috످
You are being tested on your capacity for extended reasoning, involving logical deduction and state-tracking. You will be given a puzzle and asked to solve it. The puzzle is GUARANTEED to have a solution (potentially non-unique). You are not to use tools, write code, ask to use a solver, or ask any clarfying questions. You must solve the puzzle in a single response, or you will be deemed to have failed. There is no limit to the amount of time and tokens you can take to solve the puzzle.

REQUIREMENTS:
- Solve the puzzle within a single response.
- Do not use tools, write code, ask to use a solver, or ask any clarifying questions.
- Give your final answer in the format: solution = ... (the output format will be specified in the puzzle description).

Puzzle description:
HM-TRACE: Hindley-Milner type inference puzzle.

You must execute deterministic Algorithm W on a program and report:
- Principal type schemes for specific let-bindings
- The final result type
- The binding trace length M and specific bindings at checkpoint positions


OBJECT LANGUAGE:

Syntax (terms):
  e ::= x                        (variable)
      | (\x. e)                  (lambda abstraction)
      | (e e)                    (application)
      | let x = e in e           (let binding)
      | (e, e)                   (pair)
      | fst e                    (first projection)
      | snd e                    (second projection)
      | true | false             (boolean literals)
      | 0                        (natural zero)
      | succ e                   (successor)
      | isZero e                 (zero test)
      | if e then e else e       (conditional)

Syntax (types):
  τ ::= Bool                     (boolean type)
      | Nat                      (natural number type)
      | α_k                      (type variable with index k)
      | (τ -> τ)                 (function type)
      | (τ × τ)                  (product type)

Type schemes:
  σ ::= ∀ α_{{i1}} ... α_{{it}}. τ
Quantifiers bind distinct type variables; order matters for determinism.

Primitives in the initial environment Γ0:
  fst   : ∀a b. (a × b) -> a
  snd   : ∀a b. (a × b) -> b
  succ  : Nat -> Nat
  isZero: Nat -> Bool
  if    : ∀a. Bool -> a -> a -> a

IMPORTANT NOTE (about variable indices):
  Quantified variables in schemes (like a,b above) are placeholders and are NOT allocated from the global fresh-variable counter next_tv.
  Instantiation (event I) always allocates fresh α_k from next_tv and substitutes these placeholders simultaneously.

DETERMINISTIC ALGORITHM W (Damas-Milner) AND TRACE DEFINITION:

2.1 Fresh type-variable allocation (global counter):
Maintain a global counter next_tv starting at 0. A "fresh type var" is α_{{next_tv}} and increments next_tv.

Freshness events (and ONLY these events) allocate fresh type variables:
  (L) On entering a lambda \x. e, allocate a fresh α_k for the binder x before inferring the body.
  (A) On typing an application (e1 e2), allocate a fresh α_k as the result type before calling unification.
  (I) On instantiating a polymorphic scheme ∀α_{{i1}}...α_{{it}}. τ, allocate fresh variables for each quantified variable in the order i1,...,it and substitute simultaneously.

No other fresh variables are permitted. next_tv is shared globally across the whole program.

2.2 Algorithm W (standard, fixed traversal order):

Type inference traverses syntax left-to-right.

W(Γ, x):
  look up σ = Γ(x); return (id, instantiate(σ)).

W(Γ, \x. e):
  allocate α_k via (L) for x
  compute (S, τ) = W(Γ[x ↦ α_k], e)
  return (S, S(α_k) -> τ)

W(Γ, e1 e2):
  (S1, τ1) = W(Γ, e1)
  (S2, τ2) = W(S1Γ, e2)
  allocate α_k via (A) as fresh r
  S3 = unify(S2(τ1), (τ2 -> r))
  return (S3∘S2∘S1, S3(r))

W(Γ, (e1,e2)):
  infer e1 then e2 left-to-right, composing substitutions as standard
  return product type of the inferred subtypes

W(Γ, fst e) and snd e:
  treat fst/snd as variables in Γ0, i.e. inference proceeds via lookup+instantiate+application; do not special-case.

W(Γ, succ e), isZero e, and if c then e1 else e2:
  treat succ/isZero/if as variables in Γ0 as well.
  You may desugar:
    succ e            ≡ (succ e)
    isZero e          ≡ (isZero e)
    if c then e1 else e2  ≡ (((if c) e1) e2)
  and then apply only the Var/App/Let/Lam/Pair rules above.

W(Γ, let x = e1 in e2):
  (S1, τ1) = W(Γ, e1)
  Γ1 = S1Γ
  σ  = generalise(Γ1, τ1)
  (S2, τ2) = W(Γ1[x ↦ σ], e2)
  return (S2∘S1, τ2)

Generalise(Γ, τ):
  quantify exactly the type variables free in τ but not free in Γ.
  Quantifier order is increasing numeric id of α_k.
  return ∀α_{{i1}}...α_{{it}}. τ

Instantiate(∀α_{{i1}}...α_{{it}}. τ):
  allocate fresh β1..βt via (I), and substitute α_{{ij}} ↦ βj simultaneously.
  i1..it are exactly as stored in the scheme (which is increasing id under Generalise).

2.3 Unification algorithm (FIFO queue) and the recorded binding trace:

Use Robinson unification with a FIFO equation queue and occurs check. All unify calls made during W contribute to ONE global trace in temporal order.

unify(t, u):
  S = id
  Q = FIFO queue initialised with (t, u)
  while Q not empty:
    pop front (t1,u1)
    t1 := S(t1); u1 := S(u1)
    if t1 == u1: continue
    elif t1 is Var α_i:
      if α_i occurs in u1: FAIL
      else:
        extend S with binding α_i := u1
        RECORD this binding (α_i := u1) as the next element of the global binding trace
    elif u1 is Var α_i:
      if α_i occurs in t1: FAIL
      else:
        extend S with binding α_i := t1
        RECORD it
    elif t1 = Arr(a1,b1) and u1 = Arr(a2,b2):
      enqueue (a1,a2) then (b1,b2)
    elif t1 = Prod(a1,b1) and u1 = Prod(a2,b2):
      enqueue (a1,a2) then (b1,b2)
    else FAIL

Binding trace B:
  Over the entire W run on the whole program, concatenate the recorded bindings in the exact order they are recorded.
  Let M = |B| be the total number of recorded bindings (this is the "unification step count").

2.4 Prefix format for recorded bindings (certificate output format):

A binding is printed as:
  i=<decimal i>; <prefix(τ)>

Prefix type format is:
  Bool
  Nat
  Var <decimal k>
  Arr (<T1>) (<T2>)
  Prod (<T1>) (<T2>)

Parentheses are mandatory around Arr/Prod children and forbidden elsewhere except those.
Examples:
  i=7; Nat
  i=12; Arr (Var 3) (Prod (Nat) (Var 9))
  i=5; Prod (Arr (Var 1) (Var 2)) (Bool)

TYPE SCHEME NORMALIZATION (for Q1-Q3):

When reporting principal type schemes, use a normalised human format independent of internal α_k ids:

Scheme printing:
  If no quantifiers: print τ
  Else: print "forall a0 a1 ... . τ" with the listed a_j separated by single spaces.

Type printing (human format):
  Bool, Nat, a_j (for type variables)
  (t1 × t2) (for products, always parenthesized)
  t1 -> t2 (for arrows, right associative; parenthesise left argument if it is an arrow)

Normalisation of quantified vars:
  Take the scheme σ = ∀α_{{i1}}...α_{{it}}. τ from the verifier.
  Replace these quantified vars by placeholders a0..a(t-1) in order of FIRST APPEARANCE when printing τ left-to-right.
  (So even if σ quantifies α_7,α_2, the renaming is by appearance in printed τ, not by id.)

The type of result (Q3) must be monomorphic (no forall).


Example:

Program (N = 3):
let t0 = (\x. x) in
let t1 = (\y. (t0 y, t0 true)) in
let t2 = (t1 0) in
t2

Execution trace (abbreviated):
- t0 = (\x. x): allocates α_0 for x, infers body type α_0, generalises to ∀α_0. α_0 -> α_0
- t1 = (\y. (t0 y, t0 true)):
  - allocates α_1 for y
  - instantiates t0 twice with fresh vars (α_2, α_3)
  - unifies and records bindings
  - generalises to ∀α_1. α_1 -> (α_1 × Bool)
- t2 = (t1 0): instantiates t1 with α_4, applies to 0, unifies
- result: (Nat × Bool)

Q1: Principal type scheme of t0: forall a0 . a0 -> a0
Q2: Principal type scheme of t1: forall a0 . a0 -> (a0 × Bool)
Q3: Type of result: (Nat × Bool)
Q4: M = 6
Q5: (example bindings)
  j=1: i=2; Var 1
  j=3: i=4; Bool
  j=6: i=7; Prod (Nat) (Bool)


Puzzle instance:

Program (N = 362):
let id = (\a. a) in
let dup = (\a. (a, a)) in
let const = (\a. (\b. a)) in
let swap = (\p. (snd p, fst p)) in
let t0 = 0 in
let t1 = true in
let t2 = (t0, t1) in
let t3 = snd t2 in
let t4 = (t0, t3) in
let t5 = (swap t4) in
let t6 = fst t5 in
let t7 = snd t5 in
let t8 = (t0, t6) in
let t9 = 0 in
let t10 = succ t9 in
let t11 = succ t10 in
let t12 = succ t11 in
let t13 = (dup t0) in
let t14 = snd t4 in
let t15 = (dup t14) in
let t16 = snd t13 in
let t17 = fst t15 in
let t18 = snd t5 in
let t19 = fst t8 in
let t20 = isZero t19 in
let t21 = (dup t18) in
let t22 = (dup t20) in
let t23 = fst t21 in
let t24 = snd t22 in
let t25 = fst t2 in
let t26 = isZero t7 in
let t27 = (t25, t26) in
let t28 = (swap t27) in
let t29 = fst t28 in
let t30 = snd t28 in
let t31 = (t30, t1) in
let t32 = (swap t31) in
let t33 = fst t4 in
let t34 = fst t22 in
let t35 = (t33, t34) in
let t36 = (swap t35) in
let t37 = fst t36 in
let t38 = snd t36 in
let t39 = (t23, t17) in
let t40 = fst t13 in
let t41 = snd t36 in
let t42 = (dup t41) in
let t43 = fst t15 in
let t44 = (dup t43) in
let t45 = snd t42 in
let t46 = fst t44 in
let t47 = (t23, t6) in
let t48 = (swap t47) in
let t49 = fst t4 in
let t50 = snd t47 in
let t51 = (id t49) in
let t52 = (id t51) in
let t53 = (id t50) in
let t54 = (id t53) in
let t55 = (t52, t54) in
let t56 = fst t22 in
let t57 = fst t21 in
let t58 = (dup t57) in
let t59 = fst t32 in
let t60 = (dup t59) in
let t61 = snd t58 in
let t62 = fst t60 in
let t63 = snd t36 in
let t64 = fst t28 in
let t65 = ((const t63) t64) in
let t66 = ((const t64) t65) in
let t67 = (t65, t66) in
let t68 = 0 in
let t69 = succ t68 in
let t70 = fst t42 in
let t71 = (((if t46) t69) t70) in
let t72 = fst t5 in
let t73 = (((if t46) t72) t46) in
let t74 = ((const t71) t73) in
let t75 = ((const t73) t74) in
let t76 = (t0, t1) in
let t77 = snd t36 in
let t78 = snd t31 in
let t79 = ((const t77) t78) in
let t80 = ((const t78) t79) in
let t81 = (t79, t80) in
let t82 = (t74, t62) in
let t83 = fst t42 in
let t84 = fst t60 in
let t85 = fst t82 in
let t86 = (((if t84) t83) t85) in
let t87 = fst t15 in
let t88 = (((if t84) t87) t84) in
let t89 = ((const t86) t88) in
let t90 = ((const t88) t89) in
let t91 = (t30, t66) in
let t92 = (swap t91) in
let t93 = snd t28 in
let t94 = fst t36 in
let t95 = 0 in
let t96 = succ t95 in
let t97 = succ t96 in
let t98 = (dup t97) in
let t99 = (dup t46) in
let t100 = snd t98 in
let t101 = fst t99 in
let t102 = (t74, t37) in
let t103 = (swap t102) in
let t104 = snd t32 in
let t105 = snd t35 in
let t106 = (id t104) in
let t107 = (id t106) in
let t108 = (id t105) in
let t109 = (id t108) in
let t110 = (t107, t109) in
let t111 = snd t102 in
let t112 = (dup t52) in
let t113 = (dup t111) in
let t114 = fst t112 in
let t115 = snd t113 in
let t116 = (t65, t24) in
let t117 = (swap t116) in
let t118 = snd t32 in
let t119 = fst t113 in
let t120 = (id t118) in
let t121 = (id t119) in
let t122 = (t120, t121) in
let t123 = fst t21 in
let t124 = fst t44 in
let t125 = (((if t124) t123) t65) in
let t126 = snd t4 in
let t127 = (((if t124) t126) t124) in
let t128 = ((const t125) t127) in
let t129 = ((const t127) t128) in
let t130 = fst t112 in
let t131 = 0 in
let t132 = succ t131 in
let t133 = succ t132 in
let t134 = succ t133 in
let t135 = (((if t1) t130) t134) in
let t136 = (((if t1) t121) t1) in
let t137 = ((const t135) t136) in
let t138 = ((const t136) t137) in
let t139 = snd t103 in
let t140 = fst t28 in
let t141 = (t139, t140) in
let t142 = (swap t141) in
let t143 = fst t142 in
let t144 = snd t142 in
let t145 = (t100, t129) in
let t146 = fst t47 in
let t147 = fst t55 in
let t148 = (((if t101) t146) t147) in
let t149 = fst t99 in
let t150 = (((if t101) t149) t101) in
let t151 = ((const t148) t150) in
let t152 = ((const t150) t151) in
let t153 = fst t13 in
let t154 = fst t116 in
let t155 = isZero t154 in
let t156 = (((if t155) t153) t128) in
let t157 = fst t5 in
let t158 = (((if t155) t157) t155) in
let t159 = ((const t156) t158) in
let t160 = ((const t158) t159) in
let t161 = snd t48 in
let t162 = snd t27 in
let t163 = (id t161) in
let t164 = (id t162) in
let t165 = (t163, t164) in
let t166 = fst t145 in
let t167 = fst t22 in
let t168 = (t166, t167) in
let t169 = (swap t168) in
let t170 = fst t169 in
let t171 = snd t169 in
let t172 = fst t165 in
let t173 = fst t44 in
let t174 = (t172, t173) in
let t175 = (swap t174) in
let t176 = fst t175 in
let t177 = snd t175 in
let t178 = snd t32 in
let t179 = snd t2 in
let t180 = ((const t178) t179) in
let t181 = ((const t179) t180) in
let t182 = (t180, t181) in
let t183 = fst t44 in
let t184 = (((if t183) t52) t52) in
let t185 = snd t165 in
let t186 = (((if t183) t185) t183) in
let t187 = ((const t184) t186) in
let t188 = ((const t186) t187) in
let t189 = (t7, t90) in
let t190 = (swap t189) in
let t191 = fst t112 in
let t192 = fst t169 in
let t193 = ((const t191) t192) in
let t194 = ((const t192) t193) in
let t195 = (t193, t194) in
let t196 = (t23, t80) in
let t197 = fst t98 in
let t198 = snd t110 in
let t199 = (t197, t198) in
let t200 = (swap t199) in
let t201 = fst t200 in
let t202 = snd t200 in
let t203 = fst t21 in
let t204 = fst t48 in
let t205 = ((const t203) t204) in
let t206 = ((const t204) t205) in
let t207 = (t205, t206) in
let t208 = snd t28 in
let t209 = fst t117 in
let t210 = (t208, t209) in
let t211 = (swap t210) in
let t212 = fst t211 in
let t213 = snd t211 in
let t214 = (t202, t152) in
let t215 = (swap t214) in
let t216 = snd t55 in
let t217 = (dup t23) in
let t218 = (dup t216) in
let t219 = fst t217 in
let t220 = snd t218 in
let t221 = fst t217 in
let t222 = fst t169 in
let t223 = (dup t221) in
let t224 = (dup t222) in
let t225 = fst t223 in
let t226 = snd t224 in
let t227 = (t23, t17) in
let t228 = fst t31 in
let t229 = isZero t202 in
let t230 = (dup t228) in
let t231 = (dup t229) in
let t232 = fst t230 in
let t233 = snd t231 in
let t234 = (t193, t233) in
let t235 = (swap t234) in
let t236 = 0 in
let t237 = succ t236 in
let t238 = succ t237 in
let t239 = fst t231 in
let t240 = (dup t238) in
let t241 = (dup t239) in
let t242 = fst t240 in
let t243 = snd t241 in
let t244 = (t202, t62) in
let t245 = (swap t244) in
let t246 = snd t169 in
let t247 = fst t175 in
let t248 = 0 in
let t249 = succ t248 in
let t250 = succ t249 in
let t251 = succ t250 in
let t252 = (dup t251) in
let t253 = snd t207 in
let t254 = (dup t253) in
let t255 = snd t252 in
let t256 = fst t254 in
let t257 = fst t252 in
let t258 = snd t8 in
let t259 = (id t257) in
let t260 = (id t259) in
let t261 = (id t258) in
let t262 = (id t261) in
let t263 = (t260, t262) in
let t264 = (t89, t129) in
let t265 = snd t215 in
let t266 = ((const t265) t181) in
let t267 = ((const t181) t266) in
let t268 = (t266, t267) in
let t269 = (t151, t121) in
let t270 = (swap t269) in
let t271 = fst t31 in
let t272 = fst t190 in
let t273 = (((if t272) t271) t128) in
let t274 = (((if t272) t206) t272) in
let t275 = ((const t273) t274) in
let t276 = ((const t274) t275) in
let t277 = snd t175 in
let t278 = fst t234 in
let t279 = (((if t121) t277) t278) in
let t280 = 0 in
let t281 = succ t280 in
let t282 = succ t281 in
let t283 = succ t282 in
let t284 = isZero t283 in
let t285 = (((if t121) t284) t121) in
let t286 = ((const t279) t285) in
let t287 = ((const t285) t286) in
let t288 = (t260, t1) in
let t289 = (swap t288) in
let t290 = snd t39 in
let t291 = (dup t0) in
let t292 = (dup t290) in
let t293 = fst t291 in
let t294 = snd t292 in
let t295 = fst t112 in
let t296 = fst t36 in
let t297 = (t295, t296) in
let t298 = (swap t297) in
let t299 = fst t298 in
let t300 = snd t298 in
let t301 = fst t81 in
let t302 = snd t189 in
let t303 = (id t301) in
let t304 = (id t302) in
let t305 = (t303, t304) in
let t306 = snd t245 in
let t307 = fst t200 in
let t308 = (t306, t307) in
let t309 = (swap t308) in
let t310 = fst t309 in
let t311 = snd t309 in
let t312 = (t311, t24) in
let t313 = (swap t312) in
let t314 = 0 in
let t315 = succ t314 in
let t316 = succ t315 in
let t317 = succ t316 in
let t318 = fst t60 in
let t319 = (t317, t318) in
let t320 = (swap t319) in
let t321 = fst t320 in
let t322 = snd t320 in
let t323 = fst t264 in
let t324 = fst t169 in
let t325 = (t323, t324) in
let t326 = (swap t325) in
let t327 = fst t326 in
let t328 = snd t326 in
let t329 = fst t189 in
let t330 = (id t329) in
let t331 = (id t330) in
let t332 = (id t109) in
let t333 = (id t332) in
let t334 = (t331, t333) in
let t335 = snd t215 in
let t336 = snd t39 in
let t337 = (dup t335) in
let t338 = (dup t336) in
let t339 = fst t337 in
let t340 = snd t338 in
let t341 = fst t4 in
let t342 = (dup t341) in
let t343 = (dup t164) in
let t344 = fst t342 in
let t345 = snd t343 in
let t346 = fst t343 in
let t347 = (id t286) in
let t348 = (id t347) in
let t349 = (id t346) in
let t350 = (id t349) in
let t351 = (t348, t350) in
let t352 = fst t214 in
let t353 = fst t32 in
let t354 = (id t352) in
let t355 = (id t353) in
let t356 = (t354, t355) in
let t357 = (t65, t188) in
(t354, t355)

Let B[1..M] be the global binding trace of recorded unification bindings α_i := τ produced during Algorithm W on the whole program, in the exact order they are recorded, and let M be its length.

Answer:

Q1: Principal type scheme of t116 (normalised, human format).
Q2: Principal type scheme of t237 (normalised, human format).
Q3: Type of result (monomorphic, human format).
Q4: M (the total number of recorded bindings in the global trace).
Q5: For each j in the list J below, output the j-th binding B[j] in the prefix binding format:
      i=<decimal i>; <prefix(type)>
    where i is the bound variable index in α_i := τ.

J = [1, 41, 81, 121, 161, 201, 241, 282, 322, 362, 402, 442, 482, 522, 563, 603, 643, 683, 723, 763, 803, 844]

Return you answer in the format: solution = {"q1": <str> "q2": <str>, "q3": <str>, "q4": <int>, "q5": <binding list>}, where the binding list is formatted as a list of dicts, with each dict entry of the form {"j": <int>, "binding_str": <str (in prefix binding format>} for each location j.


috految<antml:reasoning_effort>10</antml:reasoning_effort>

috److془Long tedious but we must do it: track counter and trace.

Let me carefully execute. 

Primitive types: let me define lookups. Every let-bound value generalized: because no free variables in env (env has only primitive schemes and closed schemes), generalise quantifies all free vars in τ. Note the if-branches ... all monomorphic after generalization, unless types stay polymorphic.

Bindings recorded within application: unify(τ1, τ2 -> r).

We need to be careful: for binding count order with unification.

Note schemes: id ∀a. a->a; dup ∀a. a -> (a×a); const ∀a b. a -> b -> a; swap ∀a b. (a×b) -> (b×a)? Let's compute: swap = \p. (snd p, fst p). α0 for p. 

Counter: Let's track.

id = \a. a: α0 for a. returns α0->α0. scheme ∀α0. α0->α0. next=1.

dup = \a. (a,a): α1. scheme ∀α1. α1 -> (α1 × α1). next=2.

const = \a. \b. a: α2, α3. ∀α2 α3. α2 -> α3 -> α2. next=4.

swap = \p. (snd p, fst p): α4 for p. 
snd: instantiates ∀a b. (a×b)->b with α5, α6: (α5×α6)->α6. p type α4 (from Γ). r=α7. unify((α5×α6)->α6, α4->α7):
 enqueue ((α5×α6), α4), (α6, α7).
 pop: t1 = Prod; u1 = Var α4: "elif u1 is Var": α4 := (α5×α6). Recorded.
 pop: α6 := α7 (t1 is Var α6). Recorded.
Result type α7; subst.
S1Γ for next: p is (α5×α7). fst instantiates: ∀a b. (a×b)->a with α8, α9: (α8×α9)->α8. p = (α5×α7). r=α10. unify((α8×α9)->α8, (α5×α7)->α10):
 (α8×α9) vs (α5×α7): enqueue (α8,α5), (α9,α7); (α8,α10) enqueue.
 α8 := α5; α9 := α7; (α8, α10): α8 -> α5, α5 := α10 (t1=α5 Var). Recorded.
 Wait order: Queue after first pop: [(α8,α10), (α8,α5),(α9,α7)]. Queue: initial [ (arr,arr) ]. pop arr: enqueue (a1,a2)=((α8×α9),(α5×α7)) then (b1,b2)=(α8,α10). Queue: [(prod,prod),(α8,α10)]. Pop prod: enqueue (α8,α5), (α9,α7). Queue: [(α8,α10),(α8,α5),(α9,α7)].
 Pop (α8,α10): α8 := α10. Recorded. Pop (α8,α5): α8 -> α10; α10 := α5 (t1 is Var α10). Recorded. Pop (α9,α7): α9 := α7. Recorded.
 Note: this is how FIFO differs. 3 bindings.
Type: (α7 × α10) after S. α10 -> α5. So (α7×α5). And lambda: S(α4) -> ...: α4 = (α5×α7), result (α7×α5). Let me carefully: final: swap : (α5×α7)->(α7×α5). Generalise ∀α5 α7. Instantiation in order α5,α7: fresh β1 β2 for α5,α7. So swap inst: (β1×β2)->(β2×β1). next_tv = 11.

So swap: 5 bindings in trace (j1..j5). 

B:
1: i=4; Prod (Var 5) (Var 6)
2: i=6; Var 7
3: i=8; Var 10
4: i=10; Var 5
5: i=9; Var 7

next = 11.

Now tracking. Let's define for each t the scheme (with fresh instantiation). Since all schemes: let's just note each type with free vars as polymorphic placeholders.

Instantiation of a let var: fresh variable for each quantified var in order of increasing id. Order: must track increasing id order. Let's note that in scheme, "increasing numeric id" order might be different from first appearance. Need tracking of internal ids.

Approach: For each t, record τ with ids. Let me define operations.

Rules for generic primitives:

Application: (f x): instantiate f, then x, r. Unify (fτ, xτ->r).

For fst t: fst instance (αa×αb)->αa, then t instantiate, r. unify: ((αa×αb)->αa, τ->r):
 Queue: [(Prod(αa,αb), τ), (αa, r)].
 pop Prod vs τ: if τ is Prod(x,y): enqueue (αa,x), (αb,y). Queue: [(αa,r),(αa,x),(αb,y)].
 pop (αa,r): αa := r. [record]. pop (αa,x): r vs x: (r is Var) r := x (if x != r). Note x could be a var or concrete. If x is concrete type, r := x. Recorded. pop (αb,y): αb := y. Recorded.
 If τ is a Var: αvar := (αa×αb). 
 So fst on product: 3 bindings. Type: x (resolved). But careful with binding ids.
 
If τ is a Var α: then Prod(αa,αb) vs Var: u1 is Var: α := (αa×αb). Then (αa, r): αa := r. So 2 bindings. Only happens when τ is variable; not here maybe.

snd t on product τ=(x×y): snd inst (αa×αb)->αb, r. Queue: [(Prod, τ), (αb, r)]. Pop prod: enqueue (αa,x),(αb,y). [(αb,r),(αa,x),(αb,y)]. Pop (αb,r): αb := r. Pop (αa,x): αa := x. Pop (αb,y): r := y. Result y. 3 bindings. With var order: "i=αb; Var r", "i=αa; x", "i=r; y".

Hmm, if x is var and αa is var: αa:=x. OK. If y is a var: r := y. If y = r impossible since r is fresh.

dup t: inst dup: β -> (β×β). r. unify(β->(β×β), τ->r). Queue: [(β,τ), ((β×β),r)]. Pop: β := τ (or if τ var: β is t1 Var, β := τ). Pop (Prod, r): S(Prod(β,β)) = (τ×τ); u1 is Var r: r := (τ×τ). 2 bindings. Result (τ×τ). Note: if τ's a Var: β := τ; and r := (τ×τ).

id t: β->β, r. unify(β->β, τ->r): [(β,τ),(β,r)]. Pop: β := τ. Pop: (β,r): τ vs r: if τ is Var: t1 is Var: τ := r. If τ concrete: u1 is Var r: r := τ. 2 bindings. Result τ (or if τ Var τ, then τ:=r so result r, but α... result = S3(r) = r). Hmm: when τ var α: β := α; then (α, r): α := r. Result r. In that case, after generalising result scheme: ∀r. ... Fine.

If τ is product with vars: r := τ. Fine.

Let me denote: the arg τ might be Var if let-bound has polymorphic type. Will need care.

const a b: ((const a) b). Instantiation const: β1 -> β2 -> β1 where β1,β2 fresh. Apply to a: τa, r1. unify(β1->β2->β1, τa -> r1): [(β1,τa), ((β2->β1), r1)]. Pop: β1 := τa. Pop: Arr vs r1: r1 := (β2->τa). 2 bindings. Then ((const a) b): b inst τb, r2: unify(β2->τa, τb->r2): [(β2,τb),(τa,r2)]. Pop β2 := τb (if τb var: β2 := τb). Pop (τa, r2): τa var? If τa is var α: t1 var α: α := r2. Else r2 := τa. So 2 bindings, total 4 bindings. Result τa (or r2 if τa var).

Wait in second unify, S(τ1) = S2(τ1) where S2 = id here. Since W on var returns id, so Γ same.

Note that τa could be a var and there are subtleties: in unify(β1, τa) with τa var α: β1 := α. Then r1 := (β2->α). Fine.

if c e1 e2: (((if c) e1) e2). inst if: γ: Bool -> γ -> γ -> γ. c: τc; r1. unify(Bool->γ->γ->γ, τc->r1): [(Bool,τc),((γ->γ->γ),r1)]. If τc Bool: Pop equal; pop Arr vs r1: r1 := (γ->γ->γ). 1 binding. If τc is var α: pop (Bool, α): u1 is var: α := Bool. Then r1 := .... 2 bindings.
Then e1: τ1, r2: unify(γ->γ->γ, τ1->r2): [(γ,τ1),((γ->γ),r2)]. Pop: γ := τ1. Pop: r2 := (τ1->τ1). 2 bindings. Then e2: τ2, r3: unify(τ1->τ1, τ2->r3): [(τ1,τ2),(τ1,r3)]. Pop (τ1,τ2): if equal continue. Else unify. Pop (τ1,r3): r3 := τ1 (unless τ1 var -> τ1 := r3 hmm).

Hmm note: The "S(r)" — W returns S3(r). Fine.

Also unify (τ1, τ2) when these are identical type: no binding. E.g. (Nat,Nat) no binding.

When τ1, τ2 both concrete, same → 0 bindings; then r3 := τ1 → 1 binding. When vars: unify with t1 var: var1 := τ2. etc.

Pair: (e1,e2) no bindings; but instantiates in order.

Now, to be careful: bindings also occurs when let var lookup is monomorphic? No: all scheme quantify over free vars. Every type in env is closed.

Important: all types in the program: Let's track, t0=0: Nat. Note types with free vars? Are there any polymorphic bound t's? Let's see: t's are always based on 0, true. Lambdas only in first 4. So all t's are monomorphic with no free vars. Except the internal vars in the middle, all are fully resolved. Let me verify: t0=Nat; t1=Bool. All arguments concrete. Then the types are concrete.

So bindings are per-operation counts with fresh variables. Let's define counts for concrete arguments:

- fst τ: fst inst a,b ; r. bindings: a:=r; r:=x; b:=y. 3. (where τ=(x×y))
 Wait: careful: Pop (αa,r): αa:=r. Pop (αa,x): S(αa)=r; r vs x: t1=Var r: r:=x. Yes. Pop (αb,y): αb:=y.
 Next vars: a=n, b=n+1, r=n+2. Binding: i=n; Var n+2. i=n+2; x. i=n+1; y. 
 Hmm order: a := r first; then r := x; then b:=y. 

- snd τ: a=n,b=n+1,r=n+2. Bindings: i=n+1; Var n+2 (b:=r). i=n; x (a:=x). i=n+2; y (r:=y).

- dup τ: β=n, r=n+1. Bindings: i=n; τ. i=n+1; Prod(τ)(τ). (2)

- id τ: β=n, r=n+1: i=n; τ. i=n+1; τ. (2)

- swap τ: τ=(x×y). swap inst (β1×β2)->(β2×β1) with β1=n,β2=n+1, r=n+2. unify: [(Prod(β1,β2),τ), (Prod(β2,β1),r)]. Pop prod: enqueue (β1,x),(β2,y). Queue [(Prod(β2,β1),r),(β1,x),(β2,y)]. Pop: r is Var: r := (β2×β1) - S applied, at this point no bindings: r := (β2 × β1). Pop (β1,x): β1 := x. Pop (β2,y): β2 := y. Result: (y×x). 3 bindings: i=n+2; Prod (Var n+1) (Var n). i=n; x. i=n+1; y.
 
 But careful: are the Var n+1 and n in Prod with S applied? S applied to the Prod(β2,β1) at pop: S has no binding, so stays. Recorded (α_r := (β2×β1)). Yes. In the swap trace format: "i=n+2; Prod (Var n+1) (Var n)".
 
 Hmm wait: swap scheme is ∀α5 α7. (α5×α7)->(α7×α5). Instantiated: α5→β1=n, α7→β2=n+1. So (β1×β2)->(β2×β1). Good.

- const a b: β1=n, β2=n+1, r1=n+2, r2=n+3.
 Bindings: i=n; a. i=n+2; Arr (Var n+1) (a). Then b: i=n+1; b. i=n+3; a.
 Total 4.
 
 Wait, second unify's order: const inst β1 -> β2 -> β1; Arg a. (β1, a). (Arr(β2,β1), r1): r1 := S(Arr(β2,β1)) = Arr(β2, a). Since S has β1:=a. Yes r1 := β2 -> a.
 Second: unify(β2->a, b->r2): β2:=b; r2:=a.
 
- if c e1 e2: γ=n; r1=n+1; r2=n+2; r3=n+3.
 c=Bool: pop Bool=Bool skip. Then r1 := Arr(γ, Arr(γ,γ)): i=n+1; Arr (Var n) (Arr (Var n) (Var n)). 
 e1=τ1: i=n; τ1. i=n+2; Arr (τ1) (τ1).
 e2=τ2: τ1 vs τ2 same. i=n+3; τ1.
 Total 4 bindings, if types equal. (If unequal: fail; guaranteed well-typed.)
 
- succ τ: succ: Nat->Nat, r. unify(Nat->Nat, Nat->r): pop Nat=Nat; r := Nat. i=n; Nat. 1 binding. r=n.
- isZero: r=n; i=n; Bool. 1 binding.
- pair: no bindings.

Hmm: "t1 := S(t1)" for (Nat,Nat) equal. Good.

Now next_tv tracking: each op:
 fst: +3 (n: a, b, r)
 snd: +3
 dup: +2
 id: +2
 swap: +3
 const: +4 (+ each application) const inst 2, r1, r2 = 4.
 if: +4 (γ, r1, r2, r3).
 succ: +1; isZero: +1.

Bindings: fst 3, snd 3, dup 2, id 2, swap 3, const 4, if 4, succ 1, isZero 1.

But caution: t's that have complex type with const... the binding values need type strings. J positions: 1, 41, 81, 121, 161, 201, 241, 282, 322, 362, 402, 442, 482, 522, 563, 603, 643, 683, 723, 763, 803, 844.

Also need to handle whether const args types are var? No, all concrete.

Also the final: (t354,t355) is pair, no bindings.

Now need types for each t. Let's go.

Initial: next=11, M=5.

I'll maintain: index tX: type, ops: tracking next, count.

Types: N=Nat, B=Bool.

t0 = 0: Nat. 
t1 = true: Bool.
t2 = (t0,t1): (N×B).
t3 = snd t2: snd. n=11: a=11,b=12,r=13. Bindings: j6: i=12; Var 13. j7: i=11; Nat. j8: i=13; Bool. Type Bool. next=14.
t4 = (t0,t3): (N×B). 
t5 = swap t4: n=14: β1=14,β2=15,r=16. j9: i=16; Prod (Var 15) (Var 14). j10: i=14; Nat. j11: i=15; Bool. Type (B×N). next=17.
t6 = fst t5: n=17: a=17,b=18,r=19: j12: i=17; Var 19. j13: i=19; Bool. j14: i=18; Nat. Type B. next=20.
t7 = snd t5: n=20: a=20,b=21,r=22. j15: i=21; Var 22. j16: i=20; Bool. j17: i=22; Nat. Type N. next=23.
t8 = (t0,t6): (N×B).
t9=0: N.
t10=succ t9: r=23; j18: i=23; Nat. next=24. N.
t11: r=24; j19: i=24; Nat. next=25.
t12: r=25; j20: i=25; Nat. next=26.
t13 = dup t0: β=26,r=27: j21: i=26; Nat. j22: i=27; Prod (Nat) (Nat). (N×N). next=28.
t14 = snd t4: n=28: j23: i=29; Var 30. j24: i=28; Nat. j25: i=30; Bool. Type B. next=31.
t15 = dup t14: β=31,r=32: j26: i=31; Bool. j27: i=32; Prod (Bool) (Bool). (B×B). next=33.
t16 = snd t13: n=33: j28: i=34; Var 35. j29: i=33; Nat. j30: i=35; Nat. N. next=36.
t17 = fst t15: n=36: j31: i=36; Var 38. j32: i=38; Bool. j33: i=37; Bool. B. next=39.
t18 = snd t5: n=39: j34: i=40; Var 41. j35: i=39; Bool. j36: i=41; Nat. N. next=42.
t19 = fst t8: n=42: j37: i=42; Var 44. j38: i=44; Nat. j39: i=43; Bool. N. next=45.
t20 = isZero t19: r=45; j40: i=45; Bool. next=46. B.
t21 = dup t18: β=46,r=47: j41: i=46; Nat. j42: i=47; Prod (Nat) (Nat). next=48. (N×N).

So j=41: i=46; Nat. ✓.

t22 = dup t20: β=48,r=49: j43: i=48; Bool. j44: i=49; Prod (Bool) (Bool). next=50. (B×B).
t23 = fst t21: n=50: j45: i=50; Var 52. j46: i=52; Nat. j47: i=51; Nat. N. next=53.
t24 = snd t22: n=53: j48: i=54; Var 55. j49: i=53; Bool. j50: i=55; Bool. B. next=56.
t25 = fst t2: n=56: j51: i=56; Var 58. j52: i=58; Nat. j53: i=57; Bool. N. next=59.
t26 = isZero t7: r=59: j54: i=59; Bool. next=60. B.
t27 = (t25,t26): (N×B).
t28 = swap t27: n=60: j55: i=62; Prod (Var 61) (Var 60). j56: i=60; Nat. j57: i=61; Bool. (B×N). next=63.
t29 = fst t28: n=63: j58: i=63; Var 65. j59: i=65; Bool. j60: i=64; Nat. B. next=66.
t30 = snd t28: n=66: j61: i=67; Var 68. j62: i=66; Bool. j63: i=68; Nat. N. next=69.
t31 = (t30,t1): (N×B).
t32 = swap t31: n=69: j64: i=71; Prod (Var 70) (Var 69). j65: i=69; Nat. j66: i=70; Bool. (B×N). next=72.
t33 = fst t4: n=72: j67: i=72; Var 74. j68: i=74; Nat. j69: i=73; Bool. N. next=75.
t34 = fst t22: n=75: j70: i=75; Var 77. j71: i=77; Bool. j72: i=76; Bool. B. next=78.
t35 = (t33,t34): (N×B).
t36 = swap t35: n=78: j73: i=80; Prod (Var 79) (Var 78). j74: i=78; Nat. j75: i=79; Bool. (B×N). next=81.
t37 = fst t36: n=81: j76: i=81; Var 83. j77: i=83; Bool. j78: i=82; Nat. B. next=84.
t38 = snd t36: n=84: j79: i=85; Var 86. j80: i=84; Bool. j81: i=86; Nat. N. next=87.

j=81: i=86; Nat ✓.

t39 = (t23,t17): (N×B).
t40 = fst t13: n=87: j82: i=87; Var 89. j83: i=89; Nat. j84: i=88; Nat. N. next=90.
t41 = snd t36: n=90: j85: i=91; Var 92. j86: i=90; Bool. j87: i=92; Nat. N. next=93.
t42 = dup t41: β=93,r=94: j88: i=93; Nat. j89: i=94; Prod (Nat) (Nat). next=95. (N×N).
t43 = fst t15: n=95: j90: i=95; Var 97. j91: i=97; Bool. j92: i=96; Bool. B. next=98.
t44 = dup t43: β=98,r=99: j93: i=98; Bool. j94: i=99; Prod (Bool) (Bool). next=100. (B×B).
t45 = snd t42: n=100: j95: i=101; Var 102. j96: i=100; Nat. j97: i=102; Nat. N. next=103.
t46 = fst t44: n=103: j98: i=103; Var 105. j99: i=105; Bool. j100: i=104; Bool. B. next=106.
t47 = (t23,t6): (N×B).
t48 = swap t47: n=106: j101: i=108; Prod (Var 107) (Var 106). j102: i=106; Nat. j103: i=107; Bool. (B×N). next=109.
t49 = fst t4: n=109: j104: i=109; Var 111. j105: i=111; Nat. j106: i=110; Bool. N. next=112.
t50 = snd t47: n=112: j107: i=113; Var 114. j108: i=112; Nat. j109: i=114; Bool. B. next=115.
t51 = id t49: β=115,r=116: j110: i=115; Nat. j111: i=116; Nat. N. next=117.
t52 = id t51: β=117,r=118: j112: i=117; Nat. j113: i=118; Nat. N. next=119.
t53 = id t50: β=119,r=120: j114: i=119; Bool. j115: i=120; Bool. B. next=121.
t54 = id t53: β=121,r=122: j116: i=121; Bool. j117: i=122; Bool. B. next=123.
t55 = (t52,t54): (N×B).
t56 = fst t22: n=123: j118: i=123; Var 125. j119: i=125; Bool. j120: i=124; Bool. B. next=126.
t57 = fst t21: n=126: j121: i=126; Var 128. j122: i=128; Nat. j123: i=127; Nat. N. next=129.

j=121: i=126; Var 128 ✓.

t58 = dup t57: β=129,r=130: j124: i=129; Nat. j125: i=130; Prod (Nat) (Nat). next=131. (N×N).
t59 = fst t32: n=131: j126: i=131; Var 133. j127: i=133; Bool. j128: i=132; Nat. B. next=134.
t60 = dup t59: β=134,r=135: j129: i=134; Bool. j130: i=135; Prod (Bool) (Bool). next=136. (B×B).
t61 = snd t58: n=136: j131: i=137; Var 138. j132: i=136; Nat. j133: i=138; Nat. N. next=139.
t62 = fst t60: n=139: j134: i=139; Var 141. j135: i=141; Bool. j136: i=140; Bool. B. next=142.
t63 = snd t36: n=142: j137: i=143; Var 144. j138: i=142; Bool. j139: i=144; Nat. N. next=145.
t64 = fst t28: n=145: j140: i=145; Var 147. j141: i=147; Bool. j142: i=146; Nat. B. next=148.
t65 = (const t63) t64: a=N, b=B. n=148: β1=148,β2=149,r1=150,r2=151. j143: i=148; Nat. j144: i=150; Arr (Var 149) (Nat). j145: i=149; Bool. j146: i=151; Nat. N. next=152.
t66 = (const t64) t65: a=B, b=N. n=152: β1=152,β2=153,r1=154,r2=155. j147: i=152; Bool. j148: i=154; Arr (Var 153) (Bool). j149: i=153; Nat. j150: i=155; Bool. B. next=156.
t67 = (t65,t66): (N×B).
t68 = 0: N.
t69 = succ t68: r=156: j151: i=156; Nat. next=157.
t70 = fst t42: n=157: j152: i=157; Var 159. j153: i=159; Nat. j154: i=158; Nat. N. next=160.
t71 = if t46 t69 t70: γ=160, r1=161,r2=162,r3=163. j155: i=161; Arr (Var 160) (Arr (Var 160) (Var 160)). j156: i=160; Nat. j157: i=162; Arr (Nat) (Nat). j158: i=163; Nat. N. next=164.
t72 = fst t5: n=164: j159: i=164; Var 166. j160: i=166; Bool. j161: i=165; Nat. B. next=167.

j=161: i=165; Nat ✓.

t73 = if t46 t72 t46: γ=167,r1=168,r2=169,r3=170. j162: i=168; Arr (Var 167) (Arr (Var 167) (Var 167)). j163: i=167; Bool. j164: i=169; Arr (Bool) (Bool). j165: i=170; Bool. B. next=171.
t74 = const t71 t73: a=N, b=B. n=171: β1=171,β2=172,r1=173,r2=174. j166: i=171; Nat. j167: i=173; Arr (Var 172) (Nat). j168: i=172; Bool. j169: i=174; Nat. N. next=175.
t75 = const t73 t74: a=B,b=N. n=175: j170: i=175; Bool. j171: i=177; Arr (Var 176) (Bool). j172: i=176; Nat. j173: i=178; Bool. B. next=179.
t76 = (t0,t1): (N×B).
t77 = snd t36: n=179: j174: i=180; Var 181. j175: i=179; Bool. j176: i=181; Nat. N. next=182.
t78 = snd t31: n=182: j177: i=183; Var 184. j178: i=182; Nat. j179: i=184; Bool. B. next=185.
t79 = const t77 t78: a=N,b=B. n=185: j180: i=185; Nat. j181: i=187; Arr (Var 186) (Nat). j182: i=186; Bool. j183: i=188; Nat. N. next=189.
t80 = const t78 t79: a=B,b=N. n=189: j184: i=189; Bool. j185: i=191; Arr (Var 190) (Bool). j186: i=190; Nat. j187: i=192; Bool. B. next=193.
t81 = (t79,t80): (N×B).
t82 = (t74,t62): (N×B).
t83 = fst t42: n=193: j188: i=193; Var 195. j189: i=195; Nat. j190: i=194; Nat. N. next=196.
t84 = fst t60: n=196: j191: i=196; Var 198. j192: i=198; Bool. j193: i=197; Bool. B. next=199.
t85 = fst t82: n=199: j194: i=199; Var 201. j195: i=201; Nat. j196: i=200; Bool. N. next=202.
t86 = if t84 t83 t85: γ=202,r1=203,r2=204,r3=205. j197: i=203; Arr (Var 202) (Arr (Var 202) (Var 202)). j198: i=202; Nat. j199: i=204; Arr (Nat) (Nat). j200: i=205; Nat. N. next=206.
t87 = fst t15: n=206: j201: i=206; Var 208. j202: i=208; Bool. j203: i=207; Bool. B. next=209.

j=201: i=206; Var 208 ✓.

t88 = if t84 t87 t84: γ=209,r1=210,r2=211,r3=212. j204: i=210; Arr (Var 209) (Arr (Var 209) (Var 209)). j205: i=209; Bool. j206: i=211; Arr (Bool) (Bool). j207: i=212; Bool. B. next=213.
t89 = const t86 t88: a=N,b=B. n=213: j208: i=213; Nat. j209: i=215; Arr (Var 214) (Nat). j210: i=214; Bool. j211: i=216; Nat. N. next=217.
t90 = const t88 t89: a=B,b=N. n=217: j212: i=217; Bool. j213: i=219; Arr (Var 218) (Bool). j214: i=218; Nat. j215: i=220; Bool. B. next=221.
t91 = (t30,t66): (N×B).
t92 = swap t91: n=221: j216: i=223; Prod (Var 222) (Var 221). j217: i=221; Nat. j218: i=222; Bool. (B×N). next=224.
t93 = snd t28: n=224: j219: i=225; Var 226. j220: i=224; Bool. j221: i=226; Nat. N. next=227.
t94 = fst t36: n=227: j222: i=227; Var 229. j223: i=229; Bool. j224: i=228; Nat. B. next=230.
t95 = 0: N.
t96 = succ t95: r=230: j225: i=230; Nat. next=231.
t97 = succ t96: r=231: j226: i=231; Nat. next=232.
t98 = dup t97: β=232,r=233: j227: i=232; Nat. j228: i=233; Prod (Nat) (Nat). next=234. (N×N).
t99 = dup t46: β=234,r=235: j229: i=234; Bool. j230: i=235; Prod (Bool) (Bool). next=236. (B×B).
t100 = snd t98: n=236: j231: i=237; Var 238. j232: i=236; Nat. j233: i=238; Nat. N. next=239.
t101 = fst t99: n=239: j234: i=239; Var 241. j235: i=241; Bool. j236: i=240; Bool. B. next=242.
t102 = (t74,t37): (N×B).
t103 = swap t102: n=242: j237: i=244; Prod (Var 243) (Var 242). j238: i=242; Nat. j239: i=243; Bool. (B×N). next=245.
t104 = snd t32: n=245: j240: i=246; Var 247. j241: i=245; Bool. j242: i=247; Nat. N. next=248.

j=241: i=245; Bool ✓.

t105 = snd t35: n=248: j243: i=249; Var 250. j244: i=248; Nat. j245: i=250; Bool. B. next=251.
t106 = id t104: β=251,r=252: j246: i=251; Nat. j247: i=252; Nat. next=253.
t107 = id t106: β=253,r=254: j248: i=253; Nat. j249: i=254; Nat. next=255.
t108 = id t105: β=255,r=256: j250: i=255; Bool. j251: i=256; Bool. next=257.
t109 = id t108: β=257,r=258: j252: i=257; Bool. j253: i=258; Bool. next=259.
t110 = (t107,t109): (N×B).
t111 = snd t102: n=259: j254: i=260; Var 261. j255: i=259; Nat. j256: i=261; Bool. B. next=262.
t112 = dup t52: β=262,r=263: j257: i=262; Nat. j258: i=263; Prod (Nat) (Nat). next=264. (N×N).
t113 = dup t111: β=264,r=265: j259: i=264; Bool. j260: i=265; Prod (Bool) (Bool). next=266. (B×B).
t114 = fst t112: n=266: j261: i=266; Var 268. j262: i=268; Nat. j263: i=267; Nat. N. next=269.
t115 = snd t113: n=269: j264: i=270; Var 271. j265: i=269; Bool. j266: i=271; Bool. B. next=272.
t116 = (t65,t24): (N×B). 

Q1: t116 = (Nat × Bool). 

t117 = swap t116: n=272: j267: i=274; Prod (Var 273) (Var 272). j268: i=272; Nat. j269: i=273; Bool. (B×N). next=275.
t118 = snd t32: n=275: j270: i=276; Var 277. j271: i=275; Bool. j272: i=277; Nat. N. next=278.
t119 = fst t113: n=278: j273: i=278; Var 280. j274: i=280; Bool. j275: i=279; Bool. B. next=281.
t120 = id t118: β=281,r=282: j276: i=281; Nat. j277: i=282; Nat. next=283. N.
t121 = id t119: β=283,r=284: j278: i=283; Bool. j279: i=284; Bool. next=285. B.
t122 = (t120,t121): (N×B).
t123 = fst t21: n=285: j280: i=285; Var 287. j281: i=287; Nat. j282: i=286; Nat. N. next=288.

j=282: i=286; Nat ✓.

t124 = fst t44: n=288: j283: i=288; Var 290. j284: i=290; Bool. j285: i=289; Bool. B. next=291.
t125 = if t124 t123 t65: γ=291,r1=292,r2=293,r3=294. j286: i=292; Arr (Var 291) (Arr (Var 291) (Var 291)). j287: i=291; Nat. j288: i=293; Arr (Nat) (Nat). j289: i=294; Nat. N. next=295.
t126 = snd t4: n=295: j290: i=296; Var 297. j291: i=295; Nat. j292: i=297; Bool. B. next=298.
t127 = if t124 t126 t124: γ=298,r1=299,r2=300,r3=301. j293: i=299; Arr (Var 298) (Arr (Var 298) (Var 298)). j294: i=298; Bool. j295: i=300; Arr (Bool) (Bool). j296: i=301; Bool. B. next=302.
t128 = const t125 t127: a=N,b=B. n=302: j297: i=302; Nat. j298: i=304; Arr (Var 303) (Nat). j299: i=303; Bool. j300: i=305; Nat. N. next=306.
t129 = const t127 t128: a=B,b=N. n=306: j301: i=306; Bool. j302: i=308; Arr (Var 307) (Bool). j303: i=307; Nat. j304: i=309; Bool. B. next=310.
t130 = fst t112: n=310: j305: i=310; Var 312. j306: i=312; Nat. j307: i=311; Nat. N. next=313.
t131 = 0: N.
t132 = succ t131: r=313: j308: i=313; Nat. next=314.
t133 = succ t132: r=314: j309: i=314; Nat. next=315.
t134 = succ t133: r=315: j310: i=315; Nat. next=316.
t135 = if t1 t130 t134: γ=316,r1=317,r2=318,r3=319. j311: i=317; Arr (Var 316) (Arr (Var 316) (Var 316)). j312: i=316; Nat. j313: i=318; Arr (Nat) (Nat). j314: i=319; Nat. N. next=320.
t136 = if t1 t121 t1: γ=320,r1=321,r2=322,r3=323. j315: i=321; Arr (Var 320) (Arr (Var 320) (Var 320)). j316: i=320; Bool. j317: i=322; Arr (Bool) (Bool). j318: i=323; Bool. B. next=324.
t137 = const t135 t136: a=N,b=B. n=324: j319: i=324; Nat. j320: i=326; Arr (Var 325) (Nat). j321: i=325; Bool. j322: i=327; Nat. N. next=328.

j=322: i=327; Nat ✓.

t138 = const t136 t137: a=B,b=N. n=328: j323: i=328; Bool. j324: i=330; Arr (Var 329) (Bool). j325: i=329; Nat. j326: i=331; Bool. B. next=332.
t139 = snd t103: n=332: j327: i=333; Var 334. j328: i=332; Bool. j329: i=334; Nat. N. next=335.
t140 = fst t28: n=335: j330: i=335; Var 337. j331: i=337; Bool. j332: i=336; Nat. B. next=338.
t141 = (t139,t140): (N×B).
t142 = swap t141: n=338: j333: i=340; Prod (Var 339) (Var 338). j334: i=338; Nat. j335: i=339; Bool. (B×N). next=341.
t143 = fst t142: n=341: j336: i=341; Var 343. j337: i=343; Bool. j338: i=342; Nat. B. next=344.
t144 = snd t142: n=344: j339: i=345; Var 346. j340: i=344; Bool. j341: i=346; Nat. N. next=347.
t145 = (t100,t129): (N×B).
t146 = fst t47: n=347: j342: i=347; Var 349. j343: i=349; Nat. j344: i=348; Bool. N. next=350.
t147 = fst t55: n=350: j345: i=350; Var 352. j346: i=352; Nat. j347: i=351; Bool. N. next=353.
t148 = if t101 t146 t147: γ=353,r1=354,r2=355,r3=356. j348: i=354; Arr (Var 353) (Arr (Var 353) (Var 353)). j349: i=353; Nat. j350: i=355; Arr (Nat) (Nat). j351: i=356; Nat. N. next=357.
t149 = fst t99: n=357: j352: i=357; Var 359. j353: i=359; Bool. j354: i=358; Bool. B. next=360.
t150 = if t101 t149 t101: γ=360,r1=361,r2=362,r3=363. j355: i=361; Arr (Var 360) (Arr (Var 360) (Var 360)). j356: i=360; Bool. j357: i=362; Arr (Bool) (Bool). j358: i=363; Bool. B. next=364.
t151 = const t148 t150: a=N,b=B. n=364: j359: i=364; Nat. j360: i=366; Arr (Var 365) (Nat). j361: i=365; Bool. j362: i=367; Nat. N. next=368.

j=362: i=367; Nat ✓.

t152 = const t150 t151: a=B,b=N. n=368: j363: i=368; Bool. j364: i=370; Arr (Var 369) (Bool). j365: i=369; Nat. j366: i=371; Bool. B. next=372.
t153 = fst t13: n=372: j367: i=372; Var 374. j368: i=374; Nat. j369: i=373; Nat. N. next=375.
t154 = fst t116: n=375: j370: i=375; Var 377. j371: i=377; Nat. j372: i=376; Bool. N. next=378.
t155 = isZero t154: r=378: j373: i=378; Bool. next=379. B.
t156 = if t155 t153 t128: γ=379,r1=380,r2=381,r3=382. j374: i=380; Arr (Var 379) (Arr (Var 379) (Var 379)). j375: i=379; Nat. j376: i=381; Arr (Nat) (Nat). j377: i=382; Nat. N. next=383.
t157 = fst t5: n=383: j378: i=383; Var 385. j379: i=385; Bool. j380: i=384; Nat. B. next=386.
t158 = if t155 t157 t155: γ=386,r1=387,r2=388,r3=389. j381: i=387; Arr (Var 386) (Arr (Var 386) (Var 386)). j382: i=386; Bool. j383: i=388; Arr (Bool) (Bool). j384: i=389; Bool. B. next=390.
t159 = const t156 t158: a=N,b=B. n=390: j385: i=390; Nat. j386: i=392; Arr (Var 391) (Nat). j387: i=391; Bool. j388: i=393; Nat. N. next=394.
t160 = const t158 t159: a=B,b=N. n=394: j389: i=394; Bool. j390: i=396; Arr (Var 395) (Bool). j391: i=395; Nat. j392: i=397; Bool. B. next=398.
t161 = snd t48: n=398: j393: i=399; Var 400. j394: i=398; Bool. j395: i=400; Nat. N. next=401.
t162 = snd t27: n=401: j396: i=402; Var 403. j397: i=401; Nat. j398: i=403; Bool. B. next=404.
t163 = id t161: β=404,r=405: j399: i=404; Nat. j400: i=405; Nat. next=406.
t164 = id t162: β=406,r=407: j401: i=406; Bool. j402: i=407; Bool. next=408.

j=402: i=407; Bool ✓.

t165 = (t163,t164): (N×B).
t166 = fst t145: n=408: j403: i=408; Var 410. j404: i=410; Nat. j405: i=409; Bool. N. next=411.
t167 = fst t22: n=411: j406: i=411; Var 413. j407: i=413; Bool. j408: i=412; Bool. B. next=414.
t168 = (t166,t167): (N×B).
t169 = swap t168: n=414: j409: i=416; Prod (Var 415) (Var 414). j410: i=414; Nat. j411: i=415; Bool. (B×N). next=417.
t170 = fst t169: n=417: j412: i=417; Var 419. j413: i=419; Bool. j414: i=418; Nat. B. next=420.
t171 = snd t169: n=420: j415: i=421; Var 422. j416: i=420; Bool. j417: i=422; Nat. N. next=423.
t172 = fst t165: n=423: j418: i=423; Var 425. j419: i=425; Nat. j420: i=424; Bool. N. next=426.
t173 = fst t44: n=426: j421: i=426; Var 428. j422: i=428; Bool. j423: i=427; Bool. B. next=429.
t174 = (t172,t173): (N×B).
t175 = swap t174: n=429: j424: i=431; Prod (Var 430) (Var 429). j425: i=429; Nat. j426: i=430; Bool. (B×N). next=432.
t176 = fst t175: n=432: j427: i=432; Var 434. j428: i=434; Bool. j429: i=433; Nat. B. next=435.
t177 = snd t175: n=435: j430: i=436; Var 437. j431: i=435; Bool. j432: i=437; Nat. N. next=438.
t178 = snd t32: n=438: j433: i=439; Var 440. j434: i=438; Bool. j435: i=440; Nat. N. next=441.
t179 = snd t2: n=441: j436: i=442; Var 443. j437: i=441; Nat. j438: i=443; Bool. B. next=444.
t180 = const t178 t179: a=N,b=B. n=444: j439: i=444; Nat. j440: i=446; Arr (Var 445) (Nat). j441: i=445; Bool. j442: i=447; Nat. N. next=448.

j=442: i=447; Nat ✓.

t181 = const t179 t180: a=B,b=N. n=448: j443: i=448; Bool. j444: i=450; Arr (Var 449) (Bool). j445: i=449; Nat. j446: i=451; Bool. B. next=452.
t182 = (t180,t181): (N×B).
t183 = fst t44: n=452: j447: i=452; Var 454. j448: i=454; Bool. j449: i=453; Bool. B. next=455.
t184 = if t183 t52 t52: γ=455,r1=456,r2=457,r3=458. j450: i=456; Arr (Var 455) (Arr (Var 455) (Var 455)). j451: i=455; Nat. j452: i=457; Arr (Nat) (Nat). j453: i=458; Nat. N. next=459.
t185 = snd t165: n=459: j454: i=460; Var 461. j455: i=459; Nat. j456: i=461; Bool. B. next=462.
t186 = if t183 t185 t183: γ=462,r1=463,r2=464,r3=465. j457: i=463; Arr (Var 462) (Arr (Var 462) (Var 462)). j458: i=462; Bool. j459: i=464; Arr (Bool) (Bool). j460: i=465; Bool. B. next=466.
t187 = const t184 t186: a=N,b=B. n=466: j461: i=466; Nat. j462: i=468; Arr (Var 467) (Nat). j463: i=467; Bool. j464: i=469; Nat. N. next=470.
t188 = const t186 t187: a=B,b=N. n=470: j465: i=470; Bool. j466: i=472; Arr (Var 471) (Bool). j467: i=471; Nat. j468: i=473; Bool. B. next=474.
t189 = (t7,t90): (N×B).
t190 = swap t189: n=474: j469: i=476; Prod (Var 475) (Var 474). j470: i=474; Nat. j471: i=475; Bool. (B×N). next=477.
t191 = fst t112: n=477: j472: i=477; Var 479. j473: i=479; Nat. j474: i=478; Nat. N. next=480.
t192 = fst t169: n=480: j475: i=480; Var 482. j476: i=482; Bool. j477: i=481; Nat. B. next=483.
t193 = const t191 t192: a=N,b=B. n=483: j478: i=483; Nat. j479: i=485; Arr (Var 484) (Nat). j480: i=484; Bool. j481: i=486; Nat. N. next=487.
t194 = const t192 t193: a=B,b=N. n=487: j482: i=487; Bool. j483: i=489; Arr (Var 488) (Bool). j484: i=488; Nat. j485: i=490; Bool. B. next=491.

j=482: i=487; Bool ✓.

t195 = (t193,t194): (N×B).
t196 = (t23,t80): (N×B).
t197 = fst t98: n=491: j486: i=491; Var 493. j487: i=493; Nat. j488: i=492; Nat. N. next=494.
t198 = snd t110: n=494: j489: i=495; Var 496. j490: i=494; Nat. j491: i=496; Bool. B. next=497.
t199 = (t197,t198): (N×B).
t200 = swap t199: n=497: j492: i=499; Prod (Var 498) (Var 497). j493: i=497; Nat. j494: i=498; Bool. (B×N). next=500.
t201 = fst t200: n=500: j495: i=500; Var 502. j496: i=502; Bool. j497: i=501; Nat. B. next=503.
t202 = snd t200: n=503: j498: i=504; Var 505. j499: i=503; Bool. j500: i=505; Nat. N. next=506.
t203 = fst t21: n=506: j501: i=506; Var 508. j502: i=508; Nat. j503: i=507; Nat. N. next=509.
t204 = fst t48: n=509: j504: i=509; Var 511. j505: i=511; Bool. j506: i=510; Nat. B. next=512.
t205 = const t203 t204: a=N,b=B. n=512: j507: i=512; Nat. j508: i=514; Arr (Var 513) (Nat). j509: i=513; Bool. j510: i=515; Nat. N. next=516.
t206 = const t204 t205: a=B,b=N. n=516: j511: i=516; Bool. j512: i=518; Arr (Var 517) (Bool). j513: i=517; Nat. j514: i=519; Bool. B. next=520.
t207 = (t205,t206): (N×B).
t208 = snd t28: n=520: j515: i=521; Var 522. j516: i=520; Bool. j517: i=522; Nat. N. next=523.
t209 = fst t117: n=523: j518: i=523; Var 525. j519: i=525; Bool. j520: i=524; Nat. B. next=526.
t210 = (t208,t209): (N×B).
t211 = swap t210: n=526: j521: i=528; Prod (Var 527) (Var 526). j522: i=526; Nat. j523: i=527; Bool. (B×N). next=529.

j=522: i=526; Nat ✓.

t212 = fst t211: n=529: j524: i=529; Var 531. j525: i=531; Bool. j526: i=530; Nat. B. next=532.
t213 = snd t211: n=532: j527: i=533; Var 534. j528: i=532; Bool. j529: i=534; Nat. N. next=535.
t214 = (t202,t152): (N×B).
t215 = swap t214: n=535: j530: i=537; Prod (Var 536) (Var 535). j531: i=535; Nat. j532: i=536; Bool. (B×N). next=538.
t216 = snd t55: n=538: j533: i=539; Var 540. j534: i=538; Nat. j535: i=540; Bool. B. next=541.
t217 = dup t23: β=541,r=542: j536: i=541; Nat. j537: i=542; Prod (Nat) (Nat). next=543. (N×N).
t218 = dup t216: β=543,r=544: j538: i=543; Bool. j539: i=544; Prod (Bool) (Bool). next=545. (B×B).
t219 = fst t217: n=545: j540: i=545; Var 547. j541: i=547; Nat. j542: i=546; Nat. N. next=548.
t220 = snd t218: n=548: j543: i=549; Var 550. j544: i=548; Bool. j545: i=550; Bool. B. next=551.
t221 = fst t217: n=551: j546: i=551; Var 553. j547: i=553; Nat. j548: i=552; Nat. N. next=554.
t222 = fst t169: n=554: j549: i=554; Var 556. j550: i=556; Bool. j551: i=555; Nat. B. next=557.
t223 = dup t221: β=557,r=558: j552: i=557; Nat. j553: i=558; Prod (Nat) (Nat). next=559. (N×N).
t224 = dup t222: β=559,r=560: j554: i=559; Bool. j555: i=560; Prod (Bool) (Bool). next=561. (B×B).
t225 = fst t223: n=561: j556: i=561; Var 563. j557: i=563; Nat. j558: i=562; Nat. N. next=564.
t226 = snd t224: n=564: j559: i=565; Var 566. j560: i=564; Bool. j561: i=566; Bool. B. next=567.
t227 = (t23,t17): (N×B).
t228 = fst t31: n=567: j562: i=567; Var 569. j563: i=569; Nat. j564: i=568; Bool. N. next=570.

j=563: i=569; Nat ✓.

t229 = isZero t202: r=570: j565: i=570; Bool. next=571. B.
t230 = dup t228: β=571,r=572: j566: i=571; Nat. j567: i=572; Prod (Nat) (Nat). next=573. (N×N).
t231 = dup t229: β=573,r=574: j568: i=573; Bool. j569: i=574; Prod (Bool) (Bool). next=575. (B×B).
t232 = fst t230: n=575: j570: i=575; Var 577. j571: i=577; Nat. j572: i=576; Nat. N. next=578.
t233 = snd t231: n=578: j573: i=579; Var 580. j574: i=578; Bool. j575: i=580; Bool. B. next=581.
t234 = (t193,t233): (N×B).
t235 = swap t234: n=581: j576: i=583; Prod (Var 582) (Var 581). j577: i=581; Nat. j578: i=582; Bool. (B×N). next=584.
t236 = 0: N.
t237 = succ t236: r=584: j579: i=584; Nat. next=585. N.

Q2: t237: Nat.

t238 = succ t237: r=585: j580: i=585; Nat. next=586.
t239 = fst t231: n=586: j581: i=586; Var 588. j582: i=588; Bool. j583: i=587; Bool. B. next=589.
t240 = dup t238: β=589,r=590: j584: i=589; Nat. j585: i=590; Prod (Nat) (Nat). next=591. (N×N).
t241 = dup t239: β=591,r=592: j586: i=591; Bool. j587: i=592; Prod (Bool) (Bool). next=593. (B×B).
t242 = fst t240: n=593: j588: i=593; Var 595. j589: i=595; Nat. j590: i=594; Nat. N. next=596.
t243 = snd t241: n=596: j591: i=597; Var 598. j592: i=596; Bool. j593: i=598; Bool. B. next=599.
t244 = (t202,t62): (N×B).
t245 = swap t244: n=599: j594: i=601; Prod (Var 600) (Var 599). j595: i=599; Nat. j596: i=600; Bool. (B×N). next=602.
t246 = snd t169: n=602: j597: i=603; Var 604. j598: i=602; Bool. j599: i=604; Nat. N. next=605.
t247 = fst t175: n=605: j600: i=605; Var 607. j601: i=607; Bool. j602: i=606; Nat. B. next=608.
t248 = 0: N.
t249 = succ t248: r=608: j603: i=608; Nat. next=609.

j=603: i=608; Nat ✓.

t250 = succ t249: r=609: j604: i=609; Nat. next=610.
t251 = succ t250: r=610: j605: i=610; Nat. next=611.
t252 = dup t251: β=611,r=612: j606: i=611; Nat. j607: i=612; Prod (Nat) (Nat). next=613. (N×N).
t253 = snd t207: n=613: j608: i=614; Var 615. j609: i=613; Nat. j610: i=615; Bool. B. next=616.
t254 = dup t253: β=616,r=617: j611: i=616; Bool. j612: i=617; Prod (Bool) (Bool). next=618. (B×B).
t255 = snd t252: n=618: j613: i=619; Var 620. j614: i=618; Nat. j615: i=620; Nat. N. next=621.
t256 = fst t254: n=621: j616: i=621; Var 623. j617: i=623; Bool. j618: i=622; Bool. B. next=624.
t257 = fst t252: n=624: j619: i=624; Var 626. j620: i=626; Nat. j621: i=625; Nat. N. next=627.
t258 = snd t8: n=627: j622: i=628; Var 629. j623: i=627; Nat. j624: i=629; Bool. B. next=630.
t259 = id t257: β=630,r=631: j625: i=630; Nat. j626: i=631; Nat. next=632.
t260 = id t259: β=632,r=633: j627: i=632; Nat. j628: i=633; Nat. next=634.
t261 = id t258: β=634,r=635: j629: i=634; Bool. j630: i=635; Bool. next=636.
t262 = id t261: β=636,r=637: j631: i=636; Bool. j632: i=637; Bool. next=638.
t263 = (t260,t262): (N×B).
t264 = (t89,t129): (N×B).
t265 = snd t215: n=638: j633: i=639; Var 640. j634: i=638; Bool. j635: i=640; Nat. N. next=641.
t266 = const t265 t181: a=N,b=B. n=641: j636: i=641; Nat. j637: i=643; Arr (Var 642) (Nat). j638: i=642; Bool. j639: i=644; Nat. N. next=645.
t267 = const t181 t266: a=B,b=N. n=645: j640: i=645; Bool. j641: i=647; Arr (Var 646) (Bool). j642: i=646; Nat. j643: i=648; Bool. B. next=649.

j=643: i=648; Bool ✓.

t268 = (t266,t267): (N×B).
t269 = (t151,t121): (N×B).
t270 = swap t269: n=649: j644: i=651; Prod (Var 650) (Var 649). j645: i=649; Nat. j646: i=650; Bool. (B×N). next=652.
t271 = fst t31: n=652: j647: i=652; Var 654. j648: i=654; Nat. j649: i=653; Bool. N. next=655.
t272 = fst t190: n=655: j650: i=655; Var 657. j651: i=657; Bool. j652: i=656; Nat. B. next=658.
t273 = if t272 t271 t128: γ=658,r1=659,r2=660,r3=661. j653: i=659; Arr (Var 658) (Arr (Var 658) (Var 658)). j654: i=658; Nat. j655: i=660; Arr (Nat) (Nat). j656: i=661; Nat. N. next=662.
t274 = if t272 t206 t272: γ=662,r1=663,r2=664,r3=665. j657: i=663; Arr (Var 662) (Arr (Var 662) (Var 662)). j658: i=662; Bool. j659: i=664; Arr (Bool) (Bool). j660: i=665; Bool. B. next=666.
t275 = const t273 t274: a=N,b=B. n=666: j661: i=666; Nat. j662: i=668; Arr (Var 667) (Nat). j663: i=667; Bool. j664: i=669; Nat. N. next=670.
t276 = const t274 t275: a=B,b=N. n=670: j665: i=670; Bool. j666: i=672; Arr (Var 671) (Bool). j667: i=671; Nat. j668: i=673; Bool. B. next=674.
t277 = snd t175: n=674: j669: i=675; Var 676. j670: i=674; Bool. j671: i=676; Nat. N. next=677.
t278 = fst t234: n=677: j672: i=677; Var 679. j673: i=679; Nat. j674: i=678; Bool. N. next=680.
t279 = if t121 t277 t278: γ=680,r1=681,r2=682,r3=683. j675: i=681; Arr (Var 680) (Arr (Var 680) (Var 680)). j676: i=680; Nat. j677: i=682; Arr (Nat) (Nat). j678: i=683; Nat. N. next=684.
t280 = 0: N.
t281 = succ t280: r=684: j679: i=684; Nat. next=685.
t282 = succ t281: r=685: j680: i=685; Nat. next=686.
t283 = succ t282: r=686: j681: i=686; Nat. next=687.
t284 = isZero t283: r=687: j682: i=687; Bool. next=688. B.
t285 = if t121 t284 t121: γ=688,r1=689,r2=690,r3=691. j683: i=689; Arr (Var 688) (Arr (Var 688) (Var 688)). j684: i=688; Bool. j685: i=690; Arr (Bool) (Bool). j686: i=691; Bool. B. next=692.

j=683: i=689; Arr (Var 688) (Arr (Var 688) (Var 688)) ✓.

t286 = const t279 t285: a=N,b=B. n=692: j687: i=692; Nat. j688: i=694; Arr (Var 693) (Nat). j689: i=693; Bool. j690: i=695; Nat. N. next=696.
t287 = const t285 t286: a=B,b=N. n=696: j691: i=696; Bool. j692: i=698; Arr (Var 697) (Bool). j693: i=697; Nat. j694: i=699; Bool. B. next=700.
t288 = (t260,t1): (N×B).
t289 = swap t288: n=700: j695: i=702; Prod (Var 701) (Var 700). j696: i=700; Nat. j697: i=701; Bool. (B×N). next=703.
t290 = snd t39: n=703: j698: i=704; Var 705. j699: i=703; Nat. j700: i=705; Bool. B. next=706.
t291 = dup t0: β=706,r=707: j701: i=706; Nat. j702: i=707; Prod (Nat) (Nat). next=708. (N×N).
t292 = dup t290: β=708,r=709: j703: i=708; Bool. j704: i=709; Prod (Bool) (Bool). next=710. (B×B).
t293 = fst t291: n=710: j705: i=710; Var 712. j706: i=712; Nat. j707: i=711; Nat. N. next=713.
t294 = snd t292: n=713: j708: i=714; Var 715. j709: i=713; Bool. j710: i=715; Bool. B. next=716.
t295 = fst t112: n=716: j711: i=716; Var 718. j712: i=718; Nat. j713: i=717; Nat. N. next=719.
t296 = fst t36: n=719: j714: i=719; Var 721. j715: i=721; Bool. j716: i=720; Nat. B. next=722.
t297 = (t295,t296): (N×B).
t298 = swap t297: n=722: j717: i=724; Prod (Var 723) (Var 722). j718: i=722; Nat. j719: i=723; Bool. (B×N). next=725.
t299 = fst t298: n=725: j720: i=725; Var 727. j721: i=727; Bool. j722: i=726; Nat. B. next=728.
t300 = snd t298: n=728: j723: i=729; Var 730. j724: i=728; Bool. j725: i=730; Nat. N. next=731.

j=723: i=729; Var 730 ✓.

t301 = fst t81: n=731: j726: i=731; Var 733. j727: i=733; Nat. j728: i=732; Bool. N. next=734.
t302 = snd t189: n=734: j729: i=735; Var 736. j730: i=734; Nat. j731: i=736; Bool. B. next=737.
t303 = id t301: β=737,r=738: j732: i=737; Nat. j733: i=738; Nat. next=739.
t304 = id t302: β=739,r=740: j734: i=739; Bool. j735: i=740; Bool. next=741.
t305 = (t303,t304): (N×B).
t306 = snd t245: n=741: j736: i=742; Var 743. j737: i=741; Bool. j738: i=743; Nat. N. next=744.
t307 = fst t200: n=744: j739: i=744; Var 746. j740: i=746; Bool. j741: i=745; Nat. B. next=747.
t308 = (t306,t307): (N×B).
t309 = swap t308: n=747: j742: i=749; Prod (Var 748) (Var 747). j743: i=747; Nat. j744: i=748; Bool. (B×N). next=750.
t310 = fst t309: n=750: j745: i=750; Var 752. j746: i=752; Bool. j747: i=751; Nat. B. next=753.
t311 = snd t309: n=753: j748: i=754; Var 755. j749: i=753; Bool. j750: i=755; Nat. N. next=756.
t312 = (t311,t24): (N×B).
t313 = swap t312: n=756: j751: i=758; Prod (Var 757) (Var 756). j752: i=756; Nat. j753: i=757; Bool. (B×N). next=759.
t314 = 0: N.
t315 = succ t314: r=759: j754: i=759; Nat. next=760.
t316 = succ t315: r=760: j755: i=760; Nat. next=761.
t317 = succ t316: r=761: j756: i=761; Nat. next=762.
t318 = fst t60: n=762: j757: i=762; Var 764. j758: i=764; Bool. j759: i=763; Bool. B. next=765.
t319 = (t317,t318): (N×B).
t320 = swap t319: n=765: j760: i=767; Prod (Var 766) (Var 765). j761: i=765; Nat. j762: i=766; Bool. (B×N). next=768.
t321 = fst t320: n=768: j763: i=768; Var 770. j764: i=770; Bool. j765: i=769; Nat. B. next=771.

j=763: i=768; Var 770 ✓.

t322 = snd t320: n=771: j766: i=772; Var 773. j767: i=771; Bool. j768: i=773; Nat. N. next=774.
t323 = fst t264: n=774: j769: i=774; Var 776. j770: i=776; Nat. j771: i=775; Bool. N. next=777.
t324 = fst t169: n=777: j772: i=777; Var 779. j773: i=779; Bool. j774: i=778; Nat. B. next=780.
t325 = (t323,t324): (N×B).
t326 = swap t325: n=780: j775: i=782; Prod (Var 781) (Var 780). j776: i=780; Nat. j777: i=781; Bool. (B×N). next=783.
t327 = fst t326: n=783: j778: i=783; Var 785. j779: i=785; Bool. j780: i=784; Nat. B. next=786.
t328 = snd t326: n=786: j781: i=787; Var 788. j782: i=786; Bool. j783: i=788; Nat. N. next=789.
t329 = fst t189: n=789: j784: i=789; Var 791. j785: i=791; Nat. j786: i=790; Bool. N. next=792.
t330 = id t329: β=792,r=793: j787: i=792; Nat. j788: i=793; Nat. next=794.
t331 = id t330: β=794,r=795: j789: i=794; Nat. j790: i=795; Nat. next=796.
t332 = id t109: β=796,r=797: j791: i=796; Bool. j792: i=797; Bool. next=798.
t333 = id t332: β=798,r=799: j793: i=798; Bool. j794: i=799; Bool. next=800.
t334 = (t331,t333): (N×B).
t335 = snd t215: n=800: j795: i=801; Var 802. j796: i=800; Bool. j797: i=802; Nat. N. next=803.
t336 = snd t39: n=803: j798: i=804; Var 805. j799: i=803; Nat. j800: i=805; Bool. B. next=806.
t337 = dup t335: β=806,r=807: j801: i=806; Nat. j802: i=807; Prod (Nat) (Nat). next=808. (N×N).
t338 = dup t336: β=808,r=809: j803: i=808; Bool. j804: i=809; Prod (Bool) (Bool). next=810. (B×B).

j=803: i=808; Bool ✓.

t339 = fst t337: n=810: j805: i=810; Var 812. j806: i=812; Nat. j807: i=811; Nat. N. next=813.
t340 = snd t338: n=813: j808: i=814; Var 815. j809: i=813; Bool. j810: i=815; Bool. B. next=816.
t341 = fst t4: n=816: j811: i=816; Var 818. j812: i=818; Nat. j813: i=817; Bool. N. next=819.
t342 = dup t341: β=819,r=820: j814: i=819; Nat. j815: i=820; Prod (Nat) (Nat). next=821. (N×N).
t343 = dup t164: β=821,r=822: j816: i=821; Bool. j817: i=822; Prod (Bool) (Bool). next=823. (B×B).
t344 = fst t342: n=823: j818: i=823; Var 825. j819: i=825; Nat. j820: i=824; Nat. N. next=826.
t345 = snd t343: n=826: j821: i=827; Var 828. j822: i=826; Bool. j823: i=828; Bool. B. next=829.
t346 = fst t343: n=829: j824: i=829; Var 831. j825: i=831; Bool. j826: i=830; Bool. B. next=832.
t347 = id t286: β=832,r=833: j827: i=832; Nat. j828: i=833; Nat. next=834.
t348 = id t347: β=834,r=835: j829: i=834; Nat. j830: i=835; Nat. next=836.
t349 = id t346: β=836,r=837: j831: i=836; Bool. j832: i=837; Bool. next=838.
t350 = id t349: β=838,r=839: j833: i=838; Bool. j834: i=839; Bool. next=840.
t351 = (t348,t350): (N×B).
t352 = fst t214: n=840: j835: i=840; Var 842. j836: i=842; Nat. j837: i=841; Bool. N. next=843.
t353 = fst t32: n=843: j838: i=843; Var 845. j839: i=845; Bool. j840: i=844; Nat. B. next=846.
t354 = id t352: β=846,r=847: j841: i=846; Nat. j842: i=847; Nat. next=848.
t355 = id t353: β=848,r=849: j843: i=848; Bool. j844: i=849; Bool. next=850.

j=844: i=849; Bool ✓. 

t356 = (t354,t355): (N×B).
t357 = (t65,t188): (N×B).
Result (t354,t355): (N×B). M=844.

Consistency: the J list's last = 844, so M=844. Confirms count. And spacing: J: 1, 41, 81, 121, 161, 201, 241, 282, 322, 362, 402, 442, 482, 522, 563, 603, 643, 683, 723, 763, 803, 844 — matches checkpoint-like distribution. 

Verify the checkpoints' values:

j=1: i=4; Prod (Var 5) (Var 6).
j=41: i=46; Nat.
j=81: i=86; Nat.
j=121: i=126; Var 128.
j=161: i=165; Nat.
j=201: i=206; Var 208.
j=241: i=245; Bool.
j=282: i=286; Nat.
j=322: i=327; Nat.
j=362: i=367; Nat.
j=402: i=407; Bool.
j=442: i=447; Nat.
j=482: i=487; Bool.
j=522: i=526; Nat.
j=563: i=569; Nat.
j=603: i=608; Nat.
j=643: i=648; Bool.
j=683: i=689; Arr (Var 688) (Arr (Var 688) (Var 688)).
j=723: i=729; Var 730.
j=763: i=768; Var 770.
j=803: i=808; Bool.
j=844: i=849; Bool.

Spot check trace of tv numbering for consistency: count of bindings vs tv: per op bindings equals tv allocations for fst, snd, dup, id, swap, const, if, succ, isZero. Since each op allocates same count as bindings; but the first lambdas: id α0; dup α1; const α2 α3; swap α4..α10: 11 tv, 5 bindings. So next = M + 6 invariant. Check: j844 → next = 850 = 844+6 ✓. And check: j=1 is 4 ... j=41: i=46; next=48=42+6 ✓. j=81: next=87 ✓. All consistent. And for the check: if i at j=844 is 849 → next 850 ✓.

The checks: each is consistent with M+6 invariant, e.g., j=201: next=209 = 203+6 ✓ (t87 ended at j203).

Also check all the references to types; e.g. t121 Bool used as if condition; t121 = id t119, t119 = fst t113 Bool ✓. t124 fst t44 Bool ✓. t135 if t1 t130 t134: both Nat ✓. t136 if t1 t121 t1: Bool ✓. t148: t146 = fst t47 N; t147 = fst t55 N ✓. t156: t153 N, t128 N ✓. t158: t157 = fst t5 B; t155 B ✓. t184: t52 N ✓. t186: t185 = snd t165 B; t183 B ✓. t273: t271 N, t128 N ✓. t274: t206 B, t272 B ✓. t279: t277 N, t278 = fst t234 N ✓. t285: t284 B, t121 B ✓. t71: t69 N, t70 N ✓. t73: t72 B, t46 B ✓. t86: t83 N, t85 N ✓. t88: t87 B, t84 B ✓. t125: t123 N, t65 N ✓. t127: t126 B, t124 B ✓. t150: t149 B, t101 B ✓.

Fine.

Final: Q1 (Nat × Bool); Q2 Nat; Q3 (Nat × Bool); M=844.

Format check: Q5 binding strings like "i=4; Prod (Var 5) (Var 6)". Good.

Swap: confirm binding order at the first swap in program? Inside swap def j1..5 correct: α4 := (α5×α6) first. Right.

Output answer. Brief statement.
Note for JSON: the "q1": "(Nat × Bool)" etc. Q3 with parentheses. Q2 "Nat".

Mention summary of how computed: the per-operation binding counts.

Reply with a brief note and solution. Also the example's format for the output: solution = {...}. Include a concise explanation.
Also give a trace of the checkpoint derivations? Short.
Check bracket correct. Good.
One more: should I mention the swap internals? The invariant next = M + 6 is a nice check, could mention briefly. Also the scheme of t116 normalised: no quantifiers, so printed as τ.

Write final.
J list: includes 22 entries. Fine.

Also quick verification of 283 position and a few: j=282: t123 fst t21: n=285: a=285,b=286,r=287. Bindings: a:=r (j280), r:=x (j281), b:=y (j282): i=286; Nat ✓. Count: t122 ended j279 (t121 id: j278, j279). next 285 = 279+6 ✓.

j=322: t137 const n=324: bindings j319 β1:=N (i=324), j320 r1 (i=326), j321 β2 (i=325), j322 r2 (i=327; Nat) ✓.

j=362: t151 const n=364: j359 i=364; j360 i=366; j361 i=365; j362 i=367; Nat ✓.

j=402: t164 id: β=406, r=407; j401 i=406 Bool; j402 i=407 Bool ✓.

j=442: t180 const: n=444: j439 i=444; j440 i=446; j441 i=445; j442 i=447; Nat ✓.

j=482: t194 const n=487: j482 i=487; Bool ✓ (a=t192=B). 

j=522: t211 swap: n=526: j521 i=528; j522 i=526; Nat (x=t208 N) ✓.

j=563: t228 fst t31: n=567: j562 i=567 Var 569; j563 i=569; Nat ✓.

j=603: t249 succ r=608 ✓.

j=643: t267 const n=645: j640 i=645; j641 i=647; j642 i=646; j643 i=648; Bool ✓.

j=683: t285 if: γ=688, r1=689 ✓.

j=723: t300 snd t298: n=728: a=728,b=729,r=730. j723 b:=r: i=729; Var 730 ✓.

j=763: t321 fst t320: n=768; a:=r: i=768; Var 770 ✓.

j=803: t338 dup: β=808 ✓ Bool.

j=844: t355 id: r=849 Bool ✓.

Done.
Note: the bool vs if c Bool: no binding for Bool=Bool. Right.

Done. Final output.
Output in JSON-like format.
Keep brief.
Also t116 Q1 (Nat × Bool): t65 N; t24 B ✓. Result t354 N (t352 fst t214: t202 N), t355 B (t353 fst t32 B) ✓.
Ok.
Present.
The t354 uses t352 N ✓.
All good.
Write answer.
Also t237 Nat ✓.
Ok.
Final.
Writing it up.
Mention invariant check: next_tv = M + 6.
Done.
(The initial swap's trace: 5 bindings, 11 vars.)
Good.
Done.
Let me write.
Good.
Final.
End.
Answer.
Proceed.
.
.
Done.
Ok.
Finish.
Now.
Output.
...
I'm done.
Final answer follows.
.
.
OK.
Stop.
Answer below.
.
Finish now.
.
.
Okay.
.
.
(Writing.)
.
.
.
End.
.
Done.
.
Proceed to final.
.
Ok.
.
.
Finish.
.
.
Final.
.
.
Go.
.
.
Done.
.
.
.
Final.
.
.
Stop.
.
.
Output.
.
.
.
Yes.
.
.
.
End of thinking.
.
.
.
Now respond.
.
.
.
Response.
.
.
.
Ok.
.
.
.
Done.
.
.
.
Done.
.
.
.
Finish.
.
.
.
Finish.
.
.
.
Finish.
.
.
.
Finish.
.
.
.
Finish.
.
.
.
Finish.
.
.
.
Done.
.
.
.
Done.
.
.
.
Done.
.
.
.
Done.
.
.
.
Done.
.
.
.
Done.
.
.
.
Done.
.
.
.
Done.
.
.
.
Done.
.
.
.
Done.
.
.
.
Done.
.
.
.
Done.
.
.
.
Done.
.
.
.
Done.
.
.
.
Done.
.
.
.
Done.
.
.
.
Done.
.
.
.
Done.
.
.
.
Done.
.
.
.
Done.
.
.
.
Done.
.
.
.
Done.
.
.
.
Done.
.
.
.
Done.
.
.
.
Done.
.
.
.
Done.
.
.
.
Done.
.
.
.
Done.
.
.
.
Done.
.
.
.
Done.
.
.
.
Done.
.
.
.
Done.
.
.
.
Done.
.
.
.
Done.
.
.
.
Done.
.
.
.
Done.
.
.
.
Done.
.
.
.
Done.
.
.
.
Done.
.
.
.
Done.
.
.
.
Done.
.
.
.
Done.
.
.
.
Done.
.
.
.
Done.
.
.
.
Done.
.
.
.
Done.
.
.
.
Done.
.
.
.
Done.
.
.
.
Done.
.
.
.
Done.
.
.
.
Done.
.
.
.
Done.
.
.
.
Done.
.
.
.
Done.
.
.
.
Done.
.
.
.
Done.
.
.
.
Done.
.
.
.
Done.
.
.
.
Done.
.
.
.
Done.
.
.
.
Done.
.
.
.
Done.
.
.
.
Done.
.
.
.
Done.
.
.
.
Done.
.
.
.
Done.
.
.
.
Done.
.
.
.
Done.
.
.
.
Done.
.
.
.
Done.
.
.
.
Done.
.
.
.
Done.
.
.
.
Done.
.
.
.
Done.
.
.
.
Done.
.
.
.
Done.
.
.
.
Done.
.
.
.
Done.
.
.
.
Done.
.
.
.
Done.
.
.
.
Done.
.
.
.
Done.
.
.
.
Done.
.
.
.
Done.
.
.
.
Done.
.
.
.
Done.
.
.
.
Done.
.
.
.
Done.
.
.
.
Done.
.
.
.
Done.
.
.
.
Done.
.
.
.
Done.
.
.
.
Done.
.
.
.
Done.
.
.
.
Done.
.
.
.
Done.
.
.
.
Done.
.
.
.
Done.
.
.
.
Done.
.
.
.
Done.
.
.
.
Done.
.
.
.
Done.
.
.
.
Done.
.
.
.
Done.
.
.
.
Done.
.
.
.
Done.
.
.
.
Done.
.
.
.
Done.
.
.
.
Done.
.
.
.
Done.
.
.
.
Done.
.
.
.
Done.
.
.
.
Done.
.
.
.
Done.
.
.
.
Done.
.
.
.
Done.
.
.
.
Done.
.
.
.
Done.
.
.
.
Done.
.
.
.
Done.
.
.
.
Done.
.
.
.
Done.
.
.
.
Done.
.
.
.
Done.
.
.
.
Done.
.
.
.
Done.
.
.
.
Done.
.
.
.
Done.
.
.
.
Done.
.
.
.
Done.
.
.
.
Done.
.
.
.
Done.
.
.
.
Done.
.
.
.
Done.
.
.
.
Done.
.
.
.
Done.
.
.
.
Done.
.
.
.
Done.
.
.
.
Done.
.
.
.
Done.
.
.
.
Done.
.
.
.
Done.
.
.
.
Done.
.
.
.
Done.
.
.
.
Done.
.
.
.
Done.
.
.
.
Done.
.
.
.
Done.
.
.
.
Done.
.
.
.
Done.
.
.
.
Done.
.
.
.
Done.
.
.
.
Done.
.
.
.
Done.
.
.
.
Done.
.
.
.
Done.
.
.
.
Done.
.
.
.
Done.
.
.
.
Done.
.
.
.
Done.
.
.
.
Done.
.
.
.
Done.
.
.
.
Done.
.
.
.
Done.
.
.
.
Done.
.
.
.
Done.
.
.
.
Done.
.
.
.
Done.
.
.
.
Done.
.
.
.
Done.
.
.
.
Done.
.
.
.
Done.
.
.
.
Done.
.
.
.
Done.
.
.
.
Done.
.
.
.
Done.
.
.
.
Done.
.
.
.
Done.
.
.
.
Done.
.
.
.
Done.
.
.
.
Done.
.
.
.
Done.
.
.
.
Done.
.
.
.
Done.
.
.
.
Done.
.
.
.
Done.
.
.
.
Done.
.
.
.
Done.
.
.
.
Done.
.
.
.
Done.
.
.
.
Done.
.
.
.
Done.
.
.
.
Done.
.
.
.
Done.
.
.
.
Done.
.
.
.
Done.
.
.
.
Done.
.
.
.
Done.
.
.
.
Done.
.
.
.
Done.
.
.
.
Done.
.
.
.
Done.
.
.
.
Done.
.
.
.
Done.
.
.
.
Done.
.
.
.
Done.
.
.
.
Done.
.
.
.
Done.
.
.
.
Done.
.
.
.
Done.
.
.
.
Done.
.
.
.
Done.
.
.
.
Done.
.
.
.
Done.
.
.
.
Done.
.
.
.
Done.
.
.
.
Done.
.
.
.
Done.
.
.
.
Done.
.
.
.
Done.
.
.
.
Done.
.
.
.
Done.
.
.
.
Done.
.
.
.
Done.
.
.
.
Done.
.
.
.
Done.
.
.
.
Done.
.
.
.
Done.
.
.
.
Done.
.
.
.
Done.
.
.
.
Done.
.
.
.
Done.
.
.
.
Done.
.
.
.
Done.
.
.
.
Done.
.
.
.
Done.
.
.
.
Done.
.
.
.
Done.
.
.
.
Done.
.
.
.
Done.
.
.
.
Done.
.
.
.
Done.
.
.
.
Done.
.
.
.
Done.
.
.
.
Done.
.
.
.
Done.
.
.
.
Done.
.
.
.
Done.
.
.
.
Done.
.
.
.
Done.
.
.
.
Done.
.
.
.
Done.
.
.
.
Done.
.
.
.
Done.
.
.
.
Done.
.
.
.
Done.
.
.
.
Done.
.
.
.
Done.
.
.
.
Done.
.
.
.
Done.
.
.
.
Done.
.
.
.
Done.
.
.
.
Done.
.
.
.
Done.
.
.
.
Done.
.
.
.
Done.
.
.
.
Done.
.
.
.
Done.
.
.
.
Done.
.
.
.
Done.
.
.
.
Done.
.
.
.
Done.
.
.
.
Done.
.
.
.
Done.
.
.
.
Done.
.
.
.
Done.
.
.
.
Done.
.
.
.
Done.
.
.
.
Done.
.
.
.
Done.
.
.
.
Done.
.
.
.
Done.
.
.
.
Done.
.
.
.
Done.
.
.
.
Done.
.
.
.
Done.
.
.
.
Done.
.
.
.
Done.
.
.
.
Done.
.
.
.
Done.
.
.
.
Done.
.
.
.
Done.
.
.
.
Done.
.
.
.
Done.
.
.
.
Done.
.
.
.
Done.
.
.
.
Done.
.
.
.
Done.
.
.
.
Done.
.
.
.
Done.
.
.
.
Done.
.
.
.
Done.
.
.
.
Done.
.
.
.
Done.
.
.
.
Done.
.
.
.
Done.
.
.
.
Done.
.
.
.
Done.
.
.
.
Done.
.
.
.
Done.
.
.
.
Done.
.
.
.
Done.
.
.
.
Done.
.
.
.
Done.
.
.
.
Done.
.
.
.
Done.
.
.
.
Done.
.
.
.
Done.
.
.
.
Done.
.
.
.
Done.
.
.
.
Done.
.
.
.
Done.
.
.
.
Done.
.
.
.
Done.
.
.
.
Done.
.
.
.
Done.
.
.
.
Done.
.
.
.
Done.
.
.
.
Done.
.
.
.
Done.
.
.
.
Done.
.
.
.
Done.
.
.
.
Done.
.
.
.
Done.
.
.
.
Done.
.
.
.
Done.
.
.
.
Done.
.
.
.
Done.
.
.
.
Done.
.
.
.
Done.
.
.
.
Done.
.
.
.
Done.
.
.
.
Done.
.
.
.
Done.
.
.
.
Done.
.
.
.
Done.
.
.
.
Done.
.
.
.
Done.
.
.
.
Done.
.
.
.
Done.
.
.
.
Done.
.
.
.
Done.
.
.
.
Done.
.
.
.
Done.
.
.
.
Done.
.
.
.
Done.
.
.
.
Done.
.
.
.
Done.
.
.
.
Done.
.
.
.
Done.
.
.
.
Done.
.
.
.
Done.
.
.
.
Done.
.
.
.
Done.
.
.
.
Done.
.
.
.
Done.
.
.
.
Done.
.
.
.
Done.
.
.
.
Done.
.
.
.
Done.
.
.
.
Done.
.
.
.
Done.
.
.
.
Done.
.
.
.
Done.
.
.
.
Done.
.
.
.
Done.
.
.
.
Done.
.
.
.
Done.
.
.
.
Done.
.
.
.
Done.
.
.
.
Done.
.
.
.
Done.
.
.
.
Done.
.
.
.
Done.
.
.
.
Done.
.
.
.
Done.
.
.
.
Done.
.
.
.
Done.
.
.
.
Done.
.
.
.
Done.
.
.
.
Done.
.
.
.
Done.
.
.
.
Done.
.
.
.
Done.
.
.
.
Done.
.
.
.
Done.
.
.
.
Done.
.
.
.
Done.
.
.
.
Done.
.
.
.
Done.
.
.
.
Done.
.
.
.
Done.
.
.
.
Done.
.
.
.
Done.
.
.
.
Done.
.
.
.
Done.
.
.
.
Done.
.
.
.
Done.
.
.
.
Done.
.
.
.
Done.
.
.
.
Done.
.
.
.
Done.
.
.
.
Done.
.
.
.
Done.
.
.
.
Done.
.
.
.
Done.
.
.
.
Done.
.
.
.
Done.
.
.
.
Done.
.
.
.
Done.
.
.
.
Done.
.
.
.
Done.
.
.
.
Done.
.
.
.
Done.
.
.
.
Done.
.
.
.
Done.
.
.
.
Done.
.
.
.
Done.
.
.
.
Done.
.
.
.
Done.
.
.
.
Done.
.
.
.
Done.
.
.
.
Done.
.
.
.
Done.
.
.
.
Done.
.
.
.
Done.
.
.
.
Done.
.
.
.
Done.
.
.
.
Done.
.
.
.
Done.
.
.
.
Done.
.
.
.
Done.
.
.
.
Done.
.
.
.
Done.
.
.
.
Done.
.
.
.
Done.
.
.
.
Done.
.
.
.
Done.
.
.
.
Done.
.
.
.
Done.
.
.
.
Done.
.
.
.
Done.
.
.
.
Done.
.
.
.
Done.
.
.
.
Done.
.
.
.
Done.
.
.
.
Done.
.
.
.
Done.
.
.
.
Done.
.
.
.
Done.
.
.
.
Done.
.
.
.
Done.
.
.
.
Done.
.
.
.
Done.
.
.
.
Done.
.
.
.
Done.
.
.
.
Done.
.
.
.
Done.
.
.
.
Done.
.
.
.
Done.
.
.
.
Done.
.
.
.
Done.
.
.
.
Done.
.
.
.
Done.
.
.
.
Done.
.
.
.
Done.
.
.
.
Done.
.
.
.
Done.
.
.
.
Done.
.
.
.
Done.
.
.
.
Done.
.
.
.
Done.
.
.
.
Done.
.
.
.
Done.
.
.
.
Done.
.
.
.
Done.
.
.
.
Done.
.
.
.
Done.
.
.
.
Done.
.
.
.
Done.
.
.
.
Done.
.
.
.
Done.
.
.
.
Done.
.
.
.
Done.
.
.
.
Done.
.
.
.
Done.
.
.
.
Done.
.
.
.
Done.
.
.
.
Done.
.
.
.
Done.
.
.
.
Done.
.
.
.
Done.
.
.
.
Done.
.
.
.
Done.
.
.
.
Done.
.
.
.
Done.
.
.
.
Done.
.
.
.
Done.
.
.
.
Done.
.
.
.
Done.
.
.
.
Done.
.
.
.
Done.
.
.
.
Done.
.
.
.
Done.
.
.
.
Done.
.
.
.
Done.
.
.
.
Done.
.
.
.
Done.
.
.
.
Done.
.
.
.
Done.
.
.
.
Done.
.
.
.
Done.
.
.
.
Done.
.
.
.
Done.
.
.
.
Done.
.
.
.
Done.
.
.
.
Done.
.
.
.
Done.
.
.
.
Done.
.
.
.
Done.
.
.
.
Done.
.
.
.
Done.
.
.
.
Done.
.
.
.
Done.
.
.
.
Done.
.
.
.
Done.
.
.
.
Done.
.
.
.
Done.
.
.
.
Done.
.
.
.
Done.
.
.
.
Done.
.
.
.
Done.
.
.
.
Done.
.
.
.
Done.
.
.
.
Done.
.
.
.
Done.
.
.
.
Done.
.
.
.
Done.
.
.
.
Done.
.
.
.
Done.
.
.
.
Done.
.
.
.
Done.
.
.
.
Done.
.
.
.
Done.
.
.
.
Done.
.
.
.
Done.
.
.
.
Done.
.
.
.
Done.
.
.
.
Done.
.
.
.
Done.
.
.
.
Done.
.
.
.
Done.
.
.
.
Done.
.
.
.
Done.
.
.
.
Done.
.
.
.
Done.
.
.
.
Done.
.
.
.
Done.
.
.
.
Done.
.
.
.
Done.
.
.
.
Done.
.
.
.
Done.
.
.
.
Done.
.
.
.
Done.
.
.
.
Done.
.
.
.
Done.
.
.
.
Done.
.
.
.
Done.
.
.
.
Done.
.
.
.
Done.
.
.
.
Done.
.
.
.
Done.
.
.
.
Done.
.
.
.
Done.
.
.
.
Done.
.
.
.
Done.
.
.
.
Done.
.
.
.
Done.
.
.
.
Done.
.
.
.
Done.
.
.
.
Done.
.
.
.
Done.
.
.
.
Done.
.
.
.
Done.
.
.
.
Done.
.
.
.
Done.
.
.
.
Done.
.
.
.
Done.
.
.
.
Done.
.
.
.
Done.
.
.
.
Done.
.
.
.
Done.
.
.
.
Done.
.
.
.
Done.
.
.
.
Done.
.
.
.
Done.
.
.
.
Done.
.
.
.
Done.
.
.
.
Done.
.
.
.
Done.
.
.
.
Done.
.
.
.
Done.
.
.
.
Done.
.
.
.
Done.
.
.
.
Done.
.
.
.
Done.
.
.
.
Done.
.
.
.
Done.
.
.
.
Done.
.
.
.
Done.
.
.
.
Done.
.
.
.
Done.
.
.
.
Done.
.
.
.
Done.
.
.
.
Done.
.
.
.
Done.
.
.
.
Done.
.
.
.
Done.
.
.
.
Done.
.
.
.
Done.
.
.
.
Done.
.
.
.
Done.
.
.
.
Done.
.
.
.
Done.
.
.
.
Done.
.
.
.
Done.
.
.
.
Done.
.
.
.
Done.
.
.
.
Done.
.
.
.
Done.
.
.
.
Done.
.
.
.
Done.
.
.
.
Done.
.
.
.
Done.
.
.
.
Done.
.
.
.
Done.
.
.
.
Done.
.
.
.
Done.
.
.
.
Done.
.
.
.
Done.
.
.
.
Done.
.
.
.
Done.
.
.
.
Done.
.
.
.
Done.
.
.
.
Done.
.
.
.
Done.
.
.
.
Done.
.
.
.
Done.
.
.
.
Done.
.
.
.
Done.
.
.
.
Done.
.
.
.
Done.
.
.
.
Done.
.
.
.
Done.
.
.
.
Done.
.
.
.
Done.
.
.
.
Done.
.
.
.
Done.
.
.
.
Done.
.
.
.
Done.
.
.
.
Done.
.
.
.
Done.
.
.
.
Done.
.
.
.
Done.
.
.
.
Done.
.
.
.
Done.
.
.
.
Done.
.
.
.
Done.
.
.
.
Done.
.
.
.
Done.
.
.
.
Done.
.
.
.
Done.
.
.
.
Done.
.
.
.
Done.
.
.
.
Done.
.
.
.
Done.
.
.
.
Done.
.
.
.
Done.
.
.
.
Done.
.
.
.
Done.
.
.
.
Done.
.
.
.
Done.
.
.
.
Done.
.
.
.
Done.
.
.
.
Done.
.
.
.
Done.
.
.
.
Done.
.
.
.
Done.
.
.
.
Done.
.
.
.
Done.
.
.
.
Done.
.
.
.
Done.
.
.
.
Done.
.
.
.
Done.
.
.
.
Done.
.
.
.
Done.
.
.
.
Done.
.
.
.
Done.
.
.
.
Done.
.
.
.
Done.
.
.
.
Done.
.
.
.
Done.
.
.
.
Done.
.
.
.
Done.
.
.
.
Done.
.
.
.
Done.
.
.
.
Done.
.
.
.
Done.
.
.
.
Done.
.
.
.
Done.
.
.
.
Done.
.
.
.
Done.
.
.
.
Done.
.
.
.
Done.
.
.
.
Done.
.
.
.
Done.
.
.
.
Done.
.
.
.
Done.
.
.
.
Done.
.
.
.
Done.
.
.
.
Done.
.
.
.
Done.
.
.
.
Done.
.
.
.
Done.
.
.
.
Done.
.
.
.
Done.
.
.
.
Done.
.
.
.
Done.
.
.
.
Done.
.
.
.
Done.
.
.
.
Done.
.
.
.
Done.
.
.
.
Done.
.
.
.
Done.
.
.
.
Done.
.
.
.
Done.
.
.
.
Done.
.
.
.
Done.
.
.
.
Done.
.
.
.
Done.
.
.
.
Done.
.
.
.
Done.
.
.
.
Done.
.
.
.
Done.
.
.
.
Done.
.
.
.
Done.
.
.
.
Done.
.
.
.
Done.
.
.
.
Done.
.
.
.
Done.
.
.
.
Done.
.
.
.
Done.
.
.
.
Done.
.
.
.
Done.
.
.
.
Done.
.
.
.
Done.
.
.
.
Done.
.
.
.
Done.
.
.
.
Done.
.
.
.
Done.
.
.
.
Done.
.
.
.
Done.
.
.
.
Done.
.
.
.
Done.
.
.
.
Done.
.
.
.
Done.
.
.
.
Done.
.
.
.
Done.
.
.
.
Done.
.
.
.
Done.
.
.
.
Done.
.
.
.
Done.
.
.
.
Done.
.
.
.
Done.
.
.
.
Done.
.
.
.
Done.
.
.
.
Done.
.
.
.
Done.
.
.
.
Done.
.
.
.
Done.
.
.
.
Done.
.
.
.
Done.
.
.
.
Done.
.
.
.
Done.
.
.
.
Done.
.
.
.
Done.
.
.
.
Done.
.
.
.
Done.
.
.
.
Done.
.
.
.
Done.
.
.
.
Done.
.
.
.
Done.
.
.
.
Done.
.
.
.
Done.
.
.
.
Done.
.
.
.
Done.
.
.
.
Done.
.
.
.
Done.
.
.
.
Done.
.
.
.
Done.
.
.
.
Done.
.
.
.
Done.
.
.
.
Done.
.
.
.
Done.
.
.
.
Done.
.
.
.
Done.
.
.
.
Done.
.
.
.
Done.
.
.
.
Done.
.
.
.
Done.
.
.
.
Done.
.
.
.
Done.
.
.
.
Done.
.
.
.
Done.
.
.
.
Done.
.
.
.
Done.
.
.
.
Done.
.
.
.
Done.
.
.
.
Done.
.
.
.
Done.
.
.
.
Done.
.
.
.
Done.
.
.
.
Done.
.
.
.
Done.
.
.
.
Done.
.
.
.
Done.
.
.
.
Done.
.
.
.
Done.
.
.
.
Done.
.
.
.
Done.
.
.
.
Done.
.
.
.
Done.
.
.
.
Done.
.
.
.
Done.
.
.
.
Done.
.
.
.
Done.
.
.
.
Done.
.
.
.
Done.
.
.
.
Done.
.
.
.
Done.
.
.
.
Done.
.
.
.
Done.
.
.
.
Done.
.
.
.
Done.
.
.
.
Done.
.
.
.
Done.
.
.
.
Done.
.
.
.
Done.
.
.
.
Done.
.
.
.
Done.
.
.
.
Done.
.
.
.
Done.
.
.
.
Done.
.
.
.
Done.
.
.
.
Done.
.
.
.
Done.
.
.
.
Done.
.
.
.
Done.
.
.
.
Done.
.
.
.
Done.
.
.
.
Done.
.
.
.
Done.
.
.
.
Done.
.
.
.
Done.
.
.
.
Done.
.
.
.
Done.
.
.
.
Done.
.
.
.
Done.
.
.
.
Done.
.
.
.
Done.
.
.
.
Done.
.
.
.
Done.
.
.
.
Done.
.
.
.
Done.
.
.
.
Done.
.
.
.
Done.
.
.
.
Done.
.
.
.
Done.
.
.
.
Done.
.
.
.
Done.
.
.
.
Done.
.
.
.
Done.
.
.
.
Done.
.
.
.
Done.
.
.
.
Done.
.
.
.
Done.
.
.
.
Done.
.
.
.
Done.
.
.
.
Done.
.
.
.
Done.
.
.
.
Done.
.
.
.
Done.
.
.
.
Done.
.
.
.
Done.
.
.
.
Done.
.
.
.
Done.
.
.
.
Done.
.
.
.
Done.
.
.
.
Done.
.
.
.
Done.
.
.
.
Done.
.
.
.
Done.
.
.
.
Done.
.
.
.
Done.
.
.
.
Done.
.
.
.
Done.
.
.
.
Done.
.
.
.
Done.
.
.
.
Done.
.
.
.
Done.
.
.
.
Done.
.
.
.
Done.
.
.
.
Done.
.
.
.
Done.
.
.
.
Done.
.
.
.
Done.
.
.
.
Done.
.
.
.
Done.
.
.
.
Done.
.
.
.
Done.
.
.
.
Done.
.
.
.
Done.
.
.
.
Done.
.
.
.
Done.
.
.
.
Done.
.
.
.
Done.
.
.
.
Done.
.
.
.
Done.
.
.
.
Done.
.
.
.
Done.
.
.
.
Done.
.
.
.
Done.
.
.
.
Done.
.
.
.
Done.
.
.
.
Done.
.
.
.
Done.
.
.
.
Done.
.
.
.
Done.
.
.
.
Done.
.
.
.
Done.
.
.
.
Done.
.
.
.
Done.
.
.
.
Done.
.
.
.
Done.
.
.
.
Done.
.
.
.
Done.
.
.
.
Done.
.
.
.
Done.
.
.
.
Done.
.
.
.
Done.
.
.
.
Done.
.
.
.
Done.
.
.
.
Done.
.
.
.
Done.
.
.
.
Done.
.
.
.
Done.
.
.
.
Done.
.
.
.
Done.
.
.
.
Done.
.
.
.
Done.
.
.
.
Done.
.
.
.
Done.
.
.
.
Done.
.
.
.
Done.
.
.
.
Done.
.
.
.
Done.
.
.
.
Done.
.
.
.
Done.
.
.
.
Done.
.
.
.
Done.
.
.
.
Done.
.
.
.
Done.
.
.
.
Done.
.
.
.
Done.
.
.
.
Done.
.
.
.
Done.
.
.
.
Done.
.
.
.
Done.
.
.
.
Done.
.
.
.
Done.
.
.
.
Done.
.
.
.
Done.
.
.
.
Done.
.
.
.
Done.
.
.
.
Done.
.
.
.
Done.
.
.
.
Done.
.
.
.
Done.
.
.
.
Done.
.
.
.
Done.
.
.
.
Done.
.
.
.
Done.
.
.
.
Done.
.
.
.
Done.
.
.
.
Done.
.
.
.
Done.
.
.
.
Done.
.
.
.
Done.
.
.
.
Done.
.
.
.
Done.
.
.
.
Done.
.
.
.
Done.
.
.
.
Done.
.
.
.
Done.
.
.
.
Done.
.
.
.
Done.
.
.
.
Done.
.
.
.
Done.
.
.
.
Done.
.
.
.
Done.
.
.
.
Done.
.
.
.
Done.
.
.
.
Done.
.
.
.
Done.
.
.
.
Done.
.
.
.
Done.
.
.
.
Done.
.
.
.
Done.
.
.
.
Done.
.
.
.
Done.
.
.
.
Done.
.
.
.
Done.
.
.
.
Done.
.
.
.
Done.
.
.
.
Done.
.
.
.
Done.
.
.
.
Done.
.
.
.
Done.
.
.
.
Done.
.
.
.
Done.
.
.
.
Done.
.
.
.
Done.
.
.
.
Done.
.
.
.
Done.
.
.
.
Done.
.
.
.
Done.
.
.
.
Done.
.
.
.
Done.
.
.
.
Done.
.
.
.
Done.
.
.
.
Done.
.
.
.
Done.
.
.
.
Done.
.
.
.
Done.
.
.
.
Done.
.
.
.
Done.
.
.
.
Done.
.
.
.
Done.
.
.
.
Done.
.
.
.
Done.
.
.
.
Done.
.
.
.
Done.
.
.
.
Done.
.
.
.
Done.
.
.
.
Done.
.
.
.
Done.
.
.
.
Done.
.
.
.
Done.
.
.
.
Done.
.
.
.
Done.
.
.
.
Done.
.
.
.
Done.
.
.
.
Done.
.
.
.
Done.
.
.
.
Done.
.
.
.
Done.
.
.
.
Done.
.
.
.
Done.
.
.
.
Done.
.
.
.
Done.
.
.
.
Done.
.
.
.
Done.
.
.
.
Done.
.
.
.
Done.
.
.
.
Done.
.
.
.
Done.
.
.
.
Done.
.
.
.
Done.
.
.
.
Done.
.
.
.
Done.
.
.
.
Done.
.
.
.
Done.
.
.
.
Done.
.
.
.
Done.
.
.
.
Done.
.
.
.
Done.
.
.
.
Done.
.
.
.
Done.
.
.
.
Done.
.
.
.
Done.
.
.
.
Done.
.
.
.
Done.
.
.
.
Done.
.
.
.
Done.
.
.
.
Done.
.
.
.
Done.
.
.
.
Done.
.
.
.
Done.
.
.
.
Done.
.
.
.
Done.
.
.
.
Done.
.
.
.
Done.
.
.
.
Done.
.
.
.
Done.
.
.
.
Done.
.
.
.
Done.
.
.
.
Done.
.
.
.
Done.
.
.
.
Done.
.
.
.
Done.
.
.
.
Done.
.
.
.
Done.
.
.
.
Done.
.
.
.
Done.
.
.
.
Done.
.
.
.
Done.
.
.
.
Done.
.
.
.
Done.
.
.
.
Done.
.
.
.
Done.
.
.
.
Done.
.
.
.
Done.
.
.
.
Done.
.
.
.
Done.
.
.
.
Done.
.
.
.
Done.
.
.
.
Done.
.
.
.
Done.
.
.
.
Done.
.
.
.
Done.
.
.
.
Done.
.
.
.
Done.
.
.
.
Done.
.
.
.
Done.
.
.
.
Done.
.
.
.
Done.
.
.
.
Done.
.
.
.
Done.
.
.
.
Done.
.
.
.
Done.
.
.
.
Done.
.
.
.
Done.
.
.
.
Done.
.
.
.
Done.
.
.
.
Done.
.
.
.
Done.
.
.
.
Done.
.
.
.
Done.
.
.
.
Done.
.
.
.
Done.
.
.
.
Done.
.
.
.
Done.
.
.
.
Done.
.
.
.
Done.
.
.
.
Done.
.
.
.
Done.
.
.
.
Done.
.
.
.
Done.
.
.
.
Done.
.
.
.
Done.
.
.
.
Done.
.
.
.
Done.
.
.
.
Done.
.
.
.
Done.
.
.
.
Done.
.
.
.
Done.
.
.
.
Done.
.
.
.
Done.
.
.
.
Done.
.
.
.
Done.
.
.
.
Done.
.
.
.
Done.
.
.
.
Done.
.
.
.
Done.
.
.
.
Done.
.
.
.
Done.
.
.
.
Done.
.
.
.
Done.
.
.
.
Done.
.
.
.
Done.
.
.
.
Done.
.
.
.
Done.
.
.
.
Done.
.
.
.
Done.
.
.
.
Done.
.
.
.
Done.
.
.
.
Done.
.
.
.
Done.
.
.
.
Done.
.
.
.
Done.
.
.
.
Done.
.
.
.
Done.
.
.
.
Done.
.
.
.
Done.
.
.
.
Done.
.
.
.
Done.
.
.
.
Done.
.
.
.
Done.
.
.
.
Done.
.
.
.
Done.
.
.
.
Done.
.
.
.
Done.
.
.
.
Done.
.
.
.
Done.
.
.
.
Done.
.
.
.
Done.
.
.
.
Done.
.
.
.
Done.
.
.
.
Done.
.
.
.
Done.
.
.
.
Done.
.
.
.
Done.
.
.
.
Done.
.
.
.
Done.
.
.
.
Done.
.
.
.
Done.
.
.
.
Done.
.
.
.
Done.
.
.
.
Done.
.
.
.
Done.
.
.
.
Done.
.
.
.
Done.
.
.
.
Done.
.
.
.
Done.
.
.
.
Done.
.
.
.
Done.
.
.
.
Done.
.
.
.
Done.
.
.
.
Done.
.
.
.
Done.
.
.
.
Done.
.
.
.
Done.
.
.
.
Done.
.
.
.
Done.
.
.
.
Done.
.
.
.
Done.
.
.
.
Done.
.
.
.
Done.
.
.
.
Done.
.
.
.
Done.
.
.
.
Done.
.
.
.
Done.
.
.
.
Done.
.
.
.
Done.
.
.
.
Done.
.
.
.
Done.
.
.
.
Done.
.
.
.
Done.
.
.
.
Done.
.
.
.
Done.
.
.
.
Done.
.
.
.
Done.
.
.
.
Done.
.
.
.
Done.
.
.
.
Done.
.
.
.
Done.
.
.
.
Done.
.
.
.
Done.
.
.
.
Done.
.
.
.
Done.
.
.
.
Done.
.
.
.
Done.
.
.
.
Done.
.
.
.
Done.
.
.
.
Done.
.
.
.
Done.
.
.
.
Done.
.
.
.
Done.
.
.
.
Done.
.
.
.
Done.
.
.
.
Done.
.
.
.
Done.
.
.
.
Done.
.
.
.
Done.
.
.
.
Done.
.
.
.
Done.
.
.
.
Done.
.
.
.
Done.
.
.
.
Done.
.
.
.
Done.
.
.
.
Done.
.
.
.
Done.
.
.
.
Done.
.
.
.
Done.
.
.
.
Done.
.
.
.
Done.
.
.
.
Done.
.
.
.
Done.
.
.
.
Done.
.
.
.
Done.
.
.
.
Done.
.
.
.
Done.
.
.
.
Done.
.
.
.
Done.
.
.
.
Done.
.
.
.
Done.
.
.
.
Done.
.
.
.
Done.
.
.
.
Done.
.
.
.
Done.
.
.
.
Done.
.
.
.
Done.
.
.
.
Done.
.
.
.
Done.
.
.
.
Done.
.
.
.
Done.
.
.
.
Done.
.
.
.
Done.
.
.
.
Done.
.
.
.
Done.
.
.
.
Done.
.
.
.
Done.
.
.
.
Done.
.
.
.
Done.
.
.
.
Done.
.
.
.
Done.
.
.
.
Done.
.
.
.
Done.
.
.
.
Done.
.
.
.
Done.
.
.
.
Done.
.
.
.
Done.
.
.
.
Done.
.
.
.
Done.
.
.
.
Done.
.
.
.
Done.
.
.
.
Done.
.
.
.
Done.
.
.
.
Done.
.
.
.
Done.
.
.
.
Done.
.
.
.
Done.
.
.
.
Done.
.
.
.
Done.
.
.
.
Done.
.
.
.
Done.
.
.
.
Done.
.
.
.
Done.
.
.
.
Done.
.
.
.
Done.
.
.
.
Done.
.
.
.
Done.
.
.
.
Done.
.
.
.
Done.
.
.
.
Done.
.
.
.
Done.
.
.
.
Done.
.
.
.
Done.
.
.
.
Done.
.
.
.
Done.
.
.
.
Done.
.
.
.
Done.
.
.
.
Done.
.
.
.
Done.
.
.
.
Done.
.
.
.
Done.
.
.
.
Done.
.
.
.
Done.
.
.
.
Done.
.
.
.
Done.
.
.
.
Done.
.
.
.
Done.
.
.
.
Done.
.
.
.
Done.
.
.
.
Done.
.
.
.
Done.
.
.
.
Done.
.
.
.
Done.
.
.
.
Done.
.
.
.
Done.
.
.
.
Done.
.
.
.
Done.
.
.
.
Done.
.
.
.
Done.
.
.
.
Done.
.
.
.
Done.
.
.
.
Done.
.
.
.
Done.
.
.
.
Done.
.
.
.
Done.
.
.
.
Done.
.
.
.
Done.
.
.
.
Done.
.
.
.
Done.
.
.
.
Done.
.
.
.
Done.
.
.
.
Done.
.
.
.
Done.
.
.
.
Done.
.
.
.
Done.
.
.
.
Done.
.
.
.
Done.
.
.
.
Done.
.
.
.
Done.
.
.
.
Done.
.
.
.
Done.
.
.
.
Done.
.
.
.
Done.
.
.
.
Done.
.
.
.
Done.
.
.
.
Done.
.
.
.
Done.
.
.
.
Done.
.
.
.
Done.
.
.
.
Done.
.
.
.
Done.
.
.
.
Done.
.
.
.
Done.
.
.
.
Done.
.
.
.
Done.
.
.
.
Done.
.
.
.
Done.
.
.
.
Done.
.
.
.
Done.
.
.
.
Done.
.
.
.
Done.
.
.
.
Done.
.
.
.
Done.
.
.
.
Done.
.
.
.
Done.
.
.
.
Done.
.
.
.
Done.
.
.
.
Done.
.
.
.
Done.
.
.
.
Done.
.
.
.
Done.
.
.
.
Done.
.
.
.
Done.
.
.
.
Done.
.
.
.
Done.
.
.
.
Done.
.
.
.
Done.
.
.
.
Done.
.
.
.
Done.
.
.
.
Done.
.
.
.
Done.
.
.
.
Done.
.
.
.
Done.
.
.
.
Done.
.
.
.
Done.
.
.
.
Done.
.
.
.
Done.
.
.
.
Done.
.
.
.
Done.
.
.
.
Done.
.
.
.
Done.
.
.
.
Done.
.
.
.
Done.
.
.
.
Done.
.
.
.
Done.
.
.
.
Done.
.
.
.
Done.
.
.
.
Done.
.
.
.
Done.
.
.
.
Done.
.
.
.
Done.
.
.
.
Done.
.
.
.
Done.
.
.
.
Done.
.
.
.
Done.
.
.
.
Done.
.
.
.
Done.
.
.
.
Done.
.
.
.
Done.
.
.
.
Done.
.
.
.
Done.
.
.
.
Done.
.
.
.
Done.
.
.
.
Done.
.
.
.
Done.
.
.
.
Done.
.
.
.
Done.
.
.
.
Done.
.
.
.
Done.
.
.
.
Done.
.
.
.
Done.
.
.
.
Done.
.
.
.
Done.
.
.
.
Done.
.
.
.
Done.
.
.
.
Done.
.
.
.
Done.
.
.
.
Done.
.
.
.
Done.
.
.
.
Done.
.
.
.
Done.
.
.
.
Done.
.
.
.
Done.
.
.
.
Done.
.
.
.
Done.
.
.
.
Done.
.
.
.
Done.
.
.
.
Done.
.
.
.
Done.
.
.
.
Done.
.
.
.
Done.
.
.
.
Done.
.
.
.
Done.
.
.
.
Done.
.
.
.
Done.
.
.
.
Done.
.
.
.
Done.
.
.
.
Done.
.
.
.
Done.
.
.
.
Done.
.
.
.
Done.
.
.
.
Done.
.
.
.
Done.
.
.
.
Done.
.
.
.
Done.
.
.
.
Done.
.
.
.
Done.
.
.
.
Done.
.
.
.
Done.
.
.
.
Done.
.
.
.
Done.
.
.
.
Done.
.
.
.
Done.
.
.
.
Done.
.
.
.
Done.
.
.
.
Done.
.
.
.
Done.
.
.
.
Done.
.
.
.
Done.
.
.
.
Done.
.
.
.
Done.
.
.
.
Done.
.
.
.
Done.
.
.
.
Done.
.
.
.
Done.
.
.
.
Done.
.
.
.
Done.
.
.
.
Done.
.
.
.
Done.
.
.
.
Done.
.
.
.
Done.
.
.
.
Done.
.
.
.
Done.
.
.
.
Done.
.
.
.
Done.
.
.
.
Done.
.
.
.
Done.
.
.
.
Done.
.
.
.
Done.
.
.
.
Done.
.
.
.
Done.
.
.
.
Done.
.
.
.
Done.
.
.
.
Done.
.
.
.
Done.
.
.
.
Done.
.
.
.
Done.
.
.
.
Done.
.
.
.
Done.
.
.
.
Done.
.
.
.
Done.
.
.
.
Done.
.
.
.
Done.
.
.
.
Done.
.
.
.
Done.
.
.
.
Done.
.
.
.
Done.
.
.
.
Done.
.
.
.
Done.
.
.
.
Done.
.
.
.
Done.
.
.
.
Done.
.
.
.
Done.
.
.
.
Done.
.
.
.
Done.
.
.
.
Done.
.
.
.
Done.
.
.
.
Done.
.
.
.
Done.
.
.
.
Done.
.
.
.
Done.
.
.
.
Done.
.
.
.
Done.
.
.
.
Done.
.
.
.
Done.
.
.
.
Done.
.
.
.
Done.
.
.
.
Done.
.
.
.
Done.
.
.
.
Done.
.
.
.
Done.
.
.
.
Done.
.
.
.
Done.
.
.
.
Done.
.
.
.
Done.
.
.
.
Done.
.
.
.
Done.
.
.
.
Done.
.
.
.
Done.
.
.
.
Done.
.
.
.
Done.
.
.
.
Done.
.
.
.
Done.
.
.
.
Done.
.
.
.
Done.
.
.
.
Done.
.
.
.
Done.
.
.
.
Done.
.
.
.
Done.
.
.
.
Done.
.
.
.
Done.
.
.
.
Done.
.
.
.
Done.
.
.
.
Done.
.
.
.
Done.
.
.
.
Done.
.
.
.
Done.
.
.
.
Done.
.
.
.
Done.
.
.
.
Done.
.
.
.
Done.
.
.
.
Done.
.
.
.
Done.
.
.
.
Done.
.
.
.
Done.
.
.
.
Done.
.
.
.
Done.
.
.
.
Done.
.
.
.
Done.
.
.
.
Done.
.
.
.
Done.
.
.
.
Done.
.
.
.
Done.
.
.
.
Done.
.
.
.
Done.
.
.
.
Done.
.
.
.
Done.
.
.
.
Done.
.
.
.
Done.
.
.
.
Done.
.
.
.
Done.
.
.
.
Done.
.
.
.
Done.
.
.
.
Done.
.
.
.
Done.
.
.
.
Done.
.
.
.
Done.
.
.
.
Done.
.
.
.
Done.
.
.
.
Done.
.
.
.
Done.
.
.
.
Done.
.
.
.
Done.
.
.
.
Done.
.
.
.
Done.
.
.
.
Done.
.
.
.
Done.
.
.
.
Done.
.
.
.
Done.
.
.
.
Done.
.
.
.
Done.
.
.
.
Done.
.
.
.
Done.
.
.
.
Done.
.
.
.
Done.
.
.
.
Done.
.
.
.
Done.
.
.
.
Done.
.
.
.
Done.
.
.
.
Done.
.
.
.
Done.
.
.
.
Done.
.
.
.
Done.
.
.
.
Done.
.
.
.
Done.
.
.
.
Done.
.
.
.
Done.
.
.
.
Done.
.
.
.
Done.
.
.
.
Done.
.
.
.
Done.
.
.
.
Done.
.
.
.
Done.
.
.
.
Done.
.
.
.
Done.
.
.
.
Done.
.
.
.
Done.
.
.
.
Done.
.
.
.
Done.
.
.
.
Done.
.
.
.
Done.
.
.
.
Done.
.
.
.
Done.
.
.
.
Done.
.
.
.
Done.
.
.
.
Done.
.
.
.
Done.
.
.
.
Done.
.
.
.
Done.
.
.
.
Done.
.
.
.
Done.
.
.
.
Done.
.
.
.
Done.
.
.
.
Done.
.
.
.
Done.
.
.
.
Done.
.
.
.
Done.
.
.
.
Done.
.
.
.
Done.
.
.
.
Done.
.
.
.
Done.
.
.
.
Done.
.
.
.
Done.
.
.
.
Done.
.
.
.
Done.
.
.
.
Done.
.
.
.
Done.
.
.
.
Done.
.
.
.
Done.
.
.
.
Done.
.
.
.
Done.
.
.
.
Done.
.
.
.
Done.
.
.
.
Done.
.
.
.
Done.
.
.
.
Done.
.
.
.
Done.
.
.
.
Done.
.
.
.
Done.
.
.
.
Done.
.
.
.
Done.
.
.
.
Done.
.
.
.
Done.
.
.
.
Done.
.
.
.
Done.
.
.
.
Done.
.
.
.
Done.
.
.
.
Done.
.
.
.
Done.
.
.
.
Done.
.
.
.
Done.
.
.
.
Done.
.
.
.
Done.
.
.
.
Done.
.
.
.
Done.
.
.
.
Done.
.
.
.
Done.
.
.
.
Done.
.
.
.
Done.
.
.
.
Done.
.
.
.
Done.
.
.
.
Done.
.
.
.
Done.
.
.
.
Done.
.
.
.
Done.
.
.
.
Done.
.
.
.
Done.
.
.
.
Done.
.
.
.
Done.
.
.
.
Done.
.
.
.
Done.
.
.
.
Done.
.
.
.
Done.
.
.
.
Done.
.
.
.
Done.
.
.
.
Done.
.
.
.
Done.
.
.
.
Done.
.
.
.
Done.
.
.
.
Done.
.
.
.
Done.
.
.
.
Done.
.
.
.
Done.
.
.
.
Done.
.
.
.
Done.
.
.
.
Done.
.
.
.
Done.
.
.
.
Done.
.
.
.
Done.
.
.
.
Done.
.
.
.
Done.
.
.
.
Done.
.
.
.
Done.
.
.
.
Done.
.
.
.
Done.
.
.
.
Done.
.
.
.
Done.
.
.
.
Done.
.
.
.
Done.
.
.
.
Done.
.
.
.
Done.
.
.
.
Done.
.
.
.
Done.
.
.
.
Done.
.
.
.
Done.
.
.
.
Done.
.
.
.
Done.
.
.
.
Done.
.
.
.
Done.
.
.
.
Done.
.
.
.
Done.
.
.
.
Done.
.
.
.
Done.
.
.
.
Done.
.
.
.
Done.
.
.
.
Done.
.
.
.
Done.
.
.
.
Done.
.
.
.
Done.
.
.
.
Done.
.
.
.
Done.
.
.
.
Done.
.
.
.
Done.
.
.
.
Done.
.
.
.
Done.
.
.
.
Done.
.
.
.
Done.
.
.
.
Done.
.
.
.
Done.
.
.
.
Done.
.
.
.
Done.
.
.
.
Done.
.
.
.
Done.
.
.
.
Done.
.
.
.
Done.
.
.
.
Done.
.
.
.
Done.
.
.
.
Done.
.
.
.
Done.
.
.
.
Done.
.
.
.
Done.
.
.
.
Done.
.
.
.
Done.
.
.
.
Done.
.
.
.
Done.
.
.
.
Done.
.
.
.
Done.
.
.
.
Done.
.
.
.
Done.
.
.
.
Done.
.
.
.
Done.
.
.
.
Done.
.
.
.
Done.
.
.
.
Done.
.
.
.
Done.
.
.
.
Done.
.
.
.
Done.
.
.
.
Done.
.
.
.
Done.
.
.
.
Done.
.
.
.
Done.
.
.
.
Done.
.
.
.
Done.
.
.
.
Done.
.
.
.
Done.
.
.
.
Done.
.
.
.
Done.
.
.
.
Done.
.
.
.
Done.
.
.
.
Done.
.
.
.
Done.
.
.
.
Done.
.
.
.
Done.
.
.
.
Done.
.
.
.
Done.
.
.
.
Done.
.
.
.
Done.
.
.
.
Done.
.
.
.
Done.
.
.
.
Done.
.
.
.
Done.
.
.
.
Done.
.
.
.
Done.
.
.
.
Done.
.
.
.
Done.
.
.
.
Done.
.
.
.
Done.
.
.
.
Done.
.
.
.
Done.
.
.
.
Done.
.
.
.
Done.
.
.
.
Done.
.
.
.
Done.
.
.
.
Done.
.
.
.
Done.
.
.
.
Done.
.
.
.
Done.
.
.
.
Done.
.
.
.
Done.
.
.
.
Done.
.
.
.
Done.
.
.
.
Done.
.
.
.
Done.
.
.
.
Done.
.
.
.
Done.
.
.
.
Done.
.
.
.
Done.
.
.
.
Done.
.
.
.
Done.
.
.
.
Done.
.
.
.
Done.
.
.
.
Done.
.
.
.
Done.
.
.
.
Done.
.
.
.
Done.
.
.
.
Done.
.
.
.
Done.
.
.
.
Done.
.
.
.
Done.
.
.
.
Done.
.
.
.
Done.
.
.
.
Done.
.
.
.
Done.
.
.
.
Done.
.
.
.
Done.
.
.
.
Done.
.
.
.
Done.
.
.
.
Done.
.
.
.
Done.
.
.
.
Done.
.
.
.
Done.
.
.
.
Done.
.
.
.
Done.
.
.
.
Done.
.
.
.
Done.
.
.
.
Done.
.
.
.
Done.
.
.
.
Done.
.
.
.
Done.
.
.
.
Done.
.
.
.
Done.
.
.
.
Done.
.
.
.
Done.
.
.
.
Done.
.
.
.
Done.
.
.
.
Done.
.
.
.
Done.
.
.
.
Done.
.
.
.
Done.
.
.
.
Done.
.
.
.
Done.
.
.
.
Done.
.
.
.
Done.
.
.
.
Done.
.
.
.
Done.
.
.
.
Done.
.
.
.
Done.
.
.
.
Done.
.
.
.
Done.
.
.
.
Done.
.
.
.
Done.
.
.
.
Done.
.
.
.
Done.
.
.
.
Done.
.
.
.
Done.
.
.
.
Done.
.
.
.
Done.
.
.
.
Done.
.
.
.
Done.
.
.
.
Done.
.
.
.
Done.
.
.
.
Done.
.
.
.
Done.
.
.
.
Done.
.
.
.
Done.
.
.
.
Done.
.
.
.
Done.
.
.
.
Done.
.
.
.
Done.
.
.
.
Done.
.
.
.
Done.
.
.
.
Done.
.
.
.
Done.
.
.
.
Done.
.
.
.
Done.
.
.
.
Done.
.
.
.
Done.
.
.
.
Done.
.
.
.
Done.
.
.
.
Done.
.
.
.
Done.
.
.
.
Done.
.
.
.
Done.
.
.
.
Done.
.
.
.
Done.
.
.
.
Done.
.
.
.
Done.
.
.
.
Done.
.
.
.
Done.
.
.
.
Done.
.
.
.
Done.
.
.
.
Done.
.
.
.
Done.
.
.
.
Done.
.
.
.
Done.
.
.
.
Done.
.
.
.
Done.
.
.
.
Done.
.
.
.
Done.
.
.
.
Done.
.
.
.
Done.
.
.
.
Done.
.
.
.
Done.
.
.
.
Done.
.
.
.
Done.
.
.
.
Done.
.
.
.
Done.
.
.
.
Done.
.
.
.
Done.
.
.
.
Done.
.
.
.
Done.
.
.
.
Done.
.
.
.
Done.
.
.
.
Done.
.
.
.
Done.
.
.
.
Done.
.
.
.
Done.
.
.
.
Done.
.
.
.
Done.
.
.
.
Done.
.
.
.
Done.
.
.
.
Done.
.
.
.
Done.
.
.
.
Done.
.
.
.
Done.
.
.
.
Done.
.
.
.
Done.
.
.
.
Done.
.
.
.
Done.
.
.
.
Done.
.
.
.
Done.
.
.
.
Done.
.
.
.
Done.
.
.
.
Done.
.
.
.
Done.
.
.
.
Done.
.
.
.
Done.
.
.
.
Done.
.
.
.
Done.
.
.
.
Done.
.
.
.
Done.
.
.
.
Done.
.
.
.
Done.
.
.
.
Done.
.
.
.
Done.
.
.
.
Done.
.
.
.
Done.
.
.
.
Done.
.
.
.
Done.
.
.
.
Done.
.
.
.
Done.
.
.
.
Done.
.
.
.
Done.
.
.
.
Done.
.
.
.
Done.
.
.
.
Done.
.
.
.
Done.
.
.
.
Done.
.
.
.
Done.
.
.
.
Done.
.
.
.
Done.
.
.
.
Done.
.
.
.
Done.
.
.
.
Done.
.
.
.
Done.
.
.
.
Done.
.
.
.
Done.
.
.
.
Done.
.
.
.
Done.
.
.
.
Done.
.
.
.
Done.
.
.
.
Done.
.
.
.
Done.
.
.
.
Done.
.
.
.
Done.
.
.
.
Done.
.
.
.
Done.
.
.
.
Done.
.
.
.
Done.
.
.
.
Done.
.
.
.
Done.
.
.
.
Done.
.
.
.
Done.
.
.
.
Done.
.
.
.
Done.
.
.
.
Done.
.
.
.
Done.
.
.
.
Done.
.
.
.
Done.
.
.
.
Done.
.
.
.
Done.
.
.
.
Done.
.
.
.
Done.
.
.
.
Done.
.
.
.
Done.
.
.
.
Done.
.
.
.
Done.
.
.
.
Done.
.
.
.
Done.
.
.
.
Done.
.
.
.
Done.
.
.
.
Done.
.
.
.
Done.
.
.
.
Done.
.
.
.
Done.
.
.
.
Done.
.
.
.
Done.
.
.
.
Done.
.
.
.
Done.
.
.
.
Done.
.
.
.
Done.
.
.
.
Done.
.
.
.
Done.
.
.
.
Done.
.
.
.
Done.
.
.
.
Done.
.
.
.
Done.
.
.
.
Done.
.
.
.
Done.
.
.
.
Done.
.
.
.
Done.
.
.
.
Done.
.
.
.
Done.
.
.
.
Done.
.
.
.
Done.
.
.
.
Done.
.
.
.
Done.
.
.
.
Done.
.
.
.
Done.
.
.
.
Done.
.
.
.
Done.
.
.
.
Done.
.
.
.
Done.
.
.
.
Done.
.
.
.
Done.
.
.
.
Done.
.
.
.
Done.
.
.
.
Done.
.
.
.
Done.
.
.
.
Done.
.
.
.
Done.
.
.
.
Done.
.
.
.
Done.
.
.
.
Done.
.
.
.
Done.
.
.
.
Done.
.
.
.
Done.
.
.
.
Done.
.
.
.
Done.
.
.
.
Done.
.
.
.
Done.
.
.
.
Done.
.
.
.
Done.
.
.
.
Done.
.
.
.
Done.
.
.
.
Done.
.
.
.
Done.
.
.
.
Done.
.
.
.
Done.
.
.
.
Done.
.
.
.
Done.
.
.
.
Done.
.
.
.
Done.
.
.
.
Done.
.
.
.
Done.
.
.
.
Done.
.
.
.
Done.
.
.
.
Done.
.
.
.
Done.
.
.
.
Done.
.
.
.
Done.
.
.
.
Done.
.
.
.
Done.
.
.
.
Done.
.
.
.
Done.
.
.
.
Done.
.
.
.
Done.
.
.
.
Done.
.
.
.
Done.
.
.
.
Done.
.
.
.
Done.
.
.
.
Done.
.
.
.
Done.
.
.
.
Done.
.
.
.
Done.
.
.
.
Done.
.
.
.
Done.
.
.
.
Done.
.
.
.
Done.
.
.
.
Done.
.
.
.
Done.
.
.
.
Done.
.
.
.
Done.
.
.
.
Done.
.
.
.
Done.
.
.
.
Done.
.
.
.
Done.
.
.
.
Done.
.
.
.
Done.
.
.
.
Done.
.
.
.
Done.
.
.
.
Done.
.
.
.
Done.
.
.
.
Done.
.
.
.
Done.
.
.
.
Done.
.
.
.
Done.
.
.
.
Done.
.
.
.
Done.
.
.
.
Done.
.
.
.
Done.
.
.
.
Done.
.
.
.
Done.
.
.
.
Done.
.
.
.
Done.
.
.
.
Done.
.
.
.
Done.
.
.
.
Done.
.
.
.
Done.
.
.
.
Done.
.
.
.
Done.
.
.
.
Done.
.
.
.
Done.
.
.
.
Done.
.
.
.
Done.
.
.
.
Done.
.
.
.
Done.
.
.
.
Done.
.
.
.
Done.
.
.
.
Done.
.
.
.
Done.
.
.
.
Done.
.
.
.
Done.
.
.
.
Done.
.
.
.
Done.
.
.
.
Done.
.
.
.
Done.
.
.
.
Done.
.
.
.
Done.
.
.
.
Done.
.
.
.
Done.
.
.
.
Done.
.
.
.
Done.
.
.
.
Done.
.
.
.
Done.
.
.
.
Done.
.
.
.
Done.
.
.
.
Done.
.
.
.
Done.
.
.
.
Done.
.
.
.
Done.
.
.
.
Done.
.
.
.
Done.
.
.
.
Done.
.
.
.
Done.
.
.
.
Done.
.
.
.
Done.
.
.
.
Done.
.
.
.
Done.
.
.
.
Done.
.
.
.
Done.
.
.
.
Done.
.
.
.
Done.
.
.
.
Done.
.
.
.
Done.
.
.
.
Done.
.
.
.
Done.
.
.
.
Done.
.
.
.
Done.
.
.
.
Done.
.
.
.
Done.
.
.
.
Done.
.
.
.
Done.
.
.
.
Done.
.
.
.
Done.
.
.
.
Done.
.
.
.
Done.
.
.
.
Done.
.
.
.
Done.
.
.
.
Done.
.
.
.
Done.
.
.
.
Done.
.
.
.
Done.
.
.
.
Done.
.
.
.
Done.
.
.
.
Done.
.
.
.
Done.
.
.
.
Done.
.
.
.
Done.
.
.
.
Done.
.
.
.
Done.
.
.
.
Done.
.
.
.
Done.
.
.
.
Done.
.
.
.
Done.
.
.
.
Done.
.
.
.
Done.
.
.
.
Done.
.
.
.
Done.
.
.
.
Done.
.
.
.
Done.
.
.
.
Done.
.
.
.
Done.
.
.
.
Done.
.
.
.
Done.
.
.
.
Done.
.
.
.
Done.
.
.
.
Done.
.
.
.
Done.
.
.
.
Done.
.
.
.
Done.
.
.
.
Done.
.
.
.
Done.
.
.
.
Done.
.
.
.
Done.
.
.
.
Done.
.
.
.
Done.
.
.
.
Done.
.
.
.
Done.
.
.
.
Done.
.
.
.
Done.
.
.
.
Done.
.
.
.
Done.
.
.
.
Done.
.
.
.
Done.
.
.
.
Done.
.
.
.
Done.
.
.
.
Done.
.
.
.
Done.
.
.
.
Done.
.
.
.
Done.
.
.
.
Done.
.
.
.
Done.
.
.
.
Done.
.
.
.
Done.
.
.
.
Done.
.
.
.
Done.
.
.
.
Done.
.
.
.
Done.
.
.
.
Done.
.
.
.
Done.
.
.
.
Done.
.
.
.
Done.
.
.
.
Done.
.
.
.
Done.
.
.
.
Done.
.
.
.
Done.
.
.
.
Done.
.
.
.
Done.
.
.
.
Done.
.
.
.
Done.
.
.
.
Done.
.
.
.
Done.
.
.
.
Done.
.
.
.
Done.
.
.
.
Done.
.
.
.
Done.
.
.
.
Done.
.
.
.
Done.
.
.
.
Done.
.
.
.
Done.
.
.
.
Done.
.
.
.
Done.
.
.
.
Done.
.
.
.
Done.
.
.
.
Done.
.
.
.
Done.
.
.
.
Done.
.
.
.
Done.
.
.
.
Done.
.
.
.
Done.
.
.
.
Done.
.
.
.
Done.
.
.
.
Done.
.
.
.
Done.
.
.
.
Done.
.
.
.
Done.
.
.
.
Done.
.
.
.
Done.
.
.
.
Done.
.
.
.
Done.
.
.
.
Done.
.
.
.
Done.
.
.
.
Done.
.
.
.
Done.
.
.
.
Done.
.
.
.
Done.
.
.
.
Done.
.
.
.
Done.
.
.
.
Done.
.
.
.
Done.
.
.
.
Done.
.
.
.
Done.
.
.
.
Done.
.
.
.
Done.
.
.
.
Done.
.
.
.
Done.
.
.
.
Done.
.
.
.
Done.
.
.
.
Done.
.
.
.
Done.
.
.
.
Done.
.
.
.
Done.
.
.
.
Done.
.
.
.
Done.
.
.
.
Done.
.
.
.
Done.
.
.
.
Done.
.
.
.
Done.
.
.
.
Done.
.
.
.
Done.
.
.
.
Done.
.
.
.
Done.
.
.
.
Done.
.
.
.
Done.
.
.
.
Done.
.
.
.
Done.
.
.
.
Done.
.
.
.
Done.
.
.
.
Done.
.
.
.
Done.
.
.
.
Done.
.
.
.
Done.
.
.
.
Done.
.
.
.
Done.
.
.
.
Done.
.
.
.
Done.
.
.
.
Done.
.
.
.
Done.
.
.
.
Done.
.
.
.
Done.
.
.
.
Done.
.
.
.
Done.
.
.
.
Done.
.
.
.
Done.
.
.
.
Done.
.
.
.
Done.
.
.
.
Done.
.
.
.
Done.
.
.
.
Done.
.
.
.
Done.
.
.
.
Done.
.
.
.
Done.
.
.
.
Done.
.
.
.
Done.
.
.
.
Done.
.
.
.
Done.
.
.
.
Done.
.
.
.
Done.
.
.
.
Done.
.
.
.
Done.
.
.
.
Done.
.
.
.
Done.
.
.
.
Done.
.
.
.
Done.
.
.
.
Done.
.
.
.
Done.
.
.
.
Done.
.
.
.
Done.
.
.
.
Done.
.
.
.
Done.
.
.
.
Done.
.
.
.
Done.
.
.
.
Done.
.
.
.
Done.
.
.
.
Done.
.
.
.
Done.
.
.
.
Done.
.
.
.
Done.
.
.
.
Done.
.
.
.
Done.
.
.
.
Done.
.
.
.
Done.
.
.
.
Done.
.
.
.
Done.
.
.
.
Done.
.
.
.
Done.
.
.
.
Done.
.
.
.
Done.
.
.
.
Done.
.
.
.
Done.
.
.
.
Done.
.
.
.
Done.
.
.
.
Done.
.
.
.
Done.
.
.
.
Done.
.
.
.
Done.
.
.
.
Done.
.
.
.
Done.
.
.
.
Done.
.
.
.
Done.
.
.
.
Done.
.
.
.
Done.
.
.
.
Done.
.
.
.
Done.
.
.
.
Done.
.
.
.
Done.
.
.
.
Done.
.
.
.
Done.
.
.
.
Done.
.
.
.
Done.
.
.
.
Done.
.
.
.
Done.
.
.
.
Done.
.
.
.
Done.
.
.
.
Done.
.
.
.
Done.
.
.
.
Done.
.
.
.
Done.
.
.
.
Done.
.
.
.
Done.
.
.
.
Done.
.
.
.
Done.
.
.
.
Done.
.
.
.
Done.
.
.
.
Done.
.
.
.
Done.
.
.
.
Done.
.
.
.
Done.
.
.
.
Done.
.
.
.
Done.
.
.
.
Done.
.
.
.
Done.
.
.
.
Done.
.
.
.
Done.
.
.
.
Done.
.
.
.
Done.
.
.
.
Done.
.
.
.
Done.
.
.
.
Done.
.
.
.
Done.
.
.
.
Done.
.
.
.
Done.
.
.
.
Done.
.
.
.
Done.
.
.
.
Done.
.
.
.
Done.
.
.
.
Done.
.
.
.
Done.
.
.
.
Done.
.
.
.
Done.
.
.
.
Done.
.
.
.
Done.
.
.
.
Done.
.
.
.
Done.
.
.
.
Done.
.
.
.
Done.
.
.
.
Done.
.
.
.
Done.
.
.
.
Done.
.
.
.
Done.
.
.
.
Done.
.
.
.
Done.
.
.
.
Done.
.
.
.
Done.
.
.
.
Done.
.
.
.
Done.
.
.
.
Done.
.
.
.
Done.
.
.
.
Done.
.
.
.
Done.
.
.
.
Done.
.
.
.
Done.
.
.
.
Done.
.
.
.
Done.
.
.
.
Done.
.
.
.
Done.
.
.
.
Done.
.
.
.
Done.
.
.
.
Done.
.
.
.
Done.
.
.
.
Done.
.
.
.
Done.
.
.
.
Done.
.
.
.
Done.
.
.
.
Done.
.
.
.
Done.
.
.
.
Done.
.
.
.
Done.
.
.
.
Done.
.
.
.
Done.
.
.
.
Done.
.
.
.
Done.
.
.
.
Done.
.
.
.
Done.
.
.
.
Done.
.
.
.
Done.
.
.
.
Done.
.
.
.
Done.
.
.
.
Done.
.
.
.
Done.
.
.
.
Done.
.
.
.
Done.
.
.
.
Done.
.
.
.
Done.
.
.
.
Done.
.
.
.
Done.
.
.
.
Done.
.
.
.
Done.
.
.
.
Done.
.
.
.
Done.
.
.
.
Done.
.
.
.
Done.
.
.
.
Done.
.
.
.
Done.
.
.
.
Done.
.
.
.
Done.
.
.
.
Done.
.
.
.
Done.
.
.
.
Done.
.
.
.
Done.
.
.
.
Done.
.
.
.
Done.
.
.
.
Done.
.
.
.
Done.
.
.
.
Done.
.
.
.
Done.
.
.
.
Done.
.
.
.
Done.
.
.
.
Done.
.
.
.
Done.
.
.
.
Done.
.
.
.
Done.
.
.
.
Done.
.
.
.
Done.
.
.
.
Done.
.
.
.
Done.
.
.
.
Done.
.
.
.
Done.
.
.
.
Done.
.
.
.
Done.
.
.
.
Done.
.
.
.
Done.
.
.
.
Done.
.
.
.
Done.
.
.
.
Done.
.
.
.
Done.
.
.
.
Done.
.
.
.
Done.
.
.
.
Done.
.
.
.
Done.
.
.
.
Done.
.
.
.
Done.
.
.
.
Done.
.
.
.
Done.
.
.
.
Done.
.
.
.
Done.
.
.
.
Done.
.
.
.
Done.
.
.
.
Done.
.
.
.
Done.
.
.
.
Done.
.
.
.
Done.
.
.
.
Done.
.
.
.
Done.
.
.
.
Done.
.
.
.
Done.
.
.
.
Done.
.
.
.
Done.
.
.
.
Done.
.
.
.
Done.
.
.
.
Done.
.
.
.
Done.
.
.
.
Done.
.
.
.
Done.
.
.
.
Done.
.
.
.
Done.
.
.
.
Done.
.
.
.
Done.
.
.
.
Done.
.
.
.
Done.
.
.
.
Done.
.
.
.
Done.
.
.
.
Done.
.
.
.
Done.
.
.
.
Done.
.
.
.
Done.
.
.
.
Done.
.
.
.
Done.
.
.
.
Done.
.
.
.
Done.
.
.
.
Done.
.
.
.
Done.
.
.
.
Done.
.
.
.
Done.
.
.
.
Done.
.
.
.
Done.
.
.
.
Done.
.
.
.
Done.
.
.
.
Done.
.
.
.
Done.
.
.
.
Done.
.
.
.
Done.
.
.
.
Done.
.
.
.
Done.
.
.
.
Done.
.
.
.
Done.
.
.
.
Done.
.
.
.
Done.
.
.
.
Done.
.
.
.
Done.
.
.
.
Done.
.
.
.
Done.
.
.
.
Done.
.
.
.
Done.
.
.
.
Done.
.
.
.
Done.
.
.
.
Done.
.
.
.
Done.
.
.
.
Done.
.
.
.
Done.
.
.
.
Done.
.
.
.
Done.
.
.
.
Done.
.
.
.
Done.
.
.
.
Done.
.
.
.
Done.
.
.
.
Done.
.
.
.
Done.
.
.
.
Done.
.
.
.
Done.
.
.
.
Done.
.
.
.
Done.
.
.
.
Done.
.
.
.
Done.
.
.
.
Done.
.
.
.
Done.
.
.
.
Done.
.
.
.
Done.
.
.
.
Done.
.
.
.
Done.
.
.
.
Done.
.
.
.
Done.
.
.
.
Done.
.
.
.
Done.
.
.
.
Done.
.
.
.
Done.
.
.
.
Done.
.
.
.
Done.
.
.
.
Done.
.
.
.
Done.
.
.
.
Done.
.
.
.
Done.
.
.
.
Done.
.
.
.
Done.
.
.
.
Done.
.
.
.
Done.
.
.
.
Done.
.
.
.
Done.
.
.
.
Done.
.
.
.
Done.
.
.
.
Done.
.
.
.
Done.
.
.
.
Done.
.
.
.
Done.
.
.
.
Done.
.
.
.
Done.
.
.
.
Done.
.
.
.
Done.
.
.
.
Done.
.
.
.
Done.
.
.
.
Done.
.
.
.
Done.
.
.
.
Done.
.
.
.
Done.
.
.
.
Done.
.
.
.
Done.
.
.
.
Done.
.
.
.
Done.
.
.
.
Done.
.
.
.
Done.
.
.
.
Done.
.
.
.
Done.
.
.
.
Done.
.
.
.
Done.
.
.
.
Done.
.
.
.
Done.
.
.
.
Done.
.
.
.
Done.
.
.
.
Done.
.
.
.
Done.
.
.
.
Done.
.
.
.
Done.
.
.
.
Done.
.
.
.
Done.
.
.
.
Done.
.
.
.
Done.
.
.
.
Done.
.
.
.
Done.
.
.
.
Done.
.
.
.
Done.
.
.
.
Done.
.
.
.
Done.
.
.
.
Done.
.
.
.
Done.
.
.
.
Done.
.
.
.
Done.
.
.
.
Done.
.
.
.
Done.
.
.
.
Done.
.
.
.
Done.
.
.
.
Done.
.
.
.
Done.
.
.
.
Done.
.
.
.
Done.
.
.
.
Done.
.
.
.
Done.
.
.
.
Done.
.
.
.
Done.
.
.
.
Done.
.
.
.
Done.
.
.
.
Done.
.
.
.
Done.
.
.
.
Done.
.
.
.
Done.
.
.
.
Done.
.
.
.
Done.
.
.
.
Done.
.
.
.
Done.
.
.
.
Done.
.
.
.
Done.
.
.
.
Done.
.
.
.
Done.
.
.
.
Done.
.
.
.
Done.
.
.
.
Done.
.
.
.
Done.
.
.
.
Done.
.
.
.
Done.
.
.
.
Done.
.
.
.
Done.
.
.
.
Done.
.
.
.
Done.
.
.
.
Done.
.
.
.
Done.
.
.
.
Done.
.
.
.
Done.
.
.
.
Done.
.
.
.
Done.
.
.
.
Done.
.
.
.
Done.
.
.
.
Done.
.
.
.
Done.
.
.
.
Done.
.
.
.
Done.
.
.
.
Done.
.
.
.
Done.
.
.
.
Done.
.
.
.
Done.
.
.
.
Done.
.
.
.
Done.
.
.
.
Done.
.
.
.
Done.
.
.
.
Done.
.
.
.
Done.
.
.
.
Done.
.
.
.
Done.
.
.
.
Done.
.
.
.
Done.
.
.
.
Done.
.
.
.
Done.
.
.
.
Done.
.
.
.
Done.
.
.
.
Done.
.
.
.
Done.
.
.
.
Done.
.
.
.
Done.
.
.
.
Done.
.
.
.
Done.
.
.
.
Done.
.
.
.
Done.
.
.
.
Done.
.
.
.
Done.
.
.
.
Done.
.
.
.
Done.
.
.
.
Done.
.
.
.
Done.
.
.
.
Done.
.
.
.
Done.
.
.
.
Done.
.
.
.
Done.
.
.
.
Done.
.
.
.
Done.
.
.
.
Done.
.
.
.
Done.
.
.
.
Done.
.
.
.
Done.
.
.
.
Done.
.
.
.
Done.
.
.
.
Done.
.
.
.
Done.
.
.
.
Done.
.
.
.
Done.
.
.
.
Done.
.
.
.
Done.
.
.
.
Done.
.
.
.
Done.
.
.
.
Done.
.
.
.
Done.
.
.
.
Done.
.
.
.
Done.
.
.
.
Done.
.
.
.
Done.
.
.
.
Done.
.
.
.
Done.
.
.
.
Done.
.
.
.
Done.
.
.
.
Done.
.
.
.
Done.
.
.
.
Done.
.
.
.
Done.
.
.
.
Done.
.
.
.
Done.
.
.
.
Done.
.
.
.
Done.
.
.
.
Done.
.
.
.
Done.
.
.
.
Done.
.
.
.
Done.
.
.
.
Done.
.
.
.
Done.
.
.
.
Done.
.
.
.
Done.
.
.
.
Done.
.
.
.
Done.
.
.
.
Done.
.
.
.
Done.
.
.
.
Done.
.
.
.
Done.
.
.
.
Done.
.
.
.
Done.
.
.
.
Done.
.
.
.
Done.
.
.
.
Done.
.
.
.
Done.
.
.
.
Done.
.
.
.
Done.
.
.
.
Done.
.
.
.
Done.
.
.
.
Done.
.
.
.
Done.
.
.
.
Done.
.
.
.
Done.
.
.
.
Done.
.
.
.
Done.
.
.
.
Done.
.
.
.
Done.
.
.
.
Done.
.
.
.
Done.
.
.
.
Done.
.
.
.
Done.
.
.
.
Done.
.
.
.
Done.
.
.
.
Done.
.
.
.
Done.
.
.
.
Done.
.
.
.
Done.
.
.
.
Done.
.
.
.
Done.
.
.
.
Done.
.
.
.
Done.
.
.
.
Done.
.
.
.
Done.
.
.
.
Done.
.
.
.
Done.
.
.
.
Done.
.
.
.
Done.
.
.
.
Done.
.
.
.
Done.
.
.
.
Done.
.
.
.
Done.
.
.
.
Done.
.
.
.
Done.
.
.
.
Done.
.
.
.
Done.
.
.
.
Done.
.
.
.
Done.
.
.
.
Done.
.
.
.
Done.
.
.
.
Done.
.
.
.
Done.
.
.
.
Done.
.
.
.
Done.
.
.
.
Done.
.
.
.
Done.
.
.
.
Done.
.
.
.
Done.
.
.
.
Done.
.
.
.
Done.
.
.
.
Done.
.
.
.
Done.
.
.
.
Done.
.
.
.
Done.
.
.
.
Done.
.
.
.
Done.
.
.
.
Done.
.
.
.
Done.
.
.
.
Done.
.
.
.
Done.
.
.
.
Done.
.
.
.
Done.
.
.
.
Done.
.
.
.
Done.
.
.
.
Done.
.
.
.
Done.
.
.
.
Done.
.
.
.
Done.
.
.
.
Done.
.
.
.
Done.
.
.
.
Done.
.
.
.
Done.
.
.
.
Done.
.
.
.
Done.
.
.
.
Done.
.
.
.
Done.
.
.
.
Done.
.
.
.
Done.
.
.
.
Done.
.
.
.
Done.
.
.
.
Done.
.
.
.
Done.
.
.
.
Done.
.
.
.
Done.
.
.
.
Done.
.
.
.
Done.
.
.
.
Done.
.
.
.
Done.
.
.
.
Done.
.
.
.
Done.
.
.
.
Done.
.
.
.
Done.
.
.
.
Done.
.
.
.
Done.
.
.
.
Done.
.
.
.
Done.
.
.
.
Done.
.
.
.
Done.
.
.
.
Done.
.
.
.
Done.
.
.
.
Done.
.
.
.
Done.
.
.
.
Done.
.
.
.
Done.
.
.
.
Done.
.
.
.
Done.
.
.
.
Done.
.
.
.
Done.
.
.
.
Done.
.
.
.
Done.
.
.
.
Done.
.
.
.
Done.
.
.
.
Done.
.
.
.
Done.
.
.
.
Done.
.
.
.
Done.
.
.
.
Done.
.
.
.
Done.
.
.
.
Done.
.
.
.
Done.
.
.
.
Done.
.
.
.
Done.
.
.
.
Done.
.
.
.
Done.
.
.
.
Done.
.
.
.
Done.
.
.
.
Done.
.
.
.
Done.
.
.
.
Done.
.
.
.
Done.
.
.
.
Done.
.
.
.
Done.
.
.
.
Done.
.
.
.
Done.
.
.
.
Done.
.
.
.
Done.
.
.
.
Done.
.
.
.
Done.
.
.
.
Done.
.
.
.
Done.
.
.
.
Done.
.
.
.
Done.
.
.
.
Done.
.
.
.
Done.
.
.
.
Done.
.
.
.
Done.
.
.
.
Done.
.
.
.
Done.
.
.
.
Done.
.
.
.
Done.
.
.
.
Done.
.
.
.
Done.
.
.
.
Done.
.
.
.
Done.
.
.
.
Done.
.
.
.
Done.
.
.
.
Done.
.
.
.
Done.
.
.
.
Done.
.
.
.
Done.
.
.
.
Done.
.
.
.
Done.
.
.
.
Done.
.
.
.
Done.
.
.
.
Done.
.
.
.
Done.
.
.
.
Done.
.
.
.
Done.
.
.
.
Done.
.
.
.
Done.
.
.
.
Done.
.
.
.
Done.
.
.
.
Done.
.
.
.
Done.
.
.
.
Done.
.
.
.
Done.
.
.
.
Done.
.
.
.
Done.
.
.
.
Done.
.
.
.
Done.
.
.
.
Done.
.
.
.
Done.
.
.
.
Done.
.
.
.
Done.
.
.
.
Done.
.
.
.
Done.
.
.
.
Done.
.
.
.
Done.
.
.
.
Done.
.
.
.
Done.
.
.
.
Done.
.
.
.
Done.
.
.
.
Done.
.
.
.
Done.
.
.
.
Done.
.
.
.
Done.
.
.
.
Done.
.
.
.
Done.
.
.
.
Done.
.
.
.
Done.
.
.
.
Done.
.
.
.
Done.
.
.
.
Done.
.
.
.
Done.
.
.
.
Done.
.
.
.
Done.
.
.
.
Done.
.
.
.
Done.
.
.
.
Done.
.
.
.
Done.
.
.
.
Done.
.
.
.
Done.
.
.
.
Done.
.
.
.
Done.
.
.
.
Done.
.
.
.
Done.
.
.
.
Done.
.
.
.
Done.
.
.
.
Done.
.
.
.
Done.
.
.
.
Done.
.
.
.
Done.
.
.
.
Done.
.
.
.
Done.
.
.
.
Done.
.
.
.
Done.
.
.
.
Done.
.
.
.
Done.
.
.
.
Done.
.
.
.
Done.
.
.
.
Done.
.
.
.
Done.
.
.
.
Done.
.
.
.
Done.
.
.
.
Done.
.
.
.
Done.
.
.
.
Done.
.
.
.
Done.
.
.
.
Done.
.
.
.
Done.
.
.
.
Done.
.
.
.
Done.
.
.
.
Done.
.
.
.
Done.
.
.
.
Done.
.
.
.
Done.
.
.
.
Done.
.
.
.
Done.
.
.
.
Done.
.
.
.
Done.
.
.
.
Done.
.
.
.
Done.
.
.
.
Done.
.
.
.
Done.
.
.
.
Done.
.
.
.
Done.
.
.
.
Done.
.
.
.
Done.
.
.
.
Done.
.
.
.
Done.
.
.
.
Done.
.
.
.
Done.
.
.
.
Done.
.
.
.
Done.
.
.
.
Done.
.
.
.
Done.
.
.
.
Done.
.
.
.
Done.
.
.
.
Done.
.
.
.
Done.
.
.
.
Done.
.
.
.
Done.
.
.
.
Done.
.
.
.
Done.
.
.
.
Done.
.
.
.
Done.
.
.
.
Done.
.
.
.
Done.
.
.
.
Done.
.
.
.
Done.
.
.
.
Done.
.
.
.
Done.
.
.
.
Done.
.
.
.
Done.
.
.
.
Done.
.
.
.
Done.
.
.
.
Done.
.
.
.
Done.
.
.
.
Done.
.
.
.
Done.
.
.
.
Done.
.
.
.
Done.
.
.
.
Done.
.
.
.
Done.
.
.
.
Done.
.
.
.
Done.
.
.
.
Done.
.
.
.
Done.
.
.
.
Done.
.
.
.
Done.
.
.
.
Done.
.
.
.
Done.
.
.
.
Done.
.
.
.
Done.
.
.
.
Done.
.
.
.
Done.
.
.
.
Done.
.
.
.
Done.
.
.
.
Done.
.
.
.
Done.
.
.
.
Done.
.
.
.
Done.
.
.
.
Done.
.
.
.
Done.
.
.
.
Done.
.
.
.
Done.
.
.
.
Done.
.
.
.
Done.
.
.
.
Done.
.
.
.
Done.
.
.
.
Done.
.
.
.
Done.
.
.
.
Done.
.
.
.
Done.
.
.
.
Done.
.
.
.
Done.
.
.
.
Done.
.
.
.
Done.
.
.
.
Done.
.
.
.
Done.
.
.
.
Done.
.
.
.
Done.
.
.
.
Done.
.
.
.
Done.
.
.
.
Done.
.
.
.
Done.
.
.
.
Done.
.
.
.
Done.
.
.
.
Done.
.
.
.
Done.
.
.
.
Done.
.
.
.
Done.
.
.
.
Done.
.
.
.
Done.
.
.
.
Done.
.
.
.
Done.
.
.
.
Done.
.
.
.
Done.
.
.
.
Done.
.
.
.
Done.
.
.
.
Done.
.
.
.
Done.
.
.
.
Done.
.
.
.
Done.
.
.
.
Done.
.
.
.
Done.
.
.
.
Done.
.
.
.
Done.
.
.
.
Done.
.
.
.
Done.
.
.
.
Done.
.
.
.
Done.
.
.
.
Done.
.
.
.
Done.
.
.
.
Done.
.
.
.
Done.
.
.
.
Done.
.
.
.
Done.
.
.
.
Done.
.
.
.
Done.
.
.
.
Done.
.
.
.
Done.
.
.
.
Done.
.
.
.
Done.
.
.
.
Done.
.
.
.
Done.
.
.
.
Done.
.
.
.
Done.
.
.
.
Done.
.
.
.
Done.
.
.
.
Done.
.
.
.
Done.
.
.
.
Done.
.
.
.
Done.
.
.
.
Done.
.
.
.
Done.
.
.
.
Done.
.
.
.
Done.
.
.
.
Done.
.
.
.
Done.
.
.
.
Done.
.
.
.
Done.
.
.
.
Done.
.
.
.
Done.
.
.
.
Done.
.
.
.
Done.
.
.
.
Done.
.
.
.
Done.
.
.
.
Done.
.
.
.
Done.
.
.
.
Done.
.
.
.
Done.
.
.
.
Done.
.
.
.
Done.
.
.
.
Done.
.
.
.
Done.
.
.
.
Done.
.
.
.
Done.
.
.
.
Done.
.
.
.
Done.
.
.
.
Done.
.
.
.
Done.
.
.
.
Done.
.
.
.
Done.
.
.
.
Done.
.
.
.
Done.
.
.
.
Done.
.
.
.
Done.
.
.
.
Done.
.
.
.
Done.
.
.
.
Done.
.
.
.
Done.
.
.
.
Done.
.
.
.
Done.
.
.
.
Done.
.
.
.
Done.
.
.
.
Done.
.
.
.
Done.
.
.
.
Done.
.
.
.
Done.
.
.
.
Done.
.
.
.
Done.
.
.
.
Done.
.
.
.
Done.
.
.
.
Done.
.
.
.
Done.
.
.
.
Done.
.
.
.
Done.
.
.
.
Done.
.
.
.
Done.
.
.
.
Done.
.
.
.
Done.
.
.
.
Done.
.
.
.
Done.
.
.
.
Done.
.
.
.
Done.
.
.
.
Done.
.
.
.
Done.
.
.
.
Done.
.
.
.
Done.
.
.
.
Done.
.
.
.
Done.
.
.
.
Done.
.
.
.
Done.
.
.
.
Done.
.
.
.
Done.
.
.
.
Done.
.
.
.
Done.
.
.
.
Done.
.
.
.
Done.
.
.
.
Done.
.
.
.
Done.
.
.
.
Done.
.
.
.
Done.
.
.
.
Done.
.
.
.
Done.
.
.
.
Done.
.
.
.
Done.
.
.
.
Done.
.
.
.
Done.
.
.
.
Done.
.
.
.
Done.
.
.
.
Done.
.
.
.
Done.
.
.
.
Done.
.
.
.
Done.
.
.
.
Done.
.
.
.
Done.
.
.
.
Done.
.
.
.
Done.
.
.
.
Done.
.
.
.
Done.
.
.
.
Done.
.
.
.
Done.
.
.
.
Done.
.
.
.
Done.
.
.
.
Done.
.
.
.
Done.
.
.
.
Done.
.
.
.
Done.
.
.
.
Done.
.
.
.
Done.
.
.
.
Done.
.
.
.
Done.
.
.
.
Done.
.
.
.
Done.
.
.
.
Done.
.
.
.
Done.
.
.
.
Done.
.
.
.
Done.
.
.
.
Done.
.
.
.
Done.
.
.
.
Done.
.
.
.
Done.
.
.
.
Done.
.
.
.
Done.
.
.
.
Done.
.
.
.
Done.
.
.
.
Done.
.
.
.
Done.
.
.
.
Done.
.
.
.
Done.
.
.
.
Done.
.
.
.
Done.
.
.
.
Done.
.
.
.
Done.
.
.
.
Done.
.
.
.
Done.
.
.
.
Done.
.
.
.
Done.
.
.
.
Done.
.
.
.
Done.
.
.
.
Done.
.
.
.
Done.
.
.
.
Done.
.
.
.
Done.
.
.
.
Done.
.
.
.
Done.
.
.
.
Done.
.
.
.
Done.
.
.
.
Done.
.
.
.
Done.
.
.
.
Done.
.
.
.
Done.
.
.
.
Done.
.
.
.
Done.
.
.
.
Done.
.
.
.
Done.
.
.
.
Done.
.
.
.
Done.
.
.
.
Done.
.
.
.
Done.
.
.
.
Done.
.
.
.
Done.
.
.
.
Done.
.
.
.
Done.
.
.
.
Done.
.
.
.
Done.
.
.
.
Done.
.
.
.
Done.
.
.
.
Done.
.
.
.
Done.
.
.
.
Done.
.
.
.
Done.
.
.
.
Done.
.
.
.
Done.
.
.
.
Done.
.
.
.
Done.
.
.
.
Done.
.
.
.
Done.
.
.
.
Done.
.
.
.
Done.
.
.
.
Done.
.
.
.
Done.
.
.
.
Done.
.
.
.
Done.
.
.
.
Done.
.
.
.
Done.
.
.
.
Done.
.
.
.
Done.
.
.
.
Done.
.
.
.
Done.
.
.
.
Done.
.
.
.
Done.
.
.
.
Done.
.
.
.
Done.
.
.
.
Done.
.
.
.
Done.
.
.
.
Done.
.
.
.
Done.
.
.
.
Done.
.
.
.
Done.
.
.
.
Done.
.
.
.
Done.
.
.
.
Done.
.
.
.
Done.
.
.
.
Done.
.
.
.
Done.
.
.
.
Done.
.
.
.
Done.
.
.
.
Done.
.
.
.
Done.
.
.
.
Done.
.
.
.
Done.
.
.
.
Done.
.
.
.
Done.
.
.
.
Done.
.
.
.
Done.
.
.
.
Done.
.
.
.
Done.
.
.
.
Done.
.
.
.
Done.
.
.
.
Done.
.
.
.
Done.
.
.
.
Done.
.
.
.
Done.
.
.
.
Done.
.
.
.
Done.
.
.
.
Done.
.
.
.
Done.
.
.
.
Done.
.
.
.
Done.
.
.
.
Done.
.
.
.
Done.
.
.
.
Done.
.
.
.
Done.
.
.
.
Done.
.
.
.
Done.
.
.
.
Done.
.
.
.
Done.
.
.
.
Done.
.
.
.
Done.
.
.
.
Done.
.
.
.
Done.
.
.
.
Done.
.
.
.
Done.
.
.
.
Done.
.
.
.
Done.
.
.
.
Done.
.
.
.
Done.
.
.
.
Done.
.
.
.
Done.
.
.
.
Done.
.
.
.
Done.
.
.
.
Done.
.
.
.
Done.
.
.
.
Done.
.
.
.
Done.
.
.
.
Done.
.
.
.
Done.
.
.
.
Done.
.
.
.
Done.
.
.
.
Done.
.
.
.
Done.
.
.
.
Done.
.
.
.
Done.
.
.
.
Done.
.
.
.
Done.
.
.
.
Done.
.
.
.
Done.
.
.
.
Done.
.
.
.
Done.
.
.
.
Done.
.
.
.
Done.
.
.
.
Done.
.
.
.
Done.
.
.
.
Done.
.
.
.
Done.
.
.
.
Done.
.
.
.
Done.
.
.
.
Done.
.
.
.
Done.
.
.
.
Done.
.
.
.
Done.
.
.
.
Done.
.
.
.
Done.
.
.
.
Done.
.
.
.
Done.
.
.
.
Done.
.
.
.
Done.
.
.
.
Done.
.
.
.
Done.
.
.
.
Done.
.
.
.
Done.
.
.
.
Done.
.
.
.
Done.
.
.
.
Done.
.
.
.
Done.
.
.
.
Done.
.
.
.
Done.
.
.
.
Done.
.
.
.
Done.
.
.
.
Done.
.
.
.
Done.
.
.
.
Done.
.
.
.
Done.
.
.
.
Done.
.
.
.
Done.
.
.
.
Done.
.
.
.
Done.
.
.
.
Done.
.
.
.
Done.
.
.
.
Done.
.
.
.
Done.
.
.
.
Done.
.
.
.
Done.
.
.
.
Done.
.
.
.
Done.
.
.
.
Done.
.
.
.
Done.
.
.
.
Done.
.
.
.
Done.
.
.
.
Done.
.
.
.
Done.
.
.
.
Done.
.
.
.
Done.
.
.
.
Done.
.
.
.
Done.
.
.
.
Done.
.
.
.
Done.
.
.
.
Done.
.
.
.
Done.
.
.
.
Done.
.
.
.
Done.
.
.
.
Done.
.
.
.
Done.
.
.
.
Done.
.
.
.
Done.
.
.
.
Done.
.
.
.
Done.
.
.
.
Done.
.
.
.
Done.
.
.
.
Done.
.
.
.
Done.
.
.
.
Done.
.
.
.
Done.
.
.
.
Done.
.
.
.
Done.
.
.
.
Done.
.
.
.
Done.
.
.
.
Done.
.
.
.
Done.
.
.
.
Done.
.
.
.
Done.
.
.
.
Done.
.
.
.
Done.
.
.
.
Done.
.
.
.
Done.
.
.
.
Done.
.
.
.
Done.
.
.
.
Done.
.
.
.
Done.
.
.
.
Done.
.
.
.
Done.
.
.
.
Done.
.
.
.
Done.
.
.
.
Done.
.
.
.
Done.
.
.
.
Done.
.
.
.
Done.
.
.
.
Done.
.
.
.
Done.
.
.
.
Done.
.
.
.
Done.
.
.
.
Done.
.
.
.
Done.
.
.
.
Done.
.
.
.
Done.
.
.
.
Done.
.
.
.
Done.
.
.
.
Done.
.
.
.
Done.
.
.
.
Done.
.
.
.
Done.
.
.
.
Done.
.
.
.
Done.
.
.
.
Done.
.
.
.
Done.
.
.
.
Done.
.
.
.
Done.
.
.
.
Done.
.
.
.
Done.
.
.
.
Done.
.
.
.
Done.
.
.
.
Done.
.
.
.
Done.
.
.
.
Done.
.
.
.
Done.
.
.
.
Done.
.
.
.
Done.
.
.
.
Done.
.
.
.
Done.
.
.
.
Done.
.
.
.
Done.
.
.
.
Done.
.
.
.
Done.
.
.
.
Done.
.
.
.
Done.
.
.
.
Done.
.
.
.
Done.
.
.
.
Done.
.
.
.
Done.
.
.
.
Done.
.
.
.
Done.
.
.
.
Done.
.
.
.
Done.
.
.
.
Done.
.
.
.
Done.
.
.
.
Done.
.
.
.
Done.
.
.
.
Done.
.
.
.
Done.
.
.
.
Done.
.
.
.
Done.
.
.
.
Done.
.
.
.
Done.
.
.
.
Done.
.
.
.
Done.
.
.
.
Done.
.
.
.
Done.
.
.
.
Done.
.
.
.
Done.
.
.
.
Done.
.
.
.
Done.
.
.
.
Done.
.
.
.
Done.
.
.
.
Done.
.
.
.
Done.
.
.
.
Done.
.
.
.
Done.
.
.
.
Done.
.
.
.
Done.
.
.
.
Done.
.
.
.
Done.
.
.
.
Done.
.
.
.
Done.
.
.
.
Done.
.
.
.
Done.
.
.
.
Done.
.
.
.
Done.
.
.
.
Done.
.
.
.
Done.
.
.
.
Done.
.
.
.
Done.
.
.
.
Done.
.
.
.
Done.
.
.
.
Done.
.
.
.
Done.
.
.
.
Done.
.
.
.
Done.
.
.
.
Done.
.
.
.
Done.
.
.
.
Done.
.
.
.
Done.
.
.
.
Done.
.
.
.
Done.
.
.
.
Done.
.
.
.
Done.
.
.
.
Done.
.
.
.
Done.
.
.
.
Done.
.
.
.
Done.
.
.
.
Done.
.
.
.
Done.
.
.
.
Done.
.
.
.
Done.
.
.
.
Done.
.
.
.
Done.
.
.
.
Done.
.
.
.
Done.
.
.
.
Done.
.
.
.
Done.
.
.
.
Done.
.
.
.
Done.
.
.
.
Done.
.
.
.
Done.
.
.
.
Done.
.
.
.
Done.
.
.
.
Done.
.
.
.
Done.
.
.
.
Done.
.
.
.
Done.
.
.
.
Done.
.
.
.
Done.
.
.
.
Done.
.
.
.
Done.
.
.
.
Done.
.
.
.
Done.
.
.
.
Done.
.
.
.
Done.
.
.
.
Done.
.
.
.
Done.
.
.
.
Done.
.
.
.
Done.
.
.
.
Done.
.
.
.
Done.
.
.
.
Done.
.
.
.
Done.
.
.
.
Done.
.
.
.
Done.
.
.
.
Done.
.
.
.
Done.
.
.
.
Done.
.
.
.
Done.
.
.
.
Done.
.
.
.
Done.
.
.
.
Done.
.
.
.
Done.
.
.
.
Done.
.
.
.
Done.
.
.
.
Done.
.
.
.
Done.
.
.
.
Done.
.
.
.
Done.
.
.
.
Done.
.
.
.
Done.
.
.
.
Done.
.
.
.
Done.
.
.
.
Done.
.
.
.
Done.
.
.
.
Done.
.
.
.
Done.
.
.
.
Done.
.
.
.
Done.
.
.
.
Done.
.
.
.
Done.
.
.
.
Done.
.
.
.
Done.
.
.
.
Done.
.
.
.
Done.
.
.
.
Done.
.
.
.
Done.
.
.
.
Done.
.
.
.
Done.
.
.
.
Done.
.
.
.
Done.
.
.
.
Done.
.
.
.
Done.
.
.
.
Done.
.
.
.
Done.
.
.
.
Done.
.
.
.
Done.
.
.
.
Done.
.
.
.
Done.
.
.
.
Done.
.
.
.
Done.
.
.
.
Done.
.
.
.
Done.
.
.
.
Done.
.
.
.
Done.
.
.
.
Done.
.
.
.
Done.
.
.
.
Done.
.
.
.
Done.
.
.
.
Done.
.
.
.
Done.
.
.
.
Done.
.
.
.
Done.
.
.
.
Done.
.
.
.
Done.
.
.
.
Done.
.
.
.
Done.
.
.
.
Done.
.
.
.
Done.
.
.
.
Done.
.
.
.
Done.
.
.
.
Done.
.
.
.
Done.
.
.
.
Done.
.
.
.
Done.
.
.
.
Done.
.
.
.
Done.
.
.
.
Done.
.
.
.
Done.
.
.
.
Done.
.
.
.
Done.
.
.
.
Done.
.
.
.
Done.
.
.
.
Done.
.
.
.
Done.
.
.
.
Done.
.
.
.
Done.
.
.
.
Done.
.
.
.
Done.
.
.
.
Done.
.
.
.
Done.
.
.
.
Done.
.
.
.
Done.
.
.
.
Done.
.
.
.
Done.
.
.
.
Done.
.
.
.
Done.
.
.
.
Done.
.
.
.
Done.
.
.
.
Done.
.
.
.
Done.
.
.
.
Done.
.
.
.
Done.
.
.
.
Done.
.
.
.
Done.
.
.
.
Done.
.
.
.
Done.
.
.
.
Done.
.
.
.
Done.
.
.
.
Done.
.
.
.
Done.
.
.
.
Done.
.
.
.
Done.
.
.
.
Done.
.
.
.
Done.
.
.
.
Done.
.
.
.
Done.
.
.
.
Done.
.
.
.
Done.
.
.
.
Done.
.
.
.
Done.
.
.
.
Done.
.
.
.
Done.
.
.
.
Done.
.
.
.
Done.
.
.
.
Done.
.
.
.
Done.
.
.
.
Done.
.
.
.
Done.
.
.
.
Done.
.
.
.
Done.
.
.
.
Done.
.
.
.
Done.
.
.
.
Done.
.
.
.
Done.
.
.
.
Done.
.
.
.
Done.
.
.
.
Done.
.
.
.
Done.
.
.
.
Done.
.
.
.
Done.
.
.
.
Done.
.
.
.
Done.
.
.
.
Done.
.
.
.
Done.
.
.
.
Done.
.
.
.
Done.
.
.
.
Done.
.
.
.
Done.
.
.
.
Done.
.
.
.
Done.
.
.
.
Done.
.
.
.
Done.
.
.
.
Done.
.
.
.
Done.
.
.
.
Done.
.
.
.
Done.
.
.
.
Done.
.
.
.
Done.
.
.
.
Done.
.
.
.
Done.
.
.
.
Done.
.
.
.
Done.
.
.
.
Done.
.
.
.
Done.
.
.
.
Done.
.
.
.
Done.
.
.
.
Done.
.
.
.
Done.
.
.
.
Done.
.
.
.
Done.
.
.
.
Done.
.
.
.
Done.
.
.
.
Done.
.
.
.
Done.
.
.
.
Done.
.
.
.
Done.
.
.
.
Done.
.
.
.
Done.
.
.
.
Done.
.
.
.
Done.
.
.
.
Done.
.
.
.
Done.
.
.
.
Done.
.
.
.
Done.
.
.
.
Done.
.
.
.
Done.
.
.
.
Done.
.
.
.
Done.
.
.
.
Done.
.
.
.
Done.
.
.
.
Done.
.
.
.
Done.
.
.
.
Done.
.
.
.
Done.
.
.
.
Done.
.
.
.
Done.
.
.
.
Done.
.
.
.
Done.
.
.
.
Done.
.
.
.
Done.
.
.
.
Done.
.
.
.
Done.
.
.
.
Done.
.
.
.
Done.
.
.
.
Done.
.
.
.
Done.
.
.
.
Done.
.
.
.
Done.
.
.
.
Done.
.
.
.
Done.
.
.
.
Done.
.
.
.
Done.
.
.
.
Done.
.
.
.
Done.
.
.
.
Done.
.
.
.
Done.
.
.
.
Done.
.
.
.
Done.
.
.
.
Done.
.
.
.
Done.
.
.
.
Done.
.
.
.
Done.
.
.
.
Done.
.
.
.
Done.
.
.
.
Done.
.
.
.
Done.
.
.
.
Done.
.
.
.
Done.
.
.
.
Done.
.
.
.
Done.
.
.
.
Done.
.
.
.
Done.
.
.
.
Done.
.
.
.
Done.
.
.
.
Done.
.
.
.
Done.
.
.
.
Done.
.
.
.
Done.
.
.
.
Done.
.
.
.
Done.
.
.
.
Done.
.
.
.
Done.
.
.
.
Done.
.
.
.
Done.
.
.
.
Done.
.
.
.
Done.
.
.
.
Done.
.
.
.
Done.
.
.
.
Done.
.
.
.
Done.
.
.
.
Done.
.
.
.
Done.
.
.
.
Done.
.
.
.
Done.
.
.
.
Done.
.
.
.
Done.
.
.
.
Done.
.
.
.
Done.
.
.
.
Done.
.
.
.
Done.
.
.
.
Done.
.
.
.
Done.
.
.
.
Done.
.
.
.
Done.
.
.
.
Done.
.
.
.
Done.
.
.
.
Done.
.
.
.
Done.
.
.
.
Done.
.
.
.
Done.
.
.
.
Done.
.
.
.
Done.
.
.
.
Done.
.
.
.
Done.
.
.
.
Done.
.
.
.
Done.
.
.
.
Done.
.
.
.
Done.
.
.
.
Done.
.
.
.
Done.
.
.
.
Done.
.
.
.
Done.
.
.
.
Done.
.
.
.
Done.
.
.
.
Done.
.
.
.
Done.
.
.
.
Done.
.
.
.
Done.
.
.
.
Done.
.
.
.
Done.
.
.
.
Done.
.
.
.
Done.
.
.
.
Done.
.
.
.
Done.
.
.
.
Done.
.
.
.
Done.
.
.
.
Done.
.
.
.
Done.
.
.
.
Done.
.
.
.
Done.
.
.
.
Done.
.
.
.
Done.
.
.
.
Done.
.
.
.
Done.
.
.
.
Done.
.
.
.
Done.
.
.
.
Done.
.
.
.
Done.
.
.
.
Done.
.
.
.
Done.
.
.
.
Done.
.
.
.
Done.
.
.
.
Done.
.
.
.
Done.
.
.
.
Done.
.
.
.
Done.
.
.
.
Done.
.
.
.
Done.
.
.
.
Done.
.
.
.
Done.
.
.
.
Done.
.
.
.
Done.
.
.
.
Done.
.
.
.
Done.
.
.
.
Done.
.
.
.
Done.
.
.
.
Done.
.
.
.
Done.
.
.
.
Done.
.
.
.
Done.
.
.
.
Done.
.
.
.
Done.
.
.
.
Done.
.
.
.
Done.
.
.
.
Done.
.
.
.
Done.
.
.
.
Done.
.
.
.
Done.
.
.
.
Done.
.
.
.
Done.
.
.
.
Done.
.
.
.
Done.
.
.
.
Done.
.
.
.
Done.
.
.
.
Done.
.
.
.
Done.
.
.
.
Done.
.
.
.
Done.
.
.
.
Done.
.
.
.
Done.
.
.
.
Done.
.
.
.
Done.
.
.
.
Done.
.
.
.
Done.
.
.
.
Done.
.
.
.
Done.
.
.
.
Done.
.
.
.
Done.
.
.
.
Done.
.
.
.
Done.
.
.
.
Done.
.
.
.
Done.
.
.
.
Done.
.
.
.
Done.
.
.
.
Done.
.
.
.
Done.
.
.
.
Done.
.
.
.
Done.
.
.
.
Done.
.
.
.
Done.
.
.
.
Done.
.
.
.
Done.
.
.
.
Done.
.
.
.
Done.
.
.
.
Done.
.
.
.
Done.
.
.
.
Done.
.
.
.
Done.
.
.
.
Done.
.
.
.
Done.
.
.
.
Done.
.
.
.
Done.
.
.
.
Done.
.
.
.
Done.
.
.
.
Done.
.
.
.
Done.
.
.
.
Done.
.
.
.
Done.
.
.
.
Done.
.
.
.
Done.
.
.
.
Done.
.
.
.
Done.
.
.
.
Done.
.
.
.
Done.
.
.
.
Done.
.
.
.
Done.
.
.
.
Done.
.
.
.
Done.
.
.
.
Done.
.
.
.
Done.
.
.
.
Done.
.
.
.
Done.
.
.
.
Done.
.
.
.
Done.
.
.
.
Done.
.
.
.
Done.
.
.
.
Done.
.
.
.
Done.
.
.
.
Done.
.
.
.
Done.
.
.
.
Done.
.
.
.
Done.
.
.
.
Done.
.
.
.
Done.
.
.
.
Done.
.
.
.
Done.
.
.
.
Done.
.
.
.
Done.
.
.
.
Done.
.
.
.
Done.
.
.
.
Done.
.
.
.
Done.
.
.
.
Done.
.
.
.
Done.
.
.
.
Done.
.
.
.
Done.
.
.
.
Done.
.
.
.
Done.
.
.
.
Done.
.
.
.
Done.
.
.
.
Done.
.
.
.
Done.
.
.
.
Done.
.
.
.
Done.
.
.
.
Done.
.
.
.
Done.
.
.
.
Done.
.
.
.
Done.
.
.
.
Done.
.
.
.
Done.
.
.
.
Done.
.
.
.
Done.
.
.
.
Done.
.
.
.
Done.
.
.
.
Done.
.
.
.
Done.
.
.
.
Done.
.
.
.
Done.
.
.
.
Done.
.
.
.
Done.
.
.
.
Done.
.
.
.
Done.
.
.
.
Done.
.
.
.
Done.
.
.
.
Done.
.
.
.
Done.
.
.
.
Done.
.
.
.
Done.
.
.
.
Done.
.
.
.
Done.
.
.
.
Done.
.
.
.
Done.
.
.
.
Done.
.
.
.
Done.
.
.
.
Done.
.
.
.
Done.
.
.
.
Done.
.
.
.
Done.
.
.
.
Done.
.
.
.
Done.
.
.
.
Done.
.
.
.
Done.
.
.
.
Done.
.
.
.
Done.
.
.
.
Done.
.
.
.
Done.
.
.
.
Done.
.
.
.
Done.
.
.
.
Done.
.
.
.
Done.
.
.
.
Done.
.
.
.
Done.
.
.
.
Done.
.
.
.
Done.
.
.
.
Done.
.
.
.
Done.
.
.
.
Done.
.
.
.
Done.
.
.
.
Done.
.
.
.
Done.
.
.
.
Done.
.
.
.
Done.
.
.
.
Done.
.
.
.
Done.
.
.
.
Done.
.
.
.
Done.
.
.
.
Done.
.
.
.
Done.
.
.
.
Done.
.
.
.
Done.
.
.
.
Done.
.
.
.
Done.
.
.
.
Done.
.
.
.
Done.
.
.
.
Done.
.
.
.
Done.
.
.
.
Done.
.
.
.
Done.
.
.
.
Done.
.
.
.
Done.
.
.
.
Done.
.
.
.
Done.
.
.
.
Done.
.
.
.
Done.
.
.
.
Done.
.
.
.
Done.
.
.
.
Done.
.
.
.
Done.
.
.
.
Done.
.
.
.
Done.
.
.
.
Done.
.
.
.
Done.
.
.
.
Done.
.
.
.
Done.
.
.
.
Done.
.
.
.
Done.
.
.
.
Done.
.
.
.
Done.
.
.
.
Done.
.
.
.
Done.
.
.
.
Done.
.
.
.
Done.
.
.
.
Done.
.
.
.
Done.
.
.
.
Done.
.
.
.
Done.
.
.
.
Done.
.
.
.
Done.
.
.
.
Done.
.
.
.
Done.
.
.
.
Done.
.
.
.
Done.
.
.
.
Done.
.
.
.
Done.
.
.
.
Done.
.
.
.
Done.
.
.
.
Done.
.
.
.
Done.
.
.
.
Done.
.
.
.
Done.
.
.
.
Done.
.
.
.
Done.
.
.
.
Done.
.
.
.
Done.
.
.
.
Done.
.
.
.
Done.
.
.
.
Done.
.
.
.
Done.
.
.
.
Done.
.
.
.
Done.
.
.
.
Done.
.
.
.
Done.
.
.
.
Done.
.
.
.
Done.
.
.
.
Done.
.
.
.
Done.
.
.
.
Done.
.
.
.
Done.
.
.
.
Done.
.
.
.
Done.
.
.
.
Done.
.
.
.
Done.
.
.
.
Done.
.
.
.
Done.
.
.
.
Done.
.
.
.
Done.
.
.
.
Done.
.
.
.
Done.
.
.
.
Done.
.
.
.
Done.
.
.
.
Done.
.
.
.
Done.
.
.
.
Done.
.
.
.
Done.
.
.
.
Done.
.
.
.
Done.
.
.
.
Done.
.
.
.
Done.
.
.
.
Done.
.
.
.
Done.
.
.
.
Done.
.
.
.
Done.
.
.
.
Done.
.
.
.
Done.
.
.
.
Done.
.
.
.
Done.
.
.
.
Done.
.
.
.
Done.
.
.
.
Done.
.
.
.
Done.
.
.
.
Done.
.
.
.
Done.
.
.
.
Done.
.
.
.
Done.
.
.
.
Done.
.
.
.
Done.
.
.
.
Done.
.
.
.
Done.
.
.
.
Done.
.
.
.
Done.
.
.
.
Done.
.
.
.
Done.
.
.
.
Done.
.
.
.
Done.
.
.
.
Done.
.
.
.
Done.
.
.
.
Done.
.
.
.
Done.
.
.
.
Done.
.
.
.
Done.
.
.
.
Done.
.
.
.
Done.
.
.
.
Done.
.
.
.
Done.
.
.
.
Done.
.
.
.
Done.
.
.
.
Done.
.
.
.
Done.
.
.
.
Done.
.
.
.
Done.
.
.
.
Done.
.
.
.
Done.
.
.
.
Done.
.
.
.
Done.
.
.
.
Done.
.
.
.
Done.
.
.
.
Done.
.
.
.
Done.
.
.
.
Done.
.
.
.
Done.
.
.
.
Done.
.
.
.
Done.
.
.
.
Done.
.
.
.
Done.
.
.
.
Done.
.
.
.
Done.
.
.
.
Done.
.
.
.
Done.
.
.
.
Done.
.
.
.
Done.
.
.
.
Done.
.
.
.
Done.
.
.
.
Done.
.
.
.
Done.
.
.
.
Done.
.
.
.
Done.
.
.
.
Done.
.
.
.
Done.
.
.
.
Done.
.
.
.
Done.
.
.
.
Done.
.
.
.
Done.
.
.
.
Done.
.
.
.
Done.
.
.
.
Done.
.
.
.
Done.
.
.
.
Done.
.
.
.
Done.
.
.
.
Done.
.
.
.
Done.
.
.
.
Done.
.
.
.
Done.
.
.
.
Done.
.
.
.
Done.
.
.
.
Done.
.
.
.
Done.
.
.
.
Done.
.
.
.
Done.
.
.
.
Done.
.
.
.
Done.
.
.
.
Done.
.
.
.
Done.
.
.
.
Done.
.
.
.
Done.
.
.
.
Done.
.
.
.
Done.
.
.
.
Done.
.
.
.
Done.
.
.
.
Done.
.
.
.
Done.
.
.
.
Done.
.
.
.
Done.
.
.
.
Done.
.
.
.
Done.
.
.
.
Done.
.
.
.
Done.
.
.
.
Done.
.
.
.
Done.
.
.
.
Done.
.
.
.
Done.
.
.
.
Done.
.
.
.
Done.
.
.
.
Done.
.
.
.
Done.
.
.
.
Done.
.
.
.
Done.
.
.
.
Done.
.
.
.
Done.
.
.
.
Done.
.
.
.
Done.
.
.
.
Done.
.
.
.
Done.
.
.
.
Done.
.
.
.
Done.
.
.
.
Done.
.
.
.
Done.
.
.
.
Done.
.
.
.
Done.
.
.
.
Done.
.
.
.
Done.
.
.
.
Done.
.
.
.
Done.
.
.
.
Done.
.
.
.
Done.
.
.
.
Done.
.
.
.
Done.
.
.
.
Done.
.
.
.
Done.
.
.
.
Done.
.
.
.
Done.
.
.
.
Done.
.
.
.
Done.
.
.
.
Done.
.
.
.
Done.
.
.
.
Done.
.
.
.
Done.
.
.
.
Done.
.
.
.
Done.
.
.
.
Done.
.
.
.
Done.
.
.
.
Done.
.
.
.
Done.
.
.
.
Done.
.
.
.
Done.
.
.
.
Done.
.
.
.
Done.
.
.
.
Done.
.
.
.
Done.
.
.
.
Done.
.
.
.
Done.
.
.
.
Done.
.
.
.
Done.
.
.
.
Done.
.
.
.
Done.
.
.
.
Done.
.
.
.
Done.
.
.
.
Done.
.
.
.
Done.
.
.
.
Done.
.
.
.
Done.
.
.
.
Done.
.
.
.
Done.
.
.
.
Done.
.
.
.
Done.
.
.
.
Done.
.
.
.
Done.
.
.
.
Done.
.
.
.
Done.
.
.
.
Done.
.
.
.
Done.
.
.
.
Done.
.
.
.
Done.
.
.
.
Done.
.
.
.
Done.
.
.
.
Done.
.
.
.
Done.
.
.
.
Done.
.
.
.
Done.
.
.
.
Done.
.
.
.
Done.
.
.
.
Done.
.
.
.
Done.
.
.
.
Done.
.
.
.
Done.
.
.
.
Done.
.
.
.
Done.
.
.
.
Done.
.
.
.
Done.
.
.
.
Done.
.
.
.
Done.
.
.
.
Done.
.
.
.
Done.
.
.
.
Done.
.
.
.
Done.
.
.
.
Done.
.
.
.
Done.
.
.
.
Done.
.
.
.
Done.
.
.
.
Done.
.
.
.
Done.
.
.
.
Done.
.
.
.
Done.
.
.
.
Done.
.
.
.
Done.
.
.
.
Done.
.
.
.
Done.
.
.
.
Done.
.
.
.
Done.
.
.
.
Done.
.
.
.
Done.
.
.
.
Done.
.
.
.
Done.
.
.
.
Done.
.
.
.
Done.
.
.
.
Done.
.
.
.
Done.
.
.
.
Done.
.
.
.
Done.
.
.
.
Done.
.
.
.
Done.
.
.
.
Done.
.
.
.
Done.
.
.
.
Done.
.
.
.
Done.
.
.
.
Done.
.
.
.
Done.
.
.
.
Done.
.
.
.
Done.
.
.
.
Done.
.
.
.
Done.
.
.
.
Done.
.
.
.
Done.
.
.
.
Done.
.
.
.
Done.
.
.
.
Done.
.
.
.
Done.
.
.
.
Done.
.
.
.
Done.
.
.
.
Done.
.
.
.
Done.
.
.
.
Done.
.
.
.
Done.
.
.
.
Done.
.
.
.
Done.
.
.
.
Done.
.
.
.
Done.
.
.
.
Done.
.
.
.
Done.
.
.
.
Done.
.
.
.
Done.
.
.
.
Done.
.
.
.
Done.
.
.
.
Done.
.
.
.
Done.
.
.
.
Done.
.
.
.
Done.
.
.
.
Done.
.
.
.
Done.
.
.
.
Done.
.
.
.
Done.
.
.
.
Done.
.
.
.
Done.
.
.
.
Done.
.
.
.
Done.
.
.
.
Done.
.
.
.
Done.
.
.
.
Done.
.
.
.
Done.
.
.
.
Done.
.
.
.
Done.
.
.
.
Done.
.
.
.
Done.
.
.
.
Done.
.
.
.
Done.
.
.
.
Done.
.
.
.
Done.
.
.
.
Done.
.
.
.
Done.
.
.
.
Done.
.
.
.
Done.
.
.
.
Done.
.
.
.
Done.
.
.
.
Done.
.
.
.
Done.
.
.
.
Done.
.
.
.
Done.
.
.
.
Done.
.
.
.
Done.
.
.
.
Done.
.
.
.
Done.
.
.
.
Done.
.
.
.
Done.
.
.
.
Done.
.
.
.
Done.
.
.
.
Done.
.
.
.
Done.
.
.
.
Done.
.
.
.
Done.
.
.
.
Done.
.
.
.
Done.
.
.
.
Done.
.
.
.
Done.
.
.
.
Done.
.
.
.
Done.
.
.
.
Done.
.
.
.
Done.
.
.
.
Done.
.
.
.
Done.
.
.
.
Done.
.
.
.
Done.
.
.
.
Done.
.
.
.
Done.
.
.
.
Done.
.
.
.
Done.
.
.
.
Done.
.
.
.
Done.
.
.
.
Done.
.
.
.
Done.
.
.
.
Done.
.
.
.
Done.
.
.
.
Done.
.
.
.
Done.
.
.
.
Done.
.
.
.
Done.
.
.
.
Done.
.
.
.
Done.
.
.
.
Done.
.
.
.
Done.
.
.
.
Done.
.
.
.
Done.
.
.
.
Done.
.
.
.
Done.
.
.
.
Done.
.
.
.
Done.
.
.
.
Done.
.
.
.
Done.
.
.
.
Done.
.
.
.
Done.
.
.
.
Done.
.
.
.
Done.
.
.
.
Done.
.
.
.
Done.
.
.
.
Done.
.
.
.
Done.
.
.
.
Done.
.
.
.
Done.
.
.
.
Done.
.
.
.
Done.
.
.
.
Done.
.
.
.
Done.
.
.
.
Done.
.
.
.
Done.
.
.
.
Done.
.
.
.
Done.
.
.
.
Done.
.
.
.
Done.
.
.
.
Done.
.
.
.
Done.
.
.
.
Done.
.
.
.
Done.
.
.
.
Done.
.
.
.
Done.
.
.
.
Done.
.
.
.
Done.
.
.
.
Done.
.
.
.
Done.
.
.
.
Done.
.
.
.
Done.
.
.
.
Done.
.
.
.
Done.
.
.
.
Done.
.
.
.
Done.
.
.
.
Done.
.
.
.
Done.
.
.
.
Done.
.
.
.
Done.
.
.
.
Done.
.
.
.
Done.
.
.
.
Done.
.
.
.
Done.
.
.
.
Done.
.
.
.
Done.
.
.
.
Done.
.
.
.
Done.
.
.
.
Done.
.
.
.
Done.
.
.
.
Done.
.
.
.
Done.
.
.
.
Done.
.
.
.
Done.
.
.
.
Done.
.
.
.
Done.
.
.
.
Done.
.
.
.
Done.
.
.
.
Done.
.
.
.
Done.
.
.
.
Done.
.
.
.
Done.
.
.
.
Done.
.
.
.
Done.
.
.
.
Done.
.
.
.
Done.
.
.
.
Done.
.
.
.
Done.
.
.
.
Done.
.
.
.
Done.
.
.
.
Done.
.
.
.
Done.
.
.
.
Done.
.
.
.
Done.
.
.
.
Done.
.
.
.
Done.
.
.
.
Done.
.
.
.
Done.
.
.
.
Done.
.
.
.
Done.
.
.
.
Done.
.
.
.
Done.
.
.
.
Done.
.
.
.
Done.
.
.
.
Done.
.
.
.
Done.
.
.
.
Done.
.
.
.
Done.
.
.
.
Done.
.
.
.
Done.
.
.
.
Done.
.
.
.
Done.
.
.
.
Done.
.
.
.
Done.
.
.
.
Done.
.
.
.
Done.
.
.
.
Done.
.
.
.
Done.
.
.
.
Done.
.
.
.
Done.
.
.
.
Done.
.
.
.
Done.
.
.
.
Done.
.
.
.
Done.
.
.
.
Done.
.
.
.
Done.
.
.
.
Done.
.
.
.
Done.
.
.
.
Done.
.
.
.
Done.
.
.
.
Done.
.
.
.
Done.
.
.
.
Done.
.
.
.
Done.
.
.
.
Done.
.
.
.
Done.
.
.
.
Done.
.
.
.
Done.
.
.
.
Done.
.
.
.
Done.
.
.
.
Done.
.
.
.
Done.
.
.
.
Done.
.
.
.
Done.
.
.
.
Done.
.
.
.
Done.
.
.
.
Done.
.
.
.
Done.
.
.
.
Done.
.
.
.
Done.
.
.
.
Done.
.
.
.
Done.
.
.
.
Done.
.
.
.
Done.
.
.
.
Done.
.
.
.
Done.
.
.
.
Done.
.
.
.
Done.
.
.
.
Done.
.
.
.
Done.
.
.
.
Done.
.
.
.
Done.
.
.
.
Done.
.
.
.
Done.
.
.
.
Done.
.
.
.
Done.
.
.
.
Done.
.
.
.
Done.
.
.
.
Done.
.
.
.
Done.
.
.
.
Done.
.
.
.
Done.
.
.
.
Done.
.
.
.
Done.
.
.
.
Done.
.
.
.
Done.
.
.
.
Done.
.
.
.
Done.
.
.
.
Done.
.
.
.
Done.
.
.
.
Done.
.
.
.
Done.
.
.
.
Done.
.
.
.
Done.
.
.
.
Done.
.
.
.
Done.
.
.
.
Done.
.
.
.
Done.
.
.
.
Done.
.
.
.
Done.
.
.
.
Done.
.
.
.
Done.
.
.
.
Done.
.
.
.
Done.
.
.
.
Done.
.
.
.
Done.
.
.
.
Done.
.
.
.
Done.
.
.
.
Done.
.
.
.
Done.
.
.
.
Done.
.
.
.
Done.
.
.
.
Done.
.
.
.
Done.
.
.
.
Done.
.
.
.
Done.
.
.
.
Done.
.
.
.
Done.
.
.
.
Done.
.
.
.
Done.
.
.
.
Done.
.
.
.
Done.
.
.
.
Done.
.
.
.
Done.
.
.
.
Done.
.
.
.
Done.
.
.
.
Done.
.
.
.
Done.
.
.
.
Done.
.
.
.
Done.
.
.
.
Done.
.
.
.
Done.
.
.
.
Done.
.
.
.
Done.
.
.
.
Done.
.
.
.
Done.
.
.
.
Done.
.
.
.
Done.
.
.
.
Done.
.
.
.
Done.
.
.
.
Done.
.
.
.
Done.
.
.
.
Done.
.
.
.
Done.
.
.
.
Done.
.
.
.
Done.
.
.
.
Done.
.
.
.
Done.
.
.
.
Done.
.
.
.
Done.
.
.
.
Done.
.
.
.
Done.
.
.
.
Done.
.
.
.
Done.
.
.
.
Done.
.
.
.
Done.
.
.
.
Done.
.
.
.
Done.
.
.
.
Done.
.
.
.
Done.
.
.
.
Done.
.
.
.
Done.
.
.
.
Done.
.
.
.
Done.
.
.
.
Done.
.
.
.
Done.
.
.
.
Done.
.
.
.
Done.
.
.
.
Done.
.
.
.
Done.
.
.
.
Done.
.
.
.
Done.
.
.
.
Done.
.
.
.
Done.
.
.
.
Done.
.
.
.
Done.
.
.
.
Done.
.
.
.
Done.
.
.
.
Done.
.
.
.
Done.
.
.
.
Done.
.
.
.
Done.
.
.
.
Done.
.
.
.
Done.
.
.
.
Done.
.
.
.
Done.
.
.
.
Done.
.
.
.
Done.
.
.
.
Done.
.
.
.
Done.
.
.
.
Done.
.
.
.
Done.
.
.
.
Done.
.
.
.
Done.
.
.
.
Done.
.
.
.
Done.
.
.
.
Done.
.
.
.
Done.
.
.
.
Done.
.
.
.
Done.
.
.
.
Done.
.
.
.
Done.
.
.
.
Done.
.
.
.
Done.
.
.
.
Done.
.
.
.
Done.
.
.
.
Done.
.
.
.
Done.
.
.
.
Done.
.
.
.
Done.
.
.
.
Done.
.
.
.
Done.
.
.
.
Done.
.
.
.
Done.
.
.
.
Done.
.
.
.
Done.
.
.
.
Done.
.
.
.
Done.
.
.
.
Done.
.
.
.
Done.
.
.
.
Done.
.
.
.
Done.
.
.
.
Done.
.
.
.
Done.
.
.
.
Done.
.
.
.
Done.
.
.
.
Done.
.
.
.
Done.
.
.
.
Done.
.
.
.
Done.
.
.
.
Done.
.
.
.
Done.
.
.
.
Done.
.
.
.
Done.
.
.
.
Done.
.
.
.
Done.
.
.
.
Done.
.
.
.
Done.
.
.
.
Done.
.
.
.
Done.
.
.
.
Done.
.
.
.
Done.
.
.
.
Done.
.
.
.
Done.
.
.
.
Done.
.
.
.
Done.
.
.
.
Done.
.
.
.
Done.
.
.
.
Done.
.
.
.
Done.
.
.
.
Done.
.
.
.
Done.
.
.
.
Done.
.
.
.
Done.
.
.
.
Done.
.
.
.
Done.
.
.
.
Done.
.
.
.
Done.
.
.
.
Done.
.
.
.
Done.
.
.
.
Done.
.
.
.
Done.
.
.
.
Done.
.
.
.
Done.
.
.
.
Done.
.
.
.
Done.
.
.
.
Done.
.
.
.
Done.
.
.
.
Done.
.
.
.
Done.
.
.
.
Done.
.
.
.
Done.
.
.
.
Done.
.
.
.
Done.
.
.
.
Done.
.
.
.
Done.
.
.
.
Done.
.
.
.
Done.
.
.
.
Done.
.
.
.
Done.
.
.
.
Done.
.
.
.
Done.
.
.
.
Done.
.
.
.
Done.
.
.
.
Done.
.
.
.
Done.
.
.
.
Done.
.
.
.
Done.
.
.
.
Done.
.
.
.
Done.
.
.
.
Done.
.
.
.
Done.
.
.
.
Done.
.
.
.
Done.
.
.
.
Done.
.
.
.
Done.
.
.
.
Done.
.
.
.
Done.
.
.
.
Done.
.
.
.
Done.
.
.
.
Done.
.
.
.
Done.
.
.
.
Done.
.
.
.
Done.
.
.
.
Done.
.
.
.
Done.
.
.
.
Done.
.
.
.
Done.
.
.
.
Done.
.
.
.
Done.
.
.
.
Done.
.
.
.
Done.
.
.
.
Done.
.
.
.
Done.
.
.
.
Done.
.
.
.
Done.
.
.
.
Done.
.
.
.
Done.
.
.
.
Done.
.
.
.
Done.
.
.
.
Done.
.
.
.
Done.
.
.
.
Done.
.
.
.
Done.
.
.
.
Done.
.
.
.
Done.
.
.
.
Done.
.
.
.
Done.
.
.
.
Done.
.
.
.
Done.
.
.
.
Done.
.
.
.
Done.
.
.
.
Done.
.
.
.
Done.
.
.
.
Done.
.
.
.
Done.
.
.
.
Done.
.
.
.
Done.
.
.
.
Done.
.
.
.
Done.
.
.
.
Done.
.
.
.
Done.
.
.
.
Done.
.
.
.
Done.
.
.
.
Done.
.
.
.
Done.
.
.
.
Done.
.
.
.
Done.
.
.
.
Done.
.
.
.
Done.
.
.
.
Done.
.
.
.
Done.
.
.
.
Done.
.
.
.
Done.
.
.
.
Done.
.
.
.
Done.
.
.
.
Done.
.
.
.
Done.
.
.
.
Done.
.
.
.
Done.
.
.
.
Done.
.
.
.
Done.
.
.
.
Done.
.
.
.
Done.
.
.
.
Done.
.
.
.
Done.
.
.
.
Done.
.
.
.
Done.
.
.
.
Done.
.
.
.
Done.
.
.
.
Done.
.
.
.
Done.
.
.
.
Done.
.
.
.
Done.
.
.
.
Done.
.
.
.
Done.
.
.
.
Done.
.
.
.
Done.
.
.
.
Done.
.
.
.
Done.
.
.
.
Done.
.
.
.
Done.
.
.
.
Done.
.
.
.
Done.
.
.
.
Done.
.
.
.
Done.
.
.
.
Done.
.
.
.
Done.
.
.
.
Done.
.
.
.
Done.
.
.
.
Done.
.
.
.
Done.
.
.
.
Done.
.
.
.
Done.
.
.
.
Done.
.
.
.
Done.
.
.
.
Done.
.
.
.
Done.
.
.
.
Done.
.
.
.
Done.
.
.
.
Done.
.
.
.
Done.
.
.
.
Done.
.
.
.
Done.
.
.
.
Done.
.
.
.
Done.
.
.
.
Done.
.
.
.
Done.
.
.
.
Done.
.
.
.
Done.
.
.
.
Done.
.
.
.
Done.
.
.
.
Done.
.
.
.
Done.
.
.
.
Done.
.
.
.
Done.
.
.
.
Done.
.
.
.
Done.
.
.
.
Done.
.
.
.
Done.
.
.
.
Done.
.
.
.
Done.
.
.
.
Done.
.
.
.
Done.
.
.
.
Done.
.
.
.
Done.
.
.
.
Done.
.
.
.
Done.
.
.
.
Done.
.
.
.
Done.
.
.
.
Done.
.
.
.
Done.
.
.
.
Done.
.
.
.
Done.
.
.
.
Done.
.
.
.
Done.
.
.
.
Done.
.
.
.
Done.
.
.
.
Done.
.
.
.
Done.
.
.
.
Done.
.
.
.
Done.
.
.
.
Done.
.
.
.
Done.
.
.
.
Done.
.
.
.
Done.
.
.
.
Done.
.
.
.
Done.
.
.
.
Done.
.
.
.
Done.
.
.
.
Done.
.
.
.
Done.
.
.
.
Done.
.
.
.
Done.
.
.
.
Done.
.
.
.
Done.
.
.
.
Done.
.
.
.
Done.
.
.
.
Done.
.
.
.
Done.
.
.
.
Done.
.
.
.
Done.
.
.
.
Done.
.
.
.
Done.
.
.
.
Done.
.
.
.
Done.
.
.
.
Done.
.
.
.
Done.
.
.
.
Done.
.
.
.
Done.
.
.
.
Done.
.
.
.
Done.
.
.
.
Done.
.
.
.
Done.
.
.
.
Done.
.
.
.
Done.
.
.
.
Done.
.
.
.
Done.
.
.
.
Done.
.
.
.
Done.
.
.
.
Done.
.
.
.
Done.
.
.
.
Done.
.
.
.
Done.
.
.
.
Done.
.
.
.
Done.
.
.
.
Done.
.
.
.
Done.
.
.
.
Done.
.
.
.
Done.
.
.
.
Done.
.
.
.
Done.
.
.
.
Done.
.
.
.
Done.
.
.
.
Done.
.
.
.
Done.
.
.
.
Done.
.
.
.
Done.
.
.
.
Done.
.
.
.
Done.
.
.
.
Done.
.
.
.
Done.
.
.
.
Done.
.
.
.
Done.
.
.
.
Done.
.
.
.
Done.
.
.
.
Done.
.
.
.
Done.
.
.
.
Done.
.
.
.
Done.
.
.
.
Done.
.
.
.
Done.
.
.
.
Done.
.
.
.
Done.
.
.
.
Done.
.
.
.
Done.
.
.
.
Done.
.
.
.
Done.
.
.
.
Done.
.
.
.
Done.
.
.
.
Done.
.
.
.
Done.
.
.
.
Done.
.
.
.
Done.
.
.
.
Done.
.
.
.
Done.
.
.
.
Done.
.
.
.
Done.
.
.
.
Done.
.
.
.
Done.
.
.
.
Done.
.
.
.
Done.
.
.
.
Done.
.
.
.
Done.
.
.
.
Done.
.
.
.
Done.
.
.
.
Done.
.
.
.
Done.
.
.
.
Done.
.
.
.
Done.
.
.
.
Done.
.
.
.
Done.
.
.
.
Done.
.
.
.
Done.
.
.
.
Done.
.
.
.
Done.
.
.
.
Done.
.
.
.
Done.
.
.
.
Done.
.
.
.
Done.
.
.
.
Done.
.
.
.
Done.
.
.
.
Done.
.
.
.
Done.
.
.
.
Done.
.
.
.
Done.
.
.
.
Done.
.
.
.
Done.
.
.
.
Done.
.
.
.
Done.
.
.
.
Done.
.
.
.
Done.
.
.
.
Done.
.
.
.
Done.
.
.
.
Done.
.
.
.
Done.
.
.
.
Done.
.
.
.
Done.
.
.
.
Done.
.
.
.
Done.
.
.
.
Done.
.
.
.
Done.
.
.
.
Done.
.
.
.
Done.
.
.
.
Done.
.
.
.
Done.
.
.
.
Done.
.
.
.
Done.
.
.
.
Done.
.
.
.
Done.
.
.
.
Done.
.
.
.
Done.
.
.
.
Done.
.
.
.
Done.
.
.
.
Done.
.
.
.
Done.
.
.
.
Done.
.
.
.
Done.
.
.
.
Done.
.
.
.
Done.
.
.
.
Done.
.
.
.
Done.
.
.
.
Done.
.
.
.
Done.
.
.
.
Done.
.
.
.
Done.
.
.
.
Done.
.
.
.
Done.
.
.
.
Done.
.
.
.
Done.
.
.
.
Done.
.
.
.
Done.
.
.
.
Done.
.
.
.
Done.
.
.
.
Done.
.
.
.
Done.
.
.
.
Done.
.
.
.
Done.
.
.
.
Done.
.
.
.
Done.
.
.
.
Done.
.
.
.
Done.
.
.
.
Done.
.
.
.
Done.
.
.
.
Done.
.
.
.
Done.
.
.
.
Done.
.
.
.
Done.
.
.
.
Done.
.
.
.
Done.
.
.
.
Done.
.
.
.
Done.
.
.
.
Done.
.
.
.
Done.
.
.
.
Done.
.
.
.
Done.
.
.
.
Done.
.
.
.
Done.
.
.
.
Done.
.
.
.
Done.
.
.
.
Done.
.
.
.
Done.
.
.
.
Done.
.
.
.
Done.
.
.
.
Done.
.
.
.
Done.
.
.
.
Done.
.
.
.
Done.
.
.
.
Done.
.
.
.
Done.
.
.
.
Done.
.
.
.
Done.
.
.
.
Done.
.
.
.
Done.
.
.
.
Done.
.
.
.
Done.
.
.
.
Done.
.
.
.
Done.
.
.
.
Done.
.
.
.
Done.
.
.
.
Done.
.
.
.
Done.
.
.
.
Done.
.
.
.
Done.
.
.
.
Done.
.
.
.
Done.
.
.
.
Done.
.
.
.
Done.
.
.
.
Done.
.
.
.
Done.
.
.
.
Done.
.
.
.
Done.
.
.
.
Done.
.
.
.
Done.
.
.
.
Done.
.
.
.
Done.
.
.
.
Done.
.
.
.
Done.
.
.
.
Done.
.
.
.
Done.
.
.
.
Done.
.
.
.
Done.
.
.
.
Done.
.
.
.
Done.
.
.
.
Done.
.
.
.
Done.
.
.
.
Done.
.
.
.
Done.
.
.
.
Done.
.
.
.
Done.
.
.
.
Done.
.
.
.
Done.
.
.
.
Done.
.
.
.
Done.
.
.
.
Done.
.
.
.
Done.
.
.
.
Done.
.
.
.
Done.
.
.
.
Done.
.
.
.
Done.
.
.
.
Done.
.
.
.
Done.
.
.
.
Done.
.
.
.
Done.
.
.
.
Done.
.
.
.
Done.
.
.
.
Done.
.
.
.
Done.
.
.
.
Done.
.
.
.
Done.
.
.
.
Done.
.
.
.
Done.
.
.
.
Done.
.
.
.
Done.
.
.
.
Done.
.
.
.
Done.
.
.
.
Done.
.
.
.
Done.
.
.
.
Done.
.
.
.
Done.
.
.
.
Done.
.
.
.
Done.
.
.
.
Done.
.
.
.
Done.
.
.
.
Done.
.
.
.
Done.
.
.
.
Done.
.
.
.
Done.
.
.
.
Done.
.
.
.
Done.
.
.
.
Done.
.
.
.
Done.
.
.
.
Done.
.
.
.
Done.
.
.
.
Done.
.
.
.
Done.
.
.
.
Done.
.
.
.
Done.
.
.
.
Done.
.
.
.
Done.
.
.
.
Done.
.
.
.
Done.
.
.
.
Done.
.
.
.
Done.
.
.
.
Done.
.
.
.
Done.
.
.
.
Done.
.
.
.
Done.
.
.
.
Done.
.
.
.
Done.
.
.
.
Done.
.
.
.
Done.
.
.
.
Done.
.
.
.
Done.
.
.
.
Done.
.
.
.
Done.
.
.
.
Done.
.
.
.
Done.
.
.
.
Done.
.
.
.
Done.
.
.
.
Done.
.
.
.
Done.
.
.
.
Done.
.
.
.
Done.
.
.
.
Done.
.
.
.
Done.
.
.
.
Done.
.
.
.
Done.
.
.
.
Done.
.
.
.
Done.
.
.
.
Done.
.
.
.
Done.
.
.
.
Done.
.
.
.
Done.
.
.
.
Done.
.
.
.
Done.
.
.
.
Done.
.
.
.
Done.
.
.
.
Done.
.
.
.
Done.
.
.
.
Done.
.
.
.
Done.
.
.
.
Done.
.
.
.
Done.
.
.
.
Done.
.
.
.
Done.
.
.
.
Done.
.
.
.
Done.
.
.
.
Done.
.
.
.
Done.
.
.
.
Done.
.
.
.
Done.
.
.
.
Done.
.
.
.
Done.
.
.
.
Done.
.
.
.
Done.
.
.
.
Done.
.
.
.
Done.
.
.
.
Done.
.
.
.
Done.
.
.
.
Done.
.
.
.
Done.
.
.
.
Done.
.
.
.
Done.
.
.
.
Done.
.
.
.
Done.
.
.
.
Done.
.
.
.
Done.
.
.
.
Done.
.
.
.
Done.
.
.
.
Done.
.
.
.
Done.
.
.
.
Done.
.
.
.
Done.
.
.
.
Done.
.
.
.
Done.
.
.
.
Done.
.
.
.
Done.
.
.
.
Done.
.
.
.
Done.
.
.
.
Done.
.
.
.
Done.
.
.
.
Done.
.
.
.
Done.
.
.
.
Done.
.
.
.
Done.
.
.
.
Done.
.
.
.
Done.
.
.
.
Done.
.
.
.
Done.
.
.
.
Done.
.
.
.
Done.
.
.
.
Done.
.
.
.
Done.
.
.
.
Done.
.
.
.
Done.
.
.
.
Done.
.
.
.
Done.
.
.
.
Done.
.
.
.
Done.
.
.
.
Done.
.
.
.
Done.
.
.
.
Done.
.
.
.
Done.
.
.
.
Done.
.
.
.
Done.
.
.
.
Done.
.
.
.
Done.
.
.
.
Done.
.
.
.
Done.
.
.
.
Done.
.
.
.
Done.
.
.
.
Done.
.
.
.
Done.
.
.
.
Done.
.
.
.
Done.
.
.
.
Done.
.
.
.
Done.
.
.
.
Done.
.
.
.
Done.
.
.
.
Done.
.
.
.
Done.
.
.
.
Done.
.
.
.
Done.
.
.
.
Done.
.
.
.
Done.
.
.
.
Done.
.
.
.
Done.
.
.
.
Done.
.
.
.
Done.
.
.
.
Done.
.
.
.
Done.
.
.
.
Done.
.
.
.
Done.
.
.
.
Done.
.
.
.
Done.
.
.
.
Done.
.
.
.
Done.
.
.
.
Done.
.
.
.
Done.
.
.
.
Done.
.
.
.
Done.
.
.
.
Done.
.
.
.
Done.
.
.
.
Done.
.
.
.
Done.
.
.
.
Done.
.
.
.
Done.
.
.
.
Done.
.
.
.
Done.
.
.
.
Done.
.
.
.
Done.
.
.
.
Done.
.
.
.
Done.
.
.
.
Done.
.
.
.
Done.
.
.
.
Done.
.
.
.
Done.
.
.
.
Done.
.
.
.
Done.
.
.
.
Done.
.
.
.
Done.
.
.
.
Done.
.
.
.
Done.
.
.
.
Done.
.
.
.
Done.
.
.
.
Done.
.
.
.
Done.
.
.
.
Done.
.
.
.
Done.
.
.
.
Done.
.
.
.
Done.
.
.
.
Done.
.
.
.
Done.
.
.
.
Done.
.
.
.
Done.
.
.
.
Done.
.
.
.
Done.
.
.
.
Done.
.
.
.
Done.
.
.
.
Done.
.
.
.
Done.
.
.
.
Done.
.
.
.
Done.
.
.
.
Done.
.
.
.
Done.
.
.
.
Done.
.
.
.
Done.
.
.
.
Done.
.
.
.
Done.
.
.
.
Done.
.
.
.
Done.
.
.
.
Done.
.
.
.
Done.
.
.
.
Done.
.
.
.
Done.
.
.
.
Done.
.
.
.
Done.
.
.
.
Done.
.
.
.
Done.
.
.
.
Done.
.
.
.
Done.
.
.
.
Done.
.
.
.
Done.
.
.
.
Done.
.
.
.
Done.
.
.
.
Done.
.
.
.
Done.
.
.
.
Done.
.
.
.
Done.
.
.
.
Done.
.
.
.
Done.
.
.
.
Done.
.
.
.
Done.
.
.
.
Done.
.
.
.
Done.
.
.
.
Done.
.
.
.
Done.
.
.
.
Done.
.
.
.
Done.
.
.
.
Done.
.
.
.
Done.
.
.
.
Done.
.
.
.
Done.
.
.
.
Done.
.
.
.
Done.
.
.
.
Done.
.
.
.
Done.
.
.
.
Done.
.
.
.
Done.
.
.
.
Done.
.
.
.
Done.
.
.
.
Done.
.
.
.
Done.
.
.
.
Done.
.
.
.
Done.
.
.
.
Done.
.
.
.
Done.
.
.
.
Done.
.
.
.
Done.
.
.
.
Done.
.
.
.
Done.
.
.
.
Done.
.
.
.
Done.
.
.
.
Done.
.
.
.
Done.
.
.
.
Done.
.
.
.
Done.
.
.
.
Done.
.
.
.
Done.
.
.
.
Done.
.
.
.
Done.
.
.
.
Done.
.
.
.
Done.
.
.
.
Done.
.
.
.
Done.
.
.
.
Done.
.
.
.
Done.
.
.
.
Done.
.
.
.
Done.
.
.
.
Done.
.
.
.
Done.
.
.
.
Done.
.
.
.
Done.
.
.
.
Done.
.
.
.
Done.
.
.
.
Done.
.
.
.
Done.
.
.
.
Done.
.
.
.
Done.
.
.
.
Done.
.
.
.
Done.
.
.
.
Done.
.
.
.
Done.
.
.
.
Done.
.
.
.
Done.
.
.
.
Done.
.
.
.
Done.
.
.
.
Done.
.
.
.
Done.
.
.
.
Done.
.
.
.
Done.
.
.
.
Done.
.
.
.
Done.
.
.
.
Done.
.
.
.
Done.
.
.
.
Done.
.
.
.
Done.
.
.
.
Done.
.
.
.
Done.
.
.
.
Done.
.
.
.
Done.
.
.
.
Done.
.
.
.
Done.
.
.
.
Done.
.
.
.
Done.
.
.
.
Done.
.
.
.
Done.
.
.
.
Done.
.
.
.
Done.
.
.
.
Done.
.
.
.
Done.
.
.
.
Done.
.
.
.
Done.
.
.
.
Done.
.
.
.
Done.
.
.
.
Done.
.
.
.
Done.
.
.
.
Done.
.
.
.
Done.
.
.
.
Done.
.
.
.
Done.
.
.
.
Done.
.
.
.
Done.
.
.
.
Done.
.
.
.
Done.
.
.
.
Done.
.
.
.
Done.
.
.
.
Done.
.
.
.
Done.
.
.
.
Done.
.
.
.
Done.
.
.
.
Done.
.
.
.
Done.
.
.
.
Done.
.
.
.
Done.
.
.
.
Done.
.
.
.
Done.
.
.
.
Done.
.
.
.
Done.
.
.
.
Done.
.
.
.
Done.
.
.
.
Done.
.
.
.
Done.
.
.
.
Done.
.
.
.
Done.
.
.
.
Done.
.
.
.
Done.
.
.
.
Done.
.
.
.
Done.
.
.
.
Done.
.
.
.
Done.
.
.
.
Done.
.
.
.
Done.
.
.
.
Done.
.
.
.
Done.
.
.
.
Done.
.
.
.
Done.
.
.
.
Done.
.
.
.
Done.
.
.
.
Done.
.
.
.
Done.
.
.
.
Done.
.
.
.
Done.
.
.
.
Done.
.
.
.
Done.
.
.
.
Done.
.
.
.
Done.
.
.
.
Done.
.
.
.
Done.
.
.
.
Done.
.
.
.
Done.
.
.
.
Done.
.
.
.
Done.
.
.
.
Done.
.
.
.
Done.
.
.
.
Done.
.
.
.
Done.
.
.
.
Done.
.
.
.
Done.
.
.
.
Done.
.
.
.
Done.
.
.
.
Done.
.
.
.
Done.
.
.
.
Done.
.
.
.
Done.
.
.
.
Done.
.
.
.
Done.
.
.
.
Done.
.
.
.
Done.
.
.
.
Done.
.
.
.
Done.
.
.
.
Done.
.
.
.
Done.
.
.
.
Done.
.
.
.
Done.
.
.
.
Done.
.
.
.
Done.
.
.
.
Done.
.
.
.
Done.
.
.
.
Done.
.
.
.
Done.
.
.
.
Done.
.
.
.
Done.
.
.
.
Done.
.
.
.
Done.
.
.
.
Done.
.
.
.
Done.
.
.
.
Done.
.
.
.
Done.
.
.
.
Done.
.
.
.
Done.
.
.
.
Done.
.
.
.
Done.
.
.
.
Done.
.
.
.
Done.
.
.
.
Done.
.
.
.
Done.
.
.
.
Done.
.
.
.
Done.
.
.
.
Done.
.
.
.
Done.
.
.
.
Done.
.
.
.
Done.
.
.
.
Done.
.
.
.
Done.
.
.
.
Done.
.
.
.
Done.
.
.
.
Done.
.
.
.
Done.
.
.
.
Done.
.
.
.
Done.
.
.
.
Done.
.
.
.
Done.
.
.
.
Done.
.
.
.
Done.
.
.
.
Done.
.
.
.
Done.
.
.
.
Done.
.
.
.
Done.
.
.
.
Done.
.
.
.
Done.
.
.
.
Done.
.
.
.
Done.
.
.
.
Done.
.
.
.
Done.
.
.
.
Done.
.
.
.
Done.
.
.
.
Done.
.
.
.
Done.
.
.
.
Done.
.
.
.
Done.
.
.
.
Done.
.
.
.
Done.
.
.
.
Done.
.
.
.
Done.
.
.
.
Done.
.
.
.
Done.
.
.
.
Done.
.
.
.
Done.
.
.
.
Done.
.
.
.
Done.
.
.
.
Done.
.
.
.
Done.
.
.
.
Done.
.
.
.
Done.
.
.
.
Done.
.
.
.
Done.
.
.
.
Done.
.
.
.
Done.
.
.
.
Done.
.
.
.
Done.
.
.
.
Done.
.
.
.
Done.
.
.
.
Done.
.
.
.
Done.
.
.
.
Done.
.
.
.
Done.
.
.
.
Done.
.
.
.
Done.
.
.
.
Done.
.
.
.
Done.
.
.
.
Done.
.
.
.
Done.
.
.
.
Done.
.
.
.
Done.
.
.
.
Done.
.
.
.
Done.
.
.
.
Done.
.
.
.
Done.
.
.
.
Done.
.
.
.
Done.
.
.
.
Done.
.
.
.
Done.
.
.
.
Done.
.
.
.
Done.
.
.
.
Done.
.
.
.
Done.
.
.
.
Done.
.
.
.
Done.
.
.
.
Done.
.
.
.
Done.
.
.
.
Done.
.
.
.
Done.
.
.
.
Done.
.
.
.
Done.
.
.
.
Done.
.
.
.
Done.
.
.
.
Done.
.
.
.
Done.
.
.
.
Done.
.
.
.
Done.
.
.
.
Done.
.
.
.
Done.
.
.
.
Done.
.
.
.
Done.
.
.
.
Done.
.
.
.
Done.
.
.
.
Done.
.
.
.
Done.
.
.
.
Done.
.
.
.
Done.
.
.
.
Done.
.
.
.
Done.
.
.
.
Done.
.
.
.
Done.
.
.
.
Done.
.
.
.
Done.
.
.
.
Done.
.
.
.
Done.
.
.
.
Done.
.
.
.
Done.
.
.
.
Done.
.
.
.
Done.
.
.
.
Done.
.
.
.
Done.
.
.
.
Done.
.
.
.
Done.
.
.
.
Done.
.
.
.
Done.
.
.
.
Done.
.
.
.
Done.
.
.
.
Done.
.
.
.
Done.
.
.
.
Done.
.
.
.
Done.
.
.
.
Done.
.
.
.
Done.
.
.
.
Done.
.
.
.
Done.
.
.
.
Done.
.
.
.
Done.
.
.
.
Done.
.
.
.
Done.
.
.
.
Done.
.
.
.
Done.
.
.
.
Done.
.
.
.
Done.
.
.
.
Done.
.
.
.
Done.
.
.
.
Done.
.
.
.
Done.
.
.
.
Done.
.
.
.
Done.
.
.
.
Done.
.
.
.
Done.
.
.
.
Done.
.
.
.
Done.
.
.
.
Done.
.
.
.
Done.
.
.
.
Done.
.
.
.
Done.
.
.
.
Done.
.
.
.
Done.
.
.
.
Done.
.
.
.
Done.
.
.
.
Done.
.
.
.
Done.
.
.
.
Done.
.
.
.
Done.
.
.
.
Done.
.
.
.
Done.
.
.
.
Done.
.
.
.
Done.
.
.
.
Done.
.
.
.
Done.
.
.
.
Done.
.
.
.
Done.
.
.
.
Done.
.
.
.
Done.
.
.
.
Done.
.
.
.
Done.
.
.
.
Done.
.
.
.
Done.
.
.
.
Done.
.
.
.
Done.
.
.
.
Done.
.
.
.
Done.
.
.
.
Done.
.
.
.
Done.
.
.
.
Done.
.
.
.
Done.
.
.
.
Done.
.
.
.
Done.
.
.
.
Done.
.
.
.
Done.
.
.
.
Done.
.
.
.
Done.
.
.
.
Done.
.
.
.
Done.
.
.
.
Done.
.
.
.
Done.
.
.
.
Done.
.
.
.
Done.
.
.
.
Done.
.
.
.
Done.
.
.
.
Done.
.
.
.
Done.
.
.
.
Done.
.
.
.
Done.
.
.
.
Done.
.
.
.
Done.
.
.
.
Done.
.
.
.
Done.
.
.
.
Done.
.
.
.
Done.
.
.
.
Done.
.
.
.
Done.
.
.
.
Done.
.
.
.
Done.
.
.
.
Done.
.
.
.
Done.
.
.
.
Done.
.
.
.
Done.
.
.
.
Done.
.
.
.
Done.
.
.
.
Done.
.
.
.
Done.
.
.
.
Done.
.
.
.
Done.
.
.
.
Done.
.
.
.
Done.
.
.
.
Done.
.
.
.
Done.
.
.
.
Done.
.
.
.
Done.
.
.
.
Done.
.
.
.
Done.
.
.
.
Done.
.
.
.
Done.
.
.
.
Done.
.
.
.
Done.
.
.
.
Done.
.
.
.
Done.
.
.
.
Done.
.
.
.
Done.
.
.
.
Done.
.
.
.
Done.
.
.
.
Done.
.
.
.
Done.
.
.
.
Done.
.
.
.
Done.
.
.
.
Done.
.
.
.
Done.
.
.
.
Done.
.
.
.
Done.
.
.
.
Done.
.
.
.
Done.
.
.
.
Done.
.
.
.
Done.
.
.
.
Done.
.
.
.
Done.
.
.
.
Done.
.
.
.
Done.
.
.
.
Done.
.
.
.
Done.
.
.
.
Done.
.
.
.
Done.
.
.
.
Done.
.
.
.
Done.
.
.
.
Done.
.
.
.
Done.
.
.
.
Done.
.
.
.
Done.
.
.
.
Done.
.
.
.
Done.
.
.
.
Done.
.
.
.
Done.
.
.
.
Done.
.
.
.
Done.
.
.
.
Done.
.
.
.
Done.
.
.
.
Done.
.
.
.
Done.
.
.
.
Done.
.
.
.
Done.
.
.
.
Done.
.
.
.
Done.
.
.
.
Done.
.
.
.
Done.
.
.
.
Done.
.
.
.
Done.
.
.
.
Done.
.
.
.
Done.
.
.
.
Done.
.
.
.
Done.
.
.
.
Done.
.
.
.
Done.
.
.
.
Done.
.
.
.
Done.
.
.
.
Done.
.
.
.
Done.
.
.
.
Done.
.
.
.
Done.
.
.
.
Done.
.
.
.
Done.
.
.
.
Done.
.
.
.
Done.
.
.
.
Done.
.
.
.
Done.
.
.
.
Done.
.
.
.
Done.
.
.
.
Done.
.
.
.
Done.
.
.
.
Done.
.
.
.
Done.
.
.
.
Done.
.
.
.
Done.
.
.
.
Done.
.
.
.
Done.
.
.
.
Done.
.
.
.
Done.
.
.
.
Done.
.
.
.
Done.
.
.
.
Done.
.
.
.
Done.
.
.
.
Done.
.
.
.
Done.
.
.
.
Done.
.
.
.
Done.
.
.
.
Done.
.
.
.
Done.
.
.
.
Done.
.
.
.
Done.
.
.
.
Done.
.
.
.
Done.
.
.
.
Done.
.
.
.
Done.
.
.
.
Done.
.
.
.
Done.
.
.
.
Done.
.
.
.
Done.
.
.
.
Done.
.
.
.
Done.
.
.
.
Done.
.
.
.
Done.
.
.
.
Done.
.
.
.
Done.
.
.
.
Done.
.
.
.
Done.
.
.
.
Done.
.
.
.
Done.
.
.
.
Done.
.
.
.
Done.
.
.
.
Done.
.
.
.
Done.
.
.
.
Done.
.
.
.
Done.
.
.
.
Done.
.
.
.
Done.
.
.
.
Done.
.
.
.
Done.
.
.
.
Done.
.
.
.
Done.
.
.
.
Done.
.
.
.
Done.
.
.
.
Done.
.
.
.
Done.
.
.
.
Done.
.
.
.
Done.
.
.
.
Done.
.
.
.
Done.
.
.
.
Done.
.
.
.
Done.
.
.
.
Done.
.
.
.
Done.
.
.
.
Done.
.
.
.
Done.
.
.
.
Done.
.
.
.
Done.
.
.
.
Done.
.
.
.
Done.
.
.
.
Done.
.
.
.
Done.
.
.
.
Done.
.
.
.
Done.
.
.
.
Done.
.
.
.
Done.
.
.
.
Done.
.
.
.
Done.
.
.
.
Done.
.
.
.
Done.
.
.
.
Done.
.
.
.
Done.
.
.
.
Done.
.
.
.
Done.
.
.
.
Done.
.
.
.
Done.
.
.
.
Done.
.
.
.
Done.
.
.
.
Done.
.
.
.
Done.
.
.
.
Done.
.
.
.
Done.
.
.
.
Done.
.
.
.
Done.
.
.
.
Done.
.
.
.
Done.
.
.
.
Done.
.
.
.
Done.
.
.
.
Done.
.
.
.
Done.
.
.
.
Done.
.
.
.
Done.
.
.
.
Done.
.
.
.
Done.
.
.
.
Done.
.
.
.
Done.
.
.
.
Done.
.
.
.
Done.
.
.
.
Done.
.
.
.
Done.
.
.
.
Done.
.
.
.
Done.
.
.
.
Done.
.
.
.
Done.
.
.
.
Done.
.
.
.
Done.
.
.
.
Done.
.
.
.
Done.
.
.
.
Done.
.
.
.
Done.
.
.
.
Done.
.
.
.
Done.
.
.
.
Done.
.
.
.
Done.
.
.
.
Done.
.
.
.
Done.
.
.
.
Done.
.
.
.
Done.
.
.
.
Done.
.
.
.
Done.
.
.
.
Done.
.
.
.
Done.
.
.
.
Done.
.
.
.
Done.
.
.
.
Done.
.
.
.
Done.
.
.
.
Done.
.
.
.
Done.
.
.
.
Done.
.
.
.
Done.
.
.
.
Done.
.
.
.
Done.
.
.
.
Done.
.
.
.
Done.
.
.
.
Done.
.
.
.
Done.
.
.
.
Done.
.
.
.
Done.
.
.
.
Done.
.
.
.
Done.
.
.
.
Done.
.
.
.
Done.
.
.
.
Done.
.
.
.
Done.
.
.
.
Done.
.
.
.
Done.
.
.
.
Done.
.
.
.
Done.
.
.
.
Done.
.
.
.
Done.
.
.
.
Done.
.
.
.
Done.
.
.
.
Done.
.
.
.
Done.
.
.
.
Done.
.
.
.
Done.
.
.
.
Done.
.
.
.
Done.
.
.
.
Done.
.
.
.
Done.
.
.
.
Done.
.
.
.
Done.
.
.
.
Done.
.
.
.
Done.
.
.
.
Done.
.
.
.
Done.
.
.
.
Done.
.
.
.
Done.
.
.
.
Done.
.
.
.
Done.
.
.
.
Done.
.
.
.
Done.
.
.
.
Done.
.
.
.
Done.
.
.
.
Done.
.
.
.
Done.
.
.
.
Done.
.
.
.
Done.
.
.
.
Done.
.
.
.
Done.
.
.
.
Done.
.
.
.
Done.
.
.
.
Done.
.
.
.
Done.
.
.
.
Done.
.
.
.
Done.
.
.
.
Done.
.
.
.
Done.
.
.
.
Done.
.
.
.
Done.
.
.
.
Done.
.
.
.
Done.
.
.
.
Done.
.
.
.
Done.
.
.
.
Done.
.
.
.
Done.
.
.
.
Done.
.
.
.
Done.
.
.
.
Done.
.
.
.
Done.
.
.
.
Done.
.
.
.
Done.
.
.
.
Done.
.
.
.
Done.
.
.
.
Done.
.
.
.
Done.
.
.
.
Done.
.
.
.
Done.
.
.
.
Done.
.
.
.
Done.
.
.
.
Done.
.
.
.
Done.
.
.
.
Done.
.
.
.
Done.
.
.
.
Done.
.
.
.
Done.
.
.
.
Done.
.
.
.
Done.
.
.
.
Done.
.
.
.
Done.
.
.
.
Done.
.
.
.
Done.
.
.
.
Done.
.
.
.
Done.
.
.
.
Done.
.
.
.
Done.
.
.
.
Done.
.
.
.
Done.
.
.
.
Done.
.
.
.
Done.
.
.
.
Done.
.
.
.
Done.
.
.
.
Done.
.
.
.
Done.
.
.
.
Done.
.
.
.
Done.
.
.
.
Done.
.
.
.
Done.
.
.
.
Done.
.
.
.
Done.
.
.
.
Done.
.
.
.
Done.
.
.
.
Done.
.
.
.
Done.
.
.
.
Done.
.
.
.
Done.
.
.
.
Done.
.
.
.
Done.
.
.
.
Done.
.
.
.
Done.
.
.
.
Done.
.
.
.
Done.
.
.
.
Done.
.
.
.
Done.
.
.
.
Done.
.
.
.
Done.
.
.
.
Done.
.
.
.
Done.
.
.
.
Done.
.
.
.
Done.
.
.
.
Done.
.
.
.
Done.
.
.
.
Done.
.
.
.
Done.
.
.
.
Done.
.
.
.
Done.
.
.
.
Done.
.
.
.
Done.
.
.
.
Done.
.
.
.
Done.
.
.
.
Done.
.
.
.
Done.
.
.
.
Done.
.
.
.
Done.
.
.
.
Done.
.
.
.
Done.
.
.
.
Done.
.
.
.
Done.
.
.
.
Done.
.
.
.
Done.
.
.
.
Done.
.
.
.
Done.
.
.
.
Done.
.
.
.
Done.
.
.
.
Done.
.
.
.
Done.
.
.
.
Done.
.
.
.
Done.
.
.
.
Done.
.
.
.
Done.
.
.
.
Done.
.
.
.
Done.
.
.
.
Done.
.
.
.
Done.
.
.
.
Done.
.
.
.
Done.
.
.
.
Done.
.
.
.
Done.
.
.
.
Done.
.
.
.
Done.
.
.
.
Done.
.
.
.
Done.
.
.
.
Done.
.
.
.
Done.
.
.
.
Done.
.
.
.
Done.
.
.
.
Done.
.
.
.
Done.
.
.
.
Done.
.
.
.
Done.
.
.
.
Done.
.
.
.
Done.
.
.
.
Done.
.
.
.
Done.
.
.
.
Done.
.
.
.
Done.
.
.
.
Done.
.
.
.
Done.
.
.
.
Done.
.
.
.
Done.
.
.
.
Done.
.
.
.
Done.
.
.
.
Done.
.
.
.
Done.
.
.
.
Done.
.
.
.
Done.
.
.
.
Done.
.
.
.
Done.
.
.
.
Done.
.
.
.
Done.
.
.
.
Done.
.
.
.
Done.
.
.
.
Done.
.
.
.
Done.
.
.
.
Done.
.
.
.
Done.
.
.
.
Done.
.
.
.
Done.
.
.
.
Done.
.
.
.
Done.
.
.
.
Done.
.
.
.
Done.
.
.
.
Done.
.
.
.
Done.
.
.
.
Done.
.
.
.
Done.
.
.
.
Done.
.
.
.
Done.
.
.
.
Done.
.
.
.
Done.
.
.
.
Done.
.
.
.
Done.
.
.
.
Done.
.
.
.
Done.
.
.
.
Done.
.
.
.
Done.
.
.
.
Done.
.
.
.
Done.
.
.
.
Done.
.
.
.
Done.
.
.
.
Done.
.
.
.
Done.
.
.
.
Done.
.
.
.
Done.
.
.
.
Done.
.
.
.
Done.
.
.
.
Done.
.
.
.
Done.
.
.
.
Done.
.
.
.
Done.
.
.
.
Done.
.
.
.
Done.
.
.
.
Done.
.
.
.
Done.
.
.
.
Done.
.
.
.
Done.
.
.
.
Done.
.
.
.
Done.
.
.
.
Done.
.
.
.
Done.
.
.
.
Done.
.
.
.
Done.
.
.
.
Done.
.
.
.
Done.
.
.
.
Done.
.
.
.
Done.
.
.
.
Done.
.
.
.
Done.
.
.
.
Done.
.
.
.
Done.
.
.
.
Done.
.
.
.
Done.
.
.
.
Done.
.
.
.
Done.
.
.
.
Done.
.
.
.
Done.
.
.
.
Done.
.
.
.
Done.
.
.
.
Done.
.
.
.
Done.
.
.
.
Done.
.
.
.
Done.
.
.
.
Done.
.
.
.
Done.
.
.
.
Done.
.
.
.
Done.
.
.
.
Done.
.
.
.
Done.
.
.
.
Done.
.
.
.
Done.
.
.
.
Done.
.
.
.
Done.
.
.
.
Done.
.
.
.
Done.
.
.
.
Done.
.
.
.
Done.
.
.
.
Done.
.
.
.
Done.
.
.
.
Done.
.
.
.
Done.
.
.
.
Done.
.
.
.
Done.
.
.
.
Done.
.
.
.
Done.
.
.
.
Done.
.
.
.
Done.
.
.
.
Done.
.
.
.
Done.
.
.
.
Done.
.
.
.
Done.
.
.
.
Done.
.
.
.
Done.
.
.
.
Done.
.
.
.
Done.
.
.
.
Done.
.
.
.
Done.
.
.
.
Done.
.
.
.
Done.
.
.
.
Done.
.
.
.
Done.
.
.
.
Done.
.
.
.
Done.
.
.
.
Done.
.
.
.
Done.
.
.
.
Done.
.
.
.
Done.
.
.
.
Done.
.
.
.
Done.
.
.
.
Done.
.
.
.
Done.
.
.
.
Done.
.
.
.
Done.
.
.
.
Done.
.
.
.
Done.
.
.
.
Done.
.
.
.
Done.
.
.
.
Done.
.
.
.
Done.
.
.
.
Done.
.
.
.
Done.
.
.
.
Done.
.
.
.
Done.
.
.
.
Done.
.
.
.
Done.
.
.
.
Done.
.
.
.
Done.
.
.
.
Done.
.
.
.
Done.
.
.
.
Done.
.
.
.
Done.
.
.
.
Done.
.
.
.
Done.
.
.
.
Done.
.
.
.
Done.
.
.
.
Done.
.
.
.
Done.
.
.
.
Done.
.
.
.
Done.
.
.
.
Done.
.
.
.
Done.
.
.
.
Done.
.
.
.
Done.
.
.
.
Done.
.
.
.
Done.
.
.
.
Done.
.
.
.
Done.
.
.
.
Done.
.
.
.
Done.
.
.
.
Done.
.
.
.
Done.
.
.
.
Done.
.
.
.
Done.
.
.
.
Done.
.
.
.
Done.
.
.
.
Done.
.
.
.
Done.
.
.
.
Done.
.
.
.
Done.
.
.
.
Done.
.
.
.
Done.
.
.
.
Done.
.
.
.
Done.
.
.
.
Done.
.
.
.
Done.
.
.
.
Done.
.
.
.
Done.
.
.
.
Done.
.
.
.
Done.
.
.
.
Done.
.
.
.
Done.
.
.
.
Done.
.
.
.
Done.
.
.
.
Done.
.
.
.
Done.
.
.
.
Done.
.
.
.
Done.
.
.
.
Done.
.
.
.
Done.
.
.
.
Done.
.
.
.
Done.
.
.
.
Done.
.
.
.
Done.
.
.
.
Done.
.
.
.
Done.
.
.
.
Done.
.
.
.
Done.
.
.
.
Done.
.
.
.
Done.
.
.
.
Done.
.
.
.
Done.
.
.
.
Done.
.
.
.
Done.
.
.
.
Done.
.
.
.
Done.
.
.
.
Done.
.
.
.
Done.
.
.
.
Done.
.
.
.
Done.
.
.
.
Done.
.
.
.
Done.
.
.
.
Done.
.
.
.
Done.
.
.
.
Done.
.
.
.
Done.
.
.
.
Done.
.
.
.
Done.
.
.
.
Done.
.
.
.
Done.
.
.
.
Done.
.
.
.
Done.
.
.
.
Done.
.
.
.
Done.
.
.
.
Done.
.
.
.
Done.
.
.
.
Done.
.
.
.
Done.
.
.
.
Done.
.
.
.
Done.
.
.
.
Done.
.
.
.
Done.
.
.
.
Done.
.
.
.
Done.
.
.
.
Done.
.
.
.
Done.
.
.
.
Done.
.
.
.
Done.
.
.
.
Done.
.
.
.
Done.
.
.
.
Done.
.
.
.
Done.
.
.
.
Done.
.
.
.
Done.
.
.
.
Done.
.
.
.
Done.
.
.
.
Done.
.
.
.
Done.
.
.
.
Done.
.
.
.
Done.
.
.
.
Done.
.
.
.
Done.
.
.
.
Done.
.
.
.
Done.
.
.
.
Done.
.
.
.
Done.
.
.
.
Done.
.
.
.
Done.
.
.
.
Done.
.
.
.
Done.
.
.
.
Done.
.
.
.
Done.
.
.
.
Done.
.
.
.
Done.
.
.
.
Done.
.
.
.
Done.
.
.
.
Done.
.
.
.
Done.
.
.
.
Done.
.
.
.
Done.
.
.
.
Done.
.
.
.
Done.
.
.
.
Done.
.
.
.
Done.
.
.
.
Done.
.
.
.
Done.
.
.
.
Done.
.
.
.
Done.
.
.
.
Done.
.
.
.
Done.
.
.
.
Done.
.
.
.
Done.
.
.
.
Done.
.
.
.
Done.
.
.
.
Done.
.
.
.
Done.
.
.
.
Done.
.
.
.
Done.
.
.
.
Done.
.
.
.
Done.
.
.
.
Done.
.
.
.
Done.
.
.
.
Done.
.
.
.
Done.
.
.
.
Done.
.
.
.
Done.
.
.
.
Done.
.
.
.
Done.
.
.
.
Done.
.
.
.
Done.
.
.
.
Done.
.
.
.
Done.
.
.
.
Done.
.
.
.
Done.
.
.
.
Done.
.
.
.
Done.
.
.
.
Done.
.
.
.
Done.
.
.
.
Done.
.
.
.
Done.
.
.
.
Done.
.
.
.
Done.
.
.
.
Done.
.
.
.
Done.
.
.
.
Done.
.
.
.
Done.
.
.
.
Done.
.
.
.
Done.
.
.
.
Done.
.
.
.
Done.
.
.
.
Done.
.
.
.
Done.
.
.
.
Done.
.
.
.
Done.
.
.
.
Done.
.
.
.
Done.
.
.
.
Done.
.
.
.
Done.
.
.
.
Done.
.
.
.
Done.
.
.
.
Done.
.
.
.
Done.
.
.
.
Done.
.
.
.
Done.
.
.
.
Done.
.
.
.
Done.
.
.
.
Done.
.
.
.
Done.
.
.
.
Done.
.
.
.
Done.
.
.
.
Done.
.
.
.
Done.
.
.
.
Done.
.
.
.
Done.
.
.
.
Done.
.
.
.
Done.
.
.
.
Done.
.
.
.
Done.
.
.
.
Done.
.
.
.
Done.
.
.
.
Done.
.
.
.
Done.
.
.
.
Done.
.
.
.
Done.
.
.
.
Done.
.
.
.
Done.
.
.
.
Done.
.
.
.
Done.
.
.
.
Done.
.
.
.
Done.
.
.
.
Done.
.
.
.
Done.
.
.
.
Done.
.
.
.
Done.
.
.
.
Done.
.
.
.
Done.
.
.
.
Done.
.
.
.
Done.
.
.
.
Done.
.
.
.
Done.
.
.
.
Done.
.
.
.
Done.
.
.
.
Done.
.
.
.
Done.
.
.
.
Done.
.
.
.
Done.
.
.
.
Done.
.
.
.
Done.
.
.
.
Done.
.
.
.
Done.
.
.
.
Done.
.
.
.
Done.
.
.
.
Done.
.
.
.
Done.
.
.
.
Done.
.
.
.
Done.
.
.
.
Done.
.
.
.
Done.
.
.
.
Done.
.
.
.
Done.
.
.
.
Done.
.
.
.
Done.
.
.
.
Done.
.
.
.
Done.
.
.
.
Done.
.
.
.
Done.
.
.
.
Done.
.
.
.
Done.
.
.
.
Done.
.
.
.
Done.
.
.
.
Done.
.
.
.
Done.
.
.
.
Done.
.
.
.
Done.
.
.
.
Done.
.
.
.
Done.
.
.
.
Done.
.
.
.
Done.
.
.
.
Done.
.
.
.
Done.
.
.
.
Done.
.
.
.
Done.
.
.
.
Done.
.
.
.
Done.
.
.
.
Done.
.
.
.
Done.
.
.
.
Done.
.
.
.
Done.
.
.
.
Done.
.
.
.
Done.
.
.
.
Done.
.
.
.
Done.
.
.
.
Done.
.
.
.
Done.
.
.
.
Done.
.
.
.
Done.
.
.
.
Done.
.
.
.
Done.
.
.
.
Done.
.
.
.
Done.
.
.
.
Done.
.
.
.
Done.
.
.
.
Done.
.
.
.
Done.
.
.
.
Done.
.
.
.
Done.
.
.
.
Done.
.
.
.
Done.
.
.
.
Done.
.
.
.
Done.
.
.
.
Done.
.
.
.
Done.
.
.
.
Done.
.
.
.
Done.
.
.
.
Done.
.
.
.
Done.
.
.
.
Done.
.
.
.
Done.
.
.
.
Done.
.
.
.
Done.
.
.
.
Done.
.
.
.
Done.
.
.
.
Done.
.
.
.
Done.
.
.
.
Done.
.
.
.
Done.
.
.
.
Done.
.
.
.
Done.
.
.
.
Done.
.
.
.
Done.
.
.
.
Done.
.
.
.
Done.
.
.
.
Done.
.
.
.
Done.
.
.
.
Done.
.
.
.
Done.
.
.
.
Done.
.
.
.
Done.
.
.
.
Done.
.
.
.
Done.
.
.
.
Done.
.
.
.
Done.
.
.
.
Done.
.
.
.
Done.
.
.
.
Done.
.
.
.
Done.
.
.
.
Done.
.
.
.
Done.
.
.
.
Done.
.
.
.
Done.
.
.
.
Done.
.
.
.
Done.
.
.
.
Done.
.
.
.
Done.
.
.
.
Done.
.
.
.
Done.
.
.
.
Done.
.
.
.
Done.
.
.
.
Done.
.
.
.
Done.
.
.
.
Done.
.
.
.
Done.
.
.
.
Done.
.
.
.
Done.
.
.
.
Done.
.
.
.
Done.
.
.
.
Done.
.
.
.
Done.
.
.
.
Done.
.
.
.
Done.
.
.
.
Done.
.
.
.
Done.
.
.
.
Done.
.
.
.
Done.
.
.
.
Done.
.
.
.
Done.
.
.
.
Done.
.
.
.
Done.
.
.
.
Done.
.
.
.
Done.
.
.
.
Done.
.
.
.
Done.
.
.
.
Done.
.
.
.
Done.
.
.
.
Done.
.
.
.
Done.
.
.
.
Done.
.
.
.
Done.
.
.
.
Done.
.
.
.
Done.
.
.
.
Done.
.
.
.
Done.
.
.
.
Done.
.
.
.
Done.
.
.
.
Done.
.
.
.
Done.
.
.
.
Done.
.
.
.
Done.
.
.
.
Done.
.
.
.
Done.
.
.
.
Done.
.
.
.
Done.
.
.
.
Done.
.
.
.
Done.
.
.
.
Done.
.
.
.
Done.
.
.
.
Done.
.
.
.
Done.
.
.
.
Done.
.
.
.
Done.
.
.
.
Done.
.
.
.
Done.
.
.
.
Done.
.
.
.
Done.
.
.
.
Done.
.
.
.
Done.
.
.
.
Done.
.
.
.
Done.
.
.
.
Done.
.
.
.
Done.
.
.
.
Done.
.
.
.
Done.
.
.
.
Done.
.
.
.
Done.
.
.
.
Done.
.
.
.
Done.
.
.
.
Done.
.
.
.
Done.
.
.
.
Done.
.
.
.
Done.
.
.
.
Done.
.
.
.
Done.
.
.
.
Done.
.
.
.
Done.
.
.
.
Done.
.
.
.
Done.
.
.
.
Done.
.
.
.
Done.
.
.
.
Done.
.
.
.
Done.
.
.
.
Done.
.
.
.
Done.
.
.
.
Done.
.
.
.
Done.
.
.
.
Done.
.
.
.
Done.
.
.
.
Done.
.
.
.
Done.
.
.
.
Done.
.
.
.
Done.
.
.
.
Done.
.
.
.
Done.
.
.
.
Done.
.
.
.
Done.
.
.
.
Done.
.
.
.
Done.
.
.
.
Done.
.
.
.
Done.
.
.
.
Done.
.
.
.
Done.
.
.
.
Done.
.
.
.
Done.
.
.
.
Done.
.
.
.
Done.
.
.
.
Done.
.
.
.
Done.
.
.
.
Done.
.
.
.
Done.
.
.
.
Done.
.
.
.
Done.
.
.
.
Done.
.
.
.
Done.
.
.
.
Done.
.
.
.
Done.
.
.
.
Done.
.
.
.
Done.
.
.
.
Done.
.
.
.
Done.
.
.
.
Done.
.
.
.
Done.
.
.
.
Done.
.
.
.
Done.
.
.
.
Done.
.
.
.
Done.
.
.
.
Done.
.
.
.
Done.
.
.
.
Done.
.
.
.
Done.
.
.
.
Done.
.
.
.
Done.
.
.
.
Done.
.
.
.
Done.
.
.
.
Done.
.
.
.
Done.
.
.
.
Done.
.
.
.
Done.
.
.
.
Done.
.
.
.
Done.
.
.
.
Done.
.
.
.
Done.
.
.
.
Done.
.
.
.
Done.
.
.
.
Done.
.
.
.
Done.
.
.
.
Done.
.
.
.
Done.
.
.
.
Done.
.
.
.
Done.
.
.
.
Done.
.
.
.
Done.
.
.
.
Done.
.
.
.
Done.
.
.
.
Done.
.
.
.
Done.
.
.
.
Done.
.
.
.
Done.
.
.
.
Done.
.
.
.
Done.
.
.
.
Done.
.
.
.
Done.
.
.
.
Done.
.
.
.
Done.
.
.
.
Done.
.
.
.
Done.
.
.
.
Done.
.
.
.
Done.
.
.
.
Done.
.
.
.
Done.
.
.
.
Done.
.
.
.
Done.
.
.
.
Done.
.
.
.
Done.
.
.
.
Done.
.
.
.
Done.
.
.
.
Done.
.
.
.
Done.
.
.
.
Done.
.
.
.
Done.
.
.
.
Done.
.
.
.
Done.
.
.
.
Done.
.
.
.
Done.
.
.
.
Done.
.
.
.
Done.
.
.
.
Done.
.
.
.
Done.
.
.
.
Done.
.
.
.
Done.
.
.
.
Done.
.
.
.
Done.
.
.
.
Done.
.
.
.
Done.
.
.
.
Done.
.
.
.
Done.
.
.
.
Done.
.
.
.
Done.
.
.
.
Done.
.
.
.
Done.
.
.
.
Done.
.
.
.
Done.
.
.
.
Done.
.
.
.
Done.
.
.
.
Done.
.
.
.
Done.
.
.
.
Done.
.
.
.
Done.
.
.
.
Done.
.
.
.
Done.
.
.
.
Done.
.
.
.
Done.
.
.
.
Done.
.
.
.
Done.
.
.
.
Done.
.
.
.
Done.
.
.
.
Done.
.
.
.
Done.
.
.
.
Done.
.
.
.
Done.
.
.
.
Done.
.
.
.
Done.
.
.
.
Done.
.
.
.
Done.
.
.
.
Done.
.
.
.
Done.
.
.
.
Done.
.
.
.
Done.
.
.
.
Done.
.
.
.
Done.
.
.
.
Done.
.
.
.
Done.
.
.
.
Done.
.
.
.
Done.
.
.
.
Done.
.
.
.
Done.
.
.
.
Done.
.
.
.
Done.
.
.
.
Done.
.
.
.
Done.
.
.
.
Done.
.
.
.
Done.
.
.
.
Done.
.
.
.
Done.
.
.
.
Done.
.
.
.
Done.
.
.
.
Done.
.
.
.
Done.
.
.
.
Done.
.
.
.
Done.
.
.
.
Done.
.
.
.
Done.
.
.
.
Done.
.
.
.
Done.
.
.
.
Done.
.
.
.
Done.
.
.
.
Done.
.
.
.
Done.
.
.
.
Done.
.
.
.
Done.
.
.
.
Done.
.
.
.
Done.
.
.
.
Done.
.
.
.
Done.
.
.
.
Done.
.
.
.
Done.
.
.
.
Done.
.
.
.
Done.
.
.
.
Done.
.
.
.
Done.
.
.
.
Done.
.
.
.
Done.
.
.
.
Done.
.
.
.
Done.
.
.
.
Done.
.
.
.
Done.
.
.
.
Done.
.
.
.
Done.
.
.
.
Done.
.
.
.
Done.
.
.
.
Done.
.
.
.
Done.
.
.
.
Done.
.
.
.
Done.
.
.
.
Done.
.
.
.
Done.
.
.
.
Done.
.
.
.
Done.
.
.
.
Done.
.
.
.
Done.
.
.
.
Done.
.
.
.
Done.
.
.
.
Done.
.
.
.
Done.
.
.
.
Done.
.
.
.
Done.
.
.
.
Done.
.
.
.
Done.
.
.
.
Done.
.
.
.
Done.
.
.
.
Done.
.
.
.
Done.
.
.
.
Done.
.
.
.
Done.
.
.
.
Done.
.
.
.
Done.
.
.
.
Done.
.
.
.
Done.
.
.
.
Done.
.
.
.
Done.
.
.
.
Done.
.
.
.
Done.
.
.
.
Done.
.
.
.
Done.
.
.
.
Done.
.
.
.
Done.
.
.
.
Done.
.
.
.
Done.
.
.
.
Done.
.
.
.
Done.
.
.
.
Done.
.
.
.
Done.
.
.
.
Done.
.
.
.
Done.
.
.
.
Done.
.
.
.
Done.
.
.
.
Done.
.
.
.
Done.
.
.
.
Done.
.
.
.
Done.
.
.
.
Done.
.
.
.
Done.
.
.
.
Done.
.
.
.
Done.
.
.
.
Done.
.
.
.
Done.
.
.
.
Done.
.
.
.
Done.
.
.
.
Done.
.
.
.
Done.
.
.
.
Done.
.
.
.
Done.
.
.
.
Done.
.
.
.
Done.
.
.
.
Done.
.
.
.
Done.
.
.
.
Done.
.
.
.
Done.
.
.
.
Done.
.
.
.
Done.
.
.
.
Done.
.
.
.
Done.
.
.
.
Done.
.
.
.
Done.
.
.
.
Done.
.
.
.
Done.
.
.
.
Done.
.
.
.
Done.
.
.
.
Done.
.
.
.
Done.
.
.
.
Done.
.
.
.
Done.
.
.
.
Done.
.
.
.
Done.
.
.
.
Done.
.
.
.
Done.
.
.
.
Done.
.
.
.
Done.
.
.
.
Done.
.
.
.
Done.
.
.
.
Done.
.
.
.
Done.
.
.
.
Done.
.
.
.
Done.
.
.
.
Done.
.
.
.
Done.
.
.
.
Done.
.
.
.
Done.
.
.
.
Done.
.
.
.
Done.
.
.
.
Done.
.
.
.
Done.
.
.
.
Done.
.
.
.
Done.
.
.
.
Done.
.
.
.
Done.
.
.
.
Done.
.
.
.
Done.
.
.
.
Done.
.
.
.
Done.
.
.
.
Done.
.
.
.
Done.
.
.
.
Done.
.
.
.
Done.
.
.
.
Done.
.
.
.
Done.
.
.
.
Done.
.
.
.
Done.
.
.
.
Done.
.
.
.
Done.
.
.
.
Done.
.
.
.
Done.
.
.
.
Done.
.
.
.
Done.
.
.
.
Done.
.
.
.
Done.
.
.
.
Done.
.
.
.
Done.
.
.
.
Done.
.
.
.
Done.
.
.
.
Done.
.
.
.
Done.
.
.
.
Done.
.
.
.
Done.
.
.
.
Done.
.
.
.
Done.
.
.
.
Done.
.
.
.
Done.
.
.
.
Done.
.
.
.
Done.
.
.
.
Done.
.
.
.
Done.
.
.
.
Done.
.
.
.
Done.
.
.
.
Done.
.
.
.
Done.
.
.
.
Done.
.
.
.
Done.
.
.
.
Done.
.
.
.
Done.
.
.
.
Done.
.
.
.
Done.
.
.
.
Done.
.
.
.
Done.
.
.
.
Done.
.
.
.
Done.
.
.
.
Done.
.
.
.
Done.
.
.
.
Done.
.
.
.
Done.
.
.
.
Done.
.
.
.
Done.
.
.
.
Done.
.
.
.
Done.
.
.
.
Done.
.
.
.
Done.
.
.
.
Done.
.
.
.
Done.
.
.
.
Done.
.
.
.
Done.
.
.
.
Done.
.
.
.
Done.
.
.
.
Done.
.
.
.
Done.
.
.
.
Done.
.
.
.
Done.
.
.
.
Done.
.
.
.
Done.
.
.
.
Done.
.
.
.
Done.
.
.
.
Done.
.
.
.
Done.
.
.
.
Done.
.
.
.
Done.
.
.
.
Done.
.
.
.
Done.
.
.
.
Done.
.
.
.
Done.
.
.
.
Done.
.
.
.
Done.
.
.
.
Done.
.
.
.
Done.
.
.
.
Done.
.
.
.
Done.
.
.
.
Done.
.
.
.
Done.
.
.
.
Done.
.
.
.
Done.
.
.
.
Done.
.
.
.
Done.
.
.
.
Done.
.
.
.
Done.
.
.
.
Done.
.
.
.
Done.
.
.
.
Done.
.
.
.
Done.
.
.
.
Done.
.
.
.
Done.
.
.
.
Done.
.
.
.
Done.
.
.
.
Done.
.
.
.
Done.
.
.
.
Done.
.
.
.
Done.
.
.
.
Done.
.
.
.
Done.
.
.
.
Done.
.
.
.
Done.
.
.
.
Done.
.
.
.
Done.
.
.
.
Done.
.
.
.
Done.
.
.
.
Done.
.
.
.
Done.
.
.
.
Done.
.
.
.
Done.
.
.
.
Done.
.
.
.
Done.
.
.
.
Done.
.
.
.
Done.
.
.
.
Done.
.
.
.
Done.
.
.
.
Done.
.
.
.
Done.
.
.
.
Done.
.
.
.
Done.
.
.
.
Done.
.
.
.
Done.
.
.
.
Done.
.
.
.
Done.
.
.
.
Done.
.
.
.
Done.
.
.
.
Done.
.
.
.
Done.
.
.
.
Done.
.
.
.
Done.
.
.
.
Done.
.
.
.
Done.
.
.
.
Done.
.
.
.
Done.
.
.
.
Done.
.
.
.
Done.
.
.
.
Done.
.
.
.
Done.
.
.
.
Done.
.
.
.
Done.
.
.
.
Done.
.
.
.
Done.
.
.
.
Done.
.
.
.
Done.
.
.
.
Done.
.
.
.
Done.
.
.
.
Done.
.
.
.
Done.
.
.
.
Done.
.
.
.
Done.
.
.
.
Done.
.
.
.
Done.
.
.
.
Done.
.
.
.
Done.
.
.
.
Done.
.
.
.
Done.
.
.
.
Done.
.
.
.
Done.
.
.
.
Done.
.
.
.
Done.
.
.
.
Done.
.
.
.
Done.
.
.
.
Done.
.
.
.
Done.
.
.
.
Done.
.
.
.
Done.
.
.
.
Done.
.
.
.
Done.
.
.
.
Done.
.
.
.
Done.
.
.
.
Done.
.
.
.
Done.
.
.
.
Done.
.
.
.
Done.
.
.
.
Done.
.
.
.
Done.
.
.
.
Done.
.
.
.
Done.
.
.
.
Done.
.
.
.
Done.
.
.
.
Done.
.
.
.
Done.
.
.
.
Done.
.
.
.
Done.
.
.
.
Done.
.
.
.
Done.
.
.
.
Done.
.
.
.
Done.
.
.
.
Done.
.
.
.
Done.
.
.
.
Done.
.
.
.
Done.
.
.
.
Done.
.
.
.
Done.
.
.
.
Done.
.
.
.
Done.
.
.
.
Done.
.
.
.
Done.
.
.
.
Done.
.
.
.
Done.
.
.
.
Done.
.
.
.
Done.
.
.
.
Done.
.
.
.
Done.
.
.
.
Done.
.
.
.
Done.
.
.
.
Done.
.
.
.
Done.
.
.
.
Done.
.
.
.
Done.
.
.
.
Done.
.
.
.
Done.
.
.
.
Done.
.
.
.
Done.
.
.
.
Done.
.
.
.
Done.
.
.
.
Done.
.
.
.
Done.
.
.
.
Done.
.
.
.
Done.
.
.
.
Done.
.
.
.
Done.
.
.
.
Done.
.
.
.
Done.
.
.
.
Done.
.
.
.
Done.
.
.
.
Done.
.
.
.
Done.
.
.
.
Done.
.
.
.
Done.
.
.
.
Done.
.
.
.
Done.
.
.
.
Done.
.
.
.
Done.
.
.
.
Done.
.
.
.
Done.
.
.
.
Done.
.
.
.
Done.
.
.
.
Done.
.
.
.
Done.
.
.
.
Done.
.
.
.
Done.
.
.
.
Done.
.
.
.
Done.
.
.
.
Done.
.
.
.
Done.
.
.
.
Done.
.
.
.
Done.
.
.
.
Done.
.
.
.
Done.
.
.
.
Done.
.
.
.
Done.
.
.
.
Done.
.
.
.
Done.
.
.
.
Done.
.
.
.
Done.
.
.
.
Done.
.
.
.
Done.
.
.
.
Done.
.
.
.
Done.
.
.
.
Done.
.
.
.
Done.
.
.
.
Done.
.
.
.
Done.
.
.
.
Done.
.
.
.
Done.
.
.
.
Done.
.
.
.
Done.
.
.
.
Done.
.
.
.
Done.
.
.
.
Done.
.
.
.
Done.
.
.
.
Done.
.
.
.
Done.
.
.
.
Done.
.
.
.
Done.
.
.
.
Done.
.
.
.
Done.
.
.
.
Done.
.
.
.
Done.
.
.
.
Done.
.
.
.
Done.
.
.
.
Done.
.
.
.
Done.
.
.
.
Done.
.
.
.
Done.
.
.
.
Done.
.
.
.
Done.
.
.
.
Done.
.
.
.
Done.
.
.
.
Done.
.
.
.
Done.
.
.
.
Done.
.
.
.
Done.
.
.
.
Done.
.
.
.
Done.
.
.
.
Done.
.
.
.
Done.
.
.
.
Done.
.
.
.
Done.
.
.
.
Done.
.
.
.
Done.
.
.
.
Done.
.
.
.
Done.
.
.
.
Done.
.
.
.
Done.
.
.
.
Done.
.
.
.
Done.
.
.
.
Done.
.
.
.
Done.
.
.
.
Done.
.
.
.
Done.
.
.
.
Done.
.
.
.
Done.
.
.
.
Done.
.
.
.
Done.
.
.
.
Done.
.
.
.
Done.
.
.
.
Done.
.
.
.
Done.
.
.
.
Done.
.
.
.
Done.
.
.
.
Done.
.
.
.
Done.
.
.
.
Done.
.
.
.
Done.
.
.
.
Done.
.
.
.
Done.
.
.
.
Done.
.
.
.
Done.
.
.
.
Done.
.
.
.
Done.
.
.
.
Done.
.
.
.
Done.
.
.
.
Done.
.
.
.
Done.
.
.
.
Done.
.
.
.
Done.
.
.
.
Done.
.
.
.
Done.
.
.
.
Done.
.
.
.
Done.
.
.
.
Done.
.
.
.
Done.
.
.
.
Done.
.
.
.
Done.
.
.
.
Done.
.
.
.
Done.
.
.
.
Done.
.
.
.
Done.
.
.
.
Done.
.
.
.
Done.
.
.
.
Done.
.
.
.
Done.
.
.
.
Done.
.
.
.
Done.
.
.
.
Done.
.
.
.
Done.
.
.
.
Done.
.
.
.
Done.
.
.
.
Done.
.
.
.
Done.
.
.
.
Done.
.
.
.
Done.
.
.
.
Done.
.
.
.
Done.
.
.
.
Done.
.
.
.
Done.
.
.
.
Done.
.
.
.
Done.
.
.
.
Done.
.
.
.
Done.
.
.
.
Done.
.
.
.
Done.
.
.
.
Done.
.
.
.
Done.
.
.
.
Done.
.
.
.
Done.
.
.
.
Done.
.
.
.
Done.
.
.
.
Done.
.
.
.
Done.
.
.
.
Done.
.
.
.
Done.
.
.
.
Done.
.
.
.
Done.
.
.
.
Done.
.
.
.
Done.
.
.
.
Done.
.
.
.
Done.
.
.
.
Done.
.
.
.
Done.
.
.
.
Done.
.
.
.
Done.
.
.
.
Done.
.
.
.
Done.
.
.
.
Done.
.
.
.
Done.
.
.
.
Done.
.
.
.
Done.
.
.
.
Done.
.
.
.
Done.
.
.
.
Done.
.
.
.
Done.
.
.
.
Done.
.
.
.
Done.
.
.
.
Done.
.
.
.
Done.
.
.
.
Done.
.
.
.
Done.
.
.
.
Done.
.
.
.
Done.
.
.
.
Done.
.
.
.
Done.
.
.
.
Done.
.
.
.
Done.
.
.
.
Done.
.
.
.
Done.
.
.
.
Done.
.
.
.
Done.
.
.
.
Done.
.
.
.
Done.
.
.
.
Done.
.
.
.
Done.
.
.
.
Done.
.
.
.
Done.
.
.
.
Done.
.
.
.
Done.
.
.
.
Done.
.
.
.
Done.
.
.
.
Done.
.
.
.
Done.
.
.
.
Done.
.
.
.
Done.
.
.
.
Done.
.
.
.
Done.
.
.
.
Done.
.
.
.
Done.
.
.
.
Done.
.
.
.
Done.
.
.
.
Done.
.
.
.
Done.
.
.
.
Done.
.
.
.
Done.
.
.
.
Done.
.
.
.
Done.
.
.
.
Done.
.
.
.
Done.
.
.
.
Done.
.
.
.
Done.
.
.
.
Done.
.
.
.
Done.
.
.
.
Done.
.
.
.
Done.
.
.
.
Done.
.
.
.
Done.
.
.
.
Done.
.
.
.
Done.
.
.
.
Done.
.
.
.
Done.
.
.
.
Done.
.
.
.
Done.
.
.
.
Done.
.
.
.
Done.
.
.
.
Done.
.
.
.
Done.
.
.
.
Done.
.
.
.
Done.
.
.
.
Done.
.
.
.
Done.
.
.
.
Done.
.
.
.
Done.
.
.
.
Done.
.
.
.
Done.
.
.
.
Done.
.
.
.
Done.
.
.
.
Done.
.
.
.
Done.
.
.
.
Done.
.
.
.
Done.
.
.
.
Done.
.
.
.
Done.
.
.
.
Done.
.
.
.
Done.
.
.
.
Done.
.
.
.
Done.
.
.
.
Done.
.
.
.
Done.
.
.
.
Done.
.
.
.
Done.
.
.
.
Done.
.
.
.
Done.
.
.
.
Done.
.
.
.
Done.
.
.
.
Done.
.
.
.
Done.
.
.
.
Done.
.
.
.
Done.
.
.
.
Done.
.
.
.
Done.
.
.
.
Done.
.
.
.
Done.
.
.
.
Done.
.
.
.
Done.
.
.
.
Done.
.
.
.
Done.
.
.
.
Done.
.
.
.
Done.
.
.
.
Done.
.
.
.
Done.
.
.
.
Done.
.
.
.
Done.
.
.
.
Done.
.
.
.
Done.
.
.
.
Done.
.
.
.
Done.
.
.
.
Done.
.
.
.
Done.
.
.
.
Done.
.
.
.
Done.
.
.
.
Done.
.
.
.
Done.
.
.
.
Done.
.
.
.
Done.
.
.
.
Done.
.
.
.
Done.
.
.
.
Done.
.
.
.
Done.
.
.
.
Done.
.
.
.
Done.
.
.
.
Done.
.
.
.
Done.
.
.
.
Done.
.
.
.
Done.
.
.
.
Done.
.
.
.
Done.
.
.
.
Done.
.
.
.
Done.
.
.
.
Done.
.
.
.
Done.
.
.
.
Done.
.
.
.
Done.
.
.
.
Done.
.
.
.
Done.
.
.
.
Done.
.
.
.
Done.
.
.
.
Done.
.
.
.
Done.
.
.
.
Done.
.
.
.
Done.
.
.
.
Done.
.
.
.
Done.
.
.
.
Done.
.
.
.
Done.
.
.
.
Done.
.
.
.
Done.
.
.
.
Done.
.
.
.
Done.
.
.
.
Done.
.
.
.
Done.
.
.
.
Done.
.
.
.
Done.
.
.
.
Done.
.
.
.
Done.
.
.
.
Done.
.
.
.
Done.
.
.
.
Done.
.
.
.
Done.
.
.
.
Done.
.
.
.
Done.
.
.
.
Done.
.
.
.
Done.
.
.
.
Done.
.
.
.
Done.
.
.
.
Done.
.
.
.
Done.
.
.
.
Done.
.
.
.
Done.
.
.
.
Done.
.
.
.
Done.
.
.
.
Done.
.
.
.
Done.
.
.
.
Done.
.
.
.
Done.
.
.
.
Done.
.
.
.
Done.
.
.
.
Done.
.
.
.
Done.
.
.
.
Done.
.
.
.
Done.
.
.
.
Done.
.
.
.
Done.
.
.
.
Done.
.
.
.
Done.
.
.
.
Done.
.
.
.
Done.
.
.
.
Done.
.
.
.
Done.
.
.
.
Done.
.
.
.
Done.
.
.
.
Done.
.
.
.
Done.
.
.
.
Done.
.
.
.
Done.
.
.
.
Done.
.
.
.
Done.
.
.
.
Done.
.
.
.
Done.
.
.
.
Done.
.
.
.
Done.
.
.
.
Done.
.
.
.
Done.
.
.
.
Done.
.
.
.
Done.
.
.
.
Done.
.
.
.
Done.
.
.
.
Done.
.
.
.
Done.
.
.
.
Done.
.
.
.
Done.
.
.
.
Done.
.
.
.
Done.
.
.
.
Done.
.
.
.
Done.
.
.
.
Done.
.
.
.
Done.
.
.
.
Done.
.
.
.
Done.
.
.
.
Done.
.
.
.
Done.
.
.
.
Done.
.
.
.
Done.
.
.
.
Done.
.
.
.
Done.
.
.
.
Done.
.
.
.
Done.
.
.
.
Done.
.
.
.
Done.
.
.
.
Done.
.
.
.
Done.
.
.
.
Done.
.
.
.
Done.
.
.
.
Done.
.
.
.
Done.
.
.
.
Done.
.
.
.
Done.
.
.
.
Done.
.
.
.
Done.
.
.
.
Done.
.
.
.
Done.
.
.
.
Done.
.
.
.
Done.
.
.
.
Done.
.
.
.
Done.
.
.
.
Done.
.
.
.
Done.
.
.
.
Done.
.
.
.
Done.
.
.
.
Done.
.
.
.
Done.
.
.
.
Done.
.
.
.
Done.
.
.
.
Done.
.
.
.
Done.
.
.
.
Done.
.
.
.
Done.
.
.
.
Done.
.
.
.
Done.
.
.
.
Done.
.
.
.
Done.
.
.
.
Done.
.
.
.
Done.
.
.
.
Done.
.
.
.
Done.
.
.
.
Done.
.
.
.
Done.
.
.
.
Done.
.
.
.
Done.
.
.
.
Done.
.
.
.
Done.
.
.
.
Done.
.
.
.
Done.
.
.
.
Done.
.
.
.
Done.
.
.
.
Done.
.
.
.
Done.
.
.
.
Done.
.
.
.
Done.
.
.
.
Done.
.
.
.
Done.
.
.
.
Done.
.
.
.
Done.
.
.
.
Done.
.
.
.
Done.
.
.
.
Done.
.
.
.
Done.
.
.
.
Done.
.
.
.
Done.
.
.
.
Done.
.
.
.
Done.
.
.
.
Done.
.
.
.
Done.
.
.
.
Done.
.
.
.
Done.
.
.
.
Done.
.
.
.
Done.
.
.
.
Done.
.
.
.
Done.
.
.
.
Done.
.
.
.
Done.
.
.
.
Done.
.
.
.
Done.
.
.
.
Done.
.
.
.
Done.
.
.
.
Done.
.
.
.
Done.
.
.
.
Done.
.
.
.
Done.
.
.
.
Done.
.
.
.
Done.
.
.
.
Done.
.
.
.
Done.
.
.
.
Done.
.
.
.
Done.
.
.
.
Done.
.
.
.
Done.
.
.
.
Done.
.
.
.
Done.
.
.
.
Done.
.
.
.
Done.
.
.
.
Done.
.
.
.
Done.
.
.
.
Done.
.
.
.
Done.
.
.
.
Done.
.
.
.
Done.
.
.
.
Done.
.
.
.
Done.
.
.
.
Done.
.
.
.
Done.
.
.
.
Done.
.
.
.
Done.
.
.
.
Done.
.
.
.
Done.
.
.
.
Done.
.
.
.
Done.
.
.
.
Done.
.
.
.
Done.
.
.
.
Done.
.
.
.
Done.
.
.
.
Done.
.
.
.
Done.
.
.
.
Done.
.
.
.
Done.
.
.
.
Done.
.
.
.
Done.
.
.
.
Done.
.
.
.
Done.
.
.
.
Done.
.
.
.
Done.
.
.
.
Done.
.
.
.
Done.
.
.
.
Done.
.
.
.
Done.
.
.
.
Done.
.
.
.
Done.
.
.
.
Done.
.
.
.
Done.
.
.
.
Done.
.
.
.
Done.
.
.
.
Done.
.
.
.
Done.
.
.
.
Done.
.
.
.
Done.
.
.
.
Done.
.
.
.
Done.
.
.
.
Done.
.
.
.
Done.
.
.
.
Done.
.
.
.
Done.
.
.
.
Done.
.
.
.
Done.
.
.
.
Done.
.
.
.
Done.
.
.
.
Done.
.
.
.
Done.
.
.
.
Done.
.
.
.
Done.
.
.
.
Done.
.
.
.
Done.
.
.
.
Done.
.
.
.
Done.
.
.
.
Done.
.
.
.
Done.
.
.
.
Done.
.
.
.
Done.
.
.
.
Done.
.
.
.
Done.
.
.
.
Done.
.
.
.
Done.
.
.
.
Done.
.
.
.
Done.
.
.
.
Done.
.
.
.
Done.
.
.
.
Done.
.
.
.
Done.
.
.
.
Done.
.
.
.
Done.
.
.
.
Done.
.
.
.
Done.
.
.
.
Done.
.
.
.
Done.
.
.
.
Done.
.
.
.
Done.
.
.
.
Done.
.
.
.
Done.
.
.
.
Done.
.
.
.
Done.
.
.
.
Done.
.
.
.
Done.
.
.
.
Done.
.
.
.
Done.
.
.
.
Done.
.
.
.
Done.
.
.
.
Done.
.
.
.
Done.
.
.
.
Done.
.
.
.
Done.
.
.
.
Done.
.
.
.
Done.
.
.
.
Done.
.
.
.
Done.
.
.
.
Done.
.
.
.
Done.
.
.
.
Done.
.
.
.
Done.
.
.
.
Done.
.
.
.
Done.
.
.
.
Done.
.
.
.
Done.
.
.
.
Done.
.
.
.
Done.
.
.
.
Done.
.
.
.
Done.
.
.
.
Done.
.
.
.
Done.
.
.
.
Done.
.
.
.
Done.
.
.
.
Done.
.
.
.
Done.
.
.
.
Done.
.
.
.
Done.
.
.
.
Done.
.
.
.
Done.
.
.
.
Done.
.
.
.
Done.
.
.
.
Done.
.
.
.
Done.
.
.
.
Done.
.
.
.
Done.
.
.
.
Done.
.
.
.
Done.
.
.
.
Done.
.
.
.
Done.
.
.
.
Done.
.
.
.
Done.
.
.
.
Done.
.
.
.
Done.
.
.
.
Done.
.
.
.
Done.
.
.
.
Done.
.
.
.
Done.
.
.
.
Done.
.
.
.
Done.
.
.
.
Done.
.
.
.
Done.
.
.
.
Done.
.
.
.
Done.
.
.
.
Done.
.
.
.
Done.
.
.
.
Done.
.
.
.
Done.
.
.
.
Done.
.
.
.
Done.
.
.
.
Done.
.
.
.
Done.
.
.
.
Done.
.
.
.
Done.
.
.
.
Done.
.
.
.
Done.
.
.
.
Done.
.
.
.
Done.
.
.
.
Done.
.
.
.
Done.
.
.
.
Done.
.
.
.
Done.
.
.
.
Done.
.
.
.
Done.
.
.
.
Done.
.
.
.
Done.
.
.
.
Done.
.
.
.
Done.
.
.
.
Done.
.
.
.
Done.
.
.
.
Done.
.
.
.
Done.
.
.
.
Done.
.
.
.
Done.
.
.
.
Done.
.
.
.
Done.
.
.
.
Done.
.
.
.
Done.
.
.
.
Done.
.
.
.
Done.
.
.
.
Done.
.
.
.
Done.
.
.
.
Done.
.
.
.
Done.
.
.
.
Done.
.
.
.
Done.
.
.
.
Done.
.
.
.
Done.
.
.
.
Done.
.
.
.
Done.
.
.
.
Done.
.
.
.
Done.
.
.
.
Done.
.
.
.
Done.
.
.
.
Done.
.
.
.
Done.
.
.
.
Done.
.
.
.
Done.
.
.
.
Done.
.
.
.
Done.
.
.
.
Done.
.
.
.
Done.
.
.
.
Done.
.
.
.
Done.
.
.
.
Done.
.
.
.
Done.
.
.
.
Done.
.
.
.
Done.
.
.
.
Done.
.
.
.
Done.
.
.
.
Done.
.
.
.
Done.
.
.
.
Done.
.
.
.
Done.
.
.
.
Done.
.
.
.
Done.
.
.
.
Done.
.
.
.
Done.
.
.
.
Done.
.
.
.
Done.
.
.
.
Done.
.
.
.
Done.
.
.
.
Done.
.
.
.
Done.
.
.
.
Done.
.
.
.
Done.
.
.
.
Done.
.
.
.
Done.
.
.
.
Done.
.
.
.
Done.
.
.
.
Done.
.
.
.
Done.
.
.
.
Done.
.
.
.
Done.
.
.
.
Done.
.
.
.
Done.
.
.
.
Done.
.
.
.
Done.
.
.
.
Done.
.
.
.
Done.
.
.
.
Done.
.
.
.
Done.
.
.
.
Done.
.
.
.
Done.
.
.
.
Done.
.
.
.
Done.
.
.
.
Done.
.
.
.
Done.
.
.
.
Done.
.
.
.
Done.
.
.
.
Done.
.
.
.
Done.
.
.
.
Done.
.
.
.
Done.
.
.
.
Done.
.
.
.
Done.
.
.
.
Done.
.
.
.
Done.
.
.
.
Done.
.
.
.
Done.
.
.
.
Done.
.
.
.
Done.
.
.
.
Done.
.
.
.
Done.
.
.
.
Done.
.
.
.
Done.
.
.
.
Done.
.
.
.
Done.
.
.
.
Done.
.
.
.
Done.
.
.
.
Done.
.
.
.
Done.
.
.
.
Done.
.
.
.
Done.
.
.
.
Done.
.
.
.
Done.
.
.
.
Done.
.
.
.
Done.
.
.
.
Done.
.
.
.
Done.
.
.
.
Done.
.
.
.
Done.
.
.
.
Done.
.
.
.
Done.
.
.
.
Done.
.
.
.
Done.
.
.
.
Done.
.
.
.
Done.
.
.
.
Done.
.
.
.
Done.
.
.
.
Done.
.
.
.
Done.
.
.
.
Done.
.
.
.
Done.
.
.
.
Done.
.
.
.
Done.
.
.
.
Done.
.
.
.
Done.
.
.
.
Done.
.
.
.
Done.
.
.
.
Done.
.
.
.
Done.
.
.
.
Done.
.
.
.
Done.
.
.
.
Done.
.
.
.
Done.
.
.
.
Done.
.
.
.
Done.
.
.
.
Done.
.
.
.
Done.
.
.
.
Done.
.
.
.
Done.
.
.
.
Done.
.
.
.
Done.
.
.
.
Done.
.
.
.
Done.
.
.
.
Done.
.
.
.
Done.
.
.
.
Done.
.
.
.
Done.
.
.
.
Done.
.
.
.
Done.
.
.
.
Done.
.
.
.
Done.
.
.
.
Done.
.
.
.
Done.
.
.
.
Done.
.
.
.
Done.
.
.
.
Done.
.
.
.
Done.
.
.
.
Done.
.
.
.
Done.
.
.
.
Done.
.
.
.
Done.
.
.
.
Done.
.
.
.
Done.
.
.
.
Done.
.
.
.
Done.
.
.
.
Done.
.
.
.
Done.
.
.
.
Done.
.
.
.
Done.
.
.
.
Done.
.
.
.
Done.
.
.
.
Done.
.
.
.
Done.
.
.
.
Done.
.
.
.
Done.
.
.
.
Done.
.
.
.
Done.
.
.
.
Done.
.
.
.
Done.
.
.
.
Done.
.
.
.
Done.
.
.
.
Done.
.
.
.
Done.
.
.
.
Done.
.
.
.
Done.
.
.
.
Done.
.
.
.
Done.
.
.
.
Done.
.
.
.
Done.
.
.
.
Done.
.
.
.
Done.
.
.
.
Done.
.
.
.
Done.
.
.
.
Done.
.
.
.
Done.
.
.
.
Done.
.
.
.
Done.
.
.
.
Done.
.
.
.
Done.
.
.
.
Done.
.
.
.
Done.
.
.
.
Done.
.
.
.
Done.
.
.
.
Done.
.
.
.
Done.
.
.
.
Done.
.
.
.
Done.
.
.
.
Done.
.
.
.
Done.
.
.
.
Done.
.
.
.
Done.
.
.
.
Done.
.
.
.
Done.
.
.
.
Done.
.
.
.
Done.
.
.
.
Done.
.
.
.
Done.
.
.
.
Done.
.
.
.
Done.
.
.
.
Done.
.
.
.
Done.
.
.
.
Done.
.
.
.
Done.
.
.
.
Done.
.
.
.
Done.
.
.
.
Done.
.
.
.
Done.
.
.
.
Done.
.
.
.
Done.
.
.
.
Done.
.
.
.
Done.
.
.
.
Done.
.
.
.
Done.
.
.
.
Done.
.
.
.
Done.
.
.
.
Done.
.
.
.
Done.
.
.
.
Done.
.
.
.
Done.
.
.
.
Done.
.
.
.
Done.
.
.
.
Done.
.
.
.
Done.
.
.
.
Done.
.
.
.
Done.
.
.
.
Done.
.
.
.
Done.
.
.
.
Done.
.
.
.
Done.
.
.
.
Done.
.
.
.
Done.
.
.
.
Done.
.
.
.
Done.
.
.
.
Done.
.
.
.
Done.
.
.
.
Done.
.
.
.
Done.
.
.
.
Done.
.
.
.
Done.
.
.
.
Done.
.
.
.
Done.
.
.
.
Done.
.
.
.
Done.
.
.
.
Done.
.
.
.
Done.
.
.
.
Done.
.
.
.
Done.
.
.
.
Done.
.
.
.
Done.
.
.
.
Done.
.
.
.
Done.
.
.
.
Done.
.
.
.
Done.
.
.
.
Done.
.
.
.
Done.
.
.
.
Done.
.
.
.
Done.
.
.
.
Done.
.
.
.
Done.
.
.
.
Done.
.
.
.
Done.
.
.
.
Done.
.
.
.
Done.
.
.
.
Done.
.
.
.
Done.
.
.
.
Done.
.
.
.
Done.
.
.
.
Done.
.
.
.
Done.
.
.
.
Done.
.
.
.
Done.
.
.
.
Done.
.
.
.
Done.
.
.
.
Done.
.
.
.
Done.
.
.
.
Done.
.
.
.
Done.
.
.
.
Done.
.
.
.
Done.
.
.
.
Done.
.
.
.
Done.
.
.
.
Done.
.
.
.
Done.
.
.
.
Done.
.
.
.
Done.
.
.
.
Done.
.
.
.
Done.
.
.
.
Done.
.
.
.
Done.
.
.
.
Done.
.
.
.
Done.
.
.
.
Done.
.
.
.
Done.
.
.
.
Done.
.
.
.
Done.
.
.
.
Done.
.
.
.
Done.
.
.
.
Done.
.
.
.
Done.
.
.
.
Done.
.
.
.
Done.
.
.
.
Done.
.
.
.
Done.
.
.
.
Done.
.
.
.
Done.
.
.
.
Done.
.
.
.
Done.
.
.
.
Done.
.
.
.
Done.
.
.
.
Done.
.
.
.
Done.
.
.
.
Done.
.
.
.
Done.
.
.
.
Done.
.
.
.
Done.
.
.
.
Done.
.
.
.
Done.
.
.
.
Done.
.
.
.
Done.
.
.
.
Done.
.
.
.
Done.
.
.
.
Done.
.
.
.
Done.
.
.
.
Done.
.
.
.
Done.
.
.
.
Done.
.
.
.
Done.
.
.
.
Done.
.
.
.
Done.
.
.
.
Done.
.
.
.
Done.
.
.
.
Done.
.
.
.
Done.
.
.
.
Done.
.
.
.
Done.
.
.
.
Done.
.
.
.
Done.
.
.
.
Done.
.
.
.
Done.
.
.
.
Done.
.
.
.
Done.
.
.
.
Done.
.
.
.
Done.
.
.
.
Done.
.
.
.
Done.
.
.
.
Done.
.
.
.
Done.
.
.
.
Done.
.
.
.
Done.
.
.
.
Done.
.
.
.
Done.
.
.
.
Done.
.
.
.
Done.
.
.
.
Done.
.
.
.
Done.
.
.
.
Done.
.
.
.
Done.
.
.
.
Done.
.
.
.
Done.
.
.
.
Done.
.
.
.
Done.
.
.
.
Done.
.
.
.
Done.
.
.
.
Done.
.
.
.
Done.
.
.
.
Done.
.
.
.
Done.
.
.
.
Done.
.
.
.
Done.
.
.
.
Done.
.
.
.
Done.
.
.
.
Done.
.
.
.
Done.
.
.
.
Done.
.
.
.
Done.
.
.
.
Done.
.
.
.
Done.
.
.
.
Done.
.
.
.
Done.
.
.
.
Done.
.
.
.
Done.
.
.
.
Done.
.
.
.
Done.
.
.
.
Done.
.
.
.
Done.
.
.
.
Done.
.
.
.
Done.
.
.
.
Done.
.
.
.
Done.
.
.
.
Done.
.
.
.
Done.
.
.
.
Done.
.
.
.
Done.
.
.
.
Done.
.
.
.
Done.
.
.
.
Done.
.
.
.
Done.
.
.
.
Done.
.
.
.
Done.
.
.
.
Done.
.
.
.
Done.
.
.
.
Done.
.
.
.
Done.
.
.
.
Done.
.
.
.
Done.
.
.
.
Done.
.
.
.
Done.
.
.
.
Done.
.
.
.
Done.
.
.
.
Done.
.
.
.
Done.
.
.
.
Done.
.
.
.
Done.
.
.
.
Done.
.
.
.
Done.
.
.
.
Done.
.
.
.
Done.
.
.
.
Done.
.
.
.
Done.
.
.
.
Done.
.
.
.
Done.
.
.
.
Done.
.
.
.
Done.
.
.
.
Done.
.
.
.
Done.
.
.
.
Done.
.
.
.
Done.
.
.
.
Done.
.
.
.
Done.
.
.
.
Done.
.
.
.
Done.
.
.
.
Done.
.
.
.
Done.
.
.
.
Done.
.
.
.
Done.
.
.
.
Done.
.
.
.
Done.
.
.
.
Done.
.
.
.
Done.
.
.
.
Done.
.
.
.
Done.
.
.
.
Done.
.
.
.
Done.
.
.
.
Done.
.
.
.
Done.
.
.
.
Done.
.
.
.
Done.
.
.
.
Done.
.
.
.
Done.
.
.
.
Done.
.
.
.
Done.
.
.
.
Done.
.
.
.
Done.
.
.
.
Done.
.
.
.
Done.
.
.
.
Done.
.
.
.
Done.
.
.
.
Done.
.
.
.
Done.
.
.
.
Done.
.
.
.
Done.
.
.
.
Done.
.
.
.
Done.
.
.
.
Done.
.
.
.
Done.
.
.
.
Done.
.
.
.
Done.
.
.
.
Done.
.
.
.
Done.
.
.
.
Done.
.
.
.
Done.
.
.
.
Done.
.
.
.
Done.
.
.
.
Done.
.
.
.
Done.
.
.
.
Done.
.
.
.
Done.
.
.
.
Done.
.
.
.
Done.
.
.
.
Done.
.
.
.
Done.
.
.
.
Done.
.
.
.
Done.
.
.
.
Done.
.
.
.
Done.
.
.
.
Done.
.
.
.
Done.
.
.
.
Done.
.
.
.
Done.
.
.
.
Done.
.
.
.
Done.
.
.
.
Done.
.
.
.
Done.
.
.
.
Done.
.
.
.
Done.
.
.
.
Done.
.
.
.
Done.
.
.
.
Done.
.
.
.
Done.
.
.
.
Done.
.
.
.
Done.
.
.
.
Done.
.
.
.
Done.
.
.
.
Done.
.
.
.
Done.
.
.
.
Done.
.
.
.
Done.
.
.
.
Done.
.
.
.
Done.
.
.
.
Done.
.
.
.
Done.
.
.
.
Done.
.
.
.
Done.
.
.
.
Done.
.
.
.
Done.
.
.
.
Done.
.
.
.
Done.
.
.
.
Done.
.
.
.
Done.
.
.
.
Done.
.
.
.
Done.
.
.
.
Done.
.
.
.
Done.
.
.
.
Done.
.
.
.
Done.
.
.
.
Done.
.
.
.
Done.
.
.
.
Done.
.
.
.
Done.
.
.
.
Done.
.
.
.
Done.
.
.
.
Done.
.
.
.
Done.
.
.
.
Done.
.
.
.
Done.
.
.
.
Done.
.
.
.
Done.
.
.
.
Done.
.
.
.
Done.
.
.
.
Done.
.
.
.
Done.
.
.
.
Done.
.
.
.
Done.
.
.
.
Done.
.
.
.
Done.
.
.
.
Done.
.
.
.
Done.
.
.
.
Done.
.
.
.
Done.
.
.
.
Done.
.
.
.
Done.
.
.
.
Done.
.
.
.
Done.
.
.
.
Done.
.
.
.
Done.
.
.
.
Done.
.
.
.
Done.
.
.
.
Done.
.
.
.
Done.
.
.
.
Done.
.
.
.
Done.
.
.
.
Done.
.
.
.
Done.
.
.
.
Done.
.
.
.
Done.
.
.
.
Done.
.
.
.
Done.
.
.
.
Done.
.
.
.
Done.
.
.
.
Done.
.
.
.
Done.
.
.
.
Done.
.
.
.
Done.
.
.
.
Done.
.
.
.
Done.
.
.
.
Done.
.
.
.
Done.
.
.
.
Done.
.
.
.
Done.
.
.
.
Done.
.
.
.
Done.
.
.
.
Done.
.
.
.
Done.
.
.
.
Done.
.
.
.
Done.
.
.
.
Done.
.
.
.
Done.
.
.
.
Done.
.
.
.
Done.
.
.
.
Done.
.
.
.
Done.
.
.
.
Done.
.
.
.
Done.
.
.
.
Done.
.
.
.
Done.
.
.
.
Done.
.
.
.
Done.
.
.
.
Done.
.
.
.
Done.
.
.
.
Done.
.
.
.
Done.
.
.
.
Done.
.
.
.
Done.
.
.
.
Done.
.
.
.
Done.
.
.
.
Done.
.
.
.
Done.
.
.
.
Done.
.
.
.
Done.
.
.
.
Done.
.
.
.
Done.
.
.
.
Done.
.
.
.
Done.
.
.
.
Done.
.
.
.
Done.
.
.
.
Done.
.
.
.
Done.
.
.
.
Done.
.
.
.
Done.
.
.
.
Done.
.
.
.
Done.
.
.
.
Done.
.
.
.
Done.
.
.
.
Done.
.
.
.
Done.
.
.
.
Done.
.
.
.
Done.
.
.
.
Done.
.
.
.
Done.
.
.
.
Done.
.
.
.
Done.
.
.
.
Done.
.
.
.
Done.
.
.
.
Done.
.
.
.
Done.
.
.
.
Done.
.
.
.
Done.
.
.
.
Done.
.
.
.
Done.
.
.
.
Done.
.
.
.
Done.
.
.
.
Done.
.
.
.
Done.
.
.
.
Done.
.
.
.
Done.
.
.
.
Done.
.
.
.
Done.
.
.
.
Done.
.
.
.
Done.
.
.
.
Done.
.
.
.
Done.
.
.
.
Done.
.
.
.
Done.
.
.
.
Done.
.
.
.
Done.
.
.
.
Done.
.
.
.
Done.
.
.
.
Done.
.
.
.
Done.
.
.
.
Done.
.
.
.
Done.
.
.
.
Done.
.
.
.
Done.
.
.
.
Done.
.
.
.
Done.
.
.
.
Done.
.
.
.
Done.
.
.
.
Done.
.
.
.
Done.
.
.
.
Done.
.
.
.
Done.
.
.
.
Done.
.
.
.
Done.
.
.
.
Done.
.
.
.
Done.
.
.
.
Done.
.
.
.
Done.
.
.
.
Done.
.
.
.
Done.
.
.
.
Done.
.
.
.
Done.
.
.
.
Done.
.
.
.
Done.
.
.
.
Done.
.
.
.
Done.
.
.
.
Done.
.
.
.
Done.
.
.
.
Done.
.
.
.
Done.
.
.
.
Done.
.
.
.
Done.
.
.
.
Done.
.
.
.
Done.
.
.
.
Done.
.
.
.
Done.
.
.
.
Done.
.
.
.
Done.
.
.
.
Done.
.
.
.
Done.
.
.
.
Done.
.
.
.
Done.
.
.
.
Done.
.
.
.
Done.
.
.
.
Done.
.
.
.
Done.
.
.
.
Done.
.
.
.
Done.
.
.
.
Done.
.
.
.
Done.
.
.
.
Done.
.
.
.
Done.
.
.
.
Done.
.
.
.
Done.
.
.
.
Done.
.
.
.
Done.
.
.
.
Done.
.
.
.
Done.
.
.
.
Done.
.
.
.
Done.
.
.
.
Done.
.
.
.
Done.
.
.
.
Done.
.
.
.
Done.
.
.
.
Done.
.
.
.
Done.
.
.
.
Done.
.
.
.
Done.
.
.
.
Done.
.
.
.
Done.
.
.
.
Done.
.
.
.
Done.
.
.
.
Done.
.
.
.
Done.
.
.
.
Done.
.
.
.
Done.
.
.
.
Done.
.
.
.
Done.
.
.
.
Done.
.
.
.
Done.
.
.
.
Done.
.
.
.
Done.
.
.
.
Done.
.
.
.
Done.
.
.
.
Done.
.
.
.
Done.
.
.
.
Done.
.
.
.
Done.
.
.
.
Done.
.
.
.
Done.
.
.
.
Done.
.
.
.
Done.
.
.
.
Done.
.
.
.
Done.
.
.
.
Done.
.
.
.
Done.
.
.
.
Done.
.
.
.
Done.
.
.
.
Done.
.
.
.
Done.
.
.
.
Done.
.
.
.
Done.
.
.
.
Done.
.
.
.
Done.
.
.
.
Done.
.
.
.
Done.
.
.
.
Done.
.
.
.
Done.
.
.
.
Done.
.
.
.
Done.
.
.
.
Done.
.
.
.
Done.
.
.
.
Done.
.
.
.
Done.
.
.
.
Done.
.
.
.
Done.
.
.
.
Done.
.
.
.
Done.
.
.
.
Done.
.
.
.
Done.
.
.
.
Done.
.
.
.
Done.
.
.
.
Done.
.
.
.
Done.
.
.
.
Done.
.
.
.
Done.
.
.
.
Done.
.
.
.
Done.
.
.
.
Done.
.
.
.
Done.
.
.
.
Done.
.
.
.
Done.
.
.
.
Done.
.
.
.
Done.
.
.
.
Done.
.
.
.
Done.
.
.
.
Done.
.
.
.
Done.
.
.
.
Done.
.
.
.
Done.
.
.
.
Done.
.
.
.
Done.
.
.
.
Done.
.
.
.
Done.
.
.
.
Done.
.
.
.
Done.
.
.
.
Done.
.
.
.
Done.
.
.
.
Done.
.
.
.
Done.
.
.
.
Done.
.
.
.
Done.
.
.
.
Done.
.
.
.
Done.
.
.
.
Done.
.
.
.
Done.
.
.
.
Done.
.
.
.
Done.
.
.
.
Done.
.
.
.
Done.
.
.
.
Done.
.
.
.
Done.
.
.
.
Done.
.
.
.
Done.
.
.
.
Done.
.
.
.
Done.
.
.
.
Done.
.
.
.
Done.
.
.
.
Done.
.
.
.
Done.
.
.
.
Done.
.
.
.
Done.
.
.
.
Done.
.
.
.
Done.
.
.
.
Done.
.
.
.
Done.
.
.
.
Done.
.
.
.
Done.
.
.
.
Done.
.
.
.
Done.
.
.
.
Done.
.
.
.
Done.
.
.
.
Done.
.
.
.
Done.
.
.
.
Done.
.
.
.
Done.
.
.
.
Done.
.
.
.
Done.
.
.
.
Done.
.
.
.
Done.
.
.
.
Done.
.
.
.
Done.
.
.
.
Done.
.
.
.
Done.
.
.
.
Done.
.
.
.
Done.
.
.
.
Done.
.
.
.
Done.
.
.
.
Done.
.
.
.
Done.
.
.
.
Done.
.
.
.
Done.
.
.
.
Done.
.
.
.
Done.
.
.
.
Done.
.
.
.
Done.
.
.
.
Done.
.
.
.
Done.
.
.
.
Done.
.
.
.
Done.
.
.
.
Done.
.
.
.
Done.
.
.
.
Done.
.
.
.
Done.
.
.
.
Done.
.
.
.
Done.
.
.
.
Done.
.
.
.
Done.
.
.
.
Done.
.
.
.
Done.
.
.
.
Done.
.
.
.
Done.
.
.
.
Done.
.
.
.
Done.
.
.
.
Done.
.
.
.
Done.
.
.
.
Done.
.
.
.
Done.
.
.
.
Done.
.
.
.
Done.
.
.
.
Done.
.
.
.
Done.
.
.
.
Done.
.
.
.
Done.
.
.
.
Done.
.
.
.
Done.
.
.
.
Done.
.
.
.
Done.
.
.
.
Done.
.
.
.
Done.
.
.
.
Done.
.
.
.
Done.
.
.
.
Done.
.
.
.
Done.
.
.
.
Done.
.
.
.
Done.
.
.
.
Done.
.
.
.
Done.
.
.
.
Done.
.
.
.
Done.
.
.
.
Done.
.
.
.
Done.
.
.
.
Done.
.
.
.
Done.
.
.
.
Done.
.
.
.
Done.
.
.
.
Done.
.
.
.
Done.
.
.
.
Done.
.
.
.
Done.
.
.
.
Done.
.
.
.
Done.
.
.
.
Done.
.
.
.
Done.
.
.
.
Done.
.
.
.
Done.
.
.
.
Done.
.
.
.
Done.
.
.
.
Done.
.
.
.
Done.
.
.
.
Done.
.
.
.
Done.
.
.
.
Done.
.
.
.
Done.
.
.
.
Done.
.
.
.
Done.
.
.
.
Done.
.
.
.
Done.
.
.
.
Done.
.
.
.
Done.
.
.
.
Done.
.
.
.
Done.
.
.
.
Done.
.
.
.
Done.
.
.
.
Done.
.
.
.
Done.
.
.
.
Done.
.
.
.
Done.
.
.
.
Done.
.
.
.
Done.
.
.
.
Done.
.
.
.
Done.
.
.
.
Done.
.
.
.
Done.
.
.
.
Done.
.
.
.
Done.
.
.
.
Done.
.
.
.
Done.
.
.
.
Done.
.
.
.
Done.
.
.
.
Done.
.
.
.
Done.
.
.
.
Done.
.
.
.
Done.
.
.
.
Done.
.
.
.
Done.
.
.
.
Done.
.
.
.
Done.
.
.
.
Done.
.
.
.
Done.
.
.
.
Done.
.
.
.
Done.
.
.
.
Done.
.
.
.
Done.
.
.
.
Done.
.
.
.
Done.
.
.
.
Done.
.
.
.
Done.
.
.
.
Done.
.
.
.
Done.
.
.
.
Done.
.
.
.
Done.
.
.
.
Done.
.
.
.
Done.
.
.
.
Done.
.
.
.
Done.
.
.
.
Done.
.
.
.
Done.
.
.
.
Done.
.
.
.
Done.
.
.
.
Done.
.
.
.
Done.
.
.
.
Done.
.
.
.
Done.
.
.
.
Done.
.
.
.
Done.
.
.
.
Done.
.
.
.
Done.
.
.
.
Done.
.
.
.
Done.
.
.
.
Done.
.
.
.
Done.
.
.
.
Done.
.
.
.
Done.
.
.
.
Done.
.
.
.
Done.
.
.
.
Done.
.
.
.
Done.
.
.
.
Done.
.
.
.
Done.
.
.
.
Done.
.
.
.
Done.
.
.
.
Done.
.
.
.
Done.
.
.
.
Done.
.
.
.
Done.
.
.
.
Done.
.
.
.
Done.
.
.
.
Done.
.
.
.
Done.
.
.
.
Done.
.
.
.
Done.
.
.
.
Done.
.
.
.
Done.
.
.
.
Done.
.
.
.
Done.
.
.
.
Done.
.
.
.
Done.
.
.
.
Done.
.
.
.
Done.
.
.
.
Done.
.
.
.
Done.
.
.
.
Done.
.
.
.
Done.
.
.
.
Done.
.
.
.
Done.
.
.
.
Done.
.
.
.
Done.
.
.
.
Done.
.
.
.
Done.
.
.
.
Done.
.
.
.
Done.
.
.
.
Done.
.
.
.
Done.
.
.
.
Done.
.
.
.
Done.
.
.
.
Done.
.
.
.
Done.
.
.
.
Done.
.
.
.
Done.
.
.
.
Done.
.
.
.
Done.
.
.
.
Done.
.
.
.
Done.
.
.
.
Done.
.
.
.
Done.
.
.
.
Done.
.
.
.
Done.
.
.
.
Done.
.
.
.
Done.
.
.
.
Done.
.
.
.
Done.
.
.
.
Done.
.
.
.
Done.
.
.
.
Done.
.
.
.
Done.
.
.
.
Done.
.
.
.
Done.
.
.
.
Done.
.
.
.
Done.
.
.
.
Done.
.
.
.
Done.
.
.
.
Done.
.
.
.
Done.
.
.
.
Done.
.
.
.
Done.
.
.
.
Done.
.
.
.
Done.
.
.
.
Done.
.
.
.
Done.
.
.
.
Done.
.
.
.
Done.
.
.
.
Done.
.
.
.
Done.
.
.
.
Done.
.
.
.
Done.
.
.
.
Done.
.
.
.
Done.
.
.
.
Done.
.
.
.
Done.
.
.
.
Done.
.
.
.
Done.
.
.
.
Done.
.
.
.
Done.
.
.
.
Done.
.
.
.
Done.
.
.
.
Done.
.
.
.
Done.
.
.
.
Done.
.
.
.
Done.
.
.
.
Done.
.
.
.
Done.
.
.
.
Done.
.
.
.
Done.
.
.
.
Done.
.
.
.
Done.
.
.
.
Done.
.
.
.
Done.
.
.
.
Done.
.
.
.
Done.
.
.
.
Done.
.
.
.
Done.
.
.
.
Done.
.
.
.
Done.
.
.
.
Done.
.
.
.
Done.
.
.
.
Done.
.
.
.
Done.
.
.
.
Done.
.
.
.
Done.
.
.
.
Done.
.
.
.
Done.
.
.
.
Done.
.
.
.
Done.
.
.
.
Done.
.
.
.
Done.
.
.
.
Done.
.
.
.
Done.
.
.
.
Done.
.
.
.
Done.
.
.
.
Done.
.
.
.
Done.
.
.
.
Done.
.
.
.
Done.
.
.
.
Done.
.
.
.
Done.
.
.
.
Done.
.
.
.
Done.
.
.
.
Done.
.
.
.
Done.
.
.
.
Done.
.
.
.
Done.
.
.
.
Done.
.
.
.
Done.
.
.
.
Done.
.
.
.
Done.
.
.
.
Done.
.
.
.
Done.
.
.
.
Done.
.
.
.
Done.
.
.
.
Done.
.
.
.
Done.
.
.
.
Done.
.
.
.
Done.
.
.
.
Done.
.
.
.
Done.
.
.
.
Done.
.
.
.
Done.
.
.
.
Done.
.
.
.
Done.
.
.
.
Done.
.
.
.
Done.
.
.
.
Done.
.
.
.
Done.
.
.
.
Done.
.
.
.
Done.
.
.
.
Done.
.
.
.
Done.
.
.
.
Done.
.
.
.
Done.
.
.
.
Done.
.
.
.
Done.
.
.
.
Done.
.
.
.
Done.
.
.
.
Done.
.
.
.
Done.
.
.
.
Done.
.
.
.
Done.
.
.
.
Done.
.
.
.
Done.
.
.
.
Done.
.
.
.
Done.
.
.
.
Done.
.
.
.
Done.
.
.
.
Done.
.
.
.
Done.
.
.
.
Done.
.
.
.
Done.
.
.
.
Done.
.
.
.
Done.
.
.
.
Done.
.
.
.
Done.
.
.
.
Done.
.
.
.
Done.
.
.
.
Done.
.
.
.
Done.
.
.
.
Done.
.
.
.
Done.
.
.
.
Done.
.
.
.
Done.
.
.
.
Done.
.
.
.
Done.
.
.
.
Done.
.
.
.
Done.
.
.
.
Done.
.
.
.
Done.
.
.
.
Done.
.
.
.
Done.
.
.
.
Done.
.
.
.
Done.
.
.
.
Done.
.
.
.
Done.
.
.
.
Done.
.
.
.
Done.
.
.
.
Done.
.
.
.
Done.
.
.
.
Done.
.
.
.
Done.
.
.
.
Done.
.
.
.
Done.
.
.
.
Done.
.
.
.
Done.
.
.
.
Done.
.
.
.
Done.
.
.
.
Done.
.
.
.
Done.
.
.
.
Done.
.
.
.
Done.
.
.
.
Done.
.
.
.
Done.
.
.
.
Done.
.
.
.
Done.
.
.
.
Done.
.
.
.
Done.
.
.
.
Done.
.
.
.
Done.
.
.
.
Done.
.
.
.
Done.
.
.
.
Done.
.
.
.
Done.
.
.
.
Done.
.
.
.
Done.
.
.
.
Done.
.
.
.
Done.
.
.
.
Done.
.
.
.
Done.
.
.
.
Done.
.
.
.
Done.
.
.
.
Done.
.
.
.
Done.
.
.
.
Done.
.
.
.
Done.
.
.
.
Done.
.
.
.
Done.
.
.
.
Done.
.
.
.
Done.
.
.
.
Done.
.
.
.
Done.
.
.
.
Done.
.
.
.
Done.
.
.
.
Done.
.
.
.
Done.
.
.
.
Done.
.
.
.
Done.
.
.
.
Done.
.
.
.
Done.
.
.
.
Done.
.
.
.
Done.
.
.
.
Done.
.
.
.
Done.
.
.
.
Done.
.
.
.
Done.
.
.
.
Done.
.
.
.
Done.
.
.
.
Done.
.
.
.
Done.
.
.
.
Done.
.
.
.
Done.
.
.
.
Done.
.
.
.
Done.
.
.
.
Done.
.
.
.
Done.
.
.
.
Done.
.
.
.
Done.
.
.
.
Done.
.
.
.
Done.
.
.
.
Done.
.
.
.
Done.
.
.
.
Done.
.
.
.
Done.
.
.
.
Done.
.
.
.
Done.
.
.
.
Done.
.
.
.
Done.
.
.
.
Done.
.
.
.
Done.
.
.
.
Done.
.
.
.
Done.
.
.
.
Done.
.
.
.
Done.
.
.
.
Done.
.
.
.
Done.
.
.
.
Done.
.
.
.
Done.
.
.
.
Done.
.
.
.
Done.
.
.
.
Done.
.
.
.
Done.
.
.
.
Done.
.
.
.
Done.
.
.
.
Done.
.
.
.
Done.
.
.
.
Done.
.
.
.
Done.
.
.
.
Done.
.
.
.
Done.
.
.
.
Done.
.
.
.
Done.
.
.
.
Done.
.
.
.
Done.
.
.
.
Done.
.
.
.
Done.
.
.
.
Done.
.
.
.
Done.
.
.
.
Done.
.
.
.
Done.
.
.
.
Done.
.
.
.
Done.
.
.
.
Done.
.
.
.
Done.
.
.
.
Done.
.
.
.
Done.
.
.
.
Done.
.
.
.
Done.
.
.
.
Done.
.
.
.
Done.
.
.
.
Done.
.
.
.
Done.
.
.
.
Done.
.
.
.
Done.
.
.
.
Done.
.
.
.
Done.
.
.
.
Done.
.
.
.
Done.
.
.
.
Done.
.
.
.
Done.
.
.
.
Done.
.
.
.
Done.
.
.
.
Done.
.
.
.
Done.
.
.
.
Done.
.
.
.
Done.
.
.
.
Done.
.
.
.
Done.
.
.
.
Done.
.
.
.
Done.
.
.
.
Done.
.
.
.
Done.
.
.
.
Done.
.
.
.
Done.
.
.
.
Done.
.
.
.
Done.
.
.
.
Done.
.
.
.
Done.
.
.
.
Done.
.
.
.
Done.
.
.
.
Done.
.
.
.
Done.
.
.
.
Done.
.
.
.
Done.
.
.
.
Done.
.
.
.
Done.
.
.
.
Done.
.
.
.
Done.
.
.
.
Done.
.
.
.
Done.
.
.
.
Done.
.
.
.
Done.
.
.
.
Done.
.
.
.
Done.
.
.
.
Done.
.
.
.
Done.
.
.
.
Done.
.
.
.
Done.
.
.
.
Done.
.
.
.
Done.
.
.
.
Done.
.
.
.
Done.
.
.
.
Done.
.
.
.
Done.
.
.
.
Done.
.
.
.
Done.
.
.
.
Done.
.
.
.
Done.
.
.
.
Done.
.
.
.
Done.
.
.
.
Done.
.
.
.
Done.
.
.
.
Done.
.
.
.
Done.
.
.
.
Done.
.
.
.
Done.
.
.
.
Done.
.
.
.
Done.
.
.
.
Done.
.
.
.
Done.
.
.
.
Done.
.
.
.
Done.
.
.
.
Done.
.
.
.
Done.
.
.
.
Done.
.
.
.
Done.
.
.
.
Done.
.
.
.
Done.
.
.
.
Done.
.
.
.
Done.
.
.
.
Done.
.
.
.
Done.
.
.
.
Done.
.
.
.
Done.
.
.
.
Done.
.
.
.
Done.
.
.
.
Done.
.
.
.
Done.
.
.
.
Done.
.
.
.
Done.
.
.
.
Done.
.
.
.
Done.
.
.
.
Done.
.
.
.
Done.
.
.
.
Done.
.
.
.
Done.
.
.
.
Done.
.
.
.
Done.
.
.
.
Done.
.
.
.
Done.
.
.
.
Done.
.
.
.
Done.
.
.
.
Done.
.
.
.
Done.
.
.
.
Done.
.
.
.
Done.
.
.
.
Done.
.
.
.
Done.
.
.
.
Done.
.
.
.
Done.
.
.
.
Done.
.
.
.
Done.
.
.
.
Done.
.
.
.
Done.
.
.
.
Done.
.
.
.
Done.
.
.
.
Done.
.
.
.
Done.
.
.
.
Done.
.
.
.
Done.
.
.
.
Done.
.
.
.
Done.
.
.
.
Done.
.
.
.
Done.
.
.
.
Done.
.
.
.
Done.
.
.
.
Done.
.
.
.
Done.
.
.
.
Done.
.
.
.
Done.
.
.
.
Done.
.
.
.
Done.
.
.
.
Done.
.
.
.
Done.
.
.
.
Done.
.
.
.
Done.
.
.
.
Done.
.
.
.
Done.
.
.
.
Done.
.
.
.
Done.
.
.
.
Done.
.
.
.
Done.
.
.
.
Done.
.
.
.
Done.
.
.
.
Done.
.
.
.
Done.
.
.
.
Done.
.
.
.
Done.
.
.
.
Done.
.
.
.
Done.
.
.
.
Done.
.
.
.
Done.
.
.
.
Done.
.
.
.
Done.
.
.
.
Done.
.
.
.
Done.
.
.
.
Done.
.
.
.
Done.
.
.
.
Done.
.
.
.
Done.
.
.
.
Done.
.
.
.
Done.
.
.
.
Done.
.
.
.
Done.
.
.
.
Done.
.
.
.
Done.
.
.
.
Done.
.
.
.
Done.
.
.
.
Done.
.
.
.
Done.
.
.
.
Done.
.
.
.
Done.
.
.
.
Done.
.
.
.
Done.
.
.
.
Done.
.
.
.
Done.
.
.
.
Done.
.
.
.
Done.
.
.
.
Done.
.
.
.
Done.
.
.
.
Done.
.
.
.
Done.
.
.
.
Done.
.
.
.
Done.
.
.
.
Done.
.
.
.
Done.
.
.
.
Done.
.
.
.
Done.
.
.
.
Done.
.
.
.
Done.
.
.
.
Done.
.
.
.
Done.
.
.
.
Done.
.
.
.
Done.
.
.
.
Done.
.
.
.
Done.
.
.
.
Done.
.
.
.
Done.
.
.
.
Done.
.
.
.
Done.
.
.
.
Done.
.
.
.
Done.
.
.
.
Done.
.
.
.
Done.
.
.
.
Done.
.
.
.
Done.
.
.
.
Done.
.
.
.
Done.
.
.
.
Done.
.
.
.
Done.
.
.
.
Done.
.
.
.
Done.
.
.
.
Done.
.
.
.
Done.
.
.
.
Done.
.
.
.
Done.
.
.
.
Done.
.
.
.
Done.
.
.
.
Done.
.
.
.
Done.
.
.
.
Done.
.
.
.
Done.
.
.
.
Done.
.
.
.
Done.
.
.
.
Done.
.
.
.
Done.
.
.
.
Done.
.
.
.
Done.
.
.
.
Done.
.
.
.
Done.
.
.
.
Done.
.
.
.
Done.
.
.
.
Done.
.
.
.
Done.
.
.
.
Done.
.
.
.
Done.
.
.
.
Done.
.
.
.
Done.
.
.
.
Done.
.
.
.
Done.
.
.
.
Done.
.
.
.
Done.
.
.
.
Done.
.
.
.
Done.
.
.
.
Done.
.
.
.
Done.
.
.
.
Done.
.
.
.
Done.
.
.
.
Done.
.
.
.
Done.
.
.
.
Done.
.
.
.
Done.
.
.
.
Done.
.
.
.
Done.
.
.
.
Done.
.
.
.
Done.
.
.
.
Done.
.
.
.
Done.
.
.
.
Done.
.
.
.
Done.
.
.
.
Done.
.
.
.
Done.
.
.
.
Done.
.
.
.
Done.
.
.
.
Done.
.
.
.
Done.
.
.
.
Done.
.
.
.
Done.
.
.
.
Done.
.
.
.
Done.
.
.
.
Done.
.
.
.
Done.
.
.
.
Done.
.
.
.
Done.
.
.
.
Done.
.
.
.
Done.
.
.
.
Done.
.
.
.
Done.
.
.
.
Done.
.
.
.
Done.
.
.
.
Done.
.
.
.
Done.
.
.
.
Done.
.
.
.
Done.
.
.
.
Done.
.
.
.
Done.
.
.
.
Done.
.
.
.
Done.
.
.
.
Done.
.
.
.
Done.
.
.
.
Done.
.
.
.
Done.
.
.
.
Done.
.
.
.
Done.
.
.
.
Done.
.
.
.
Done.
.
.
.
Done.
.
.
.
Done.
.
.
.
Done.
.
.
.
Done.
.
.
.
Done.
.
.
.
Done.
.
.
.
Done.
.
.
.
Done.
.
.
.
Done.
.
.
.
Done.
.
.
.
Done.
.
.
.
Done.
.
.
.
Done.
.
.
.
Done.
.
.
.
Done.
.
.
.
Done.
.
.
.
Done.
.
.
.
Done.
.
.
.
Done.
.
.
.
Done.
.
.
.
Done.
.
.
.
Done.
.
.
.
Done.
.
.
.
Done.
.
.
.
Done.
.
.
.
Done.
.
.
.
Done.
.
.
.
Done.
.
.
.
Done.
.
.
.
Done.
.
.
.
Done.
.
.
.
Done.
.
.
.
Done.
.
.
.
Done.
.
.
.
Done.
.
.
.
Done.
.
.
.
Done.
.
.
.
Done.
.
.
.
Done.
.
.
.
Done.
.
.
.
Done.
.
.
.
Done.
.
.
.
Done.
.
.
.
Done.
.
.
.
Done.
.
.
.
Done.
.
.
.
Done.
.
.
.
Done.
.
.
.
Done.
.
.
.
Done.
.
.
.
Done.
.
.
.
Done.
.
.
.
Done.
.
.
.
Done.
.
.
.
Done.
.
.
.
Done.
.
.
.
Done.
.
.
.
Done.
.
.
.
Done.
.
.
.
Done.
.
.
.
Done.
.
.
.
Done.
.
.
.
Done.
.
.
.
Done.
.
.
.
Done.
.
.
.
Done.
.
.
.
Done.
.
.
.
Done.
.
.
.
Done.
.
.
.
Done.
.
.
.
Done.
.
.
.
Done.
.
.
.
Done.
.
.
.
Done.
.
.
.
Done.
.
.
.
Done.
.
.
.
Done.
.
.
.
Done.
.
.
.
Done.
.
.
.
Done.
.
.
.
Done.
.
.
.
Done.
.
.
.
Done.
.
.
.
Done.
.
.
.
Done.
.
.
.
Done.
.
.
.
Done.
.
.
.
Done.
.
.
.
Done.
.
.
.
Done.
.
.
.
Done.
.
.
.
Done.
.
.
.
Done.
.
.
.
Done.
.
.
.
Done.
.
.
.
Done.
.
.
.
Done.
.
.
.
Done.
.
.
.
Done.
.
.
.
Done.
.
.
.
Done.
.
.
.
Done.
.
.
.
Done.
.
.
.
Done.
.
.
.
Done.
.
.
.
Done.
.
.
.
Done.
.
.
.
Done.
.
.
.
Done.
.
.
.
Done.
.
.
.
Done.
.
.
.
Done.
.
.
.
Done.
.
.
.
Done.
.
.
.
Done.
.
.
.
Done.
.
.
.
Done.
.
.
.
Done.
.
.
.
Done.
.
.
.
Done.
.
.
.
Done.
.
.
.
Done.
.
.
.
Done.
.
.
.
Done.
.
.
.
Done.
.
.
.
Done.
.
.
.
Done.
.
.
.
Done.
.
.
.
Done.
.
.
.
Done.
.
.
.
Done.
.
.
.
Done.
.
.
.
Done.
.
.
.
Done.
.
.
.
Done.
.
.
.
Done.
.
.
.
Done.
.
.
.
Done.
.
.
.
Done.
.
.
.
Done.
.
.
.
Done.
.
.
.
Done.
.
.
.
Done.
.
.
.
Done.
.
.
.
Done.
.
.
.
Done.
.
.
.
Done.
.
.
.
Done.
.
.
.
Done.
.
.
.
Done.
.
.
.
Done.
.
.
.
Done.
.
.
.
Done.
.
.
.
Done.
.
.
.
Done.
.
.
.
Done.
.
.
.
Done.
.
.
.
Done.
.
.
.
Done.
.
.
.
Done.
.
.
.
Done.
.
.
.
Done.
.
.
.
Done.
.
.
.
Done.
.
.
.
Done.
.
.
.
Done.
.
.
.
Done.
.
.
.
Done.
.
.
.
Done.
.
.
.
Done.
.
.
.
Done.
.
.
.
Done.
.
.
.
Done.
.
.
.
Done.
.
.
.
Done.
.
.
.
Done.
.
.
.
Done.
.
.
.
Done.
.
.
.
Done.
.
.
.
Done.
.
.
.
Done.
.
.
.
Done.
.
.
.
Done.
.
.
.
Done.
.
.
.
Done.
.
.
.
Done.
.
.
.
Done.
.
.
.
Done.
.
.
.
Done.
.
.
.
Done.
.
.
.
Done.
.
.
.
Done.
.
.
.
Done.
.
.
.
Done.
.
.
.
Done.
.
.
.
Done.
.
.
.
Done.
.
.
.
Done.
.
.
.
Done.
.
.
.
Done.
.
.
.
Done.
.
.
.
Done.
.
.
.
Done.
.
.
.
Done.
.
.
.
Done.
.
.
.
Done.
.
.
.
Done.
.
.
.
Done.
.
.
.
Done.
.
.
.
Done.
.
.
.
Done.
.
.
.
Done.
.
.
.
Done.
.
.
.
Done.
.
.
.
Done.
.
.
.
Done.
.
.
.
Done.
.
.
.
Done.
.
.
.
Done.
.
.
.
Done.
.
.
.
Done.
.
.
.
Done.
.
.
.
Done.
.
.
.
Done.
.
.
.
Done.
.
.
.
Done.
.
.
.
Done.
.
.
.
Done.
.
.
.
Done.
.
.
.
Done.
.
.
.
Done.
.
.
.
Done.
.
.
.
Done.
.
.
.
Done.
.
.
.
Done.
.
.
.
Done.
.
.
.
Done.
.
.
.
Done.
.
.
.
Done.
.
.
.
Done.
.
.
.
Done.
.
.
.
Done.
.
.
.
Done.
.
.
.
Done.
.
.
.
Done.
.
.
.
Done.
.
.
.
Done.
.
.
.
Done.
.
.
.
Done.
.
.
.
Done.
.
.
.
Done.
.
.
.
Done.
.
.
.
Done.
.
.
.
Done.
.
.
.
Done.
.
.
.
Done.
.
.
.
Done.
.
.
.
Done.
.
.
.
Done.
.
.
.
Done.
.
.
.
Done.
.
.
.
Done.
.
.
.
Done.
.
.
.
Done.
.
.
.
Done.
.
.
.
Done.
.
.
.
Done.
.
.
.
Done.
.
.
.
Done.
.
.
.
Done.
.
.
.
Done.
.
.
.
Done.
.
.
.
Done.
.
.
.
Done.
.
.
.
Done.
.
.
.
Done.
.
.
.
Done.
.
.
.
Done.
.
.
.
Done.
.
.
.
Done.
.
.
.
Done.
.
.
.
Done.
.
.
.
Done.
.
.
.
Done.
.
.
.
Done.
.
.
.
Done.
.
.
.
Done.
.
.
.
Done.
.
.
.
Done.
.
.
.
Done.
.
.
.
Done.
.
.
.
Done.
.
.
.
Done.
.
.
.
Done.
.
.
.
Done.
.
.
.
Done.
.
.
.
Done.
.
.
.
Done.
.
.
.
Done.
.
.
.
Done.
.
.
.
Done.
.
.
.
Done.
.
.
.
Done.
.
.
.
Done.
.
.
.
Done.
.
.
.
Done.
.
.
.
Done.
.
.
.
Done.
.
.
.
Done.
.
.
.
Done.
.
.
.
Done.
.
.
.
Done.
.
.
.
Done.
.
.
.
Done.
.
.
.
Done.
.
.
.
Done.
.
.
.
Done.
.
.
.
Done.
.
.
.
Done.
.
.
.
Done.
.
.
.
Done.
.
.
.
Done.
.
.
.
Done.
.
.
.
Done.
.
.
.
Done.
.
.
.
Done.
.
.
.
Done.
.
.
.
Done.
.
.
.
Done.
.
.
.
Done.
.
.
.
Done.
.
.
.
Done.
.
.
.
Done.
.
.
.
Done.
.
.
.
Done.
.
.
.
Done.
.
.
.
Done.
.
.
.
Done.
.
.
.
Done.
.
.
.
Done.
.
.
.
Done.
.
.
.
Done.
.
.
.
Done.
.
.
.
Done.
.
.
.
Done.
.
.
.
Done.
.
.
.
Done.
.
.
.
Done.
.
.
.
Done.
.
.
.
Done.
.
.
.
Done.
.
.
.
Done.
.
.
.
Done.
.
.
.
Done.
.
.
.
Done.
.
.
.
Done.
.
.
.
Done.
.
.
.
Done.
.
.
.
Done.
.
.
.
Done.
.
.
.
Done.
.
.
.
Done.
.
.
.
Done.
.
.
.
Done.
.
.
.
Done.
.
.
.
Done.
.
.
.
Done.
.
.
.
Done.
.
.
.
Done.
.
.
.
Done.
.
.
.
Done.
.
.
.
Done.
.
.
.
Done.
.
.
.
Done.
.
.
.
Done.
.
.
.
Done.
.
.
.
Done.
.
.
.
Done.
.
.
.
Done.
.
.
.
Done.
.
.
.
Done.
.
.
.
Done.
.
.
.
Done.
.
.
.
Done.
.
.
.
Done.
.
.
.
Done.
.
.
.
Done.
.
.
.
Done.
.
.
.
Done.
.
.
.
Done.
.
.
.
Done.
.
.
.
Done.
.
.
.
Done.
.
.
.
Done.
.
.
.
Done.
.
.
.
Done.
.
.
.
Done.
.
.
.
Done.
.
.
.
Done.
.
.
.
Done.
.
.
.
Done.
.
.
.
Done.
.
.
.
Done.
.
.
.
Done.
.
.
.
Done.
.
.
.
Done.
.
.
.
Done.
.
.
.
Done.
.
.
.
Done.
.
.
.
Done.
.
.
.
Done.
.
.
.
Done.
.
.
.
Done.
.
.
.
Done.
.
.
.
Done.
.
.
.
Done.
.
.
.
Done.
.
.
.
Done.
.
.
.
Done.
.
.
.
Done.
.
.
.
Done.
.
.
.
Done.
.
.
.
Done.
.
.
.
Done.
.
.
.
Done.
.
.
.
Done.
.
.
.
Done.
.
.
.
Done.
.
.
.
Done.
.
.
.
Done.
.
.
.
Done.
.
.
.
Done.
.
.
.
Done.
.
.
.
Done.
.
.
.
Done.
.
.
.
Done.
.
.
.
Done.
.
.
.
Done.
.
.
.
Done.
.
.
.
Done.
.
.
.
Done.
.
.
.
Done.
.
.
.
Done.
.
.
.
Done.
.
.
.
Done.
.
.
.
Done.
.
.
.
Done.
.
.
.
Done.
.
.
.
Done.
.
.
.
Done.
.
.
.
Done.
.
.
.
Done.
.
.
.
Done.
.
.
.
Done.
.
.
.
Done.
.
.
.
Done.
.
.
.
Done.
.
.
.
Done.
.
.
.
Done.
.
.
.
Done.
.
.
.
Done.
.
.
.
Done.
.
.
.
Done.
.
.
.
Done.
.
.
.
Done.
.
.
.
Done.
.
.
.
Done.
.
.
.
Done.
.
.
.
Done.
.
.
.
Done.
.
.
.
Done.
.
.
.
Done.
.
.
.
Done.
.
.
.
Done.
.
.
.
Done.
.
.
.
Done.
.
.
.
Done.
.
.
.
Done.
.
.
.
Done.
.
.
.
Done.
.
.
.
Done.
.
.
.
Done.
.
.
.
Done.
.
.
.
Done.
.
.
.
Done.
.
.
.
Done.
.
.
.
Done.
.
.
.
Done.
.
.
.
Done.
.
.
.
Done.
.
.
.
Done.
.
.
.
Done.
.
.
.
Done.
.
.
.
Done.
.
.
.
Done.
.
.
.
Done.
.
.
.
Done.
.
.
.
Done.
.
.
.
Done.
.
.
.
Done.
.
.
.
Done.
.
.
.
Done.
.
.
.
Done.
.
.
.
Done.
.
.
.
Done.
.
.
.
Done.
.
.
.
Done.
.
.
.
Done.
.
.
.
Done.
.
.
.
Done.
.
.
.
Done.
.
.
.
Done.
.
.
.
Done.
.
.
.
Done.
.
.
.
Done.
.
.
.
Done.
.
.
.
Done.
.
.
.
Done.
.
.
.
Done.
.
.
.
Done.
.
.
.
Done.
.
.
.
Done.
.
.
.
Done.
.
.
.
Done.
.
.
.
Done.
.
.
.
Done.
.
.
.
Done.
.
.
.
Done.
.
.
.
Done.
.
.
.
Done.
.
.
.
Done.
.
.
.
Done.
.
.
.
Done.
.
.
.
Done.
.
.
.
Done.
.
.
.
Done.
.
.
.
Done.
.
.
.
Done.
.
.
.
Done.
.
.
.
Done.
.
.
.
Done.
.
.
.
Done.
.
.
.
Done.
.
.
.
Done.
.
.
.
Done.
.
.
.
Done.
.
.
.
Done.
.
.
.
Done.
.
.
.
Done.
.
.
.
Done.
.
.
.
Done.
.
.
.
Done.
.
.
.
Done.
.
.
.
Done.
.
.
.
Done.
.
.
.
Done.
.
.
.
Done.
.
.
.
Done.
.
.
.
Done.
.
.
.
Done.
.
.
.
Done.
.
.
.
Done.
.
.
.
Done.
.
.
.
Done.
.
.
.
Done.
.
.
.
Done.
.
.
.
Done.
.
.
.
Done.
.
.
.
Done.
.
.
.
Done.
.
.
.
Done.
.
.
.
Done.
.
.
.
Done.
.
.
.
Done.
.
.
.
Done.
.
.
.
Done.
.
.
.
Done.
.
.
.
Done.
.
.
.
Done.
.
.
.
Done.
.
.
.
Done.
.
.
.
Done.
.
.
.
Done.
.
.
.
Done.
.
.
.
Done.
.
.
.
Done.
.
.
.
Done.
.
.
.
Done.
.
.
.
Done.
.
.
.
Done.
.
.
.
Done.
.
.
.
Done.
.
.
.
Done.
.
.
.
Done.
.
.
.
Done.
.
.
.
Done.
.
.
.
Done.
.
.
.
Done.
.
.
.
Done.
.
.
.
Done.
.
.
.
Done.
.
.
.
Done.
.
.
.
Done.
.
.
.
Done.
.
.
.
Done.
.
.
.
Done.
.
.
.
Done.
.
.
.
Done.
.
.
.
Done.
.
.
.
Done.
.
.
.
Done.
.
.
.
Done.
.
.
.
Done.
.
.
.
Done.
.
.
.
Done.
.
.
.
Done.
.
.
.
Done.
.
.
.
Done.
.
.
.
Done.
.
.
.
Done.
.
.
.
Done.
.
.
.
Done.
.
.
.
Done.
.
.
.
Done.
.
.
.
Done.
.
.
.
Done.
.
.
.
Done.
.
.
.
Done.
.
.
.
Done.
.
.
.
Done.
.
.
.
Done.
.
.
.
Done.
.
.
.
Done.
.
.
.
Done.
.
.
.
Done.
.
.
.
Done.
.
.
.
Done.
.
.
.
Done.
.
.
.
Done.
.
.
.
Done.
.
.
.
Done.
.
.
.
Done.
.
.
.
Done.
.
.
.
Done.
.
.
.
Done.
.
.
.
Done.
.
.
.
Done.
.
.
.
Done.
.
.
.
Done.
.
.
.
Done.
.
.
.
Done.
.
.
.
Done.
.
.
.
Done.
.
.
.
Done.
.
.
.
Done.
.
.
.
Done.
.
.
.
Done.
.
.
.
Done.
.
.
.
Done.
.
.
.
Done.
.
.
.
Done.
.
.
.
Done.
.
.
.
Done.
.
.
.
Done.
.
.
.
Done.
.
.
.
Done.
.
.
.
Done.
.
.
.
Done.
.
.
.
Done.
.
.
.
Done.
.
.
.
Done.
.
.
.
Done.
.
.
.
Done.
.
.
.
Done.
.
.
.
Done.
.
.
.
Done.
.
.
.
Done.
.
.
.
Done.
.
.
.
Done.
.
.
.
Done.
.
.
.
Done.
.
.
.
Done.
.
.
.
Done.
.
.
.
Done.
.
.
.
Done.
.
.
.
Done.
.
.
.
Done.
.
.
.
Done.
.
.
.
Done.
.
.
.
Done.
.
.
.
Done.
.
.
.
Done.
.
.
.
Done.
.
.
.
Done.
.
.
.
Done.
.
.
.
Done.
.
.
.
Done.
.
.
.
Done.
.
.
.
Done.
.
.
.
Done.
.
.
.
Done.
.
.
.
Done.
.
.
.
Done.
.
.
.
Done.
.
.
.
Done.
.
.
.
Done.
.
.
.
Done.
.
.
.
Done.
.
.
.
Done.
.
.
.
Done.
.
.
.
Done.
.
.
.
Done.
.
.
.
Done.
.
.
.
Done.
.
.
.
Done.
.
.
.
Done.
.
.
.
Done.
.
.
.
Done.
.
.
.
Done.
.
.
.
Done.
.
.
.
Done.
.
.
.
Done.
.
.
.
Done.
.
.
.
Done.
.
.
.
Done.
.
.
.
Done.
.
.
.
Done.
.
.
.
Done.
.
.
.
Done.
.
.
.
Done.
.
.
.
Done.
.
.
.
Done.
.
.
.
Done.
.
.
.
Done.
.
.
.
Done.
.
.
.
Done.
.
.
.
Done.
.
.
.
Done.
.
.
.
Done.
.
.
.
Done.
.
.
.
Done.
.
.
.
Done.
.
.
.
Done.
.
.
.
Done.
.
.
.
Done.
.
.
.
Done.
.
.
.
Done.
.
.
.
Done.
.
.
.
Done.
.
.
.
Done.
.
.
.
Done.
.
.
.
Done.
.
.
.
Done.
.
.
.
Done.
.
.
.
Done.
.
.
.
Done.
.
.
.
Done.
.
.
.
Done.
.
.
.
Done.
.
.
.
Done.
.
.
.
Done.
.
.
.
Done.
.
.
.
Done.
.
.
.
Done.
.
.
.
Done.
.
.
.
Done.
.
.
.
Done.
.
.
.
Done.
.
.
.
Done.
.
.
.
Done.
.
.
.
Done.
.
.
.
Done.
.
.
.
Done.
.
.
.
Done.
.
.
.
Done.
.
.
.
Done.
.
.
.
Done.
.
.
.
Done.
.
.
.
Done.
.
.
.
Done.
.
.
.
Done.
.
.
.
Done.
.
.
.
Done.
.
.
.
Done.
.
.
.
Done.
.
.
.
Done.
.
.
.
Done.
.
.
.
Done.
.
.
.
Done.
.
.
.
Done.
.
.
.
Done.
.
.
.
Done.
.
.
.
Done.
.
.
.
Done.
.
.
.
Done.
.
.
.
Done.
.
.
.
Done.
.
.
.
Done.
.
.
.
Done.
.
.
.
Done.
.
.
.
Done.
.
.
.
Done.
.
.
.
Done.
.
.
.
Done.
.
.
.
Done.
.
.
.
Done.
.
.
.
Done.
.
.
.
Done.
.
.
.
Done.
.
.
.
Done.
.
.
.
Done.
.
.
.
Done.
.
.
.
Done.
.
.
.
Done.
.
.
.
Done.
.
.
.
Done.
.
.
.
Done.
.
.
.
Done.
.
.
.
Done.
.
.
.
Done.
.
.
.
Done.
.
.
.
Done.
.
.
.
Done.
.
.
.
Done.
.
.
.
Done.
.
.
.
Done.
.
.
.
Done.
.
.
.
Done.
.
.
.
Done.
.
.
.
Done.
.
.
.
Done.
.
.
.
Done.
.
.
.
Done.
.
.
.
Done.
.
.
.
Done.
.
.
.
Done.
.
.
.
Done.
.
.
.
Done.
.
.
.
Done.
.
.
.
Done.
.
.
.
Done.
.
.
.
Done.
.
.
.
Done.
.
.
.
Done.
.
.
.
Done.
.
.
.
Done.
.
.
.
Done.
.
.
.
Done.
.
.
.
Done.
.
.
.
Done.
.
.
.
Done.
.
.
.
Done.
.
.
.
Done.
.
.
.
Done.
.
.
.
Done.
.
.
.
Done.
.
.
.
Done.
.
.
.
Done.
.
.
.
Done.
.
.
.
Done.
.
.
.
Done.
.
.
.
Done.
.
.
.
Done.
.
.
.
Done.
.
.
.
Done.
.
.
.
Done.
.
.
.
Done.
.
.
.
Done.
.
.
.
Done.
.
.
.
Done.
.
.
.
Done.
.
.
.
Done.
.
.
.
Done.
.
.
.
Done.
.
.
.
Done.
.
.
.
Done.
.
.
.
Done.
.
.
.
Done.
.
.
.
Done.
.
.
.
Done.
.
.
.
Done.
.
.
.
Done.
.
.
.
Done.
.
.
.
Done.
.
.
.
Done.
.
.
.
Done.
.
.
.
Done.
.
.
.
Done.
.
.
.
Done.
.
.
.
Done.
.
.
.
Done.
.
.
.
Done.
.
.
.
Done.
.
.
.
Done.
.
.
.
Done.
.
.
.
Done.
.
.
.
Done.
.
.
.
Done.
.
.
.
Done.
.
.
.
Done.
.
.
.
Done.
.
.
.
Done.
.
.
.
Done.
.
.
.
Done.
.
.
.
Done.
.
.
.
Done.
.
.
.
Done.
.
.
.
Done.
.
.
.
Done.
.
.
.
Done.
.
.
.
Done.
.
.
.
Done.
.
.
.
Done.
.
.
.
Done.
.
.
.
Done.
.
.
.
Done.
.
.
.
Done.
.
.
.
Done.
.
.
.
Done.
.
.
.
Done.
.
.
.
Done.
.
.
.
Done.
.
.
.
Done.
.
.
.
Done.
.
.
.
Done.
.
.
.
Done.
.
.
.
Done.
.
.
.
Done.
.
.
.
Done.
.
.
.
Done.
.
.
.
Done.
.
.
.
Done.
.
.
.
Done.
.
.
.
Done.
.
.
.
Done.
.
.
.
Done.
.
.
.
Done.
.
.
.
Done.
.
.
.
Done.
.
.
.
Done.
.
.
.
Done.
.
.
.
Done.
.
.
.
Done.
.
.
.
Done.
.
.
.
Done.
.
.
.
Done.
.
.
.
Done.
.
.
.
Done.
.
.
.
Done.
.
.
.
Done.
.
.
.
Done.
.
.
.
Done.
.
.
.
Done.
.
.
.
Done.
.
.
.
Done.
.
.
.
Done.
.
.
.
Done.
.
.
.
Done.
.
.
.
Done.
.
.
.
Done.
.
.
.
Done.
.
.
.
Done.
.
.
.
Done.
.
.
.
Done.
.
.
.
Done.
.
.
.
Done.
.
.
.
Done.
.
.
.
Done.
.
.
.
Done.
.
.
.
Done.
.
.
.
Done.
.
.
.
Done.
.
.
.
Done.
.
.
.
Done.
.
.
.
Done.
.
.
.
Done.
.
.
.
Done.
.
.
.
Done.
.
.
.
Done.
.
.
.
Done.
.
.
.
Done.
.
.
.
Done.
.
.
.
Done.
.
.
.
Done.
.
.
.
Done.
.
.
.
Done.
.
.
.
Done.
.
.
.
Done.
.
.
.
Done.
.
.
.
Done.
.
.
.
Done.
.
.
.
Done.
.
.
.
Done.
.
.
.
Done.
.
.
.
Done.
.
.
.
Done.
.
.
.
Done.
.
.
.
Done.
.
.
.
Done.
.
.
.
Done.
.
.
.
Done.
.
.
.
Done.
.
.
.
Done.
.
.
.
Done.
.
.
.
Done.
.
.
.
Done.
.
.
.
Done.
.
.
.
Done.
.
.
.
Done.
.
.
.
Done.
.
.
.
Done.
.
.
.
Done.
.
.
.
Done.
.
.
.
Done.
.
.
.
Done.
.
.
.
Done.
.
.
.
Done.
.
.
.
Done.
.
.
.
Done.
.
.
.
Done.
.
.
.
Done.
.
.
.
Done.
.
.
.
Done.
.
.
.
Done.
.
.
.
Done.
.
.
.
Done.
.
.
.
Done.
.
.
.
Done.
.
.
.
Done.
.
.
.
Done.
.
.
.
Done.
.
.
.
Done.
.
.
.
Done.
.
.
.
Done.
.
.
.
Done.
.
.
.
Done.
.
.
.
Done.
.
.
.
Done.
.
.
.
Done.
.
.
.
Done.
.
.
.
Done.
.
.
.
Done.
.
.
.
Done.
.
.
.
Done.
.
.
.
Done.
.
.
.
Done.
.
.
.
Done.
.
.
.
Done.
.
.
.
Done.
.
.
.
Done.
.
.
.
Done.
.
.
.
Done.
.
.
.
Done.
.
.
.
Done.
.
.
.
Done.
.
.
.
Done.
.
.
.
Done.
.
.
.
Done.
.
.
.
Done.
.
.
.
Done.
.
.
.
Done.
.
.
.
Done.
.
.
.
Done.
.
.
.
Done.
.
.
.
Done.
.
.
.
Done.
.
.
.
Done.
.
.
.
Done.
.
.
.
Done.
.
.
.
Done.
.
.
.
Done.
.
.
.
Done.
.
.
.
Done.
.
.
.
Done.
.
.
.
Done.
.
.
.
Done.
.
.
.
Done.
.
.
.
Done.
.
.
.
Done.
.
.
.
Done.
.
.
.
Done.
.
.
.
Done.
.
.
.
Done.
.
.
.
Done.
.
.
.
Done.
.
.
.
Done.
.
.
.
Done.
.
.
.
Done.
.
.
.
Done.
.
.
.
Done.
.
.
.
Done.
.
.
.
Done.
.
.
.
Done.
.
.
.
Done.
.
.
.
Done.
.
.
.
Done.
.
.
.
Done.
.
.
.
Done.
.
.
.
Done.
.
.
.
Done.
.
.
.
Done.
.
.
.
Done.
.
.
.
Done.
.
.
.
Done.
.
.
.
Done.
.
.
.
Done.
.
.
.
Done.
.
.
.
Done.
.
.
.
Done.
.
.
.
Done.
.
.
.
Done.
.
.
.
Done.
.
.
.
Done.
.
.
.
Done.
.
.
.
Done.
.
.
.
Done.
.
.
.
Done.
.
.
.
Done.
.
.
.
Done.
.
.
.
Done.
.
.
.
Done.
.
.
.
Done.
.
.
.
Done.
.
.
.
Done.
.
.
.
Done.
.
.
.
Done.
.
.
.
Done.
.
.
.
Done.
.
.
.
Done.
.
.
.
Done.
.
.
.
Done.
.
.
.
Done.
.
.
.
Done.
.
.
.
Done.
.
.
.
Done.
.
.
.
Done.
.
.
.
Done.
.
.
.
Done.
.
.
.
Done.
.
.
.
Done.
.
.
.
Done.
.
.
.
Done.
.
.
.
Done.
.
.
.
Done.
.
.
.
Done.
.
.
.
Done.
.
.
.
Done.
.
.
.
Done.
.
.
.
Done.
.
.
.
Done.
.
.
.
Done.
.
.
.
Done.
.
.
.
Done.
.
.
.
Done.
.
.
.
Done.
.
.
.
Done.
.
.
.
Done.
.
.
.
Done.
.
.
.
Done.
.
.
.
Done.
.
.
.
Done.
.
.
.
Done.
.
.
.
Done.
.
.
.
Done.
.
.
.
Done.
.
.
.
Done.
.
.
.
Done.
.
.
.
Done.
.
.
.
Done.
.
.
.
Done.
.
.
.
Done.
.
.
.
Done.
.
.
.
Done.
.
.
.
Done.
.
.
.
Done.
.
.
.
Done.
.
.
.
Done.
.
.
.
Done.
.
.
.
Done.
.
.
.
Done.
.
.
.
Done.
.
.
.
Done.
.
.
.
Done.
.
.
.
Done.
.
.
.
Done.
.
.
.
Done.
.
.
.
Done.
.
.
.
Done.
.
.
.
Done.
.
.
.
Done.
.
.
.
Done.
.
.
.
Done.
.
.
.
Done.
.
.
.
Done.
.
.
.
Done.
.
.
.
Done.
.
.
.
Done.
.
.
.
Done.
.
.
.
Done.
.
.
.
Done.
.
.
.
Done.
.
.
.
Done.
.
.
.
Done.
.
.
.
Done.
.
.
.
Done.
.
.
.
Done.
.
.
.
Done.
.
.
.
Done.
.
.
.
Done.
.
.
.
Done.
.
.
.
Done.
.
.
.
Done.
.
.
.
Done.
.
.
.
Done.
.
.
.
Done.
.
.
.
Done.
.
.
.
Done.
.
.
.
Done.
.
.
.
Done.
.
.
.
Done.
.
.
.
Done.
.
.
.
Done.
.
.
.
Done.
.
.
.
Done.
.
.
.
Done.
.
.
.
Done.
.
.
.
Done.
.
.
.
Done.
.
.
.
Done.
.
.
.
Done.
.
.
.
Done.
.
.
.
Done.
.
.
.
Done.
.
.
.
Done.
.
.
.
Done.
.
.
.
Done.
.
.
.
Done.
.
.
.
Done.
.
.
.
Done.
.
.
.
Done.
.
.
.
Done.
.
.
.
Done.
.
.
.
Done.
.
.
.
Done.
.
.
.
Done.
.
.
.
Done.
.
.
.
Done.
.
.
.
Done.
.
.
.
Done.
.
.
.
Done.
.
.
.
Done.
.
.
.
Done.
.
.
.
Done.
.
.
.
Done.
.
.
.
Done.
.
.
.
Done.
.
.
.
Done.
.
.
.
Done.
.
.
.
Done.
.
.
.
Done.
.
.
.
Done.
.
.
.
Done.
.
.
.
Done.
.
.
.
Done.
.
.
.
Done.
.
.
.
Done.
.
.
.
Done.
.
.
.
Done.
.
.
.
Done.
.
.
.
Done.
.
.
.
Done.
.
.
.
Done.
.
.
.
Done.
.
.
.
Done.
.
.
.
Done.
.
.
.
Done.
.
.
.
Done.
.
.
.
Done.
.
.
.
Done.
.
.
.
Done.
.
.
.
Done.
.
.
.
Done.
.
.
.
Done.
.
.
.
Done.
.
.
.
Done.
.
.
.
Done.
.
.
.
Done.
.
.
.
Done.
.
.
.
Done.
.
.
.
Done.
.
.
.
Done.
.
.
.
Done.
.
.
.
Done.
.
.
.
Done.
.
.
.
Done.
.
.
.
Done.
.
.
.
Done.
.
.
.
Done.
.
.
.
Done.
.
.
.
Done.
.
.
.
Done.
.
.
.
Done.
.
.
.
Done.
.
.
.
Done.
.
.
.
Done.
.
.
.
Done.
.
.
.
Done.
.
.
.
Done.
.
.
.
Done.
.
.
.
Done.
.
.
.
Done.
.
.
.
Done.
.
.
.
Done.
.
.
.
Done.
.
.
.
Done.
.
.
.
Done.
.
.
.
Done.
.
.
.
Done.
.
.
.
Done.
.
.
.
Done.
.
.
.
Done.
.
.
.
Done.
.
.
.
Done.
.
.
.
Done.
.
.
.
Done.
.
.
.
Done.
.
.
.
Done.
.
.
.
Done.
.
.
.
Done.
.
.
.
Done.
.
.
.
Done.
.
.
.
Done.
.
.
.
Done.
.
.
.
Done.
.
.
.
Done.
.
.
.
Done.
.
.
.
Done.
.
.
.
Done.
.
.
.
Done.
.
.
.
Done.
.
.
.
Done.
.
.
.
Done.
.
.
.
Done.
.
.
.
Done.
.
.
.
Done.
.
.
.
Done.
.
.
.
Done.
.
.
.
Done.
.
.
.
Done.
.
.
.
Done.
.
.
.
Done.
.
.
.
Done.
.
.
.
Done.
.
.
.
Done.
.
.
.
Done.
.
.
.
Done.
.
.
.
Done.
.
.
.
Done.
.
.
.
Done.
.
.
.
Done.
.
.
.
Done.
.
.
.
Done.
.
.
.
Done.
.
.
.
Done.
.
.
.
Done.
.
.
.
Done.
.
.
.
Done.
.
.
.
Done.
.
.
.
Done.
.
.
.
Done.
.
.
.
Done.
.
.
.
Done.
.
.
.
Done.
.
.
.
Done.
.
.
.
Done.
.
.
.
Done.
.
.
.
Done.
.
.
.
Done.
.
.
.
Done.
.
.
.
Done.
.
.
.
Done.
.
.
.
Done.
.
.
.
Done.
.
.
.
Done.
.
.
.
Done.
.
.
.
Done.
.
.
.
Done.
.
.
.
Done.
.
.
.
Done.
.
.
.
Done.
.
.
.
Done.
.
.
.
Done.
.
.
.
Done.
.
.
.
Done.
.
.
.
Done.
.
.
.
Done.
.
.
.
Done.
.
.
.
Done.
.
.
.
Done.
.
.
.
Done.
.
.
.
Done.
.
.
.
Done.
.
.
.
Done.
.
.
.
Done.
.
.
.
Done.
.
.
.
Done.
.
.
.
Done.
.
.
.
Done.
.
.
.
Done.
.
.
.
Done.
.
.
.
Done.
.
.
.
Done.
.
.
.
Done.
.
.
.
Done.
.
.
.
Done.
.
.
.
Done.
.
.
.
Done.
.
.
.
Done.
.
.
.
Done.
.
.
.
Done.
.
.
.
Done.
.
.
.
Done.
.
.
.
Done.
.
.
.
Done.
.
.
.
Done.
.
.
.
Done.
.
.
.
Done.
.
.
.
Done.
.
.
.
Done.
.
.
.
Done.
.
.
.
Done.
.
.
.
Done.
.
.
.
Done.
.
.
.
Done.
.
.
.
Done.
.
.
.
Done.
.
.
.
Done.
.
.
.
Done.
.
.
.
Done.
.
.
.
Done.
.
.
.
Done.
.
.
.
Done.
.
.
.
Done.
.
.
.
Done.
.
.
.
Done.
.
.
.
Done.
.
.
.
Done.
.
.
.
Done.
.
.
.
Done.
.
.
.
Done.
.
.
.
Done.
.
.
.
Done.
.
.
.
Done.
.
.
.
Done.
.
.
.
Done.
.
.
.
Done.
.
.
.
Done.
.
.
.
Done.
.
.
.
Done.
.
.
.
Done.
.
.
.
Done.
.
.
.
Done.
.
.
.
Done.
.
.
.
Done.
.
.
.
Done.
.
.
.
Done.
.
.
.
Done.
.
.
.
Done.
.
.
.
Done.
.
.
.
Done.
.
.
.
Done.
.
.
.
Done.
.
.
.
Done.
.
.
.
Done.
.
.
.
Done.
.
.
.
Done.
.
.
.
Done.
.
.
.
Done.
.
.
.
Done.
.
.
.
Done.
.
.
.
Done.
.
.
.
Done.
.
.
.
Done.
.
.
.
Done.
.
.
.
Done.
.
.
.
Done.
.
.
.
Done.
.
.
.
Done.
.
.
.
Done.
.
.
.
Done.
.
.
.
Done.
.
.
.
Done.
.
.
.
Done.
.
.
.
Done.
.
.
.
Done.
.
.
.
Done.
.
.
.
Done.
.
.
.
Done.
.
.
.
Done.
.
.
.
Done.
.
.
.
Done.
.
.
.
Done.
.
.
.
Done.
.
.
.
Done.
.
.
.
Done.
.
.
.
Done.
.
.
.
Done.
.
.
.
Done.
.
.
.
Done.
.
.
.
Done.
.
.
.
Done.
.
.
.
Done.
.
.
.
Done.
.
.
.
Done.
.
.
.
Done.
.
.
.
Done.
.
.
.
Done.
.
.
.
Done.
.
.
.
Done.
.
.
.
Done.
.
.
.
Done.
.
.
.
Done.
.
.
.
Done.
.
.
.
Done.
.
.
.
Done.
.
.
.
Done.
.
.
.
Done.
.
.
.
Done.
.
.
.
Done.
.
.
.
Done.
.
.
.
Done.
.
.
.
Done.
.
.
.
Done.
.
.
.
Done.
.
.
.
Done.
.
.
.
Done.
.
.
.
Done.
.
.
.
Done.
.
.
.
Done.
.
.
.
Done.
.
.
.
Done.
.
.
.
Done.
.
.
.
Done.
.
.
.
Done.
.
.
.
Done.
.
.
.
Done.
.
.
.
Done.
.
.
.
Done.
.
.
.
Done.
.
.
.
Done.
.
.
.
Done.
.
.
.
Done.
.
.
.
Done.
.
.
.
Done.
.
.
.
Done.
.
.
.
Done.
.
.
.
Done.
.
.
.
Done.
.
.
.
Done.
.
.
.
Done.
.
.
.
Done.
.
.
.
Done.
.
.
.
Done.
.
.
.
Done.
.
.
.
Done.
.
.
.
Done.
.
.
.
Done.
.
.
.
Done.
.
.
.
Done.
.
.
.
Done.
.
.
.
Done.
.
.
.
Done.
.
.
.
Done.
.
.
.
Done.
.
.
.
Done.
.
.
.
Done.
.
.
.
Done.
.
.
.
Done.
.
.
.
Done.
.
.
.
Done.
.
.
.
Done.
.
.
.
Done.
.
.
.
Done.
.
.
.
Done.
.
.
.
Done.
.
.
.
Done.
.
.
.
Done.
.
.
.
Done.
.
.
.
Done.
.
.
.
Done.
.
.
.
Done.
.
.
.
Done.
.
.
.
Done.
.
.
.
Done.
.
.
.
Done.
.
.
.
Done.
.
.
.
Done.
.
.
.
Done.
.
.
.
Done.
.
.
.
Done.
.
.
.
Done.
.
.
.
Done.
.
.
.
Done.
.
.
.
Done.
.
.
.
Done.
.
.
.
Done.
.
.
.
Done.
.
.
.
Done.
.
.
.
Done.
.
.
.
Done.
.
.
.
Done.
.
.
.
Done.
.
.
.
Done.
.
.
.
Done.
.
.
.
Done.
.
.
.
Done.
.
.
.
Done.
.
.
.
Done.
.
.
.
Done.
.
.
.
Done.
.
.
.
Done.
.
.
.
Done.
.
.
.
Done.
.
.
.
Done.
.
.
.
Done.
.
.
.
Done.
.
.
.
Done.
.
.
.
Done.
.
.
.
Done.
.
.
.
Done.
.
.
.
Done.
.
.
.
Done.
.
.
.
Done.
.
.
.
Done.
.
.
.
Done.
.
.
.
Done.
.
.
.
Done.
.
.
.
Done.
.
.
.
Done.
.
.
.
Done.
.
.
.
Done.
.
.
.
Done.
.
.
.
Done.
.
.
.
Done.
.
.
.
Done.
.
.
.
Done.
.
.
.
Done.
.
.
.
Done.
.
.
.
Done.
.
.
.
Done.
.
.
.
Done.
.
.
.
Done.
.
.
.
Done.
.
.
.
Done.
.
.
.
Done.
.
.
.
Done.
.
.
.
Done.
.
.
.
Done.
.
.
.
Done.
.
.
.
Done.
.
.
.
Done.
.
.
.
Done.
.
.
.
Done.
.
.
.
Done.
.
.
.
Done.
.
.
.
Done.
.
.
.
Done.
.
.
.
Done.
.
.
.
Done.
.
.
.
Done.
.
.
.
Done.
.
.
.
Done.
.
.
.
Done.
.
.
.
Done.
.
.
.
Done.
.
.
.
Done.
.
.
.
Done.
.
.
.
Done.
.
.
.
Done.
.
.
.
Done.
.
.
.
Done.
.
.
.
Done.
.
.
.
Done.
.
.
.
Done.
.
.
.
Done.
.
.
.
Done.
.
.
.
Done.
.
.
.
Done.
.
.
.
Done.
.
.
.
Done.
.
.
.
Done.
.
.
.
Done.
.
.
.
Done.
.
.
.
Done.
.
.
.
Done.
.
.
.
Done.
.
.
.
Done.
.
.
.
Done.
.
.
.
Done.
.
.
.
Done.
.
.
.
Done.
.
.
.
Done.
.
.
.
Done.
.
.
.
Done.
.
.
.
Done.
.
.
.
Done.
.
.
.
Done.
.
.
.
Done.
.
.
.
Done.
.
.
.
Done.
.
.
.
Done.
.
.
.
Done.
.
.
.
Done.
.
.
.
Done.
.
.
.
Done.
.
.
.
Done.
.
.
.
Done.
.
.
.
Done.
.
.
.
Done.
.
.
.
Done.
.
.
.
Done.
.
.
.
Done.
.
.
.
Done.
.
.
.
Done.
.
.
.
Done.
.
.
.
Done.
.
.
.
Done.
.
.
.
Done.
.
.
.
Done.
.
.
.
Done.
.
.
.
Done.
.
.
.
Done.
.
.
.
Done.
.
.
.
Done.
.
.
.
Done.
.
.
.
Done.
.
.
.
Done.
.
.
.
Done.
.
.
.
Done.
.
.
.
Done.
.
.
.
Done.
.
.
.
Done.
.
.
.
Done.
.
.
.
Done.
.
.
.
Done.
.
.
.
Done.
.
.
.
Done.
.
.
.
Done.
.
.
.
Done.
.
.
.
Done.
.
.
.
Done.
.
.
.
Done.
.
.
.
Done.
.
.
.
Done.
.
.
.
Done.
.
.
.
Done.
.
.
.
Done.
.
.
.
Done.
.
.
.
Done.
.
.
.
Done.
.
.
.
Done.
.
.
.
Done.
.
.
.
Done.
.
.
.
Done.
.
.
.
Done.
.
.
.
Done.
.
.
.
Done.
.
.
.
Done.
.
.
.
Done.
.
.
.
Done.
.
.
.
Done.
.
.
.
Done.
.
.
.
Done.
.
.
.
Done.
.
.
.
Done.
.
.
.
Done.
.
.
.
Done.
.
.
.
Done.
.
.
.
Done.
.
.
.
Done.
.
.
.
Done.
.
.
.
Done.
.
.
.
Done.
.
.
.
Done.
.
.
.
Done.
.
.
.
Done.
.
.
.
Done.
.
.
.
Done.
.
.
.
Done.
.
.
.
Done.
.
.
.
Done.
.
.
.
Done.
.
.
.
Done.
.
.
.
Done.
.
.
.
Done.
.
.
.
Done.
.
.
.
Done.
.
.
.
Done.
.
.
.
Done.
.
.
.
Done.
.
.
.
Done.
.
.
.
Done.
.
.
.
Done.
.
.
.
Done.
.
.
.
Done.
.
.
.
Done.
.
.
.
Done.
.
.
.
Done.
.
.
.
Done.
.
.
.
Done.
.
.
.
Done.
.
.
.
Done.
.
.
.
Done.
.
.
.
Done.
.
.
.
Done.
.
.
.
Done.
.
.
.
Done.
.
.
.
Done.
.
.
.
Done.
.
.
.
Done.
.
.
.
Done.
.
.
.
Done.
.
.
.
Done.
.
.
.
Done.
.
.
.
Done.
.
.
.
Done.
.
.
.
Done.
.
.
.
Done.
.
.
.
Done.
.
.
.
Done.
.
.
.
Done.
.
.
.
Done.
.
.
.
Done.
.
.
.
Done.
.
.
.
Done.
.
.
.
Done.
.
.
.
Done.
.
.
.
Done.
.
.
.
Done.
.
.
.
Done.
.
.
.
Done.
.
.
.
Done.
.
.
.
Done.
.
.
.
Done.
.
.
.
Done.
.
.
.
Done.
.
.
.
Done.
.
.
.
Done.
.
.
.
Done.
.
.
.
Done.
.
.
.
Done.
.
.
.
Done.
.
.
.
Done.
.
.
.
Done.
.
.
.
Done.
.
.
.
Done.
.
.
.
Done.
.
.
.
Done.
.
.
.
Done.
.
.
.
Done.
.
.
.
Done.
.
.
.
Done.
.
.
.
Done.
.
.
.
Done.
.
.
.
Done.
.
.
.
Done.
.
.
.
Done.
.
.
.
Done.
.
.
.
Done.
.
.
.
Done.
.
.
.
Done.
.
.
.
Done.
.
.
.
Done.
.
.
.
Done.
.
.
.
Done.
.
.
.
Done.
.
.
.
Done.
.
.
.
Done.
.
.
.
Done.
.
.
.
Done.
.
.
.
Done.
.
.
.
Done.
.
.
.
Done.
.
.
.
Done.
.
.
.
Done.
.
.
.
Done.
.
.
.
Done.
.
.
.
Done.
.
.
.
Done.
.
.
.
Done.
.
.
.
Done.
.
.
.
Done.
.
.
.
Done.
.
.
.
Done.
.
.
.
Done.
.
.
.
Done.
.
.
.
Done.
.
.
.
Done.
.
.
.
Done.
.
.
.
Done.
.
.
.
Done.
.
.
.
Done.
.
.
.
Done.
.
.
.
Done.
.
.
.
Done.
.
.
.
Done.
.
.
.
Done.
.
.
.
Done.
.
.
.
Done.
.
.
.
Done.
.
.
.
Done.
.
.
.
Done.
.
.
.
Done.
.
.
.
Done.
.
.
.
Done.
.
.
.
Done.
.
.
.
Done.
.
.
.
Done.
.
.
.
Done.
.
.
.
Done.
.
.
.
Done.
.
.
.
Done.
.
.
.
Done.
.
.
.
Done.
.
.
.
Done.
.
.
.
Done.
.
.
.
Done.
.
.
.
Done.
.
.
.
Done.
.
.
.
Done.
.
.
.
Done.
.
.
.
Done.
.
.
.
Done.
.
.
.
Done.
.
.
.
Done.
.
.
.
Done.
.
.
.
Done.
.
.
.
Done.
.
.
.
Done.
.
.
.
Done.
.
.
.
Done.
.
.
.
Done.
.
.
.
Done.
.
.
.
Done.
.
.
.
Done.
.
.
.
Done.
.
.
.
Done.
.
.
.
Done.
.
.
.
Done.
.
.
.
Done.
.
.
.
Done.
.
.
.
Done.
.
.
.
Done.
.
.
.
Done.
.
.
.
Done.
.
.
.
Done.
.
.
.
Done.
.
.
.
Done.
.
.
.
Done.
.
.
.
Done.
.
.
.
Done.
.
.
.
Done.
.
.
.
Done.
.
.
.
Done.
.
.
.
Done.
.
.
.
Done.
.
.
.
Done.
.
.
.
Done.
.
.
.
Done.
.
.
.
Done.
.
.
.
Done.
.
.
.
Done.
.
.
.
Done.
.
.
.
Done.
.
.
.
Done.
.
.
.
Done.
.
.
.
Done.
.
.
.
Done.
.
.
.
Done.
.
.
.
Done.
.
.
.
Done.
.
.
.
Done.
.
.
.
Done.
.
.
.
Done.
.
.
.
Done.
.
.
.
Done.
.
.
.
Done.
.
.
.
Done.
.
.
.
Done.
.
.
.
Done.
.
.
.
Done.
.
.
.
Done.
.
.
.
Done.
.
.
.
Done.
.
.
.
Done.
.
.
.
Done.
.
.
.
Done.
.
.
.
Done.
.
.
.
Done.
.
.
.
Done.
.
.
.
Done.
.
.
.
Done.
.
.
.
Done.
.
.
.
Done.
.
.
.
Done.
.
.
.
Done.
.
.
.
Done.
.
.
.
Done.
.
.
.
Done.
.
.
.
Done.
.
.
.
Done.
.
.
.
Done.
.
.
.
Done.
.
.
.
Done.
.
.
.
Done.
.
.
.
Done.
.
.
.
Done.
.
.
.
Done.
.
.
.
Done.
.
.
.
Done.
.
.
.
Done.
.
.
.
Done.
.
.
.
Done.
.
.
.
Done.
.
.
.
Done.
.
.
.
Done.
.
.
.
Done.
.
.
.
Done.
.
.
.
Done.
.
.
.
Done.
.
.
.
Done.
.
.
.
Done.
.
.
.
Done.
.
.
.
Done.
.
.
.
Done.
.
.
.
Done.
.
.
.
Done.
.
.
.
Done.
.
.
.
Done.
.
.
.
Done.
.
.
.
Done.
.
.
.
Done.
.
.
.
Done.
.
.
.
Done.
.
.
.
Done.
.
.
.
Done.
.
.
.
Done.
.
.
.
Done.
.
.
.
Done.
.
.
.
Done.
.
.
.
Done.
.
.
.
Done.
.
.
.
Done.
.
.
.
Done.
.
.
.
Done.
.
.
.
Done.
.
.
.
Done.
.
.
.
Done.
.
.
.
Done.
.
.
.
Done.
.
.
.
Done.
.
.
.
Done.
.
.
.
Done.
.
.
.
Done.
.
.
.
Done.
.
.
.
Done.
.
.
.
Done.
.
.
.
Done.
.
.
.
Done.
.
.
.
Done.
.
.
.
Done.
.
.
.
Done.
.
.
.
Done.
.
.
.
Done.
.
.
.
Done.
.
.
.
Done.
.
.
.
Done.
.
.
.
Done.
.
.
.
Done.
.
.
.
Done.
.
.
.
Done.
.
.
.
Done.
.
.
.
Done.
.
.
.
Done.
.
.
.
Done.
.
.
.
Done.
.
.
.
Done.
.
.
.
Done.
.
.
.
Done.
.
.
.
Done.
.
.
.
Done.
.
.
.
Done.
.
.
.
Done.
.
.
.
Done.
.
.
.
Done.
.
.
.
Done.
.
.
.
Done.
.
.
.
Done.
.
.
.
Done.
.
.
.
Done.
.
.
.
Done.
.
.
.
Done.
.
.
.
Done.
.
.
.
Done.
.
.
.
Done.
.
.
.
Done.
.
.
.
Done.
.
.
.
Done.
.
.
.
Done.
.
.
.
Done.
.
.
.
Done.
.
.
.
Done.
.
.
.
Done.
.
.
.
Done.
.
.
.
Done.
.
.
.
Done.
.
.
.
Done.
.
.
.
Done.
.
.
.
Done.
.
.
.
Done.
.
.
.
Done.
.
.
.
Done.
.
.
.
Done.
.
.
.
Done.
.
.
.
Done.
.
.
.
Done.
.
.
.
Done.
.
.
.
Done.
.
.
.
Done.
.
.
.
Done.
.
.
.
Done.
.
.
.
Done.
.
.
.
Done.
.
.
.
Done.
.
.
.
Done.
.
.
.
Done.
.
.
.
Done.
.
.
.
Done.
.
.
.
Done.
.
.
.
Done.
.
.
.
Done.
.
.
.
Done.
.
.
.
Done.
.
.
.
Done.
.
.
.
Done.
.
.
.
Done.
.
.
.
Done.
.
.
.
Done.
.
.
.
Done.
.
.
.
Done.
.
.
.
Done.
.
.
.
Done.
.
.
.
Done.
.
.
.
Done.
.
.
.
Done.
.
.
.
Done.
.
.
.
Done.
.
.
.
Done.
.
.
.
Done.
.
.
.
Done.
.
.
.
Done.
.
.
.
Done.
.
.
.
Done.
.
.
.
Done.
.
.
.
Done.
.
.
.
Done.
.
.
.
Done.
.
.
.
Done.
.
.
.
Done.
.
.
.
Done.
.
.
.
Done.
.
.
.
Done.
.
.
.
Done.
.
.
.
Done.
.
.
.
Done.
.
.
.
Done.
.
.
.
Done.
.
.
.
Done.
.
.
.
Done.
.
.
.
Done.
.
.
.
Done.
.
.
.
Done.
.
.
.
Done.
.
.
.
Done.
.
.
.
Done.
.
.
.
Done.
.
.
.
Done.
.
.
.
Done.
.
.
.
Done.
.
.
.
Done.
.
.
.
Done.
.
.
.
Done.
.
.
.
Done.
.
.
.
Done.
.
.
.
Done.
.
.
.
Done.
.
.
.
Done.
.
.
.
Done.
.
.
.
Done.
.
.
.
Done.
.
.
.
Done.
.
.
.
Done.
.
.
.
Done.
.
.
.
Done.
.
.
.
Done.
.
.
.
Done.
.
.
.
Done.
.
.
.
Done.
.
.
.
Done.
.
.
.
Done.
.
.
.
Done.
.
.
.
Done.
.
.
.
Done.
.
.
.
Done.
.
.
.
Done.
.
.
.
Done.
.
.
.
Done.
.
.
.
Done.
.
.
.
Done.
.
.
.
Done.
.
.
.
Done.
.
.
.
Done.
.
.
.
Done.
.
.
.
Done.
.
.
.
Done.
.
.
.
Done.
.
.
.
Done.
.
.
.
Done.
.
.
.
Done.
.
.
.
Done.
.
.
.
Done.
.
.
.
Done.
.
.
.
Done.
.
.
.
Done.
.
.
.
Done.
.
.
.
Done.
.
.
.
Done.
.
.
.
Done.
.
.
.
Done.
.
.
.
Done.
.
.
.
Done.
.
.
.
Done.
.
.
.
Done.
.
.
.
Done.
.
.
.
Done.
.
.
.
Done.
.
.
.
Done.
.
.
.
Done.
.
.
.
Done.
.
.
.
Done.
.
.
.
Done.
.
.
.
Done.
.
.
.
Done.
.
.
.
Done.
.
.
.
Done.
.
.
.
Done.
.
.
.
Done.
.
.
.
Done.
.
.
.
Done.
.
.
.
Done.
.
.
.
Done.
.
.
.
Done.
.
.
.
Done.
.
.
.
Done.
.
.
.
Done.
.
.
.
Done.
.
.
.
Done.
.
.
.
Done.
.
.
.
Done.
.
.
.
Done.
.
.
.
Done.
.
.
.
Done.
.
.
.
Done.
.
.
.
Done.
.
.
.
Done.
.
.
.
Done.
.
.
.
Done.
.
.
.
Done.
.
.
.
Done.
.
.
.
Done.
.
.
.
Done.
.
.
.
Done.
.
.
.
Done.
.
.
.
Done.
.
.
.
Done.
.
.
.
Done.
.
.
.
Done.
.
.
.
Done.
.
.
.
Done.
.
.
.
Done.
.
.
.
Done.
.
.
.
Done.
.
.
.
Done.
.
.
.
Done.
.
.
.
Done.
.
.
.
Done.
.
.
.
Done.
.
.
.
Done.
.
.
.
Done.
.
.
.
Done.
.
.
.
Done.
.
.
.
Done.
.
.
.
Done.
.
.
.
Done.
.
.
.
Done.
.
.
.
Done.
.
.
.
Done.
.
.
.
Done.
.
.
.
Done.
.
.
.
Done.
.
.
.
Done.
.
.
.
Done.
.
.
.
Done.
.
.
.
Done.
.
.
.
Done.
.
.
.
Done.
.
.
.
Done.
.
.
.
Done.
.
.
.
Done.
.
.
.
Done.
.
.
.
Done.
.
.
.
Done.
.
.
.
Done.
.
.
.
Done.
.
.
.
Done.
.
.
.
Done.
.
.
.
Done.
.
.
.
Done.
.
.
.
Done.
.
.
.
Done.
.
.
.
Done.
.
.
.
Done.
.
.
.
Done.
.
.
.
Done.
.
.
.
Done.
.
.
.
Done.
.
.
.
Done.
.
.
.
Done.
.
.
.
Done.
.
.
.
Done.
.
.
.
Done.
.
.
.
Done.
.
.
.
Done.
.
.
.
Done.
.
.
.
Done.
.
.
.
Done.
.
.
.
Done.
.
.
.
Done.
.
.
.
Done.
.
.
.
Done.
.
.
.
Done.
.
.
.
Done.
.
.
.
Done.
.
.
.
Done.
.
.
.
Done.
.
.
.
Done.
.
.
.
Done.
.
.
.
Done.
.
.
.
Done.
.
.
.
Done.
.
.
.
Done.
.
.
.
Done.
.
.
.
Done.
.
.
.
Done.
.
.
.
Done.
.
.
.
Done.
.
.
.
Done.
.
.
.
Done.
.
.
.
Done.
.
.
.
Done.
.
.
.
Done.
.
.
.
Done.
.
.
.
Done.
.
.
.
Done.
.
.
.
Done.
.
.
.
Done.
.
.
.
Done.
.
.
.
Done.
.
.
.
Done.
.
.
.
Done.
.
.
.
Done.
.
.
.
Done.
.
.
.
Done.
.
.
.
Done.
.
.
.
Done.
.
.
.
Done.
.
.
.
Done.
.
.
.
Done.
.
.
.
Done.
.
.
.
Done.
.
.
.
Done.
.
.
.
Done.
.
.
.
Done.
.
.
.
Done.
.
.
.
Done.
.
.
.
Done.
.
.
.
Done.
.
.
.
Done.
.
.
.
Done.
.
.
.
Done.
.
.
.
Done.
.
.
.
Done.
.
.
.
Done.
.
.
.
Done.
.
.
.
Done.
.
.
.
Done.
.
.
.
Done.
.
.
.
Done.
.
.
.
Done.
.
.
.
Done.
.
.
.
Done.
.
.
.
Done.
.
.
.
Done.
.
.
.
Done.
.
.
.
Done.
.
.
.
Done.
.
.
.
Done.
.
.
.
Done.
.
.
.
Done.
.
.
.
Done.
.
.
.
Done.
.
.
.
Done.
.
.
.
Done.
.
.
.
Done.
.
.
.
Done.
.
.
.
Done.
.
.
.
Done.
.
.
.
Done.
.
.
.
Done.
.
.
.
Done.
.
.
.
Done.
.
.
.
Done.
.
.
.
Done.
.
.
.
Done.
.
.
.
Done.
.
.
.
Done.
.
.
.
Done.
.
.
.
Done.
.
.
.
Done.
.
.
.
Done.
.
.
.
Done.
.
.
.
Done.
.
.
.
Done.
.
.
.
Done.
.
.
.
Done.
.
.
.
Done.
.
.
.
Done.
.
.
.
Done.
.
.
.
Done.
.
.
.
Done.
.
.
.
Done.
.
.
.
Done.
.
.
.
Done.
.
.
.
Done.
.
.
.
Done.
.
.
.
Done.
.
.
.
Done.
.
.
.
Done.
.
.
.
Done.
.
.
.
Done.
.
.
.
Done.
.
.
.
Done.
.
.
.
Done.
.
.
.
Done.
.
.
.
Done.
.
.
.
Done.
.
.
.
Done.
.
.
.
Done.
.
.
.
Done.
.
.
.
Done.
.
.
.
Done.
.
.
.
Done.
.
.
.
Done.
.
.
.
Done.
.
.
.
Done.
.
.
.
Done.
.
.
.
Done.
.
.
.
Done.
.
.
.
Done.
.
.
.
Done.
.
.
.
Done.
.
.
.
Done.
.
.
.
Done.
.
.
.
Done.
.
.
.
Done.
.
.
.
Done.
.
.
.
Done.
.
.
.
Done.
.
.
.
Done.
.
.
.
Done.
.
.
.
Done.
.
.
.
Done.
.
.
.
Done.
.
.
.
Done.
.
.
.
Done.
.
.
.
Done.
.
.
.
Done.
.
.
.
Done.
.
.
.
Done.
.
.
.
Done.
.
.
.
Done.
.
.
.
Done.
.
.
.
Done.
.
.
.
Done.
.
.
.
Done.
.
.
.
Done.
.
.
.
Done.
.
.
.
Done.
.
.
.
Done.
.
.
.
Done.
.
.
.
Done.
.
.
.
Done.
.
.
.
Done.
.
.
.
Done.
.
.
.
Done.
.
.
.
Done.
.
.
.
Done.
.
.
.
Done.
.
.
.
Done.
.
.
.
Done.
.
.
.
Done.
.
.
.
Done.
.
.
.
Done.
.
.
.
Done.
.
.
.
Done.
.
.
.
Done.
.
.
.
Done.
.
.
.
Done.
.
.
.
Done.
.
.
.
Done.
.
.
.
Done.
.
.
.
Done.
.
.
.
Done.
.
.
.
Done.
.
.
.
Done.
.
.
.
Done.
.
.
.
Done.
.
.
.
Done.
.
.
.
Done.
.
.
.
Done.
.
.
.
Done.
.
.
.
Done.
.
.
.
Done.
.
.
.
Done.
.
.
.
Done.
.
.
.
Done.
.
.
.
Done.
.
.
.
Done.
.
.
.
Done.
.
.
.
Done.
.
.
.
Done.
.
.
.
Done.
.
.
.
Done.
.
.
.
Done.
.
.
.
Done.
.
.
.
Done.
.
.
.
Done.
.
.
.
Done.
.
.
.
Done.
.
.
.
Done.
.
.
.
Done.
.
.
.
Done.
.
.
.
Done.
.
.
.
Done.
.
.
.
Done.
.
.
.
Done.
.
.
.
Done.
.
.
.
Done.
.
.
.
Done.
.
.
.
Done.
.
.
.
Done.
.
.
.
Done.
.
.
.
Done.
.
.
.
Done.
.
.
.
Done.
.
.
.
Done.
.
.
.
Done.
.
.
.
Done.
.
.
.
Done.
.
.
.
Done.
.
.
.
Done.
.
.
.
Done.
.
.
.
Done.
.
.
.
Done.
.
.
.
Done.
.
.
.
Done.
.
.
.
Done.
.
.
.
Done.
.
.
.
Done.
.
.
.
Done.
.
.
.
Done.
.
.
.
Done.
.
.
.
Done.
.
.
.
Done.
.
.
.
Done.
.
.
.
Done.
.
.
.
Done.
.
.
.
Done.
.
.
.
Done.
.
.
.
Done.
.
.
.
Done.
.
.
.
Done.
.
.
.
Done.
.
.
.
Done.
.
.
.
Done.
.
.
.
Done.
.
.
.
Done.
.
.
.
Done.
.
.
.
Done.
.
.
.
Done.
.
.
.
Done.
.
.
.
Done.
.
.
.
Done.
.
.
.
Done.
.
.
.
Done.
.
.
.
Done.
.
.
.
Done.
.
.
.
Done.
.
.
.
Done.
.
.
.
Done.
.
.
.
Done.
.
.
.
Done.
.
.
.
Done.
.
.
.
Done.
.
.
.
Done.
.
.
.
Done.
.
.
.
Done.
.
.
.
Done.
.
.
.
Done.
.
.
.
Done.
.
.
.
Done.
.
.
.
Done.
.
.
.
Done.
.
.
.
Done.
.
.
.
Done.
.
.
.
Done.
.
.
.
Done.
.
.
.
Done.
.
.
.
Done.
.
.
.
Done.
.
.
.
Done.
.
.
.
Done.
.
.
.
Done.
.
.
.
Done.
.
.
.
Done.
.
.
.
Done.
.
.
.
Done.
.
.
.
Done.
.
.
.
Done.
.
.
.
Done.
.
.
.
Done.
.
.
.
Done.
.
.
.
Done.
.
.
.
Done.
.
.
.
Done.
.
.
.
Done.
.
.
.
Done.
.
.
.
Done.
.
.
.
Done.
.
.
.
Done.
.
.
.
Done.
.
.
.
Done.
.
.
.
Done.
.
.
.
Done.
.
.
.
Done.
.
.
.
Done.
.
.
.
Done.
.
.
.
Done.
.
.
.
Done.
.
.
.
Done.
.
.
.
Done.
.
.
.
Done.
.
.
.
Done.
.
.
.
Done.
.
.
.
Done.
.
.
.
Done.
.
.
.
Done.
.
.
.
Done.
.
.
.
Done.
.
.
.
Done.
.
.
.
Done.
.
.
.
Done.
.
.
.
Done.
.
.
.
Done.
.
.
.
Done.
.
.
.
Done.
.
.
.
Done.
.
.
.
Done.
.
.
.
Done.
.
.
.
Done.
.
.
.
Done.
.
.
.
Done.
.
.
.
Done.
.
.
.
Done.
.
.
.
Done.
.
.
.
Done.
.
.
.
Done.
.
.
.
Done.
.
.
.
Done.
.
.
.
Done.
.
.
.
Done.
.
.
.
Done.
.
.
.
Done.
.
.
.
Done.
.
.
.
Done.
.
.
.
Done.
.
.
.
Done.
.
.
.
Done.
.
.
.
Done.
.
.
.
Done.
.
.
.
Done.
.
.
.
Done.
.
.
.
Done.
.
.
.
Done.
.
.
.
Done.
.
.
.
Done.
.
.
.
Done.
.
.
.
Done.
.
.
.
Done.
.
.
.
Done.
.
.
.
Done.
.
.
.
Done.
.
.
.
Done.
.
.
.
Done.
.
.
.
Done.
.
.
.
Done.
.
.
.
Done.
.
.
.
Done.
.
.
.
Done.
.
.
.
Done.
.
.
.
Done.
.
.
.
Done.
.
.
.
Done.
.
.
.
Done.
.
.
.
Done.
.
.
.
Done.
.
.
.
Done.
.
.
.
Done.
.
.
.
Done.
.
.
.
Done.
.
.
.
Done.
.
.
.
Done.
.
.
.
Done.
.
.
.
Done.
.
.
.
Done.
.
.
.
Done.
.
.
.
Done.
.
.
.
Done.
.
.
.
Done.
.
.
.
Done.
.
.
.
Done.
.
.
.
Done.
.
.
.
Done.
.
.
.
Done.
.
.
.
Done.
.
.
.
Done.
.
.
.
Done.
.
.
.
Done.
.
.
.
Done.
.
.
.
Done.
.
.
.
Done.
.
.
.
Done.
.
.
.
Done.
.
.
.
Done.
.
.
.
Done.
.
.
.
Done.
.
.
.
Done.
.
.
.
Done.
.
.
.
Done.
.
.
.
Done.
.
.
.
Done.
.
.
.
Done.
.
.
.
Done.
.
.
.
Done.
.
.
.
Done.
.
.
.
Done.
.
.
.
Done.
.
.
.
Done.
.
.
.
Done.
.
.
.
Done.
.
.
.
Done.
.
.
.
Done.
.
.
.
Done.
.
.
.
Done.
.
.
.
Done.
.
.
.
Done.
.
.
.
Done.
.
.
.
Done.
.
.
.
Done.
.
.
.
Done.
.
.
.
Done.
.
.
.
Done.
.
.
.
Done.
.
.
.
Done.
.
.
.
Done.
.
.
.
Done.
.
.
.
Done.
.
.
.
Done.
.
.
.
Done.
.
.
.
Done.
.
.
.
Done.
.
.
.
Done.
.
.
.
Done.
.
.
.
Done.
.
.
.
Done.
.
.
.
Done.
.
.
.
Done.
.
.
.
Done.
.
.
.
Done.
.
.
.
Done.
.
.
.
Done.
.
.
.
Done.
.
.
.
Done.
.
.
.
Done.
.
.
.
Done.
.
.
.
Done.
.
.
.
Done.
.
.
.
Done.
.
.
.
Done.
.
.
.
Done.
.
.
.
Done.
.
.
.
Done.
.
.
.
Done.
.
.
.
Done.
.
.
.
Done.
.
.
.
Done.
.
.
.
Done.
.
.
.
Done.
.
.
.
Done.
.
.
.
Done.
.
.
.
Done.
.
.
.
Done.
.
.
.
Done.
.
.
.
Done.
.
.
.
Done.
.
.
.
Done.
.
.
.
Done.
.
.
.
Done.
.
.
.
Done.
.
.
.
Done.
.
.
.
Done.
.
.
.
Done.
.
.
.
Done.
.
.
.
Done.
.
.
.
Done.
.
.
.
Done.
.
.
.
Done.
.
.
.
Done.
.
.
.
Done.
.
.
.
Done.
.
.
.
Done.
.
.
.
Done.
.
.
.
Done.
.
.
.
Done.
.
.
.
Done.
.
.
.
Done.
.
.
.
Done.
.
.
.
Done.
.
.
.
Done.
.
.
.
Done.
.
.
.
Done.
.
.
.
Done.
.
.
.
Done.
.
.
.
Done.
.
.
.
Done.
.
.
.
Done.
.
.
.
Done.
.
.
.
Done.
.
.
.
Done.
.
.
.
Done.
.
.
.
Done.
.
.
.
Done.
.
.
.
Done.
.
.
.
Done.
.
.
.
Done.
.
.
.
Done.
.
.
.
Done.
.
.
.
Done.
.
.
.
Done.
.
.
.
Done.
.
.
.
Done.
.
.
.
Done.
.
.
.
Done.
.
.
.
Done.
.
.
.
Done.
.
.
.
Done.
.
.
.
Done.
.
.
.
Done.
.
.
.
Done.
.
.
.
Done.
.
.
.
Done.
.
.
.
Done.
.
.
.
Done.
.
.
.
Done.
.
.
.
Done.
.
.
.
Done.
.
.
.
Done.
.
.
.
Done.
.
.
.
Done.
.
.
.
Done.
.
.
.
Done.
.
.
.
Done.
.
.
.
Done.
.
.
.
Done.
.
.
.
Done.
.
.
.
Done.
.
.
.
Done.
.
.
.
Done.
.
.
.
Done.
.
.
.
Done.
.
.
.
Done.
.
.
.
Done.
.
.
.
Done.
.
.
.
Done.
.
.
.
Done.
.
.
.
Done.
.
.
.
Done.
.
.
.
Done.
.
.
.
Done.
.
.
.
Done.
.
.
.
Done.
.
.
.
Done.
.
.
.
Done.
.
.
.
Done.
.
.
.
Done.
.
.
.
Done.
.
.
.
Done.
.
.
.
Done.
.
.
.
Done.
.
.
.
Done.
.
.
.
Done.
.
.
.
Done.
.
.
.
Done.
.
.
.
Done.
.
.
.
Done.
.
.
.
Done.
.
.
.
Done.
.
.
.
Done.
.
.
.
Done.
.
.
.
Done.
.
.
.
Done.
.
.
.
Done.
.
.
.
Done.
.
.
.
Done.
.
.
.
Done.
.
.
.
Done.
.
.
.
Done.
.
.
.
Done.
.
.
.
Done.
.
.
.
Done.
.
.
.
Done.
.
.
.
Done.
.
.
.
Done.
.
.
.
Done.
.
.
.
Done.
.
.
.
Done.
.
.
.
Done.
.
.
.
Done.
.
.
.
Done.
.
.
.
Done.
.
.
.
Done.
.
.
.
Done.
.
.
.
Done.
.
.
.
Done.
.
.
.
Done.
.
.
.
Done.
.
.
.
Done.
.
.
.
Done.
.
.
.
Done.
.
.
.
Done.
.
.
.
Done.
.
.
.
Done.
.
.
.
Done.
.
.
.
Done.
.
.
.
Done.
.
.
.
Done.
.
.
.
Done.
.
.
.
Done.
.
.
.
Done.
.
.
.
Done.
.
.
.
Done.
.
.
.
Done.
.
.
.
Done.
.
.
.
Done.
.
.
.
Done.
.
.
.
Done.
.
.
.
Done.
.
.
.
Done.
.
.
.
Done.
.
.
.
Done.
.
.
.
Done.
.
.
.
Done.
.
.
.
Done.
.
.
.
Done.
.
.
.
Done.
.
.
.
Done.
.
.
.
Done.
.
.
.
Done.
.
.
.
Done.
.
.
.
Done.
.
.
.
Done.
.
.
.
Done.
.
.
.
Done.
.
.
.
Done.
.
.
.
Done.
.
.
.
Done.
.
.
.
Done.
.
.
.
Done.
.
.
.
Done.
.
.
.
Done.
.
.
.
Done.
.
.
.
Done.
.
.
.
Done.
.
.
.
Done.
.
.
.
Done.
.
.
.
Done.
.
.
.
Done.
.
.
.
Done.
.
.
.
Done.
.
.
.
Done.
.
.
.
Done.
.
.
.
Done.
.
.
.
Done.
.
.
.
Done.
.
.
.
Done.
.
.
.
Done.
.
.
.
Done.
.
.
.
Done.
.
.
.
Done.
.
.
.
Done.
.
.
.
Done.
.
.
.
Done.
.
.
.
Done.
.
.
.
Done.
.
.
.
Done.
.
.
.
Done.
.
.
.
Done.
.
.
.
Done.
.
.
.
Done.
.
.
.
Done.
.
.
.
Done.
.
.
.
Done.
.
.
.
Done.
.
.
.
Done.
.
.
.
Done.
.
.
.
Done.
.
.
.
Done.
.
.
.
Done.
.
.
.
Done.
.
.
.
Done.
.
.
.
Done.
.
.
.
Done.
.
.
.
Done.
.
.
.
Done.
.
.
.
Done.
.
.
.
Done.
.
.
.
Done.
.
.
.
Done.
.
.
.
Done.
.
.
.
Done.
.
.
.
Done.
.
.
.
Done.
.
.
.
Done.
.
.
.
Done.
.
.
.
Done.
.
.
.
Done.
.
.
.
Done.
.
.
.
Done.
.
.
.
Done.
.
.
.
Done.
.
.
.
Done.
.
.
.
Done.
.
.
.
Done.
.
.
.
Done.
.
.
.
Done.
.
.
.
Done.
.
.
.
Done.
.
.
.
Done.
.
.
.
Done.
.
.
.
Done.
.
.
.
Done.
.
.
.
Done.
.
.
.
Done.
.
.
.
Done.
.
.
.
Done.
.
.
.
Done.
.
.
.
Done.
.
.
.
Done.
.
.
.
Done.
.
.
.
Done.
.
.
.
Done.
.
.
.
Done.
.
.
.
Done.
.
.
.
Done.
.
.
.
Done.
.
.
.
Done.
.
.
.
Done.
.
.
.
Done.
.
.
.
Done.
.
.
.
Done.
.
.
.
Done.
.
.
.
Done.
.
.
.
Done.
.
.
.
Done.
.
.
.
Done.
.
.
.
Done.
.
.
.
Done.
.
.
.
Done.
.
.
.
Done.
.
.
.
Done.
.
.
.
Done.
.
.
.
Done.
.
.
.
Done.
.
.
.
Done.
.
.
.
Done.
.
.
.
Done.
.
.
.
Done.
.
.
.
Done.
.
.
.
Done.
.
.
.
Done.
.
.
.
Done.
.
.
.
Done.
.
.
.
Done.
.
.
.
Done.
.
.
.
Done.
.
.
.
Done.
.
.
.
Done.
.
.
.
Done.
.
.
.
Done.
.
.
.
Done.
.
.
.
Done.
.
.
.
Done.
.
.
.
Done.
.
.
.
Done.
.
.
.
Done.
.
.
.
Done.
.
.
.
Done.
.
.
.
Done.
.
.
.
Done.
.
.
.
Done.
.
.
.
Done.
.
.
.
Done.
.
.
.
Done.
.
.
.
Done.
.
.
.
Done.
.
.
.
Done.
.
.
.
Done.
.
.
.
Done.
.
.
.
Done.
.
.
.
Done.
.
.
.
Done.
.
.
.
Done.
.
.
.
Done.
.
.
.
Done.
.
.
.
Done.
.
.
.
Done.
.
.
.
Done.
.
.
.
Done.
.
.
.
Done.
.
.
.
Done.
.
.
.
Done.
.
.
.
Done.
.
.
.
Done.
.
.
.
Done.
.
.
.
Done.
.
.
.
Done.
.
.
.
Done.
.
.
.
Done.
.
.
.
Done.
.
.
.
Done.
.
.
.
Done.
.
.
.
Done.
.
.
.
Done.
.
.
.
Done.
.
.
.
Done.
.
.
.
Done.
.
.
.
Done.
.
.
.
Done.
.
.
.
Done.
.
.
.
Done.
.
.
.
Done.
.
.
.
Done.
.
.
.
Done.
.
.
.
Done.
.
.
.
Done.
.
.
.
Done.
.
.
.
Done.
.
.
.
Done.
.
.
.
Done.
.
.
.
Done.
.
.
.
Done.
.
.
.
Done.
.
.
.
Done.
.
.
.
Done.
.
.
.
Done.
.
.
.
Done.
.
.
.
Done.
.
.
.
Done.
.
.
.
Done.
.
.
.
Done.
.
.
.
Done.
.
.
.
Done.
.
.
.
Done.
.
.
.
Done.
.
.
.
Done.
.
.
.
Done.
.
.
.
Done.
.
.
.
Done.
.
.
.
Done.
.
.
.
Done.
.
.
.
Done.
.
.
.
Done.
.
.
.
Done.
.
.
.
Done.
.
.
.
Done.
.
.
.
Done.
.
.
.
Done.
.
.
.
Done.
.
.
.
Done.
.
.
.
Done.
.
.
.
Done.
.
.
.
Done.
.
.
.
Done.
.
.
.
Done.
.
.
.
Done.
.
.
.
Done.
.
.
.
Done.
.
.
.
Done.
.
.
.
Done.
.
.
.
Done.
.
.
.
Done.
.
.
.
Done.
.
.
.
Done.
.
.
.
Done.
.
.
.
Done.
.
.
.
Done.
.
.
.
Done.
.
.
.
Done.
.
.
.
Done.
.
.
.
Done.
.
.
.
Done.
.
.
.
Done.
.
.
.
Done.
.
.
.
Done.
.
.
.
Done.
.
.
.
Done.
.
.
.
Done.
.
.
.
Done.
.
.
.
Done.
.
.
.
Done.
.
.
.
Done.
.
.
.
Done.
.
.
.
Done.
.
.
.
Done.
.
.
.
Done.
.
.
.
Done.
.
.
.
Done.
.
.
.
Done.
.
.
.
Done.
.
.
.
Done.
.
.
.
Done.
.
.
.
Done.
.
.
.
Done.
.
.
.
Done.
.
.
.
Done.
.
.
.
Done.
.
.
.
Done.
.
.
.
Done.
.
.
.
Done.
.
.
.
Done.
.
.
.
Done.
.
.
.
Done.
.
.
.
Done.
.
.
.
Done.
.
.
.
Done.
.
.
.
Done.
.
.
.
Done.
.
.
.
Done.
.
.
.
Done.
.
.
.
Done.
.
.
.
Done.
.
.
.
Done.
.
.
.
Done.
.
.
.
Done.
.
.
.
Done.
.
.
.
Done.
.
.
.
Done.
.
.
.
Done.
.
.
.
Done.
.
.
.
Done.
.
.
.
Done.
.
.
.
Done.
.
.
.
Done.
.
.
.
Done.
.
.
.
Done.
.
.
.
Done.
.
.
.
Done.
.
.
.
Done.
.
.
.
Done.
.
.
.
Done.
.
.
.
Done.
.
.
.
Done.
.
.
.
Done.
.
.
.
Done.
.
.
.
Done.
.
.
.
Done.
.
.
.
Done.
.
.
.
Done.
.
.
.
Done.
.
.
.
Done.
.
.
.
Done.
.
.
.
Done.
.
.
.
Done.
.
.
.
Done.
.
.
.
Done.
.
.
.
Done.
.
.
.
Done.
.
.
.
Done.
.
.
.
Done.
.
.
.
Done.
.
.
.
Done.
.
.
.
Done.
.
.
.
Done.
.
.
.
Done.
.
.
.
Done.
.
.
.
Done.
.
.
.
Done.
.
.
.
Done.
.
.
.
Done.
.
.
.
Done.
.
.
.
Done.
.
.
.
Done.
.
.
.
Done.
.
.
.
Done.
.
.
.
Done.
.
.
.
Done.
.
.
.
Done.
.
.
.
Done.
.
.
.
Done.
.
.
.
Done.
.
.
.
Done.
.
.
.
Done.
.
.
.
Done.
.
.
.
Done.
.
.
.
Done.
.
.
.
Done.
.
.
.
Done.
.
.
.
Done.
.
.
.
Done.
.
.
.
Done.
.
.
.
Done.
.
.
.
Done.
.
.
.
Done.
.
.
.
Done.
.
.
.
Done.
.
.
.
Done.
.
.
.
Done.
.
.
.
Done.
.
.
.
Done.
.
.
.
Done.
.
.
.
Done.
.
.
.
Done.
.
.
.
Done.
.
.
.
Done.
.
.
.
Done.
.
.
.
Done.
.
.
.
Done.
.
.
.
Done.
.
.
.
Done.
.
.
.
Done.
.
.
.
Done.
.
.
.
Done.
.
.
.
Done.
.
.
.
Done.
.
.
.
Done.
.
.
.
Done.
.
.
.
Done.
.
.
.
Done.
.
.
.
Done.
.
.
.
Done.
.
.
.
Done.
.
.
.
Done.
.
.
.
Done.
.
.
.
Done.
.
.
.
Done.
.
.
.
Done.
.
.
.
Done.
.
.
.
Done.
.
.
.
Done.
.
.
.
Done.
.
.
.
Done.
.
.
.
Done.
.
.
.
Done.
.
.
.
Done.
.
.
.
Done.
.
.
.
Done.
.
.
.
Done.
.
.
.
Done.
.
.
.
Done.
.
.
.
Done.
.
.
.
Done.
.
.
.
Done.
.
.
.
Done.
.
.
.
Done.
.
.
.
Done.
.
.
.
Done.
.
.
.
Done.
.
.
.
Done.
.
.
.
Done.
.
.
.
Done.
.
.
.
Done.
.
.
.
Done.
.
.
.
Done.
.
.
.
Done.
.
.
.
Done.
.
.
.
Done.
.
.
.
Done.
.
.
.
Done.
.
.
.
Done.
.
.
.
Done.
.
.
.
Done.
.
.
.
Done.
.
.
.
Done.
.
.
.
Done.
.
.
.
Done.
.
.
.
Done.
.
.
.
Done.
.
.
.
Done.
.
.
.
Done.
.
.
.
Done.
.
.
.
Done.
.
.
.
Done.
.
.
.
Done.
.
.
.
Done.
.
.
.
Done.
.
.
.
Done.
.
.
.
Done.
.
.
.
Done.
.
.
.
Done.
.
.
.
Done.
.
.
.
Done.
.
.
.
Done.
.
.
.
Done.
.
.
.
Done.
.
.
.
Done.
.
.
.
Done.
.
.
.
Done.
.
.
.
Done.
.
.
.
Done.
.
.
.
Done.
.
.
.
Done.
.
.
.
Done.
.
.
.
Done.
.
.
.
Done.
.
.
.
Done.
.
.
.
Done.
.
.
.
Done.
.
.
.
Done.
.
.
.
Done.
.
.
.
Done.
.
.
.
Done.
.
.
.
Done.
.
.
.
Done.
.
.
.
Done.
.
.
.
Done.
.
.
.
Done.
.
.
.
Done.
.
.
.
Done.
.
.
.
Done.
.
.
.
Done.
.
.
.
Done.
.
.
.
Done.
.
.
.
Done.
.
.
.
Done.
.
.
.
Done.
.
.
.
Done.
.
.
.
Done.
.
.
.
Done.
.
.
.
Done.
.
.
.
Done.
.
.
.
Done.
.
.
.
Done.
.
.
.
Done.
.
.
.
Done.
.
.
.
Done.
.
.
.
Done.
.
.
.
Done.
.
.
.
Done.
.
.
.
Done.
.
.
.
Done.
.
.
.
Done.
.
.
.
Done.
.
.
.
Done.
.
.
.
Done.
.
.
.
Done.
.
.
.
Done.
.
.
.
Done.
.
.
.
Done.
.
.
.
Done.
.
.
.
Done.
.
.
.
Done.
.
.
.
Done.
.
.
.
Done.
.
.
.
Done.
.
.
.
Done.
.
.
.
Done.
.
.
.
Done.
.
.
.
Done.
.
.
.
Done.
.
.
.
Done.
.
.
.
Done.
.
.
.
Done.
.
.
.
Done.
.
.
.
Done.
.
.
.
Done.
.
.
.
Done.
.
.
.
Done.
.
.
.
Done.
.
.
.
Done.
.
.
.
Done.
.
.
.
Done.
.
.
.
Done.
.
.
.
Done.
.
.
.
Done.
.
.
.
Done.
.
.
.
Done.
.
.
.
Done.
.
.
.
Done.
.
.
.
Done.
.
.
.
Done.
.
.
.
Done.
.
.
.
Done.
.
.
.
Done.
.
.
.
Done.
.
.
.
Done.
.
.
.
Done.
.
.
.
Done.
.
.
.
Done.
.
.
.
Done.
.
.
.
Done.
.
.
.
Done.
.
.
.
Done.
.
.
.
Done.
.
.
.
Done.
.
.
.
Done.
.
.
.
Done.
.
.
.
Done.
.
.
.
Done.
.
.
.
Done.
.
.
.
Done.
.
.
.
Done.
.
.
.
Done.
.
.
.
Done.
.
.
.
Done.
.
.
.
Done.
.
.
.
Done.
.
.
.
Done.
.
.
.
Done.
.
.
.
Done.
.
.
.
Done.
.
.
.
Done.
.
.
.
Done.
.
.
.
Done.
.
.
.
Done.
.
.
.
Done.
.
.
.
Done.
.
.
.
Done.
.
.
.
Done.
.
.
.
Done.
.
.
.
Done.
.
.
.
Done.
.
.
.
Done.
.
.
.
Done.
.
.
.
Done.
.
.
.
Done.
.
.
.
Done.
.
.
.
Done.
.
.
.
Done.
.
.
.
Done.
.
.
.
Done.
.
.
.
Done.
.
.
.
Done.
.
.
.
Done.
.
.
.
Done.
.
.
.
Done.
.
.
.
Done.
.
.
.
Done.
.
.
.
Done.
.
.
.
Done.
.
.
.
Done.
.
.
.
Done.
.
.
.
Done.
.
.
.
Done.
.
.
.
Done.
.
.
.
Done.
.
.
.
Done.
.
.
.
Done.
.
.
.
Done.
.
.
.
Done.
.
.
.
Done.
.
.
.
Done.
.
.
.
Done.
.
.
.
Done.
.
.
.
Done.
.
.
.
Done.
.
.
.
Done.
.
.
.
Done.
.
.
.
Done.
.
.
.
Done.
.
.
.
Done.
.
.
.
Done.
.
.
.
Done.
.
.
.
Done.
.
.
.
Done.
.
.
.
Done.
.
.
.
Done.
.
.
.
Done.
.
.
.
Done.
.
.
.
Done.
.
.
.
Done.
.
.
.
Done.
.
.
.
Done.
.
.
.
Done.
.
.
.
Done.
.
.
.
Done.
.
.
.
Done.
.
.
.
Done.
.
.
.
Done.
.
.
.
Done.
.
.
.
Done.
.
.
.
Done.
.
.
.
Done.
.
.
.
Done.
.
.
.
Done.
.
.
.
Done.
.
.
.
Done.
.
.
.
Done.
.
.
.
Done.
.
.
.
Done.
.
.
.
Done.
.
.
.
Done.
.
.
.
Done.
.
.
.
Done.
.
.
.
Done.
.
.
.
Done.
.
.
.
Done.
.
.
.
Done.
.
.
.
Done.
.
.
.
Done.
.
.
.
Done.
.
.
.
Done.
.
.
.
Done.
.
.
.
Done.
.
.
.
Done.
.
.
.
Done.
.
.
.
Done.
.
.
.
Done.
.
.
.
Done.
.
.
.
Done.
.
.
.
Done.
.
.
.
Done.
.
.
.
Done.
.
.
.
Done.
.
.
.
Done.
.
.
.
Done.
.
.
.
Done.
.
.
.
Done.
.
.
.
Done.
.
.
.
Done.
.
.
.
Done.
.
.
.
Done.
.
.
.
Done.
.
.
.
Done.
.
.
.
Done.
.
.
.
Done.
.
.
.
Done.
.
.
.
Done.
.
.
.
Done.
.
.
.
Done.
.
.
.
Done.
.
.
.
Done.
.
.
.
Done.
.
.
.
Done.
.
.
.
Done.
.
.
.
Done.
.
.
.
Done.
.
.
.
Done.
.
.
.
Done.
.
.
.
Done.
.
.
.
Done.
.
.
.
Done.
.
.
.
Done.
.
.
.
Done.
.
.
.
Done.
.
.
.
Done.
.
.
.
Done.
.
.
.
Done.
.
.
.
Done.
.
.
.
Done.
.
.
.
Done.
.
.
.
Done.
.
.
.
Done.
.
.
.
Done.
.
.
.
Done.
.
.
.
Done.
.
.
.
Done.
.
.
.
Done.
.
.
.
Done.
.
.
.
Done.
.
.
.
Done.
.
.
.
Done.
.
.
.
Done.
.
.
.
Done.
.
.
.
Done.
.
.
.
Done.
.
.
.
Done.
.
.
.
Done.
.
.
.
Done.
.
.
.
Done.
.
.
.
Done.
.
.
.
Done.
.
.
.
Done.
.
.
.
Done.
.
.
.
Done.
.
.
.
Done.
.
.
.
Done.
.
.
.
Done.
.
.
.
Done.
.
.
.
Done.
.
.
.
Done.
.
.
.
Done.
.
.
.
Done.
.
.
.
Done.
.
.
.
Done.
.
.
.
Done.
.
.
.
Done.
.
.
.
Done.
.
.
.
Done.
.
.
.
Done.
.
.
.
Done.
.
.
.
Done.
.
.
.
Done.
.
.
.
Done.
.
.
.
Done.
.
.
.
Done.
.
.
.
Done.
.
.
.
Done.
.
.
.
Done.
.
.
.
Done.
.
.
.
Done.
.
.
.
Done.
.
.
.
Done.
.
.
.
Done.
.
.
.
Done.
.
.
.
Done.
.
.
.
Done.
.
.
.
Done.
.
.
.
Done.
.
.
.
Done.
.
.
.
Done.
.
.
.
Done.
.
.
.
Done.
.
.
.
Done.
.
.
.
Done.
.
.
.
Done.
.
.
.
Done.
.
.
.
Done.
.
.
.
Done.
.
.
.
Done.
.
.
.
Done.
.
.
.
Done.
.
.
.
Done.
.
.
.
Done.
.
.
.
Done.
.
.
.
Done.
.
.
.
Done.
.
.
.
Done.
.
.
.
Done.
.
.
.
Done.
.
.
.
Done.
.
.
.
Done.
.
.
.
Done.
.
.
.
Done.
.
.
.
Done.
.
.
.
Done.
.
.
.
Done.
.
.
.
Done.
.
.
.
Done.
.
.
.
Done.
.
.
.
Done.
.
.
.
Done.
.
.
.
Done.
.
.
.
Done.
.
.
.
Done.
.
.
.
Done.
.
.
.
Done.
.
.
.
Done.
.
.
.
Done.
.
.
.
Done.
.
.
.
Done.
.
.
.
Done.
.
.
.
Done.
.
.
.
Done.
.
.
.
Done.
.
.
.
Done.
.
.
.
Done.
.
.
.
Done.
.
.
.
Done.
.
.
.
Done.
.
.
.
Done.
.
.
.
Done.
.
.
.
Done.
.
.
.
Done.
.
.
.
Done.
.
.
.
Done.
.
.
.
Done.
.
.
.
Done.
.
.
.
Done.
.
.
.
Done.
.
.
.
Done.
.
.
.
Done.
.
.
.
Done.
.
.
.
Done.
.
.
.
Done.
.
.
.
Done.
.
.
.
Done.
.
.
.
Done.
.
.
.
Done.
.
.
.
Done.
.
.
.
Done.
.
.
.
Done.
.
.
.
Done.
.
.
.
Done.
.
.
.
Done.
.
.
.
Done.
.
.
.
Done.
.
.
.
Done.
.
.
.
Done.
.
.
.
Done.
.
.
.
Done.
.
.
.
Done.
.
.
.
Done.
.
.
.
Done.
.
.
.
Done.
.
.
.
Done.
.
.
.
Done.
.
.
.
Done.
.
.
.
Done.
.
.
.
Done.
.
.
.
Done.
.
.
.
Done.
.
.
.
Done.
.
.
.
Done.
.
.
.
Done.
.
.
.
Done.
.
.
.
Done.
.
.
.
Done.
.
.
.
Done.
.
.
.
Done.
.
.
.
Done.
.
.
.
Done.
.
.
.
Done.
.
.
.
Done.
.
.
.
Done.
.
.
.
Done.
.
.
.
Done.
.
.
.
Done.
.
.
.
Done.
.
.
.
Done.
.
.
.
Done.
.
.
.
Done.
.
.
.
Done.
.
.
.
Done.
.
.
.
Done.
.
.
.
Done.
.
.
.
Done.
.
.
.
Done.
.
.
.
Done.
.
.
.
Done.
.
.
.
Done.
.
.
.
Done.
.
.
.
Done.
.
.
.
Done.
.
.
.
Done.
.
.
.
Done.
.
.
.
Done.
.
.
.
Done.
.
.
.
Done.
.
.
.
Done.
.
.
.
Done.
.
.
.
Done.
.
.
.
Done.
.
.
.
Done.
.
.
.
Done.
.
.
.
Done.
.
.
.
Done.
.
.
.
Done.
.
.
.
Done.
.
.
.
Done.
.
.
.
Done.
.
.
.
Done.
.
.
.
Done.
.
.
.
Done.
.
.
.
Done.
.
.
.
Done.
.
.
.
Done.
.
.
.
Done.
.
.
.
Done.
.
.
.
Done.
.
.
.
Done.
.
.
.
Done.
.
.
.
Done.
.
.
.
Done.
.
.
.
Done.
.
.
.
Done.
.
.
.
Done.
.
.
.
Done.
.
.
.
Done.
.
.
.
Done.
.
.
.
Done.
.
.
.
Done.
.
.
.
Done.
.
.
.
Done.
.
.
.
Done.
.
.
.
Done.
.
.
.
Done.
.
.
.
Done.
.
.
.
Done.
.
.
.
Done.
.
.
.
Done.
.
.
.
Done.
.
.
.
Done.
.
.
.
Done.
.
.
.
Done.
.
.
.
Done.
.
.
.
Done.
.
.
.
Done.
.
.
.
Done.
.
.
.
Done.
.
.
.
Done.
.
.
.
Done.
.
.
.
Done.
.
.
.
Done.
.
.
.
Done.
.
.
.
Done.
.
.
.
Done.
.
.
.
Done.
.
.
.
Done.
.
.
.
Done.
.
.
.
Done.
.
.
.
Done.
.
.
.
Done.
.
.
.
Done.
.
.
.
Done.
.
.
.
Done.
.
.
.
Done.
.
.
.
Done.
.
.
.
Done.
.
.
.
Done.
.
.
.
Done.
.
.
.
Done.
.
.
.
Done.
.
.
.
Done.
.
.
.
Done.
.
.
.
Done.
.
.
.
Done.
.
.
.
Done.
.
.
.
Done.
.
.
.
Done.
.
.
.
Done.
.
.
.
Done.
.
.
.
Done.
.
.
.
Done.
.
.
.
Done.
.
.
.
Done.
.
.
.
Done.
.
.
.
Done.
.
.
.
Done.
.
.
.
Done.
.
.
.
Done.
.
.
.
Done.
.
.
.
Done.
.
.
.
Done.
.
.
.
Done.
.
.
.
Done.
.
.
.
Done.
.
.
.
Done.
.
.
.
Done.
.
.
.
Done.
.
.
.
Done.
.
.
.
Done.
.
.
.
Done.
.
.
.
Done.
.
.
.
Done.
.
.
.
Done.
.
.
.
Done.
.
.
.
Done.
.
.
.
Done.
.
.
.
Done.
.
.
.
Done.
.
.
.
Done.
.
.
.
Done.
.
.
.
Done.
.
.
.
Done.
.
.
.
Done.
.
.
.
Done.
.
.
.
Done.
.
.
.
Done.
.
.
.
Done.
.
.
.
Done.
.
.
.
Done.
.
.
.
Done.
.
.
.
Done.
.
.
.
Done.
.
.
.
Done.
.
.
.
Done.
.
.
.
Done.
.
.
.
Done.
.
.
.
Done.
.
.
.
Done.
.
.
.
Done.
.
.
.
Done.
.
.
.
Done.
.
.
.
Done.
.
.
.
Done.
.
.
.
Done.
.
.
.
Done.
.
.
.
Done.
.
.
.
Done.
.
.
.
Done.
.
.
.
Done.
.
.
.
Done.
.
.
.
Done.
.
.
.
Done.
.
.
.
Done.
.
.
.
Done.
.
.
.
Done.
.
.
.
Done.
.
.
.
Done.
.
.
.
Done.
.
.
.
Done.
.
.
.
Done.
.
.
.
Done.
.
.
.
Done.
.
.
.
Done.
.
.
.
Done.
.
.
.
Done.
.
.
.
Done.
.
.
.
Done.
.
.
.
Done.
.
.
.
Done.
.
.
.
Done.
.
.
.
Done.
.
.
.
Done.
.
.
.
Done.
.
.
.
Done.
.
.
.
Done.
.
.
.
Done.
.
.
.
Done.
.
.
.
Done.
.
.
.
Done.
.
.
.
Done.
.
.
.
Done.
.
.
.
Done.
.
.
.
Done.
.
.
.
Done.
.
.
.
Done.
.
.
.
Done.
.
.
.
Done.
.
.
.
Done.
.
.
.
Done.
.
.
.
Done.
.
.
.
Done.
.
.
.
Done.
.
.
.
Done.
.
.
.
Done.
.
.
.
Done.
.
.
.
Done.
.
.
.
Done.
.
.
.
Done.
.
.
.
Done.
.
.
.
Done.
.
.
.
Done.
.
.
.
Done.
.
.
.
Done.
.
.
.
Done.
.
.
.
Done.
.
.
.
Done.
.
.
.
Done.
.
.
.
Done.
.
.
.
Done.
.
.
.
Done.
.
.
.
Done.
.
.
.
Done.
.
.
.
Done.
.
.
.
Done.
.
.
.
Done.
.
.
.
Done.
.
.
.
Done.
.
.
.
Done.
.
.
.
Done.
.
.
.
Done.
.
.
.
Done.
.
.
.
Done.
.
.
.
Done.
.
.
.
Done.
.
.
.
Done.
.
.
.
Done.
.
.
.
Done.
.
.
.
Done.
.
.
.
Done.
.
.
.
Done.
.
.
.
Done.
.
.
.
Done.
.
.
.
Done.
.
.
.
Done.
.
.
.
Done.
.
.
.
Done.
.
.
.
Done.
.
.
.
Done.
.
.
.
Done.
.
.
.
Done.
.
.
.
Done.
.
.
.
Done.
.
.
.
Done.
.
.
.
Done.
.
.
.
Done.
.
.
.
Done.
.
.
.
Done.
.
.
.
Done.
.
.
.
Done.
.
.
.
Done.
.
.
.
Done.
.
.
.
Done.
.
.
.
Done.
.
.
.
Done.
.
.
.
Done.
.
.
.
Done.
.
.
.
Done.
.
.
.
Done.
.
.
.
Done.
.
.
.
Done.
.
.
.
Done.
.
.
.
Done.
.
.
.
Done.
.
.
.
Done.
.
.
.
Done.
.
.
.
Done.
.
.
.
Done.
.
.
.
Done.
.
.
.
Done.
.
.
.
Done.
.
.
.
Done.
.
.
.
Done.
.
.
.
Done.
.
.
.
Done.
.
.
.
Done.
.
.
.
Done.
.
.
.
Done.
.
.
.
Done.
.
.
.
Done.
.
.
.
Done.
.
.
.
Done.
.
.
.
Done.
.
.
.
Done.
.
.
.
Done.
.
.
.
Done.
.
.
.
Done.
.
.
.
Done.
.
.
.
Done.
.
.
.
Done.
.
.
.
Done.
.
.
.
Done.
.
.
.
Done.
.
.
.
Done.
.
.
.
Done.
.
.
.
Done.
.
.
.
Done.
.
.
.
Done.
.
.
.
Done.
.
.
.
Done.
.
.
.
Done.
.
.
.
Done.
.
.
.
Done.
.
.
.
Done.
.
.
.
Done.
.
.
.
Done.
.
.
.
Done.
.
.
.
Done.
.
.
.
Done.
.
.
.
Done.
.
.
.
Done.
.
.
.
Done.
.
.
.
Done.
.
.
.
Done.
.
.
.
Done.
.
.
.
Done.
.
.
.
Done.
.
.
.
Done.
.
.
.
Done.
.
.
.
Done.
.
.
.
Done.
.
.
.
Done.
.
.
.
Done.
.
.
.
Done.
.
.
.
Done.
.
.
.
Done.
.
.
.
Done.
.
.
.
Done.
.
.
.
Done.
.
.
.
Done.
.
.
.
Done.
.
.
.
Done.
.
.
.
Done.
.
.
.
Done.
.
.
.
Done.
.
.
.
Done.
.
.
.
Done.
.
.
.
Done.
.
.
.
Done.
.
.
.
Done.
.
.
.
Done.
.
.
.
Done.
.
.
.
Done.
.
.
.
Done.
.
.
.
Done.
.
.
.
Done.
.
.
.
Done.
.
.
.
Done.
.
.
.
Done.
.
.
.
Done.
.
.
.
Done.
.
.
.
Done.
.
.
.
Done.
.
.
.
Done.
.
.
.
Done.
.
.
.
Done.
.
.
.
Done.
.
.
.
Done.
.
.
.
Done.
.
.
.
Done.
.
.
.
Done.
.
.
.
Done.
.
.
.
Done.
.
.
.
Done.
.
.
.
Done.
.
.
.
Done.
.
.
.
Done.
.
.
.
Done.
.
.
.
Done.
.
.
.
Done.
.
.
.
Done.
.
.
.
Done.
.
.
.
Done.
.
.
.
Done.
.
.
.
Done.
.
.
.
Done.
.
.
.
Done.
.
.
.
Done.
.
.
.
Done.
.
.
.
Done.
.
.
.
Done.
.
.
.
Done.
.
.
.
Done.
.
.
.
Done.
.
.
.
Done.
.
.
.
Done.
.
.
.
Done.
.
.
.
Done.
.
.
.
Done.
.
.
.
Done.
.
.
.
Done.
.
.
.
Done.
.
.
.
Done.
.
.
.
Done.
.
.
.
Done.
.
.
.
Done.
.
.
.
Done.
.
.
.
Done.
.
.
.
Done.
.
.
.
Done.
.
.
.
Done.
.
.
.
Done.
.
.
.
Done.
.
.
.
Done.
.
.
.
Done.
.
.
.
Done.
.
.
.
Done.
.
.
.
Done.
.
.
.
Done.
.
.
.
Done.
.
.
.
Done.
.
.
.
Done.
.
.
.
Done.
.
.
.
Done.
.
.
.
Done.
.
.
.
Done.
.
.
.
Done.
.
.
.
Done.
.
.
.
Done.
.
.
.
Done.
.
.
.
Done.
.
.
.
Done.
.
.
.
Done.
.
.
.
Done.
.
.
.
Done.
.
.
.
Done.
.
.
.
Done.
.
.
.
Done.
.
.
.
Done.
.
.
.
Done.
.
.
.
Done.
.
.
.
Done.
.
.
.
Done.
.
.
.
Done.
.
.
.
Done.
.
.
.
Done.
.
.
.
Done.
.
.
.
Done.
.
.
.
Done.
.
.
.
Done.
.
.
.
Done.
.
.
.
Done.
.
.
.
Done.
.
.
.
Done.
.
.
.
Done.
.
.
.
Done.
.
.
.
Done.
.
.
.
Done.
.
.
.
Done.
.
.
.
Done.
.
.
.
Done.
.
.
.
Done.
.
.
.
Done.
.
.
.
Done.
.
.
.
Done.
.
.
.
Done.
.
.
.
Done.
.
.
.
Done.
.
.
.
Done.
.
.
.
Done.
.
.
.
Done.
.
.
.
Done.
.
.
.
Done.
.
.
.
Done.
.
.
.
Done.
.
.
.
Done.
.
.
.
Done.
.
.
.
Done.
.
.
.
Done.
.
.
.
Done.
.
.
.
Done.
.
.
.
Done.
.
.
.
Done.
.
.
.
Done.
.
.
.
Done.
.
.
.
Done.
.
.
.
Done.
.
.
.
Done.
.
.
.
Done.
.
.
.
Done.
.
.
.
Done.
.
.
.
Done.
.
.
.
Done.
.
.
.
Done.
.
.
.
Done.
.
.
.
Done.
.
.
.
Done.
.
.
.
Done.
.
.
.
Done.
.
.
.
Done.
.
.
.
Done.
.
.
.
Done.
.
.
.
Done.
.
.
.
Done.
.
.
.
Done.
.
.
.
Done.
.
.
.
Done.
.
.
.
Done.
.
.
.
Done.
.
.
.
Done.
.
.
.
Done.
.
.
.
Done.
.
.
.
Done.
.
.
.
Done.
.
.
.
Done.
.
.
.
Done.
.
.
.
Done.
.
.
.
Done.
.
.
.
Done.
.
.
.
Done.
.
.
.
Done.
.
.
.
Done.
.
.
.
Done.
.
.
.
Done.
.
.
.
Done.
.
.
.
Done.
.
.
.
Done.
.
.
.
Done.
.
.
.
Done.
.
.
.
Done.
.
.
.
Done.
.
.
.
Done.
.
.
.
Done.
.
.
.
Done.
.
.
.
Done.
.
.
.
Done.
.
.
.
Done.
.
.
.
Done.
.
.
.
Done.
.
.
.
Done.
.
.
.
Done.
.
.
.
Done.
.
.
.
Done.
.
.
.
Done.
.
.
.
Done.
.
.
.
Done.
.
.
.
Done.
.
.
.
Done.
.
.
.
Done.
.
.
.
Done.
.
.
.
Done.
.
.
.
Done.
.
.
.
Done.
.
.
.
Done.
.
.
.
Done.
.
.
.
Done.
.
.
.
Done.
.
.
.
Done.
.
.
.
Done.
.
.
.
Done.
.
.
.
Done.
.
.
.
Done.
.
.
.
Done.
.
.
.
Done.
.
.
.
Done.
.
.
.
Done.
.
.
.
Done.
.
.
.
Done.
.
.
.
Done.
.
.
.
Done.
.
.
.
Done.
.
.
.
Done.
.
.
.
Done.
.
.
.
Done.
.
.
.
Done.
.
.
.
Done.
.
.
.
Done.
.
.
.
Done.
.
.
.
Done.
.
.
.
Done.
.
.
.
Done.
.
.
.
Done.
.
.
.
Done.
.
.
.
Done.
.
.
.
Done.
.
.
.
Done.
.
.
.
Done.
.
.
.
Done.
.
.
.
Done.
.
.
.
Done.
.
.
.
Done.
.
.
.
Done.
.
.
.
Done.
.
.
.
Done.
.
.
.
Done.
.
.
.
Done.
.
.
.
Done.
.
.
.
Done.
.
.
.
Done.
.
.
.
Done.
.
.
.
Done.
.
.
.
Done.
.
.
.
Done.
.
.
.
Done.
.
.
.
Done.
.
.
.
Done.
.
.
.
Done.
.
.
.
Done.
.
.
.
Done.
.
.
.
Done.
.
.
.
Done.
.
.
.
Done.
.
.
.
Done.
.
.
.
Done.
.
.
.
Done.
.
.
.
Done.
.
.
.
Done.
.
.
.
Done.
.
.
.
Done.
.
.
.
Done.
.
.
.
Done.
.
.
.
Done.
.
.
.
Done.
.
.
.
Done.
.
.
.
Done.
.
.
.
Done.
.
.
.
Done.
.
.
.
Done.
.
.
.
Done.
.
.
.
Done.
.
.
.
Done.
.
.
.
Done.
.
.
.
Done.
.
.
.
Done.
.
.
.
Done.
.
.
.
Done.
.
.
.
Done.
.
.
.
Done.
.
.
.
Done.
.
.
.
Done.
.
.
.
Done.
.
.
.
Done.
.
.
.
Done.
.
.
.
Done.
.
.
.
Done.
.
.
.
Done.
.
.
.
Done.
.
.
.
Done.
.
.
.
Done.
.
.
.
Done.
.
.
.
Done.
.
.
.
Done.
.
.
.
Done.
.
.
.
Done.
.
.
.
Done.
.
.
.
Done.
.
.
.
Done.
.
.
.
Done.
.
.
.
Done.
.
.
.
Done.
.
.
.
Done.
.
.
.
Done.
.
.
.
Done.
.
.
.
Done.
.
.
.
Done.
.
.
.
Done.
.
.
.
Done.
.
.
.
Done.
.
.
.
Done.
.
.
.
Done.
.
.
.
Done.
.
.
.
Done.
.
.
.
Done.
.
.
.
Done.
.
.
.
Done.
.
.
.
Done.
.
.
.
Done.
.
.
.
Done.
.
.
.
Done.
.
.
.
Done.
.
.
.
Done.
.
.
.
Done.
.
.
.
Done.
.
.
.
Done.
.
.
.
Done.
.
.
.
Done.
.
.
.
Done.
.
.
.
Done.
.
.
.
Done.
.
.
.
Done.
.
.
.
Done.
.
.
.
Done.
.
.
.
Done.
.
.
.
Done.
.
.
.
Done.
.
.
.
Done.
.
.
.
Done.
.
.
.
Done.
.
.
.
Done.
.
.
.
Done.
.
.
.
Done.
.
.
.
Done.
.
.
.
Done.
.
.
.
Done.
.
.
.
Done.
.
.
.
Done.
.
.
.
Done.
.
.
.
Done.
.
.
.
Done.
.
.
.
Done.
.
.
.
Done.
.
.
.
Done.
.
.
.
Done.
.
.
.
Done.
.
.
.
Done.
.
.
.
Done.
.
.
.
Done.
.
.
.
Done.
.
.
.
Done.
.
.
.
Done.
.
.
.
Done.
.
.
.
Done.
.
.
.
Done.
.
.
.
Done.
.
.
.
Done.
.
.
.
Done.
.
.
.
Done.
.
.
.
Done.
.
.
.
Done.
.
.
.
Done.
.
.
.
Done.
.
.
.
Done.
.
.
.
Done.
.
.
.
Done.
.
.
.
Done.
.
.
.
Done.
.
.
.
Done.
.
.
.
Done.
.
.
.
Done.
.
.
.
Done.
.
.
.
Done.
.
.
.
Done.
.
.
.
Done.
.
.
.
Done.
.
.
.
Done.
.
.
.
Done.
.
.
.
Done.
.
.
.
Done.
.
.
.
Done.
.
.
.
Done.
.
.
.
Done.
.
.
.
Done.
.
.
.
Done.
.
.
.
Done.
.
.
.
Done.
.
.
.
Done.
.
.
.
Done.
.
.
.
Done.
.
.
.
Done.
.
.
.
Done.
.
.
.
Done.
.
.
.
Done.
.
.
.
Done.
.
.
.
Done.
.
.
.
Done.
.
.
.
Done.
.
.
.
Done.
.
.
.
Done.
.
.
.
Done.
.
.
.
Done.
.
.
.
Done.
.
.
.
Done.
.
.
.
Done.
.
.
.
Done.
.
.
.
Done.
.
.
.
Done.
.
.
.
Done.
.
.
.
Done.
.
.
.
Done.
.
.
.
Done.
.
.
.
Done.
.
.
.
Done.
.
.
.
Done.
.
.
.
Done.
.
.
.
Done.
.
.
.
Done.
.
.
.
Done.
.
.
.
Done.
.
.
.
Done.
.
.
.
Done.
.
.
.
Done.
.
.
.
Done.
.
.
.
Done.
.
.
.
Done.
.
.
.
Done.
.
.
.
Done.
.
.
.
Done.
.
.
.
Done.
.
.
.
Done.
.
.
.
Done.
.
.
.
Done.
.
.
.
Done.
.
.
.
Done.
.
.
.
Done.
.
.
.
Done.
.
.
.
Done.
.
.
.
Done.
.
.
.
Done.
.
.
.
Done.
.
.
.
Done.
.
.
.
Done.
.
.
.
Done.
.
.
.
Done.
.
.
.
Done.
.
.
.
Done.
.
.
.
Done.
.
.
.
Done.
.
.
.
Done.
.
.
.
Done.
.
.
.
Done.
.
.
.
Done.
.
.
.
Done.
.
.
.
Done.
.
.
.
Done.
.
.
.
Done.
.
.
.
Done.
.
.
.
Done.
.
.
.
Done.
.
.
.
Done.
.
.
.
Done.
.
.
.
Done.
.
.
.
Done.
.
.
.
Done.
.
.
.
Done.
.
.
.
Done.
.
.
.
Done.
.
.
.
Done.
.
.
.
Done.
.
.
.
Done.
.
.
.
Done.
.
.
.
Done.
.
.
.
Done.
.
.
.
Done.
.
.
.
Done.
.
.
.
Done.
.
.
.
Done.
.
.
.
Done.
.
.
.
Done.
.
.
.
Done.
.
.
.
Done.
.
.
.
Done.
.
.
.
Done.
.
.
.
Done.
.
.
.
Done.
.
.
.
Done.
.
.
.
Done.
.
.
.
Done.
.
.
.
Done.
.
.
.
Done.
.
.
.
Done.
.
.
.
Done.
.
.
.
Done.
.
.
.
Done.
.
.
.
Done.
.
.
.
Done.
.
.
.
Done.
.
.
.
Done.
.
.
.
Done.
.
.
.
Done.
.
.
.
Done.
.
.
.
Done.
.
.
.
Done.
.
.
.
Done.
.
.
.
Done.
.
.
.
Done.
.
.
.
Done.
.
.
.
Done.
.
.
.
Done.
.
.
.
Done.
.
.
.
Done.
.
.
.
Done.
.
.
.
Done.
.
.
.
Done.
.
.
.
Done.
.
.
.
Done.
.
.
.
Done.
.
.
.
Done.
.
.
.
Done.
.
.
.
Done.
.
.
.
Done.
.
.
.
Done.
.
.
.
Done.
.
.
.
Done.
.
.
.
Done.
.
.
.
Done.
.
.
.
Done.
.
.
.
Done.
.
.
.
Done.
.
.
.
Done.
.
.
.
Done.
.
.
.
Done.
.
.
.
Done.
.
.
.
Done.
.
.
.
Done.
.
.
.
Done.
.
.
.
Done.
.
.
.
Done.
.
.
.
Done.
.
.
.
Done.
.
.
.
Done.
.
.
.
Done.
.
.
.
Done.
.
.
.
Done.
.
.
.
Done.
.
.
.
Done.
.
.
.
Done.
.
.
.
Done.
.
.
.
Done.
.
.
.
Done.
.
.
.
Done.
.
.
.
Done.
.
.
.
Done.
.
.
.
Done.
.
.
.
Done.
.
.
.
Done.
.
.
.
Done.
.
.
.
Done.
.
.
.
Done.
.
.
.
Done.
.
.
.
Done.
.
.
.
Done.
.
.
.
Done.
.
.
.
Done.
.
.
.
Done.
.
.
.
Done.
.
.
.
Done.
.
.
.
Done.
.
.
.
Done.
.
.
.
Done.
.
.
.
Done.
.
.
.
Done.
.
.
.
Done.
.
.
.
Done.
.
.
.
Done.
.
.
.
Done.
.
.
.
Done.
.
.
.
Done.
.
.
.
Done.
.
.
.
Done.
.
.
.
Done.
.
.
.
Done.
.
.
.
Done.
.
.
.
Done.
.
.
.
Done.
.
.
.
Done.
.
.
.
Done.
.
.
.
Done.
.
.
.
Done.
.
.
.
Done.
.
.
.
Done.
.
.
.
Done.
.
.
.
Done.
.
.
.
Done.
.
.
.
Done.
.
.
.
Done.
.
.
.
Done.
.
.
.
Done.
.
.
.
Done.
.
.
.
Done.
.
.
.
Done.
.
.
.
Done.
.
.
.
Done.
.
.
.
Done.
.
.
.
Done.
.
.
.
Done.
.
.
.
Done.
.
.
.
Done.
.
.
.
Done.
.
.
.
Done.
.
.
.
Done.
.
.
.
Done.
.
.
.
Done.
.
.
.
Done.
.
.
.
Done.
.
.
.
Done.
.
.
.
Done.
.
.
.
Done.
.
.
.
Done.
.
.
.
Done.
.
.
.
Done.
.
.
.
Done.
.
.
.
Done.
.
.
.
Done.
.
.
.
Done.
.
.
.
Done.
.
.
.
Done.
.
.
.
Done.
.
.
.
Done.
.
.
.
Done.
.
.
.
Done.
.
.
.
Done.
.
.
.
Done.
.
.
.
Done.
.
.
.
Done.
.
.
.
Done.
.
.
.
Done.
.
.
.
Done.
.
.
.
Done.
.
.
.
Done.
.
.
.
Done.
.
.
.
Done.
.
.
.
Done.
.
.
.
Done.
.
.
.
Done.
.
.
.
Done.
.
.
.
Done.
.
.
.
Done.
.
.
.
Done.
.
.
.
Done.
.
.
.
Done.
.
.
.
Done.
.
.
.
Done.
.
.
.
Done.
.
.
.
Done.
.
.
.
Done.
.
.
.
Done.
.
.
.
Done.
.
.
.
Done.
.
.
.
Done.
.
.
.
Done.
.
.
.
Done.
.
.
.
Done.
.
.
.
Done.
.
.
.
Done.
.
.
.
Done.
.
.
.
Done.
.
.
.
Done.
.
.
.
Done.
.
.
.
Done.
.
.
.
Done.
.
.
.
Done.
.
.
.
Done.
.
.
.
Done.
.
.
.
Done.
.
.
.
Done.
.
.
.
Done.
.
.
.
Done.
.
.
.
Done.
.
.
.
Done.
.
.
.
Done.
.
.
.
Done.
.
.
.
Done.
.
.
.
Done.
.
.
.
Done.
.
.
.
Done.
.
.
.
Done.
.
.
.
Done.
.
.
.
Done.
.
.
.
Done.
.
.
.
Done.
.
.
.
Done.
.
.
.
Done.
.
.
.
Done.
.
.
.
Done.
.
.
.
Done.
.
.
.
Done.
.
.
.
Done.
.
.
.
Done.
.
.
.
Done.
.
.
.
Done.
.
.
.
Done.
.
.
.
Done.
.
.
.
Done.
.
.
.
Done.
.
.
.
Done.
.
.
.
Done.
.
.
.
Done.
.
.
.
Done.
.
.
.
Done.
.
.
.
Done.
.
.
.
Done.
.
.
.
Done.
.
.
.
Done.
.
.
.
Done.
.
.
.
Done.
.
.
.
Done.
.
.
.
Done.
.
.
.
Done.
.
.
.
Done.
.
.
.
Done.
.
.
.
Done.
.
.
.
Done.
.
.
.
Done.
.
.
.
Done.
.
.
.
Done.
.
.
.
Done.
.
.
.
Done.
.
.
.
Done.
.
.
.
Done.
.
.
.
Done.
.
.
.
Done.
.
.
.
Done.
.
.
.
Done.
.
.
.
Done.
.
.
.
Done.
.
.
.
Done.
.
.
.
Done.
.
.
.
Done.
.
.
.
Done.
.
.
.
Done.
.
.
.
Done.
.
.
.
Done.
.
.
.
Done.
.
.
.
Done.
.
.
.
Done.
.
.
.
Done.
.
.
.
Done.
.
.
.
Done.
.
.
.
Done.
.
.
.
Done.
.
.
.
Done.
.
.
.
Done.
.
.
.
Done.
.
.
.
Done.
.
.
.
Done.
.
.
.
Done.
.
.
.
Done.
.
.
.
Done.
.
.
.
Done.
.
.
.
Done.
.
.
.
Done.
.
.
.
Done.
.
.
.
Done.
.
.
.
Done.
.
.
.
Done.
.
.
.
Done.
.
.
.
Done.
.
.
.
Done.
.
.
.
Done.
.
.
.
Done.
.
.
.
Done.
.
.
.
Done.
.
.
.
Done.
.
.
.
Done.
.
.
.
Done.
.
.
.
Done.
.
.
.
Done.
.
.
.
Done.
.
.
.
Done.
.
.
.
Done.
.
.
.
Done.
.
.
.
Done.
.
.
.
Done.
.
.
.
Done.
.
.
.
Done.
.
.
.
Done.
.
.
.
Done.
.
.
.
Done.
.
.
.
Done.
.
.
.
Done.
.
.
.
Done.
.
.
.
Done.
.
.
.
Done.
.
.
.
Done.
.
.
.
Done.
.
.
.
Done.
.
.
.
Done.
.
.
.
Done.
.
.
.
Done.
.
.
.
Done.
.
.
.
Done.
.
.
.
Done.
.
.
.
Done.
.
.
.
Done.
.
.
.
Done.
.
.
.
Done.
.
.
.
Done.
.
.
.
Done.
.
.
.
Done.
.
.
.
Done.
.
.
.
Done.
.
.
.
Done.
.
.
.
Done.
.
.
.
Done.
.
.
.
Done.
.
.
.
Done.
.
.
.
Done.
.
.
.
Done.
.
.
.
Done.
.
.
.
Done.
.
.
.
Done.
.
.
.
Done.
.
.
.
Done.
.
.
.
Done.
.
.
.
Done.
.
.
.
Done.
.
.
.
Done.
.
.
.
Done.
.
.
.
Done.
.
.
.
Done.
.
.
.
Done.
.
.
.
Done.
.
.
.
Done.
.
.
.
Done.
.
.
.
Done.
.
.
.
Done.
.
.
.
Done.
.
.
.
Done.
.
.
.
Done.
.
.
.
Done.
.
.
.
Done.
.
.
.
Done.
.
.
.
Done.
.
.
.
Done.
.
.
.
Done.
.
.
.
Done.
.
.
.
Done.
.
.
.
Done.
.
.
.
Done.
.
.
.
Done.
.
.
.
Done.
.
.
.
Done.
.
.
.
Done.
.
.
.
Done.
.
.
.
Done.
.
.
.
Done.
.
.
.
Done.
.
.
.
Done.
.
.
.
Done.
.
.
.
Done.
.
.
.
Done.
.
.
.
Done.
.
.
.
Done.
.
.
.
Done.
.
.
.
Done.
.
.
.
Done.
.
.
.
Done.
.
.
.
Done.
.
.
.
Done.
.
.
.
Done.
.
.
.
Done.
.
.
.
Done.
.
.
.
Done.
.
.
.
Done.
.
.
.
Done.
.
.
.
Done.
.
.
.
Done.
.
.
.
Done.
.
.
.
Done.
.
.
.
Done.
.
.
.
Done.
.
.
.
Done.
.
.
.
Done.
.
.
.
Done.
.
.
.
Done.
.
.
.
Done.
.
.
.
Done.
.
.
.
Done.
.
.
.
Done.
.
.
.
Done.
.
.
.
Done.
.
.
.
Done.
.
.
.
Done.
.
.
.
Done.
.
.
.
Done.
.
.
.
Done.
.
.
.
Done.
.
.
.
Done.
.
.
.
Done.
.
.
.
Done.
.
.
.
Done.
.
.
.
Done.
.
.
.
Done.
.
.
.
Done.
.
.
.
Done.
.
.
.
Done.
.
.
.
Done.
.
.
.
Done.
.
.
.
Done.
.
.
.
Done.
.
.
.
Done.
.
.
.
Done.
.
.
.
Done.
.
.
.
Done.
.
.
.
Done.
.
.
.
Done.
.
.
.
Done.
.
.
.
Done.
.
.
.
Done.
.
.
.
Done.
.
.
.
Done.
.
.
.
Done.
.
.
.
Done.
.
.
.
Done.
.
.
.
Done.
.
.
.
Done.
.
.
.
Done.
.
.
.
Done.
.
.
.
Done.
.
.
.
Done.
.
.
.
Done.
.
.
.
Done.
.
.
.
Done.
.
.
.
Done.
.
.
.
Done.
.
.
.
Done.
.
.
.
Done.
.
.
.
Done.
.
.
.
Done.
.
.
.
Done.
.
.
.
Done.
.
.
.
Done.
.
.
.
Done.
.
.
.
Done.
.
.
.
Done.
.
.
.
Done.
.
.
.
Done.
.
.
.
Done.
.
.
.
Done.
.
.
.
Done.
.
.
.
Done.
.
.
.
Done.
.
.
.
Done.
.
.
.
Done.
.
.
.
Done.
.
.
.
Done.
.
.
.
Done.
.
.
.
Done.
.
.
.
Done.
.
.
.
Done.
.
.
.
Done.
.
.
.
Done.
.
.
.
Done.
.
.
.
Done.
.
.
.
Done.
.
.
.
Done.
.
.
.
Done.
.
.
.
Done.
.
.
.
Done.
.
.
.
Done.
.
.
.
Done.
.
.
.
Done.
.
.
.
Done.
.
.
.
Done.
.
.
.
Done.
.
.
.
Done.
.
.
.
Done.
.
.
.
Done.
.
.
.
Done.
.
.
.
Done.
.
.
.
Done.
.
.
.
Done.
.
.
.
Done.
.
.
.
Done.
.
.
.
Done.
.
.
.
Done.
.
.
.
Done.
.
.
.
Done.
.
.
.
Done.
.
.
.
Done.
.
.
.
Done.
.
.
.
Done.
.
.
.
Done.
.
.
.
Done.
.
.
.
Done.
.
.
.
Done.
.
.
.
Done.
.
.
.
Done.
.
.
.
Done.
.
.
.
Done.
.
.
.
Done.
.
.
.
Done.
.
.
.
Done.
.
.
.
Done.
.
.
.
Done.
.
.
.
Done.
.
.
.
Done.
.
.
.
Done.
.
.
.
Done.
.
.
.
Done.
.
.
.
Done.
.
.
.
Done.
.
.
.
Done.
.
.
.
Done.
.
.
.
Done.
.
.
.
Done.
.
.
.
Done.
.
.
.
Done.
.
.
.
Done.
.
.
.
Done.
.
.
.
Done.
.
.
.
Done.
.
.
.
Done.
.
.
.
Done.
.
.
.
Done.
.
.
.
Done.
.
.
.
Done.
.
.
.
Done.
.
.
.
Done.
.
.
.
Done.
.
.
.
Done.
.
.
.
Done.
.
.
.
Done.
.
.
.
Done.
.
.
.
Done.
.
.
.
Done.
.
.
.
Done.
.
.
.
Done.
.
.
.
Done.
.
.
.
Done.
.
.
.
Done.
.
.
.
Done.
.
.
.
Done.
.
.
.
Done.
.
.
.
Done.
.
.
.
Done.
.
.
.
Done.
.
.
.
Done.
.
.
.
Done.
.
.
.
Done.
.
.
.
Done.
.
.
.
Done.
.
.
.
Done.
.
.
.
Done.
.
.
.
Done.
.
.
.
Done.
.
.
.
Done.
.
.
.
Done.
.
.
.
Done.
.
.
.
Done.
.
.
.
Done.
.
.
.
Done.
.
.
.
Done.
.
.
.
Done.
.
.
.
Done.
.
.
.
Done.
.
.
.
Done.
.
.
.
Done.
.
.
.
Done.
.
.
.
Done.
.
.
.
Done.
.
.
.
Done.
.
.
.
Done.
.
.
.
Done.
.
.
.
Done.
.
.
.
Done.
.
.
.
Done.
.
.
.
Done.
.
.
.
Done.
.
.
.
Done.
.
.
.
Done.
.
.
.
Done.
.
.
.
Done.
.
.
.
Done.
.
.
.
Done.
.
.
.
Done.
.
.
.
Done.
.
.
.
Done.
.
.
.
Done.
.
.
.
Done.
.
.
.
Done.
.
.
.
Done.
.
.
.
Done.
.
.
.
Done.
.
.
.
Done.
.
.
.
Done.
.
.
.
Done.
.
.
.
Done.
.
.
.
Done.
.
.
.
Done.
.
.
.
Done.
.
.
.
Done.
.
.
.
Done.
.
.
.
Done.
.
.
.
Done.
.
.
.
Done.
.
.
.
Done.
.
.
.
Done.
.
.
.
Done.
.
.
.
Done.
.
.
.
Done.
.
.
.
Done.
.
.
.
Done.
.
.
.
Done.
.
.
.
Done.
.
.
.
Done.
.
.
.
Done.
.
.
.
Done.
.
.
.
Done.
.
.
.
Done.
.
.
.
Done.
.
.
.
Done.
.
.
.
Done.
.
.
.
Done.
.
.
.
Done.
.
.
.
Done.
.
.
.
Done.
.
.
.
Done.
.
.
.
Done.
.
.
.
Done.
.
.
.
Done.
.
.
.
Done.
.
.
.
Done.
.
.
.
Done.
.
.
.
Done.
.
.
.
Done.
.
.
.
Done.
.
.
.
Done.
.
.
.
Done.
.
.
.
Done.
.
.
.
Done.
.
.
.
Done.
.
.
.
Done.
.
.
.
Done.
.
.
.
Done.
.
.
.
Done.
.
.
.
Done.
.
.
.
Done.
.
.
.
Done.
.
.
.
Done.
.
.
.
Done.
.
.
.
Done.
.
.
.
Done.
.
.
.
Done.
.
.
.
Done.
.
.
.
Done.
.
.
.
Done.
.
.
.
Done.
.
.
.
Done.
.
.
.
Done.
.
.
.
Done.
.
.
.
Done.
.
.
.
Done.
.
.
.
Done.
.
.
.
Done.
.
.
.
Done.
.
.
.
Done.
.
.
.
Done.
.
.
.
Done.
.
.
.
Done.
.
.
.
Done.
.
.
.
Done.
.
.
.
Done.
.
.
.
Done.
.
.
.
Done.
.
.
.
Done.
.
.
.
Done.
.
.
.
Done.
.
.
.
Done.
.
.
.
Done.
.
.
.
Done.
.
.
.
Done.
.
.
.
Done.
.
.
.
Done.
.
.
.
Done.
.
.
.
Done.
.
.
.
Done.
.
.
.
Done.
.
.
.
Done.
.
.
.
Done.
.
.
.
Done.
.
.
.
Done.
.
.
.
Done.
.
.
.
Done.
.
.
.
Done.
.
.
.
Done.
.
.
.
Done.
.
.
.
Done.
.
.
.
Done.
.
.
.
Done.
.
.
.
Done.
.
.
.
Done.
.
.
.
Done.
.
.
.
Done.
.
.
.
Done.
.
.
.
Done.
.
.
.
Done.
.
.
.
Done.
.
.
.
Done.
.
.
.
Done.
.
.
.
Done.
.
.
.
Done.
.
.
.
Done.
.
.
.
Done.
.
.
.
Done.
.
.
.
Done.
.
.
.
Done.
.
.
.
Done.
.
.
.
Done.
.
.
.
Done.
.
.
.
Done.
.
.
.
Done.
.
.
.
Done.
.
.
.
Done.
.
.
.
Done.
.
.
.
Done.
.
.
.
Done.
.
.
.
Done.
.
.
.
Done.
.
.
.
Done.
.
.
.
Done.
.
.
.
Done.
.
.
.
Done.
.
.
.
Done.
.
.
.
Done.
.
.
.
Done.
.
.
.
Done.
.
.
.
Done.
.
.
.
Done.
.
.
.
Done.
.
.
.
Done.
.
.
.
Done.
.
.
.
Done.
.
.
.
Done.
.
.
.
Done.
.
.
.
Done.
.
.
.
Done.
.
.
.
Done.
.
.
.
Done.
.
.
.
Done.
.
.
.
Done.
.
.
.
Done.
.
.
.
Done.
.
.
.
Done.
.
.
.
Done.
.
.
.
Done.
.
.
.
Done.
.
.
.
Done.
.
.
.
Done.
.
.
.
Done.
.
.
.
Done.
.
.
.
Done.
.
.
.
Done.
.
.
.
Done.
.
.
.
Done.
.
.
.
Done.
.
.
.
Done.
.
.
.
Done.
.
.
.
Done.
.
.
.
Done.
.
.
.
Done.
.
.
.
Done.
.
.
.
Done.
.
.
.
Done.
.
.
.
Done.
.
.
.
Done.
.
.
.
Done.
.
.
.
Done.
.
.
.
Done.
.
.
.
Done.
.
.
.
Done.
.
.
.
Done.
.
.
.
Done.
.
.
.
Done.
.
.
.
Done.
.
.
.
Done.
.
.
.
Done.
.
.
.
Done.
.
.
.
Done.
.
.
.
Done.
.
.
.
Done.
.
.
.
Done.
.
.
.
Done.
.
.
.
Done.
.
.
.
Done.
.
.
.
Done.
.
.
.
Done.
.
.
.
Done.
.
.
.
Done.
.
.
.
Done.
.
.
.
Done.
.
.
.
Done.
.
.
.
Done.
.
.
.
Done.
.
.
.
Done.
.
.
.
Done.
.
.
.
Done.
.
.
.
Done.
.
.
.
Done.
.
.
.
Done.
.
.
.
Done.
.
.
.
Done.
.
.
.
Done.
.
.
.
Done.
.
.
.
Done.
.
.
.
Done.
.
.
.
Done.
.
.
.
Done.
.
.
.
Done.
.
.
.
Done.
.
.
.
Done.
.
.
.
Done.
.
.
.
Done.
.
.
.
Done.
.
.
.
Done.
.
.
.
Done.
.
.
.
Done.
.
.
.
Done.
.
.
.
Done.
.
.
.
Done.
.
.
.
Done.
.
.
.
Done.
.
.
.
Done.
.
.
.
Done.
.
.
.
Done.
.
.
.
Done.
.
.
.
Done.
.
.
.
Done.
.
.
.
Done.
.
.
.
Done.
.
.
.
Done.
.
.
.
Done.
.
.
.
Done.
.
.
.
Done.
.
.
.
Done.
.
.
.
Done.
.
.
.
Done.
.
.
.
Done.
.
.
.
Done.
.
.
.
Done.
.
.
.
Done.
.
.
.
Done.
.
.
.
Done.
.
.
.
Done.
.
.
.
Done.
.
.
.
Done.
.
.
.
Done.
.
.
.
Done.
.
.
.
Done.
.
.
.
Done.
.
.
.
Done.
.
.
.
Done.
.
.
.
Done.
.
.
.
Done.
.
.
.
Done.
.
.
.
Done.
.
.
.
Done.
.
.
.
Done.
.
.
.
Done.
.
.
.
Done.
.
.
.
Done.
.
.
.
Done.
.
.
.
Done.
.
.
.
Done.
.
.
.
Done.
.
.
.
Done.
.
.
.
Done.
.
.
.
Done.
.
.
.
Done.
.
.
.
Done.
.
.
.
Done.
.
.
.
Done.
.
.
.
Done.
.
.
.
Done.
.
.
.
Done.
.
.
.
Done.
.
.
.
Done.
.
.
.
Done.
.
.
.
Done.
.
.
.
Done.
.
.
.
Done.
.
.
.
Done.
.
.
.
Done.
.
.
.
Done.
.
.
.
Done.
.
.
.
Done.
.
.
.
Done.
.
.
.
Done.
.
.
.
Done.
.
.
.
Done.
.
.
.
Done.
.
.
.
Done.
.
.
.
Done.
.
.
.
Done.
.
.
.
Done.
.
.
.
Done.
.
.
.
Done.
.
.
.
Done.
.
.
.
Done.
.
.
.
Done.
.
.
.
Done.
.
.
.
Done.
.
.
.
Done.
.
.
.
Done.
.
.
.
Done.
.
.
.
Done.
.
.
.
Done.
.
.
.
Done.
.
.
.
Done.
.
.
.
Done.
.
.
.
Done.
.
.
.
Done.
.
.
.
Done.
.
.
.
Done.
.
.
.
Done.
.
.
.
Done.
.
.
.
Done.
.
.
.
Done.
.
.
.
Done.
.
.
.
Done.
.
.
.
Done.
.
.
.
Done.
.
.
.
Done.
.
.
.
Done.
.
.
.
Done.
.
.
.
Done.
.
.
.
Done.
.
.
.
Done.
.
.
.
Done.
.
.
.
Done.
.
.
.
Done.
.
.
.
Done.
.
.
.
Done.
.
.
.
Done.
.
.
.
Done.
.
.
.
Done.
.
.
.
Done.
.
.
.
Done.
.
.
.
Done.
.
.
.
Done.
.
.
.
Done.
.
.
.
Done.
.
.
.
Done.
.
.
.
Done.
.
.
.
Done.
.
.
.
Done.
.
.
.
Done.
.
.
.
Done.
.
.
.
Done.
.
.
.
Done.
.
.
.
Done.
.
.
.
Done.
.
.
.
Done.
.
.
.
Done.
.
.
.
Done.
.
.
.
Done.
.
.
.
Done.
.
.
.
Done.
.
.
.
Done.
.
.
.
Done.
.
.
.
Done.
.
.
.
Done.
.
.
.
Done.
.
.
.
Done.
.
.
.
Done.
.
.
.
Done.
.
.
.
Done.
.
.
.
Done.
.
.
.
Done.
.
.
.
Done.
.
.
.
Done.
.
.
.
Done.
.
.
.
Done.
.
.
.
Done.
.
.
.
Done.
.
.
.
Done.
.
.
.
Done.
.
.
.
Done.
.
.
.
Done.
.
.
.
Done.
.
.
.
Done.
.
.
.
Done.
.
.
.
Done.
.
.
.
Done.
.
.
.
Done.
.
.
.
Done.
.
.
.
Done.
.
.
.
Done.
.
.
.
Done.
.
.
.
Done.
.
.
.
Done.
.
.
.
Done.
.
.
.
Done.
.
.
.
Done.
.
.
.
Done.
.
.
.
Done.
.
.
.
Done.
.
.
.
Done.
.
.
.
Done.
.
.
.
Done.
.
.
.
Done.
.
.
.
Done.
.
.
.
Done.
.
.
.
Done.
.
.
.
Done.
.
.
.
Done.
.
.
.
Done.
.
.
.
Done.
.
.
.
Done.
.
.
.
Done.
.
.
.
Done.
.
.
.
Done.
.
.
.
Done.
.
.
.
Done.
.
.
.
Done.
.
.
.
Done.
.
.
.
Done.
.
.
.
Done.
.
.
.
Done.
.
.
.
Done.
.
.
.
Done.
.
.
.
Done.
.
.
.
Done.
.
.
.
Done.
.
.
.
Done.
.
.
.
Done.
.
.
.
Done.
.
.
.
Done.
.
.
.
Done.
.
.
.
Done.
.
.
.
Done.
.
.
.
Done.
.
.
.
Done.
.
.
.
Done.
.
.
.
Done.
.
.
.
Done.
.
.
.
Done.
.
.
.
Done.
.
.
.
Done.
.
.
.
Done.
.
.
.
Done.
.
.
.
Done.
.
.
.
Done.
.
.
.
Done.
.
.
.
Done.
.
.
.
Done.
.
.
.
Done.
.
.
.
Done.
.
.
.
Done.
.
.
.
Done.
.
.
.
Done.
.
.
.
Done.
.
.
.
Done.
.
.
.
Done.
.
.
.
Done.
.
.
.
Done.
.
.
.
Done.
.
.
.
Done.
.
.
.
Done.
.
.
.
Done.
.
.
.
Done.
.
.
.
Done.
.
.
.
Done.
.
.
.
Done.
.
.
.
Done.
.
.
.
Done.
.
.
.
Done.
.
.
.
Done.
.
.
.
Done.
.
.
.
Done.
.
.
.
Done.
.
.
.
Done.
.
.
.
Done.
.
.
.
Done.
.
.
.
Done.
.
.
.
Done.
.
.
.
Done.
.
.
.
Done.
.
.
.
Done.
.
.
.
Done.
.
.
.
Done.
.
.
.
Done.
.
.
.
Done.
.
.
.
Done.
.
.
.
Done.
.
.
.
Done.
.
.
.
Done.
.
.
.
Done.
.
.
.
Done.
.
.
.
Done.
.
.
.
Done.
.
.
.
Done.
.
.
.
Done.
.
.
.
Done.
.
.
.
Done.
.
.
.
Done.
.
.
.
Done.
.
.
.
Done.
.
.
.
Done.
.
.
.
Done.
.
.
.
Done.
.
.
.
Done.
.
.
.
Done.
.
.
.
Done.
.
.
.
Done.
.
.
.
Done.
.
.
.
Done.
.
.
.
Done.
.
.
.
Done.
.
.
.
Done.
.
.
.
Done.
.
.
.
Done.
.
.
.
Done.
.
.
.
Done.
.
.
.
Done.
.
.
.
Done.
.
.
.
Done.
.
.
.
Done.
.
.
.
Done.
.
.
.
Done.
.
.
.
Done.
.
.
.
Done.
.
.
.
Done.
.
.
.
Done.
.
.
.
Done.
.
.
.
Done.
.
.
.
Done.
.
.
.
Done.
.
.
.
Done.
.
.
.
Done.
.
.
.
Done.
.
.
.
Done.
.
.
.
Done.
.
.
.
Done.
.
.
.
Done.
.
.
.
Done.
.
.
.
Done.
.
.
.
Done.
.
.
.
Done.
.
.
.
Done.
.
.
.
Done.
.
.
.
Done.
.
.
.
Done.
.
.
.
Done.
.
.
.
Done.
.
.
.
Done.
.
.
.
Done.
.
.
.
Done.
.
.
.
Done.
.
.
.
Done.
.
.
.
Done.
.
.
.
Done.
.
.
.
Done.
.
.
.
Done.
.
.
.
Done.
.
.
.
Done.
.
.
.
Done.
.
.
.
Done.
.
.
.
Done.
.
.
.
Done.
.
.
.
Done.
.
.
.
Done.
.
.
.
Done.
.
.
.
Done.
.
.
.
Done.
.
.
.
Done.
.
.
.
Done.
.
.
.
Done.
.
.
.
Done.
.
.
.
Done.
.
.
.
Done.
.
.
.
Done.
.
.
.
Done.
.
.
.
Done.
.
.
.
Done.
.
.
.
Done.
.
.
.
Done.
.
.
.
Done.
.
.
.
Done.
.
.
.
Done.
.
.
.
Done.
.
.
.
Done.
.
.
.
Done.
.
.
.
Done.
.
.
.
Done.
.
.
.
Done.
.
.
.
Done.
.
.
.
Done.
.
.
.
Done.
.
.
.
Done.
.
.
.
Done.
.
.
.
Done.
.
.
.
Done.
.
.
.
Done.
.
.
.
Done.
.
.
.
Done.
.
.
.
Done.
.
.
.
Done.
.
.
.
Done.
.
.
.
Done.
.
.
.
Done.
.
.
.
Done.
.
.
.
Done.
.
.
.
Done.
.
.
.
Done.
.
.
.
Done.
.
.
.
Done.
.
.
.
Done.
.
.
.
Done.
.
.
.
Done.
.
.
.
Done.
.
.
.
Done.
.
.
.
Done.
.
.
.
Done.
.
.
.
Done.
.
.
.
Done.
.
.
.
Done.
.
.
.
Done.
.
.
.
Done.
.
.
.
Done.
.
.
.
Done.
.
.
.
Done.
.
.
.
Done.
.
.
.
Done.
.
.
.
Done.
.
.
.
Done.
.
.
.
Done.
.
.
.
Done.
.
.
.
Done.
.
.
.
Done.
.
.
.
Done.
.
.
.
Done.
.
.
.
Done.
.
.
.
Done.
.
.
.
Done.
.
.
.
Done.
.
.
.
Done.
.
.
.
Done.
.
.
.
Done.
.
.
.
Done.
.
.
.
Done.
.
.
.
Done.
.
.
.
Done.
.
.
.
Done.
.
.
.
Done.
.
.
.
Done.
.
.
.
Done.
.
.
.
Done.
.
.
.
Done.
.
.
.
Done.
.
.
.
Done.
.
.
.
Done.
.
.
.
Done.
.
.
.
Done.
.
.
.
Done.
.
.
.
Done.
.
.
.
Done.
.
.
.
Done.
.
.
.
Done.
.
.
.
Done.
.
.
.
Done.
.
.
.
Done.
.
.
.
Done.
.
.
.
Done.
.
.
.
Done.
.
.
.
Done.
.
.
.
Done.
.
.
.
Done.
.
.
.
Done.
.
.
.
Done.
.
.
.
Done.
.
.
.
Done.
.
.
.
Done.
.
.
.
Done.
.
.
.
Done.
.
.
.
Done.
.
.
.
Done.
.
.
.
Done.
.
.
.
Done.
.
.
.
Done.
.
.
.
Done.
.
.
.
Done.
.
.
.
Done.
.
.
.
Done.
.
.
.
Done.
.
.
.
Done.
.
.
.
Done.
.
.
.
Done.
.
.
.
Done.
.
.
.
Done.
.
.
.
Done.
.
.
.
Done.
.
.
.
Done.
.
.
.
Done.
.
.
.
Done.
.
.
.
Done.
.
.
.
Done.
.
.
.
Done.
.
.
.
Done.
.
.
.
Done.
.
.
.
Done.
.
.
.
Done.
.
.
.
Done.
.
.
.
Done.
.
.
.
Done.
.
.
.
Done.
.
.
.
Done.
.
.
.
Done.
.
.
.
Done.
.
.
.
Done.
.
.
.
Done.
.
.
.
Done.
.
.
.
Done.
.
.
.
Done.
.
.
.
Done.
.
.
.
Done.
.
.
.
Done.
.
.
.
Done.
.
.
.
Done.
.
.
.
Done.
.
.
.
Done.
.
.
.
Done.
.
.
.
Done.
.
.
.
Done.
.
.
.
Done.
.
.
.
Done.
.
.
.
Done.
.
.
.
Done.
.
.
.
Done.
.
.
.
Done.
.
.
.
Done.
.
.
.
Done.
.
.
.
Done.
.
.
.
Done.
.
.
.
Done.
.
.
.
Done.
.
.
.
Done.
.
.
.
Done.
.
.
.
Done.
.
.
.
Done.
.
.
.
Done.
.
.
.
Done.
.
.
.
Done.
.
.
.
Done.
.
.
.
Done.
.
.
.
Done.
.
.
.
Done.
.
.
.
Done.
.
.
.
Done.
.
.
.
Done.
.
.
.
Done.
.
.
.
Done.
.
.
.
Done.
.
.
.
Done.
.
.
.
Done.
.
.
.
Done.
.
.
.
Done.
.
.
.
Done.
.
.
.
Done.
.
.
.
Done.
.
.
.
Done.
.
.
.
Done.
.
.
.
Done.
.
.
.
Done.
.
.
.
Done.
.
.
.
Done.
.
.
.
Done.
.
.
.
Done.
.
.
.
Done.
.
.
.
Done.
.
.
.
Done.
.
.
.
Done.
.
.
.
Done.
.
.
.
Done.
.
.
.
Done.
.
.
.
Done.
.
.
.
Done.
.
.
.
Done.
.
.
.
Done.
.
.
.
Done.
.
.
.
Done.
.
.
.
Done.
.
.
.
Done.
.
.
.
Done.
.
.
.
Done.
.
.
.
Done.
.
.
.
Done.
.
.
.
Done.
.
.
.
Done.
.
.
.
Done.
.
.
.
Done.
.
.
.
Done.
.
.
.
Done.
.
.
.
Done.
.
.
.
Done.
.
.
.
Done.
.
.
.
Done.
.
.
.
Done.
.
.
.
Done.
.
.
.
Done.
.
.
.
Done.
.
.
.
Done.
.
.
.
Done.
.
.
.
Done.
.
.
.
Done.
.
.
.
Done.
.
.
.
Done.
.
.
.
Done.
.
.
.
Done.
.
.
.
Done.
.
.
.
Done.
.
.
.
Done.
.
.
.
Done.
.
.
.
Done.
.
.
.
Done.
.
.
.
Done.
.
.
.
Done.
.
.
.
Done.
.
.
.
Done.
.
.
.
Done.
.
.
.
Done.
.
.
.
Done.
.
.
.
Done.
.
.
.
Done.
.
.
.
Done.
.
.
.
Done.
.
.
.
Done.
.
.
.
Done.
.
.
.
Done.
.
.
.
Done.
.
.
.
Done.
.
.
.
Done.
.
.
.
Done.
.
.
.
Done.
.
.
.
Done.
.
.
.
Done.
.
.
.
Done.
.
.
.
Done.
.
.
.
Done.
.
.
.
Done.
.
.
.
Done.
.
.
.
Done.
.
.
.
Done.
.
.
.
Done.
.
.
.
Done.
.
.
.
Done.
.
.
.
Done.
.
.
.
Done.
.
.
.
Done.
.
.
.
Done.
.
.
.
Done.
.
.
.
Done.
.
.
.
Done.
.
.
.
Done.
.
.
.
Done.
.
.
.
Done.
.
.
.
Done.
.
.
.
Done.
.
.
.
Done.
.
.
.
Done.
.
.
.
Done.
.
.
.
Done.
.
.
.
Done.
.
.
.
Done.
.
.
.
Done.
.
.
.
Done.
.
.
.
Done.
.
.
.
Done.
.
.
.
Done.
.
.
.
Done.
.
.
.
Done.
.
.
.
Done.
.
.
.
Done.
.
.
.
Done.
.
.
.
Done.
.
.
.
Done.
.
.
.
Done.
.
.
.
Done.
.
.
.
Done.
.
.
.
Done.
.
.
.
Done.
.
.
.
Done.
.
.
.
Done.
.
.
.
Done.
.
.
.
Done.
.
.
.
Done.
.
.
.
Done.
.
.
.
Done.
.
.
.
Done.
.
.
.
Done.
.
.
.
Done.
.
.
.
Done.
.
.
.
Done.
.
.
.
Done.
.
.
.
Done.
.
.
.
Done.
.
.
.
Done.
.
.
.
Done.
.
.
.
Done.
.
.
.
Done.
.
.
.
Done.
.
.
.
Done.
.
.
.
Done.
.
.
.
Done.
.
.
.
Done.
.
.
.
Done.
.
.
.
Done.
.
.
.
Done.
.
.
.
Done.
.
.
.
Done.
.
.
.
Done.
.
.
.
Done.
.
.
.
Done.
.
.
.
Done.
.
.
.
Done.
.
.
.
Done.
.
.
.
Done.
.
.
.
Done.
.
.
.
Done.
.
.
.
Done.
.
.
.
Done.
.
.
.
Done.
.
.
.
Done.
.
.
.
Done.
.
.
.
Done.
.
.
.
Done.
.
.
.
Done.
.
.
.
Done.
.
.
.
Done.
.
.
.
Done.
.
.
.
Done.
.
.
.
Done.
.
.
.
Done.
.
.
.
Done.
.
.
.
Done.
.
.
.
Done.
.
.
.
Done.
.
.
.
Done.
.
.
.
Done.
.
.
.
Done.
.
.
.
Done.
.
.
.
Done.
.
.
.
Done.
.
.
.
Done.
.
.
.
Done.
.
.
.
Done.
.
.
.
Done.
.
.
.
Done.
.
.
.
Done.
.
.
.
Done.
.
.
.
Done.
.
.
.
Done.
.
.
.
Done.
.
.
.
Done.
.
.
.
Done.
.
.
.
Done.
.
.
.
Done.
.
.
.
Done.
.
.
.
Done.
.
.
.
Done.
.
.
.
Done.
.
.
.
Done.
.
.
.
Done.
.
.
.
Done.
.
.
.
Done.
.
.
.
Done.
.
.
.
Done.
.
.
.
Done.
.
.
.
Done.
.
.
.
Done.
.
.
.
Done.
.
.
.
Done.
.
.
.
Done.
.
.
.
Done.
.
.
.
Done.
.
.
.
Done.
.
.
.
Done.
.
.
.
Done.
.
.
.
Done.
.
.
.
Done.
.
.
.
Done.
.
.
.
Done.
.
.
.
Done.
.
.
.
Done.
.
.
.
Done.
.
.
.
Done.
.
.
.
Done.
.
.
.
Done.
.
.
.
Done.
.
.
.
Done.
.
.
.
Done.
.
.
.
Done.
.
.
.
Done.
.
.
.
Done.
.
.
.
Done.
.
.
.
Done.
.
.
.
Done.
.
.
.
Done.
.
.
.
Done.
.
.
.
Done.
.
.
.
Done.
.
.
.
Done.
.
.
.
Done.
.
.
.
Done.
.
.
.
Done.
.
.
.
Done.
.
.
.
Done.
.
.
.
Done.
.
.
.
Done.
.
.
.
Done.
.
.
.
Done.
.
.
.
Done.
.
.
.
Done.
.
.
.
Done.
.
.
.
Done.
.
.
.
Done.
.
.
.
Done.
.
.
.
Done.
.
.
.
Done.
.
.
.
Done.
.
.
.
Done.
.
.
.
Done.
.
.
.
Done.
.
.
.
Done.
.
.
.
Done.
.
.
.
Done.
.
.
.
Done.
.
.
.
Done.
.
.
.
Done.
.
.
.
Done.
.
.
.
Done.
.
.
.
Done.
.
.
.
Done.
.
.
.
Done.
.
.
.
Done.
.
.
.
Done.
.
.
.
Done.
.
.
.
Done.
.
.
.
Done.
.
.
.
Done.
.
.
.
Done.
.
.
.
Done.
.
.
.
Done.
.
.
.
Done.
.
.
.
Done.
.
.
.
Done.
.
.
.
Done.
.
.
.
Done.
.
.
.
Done.
.
.
.
Done.
.
.
.
Done.
.
.
.
Done.
.
.
.
Done.
.
.
.
Done.
.
.
.
Done.
.
.
.
Done.
.
.
.
Done.
.
.
.
Done.
.
.
.
Done.
.
.
.
Done.
.
.
.
Done.
.
.
.
Done.
.
.
.
Done.
.
.
.
Done.
.
.
.
Done.
.
.
.
Done.
.
.
.
Done.
.
.
.
Done.
.
.
.
Done.
.
.
.
Done.
.
.
.
Done.
.
.
.
Done.
.
.
.
Done.
.
.
.
Done.
.
.
.
Done.
.
.
.
Done.
.
.
.
Done.
.
.
.
Done.
.
.
.
Done.
.
.
.
Done.
.
.
.
Done.
.
.
.
Done.
.
.
.
Done.
.
.
.
Done.
.
.
.
Done.
.
.
.
Done.
.
.
.
Done.
.
.
.
Done.
.
.
.
Done.
.
.
.
Done.
.
.
.
Done.
.
.
.
Done.
.
.
.
Done.
.
.
.
Done.
.
.
.
Done.
.
.
.
Done.
.
.
.
Done.
.
.
.
Done.
.
.
.
Done.
.
.
.
Done.
.
.
.
Done.
.
.
.
Done.
.
.
.
Done.
.
.
.
Done.
.
.
.
Done.
.
.
.
Done.
.
.
.
Done.
.
.
.
Done.
.
.
.
Done.
.
.
.
Done.
.
.
.
Done.
.
.
.
Done.
.
.
.
Done.
.
.
.
Done.
.
.
.
Done.
.
.
.
Done.
.
.
.
Done.
.
.
.
Done.
.
.
.
Done.
.
.
.
Done.
.
.
.
Done.
.
.
.
Done.
.
.
.
Done.
.
.
.
Done.
.
.
.
Done.
.
.
.
Done.
.
.
.
Done.
.
.
.
Done.
.
.
.
Done.
.
.
.
Done.
.
.
.
Done.
.
.
.
Done.
.
.
.
Done.
.
.
.
Done.
.
.
.
Done.
.
.
.
Done.
.
.
.
Done.
.
.
.
Done.
.
.
.
Done.
.
.
.
Done.
.
.
.
Done.
.
.
.
Done.
.
.
.
Done.
.
.
.
Done.
.
.
.
Done.
.
.
.
Done.
.
.
.
Done.
.
.
.
Done.
.
.
.
Done.
.
.
.
Done.
.
.
.
Done.
.
.
.
Done.
.
.
.
Done.
.
.
.
Done.
.
.
.
Done.
.
.
.
Done.
.
.
.
Done.
.
.
.
Done.
.
.
.
Done.
.
.
.
Done.
.
.
.
Done.
.
.
.
Done.
.
.
.
Done.
.
.
.
Done.
.
.
.
Done.
.
.
.
Done.
.
.
.
Done.
.
.
.
Done.
.
.
.
Done.
.
.
.
Done.
.
.
.
Done.
.
.
.
Done.
.
.
.
Done.
.
.
.
Done.
.
.
.
Done.
.
.
.
Done.
.
.
.
Done.
.
.
.
Done.
.
.
.
Done.
.
.
.
Done.
.
.
.
Done.
.
.
.
Done.
.
.
.
Done.
.
.
.
Done.
.
.
.
Done.
.
.
.
Done.
.
.
.
Done.
.
.
.
Done.
.
.
.
Done.
.
.
.
Done.
.
.
.
Done.
.
.
.
Done.
.
.
.
Done.
.
.
.
Done.
.
.
.
Done.
.
.
.
Done.
.
.
.
Done.
.
.
.
Done.
.
.
.
Done.
.
.
.
Done.
.
.
.
Done.
.
.
.
Done.
.
.
.
Done.
.
.
.
Done.
.
.
.
Done.
.
.
.
Done.
.
.
.
Done.
.
.
.
Done.
.
.
.
Done.
.
.
.
Done.
.
.
.
Done.
.
.
.
Done.
.
.
.
Done.
.
.
.
Done.
.
.
.
Done.
.
.
.
Done.
.
.
.
Done.
.
.
.
Done.
.
.
.
Done.
.
.
.
Done.
.
.
.
Done.
.
.
.
Done.
.
.
.
Done.
.
.
.
Done.
.
.
.
Done.
.
.
.
Done.
.
.
.
Done.
.
.
.
Done.
.
.
.
Done.
.
.
.
Done.
.
.
.
Done.
.
.
.
Done.
.
.
.
Done.
.
.
.
Done.
.
.
.
Done.
.
.
.
Done.
.
.
.
Done.
.
.
.
Done.
.
.
.
Done.
.
.
.
Done.
.
.
.
Done.
.
.
.
Done.
.
.
.
Done.
.
.
.
Done.
.
.
.
Done.
.
.
.
Done.
.
.
.
Done.
.
.
.
Done.
.
.
.
Done.
.
.
.
Done.
.
.
.
Done.
.
.
.
Done.
.
.
.
Done.
.
.
.
Done.
.
.
.
Done.
.
.
.
Done.
.
.
.
Done.
.
.
.
Done.
.
.
.
Done.
.
.
.
Done.
.
.
.
Done.
.
.
.
Done.
.
.
.
Done.
.
.
.
Done.
.
.
.
Done.
.
.
.
Done.
.
.
.
Done.
.
.
.
Done.
.
.
.
Done.
.
.
.
Done.
.
.
.
Done.
.
.
.
Done.
.
.
.
Done.
.
.
.
Done.
.
.
.
Done.
.
.
.
Done.
.
.
.
Done.
.
.
.
Done.
.
.
.
Done.
.
.
.
Done.
.
.
.
Done.
.
.
.
Done.
.
.
.
Done.
.
.
.
Done.
.
.
.
Done.
.
.
.
Done.
.
.
.
Done.
.
.
.
Done.
.
.
.
Done.
.
.
.
Done.
.
.
.
Done.
.
.
.
Done.
.
.
.
Done.
.
.
.
Done.
.
.
.
Done.
.
.
.
Done.
.
.
.
Done.
.
.
.
Done.
.
.
.
Done.
.
.
.
Done.
.
.
.
Done.
.
.
.
Done.
.
.
.
Done.
.
.
.
Done.
.
.
.
Done.
.
.
.
Done.
.
.
.
Done.
.
.
.
Done.
.
.
.
Done.
.
.
.
Done.
.
.
.
Done.
.
.
.
Done.
.
.
.
Done.
.
.
.
Done.
.
.
.
Done.
.
.
.
Done.
.
.
.
Done.
.
.
.
Done.
.
.
.
Done.
.
.
.
Done.
.
.
.
Done.
.
.
.
Done.
.
.
.
Done.
.
.
.
Done.
.
.
.
Done.
.
.
.
Done.
.
.
.
Done.
.
.
.
Done.
.
.
.
Done.
.
.
.
Done.
.
.
.
Done.
.
.
.
Done.
.
.
.
Done.
.
.
.
Done.
.
.
.
Done.
.
.
.
Done.
.
.
.
Done.
.
.
.
Done.
.
.
.
Done.
.
.
.
Done.
.
.
.
Done.
.
.
.
Done.
.
.
.
Done.
.
.
.
Done.
.
.
.
Done.
.
.
.
Done.
.
.
.
Done.
.
.
.
Done.
.
.
.
Done.
.
.
.
Done.
.
.
.
Done.
.
.
.
Done.
.
.
.
Done.
.
.
.
Done.
.
.
.
Done.
.
.
.
Done.
.
.
.
Done.
.
.
.
Done.
.
.
.
Done.
.
.
.
Done.
.
.
.
Done.
.
.
.
Done.
.
.
.
Done.
.
.
.
Done.
.
.
.
Done.
.
.
.
Done.
.
.
.
Done.
.
.
.
Done.
.
.
.
Done.
.
.
.
Done.
.
.
.
Done.
.
.
.
Done.
.
.
.
Done.
.
.
.
Done.
.
.
.
Done.
.
.
.
Done.
.
.
.
Done.
.
.
.
Done.
.
.
.
Done.
.
.
.
Done.
.
.
.
Done.
.
.
.
Done.
.
.
.
Done.
.
.
.
Done.
.
.
.
Done.
.
.
.
Done.
.
.
.
Done.
.
.
.
Done.
.
.
.
Done.
.
.
.
Done.
.
.
.
Done.
.
.
.
Done.
.
.
.
Done.
.
.
.
Done.
.
.
.
Done.
.
.
.
Done.
.
.
.
Done.
.
.
.
Done.
.
.
.
Done.
.
.
.
Done.
.
.
.
Done.
.
.
.
Done.
.
.
.
Done.
.
.
.
Done.
.
.
.
Done.
.
.
.
Done.
.
.
.
Done.
.
.
.
Done.
.
.
.
Done.
.
.
.
Done.
.
.
.
Done.
.
.
.
Done.
.
.
.
Done.
.
.
.
Done.
.
.
.
Done.
.
.
.
Done.
.
.
.
Done.
.
.
.
Done.
.
.
.
Done.
.
.
.
Done.
.
.
.
Done.
.
.
.
Done.
.
.
.
Done.
.
.
.
Done.
.
.
.
Done.
.
.
.
Done.
.
.
.
Done.
.
.
.
Done.
.
.
.
Done.
.
.
.
Done.
.
.
.
Done.
.
.
.
Done.
.
.
.
Done.
.
.
.
Done.
.
.
.
Done.
.
.
.
Done.
.
.
.
Done.
.
.
.
Done.
.
.
.
Done.
.
.
.
Done.
.
.
.
Done.
.
.
.
Done.
.
.
.
Done.
.
.
.
Done.
.
.
.
Done.
.
.
.
Done.
.
.
.
Done.
.
.
.
Done.
.
.
.
Done.
.
.
.
Done.
.
.
.
Done.
.
.
.
Done.
.
.
.
Done.
.
.
.
Done.
.
.
.
Done.
.
.
.
Done.
.
.
.
Done.
.
.
.
Done.
.
.
.
Done.
.
.
.
Done.
.
.
.
Done.
.
.
.
Done.
.
.
.
Done.
.
.
.
Done.
.
.
.
Done.
.
.
.
Done.
.
.
.
Done.
.
.
.
Done.
.
.
.
Done.
.
.
.
Done.
.
.
.
Done.
.
.
.
Done.
.
.
.
Done.
.
.
.
Done.
.
.
.
Done.
.
.
.
Done.
.
.
.
Done.
.
.
.
Done.
.
.
.
Done.
.
.
.
Done.
.
.
.
Done.
.
.
.
Done.
.
.
.
Done.
.
.
.
Done.
.
.
.
Done.
.
.
.
Done.
.
.
.
Done.
.
.
.
Done.
.
.
.
Done.
.
.
.
Done.
.
.
.
Done.
.
.
.
Done.
.
.
.
Done.
.
.
.
Done.
.
.
.
Done.
.
.
.
Done.
.
.
.
Done.
.
.
.
Done.
.
.
.
Done.
.
.
.
Done.
.
.
.
Done.
.
.
.
Done.
.
.
.
Done.
.
.
.
Done.
.
.
.
Done.
.
.
.
Done.
.
.
.
Done.
.
.
.
Done.
.
.
.
Done.
.
.
.
Done.
.
.
.
Done.
.
.
.
Done.
.
.
.
Done.
.
.
.
Done.
.
.
.
Done.
.
.
.
Done.
.
.
.
Done.
.
.
.
Done.
.
.
.
Done.
.
.
.
Done.
.
.
.
Done.
.
.
.
Done.
.
.
.
Done.
.
.
.
Done.
.
.
.
Done.
.
.
.
Done.
.
.
.
Done.
.
.
.
Done.
.
.
.
Done.
.
.
.
Done.
.
.
.
Done.
.
.
.
Done.
.
.
.
Done.
.
.
.
Done.
.
.
.
Done.
.
.
.
Done.
.
.
.
Done.
.
.
.
Done.
.
.
.
Done.
.
.
.
Done.
.
.
.
Done.
.
.
.
Done.
.
.
.
Done.
.
.
.
Done.
.
.
.
Done.
.
.
.
Done.
.
.
.
Done.
.
.
.
Done.
.
.
.
Done.
.
.
.
Done.
.
.
.
Done.
.
.
.
Done.
.
.
.
Done.
.
.
.
Done.
.
.
.
Done.
.
.
.
Done.
.
.
.
Done.
.
.
.
Done.
.
.
.
Done.
.
.
.
Done.
.
.
.
Done.
.
.
.
Done.
.
.
.
Done.
.
.
.
Done.
.
.
.
Done.
.
.
.
Done.
.
.
.
Done.
.
.
.
Done.
.
.
.
Done.
.
.
.
Done.
.
.
.
Done.
.
.
.
Done.
.
.
.
Done.
.
.
.
Done.
.
.
.
Done.
.
.
.
Done.
.
.
.
Done.
.
.
.
Done.
.
.
.
Done.
.
.
.
Done.
.
.
.
Done.
.
.
.
Done.
.
.
.
Done.
.
.
.
Done.
.
.
.
Done.
.
.
.
Done.
.
.
.
Done.
.
.
.
Done.
.
.
.
Done.
.
.
.
Done.
.
.
.
Done.
.
.
.
Done.
.
.
.
Done.
.
.
.
Done.
.
.
.
Done.
.
.
.
Done.
.
.
.
Done.
.
.
.
Done.
.
.
.
Done.
.
.
.
Done.
.
.
.
Done.
.
.
.
Done.
.
.
.
Done.
.
.
.
Done.
.
.
.
Done.
.
.
.
Done.
.
.
.
Done.
.
.
.
Done.
.
.
.
Done.
.
.
.
Done.
.
.
.
Done.
.
.
.
Done.
.
.
.
Done.
.
.
.
Done.
.
.
.
Done.
.
.
.
Done.
.
.
.
Done.
.
.
.
Done.
.
.
.
Done.
.
.
.
Done.
.
.
.
Done.
.
.
.
Done.
.
.
.
Done.
.
.
.
Done.
.
.
.
Done.
.
.
.
Done.
.
.
.
Done.
.
.
.
Done.
.
.
.
Done.
.
.
.
Done.
.
.
.
Done.
.
.
.
Done.
.
.
.
Done.
.
.
.
Done.
.
.
.
Done.
.
.
.
Done.
.
.
.
Done.
.
.
.
Done.
.
.
.
Done.
.
.
.
Done.
.
.
.
Done.
.
.
.
Done.
.
.
.
Done.
.
.
.
Done.
.
.
.
Done.
.
.
.
Done.
.
.
.
Done.
.
.
.
Done.
.
.
.
Done.
.
.
.
Done.
.
.
.
Done.
.
.
.
Done.
.
.
.
Done.
.
.
.
Done.
.
.
.
Done.
.
.
.
Done.
.
.
.
Done.
.
.
.
Done.
.
.
.
Done.
.
.
.
Done.
.
.
.
Done.
.
.
.
Done.
.
.
.
Done.
.
.
.
Done.
.
.
.
Done.
.
.
.
Done.
.
.
.
Done.
.
.
.
Done.
.
.
.
Done.
.
.
.
Done.
.
.
.
Done.
.
.
.
Done.
.
.
.
Done.
.
.
.
Done.
.
.
.
Done.
.
.
.
Done.
.
.
.
Done.
.
.
.
Done.
.
.
.
Done.
.
.
.
Done.
.
.
.
Done.
.
.
.
Done.
.
.
.
Done.
.
.
.
Done.
.
.
.
Done.
.
.
.
Done.
.
.
.
Done.
.
.
.
Done.
.
.
.
Done.
.
.
.
Done.
.
.
.
Done.
.
.
.
Done.
.
.
.
Done.
.
.
.
Done.
.
.
.
Done.
.
.
.
Done.
.
.
.
Done.
.
.
.
Done.
.
.
.
Done.
.
.
.
Done.
.
.
.
Done.
.
.
.
Done.
.
.
.
Done.
.
.
.
Done.
.
.
.
Done.
.
.
.
Done.
.
.
.
Done.
.
.
.
Done.
.
.
.
Done.
.
.
.
Done.
.
.
.
Done.
.
.
.
Done.
.
.
.
Done.
.
.
.
Done.
.
.
.
Done.
.
.
.
Done.
.
.
.
Done.
.
.
.
Done.
.
.
.
Done.
.
.
.
Done.
.
.
.
Done.
.
.
.
Done.
.
.
.
Done.
.
.
.
Done.
.
.
.
Done.
.
.
.
Done.
.
.
.
Done.
.
.
.
Done.
.
.
.
Done.
.
.
.
Done.
.
.
.
Done.
.
.
.
Done.
.
.
.
Done.
.
.
.
Done.
.
.
.
Done.
.
.
.
Done.
.
.
.
Done.
.
.
.
Done.
.
.
.
Done.
.
.
.
Done.
.
.
.
Done.
.
.
.
Done.
.
.
.
Done.
.
.
.
Done.
.
.
.
Done.
.
.
.
Done.
.
.
.
Done.
.
.
.
Done.
.
.
.
Done.
.
.
.
Done.
.
.
.
Done.
.
.
.
Done.
.
.
.
Done.
.
.
.
Done.
.
.
.
Done.
.
.
.
Done.
.
.
.
Done.
.
.
.
Done.
.
.
.
Done.
.
.
.
Done.
.
.
.
Done.
.
.
.
Done.
.
.
.
Done.
.
.
.
Done.
.
.
.
Done.
.
.
.
Done.
.
.
.
Done.
.
.
.
Done.
.
.
.
Done.
.
.
.
Done.
.
.
.
Done.
.
.
.
Done.
.
.
.
Done.
.
.
.
Done.
.
.
.
Done.
.
.
.
Done.
.
.
.
Done.
.
.
.
Done.
.
.
.
Done.
.
.
.
Done.
.
.
.
Done.
.
.
.
Done.
.
.
.
Done.
.
.
.
Done.
.
.
.
Done.
.
.
.
Done.
.
.
.
Done.
.
.
.
Done.
.
.
.
Done.
.
.
.
Done.
.
.
.
Done.
.
.
.
Done.
.
.
.
Done.
.
.
.
Done.
.
.
.
Done.
.
.
.
Done.
.
.
.
Done.
.
.
.
Done.
.
.
.
Done.
.
.
.
Done.
.
.
.
Done.
.
.
.
Done.
.
.
.
Done.
.
.
.
Done.
.
.
.
Done.
.
.
.
Done.
.
.
.
Done.
.
.
.
Done.
.
.
.
Done.
.
.
.
Done.
.
.
.
Done.
.
.
.
Done.
.
.
.
Done.
.
.
.
Done.
.
.
.
Done.
.
.
.
Done.
.
.
.
Done.
.
.
.
Done.
.
.
.
Done.
.
.
.
Done.
.
.
.
Done.
.
.
.
Done.
.
.
.
Done.
.
.
.
Done.
.
.
.
Done.
.
.
.
Done.
.
.
.
Done.
.
.
.
Done.
.
.
.
Done.
.
.
.
Done.
.
.
.
Done.
.
.
.
Done.
.
.
.
Done.
.
.
.
Done.
.
.
.
Done.
.
.
.
Done.
.
.
.
Done.
.
.
.
Done.
.
.
.
Done.
.
.
.
Done.
.
.
.
Done.
.
.
.
Done.
.
.
.
Done.
.
.
.
Done.
.
.
.
Done.
.
.
.
Done.
.
.
.
Done.
.
.
.
Done.
.
.
.
Done.
.
.
.
Done.
.
.
.
Done.
.
.
.
Done.
.
.
.
Done.
.
.
.
Done.
.
.
.
Done.
.
.
.
Done.
.
.
.
Done.
.
.
.
Done.
.
.
.
Done.
.
.
.
Done.
.
.
.
Done.
.
.
.
Done.
.
.
.
Done.
.
.
.
Done.
.
.
.
Done.
.
.
.
Done.
.
.
.
Done.
.
.
.
Done.
.
.
.
Done.
.
.
.
Done.
.
.
.
Done.
.
.
.
Done.
.
.
.
Done.
.
.
.
Done.
.
.
.
Done.
.
.
.
Done.
.
.
.
Done.
.
.
.
Done.
.
.
.
Done.
.
.
.
Done.
.
.
.
Done.
.
.
.
Done.
.
.
.
Done.
.
.
.
Done.
.
.
.
Done.
.
.
.
Done.
.
.
.
Done.
.
.
.
Done.
.
.
.
Done.
.
.
.
Done.
.
.
.
Done.
.
.
.
Done.
.
.
.
Done.
.
.
.
Done.
.
.
.
Done.
.
.
.
Done.
.
.
.
Done.
.
.
.
Done.
.
.
.
Done.
.
.
.
Done.
.
.
.
Done.
.
.
.
Done.
.
.
.
Done.
.
.
.
Done.
.
.
.
Done.
.
.
.
Done.
.
.
.
Done.
.
.
.
Done.
.
.
.
Done.
.
.
.
Done.
.
.
.
Done.
.
.
.
Done.
.
.
.
Done.
.
.
.
Done.
.
.
.
Done.
.
.
.
Done.
.
.
.
Done.
.
.
.
Done.
.
.
.
Done.
.
.
.
Done.
.
.
.
Done.
.
.
.
Done.
.
.
.
Done.
.
.
.
Done.
.
.
.
Done.
.
.
.
Done.
.
.
.
Done.
.
.
.
Done.
.
.
.
Done.
.
.
.
Done.
.
.
.
Done.
.
.
.
Done.
.
.
.
Done.
.
.
.
Done.
.
.
.
Done.
.
.
.
Done.
.
.
.
Done.
.
.
.
Done.
.
.
.
Done.
.
.
.
Done.
.
.
.
Done.
.
.
.
Done.
.
.
.
Done.
.
.
.
Done.
.
.
.
Done.
.
.
.
Done.
.
.
.
Done.
.
.
.
Done.
.
.
.
Done.
.
.
.
Done.
.
.
.
Done.
.
.
.
Done.
.
.
.
Done.
.
.
.
Done.
.
.
.
Done.
.
.
.
Done.
.
.
.
Done.
.
.
.
Done.
.
.
.
Done.
.
.
.
Done.
.
.
.
Done.
.
.
.
Done.
.
.
.
Done.
.
.
.
Done.
.
.
.
Done.
.
.
.
Done.
.
.
.
Done.
.
.
.
Done.
.
.
.
Done.
.
.
.
Done.
.
.
.
Done.
.
.
.
Done.
.
.
.
Done.
.
.
.
Done.
.
.
.
Done.
.
.
.
Done.
.
.
.
Done.
.
.
.
Done.
.
.
.
Done.
.
.
.
Done.
.
.
.
Done.
.
.
.
Done.
.
.
.
Done.
.
.
.
Done.
.
.
.
Done.
.
.
.
Done.
.
.
.
Done.
.
.
.
Done.
.
.
.
Done.
.
.
.
Done.
.
.
.
Done.
.
.
.
Done.
.
.
.
Done.
.
.
.
Done.
.
.
.
Done.
.
.
.
Done.
.
.
.
Done.
.
.
.
Done.
.
.
.
Done.
.
.
.
Done.
.
.
.
Done.
.
.
.
Done.
.
.
.
Done.
.
.
.
Done.
.
.
.
Done.
.
.
.
Done.
.
.
.
Done.
.
.
.
Done.
.
.
.
Done.
.
.
.
Done.
.
.
.
Done.
.
.
.
Done.
.
.
.
Done.
.
.
.
Done.
.
.
.
Done.
.
.
.
Done.
.
.
.
Done.
.
.
.
Done.
.
.
.
Done.
.
.
.
Done.
.
.
.
Done.
.
.
.
Done.
.
.
.
Done.
.
.
.
Done.
.
.
.
Done.
.
.
.
Done.
.
.
.
Done.
.
.
.
Done.
.
.
.
Done.
.
.
.
Done.
.
.
.
Done.
.
.
.
Done.
.
.
.
Done.
.
.
.
Done.
.
.
.
Done.
.
.
.
Done.
.
.
.
Done.
.
.
.
Done.
.
.
.
Done.
.
.
.
Done.
.
.
.
Done.
.
.
.
Done.
.
.
.
Done.
.
.
.
Done.
.
.
.
Done.
.
.
.
Done.
.
.
.
Done.
.
.
.
Done.
.
.
.
Done.
.
.
.
Done.
.
.
.
Done.
.
.
.
Done.
.
.
.
Done.
.
.
.
Done.
.
.
.
Done.
.
.
.
Done.
.
.
.
Done.
.
.
.
Done.
.
.
.
Done.
.
.
.
Done.
.
.
.
Done.
.
.
.
Done.
.
.
.
Done.
.
.
.
Done.
.
.
.
Done.
.
.
.
Done.
.
.
.
Done.
.
.
.
Done.
.
.
.
Done.
.
.
.
Done.
.
.
.
Done.
.
.
.
Done.
.
.
.
Done.
.
.
.
Done.
.
.
.
Done.
.
.
.
Done.
.
.
.
Done.
.
.
.
Done.
.
.
.
Done.
.
.
.
Done.
.
.
.
Done.
.
.
.
Done.
.
.
.
Done.
.
.
.
Done.
.
.
.
Done.
.
.
.
Done.
.
.
.
Done.
.
.
.
Done.
.
.
.
Done.
.
.
.
Done.
.
.
.
Done.
.
.
.
Done.
.
.
.
Done.
.
.
.
Done.
.
.
.
Done.
.
.
.
Done.
.
.
.
Done.
.
.
.
Done.
.
.
.
Done.
.
.
.
Done.
.
.
.
Done.
.
.
.
Done.
.
.
.
Done.
.
.
.
Done.
.
.
.
Done.
.
.
.
Done.
.
.
.
Done.
.
.
.
Done.
.
.
.
Done.
.
.
.
Done.
.
.
.
Done.
.
.
.
Done.
.
.
.
Done.
.
.
.
Done.
.
.
.
Done.
.
.
.
Done.
.
.
.
Done.
.
.
.
Done.
.
.
.
Done.
.
.
.
Done.
.
.
.
Done.
.
.
.
Done.
.
.
.
Done.
.
.
.
Done.
.
.
.
Done.
.
.
.
Done.
.
.
.
Done.
.
.
.
Done.
.
.
.
Done.
.
.
.
Done.
.
.
.
Done.
.
.
.
Done.
.
.
.
Done.
.
.
.
Done.
.
.
.
Done.
.
.
.
Done.
.
.
.
Done.
.
.
.
Done.
.
.
.
Done.
.
.
.
Done.
.
.
.
Done.
.
.
.
Done.
.
.
.
Done.
.
.
.
Done.
.
.
.
Done.
.
.
.
Done.
.
.
.
Done.
.
.
.
Done.
.
.
.
Done.
.
.
.
Done.
.
.
.
Done.
.
.
.
Done.
.
.
.
Done.
.
.
.
Done.
.
.
.
Done.
.
.
.
Done.
.
.
.
Done.
.
.
.
Done.
.
.
.
Done.
.
.
.
Done.
.
.
.
Done.
.
.
.
Done.
.
.
.
Done.
.
.
.
Done.
.
.
.
Done.
.
.
.
Done.
.
.
.
Done.
.
.
.
Done.
.
.
.
Done.
.
.
.
Done.
.
.
.
Done.
.
.
.
Done.
.
.
.
Done.
.
.
.
Done.
.
.
.
Done.
.
.
.
Done.
.
.
.
Done.
.
.
.
Done.
.
.
.
Done.
.
.
.
Done.
.
.
.
Done.
.
.
.
Done.
.
.
.
Done.
.
.
.
Done.
.
.
.
Done.
.
.
.
Done.
.
.
.
Done.
.
.
.
Done.
.
.
.
Done.
.
.
.
Done.
.
.
.
Done.
.
.
.
Done.
.
.
.
Done.
.
.
.
Done.
.
.
.
Done.
.
.
.
Done.
.
.
.
Done.
.
.
.
Done.
.
.
.
Done.
.
.
.
Done.
.
.
.
Done.
.
.
.
Done.
.
.
.
Done.
.
.
.
Done.
.
.
.
Done.
.
.
.
Done.
.
.
.
Done.
.
.
.
Done.
.
.
.
Done.
.
.
.
Done.
.
.
.
Done.
.
.
.
Done.
.
.
.
Done.
.
.
.
Done.
.
.
.
Done.
.
.
.
Done.
.
.
.
Done.
.
.
.
Done.
.
.
.
Done.
.
.
.
Done.
.
.
.
Done.
.
.
.
Done.
.
.
.
Done.
.
.
.
Done.
.
.
.
Done.
.
.
.
Done.
.
.
.
Done.
.
.
.
Done.
.
.
.
Done.
.
.
.
Done.
.
.
.
Done.
.
.
.
Done.
.
.
.
Done.
.
.
.
Done.
.
.
.
Done.
.
.
.
Done.
.
.
.
Done.
.
.
.
Done.
.
.
.
Done.
.
.
.
Done.
.
.
.
Done.
.
.
.
Done.
.
.
.
Done.
.
.
.
Done.
.
.
.
Done.
.
.
.
Done.
.
.
.
Done.
.
.
.
Done.
.
.
.
Done.
.
.
.
Done.
.
.
.
Done.
.
.
.
Done.
.
.
.
Done.
.
.
.
Done.
.
.
.
Done.
.
.
.
Done.
.
.
.
Done.
.
.
.
Done.
.
.
.
Done.
.
.
.
Done.
.
.
.
Done.
.
.
.
Done.
.
.
.
Done.
.
.
.
Done.
.
.
.
Done.
.
.
.
Done.
.
.
.
Done.
.
.
.
Done.
.
.
.
Done.
.
.
.
Done.
.
.
.
Done.
.
.
.
Done.
.
.
.
Done.
.
.
.
Done.
.
.
.
Done.
.
.
.
Done.
.
.
.
Done.
.
.
.
Done.
.
.
.
Done.
.
.
.
Done.
.
.
.
Done.
.
.
.
Done.
.
.
.
Done.
.
.
.
Done.
.
.
.
Done.
.
.
.
Done.
.
.
.
Done.
.
.
.
Done.
.
.
.
Done.
.
.
.
Done.
.
.
.
Done.
.
.
.
Done.
.
.
.
Done.
.
.
.
Done.
.
.
.
Done.
.
.
.
Done.
.
.
.
Done.
.
.
.
Done.
.
.
.
Done.
.
.
.
Done.
.
.
.
Done.
.
.
.
Done.
.
.
.
Done.
.
.
.
Done.
.
.
.
Done.
.
.
.
Done.
.
.
.
Done.
.
.
.
Done.
.
.
.
Done.
.
.
.
Done.
.
.
.
Done.
.
.
.
Done.
.
.
.
Done.
.
.
.
Done.
.
.
.
Done.
.
.
.
Done.
.
.
.
Done.
.
.
.
Done.
.
.
.
Done.
.
.
.
Done.
.
.
.
Done.
.
.
.
Done.
.
.
.
Done.
.
.
.
Done.
.
.
.
Done.
.
.
.
Done.
.
.
.
Done.
.
.
.
Done.
.
.
.
Done.
.
.
.
Done.
.
.
.
Done.
.
.
.
Done.
.
.
.
Done.
.
.
.
Done.
.
.
.
Done.
.
.
.
Done.
.
.
.
Done.
.
.
.
Done.
.
.
.
Done.
.
.
.
Done.
.
.
.
Done.
.
.
.
Done.
.
.
.
Done.
.
.
.
Done.
.
.
.
Done.
.
.
.
Done.
.
.
.
Done.
.
.
.
Done.
.
.
.
Done.
.
.
.
Done.
.
.
.
Done.
.
.
.
Done.
.
.
.
Done.
.
.
.
Done.
.
.
.
Done.
.
.
.
Done.
.
.
.
Done.
.
.
.
Done.
.
.
.
Done.
.
.
.
Done.
.
.
.
Done.
.
.
.
Done.
.
.
.
Done.
.
.
.
Done.
.
.
.
Done.
.
.
.
Done.
.
.
.
Done.
.
.
.
Done.
.
.
.
Done.
.
.
.
Done.
.
.
.
Done.
.
.
.
Done.
.
.
.
Done.
.
.
.
Done.
.
.
.
Done.
.
.
.
Done.
.
.
.
Done.
.
.
.
Done.
.
.
.
Done.
.
.
.
Done.
.
.
.
Done.
.
.
.
Done.
.
.
.
Done.
.
.
.
Done.
.
.
.
Done.
.
.
.
Done.
.
.
.
Done.
.
.
.
Done.
.
.
.
Done.
.
.
.
Done.
.
.
.
Done.
.
.
.
Done.
.
.
.
Done.
.
.
.
Done.
.
.
.
Done.
.
.
.
Done.
.
.
.
Done.
.
.
.
Done.
.
.
.
Done.
.
.
.
Done.
.
.
.
Done.
.
.
.
Done.
.
.
.
Done.
.
.
.
Done.
.
.
.
Done.
.
.
.
Done.
.
.
.
Done.
.
.
.
Done.
.
.
.
Done.
.
.
.
Done.
.
.
.
Done.
.
.
.
Done.
.
.
.
Done.
.
.
.
Done.
.
.
.
Done.
.
.
.
Done.
.
.
.
Done.
.
.
.
Done.
.
.
.
Done.
.
.
.
Done.
.
.
.
Done.
.
.
.
Done.
.
.
.
Done.
.
.
.
Done.
.
.
.
Done.
.
.
.
Done.
.
.
.
Done.
.
.
.
Done.
.
.
.
Done.
.
.
.
Done.
.
.
.
Done.
.
.
.
Done.
.
.
.
Done.
.
.
.
Done.
.
.
.
Done.
.
.
.
Done.
.
.
.
Done.
.
.
.
Done.
.
.
.
Done.
.
.
.
Done.
.
.
.
Done.
.
.
.
Done.
.
.
.
Done.
.
.
.
Done.
.
.
.
Done.
.
.
.
Done.
.
.
.
Done.
.
.
.
Done.
.
.
.
Done.
.
.
.
Done.
.
.
.
Done.
.
.
.
Done.
.
.
.
Done.
.
.
.
Done.
.
.
.
Done.
.
.
.
Done.
.
.
.
Done.
.
.
.
Done.
.
.
.
Done.
.
.
.
Done.
.
.
.
Done.
.
.
.
Done.
.
.
.
Done.
.
.
.
Done.
.
.
.
Done.
.
.
.
Done.
.
.
.
Done.
.
.
.
Done.
.
.
.
Done.
.
.
.
Done.
.
.
.
Done.
.
.
.
Done.
.
.
.
Done.
.
.
.
Done.
.
.
.
Done.
.
.
.
Done.
.
.
.
Done.
.
.
.
Done.
.
.
.
Done.
.
.
.
Done.
.
.
.
Done.
.
.
.
Done.
.
.
.
Done.
.
.
.
Done.
.
.
.
Done.
.
.
.
Done.
.
.
.
Done.
.
.
.
Done.
.
.
.
Done.
.
.
.
Done.
.
.
.
Done.
.
.
.
Done.
.
.
.
Done.
.
.
.
Done.
.
.
.
Done.
.
.
.
Done.
.
.
.
Done.
.
.
.
Done.
.
.
.
Done.
.
.
.
Done.
.
.
.
Done.
.
.
.
Done.
.
.
.
Done.
.
.
.
Done.
.
.
.
Done.
.
.
.
Done.
.
.
.
Done.
.
.
.
Done.
.
.
.
Done.
.
.
.
Done.
.
.
.
Done.
.
.
.
Done.
.
.
.
Done.
.
.
.
Done.
.
.
.
Done.
.
.
.
Done.
.
.
.
Done.
.
.
.
Done.
.
.
.
Done.
.
.
.
Done.
.
.
.
Done.
.
.
.
Done.
.
.
.
Done.
.
.
.
Done.
.
.
.
Done.
.
.
.
Done.
.
.
.
Done.
.
.
.
Done.
.
.
.
Done.
.
.
.
Done.
.
.
.
Done.
.
.
.
Done.
.
.
.
Done.
.
.
.
Done.
.
.
.
Done.
.
.
.
Done.
.
.
.
Done.
.
.
.
Done.
.
.
.
Done.
.
.
.
Done.
.
.
.
Done.
.
.
.
Done.
.
.
.
Done.
.
.
.
Done.
.
.
.
Done.
.
.
.
Done.
.
.
.
Done.
.
.
.
Done.
.
.
.
Done.
.
.
.
Done.
.
.
.
Done.
.
.
.
Done.
.
.
.
Done.
.
.
.
Done.
.
.
.
Done.
.
.
.
Done.
.
.
.
Done.
.
.
.
Done.
.
.
.
Done.
.
.
.
Done.
.
.
.
Done.
.
.
.
Done.
.
.
.
Done.
.
.
.
Done.
.
.
.
Done.
.
.
.
Done.
.
.
.
Done.
.
.
.
Done.
.
.
.
Done.
.
.
.
Done.
.
.
.
Done.
.
.
.
Done.
.
.
.
Done.
.
.
.
Done.
.
.
.
Done.
.
.
.
Done.
.
.
.
Done.
.
.
.
Done.
.
.
.
Done.
.
.
.
Done.
.
.
.
Done.
.
.
.
Done.
.
.
.
Done.
.
.
.
Done.
.
.
.
Done.
.
.
.
Done.
.
.
.
Done.
.
.
.
Done.
.
.
.
Done.
.
.
.
Done.
.
.
.
Done.
.
.
.
Done.
.
.
.
Done.
.
.
.
Done.
.
.
.
Done.
.
.
.
Done.
.
.
.
Done.
.
.
.
Done.
.
.
.
Done.
.
.
.
Done.
.
.
.
Done.
.
.
.
Done.
.
.
.
Done.
.
.
.
Done.
.
.
.
Done.
.
.
.
Done.
.
.
.
Done.
.
.
.
Done.
.
.
.
Done.
.
.
.
Done.
.
.
.
Done.
.
.
.
Done.
.
.
.
Done.
.
.
.
Done.
.
.
.
Done.
.
.
.
Done.
.
.
.
Done.
.
.
.
Done.
.
.
.
Done.
.
.
.
Done.
.
.
.
Done.
.
.
.
Done.
.
.
.
Done.
.
.
.
Done.
.
.
.
Done.
.
.
.
Done.
.
.
.
Done.
.
.
.
Done.
.
.
.
Done.
.
.
.
Done.
.
.
.
Done.
.
.
.
Done.
.
.
.
Done.
.
.
.
Done.
.
.
.
Done.
.
.
.
Done.
.
.
.
Done.
.
.
.
Done.
.
.
.
Done.
.
.
.
Done.
.
.
.
Done.
.
.
.
Done.
.
.
.
Done.
.
.
.
Done.
.
.
.
Done.
.
.
.
Done.
.
.
.
Done.
.
.
.
Done.
.
.
.
Done.
.
.
.
Done.
.
.
.
Done.
.
.
.
Done.
.
.
.
Done.
.
.
.
Done.
.
.
.
Done.
.
.
.
Done.
.
.
.
Done.
.
.
.
Done.
.
.
.
Done.
.
.
.
Done.
.
.
.
Done.
.
.
.
Done.
.
.
.
Done.
.
.
.
Done.
.
.
.
Done.
.
.
.
Done.
.
.
.
Done.
.
.
.
Done.
.
.
.
Done.
.
.
.
Done.
.
.
.
Done.
.
.
.
Done.
.
.
.
Done.
.
.
.
Done.
.
.
.
Done.
.
.
.
Done.
.
.
.
Done.
.
.
.
Done.
.
.
.
Done.
.
.
.
Done.
.
.
.
Done.
.
.
.
Done.
.
.
.
Done.
.
.
.
Done.
.
.
.
Done.
.
.
.
Done.
.
.
.
Done.
.
.
.
Done.
.
.
.
Done.
.
.
.
Done.
.
.
.
Done.
.
.
.
Done.
.
.
.
Done.
.
.
.
Done.
.
.
.
Done.
.
.
.
Done.
.
.
.
Done.
.
.
.
Done.
.
.
.
Done.
.
.
.
Done.
.
.
.
Done.
.
.
.
Done.
.
.
.
Done.
.
.
.
Done.
.
.
.
Done.
.
.
.
Done.
.
.
.
Done.
.
.
.
Done.
.
.
.
Done.
.
.
.
Done.
.
.
.
Done.
.
.
.
Done.
.
.
.
Done.
.
.
.
Done.
.
.
.
Done.
.
.
.
Done.
.
.
.
Done.
.
.
.
Done.
.
.
.
Done.
.
.
.
Done.
.
.
.
Done.
.
.
.
Done.
.
.
.
Done.
.
.
.
Done.
.
.
.
Done.
.
.
.
Done.
.
.
.
Done.
.
.
.
Done.
.
.
.
Done.
.
.
.
Done.
.
.
.
Done.
.
.
.
Done.
.
.
.
Done.
.
.
.
Done.
.
.
.
Done.
.
.
.
Done.
.
.
.
Done.
.
.
.
Done.
.
.
.
Done.
.
.
.
Done.
.
.
.
Done.
.
.
.
Done.
.
.
.
Done.
.
.
.
Done.
.
.
.
Done.
.
.
.
Done.
.
.
.
Done.
.
.
.
Done.
.
.
.
Done.
.
.
.
Done.
.
.
.
Done.
.
.
.
Done.
.
.
.
Done.
.
.
.
Done.
.
.
.
Done.
.
.
.
Done.
.
.
.
Done.
.
.
.
Done.
.
.
.
Done.
.
.
.
Done.
.
.
.
Done.
.
.
.
Done.
.
.
.
Done.
.
.
.
Done.
.
.
.
Done.
.
.
.
Done.
.
.
.
Done.
.
.
.
Done.
.
.
.
Done.
.
.
.
Done.
.
.
.
Done.
.
.
.
Done.
.
.
.
Done.
.
.
.
Done.
.
.
.
Done.
.
.
.
Done.
.
.
.
Done.
.
.
.
Done.
.
.
.
Done.
.
.
.
Done.
.
.
.
Done.
.
.
.
Done.
.
.
.
Done.
.
.
.
Done.
.
.
.
Done.
.
.
.
Done.
.
.
.
Done.
.
.
.
Done.
.
.
.
Done.
.
.
.
Done.
.
.
.
Done.
.
.
.
Done.
.
.
.
Done.
.
.
.
Done.
.
.
.
Done.
.
.
.
Done.
.
.
.
Done.
.
.
.
Done.
.
.
.
Done.
.
.
.
Done.
.
.
.
Done.
.
.
.
Done.
.
.
.
Done.
.
.
.
Done.
.
.
.
Done.
.
.
.
Done.
.
.
.
Done.
.
.
.
Done.
.
.
.
Done.
.
.
.
Done.
.
.
.
Done.
.
.
.
Done.
.
.
.
Done.
.
.
.
Done.
.
.
.
Done.
.
.
.
Done.
.
.
.
Done.
.
.
.
Done.
.
.
.
Done.
.
.
.
Done.
.
.
.
Done.
.
.
.
Done.
.
.
.
Done.
.
.
.
Done.
.
.
.
Done.
.
.
.
Done.
.
.
.
Done.
.
.
.
Done.
.
.
.
Done.
.
.
.
Done.
.
.
.
Done.
.
.
.
Done.
.
.
.
Done.
.
.
.
Done.
.
.
.
Done.
.
.
.
Done.
.
.
.
Done.
.
.
.
Done.
.
.
.
Done.
.
.
.
Done.
.
.
.
Done.
.
.
.
Done.
.
.
.
Done.
.
.
.
Done.
.
.
.
Done.
.
.
.
Done.
.
.
.
Done.
.
.
.
Done.
.
.
.
Done.
.
.
.
Done.
.
.
.
Done.
.
.
.
Done.
.
.
.
Done.
.
.
.
Done.
.
.
.
Done.
.
.
.
Done.
.
.
.
Done.
.
.
.
Done.
.
.
.
Done.
.
.
.
Done.
.
.
.
Done.
.
.
.
Done.
.
.
.
Done.
.
.
.
Done.
.
.
.
Done.
.
.
.
Done.
.
.
.
Done.
.
.
.
Done.
.
.
.
Done.
.
.
.
Done.
.
.
.
Done.
.
.
.
Done.
.
.
.
Done.
.
.
.
Done.
.
.
.
Done.
.
.
.
Done.
.
.
.
Done.
.
.
.
Done.
.
.
.
Done.
.
.
.
Done.
.
.
.
Done.
.
.
.
Done.
.
.
.
Done.
.
.
.
Done.
.
.
.
Done.
.
.
.
Done.
.
.
.
Done.
.
.
.
Done.
.
.
.
Done.
.
.
.
Done.
.
.
.
Done.
.
.
.
Done.
.
.
.
Done.
.
.
.
Done.
.
.
.
Done.
.
.
.
Done.
.
.
.
Done.
.
.
.
Done.
.
.
.
Done.
.
.
.
Done.
.
.
.
Done.
.
.
.
Done.
.
.
.
Done.
.
.
.
Done.
.
.
.
Done.
.
.
.
Done.
.
.
.
Done.
.
.
.
Done.
.
.
.
Done.
.
.
.
Done.
.
.
.
Done.
.
.
.
Done.
.
.
.
Done.
.
.
.
Done.
.
.
.
Done.
.
.
.
Done.
.
.
.
Done.
.
.
.
Done.
.
.
.
Done.
.
.
.
Done.
.
.
.
Done.
.
.
.
Done.
.
.
.
Done.
.
.
.
Done.
.
.
.
Done.
.
.
.
Done.
.
.
.
Done.
.
.
.
Done.
.
.
.
Done.
.
.
.
Done.
.
.
.
Done.
.
.
.
Done.
.
.
.
Done.
.
.
.
Done.
.
.
.
Done.
.
.
.
Done.
.
.
.
Done.
.
.
.
Done.
.
.
.
Done.
.
.
.
Done.
.
.
.
Done.
.
.
.
Done.
.
.
.
Done.
.
.
.
Done.
.
.
.
Done.
.
.
.
Done.
.
.
.
Done.
.
.
.
Done.
.
.
.
Done.
.
.
.
Done.
.
.
.
Done.
.
.
.
Done.
.
.
.
Done.
.
.
.
Done.
.
.
.
Done.
.
.
.
Done.
.
.
.
Done.
.
.
.
Done.
.
.
.
Done.
.
.
.
Done.
.
.
.
Done.
.
.
.
Done.
.
.
.
Done.
.
.
.
Done.
.
.
.
Done.
.
.
.
Done.
.
.
.
Done.
.
.
.
Done.
.
.
.
Done.
.
.
.
Done.
.
.
.
Done.
.
.
.
Done.
.
.
.
Done.
.
.
.
Done.
.
.
.
Done.
.
.
.
Done.
.
.
.
Done.
.
.
.
Done.
.
.
.
Done.
.
.
.
Done.
.
.
.
Done.
.
.
.
Done.
.
.
.
Done.
.
.
.
Done.
.
.
.
Done.
.
.
.
Done.
.
.
.
Done.
.
.
.
Done.
.
.
.
Done.
.
.
.
Done.
.
.
.
Done.
.
.
.
Done.
.
.
.
Done.
.
.
.
Done.
.
.
.
Done.
.
.
.
Done.
.
.
.
Done.
.
.
.
Done.
.
.
.
Done.
.
.
.
Done.
.
.
.
Done.
.
.
.
Done.
.
.
.
Done.
.
.
.
Done.
.
.
.
Done.
.
.
.
Done.
.
.
.
Done.
.
.
.
Done.
.
.
.
Done.
.
.
.
Done.
.
.
.
Done.
.
.
.
Done.
.
.
.
Done.
.
.
.
Done.
.
.
.
Done.
.
.
.
Done.
.
.
.
Done.
.
.
.
Done.
.
.
.
Done.
.
.
.
Done.
.
.
.
Done.
.
.
.
Done.
.
.
.
Done.
.
.
.
Done.
.
.
.
Done.
.
.
.
Done.
.
.
.
Done.
.
.
.
Done.
.
.
.
Done.
.
.
.
Done.
.
.
.
Done.
.
.
.
Done.
.
.
.
Done.
.
.
.
Done.
.
.
.
Done.
.
.
.
Done.
.
.
.
Done.
.
.
.
Done.
.
.
.
Done.
.
.
.
Done.
.
.
.
Done.
.
.
.
Done.
.
.
.
Done.
.
.
.
Done.
.
.
.
Done.
.
.
.
Done.
.
.
.
Done.
.
.
.
Done.
.
.
.
Done.
.
.
.
Done.
.
.
.
Done.
.
.
.
Done.
.
.
.
Done.
.
.
.
Done.
.
.
.
Done.
.
.
.
Done.
.
.
.
Done.
.
.
.
Done.
.
.
.
Done.
.
.
.
Done.
.
.
.
Done.
.
.
.
Done.
.
.
.
Done.
.
.
.
Done.
.
.
.
Done.
.
.
.
Done.
.
.
.
Done.
.
.
.
Done.
.
.
.
Done.
.
.
.
Done.
.
.
.
Done.
.
.
.
Done.
.
.
.
Done.
.
.
.
Done.
.
.
.
Done.
.
.
.
Done.
.
.
.
Done.
.
.
.
Done.
.
.
.
Done.
.
.
.
Done.
.
.
.
Done.
.
.
.
Done.
.
.
.
Done.
.
.
.
Done.
.
.
.
Done.
.
.
.
Done.
.
.
.
Done.
.
.
.
Done.
.
.
.
Done.
.
.
.
Done.
.
.
.
Done.
.
.
.
Done.
.
.
.
Done.
.
.
.
Done.
.
.
.
Done.
.
.
.
Done.
.
.
.
Done.
.
.
.
Done.
.
.
.
Done.
.
.
.
Done.
.
.
.
Done.
.
.
.
Done.
.
.
.
Done.
.
.
.
Done.
.
.
.
Done.
.
.
.
Done.
.
.
.
Done.
.
.
.
Done.
.
.
.
Done.
.
.
.
Done.
.
.
.
Done.
.
.
.
Done.
.
.
.
Done.
.
.
.
Done.
.
.
.
Done.
.
.
.
Done.
.
.
.
Done.
.
.
.
Done.
.
.
.
Done.
.
.
.
Done.
.
.
.
Done.
.
.
.
Done.
.
.
.
Done.
.
.
.
Done.
.
.
.
Done.
.
.
.
Done.
.
.
.
Done.
.
.
.
Done.
.
.
.
Done.
.
.
.
Done.
.
.
.
Done.
.
.
.
Done.
.
.
.
Done.
.
.
.
Done.
.
.
.
Done.
.
.
.
Done.
.
.
.
Done.
.
.
.
Done.
.
.
.
Done.
.
.
.
Done.
.
.
.
Done.
.
.
.
Done.
.
.
.
Done.
.
.
.
Done.
.
.
.
Done.
.
.
.
Done.
.
.
.
Done.
.
.
.
Done.
.
.
.
Done.
.
.
.
Done.
.
.
.
Done.
.
.
.
Done.
.
.
.
Done.
.
.
.
Done.
.
.
.
Done.
.
.
.
Done.
.
.
.
Done.
.
.
.
Done.
.
.
.
Done.
.
.
.
Done.
.
.
.
Done.
.
.
.
Done.
.
.
.
Done.
.
.
.
Done.
.
.
.
Done.
.
.
.
Done.
.
.
.
Done.
.
.
.
Done.
.
.
.
Done.
.
.
.
Done.
.
.
.
Done.
.
.
.
Done.
.
.
.
Done.
.
.
.
Done.
.
.
.
Done.
.
.
.
Done.
.
.
.
Done.
.
.
.
Done.
.
.
.
Done.
.
.
.
Done.
.
.
.
Done.
.
.
.
Done.
.
.
.
Done.
.
.
.
Done.
.
.
.
Done.
.
.
.
Done.
.
.
.
Done.
.
.
.
Done.
.
.
.
Done.
.
.
.
Done.
.
.
.
Done.
.
.
.
Done.
.
.
.
Done.
.
.
.
Done.
.
.
.
Done.
.
.
.
Done.
.
.
.
Done.
.
.
.
Done.
.
.
.
Done.
.
.
.
Done.
.
.
.
Done.
.
.
.
Done.
.
.
.
Done.
.
.
.
Done.
.
.
.
Done.
.
.
.
Done.
.
.
.
Done.
.
.
.
Done.
.
.
.
Done.
.
.
.
Done.
.
.
.
Done.
.
.
.
Done.
.
.
.
Done.
.
.
.
Done.
.
.
.
Done.
.
.
.
Done.
.
.
.
Done.
.
.
.
Done.
.
.
.
Done.
.
.
.
Done.
.
.
.
Done.
.
.
.
Done.
.
.
.
Done.
.
.
.
Done.
.
.
.
Done.
.
.
.
Done.
.
.
.
Done.
.
.
.
Done.
.
.
.
Done.
.
.
.
Done.
.
.
.
Done.
.
.
.
Done.
.
.
.
Done.
.
.
.
Done.
.
.
.
Done.
.
.
.
Done.
.
.
.
Done.
.
.
.
Done.
.
.
.
Done.
.
.
.
Done.
.
.
.
Done.
.
.
.
Done.
.
.
.
Done.
.
.
.
Done.
.
.
.
Done.
.
.
.
Done.
.
.
.
Done.
.
.
.
Done.
.
.
.
Done.
.
.
.
Done.
.
.
.
Done.
.
.
.
Done.
.
.
.
Done.
.
.
.
Done.
.
.
.
Done.
.
.
.
Done.
.
.
.
Done.
.
.
.
Done.
.
.
.
Done.
.
.
.
Done.
.
.
.
Done.
.
.
.
Done.
.
.
.
Done.
.
.
.
Done.
.
.
.
Done.
.
.
.
Done.
.
.
.
Done.
.
.
.
Done.
.
.
.
Done.
.
.
.
Done.
.
.
.
Done.
.
.
.
Done.
.
.
.
Done.
.
.
.
Done.
.
.
.
Done.
.
.
.
Done.
.
.
.
Done.
.
.
.
Done.
.
.
.
Done.
.
.
.
Done.
.
.
.
Done.
.
.
.
Done.
.
.
.
Done.
.
.
.
Done.
.
.
.
Done.
.
.
.
Done.
.
.
.
Done.
.
.
.
Done.
.
.
.
Done.
.
.
.
Done.
.
.
.
Done.
.
.
.
Done.
.
.
.
Done.
.
.
.
Done.
.
.
.
Done.
.
.
.
Done.
.
.
.
Done.
.
.
.
Done.
.
.
.
Done.
.
.
.
Done.
.
.
.
Done.
.
.
.
Done.
.
.
.
Done.
.
.
.
Done.
.
.
.
Done.
.
.
.
Done.
.
.
.
Done.
.
.
.
Done.
.
.
.
Done.
.
.
.
Done.
.
.
.
Done.
.
.
.
Done.
.
.
.
Done.
.
.
.
Done.
.
.
.
Done.
.
.
.
Done.
.
.
.
Done.
.
.
.
Done.
.
.
.
Done.
.
.
.
Done.
.
.
.
Done.
.
.
.
Done.
.
.
.
Done.
.
.
.
Done.
.
.
.
Done.
.
.
.
Done.
.
.
.
Done.
.
.
.
Done.
.
.
.
Done.
.
.
.
Done.
.
.
.
Done.
.
.
.
Done.
.
.
.
Done.
.
.
.
Done.
.
.
.
Done.
.
.
.
Done.
.
.
.
Done.
.
.
.
Done.
.
.
.
Done.
.
.
.
Done.
.
.
.
Done.
.
.
.
Done.
.
.
.
Done.
.
.
.
Done.
.
.
.
Done.
.
.
.
Done.
.
.
.
Done.
.
.
.
Done.
.
.
.
Done.
.
.
.
Done.
.
.
.
Done.
.
.
.
Done.
.
.
.
Done.
.
.
.
Done.
.
.
.
Done.
.
.
.
Done.
.
.
.
Done.
.
.
.
Done.
.
.
.
Done.
.
.
.
Done.
.
.
.
Done.
.
.
.
Done.
.
.
.
Done.
.
.
.
Done.
.
.
.
Done.
.
.
.
Done.
.
.
.
Done.
.
.
.
Done.
.
.
.
Done.
.
.
.
Done.
.
.
.
Done.
.
.
.
Done.
.
.
.
Done.
.
.
.
Done.
.
.
.
Done.
.
.
.
Done.
.
.
.
Done.
.
.
.
Done.
.
.
.
Done.
.
.
.
Done.
.
.
.
Done.
.
.
.
Done.
.
.
.
Done.
.
.
.
Done.
.
.
.
Done.
.
.
.
Done.
.
.
.
Done.
.
.
.
Done.
.
.
.
Done.
.
.
.
Done.
.
.
.
Done.
.
.
.
Done.
.
.
.
Done.
.
.
.
Done.
.
.
.
Done.
.
.
.
Done.
.
.
.
Done.
.
.
.
Done.
.
.
.
Done.
.
.
.
Done.
.
.
.
Done.
.
.
.
Done.
.
.
.
Done.
.
.
.
Done.
.
.
.
Done.
.
.
.
Done.
.
.
.
Done.
.
.
.
Done.
.
.
.
Done.
.
.
.
Done.
.
.
.
Done.
.
.
.
Done.
.
.
.
Done.
.
.
.
Done.
.
.
.
Done.
.
.
.
Done.
.
.
.
Done.
.
.
.
Done.
.
.
.
Done.
.
.
.
Done.
.
.
.
Done.
.
.
.
Done.
.
.
.
Done.
.
.
.
Done.
.
.
.
Done.
.
.
.
Done.
.
.
.
Done.
.
.
.
Done.
.
.
.
Done.
.
.
.
Done.
.
.
.
Done.
.
.
.
Done.
.
.
.
Done.
.
.
.
Done.
.
.
.
Done.
.
.
.
Done.
.
.
.
Done.
.
.
.
Done.
.
.
.
Done.
.
.
.
Done.
.
.
.
Done.
.
.
.
Done.
.
.
.
Done.
.
.
.
Done.
.
.
.
Done.
.
.
.
Done.
.
.
.
Done.
.
.
.
Done.
.
.
.
Done.
.
.
.
Done.
.
.
.
Done.
.
.
.
Done.
.
.
.
Done.
.
.
.
Done.
.
.
.
Done.
.
.
.
Done.
.
.
.
Done.
.
.
.
Done.
.
.
.
Done.
.
.
.
Done.
.
.
.
Done.
.
.
.
Done.
.
.
.
Done.
.
.
.
Done.
.
.
.
Done.
.
.
.
Done.
.
.
.
Done.
.
.
.
Done.
.
.
.
Done.
.
.
.
Done.
.
.
.
Done.
.
.
.
Done.
.
.
.
Done.
.
.
.
Done.
.
.
.
Done.
.
.
.
Done.
.
.
.
Done.
.
.
.
Done.
.
.
.
Done.
.
.
.
Done.
.
.
.
Done.
.
.
.
Done.
.
.
.
Done.
.
.
.
Done.
.
.
.
Done.
.
.
.
Done.
.
.
.
Done.
.
.
.
Done.
.
.
.
Done.
.
.
.
Done.
.
.
.
Done.
.
.
.
Done.
.
.
.
Done.
.
.
.
Done.
.
.
.
Done.
.
.
.
Done.
.
.
.
Done.
.
.
.
Done.
.
.
.
Done.
.
.
.
Done.
.
.
.
Done.
.
.
.
Done.
.
.
.
Done.
.
.
.
Done.
.
.
.
Done.
.
.
.
Done.
.
.
.
Done.
.
.
.
Done.
.
.
.
Done.
.
.
.
Done.
.
.
.
Done.
.
.
.
Done.
.
.
.
Done.
.
.
.
Done.
.
.
.
Done.
.
.
.
Done.
.
.
.
Done.
.
.
.
Done.
.
.
.
Done.
.
.
.
Done.
.
.
.
Done.
.
.
.
Done.
.
.
.
Done.
.
.
.
Done.
.
.
.
Done.
.
.
.
Done.
.
.
.
Done.
.
.
.
Done.
.
.
.
Done.
.
.
.
Done.
.
.
.
Done.
.
.
.
Done.
.
.
.
Done.
.
.
.
Done.
.
.
.
Done.
.
.
.
Done.
.
.
.
Done.
.
.
.
Done.
.
.
.
Done.
.
.
.
Done.
.
.
.
Done.
.
.
.
Done.
.
.
.
Done.
.
.
.
Done.
.
.
.
Done.
.
.
.
Done.
.
.
.
Done.
.
.
.
Done.
.
.
.
Done.
.
.
.
Done.
.
.
.
Done.
.
.
.
Done.
.
.
.
Done.
.
.
.
Done.
.
.
.
Done.
.
.
.
Done.
.
.
.
Done.
.
.
.
Done.
.
.
.
Done.
.
.
.
Done.
.
.
.
Done.
.
.
.
Done.
.
.
.
Done.
.
.
.
Done.
.
.
.
Done.
.
.
.
Done.
.
.
.
Done.
.
.
.
Done.
.
.
.
Done.
.
.
.
Done.
.
.
.
Done.
.
.
.
Done.
.
.
.
Done.
.
.
.
Done.
.
.
.
Done.
.
.
.
Done.
.
.
.
Done.
.
.
.
Done.
.
.
.
Done.
.
.
.
Done.
.
.
.
Done.
.
.
.
Done.
.
.
.
Done.
.
.
.
Done.
.
.
.
Done.
.
.
.
Done.
.
.
.
Done.
.
.
.
Done.
.
.
.
Done.
.
.
.
Done.
.
.
.
Done.
.
.
.
Done.
.
.
.
Done.
.
.
.
Done.
.
.
.
Done.
.
.
.
Done.
.
.
.
Done.
.
.
.
Done.
.
.
.
Done.
.
.
.
Done.
.
.
.
Done.
.
.
.
Done.
.
.
.
Done.
.
.
.
Done.
.
.
.
Done.
.
.
.
Done.
.
.
.
Done.
.
.
.
Done.
.
.
.
Done.
.
.
.
Done.
.
.
.
Done.
.
.
.
Done.
.
.
.
Done.
.
.
.
Done.
.
.
.
Done.
.
.
.
Done.
.
.
.
Done.
.
.
.
Done.
.
.
.
Done.
.
.
.
Done.
.
.
.
Done.
.
.
.
Done.
.
.
.
Done.
.
.
.
Done.
.
.
.
Done.
.
.
.
Done.
.
.
.
Done.
.
.
.
Done.
.
.
.
Done.
.
.
.
Done.
.
.
.
Done.
.
.
.
Done.
.
.
.
Done.
.
.
.
Done.
.
.
.
Done.
.
.
.
Done.
.
.
.
Done.
.
.
.
Done.
.
.
.
Done.
.
.
.
Done.
.
.
.
Done.
.
.
.
Done.
.
.
.
Done.
.
.
.
Done.
.
.
.
Done.
.
.
.
Done.
.
.
.
Done.
.
.
.
Done.
.
.
.
Done.
.
.
.
Done.
.
.
.
Done.
.
.
.
Done.
.
.
.
Done.
.
.
.
Done.
.
.
.
Done.
.
.
.
Done.
.
.
.
Done.
.
.
.
Done.
.
.
.
Done.
.
.
.
Done.
.
.
.
Done.
.
.
.
Done.
.
.
.
Done.
.
.
.
Done.
.
.
.
Done.
.
.
.
Done.
.
.
.
Done.
.
.
.
Done.
.
.
.
Done.
.
.
.
Done.
.
.
.
Done.
.
.
.
Done.
.
.
.
Done.
.
.
.
Done.
.
.
.
Done.
.
.
.
Done.
.
.
.
Done.
.
.
.
Done.
.
.
.
Done.
.
.
.
Done.
.
.
.
Done.
.
.
.
Done.
.
.
.
Done.
.
.
.
Done.
.
.
.
Done.
.
.
.
Done.
.
.
.
Done.
.
.
.
Done.
.
.
.
Done.
.
.
.
Done.
.
.
.
Done.
.
.
.
Done.
.
.
.
Done.
.
.
.
Done.
.
.
.
Done.
.
.
.
Done.
.
.
.
Done.
.
.
.
Done.
.
.
.
Done.
.
.
.
Done.
.
.
.
Done.
.
.
.
Done.
.
.
.
Done.
.
.
.
Done.
.
.
.
Done.
.
.
.
Done.
.
.
.
Done.
.
.
.
Done.
.
.
.
Done.
.
.
.
Done.
.
.
.
Done.
.
.
.
Done.
.
.
.
Done.
.
.
.
Done.
.
.
.
Done.
.
.
.
Done.
.
.
.
Done.
.
.
.
Done.
.
.
.
Done.
.
.
.
Done.
.
.
.
Done.
.
.
.
Done.
.
.
.
Done.
.
.
.
Done.
.
.
.
Done.
.
.
.
Done.
.
.
.
Done.
.
.
.
Done.
.
.
.
Done.
.
.
.
Done.
.
.
.
Done.
.
.
.
Done.
.
.
.
Done.
.
.
.
Done.
.
.
.
Done.
.
.
.
Done.
.
.
.
Done.
.
.
.
Done.
.
.
.
Done.
.
.
.
Done.
.
.
.
Done.
.
.
.
Done.
.
.
.
Done.
.
.
.
Done.
.
.
.
Done.
.
.
.
Done.
.
.
.
Done.
.
.
.
Done.
.
.
.
Done.
.
.
.
Done.
.
.
.
Done.
.
.
.
Done.
.
.
.
Done.
.
.
.
Done.
.
.
.
Done.
.
.
.
Done.
.
.
.
Done.
.
.
.
Done.
.
.
.
Done.
.
.
.
Done.
.
.
.
Done.
.
.
.
Done.
.
.
.
Done.
.
.
.
Done.
.
.
.
Done.
.
.
.
Done.
.
.
.
Done.
.
.
.
Done.
.
.
.
Done.
.
.
.
Done.
.
.
.
Done.
.
.
.
Done.
.
.
.
Done.
.
.
.
Done.
.
.
.
Done.
.
.
.
Done.
.
.
.
Done.
.
.
.
Done.
.
.
.
Done.
.
.
.
Done.
.
.
.
Done.
.
.
.
Done.
.
.
.
Done.
.
.
.
Done.
.
.
.
Done.
.
.
.
Done.
.
.
.
Done.
.
.
.
Done.
.
.
.
Done.
.
.
.
Done.
.
.
.
Done.
.
.
.
Done.
.
.
.
Done.
.
.
.
Done.
.
.
.
Done.
.
.
.
Done.
.
.
.
Done.
.
.
.
Done.
.
.
.
Done.
.
.
.
Done.
.
.
.
Done.
.
.
.
Done.
.
.
.
Done.
.
.
.
Done.
.
.
.
Done.
.
.
.
Done.
.
.
.
Done.
.
.
.
Done.
.
.
.
Done.
.
.
.
Done.
.
.
.
Done.
.
.
.
Done.
.
.
.
Done.
.
.
.
Done.
.
.
.
Done.
.
.
.
Done.
.
.
.
Done.
.
.
.
Done.
.
.
.
Done.
.
.
.
Done.
.
.
.
Done.
.
.
.
Done.
.
.
.
Done.
.
.
.
Done.
.
.
.
Done.
.
.
.
Done.
.
.
.
Done.
.
.
.
Done.
.
.
.
Done.
.
.
.
Done.
.
.
.
Done.
.
.
.
Done.
.
.
.
Done.
.
.
.
Done.
.
.
.
Done.
.
.
.
Done.
.
.
.
Done.
.
.
.
Done.
.
.
.
Done.
.
.
.
Done.
.
.
.
Done.
.
.
.
Done.
.
.
.
Done.
.
.
.
Done.
.
.
.
Done.
.
.
.
Done.
.
.
.
Done.
.
.
.
Done.
.
.
.
Done.
.
.
.
Done.
.
.
.
Done.
.
.
.
Done.
.
.
.
Done.
.
.
.
Done.
.
.
.
Done.
.
.
.
Done.
.
.
.
Done.
.
.
.
Done.
.
.
.
Done.
.
.
.
Done.
.
.
.
Done.
.
.
.
Done.
.
.
.
Done.
.
.
.
Done.
.
.
.
Done.
.
.
.
Done.
.
.
.
Done.
.
.
.
Done.
.
.
.
Done.
.
.
.
Done.
.
.
.
Done.
.
.
.
Done.
.
.
.
Done.
.
.
.
Done.
.
.
.
Done.
.
.
.
Done.
.
.
.
Done.
.
.
.
Done.
.
.
.
Done.
.
.
.
Done.
.
.
.
Done.
.
.
.
Done.
.
.
.
Done.
.
.
.
Done.
.
.
.
Done.
.
.
.
Done.
.
.
.
Done.
.
.
.
Done.
.
.
.
Done.
.
.
.
Done.
.
.
.
Done.
.
.
.
Done.
.
.
.
Done.
.
.
.
Done.
.
.
.
Done.
.
.
.
Done.
.
.
.
Done.
.
.
.
Done.
.
.
.
Done.
.
.
.
Done.
.
.
.
Done.
.
.
.
Done.
.
.
.
Done.
.
.
.
Done.
.
.
.
Done.
.
.
.
Done.
.
.
.
Done.
.
.
.
Done.
.
.
.
Done.
.
.
.
Done.
.
.
.
Done.
.
.
.
Done.
.
.
.
Done.
.
.
.
Done.
.
.
.
Done.
.
.
.
Done.
.
.
.
Done.
.
.
.
Done.
.
.
.
Done.
.
.
.
Done.
.
.
.
Done.
.
.
.
Done.
.
.
.
Done.
.
.
.
Done.
.
.
.
Done.
.
.
.
Done.
.
.
.
Done.
.
.
.
Done.
.
.
.
Done.
.
.
.
Done.
.
.
.
Done.
.
.
.
Done.
.
.
.
Done.
.
.
.
Done.
.
.
.
Done.
.
.
.
Done.
.
.
.
Done.
.
.
.
Done.
.
.
.
Done.
.
.
.
Done.
.
.
.
Done.
.
.
.
Done.
.
.
.
Done.
.
.
.
Done.
.
.
.
Done.
.
.
.
Done.
.
.
.
Done.
.
.
.
Done.
.
.
.
Done.
.
.
.
Done.
.
.
.
Done.
.
.
.
Done.
.
.
.
Done.
.
.
.
Done.
.
.
.
Done.
.
.
.
Done.
.
.
.
Done.
.
.
.
Done.
.
.
.
Done.
.
.
.
Done.
.
.
.
Done.
.
.
.
Done.
.
.
.
Done.
.
.
.
Done.
.
.
.
Done.
.
.
.
Done.
.
.
.
Done.
.
.
.
Done.
.
.
.
Done.
.
.
.
Done.
.
.
.
Done.
.
.
.
Done.
.
.
.
Done.
.
.
.
Done.
.
.
.
Done.
.
.
.
Done.
.
.
.
Done.
.
.
.
Done.
.
.
.
Done.
.
.
.
Done.
.
.
.
Done.
.
.
.
Done.
.
.
.
Done.
.
.
.
Done.
.
.
.
Done.
.
.
.
Done.
.
.
.
Done.
.
.
.
Done.
.
.
.
Done.
.
.
.
Done.
.
.
.
Done.
.
.
.
Done.
.
.
.
Done.
.
.
.
Done.
.
.
.
Done.
.
.
.
Done.
.
.
.
Done.
.
.
.
Done.
.
.
.
Done.
.
.
.
Done.
.
.
.
Done.
.
.
.
Done.
.
.
.
Done.
.
.
.
Done.
.
.
.
Done.
.
.
.
Done.
.
.
.
Done.
.
.
.
Done.
.
.
.
Done.
.
.
.
Done.
.
.
.
Done.
.
.
.
Done.
.
.
.
Done.
.
.
.
Done.
.
.
.
Done.
.
.
.
Done.
.
.
.
Done.
.
.
.
Done.
.
.
.
Done.
.
.
.
Done.
.
.
.
Done.
.
.
.
Done.
.
.
.
Done.
.
.
.
Done.
.
.
.
Done.
.
.
.
Done.
.
.
.
Done.
.
.
.
Done.
.
.
.
Done.
.
.
.
Done.
.
.
.
Done.
.
.
.
Done.
.
.
.
Done.
.
.
.
Done.
.
.
.
Done.
.
.
.
Done.
.
.
.
Done.
.
.
.
Done.
.
.
.
Done.
.
.
.
Done.
.
.
.
Done.
.
.
.
Done.
.
.
.
Done.
.
.
.
Done.
.
.
.
Done.
.
.
.
Done.
.
.
.
Done.
.
.
.
Done.
.
.
.
Done.
.
.
.
Done.
.
.
.
Done.
.
.
.
Done.
.
.
.
Done.
.
.
.
Done.
.
.
.
Done.
.
.
.
Done.
.
.
.
Done.
.
.
.
Done.
.
.
.
Done.
.
.
.
Done.
.
.
.
Done.
.
.
.
Done.
.
.
.
Done.
.
.
.
Done.
.
.
.
Done.
.
.
.
Done.
.
.
.
Done.
.
.
.
Done.
.
.
.
Done.
.
.
.
Done.
.
.
.
Done.
.
.
.
Done.
.
.
.
Done.
.
.
.
Done.
.
.
.
Done.
.
.
.
Done.
.
.
.
Done.
.
.
.
Done.
.
.
.
Done.
.
.
.
Done.
.
.
.
Done.
.
.
.
Done.
.
.
.
Done.
.
.
.
Done.
.
.
.
Done.
.
.
.
Done.
.
.
.
Done.
.
.
.
Done.
.
.
.
Done.
.
.
.
Done.
.
.
.
Done.
.
.
.
Done.
.
.
.
Done.
.
.
.
Done.
.
.
.
Done.
.
.
.
Done.
.
.
.
Done.
.
.
.
Done.
.
.
.
Done.
.
.
.
Done.
.
.
.
Done.
.
.
.
Done.
.
.
.
Done.
.
.
.
Done.
.
.
.
Done.
.
.
.
Done.
.
.
.
Done.
.
.
.
Done.
.
.
.
Done.
.
.
.
Done.
.
.
.
Done.
.
.
.
Done.
.
.
.
Done.
.
.
.
Done.
.
.
.
Done.
.
.
.
Done.
.
.
.
Done.
.
.
.
Done.
.
.
.
Done.
.
.
.
Done.
.
.
.
Done.
.
.
.
Done.
.
.
.
Done.
.
.
.
Done.
.
.
.
Done.
.
.
.
Done.
.
.
.
Done.
.
.
.
Done.
.
.
.
Done.
.
.
.
Done.
.
.
.
Done.
.
.
.
Done.
.
.
.
Done.
.
.
.
Done.
.
.
.
Done.
.
.
.
Done.
.
.
.
Done.
.
.
.
Done.
.
.
.
Done.
.
.
.
Done.
.
.
.
Done.
.
.
.
Done.
.
.
.
Done.
.
.
.
Done.
.
.
.
Done.
.
.
.
Done.
.
.
.
Done.
.
.
.
Done.
.
.
.
Done.
.
.
.
Done.
.
.
.
Done.
.
.
.
Done.
.
.
.
Done.
.
.
.
Done.
.
.
.
Done.
.
.
.
Done.
.
.
.
Done.
.
.
.
Done.
.
.
.
Done.
.
.
.
Done.
.
.
.
Done.
.
.
.
Done.
.
.
.
Done.
.
.
.
Done.
.
.
.
Done.
.
.
.
Done.
.
.
.
Done.
.
.
.
Done.
.
.
.
Done.
.
.
.
Done.
.
.
.
Done.
.
.
.
Done.
.
.
.
Done.
.
.
.
Done.
.
.
.
Done.
.
.
.
Done.
.
.
.
Done.
.
.
.
Done.
.
.
.
Done.
.
.
.
Done.
.
.
.
Done.
.
.
.
Done.
.
.
.
Done.
.
.
.
Done.
.
.
.
Done.
.
.
.
Done.
.
.
.
Done.
.
.
.
Done.
.
.
.
Done.
.
.
.
Done.
.
.
.
Done.
.
.
.
Done.
.
.
.
Done.
.
.
.
Done.
.
.
.
Done.
.
.
.
Done.
.
.
.
Done.
.
.
.
Done.
.
.
.
Done.
.
.
.
Done.
.
.
.
Done.
.
.
.
Done.
.
.
.
Done.
.
.
.
Done.
.
.
.
Done.
.
.
.
Done.
.
.
.
Done.
.
.
.
Done.
.
.
.
Done.
.
.
.
Done.
.
.
.
Done.
.
.
.
Done.
.
.
.
Done.
.
.
.
Done.
.
.
.
Done.
.
.
.
Done.
.
.
.
Done.
.
.
.
Done.
.
.
.
Done.
.
.
.
Done.
.
.
.
Done.
.
.
.
Done.
.
.
.
Done.
.
.
.
Done.
.
.
.
Done.
.
.
.
Done.
.
.
.
Done.
.
.
.
Done.
.
.
.
Done.
.
.
.
Done.
.
.
.
Done.
.
.
.
Done.
.
.
.
Done.
.
.
.
Done.
.
.
.
Done.
.
.
.
Done.
.
.
.
Done.
.
.
.
Done.
.
.
.
Done.
.
.
.
Done.
.
.
.
Done.
.
.
.
Done.
.
.
.
Done.
.
.
.
Done.
.
.
.
Done.
.
.
.
Done.
.
.
.
Done.
.
.
.
Done.
.
.
.
Done.
.
.
.
Done.
.
.
.
Done.
.
.
.
Done.
.
.
.
Done.
.
.
.
Done.
.
.
.
Done.
.
.
.
Done.
.
.
.
Done.
.
.
.
Done.
.
.
.
Done.
.
.
.
Done.
.
.
.
Done.
.
.
.
Done.
.
.
.
Done.
.
.
.
Done.
.
.
.
Done.
.
.
.
Done.
.
.
.
Done.
.
.
.
Done.
.
.
.
Done.
.
.
.
Done.
.
.
.
Done.
.
.
.
Done.
.
.
.
Done.
.
.
.
Done.
.
.
.
Done.
.
.
.
Done.
.
.
.
Done.
.
.
.
Done.
.
.
.
Done.
.
.
.
Done.
.
.
.
Done.
.
.
.
Done.
.
.
.
Done.
.
.
.
Done.
.
.
.
Done.
.
.
.
Done.
.
.
.
Done.
.
.
.
Done.
.
.
.
Done.
.
.
.
Done.
.
.
.
Done.
.
.
.
Done.
.
.
.
Done.
.
.
.
Done.
.
.
.
Done.
.
.
.
Done.
.
.
.
Done.
.
.
.
Done.
.
.
.
Done.
.
.
.
Done.
.
.
.
Done.
.
.
.
Done.
.
.
.
Done.
.
.
.
Done.
.
.
.
Done.
.
.
.
Done.
.
.
.
Done.
.
.
.
Done.
.
.
.
Done.
.
.
.
Done.
.
.
.
Done.
.
.
.
Done.
.
.
.
Done.
.
.
.
Done.
.
.
.
Done.
.
.
.
Done.
.
.
.
Done.
.
.
.
Done.
.
.
.
Done.
.
.
.
Done.
.
.
.
Done.
.
.
.
Done.
.
.
.
Done.
.
.
.
Done.
.
.
.
Done.
.
.
.
Done.
.
.
.
Done.
.
.
.
Done.
.
.
.
Done.
.
.
.
Done.
.
.
.
Done.
.
.
.
Done.
.
.
.
Done.
.
.
.
Done.
.
.
.
Done.
.
.
.
Done.
.
.
.
Done.
.
.
.
Done.
.
.
.
Done.
.
.
.
Done.
.
.
.
Done.
.
.
.
Done.
.
.
.
Done.
.
.
.
Done.
.
.
.
Done.
.
.
.
Done.
.
.
.
Done.
.
.
.
Done.
.
.
.
Done.
.
.
.
Done.
.
.
.
Done.
.
.
.
Done.
.
.
.
Done.
.
.
.
Done.
.
.
.
Done.
.
.
.
Done.
.
.
.
Done.
.
.
.
Done.
.
.
.
Done.
.
.
.
Done.
.
.
.
Done.
.
.
.
Done.
.
.
.
Done.
.
.
.
Done.
.
.
.
Done.
.
.
.
Done.
.
.
.
Done.
.
.
.
Done.
.
.
.
Done.
.
.
.
Done.
.
.
.
Done.
.
.
.
Done.
.
.
.
Done.
.
.
.
Done.
.
.
.
Done.
.
.
.
Done.
.
.
.
Done.
.
.
.
Done.
.
.
.
Done.
.
.
.
Done.
.
.
.
Done.
.
.
.
Done.
.
.
.
Done.
.
.
.
Done.
.
.
.
Done.
.
.
.
Done.
.
.
.
Done.
.
.
.
Done.
.
.
.
Done.
.
.
.
Done.
.
.
.
Done.
.
.
.
Done.
.
.
.
Done.
.
.
.
Done.
.
.
.
Done.
.
.
.
Done.
.
.
.
Done.
.
.
.
Done.
.
.
.
Done.
.
.
.
Done.
.
.
.
Done.
.
.
.
Done.
.
.
.
Done.
.
.
.
Done.
.
.
.
Done.
.
.
.
Done.
.
.
.
Done.
.
.
.
Done.
.
.
.
Done.
.
.
.
Done.
.
.
.
Done.
.
.
.
Done.
.
.
.
Done.
.
.
.
Done.
.
.
.
Done.
.
.
.
Done.
.
.
.
Done.
.
.
.
Done.
.
.
.
Done.
.
.
.
Done.
.
.
.
Done.
.
.
.
Done.
.
.
.
Done.
.
.
.
Done.
.
.
.
Done.
.
.
.
Done.
.
.
.
Done.
.
.
.
Done.
.
.
.
Done.
.
.
.
Done.
.
.
.
Done.
.
.
.
Done.
.
.
.
Done.
.
.
.
Done.
.
.
.
Done.
.
.
.
Done.
.
.
.
Done.
.
.
.
Done.
.
.
.
Done.
.
.
.
Done.
.
.
.
Done.
.
.
.
Done.
.
.
.
Done.
.
.
.
Done.
.
.
.
Done.
.
.
.
Done.
.
.
.
Done.
.
.
.
Done.
.
.
.
Done.
.
.
.
Done.
.
.
.
Done.
.
.
.
Done.
.
.
.
Done.
.
.
.
Done.
.
.
.
Done.
.
.
.
Done.
.
.
.
Done.
.
.
.
Done.
.
.
.
Done.
.
.
.
Done.
.
.
.
Done.
.
.
.
Done.
.
.
.
Done.
.
.
.
Done.
.
.
.
Done.
.
.
.
Done.
.
.
.
Done.
.
.
.
Done.
.
.
.
Done.
.
.
.
Done.
.
.
.
Done.
.
.
.
Done.
.
.
.
Done.
.
.
.
Done.
.
.
.
Done.
.
.
.
Done.
.
.
.
Done.
.
.
.
Done.
.
.
.
Done.
.
.
.
Done.
.
.
.
Done.
.
.
.
Done.
.
.
.
Done.
.
.
.
Done.
.
.
.
Done.
.
.
.
Done.
.
.
.
Done.
.
.
.
Done.
.
.
.
Done.
.
.
.
Done.
.
.
.
Done.
.
.
.
Done.
.
.
.
Done.
.
.
.
Done.
.
.
.
Done.
.
.
.
Done.
.
.
.
Done.
.
.
.
Done.
.
.
.
Done.
.
.
.
Done.
.
.
.
Done.
.
.
.
Done.
.
.
.
Done.
.
.
.
Done.
.
.
.
Done.
.
.
.
Done.
.
.
.
Done.
.
.
.
Done.
.
.
.
Done.
.
.
.
Done.
.
.
.
Done.
.
.
.
Done.
.
.
.
Done.
.
.
.
Done.
.
.
.
Done.
.
.
.
Done.
.
.
.
Done.
.
.
.
Done.
.
.
.
Done.
.
.
.
Done.
.
.
.
Done.
.
.
.
Done.
.
.
.
Done.
.
.
.
Done.
.
.
.
Done.
.
.
.
Done.
.
.
.
Done.
.
.
.
Done.
.
.
.
Done.
.
.
.
Done.
.
.
.
Done.
.
.
.
Done.
.
.
.
Done.
.
.
.
Done.
.
.
.
Done.
.
.
.
Done.
.
.
.
Done.
.
.
.
Done.
.
.
.
Done.
.
.
.
Done.
.
.
.
Done.
.
.
.
Done.
.
.
.
Done.
.
.
.
Done.
.
.
.
Done.
.
.
.
Done.
.
.
.
Done.
.
.
.
Done.
.
.
.
Done.
.
.
.
Done.
.
.
.
Done.
.
.
.
Done.
.
.
.
Done.
.
.
.
Done.
.
.
.
Done.
.
.
.
Done.
.
.
.
Done.
.
.
.
Done.
.
.
.
Done.
.
.
.
Done.
.
.
.
Done.
.
.
.
Done.
.
.
.
Done.
.
.
.
Done.
.
.
.
Done.
.
.
.
Done.
.
.
.
Done.
.
.
.
Done.
.
.
.
Done.
.
.
.
Done.
.
.
.
Done.
.
.
.
Done.
.
.
.
Done.
.
.
.
Done.
.
.
.
Done.
.
.
.
Done.
.
.
.
Done.
.
.
.
Done.
.
.
.
Done.
.
.
.
Done.
.
.
.
Done.
.
.
.
Done.
.
.
.
Done.
.
.
.
Done.
.
.
.
Done.
.
.
.
Done.
.
.
.
Done.
.
.
.
Done.
.
.
.
Done.
.
.
.
Done.
.
.
.
Done.
.
.
.
Done.
.
.
.
Done.
.
.
.
Done.
.
.
.
Done.
.
.
.
Done.
.
.
.
Done.
.
.
.
Done.
.
.
.
Done.
.
.
.
Done.
.
.
.
Done.
.
.
.
Done.
.
.
.
Done.
.
.
.
Done.
.
.
.
Done.
.
.
.
Done.
.
.
.
Done.
.
.
.
Done.
.
.
.
Done.
.
.
.
Done.
.
.
.
Done.
.
.
.
Done.
.
.
.
Done.
.
.
.
Done.
.
.
.
Done.
.
.
.
Done.
.
.
.
Done.
.
.
.
Done.
.
.
.
Done.
.
.
.
Done.
.
.
.
Done.
.
.
.
Done.
.
.
.
Done.
.
.
.
Done.
.
.
.
Done.
.
.
.
Done.
.
.
.
Done.
.
.
.
Done.
.
.
.
Done.
.
.
.
Done.
.
.
.
Done.
.
.
.
Done.
.
.
.
Done.
.
.
.
Done.
.
.
.
Done.
.
.
.
Done.
.
.
.
Done.
.
.
.
Done.
.
.
.
Done.
.
.
.
Done.
.
.
.
Done.
.
.
.
Done.
.
.
.
Done.
.
.
.
Done.
.
.
.
Done.
.
.
.
Done.
.
.
.
Done.
.
.
.
Done.
.
.
.
Done.
.
.
.
Done.
.
.
.
Done.
.
.
.
Done.
.
.
.
Done.
.
.
.
Done.
.
.
.
Done.
.
.
.
Done.
.
.
.
Done.
.
.
.
Done.
.
.
.
Done.
.
.
.
Done.
.
.
.
Done.
.
.
.
Done.
.
.
.
Done.
.
.
.
Done.
.
.
.
Done.
.
.
.
Done.
.
.
.
Done.
.
.
.
Done.
.
.
.
Done.
.
.
.
Done.
.
.
.
Done.
.
.
.
Done.
.
.
.
Done.
.
.
.
Done.
.
.
.
Done.
.
.
.
Done.
.
.
.
Done.
.
.
.
Done.
.
.
.
Done.
.
.
.
Done.
.
.
.
Done.
.
.
.
Done.
.
.
.
Done.
.
.
.
Done.
.
.
.
Done.
.
.
.
Done.
.
.
.
Done.
.
.
.
Done.
.
.
.
Done.
.
.
.
Done.
.
.
.
Done.
.
.
.
Done.
.
.
.
Done.
.
.
.
Done.
.
.
.
Done.
.
.
.
Done.
.
.
.
Done.
.
.
.
Done.
.
.
.
Done.
.
.
.
Done.
.
.
.
Done.
.
.
.
Done.
.
.
.
Done.
.
.
.
Done.
.
.
.
Done.
.
.
.
Done.
.
.
.
Done.
.
.
.
Done.
.
.
.
Done.
.
.
.
Done.
.
.
.
Done.
.
.
.
Done.
.
.
.
Done.
.
.
.
Done.
.
.
.
Done.
.
.
.
Done.
.
.
.
Done.
.
.
.
Done.
.
.
.
Done.
.
.
.
Done.
.
.
.
Done.
.
.
.
Done.
.
.
.
Done.
.
.
.
Done.
.
.
.
Done.
.
.
.
Done.
.
.
.
Done.
.
.
.
Done.
.
.
.
Done.
.
.
.
Done.
.
.
.
Done.
.
.
.
Done.
.
.
.
Done.
.
.
.
Done.
.
.
.
Done.
.
.
.
Done.
.
.
.
Done.
.
.
.
Done.
.
.
.
Done.
.
.
.
Done.
.
.
.
Done.
.
.
.
Done.
.
.
.
Done.
.
.
.
Done.
.
.
.
Done.
.
.
.
Done.
.
.
.
Done.
.
.
.
Done.
.
.
.
Done.
.
.
.
Done.
.
.
.
Done.
.
.
.
Done.
.
.
.
Done.
.
.
.
Done.
.
.
.
Done.
.
.
.
Done.
.
.
.
Done.
.
.
.
Done.
.
.
.
Done.
.
.
.
Done.
.
.
.
Done.
.
.
.
Done.
.
.
.
Done.
.
.
.
Done.
.
.
.
Done.
.
.
.
Done.
.
.
.
Done.
.
.
.
Done.
.
.
.
Done.
.
.
.
Done.
.
.
.
Done.
.
.
.
Done.
.
.
.
Done.
.
.
.
Done.
.
.
.
Done.
.
.
.
Done.
.
.
.
Done.
.
.
.
Done.
.
.
.
Done.
.
.
.
Done.
.
.
.
Done.
.
.
.
Done.
.
.
.
Done.
.
.
.
Done.
.
.
.
Done.
.
.
.
Done.
.
.
.
Done.
.
.
.
Done.
.
.
.
Done.
.
.
.
Done.
.
.
.
Done.
.
.
.
Done.
.
.
.
Done.
.
.
.
Done.
.
.
.
Done.
.
.
.
Done.
.
.
.
Done.
.
.
.
Done.
.
.
.
Done.
.
.
.
Done.
.
.
.
Done.
.
.
.
Done.
.
.
.
Done.
.
.
.
Done.
.
.
.
Done.
.
.
.
Done.
.
.
.
Done.
.
.
.
Done.
.
.
.
Done.
.
.
.
Done.
.
.
.
Done.
.
.
.
Done.
.
.
.
Done.
.
.
.
Done.
.
.
.
Done.
.
.
.
Done.
.
.
.
Done.
.
.
.
Done.
.
.
.
Done.
.
.
.
Done.
.
.
.
Done.
.
.
.
Done.
.
.
.
Done.
.
.
.
Done.
.
.
.
Done.
.
.
.
Done.
.
.
.
Done.
.
.
.
Done.
.
.
.
Done.
.
.
.
Done.
.
.
.
Done.
.
.
.
Done.
.
.
.
Done.
.
.
.
Done.
.
.
.
Done.
.
.
.
Done.
.
.
.
Done.
.
.
.
Done.
.
.
.
Done.
.
.
.
Done.
.
.
.
Done.
.
.
.
Done.
.
.
.
Done.
.
.
.
Done.
.
.
.
Done.
.
.
.
Done.
.
.
.
Done.
.
.
.
Done.
.
.
.
Done.
.
.
.
Done.
.
.
.
Done.
.
.
.
Done.
.
.
.
Done.
.
.
.
Done.
.
.
.
Done.
.
.
.
Done.
.
.
.
Done.
.
.
.
Done.
.
.
.
Done.
.
.
.
Done.
.
.
.
Done.
.
.
.
Done.
.
.
.
Done.
.
.
.
Done.
.
.
.
Done.
.
.
.
Done.
.
.
.
Done.
.
.
.
Done.
.
.
.
Done.
.
.
.
Done.
.
.
.
Done.
.
.
.
Done.
.
.
.
Done.
.
.
.
Done.
.
.
.
Done.
.
.
.
Done.
.
.
.
Done.
.
.
.
Done.
.
.
.
Done.
.
.
.
Done.
.
.
.
Done.
.
.
.
Done.
.
.
.
Done.
.
.
.
Done.
.
.
.
Done.
.
.
.
Done.
.
.
.
Done.
.
.
.
Done.
.
.
.
Done.
.
.
.
Done.
.
.
.
Done.
.
.
.
Done.
.
.
.
Done.
.
.
.
Done.
.
.
.
Done.
.
.
.
Done.
.
.
.
Done.
.
.
.
Done.
.
.
.
Done.
.
.
.
Done.
.
.
.
Done.
.
.
.
Done.
.
.
.
Done.
.
.
.
Done.
.
.
.
Done.
.
.
.
Done.
.
.
.
Done.
.
.
.
Done.
.
.
.
Done.
.
.
.
Done.
.
.
.
Done.
.
.
.
Done.
.
.
.
Done.
.
.
.
Done.
.
.
.
Done.
.
.
.
Done.
.
.
.
Done.
.
.
.
Done.
.
.
.
Done.
.
.
.
Done.
.
.
.
Done.
.
.
.
Done.
.
.
.
Done.
.
.
.
Done.
.
.
.
Done.
.
.
.
Done.
.
.
.
Done.
.
.
.
Done.
.
.
.
Done.
.
.
.
Done.
.
.
.
Done.
.
.
.
Done.
.
.
.
Done.
.
.
.
Done.
.
.
.
Done.
.
.
.
Done.
.
.
.
Done.
.
.
.
Done.
.
.
.
Done.
.
.
.
Done.
.
.
.
Done.
.
.
.
Done.
.
.
.
Done.
.
.
.
Done.
.
.
.
Done.
.
.
.
Done.
.
.
.
Done.
.
.
.
Done.
.
.
.
Done.
.
.
.
Done.
.
.
.
Done.
.
.
.
Done.
.
.
.
Done.
.
.
.
Done.
.
.
.
Done.
.
.
.
Done.
.
.
.
Done.
.
.
.
Done.
.
.
.
Done.
.
.
.
Done.
.
.
.
Done.
.
.
.
Done.
.
.
.
Done.
.
.
.
Done.
.
.
.
Done.
.
.
.
Done.
.
.
.
Done.
.
.
.
Done.
.
.
.
Done.
.
.
.
Done.
.
.
.
Done.
.
.
.
Done.
.
.
.
Done.
.
.
.
Done.
.
.
.
Done.
.
.
.
Done.
.
.
.
Done.
.
.
.
Done.
.
.
.
Done.
.
.
.
Done.
.
.
.
Done.
.
.
.
Done.
.
.
.
Done.
.
.
.
Done.
.
.
.
Done.
.
.
.
Done.
.
.
.
Done.
.
.
.
Done.
.
.
.
Done.
.
.
.
Done.
.
.
.
Done.
.
.
.
Done.
.
.
.
Done.
.
.
.
Done.
.
.
.
Done.
.
.
.
Done.
.
.
.
Done.
.
.
.
Done.
.
.
.
Done.
.
.
.
Done.
.
.
.
Done.
.
.
.
Done.
.
.
.
Done.
.
.
.
Done.
.
.
.
Done.
.
.
.
Done.
.
.
.
Done.
.
.
.
Done.
.
.
.
Done.
.
.
.
Done.
.
.
.
Done.
.
.
.
Done.
.
.
.
Done.
.
.
.
Done.
.
.
.
Done.
.
.
.
Done.
.
.
.
Done.
.
.
.
Done.
.
.
.
Done.
.
.
.
Done.
.
.
.
Done.
.
.
.
Done.
.
.
.
Done.
.
.
.
Done.
.
.
.
Done.
.
.
.
Done.
.
.
.
Done.
.
.
.
Done.
.
.
.
Done.
.
.
.
Done.
.
.
.
Done.
.
.
.
Done.
.
.
.
Done.
.
.
.
Done.
.
.
.
Done.
.
.
.
Done.
.
.
.
Done.
.
.
.
Done.
.
.
.
Done.
.
.
.
Done.
.
.
.
Done.
.
.
.
Done.
.
.
.
Done.
.
.
.
Done.
.
.
.
Done.
.
.
.
Done.
.
.
.
Done.
.
.
.
Done.
.
.
.
Done.
.
.
.
Done.
.
.
.
Done.
.
.
.
Done.
.
.
.
Done.
.
.
.
Done.
.
.
.
Done.
.
.
.
Done.
.
.
.
Done.
.
.
.
Done.
.
.
.
Done.
.
.
.
Done.
.
.
.
Done.
.
.
.
Done.
.
.
.
Done.
.
.
.
Done.
.
.
.
Done.
.
.
.
Done.
.
.
.
Done.
.
.
.
Done.
.
.
.
Done.
.
.
.
Done.
.
.
.
Done.
.
.
.
Done.
.
.
.
Done.
.
.
.
Done.
.
.
.
Done.
.
.
.
Done.
.
.
.
Done.
.
.
.
Done.
.
.
.
Done.
.
.
.
Done.
.
.
.
Done.
.
.
.
Done.
.
.
.
Done.
.
.
.
Done.
.
.
.
Done.
.
.
.
Done.
.
.
.
Done.
.
.
.
Done.
.
.
.
Done.
.
.
.
Done.
.
.
.
Done.
.
.
.
Done.
.
.
.
Done.
.
.
.
Done.
.
.
.
Done.
.
.
.
Done.
.
.
.
Done.
.
.
.
Done.
.
.
.
Done.
.
.
.
Done.
.
.
.
Done.
.
.
.
Done.
.
.
.
Done.
.
.
.
Done.
.
.
.
Done.
.
.
.
Done.
.
.
.
Done.
.
.
.
Done.
.
.
.
Done.
.
.
.
Done.
.
.
.
Done.
.
.
.
Done.
.
.
.
Done.
.
.
.
Done.
.
.
.
Done.
.
.
.
Done.
.
.
.
Done.
.
.
.
Done.
.
.
.
Done.
.
.
.
Done.
.
.
.
Done.
.
.
.
Done.
.
.
.
Done.
.
.
.
Done.
.
.
.
Done.
.
.
.
Done.
.
.
.
Done.
.
.
.
Done.
.
.
.
Done.
.
.
.
Done.
.
.
.
Done.
.
.
.
Done.
.
.
.
Done.
.
.
.
Done.
.
.
.
Done.
.
.
.
Done.
.
.
.
Done.
.
.
.
Done.
.
.
.
Done.
.
.
.
Done.
.
.
.
Done.
.
.
.
Done.
.
.
.
Done.
.
.
.
Done.
.
.
.
Done.
.
.
.
Done.
.
.
.
Done.
.
.
.
Done.
.
.
.
Done.
.
.
.
Done.
.
.
.
Done.
.
.
.
Done.
.
.
.
Done.
.
.
.
Done.
.
.
.
Done.
.
.
.
Done.
.
.
.
Done.
.
.
.
Done.
.
.
.
Done.
.
.
.
Done.
.
.
.
Done.
.
.
.
Done.
.
.
.
Done.
.
.
.
Done.
.
.
.
Done.
.
.
.
Done.
.
.
.
Done.
.
.
.
Done.
.
.
.
Done.
.
.
.
Done.
.
.
.
Done.
.
.
.
Done.
.
.
.
Done.
.
.
.
Done.
.
.
.
Done.
.
.
.
Done.
.
.
.
Done.
.
.
.
Done.
.
.
.
Done.
.
.
.
Done.
.
.
.
Done.
.
.
.
Done.
.
.
.
Done.
.
.
.
Done.
.
.
.
Done.
.
.
.
Done.
.
.
.
Done.
.
.
.
Done.
.
.
.
Done.
.
.
.
Done.
.
.
.
Done.
.
.
.
Done.
.
.
.
Done.
.
.
.
Done.
.
.
.
Done.
.
.
.
Done.
.
.
.
Done.
.
.
.
Done.
.
.
.
Done.
.
.
.
Done.
.
.
.
Done.
.
.
.
Done.
.
.
.
Done.
.
.
.
Done.
.
.
.
Done.
.
.
.
Done.
.
.
.
Done.
.
.
.
Done.
.
.
.
Done.
.
.
.
Done.
.
.
.
Done.
.
.
.
Done.
.
.
.
Done.
.
.
.
Done.
.
.
.
Done.
.
.
.
Done.
.
.
.
Done.
.
.
.
Done.
.
.
.
Done.
.
.
.
Done.
.
.
.
Done.
.
.
.
Done.
.
.
.
Done.
.
.
.
Done.
.
.
.
Done.
.
.
.
Done.
.
.
.
Done.
.
.
.
Done.
.
.
.
Done.
.
.
.
Done.
.
.
.
Done.
.
.
.
Done.
.
.
.
Done.
.
.
.
Done.
.
.
.
Done.
.
.
.
Done.
.
.
.
Done.
.
.
.
Done.
.
.
.
Done.
.
.
.
Done.
.
.
.
Done.
.
.
.
Done.
.
.
.
Done.
.
.
.
Done.
.
.
.
Done.
.
.
.
Done.
.
.
.
Done.
.
.
.
Done.
.
.
.
Done.
.
.
.
Done.
.
.
.
Done.
.
.
.
Done.
.
.
.
Done.
.
.
.
Done.
.
.
.
Done.
.
.
.
Done.
.
.
.
Done.
.
.
.
Done.
.
.
.
Done.
.
.
.
Done.
.
.
.
Done.
.
.
.
Done.
.
.
.
Done.
.
.
.
Done.
.
.
.
Done.
.
.
.
Done.
.
.
.
Done.
.
.
.
Done.
.
.
.
Done.
.
.
.
Done.
.
.
.
Done.
.
.
.
Done.
.
.
.
Done.
.
.
.
Done.
.
.
.
Done.
.
.
.
Done.
.
.
.
Done.
.
.
.
Done.
.
.
.
Done.
.
.
.
Done.
.
.
.
Done.
.
.
.
Done.
.
.
.
Done.
.
.
.
Done.
.
.
.
Done.
.
.
.
Done.
.
.
.
Done.
.
.
.
Done.
.
.
.
Done.
.
.
.
Done.
.
.
.
Done.
.
.
.
Done.
.
.
.
Done.
.
.
.
Done.
.
.
.
Done.
.
.
.
Done.
.
.
.
Done.
.
.
.
Done.
.
.
.
Done.
.
.
.
Done.
.
.
.
Done.
.
.
.
Done.
.
.
.
Done.
.
.
.
Done.
.
.
.
Done.
.
.
.
Done.
.
.
.
Done.
.
.
.
Done.
.
.
.
Done.
.
.
.
Done.
.
.
.
Done.
.
.
.
Done.
.
.
.
Done.
.
.
.
Done.
.
.
.
Done.
.
.
.
Done.
.
.
.
Done.
.
.
.
Done.
.
.
.
Done.
.
.
.
Done.
.
.
.
Done.
.
.
.
Done.
.
.
.
Done.
.
.
.
Done.
.
.
.
Done.
.
.
.
Done.
.
.
.
Done.
.
.
.
Done.
.
.
.
Done.
.
.
.
Done.
.
.
.
Done.
.
.
.
Done.
.
.
.
Done.
.
.
.
Done.
.
.
.
Done.
.
.
.
Done.
.
.
.
Done.
.
.
.
Done.
.
.
.
Done.
.
.
.
Done.
.
.
.
Done.
.
.
.
Done.
.
.
.
Done.
.
.
.
Done.
.
.
.
Done.
.
.
.
Done.
.
.
.
Done.
.
.
.
Done.
.
.
.
Done.
.
.
.
Done.
.
.
.
Done.
.
.
.
Done.
.
.
.
Done.
.
.
.
Done.
.
.
.
Done.
.
.
.
Done.
.
.
.
Done.
.
.
.
Done.
.
.
.
Done.
.
.
.
Done.
.
.
.
Done.
.
.
.
Done.
.
.
.
Done.
.
.
.
Done.
.
.
.
Done.
.
.
.
Done.
.
.
.
Done.
.
.
.
Done.
.
.
.
Done.
.
.
.
Done.
.
.
.
Done.
.
.
.
Done.
.
.
.
Done.
.
.
.
Done.
.
.
.
Done.
.
.
.
Done.
.
.
.
Done.
.
.
.
Done.
.
.
.
Done.
.
.
.
Done.
.
.
.
Done.
.
.
.
Done.
.
.
.
Done.
.
.
.
Done.
.
.
.
Done.
.
.
.
Done.
.
.
.
Done.
.
.
.
Done.
.
.
.
Done.
.
.
.
Done.
.
.
.
Done.
.
.
.
Done.
.
.
.
Done.
.
.
.
Done.
.
.
.
Done.
.
.
.
Done.
.
.
.
Done.
.
.
.
Done.
.
.
.
Done.
.
.
.
Done.
.
.
.
Done.
.
.
.
Done.
.
.
.
Done.
.
.
.
Done.
.
.
.
Done.
.
.
.
Done.
.
.
.
Done.
.
.
.
Done.
.
.
.
Done.
.
.
.
Done.
.
.
.
Done.
.
.
.
Done.
.
.
.
Done.
.
.
.
Done.
.
.
.
Done.
.
.
.
Done.
.
.
.
Done.
.
.
.
Done.
.
.
.
Done.
.
.
.
Done.
.
.
.
Done.
.
.
.
Done.
.
.
.
Done.
.
.
.
Done.
.
.
.
Done.
.
.
.
Done.
.
.
.
Done.
.
.
.
Done.
.
.
.
Done.
.
.
.
Done.
.
.
.
Done.
.
.
.
Done.
.
.
.
Done.
.
.
.
Done.
.
.
.
Done.
.
.
.
Done.
.
.
.
Done.
.
.
.
Done.
.
.
.
Done.
.
.
.
Done.
.
.
.
Done.
.
.
.
Done.
.
.
.
Done.
.
.
.
Done.
.
.
.
Done.
.
.
.
Done.
.
.
.
Done.
.
.
.
Done.
.
.
.
Done.
.
.
.
Done.
.
.
.
Done.
.
.
.
Done.
.
.
.
Done.
.
.
.
Done.
.
.
.
Done.
.
.
.
Done.
.
.
.
Done.
.
.
.
Done.
.
.
.
Done.
.
.
.
Done.
.
.
.
Done.
.
.
.
Done.
.
.
.
Done.
.
.
.
Done.
.
.
.
Done.
.
.
.
Done.
.
.
.
Done.
.
.
.
Done.
.
.
.
Done.
.
.
.
Done.
.
.
.
Done.
.
.
.
Done.
.
.
.
Done.
.
.
.
Done.
.
.
.
Done.
.
.
.
Done.
.
.
.
Done.
.
.
.
Done.
.
.
.
Done.
.
.
.
Done.
.
.
.
Done.
.
.
.
Done.
.
.
.
Done.
.
.
.
Done.
.
.
.
Done.
.
.
.
Done.
.
.
.
Done.
.
.
.
Done.
.
.
.
Done.
.
.
.
Done.
.
.
.
Done.
.
.
.
Done.
.
.
.
Done.
.
.
.
Done.
.
.
.
Done.
.
.
.
Done.
.
.
.
Done.
.
.
.
Done.
.
.
.
Done.
.
.
.
Done.
.
.
.
Done.
.
.
.
Done.
.
.
.
Done.
.
.
.
Done.
.
.
.
Done.
.
.
.
Done.
.
.
.
Done.
.
.
.
Done.
.
.
.
Done.
.
.
.
Done.
.
.
.
Done.
.
.
.
Done.
.
.
.
Done.
.
.
.
Done.
.
.
.
Done.
.
.
.
Done.
.
.
.
Done.
.
.
.
Done.
.
.
.
Done.
.
.
.
Done.
.
.
.
Done.
.
.
.
Done.
.
.
.
Done.
.
.
.
Done.
.
.
.
Done.
.
.
.
Done.
.
.
.
Done.
.
.
.
Done.
.
.
.
Done.
.
.
.
Done.
.
.
.
Done.
.
.
.
Done.
.
.
.
Done.
.
.
.
Done.
.
.
.
Done.
.
.
.
Done.
.
.
.
Done.
.
.
.
Done.
.
.
.
Done.
.
.
.
Done.
.
.
.
Done.
.
.
.
Done.
.
.
.
Done.
.
.
.
Done.
.
.
.
Done.
.
.
.
Done.
.
.
.
Done.
.
.
.
Done.
.
.
.
Done.
.
.
.
Done.
.
.
.
Done.
.
.
.
Done.
.
.
.
Done.
.
.
.
Done.
.
.
.
Done.
.
.
.
Done.
.
.
.
Done.
.
.
.
Done.
.
.
.
Done.
.
.
.
Done.
.
.
.
Done.
.
.
.
Done.
.
.
.
Done.
.
.
.
Done.
.
.
.
Done.
.
.
.
Done.
.
.
.
Done.
.
.
.
Done.
.
.
.
Done.
.
.
.
Done.
.
.
.
Done.
.
.
.
Done.
.
.
.
Done.
.
.
.
Done.
.
.
.
Done.
.
.
.
Done.
.
.
.
Done.
.
.
.
Done.
.
.
.
Done.
.
.
.
Done.
.
.
.
Done.
.
.
.
Done.
.
.
.
Done.
.
.
.
Done.
.
.
.
Done.
.
.
.
Done.
.
.
.
Done.
.
.
.
Done.
.
.
.
Done.
.
.
.
Done.
.
.
.
Done.
.
.
.
Done.
.
.
.
Done.
.
.
.
Done.
.
.
.
Done.
.
.
.
Done.
.
.
.
Done.
.
.
.
Done.
.
.
.
Done.
.
.
.
Done.
.
.
.
Done.
.
.
.
Done.
.
.
.
Done.
.
.
.
Done.
.
.
.
Done.
.
.
.
Done.
.
.
.
Done.
.
.
.
Done.
.
.
.
Done.
.
.
.
Done.
.
.
.
Done.
.
.
.
Done.
.
.
.
Done.
.
.
.
Done.
.
.
.
Done.
.
.
.
Done.
.
.
.
Done.
.
.
.
Done.
.
.
.
Done.
.
.
.
Done.
.
.
.
Done.
.
.
.
Done.
.
.
.
Done.
.
.
.
Done.
.
.
.
Done.
.
.
.
Done.
.
.
.
Done.
.
.
.
Done.
.
.
.
Done.
.
.
.
Done.
.
.
.
Done.
.
.
.
Done.
.
.
.
Done.
.
.
.
Done.
.
.
.
Done.
.
.
.
Done.
.
.
.
Done.
.
.
.
Done.
.
.
.
Done.
.
.
.
Done.
.
.
.
Done.
.
.
.
Done.
.
.
.
Done.
.
.
.
Done.
.
.
.
Done.
.
.
.
Done.
.
.
.
Done.
.
.
.
Done.
.
.
.
Done.
.
.
.
Done.
.
.
.
Done.
.
.
.
Done.
.
.
.
Done.
.
.
.
Done.
.
.
.
Done.
.
.
.
Done.
.
.
.
Done.
.
.
.
Done.
.
.
.
Done.
.
.
.
Done.
.
.
.
Done.
.
.
.
Done.
.
.
.
Done.
.
.
.
Done.
.
.
.
Done.
.
.
.
Done.
.
.
.
Done.
.
.
.
Done.
.
.
.
Done.
.
.
.
Done.
.
.
.
Done.
.
.
.
Done.
.
.
.
Done.
.
.
.
Done.
.
.
.
Done.
.
.
.
Done.
.
.
.
Done.
.
.
.
Done.
.
.
.
Done.
.
.
.
Done.
.
.
.
Done.
.
.
.
Done.
.
.
.
Done.
.
.
.
Done.
.
.
.
Done.
.
.
.
Done.
.
.
.
Done.
.
.
.
Done.
.
.
.
Done.
.
.
.
Done.
.
.
.
Done.
.
.
.
Done.
.
.
.
Done.
.
.
.
Done.
.
.
.
Done.
.
.
.
Done.
.
.
.
Done.
.
.
.
Done.
.
.
.
Done.
.
.
.
Done.
.
.
.
Done.
.
.
.
Done.
.
.
.
Done.
.
.
.
Done.
.
.
.
Done.
.
.
.
Done.
.
.
.
Done.
.
.
.
Done.
.
.
.
Done.
.
.
.
Done.
.
.
.
Done.
.
.
.
Done.
.
.
.
Done.
.
.
.
Done.
.
.
.
Done.
.
.
.
Done.
.
.
.
Done.
.
.
.
Done.
.
.
.
Done.
.
.
.
Done.
.
.
.
Done.
.
.
.
Done.
.
.
.
Done.
.
.
.
Done.
.
.
.
Done.
.
.
.
Done.
.
.
.
Done.
.
.
.
Done.
.
.
.
Done.
.
.
.
Done.
.
.
.
Done.
.
.
.
Done.
.
.
.
Done.
.
.
.
Done.
.
.
.
Done.
.
.
.
Done.
.
.
.
Done.
.
.
.
Done.
.
.
.
Done.
.
.
.
Done.
.
.
.
Done.
.
.
.
Done.
.
.
.
Done.
.
.
.
Done.
.
.
.
Done.
.
.
.
Done.
.
.
.
Done.
.
.
.
Done.
.
.
.
Done.
.
.
.
Done.
.
.
.
Done.
.
.
.
Done.
.
.
.
Done.
.
.
.
Done.
.
.
.
Done.
.
.
.
Done.
.
.
.
Done.
.
.
.
Done.
.
.
.
Done.
.
.
.
Done.
.
.
.
Done.
.
.
.
Done.
.
.
.
Done.
.
.
.
Done.
.
.
.
Done.
.
.
.
Done.
.
.
.
Done.
.
.
.
Done.
.
.
.
Done.
.
.
.
Done.
.
.
.
Done.
.
.
.
Done.
.
.
.
Done.
.
.
.
Done.
.
.
.
Done.
.
.
.
Done.
.
.
.
Done.
.
.
.
Done.
.
.
.
Done.
.
.
.
Done.
.
.
.
Done.
.
.
.
Done.
.
.
.
Done.
.
.
.
Done.
.
.
.
Done.
.
.
.
Done.
.
.
.
Done.
.
.
.
Done.
.
.
.
Done.
.
.
.
Done.
.
.
.
Done.
.
.
.
Done.
.
.
.
Done.
.
.
.
Done.
.
.
.
Done.
.
.
.
Done.
.
.
.
Done.
.
.
.
Done.
.
.
.
Done.
.
.
.
Done.
.
.
.
Done.
.
.
.
Done.
.
.
.
Done.
.
.
.
Done.
.
.
.
Done.
.
.
.
Done.
.
.
.
Done.
.
.
.
Done.
.
.
.
Done.
.
.
.
Done.
.
.
.
Done.
.
.
.
Done.
.
.
.
Done.
.
.
.
Done.
.
.
.
Done.
.
.
.
Done.
.
.
.
Done.
.
.
.
Done.
.
.
.
Done.
.
.
.
Done.
.
.
.
Done.
.
.
.
Done.
.
.
.
Done.
.
.
.
Done.
.
.
.
Done.
.
.
.
Done.
.
.
.
Done.
.
.
.
Done.
.
.
.
Done.
.
.
.
Done.
.
.
.
Done.
.
.
.
Done.
.
.
.
Done.
.
.
.
Done.
.
.
.
Done.
.
.
.
Done.
.
.
.
Done.
.
.
.
Done.
.
.
.
Done.
.
.
.
Done.
.
.
.
Done.
.
.
.
Done.
.
.
.
Done.
.
.
.
Done.
.
.
.
Done.
.
.
.
Done.
.
.
.
Done.
.
.
.
Done.
.
.
.
Done.
.
.
.
Done.
.
.
.
Done.
.
.
.
Done.
.
.
.
Done.
.
.
.
Done.
.
.
.
Done.
.
.
.
Done.
.
.
.
Done.
.
.
.
Done.
.
.
.
Done.
.
.
.
Done.
.
.
.
Done.
.
.
.
Done.
.
.
.
Done.
.
.
.
Done.
.
.
.
Done.
.
.
.
Done.
.
.
.
Done.
.
.
.
Done.
.
.
.
Done.
.
.
.
Done.
.
.
.
Done.
.
.
.
Done.
.
.
.
Done.
.
.
.
Done.
.
.
.
Done.
.
.
.
Done.
.
.
.
Done.
.
.
.
Done.
.
.
.
Done.
.
.
.
Done.
.
.
.
Done.
.
.
.
Done.
.
.
.
Done.
.
.
.
Done.
.
.
.
Done.
.
.
.
Done.
.
.
.
Done.
.
.
.
Done.
.
.
.
Done.
.
.
.
Done.
.
.
.
Done.
.
.
.
Done.
.
.
.
Done.
.
.
.
Done.
.
.
.
Done.
.
.
.
Done.
.
.
.
Done.
.
.
.
Done.
.
.
.
Done.
.
.
.
Done.
.
.
.
Done.
.
.
.
Done.
.
.
.
Done.
.
.
.
Done.
.
.
.
Done.
.
.
.
Done.
.
.
.
Done.
.
.
.
Done.
.
.
.
Done.
.
.
.
Done.
.
.
.
Done.
.
.
.
Done.
.
.
.
Done.
.
.
.
Done.
.
.
.
Done.
.
.
.
Done.
.
.
.
Done.
.
.
.
Done.
.
.
.
Done.
.
.
.
Done.
.
.
.
Done.
.
.
.
Done.
.
.
.
Done.
.
.
.
Done.
.
.
.
Done.
.
.
.
Done.
.
.
.
Done.
.
.
.
Done.
.
.
.
Done.
.
.
.
Done.
.
.
.
Done.
.
.
.
Done.
.
.
.
Done.
.
.
.
Done.
.
.
.
Done.
.
.
.
Done.
.
.
.
Done.
.
.
.
Done.
.
.
.
Done.
.
.
.
Done.
.
.
.
Done.
.
.
.
Done.
.
.
.
Done.
.
.
.
Done.
.
.
.
Done.
.
.
.
Done.
.
.
.
Done.
.
.
.
Done.
.
.
.
Done.
.
.
.
Done.
.
.
.
Done.
.
.
.
Done.
.
.
.
Done.
.
.
.
Done.
.
.
.
Done.
.
.
.
Done.
.
.
.
Done.
.
.
.
Done.
.
.
.
Done.
.
.
.
Done.
.
.
.
Done.
.
.
.
Done.
.
.
.
Done.
.
.
.
Done.
.
.
.
Done.
.
.
.
Done.
.
.
.
Done.
.
.
.
Done.
.
.
.
Done.
.
.
.
Done.
.
.
.
Done.
.
.
.
Done.
.
.
.
Done.
.
.
.
Done.
.
.
.
Done.
.
.
.
Done.
.
.
.
Done.
.
.
.
Done.
.
.
.
Done.
.
.
.
Done.
.
.
.
Done.
.
.
.
Done.
.
.
.
Done.
.
.
.
Done.
.
.
.
Done.
.
.
.
Done.
.
.
.
Done.
.
.
.
Done.
.
.
.
Done.
.
.
.
Done.
.
.
.
Done.
.
.
.
Done.
.
.
.
Done.
.
.
.
Done.
.
.
.
Done.
.
.
.
Done.
.
.
.
Done.
.
.
.
Done.
.
.
.
Done.
.
.
.
Done.
.
.
.
Done.
.
.
.
Done.
.
.
.
Done.
.
.
.
Done.
.
.
.
Done.
.
.
.
Done.
.
.
.
Done.
.
.
.
Done.
.
.
.
Done.
.
.
.
Done.
.
.
.
Done.
.
.
.
Done.
.
.
.
Done.
.
.
.
Done.
.
.
.
Done.
.
.
.
Done.
.
.
.
Done.
.
.
.
Done.
.
.
.
Done.
.
.
.
Done.
.
.
.
Done.
.
.
.
Done.
.
.
.
Done.
.
.
.
Done.
.
.
.
Done.
.
.
.
Done.
.
.
.
Done.
.
.
.
Done.
.
.
.
Done.
.
.
.
Done.
.
.
.
Done.
.
.
.
Done.
.
.
.
Done.
.
.
.
Done.
.
.
.
Done.
.
.
.
Done.
.
.
.
Done.
.
.
.
Done.
.
.
.
Done.
.
.
.
Done.
.
.
.
Done.
.
.
.
Done.
.
.
.
Done.
.
.
.
Done.
.
.
.
Done.
.
.
.
Done.
.
.
.
Done.
.
.
.
Done.
.
.
.
Done.
.
.
.
Done.
.
.
.
Done.
.
.
.
Done.
.
.
.
Done.
.
.
.
Done.
.
.
.
Done.
.
.
.
Done.
.
.
.
Done.
.
.
.
Done.
.
.
.
Done.
.
.
.
Done.
.
.
.
Done.
.
.
.
Done.
.
.
.
Done.
.
.
.
Done.
.
.
.
Done.
.
.
.
Done.
.
.
.
Done.
.
.
.
Done.
.
.
.
Done.
.
.
.
Done.
.
.
.
Done.
.
.
.
Done.
.
.
.
Done.
.
.
.
Done.
.
.
.
Done.
.
.
.
Done.
.
.
.
Done.
.
.
.
Done.
.
.
.
Done.
.
.
.
Done.
.
.
.
Done.
.
.
.
Done.
.
.
.
Done.
.
.
.
Done.
.
.
.
Done.
.
.
.
Done.
.
.
.
Done.
.
.
.
Done.
.
.
.
Done.
.
.
.
Done.
.
.
.
Done.
.
.
.
Done.
.
.
.
Done.
.
.
.
Done.
.
.
.
Done.
.
.
.
Done.
.
.
.
Done.
.
.
.
Done.
.
.
.
Done.
.
.
.
Done.
.
.
.
Done.
.
.
.
Done.
.
.
.
Done.
.
.
.
Done.
.
.
.
Done.
.
.
.
Done.
.
.
.
Done.
.
.
.
Done.
.
.
.
Done.
.
.
.
Done.
.
.
.
Done.
.
.
.
Done.
.
.
.
Done.
.
.
.
Done.
.
.
.
Done.
.
.
.
Done.
.
.
.
Done.
.
.
.
Done.
.
.
.
Done.
.
.
.
Done.
.
.
.
Done.
.
.
.
Done.
.
.
.
Done.
.
.
.
Done.
.
.
.
Done.
.
.
.
Done.
.
.
.
Done.
.
.
.
Done.
.
.
.
Done.
.
.
.
Done.
.
.
.
Done.
.
.
.
Done.
.
.
.
Done.
.
.
.
Done.
.
.
.
Done.
.
.
.
Done.
.
.
.
Done.
.
.
.
Done.
.
.
.
Done.
.
.
.
Done.
.
.
.
Done.
.
.
.
Done.
.
.
.
Done.
.
.
.
Done.
.
.
.
Done.
.
.
.
Done.
.
.
.
Done.
.
.
.
Done.
.
.
.
Done.
.
.
.
Done.
.
.
.
Done.
.
.
.
Done.
.
.
.
Done.
.
.
.
Done.
.
.
.
Done.
.
.
.
Done.
.
.
.
Done.
.
.
.
Done.
.
.
.
Done.
.
.
.
Done.
.
.
.
Done.
.
.
.
Done.
.
.
.
Done.
.
.
.
Done.
.
.
.
Done.
.
.
.
Done.
.
.
.
Done.
.
.
.
Done.
.
.
.
Done.
.
.
.
Done.
.
.
.
Done.
.
.
.
Done.
.
.
.
Done.
.
.
.
Done.
.
.
.
Done.
.
.
.
Done.
.
.
.
Done.
.
.
.
Done.
.
.
.
Done.
.
.
.
Done.
.
.
.
Done.
.
.
.
Done.
.
.
.
Done.
.
.
.
Done.
.
.
.
Done.
.
.
.
Done.
.
.
.
Done.
.
.
.
Done.
.
.
.
Done.
.
.
.
Done.
.
.
.
Done.
.
.
.
Done.
.
.
.
Done.
.
.
.
Done.
.
.
.
Done.
.
.
.
Done.
.
.
.
Done.
.
.
.
Done.
.
.
.
Done.
.
.
.
Done.
.
.
.
Done.
.
.
.
Done.
.
.
.
Done.
.
.
.
Done.
.
.
.
Done.
.
.
.
Done.
.
.
.
Done.
.
.
.
Done.
.
.
.
Done.
.
.
.
Done.
.
.
.
Done.
.
.
.
Done.
.
.
.
Done.
.
.
.
Done.
.
.
.
Done.
.
.
.
Done.
.
.
.
Done.
.
.
.
Done.
.
.
.
Done.
.
.
.
Done.
.
.
.
Done.
.
.
.
Done.
.
.
.
Done.
.
.
.
Done.
.
.
.
Done.
.
.
.
Done.
.
.
.
Done.
.
.
.
Done.
.
.
.
Done.
.
.
.
Done.
.
.
.
Done.
.
.
.
Done.
.
.
.
Done.
.
.
.
Done.
.
.
.
Done.
.
.
.
Done.
.
.
.
Done.
.
.
.
Done.
.
.
.
Done.
.
.
.
Done.
.
.
.
Done.
.
.
.
Done.
.
.
.
Done.
.
.
.
Done.
.
.
.
Done.
.
.
.
Done.
.
.
.
Done.
.
.
.
Done.
.
.
.
Done.
.
.
.
Done.
.
.
.
Done.
.
.
.
Done.
.
.
.
Done.
.
.
.
Done.
.
.
.
Done.
.
.
.
Done.
.
.
.
Done.
.
.
.
Done.
.
.
.
Done.
.
.
.
Done.
.
.
.
Done.
.
.
.
Done.
.
.
.
Done.
.
.
.
Done.
.
.
.
Done.
.
.
.
Done.
.
.
.
Done.
.
.
.
Done.
.
.
.
Done.
.
.
.
Done.
.
.
.
Done.
.
.
.
Done.
.
.
.
Done.
.
.
.
Done.
.
.
.
Done.
.
.
.
Done.
.
.
.
Done.
.
.
.
Done.
.
.
.
Done.
.
.
.
Done.
.
.
.
Done.
.
.
.
Done.
.
.
.
Done.
.
.
.
Done.
.
.
.
Done.
.
.
.
Done.
.
.
.
Done.
.
.
.
Done.
.
.
.
Done.
.
.
.
Done.
.
.
.
Done.
.
.
.
Done.
.
.
.
Done.
.
.
.
Done.
.
.
.
Done.
.
.
.
Done.
.
.
.
Done.
.
.
.
Done.
.
.
.
Done.
.
.
.
Done.
.
.
.
Done.
.
.
.
Done.
.
.
.
Done.
.
.
.
Done.
.
.
.
Done.
.
.
.
Done.
.
.
.
Done.
.
.
.
Done.
.
.
.
Done.
.
.
.
Done.
.
.
.
Done.
.
.
.
Done.
.
.
.
Done.
.
.
.
Done.
.
.
.
Done.
.
.
.
Done.
.
.
.
Done.
.
.
.
Done.
.
.
.
Done.
.
.
.
Done.
.
.
.
Done.
.
.
.
Done.
.
.
.
Done.
.
.
.
Done.
.
.
.
Done.
.
.
.
Done.
.
.
.
Done.
.
.
.
Done.
.
.
.
Done.
.
.
.
Done.
.
.
.
Done.
.
.
.
Done.
.
.
.
Done.
.
.
.
Done.
.
.
.
Done.
.
.
.
Done.
.
.
.
Done.
.
.
.
Done.
.
.
.
Done.
.
.
.
Done.
.
.
.
Done.
.
.
.
Done.
.
.
.
Done.
.
.
.
Done.
.
.
.
Done.
.
.
.
Done.
.
.
.
Done.
.
.
.
Done.
.
.
.
Done.
.
.
.
Done.
.
.
.
Done.
.
.
.
Done.
.
.
.
Done.
.
.
.
Done.
.
.
.
Done.
.
.
.
Done.
.
.
.
Done.
.
.
.
Done.
.
.
.
Done.
.
.
.
Done.
.
.
.
Done.
.
.
.
Done.
.
.
.
Done.
.
.
.
Done.
.
.
.
Done.
.
.
.
Done.
.
.
.
Done.
.
.
.
Done.
.
.
.
Done.
.
.
.
Done.
.
.
.
Done.
.
.
.
Done.
.
.
.
Done.
.
.
.
Done.
.
.
.
Done.
.
.
.
Done.
.
.
.
Done.
.
.
.
Done.
.
.
.
Done.
.
.
.
Done.
.
.
.
Done.
.
.
.
Done.
.
.
.
Done.
.
.
.
Done.
.
.
.
Done.
.
.
.
Done.
.
.
.
Done.
.
.
.
Done.
.
.
.
Done.
.
.
.
Done.
.
.
.
Done.
.
.
.
Done.
.
.
.
Done.
.
.
.
Done.
.
.
.
Done.
.
.
.
Done.
.
.
.
Done.
.
.
.
Done.
.
.
.
Done.
.
.
.
Done.
.
.
.
Done.
.
.
.
Done.
.
.
.
Done.
.
.
.
Done.
.
.
.
Done.
.
.
.
Done.
.
.
.
Done.
.
.
.
Done.
.
.
.
Done.
.
.
.
Done.
.
.
.
Done.
.
.
.
Done.
.
.
.
Done.
.
.
.
Done.
.
.
.
Done.
.
.
.
Done.
.
.
.
Done.
.
.
.
Done.
.
.
.
Done.
.
.
.
Done.
.
.
.
Done.
.
.
.
Done.
.
.
.
Done.
.
.
.
Done.
.
.
.
Done.
.
.
.
Done.
.
.
.
Done.
.
.
.
Done.
.
.
.
Done.
.
.
.
Done.
.
.
.
Done.
.
.
.
Done.
.
.
.
Done.
.
.
.
Done.
.
.
.
Done.
.
.
.
Done.
.
.
.
Done.
.
.
.
Done.
.
.
.
Done.
.
.
.
Done.
.
.
.
Done.
.
.
.
Done.
.
.
.
Done.
.
.
.
Done.
.
.
.
Done.
.
.
.
Done.
.
.
.
Done.
.
.
.
Done.
.
.
.
Done.
.
.
.
Done.
.
.
.
Done.
.
.
.
Done.
.
.
.
Done.
.
.
.
Done.
.
.
.
Done.
.
.
.
Done.
.
.
.
Done.
.
.
.
Done.
.
.
.
Done.
.
.
.
Done.
.
.
.
Done.
.
.
.
Done.
.
.
.
Done.
.
.
.
Done.
.
.
.
Done.
.
.
.
Done.
.
.
.
Done.
.
.
.
Done.
.
.
.
Done.
.
.
.
Done.
.
.
.
Done.
.
.
.
Done.
.
.
.
Done.
.
.
.
Done.
.
.
.
Done.
.
.
.
Done.
.
.
.
Done.
.
.
.
Done.
.
.
.
Done.
.
.
.
Done.
.
.
.
Done.
.
.
.
Done.
.
.
.
Done.
.
.
.
Done.
.
.
.
Done.
.
.
.
Done.
.
.
.
Done.
.
.
.
Done.
.
.
.
Done.
.
.
.
Done.
.
.
.
Done.
.
.
.
Done.
.
.
.
Done.
.
.
.
Done.
.
.
.
Done.
.
.
.
Done.
.
.
.
Done.
.
.
.
Done.
.
.
.
Done.
.
.
.
Done.
.
.
.
Done.
.
.
.
Done.
.
.
.
Done.
.
.
.
Done.
.
.
.
Done.
.
.
.
Done.
.
.
.
Done.
.
.
.
Done.
.
.
.
Done.
.
.
.
Done.
.
.
.
Done.
.
.
.
Done.
.
.
.
Done.
.
.
.
Done.
.
.
.
Done.
.
.
.
Done.
.
.
.
Done.
.
.
.
Done.
.
.
.
Done.
.
.
.
Done.
.
.
.
Done.
.
.
.
Done.
.
.
.
Done.
.
.
.
Done.
.
.
.
Done.
.
.
.
Done.
.
.
.
Done.
.
.
.
Done.
.
.
.
Done.
.
.
.
Done.
.
.
.
Done.
.
.
.
Done.
.
.
.
Done.
.
.
.
Done.
.
.
.
Done.
.
.
.
Done.
.
.
.
Done.
.
.
.
Done.
.
.
.
Done.
.
.
.
Done.
.
.
.
Done.
.
.
.
Done.
.
.
.
Done.
.
.
.
Done.
.
.
.
Done.
.
.
.
Done.
.
.
.
Done.
.
.
.
Done.
.
.
.
Done.
.
.
.
Done.
.
.
.
Done.
.
.
.
Done.
.
.
.
Done.
.
.
.
Done.
.
.
.
Done.
.
.
.
Done.
.
.
.
Done.
.
.
.
Done.
.
.
.
Done.
.
.
.
Done.
.
.
.
Done.
.
.
.
Done.
.
.
.
Done.
.
.
.
Done.
.
.
.
Done.
.
.
.
Done.
.
.
.
Done.
.
.
.
Done.
.
.
.
Done.
.
.
.
Done.
.
.
.
Done.
.
.
.
Done.
.
.
.
Done.
.
.
.
Done.
.
.
.
Done.
.
.
.
Done.
.
.
.
Done.
.
.
.
Done.
.
.
.
Done.
.
.
.
Done.
.
.
.
Done.
.
.
.
Done.
.
.
.
Done.
.
.
.
Done.
.
.
.
Done.
.
.
.
Done.
.
.
.
Done.
.
.
.
Done.
.
.
.
Done.
.
.
.
Done.
.
.
.
Done.
.
.
.
Done.
.
.
.
Done.
.
.
.
Done.
.
.
.
Done.
.
.
.
Done.
.
.
.
Done.
.
.
.
Done.
.
.
.
Done.
.
.
.
Done.
.
.
.
Done.
.
.
.
Done.
.
.
.
Done.
.
.
.
Done.
.
.
.
Done.
.
.
.
Done.
.
.
.
Done.
.
.
.
Done.
.
.
.
Done.
.
.
.
Done.
.
.
.
Done.
.
.
.
Done.
.
.
.
Done.
.
.
.
Done.
.
.
.
Done.
.
.
.
Done.
.
.
.
Done.
.
.
.
Done.
.
.
.
Done.
.
.
.
Done.
.
.
.
Done.
.
.
.
Done.
.
.
.
Done.
.
.
.
Done.
.
.
.
Done.
.
.
.
Done.
.
.
.
Done.
.
.
.
Done.
.
.
.
Done.
.
.
.
Done.
.
.
.
Done.
.
.
.
Done.
.
.
.
Done.
.
.
.
Done.
.
.
.
Done.
.
.
.
Done.
.
.
.
Done.
.
.
.
Done.
.
.
.
Done.
.
.
.
Done.
.
.
.
Done.
.
.
.
Done.
.
.
.
Done.
.
.
.
Done.
.
.
.
Done.
.
.
.
Done.
.
.
.
Done.
.
.
.
Done.
.
.
.
Done.
.
.
.
Done.
.
.
.
Done.
.
.
.
Done.
.
.
.
Done.
.
.
.
Done.
.
.
.
Done.
.
.
.
Done.
.
.
.
Done.
.
.
.
Done.
.
.
.
Done.
.
.
.
Done.
.
.
.
Done.
.
.
.
Done.
.
.
.
Done.
.
.
.
Done.
.
.
.
Done.
.
.
.
Done.
.
.
.
Done.
.
.
.
Done.
.
.
.
Done.
.
.
.
Done.
.
.
.
Done.
.
.
.
Done.
.
.
.
Done.
.
.
.
Done.
.
.
.
Done.
.
.
.
Done.
.
.
.
Done.
.
.
.
Done.
.
.
.
Done.
.
.
.
Done.
.
.
.
Done.
.
.
.
Done.
.
.
.
Done.
.
.
.
Done.
.
.
.
Done.
.
.
.
Done.
.
.
.
Done.
.
.
.
Done.
.
.
.
Done.
.
.
.
Done.
.
.
.
Done.
.
.
.
Done.
.
.
.
Done.
.
.
.
Done.
.
.
.
Done.
.
.
.
Done.
.
.
.
Done.
.
.
.
Done.
.
.
.
Done.
.
.
.
Done.
.
.
.
Done.
.
.
.
Done.
.
.
.
Done.
.
.
.
Done.
.
.
.
Done.
.
.
.
Done.
.
.
.
Done.
.
.
.
Done.
.
.
.
Done.
.
.
.
Done.
.
.
.
Done.
.
.
.
Done.
.
.
.
Done.
.
.
.
Done.
.
.
.
Done.
.
.
.
Done.
.
.
.
Done.
.
.
.
Done.
.
.
.
Done.
.
.
.
Done.
.
.
.
Done.
.
.
.
Done.
.
.
.
Done.
.
.
.
Done.
.
.
.
Done.
.
.
.
Done.
.
.
.
Done.
.
.
.
Done.
.
.
.
Done.
.
.
.
Done.
.
.
.
Done.
.
.
.
Done.
.
.
.
Done.
.
.
.
Done.
.
.
.
Done.
.
.
.
Done.
.
.
.
Done.
.
.
.
Done.
.
.
.
Done.
.
.
.
Done.
.
.
.
Done.
.
.
.
Done.
.
.
.
Done.
.
.
.
Done.
.
.
.
Done.
.
.
.
Done.
.
.
.
Done.
.
.
.
Done.
.
.
.
Done.
.
.
.
Done.
.
.
.
Done.
.
.
.
Done.
.
.
.
Done.
.
.
.
Done.
.
.
.
Done.
.
.
.
Done.
.
.
.
Done.
.
.
.
Done.
.
.
.
Done.
.
.
.
Done.
.
.
.
Done.
.
.
.
Done.
.
.
.
Done.
.
.
.
Done.
.
.
.
Done.
.
.
.
Done.
.
.
.
Done.
.
.
.
Done.
.
.
.
Done.
.
.
.
Done.
.
.
.
Done.
.
.
.
Done.
.
.
.
Done.
.
.
.
Done.
.
.
.
Done.
.
.
.
Done.
.
.
.
Done.
.
.
.
Done.
.
.
.
Done.
.
.
.
Done.
.
.
.
Done.
.
.
.
Done.
.
.
.
Done.
.
.
.
Done.
.
.
.
Done.
.
.
.
Done.
.
.
.
Done.
.
.
.
Done.
.
.
.
Done.
.
.
.
Done.
.
.
.
Done.
.
.
.
Done.
.
.
.
Done.
.
.
.
Done.
.
.
.
Done.
.
.
.
Done.
.
.
.
Done.
.
.
.
Done.
.
.
.
Done.
.
.
.
Done.
.
.
.
Done.
.
.
.
Done.
.
.
.
Done.
.
.
.
Done.
.
.
.
Done.
.
.
.
Done.
.
.
.
Done.
.
.
.
Done.
.
.
.
Done.
.
.
.
Done.
.
.
.
Done.
.
.
.
Done.
.
.
.
Done.
.
.
.
Done.
.
.
.
Done.
.
.
.
Done.
.
.
.
Done.
.
.
.
Done.
.
.
.
Done.
.
.
.
Done.
.
.
.
Done.
.
.
.
Done.
.
.
.
Done.
.
.
.
Done.
.
.
.
Done.
.
.
.
Done.
.
.
.
Done.
.
.
.
Done.
.
.
.
Done.
.
.
.
Done.
.
.
.
Done.
.
.
.
Done.
.
.
.
Done.
.
.
.
Done.
.
.
.
Done.
.
.
.
Done.
.
.
.
Done.
.
.
.
Done.
.
.
.
Done.
.
.
.
Done.
.
.
.
Done.
.
.
.
Done.
.
.
.
Done.
.
.
.
Done.
.
.
.
Done.
.
.
.
Done.
.
.
.
Done.
.
.
.
Done.
.
.
.
Done.
.
.
.
Done.
.
.
.
Done.
.
.
.
Done.
.
.
.
Done.
.
.
.
Done.
.
.
.
Done.
.
.
.
Done.
.
.
.
Done.
.
.
.
Done.
.
.
.
Done.
.
.
.
Done.
.
.
.
Done.
.
.
.
Done.
.
.
.
Done.
.
.
.
Done.
.
.
.
Done.
.
.
.
Done.
.
.
.
Done.
.
.
.
Done.
.
.
.
Done.
.
.
.
Done.
.
.
.
Done.
.
.
.
Done.
.
.
.
Done.
.
.
.
Done.
.
.
.
Done.
.
.
.
Done.
.
.
.
Done.
.
.
.
Done.
.
.
.
Done.
.
.
.
Done.
.
.
.
Done.
.
.
.
Done.
.
.
.
Done.
.
.
.
Done.
.
.
.
Done.
.
.
.
Done.
.
.
.
Done.
.
.
.
Done.
.
.
.
Done.
.
.
.
Done.
.
.
.
Done.
.
.
.
Done.
.
.
.
Done.
.
.
.
Done.
.
.
.
Done.
.
.
.
Done.
.
.
.
Done.
.
.
.
Done.
.
.
.
Done.
.
.
.
Done.
.
.
.
Done.
.
.
.
Done.
.
.
.
Done.
.
.
.
Done.
.
.
.
Done.
.
.
.
Done.
.
.
.
Done.
.
.
.
Done.
.
.
.
Done.
.
.
.
Done.
.
.
.
Done.
.
.
.
Done.
.
.
.
Done.
.
.
.
Done.
.
.
.
Done.
.
.
.
Done.
.
.
.
Done.
.
.
.
Done.
.
.
.
Done.
.
.
.
Done.
.
.
.
Done.
.
.
.
Done.
.
.
.
Done.
.
.
.
Done.
.
.
.
Done.
.
.
.
Done.
.
.
.
Done.
.
.
.
Done.
.
.
.
Done.
.
.
.
Done.
.
.
.
Done.
.
.
.
Done.
.
.
.
Done.
.
.
.
Done.
.
.
.
Done.
.
.
.
Done.
.
.
.
Done.
.
.
.
Done.
.
.
.
Done.
.
.
.
Done.
.
.
.
Done.
.
.
.
Done.
.
.
.
Done.
.
.
.
Done.
.
.
.
Done.
.
.
.
Done.
.
.
.
Done.
.
.
.
Done.
.
.
.
Done.
.
.
.
Done.
.
.
.
Done.
.
.
.
Done.
.
.
.
Done.
.
.
.
Done.
.
.
.
Done.
.
.
.
Done.
.
.
.
Done.
.
.
.
Done.
.
.
.
Done.
.
.
.
Done.
.
.
.
Done.
.
.
.
Done.
.
.
.
Done.
.
.
.
Done.
.
.
.
Done.
.
.
.
Done.
.
.
.
Done.
.
.
.
Done.
.
.
.
Done.
.
.
.
Done.
.
.
.
Done.
.
.
.
Done.
.
.
.
Done.
.
.
.
Done.
.
.
.
Done.
.
.
.
Done.
.
.
.
Done.
.
.
.
Done.
.
.
.
Done.
.
.
.
Done.
.
.
.
Done.
.
.
.
Done.
.
.
.
Done.
.
.
.
Done.
.
.
.
Done.
.
.
.
Done.
.
.
.
Done.
.
.
.
Done.
.
.
.
Done.
.
.
.
Done.
.
.
.
Done.
.
.
.
Done.
.
.
.
Done.
.
.
.
Done.
.
.
.
Done.
.
.
.
Done.
.
.
.
Done.
.
.
.
Done.
.
.
.
Done.
.
.
.
Done.
.
.
.
Done.
.
.
.
Done.
.
.
.
Done.
.
.
.
Done.
.
.
.
Done.
.
.
.
Done.
.
.
.
Done.
.
.
.
Done.
.
.
.
Done.
.
.
.
Done.
.
.
.
Done.
.
.
.
Done.
.
.
.
Done.
.
.
.
Done.
.
.
.
Done.
.
.
.
Done.
.
.
.
Done.
.
.
.
Done.
.
.
.
Done.
.
.
.
Done.
.
.
.
Done.
.
.
.
Done.
.
.
.
Done.
.
.
.
Done.
.
.
.
Done.
.
.
.
Done.
.
.
.
Done.
.
.
.
Done.
.
.
.
Done.
.
.
.
Done.
.
.
.
Done.
.
.
.
Done.
.
.
.
Done.
.
.
.
Done.
.
.
.
Done.
.
.
.
Done.
.
.
.
Done.
.
.
.
Done.
.
.
.
Done.
.
.
.
Done.
.
.
.
Done.
.
.
.
Done.
.
.
.
Done.
.
.
.
Done.
.
.
.
Done.
.
.
.
Done.
.
.
.
Done.
.
.
.
Done.
.
.
.
Done.
.
.
.
Done.
.
.
.
Done.
.
.
.
Done.
.
.
.
Done.
.
.
.
Done.
.
.
.
Done.
.
.
.
Done.
.
.
.
Done.
.
.
.
Done.
.
.
.
Done.
.
.
.
Done.
.
.
.
Done.
.
.
.
Done.
.
.
.
Done.
.
.
.
Done.
.
.
.
Done.
.
.
.
Done.
.
.
.
Done.
.
.
.
Done.
.
.
.
Done.
.
.
.
Done.
.
.
.
Done.
.
.
.
Done.
.
.
.
Done.
.
.
.
Done.
.
.
.
Done.
.
.
.
Done.
.
.
.
Done.
.
.
.
Done.
.
.
.
Done.
.
.
.
Done.
.
.
.
Done.
.
.
.
Done.
.
.
.
Done.
.
.
.
Done.
.
.
.
Done.
.
.
.
Done.
.
.
.
Done.
.
.
.
Done.
.
.
.
Done.
.
.
.
Done.
.
.
.
Done.
.
.
.
Done.
.
.
.
Done.
.
.
.
Done.
.
.
.
Done.
.
.
.
Done.
.
.
.
Done.
.
.
.
Done.
.
.
.
Done.
.
.
.
Done.
.
.
.
Done.
.
.
.
Done.
.
.
.
Done.
.
.
.
Done.
.
.
.
Done.
.
.
.
Done.
.
.
.
Done.
.
.
.
Done.
.
.
.
Done.
.
.
.
Done.
.
.
.
Done.
.
.
.
Done.
.
.
.
Done.
.
.
.
Done.
.
.
.
Done.
.
.
.
Done.
.
.
.
Done.
.
.
.
Done.
.
.
.
Done.
.
.
.
Done.
.
.
.
Done.
.
.
.
Done.
.
.
.
Done.
.
.
.
Done.
.
.
.
Done.
.
.
.
Done.
.
.
.
Done.
.
.
.
Done.
.
.
.
Done.
.
.
.
Done.
.
.
.
Done.
.
.
.
Done.
.
.
.
Done.
.
.
.
Done.
.
.
.
Done.
.
.
.
Done.
.
.
.
Done.
.
.
.
Done.
.
.
.
Done.
.
.
.
Done.
.
.
.
Done.
.
.
.
Done.
.
.
.
Done.
.
.
.
Done.
.
.
.
Done.
.
.
.
Done.
.
.
.
Done.
.
.
.
Done.
.
.
.
Done.
.
.
.
Done.
.
.
.
Done.
.
.
.
Done.
.
.
.
Done.
.
.
.
Done.
.
.
.
Done.
.
.
.
Done.
.
.
.
Done.
.
.
.
Done.
.
.
.
Done.
.
.
.
Done.
.
.
.
Done.
.
.
.
Done.
.
.
.
Done.
.
.
.
Done.
.
.
.
Done.
.
.
.
Done.
.
.
.
Done.
.
.
.
Done.
.
.
.
Done.
.
.
.
Done.
.
.
.
Done.
.
.
.
Done.
.
.
.
Done.
.
.
.
Done.
.
.
.
Done.
.
.
.
Done.
.
.
.
Done.
.
.
.
Done.
.
.
.
Done.
.
.
.
Done.
.
.
.
Done.
.
.
.
Done.
.
.
.
Done.
.
.
.
Done.
.
.
.
Done.
.
.
.
Done.
.
.
.
Done.
.
.
.
Done.
.
.
.
Done.
.
.
.
Done.
.
.
.
Done.
.
.
.
Done.
.
.
.
Done.
.
.
.
Done.
.
.
.
Done.
.
.
.
Done.
.
.
.
Done.
.
.
.
Done.
.
.
.
Done.
.
.
.
Done.
.
.
.
Done.
.
.
.
Done.
.
.
.
Done.
.
.
.
Done.
.
.
.
Done.
.
.
.
Done.
.
.
.
Done.
.
.
.
Done.
.
.
.
Done.
.
.
.
Done.
.
.
.
Done.
.
.
.
Done.
.
.
.
Done.
.
.
.
Done.
.
.
.
Done.
.
.
.
Done.
.
.
.
Done.
.
.
.
Done.
.
.
.
Done.
.
.
.
Done.
.
.
.
Done.
.
.
.
Done.
.
.
.
Done.
.
.
.
Done.
.
.
.
Done.
.
.
.
Done.
.
.
.
Done.
.
.
.
Done.
.
.
.
Done.
.
.
.
Done.
.
.
.
Done.
.
.
.
Done.
.
.
.
Done.
.
.
.
Done.
.
.
.
Done.
.
.
.
Done.
.
.
.
Done.
.
.
.
Done.
.
.
.
Done.
.
.
.
Done.
.
.
.
Done.
.
.
.
Done.
.
.
.
Done.
.
.
.
Done.
.
.
.
Done.
.
.
.
Done.
.
.
.
Done.
.
.
.
Done.
.
.
.
Done.
.
.
.
Done.
.
.
.
Done.
.
.
.
Done.
.
.
.
Done.
.
.
.
Done.
.
.
.
Done.
.
.
.
Done.
.
.
.
Done.
.
.
.
Done.
.
.
.
Done.
.
.
.
Done.
.
.
.
Done.
.
.
.
Done.
.
.
.
Done.
.
.
.
Done.
.
.
.
Done.
.
.
.
Done.
.
.
.
Done.
.
.
.
Done.
.
.
.
Done.
.
.
.
Done.
.
.
.
Done.
.
.
.
Done.
.
.
.
Done.
.
.
.
Done.
.
.
.
Done.
.
.
.
Done.
.
.
.
Done.
.
.
.
Done.
.
.
.
Done.
.
.
.
Done.
.
.
.
Done.
.
.
.
Done.
.
.
.
Done.
.
.
.
Done.
.
.
.
Done.
.
.
.
Done.
.
.
.
Done.
.
.
.
Done.
.
.
.
Done.
.
.
.
Done.
.
.
.
Done.
.
.
.
Done.
.
.
.
Done.
.
.
.
Done.
.
.
.
Done.
.
.
.
Done.
.
.
.
Done.
.
.
.
Done.
.
.
.
Done.
.
.
.
Done.
.
.
.
Done.
.
.
.
Done.
.
.
.
Done.
.
.
.
Done.
.
.
.
Done.
.
.
.
Done.
.
.
.
Done.
.
.
.
Done.
.
.
.
Done.
.
.
.
Done.
.
.
.
Done.
.
.
.
Done.
.
.
.
Done.
.
.
.
Done.
.
.
.
Done.
.
.
.
Done.
.
.
.
Done.
.
.
.
Done.
.
.
.
Done.
.
.
.
Done.
.
.
.
Done.
.
.
.
Done.
.
.
.
Done.
.
.
.
Done.
.
.
.
Done.
.
.
.
Done.
.
.
.
Done.
.
.
.
Done.
.
.
.
Done.
.
.
.
Done.
.
.
.
Done.
.
.
.
Done.
.
.
.
Done.
.
.
.
Done.
.
.
.
Done.
.
.
.
Done.
.
.
.
Done.
.
.
.
Done.
.
.
.
Done.
.
.
.
Done.
.
.
.
Done.
.
.
.
Done.
.
.
.
Done.
.
.
.
Done.
.
.
.
Done.
.
.
.
Done.
.
.
.
Done.
.
.
.
Done.
.
.
.
Done.

Good, cooperative, fair, robust.
64000 chunks, 128000 merged, 192000 to 255000 recurrent.
Ideal dataset, few examples, averaged true optimum with uncertainty.
Count offsets: 5351, 10058, 2944, 3830.
Marks: 7049, 6849, 4591, 7149, 7000, 5400.
Random cutoffs.
Main good, unified, ex ante, reciprocal, sensible, competitive. Resolved later from initial contributions.
Many extra defense examples when needed.
Real result dominated by good.
Real dataset with perceived structure, very canonical.
No introspection, some counting.
Noisy sample.
Next: 1000 count, methods, analysis, mask or top-k or cutoff.
Analysis, numbers, truth, short.
1, 2, 3, 4, 5, 6, 7, 8, 9, 10, 11, 12, 13, 14, 15, 16, 17, 18, 19, 20, 21, 22, 23, 24, 25, 26, 27, 28, 29, 30, 31, 32, 33, 34, 35, 36, 37, 38, 39, 40, 41, 42, 43, 44, 45, 46, 47, 48, 49, 50, 51, 52, 53, 54, 55, 56, 57, 58, 59, 60, 61, 62, 63, 64, 65, 66, 67, 68, 69, 70, 71, 72, 73, 74, 75, 76, 77, 78, 79, 80, 81, 82, 83, 84, 85, 86, 87, 88, 89, 90, 91, 92, 93, 94, 95, 96, 97, 98, 99, 100.
Next: 5000 Done (50000 tokens).
Mask: prefix masked, current chunk unmasked (visible, double tokens). Maybe filter mask.
Merged by 4 until 128000. Then normal until 192000.
Dataset: full pretraining (Jan), about 50 examples (different stages), about 700 SFT (special token embeddings only).
Examples: prefix like samples but closer to truth, ending ideal, sometimes cut by analysis (tables, focus on useful thinking), then long image/mask padding.
Good: general principle that works well when expected, merges different views (self-supporting, universal, human), honors vague expectations, corrects errors, avoids drift.
Value: competitiveness vs hypothetical uncooperative, risk, majority better than sample.
Dataset made quickly, published, also ultimately what appears. One chosen even if model was a bit too weak.
Ideal: very accurate, smoothed, average of many methods.
Next chunk methods (meta). Then maybe letter.
5000 Done:
.
.
.
Done.
.
.
.
Done.
.
.
.
Done.
.
.
.
Done.
.
.
.
Done.
.
.
.
Done.
.
.
.
Done.
.
.
.
Done.
.
.
.
Done.
.
.
.
Done.
.
.
.
Done.
.
.
.
Done.
.
.
.
Done.
.
.
.
Done.
.
.
.
Done.
.
.
.
Done.
.
.
.
Done.
.
.
.
Done.
.
.
.
Done.
.
.
.
Done.
.
.
.
Done.
.
.
.
Done.
.
.
.
Done.
.
.
.
Done.
.
.
.
Done.
.
.
.
Done.
.
.
.
Done.
.
.
.
Done.
.
.
.
Done.
.
.
.
Done.
.
.
.
Done.
.
.
.
Done.
.
.
.
Done.
.
.
.
Done.
.
.
.
Done.
.
.
.
Done.
.
.
.
Done.
.
.
.
Done.
.
.
.
Done.
.
.
.
Done.
.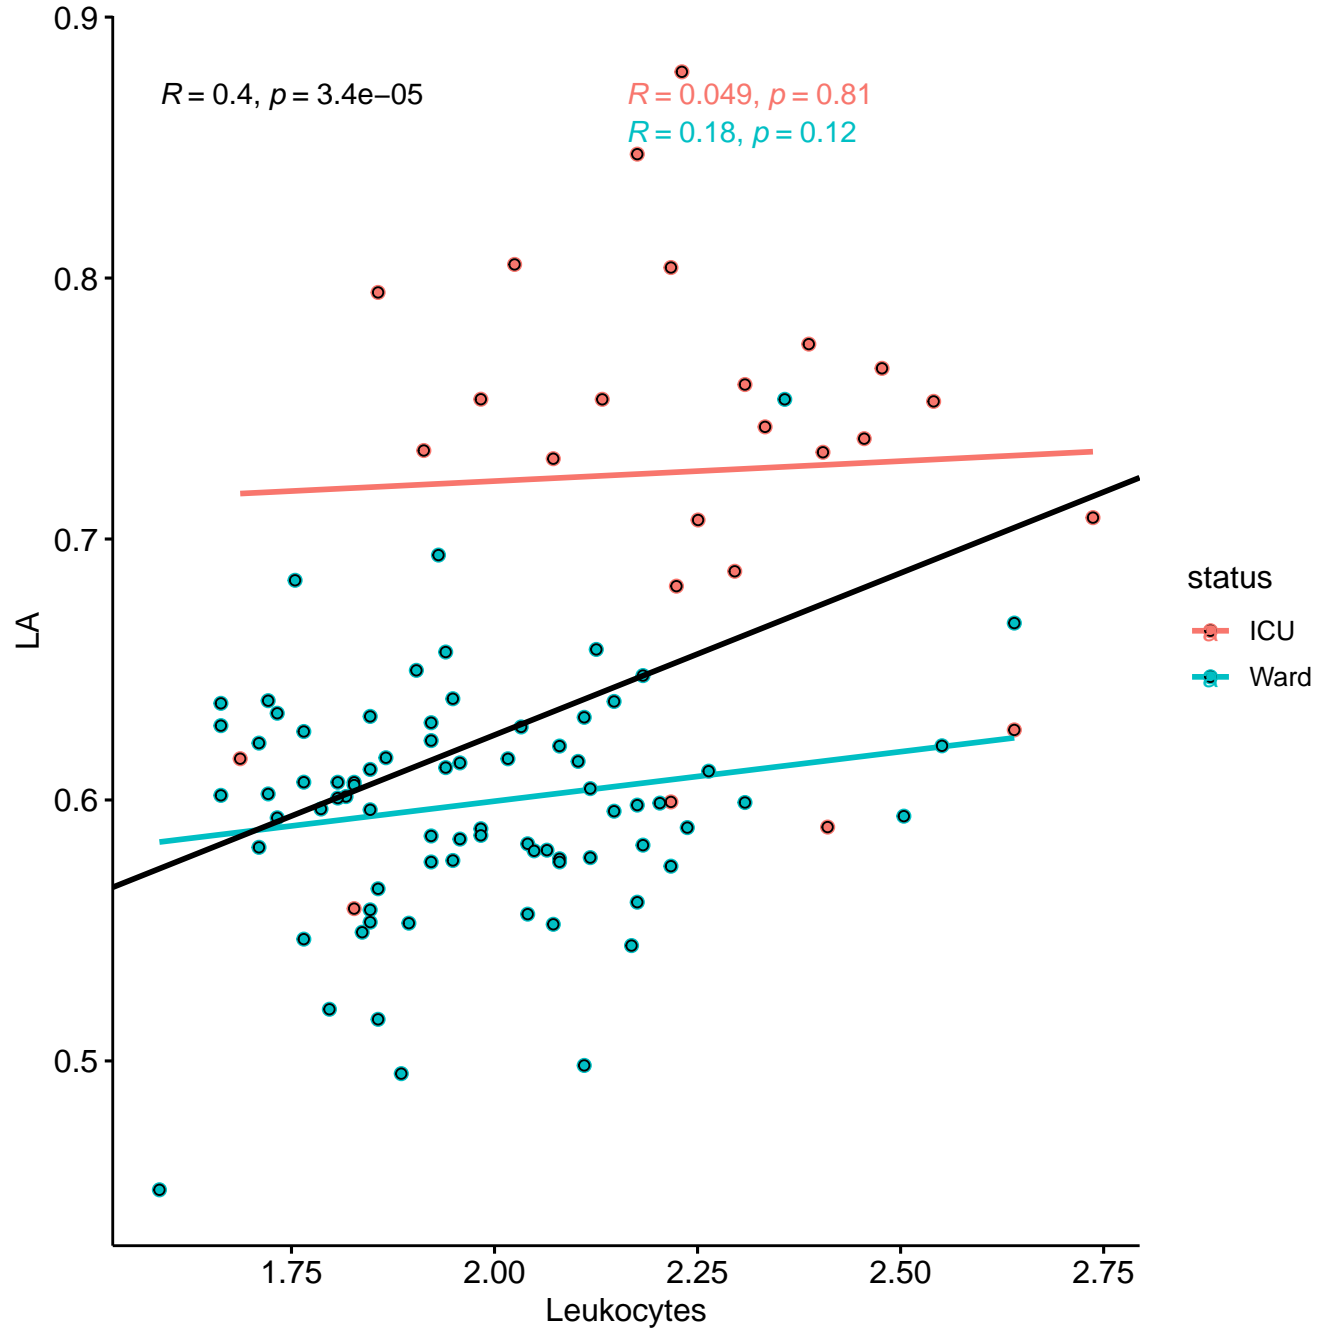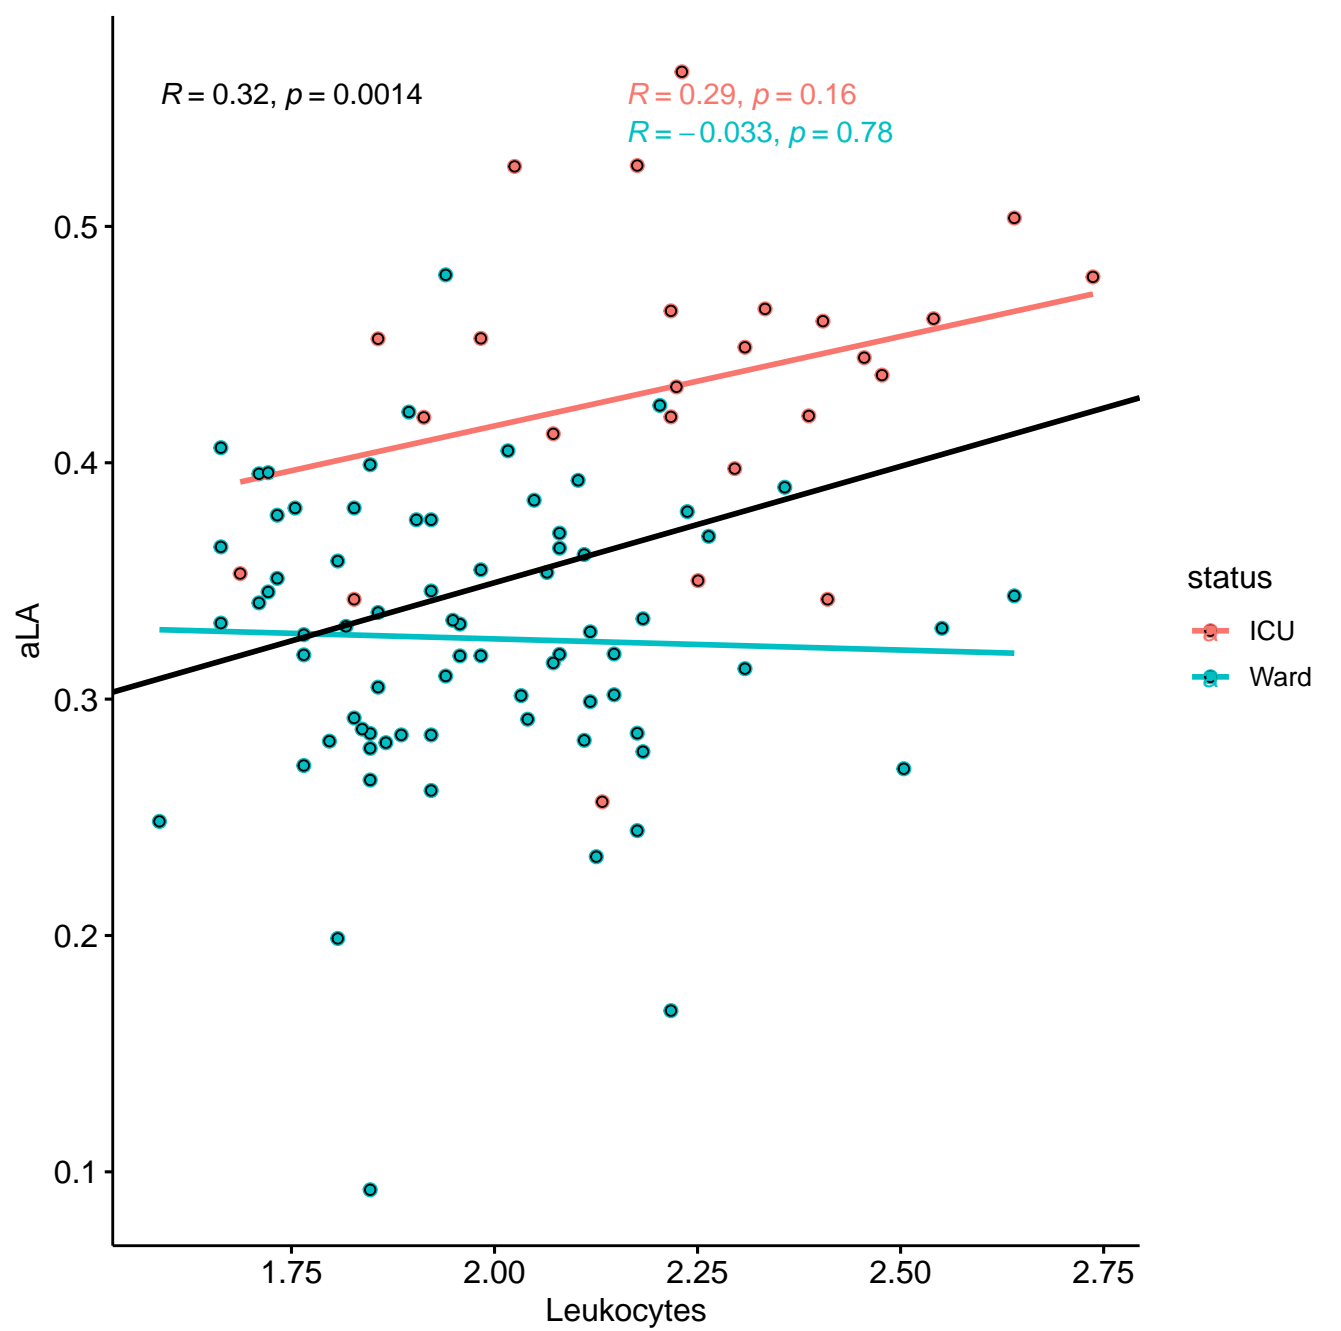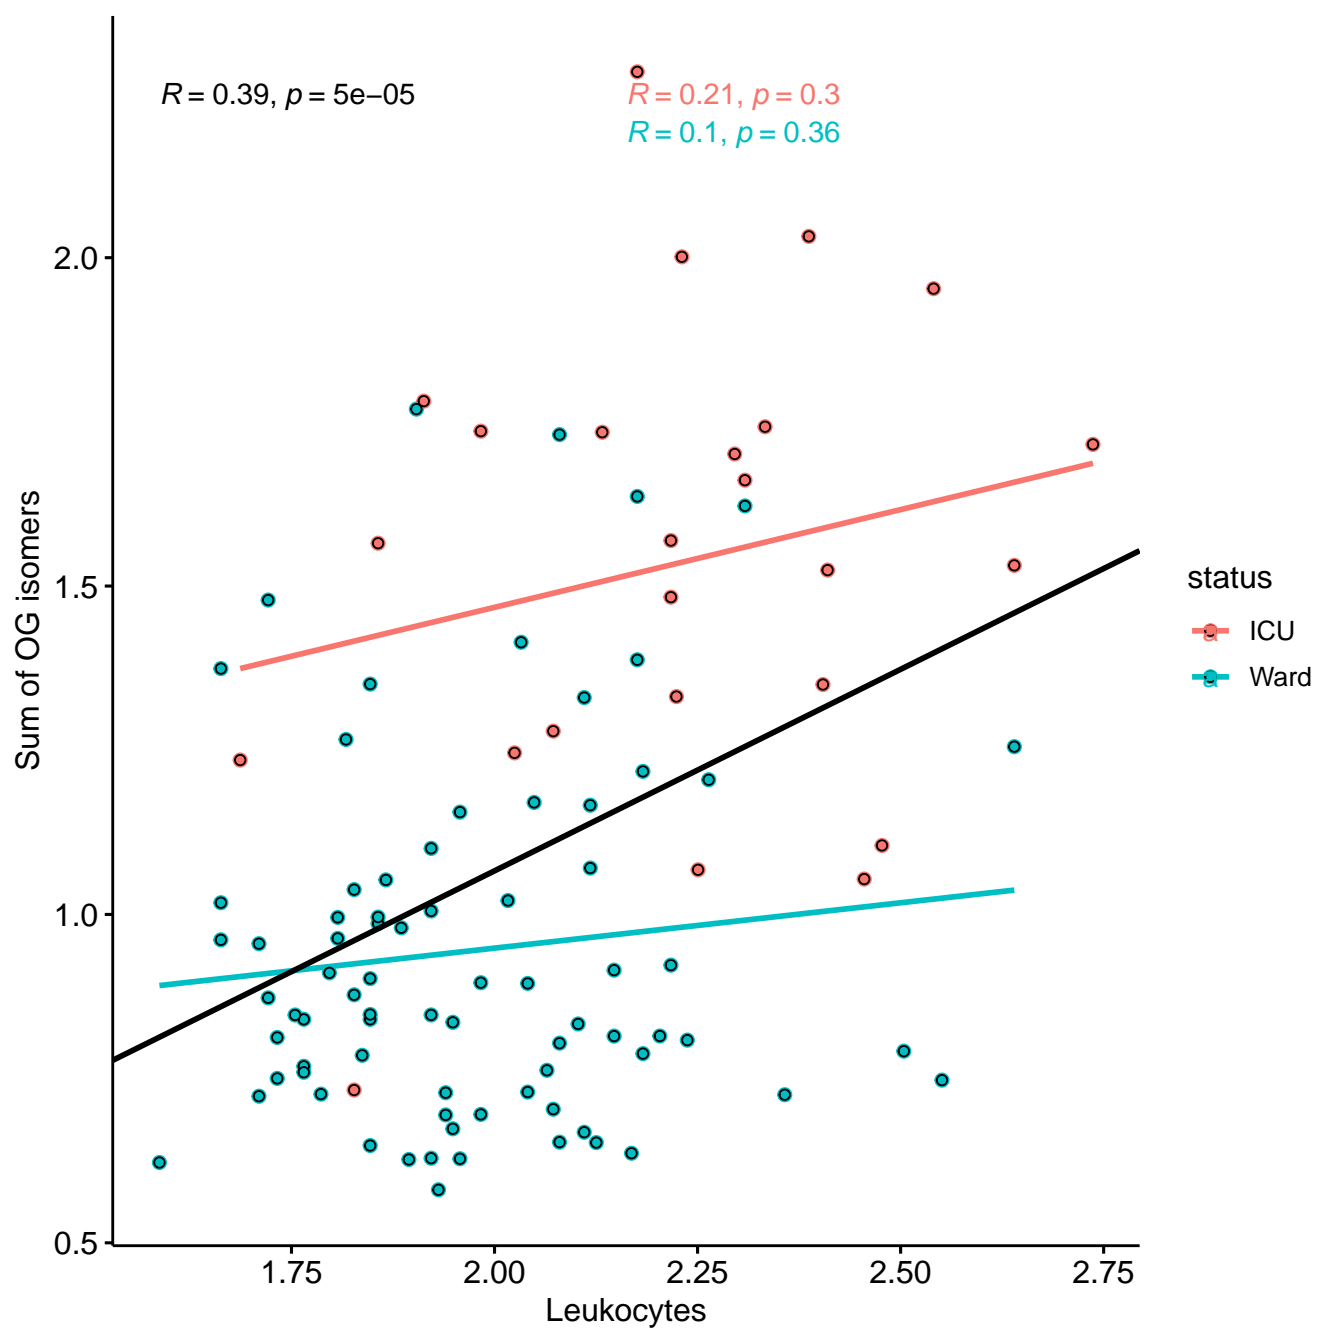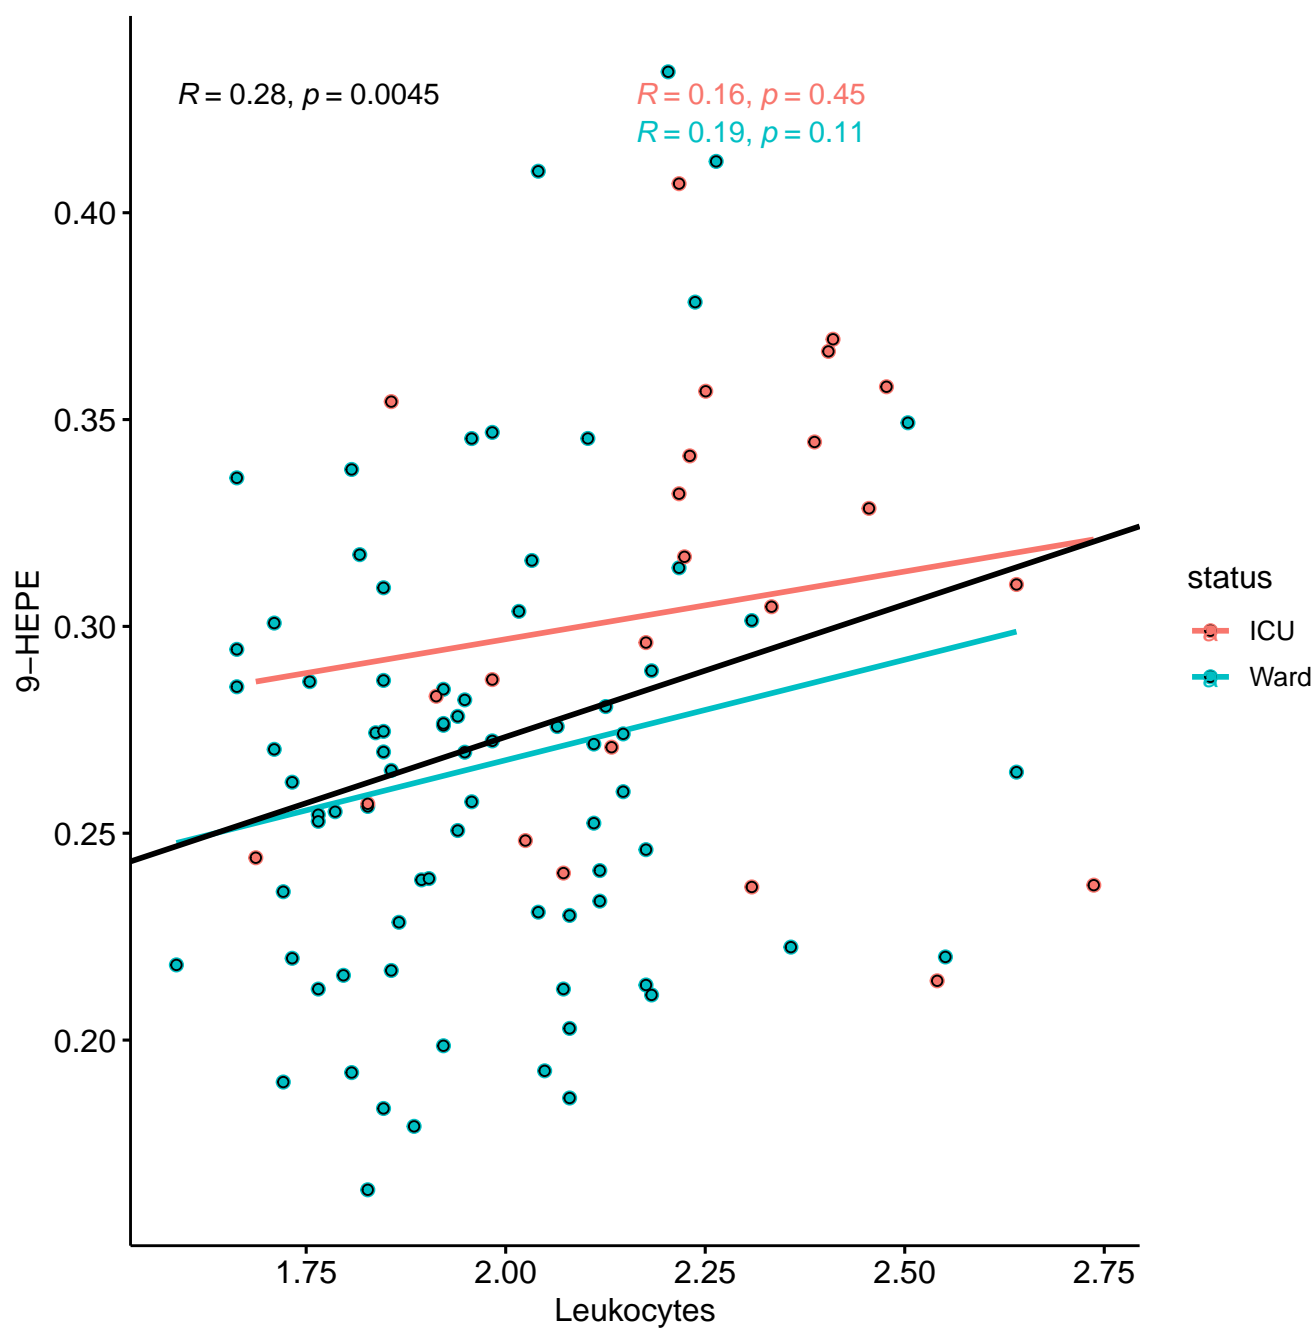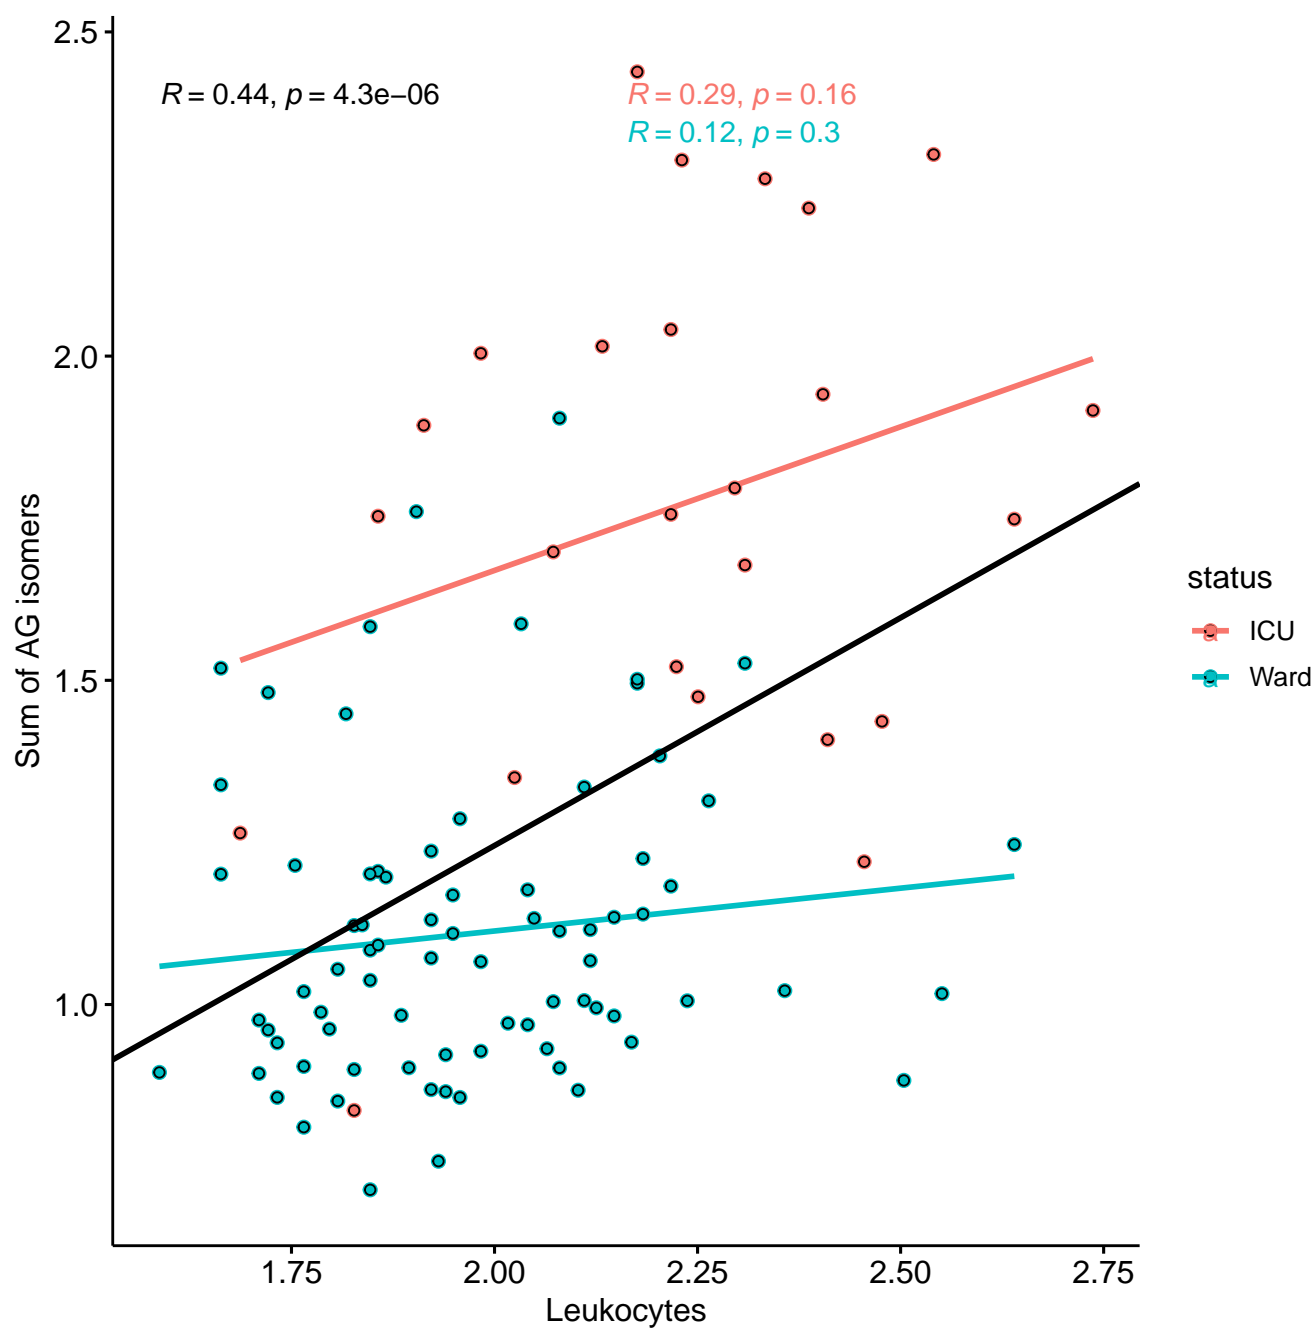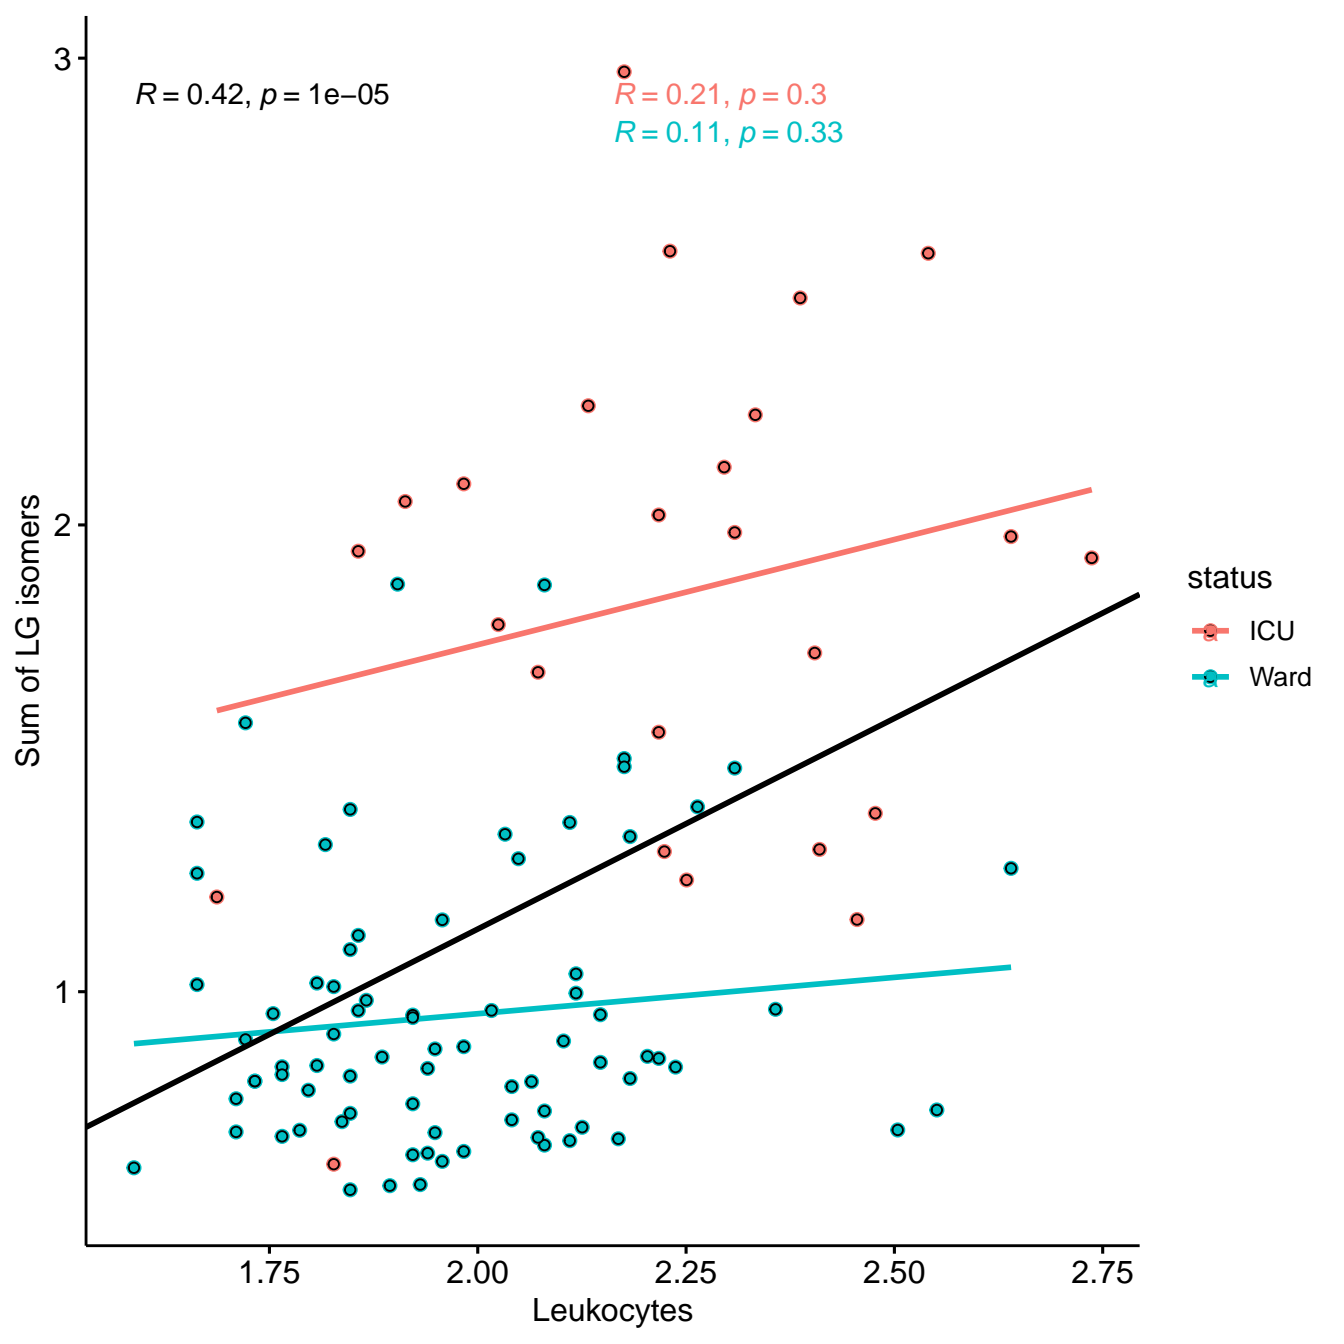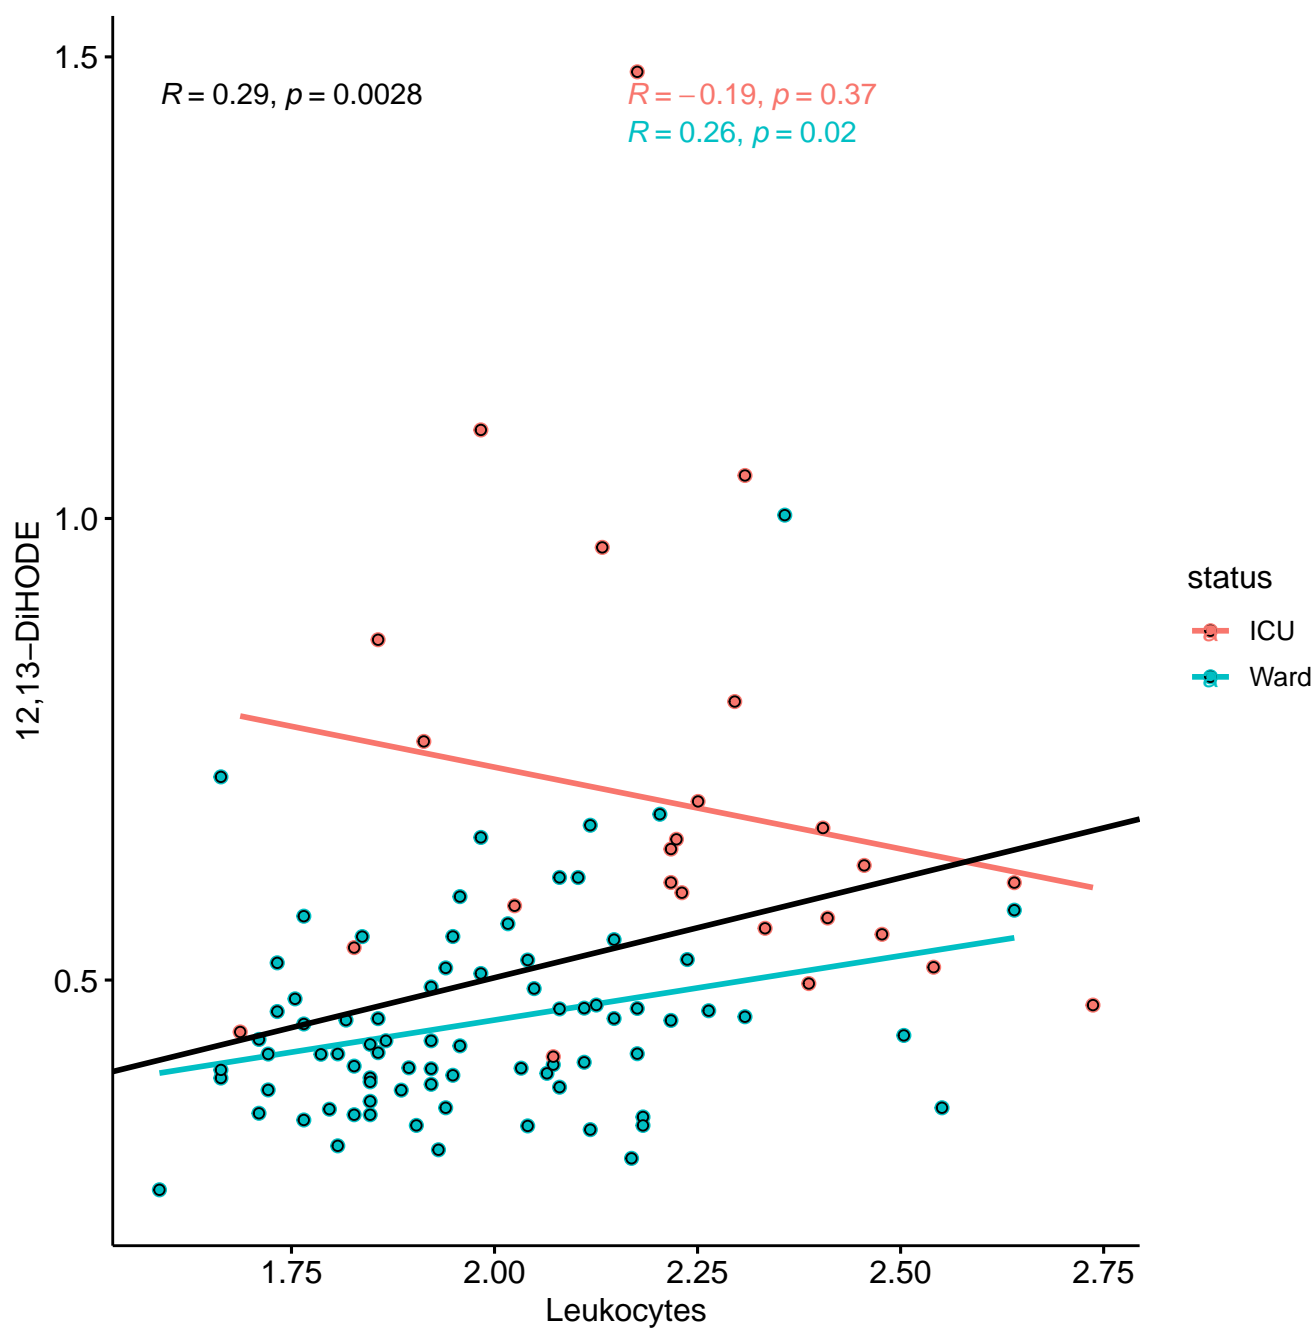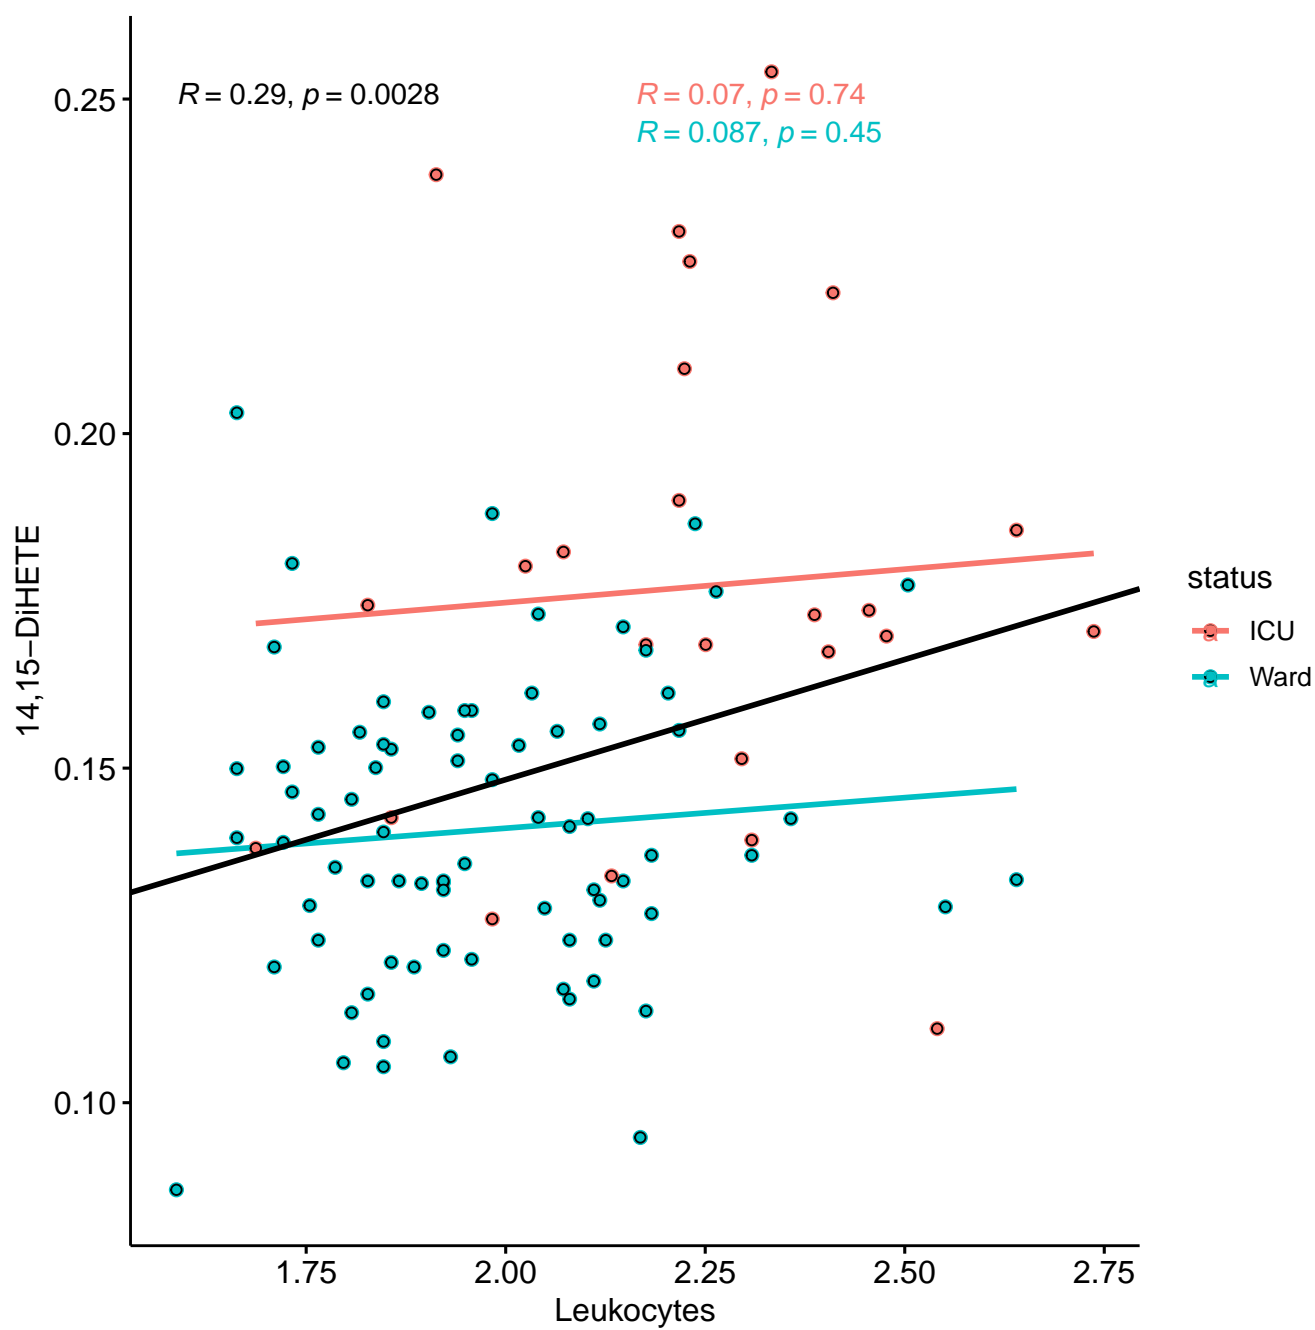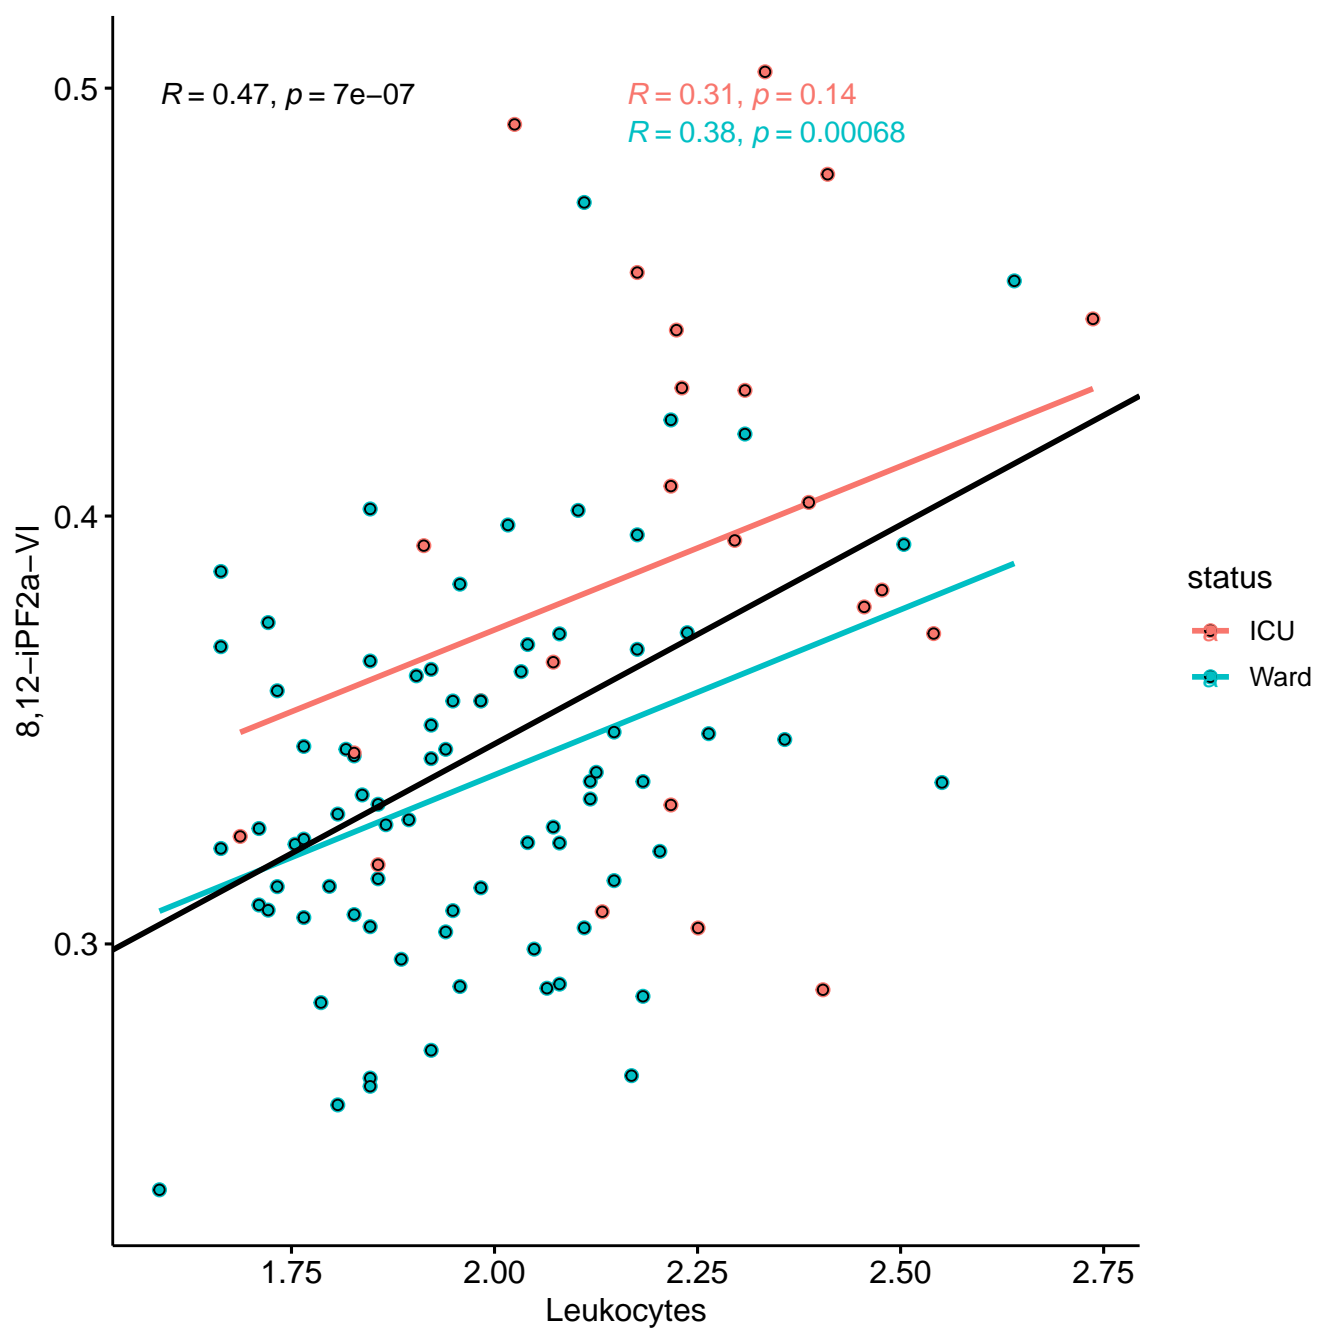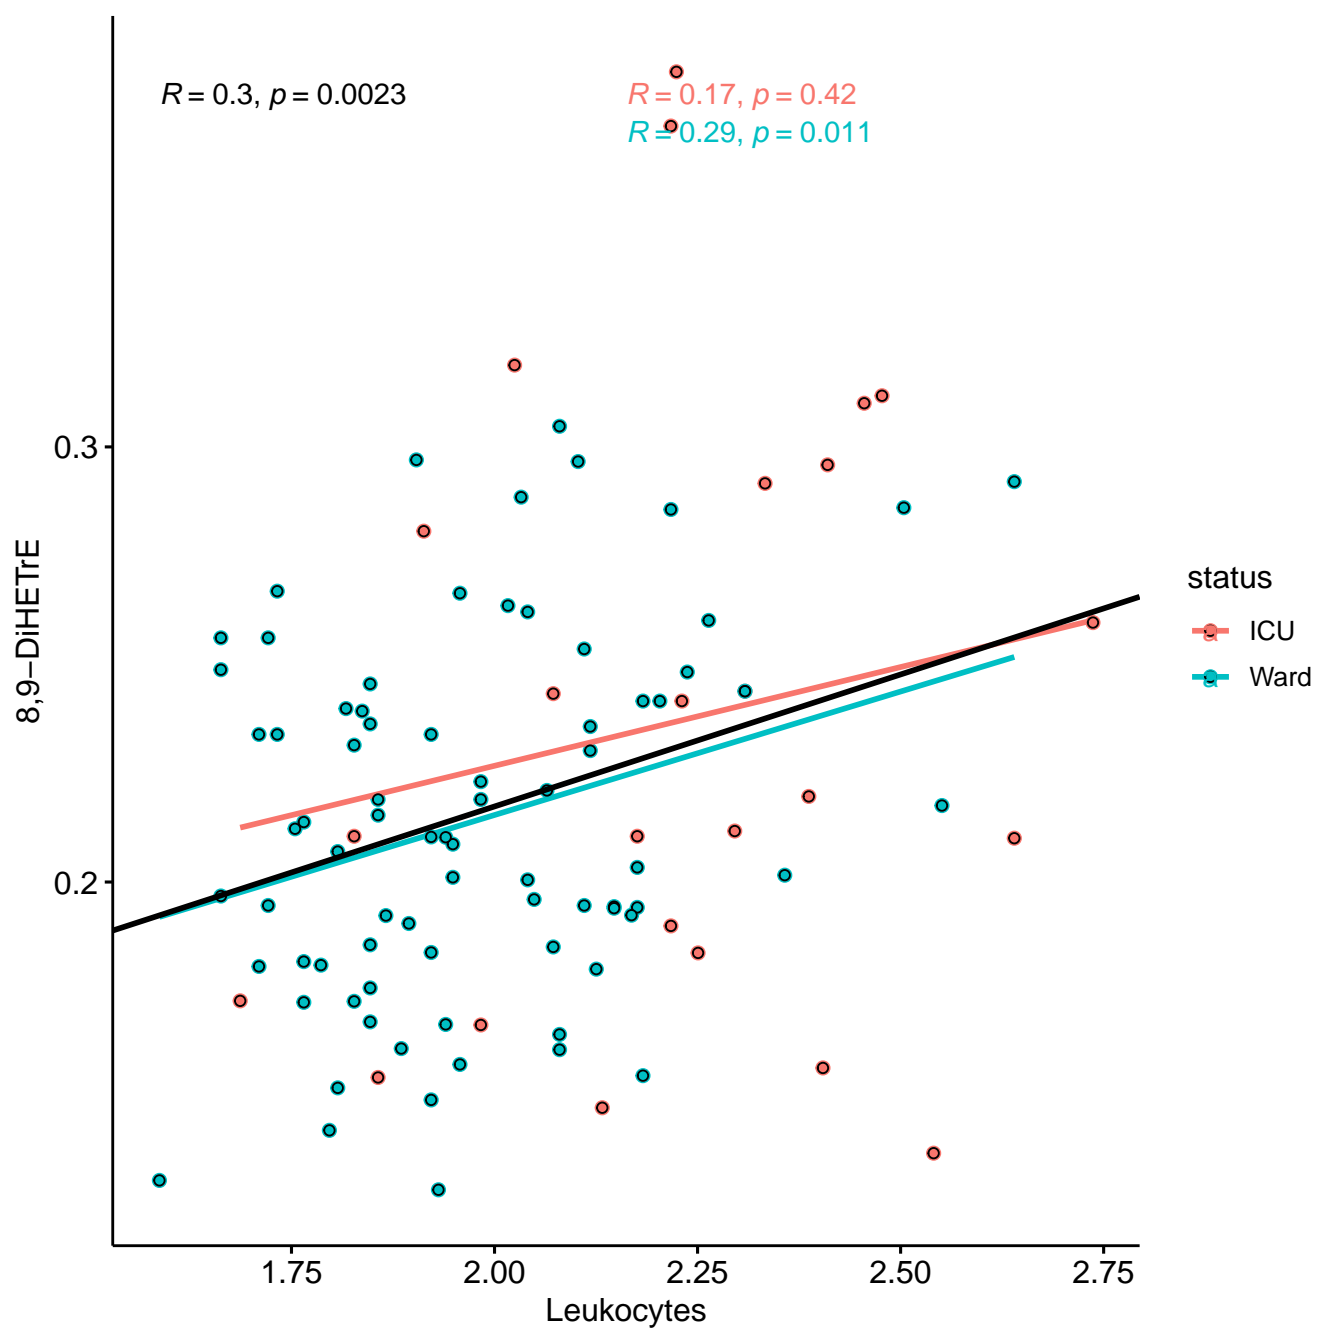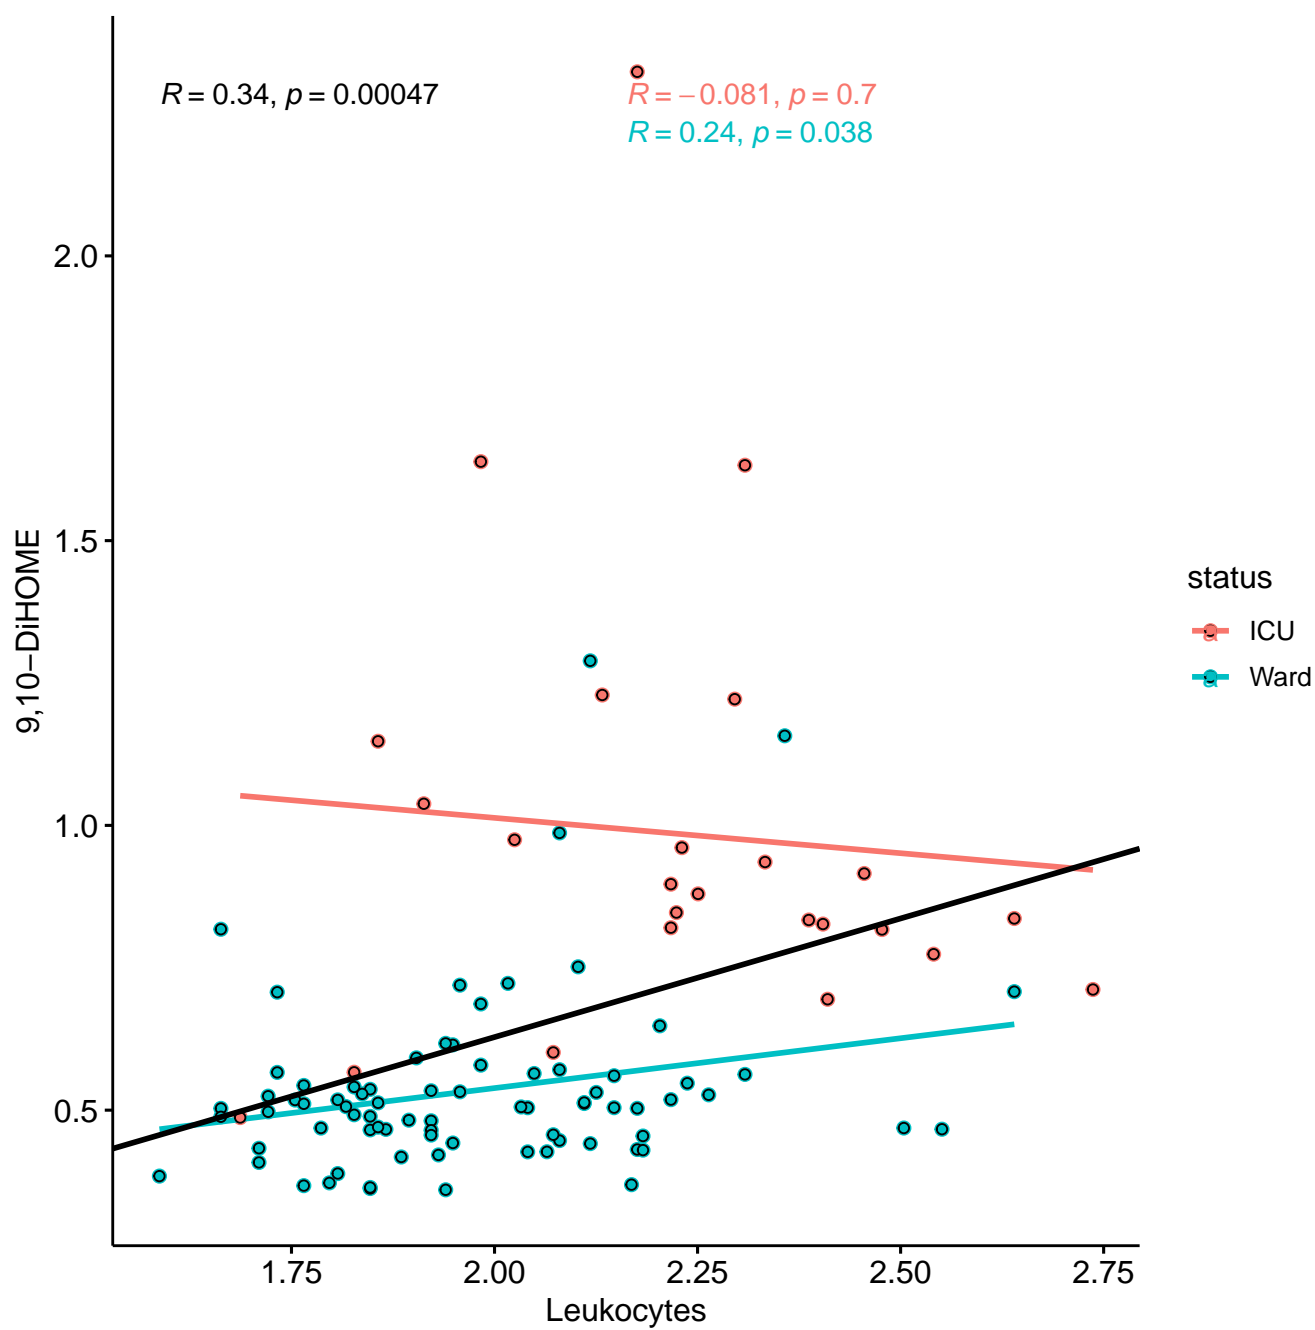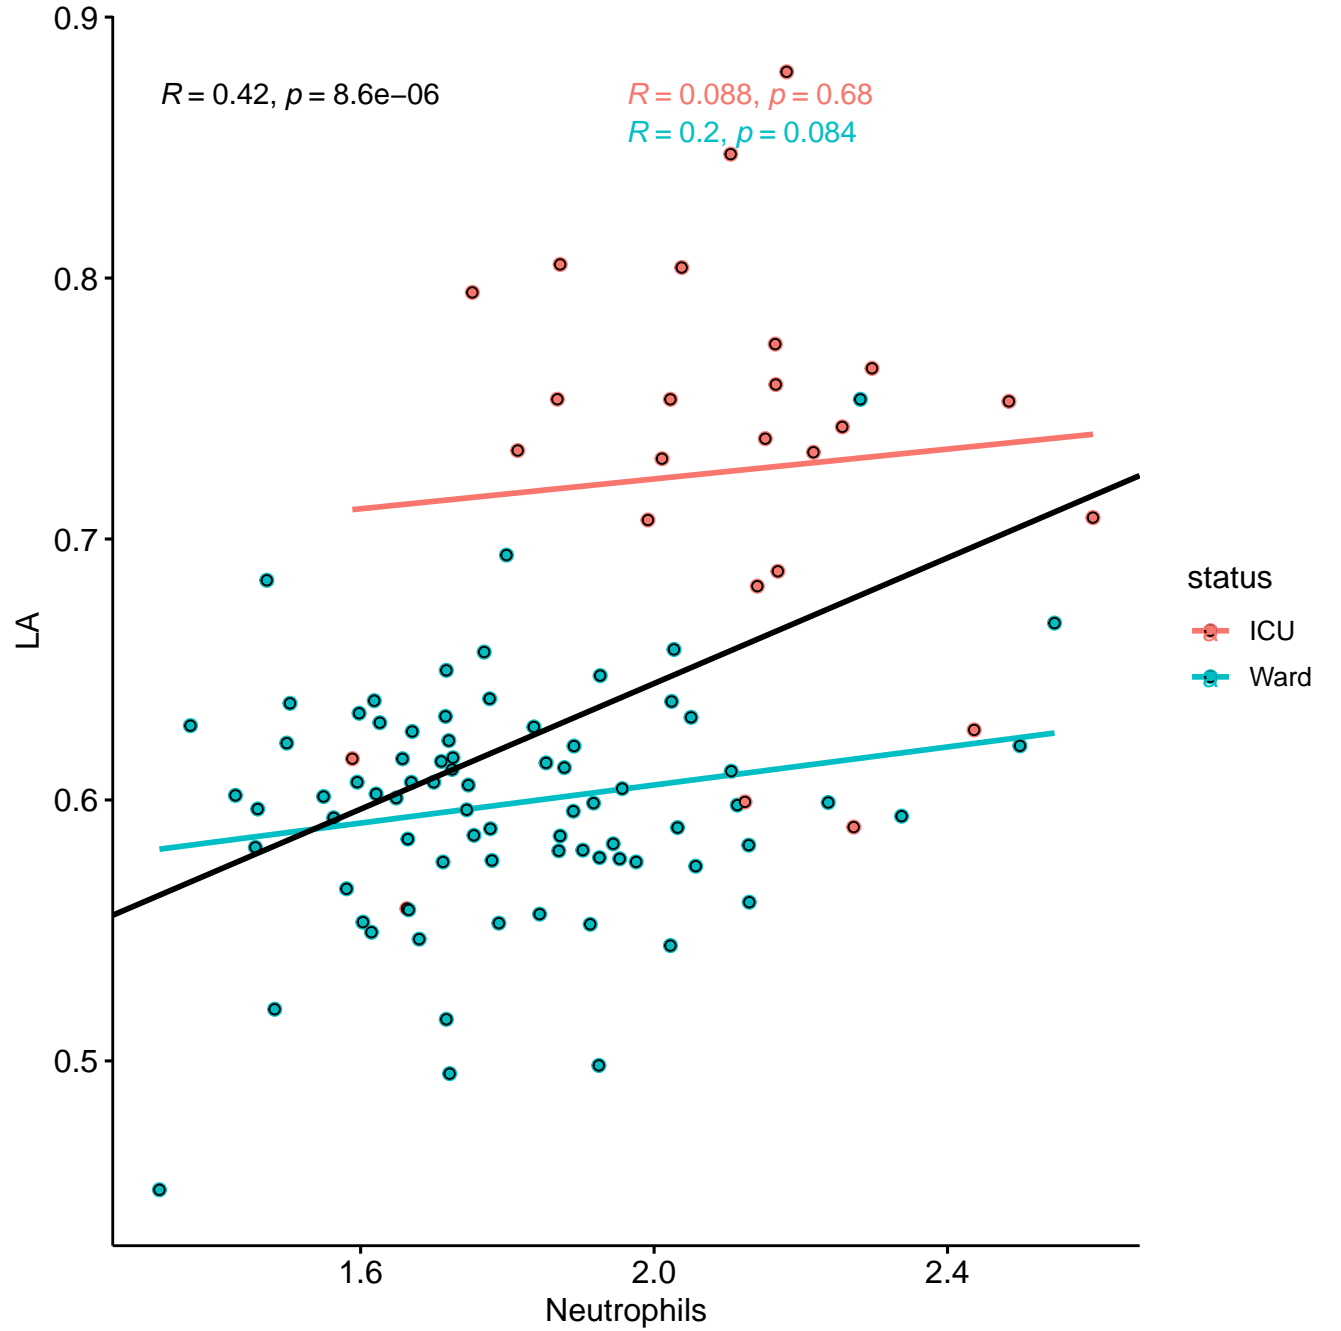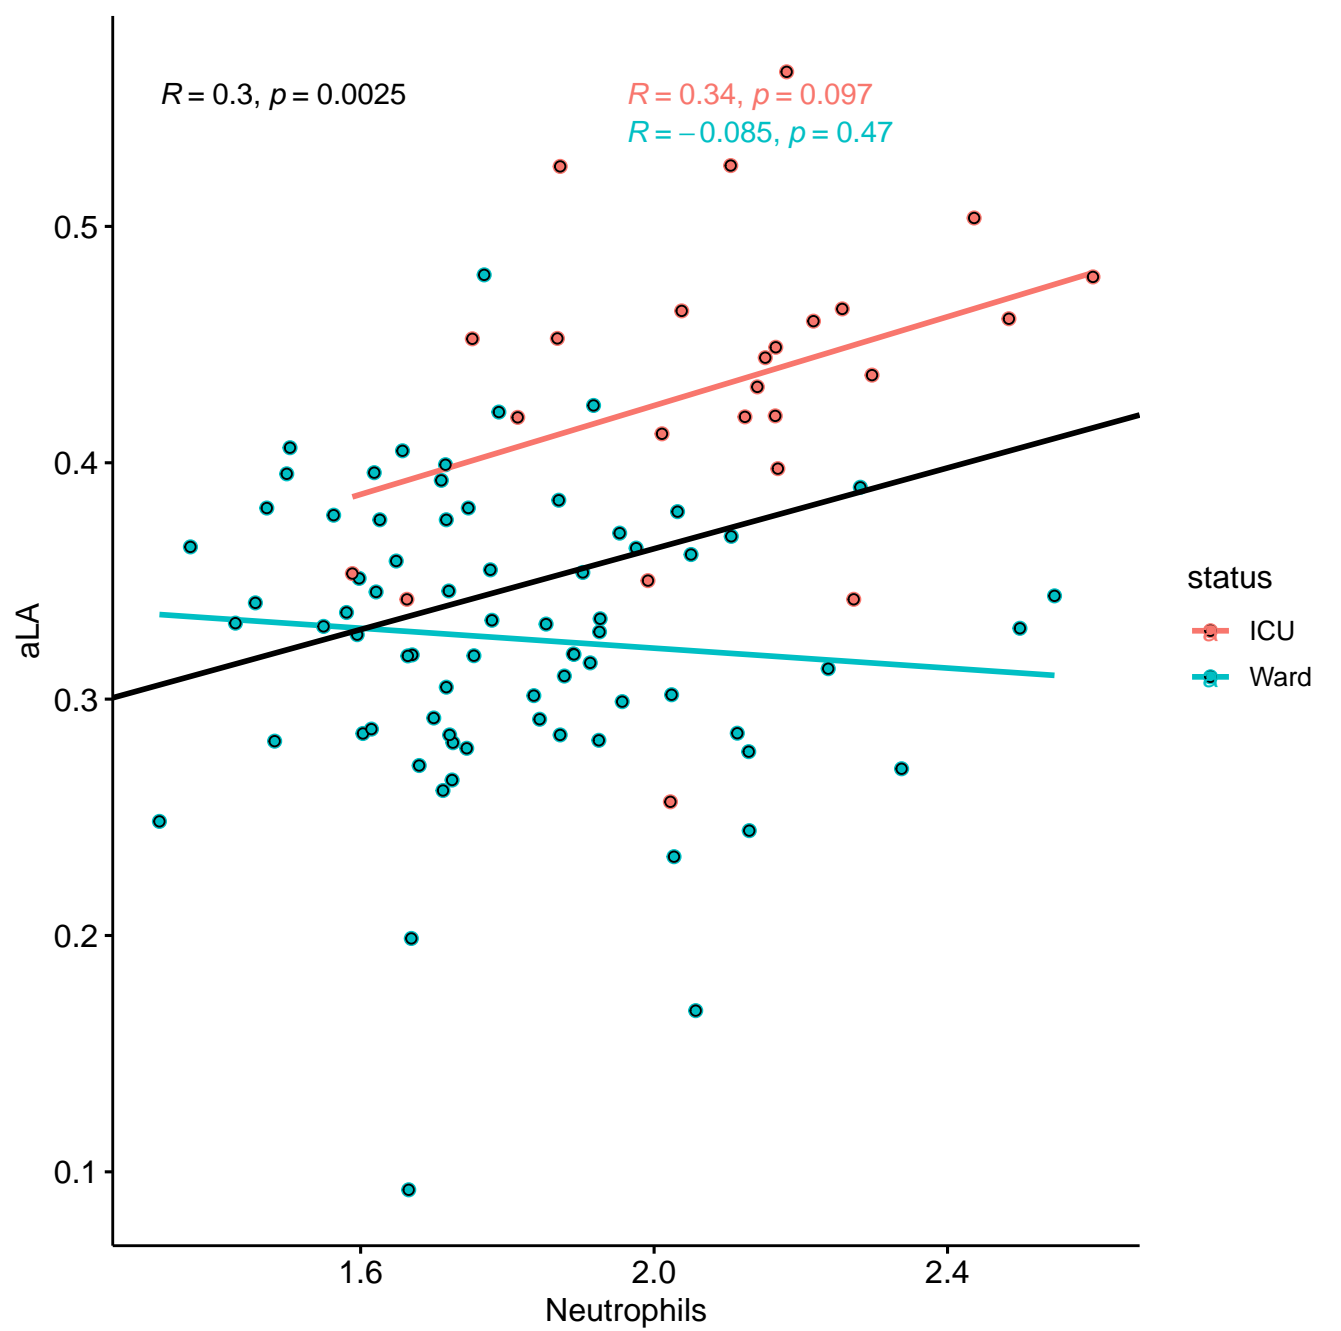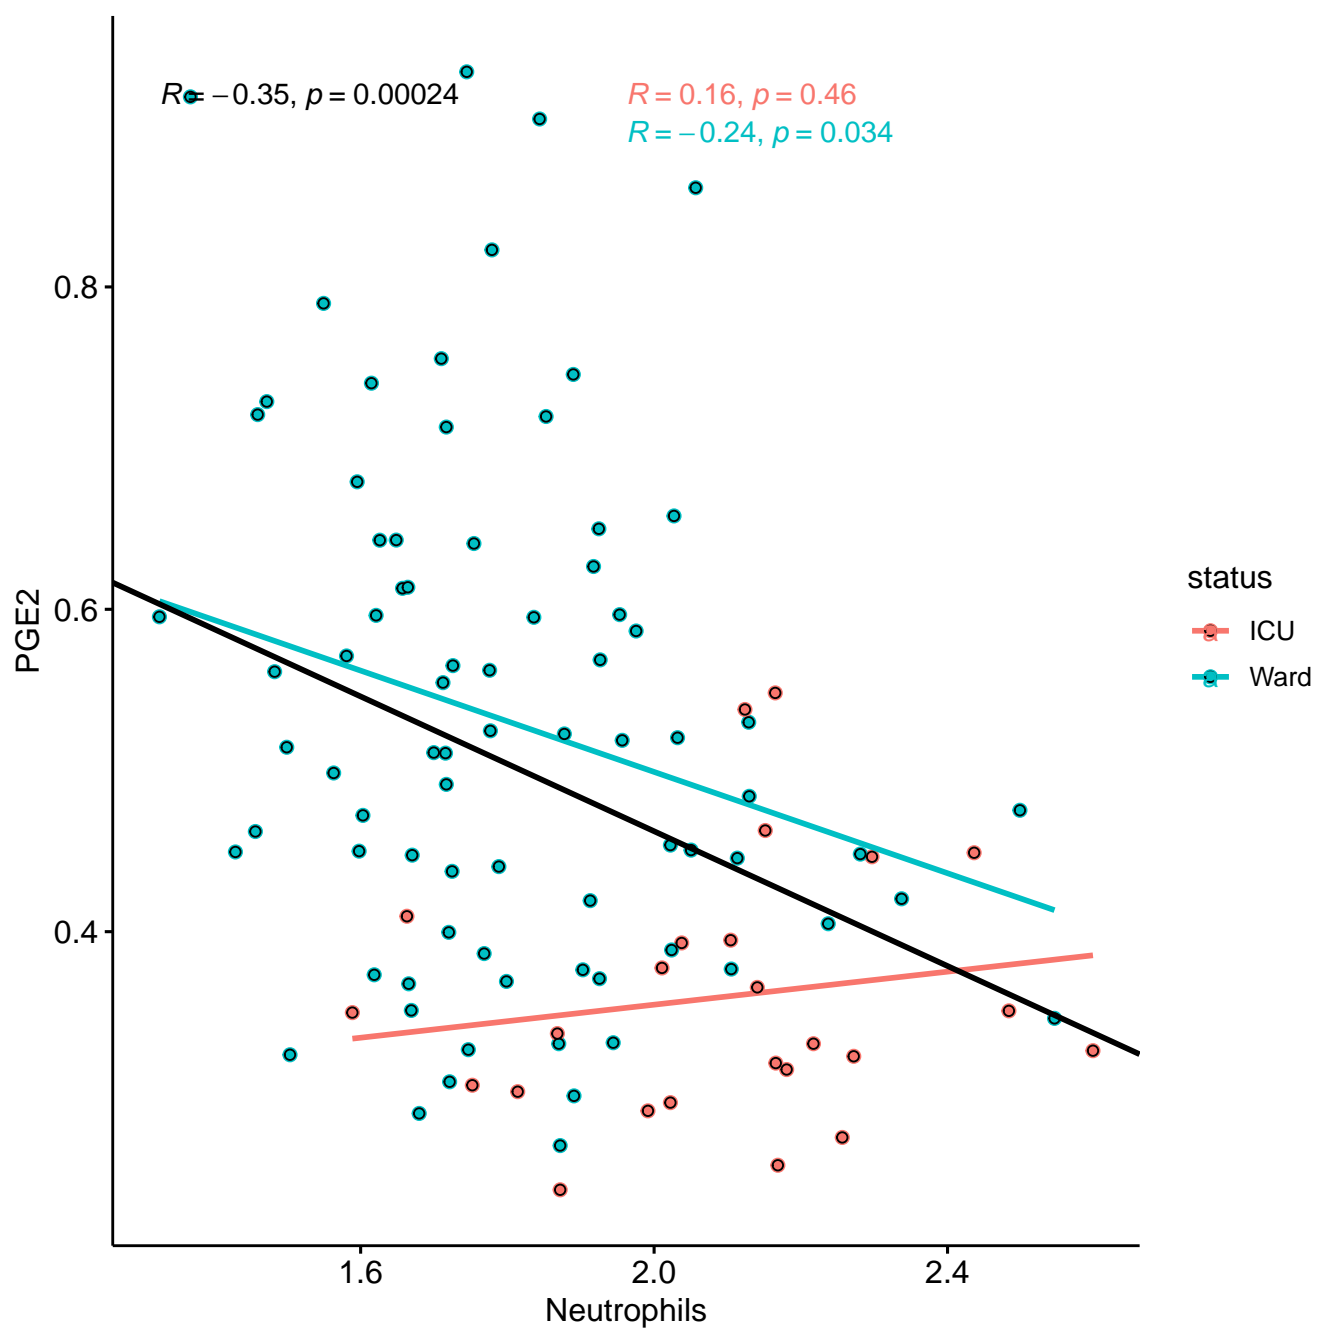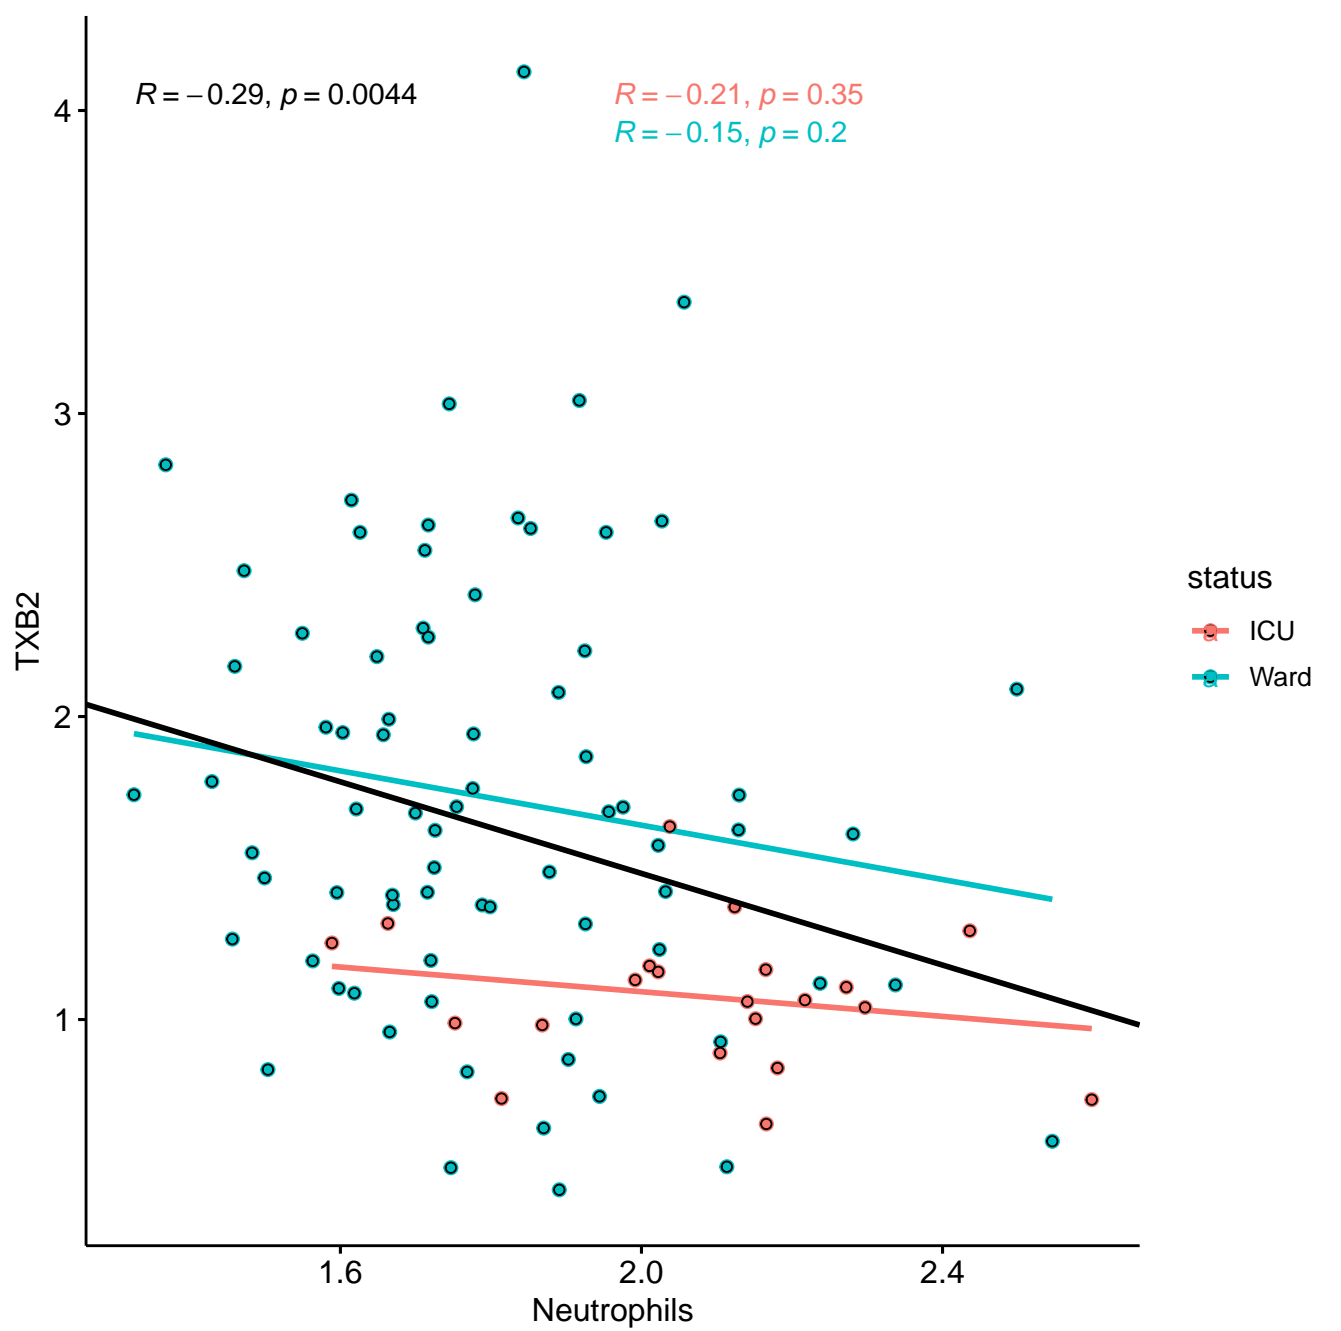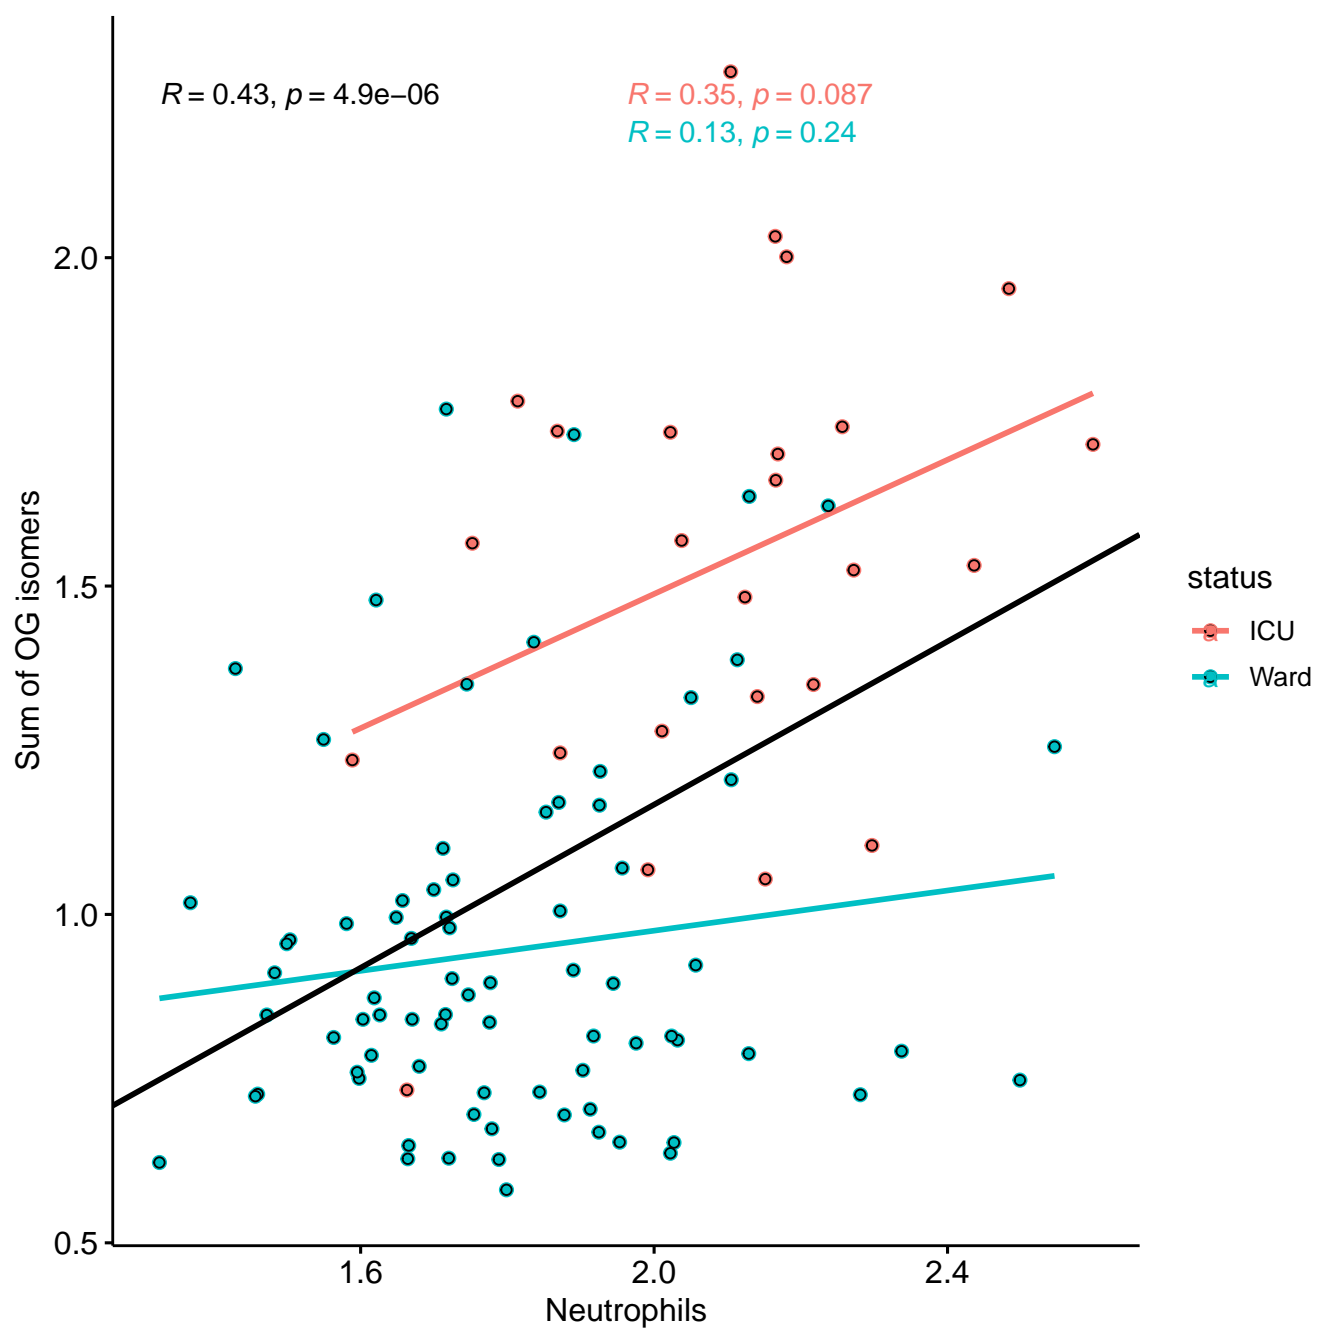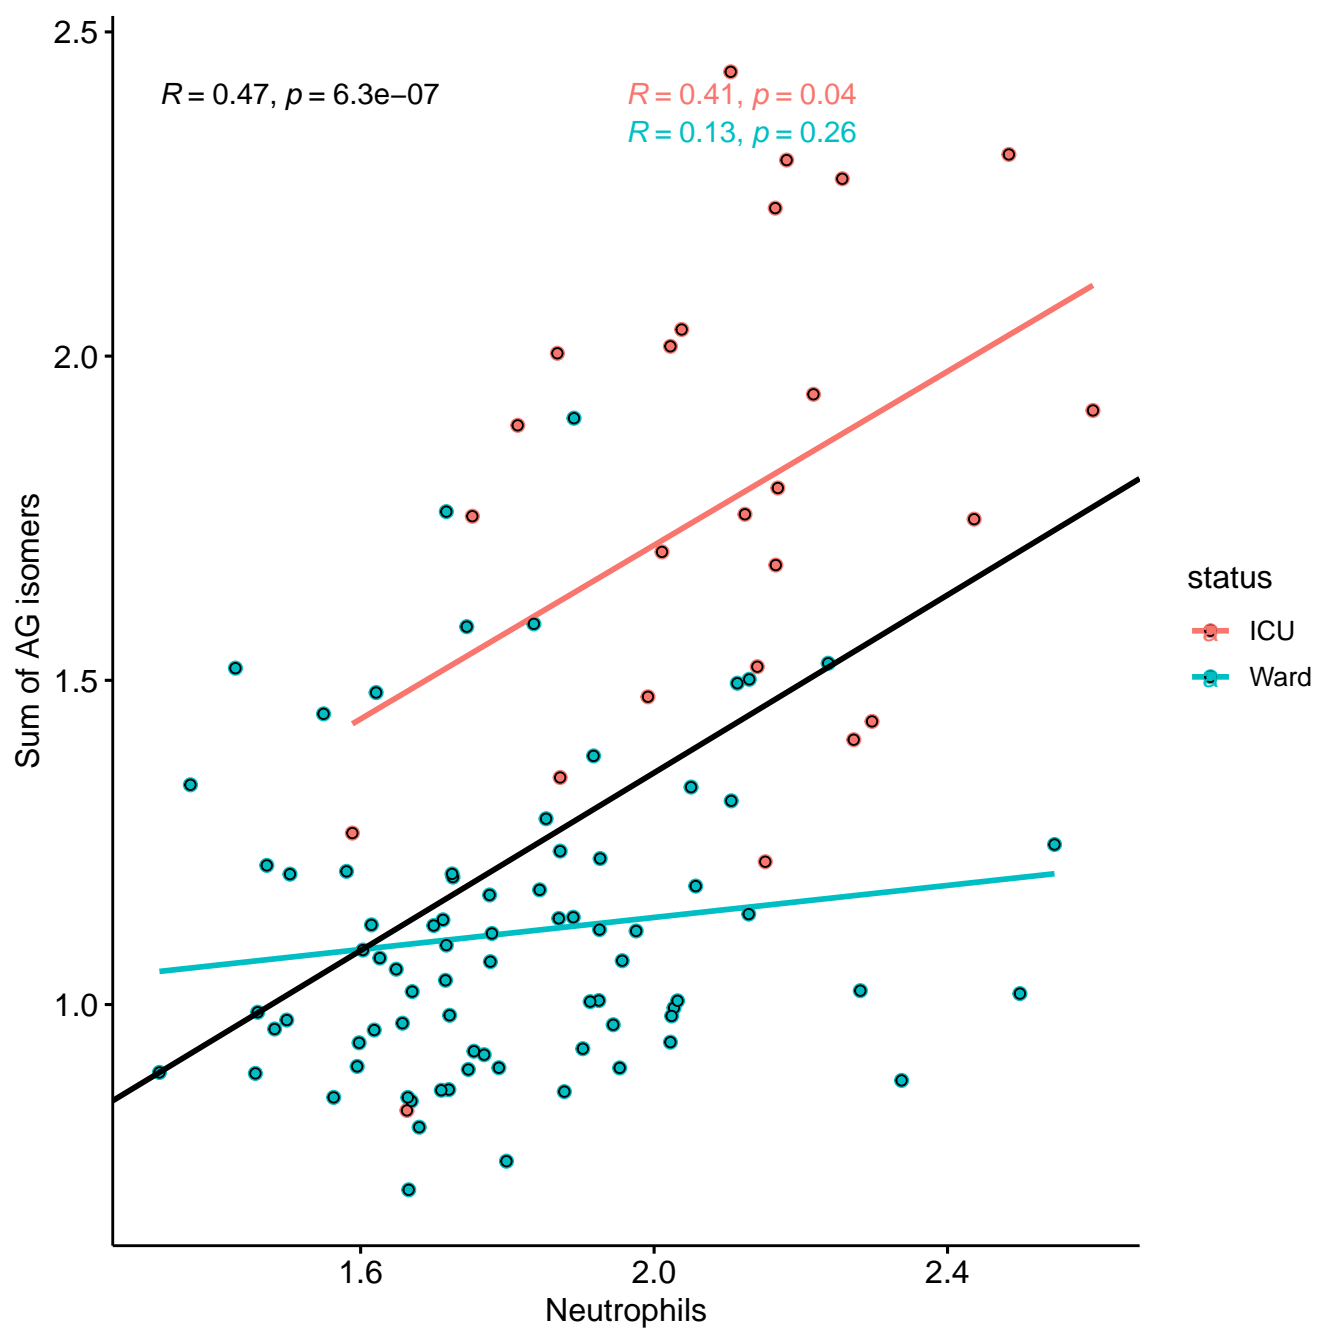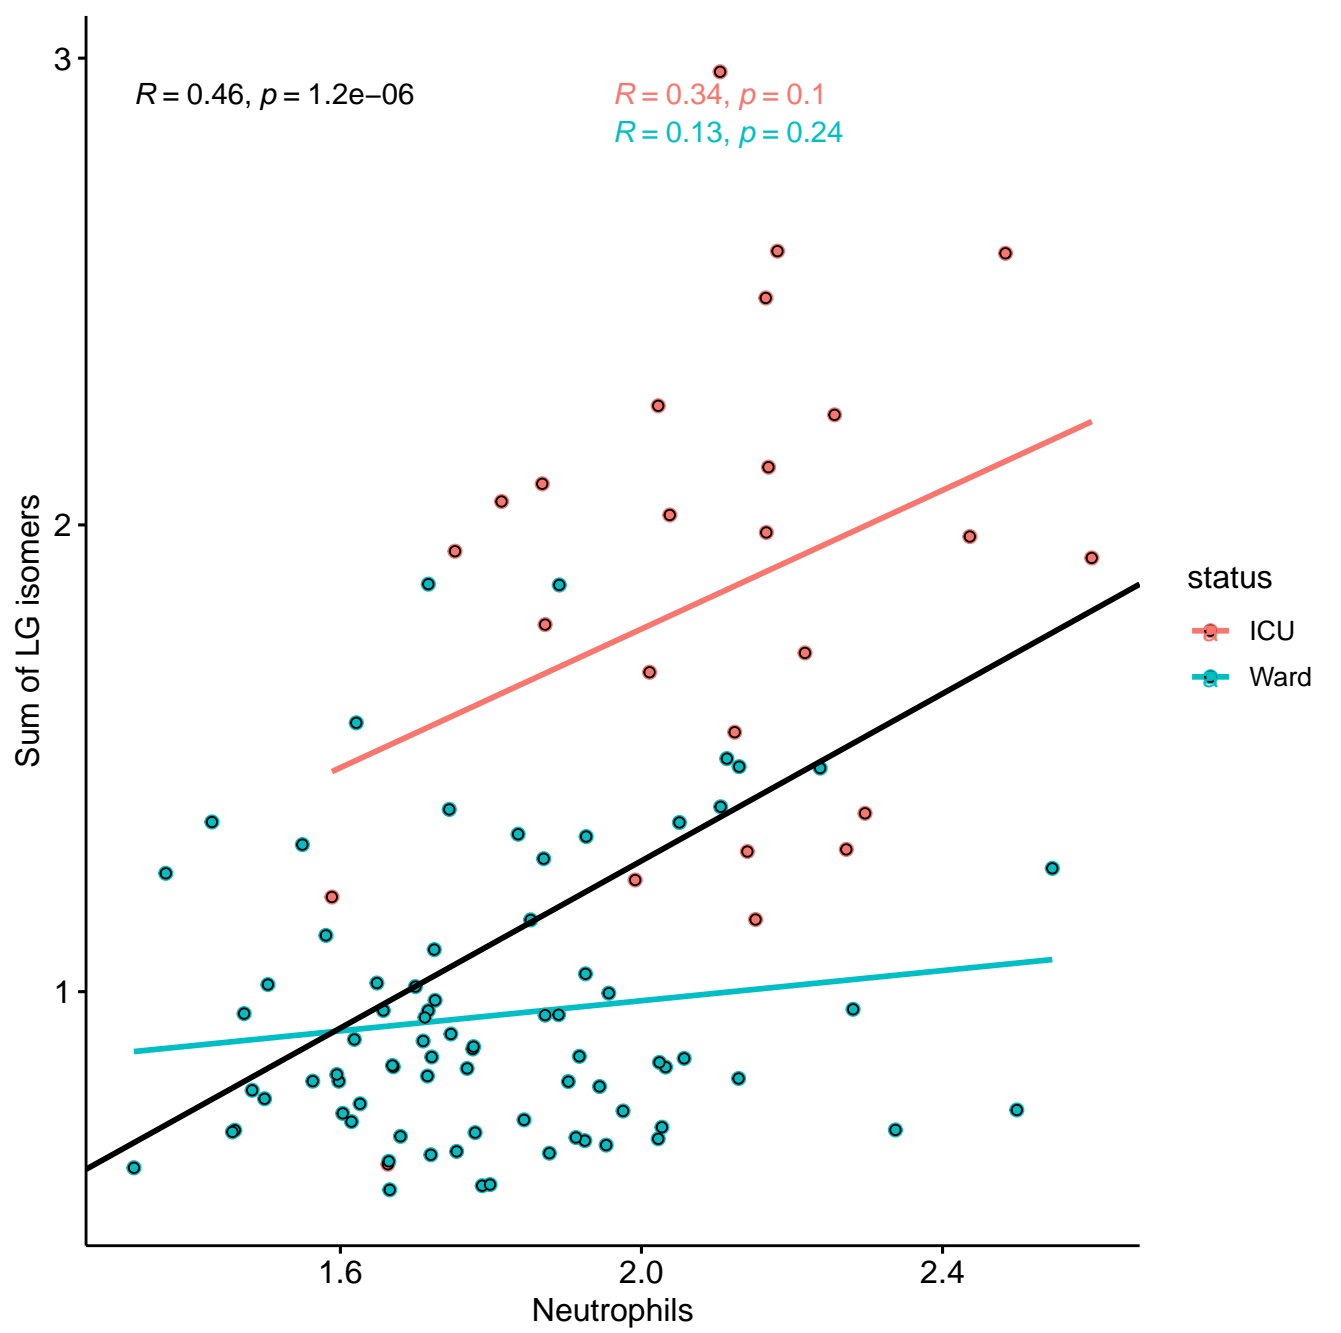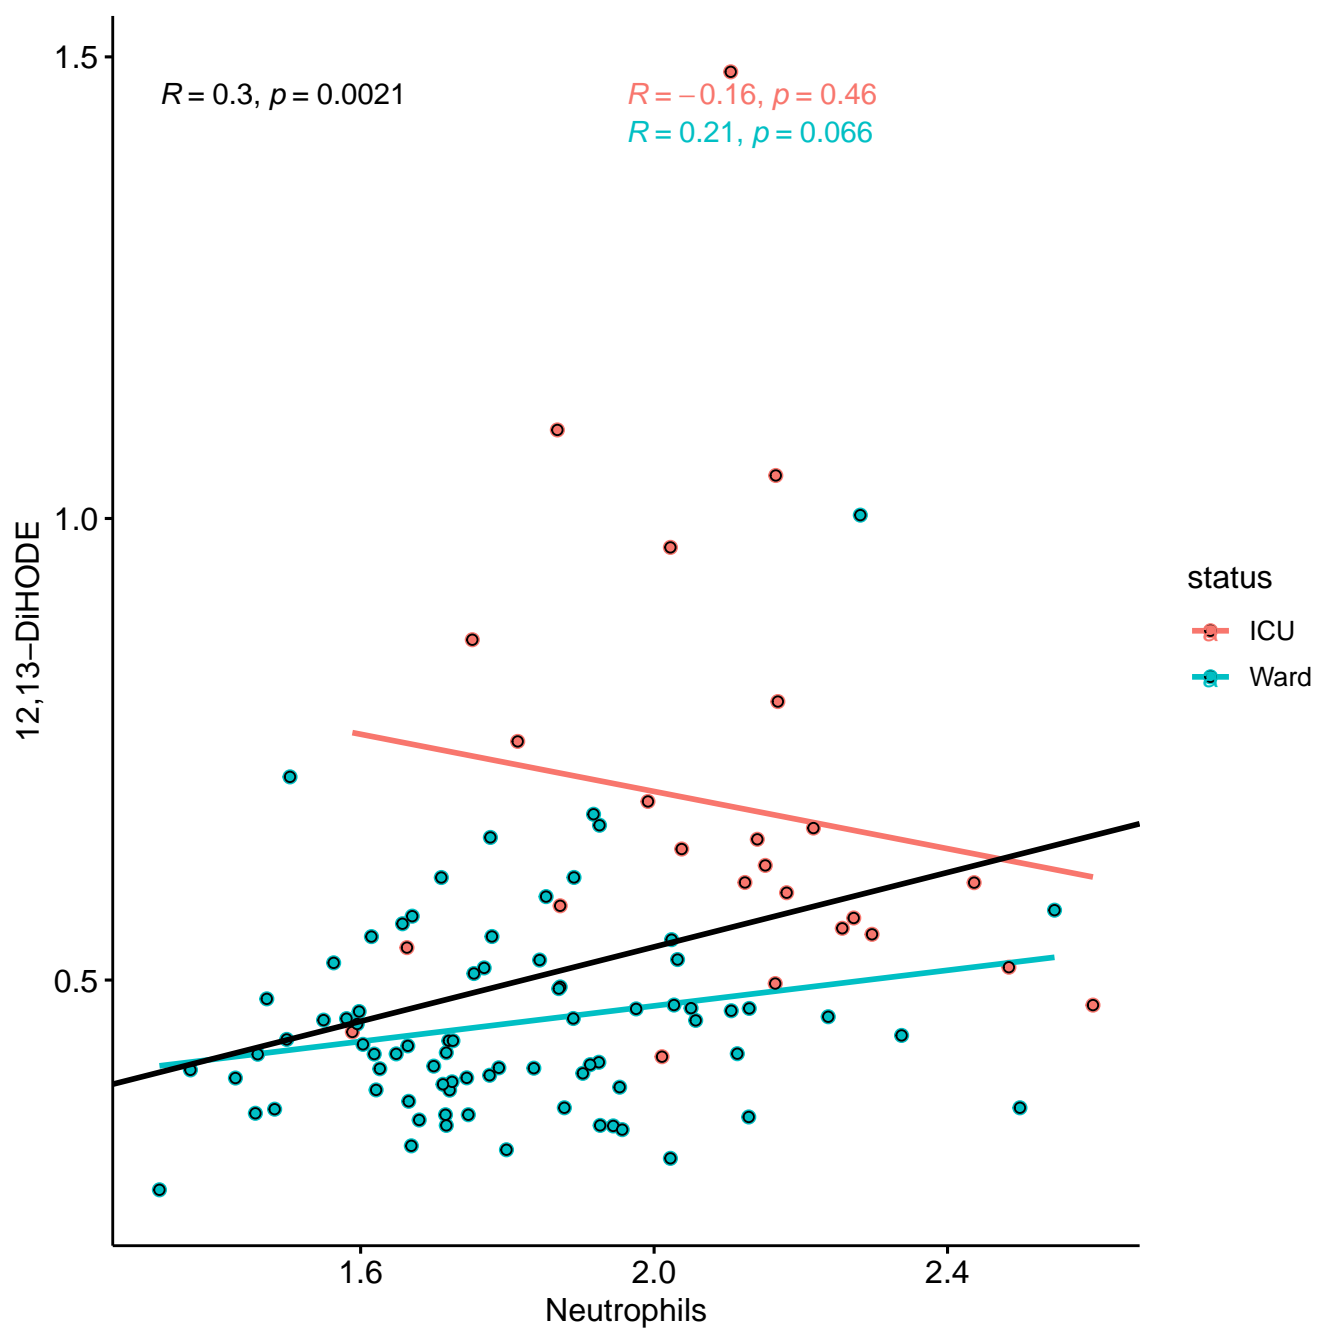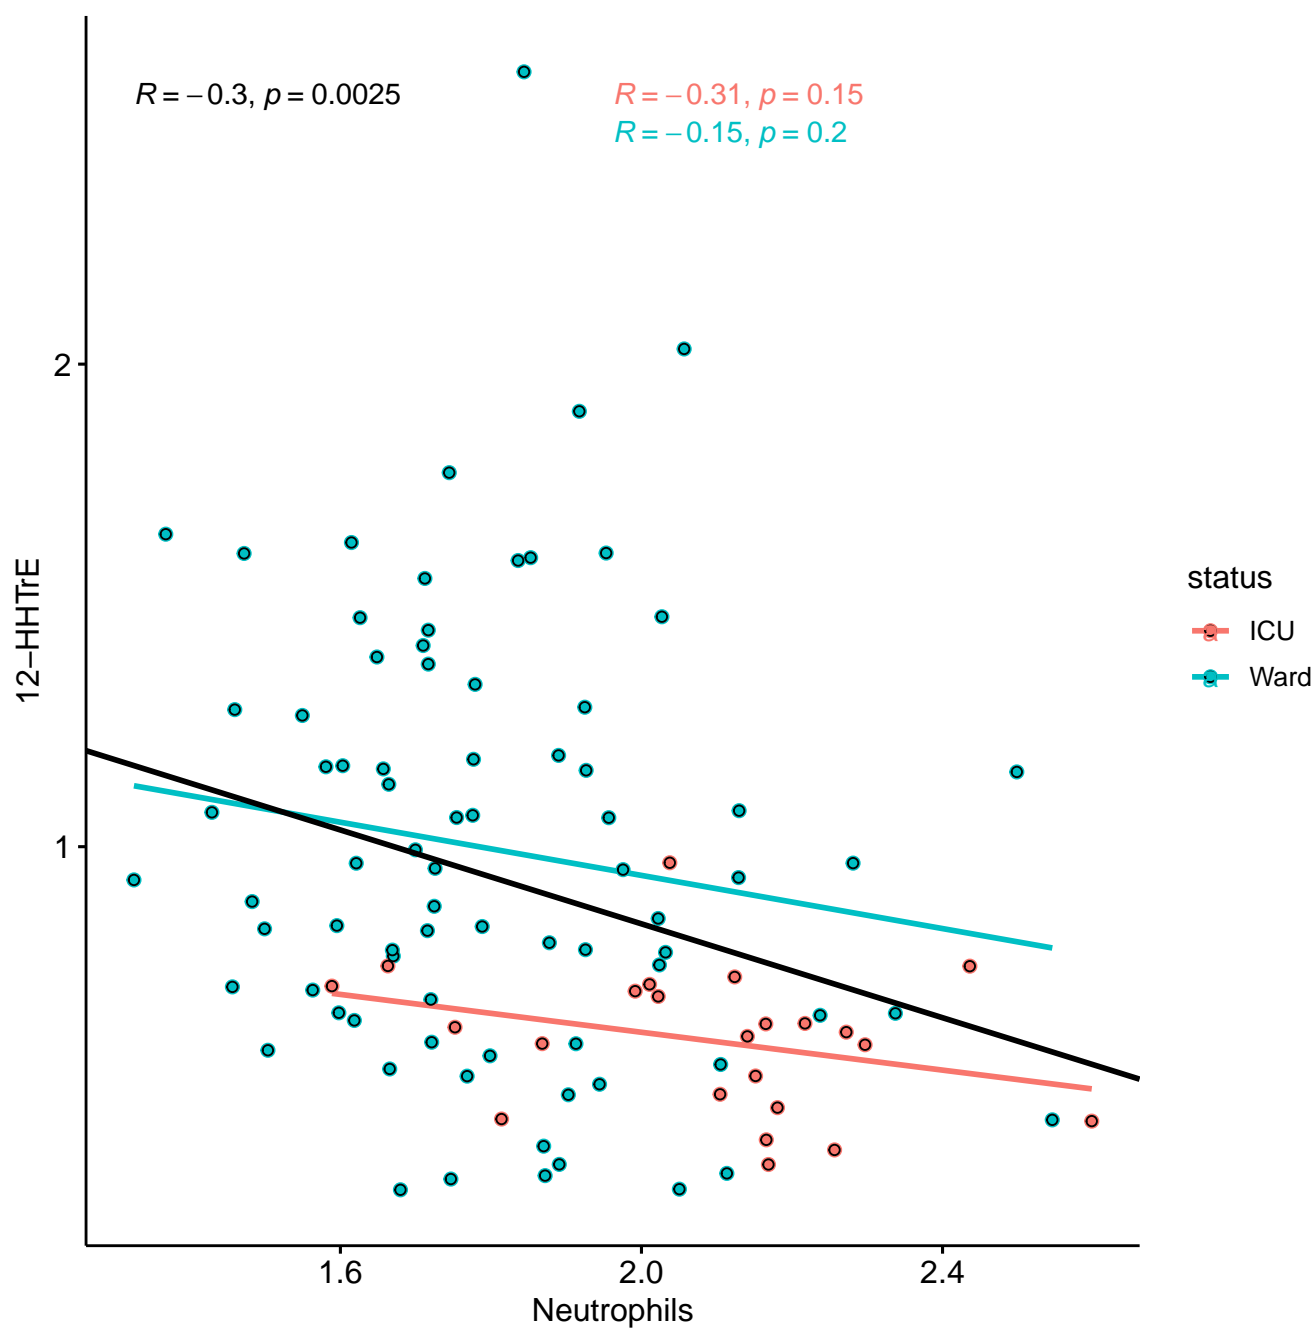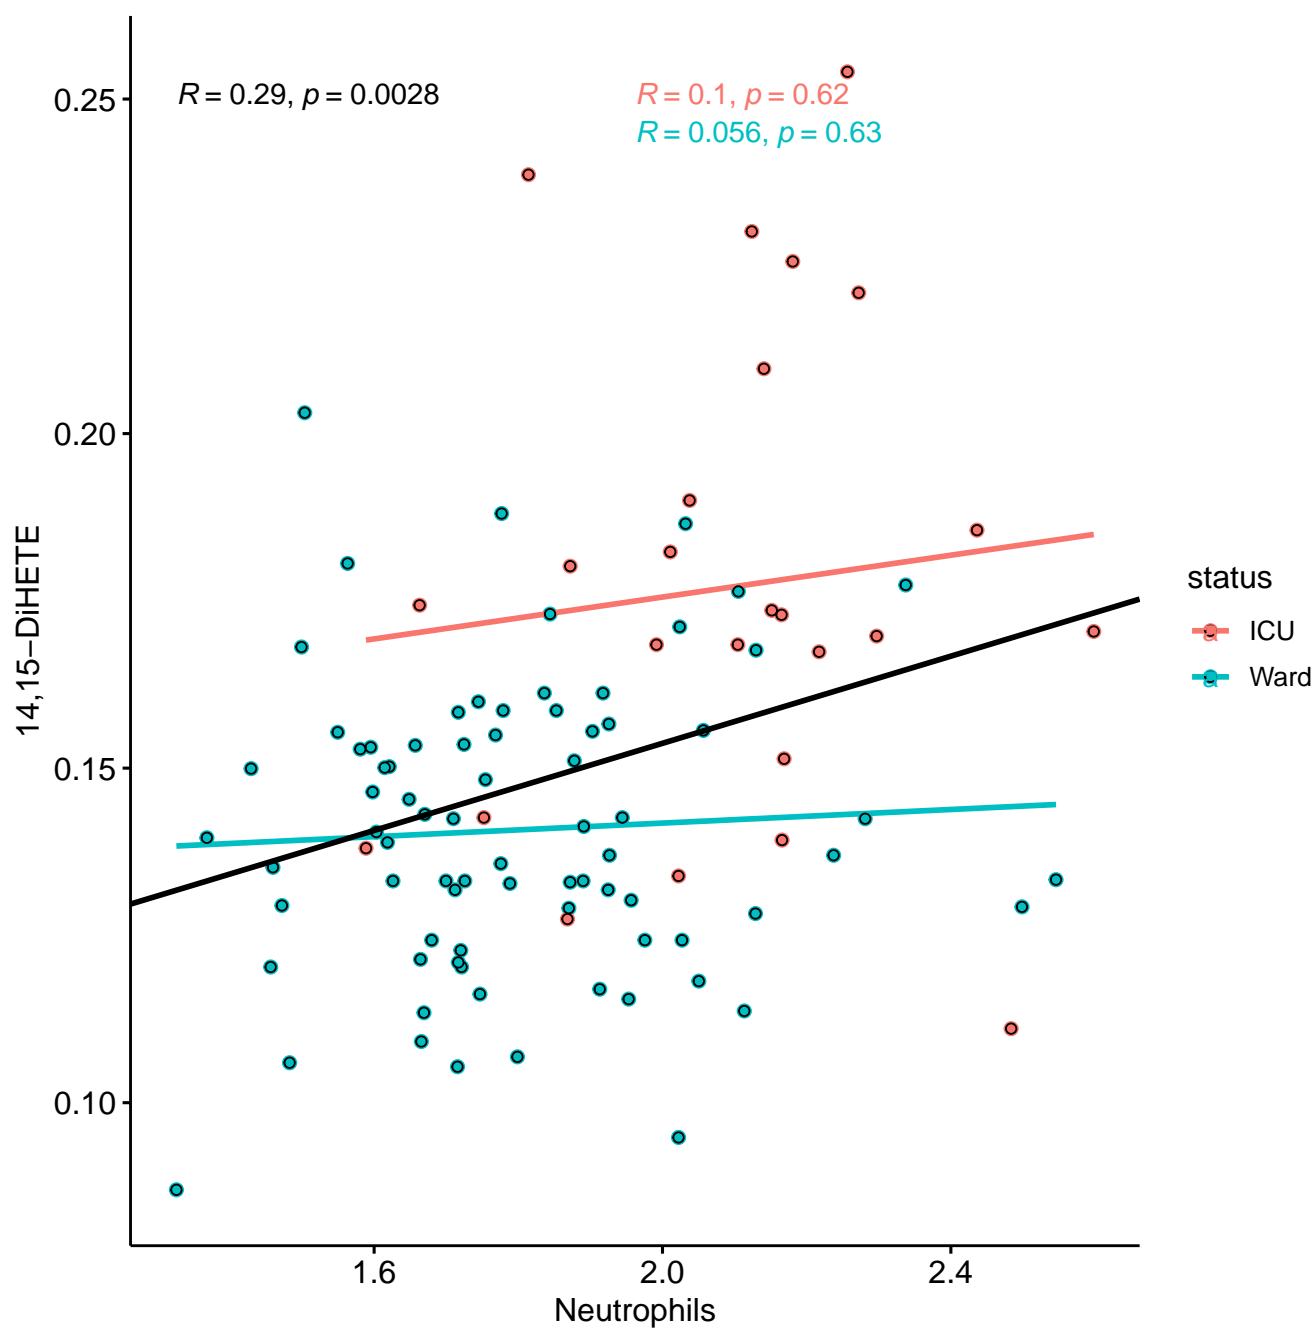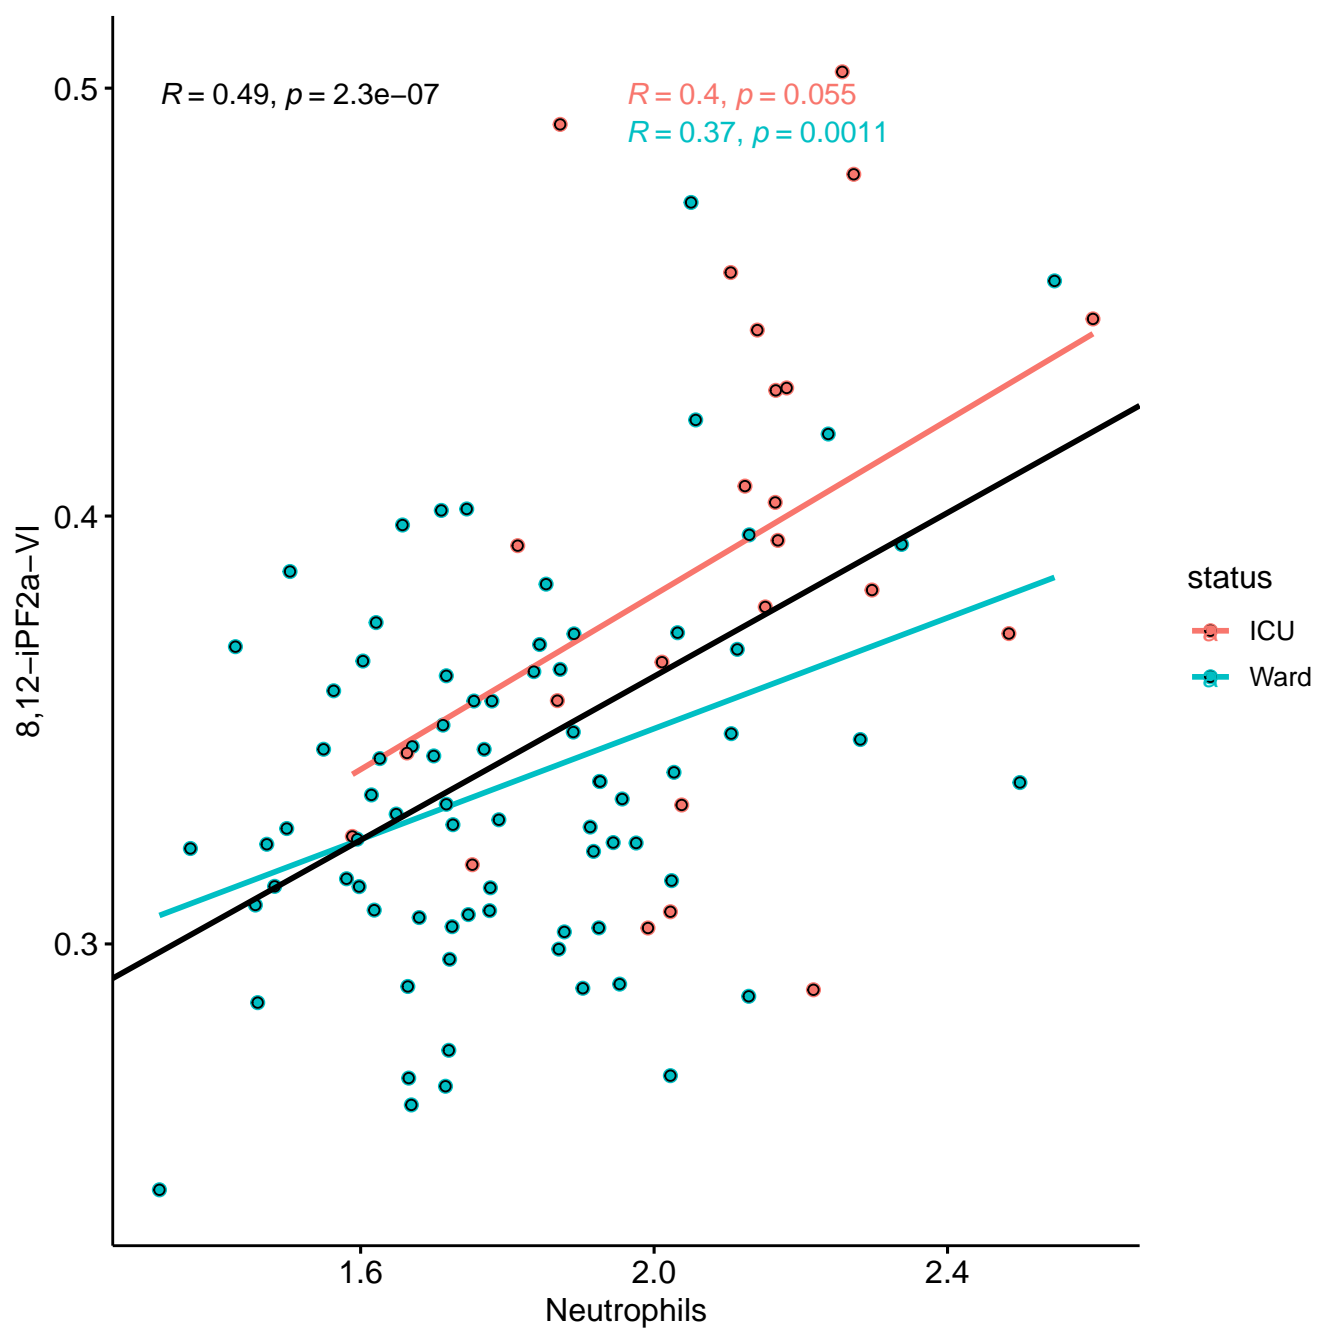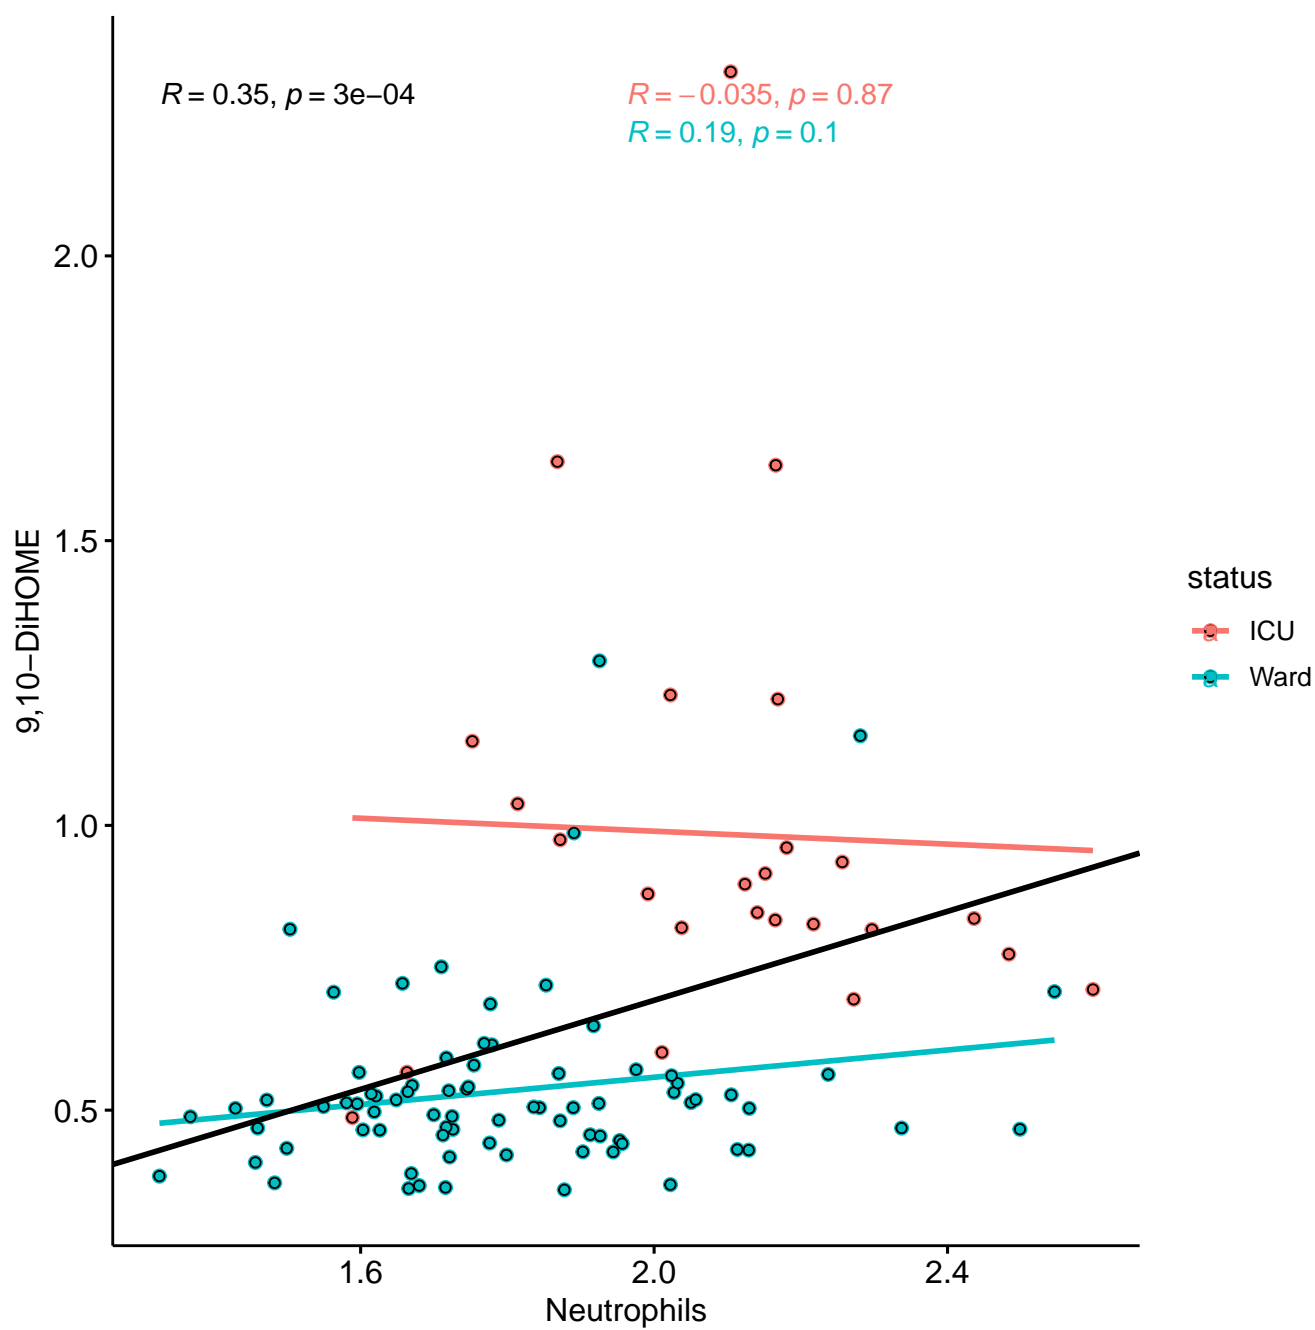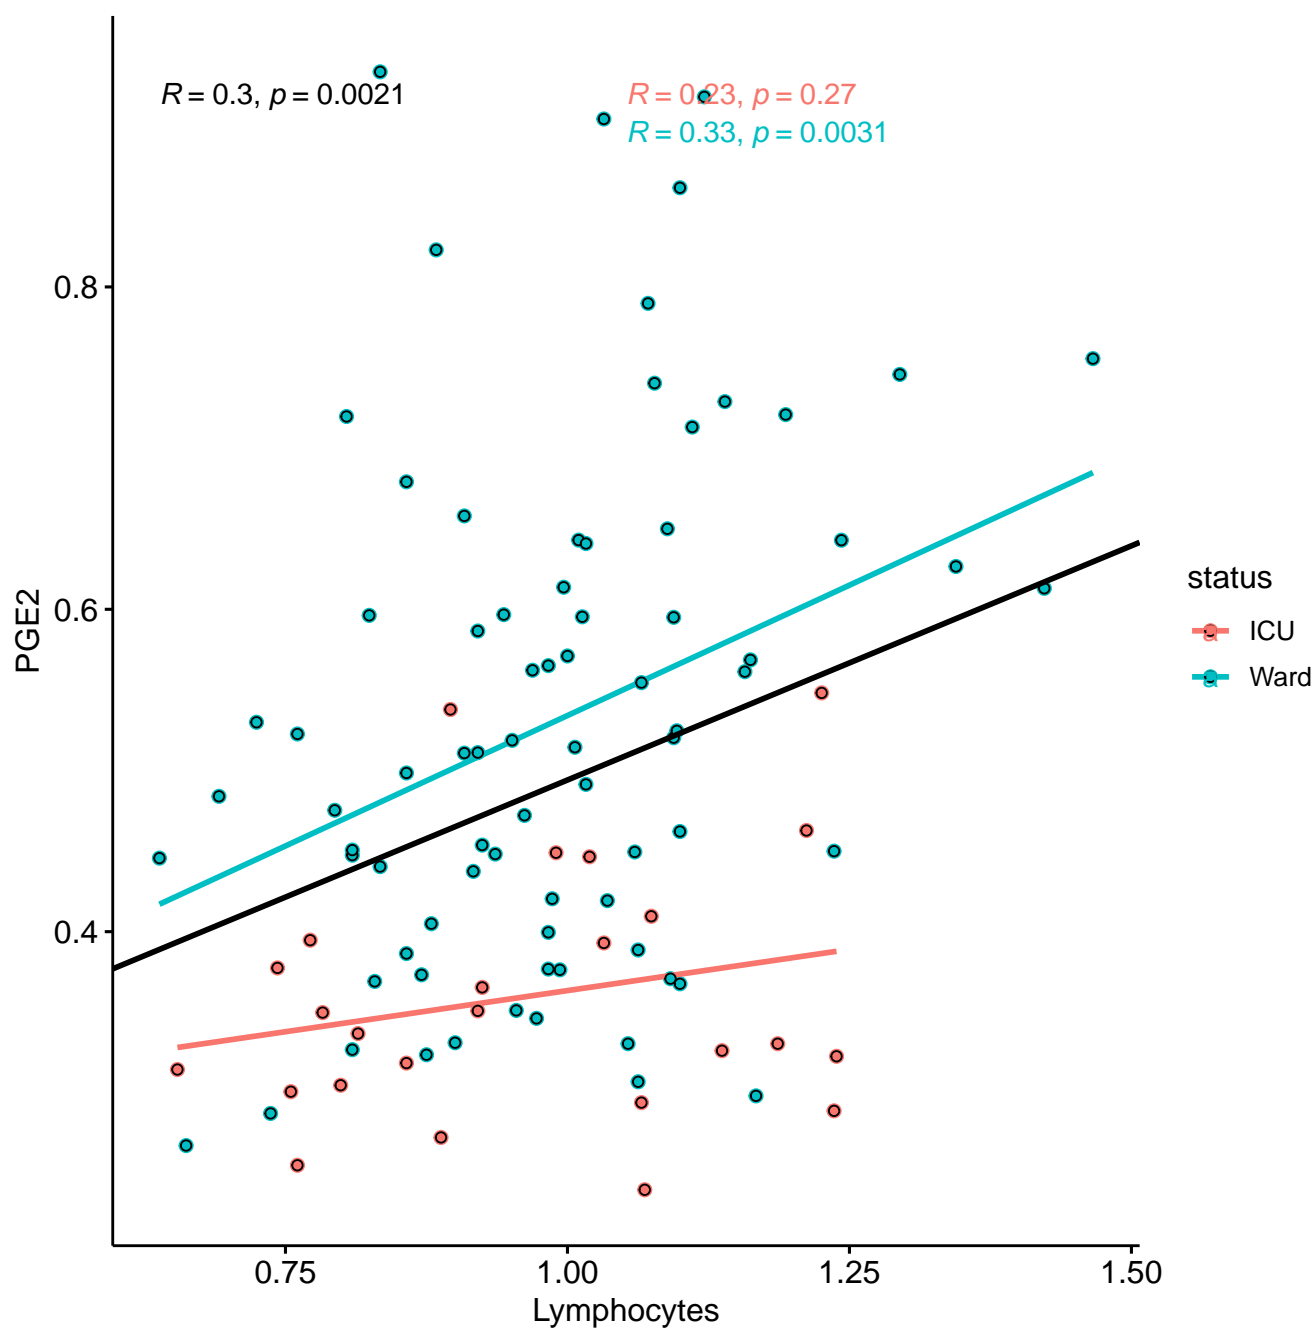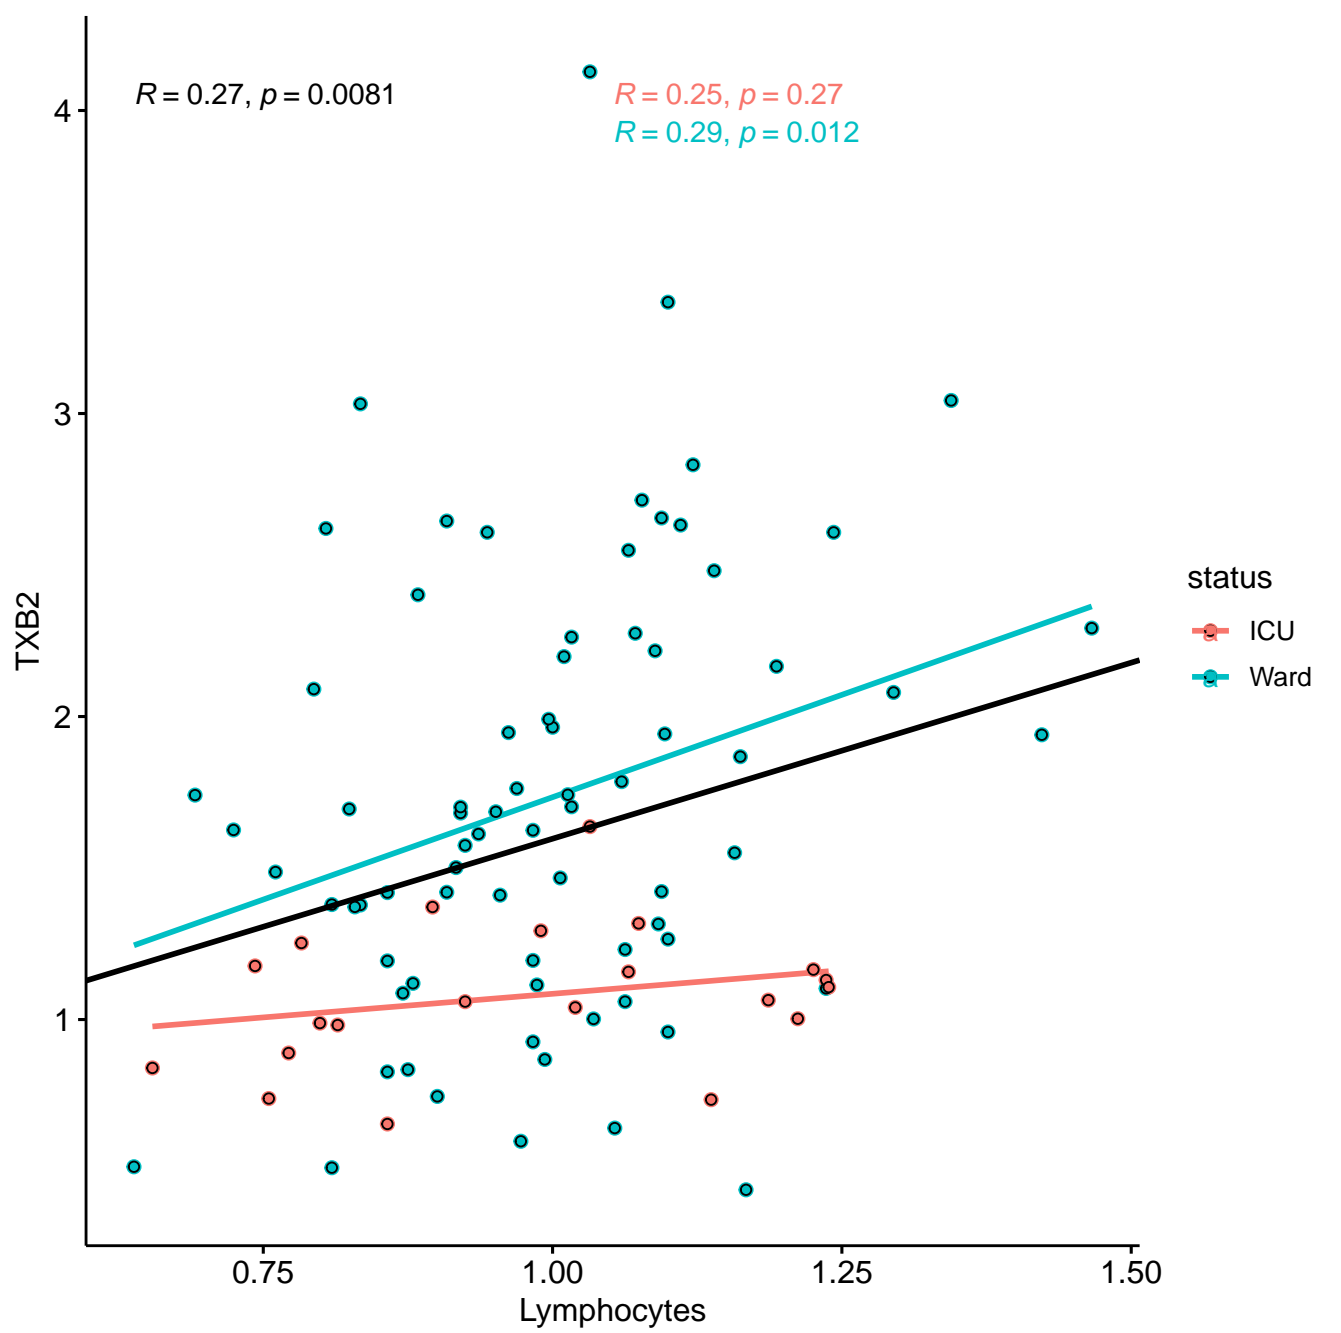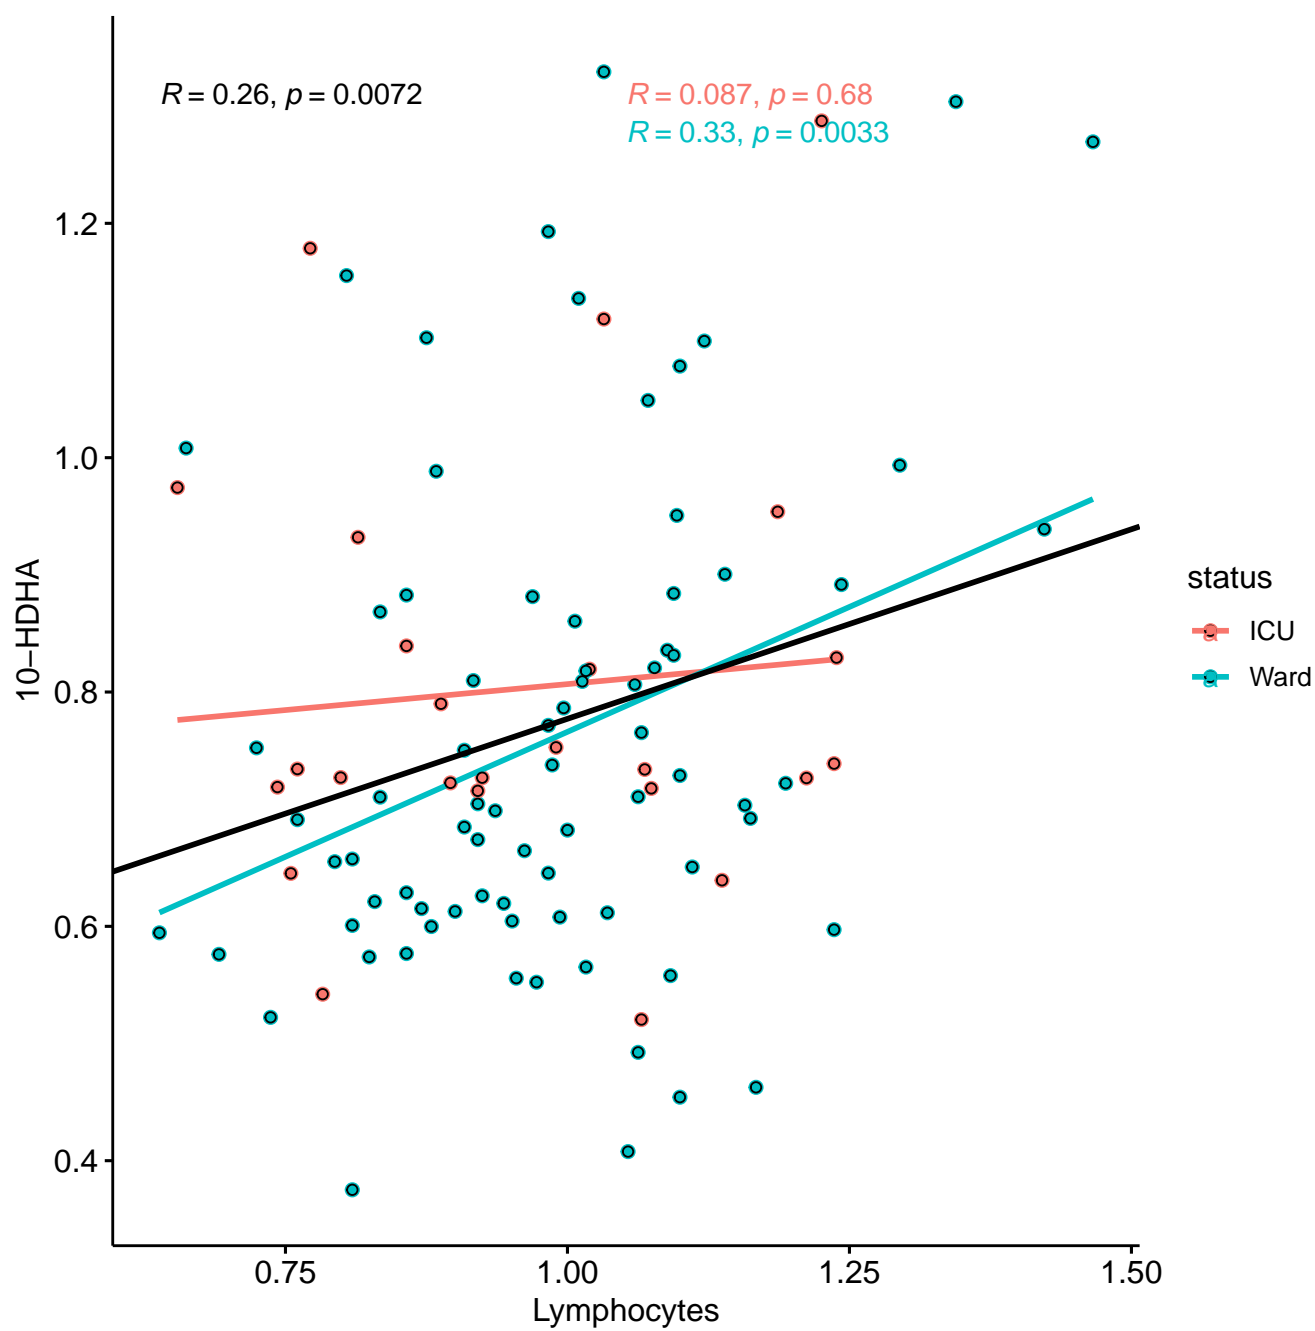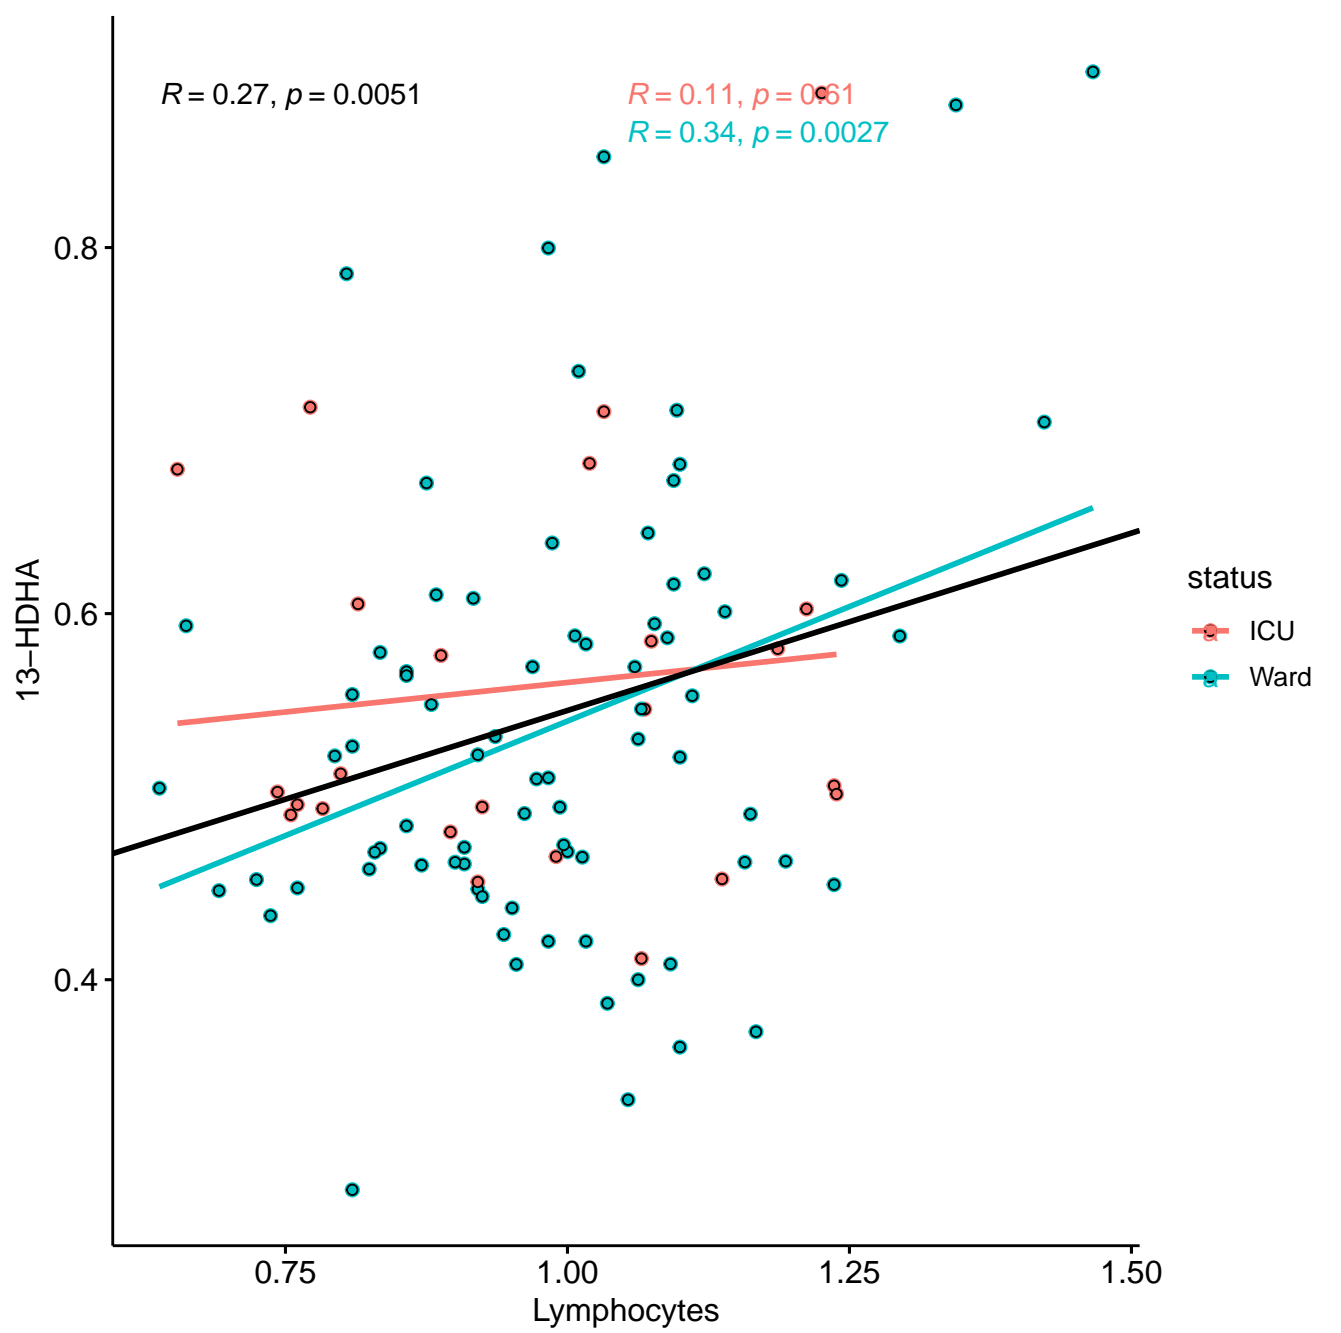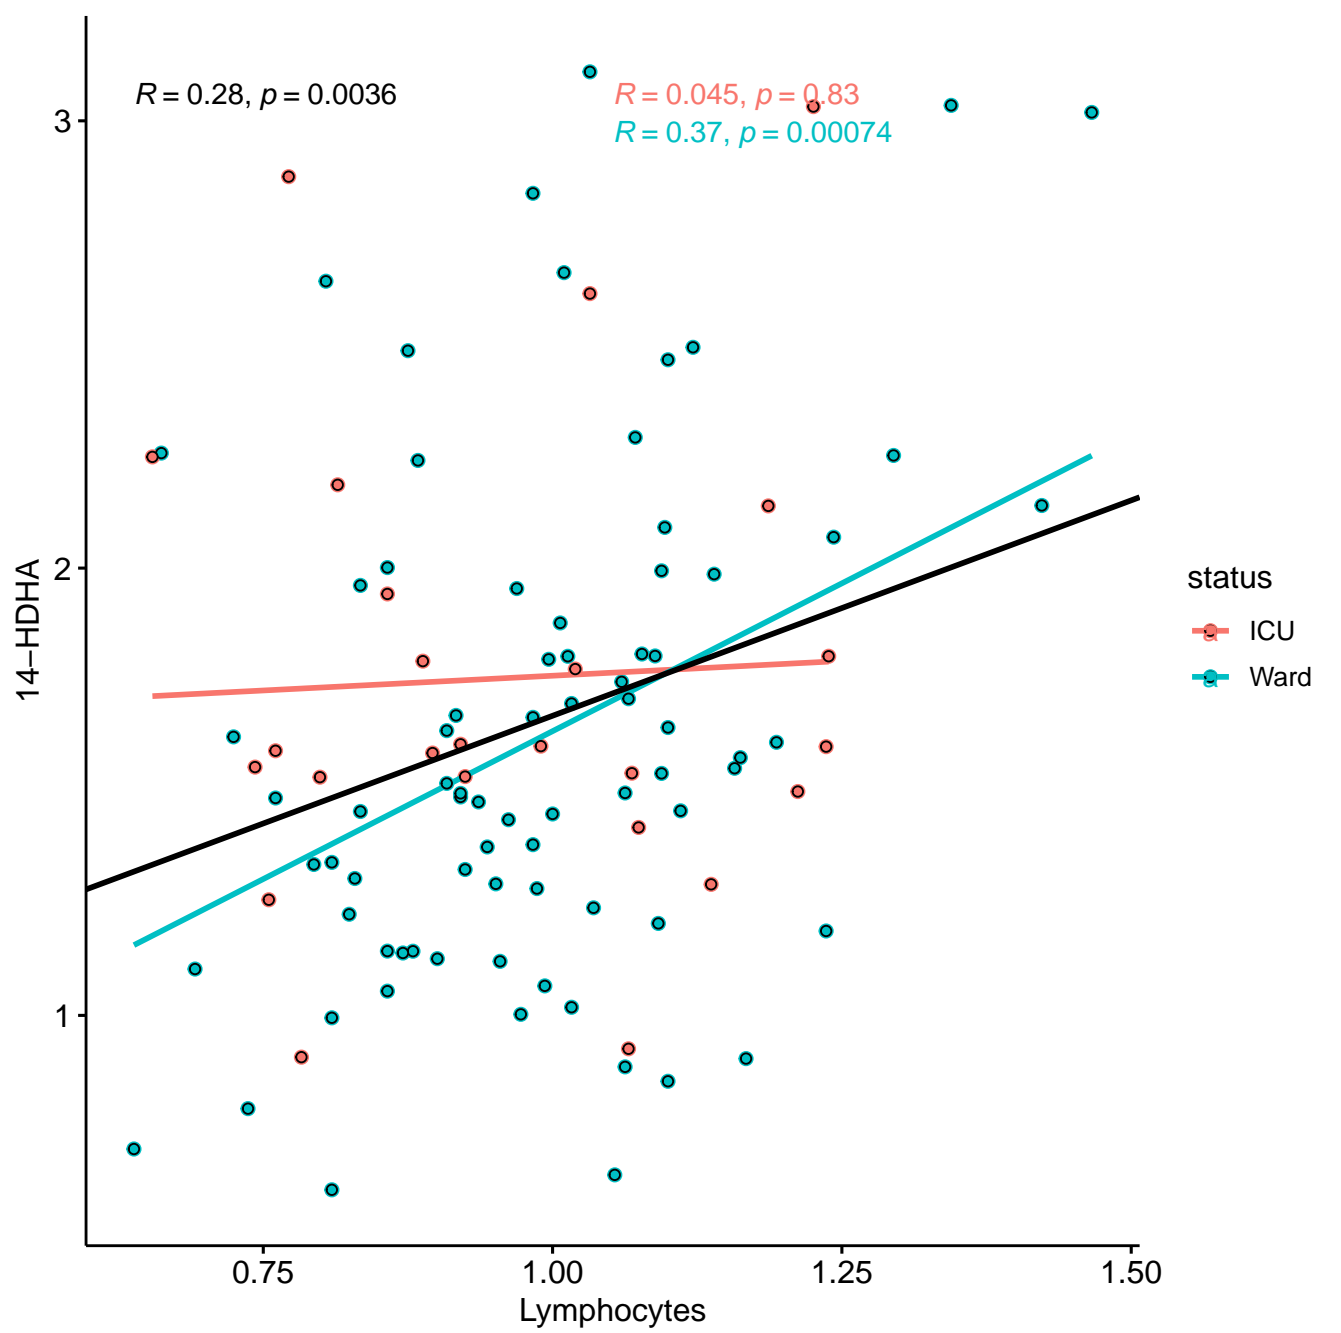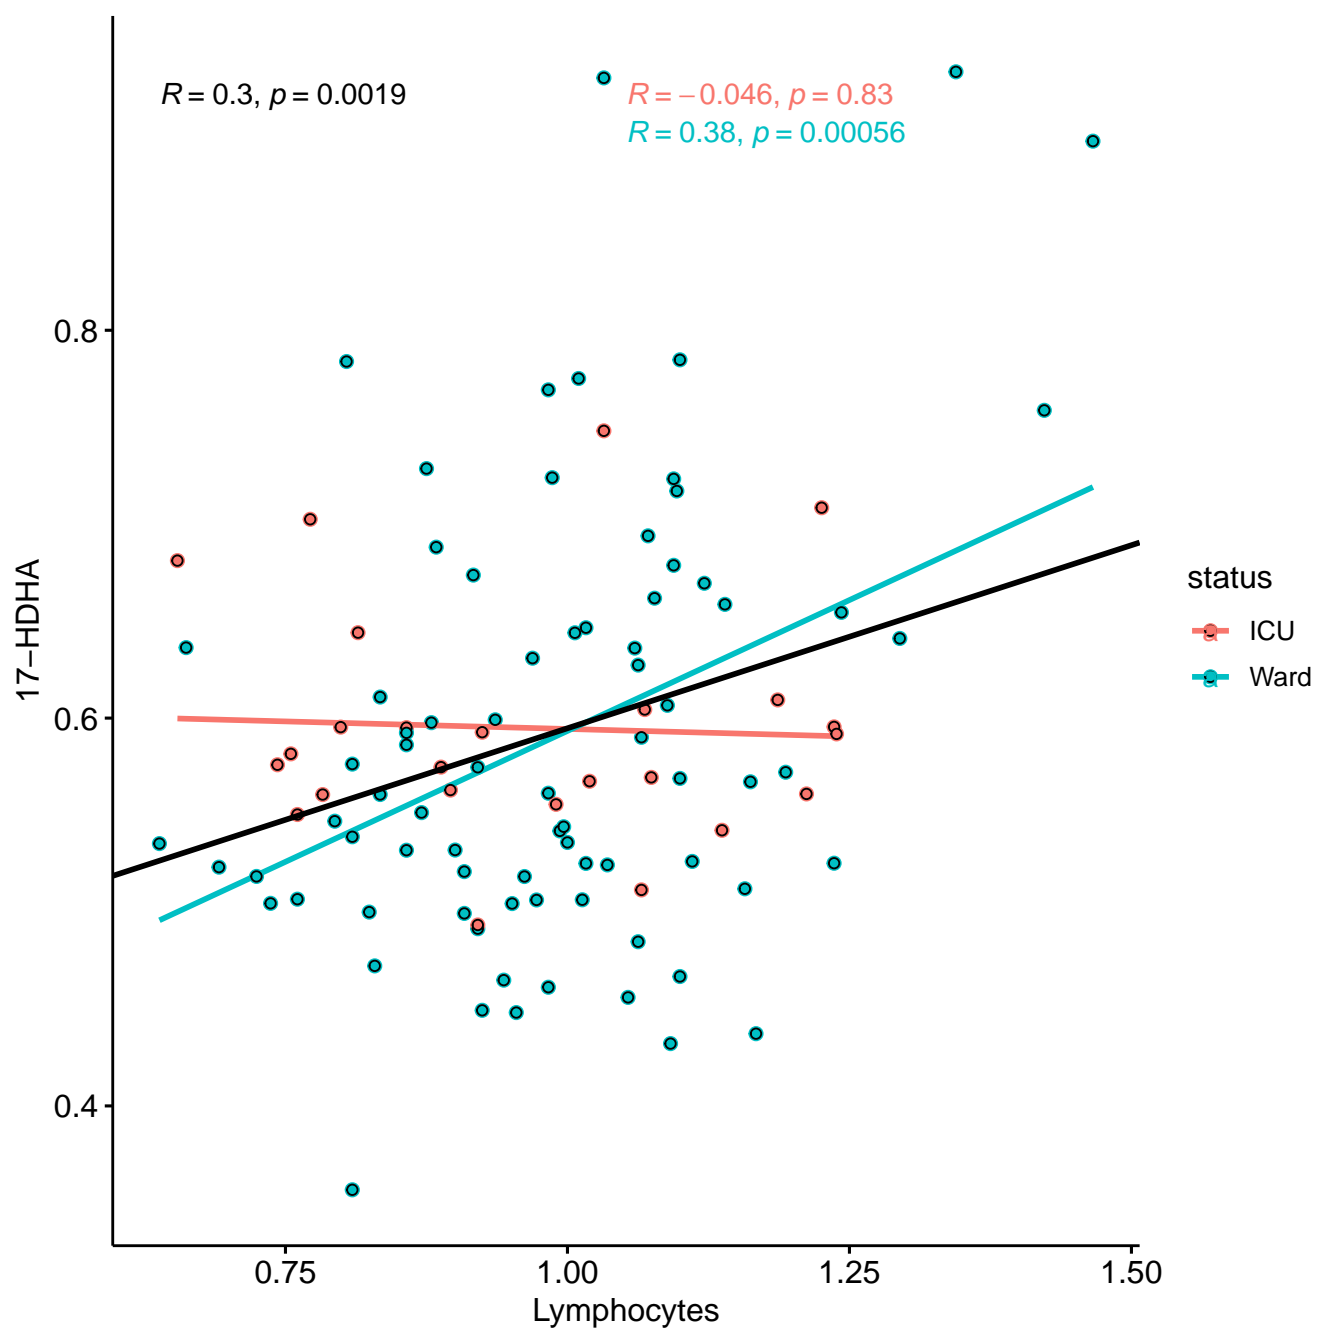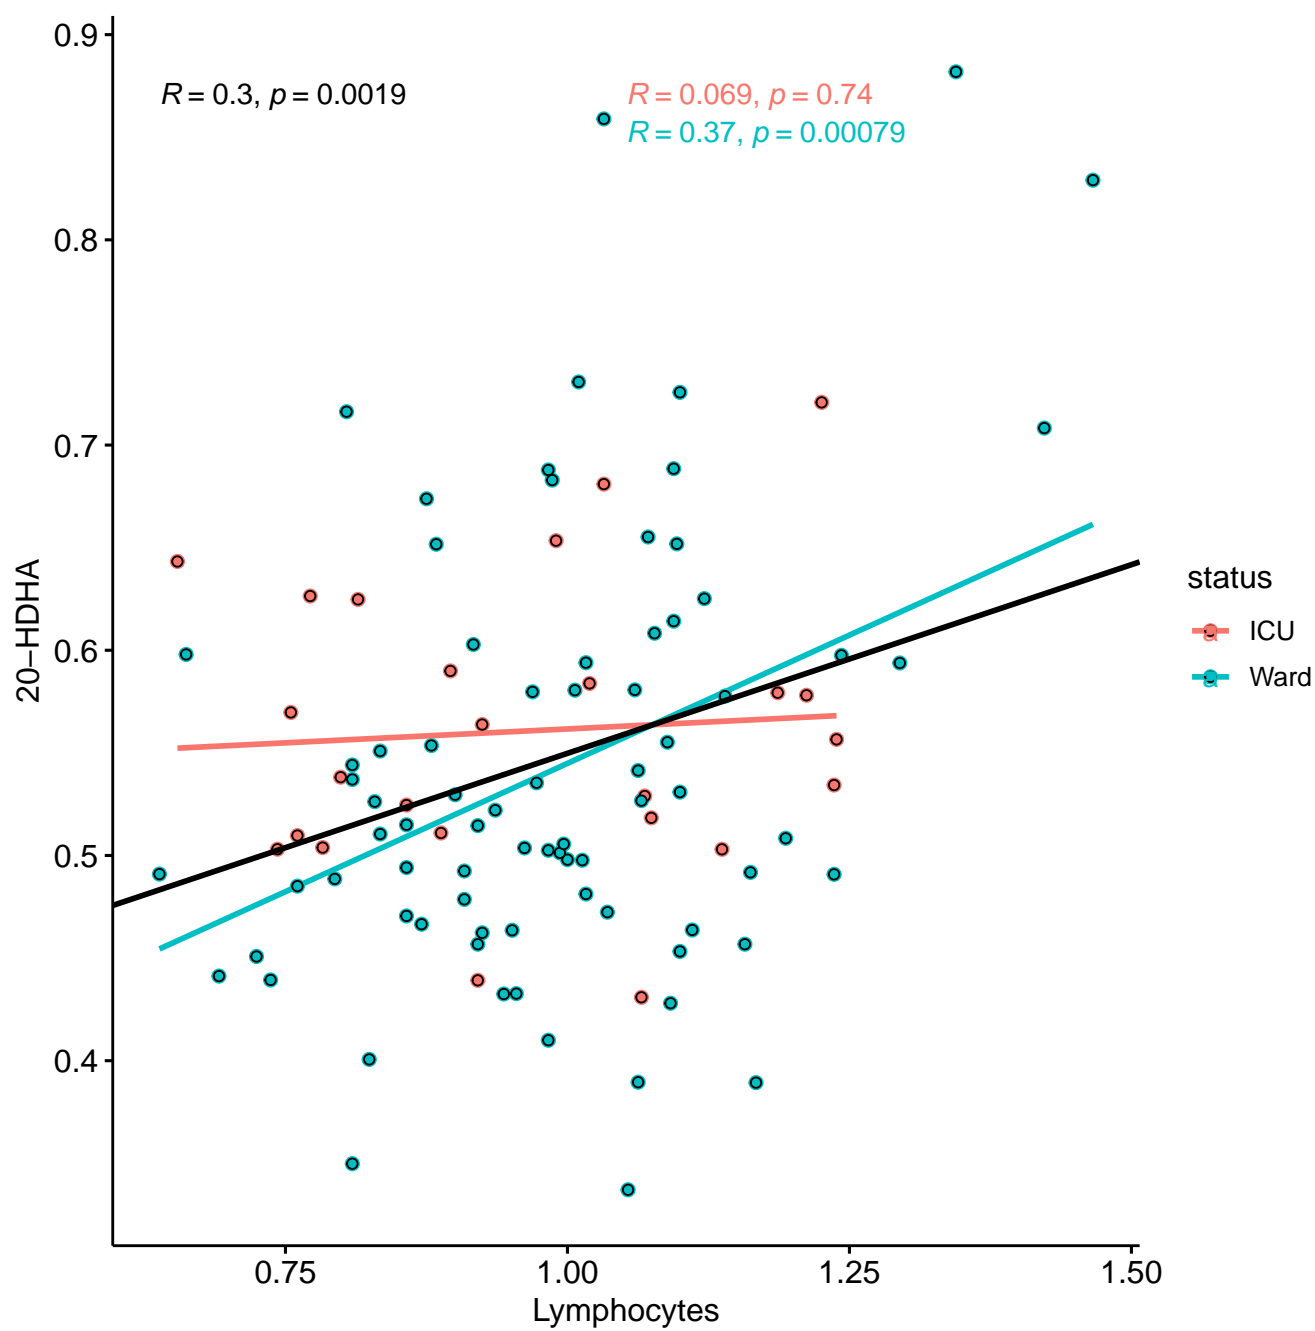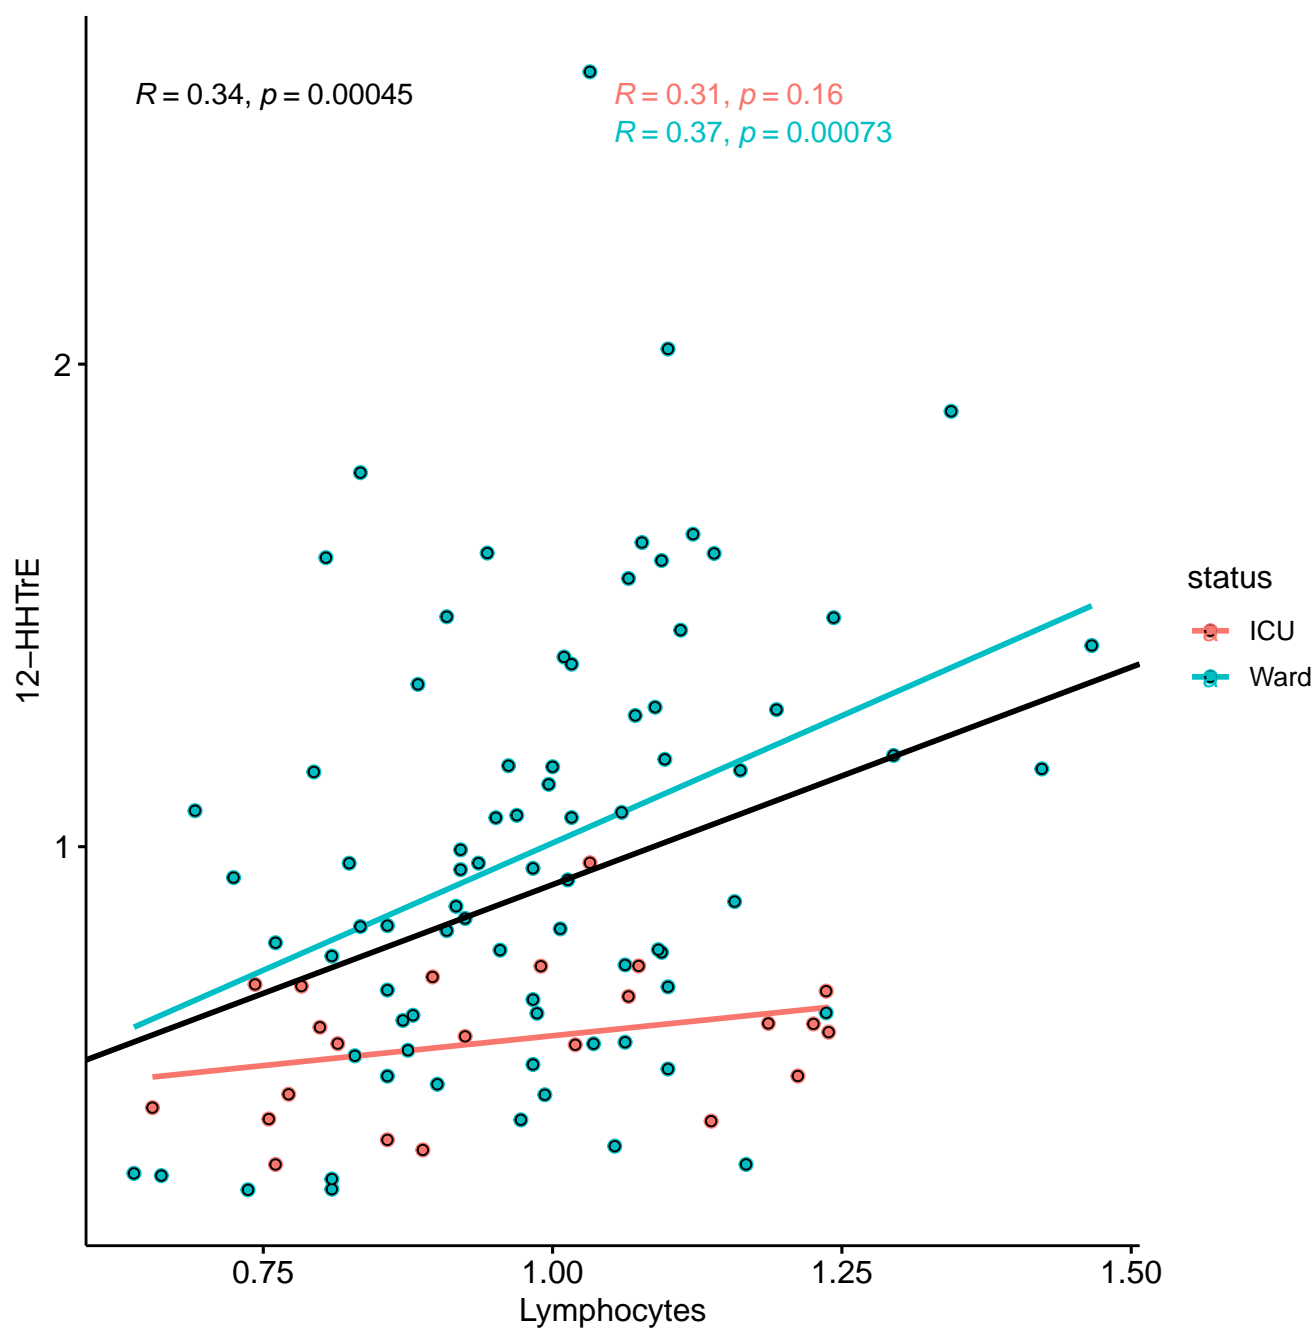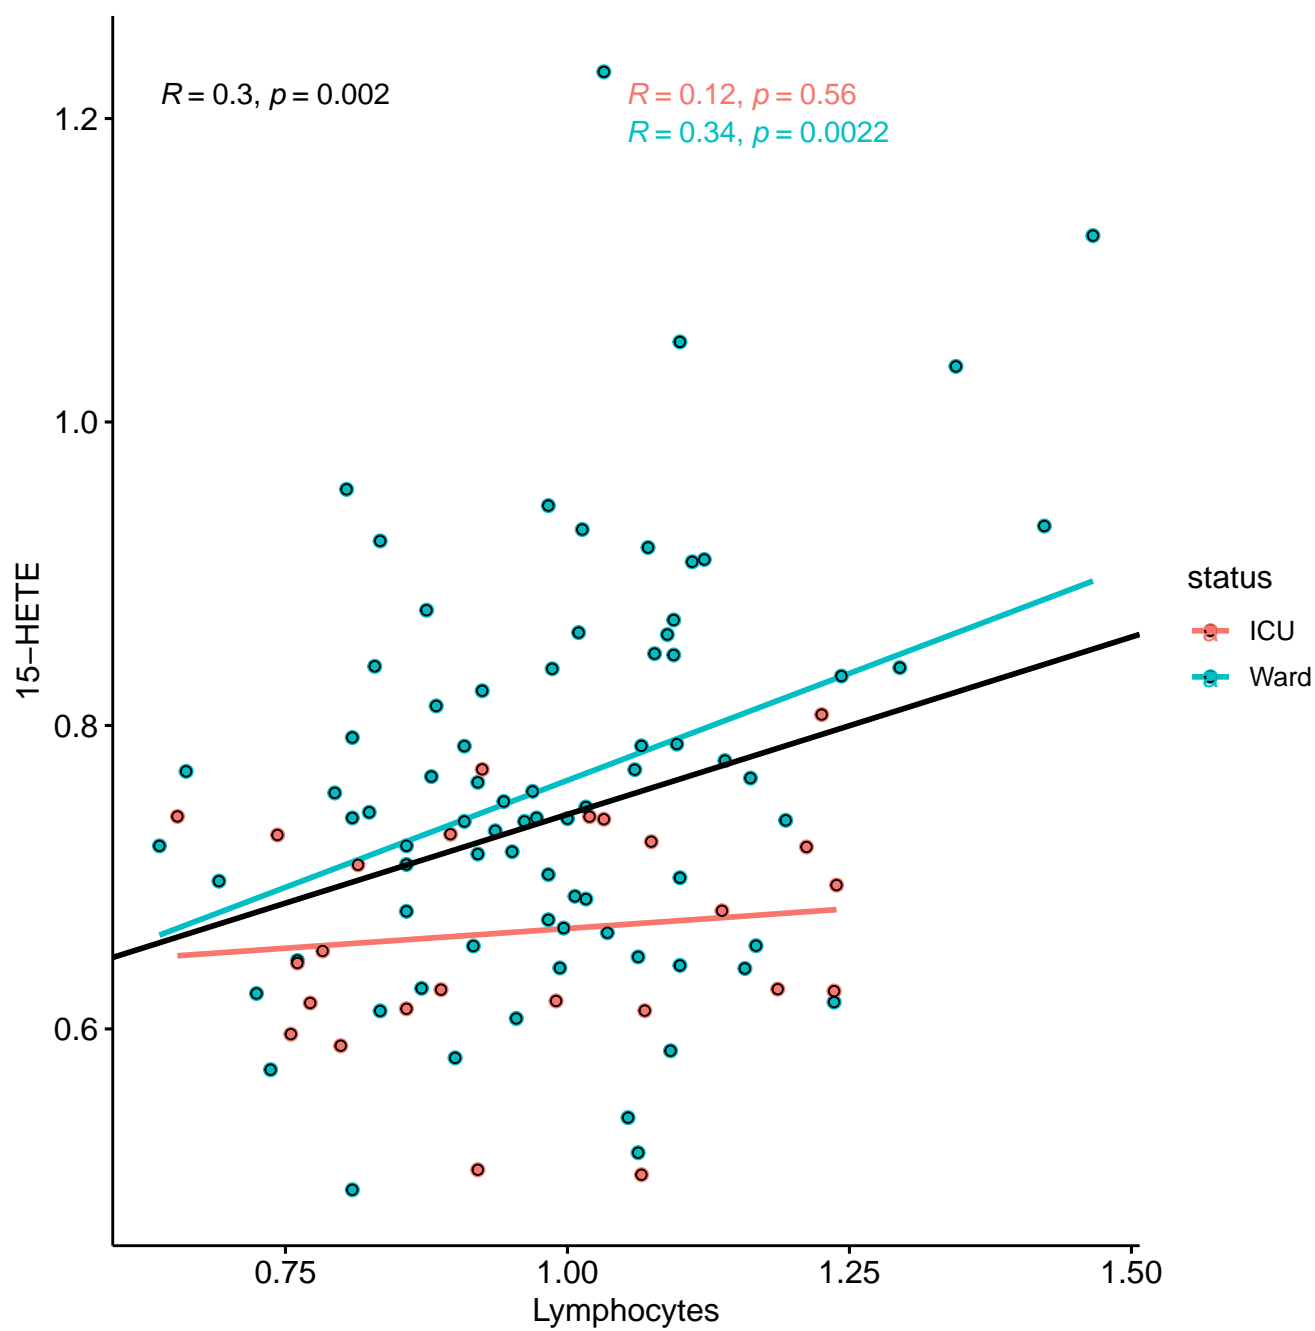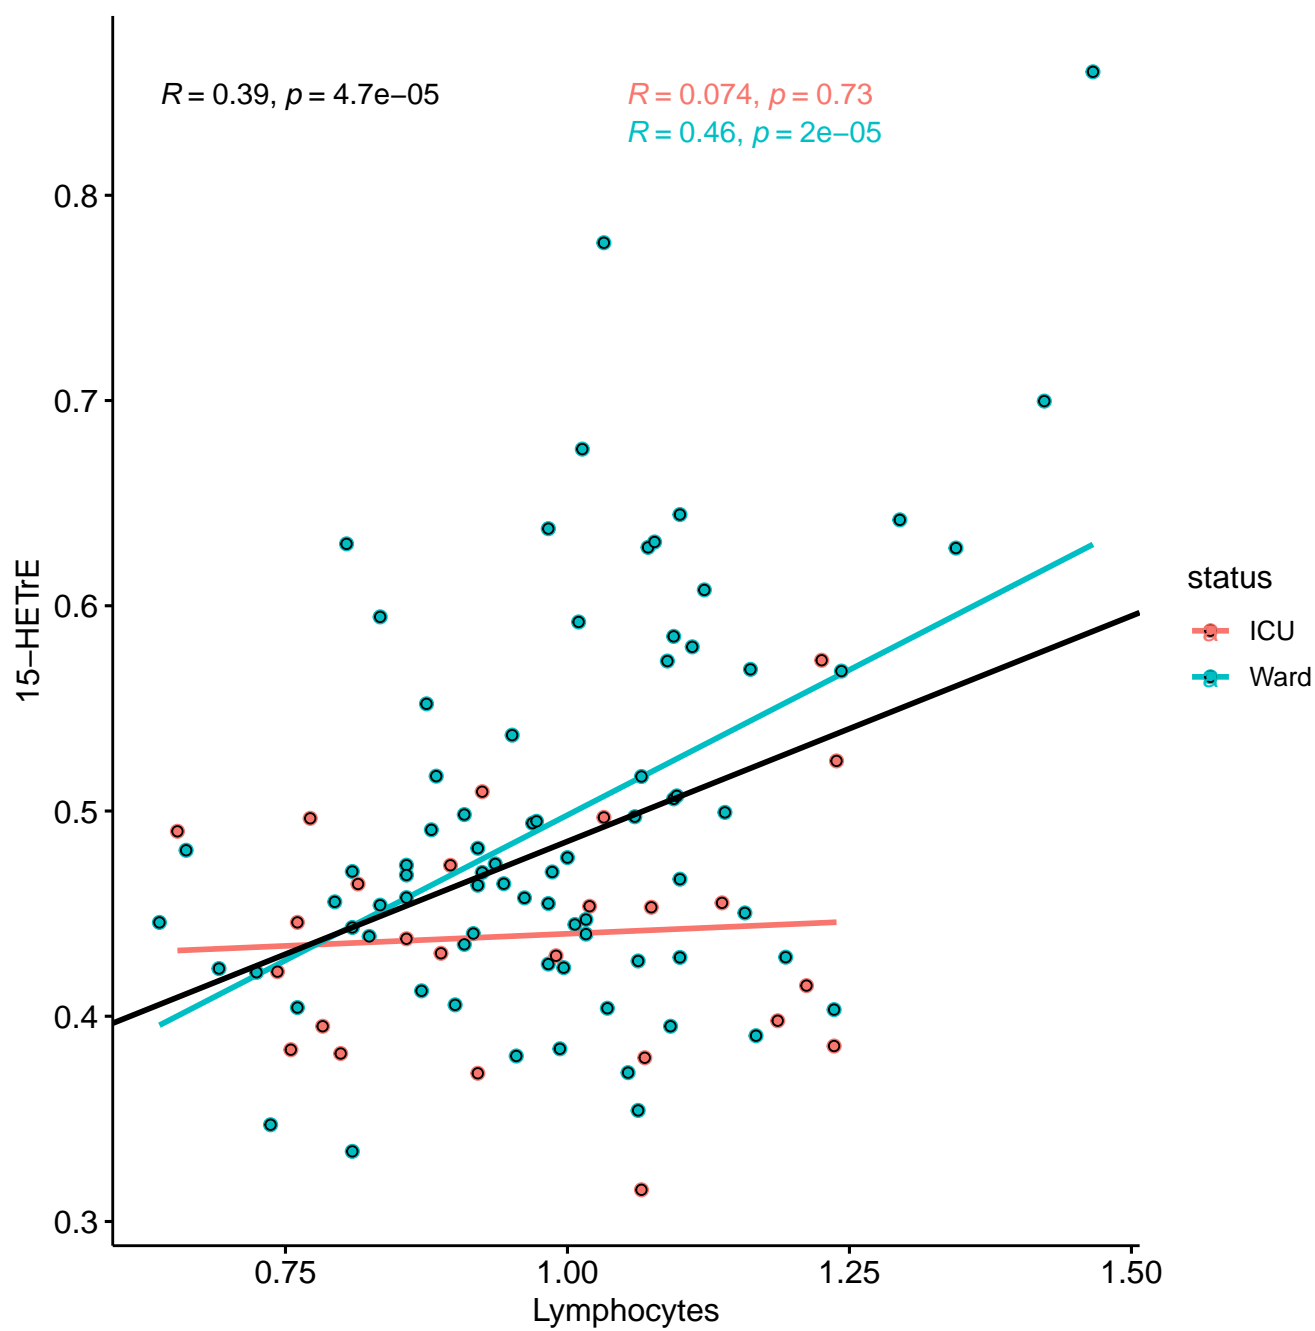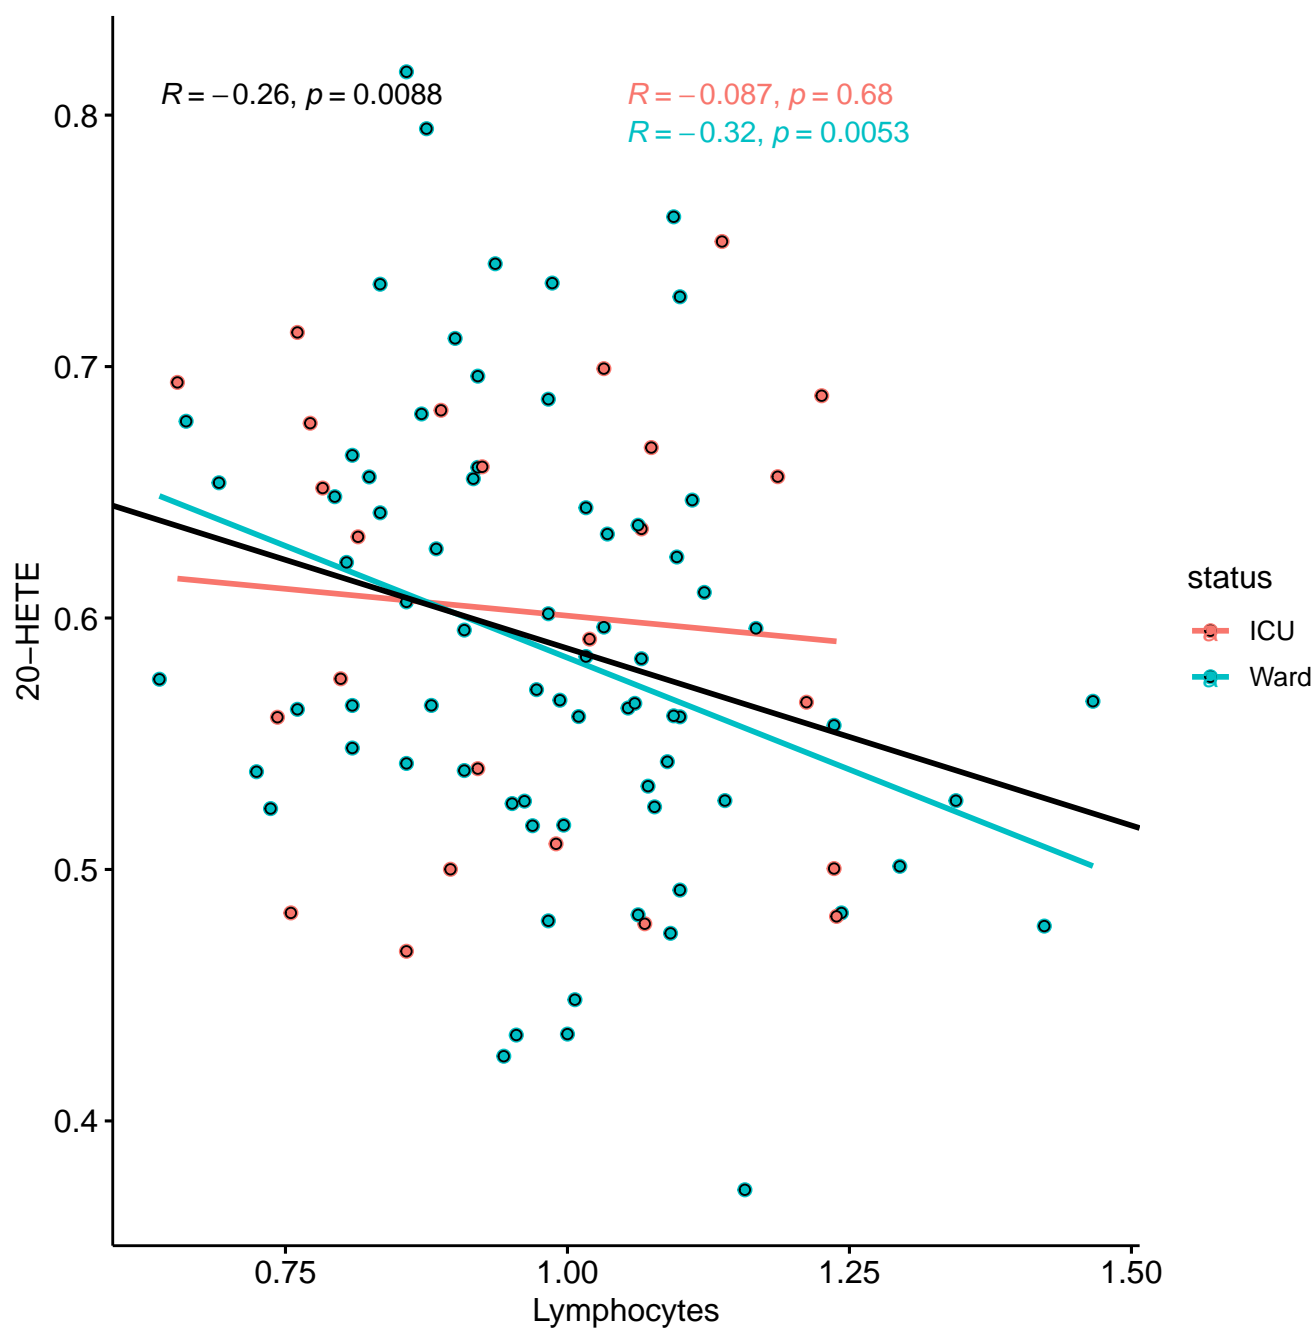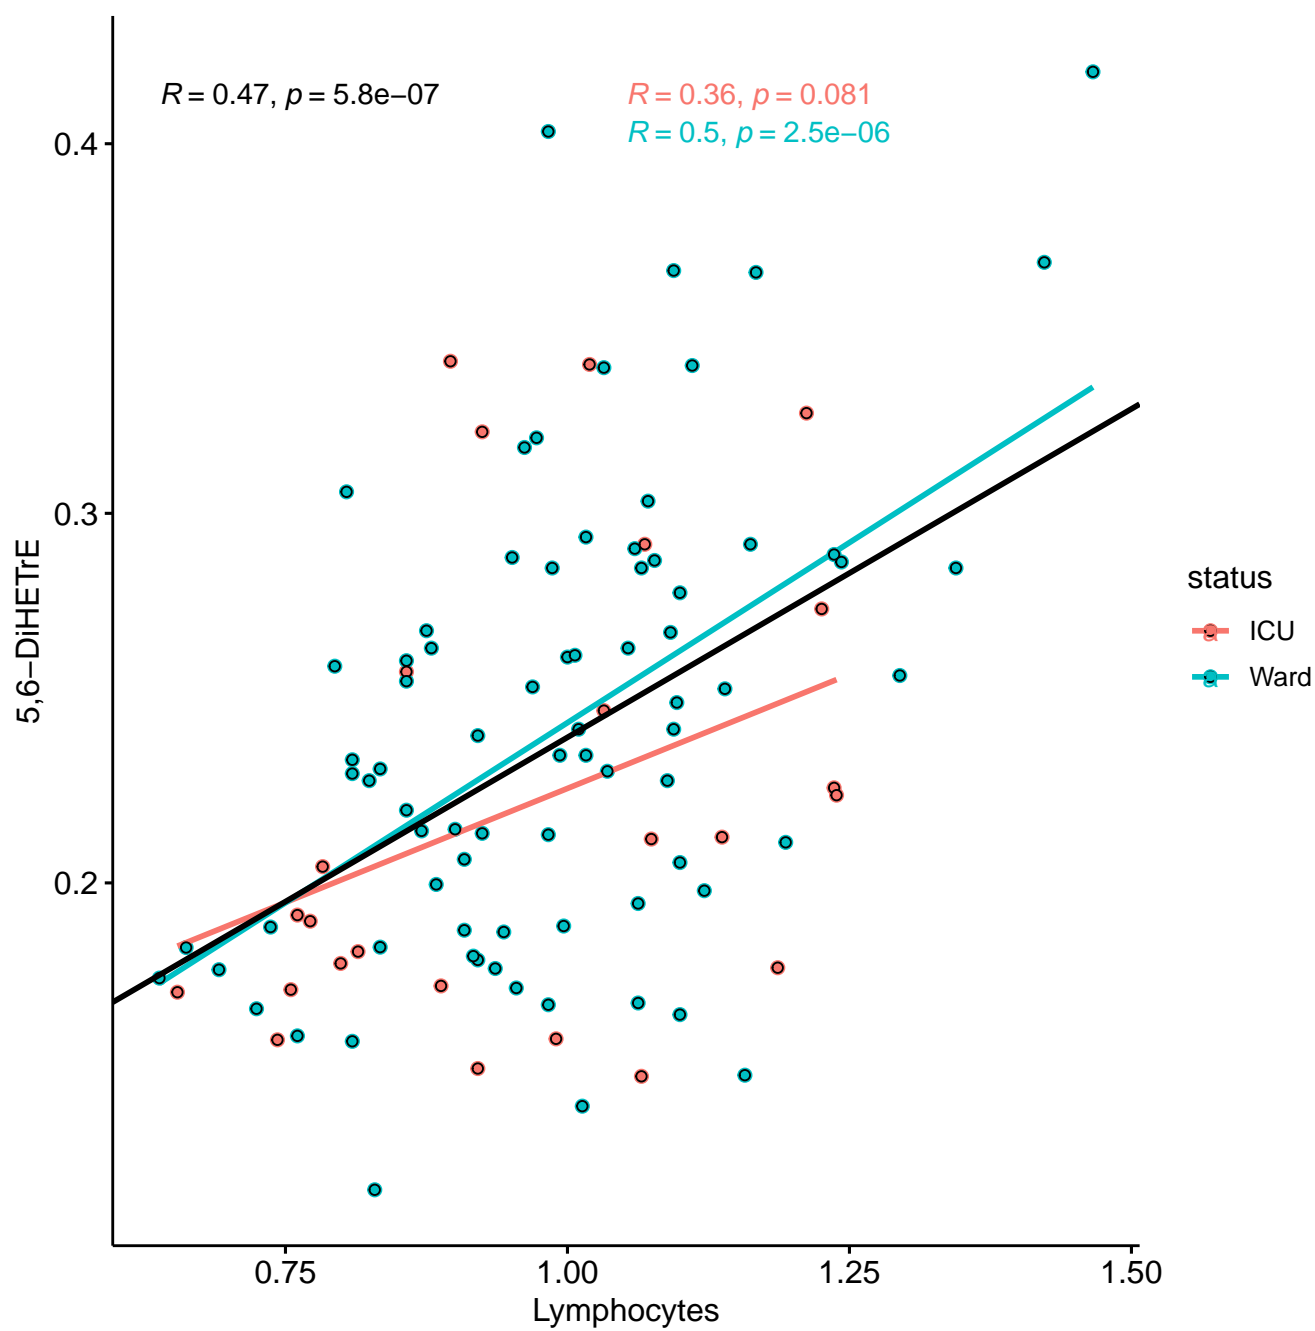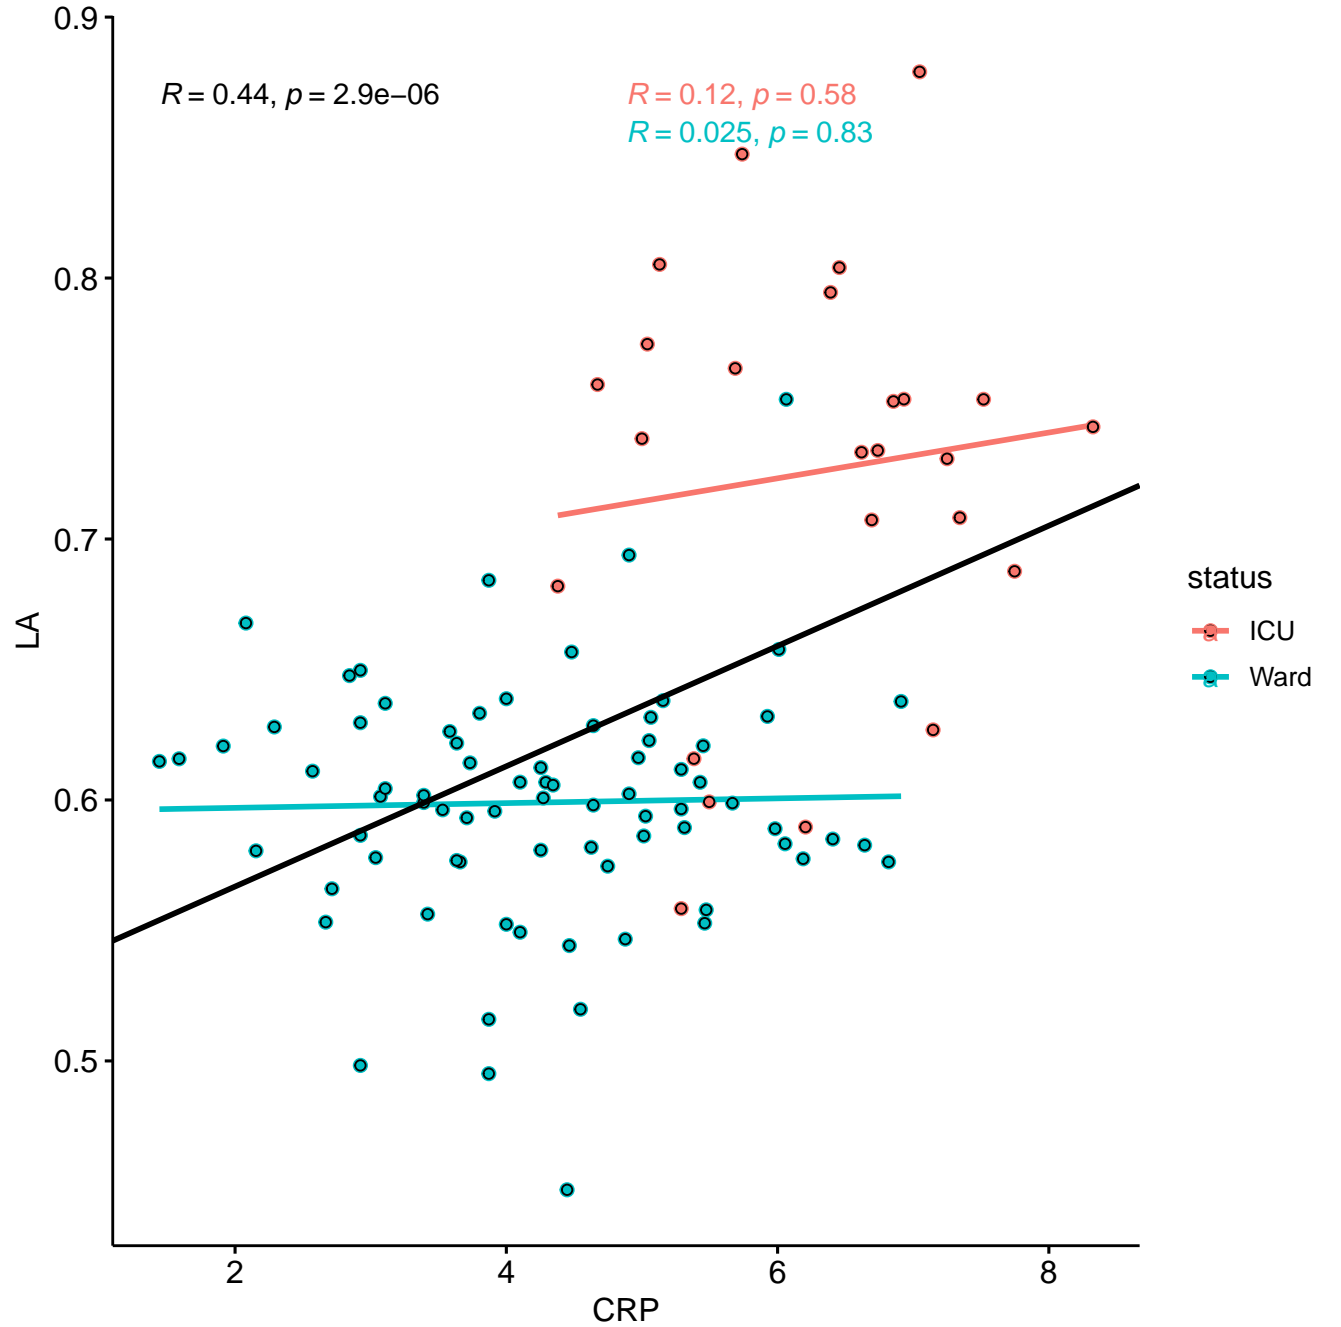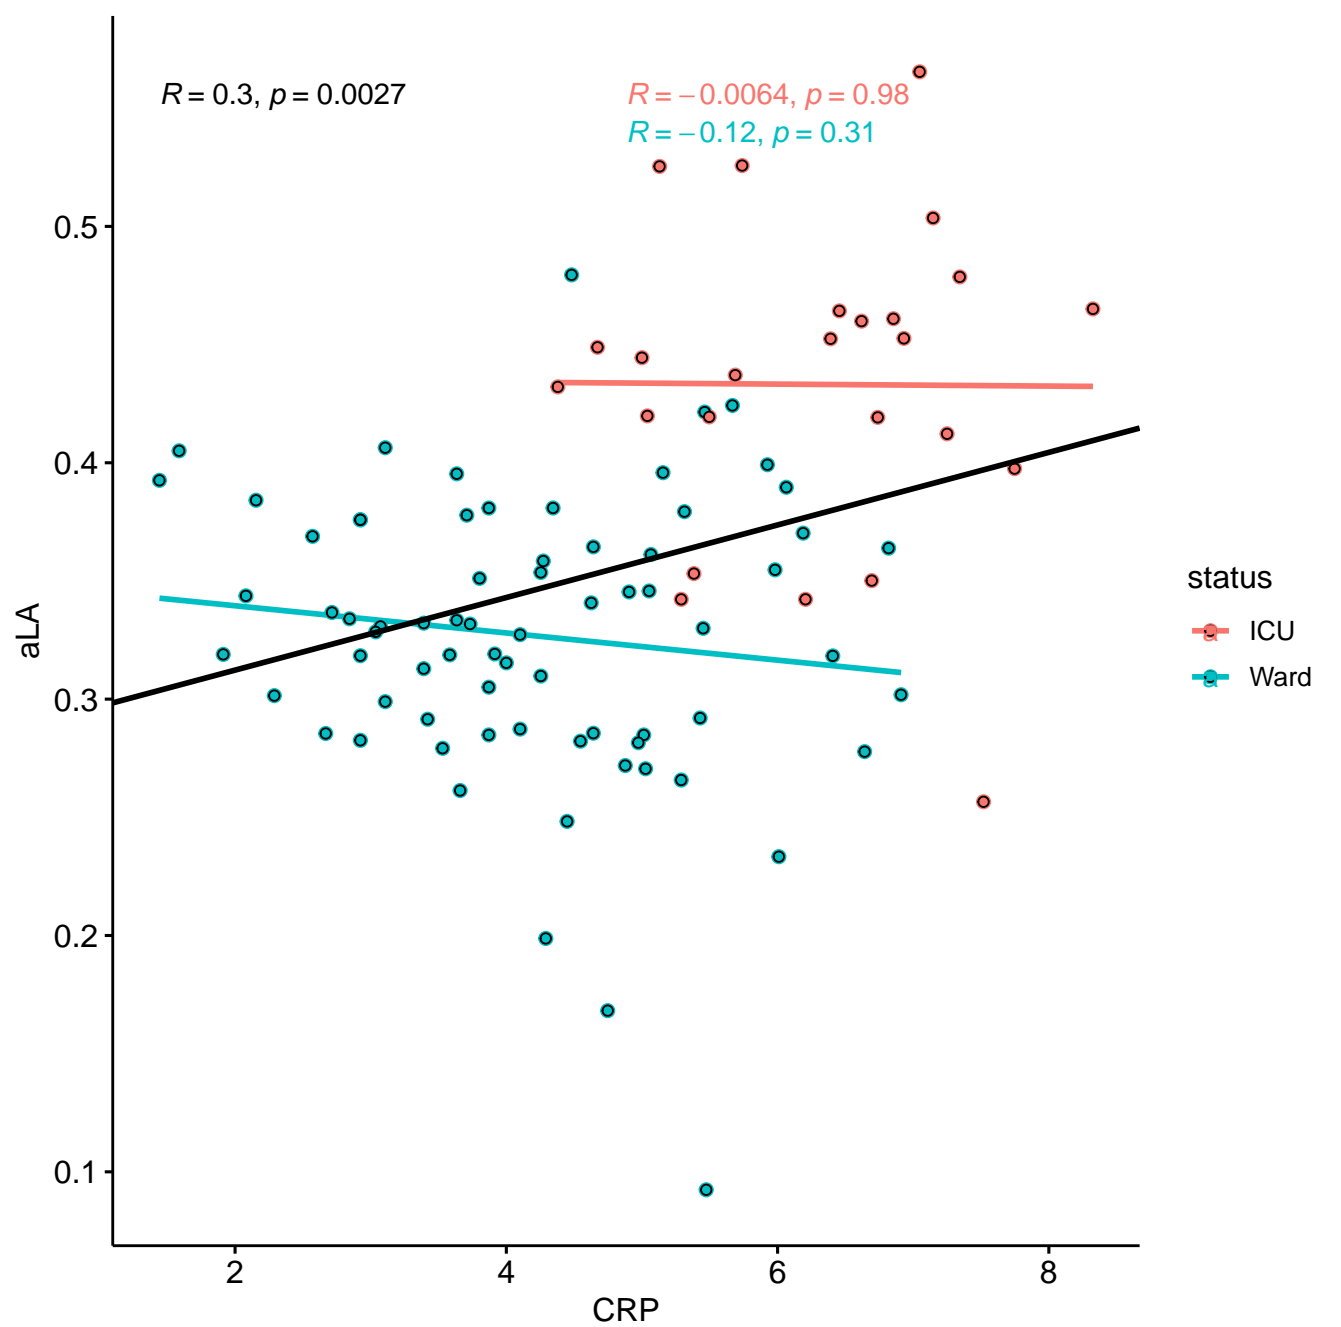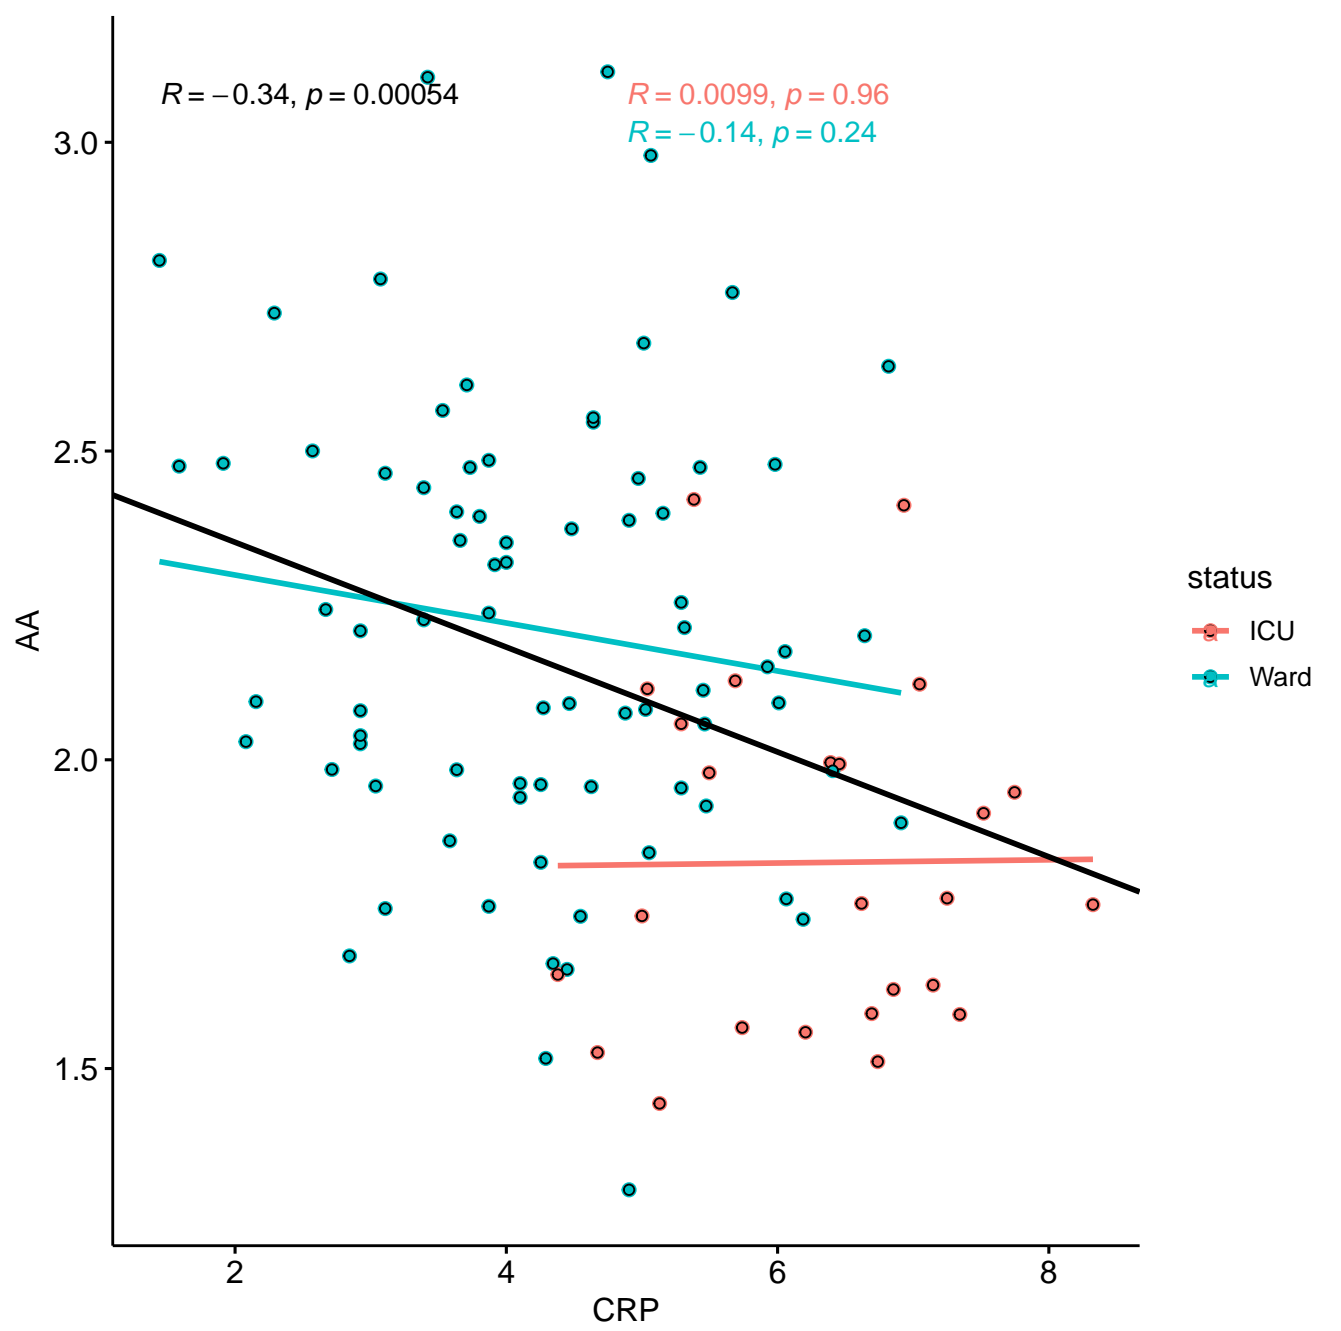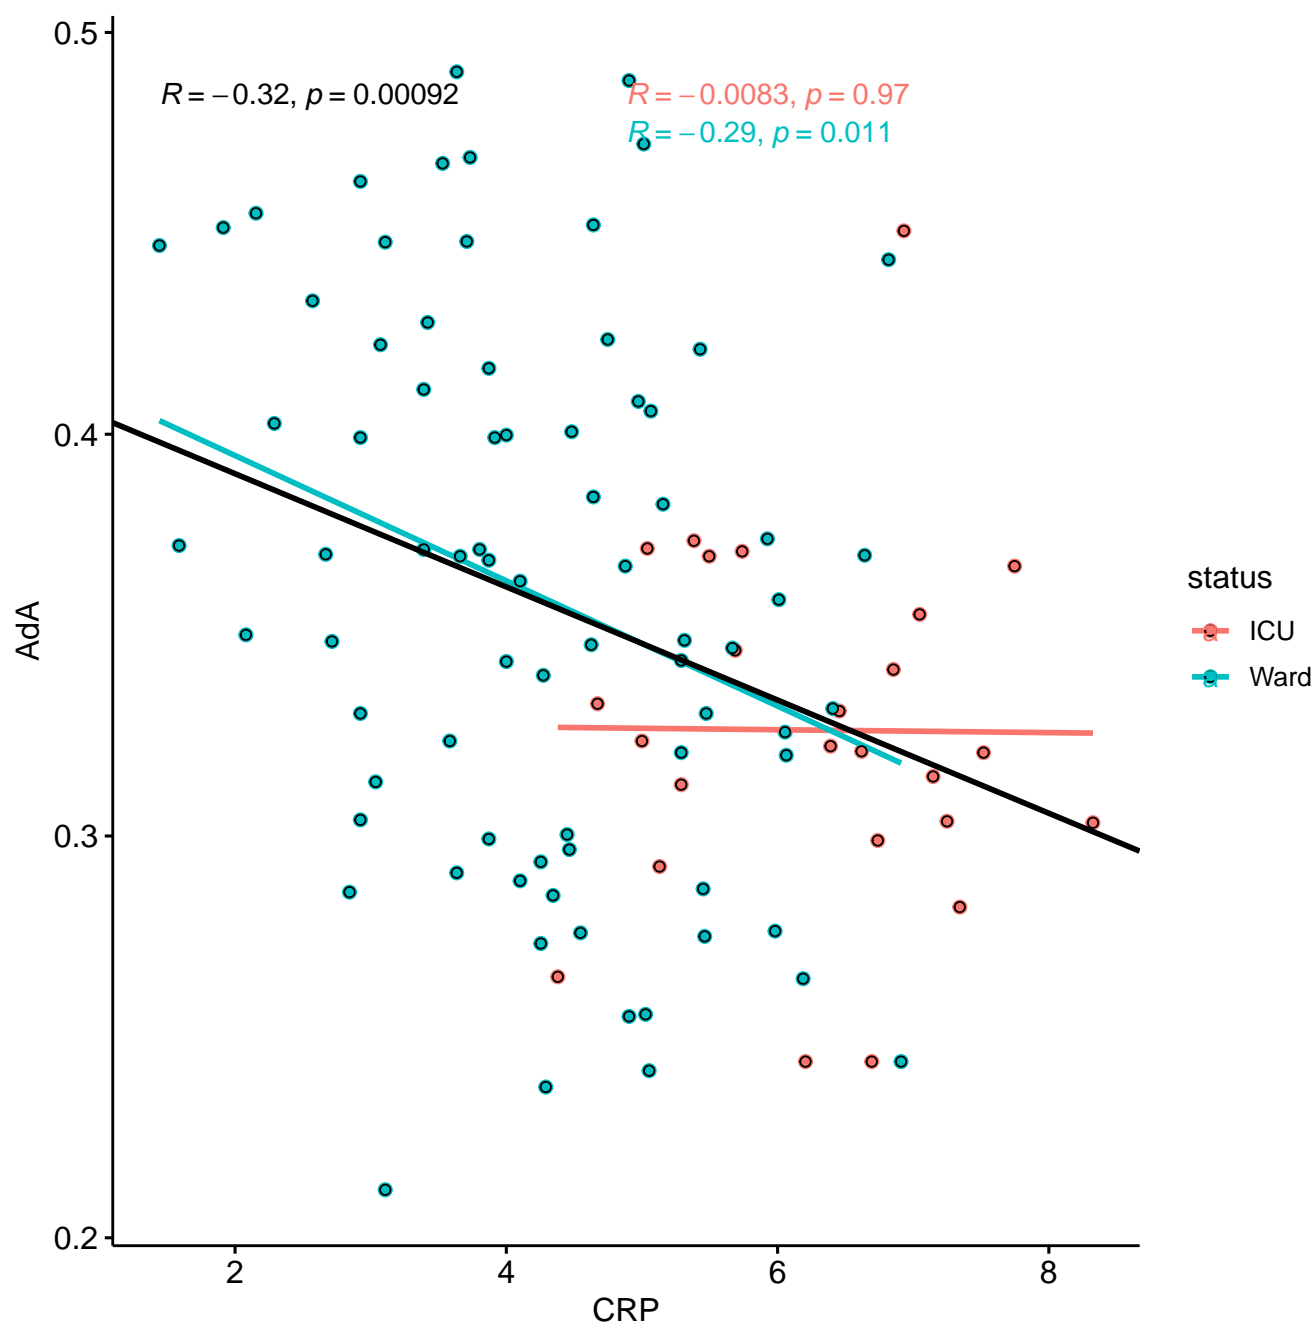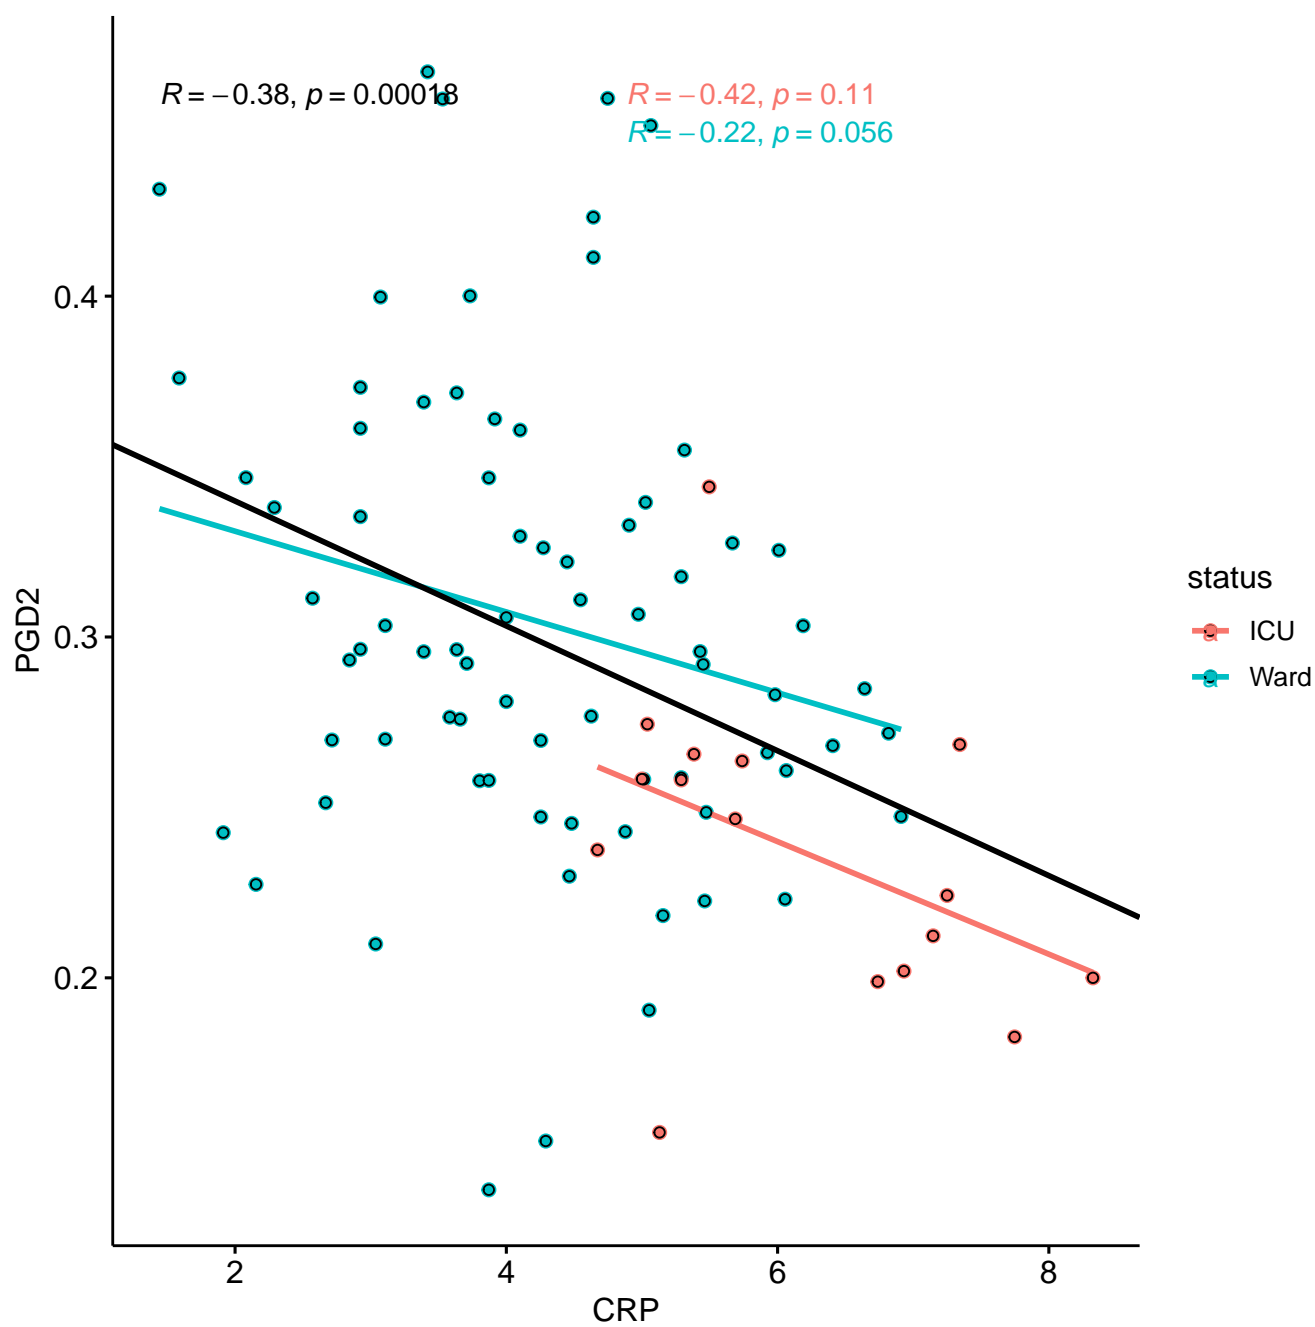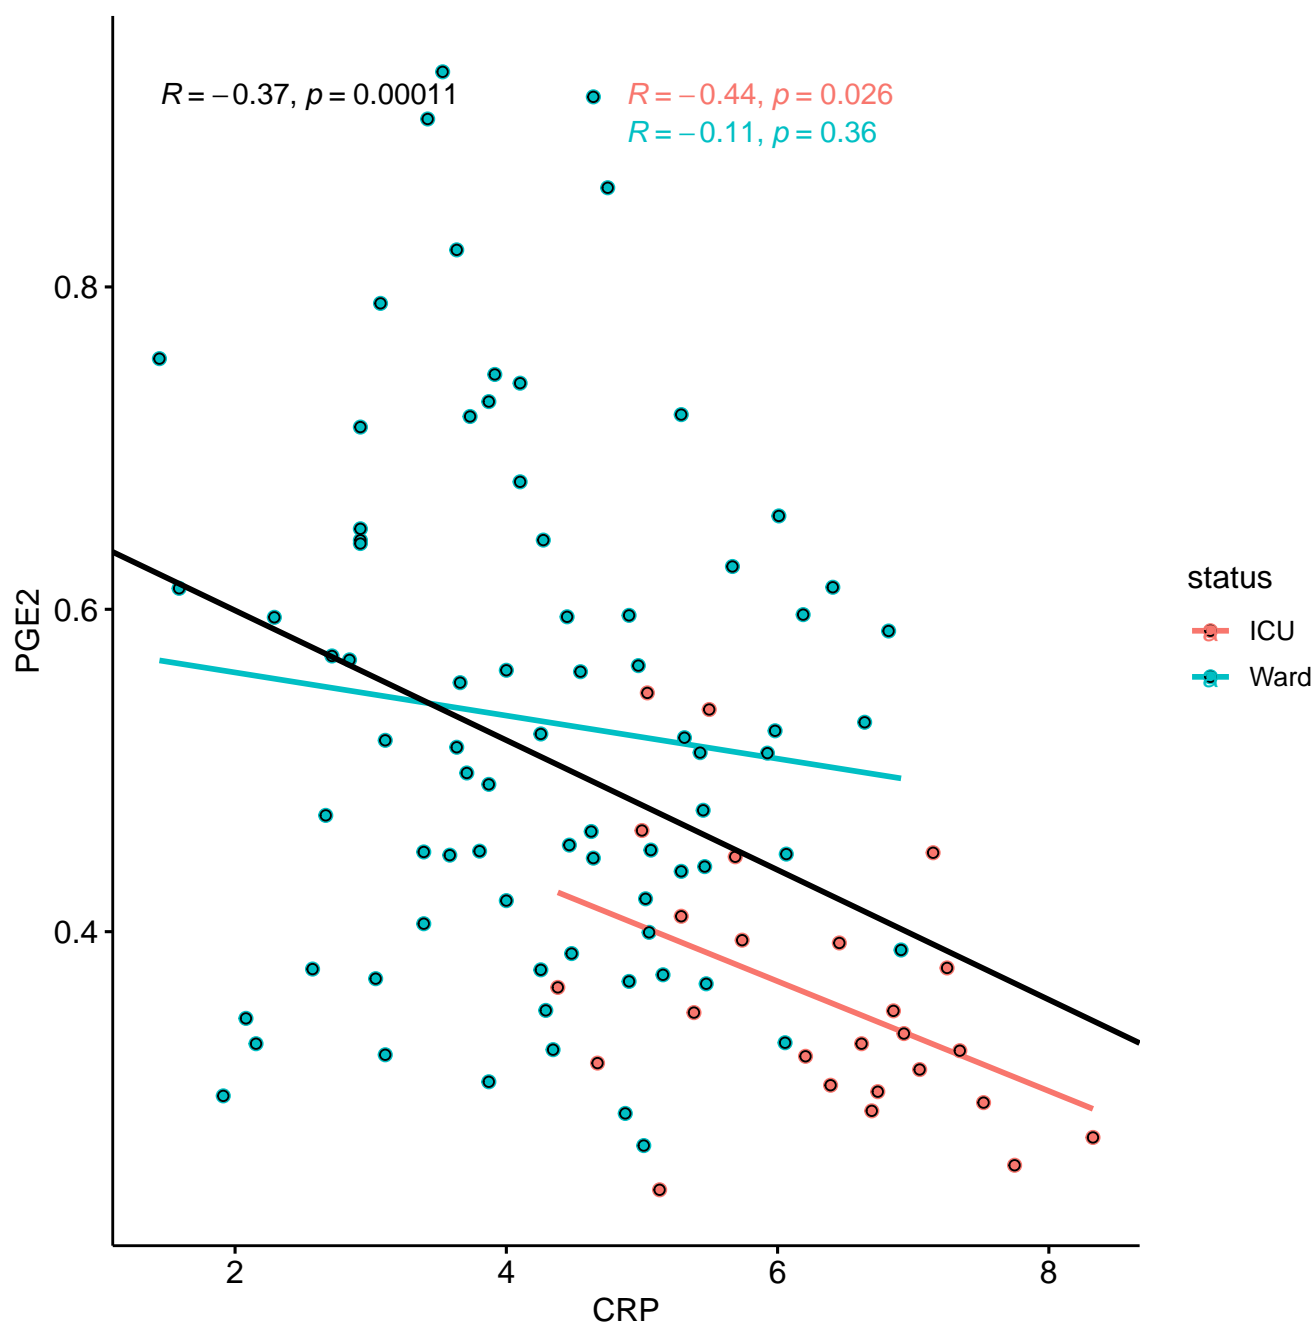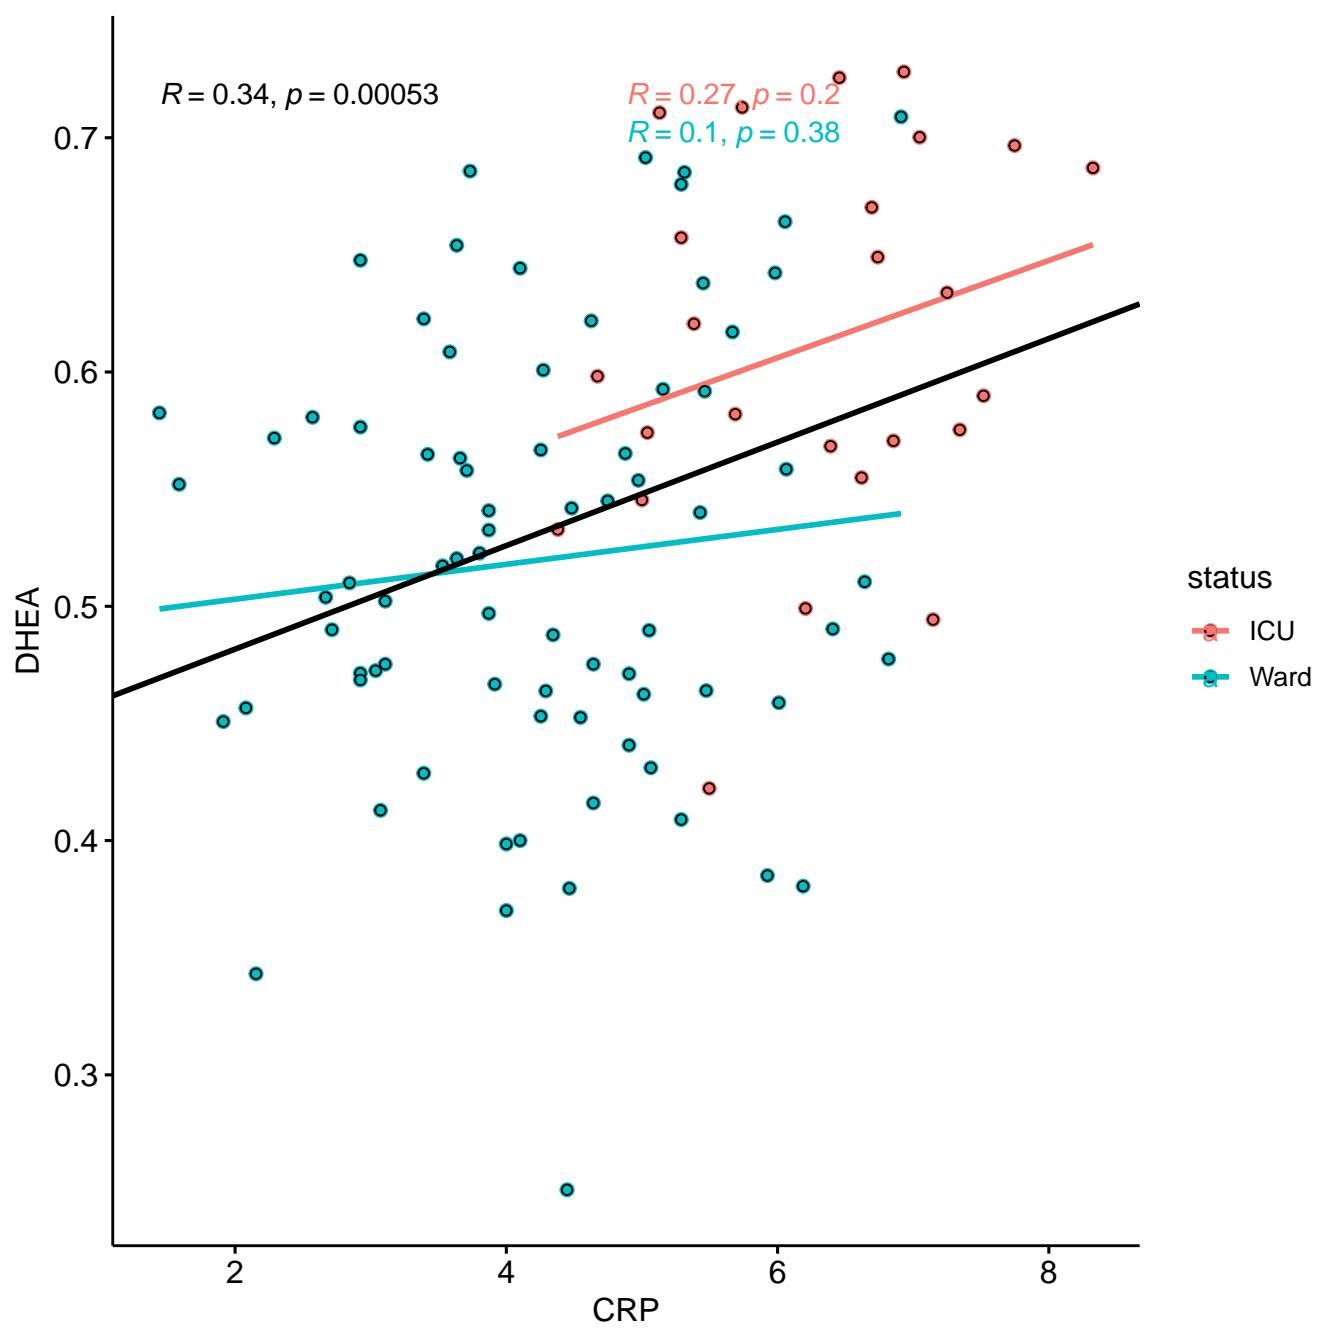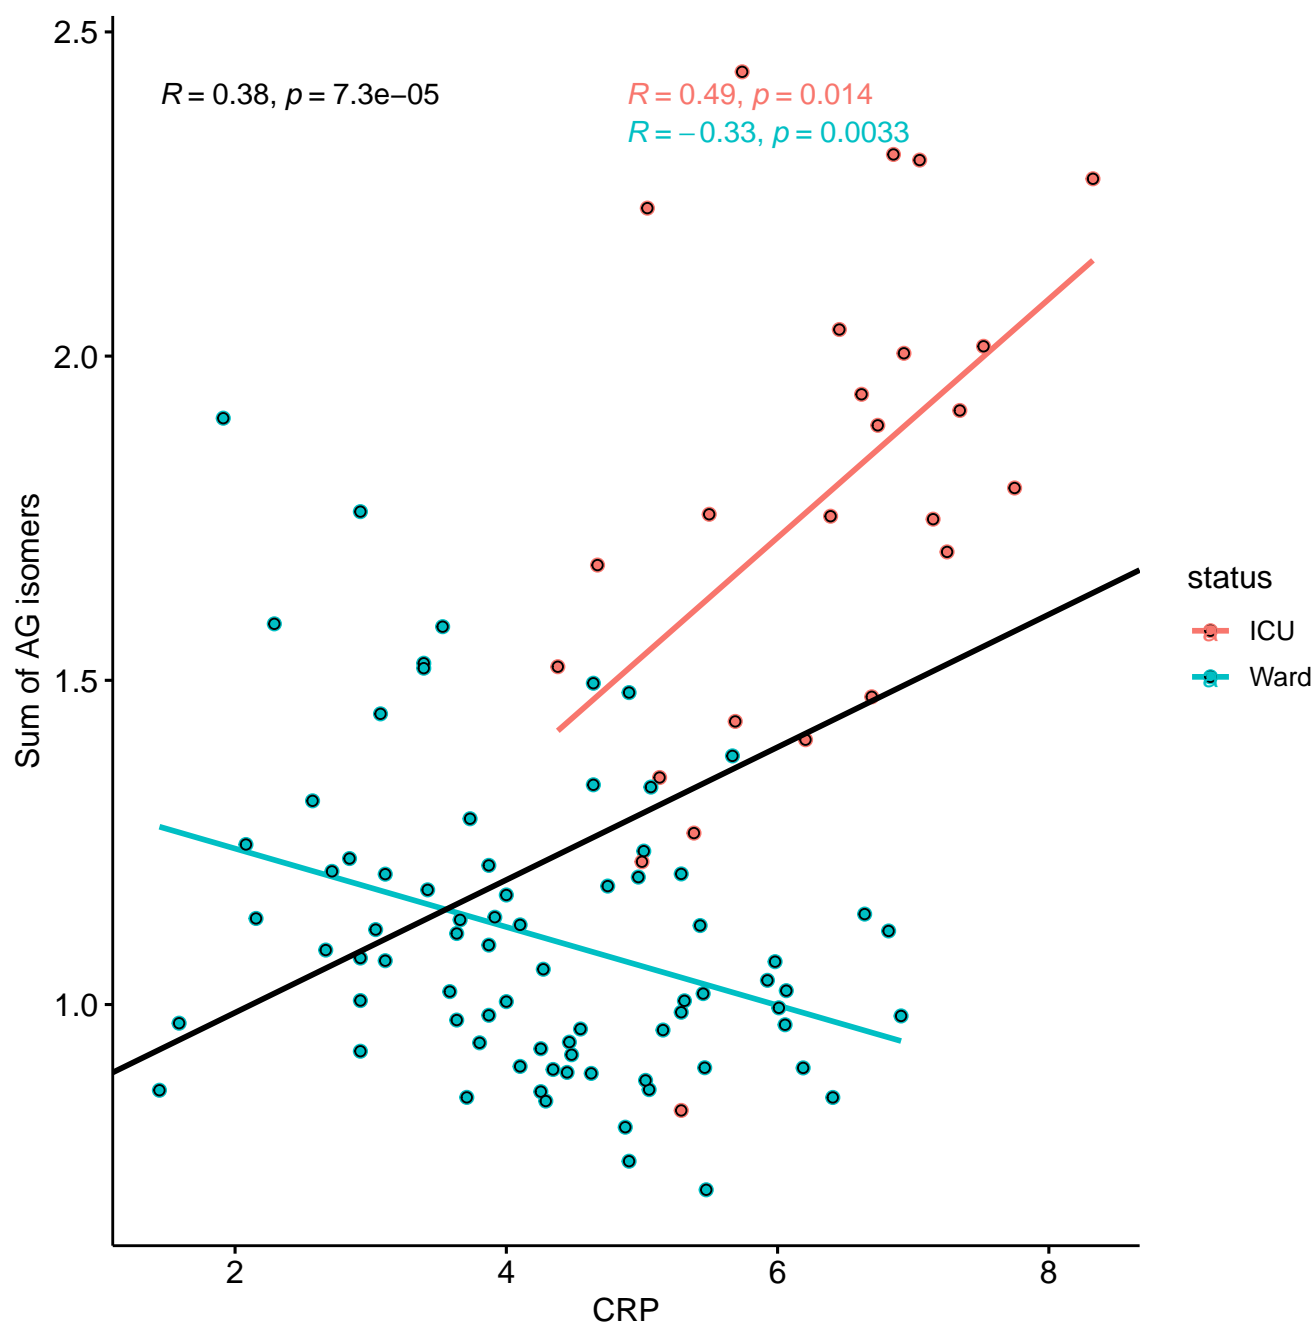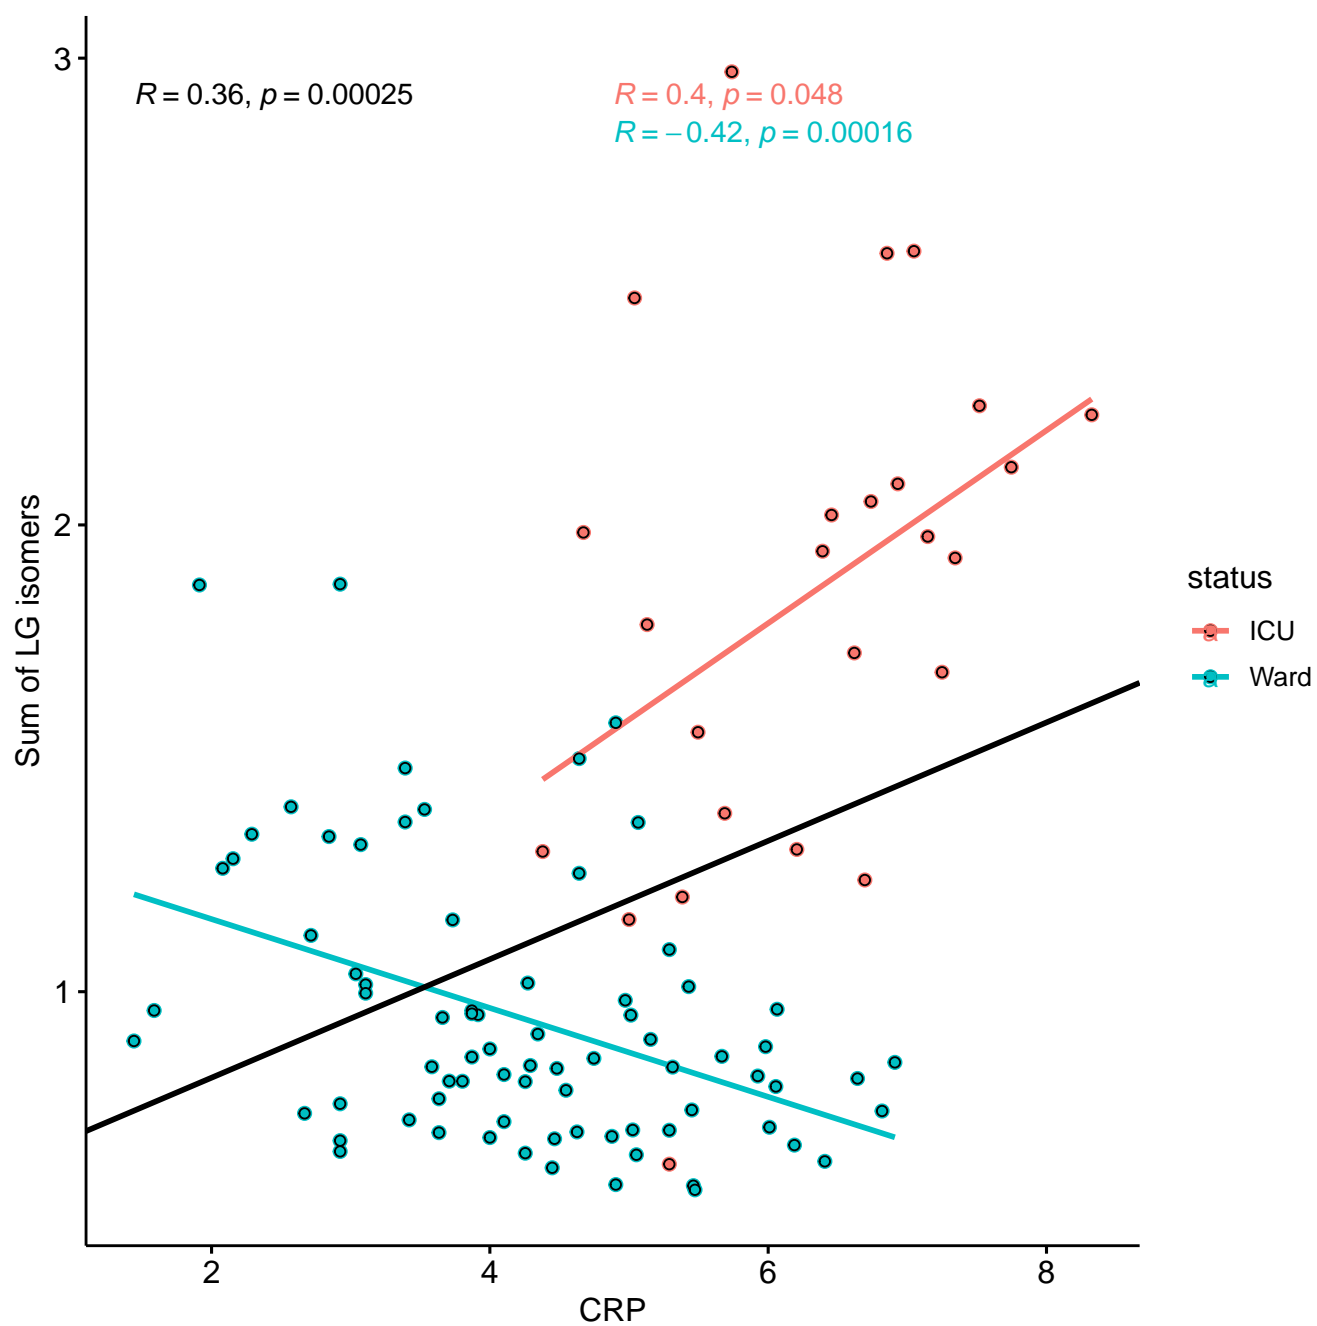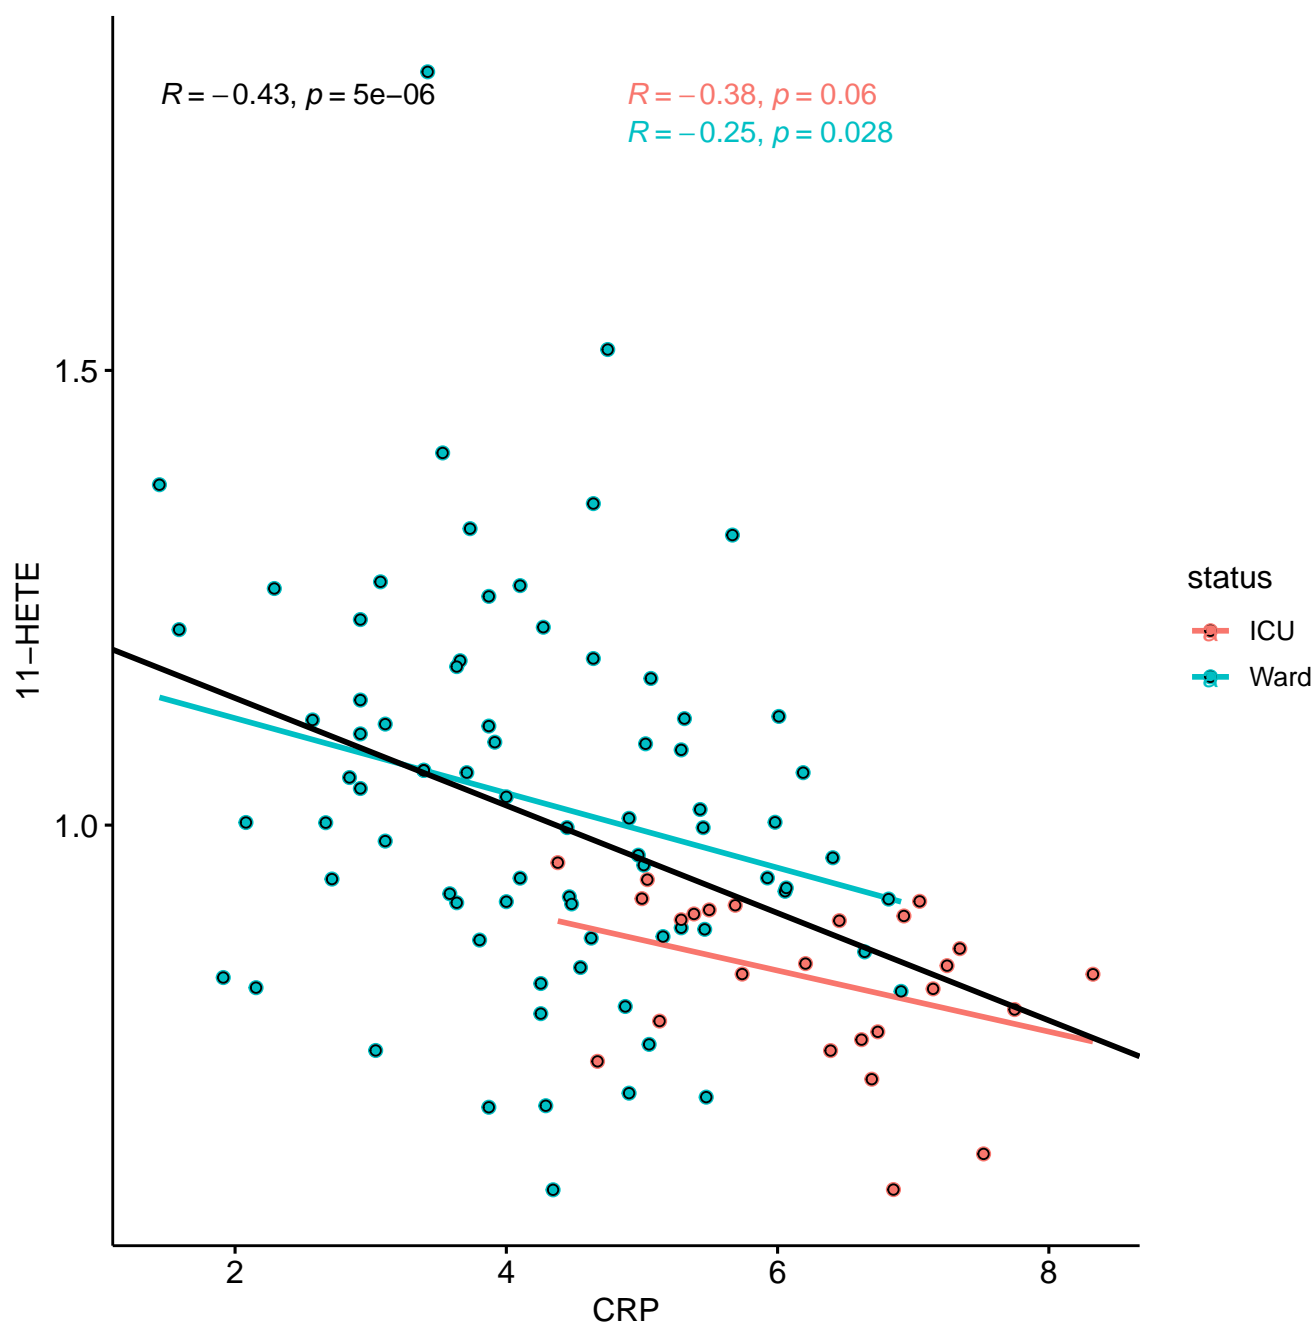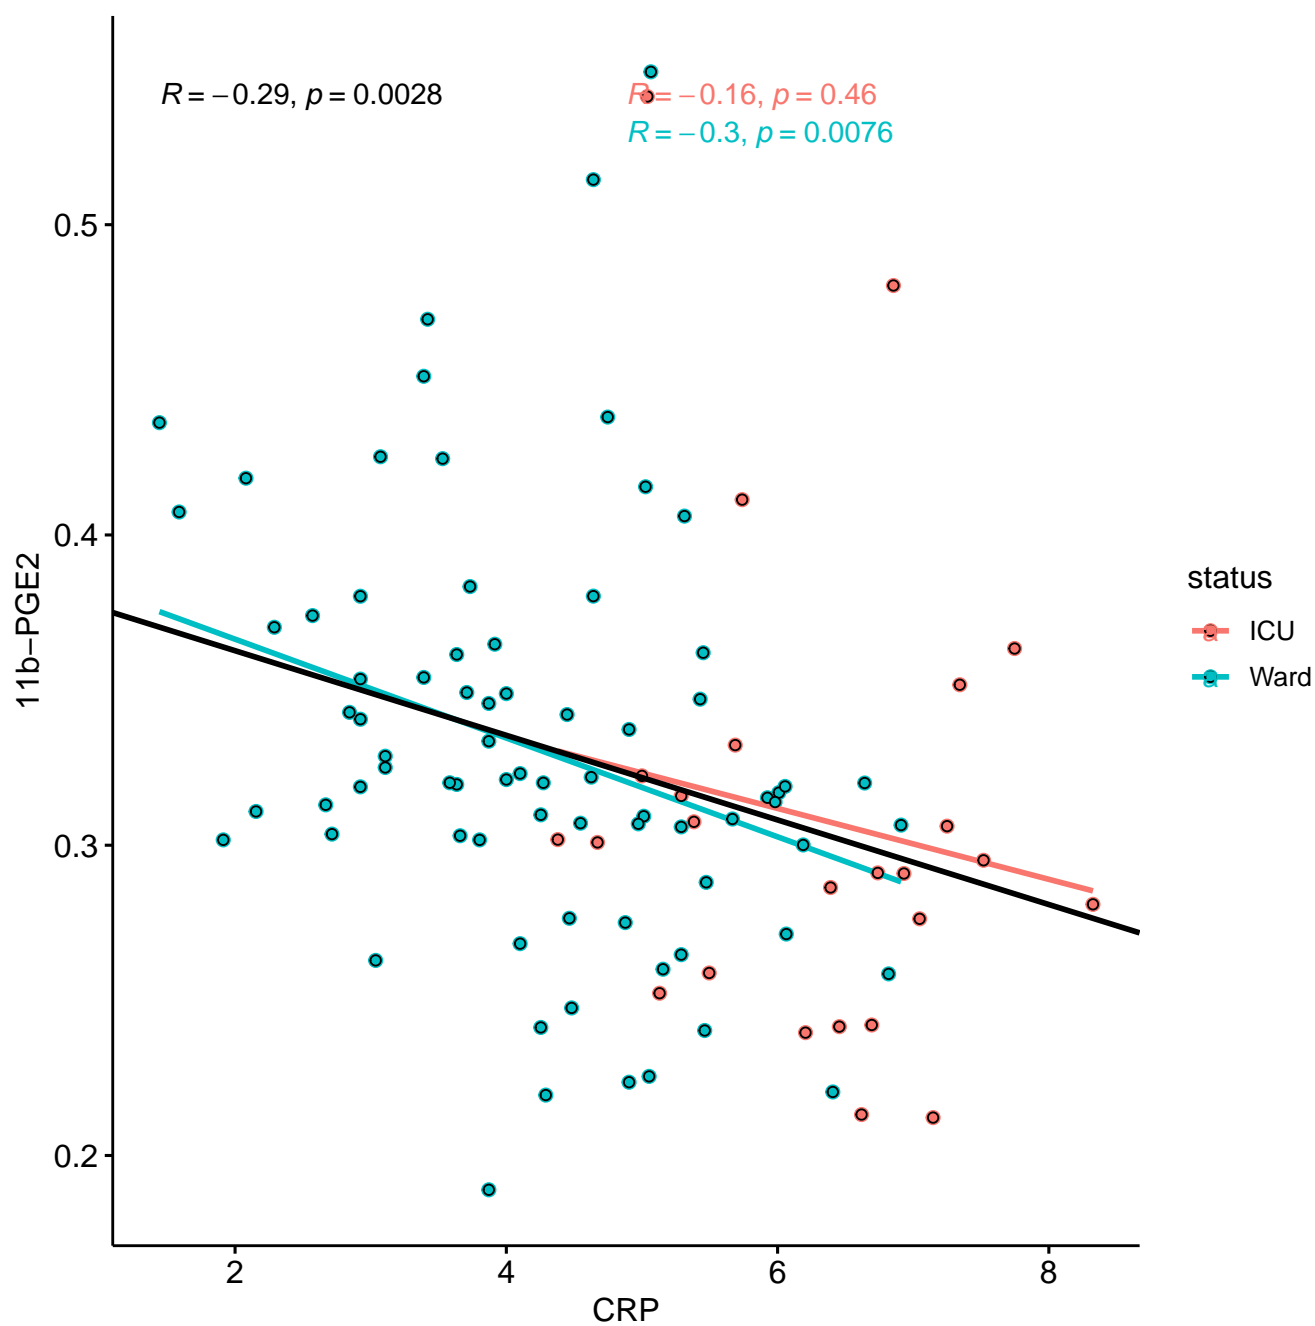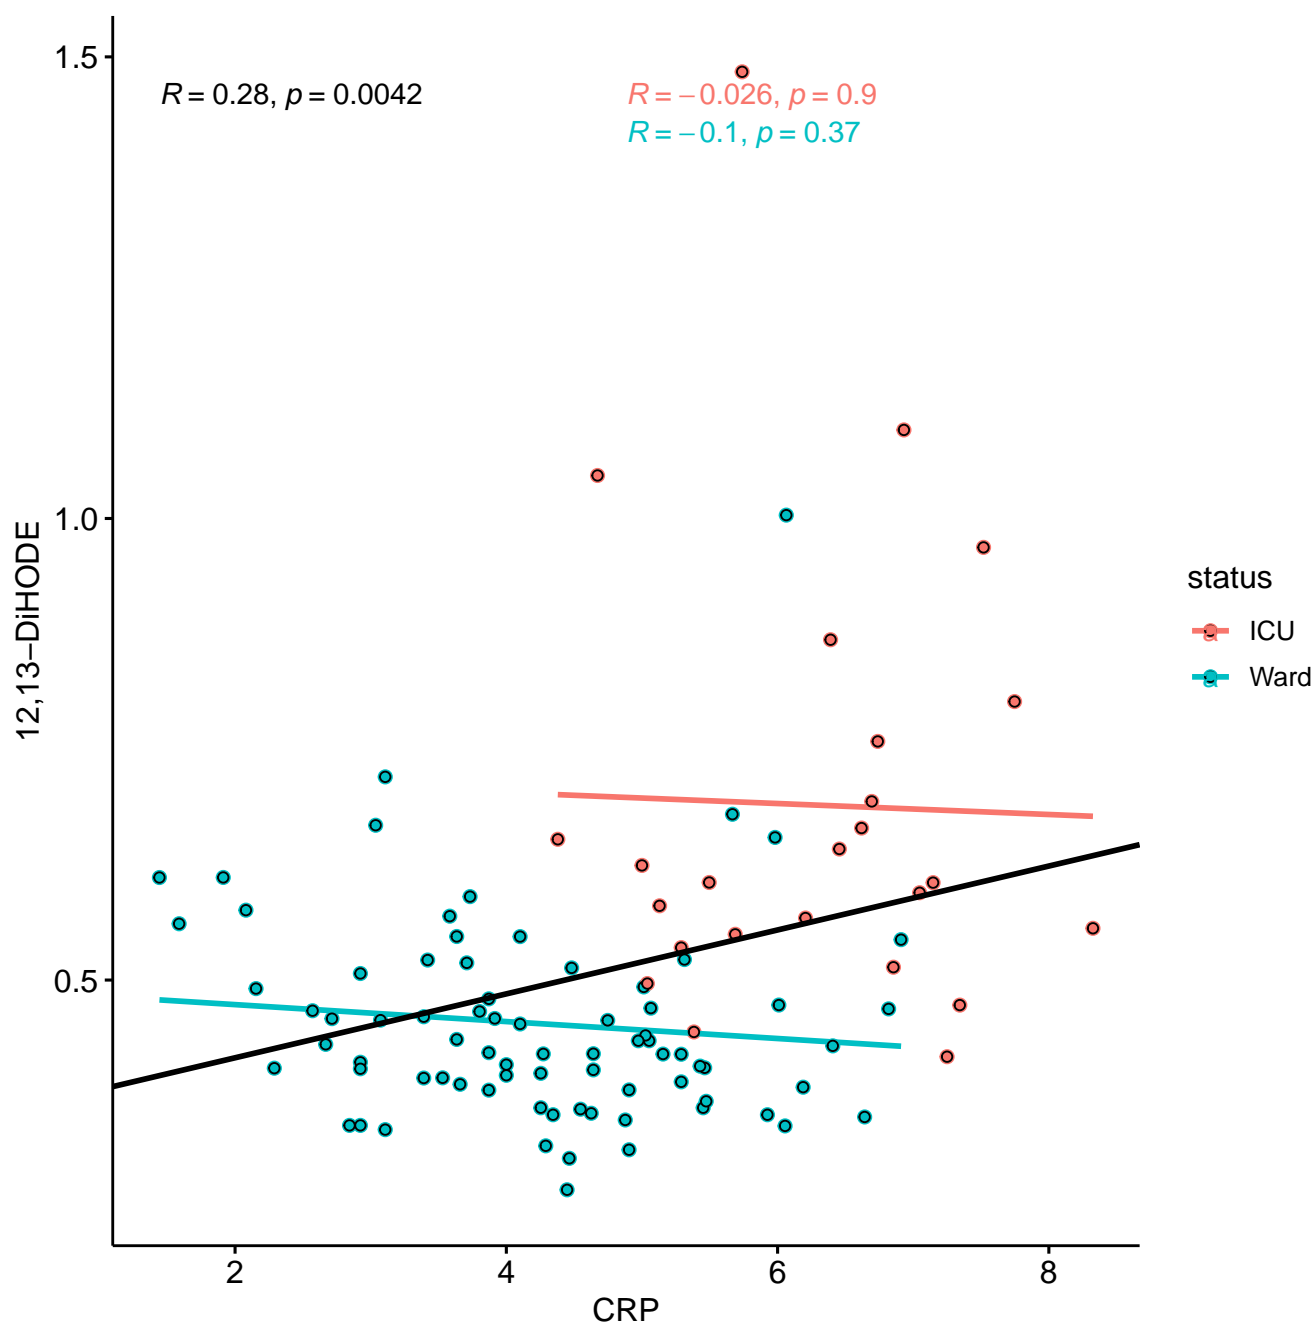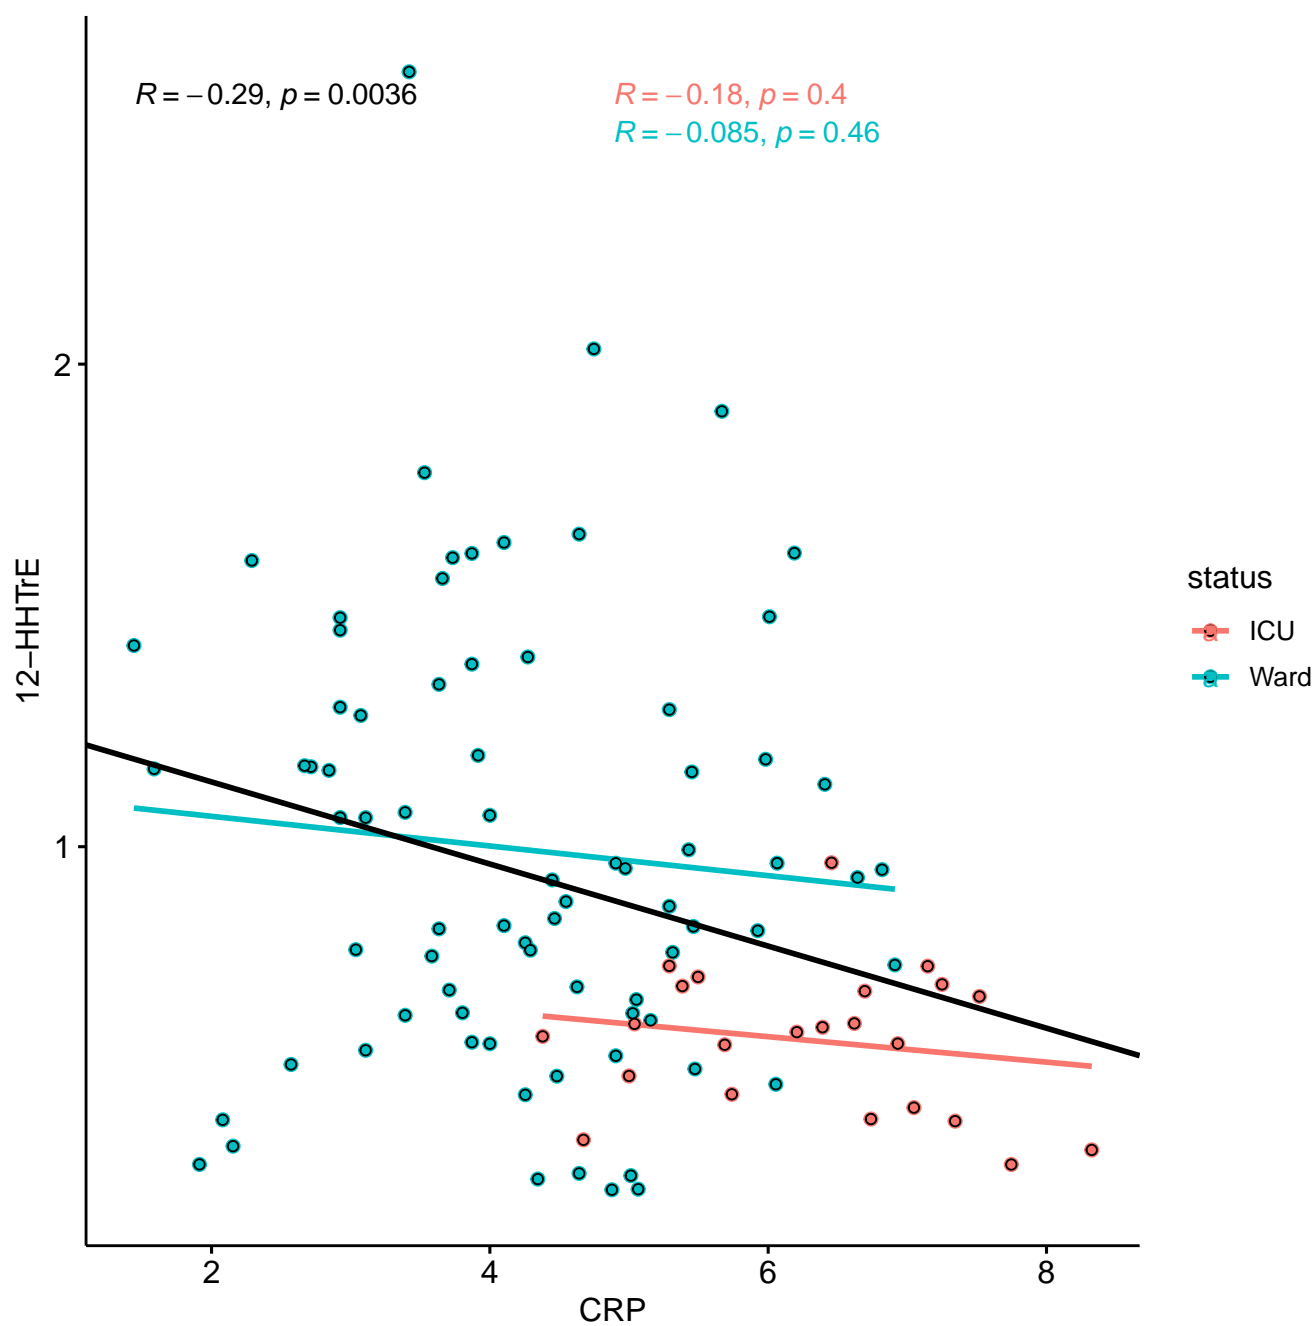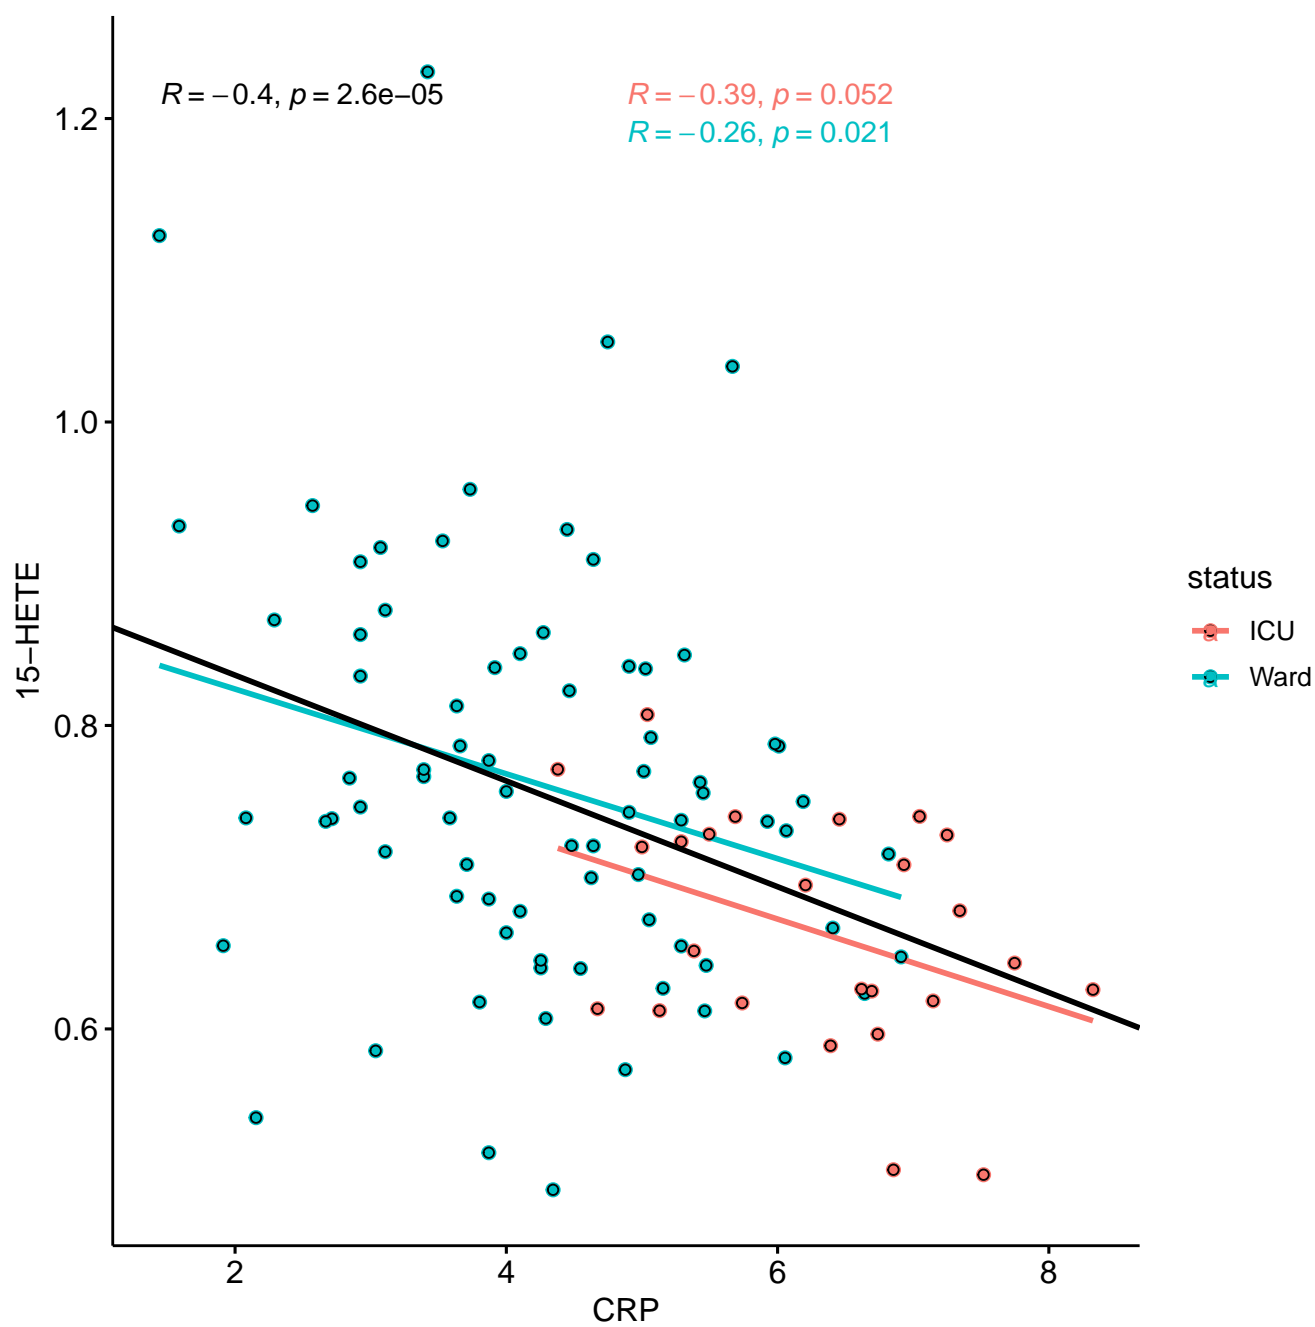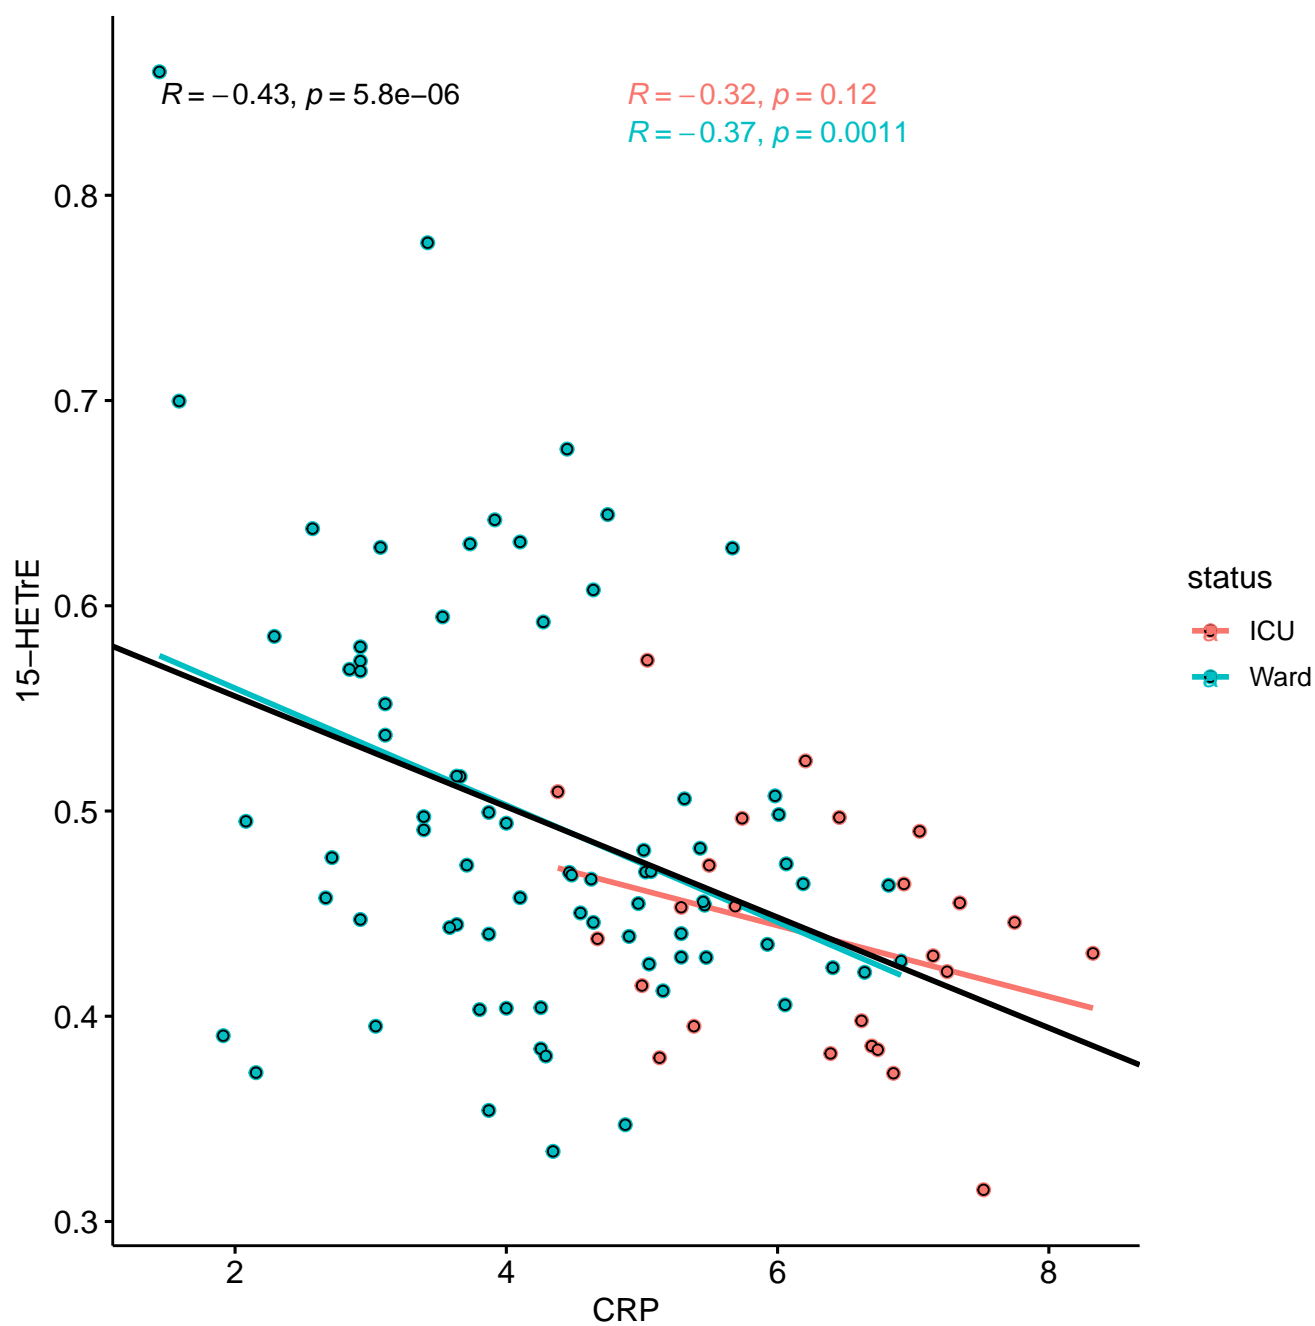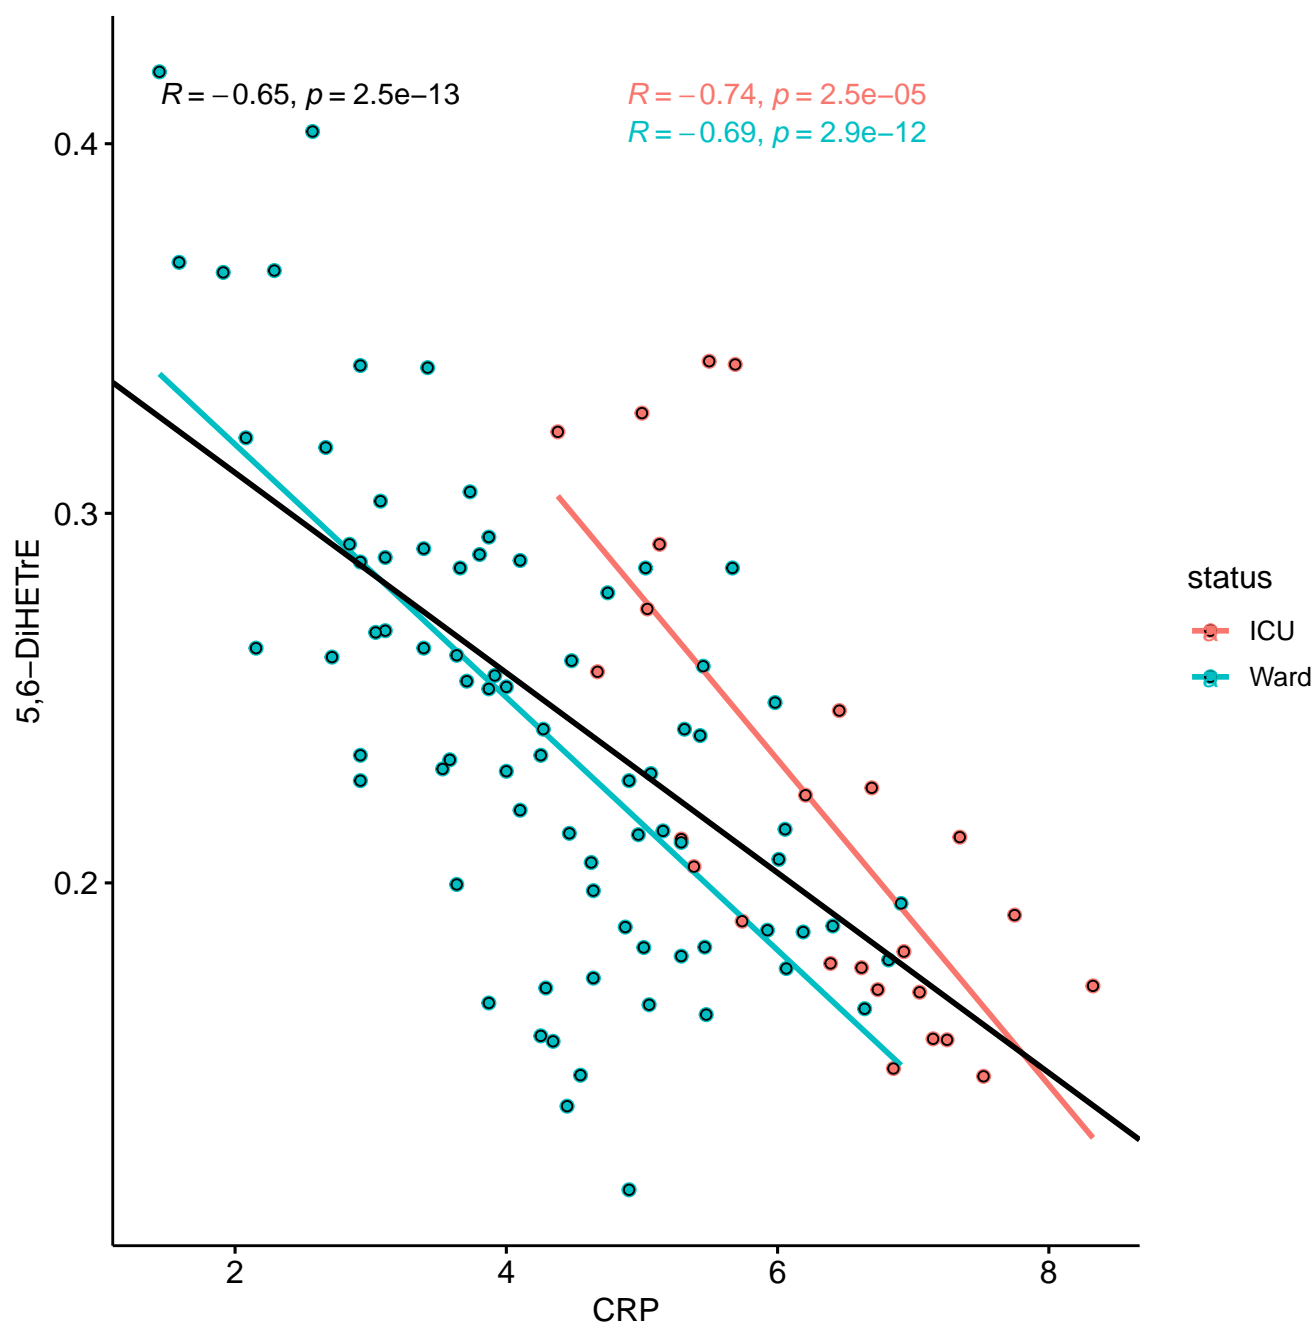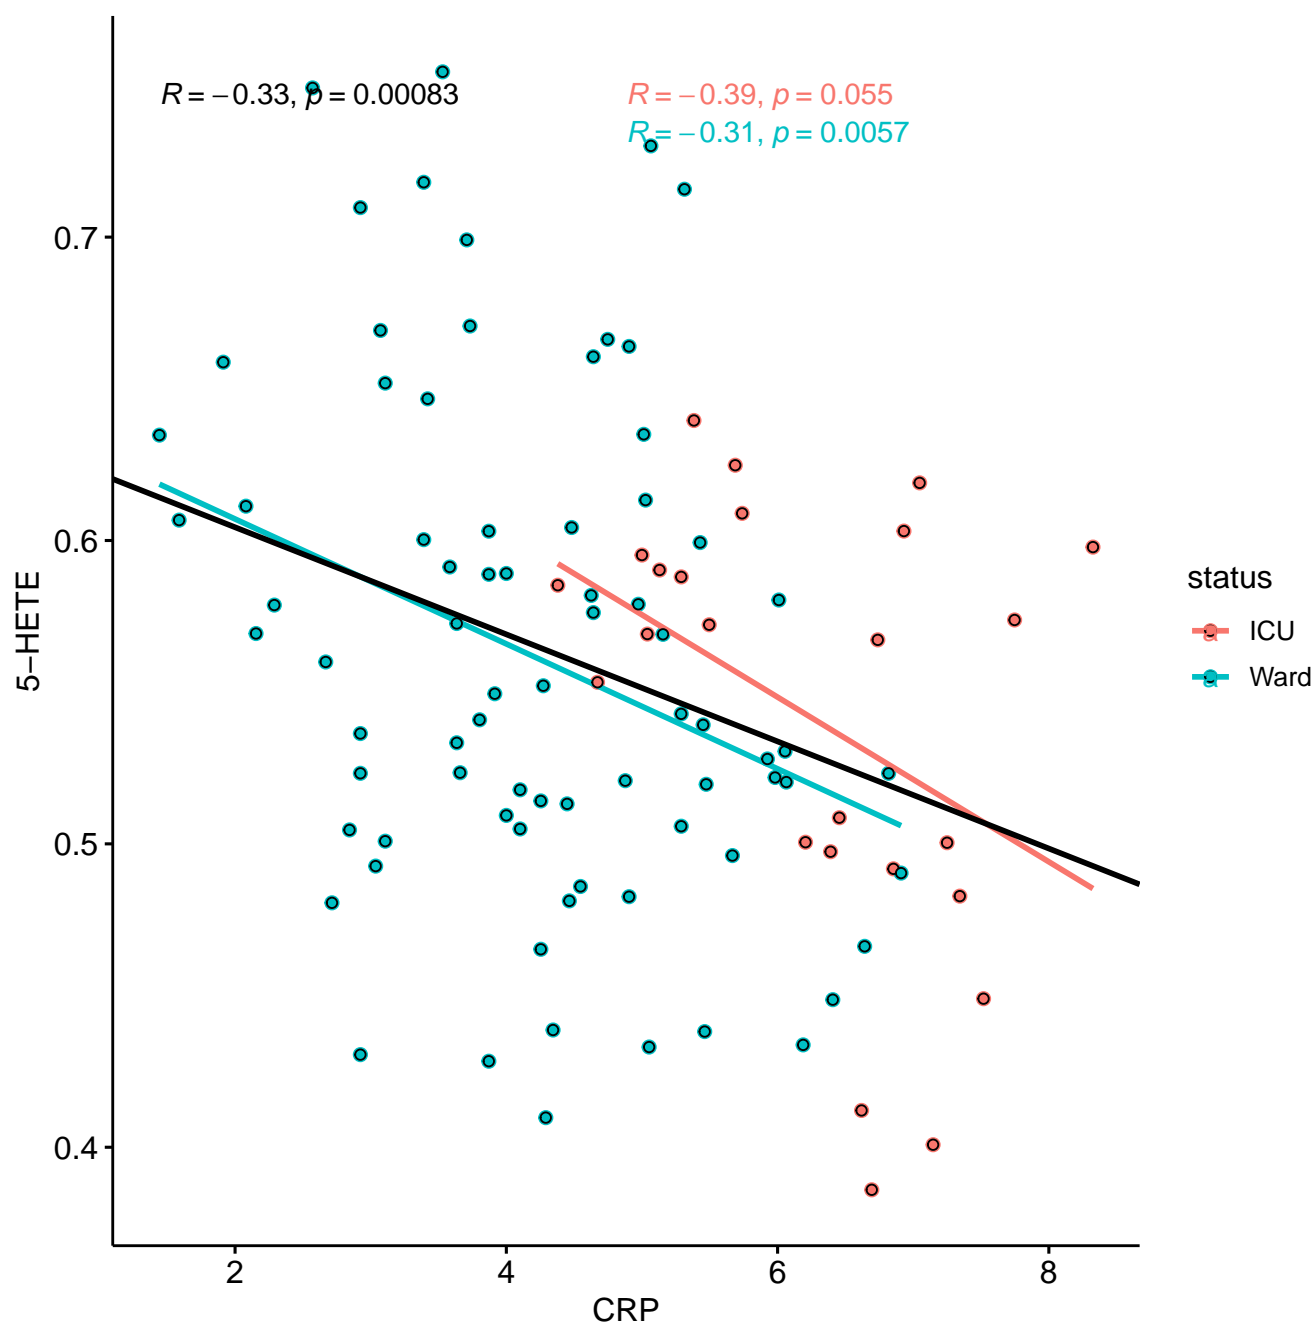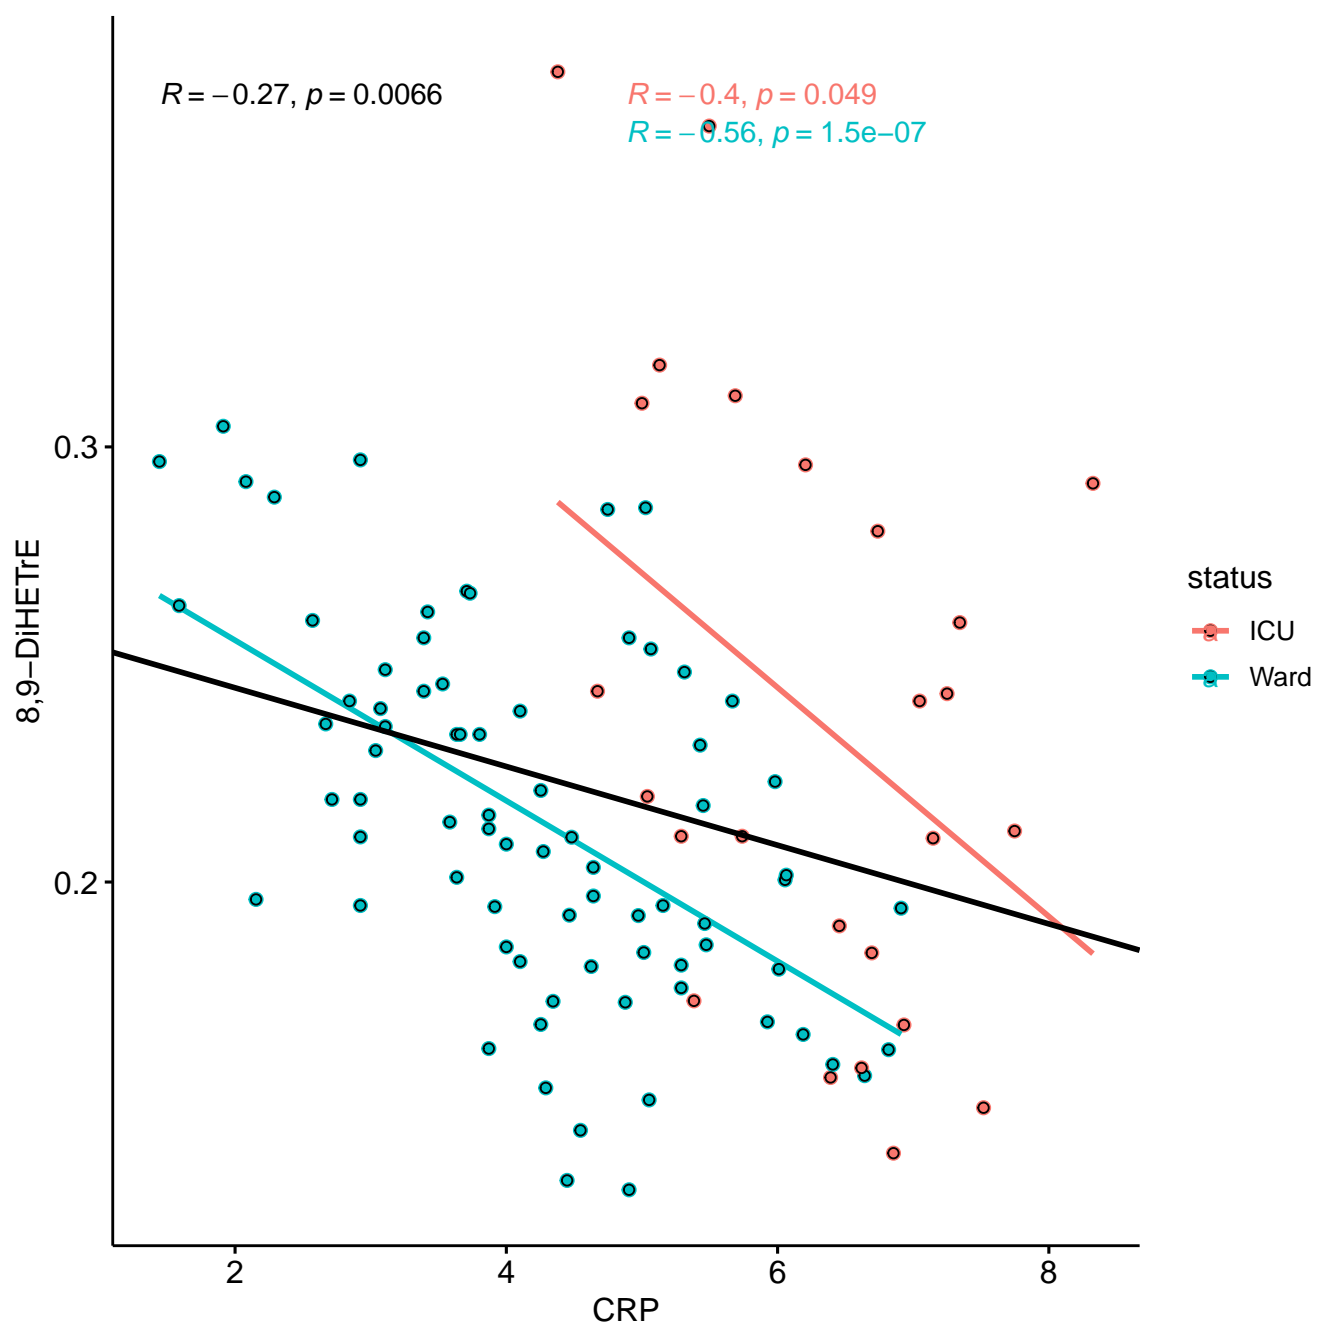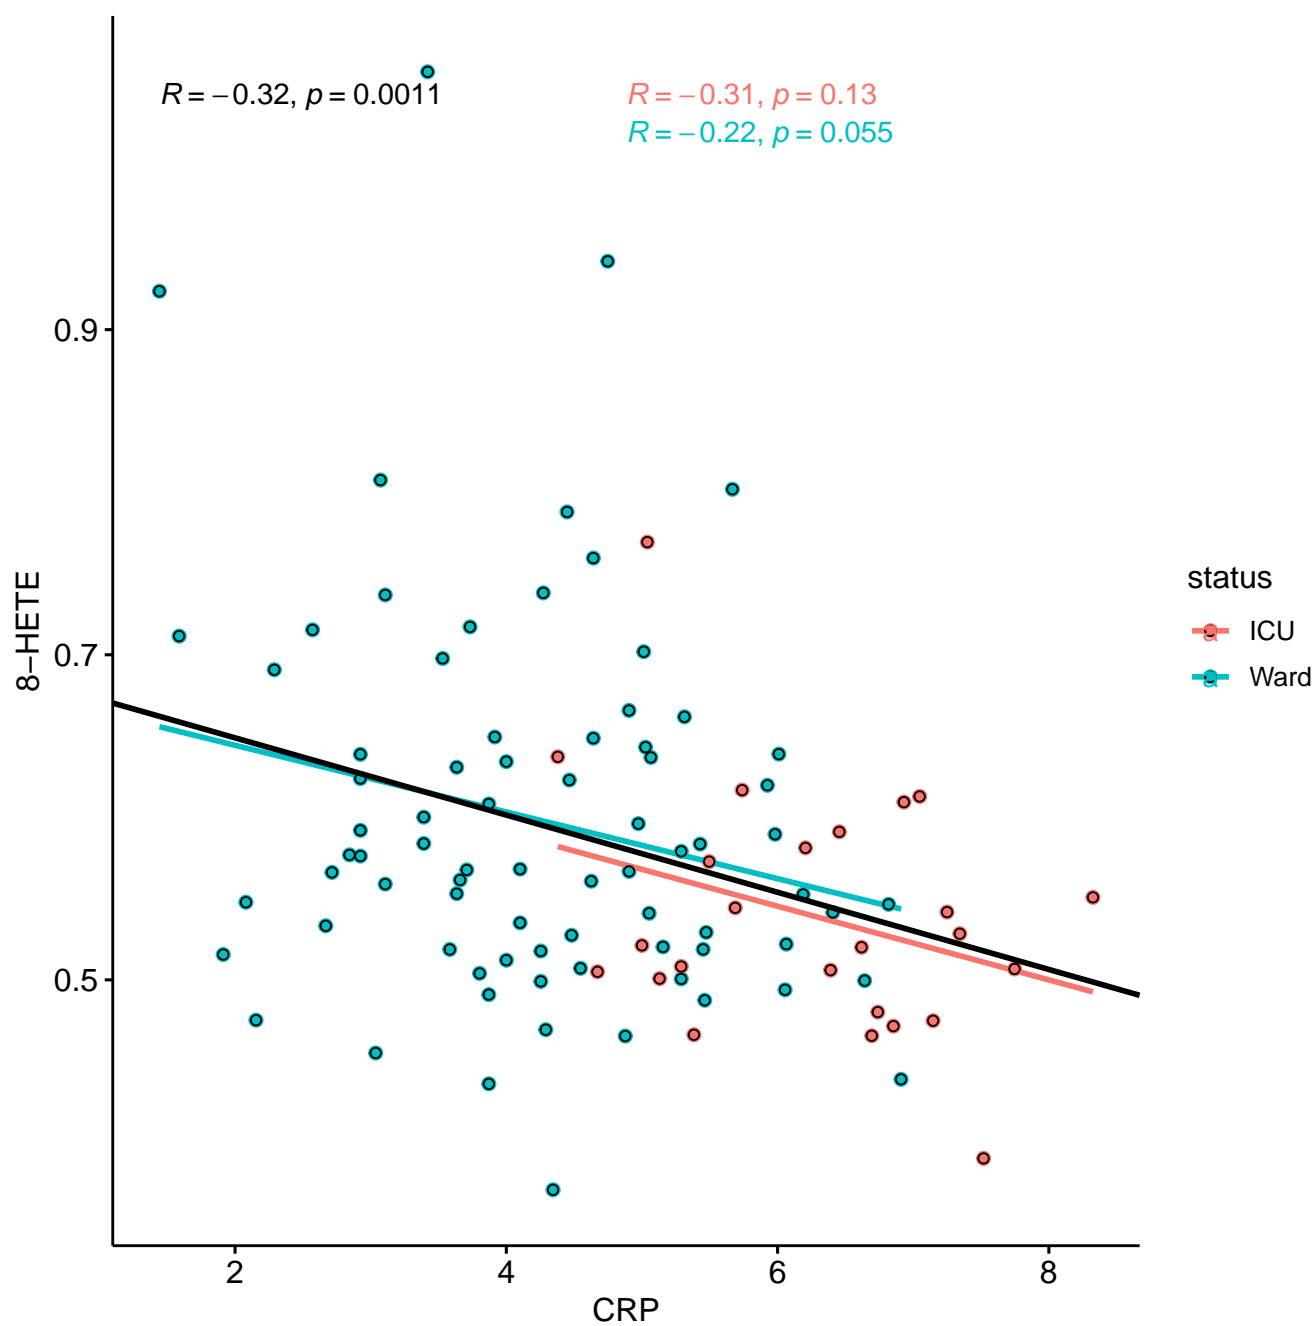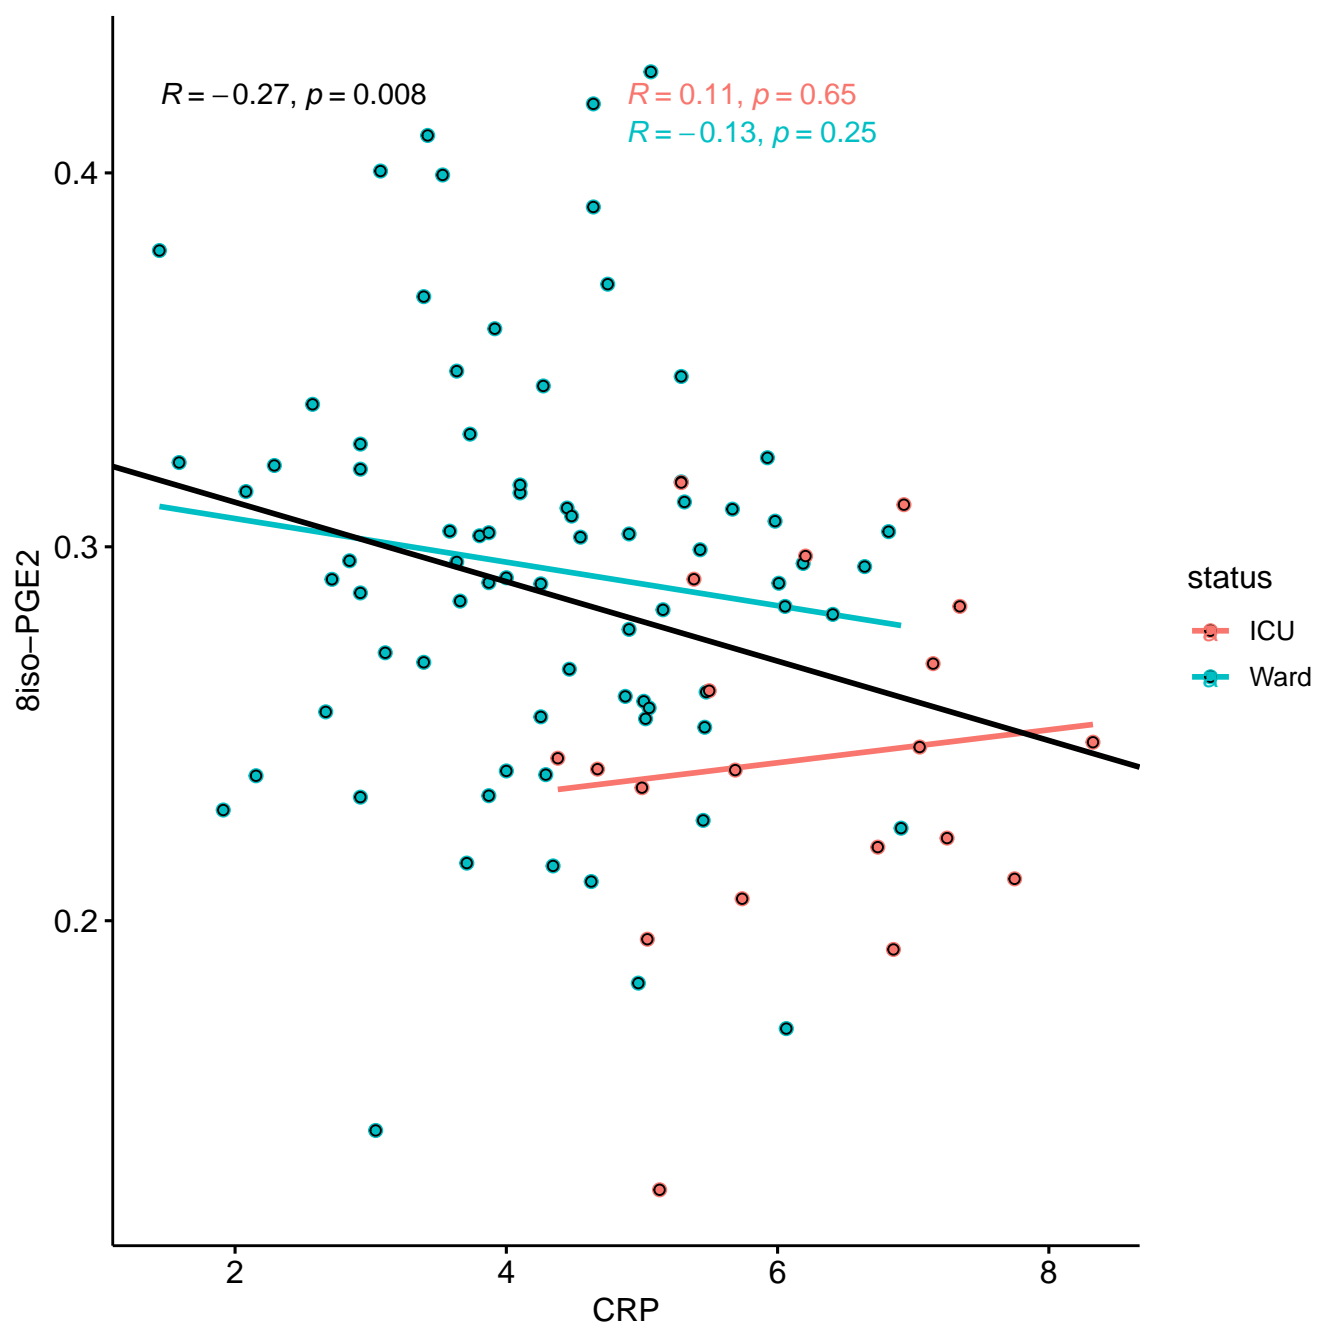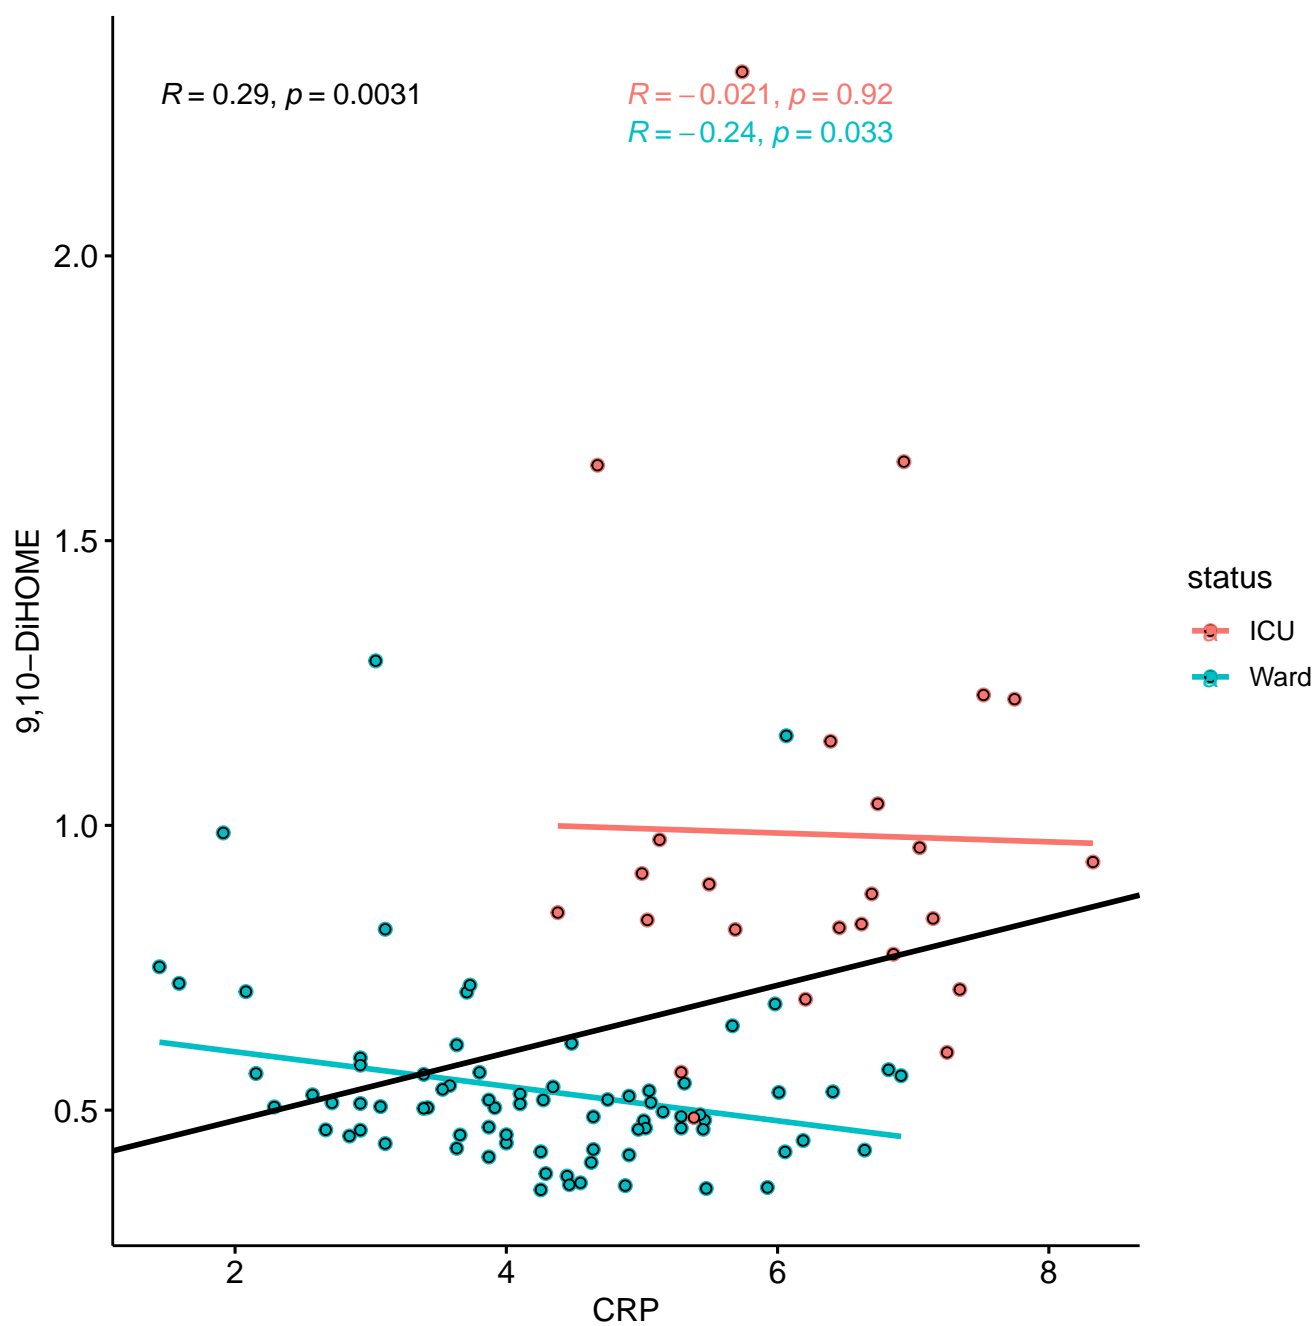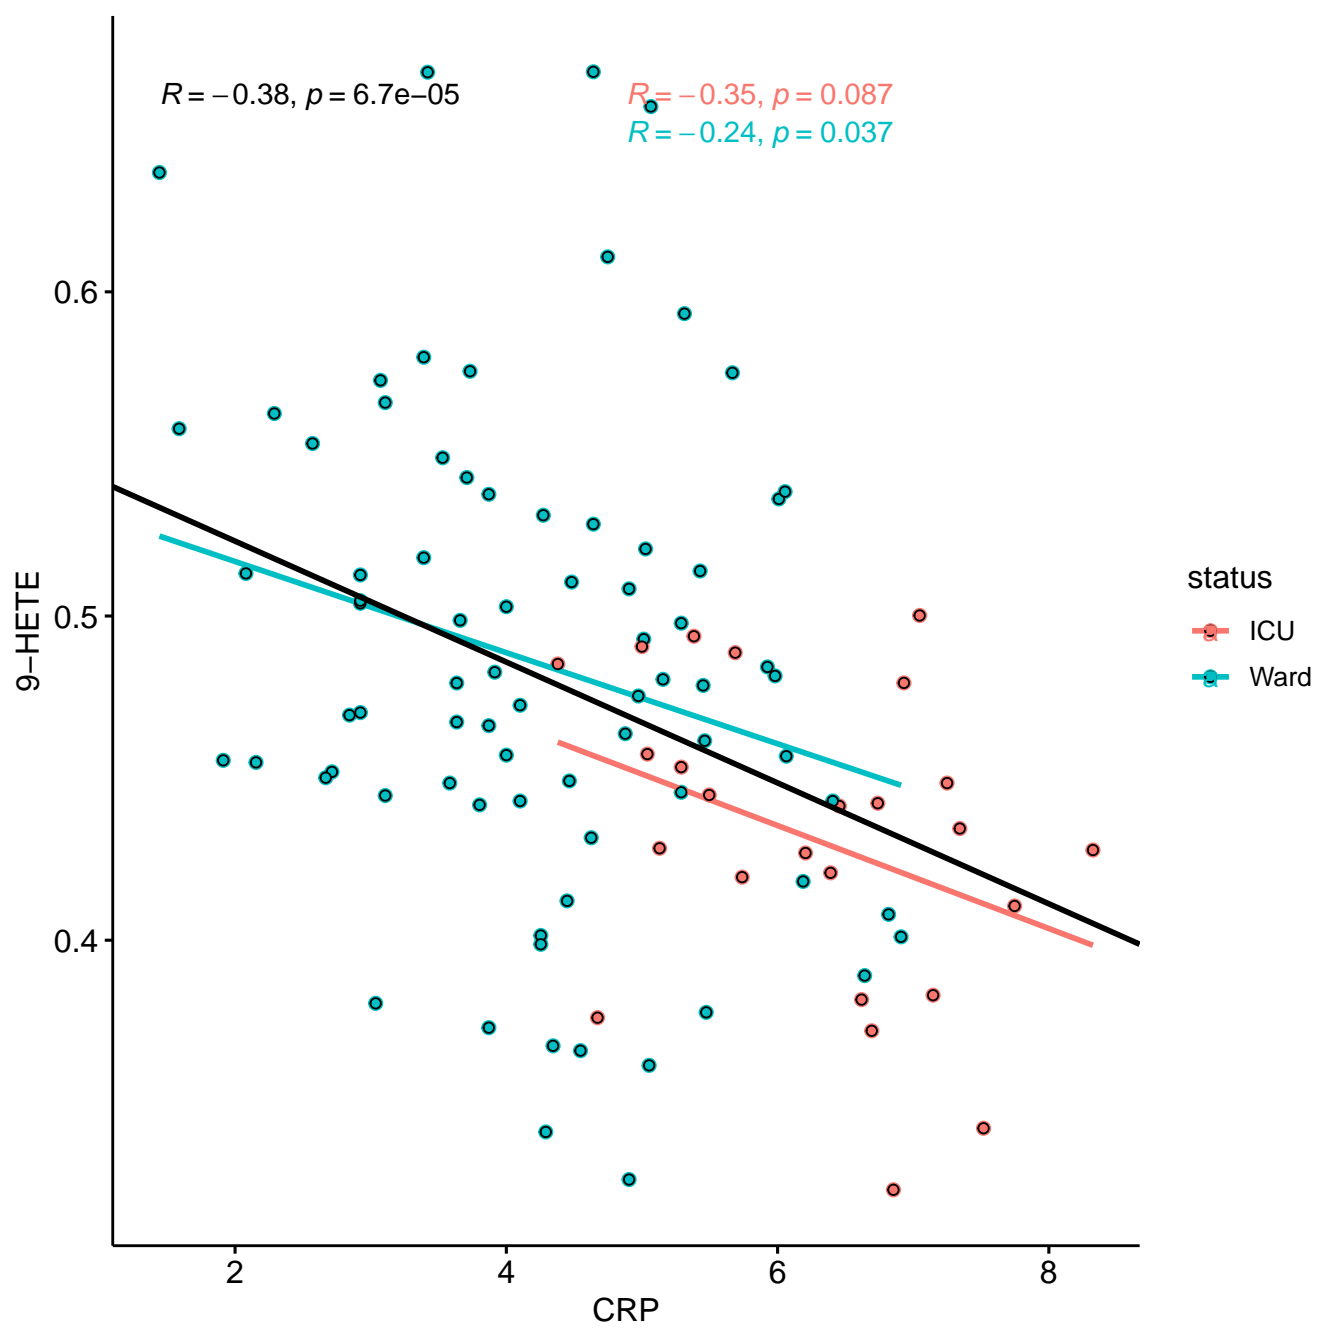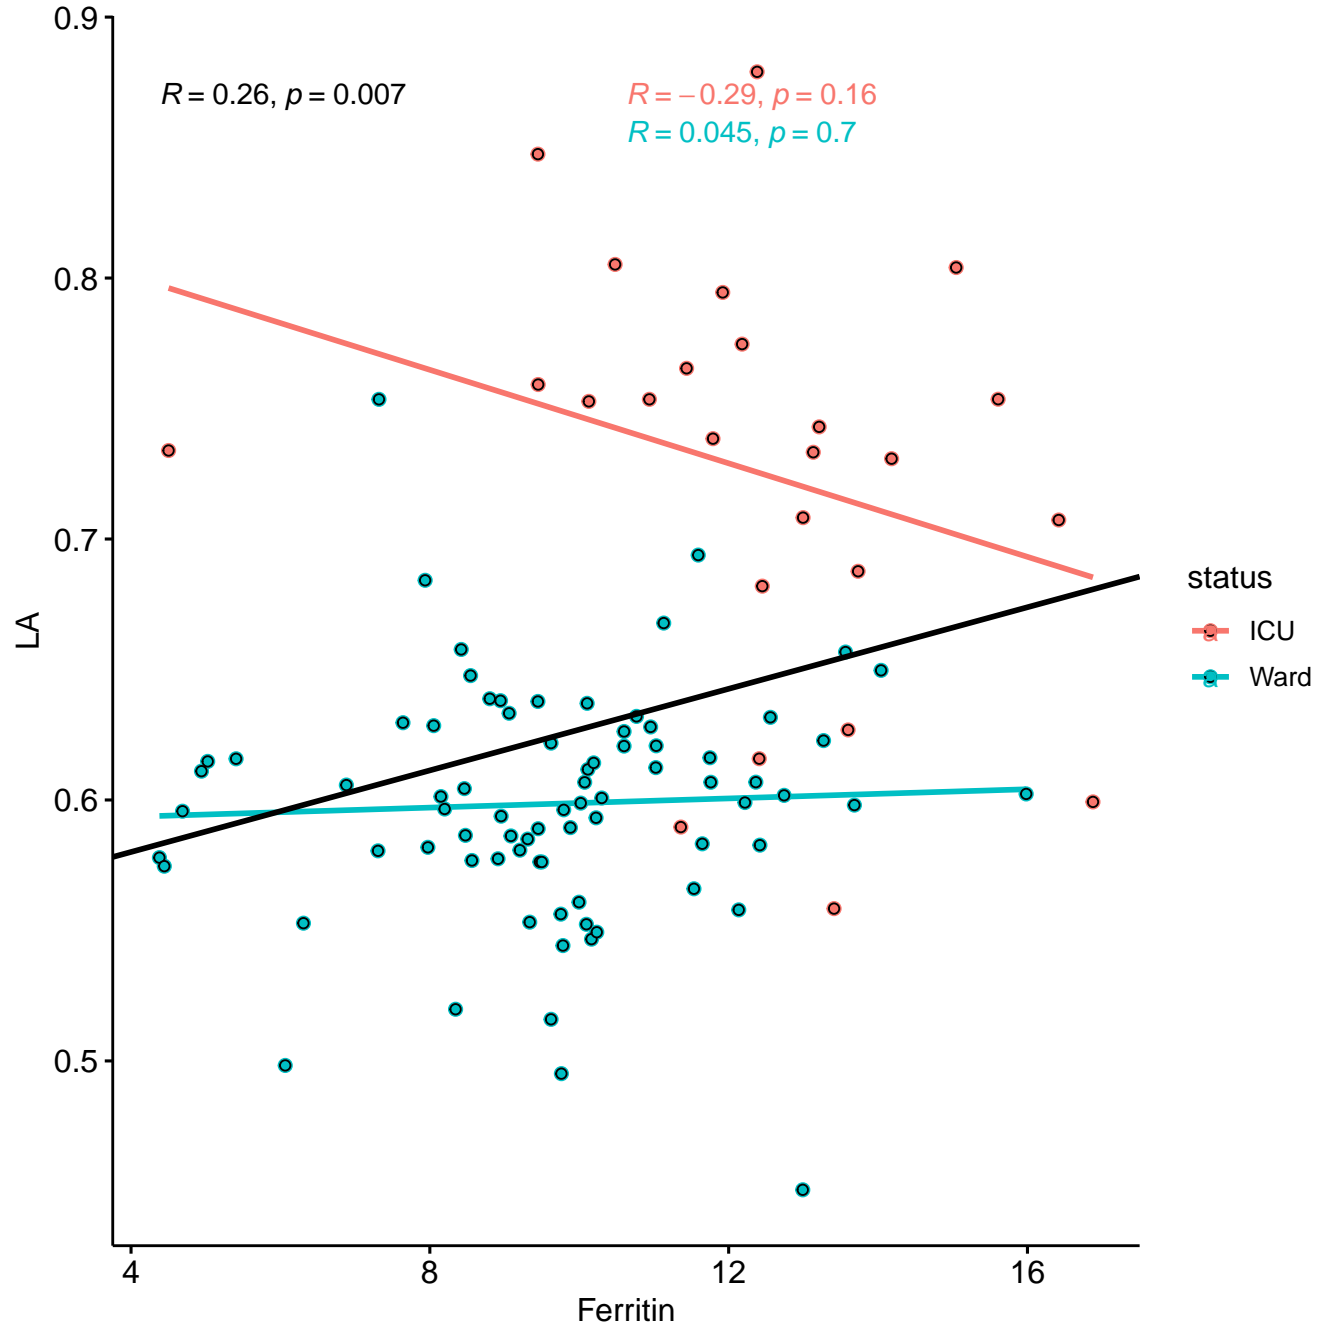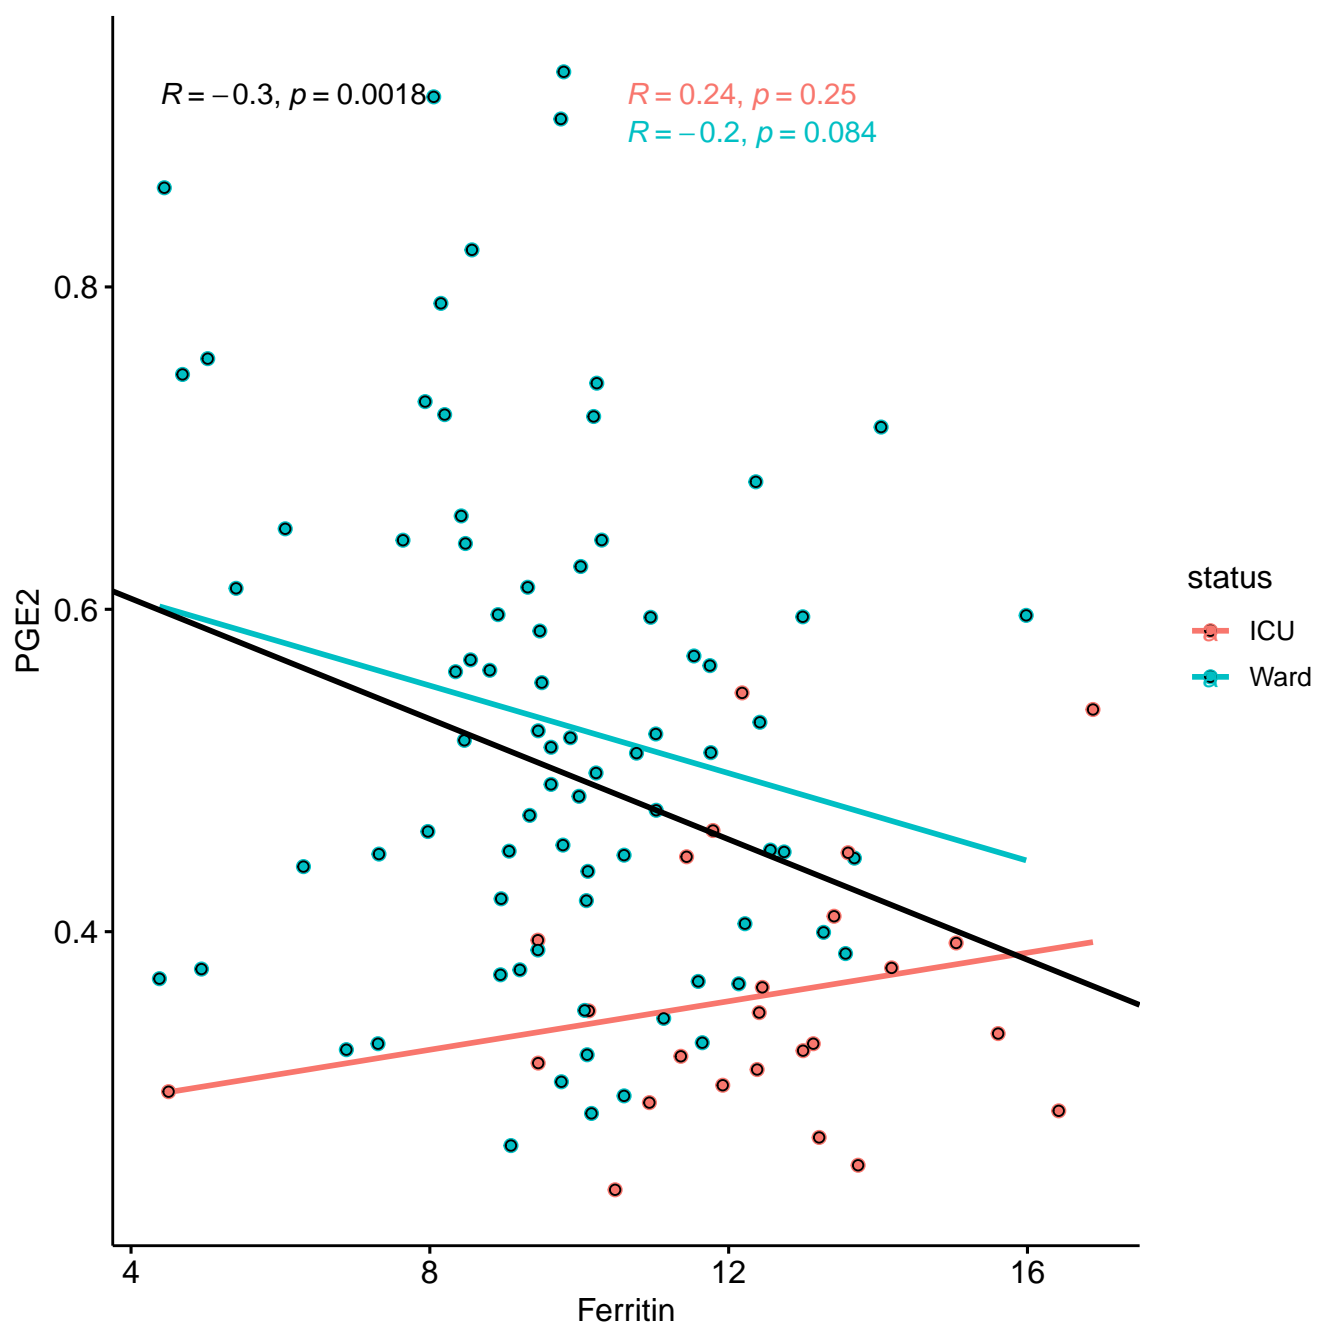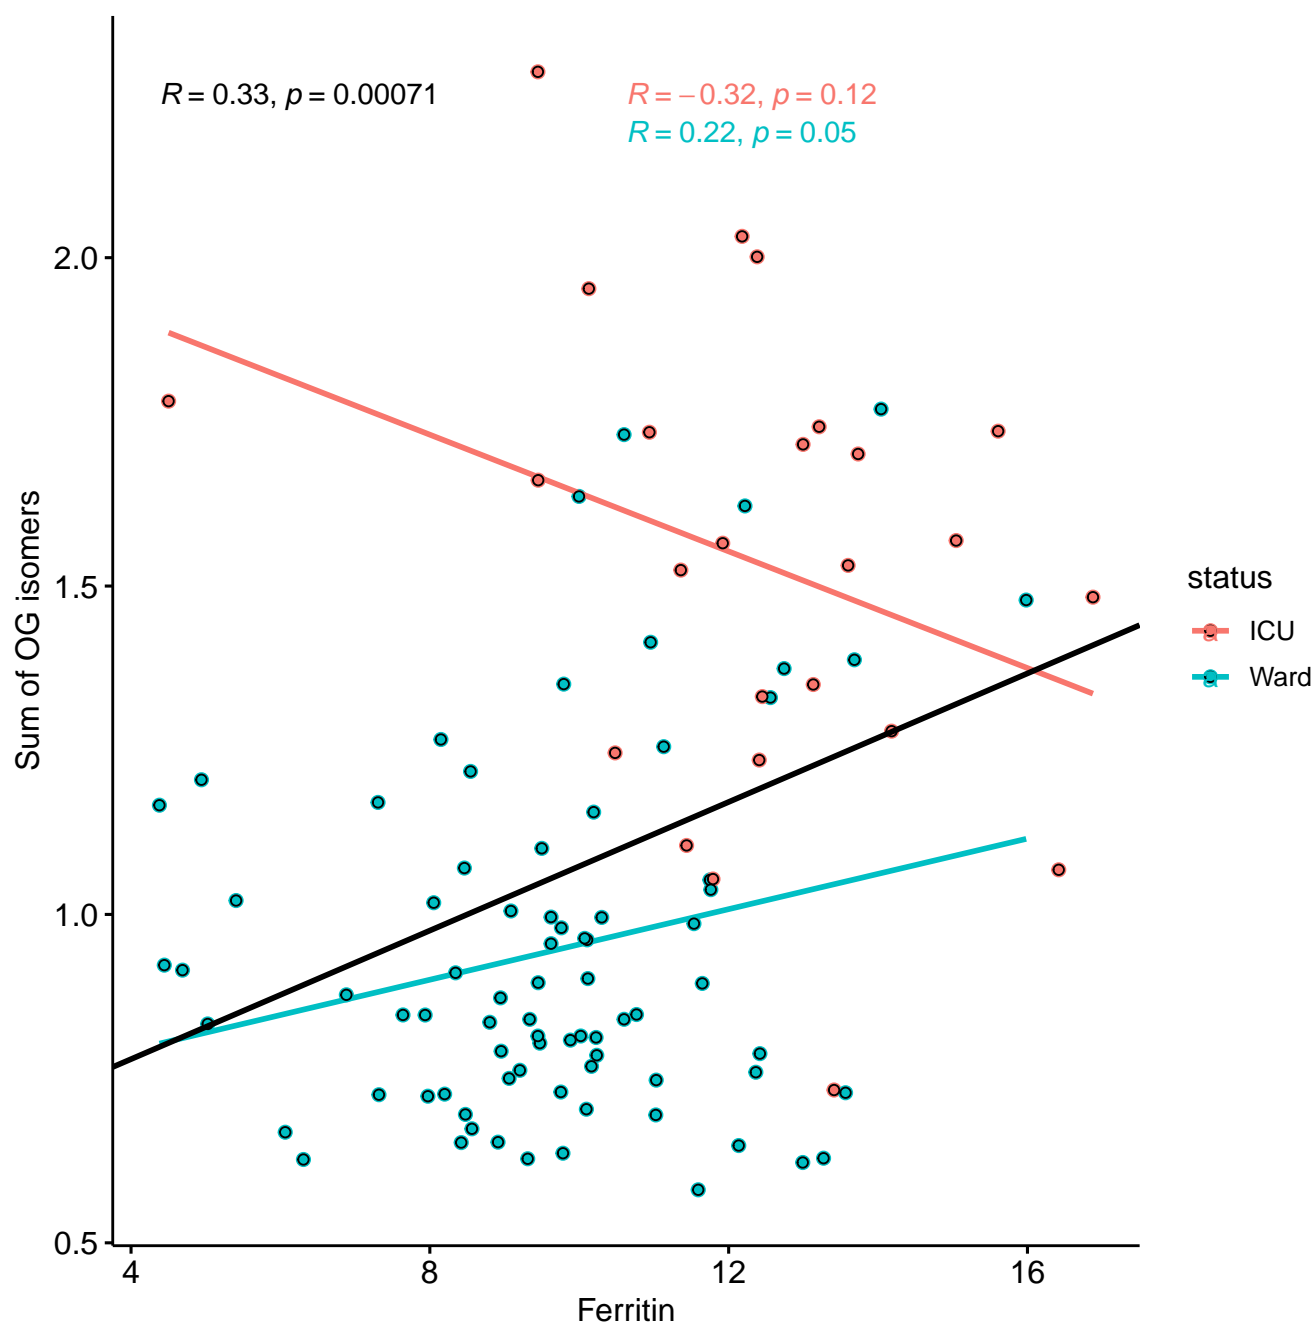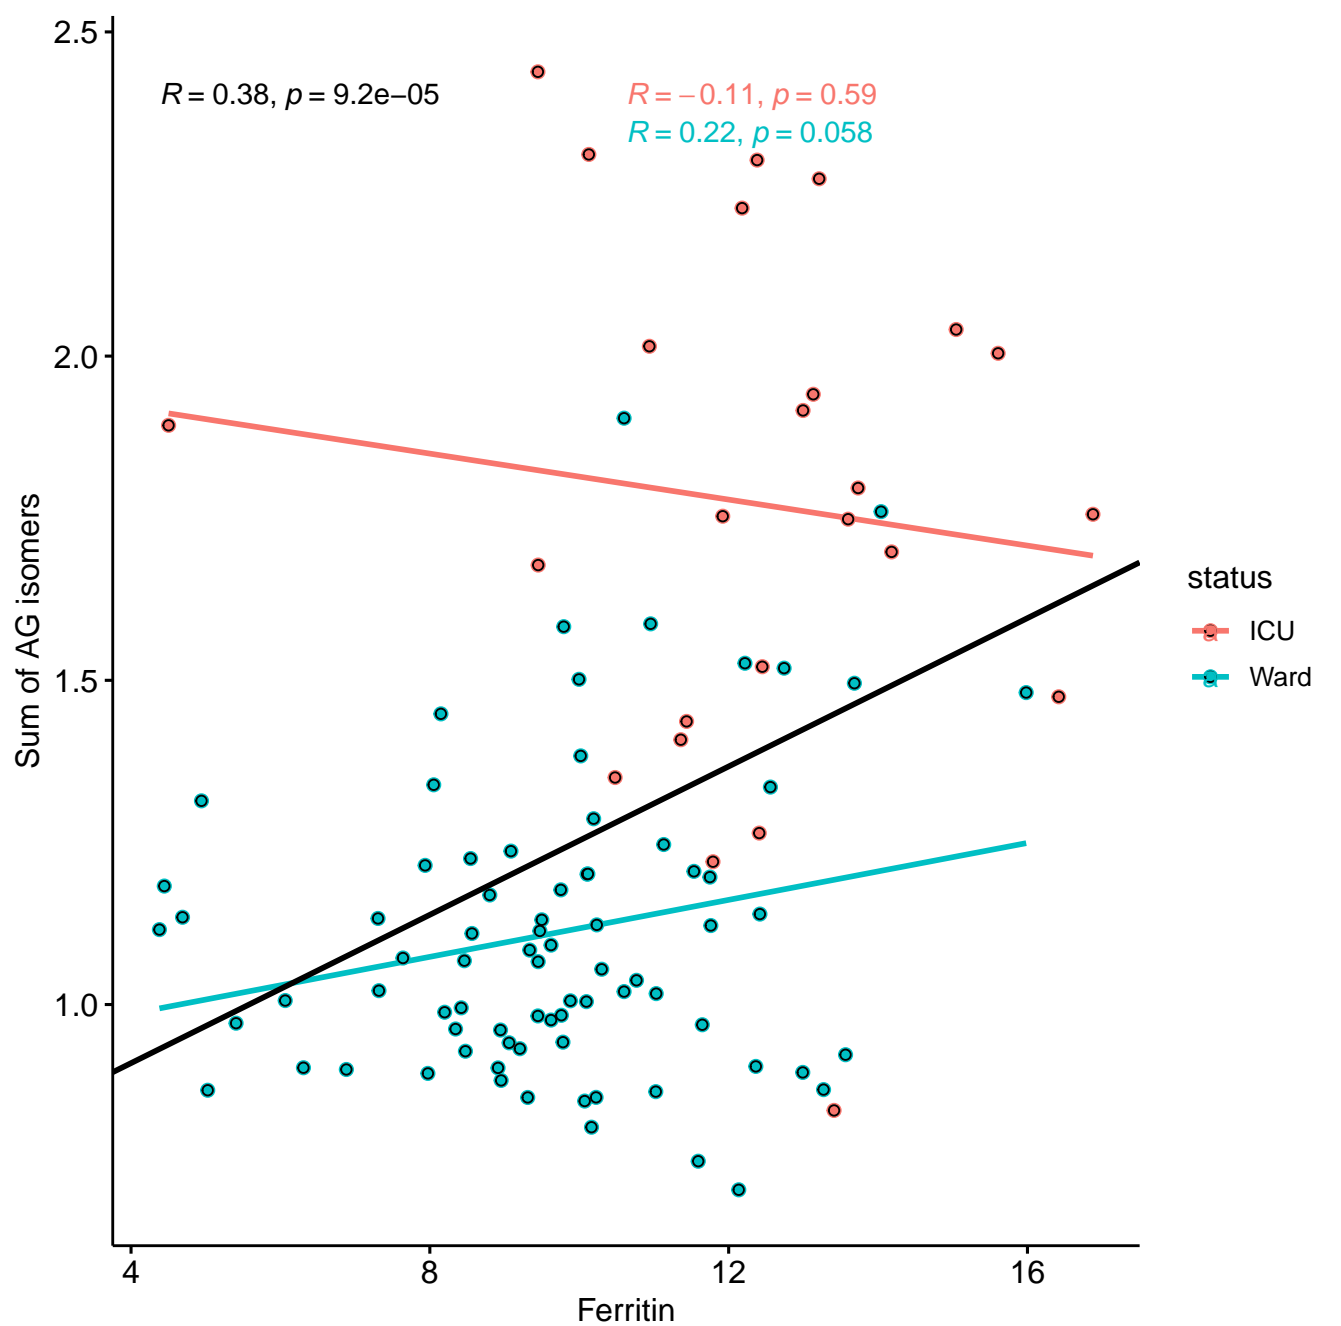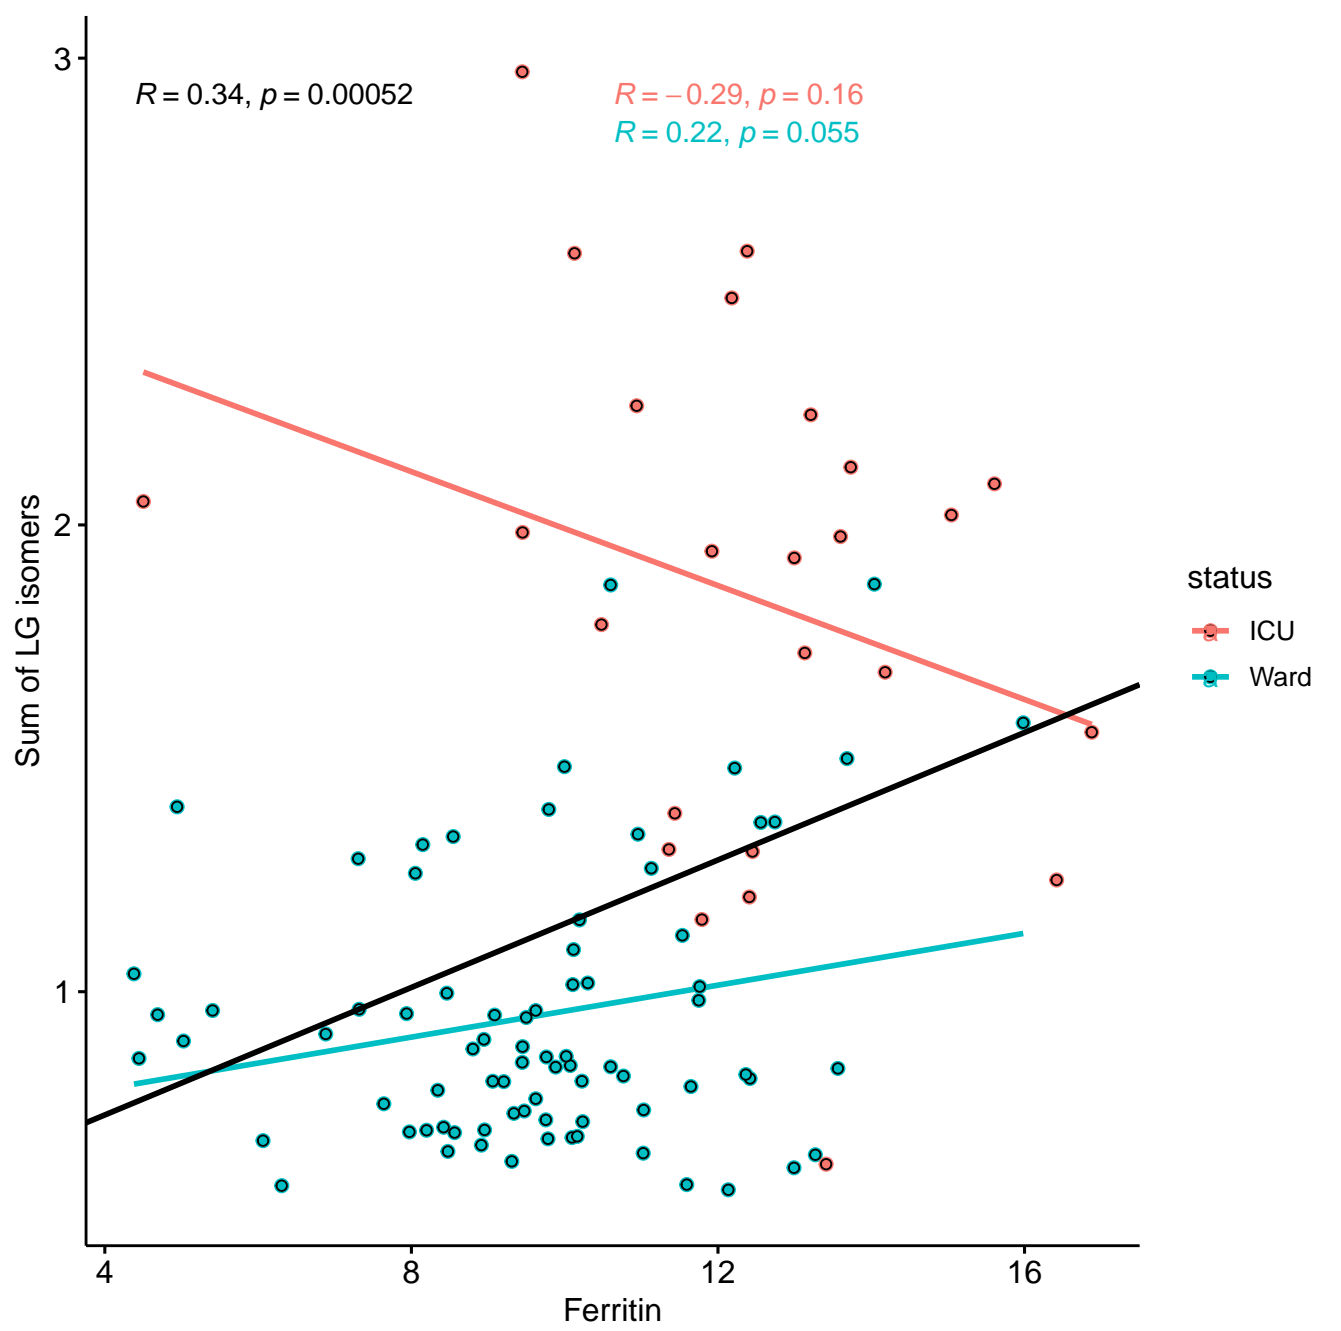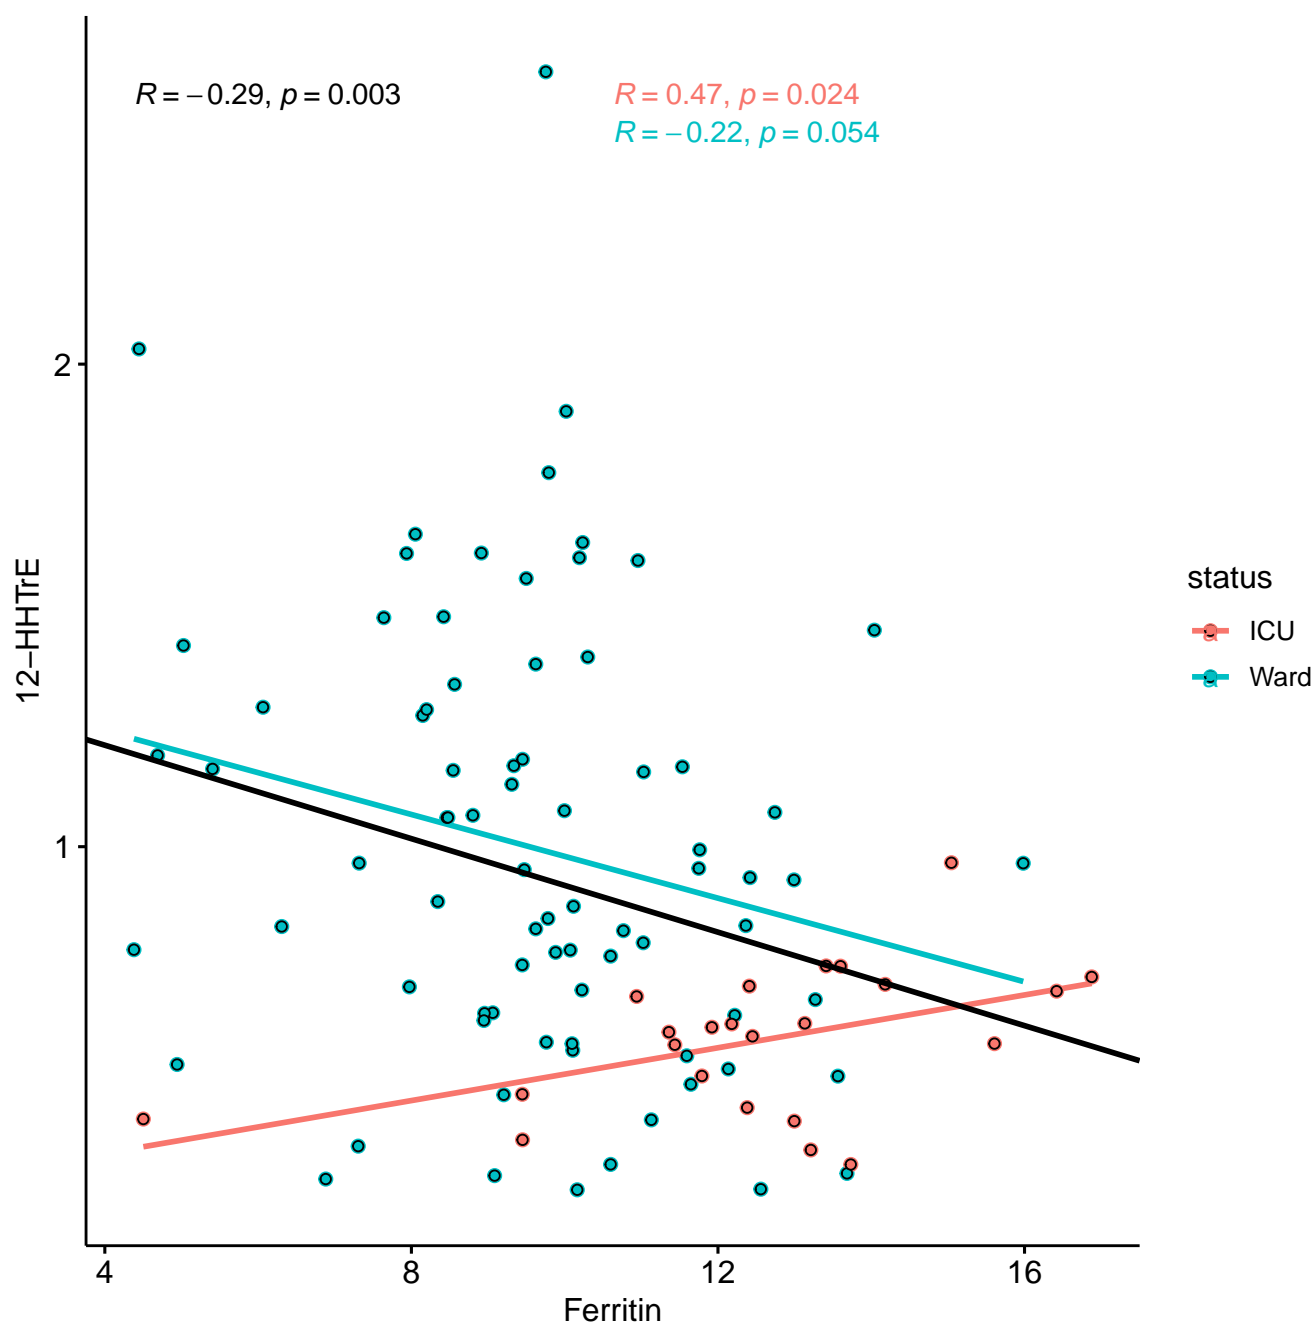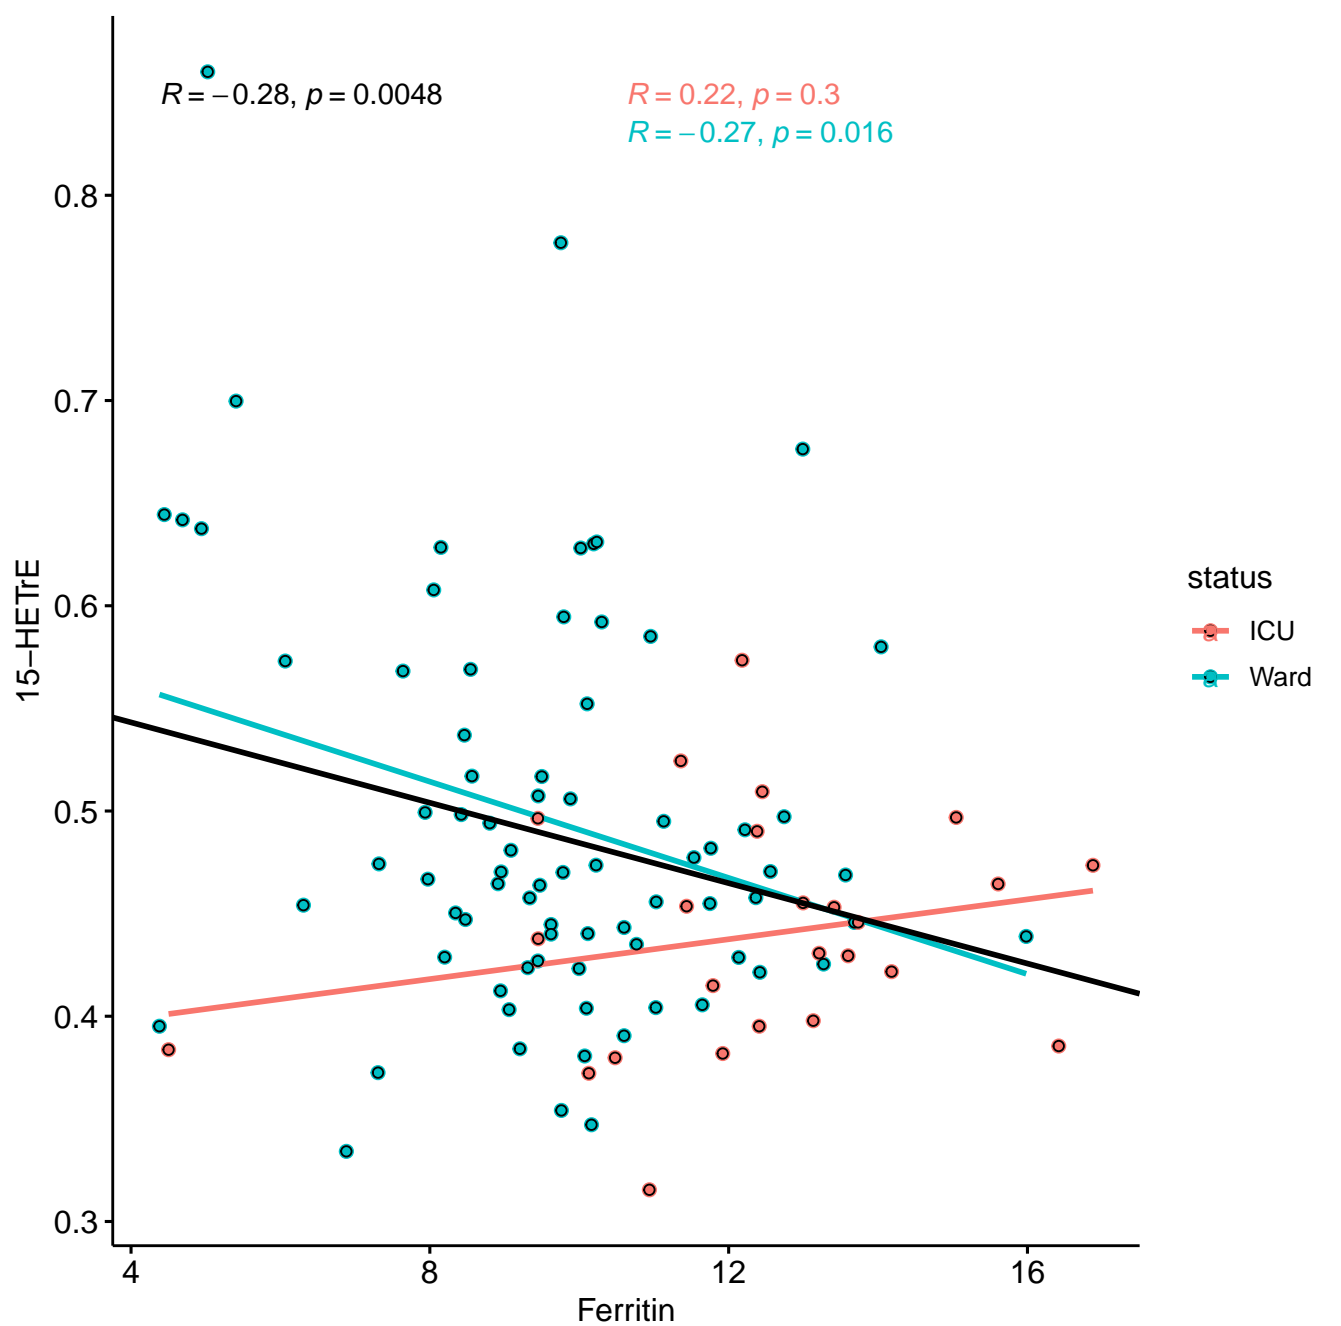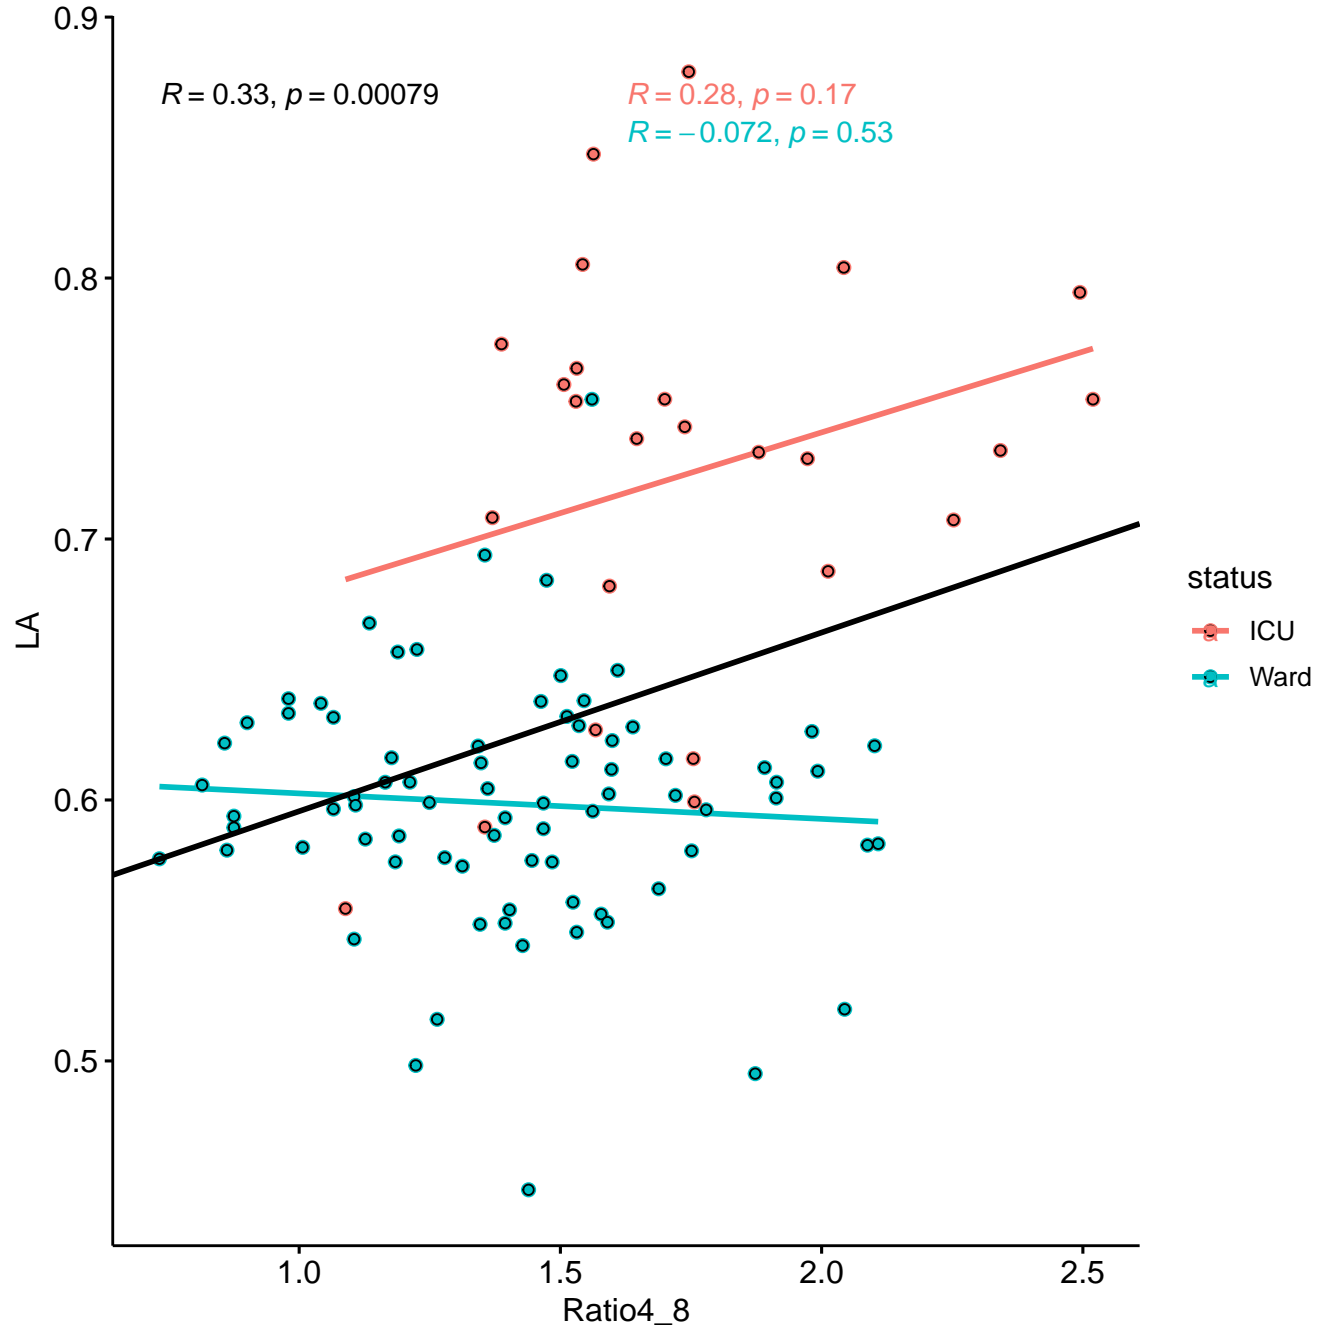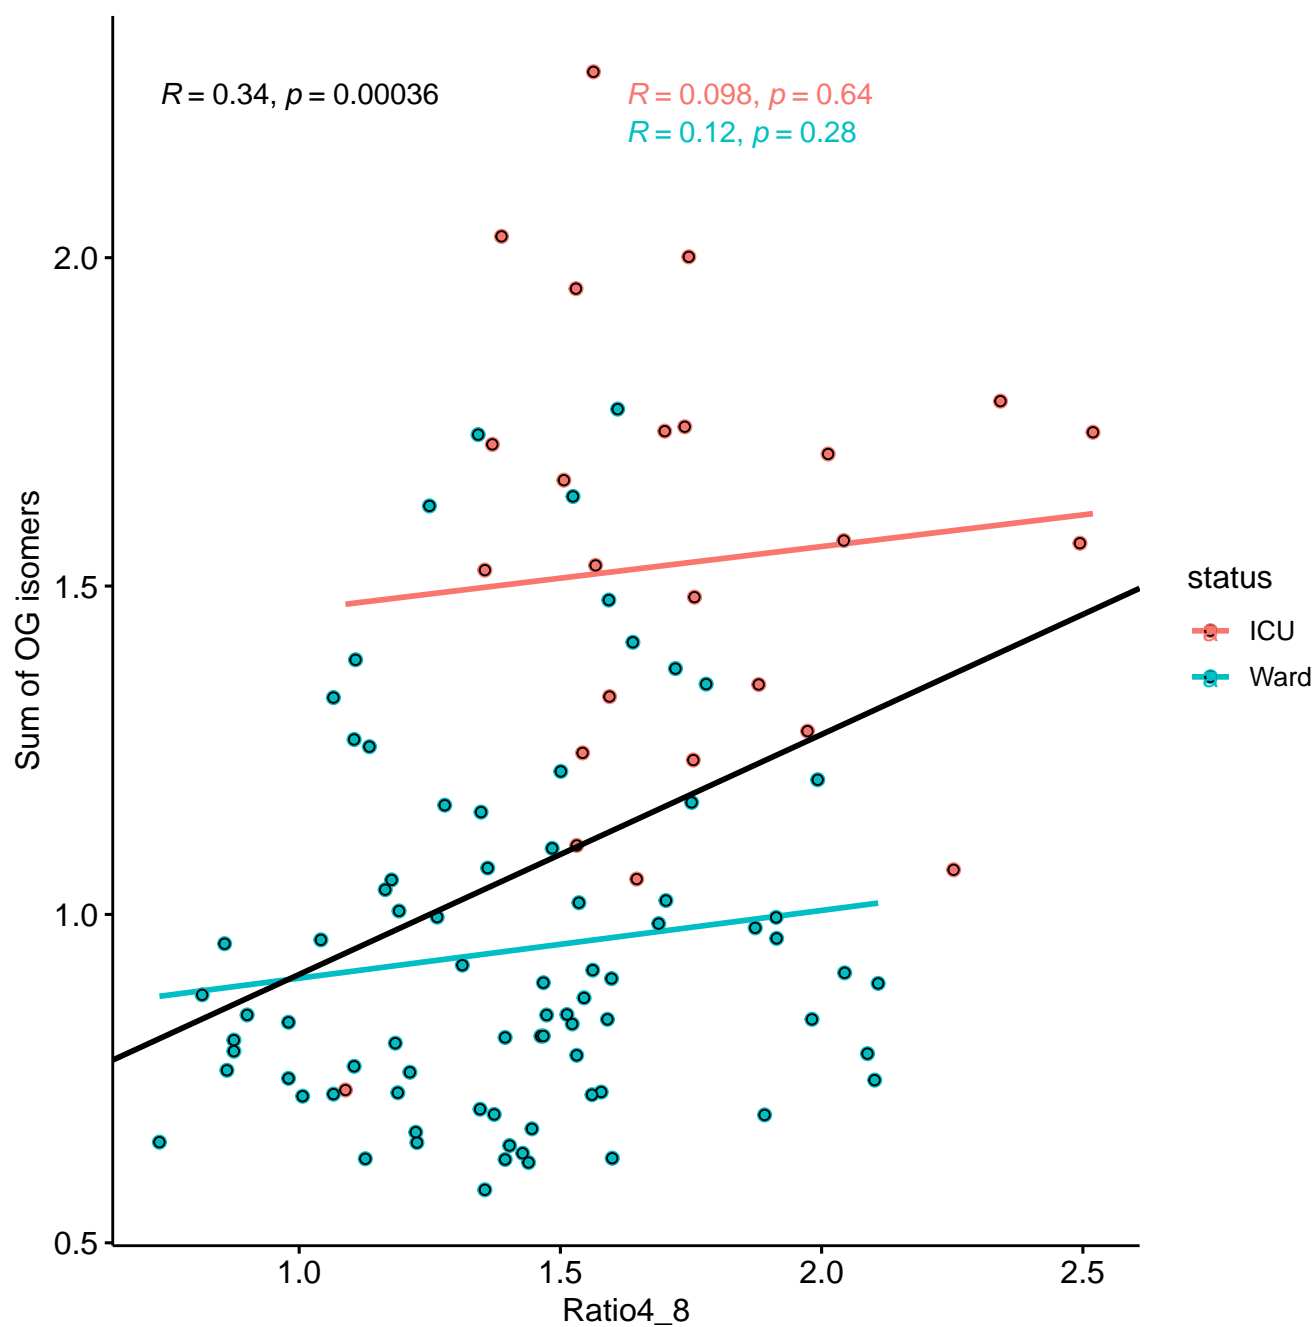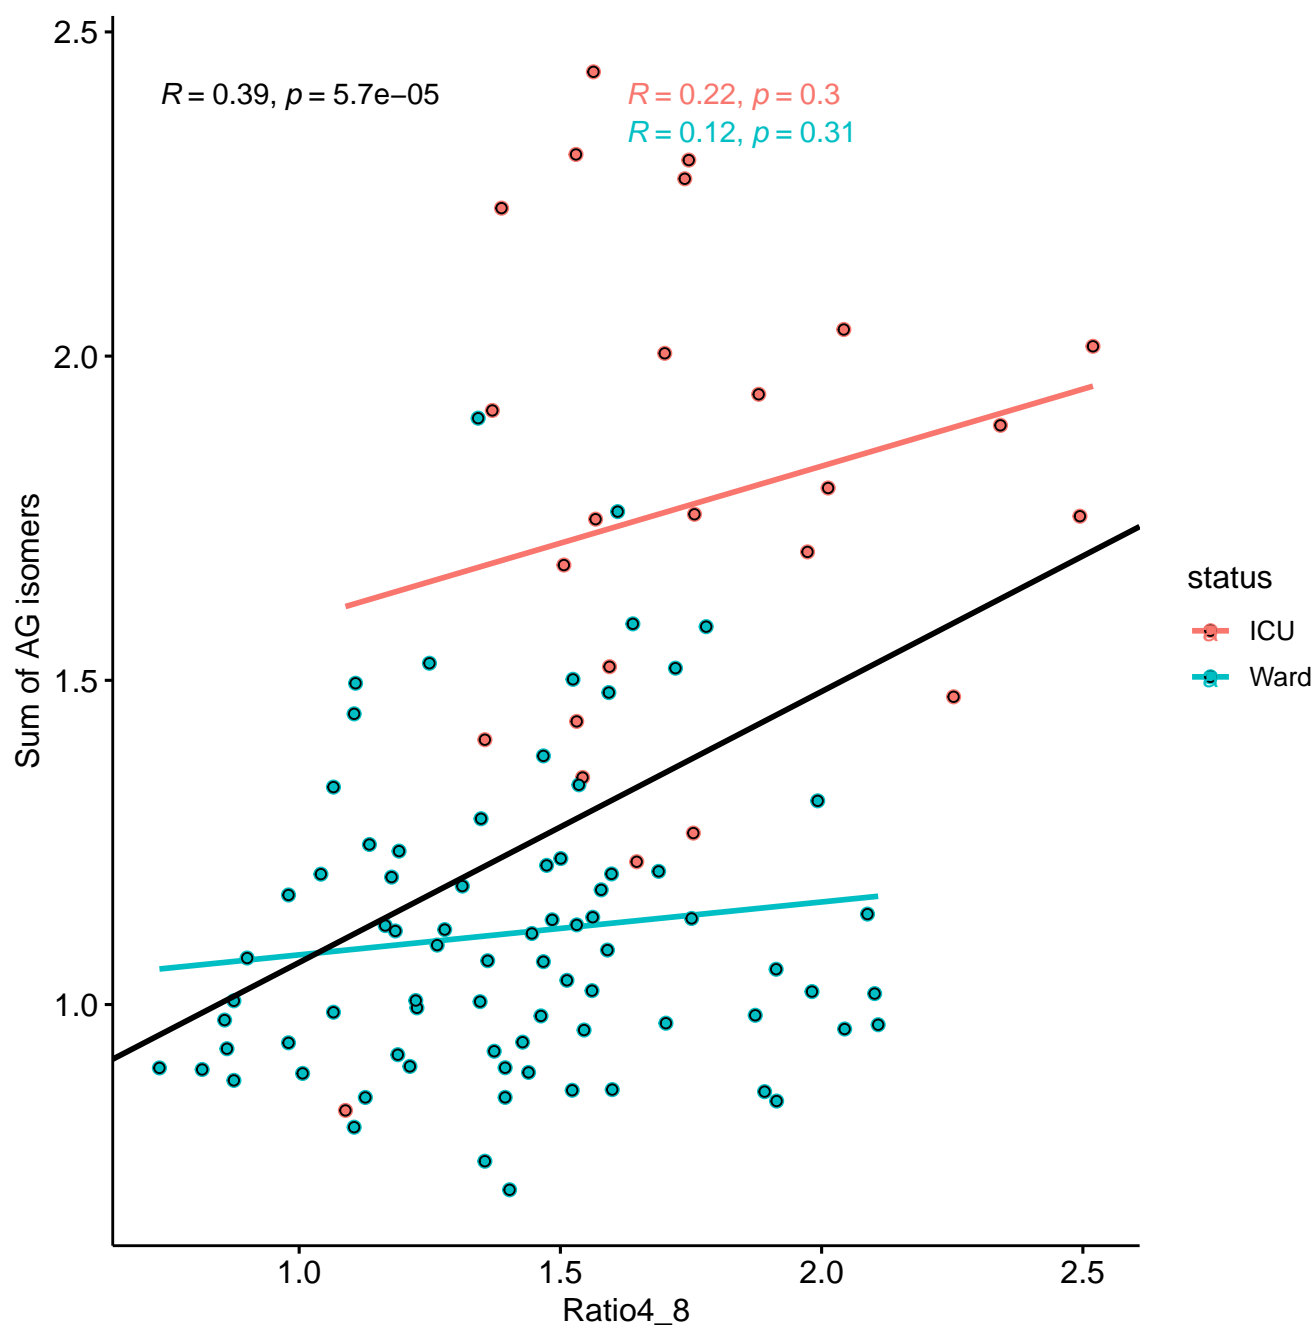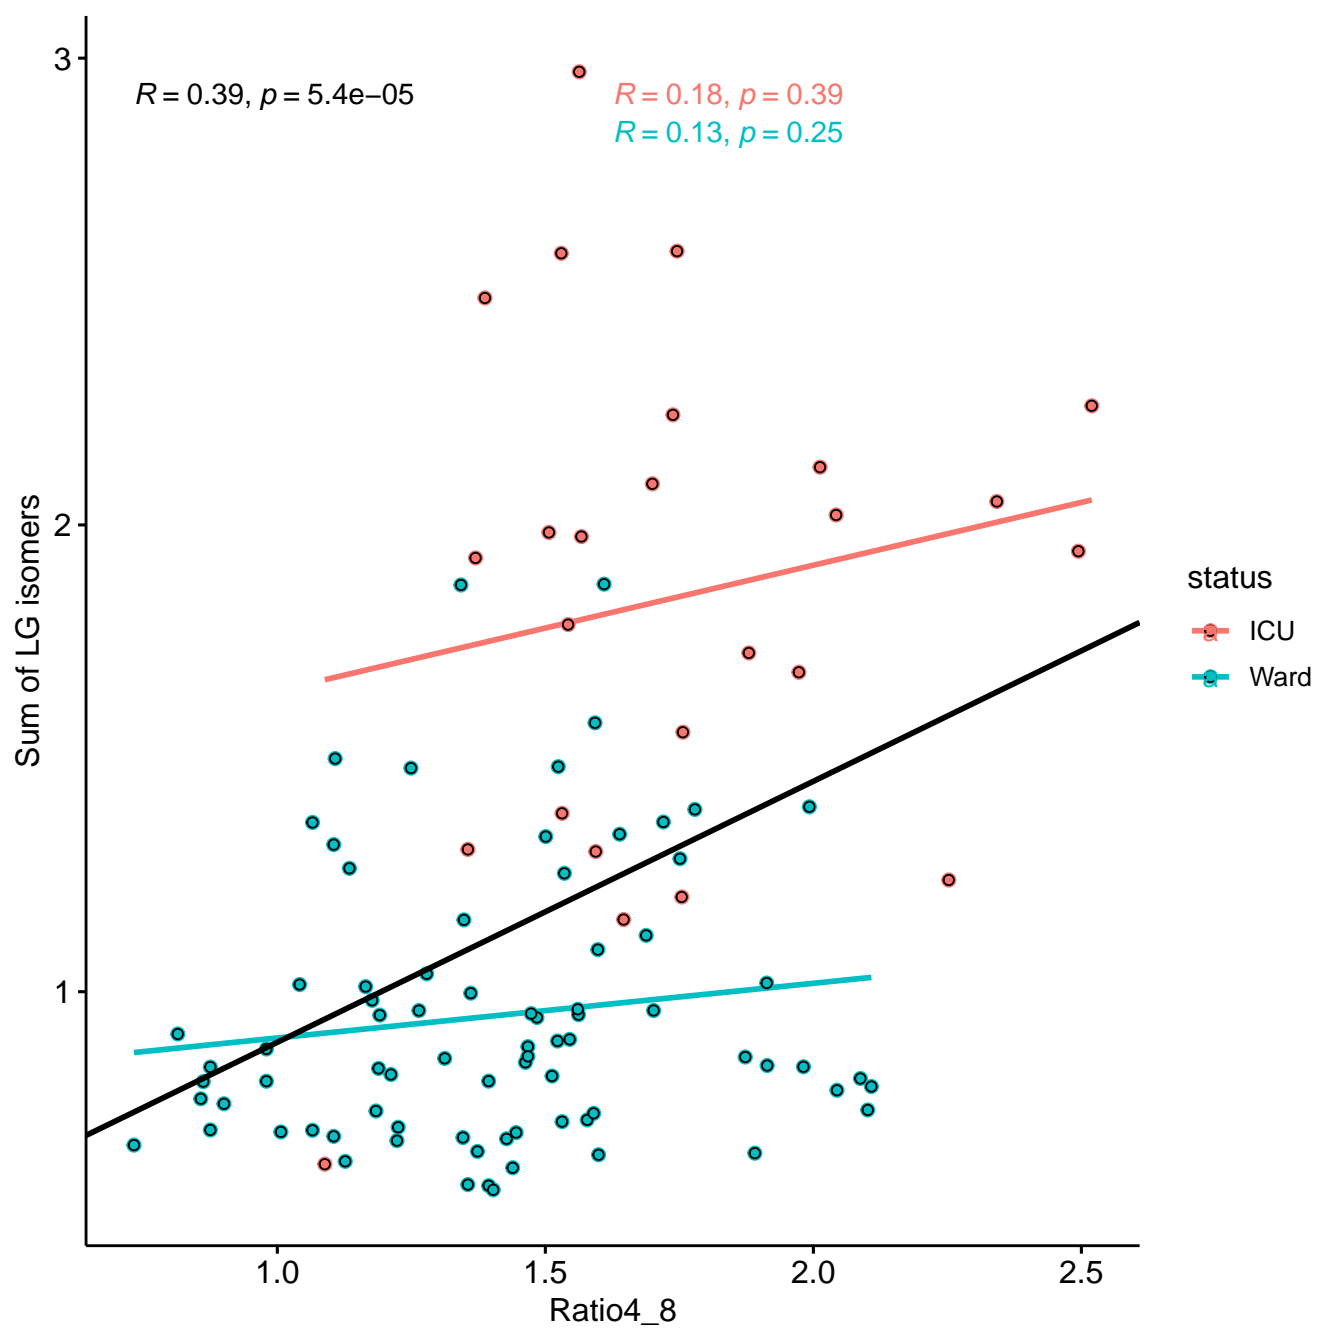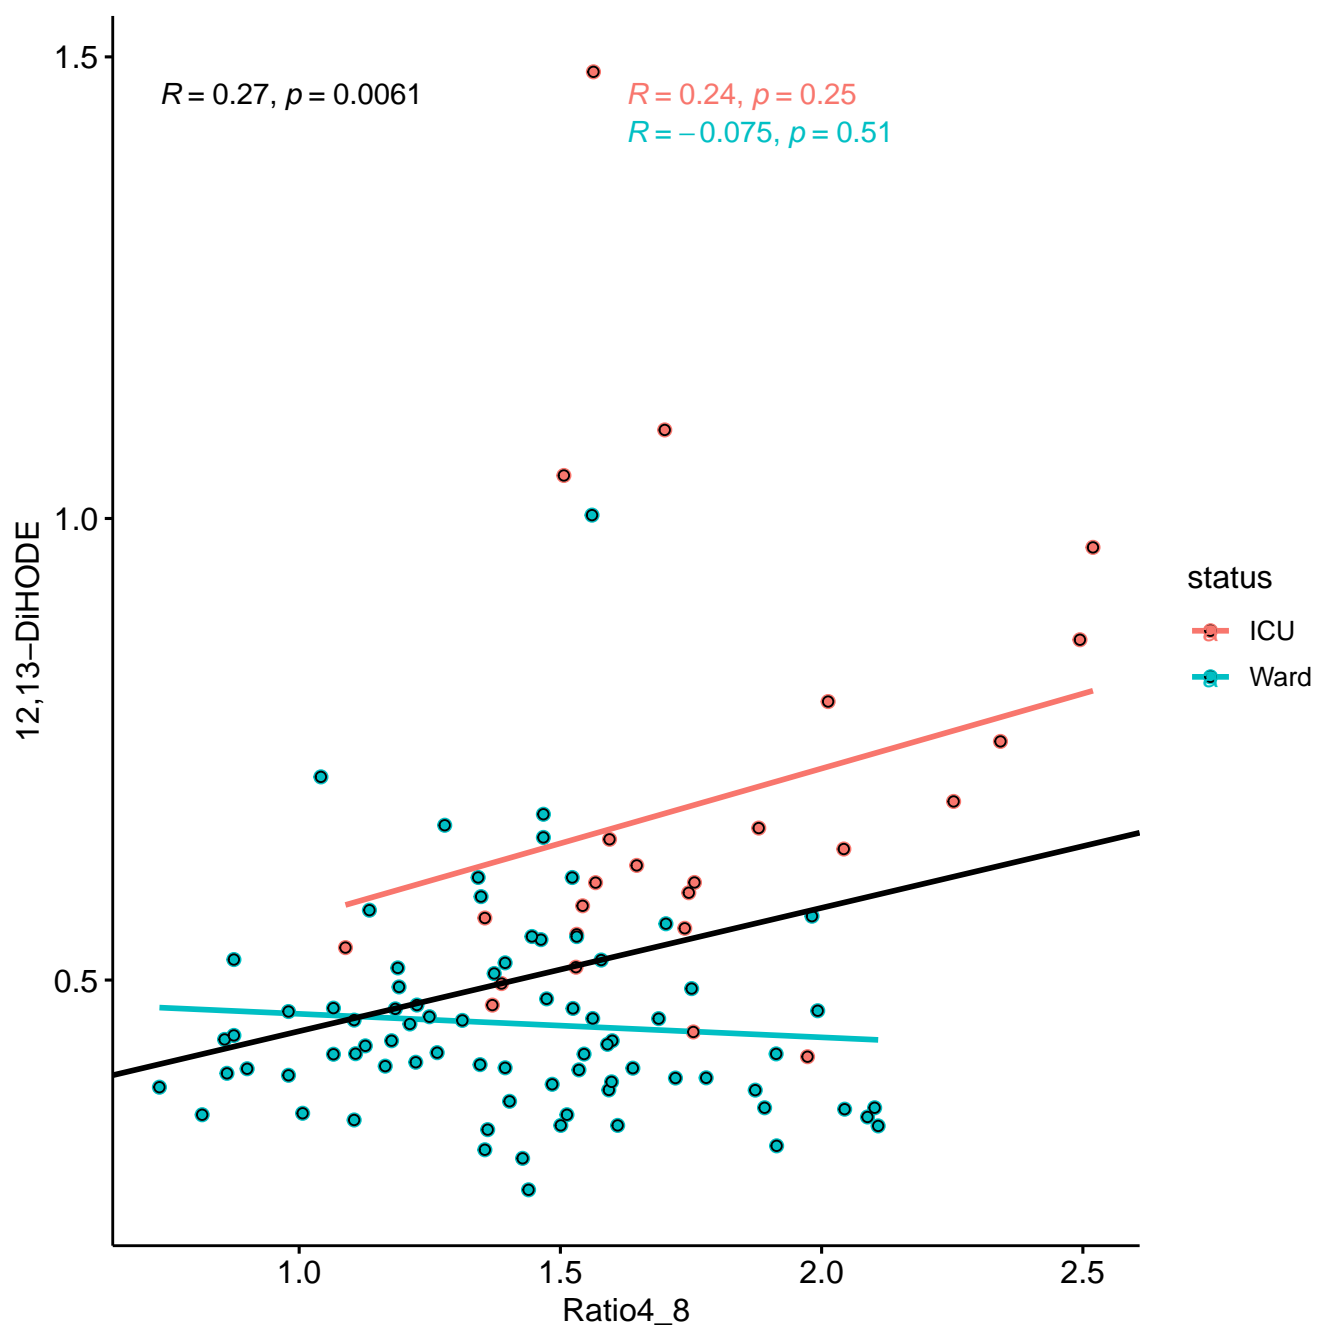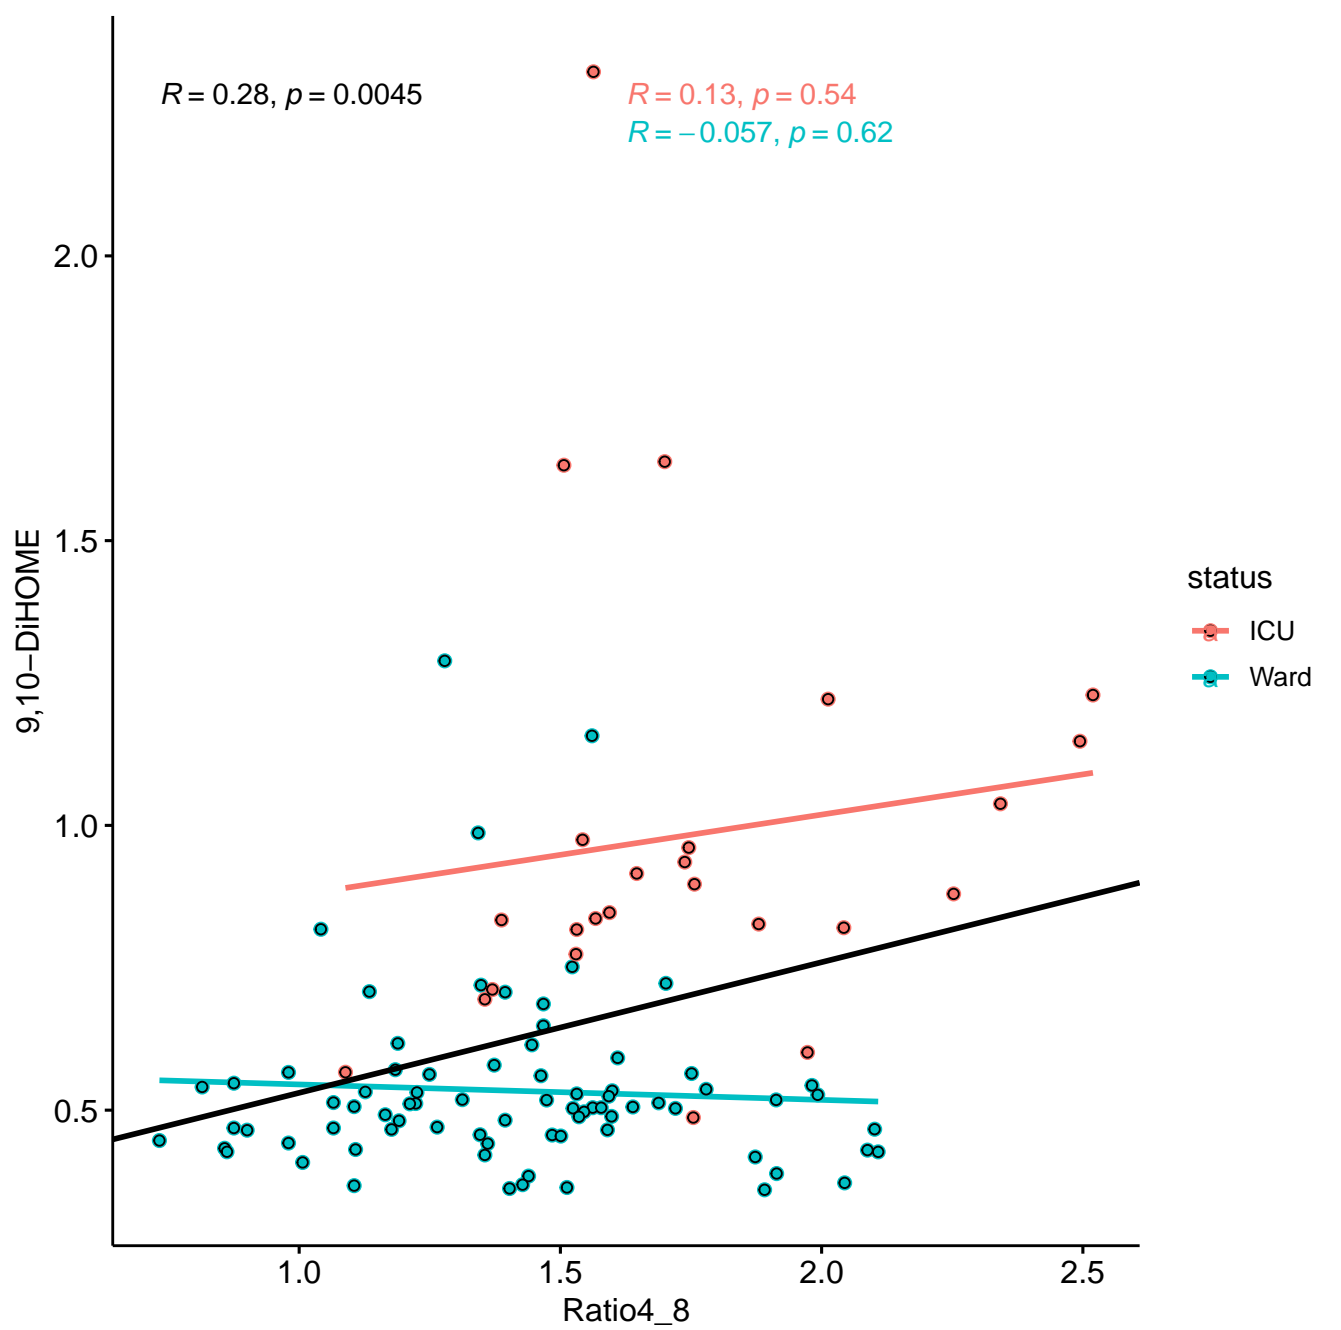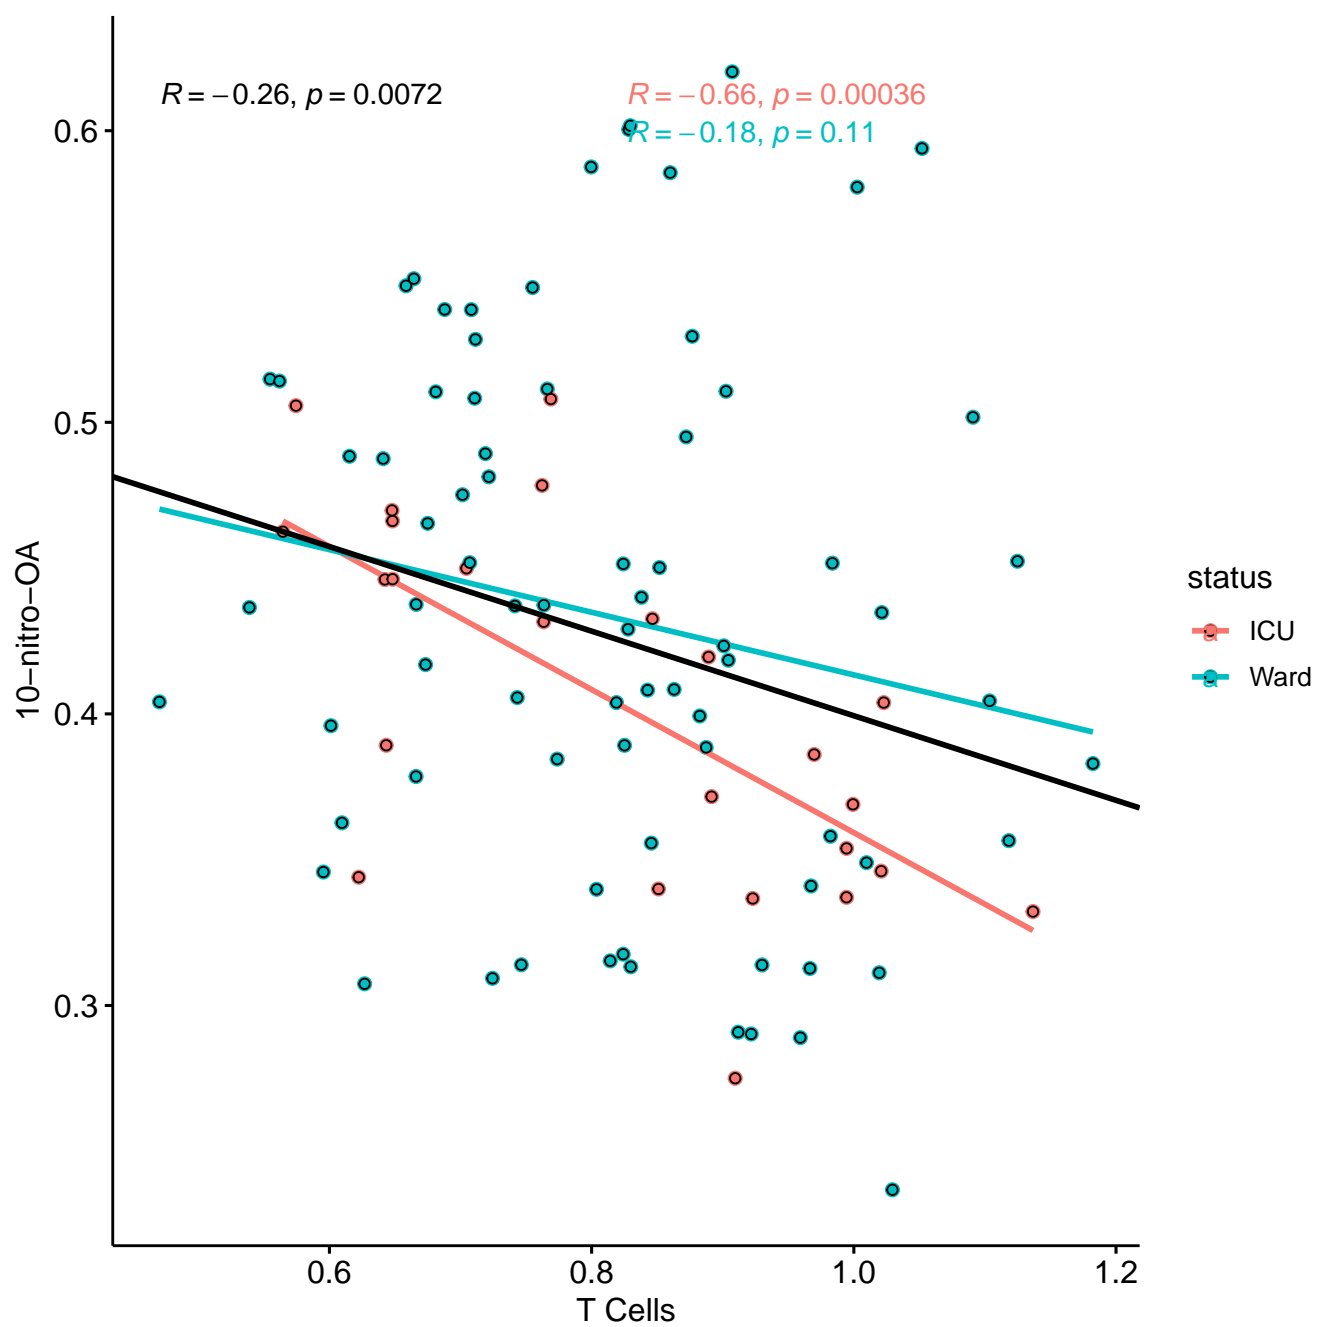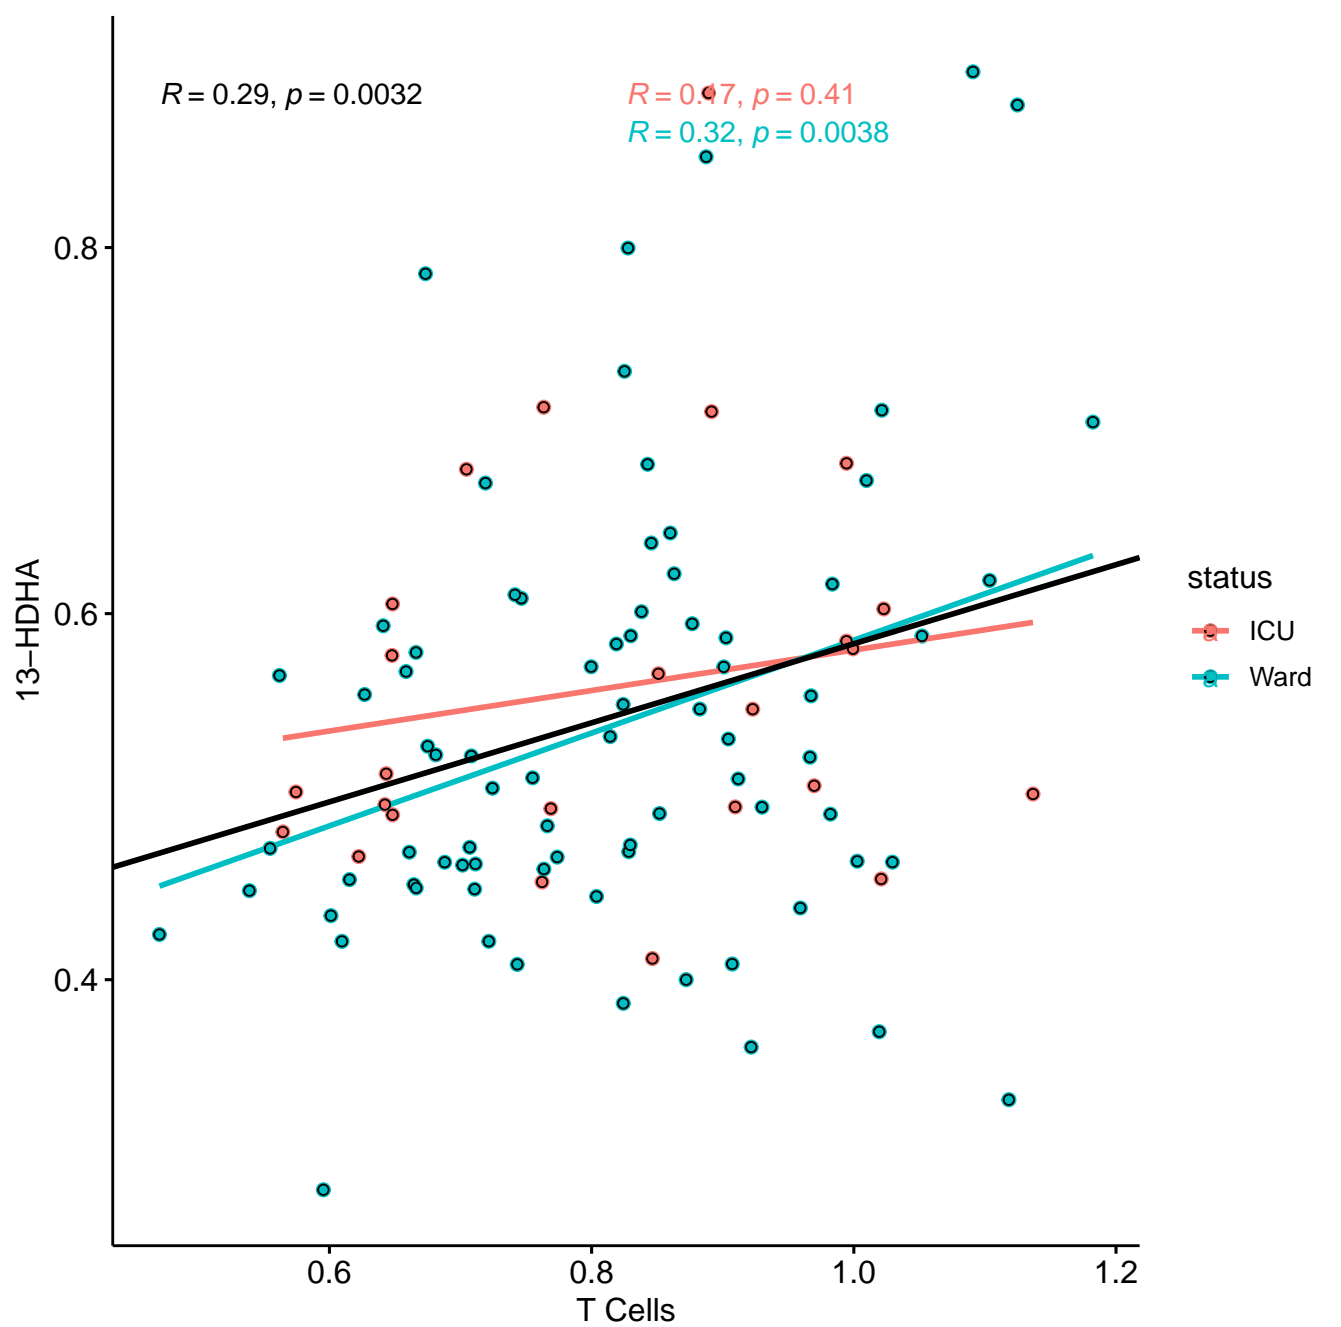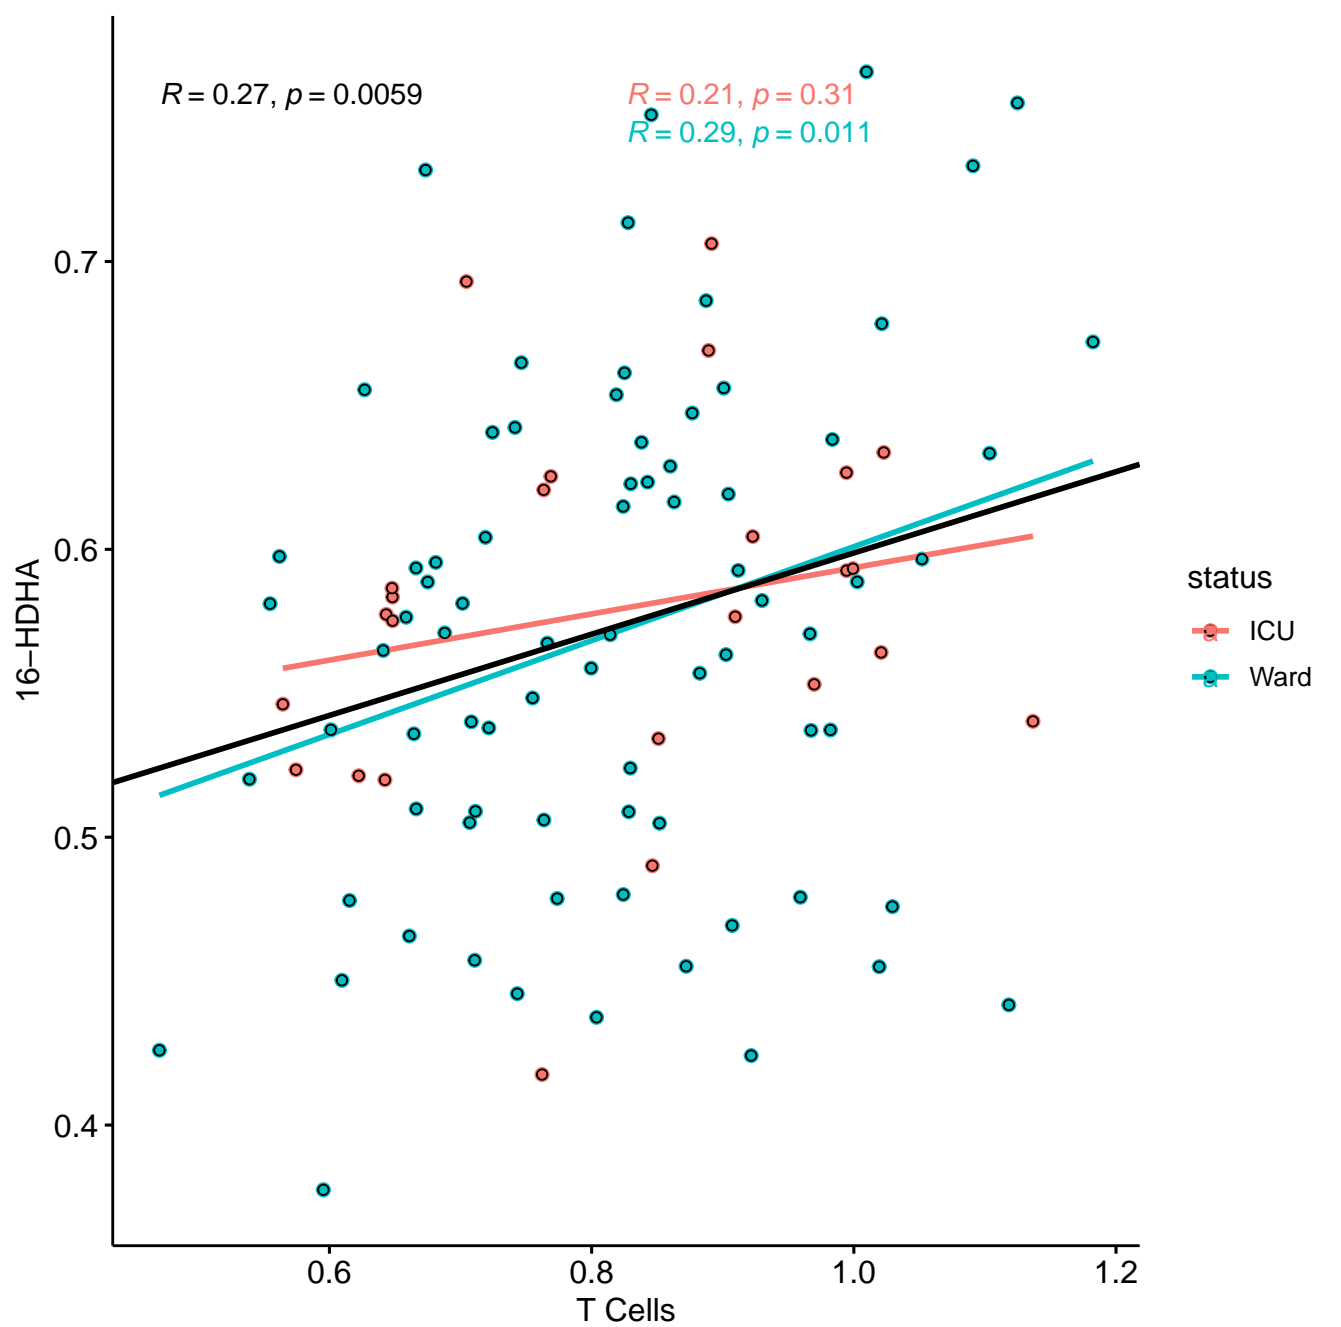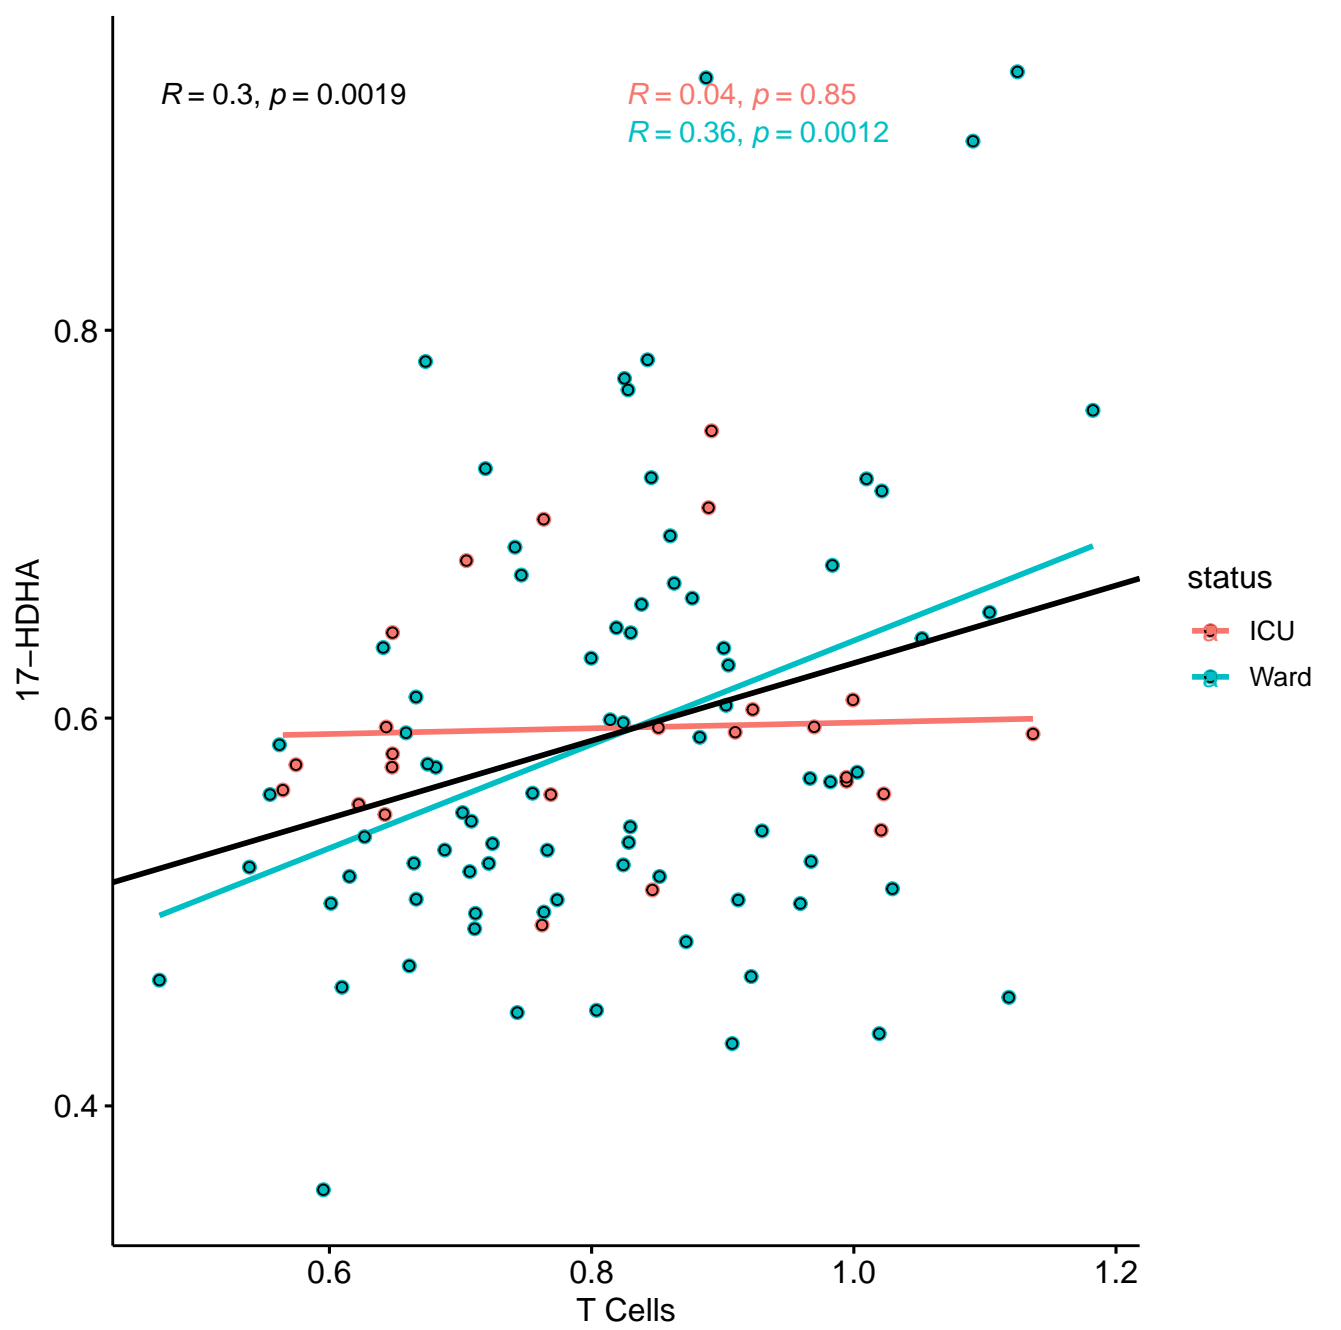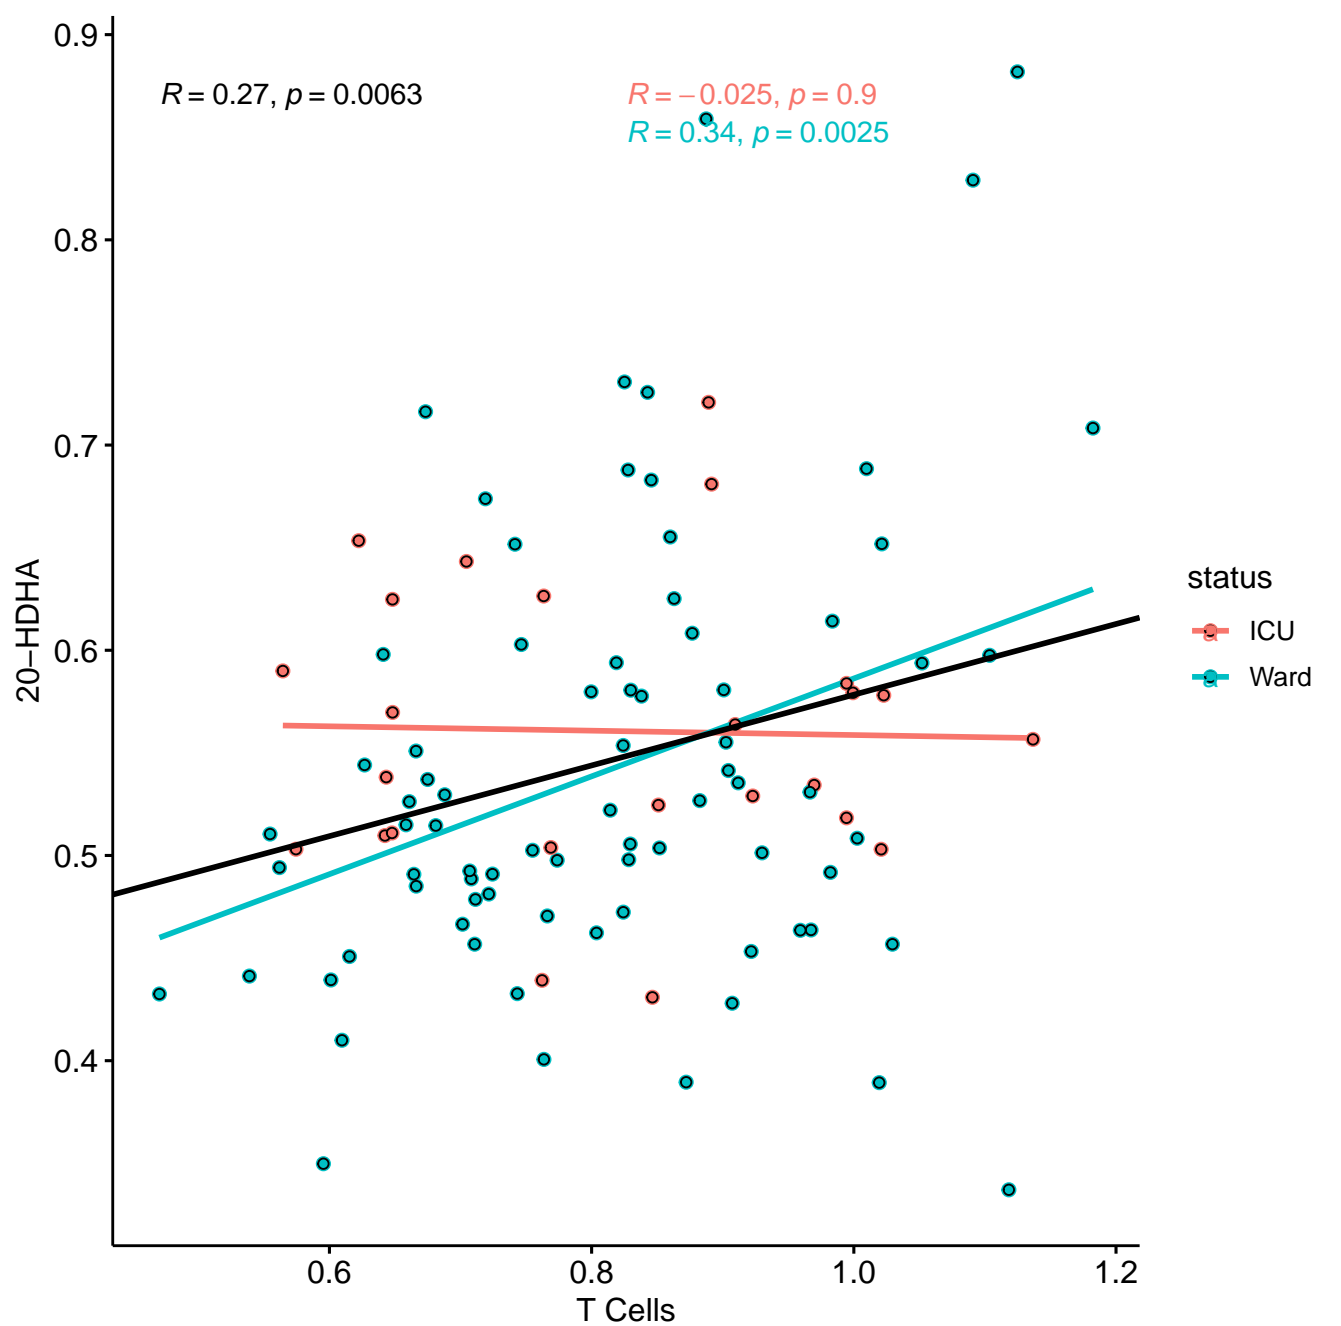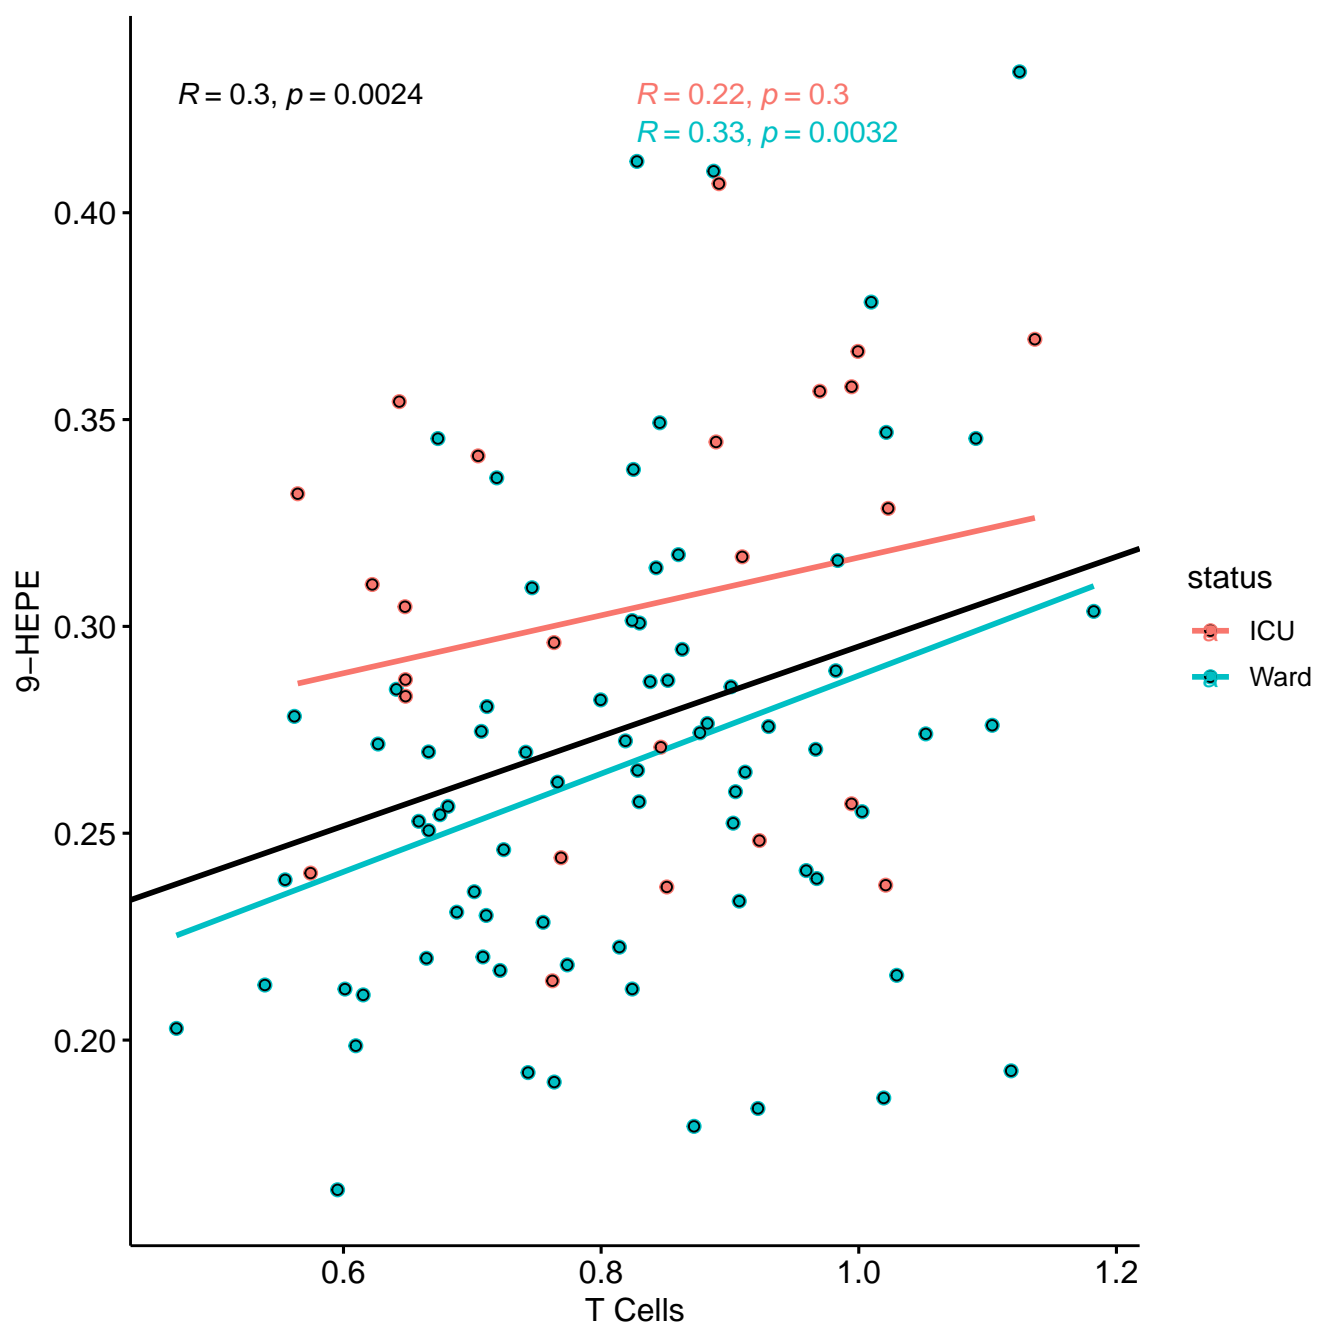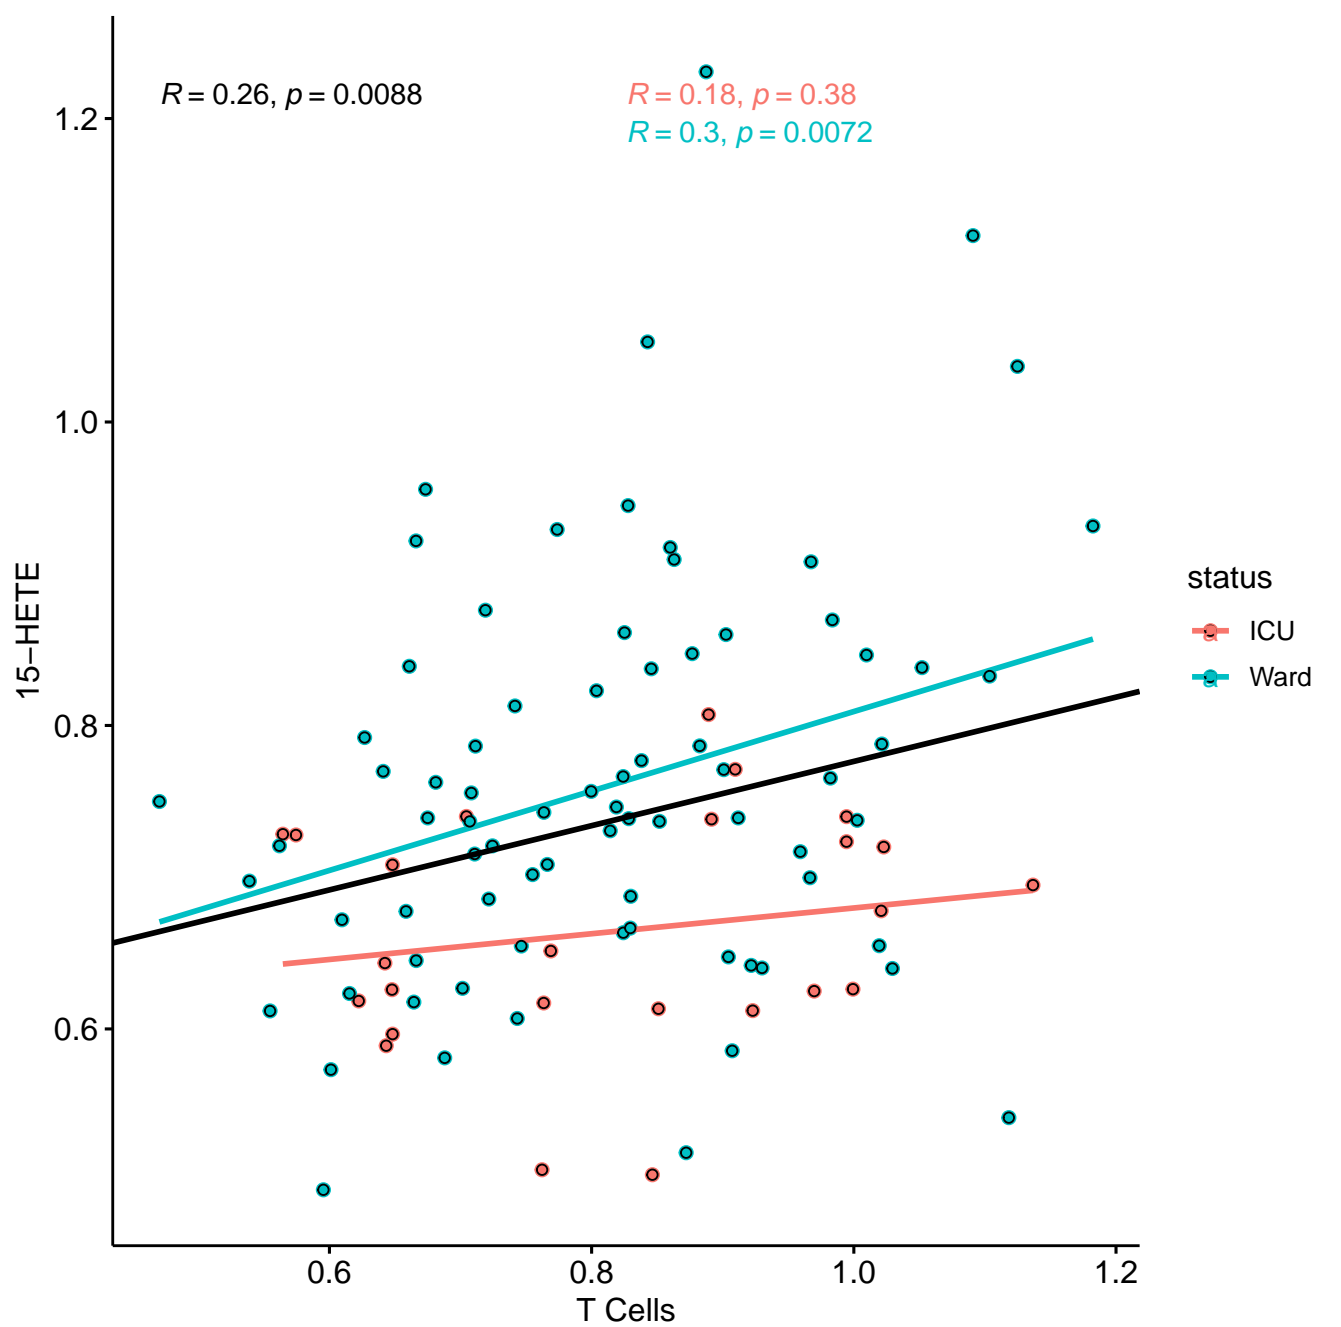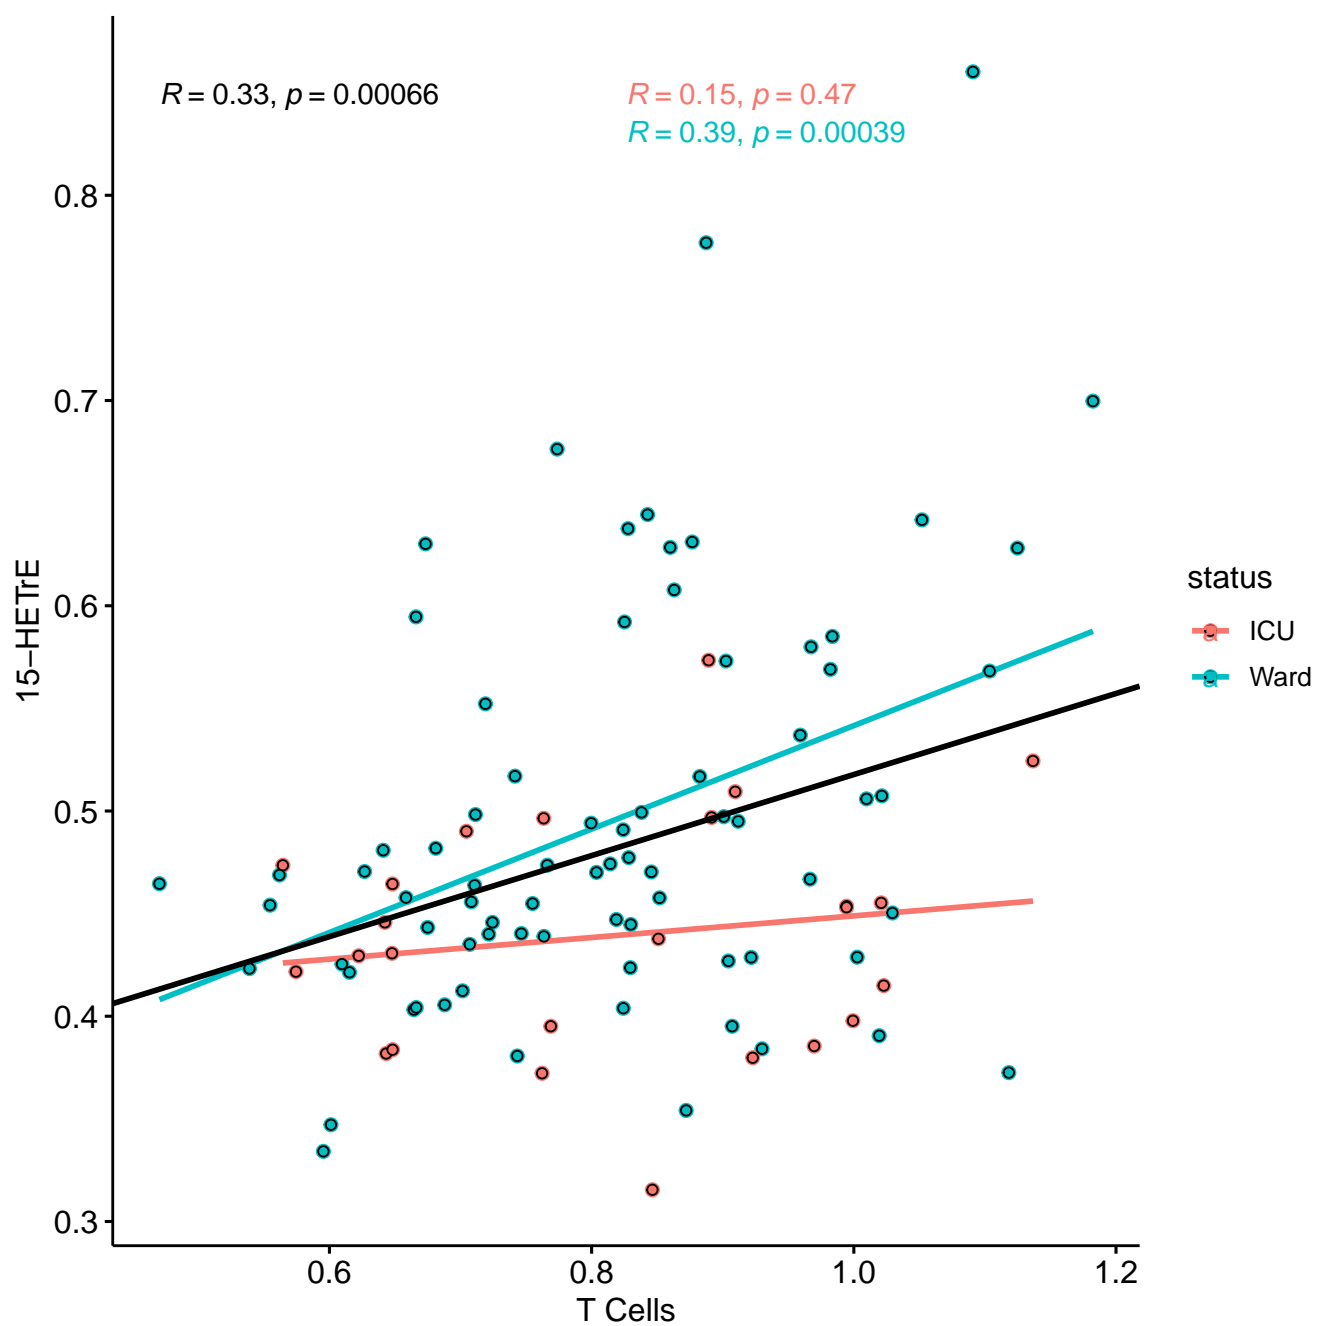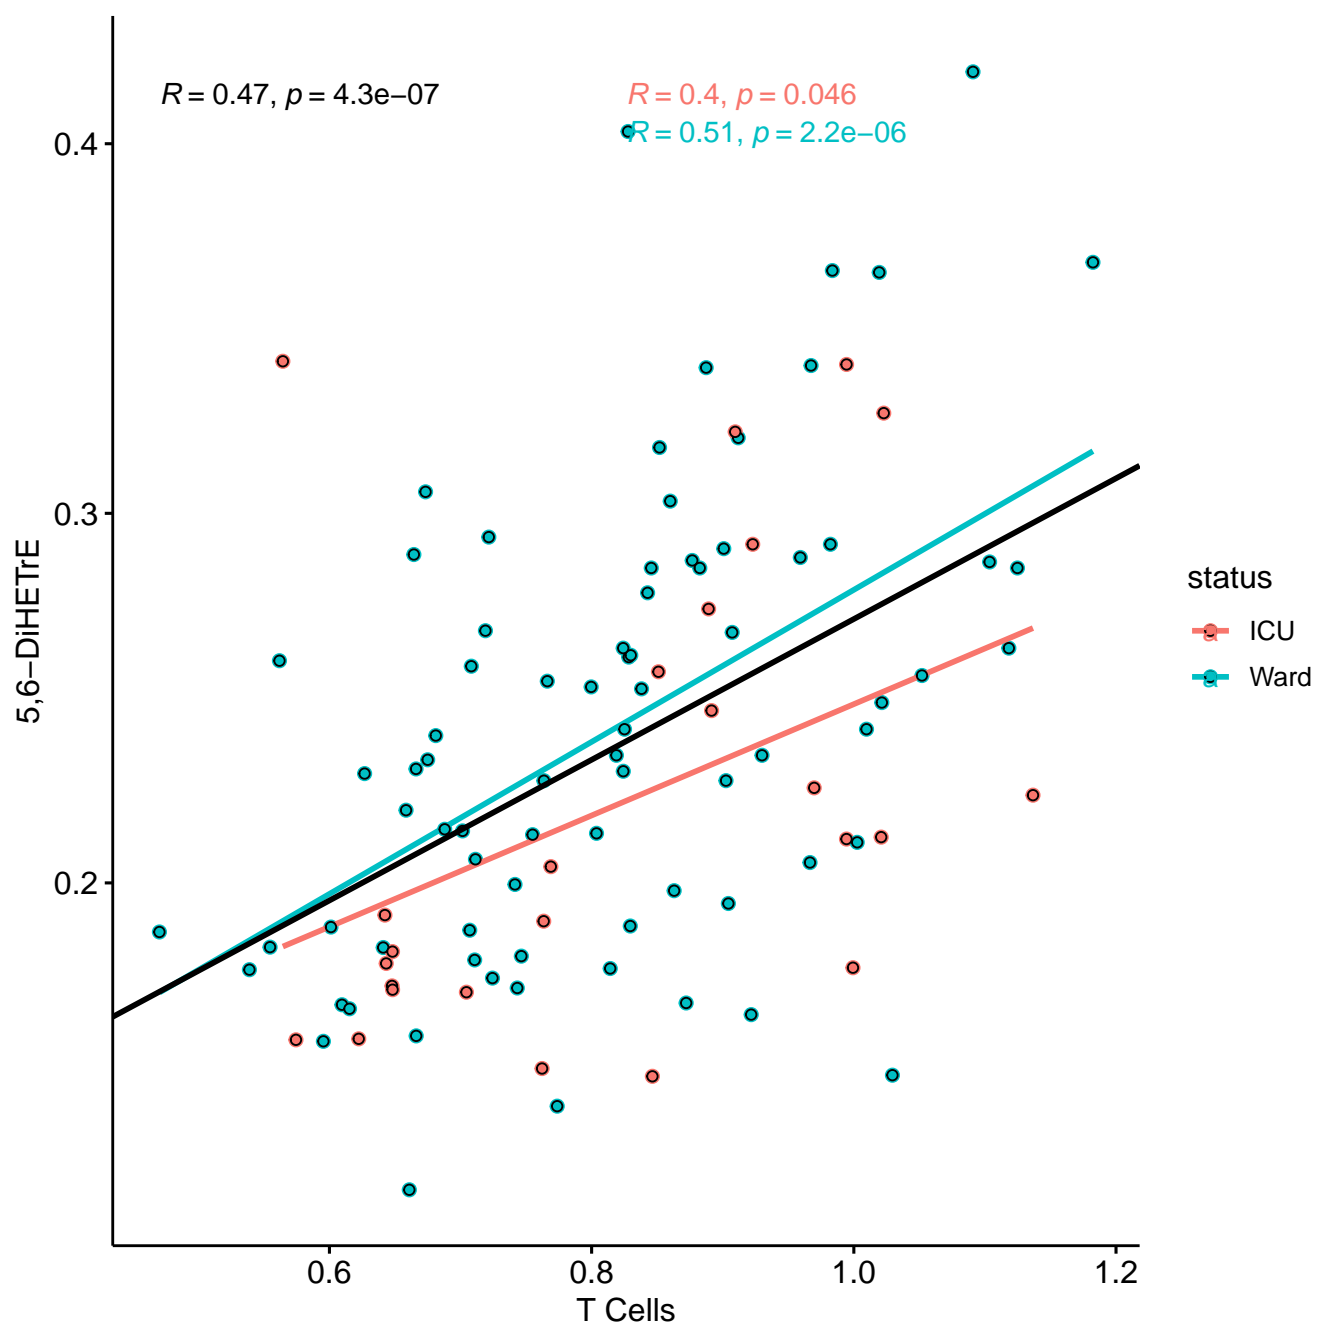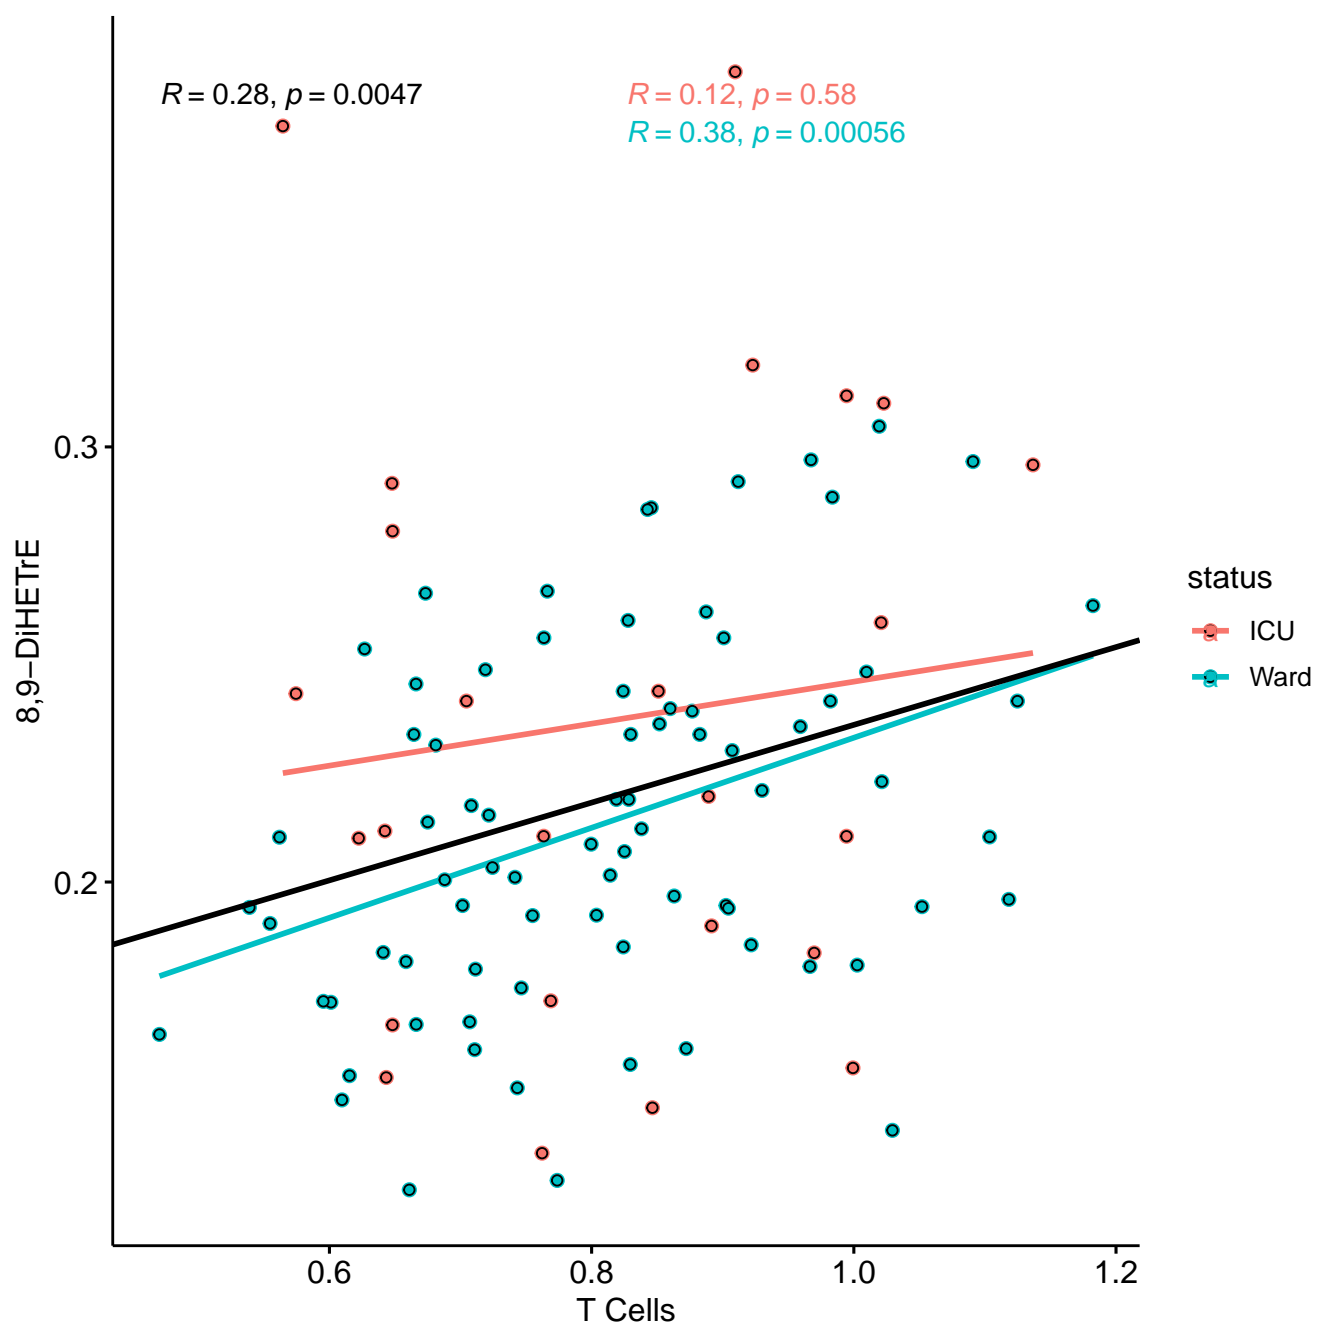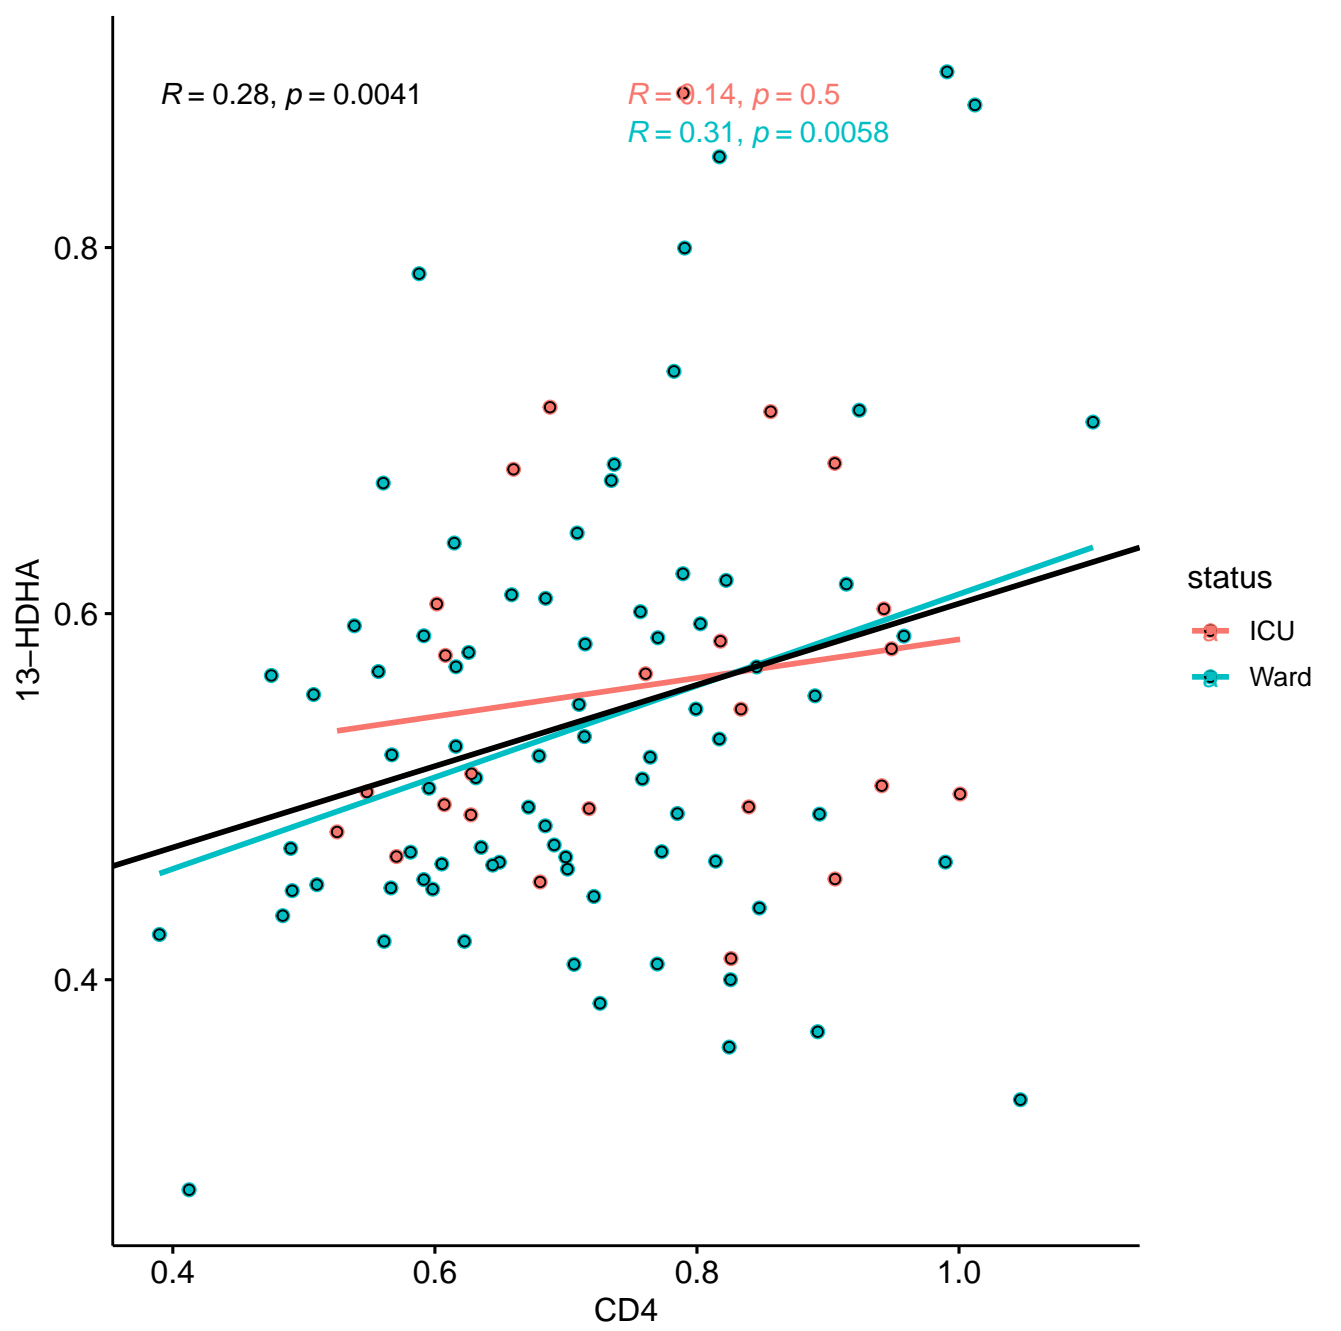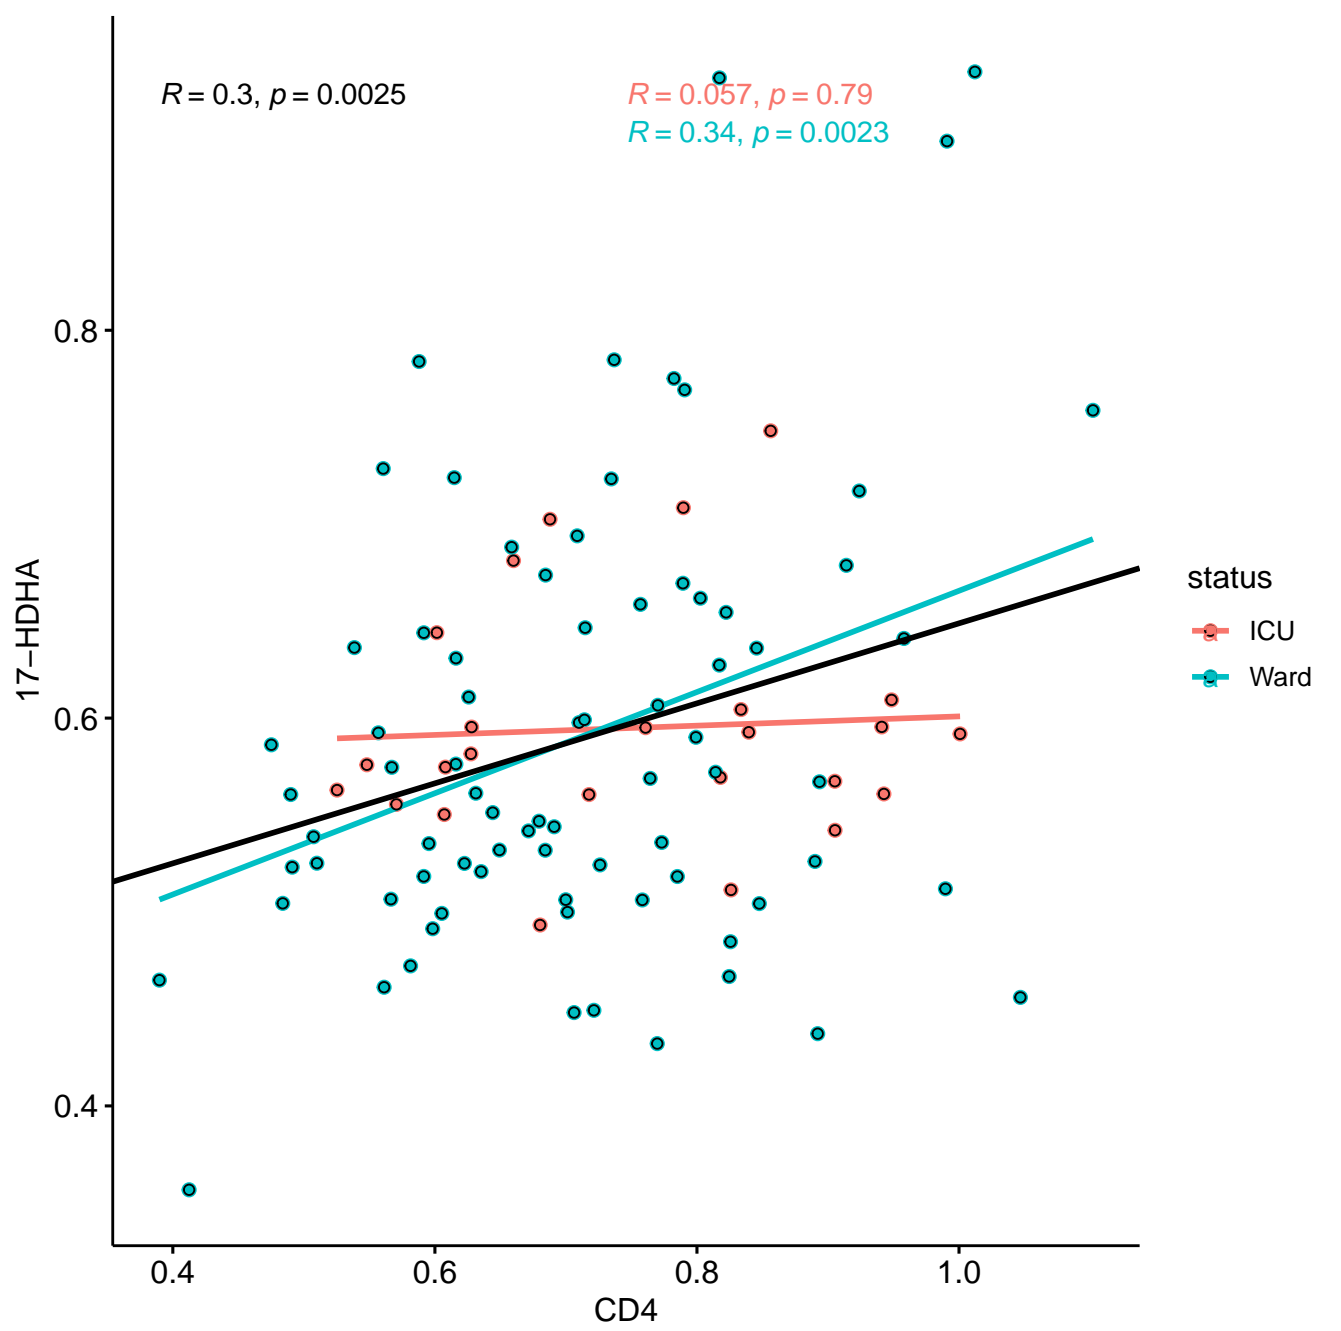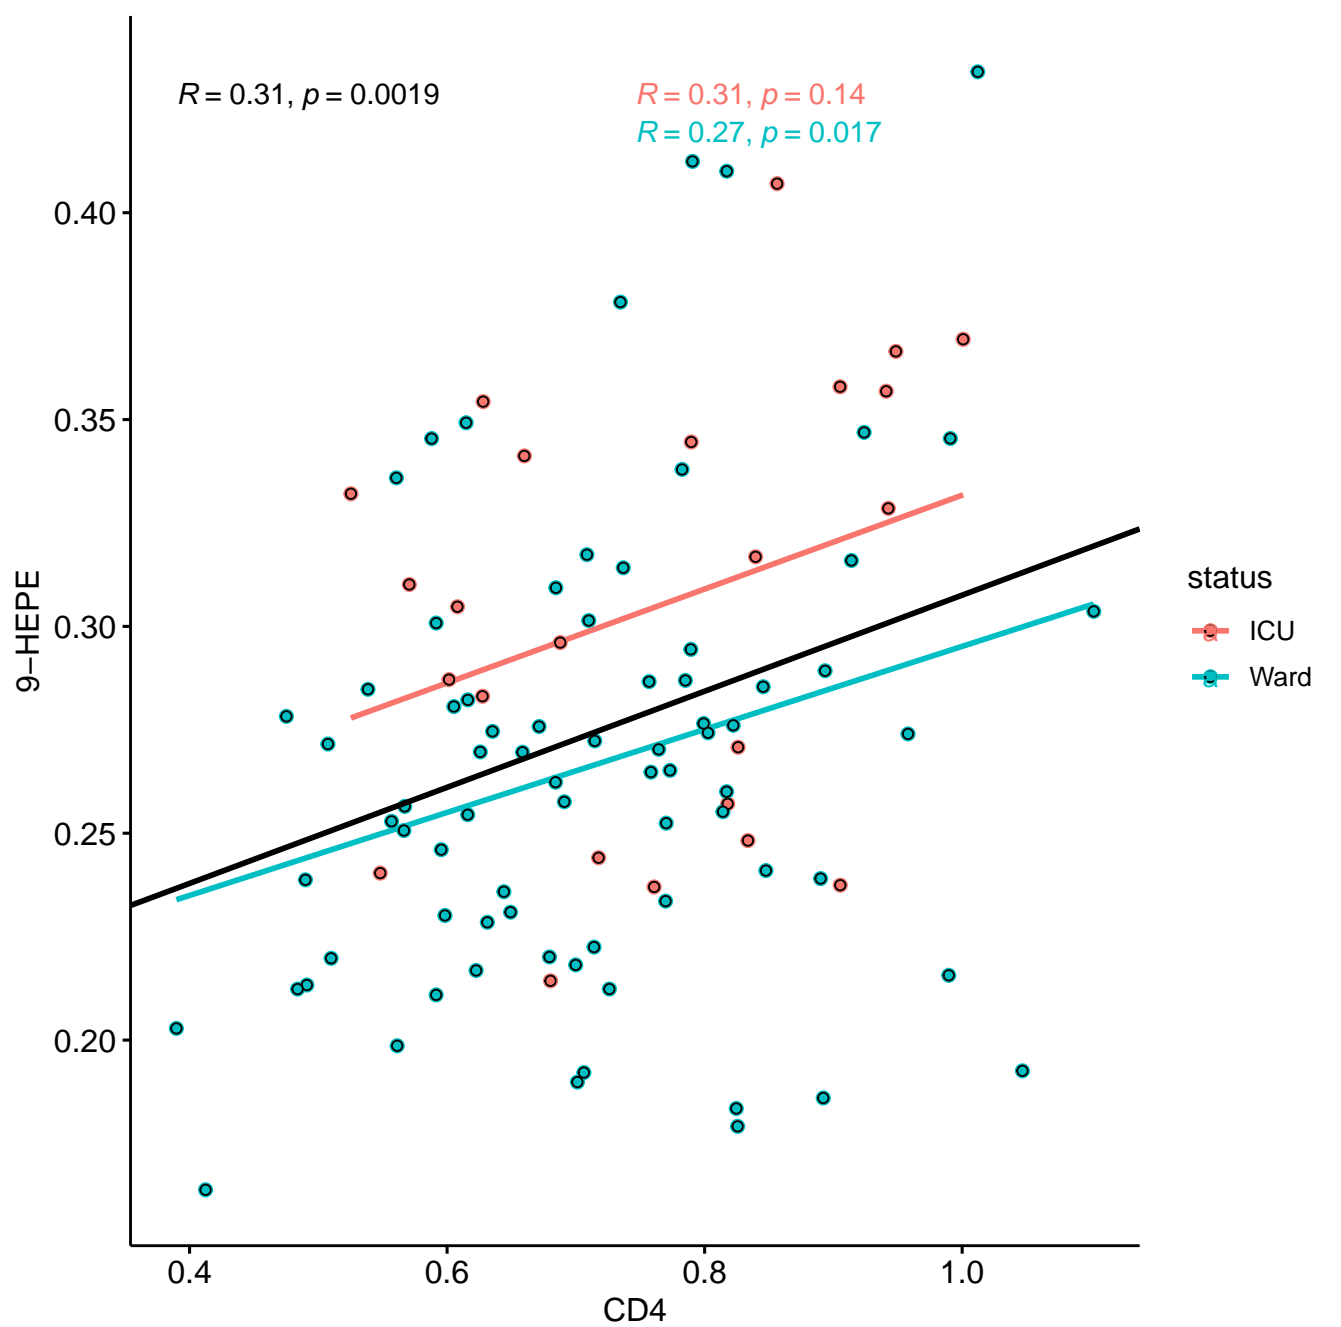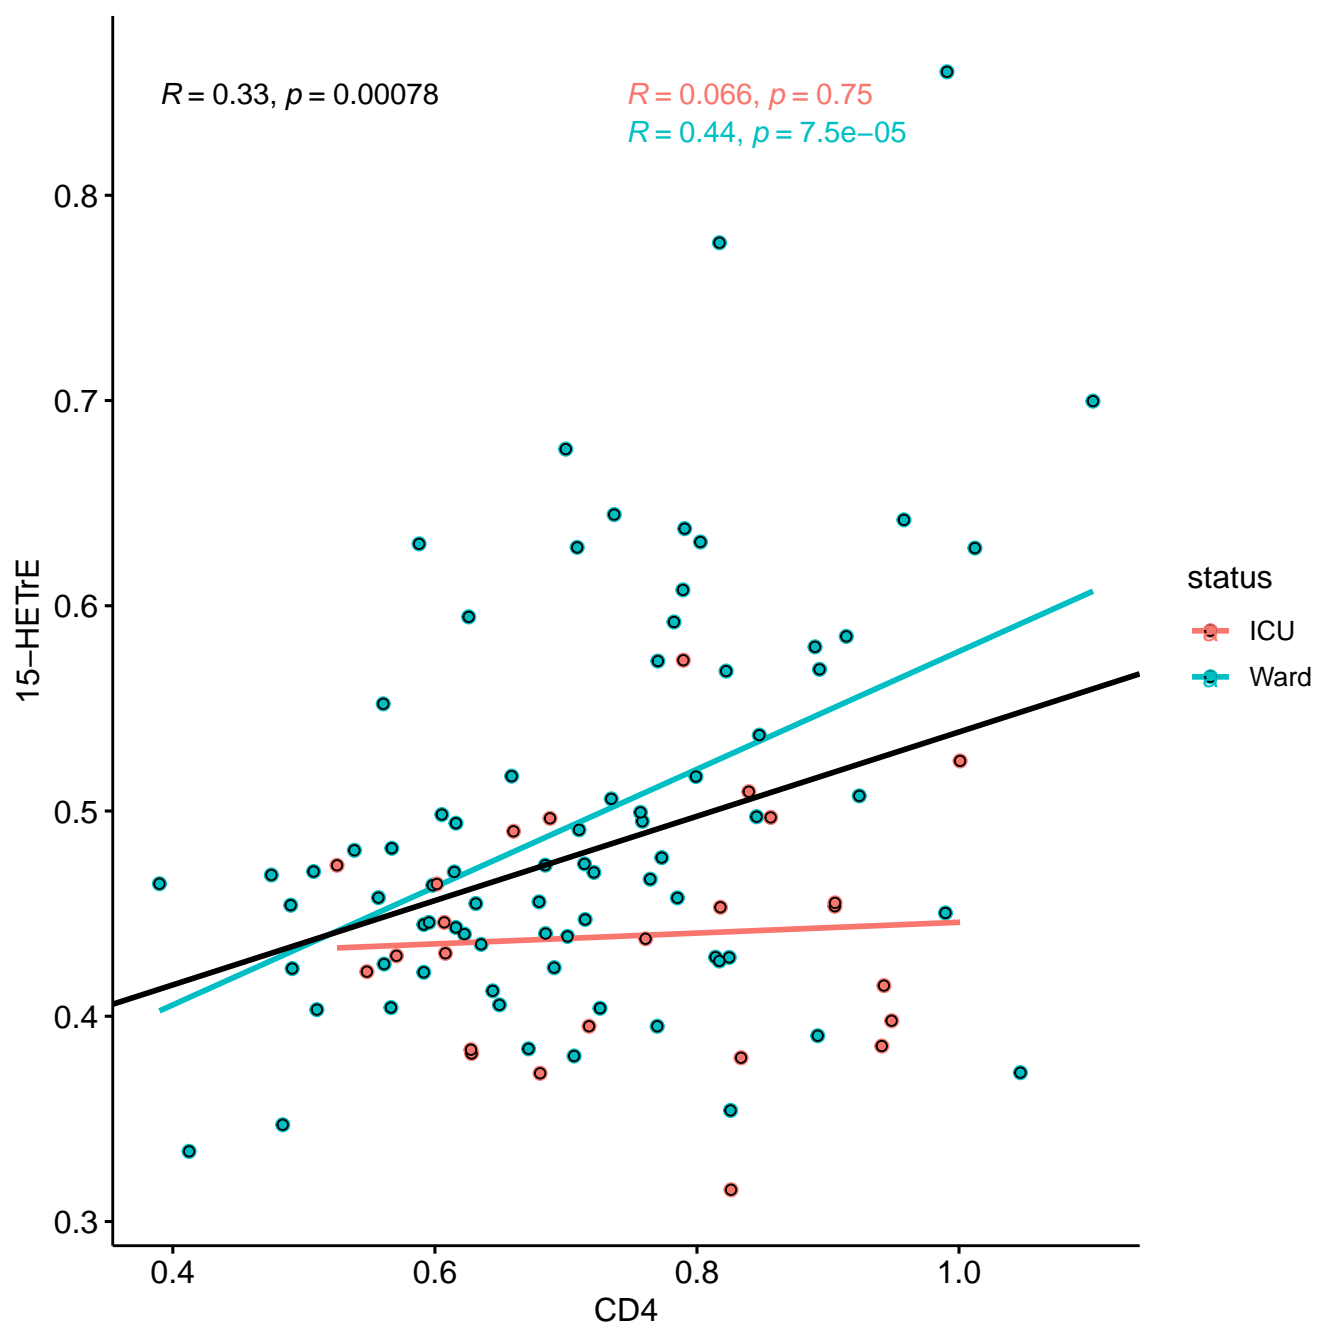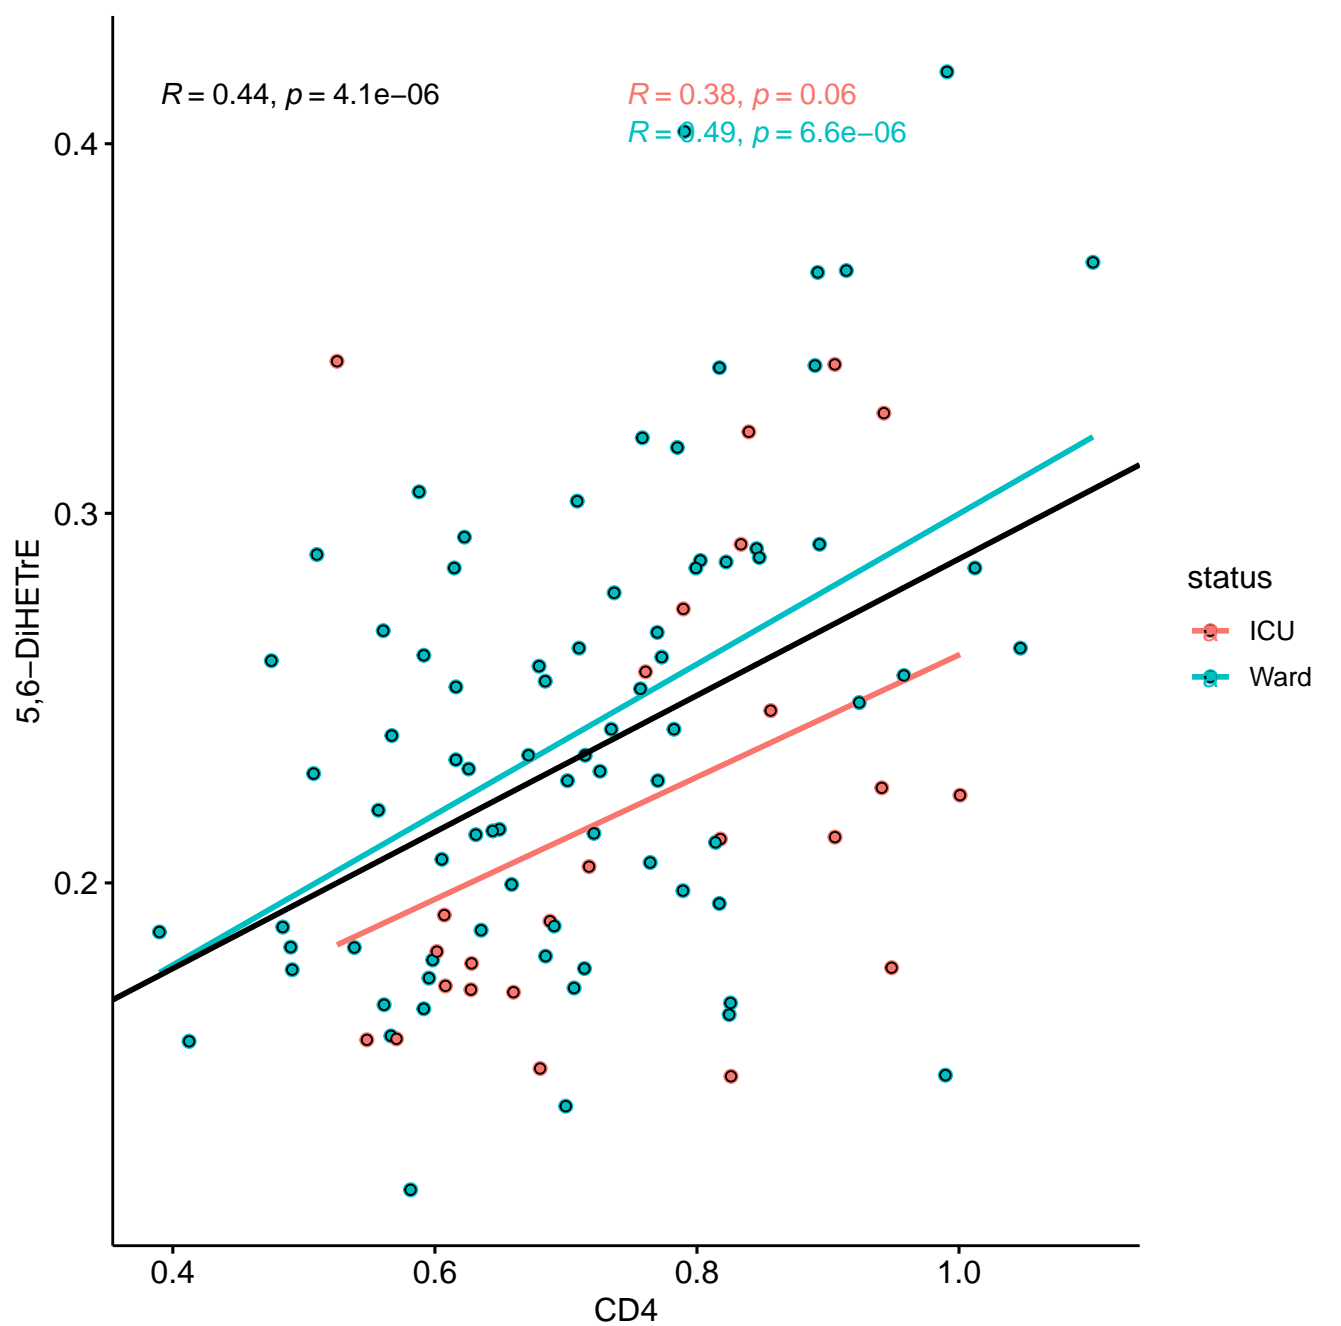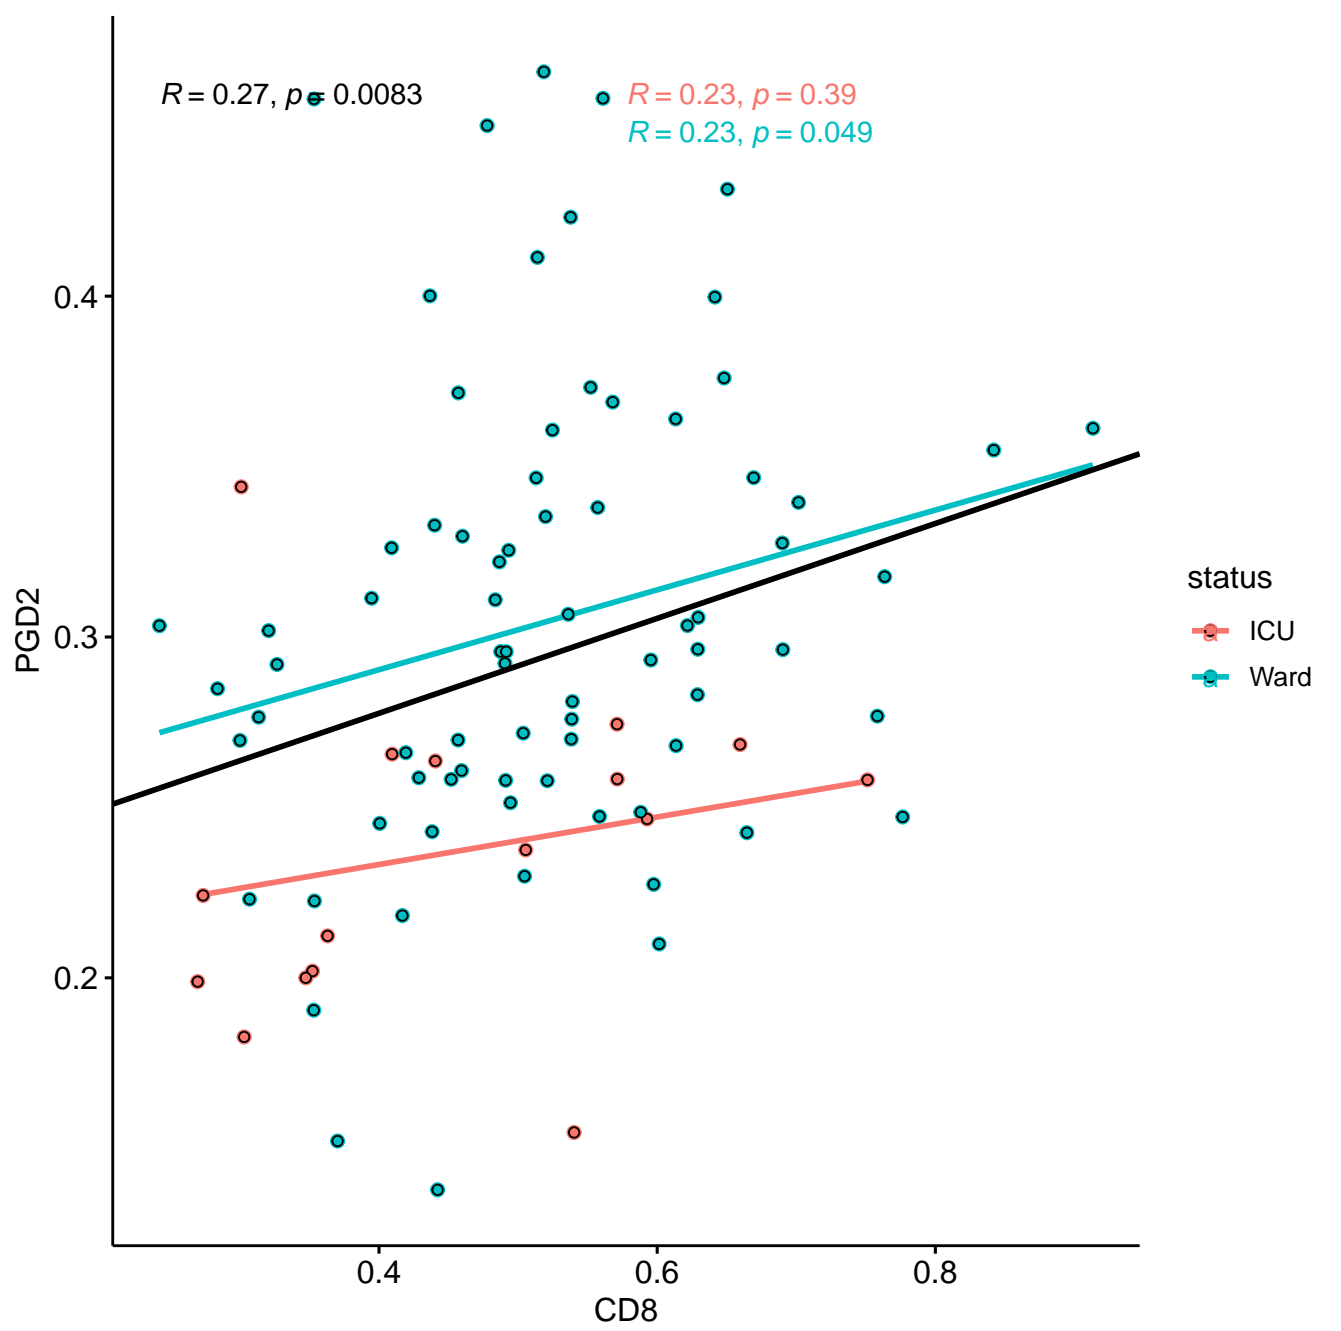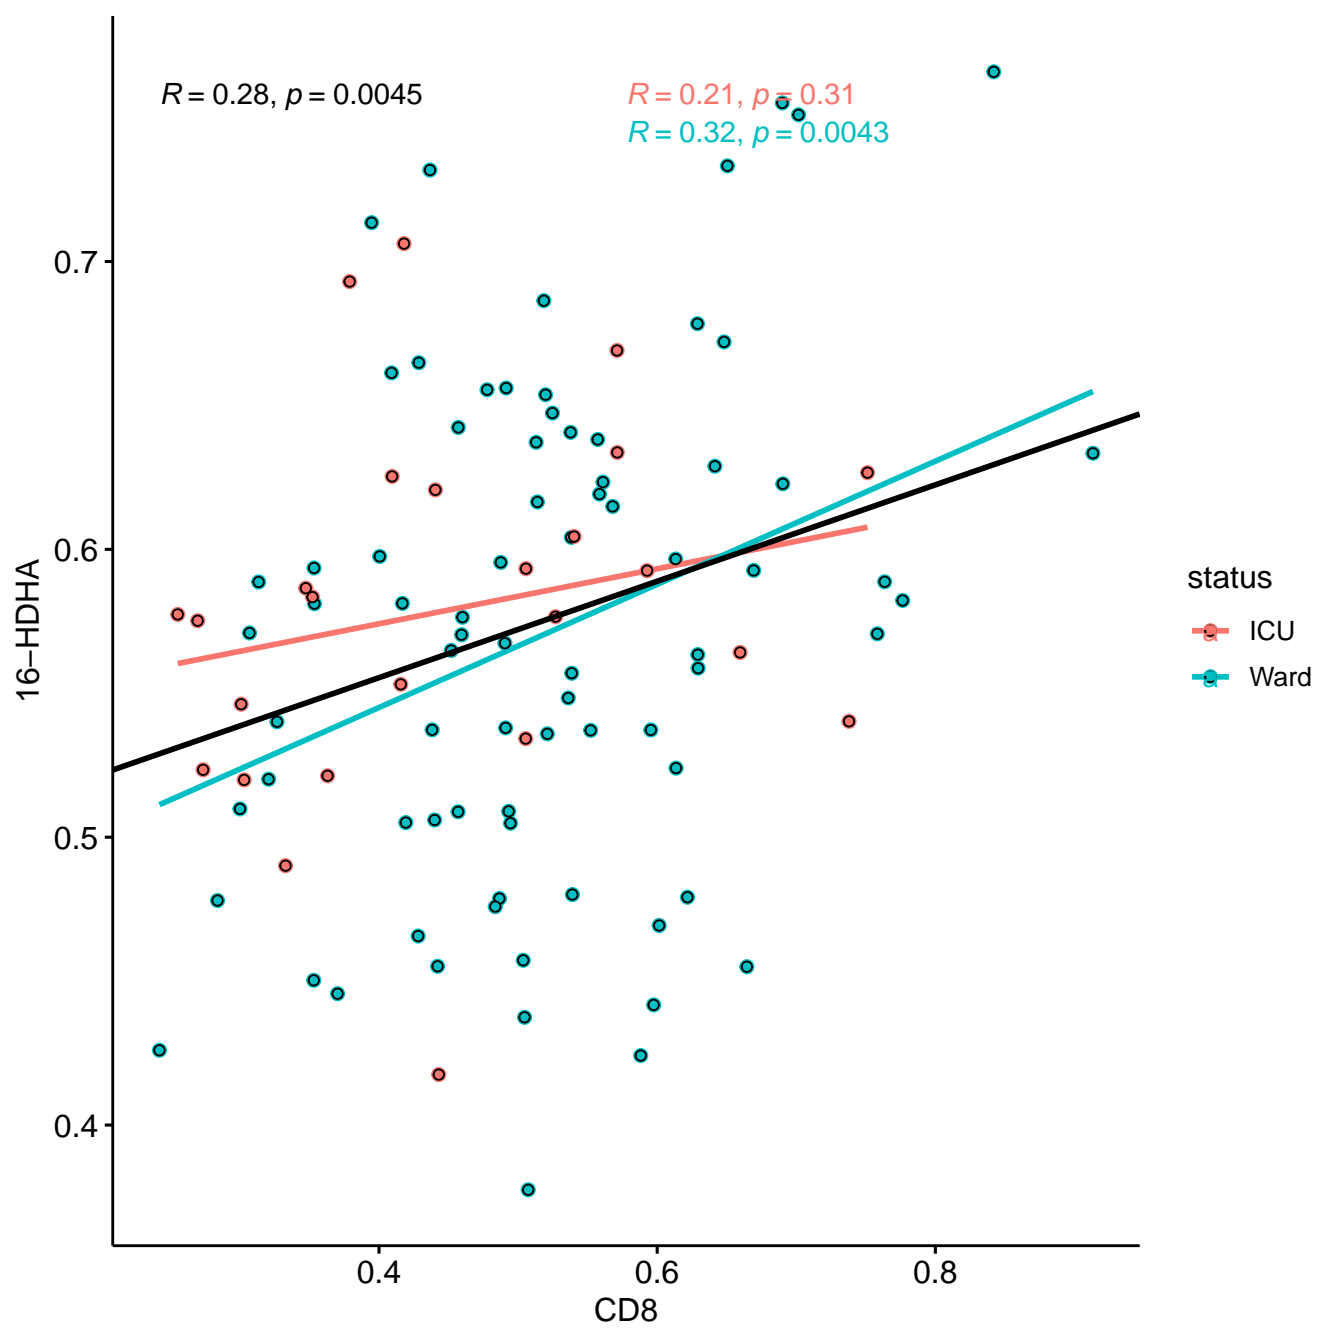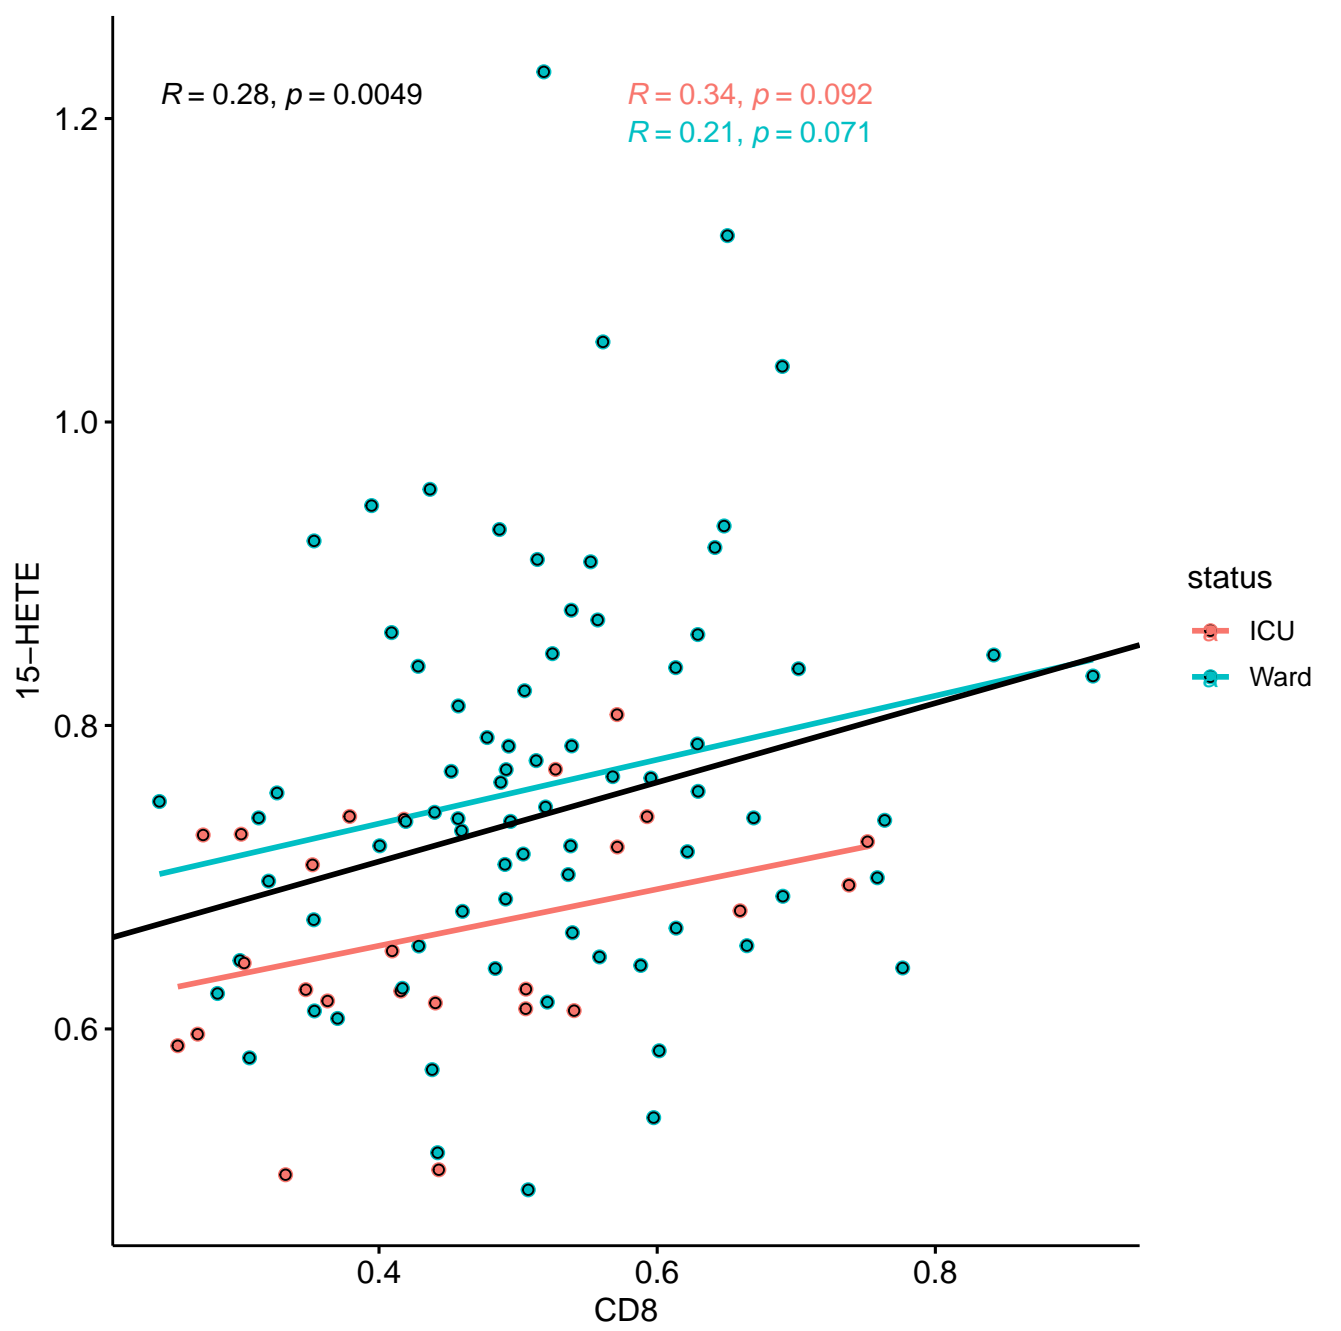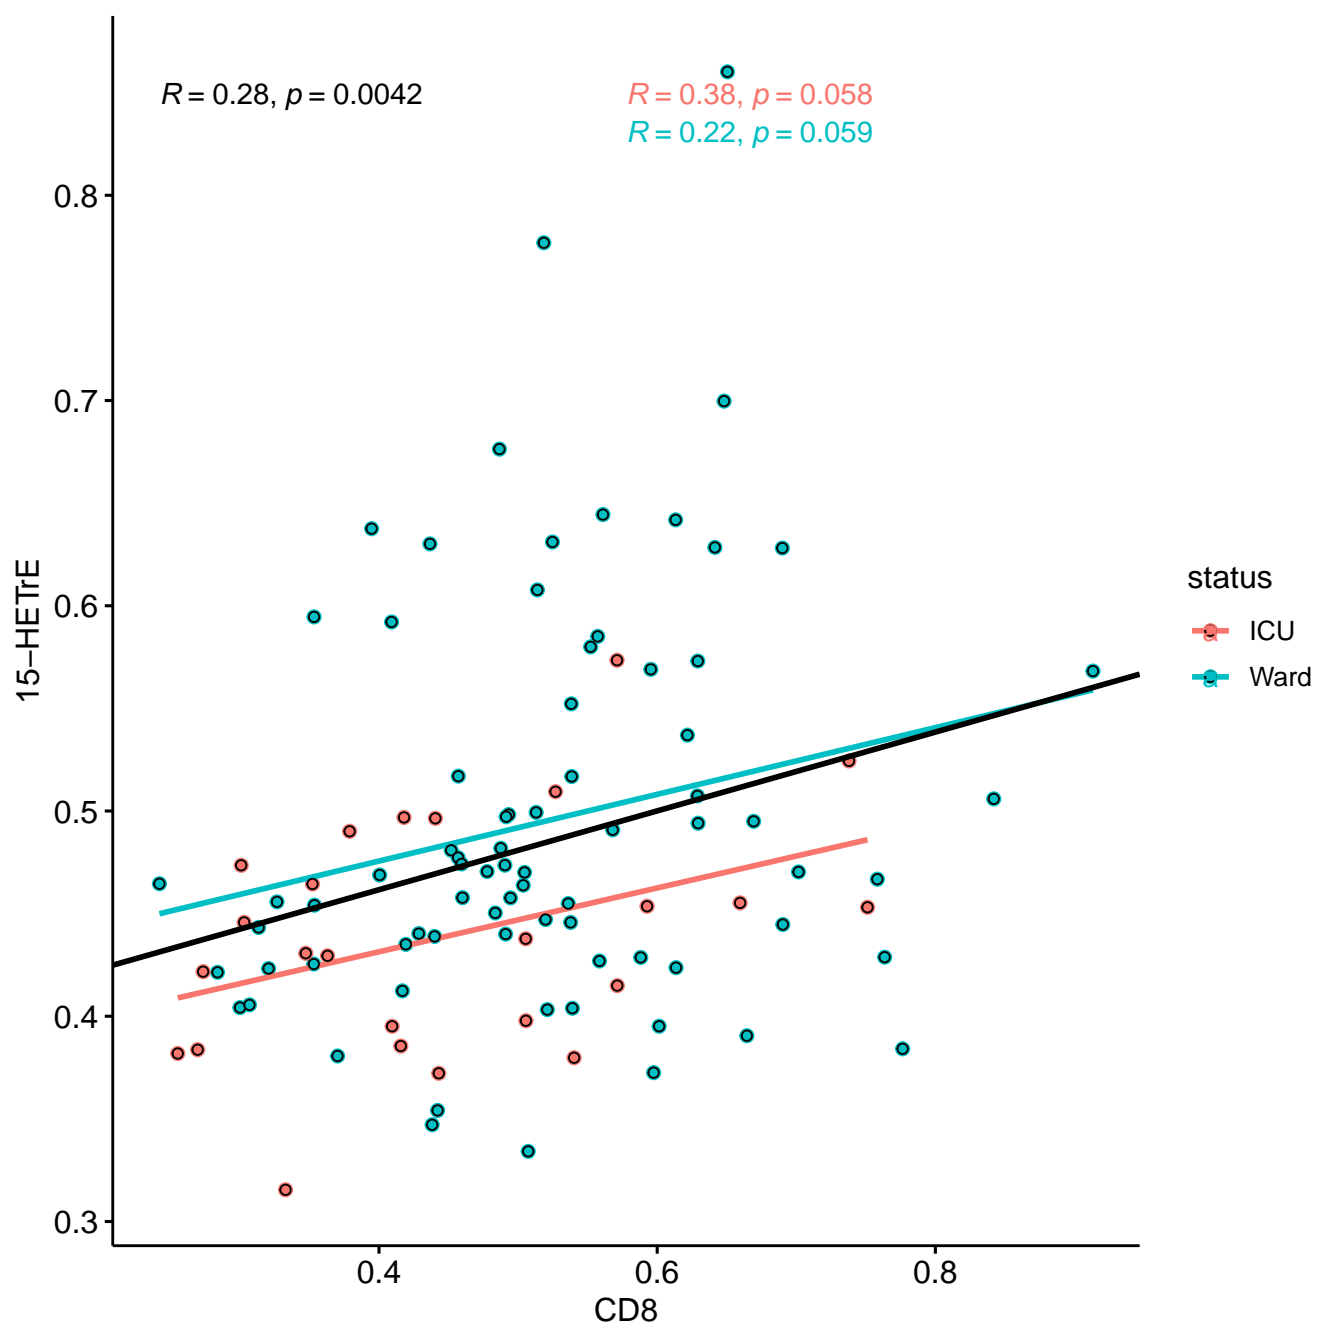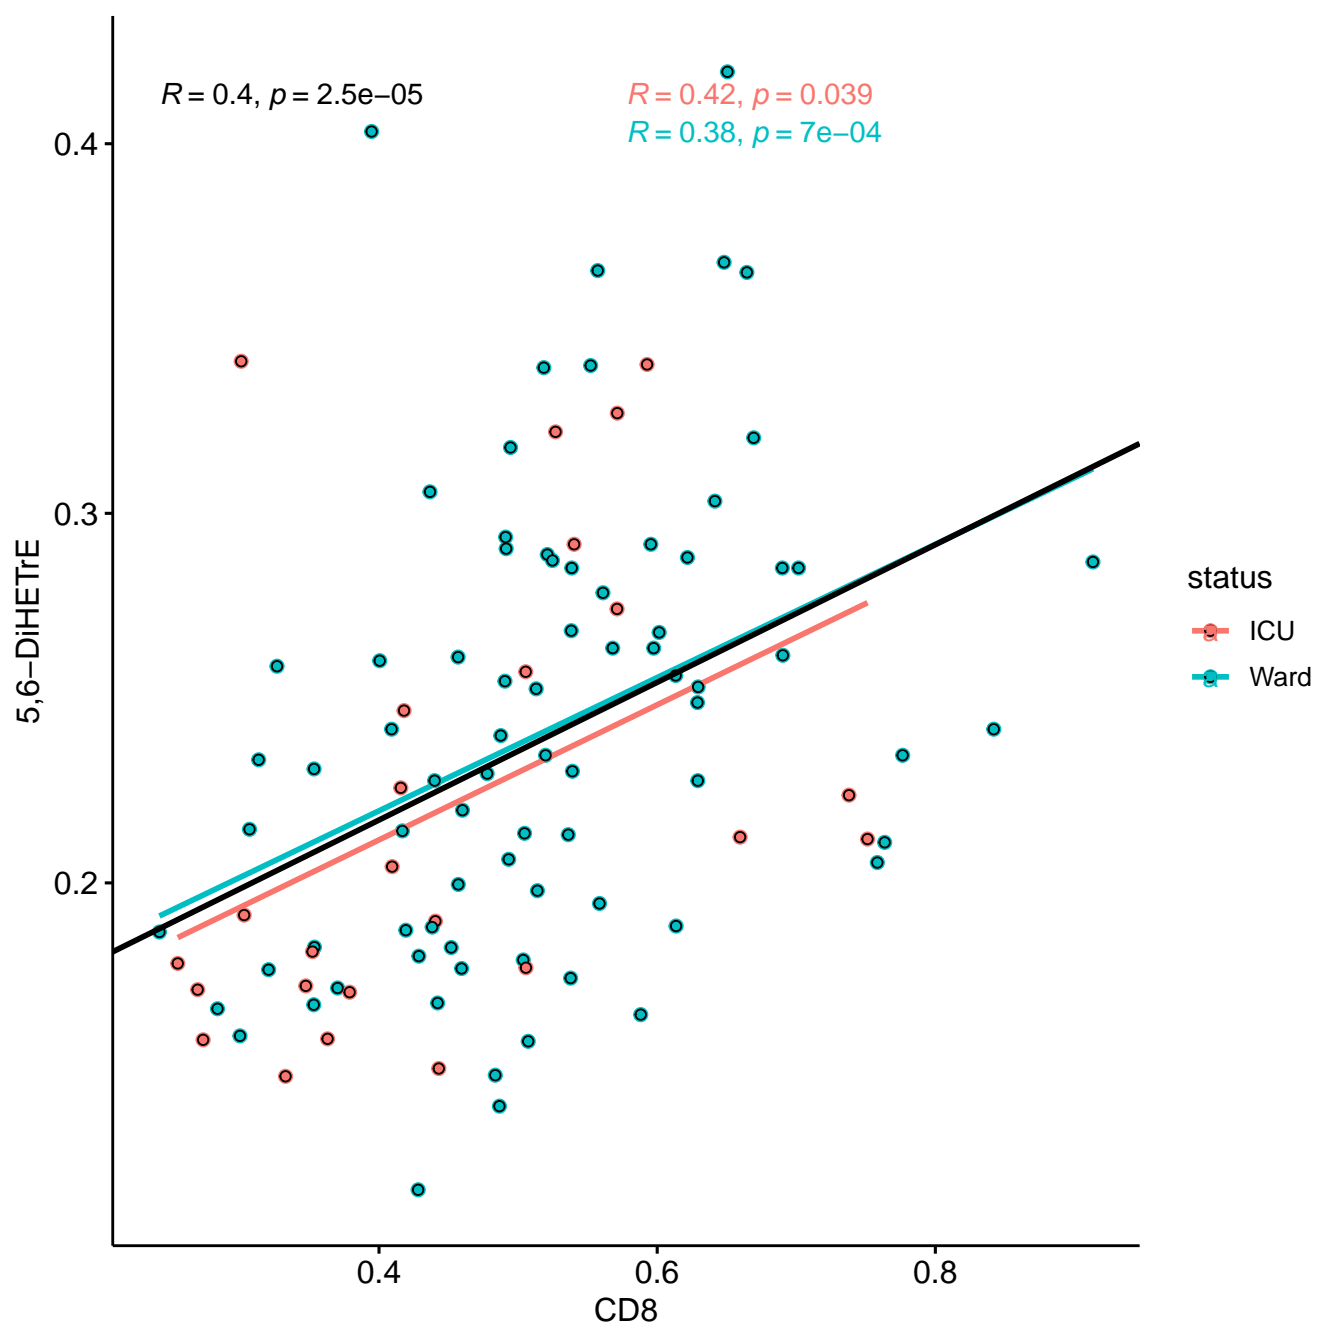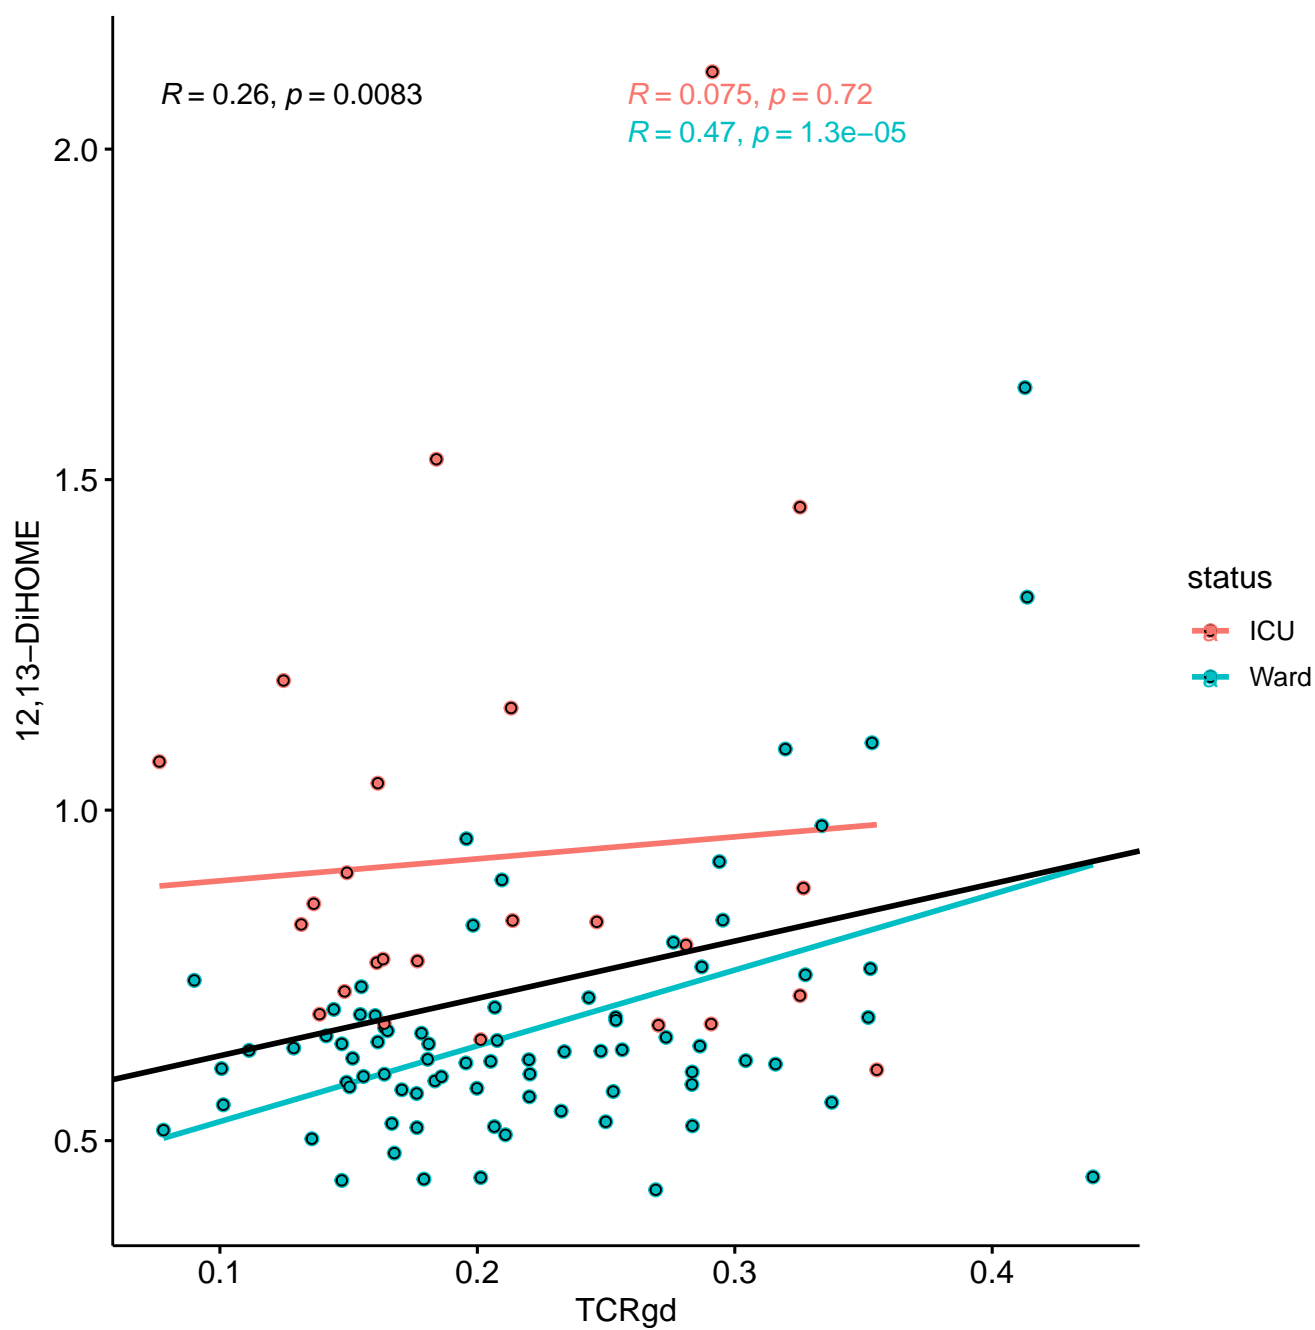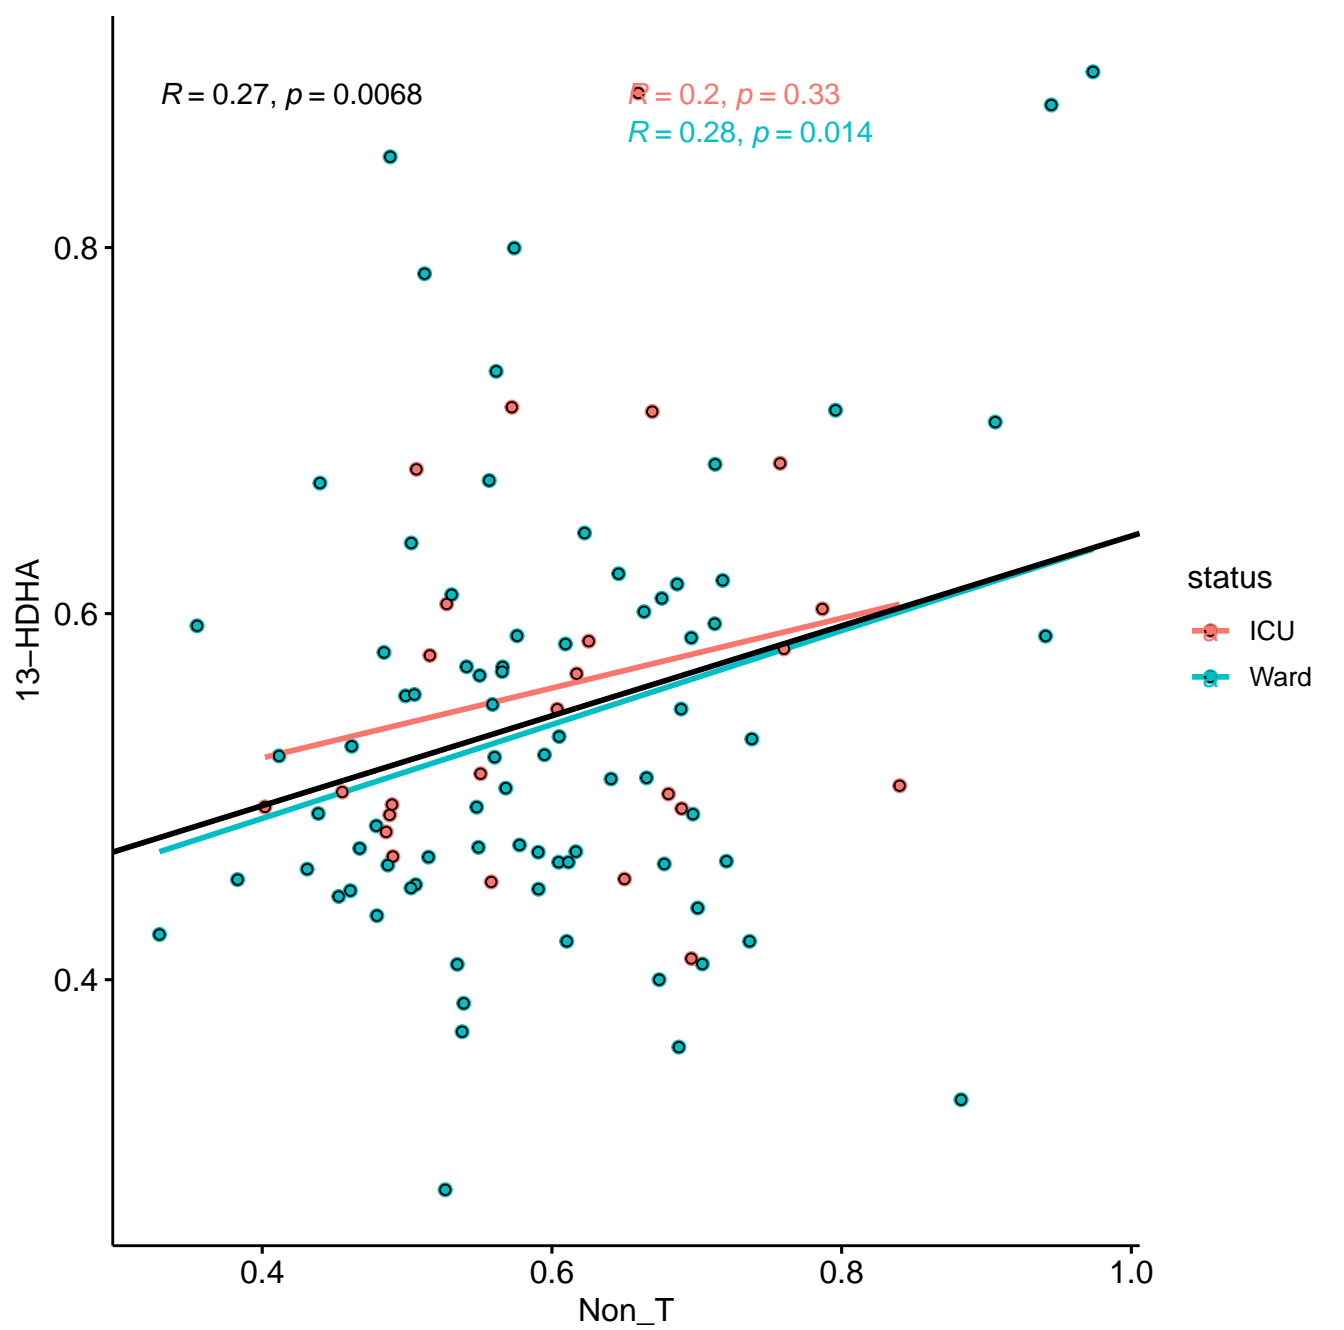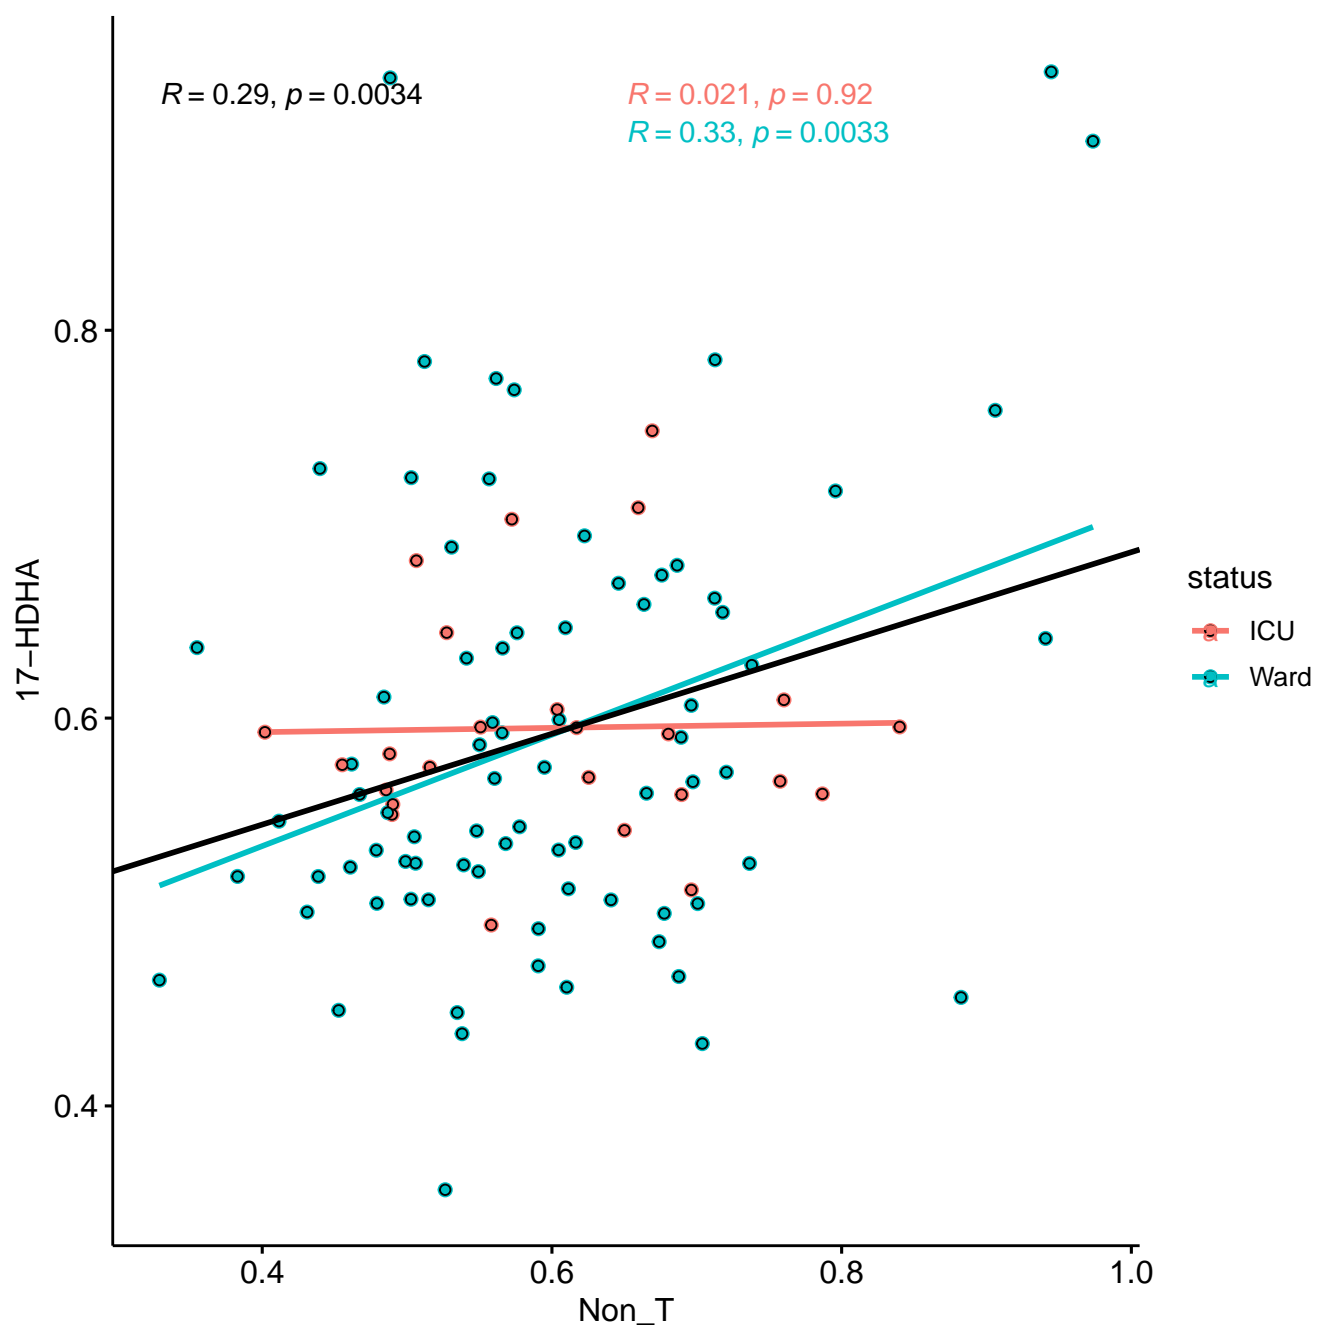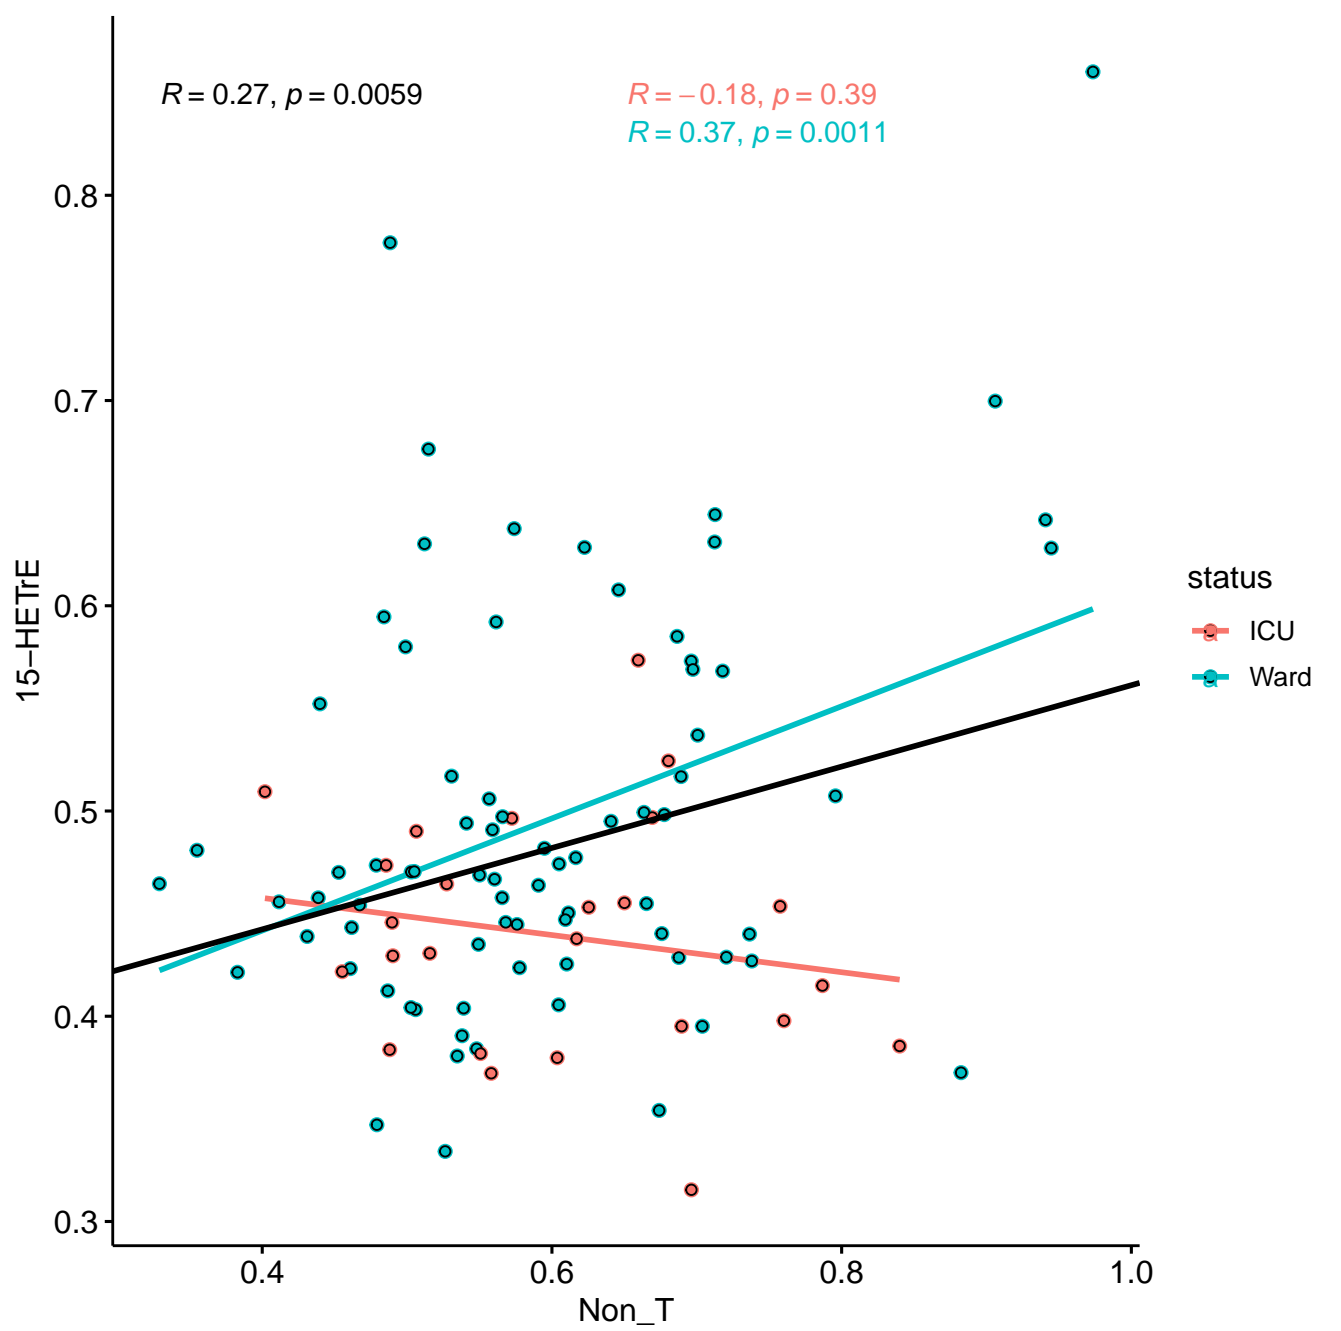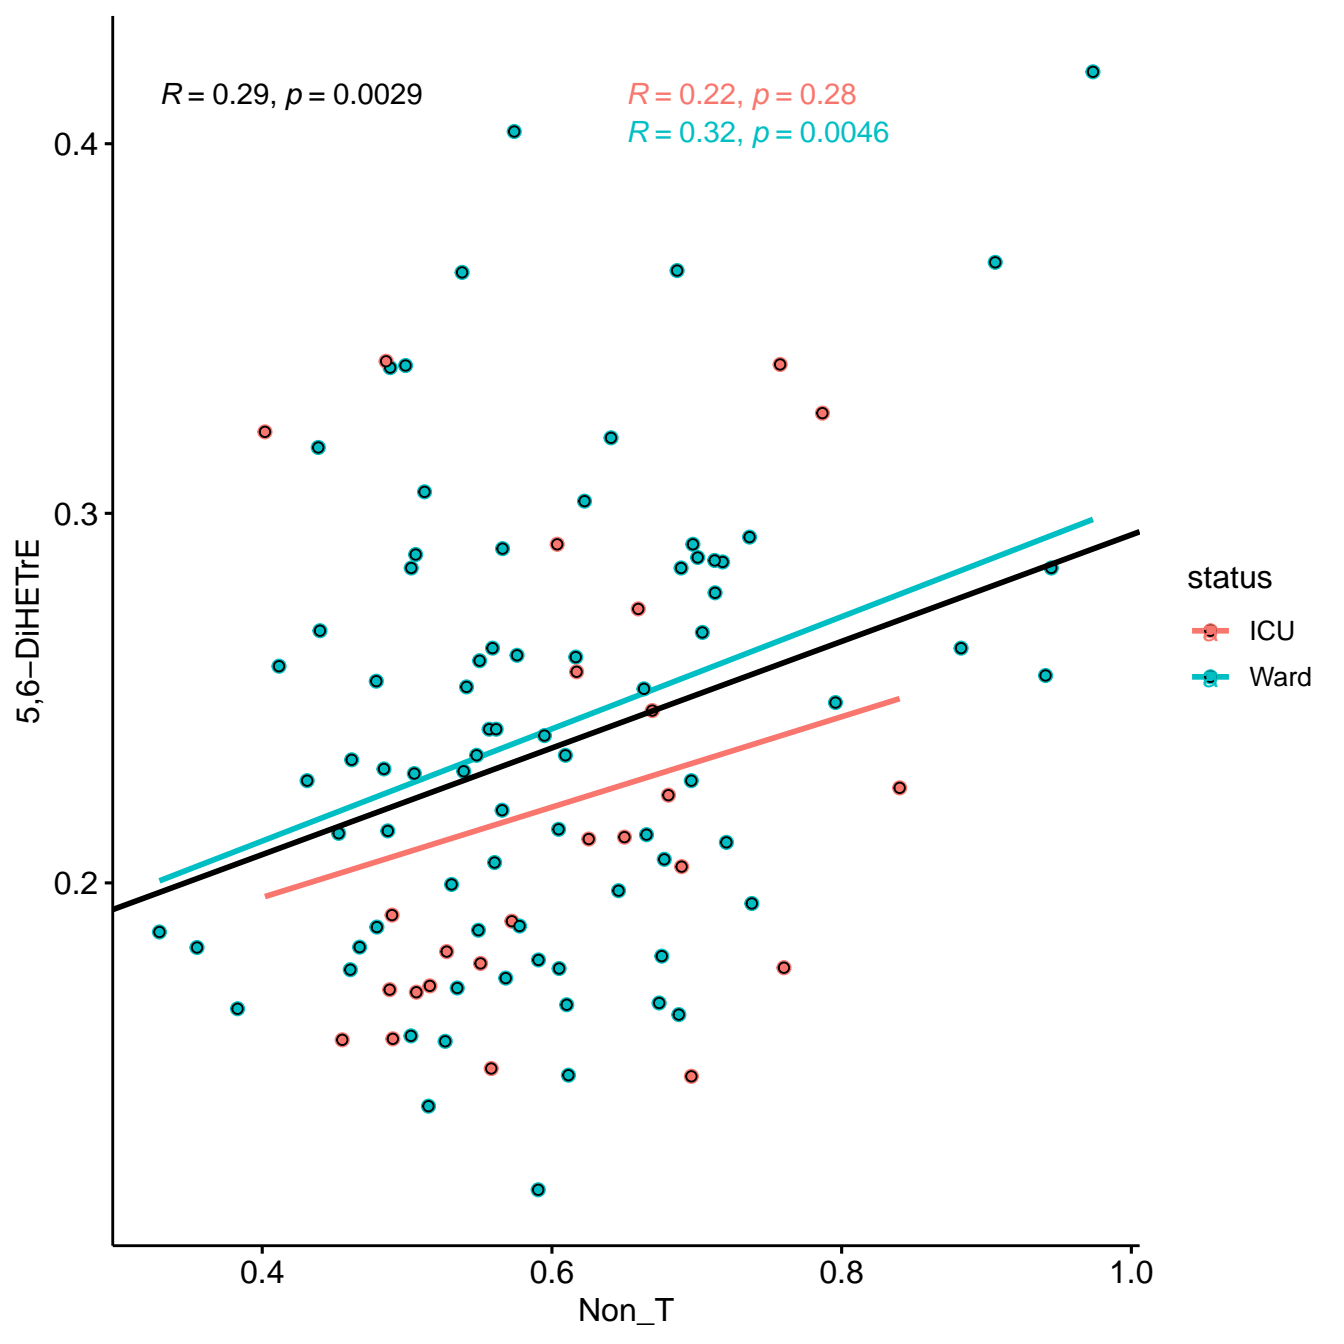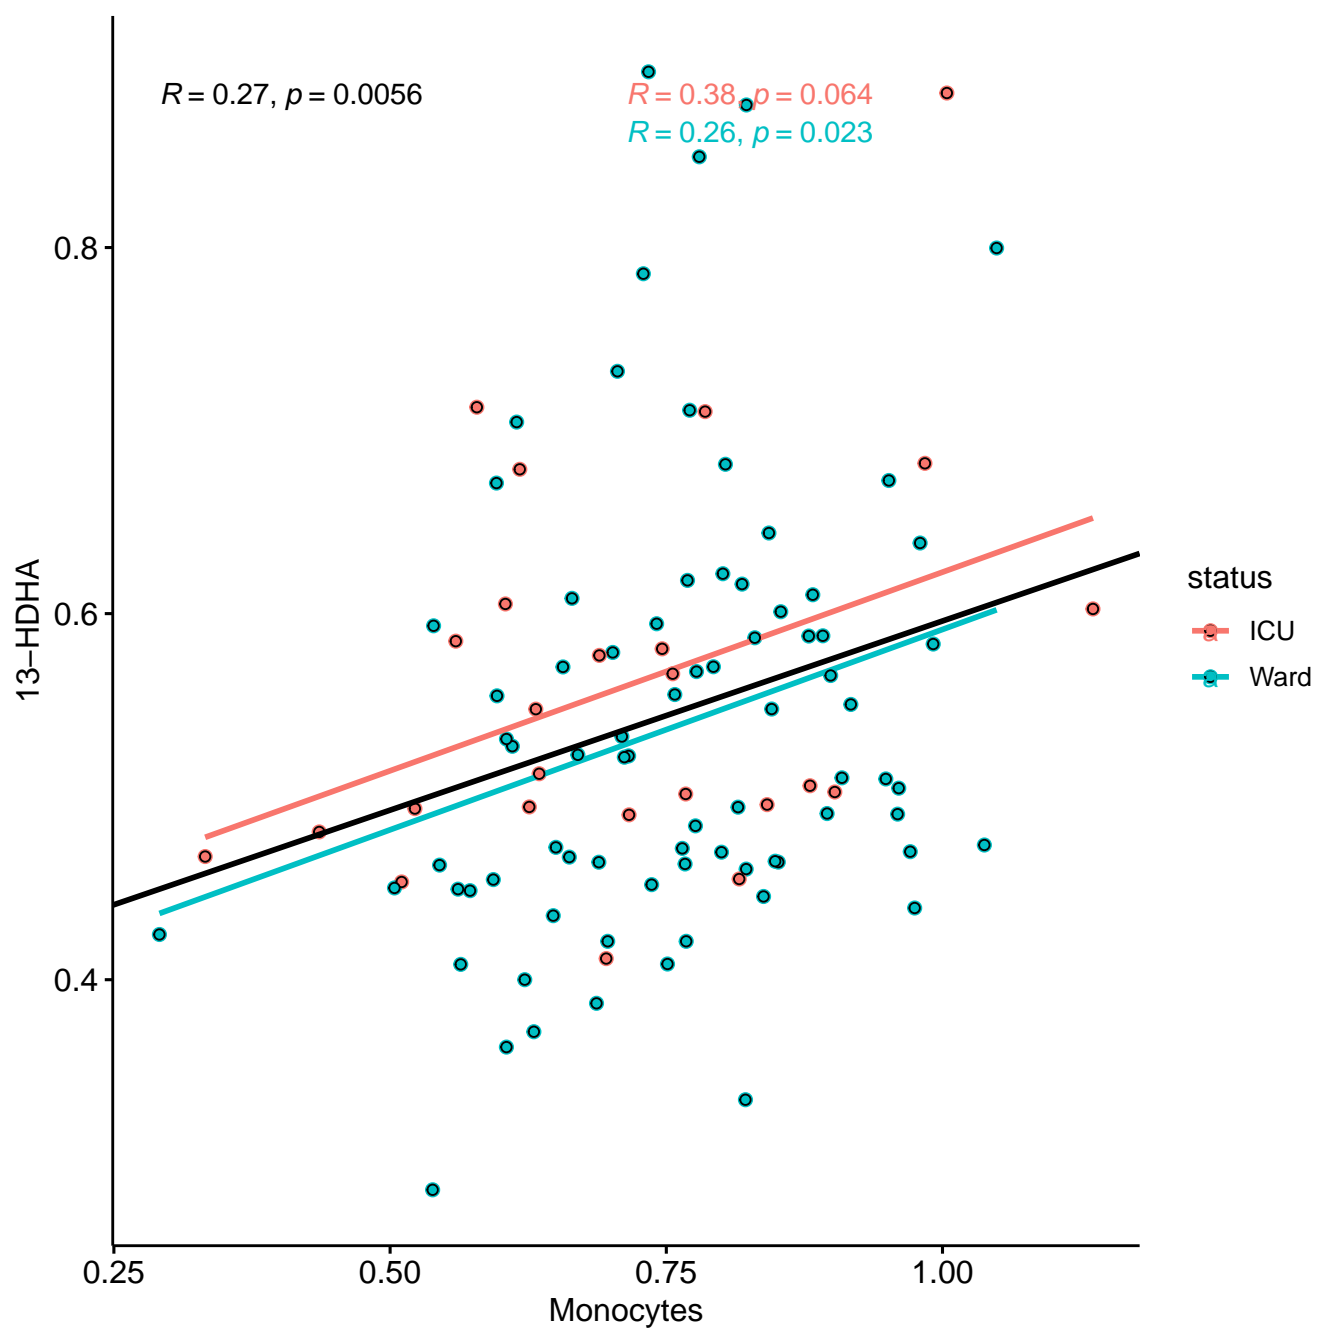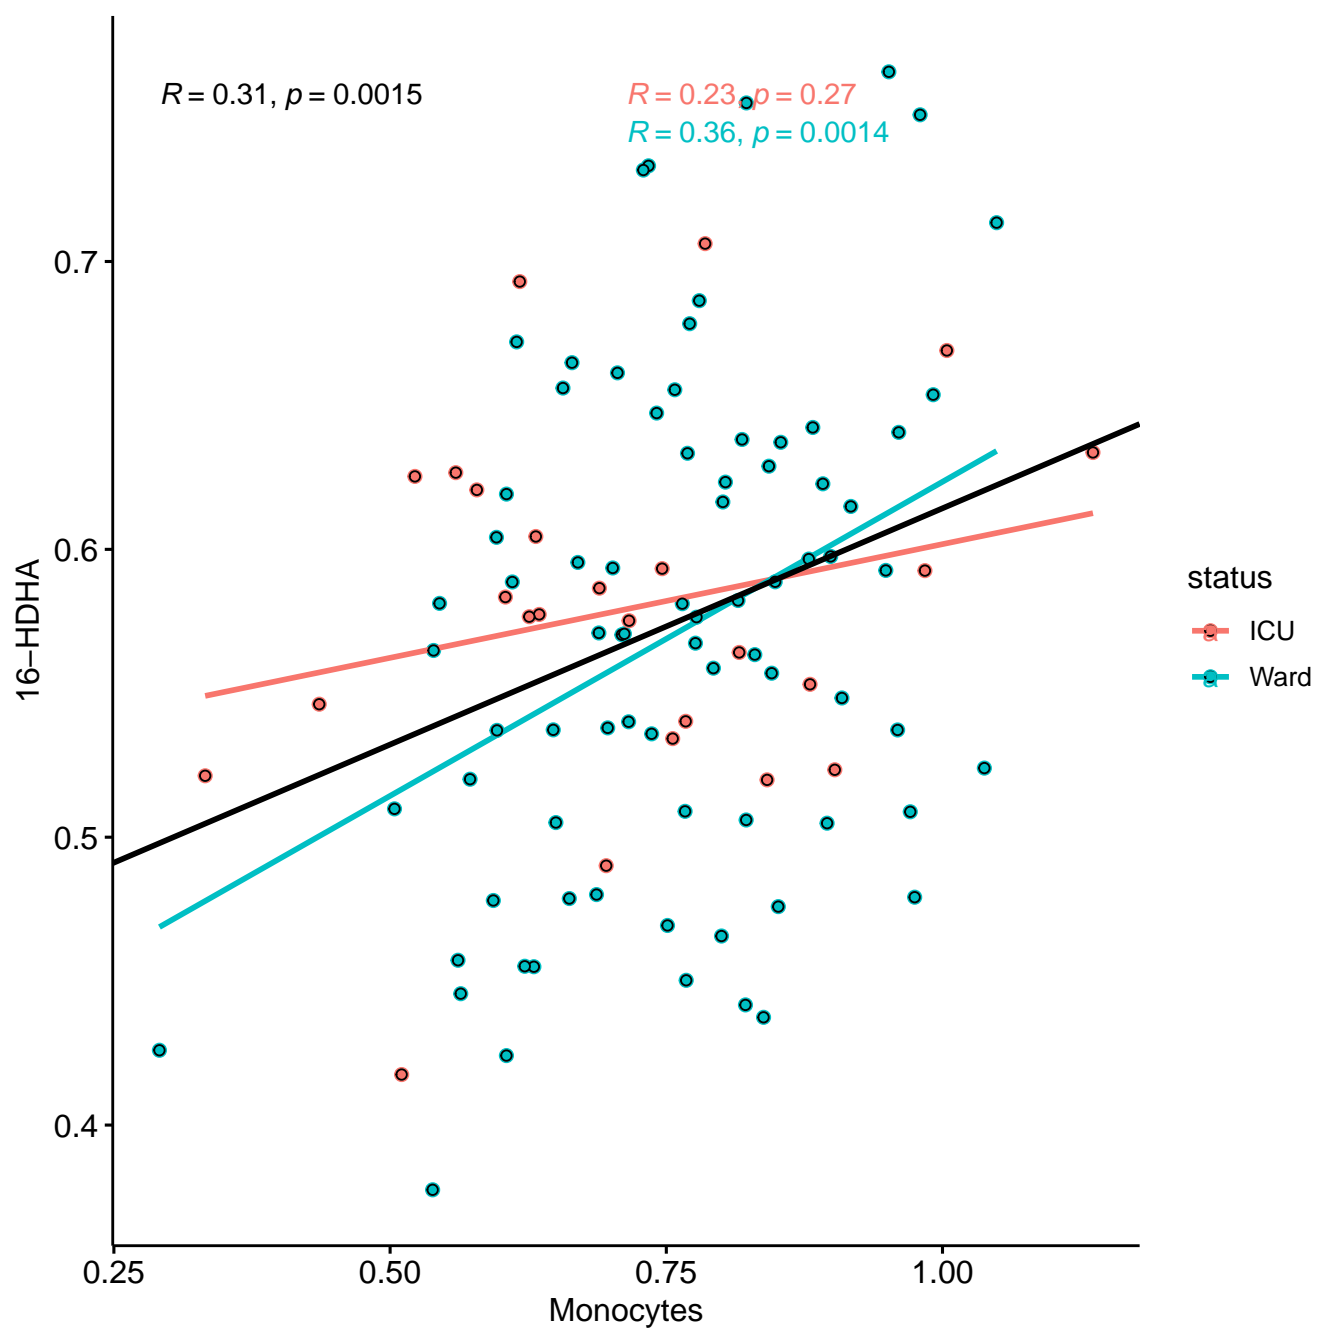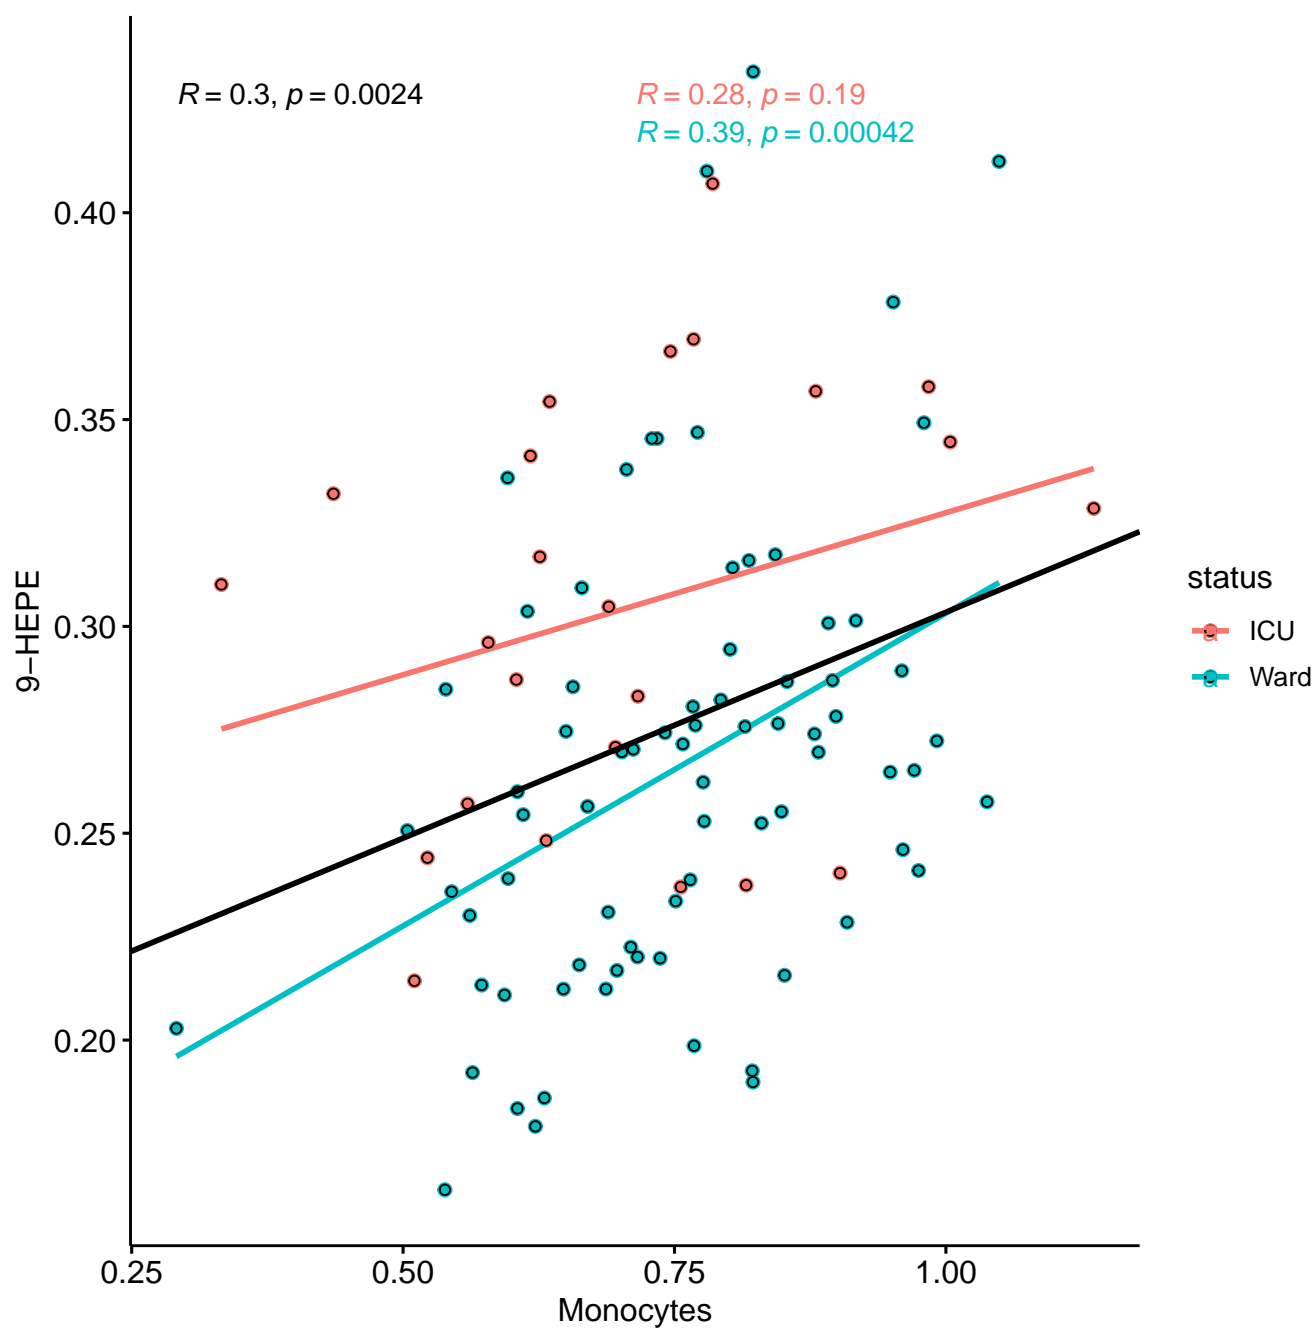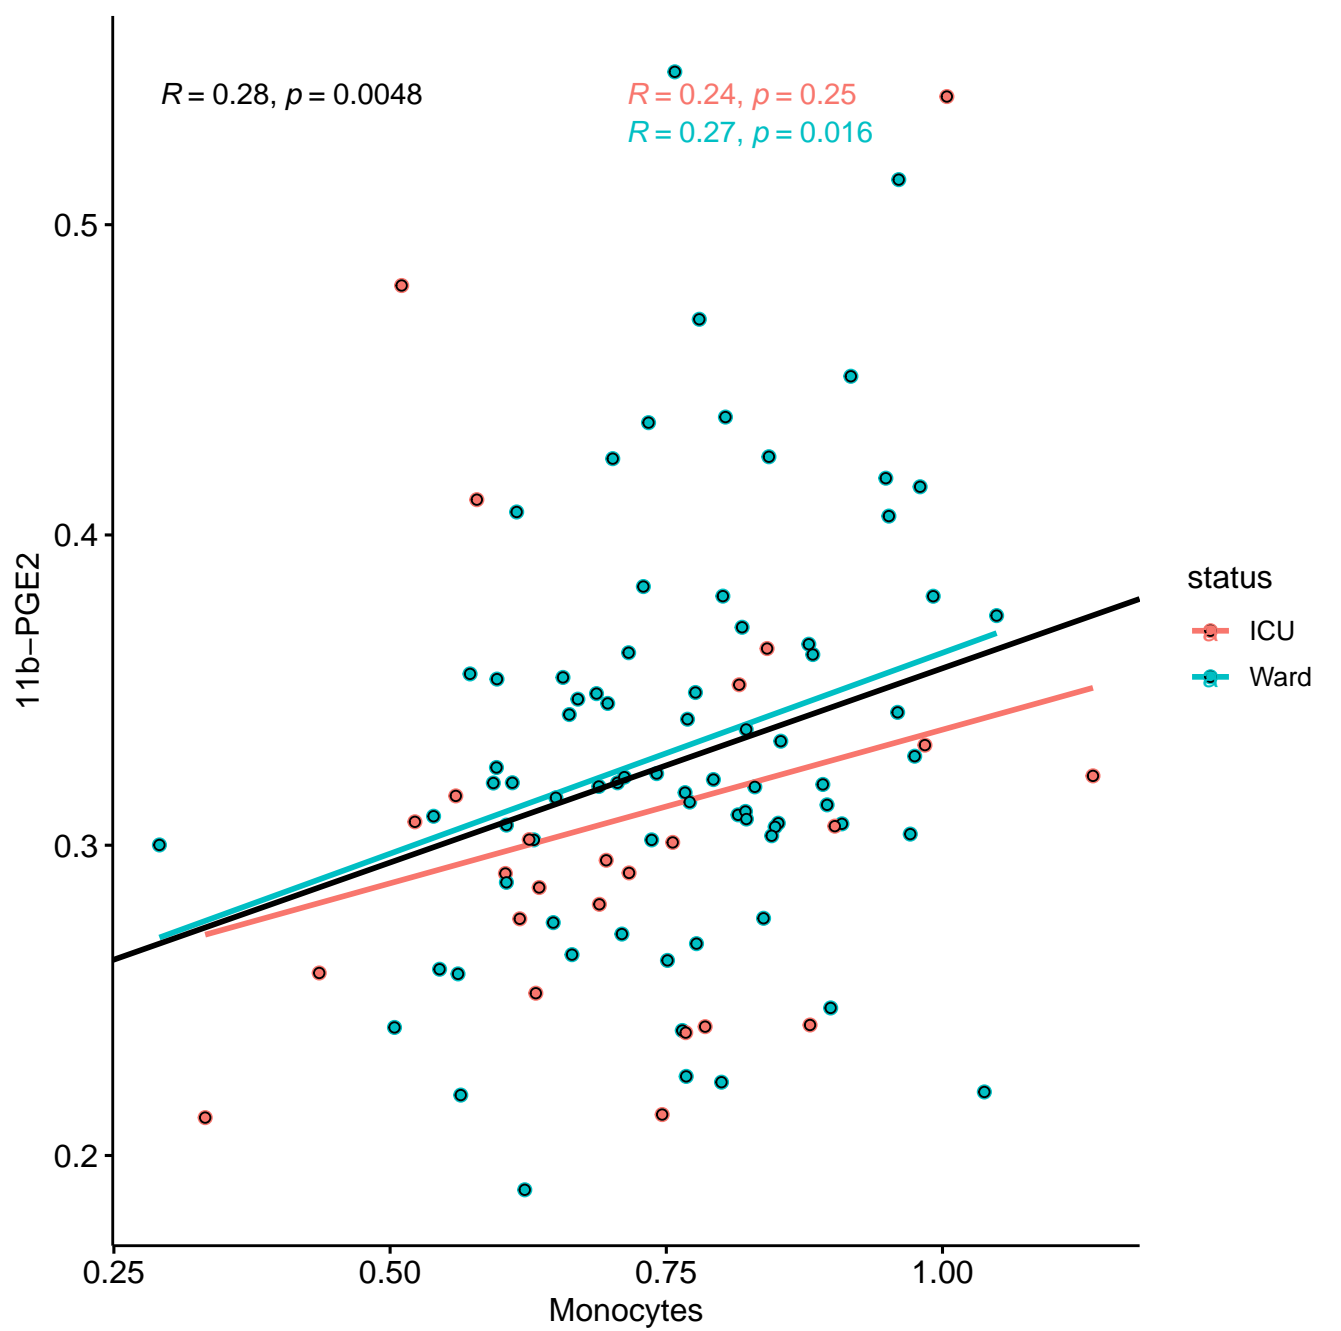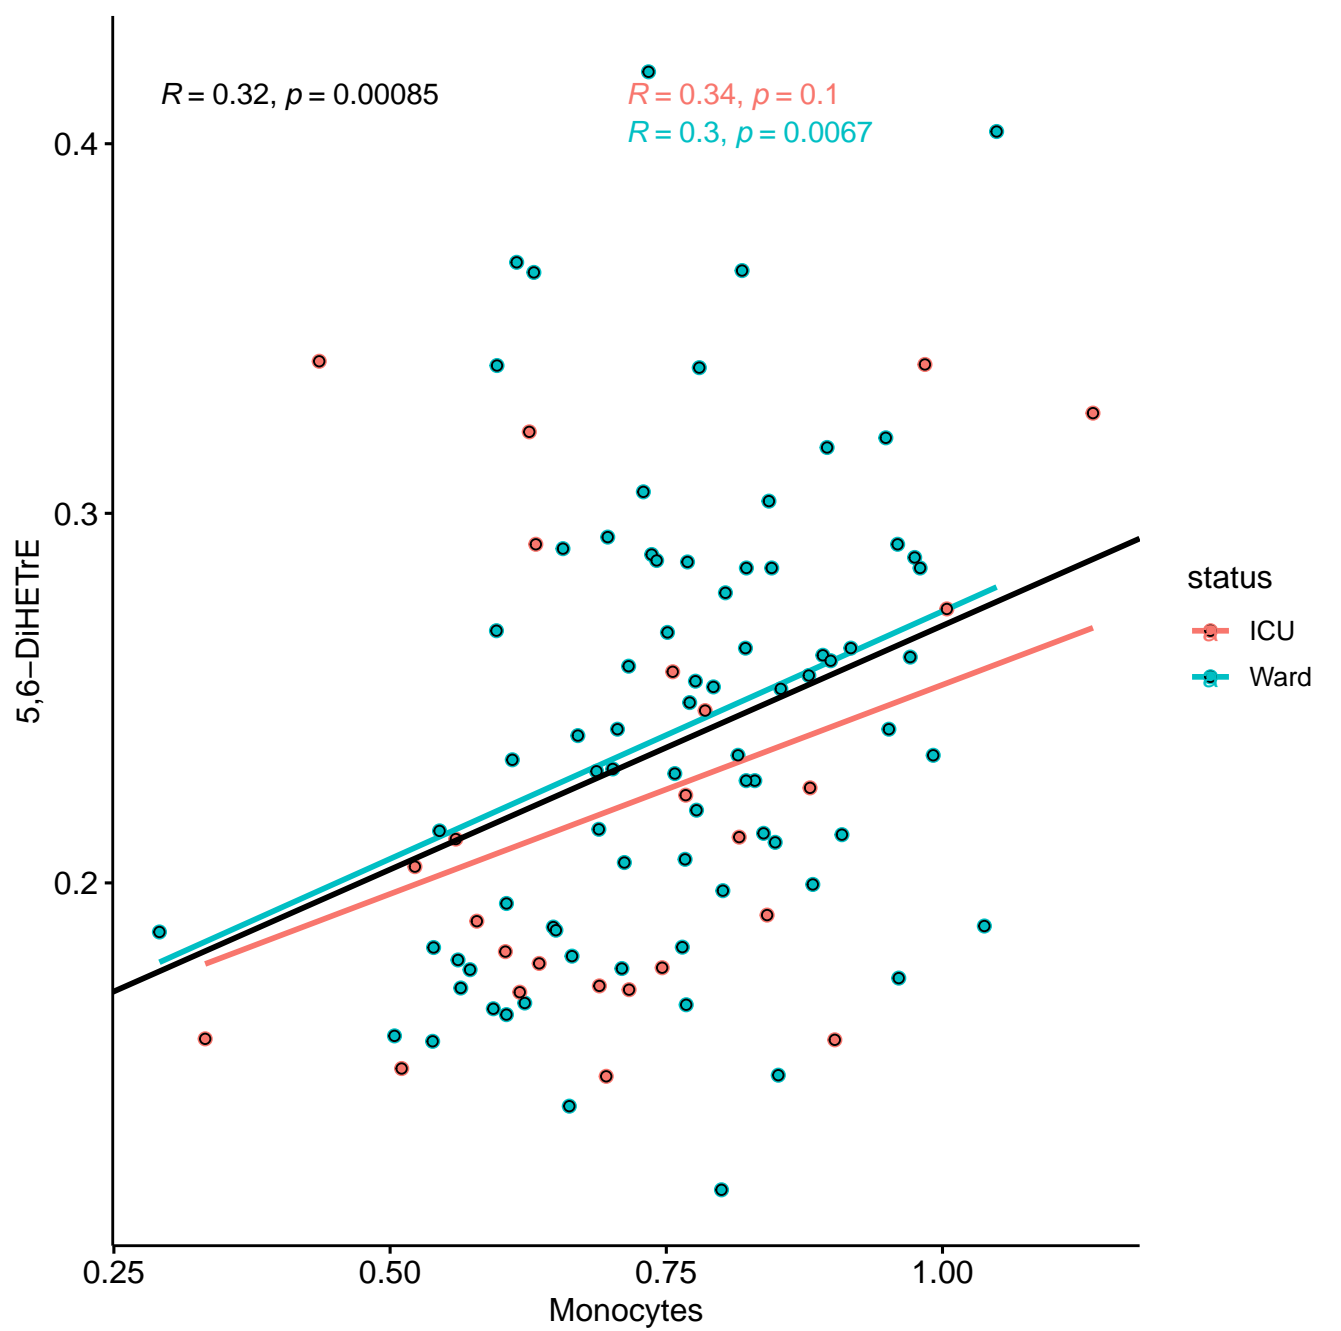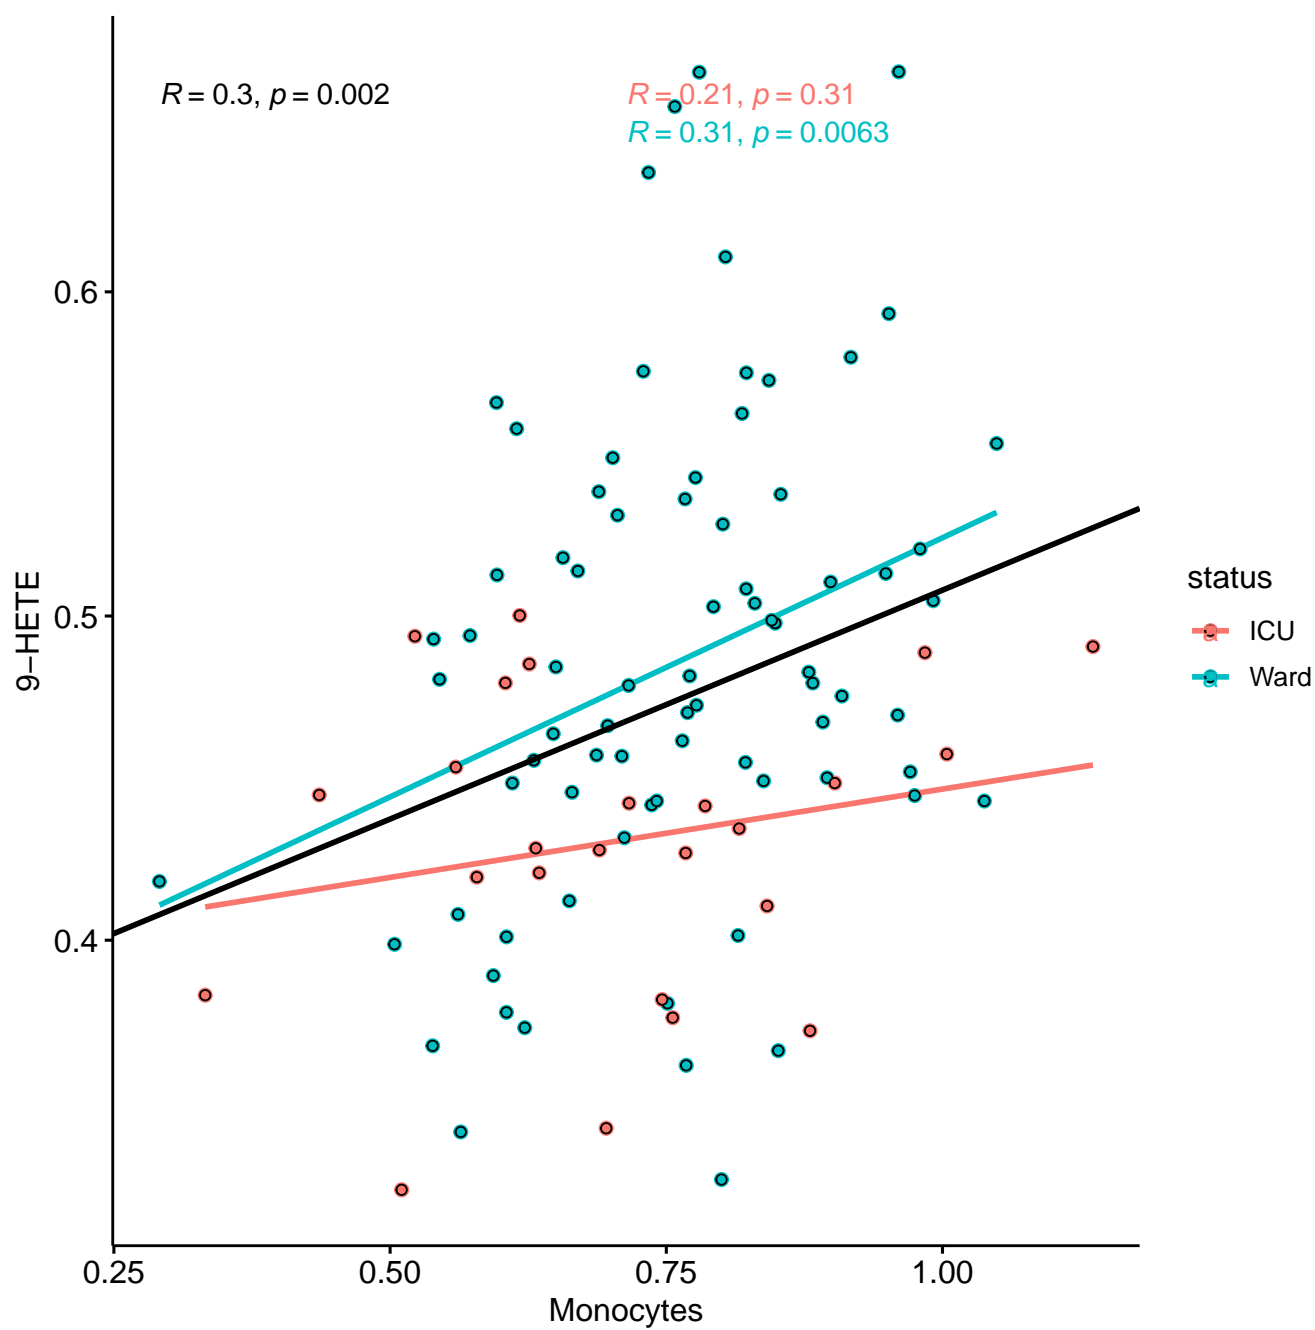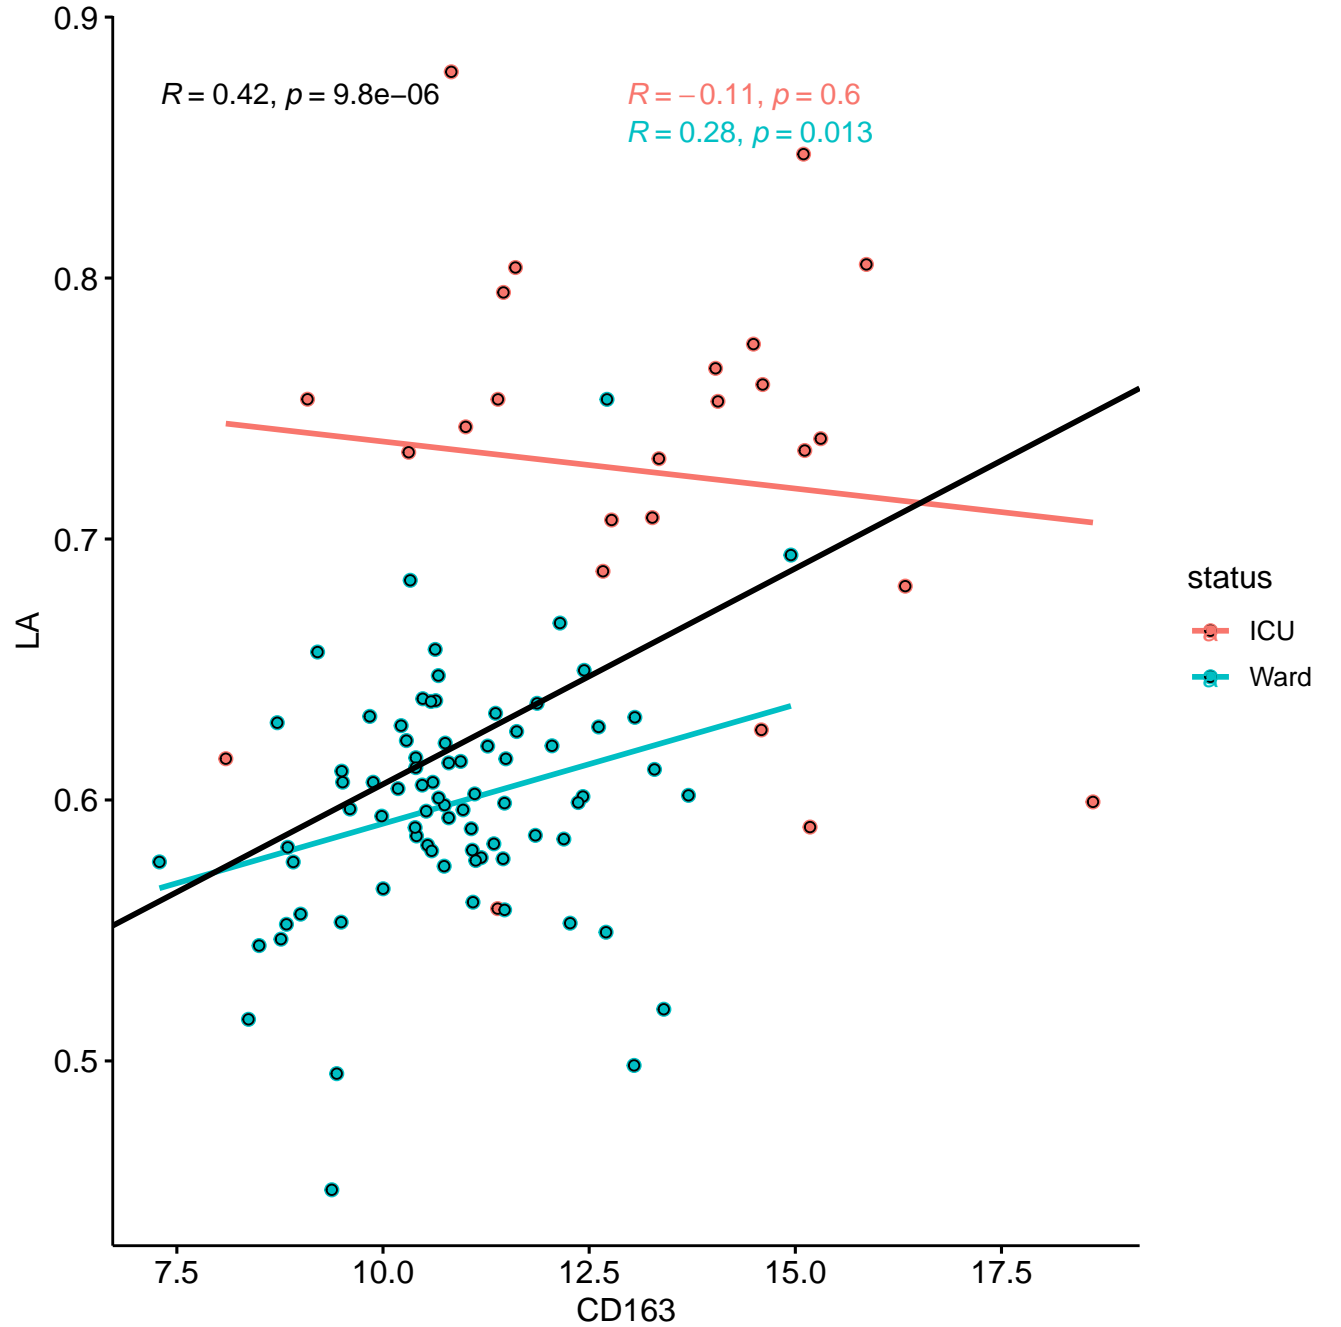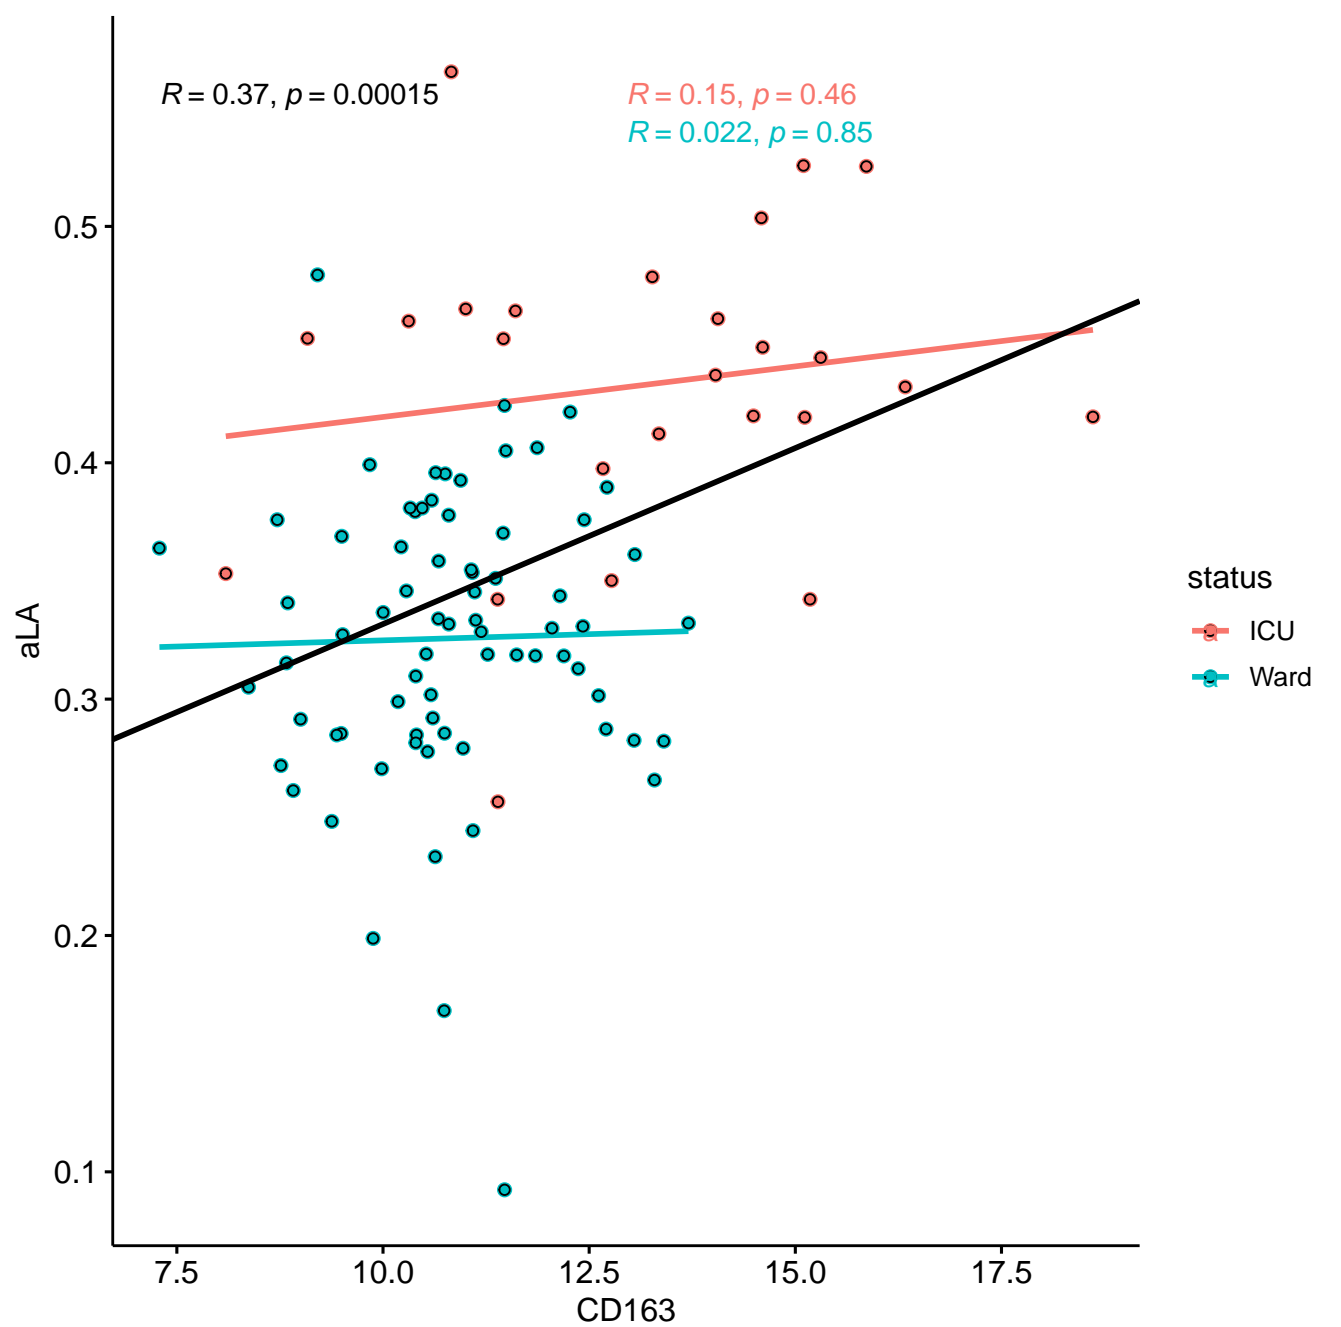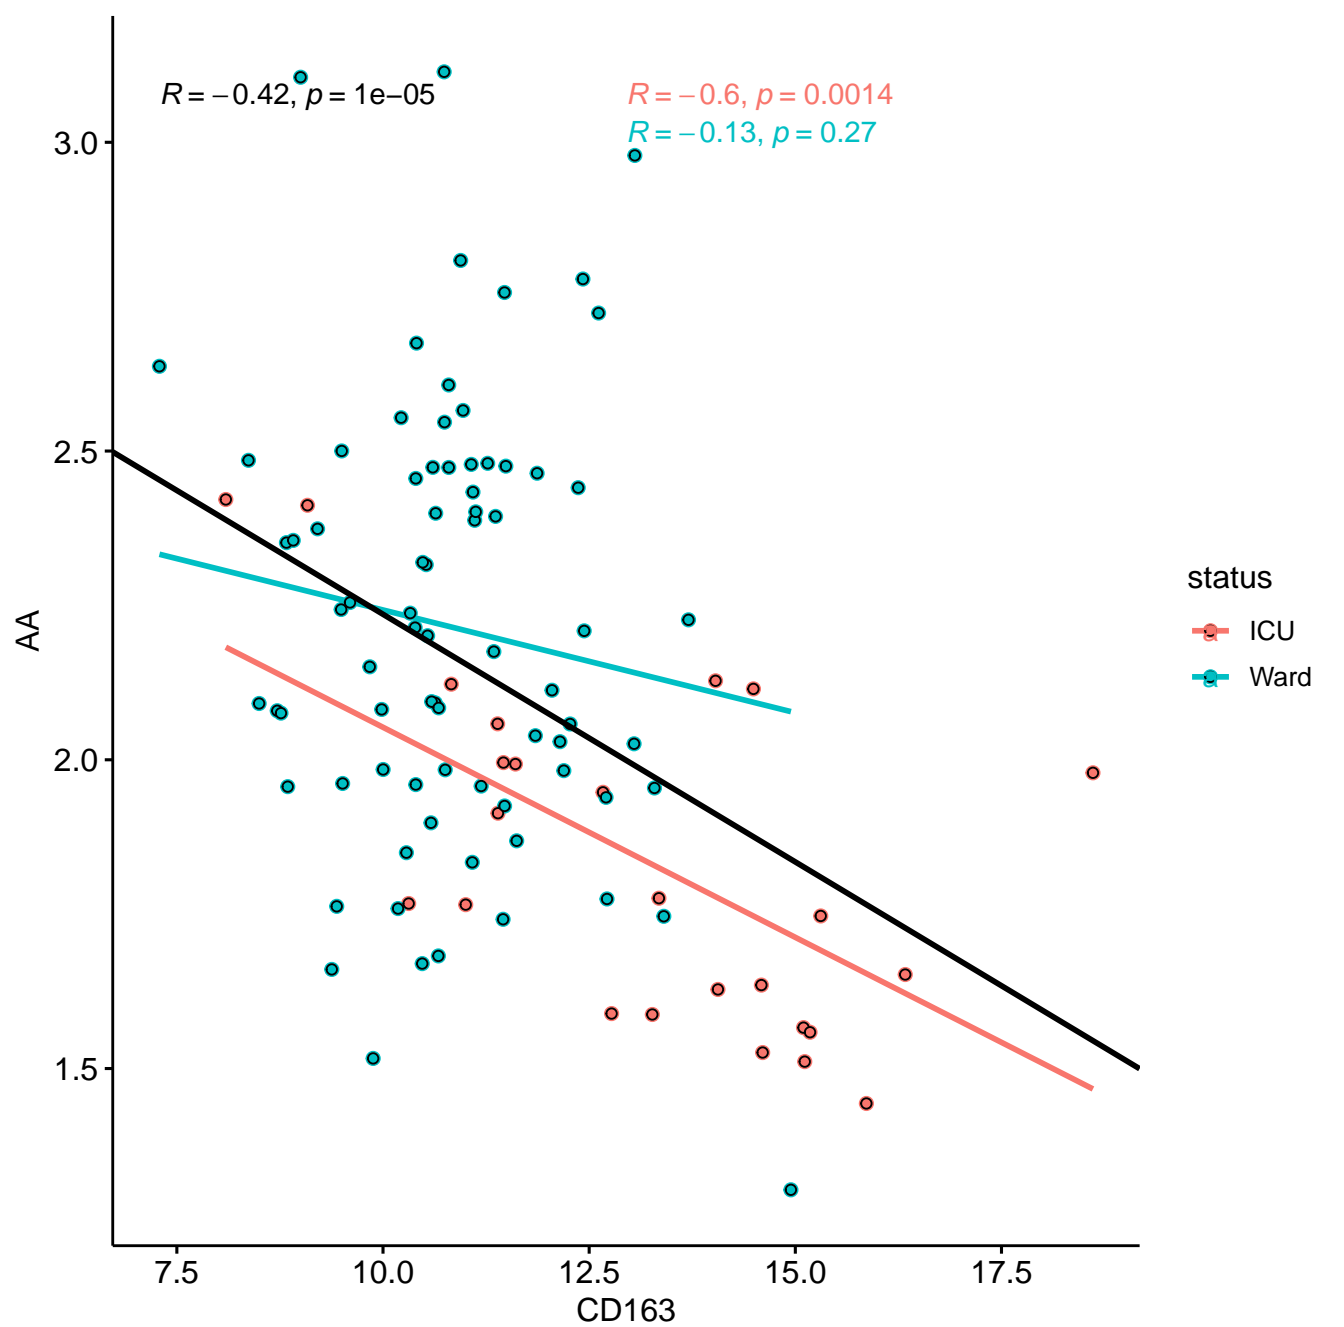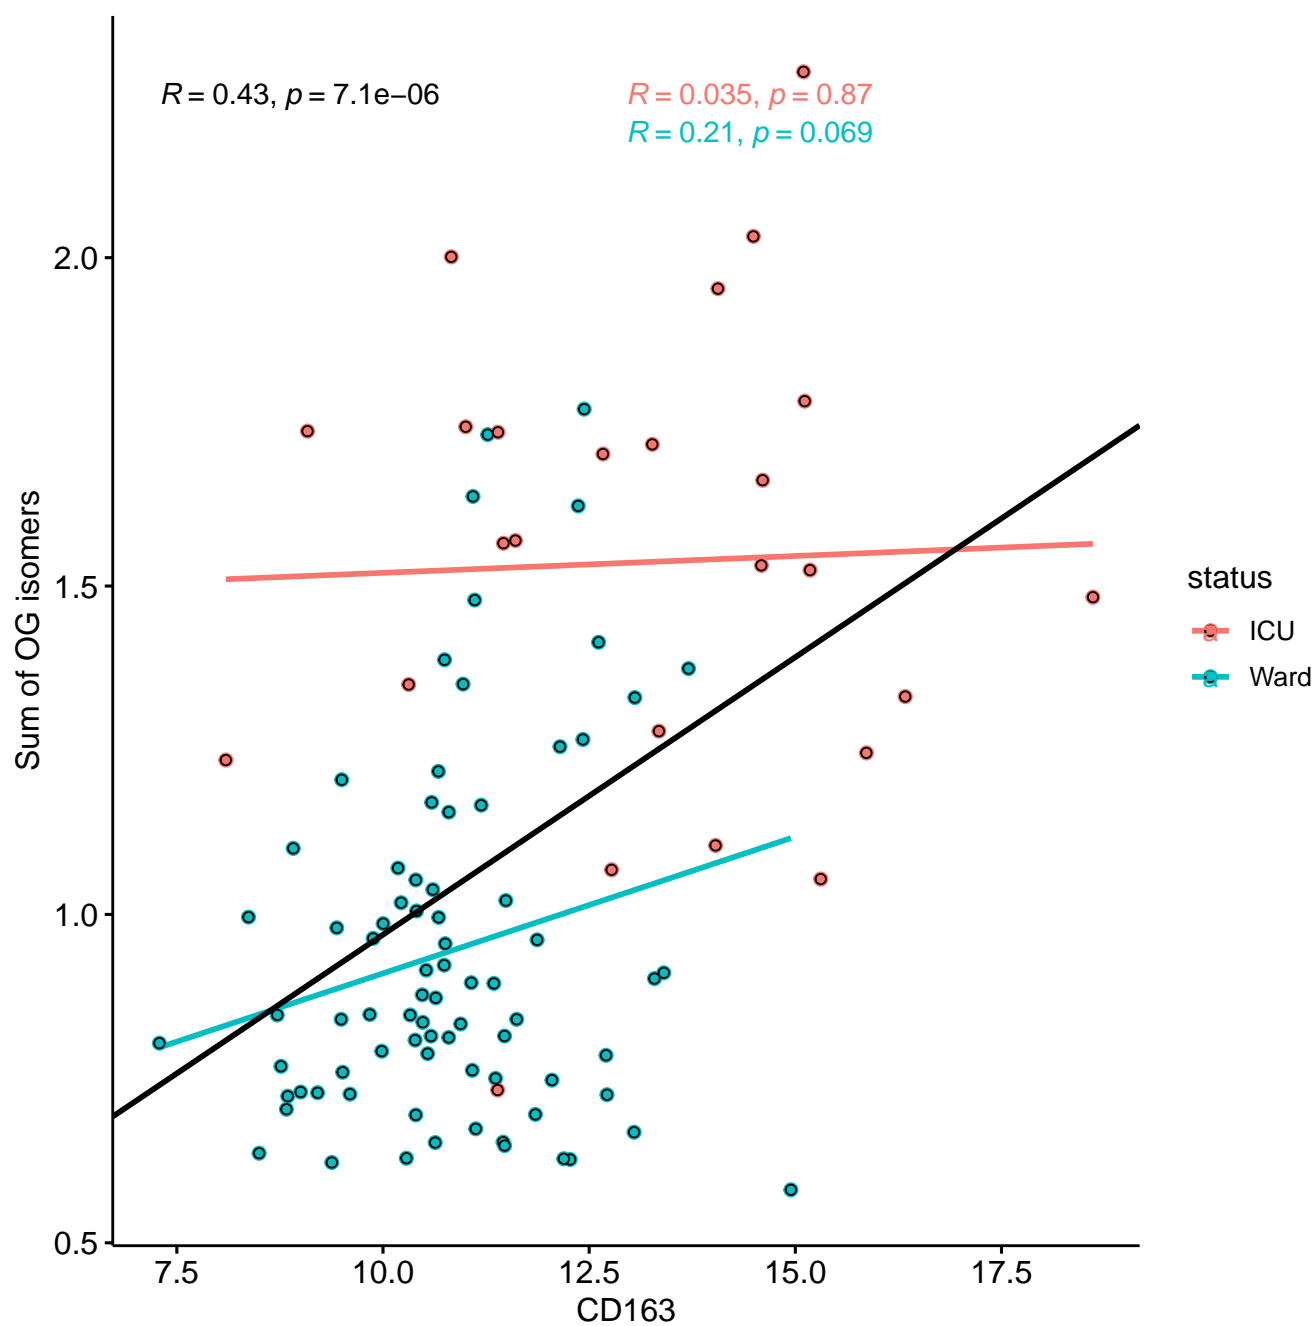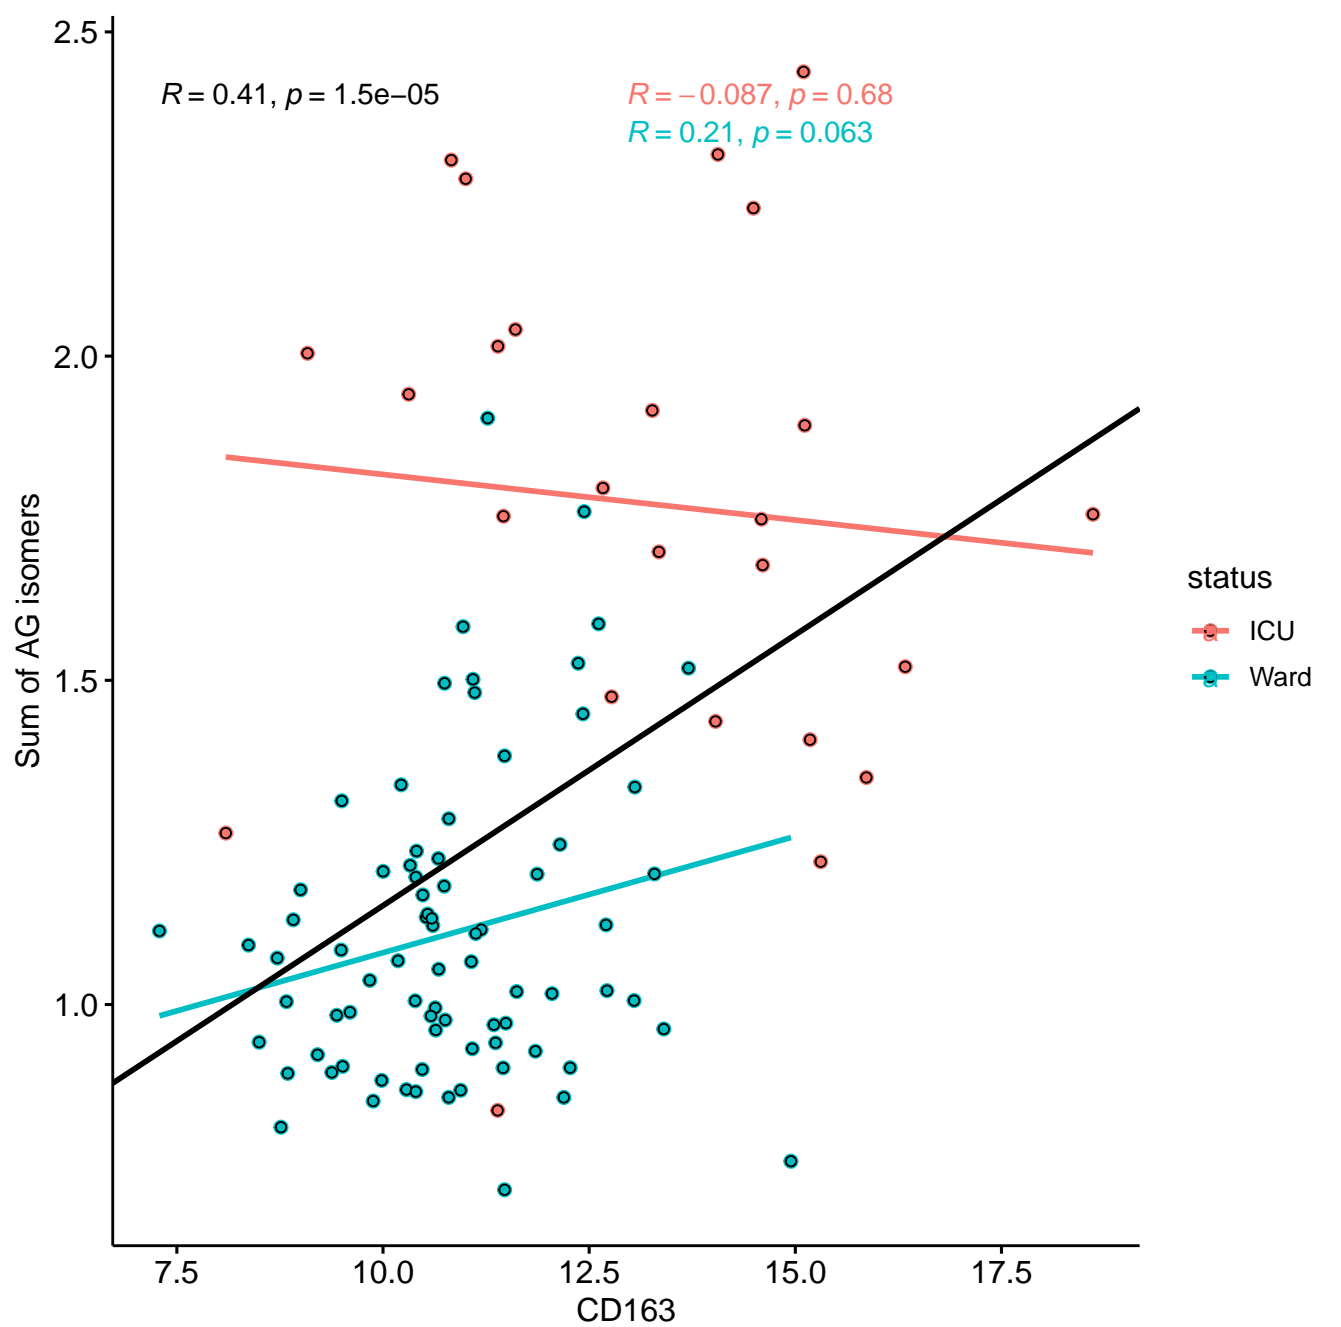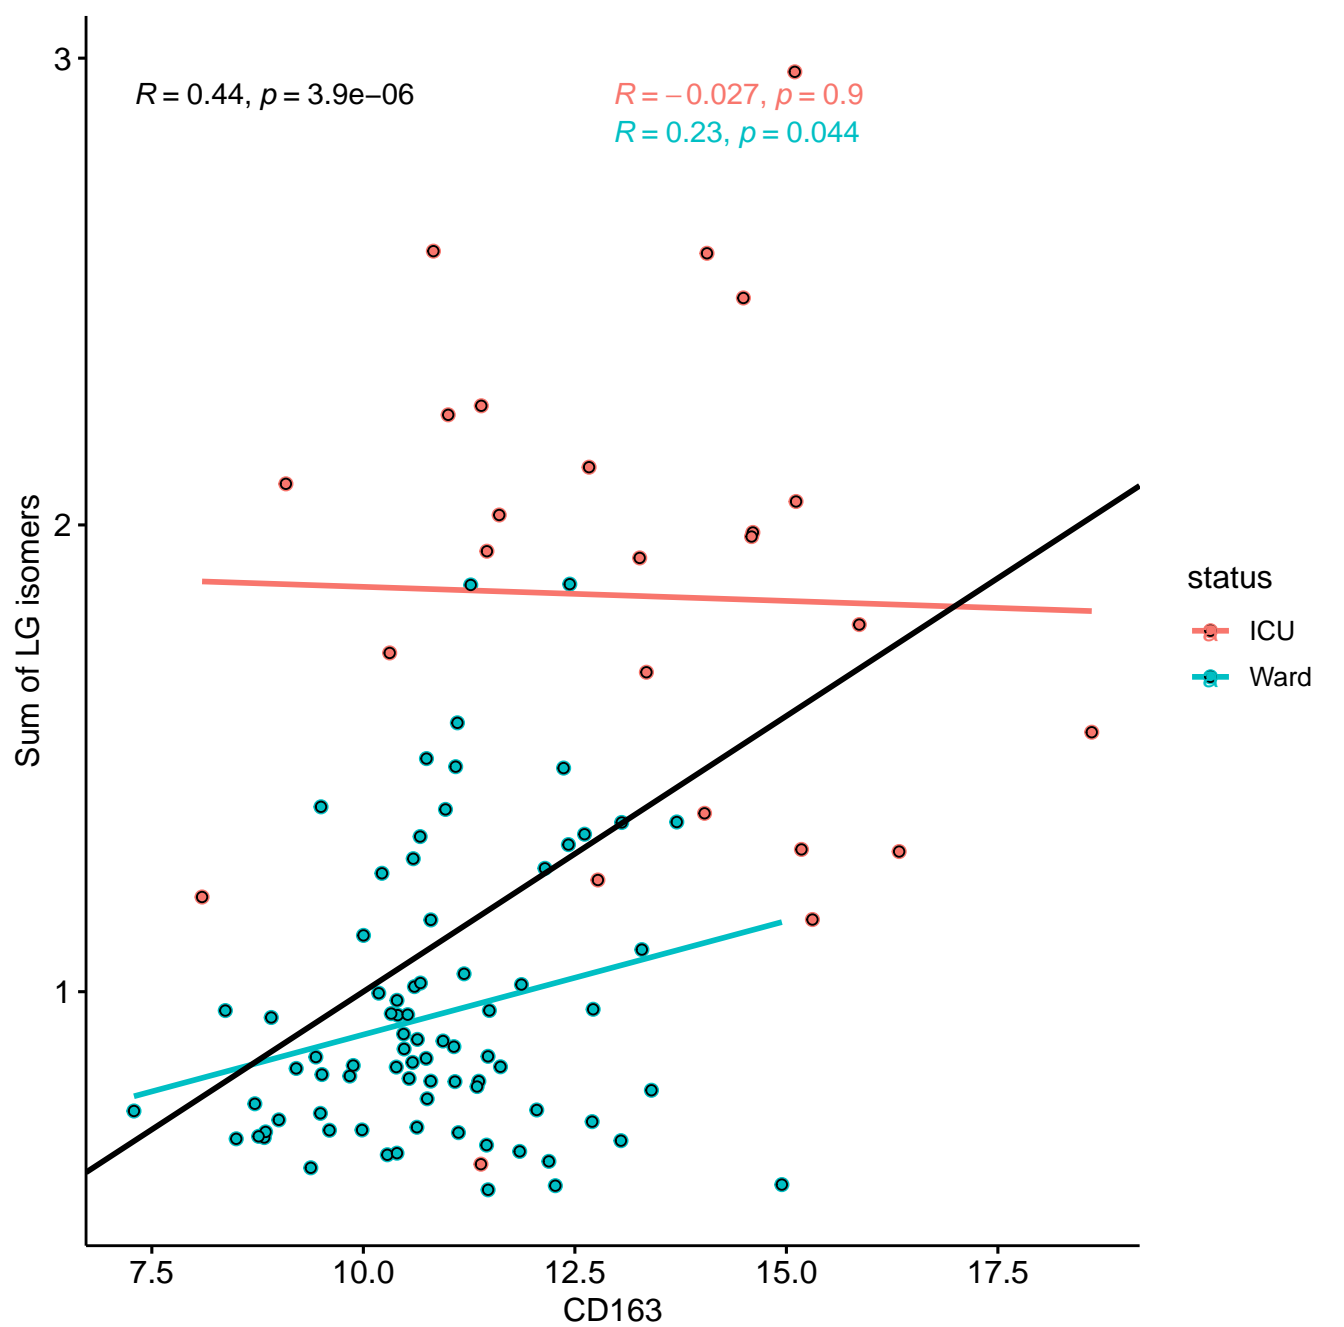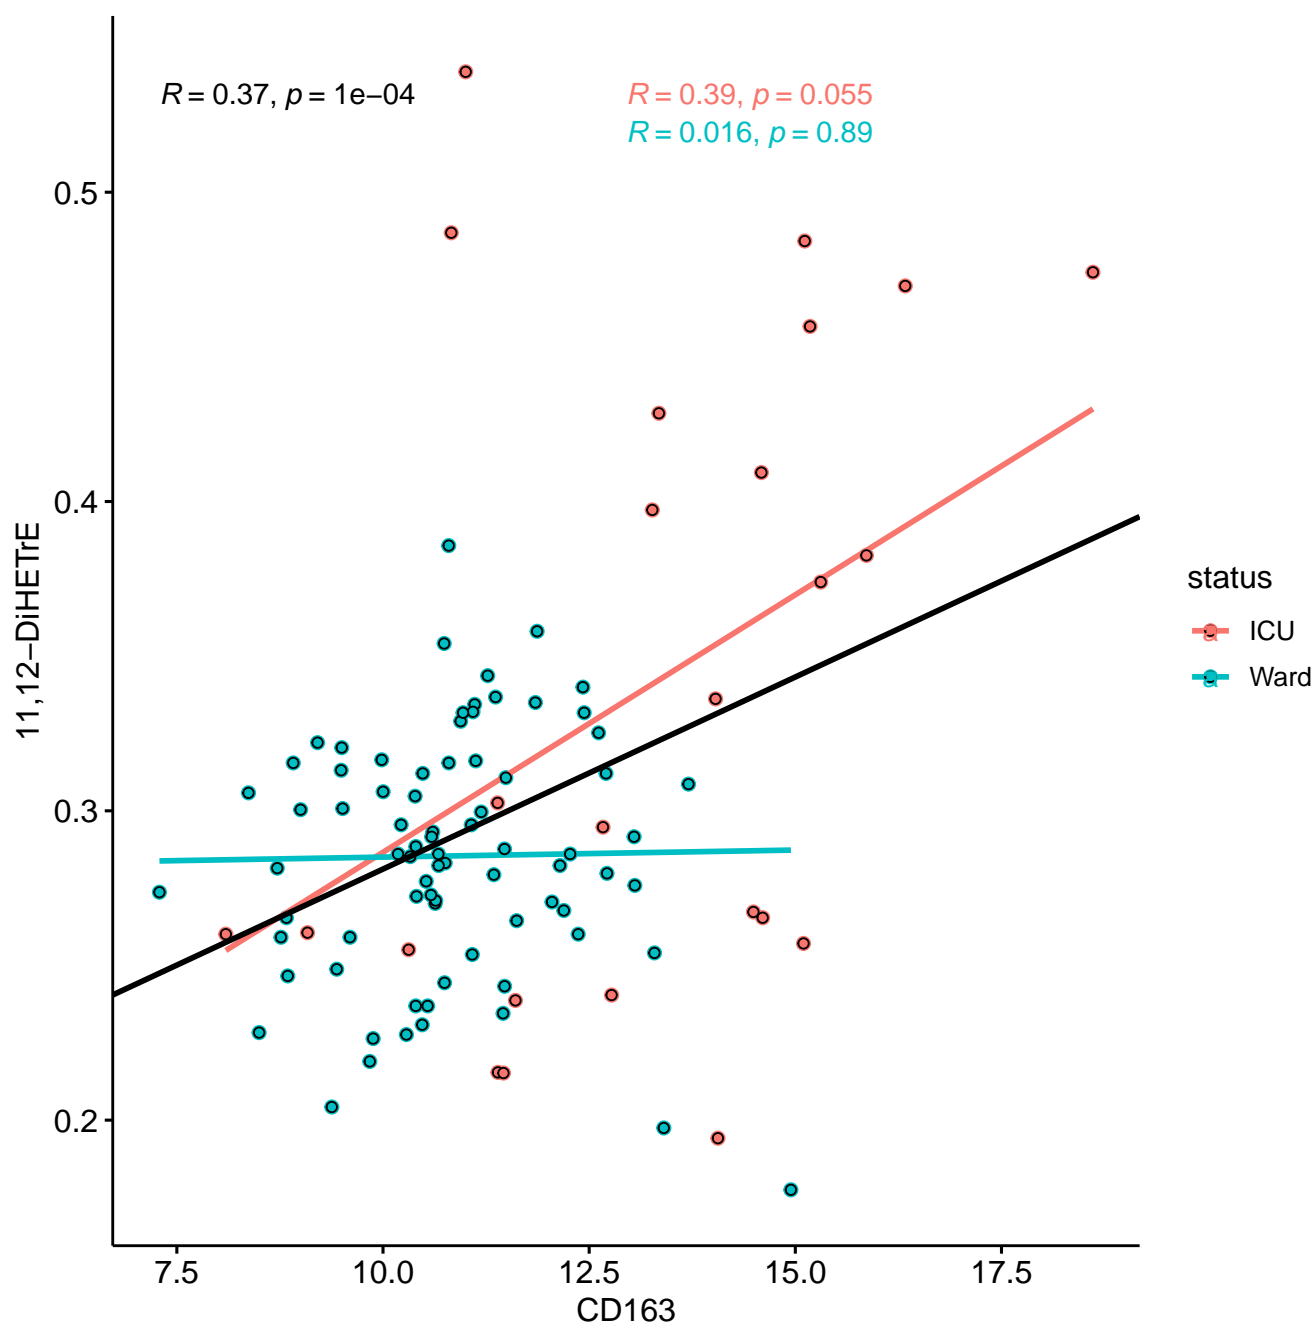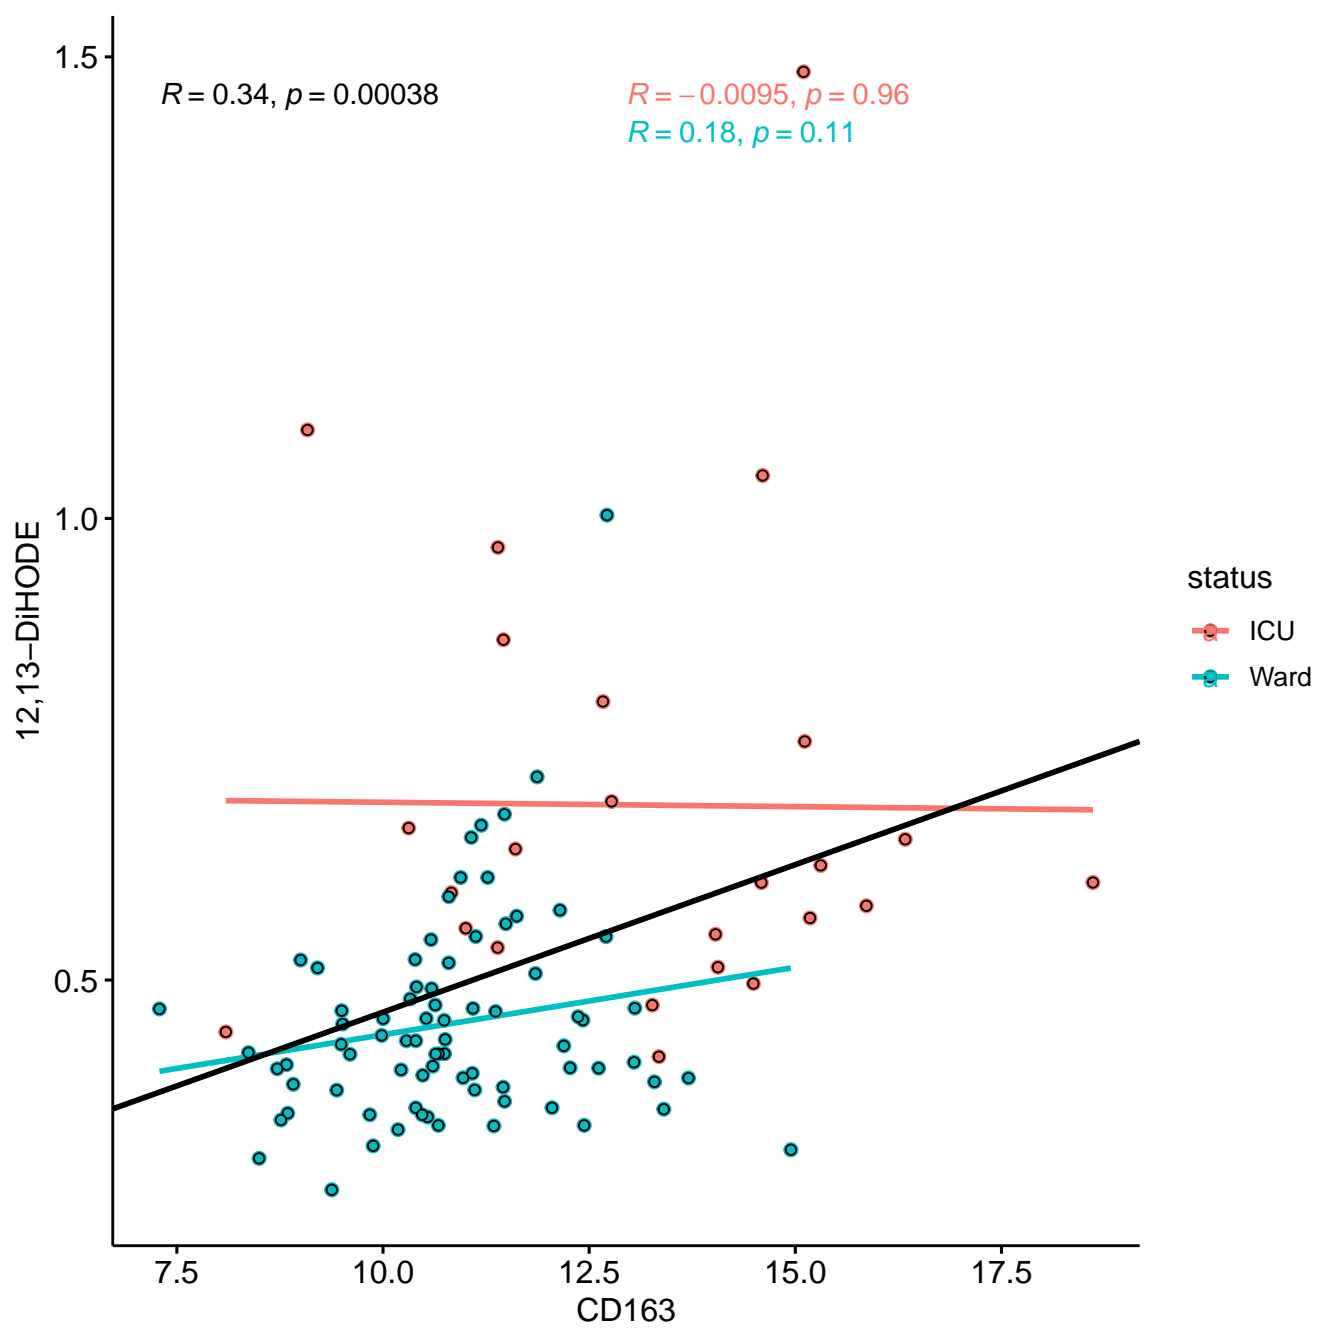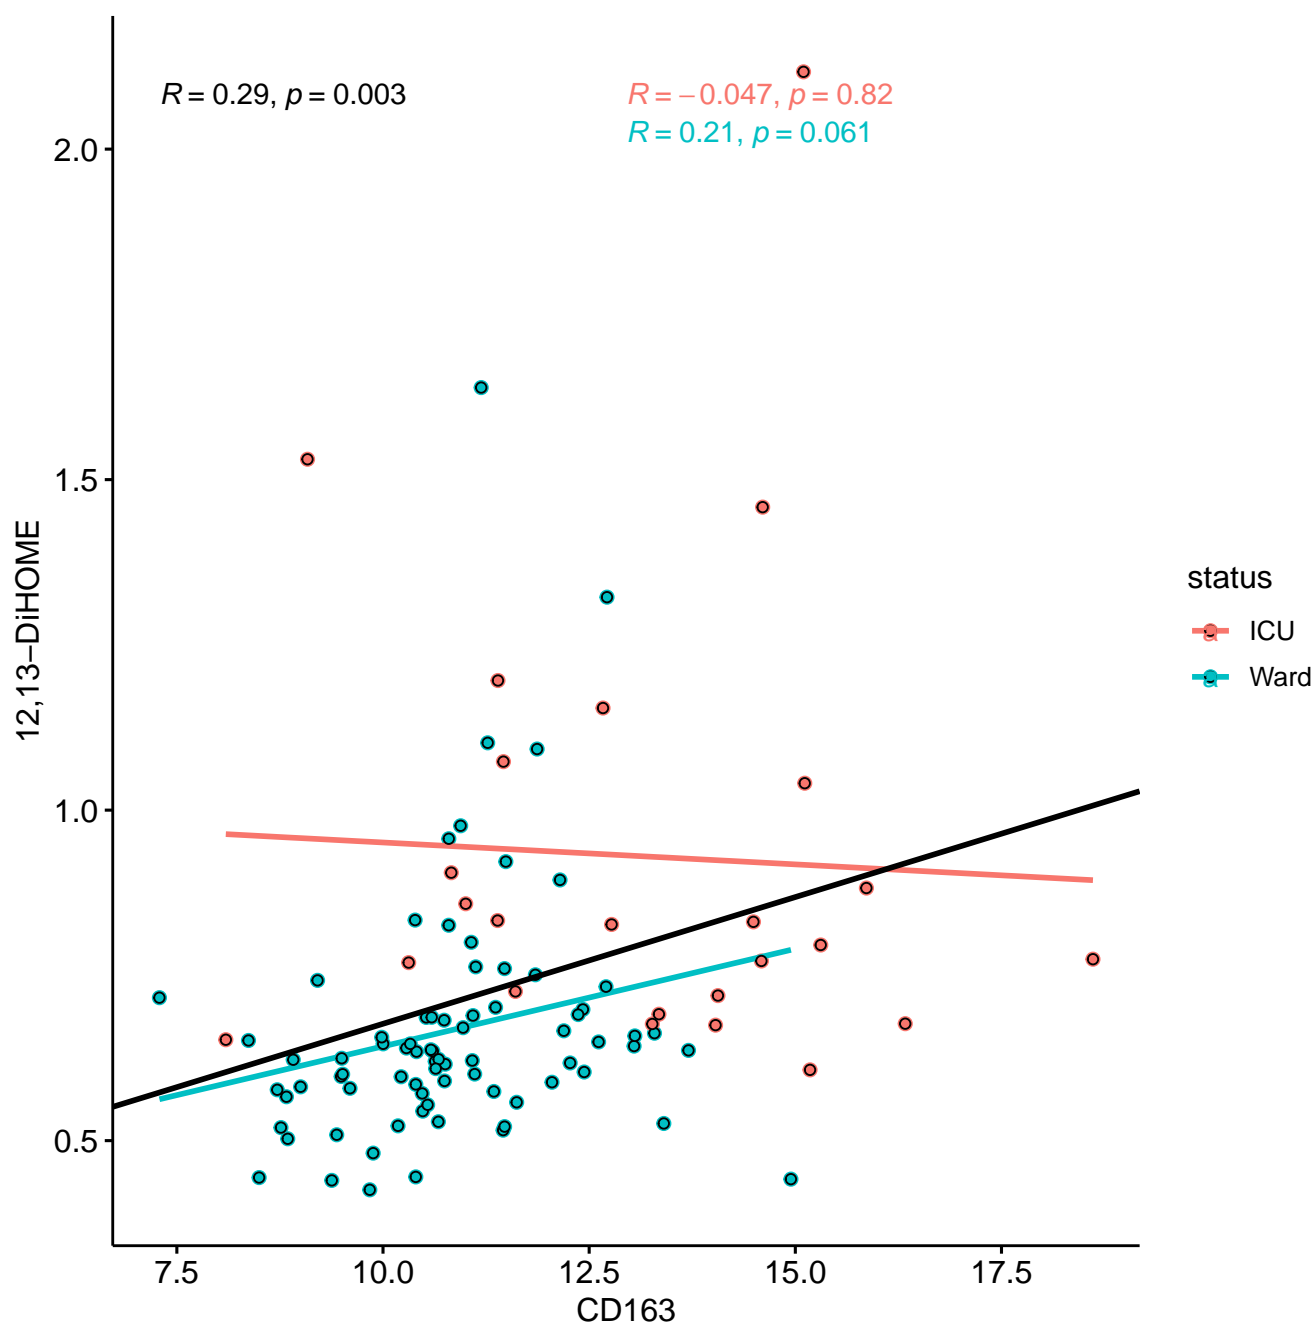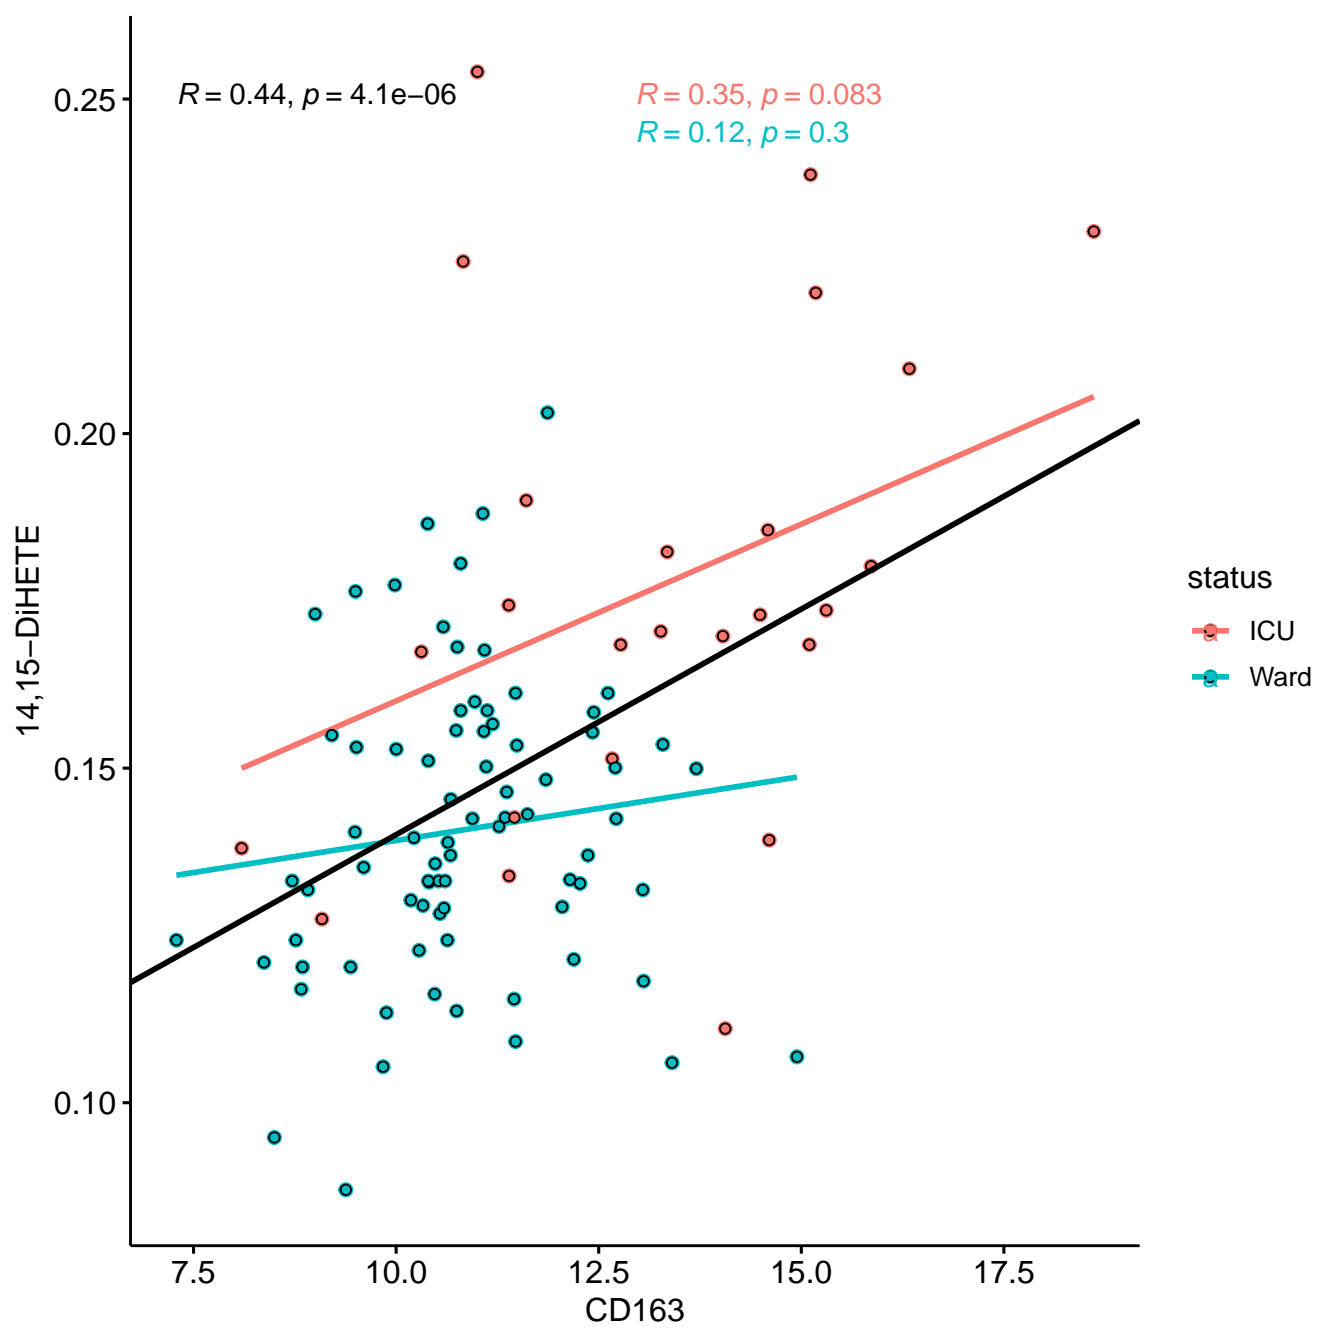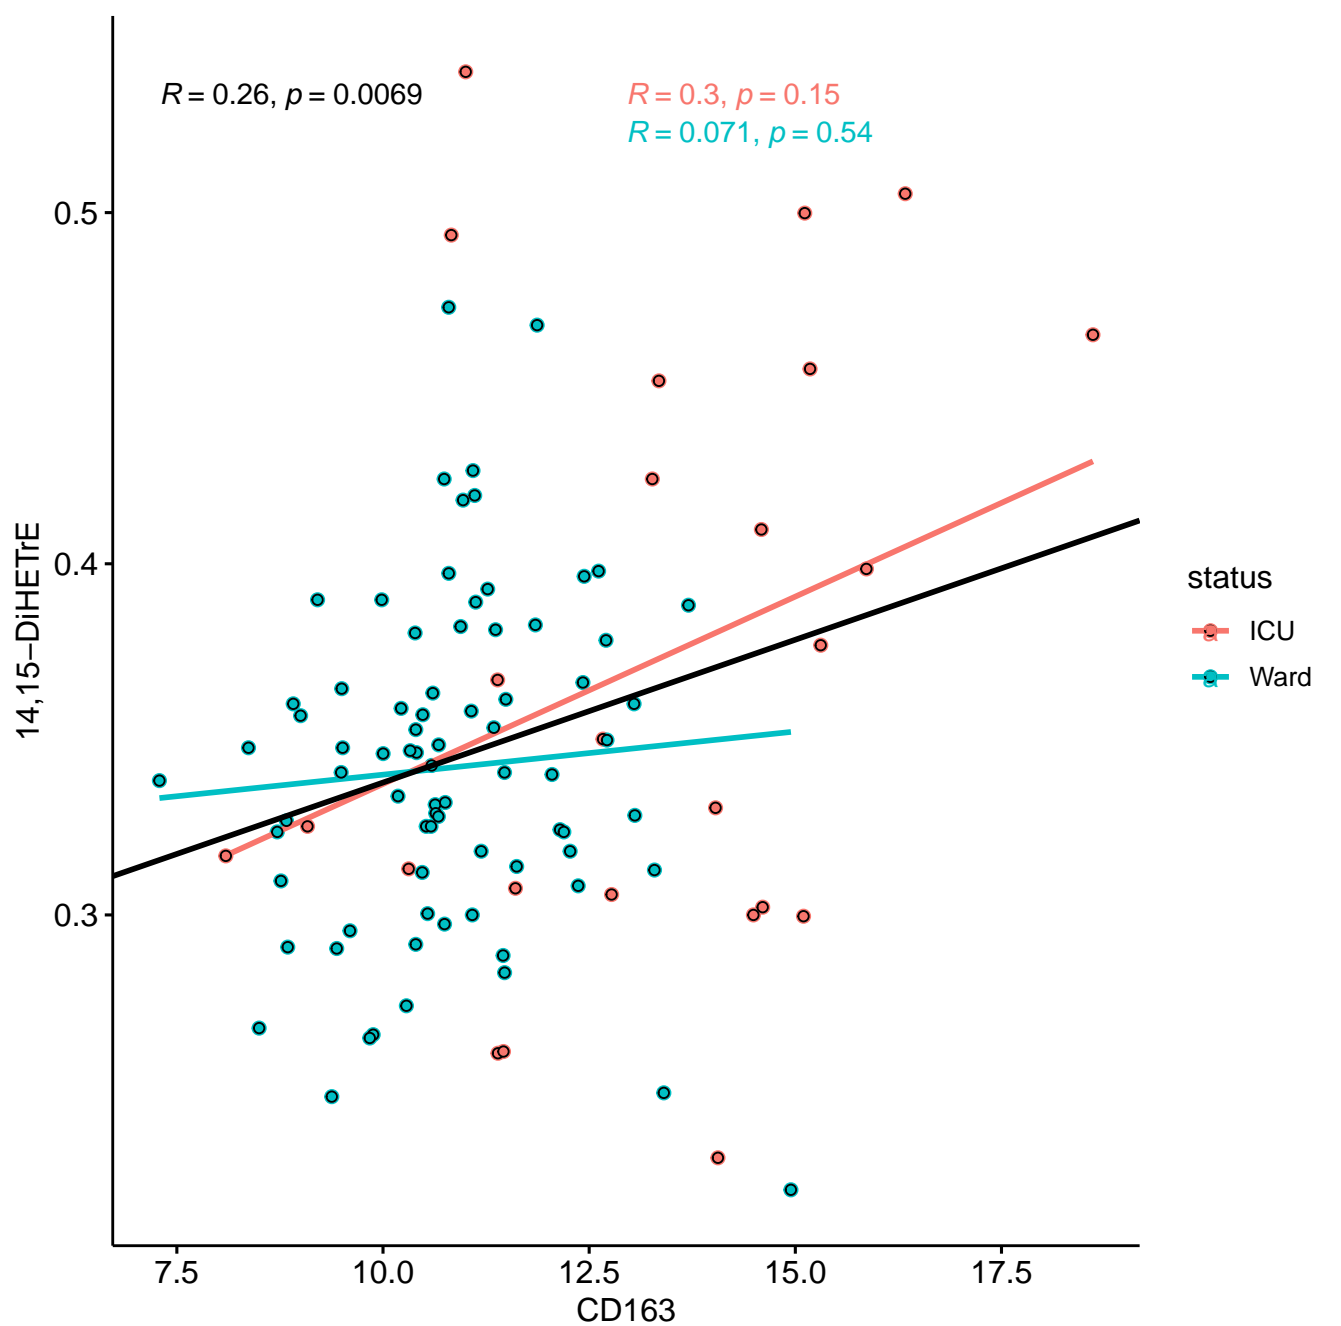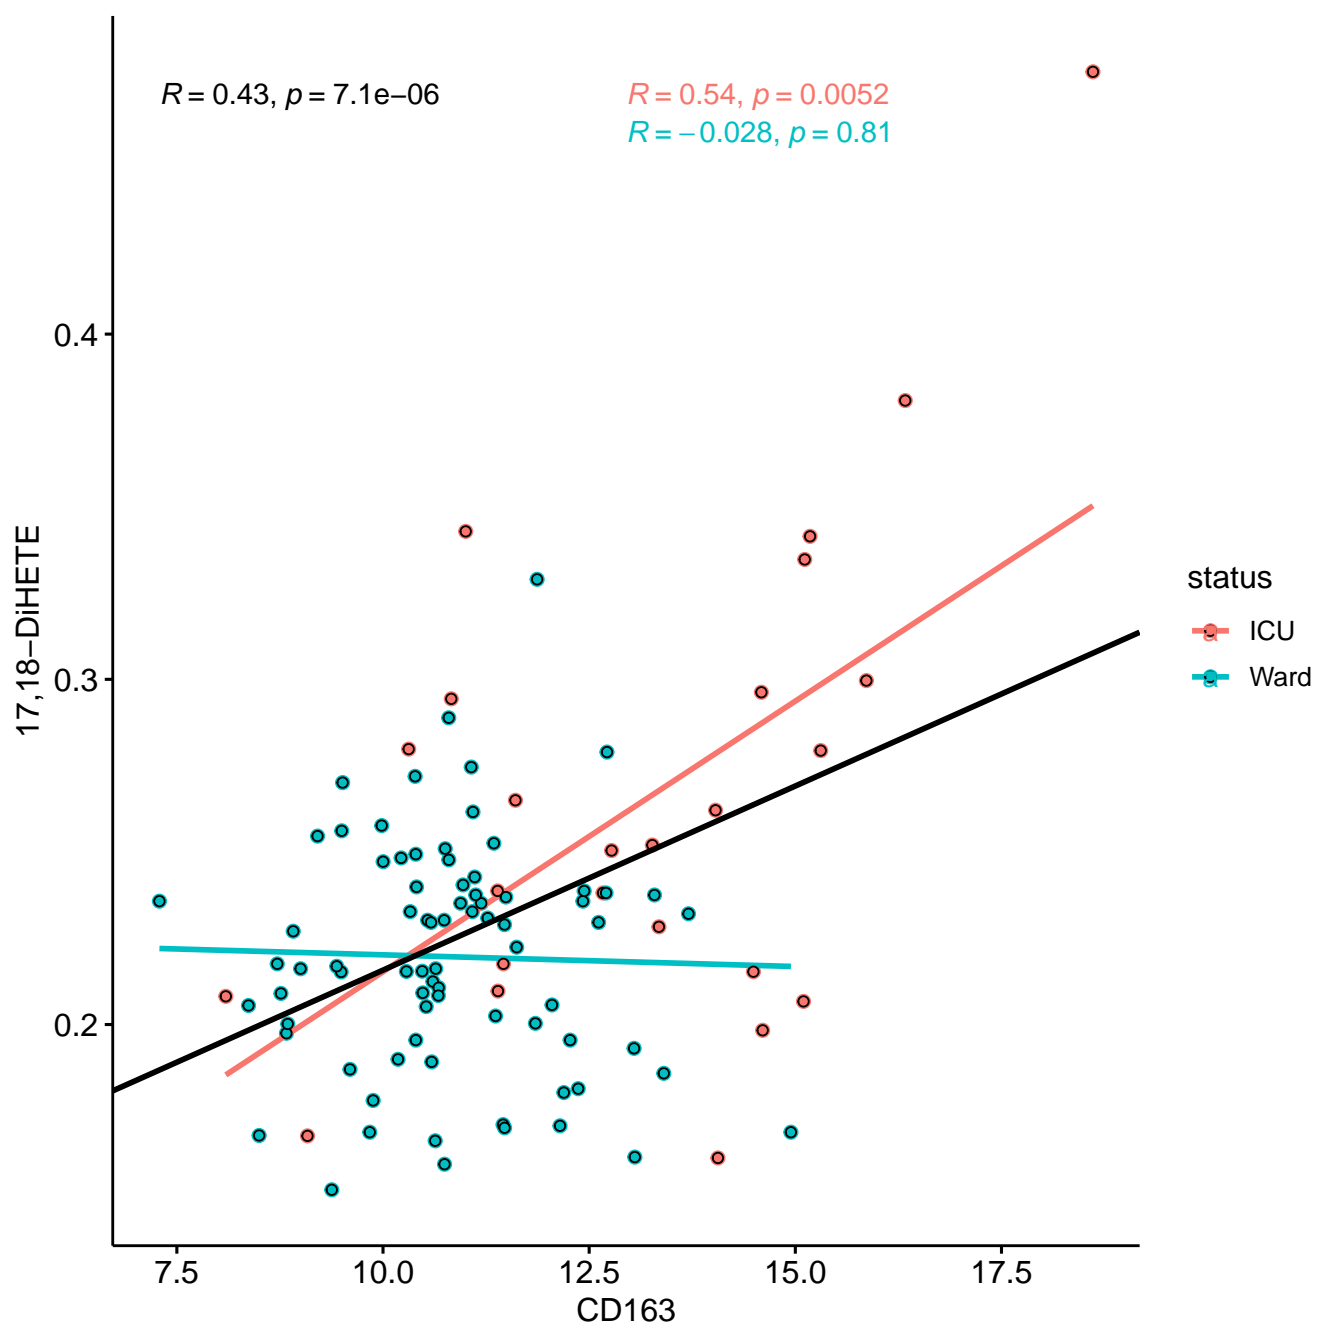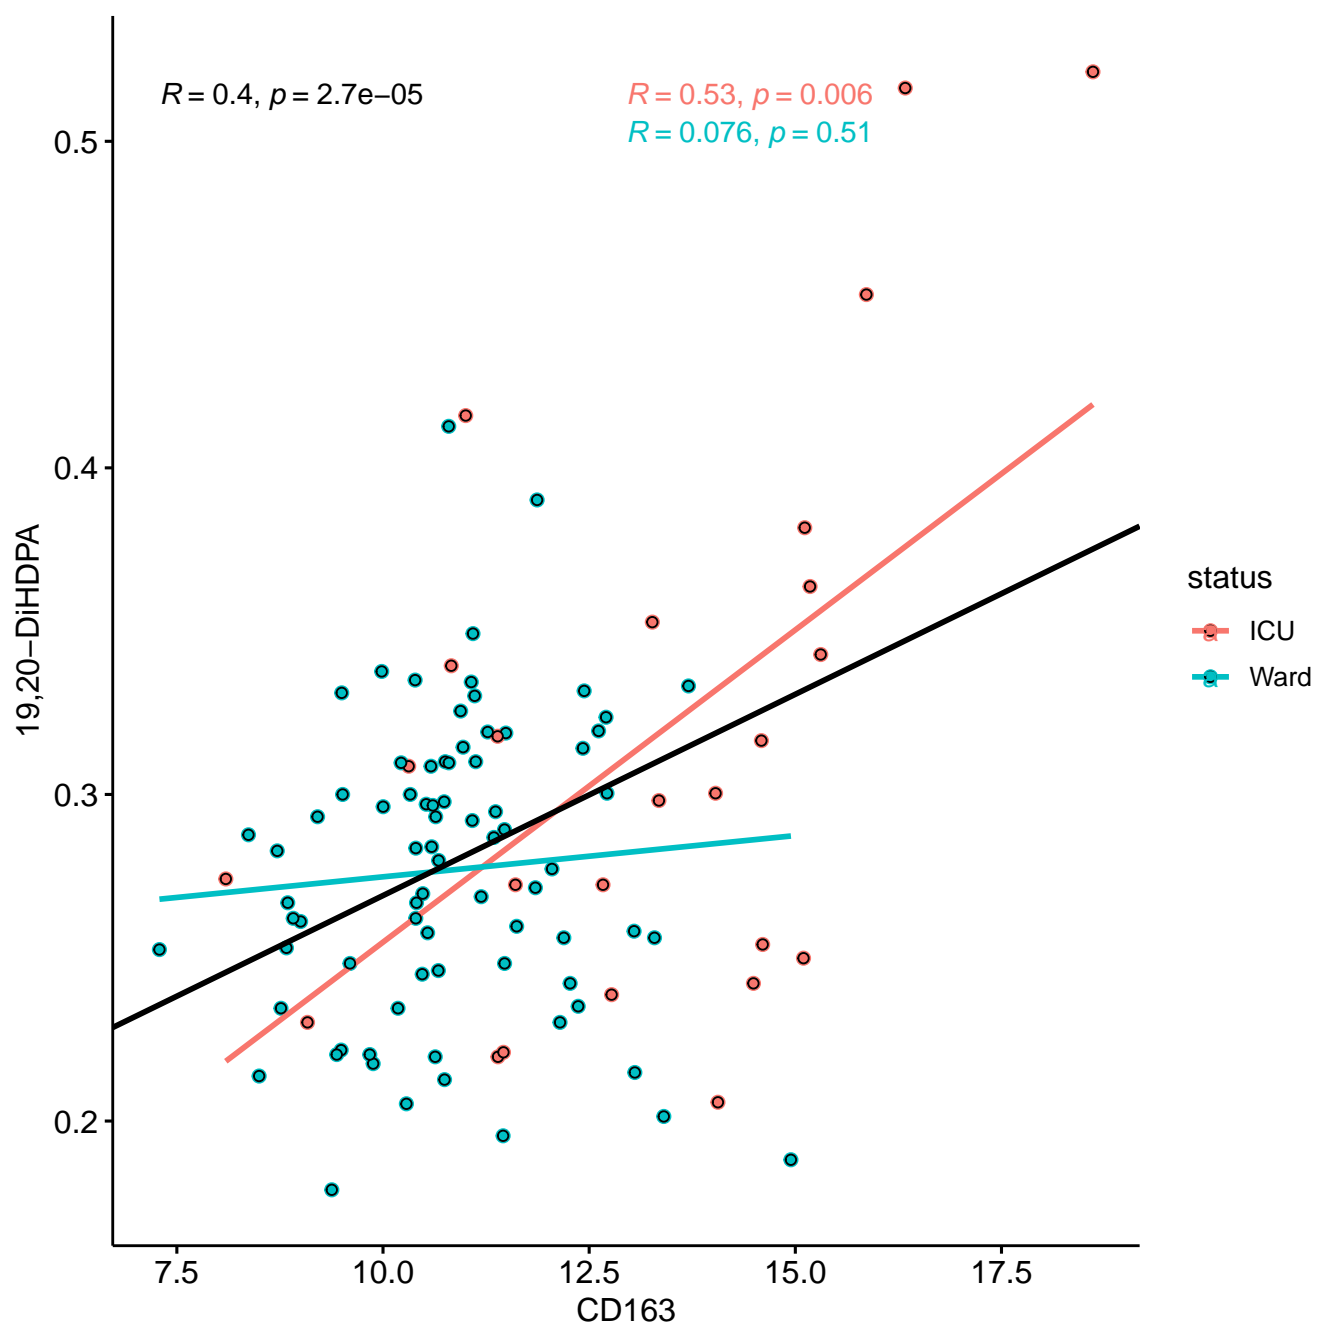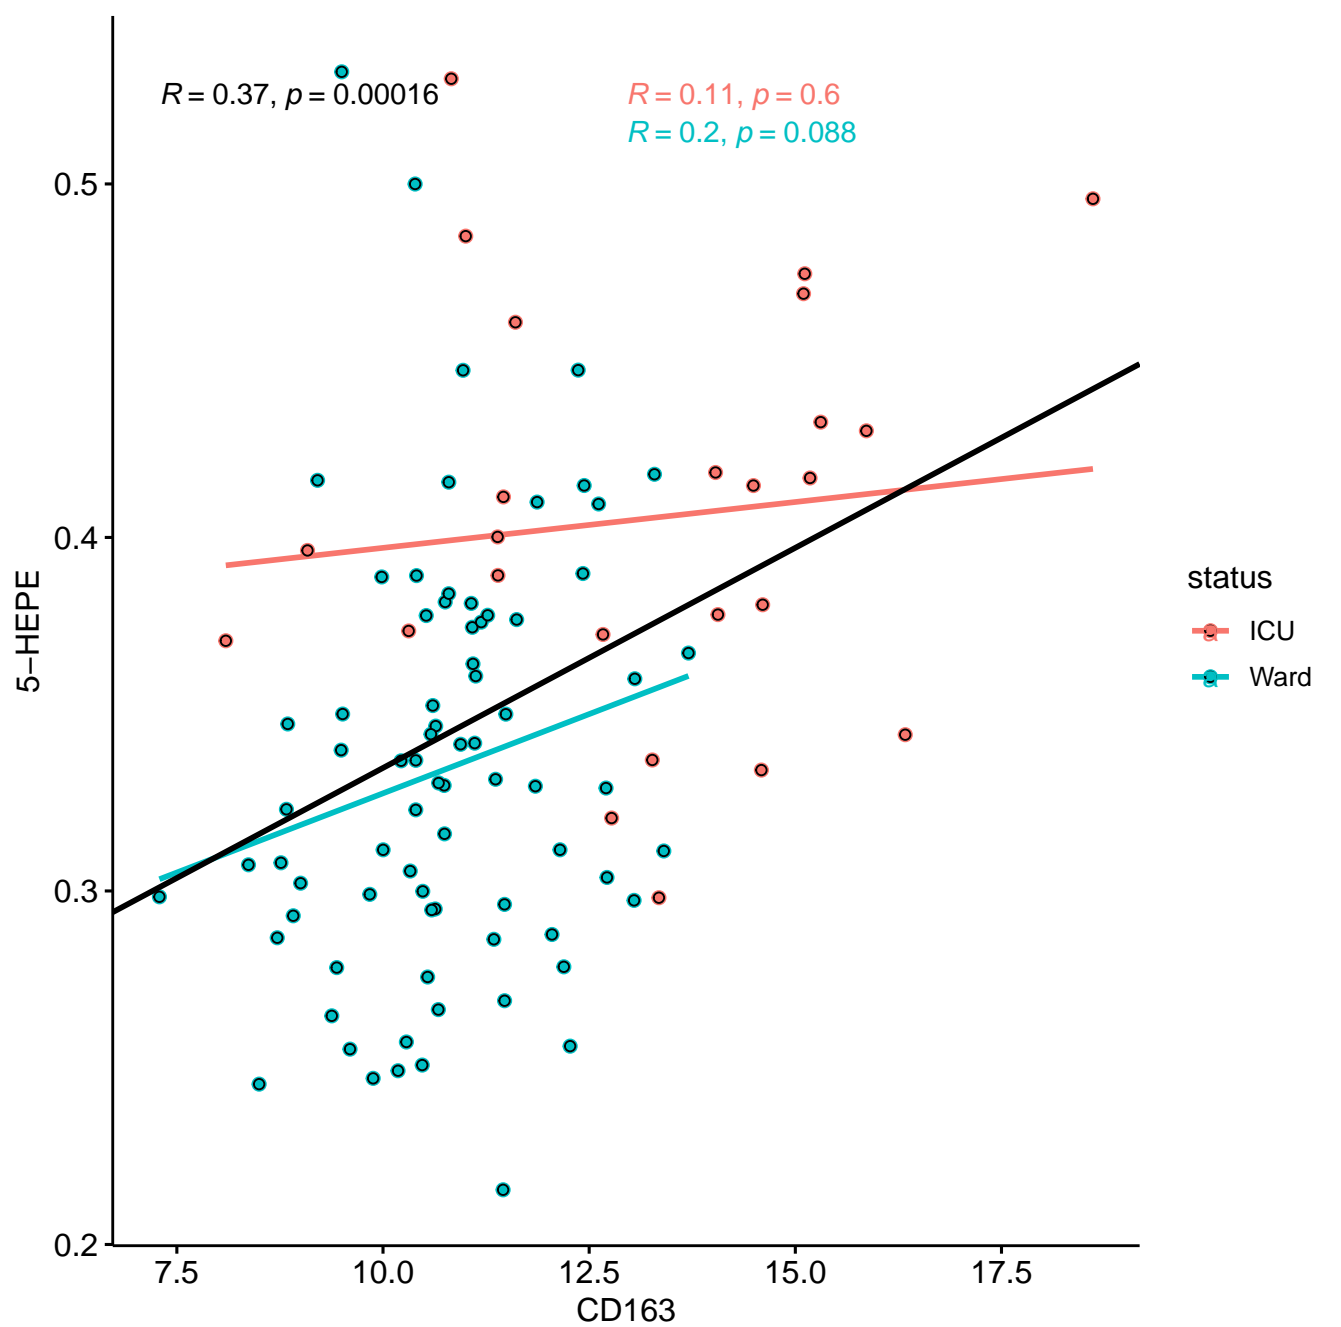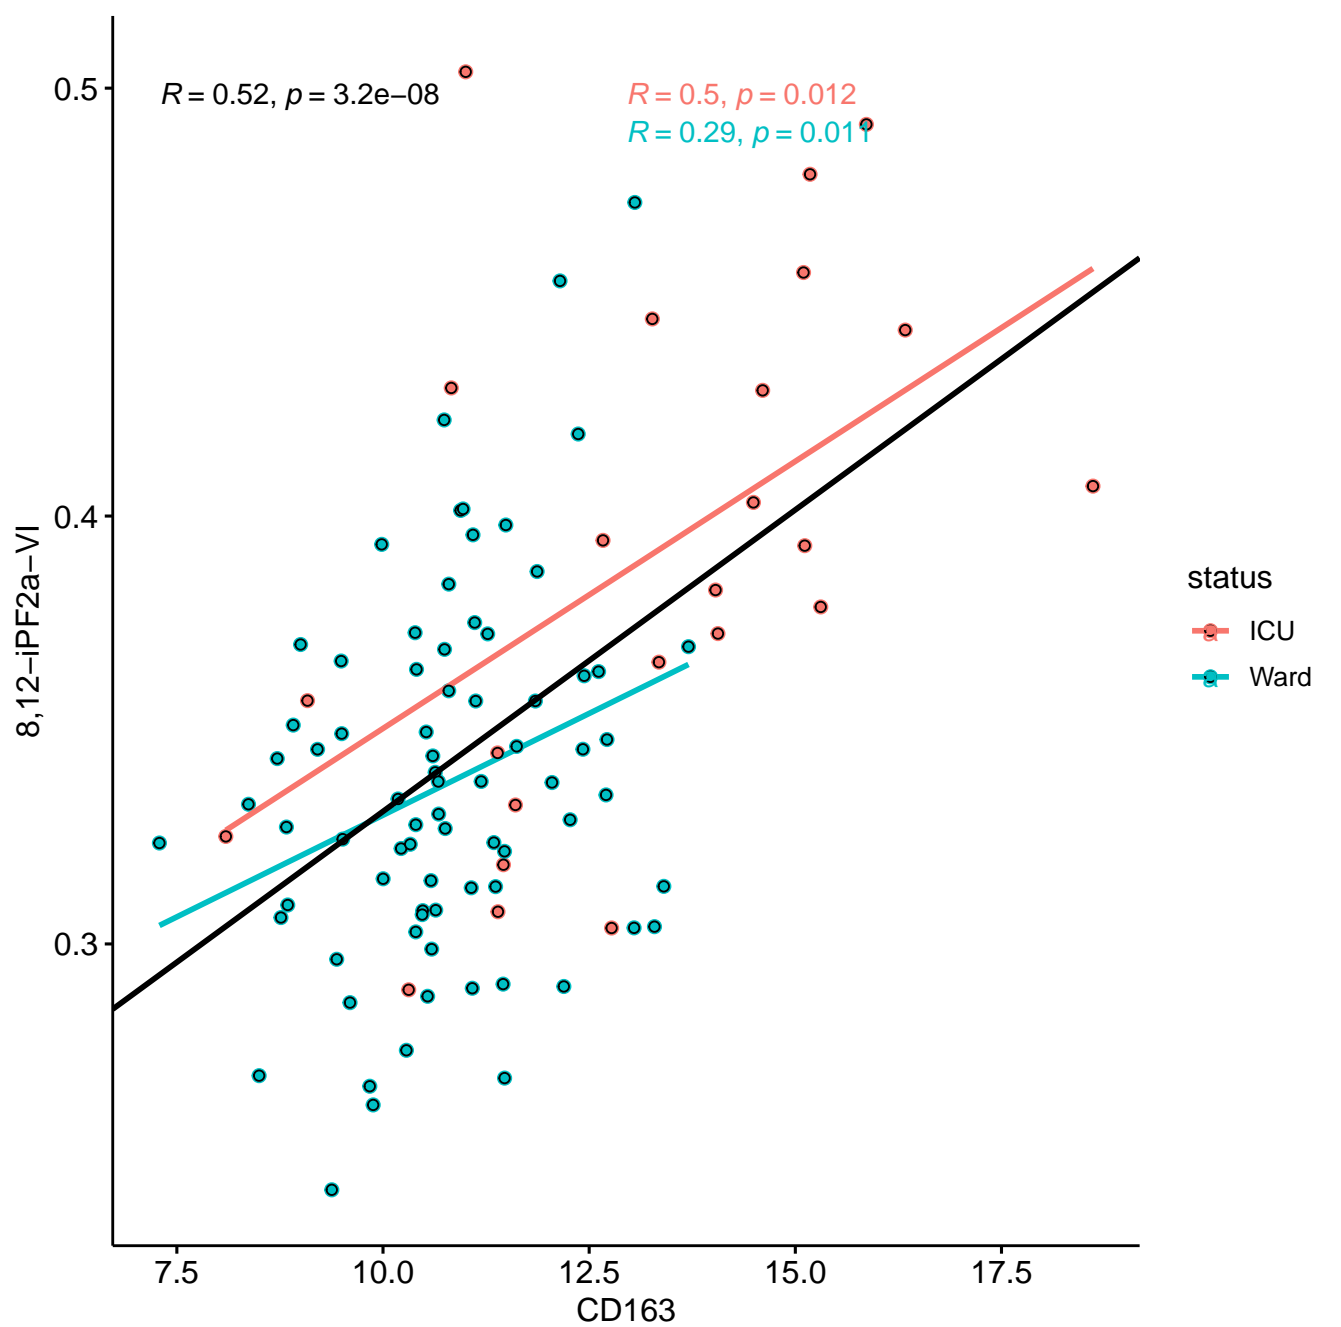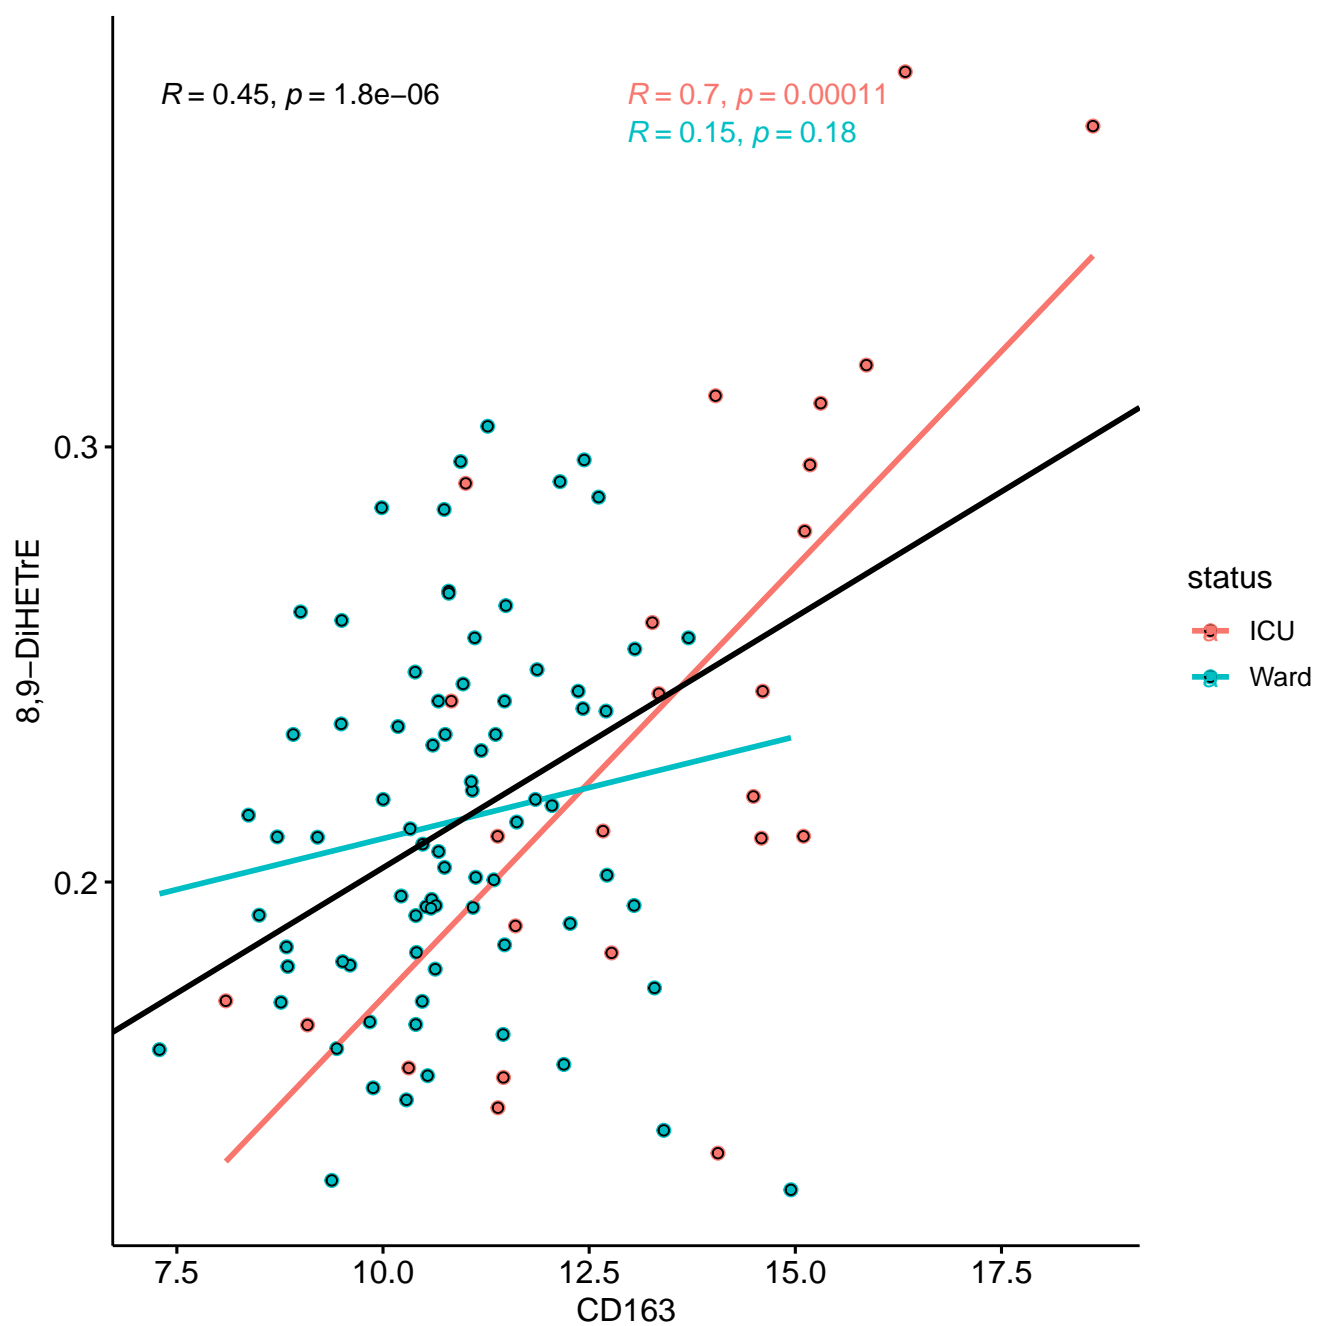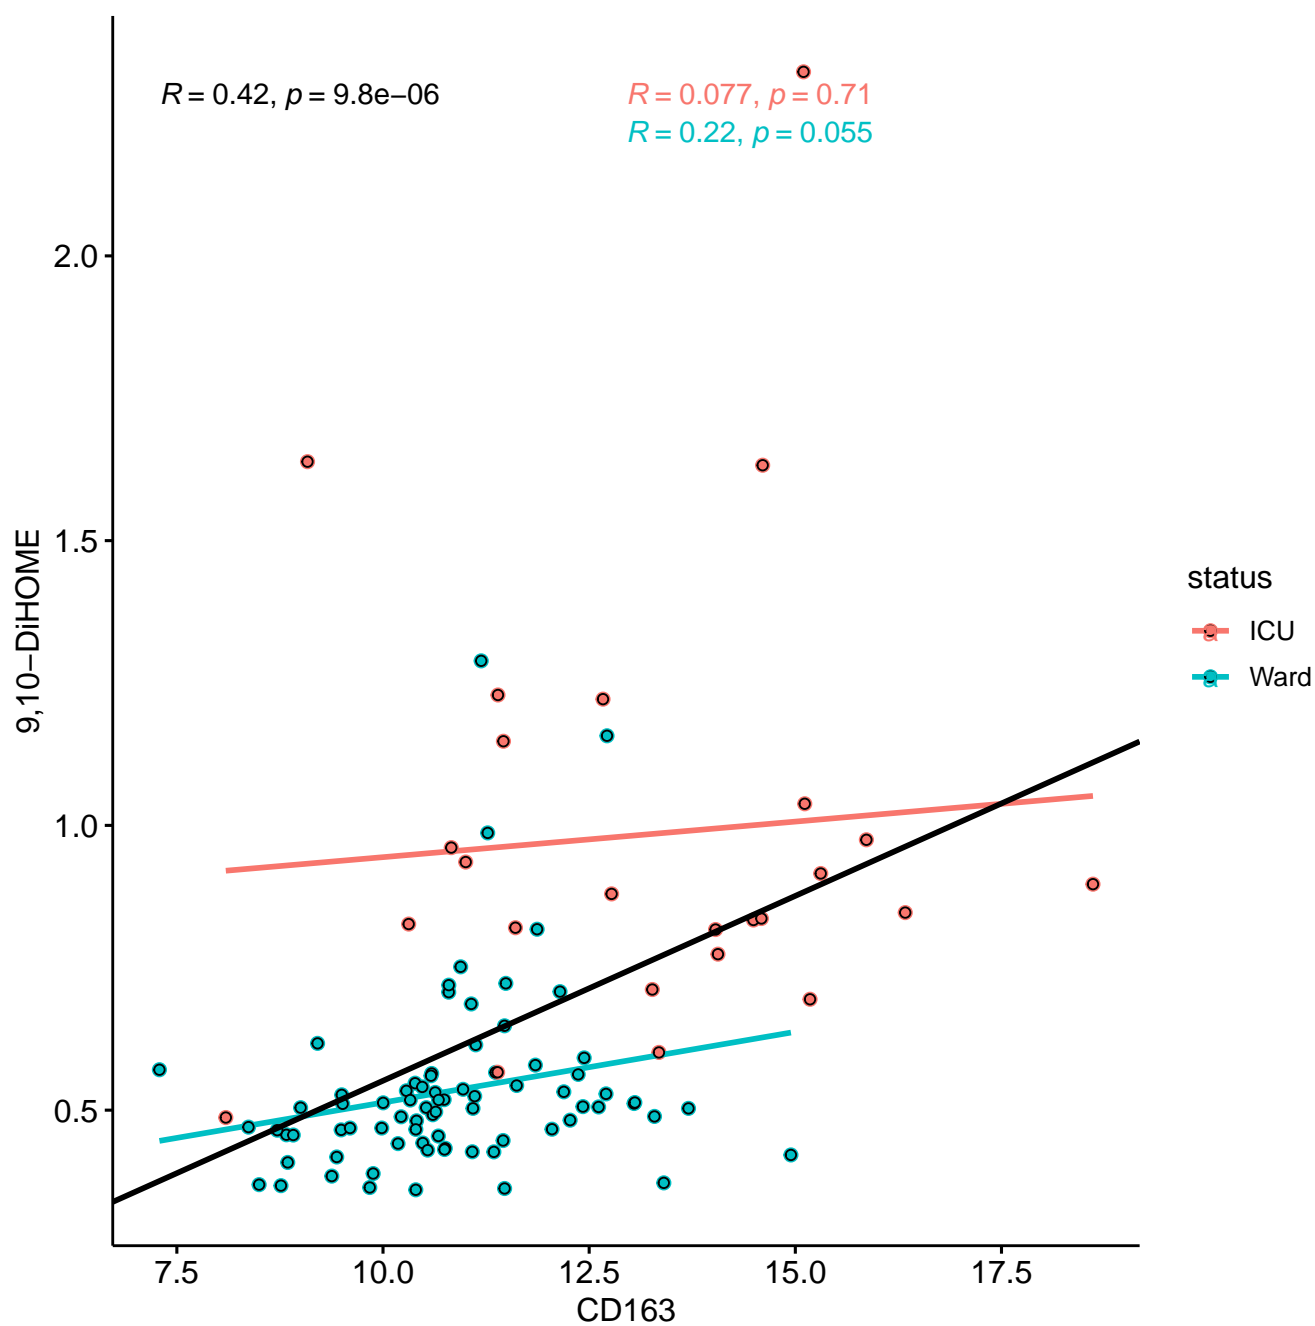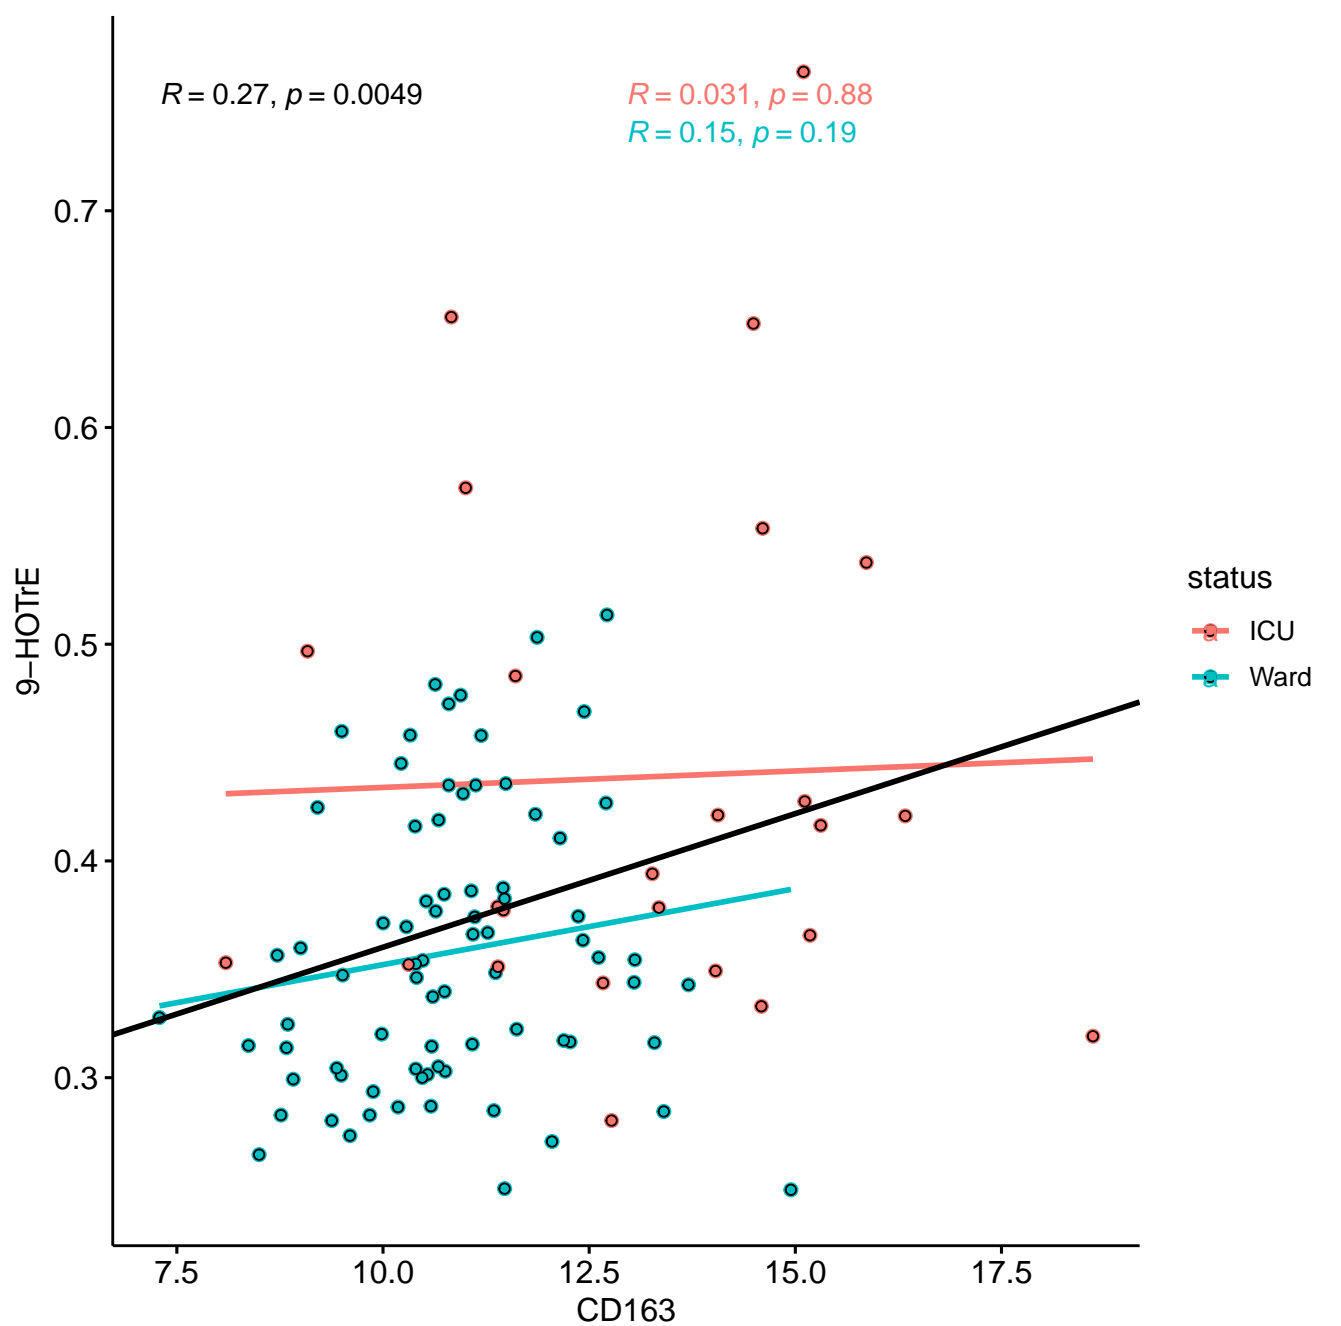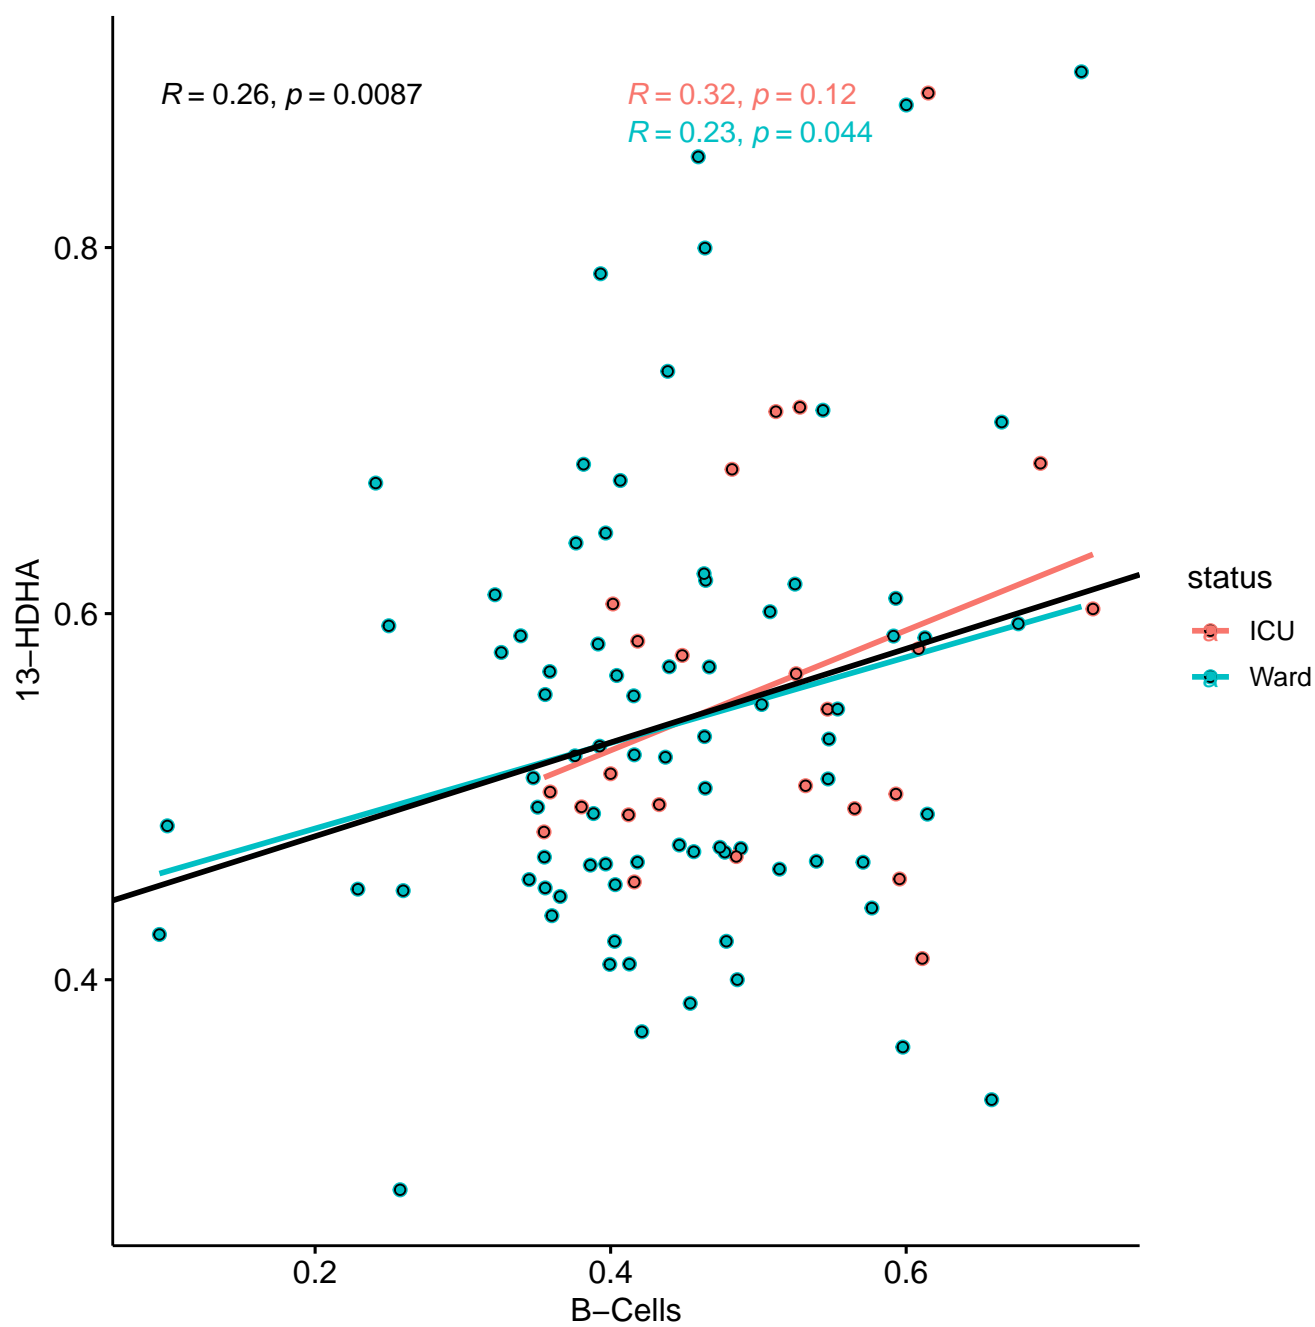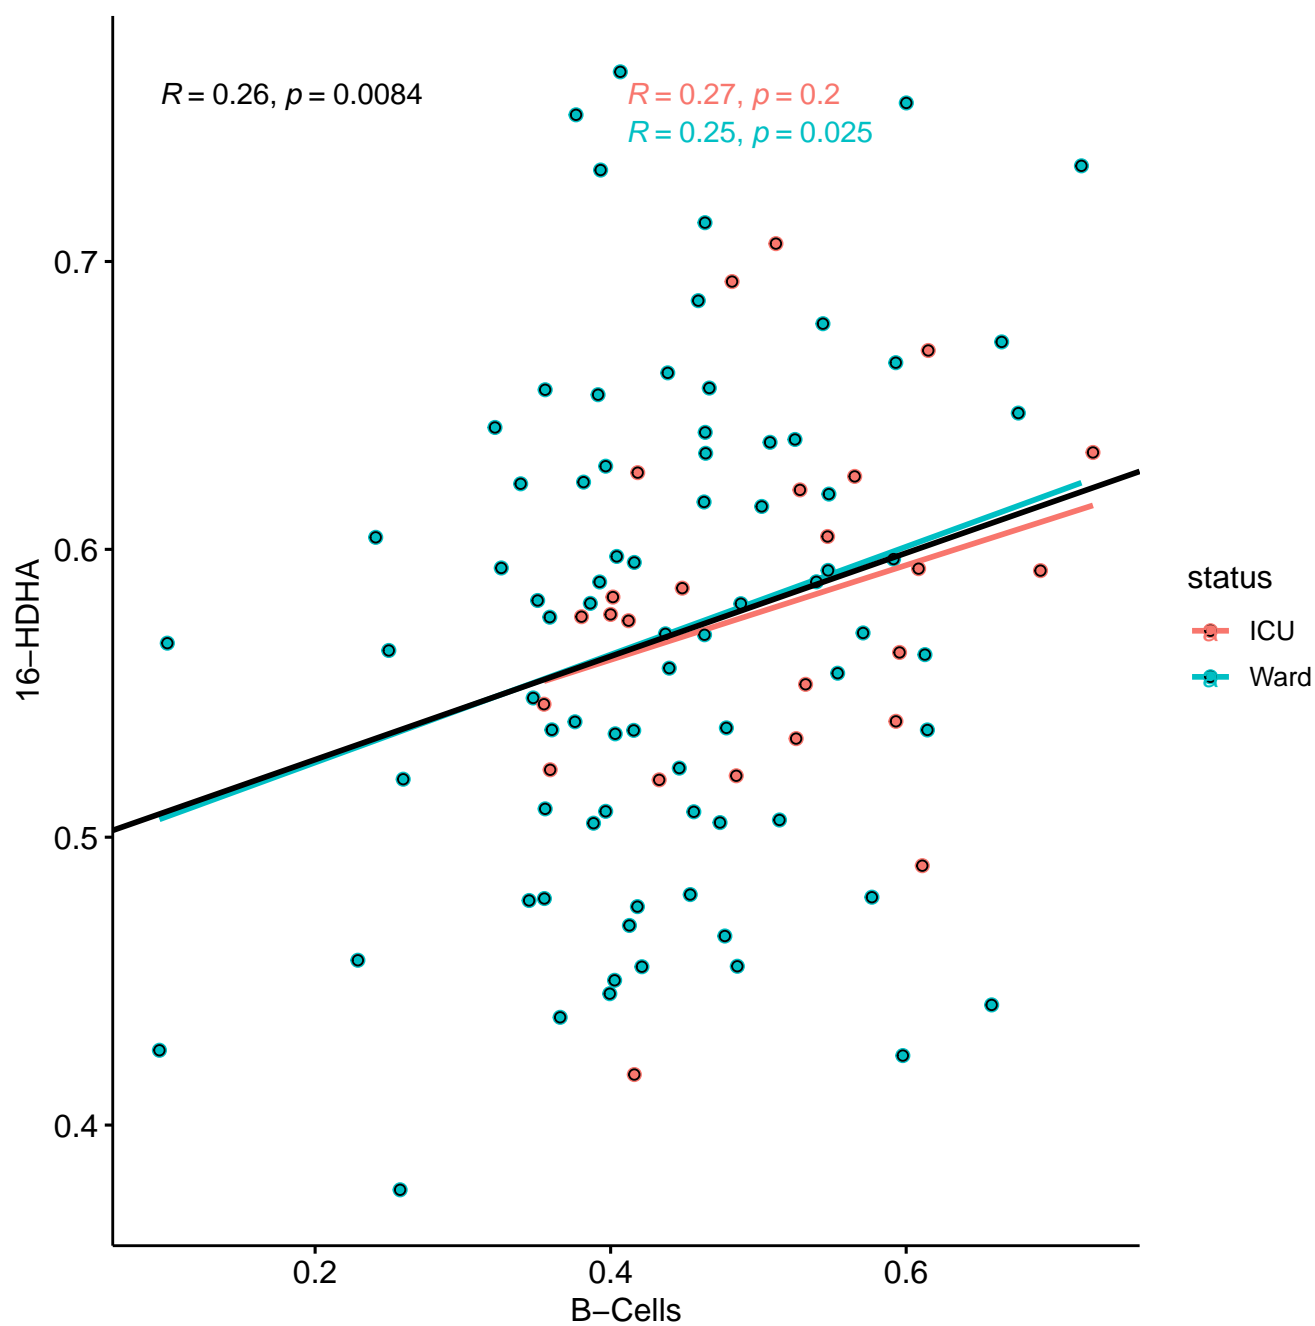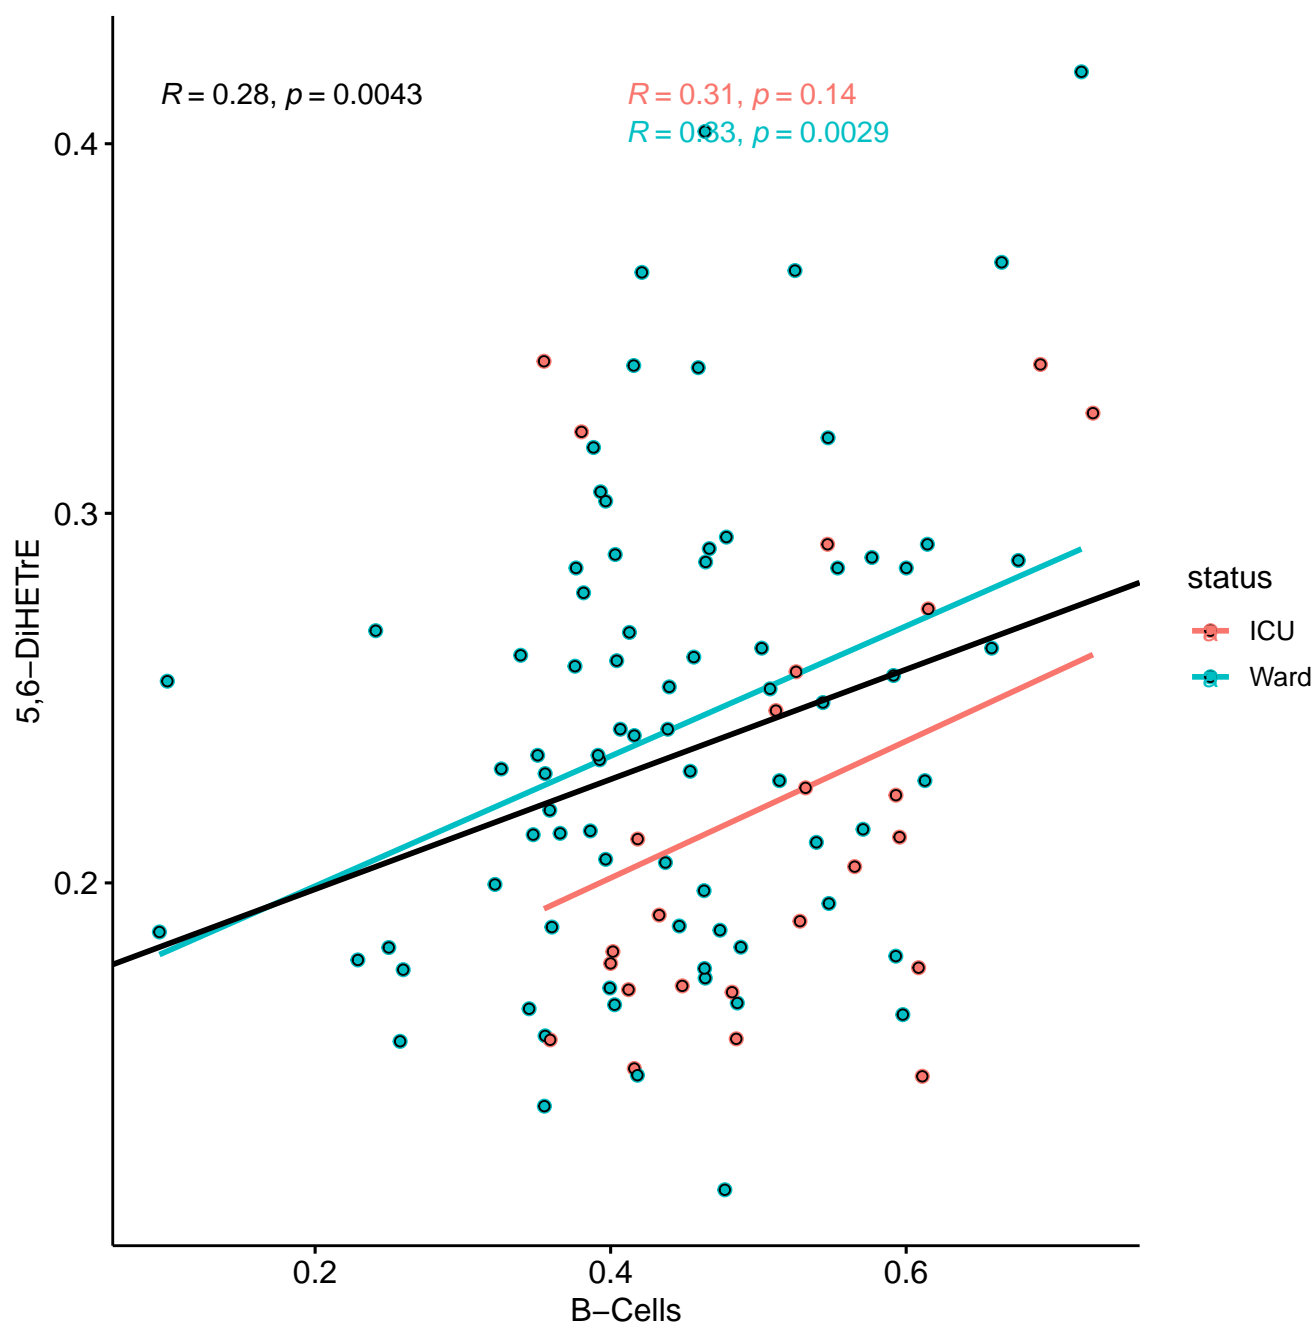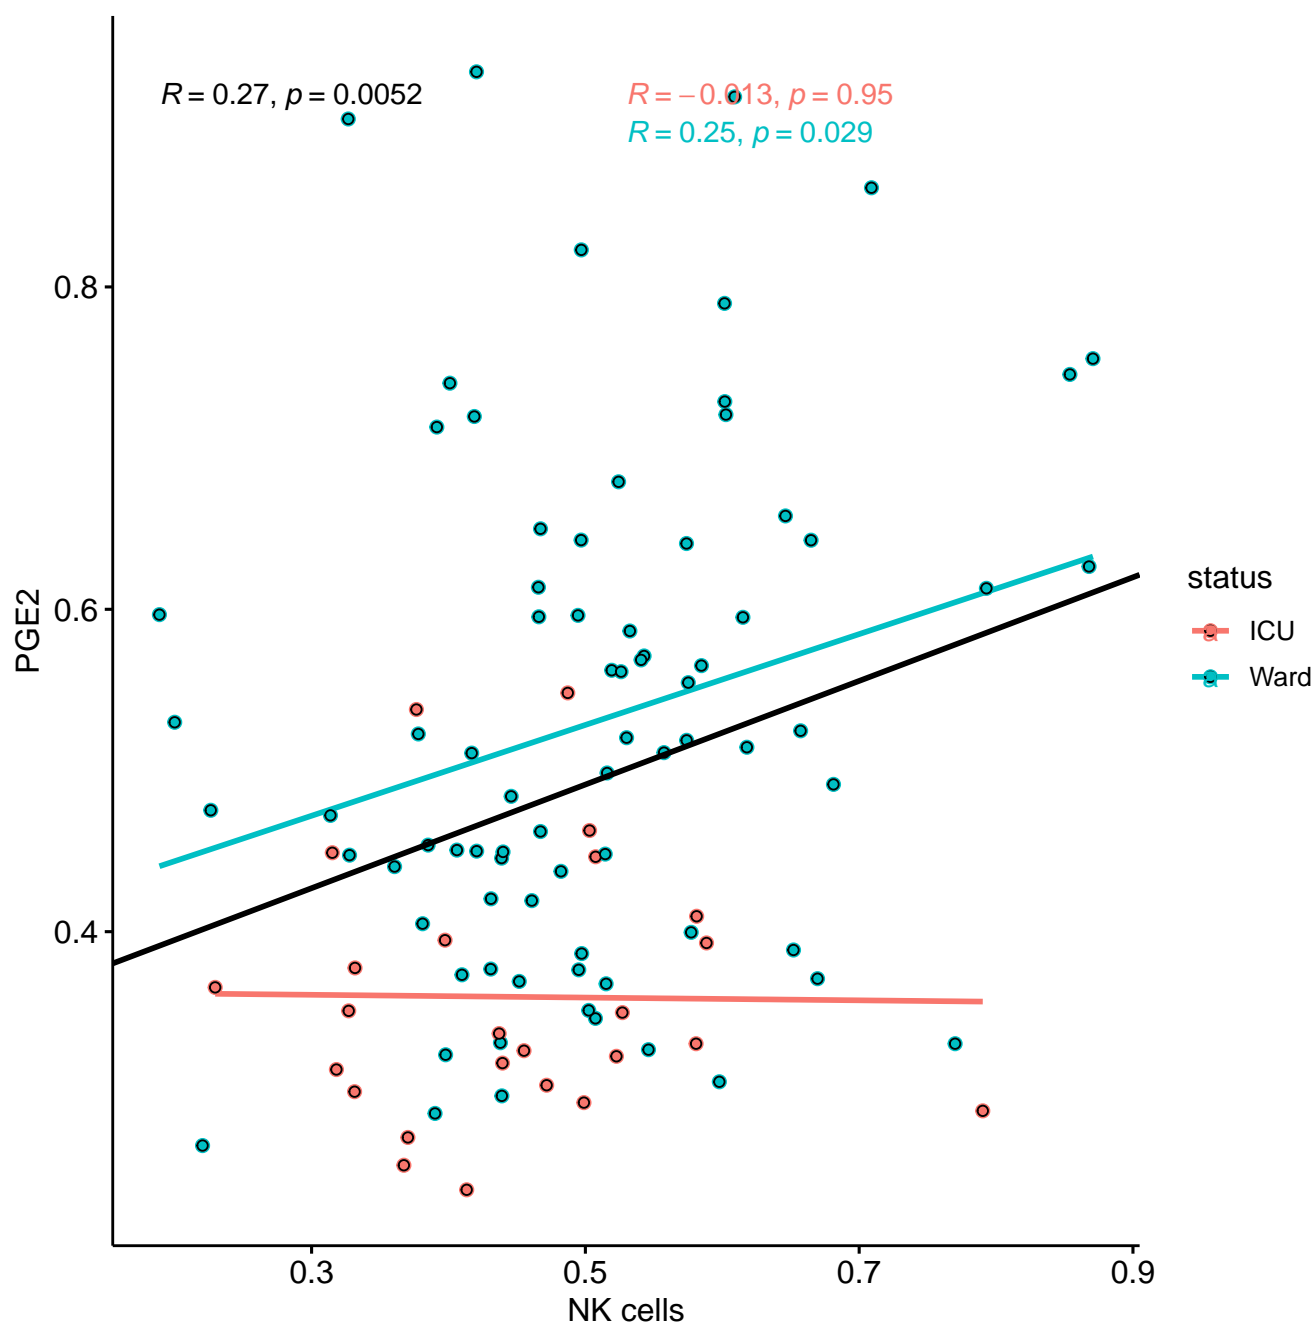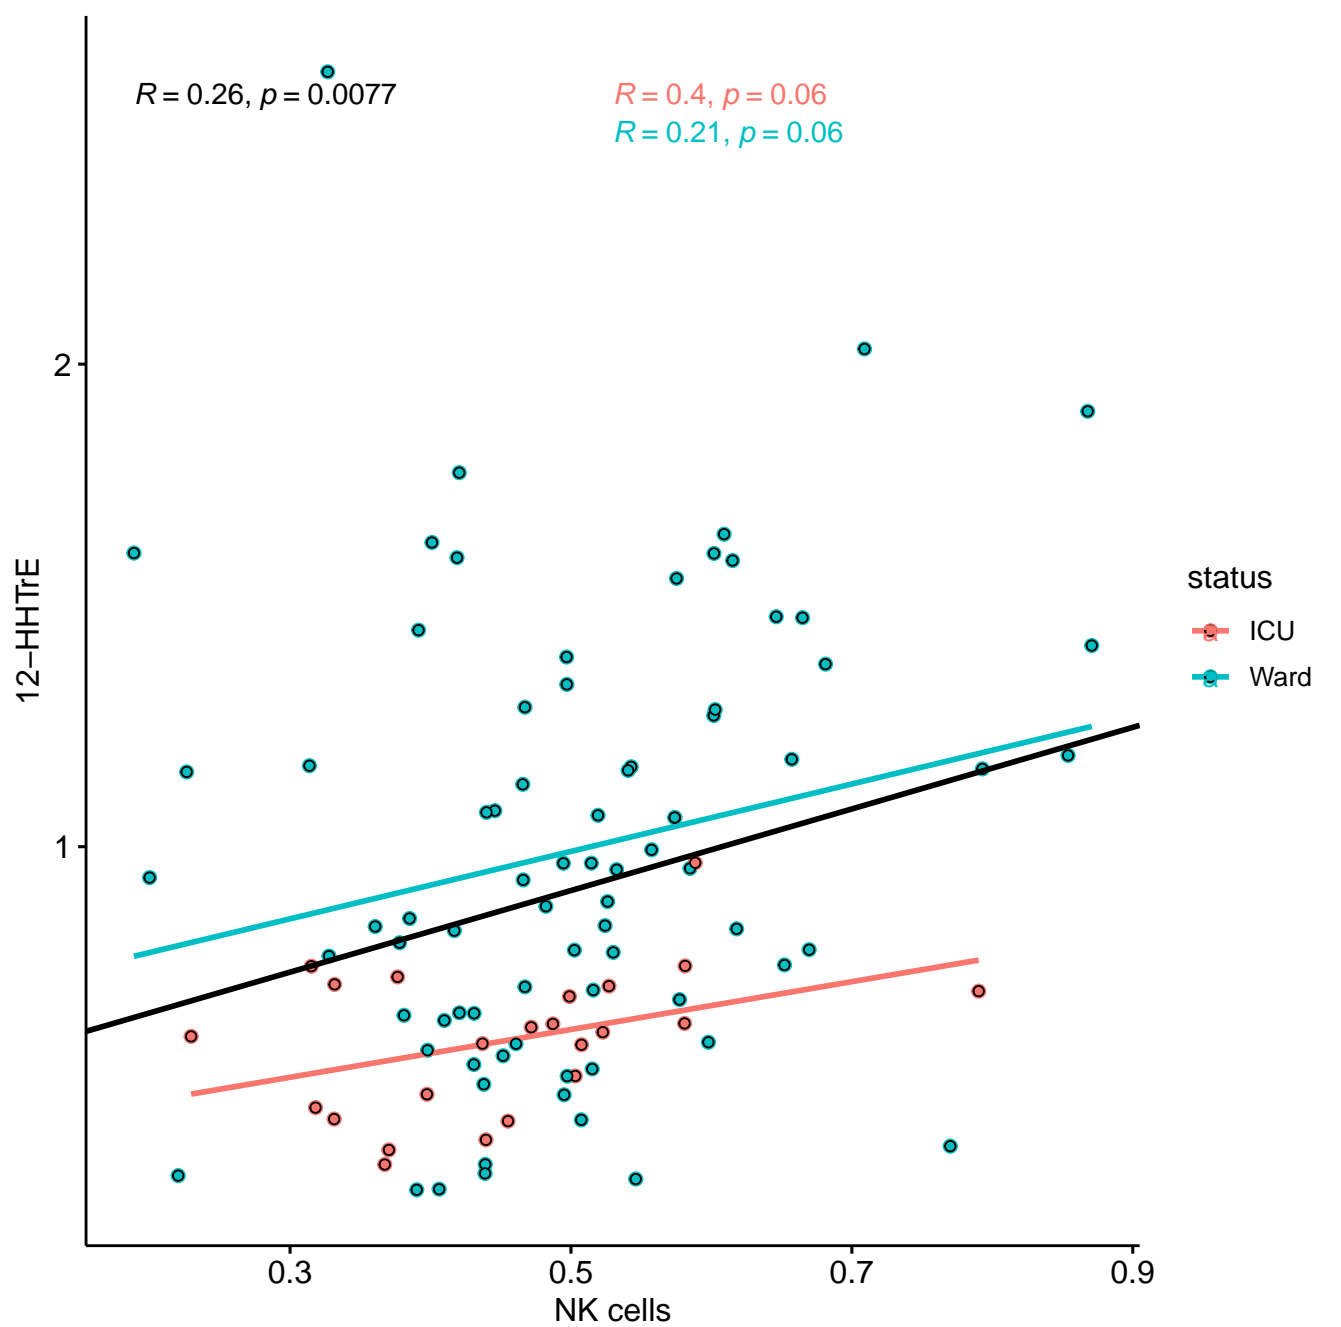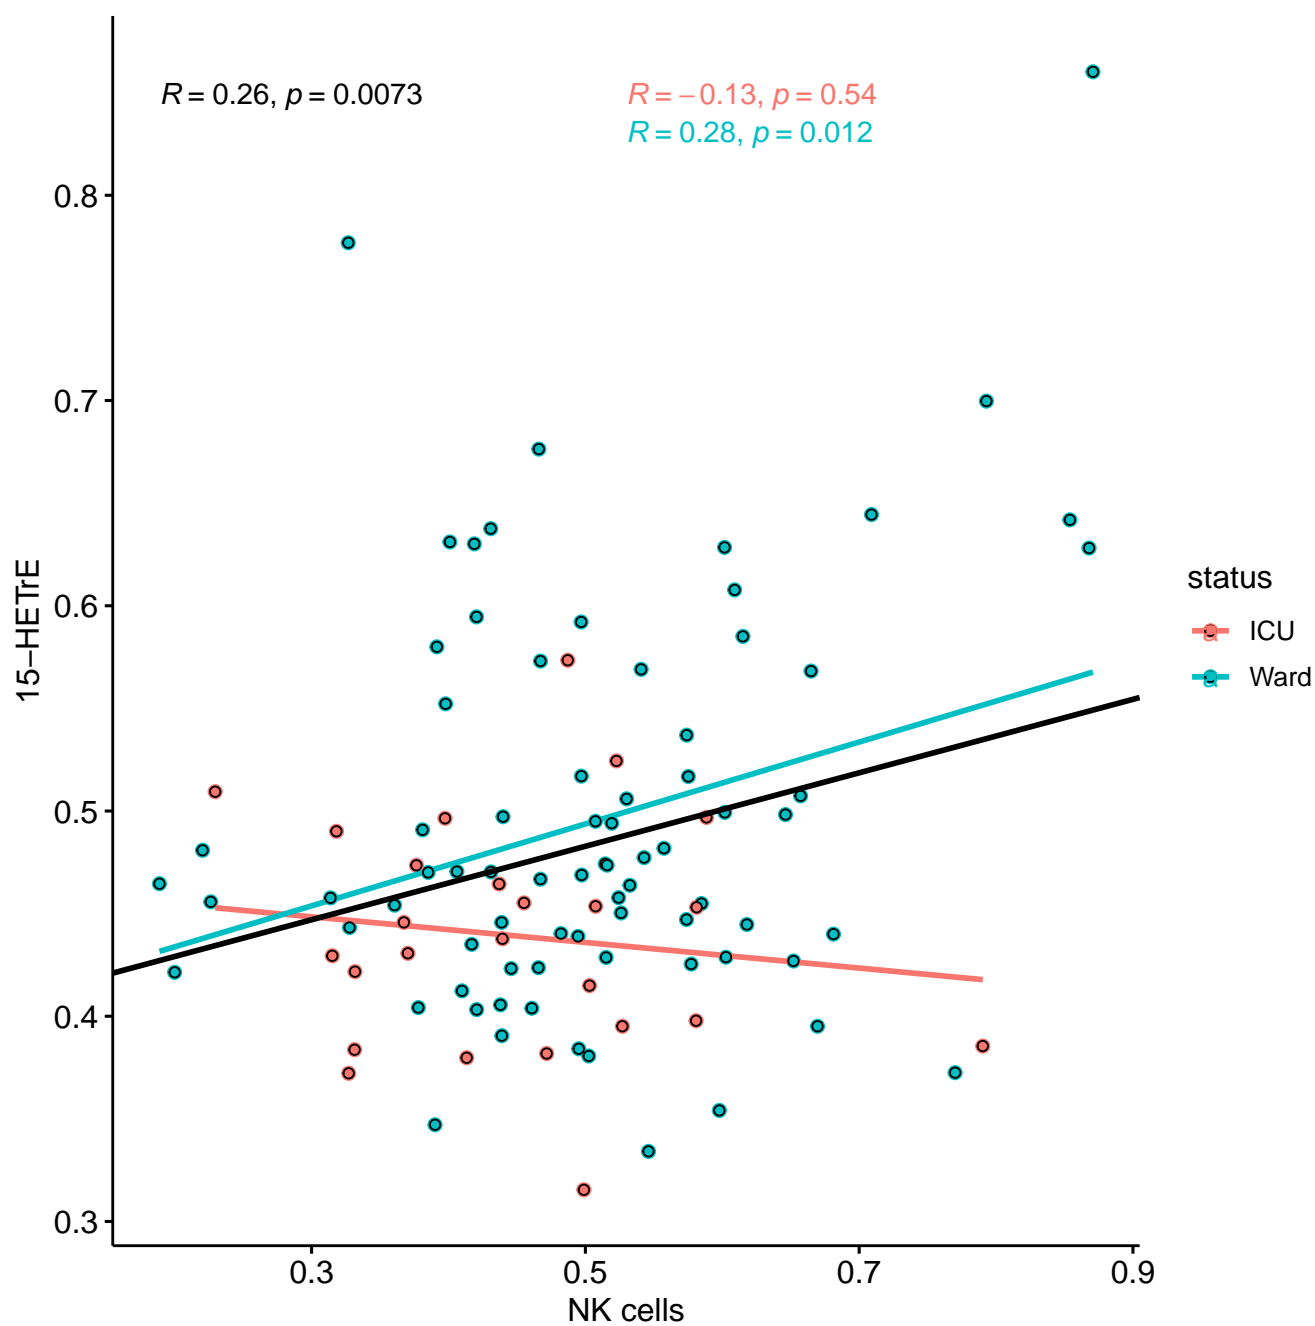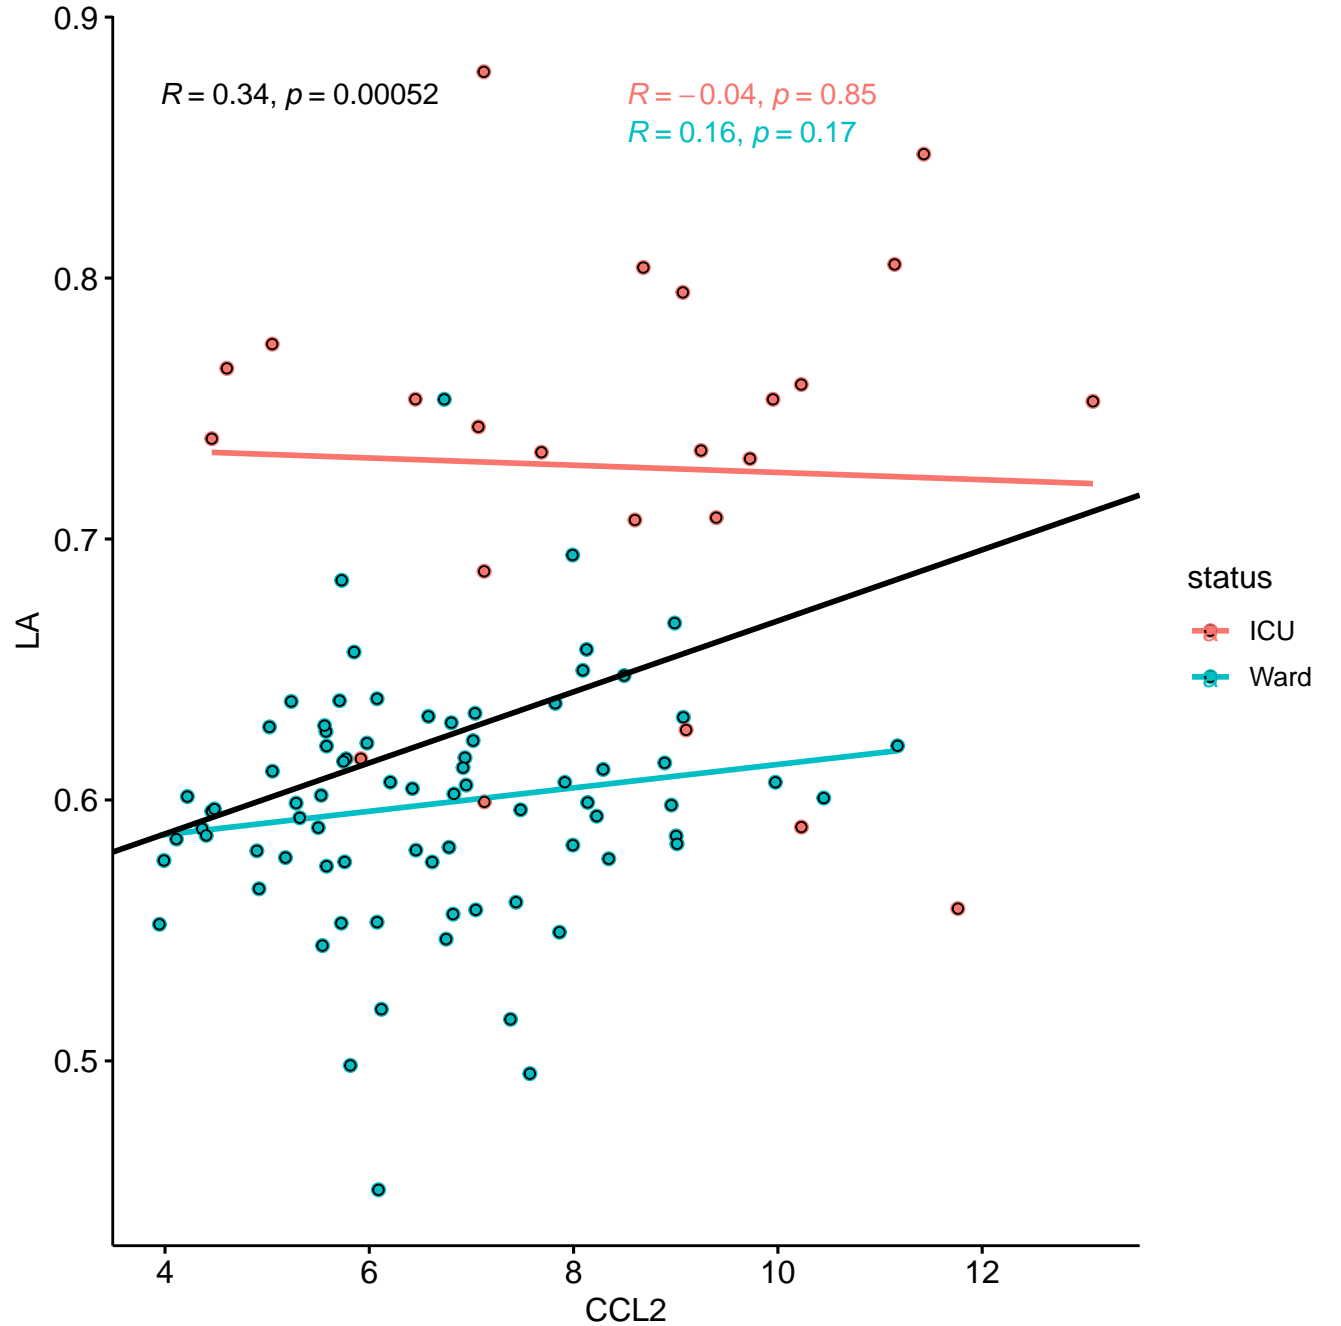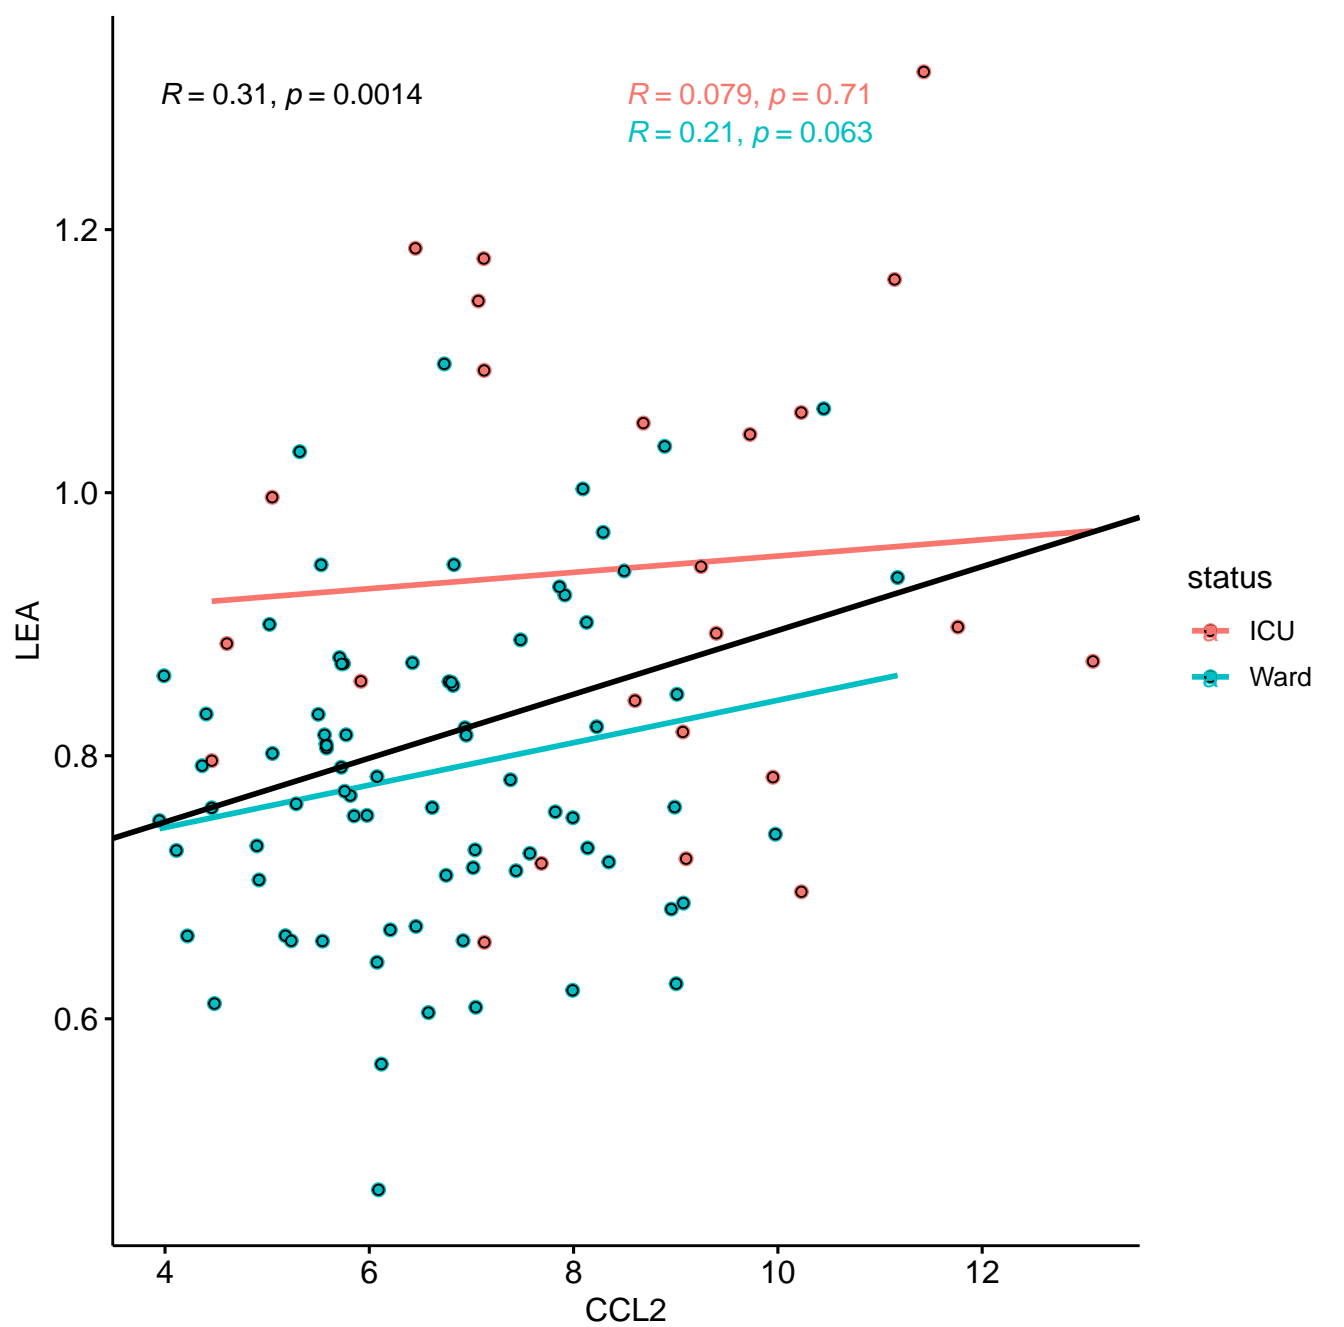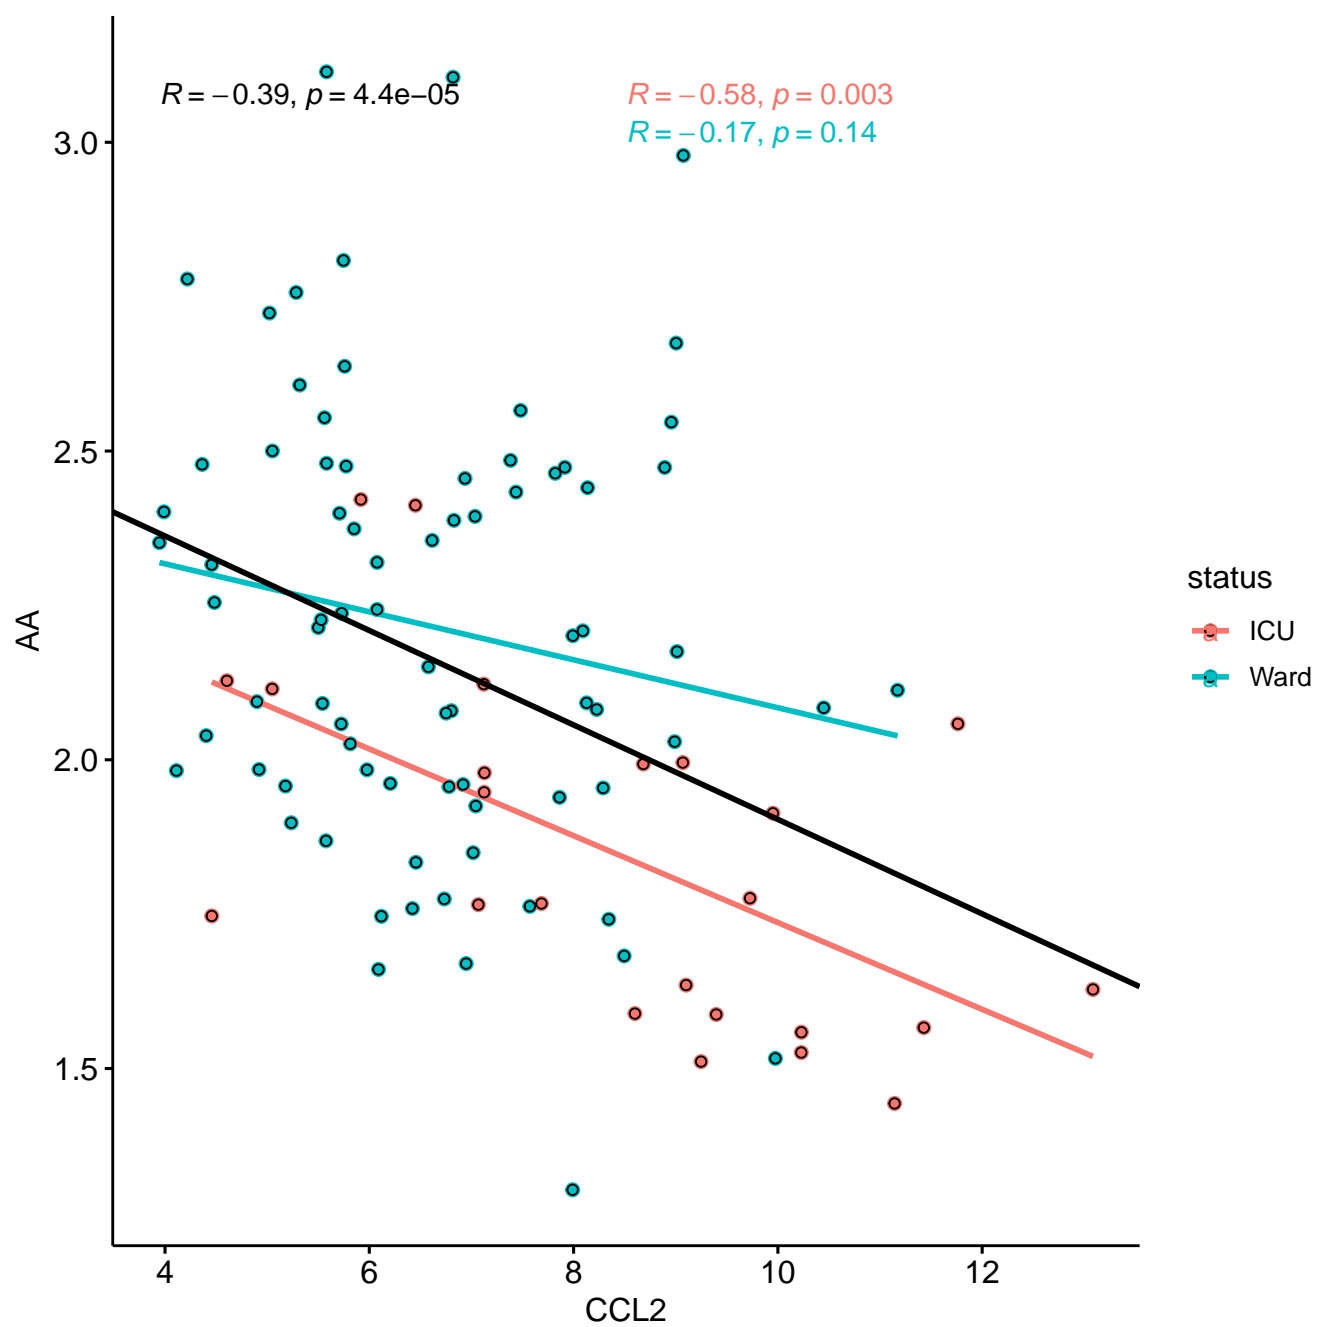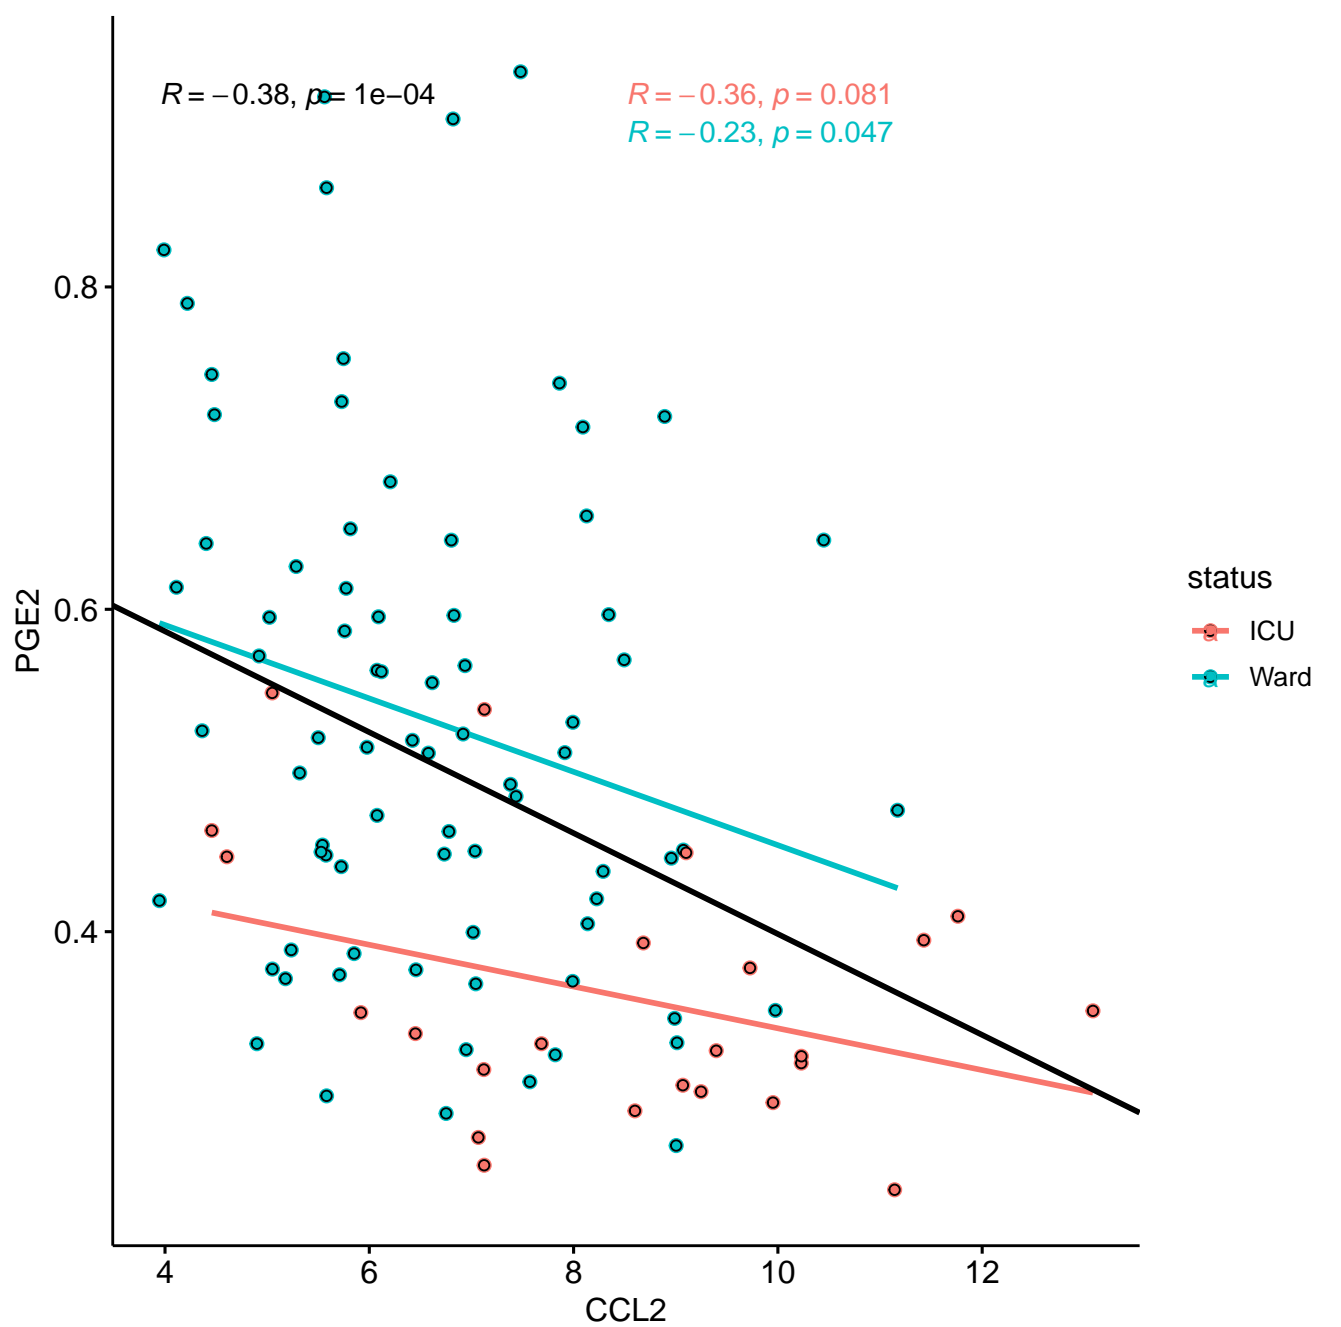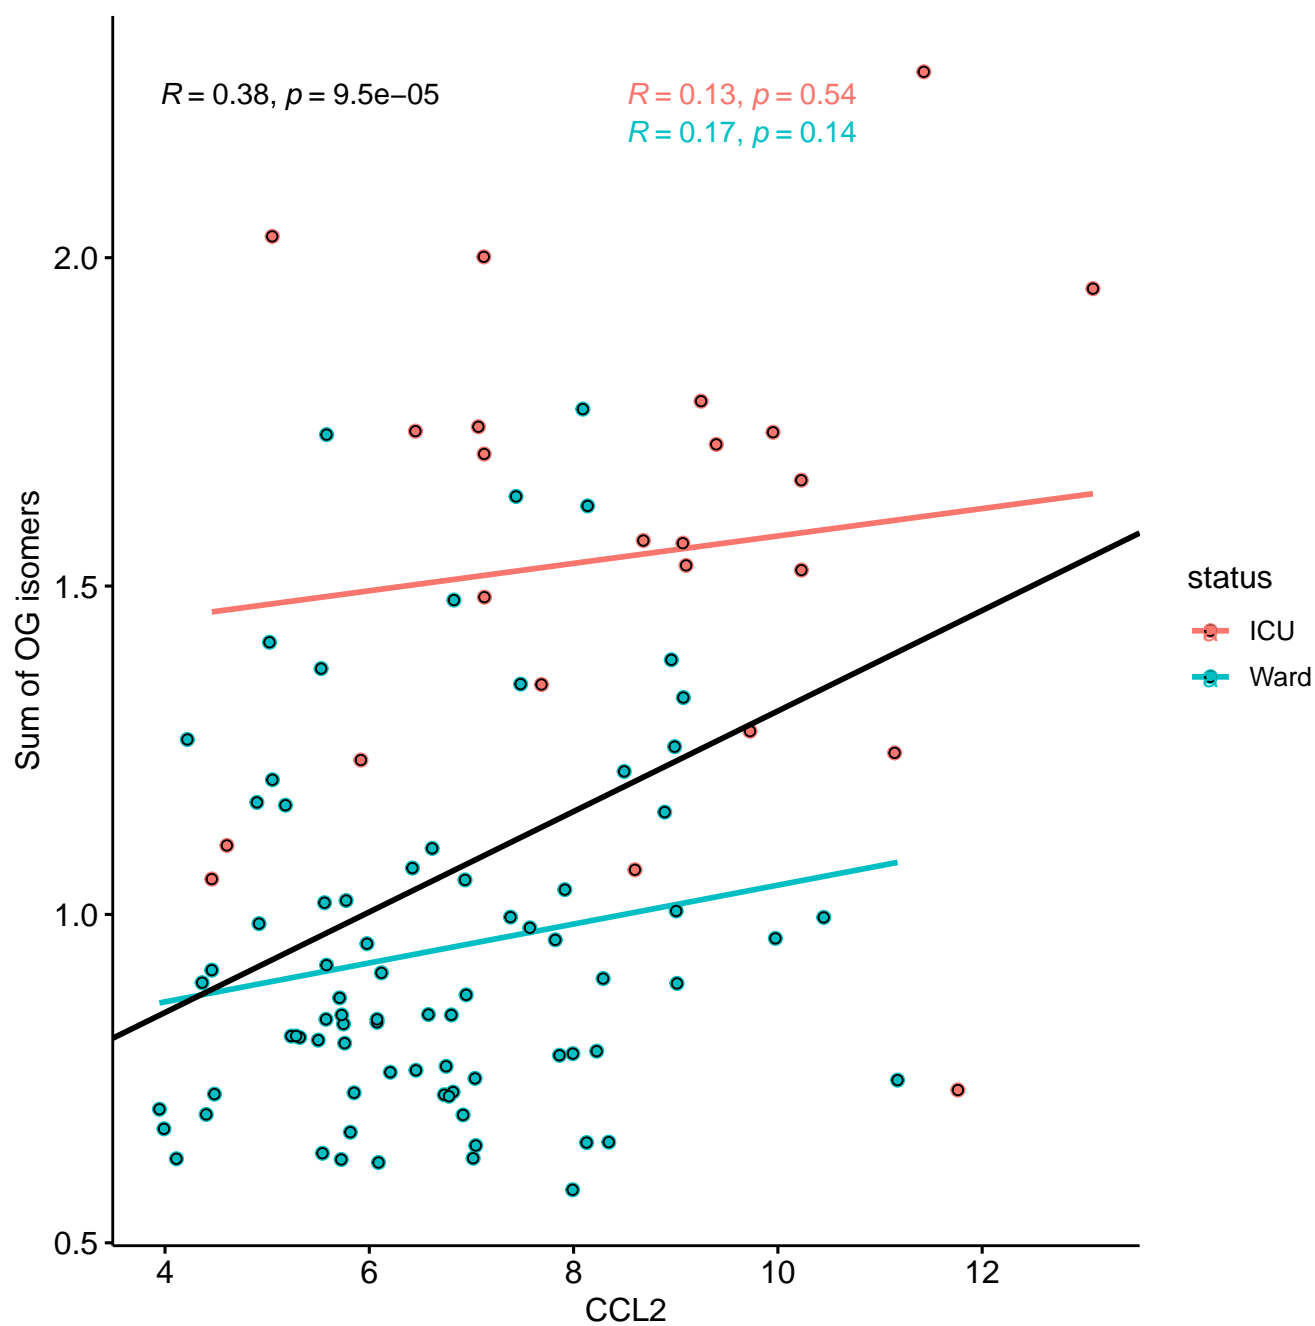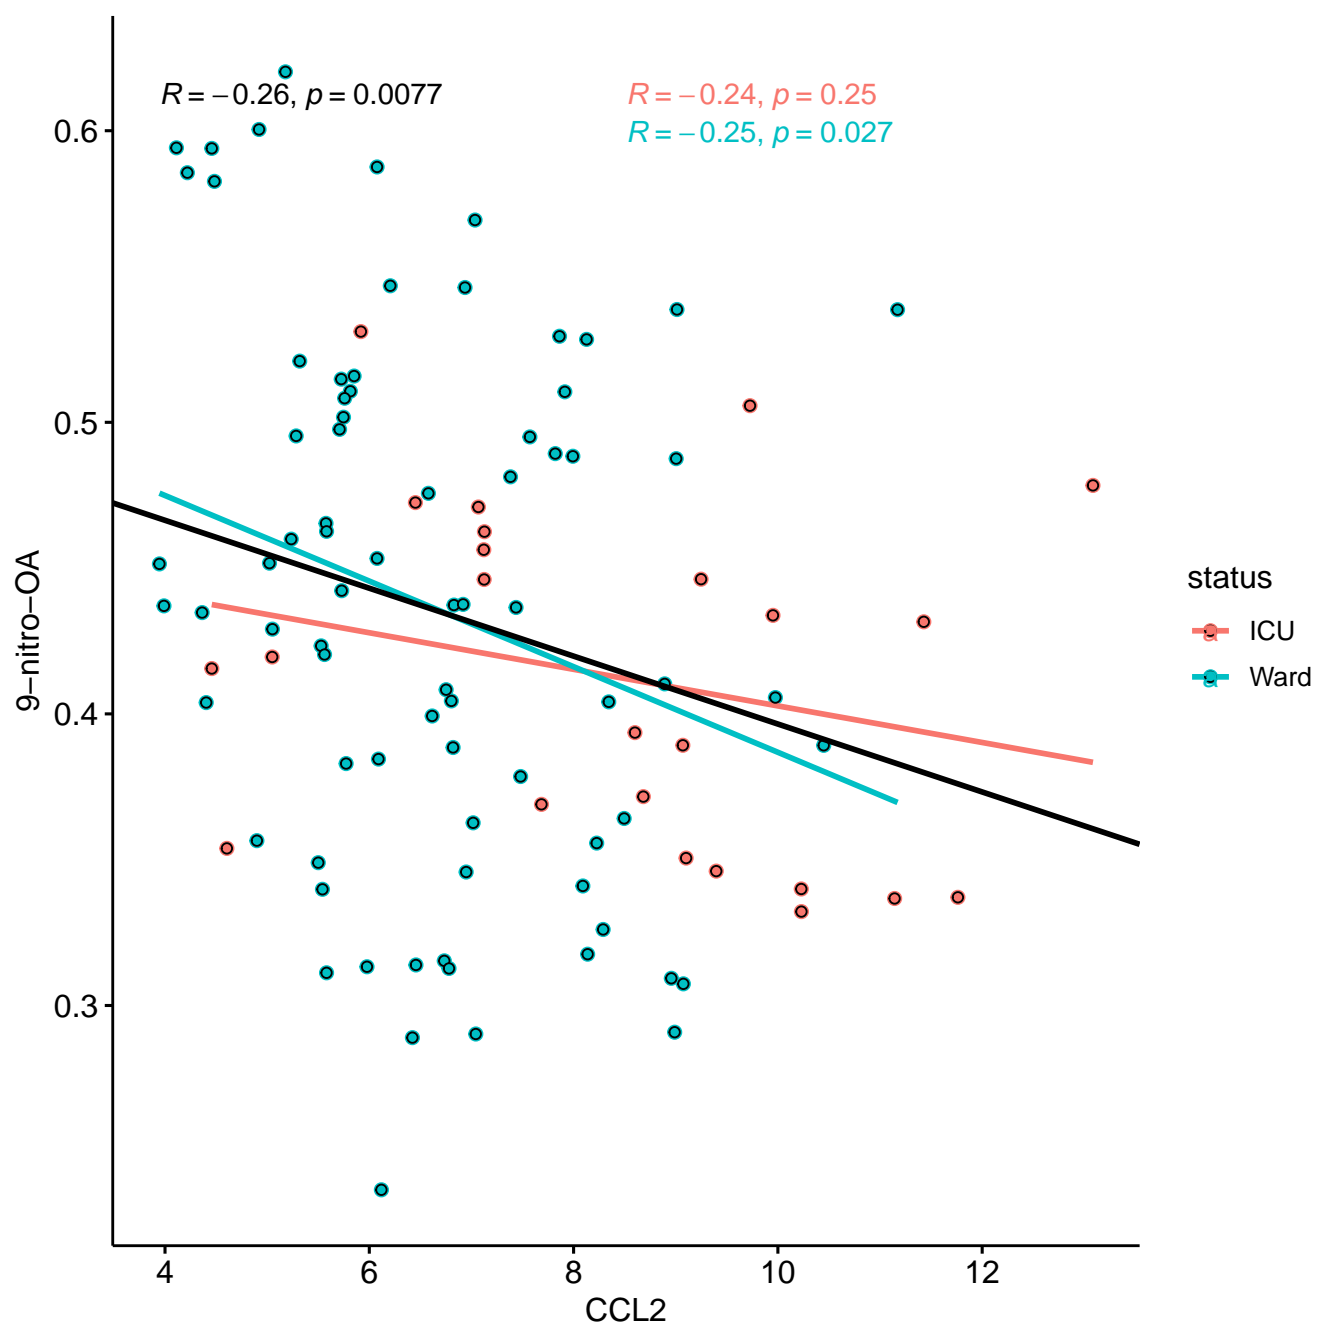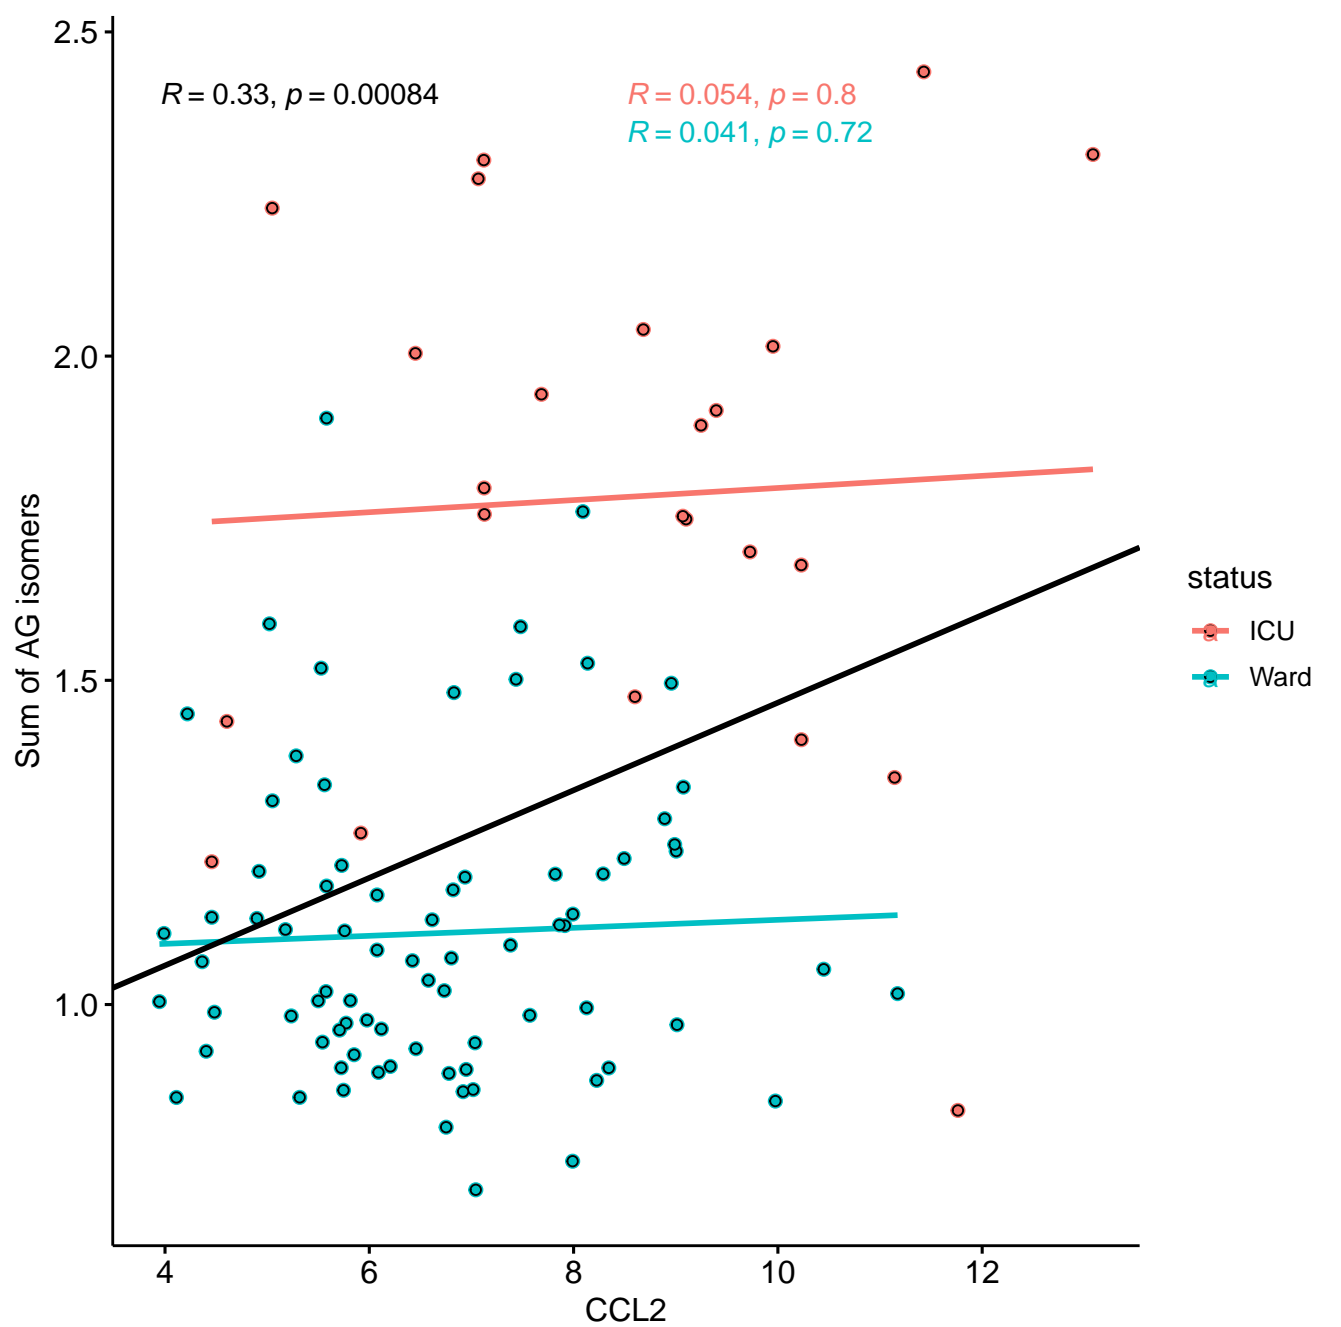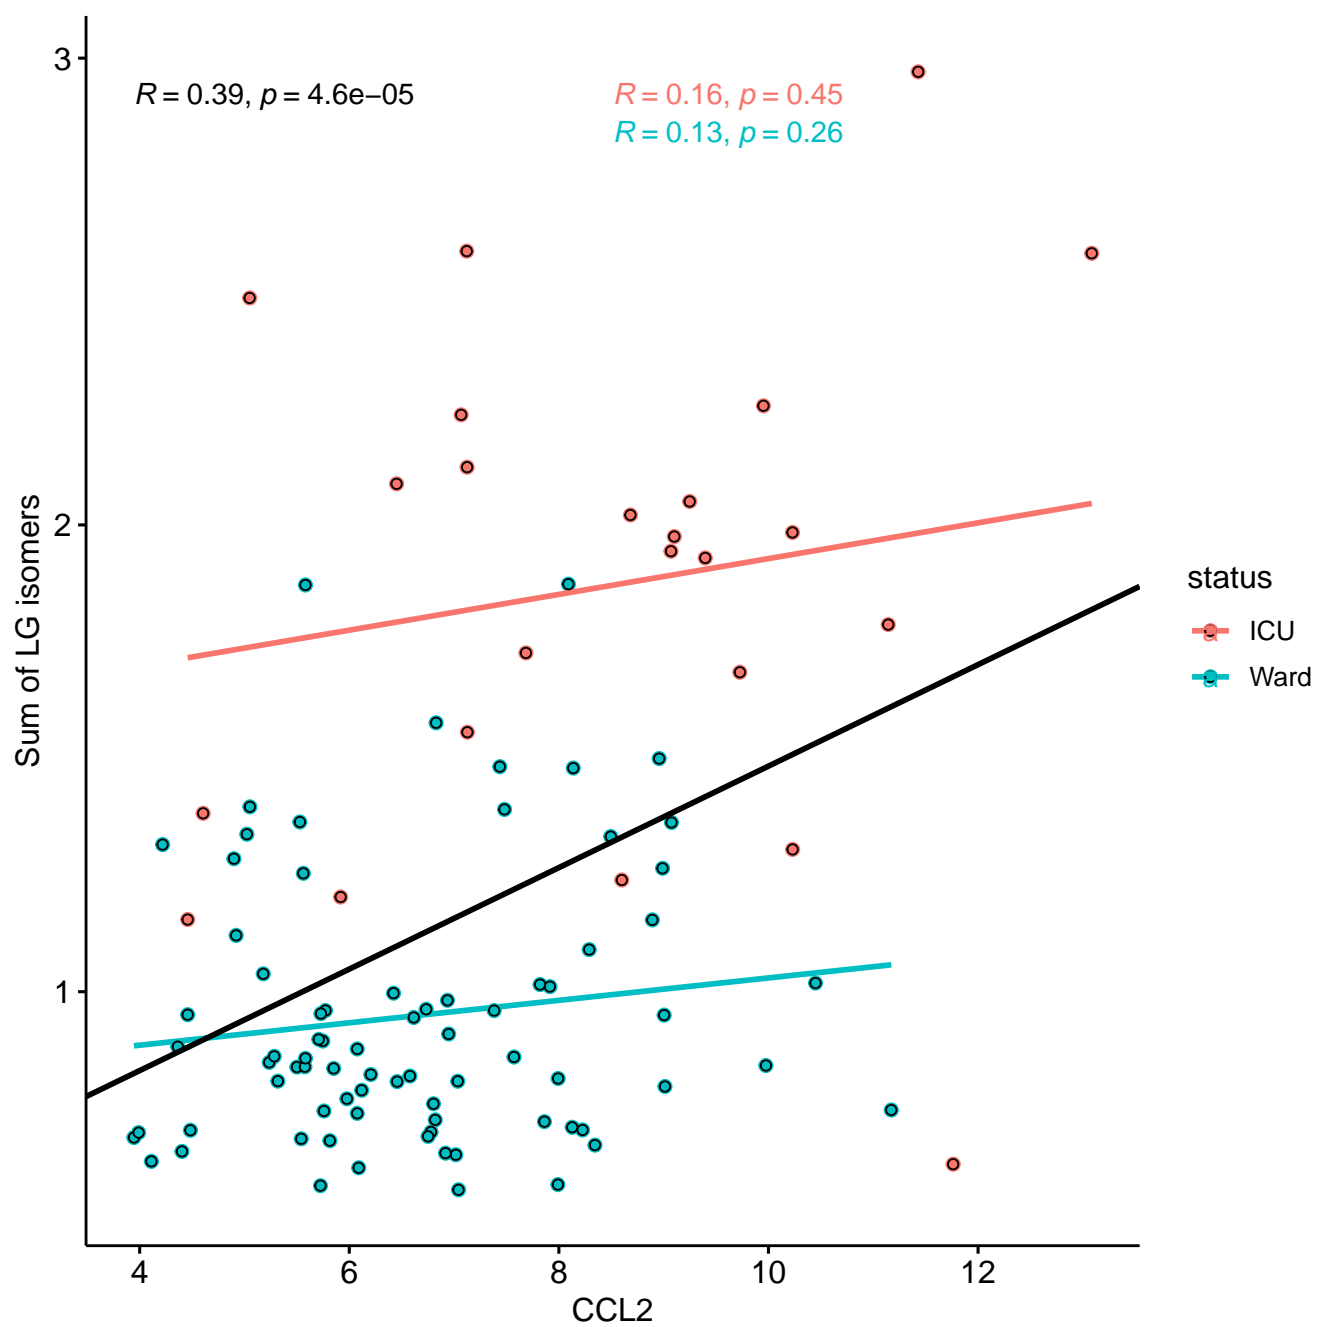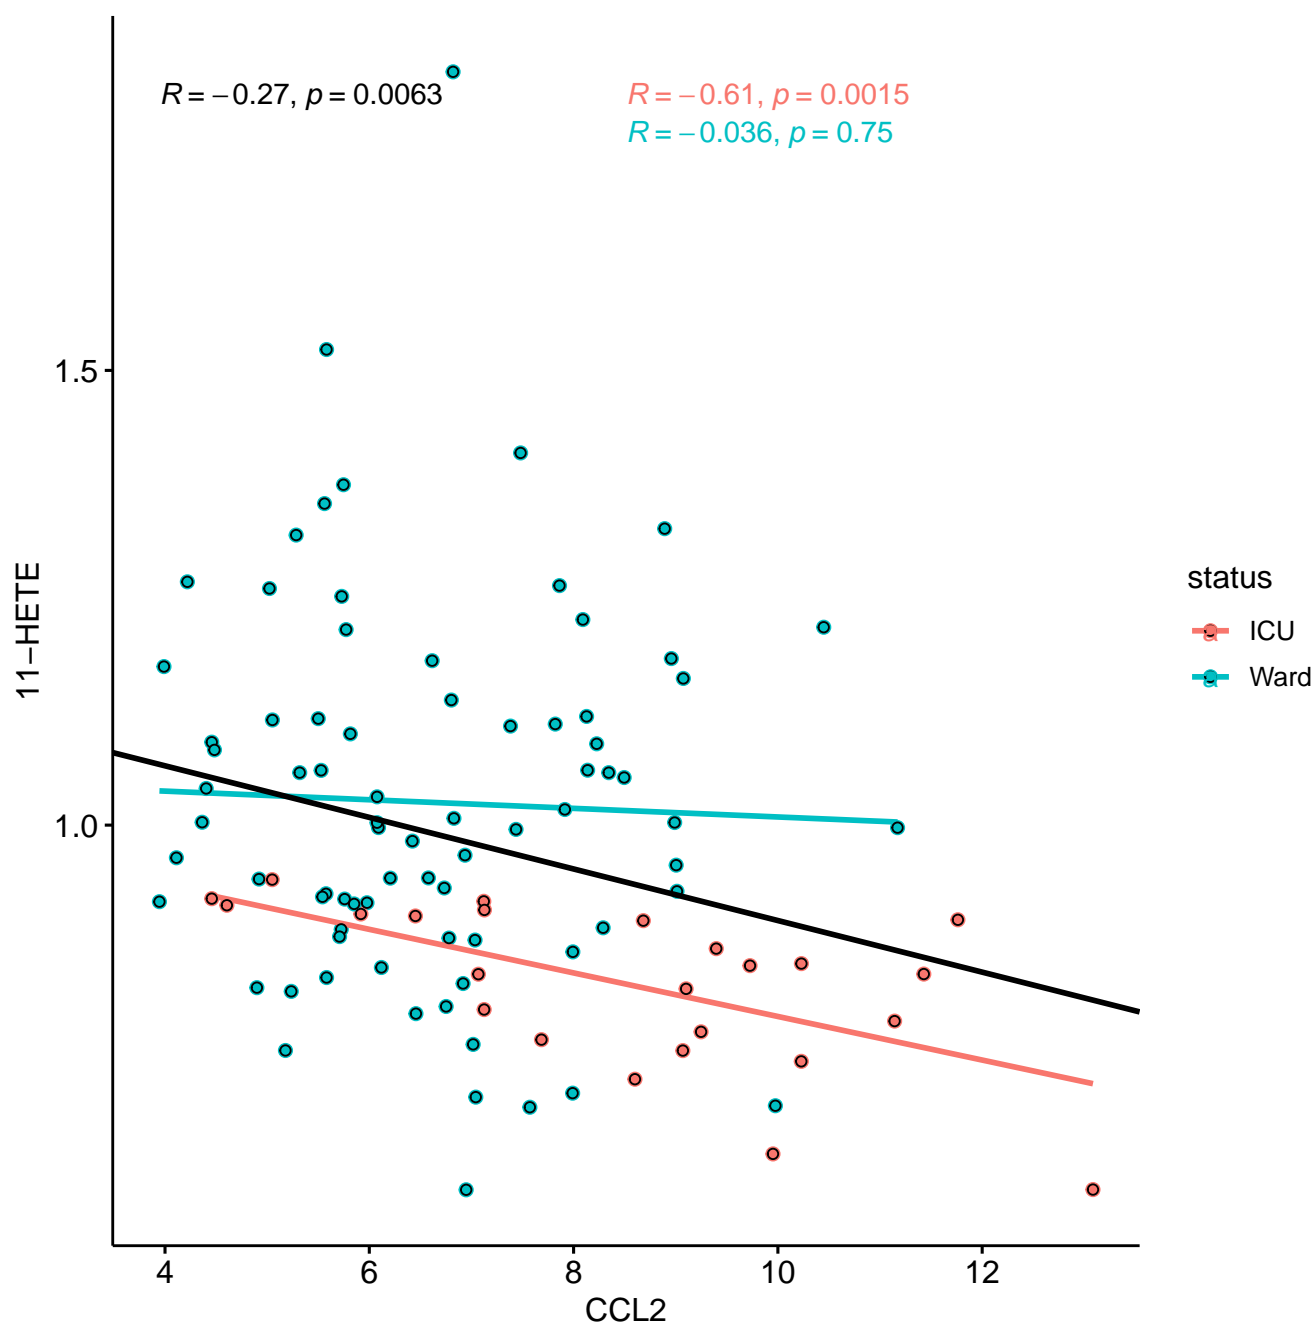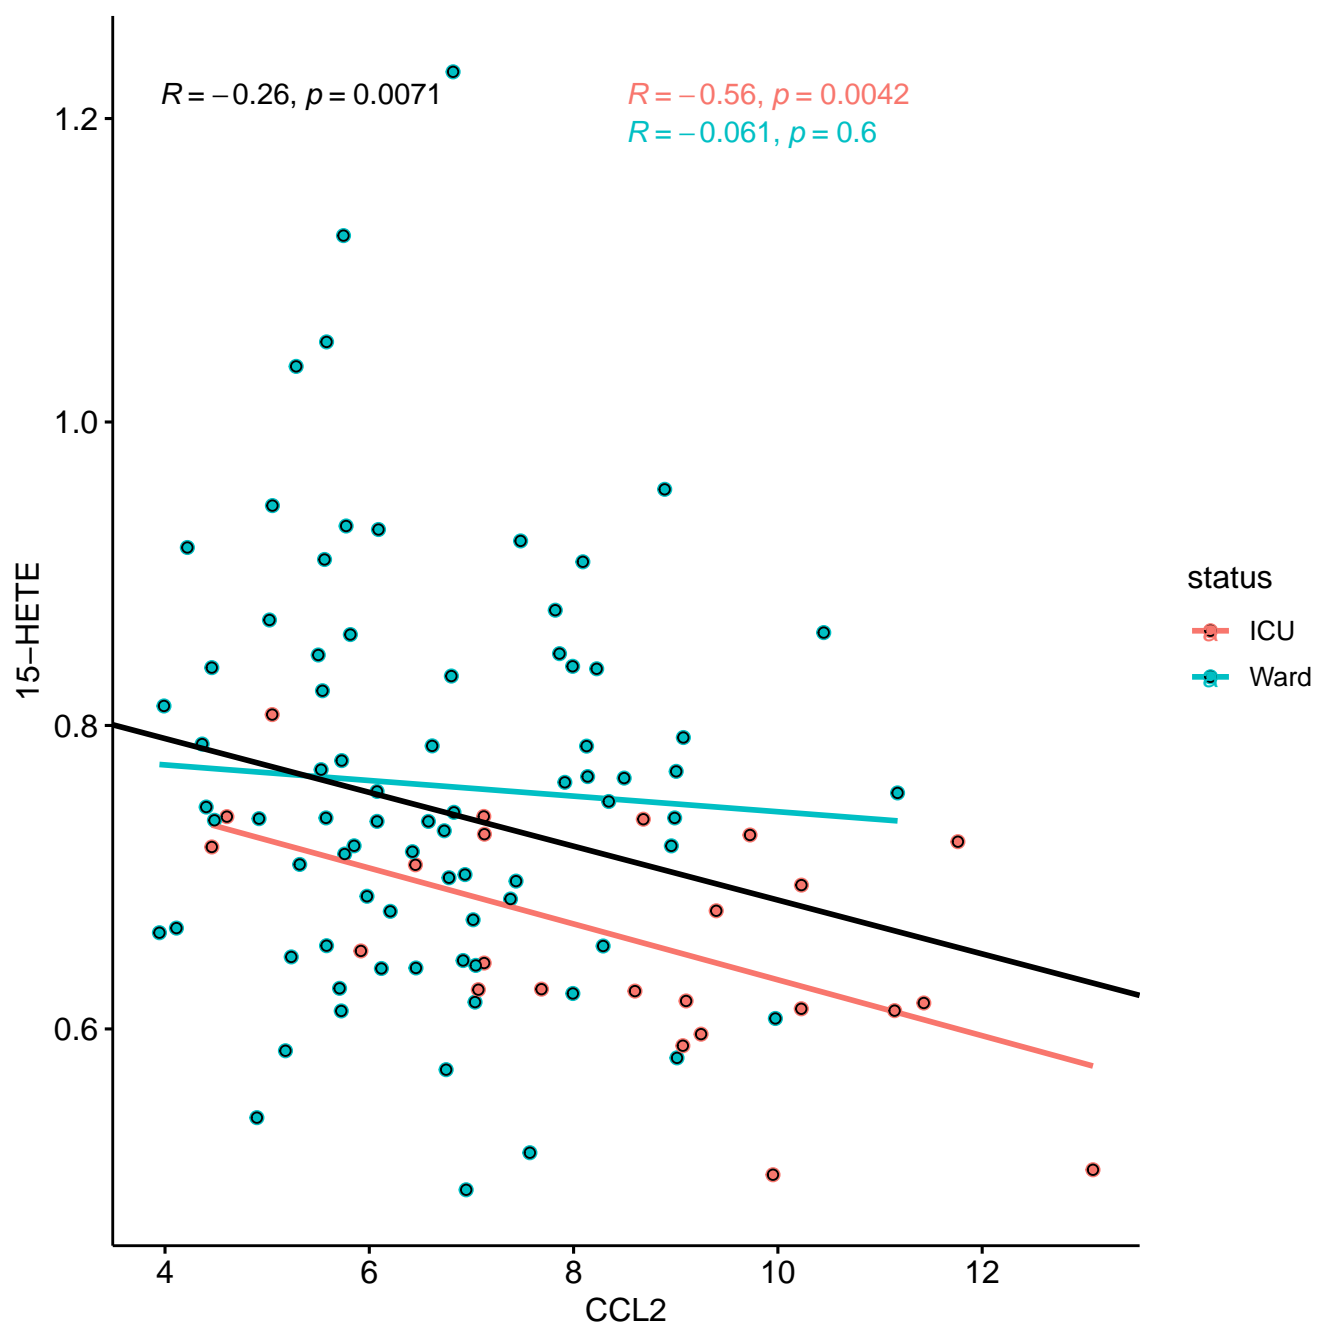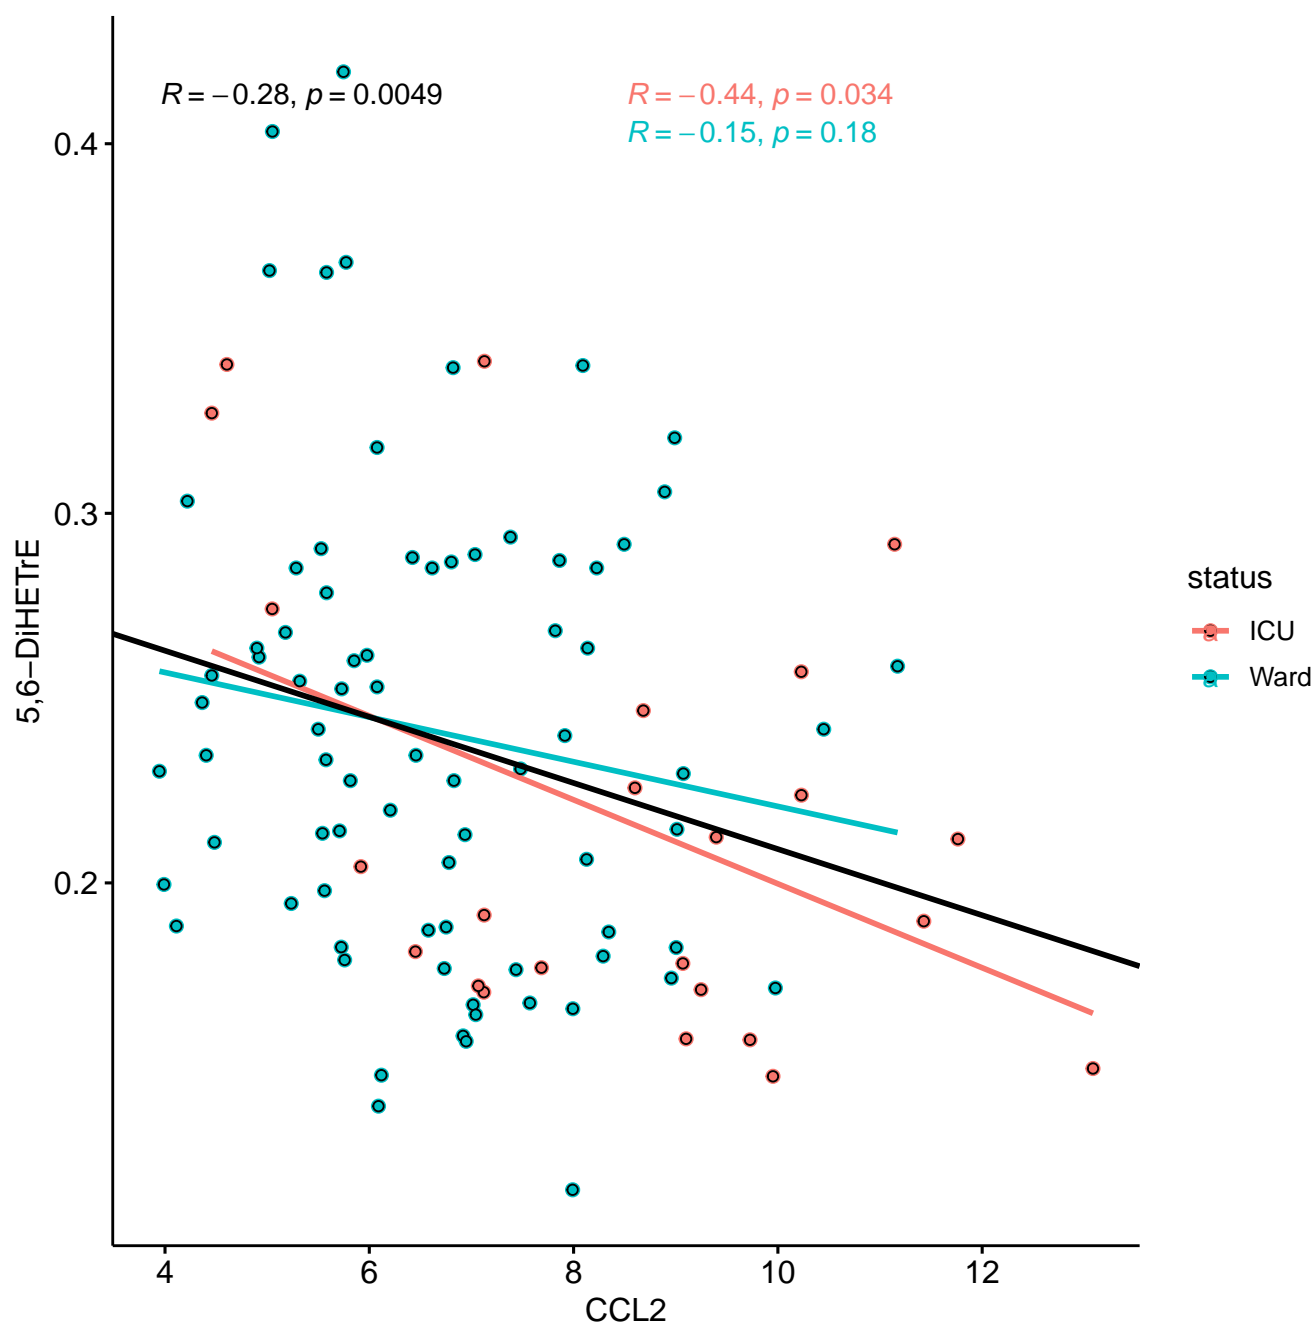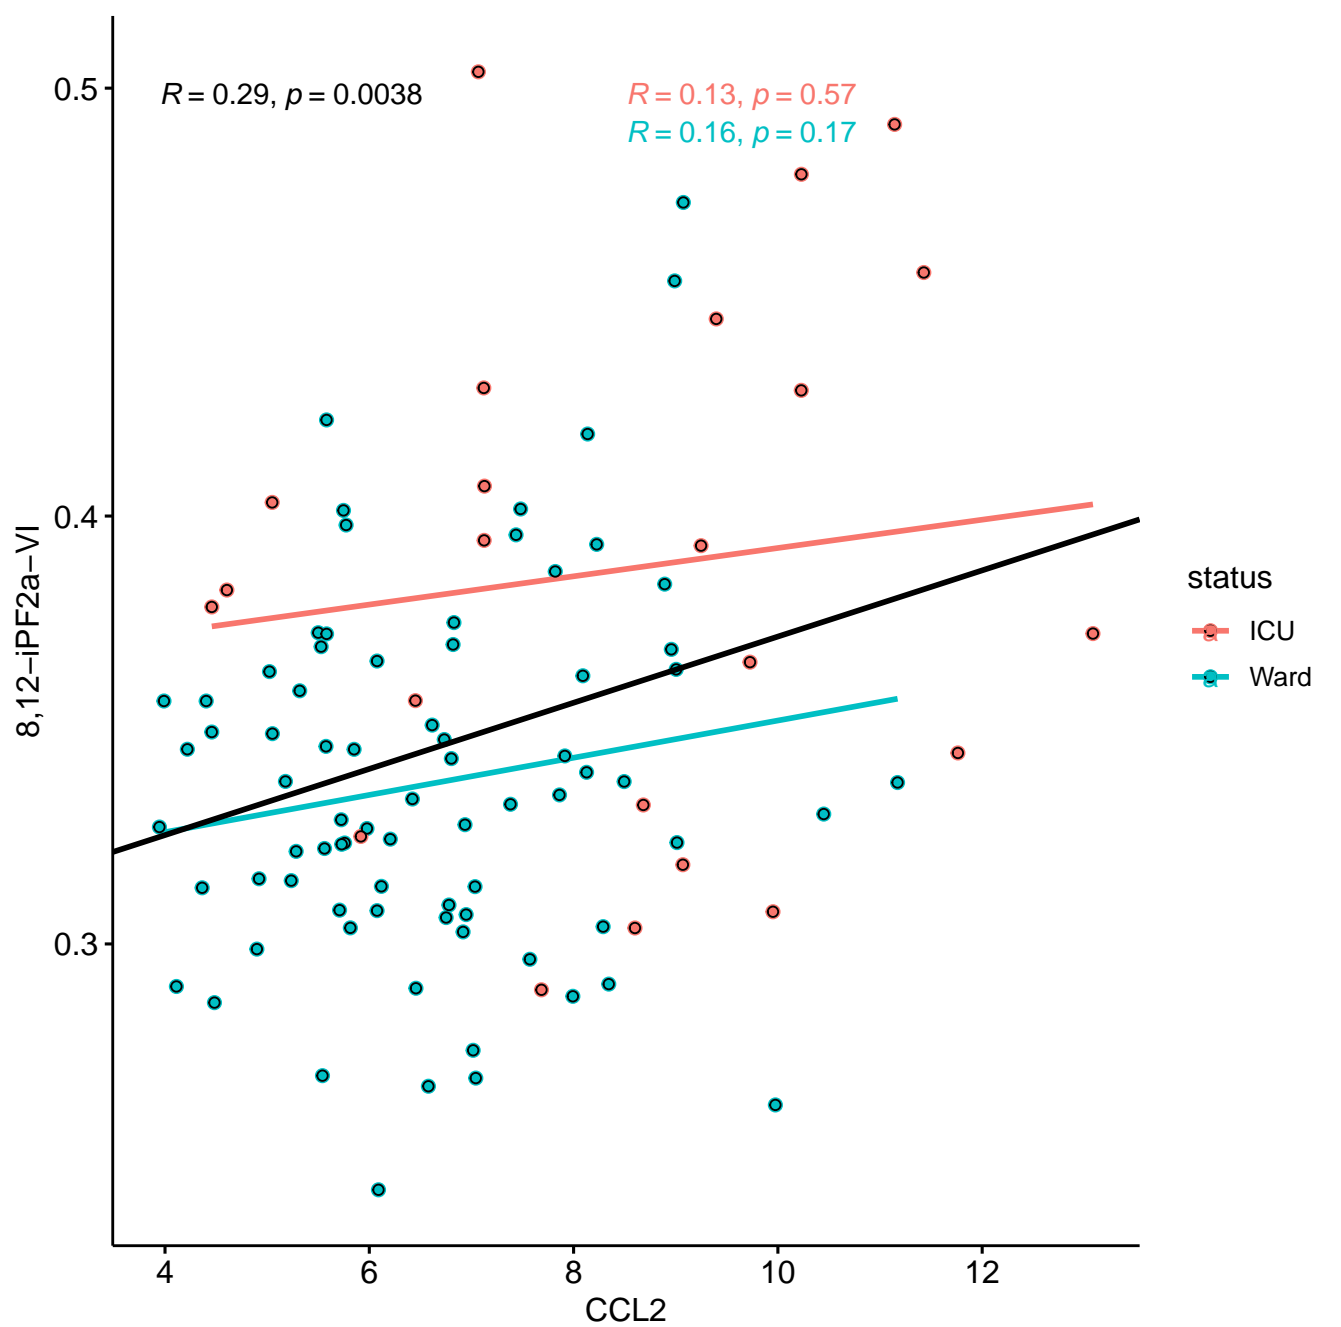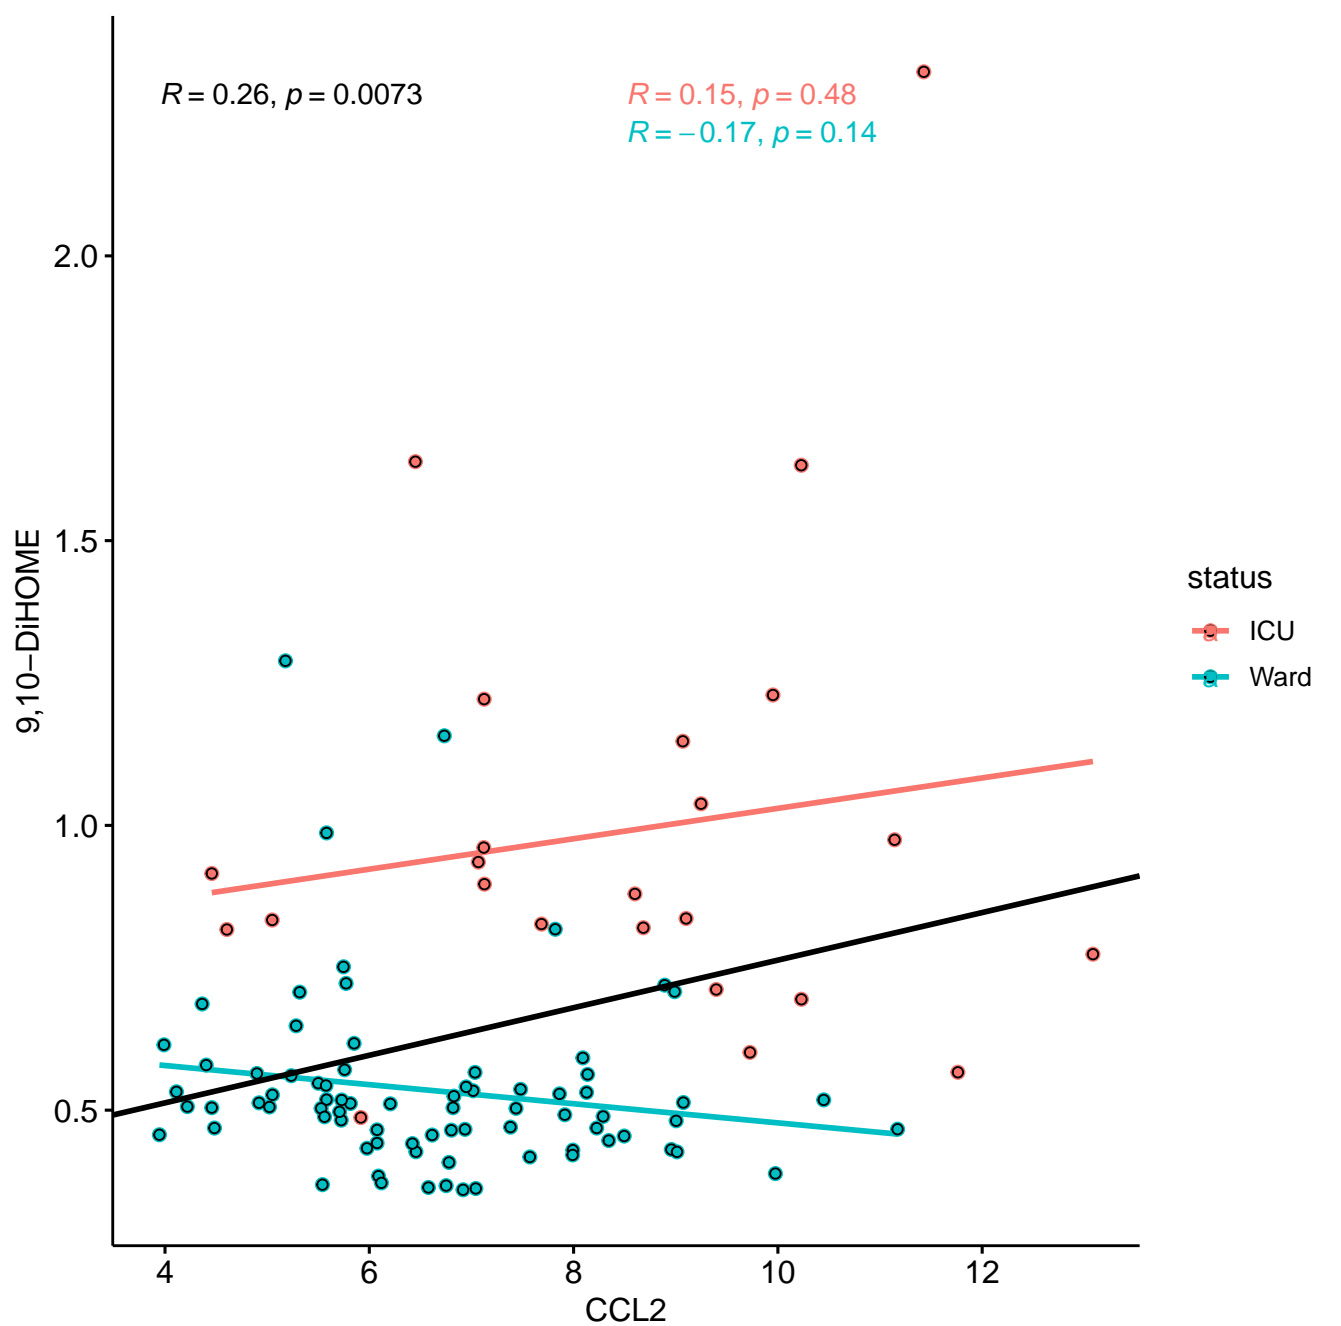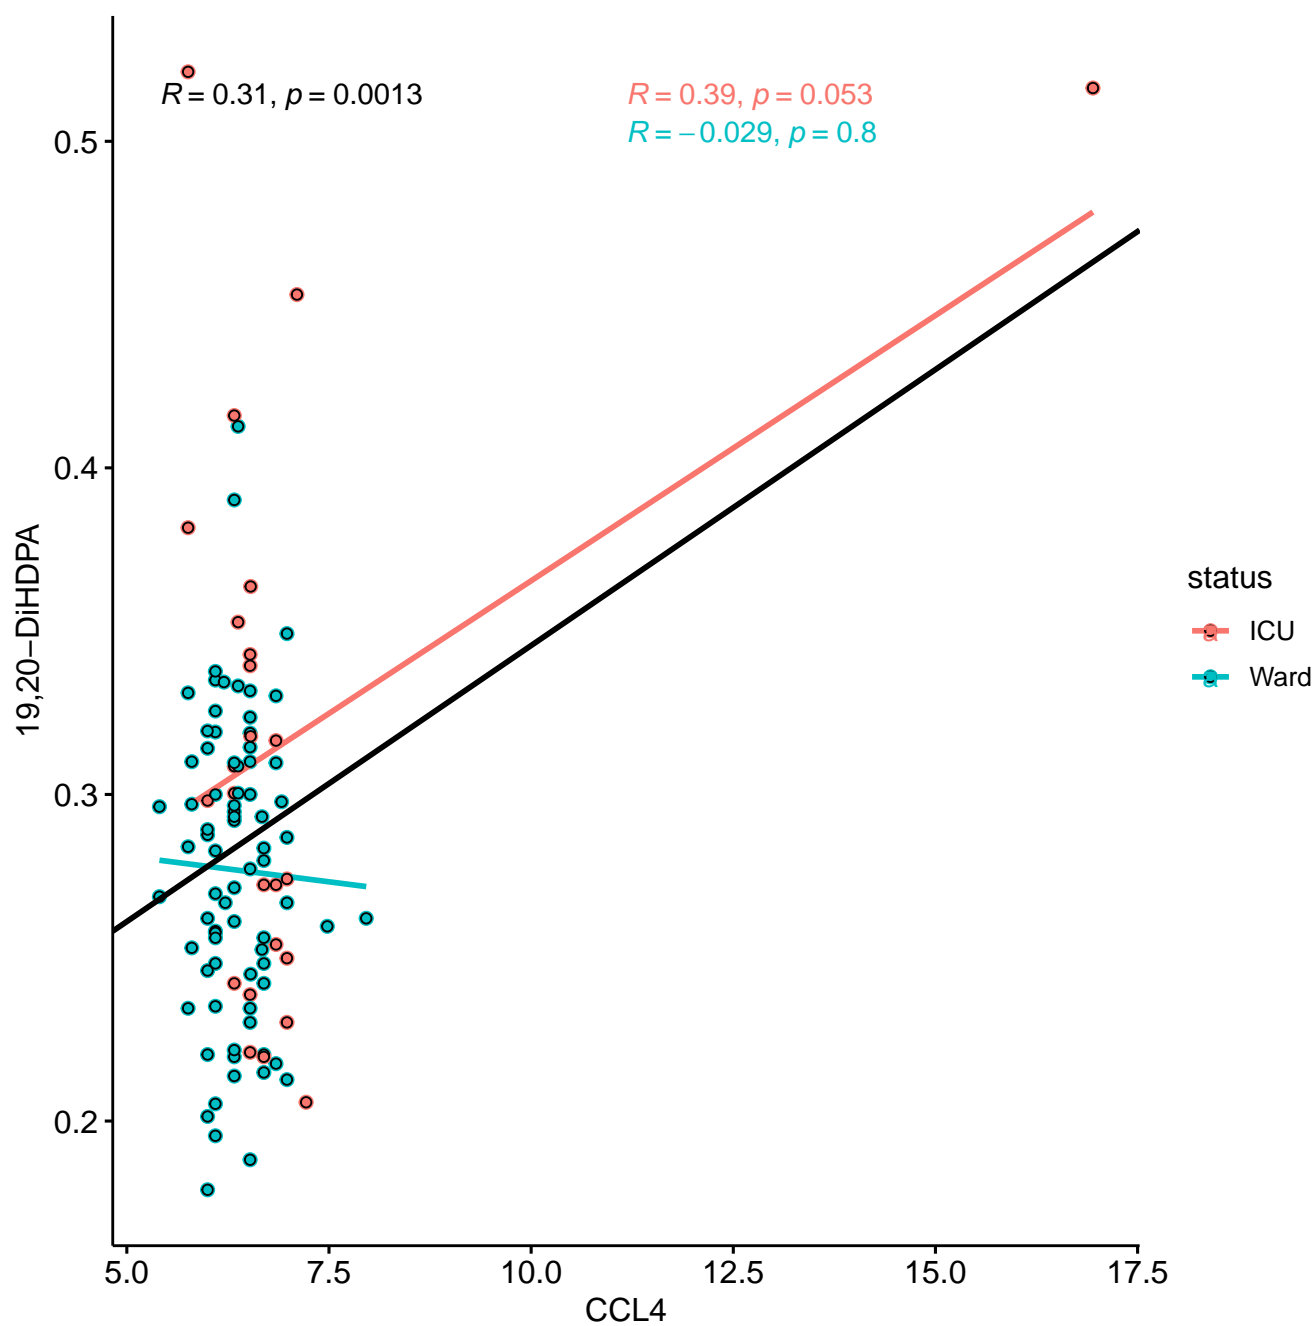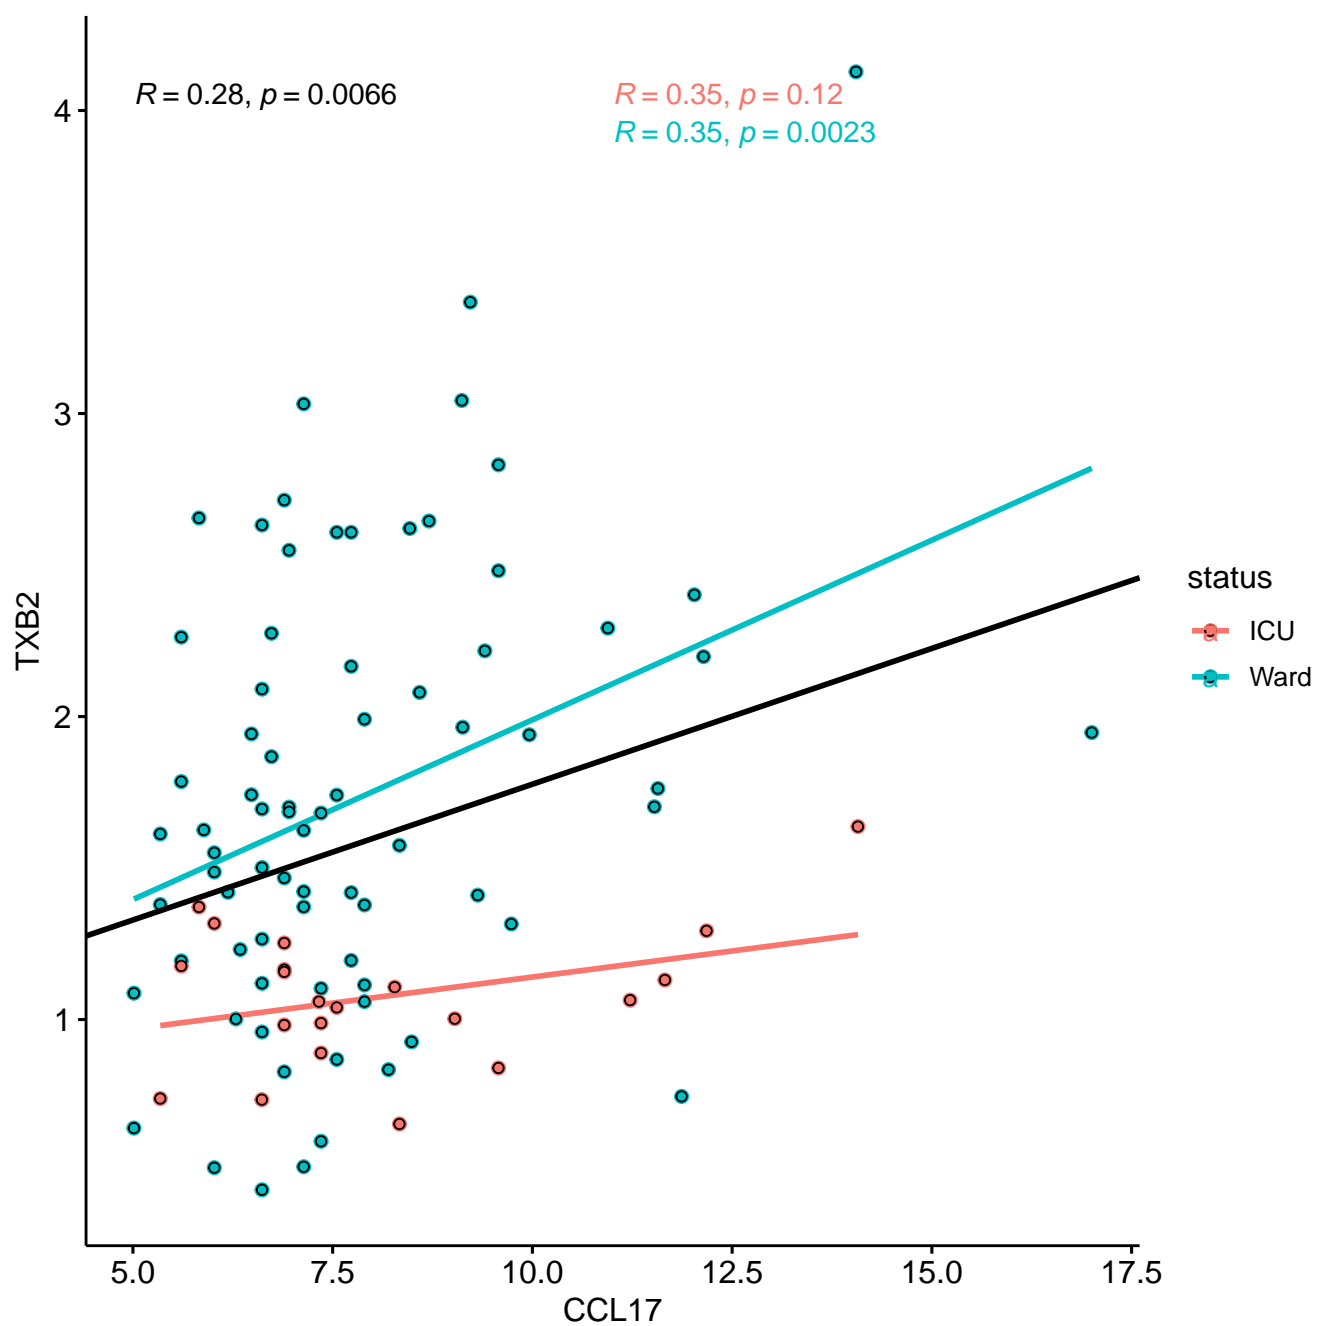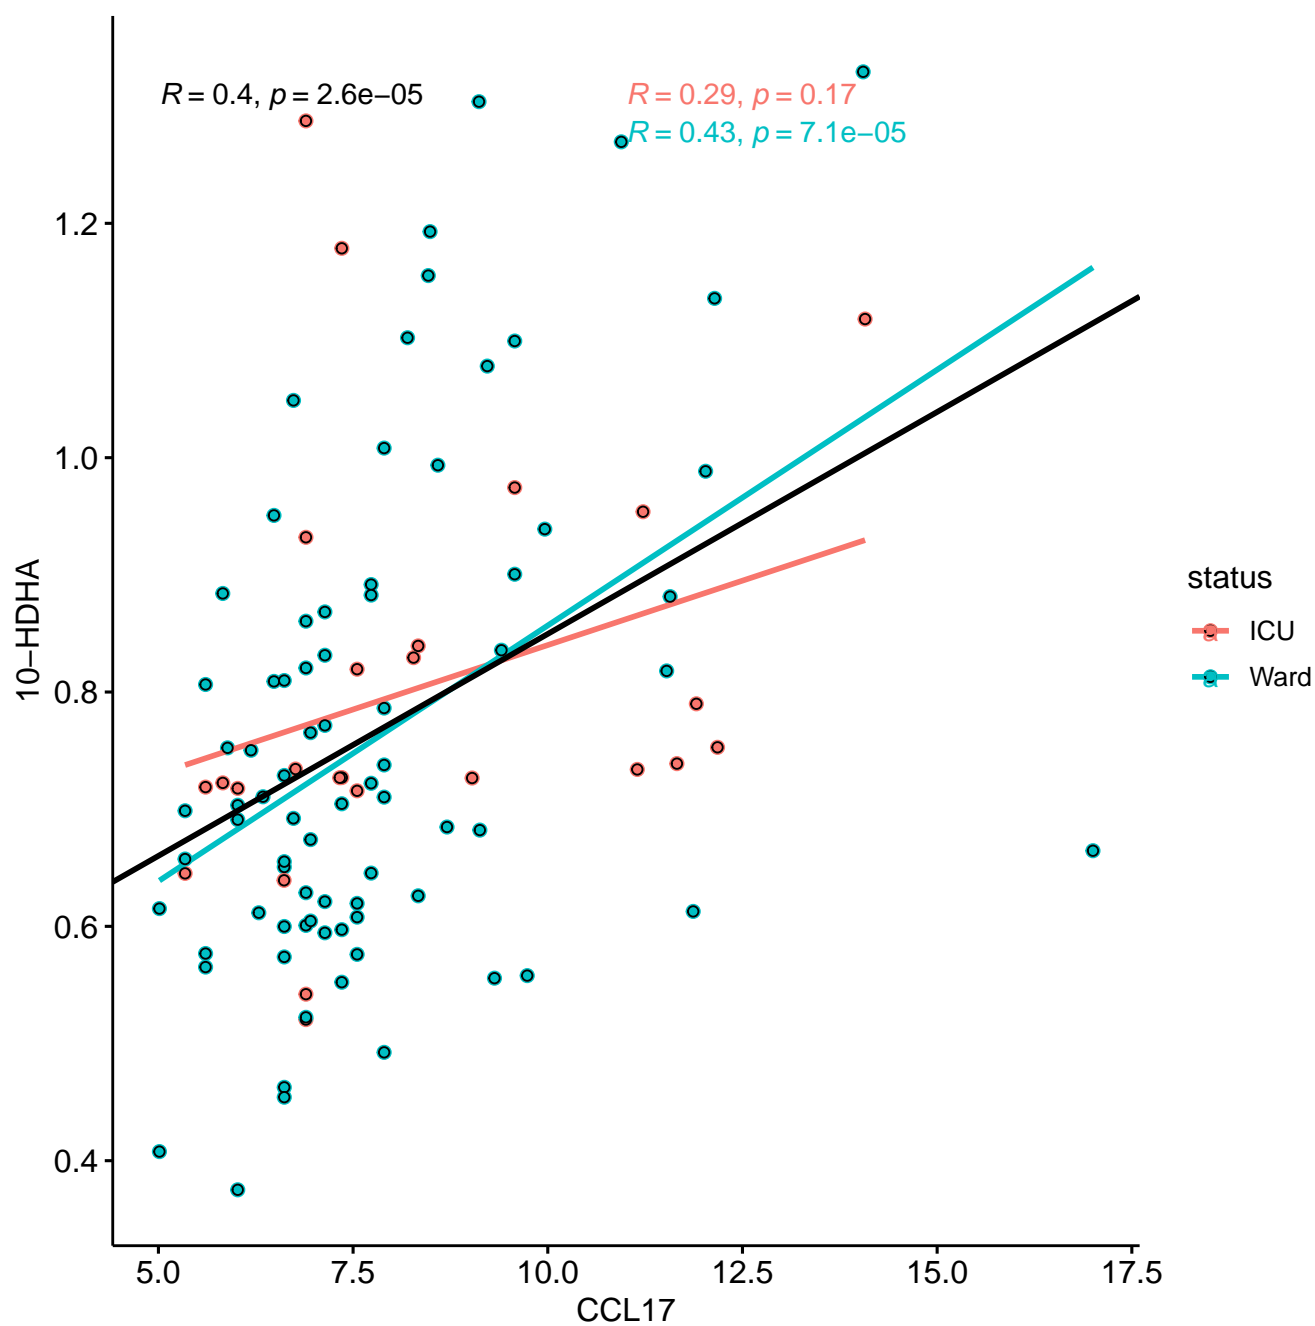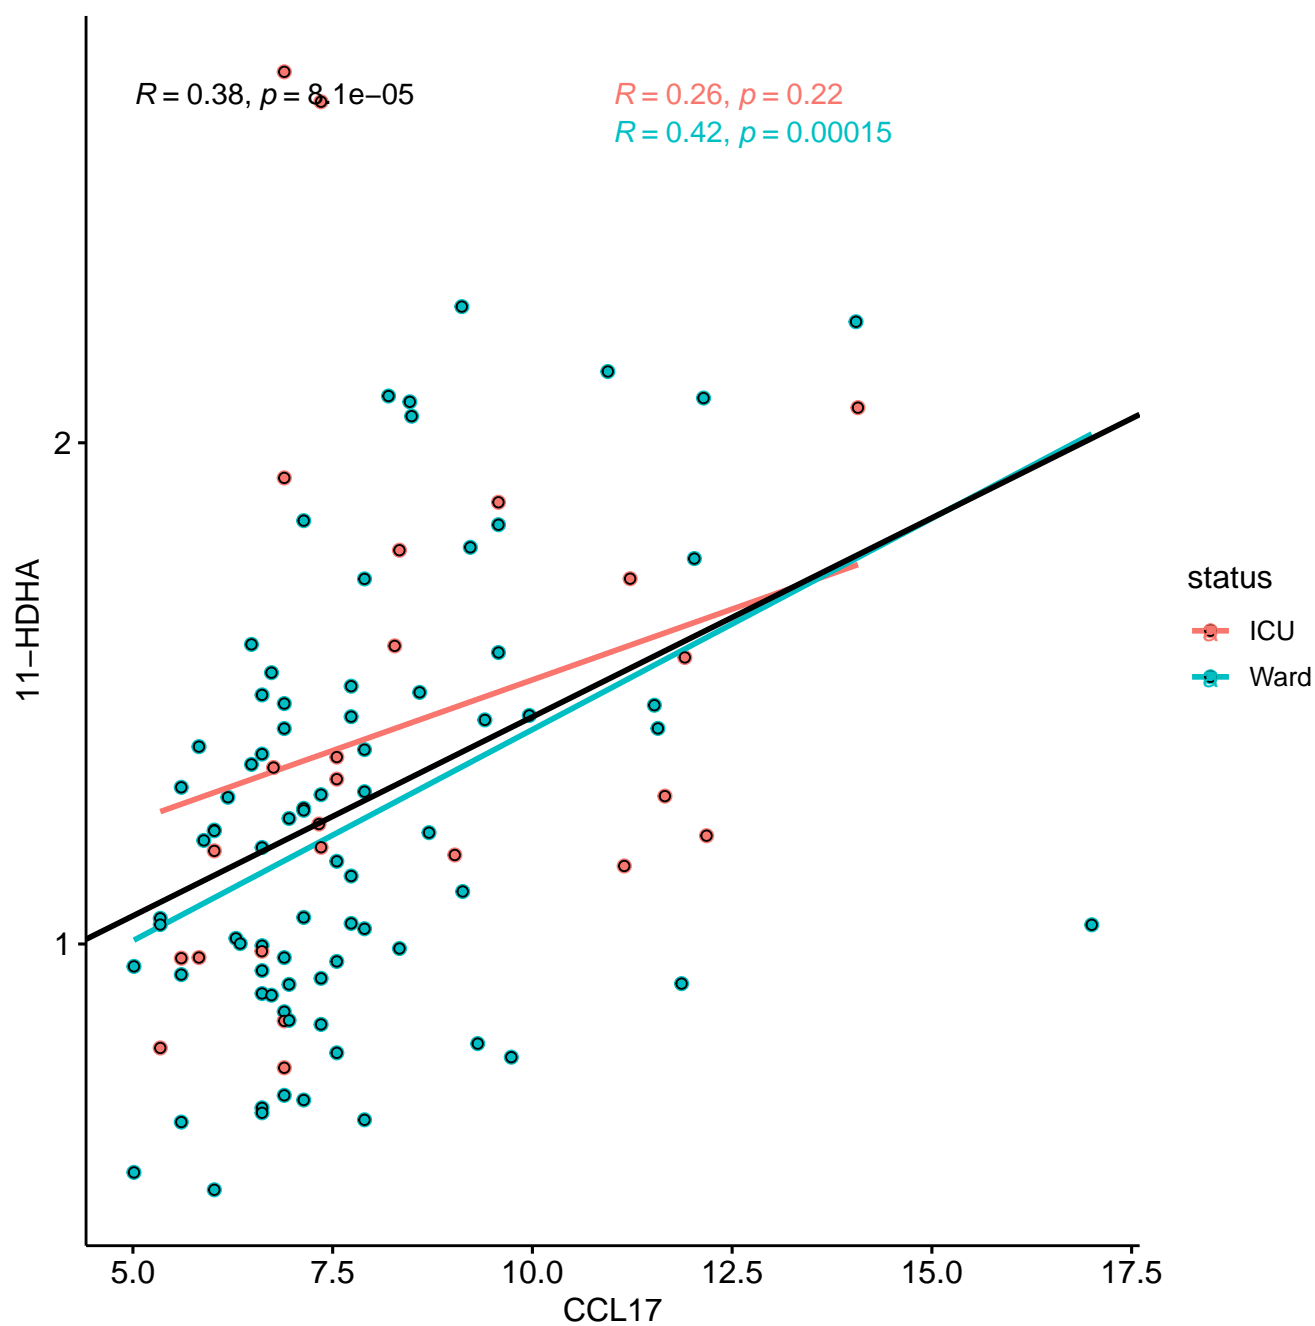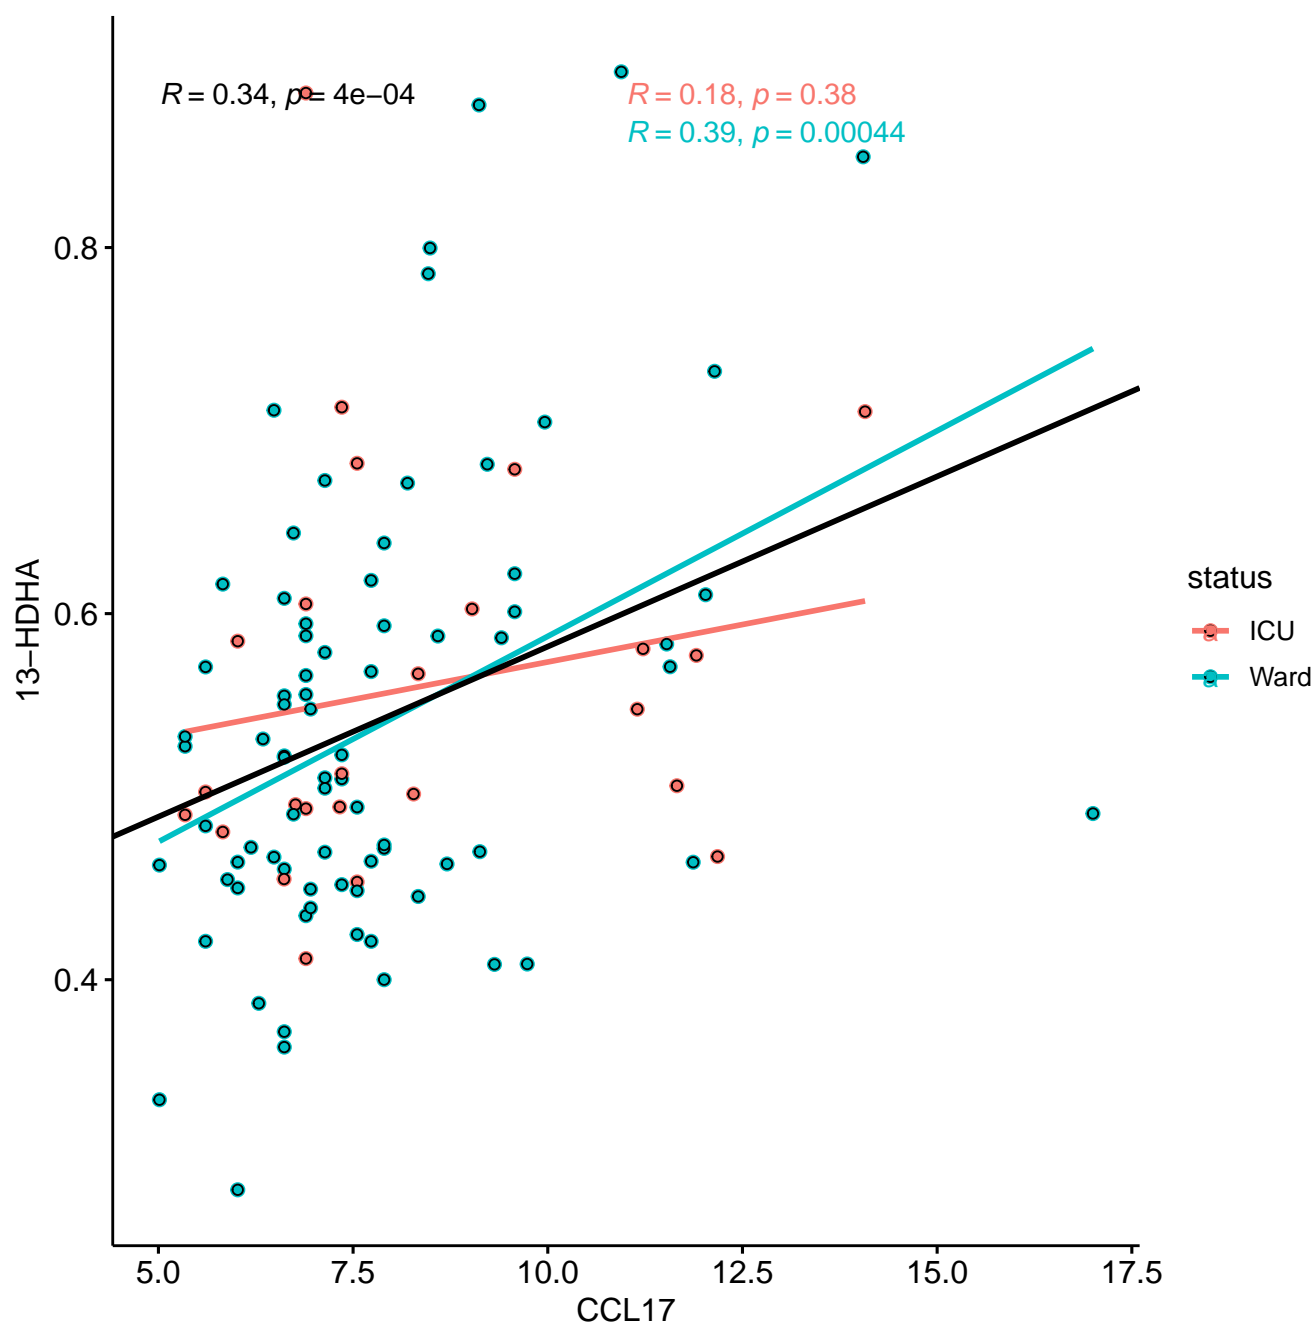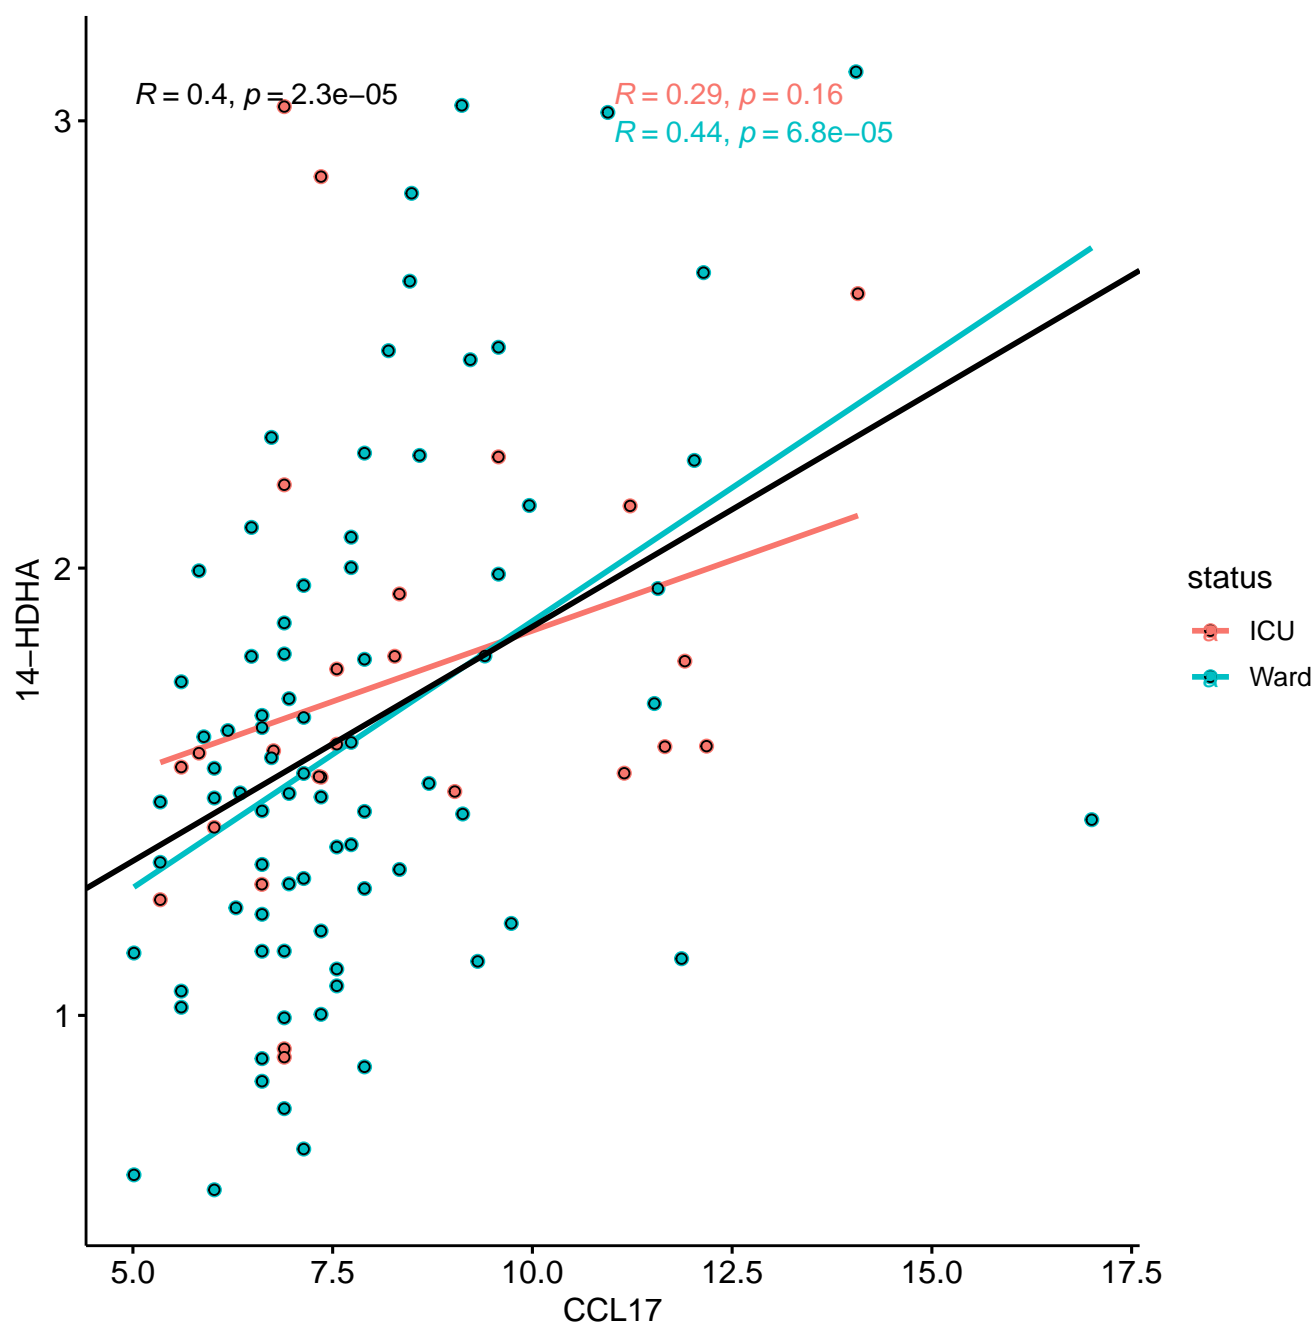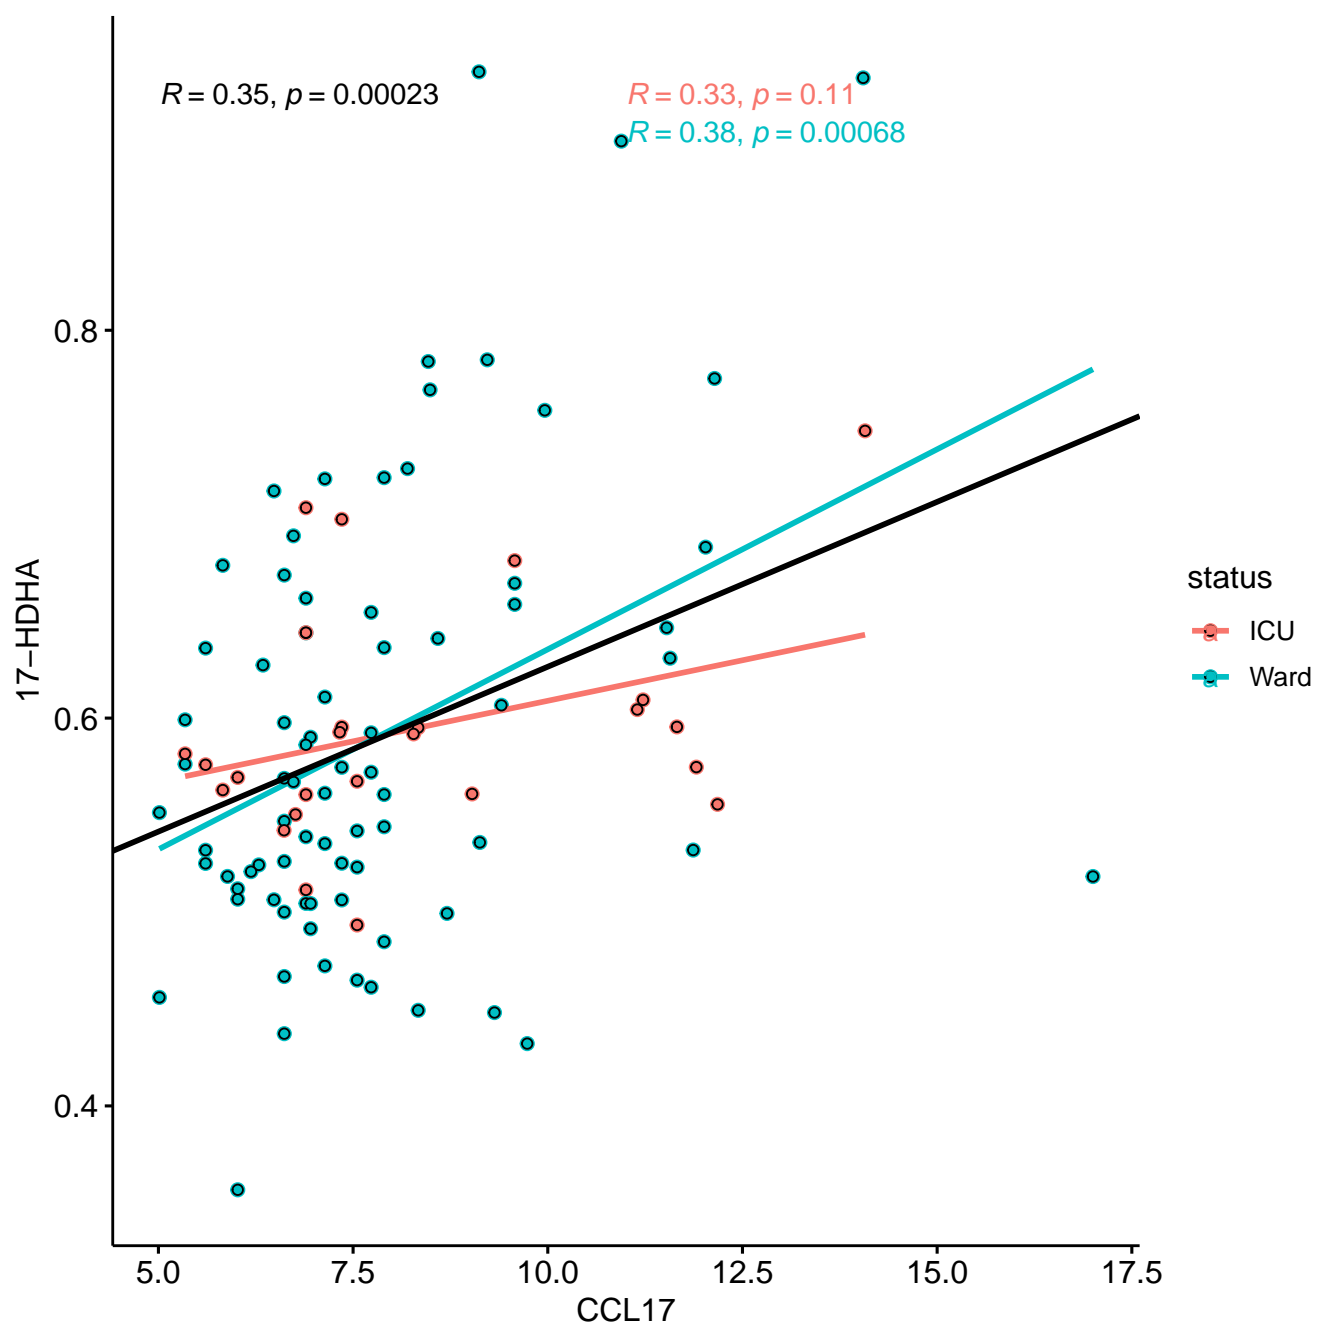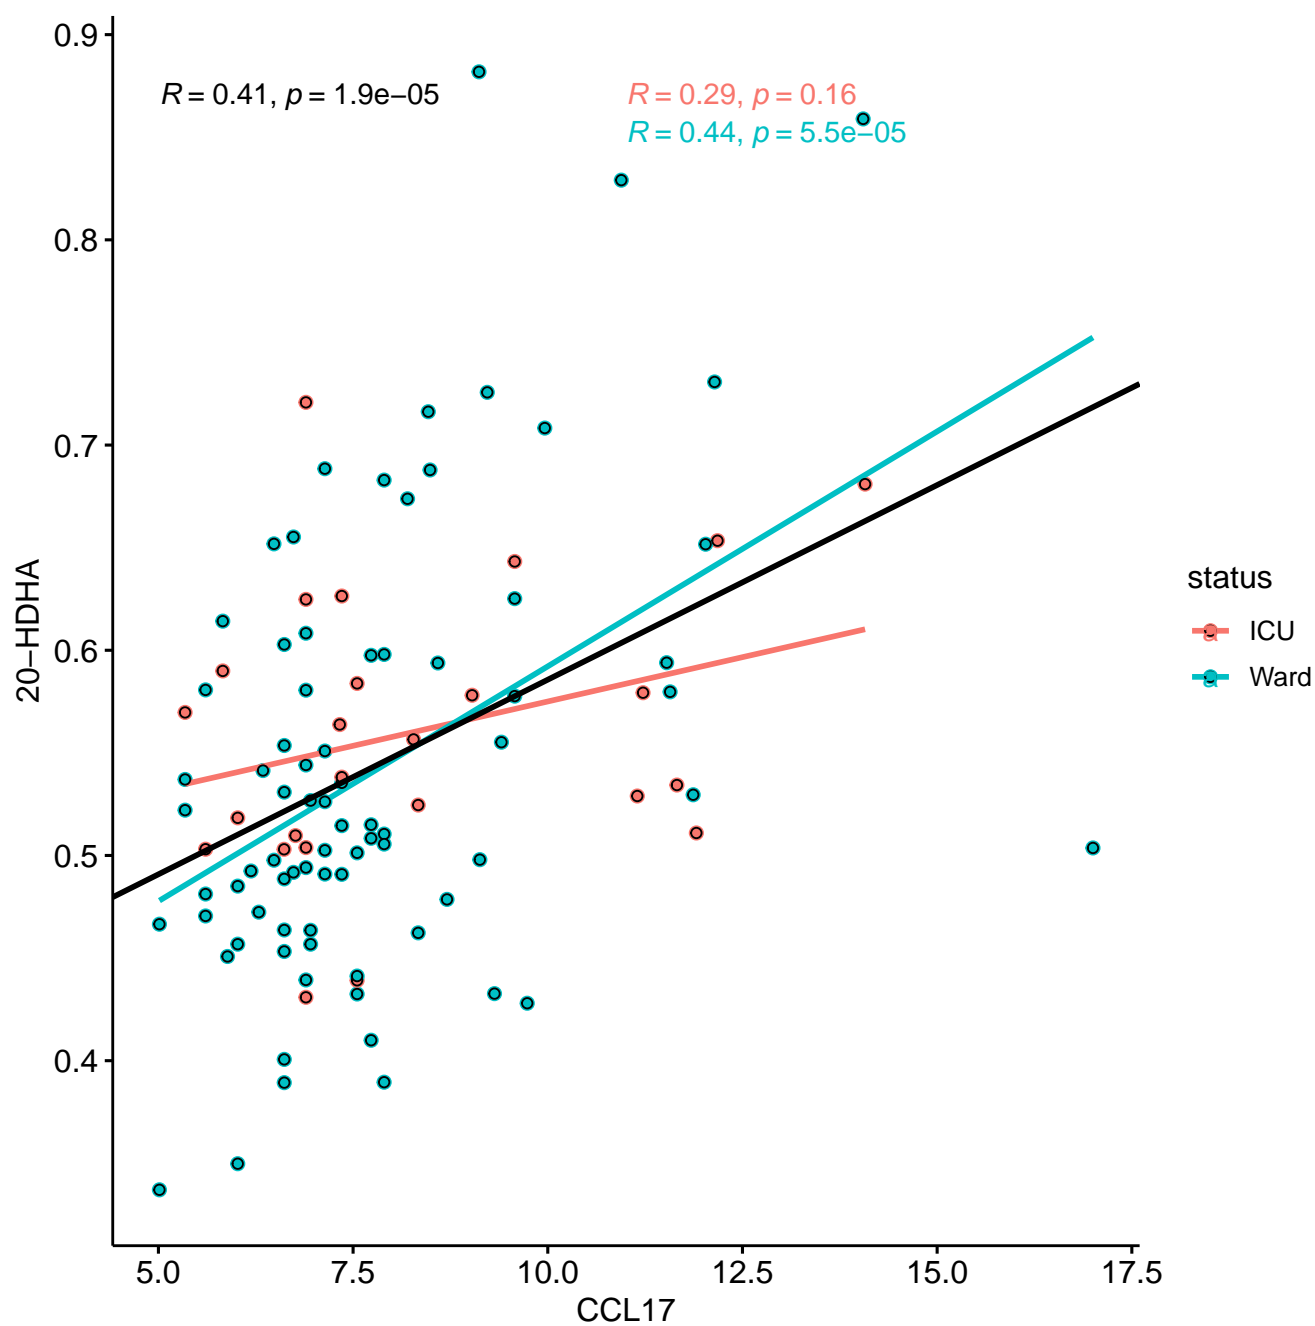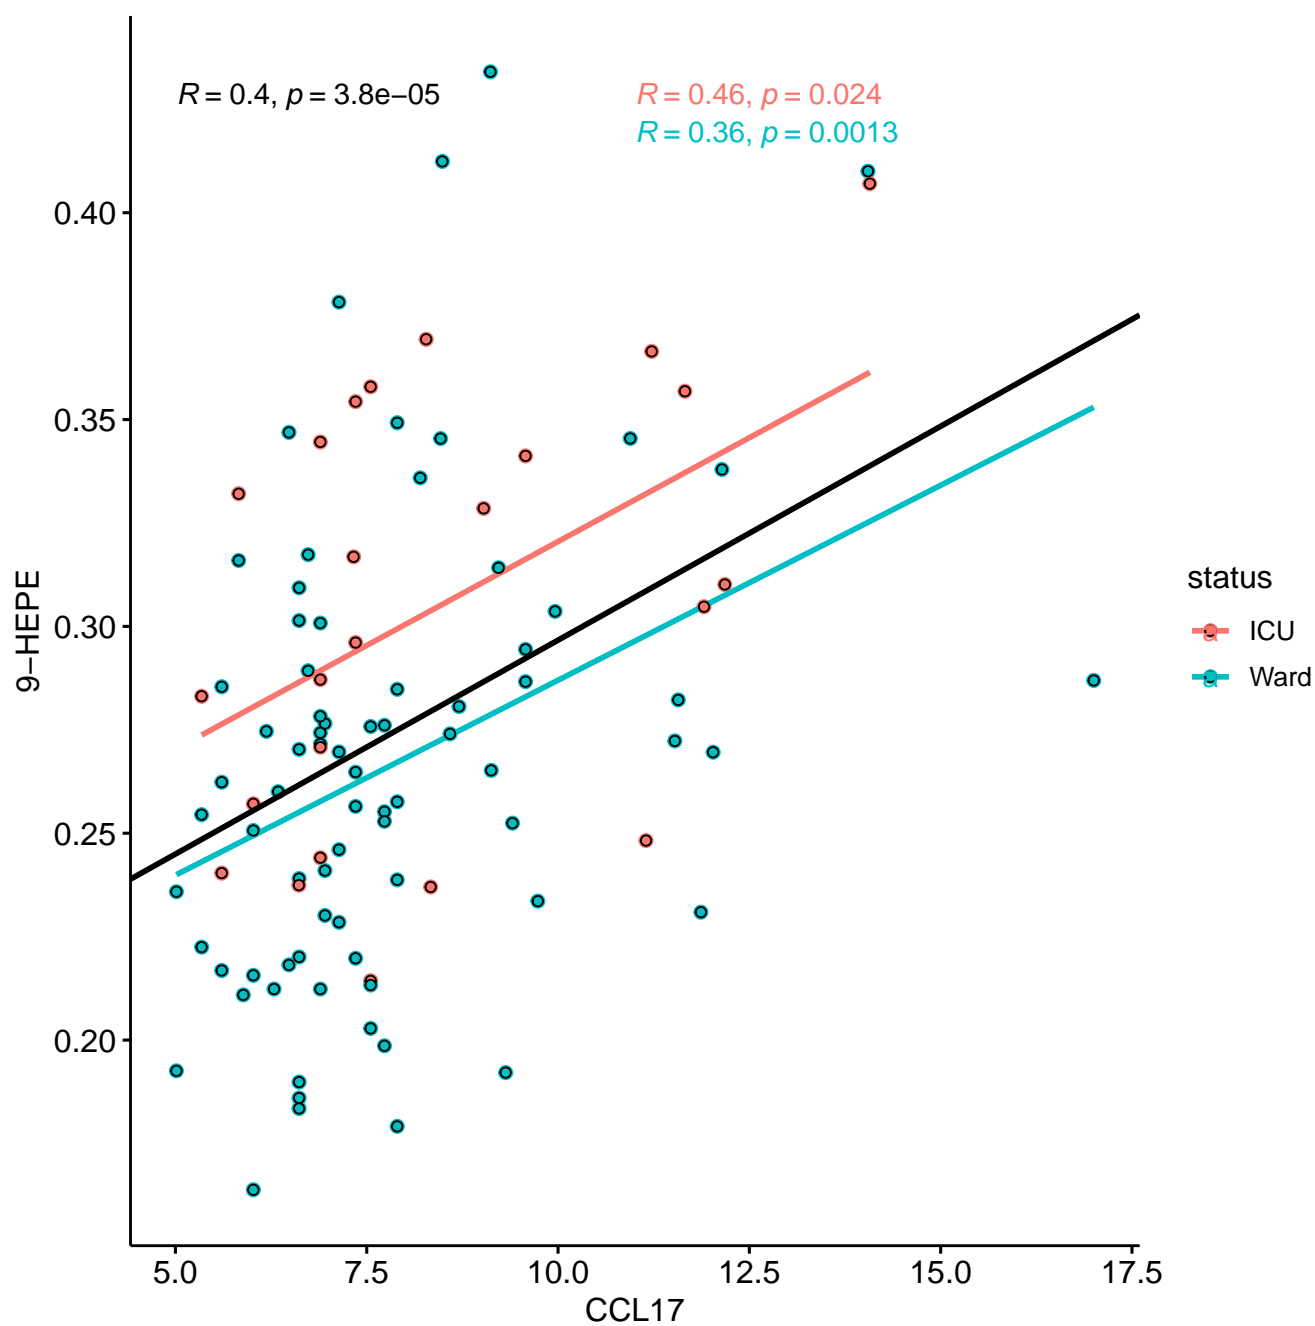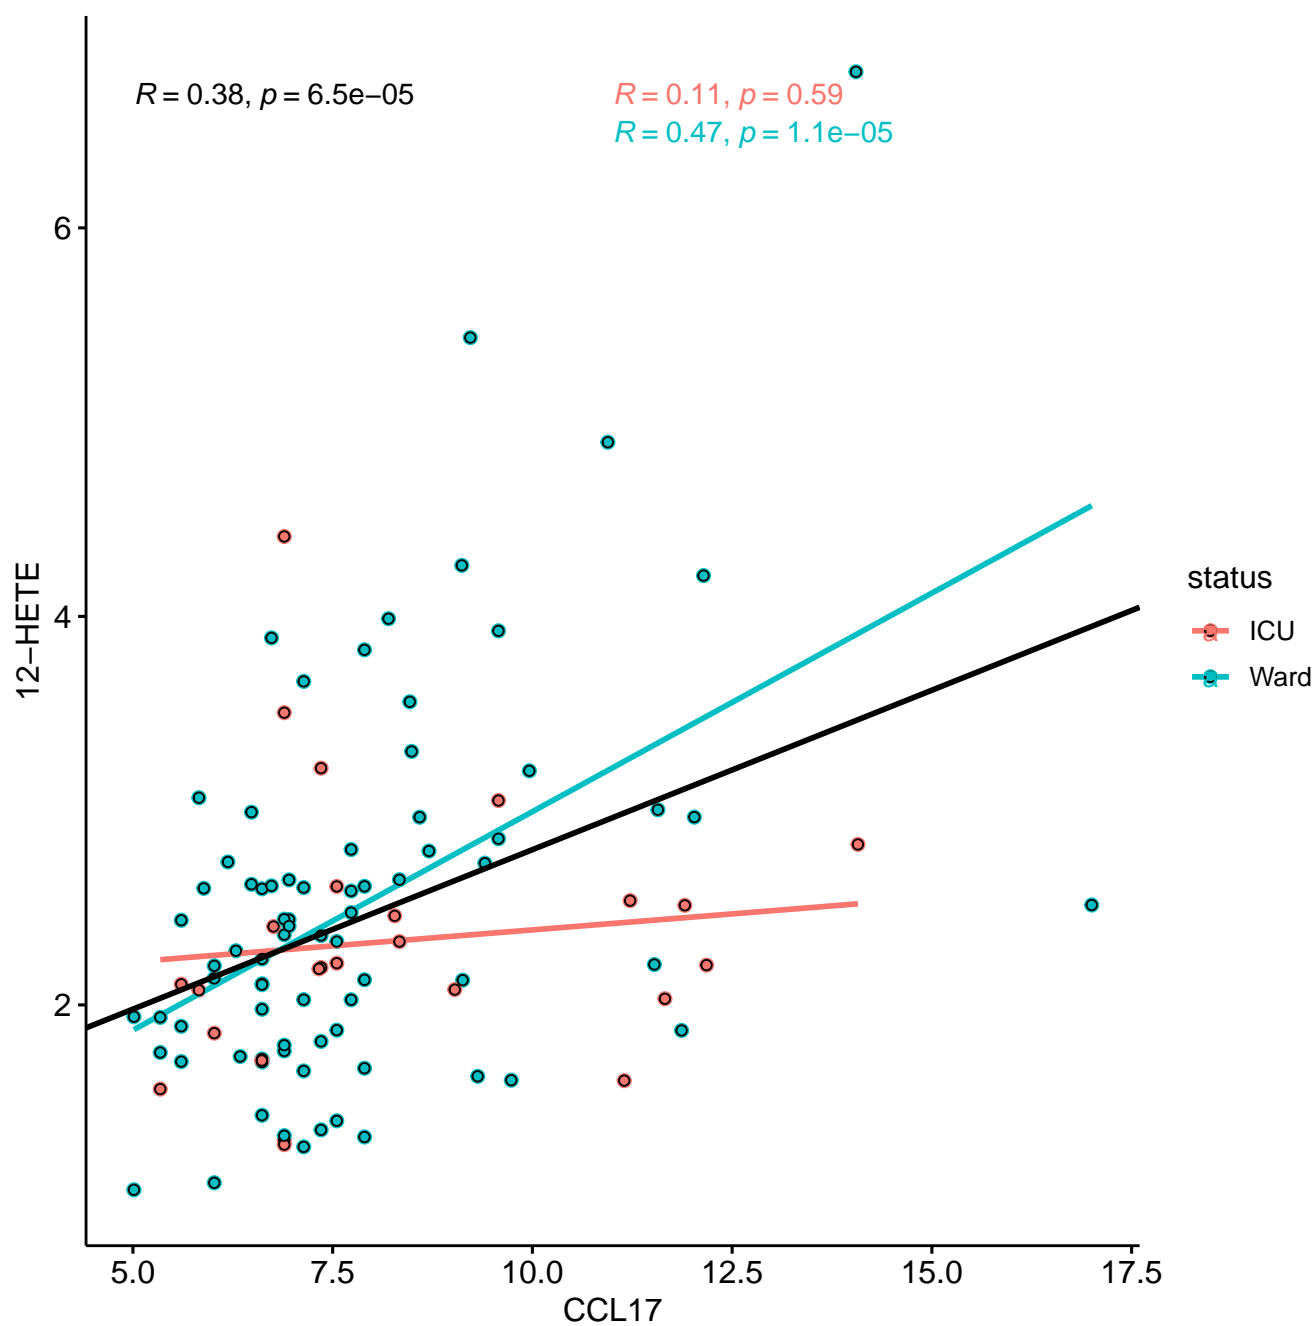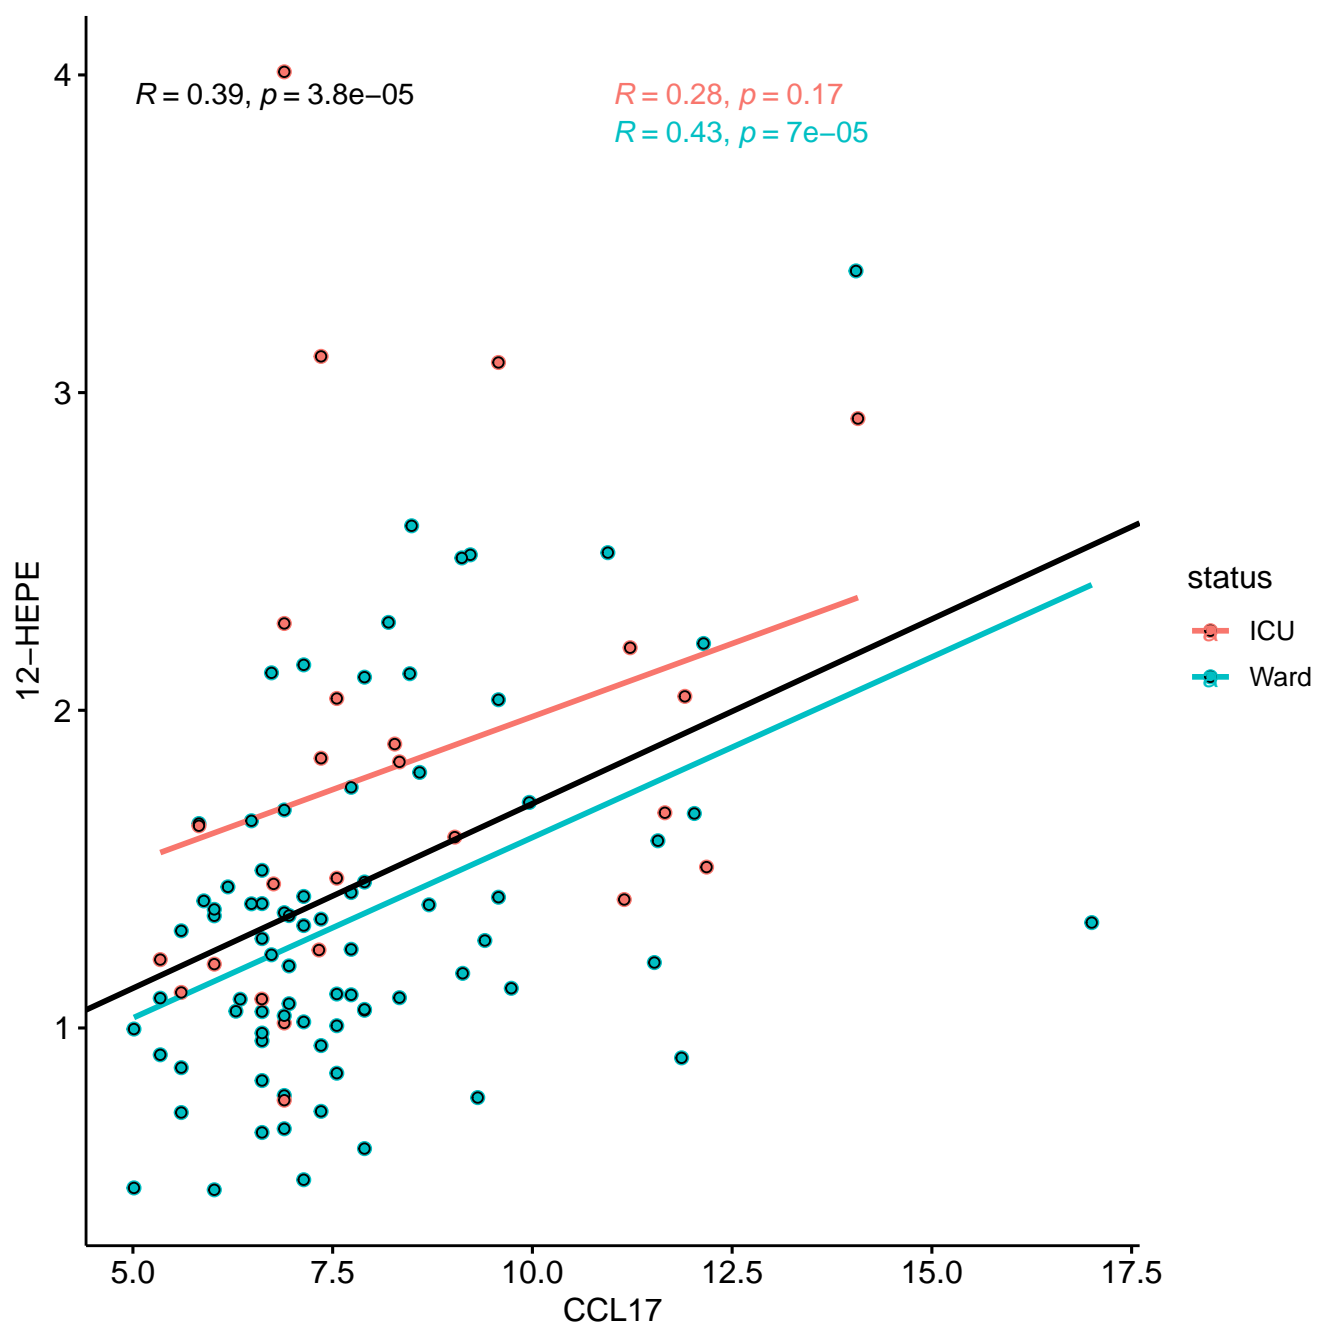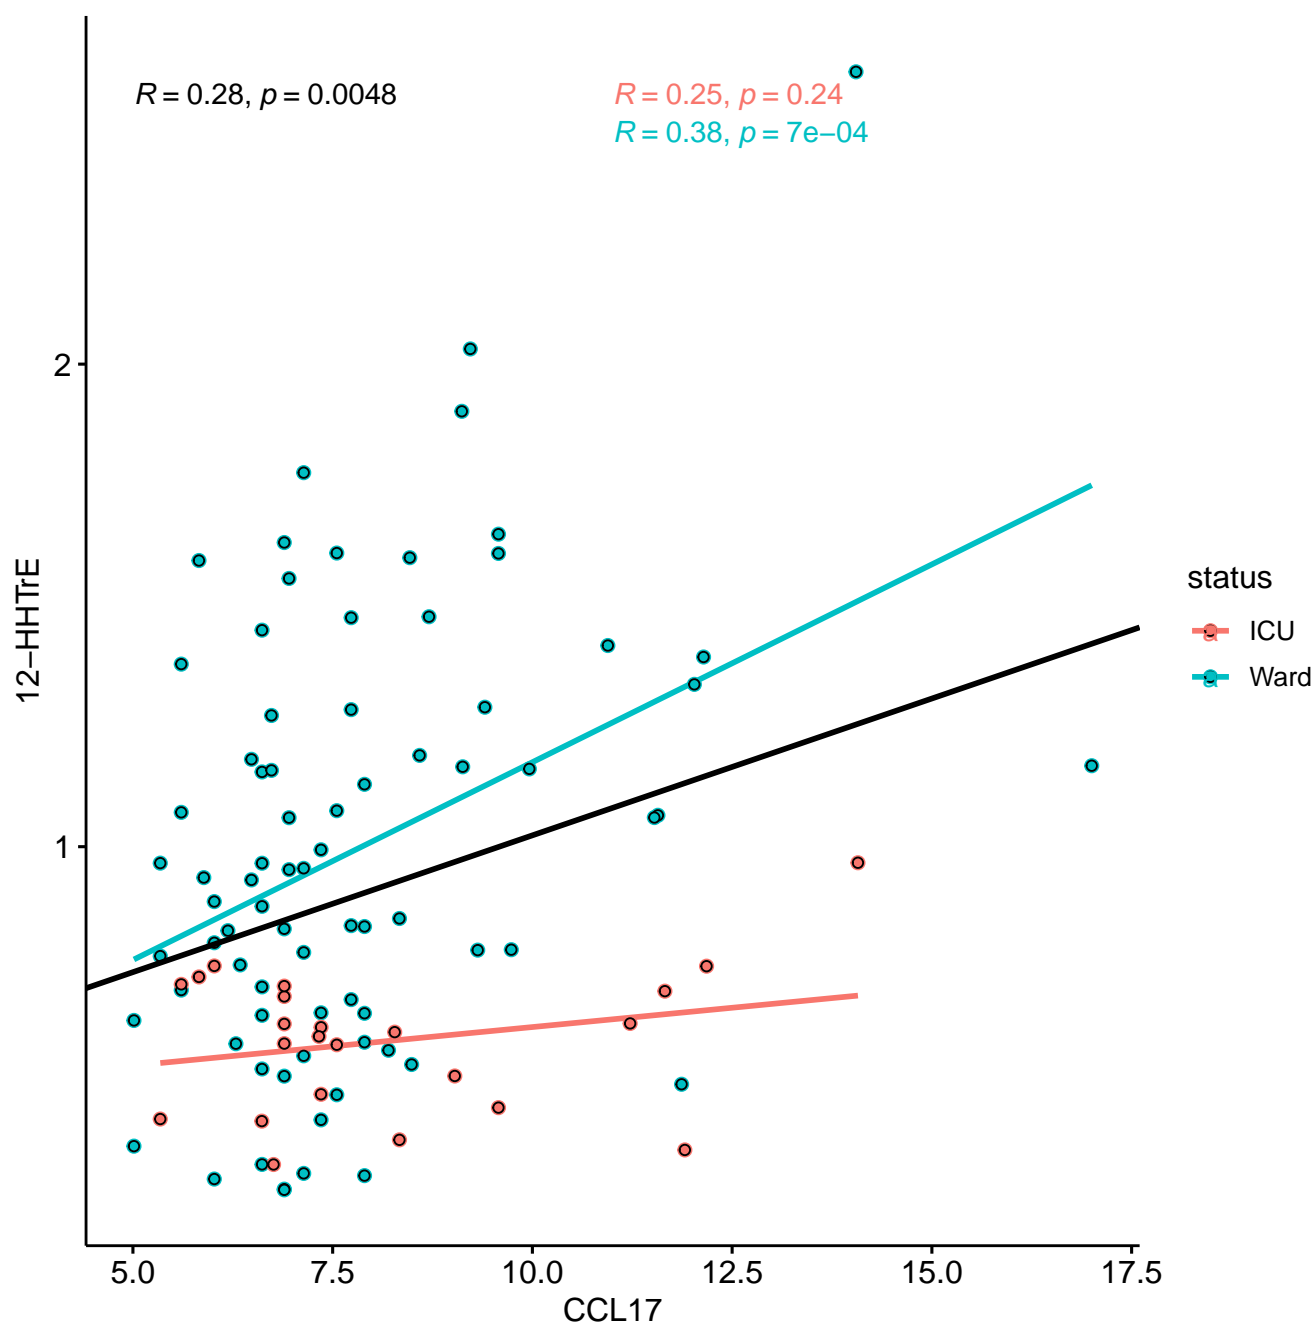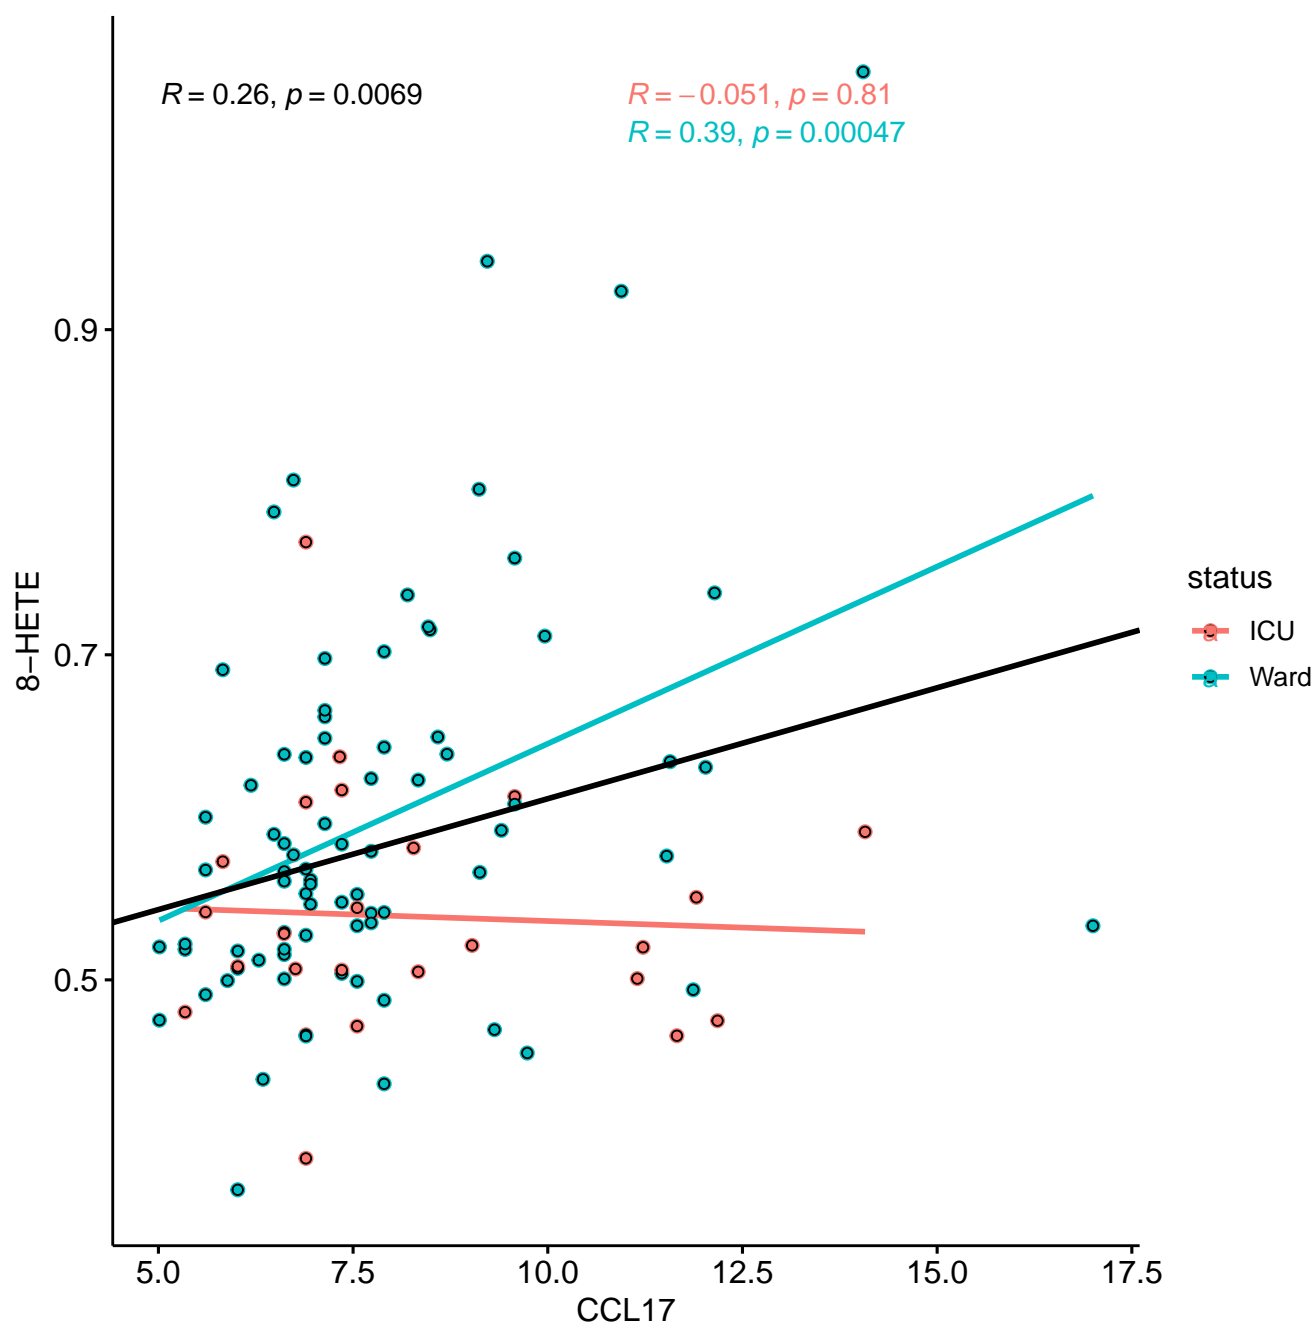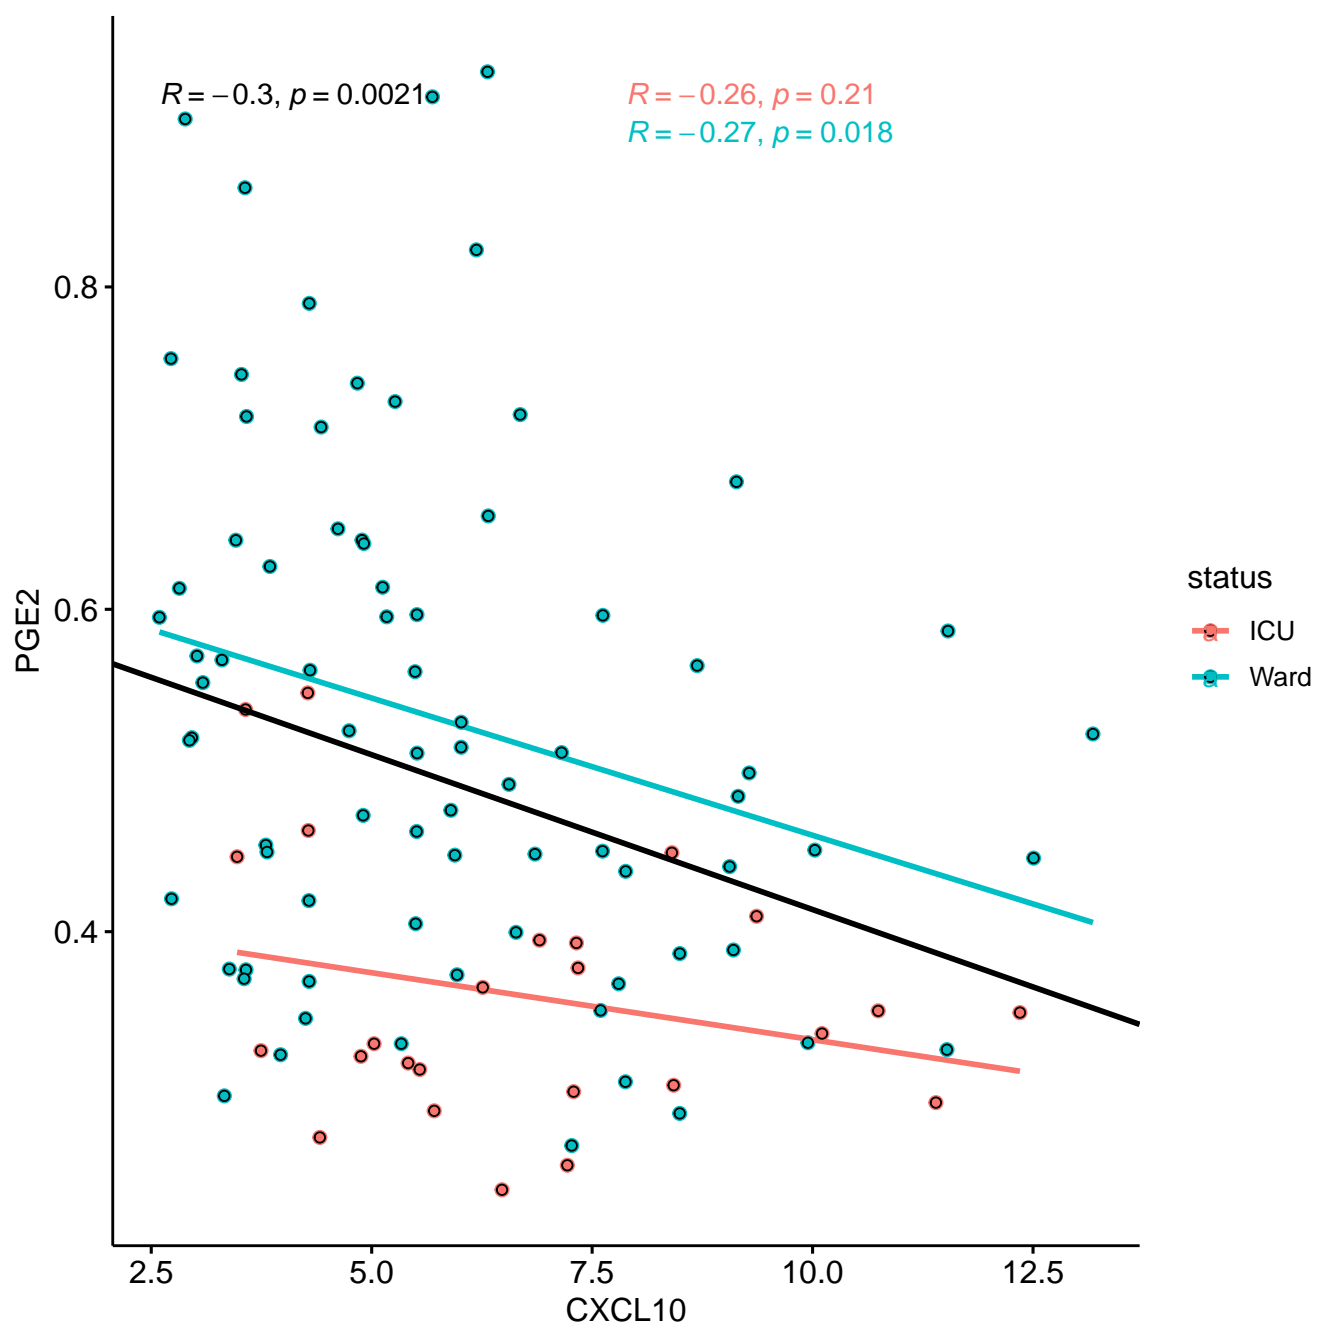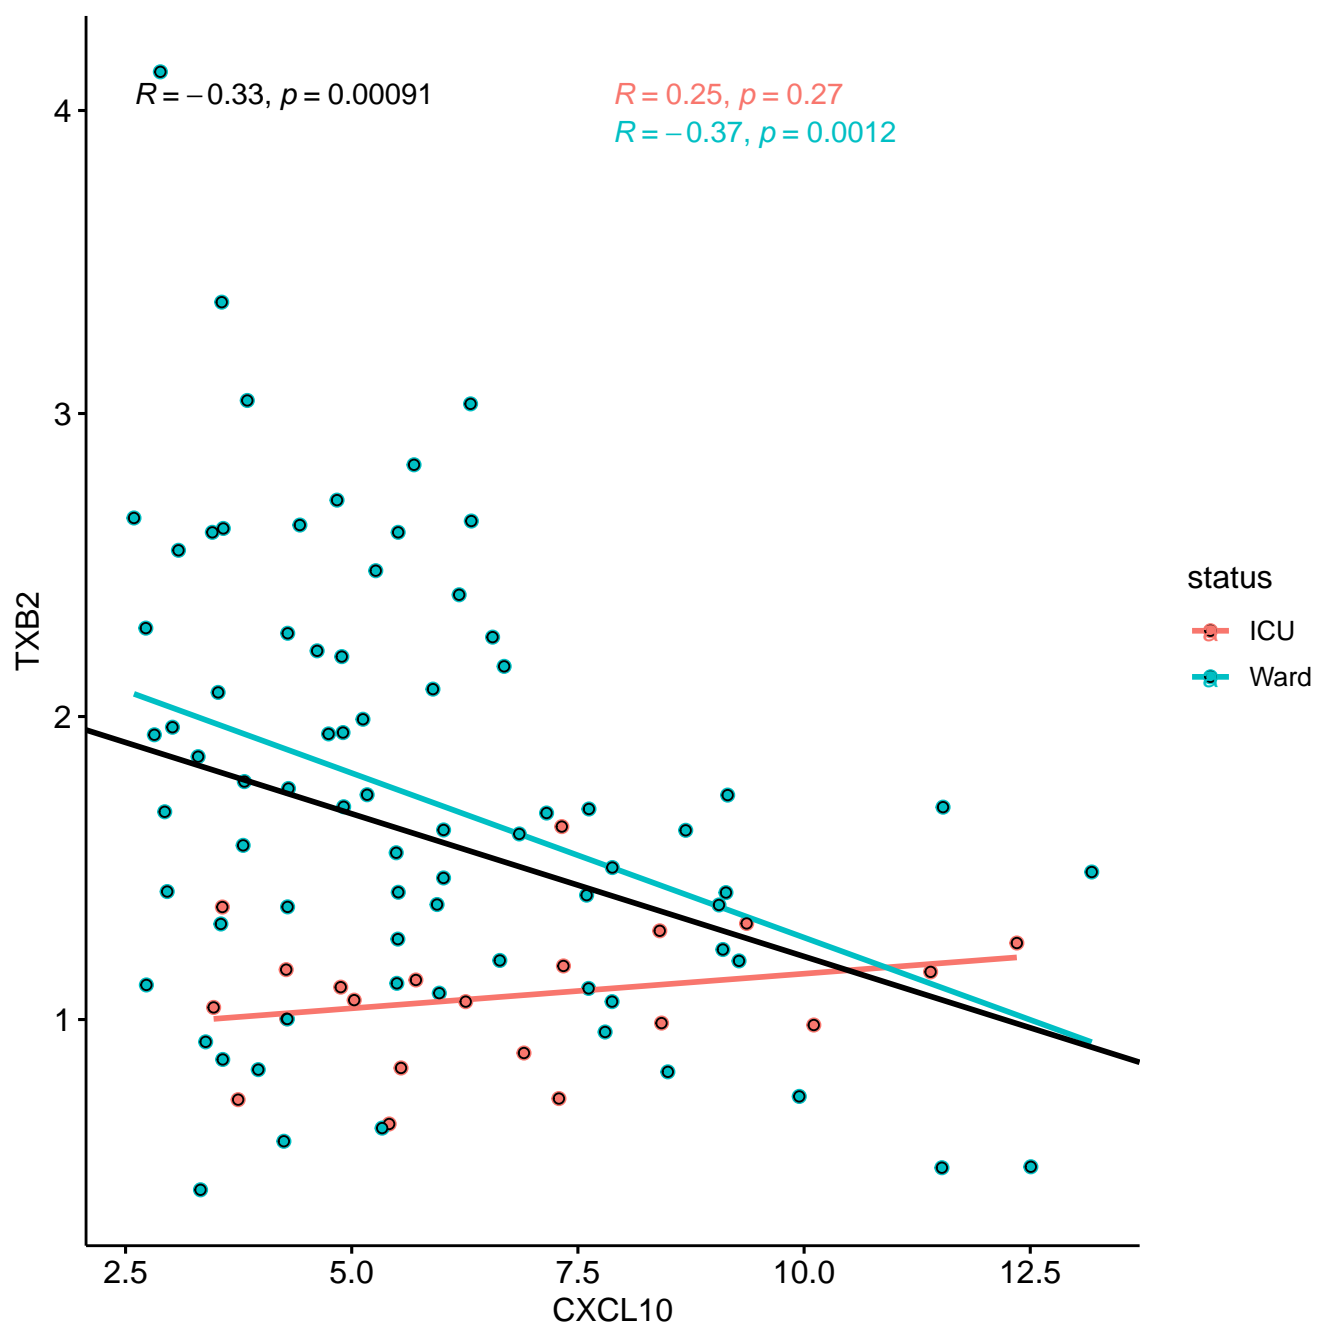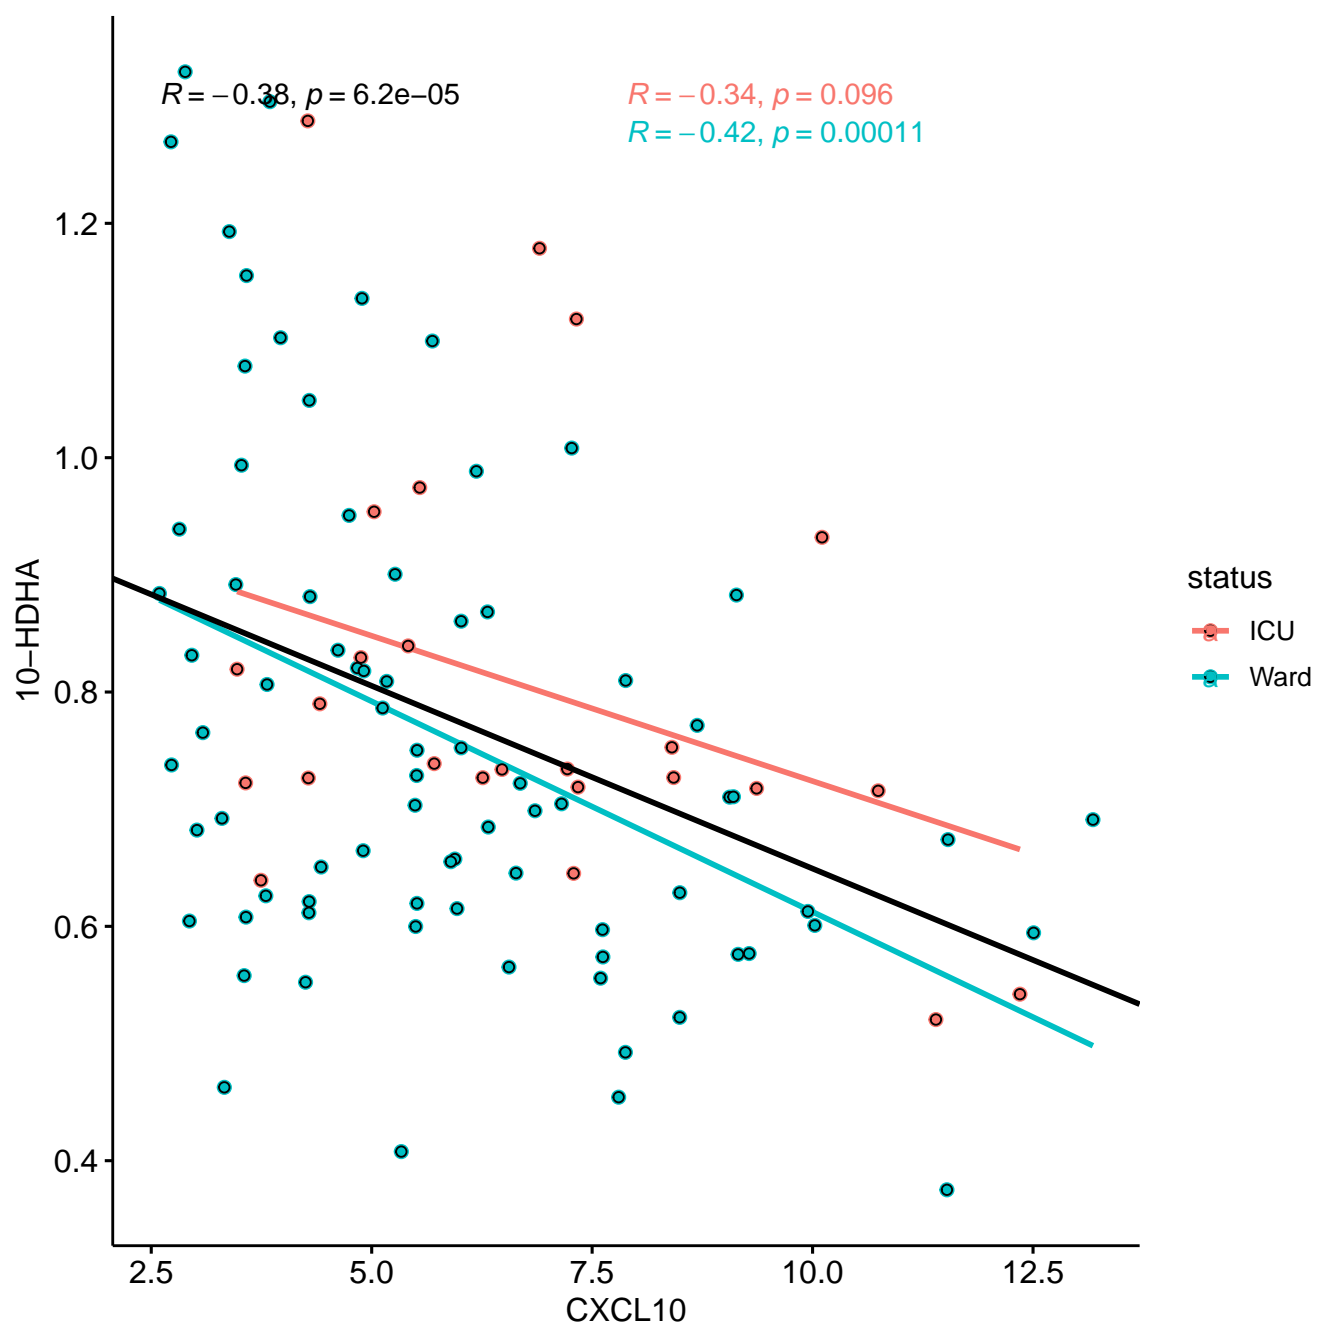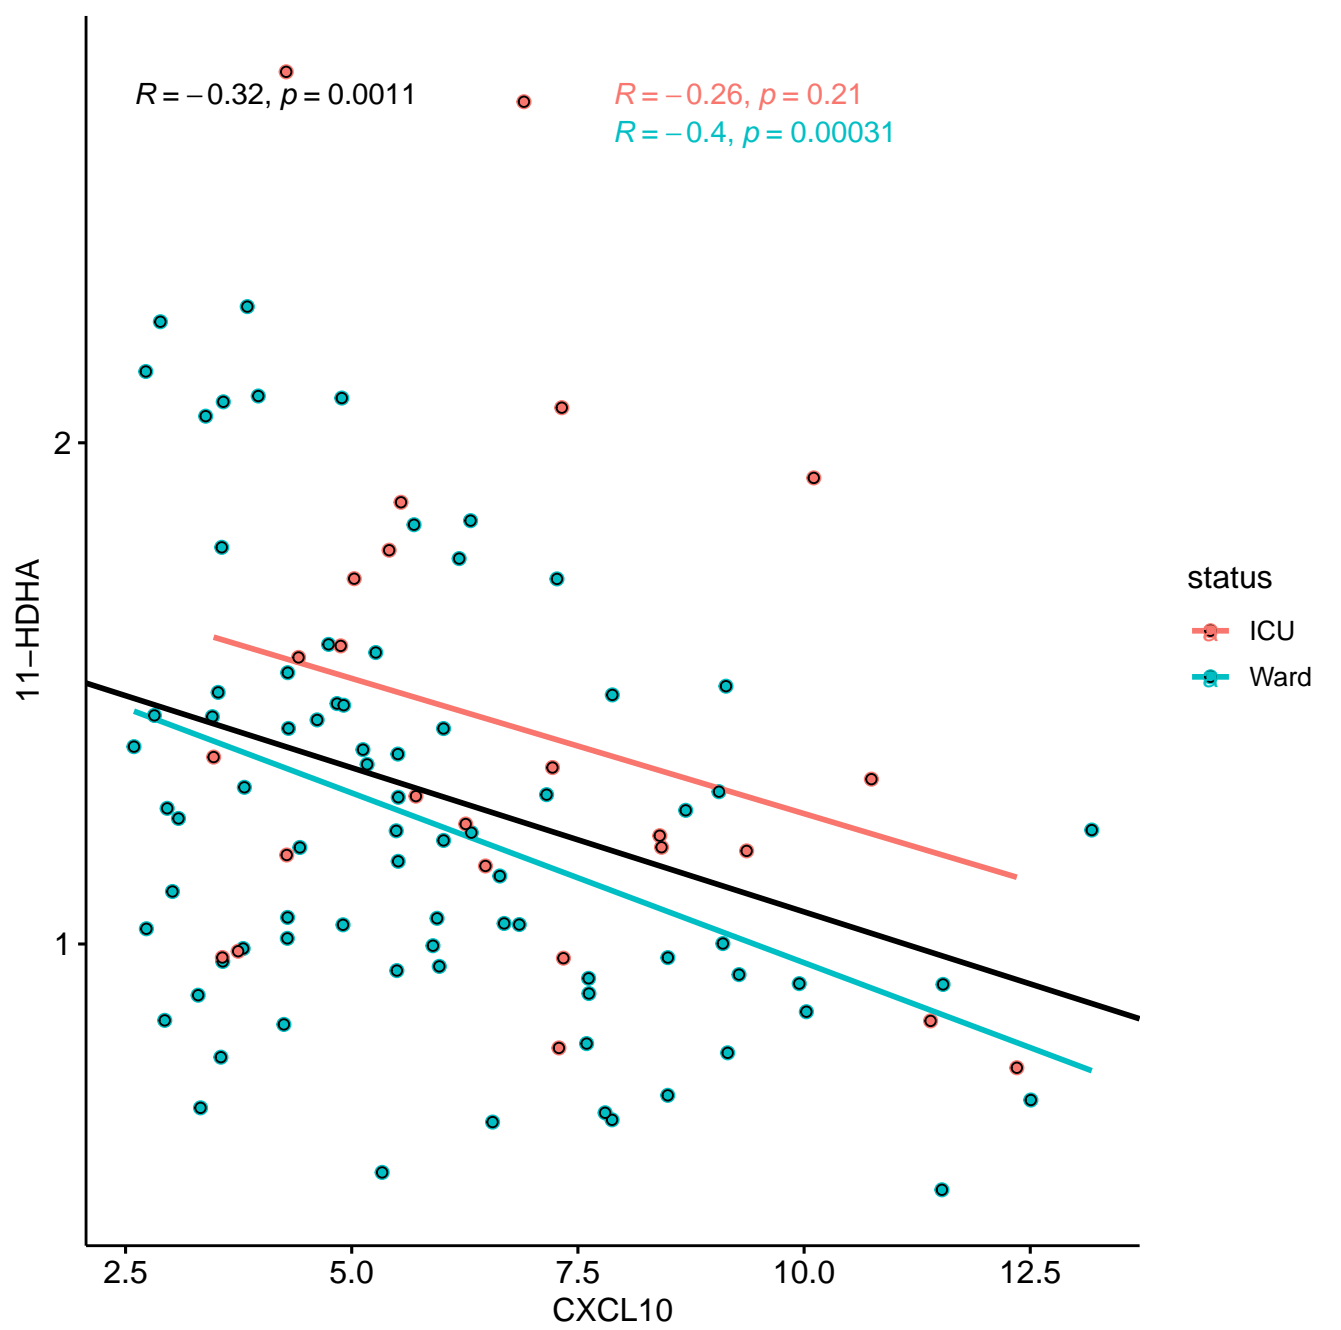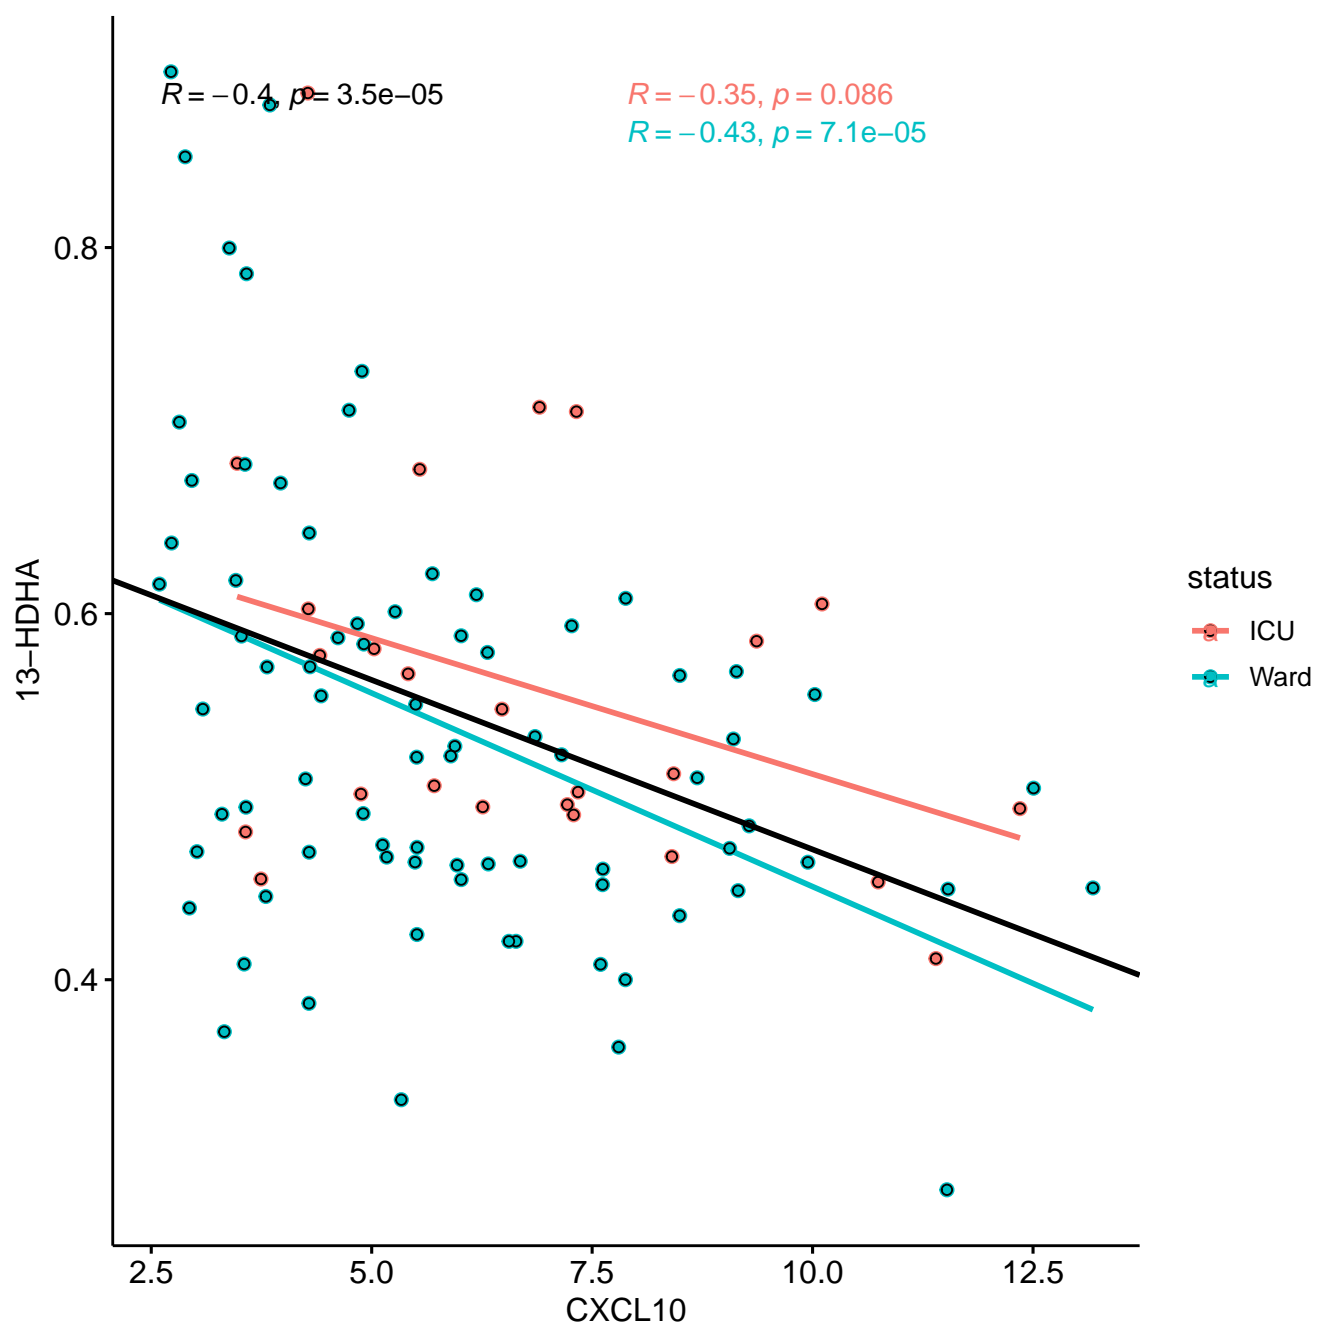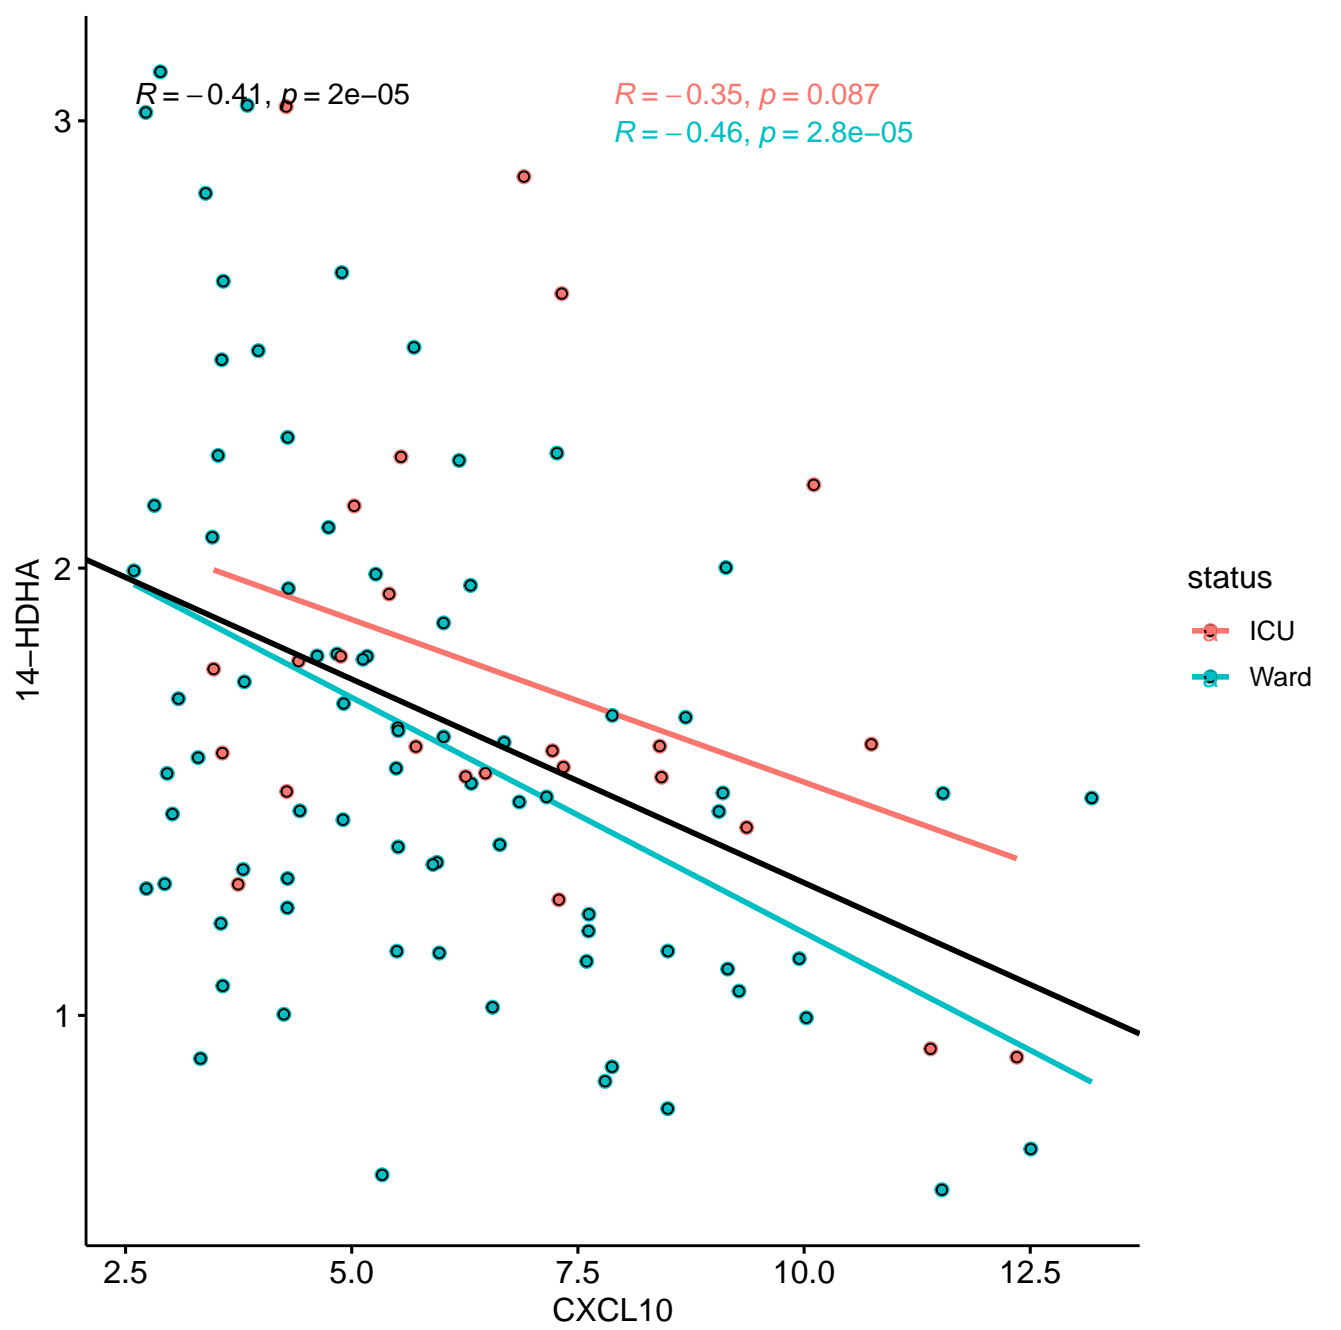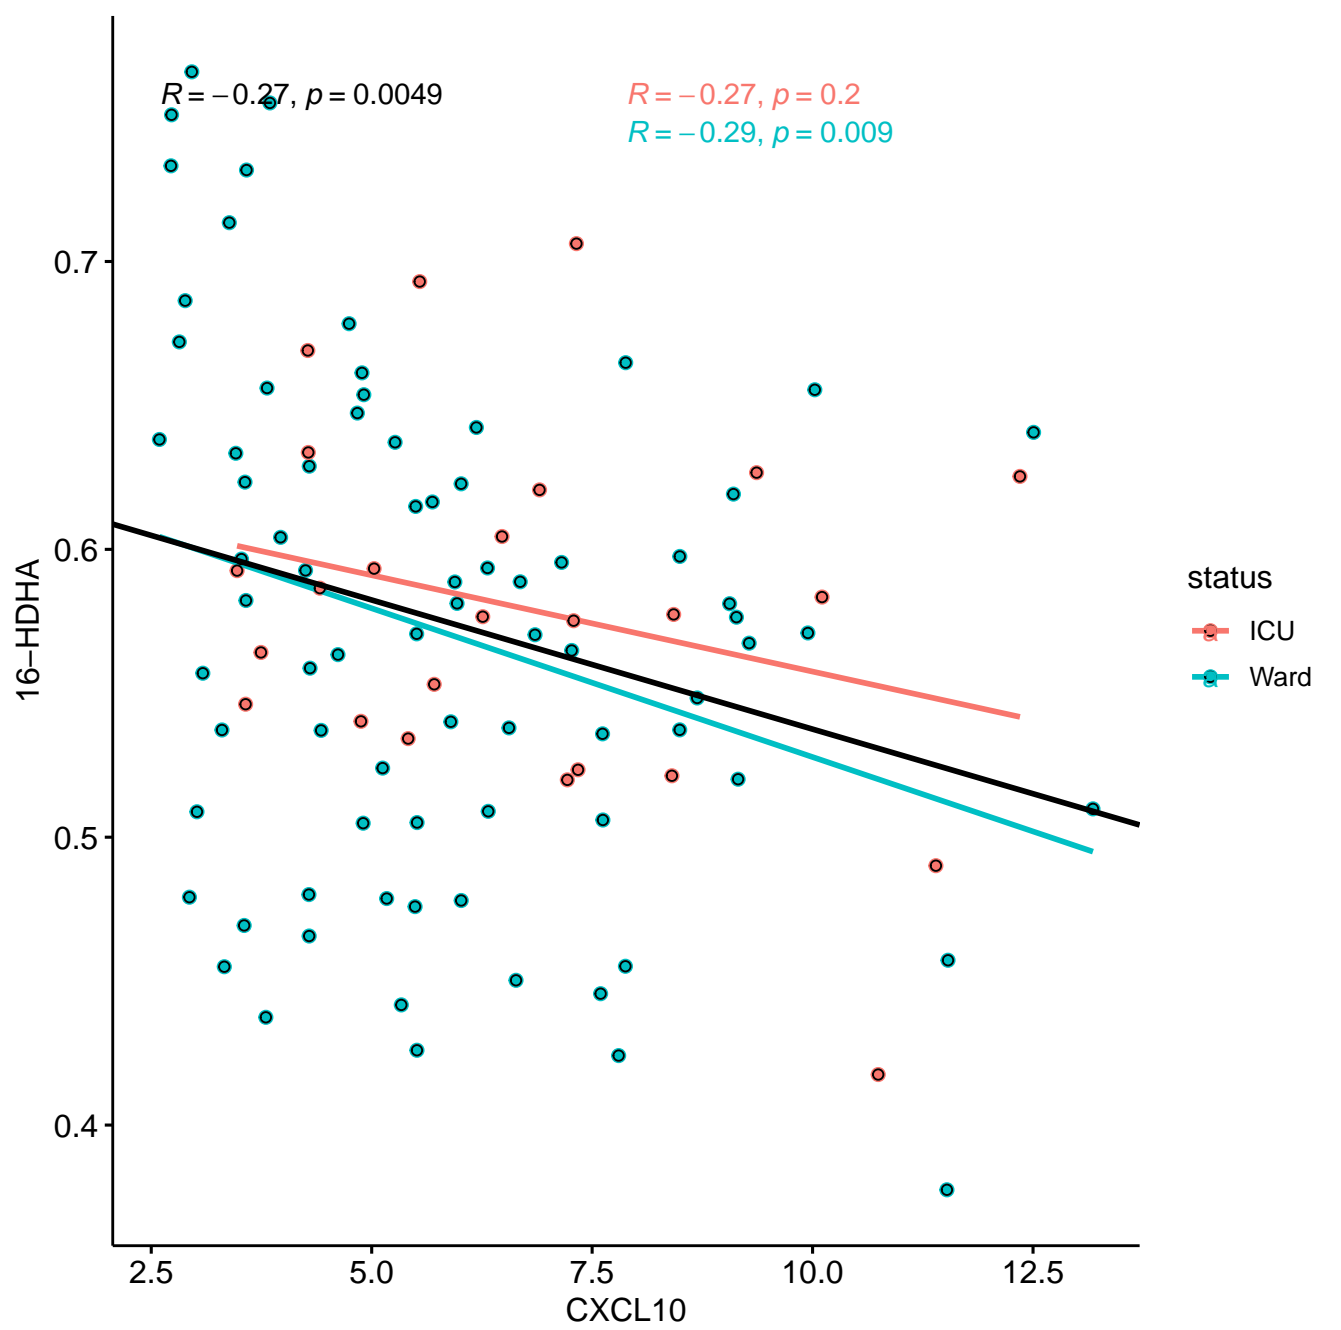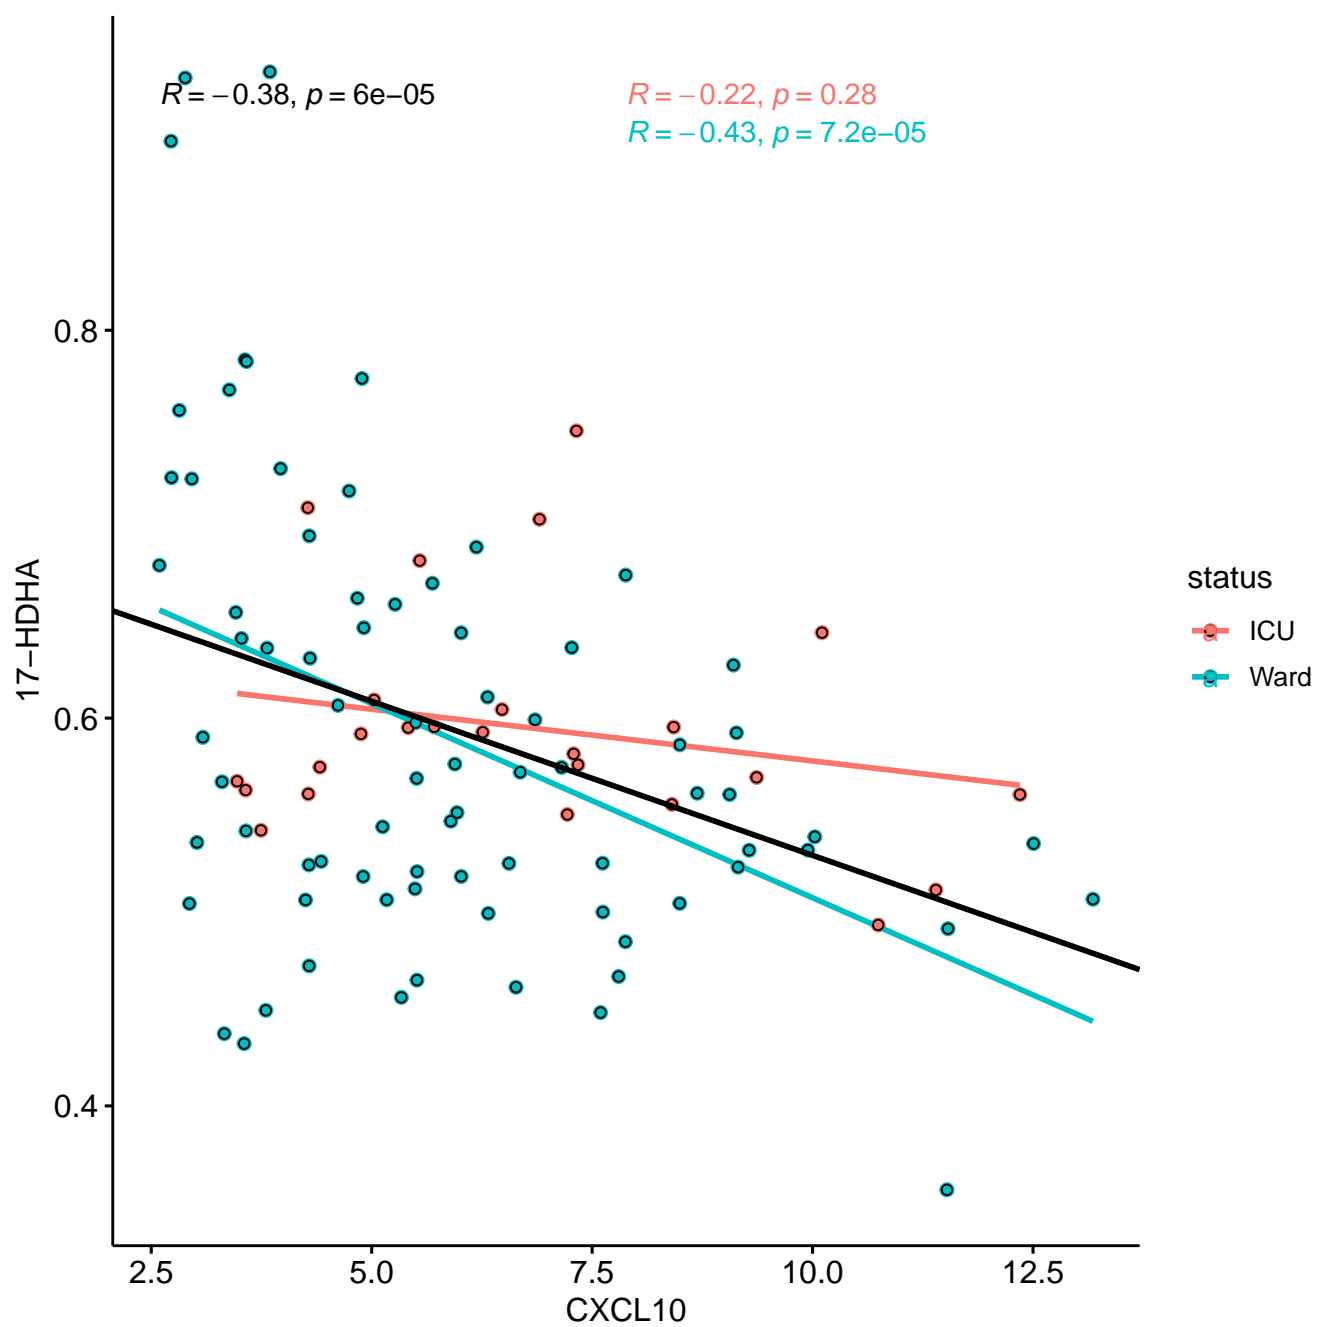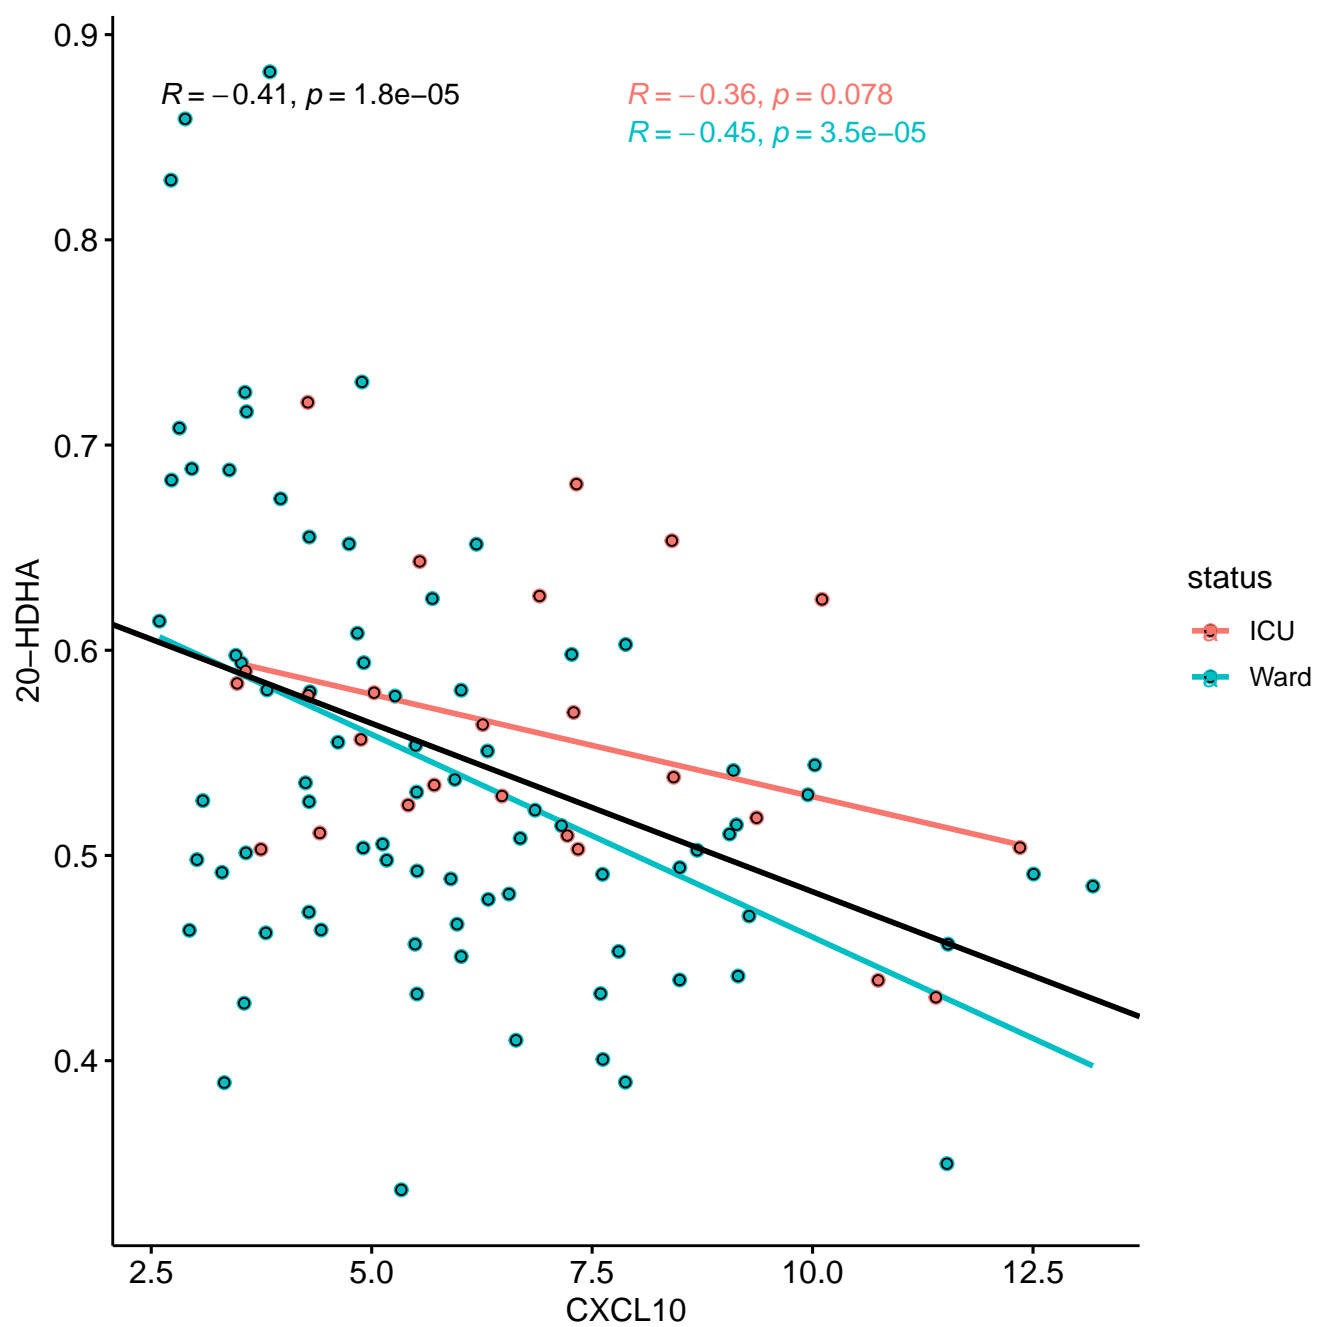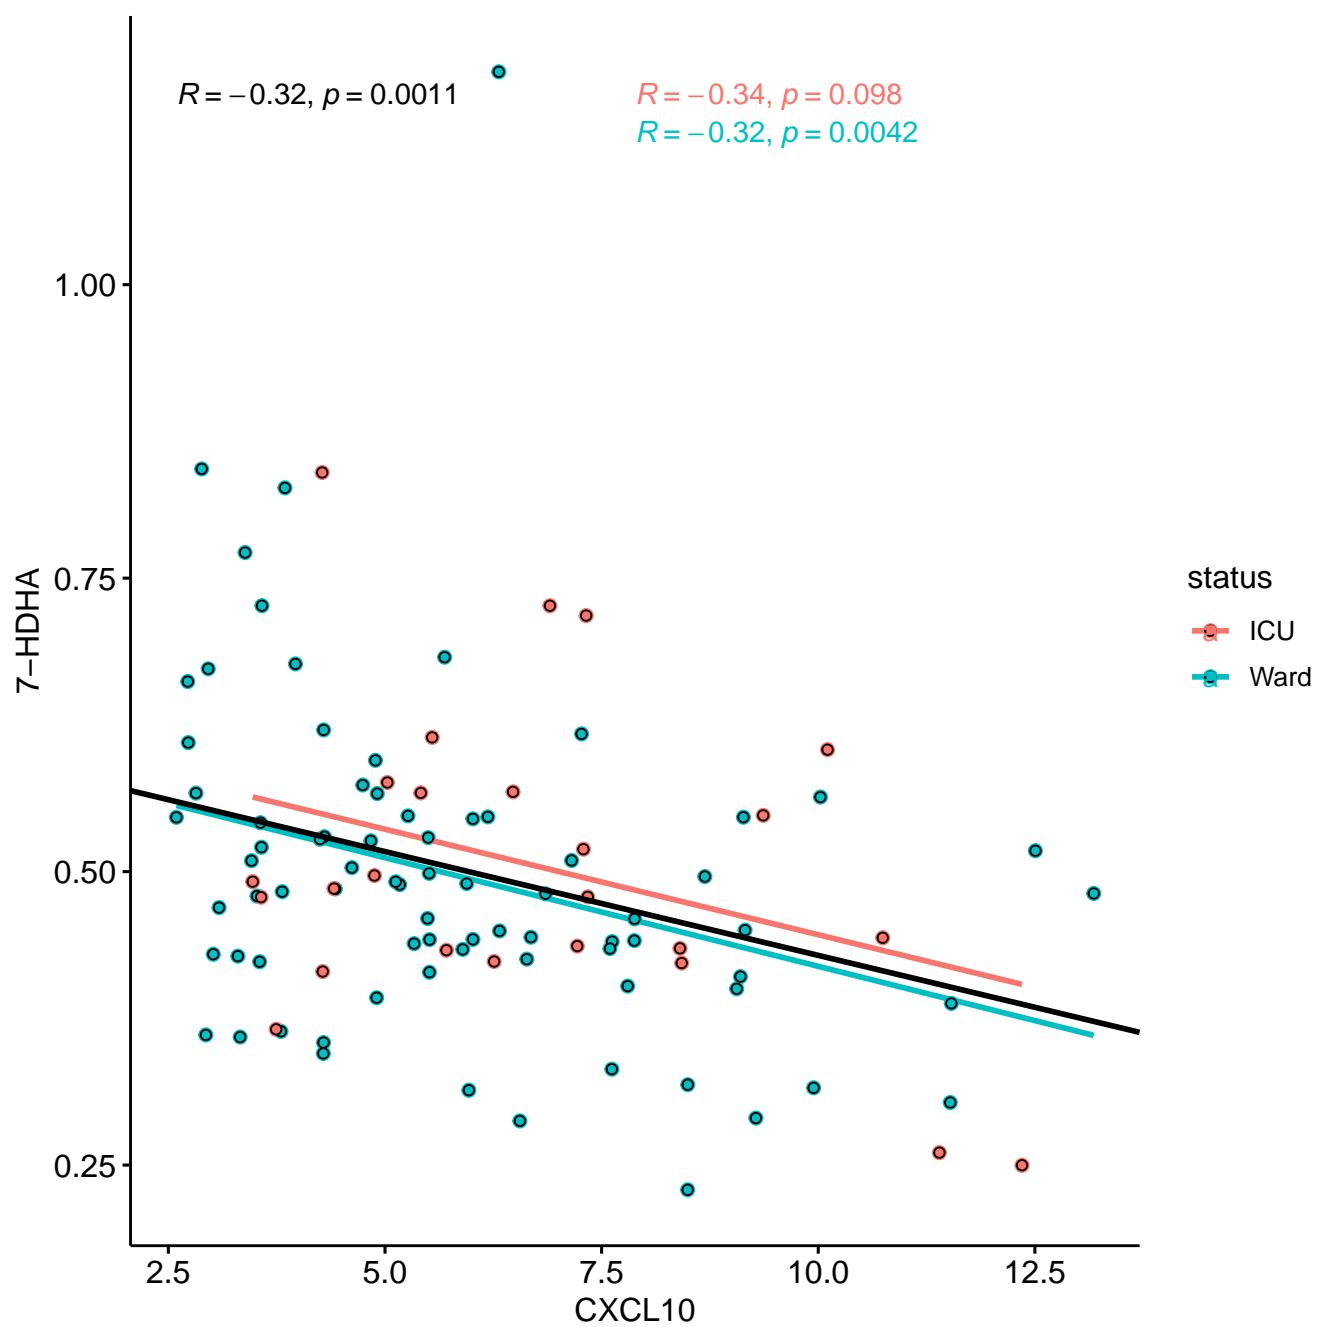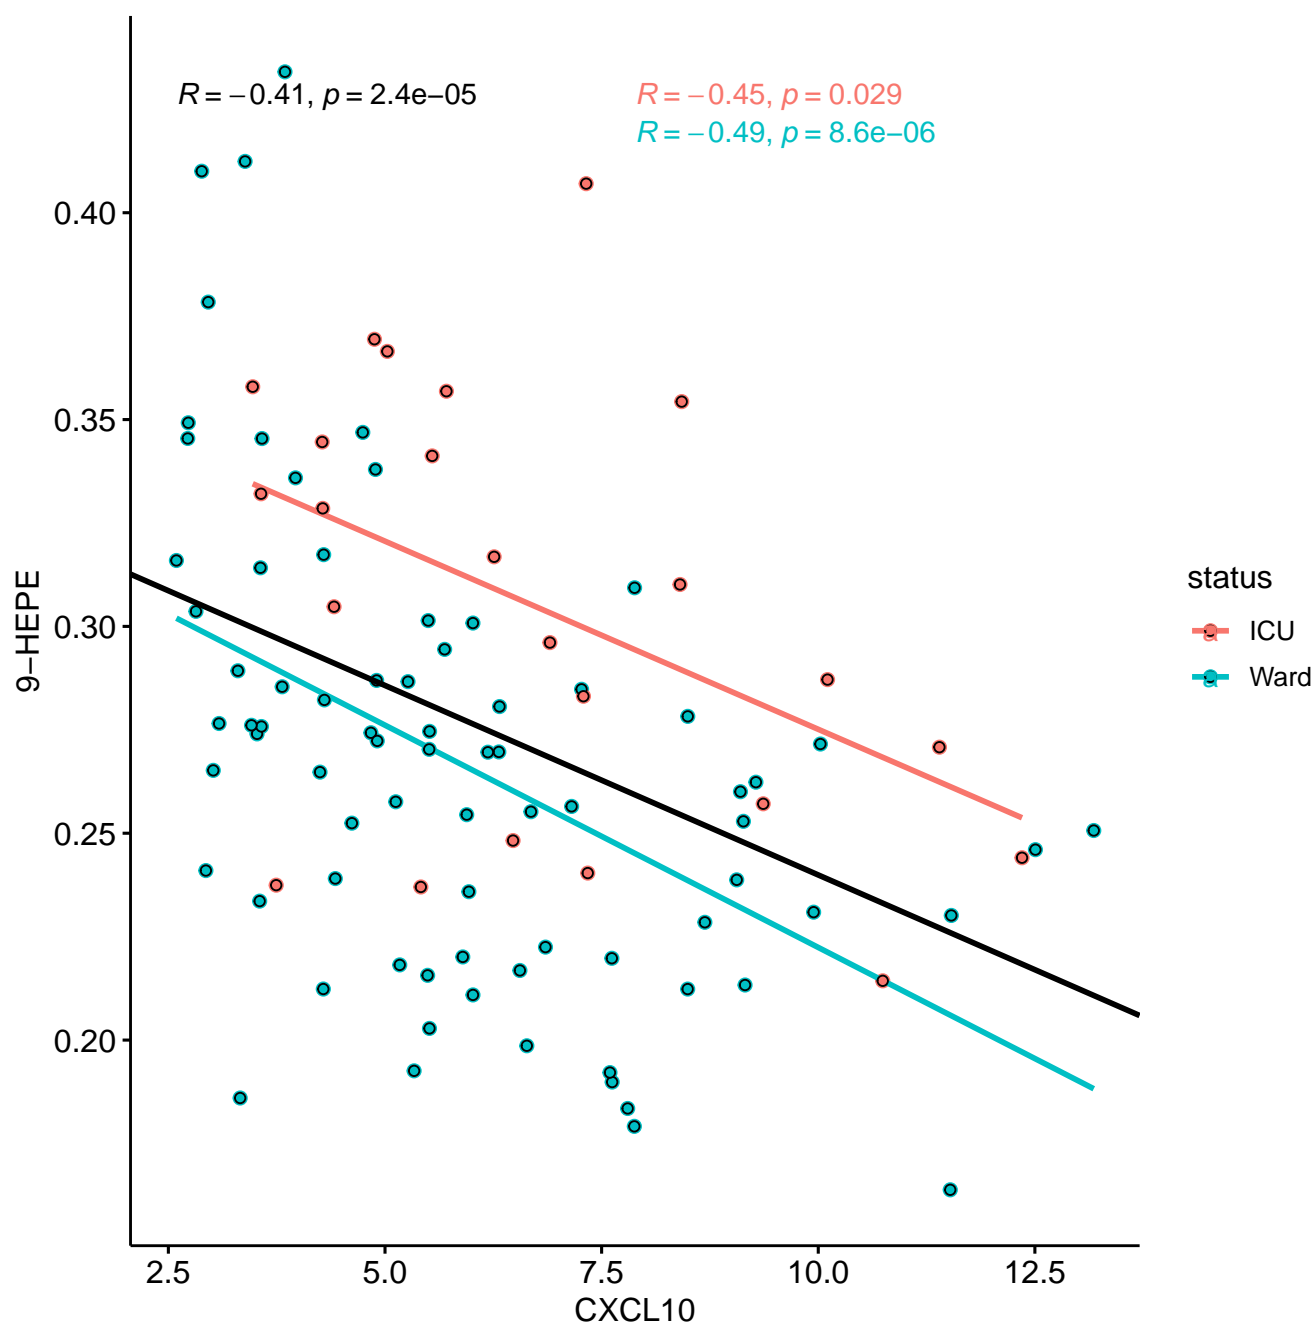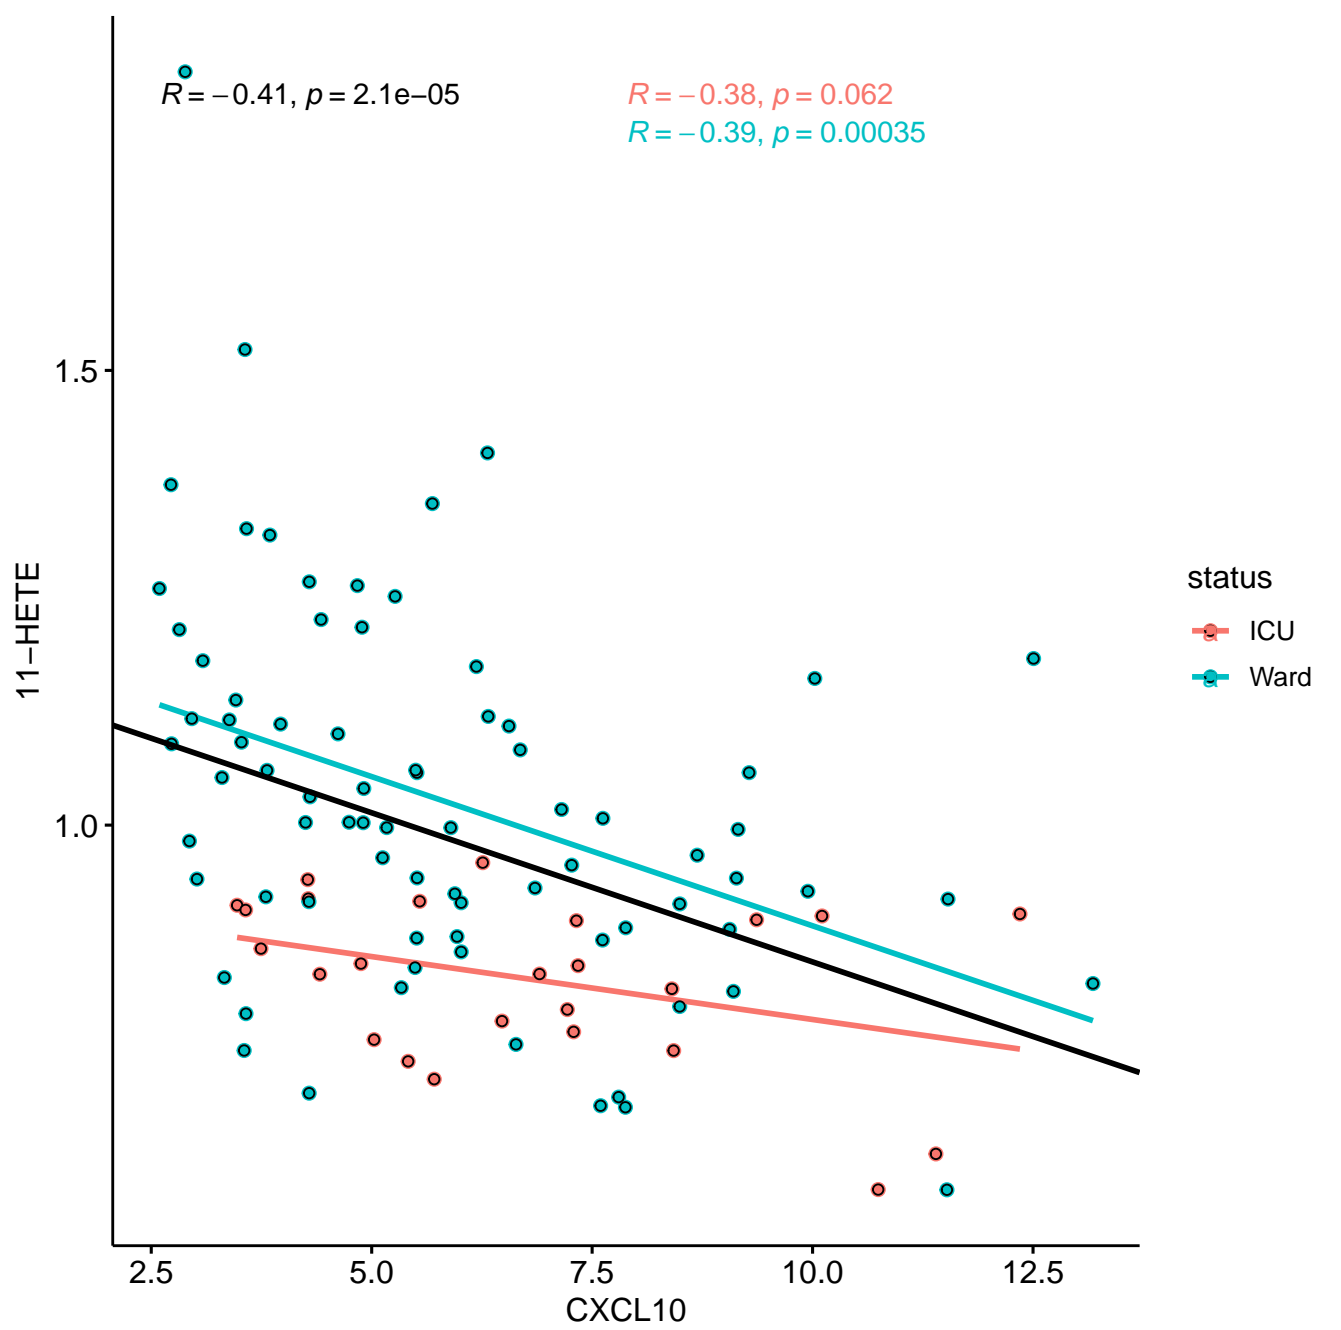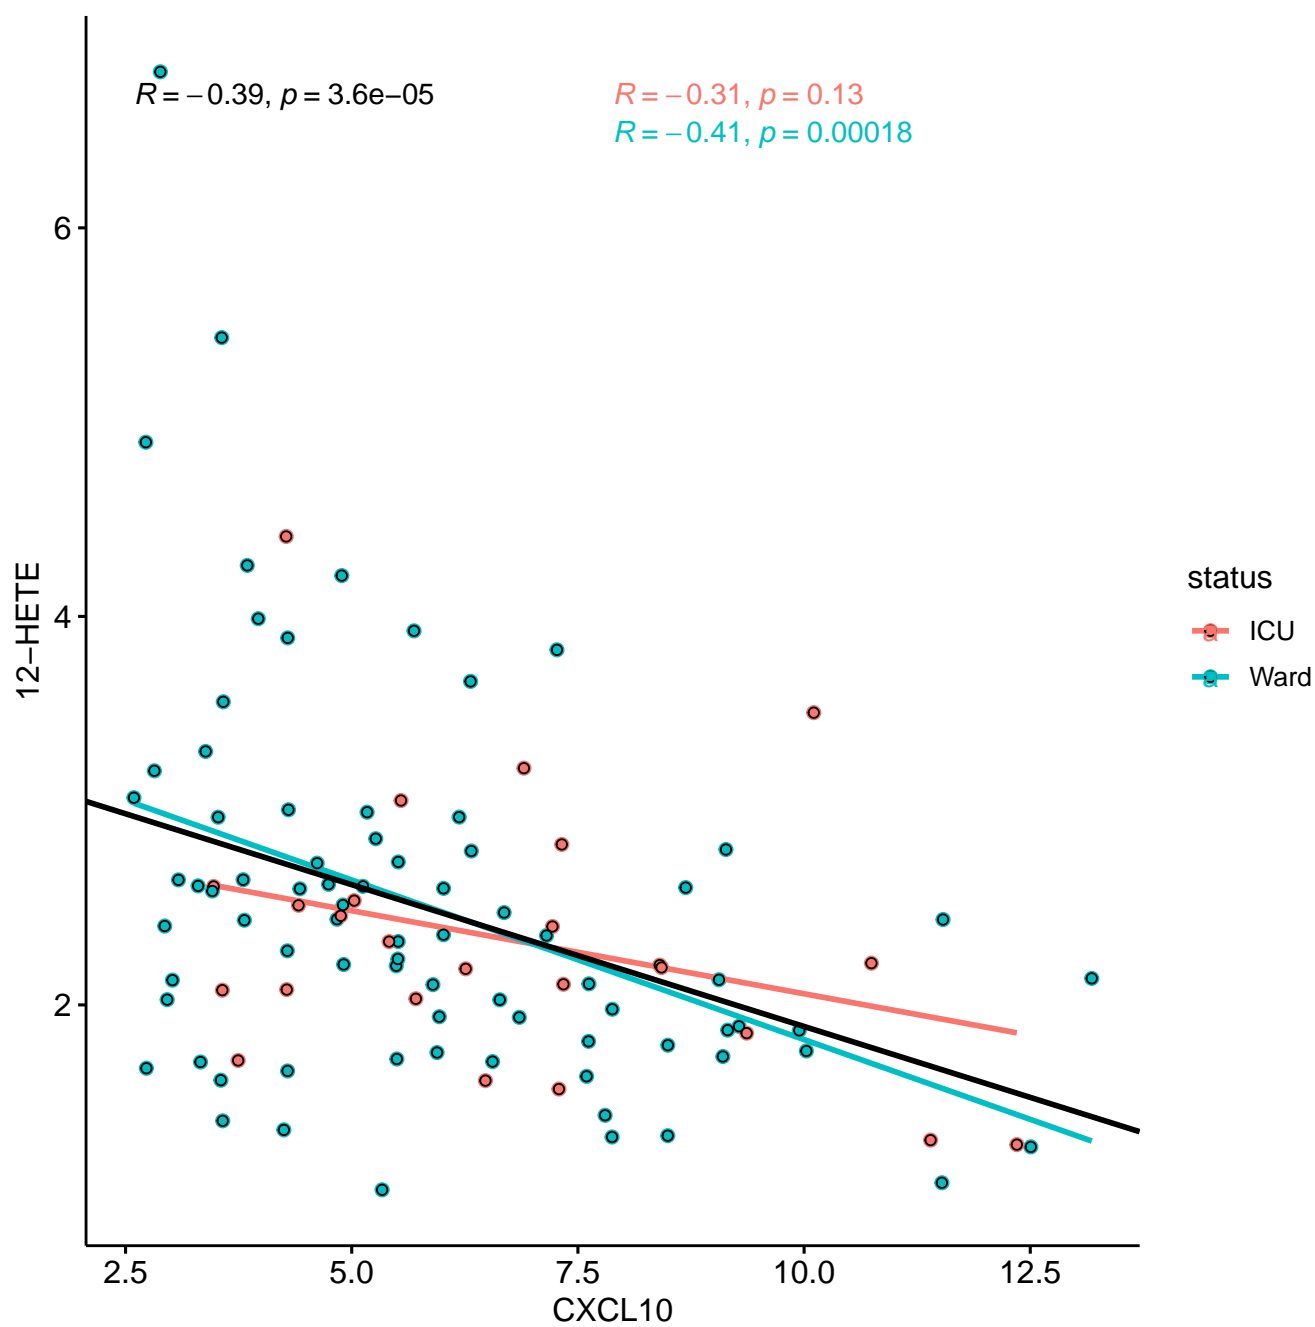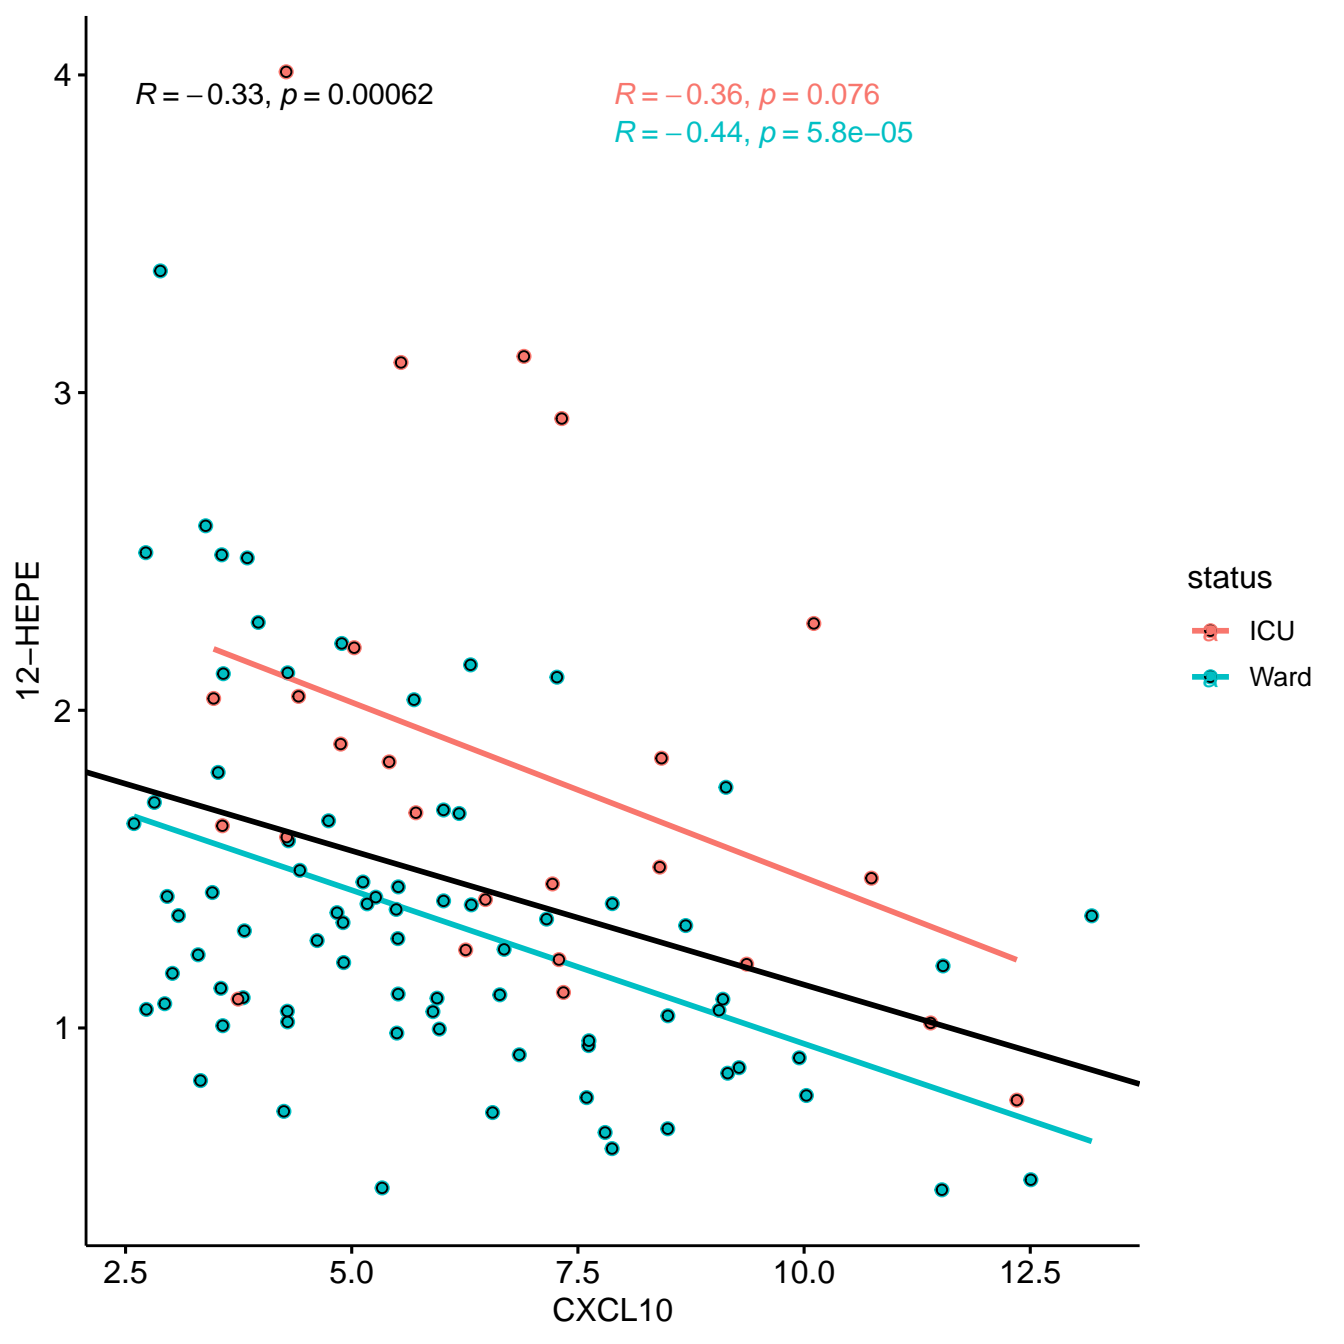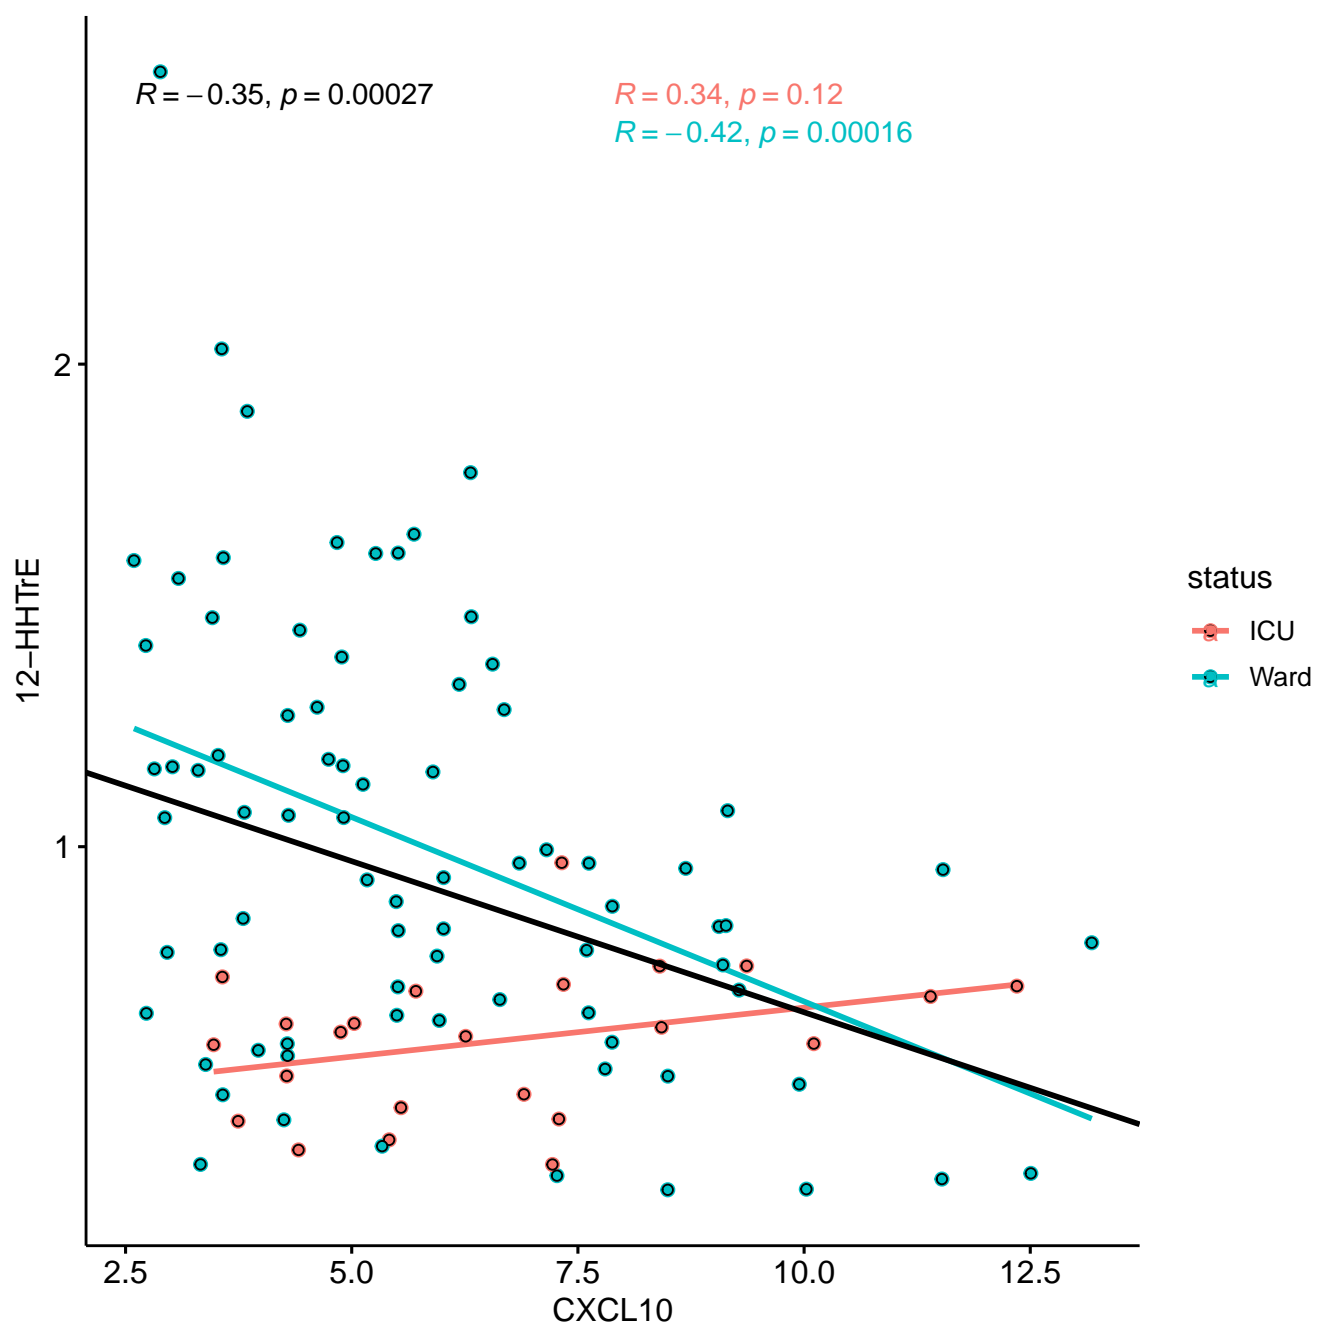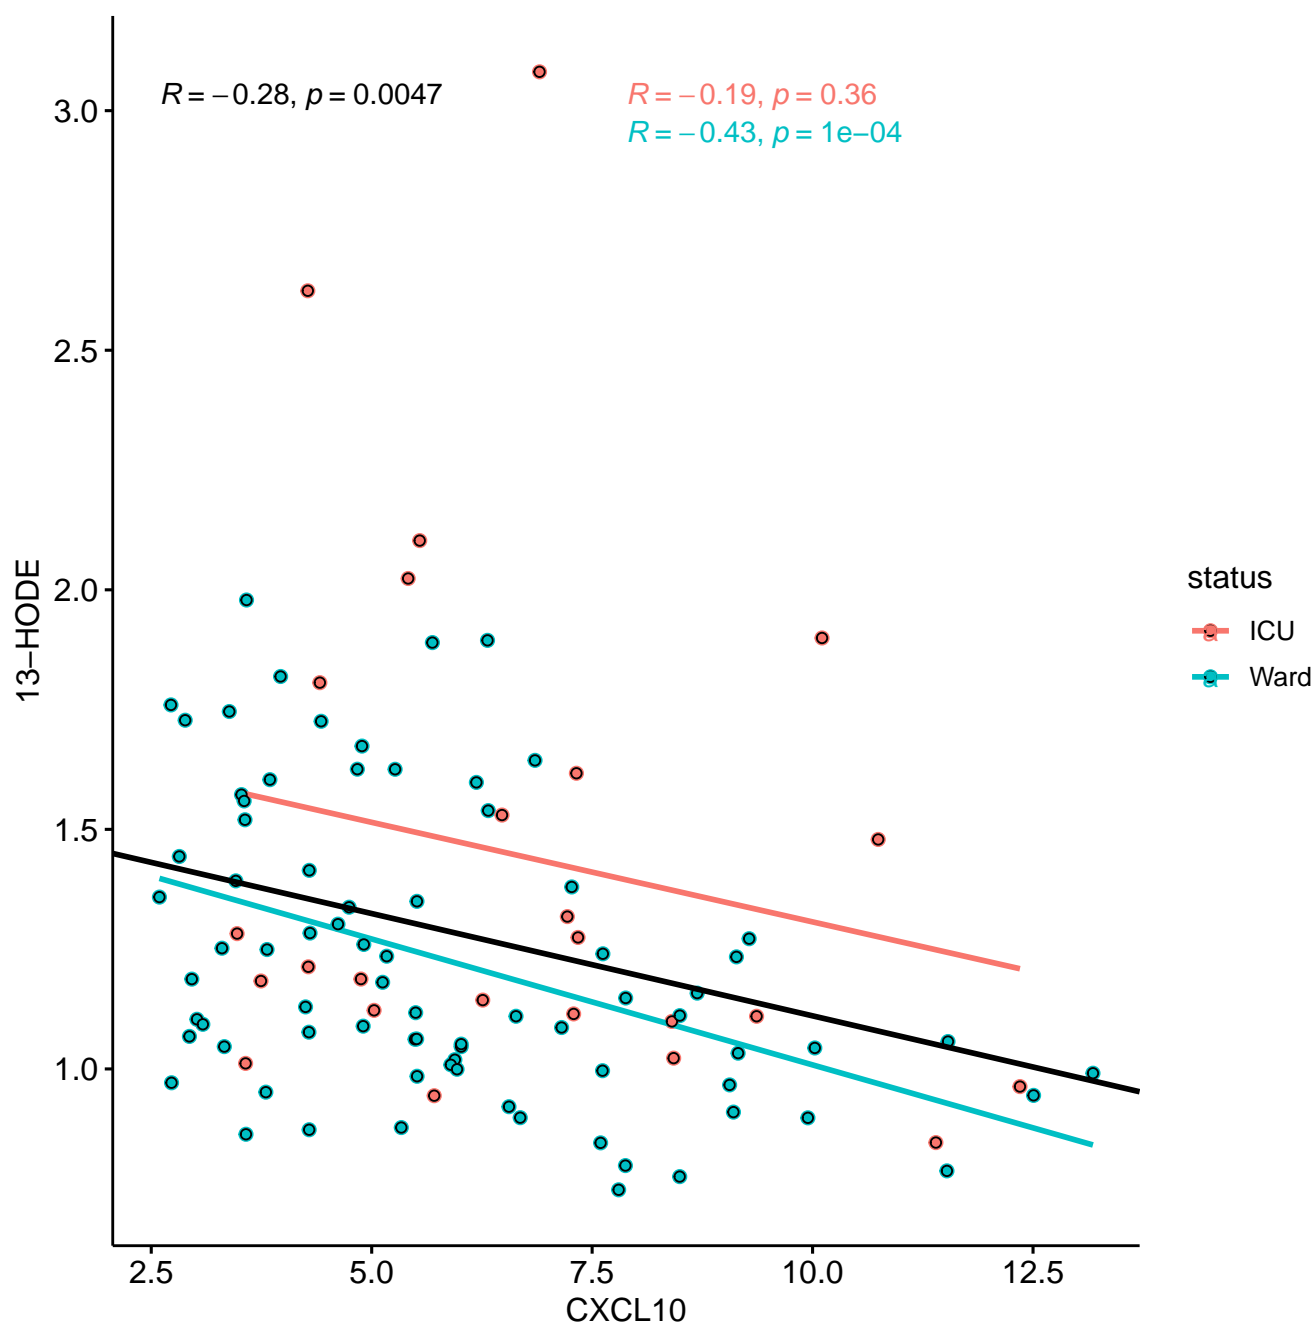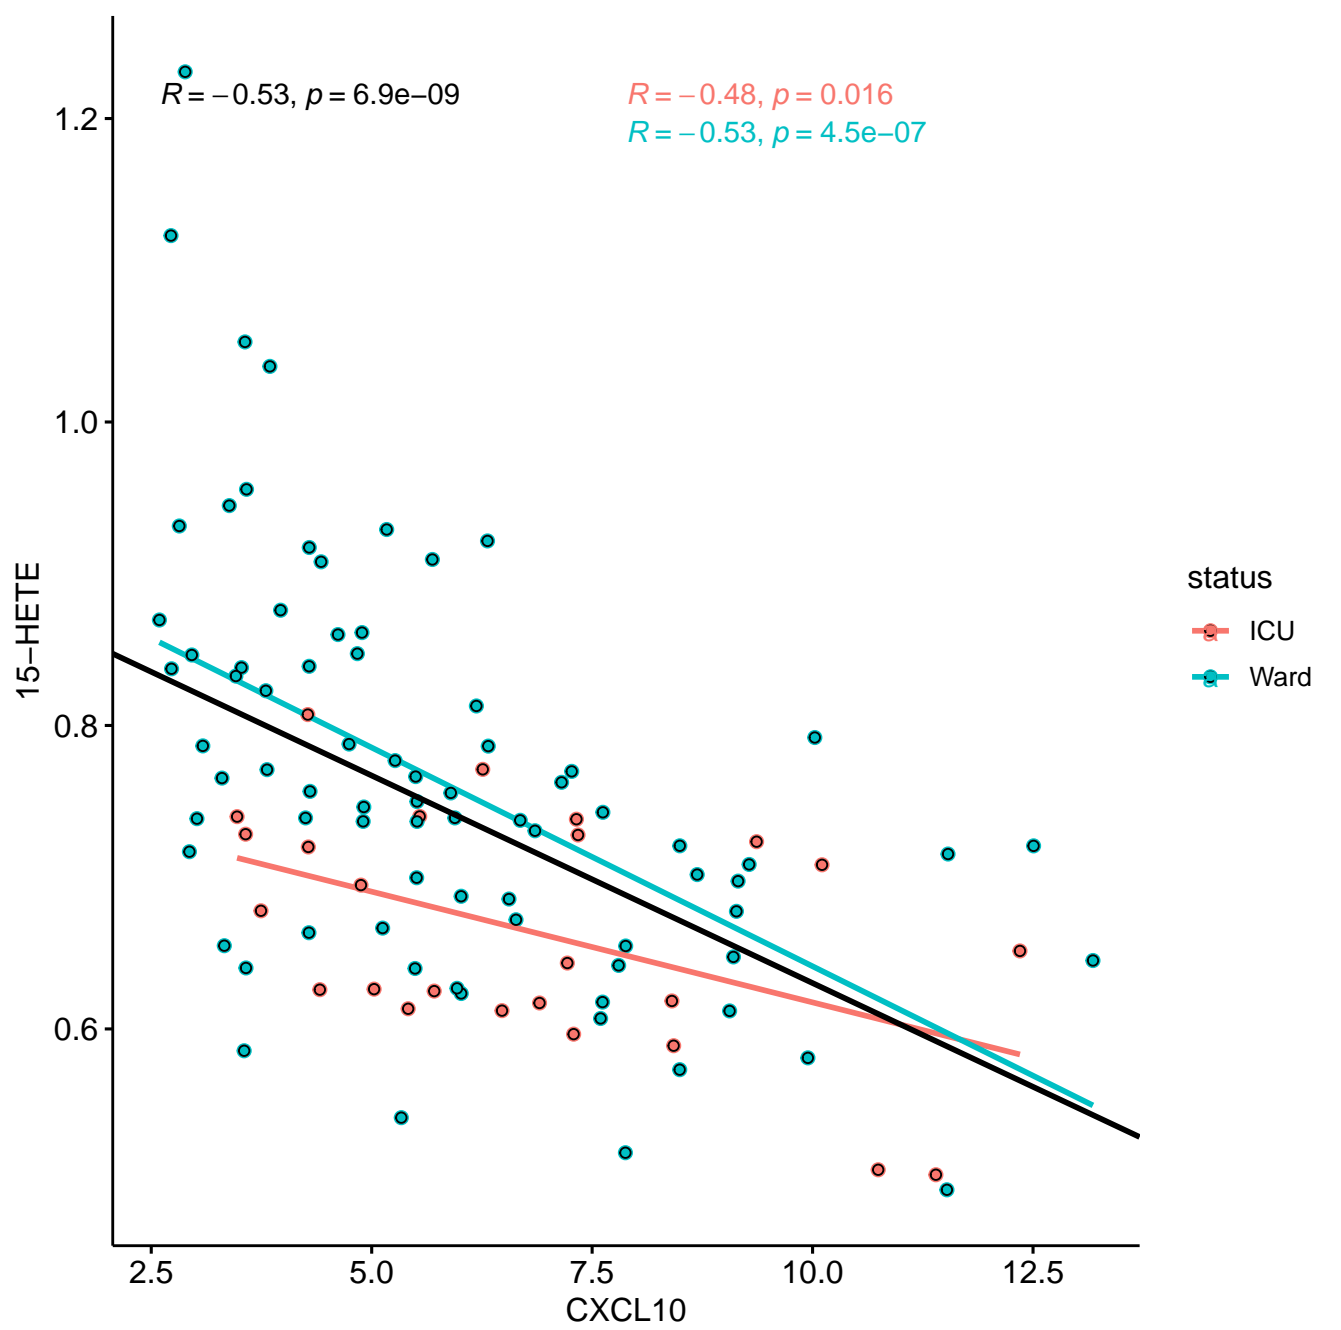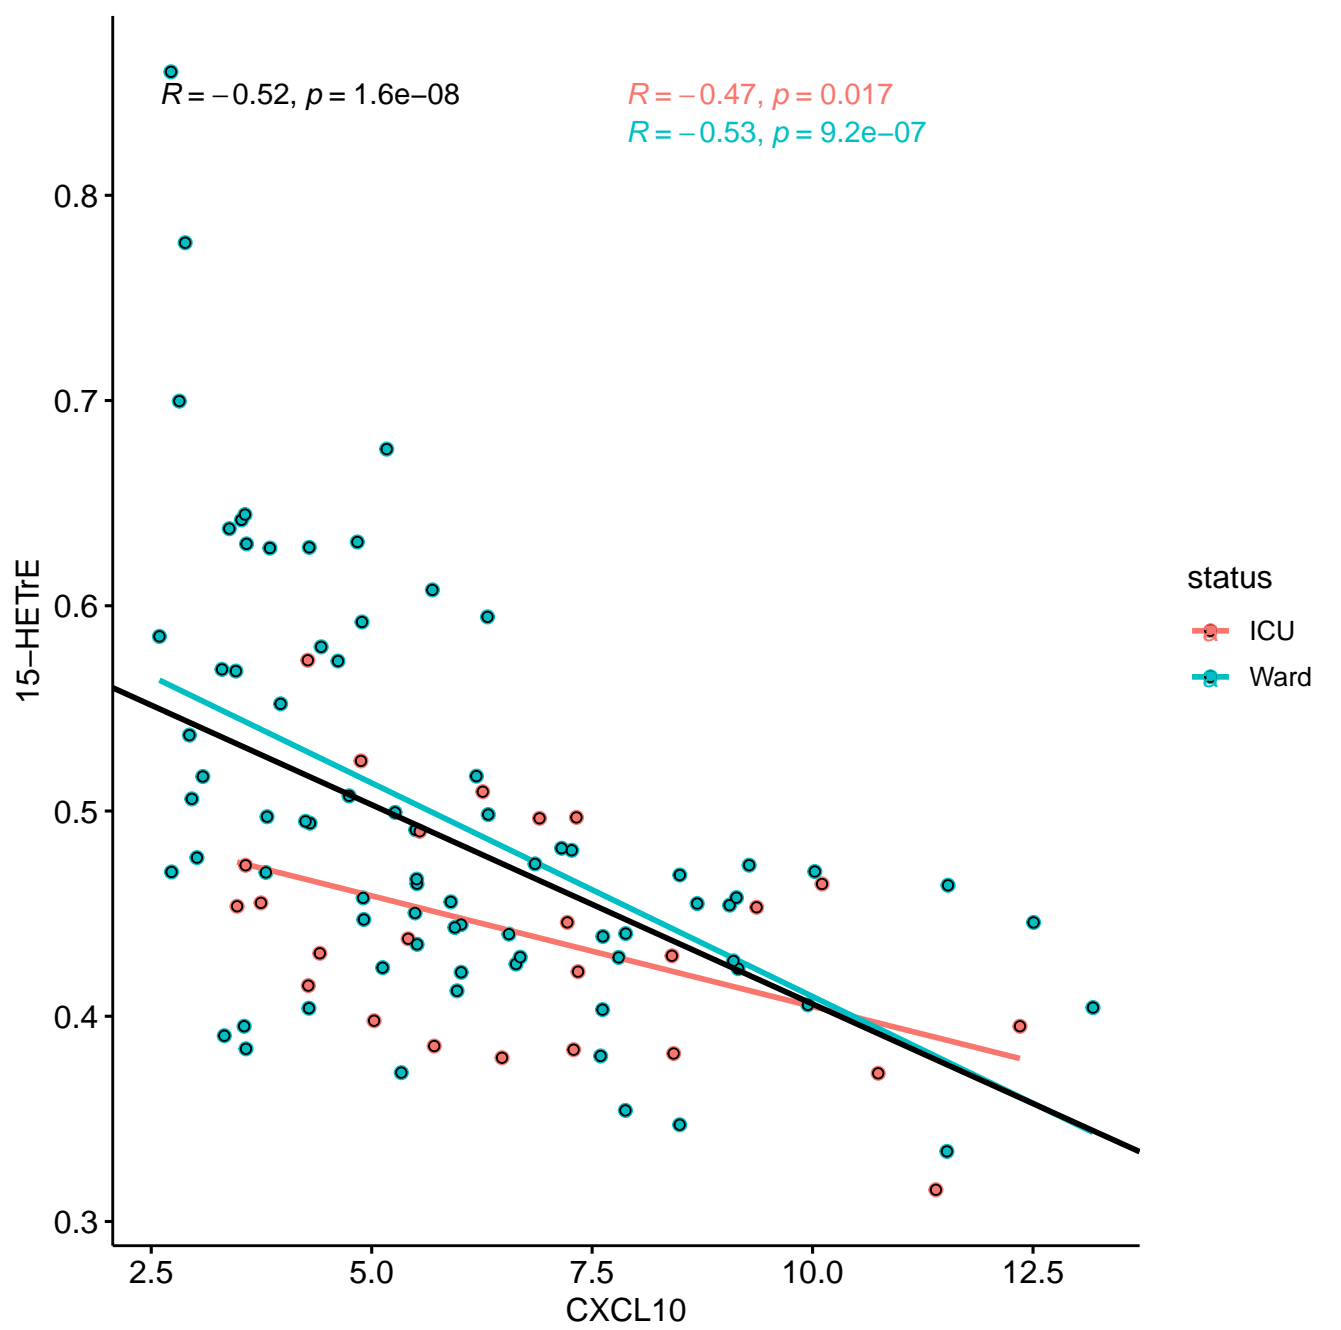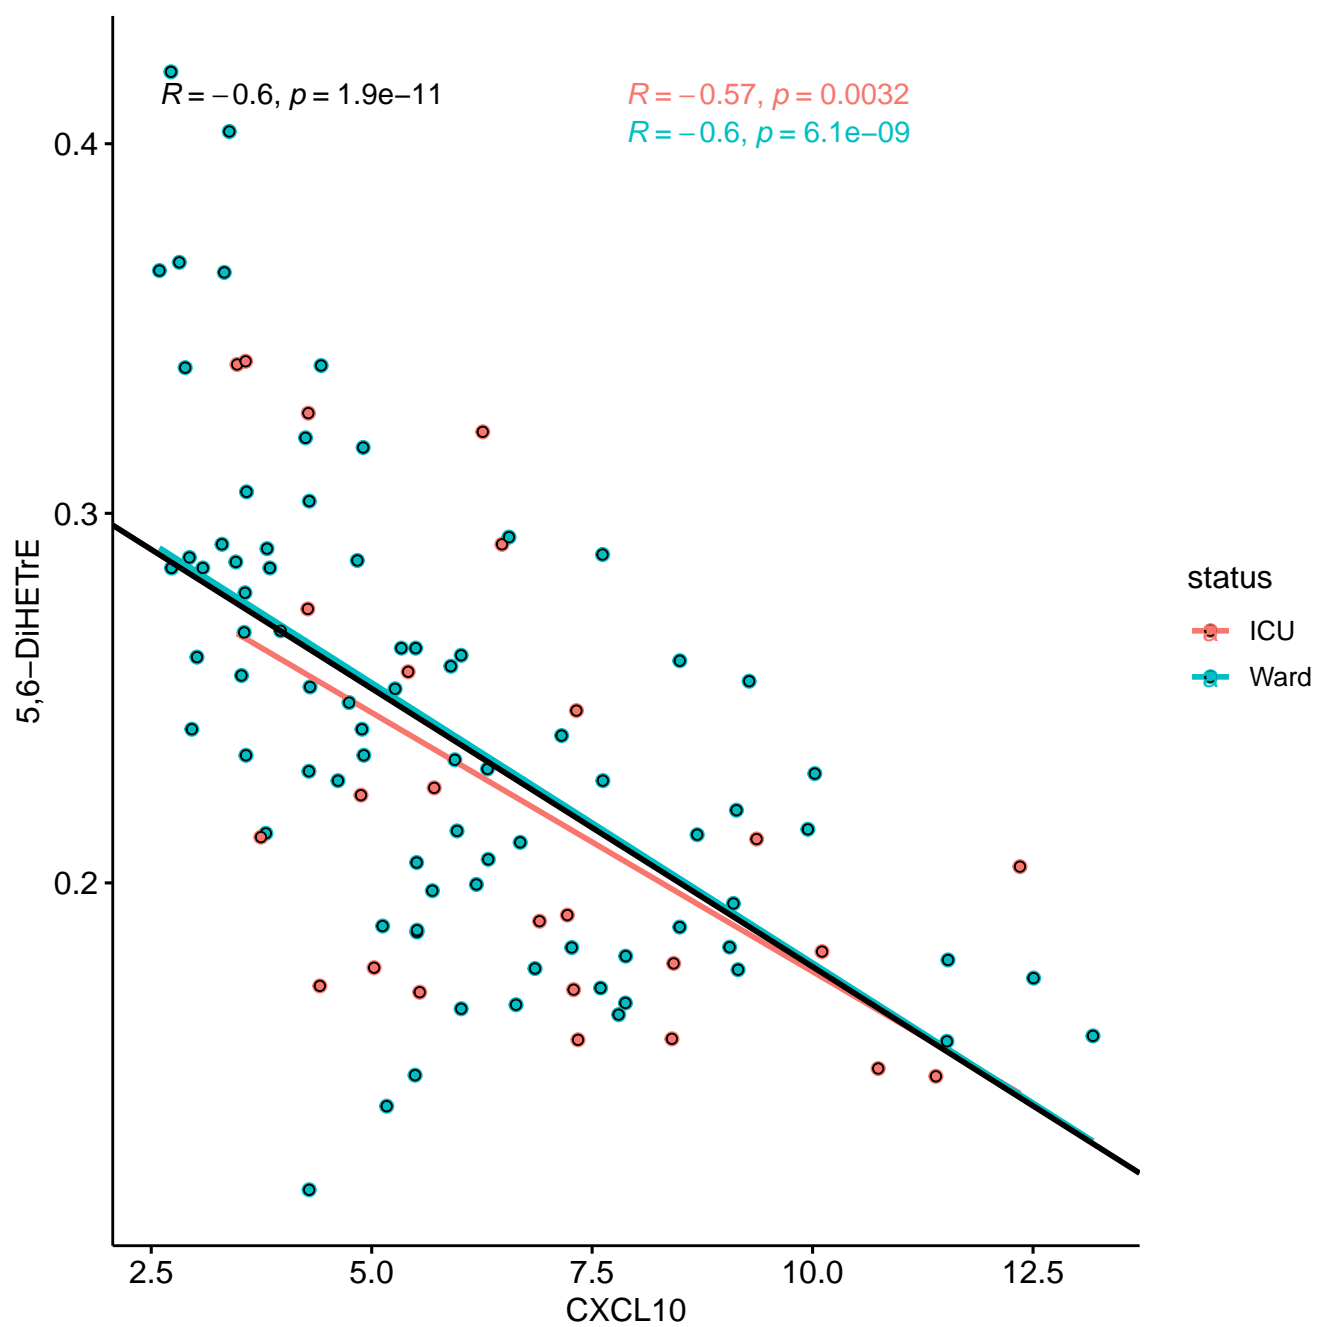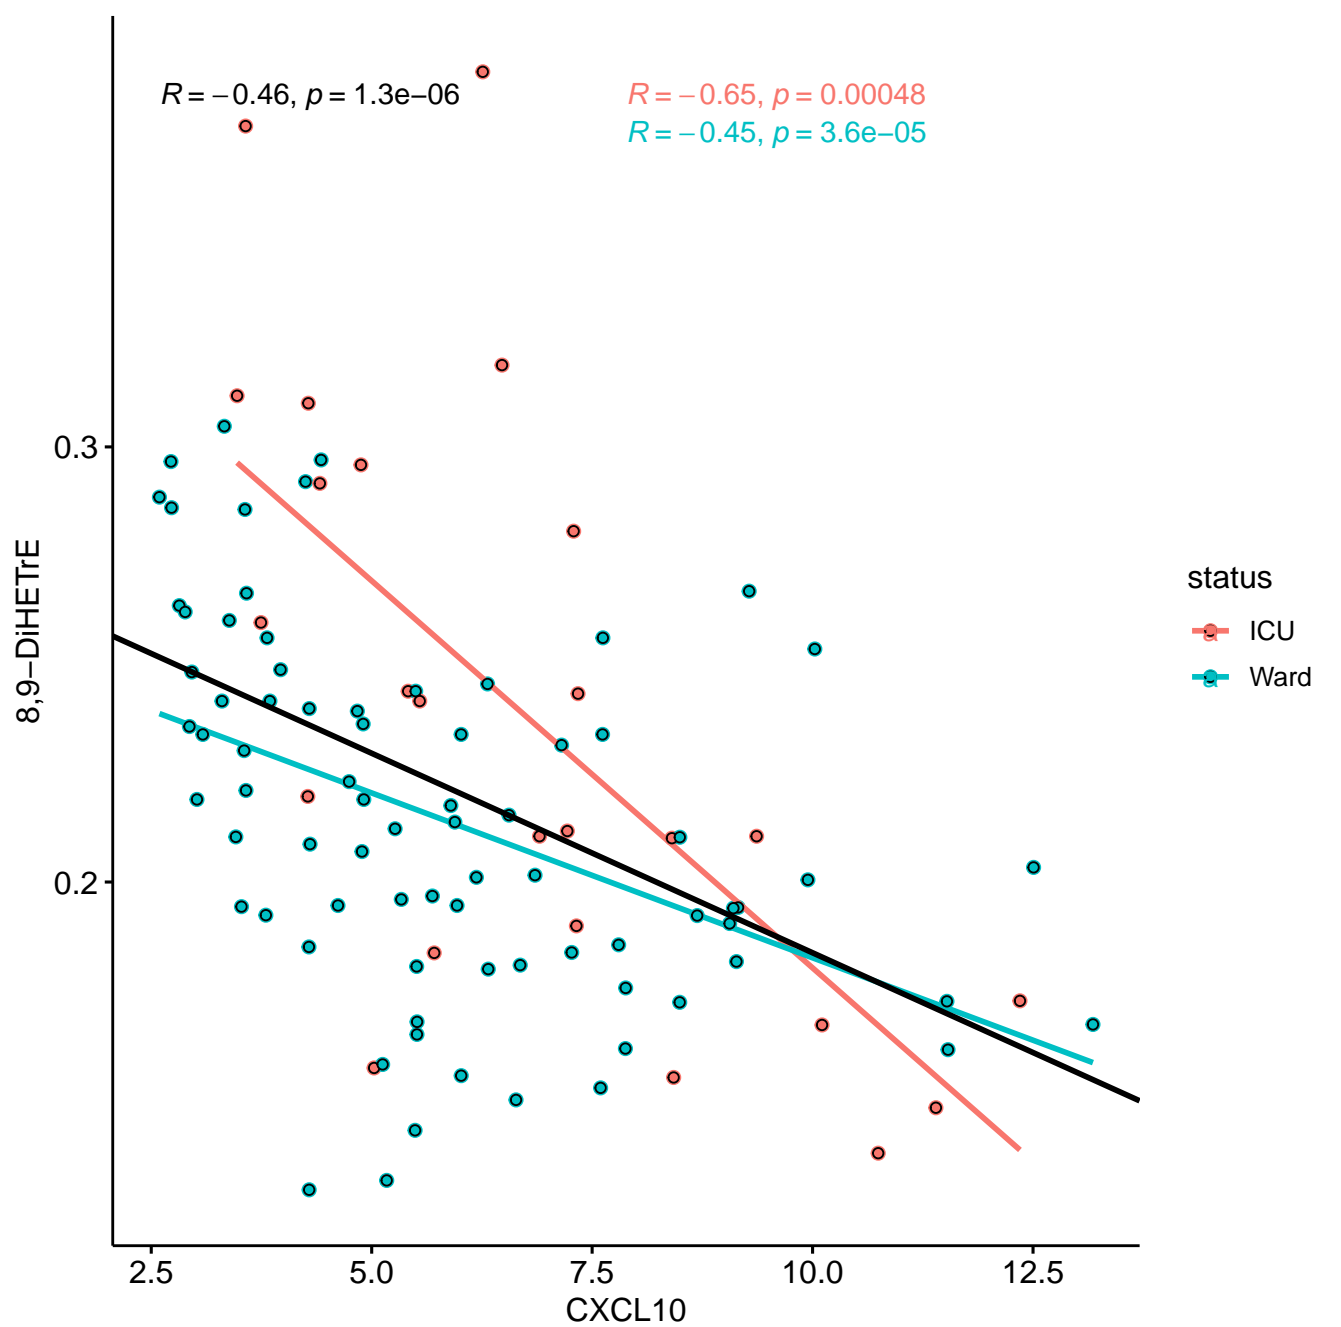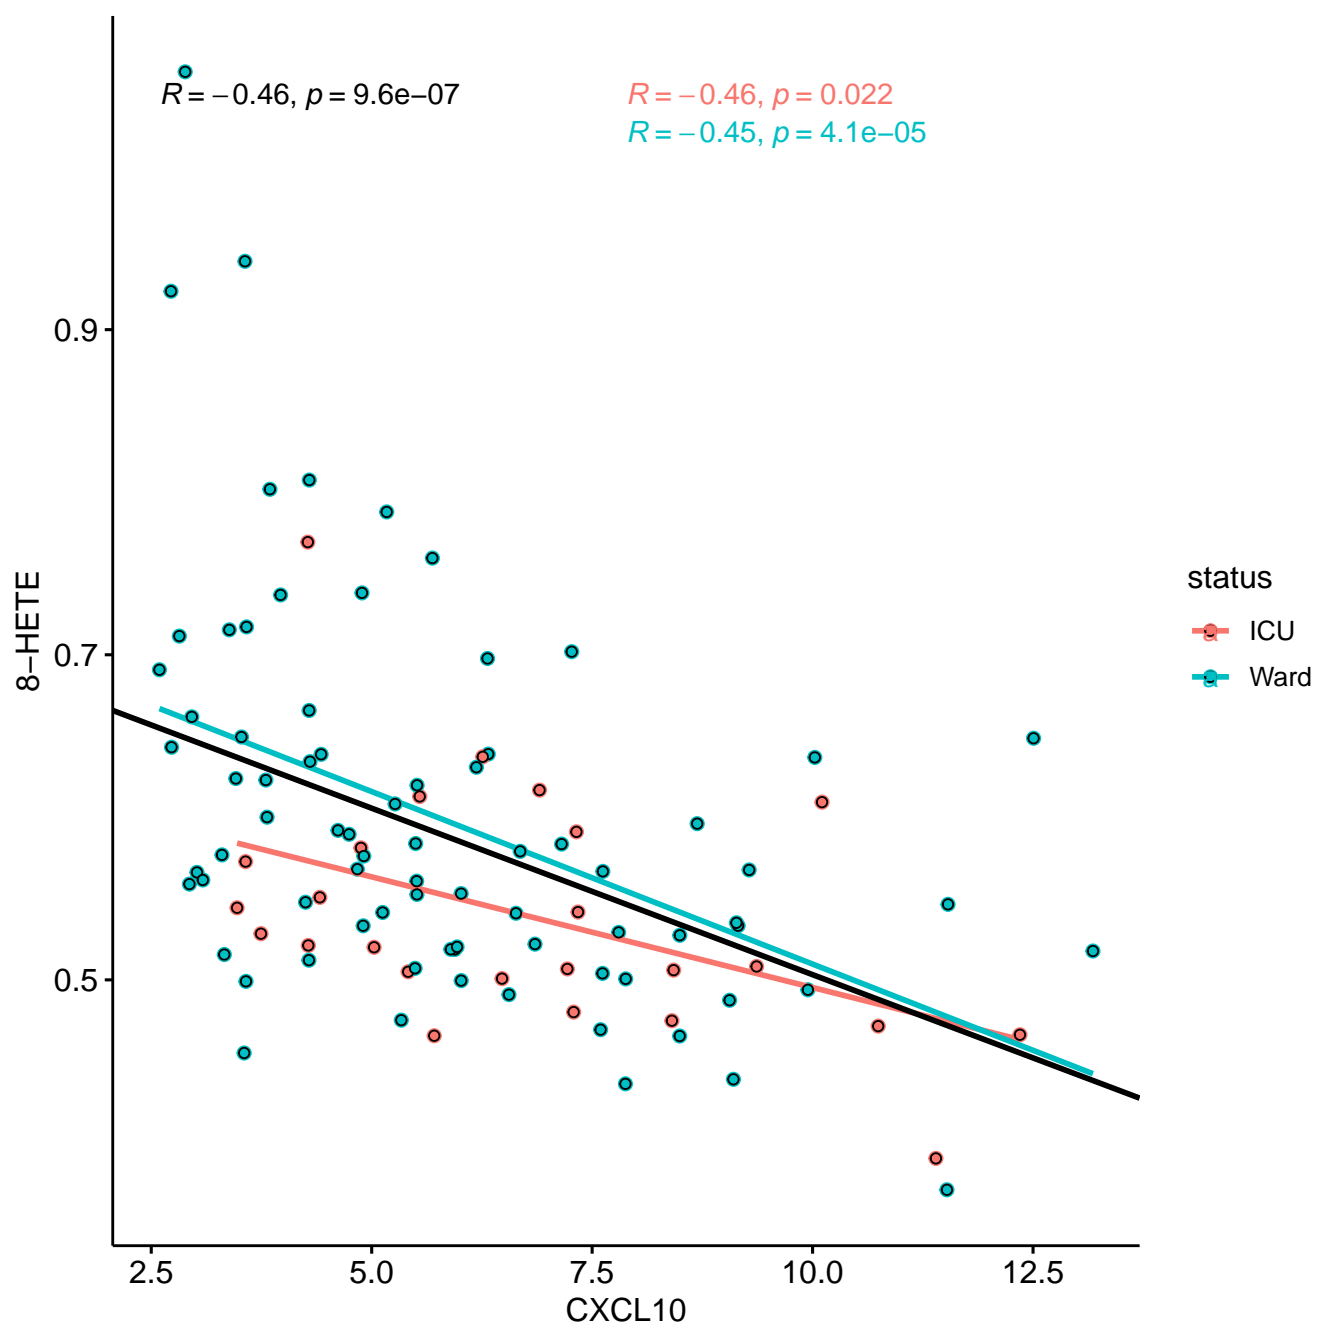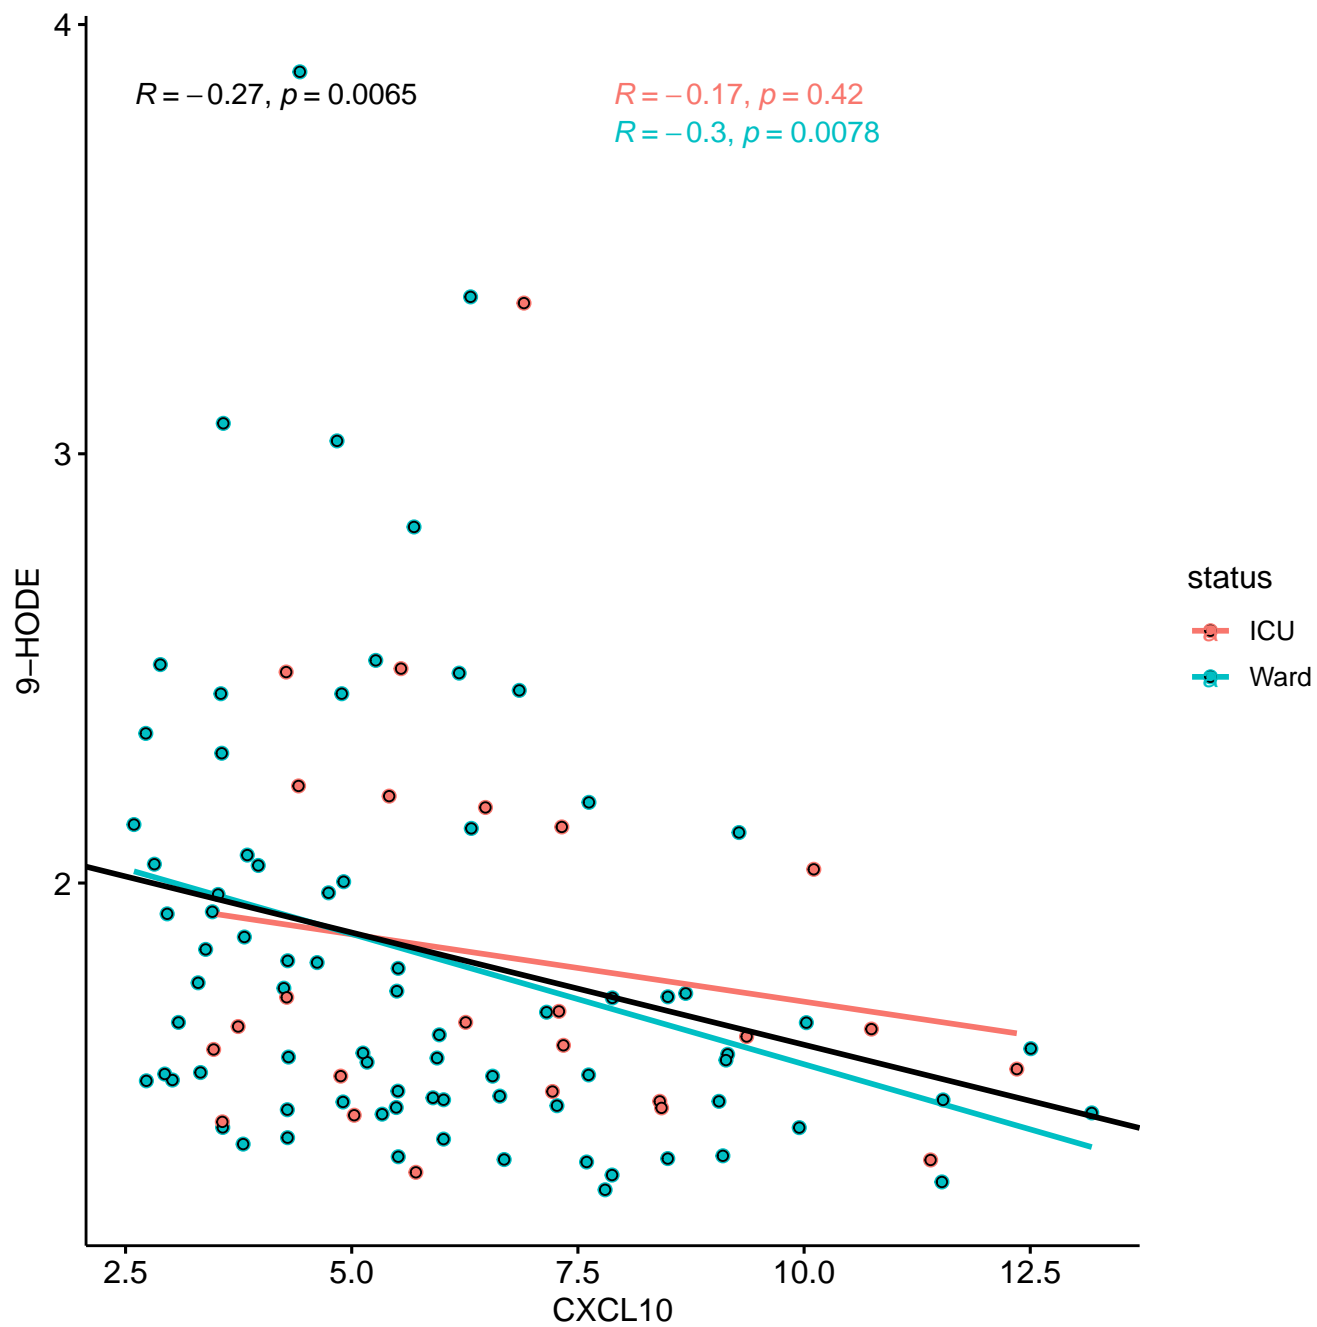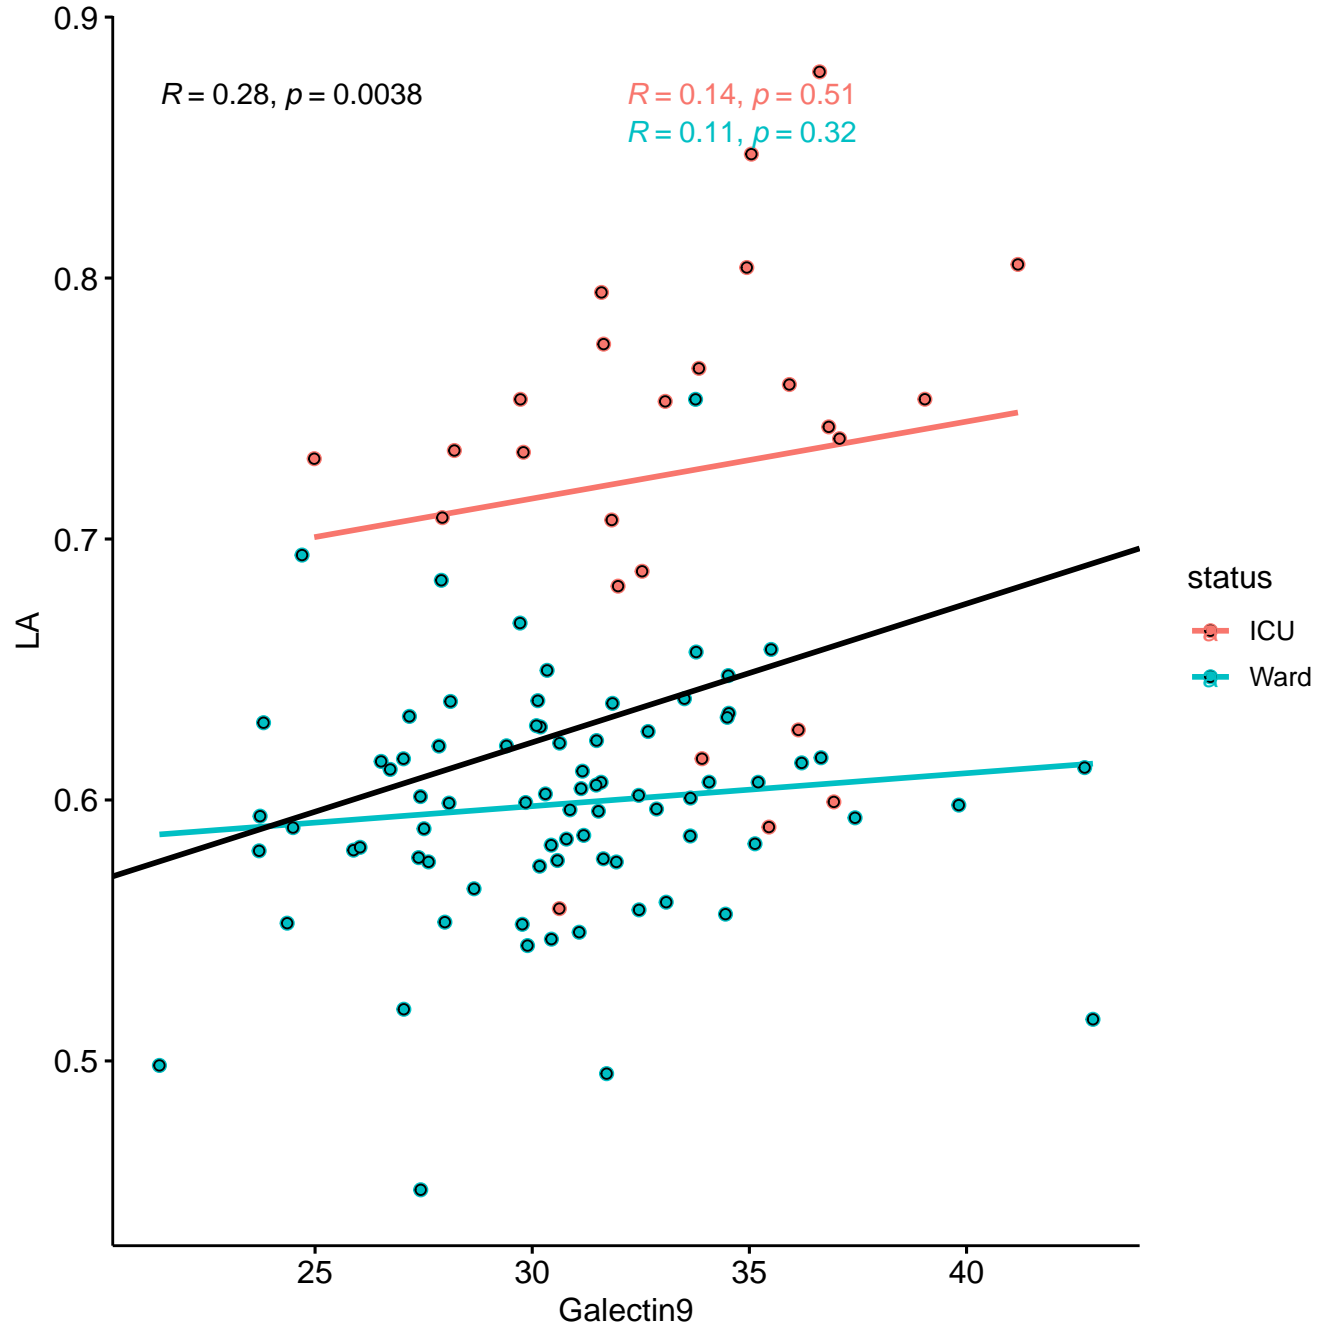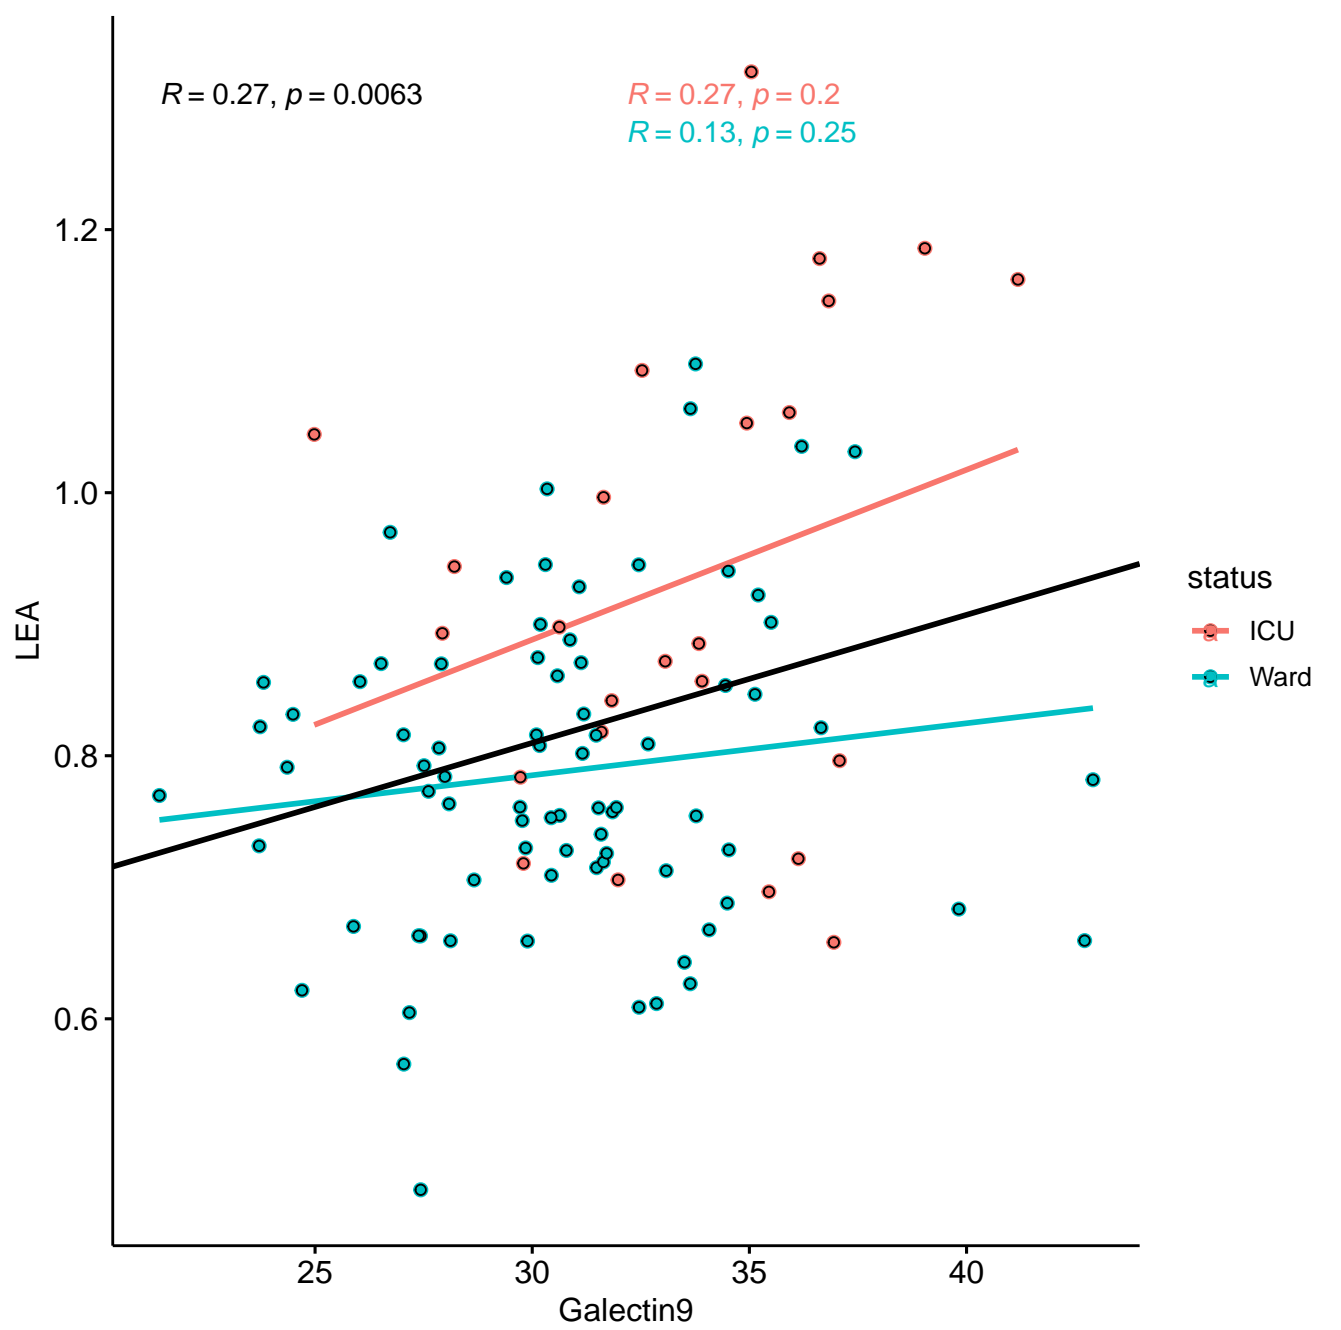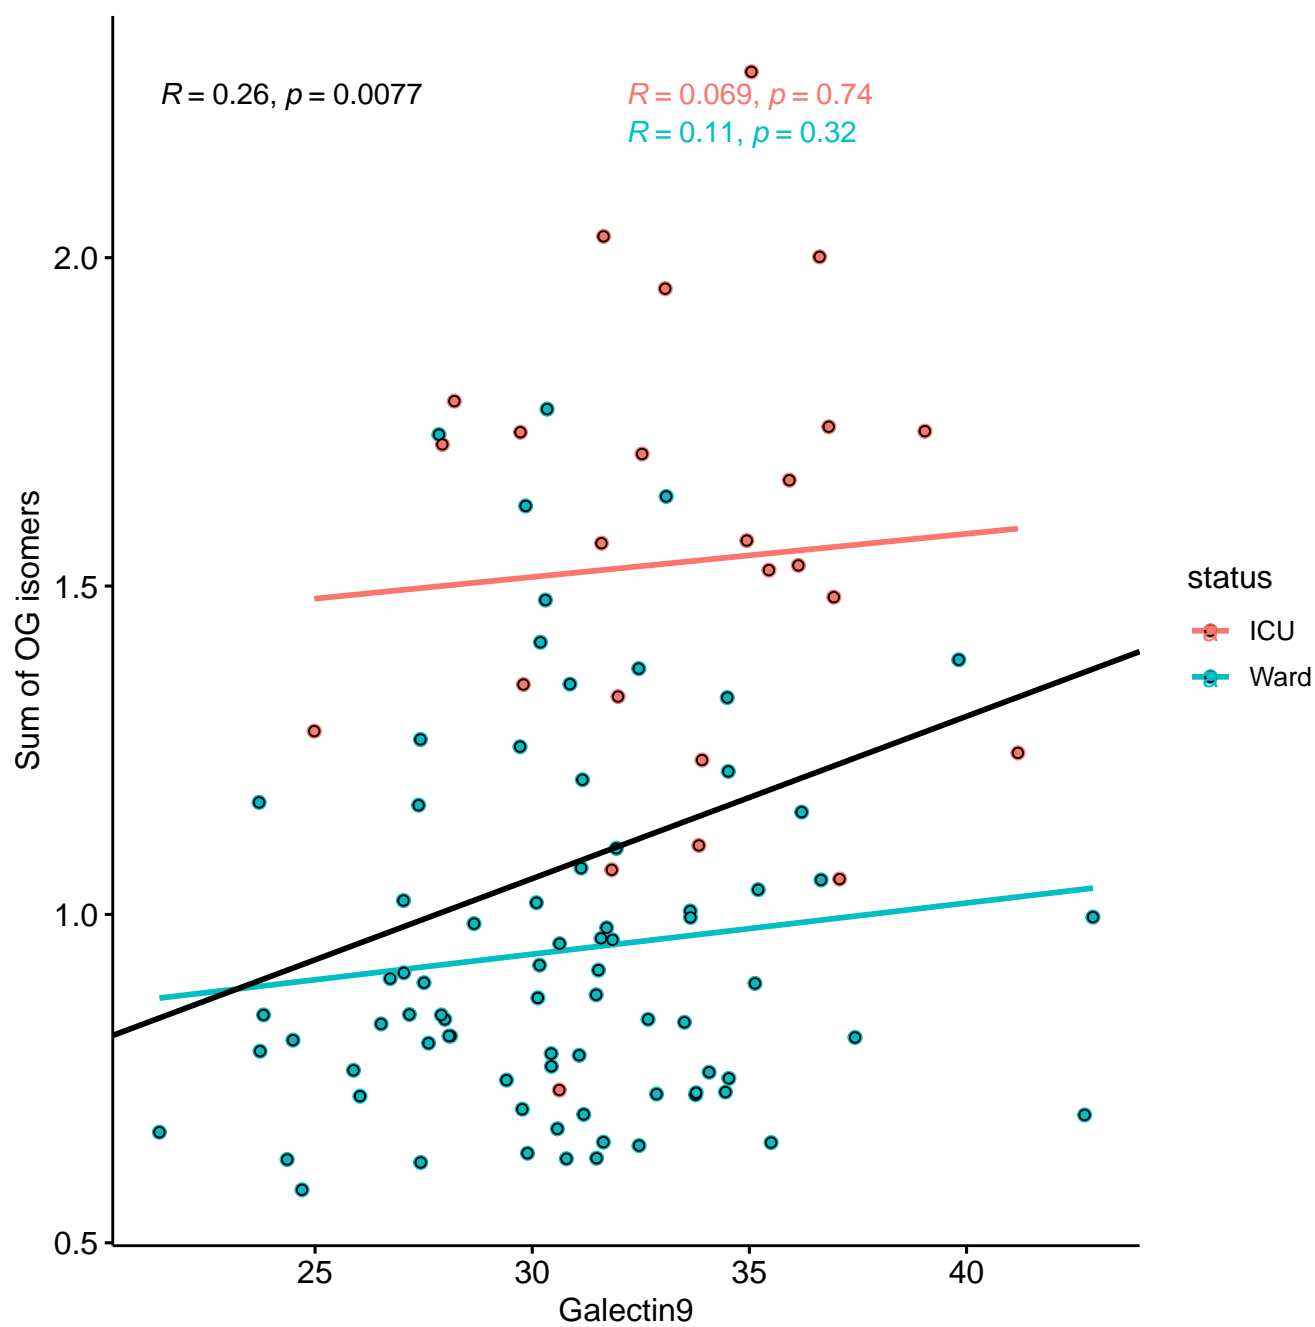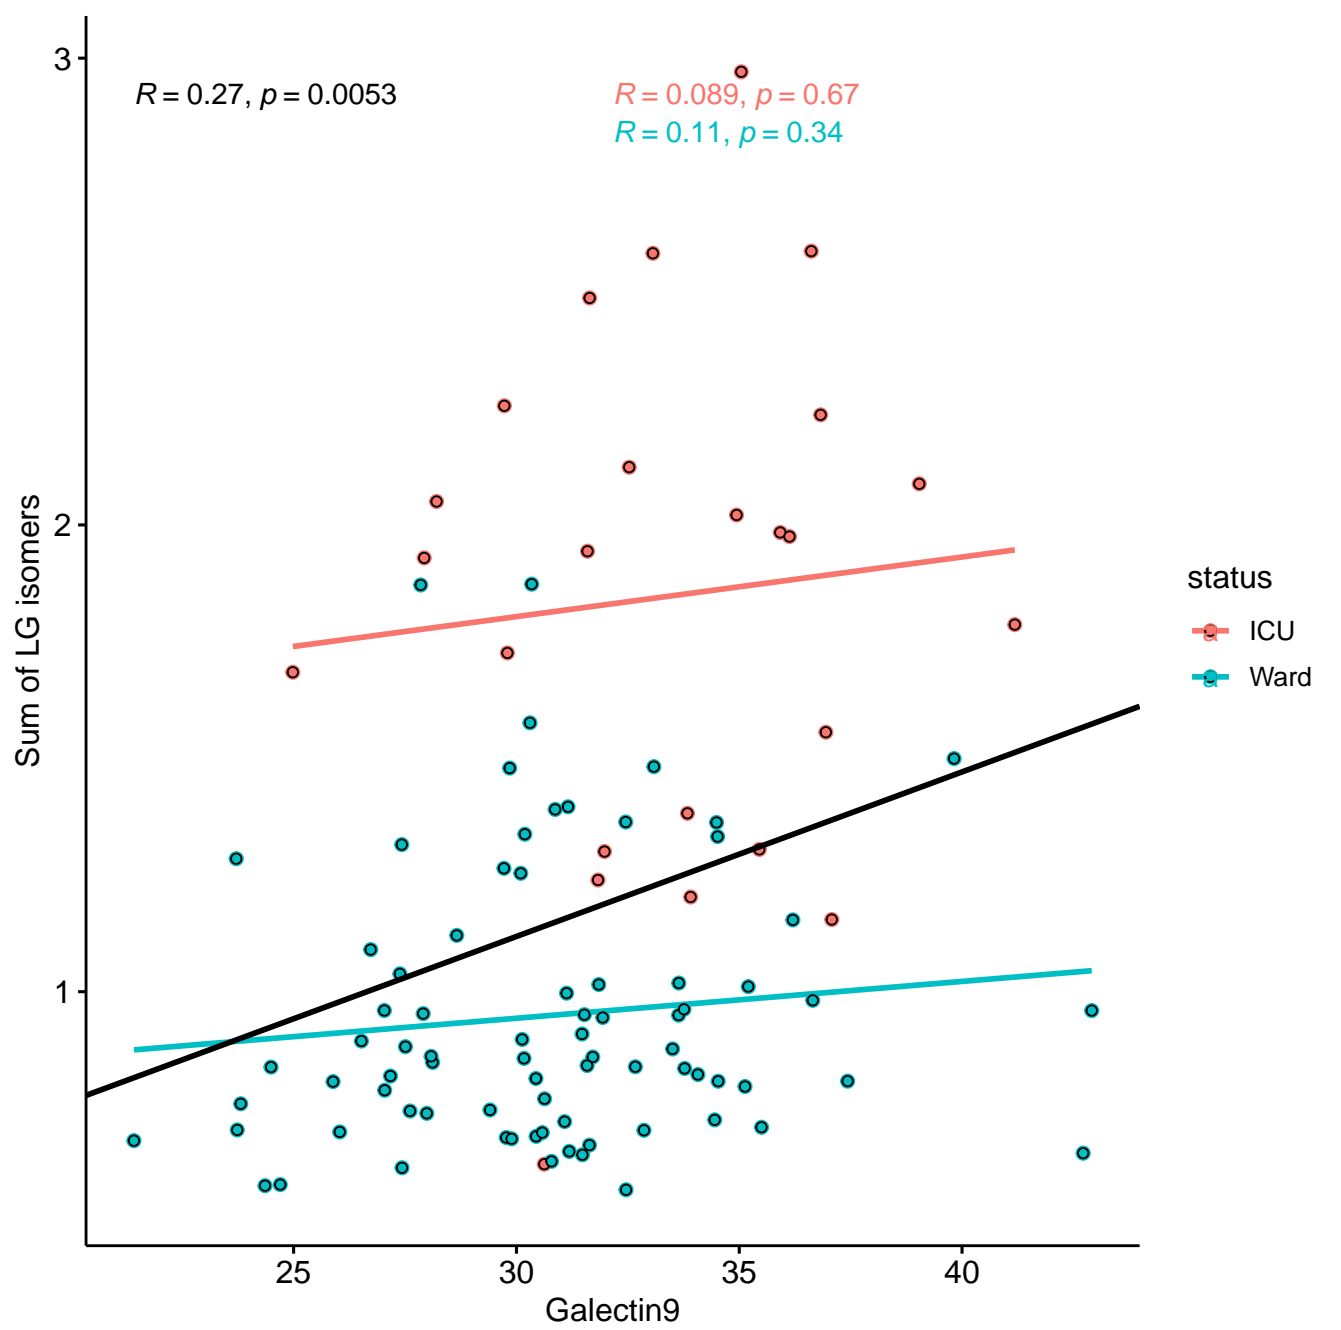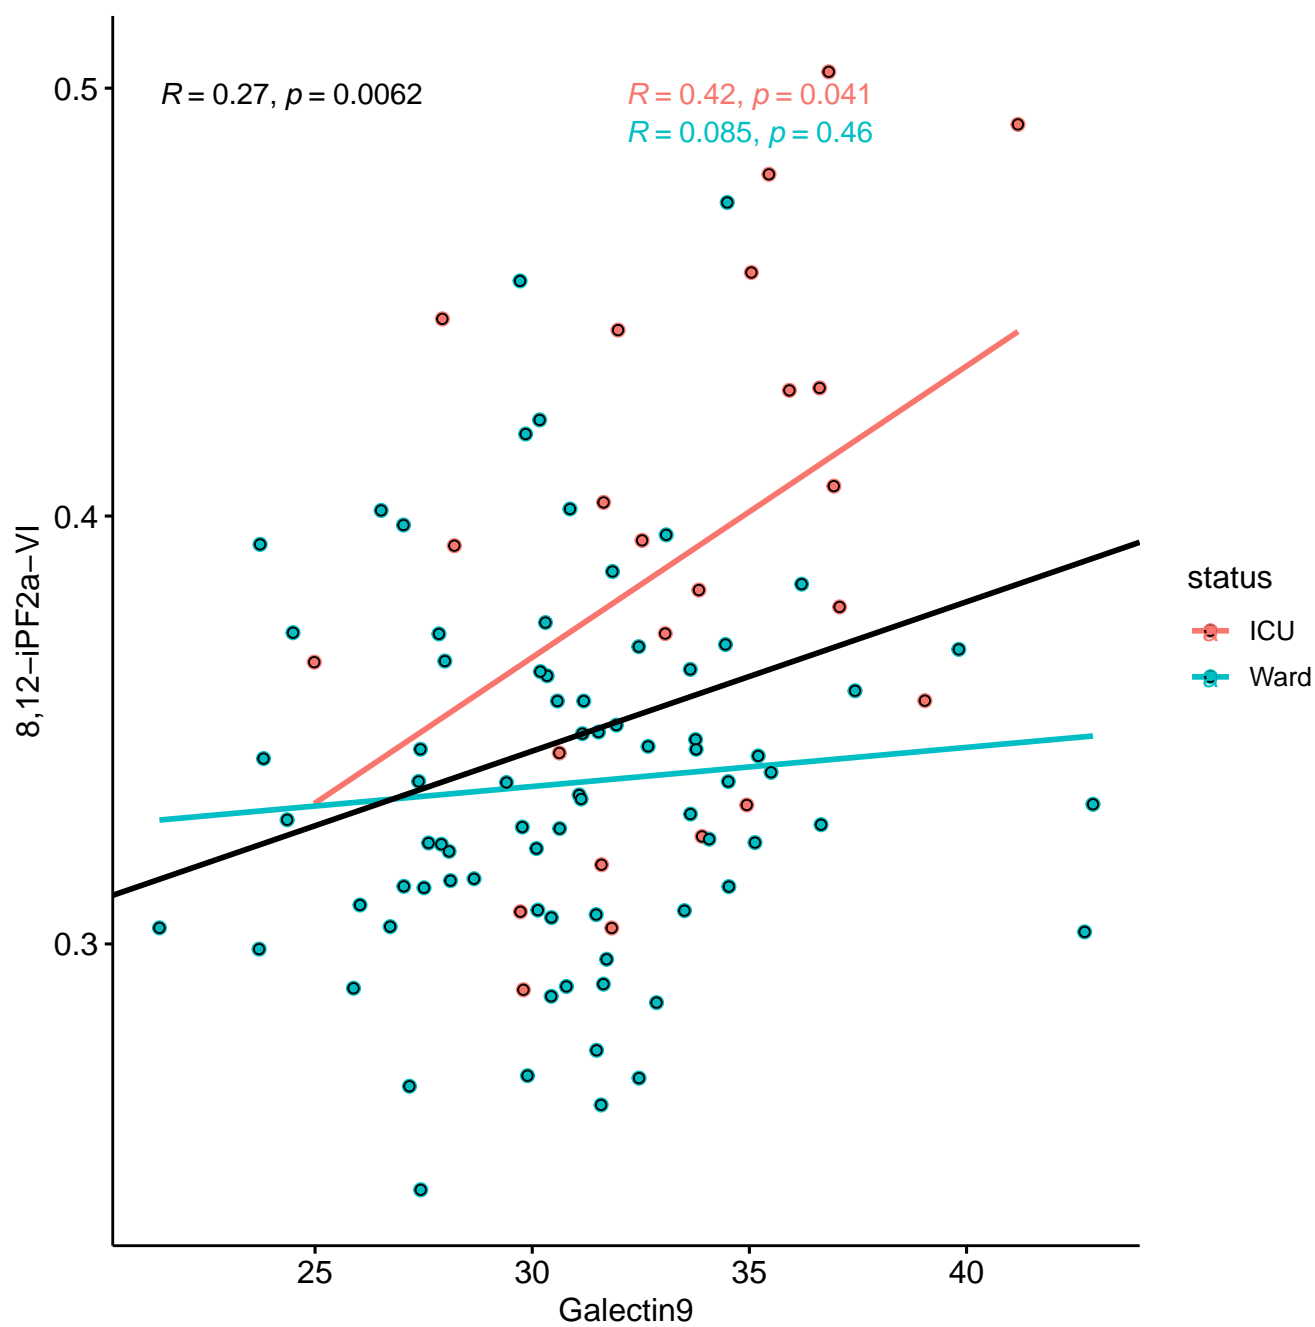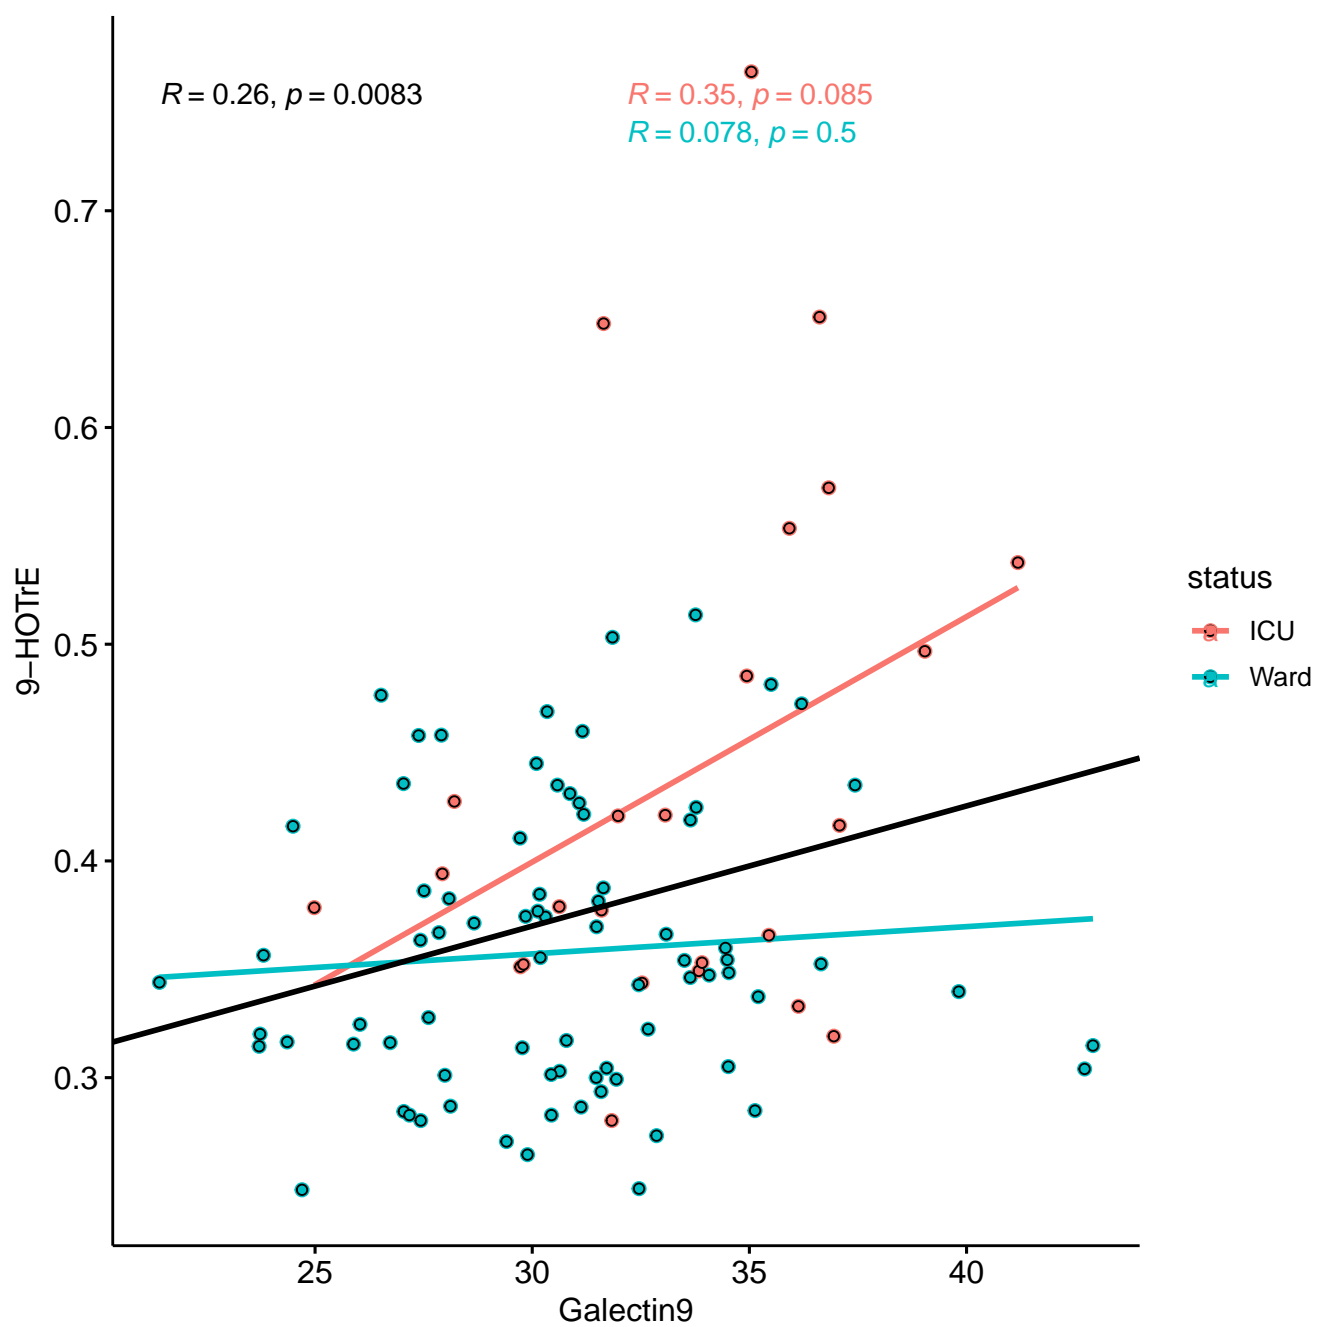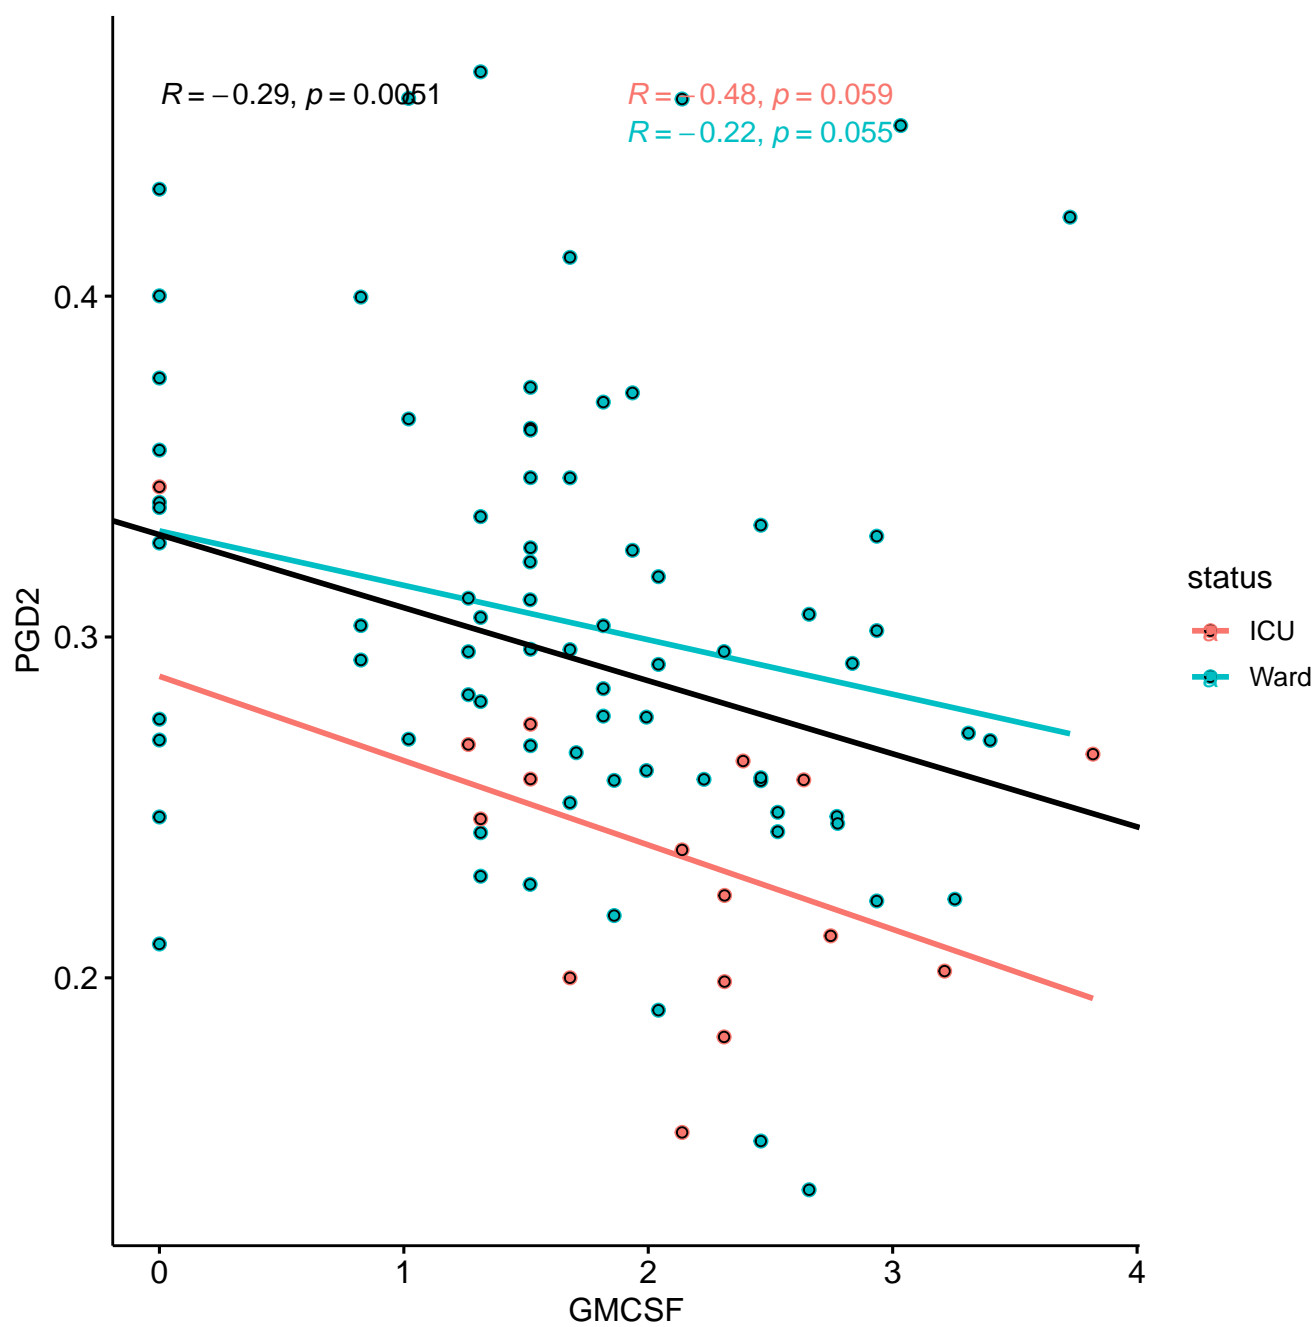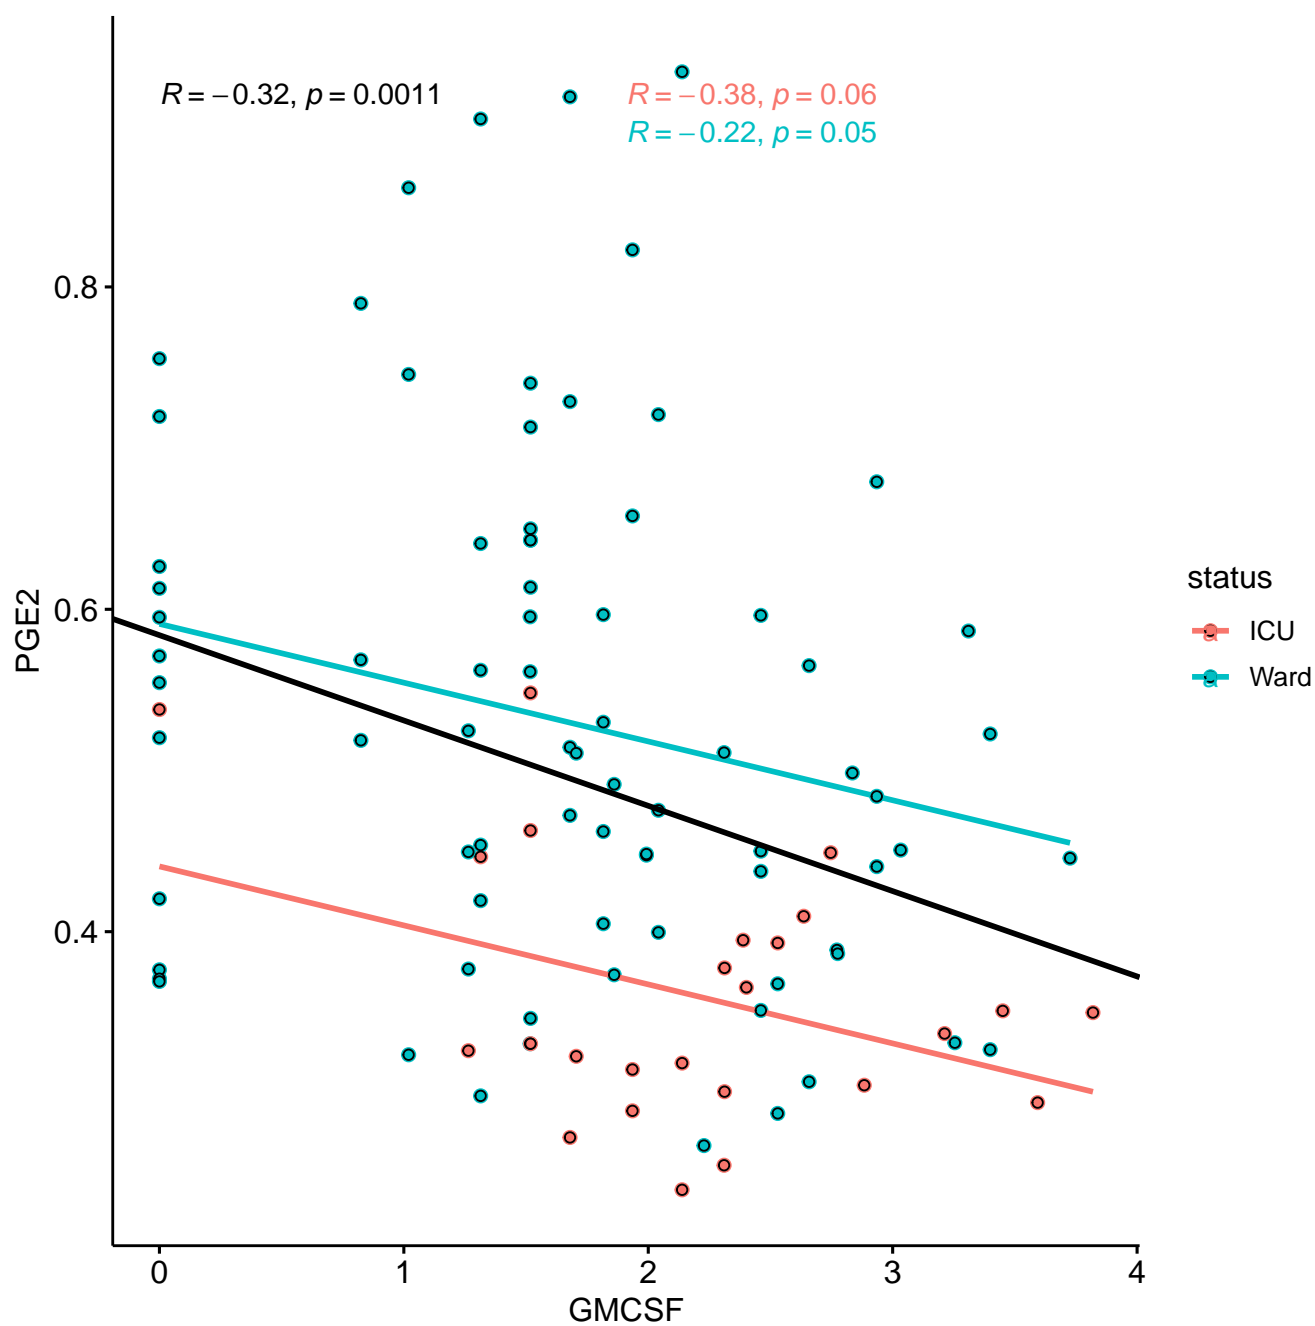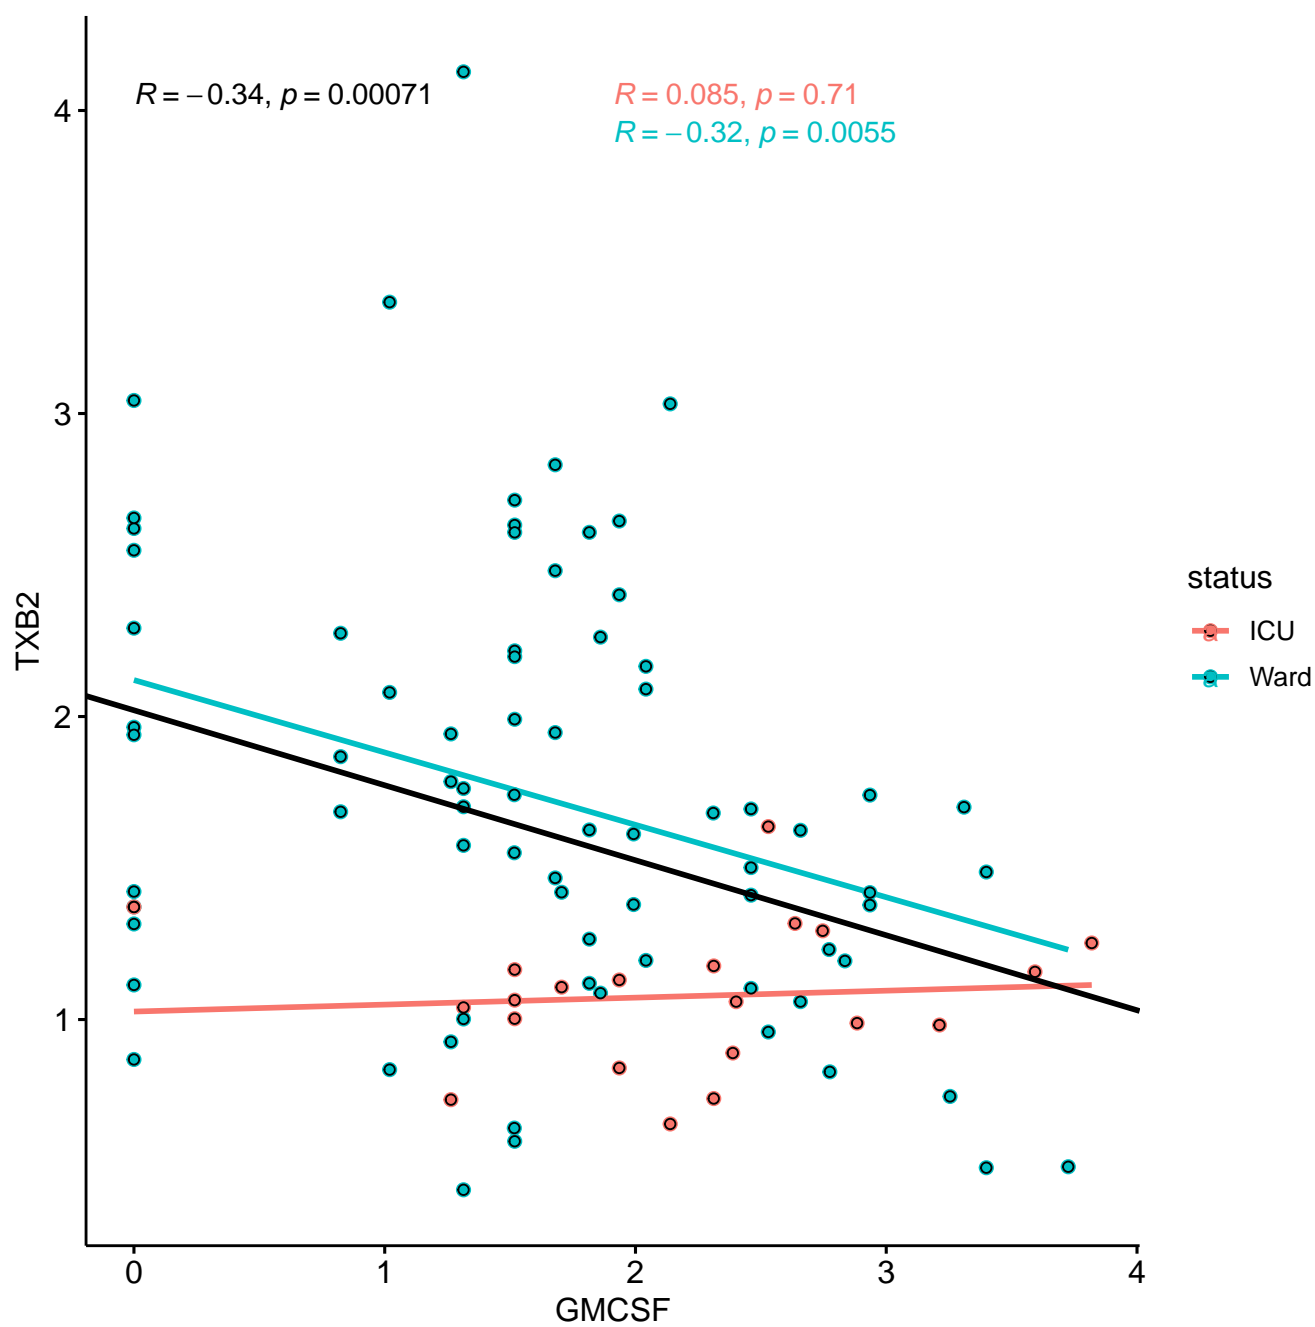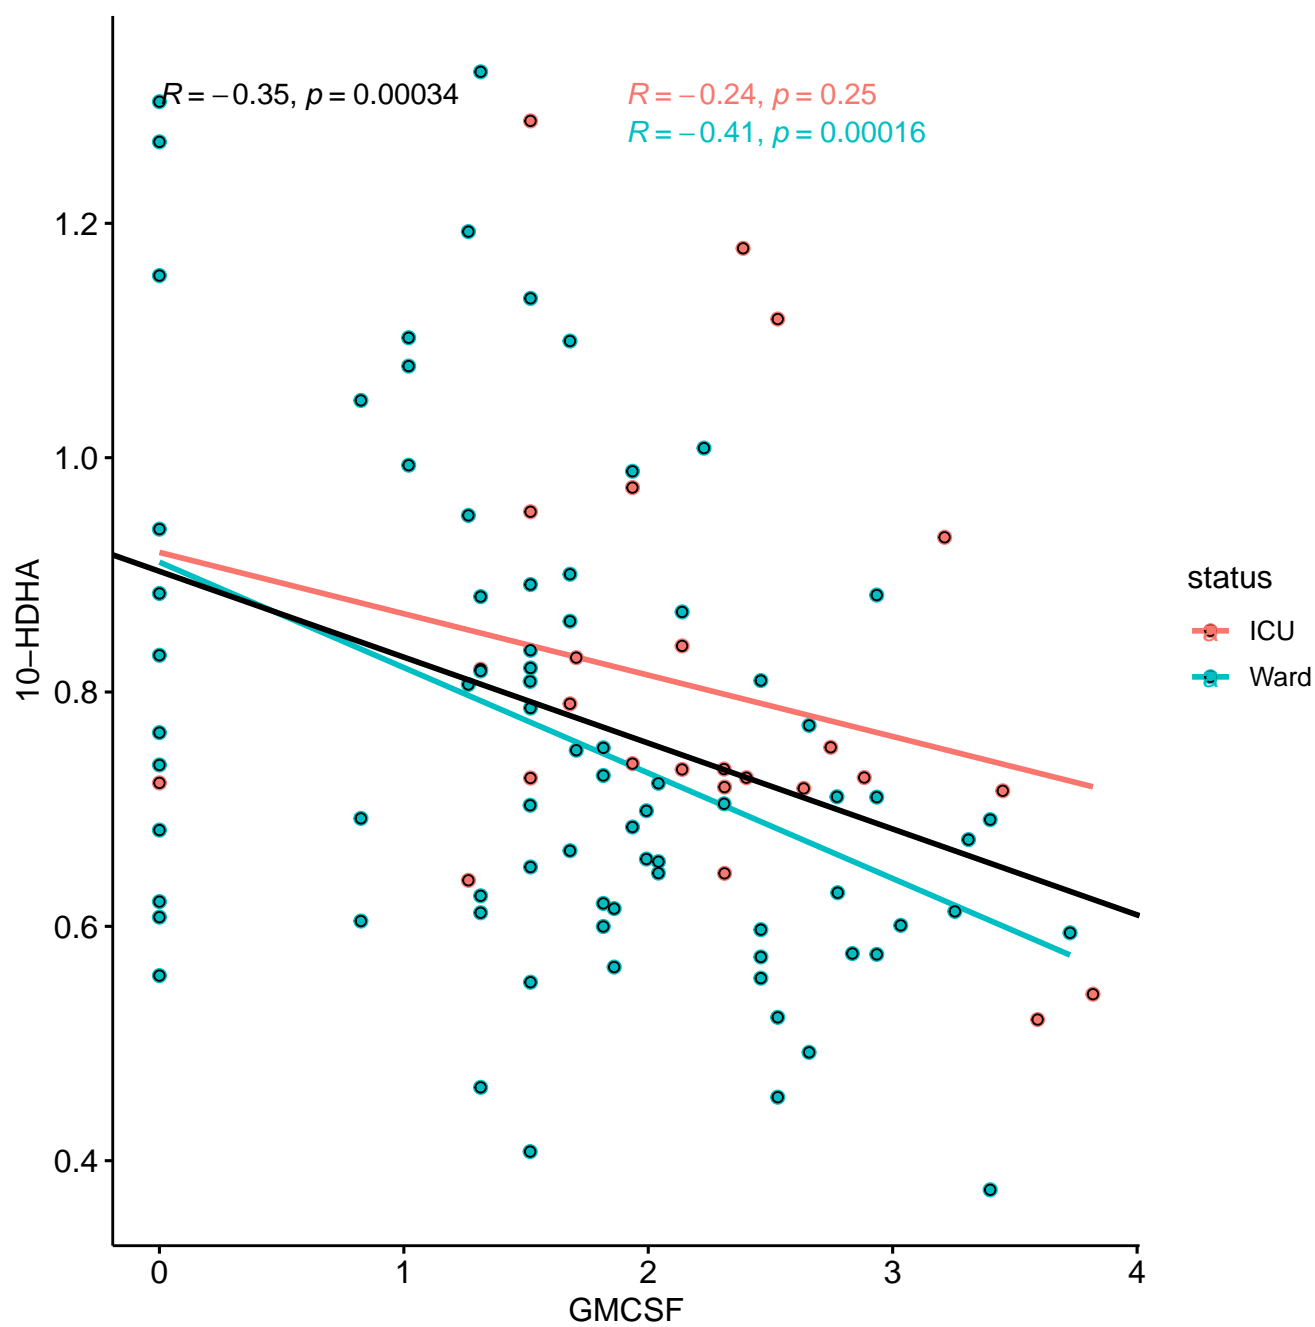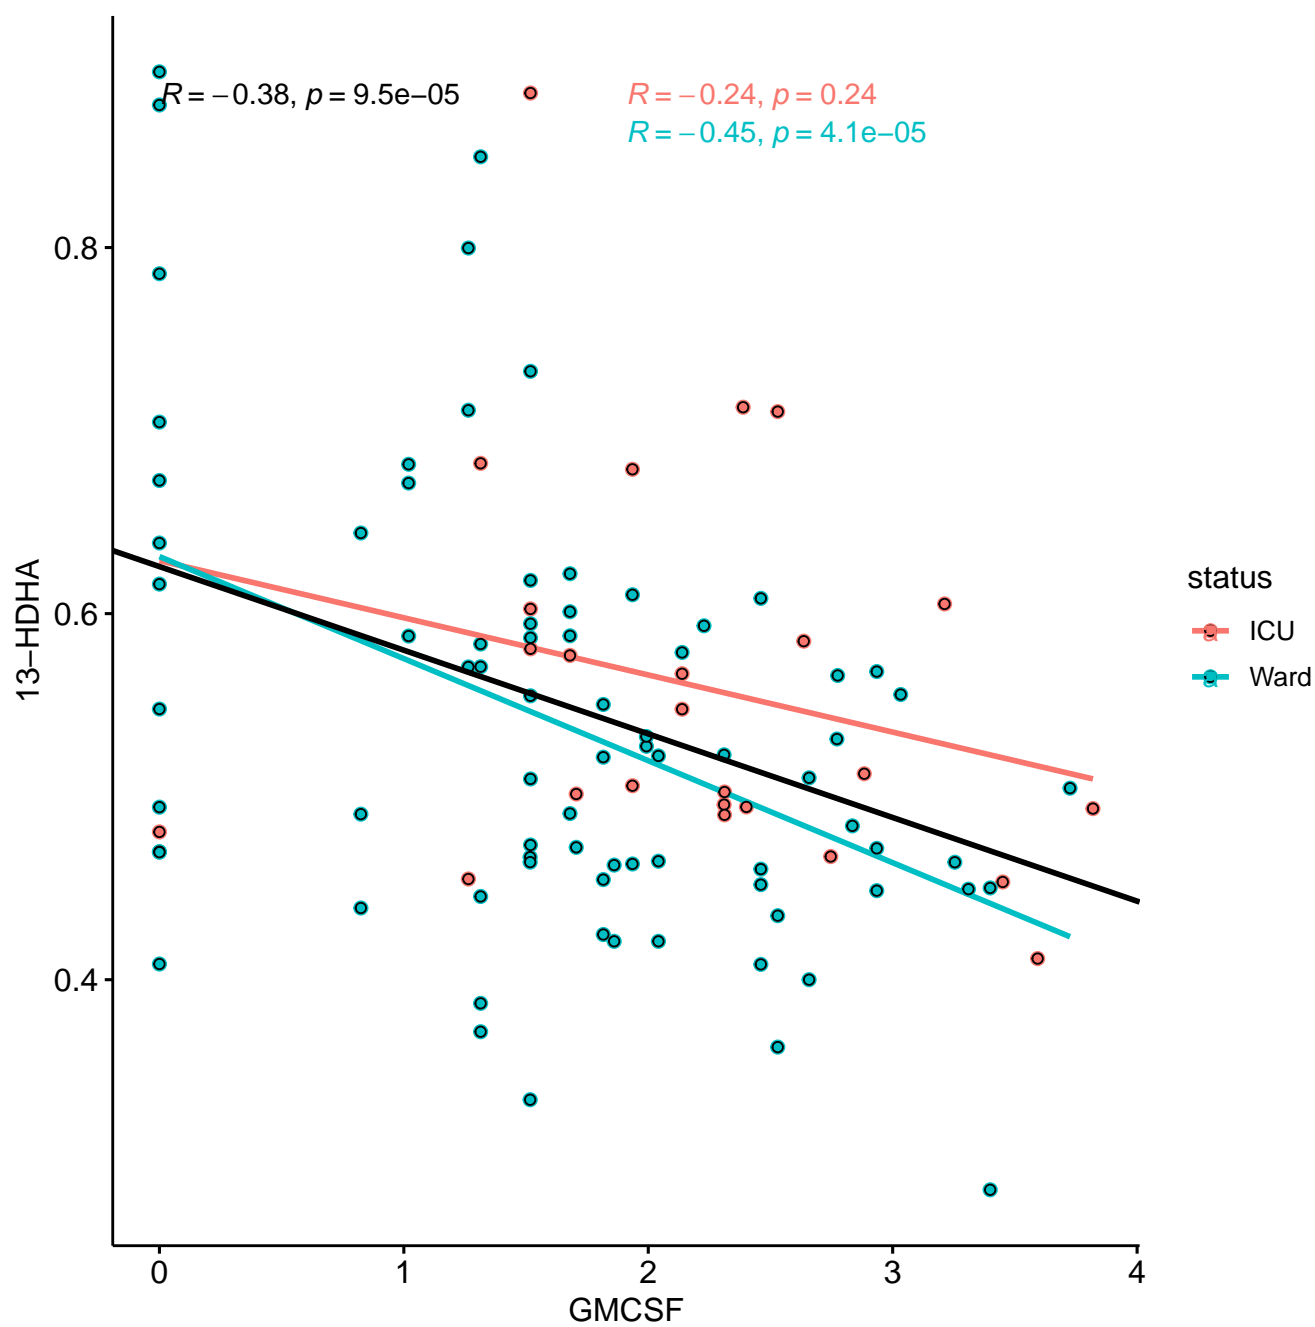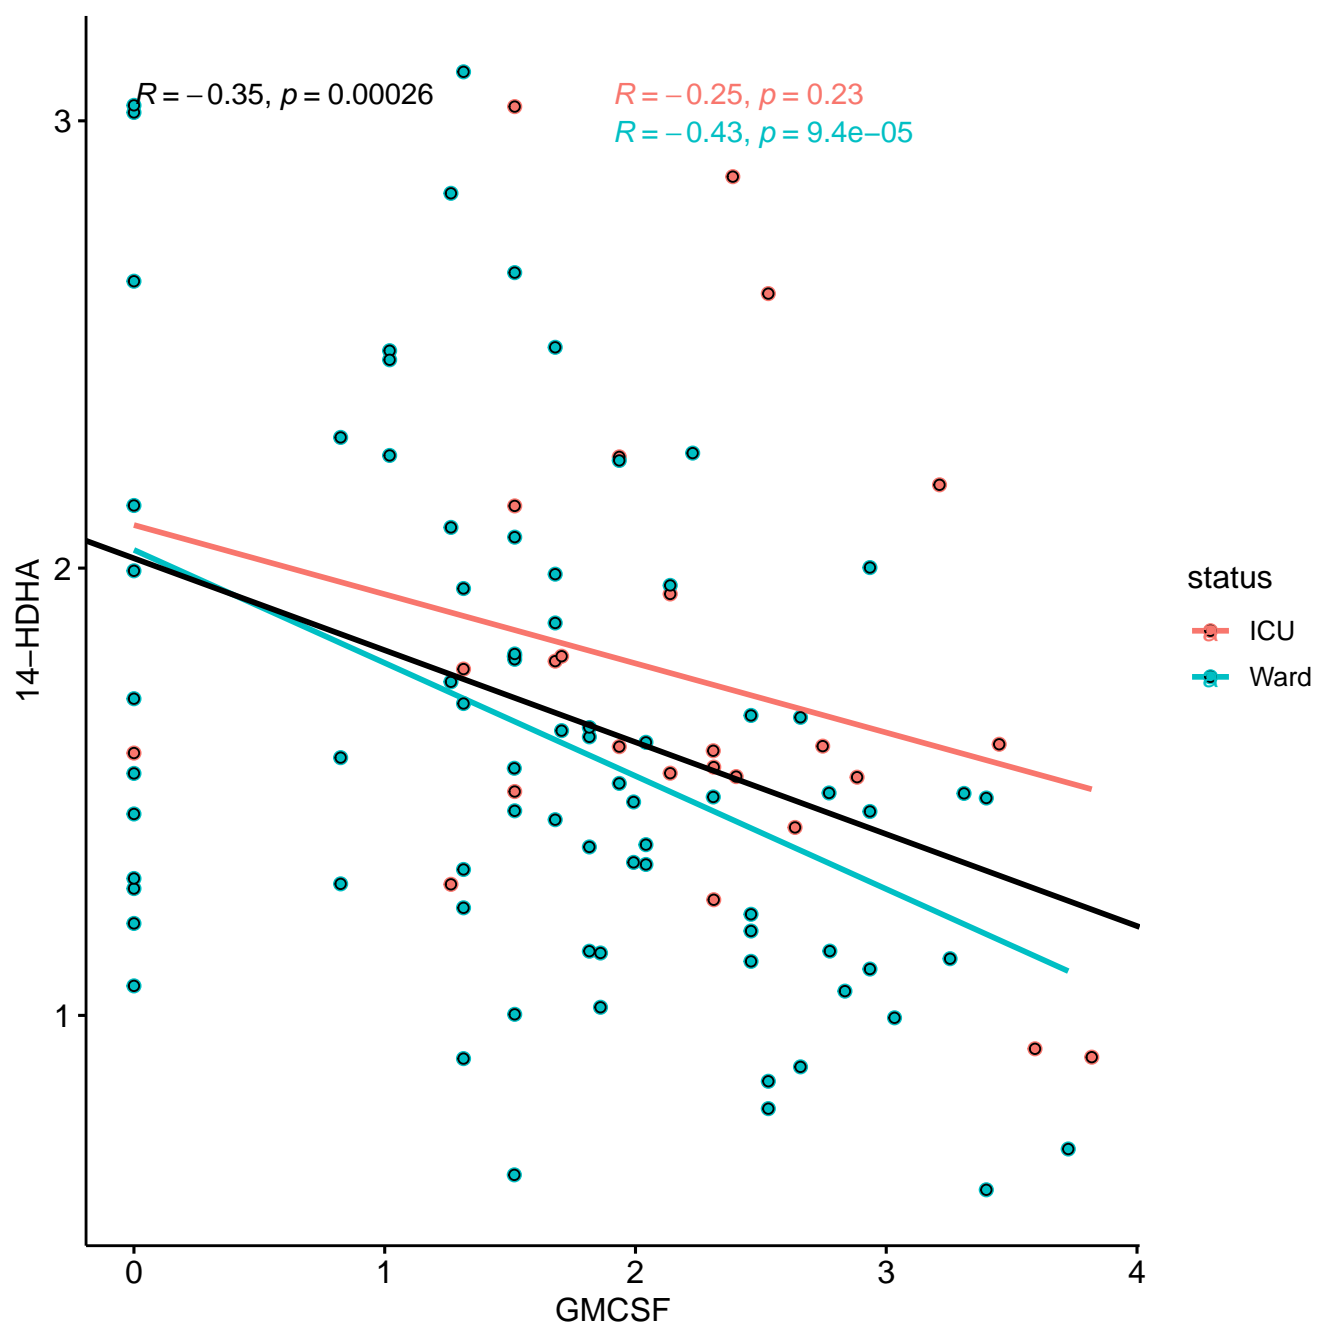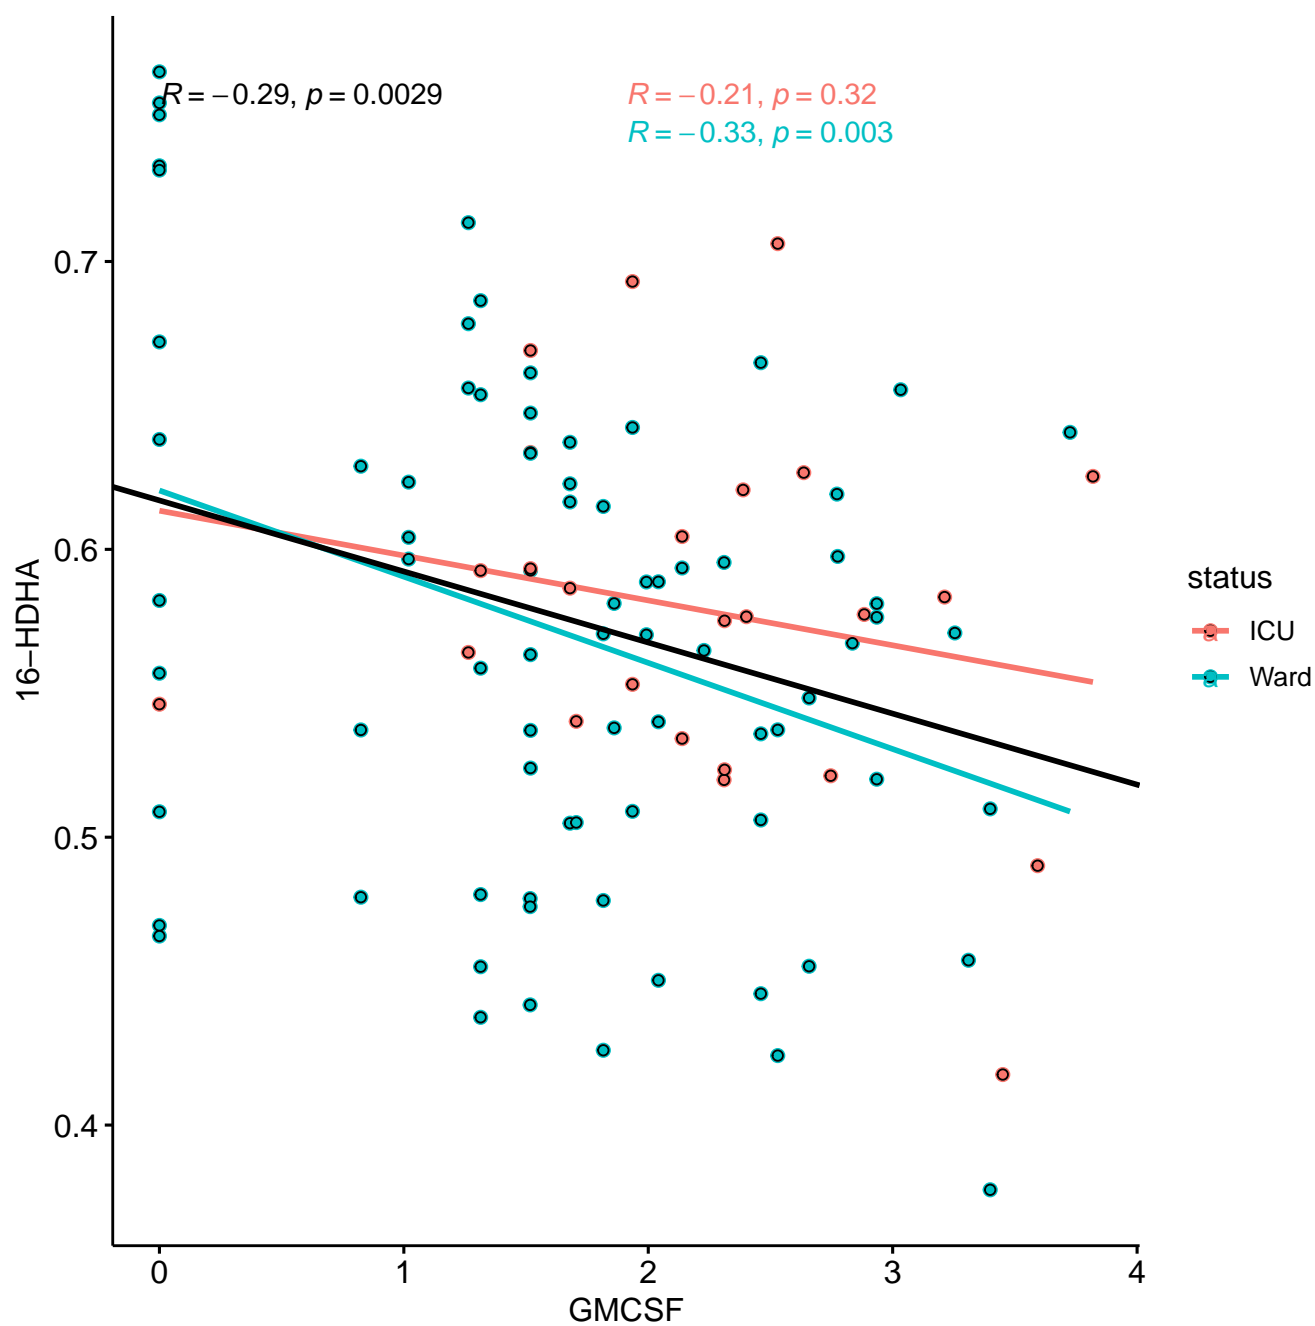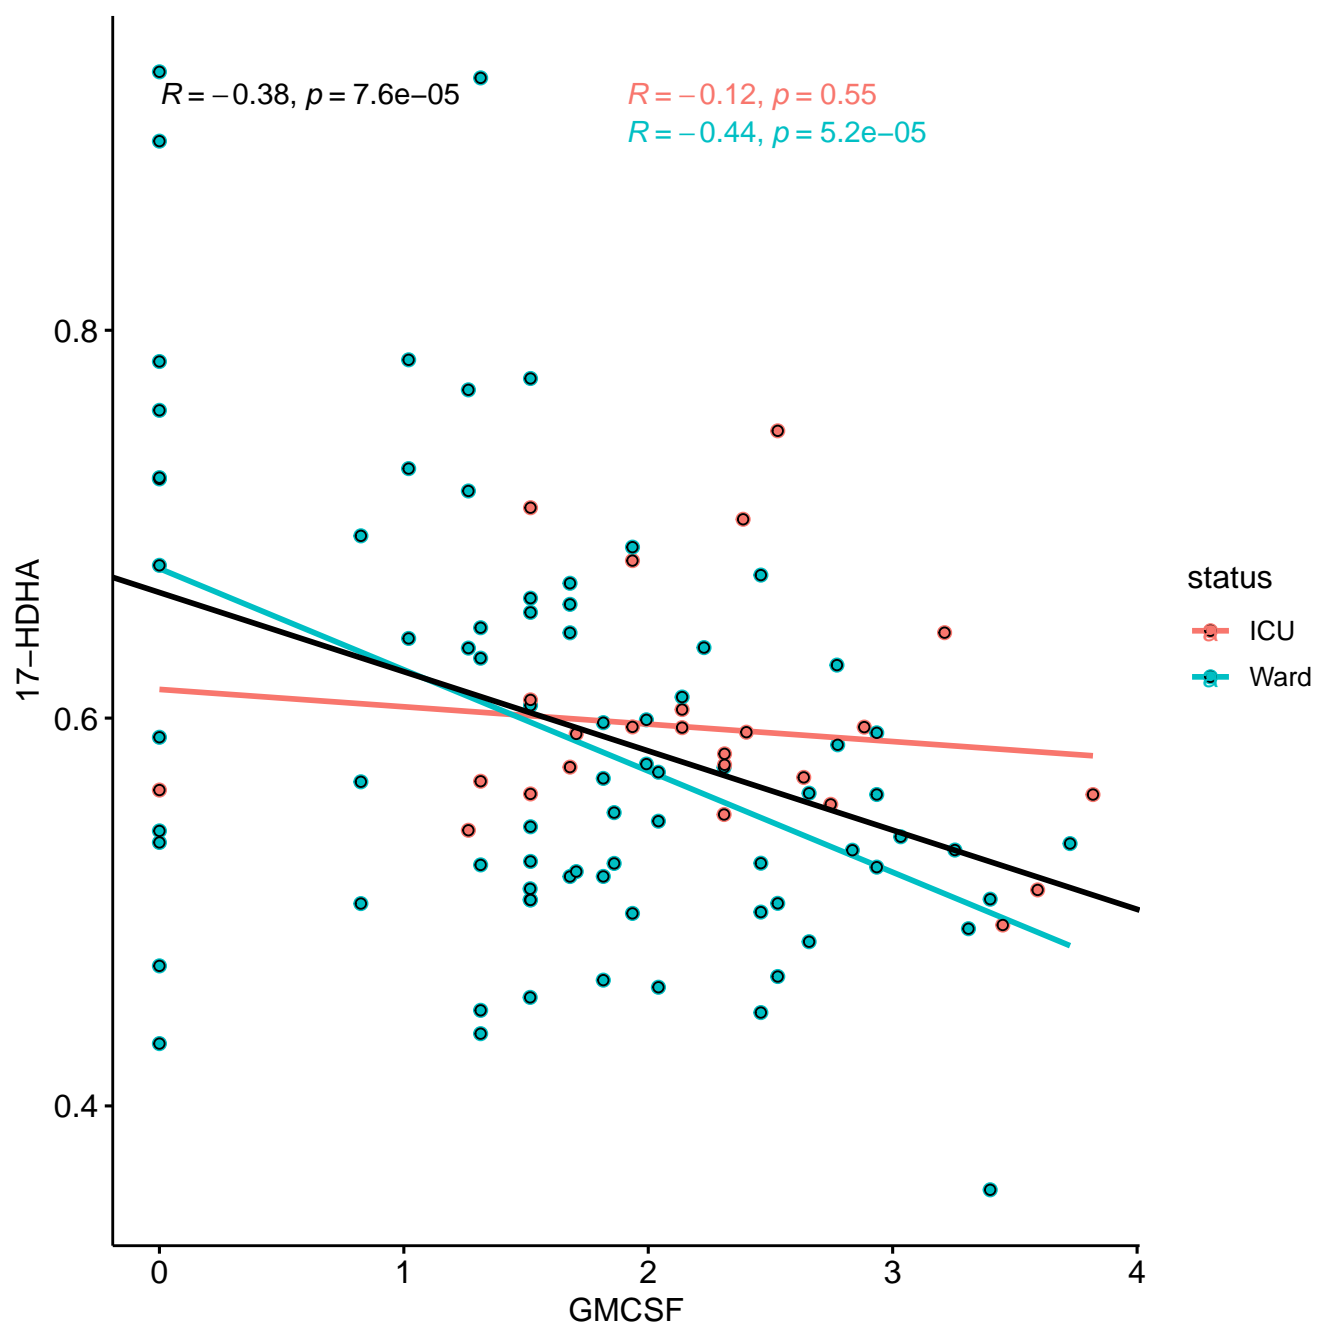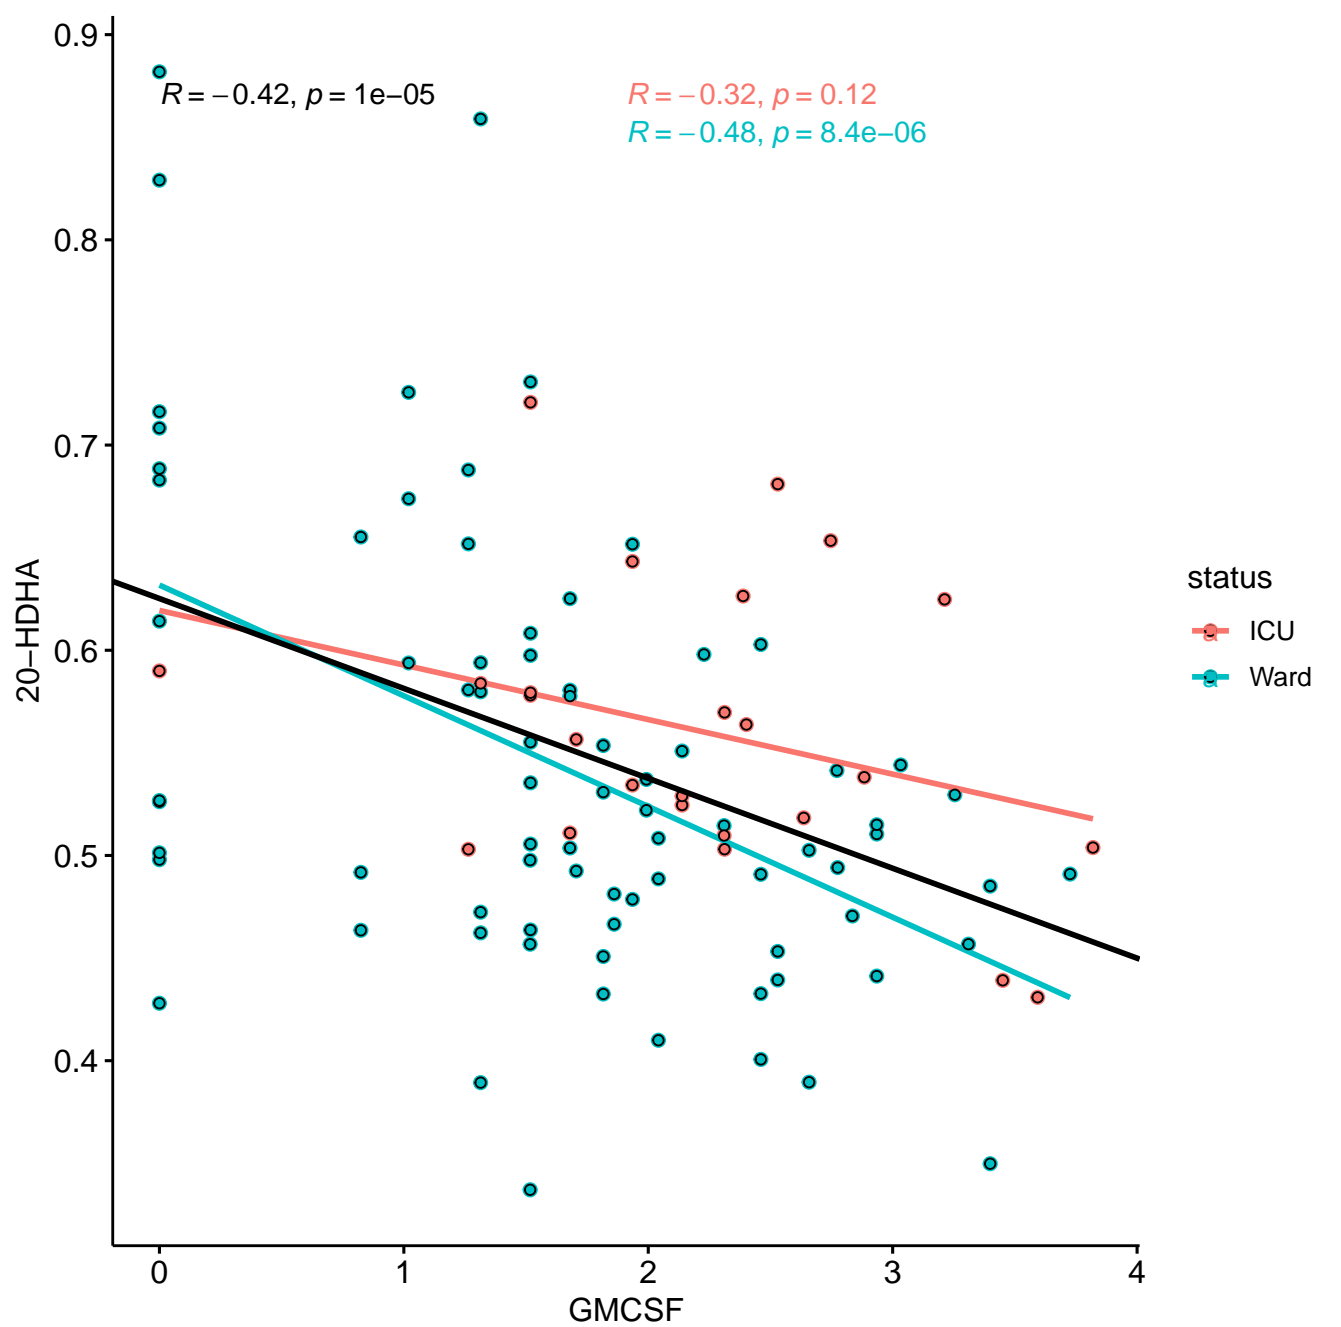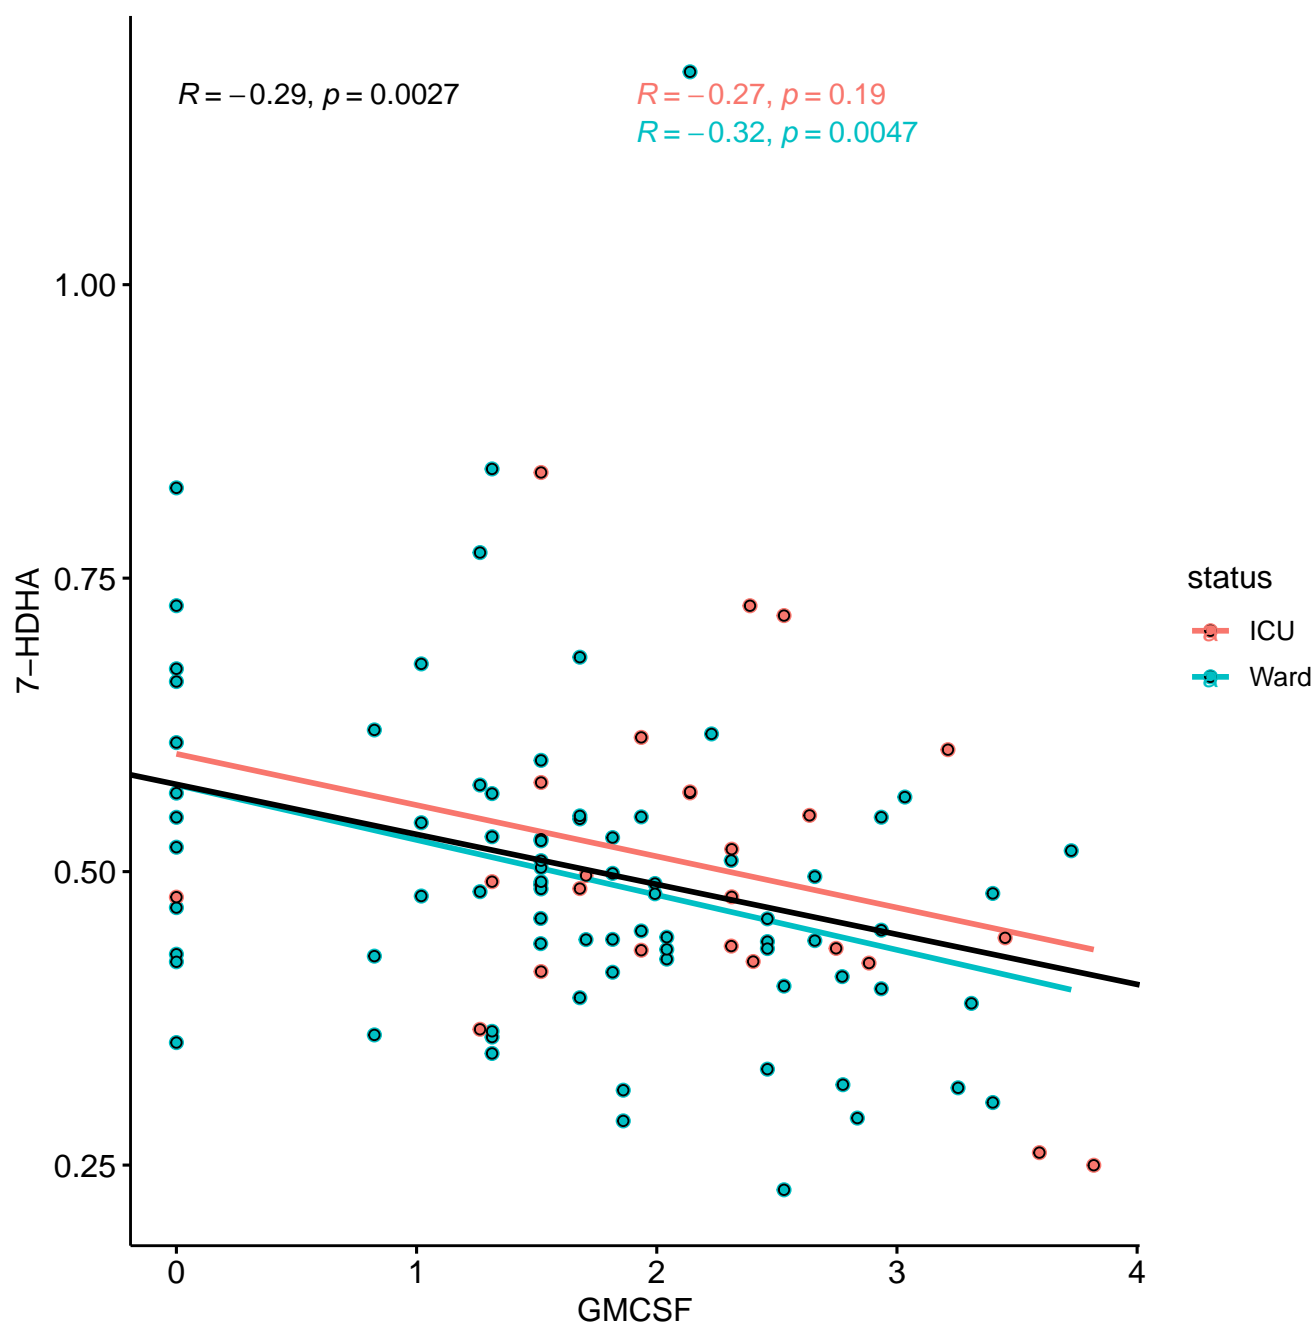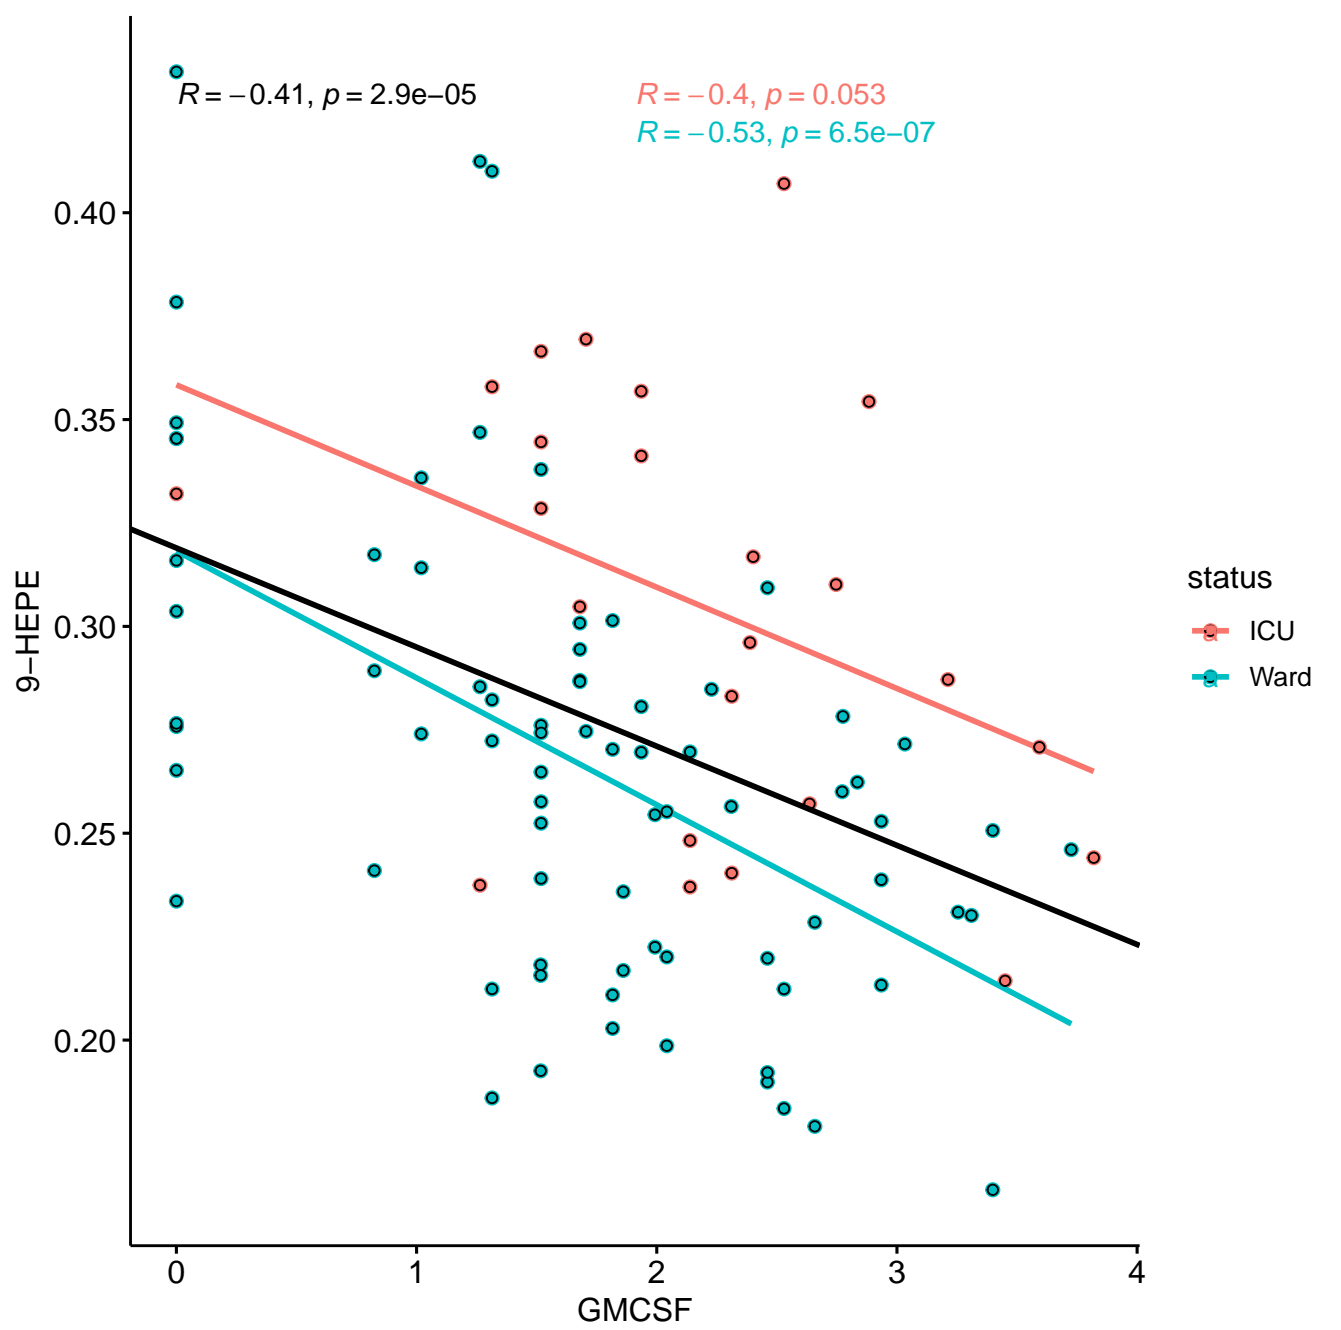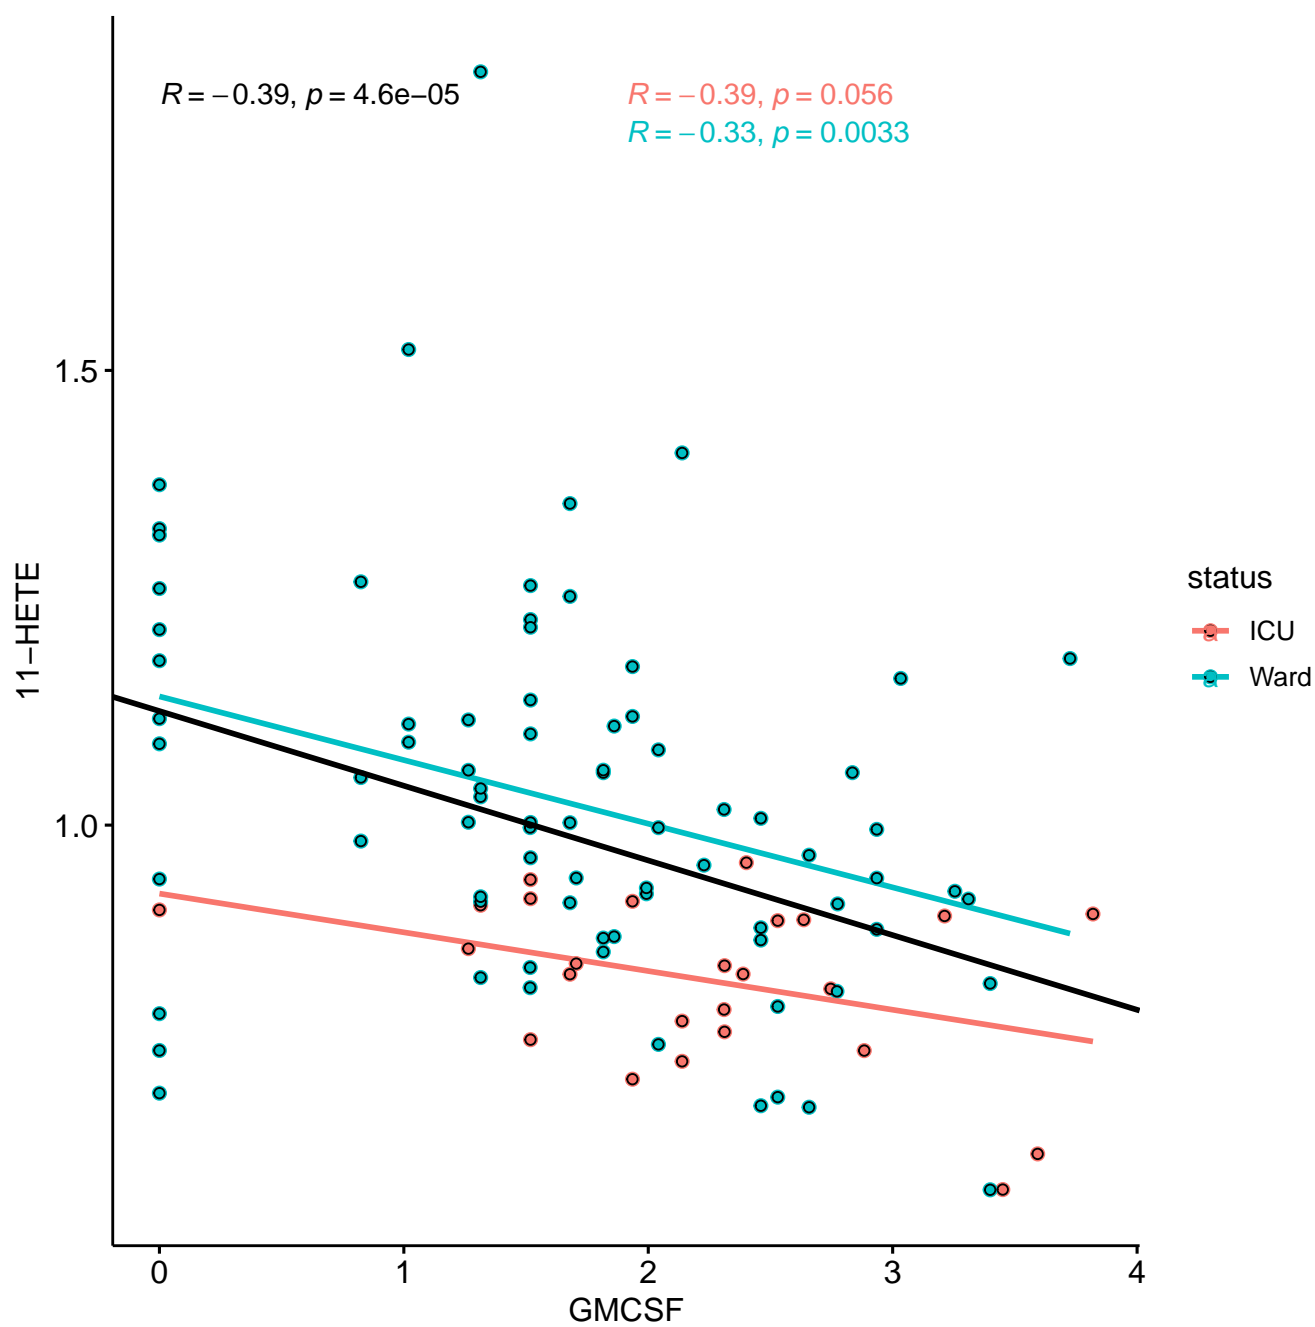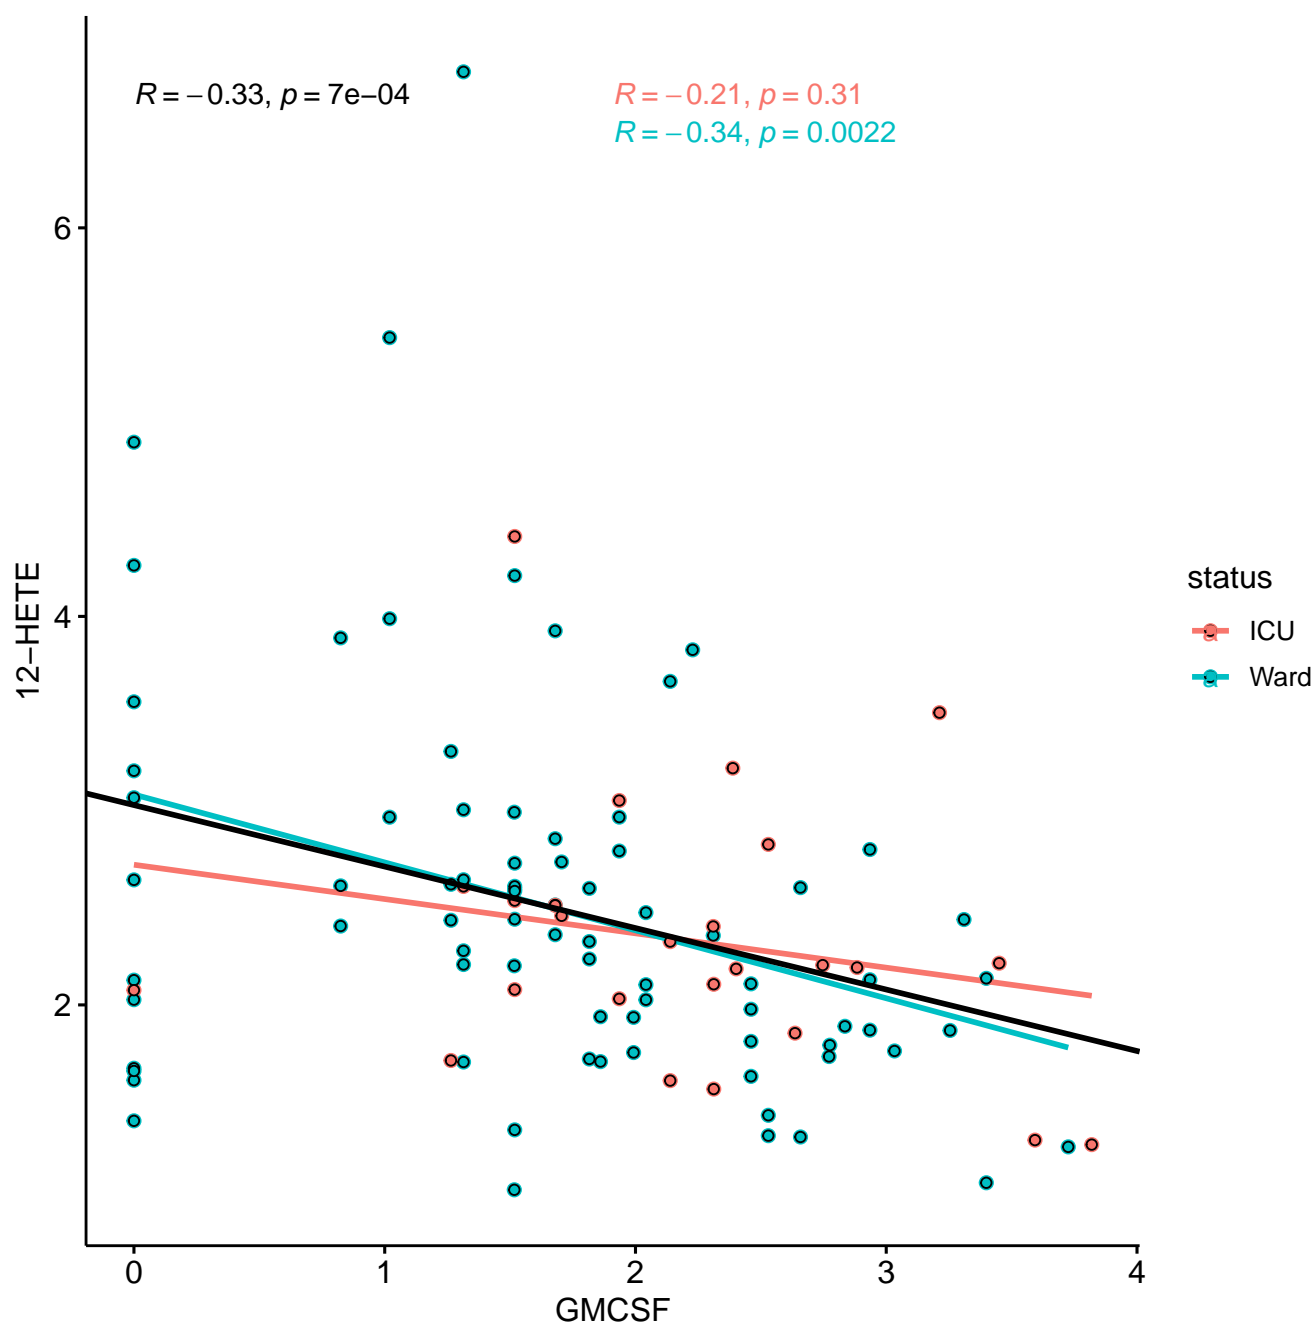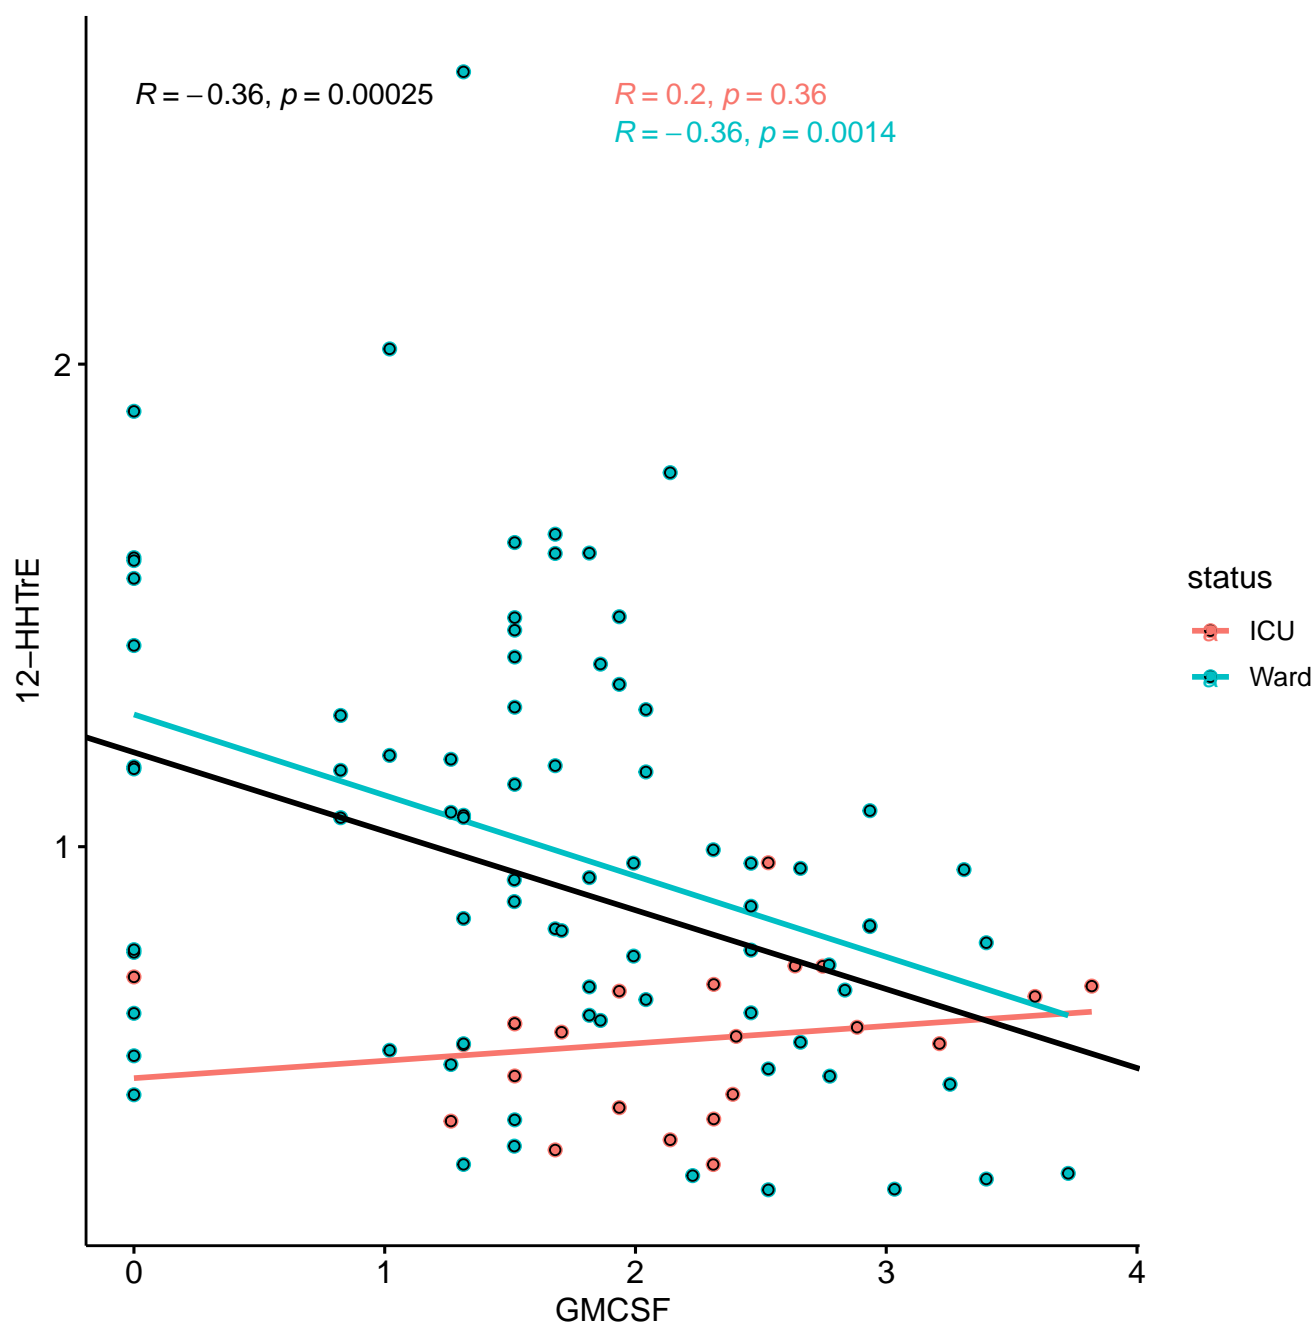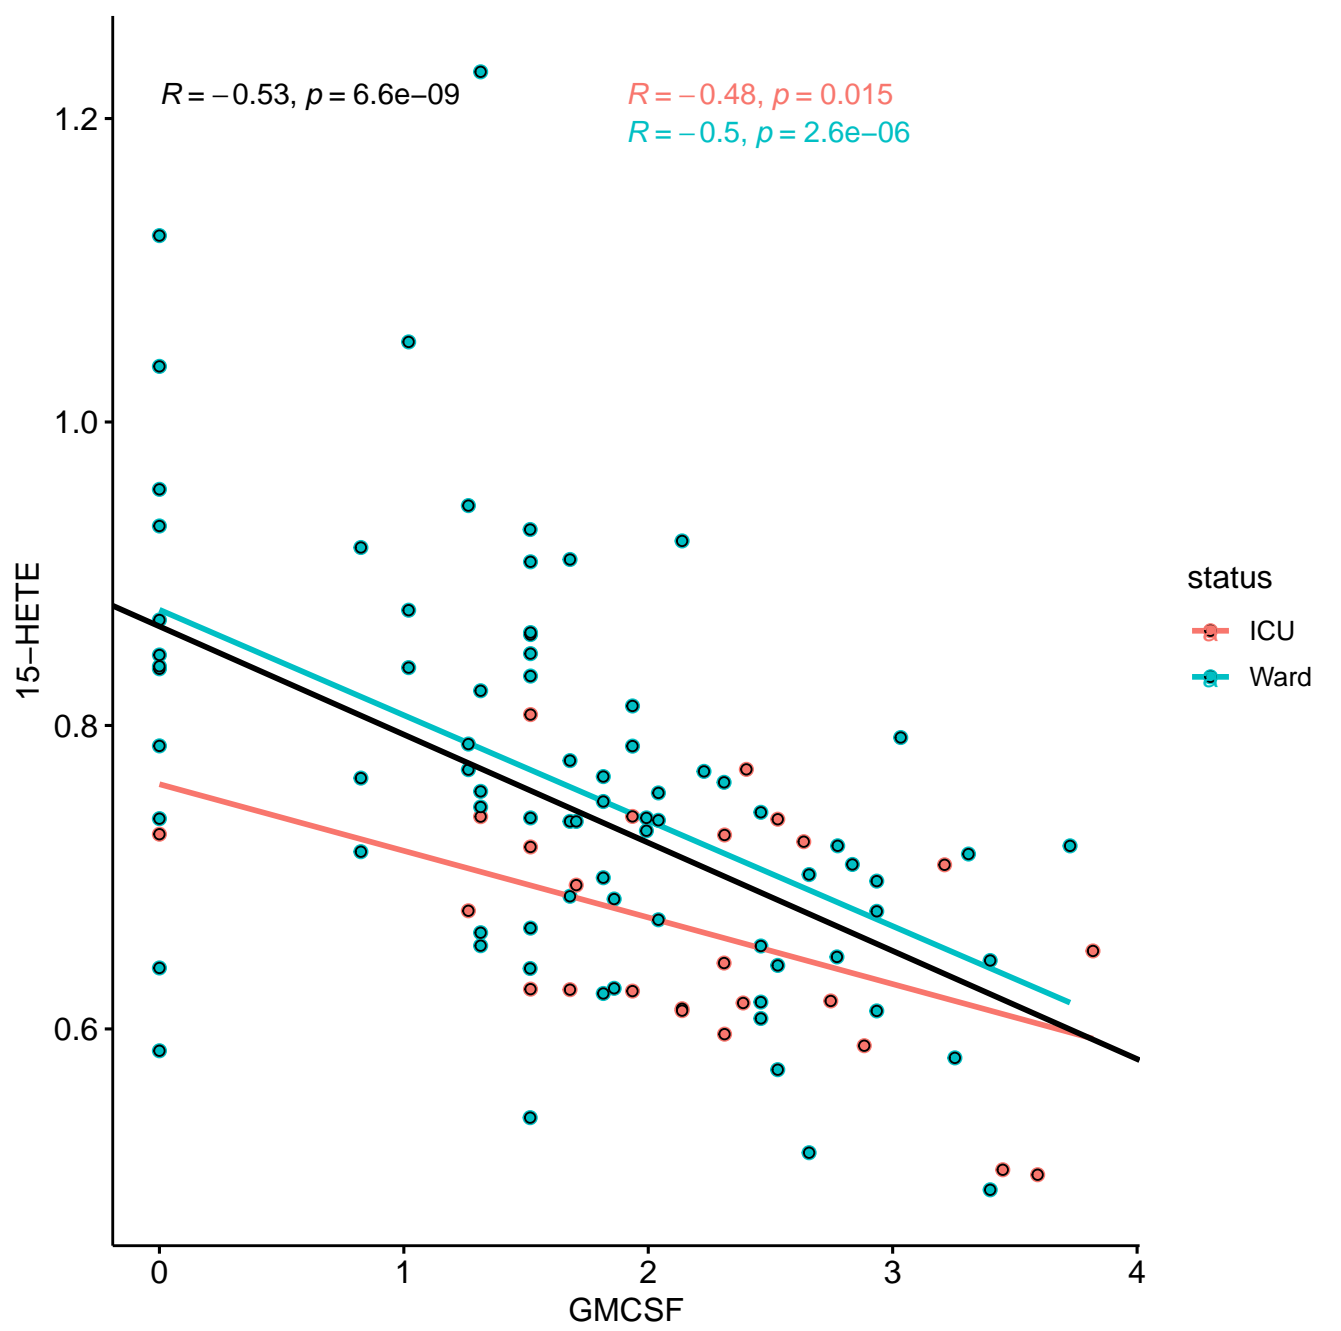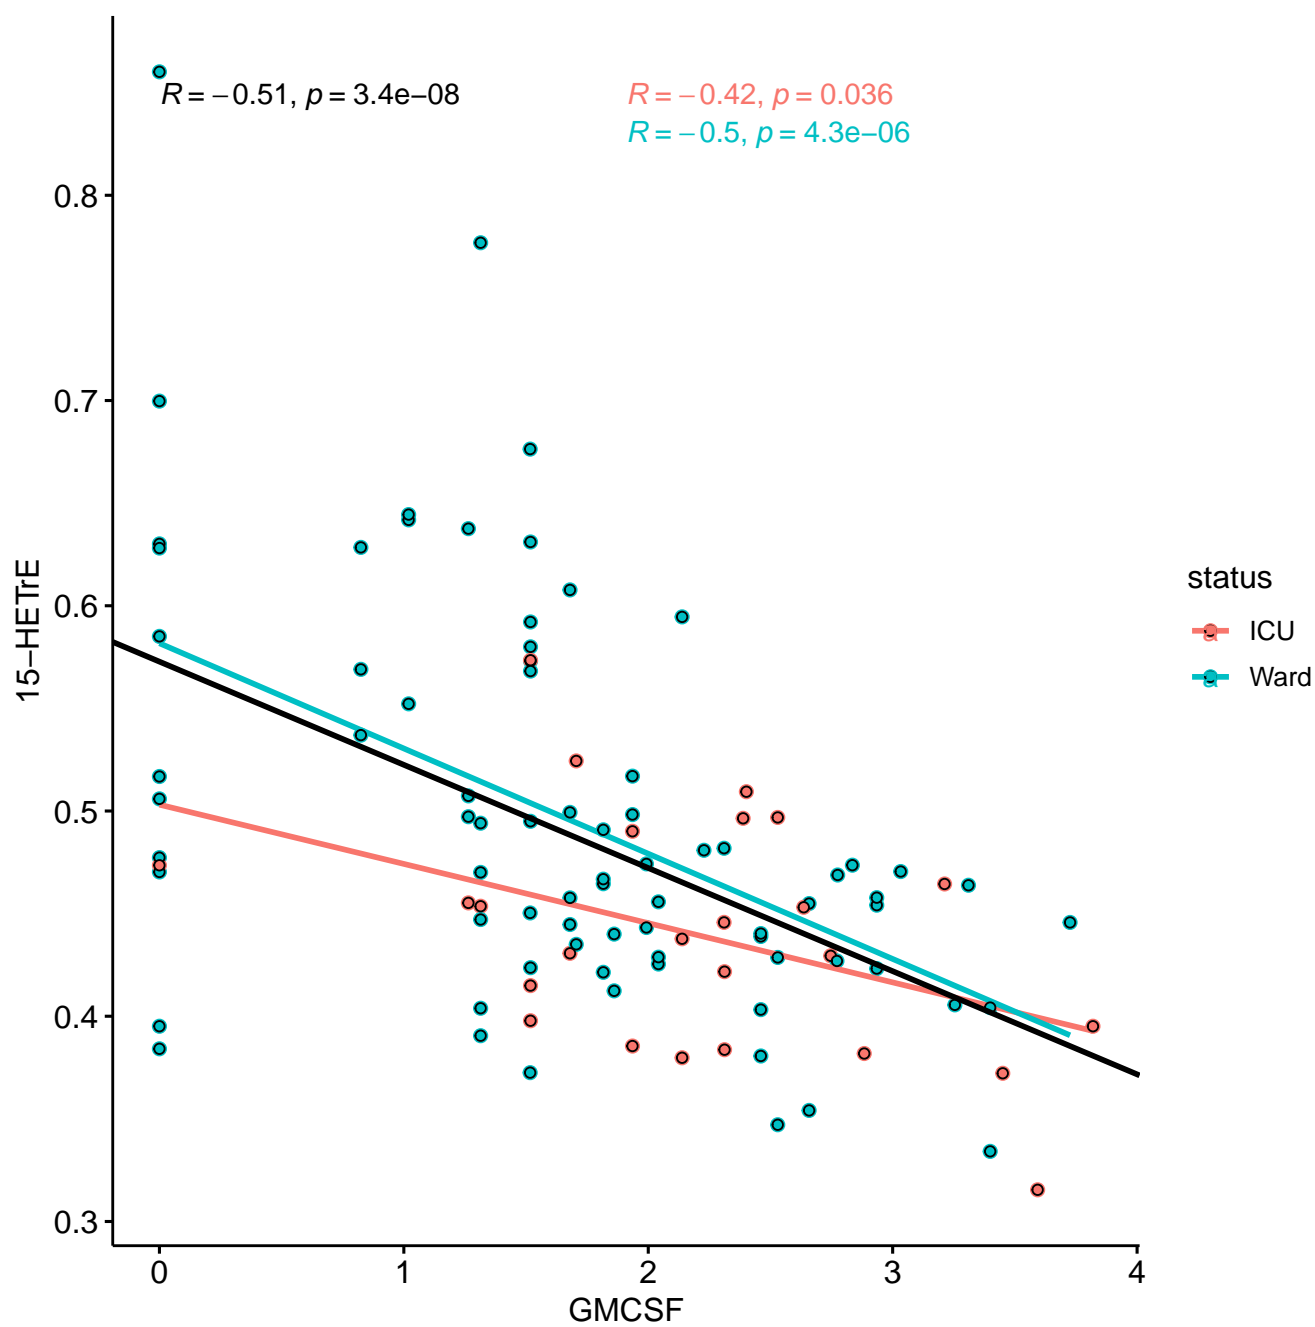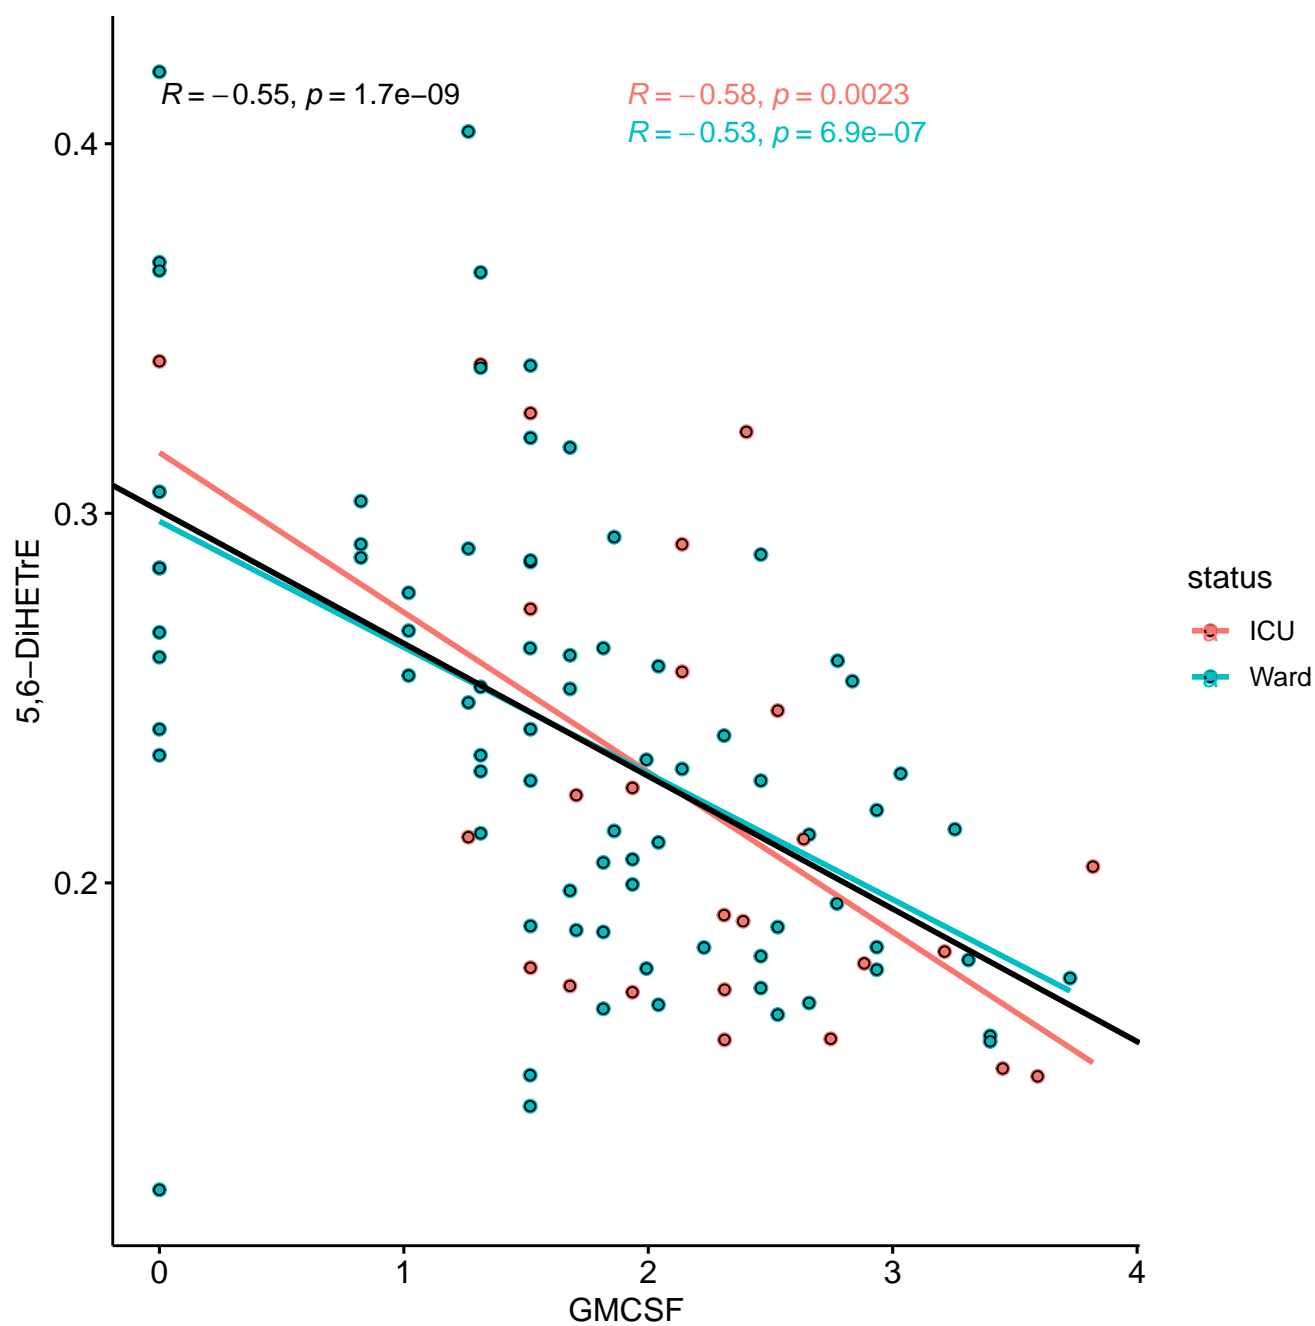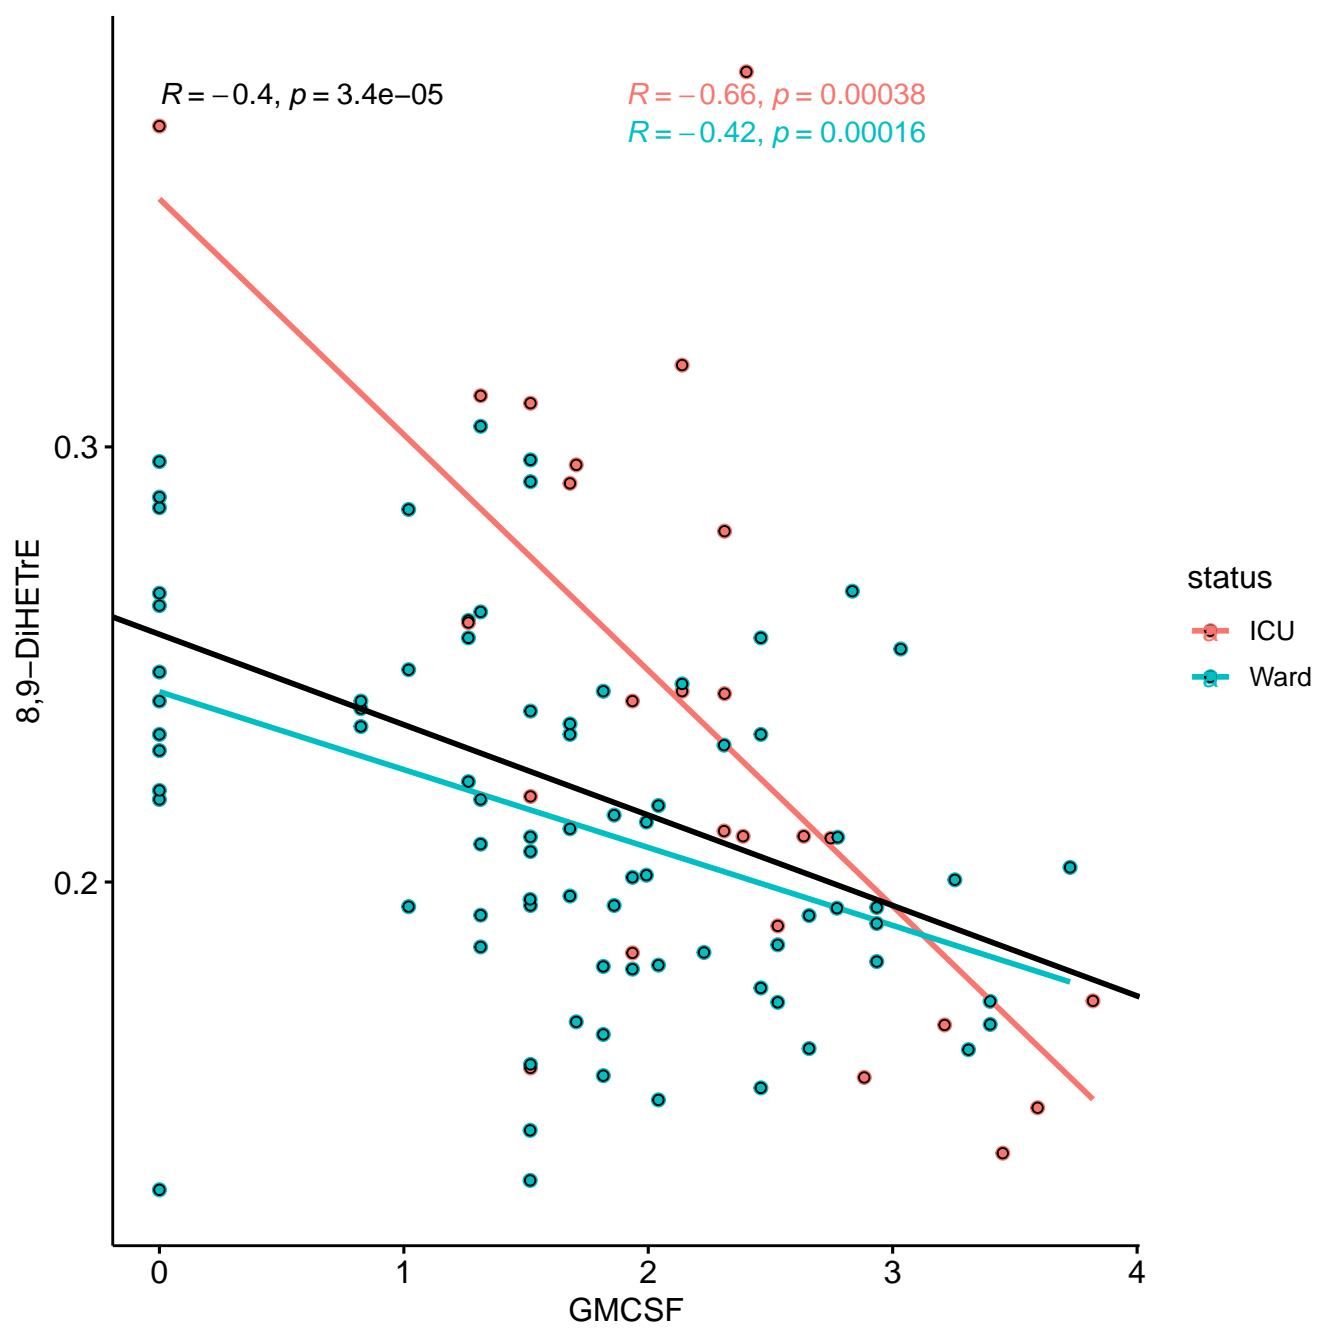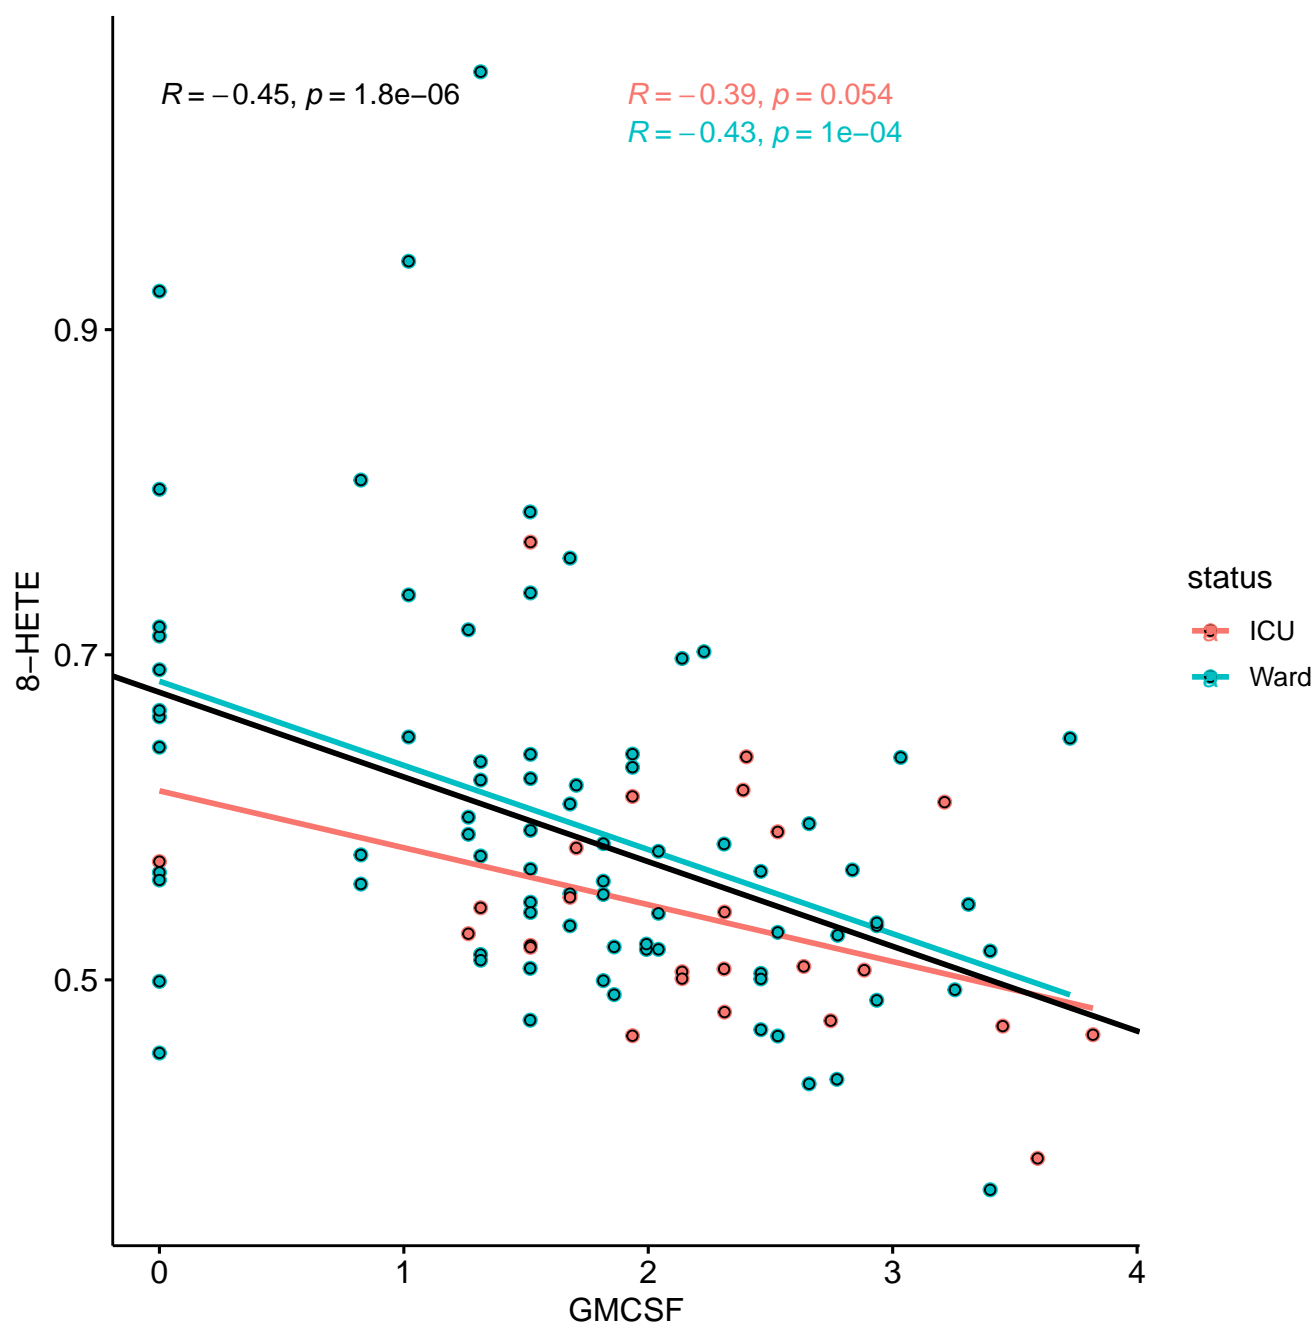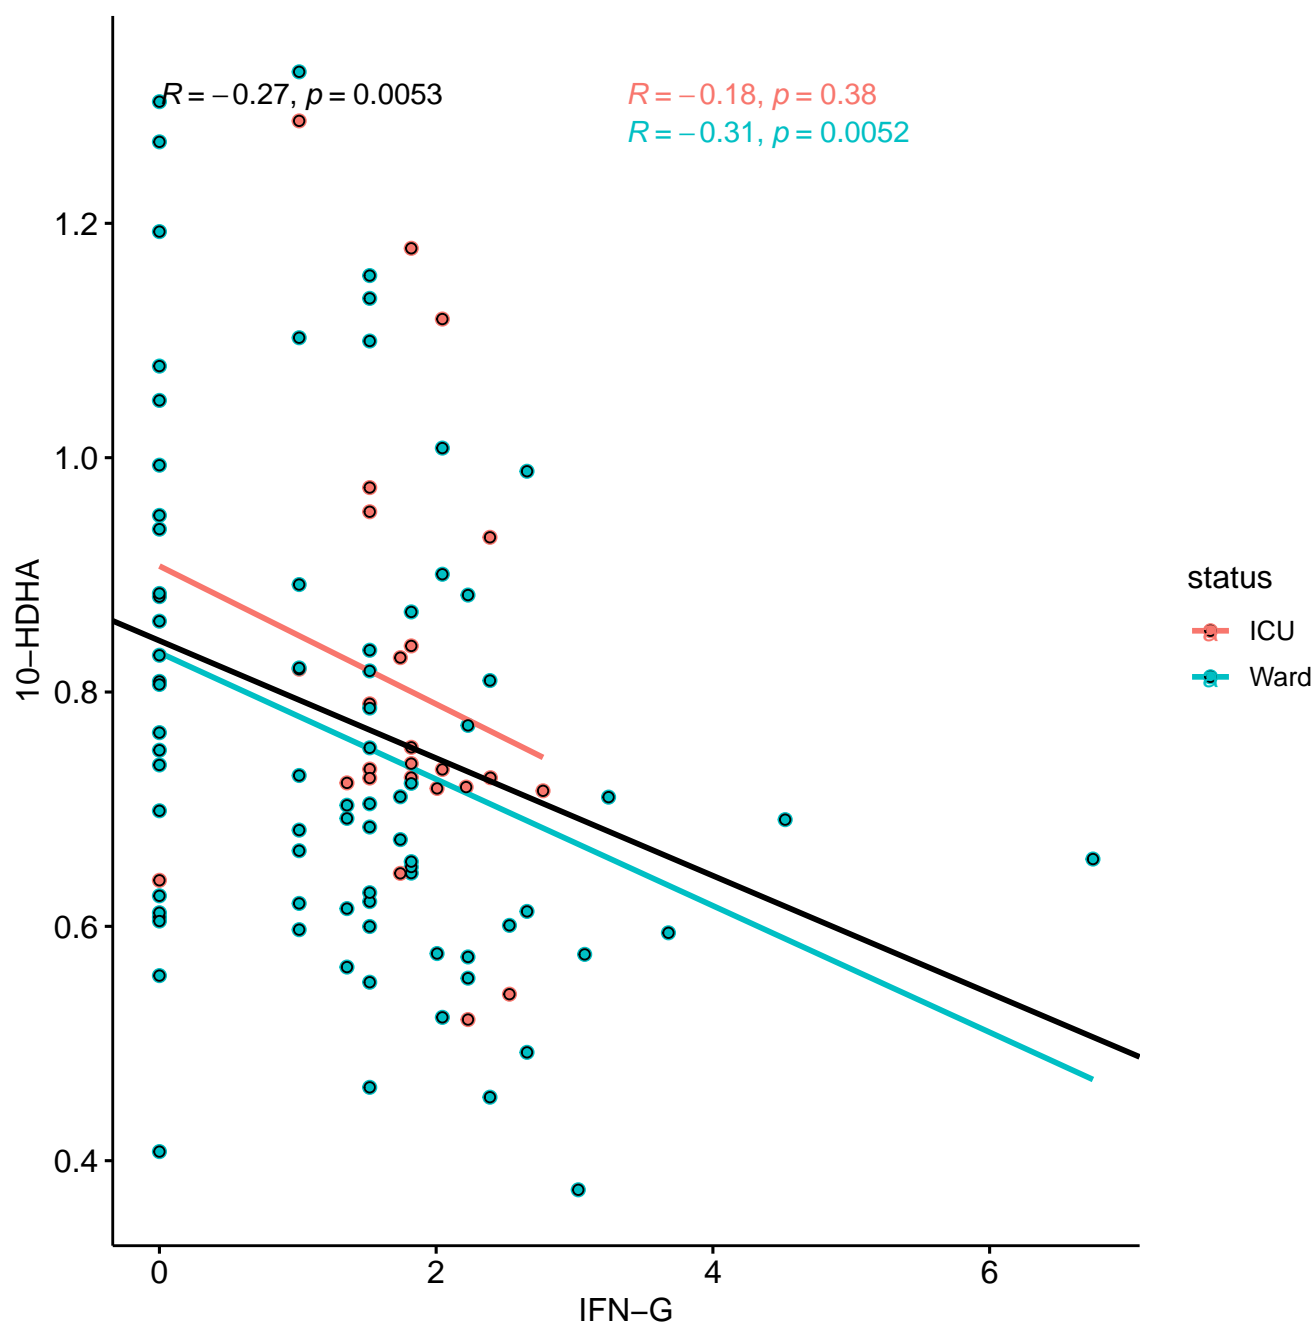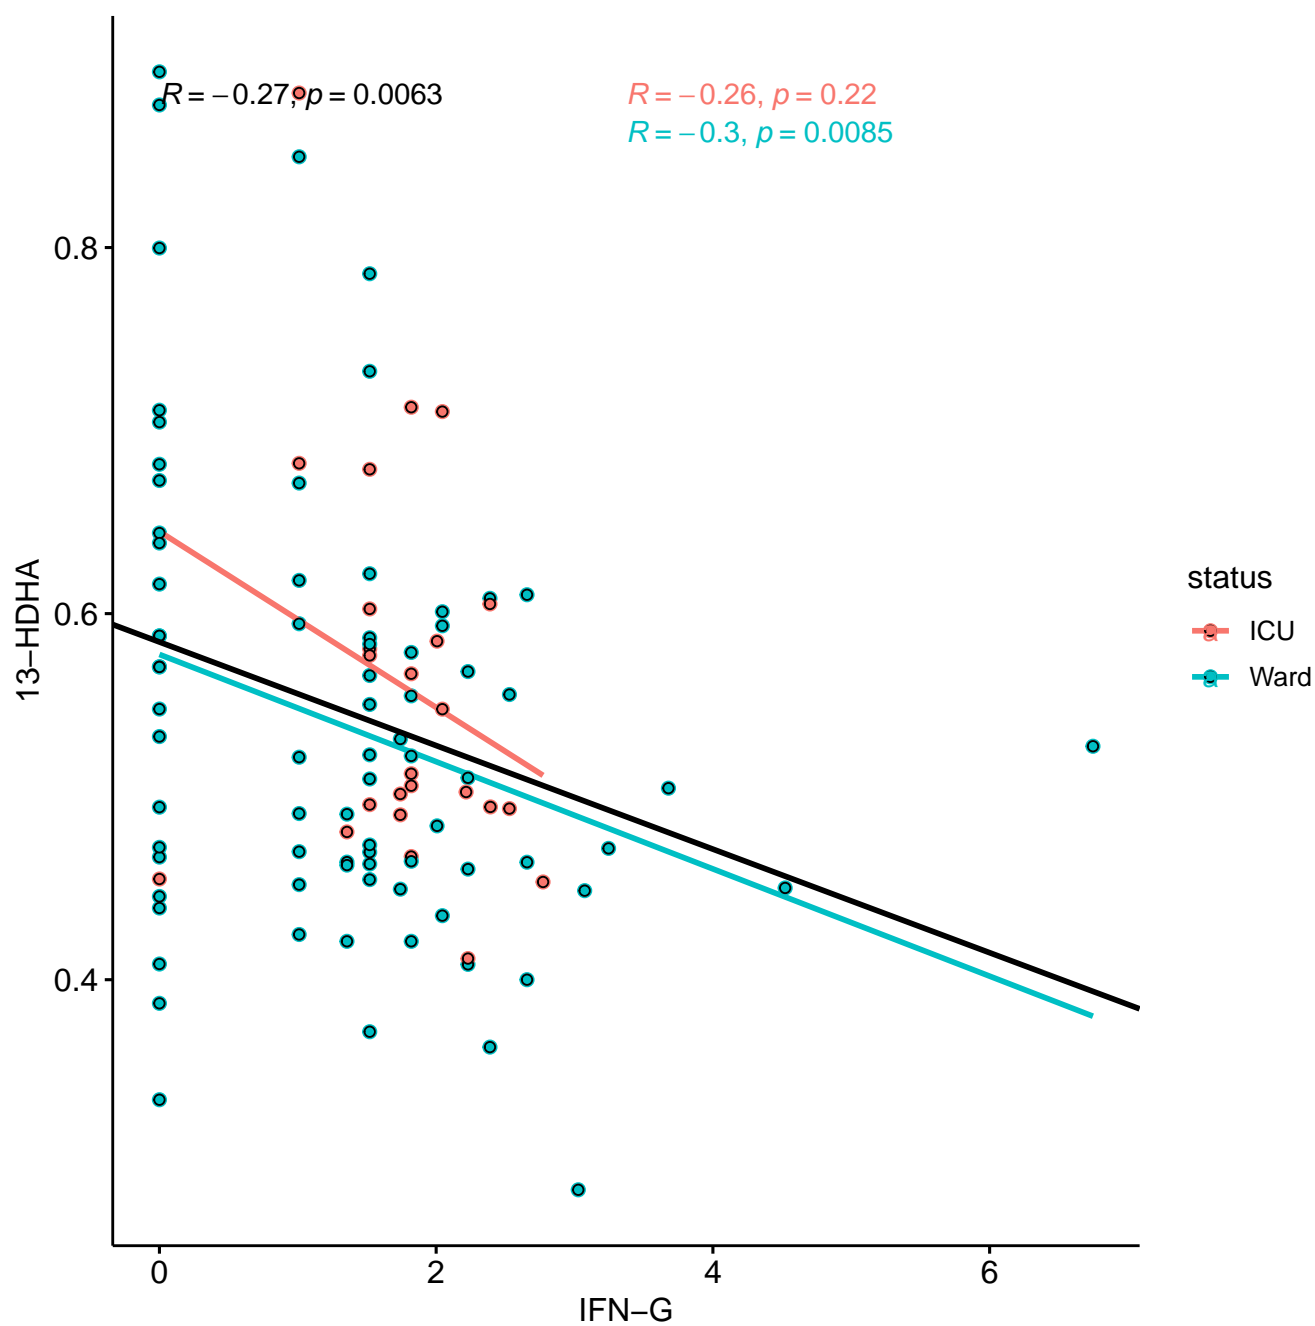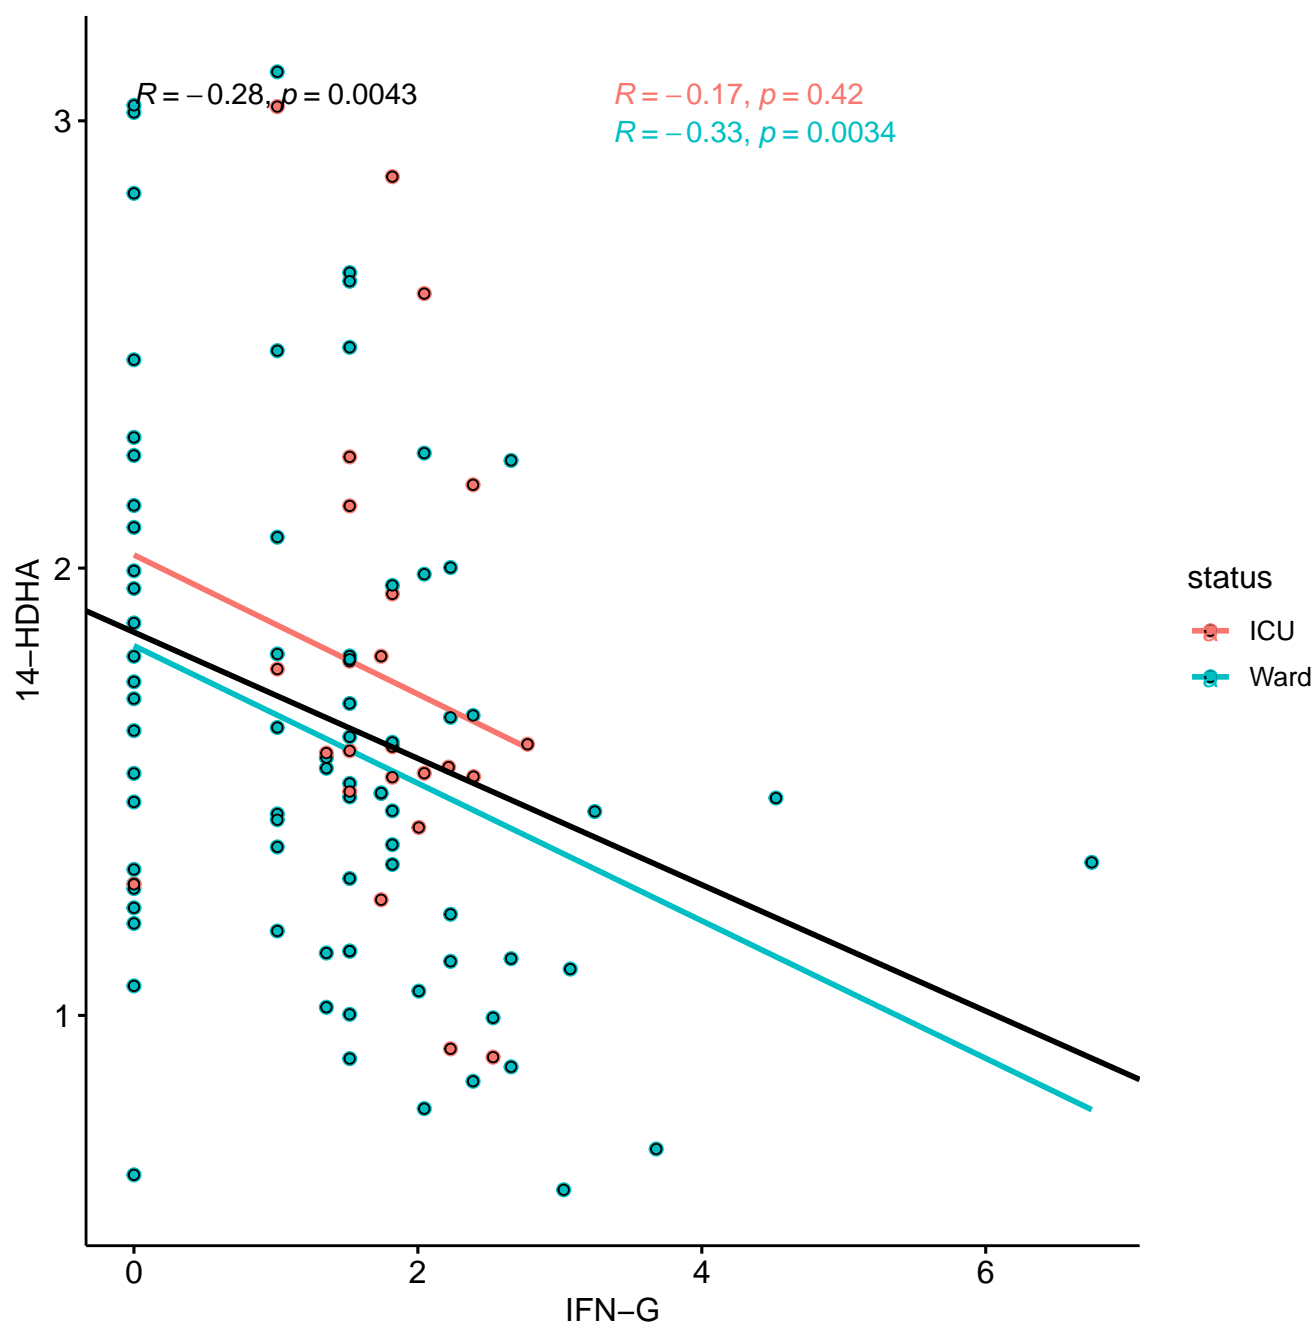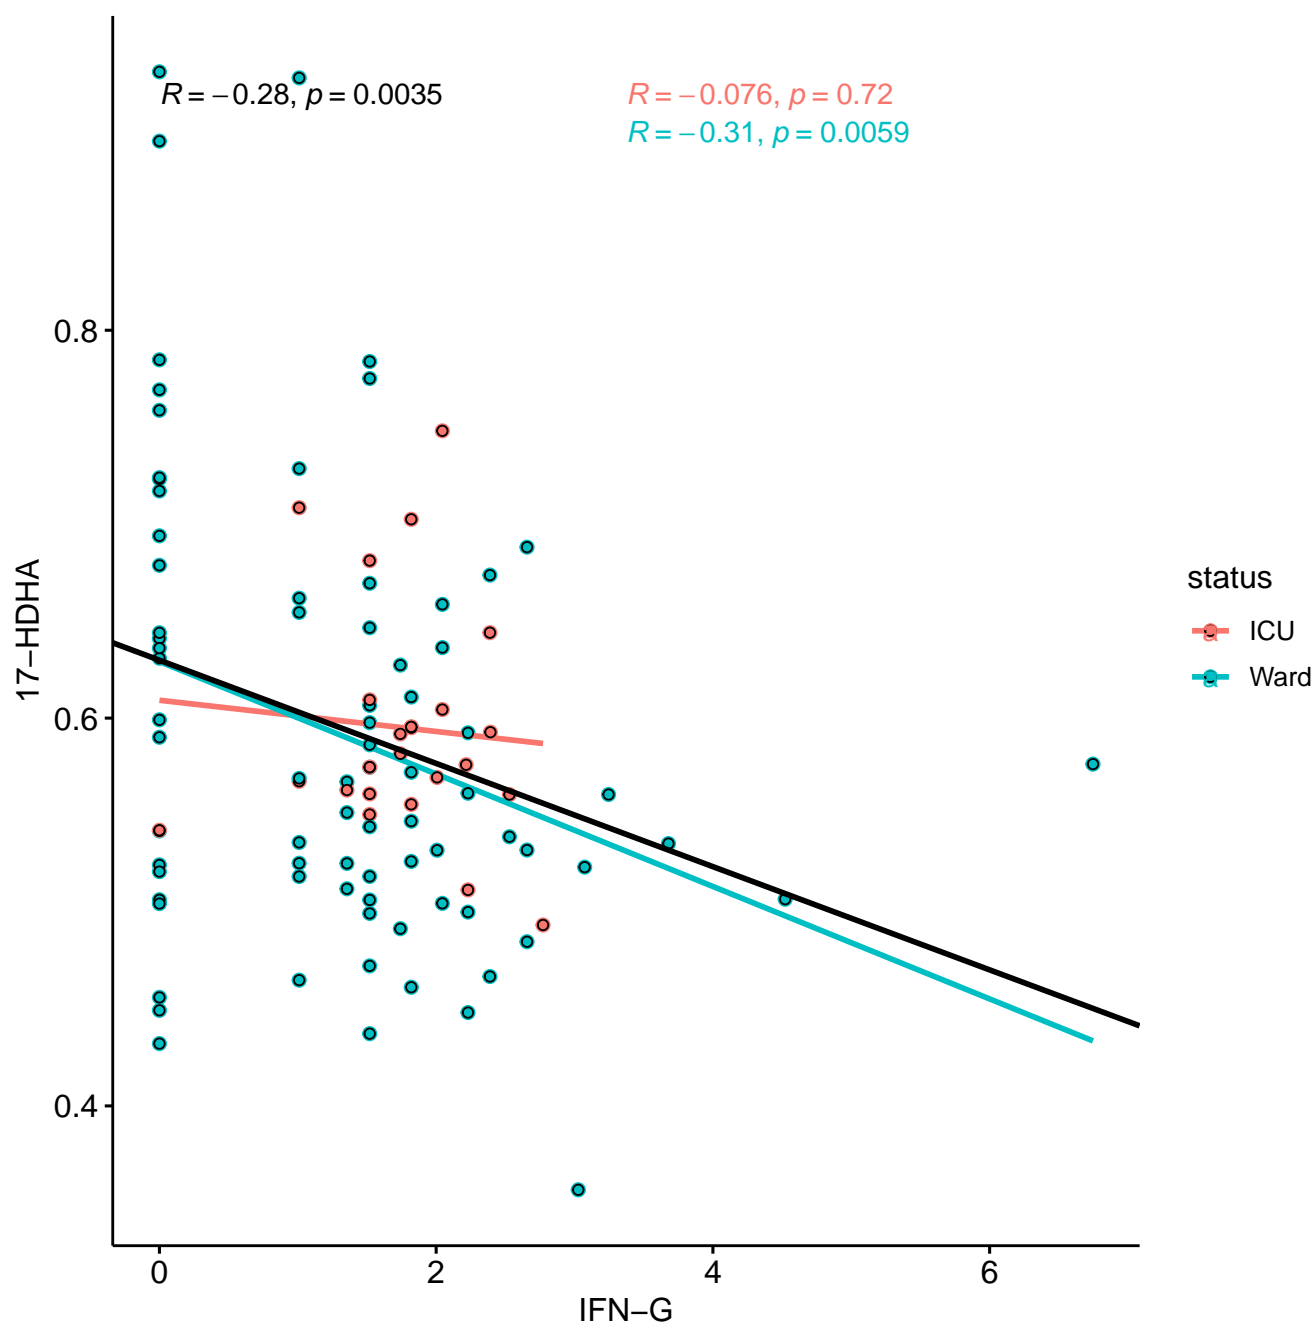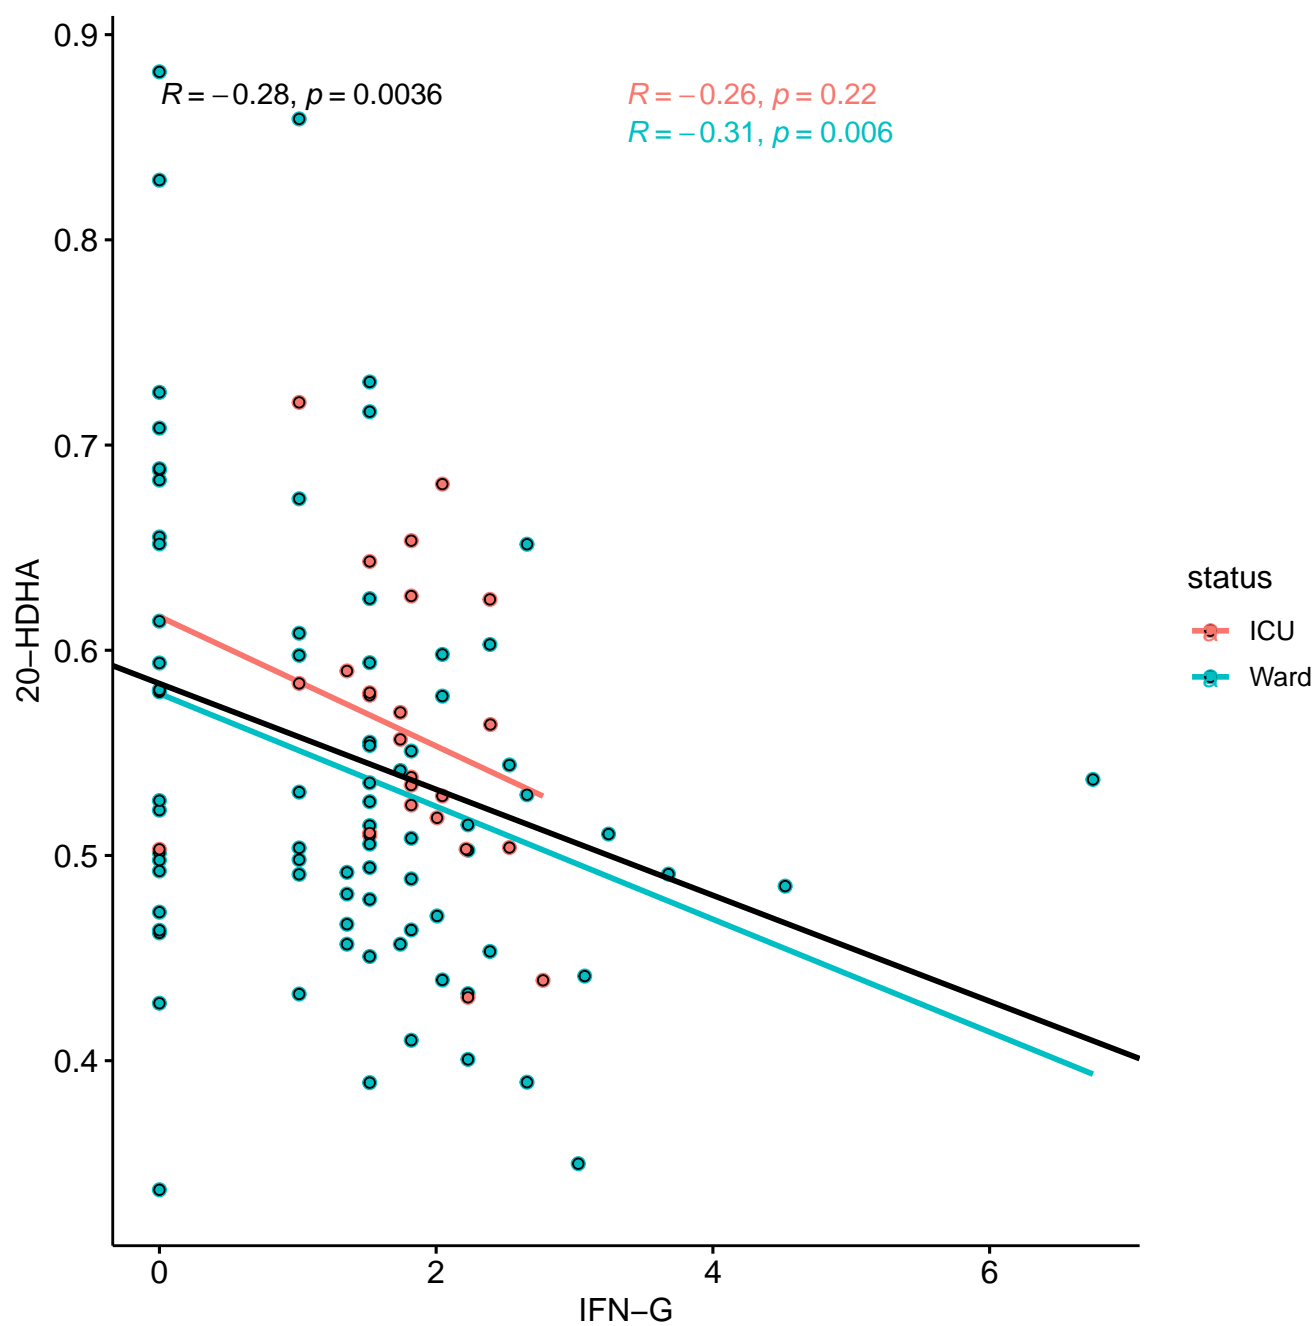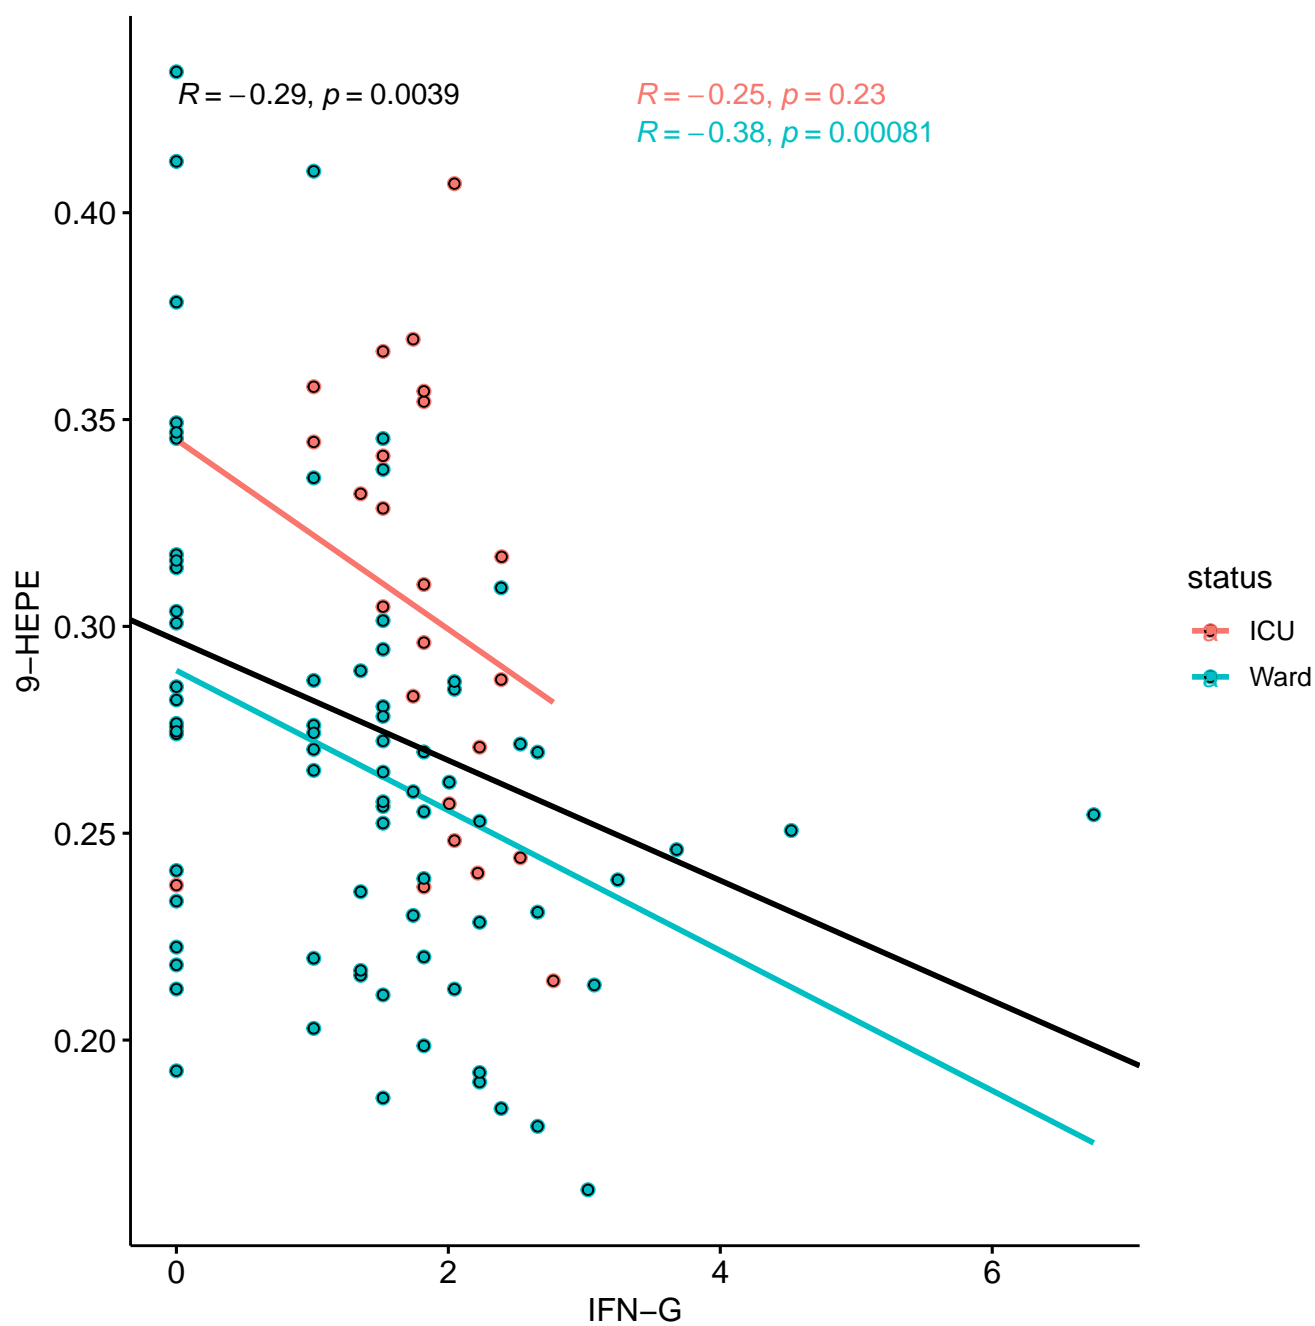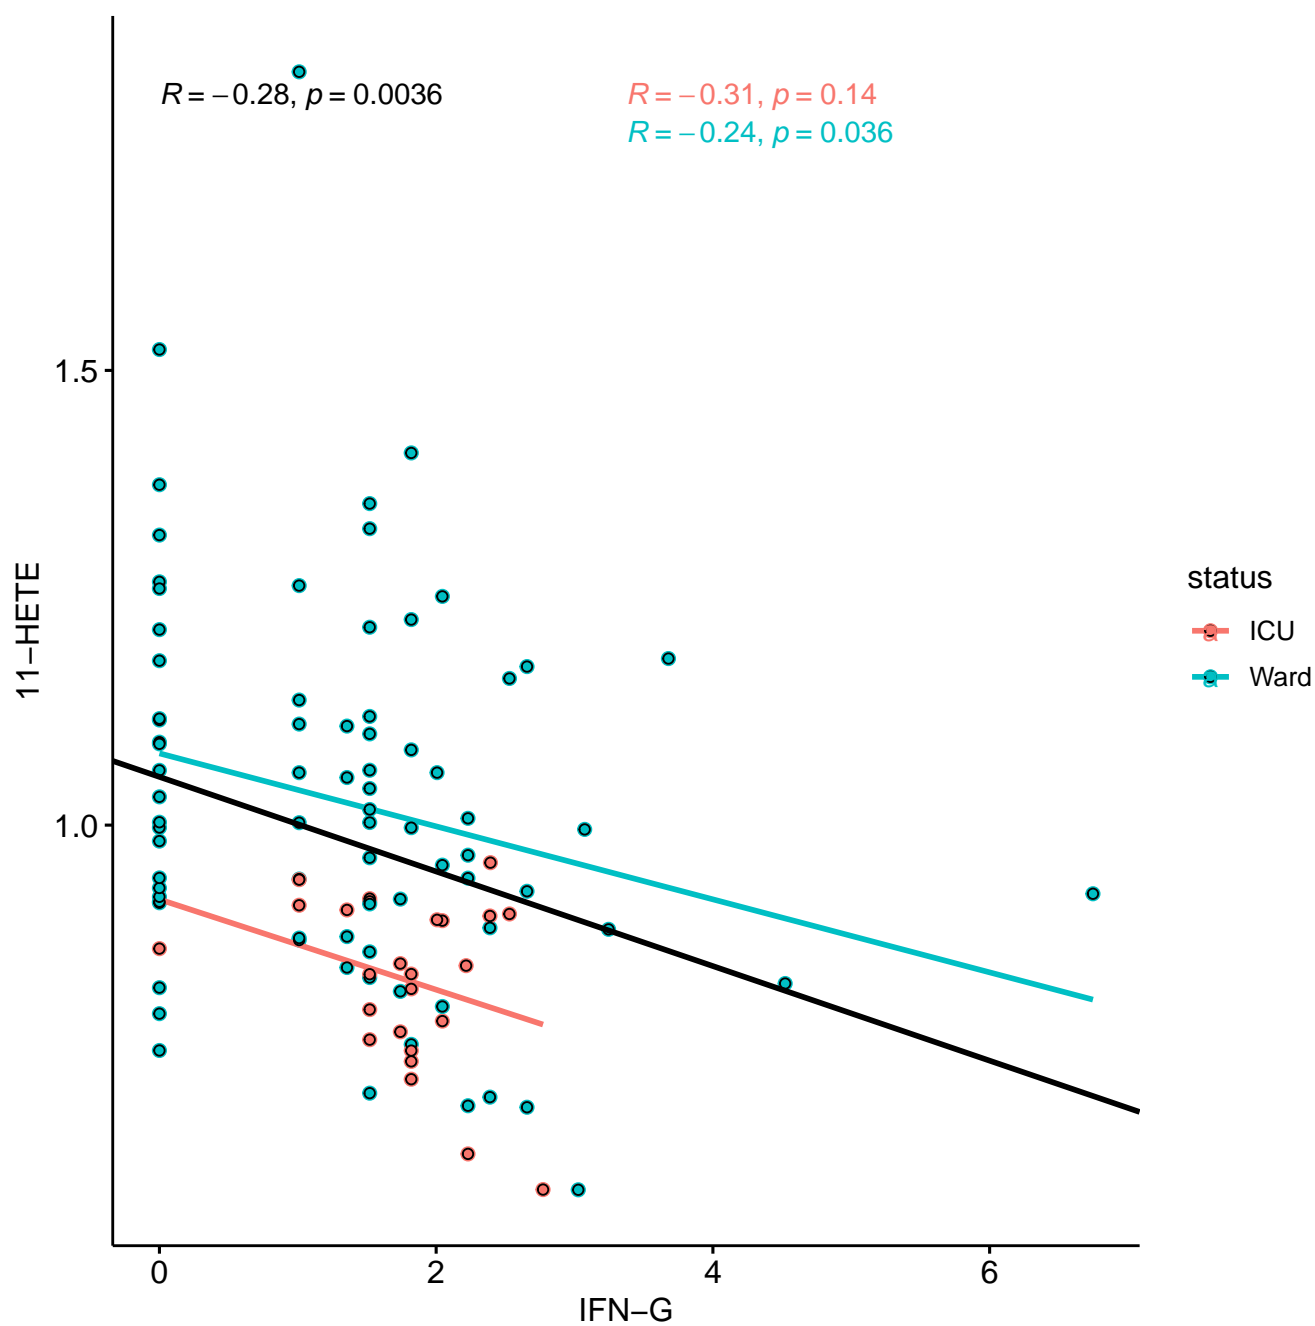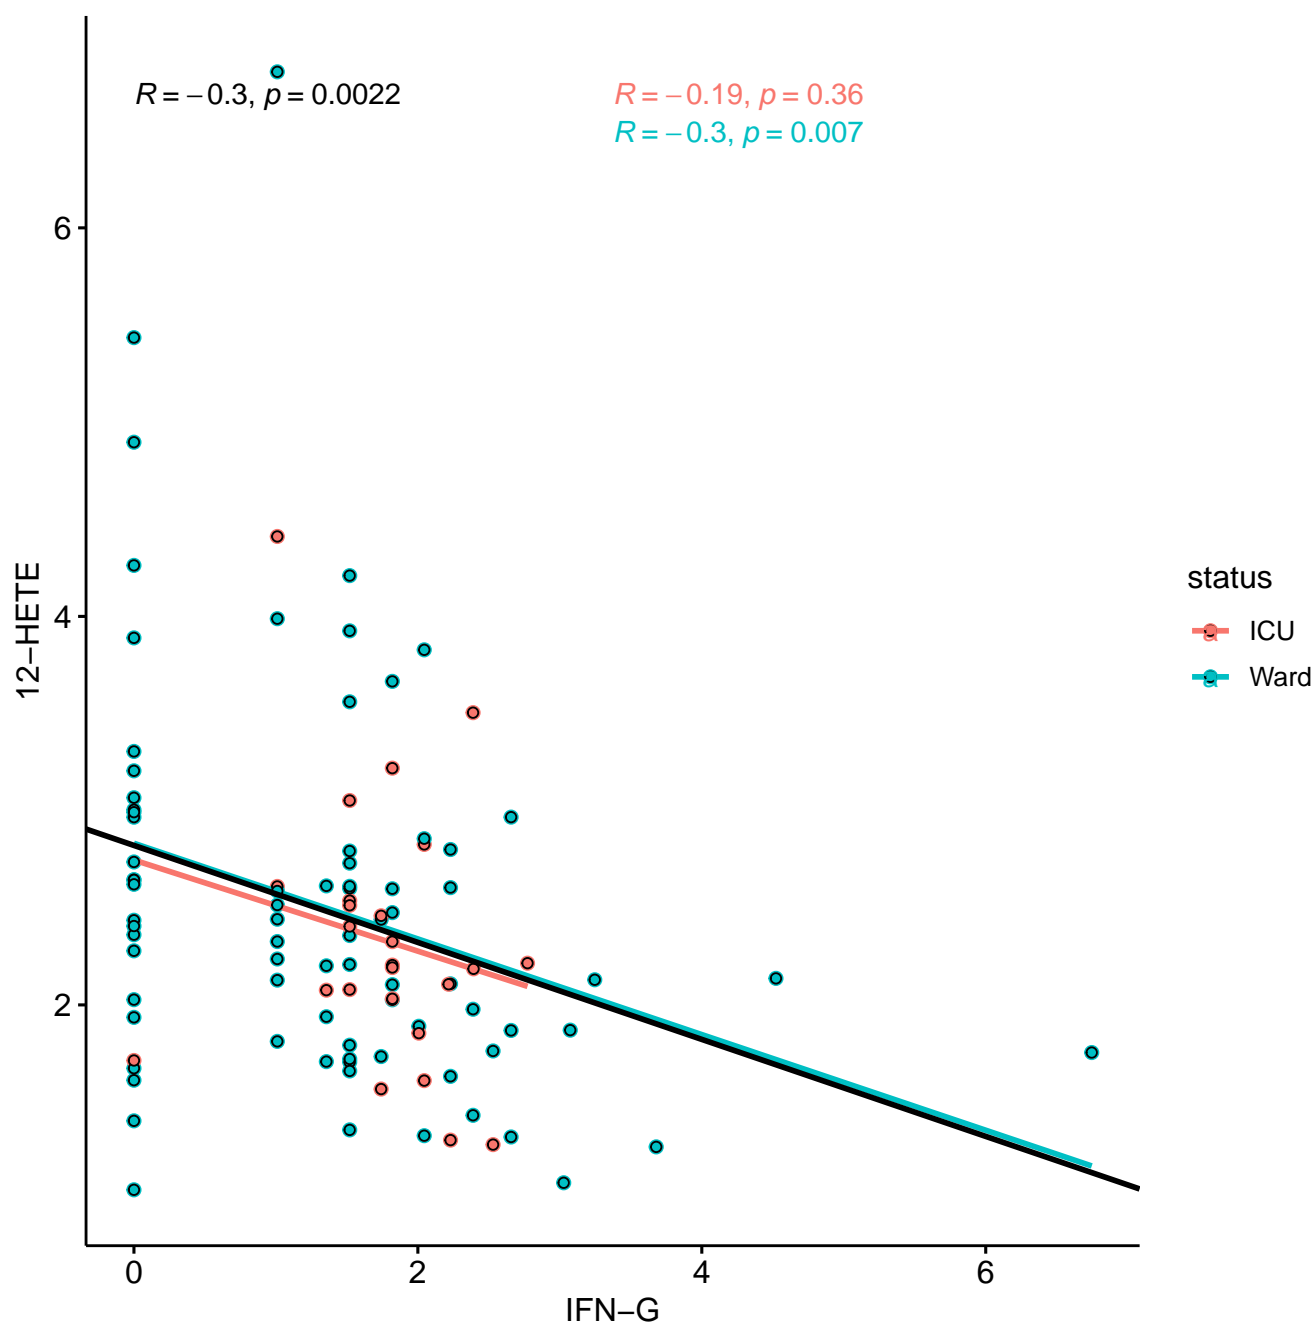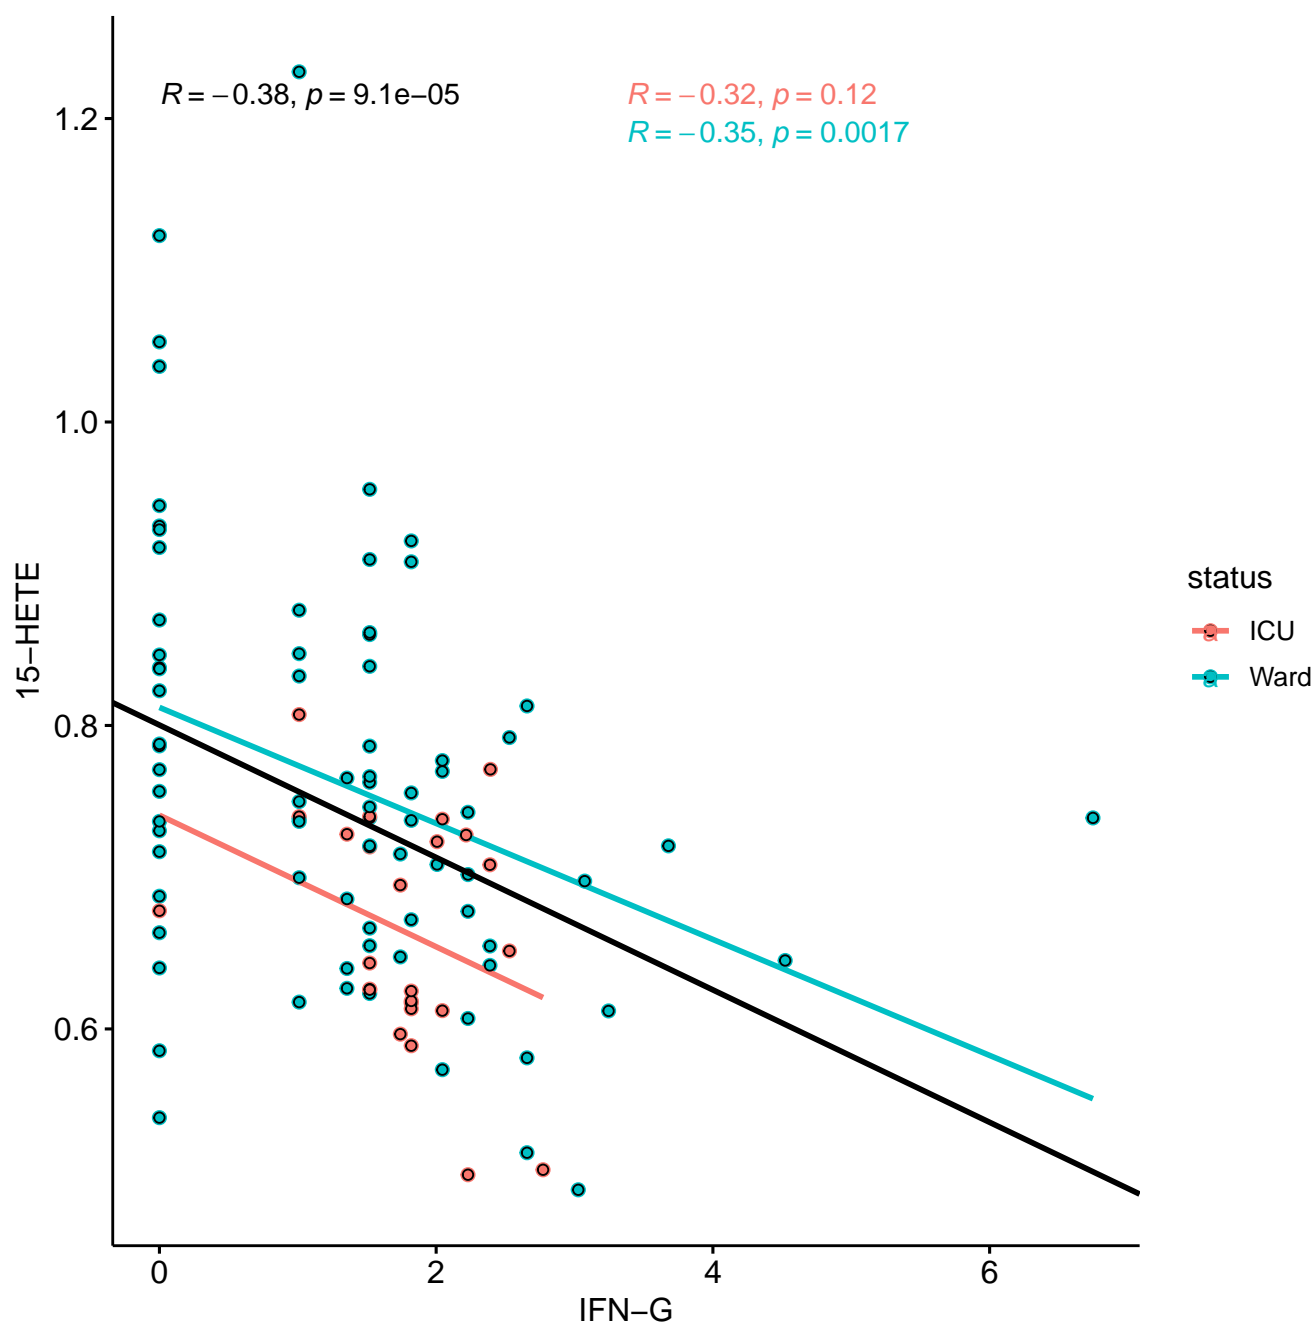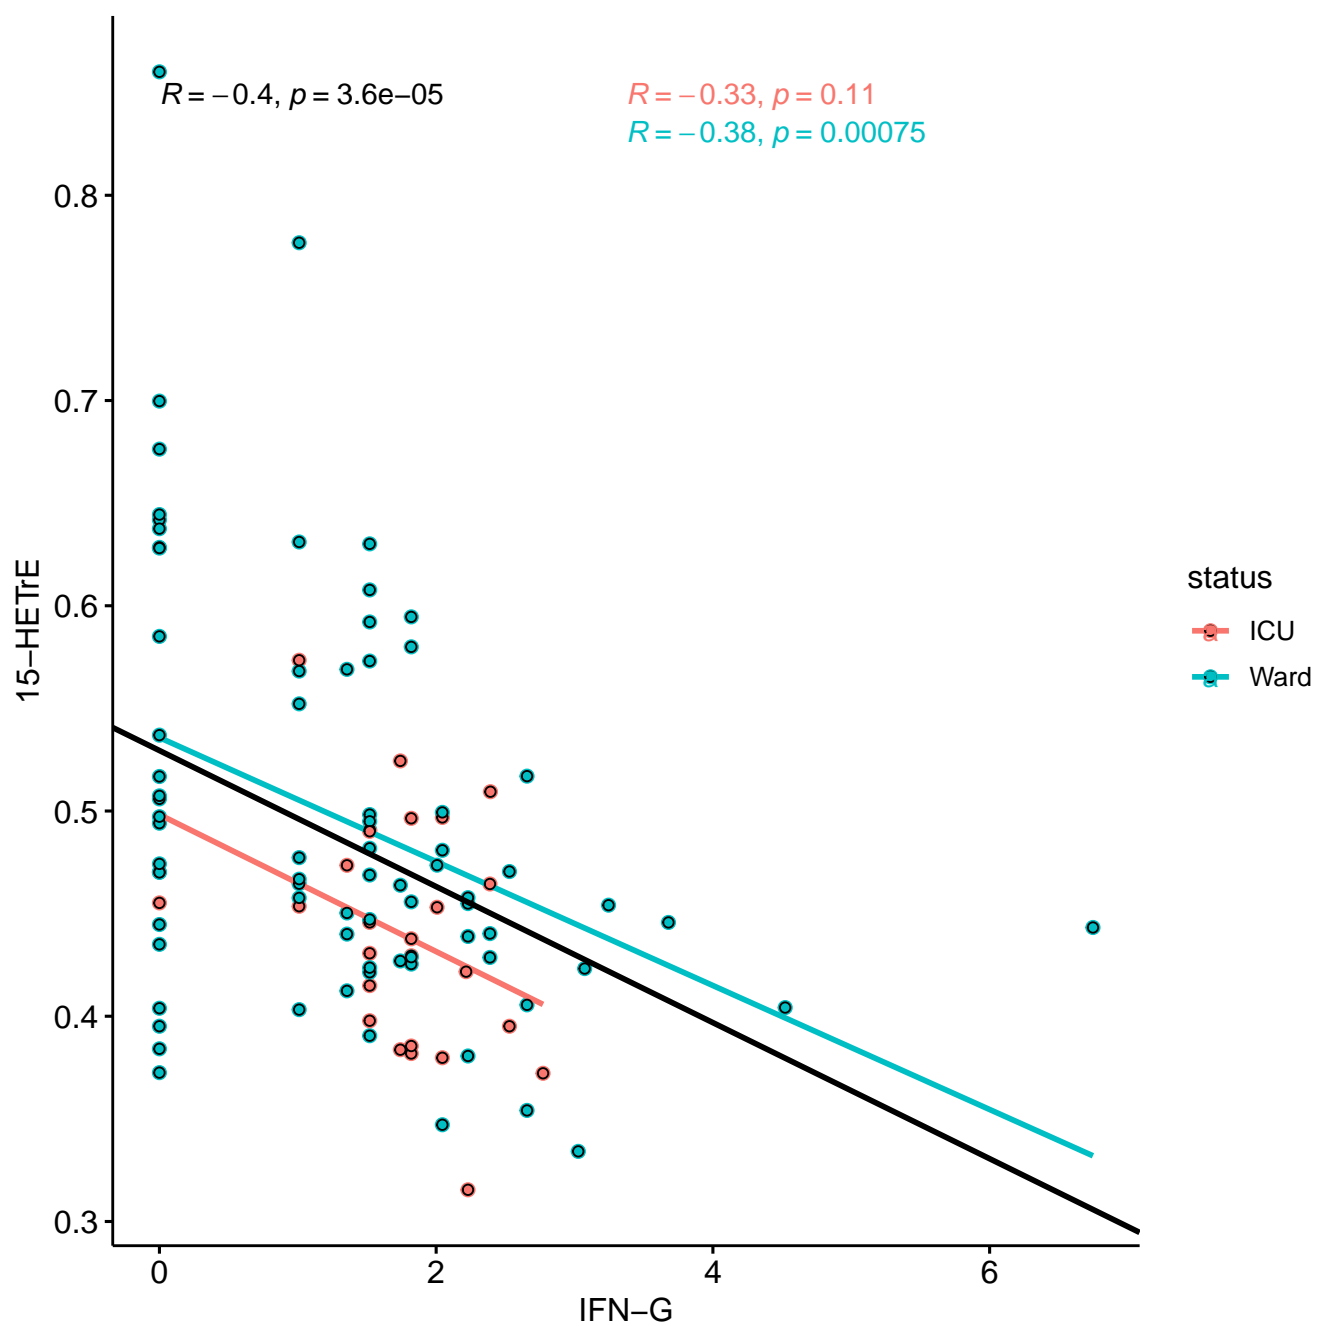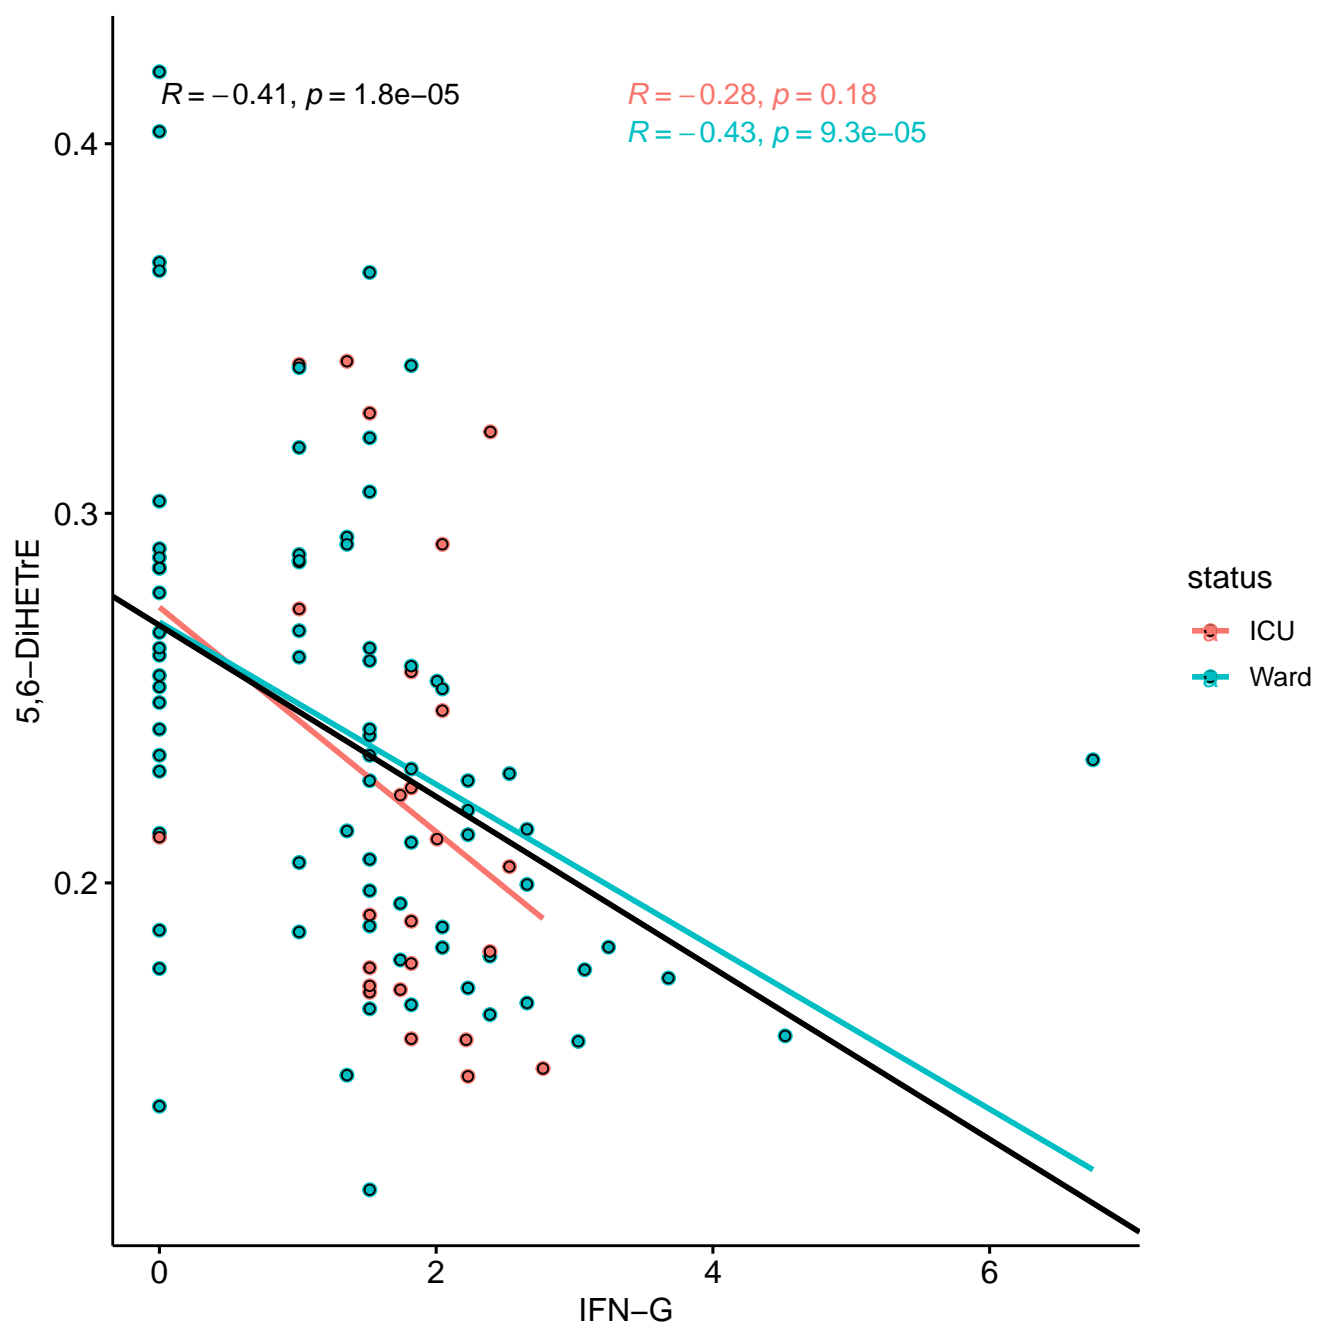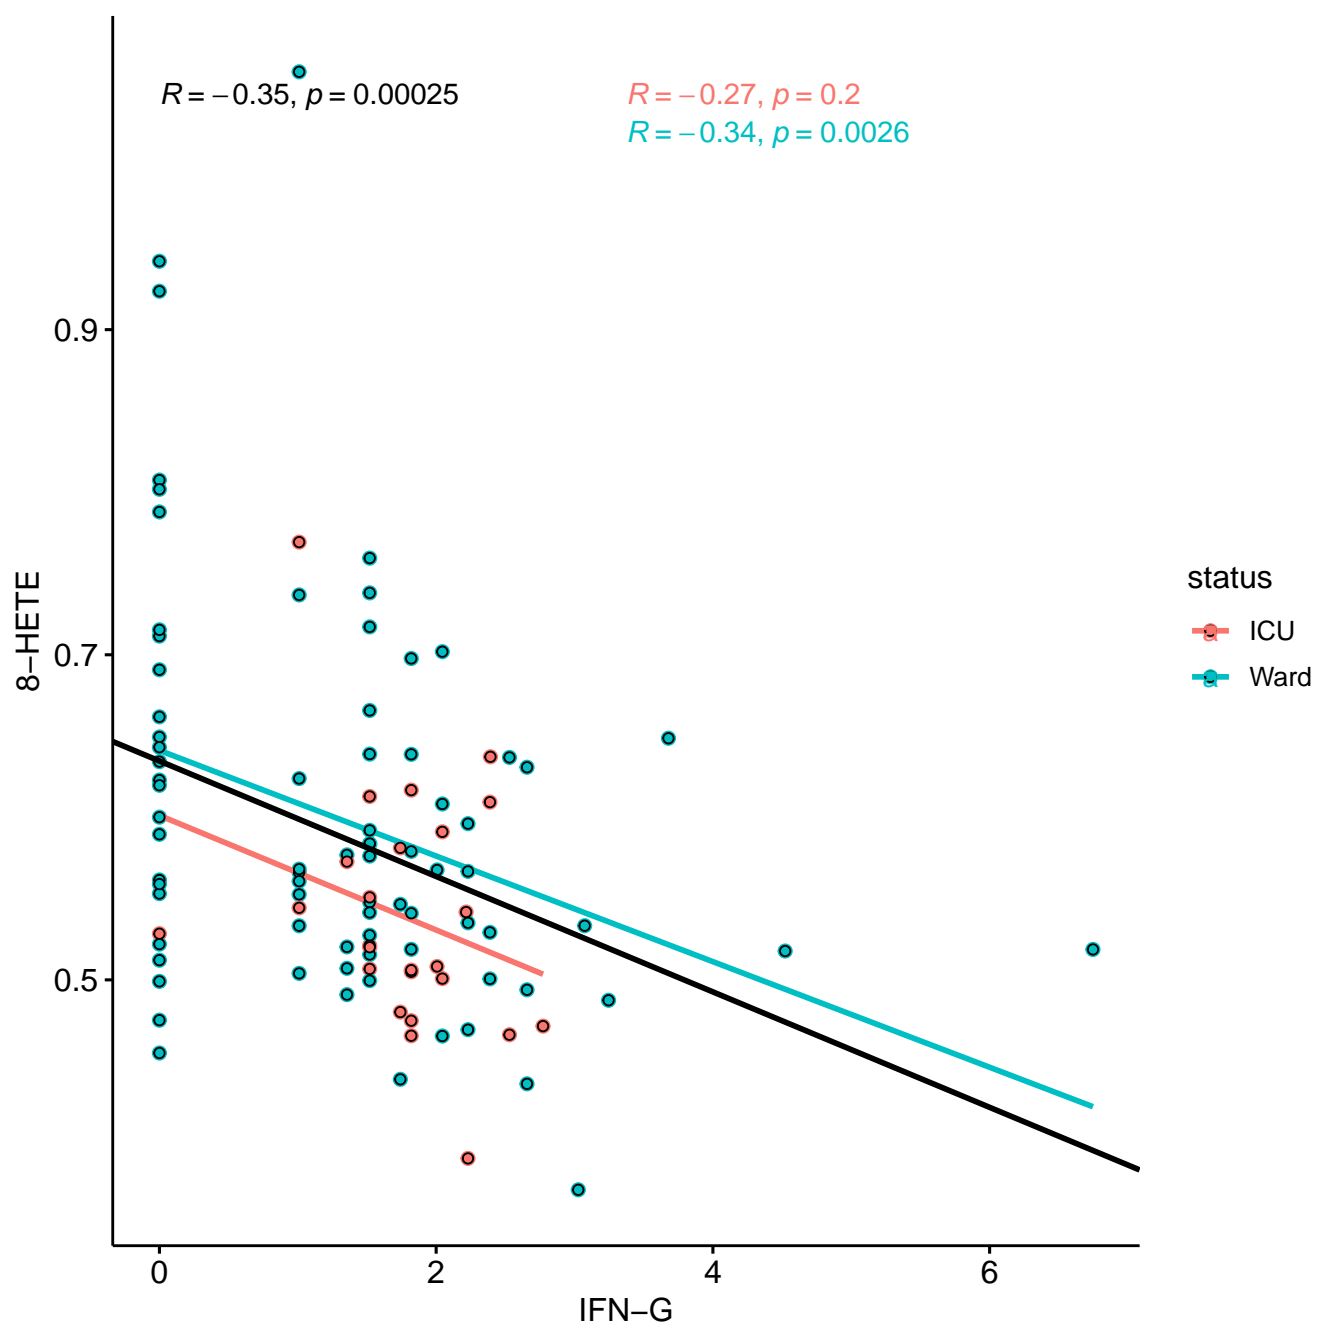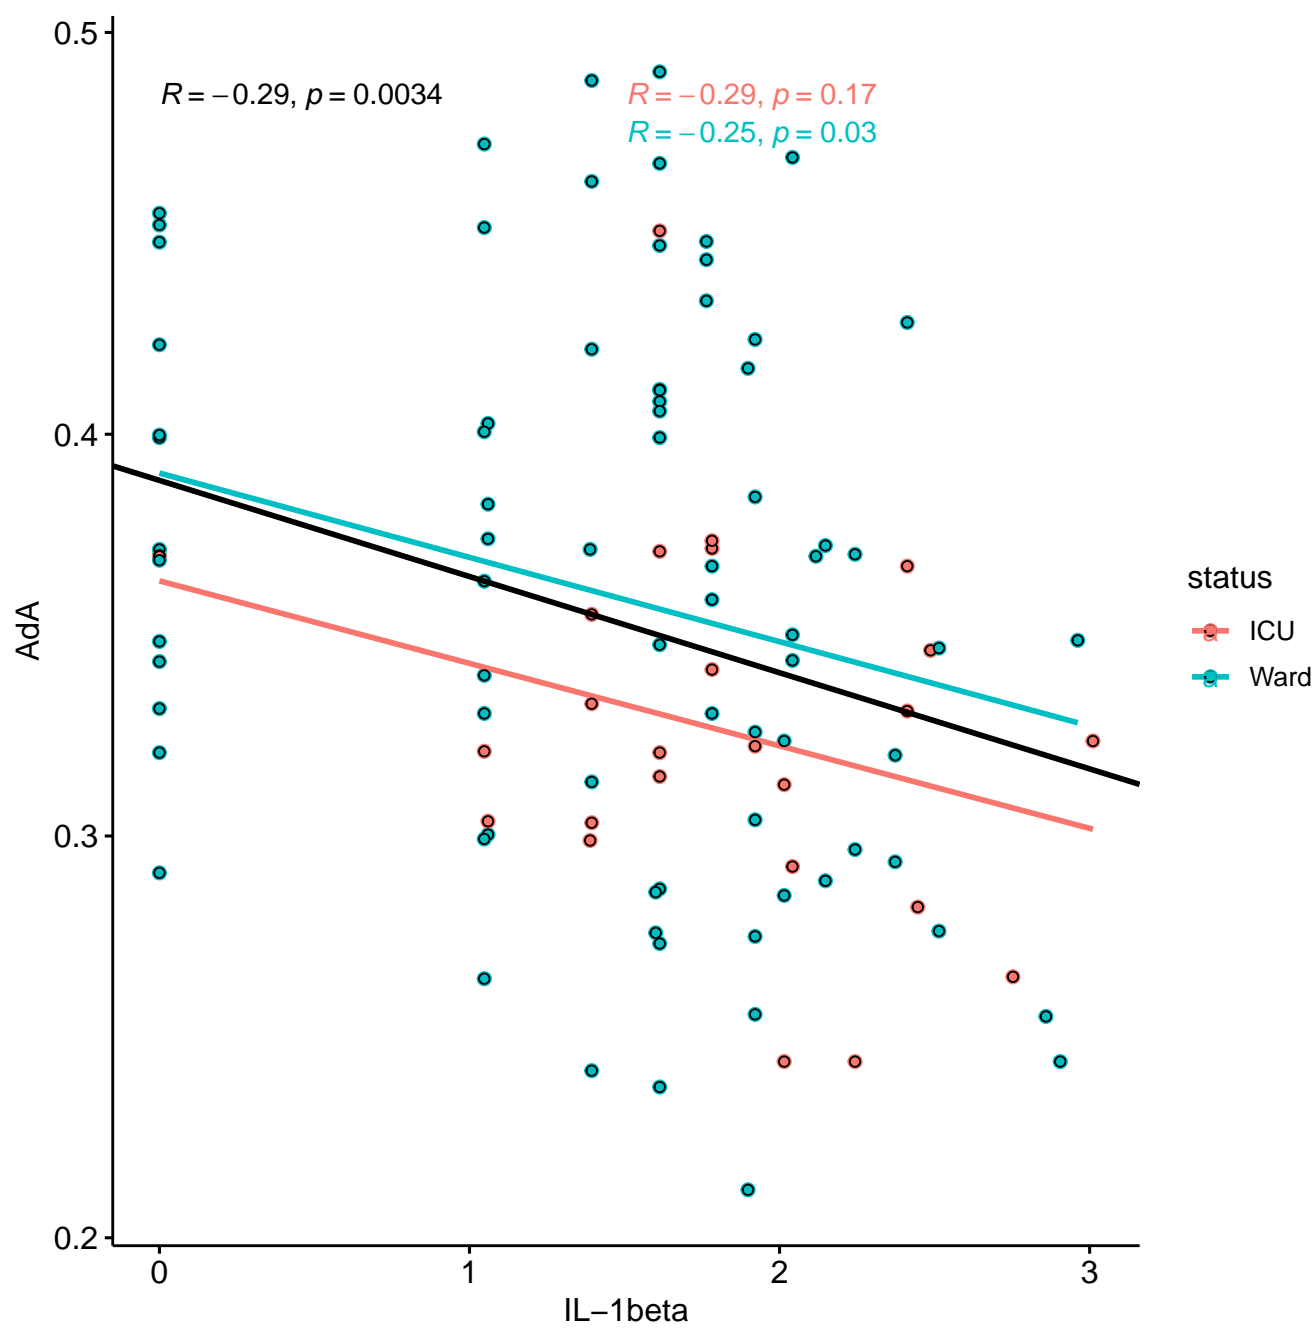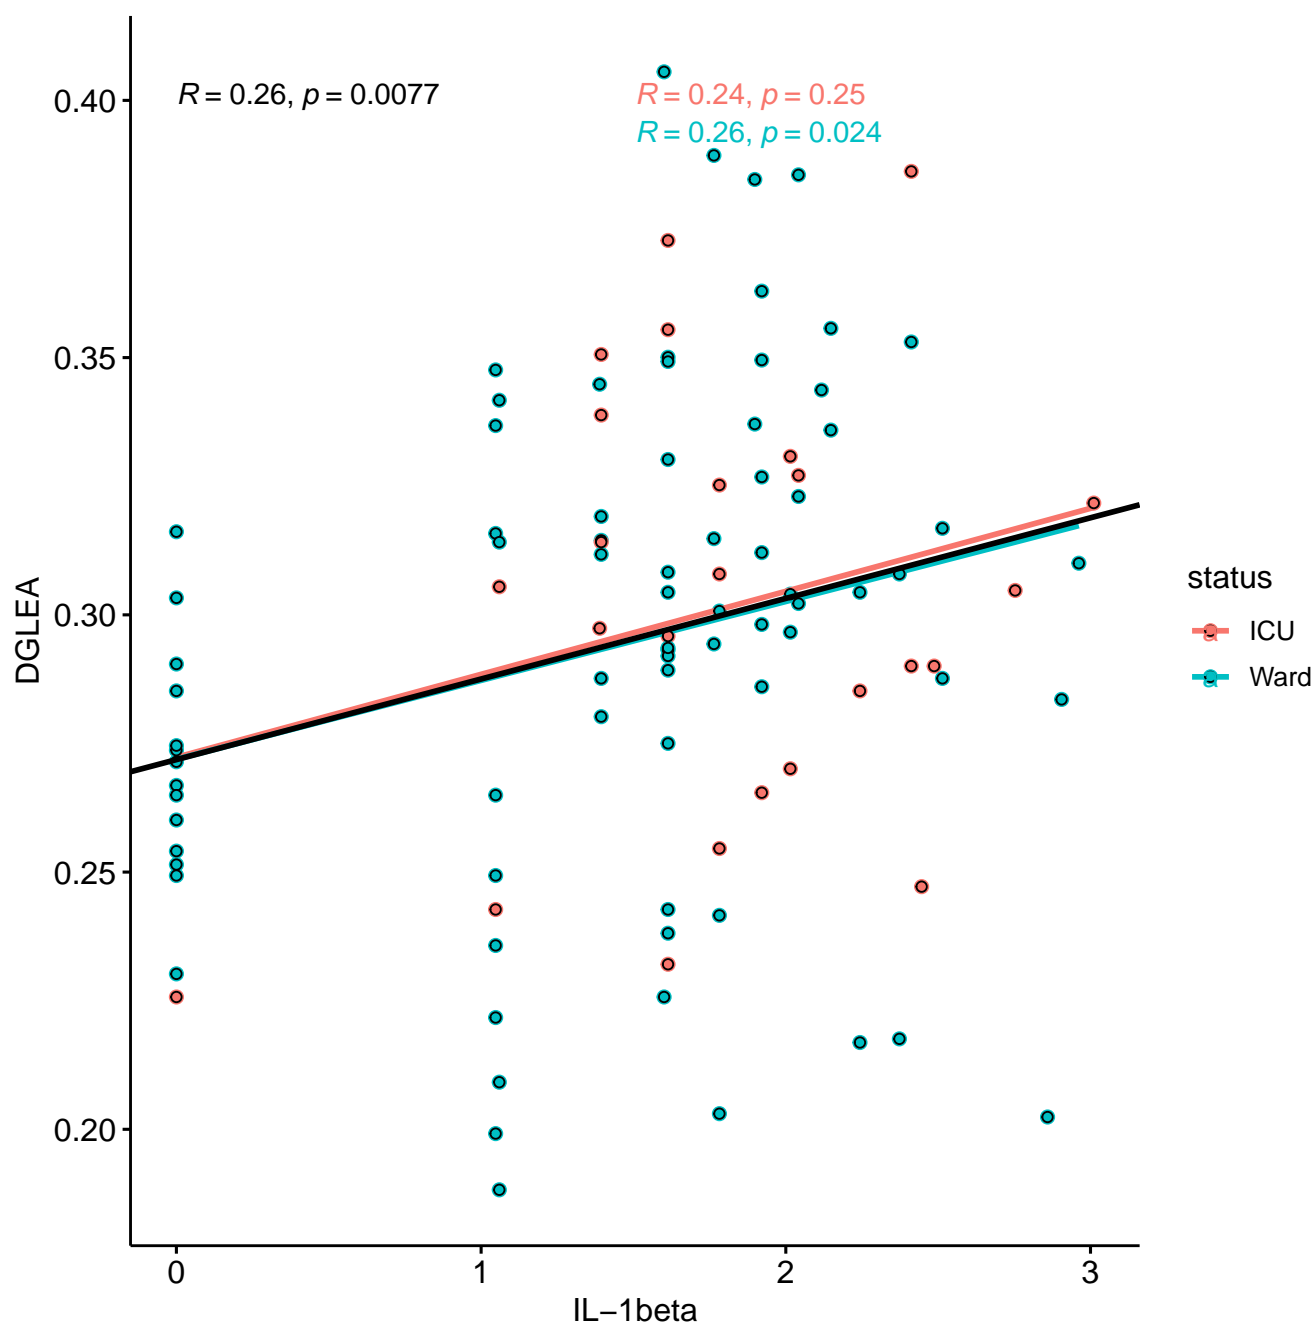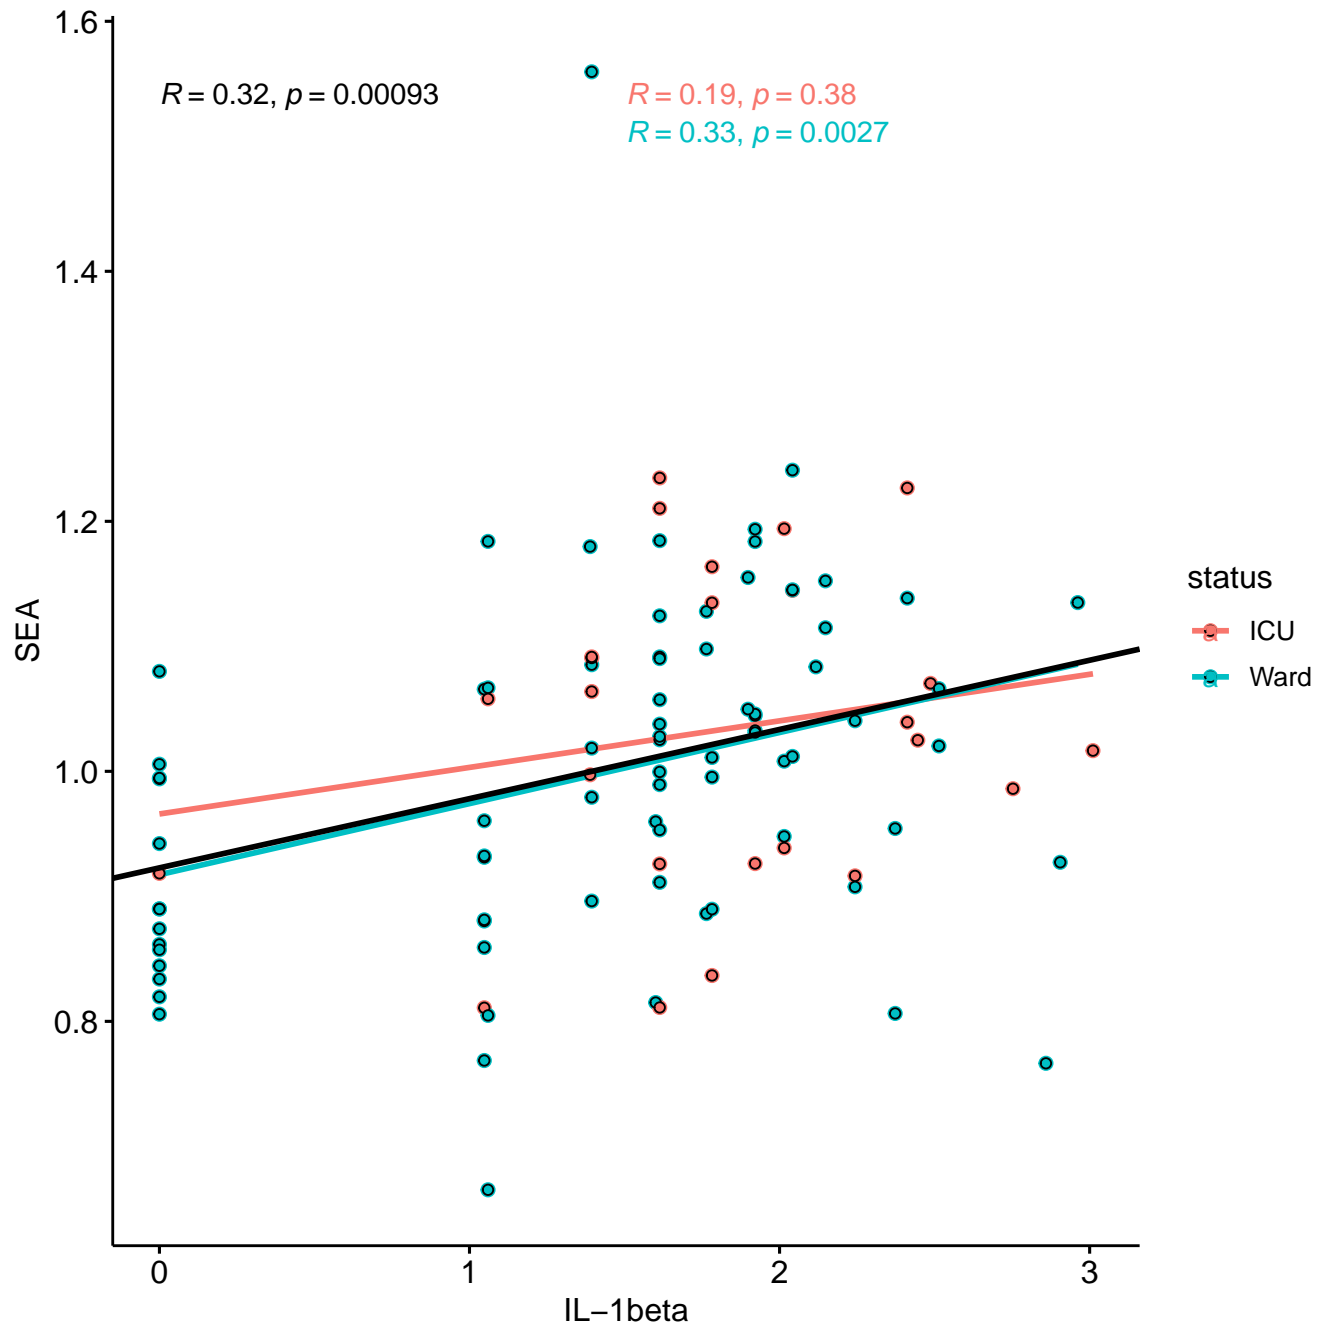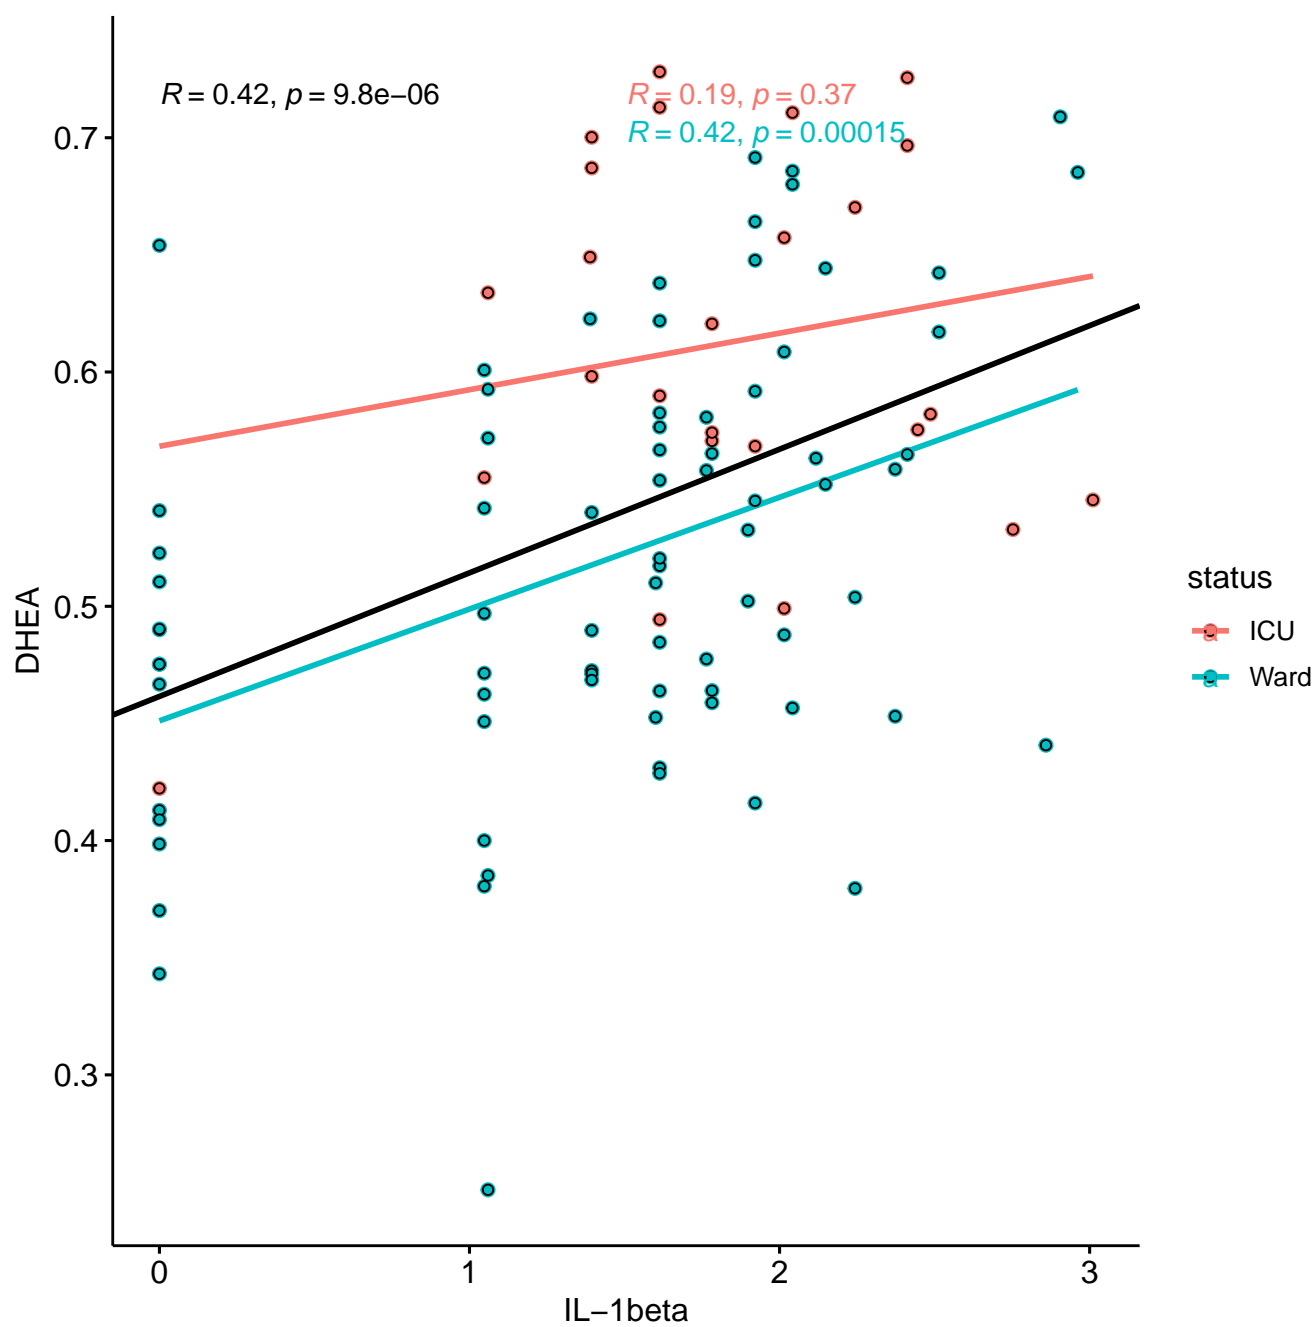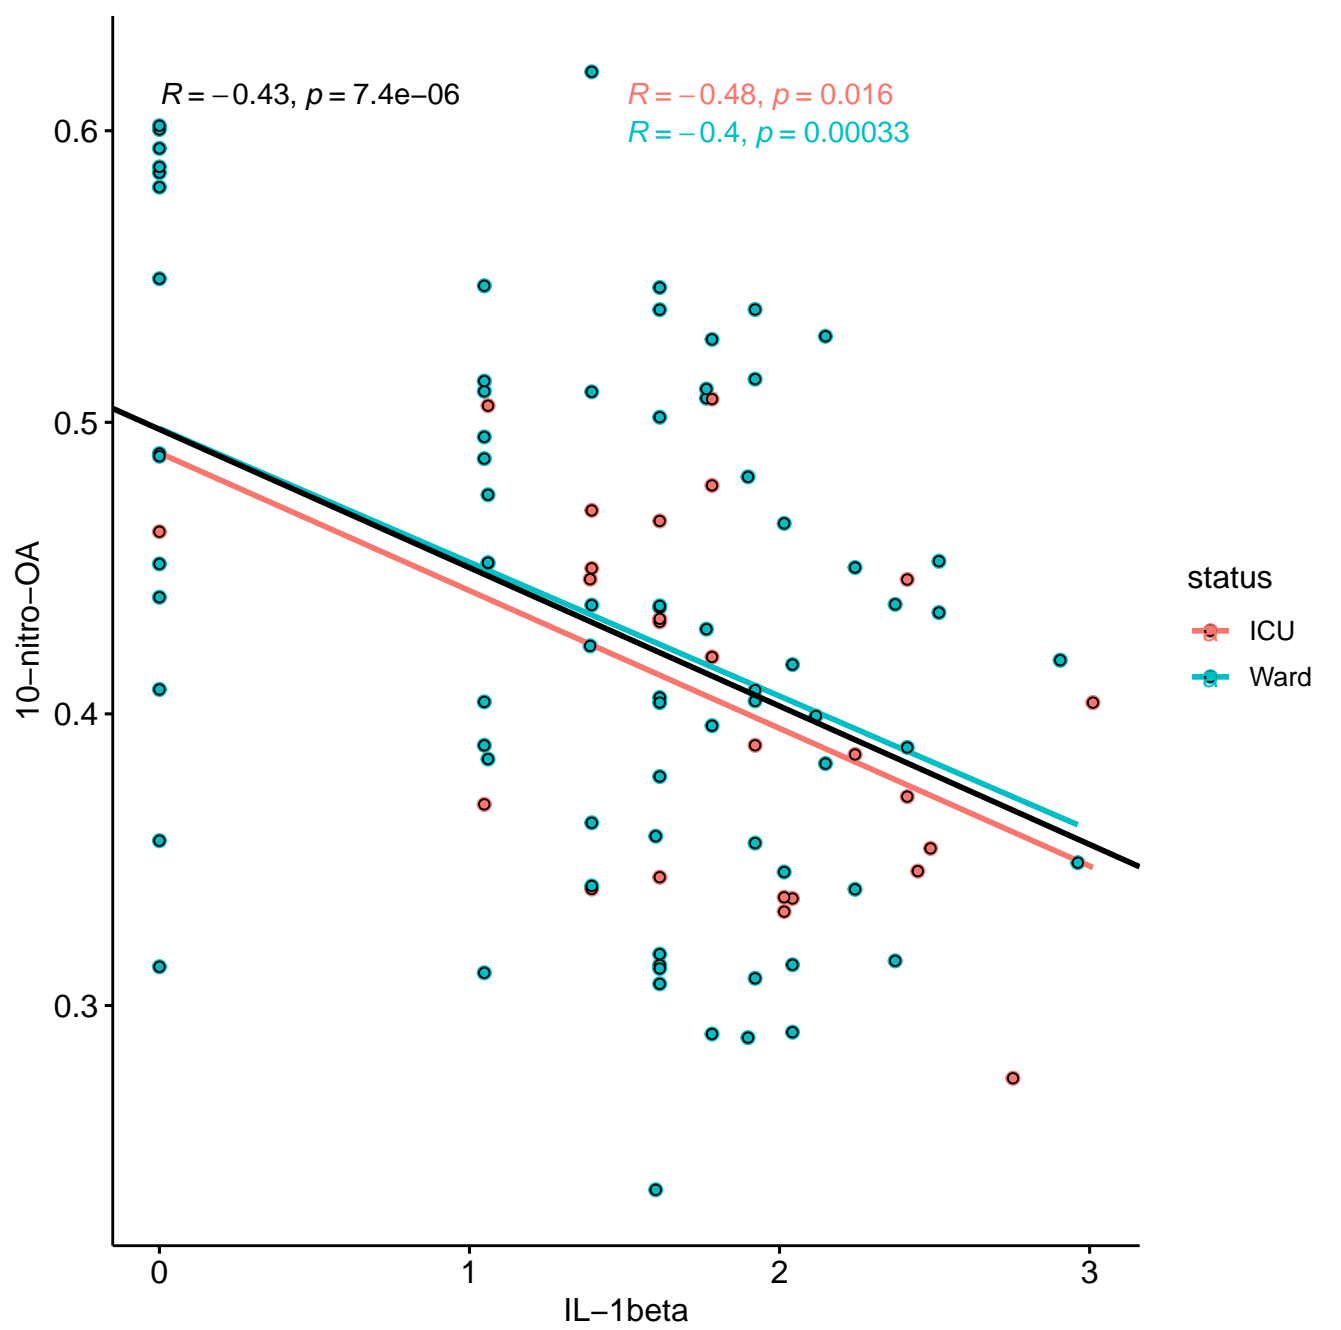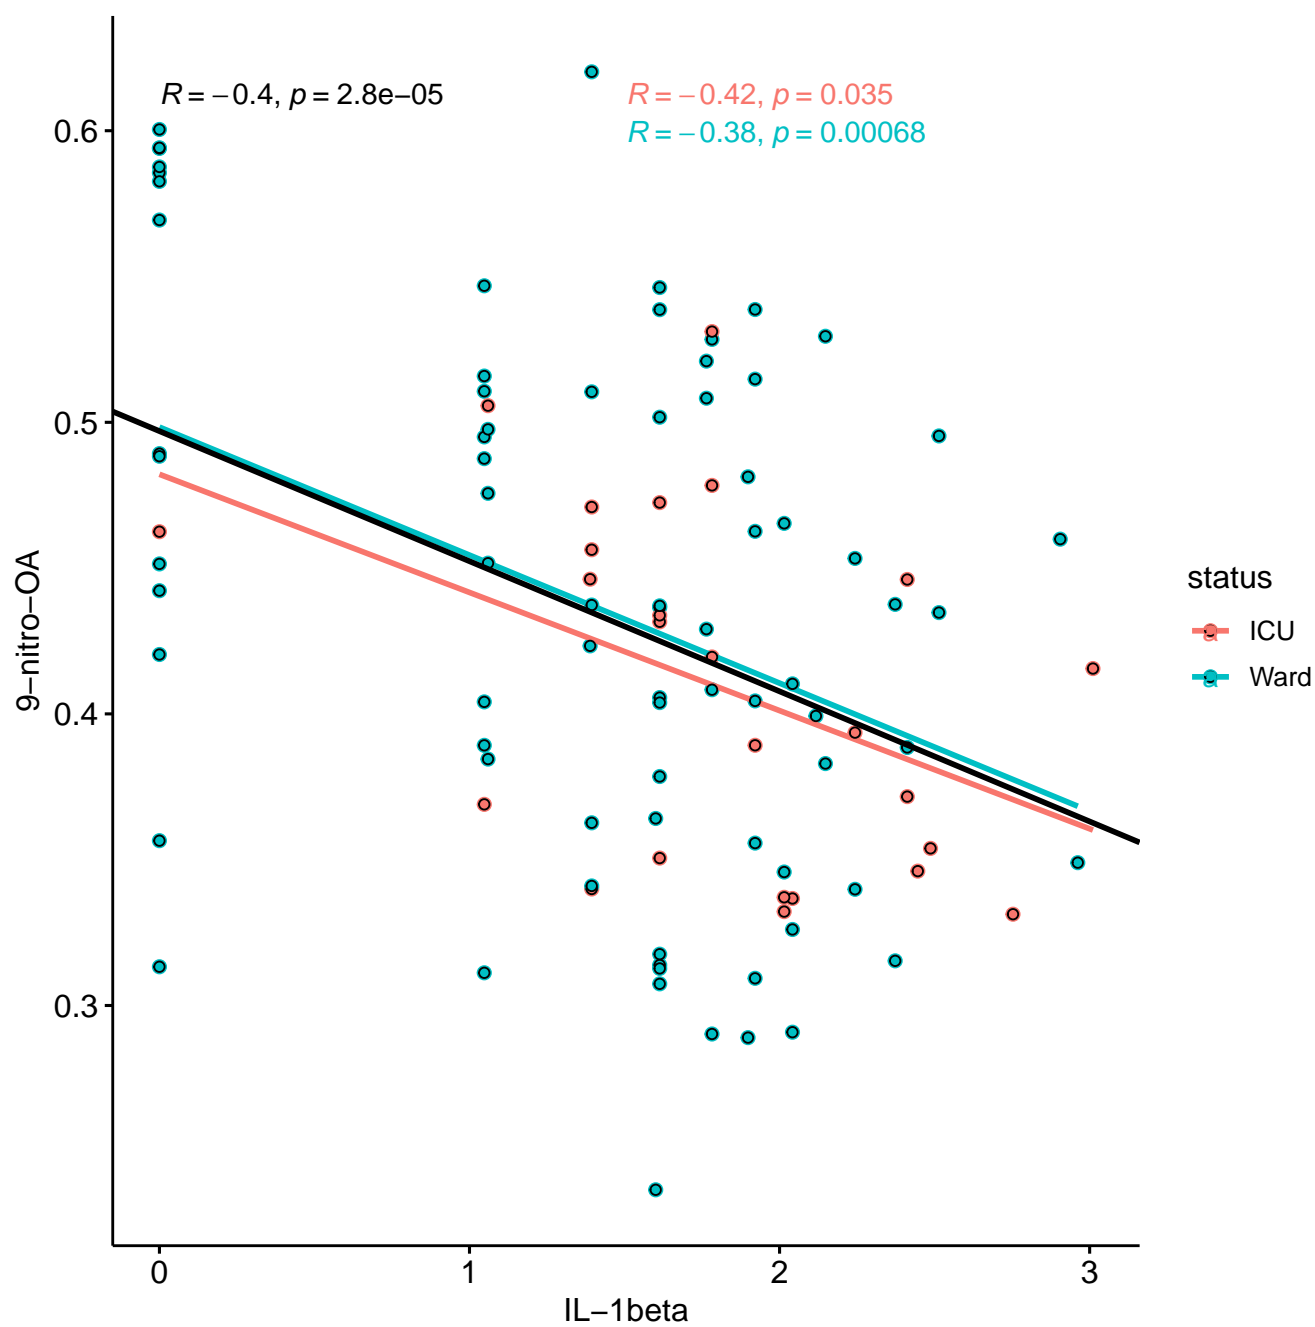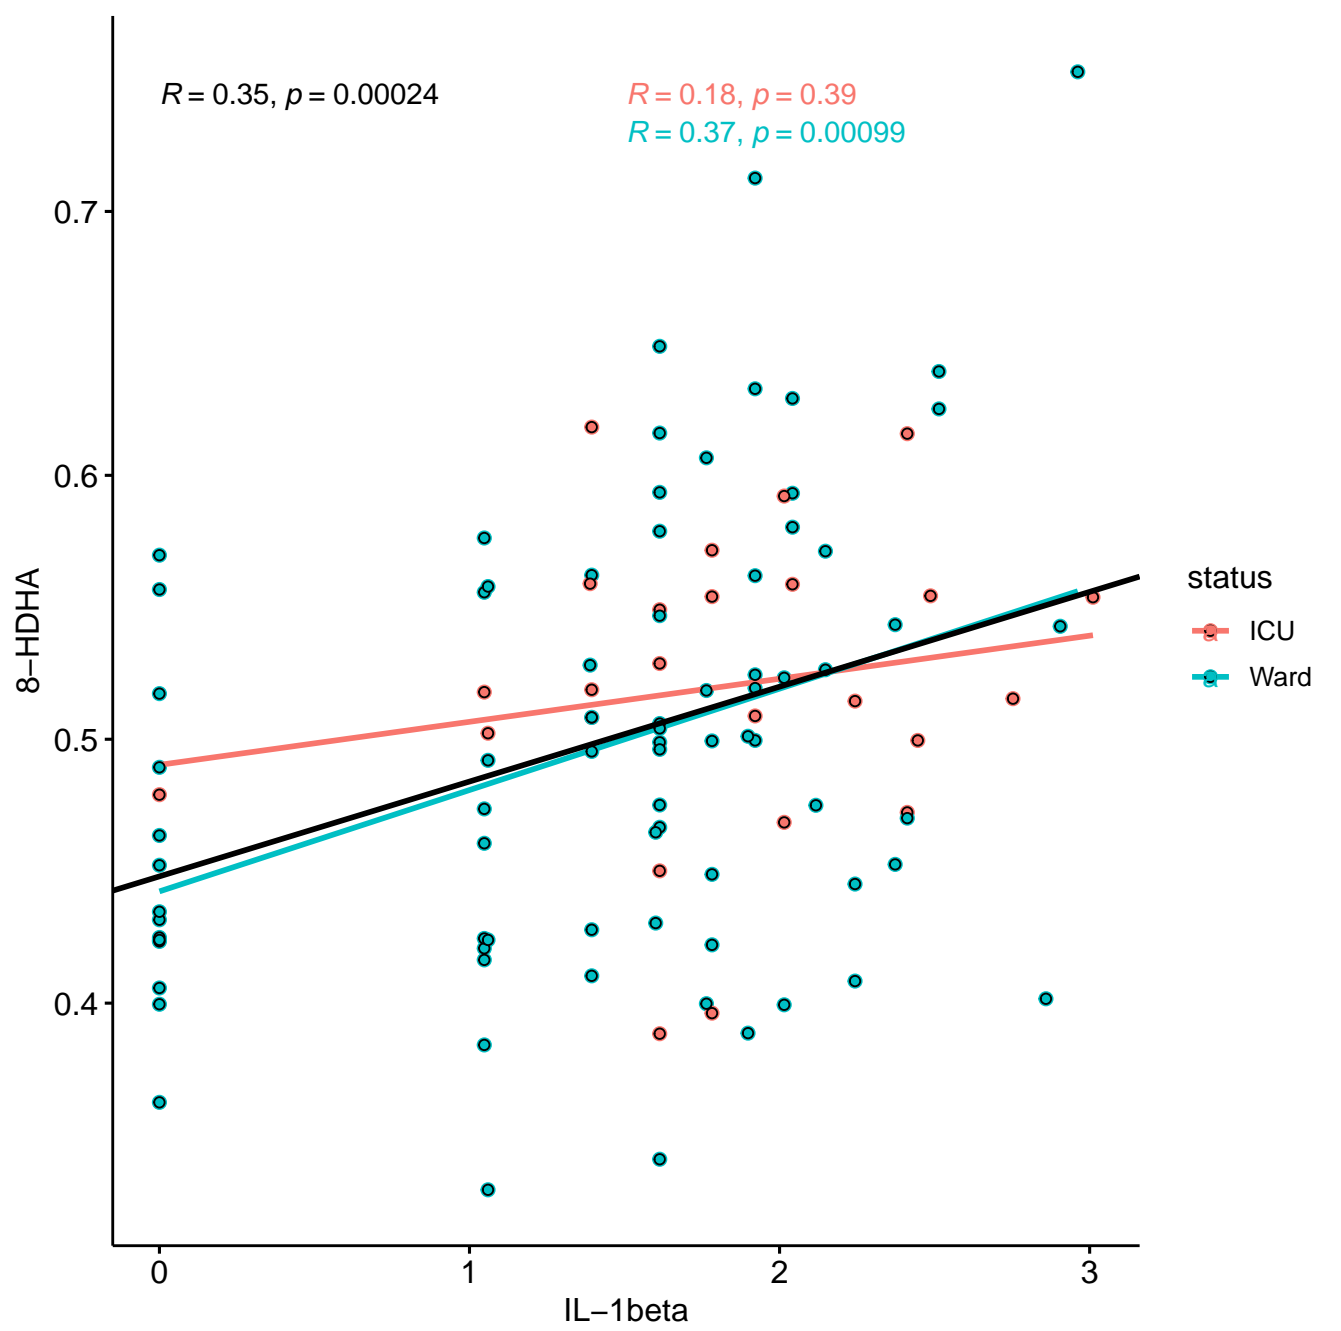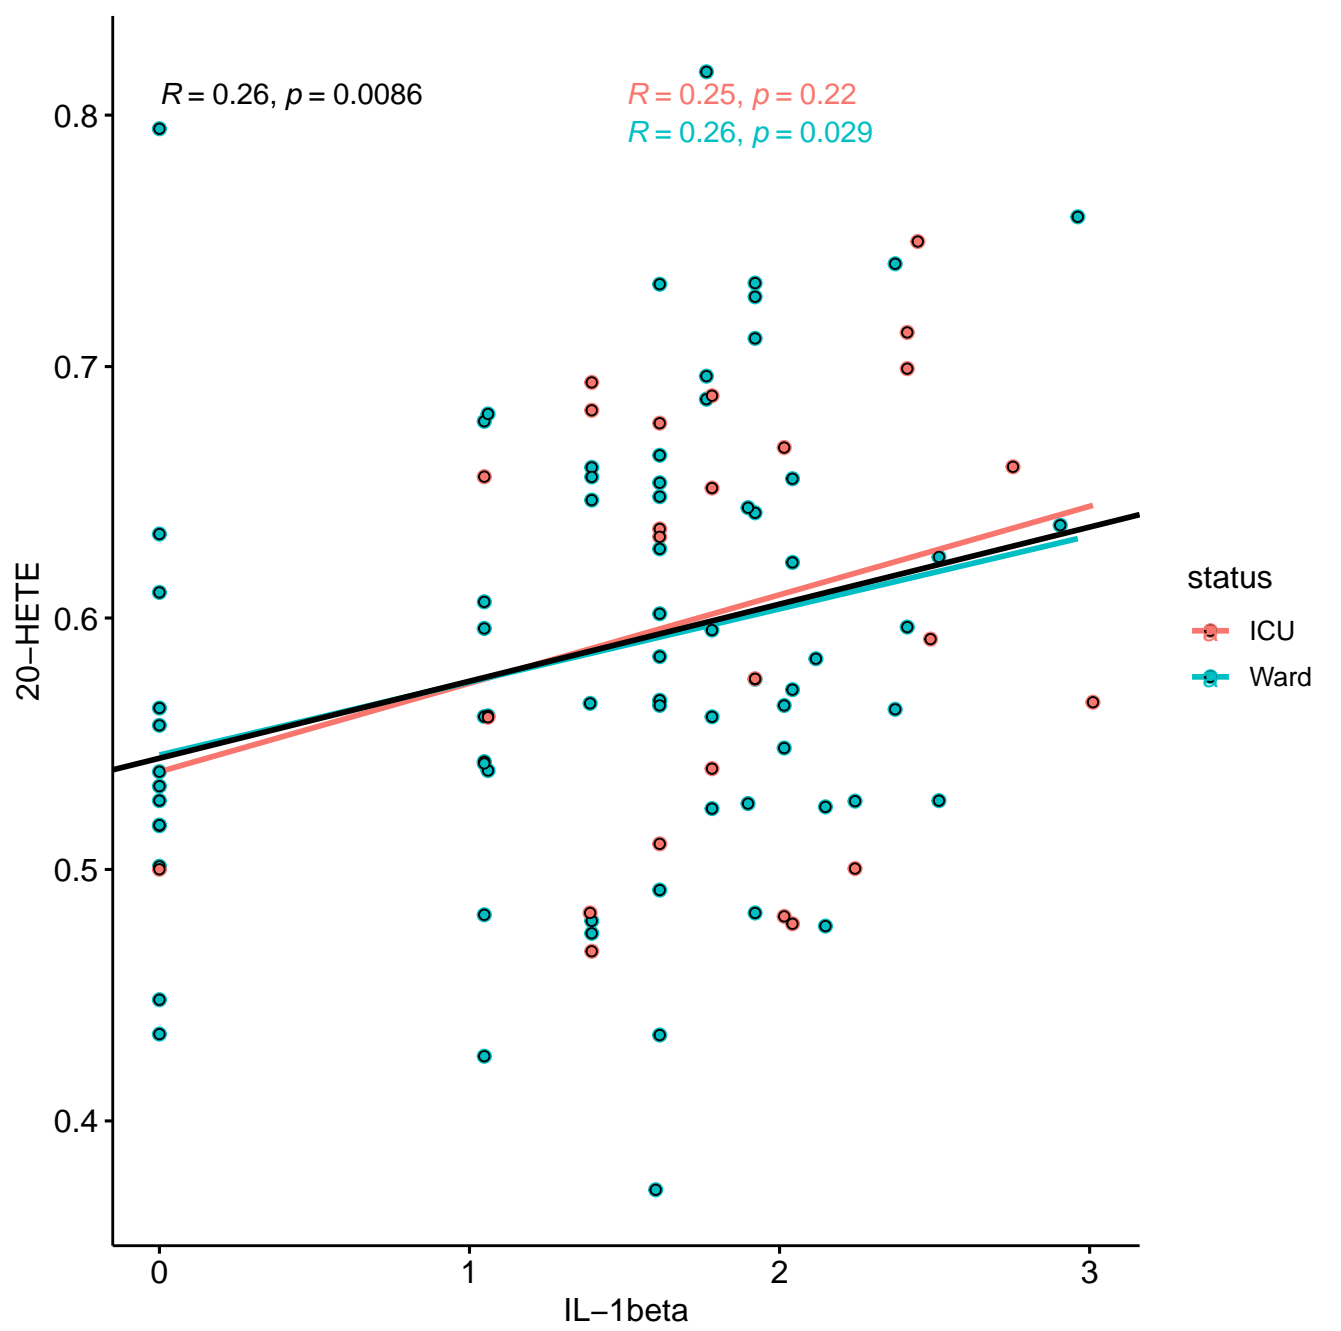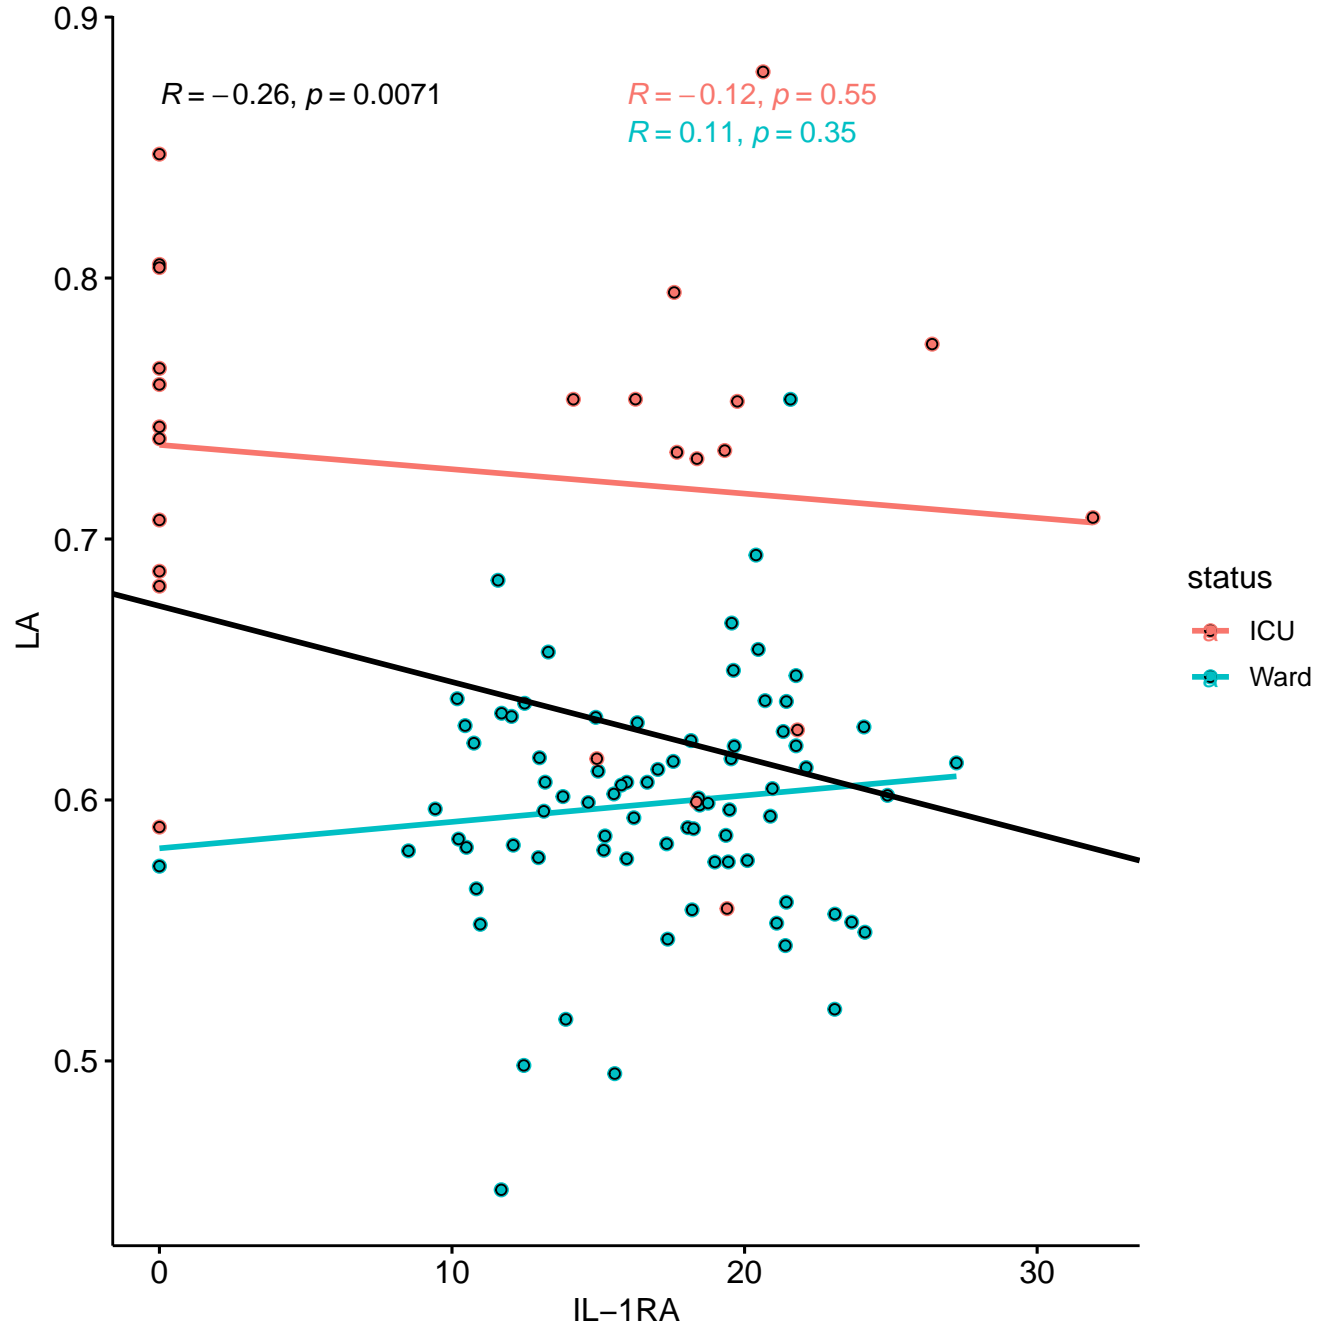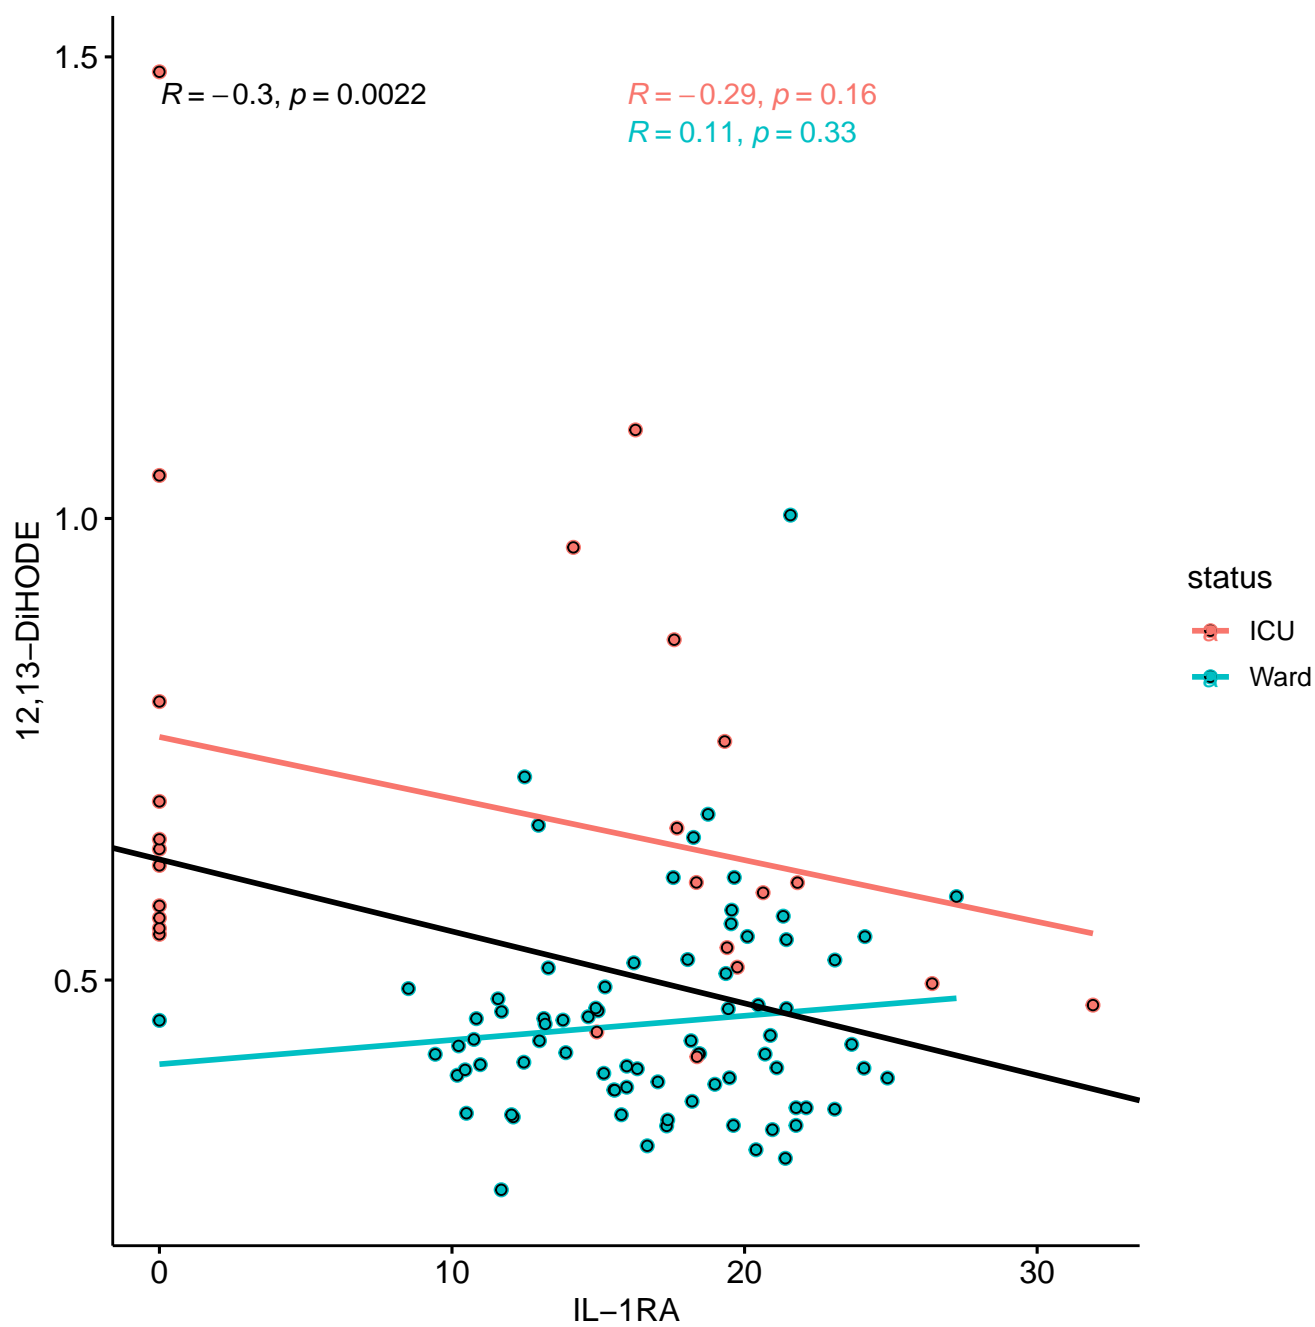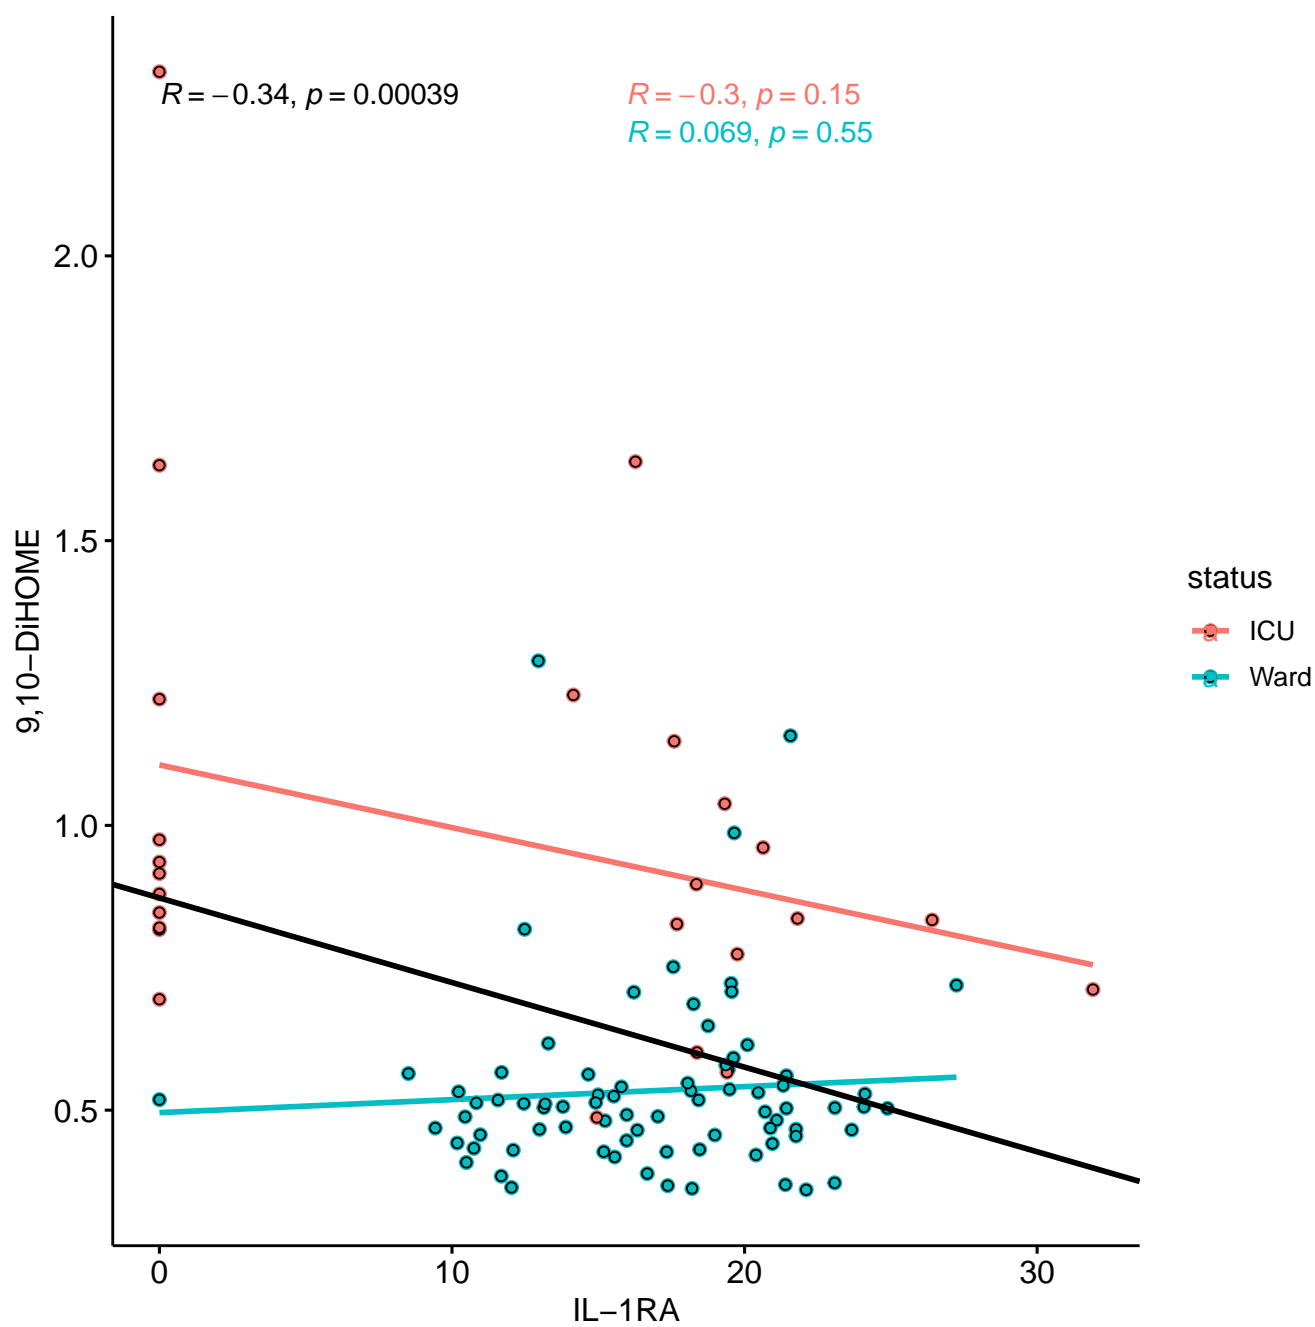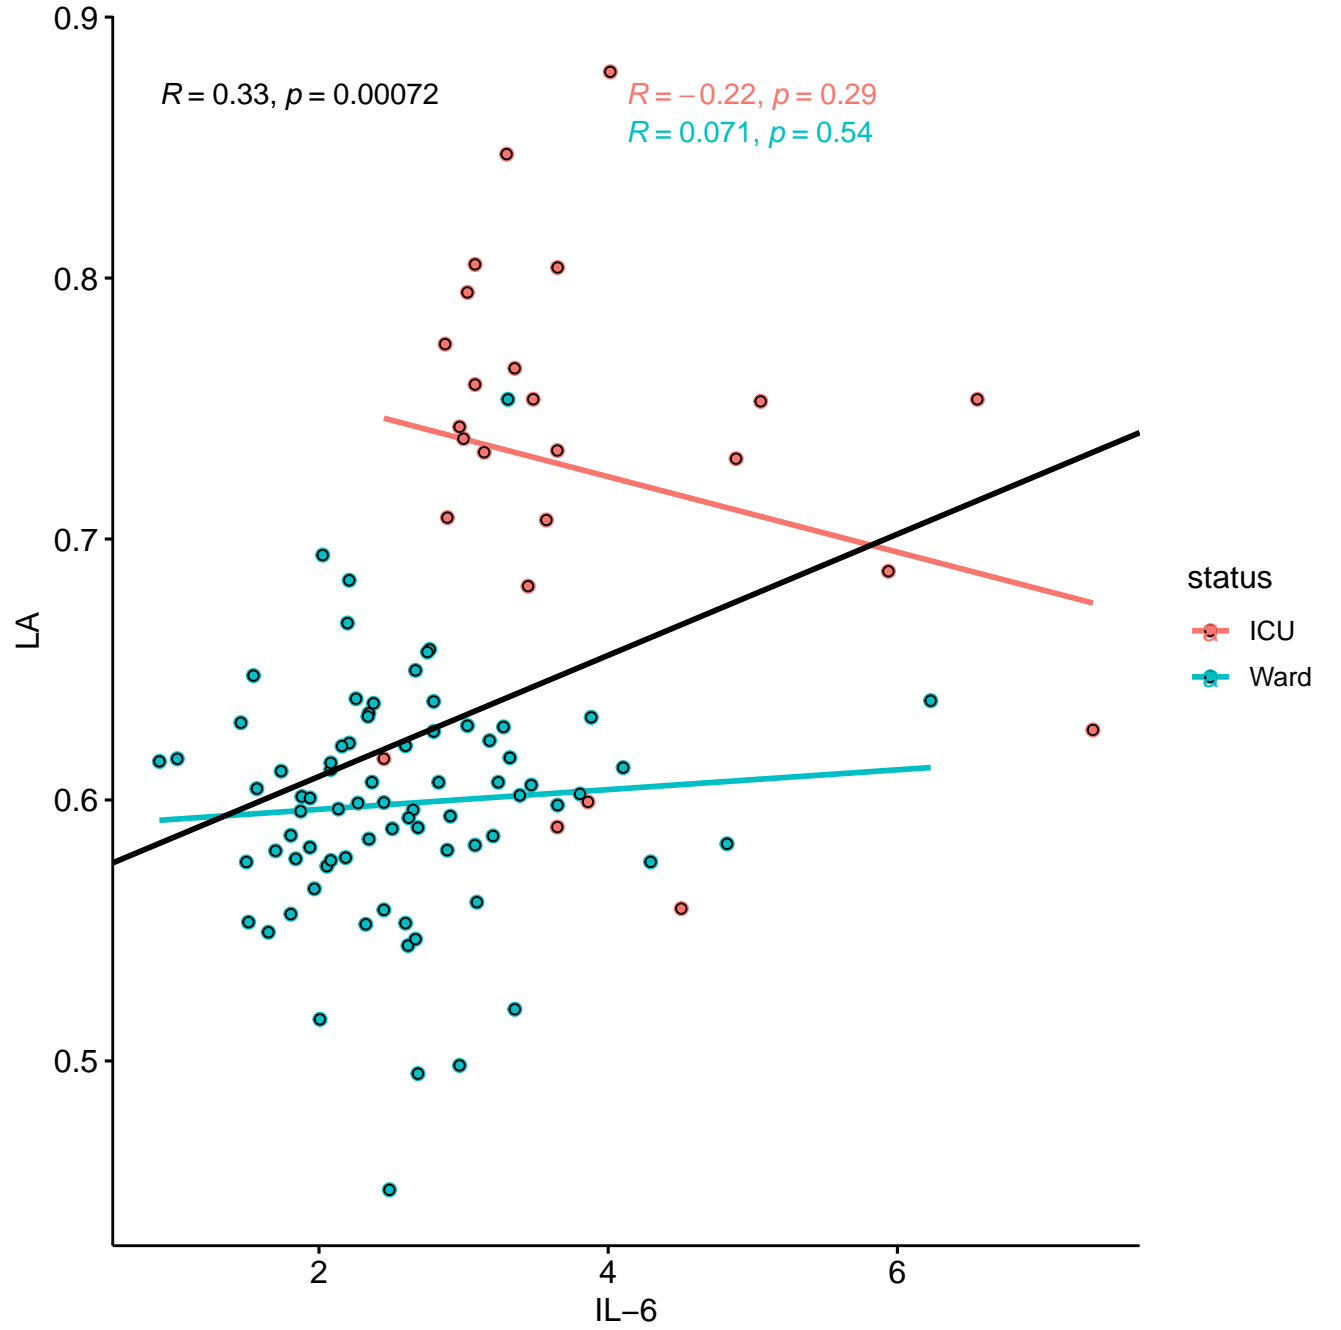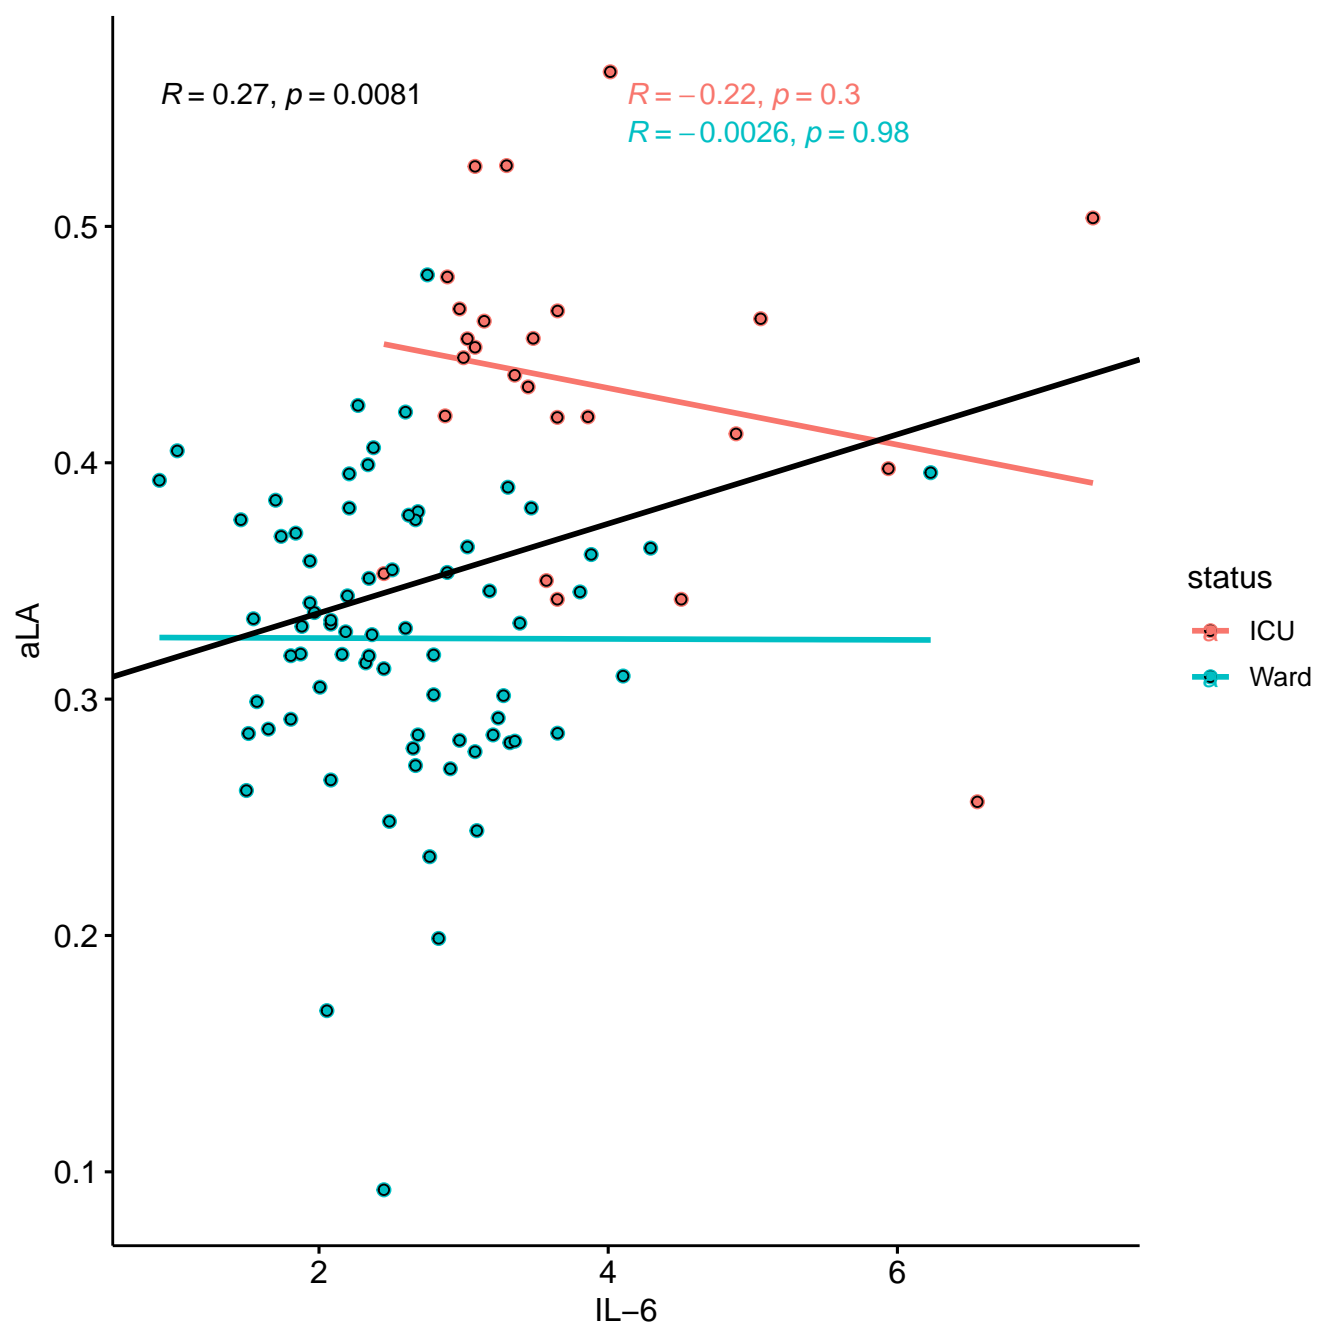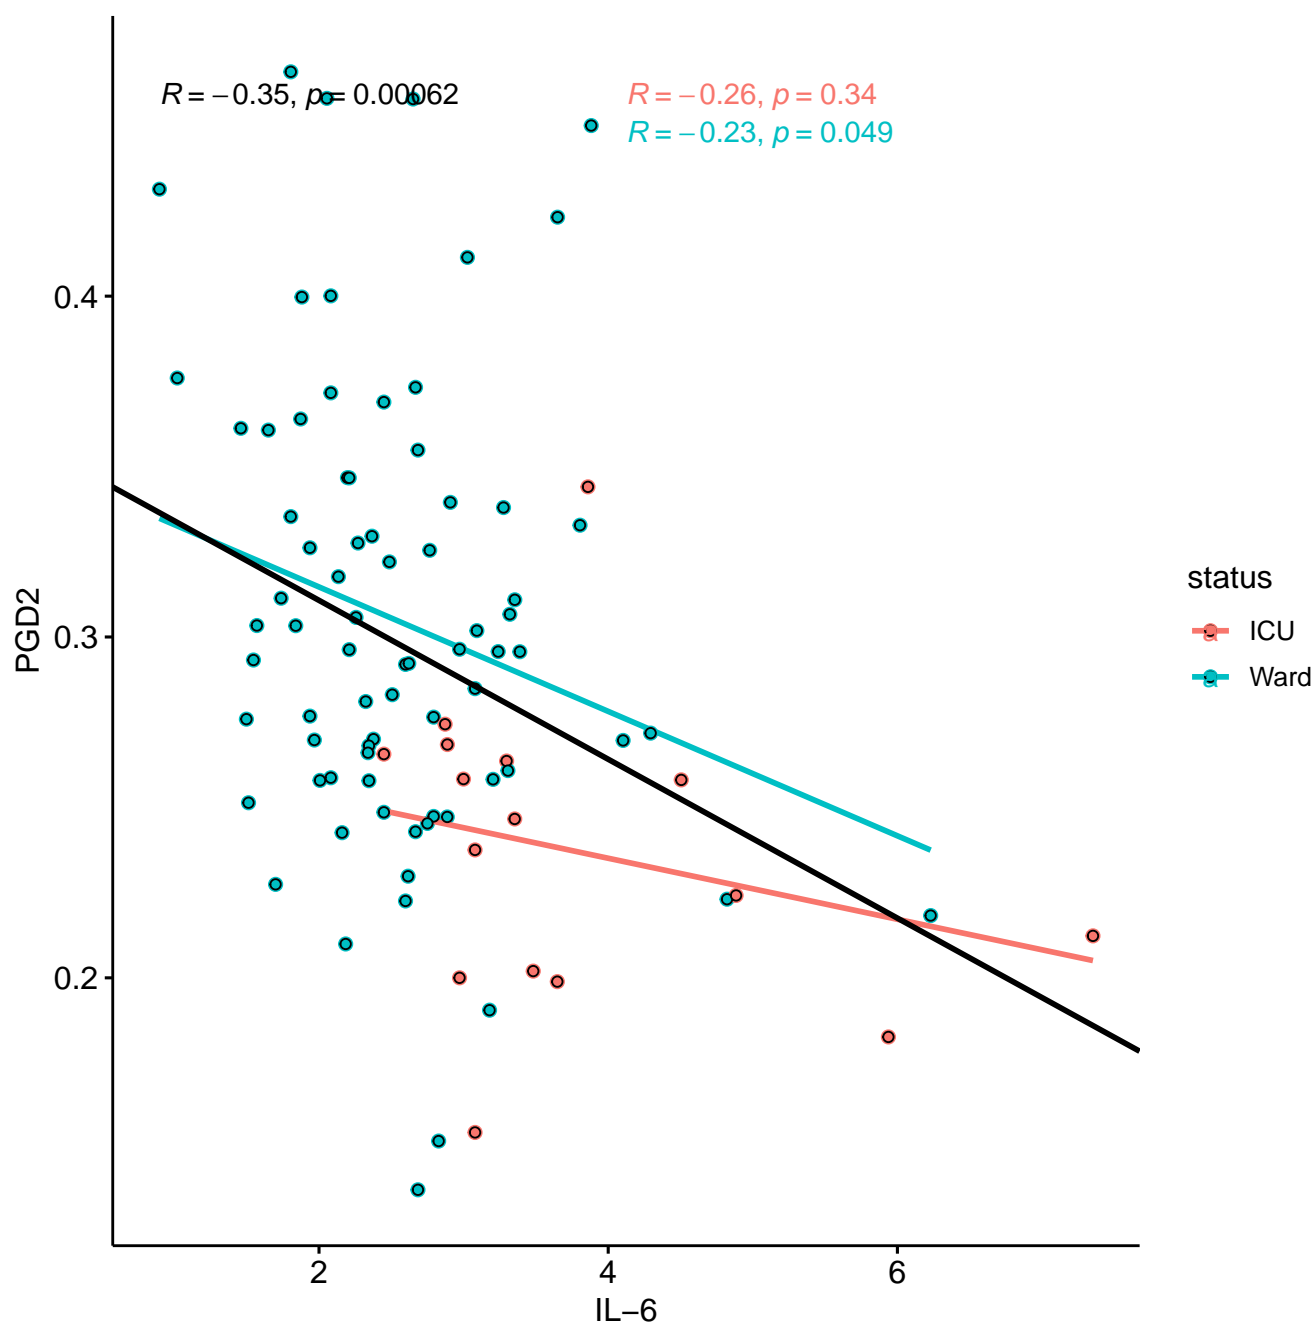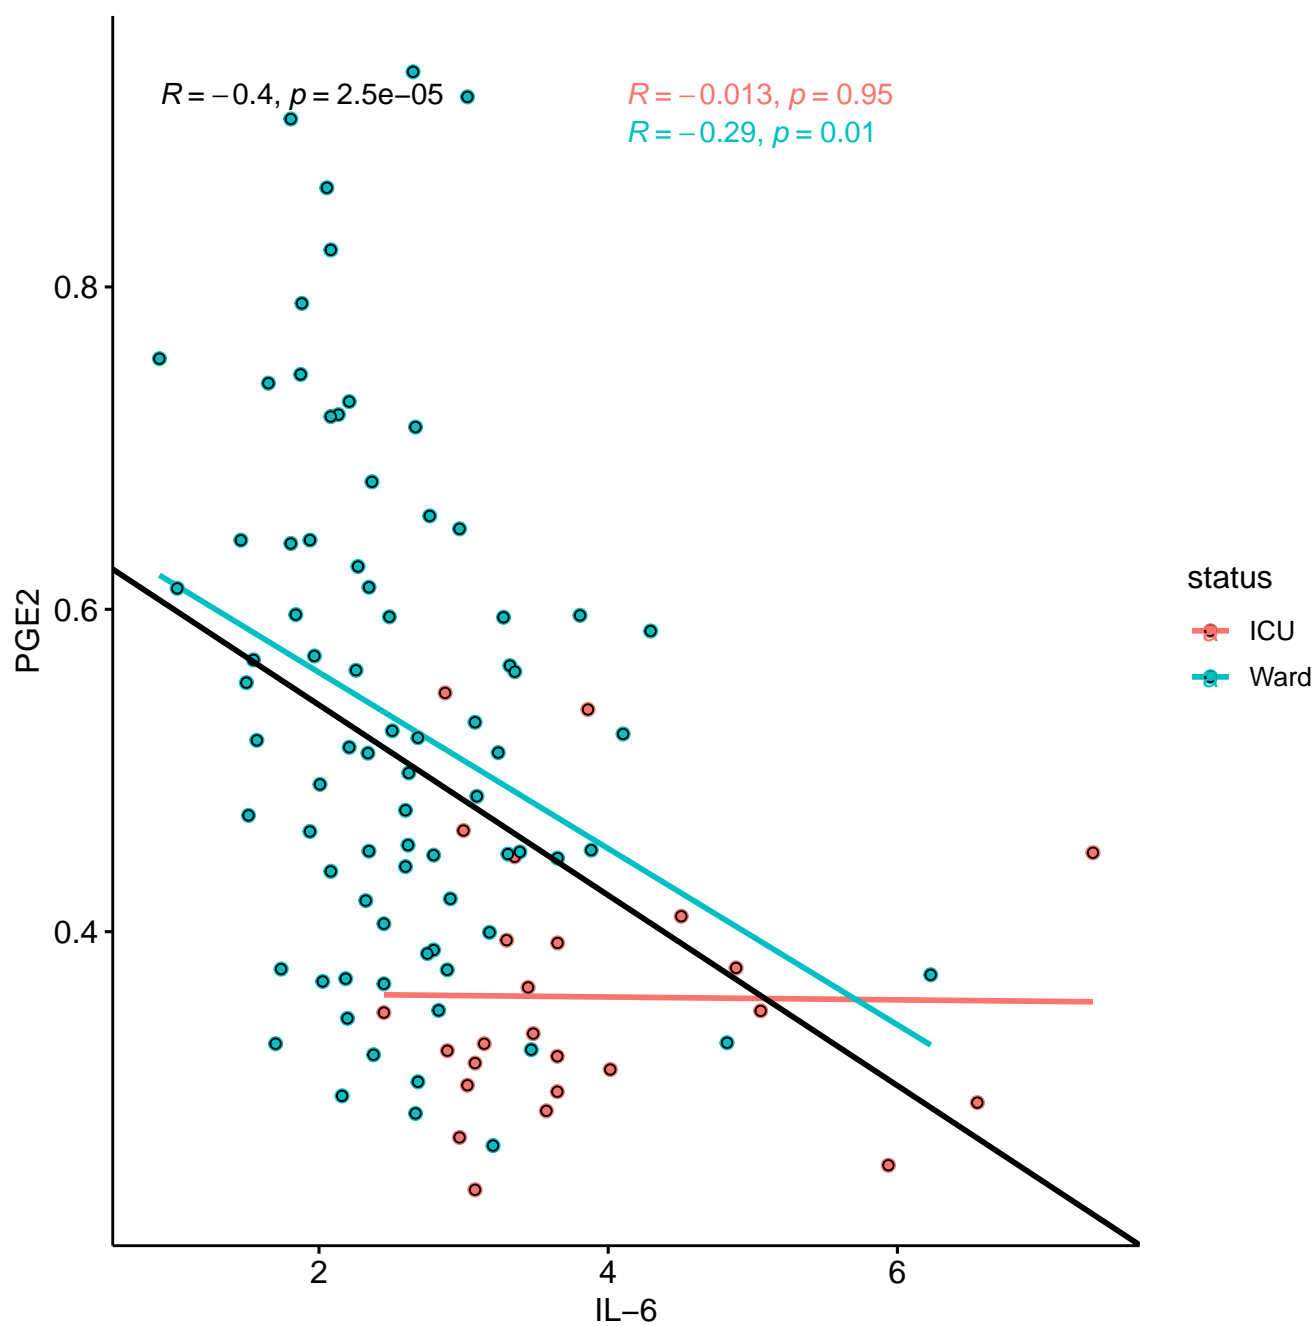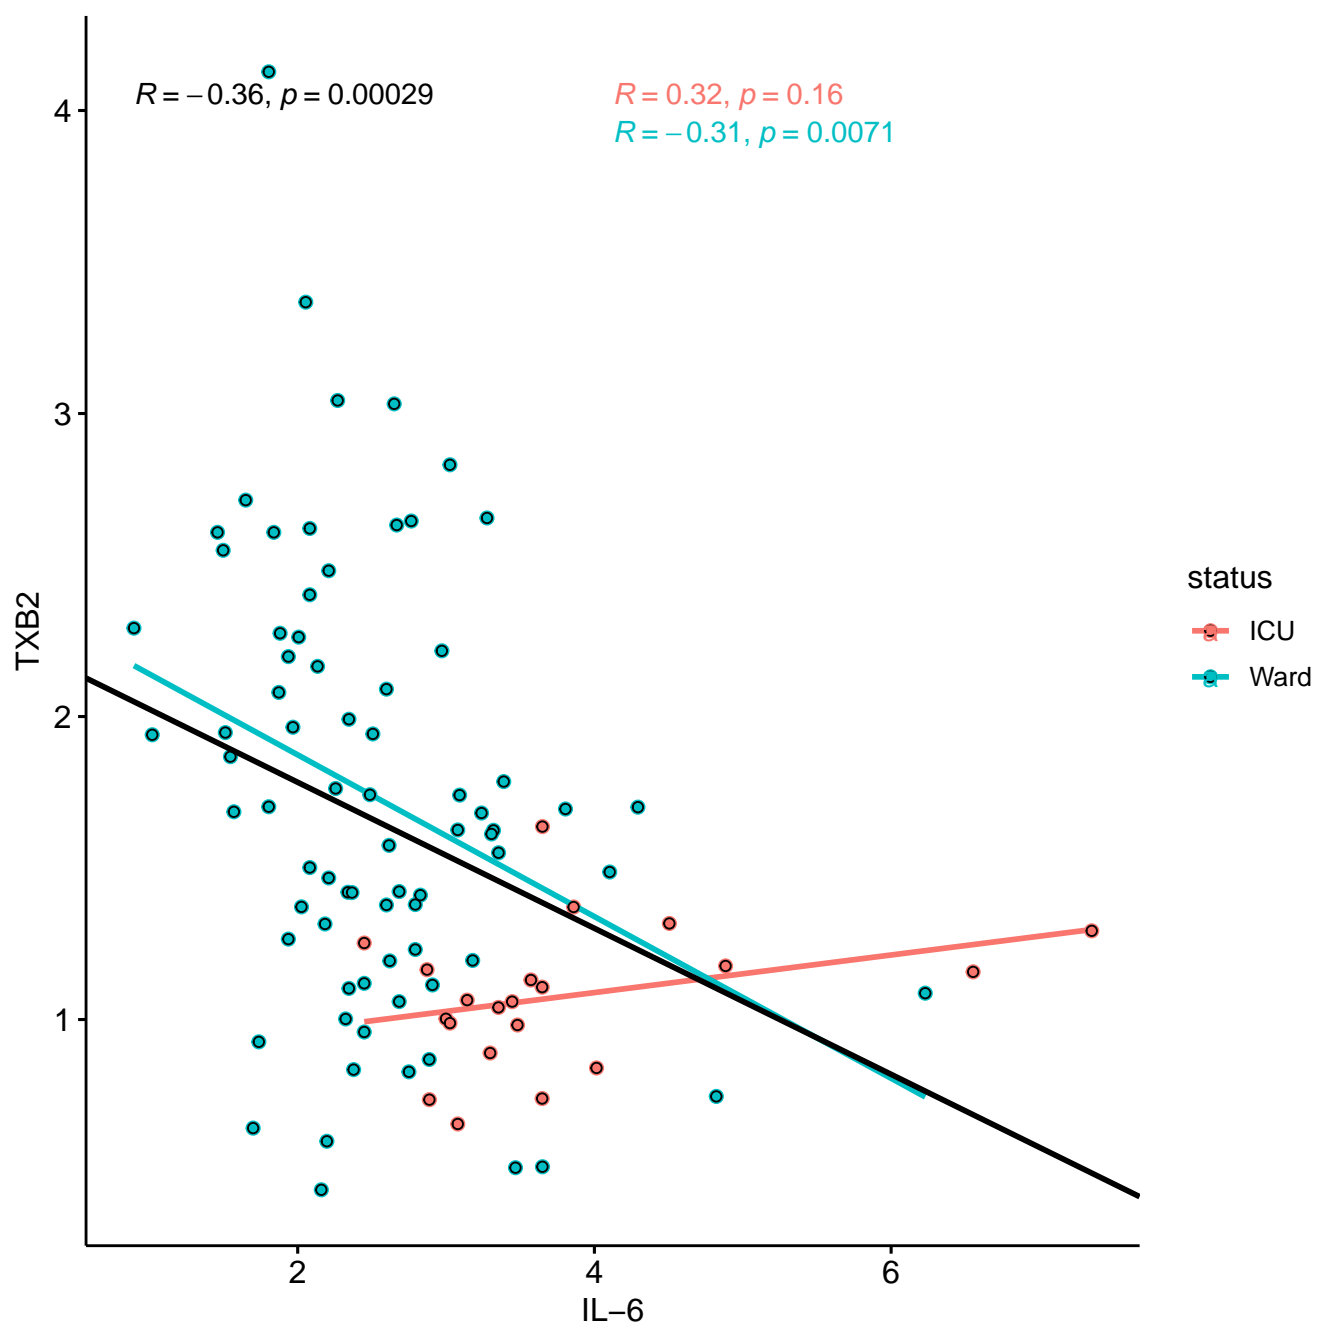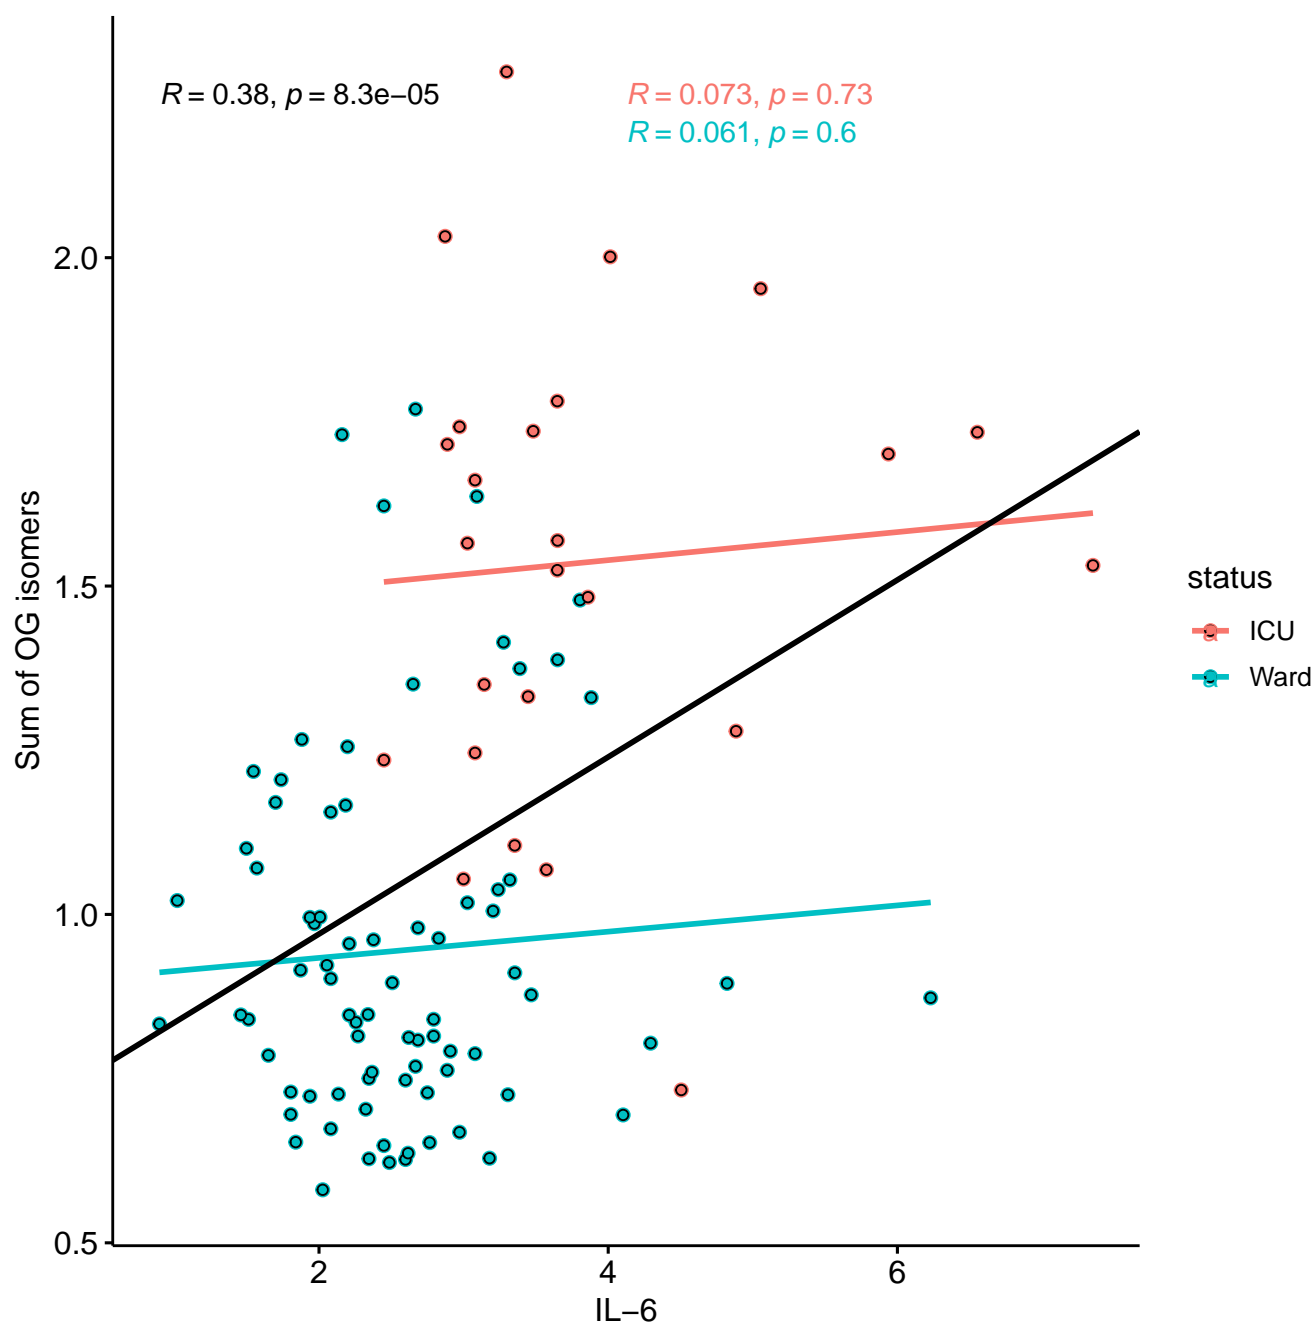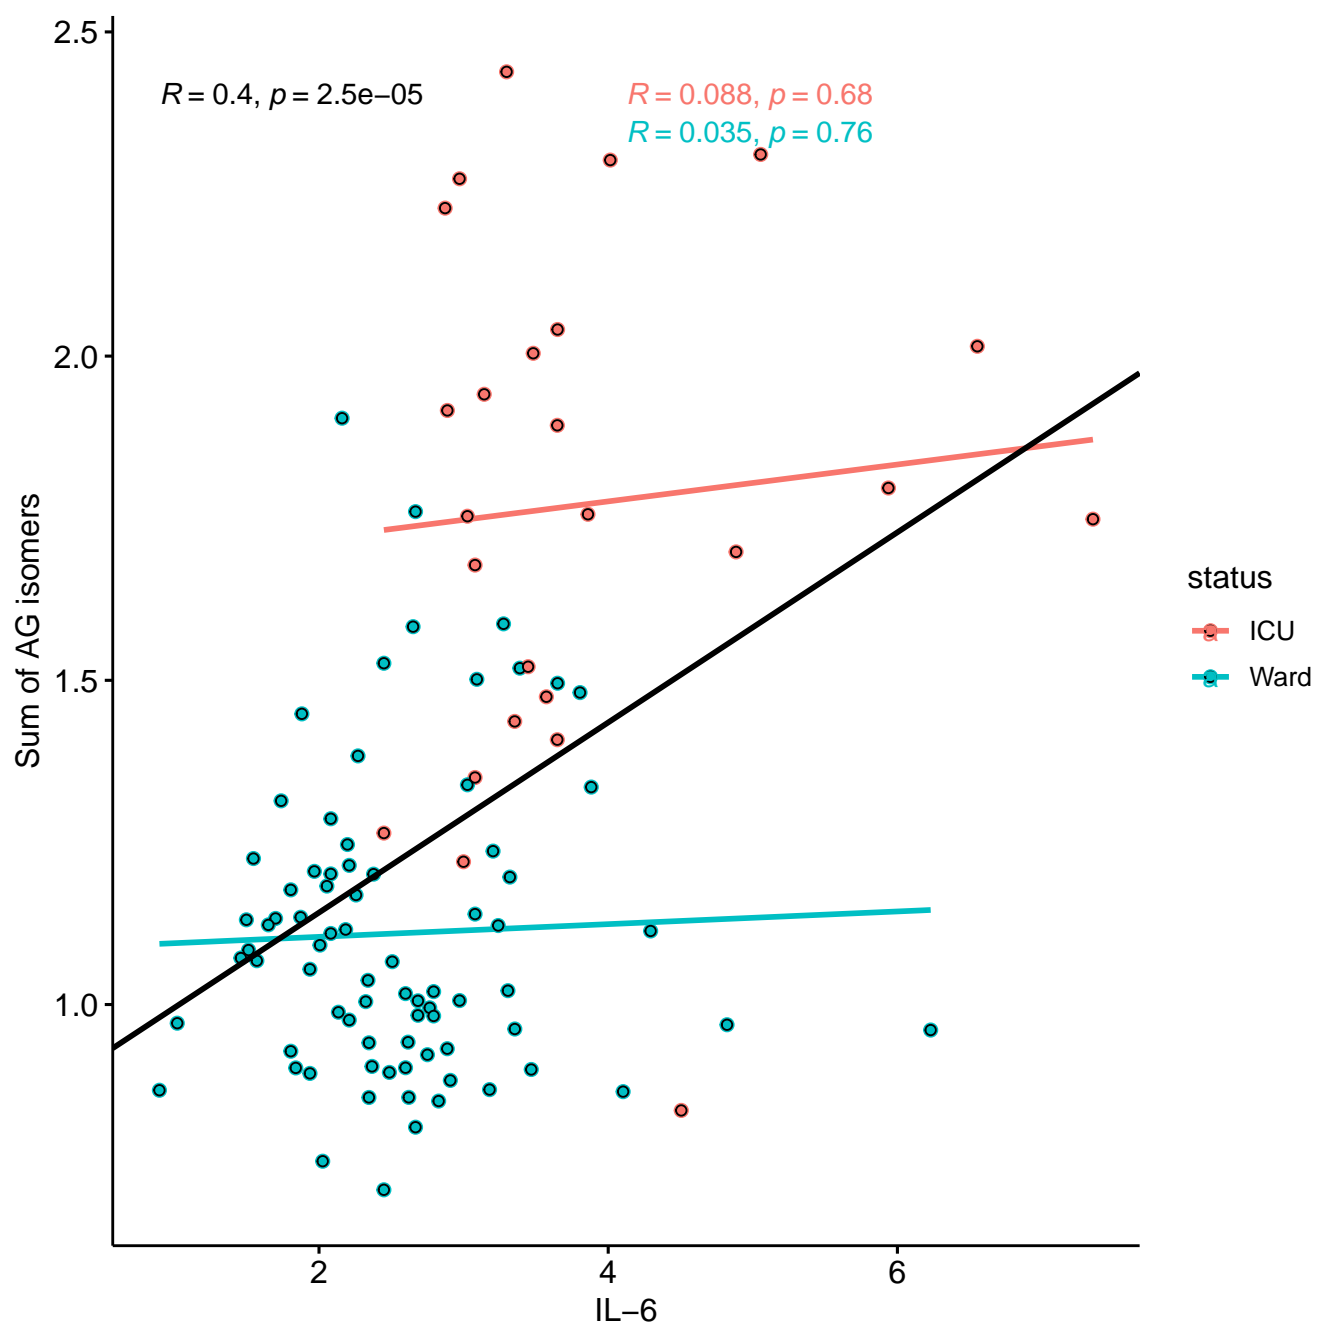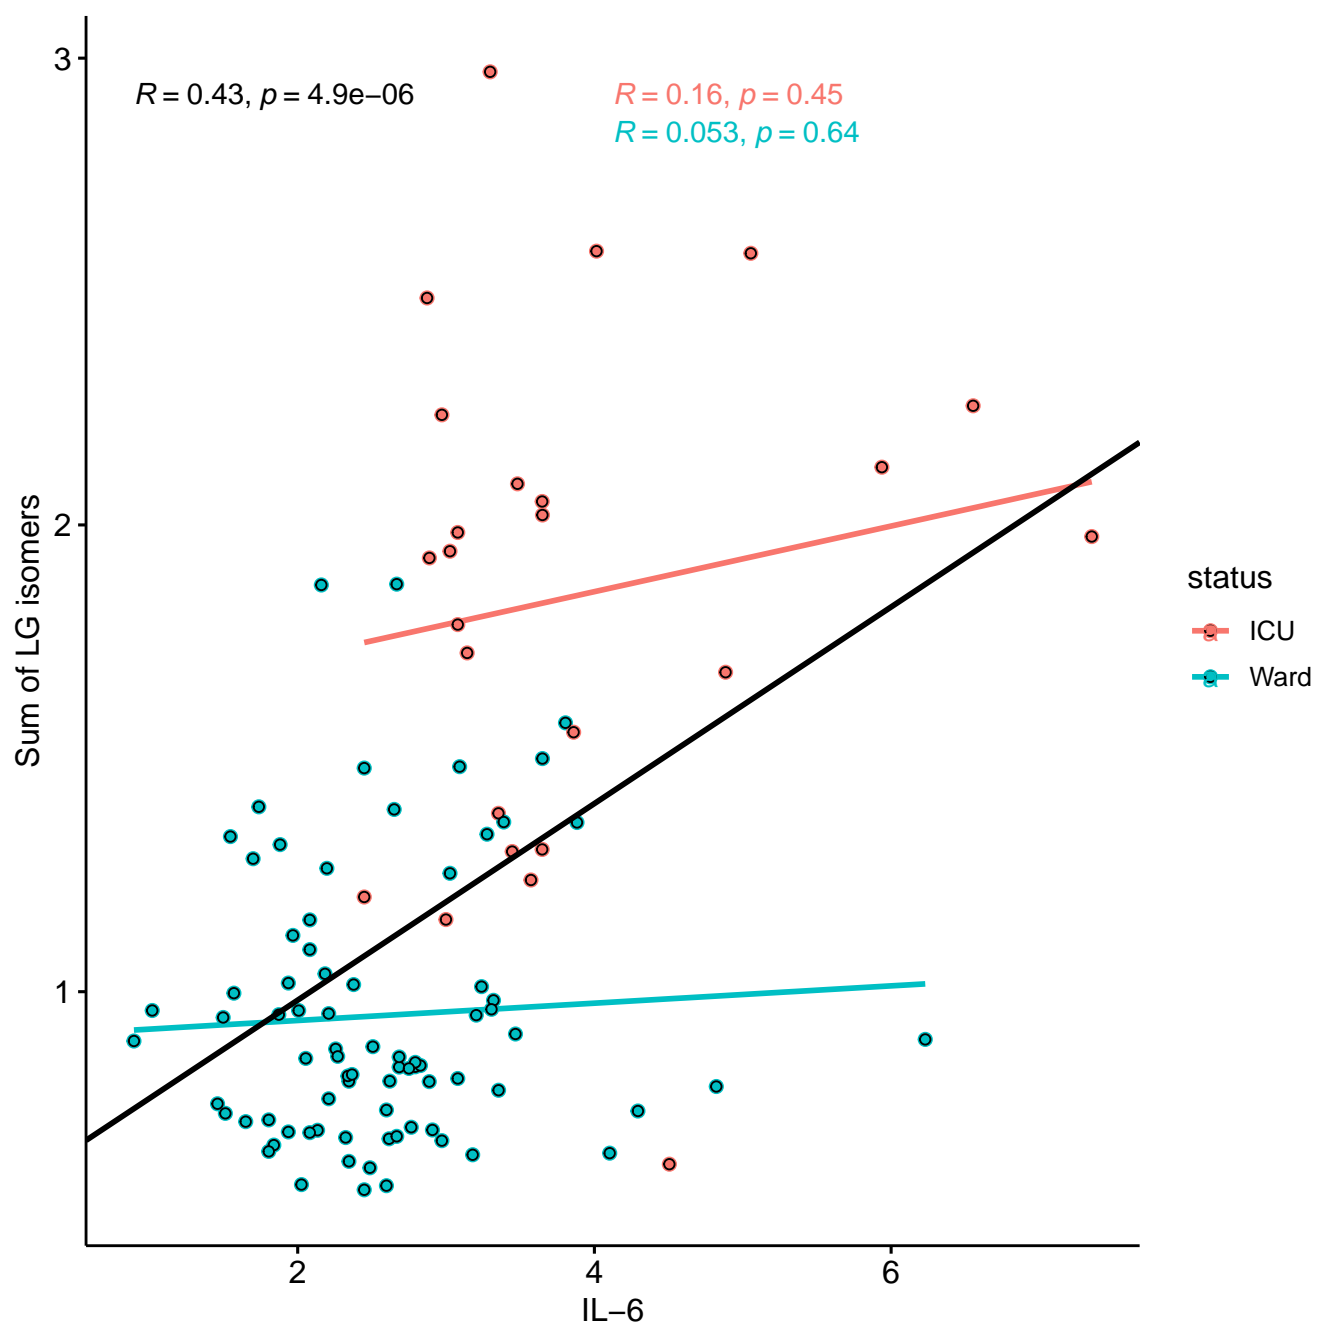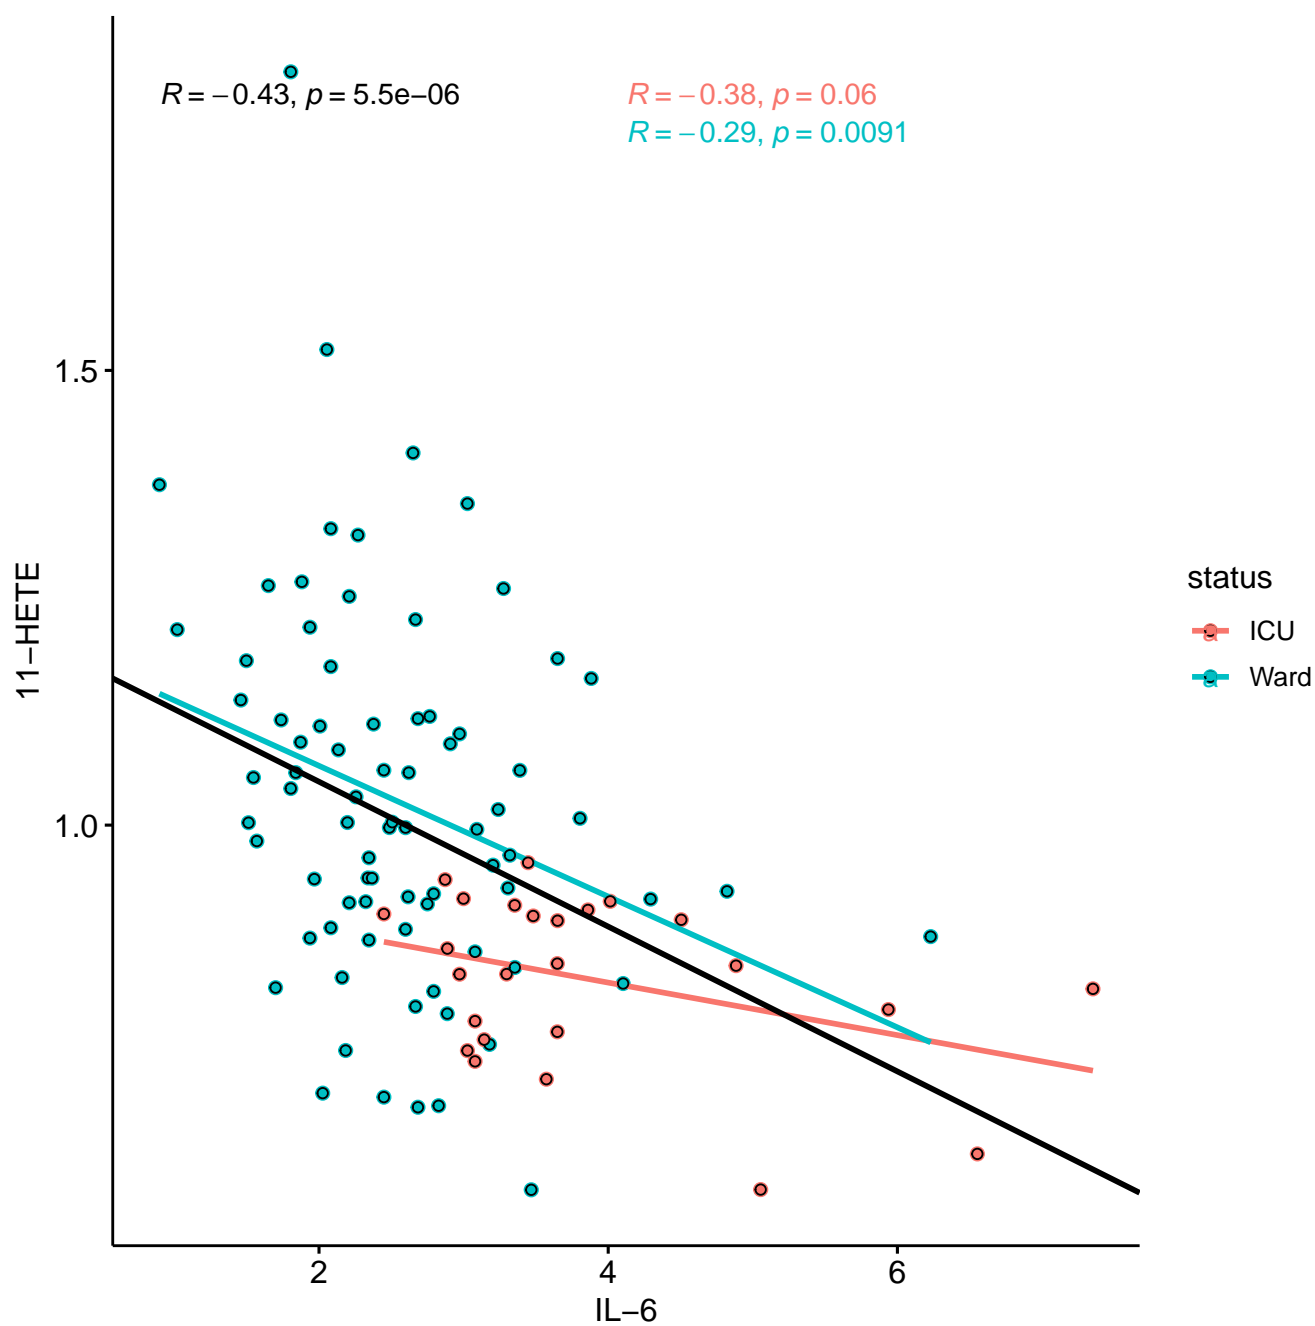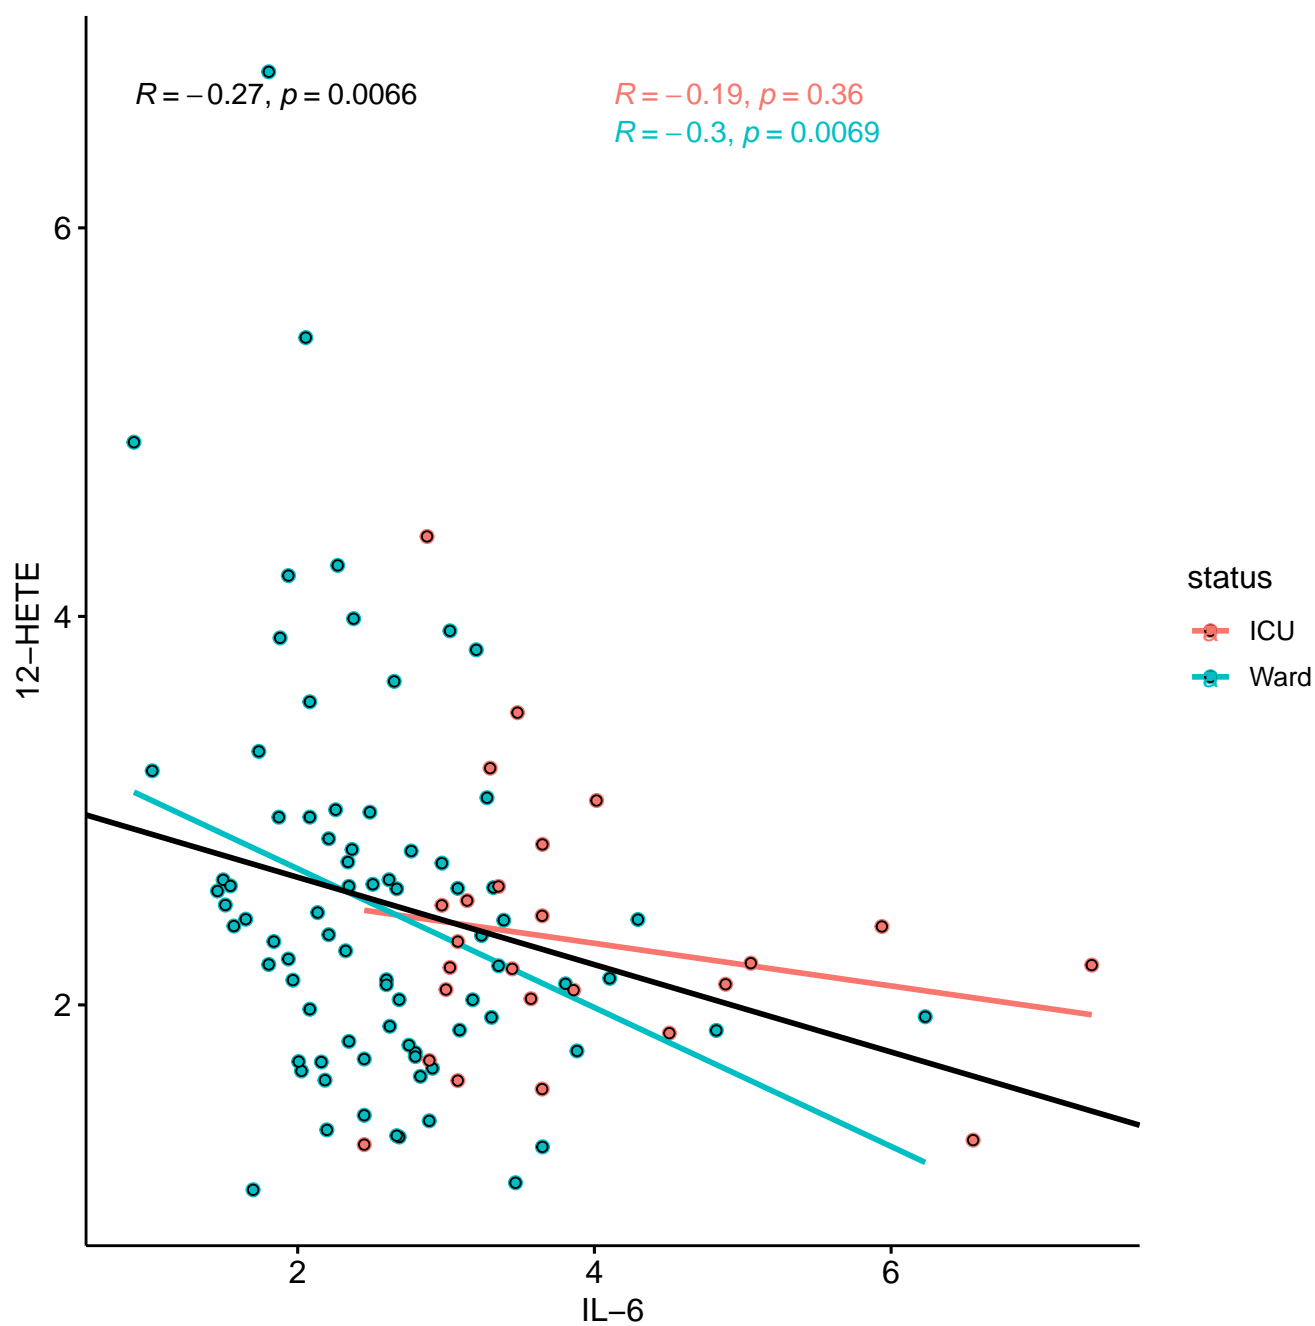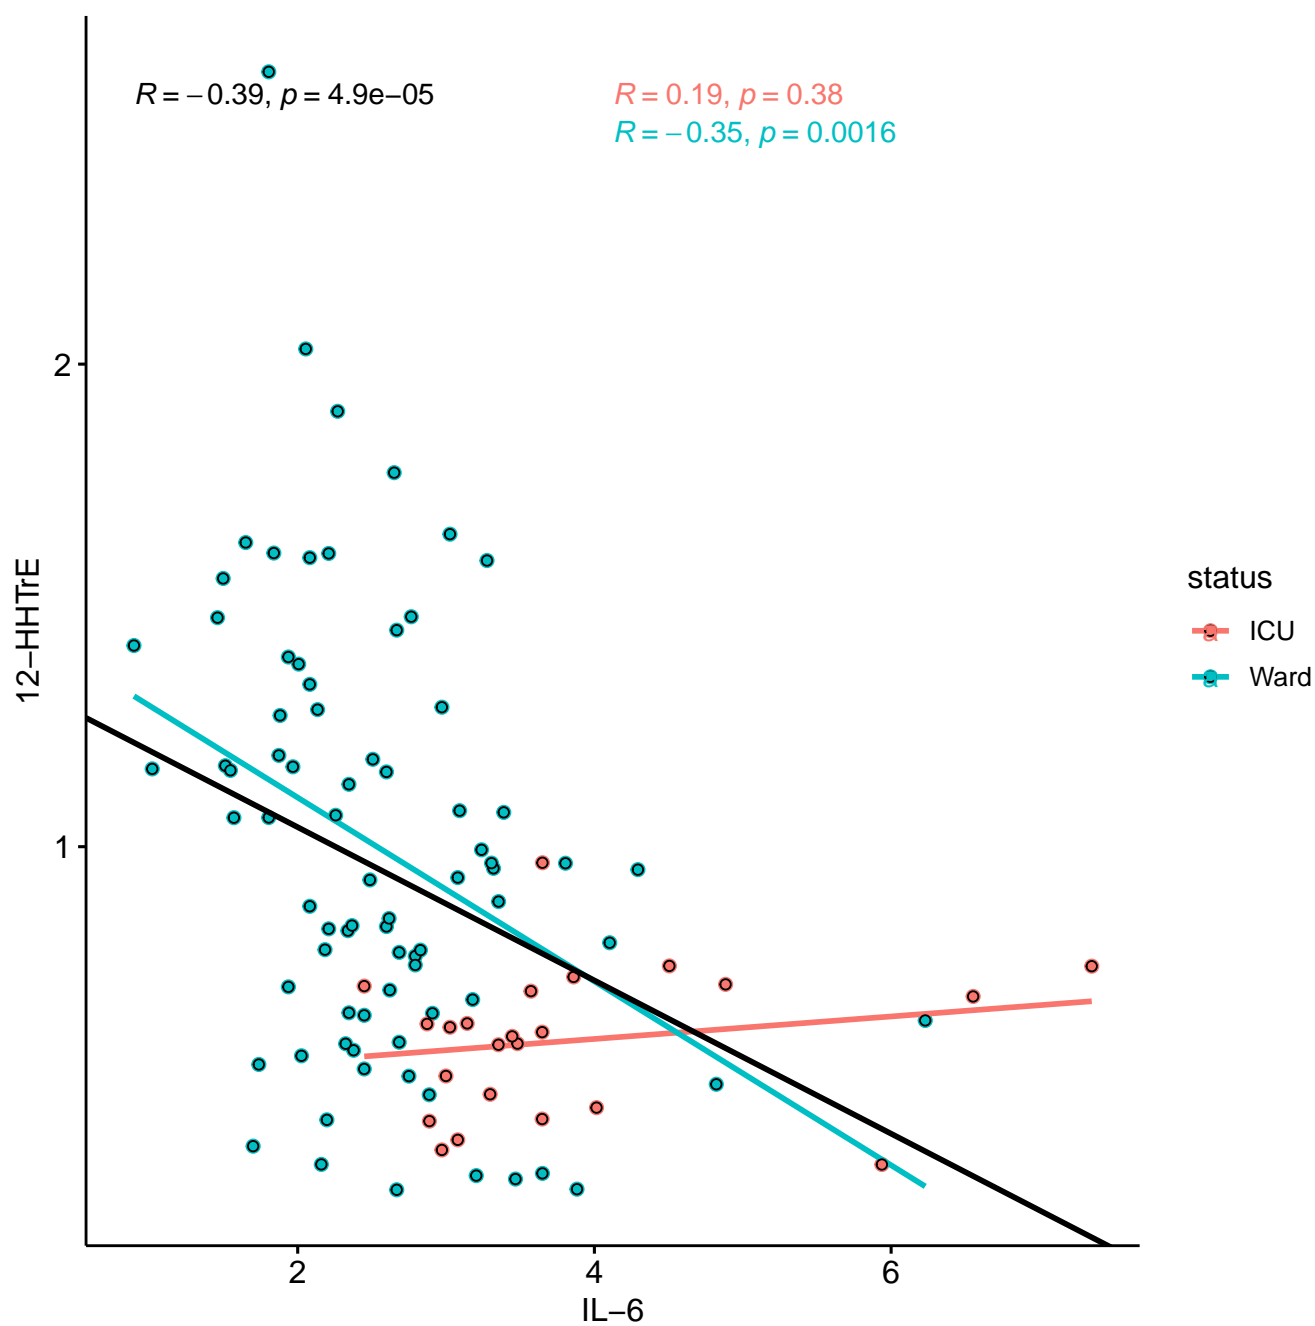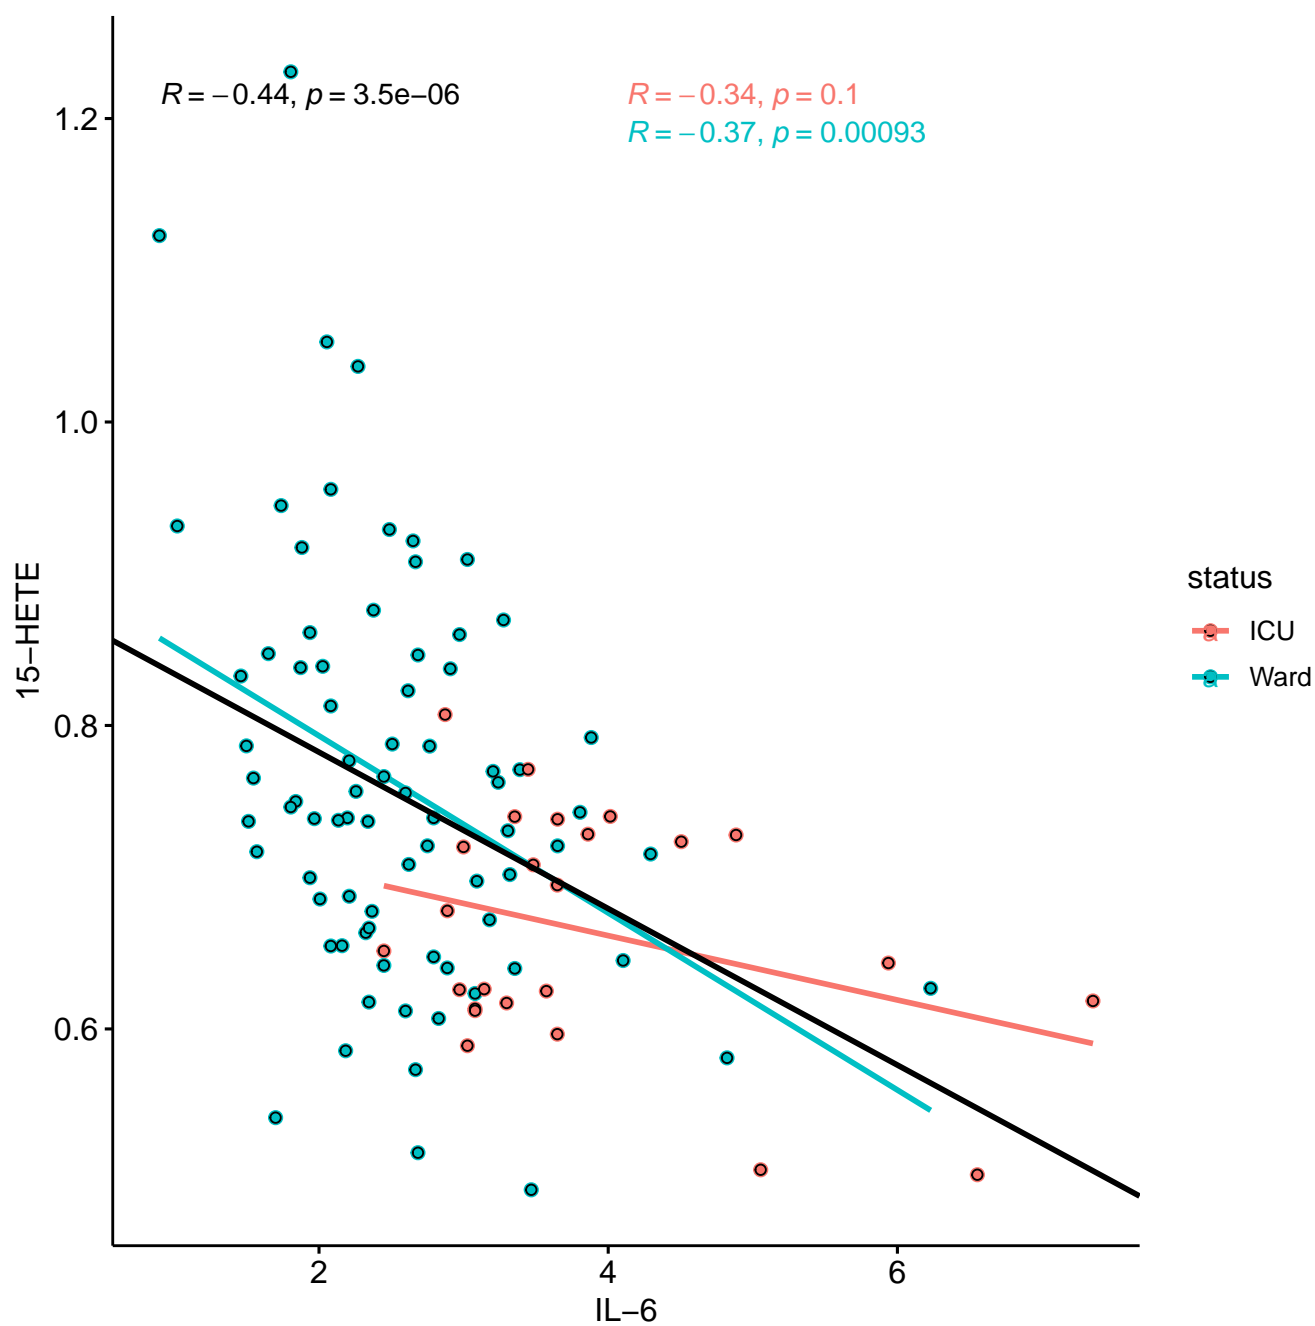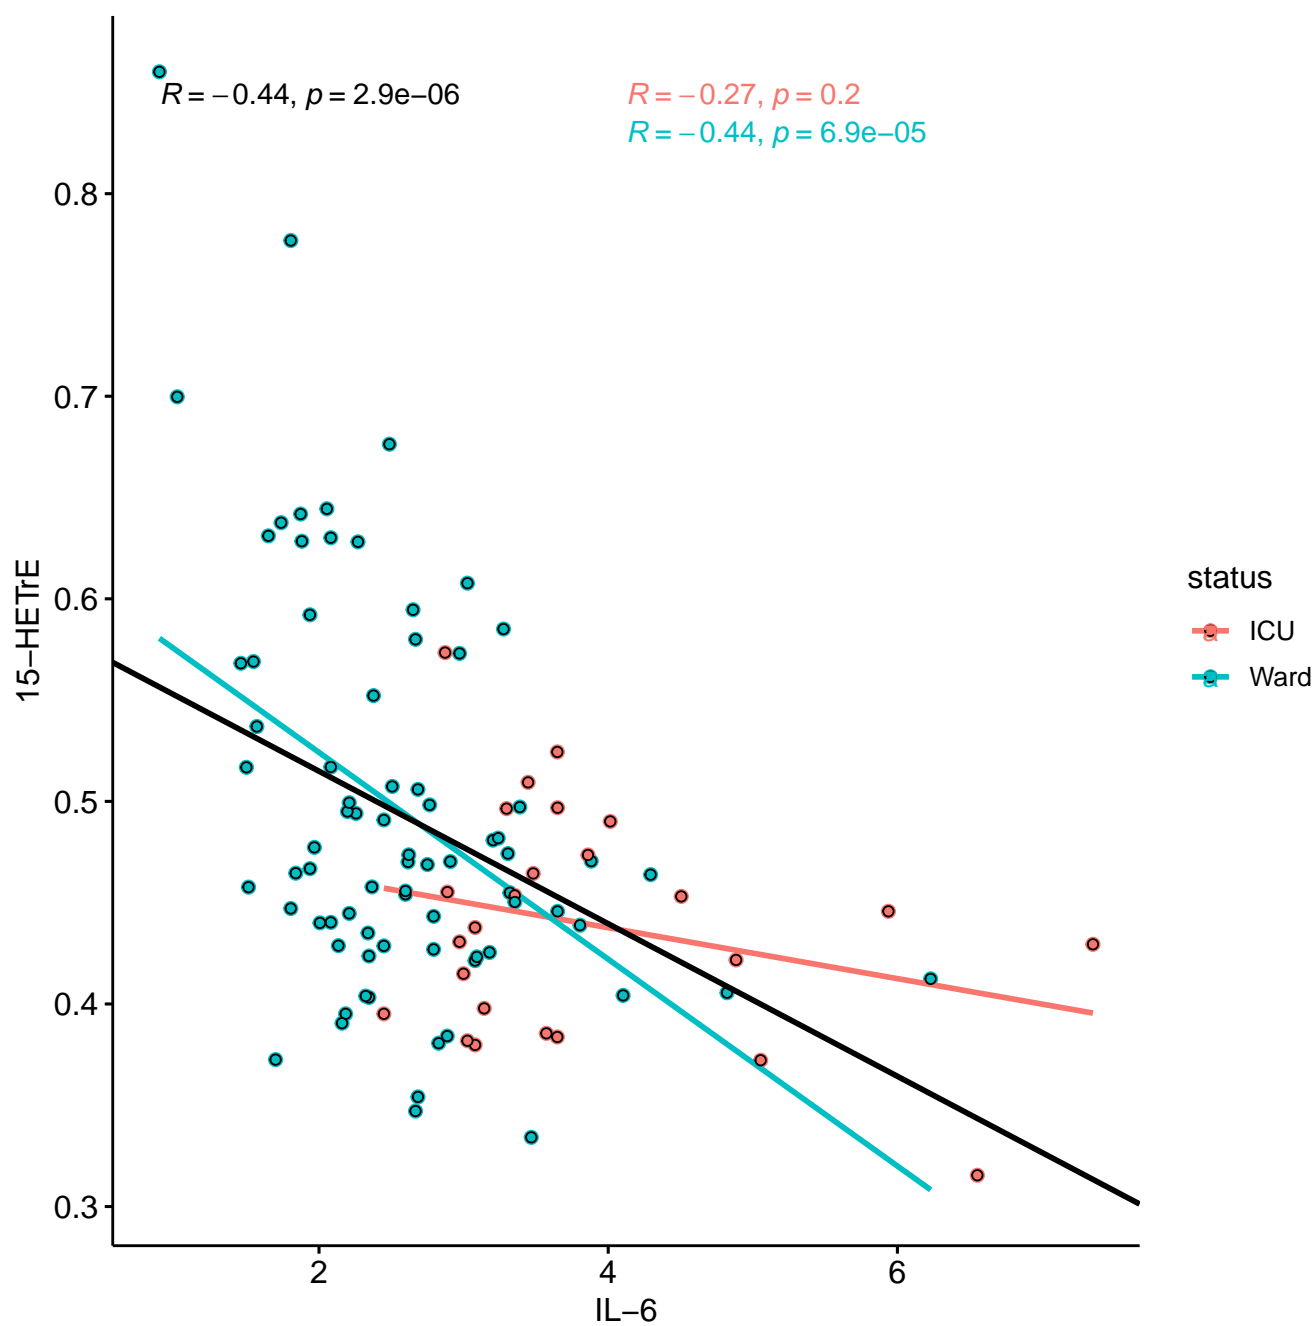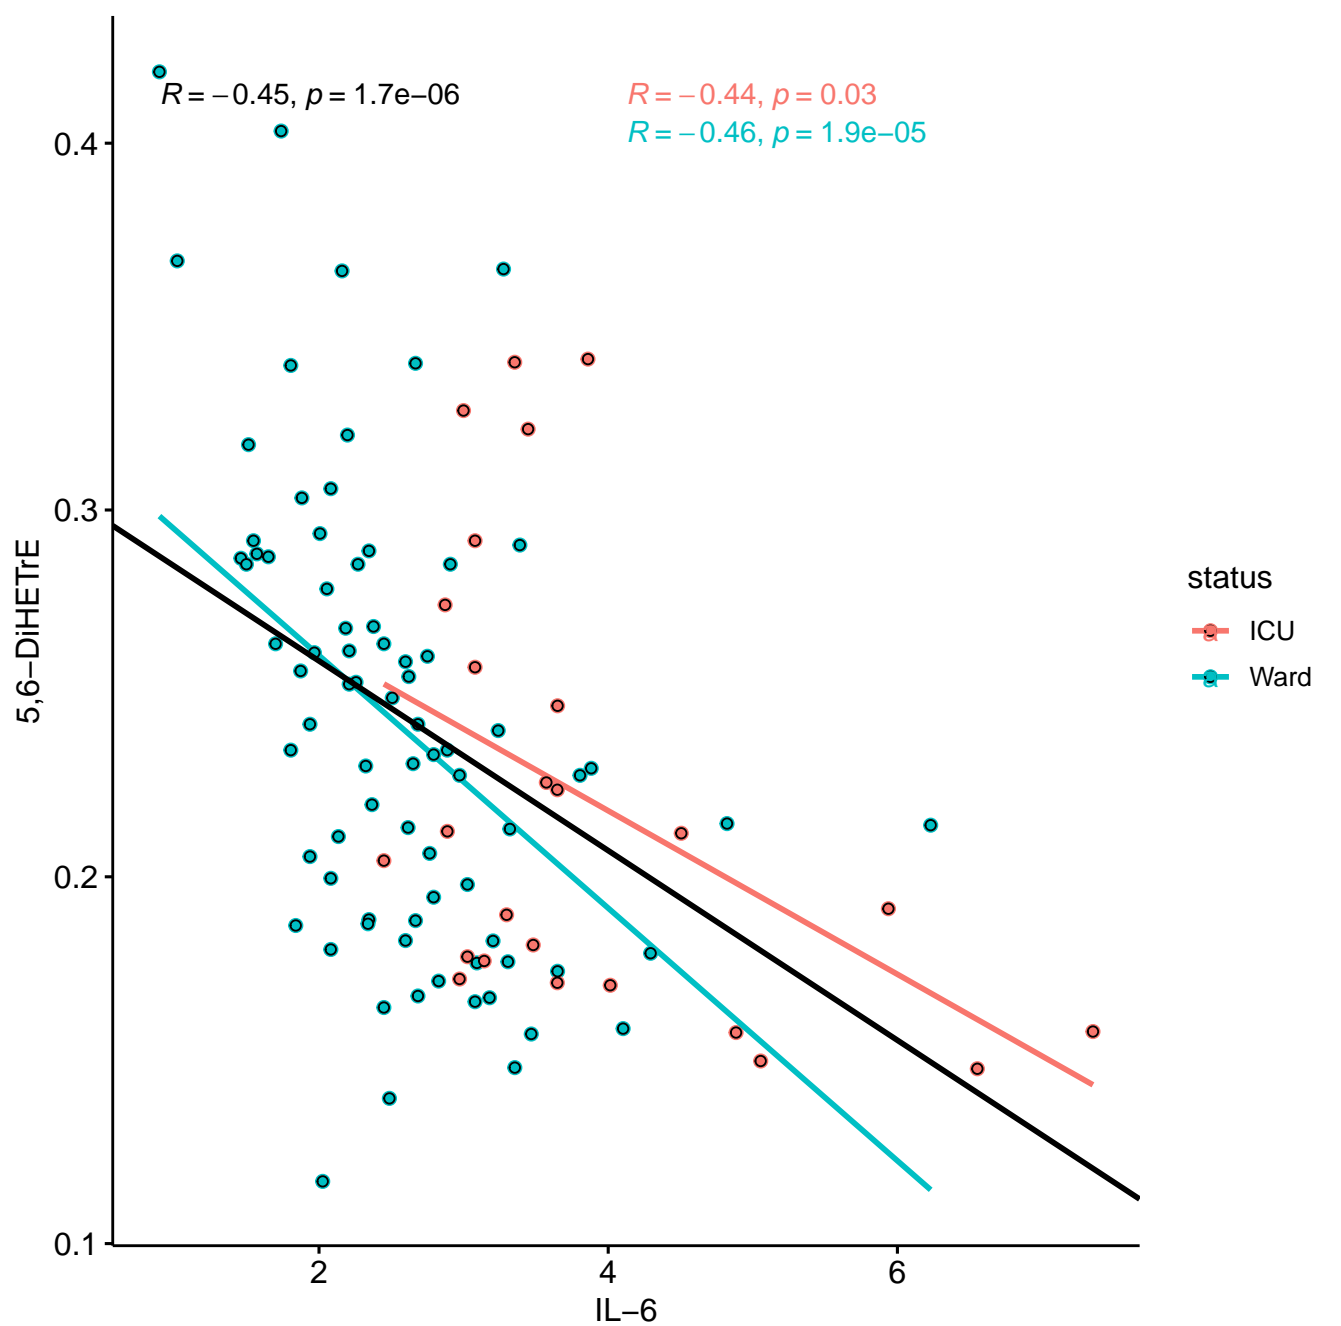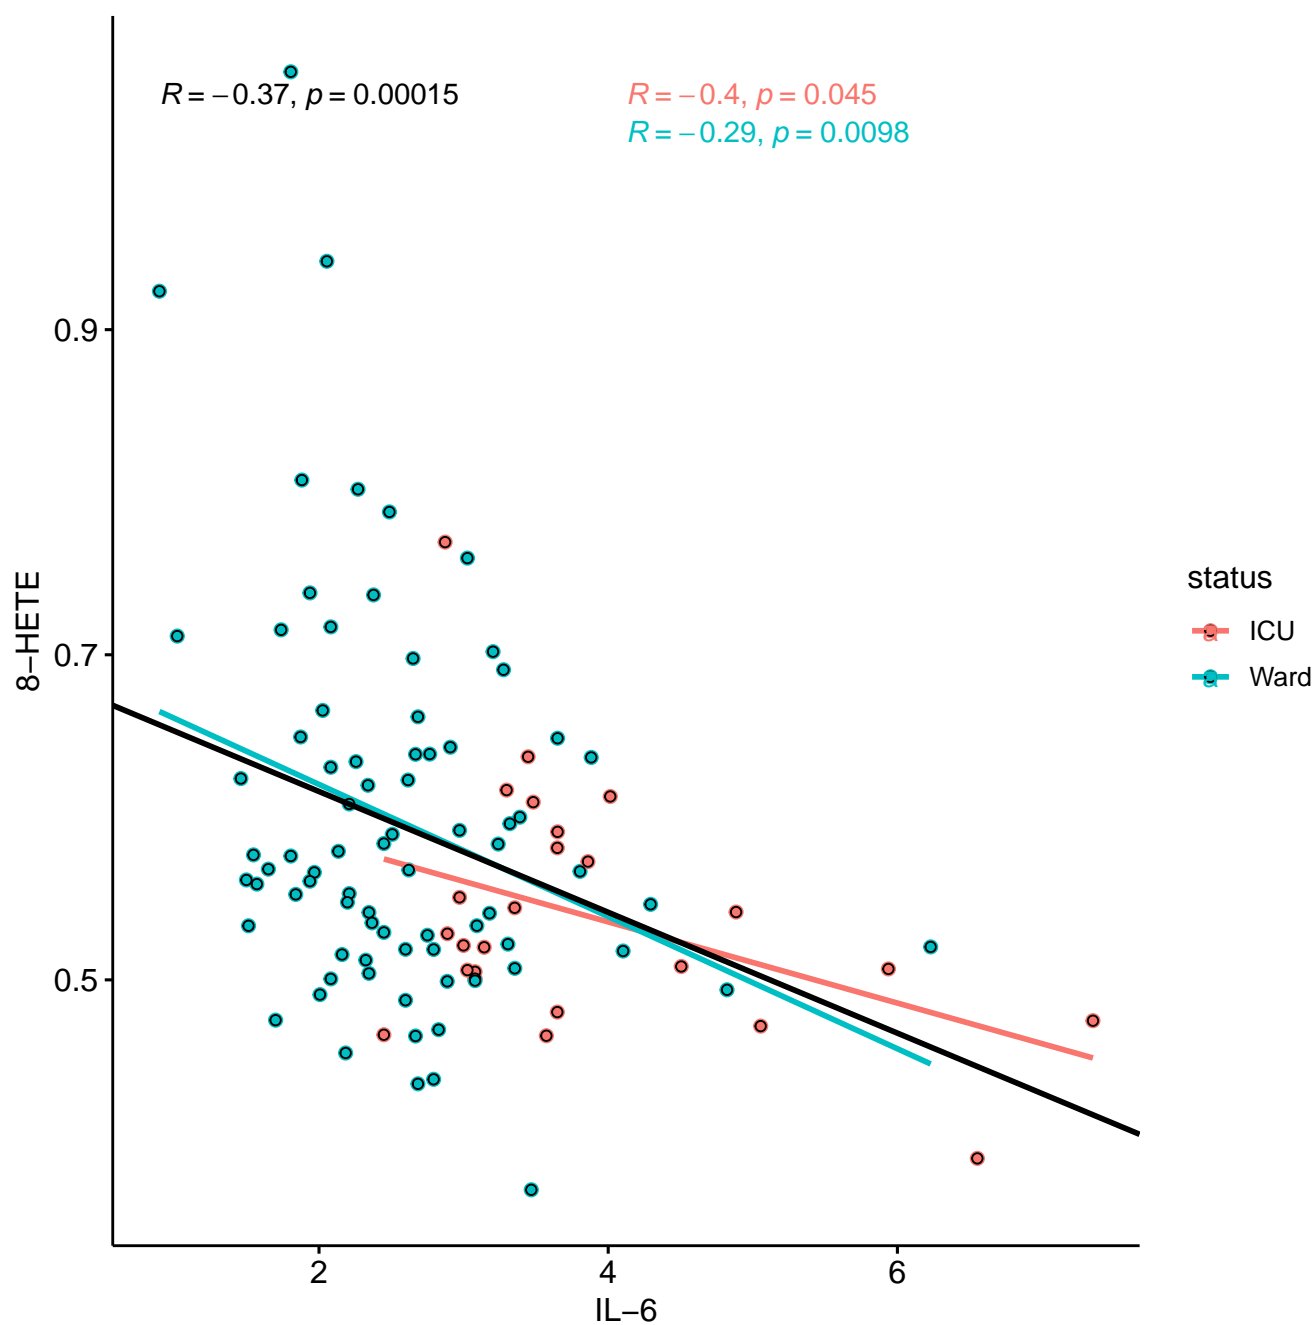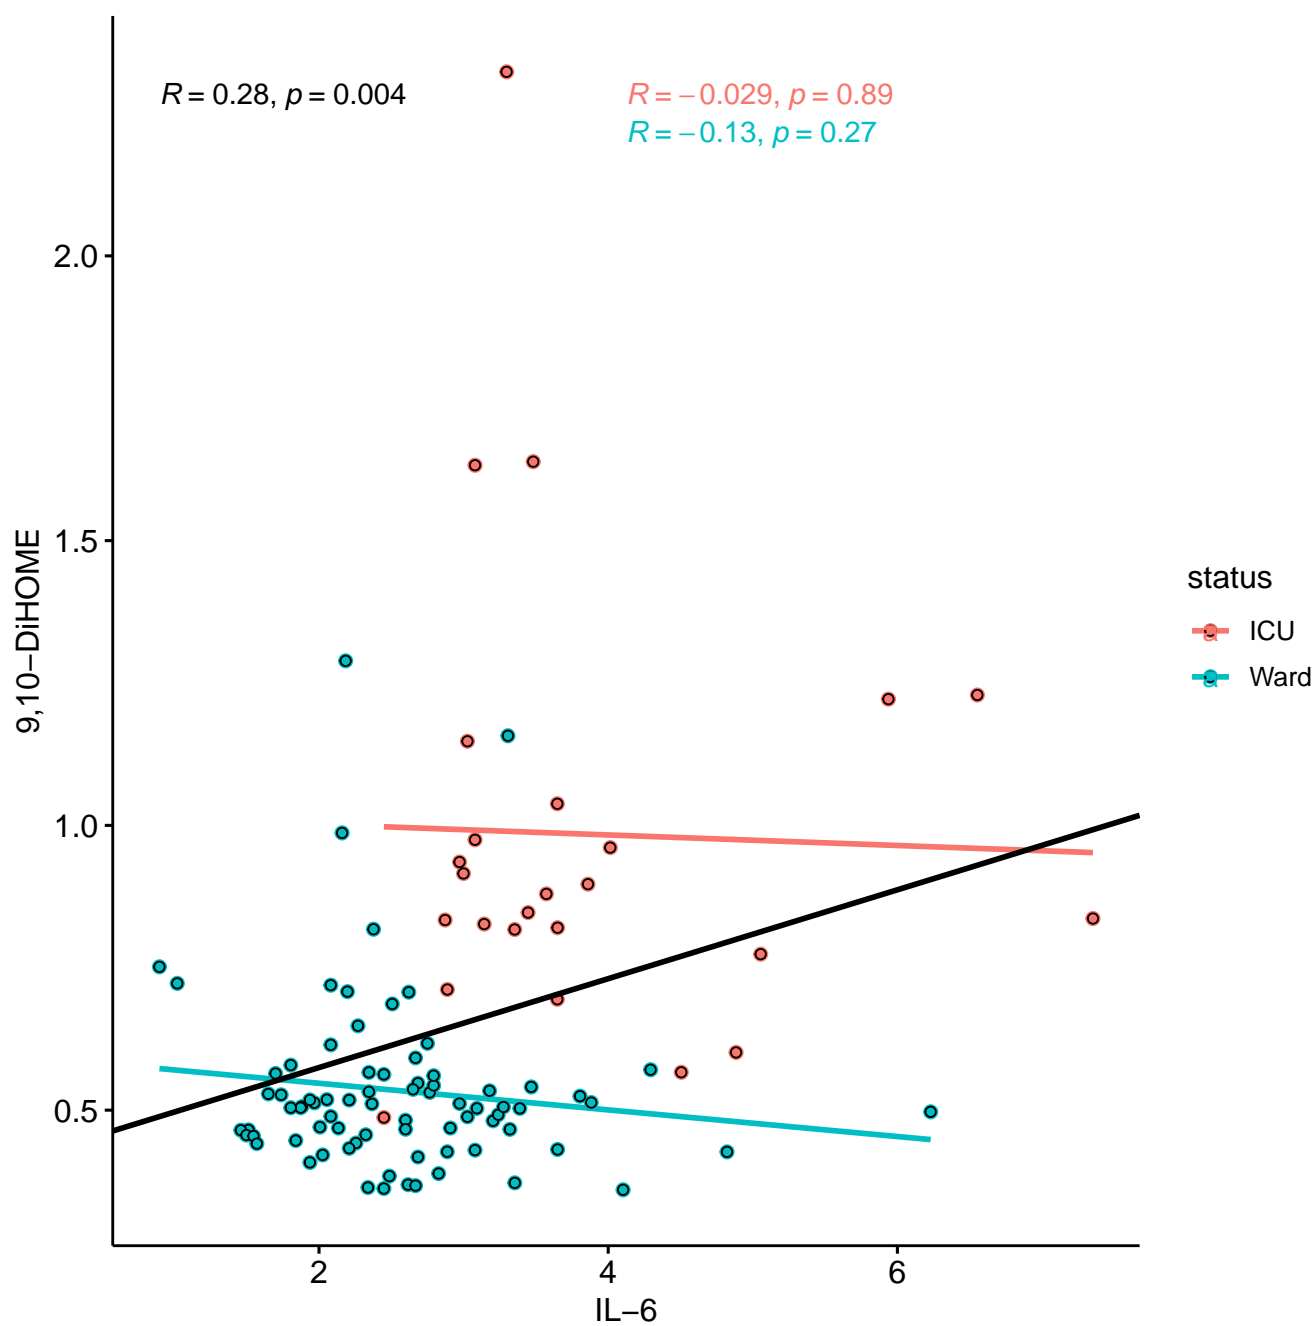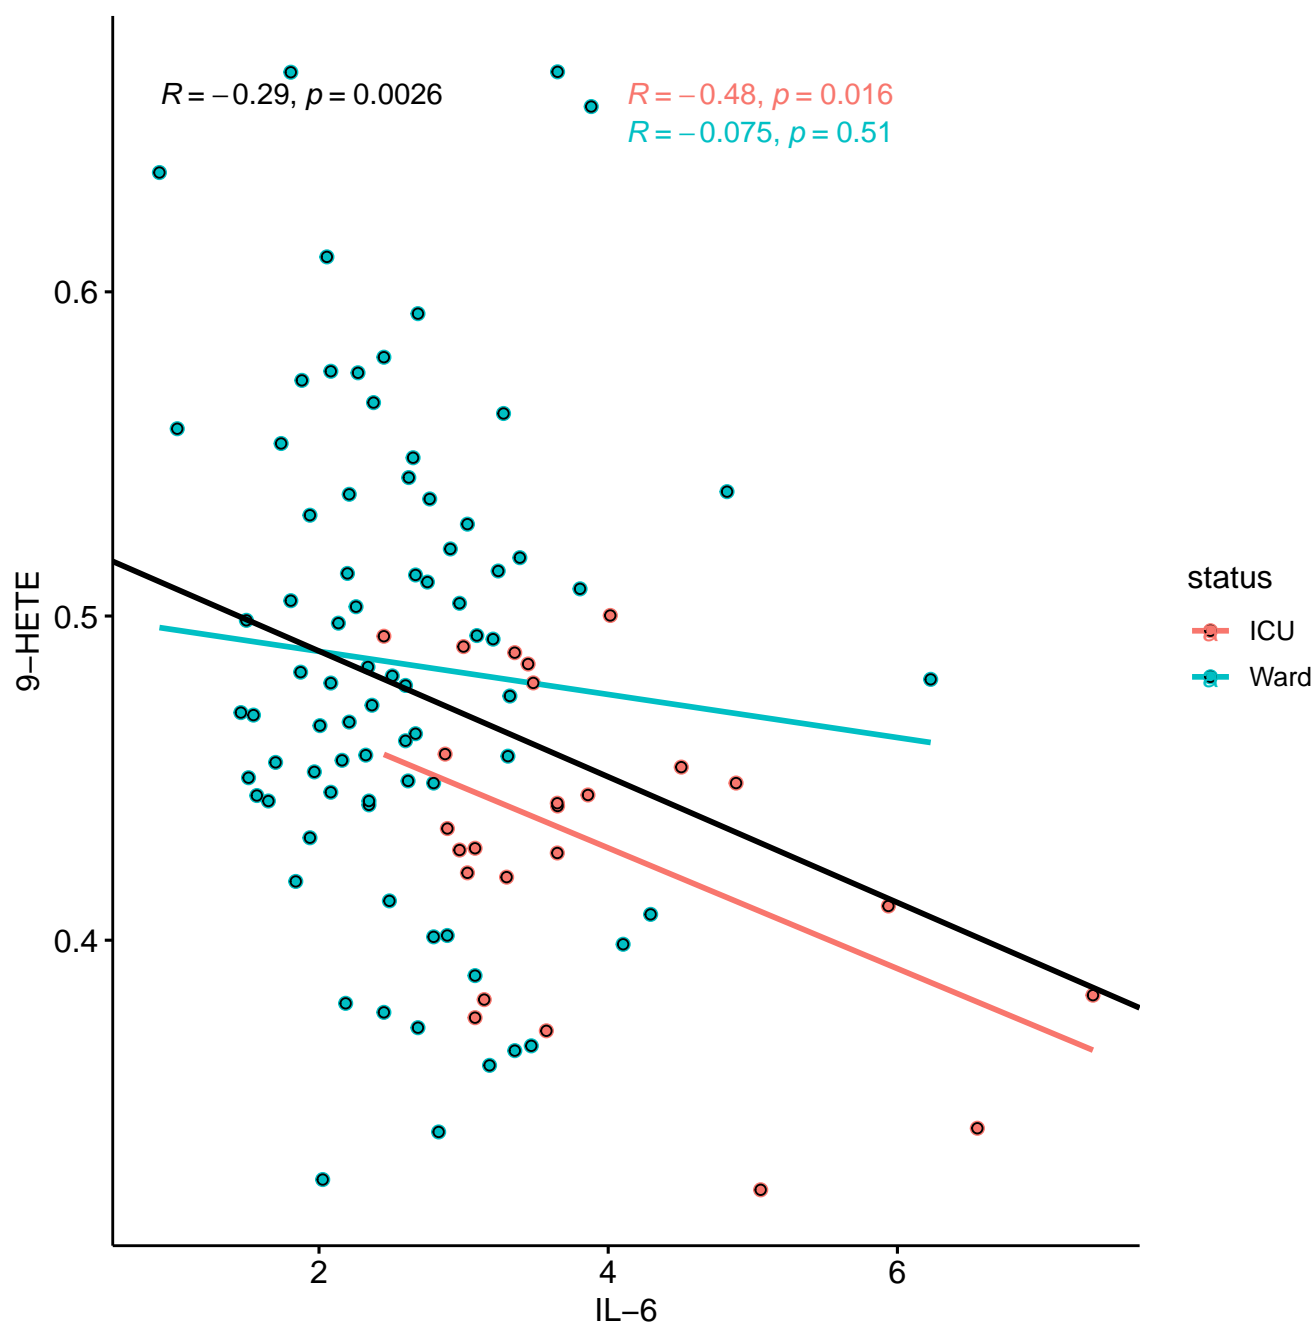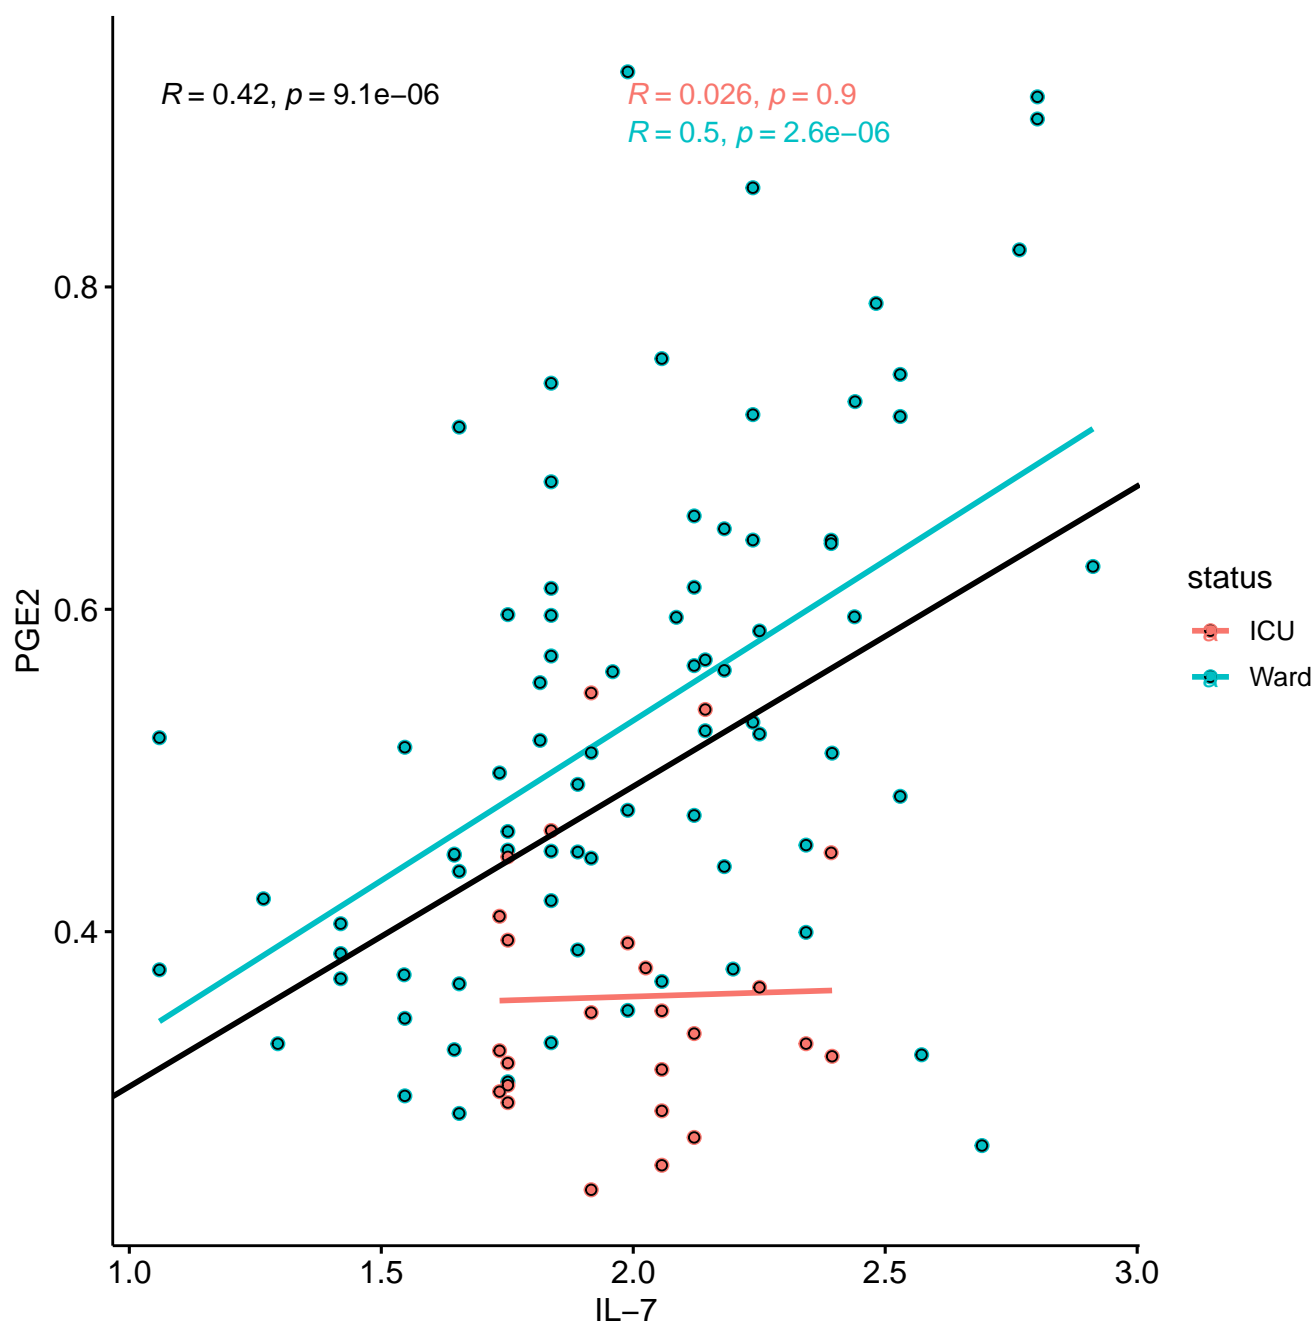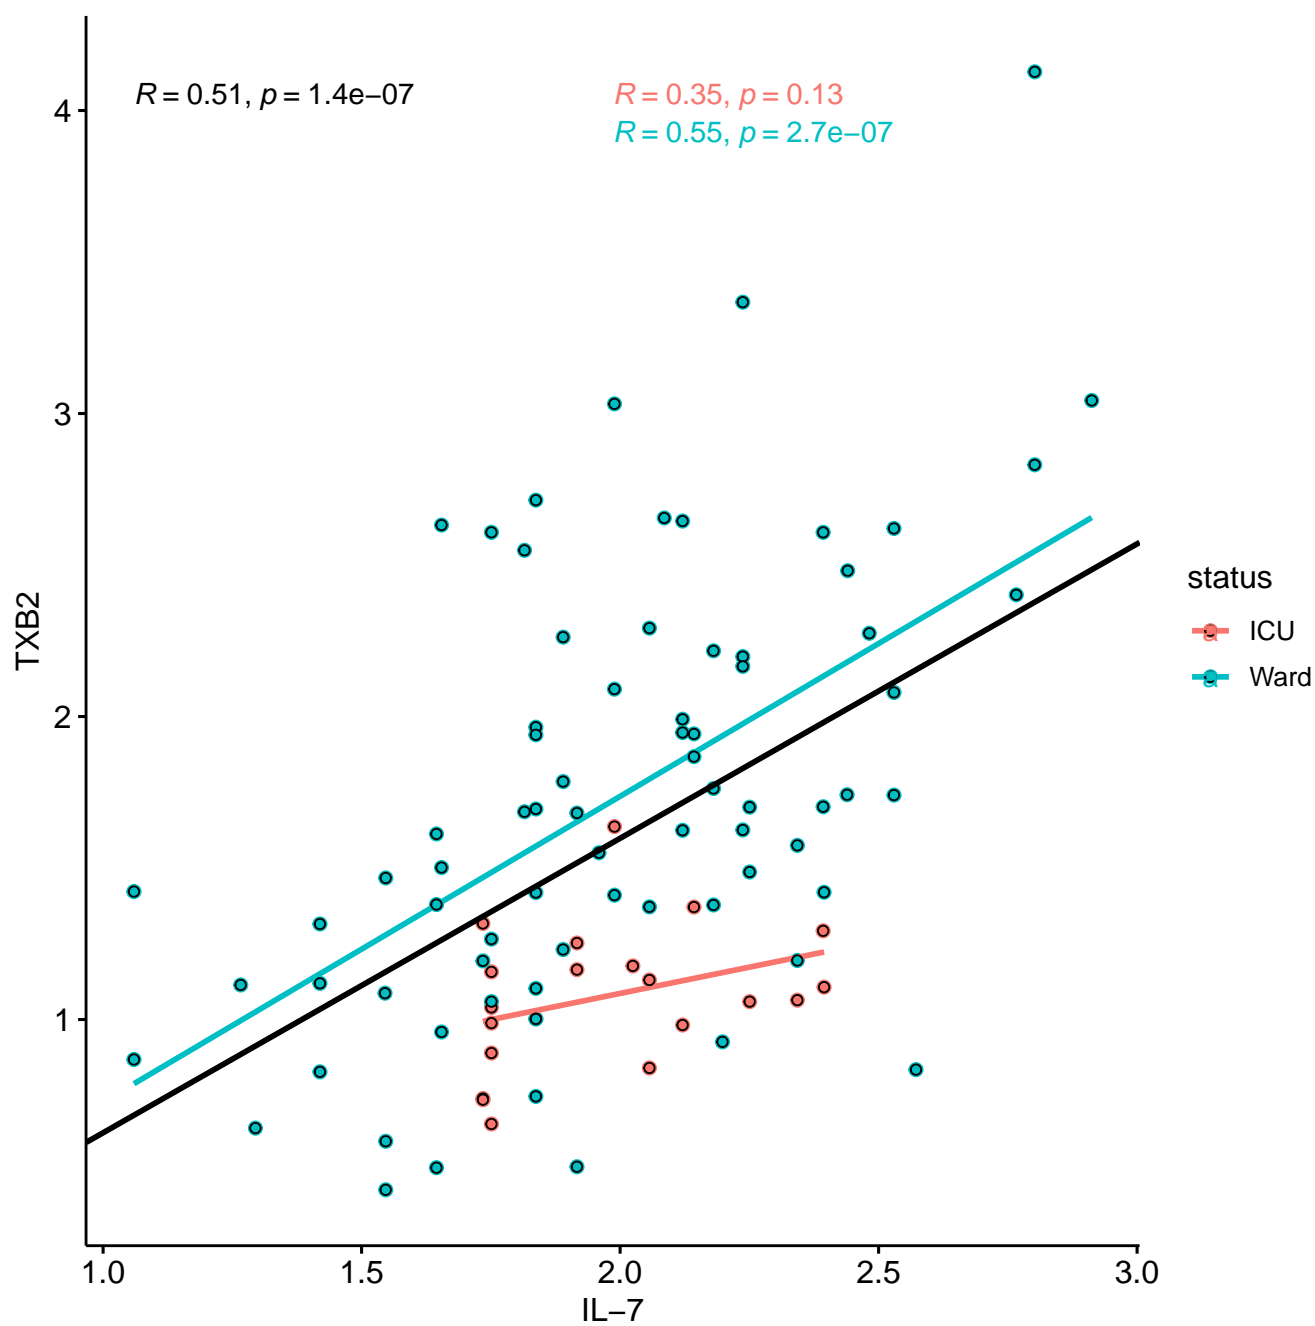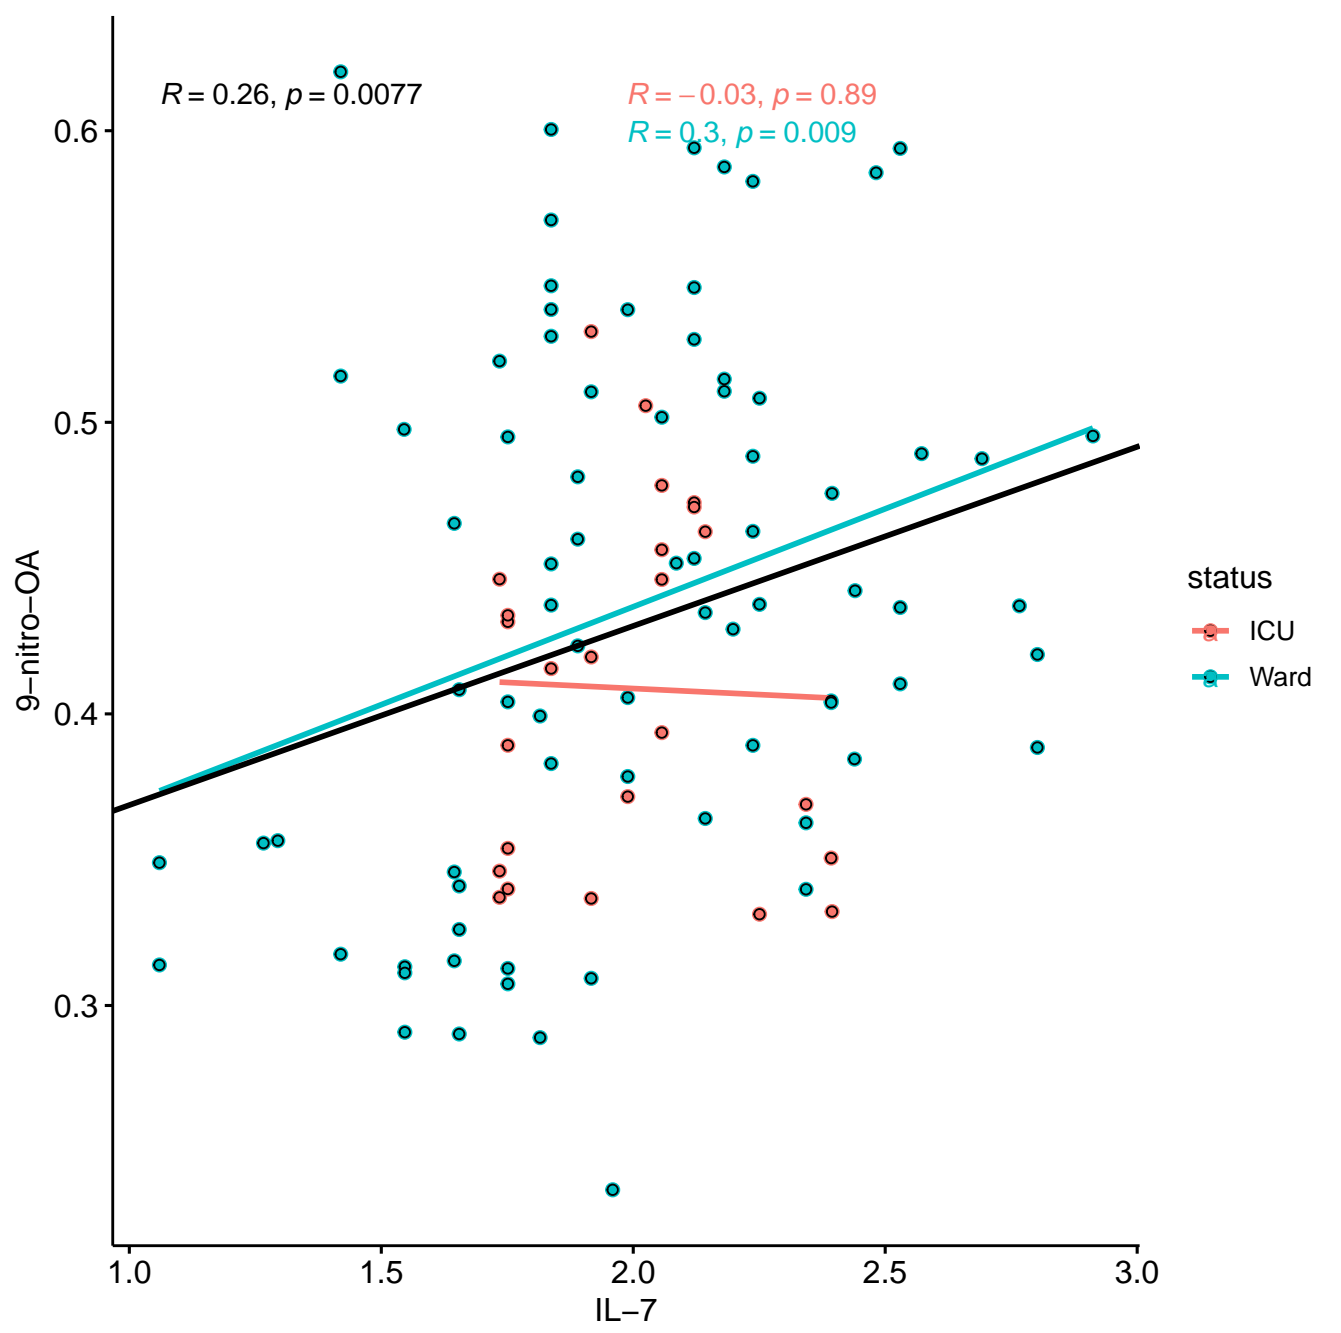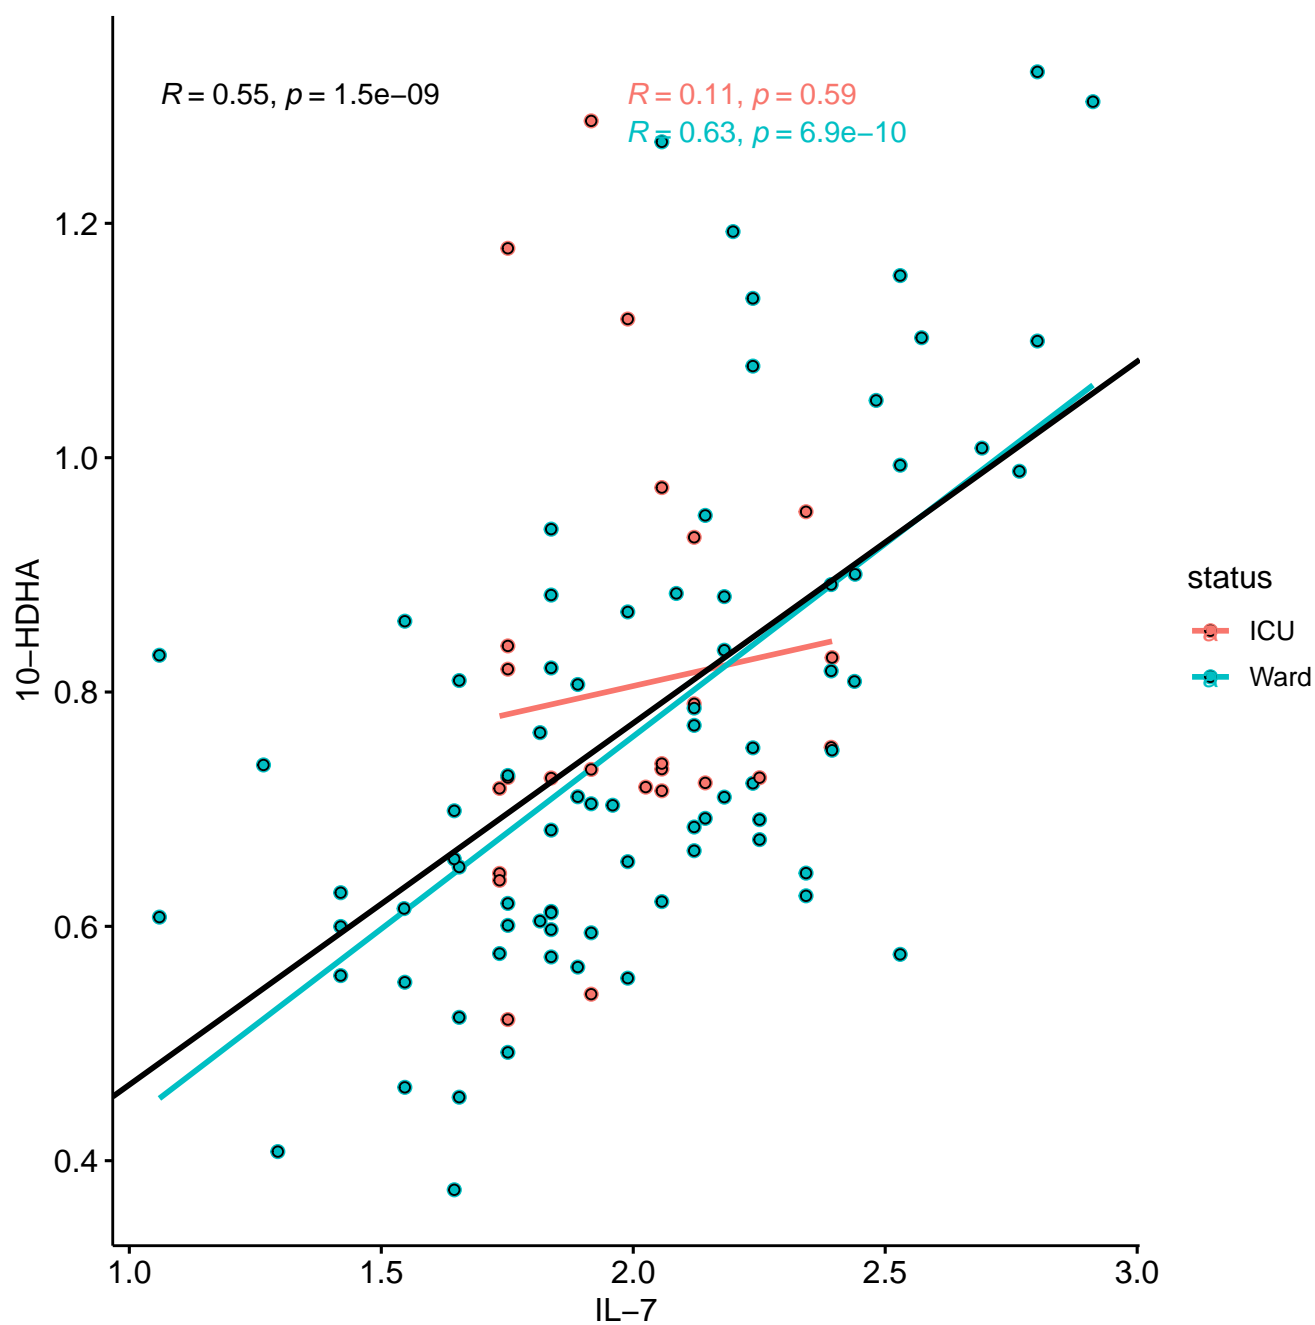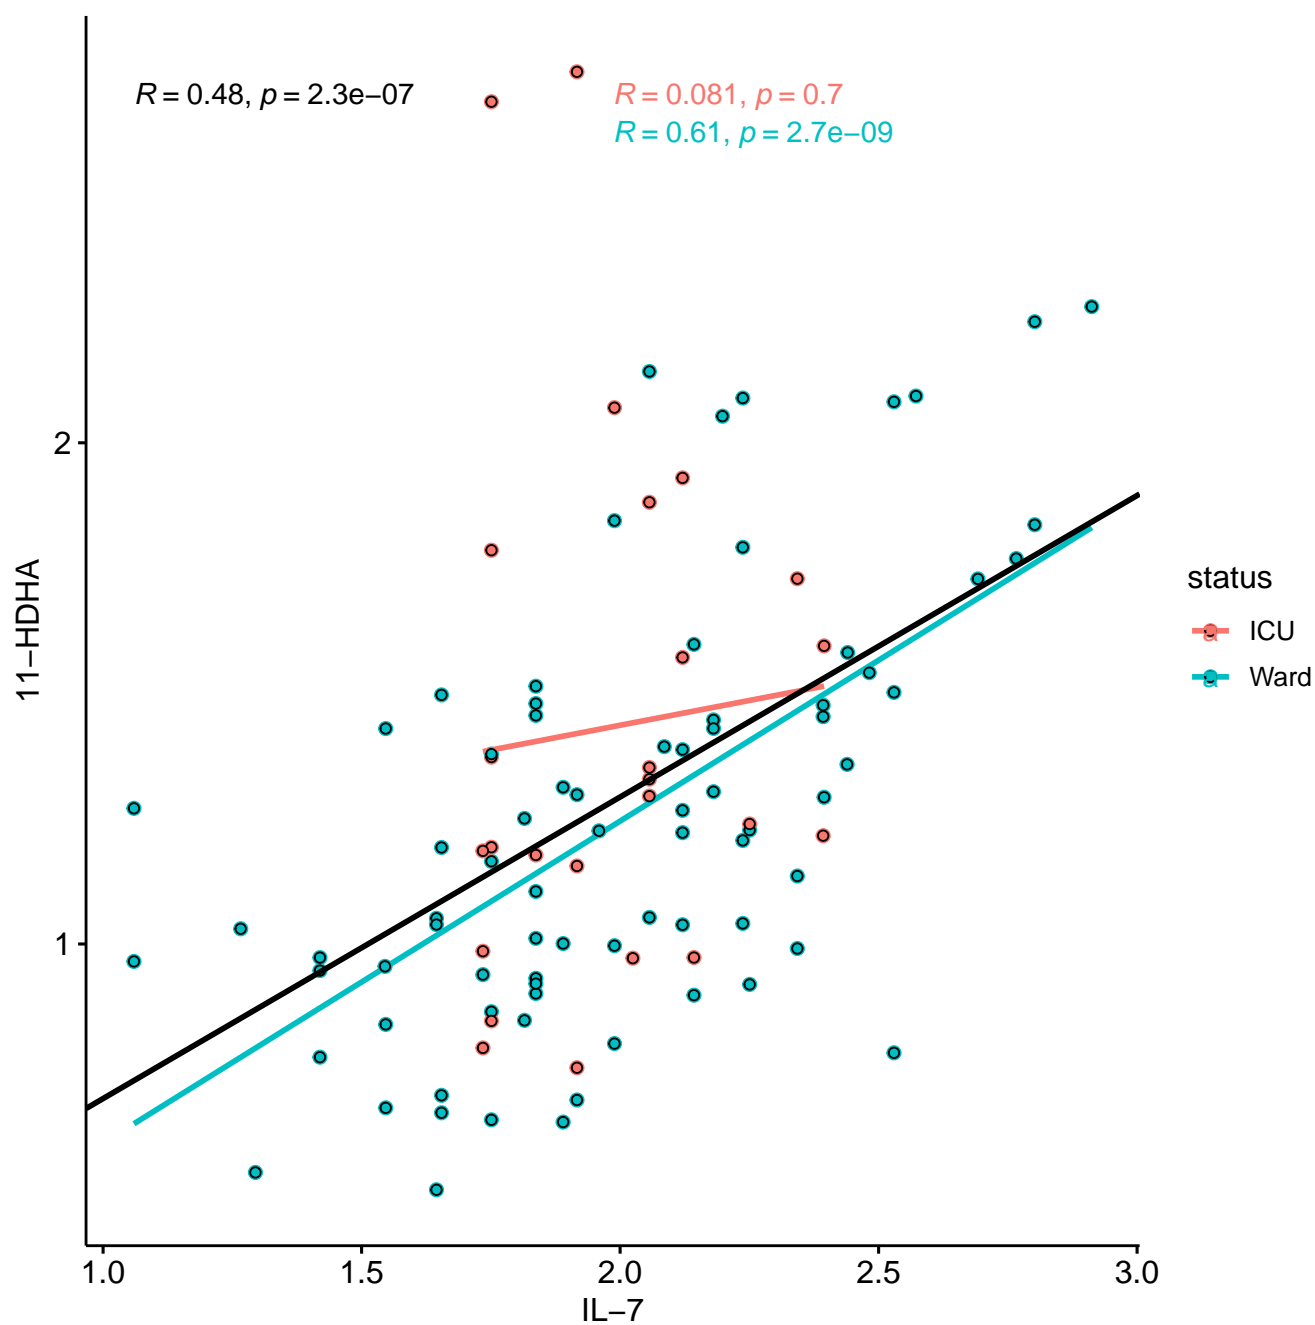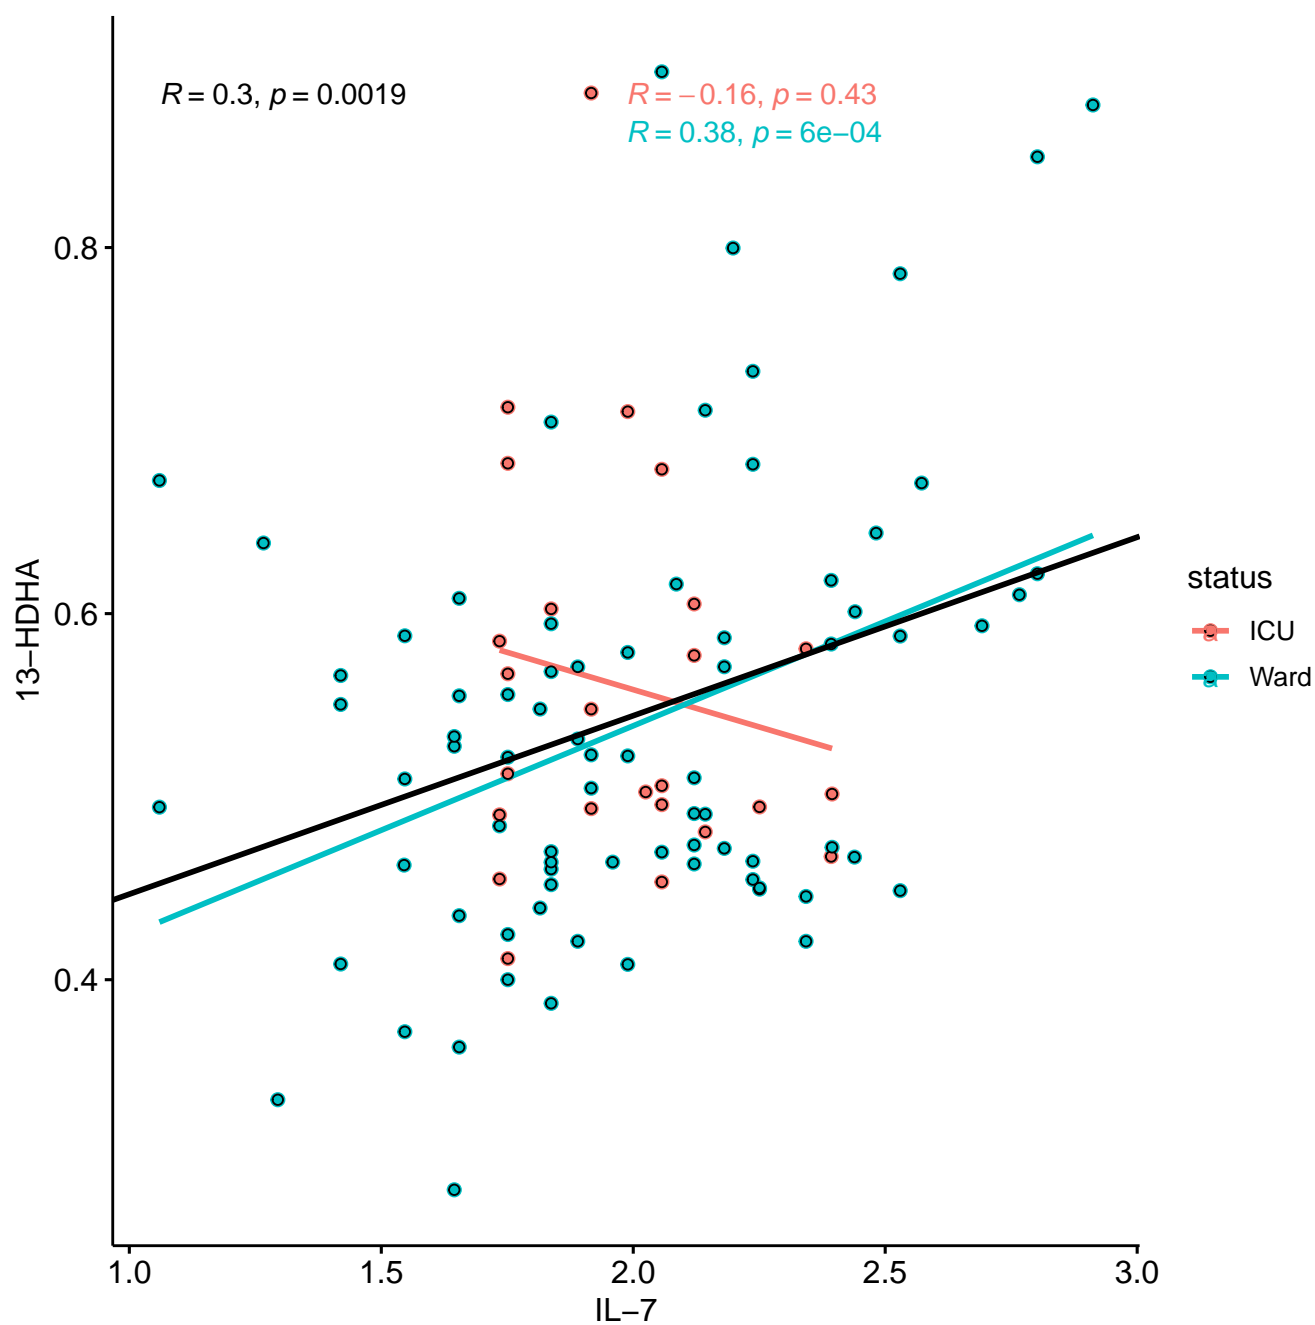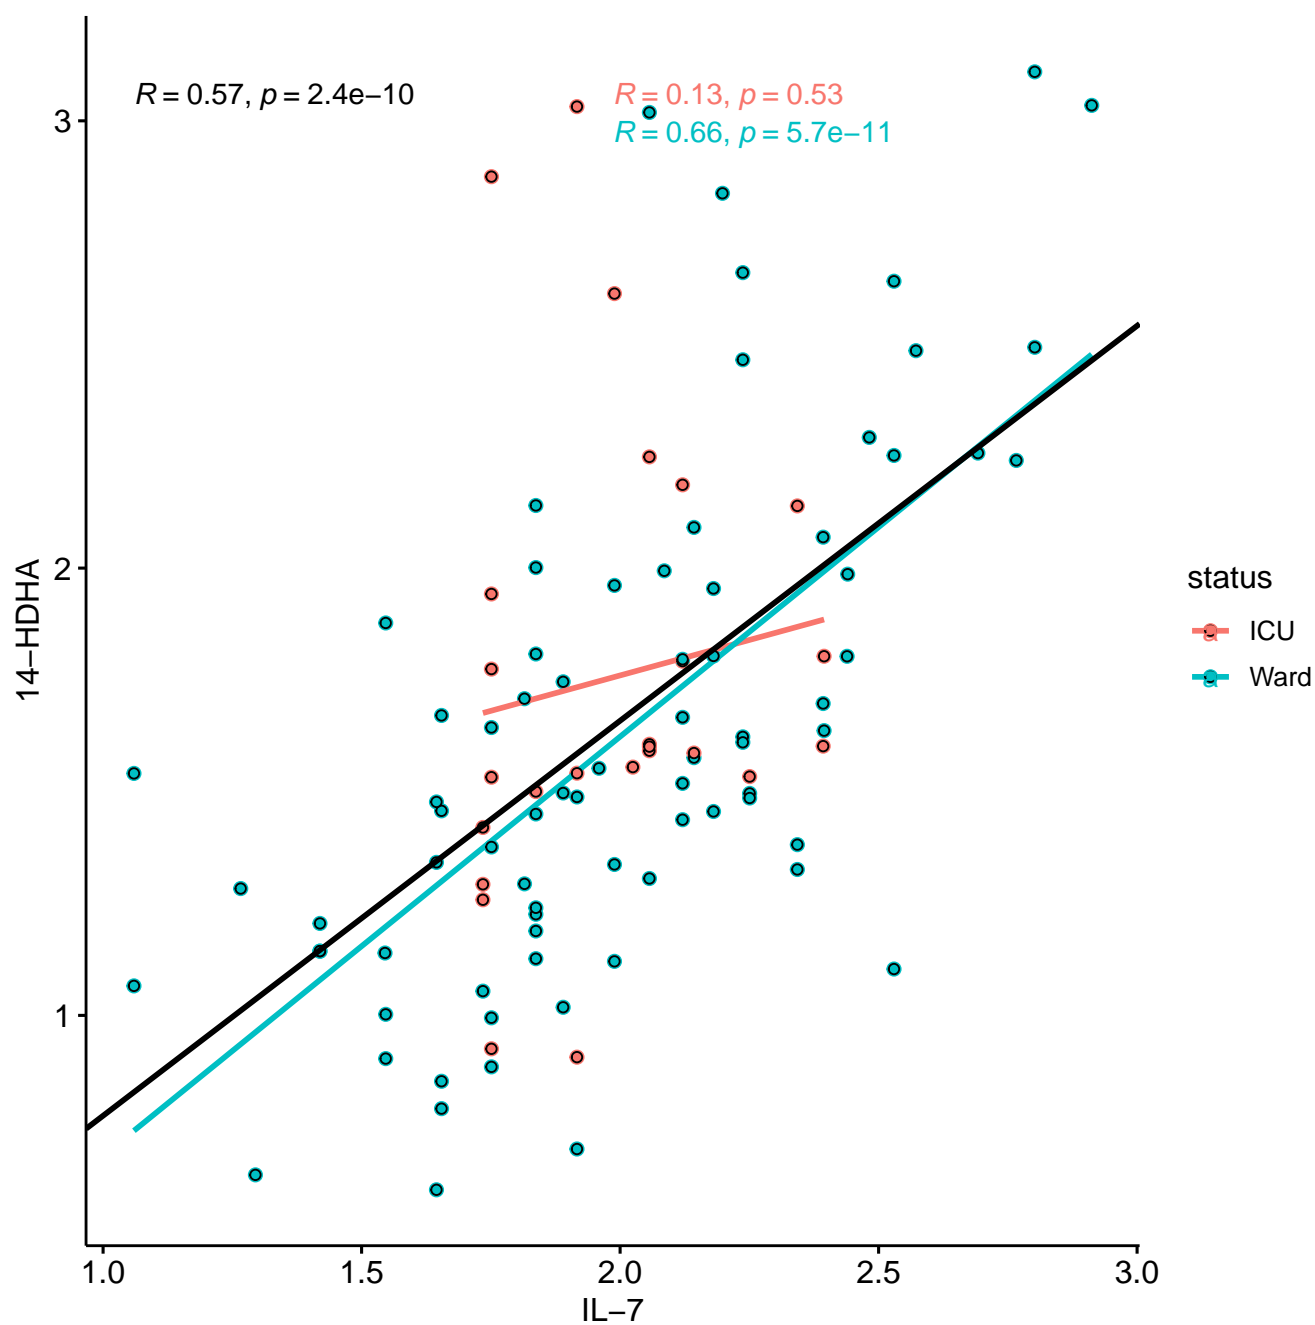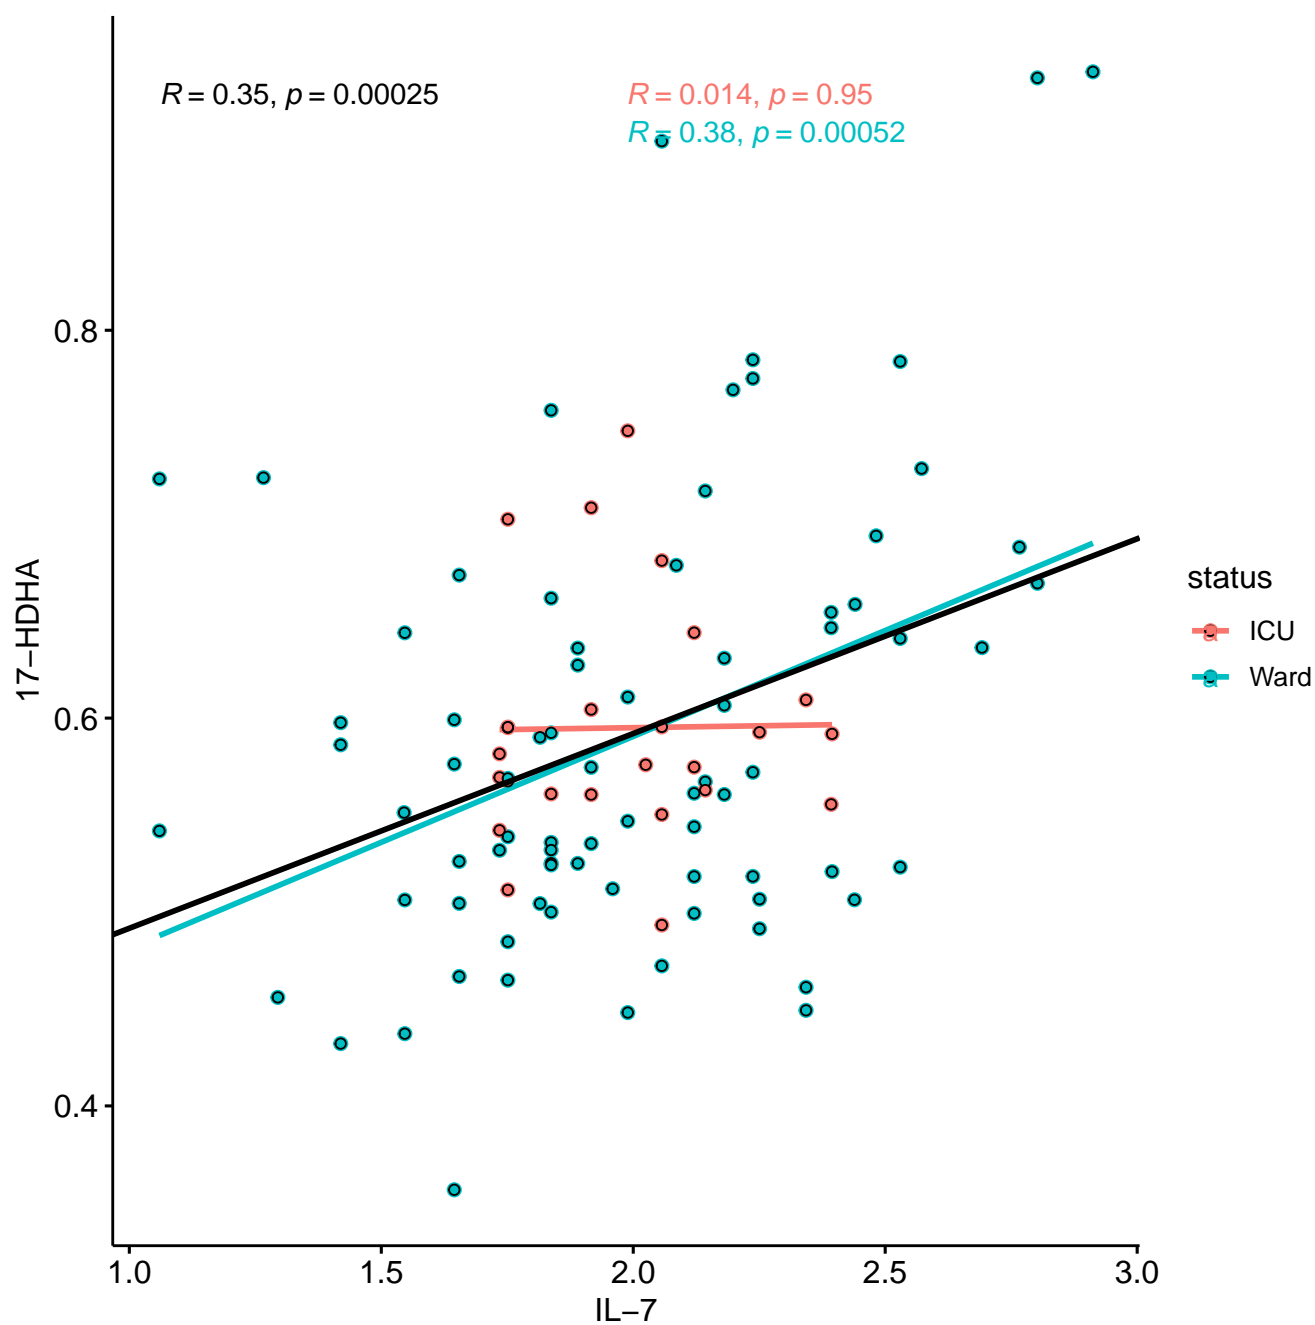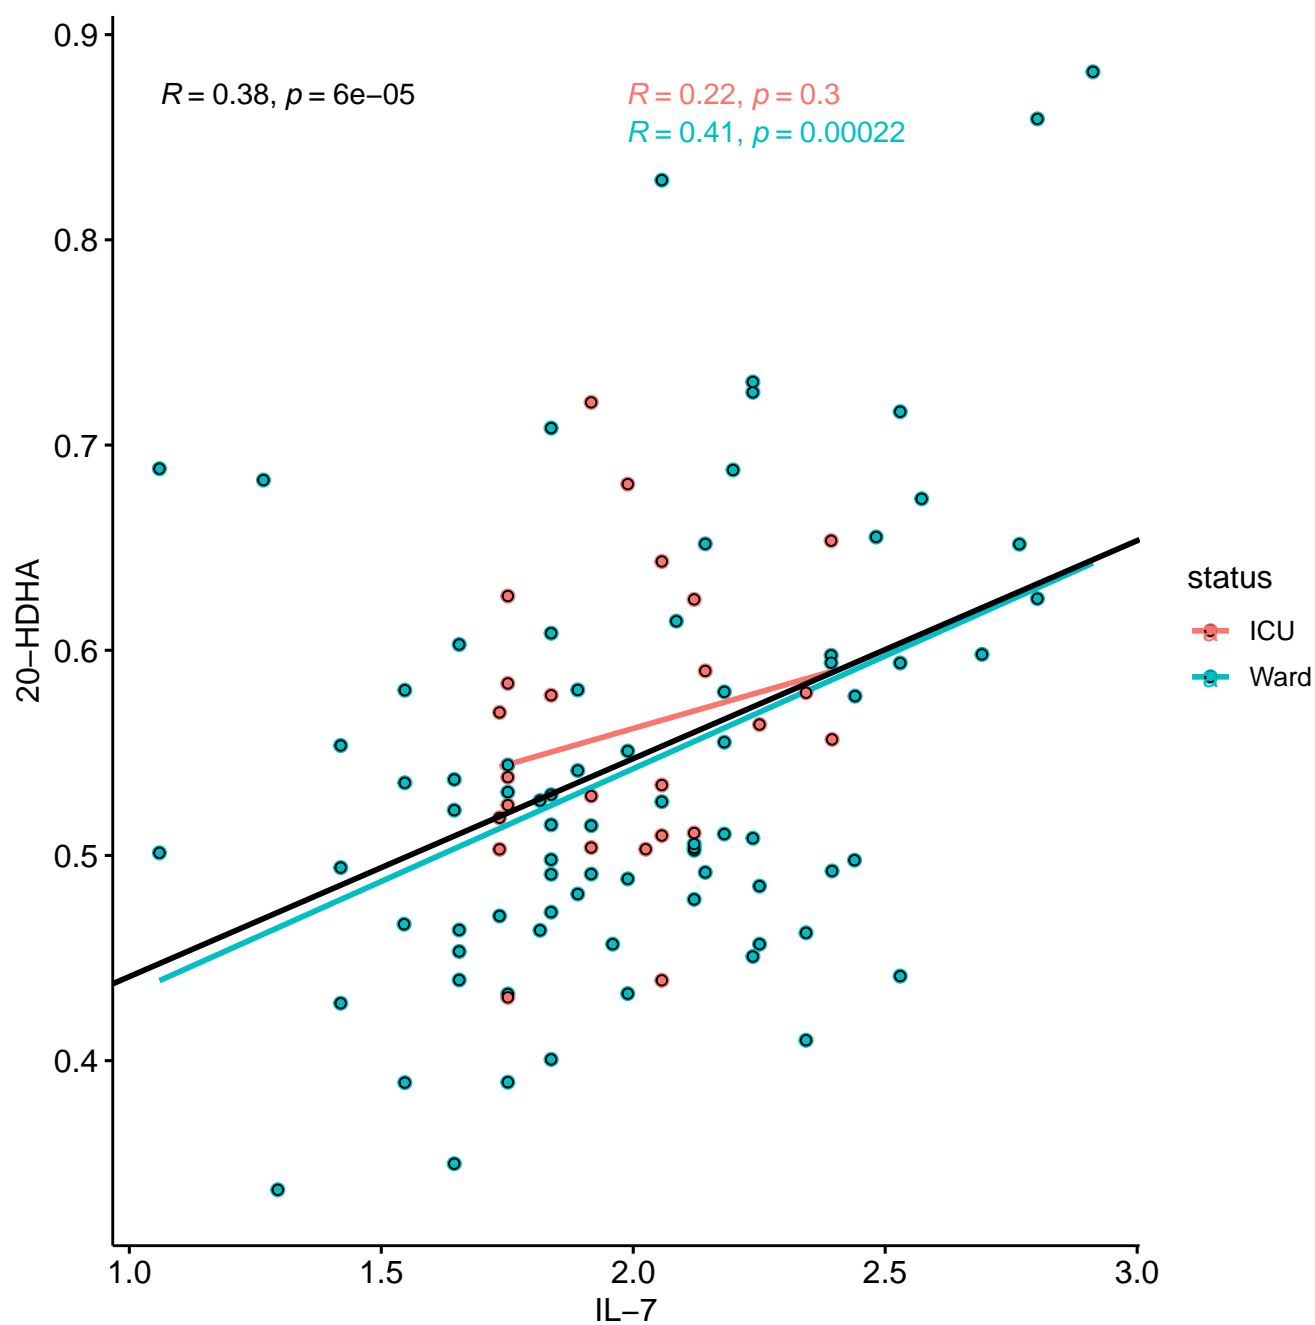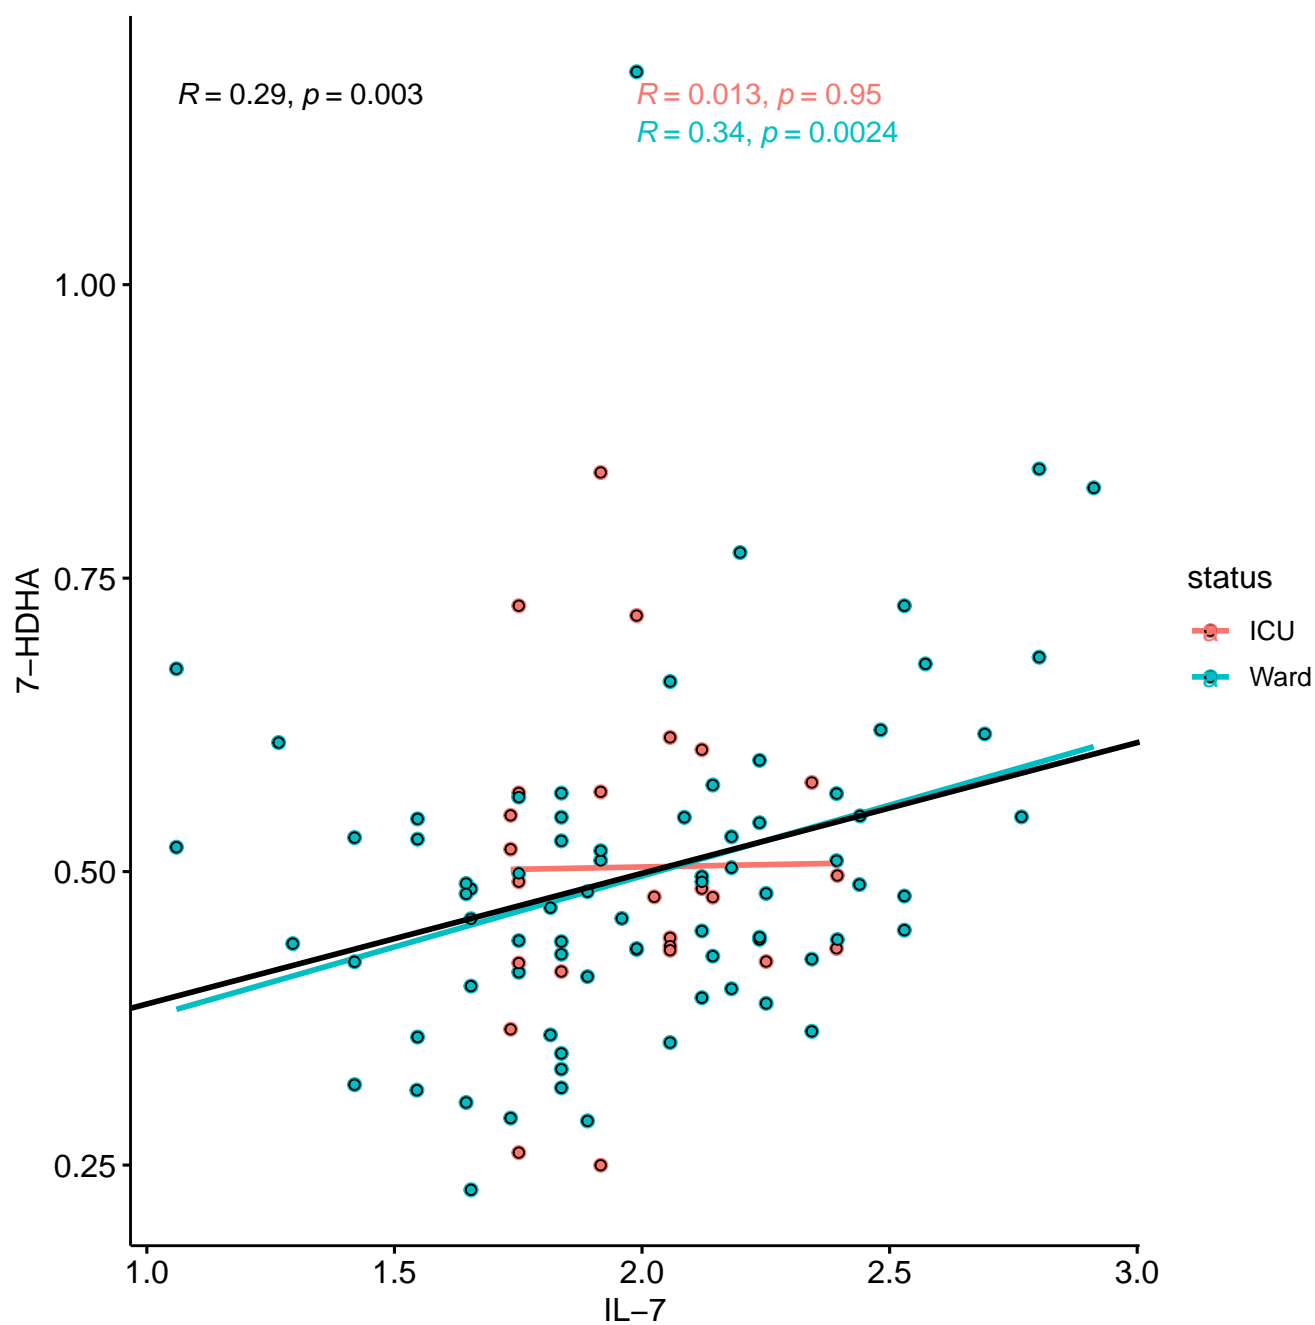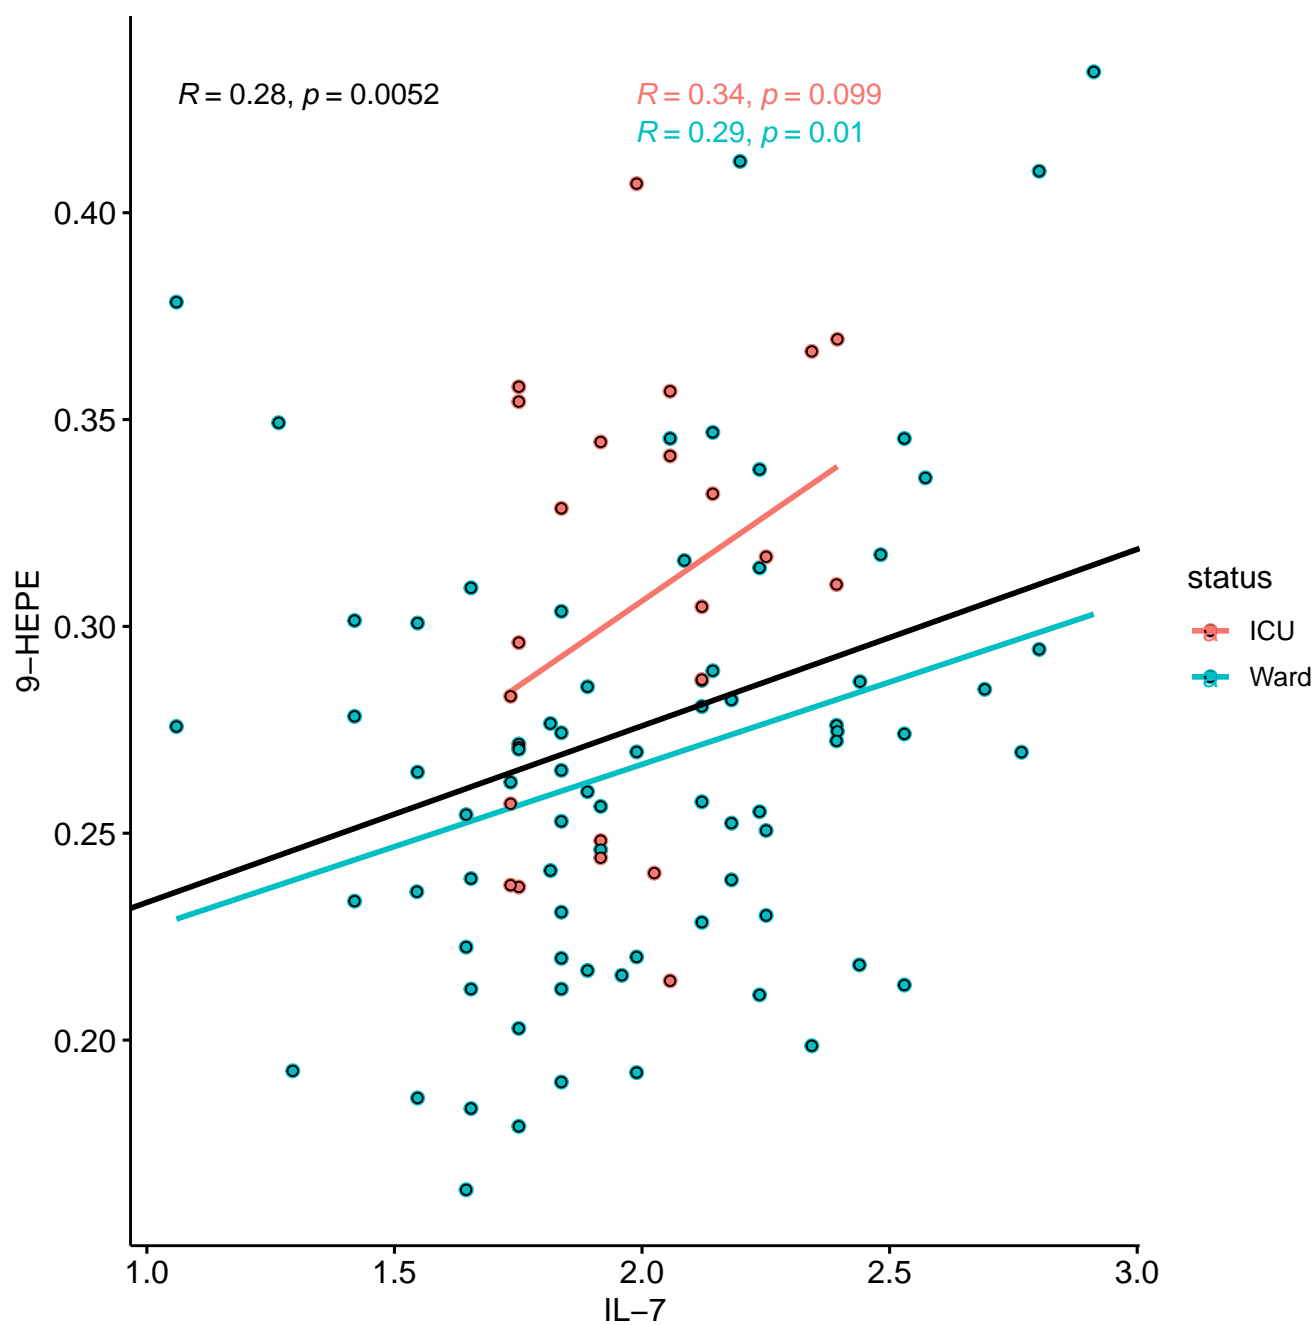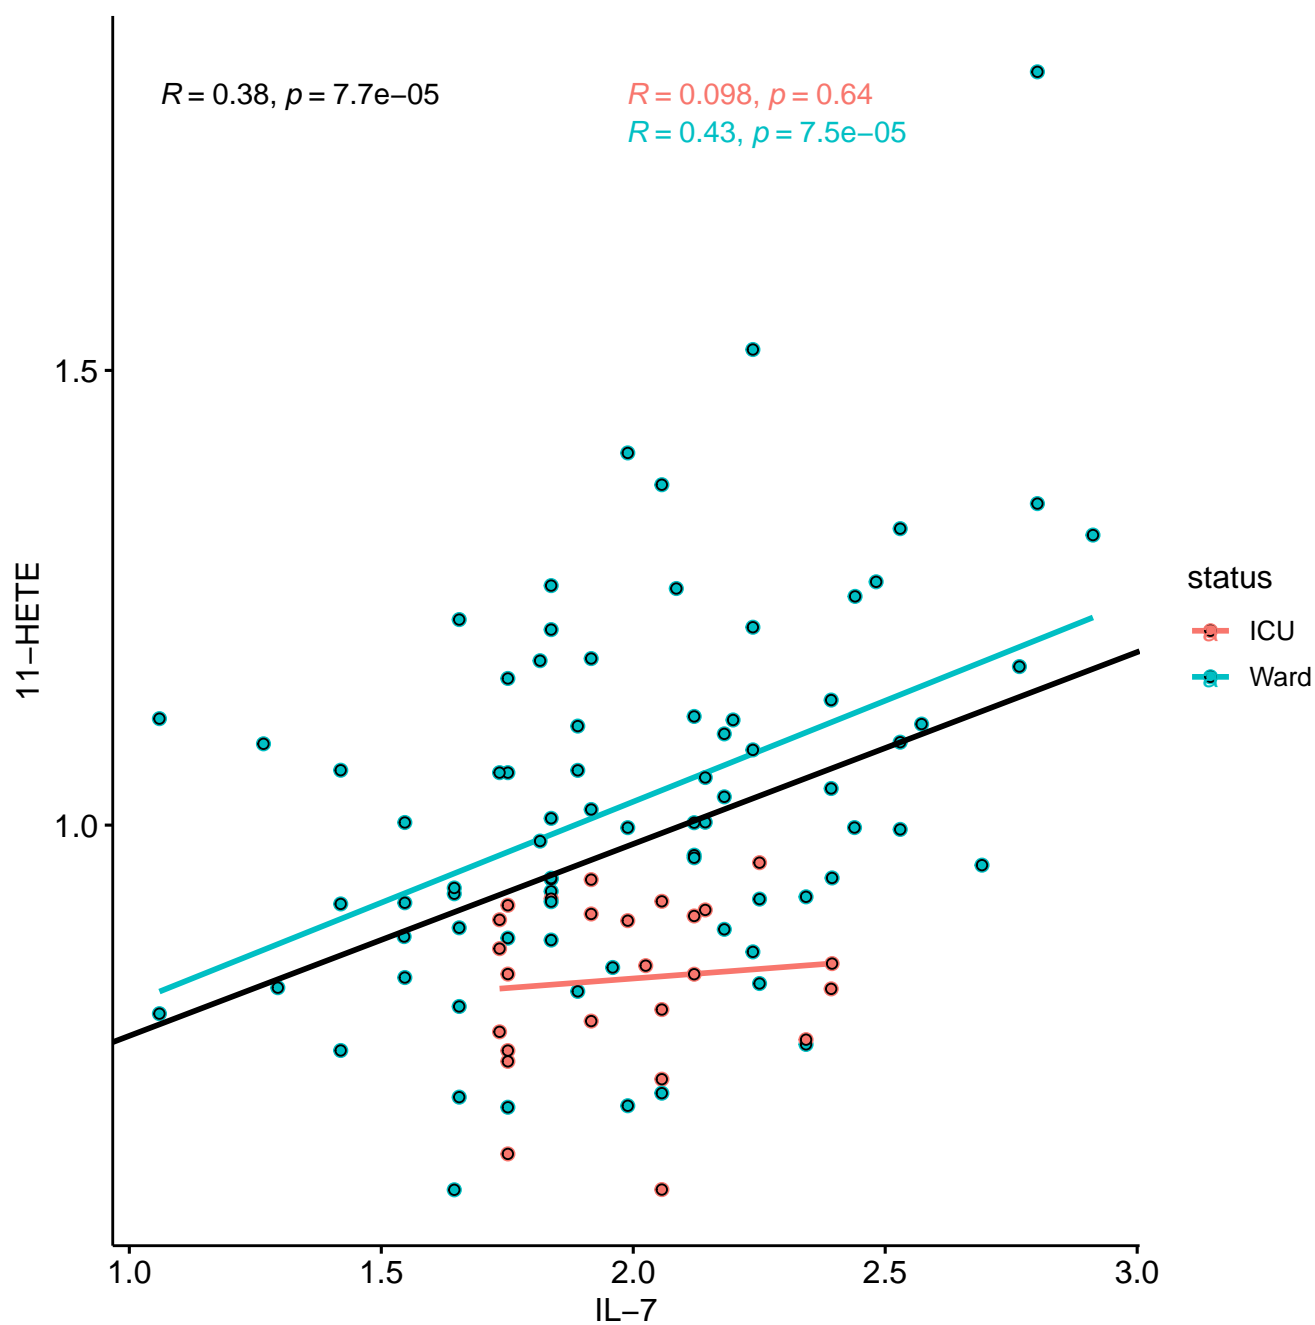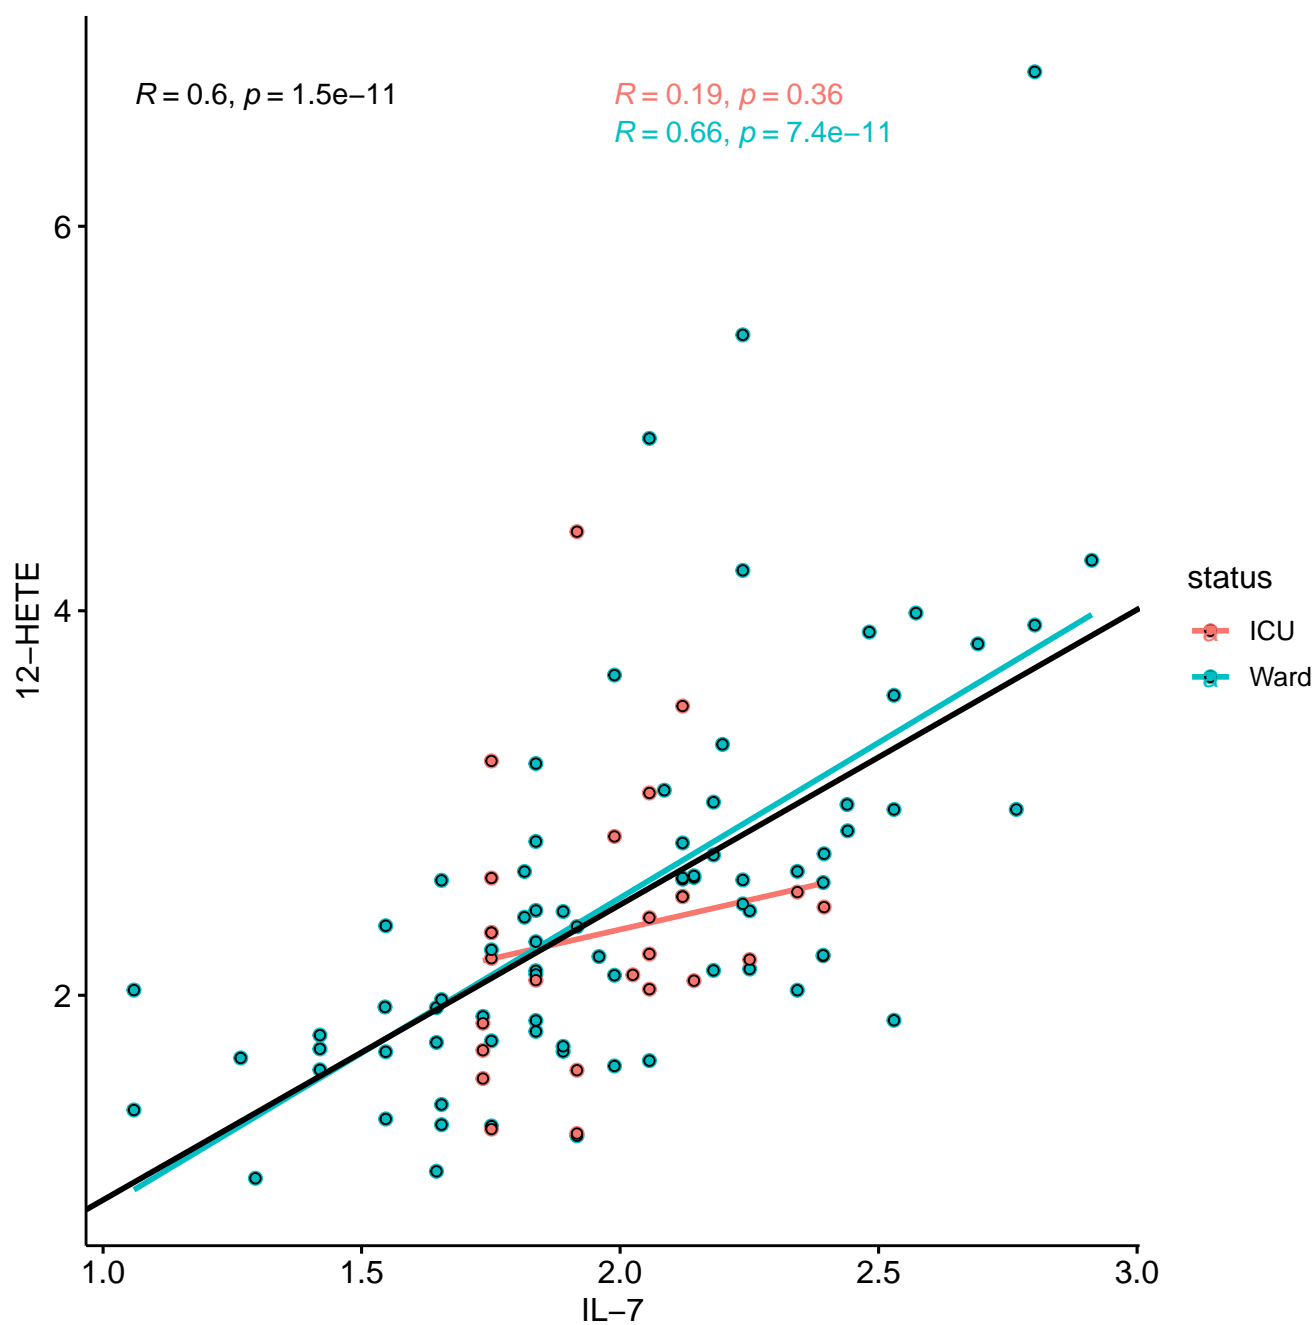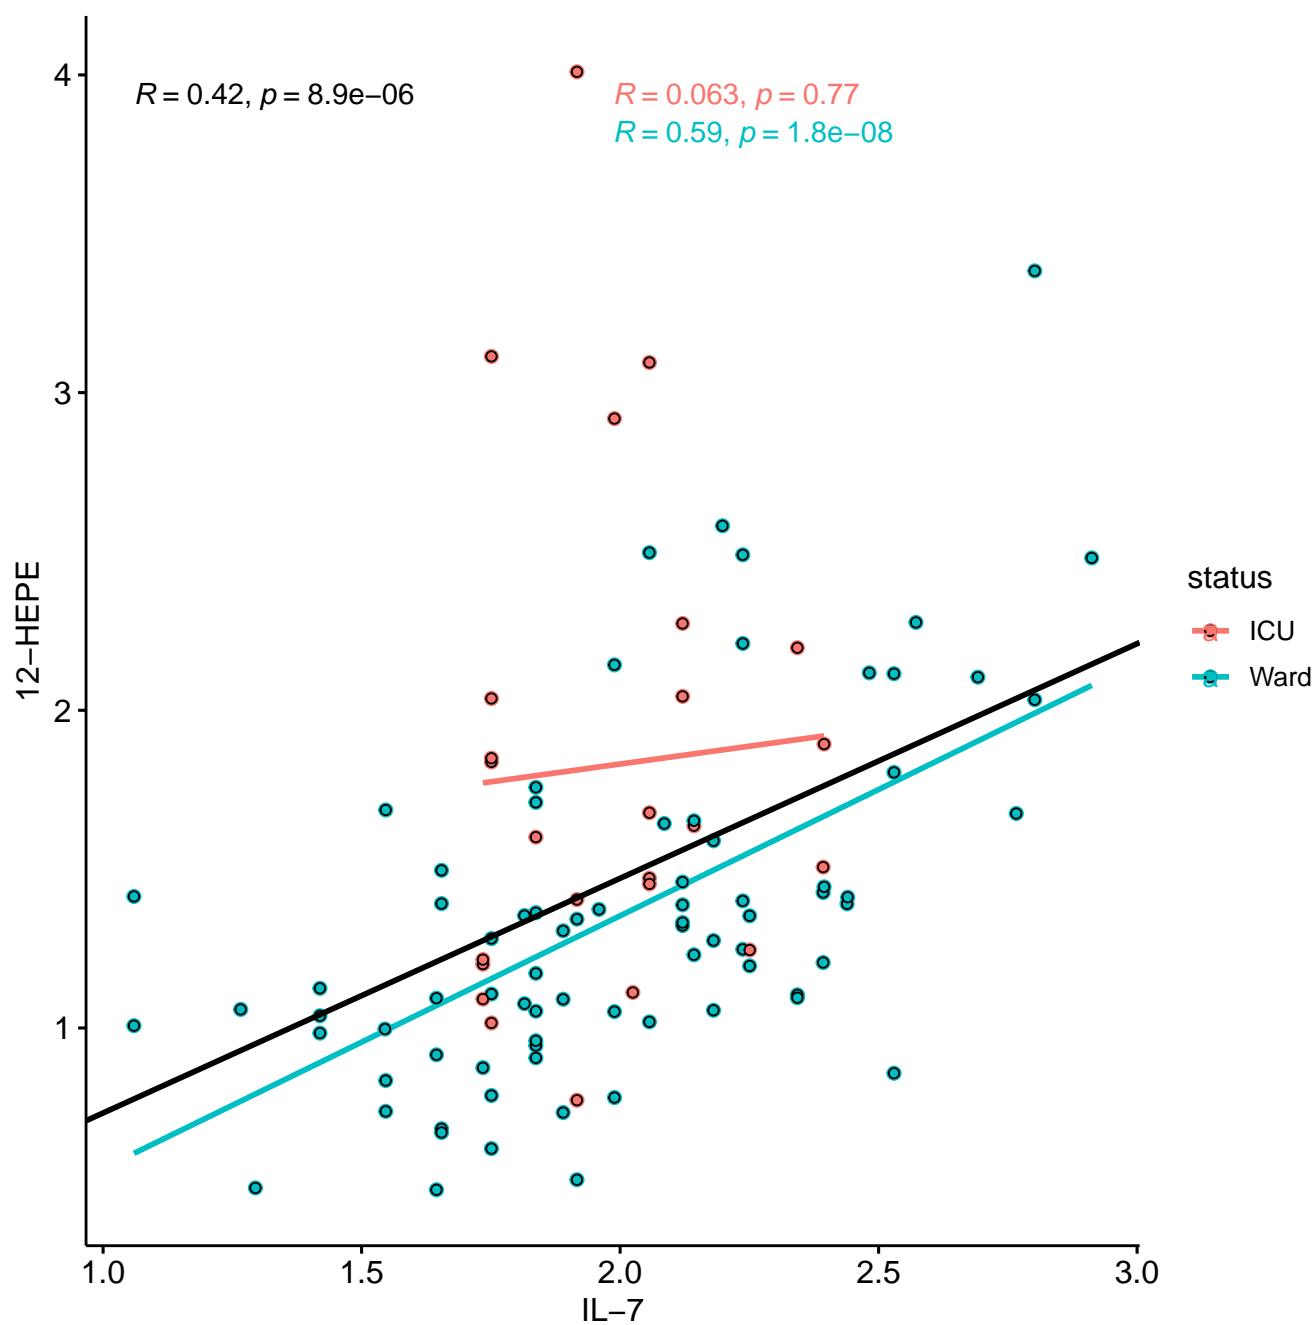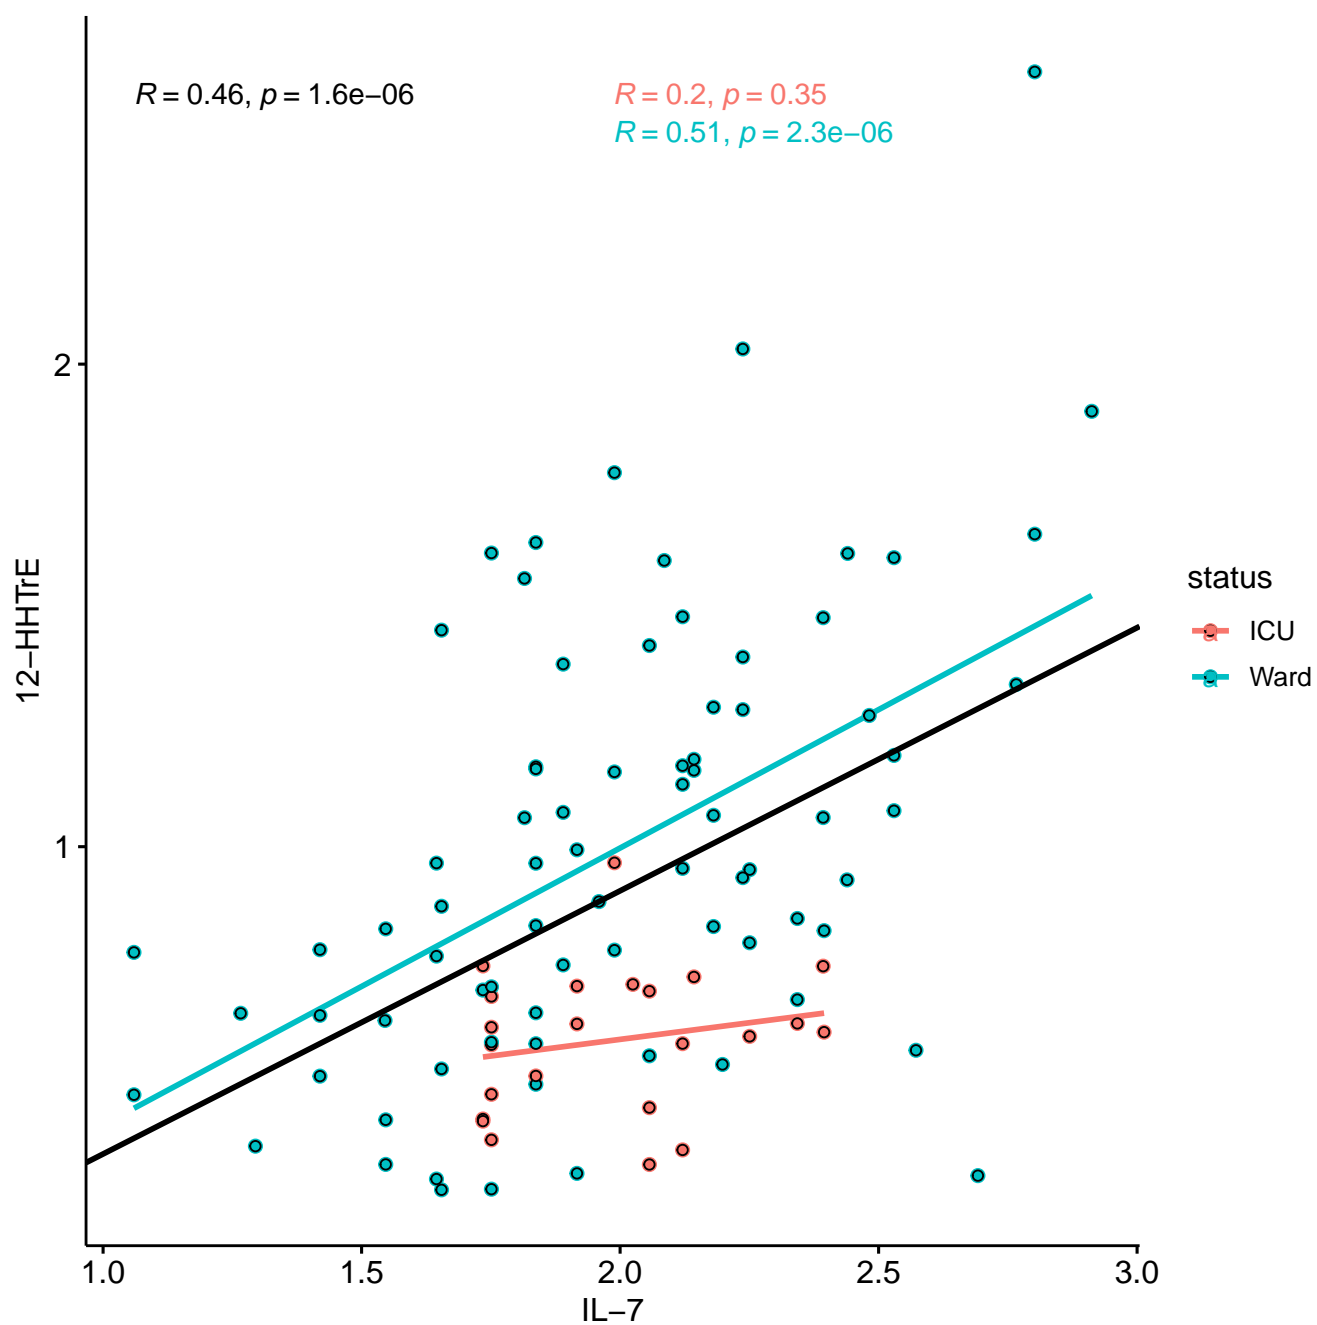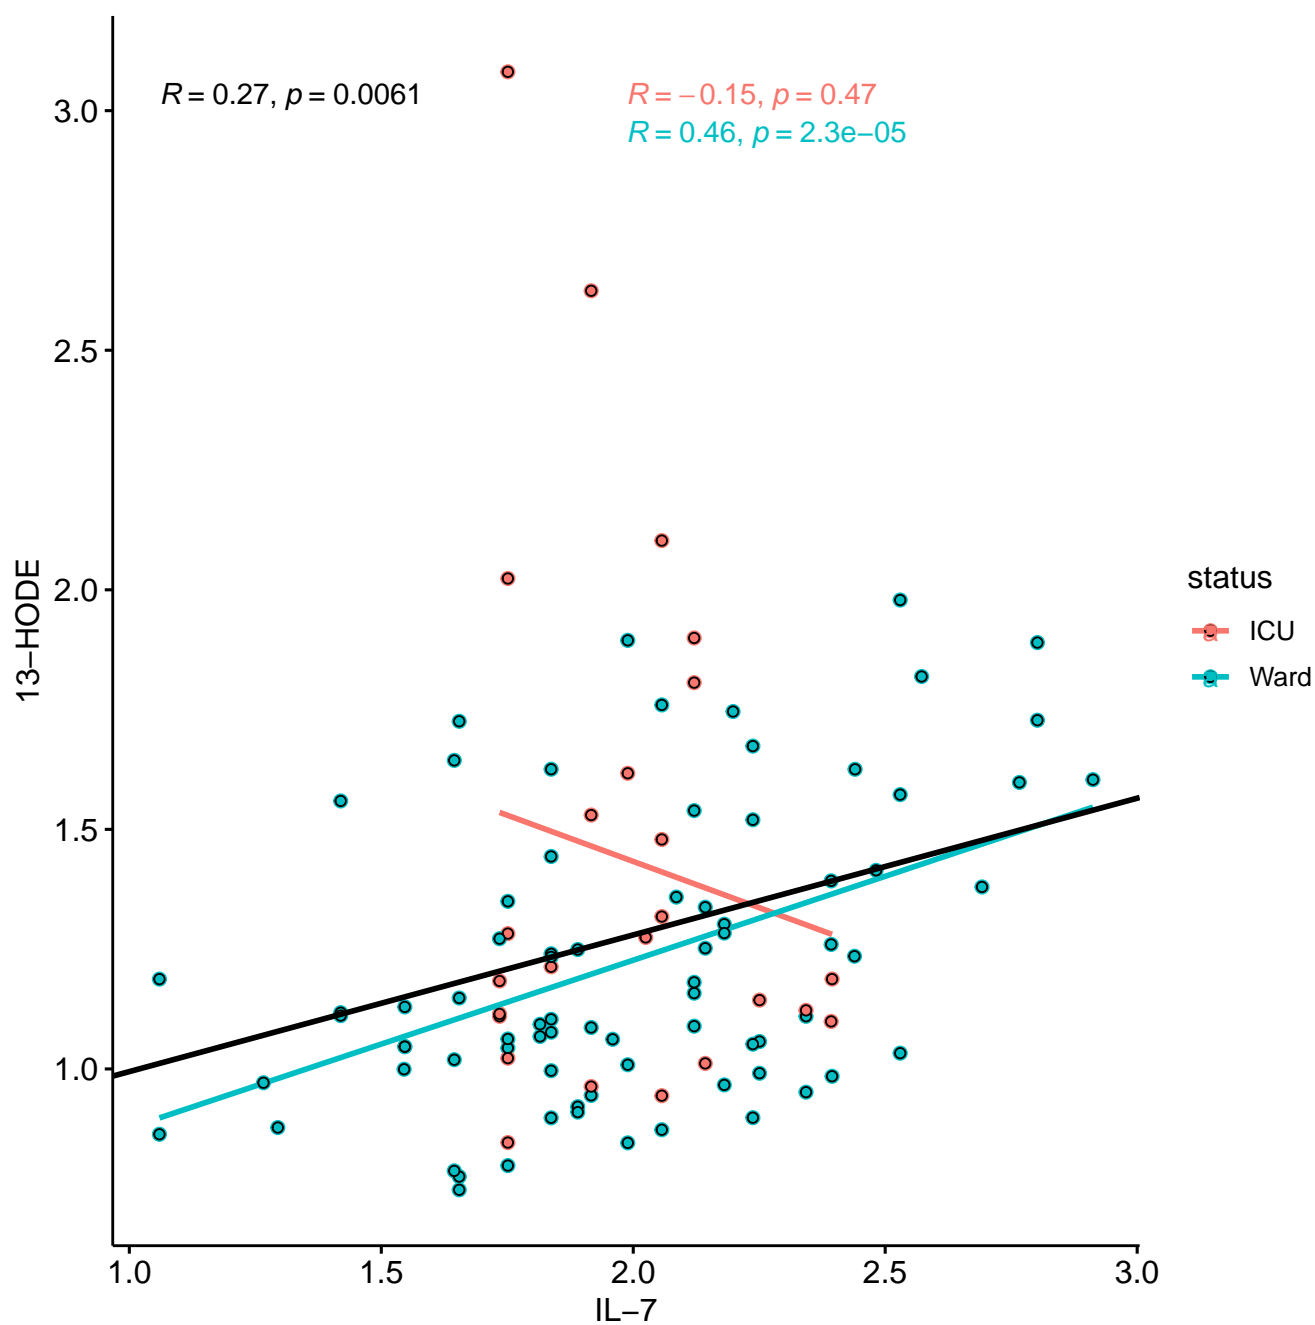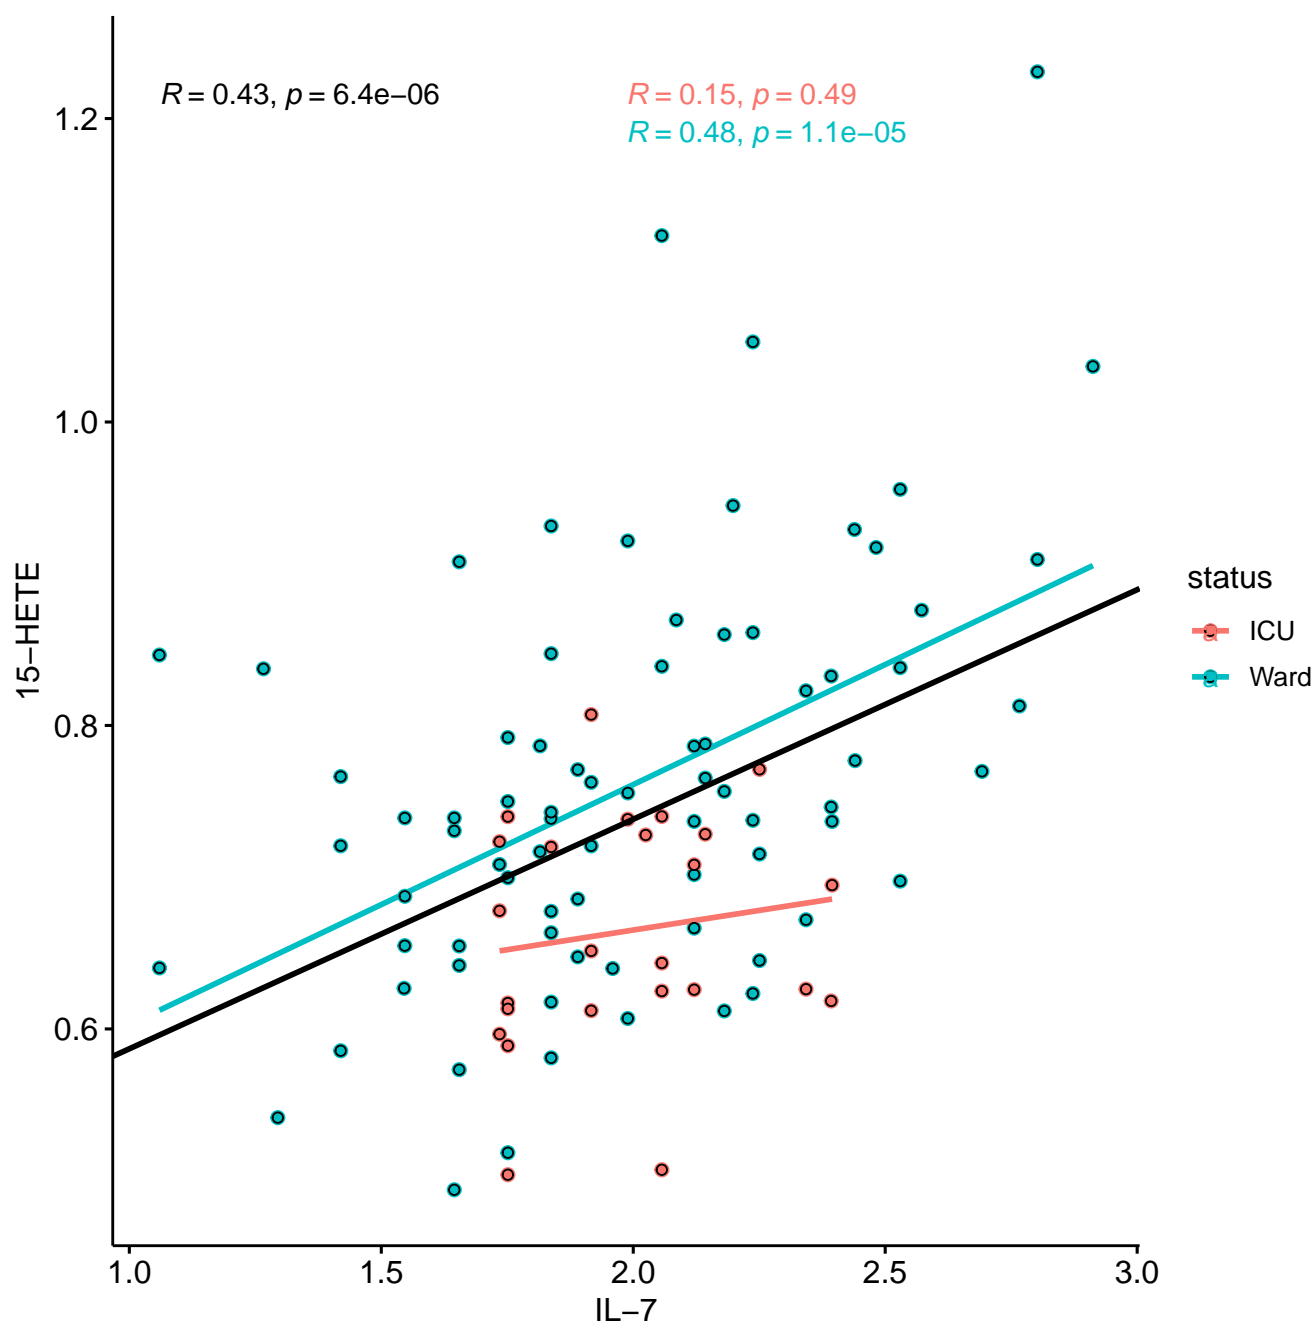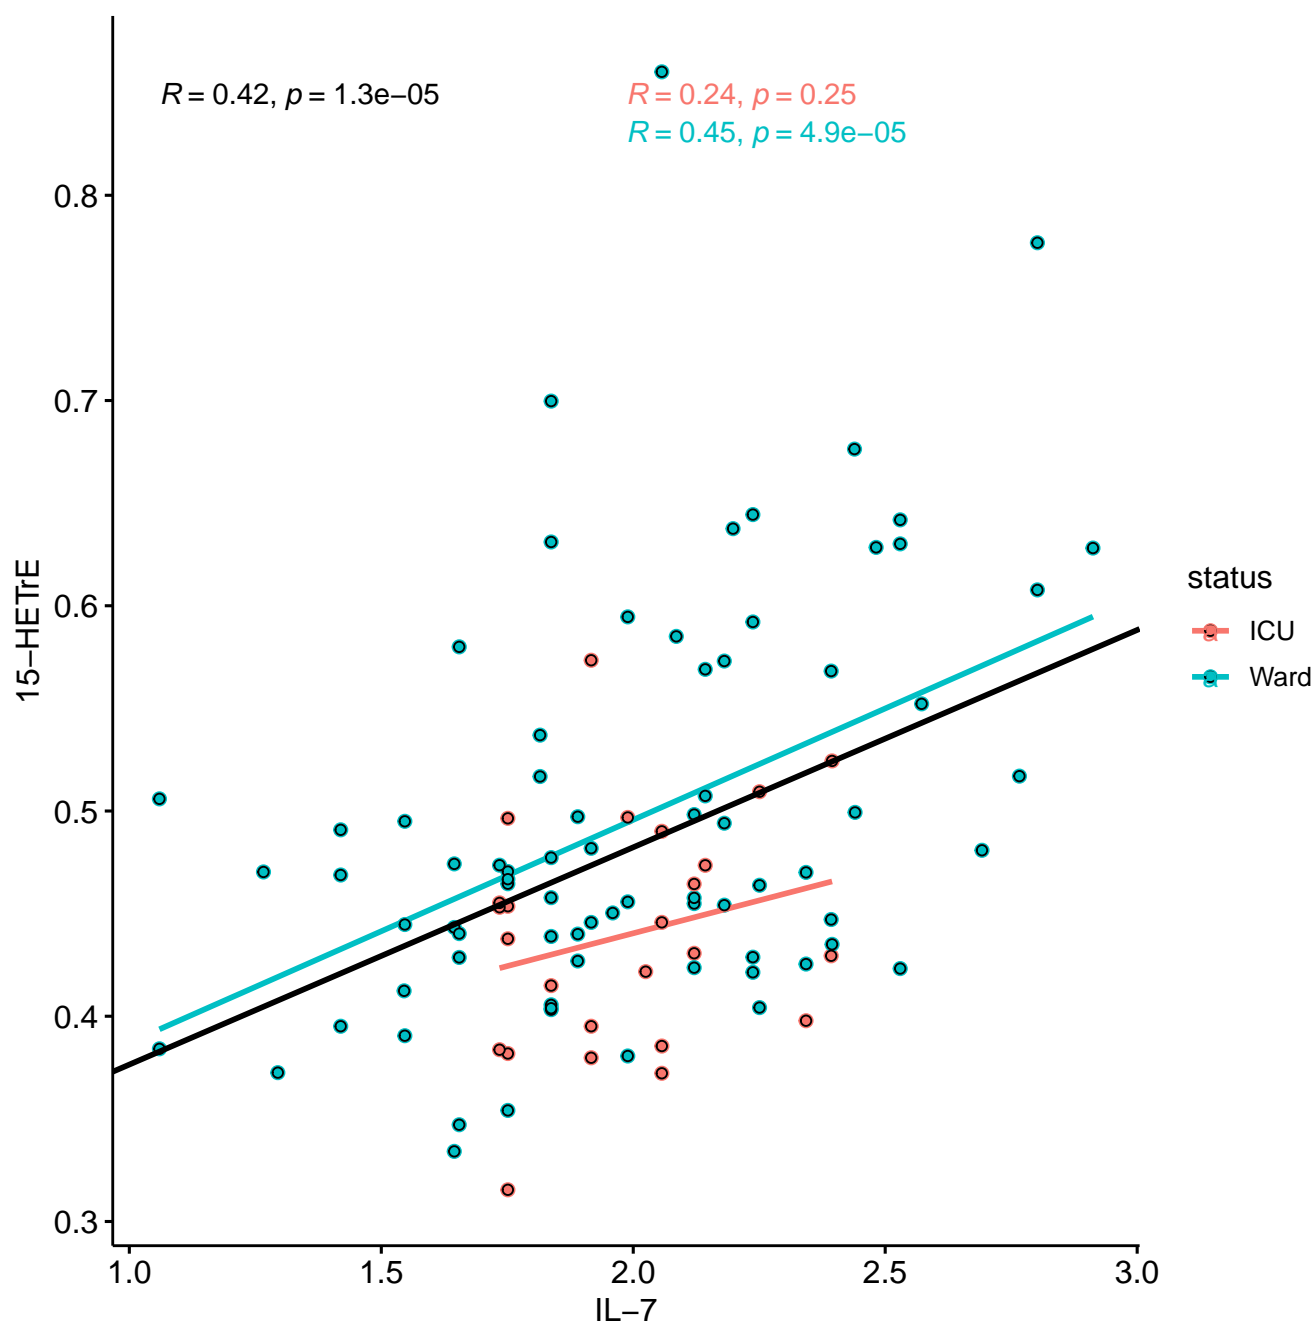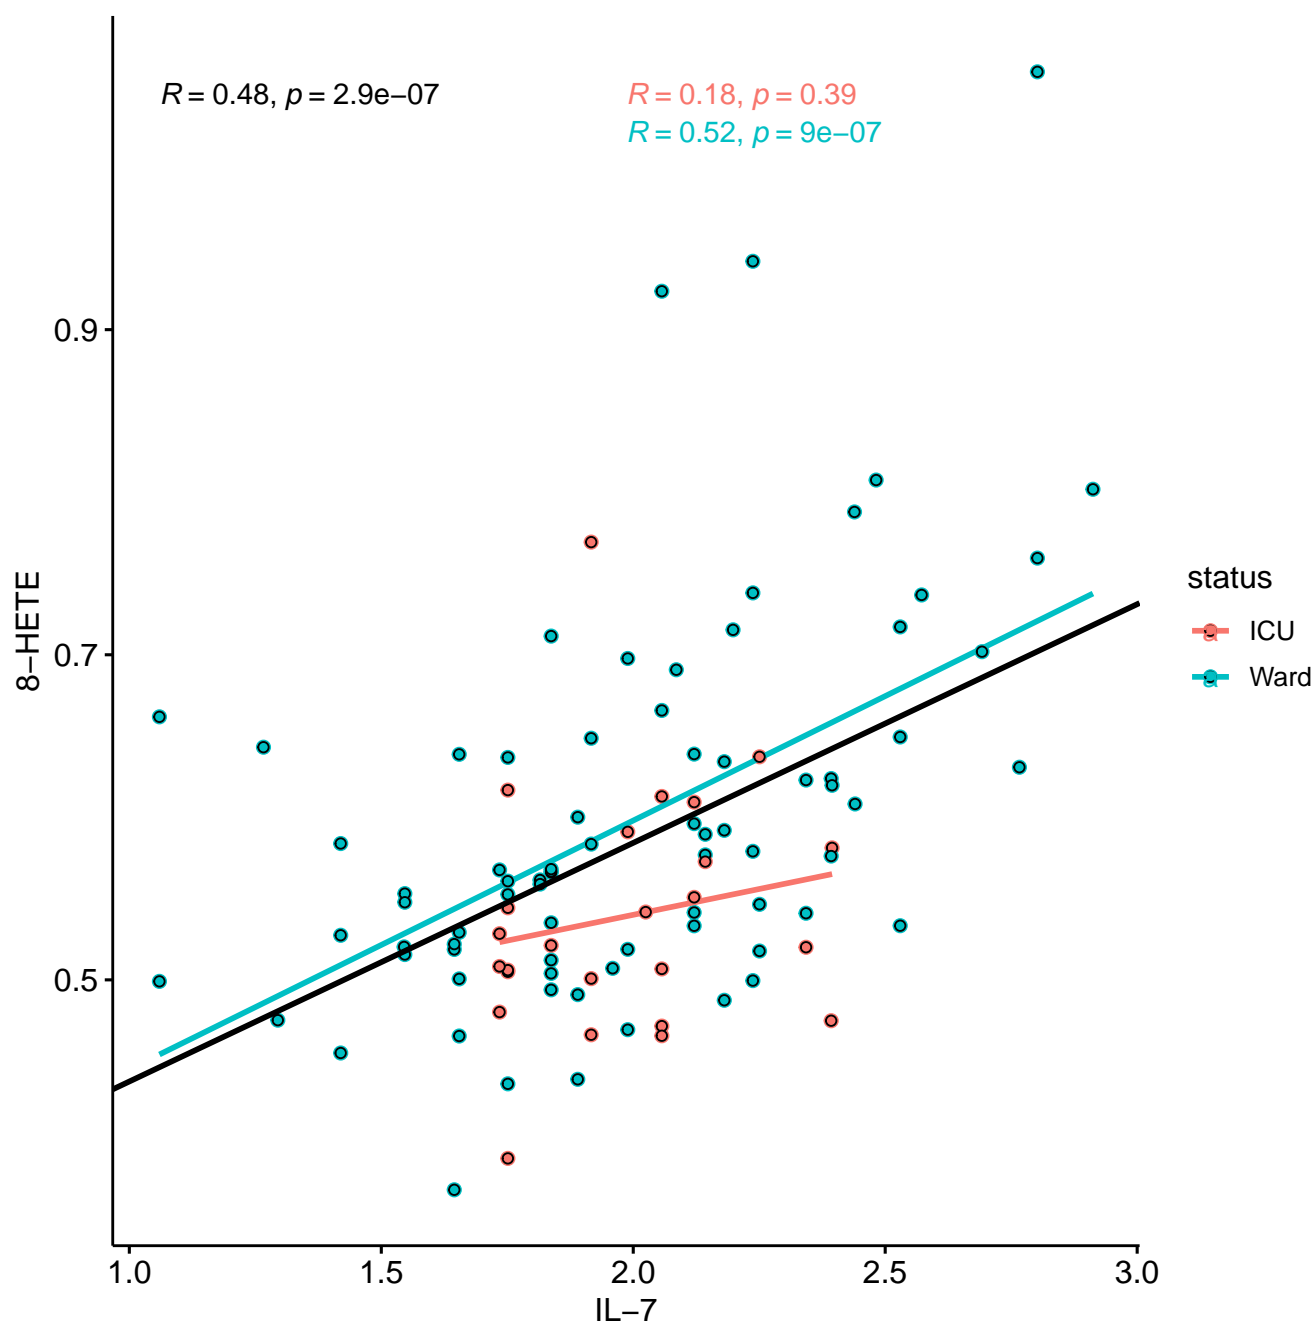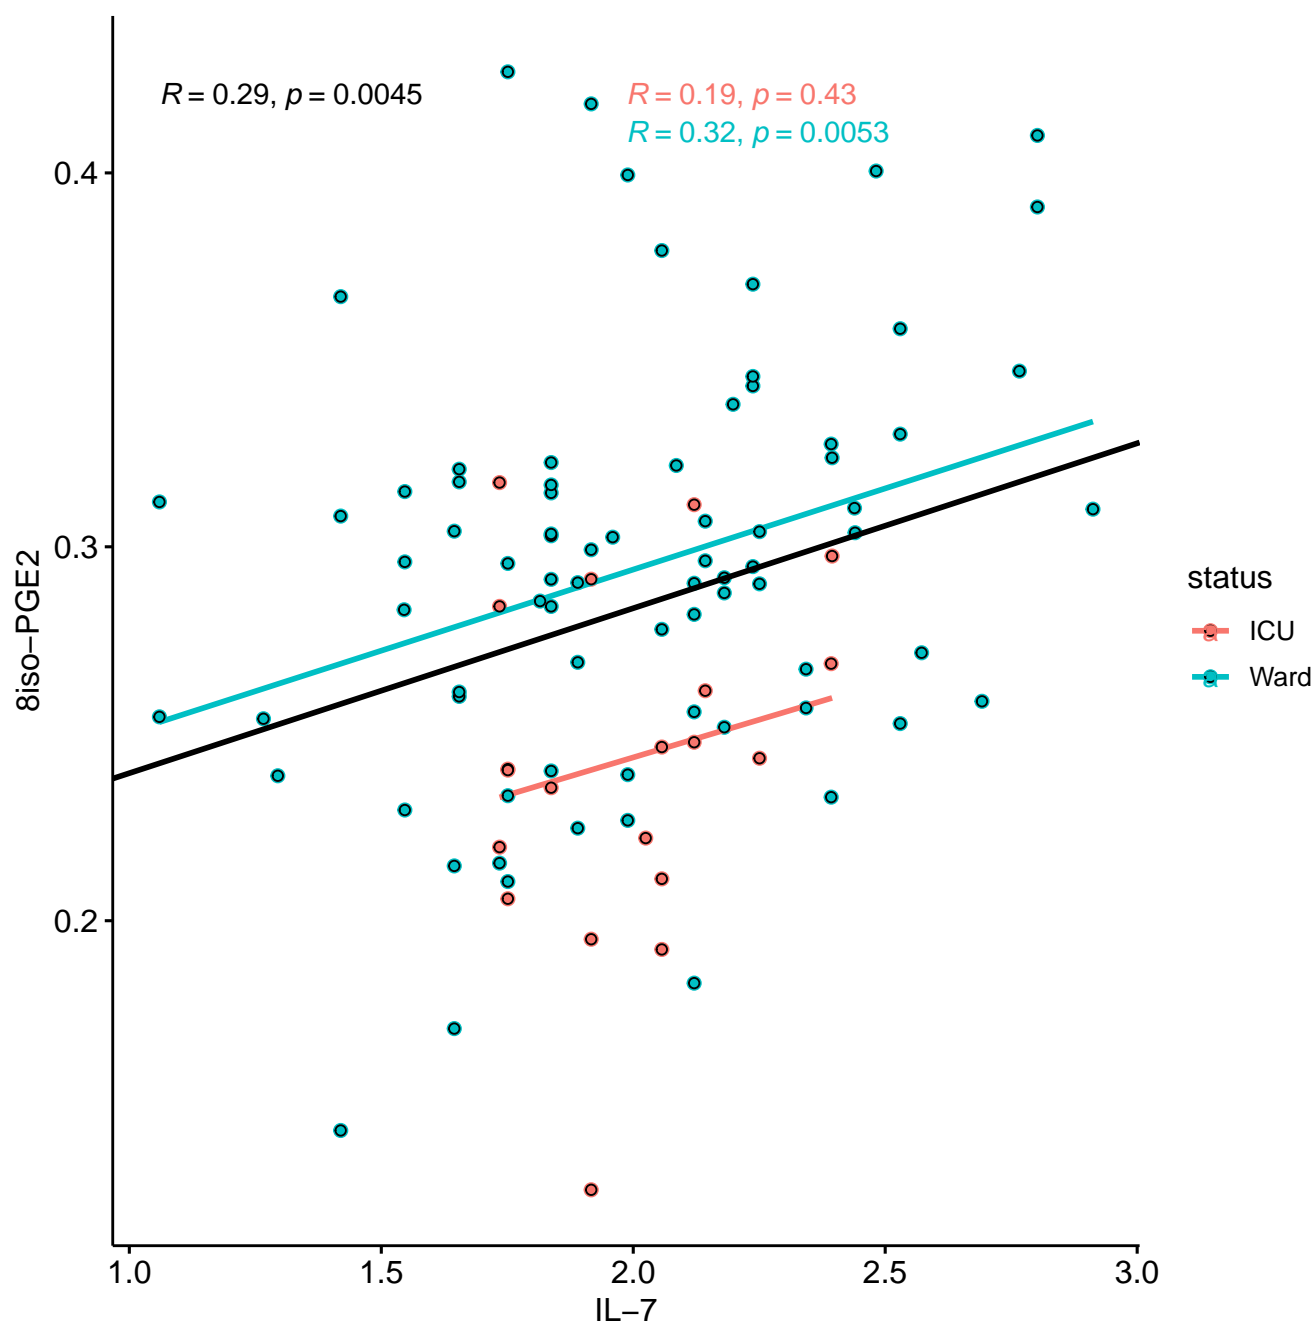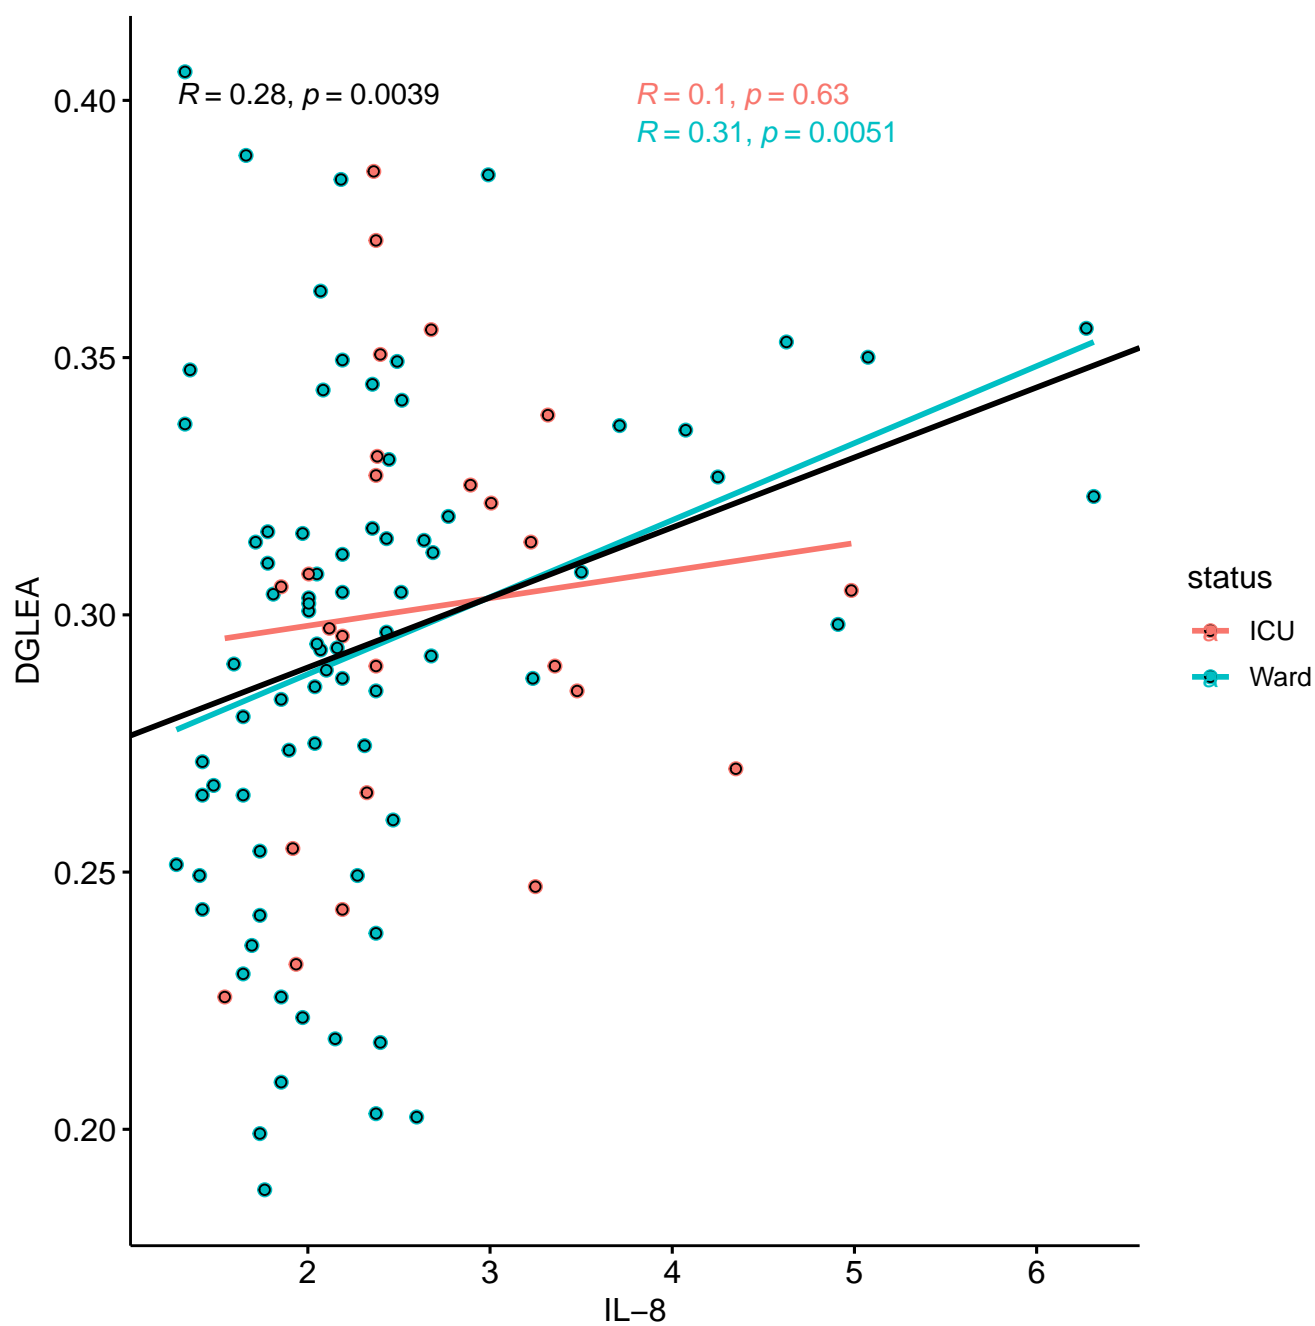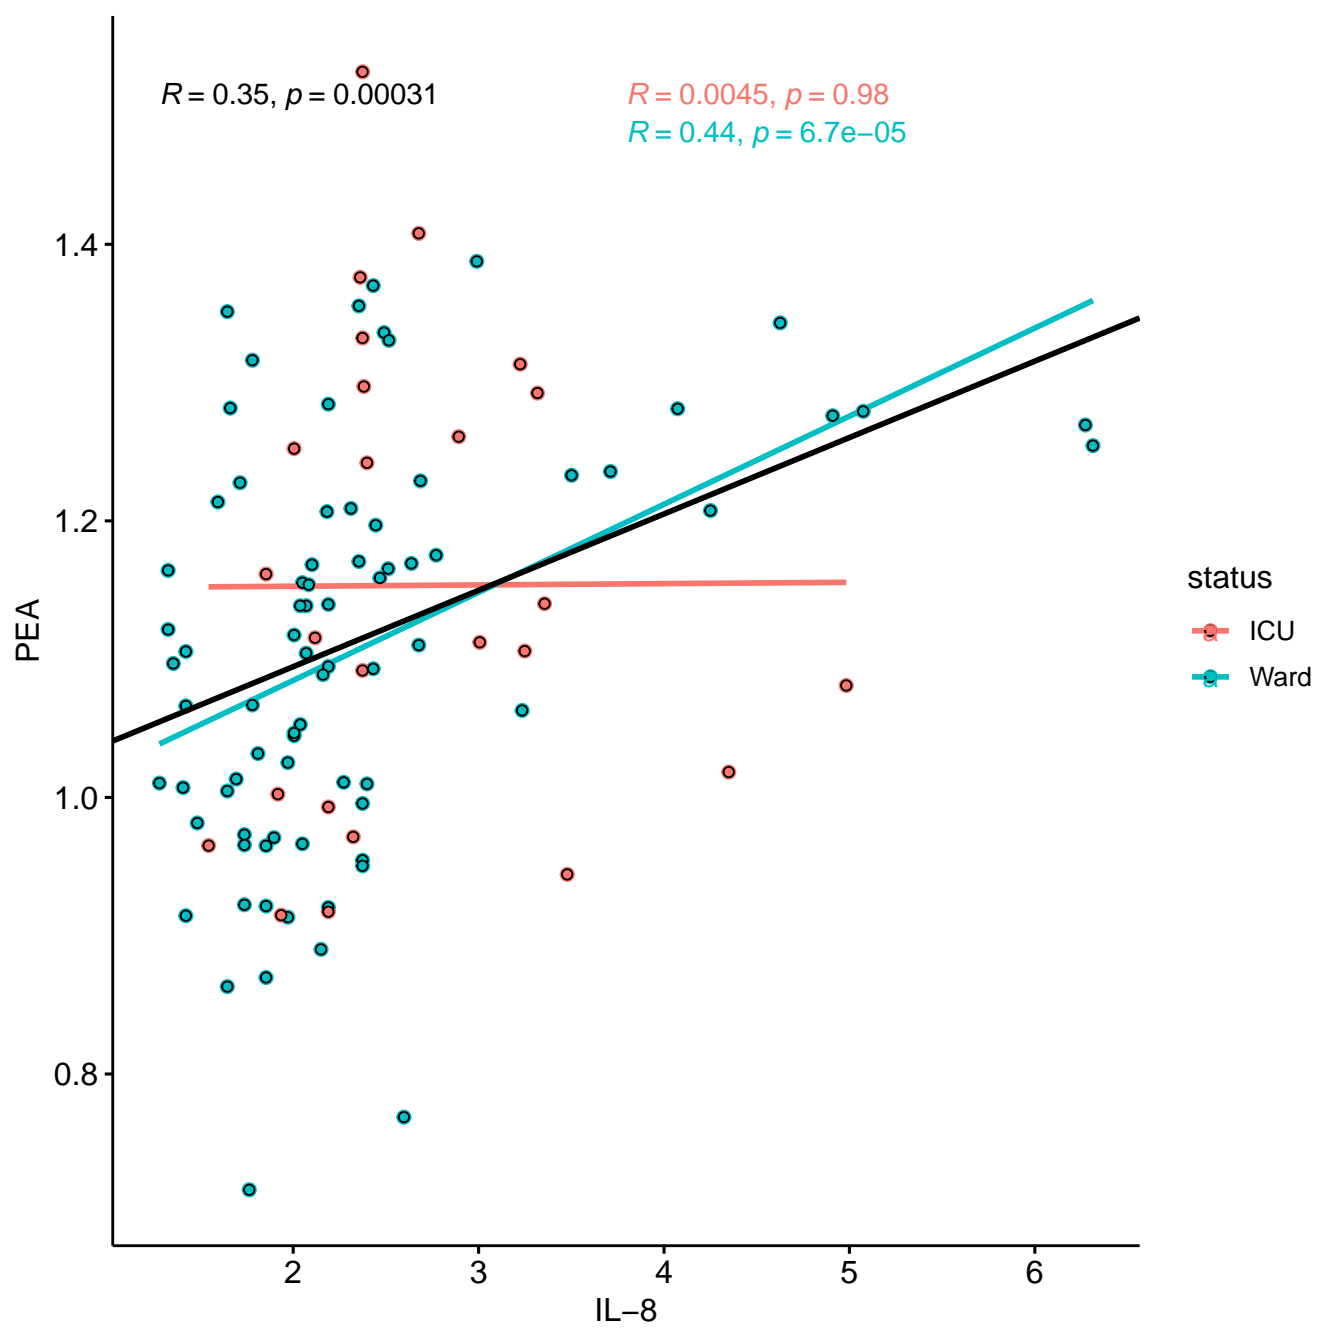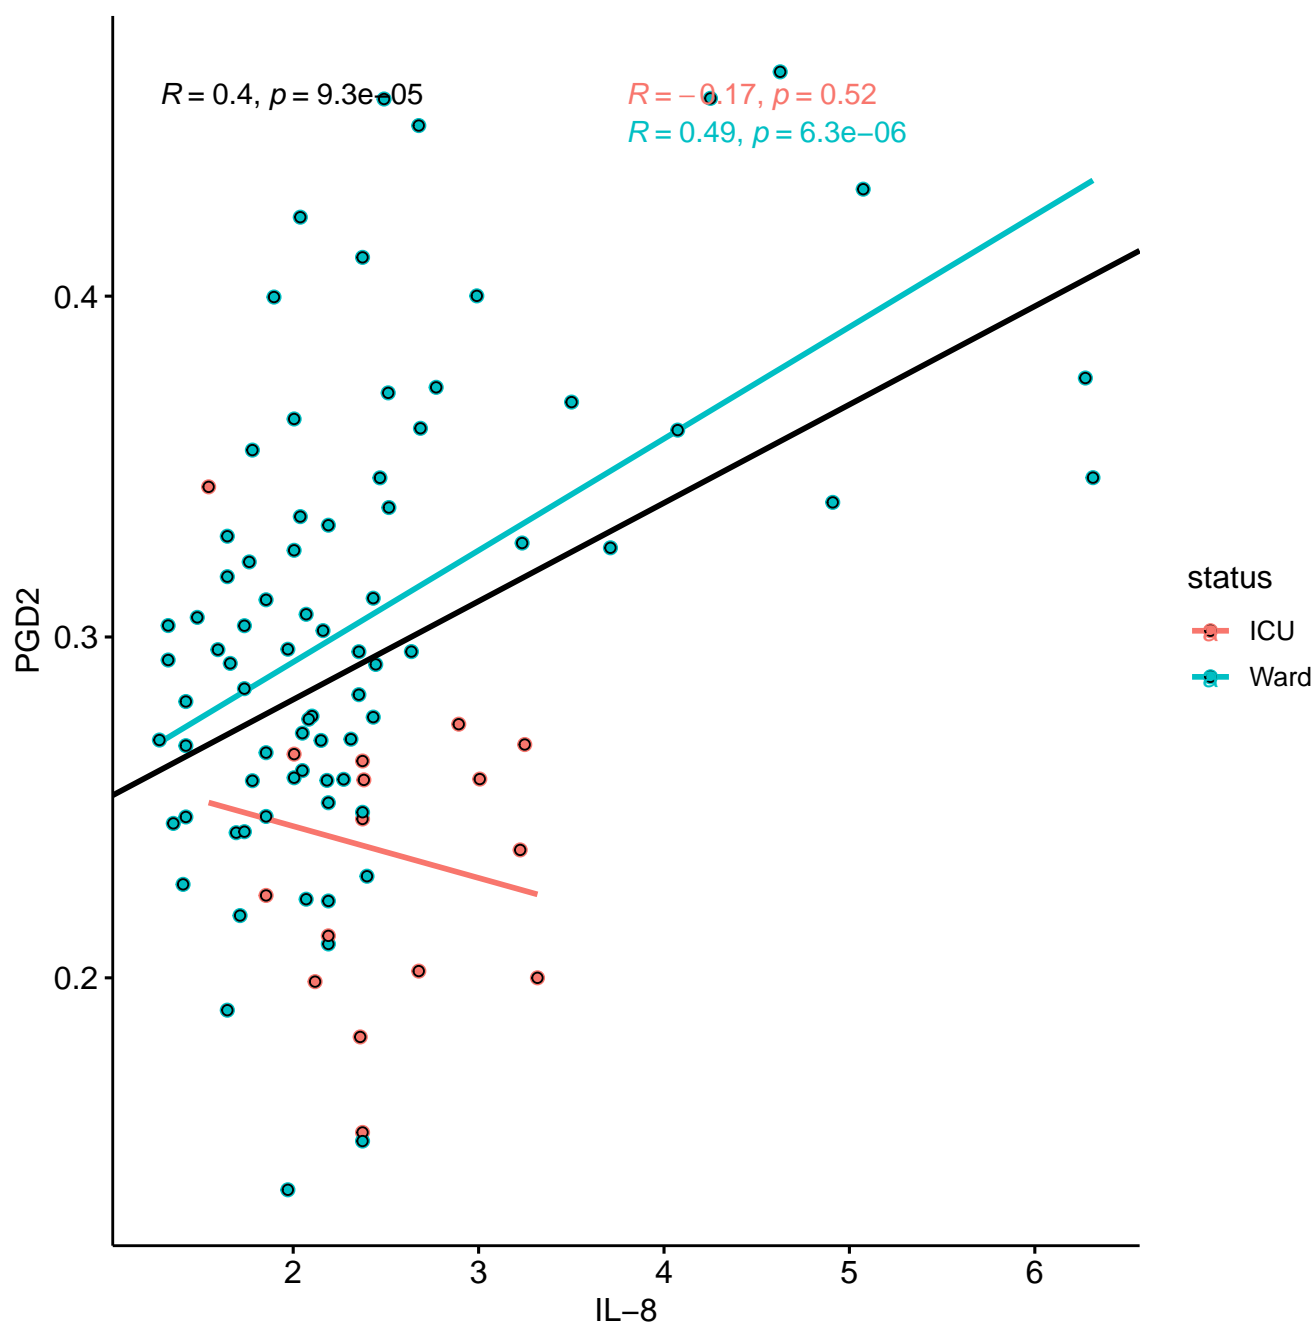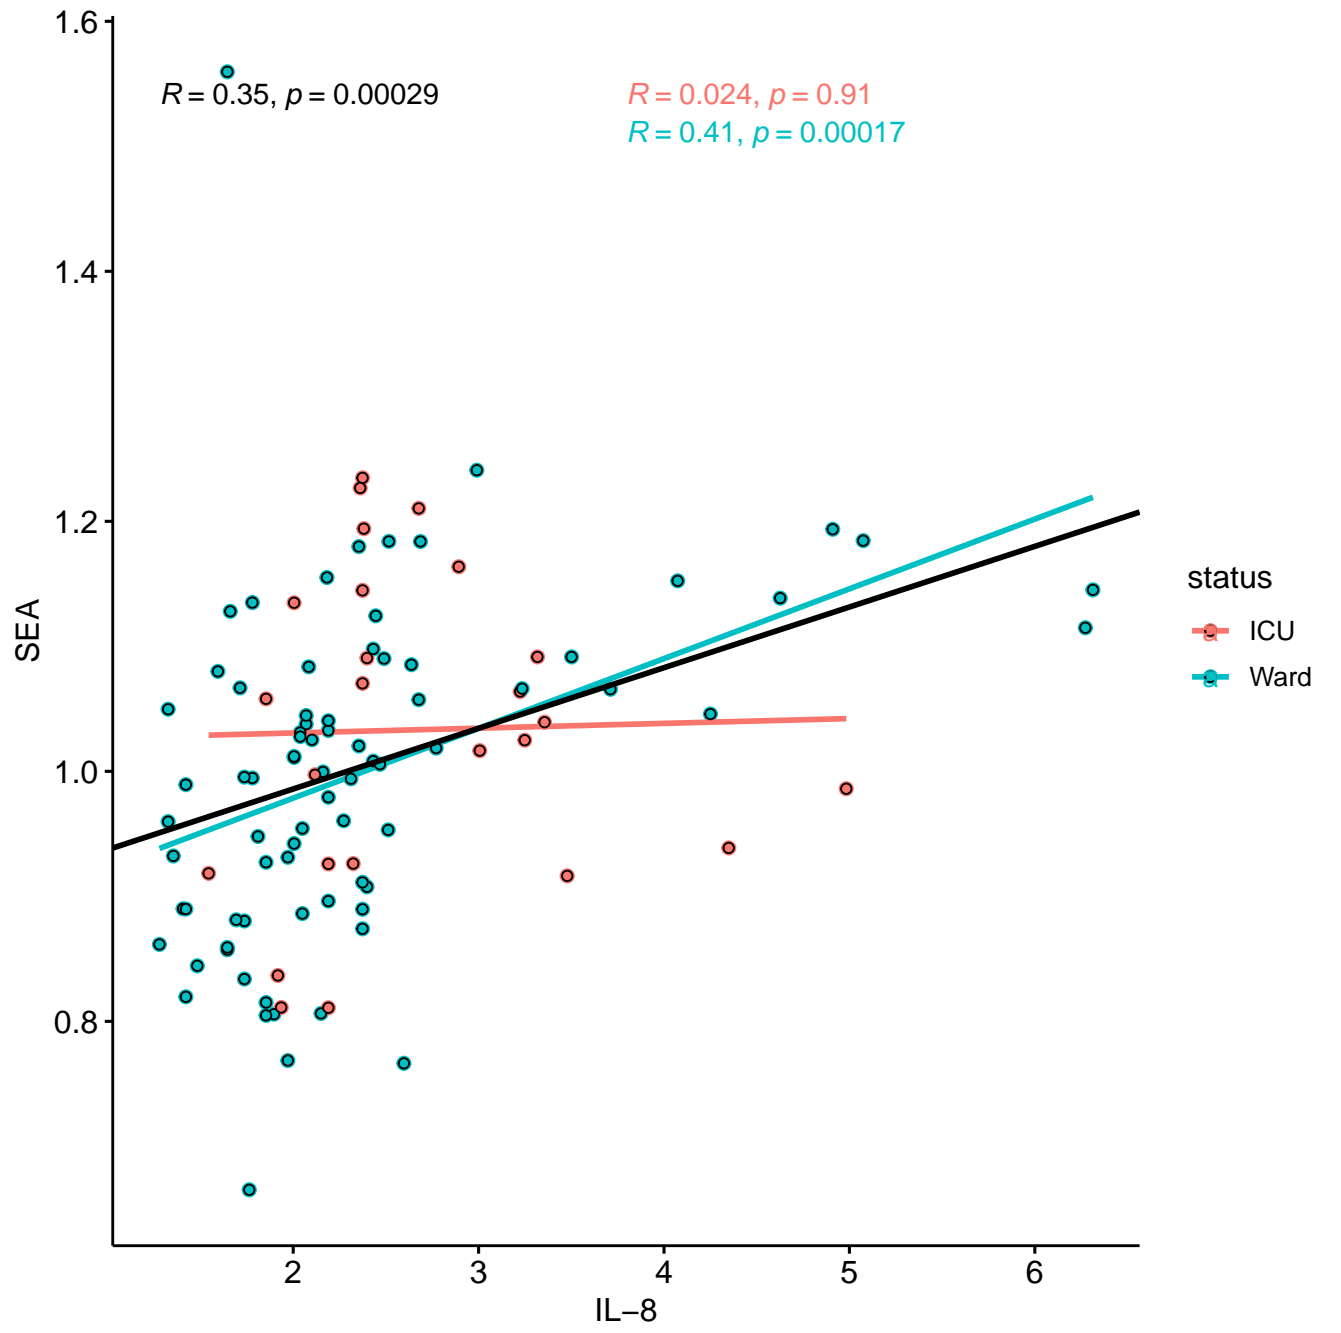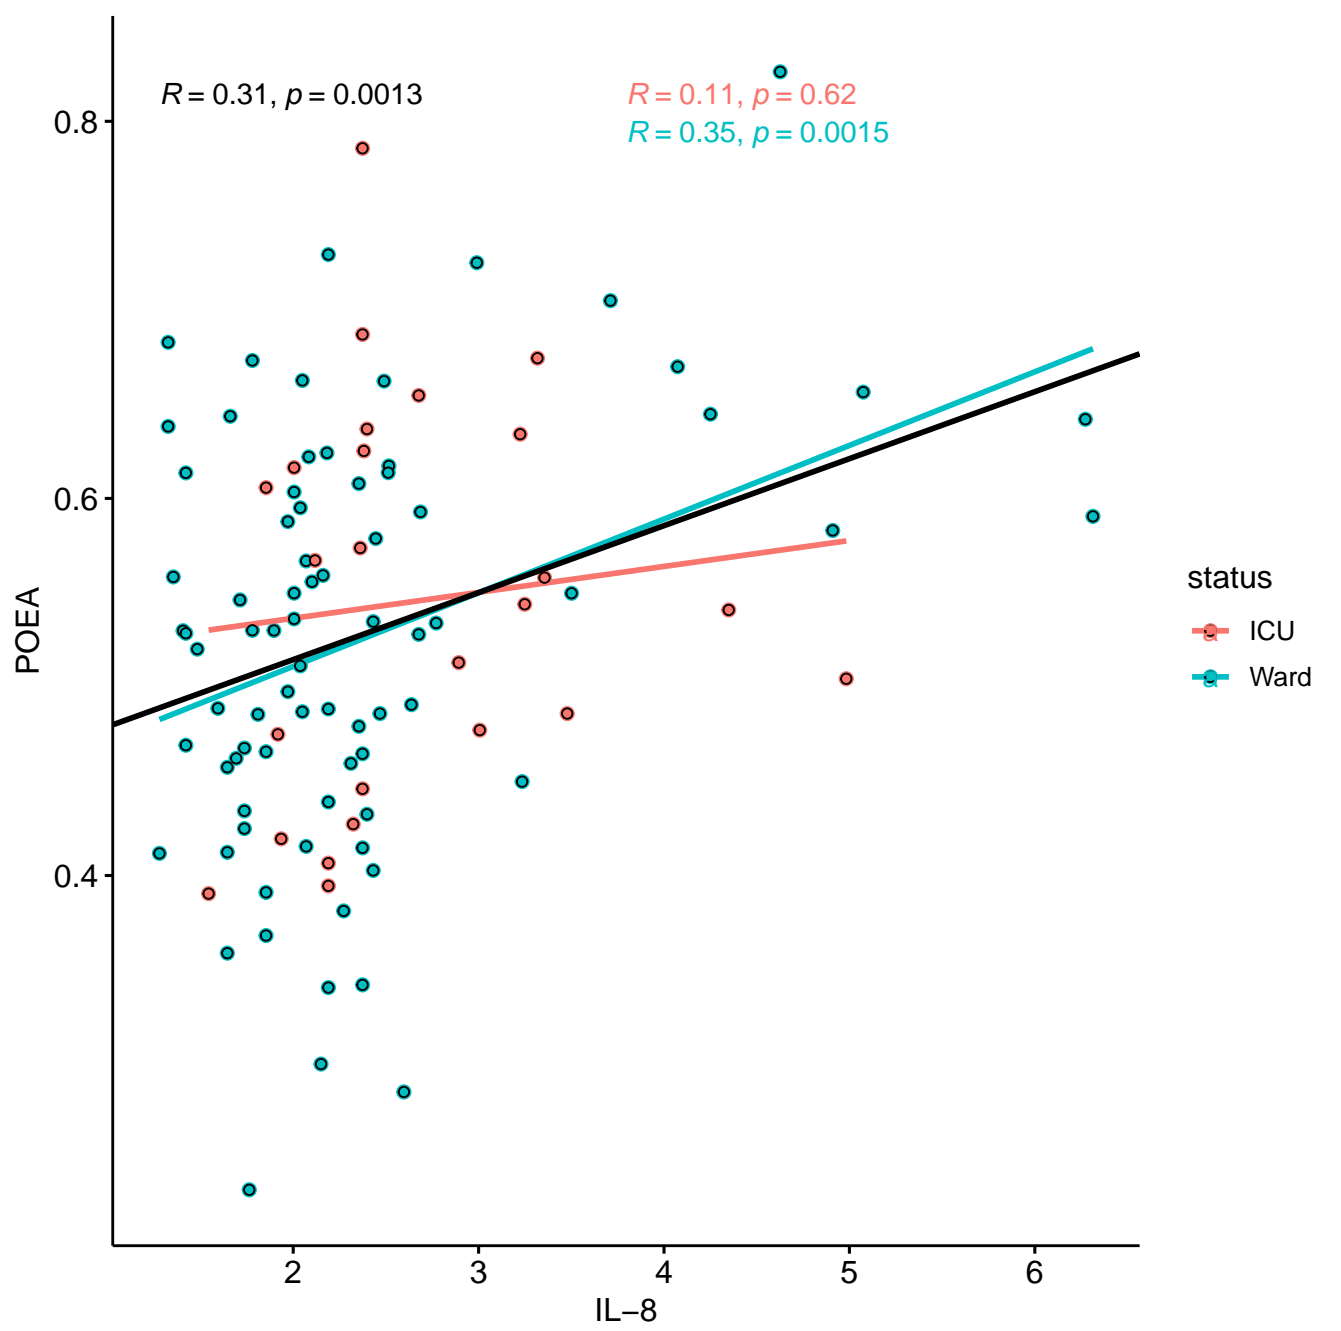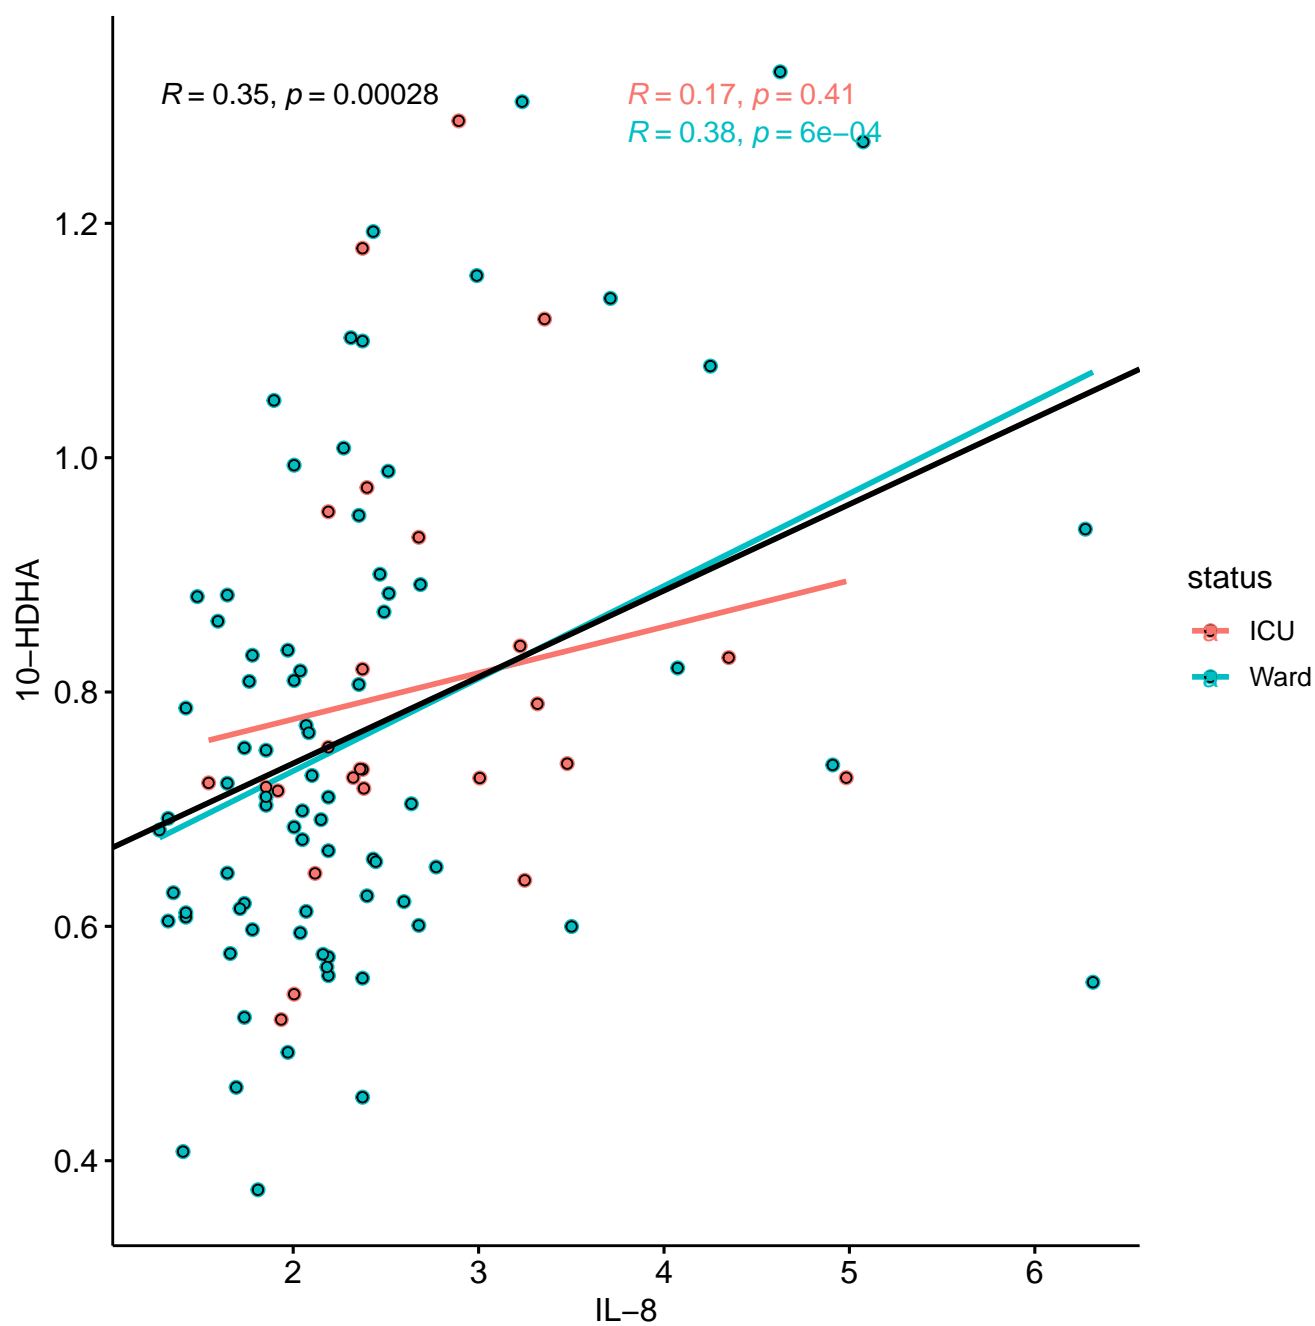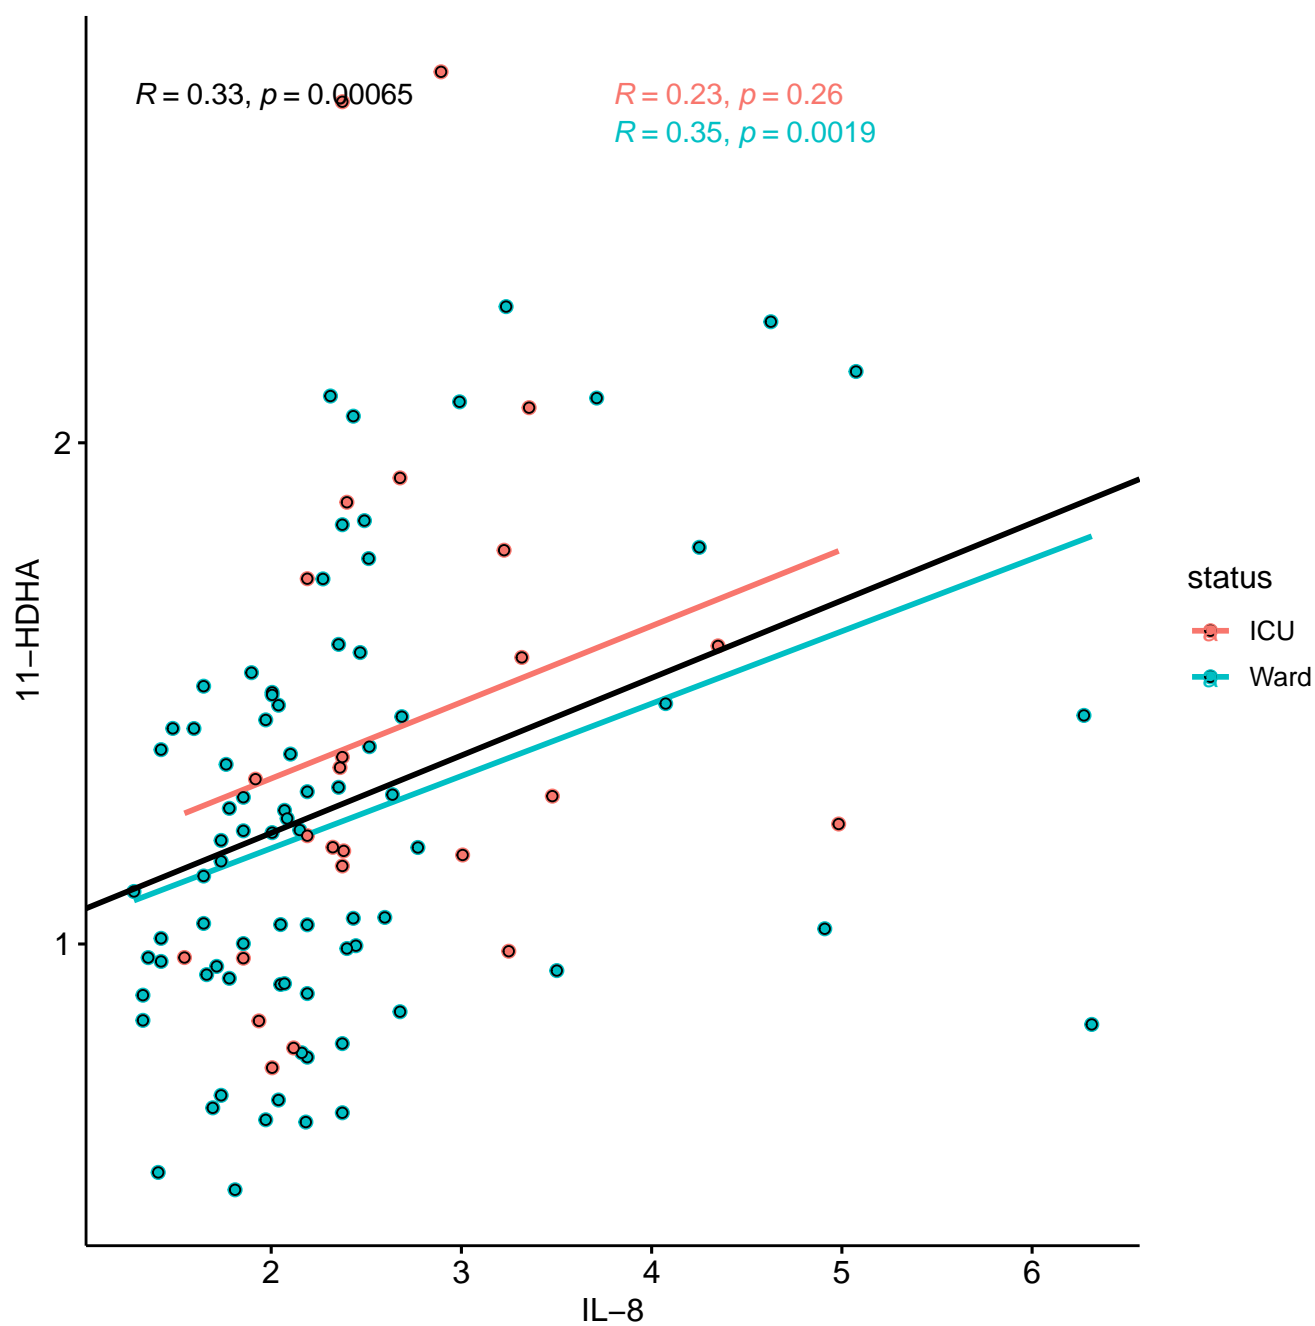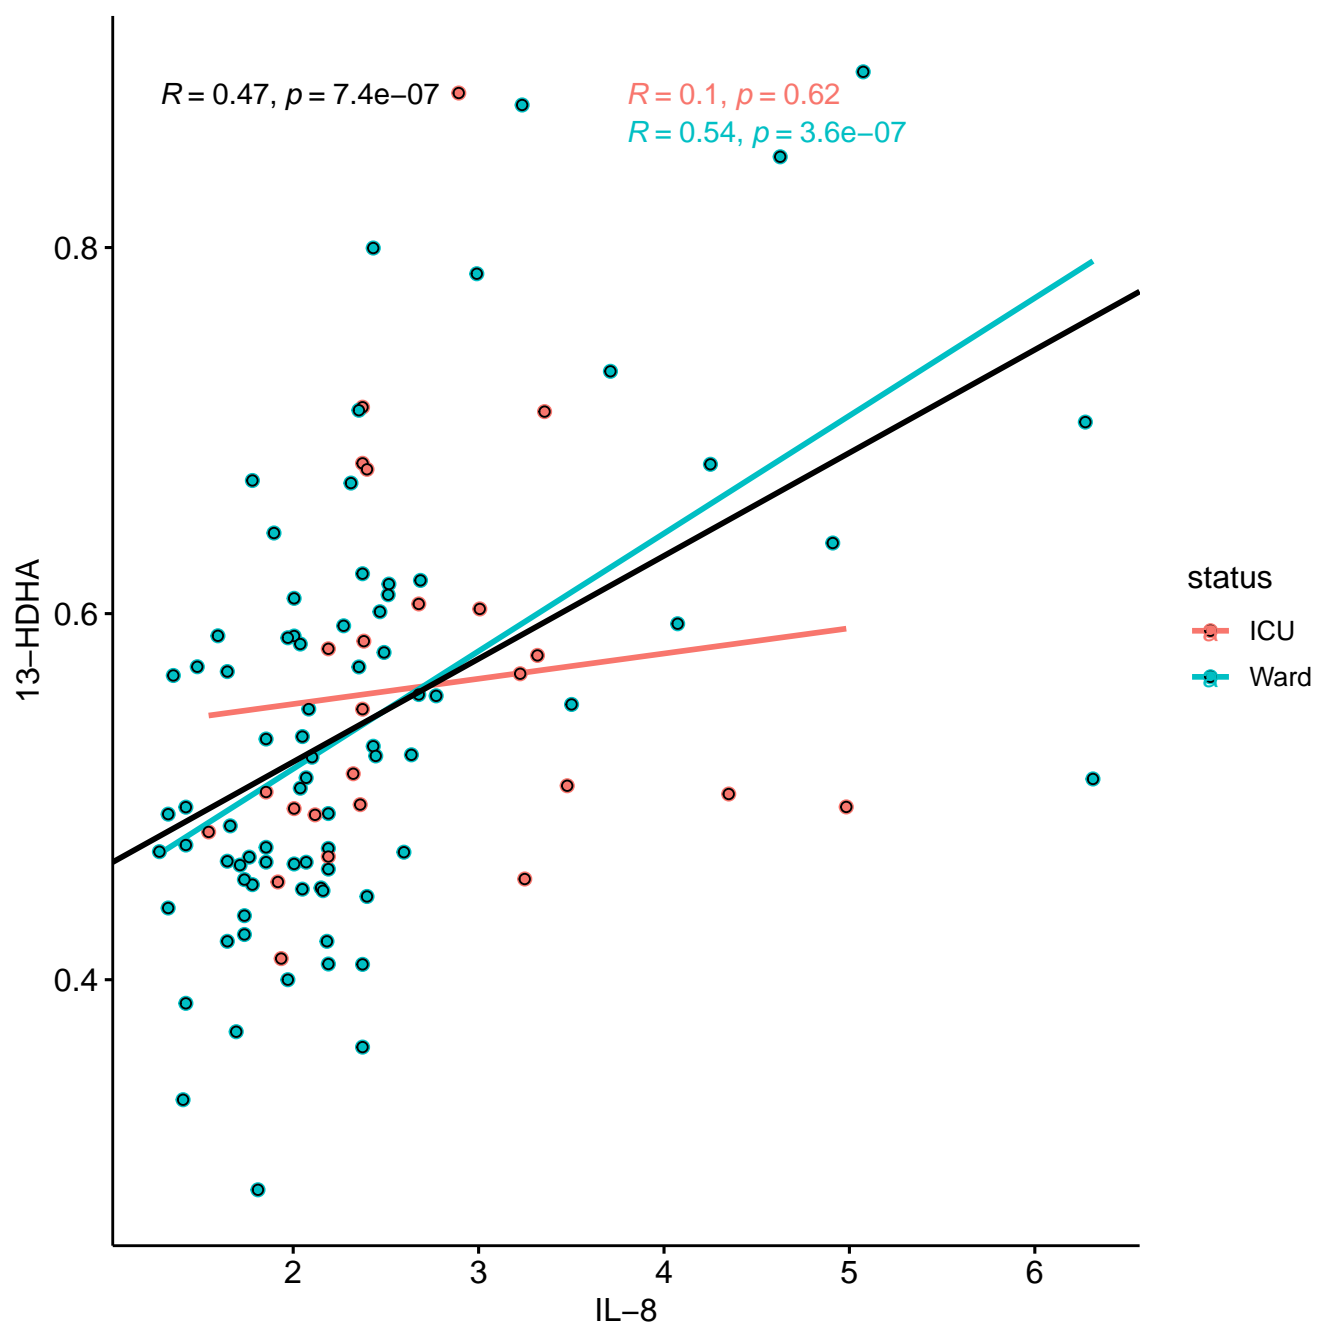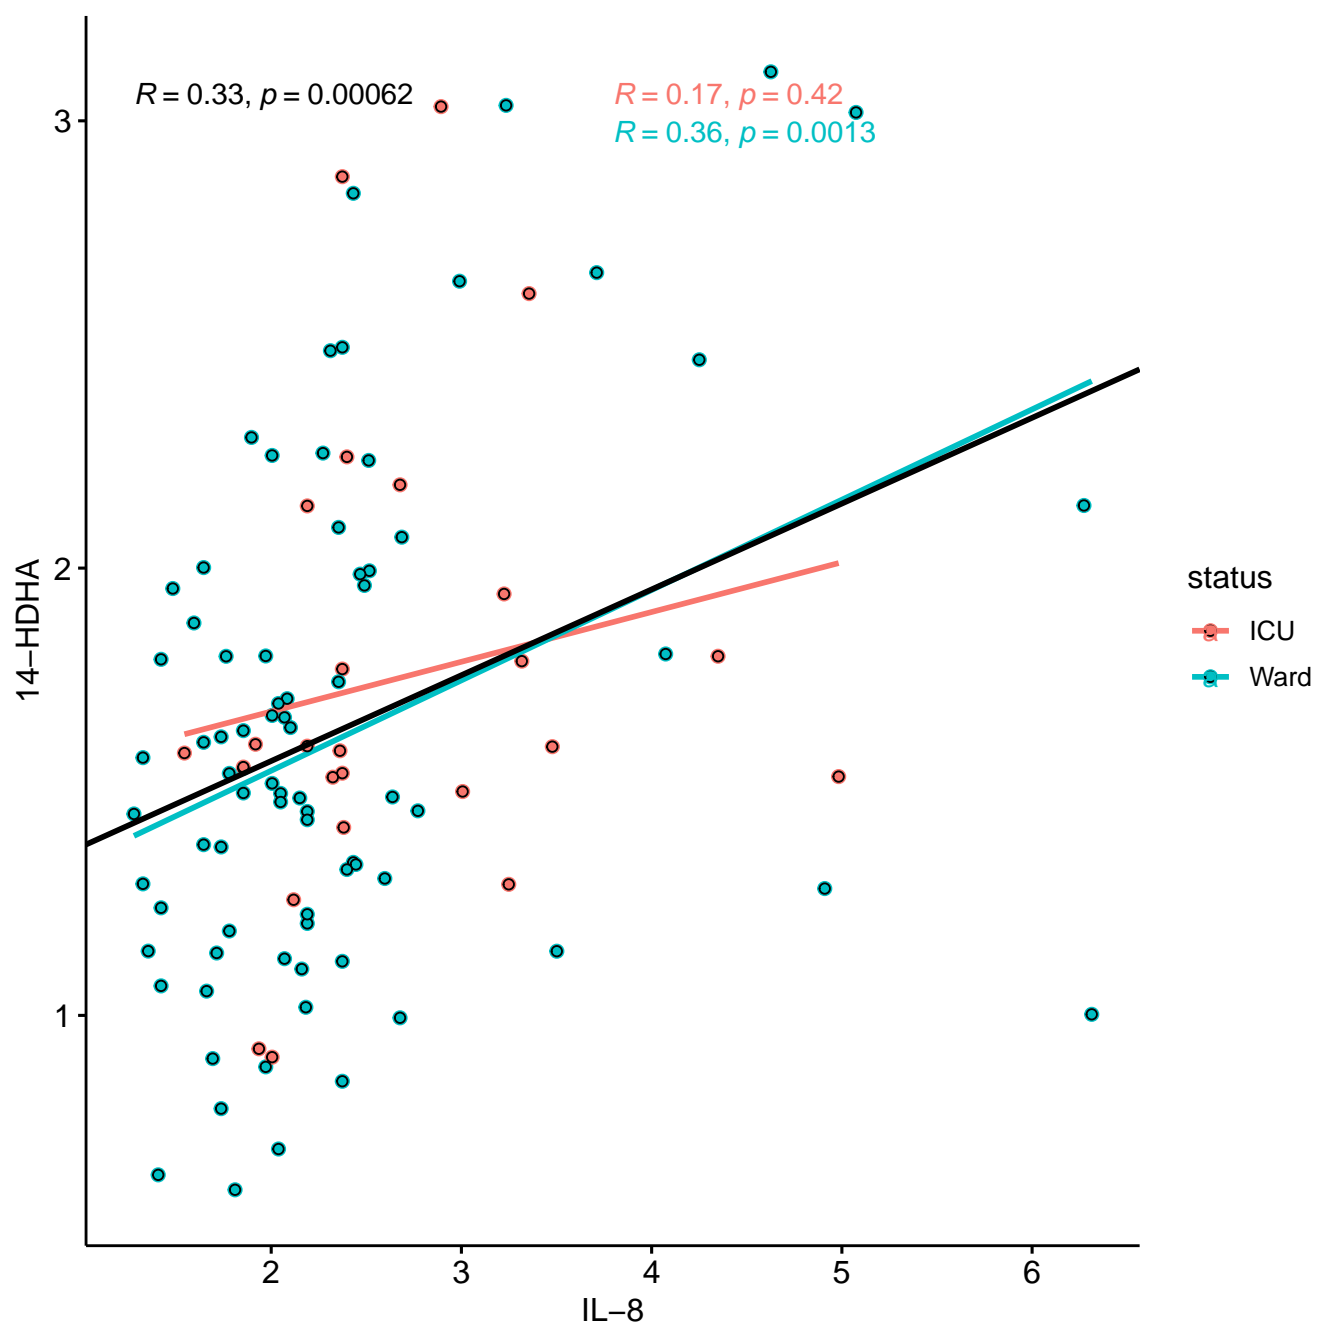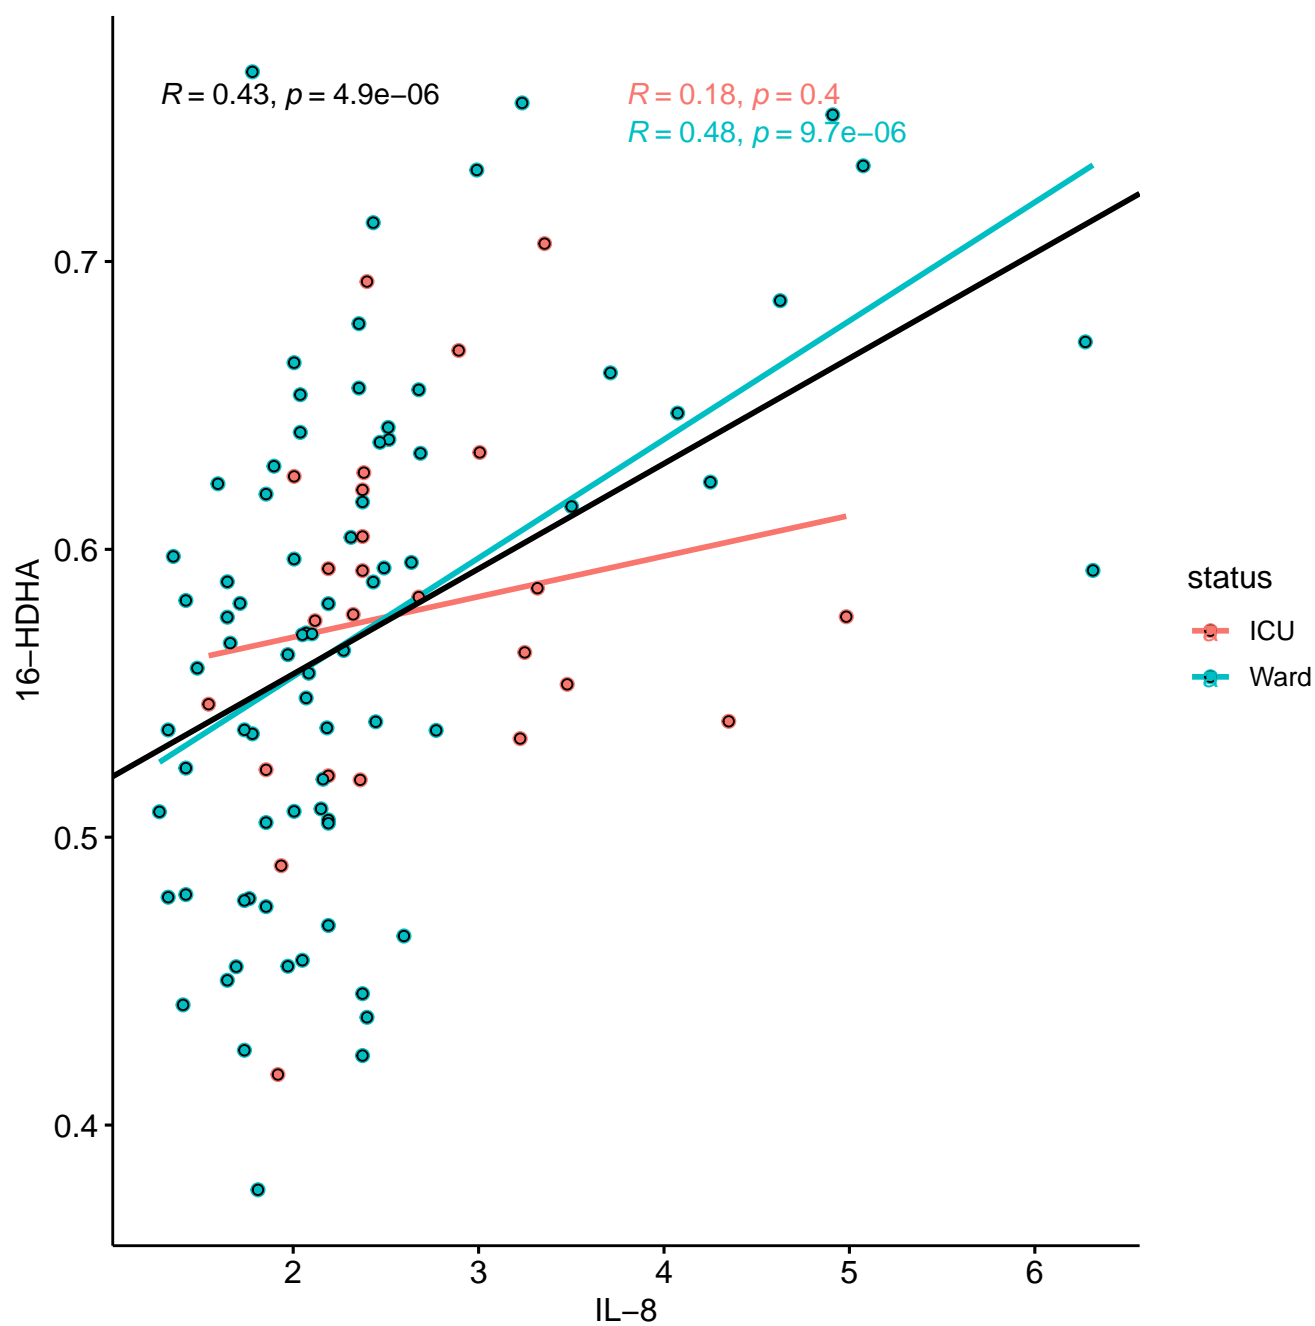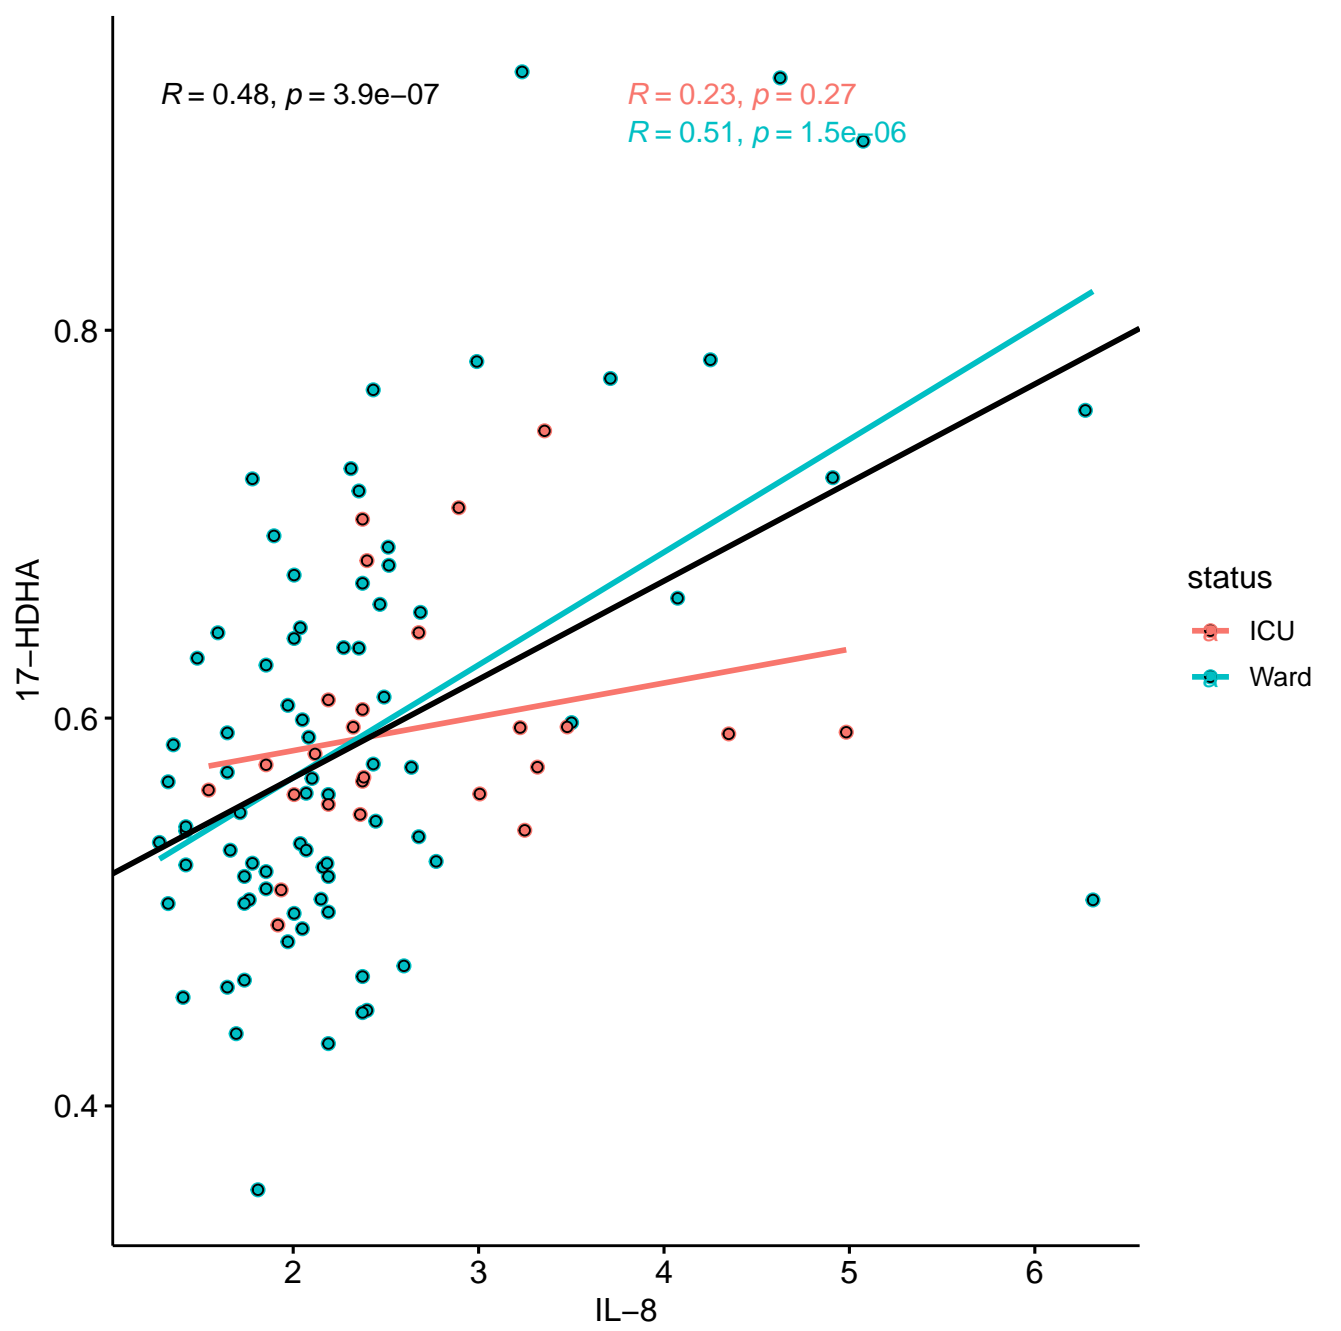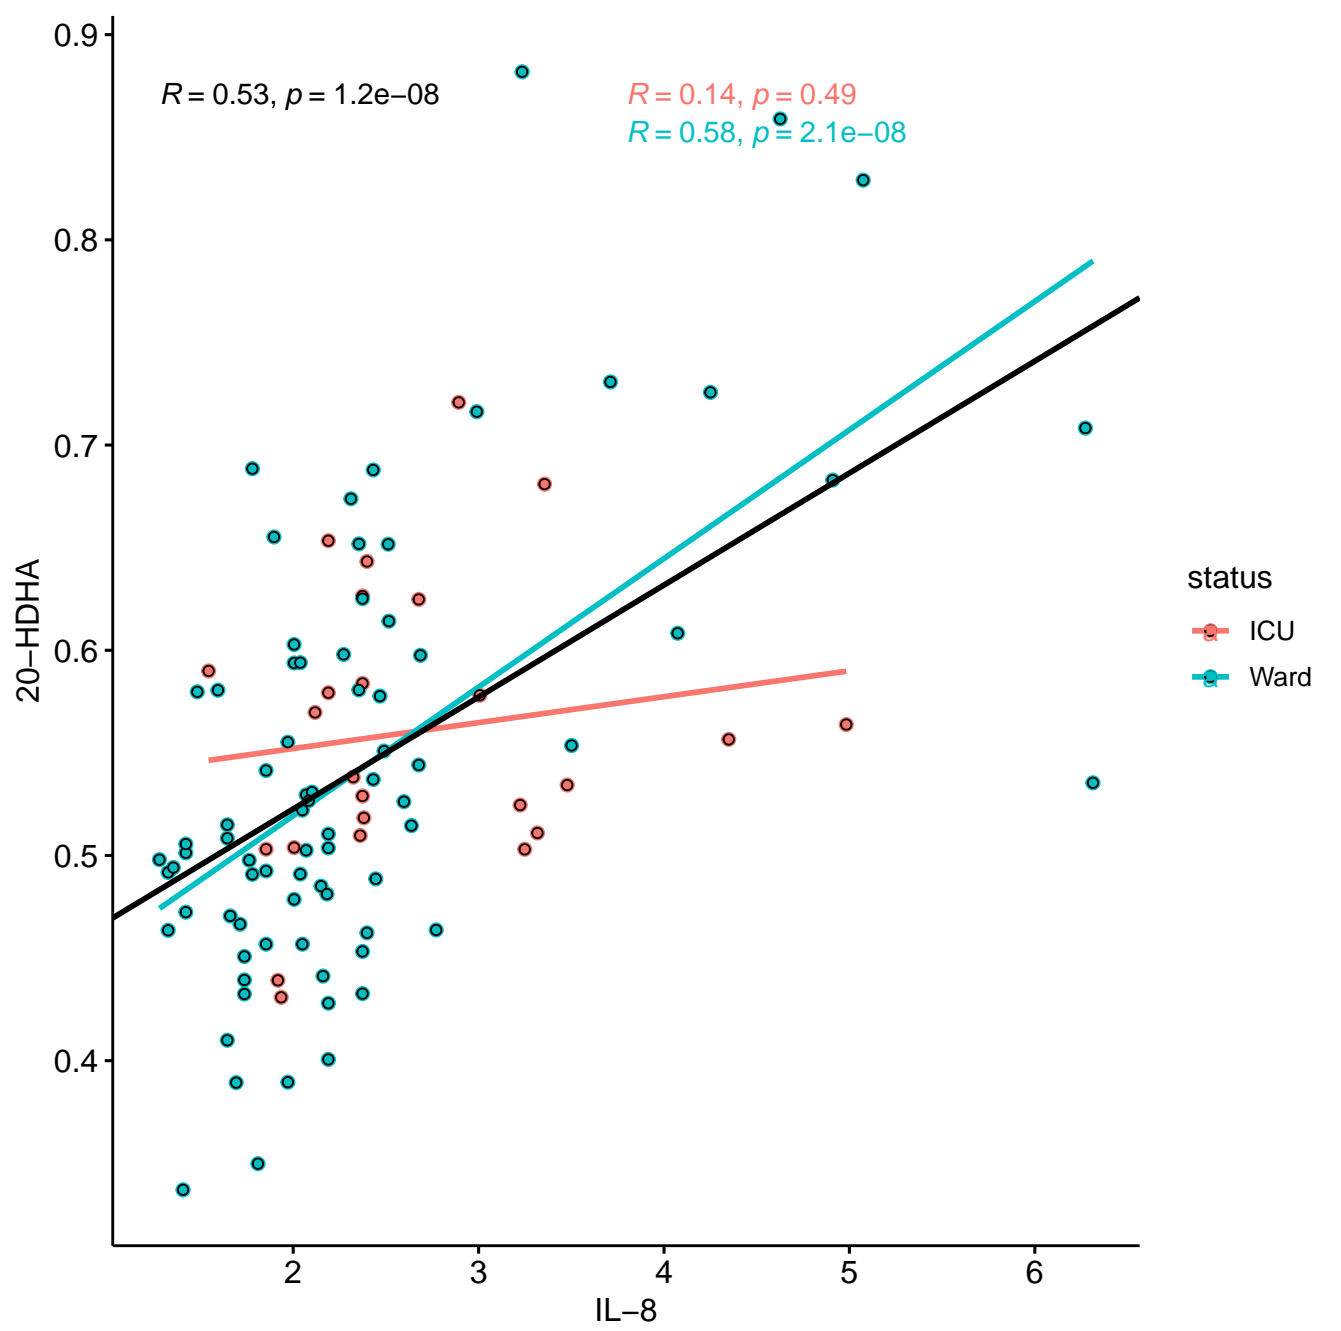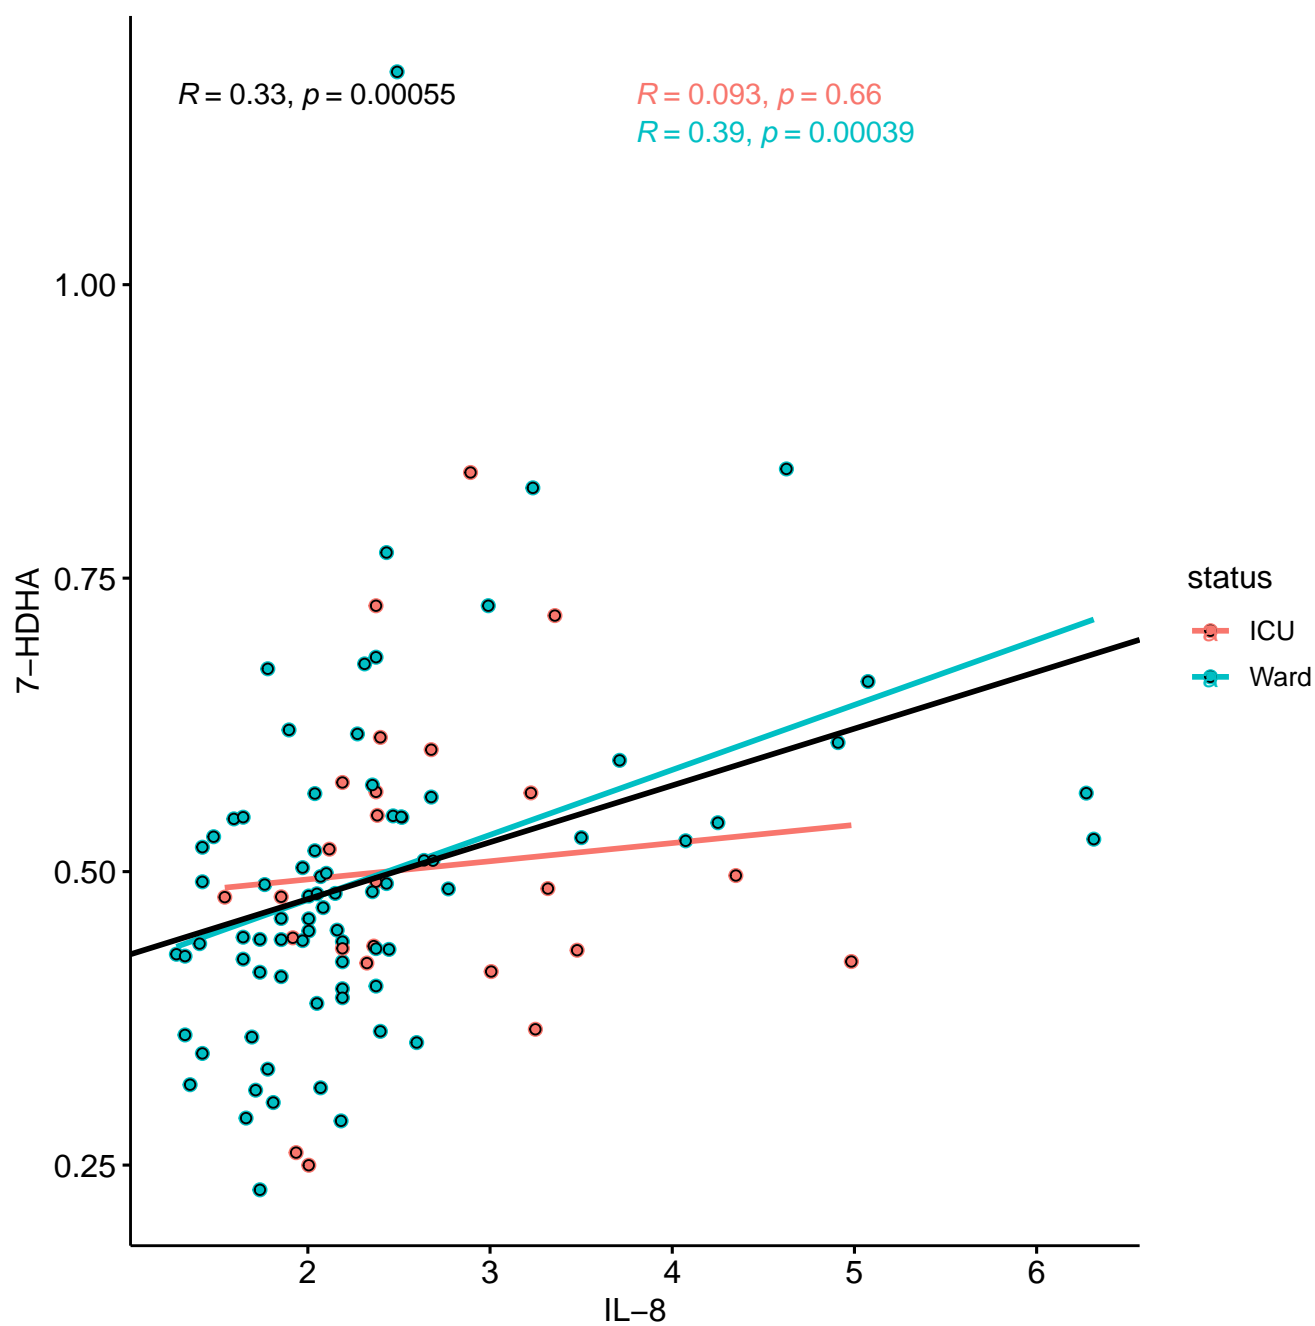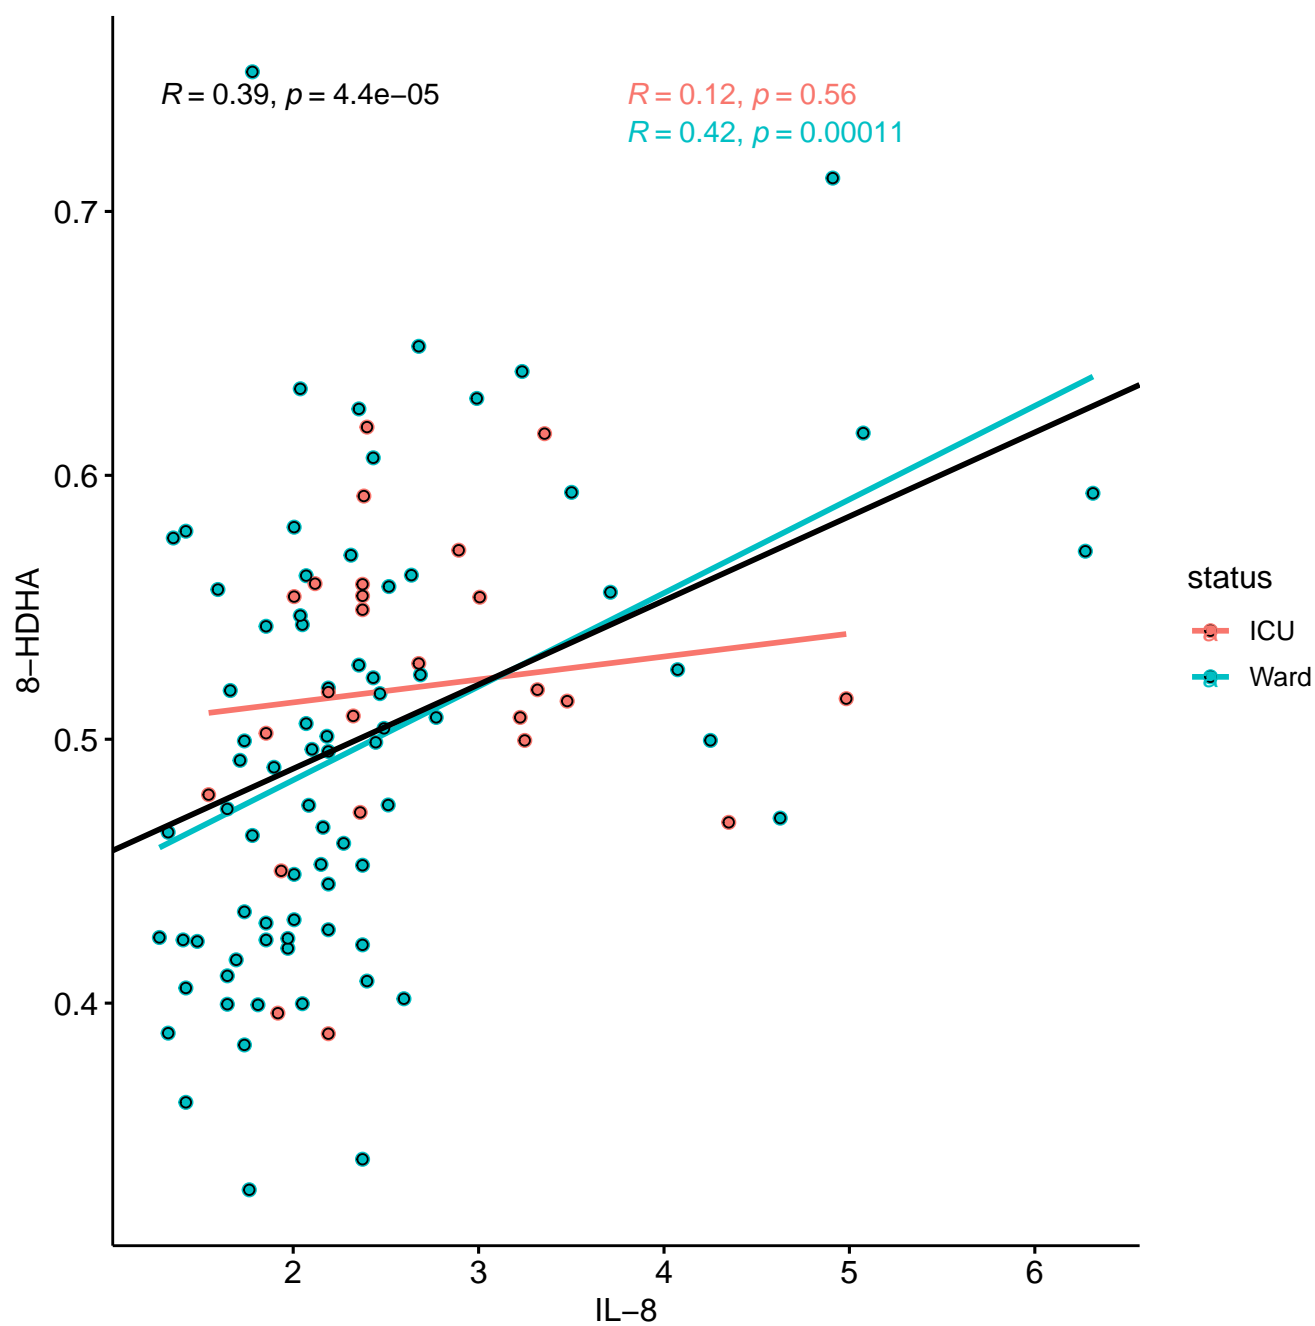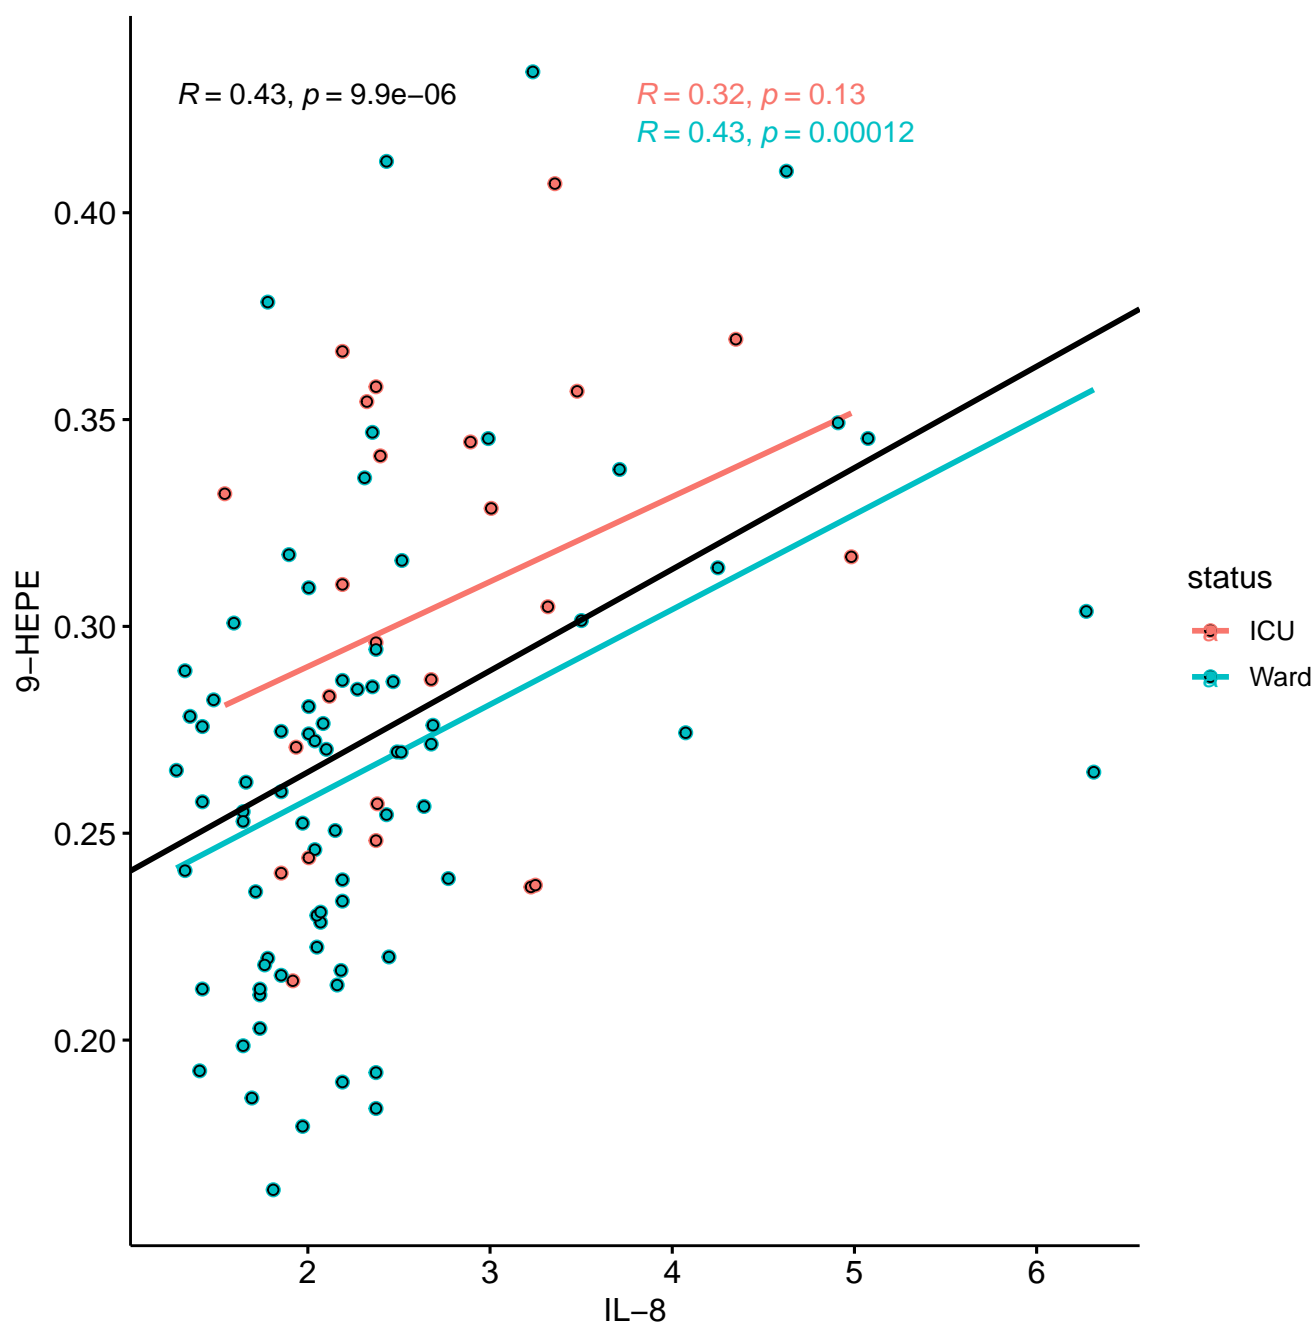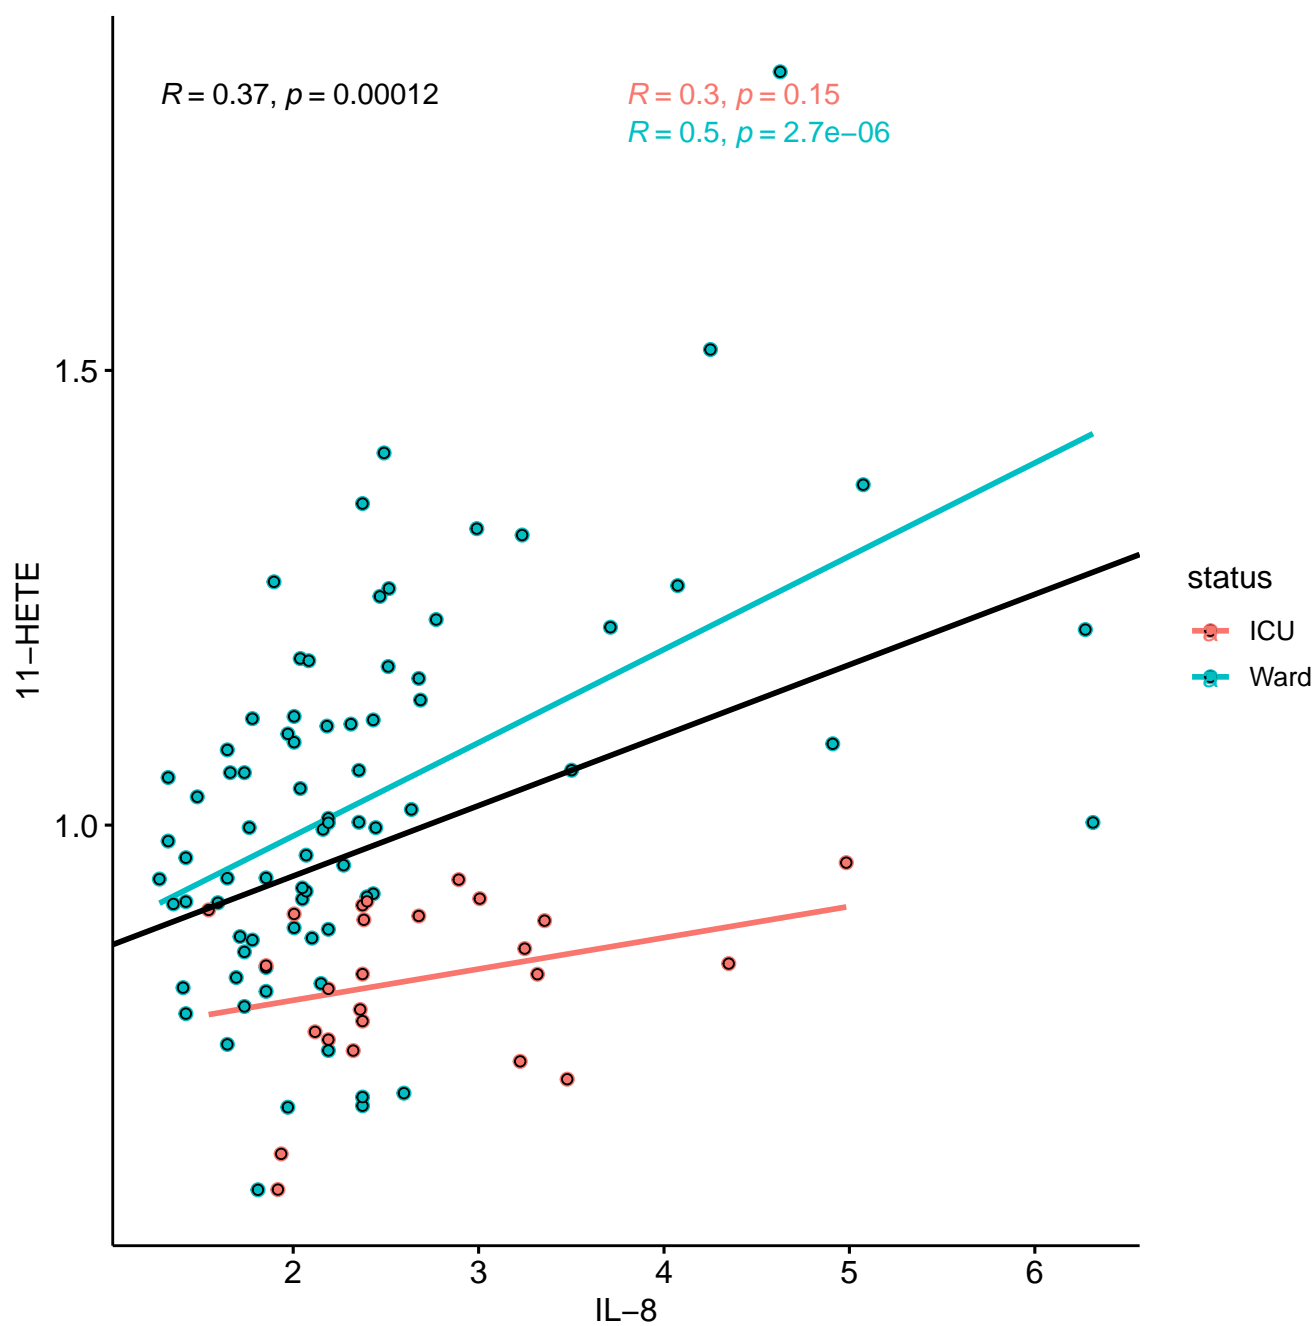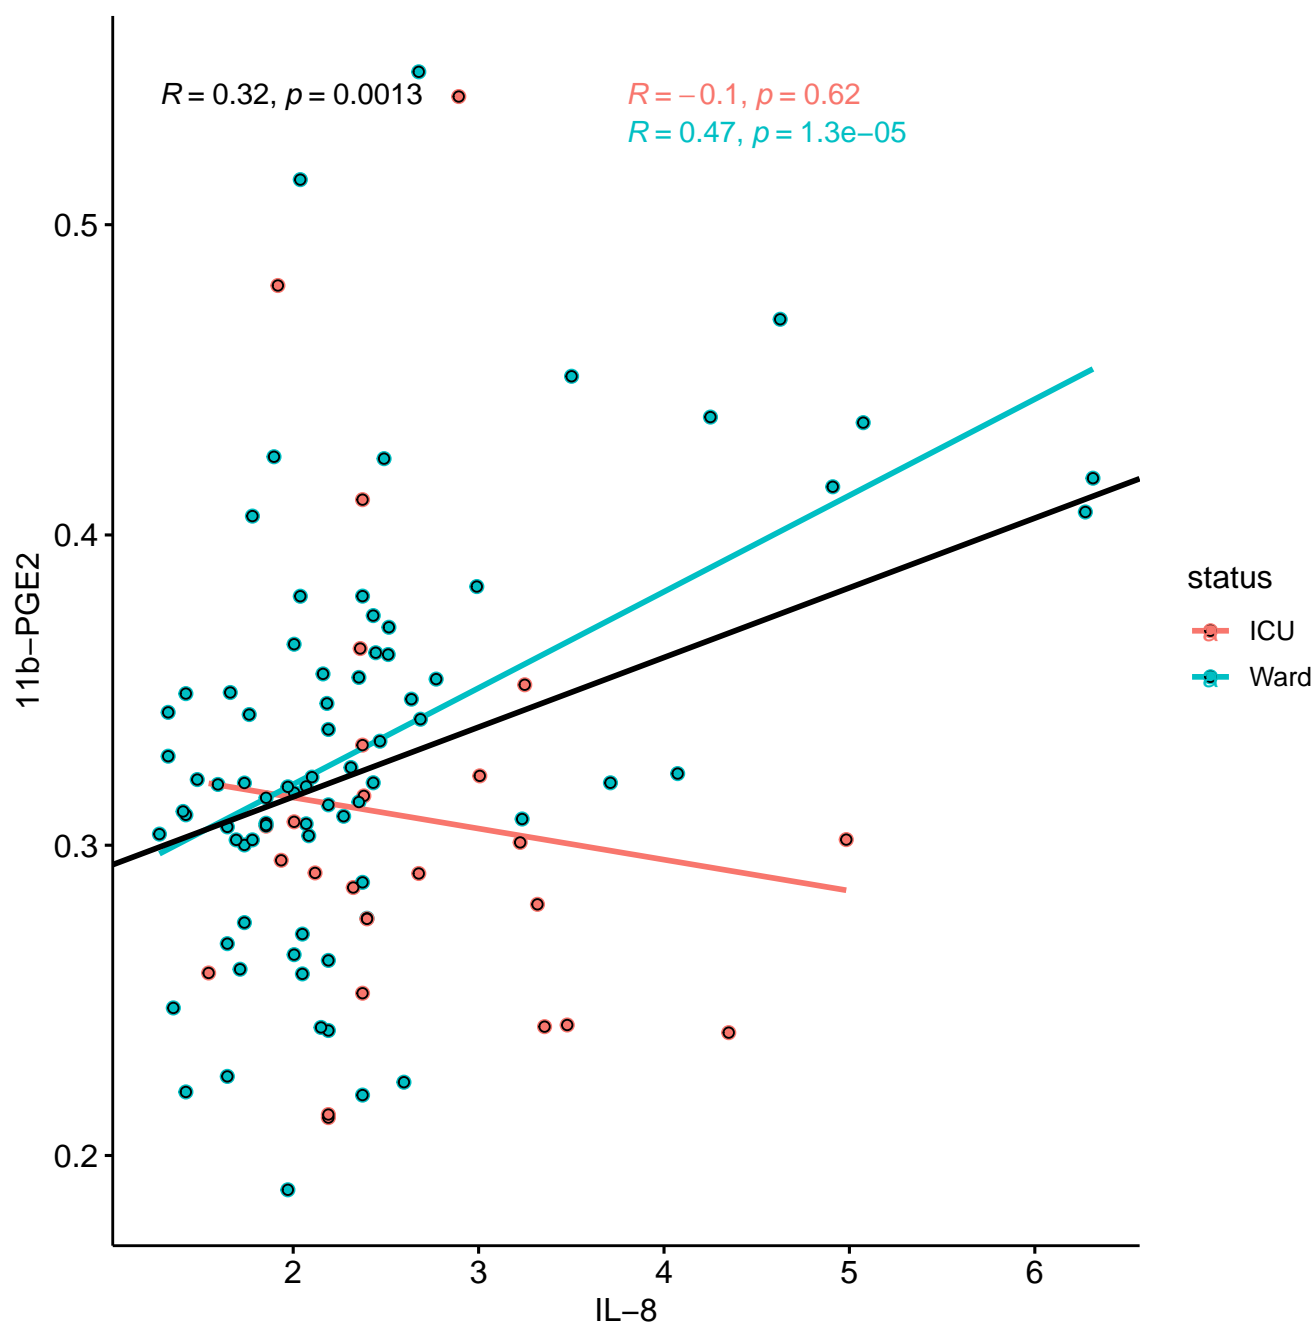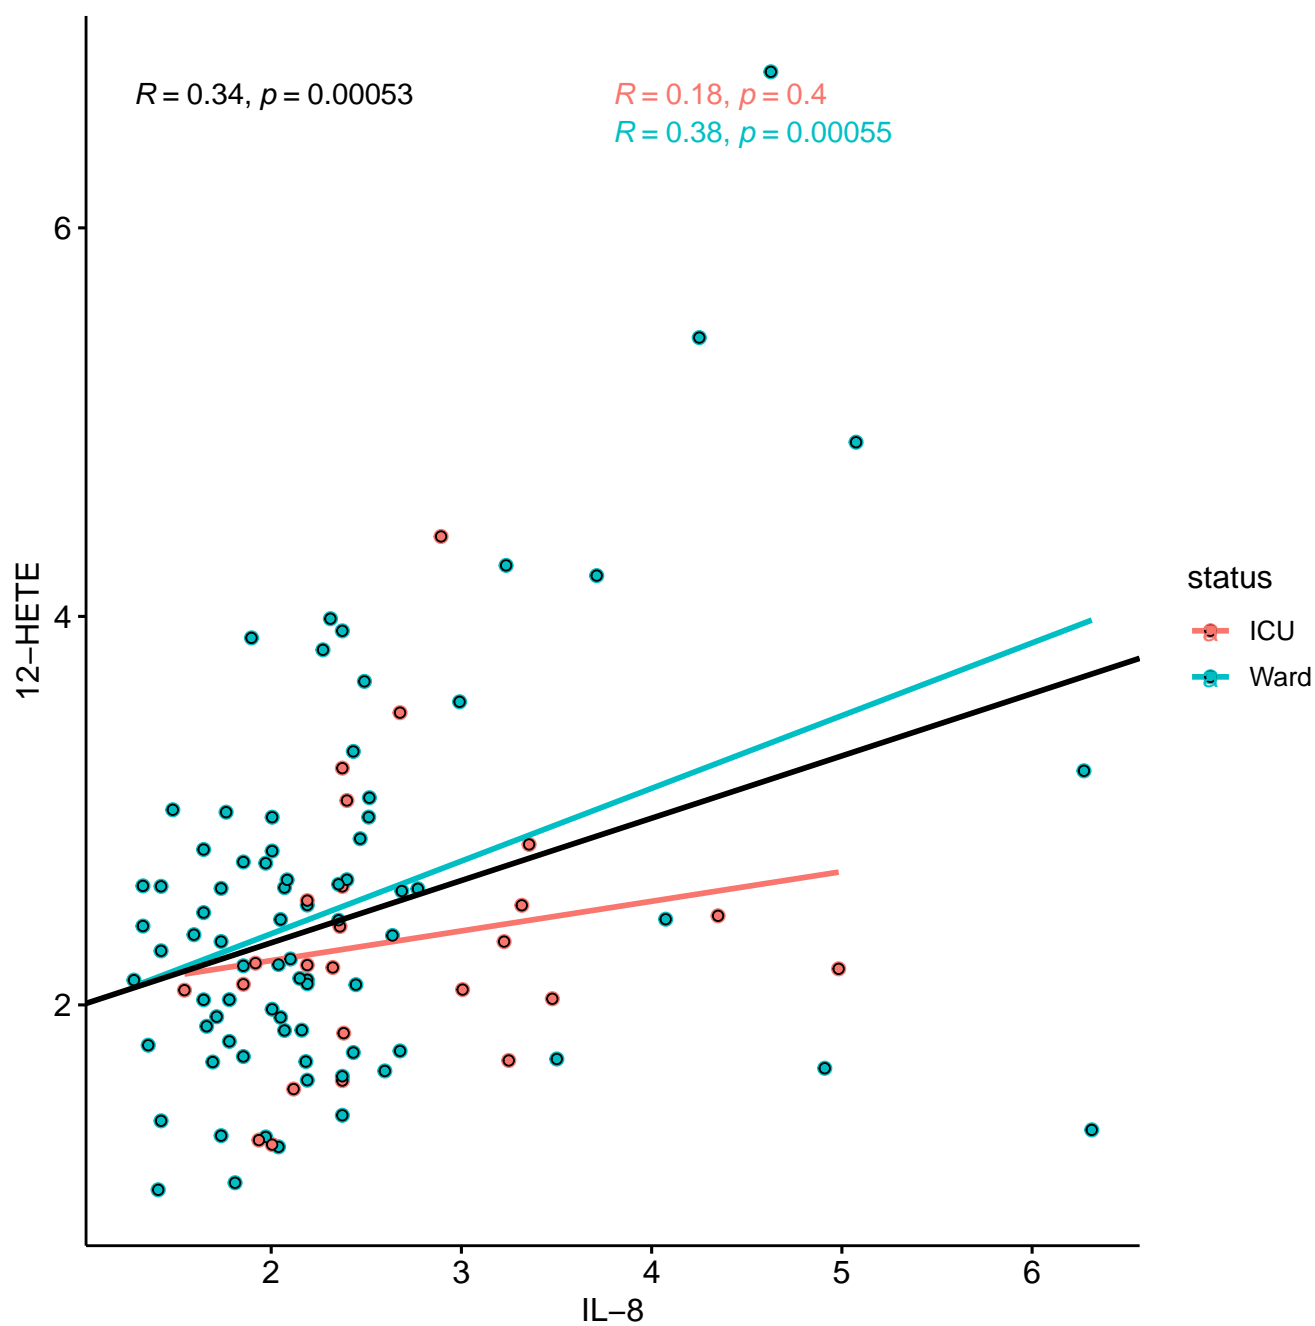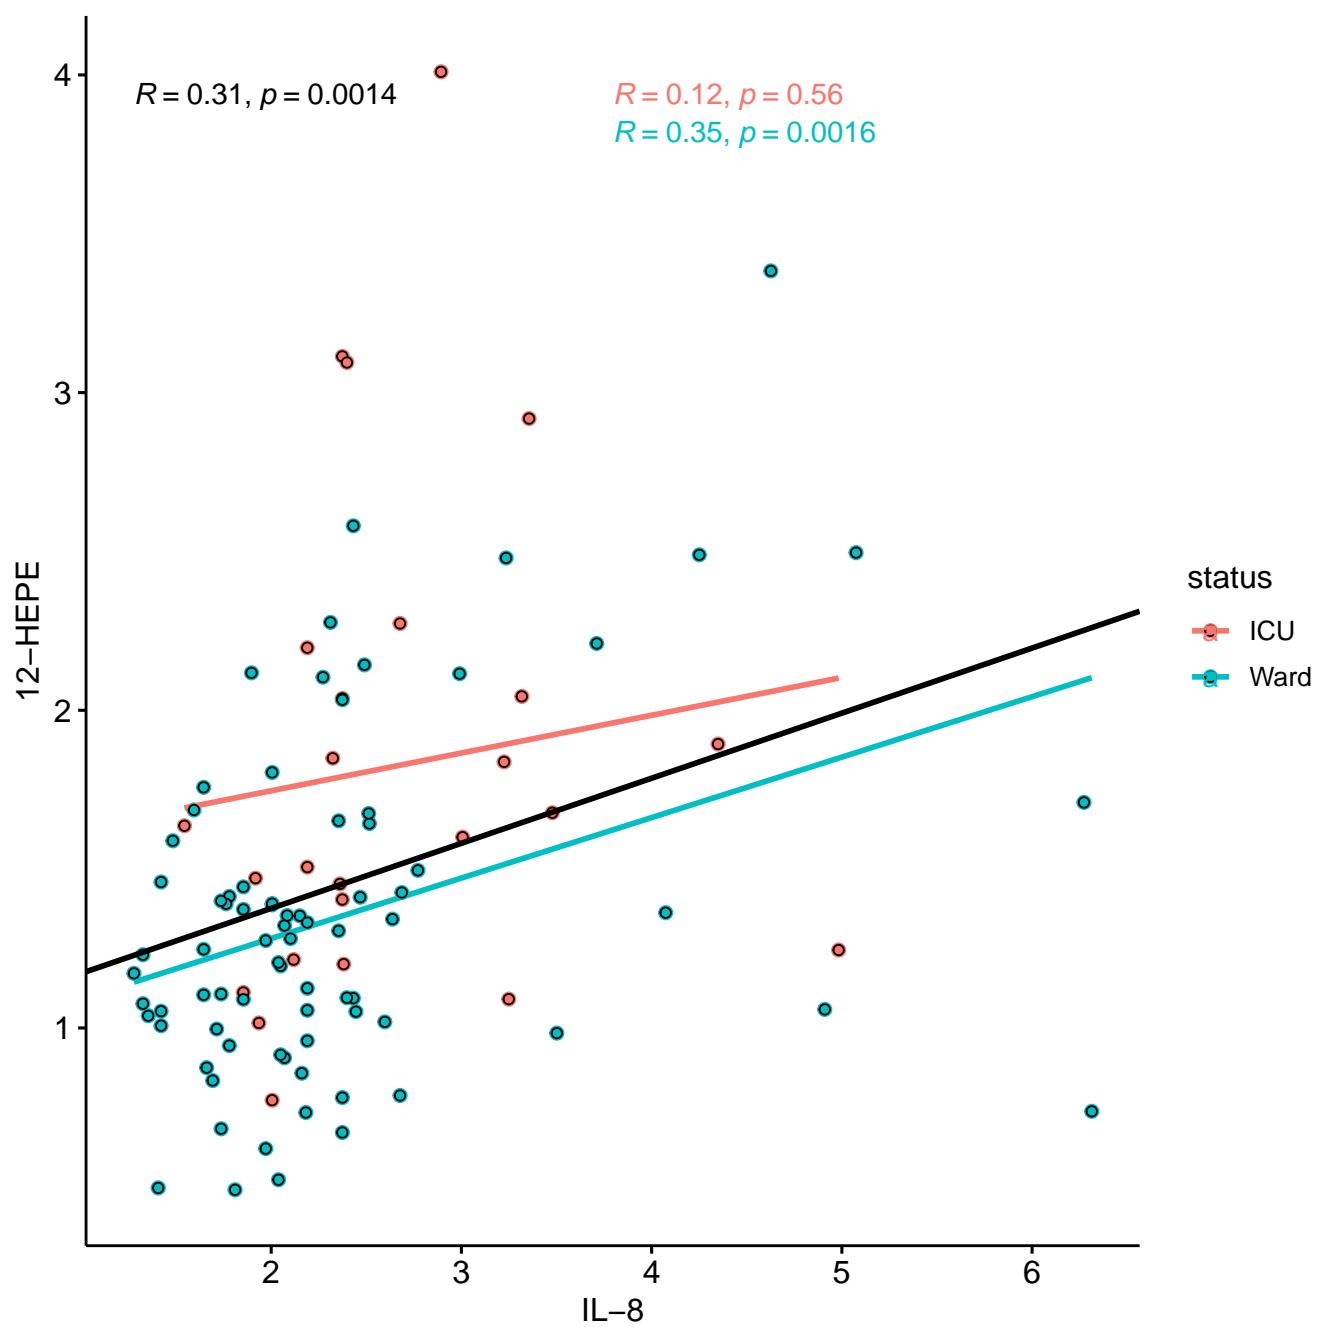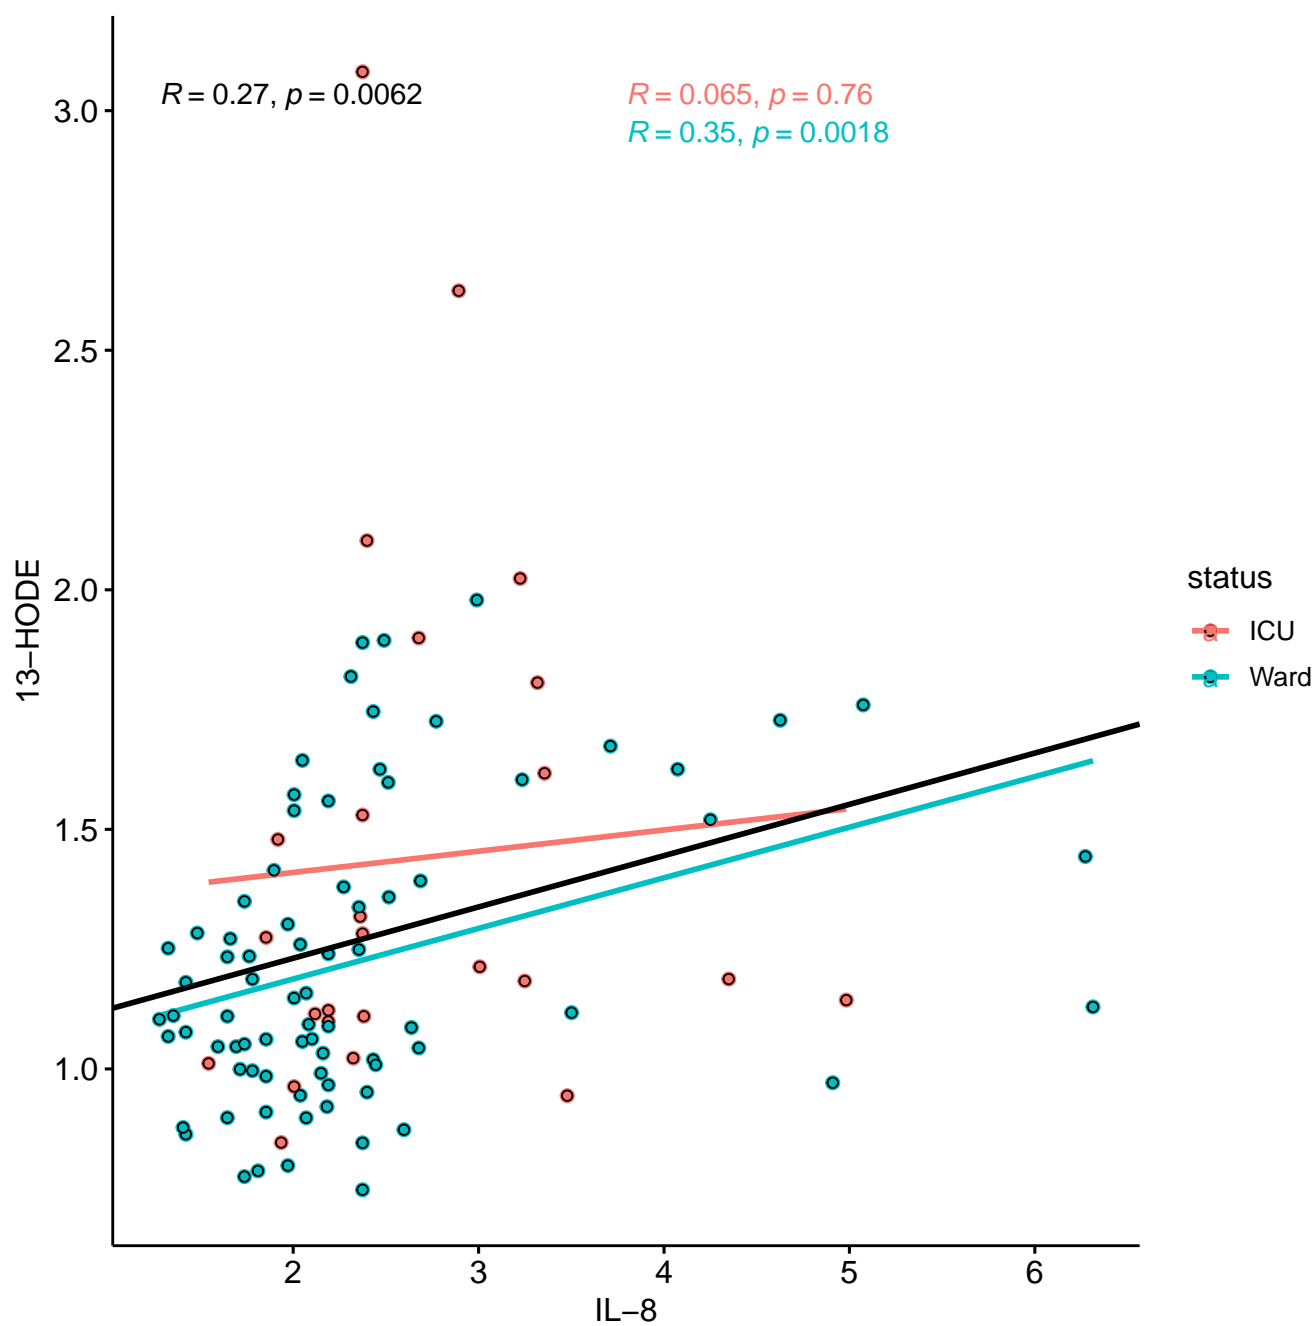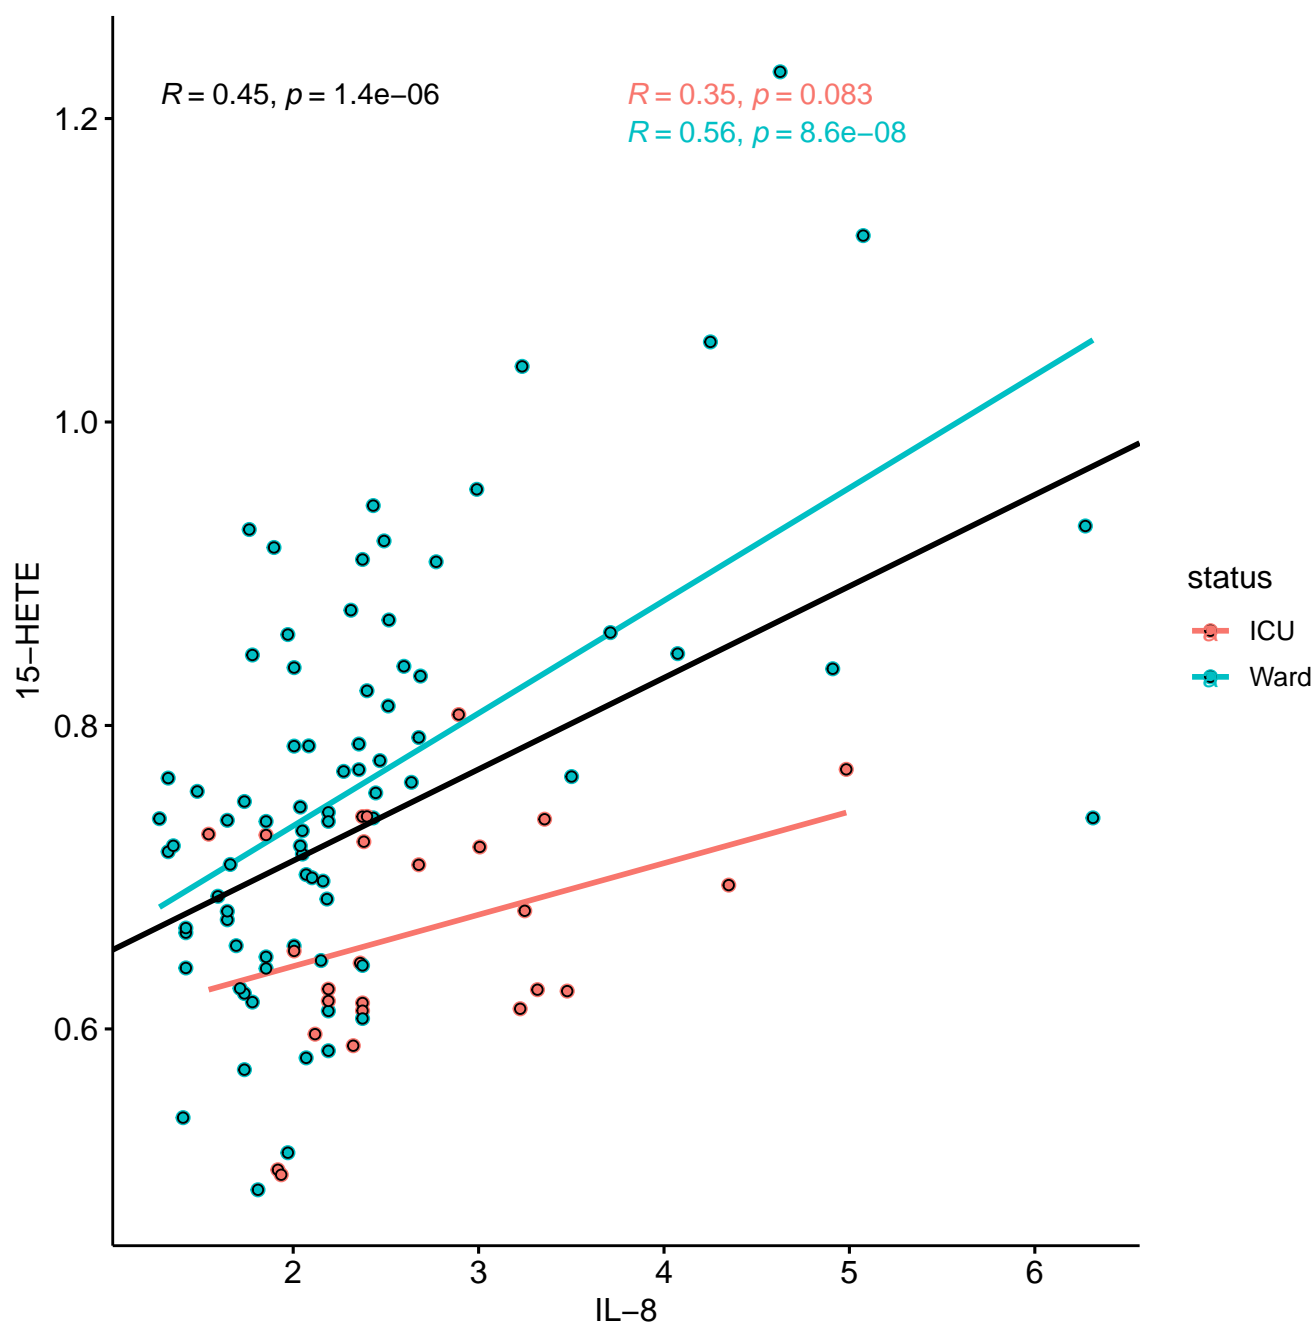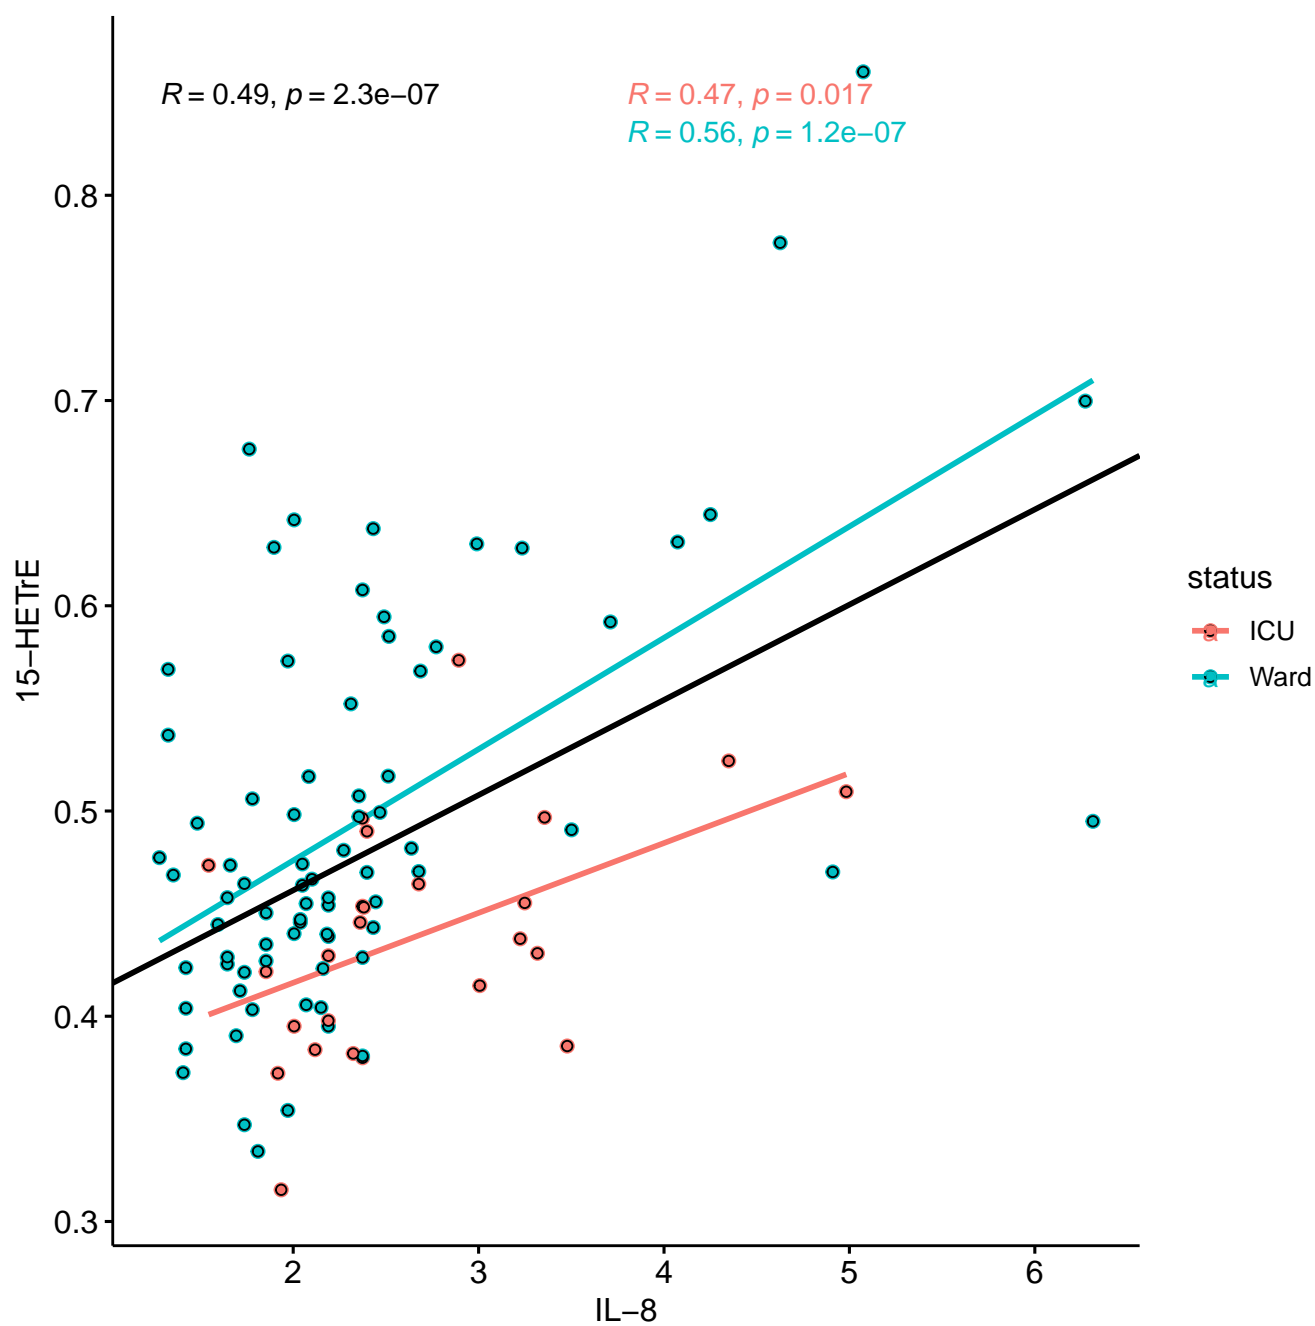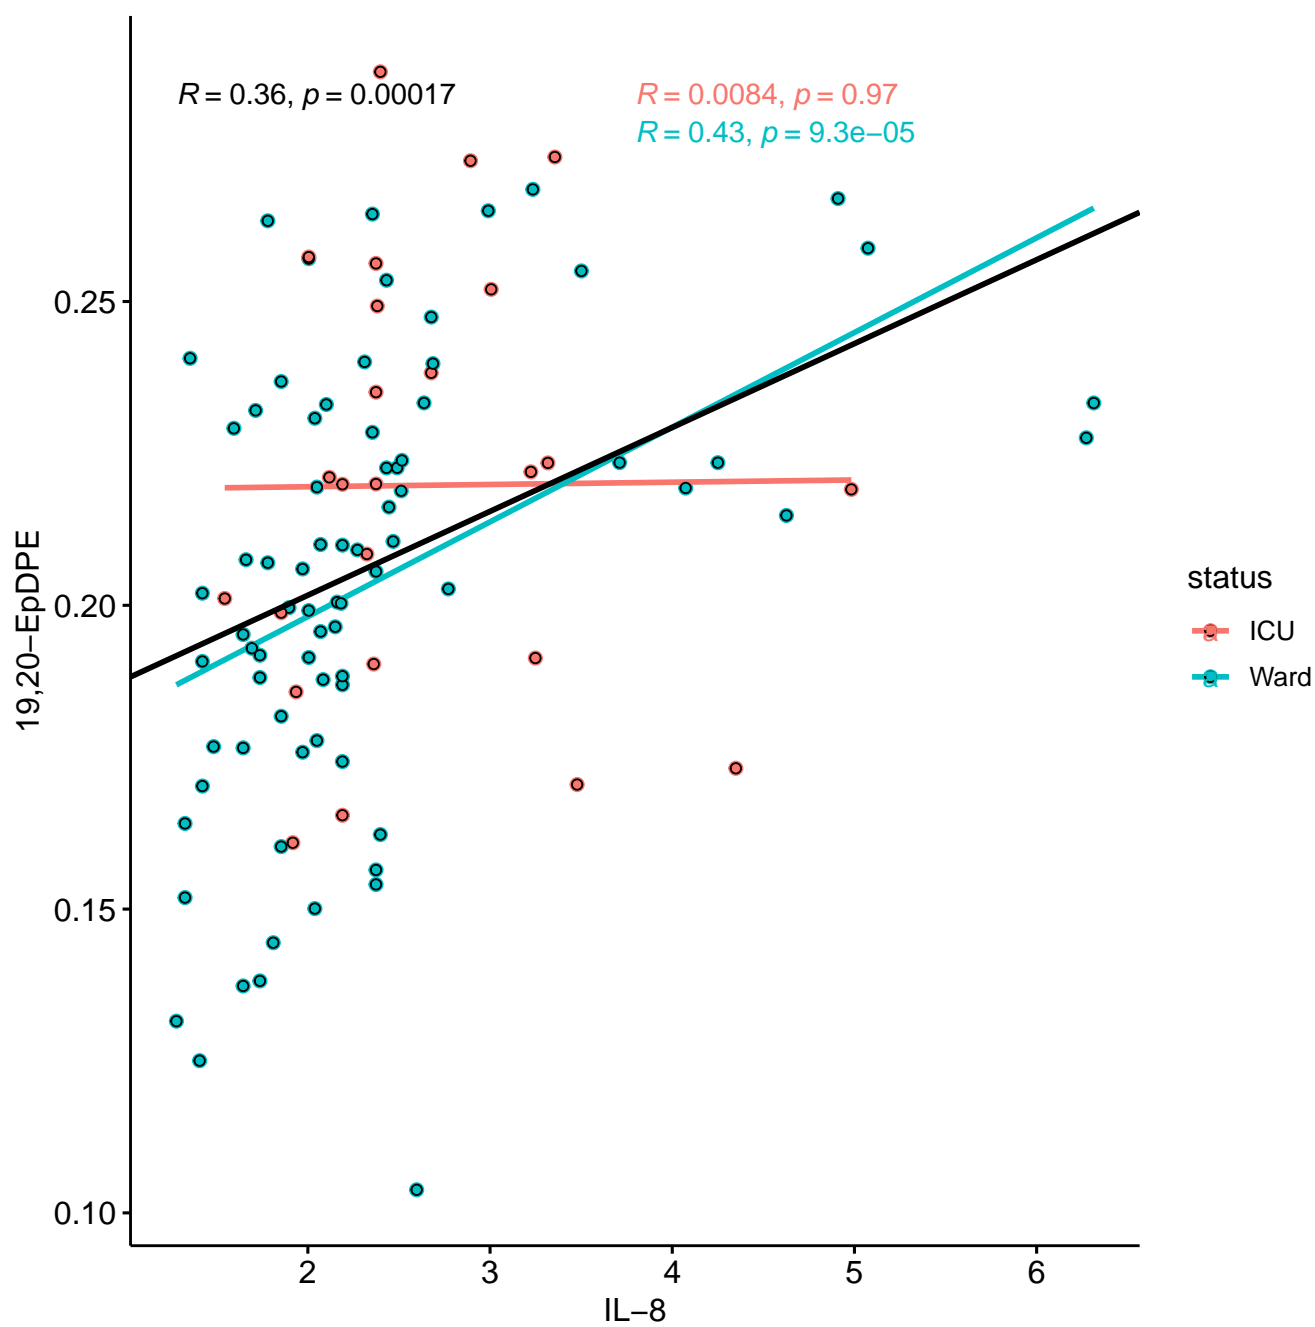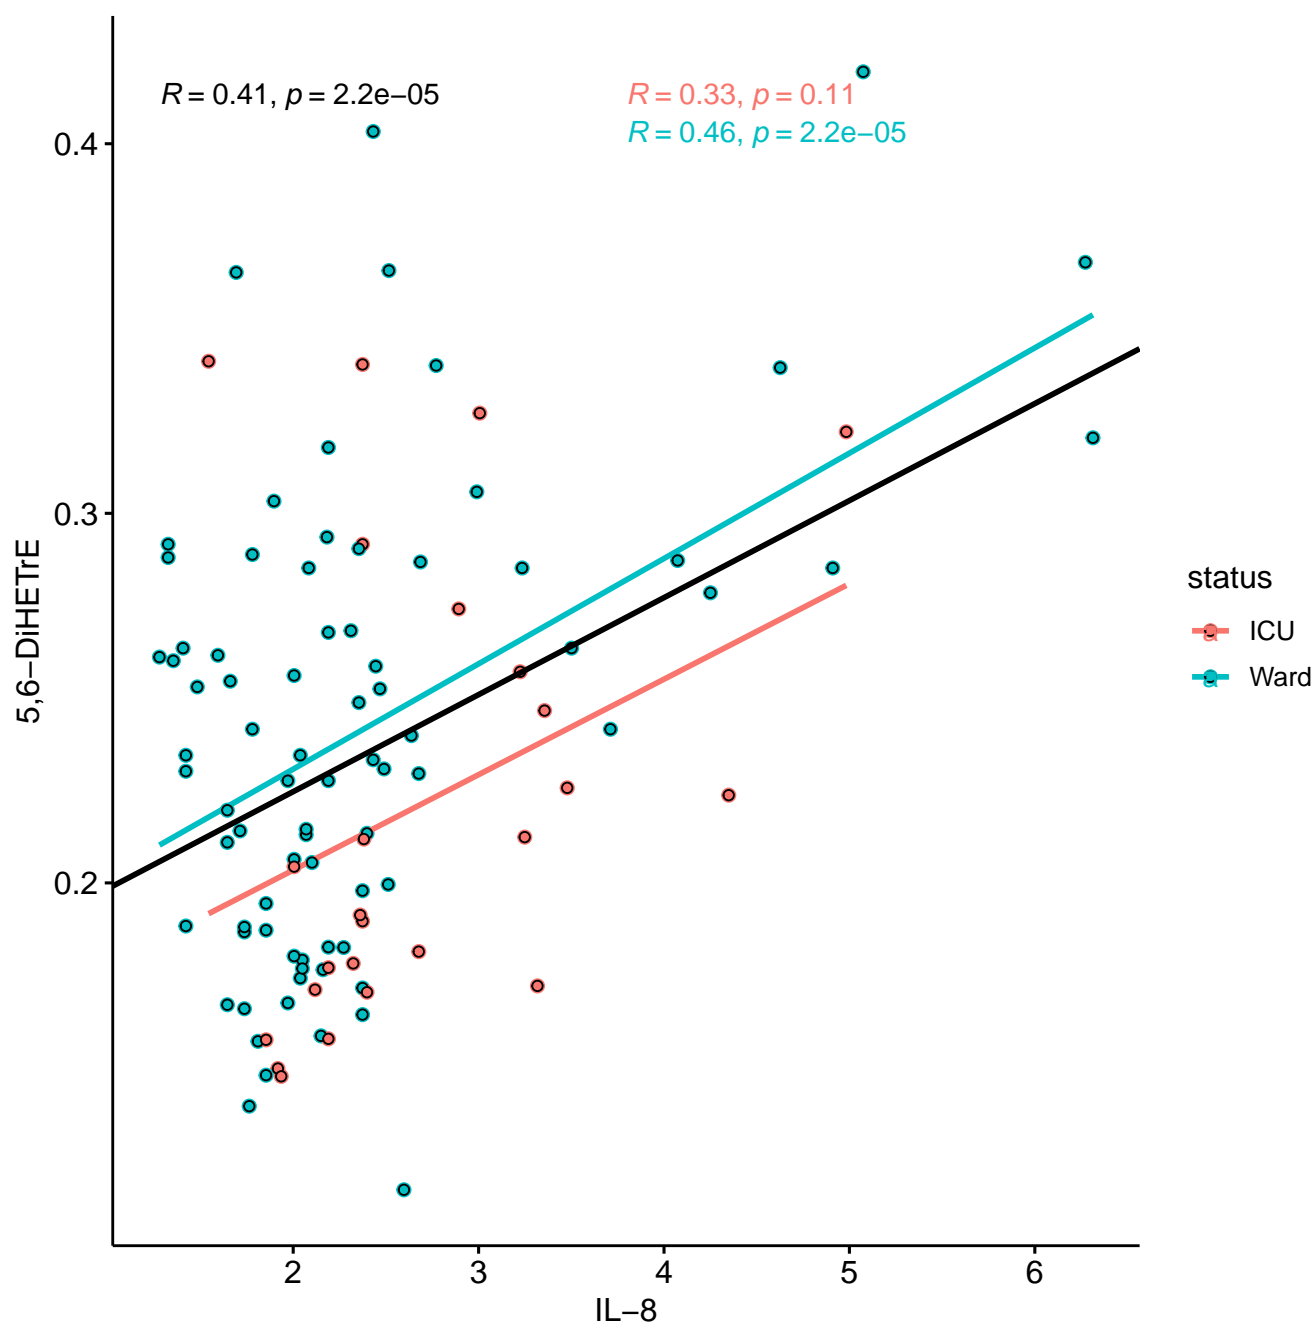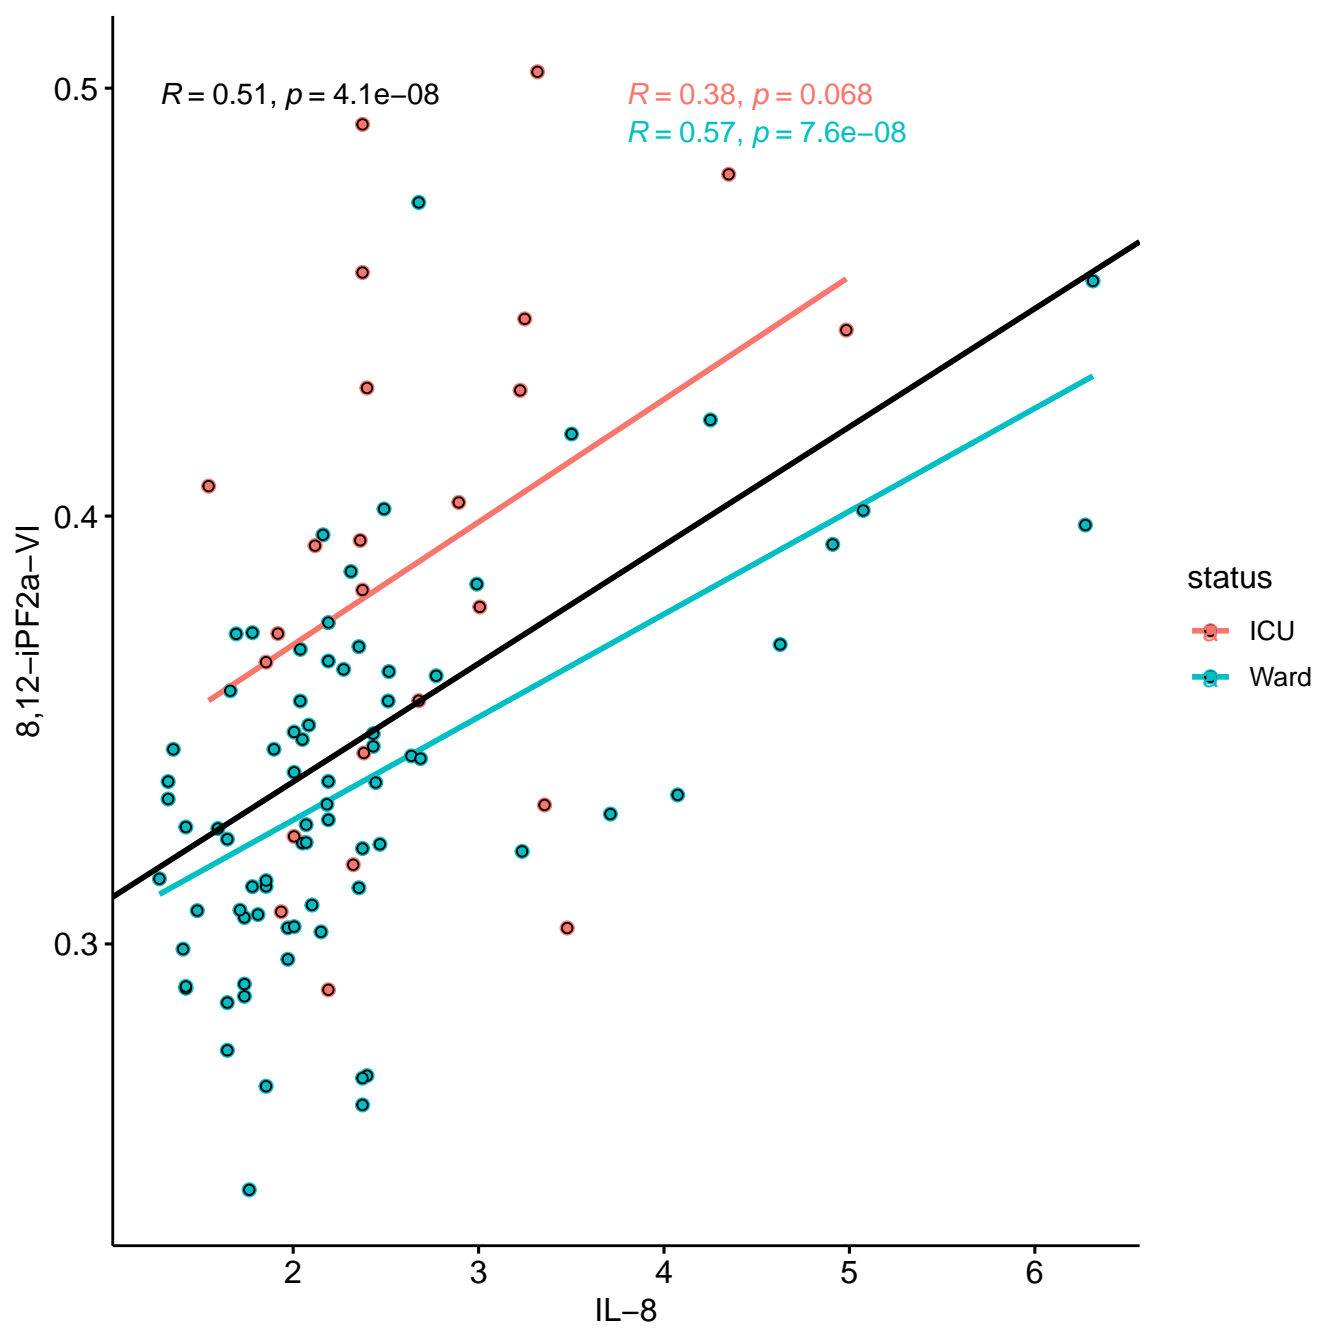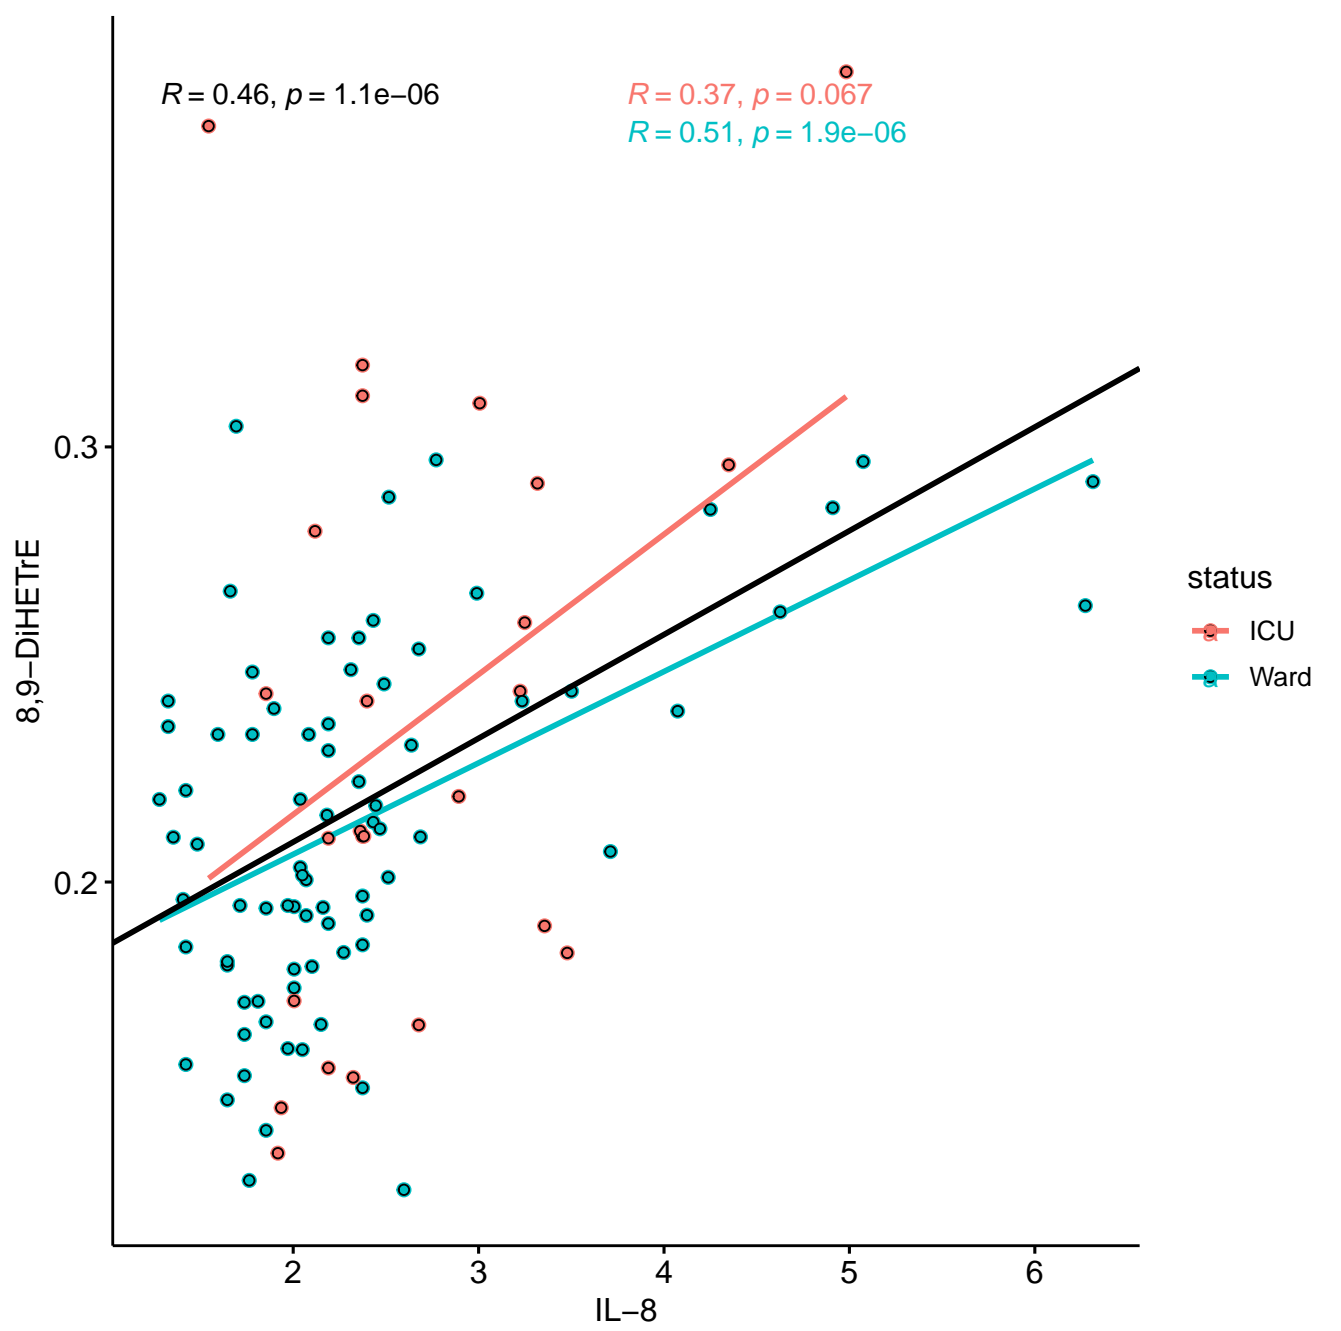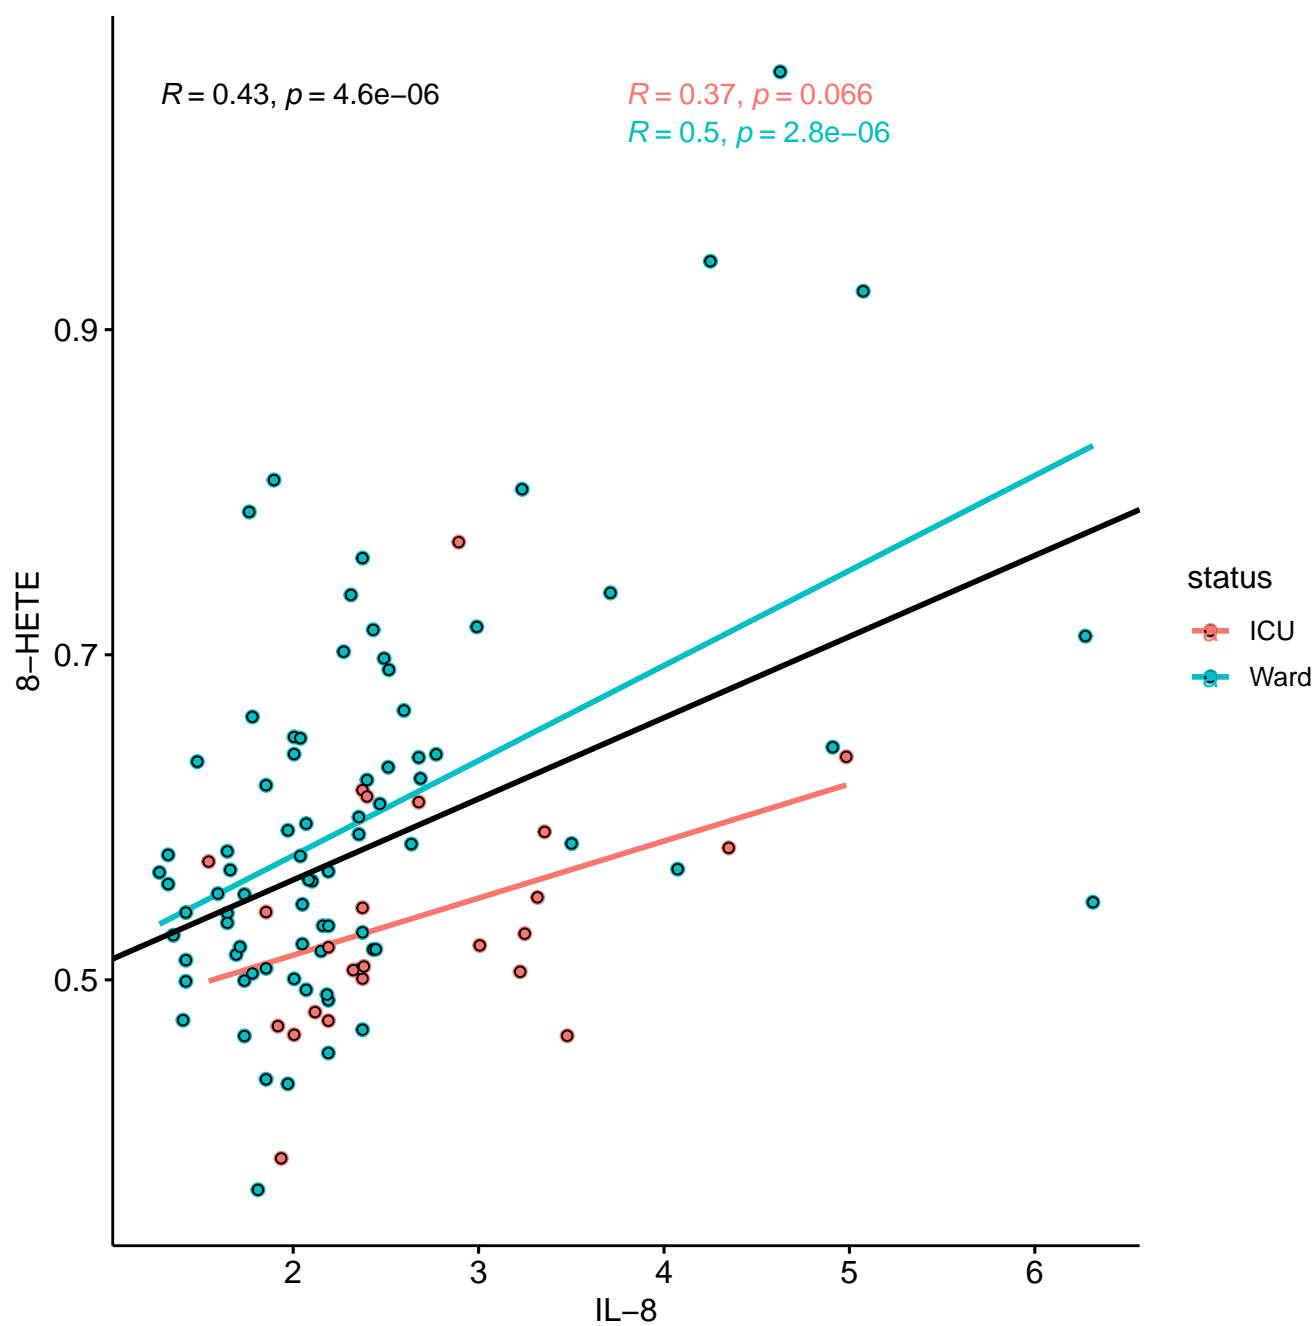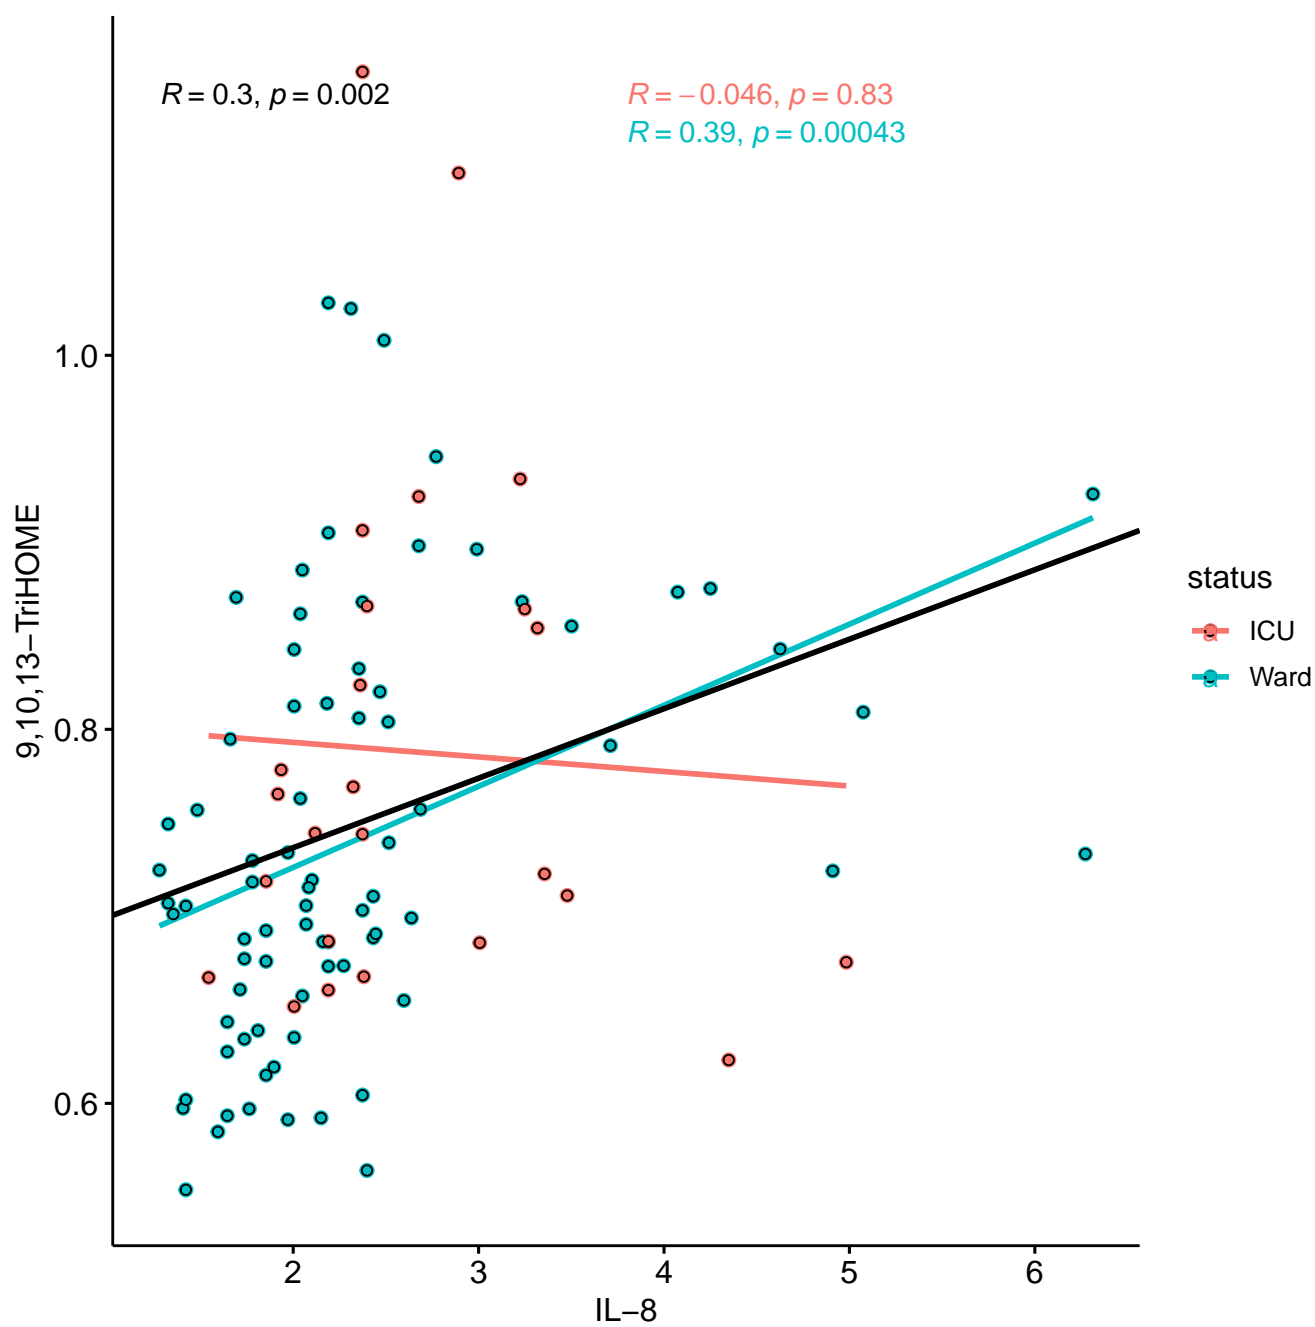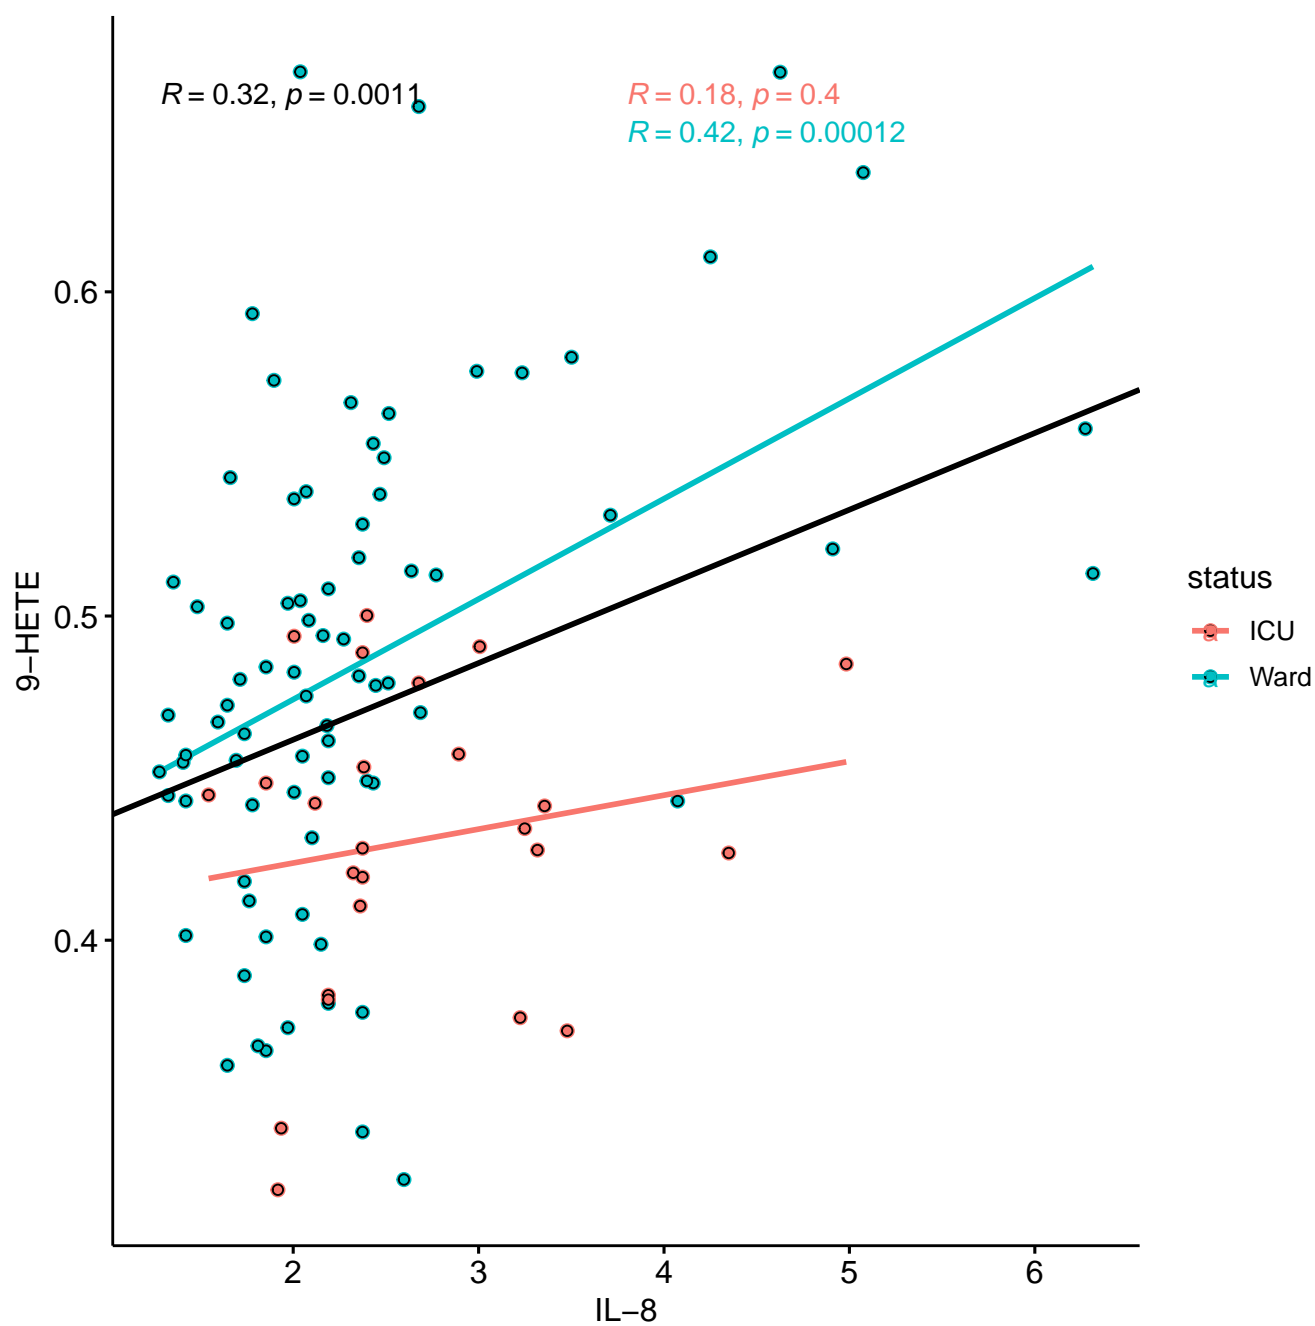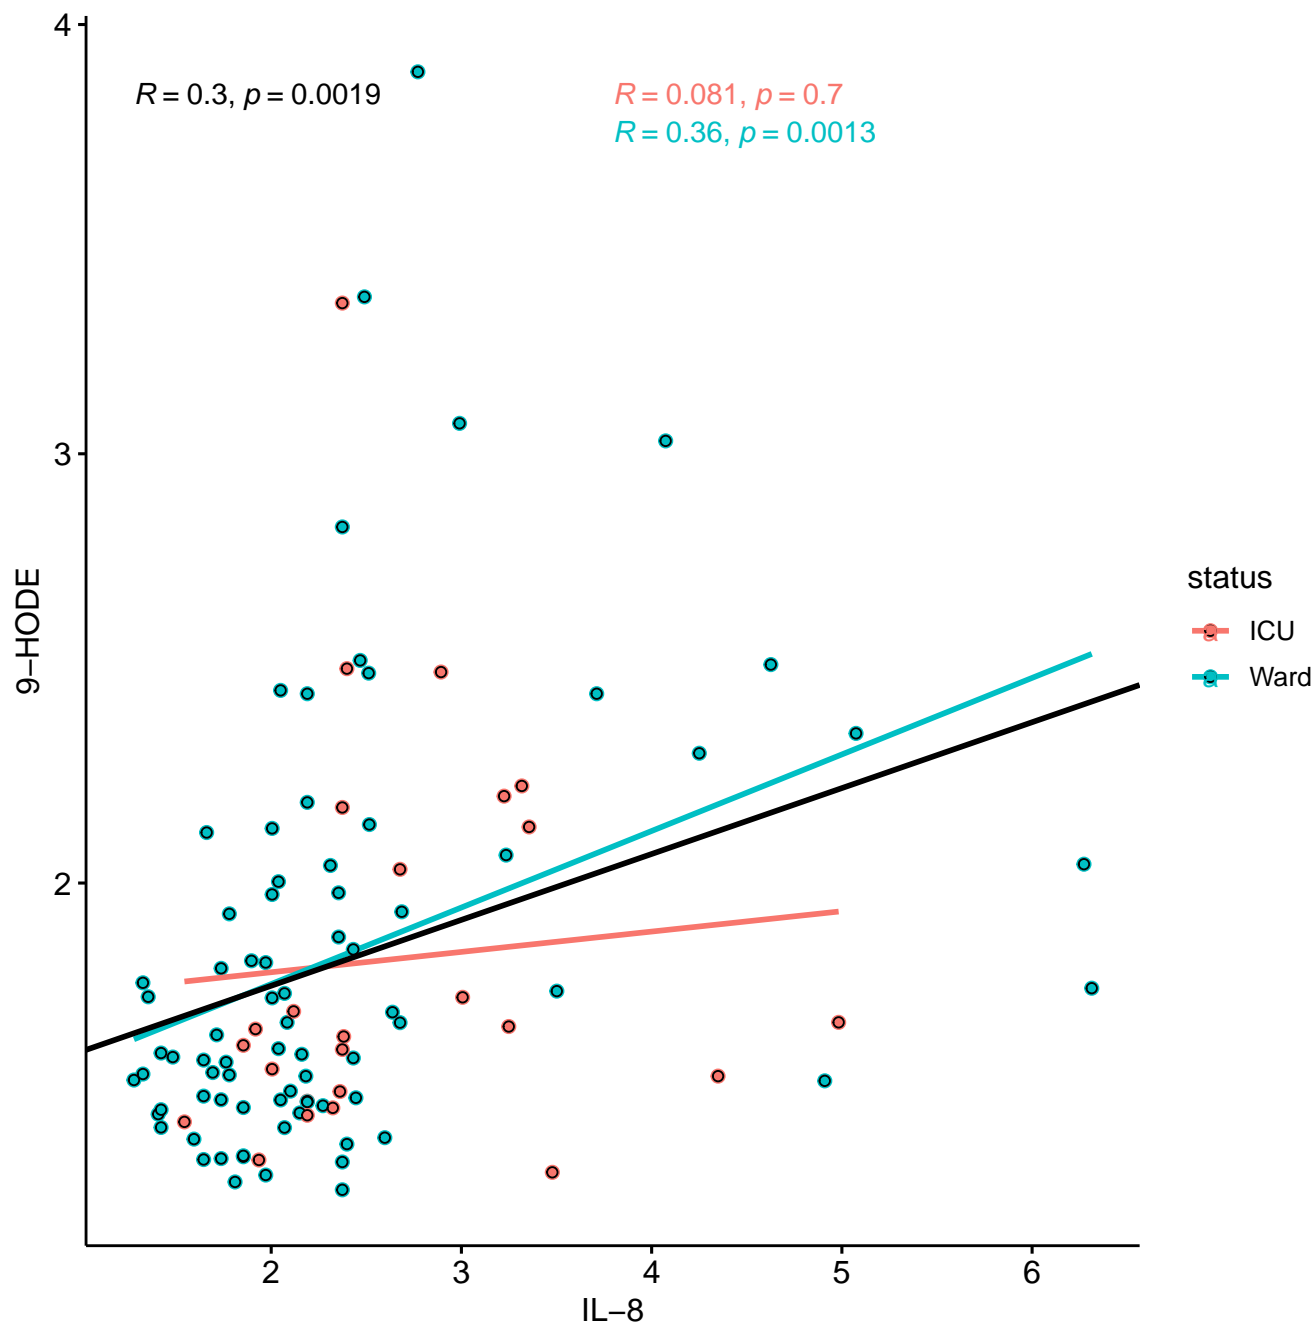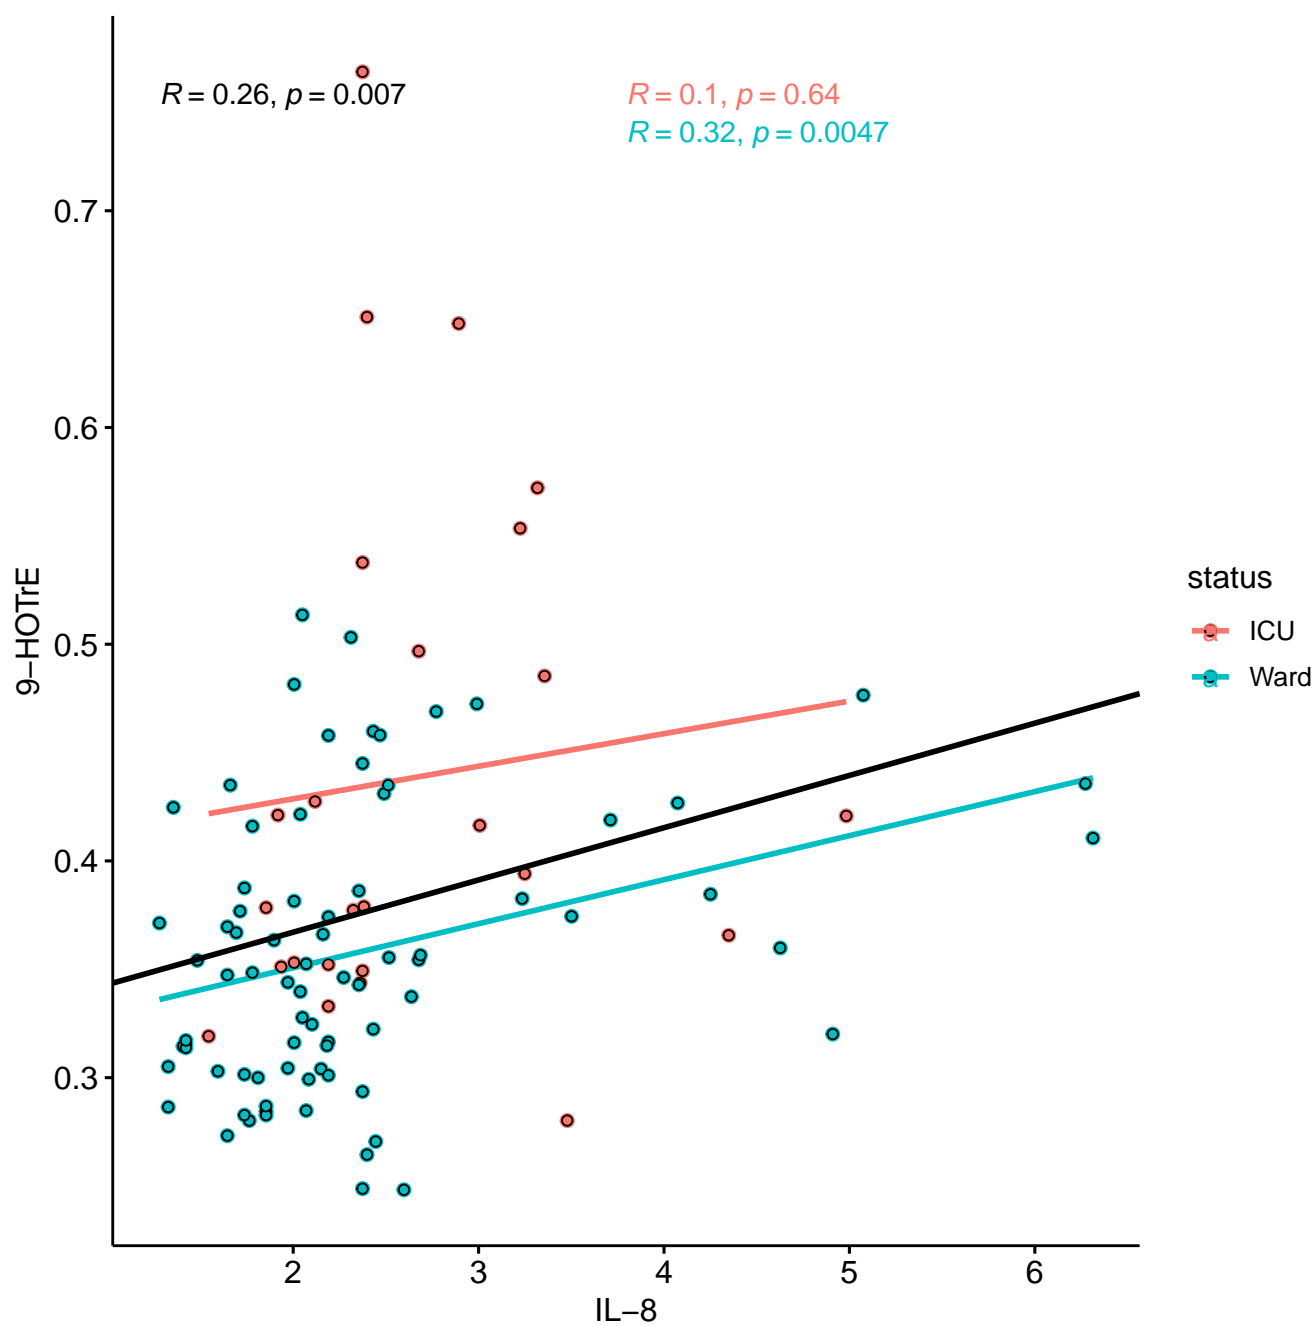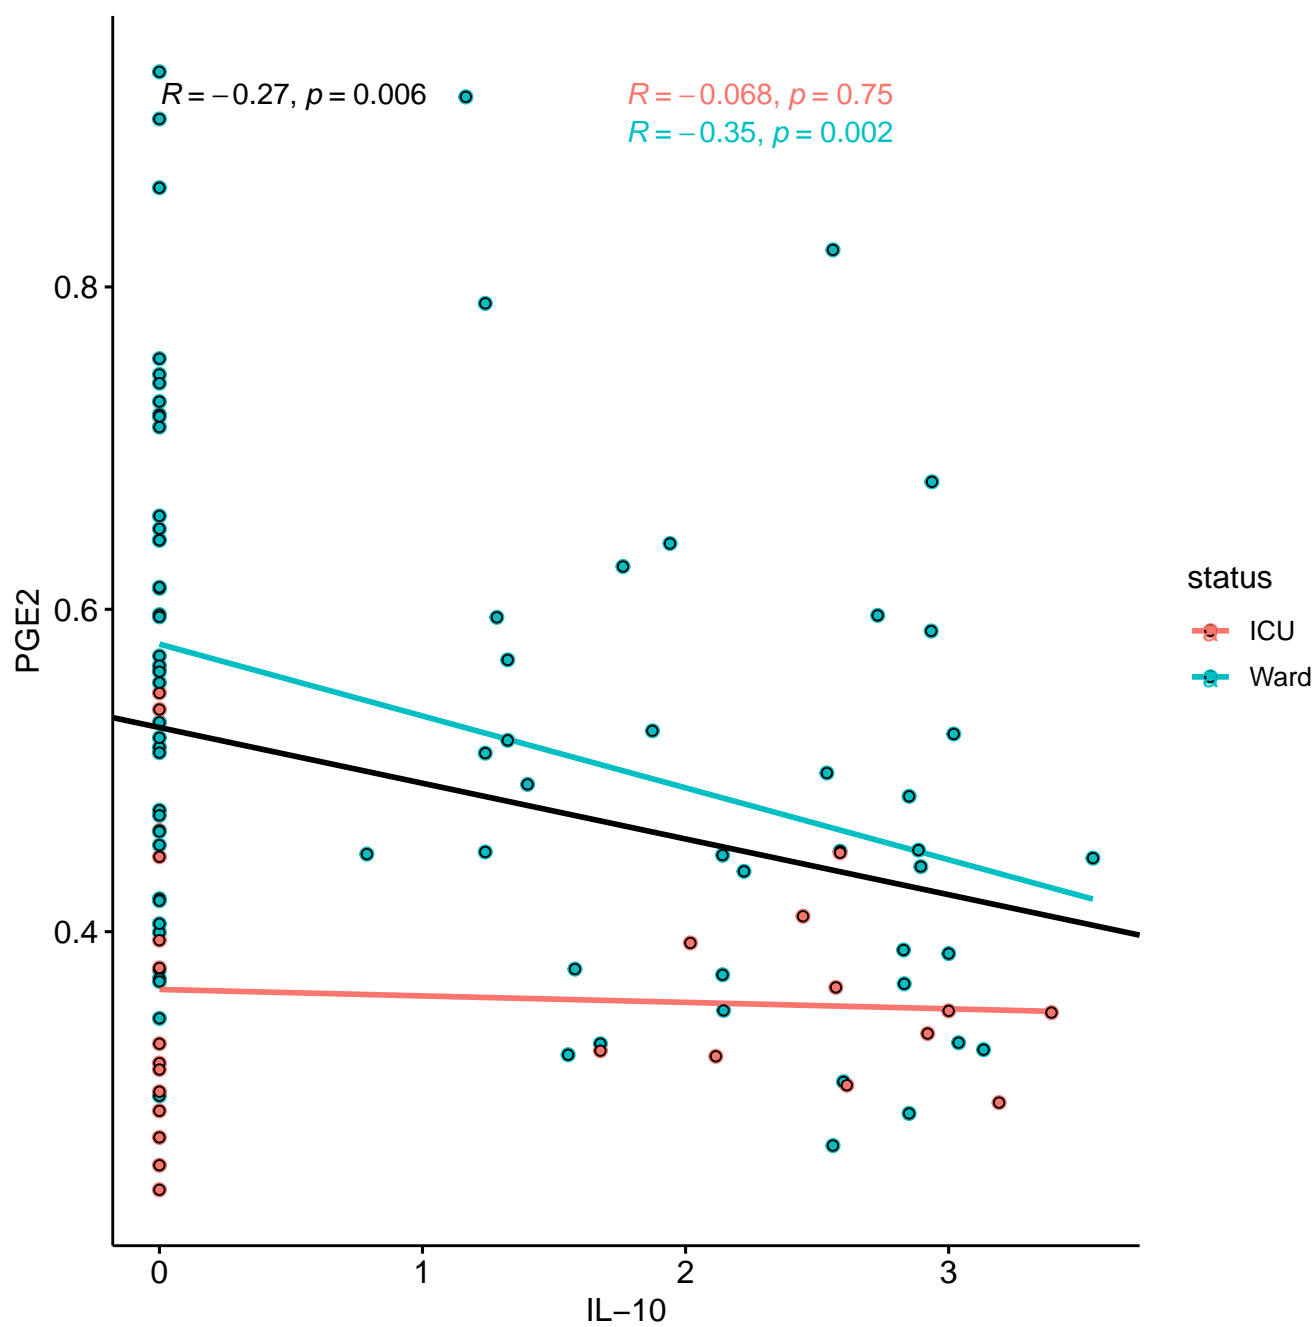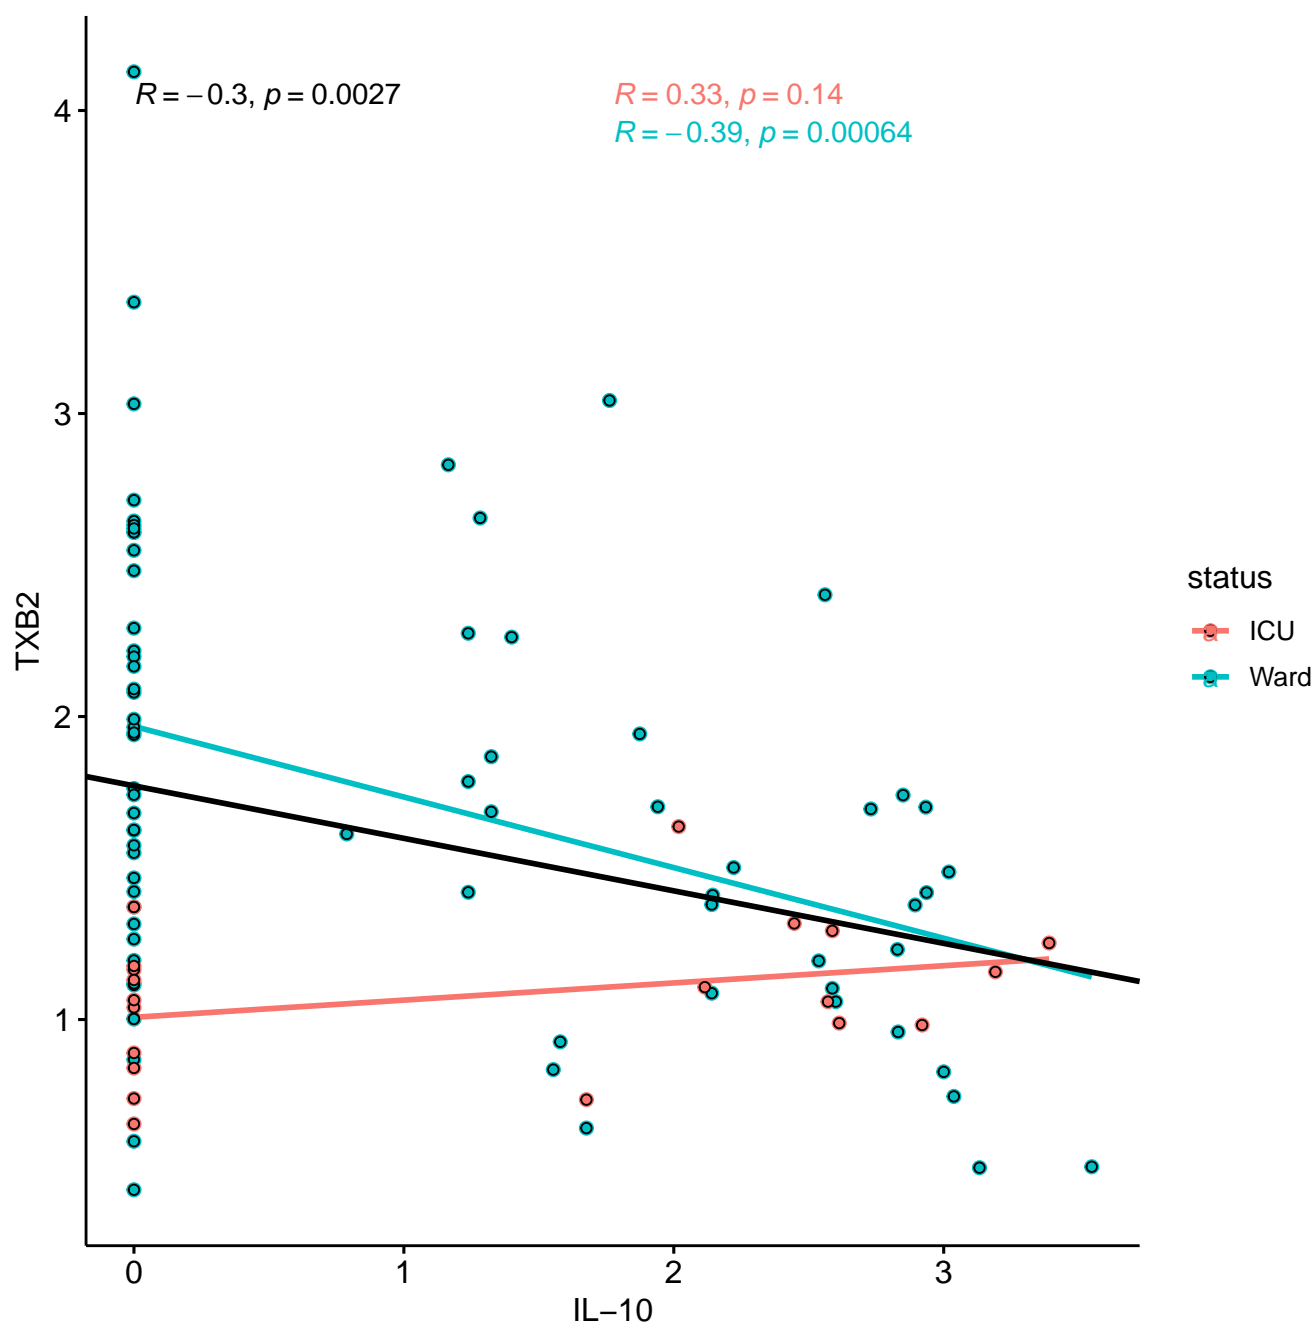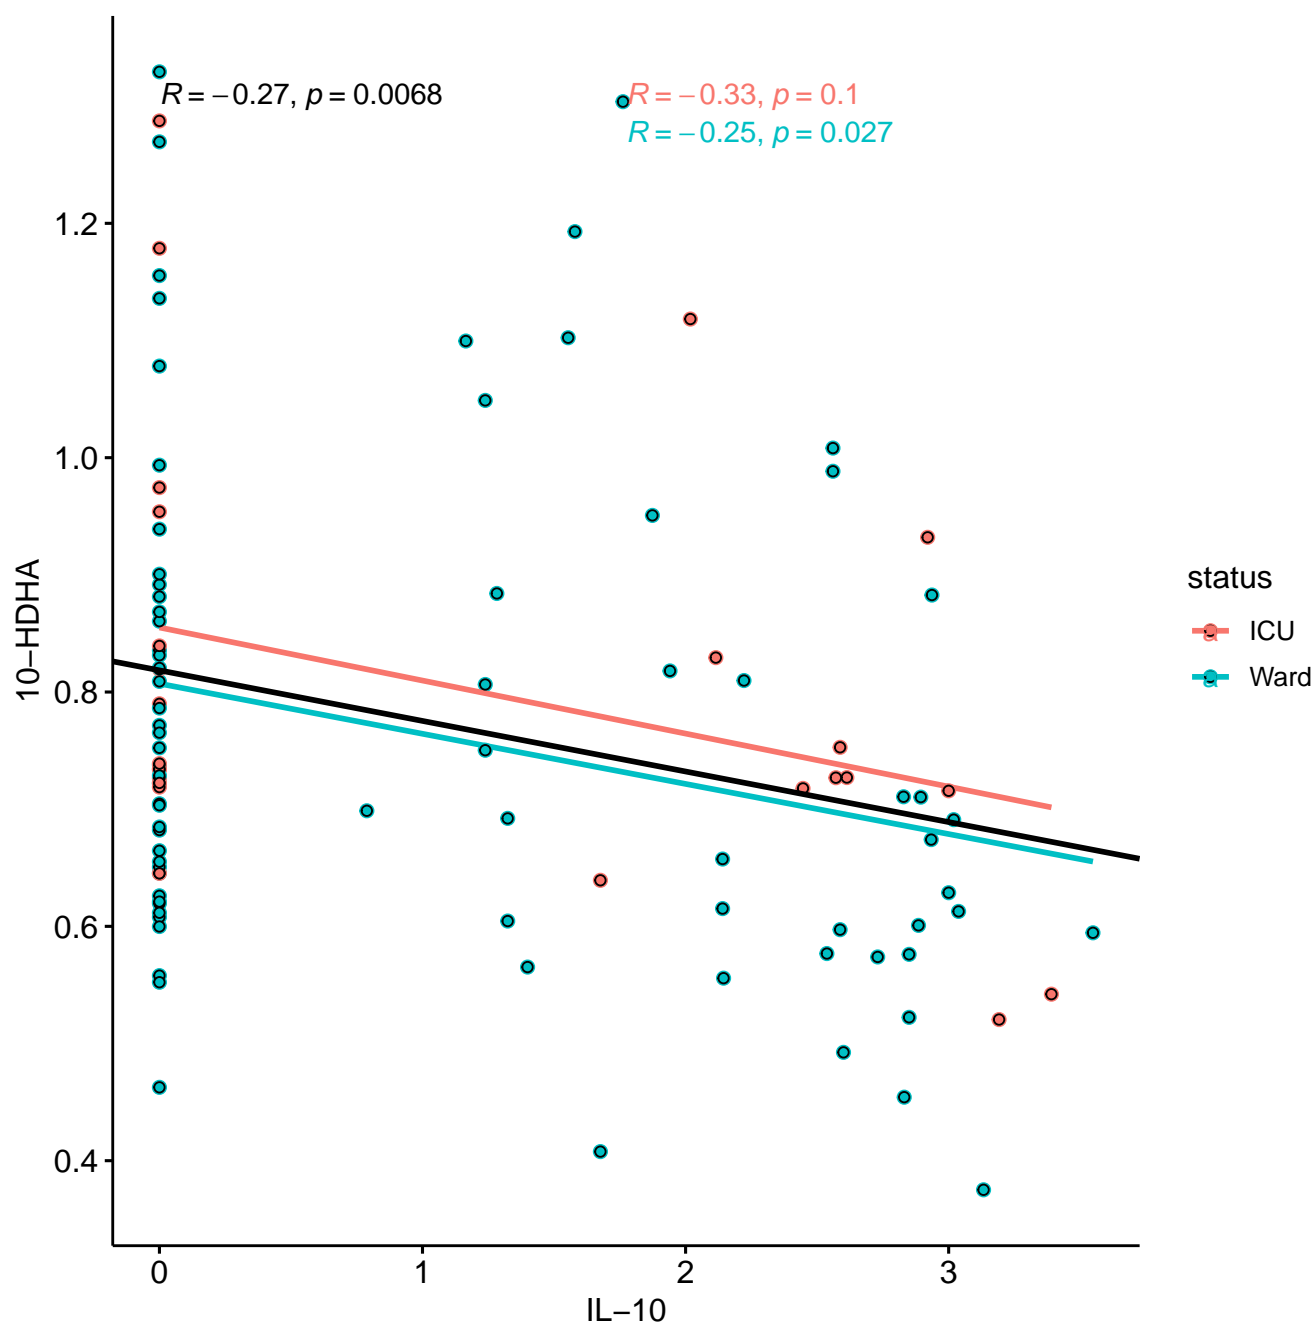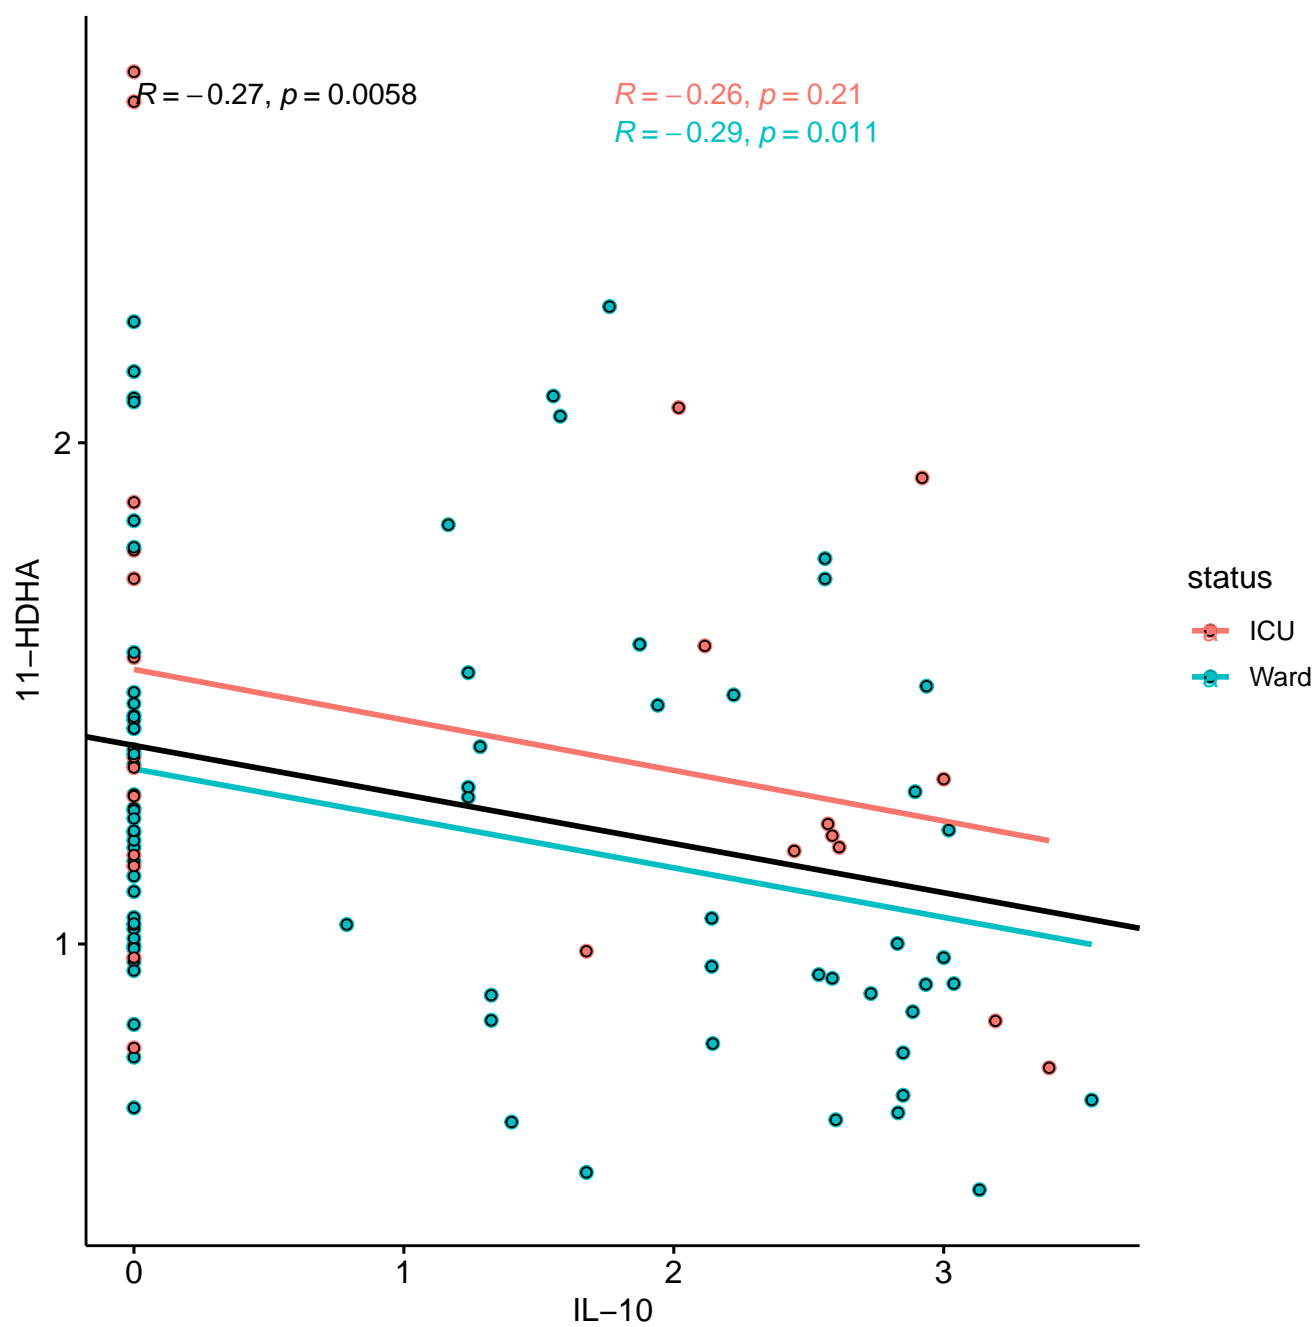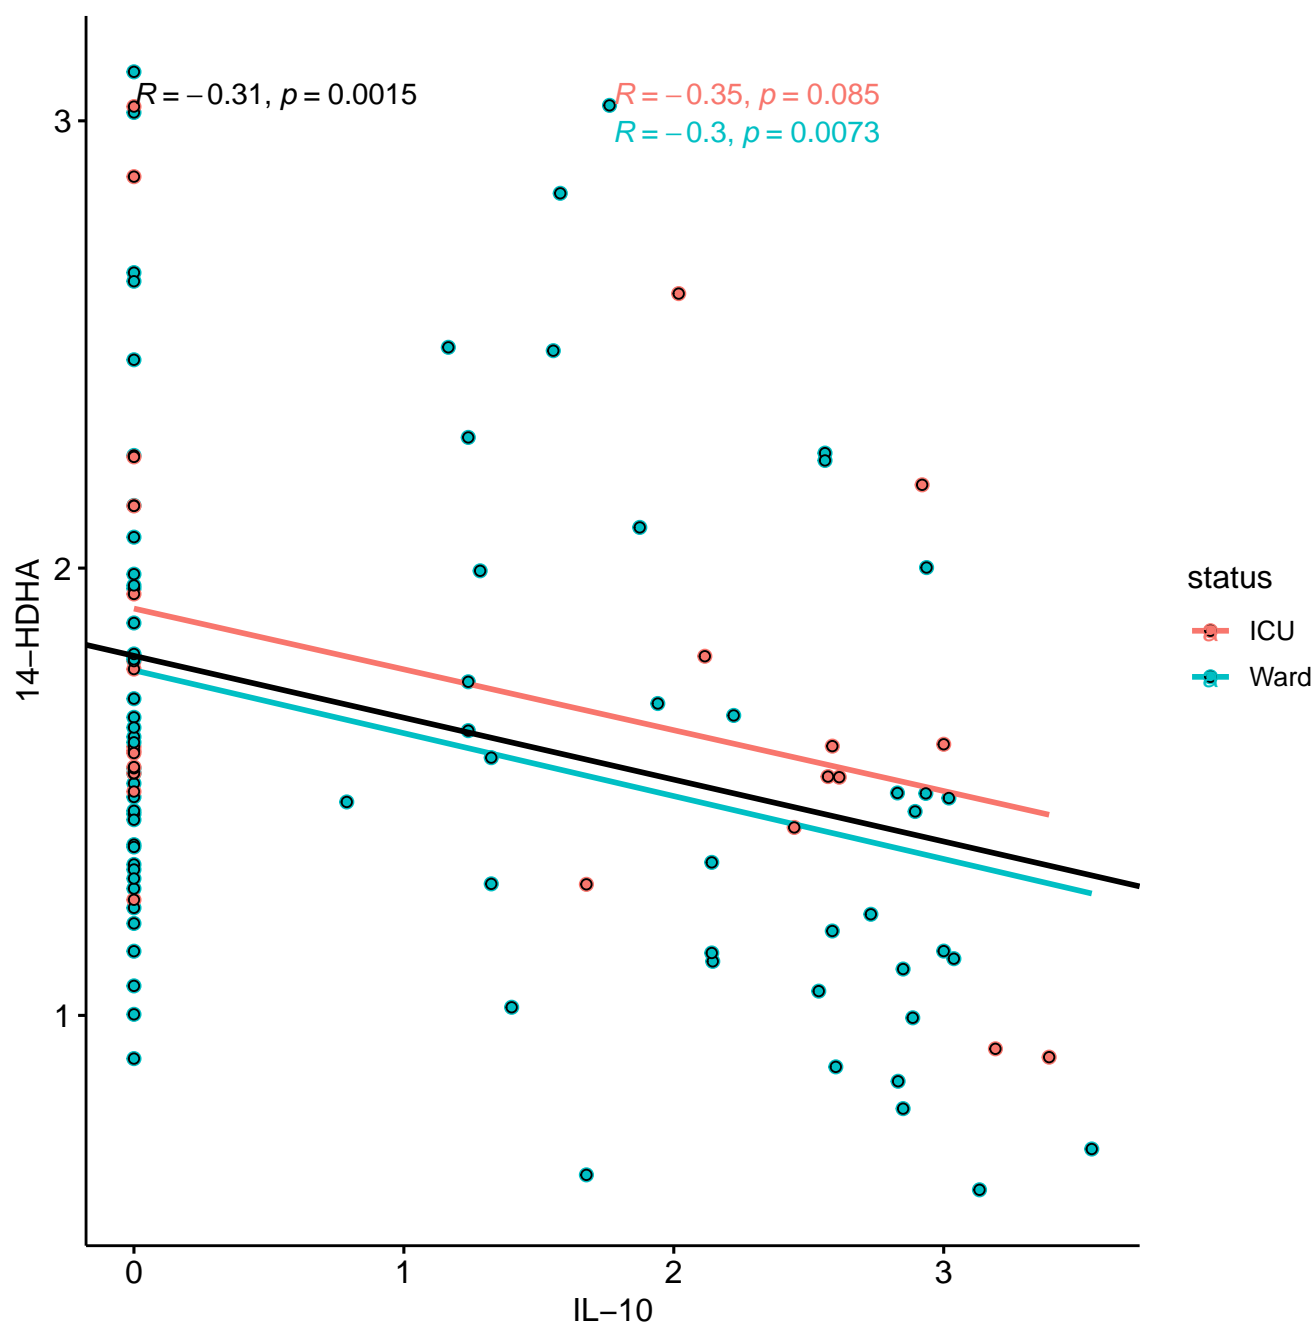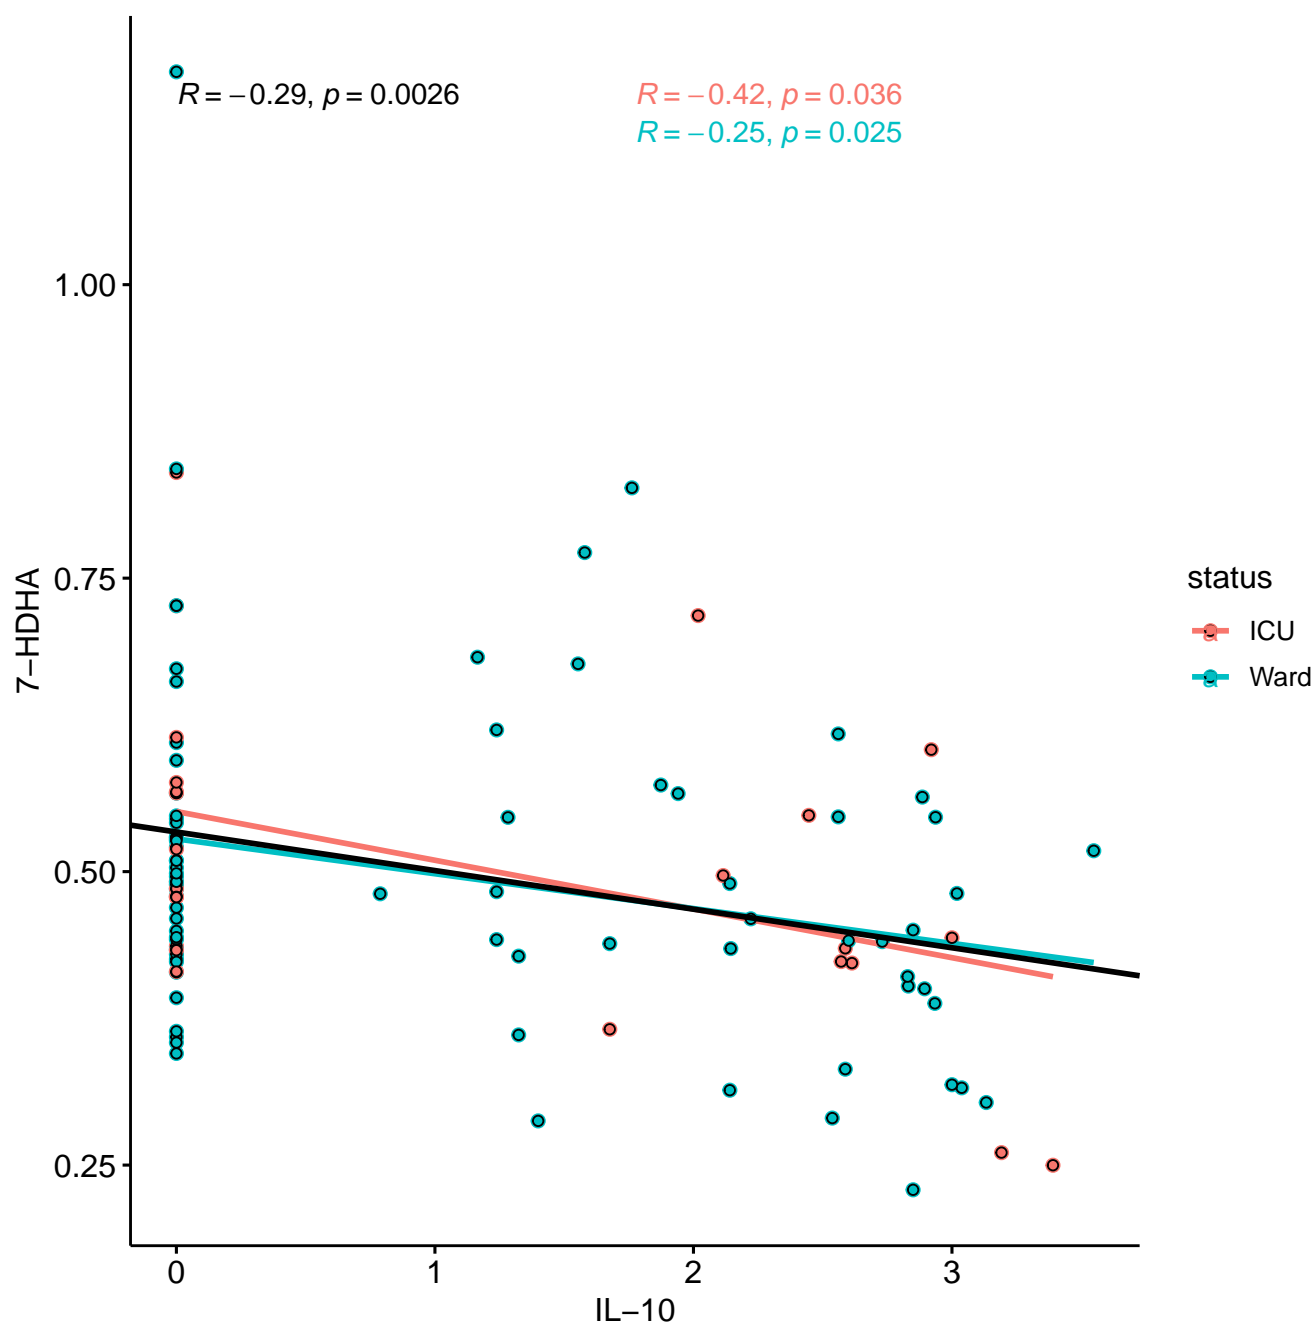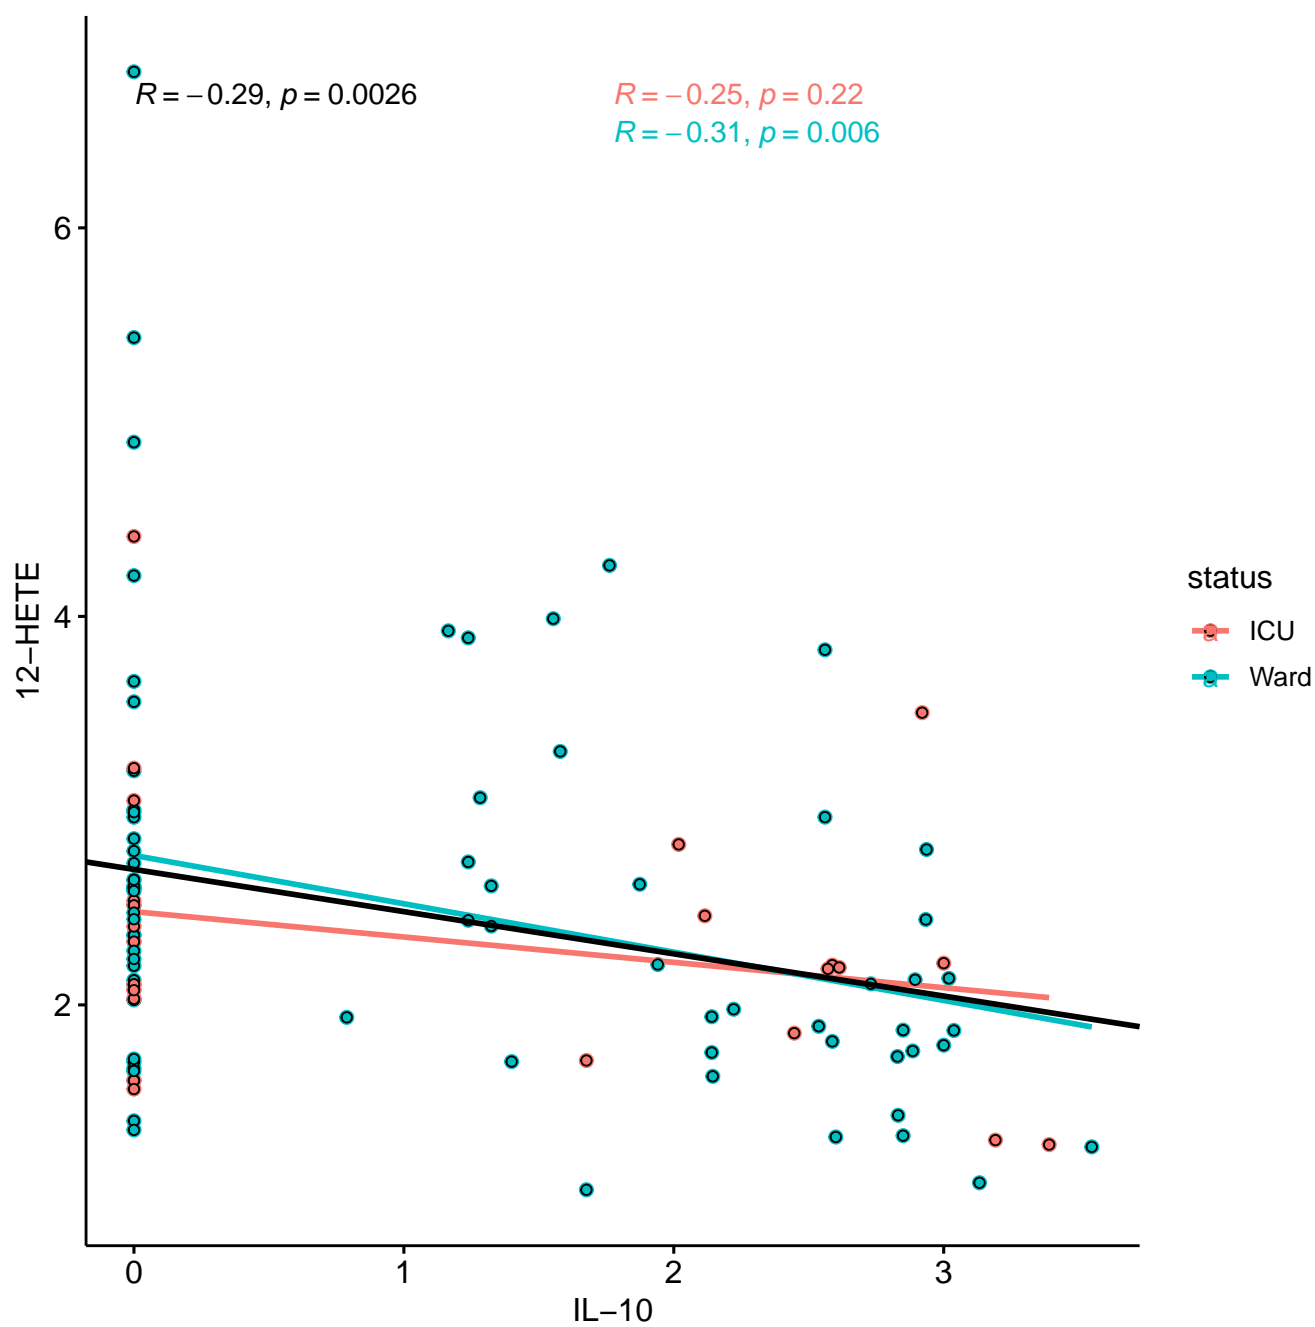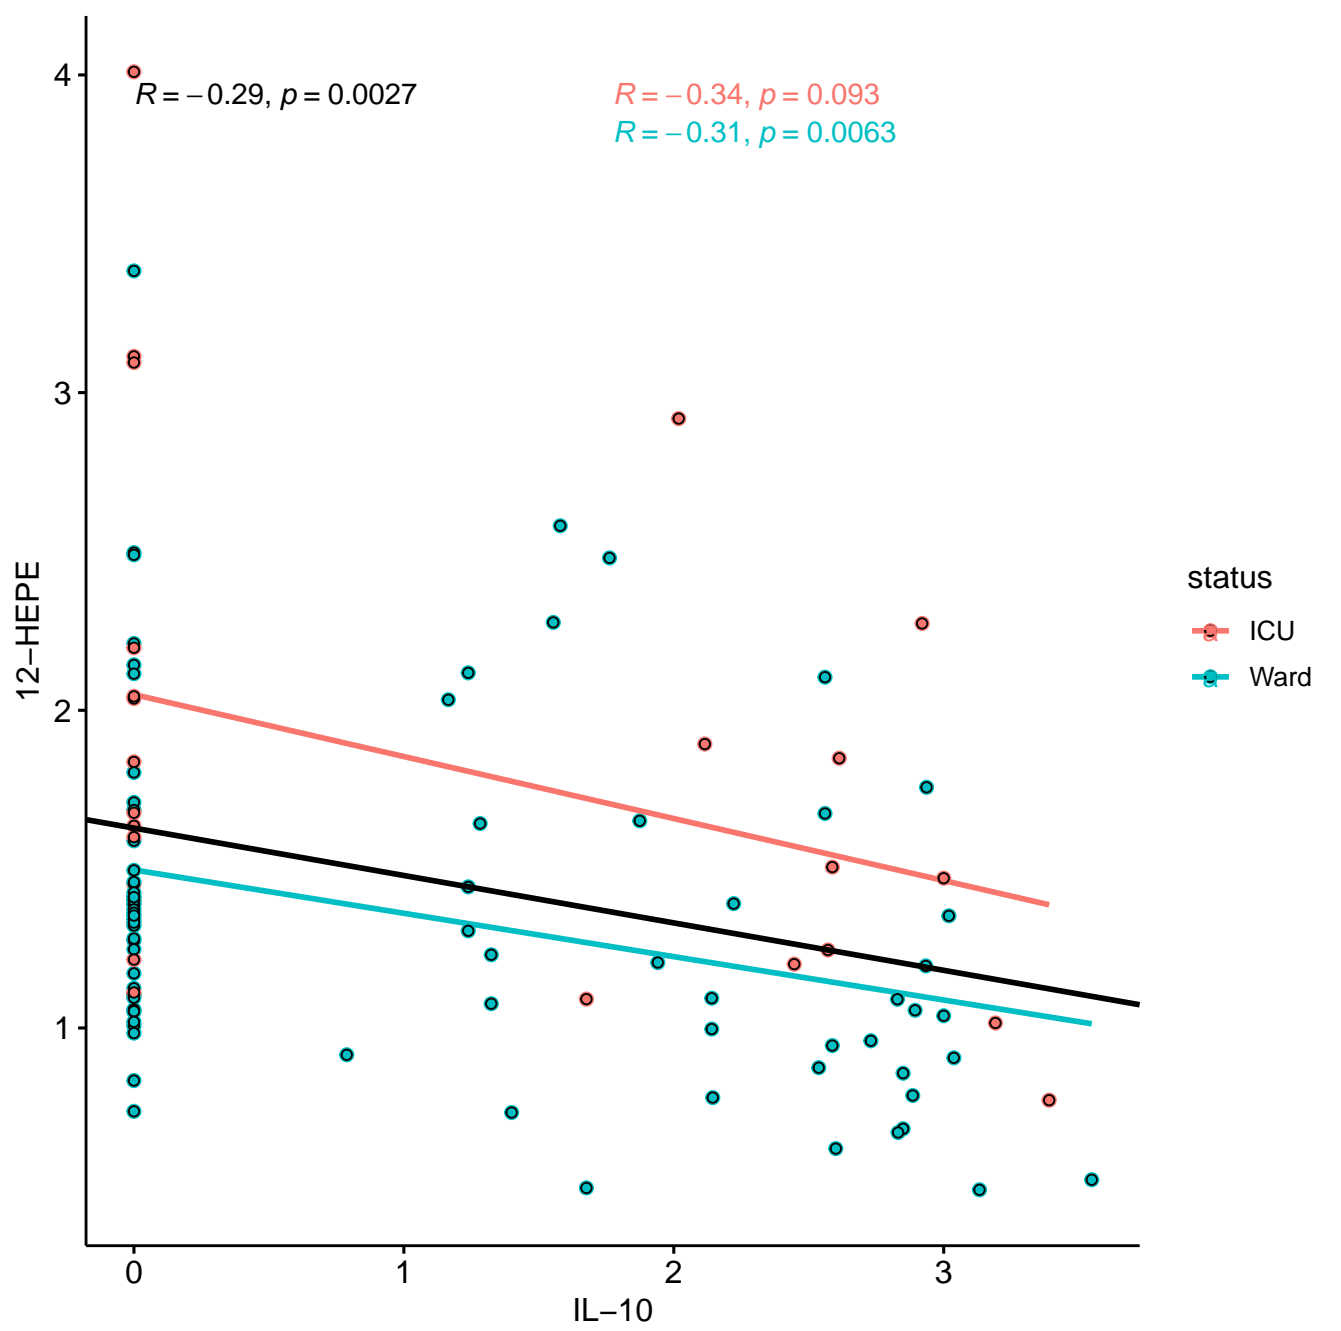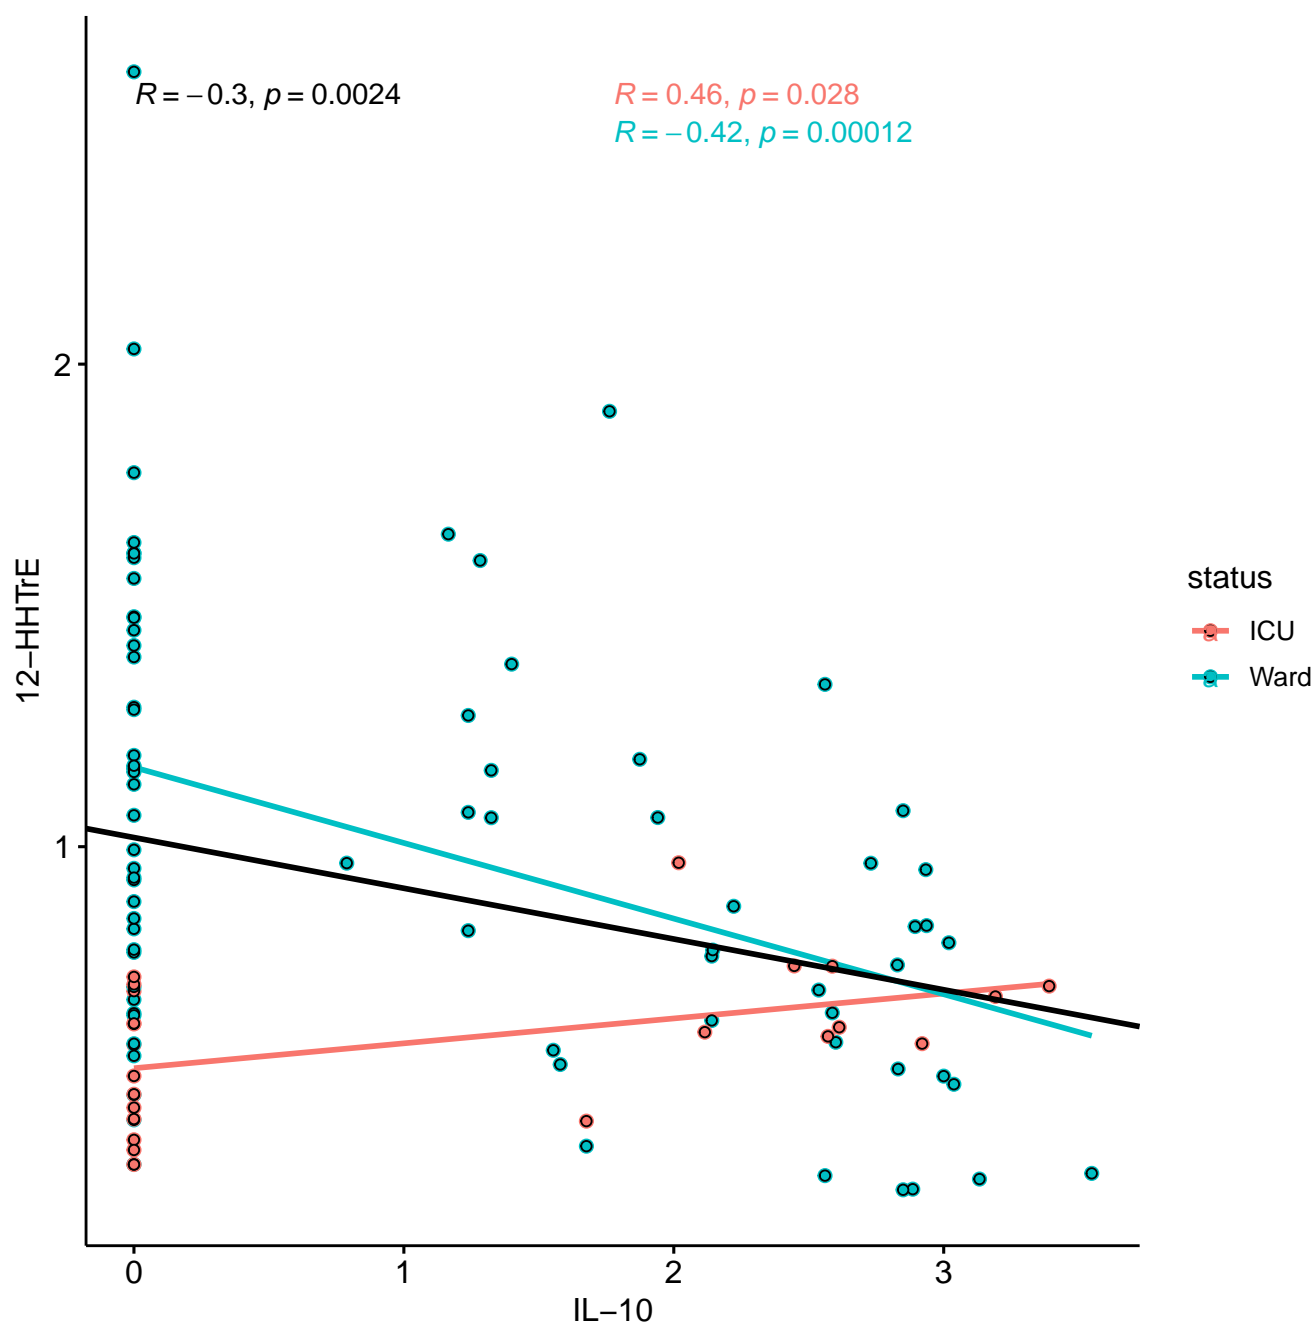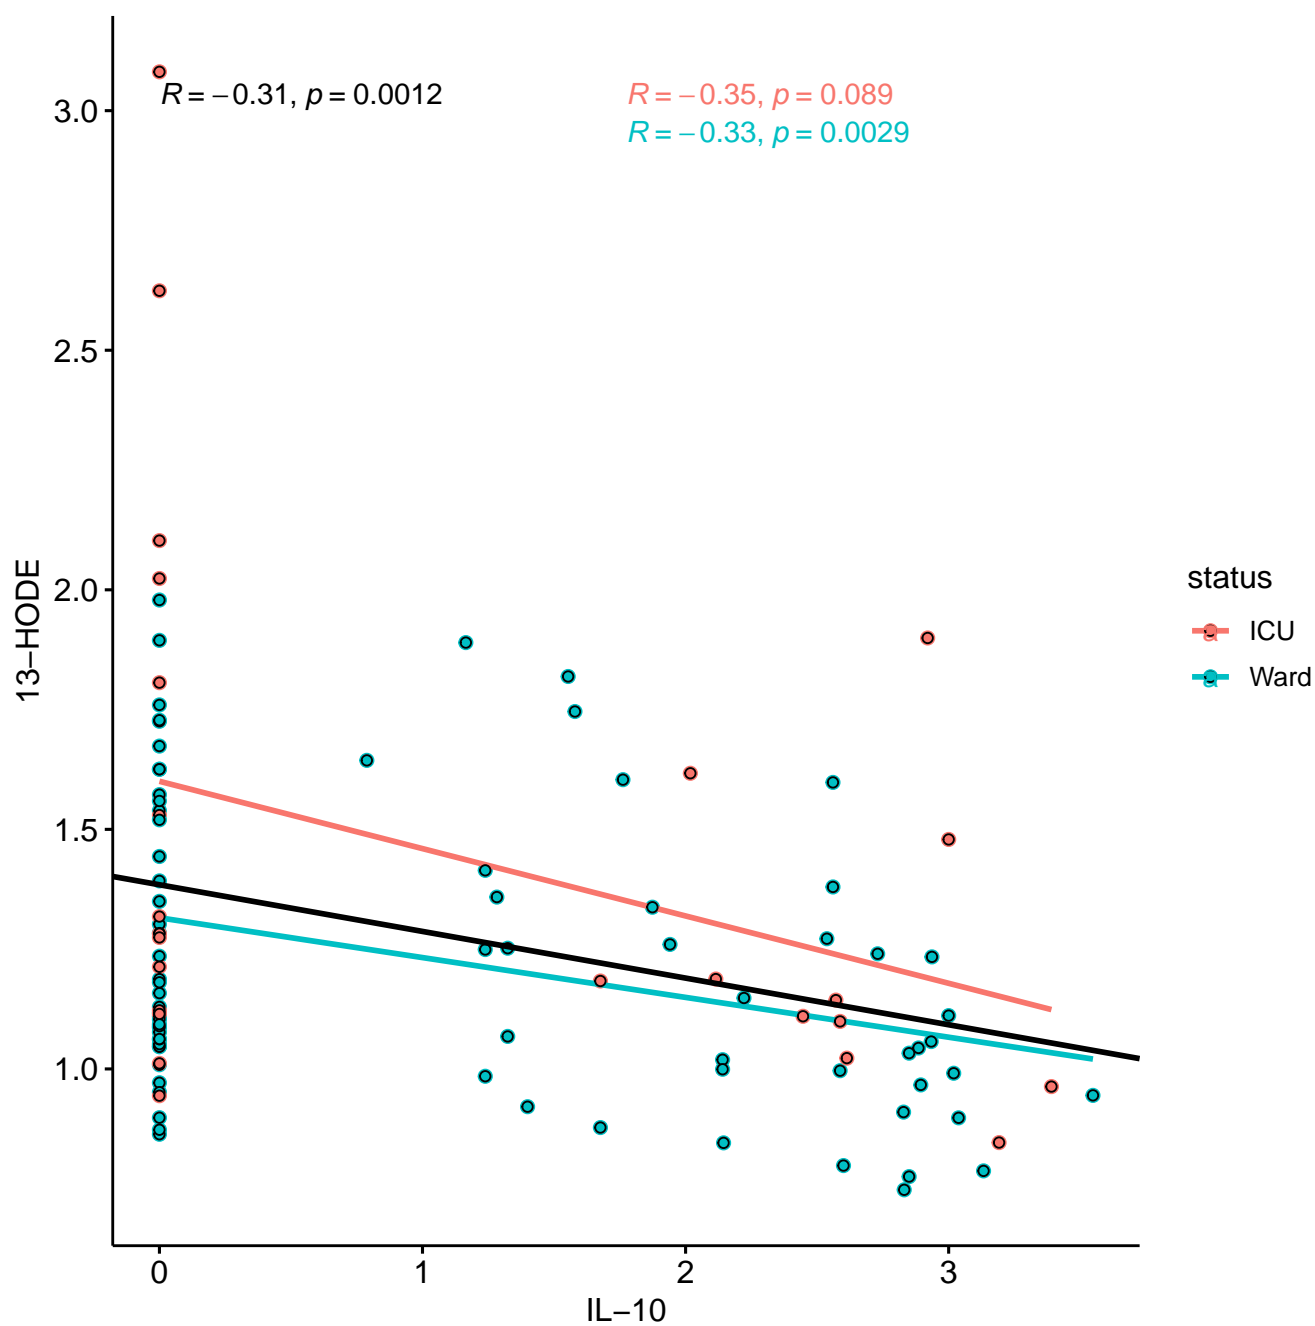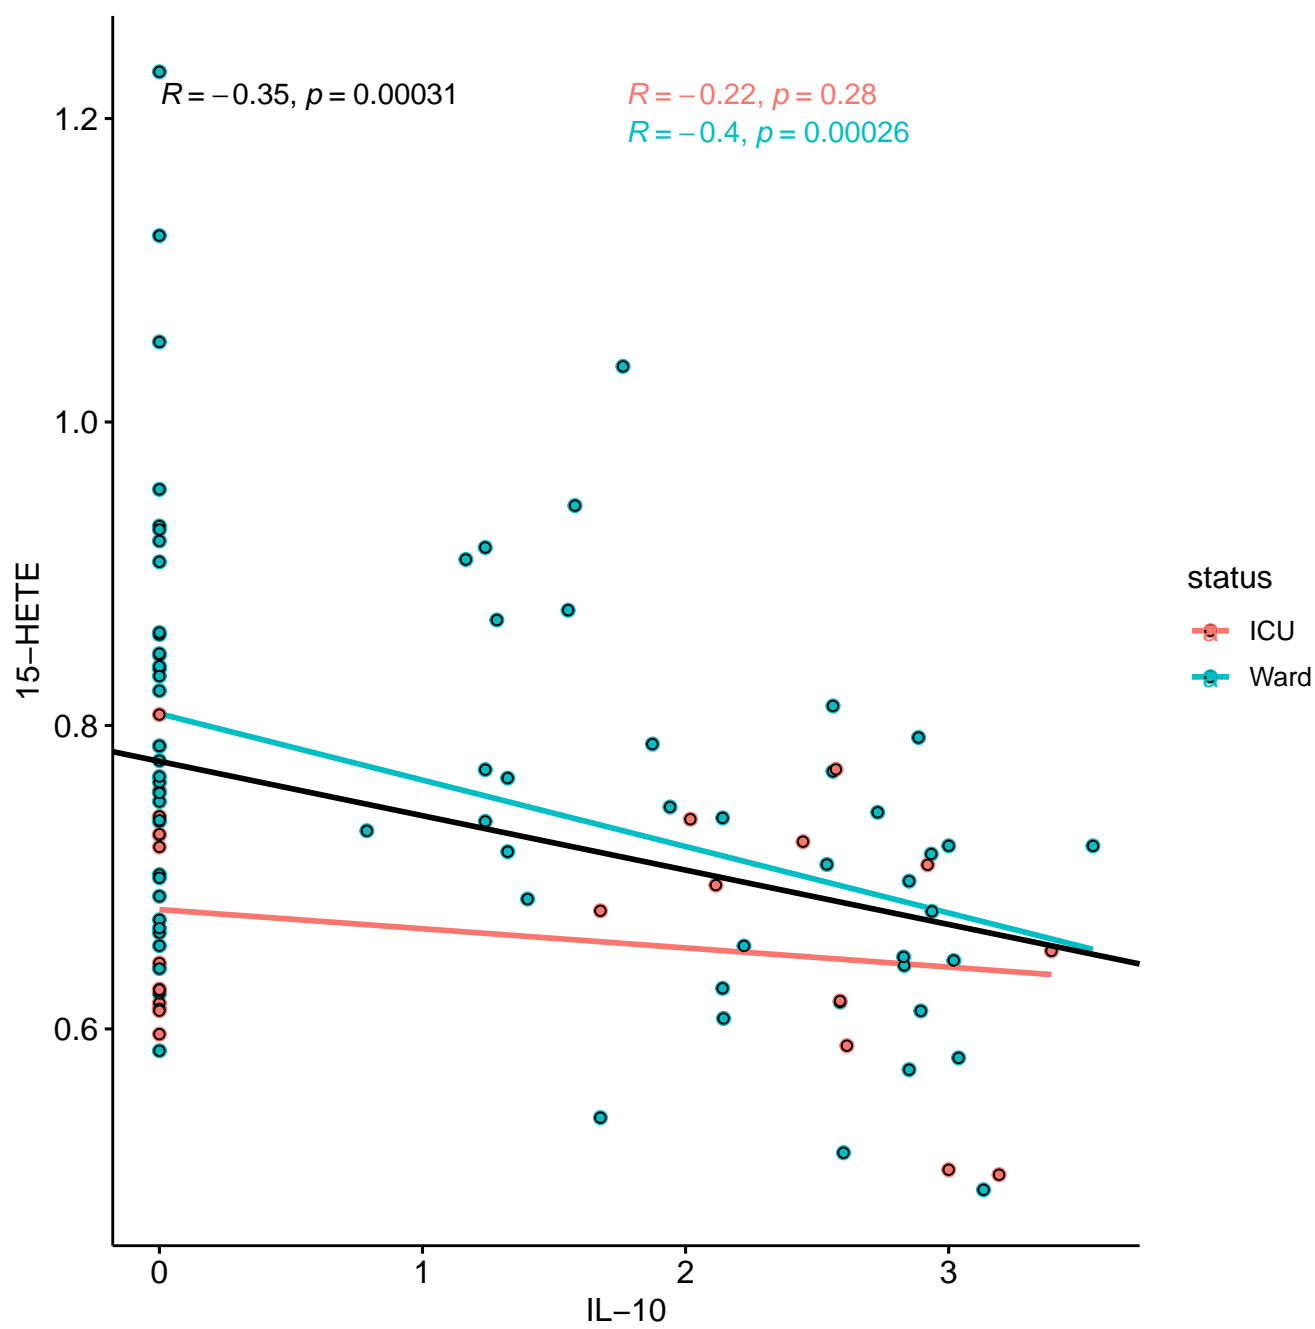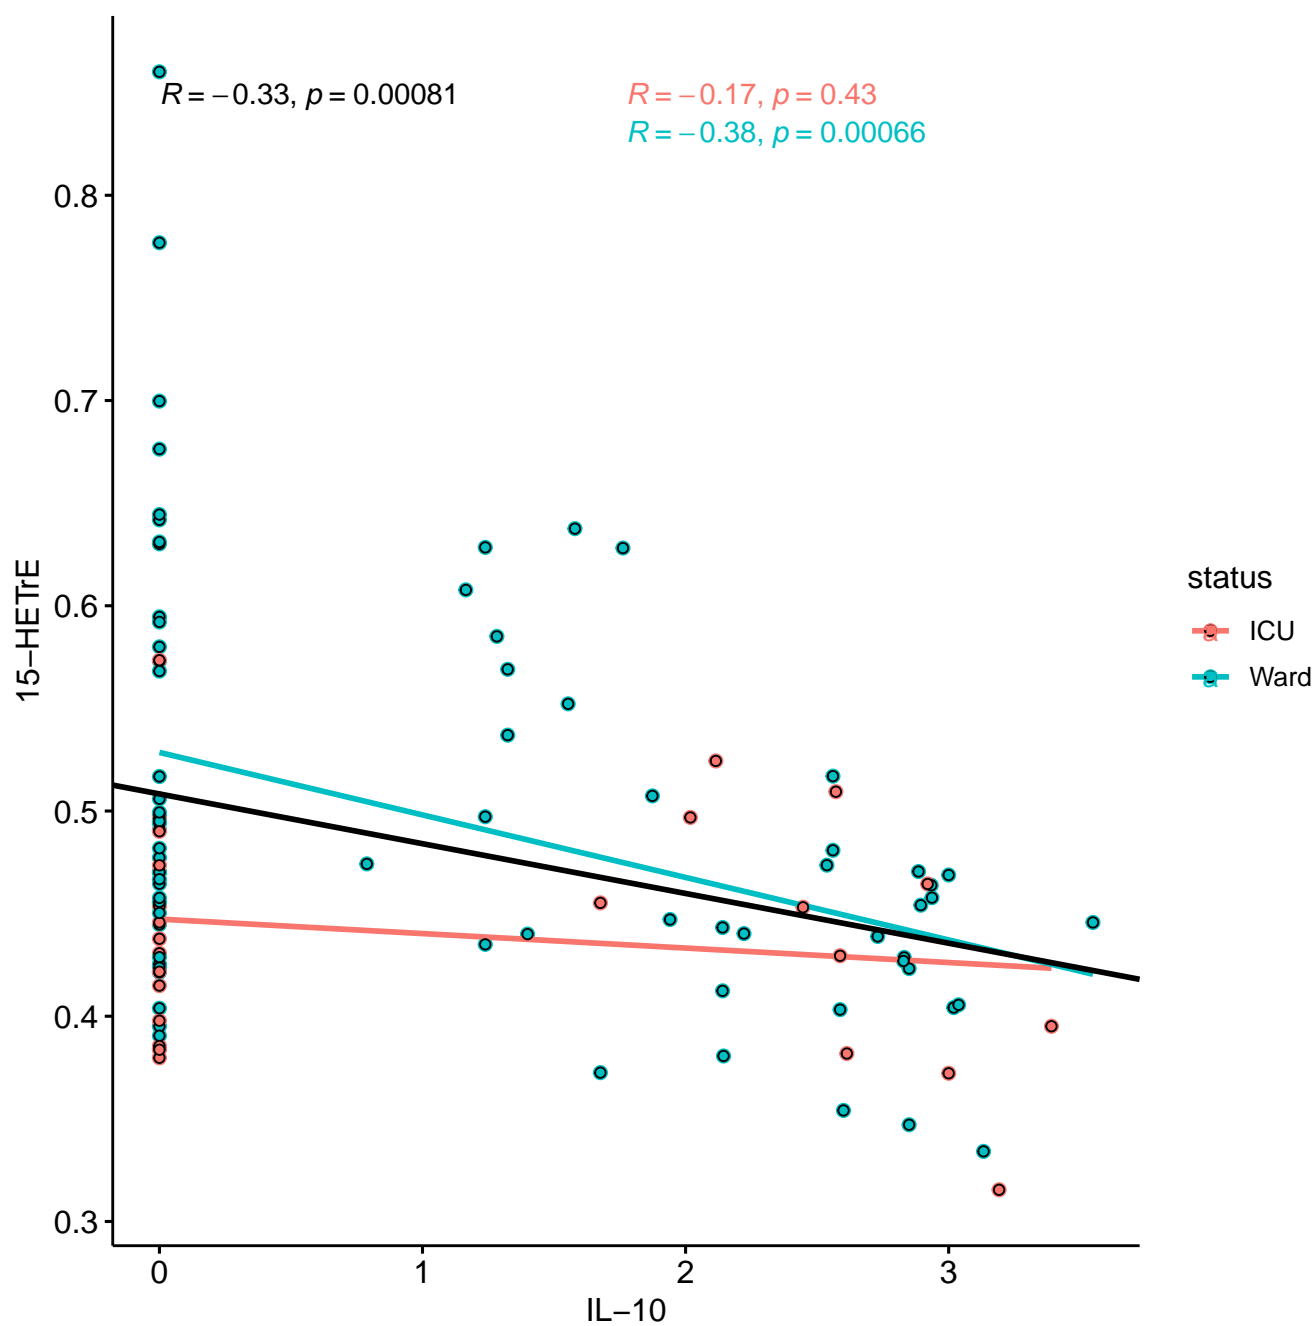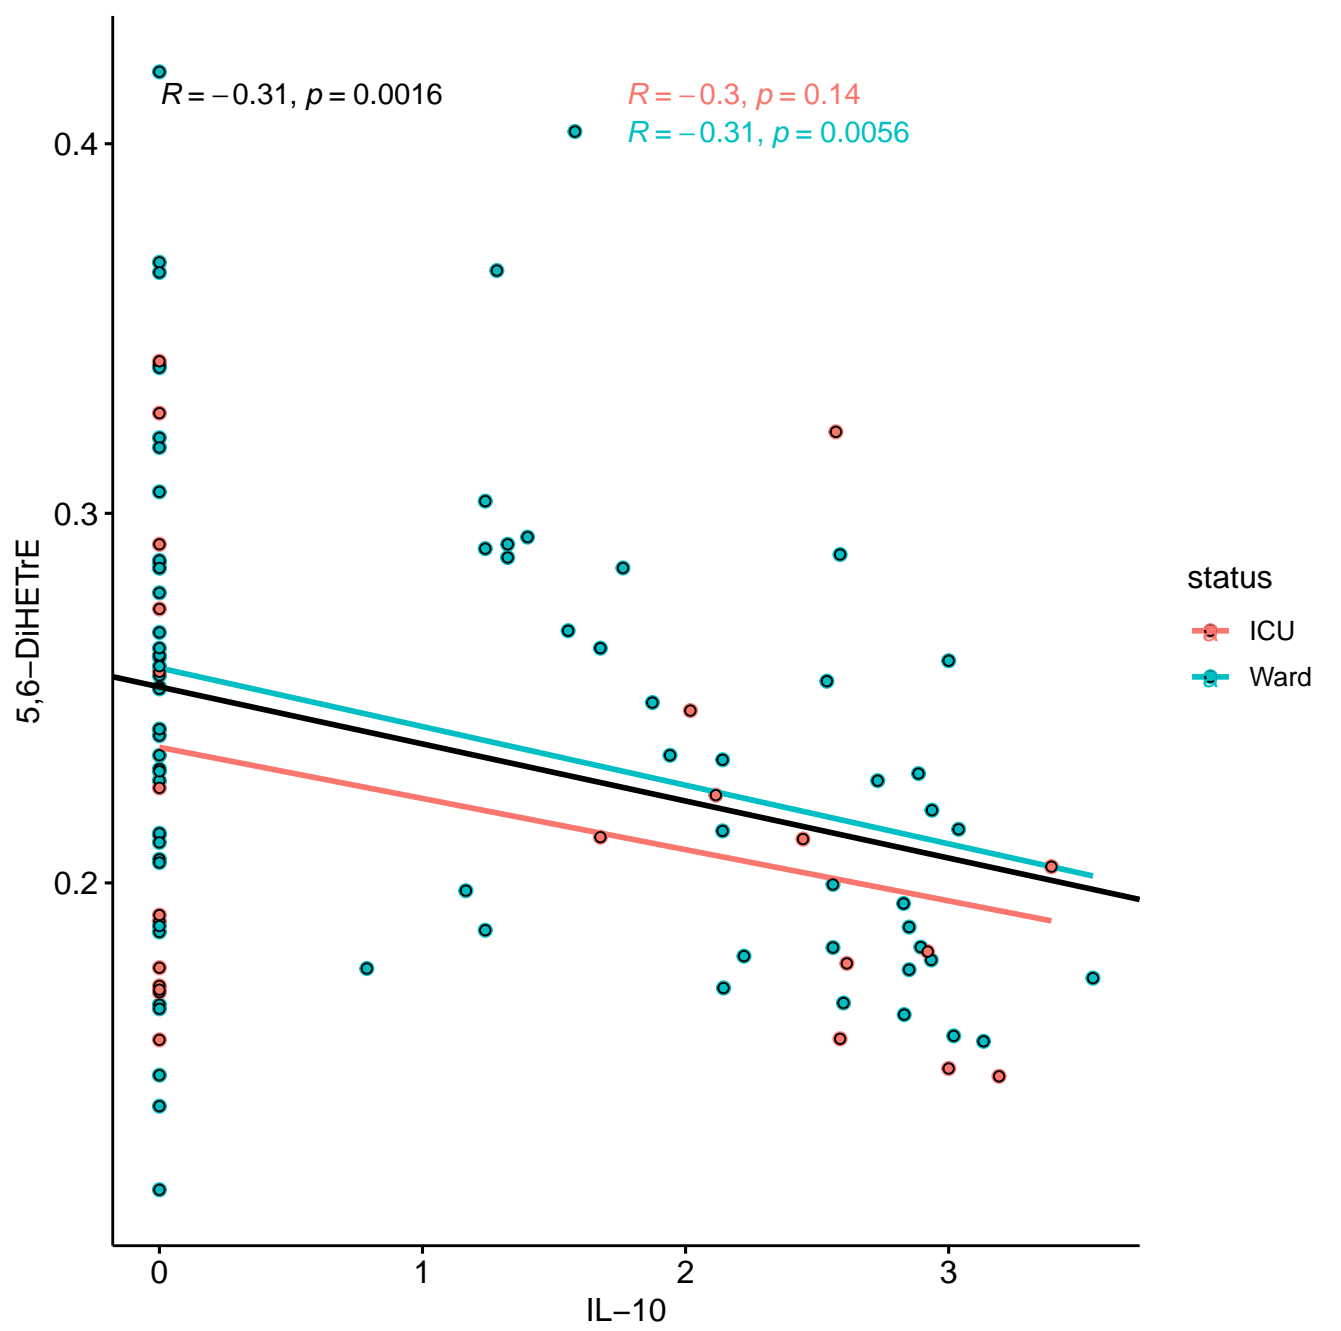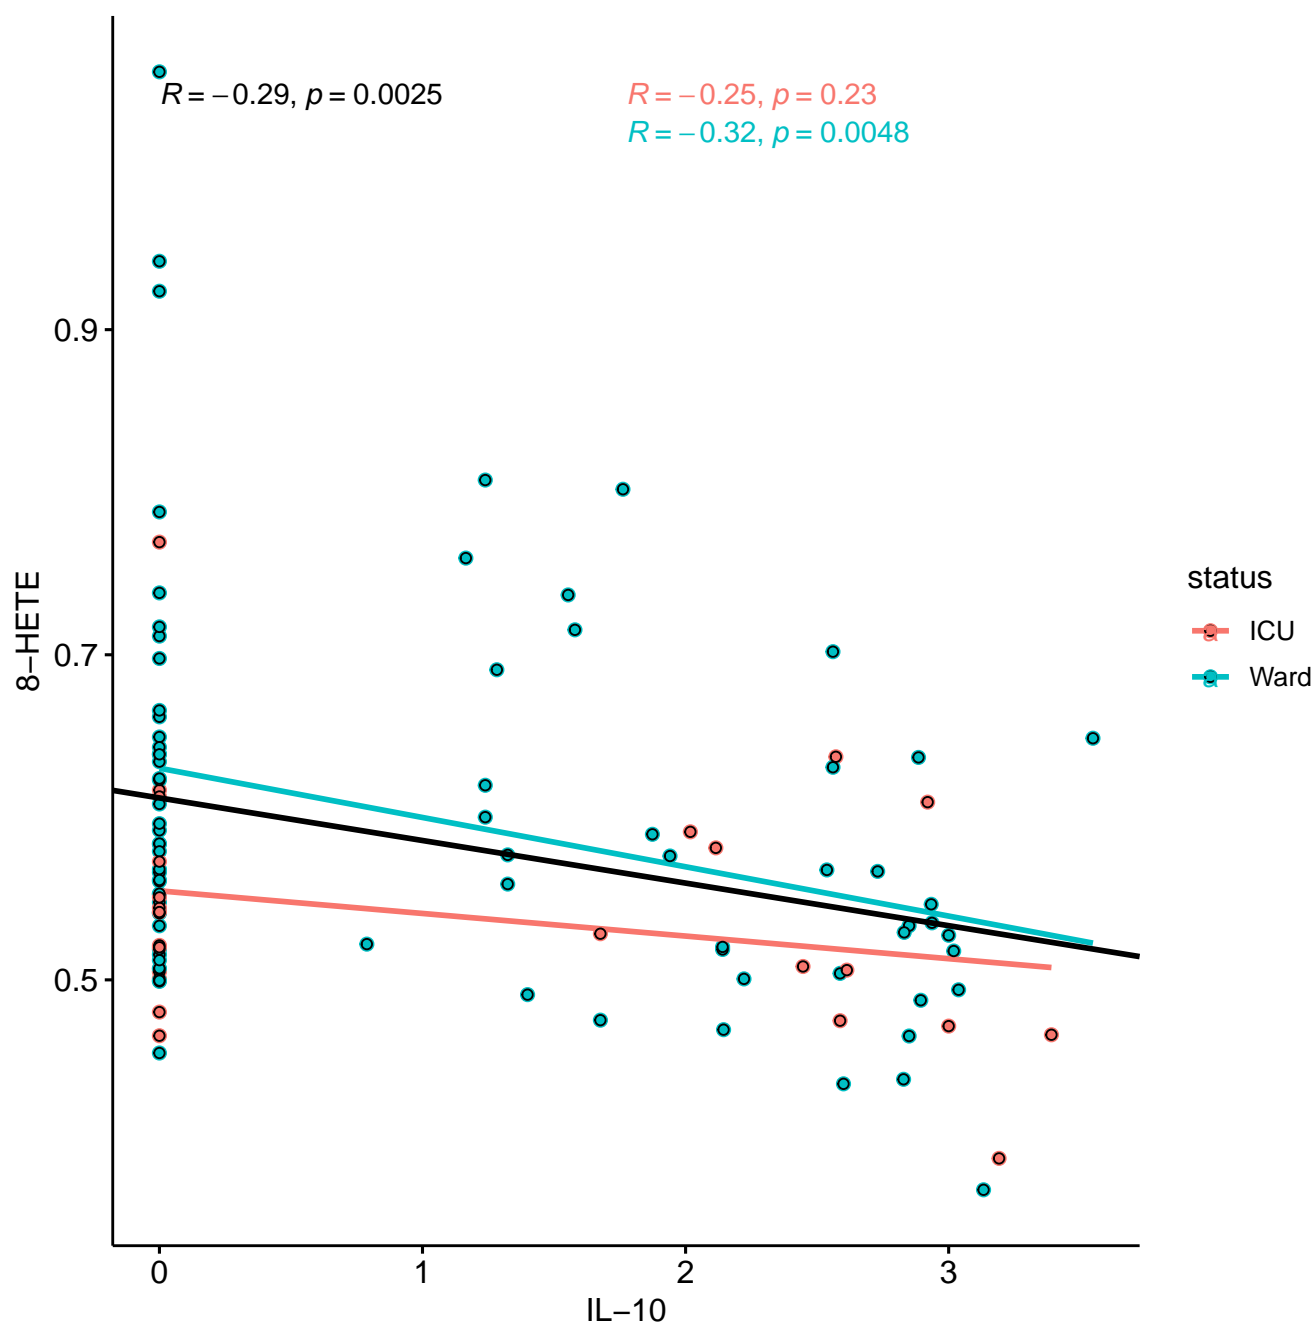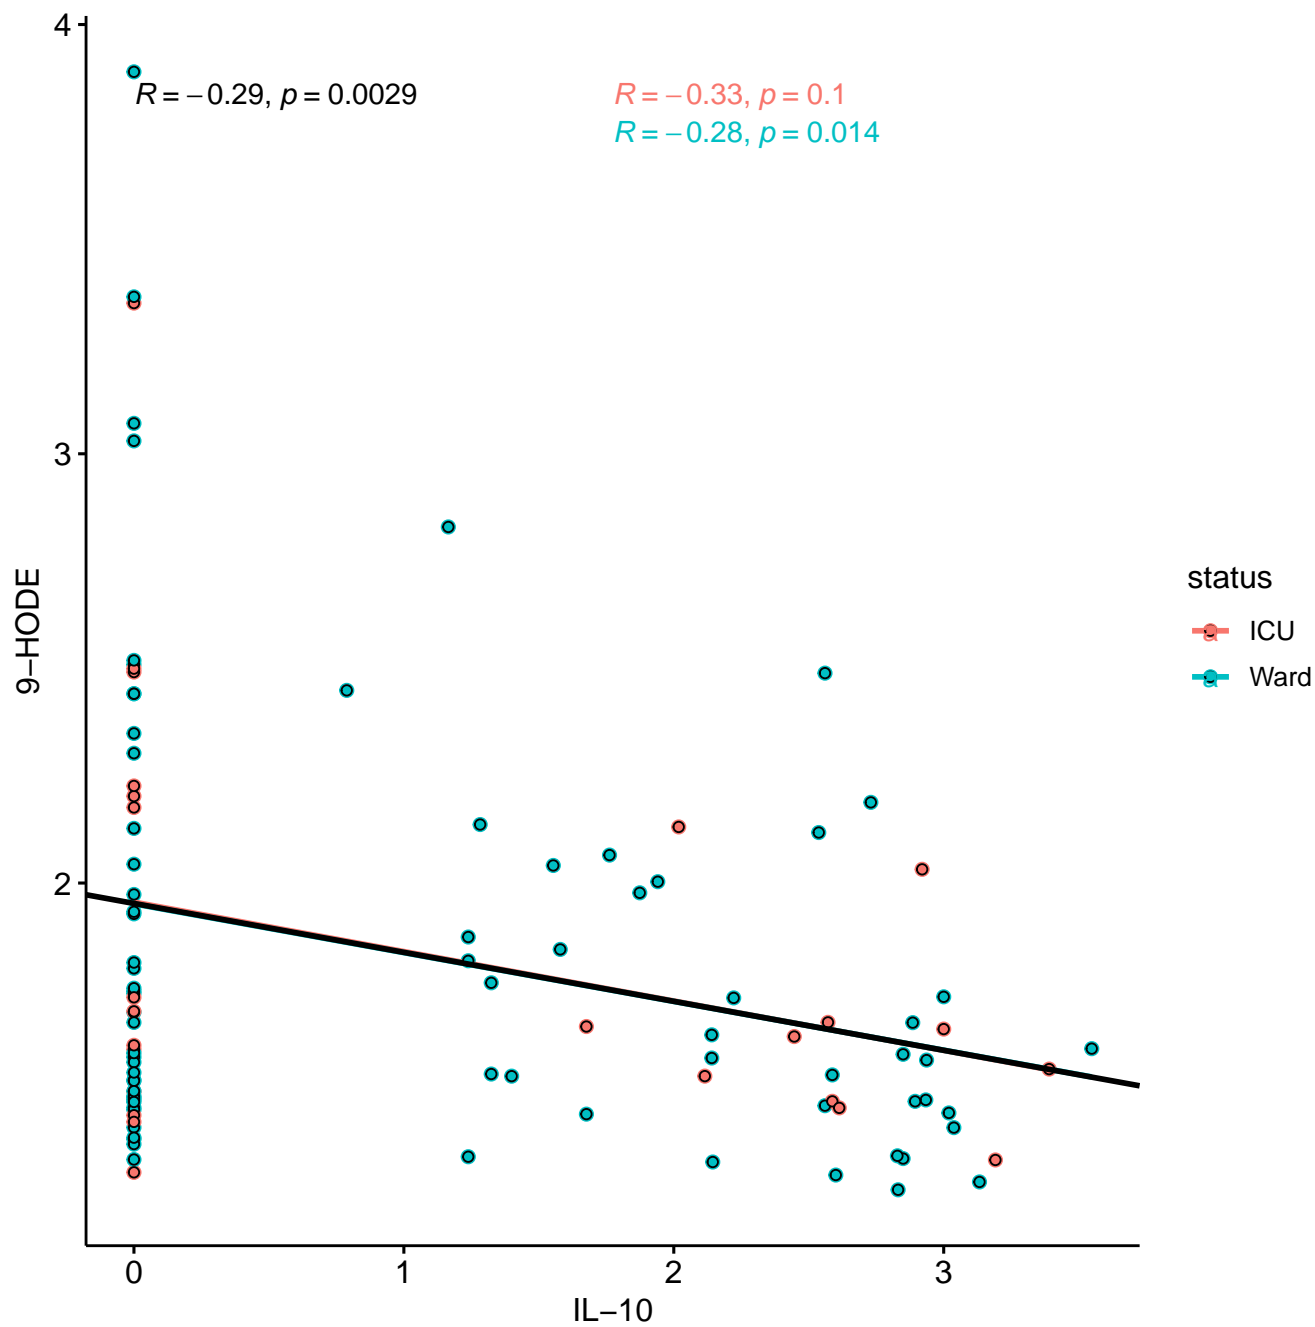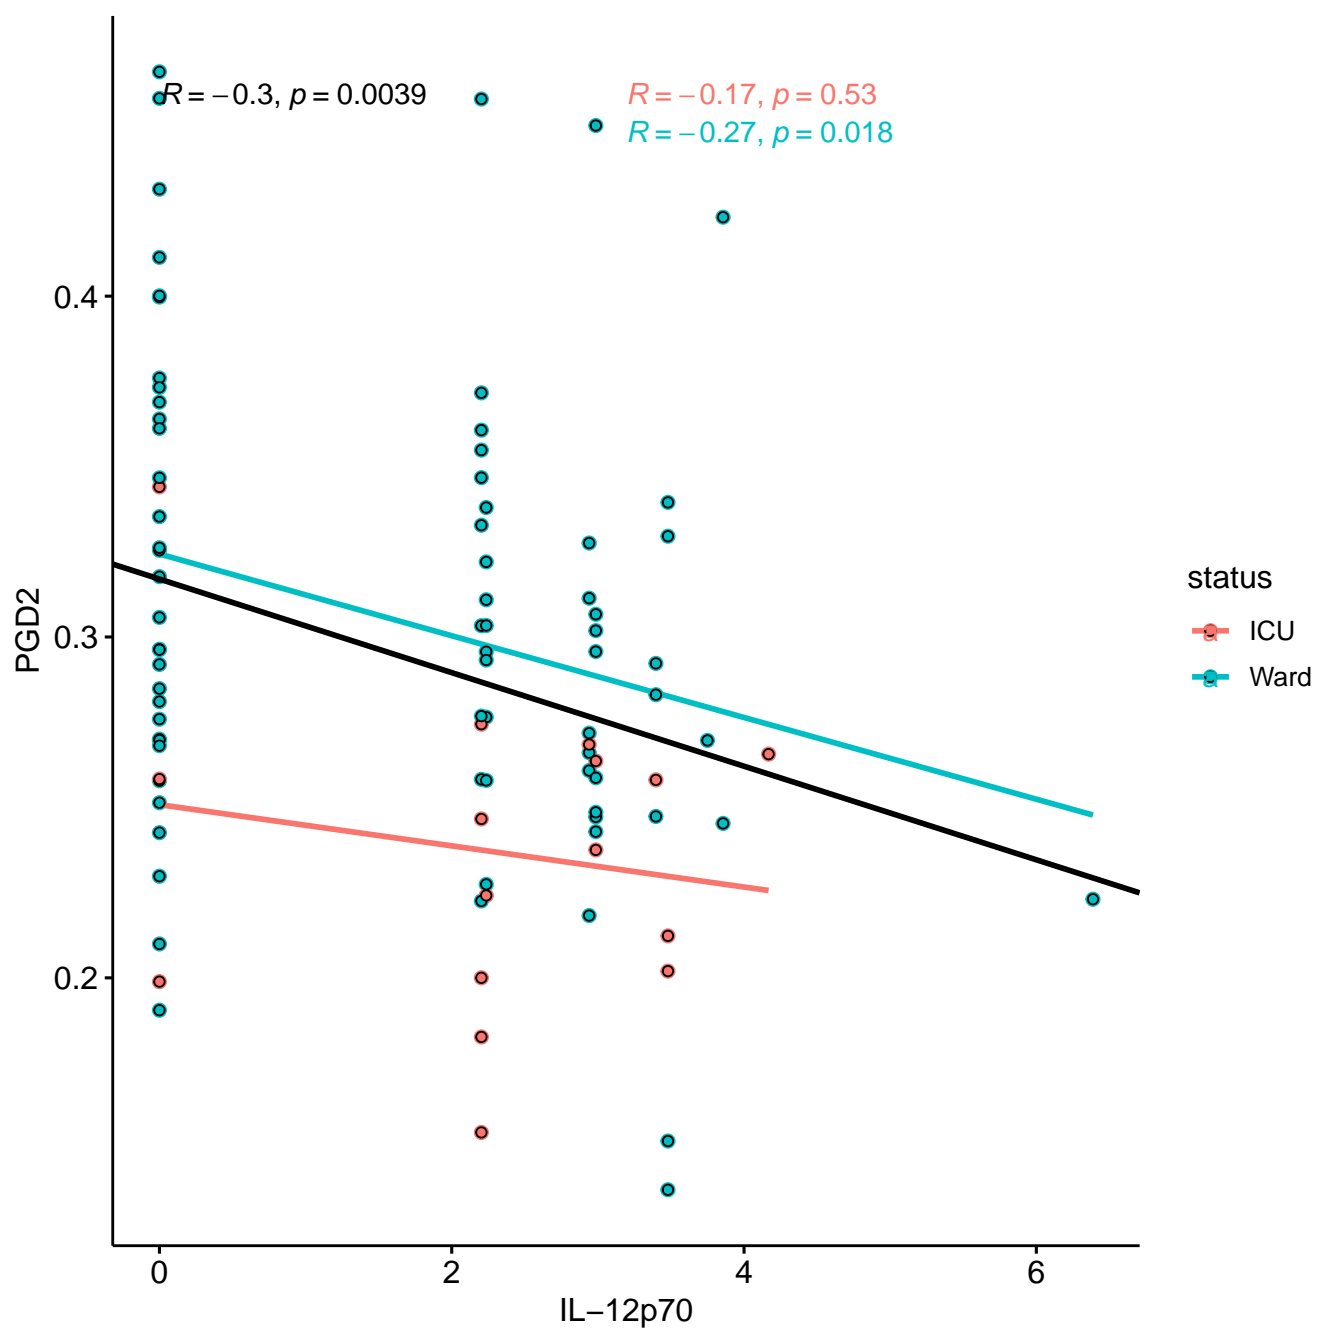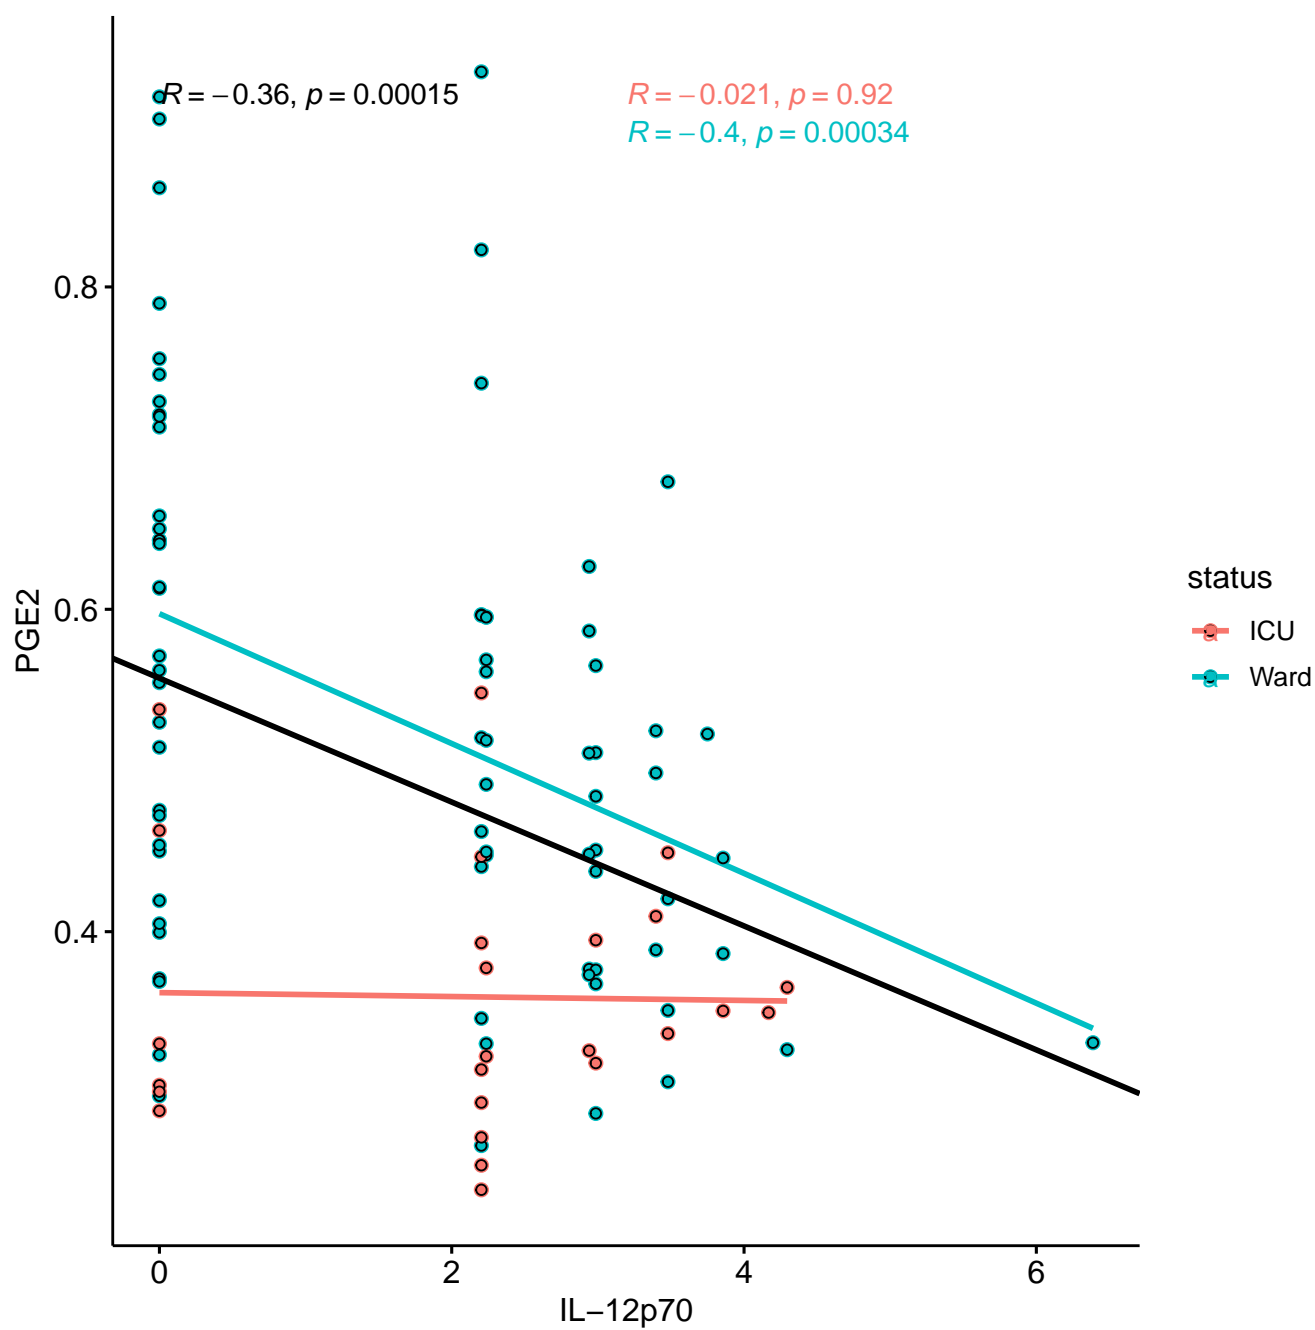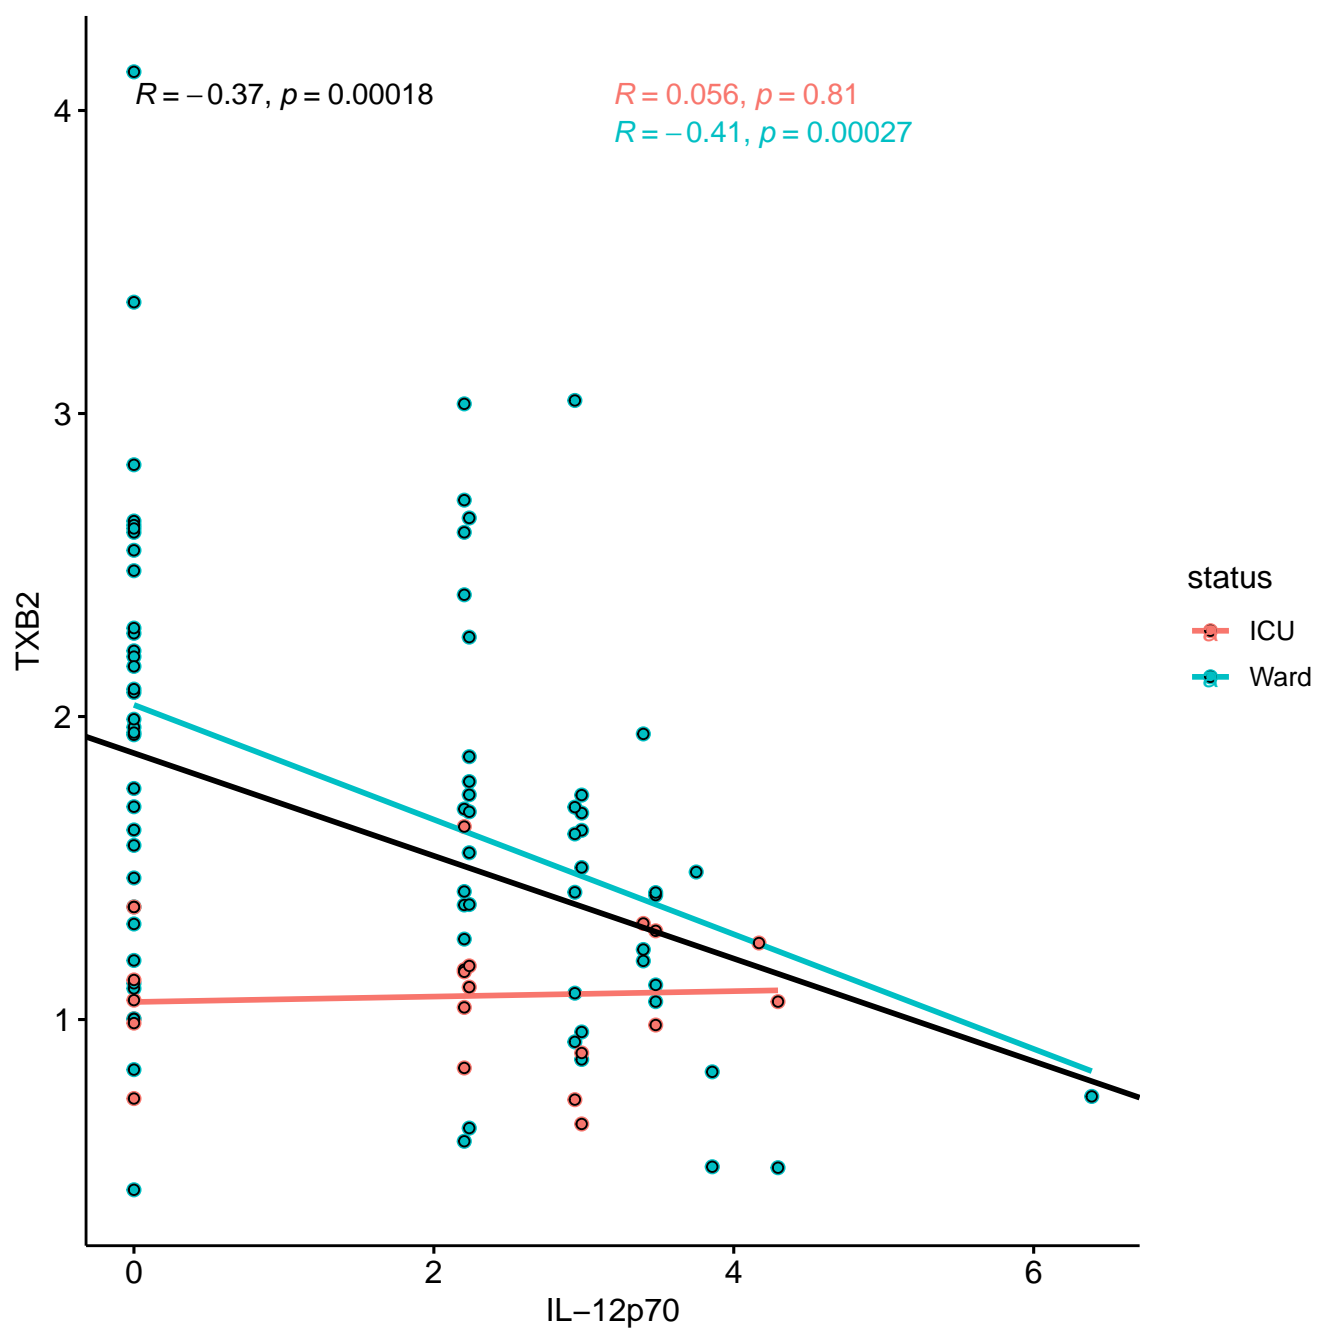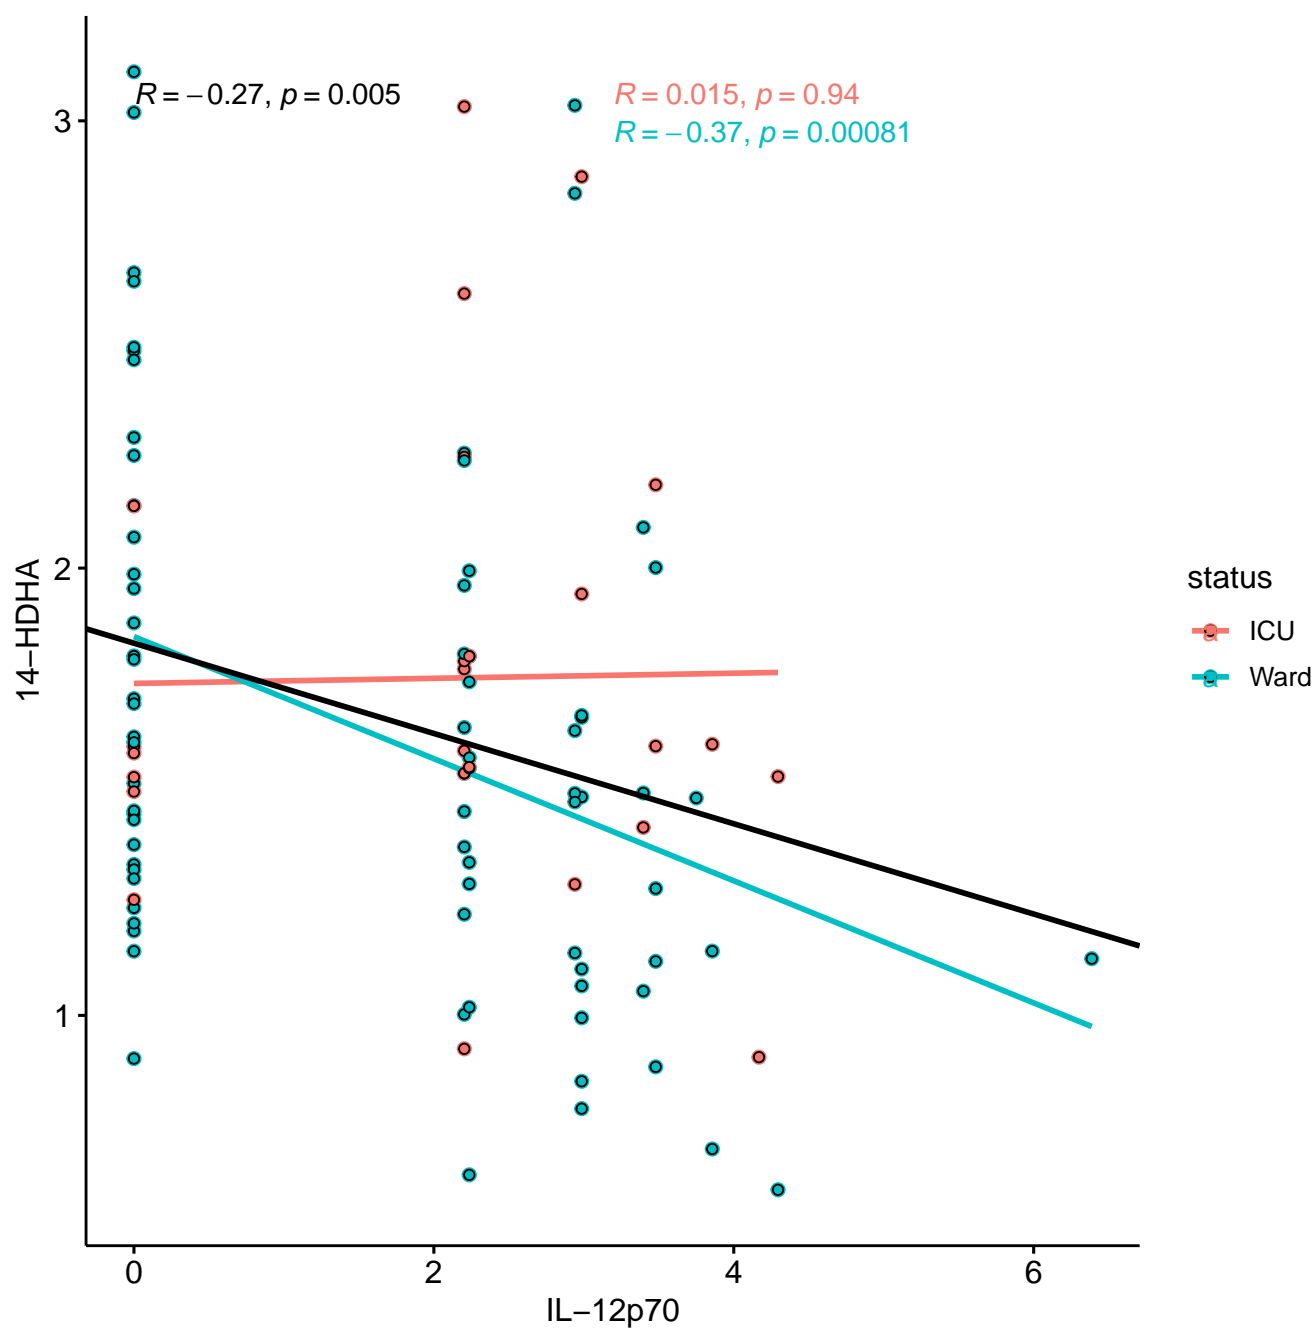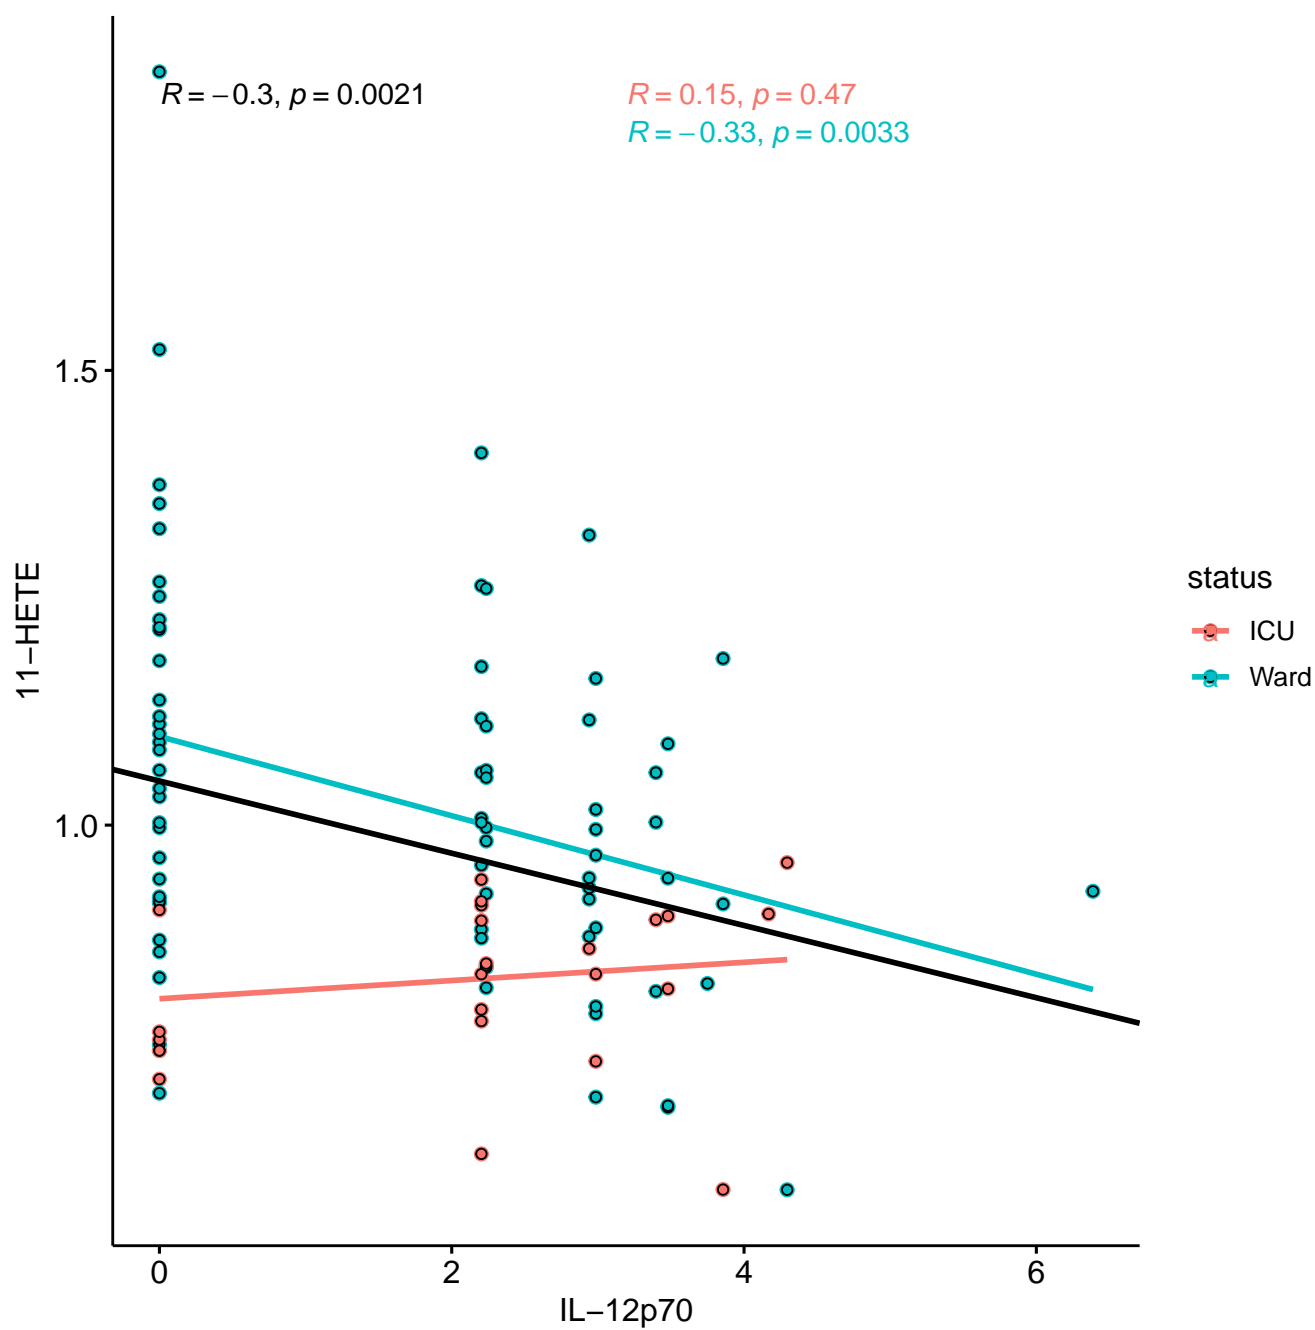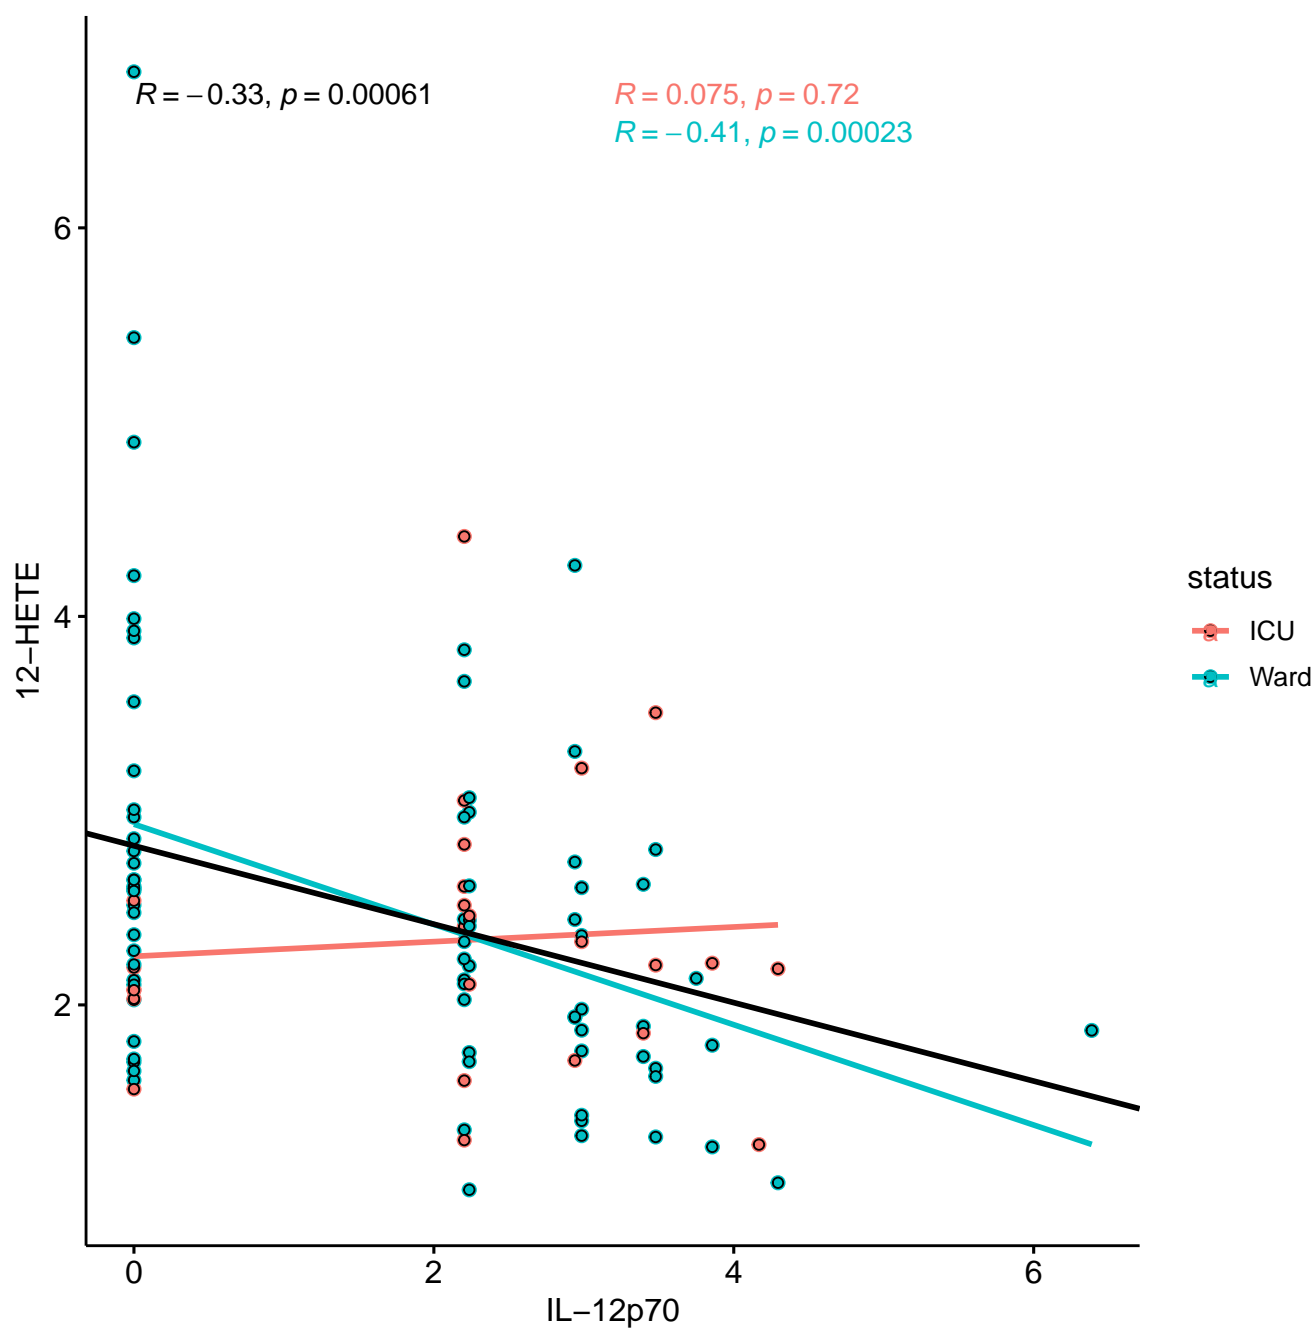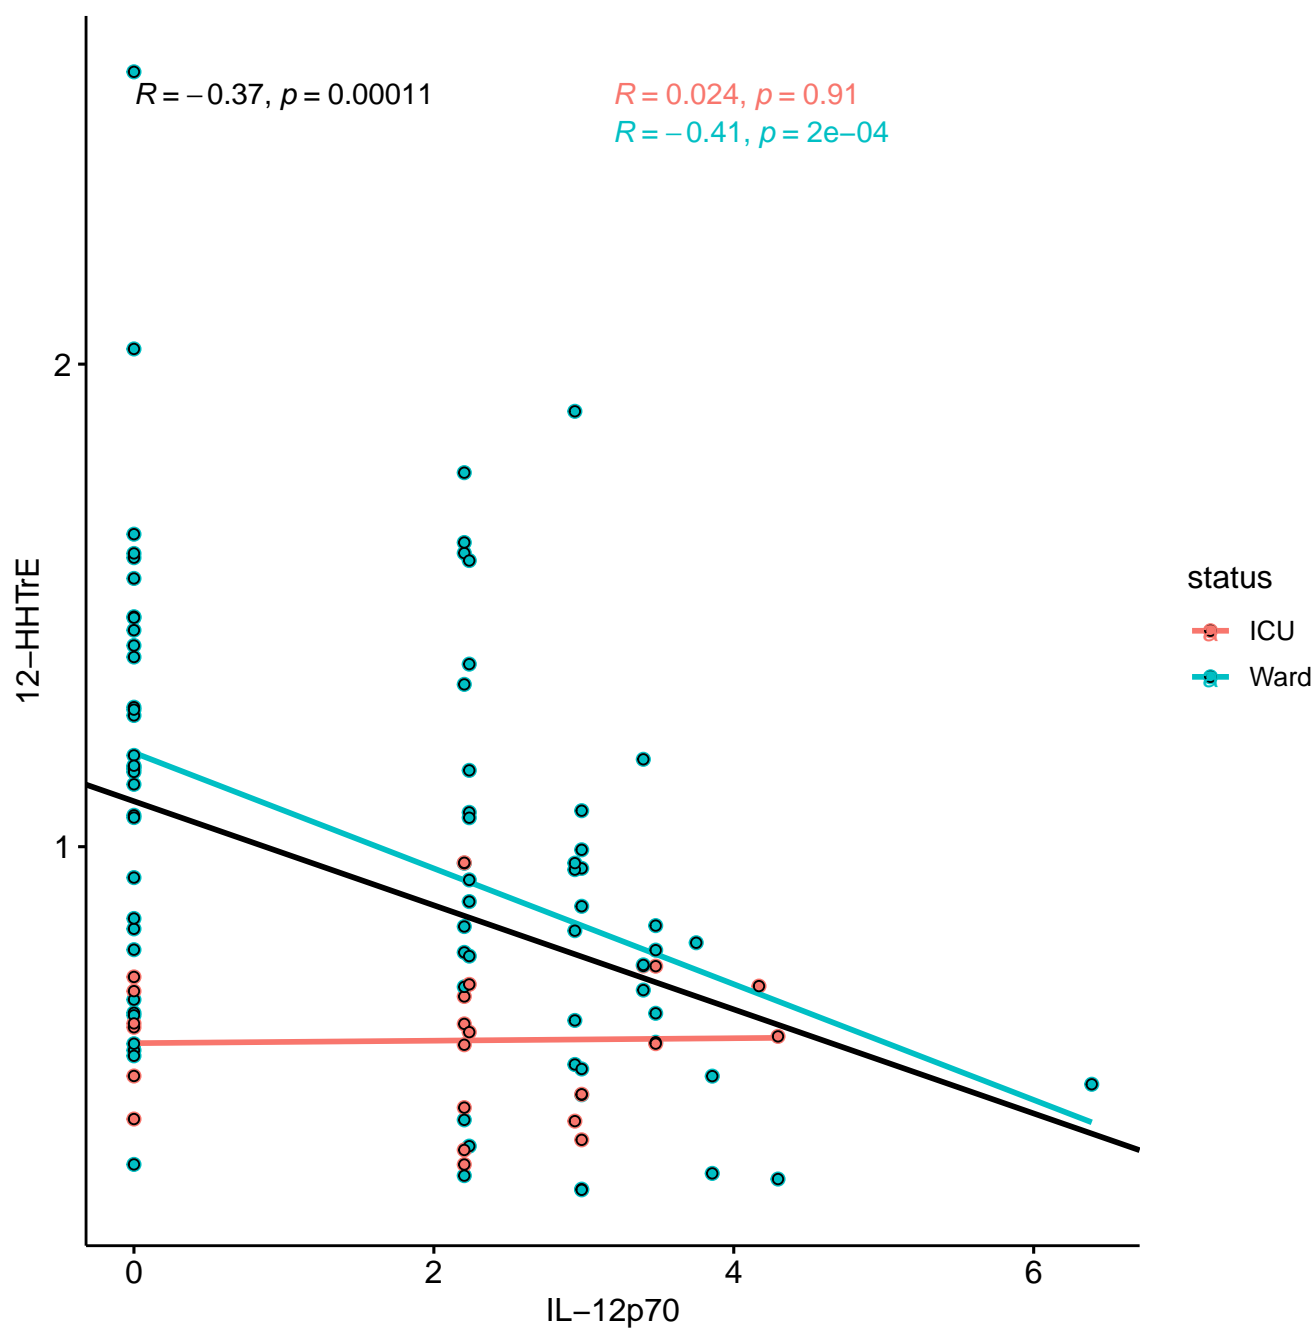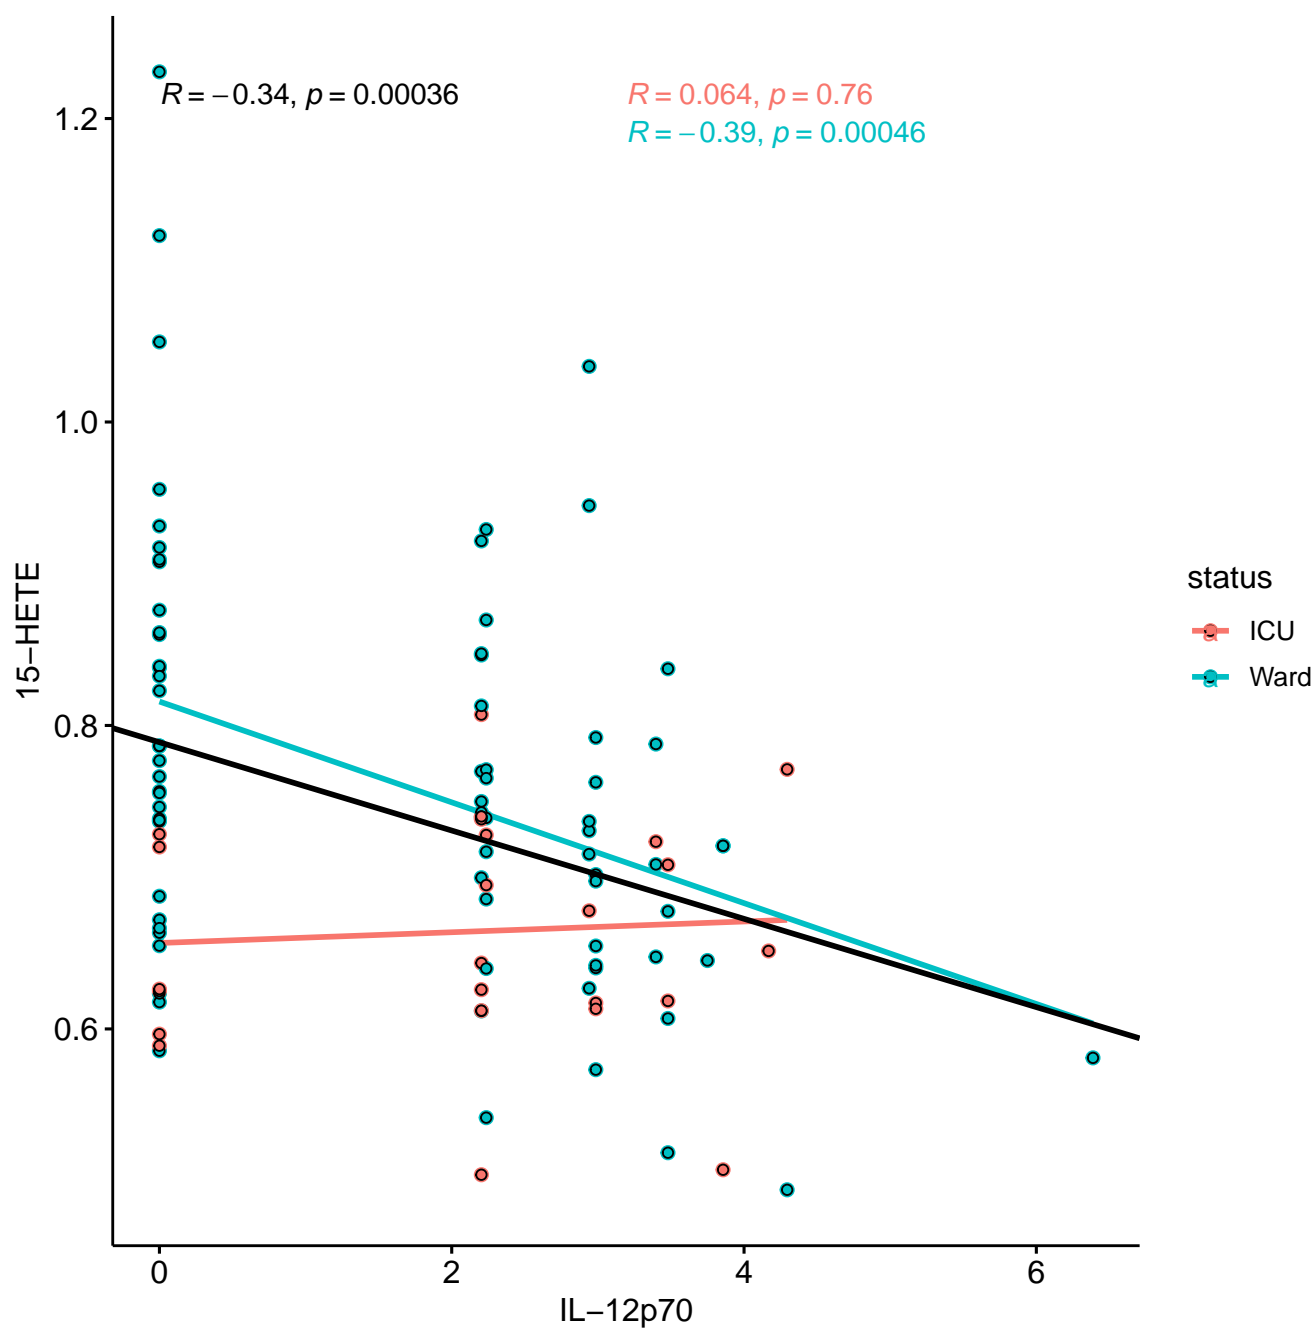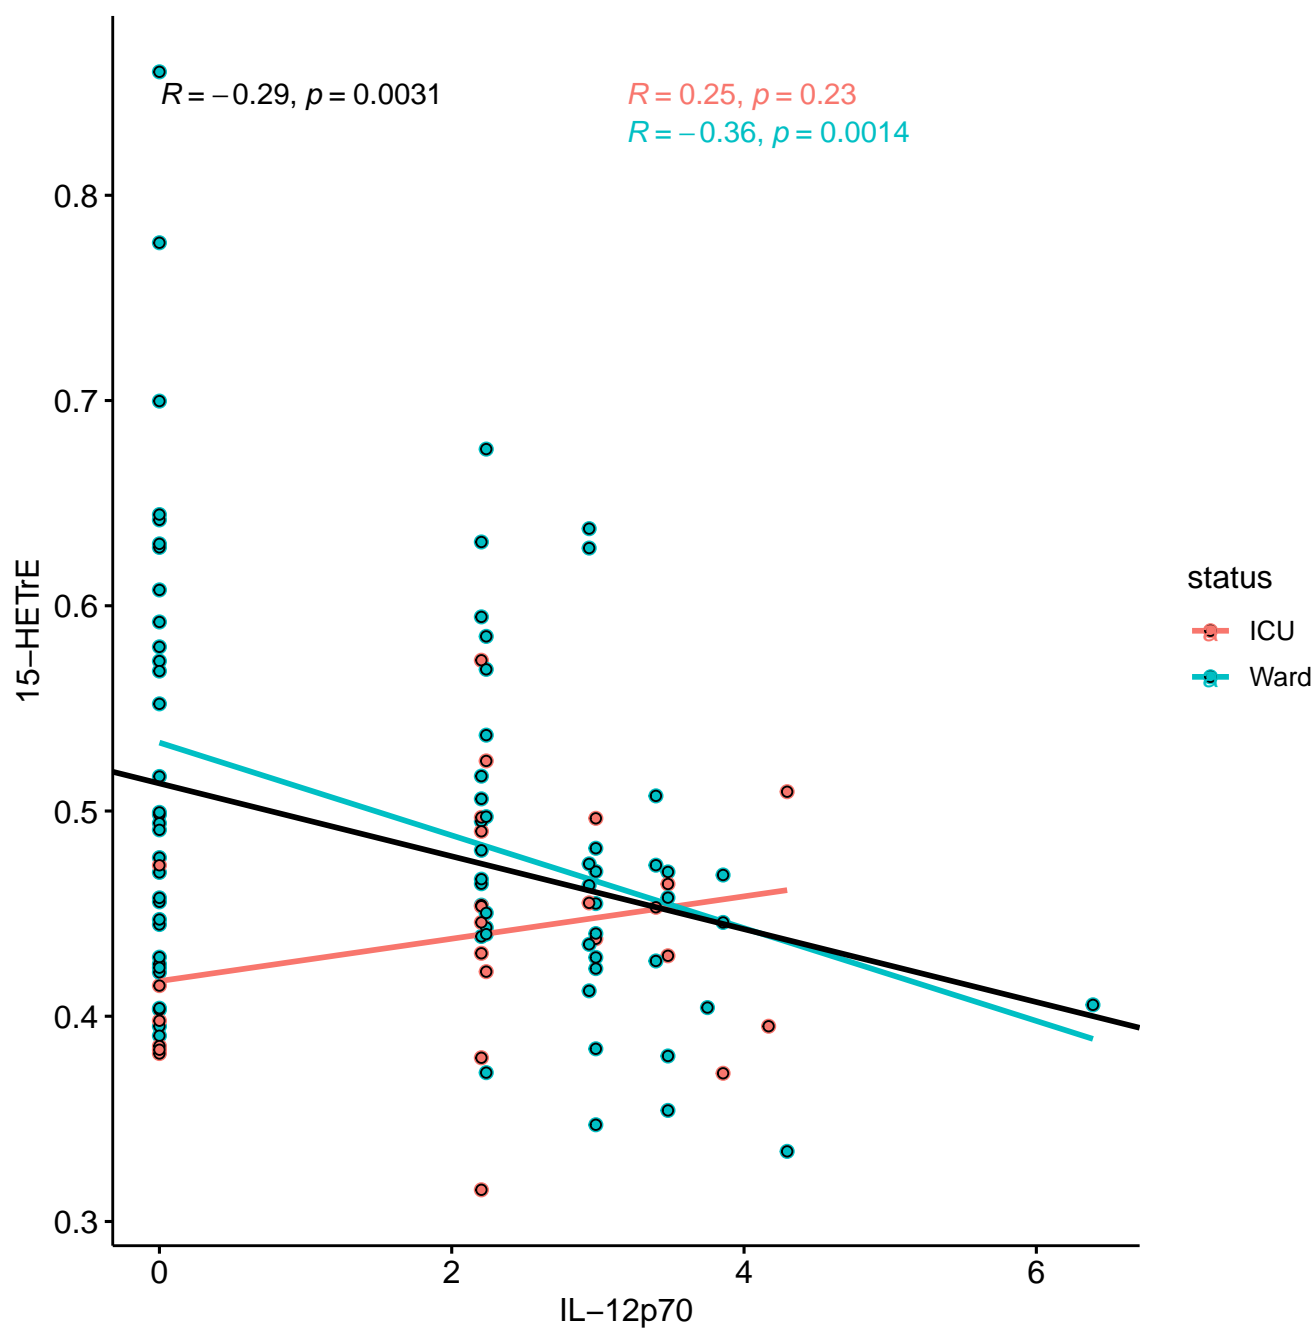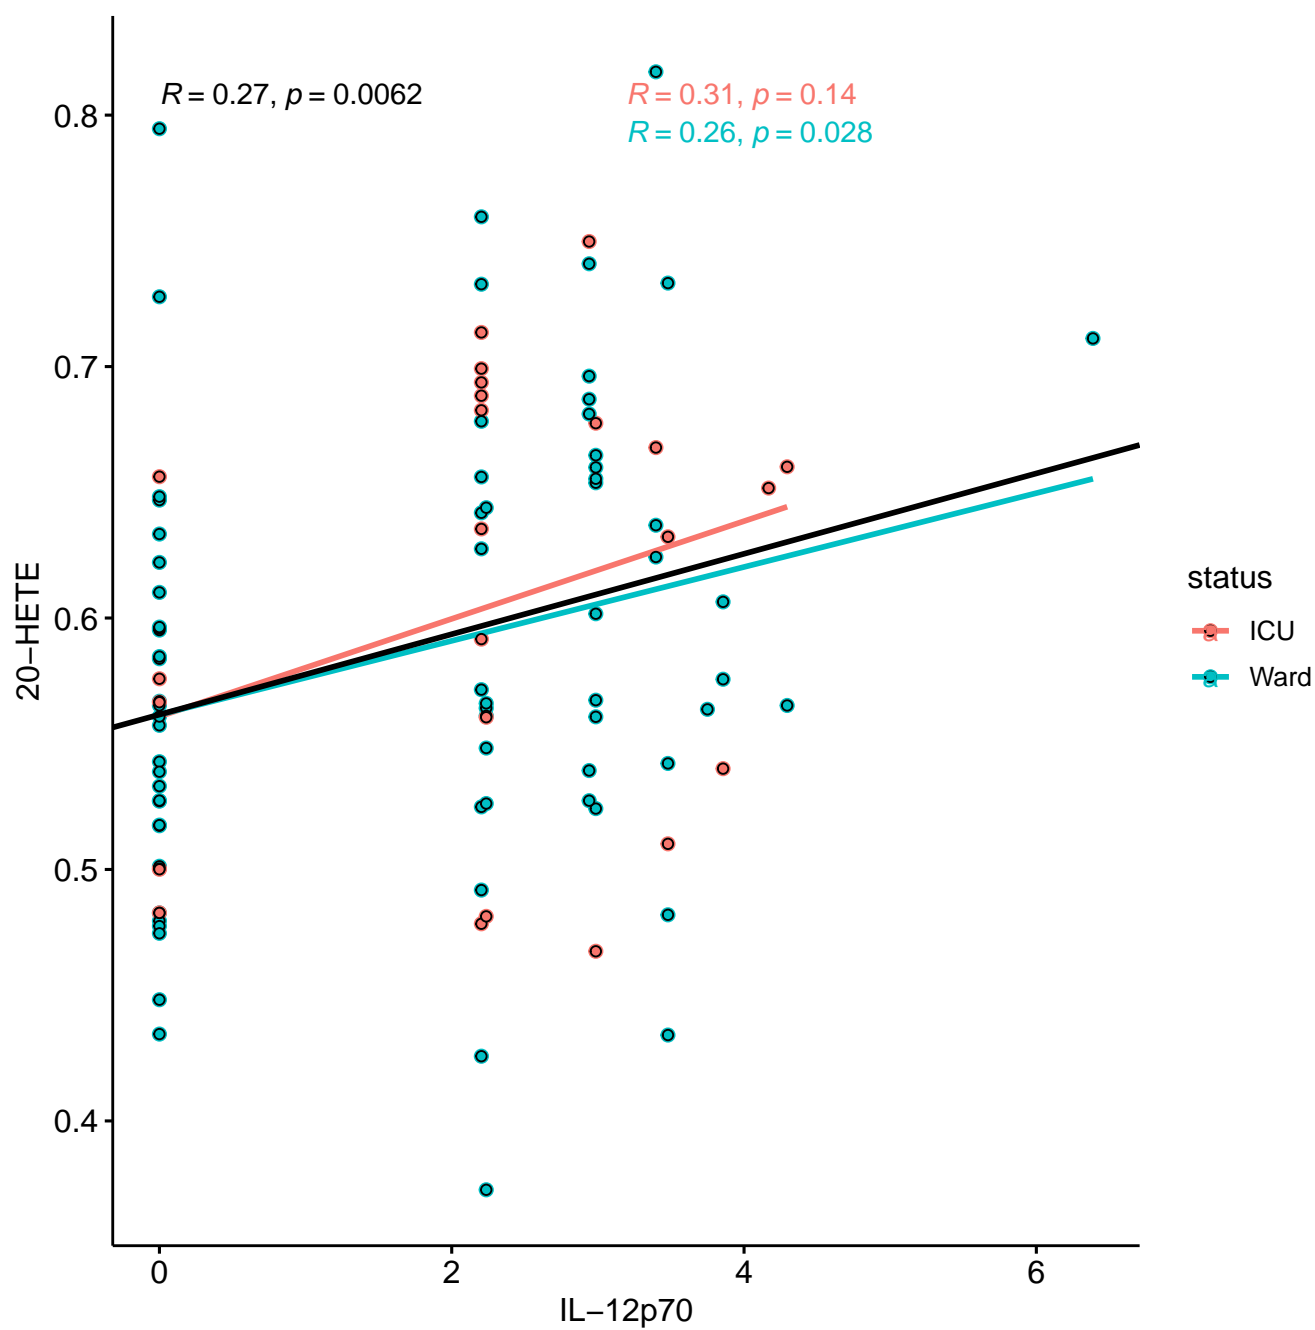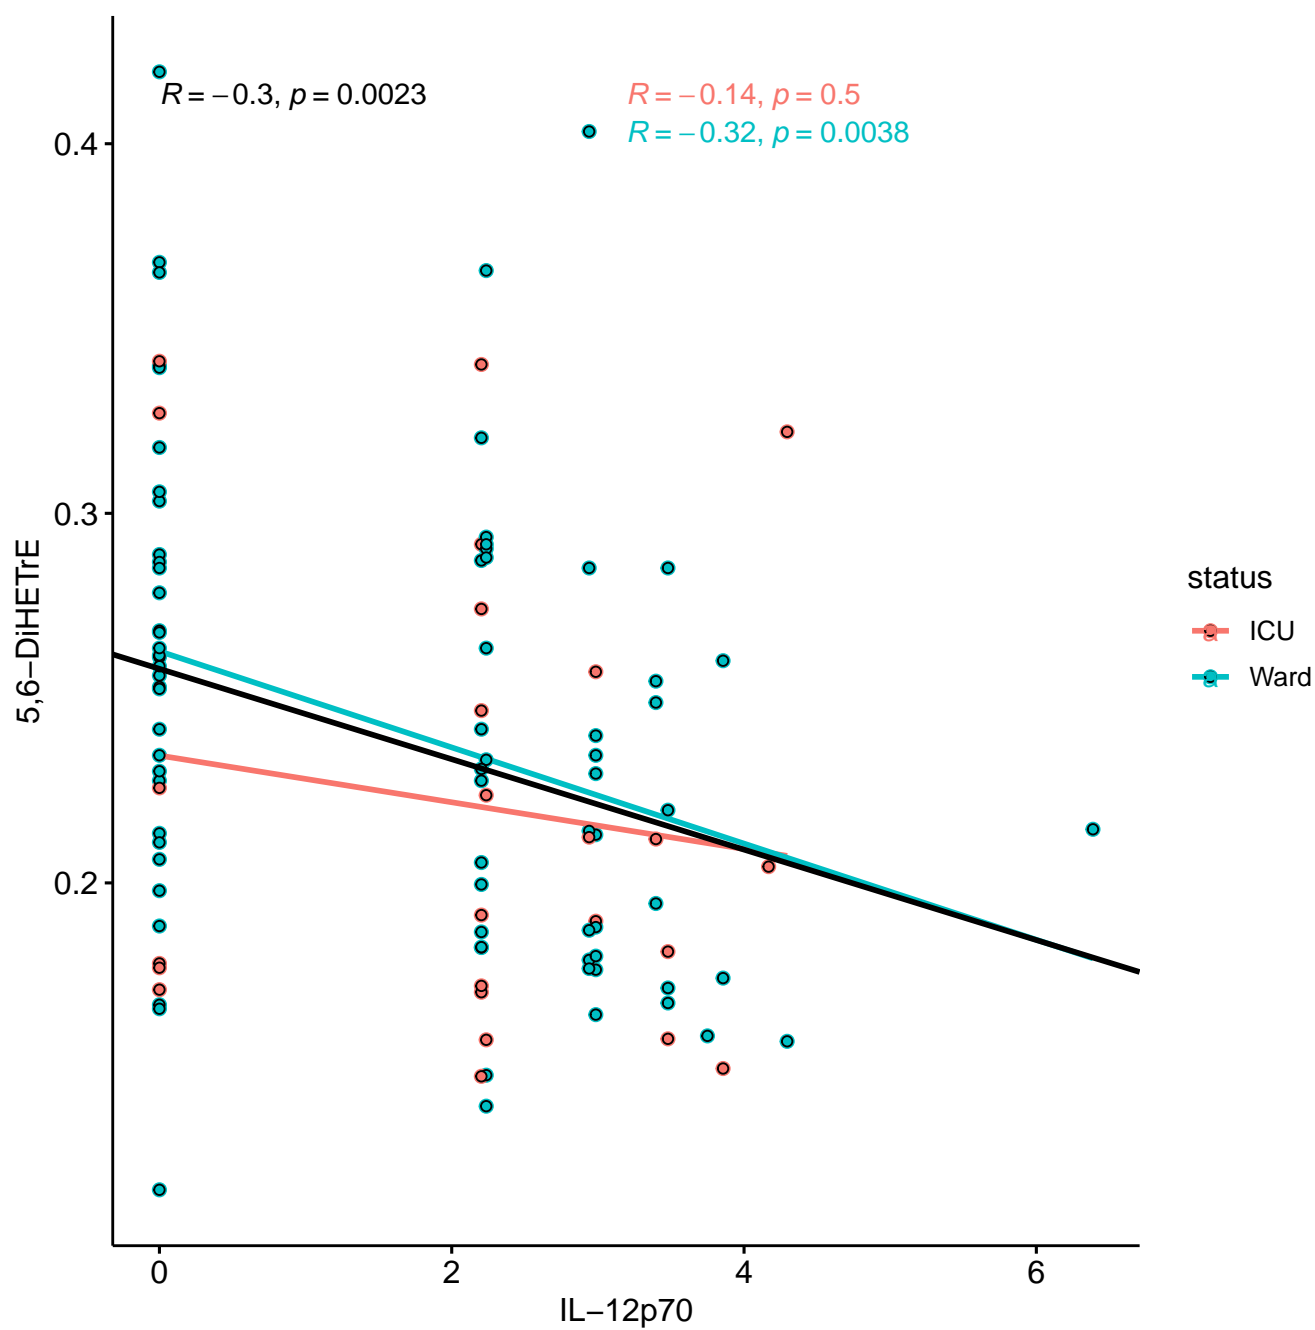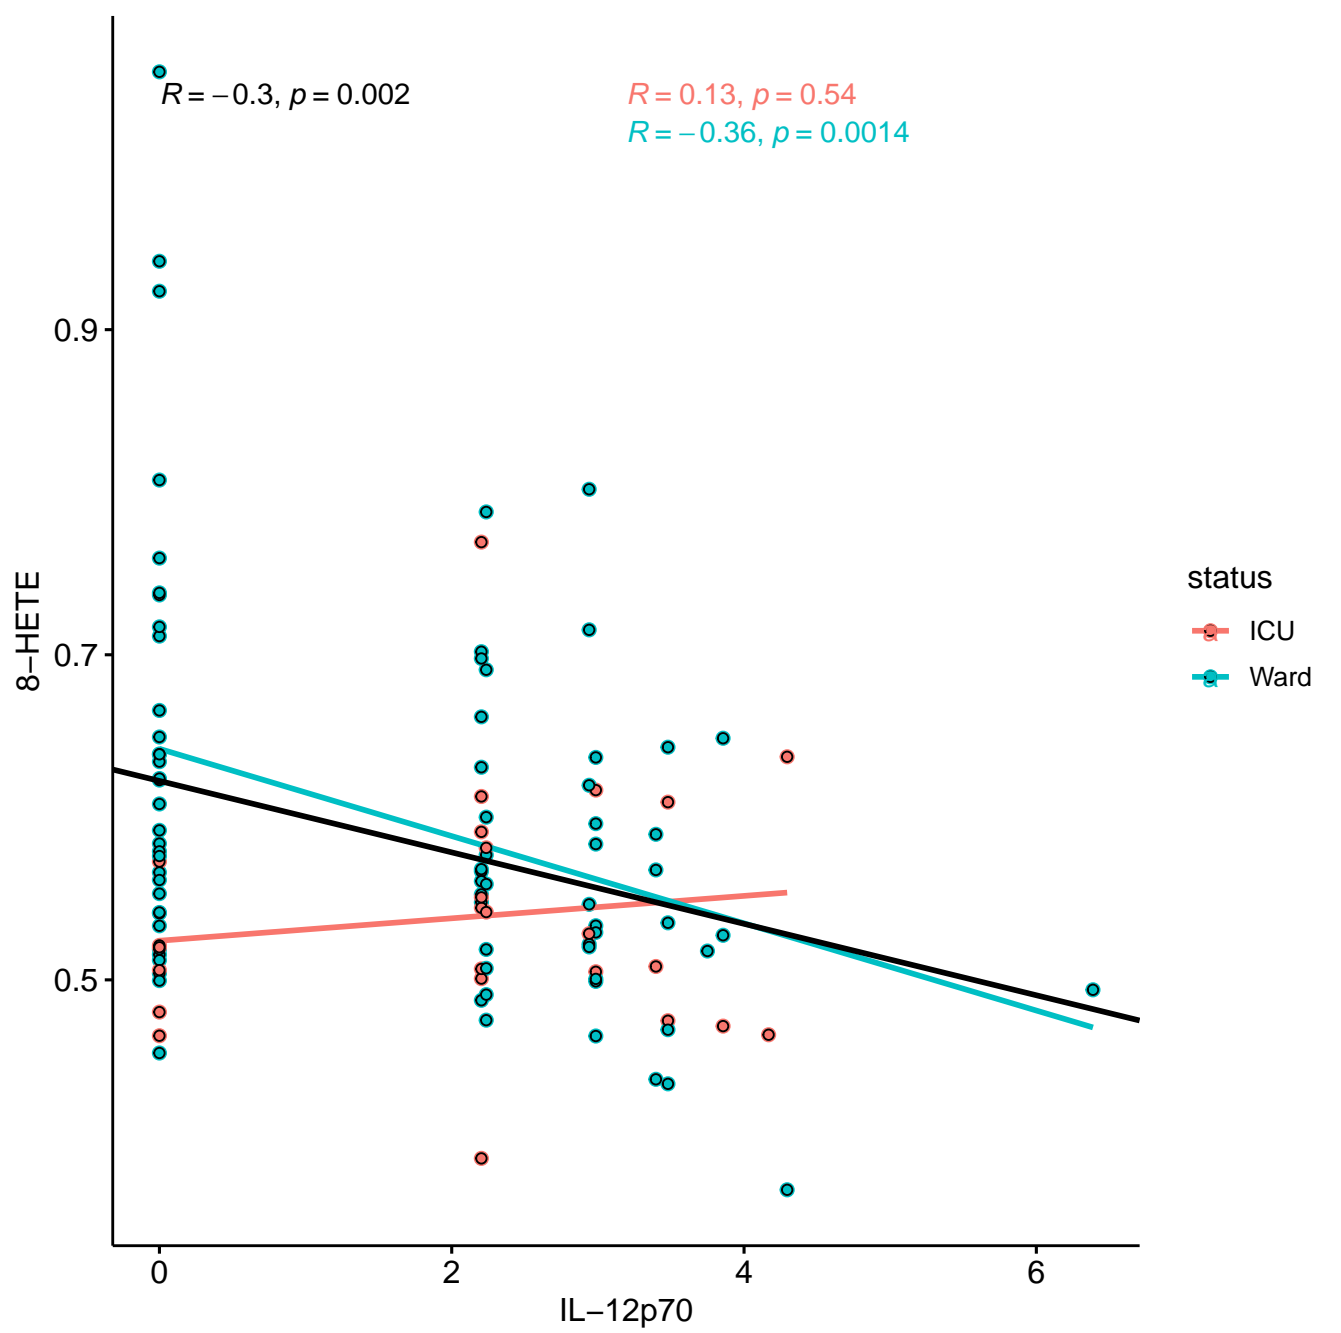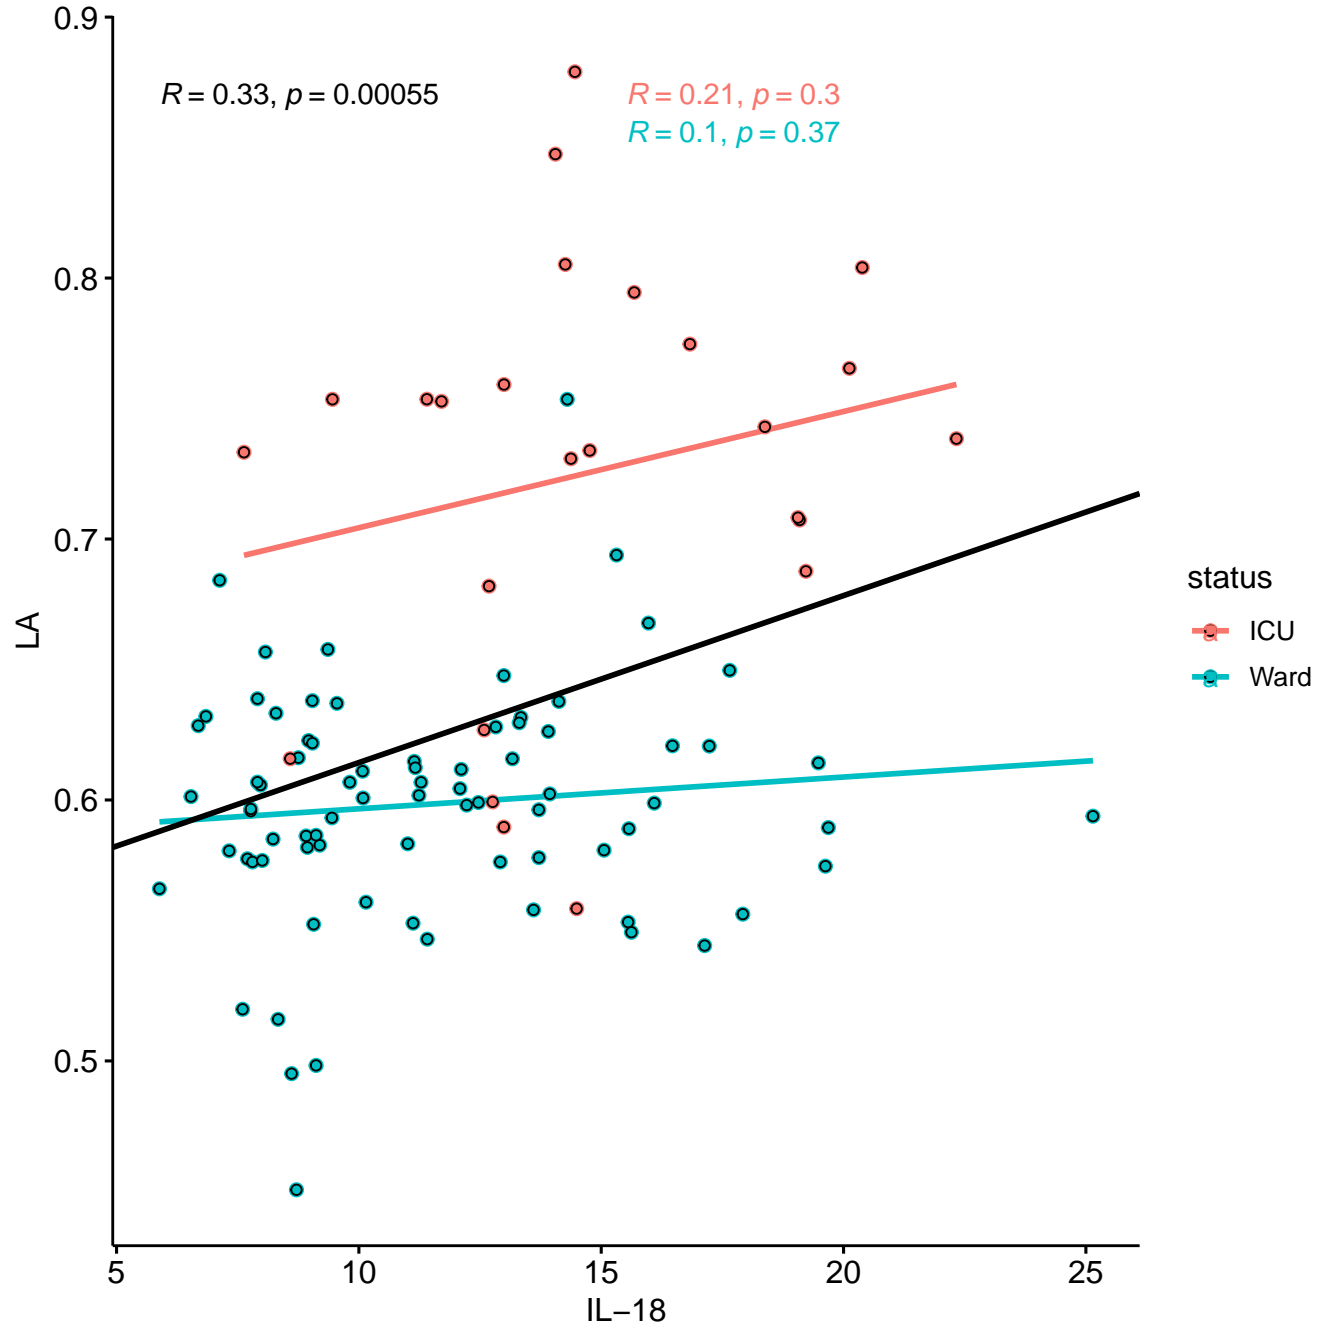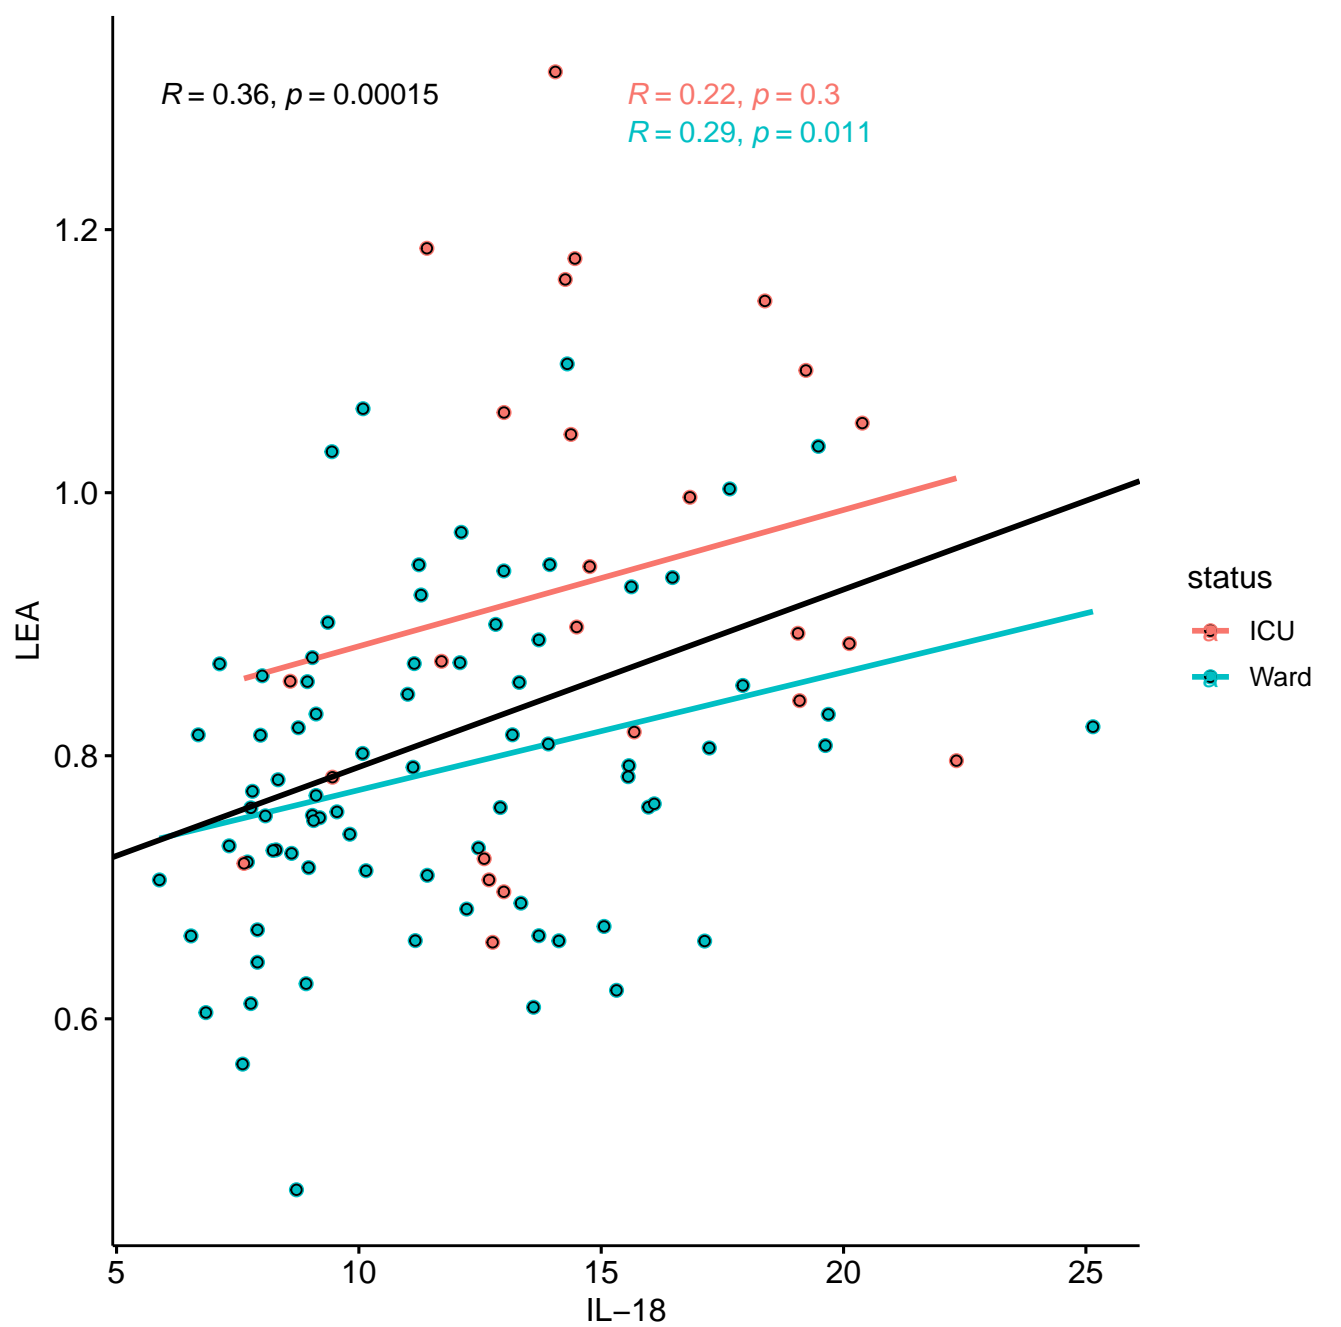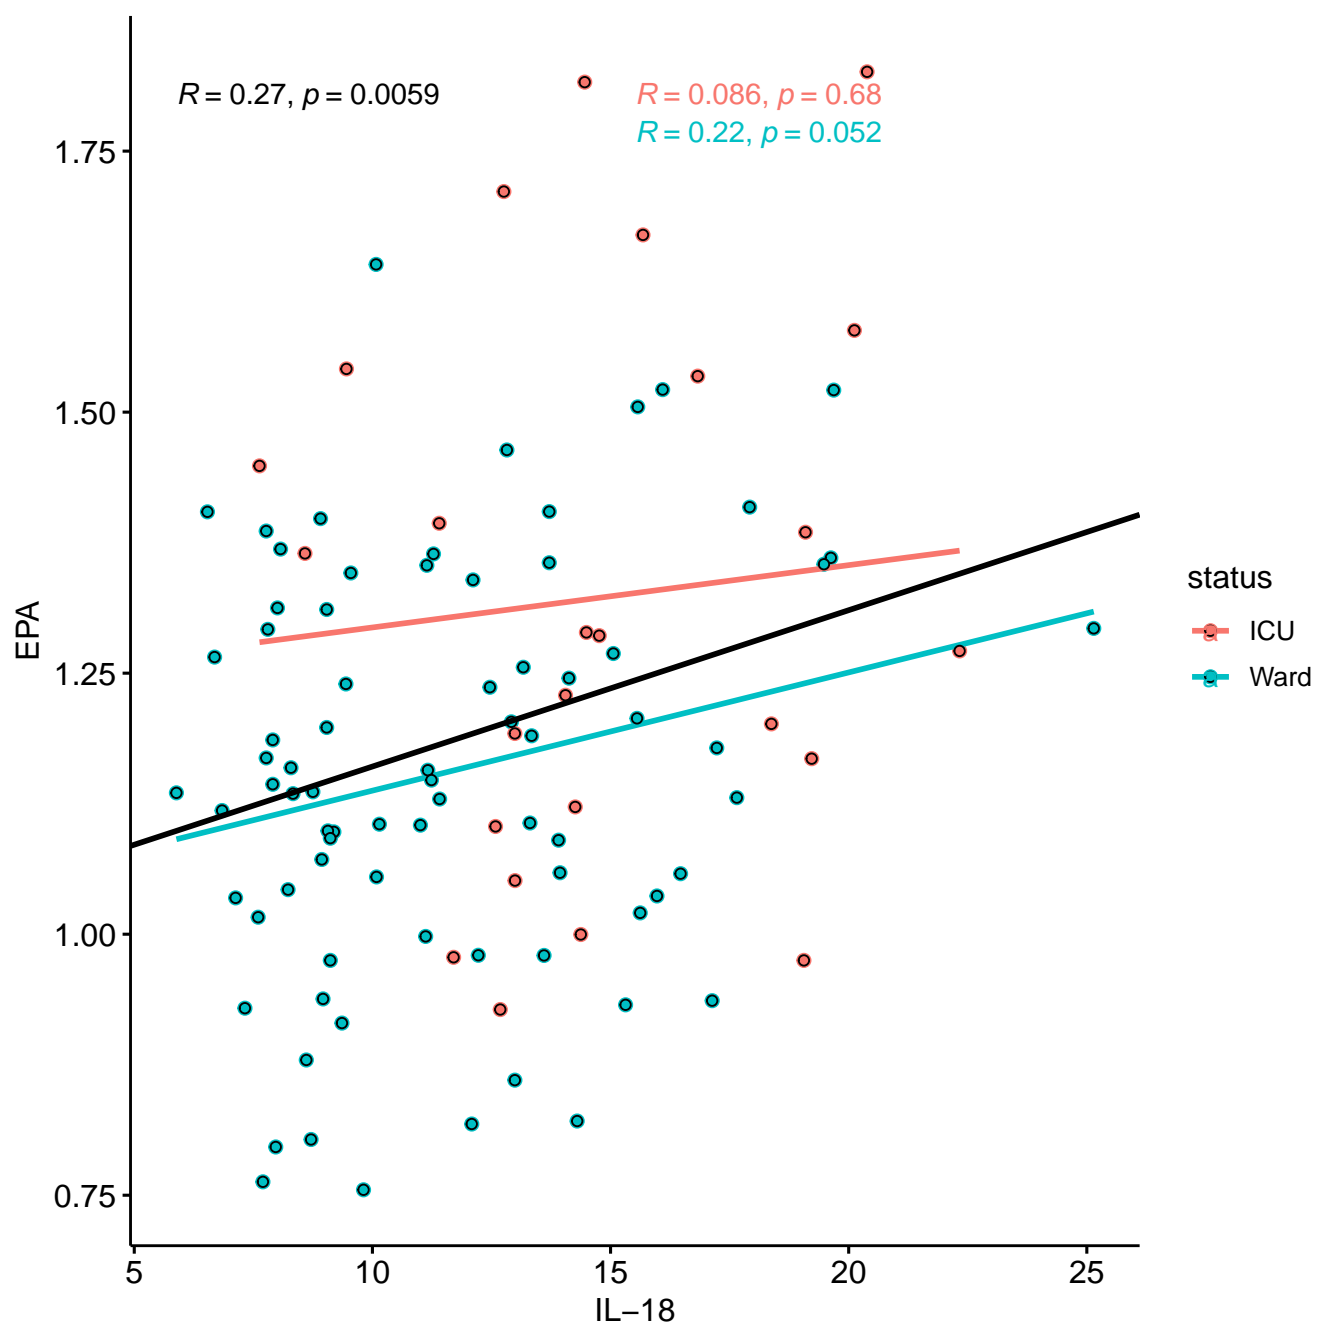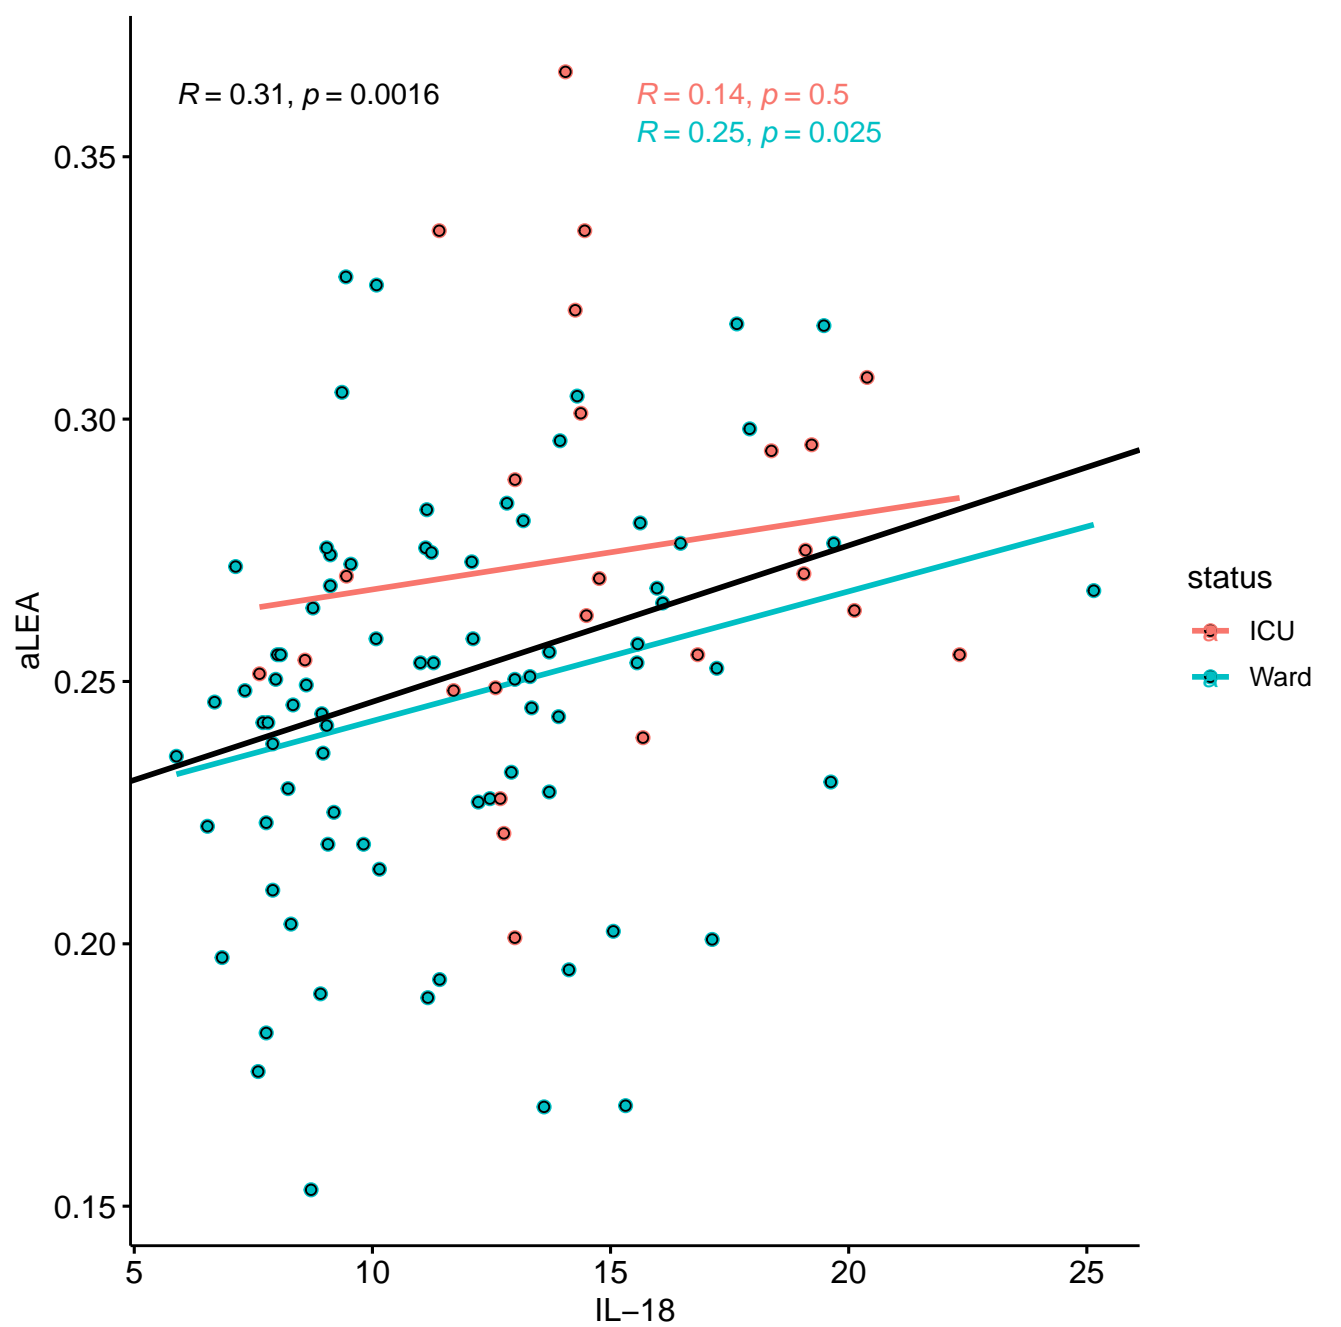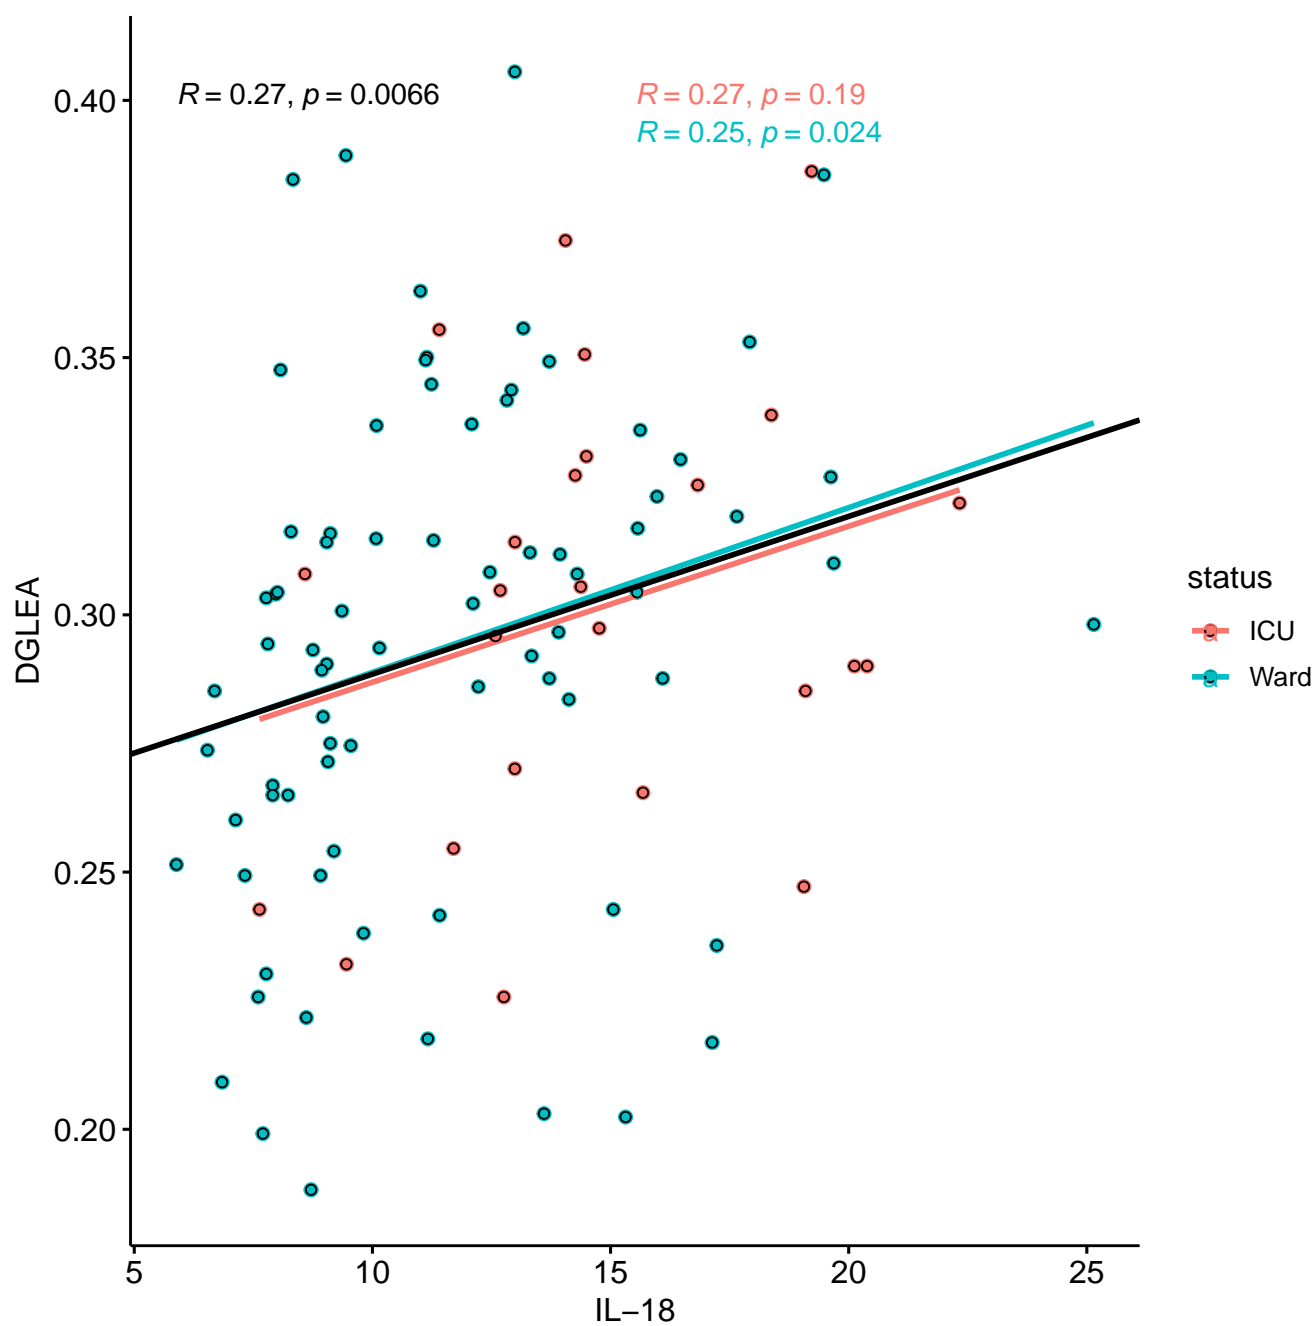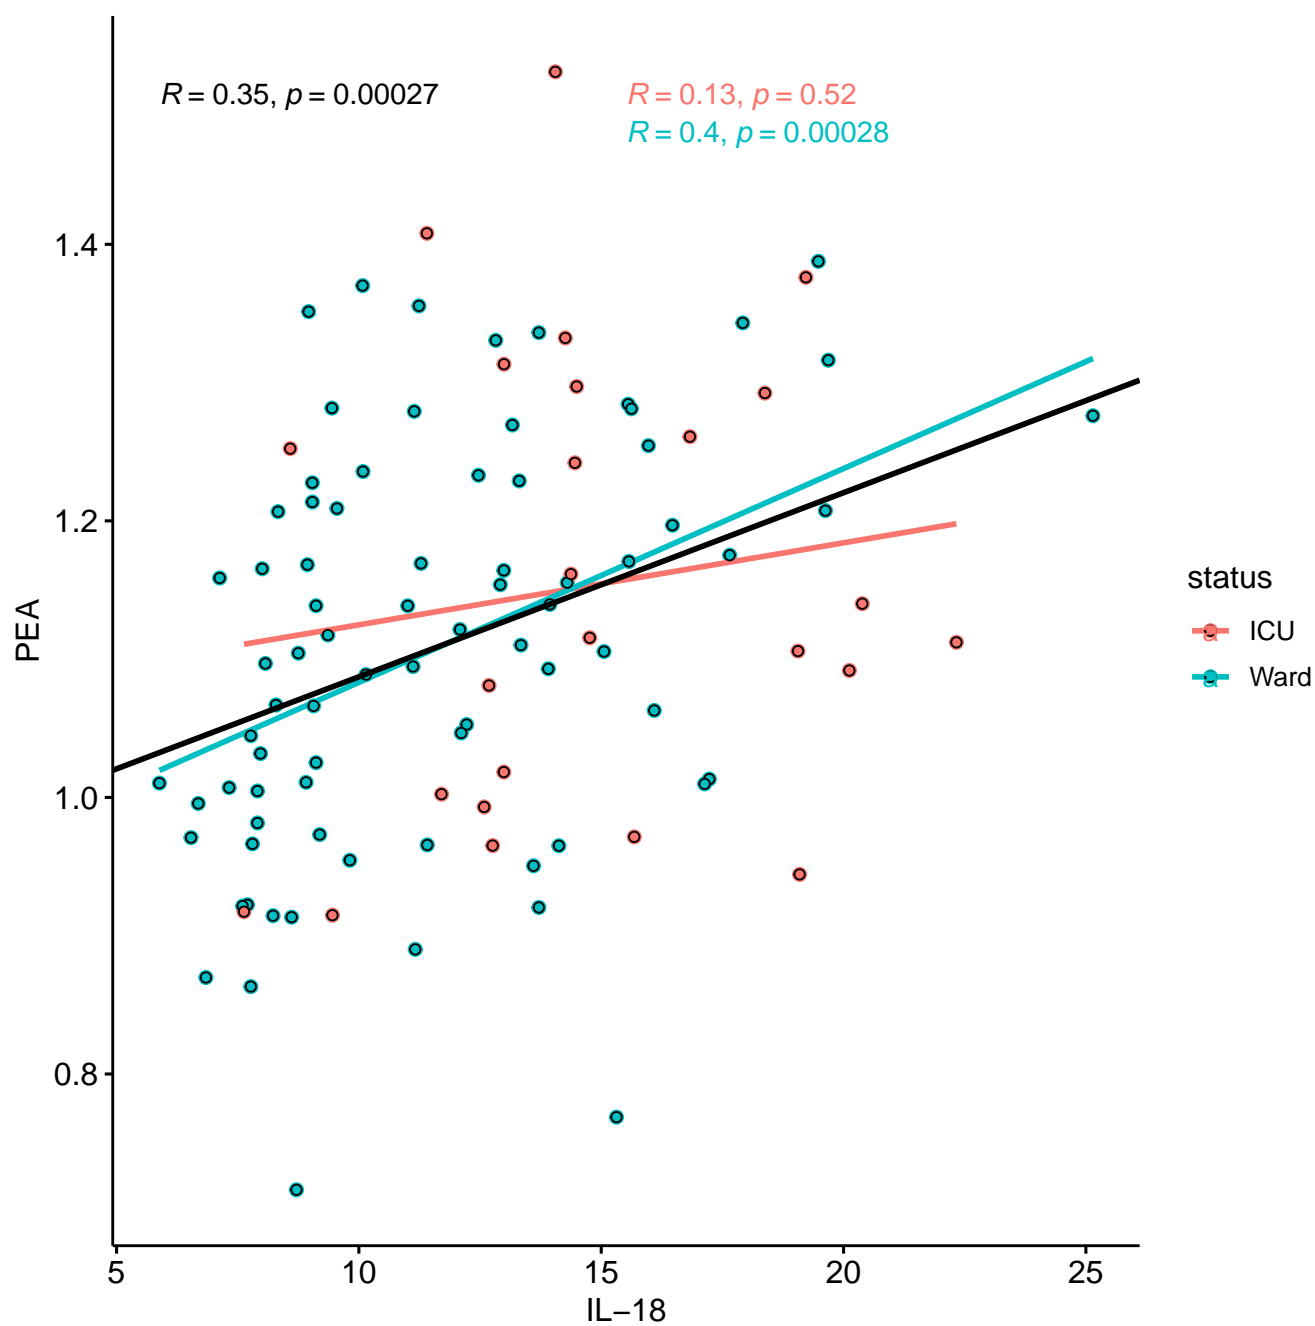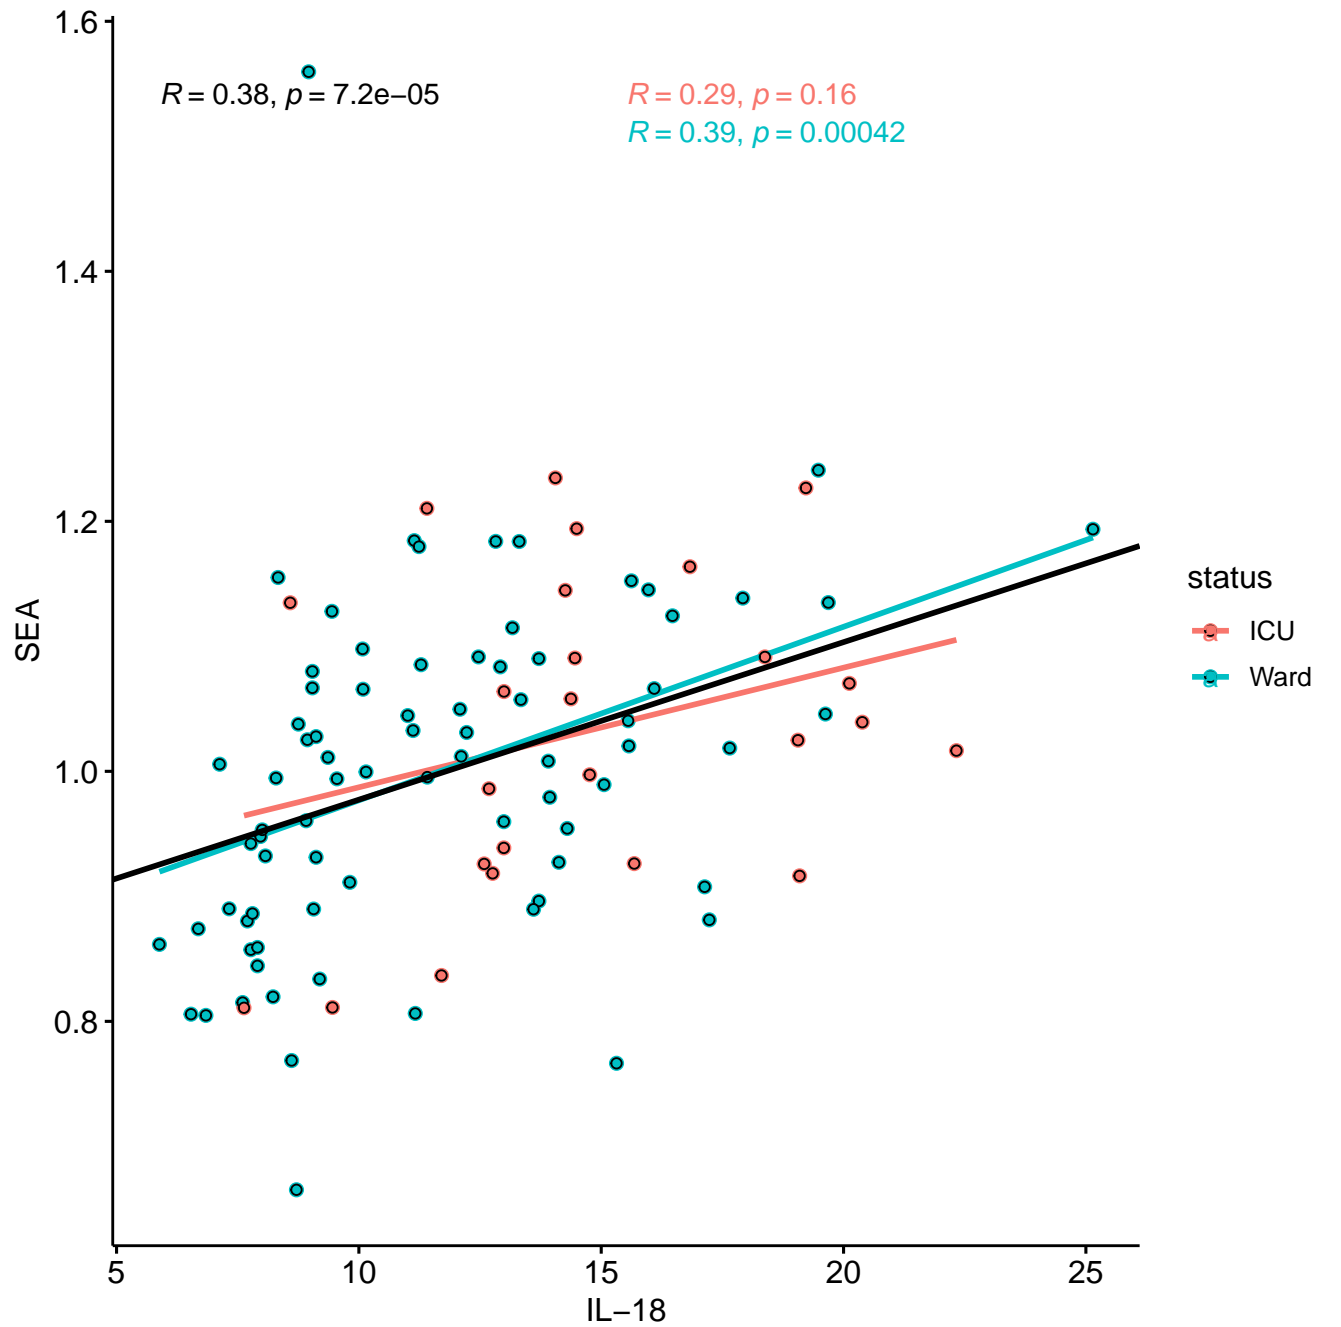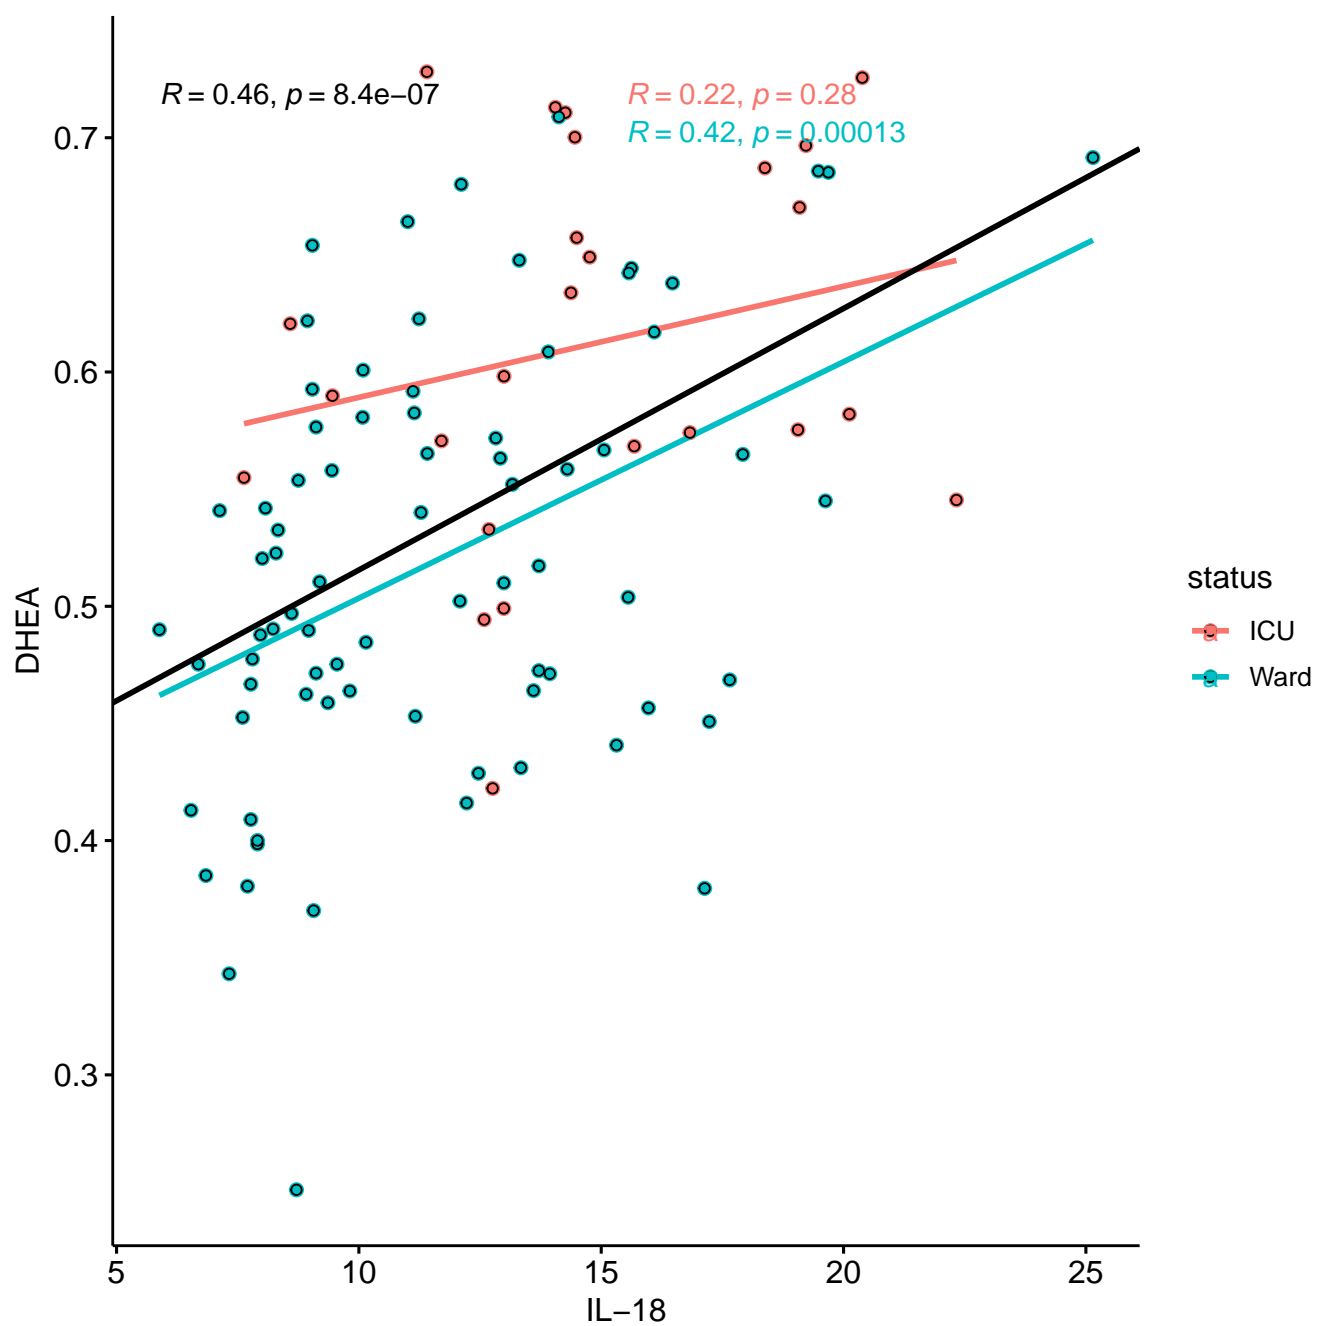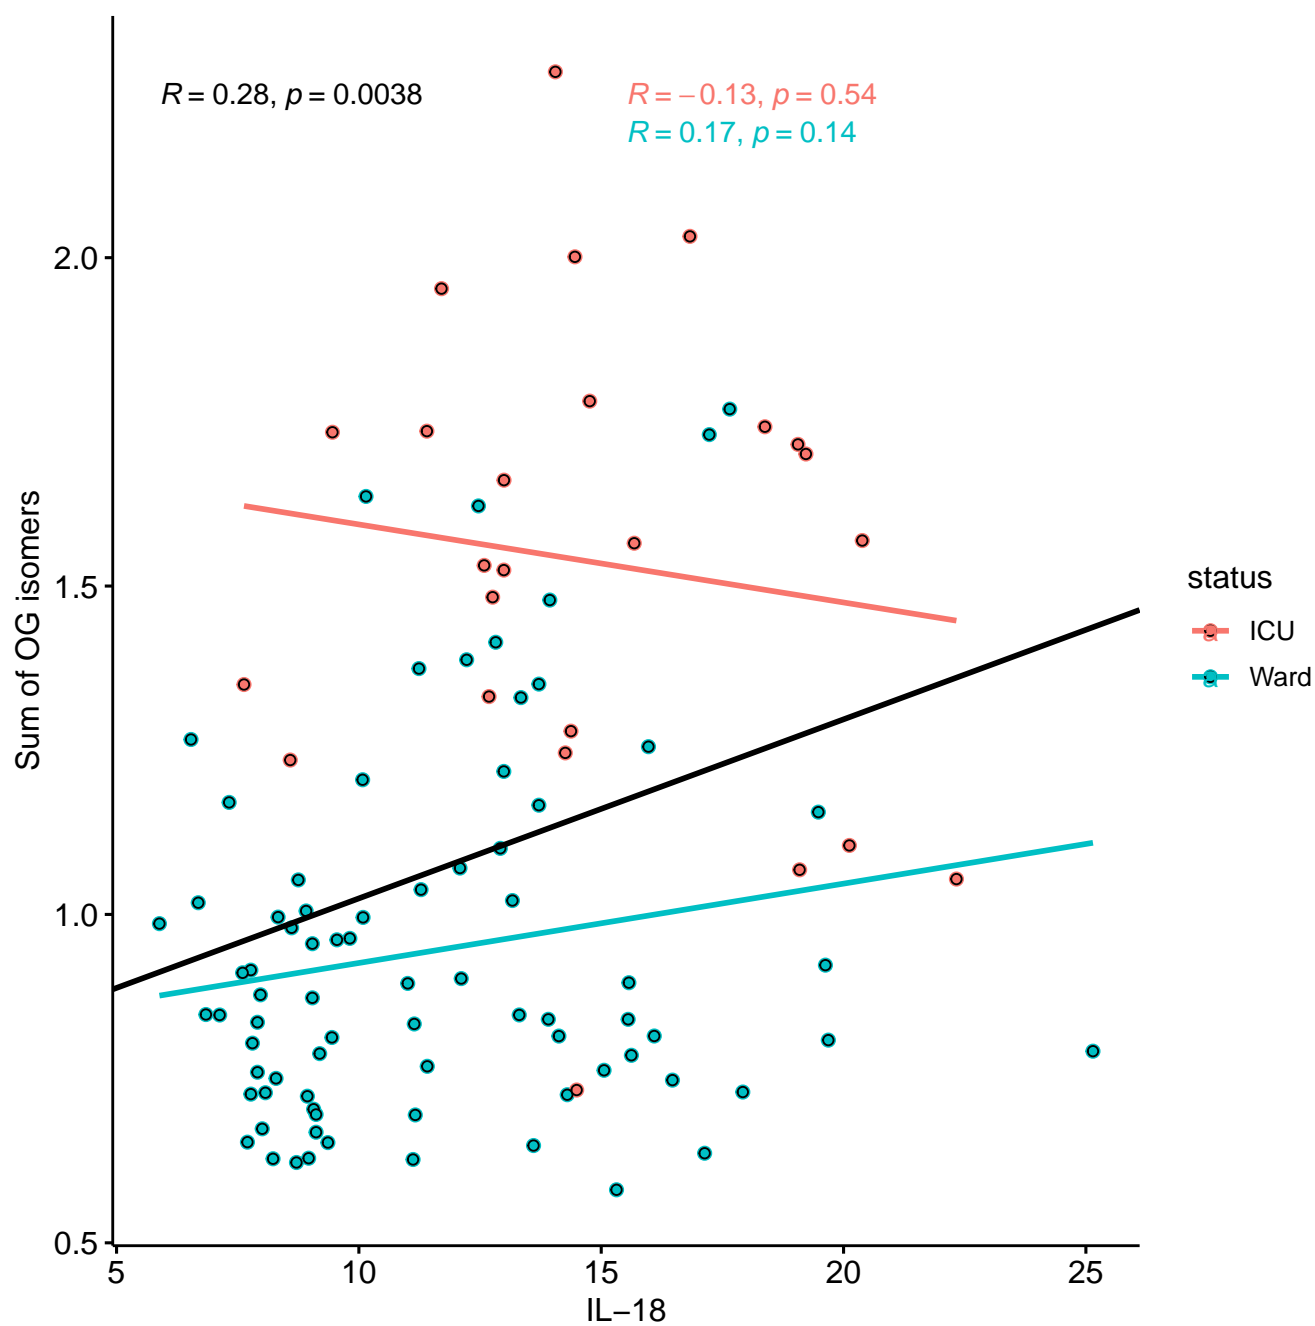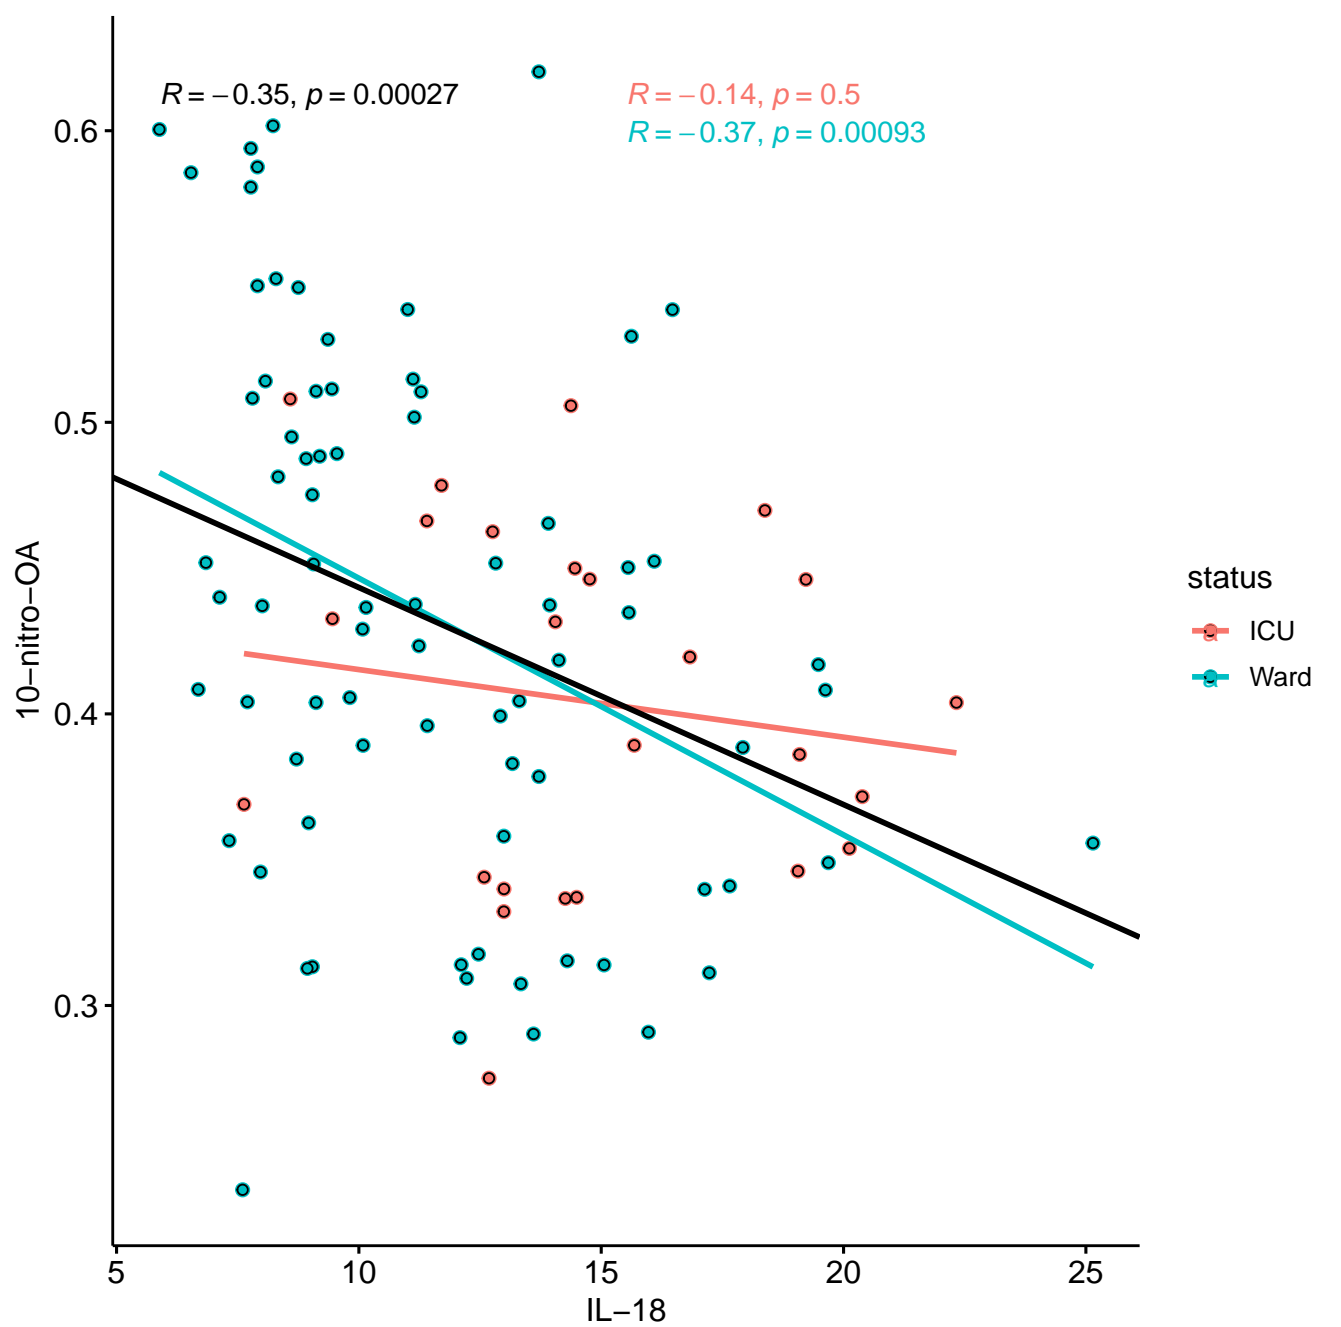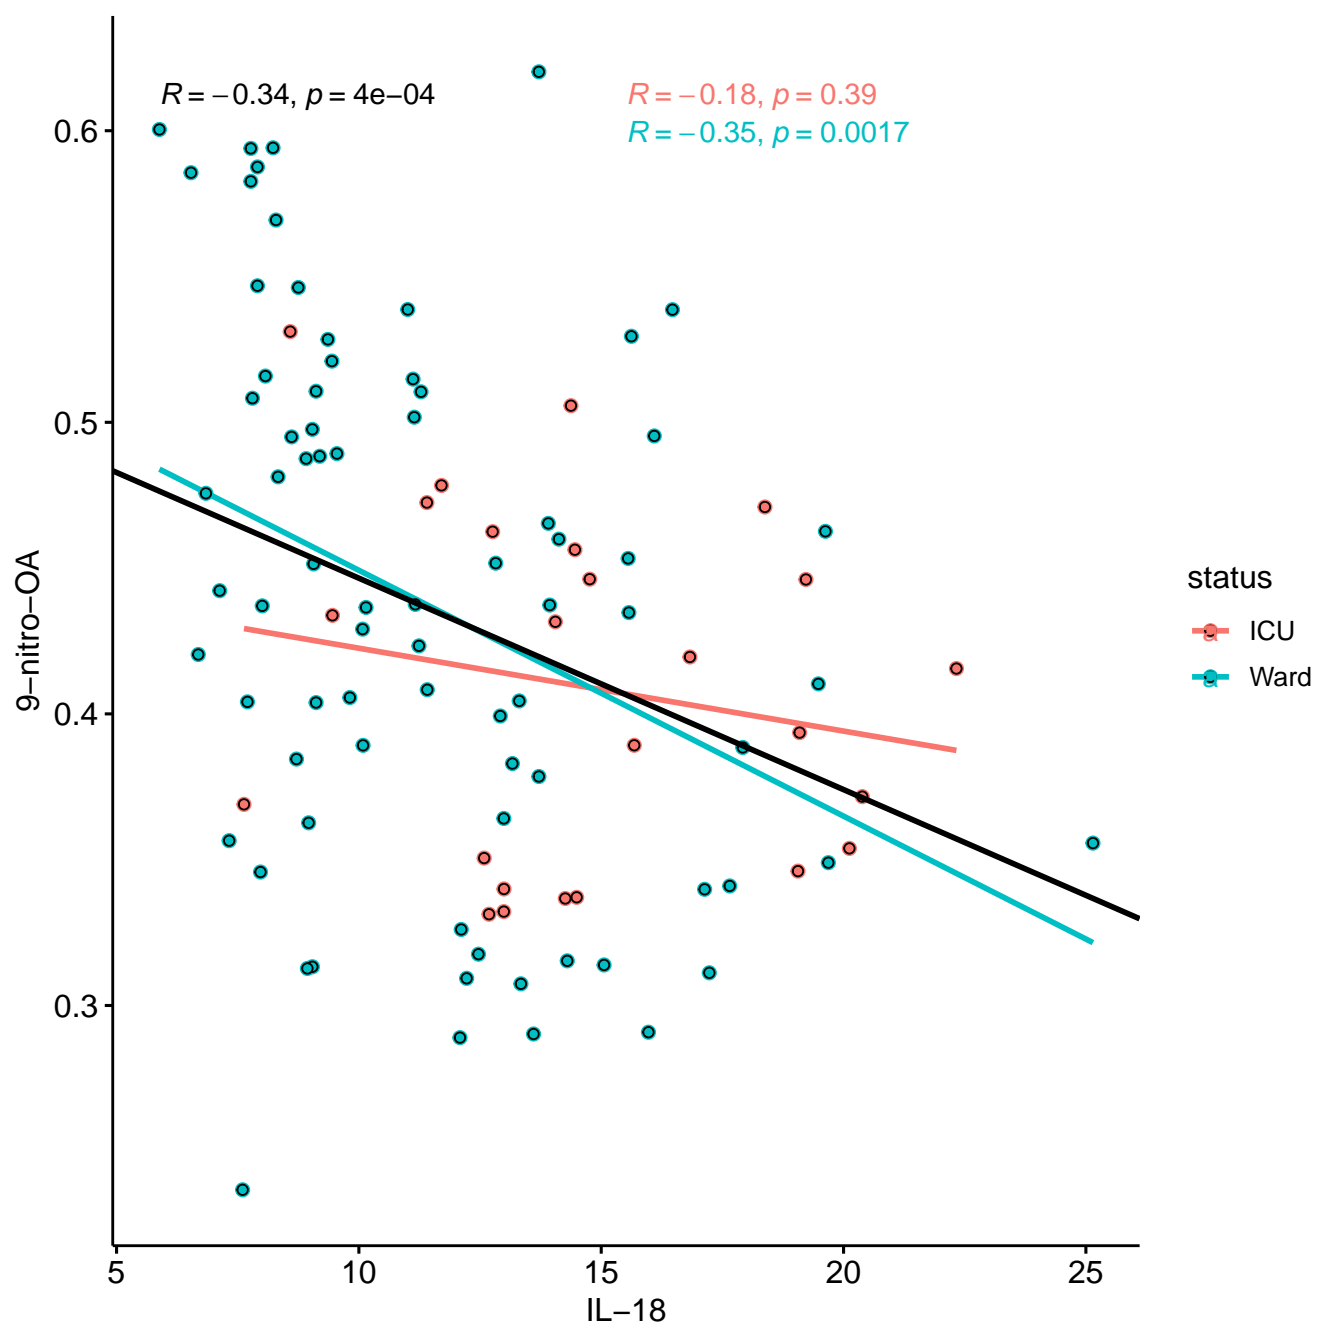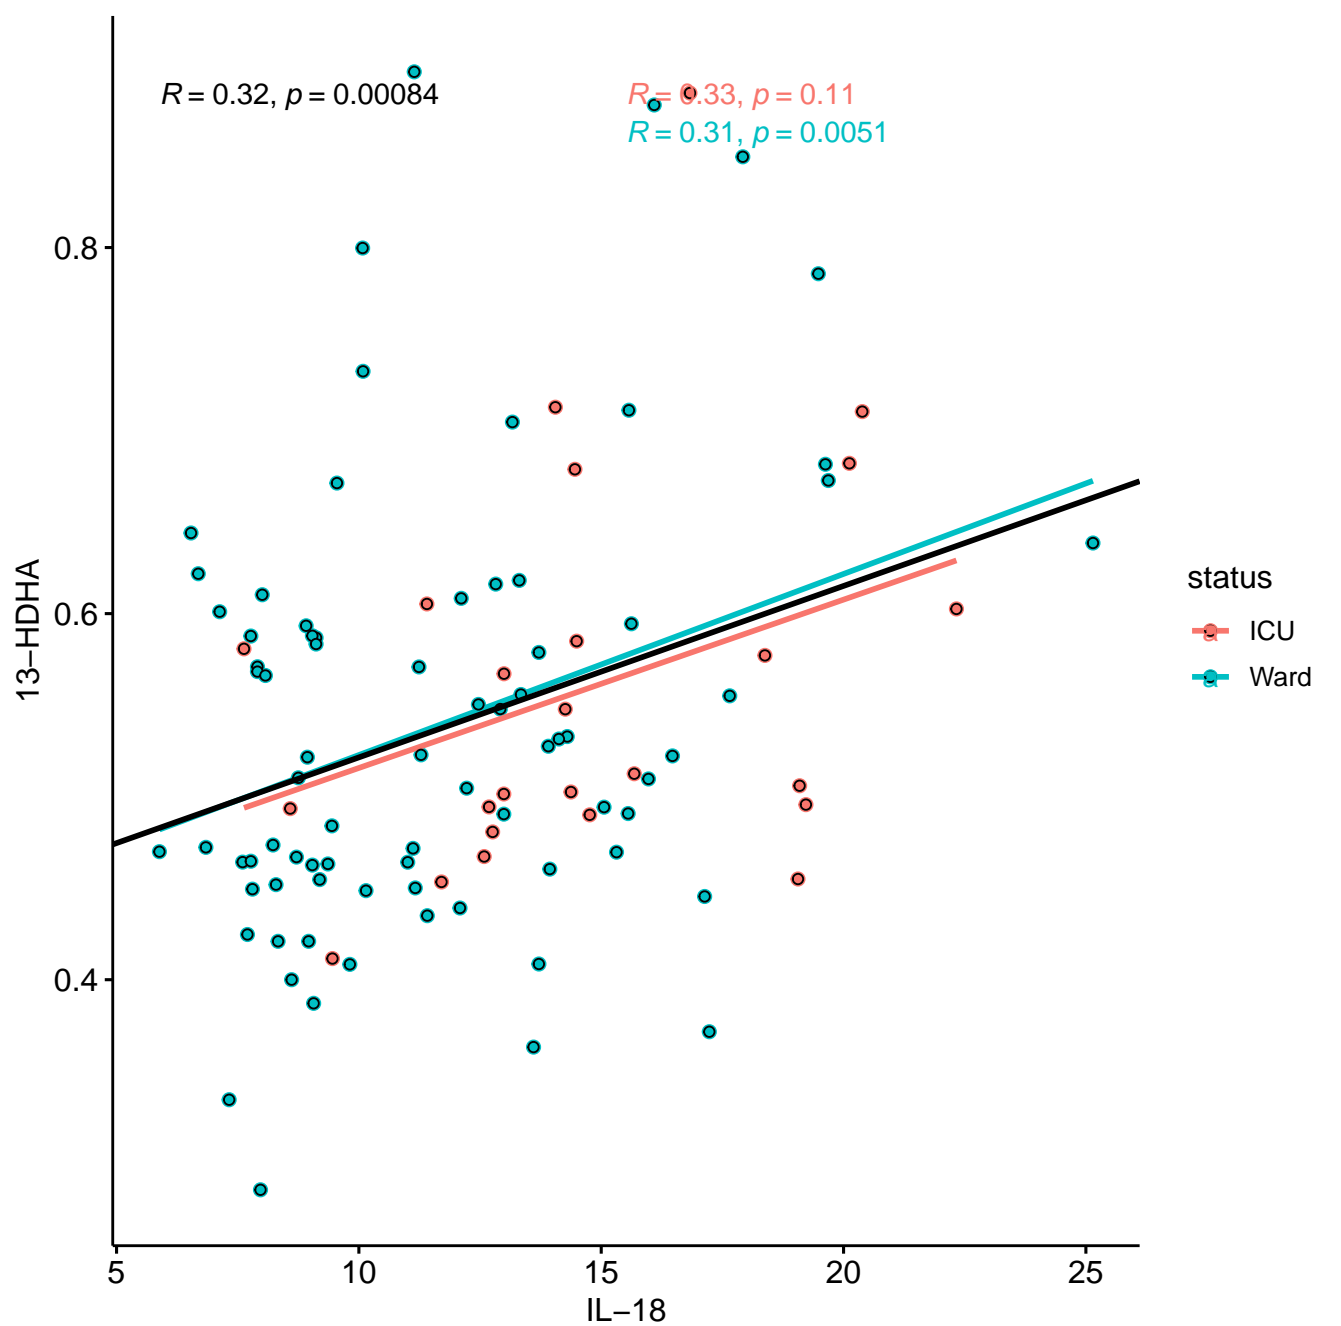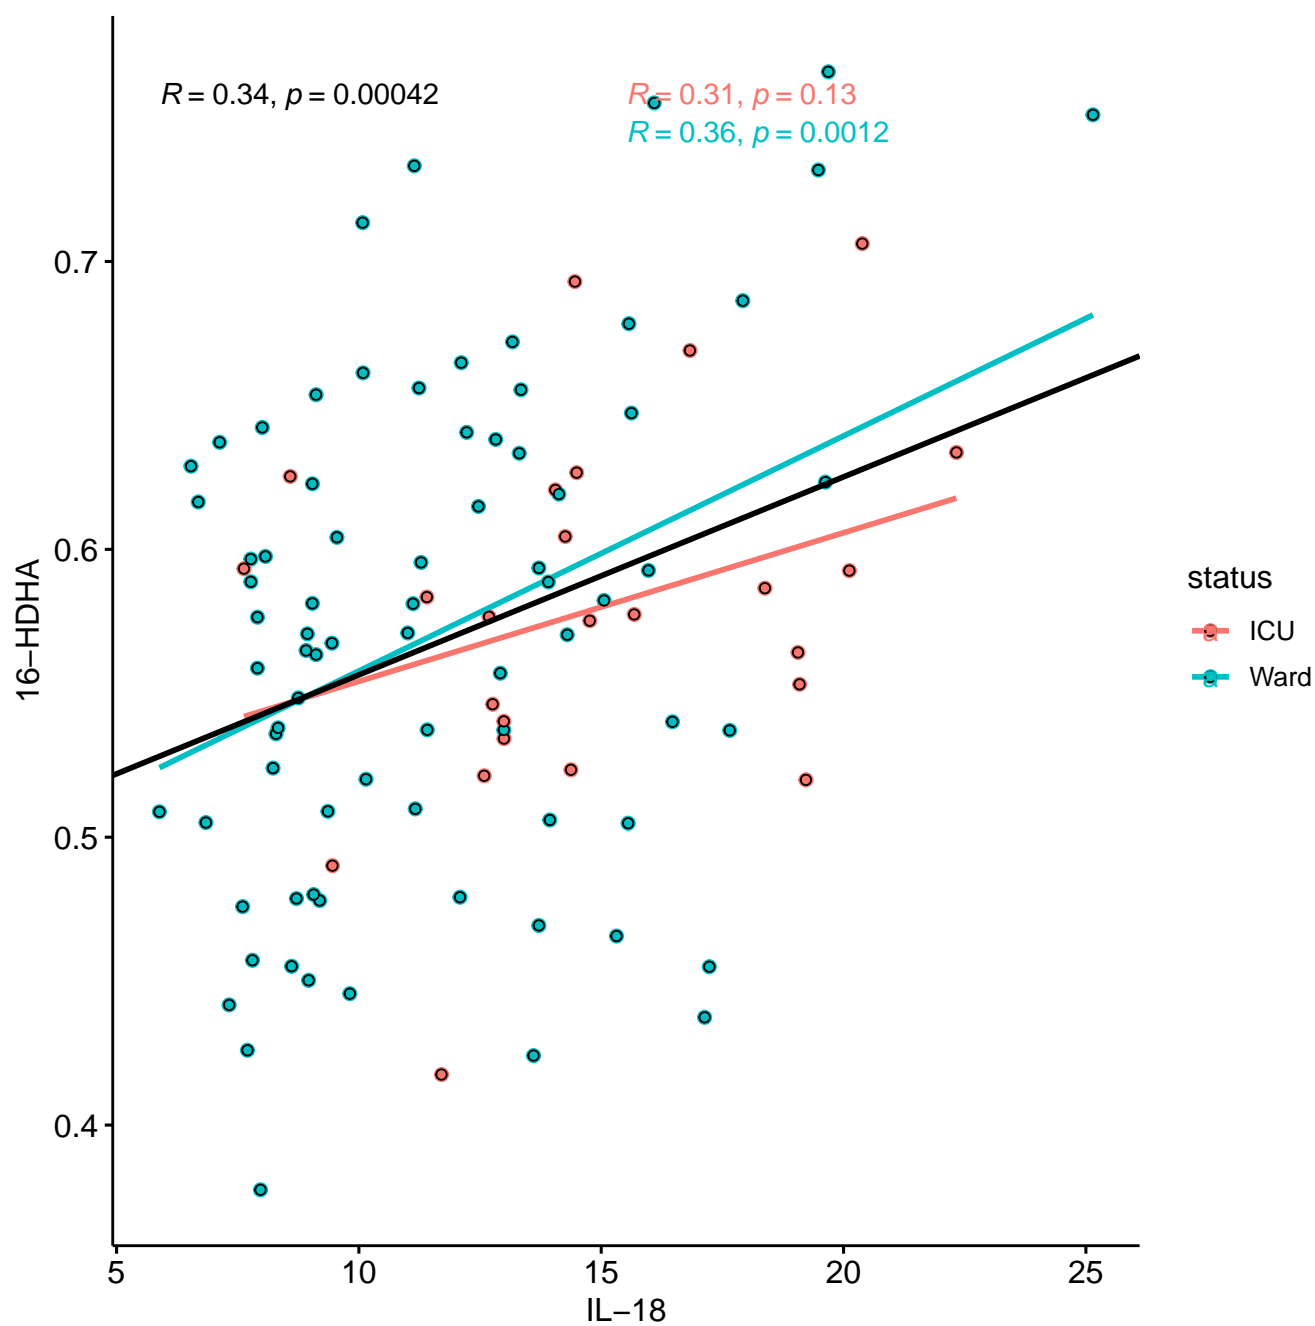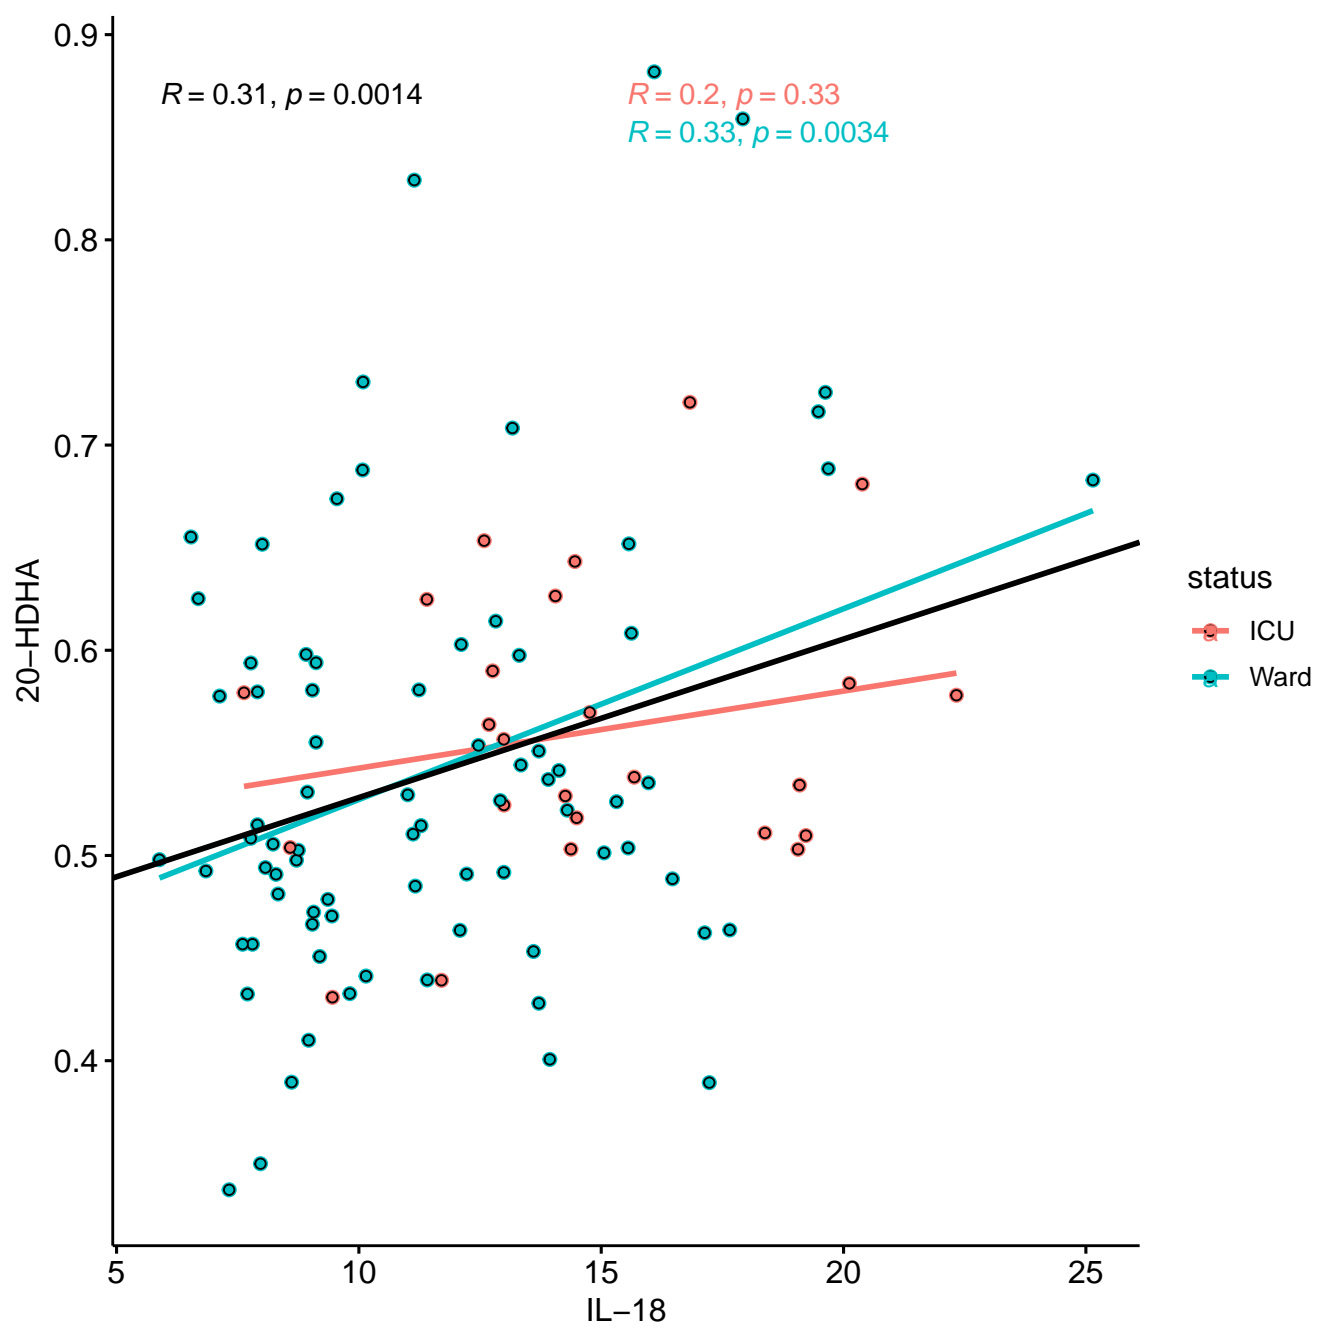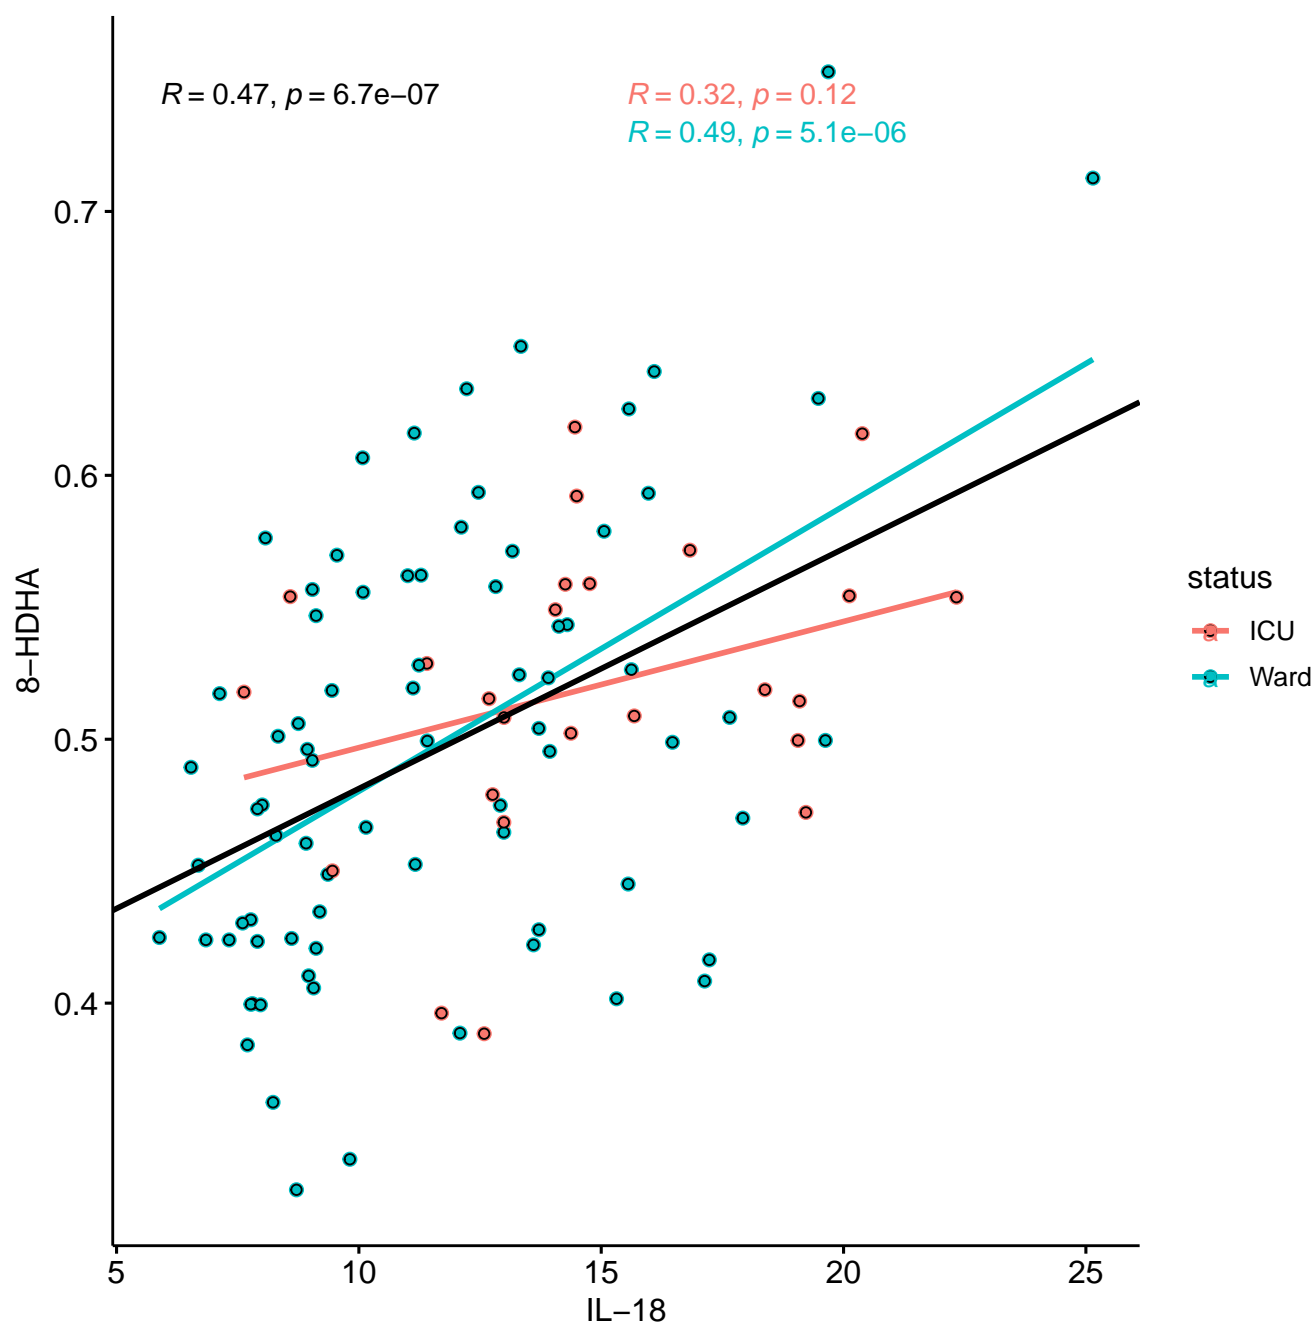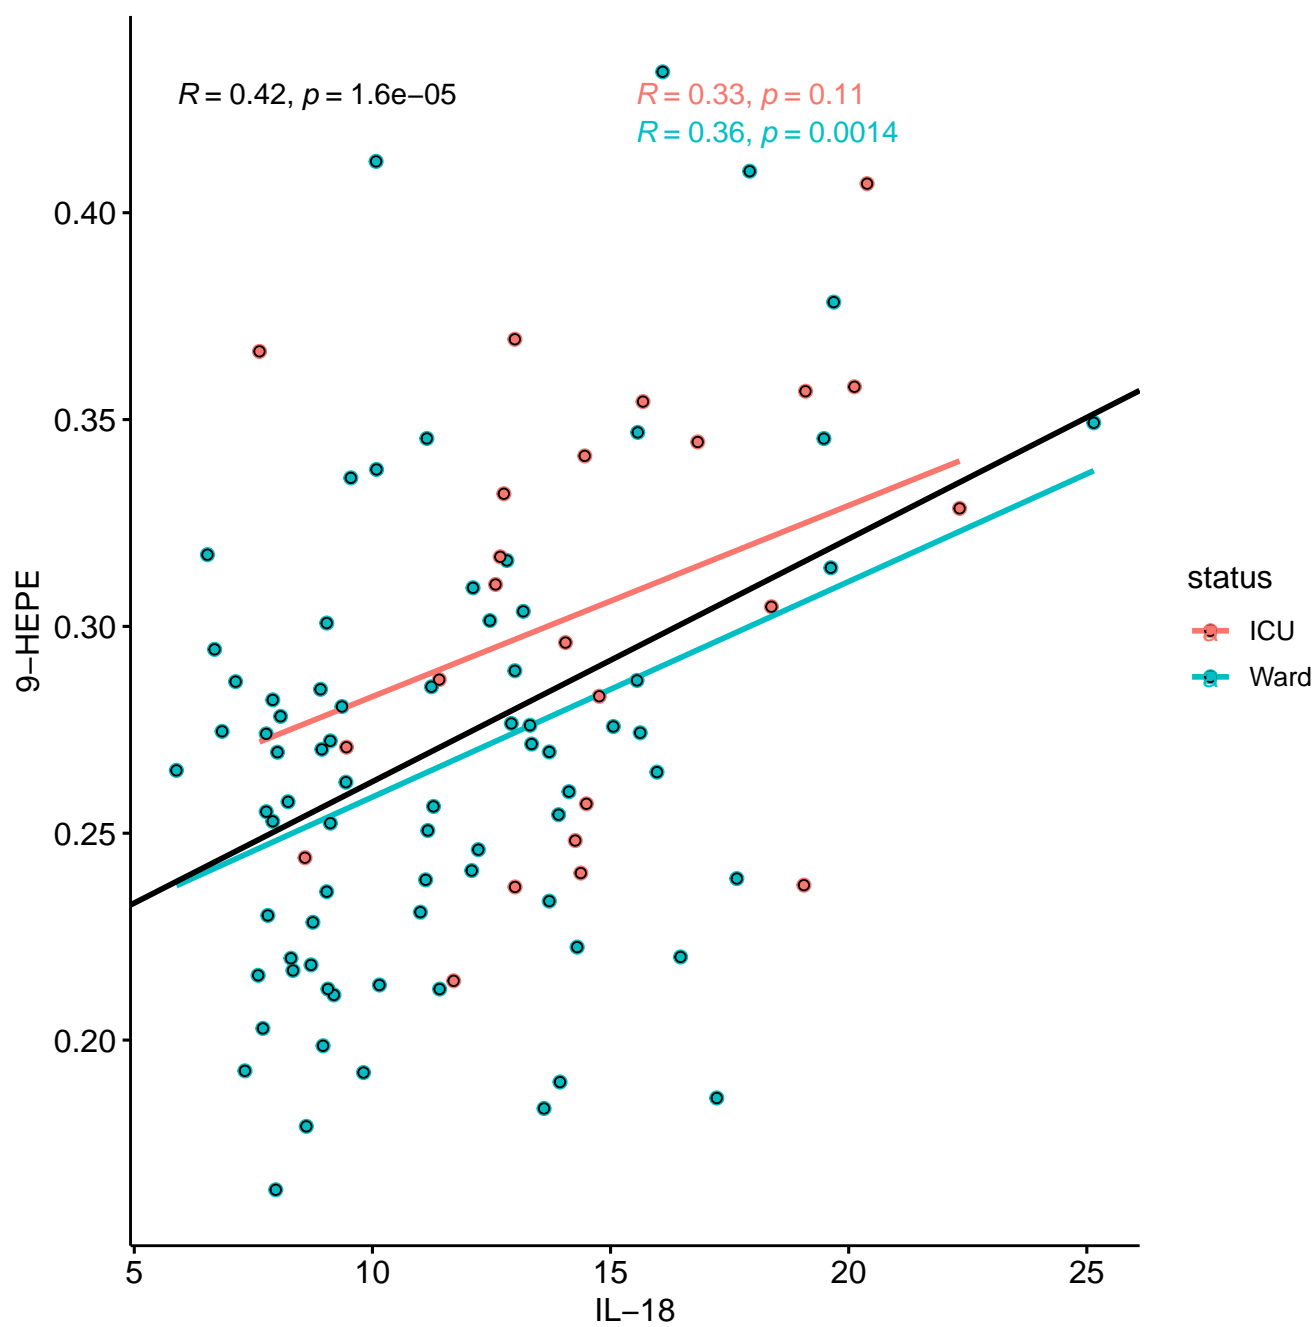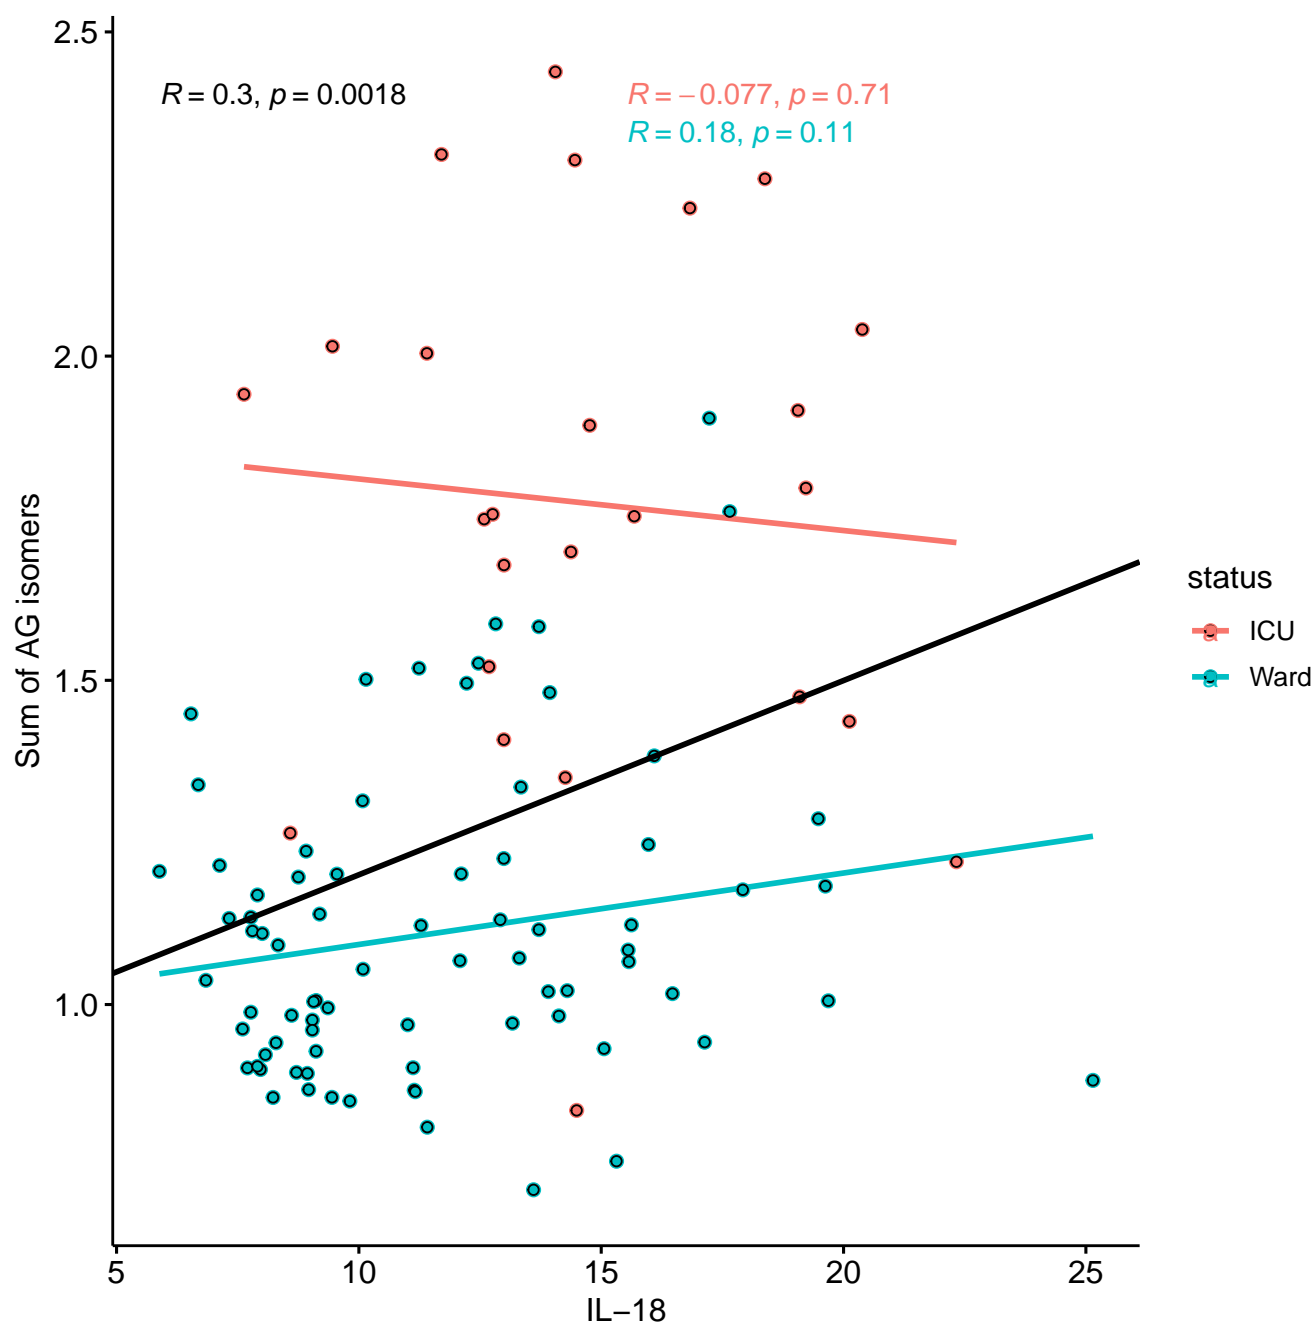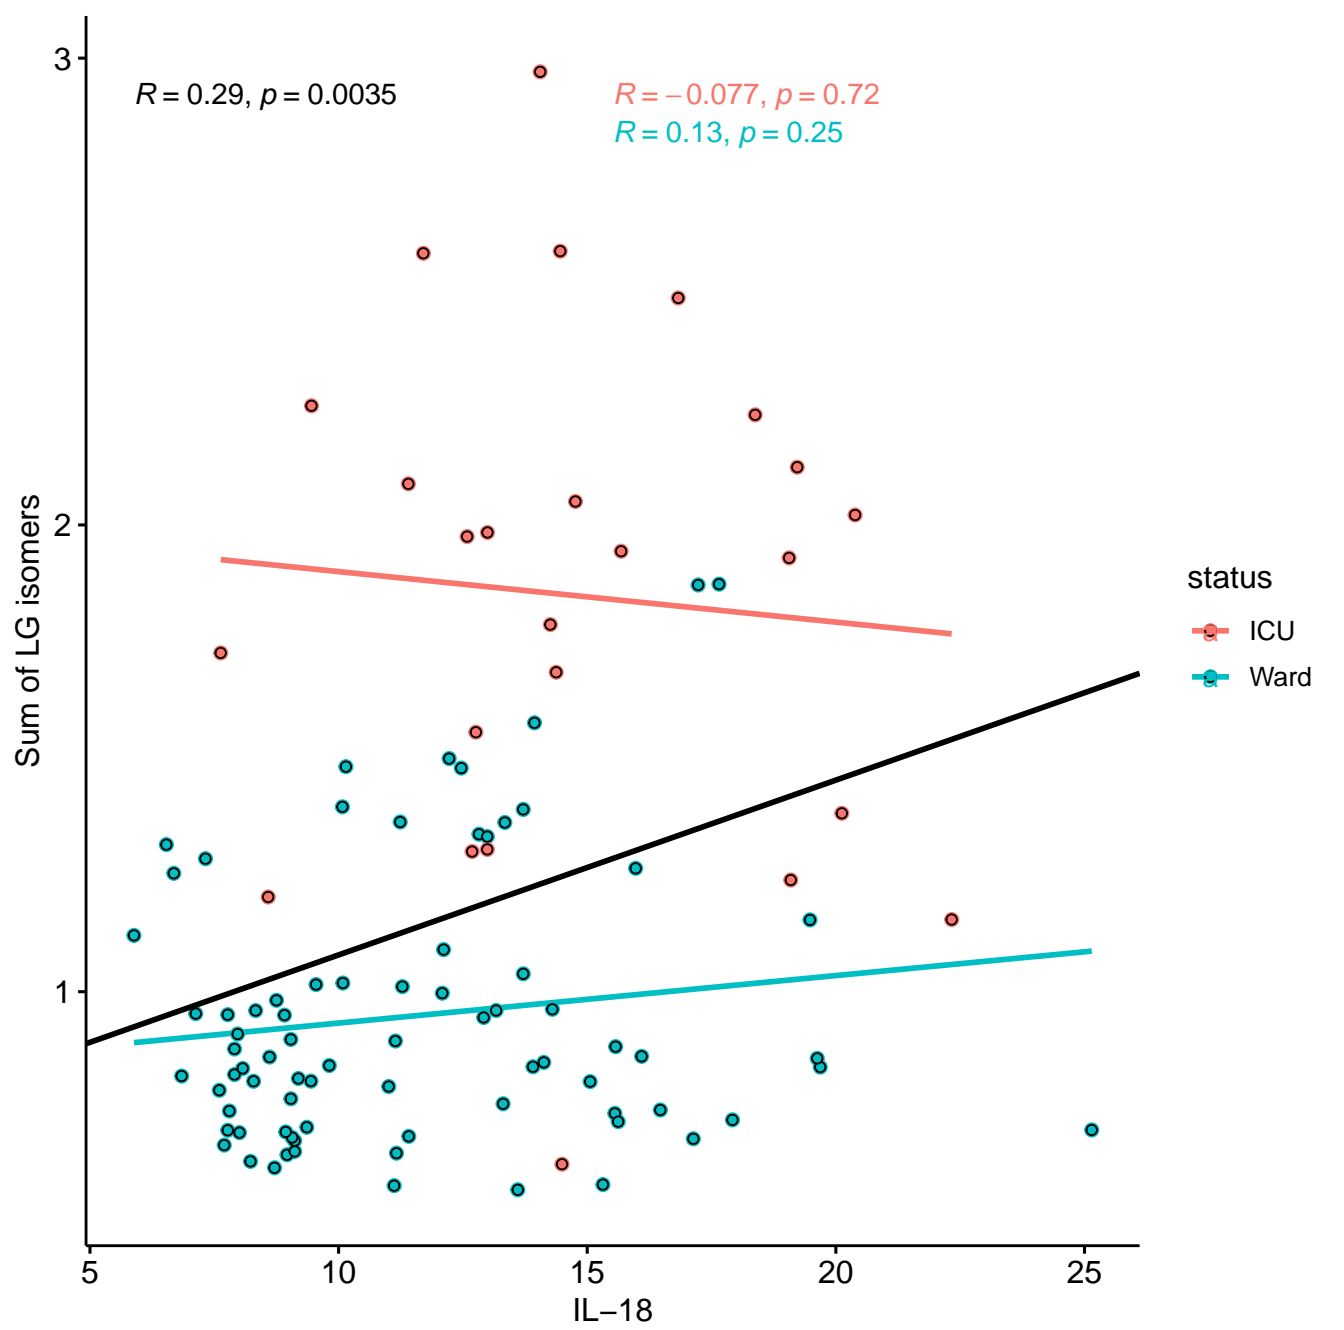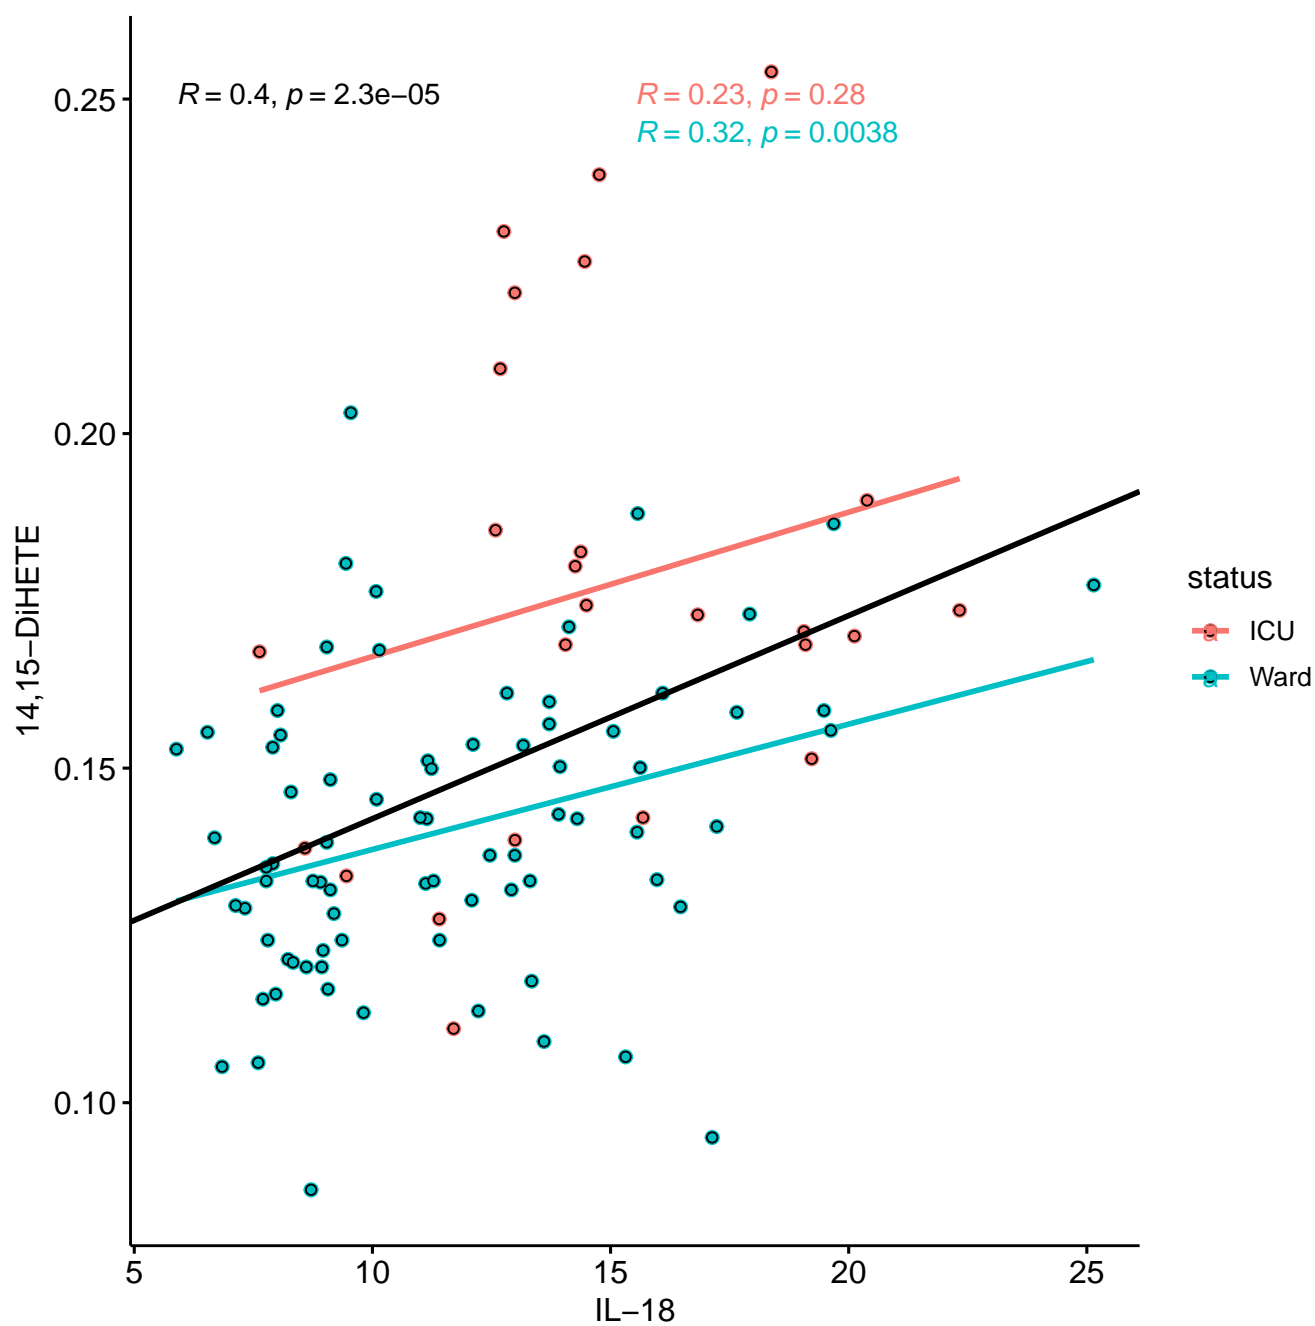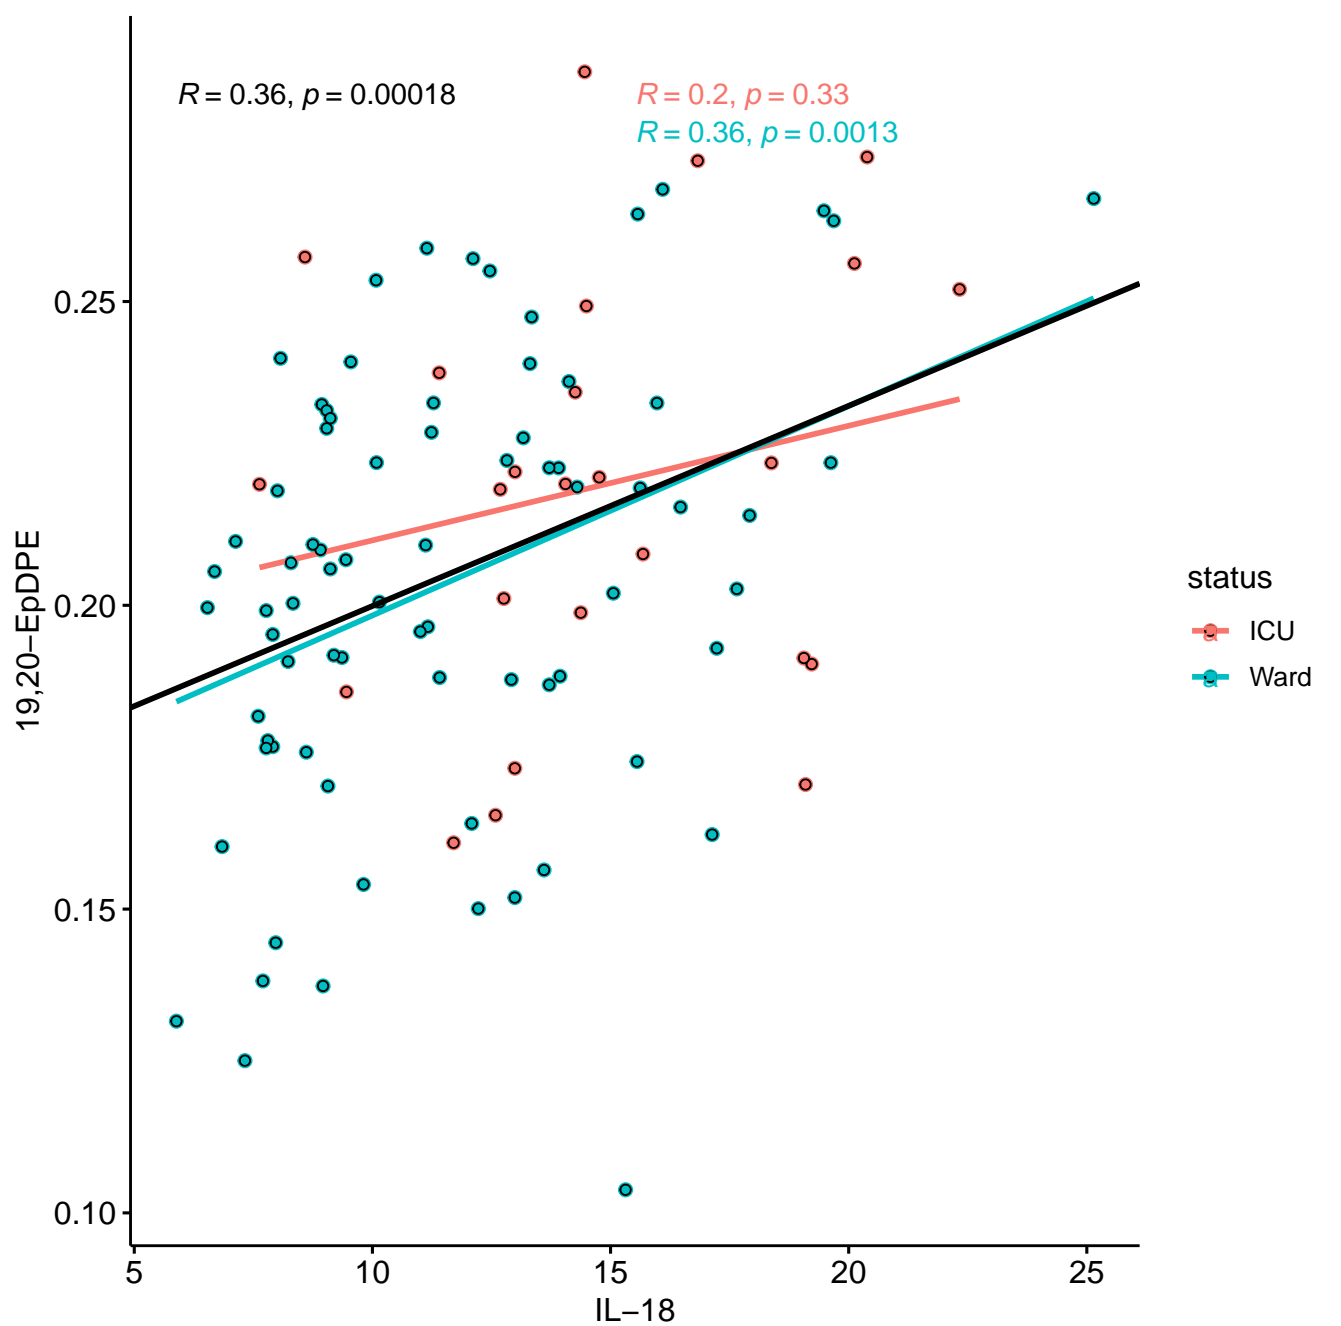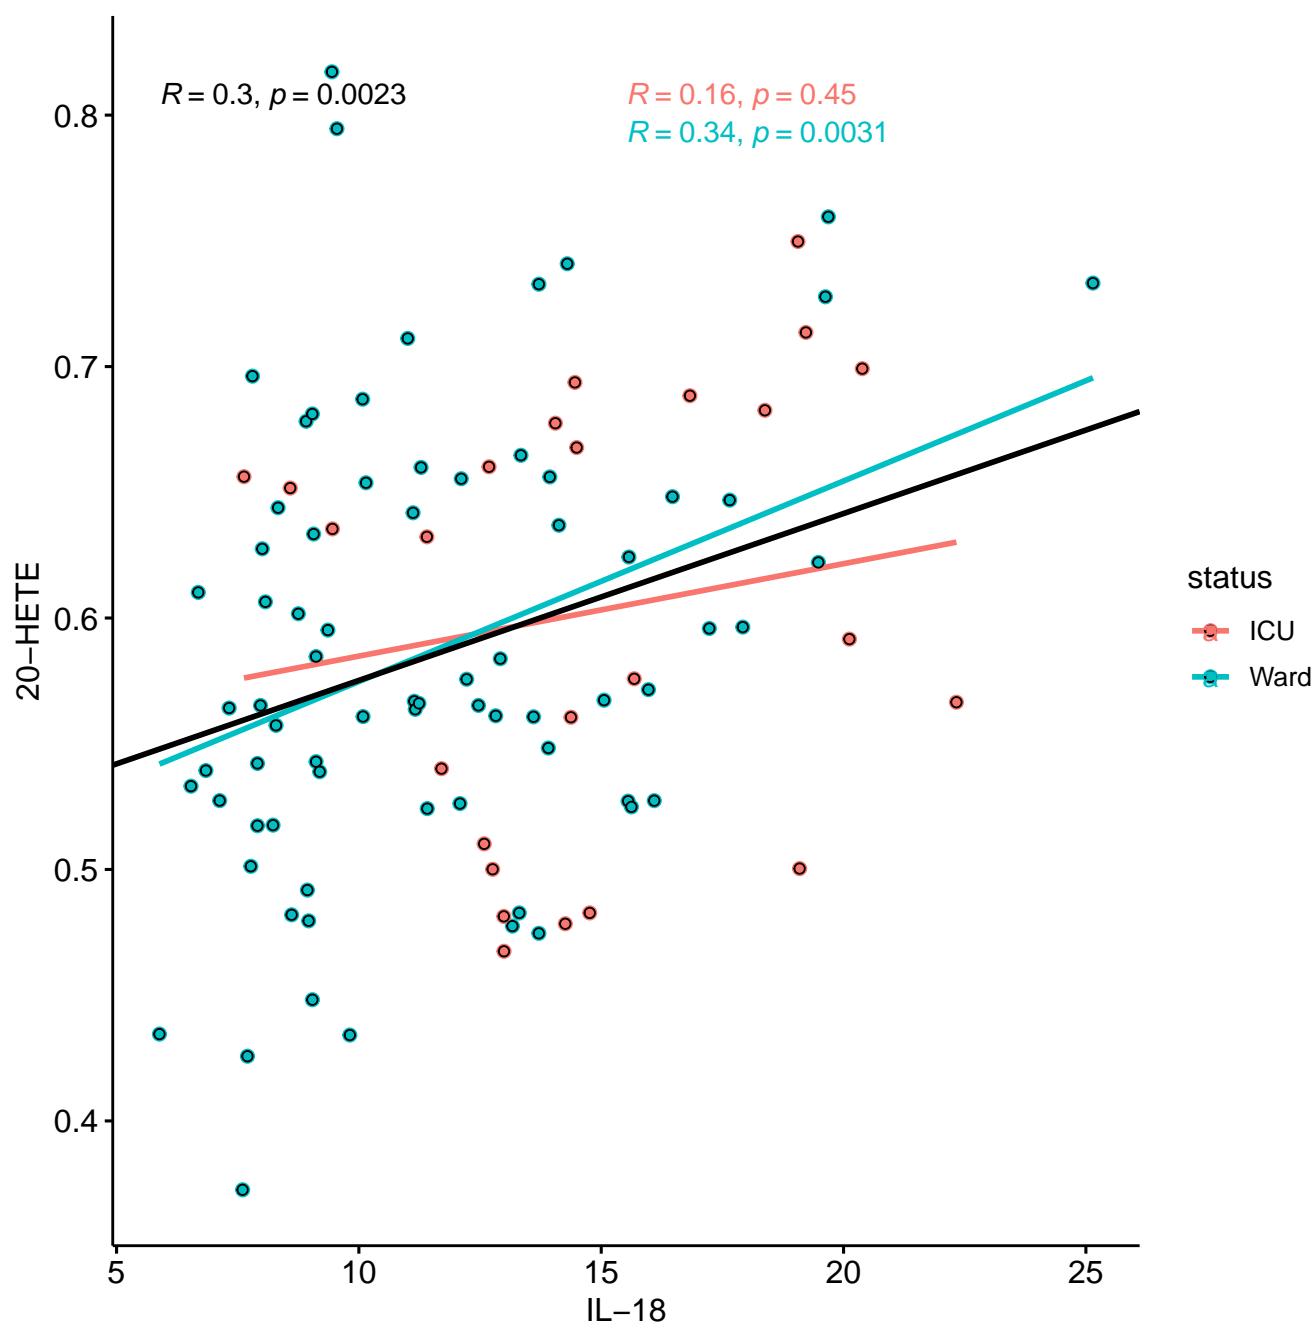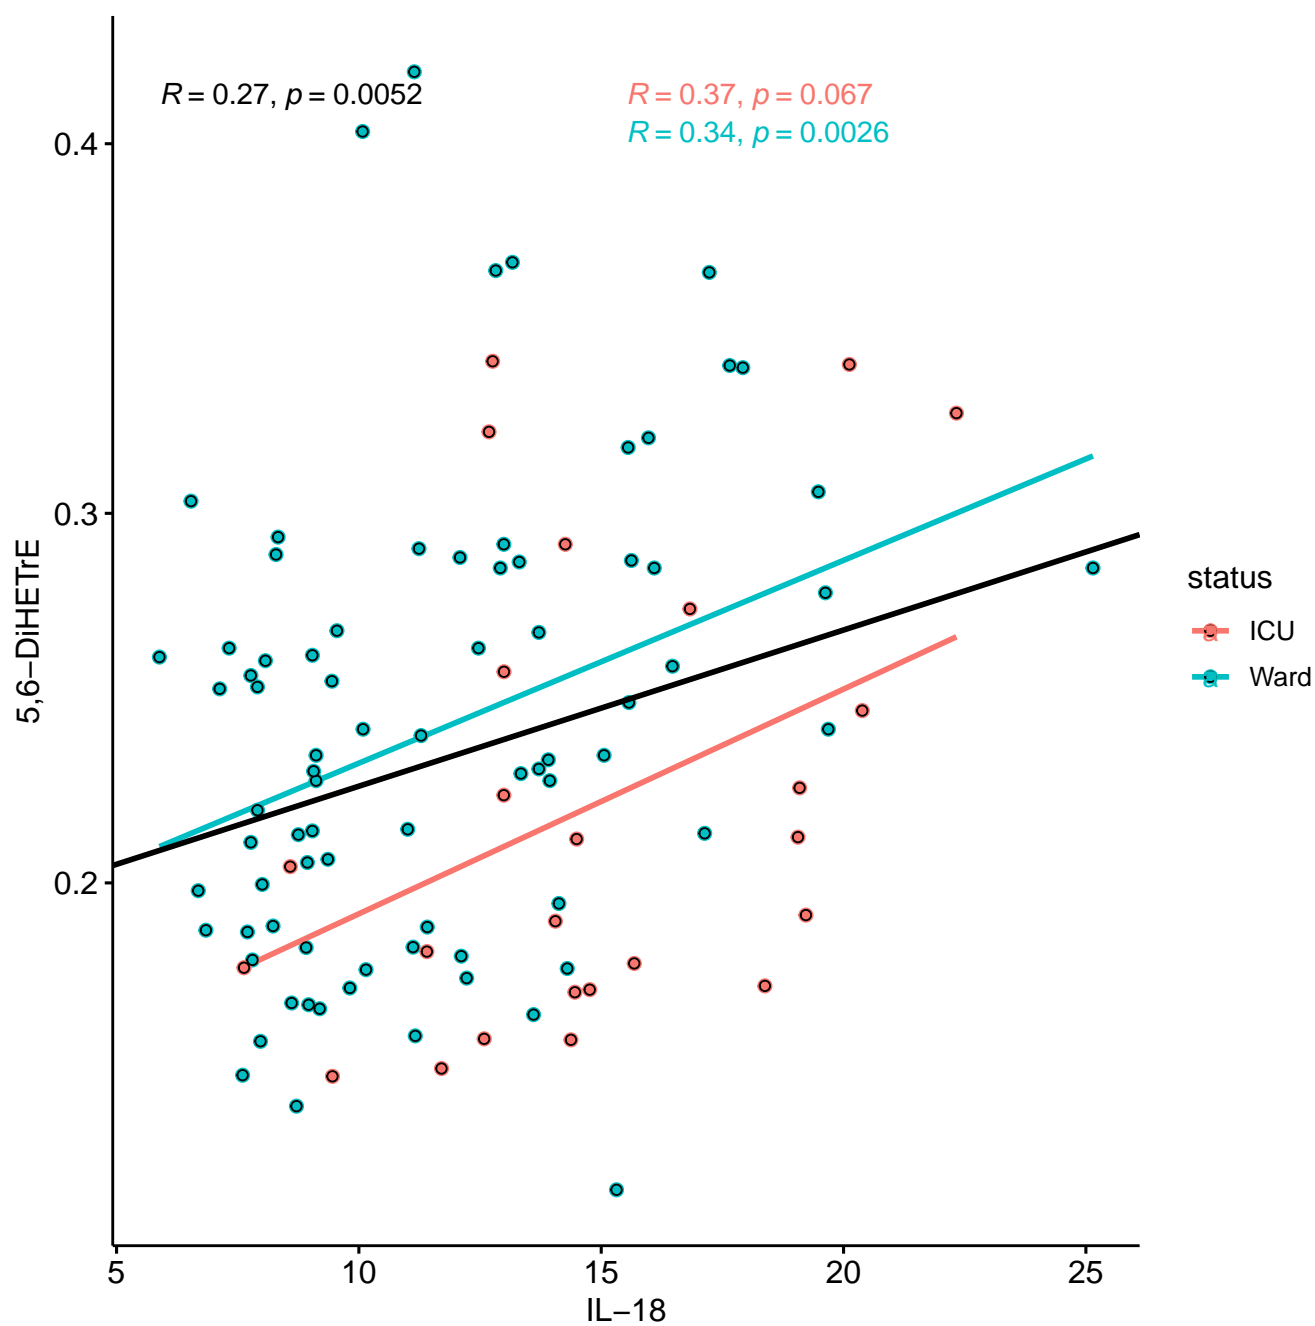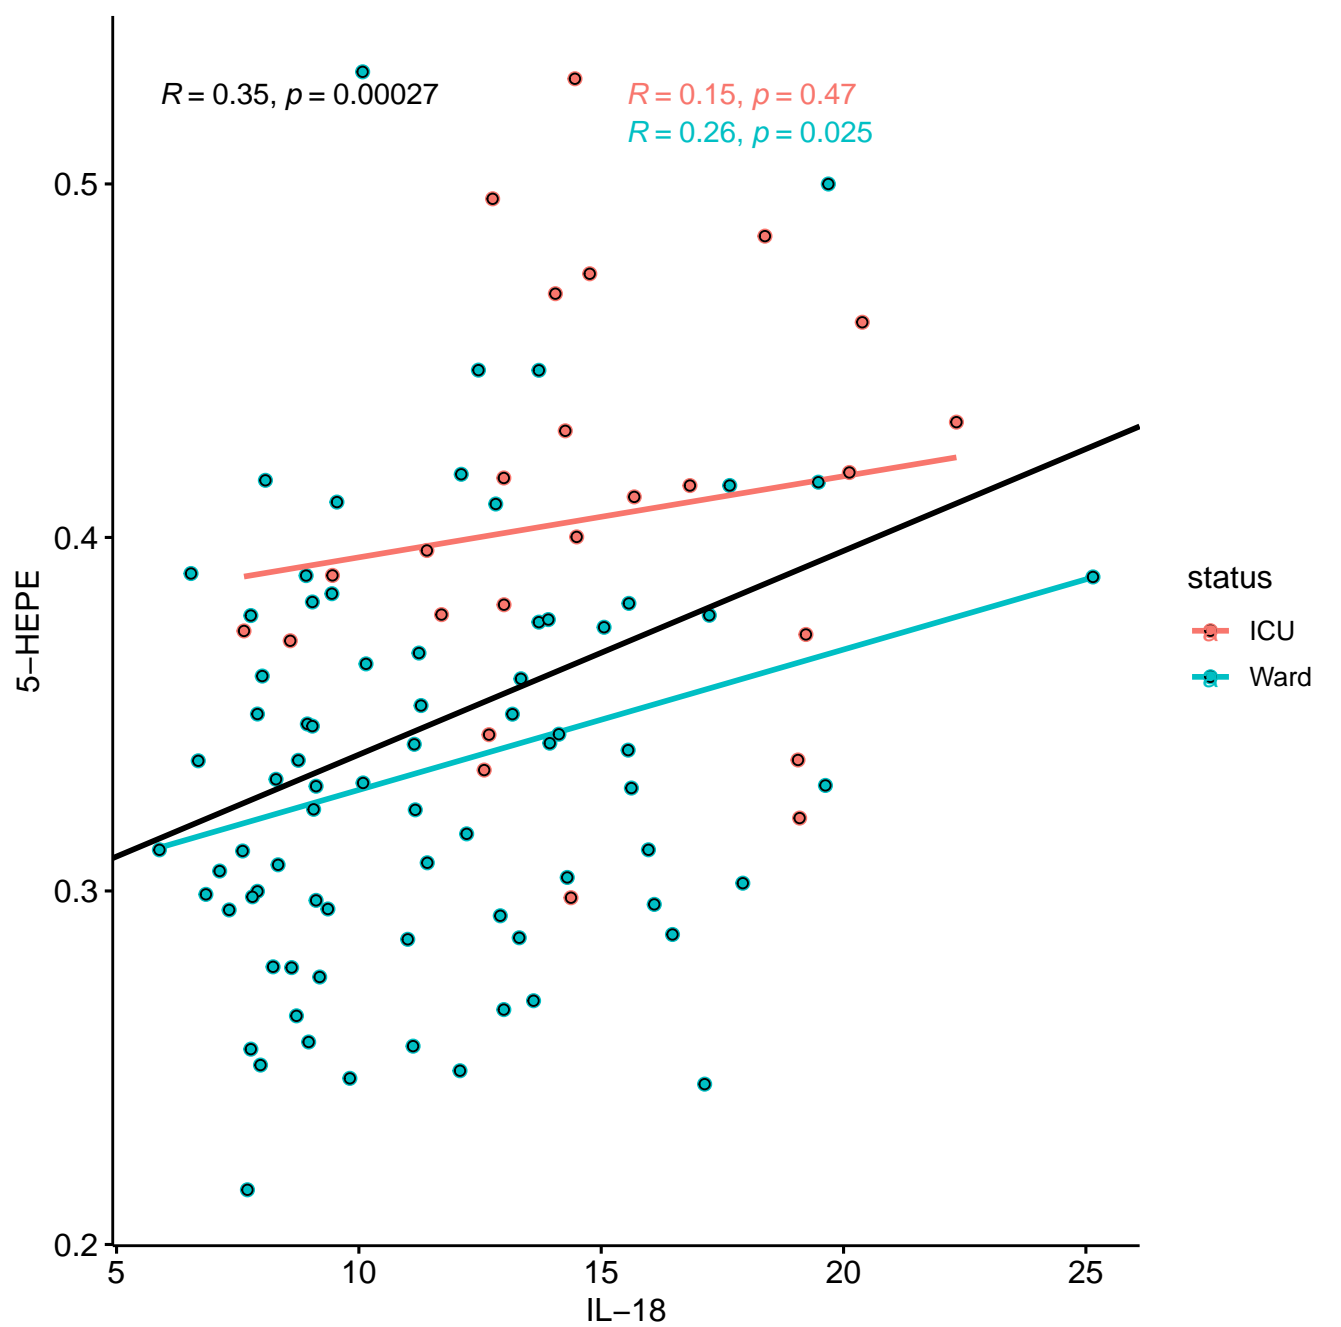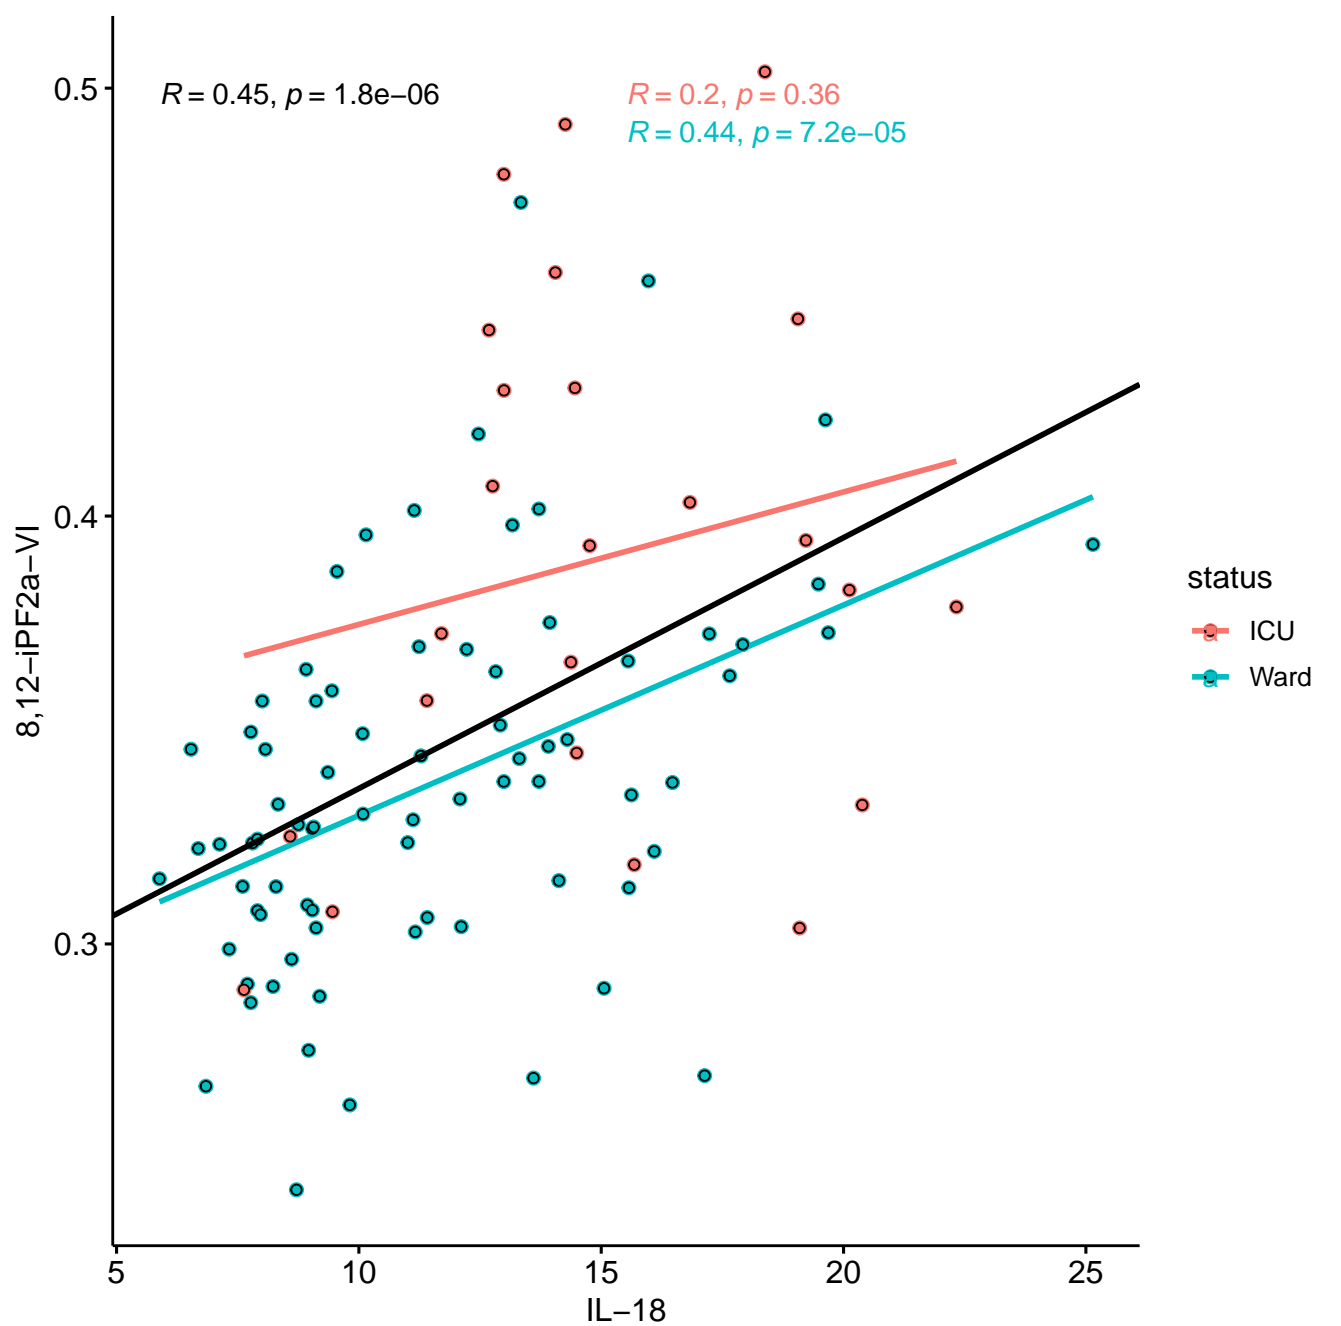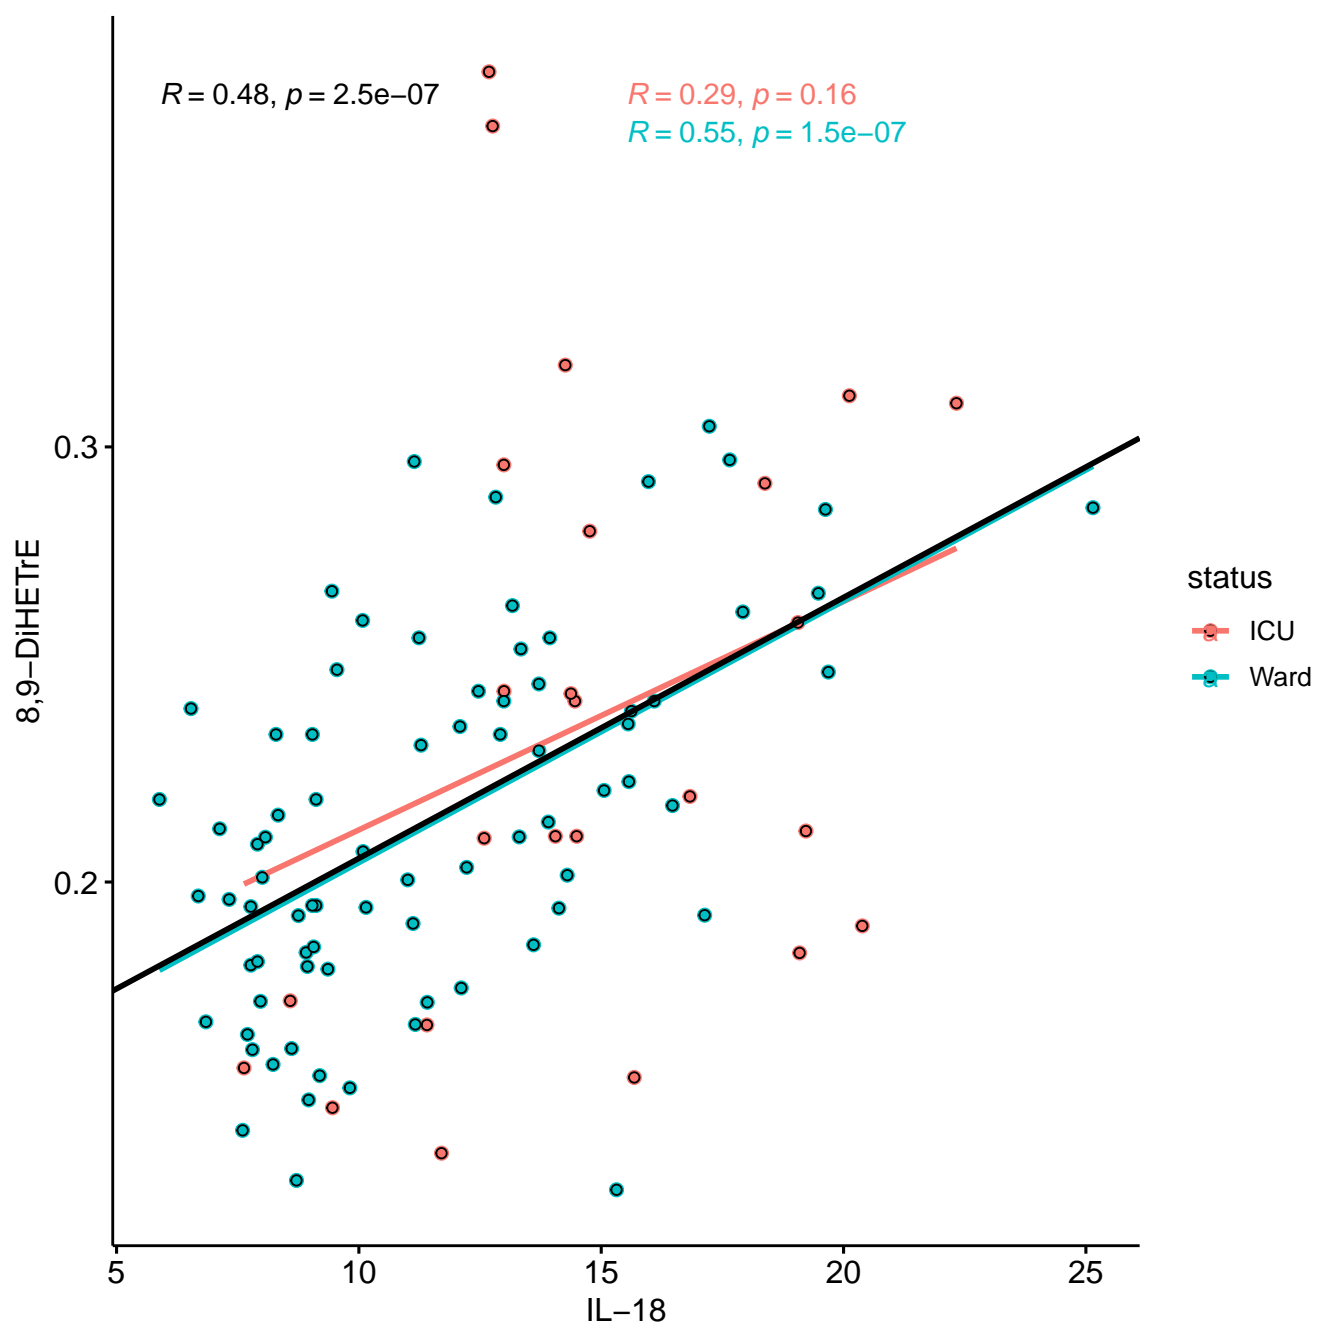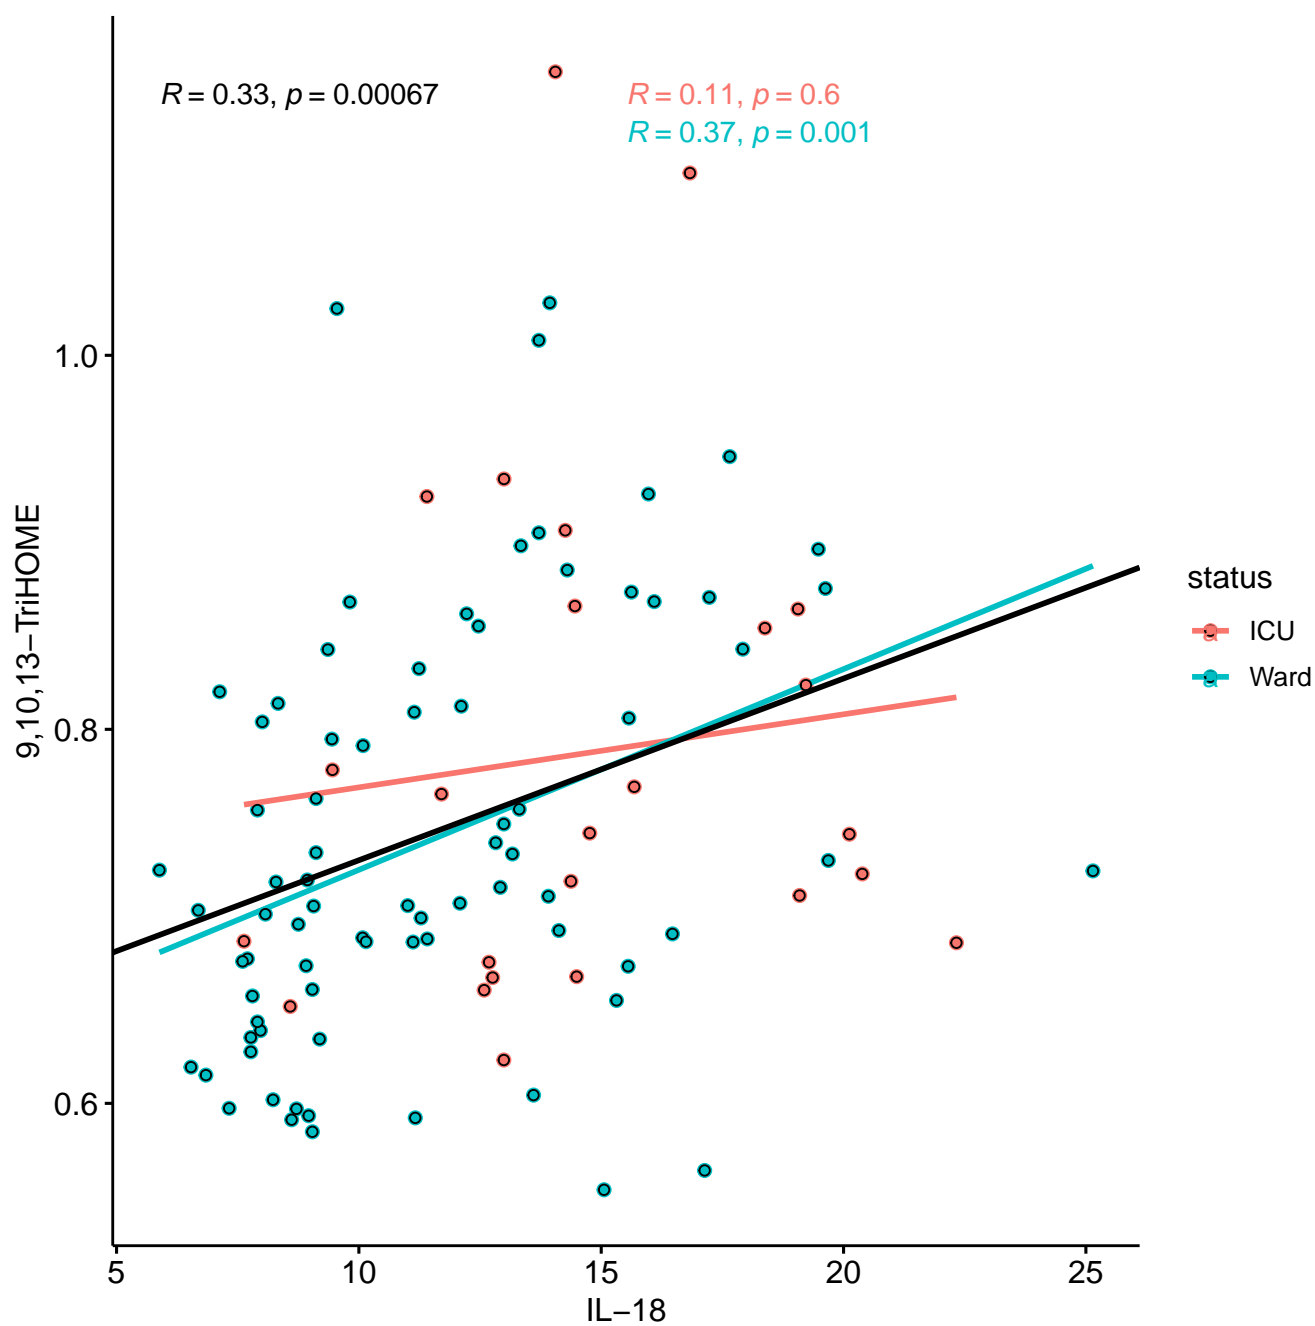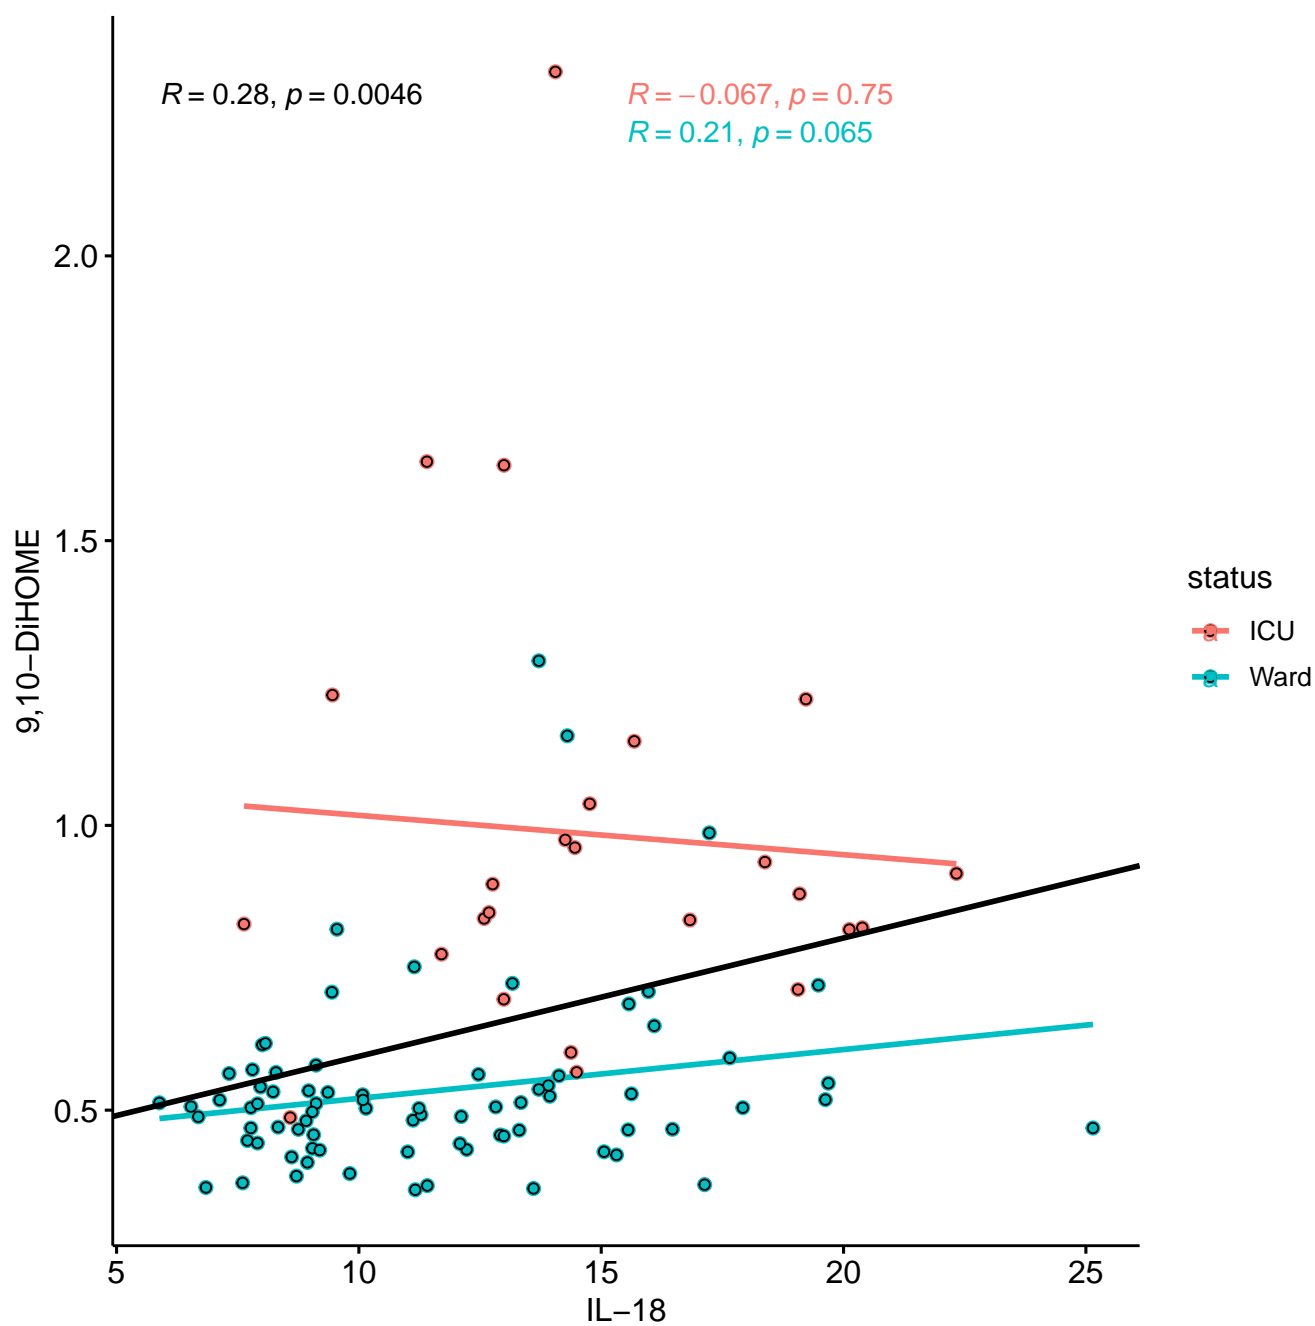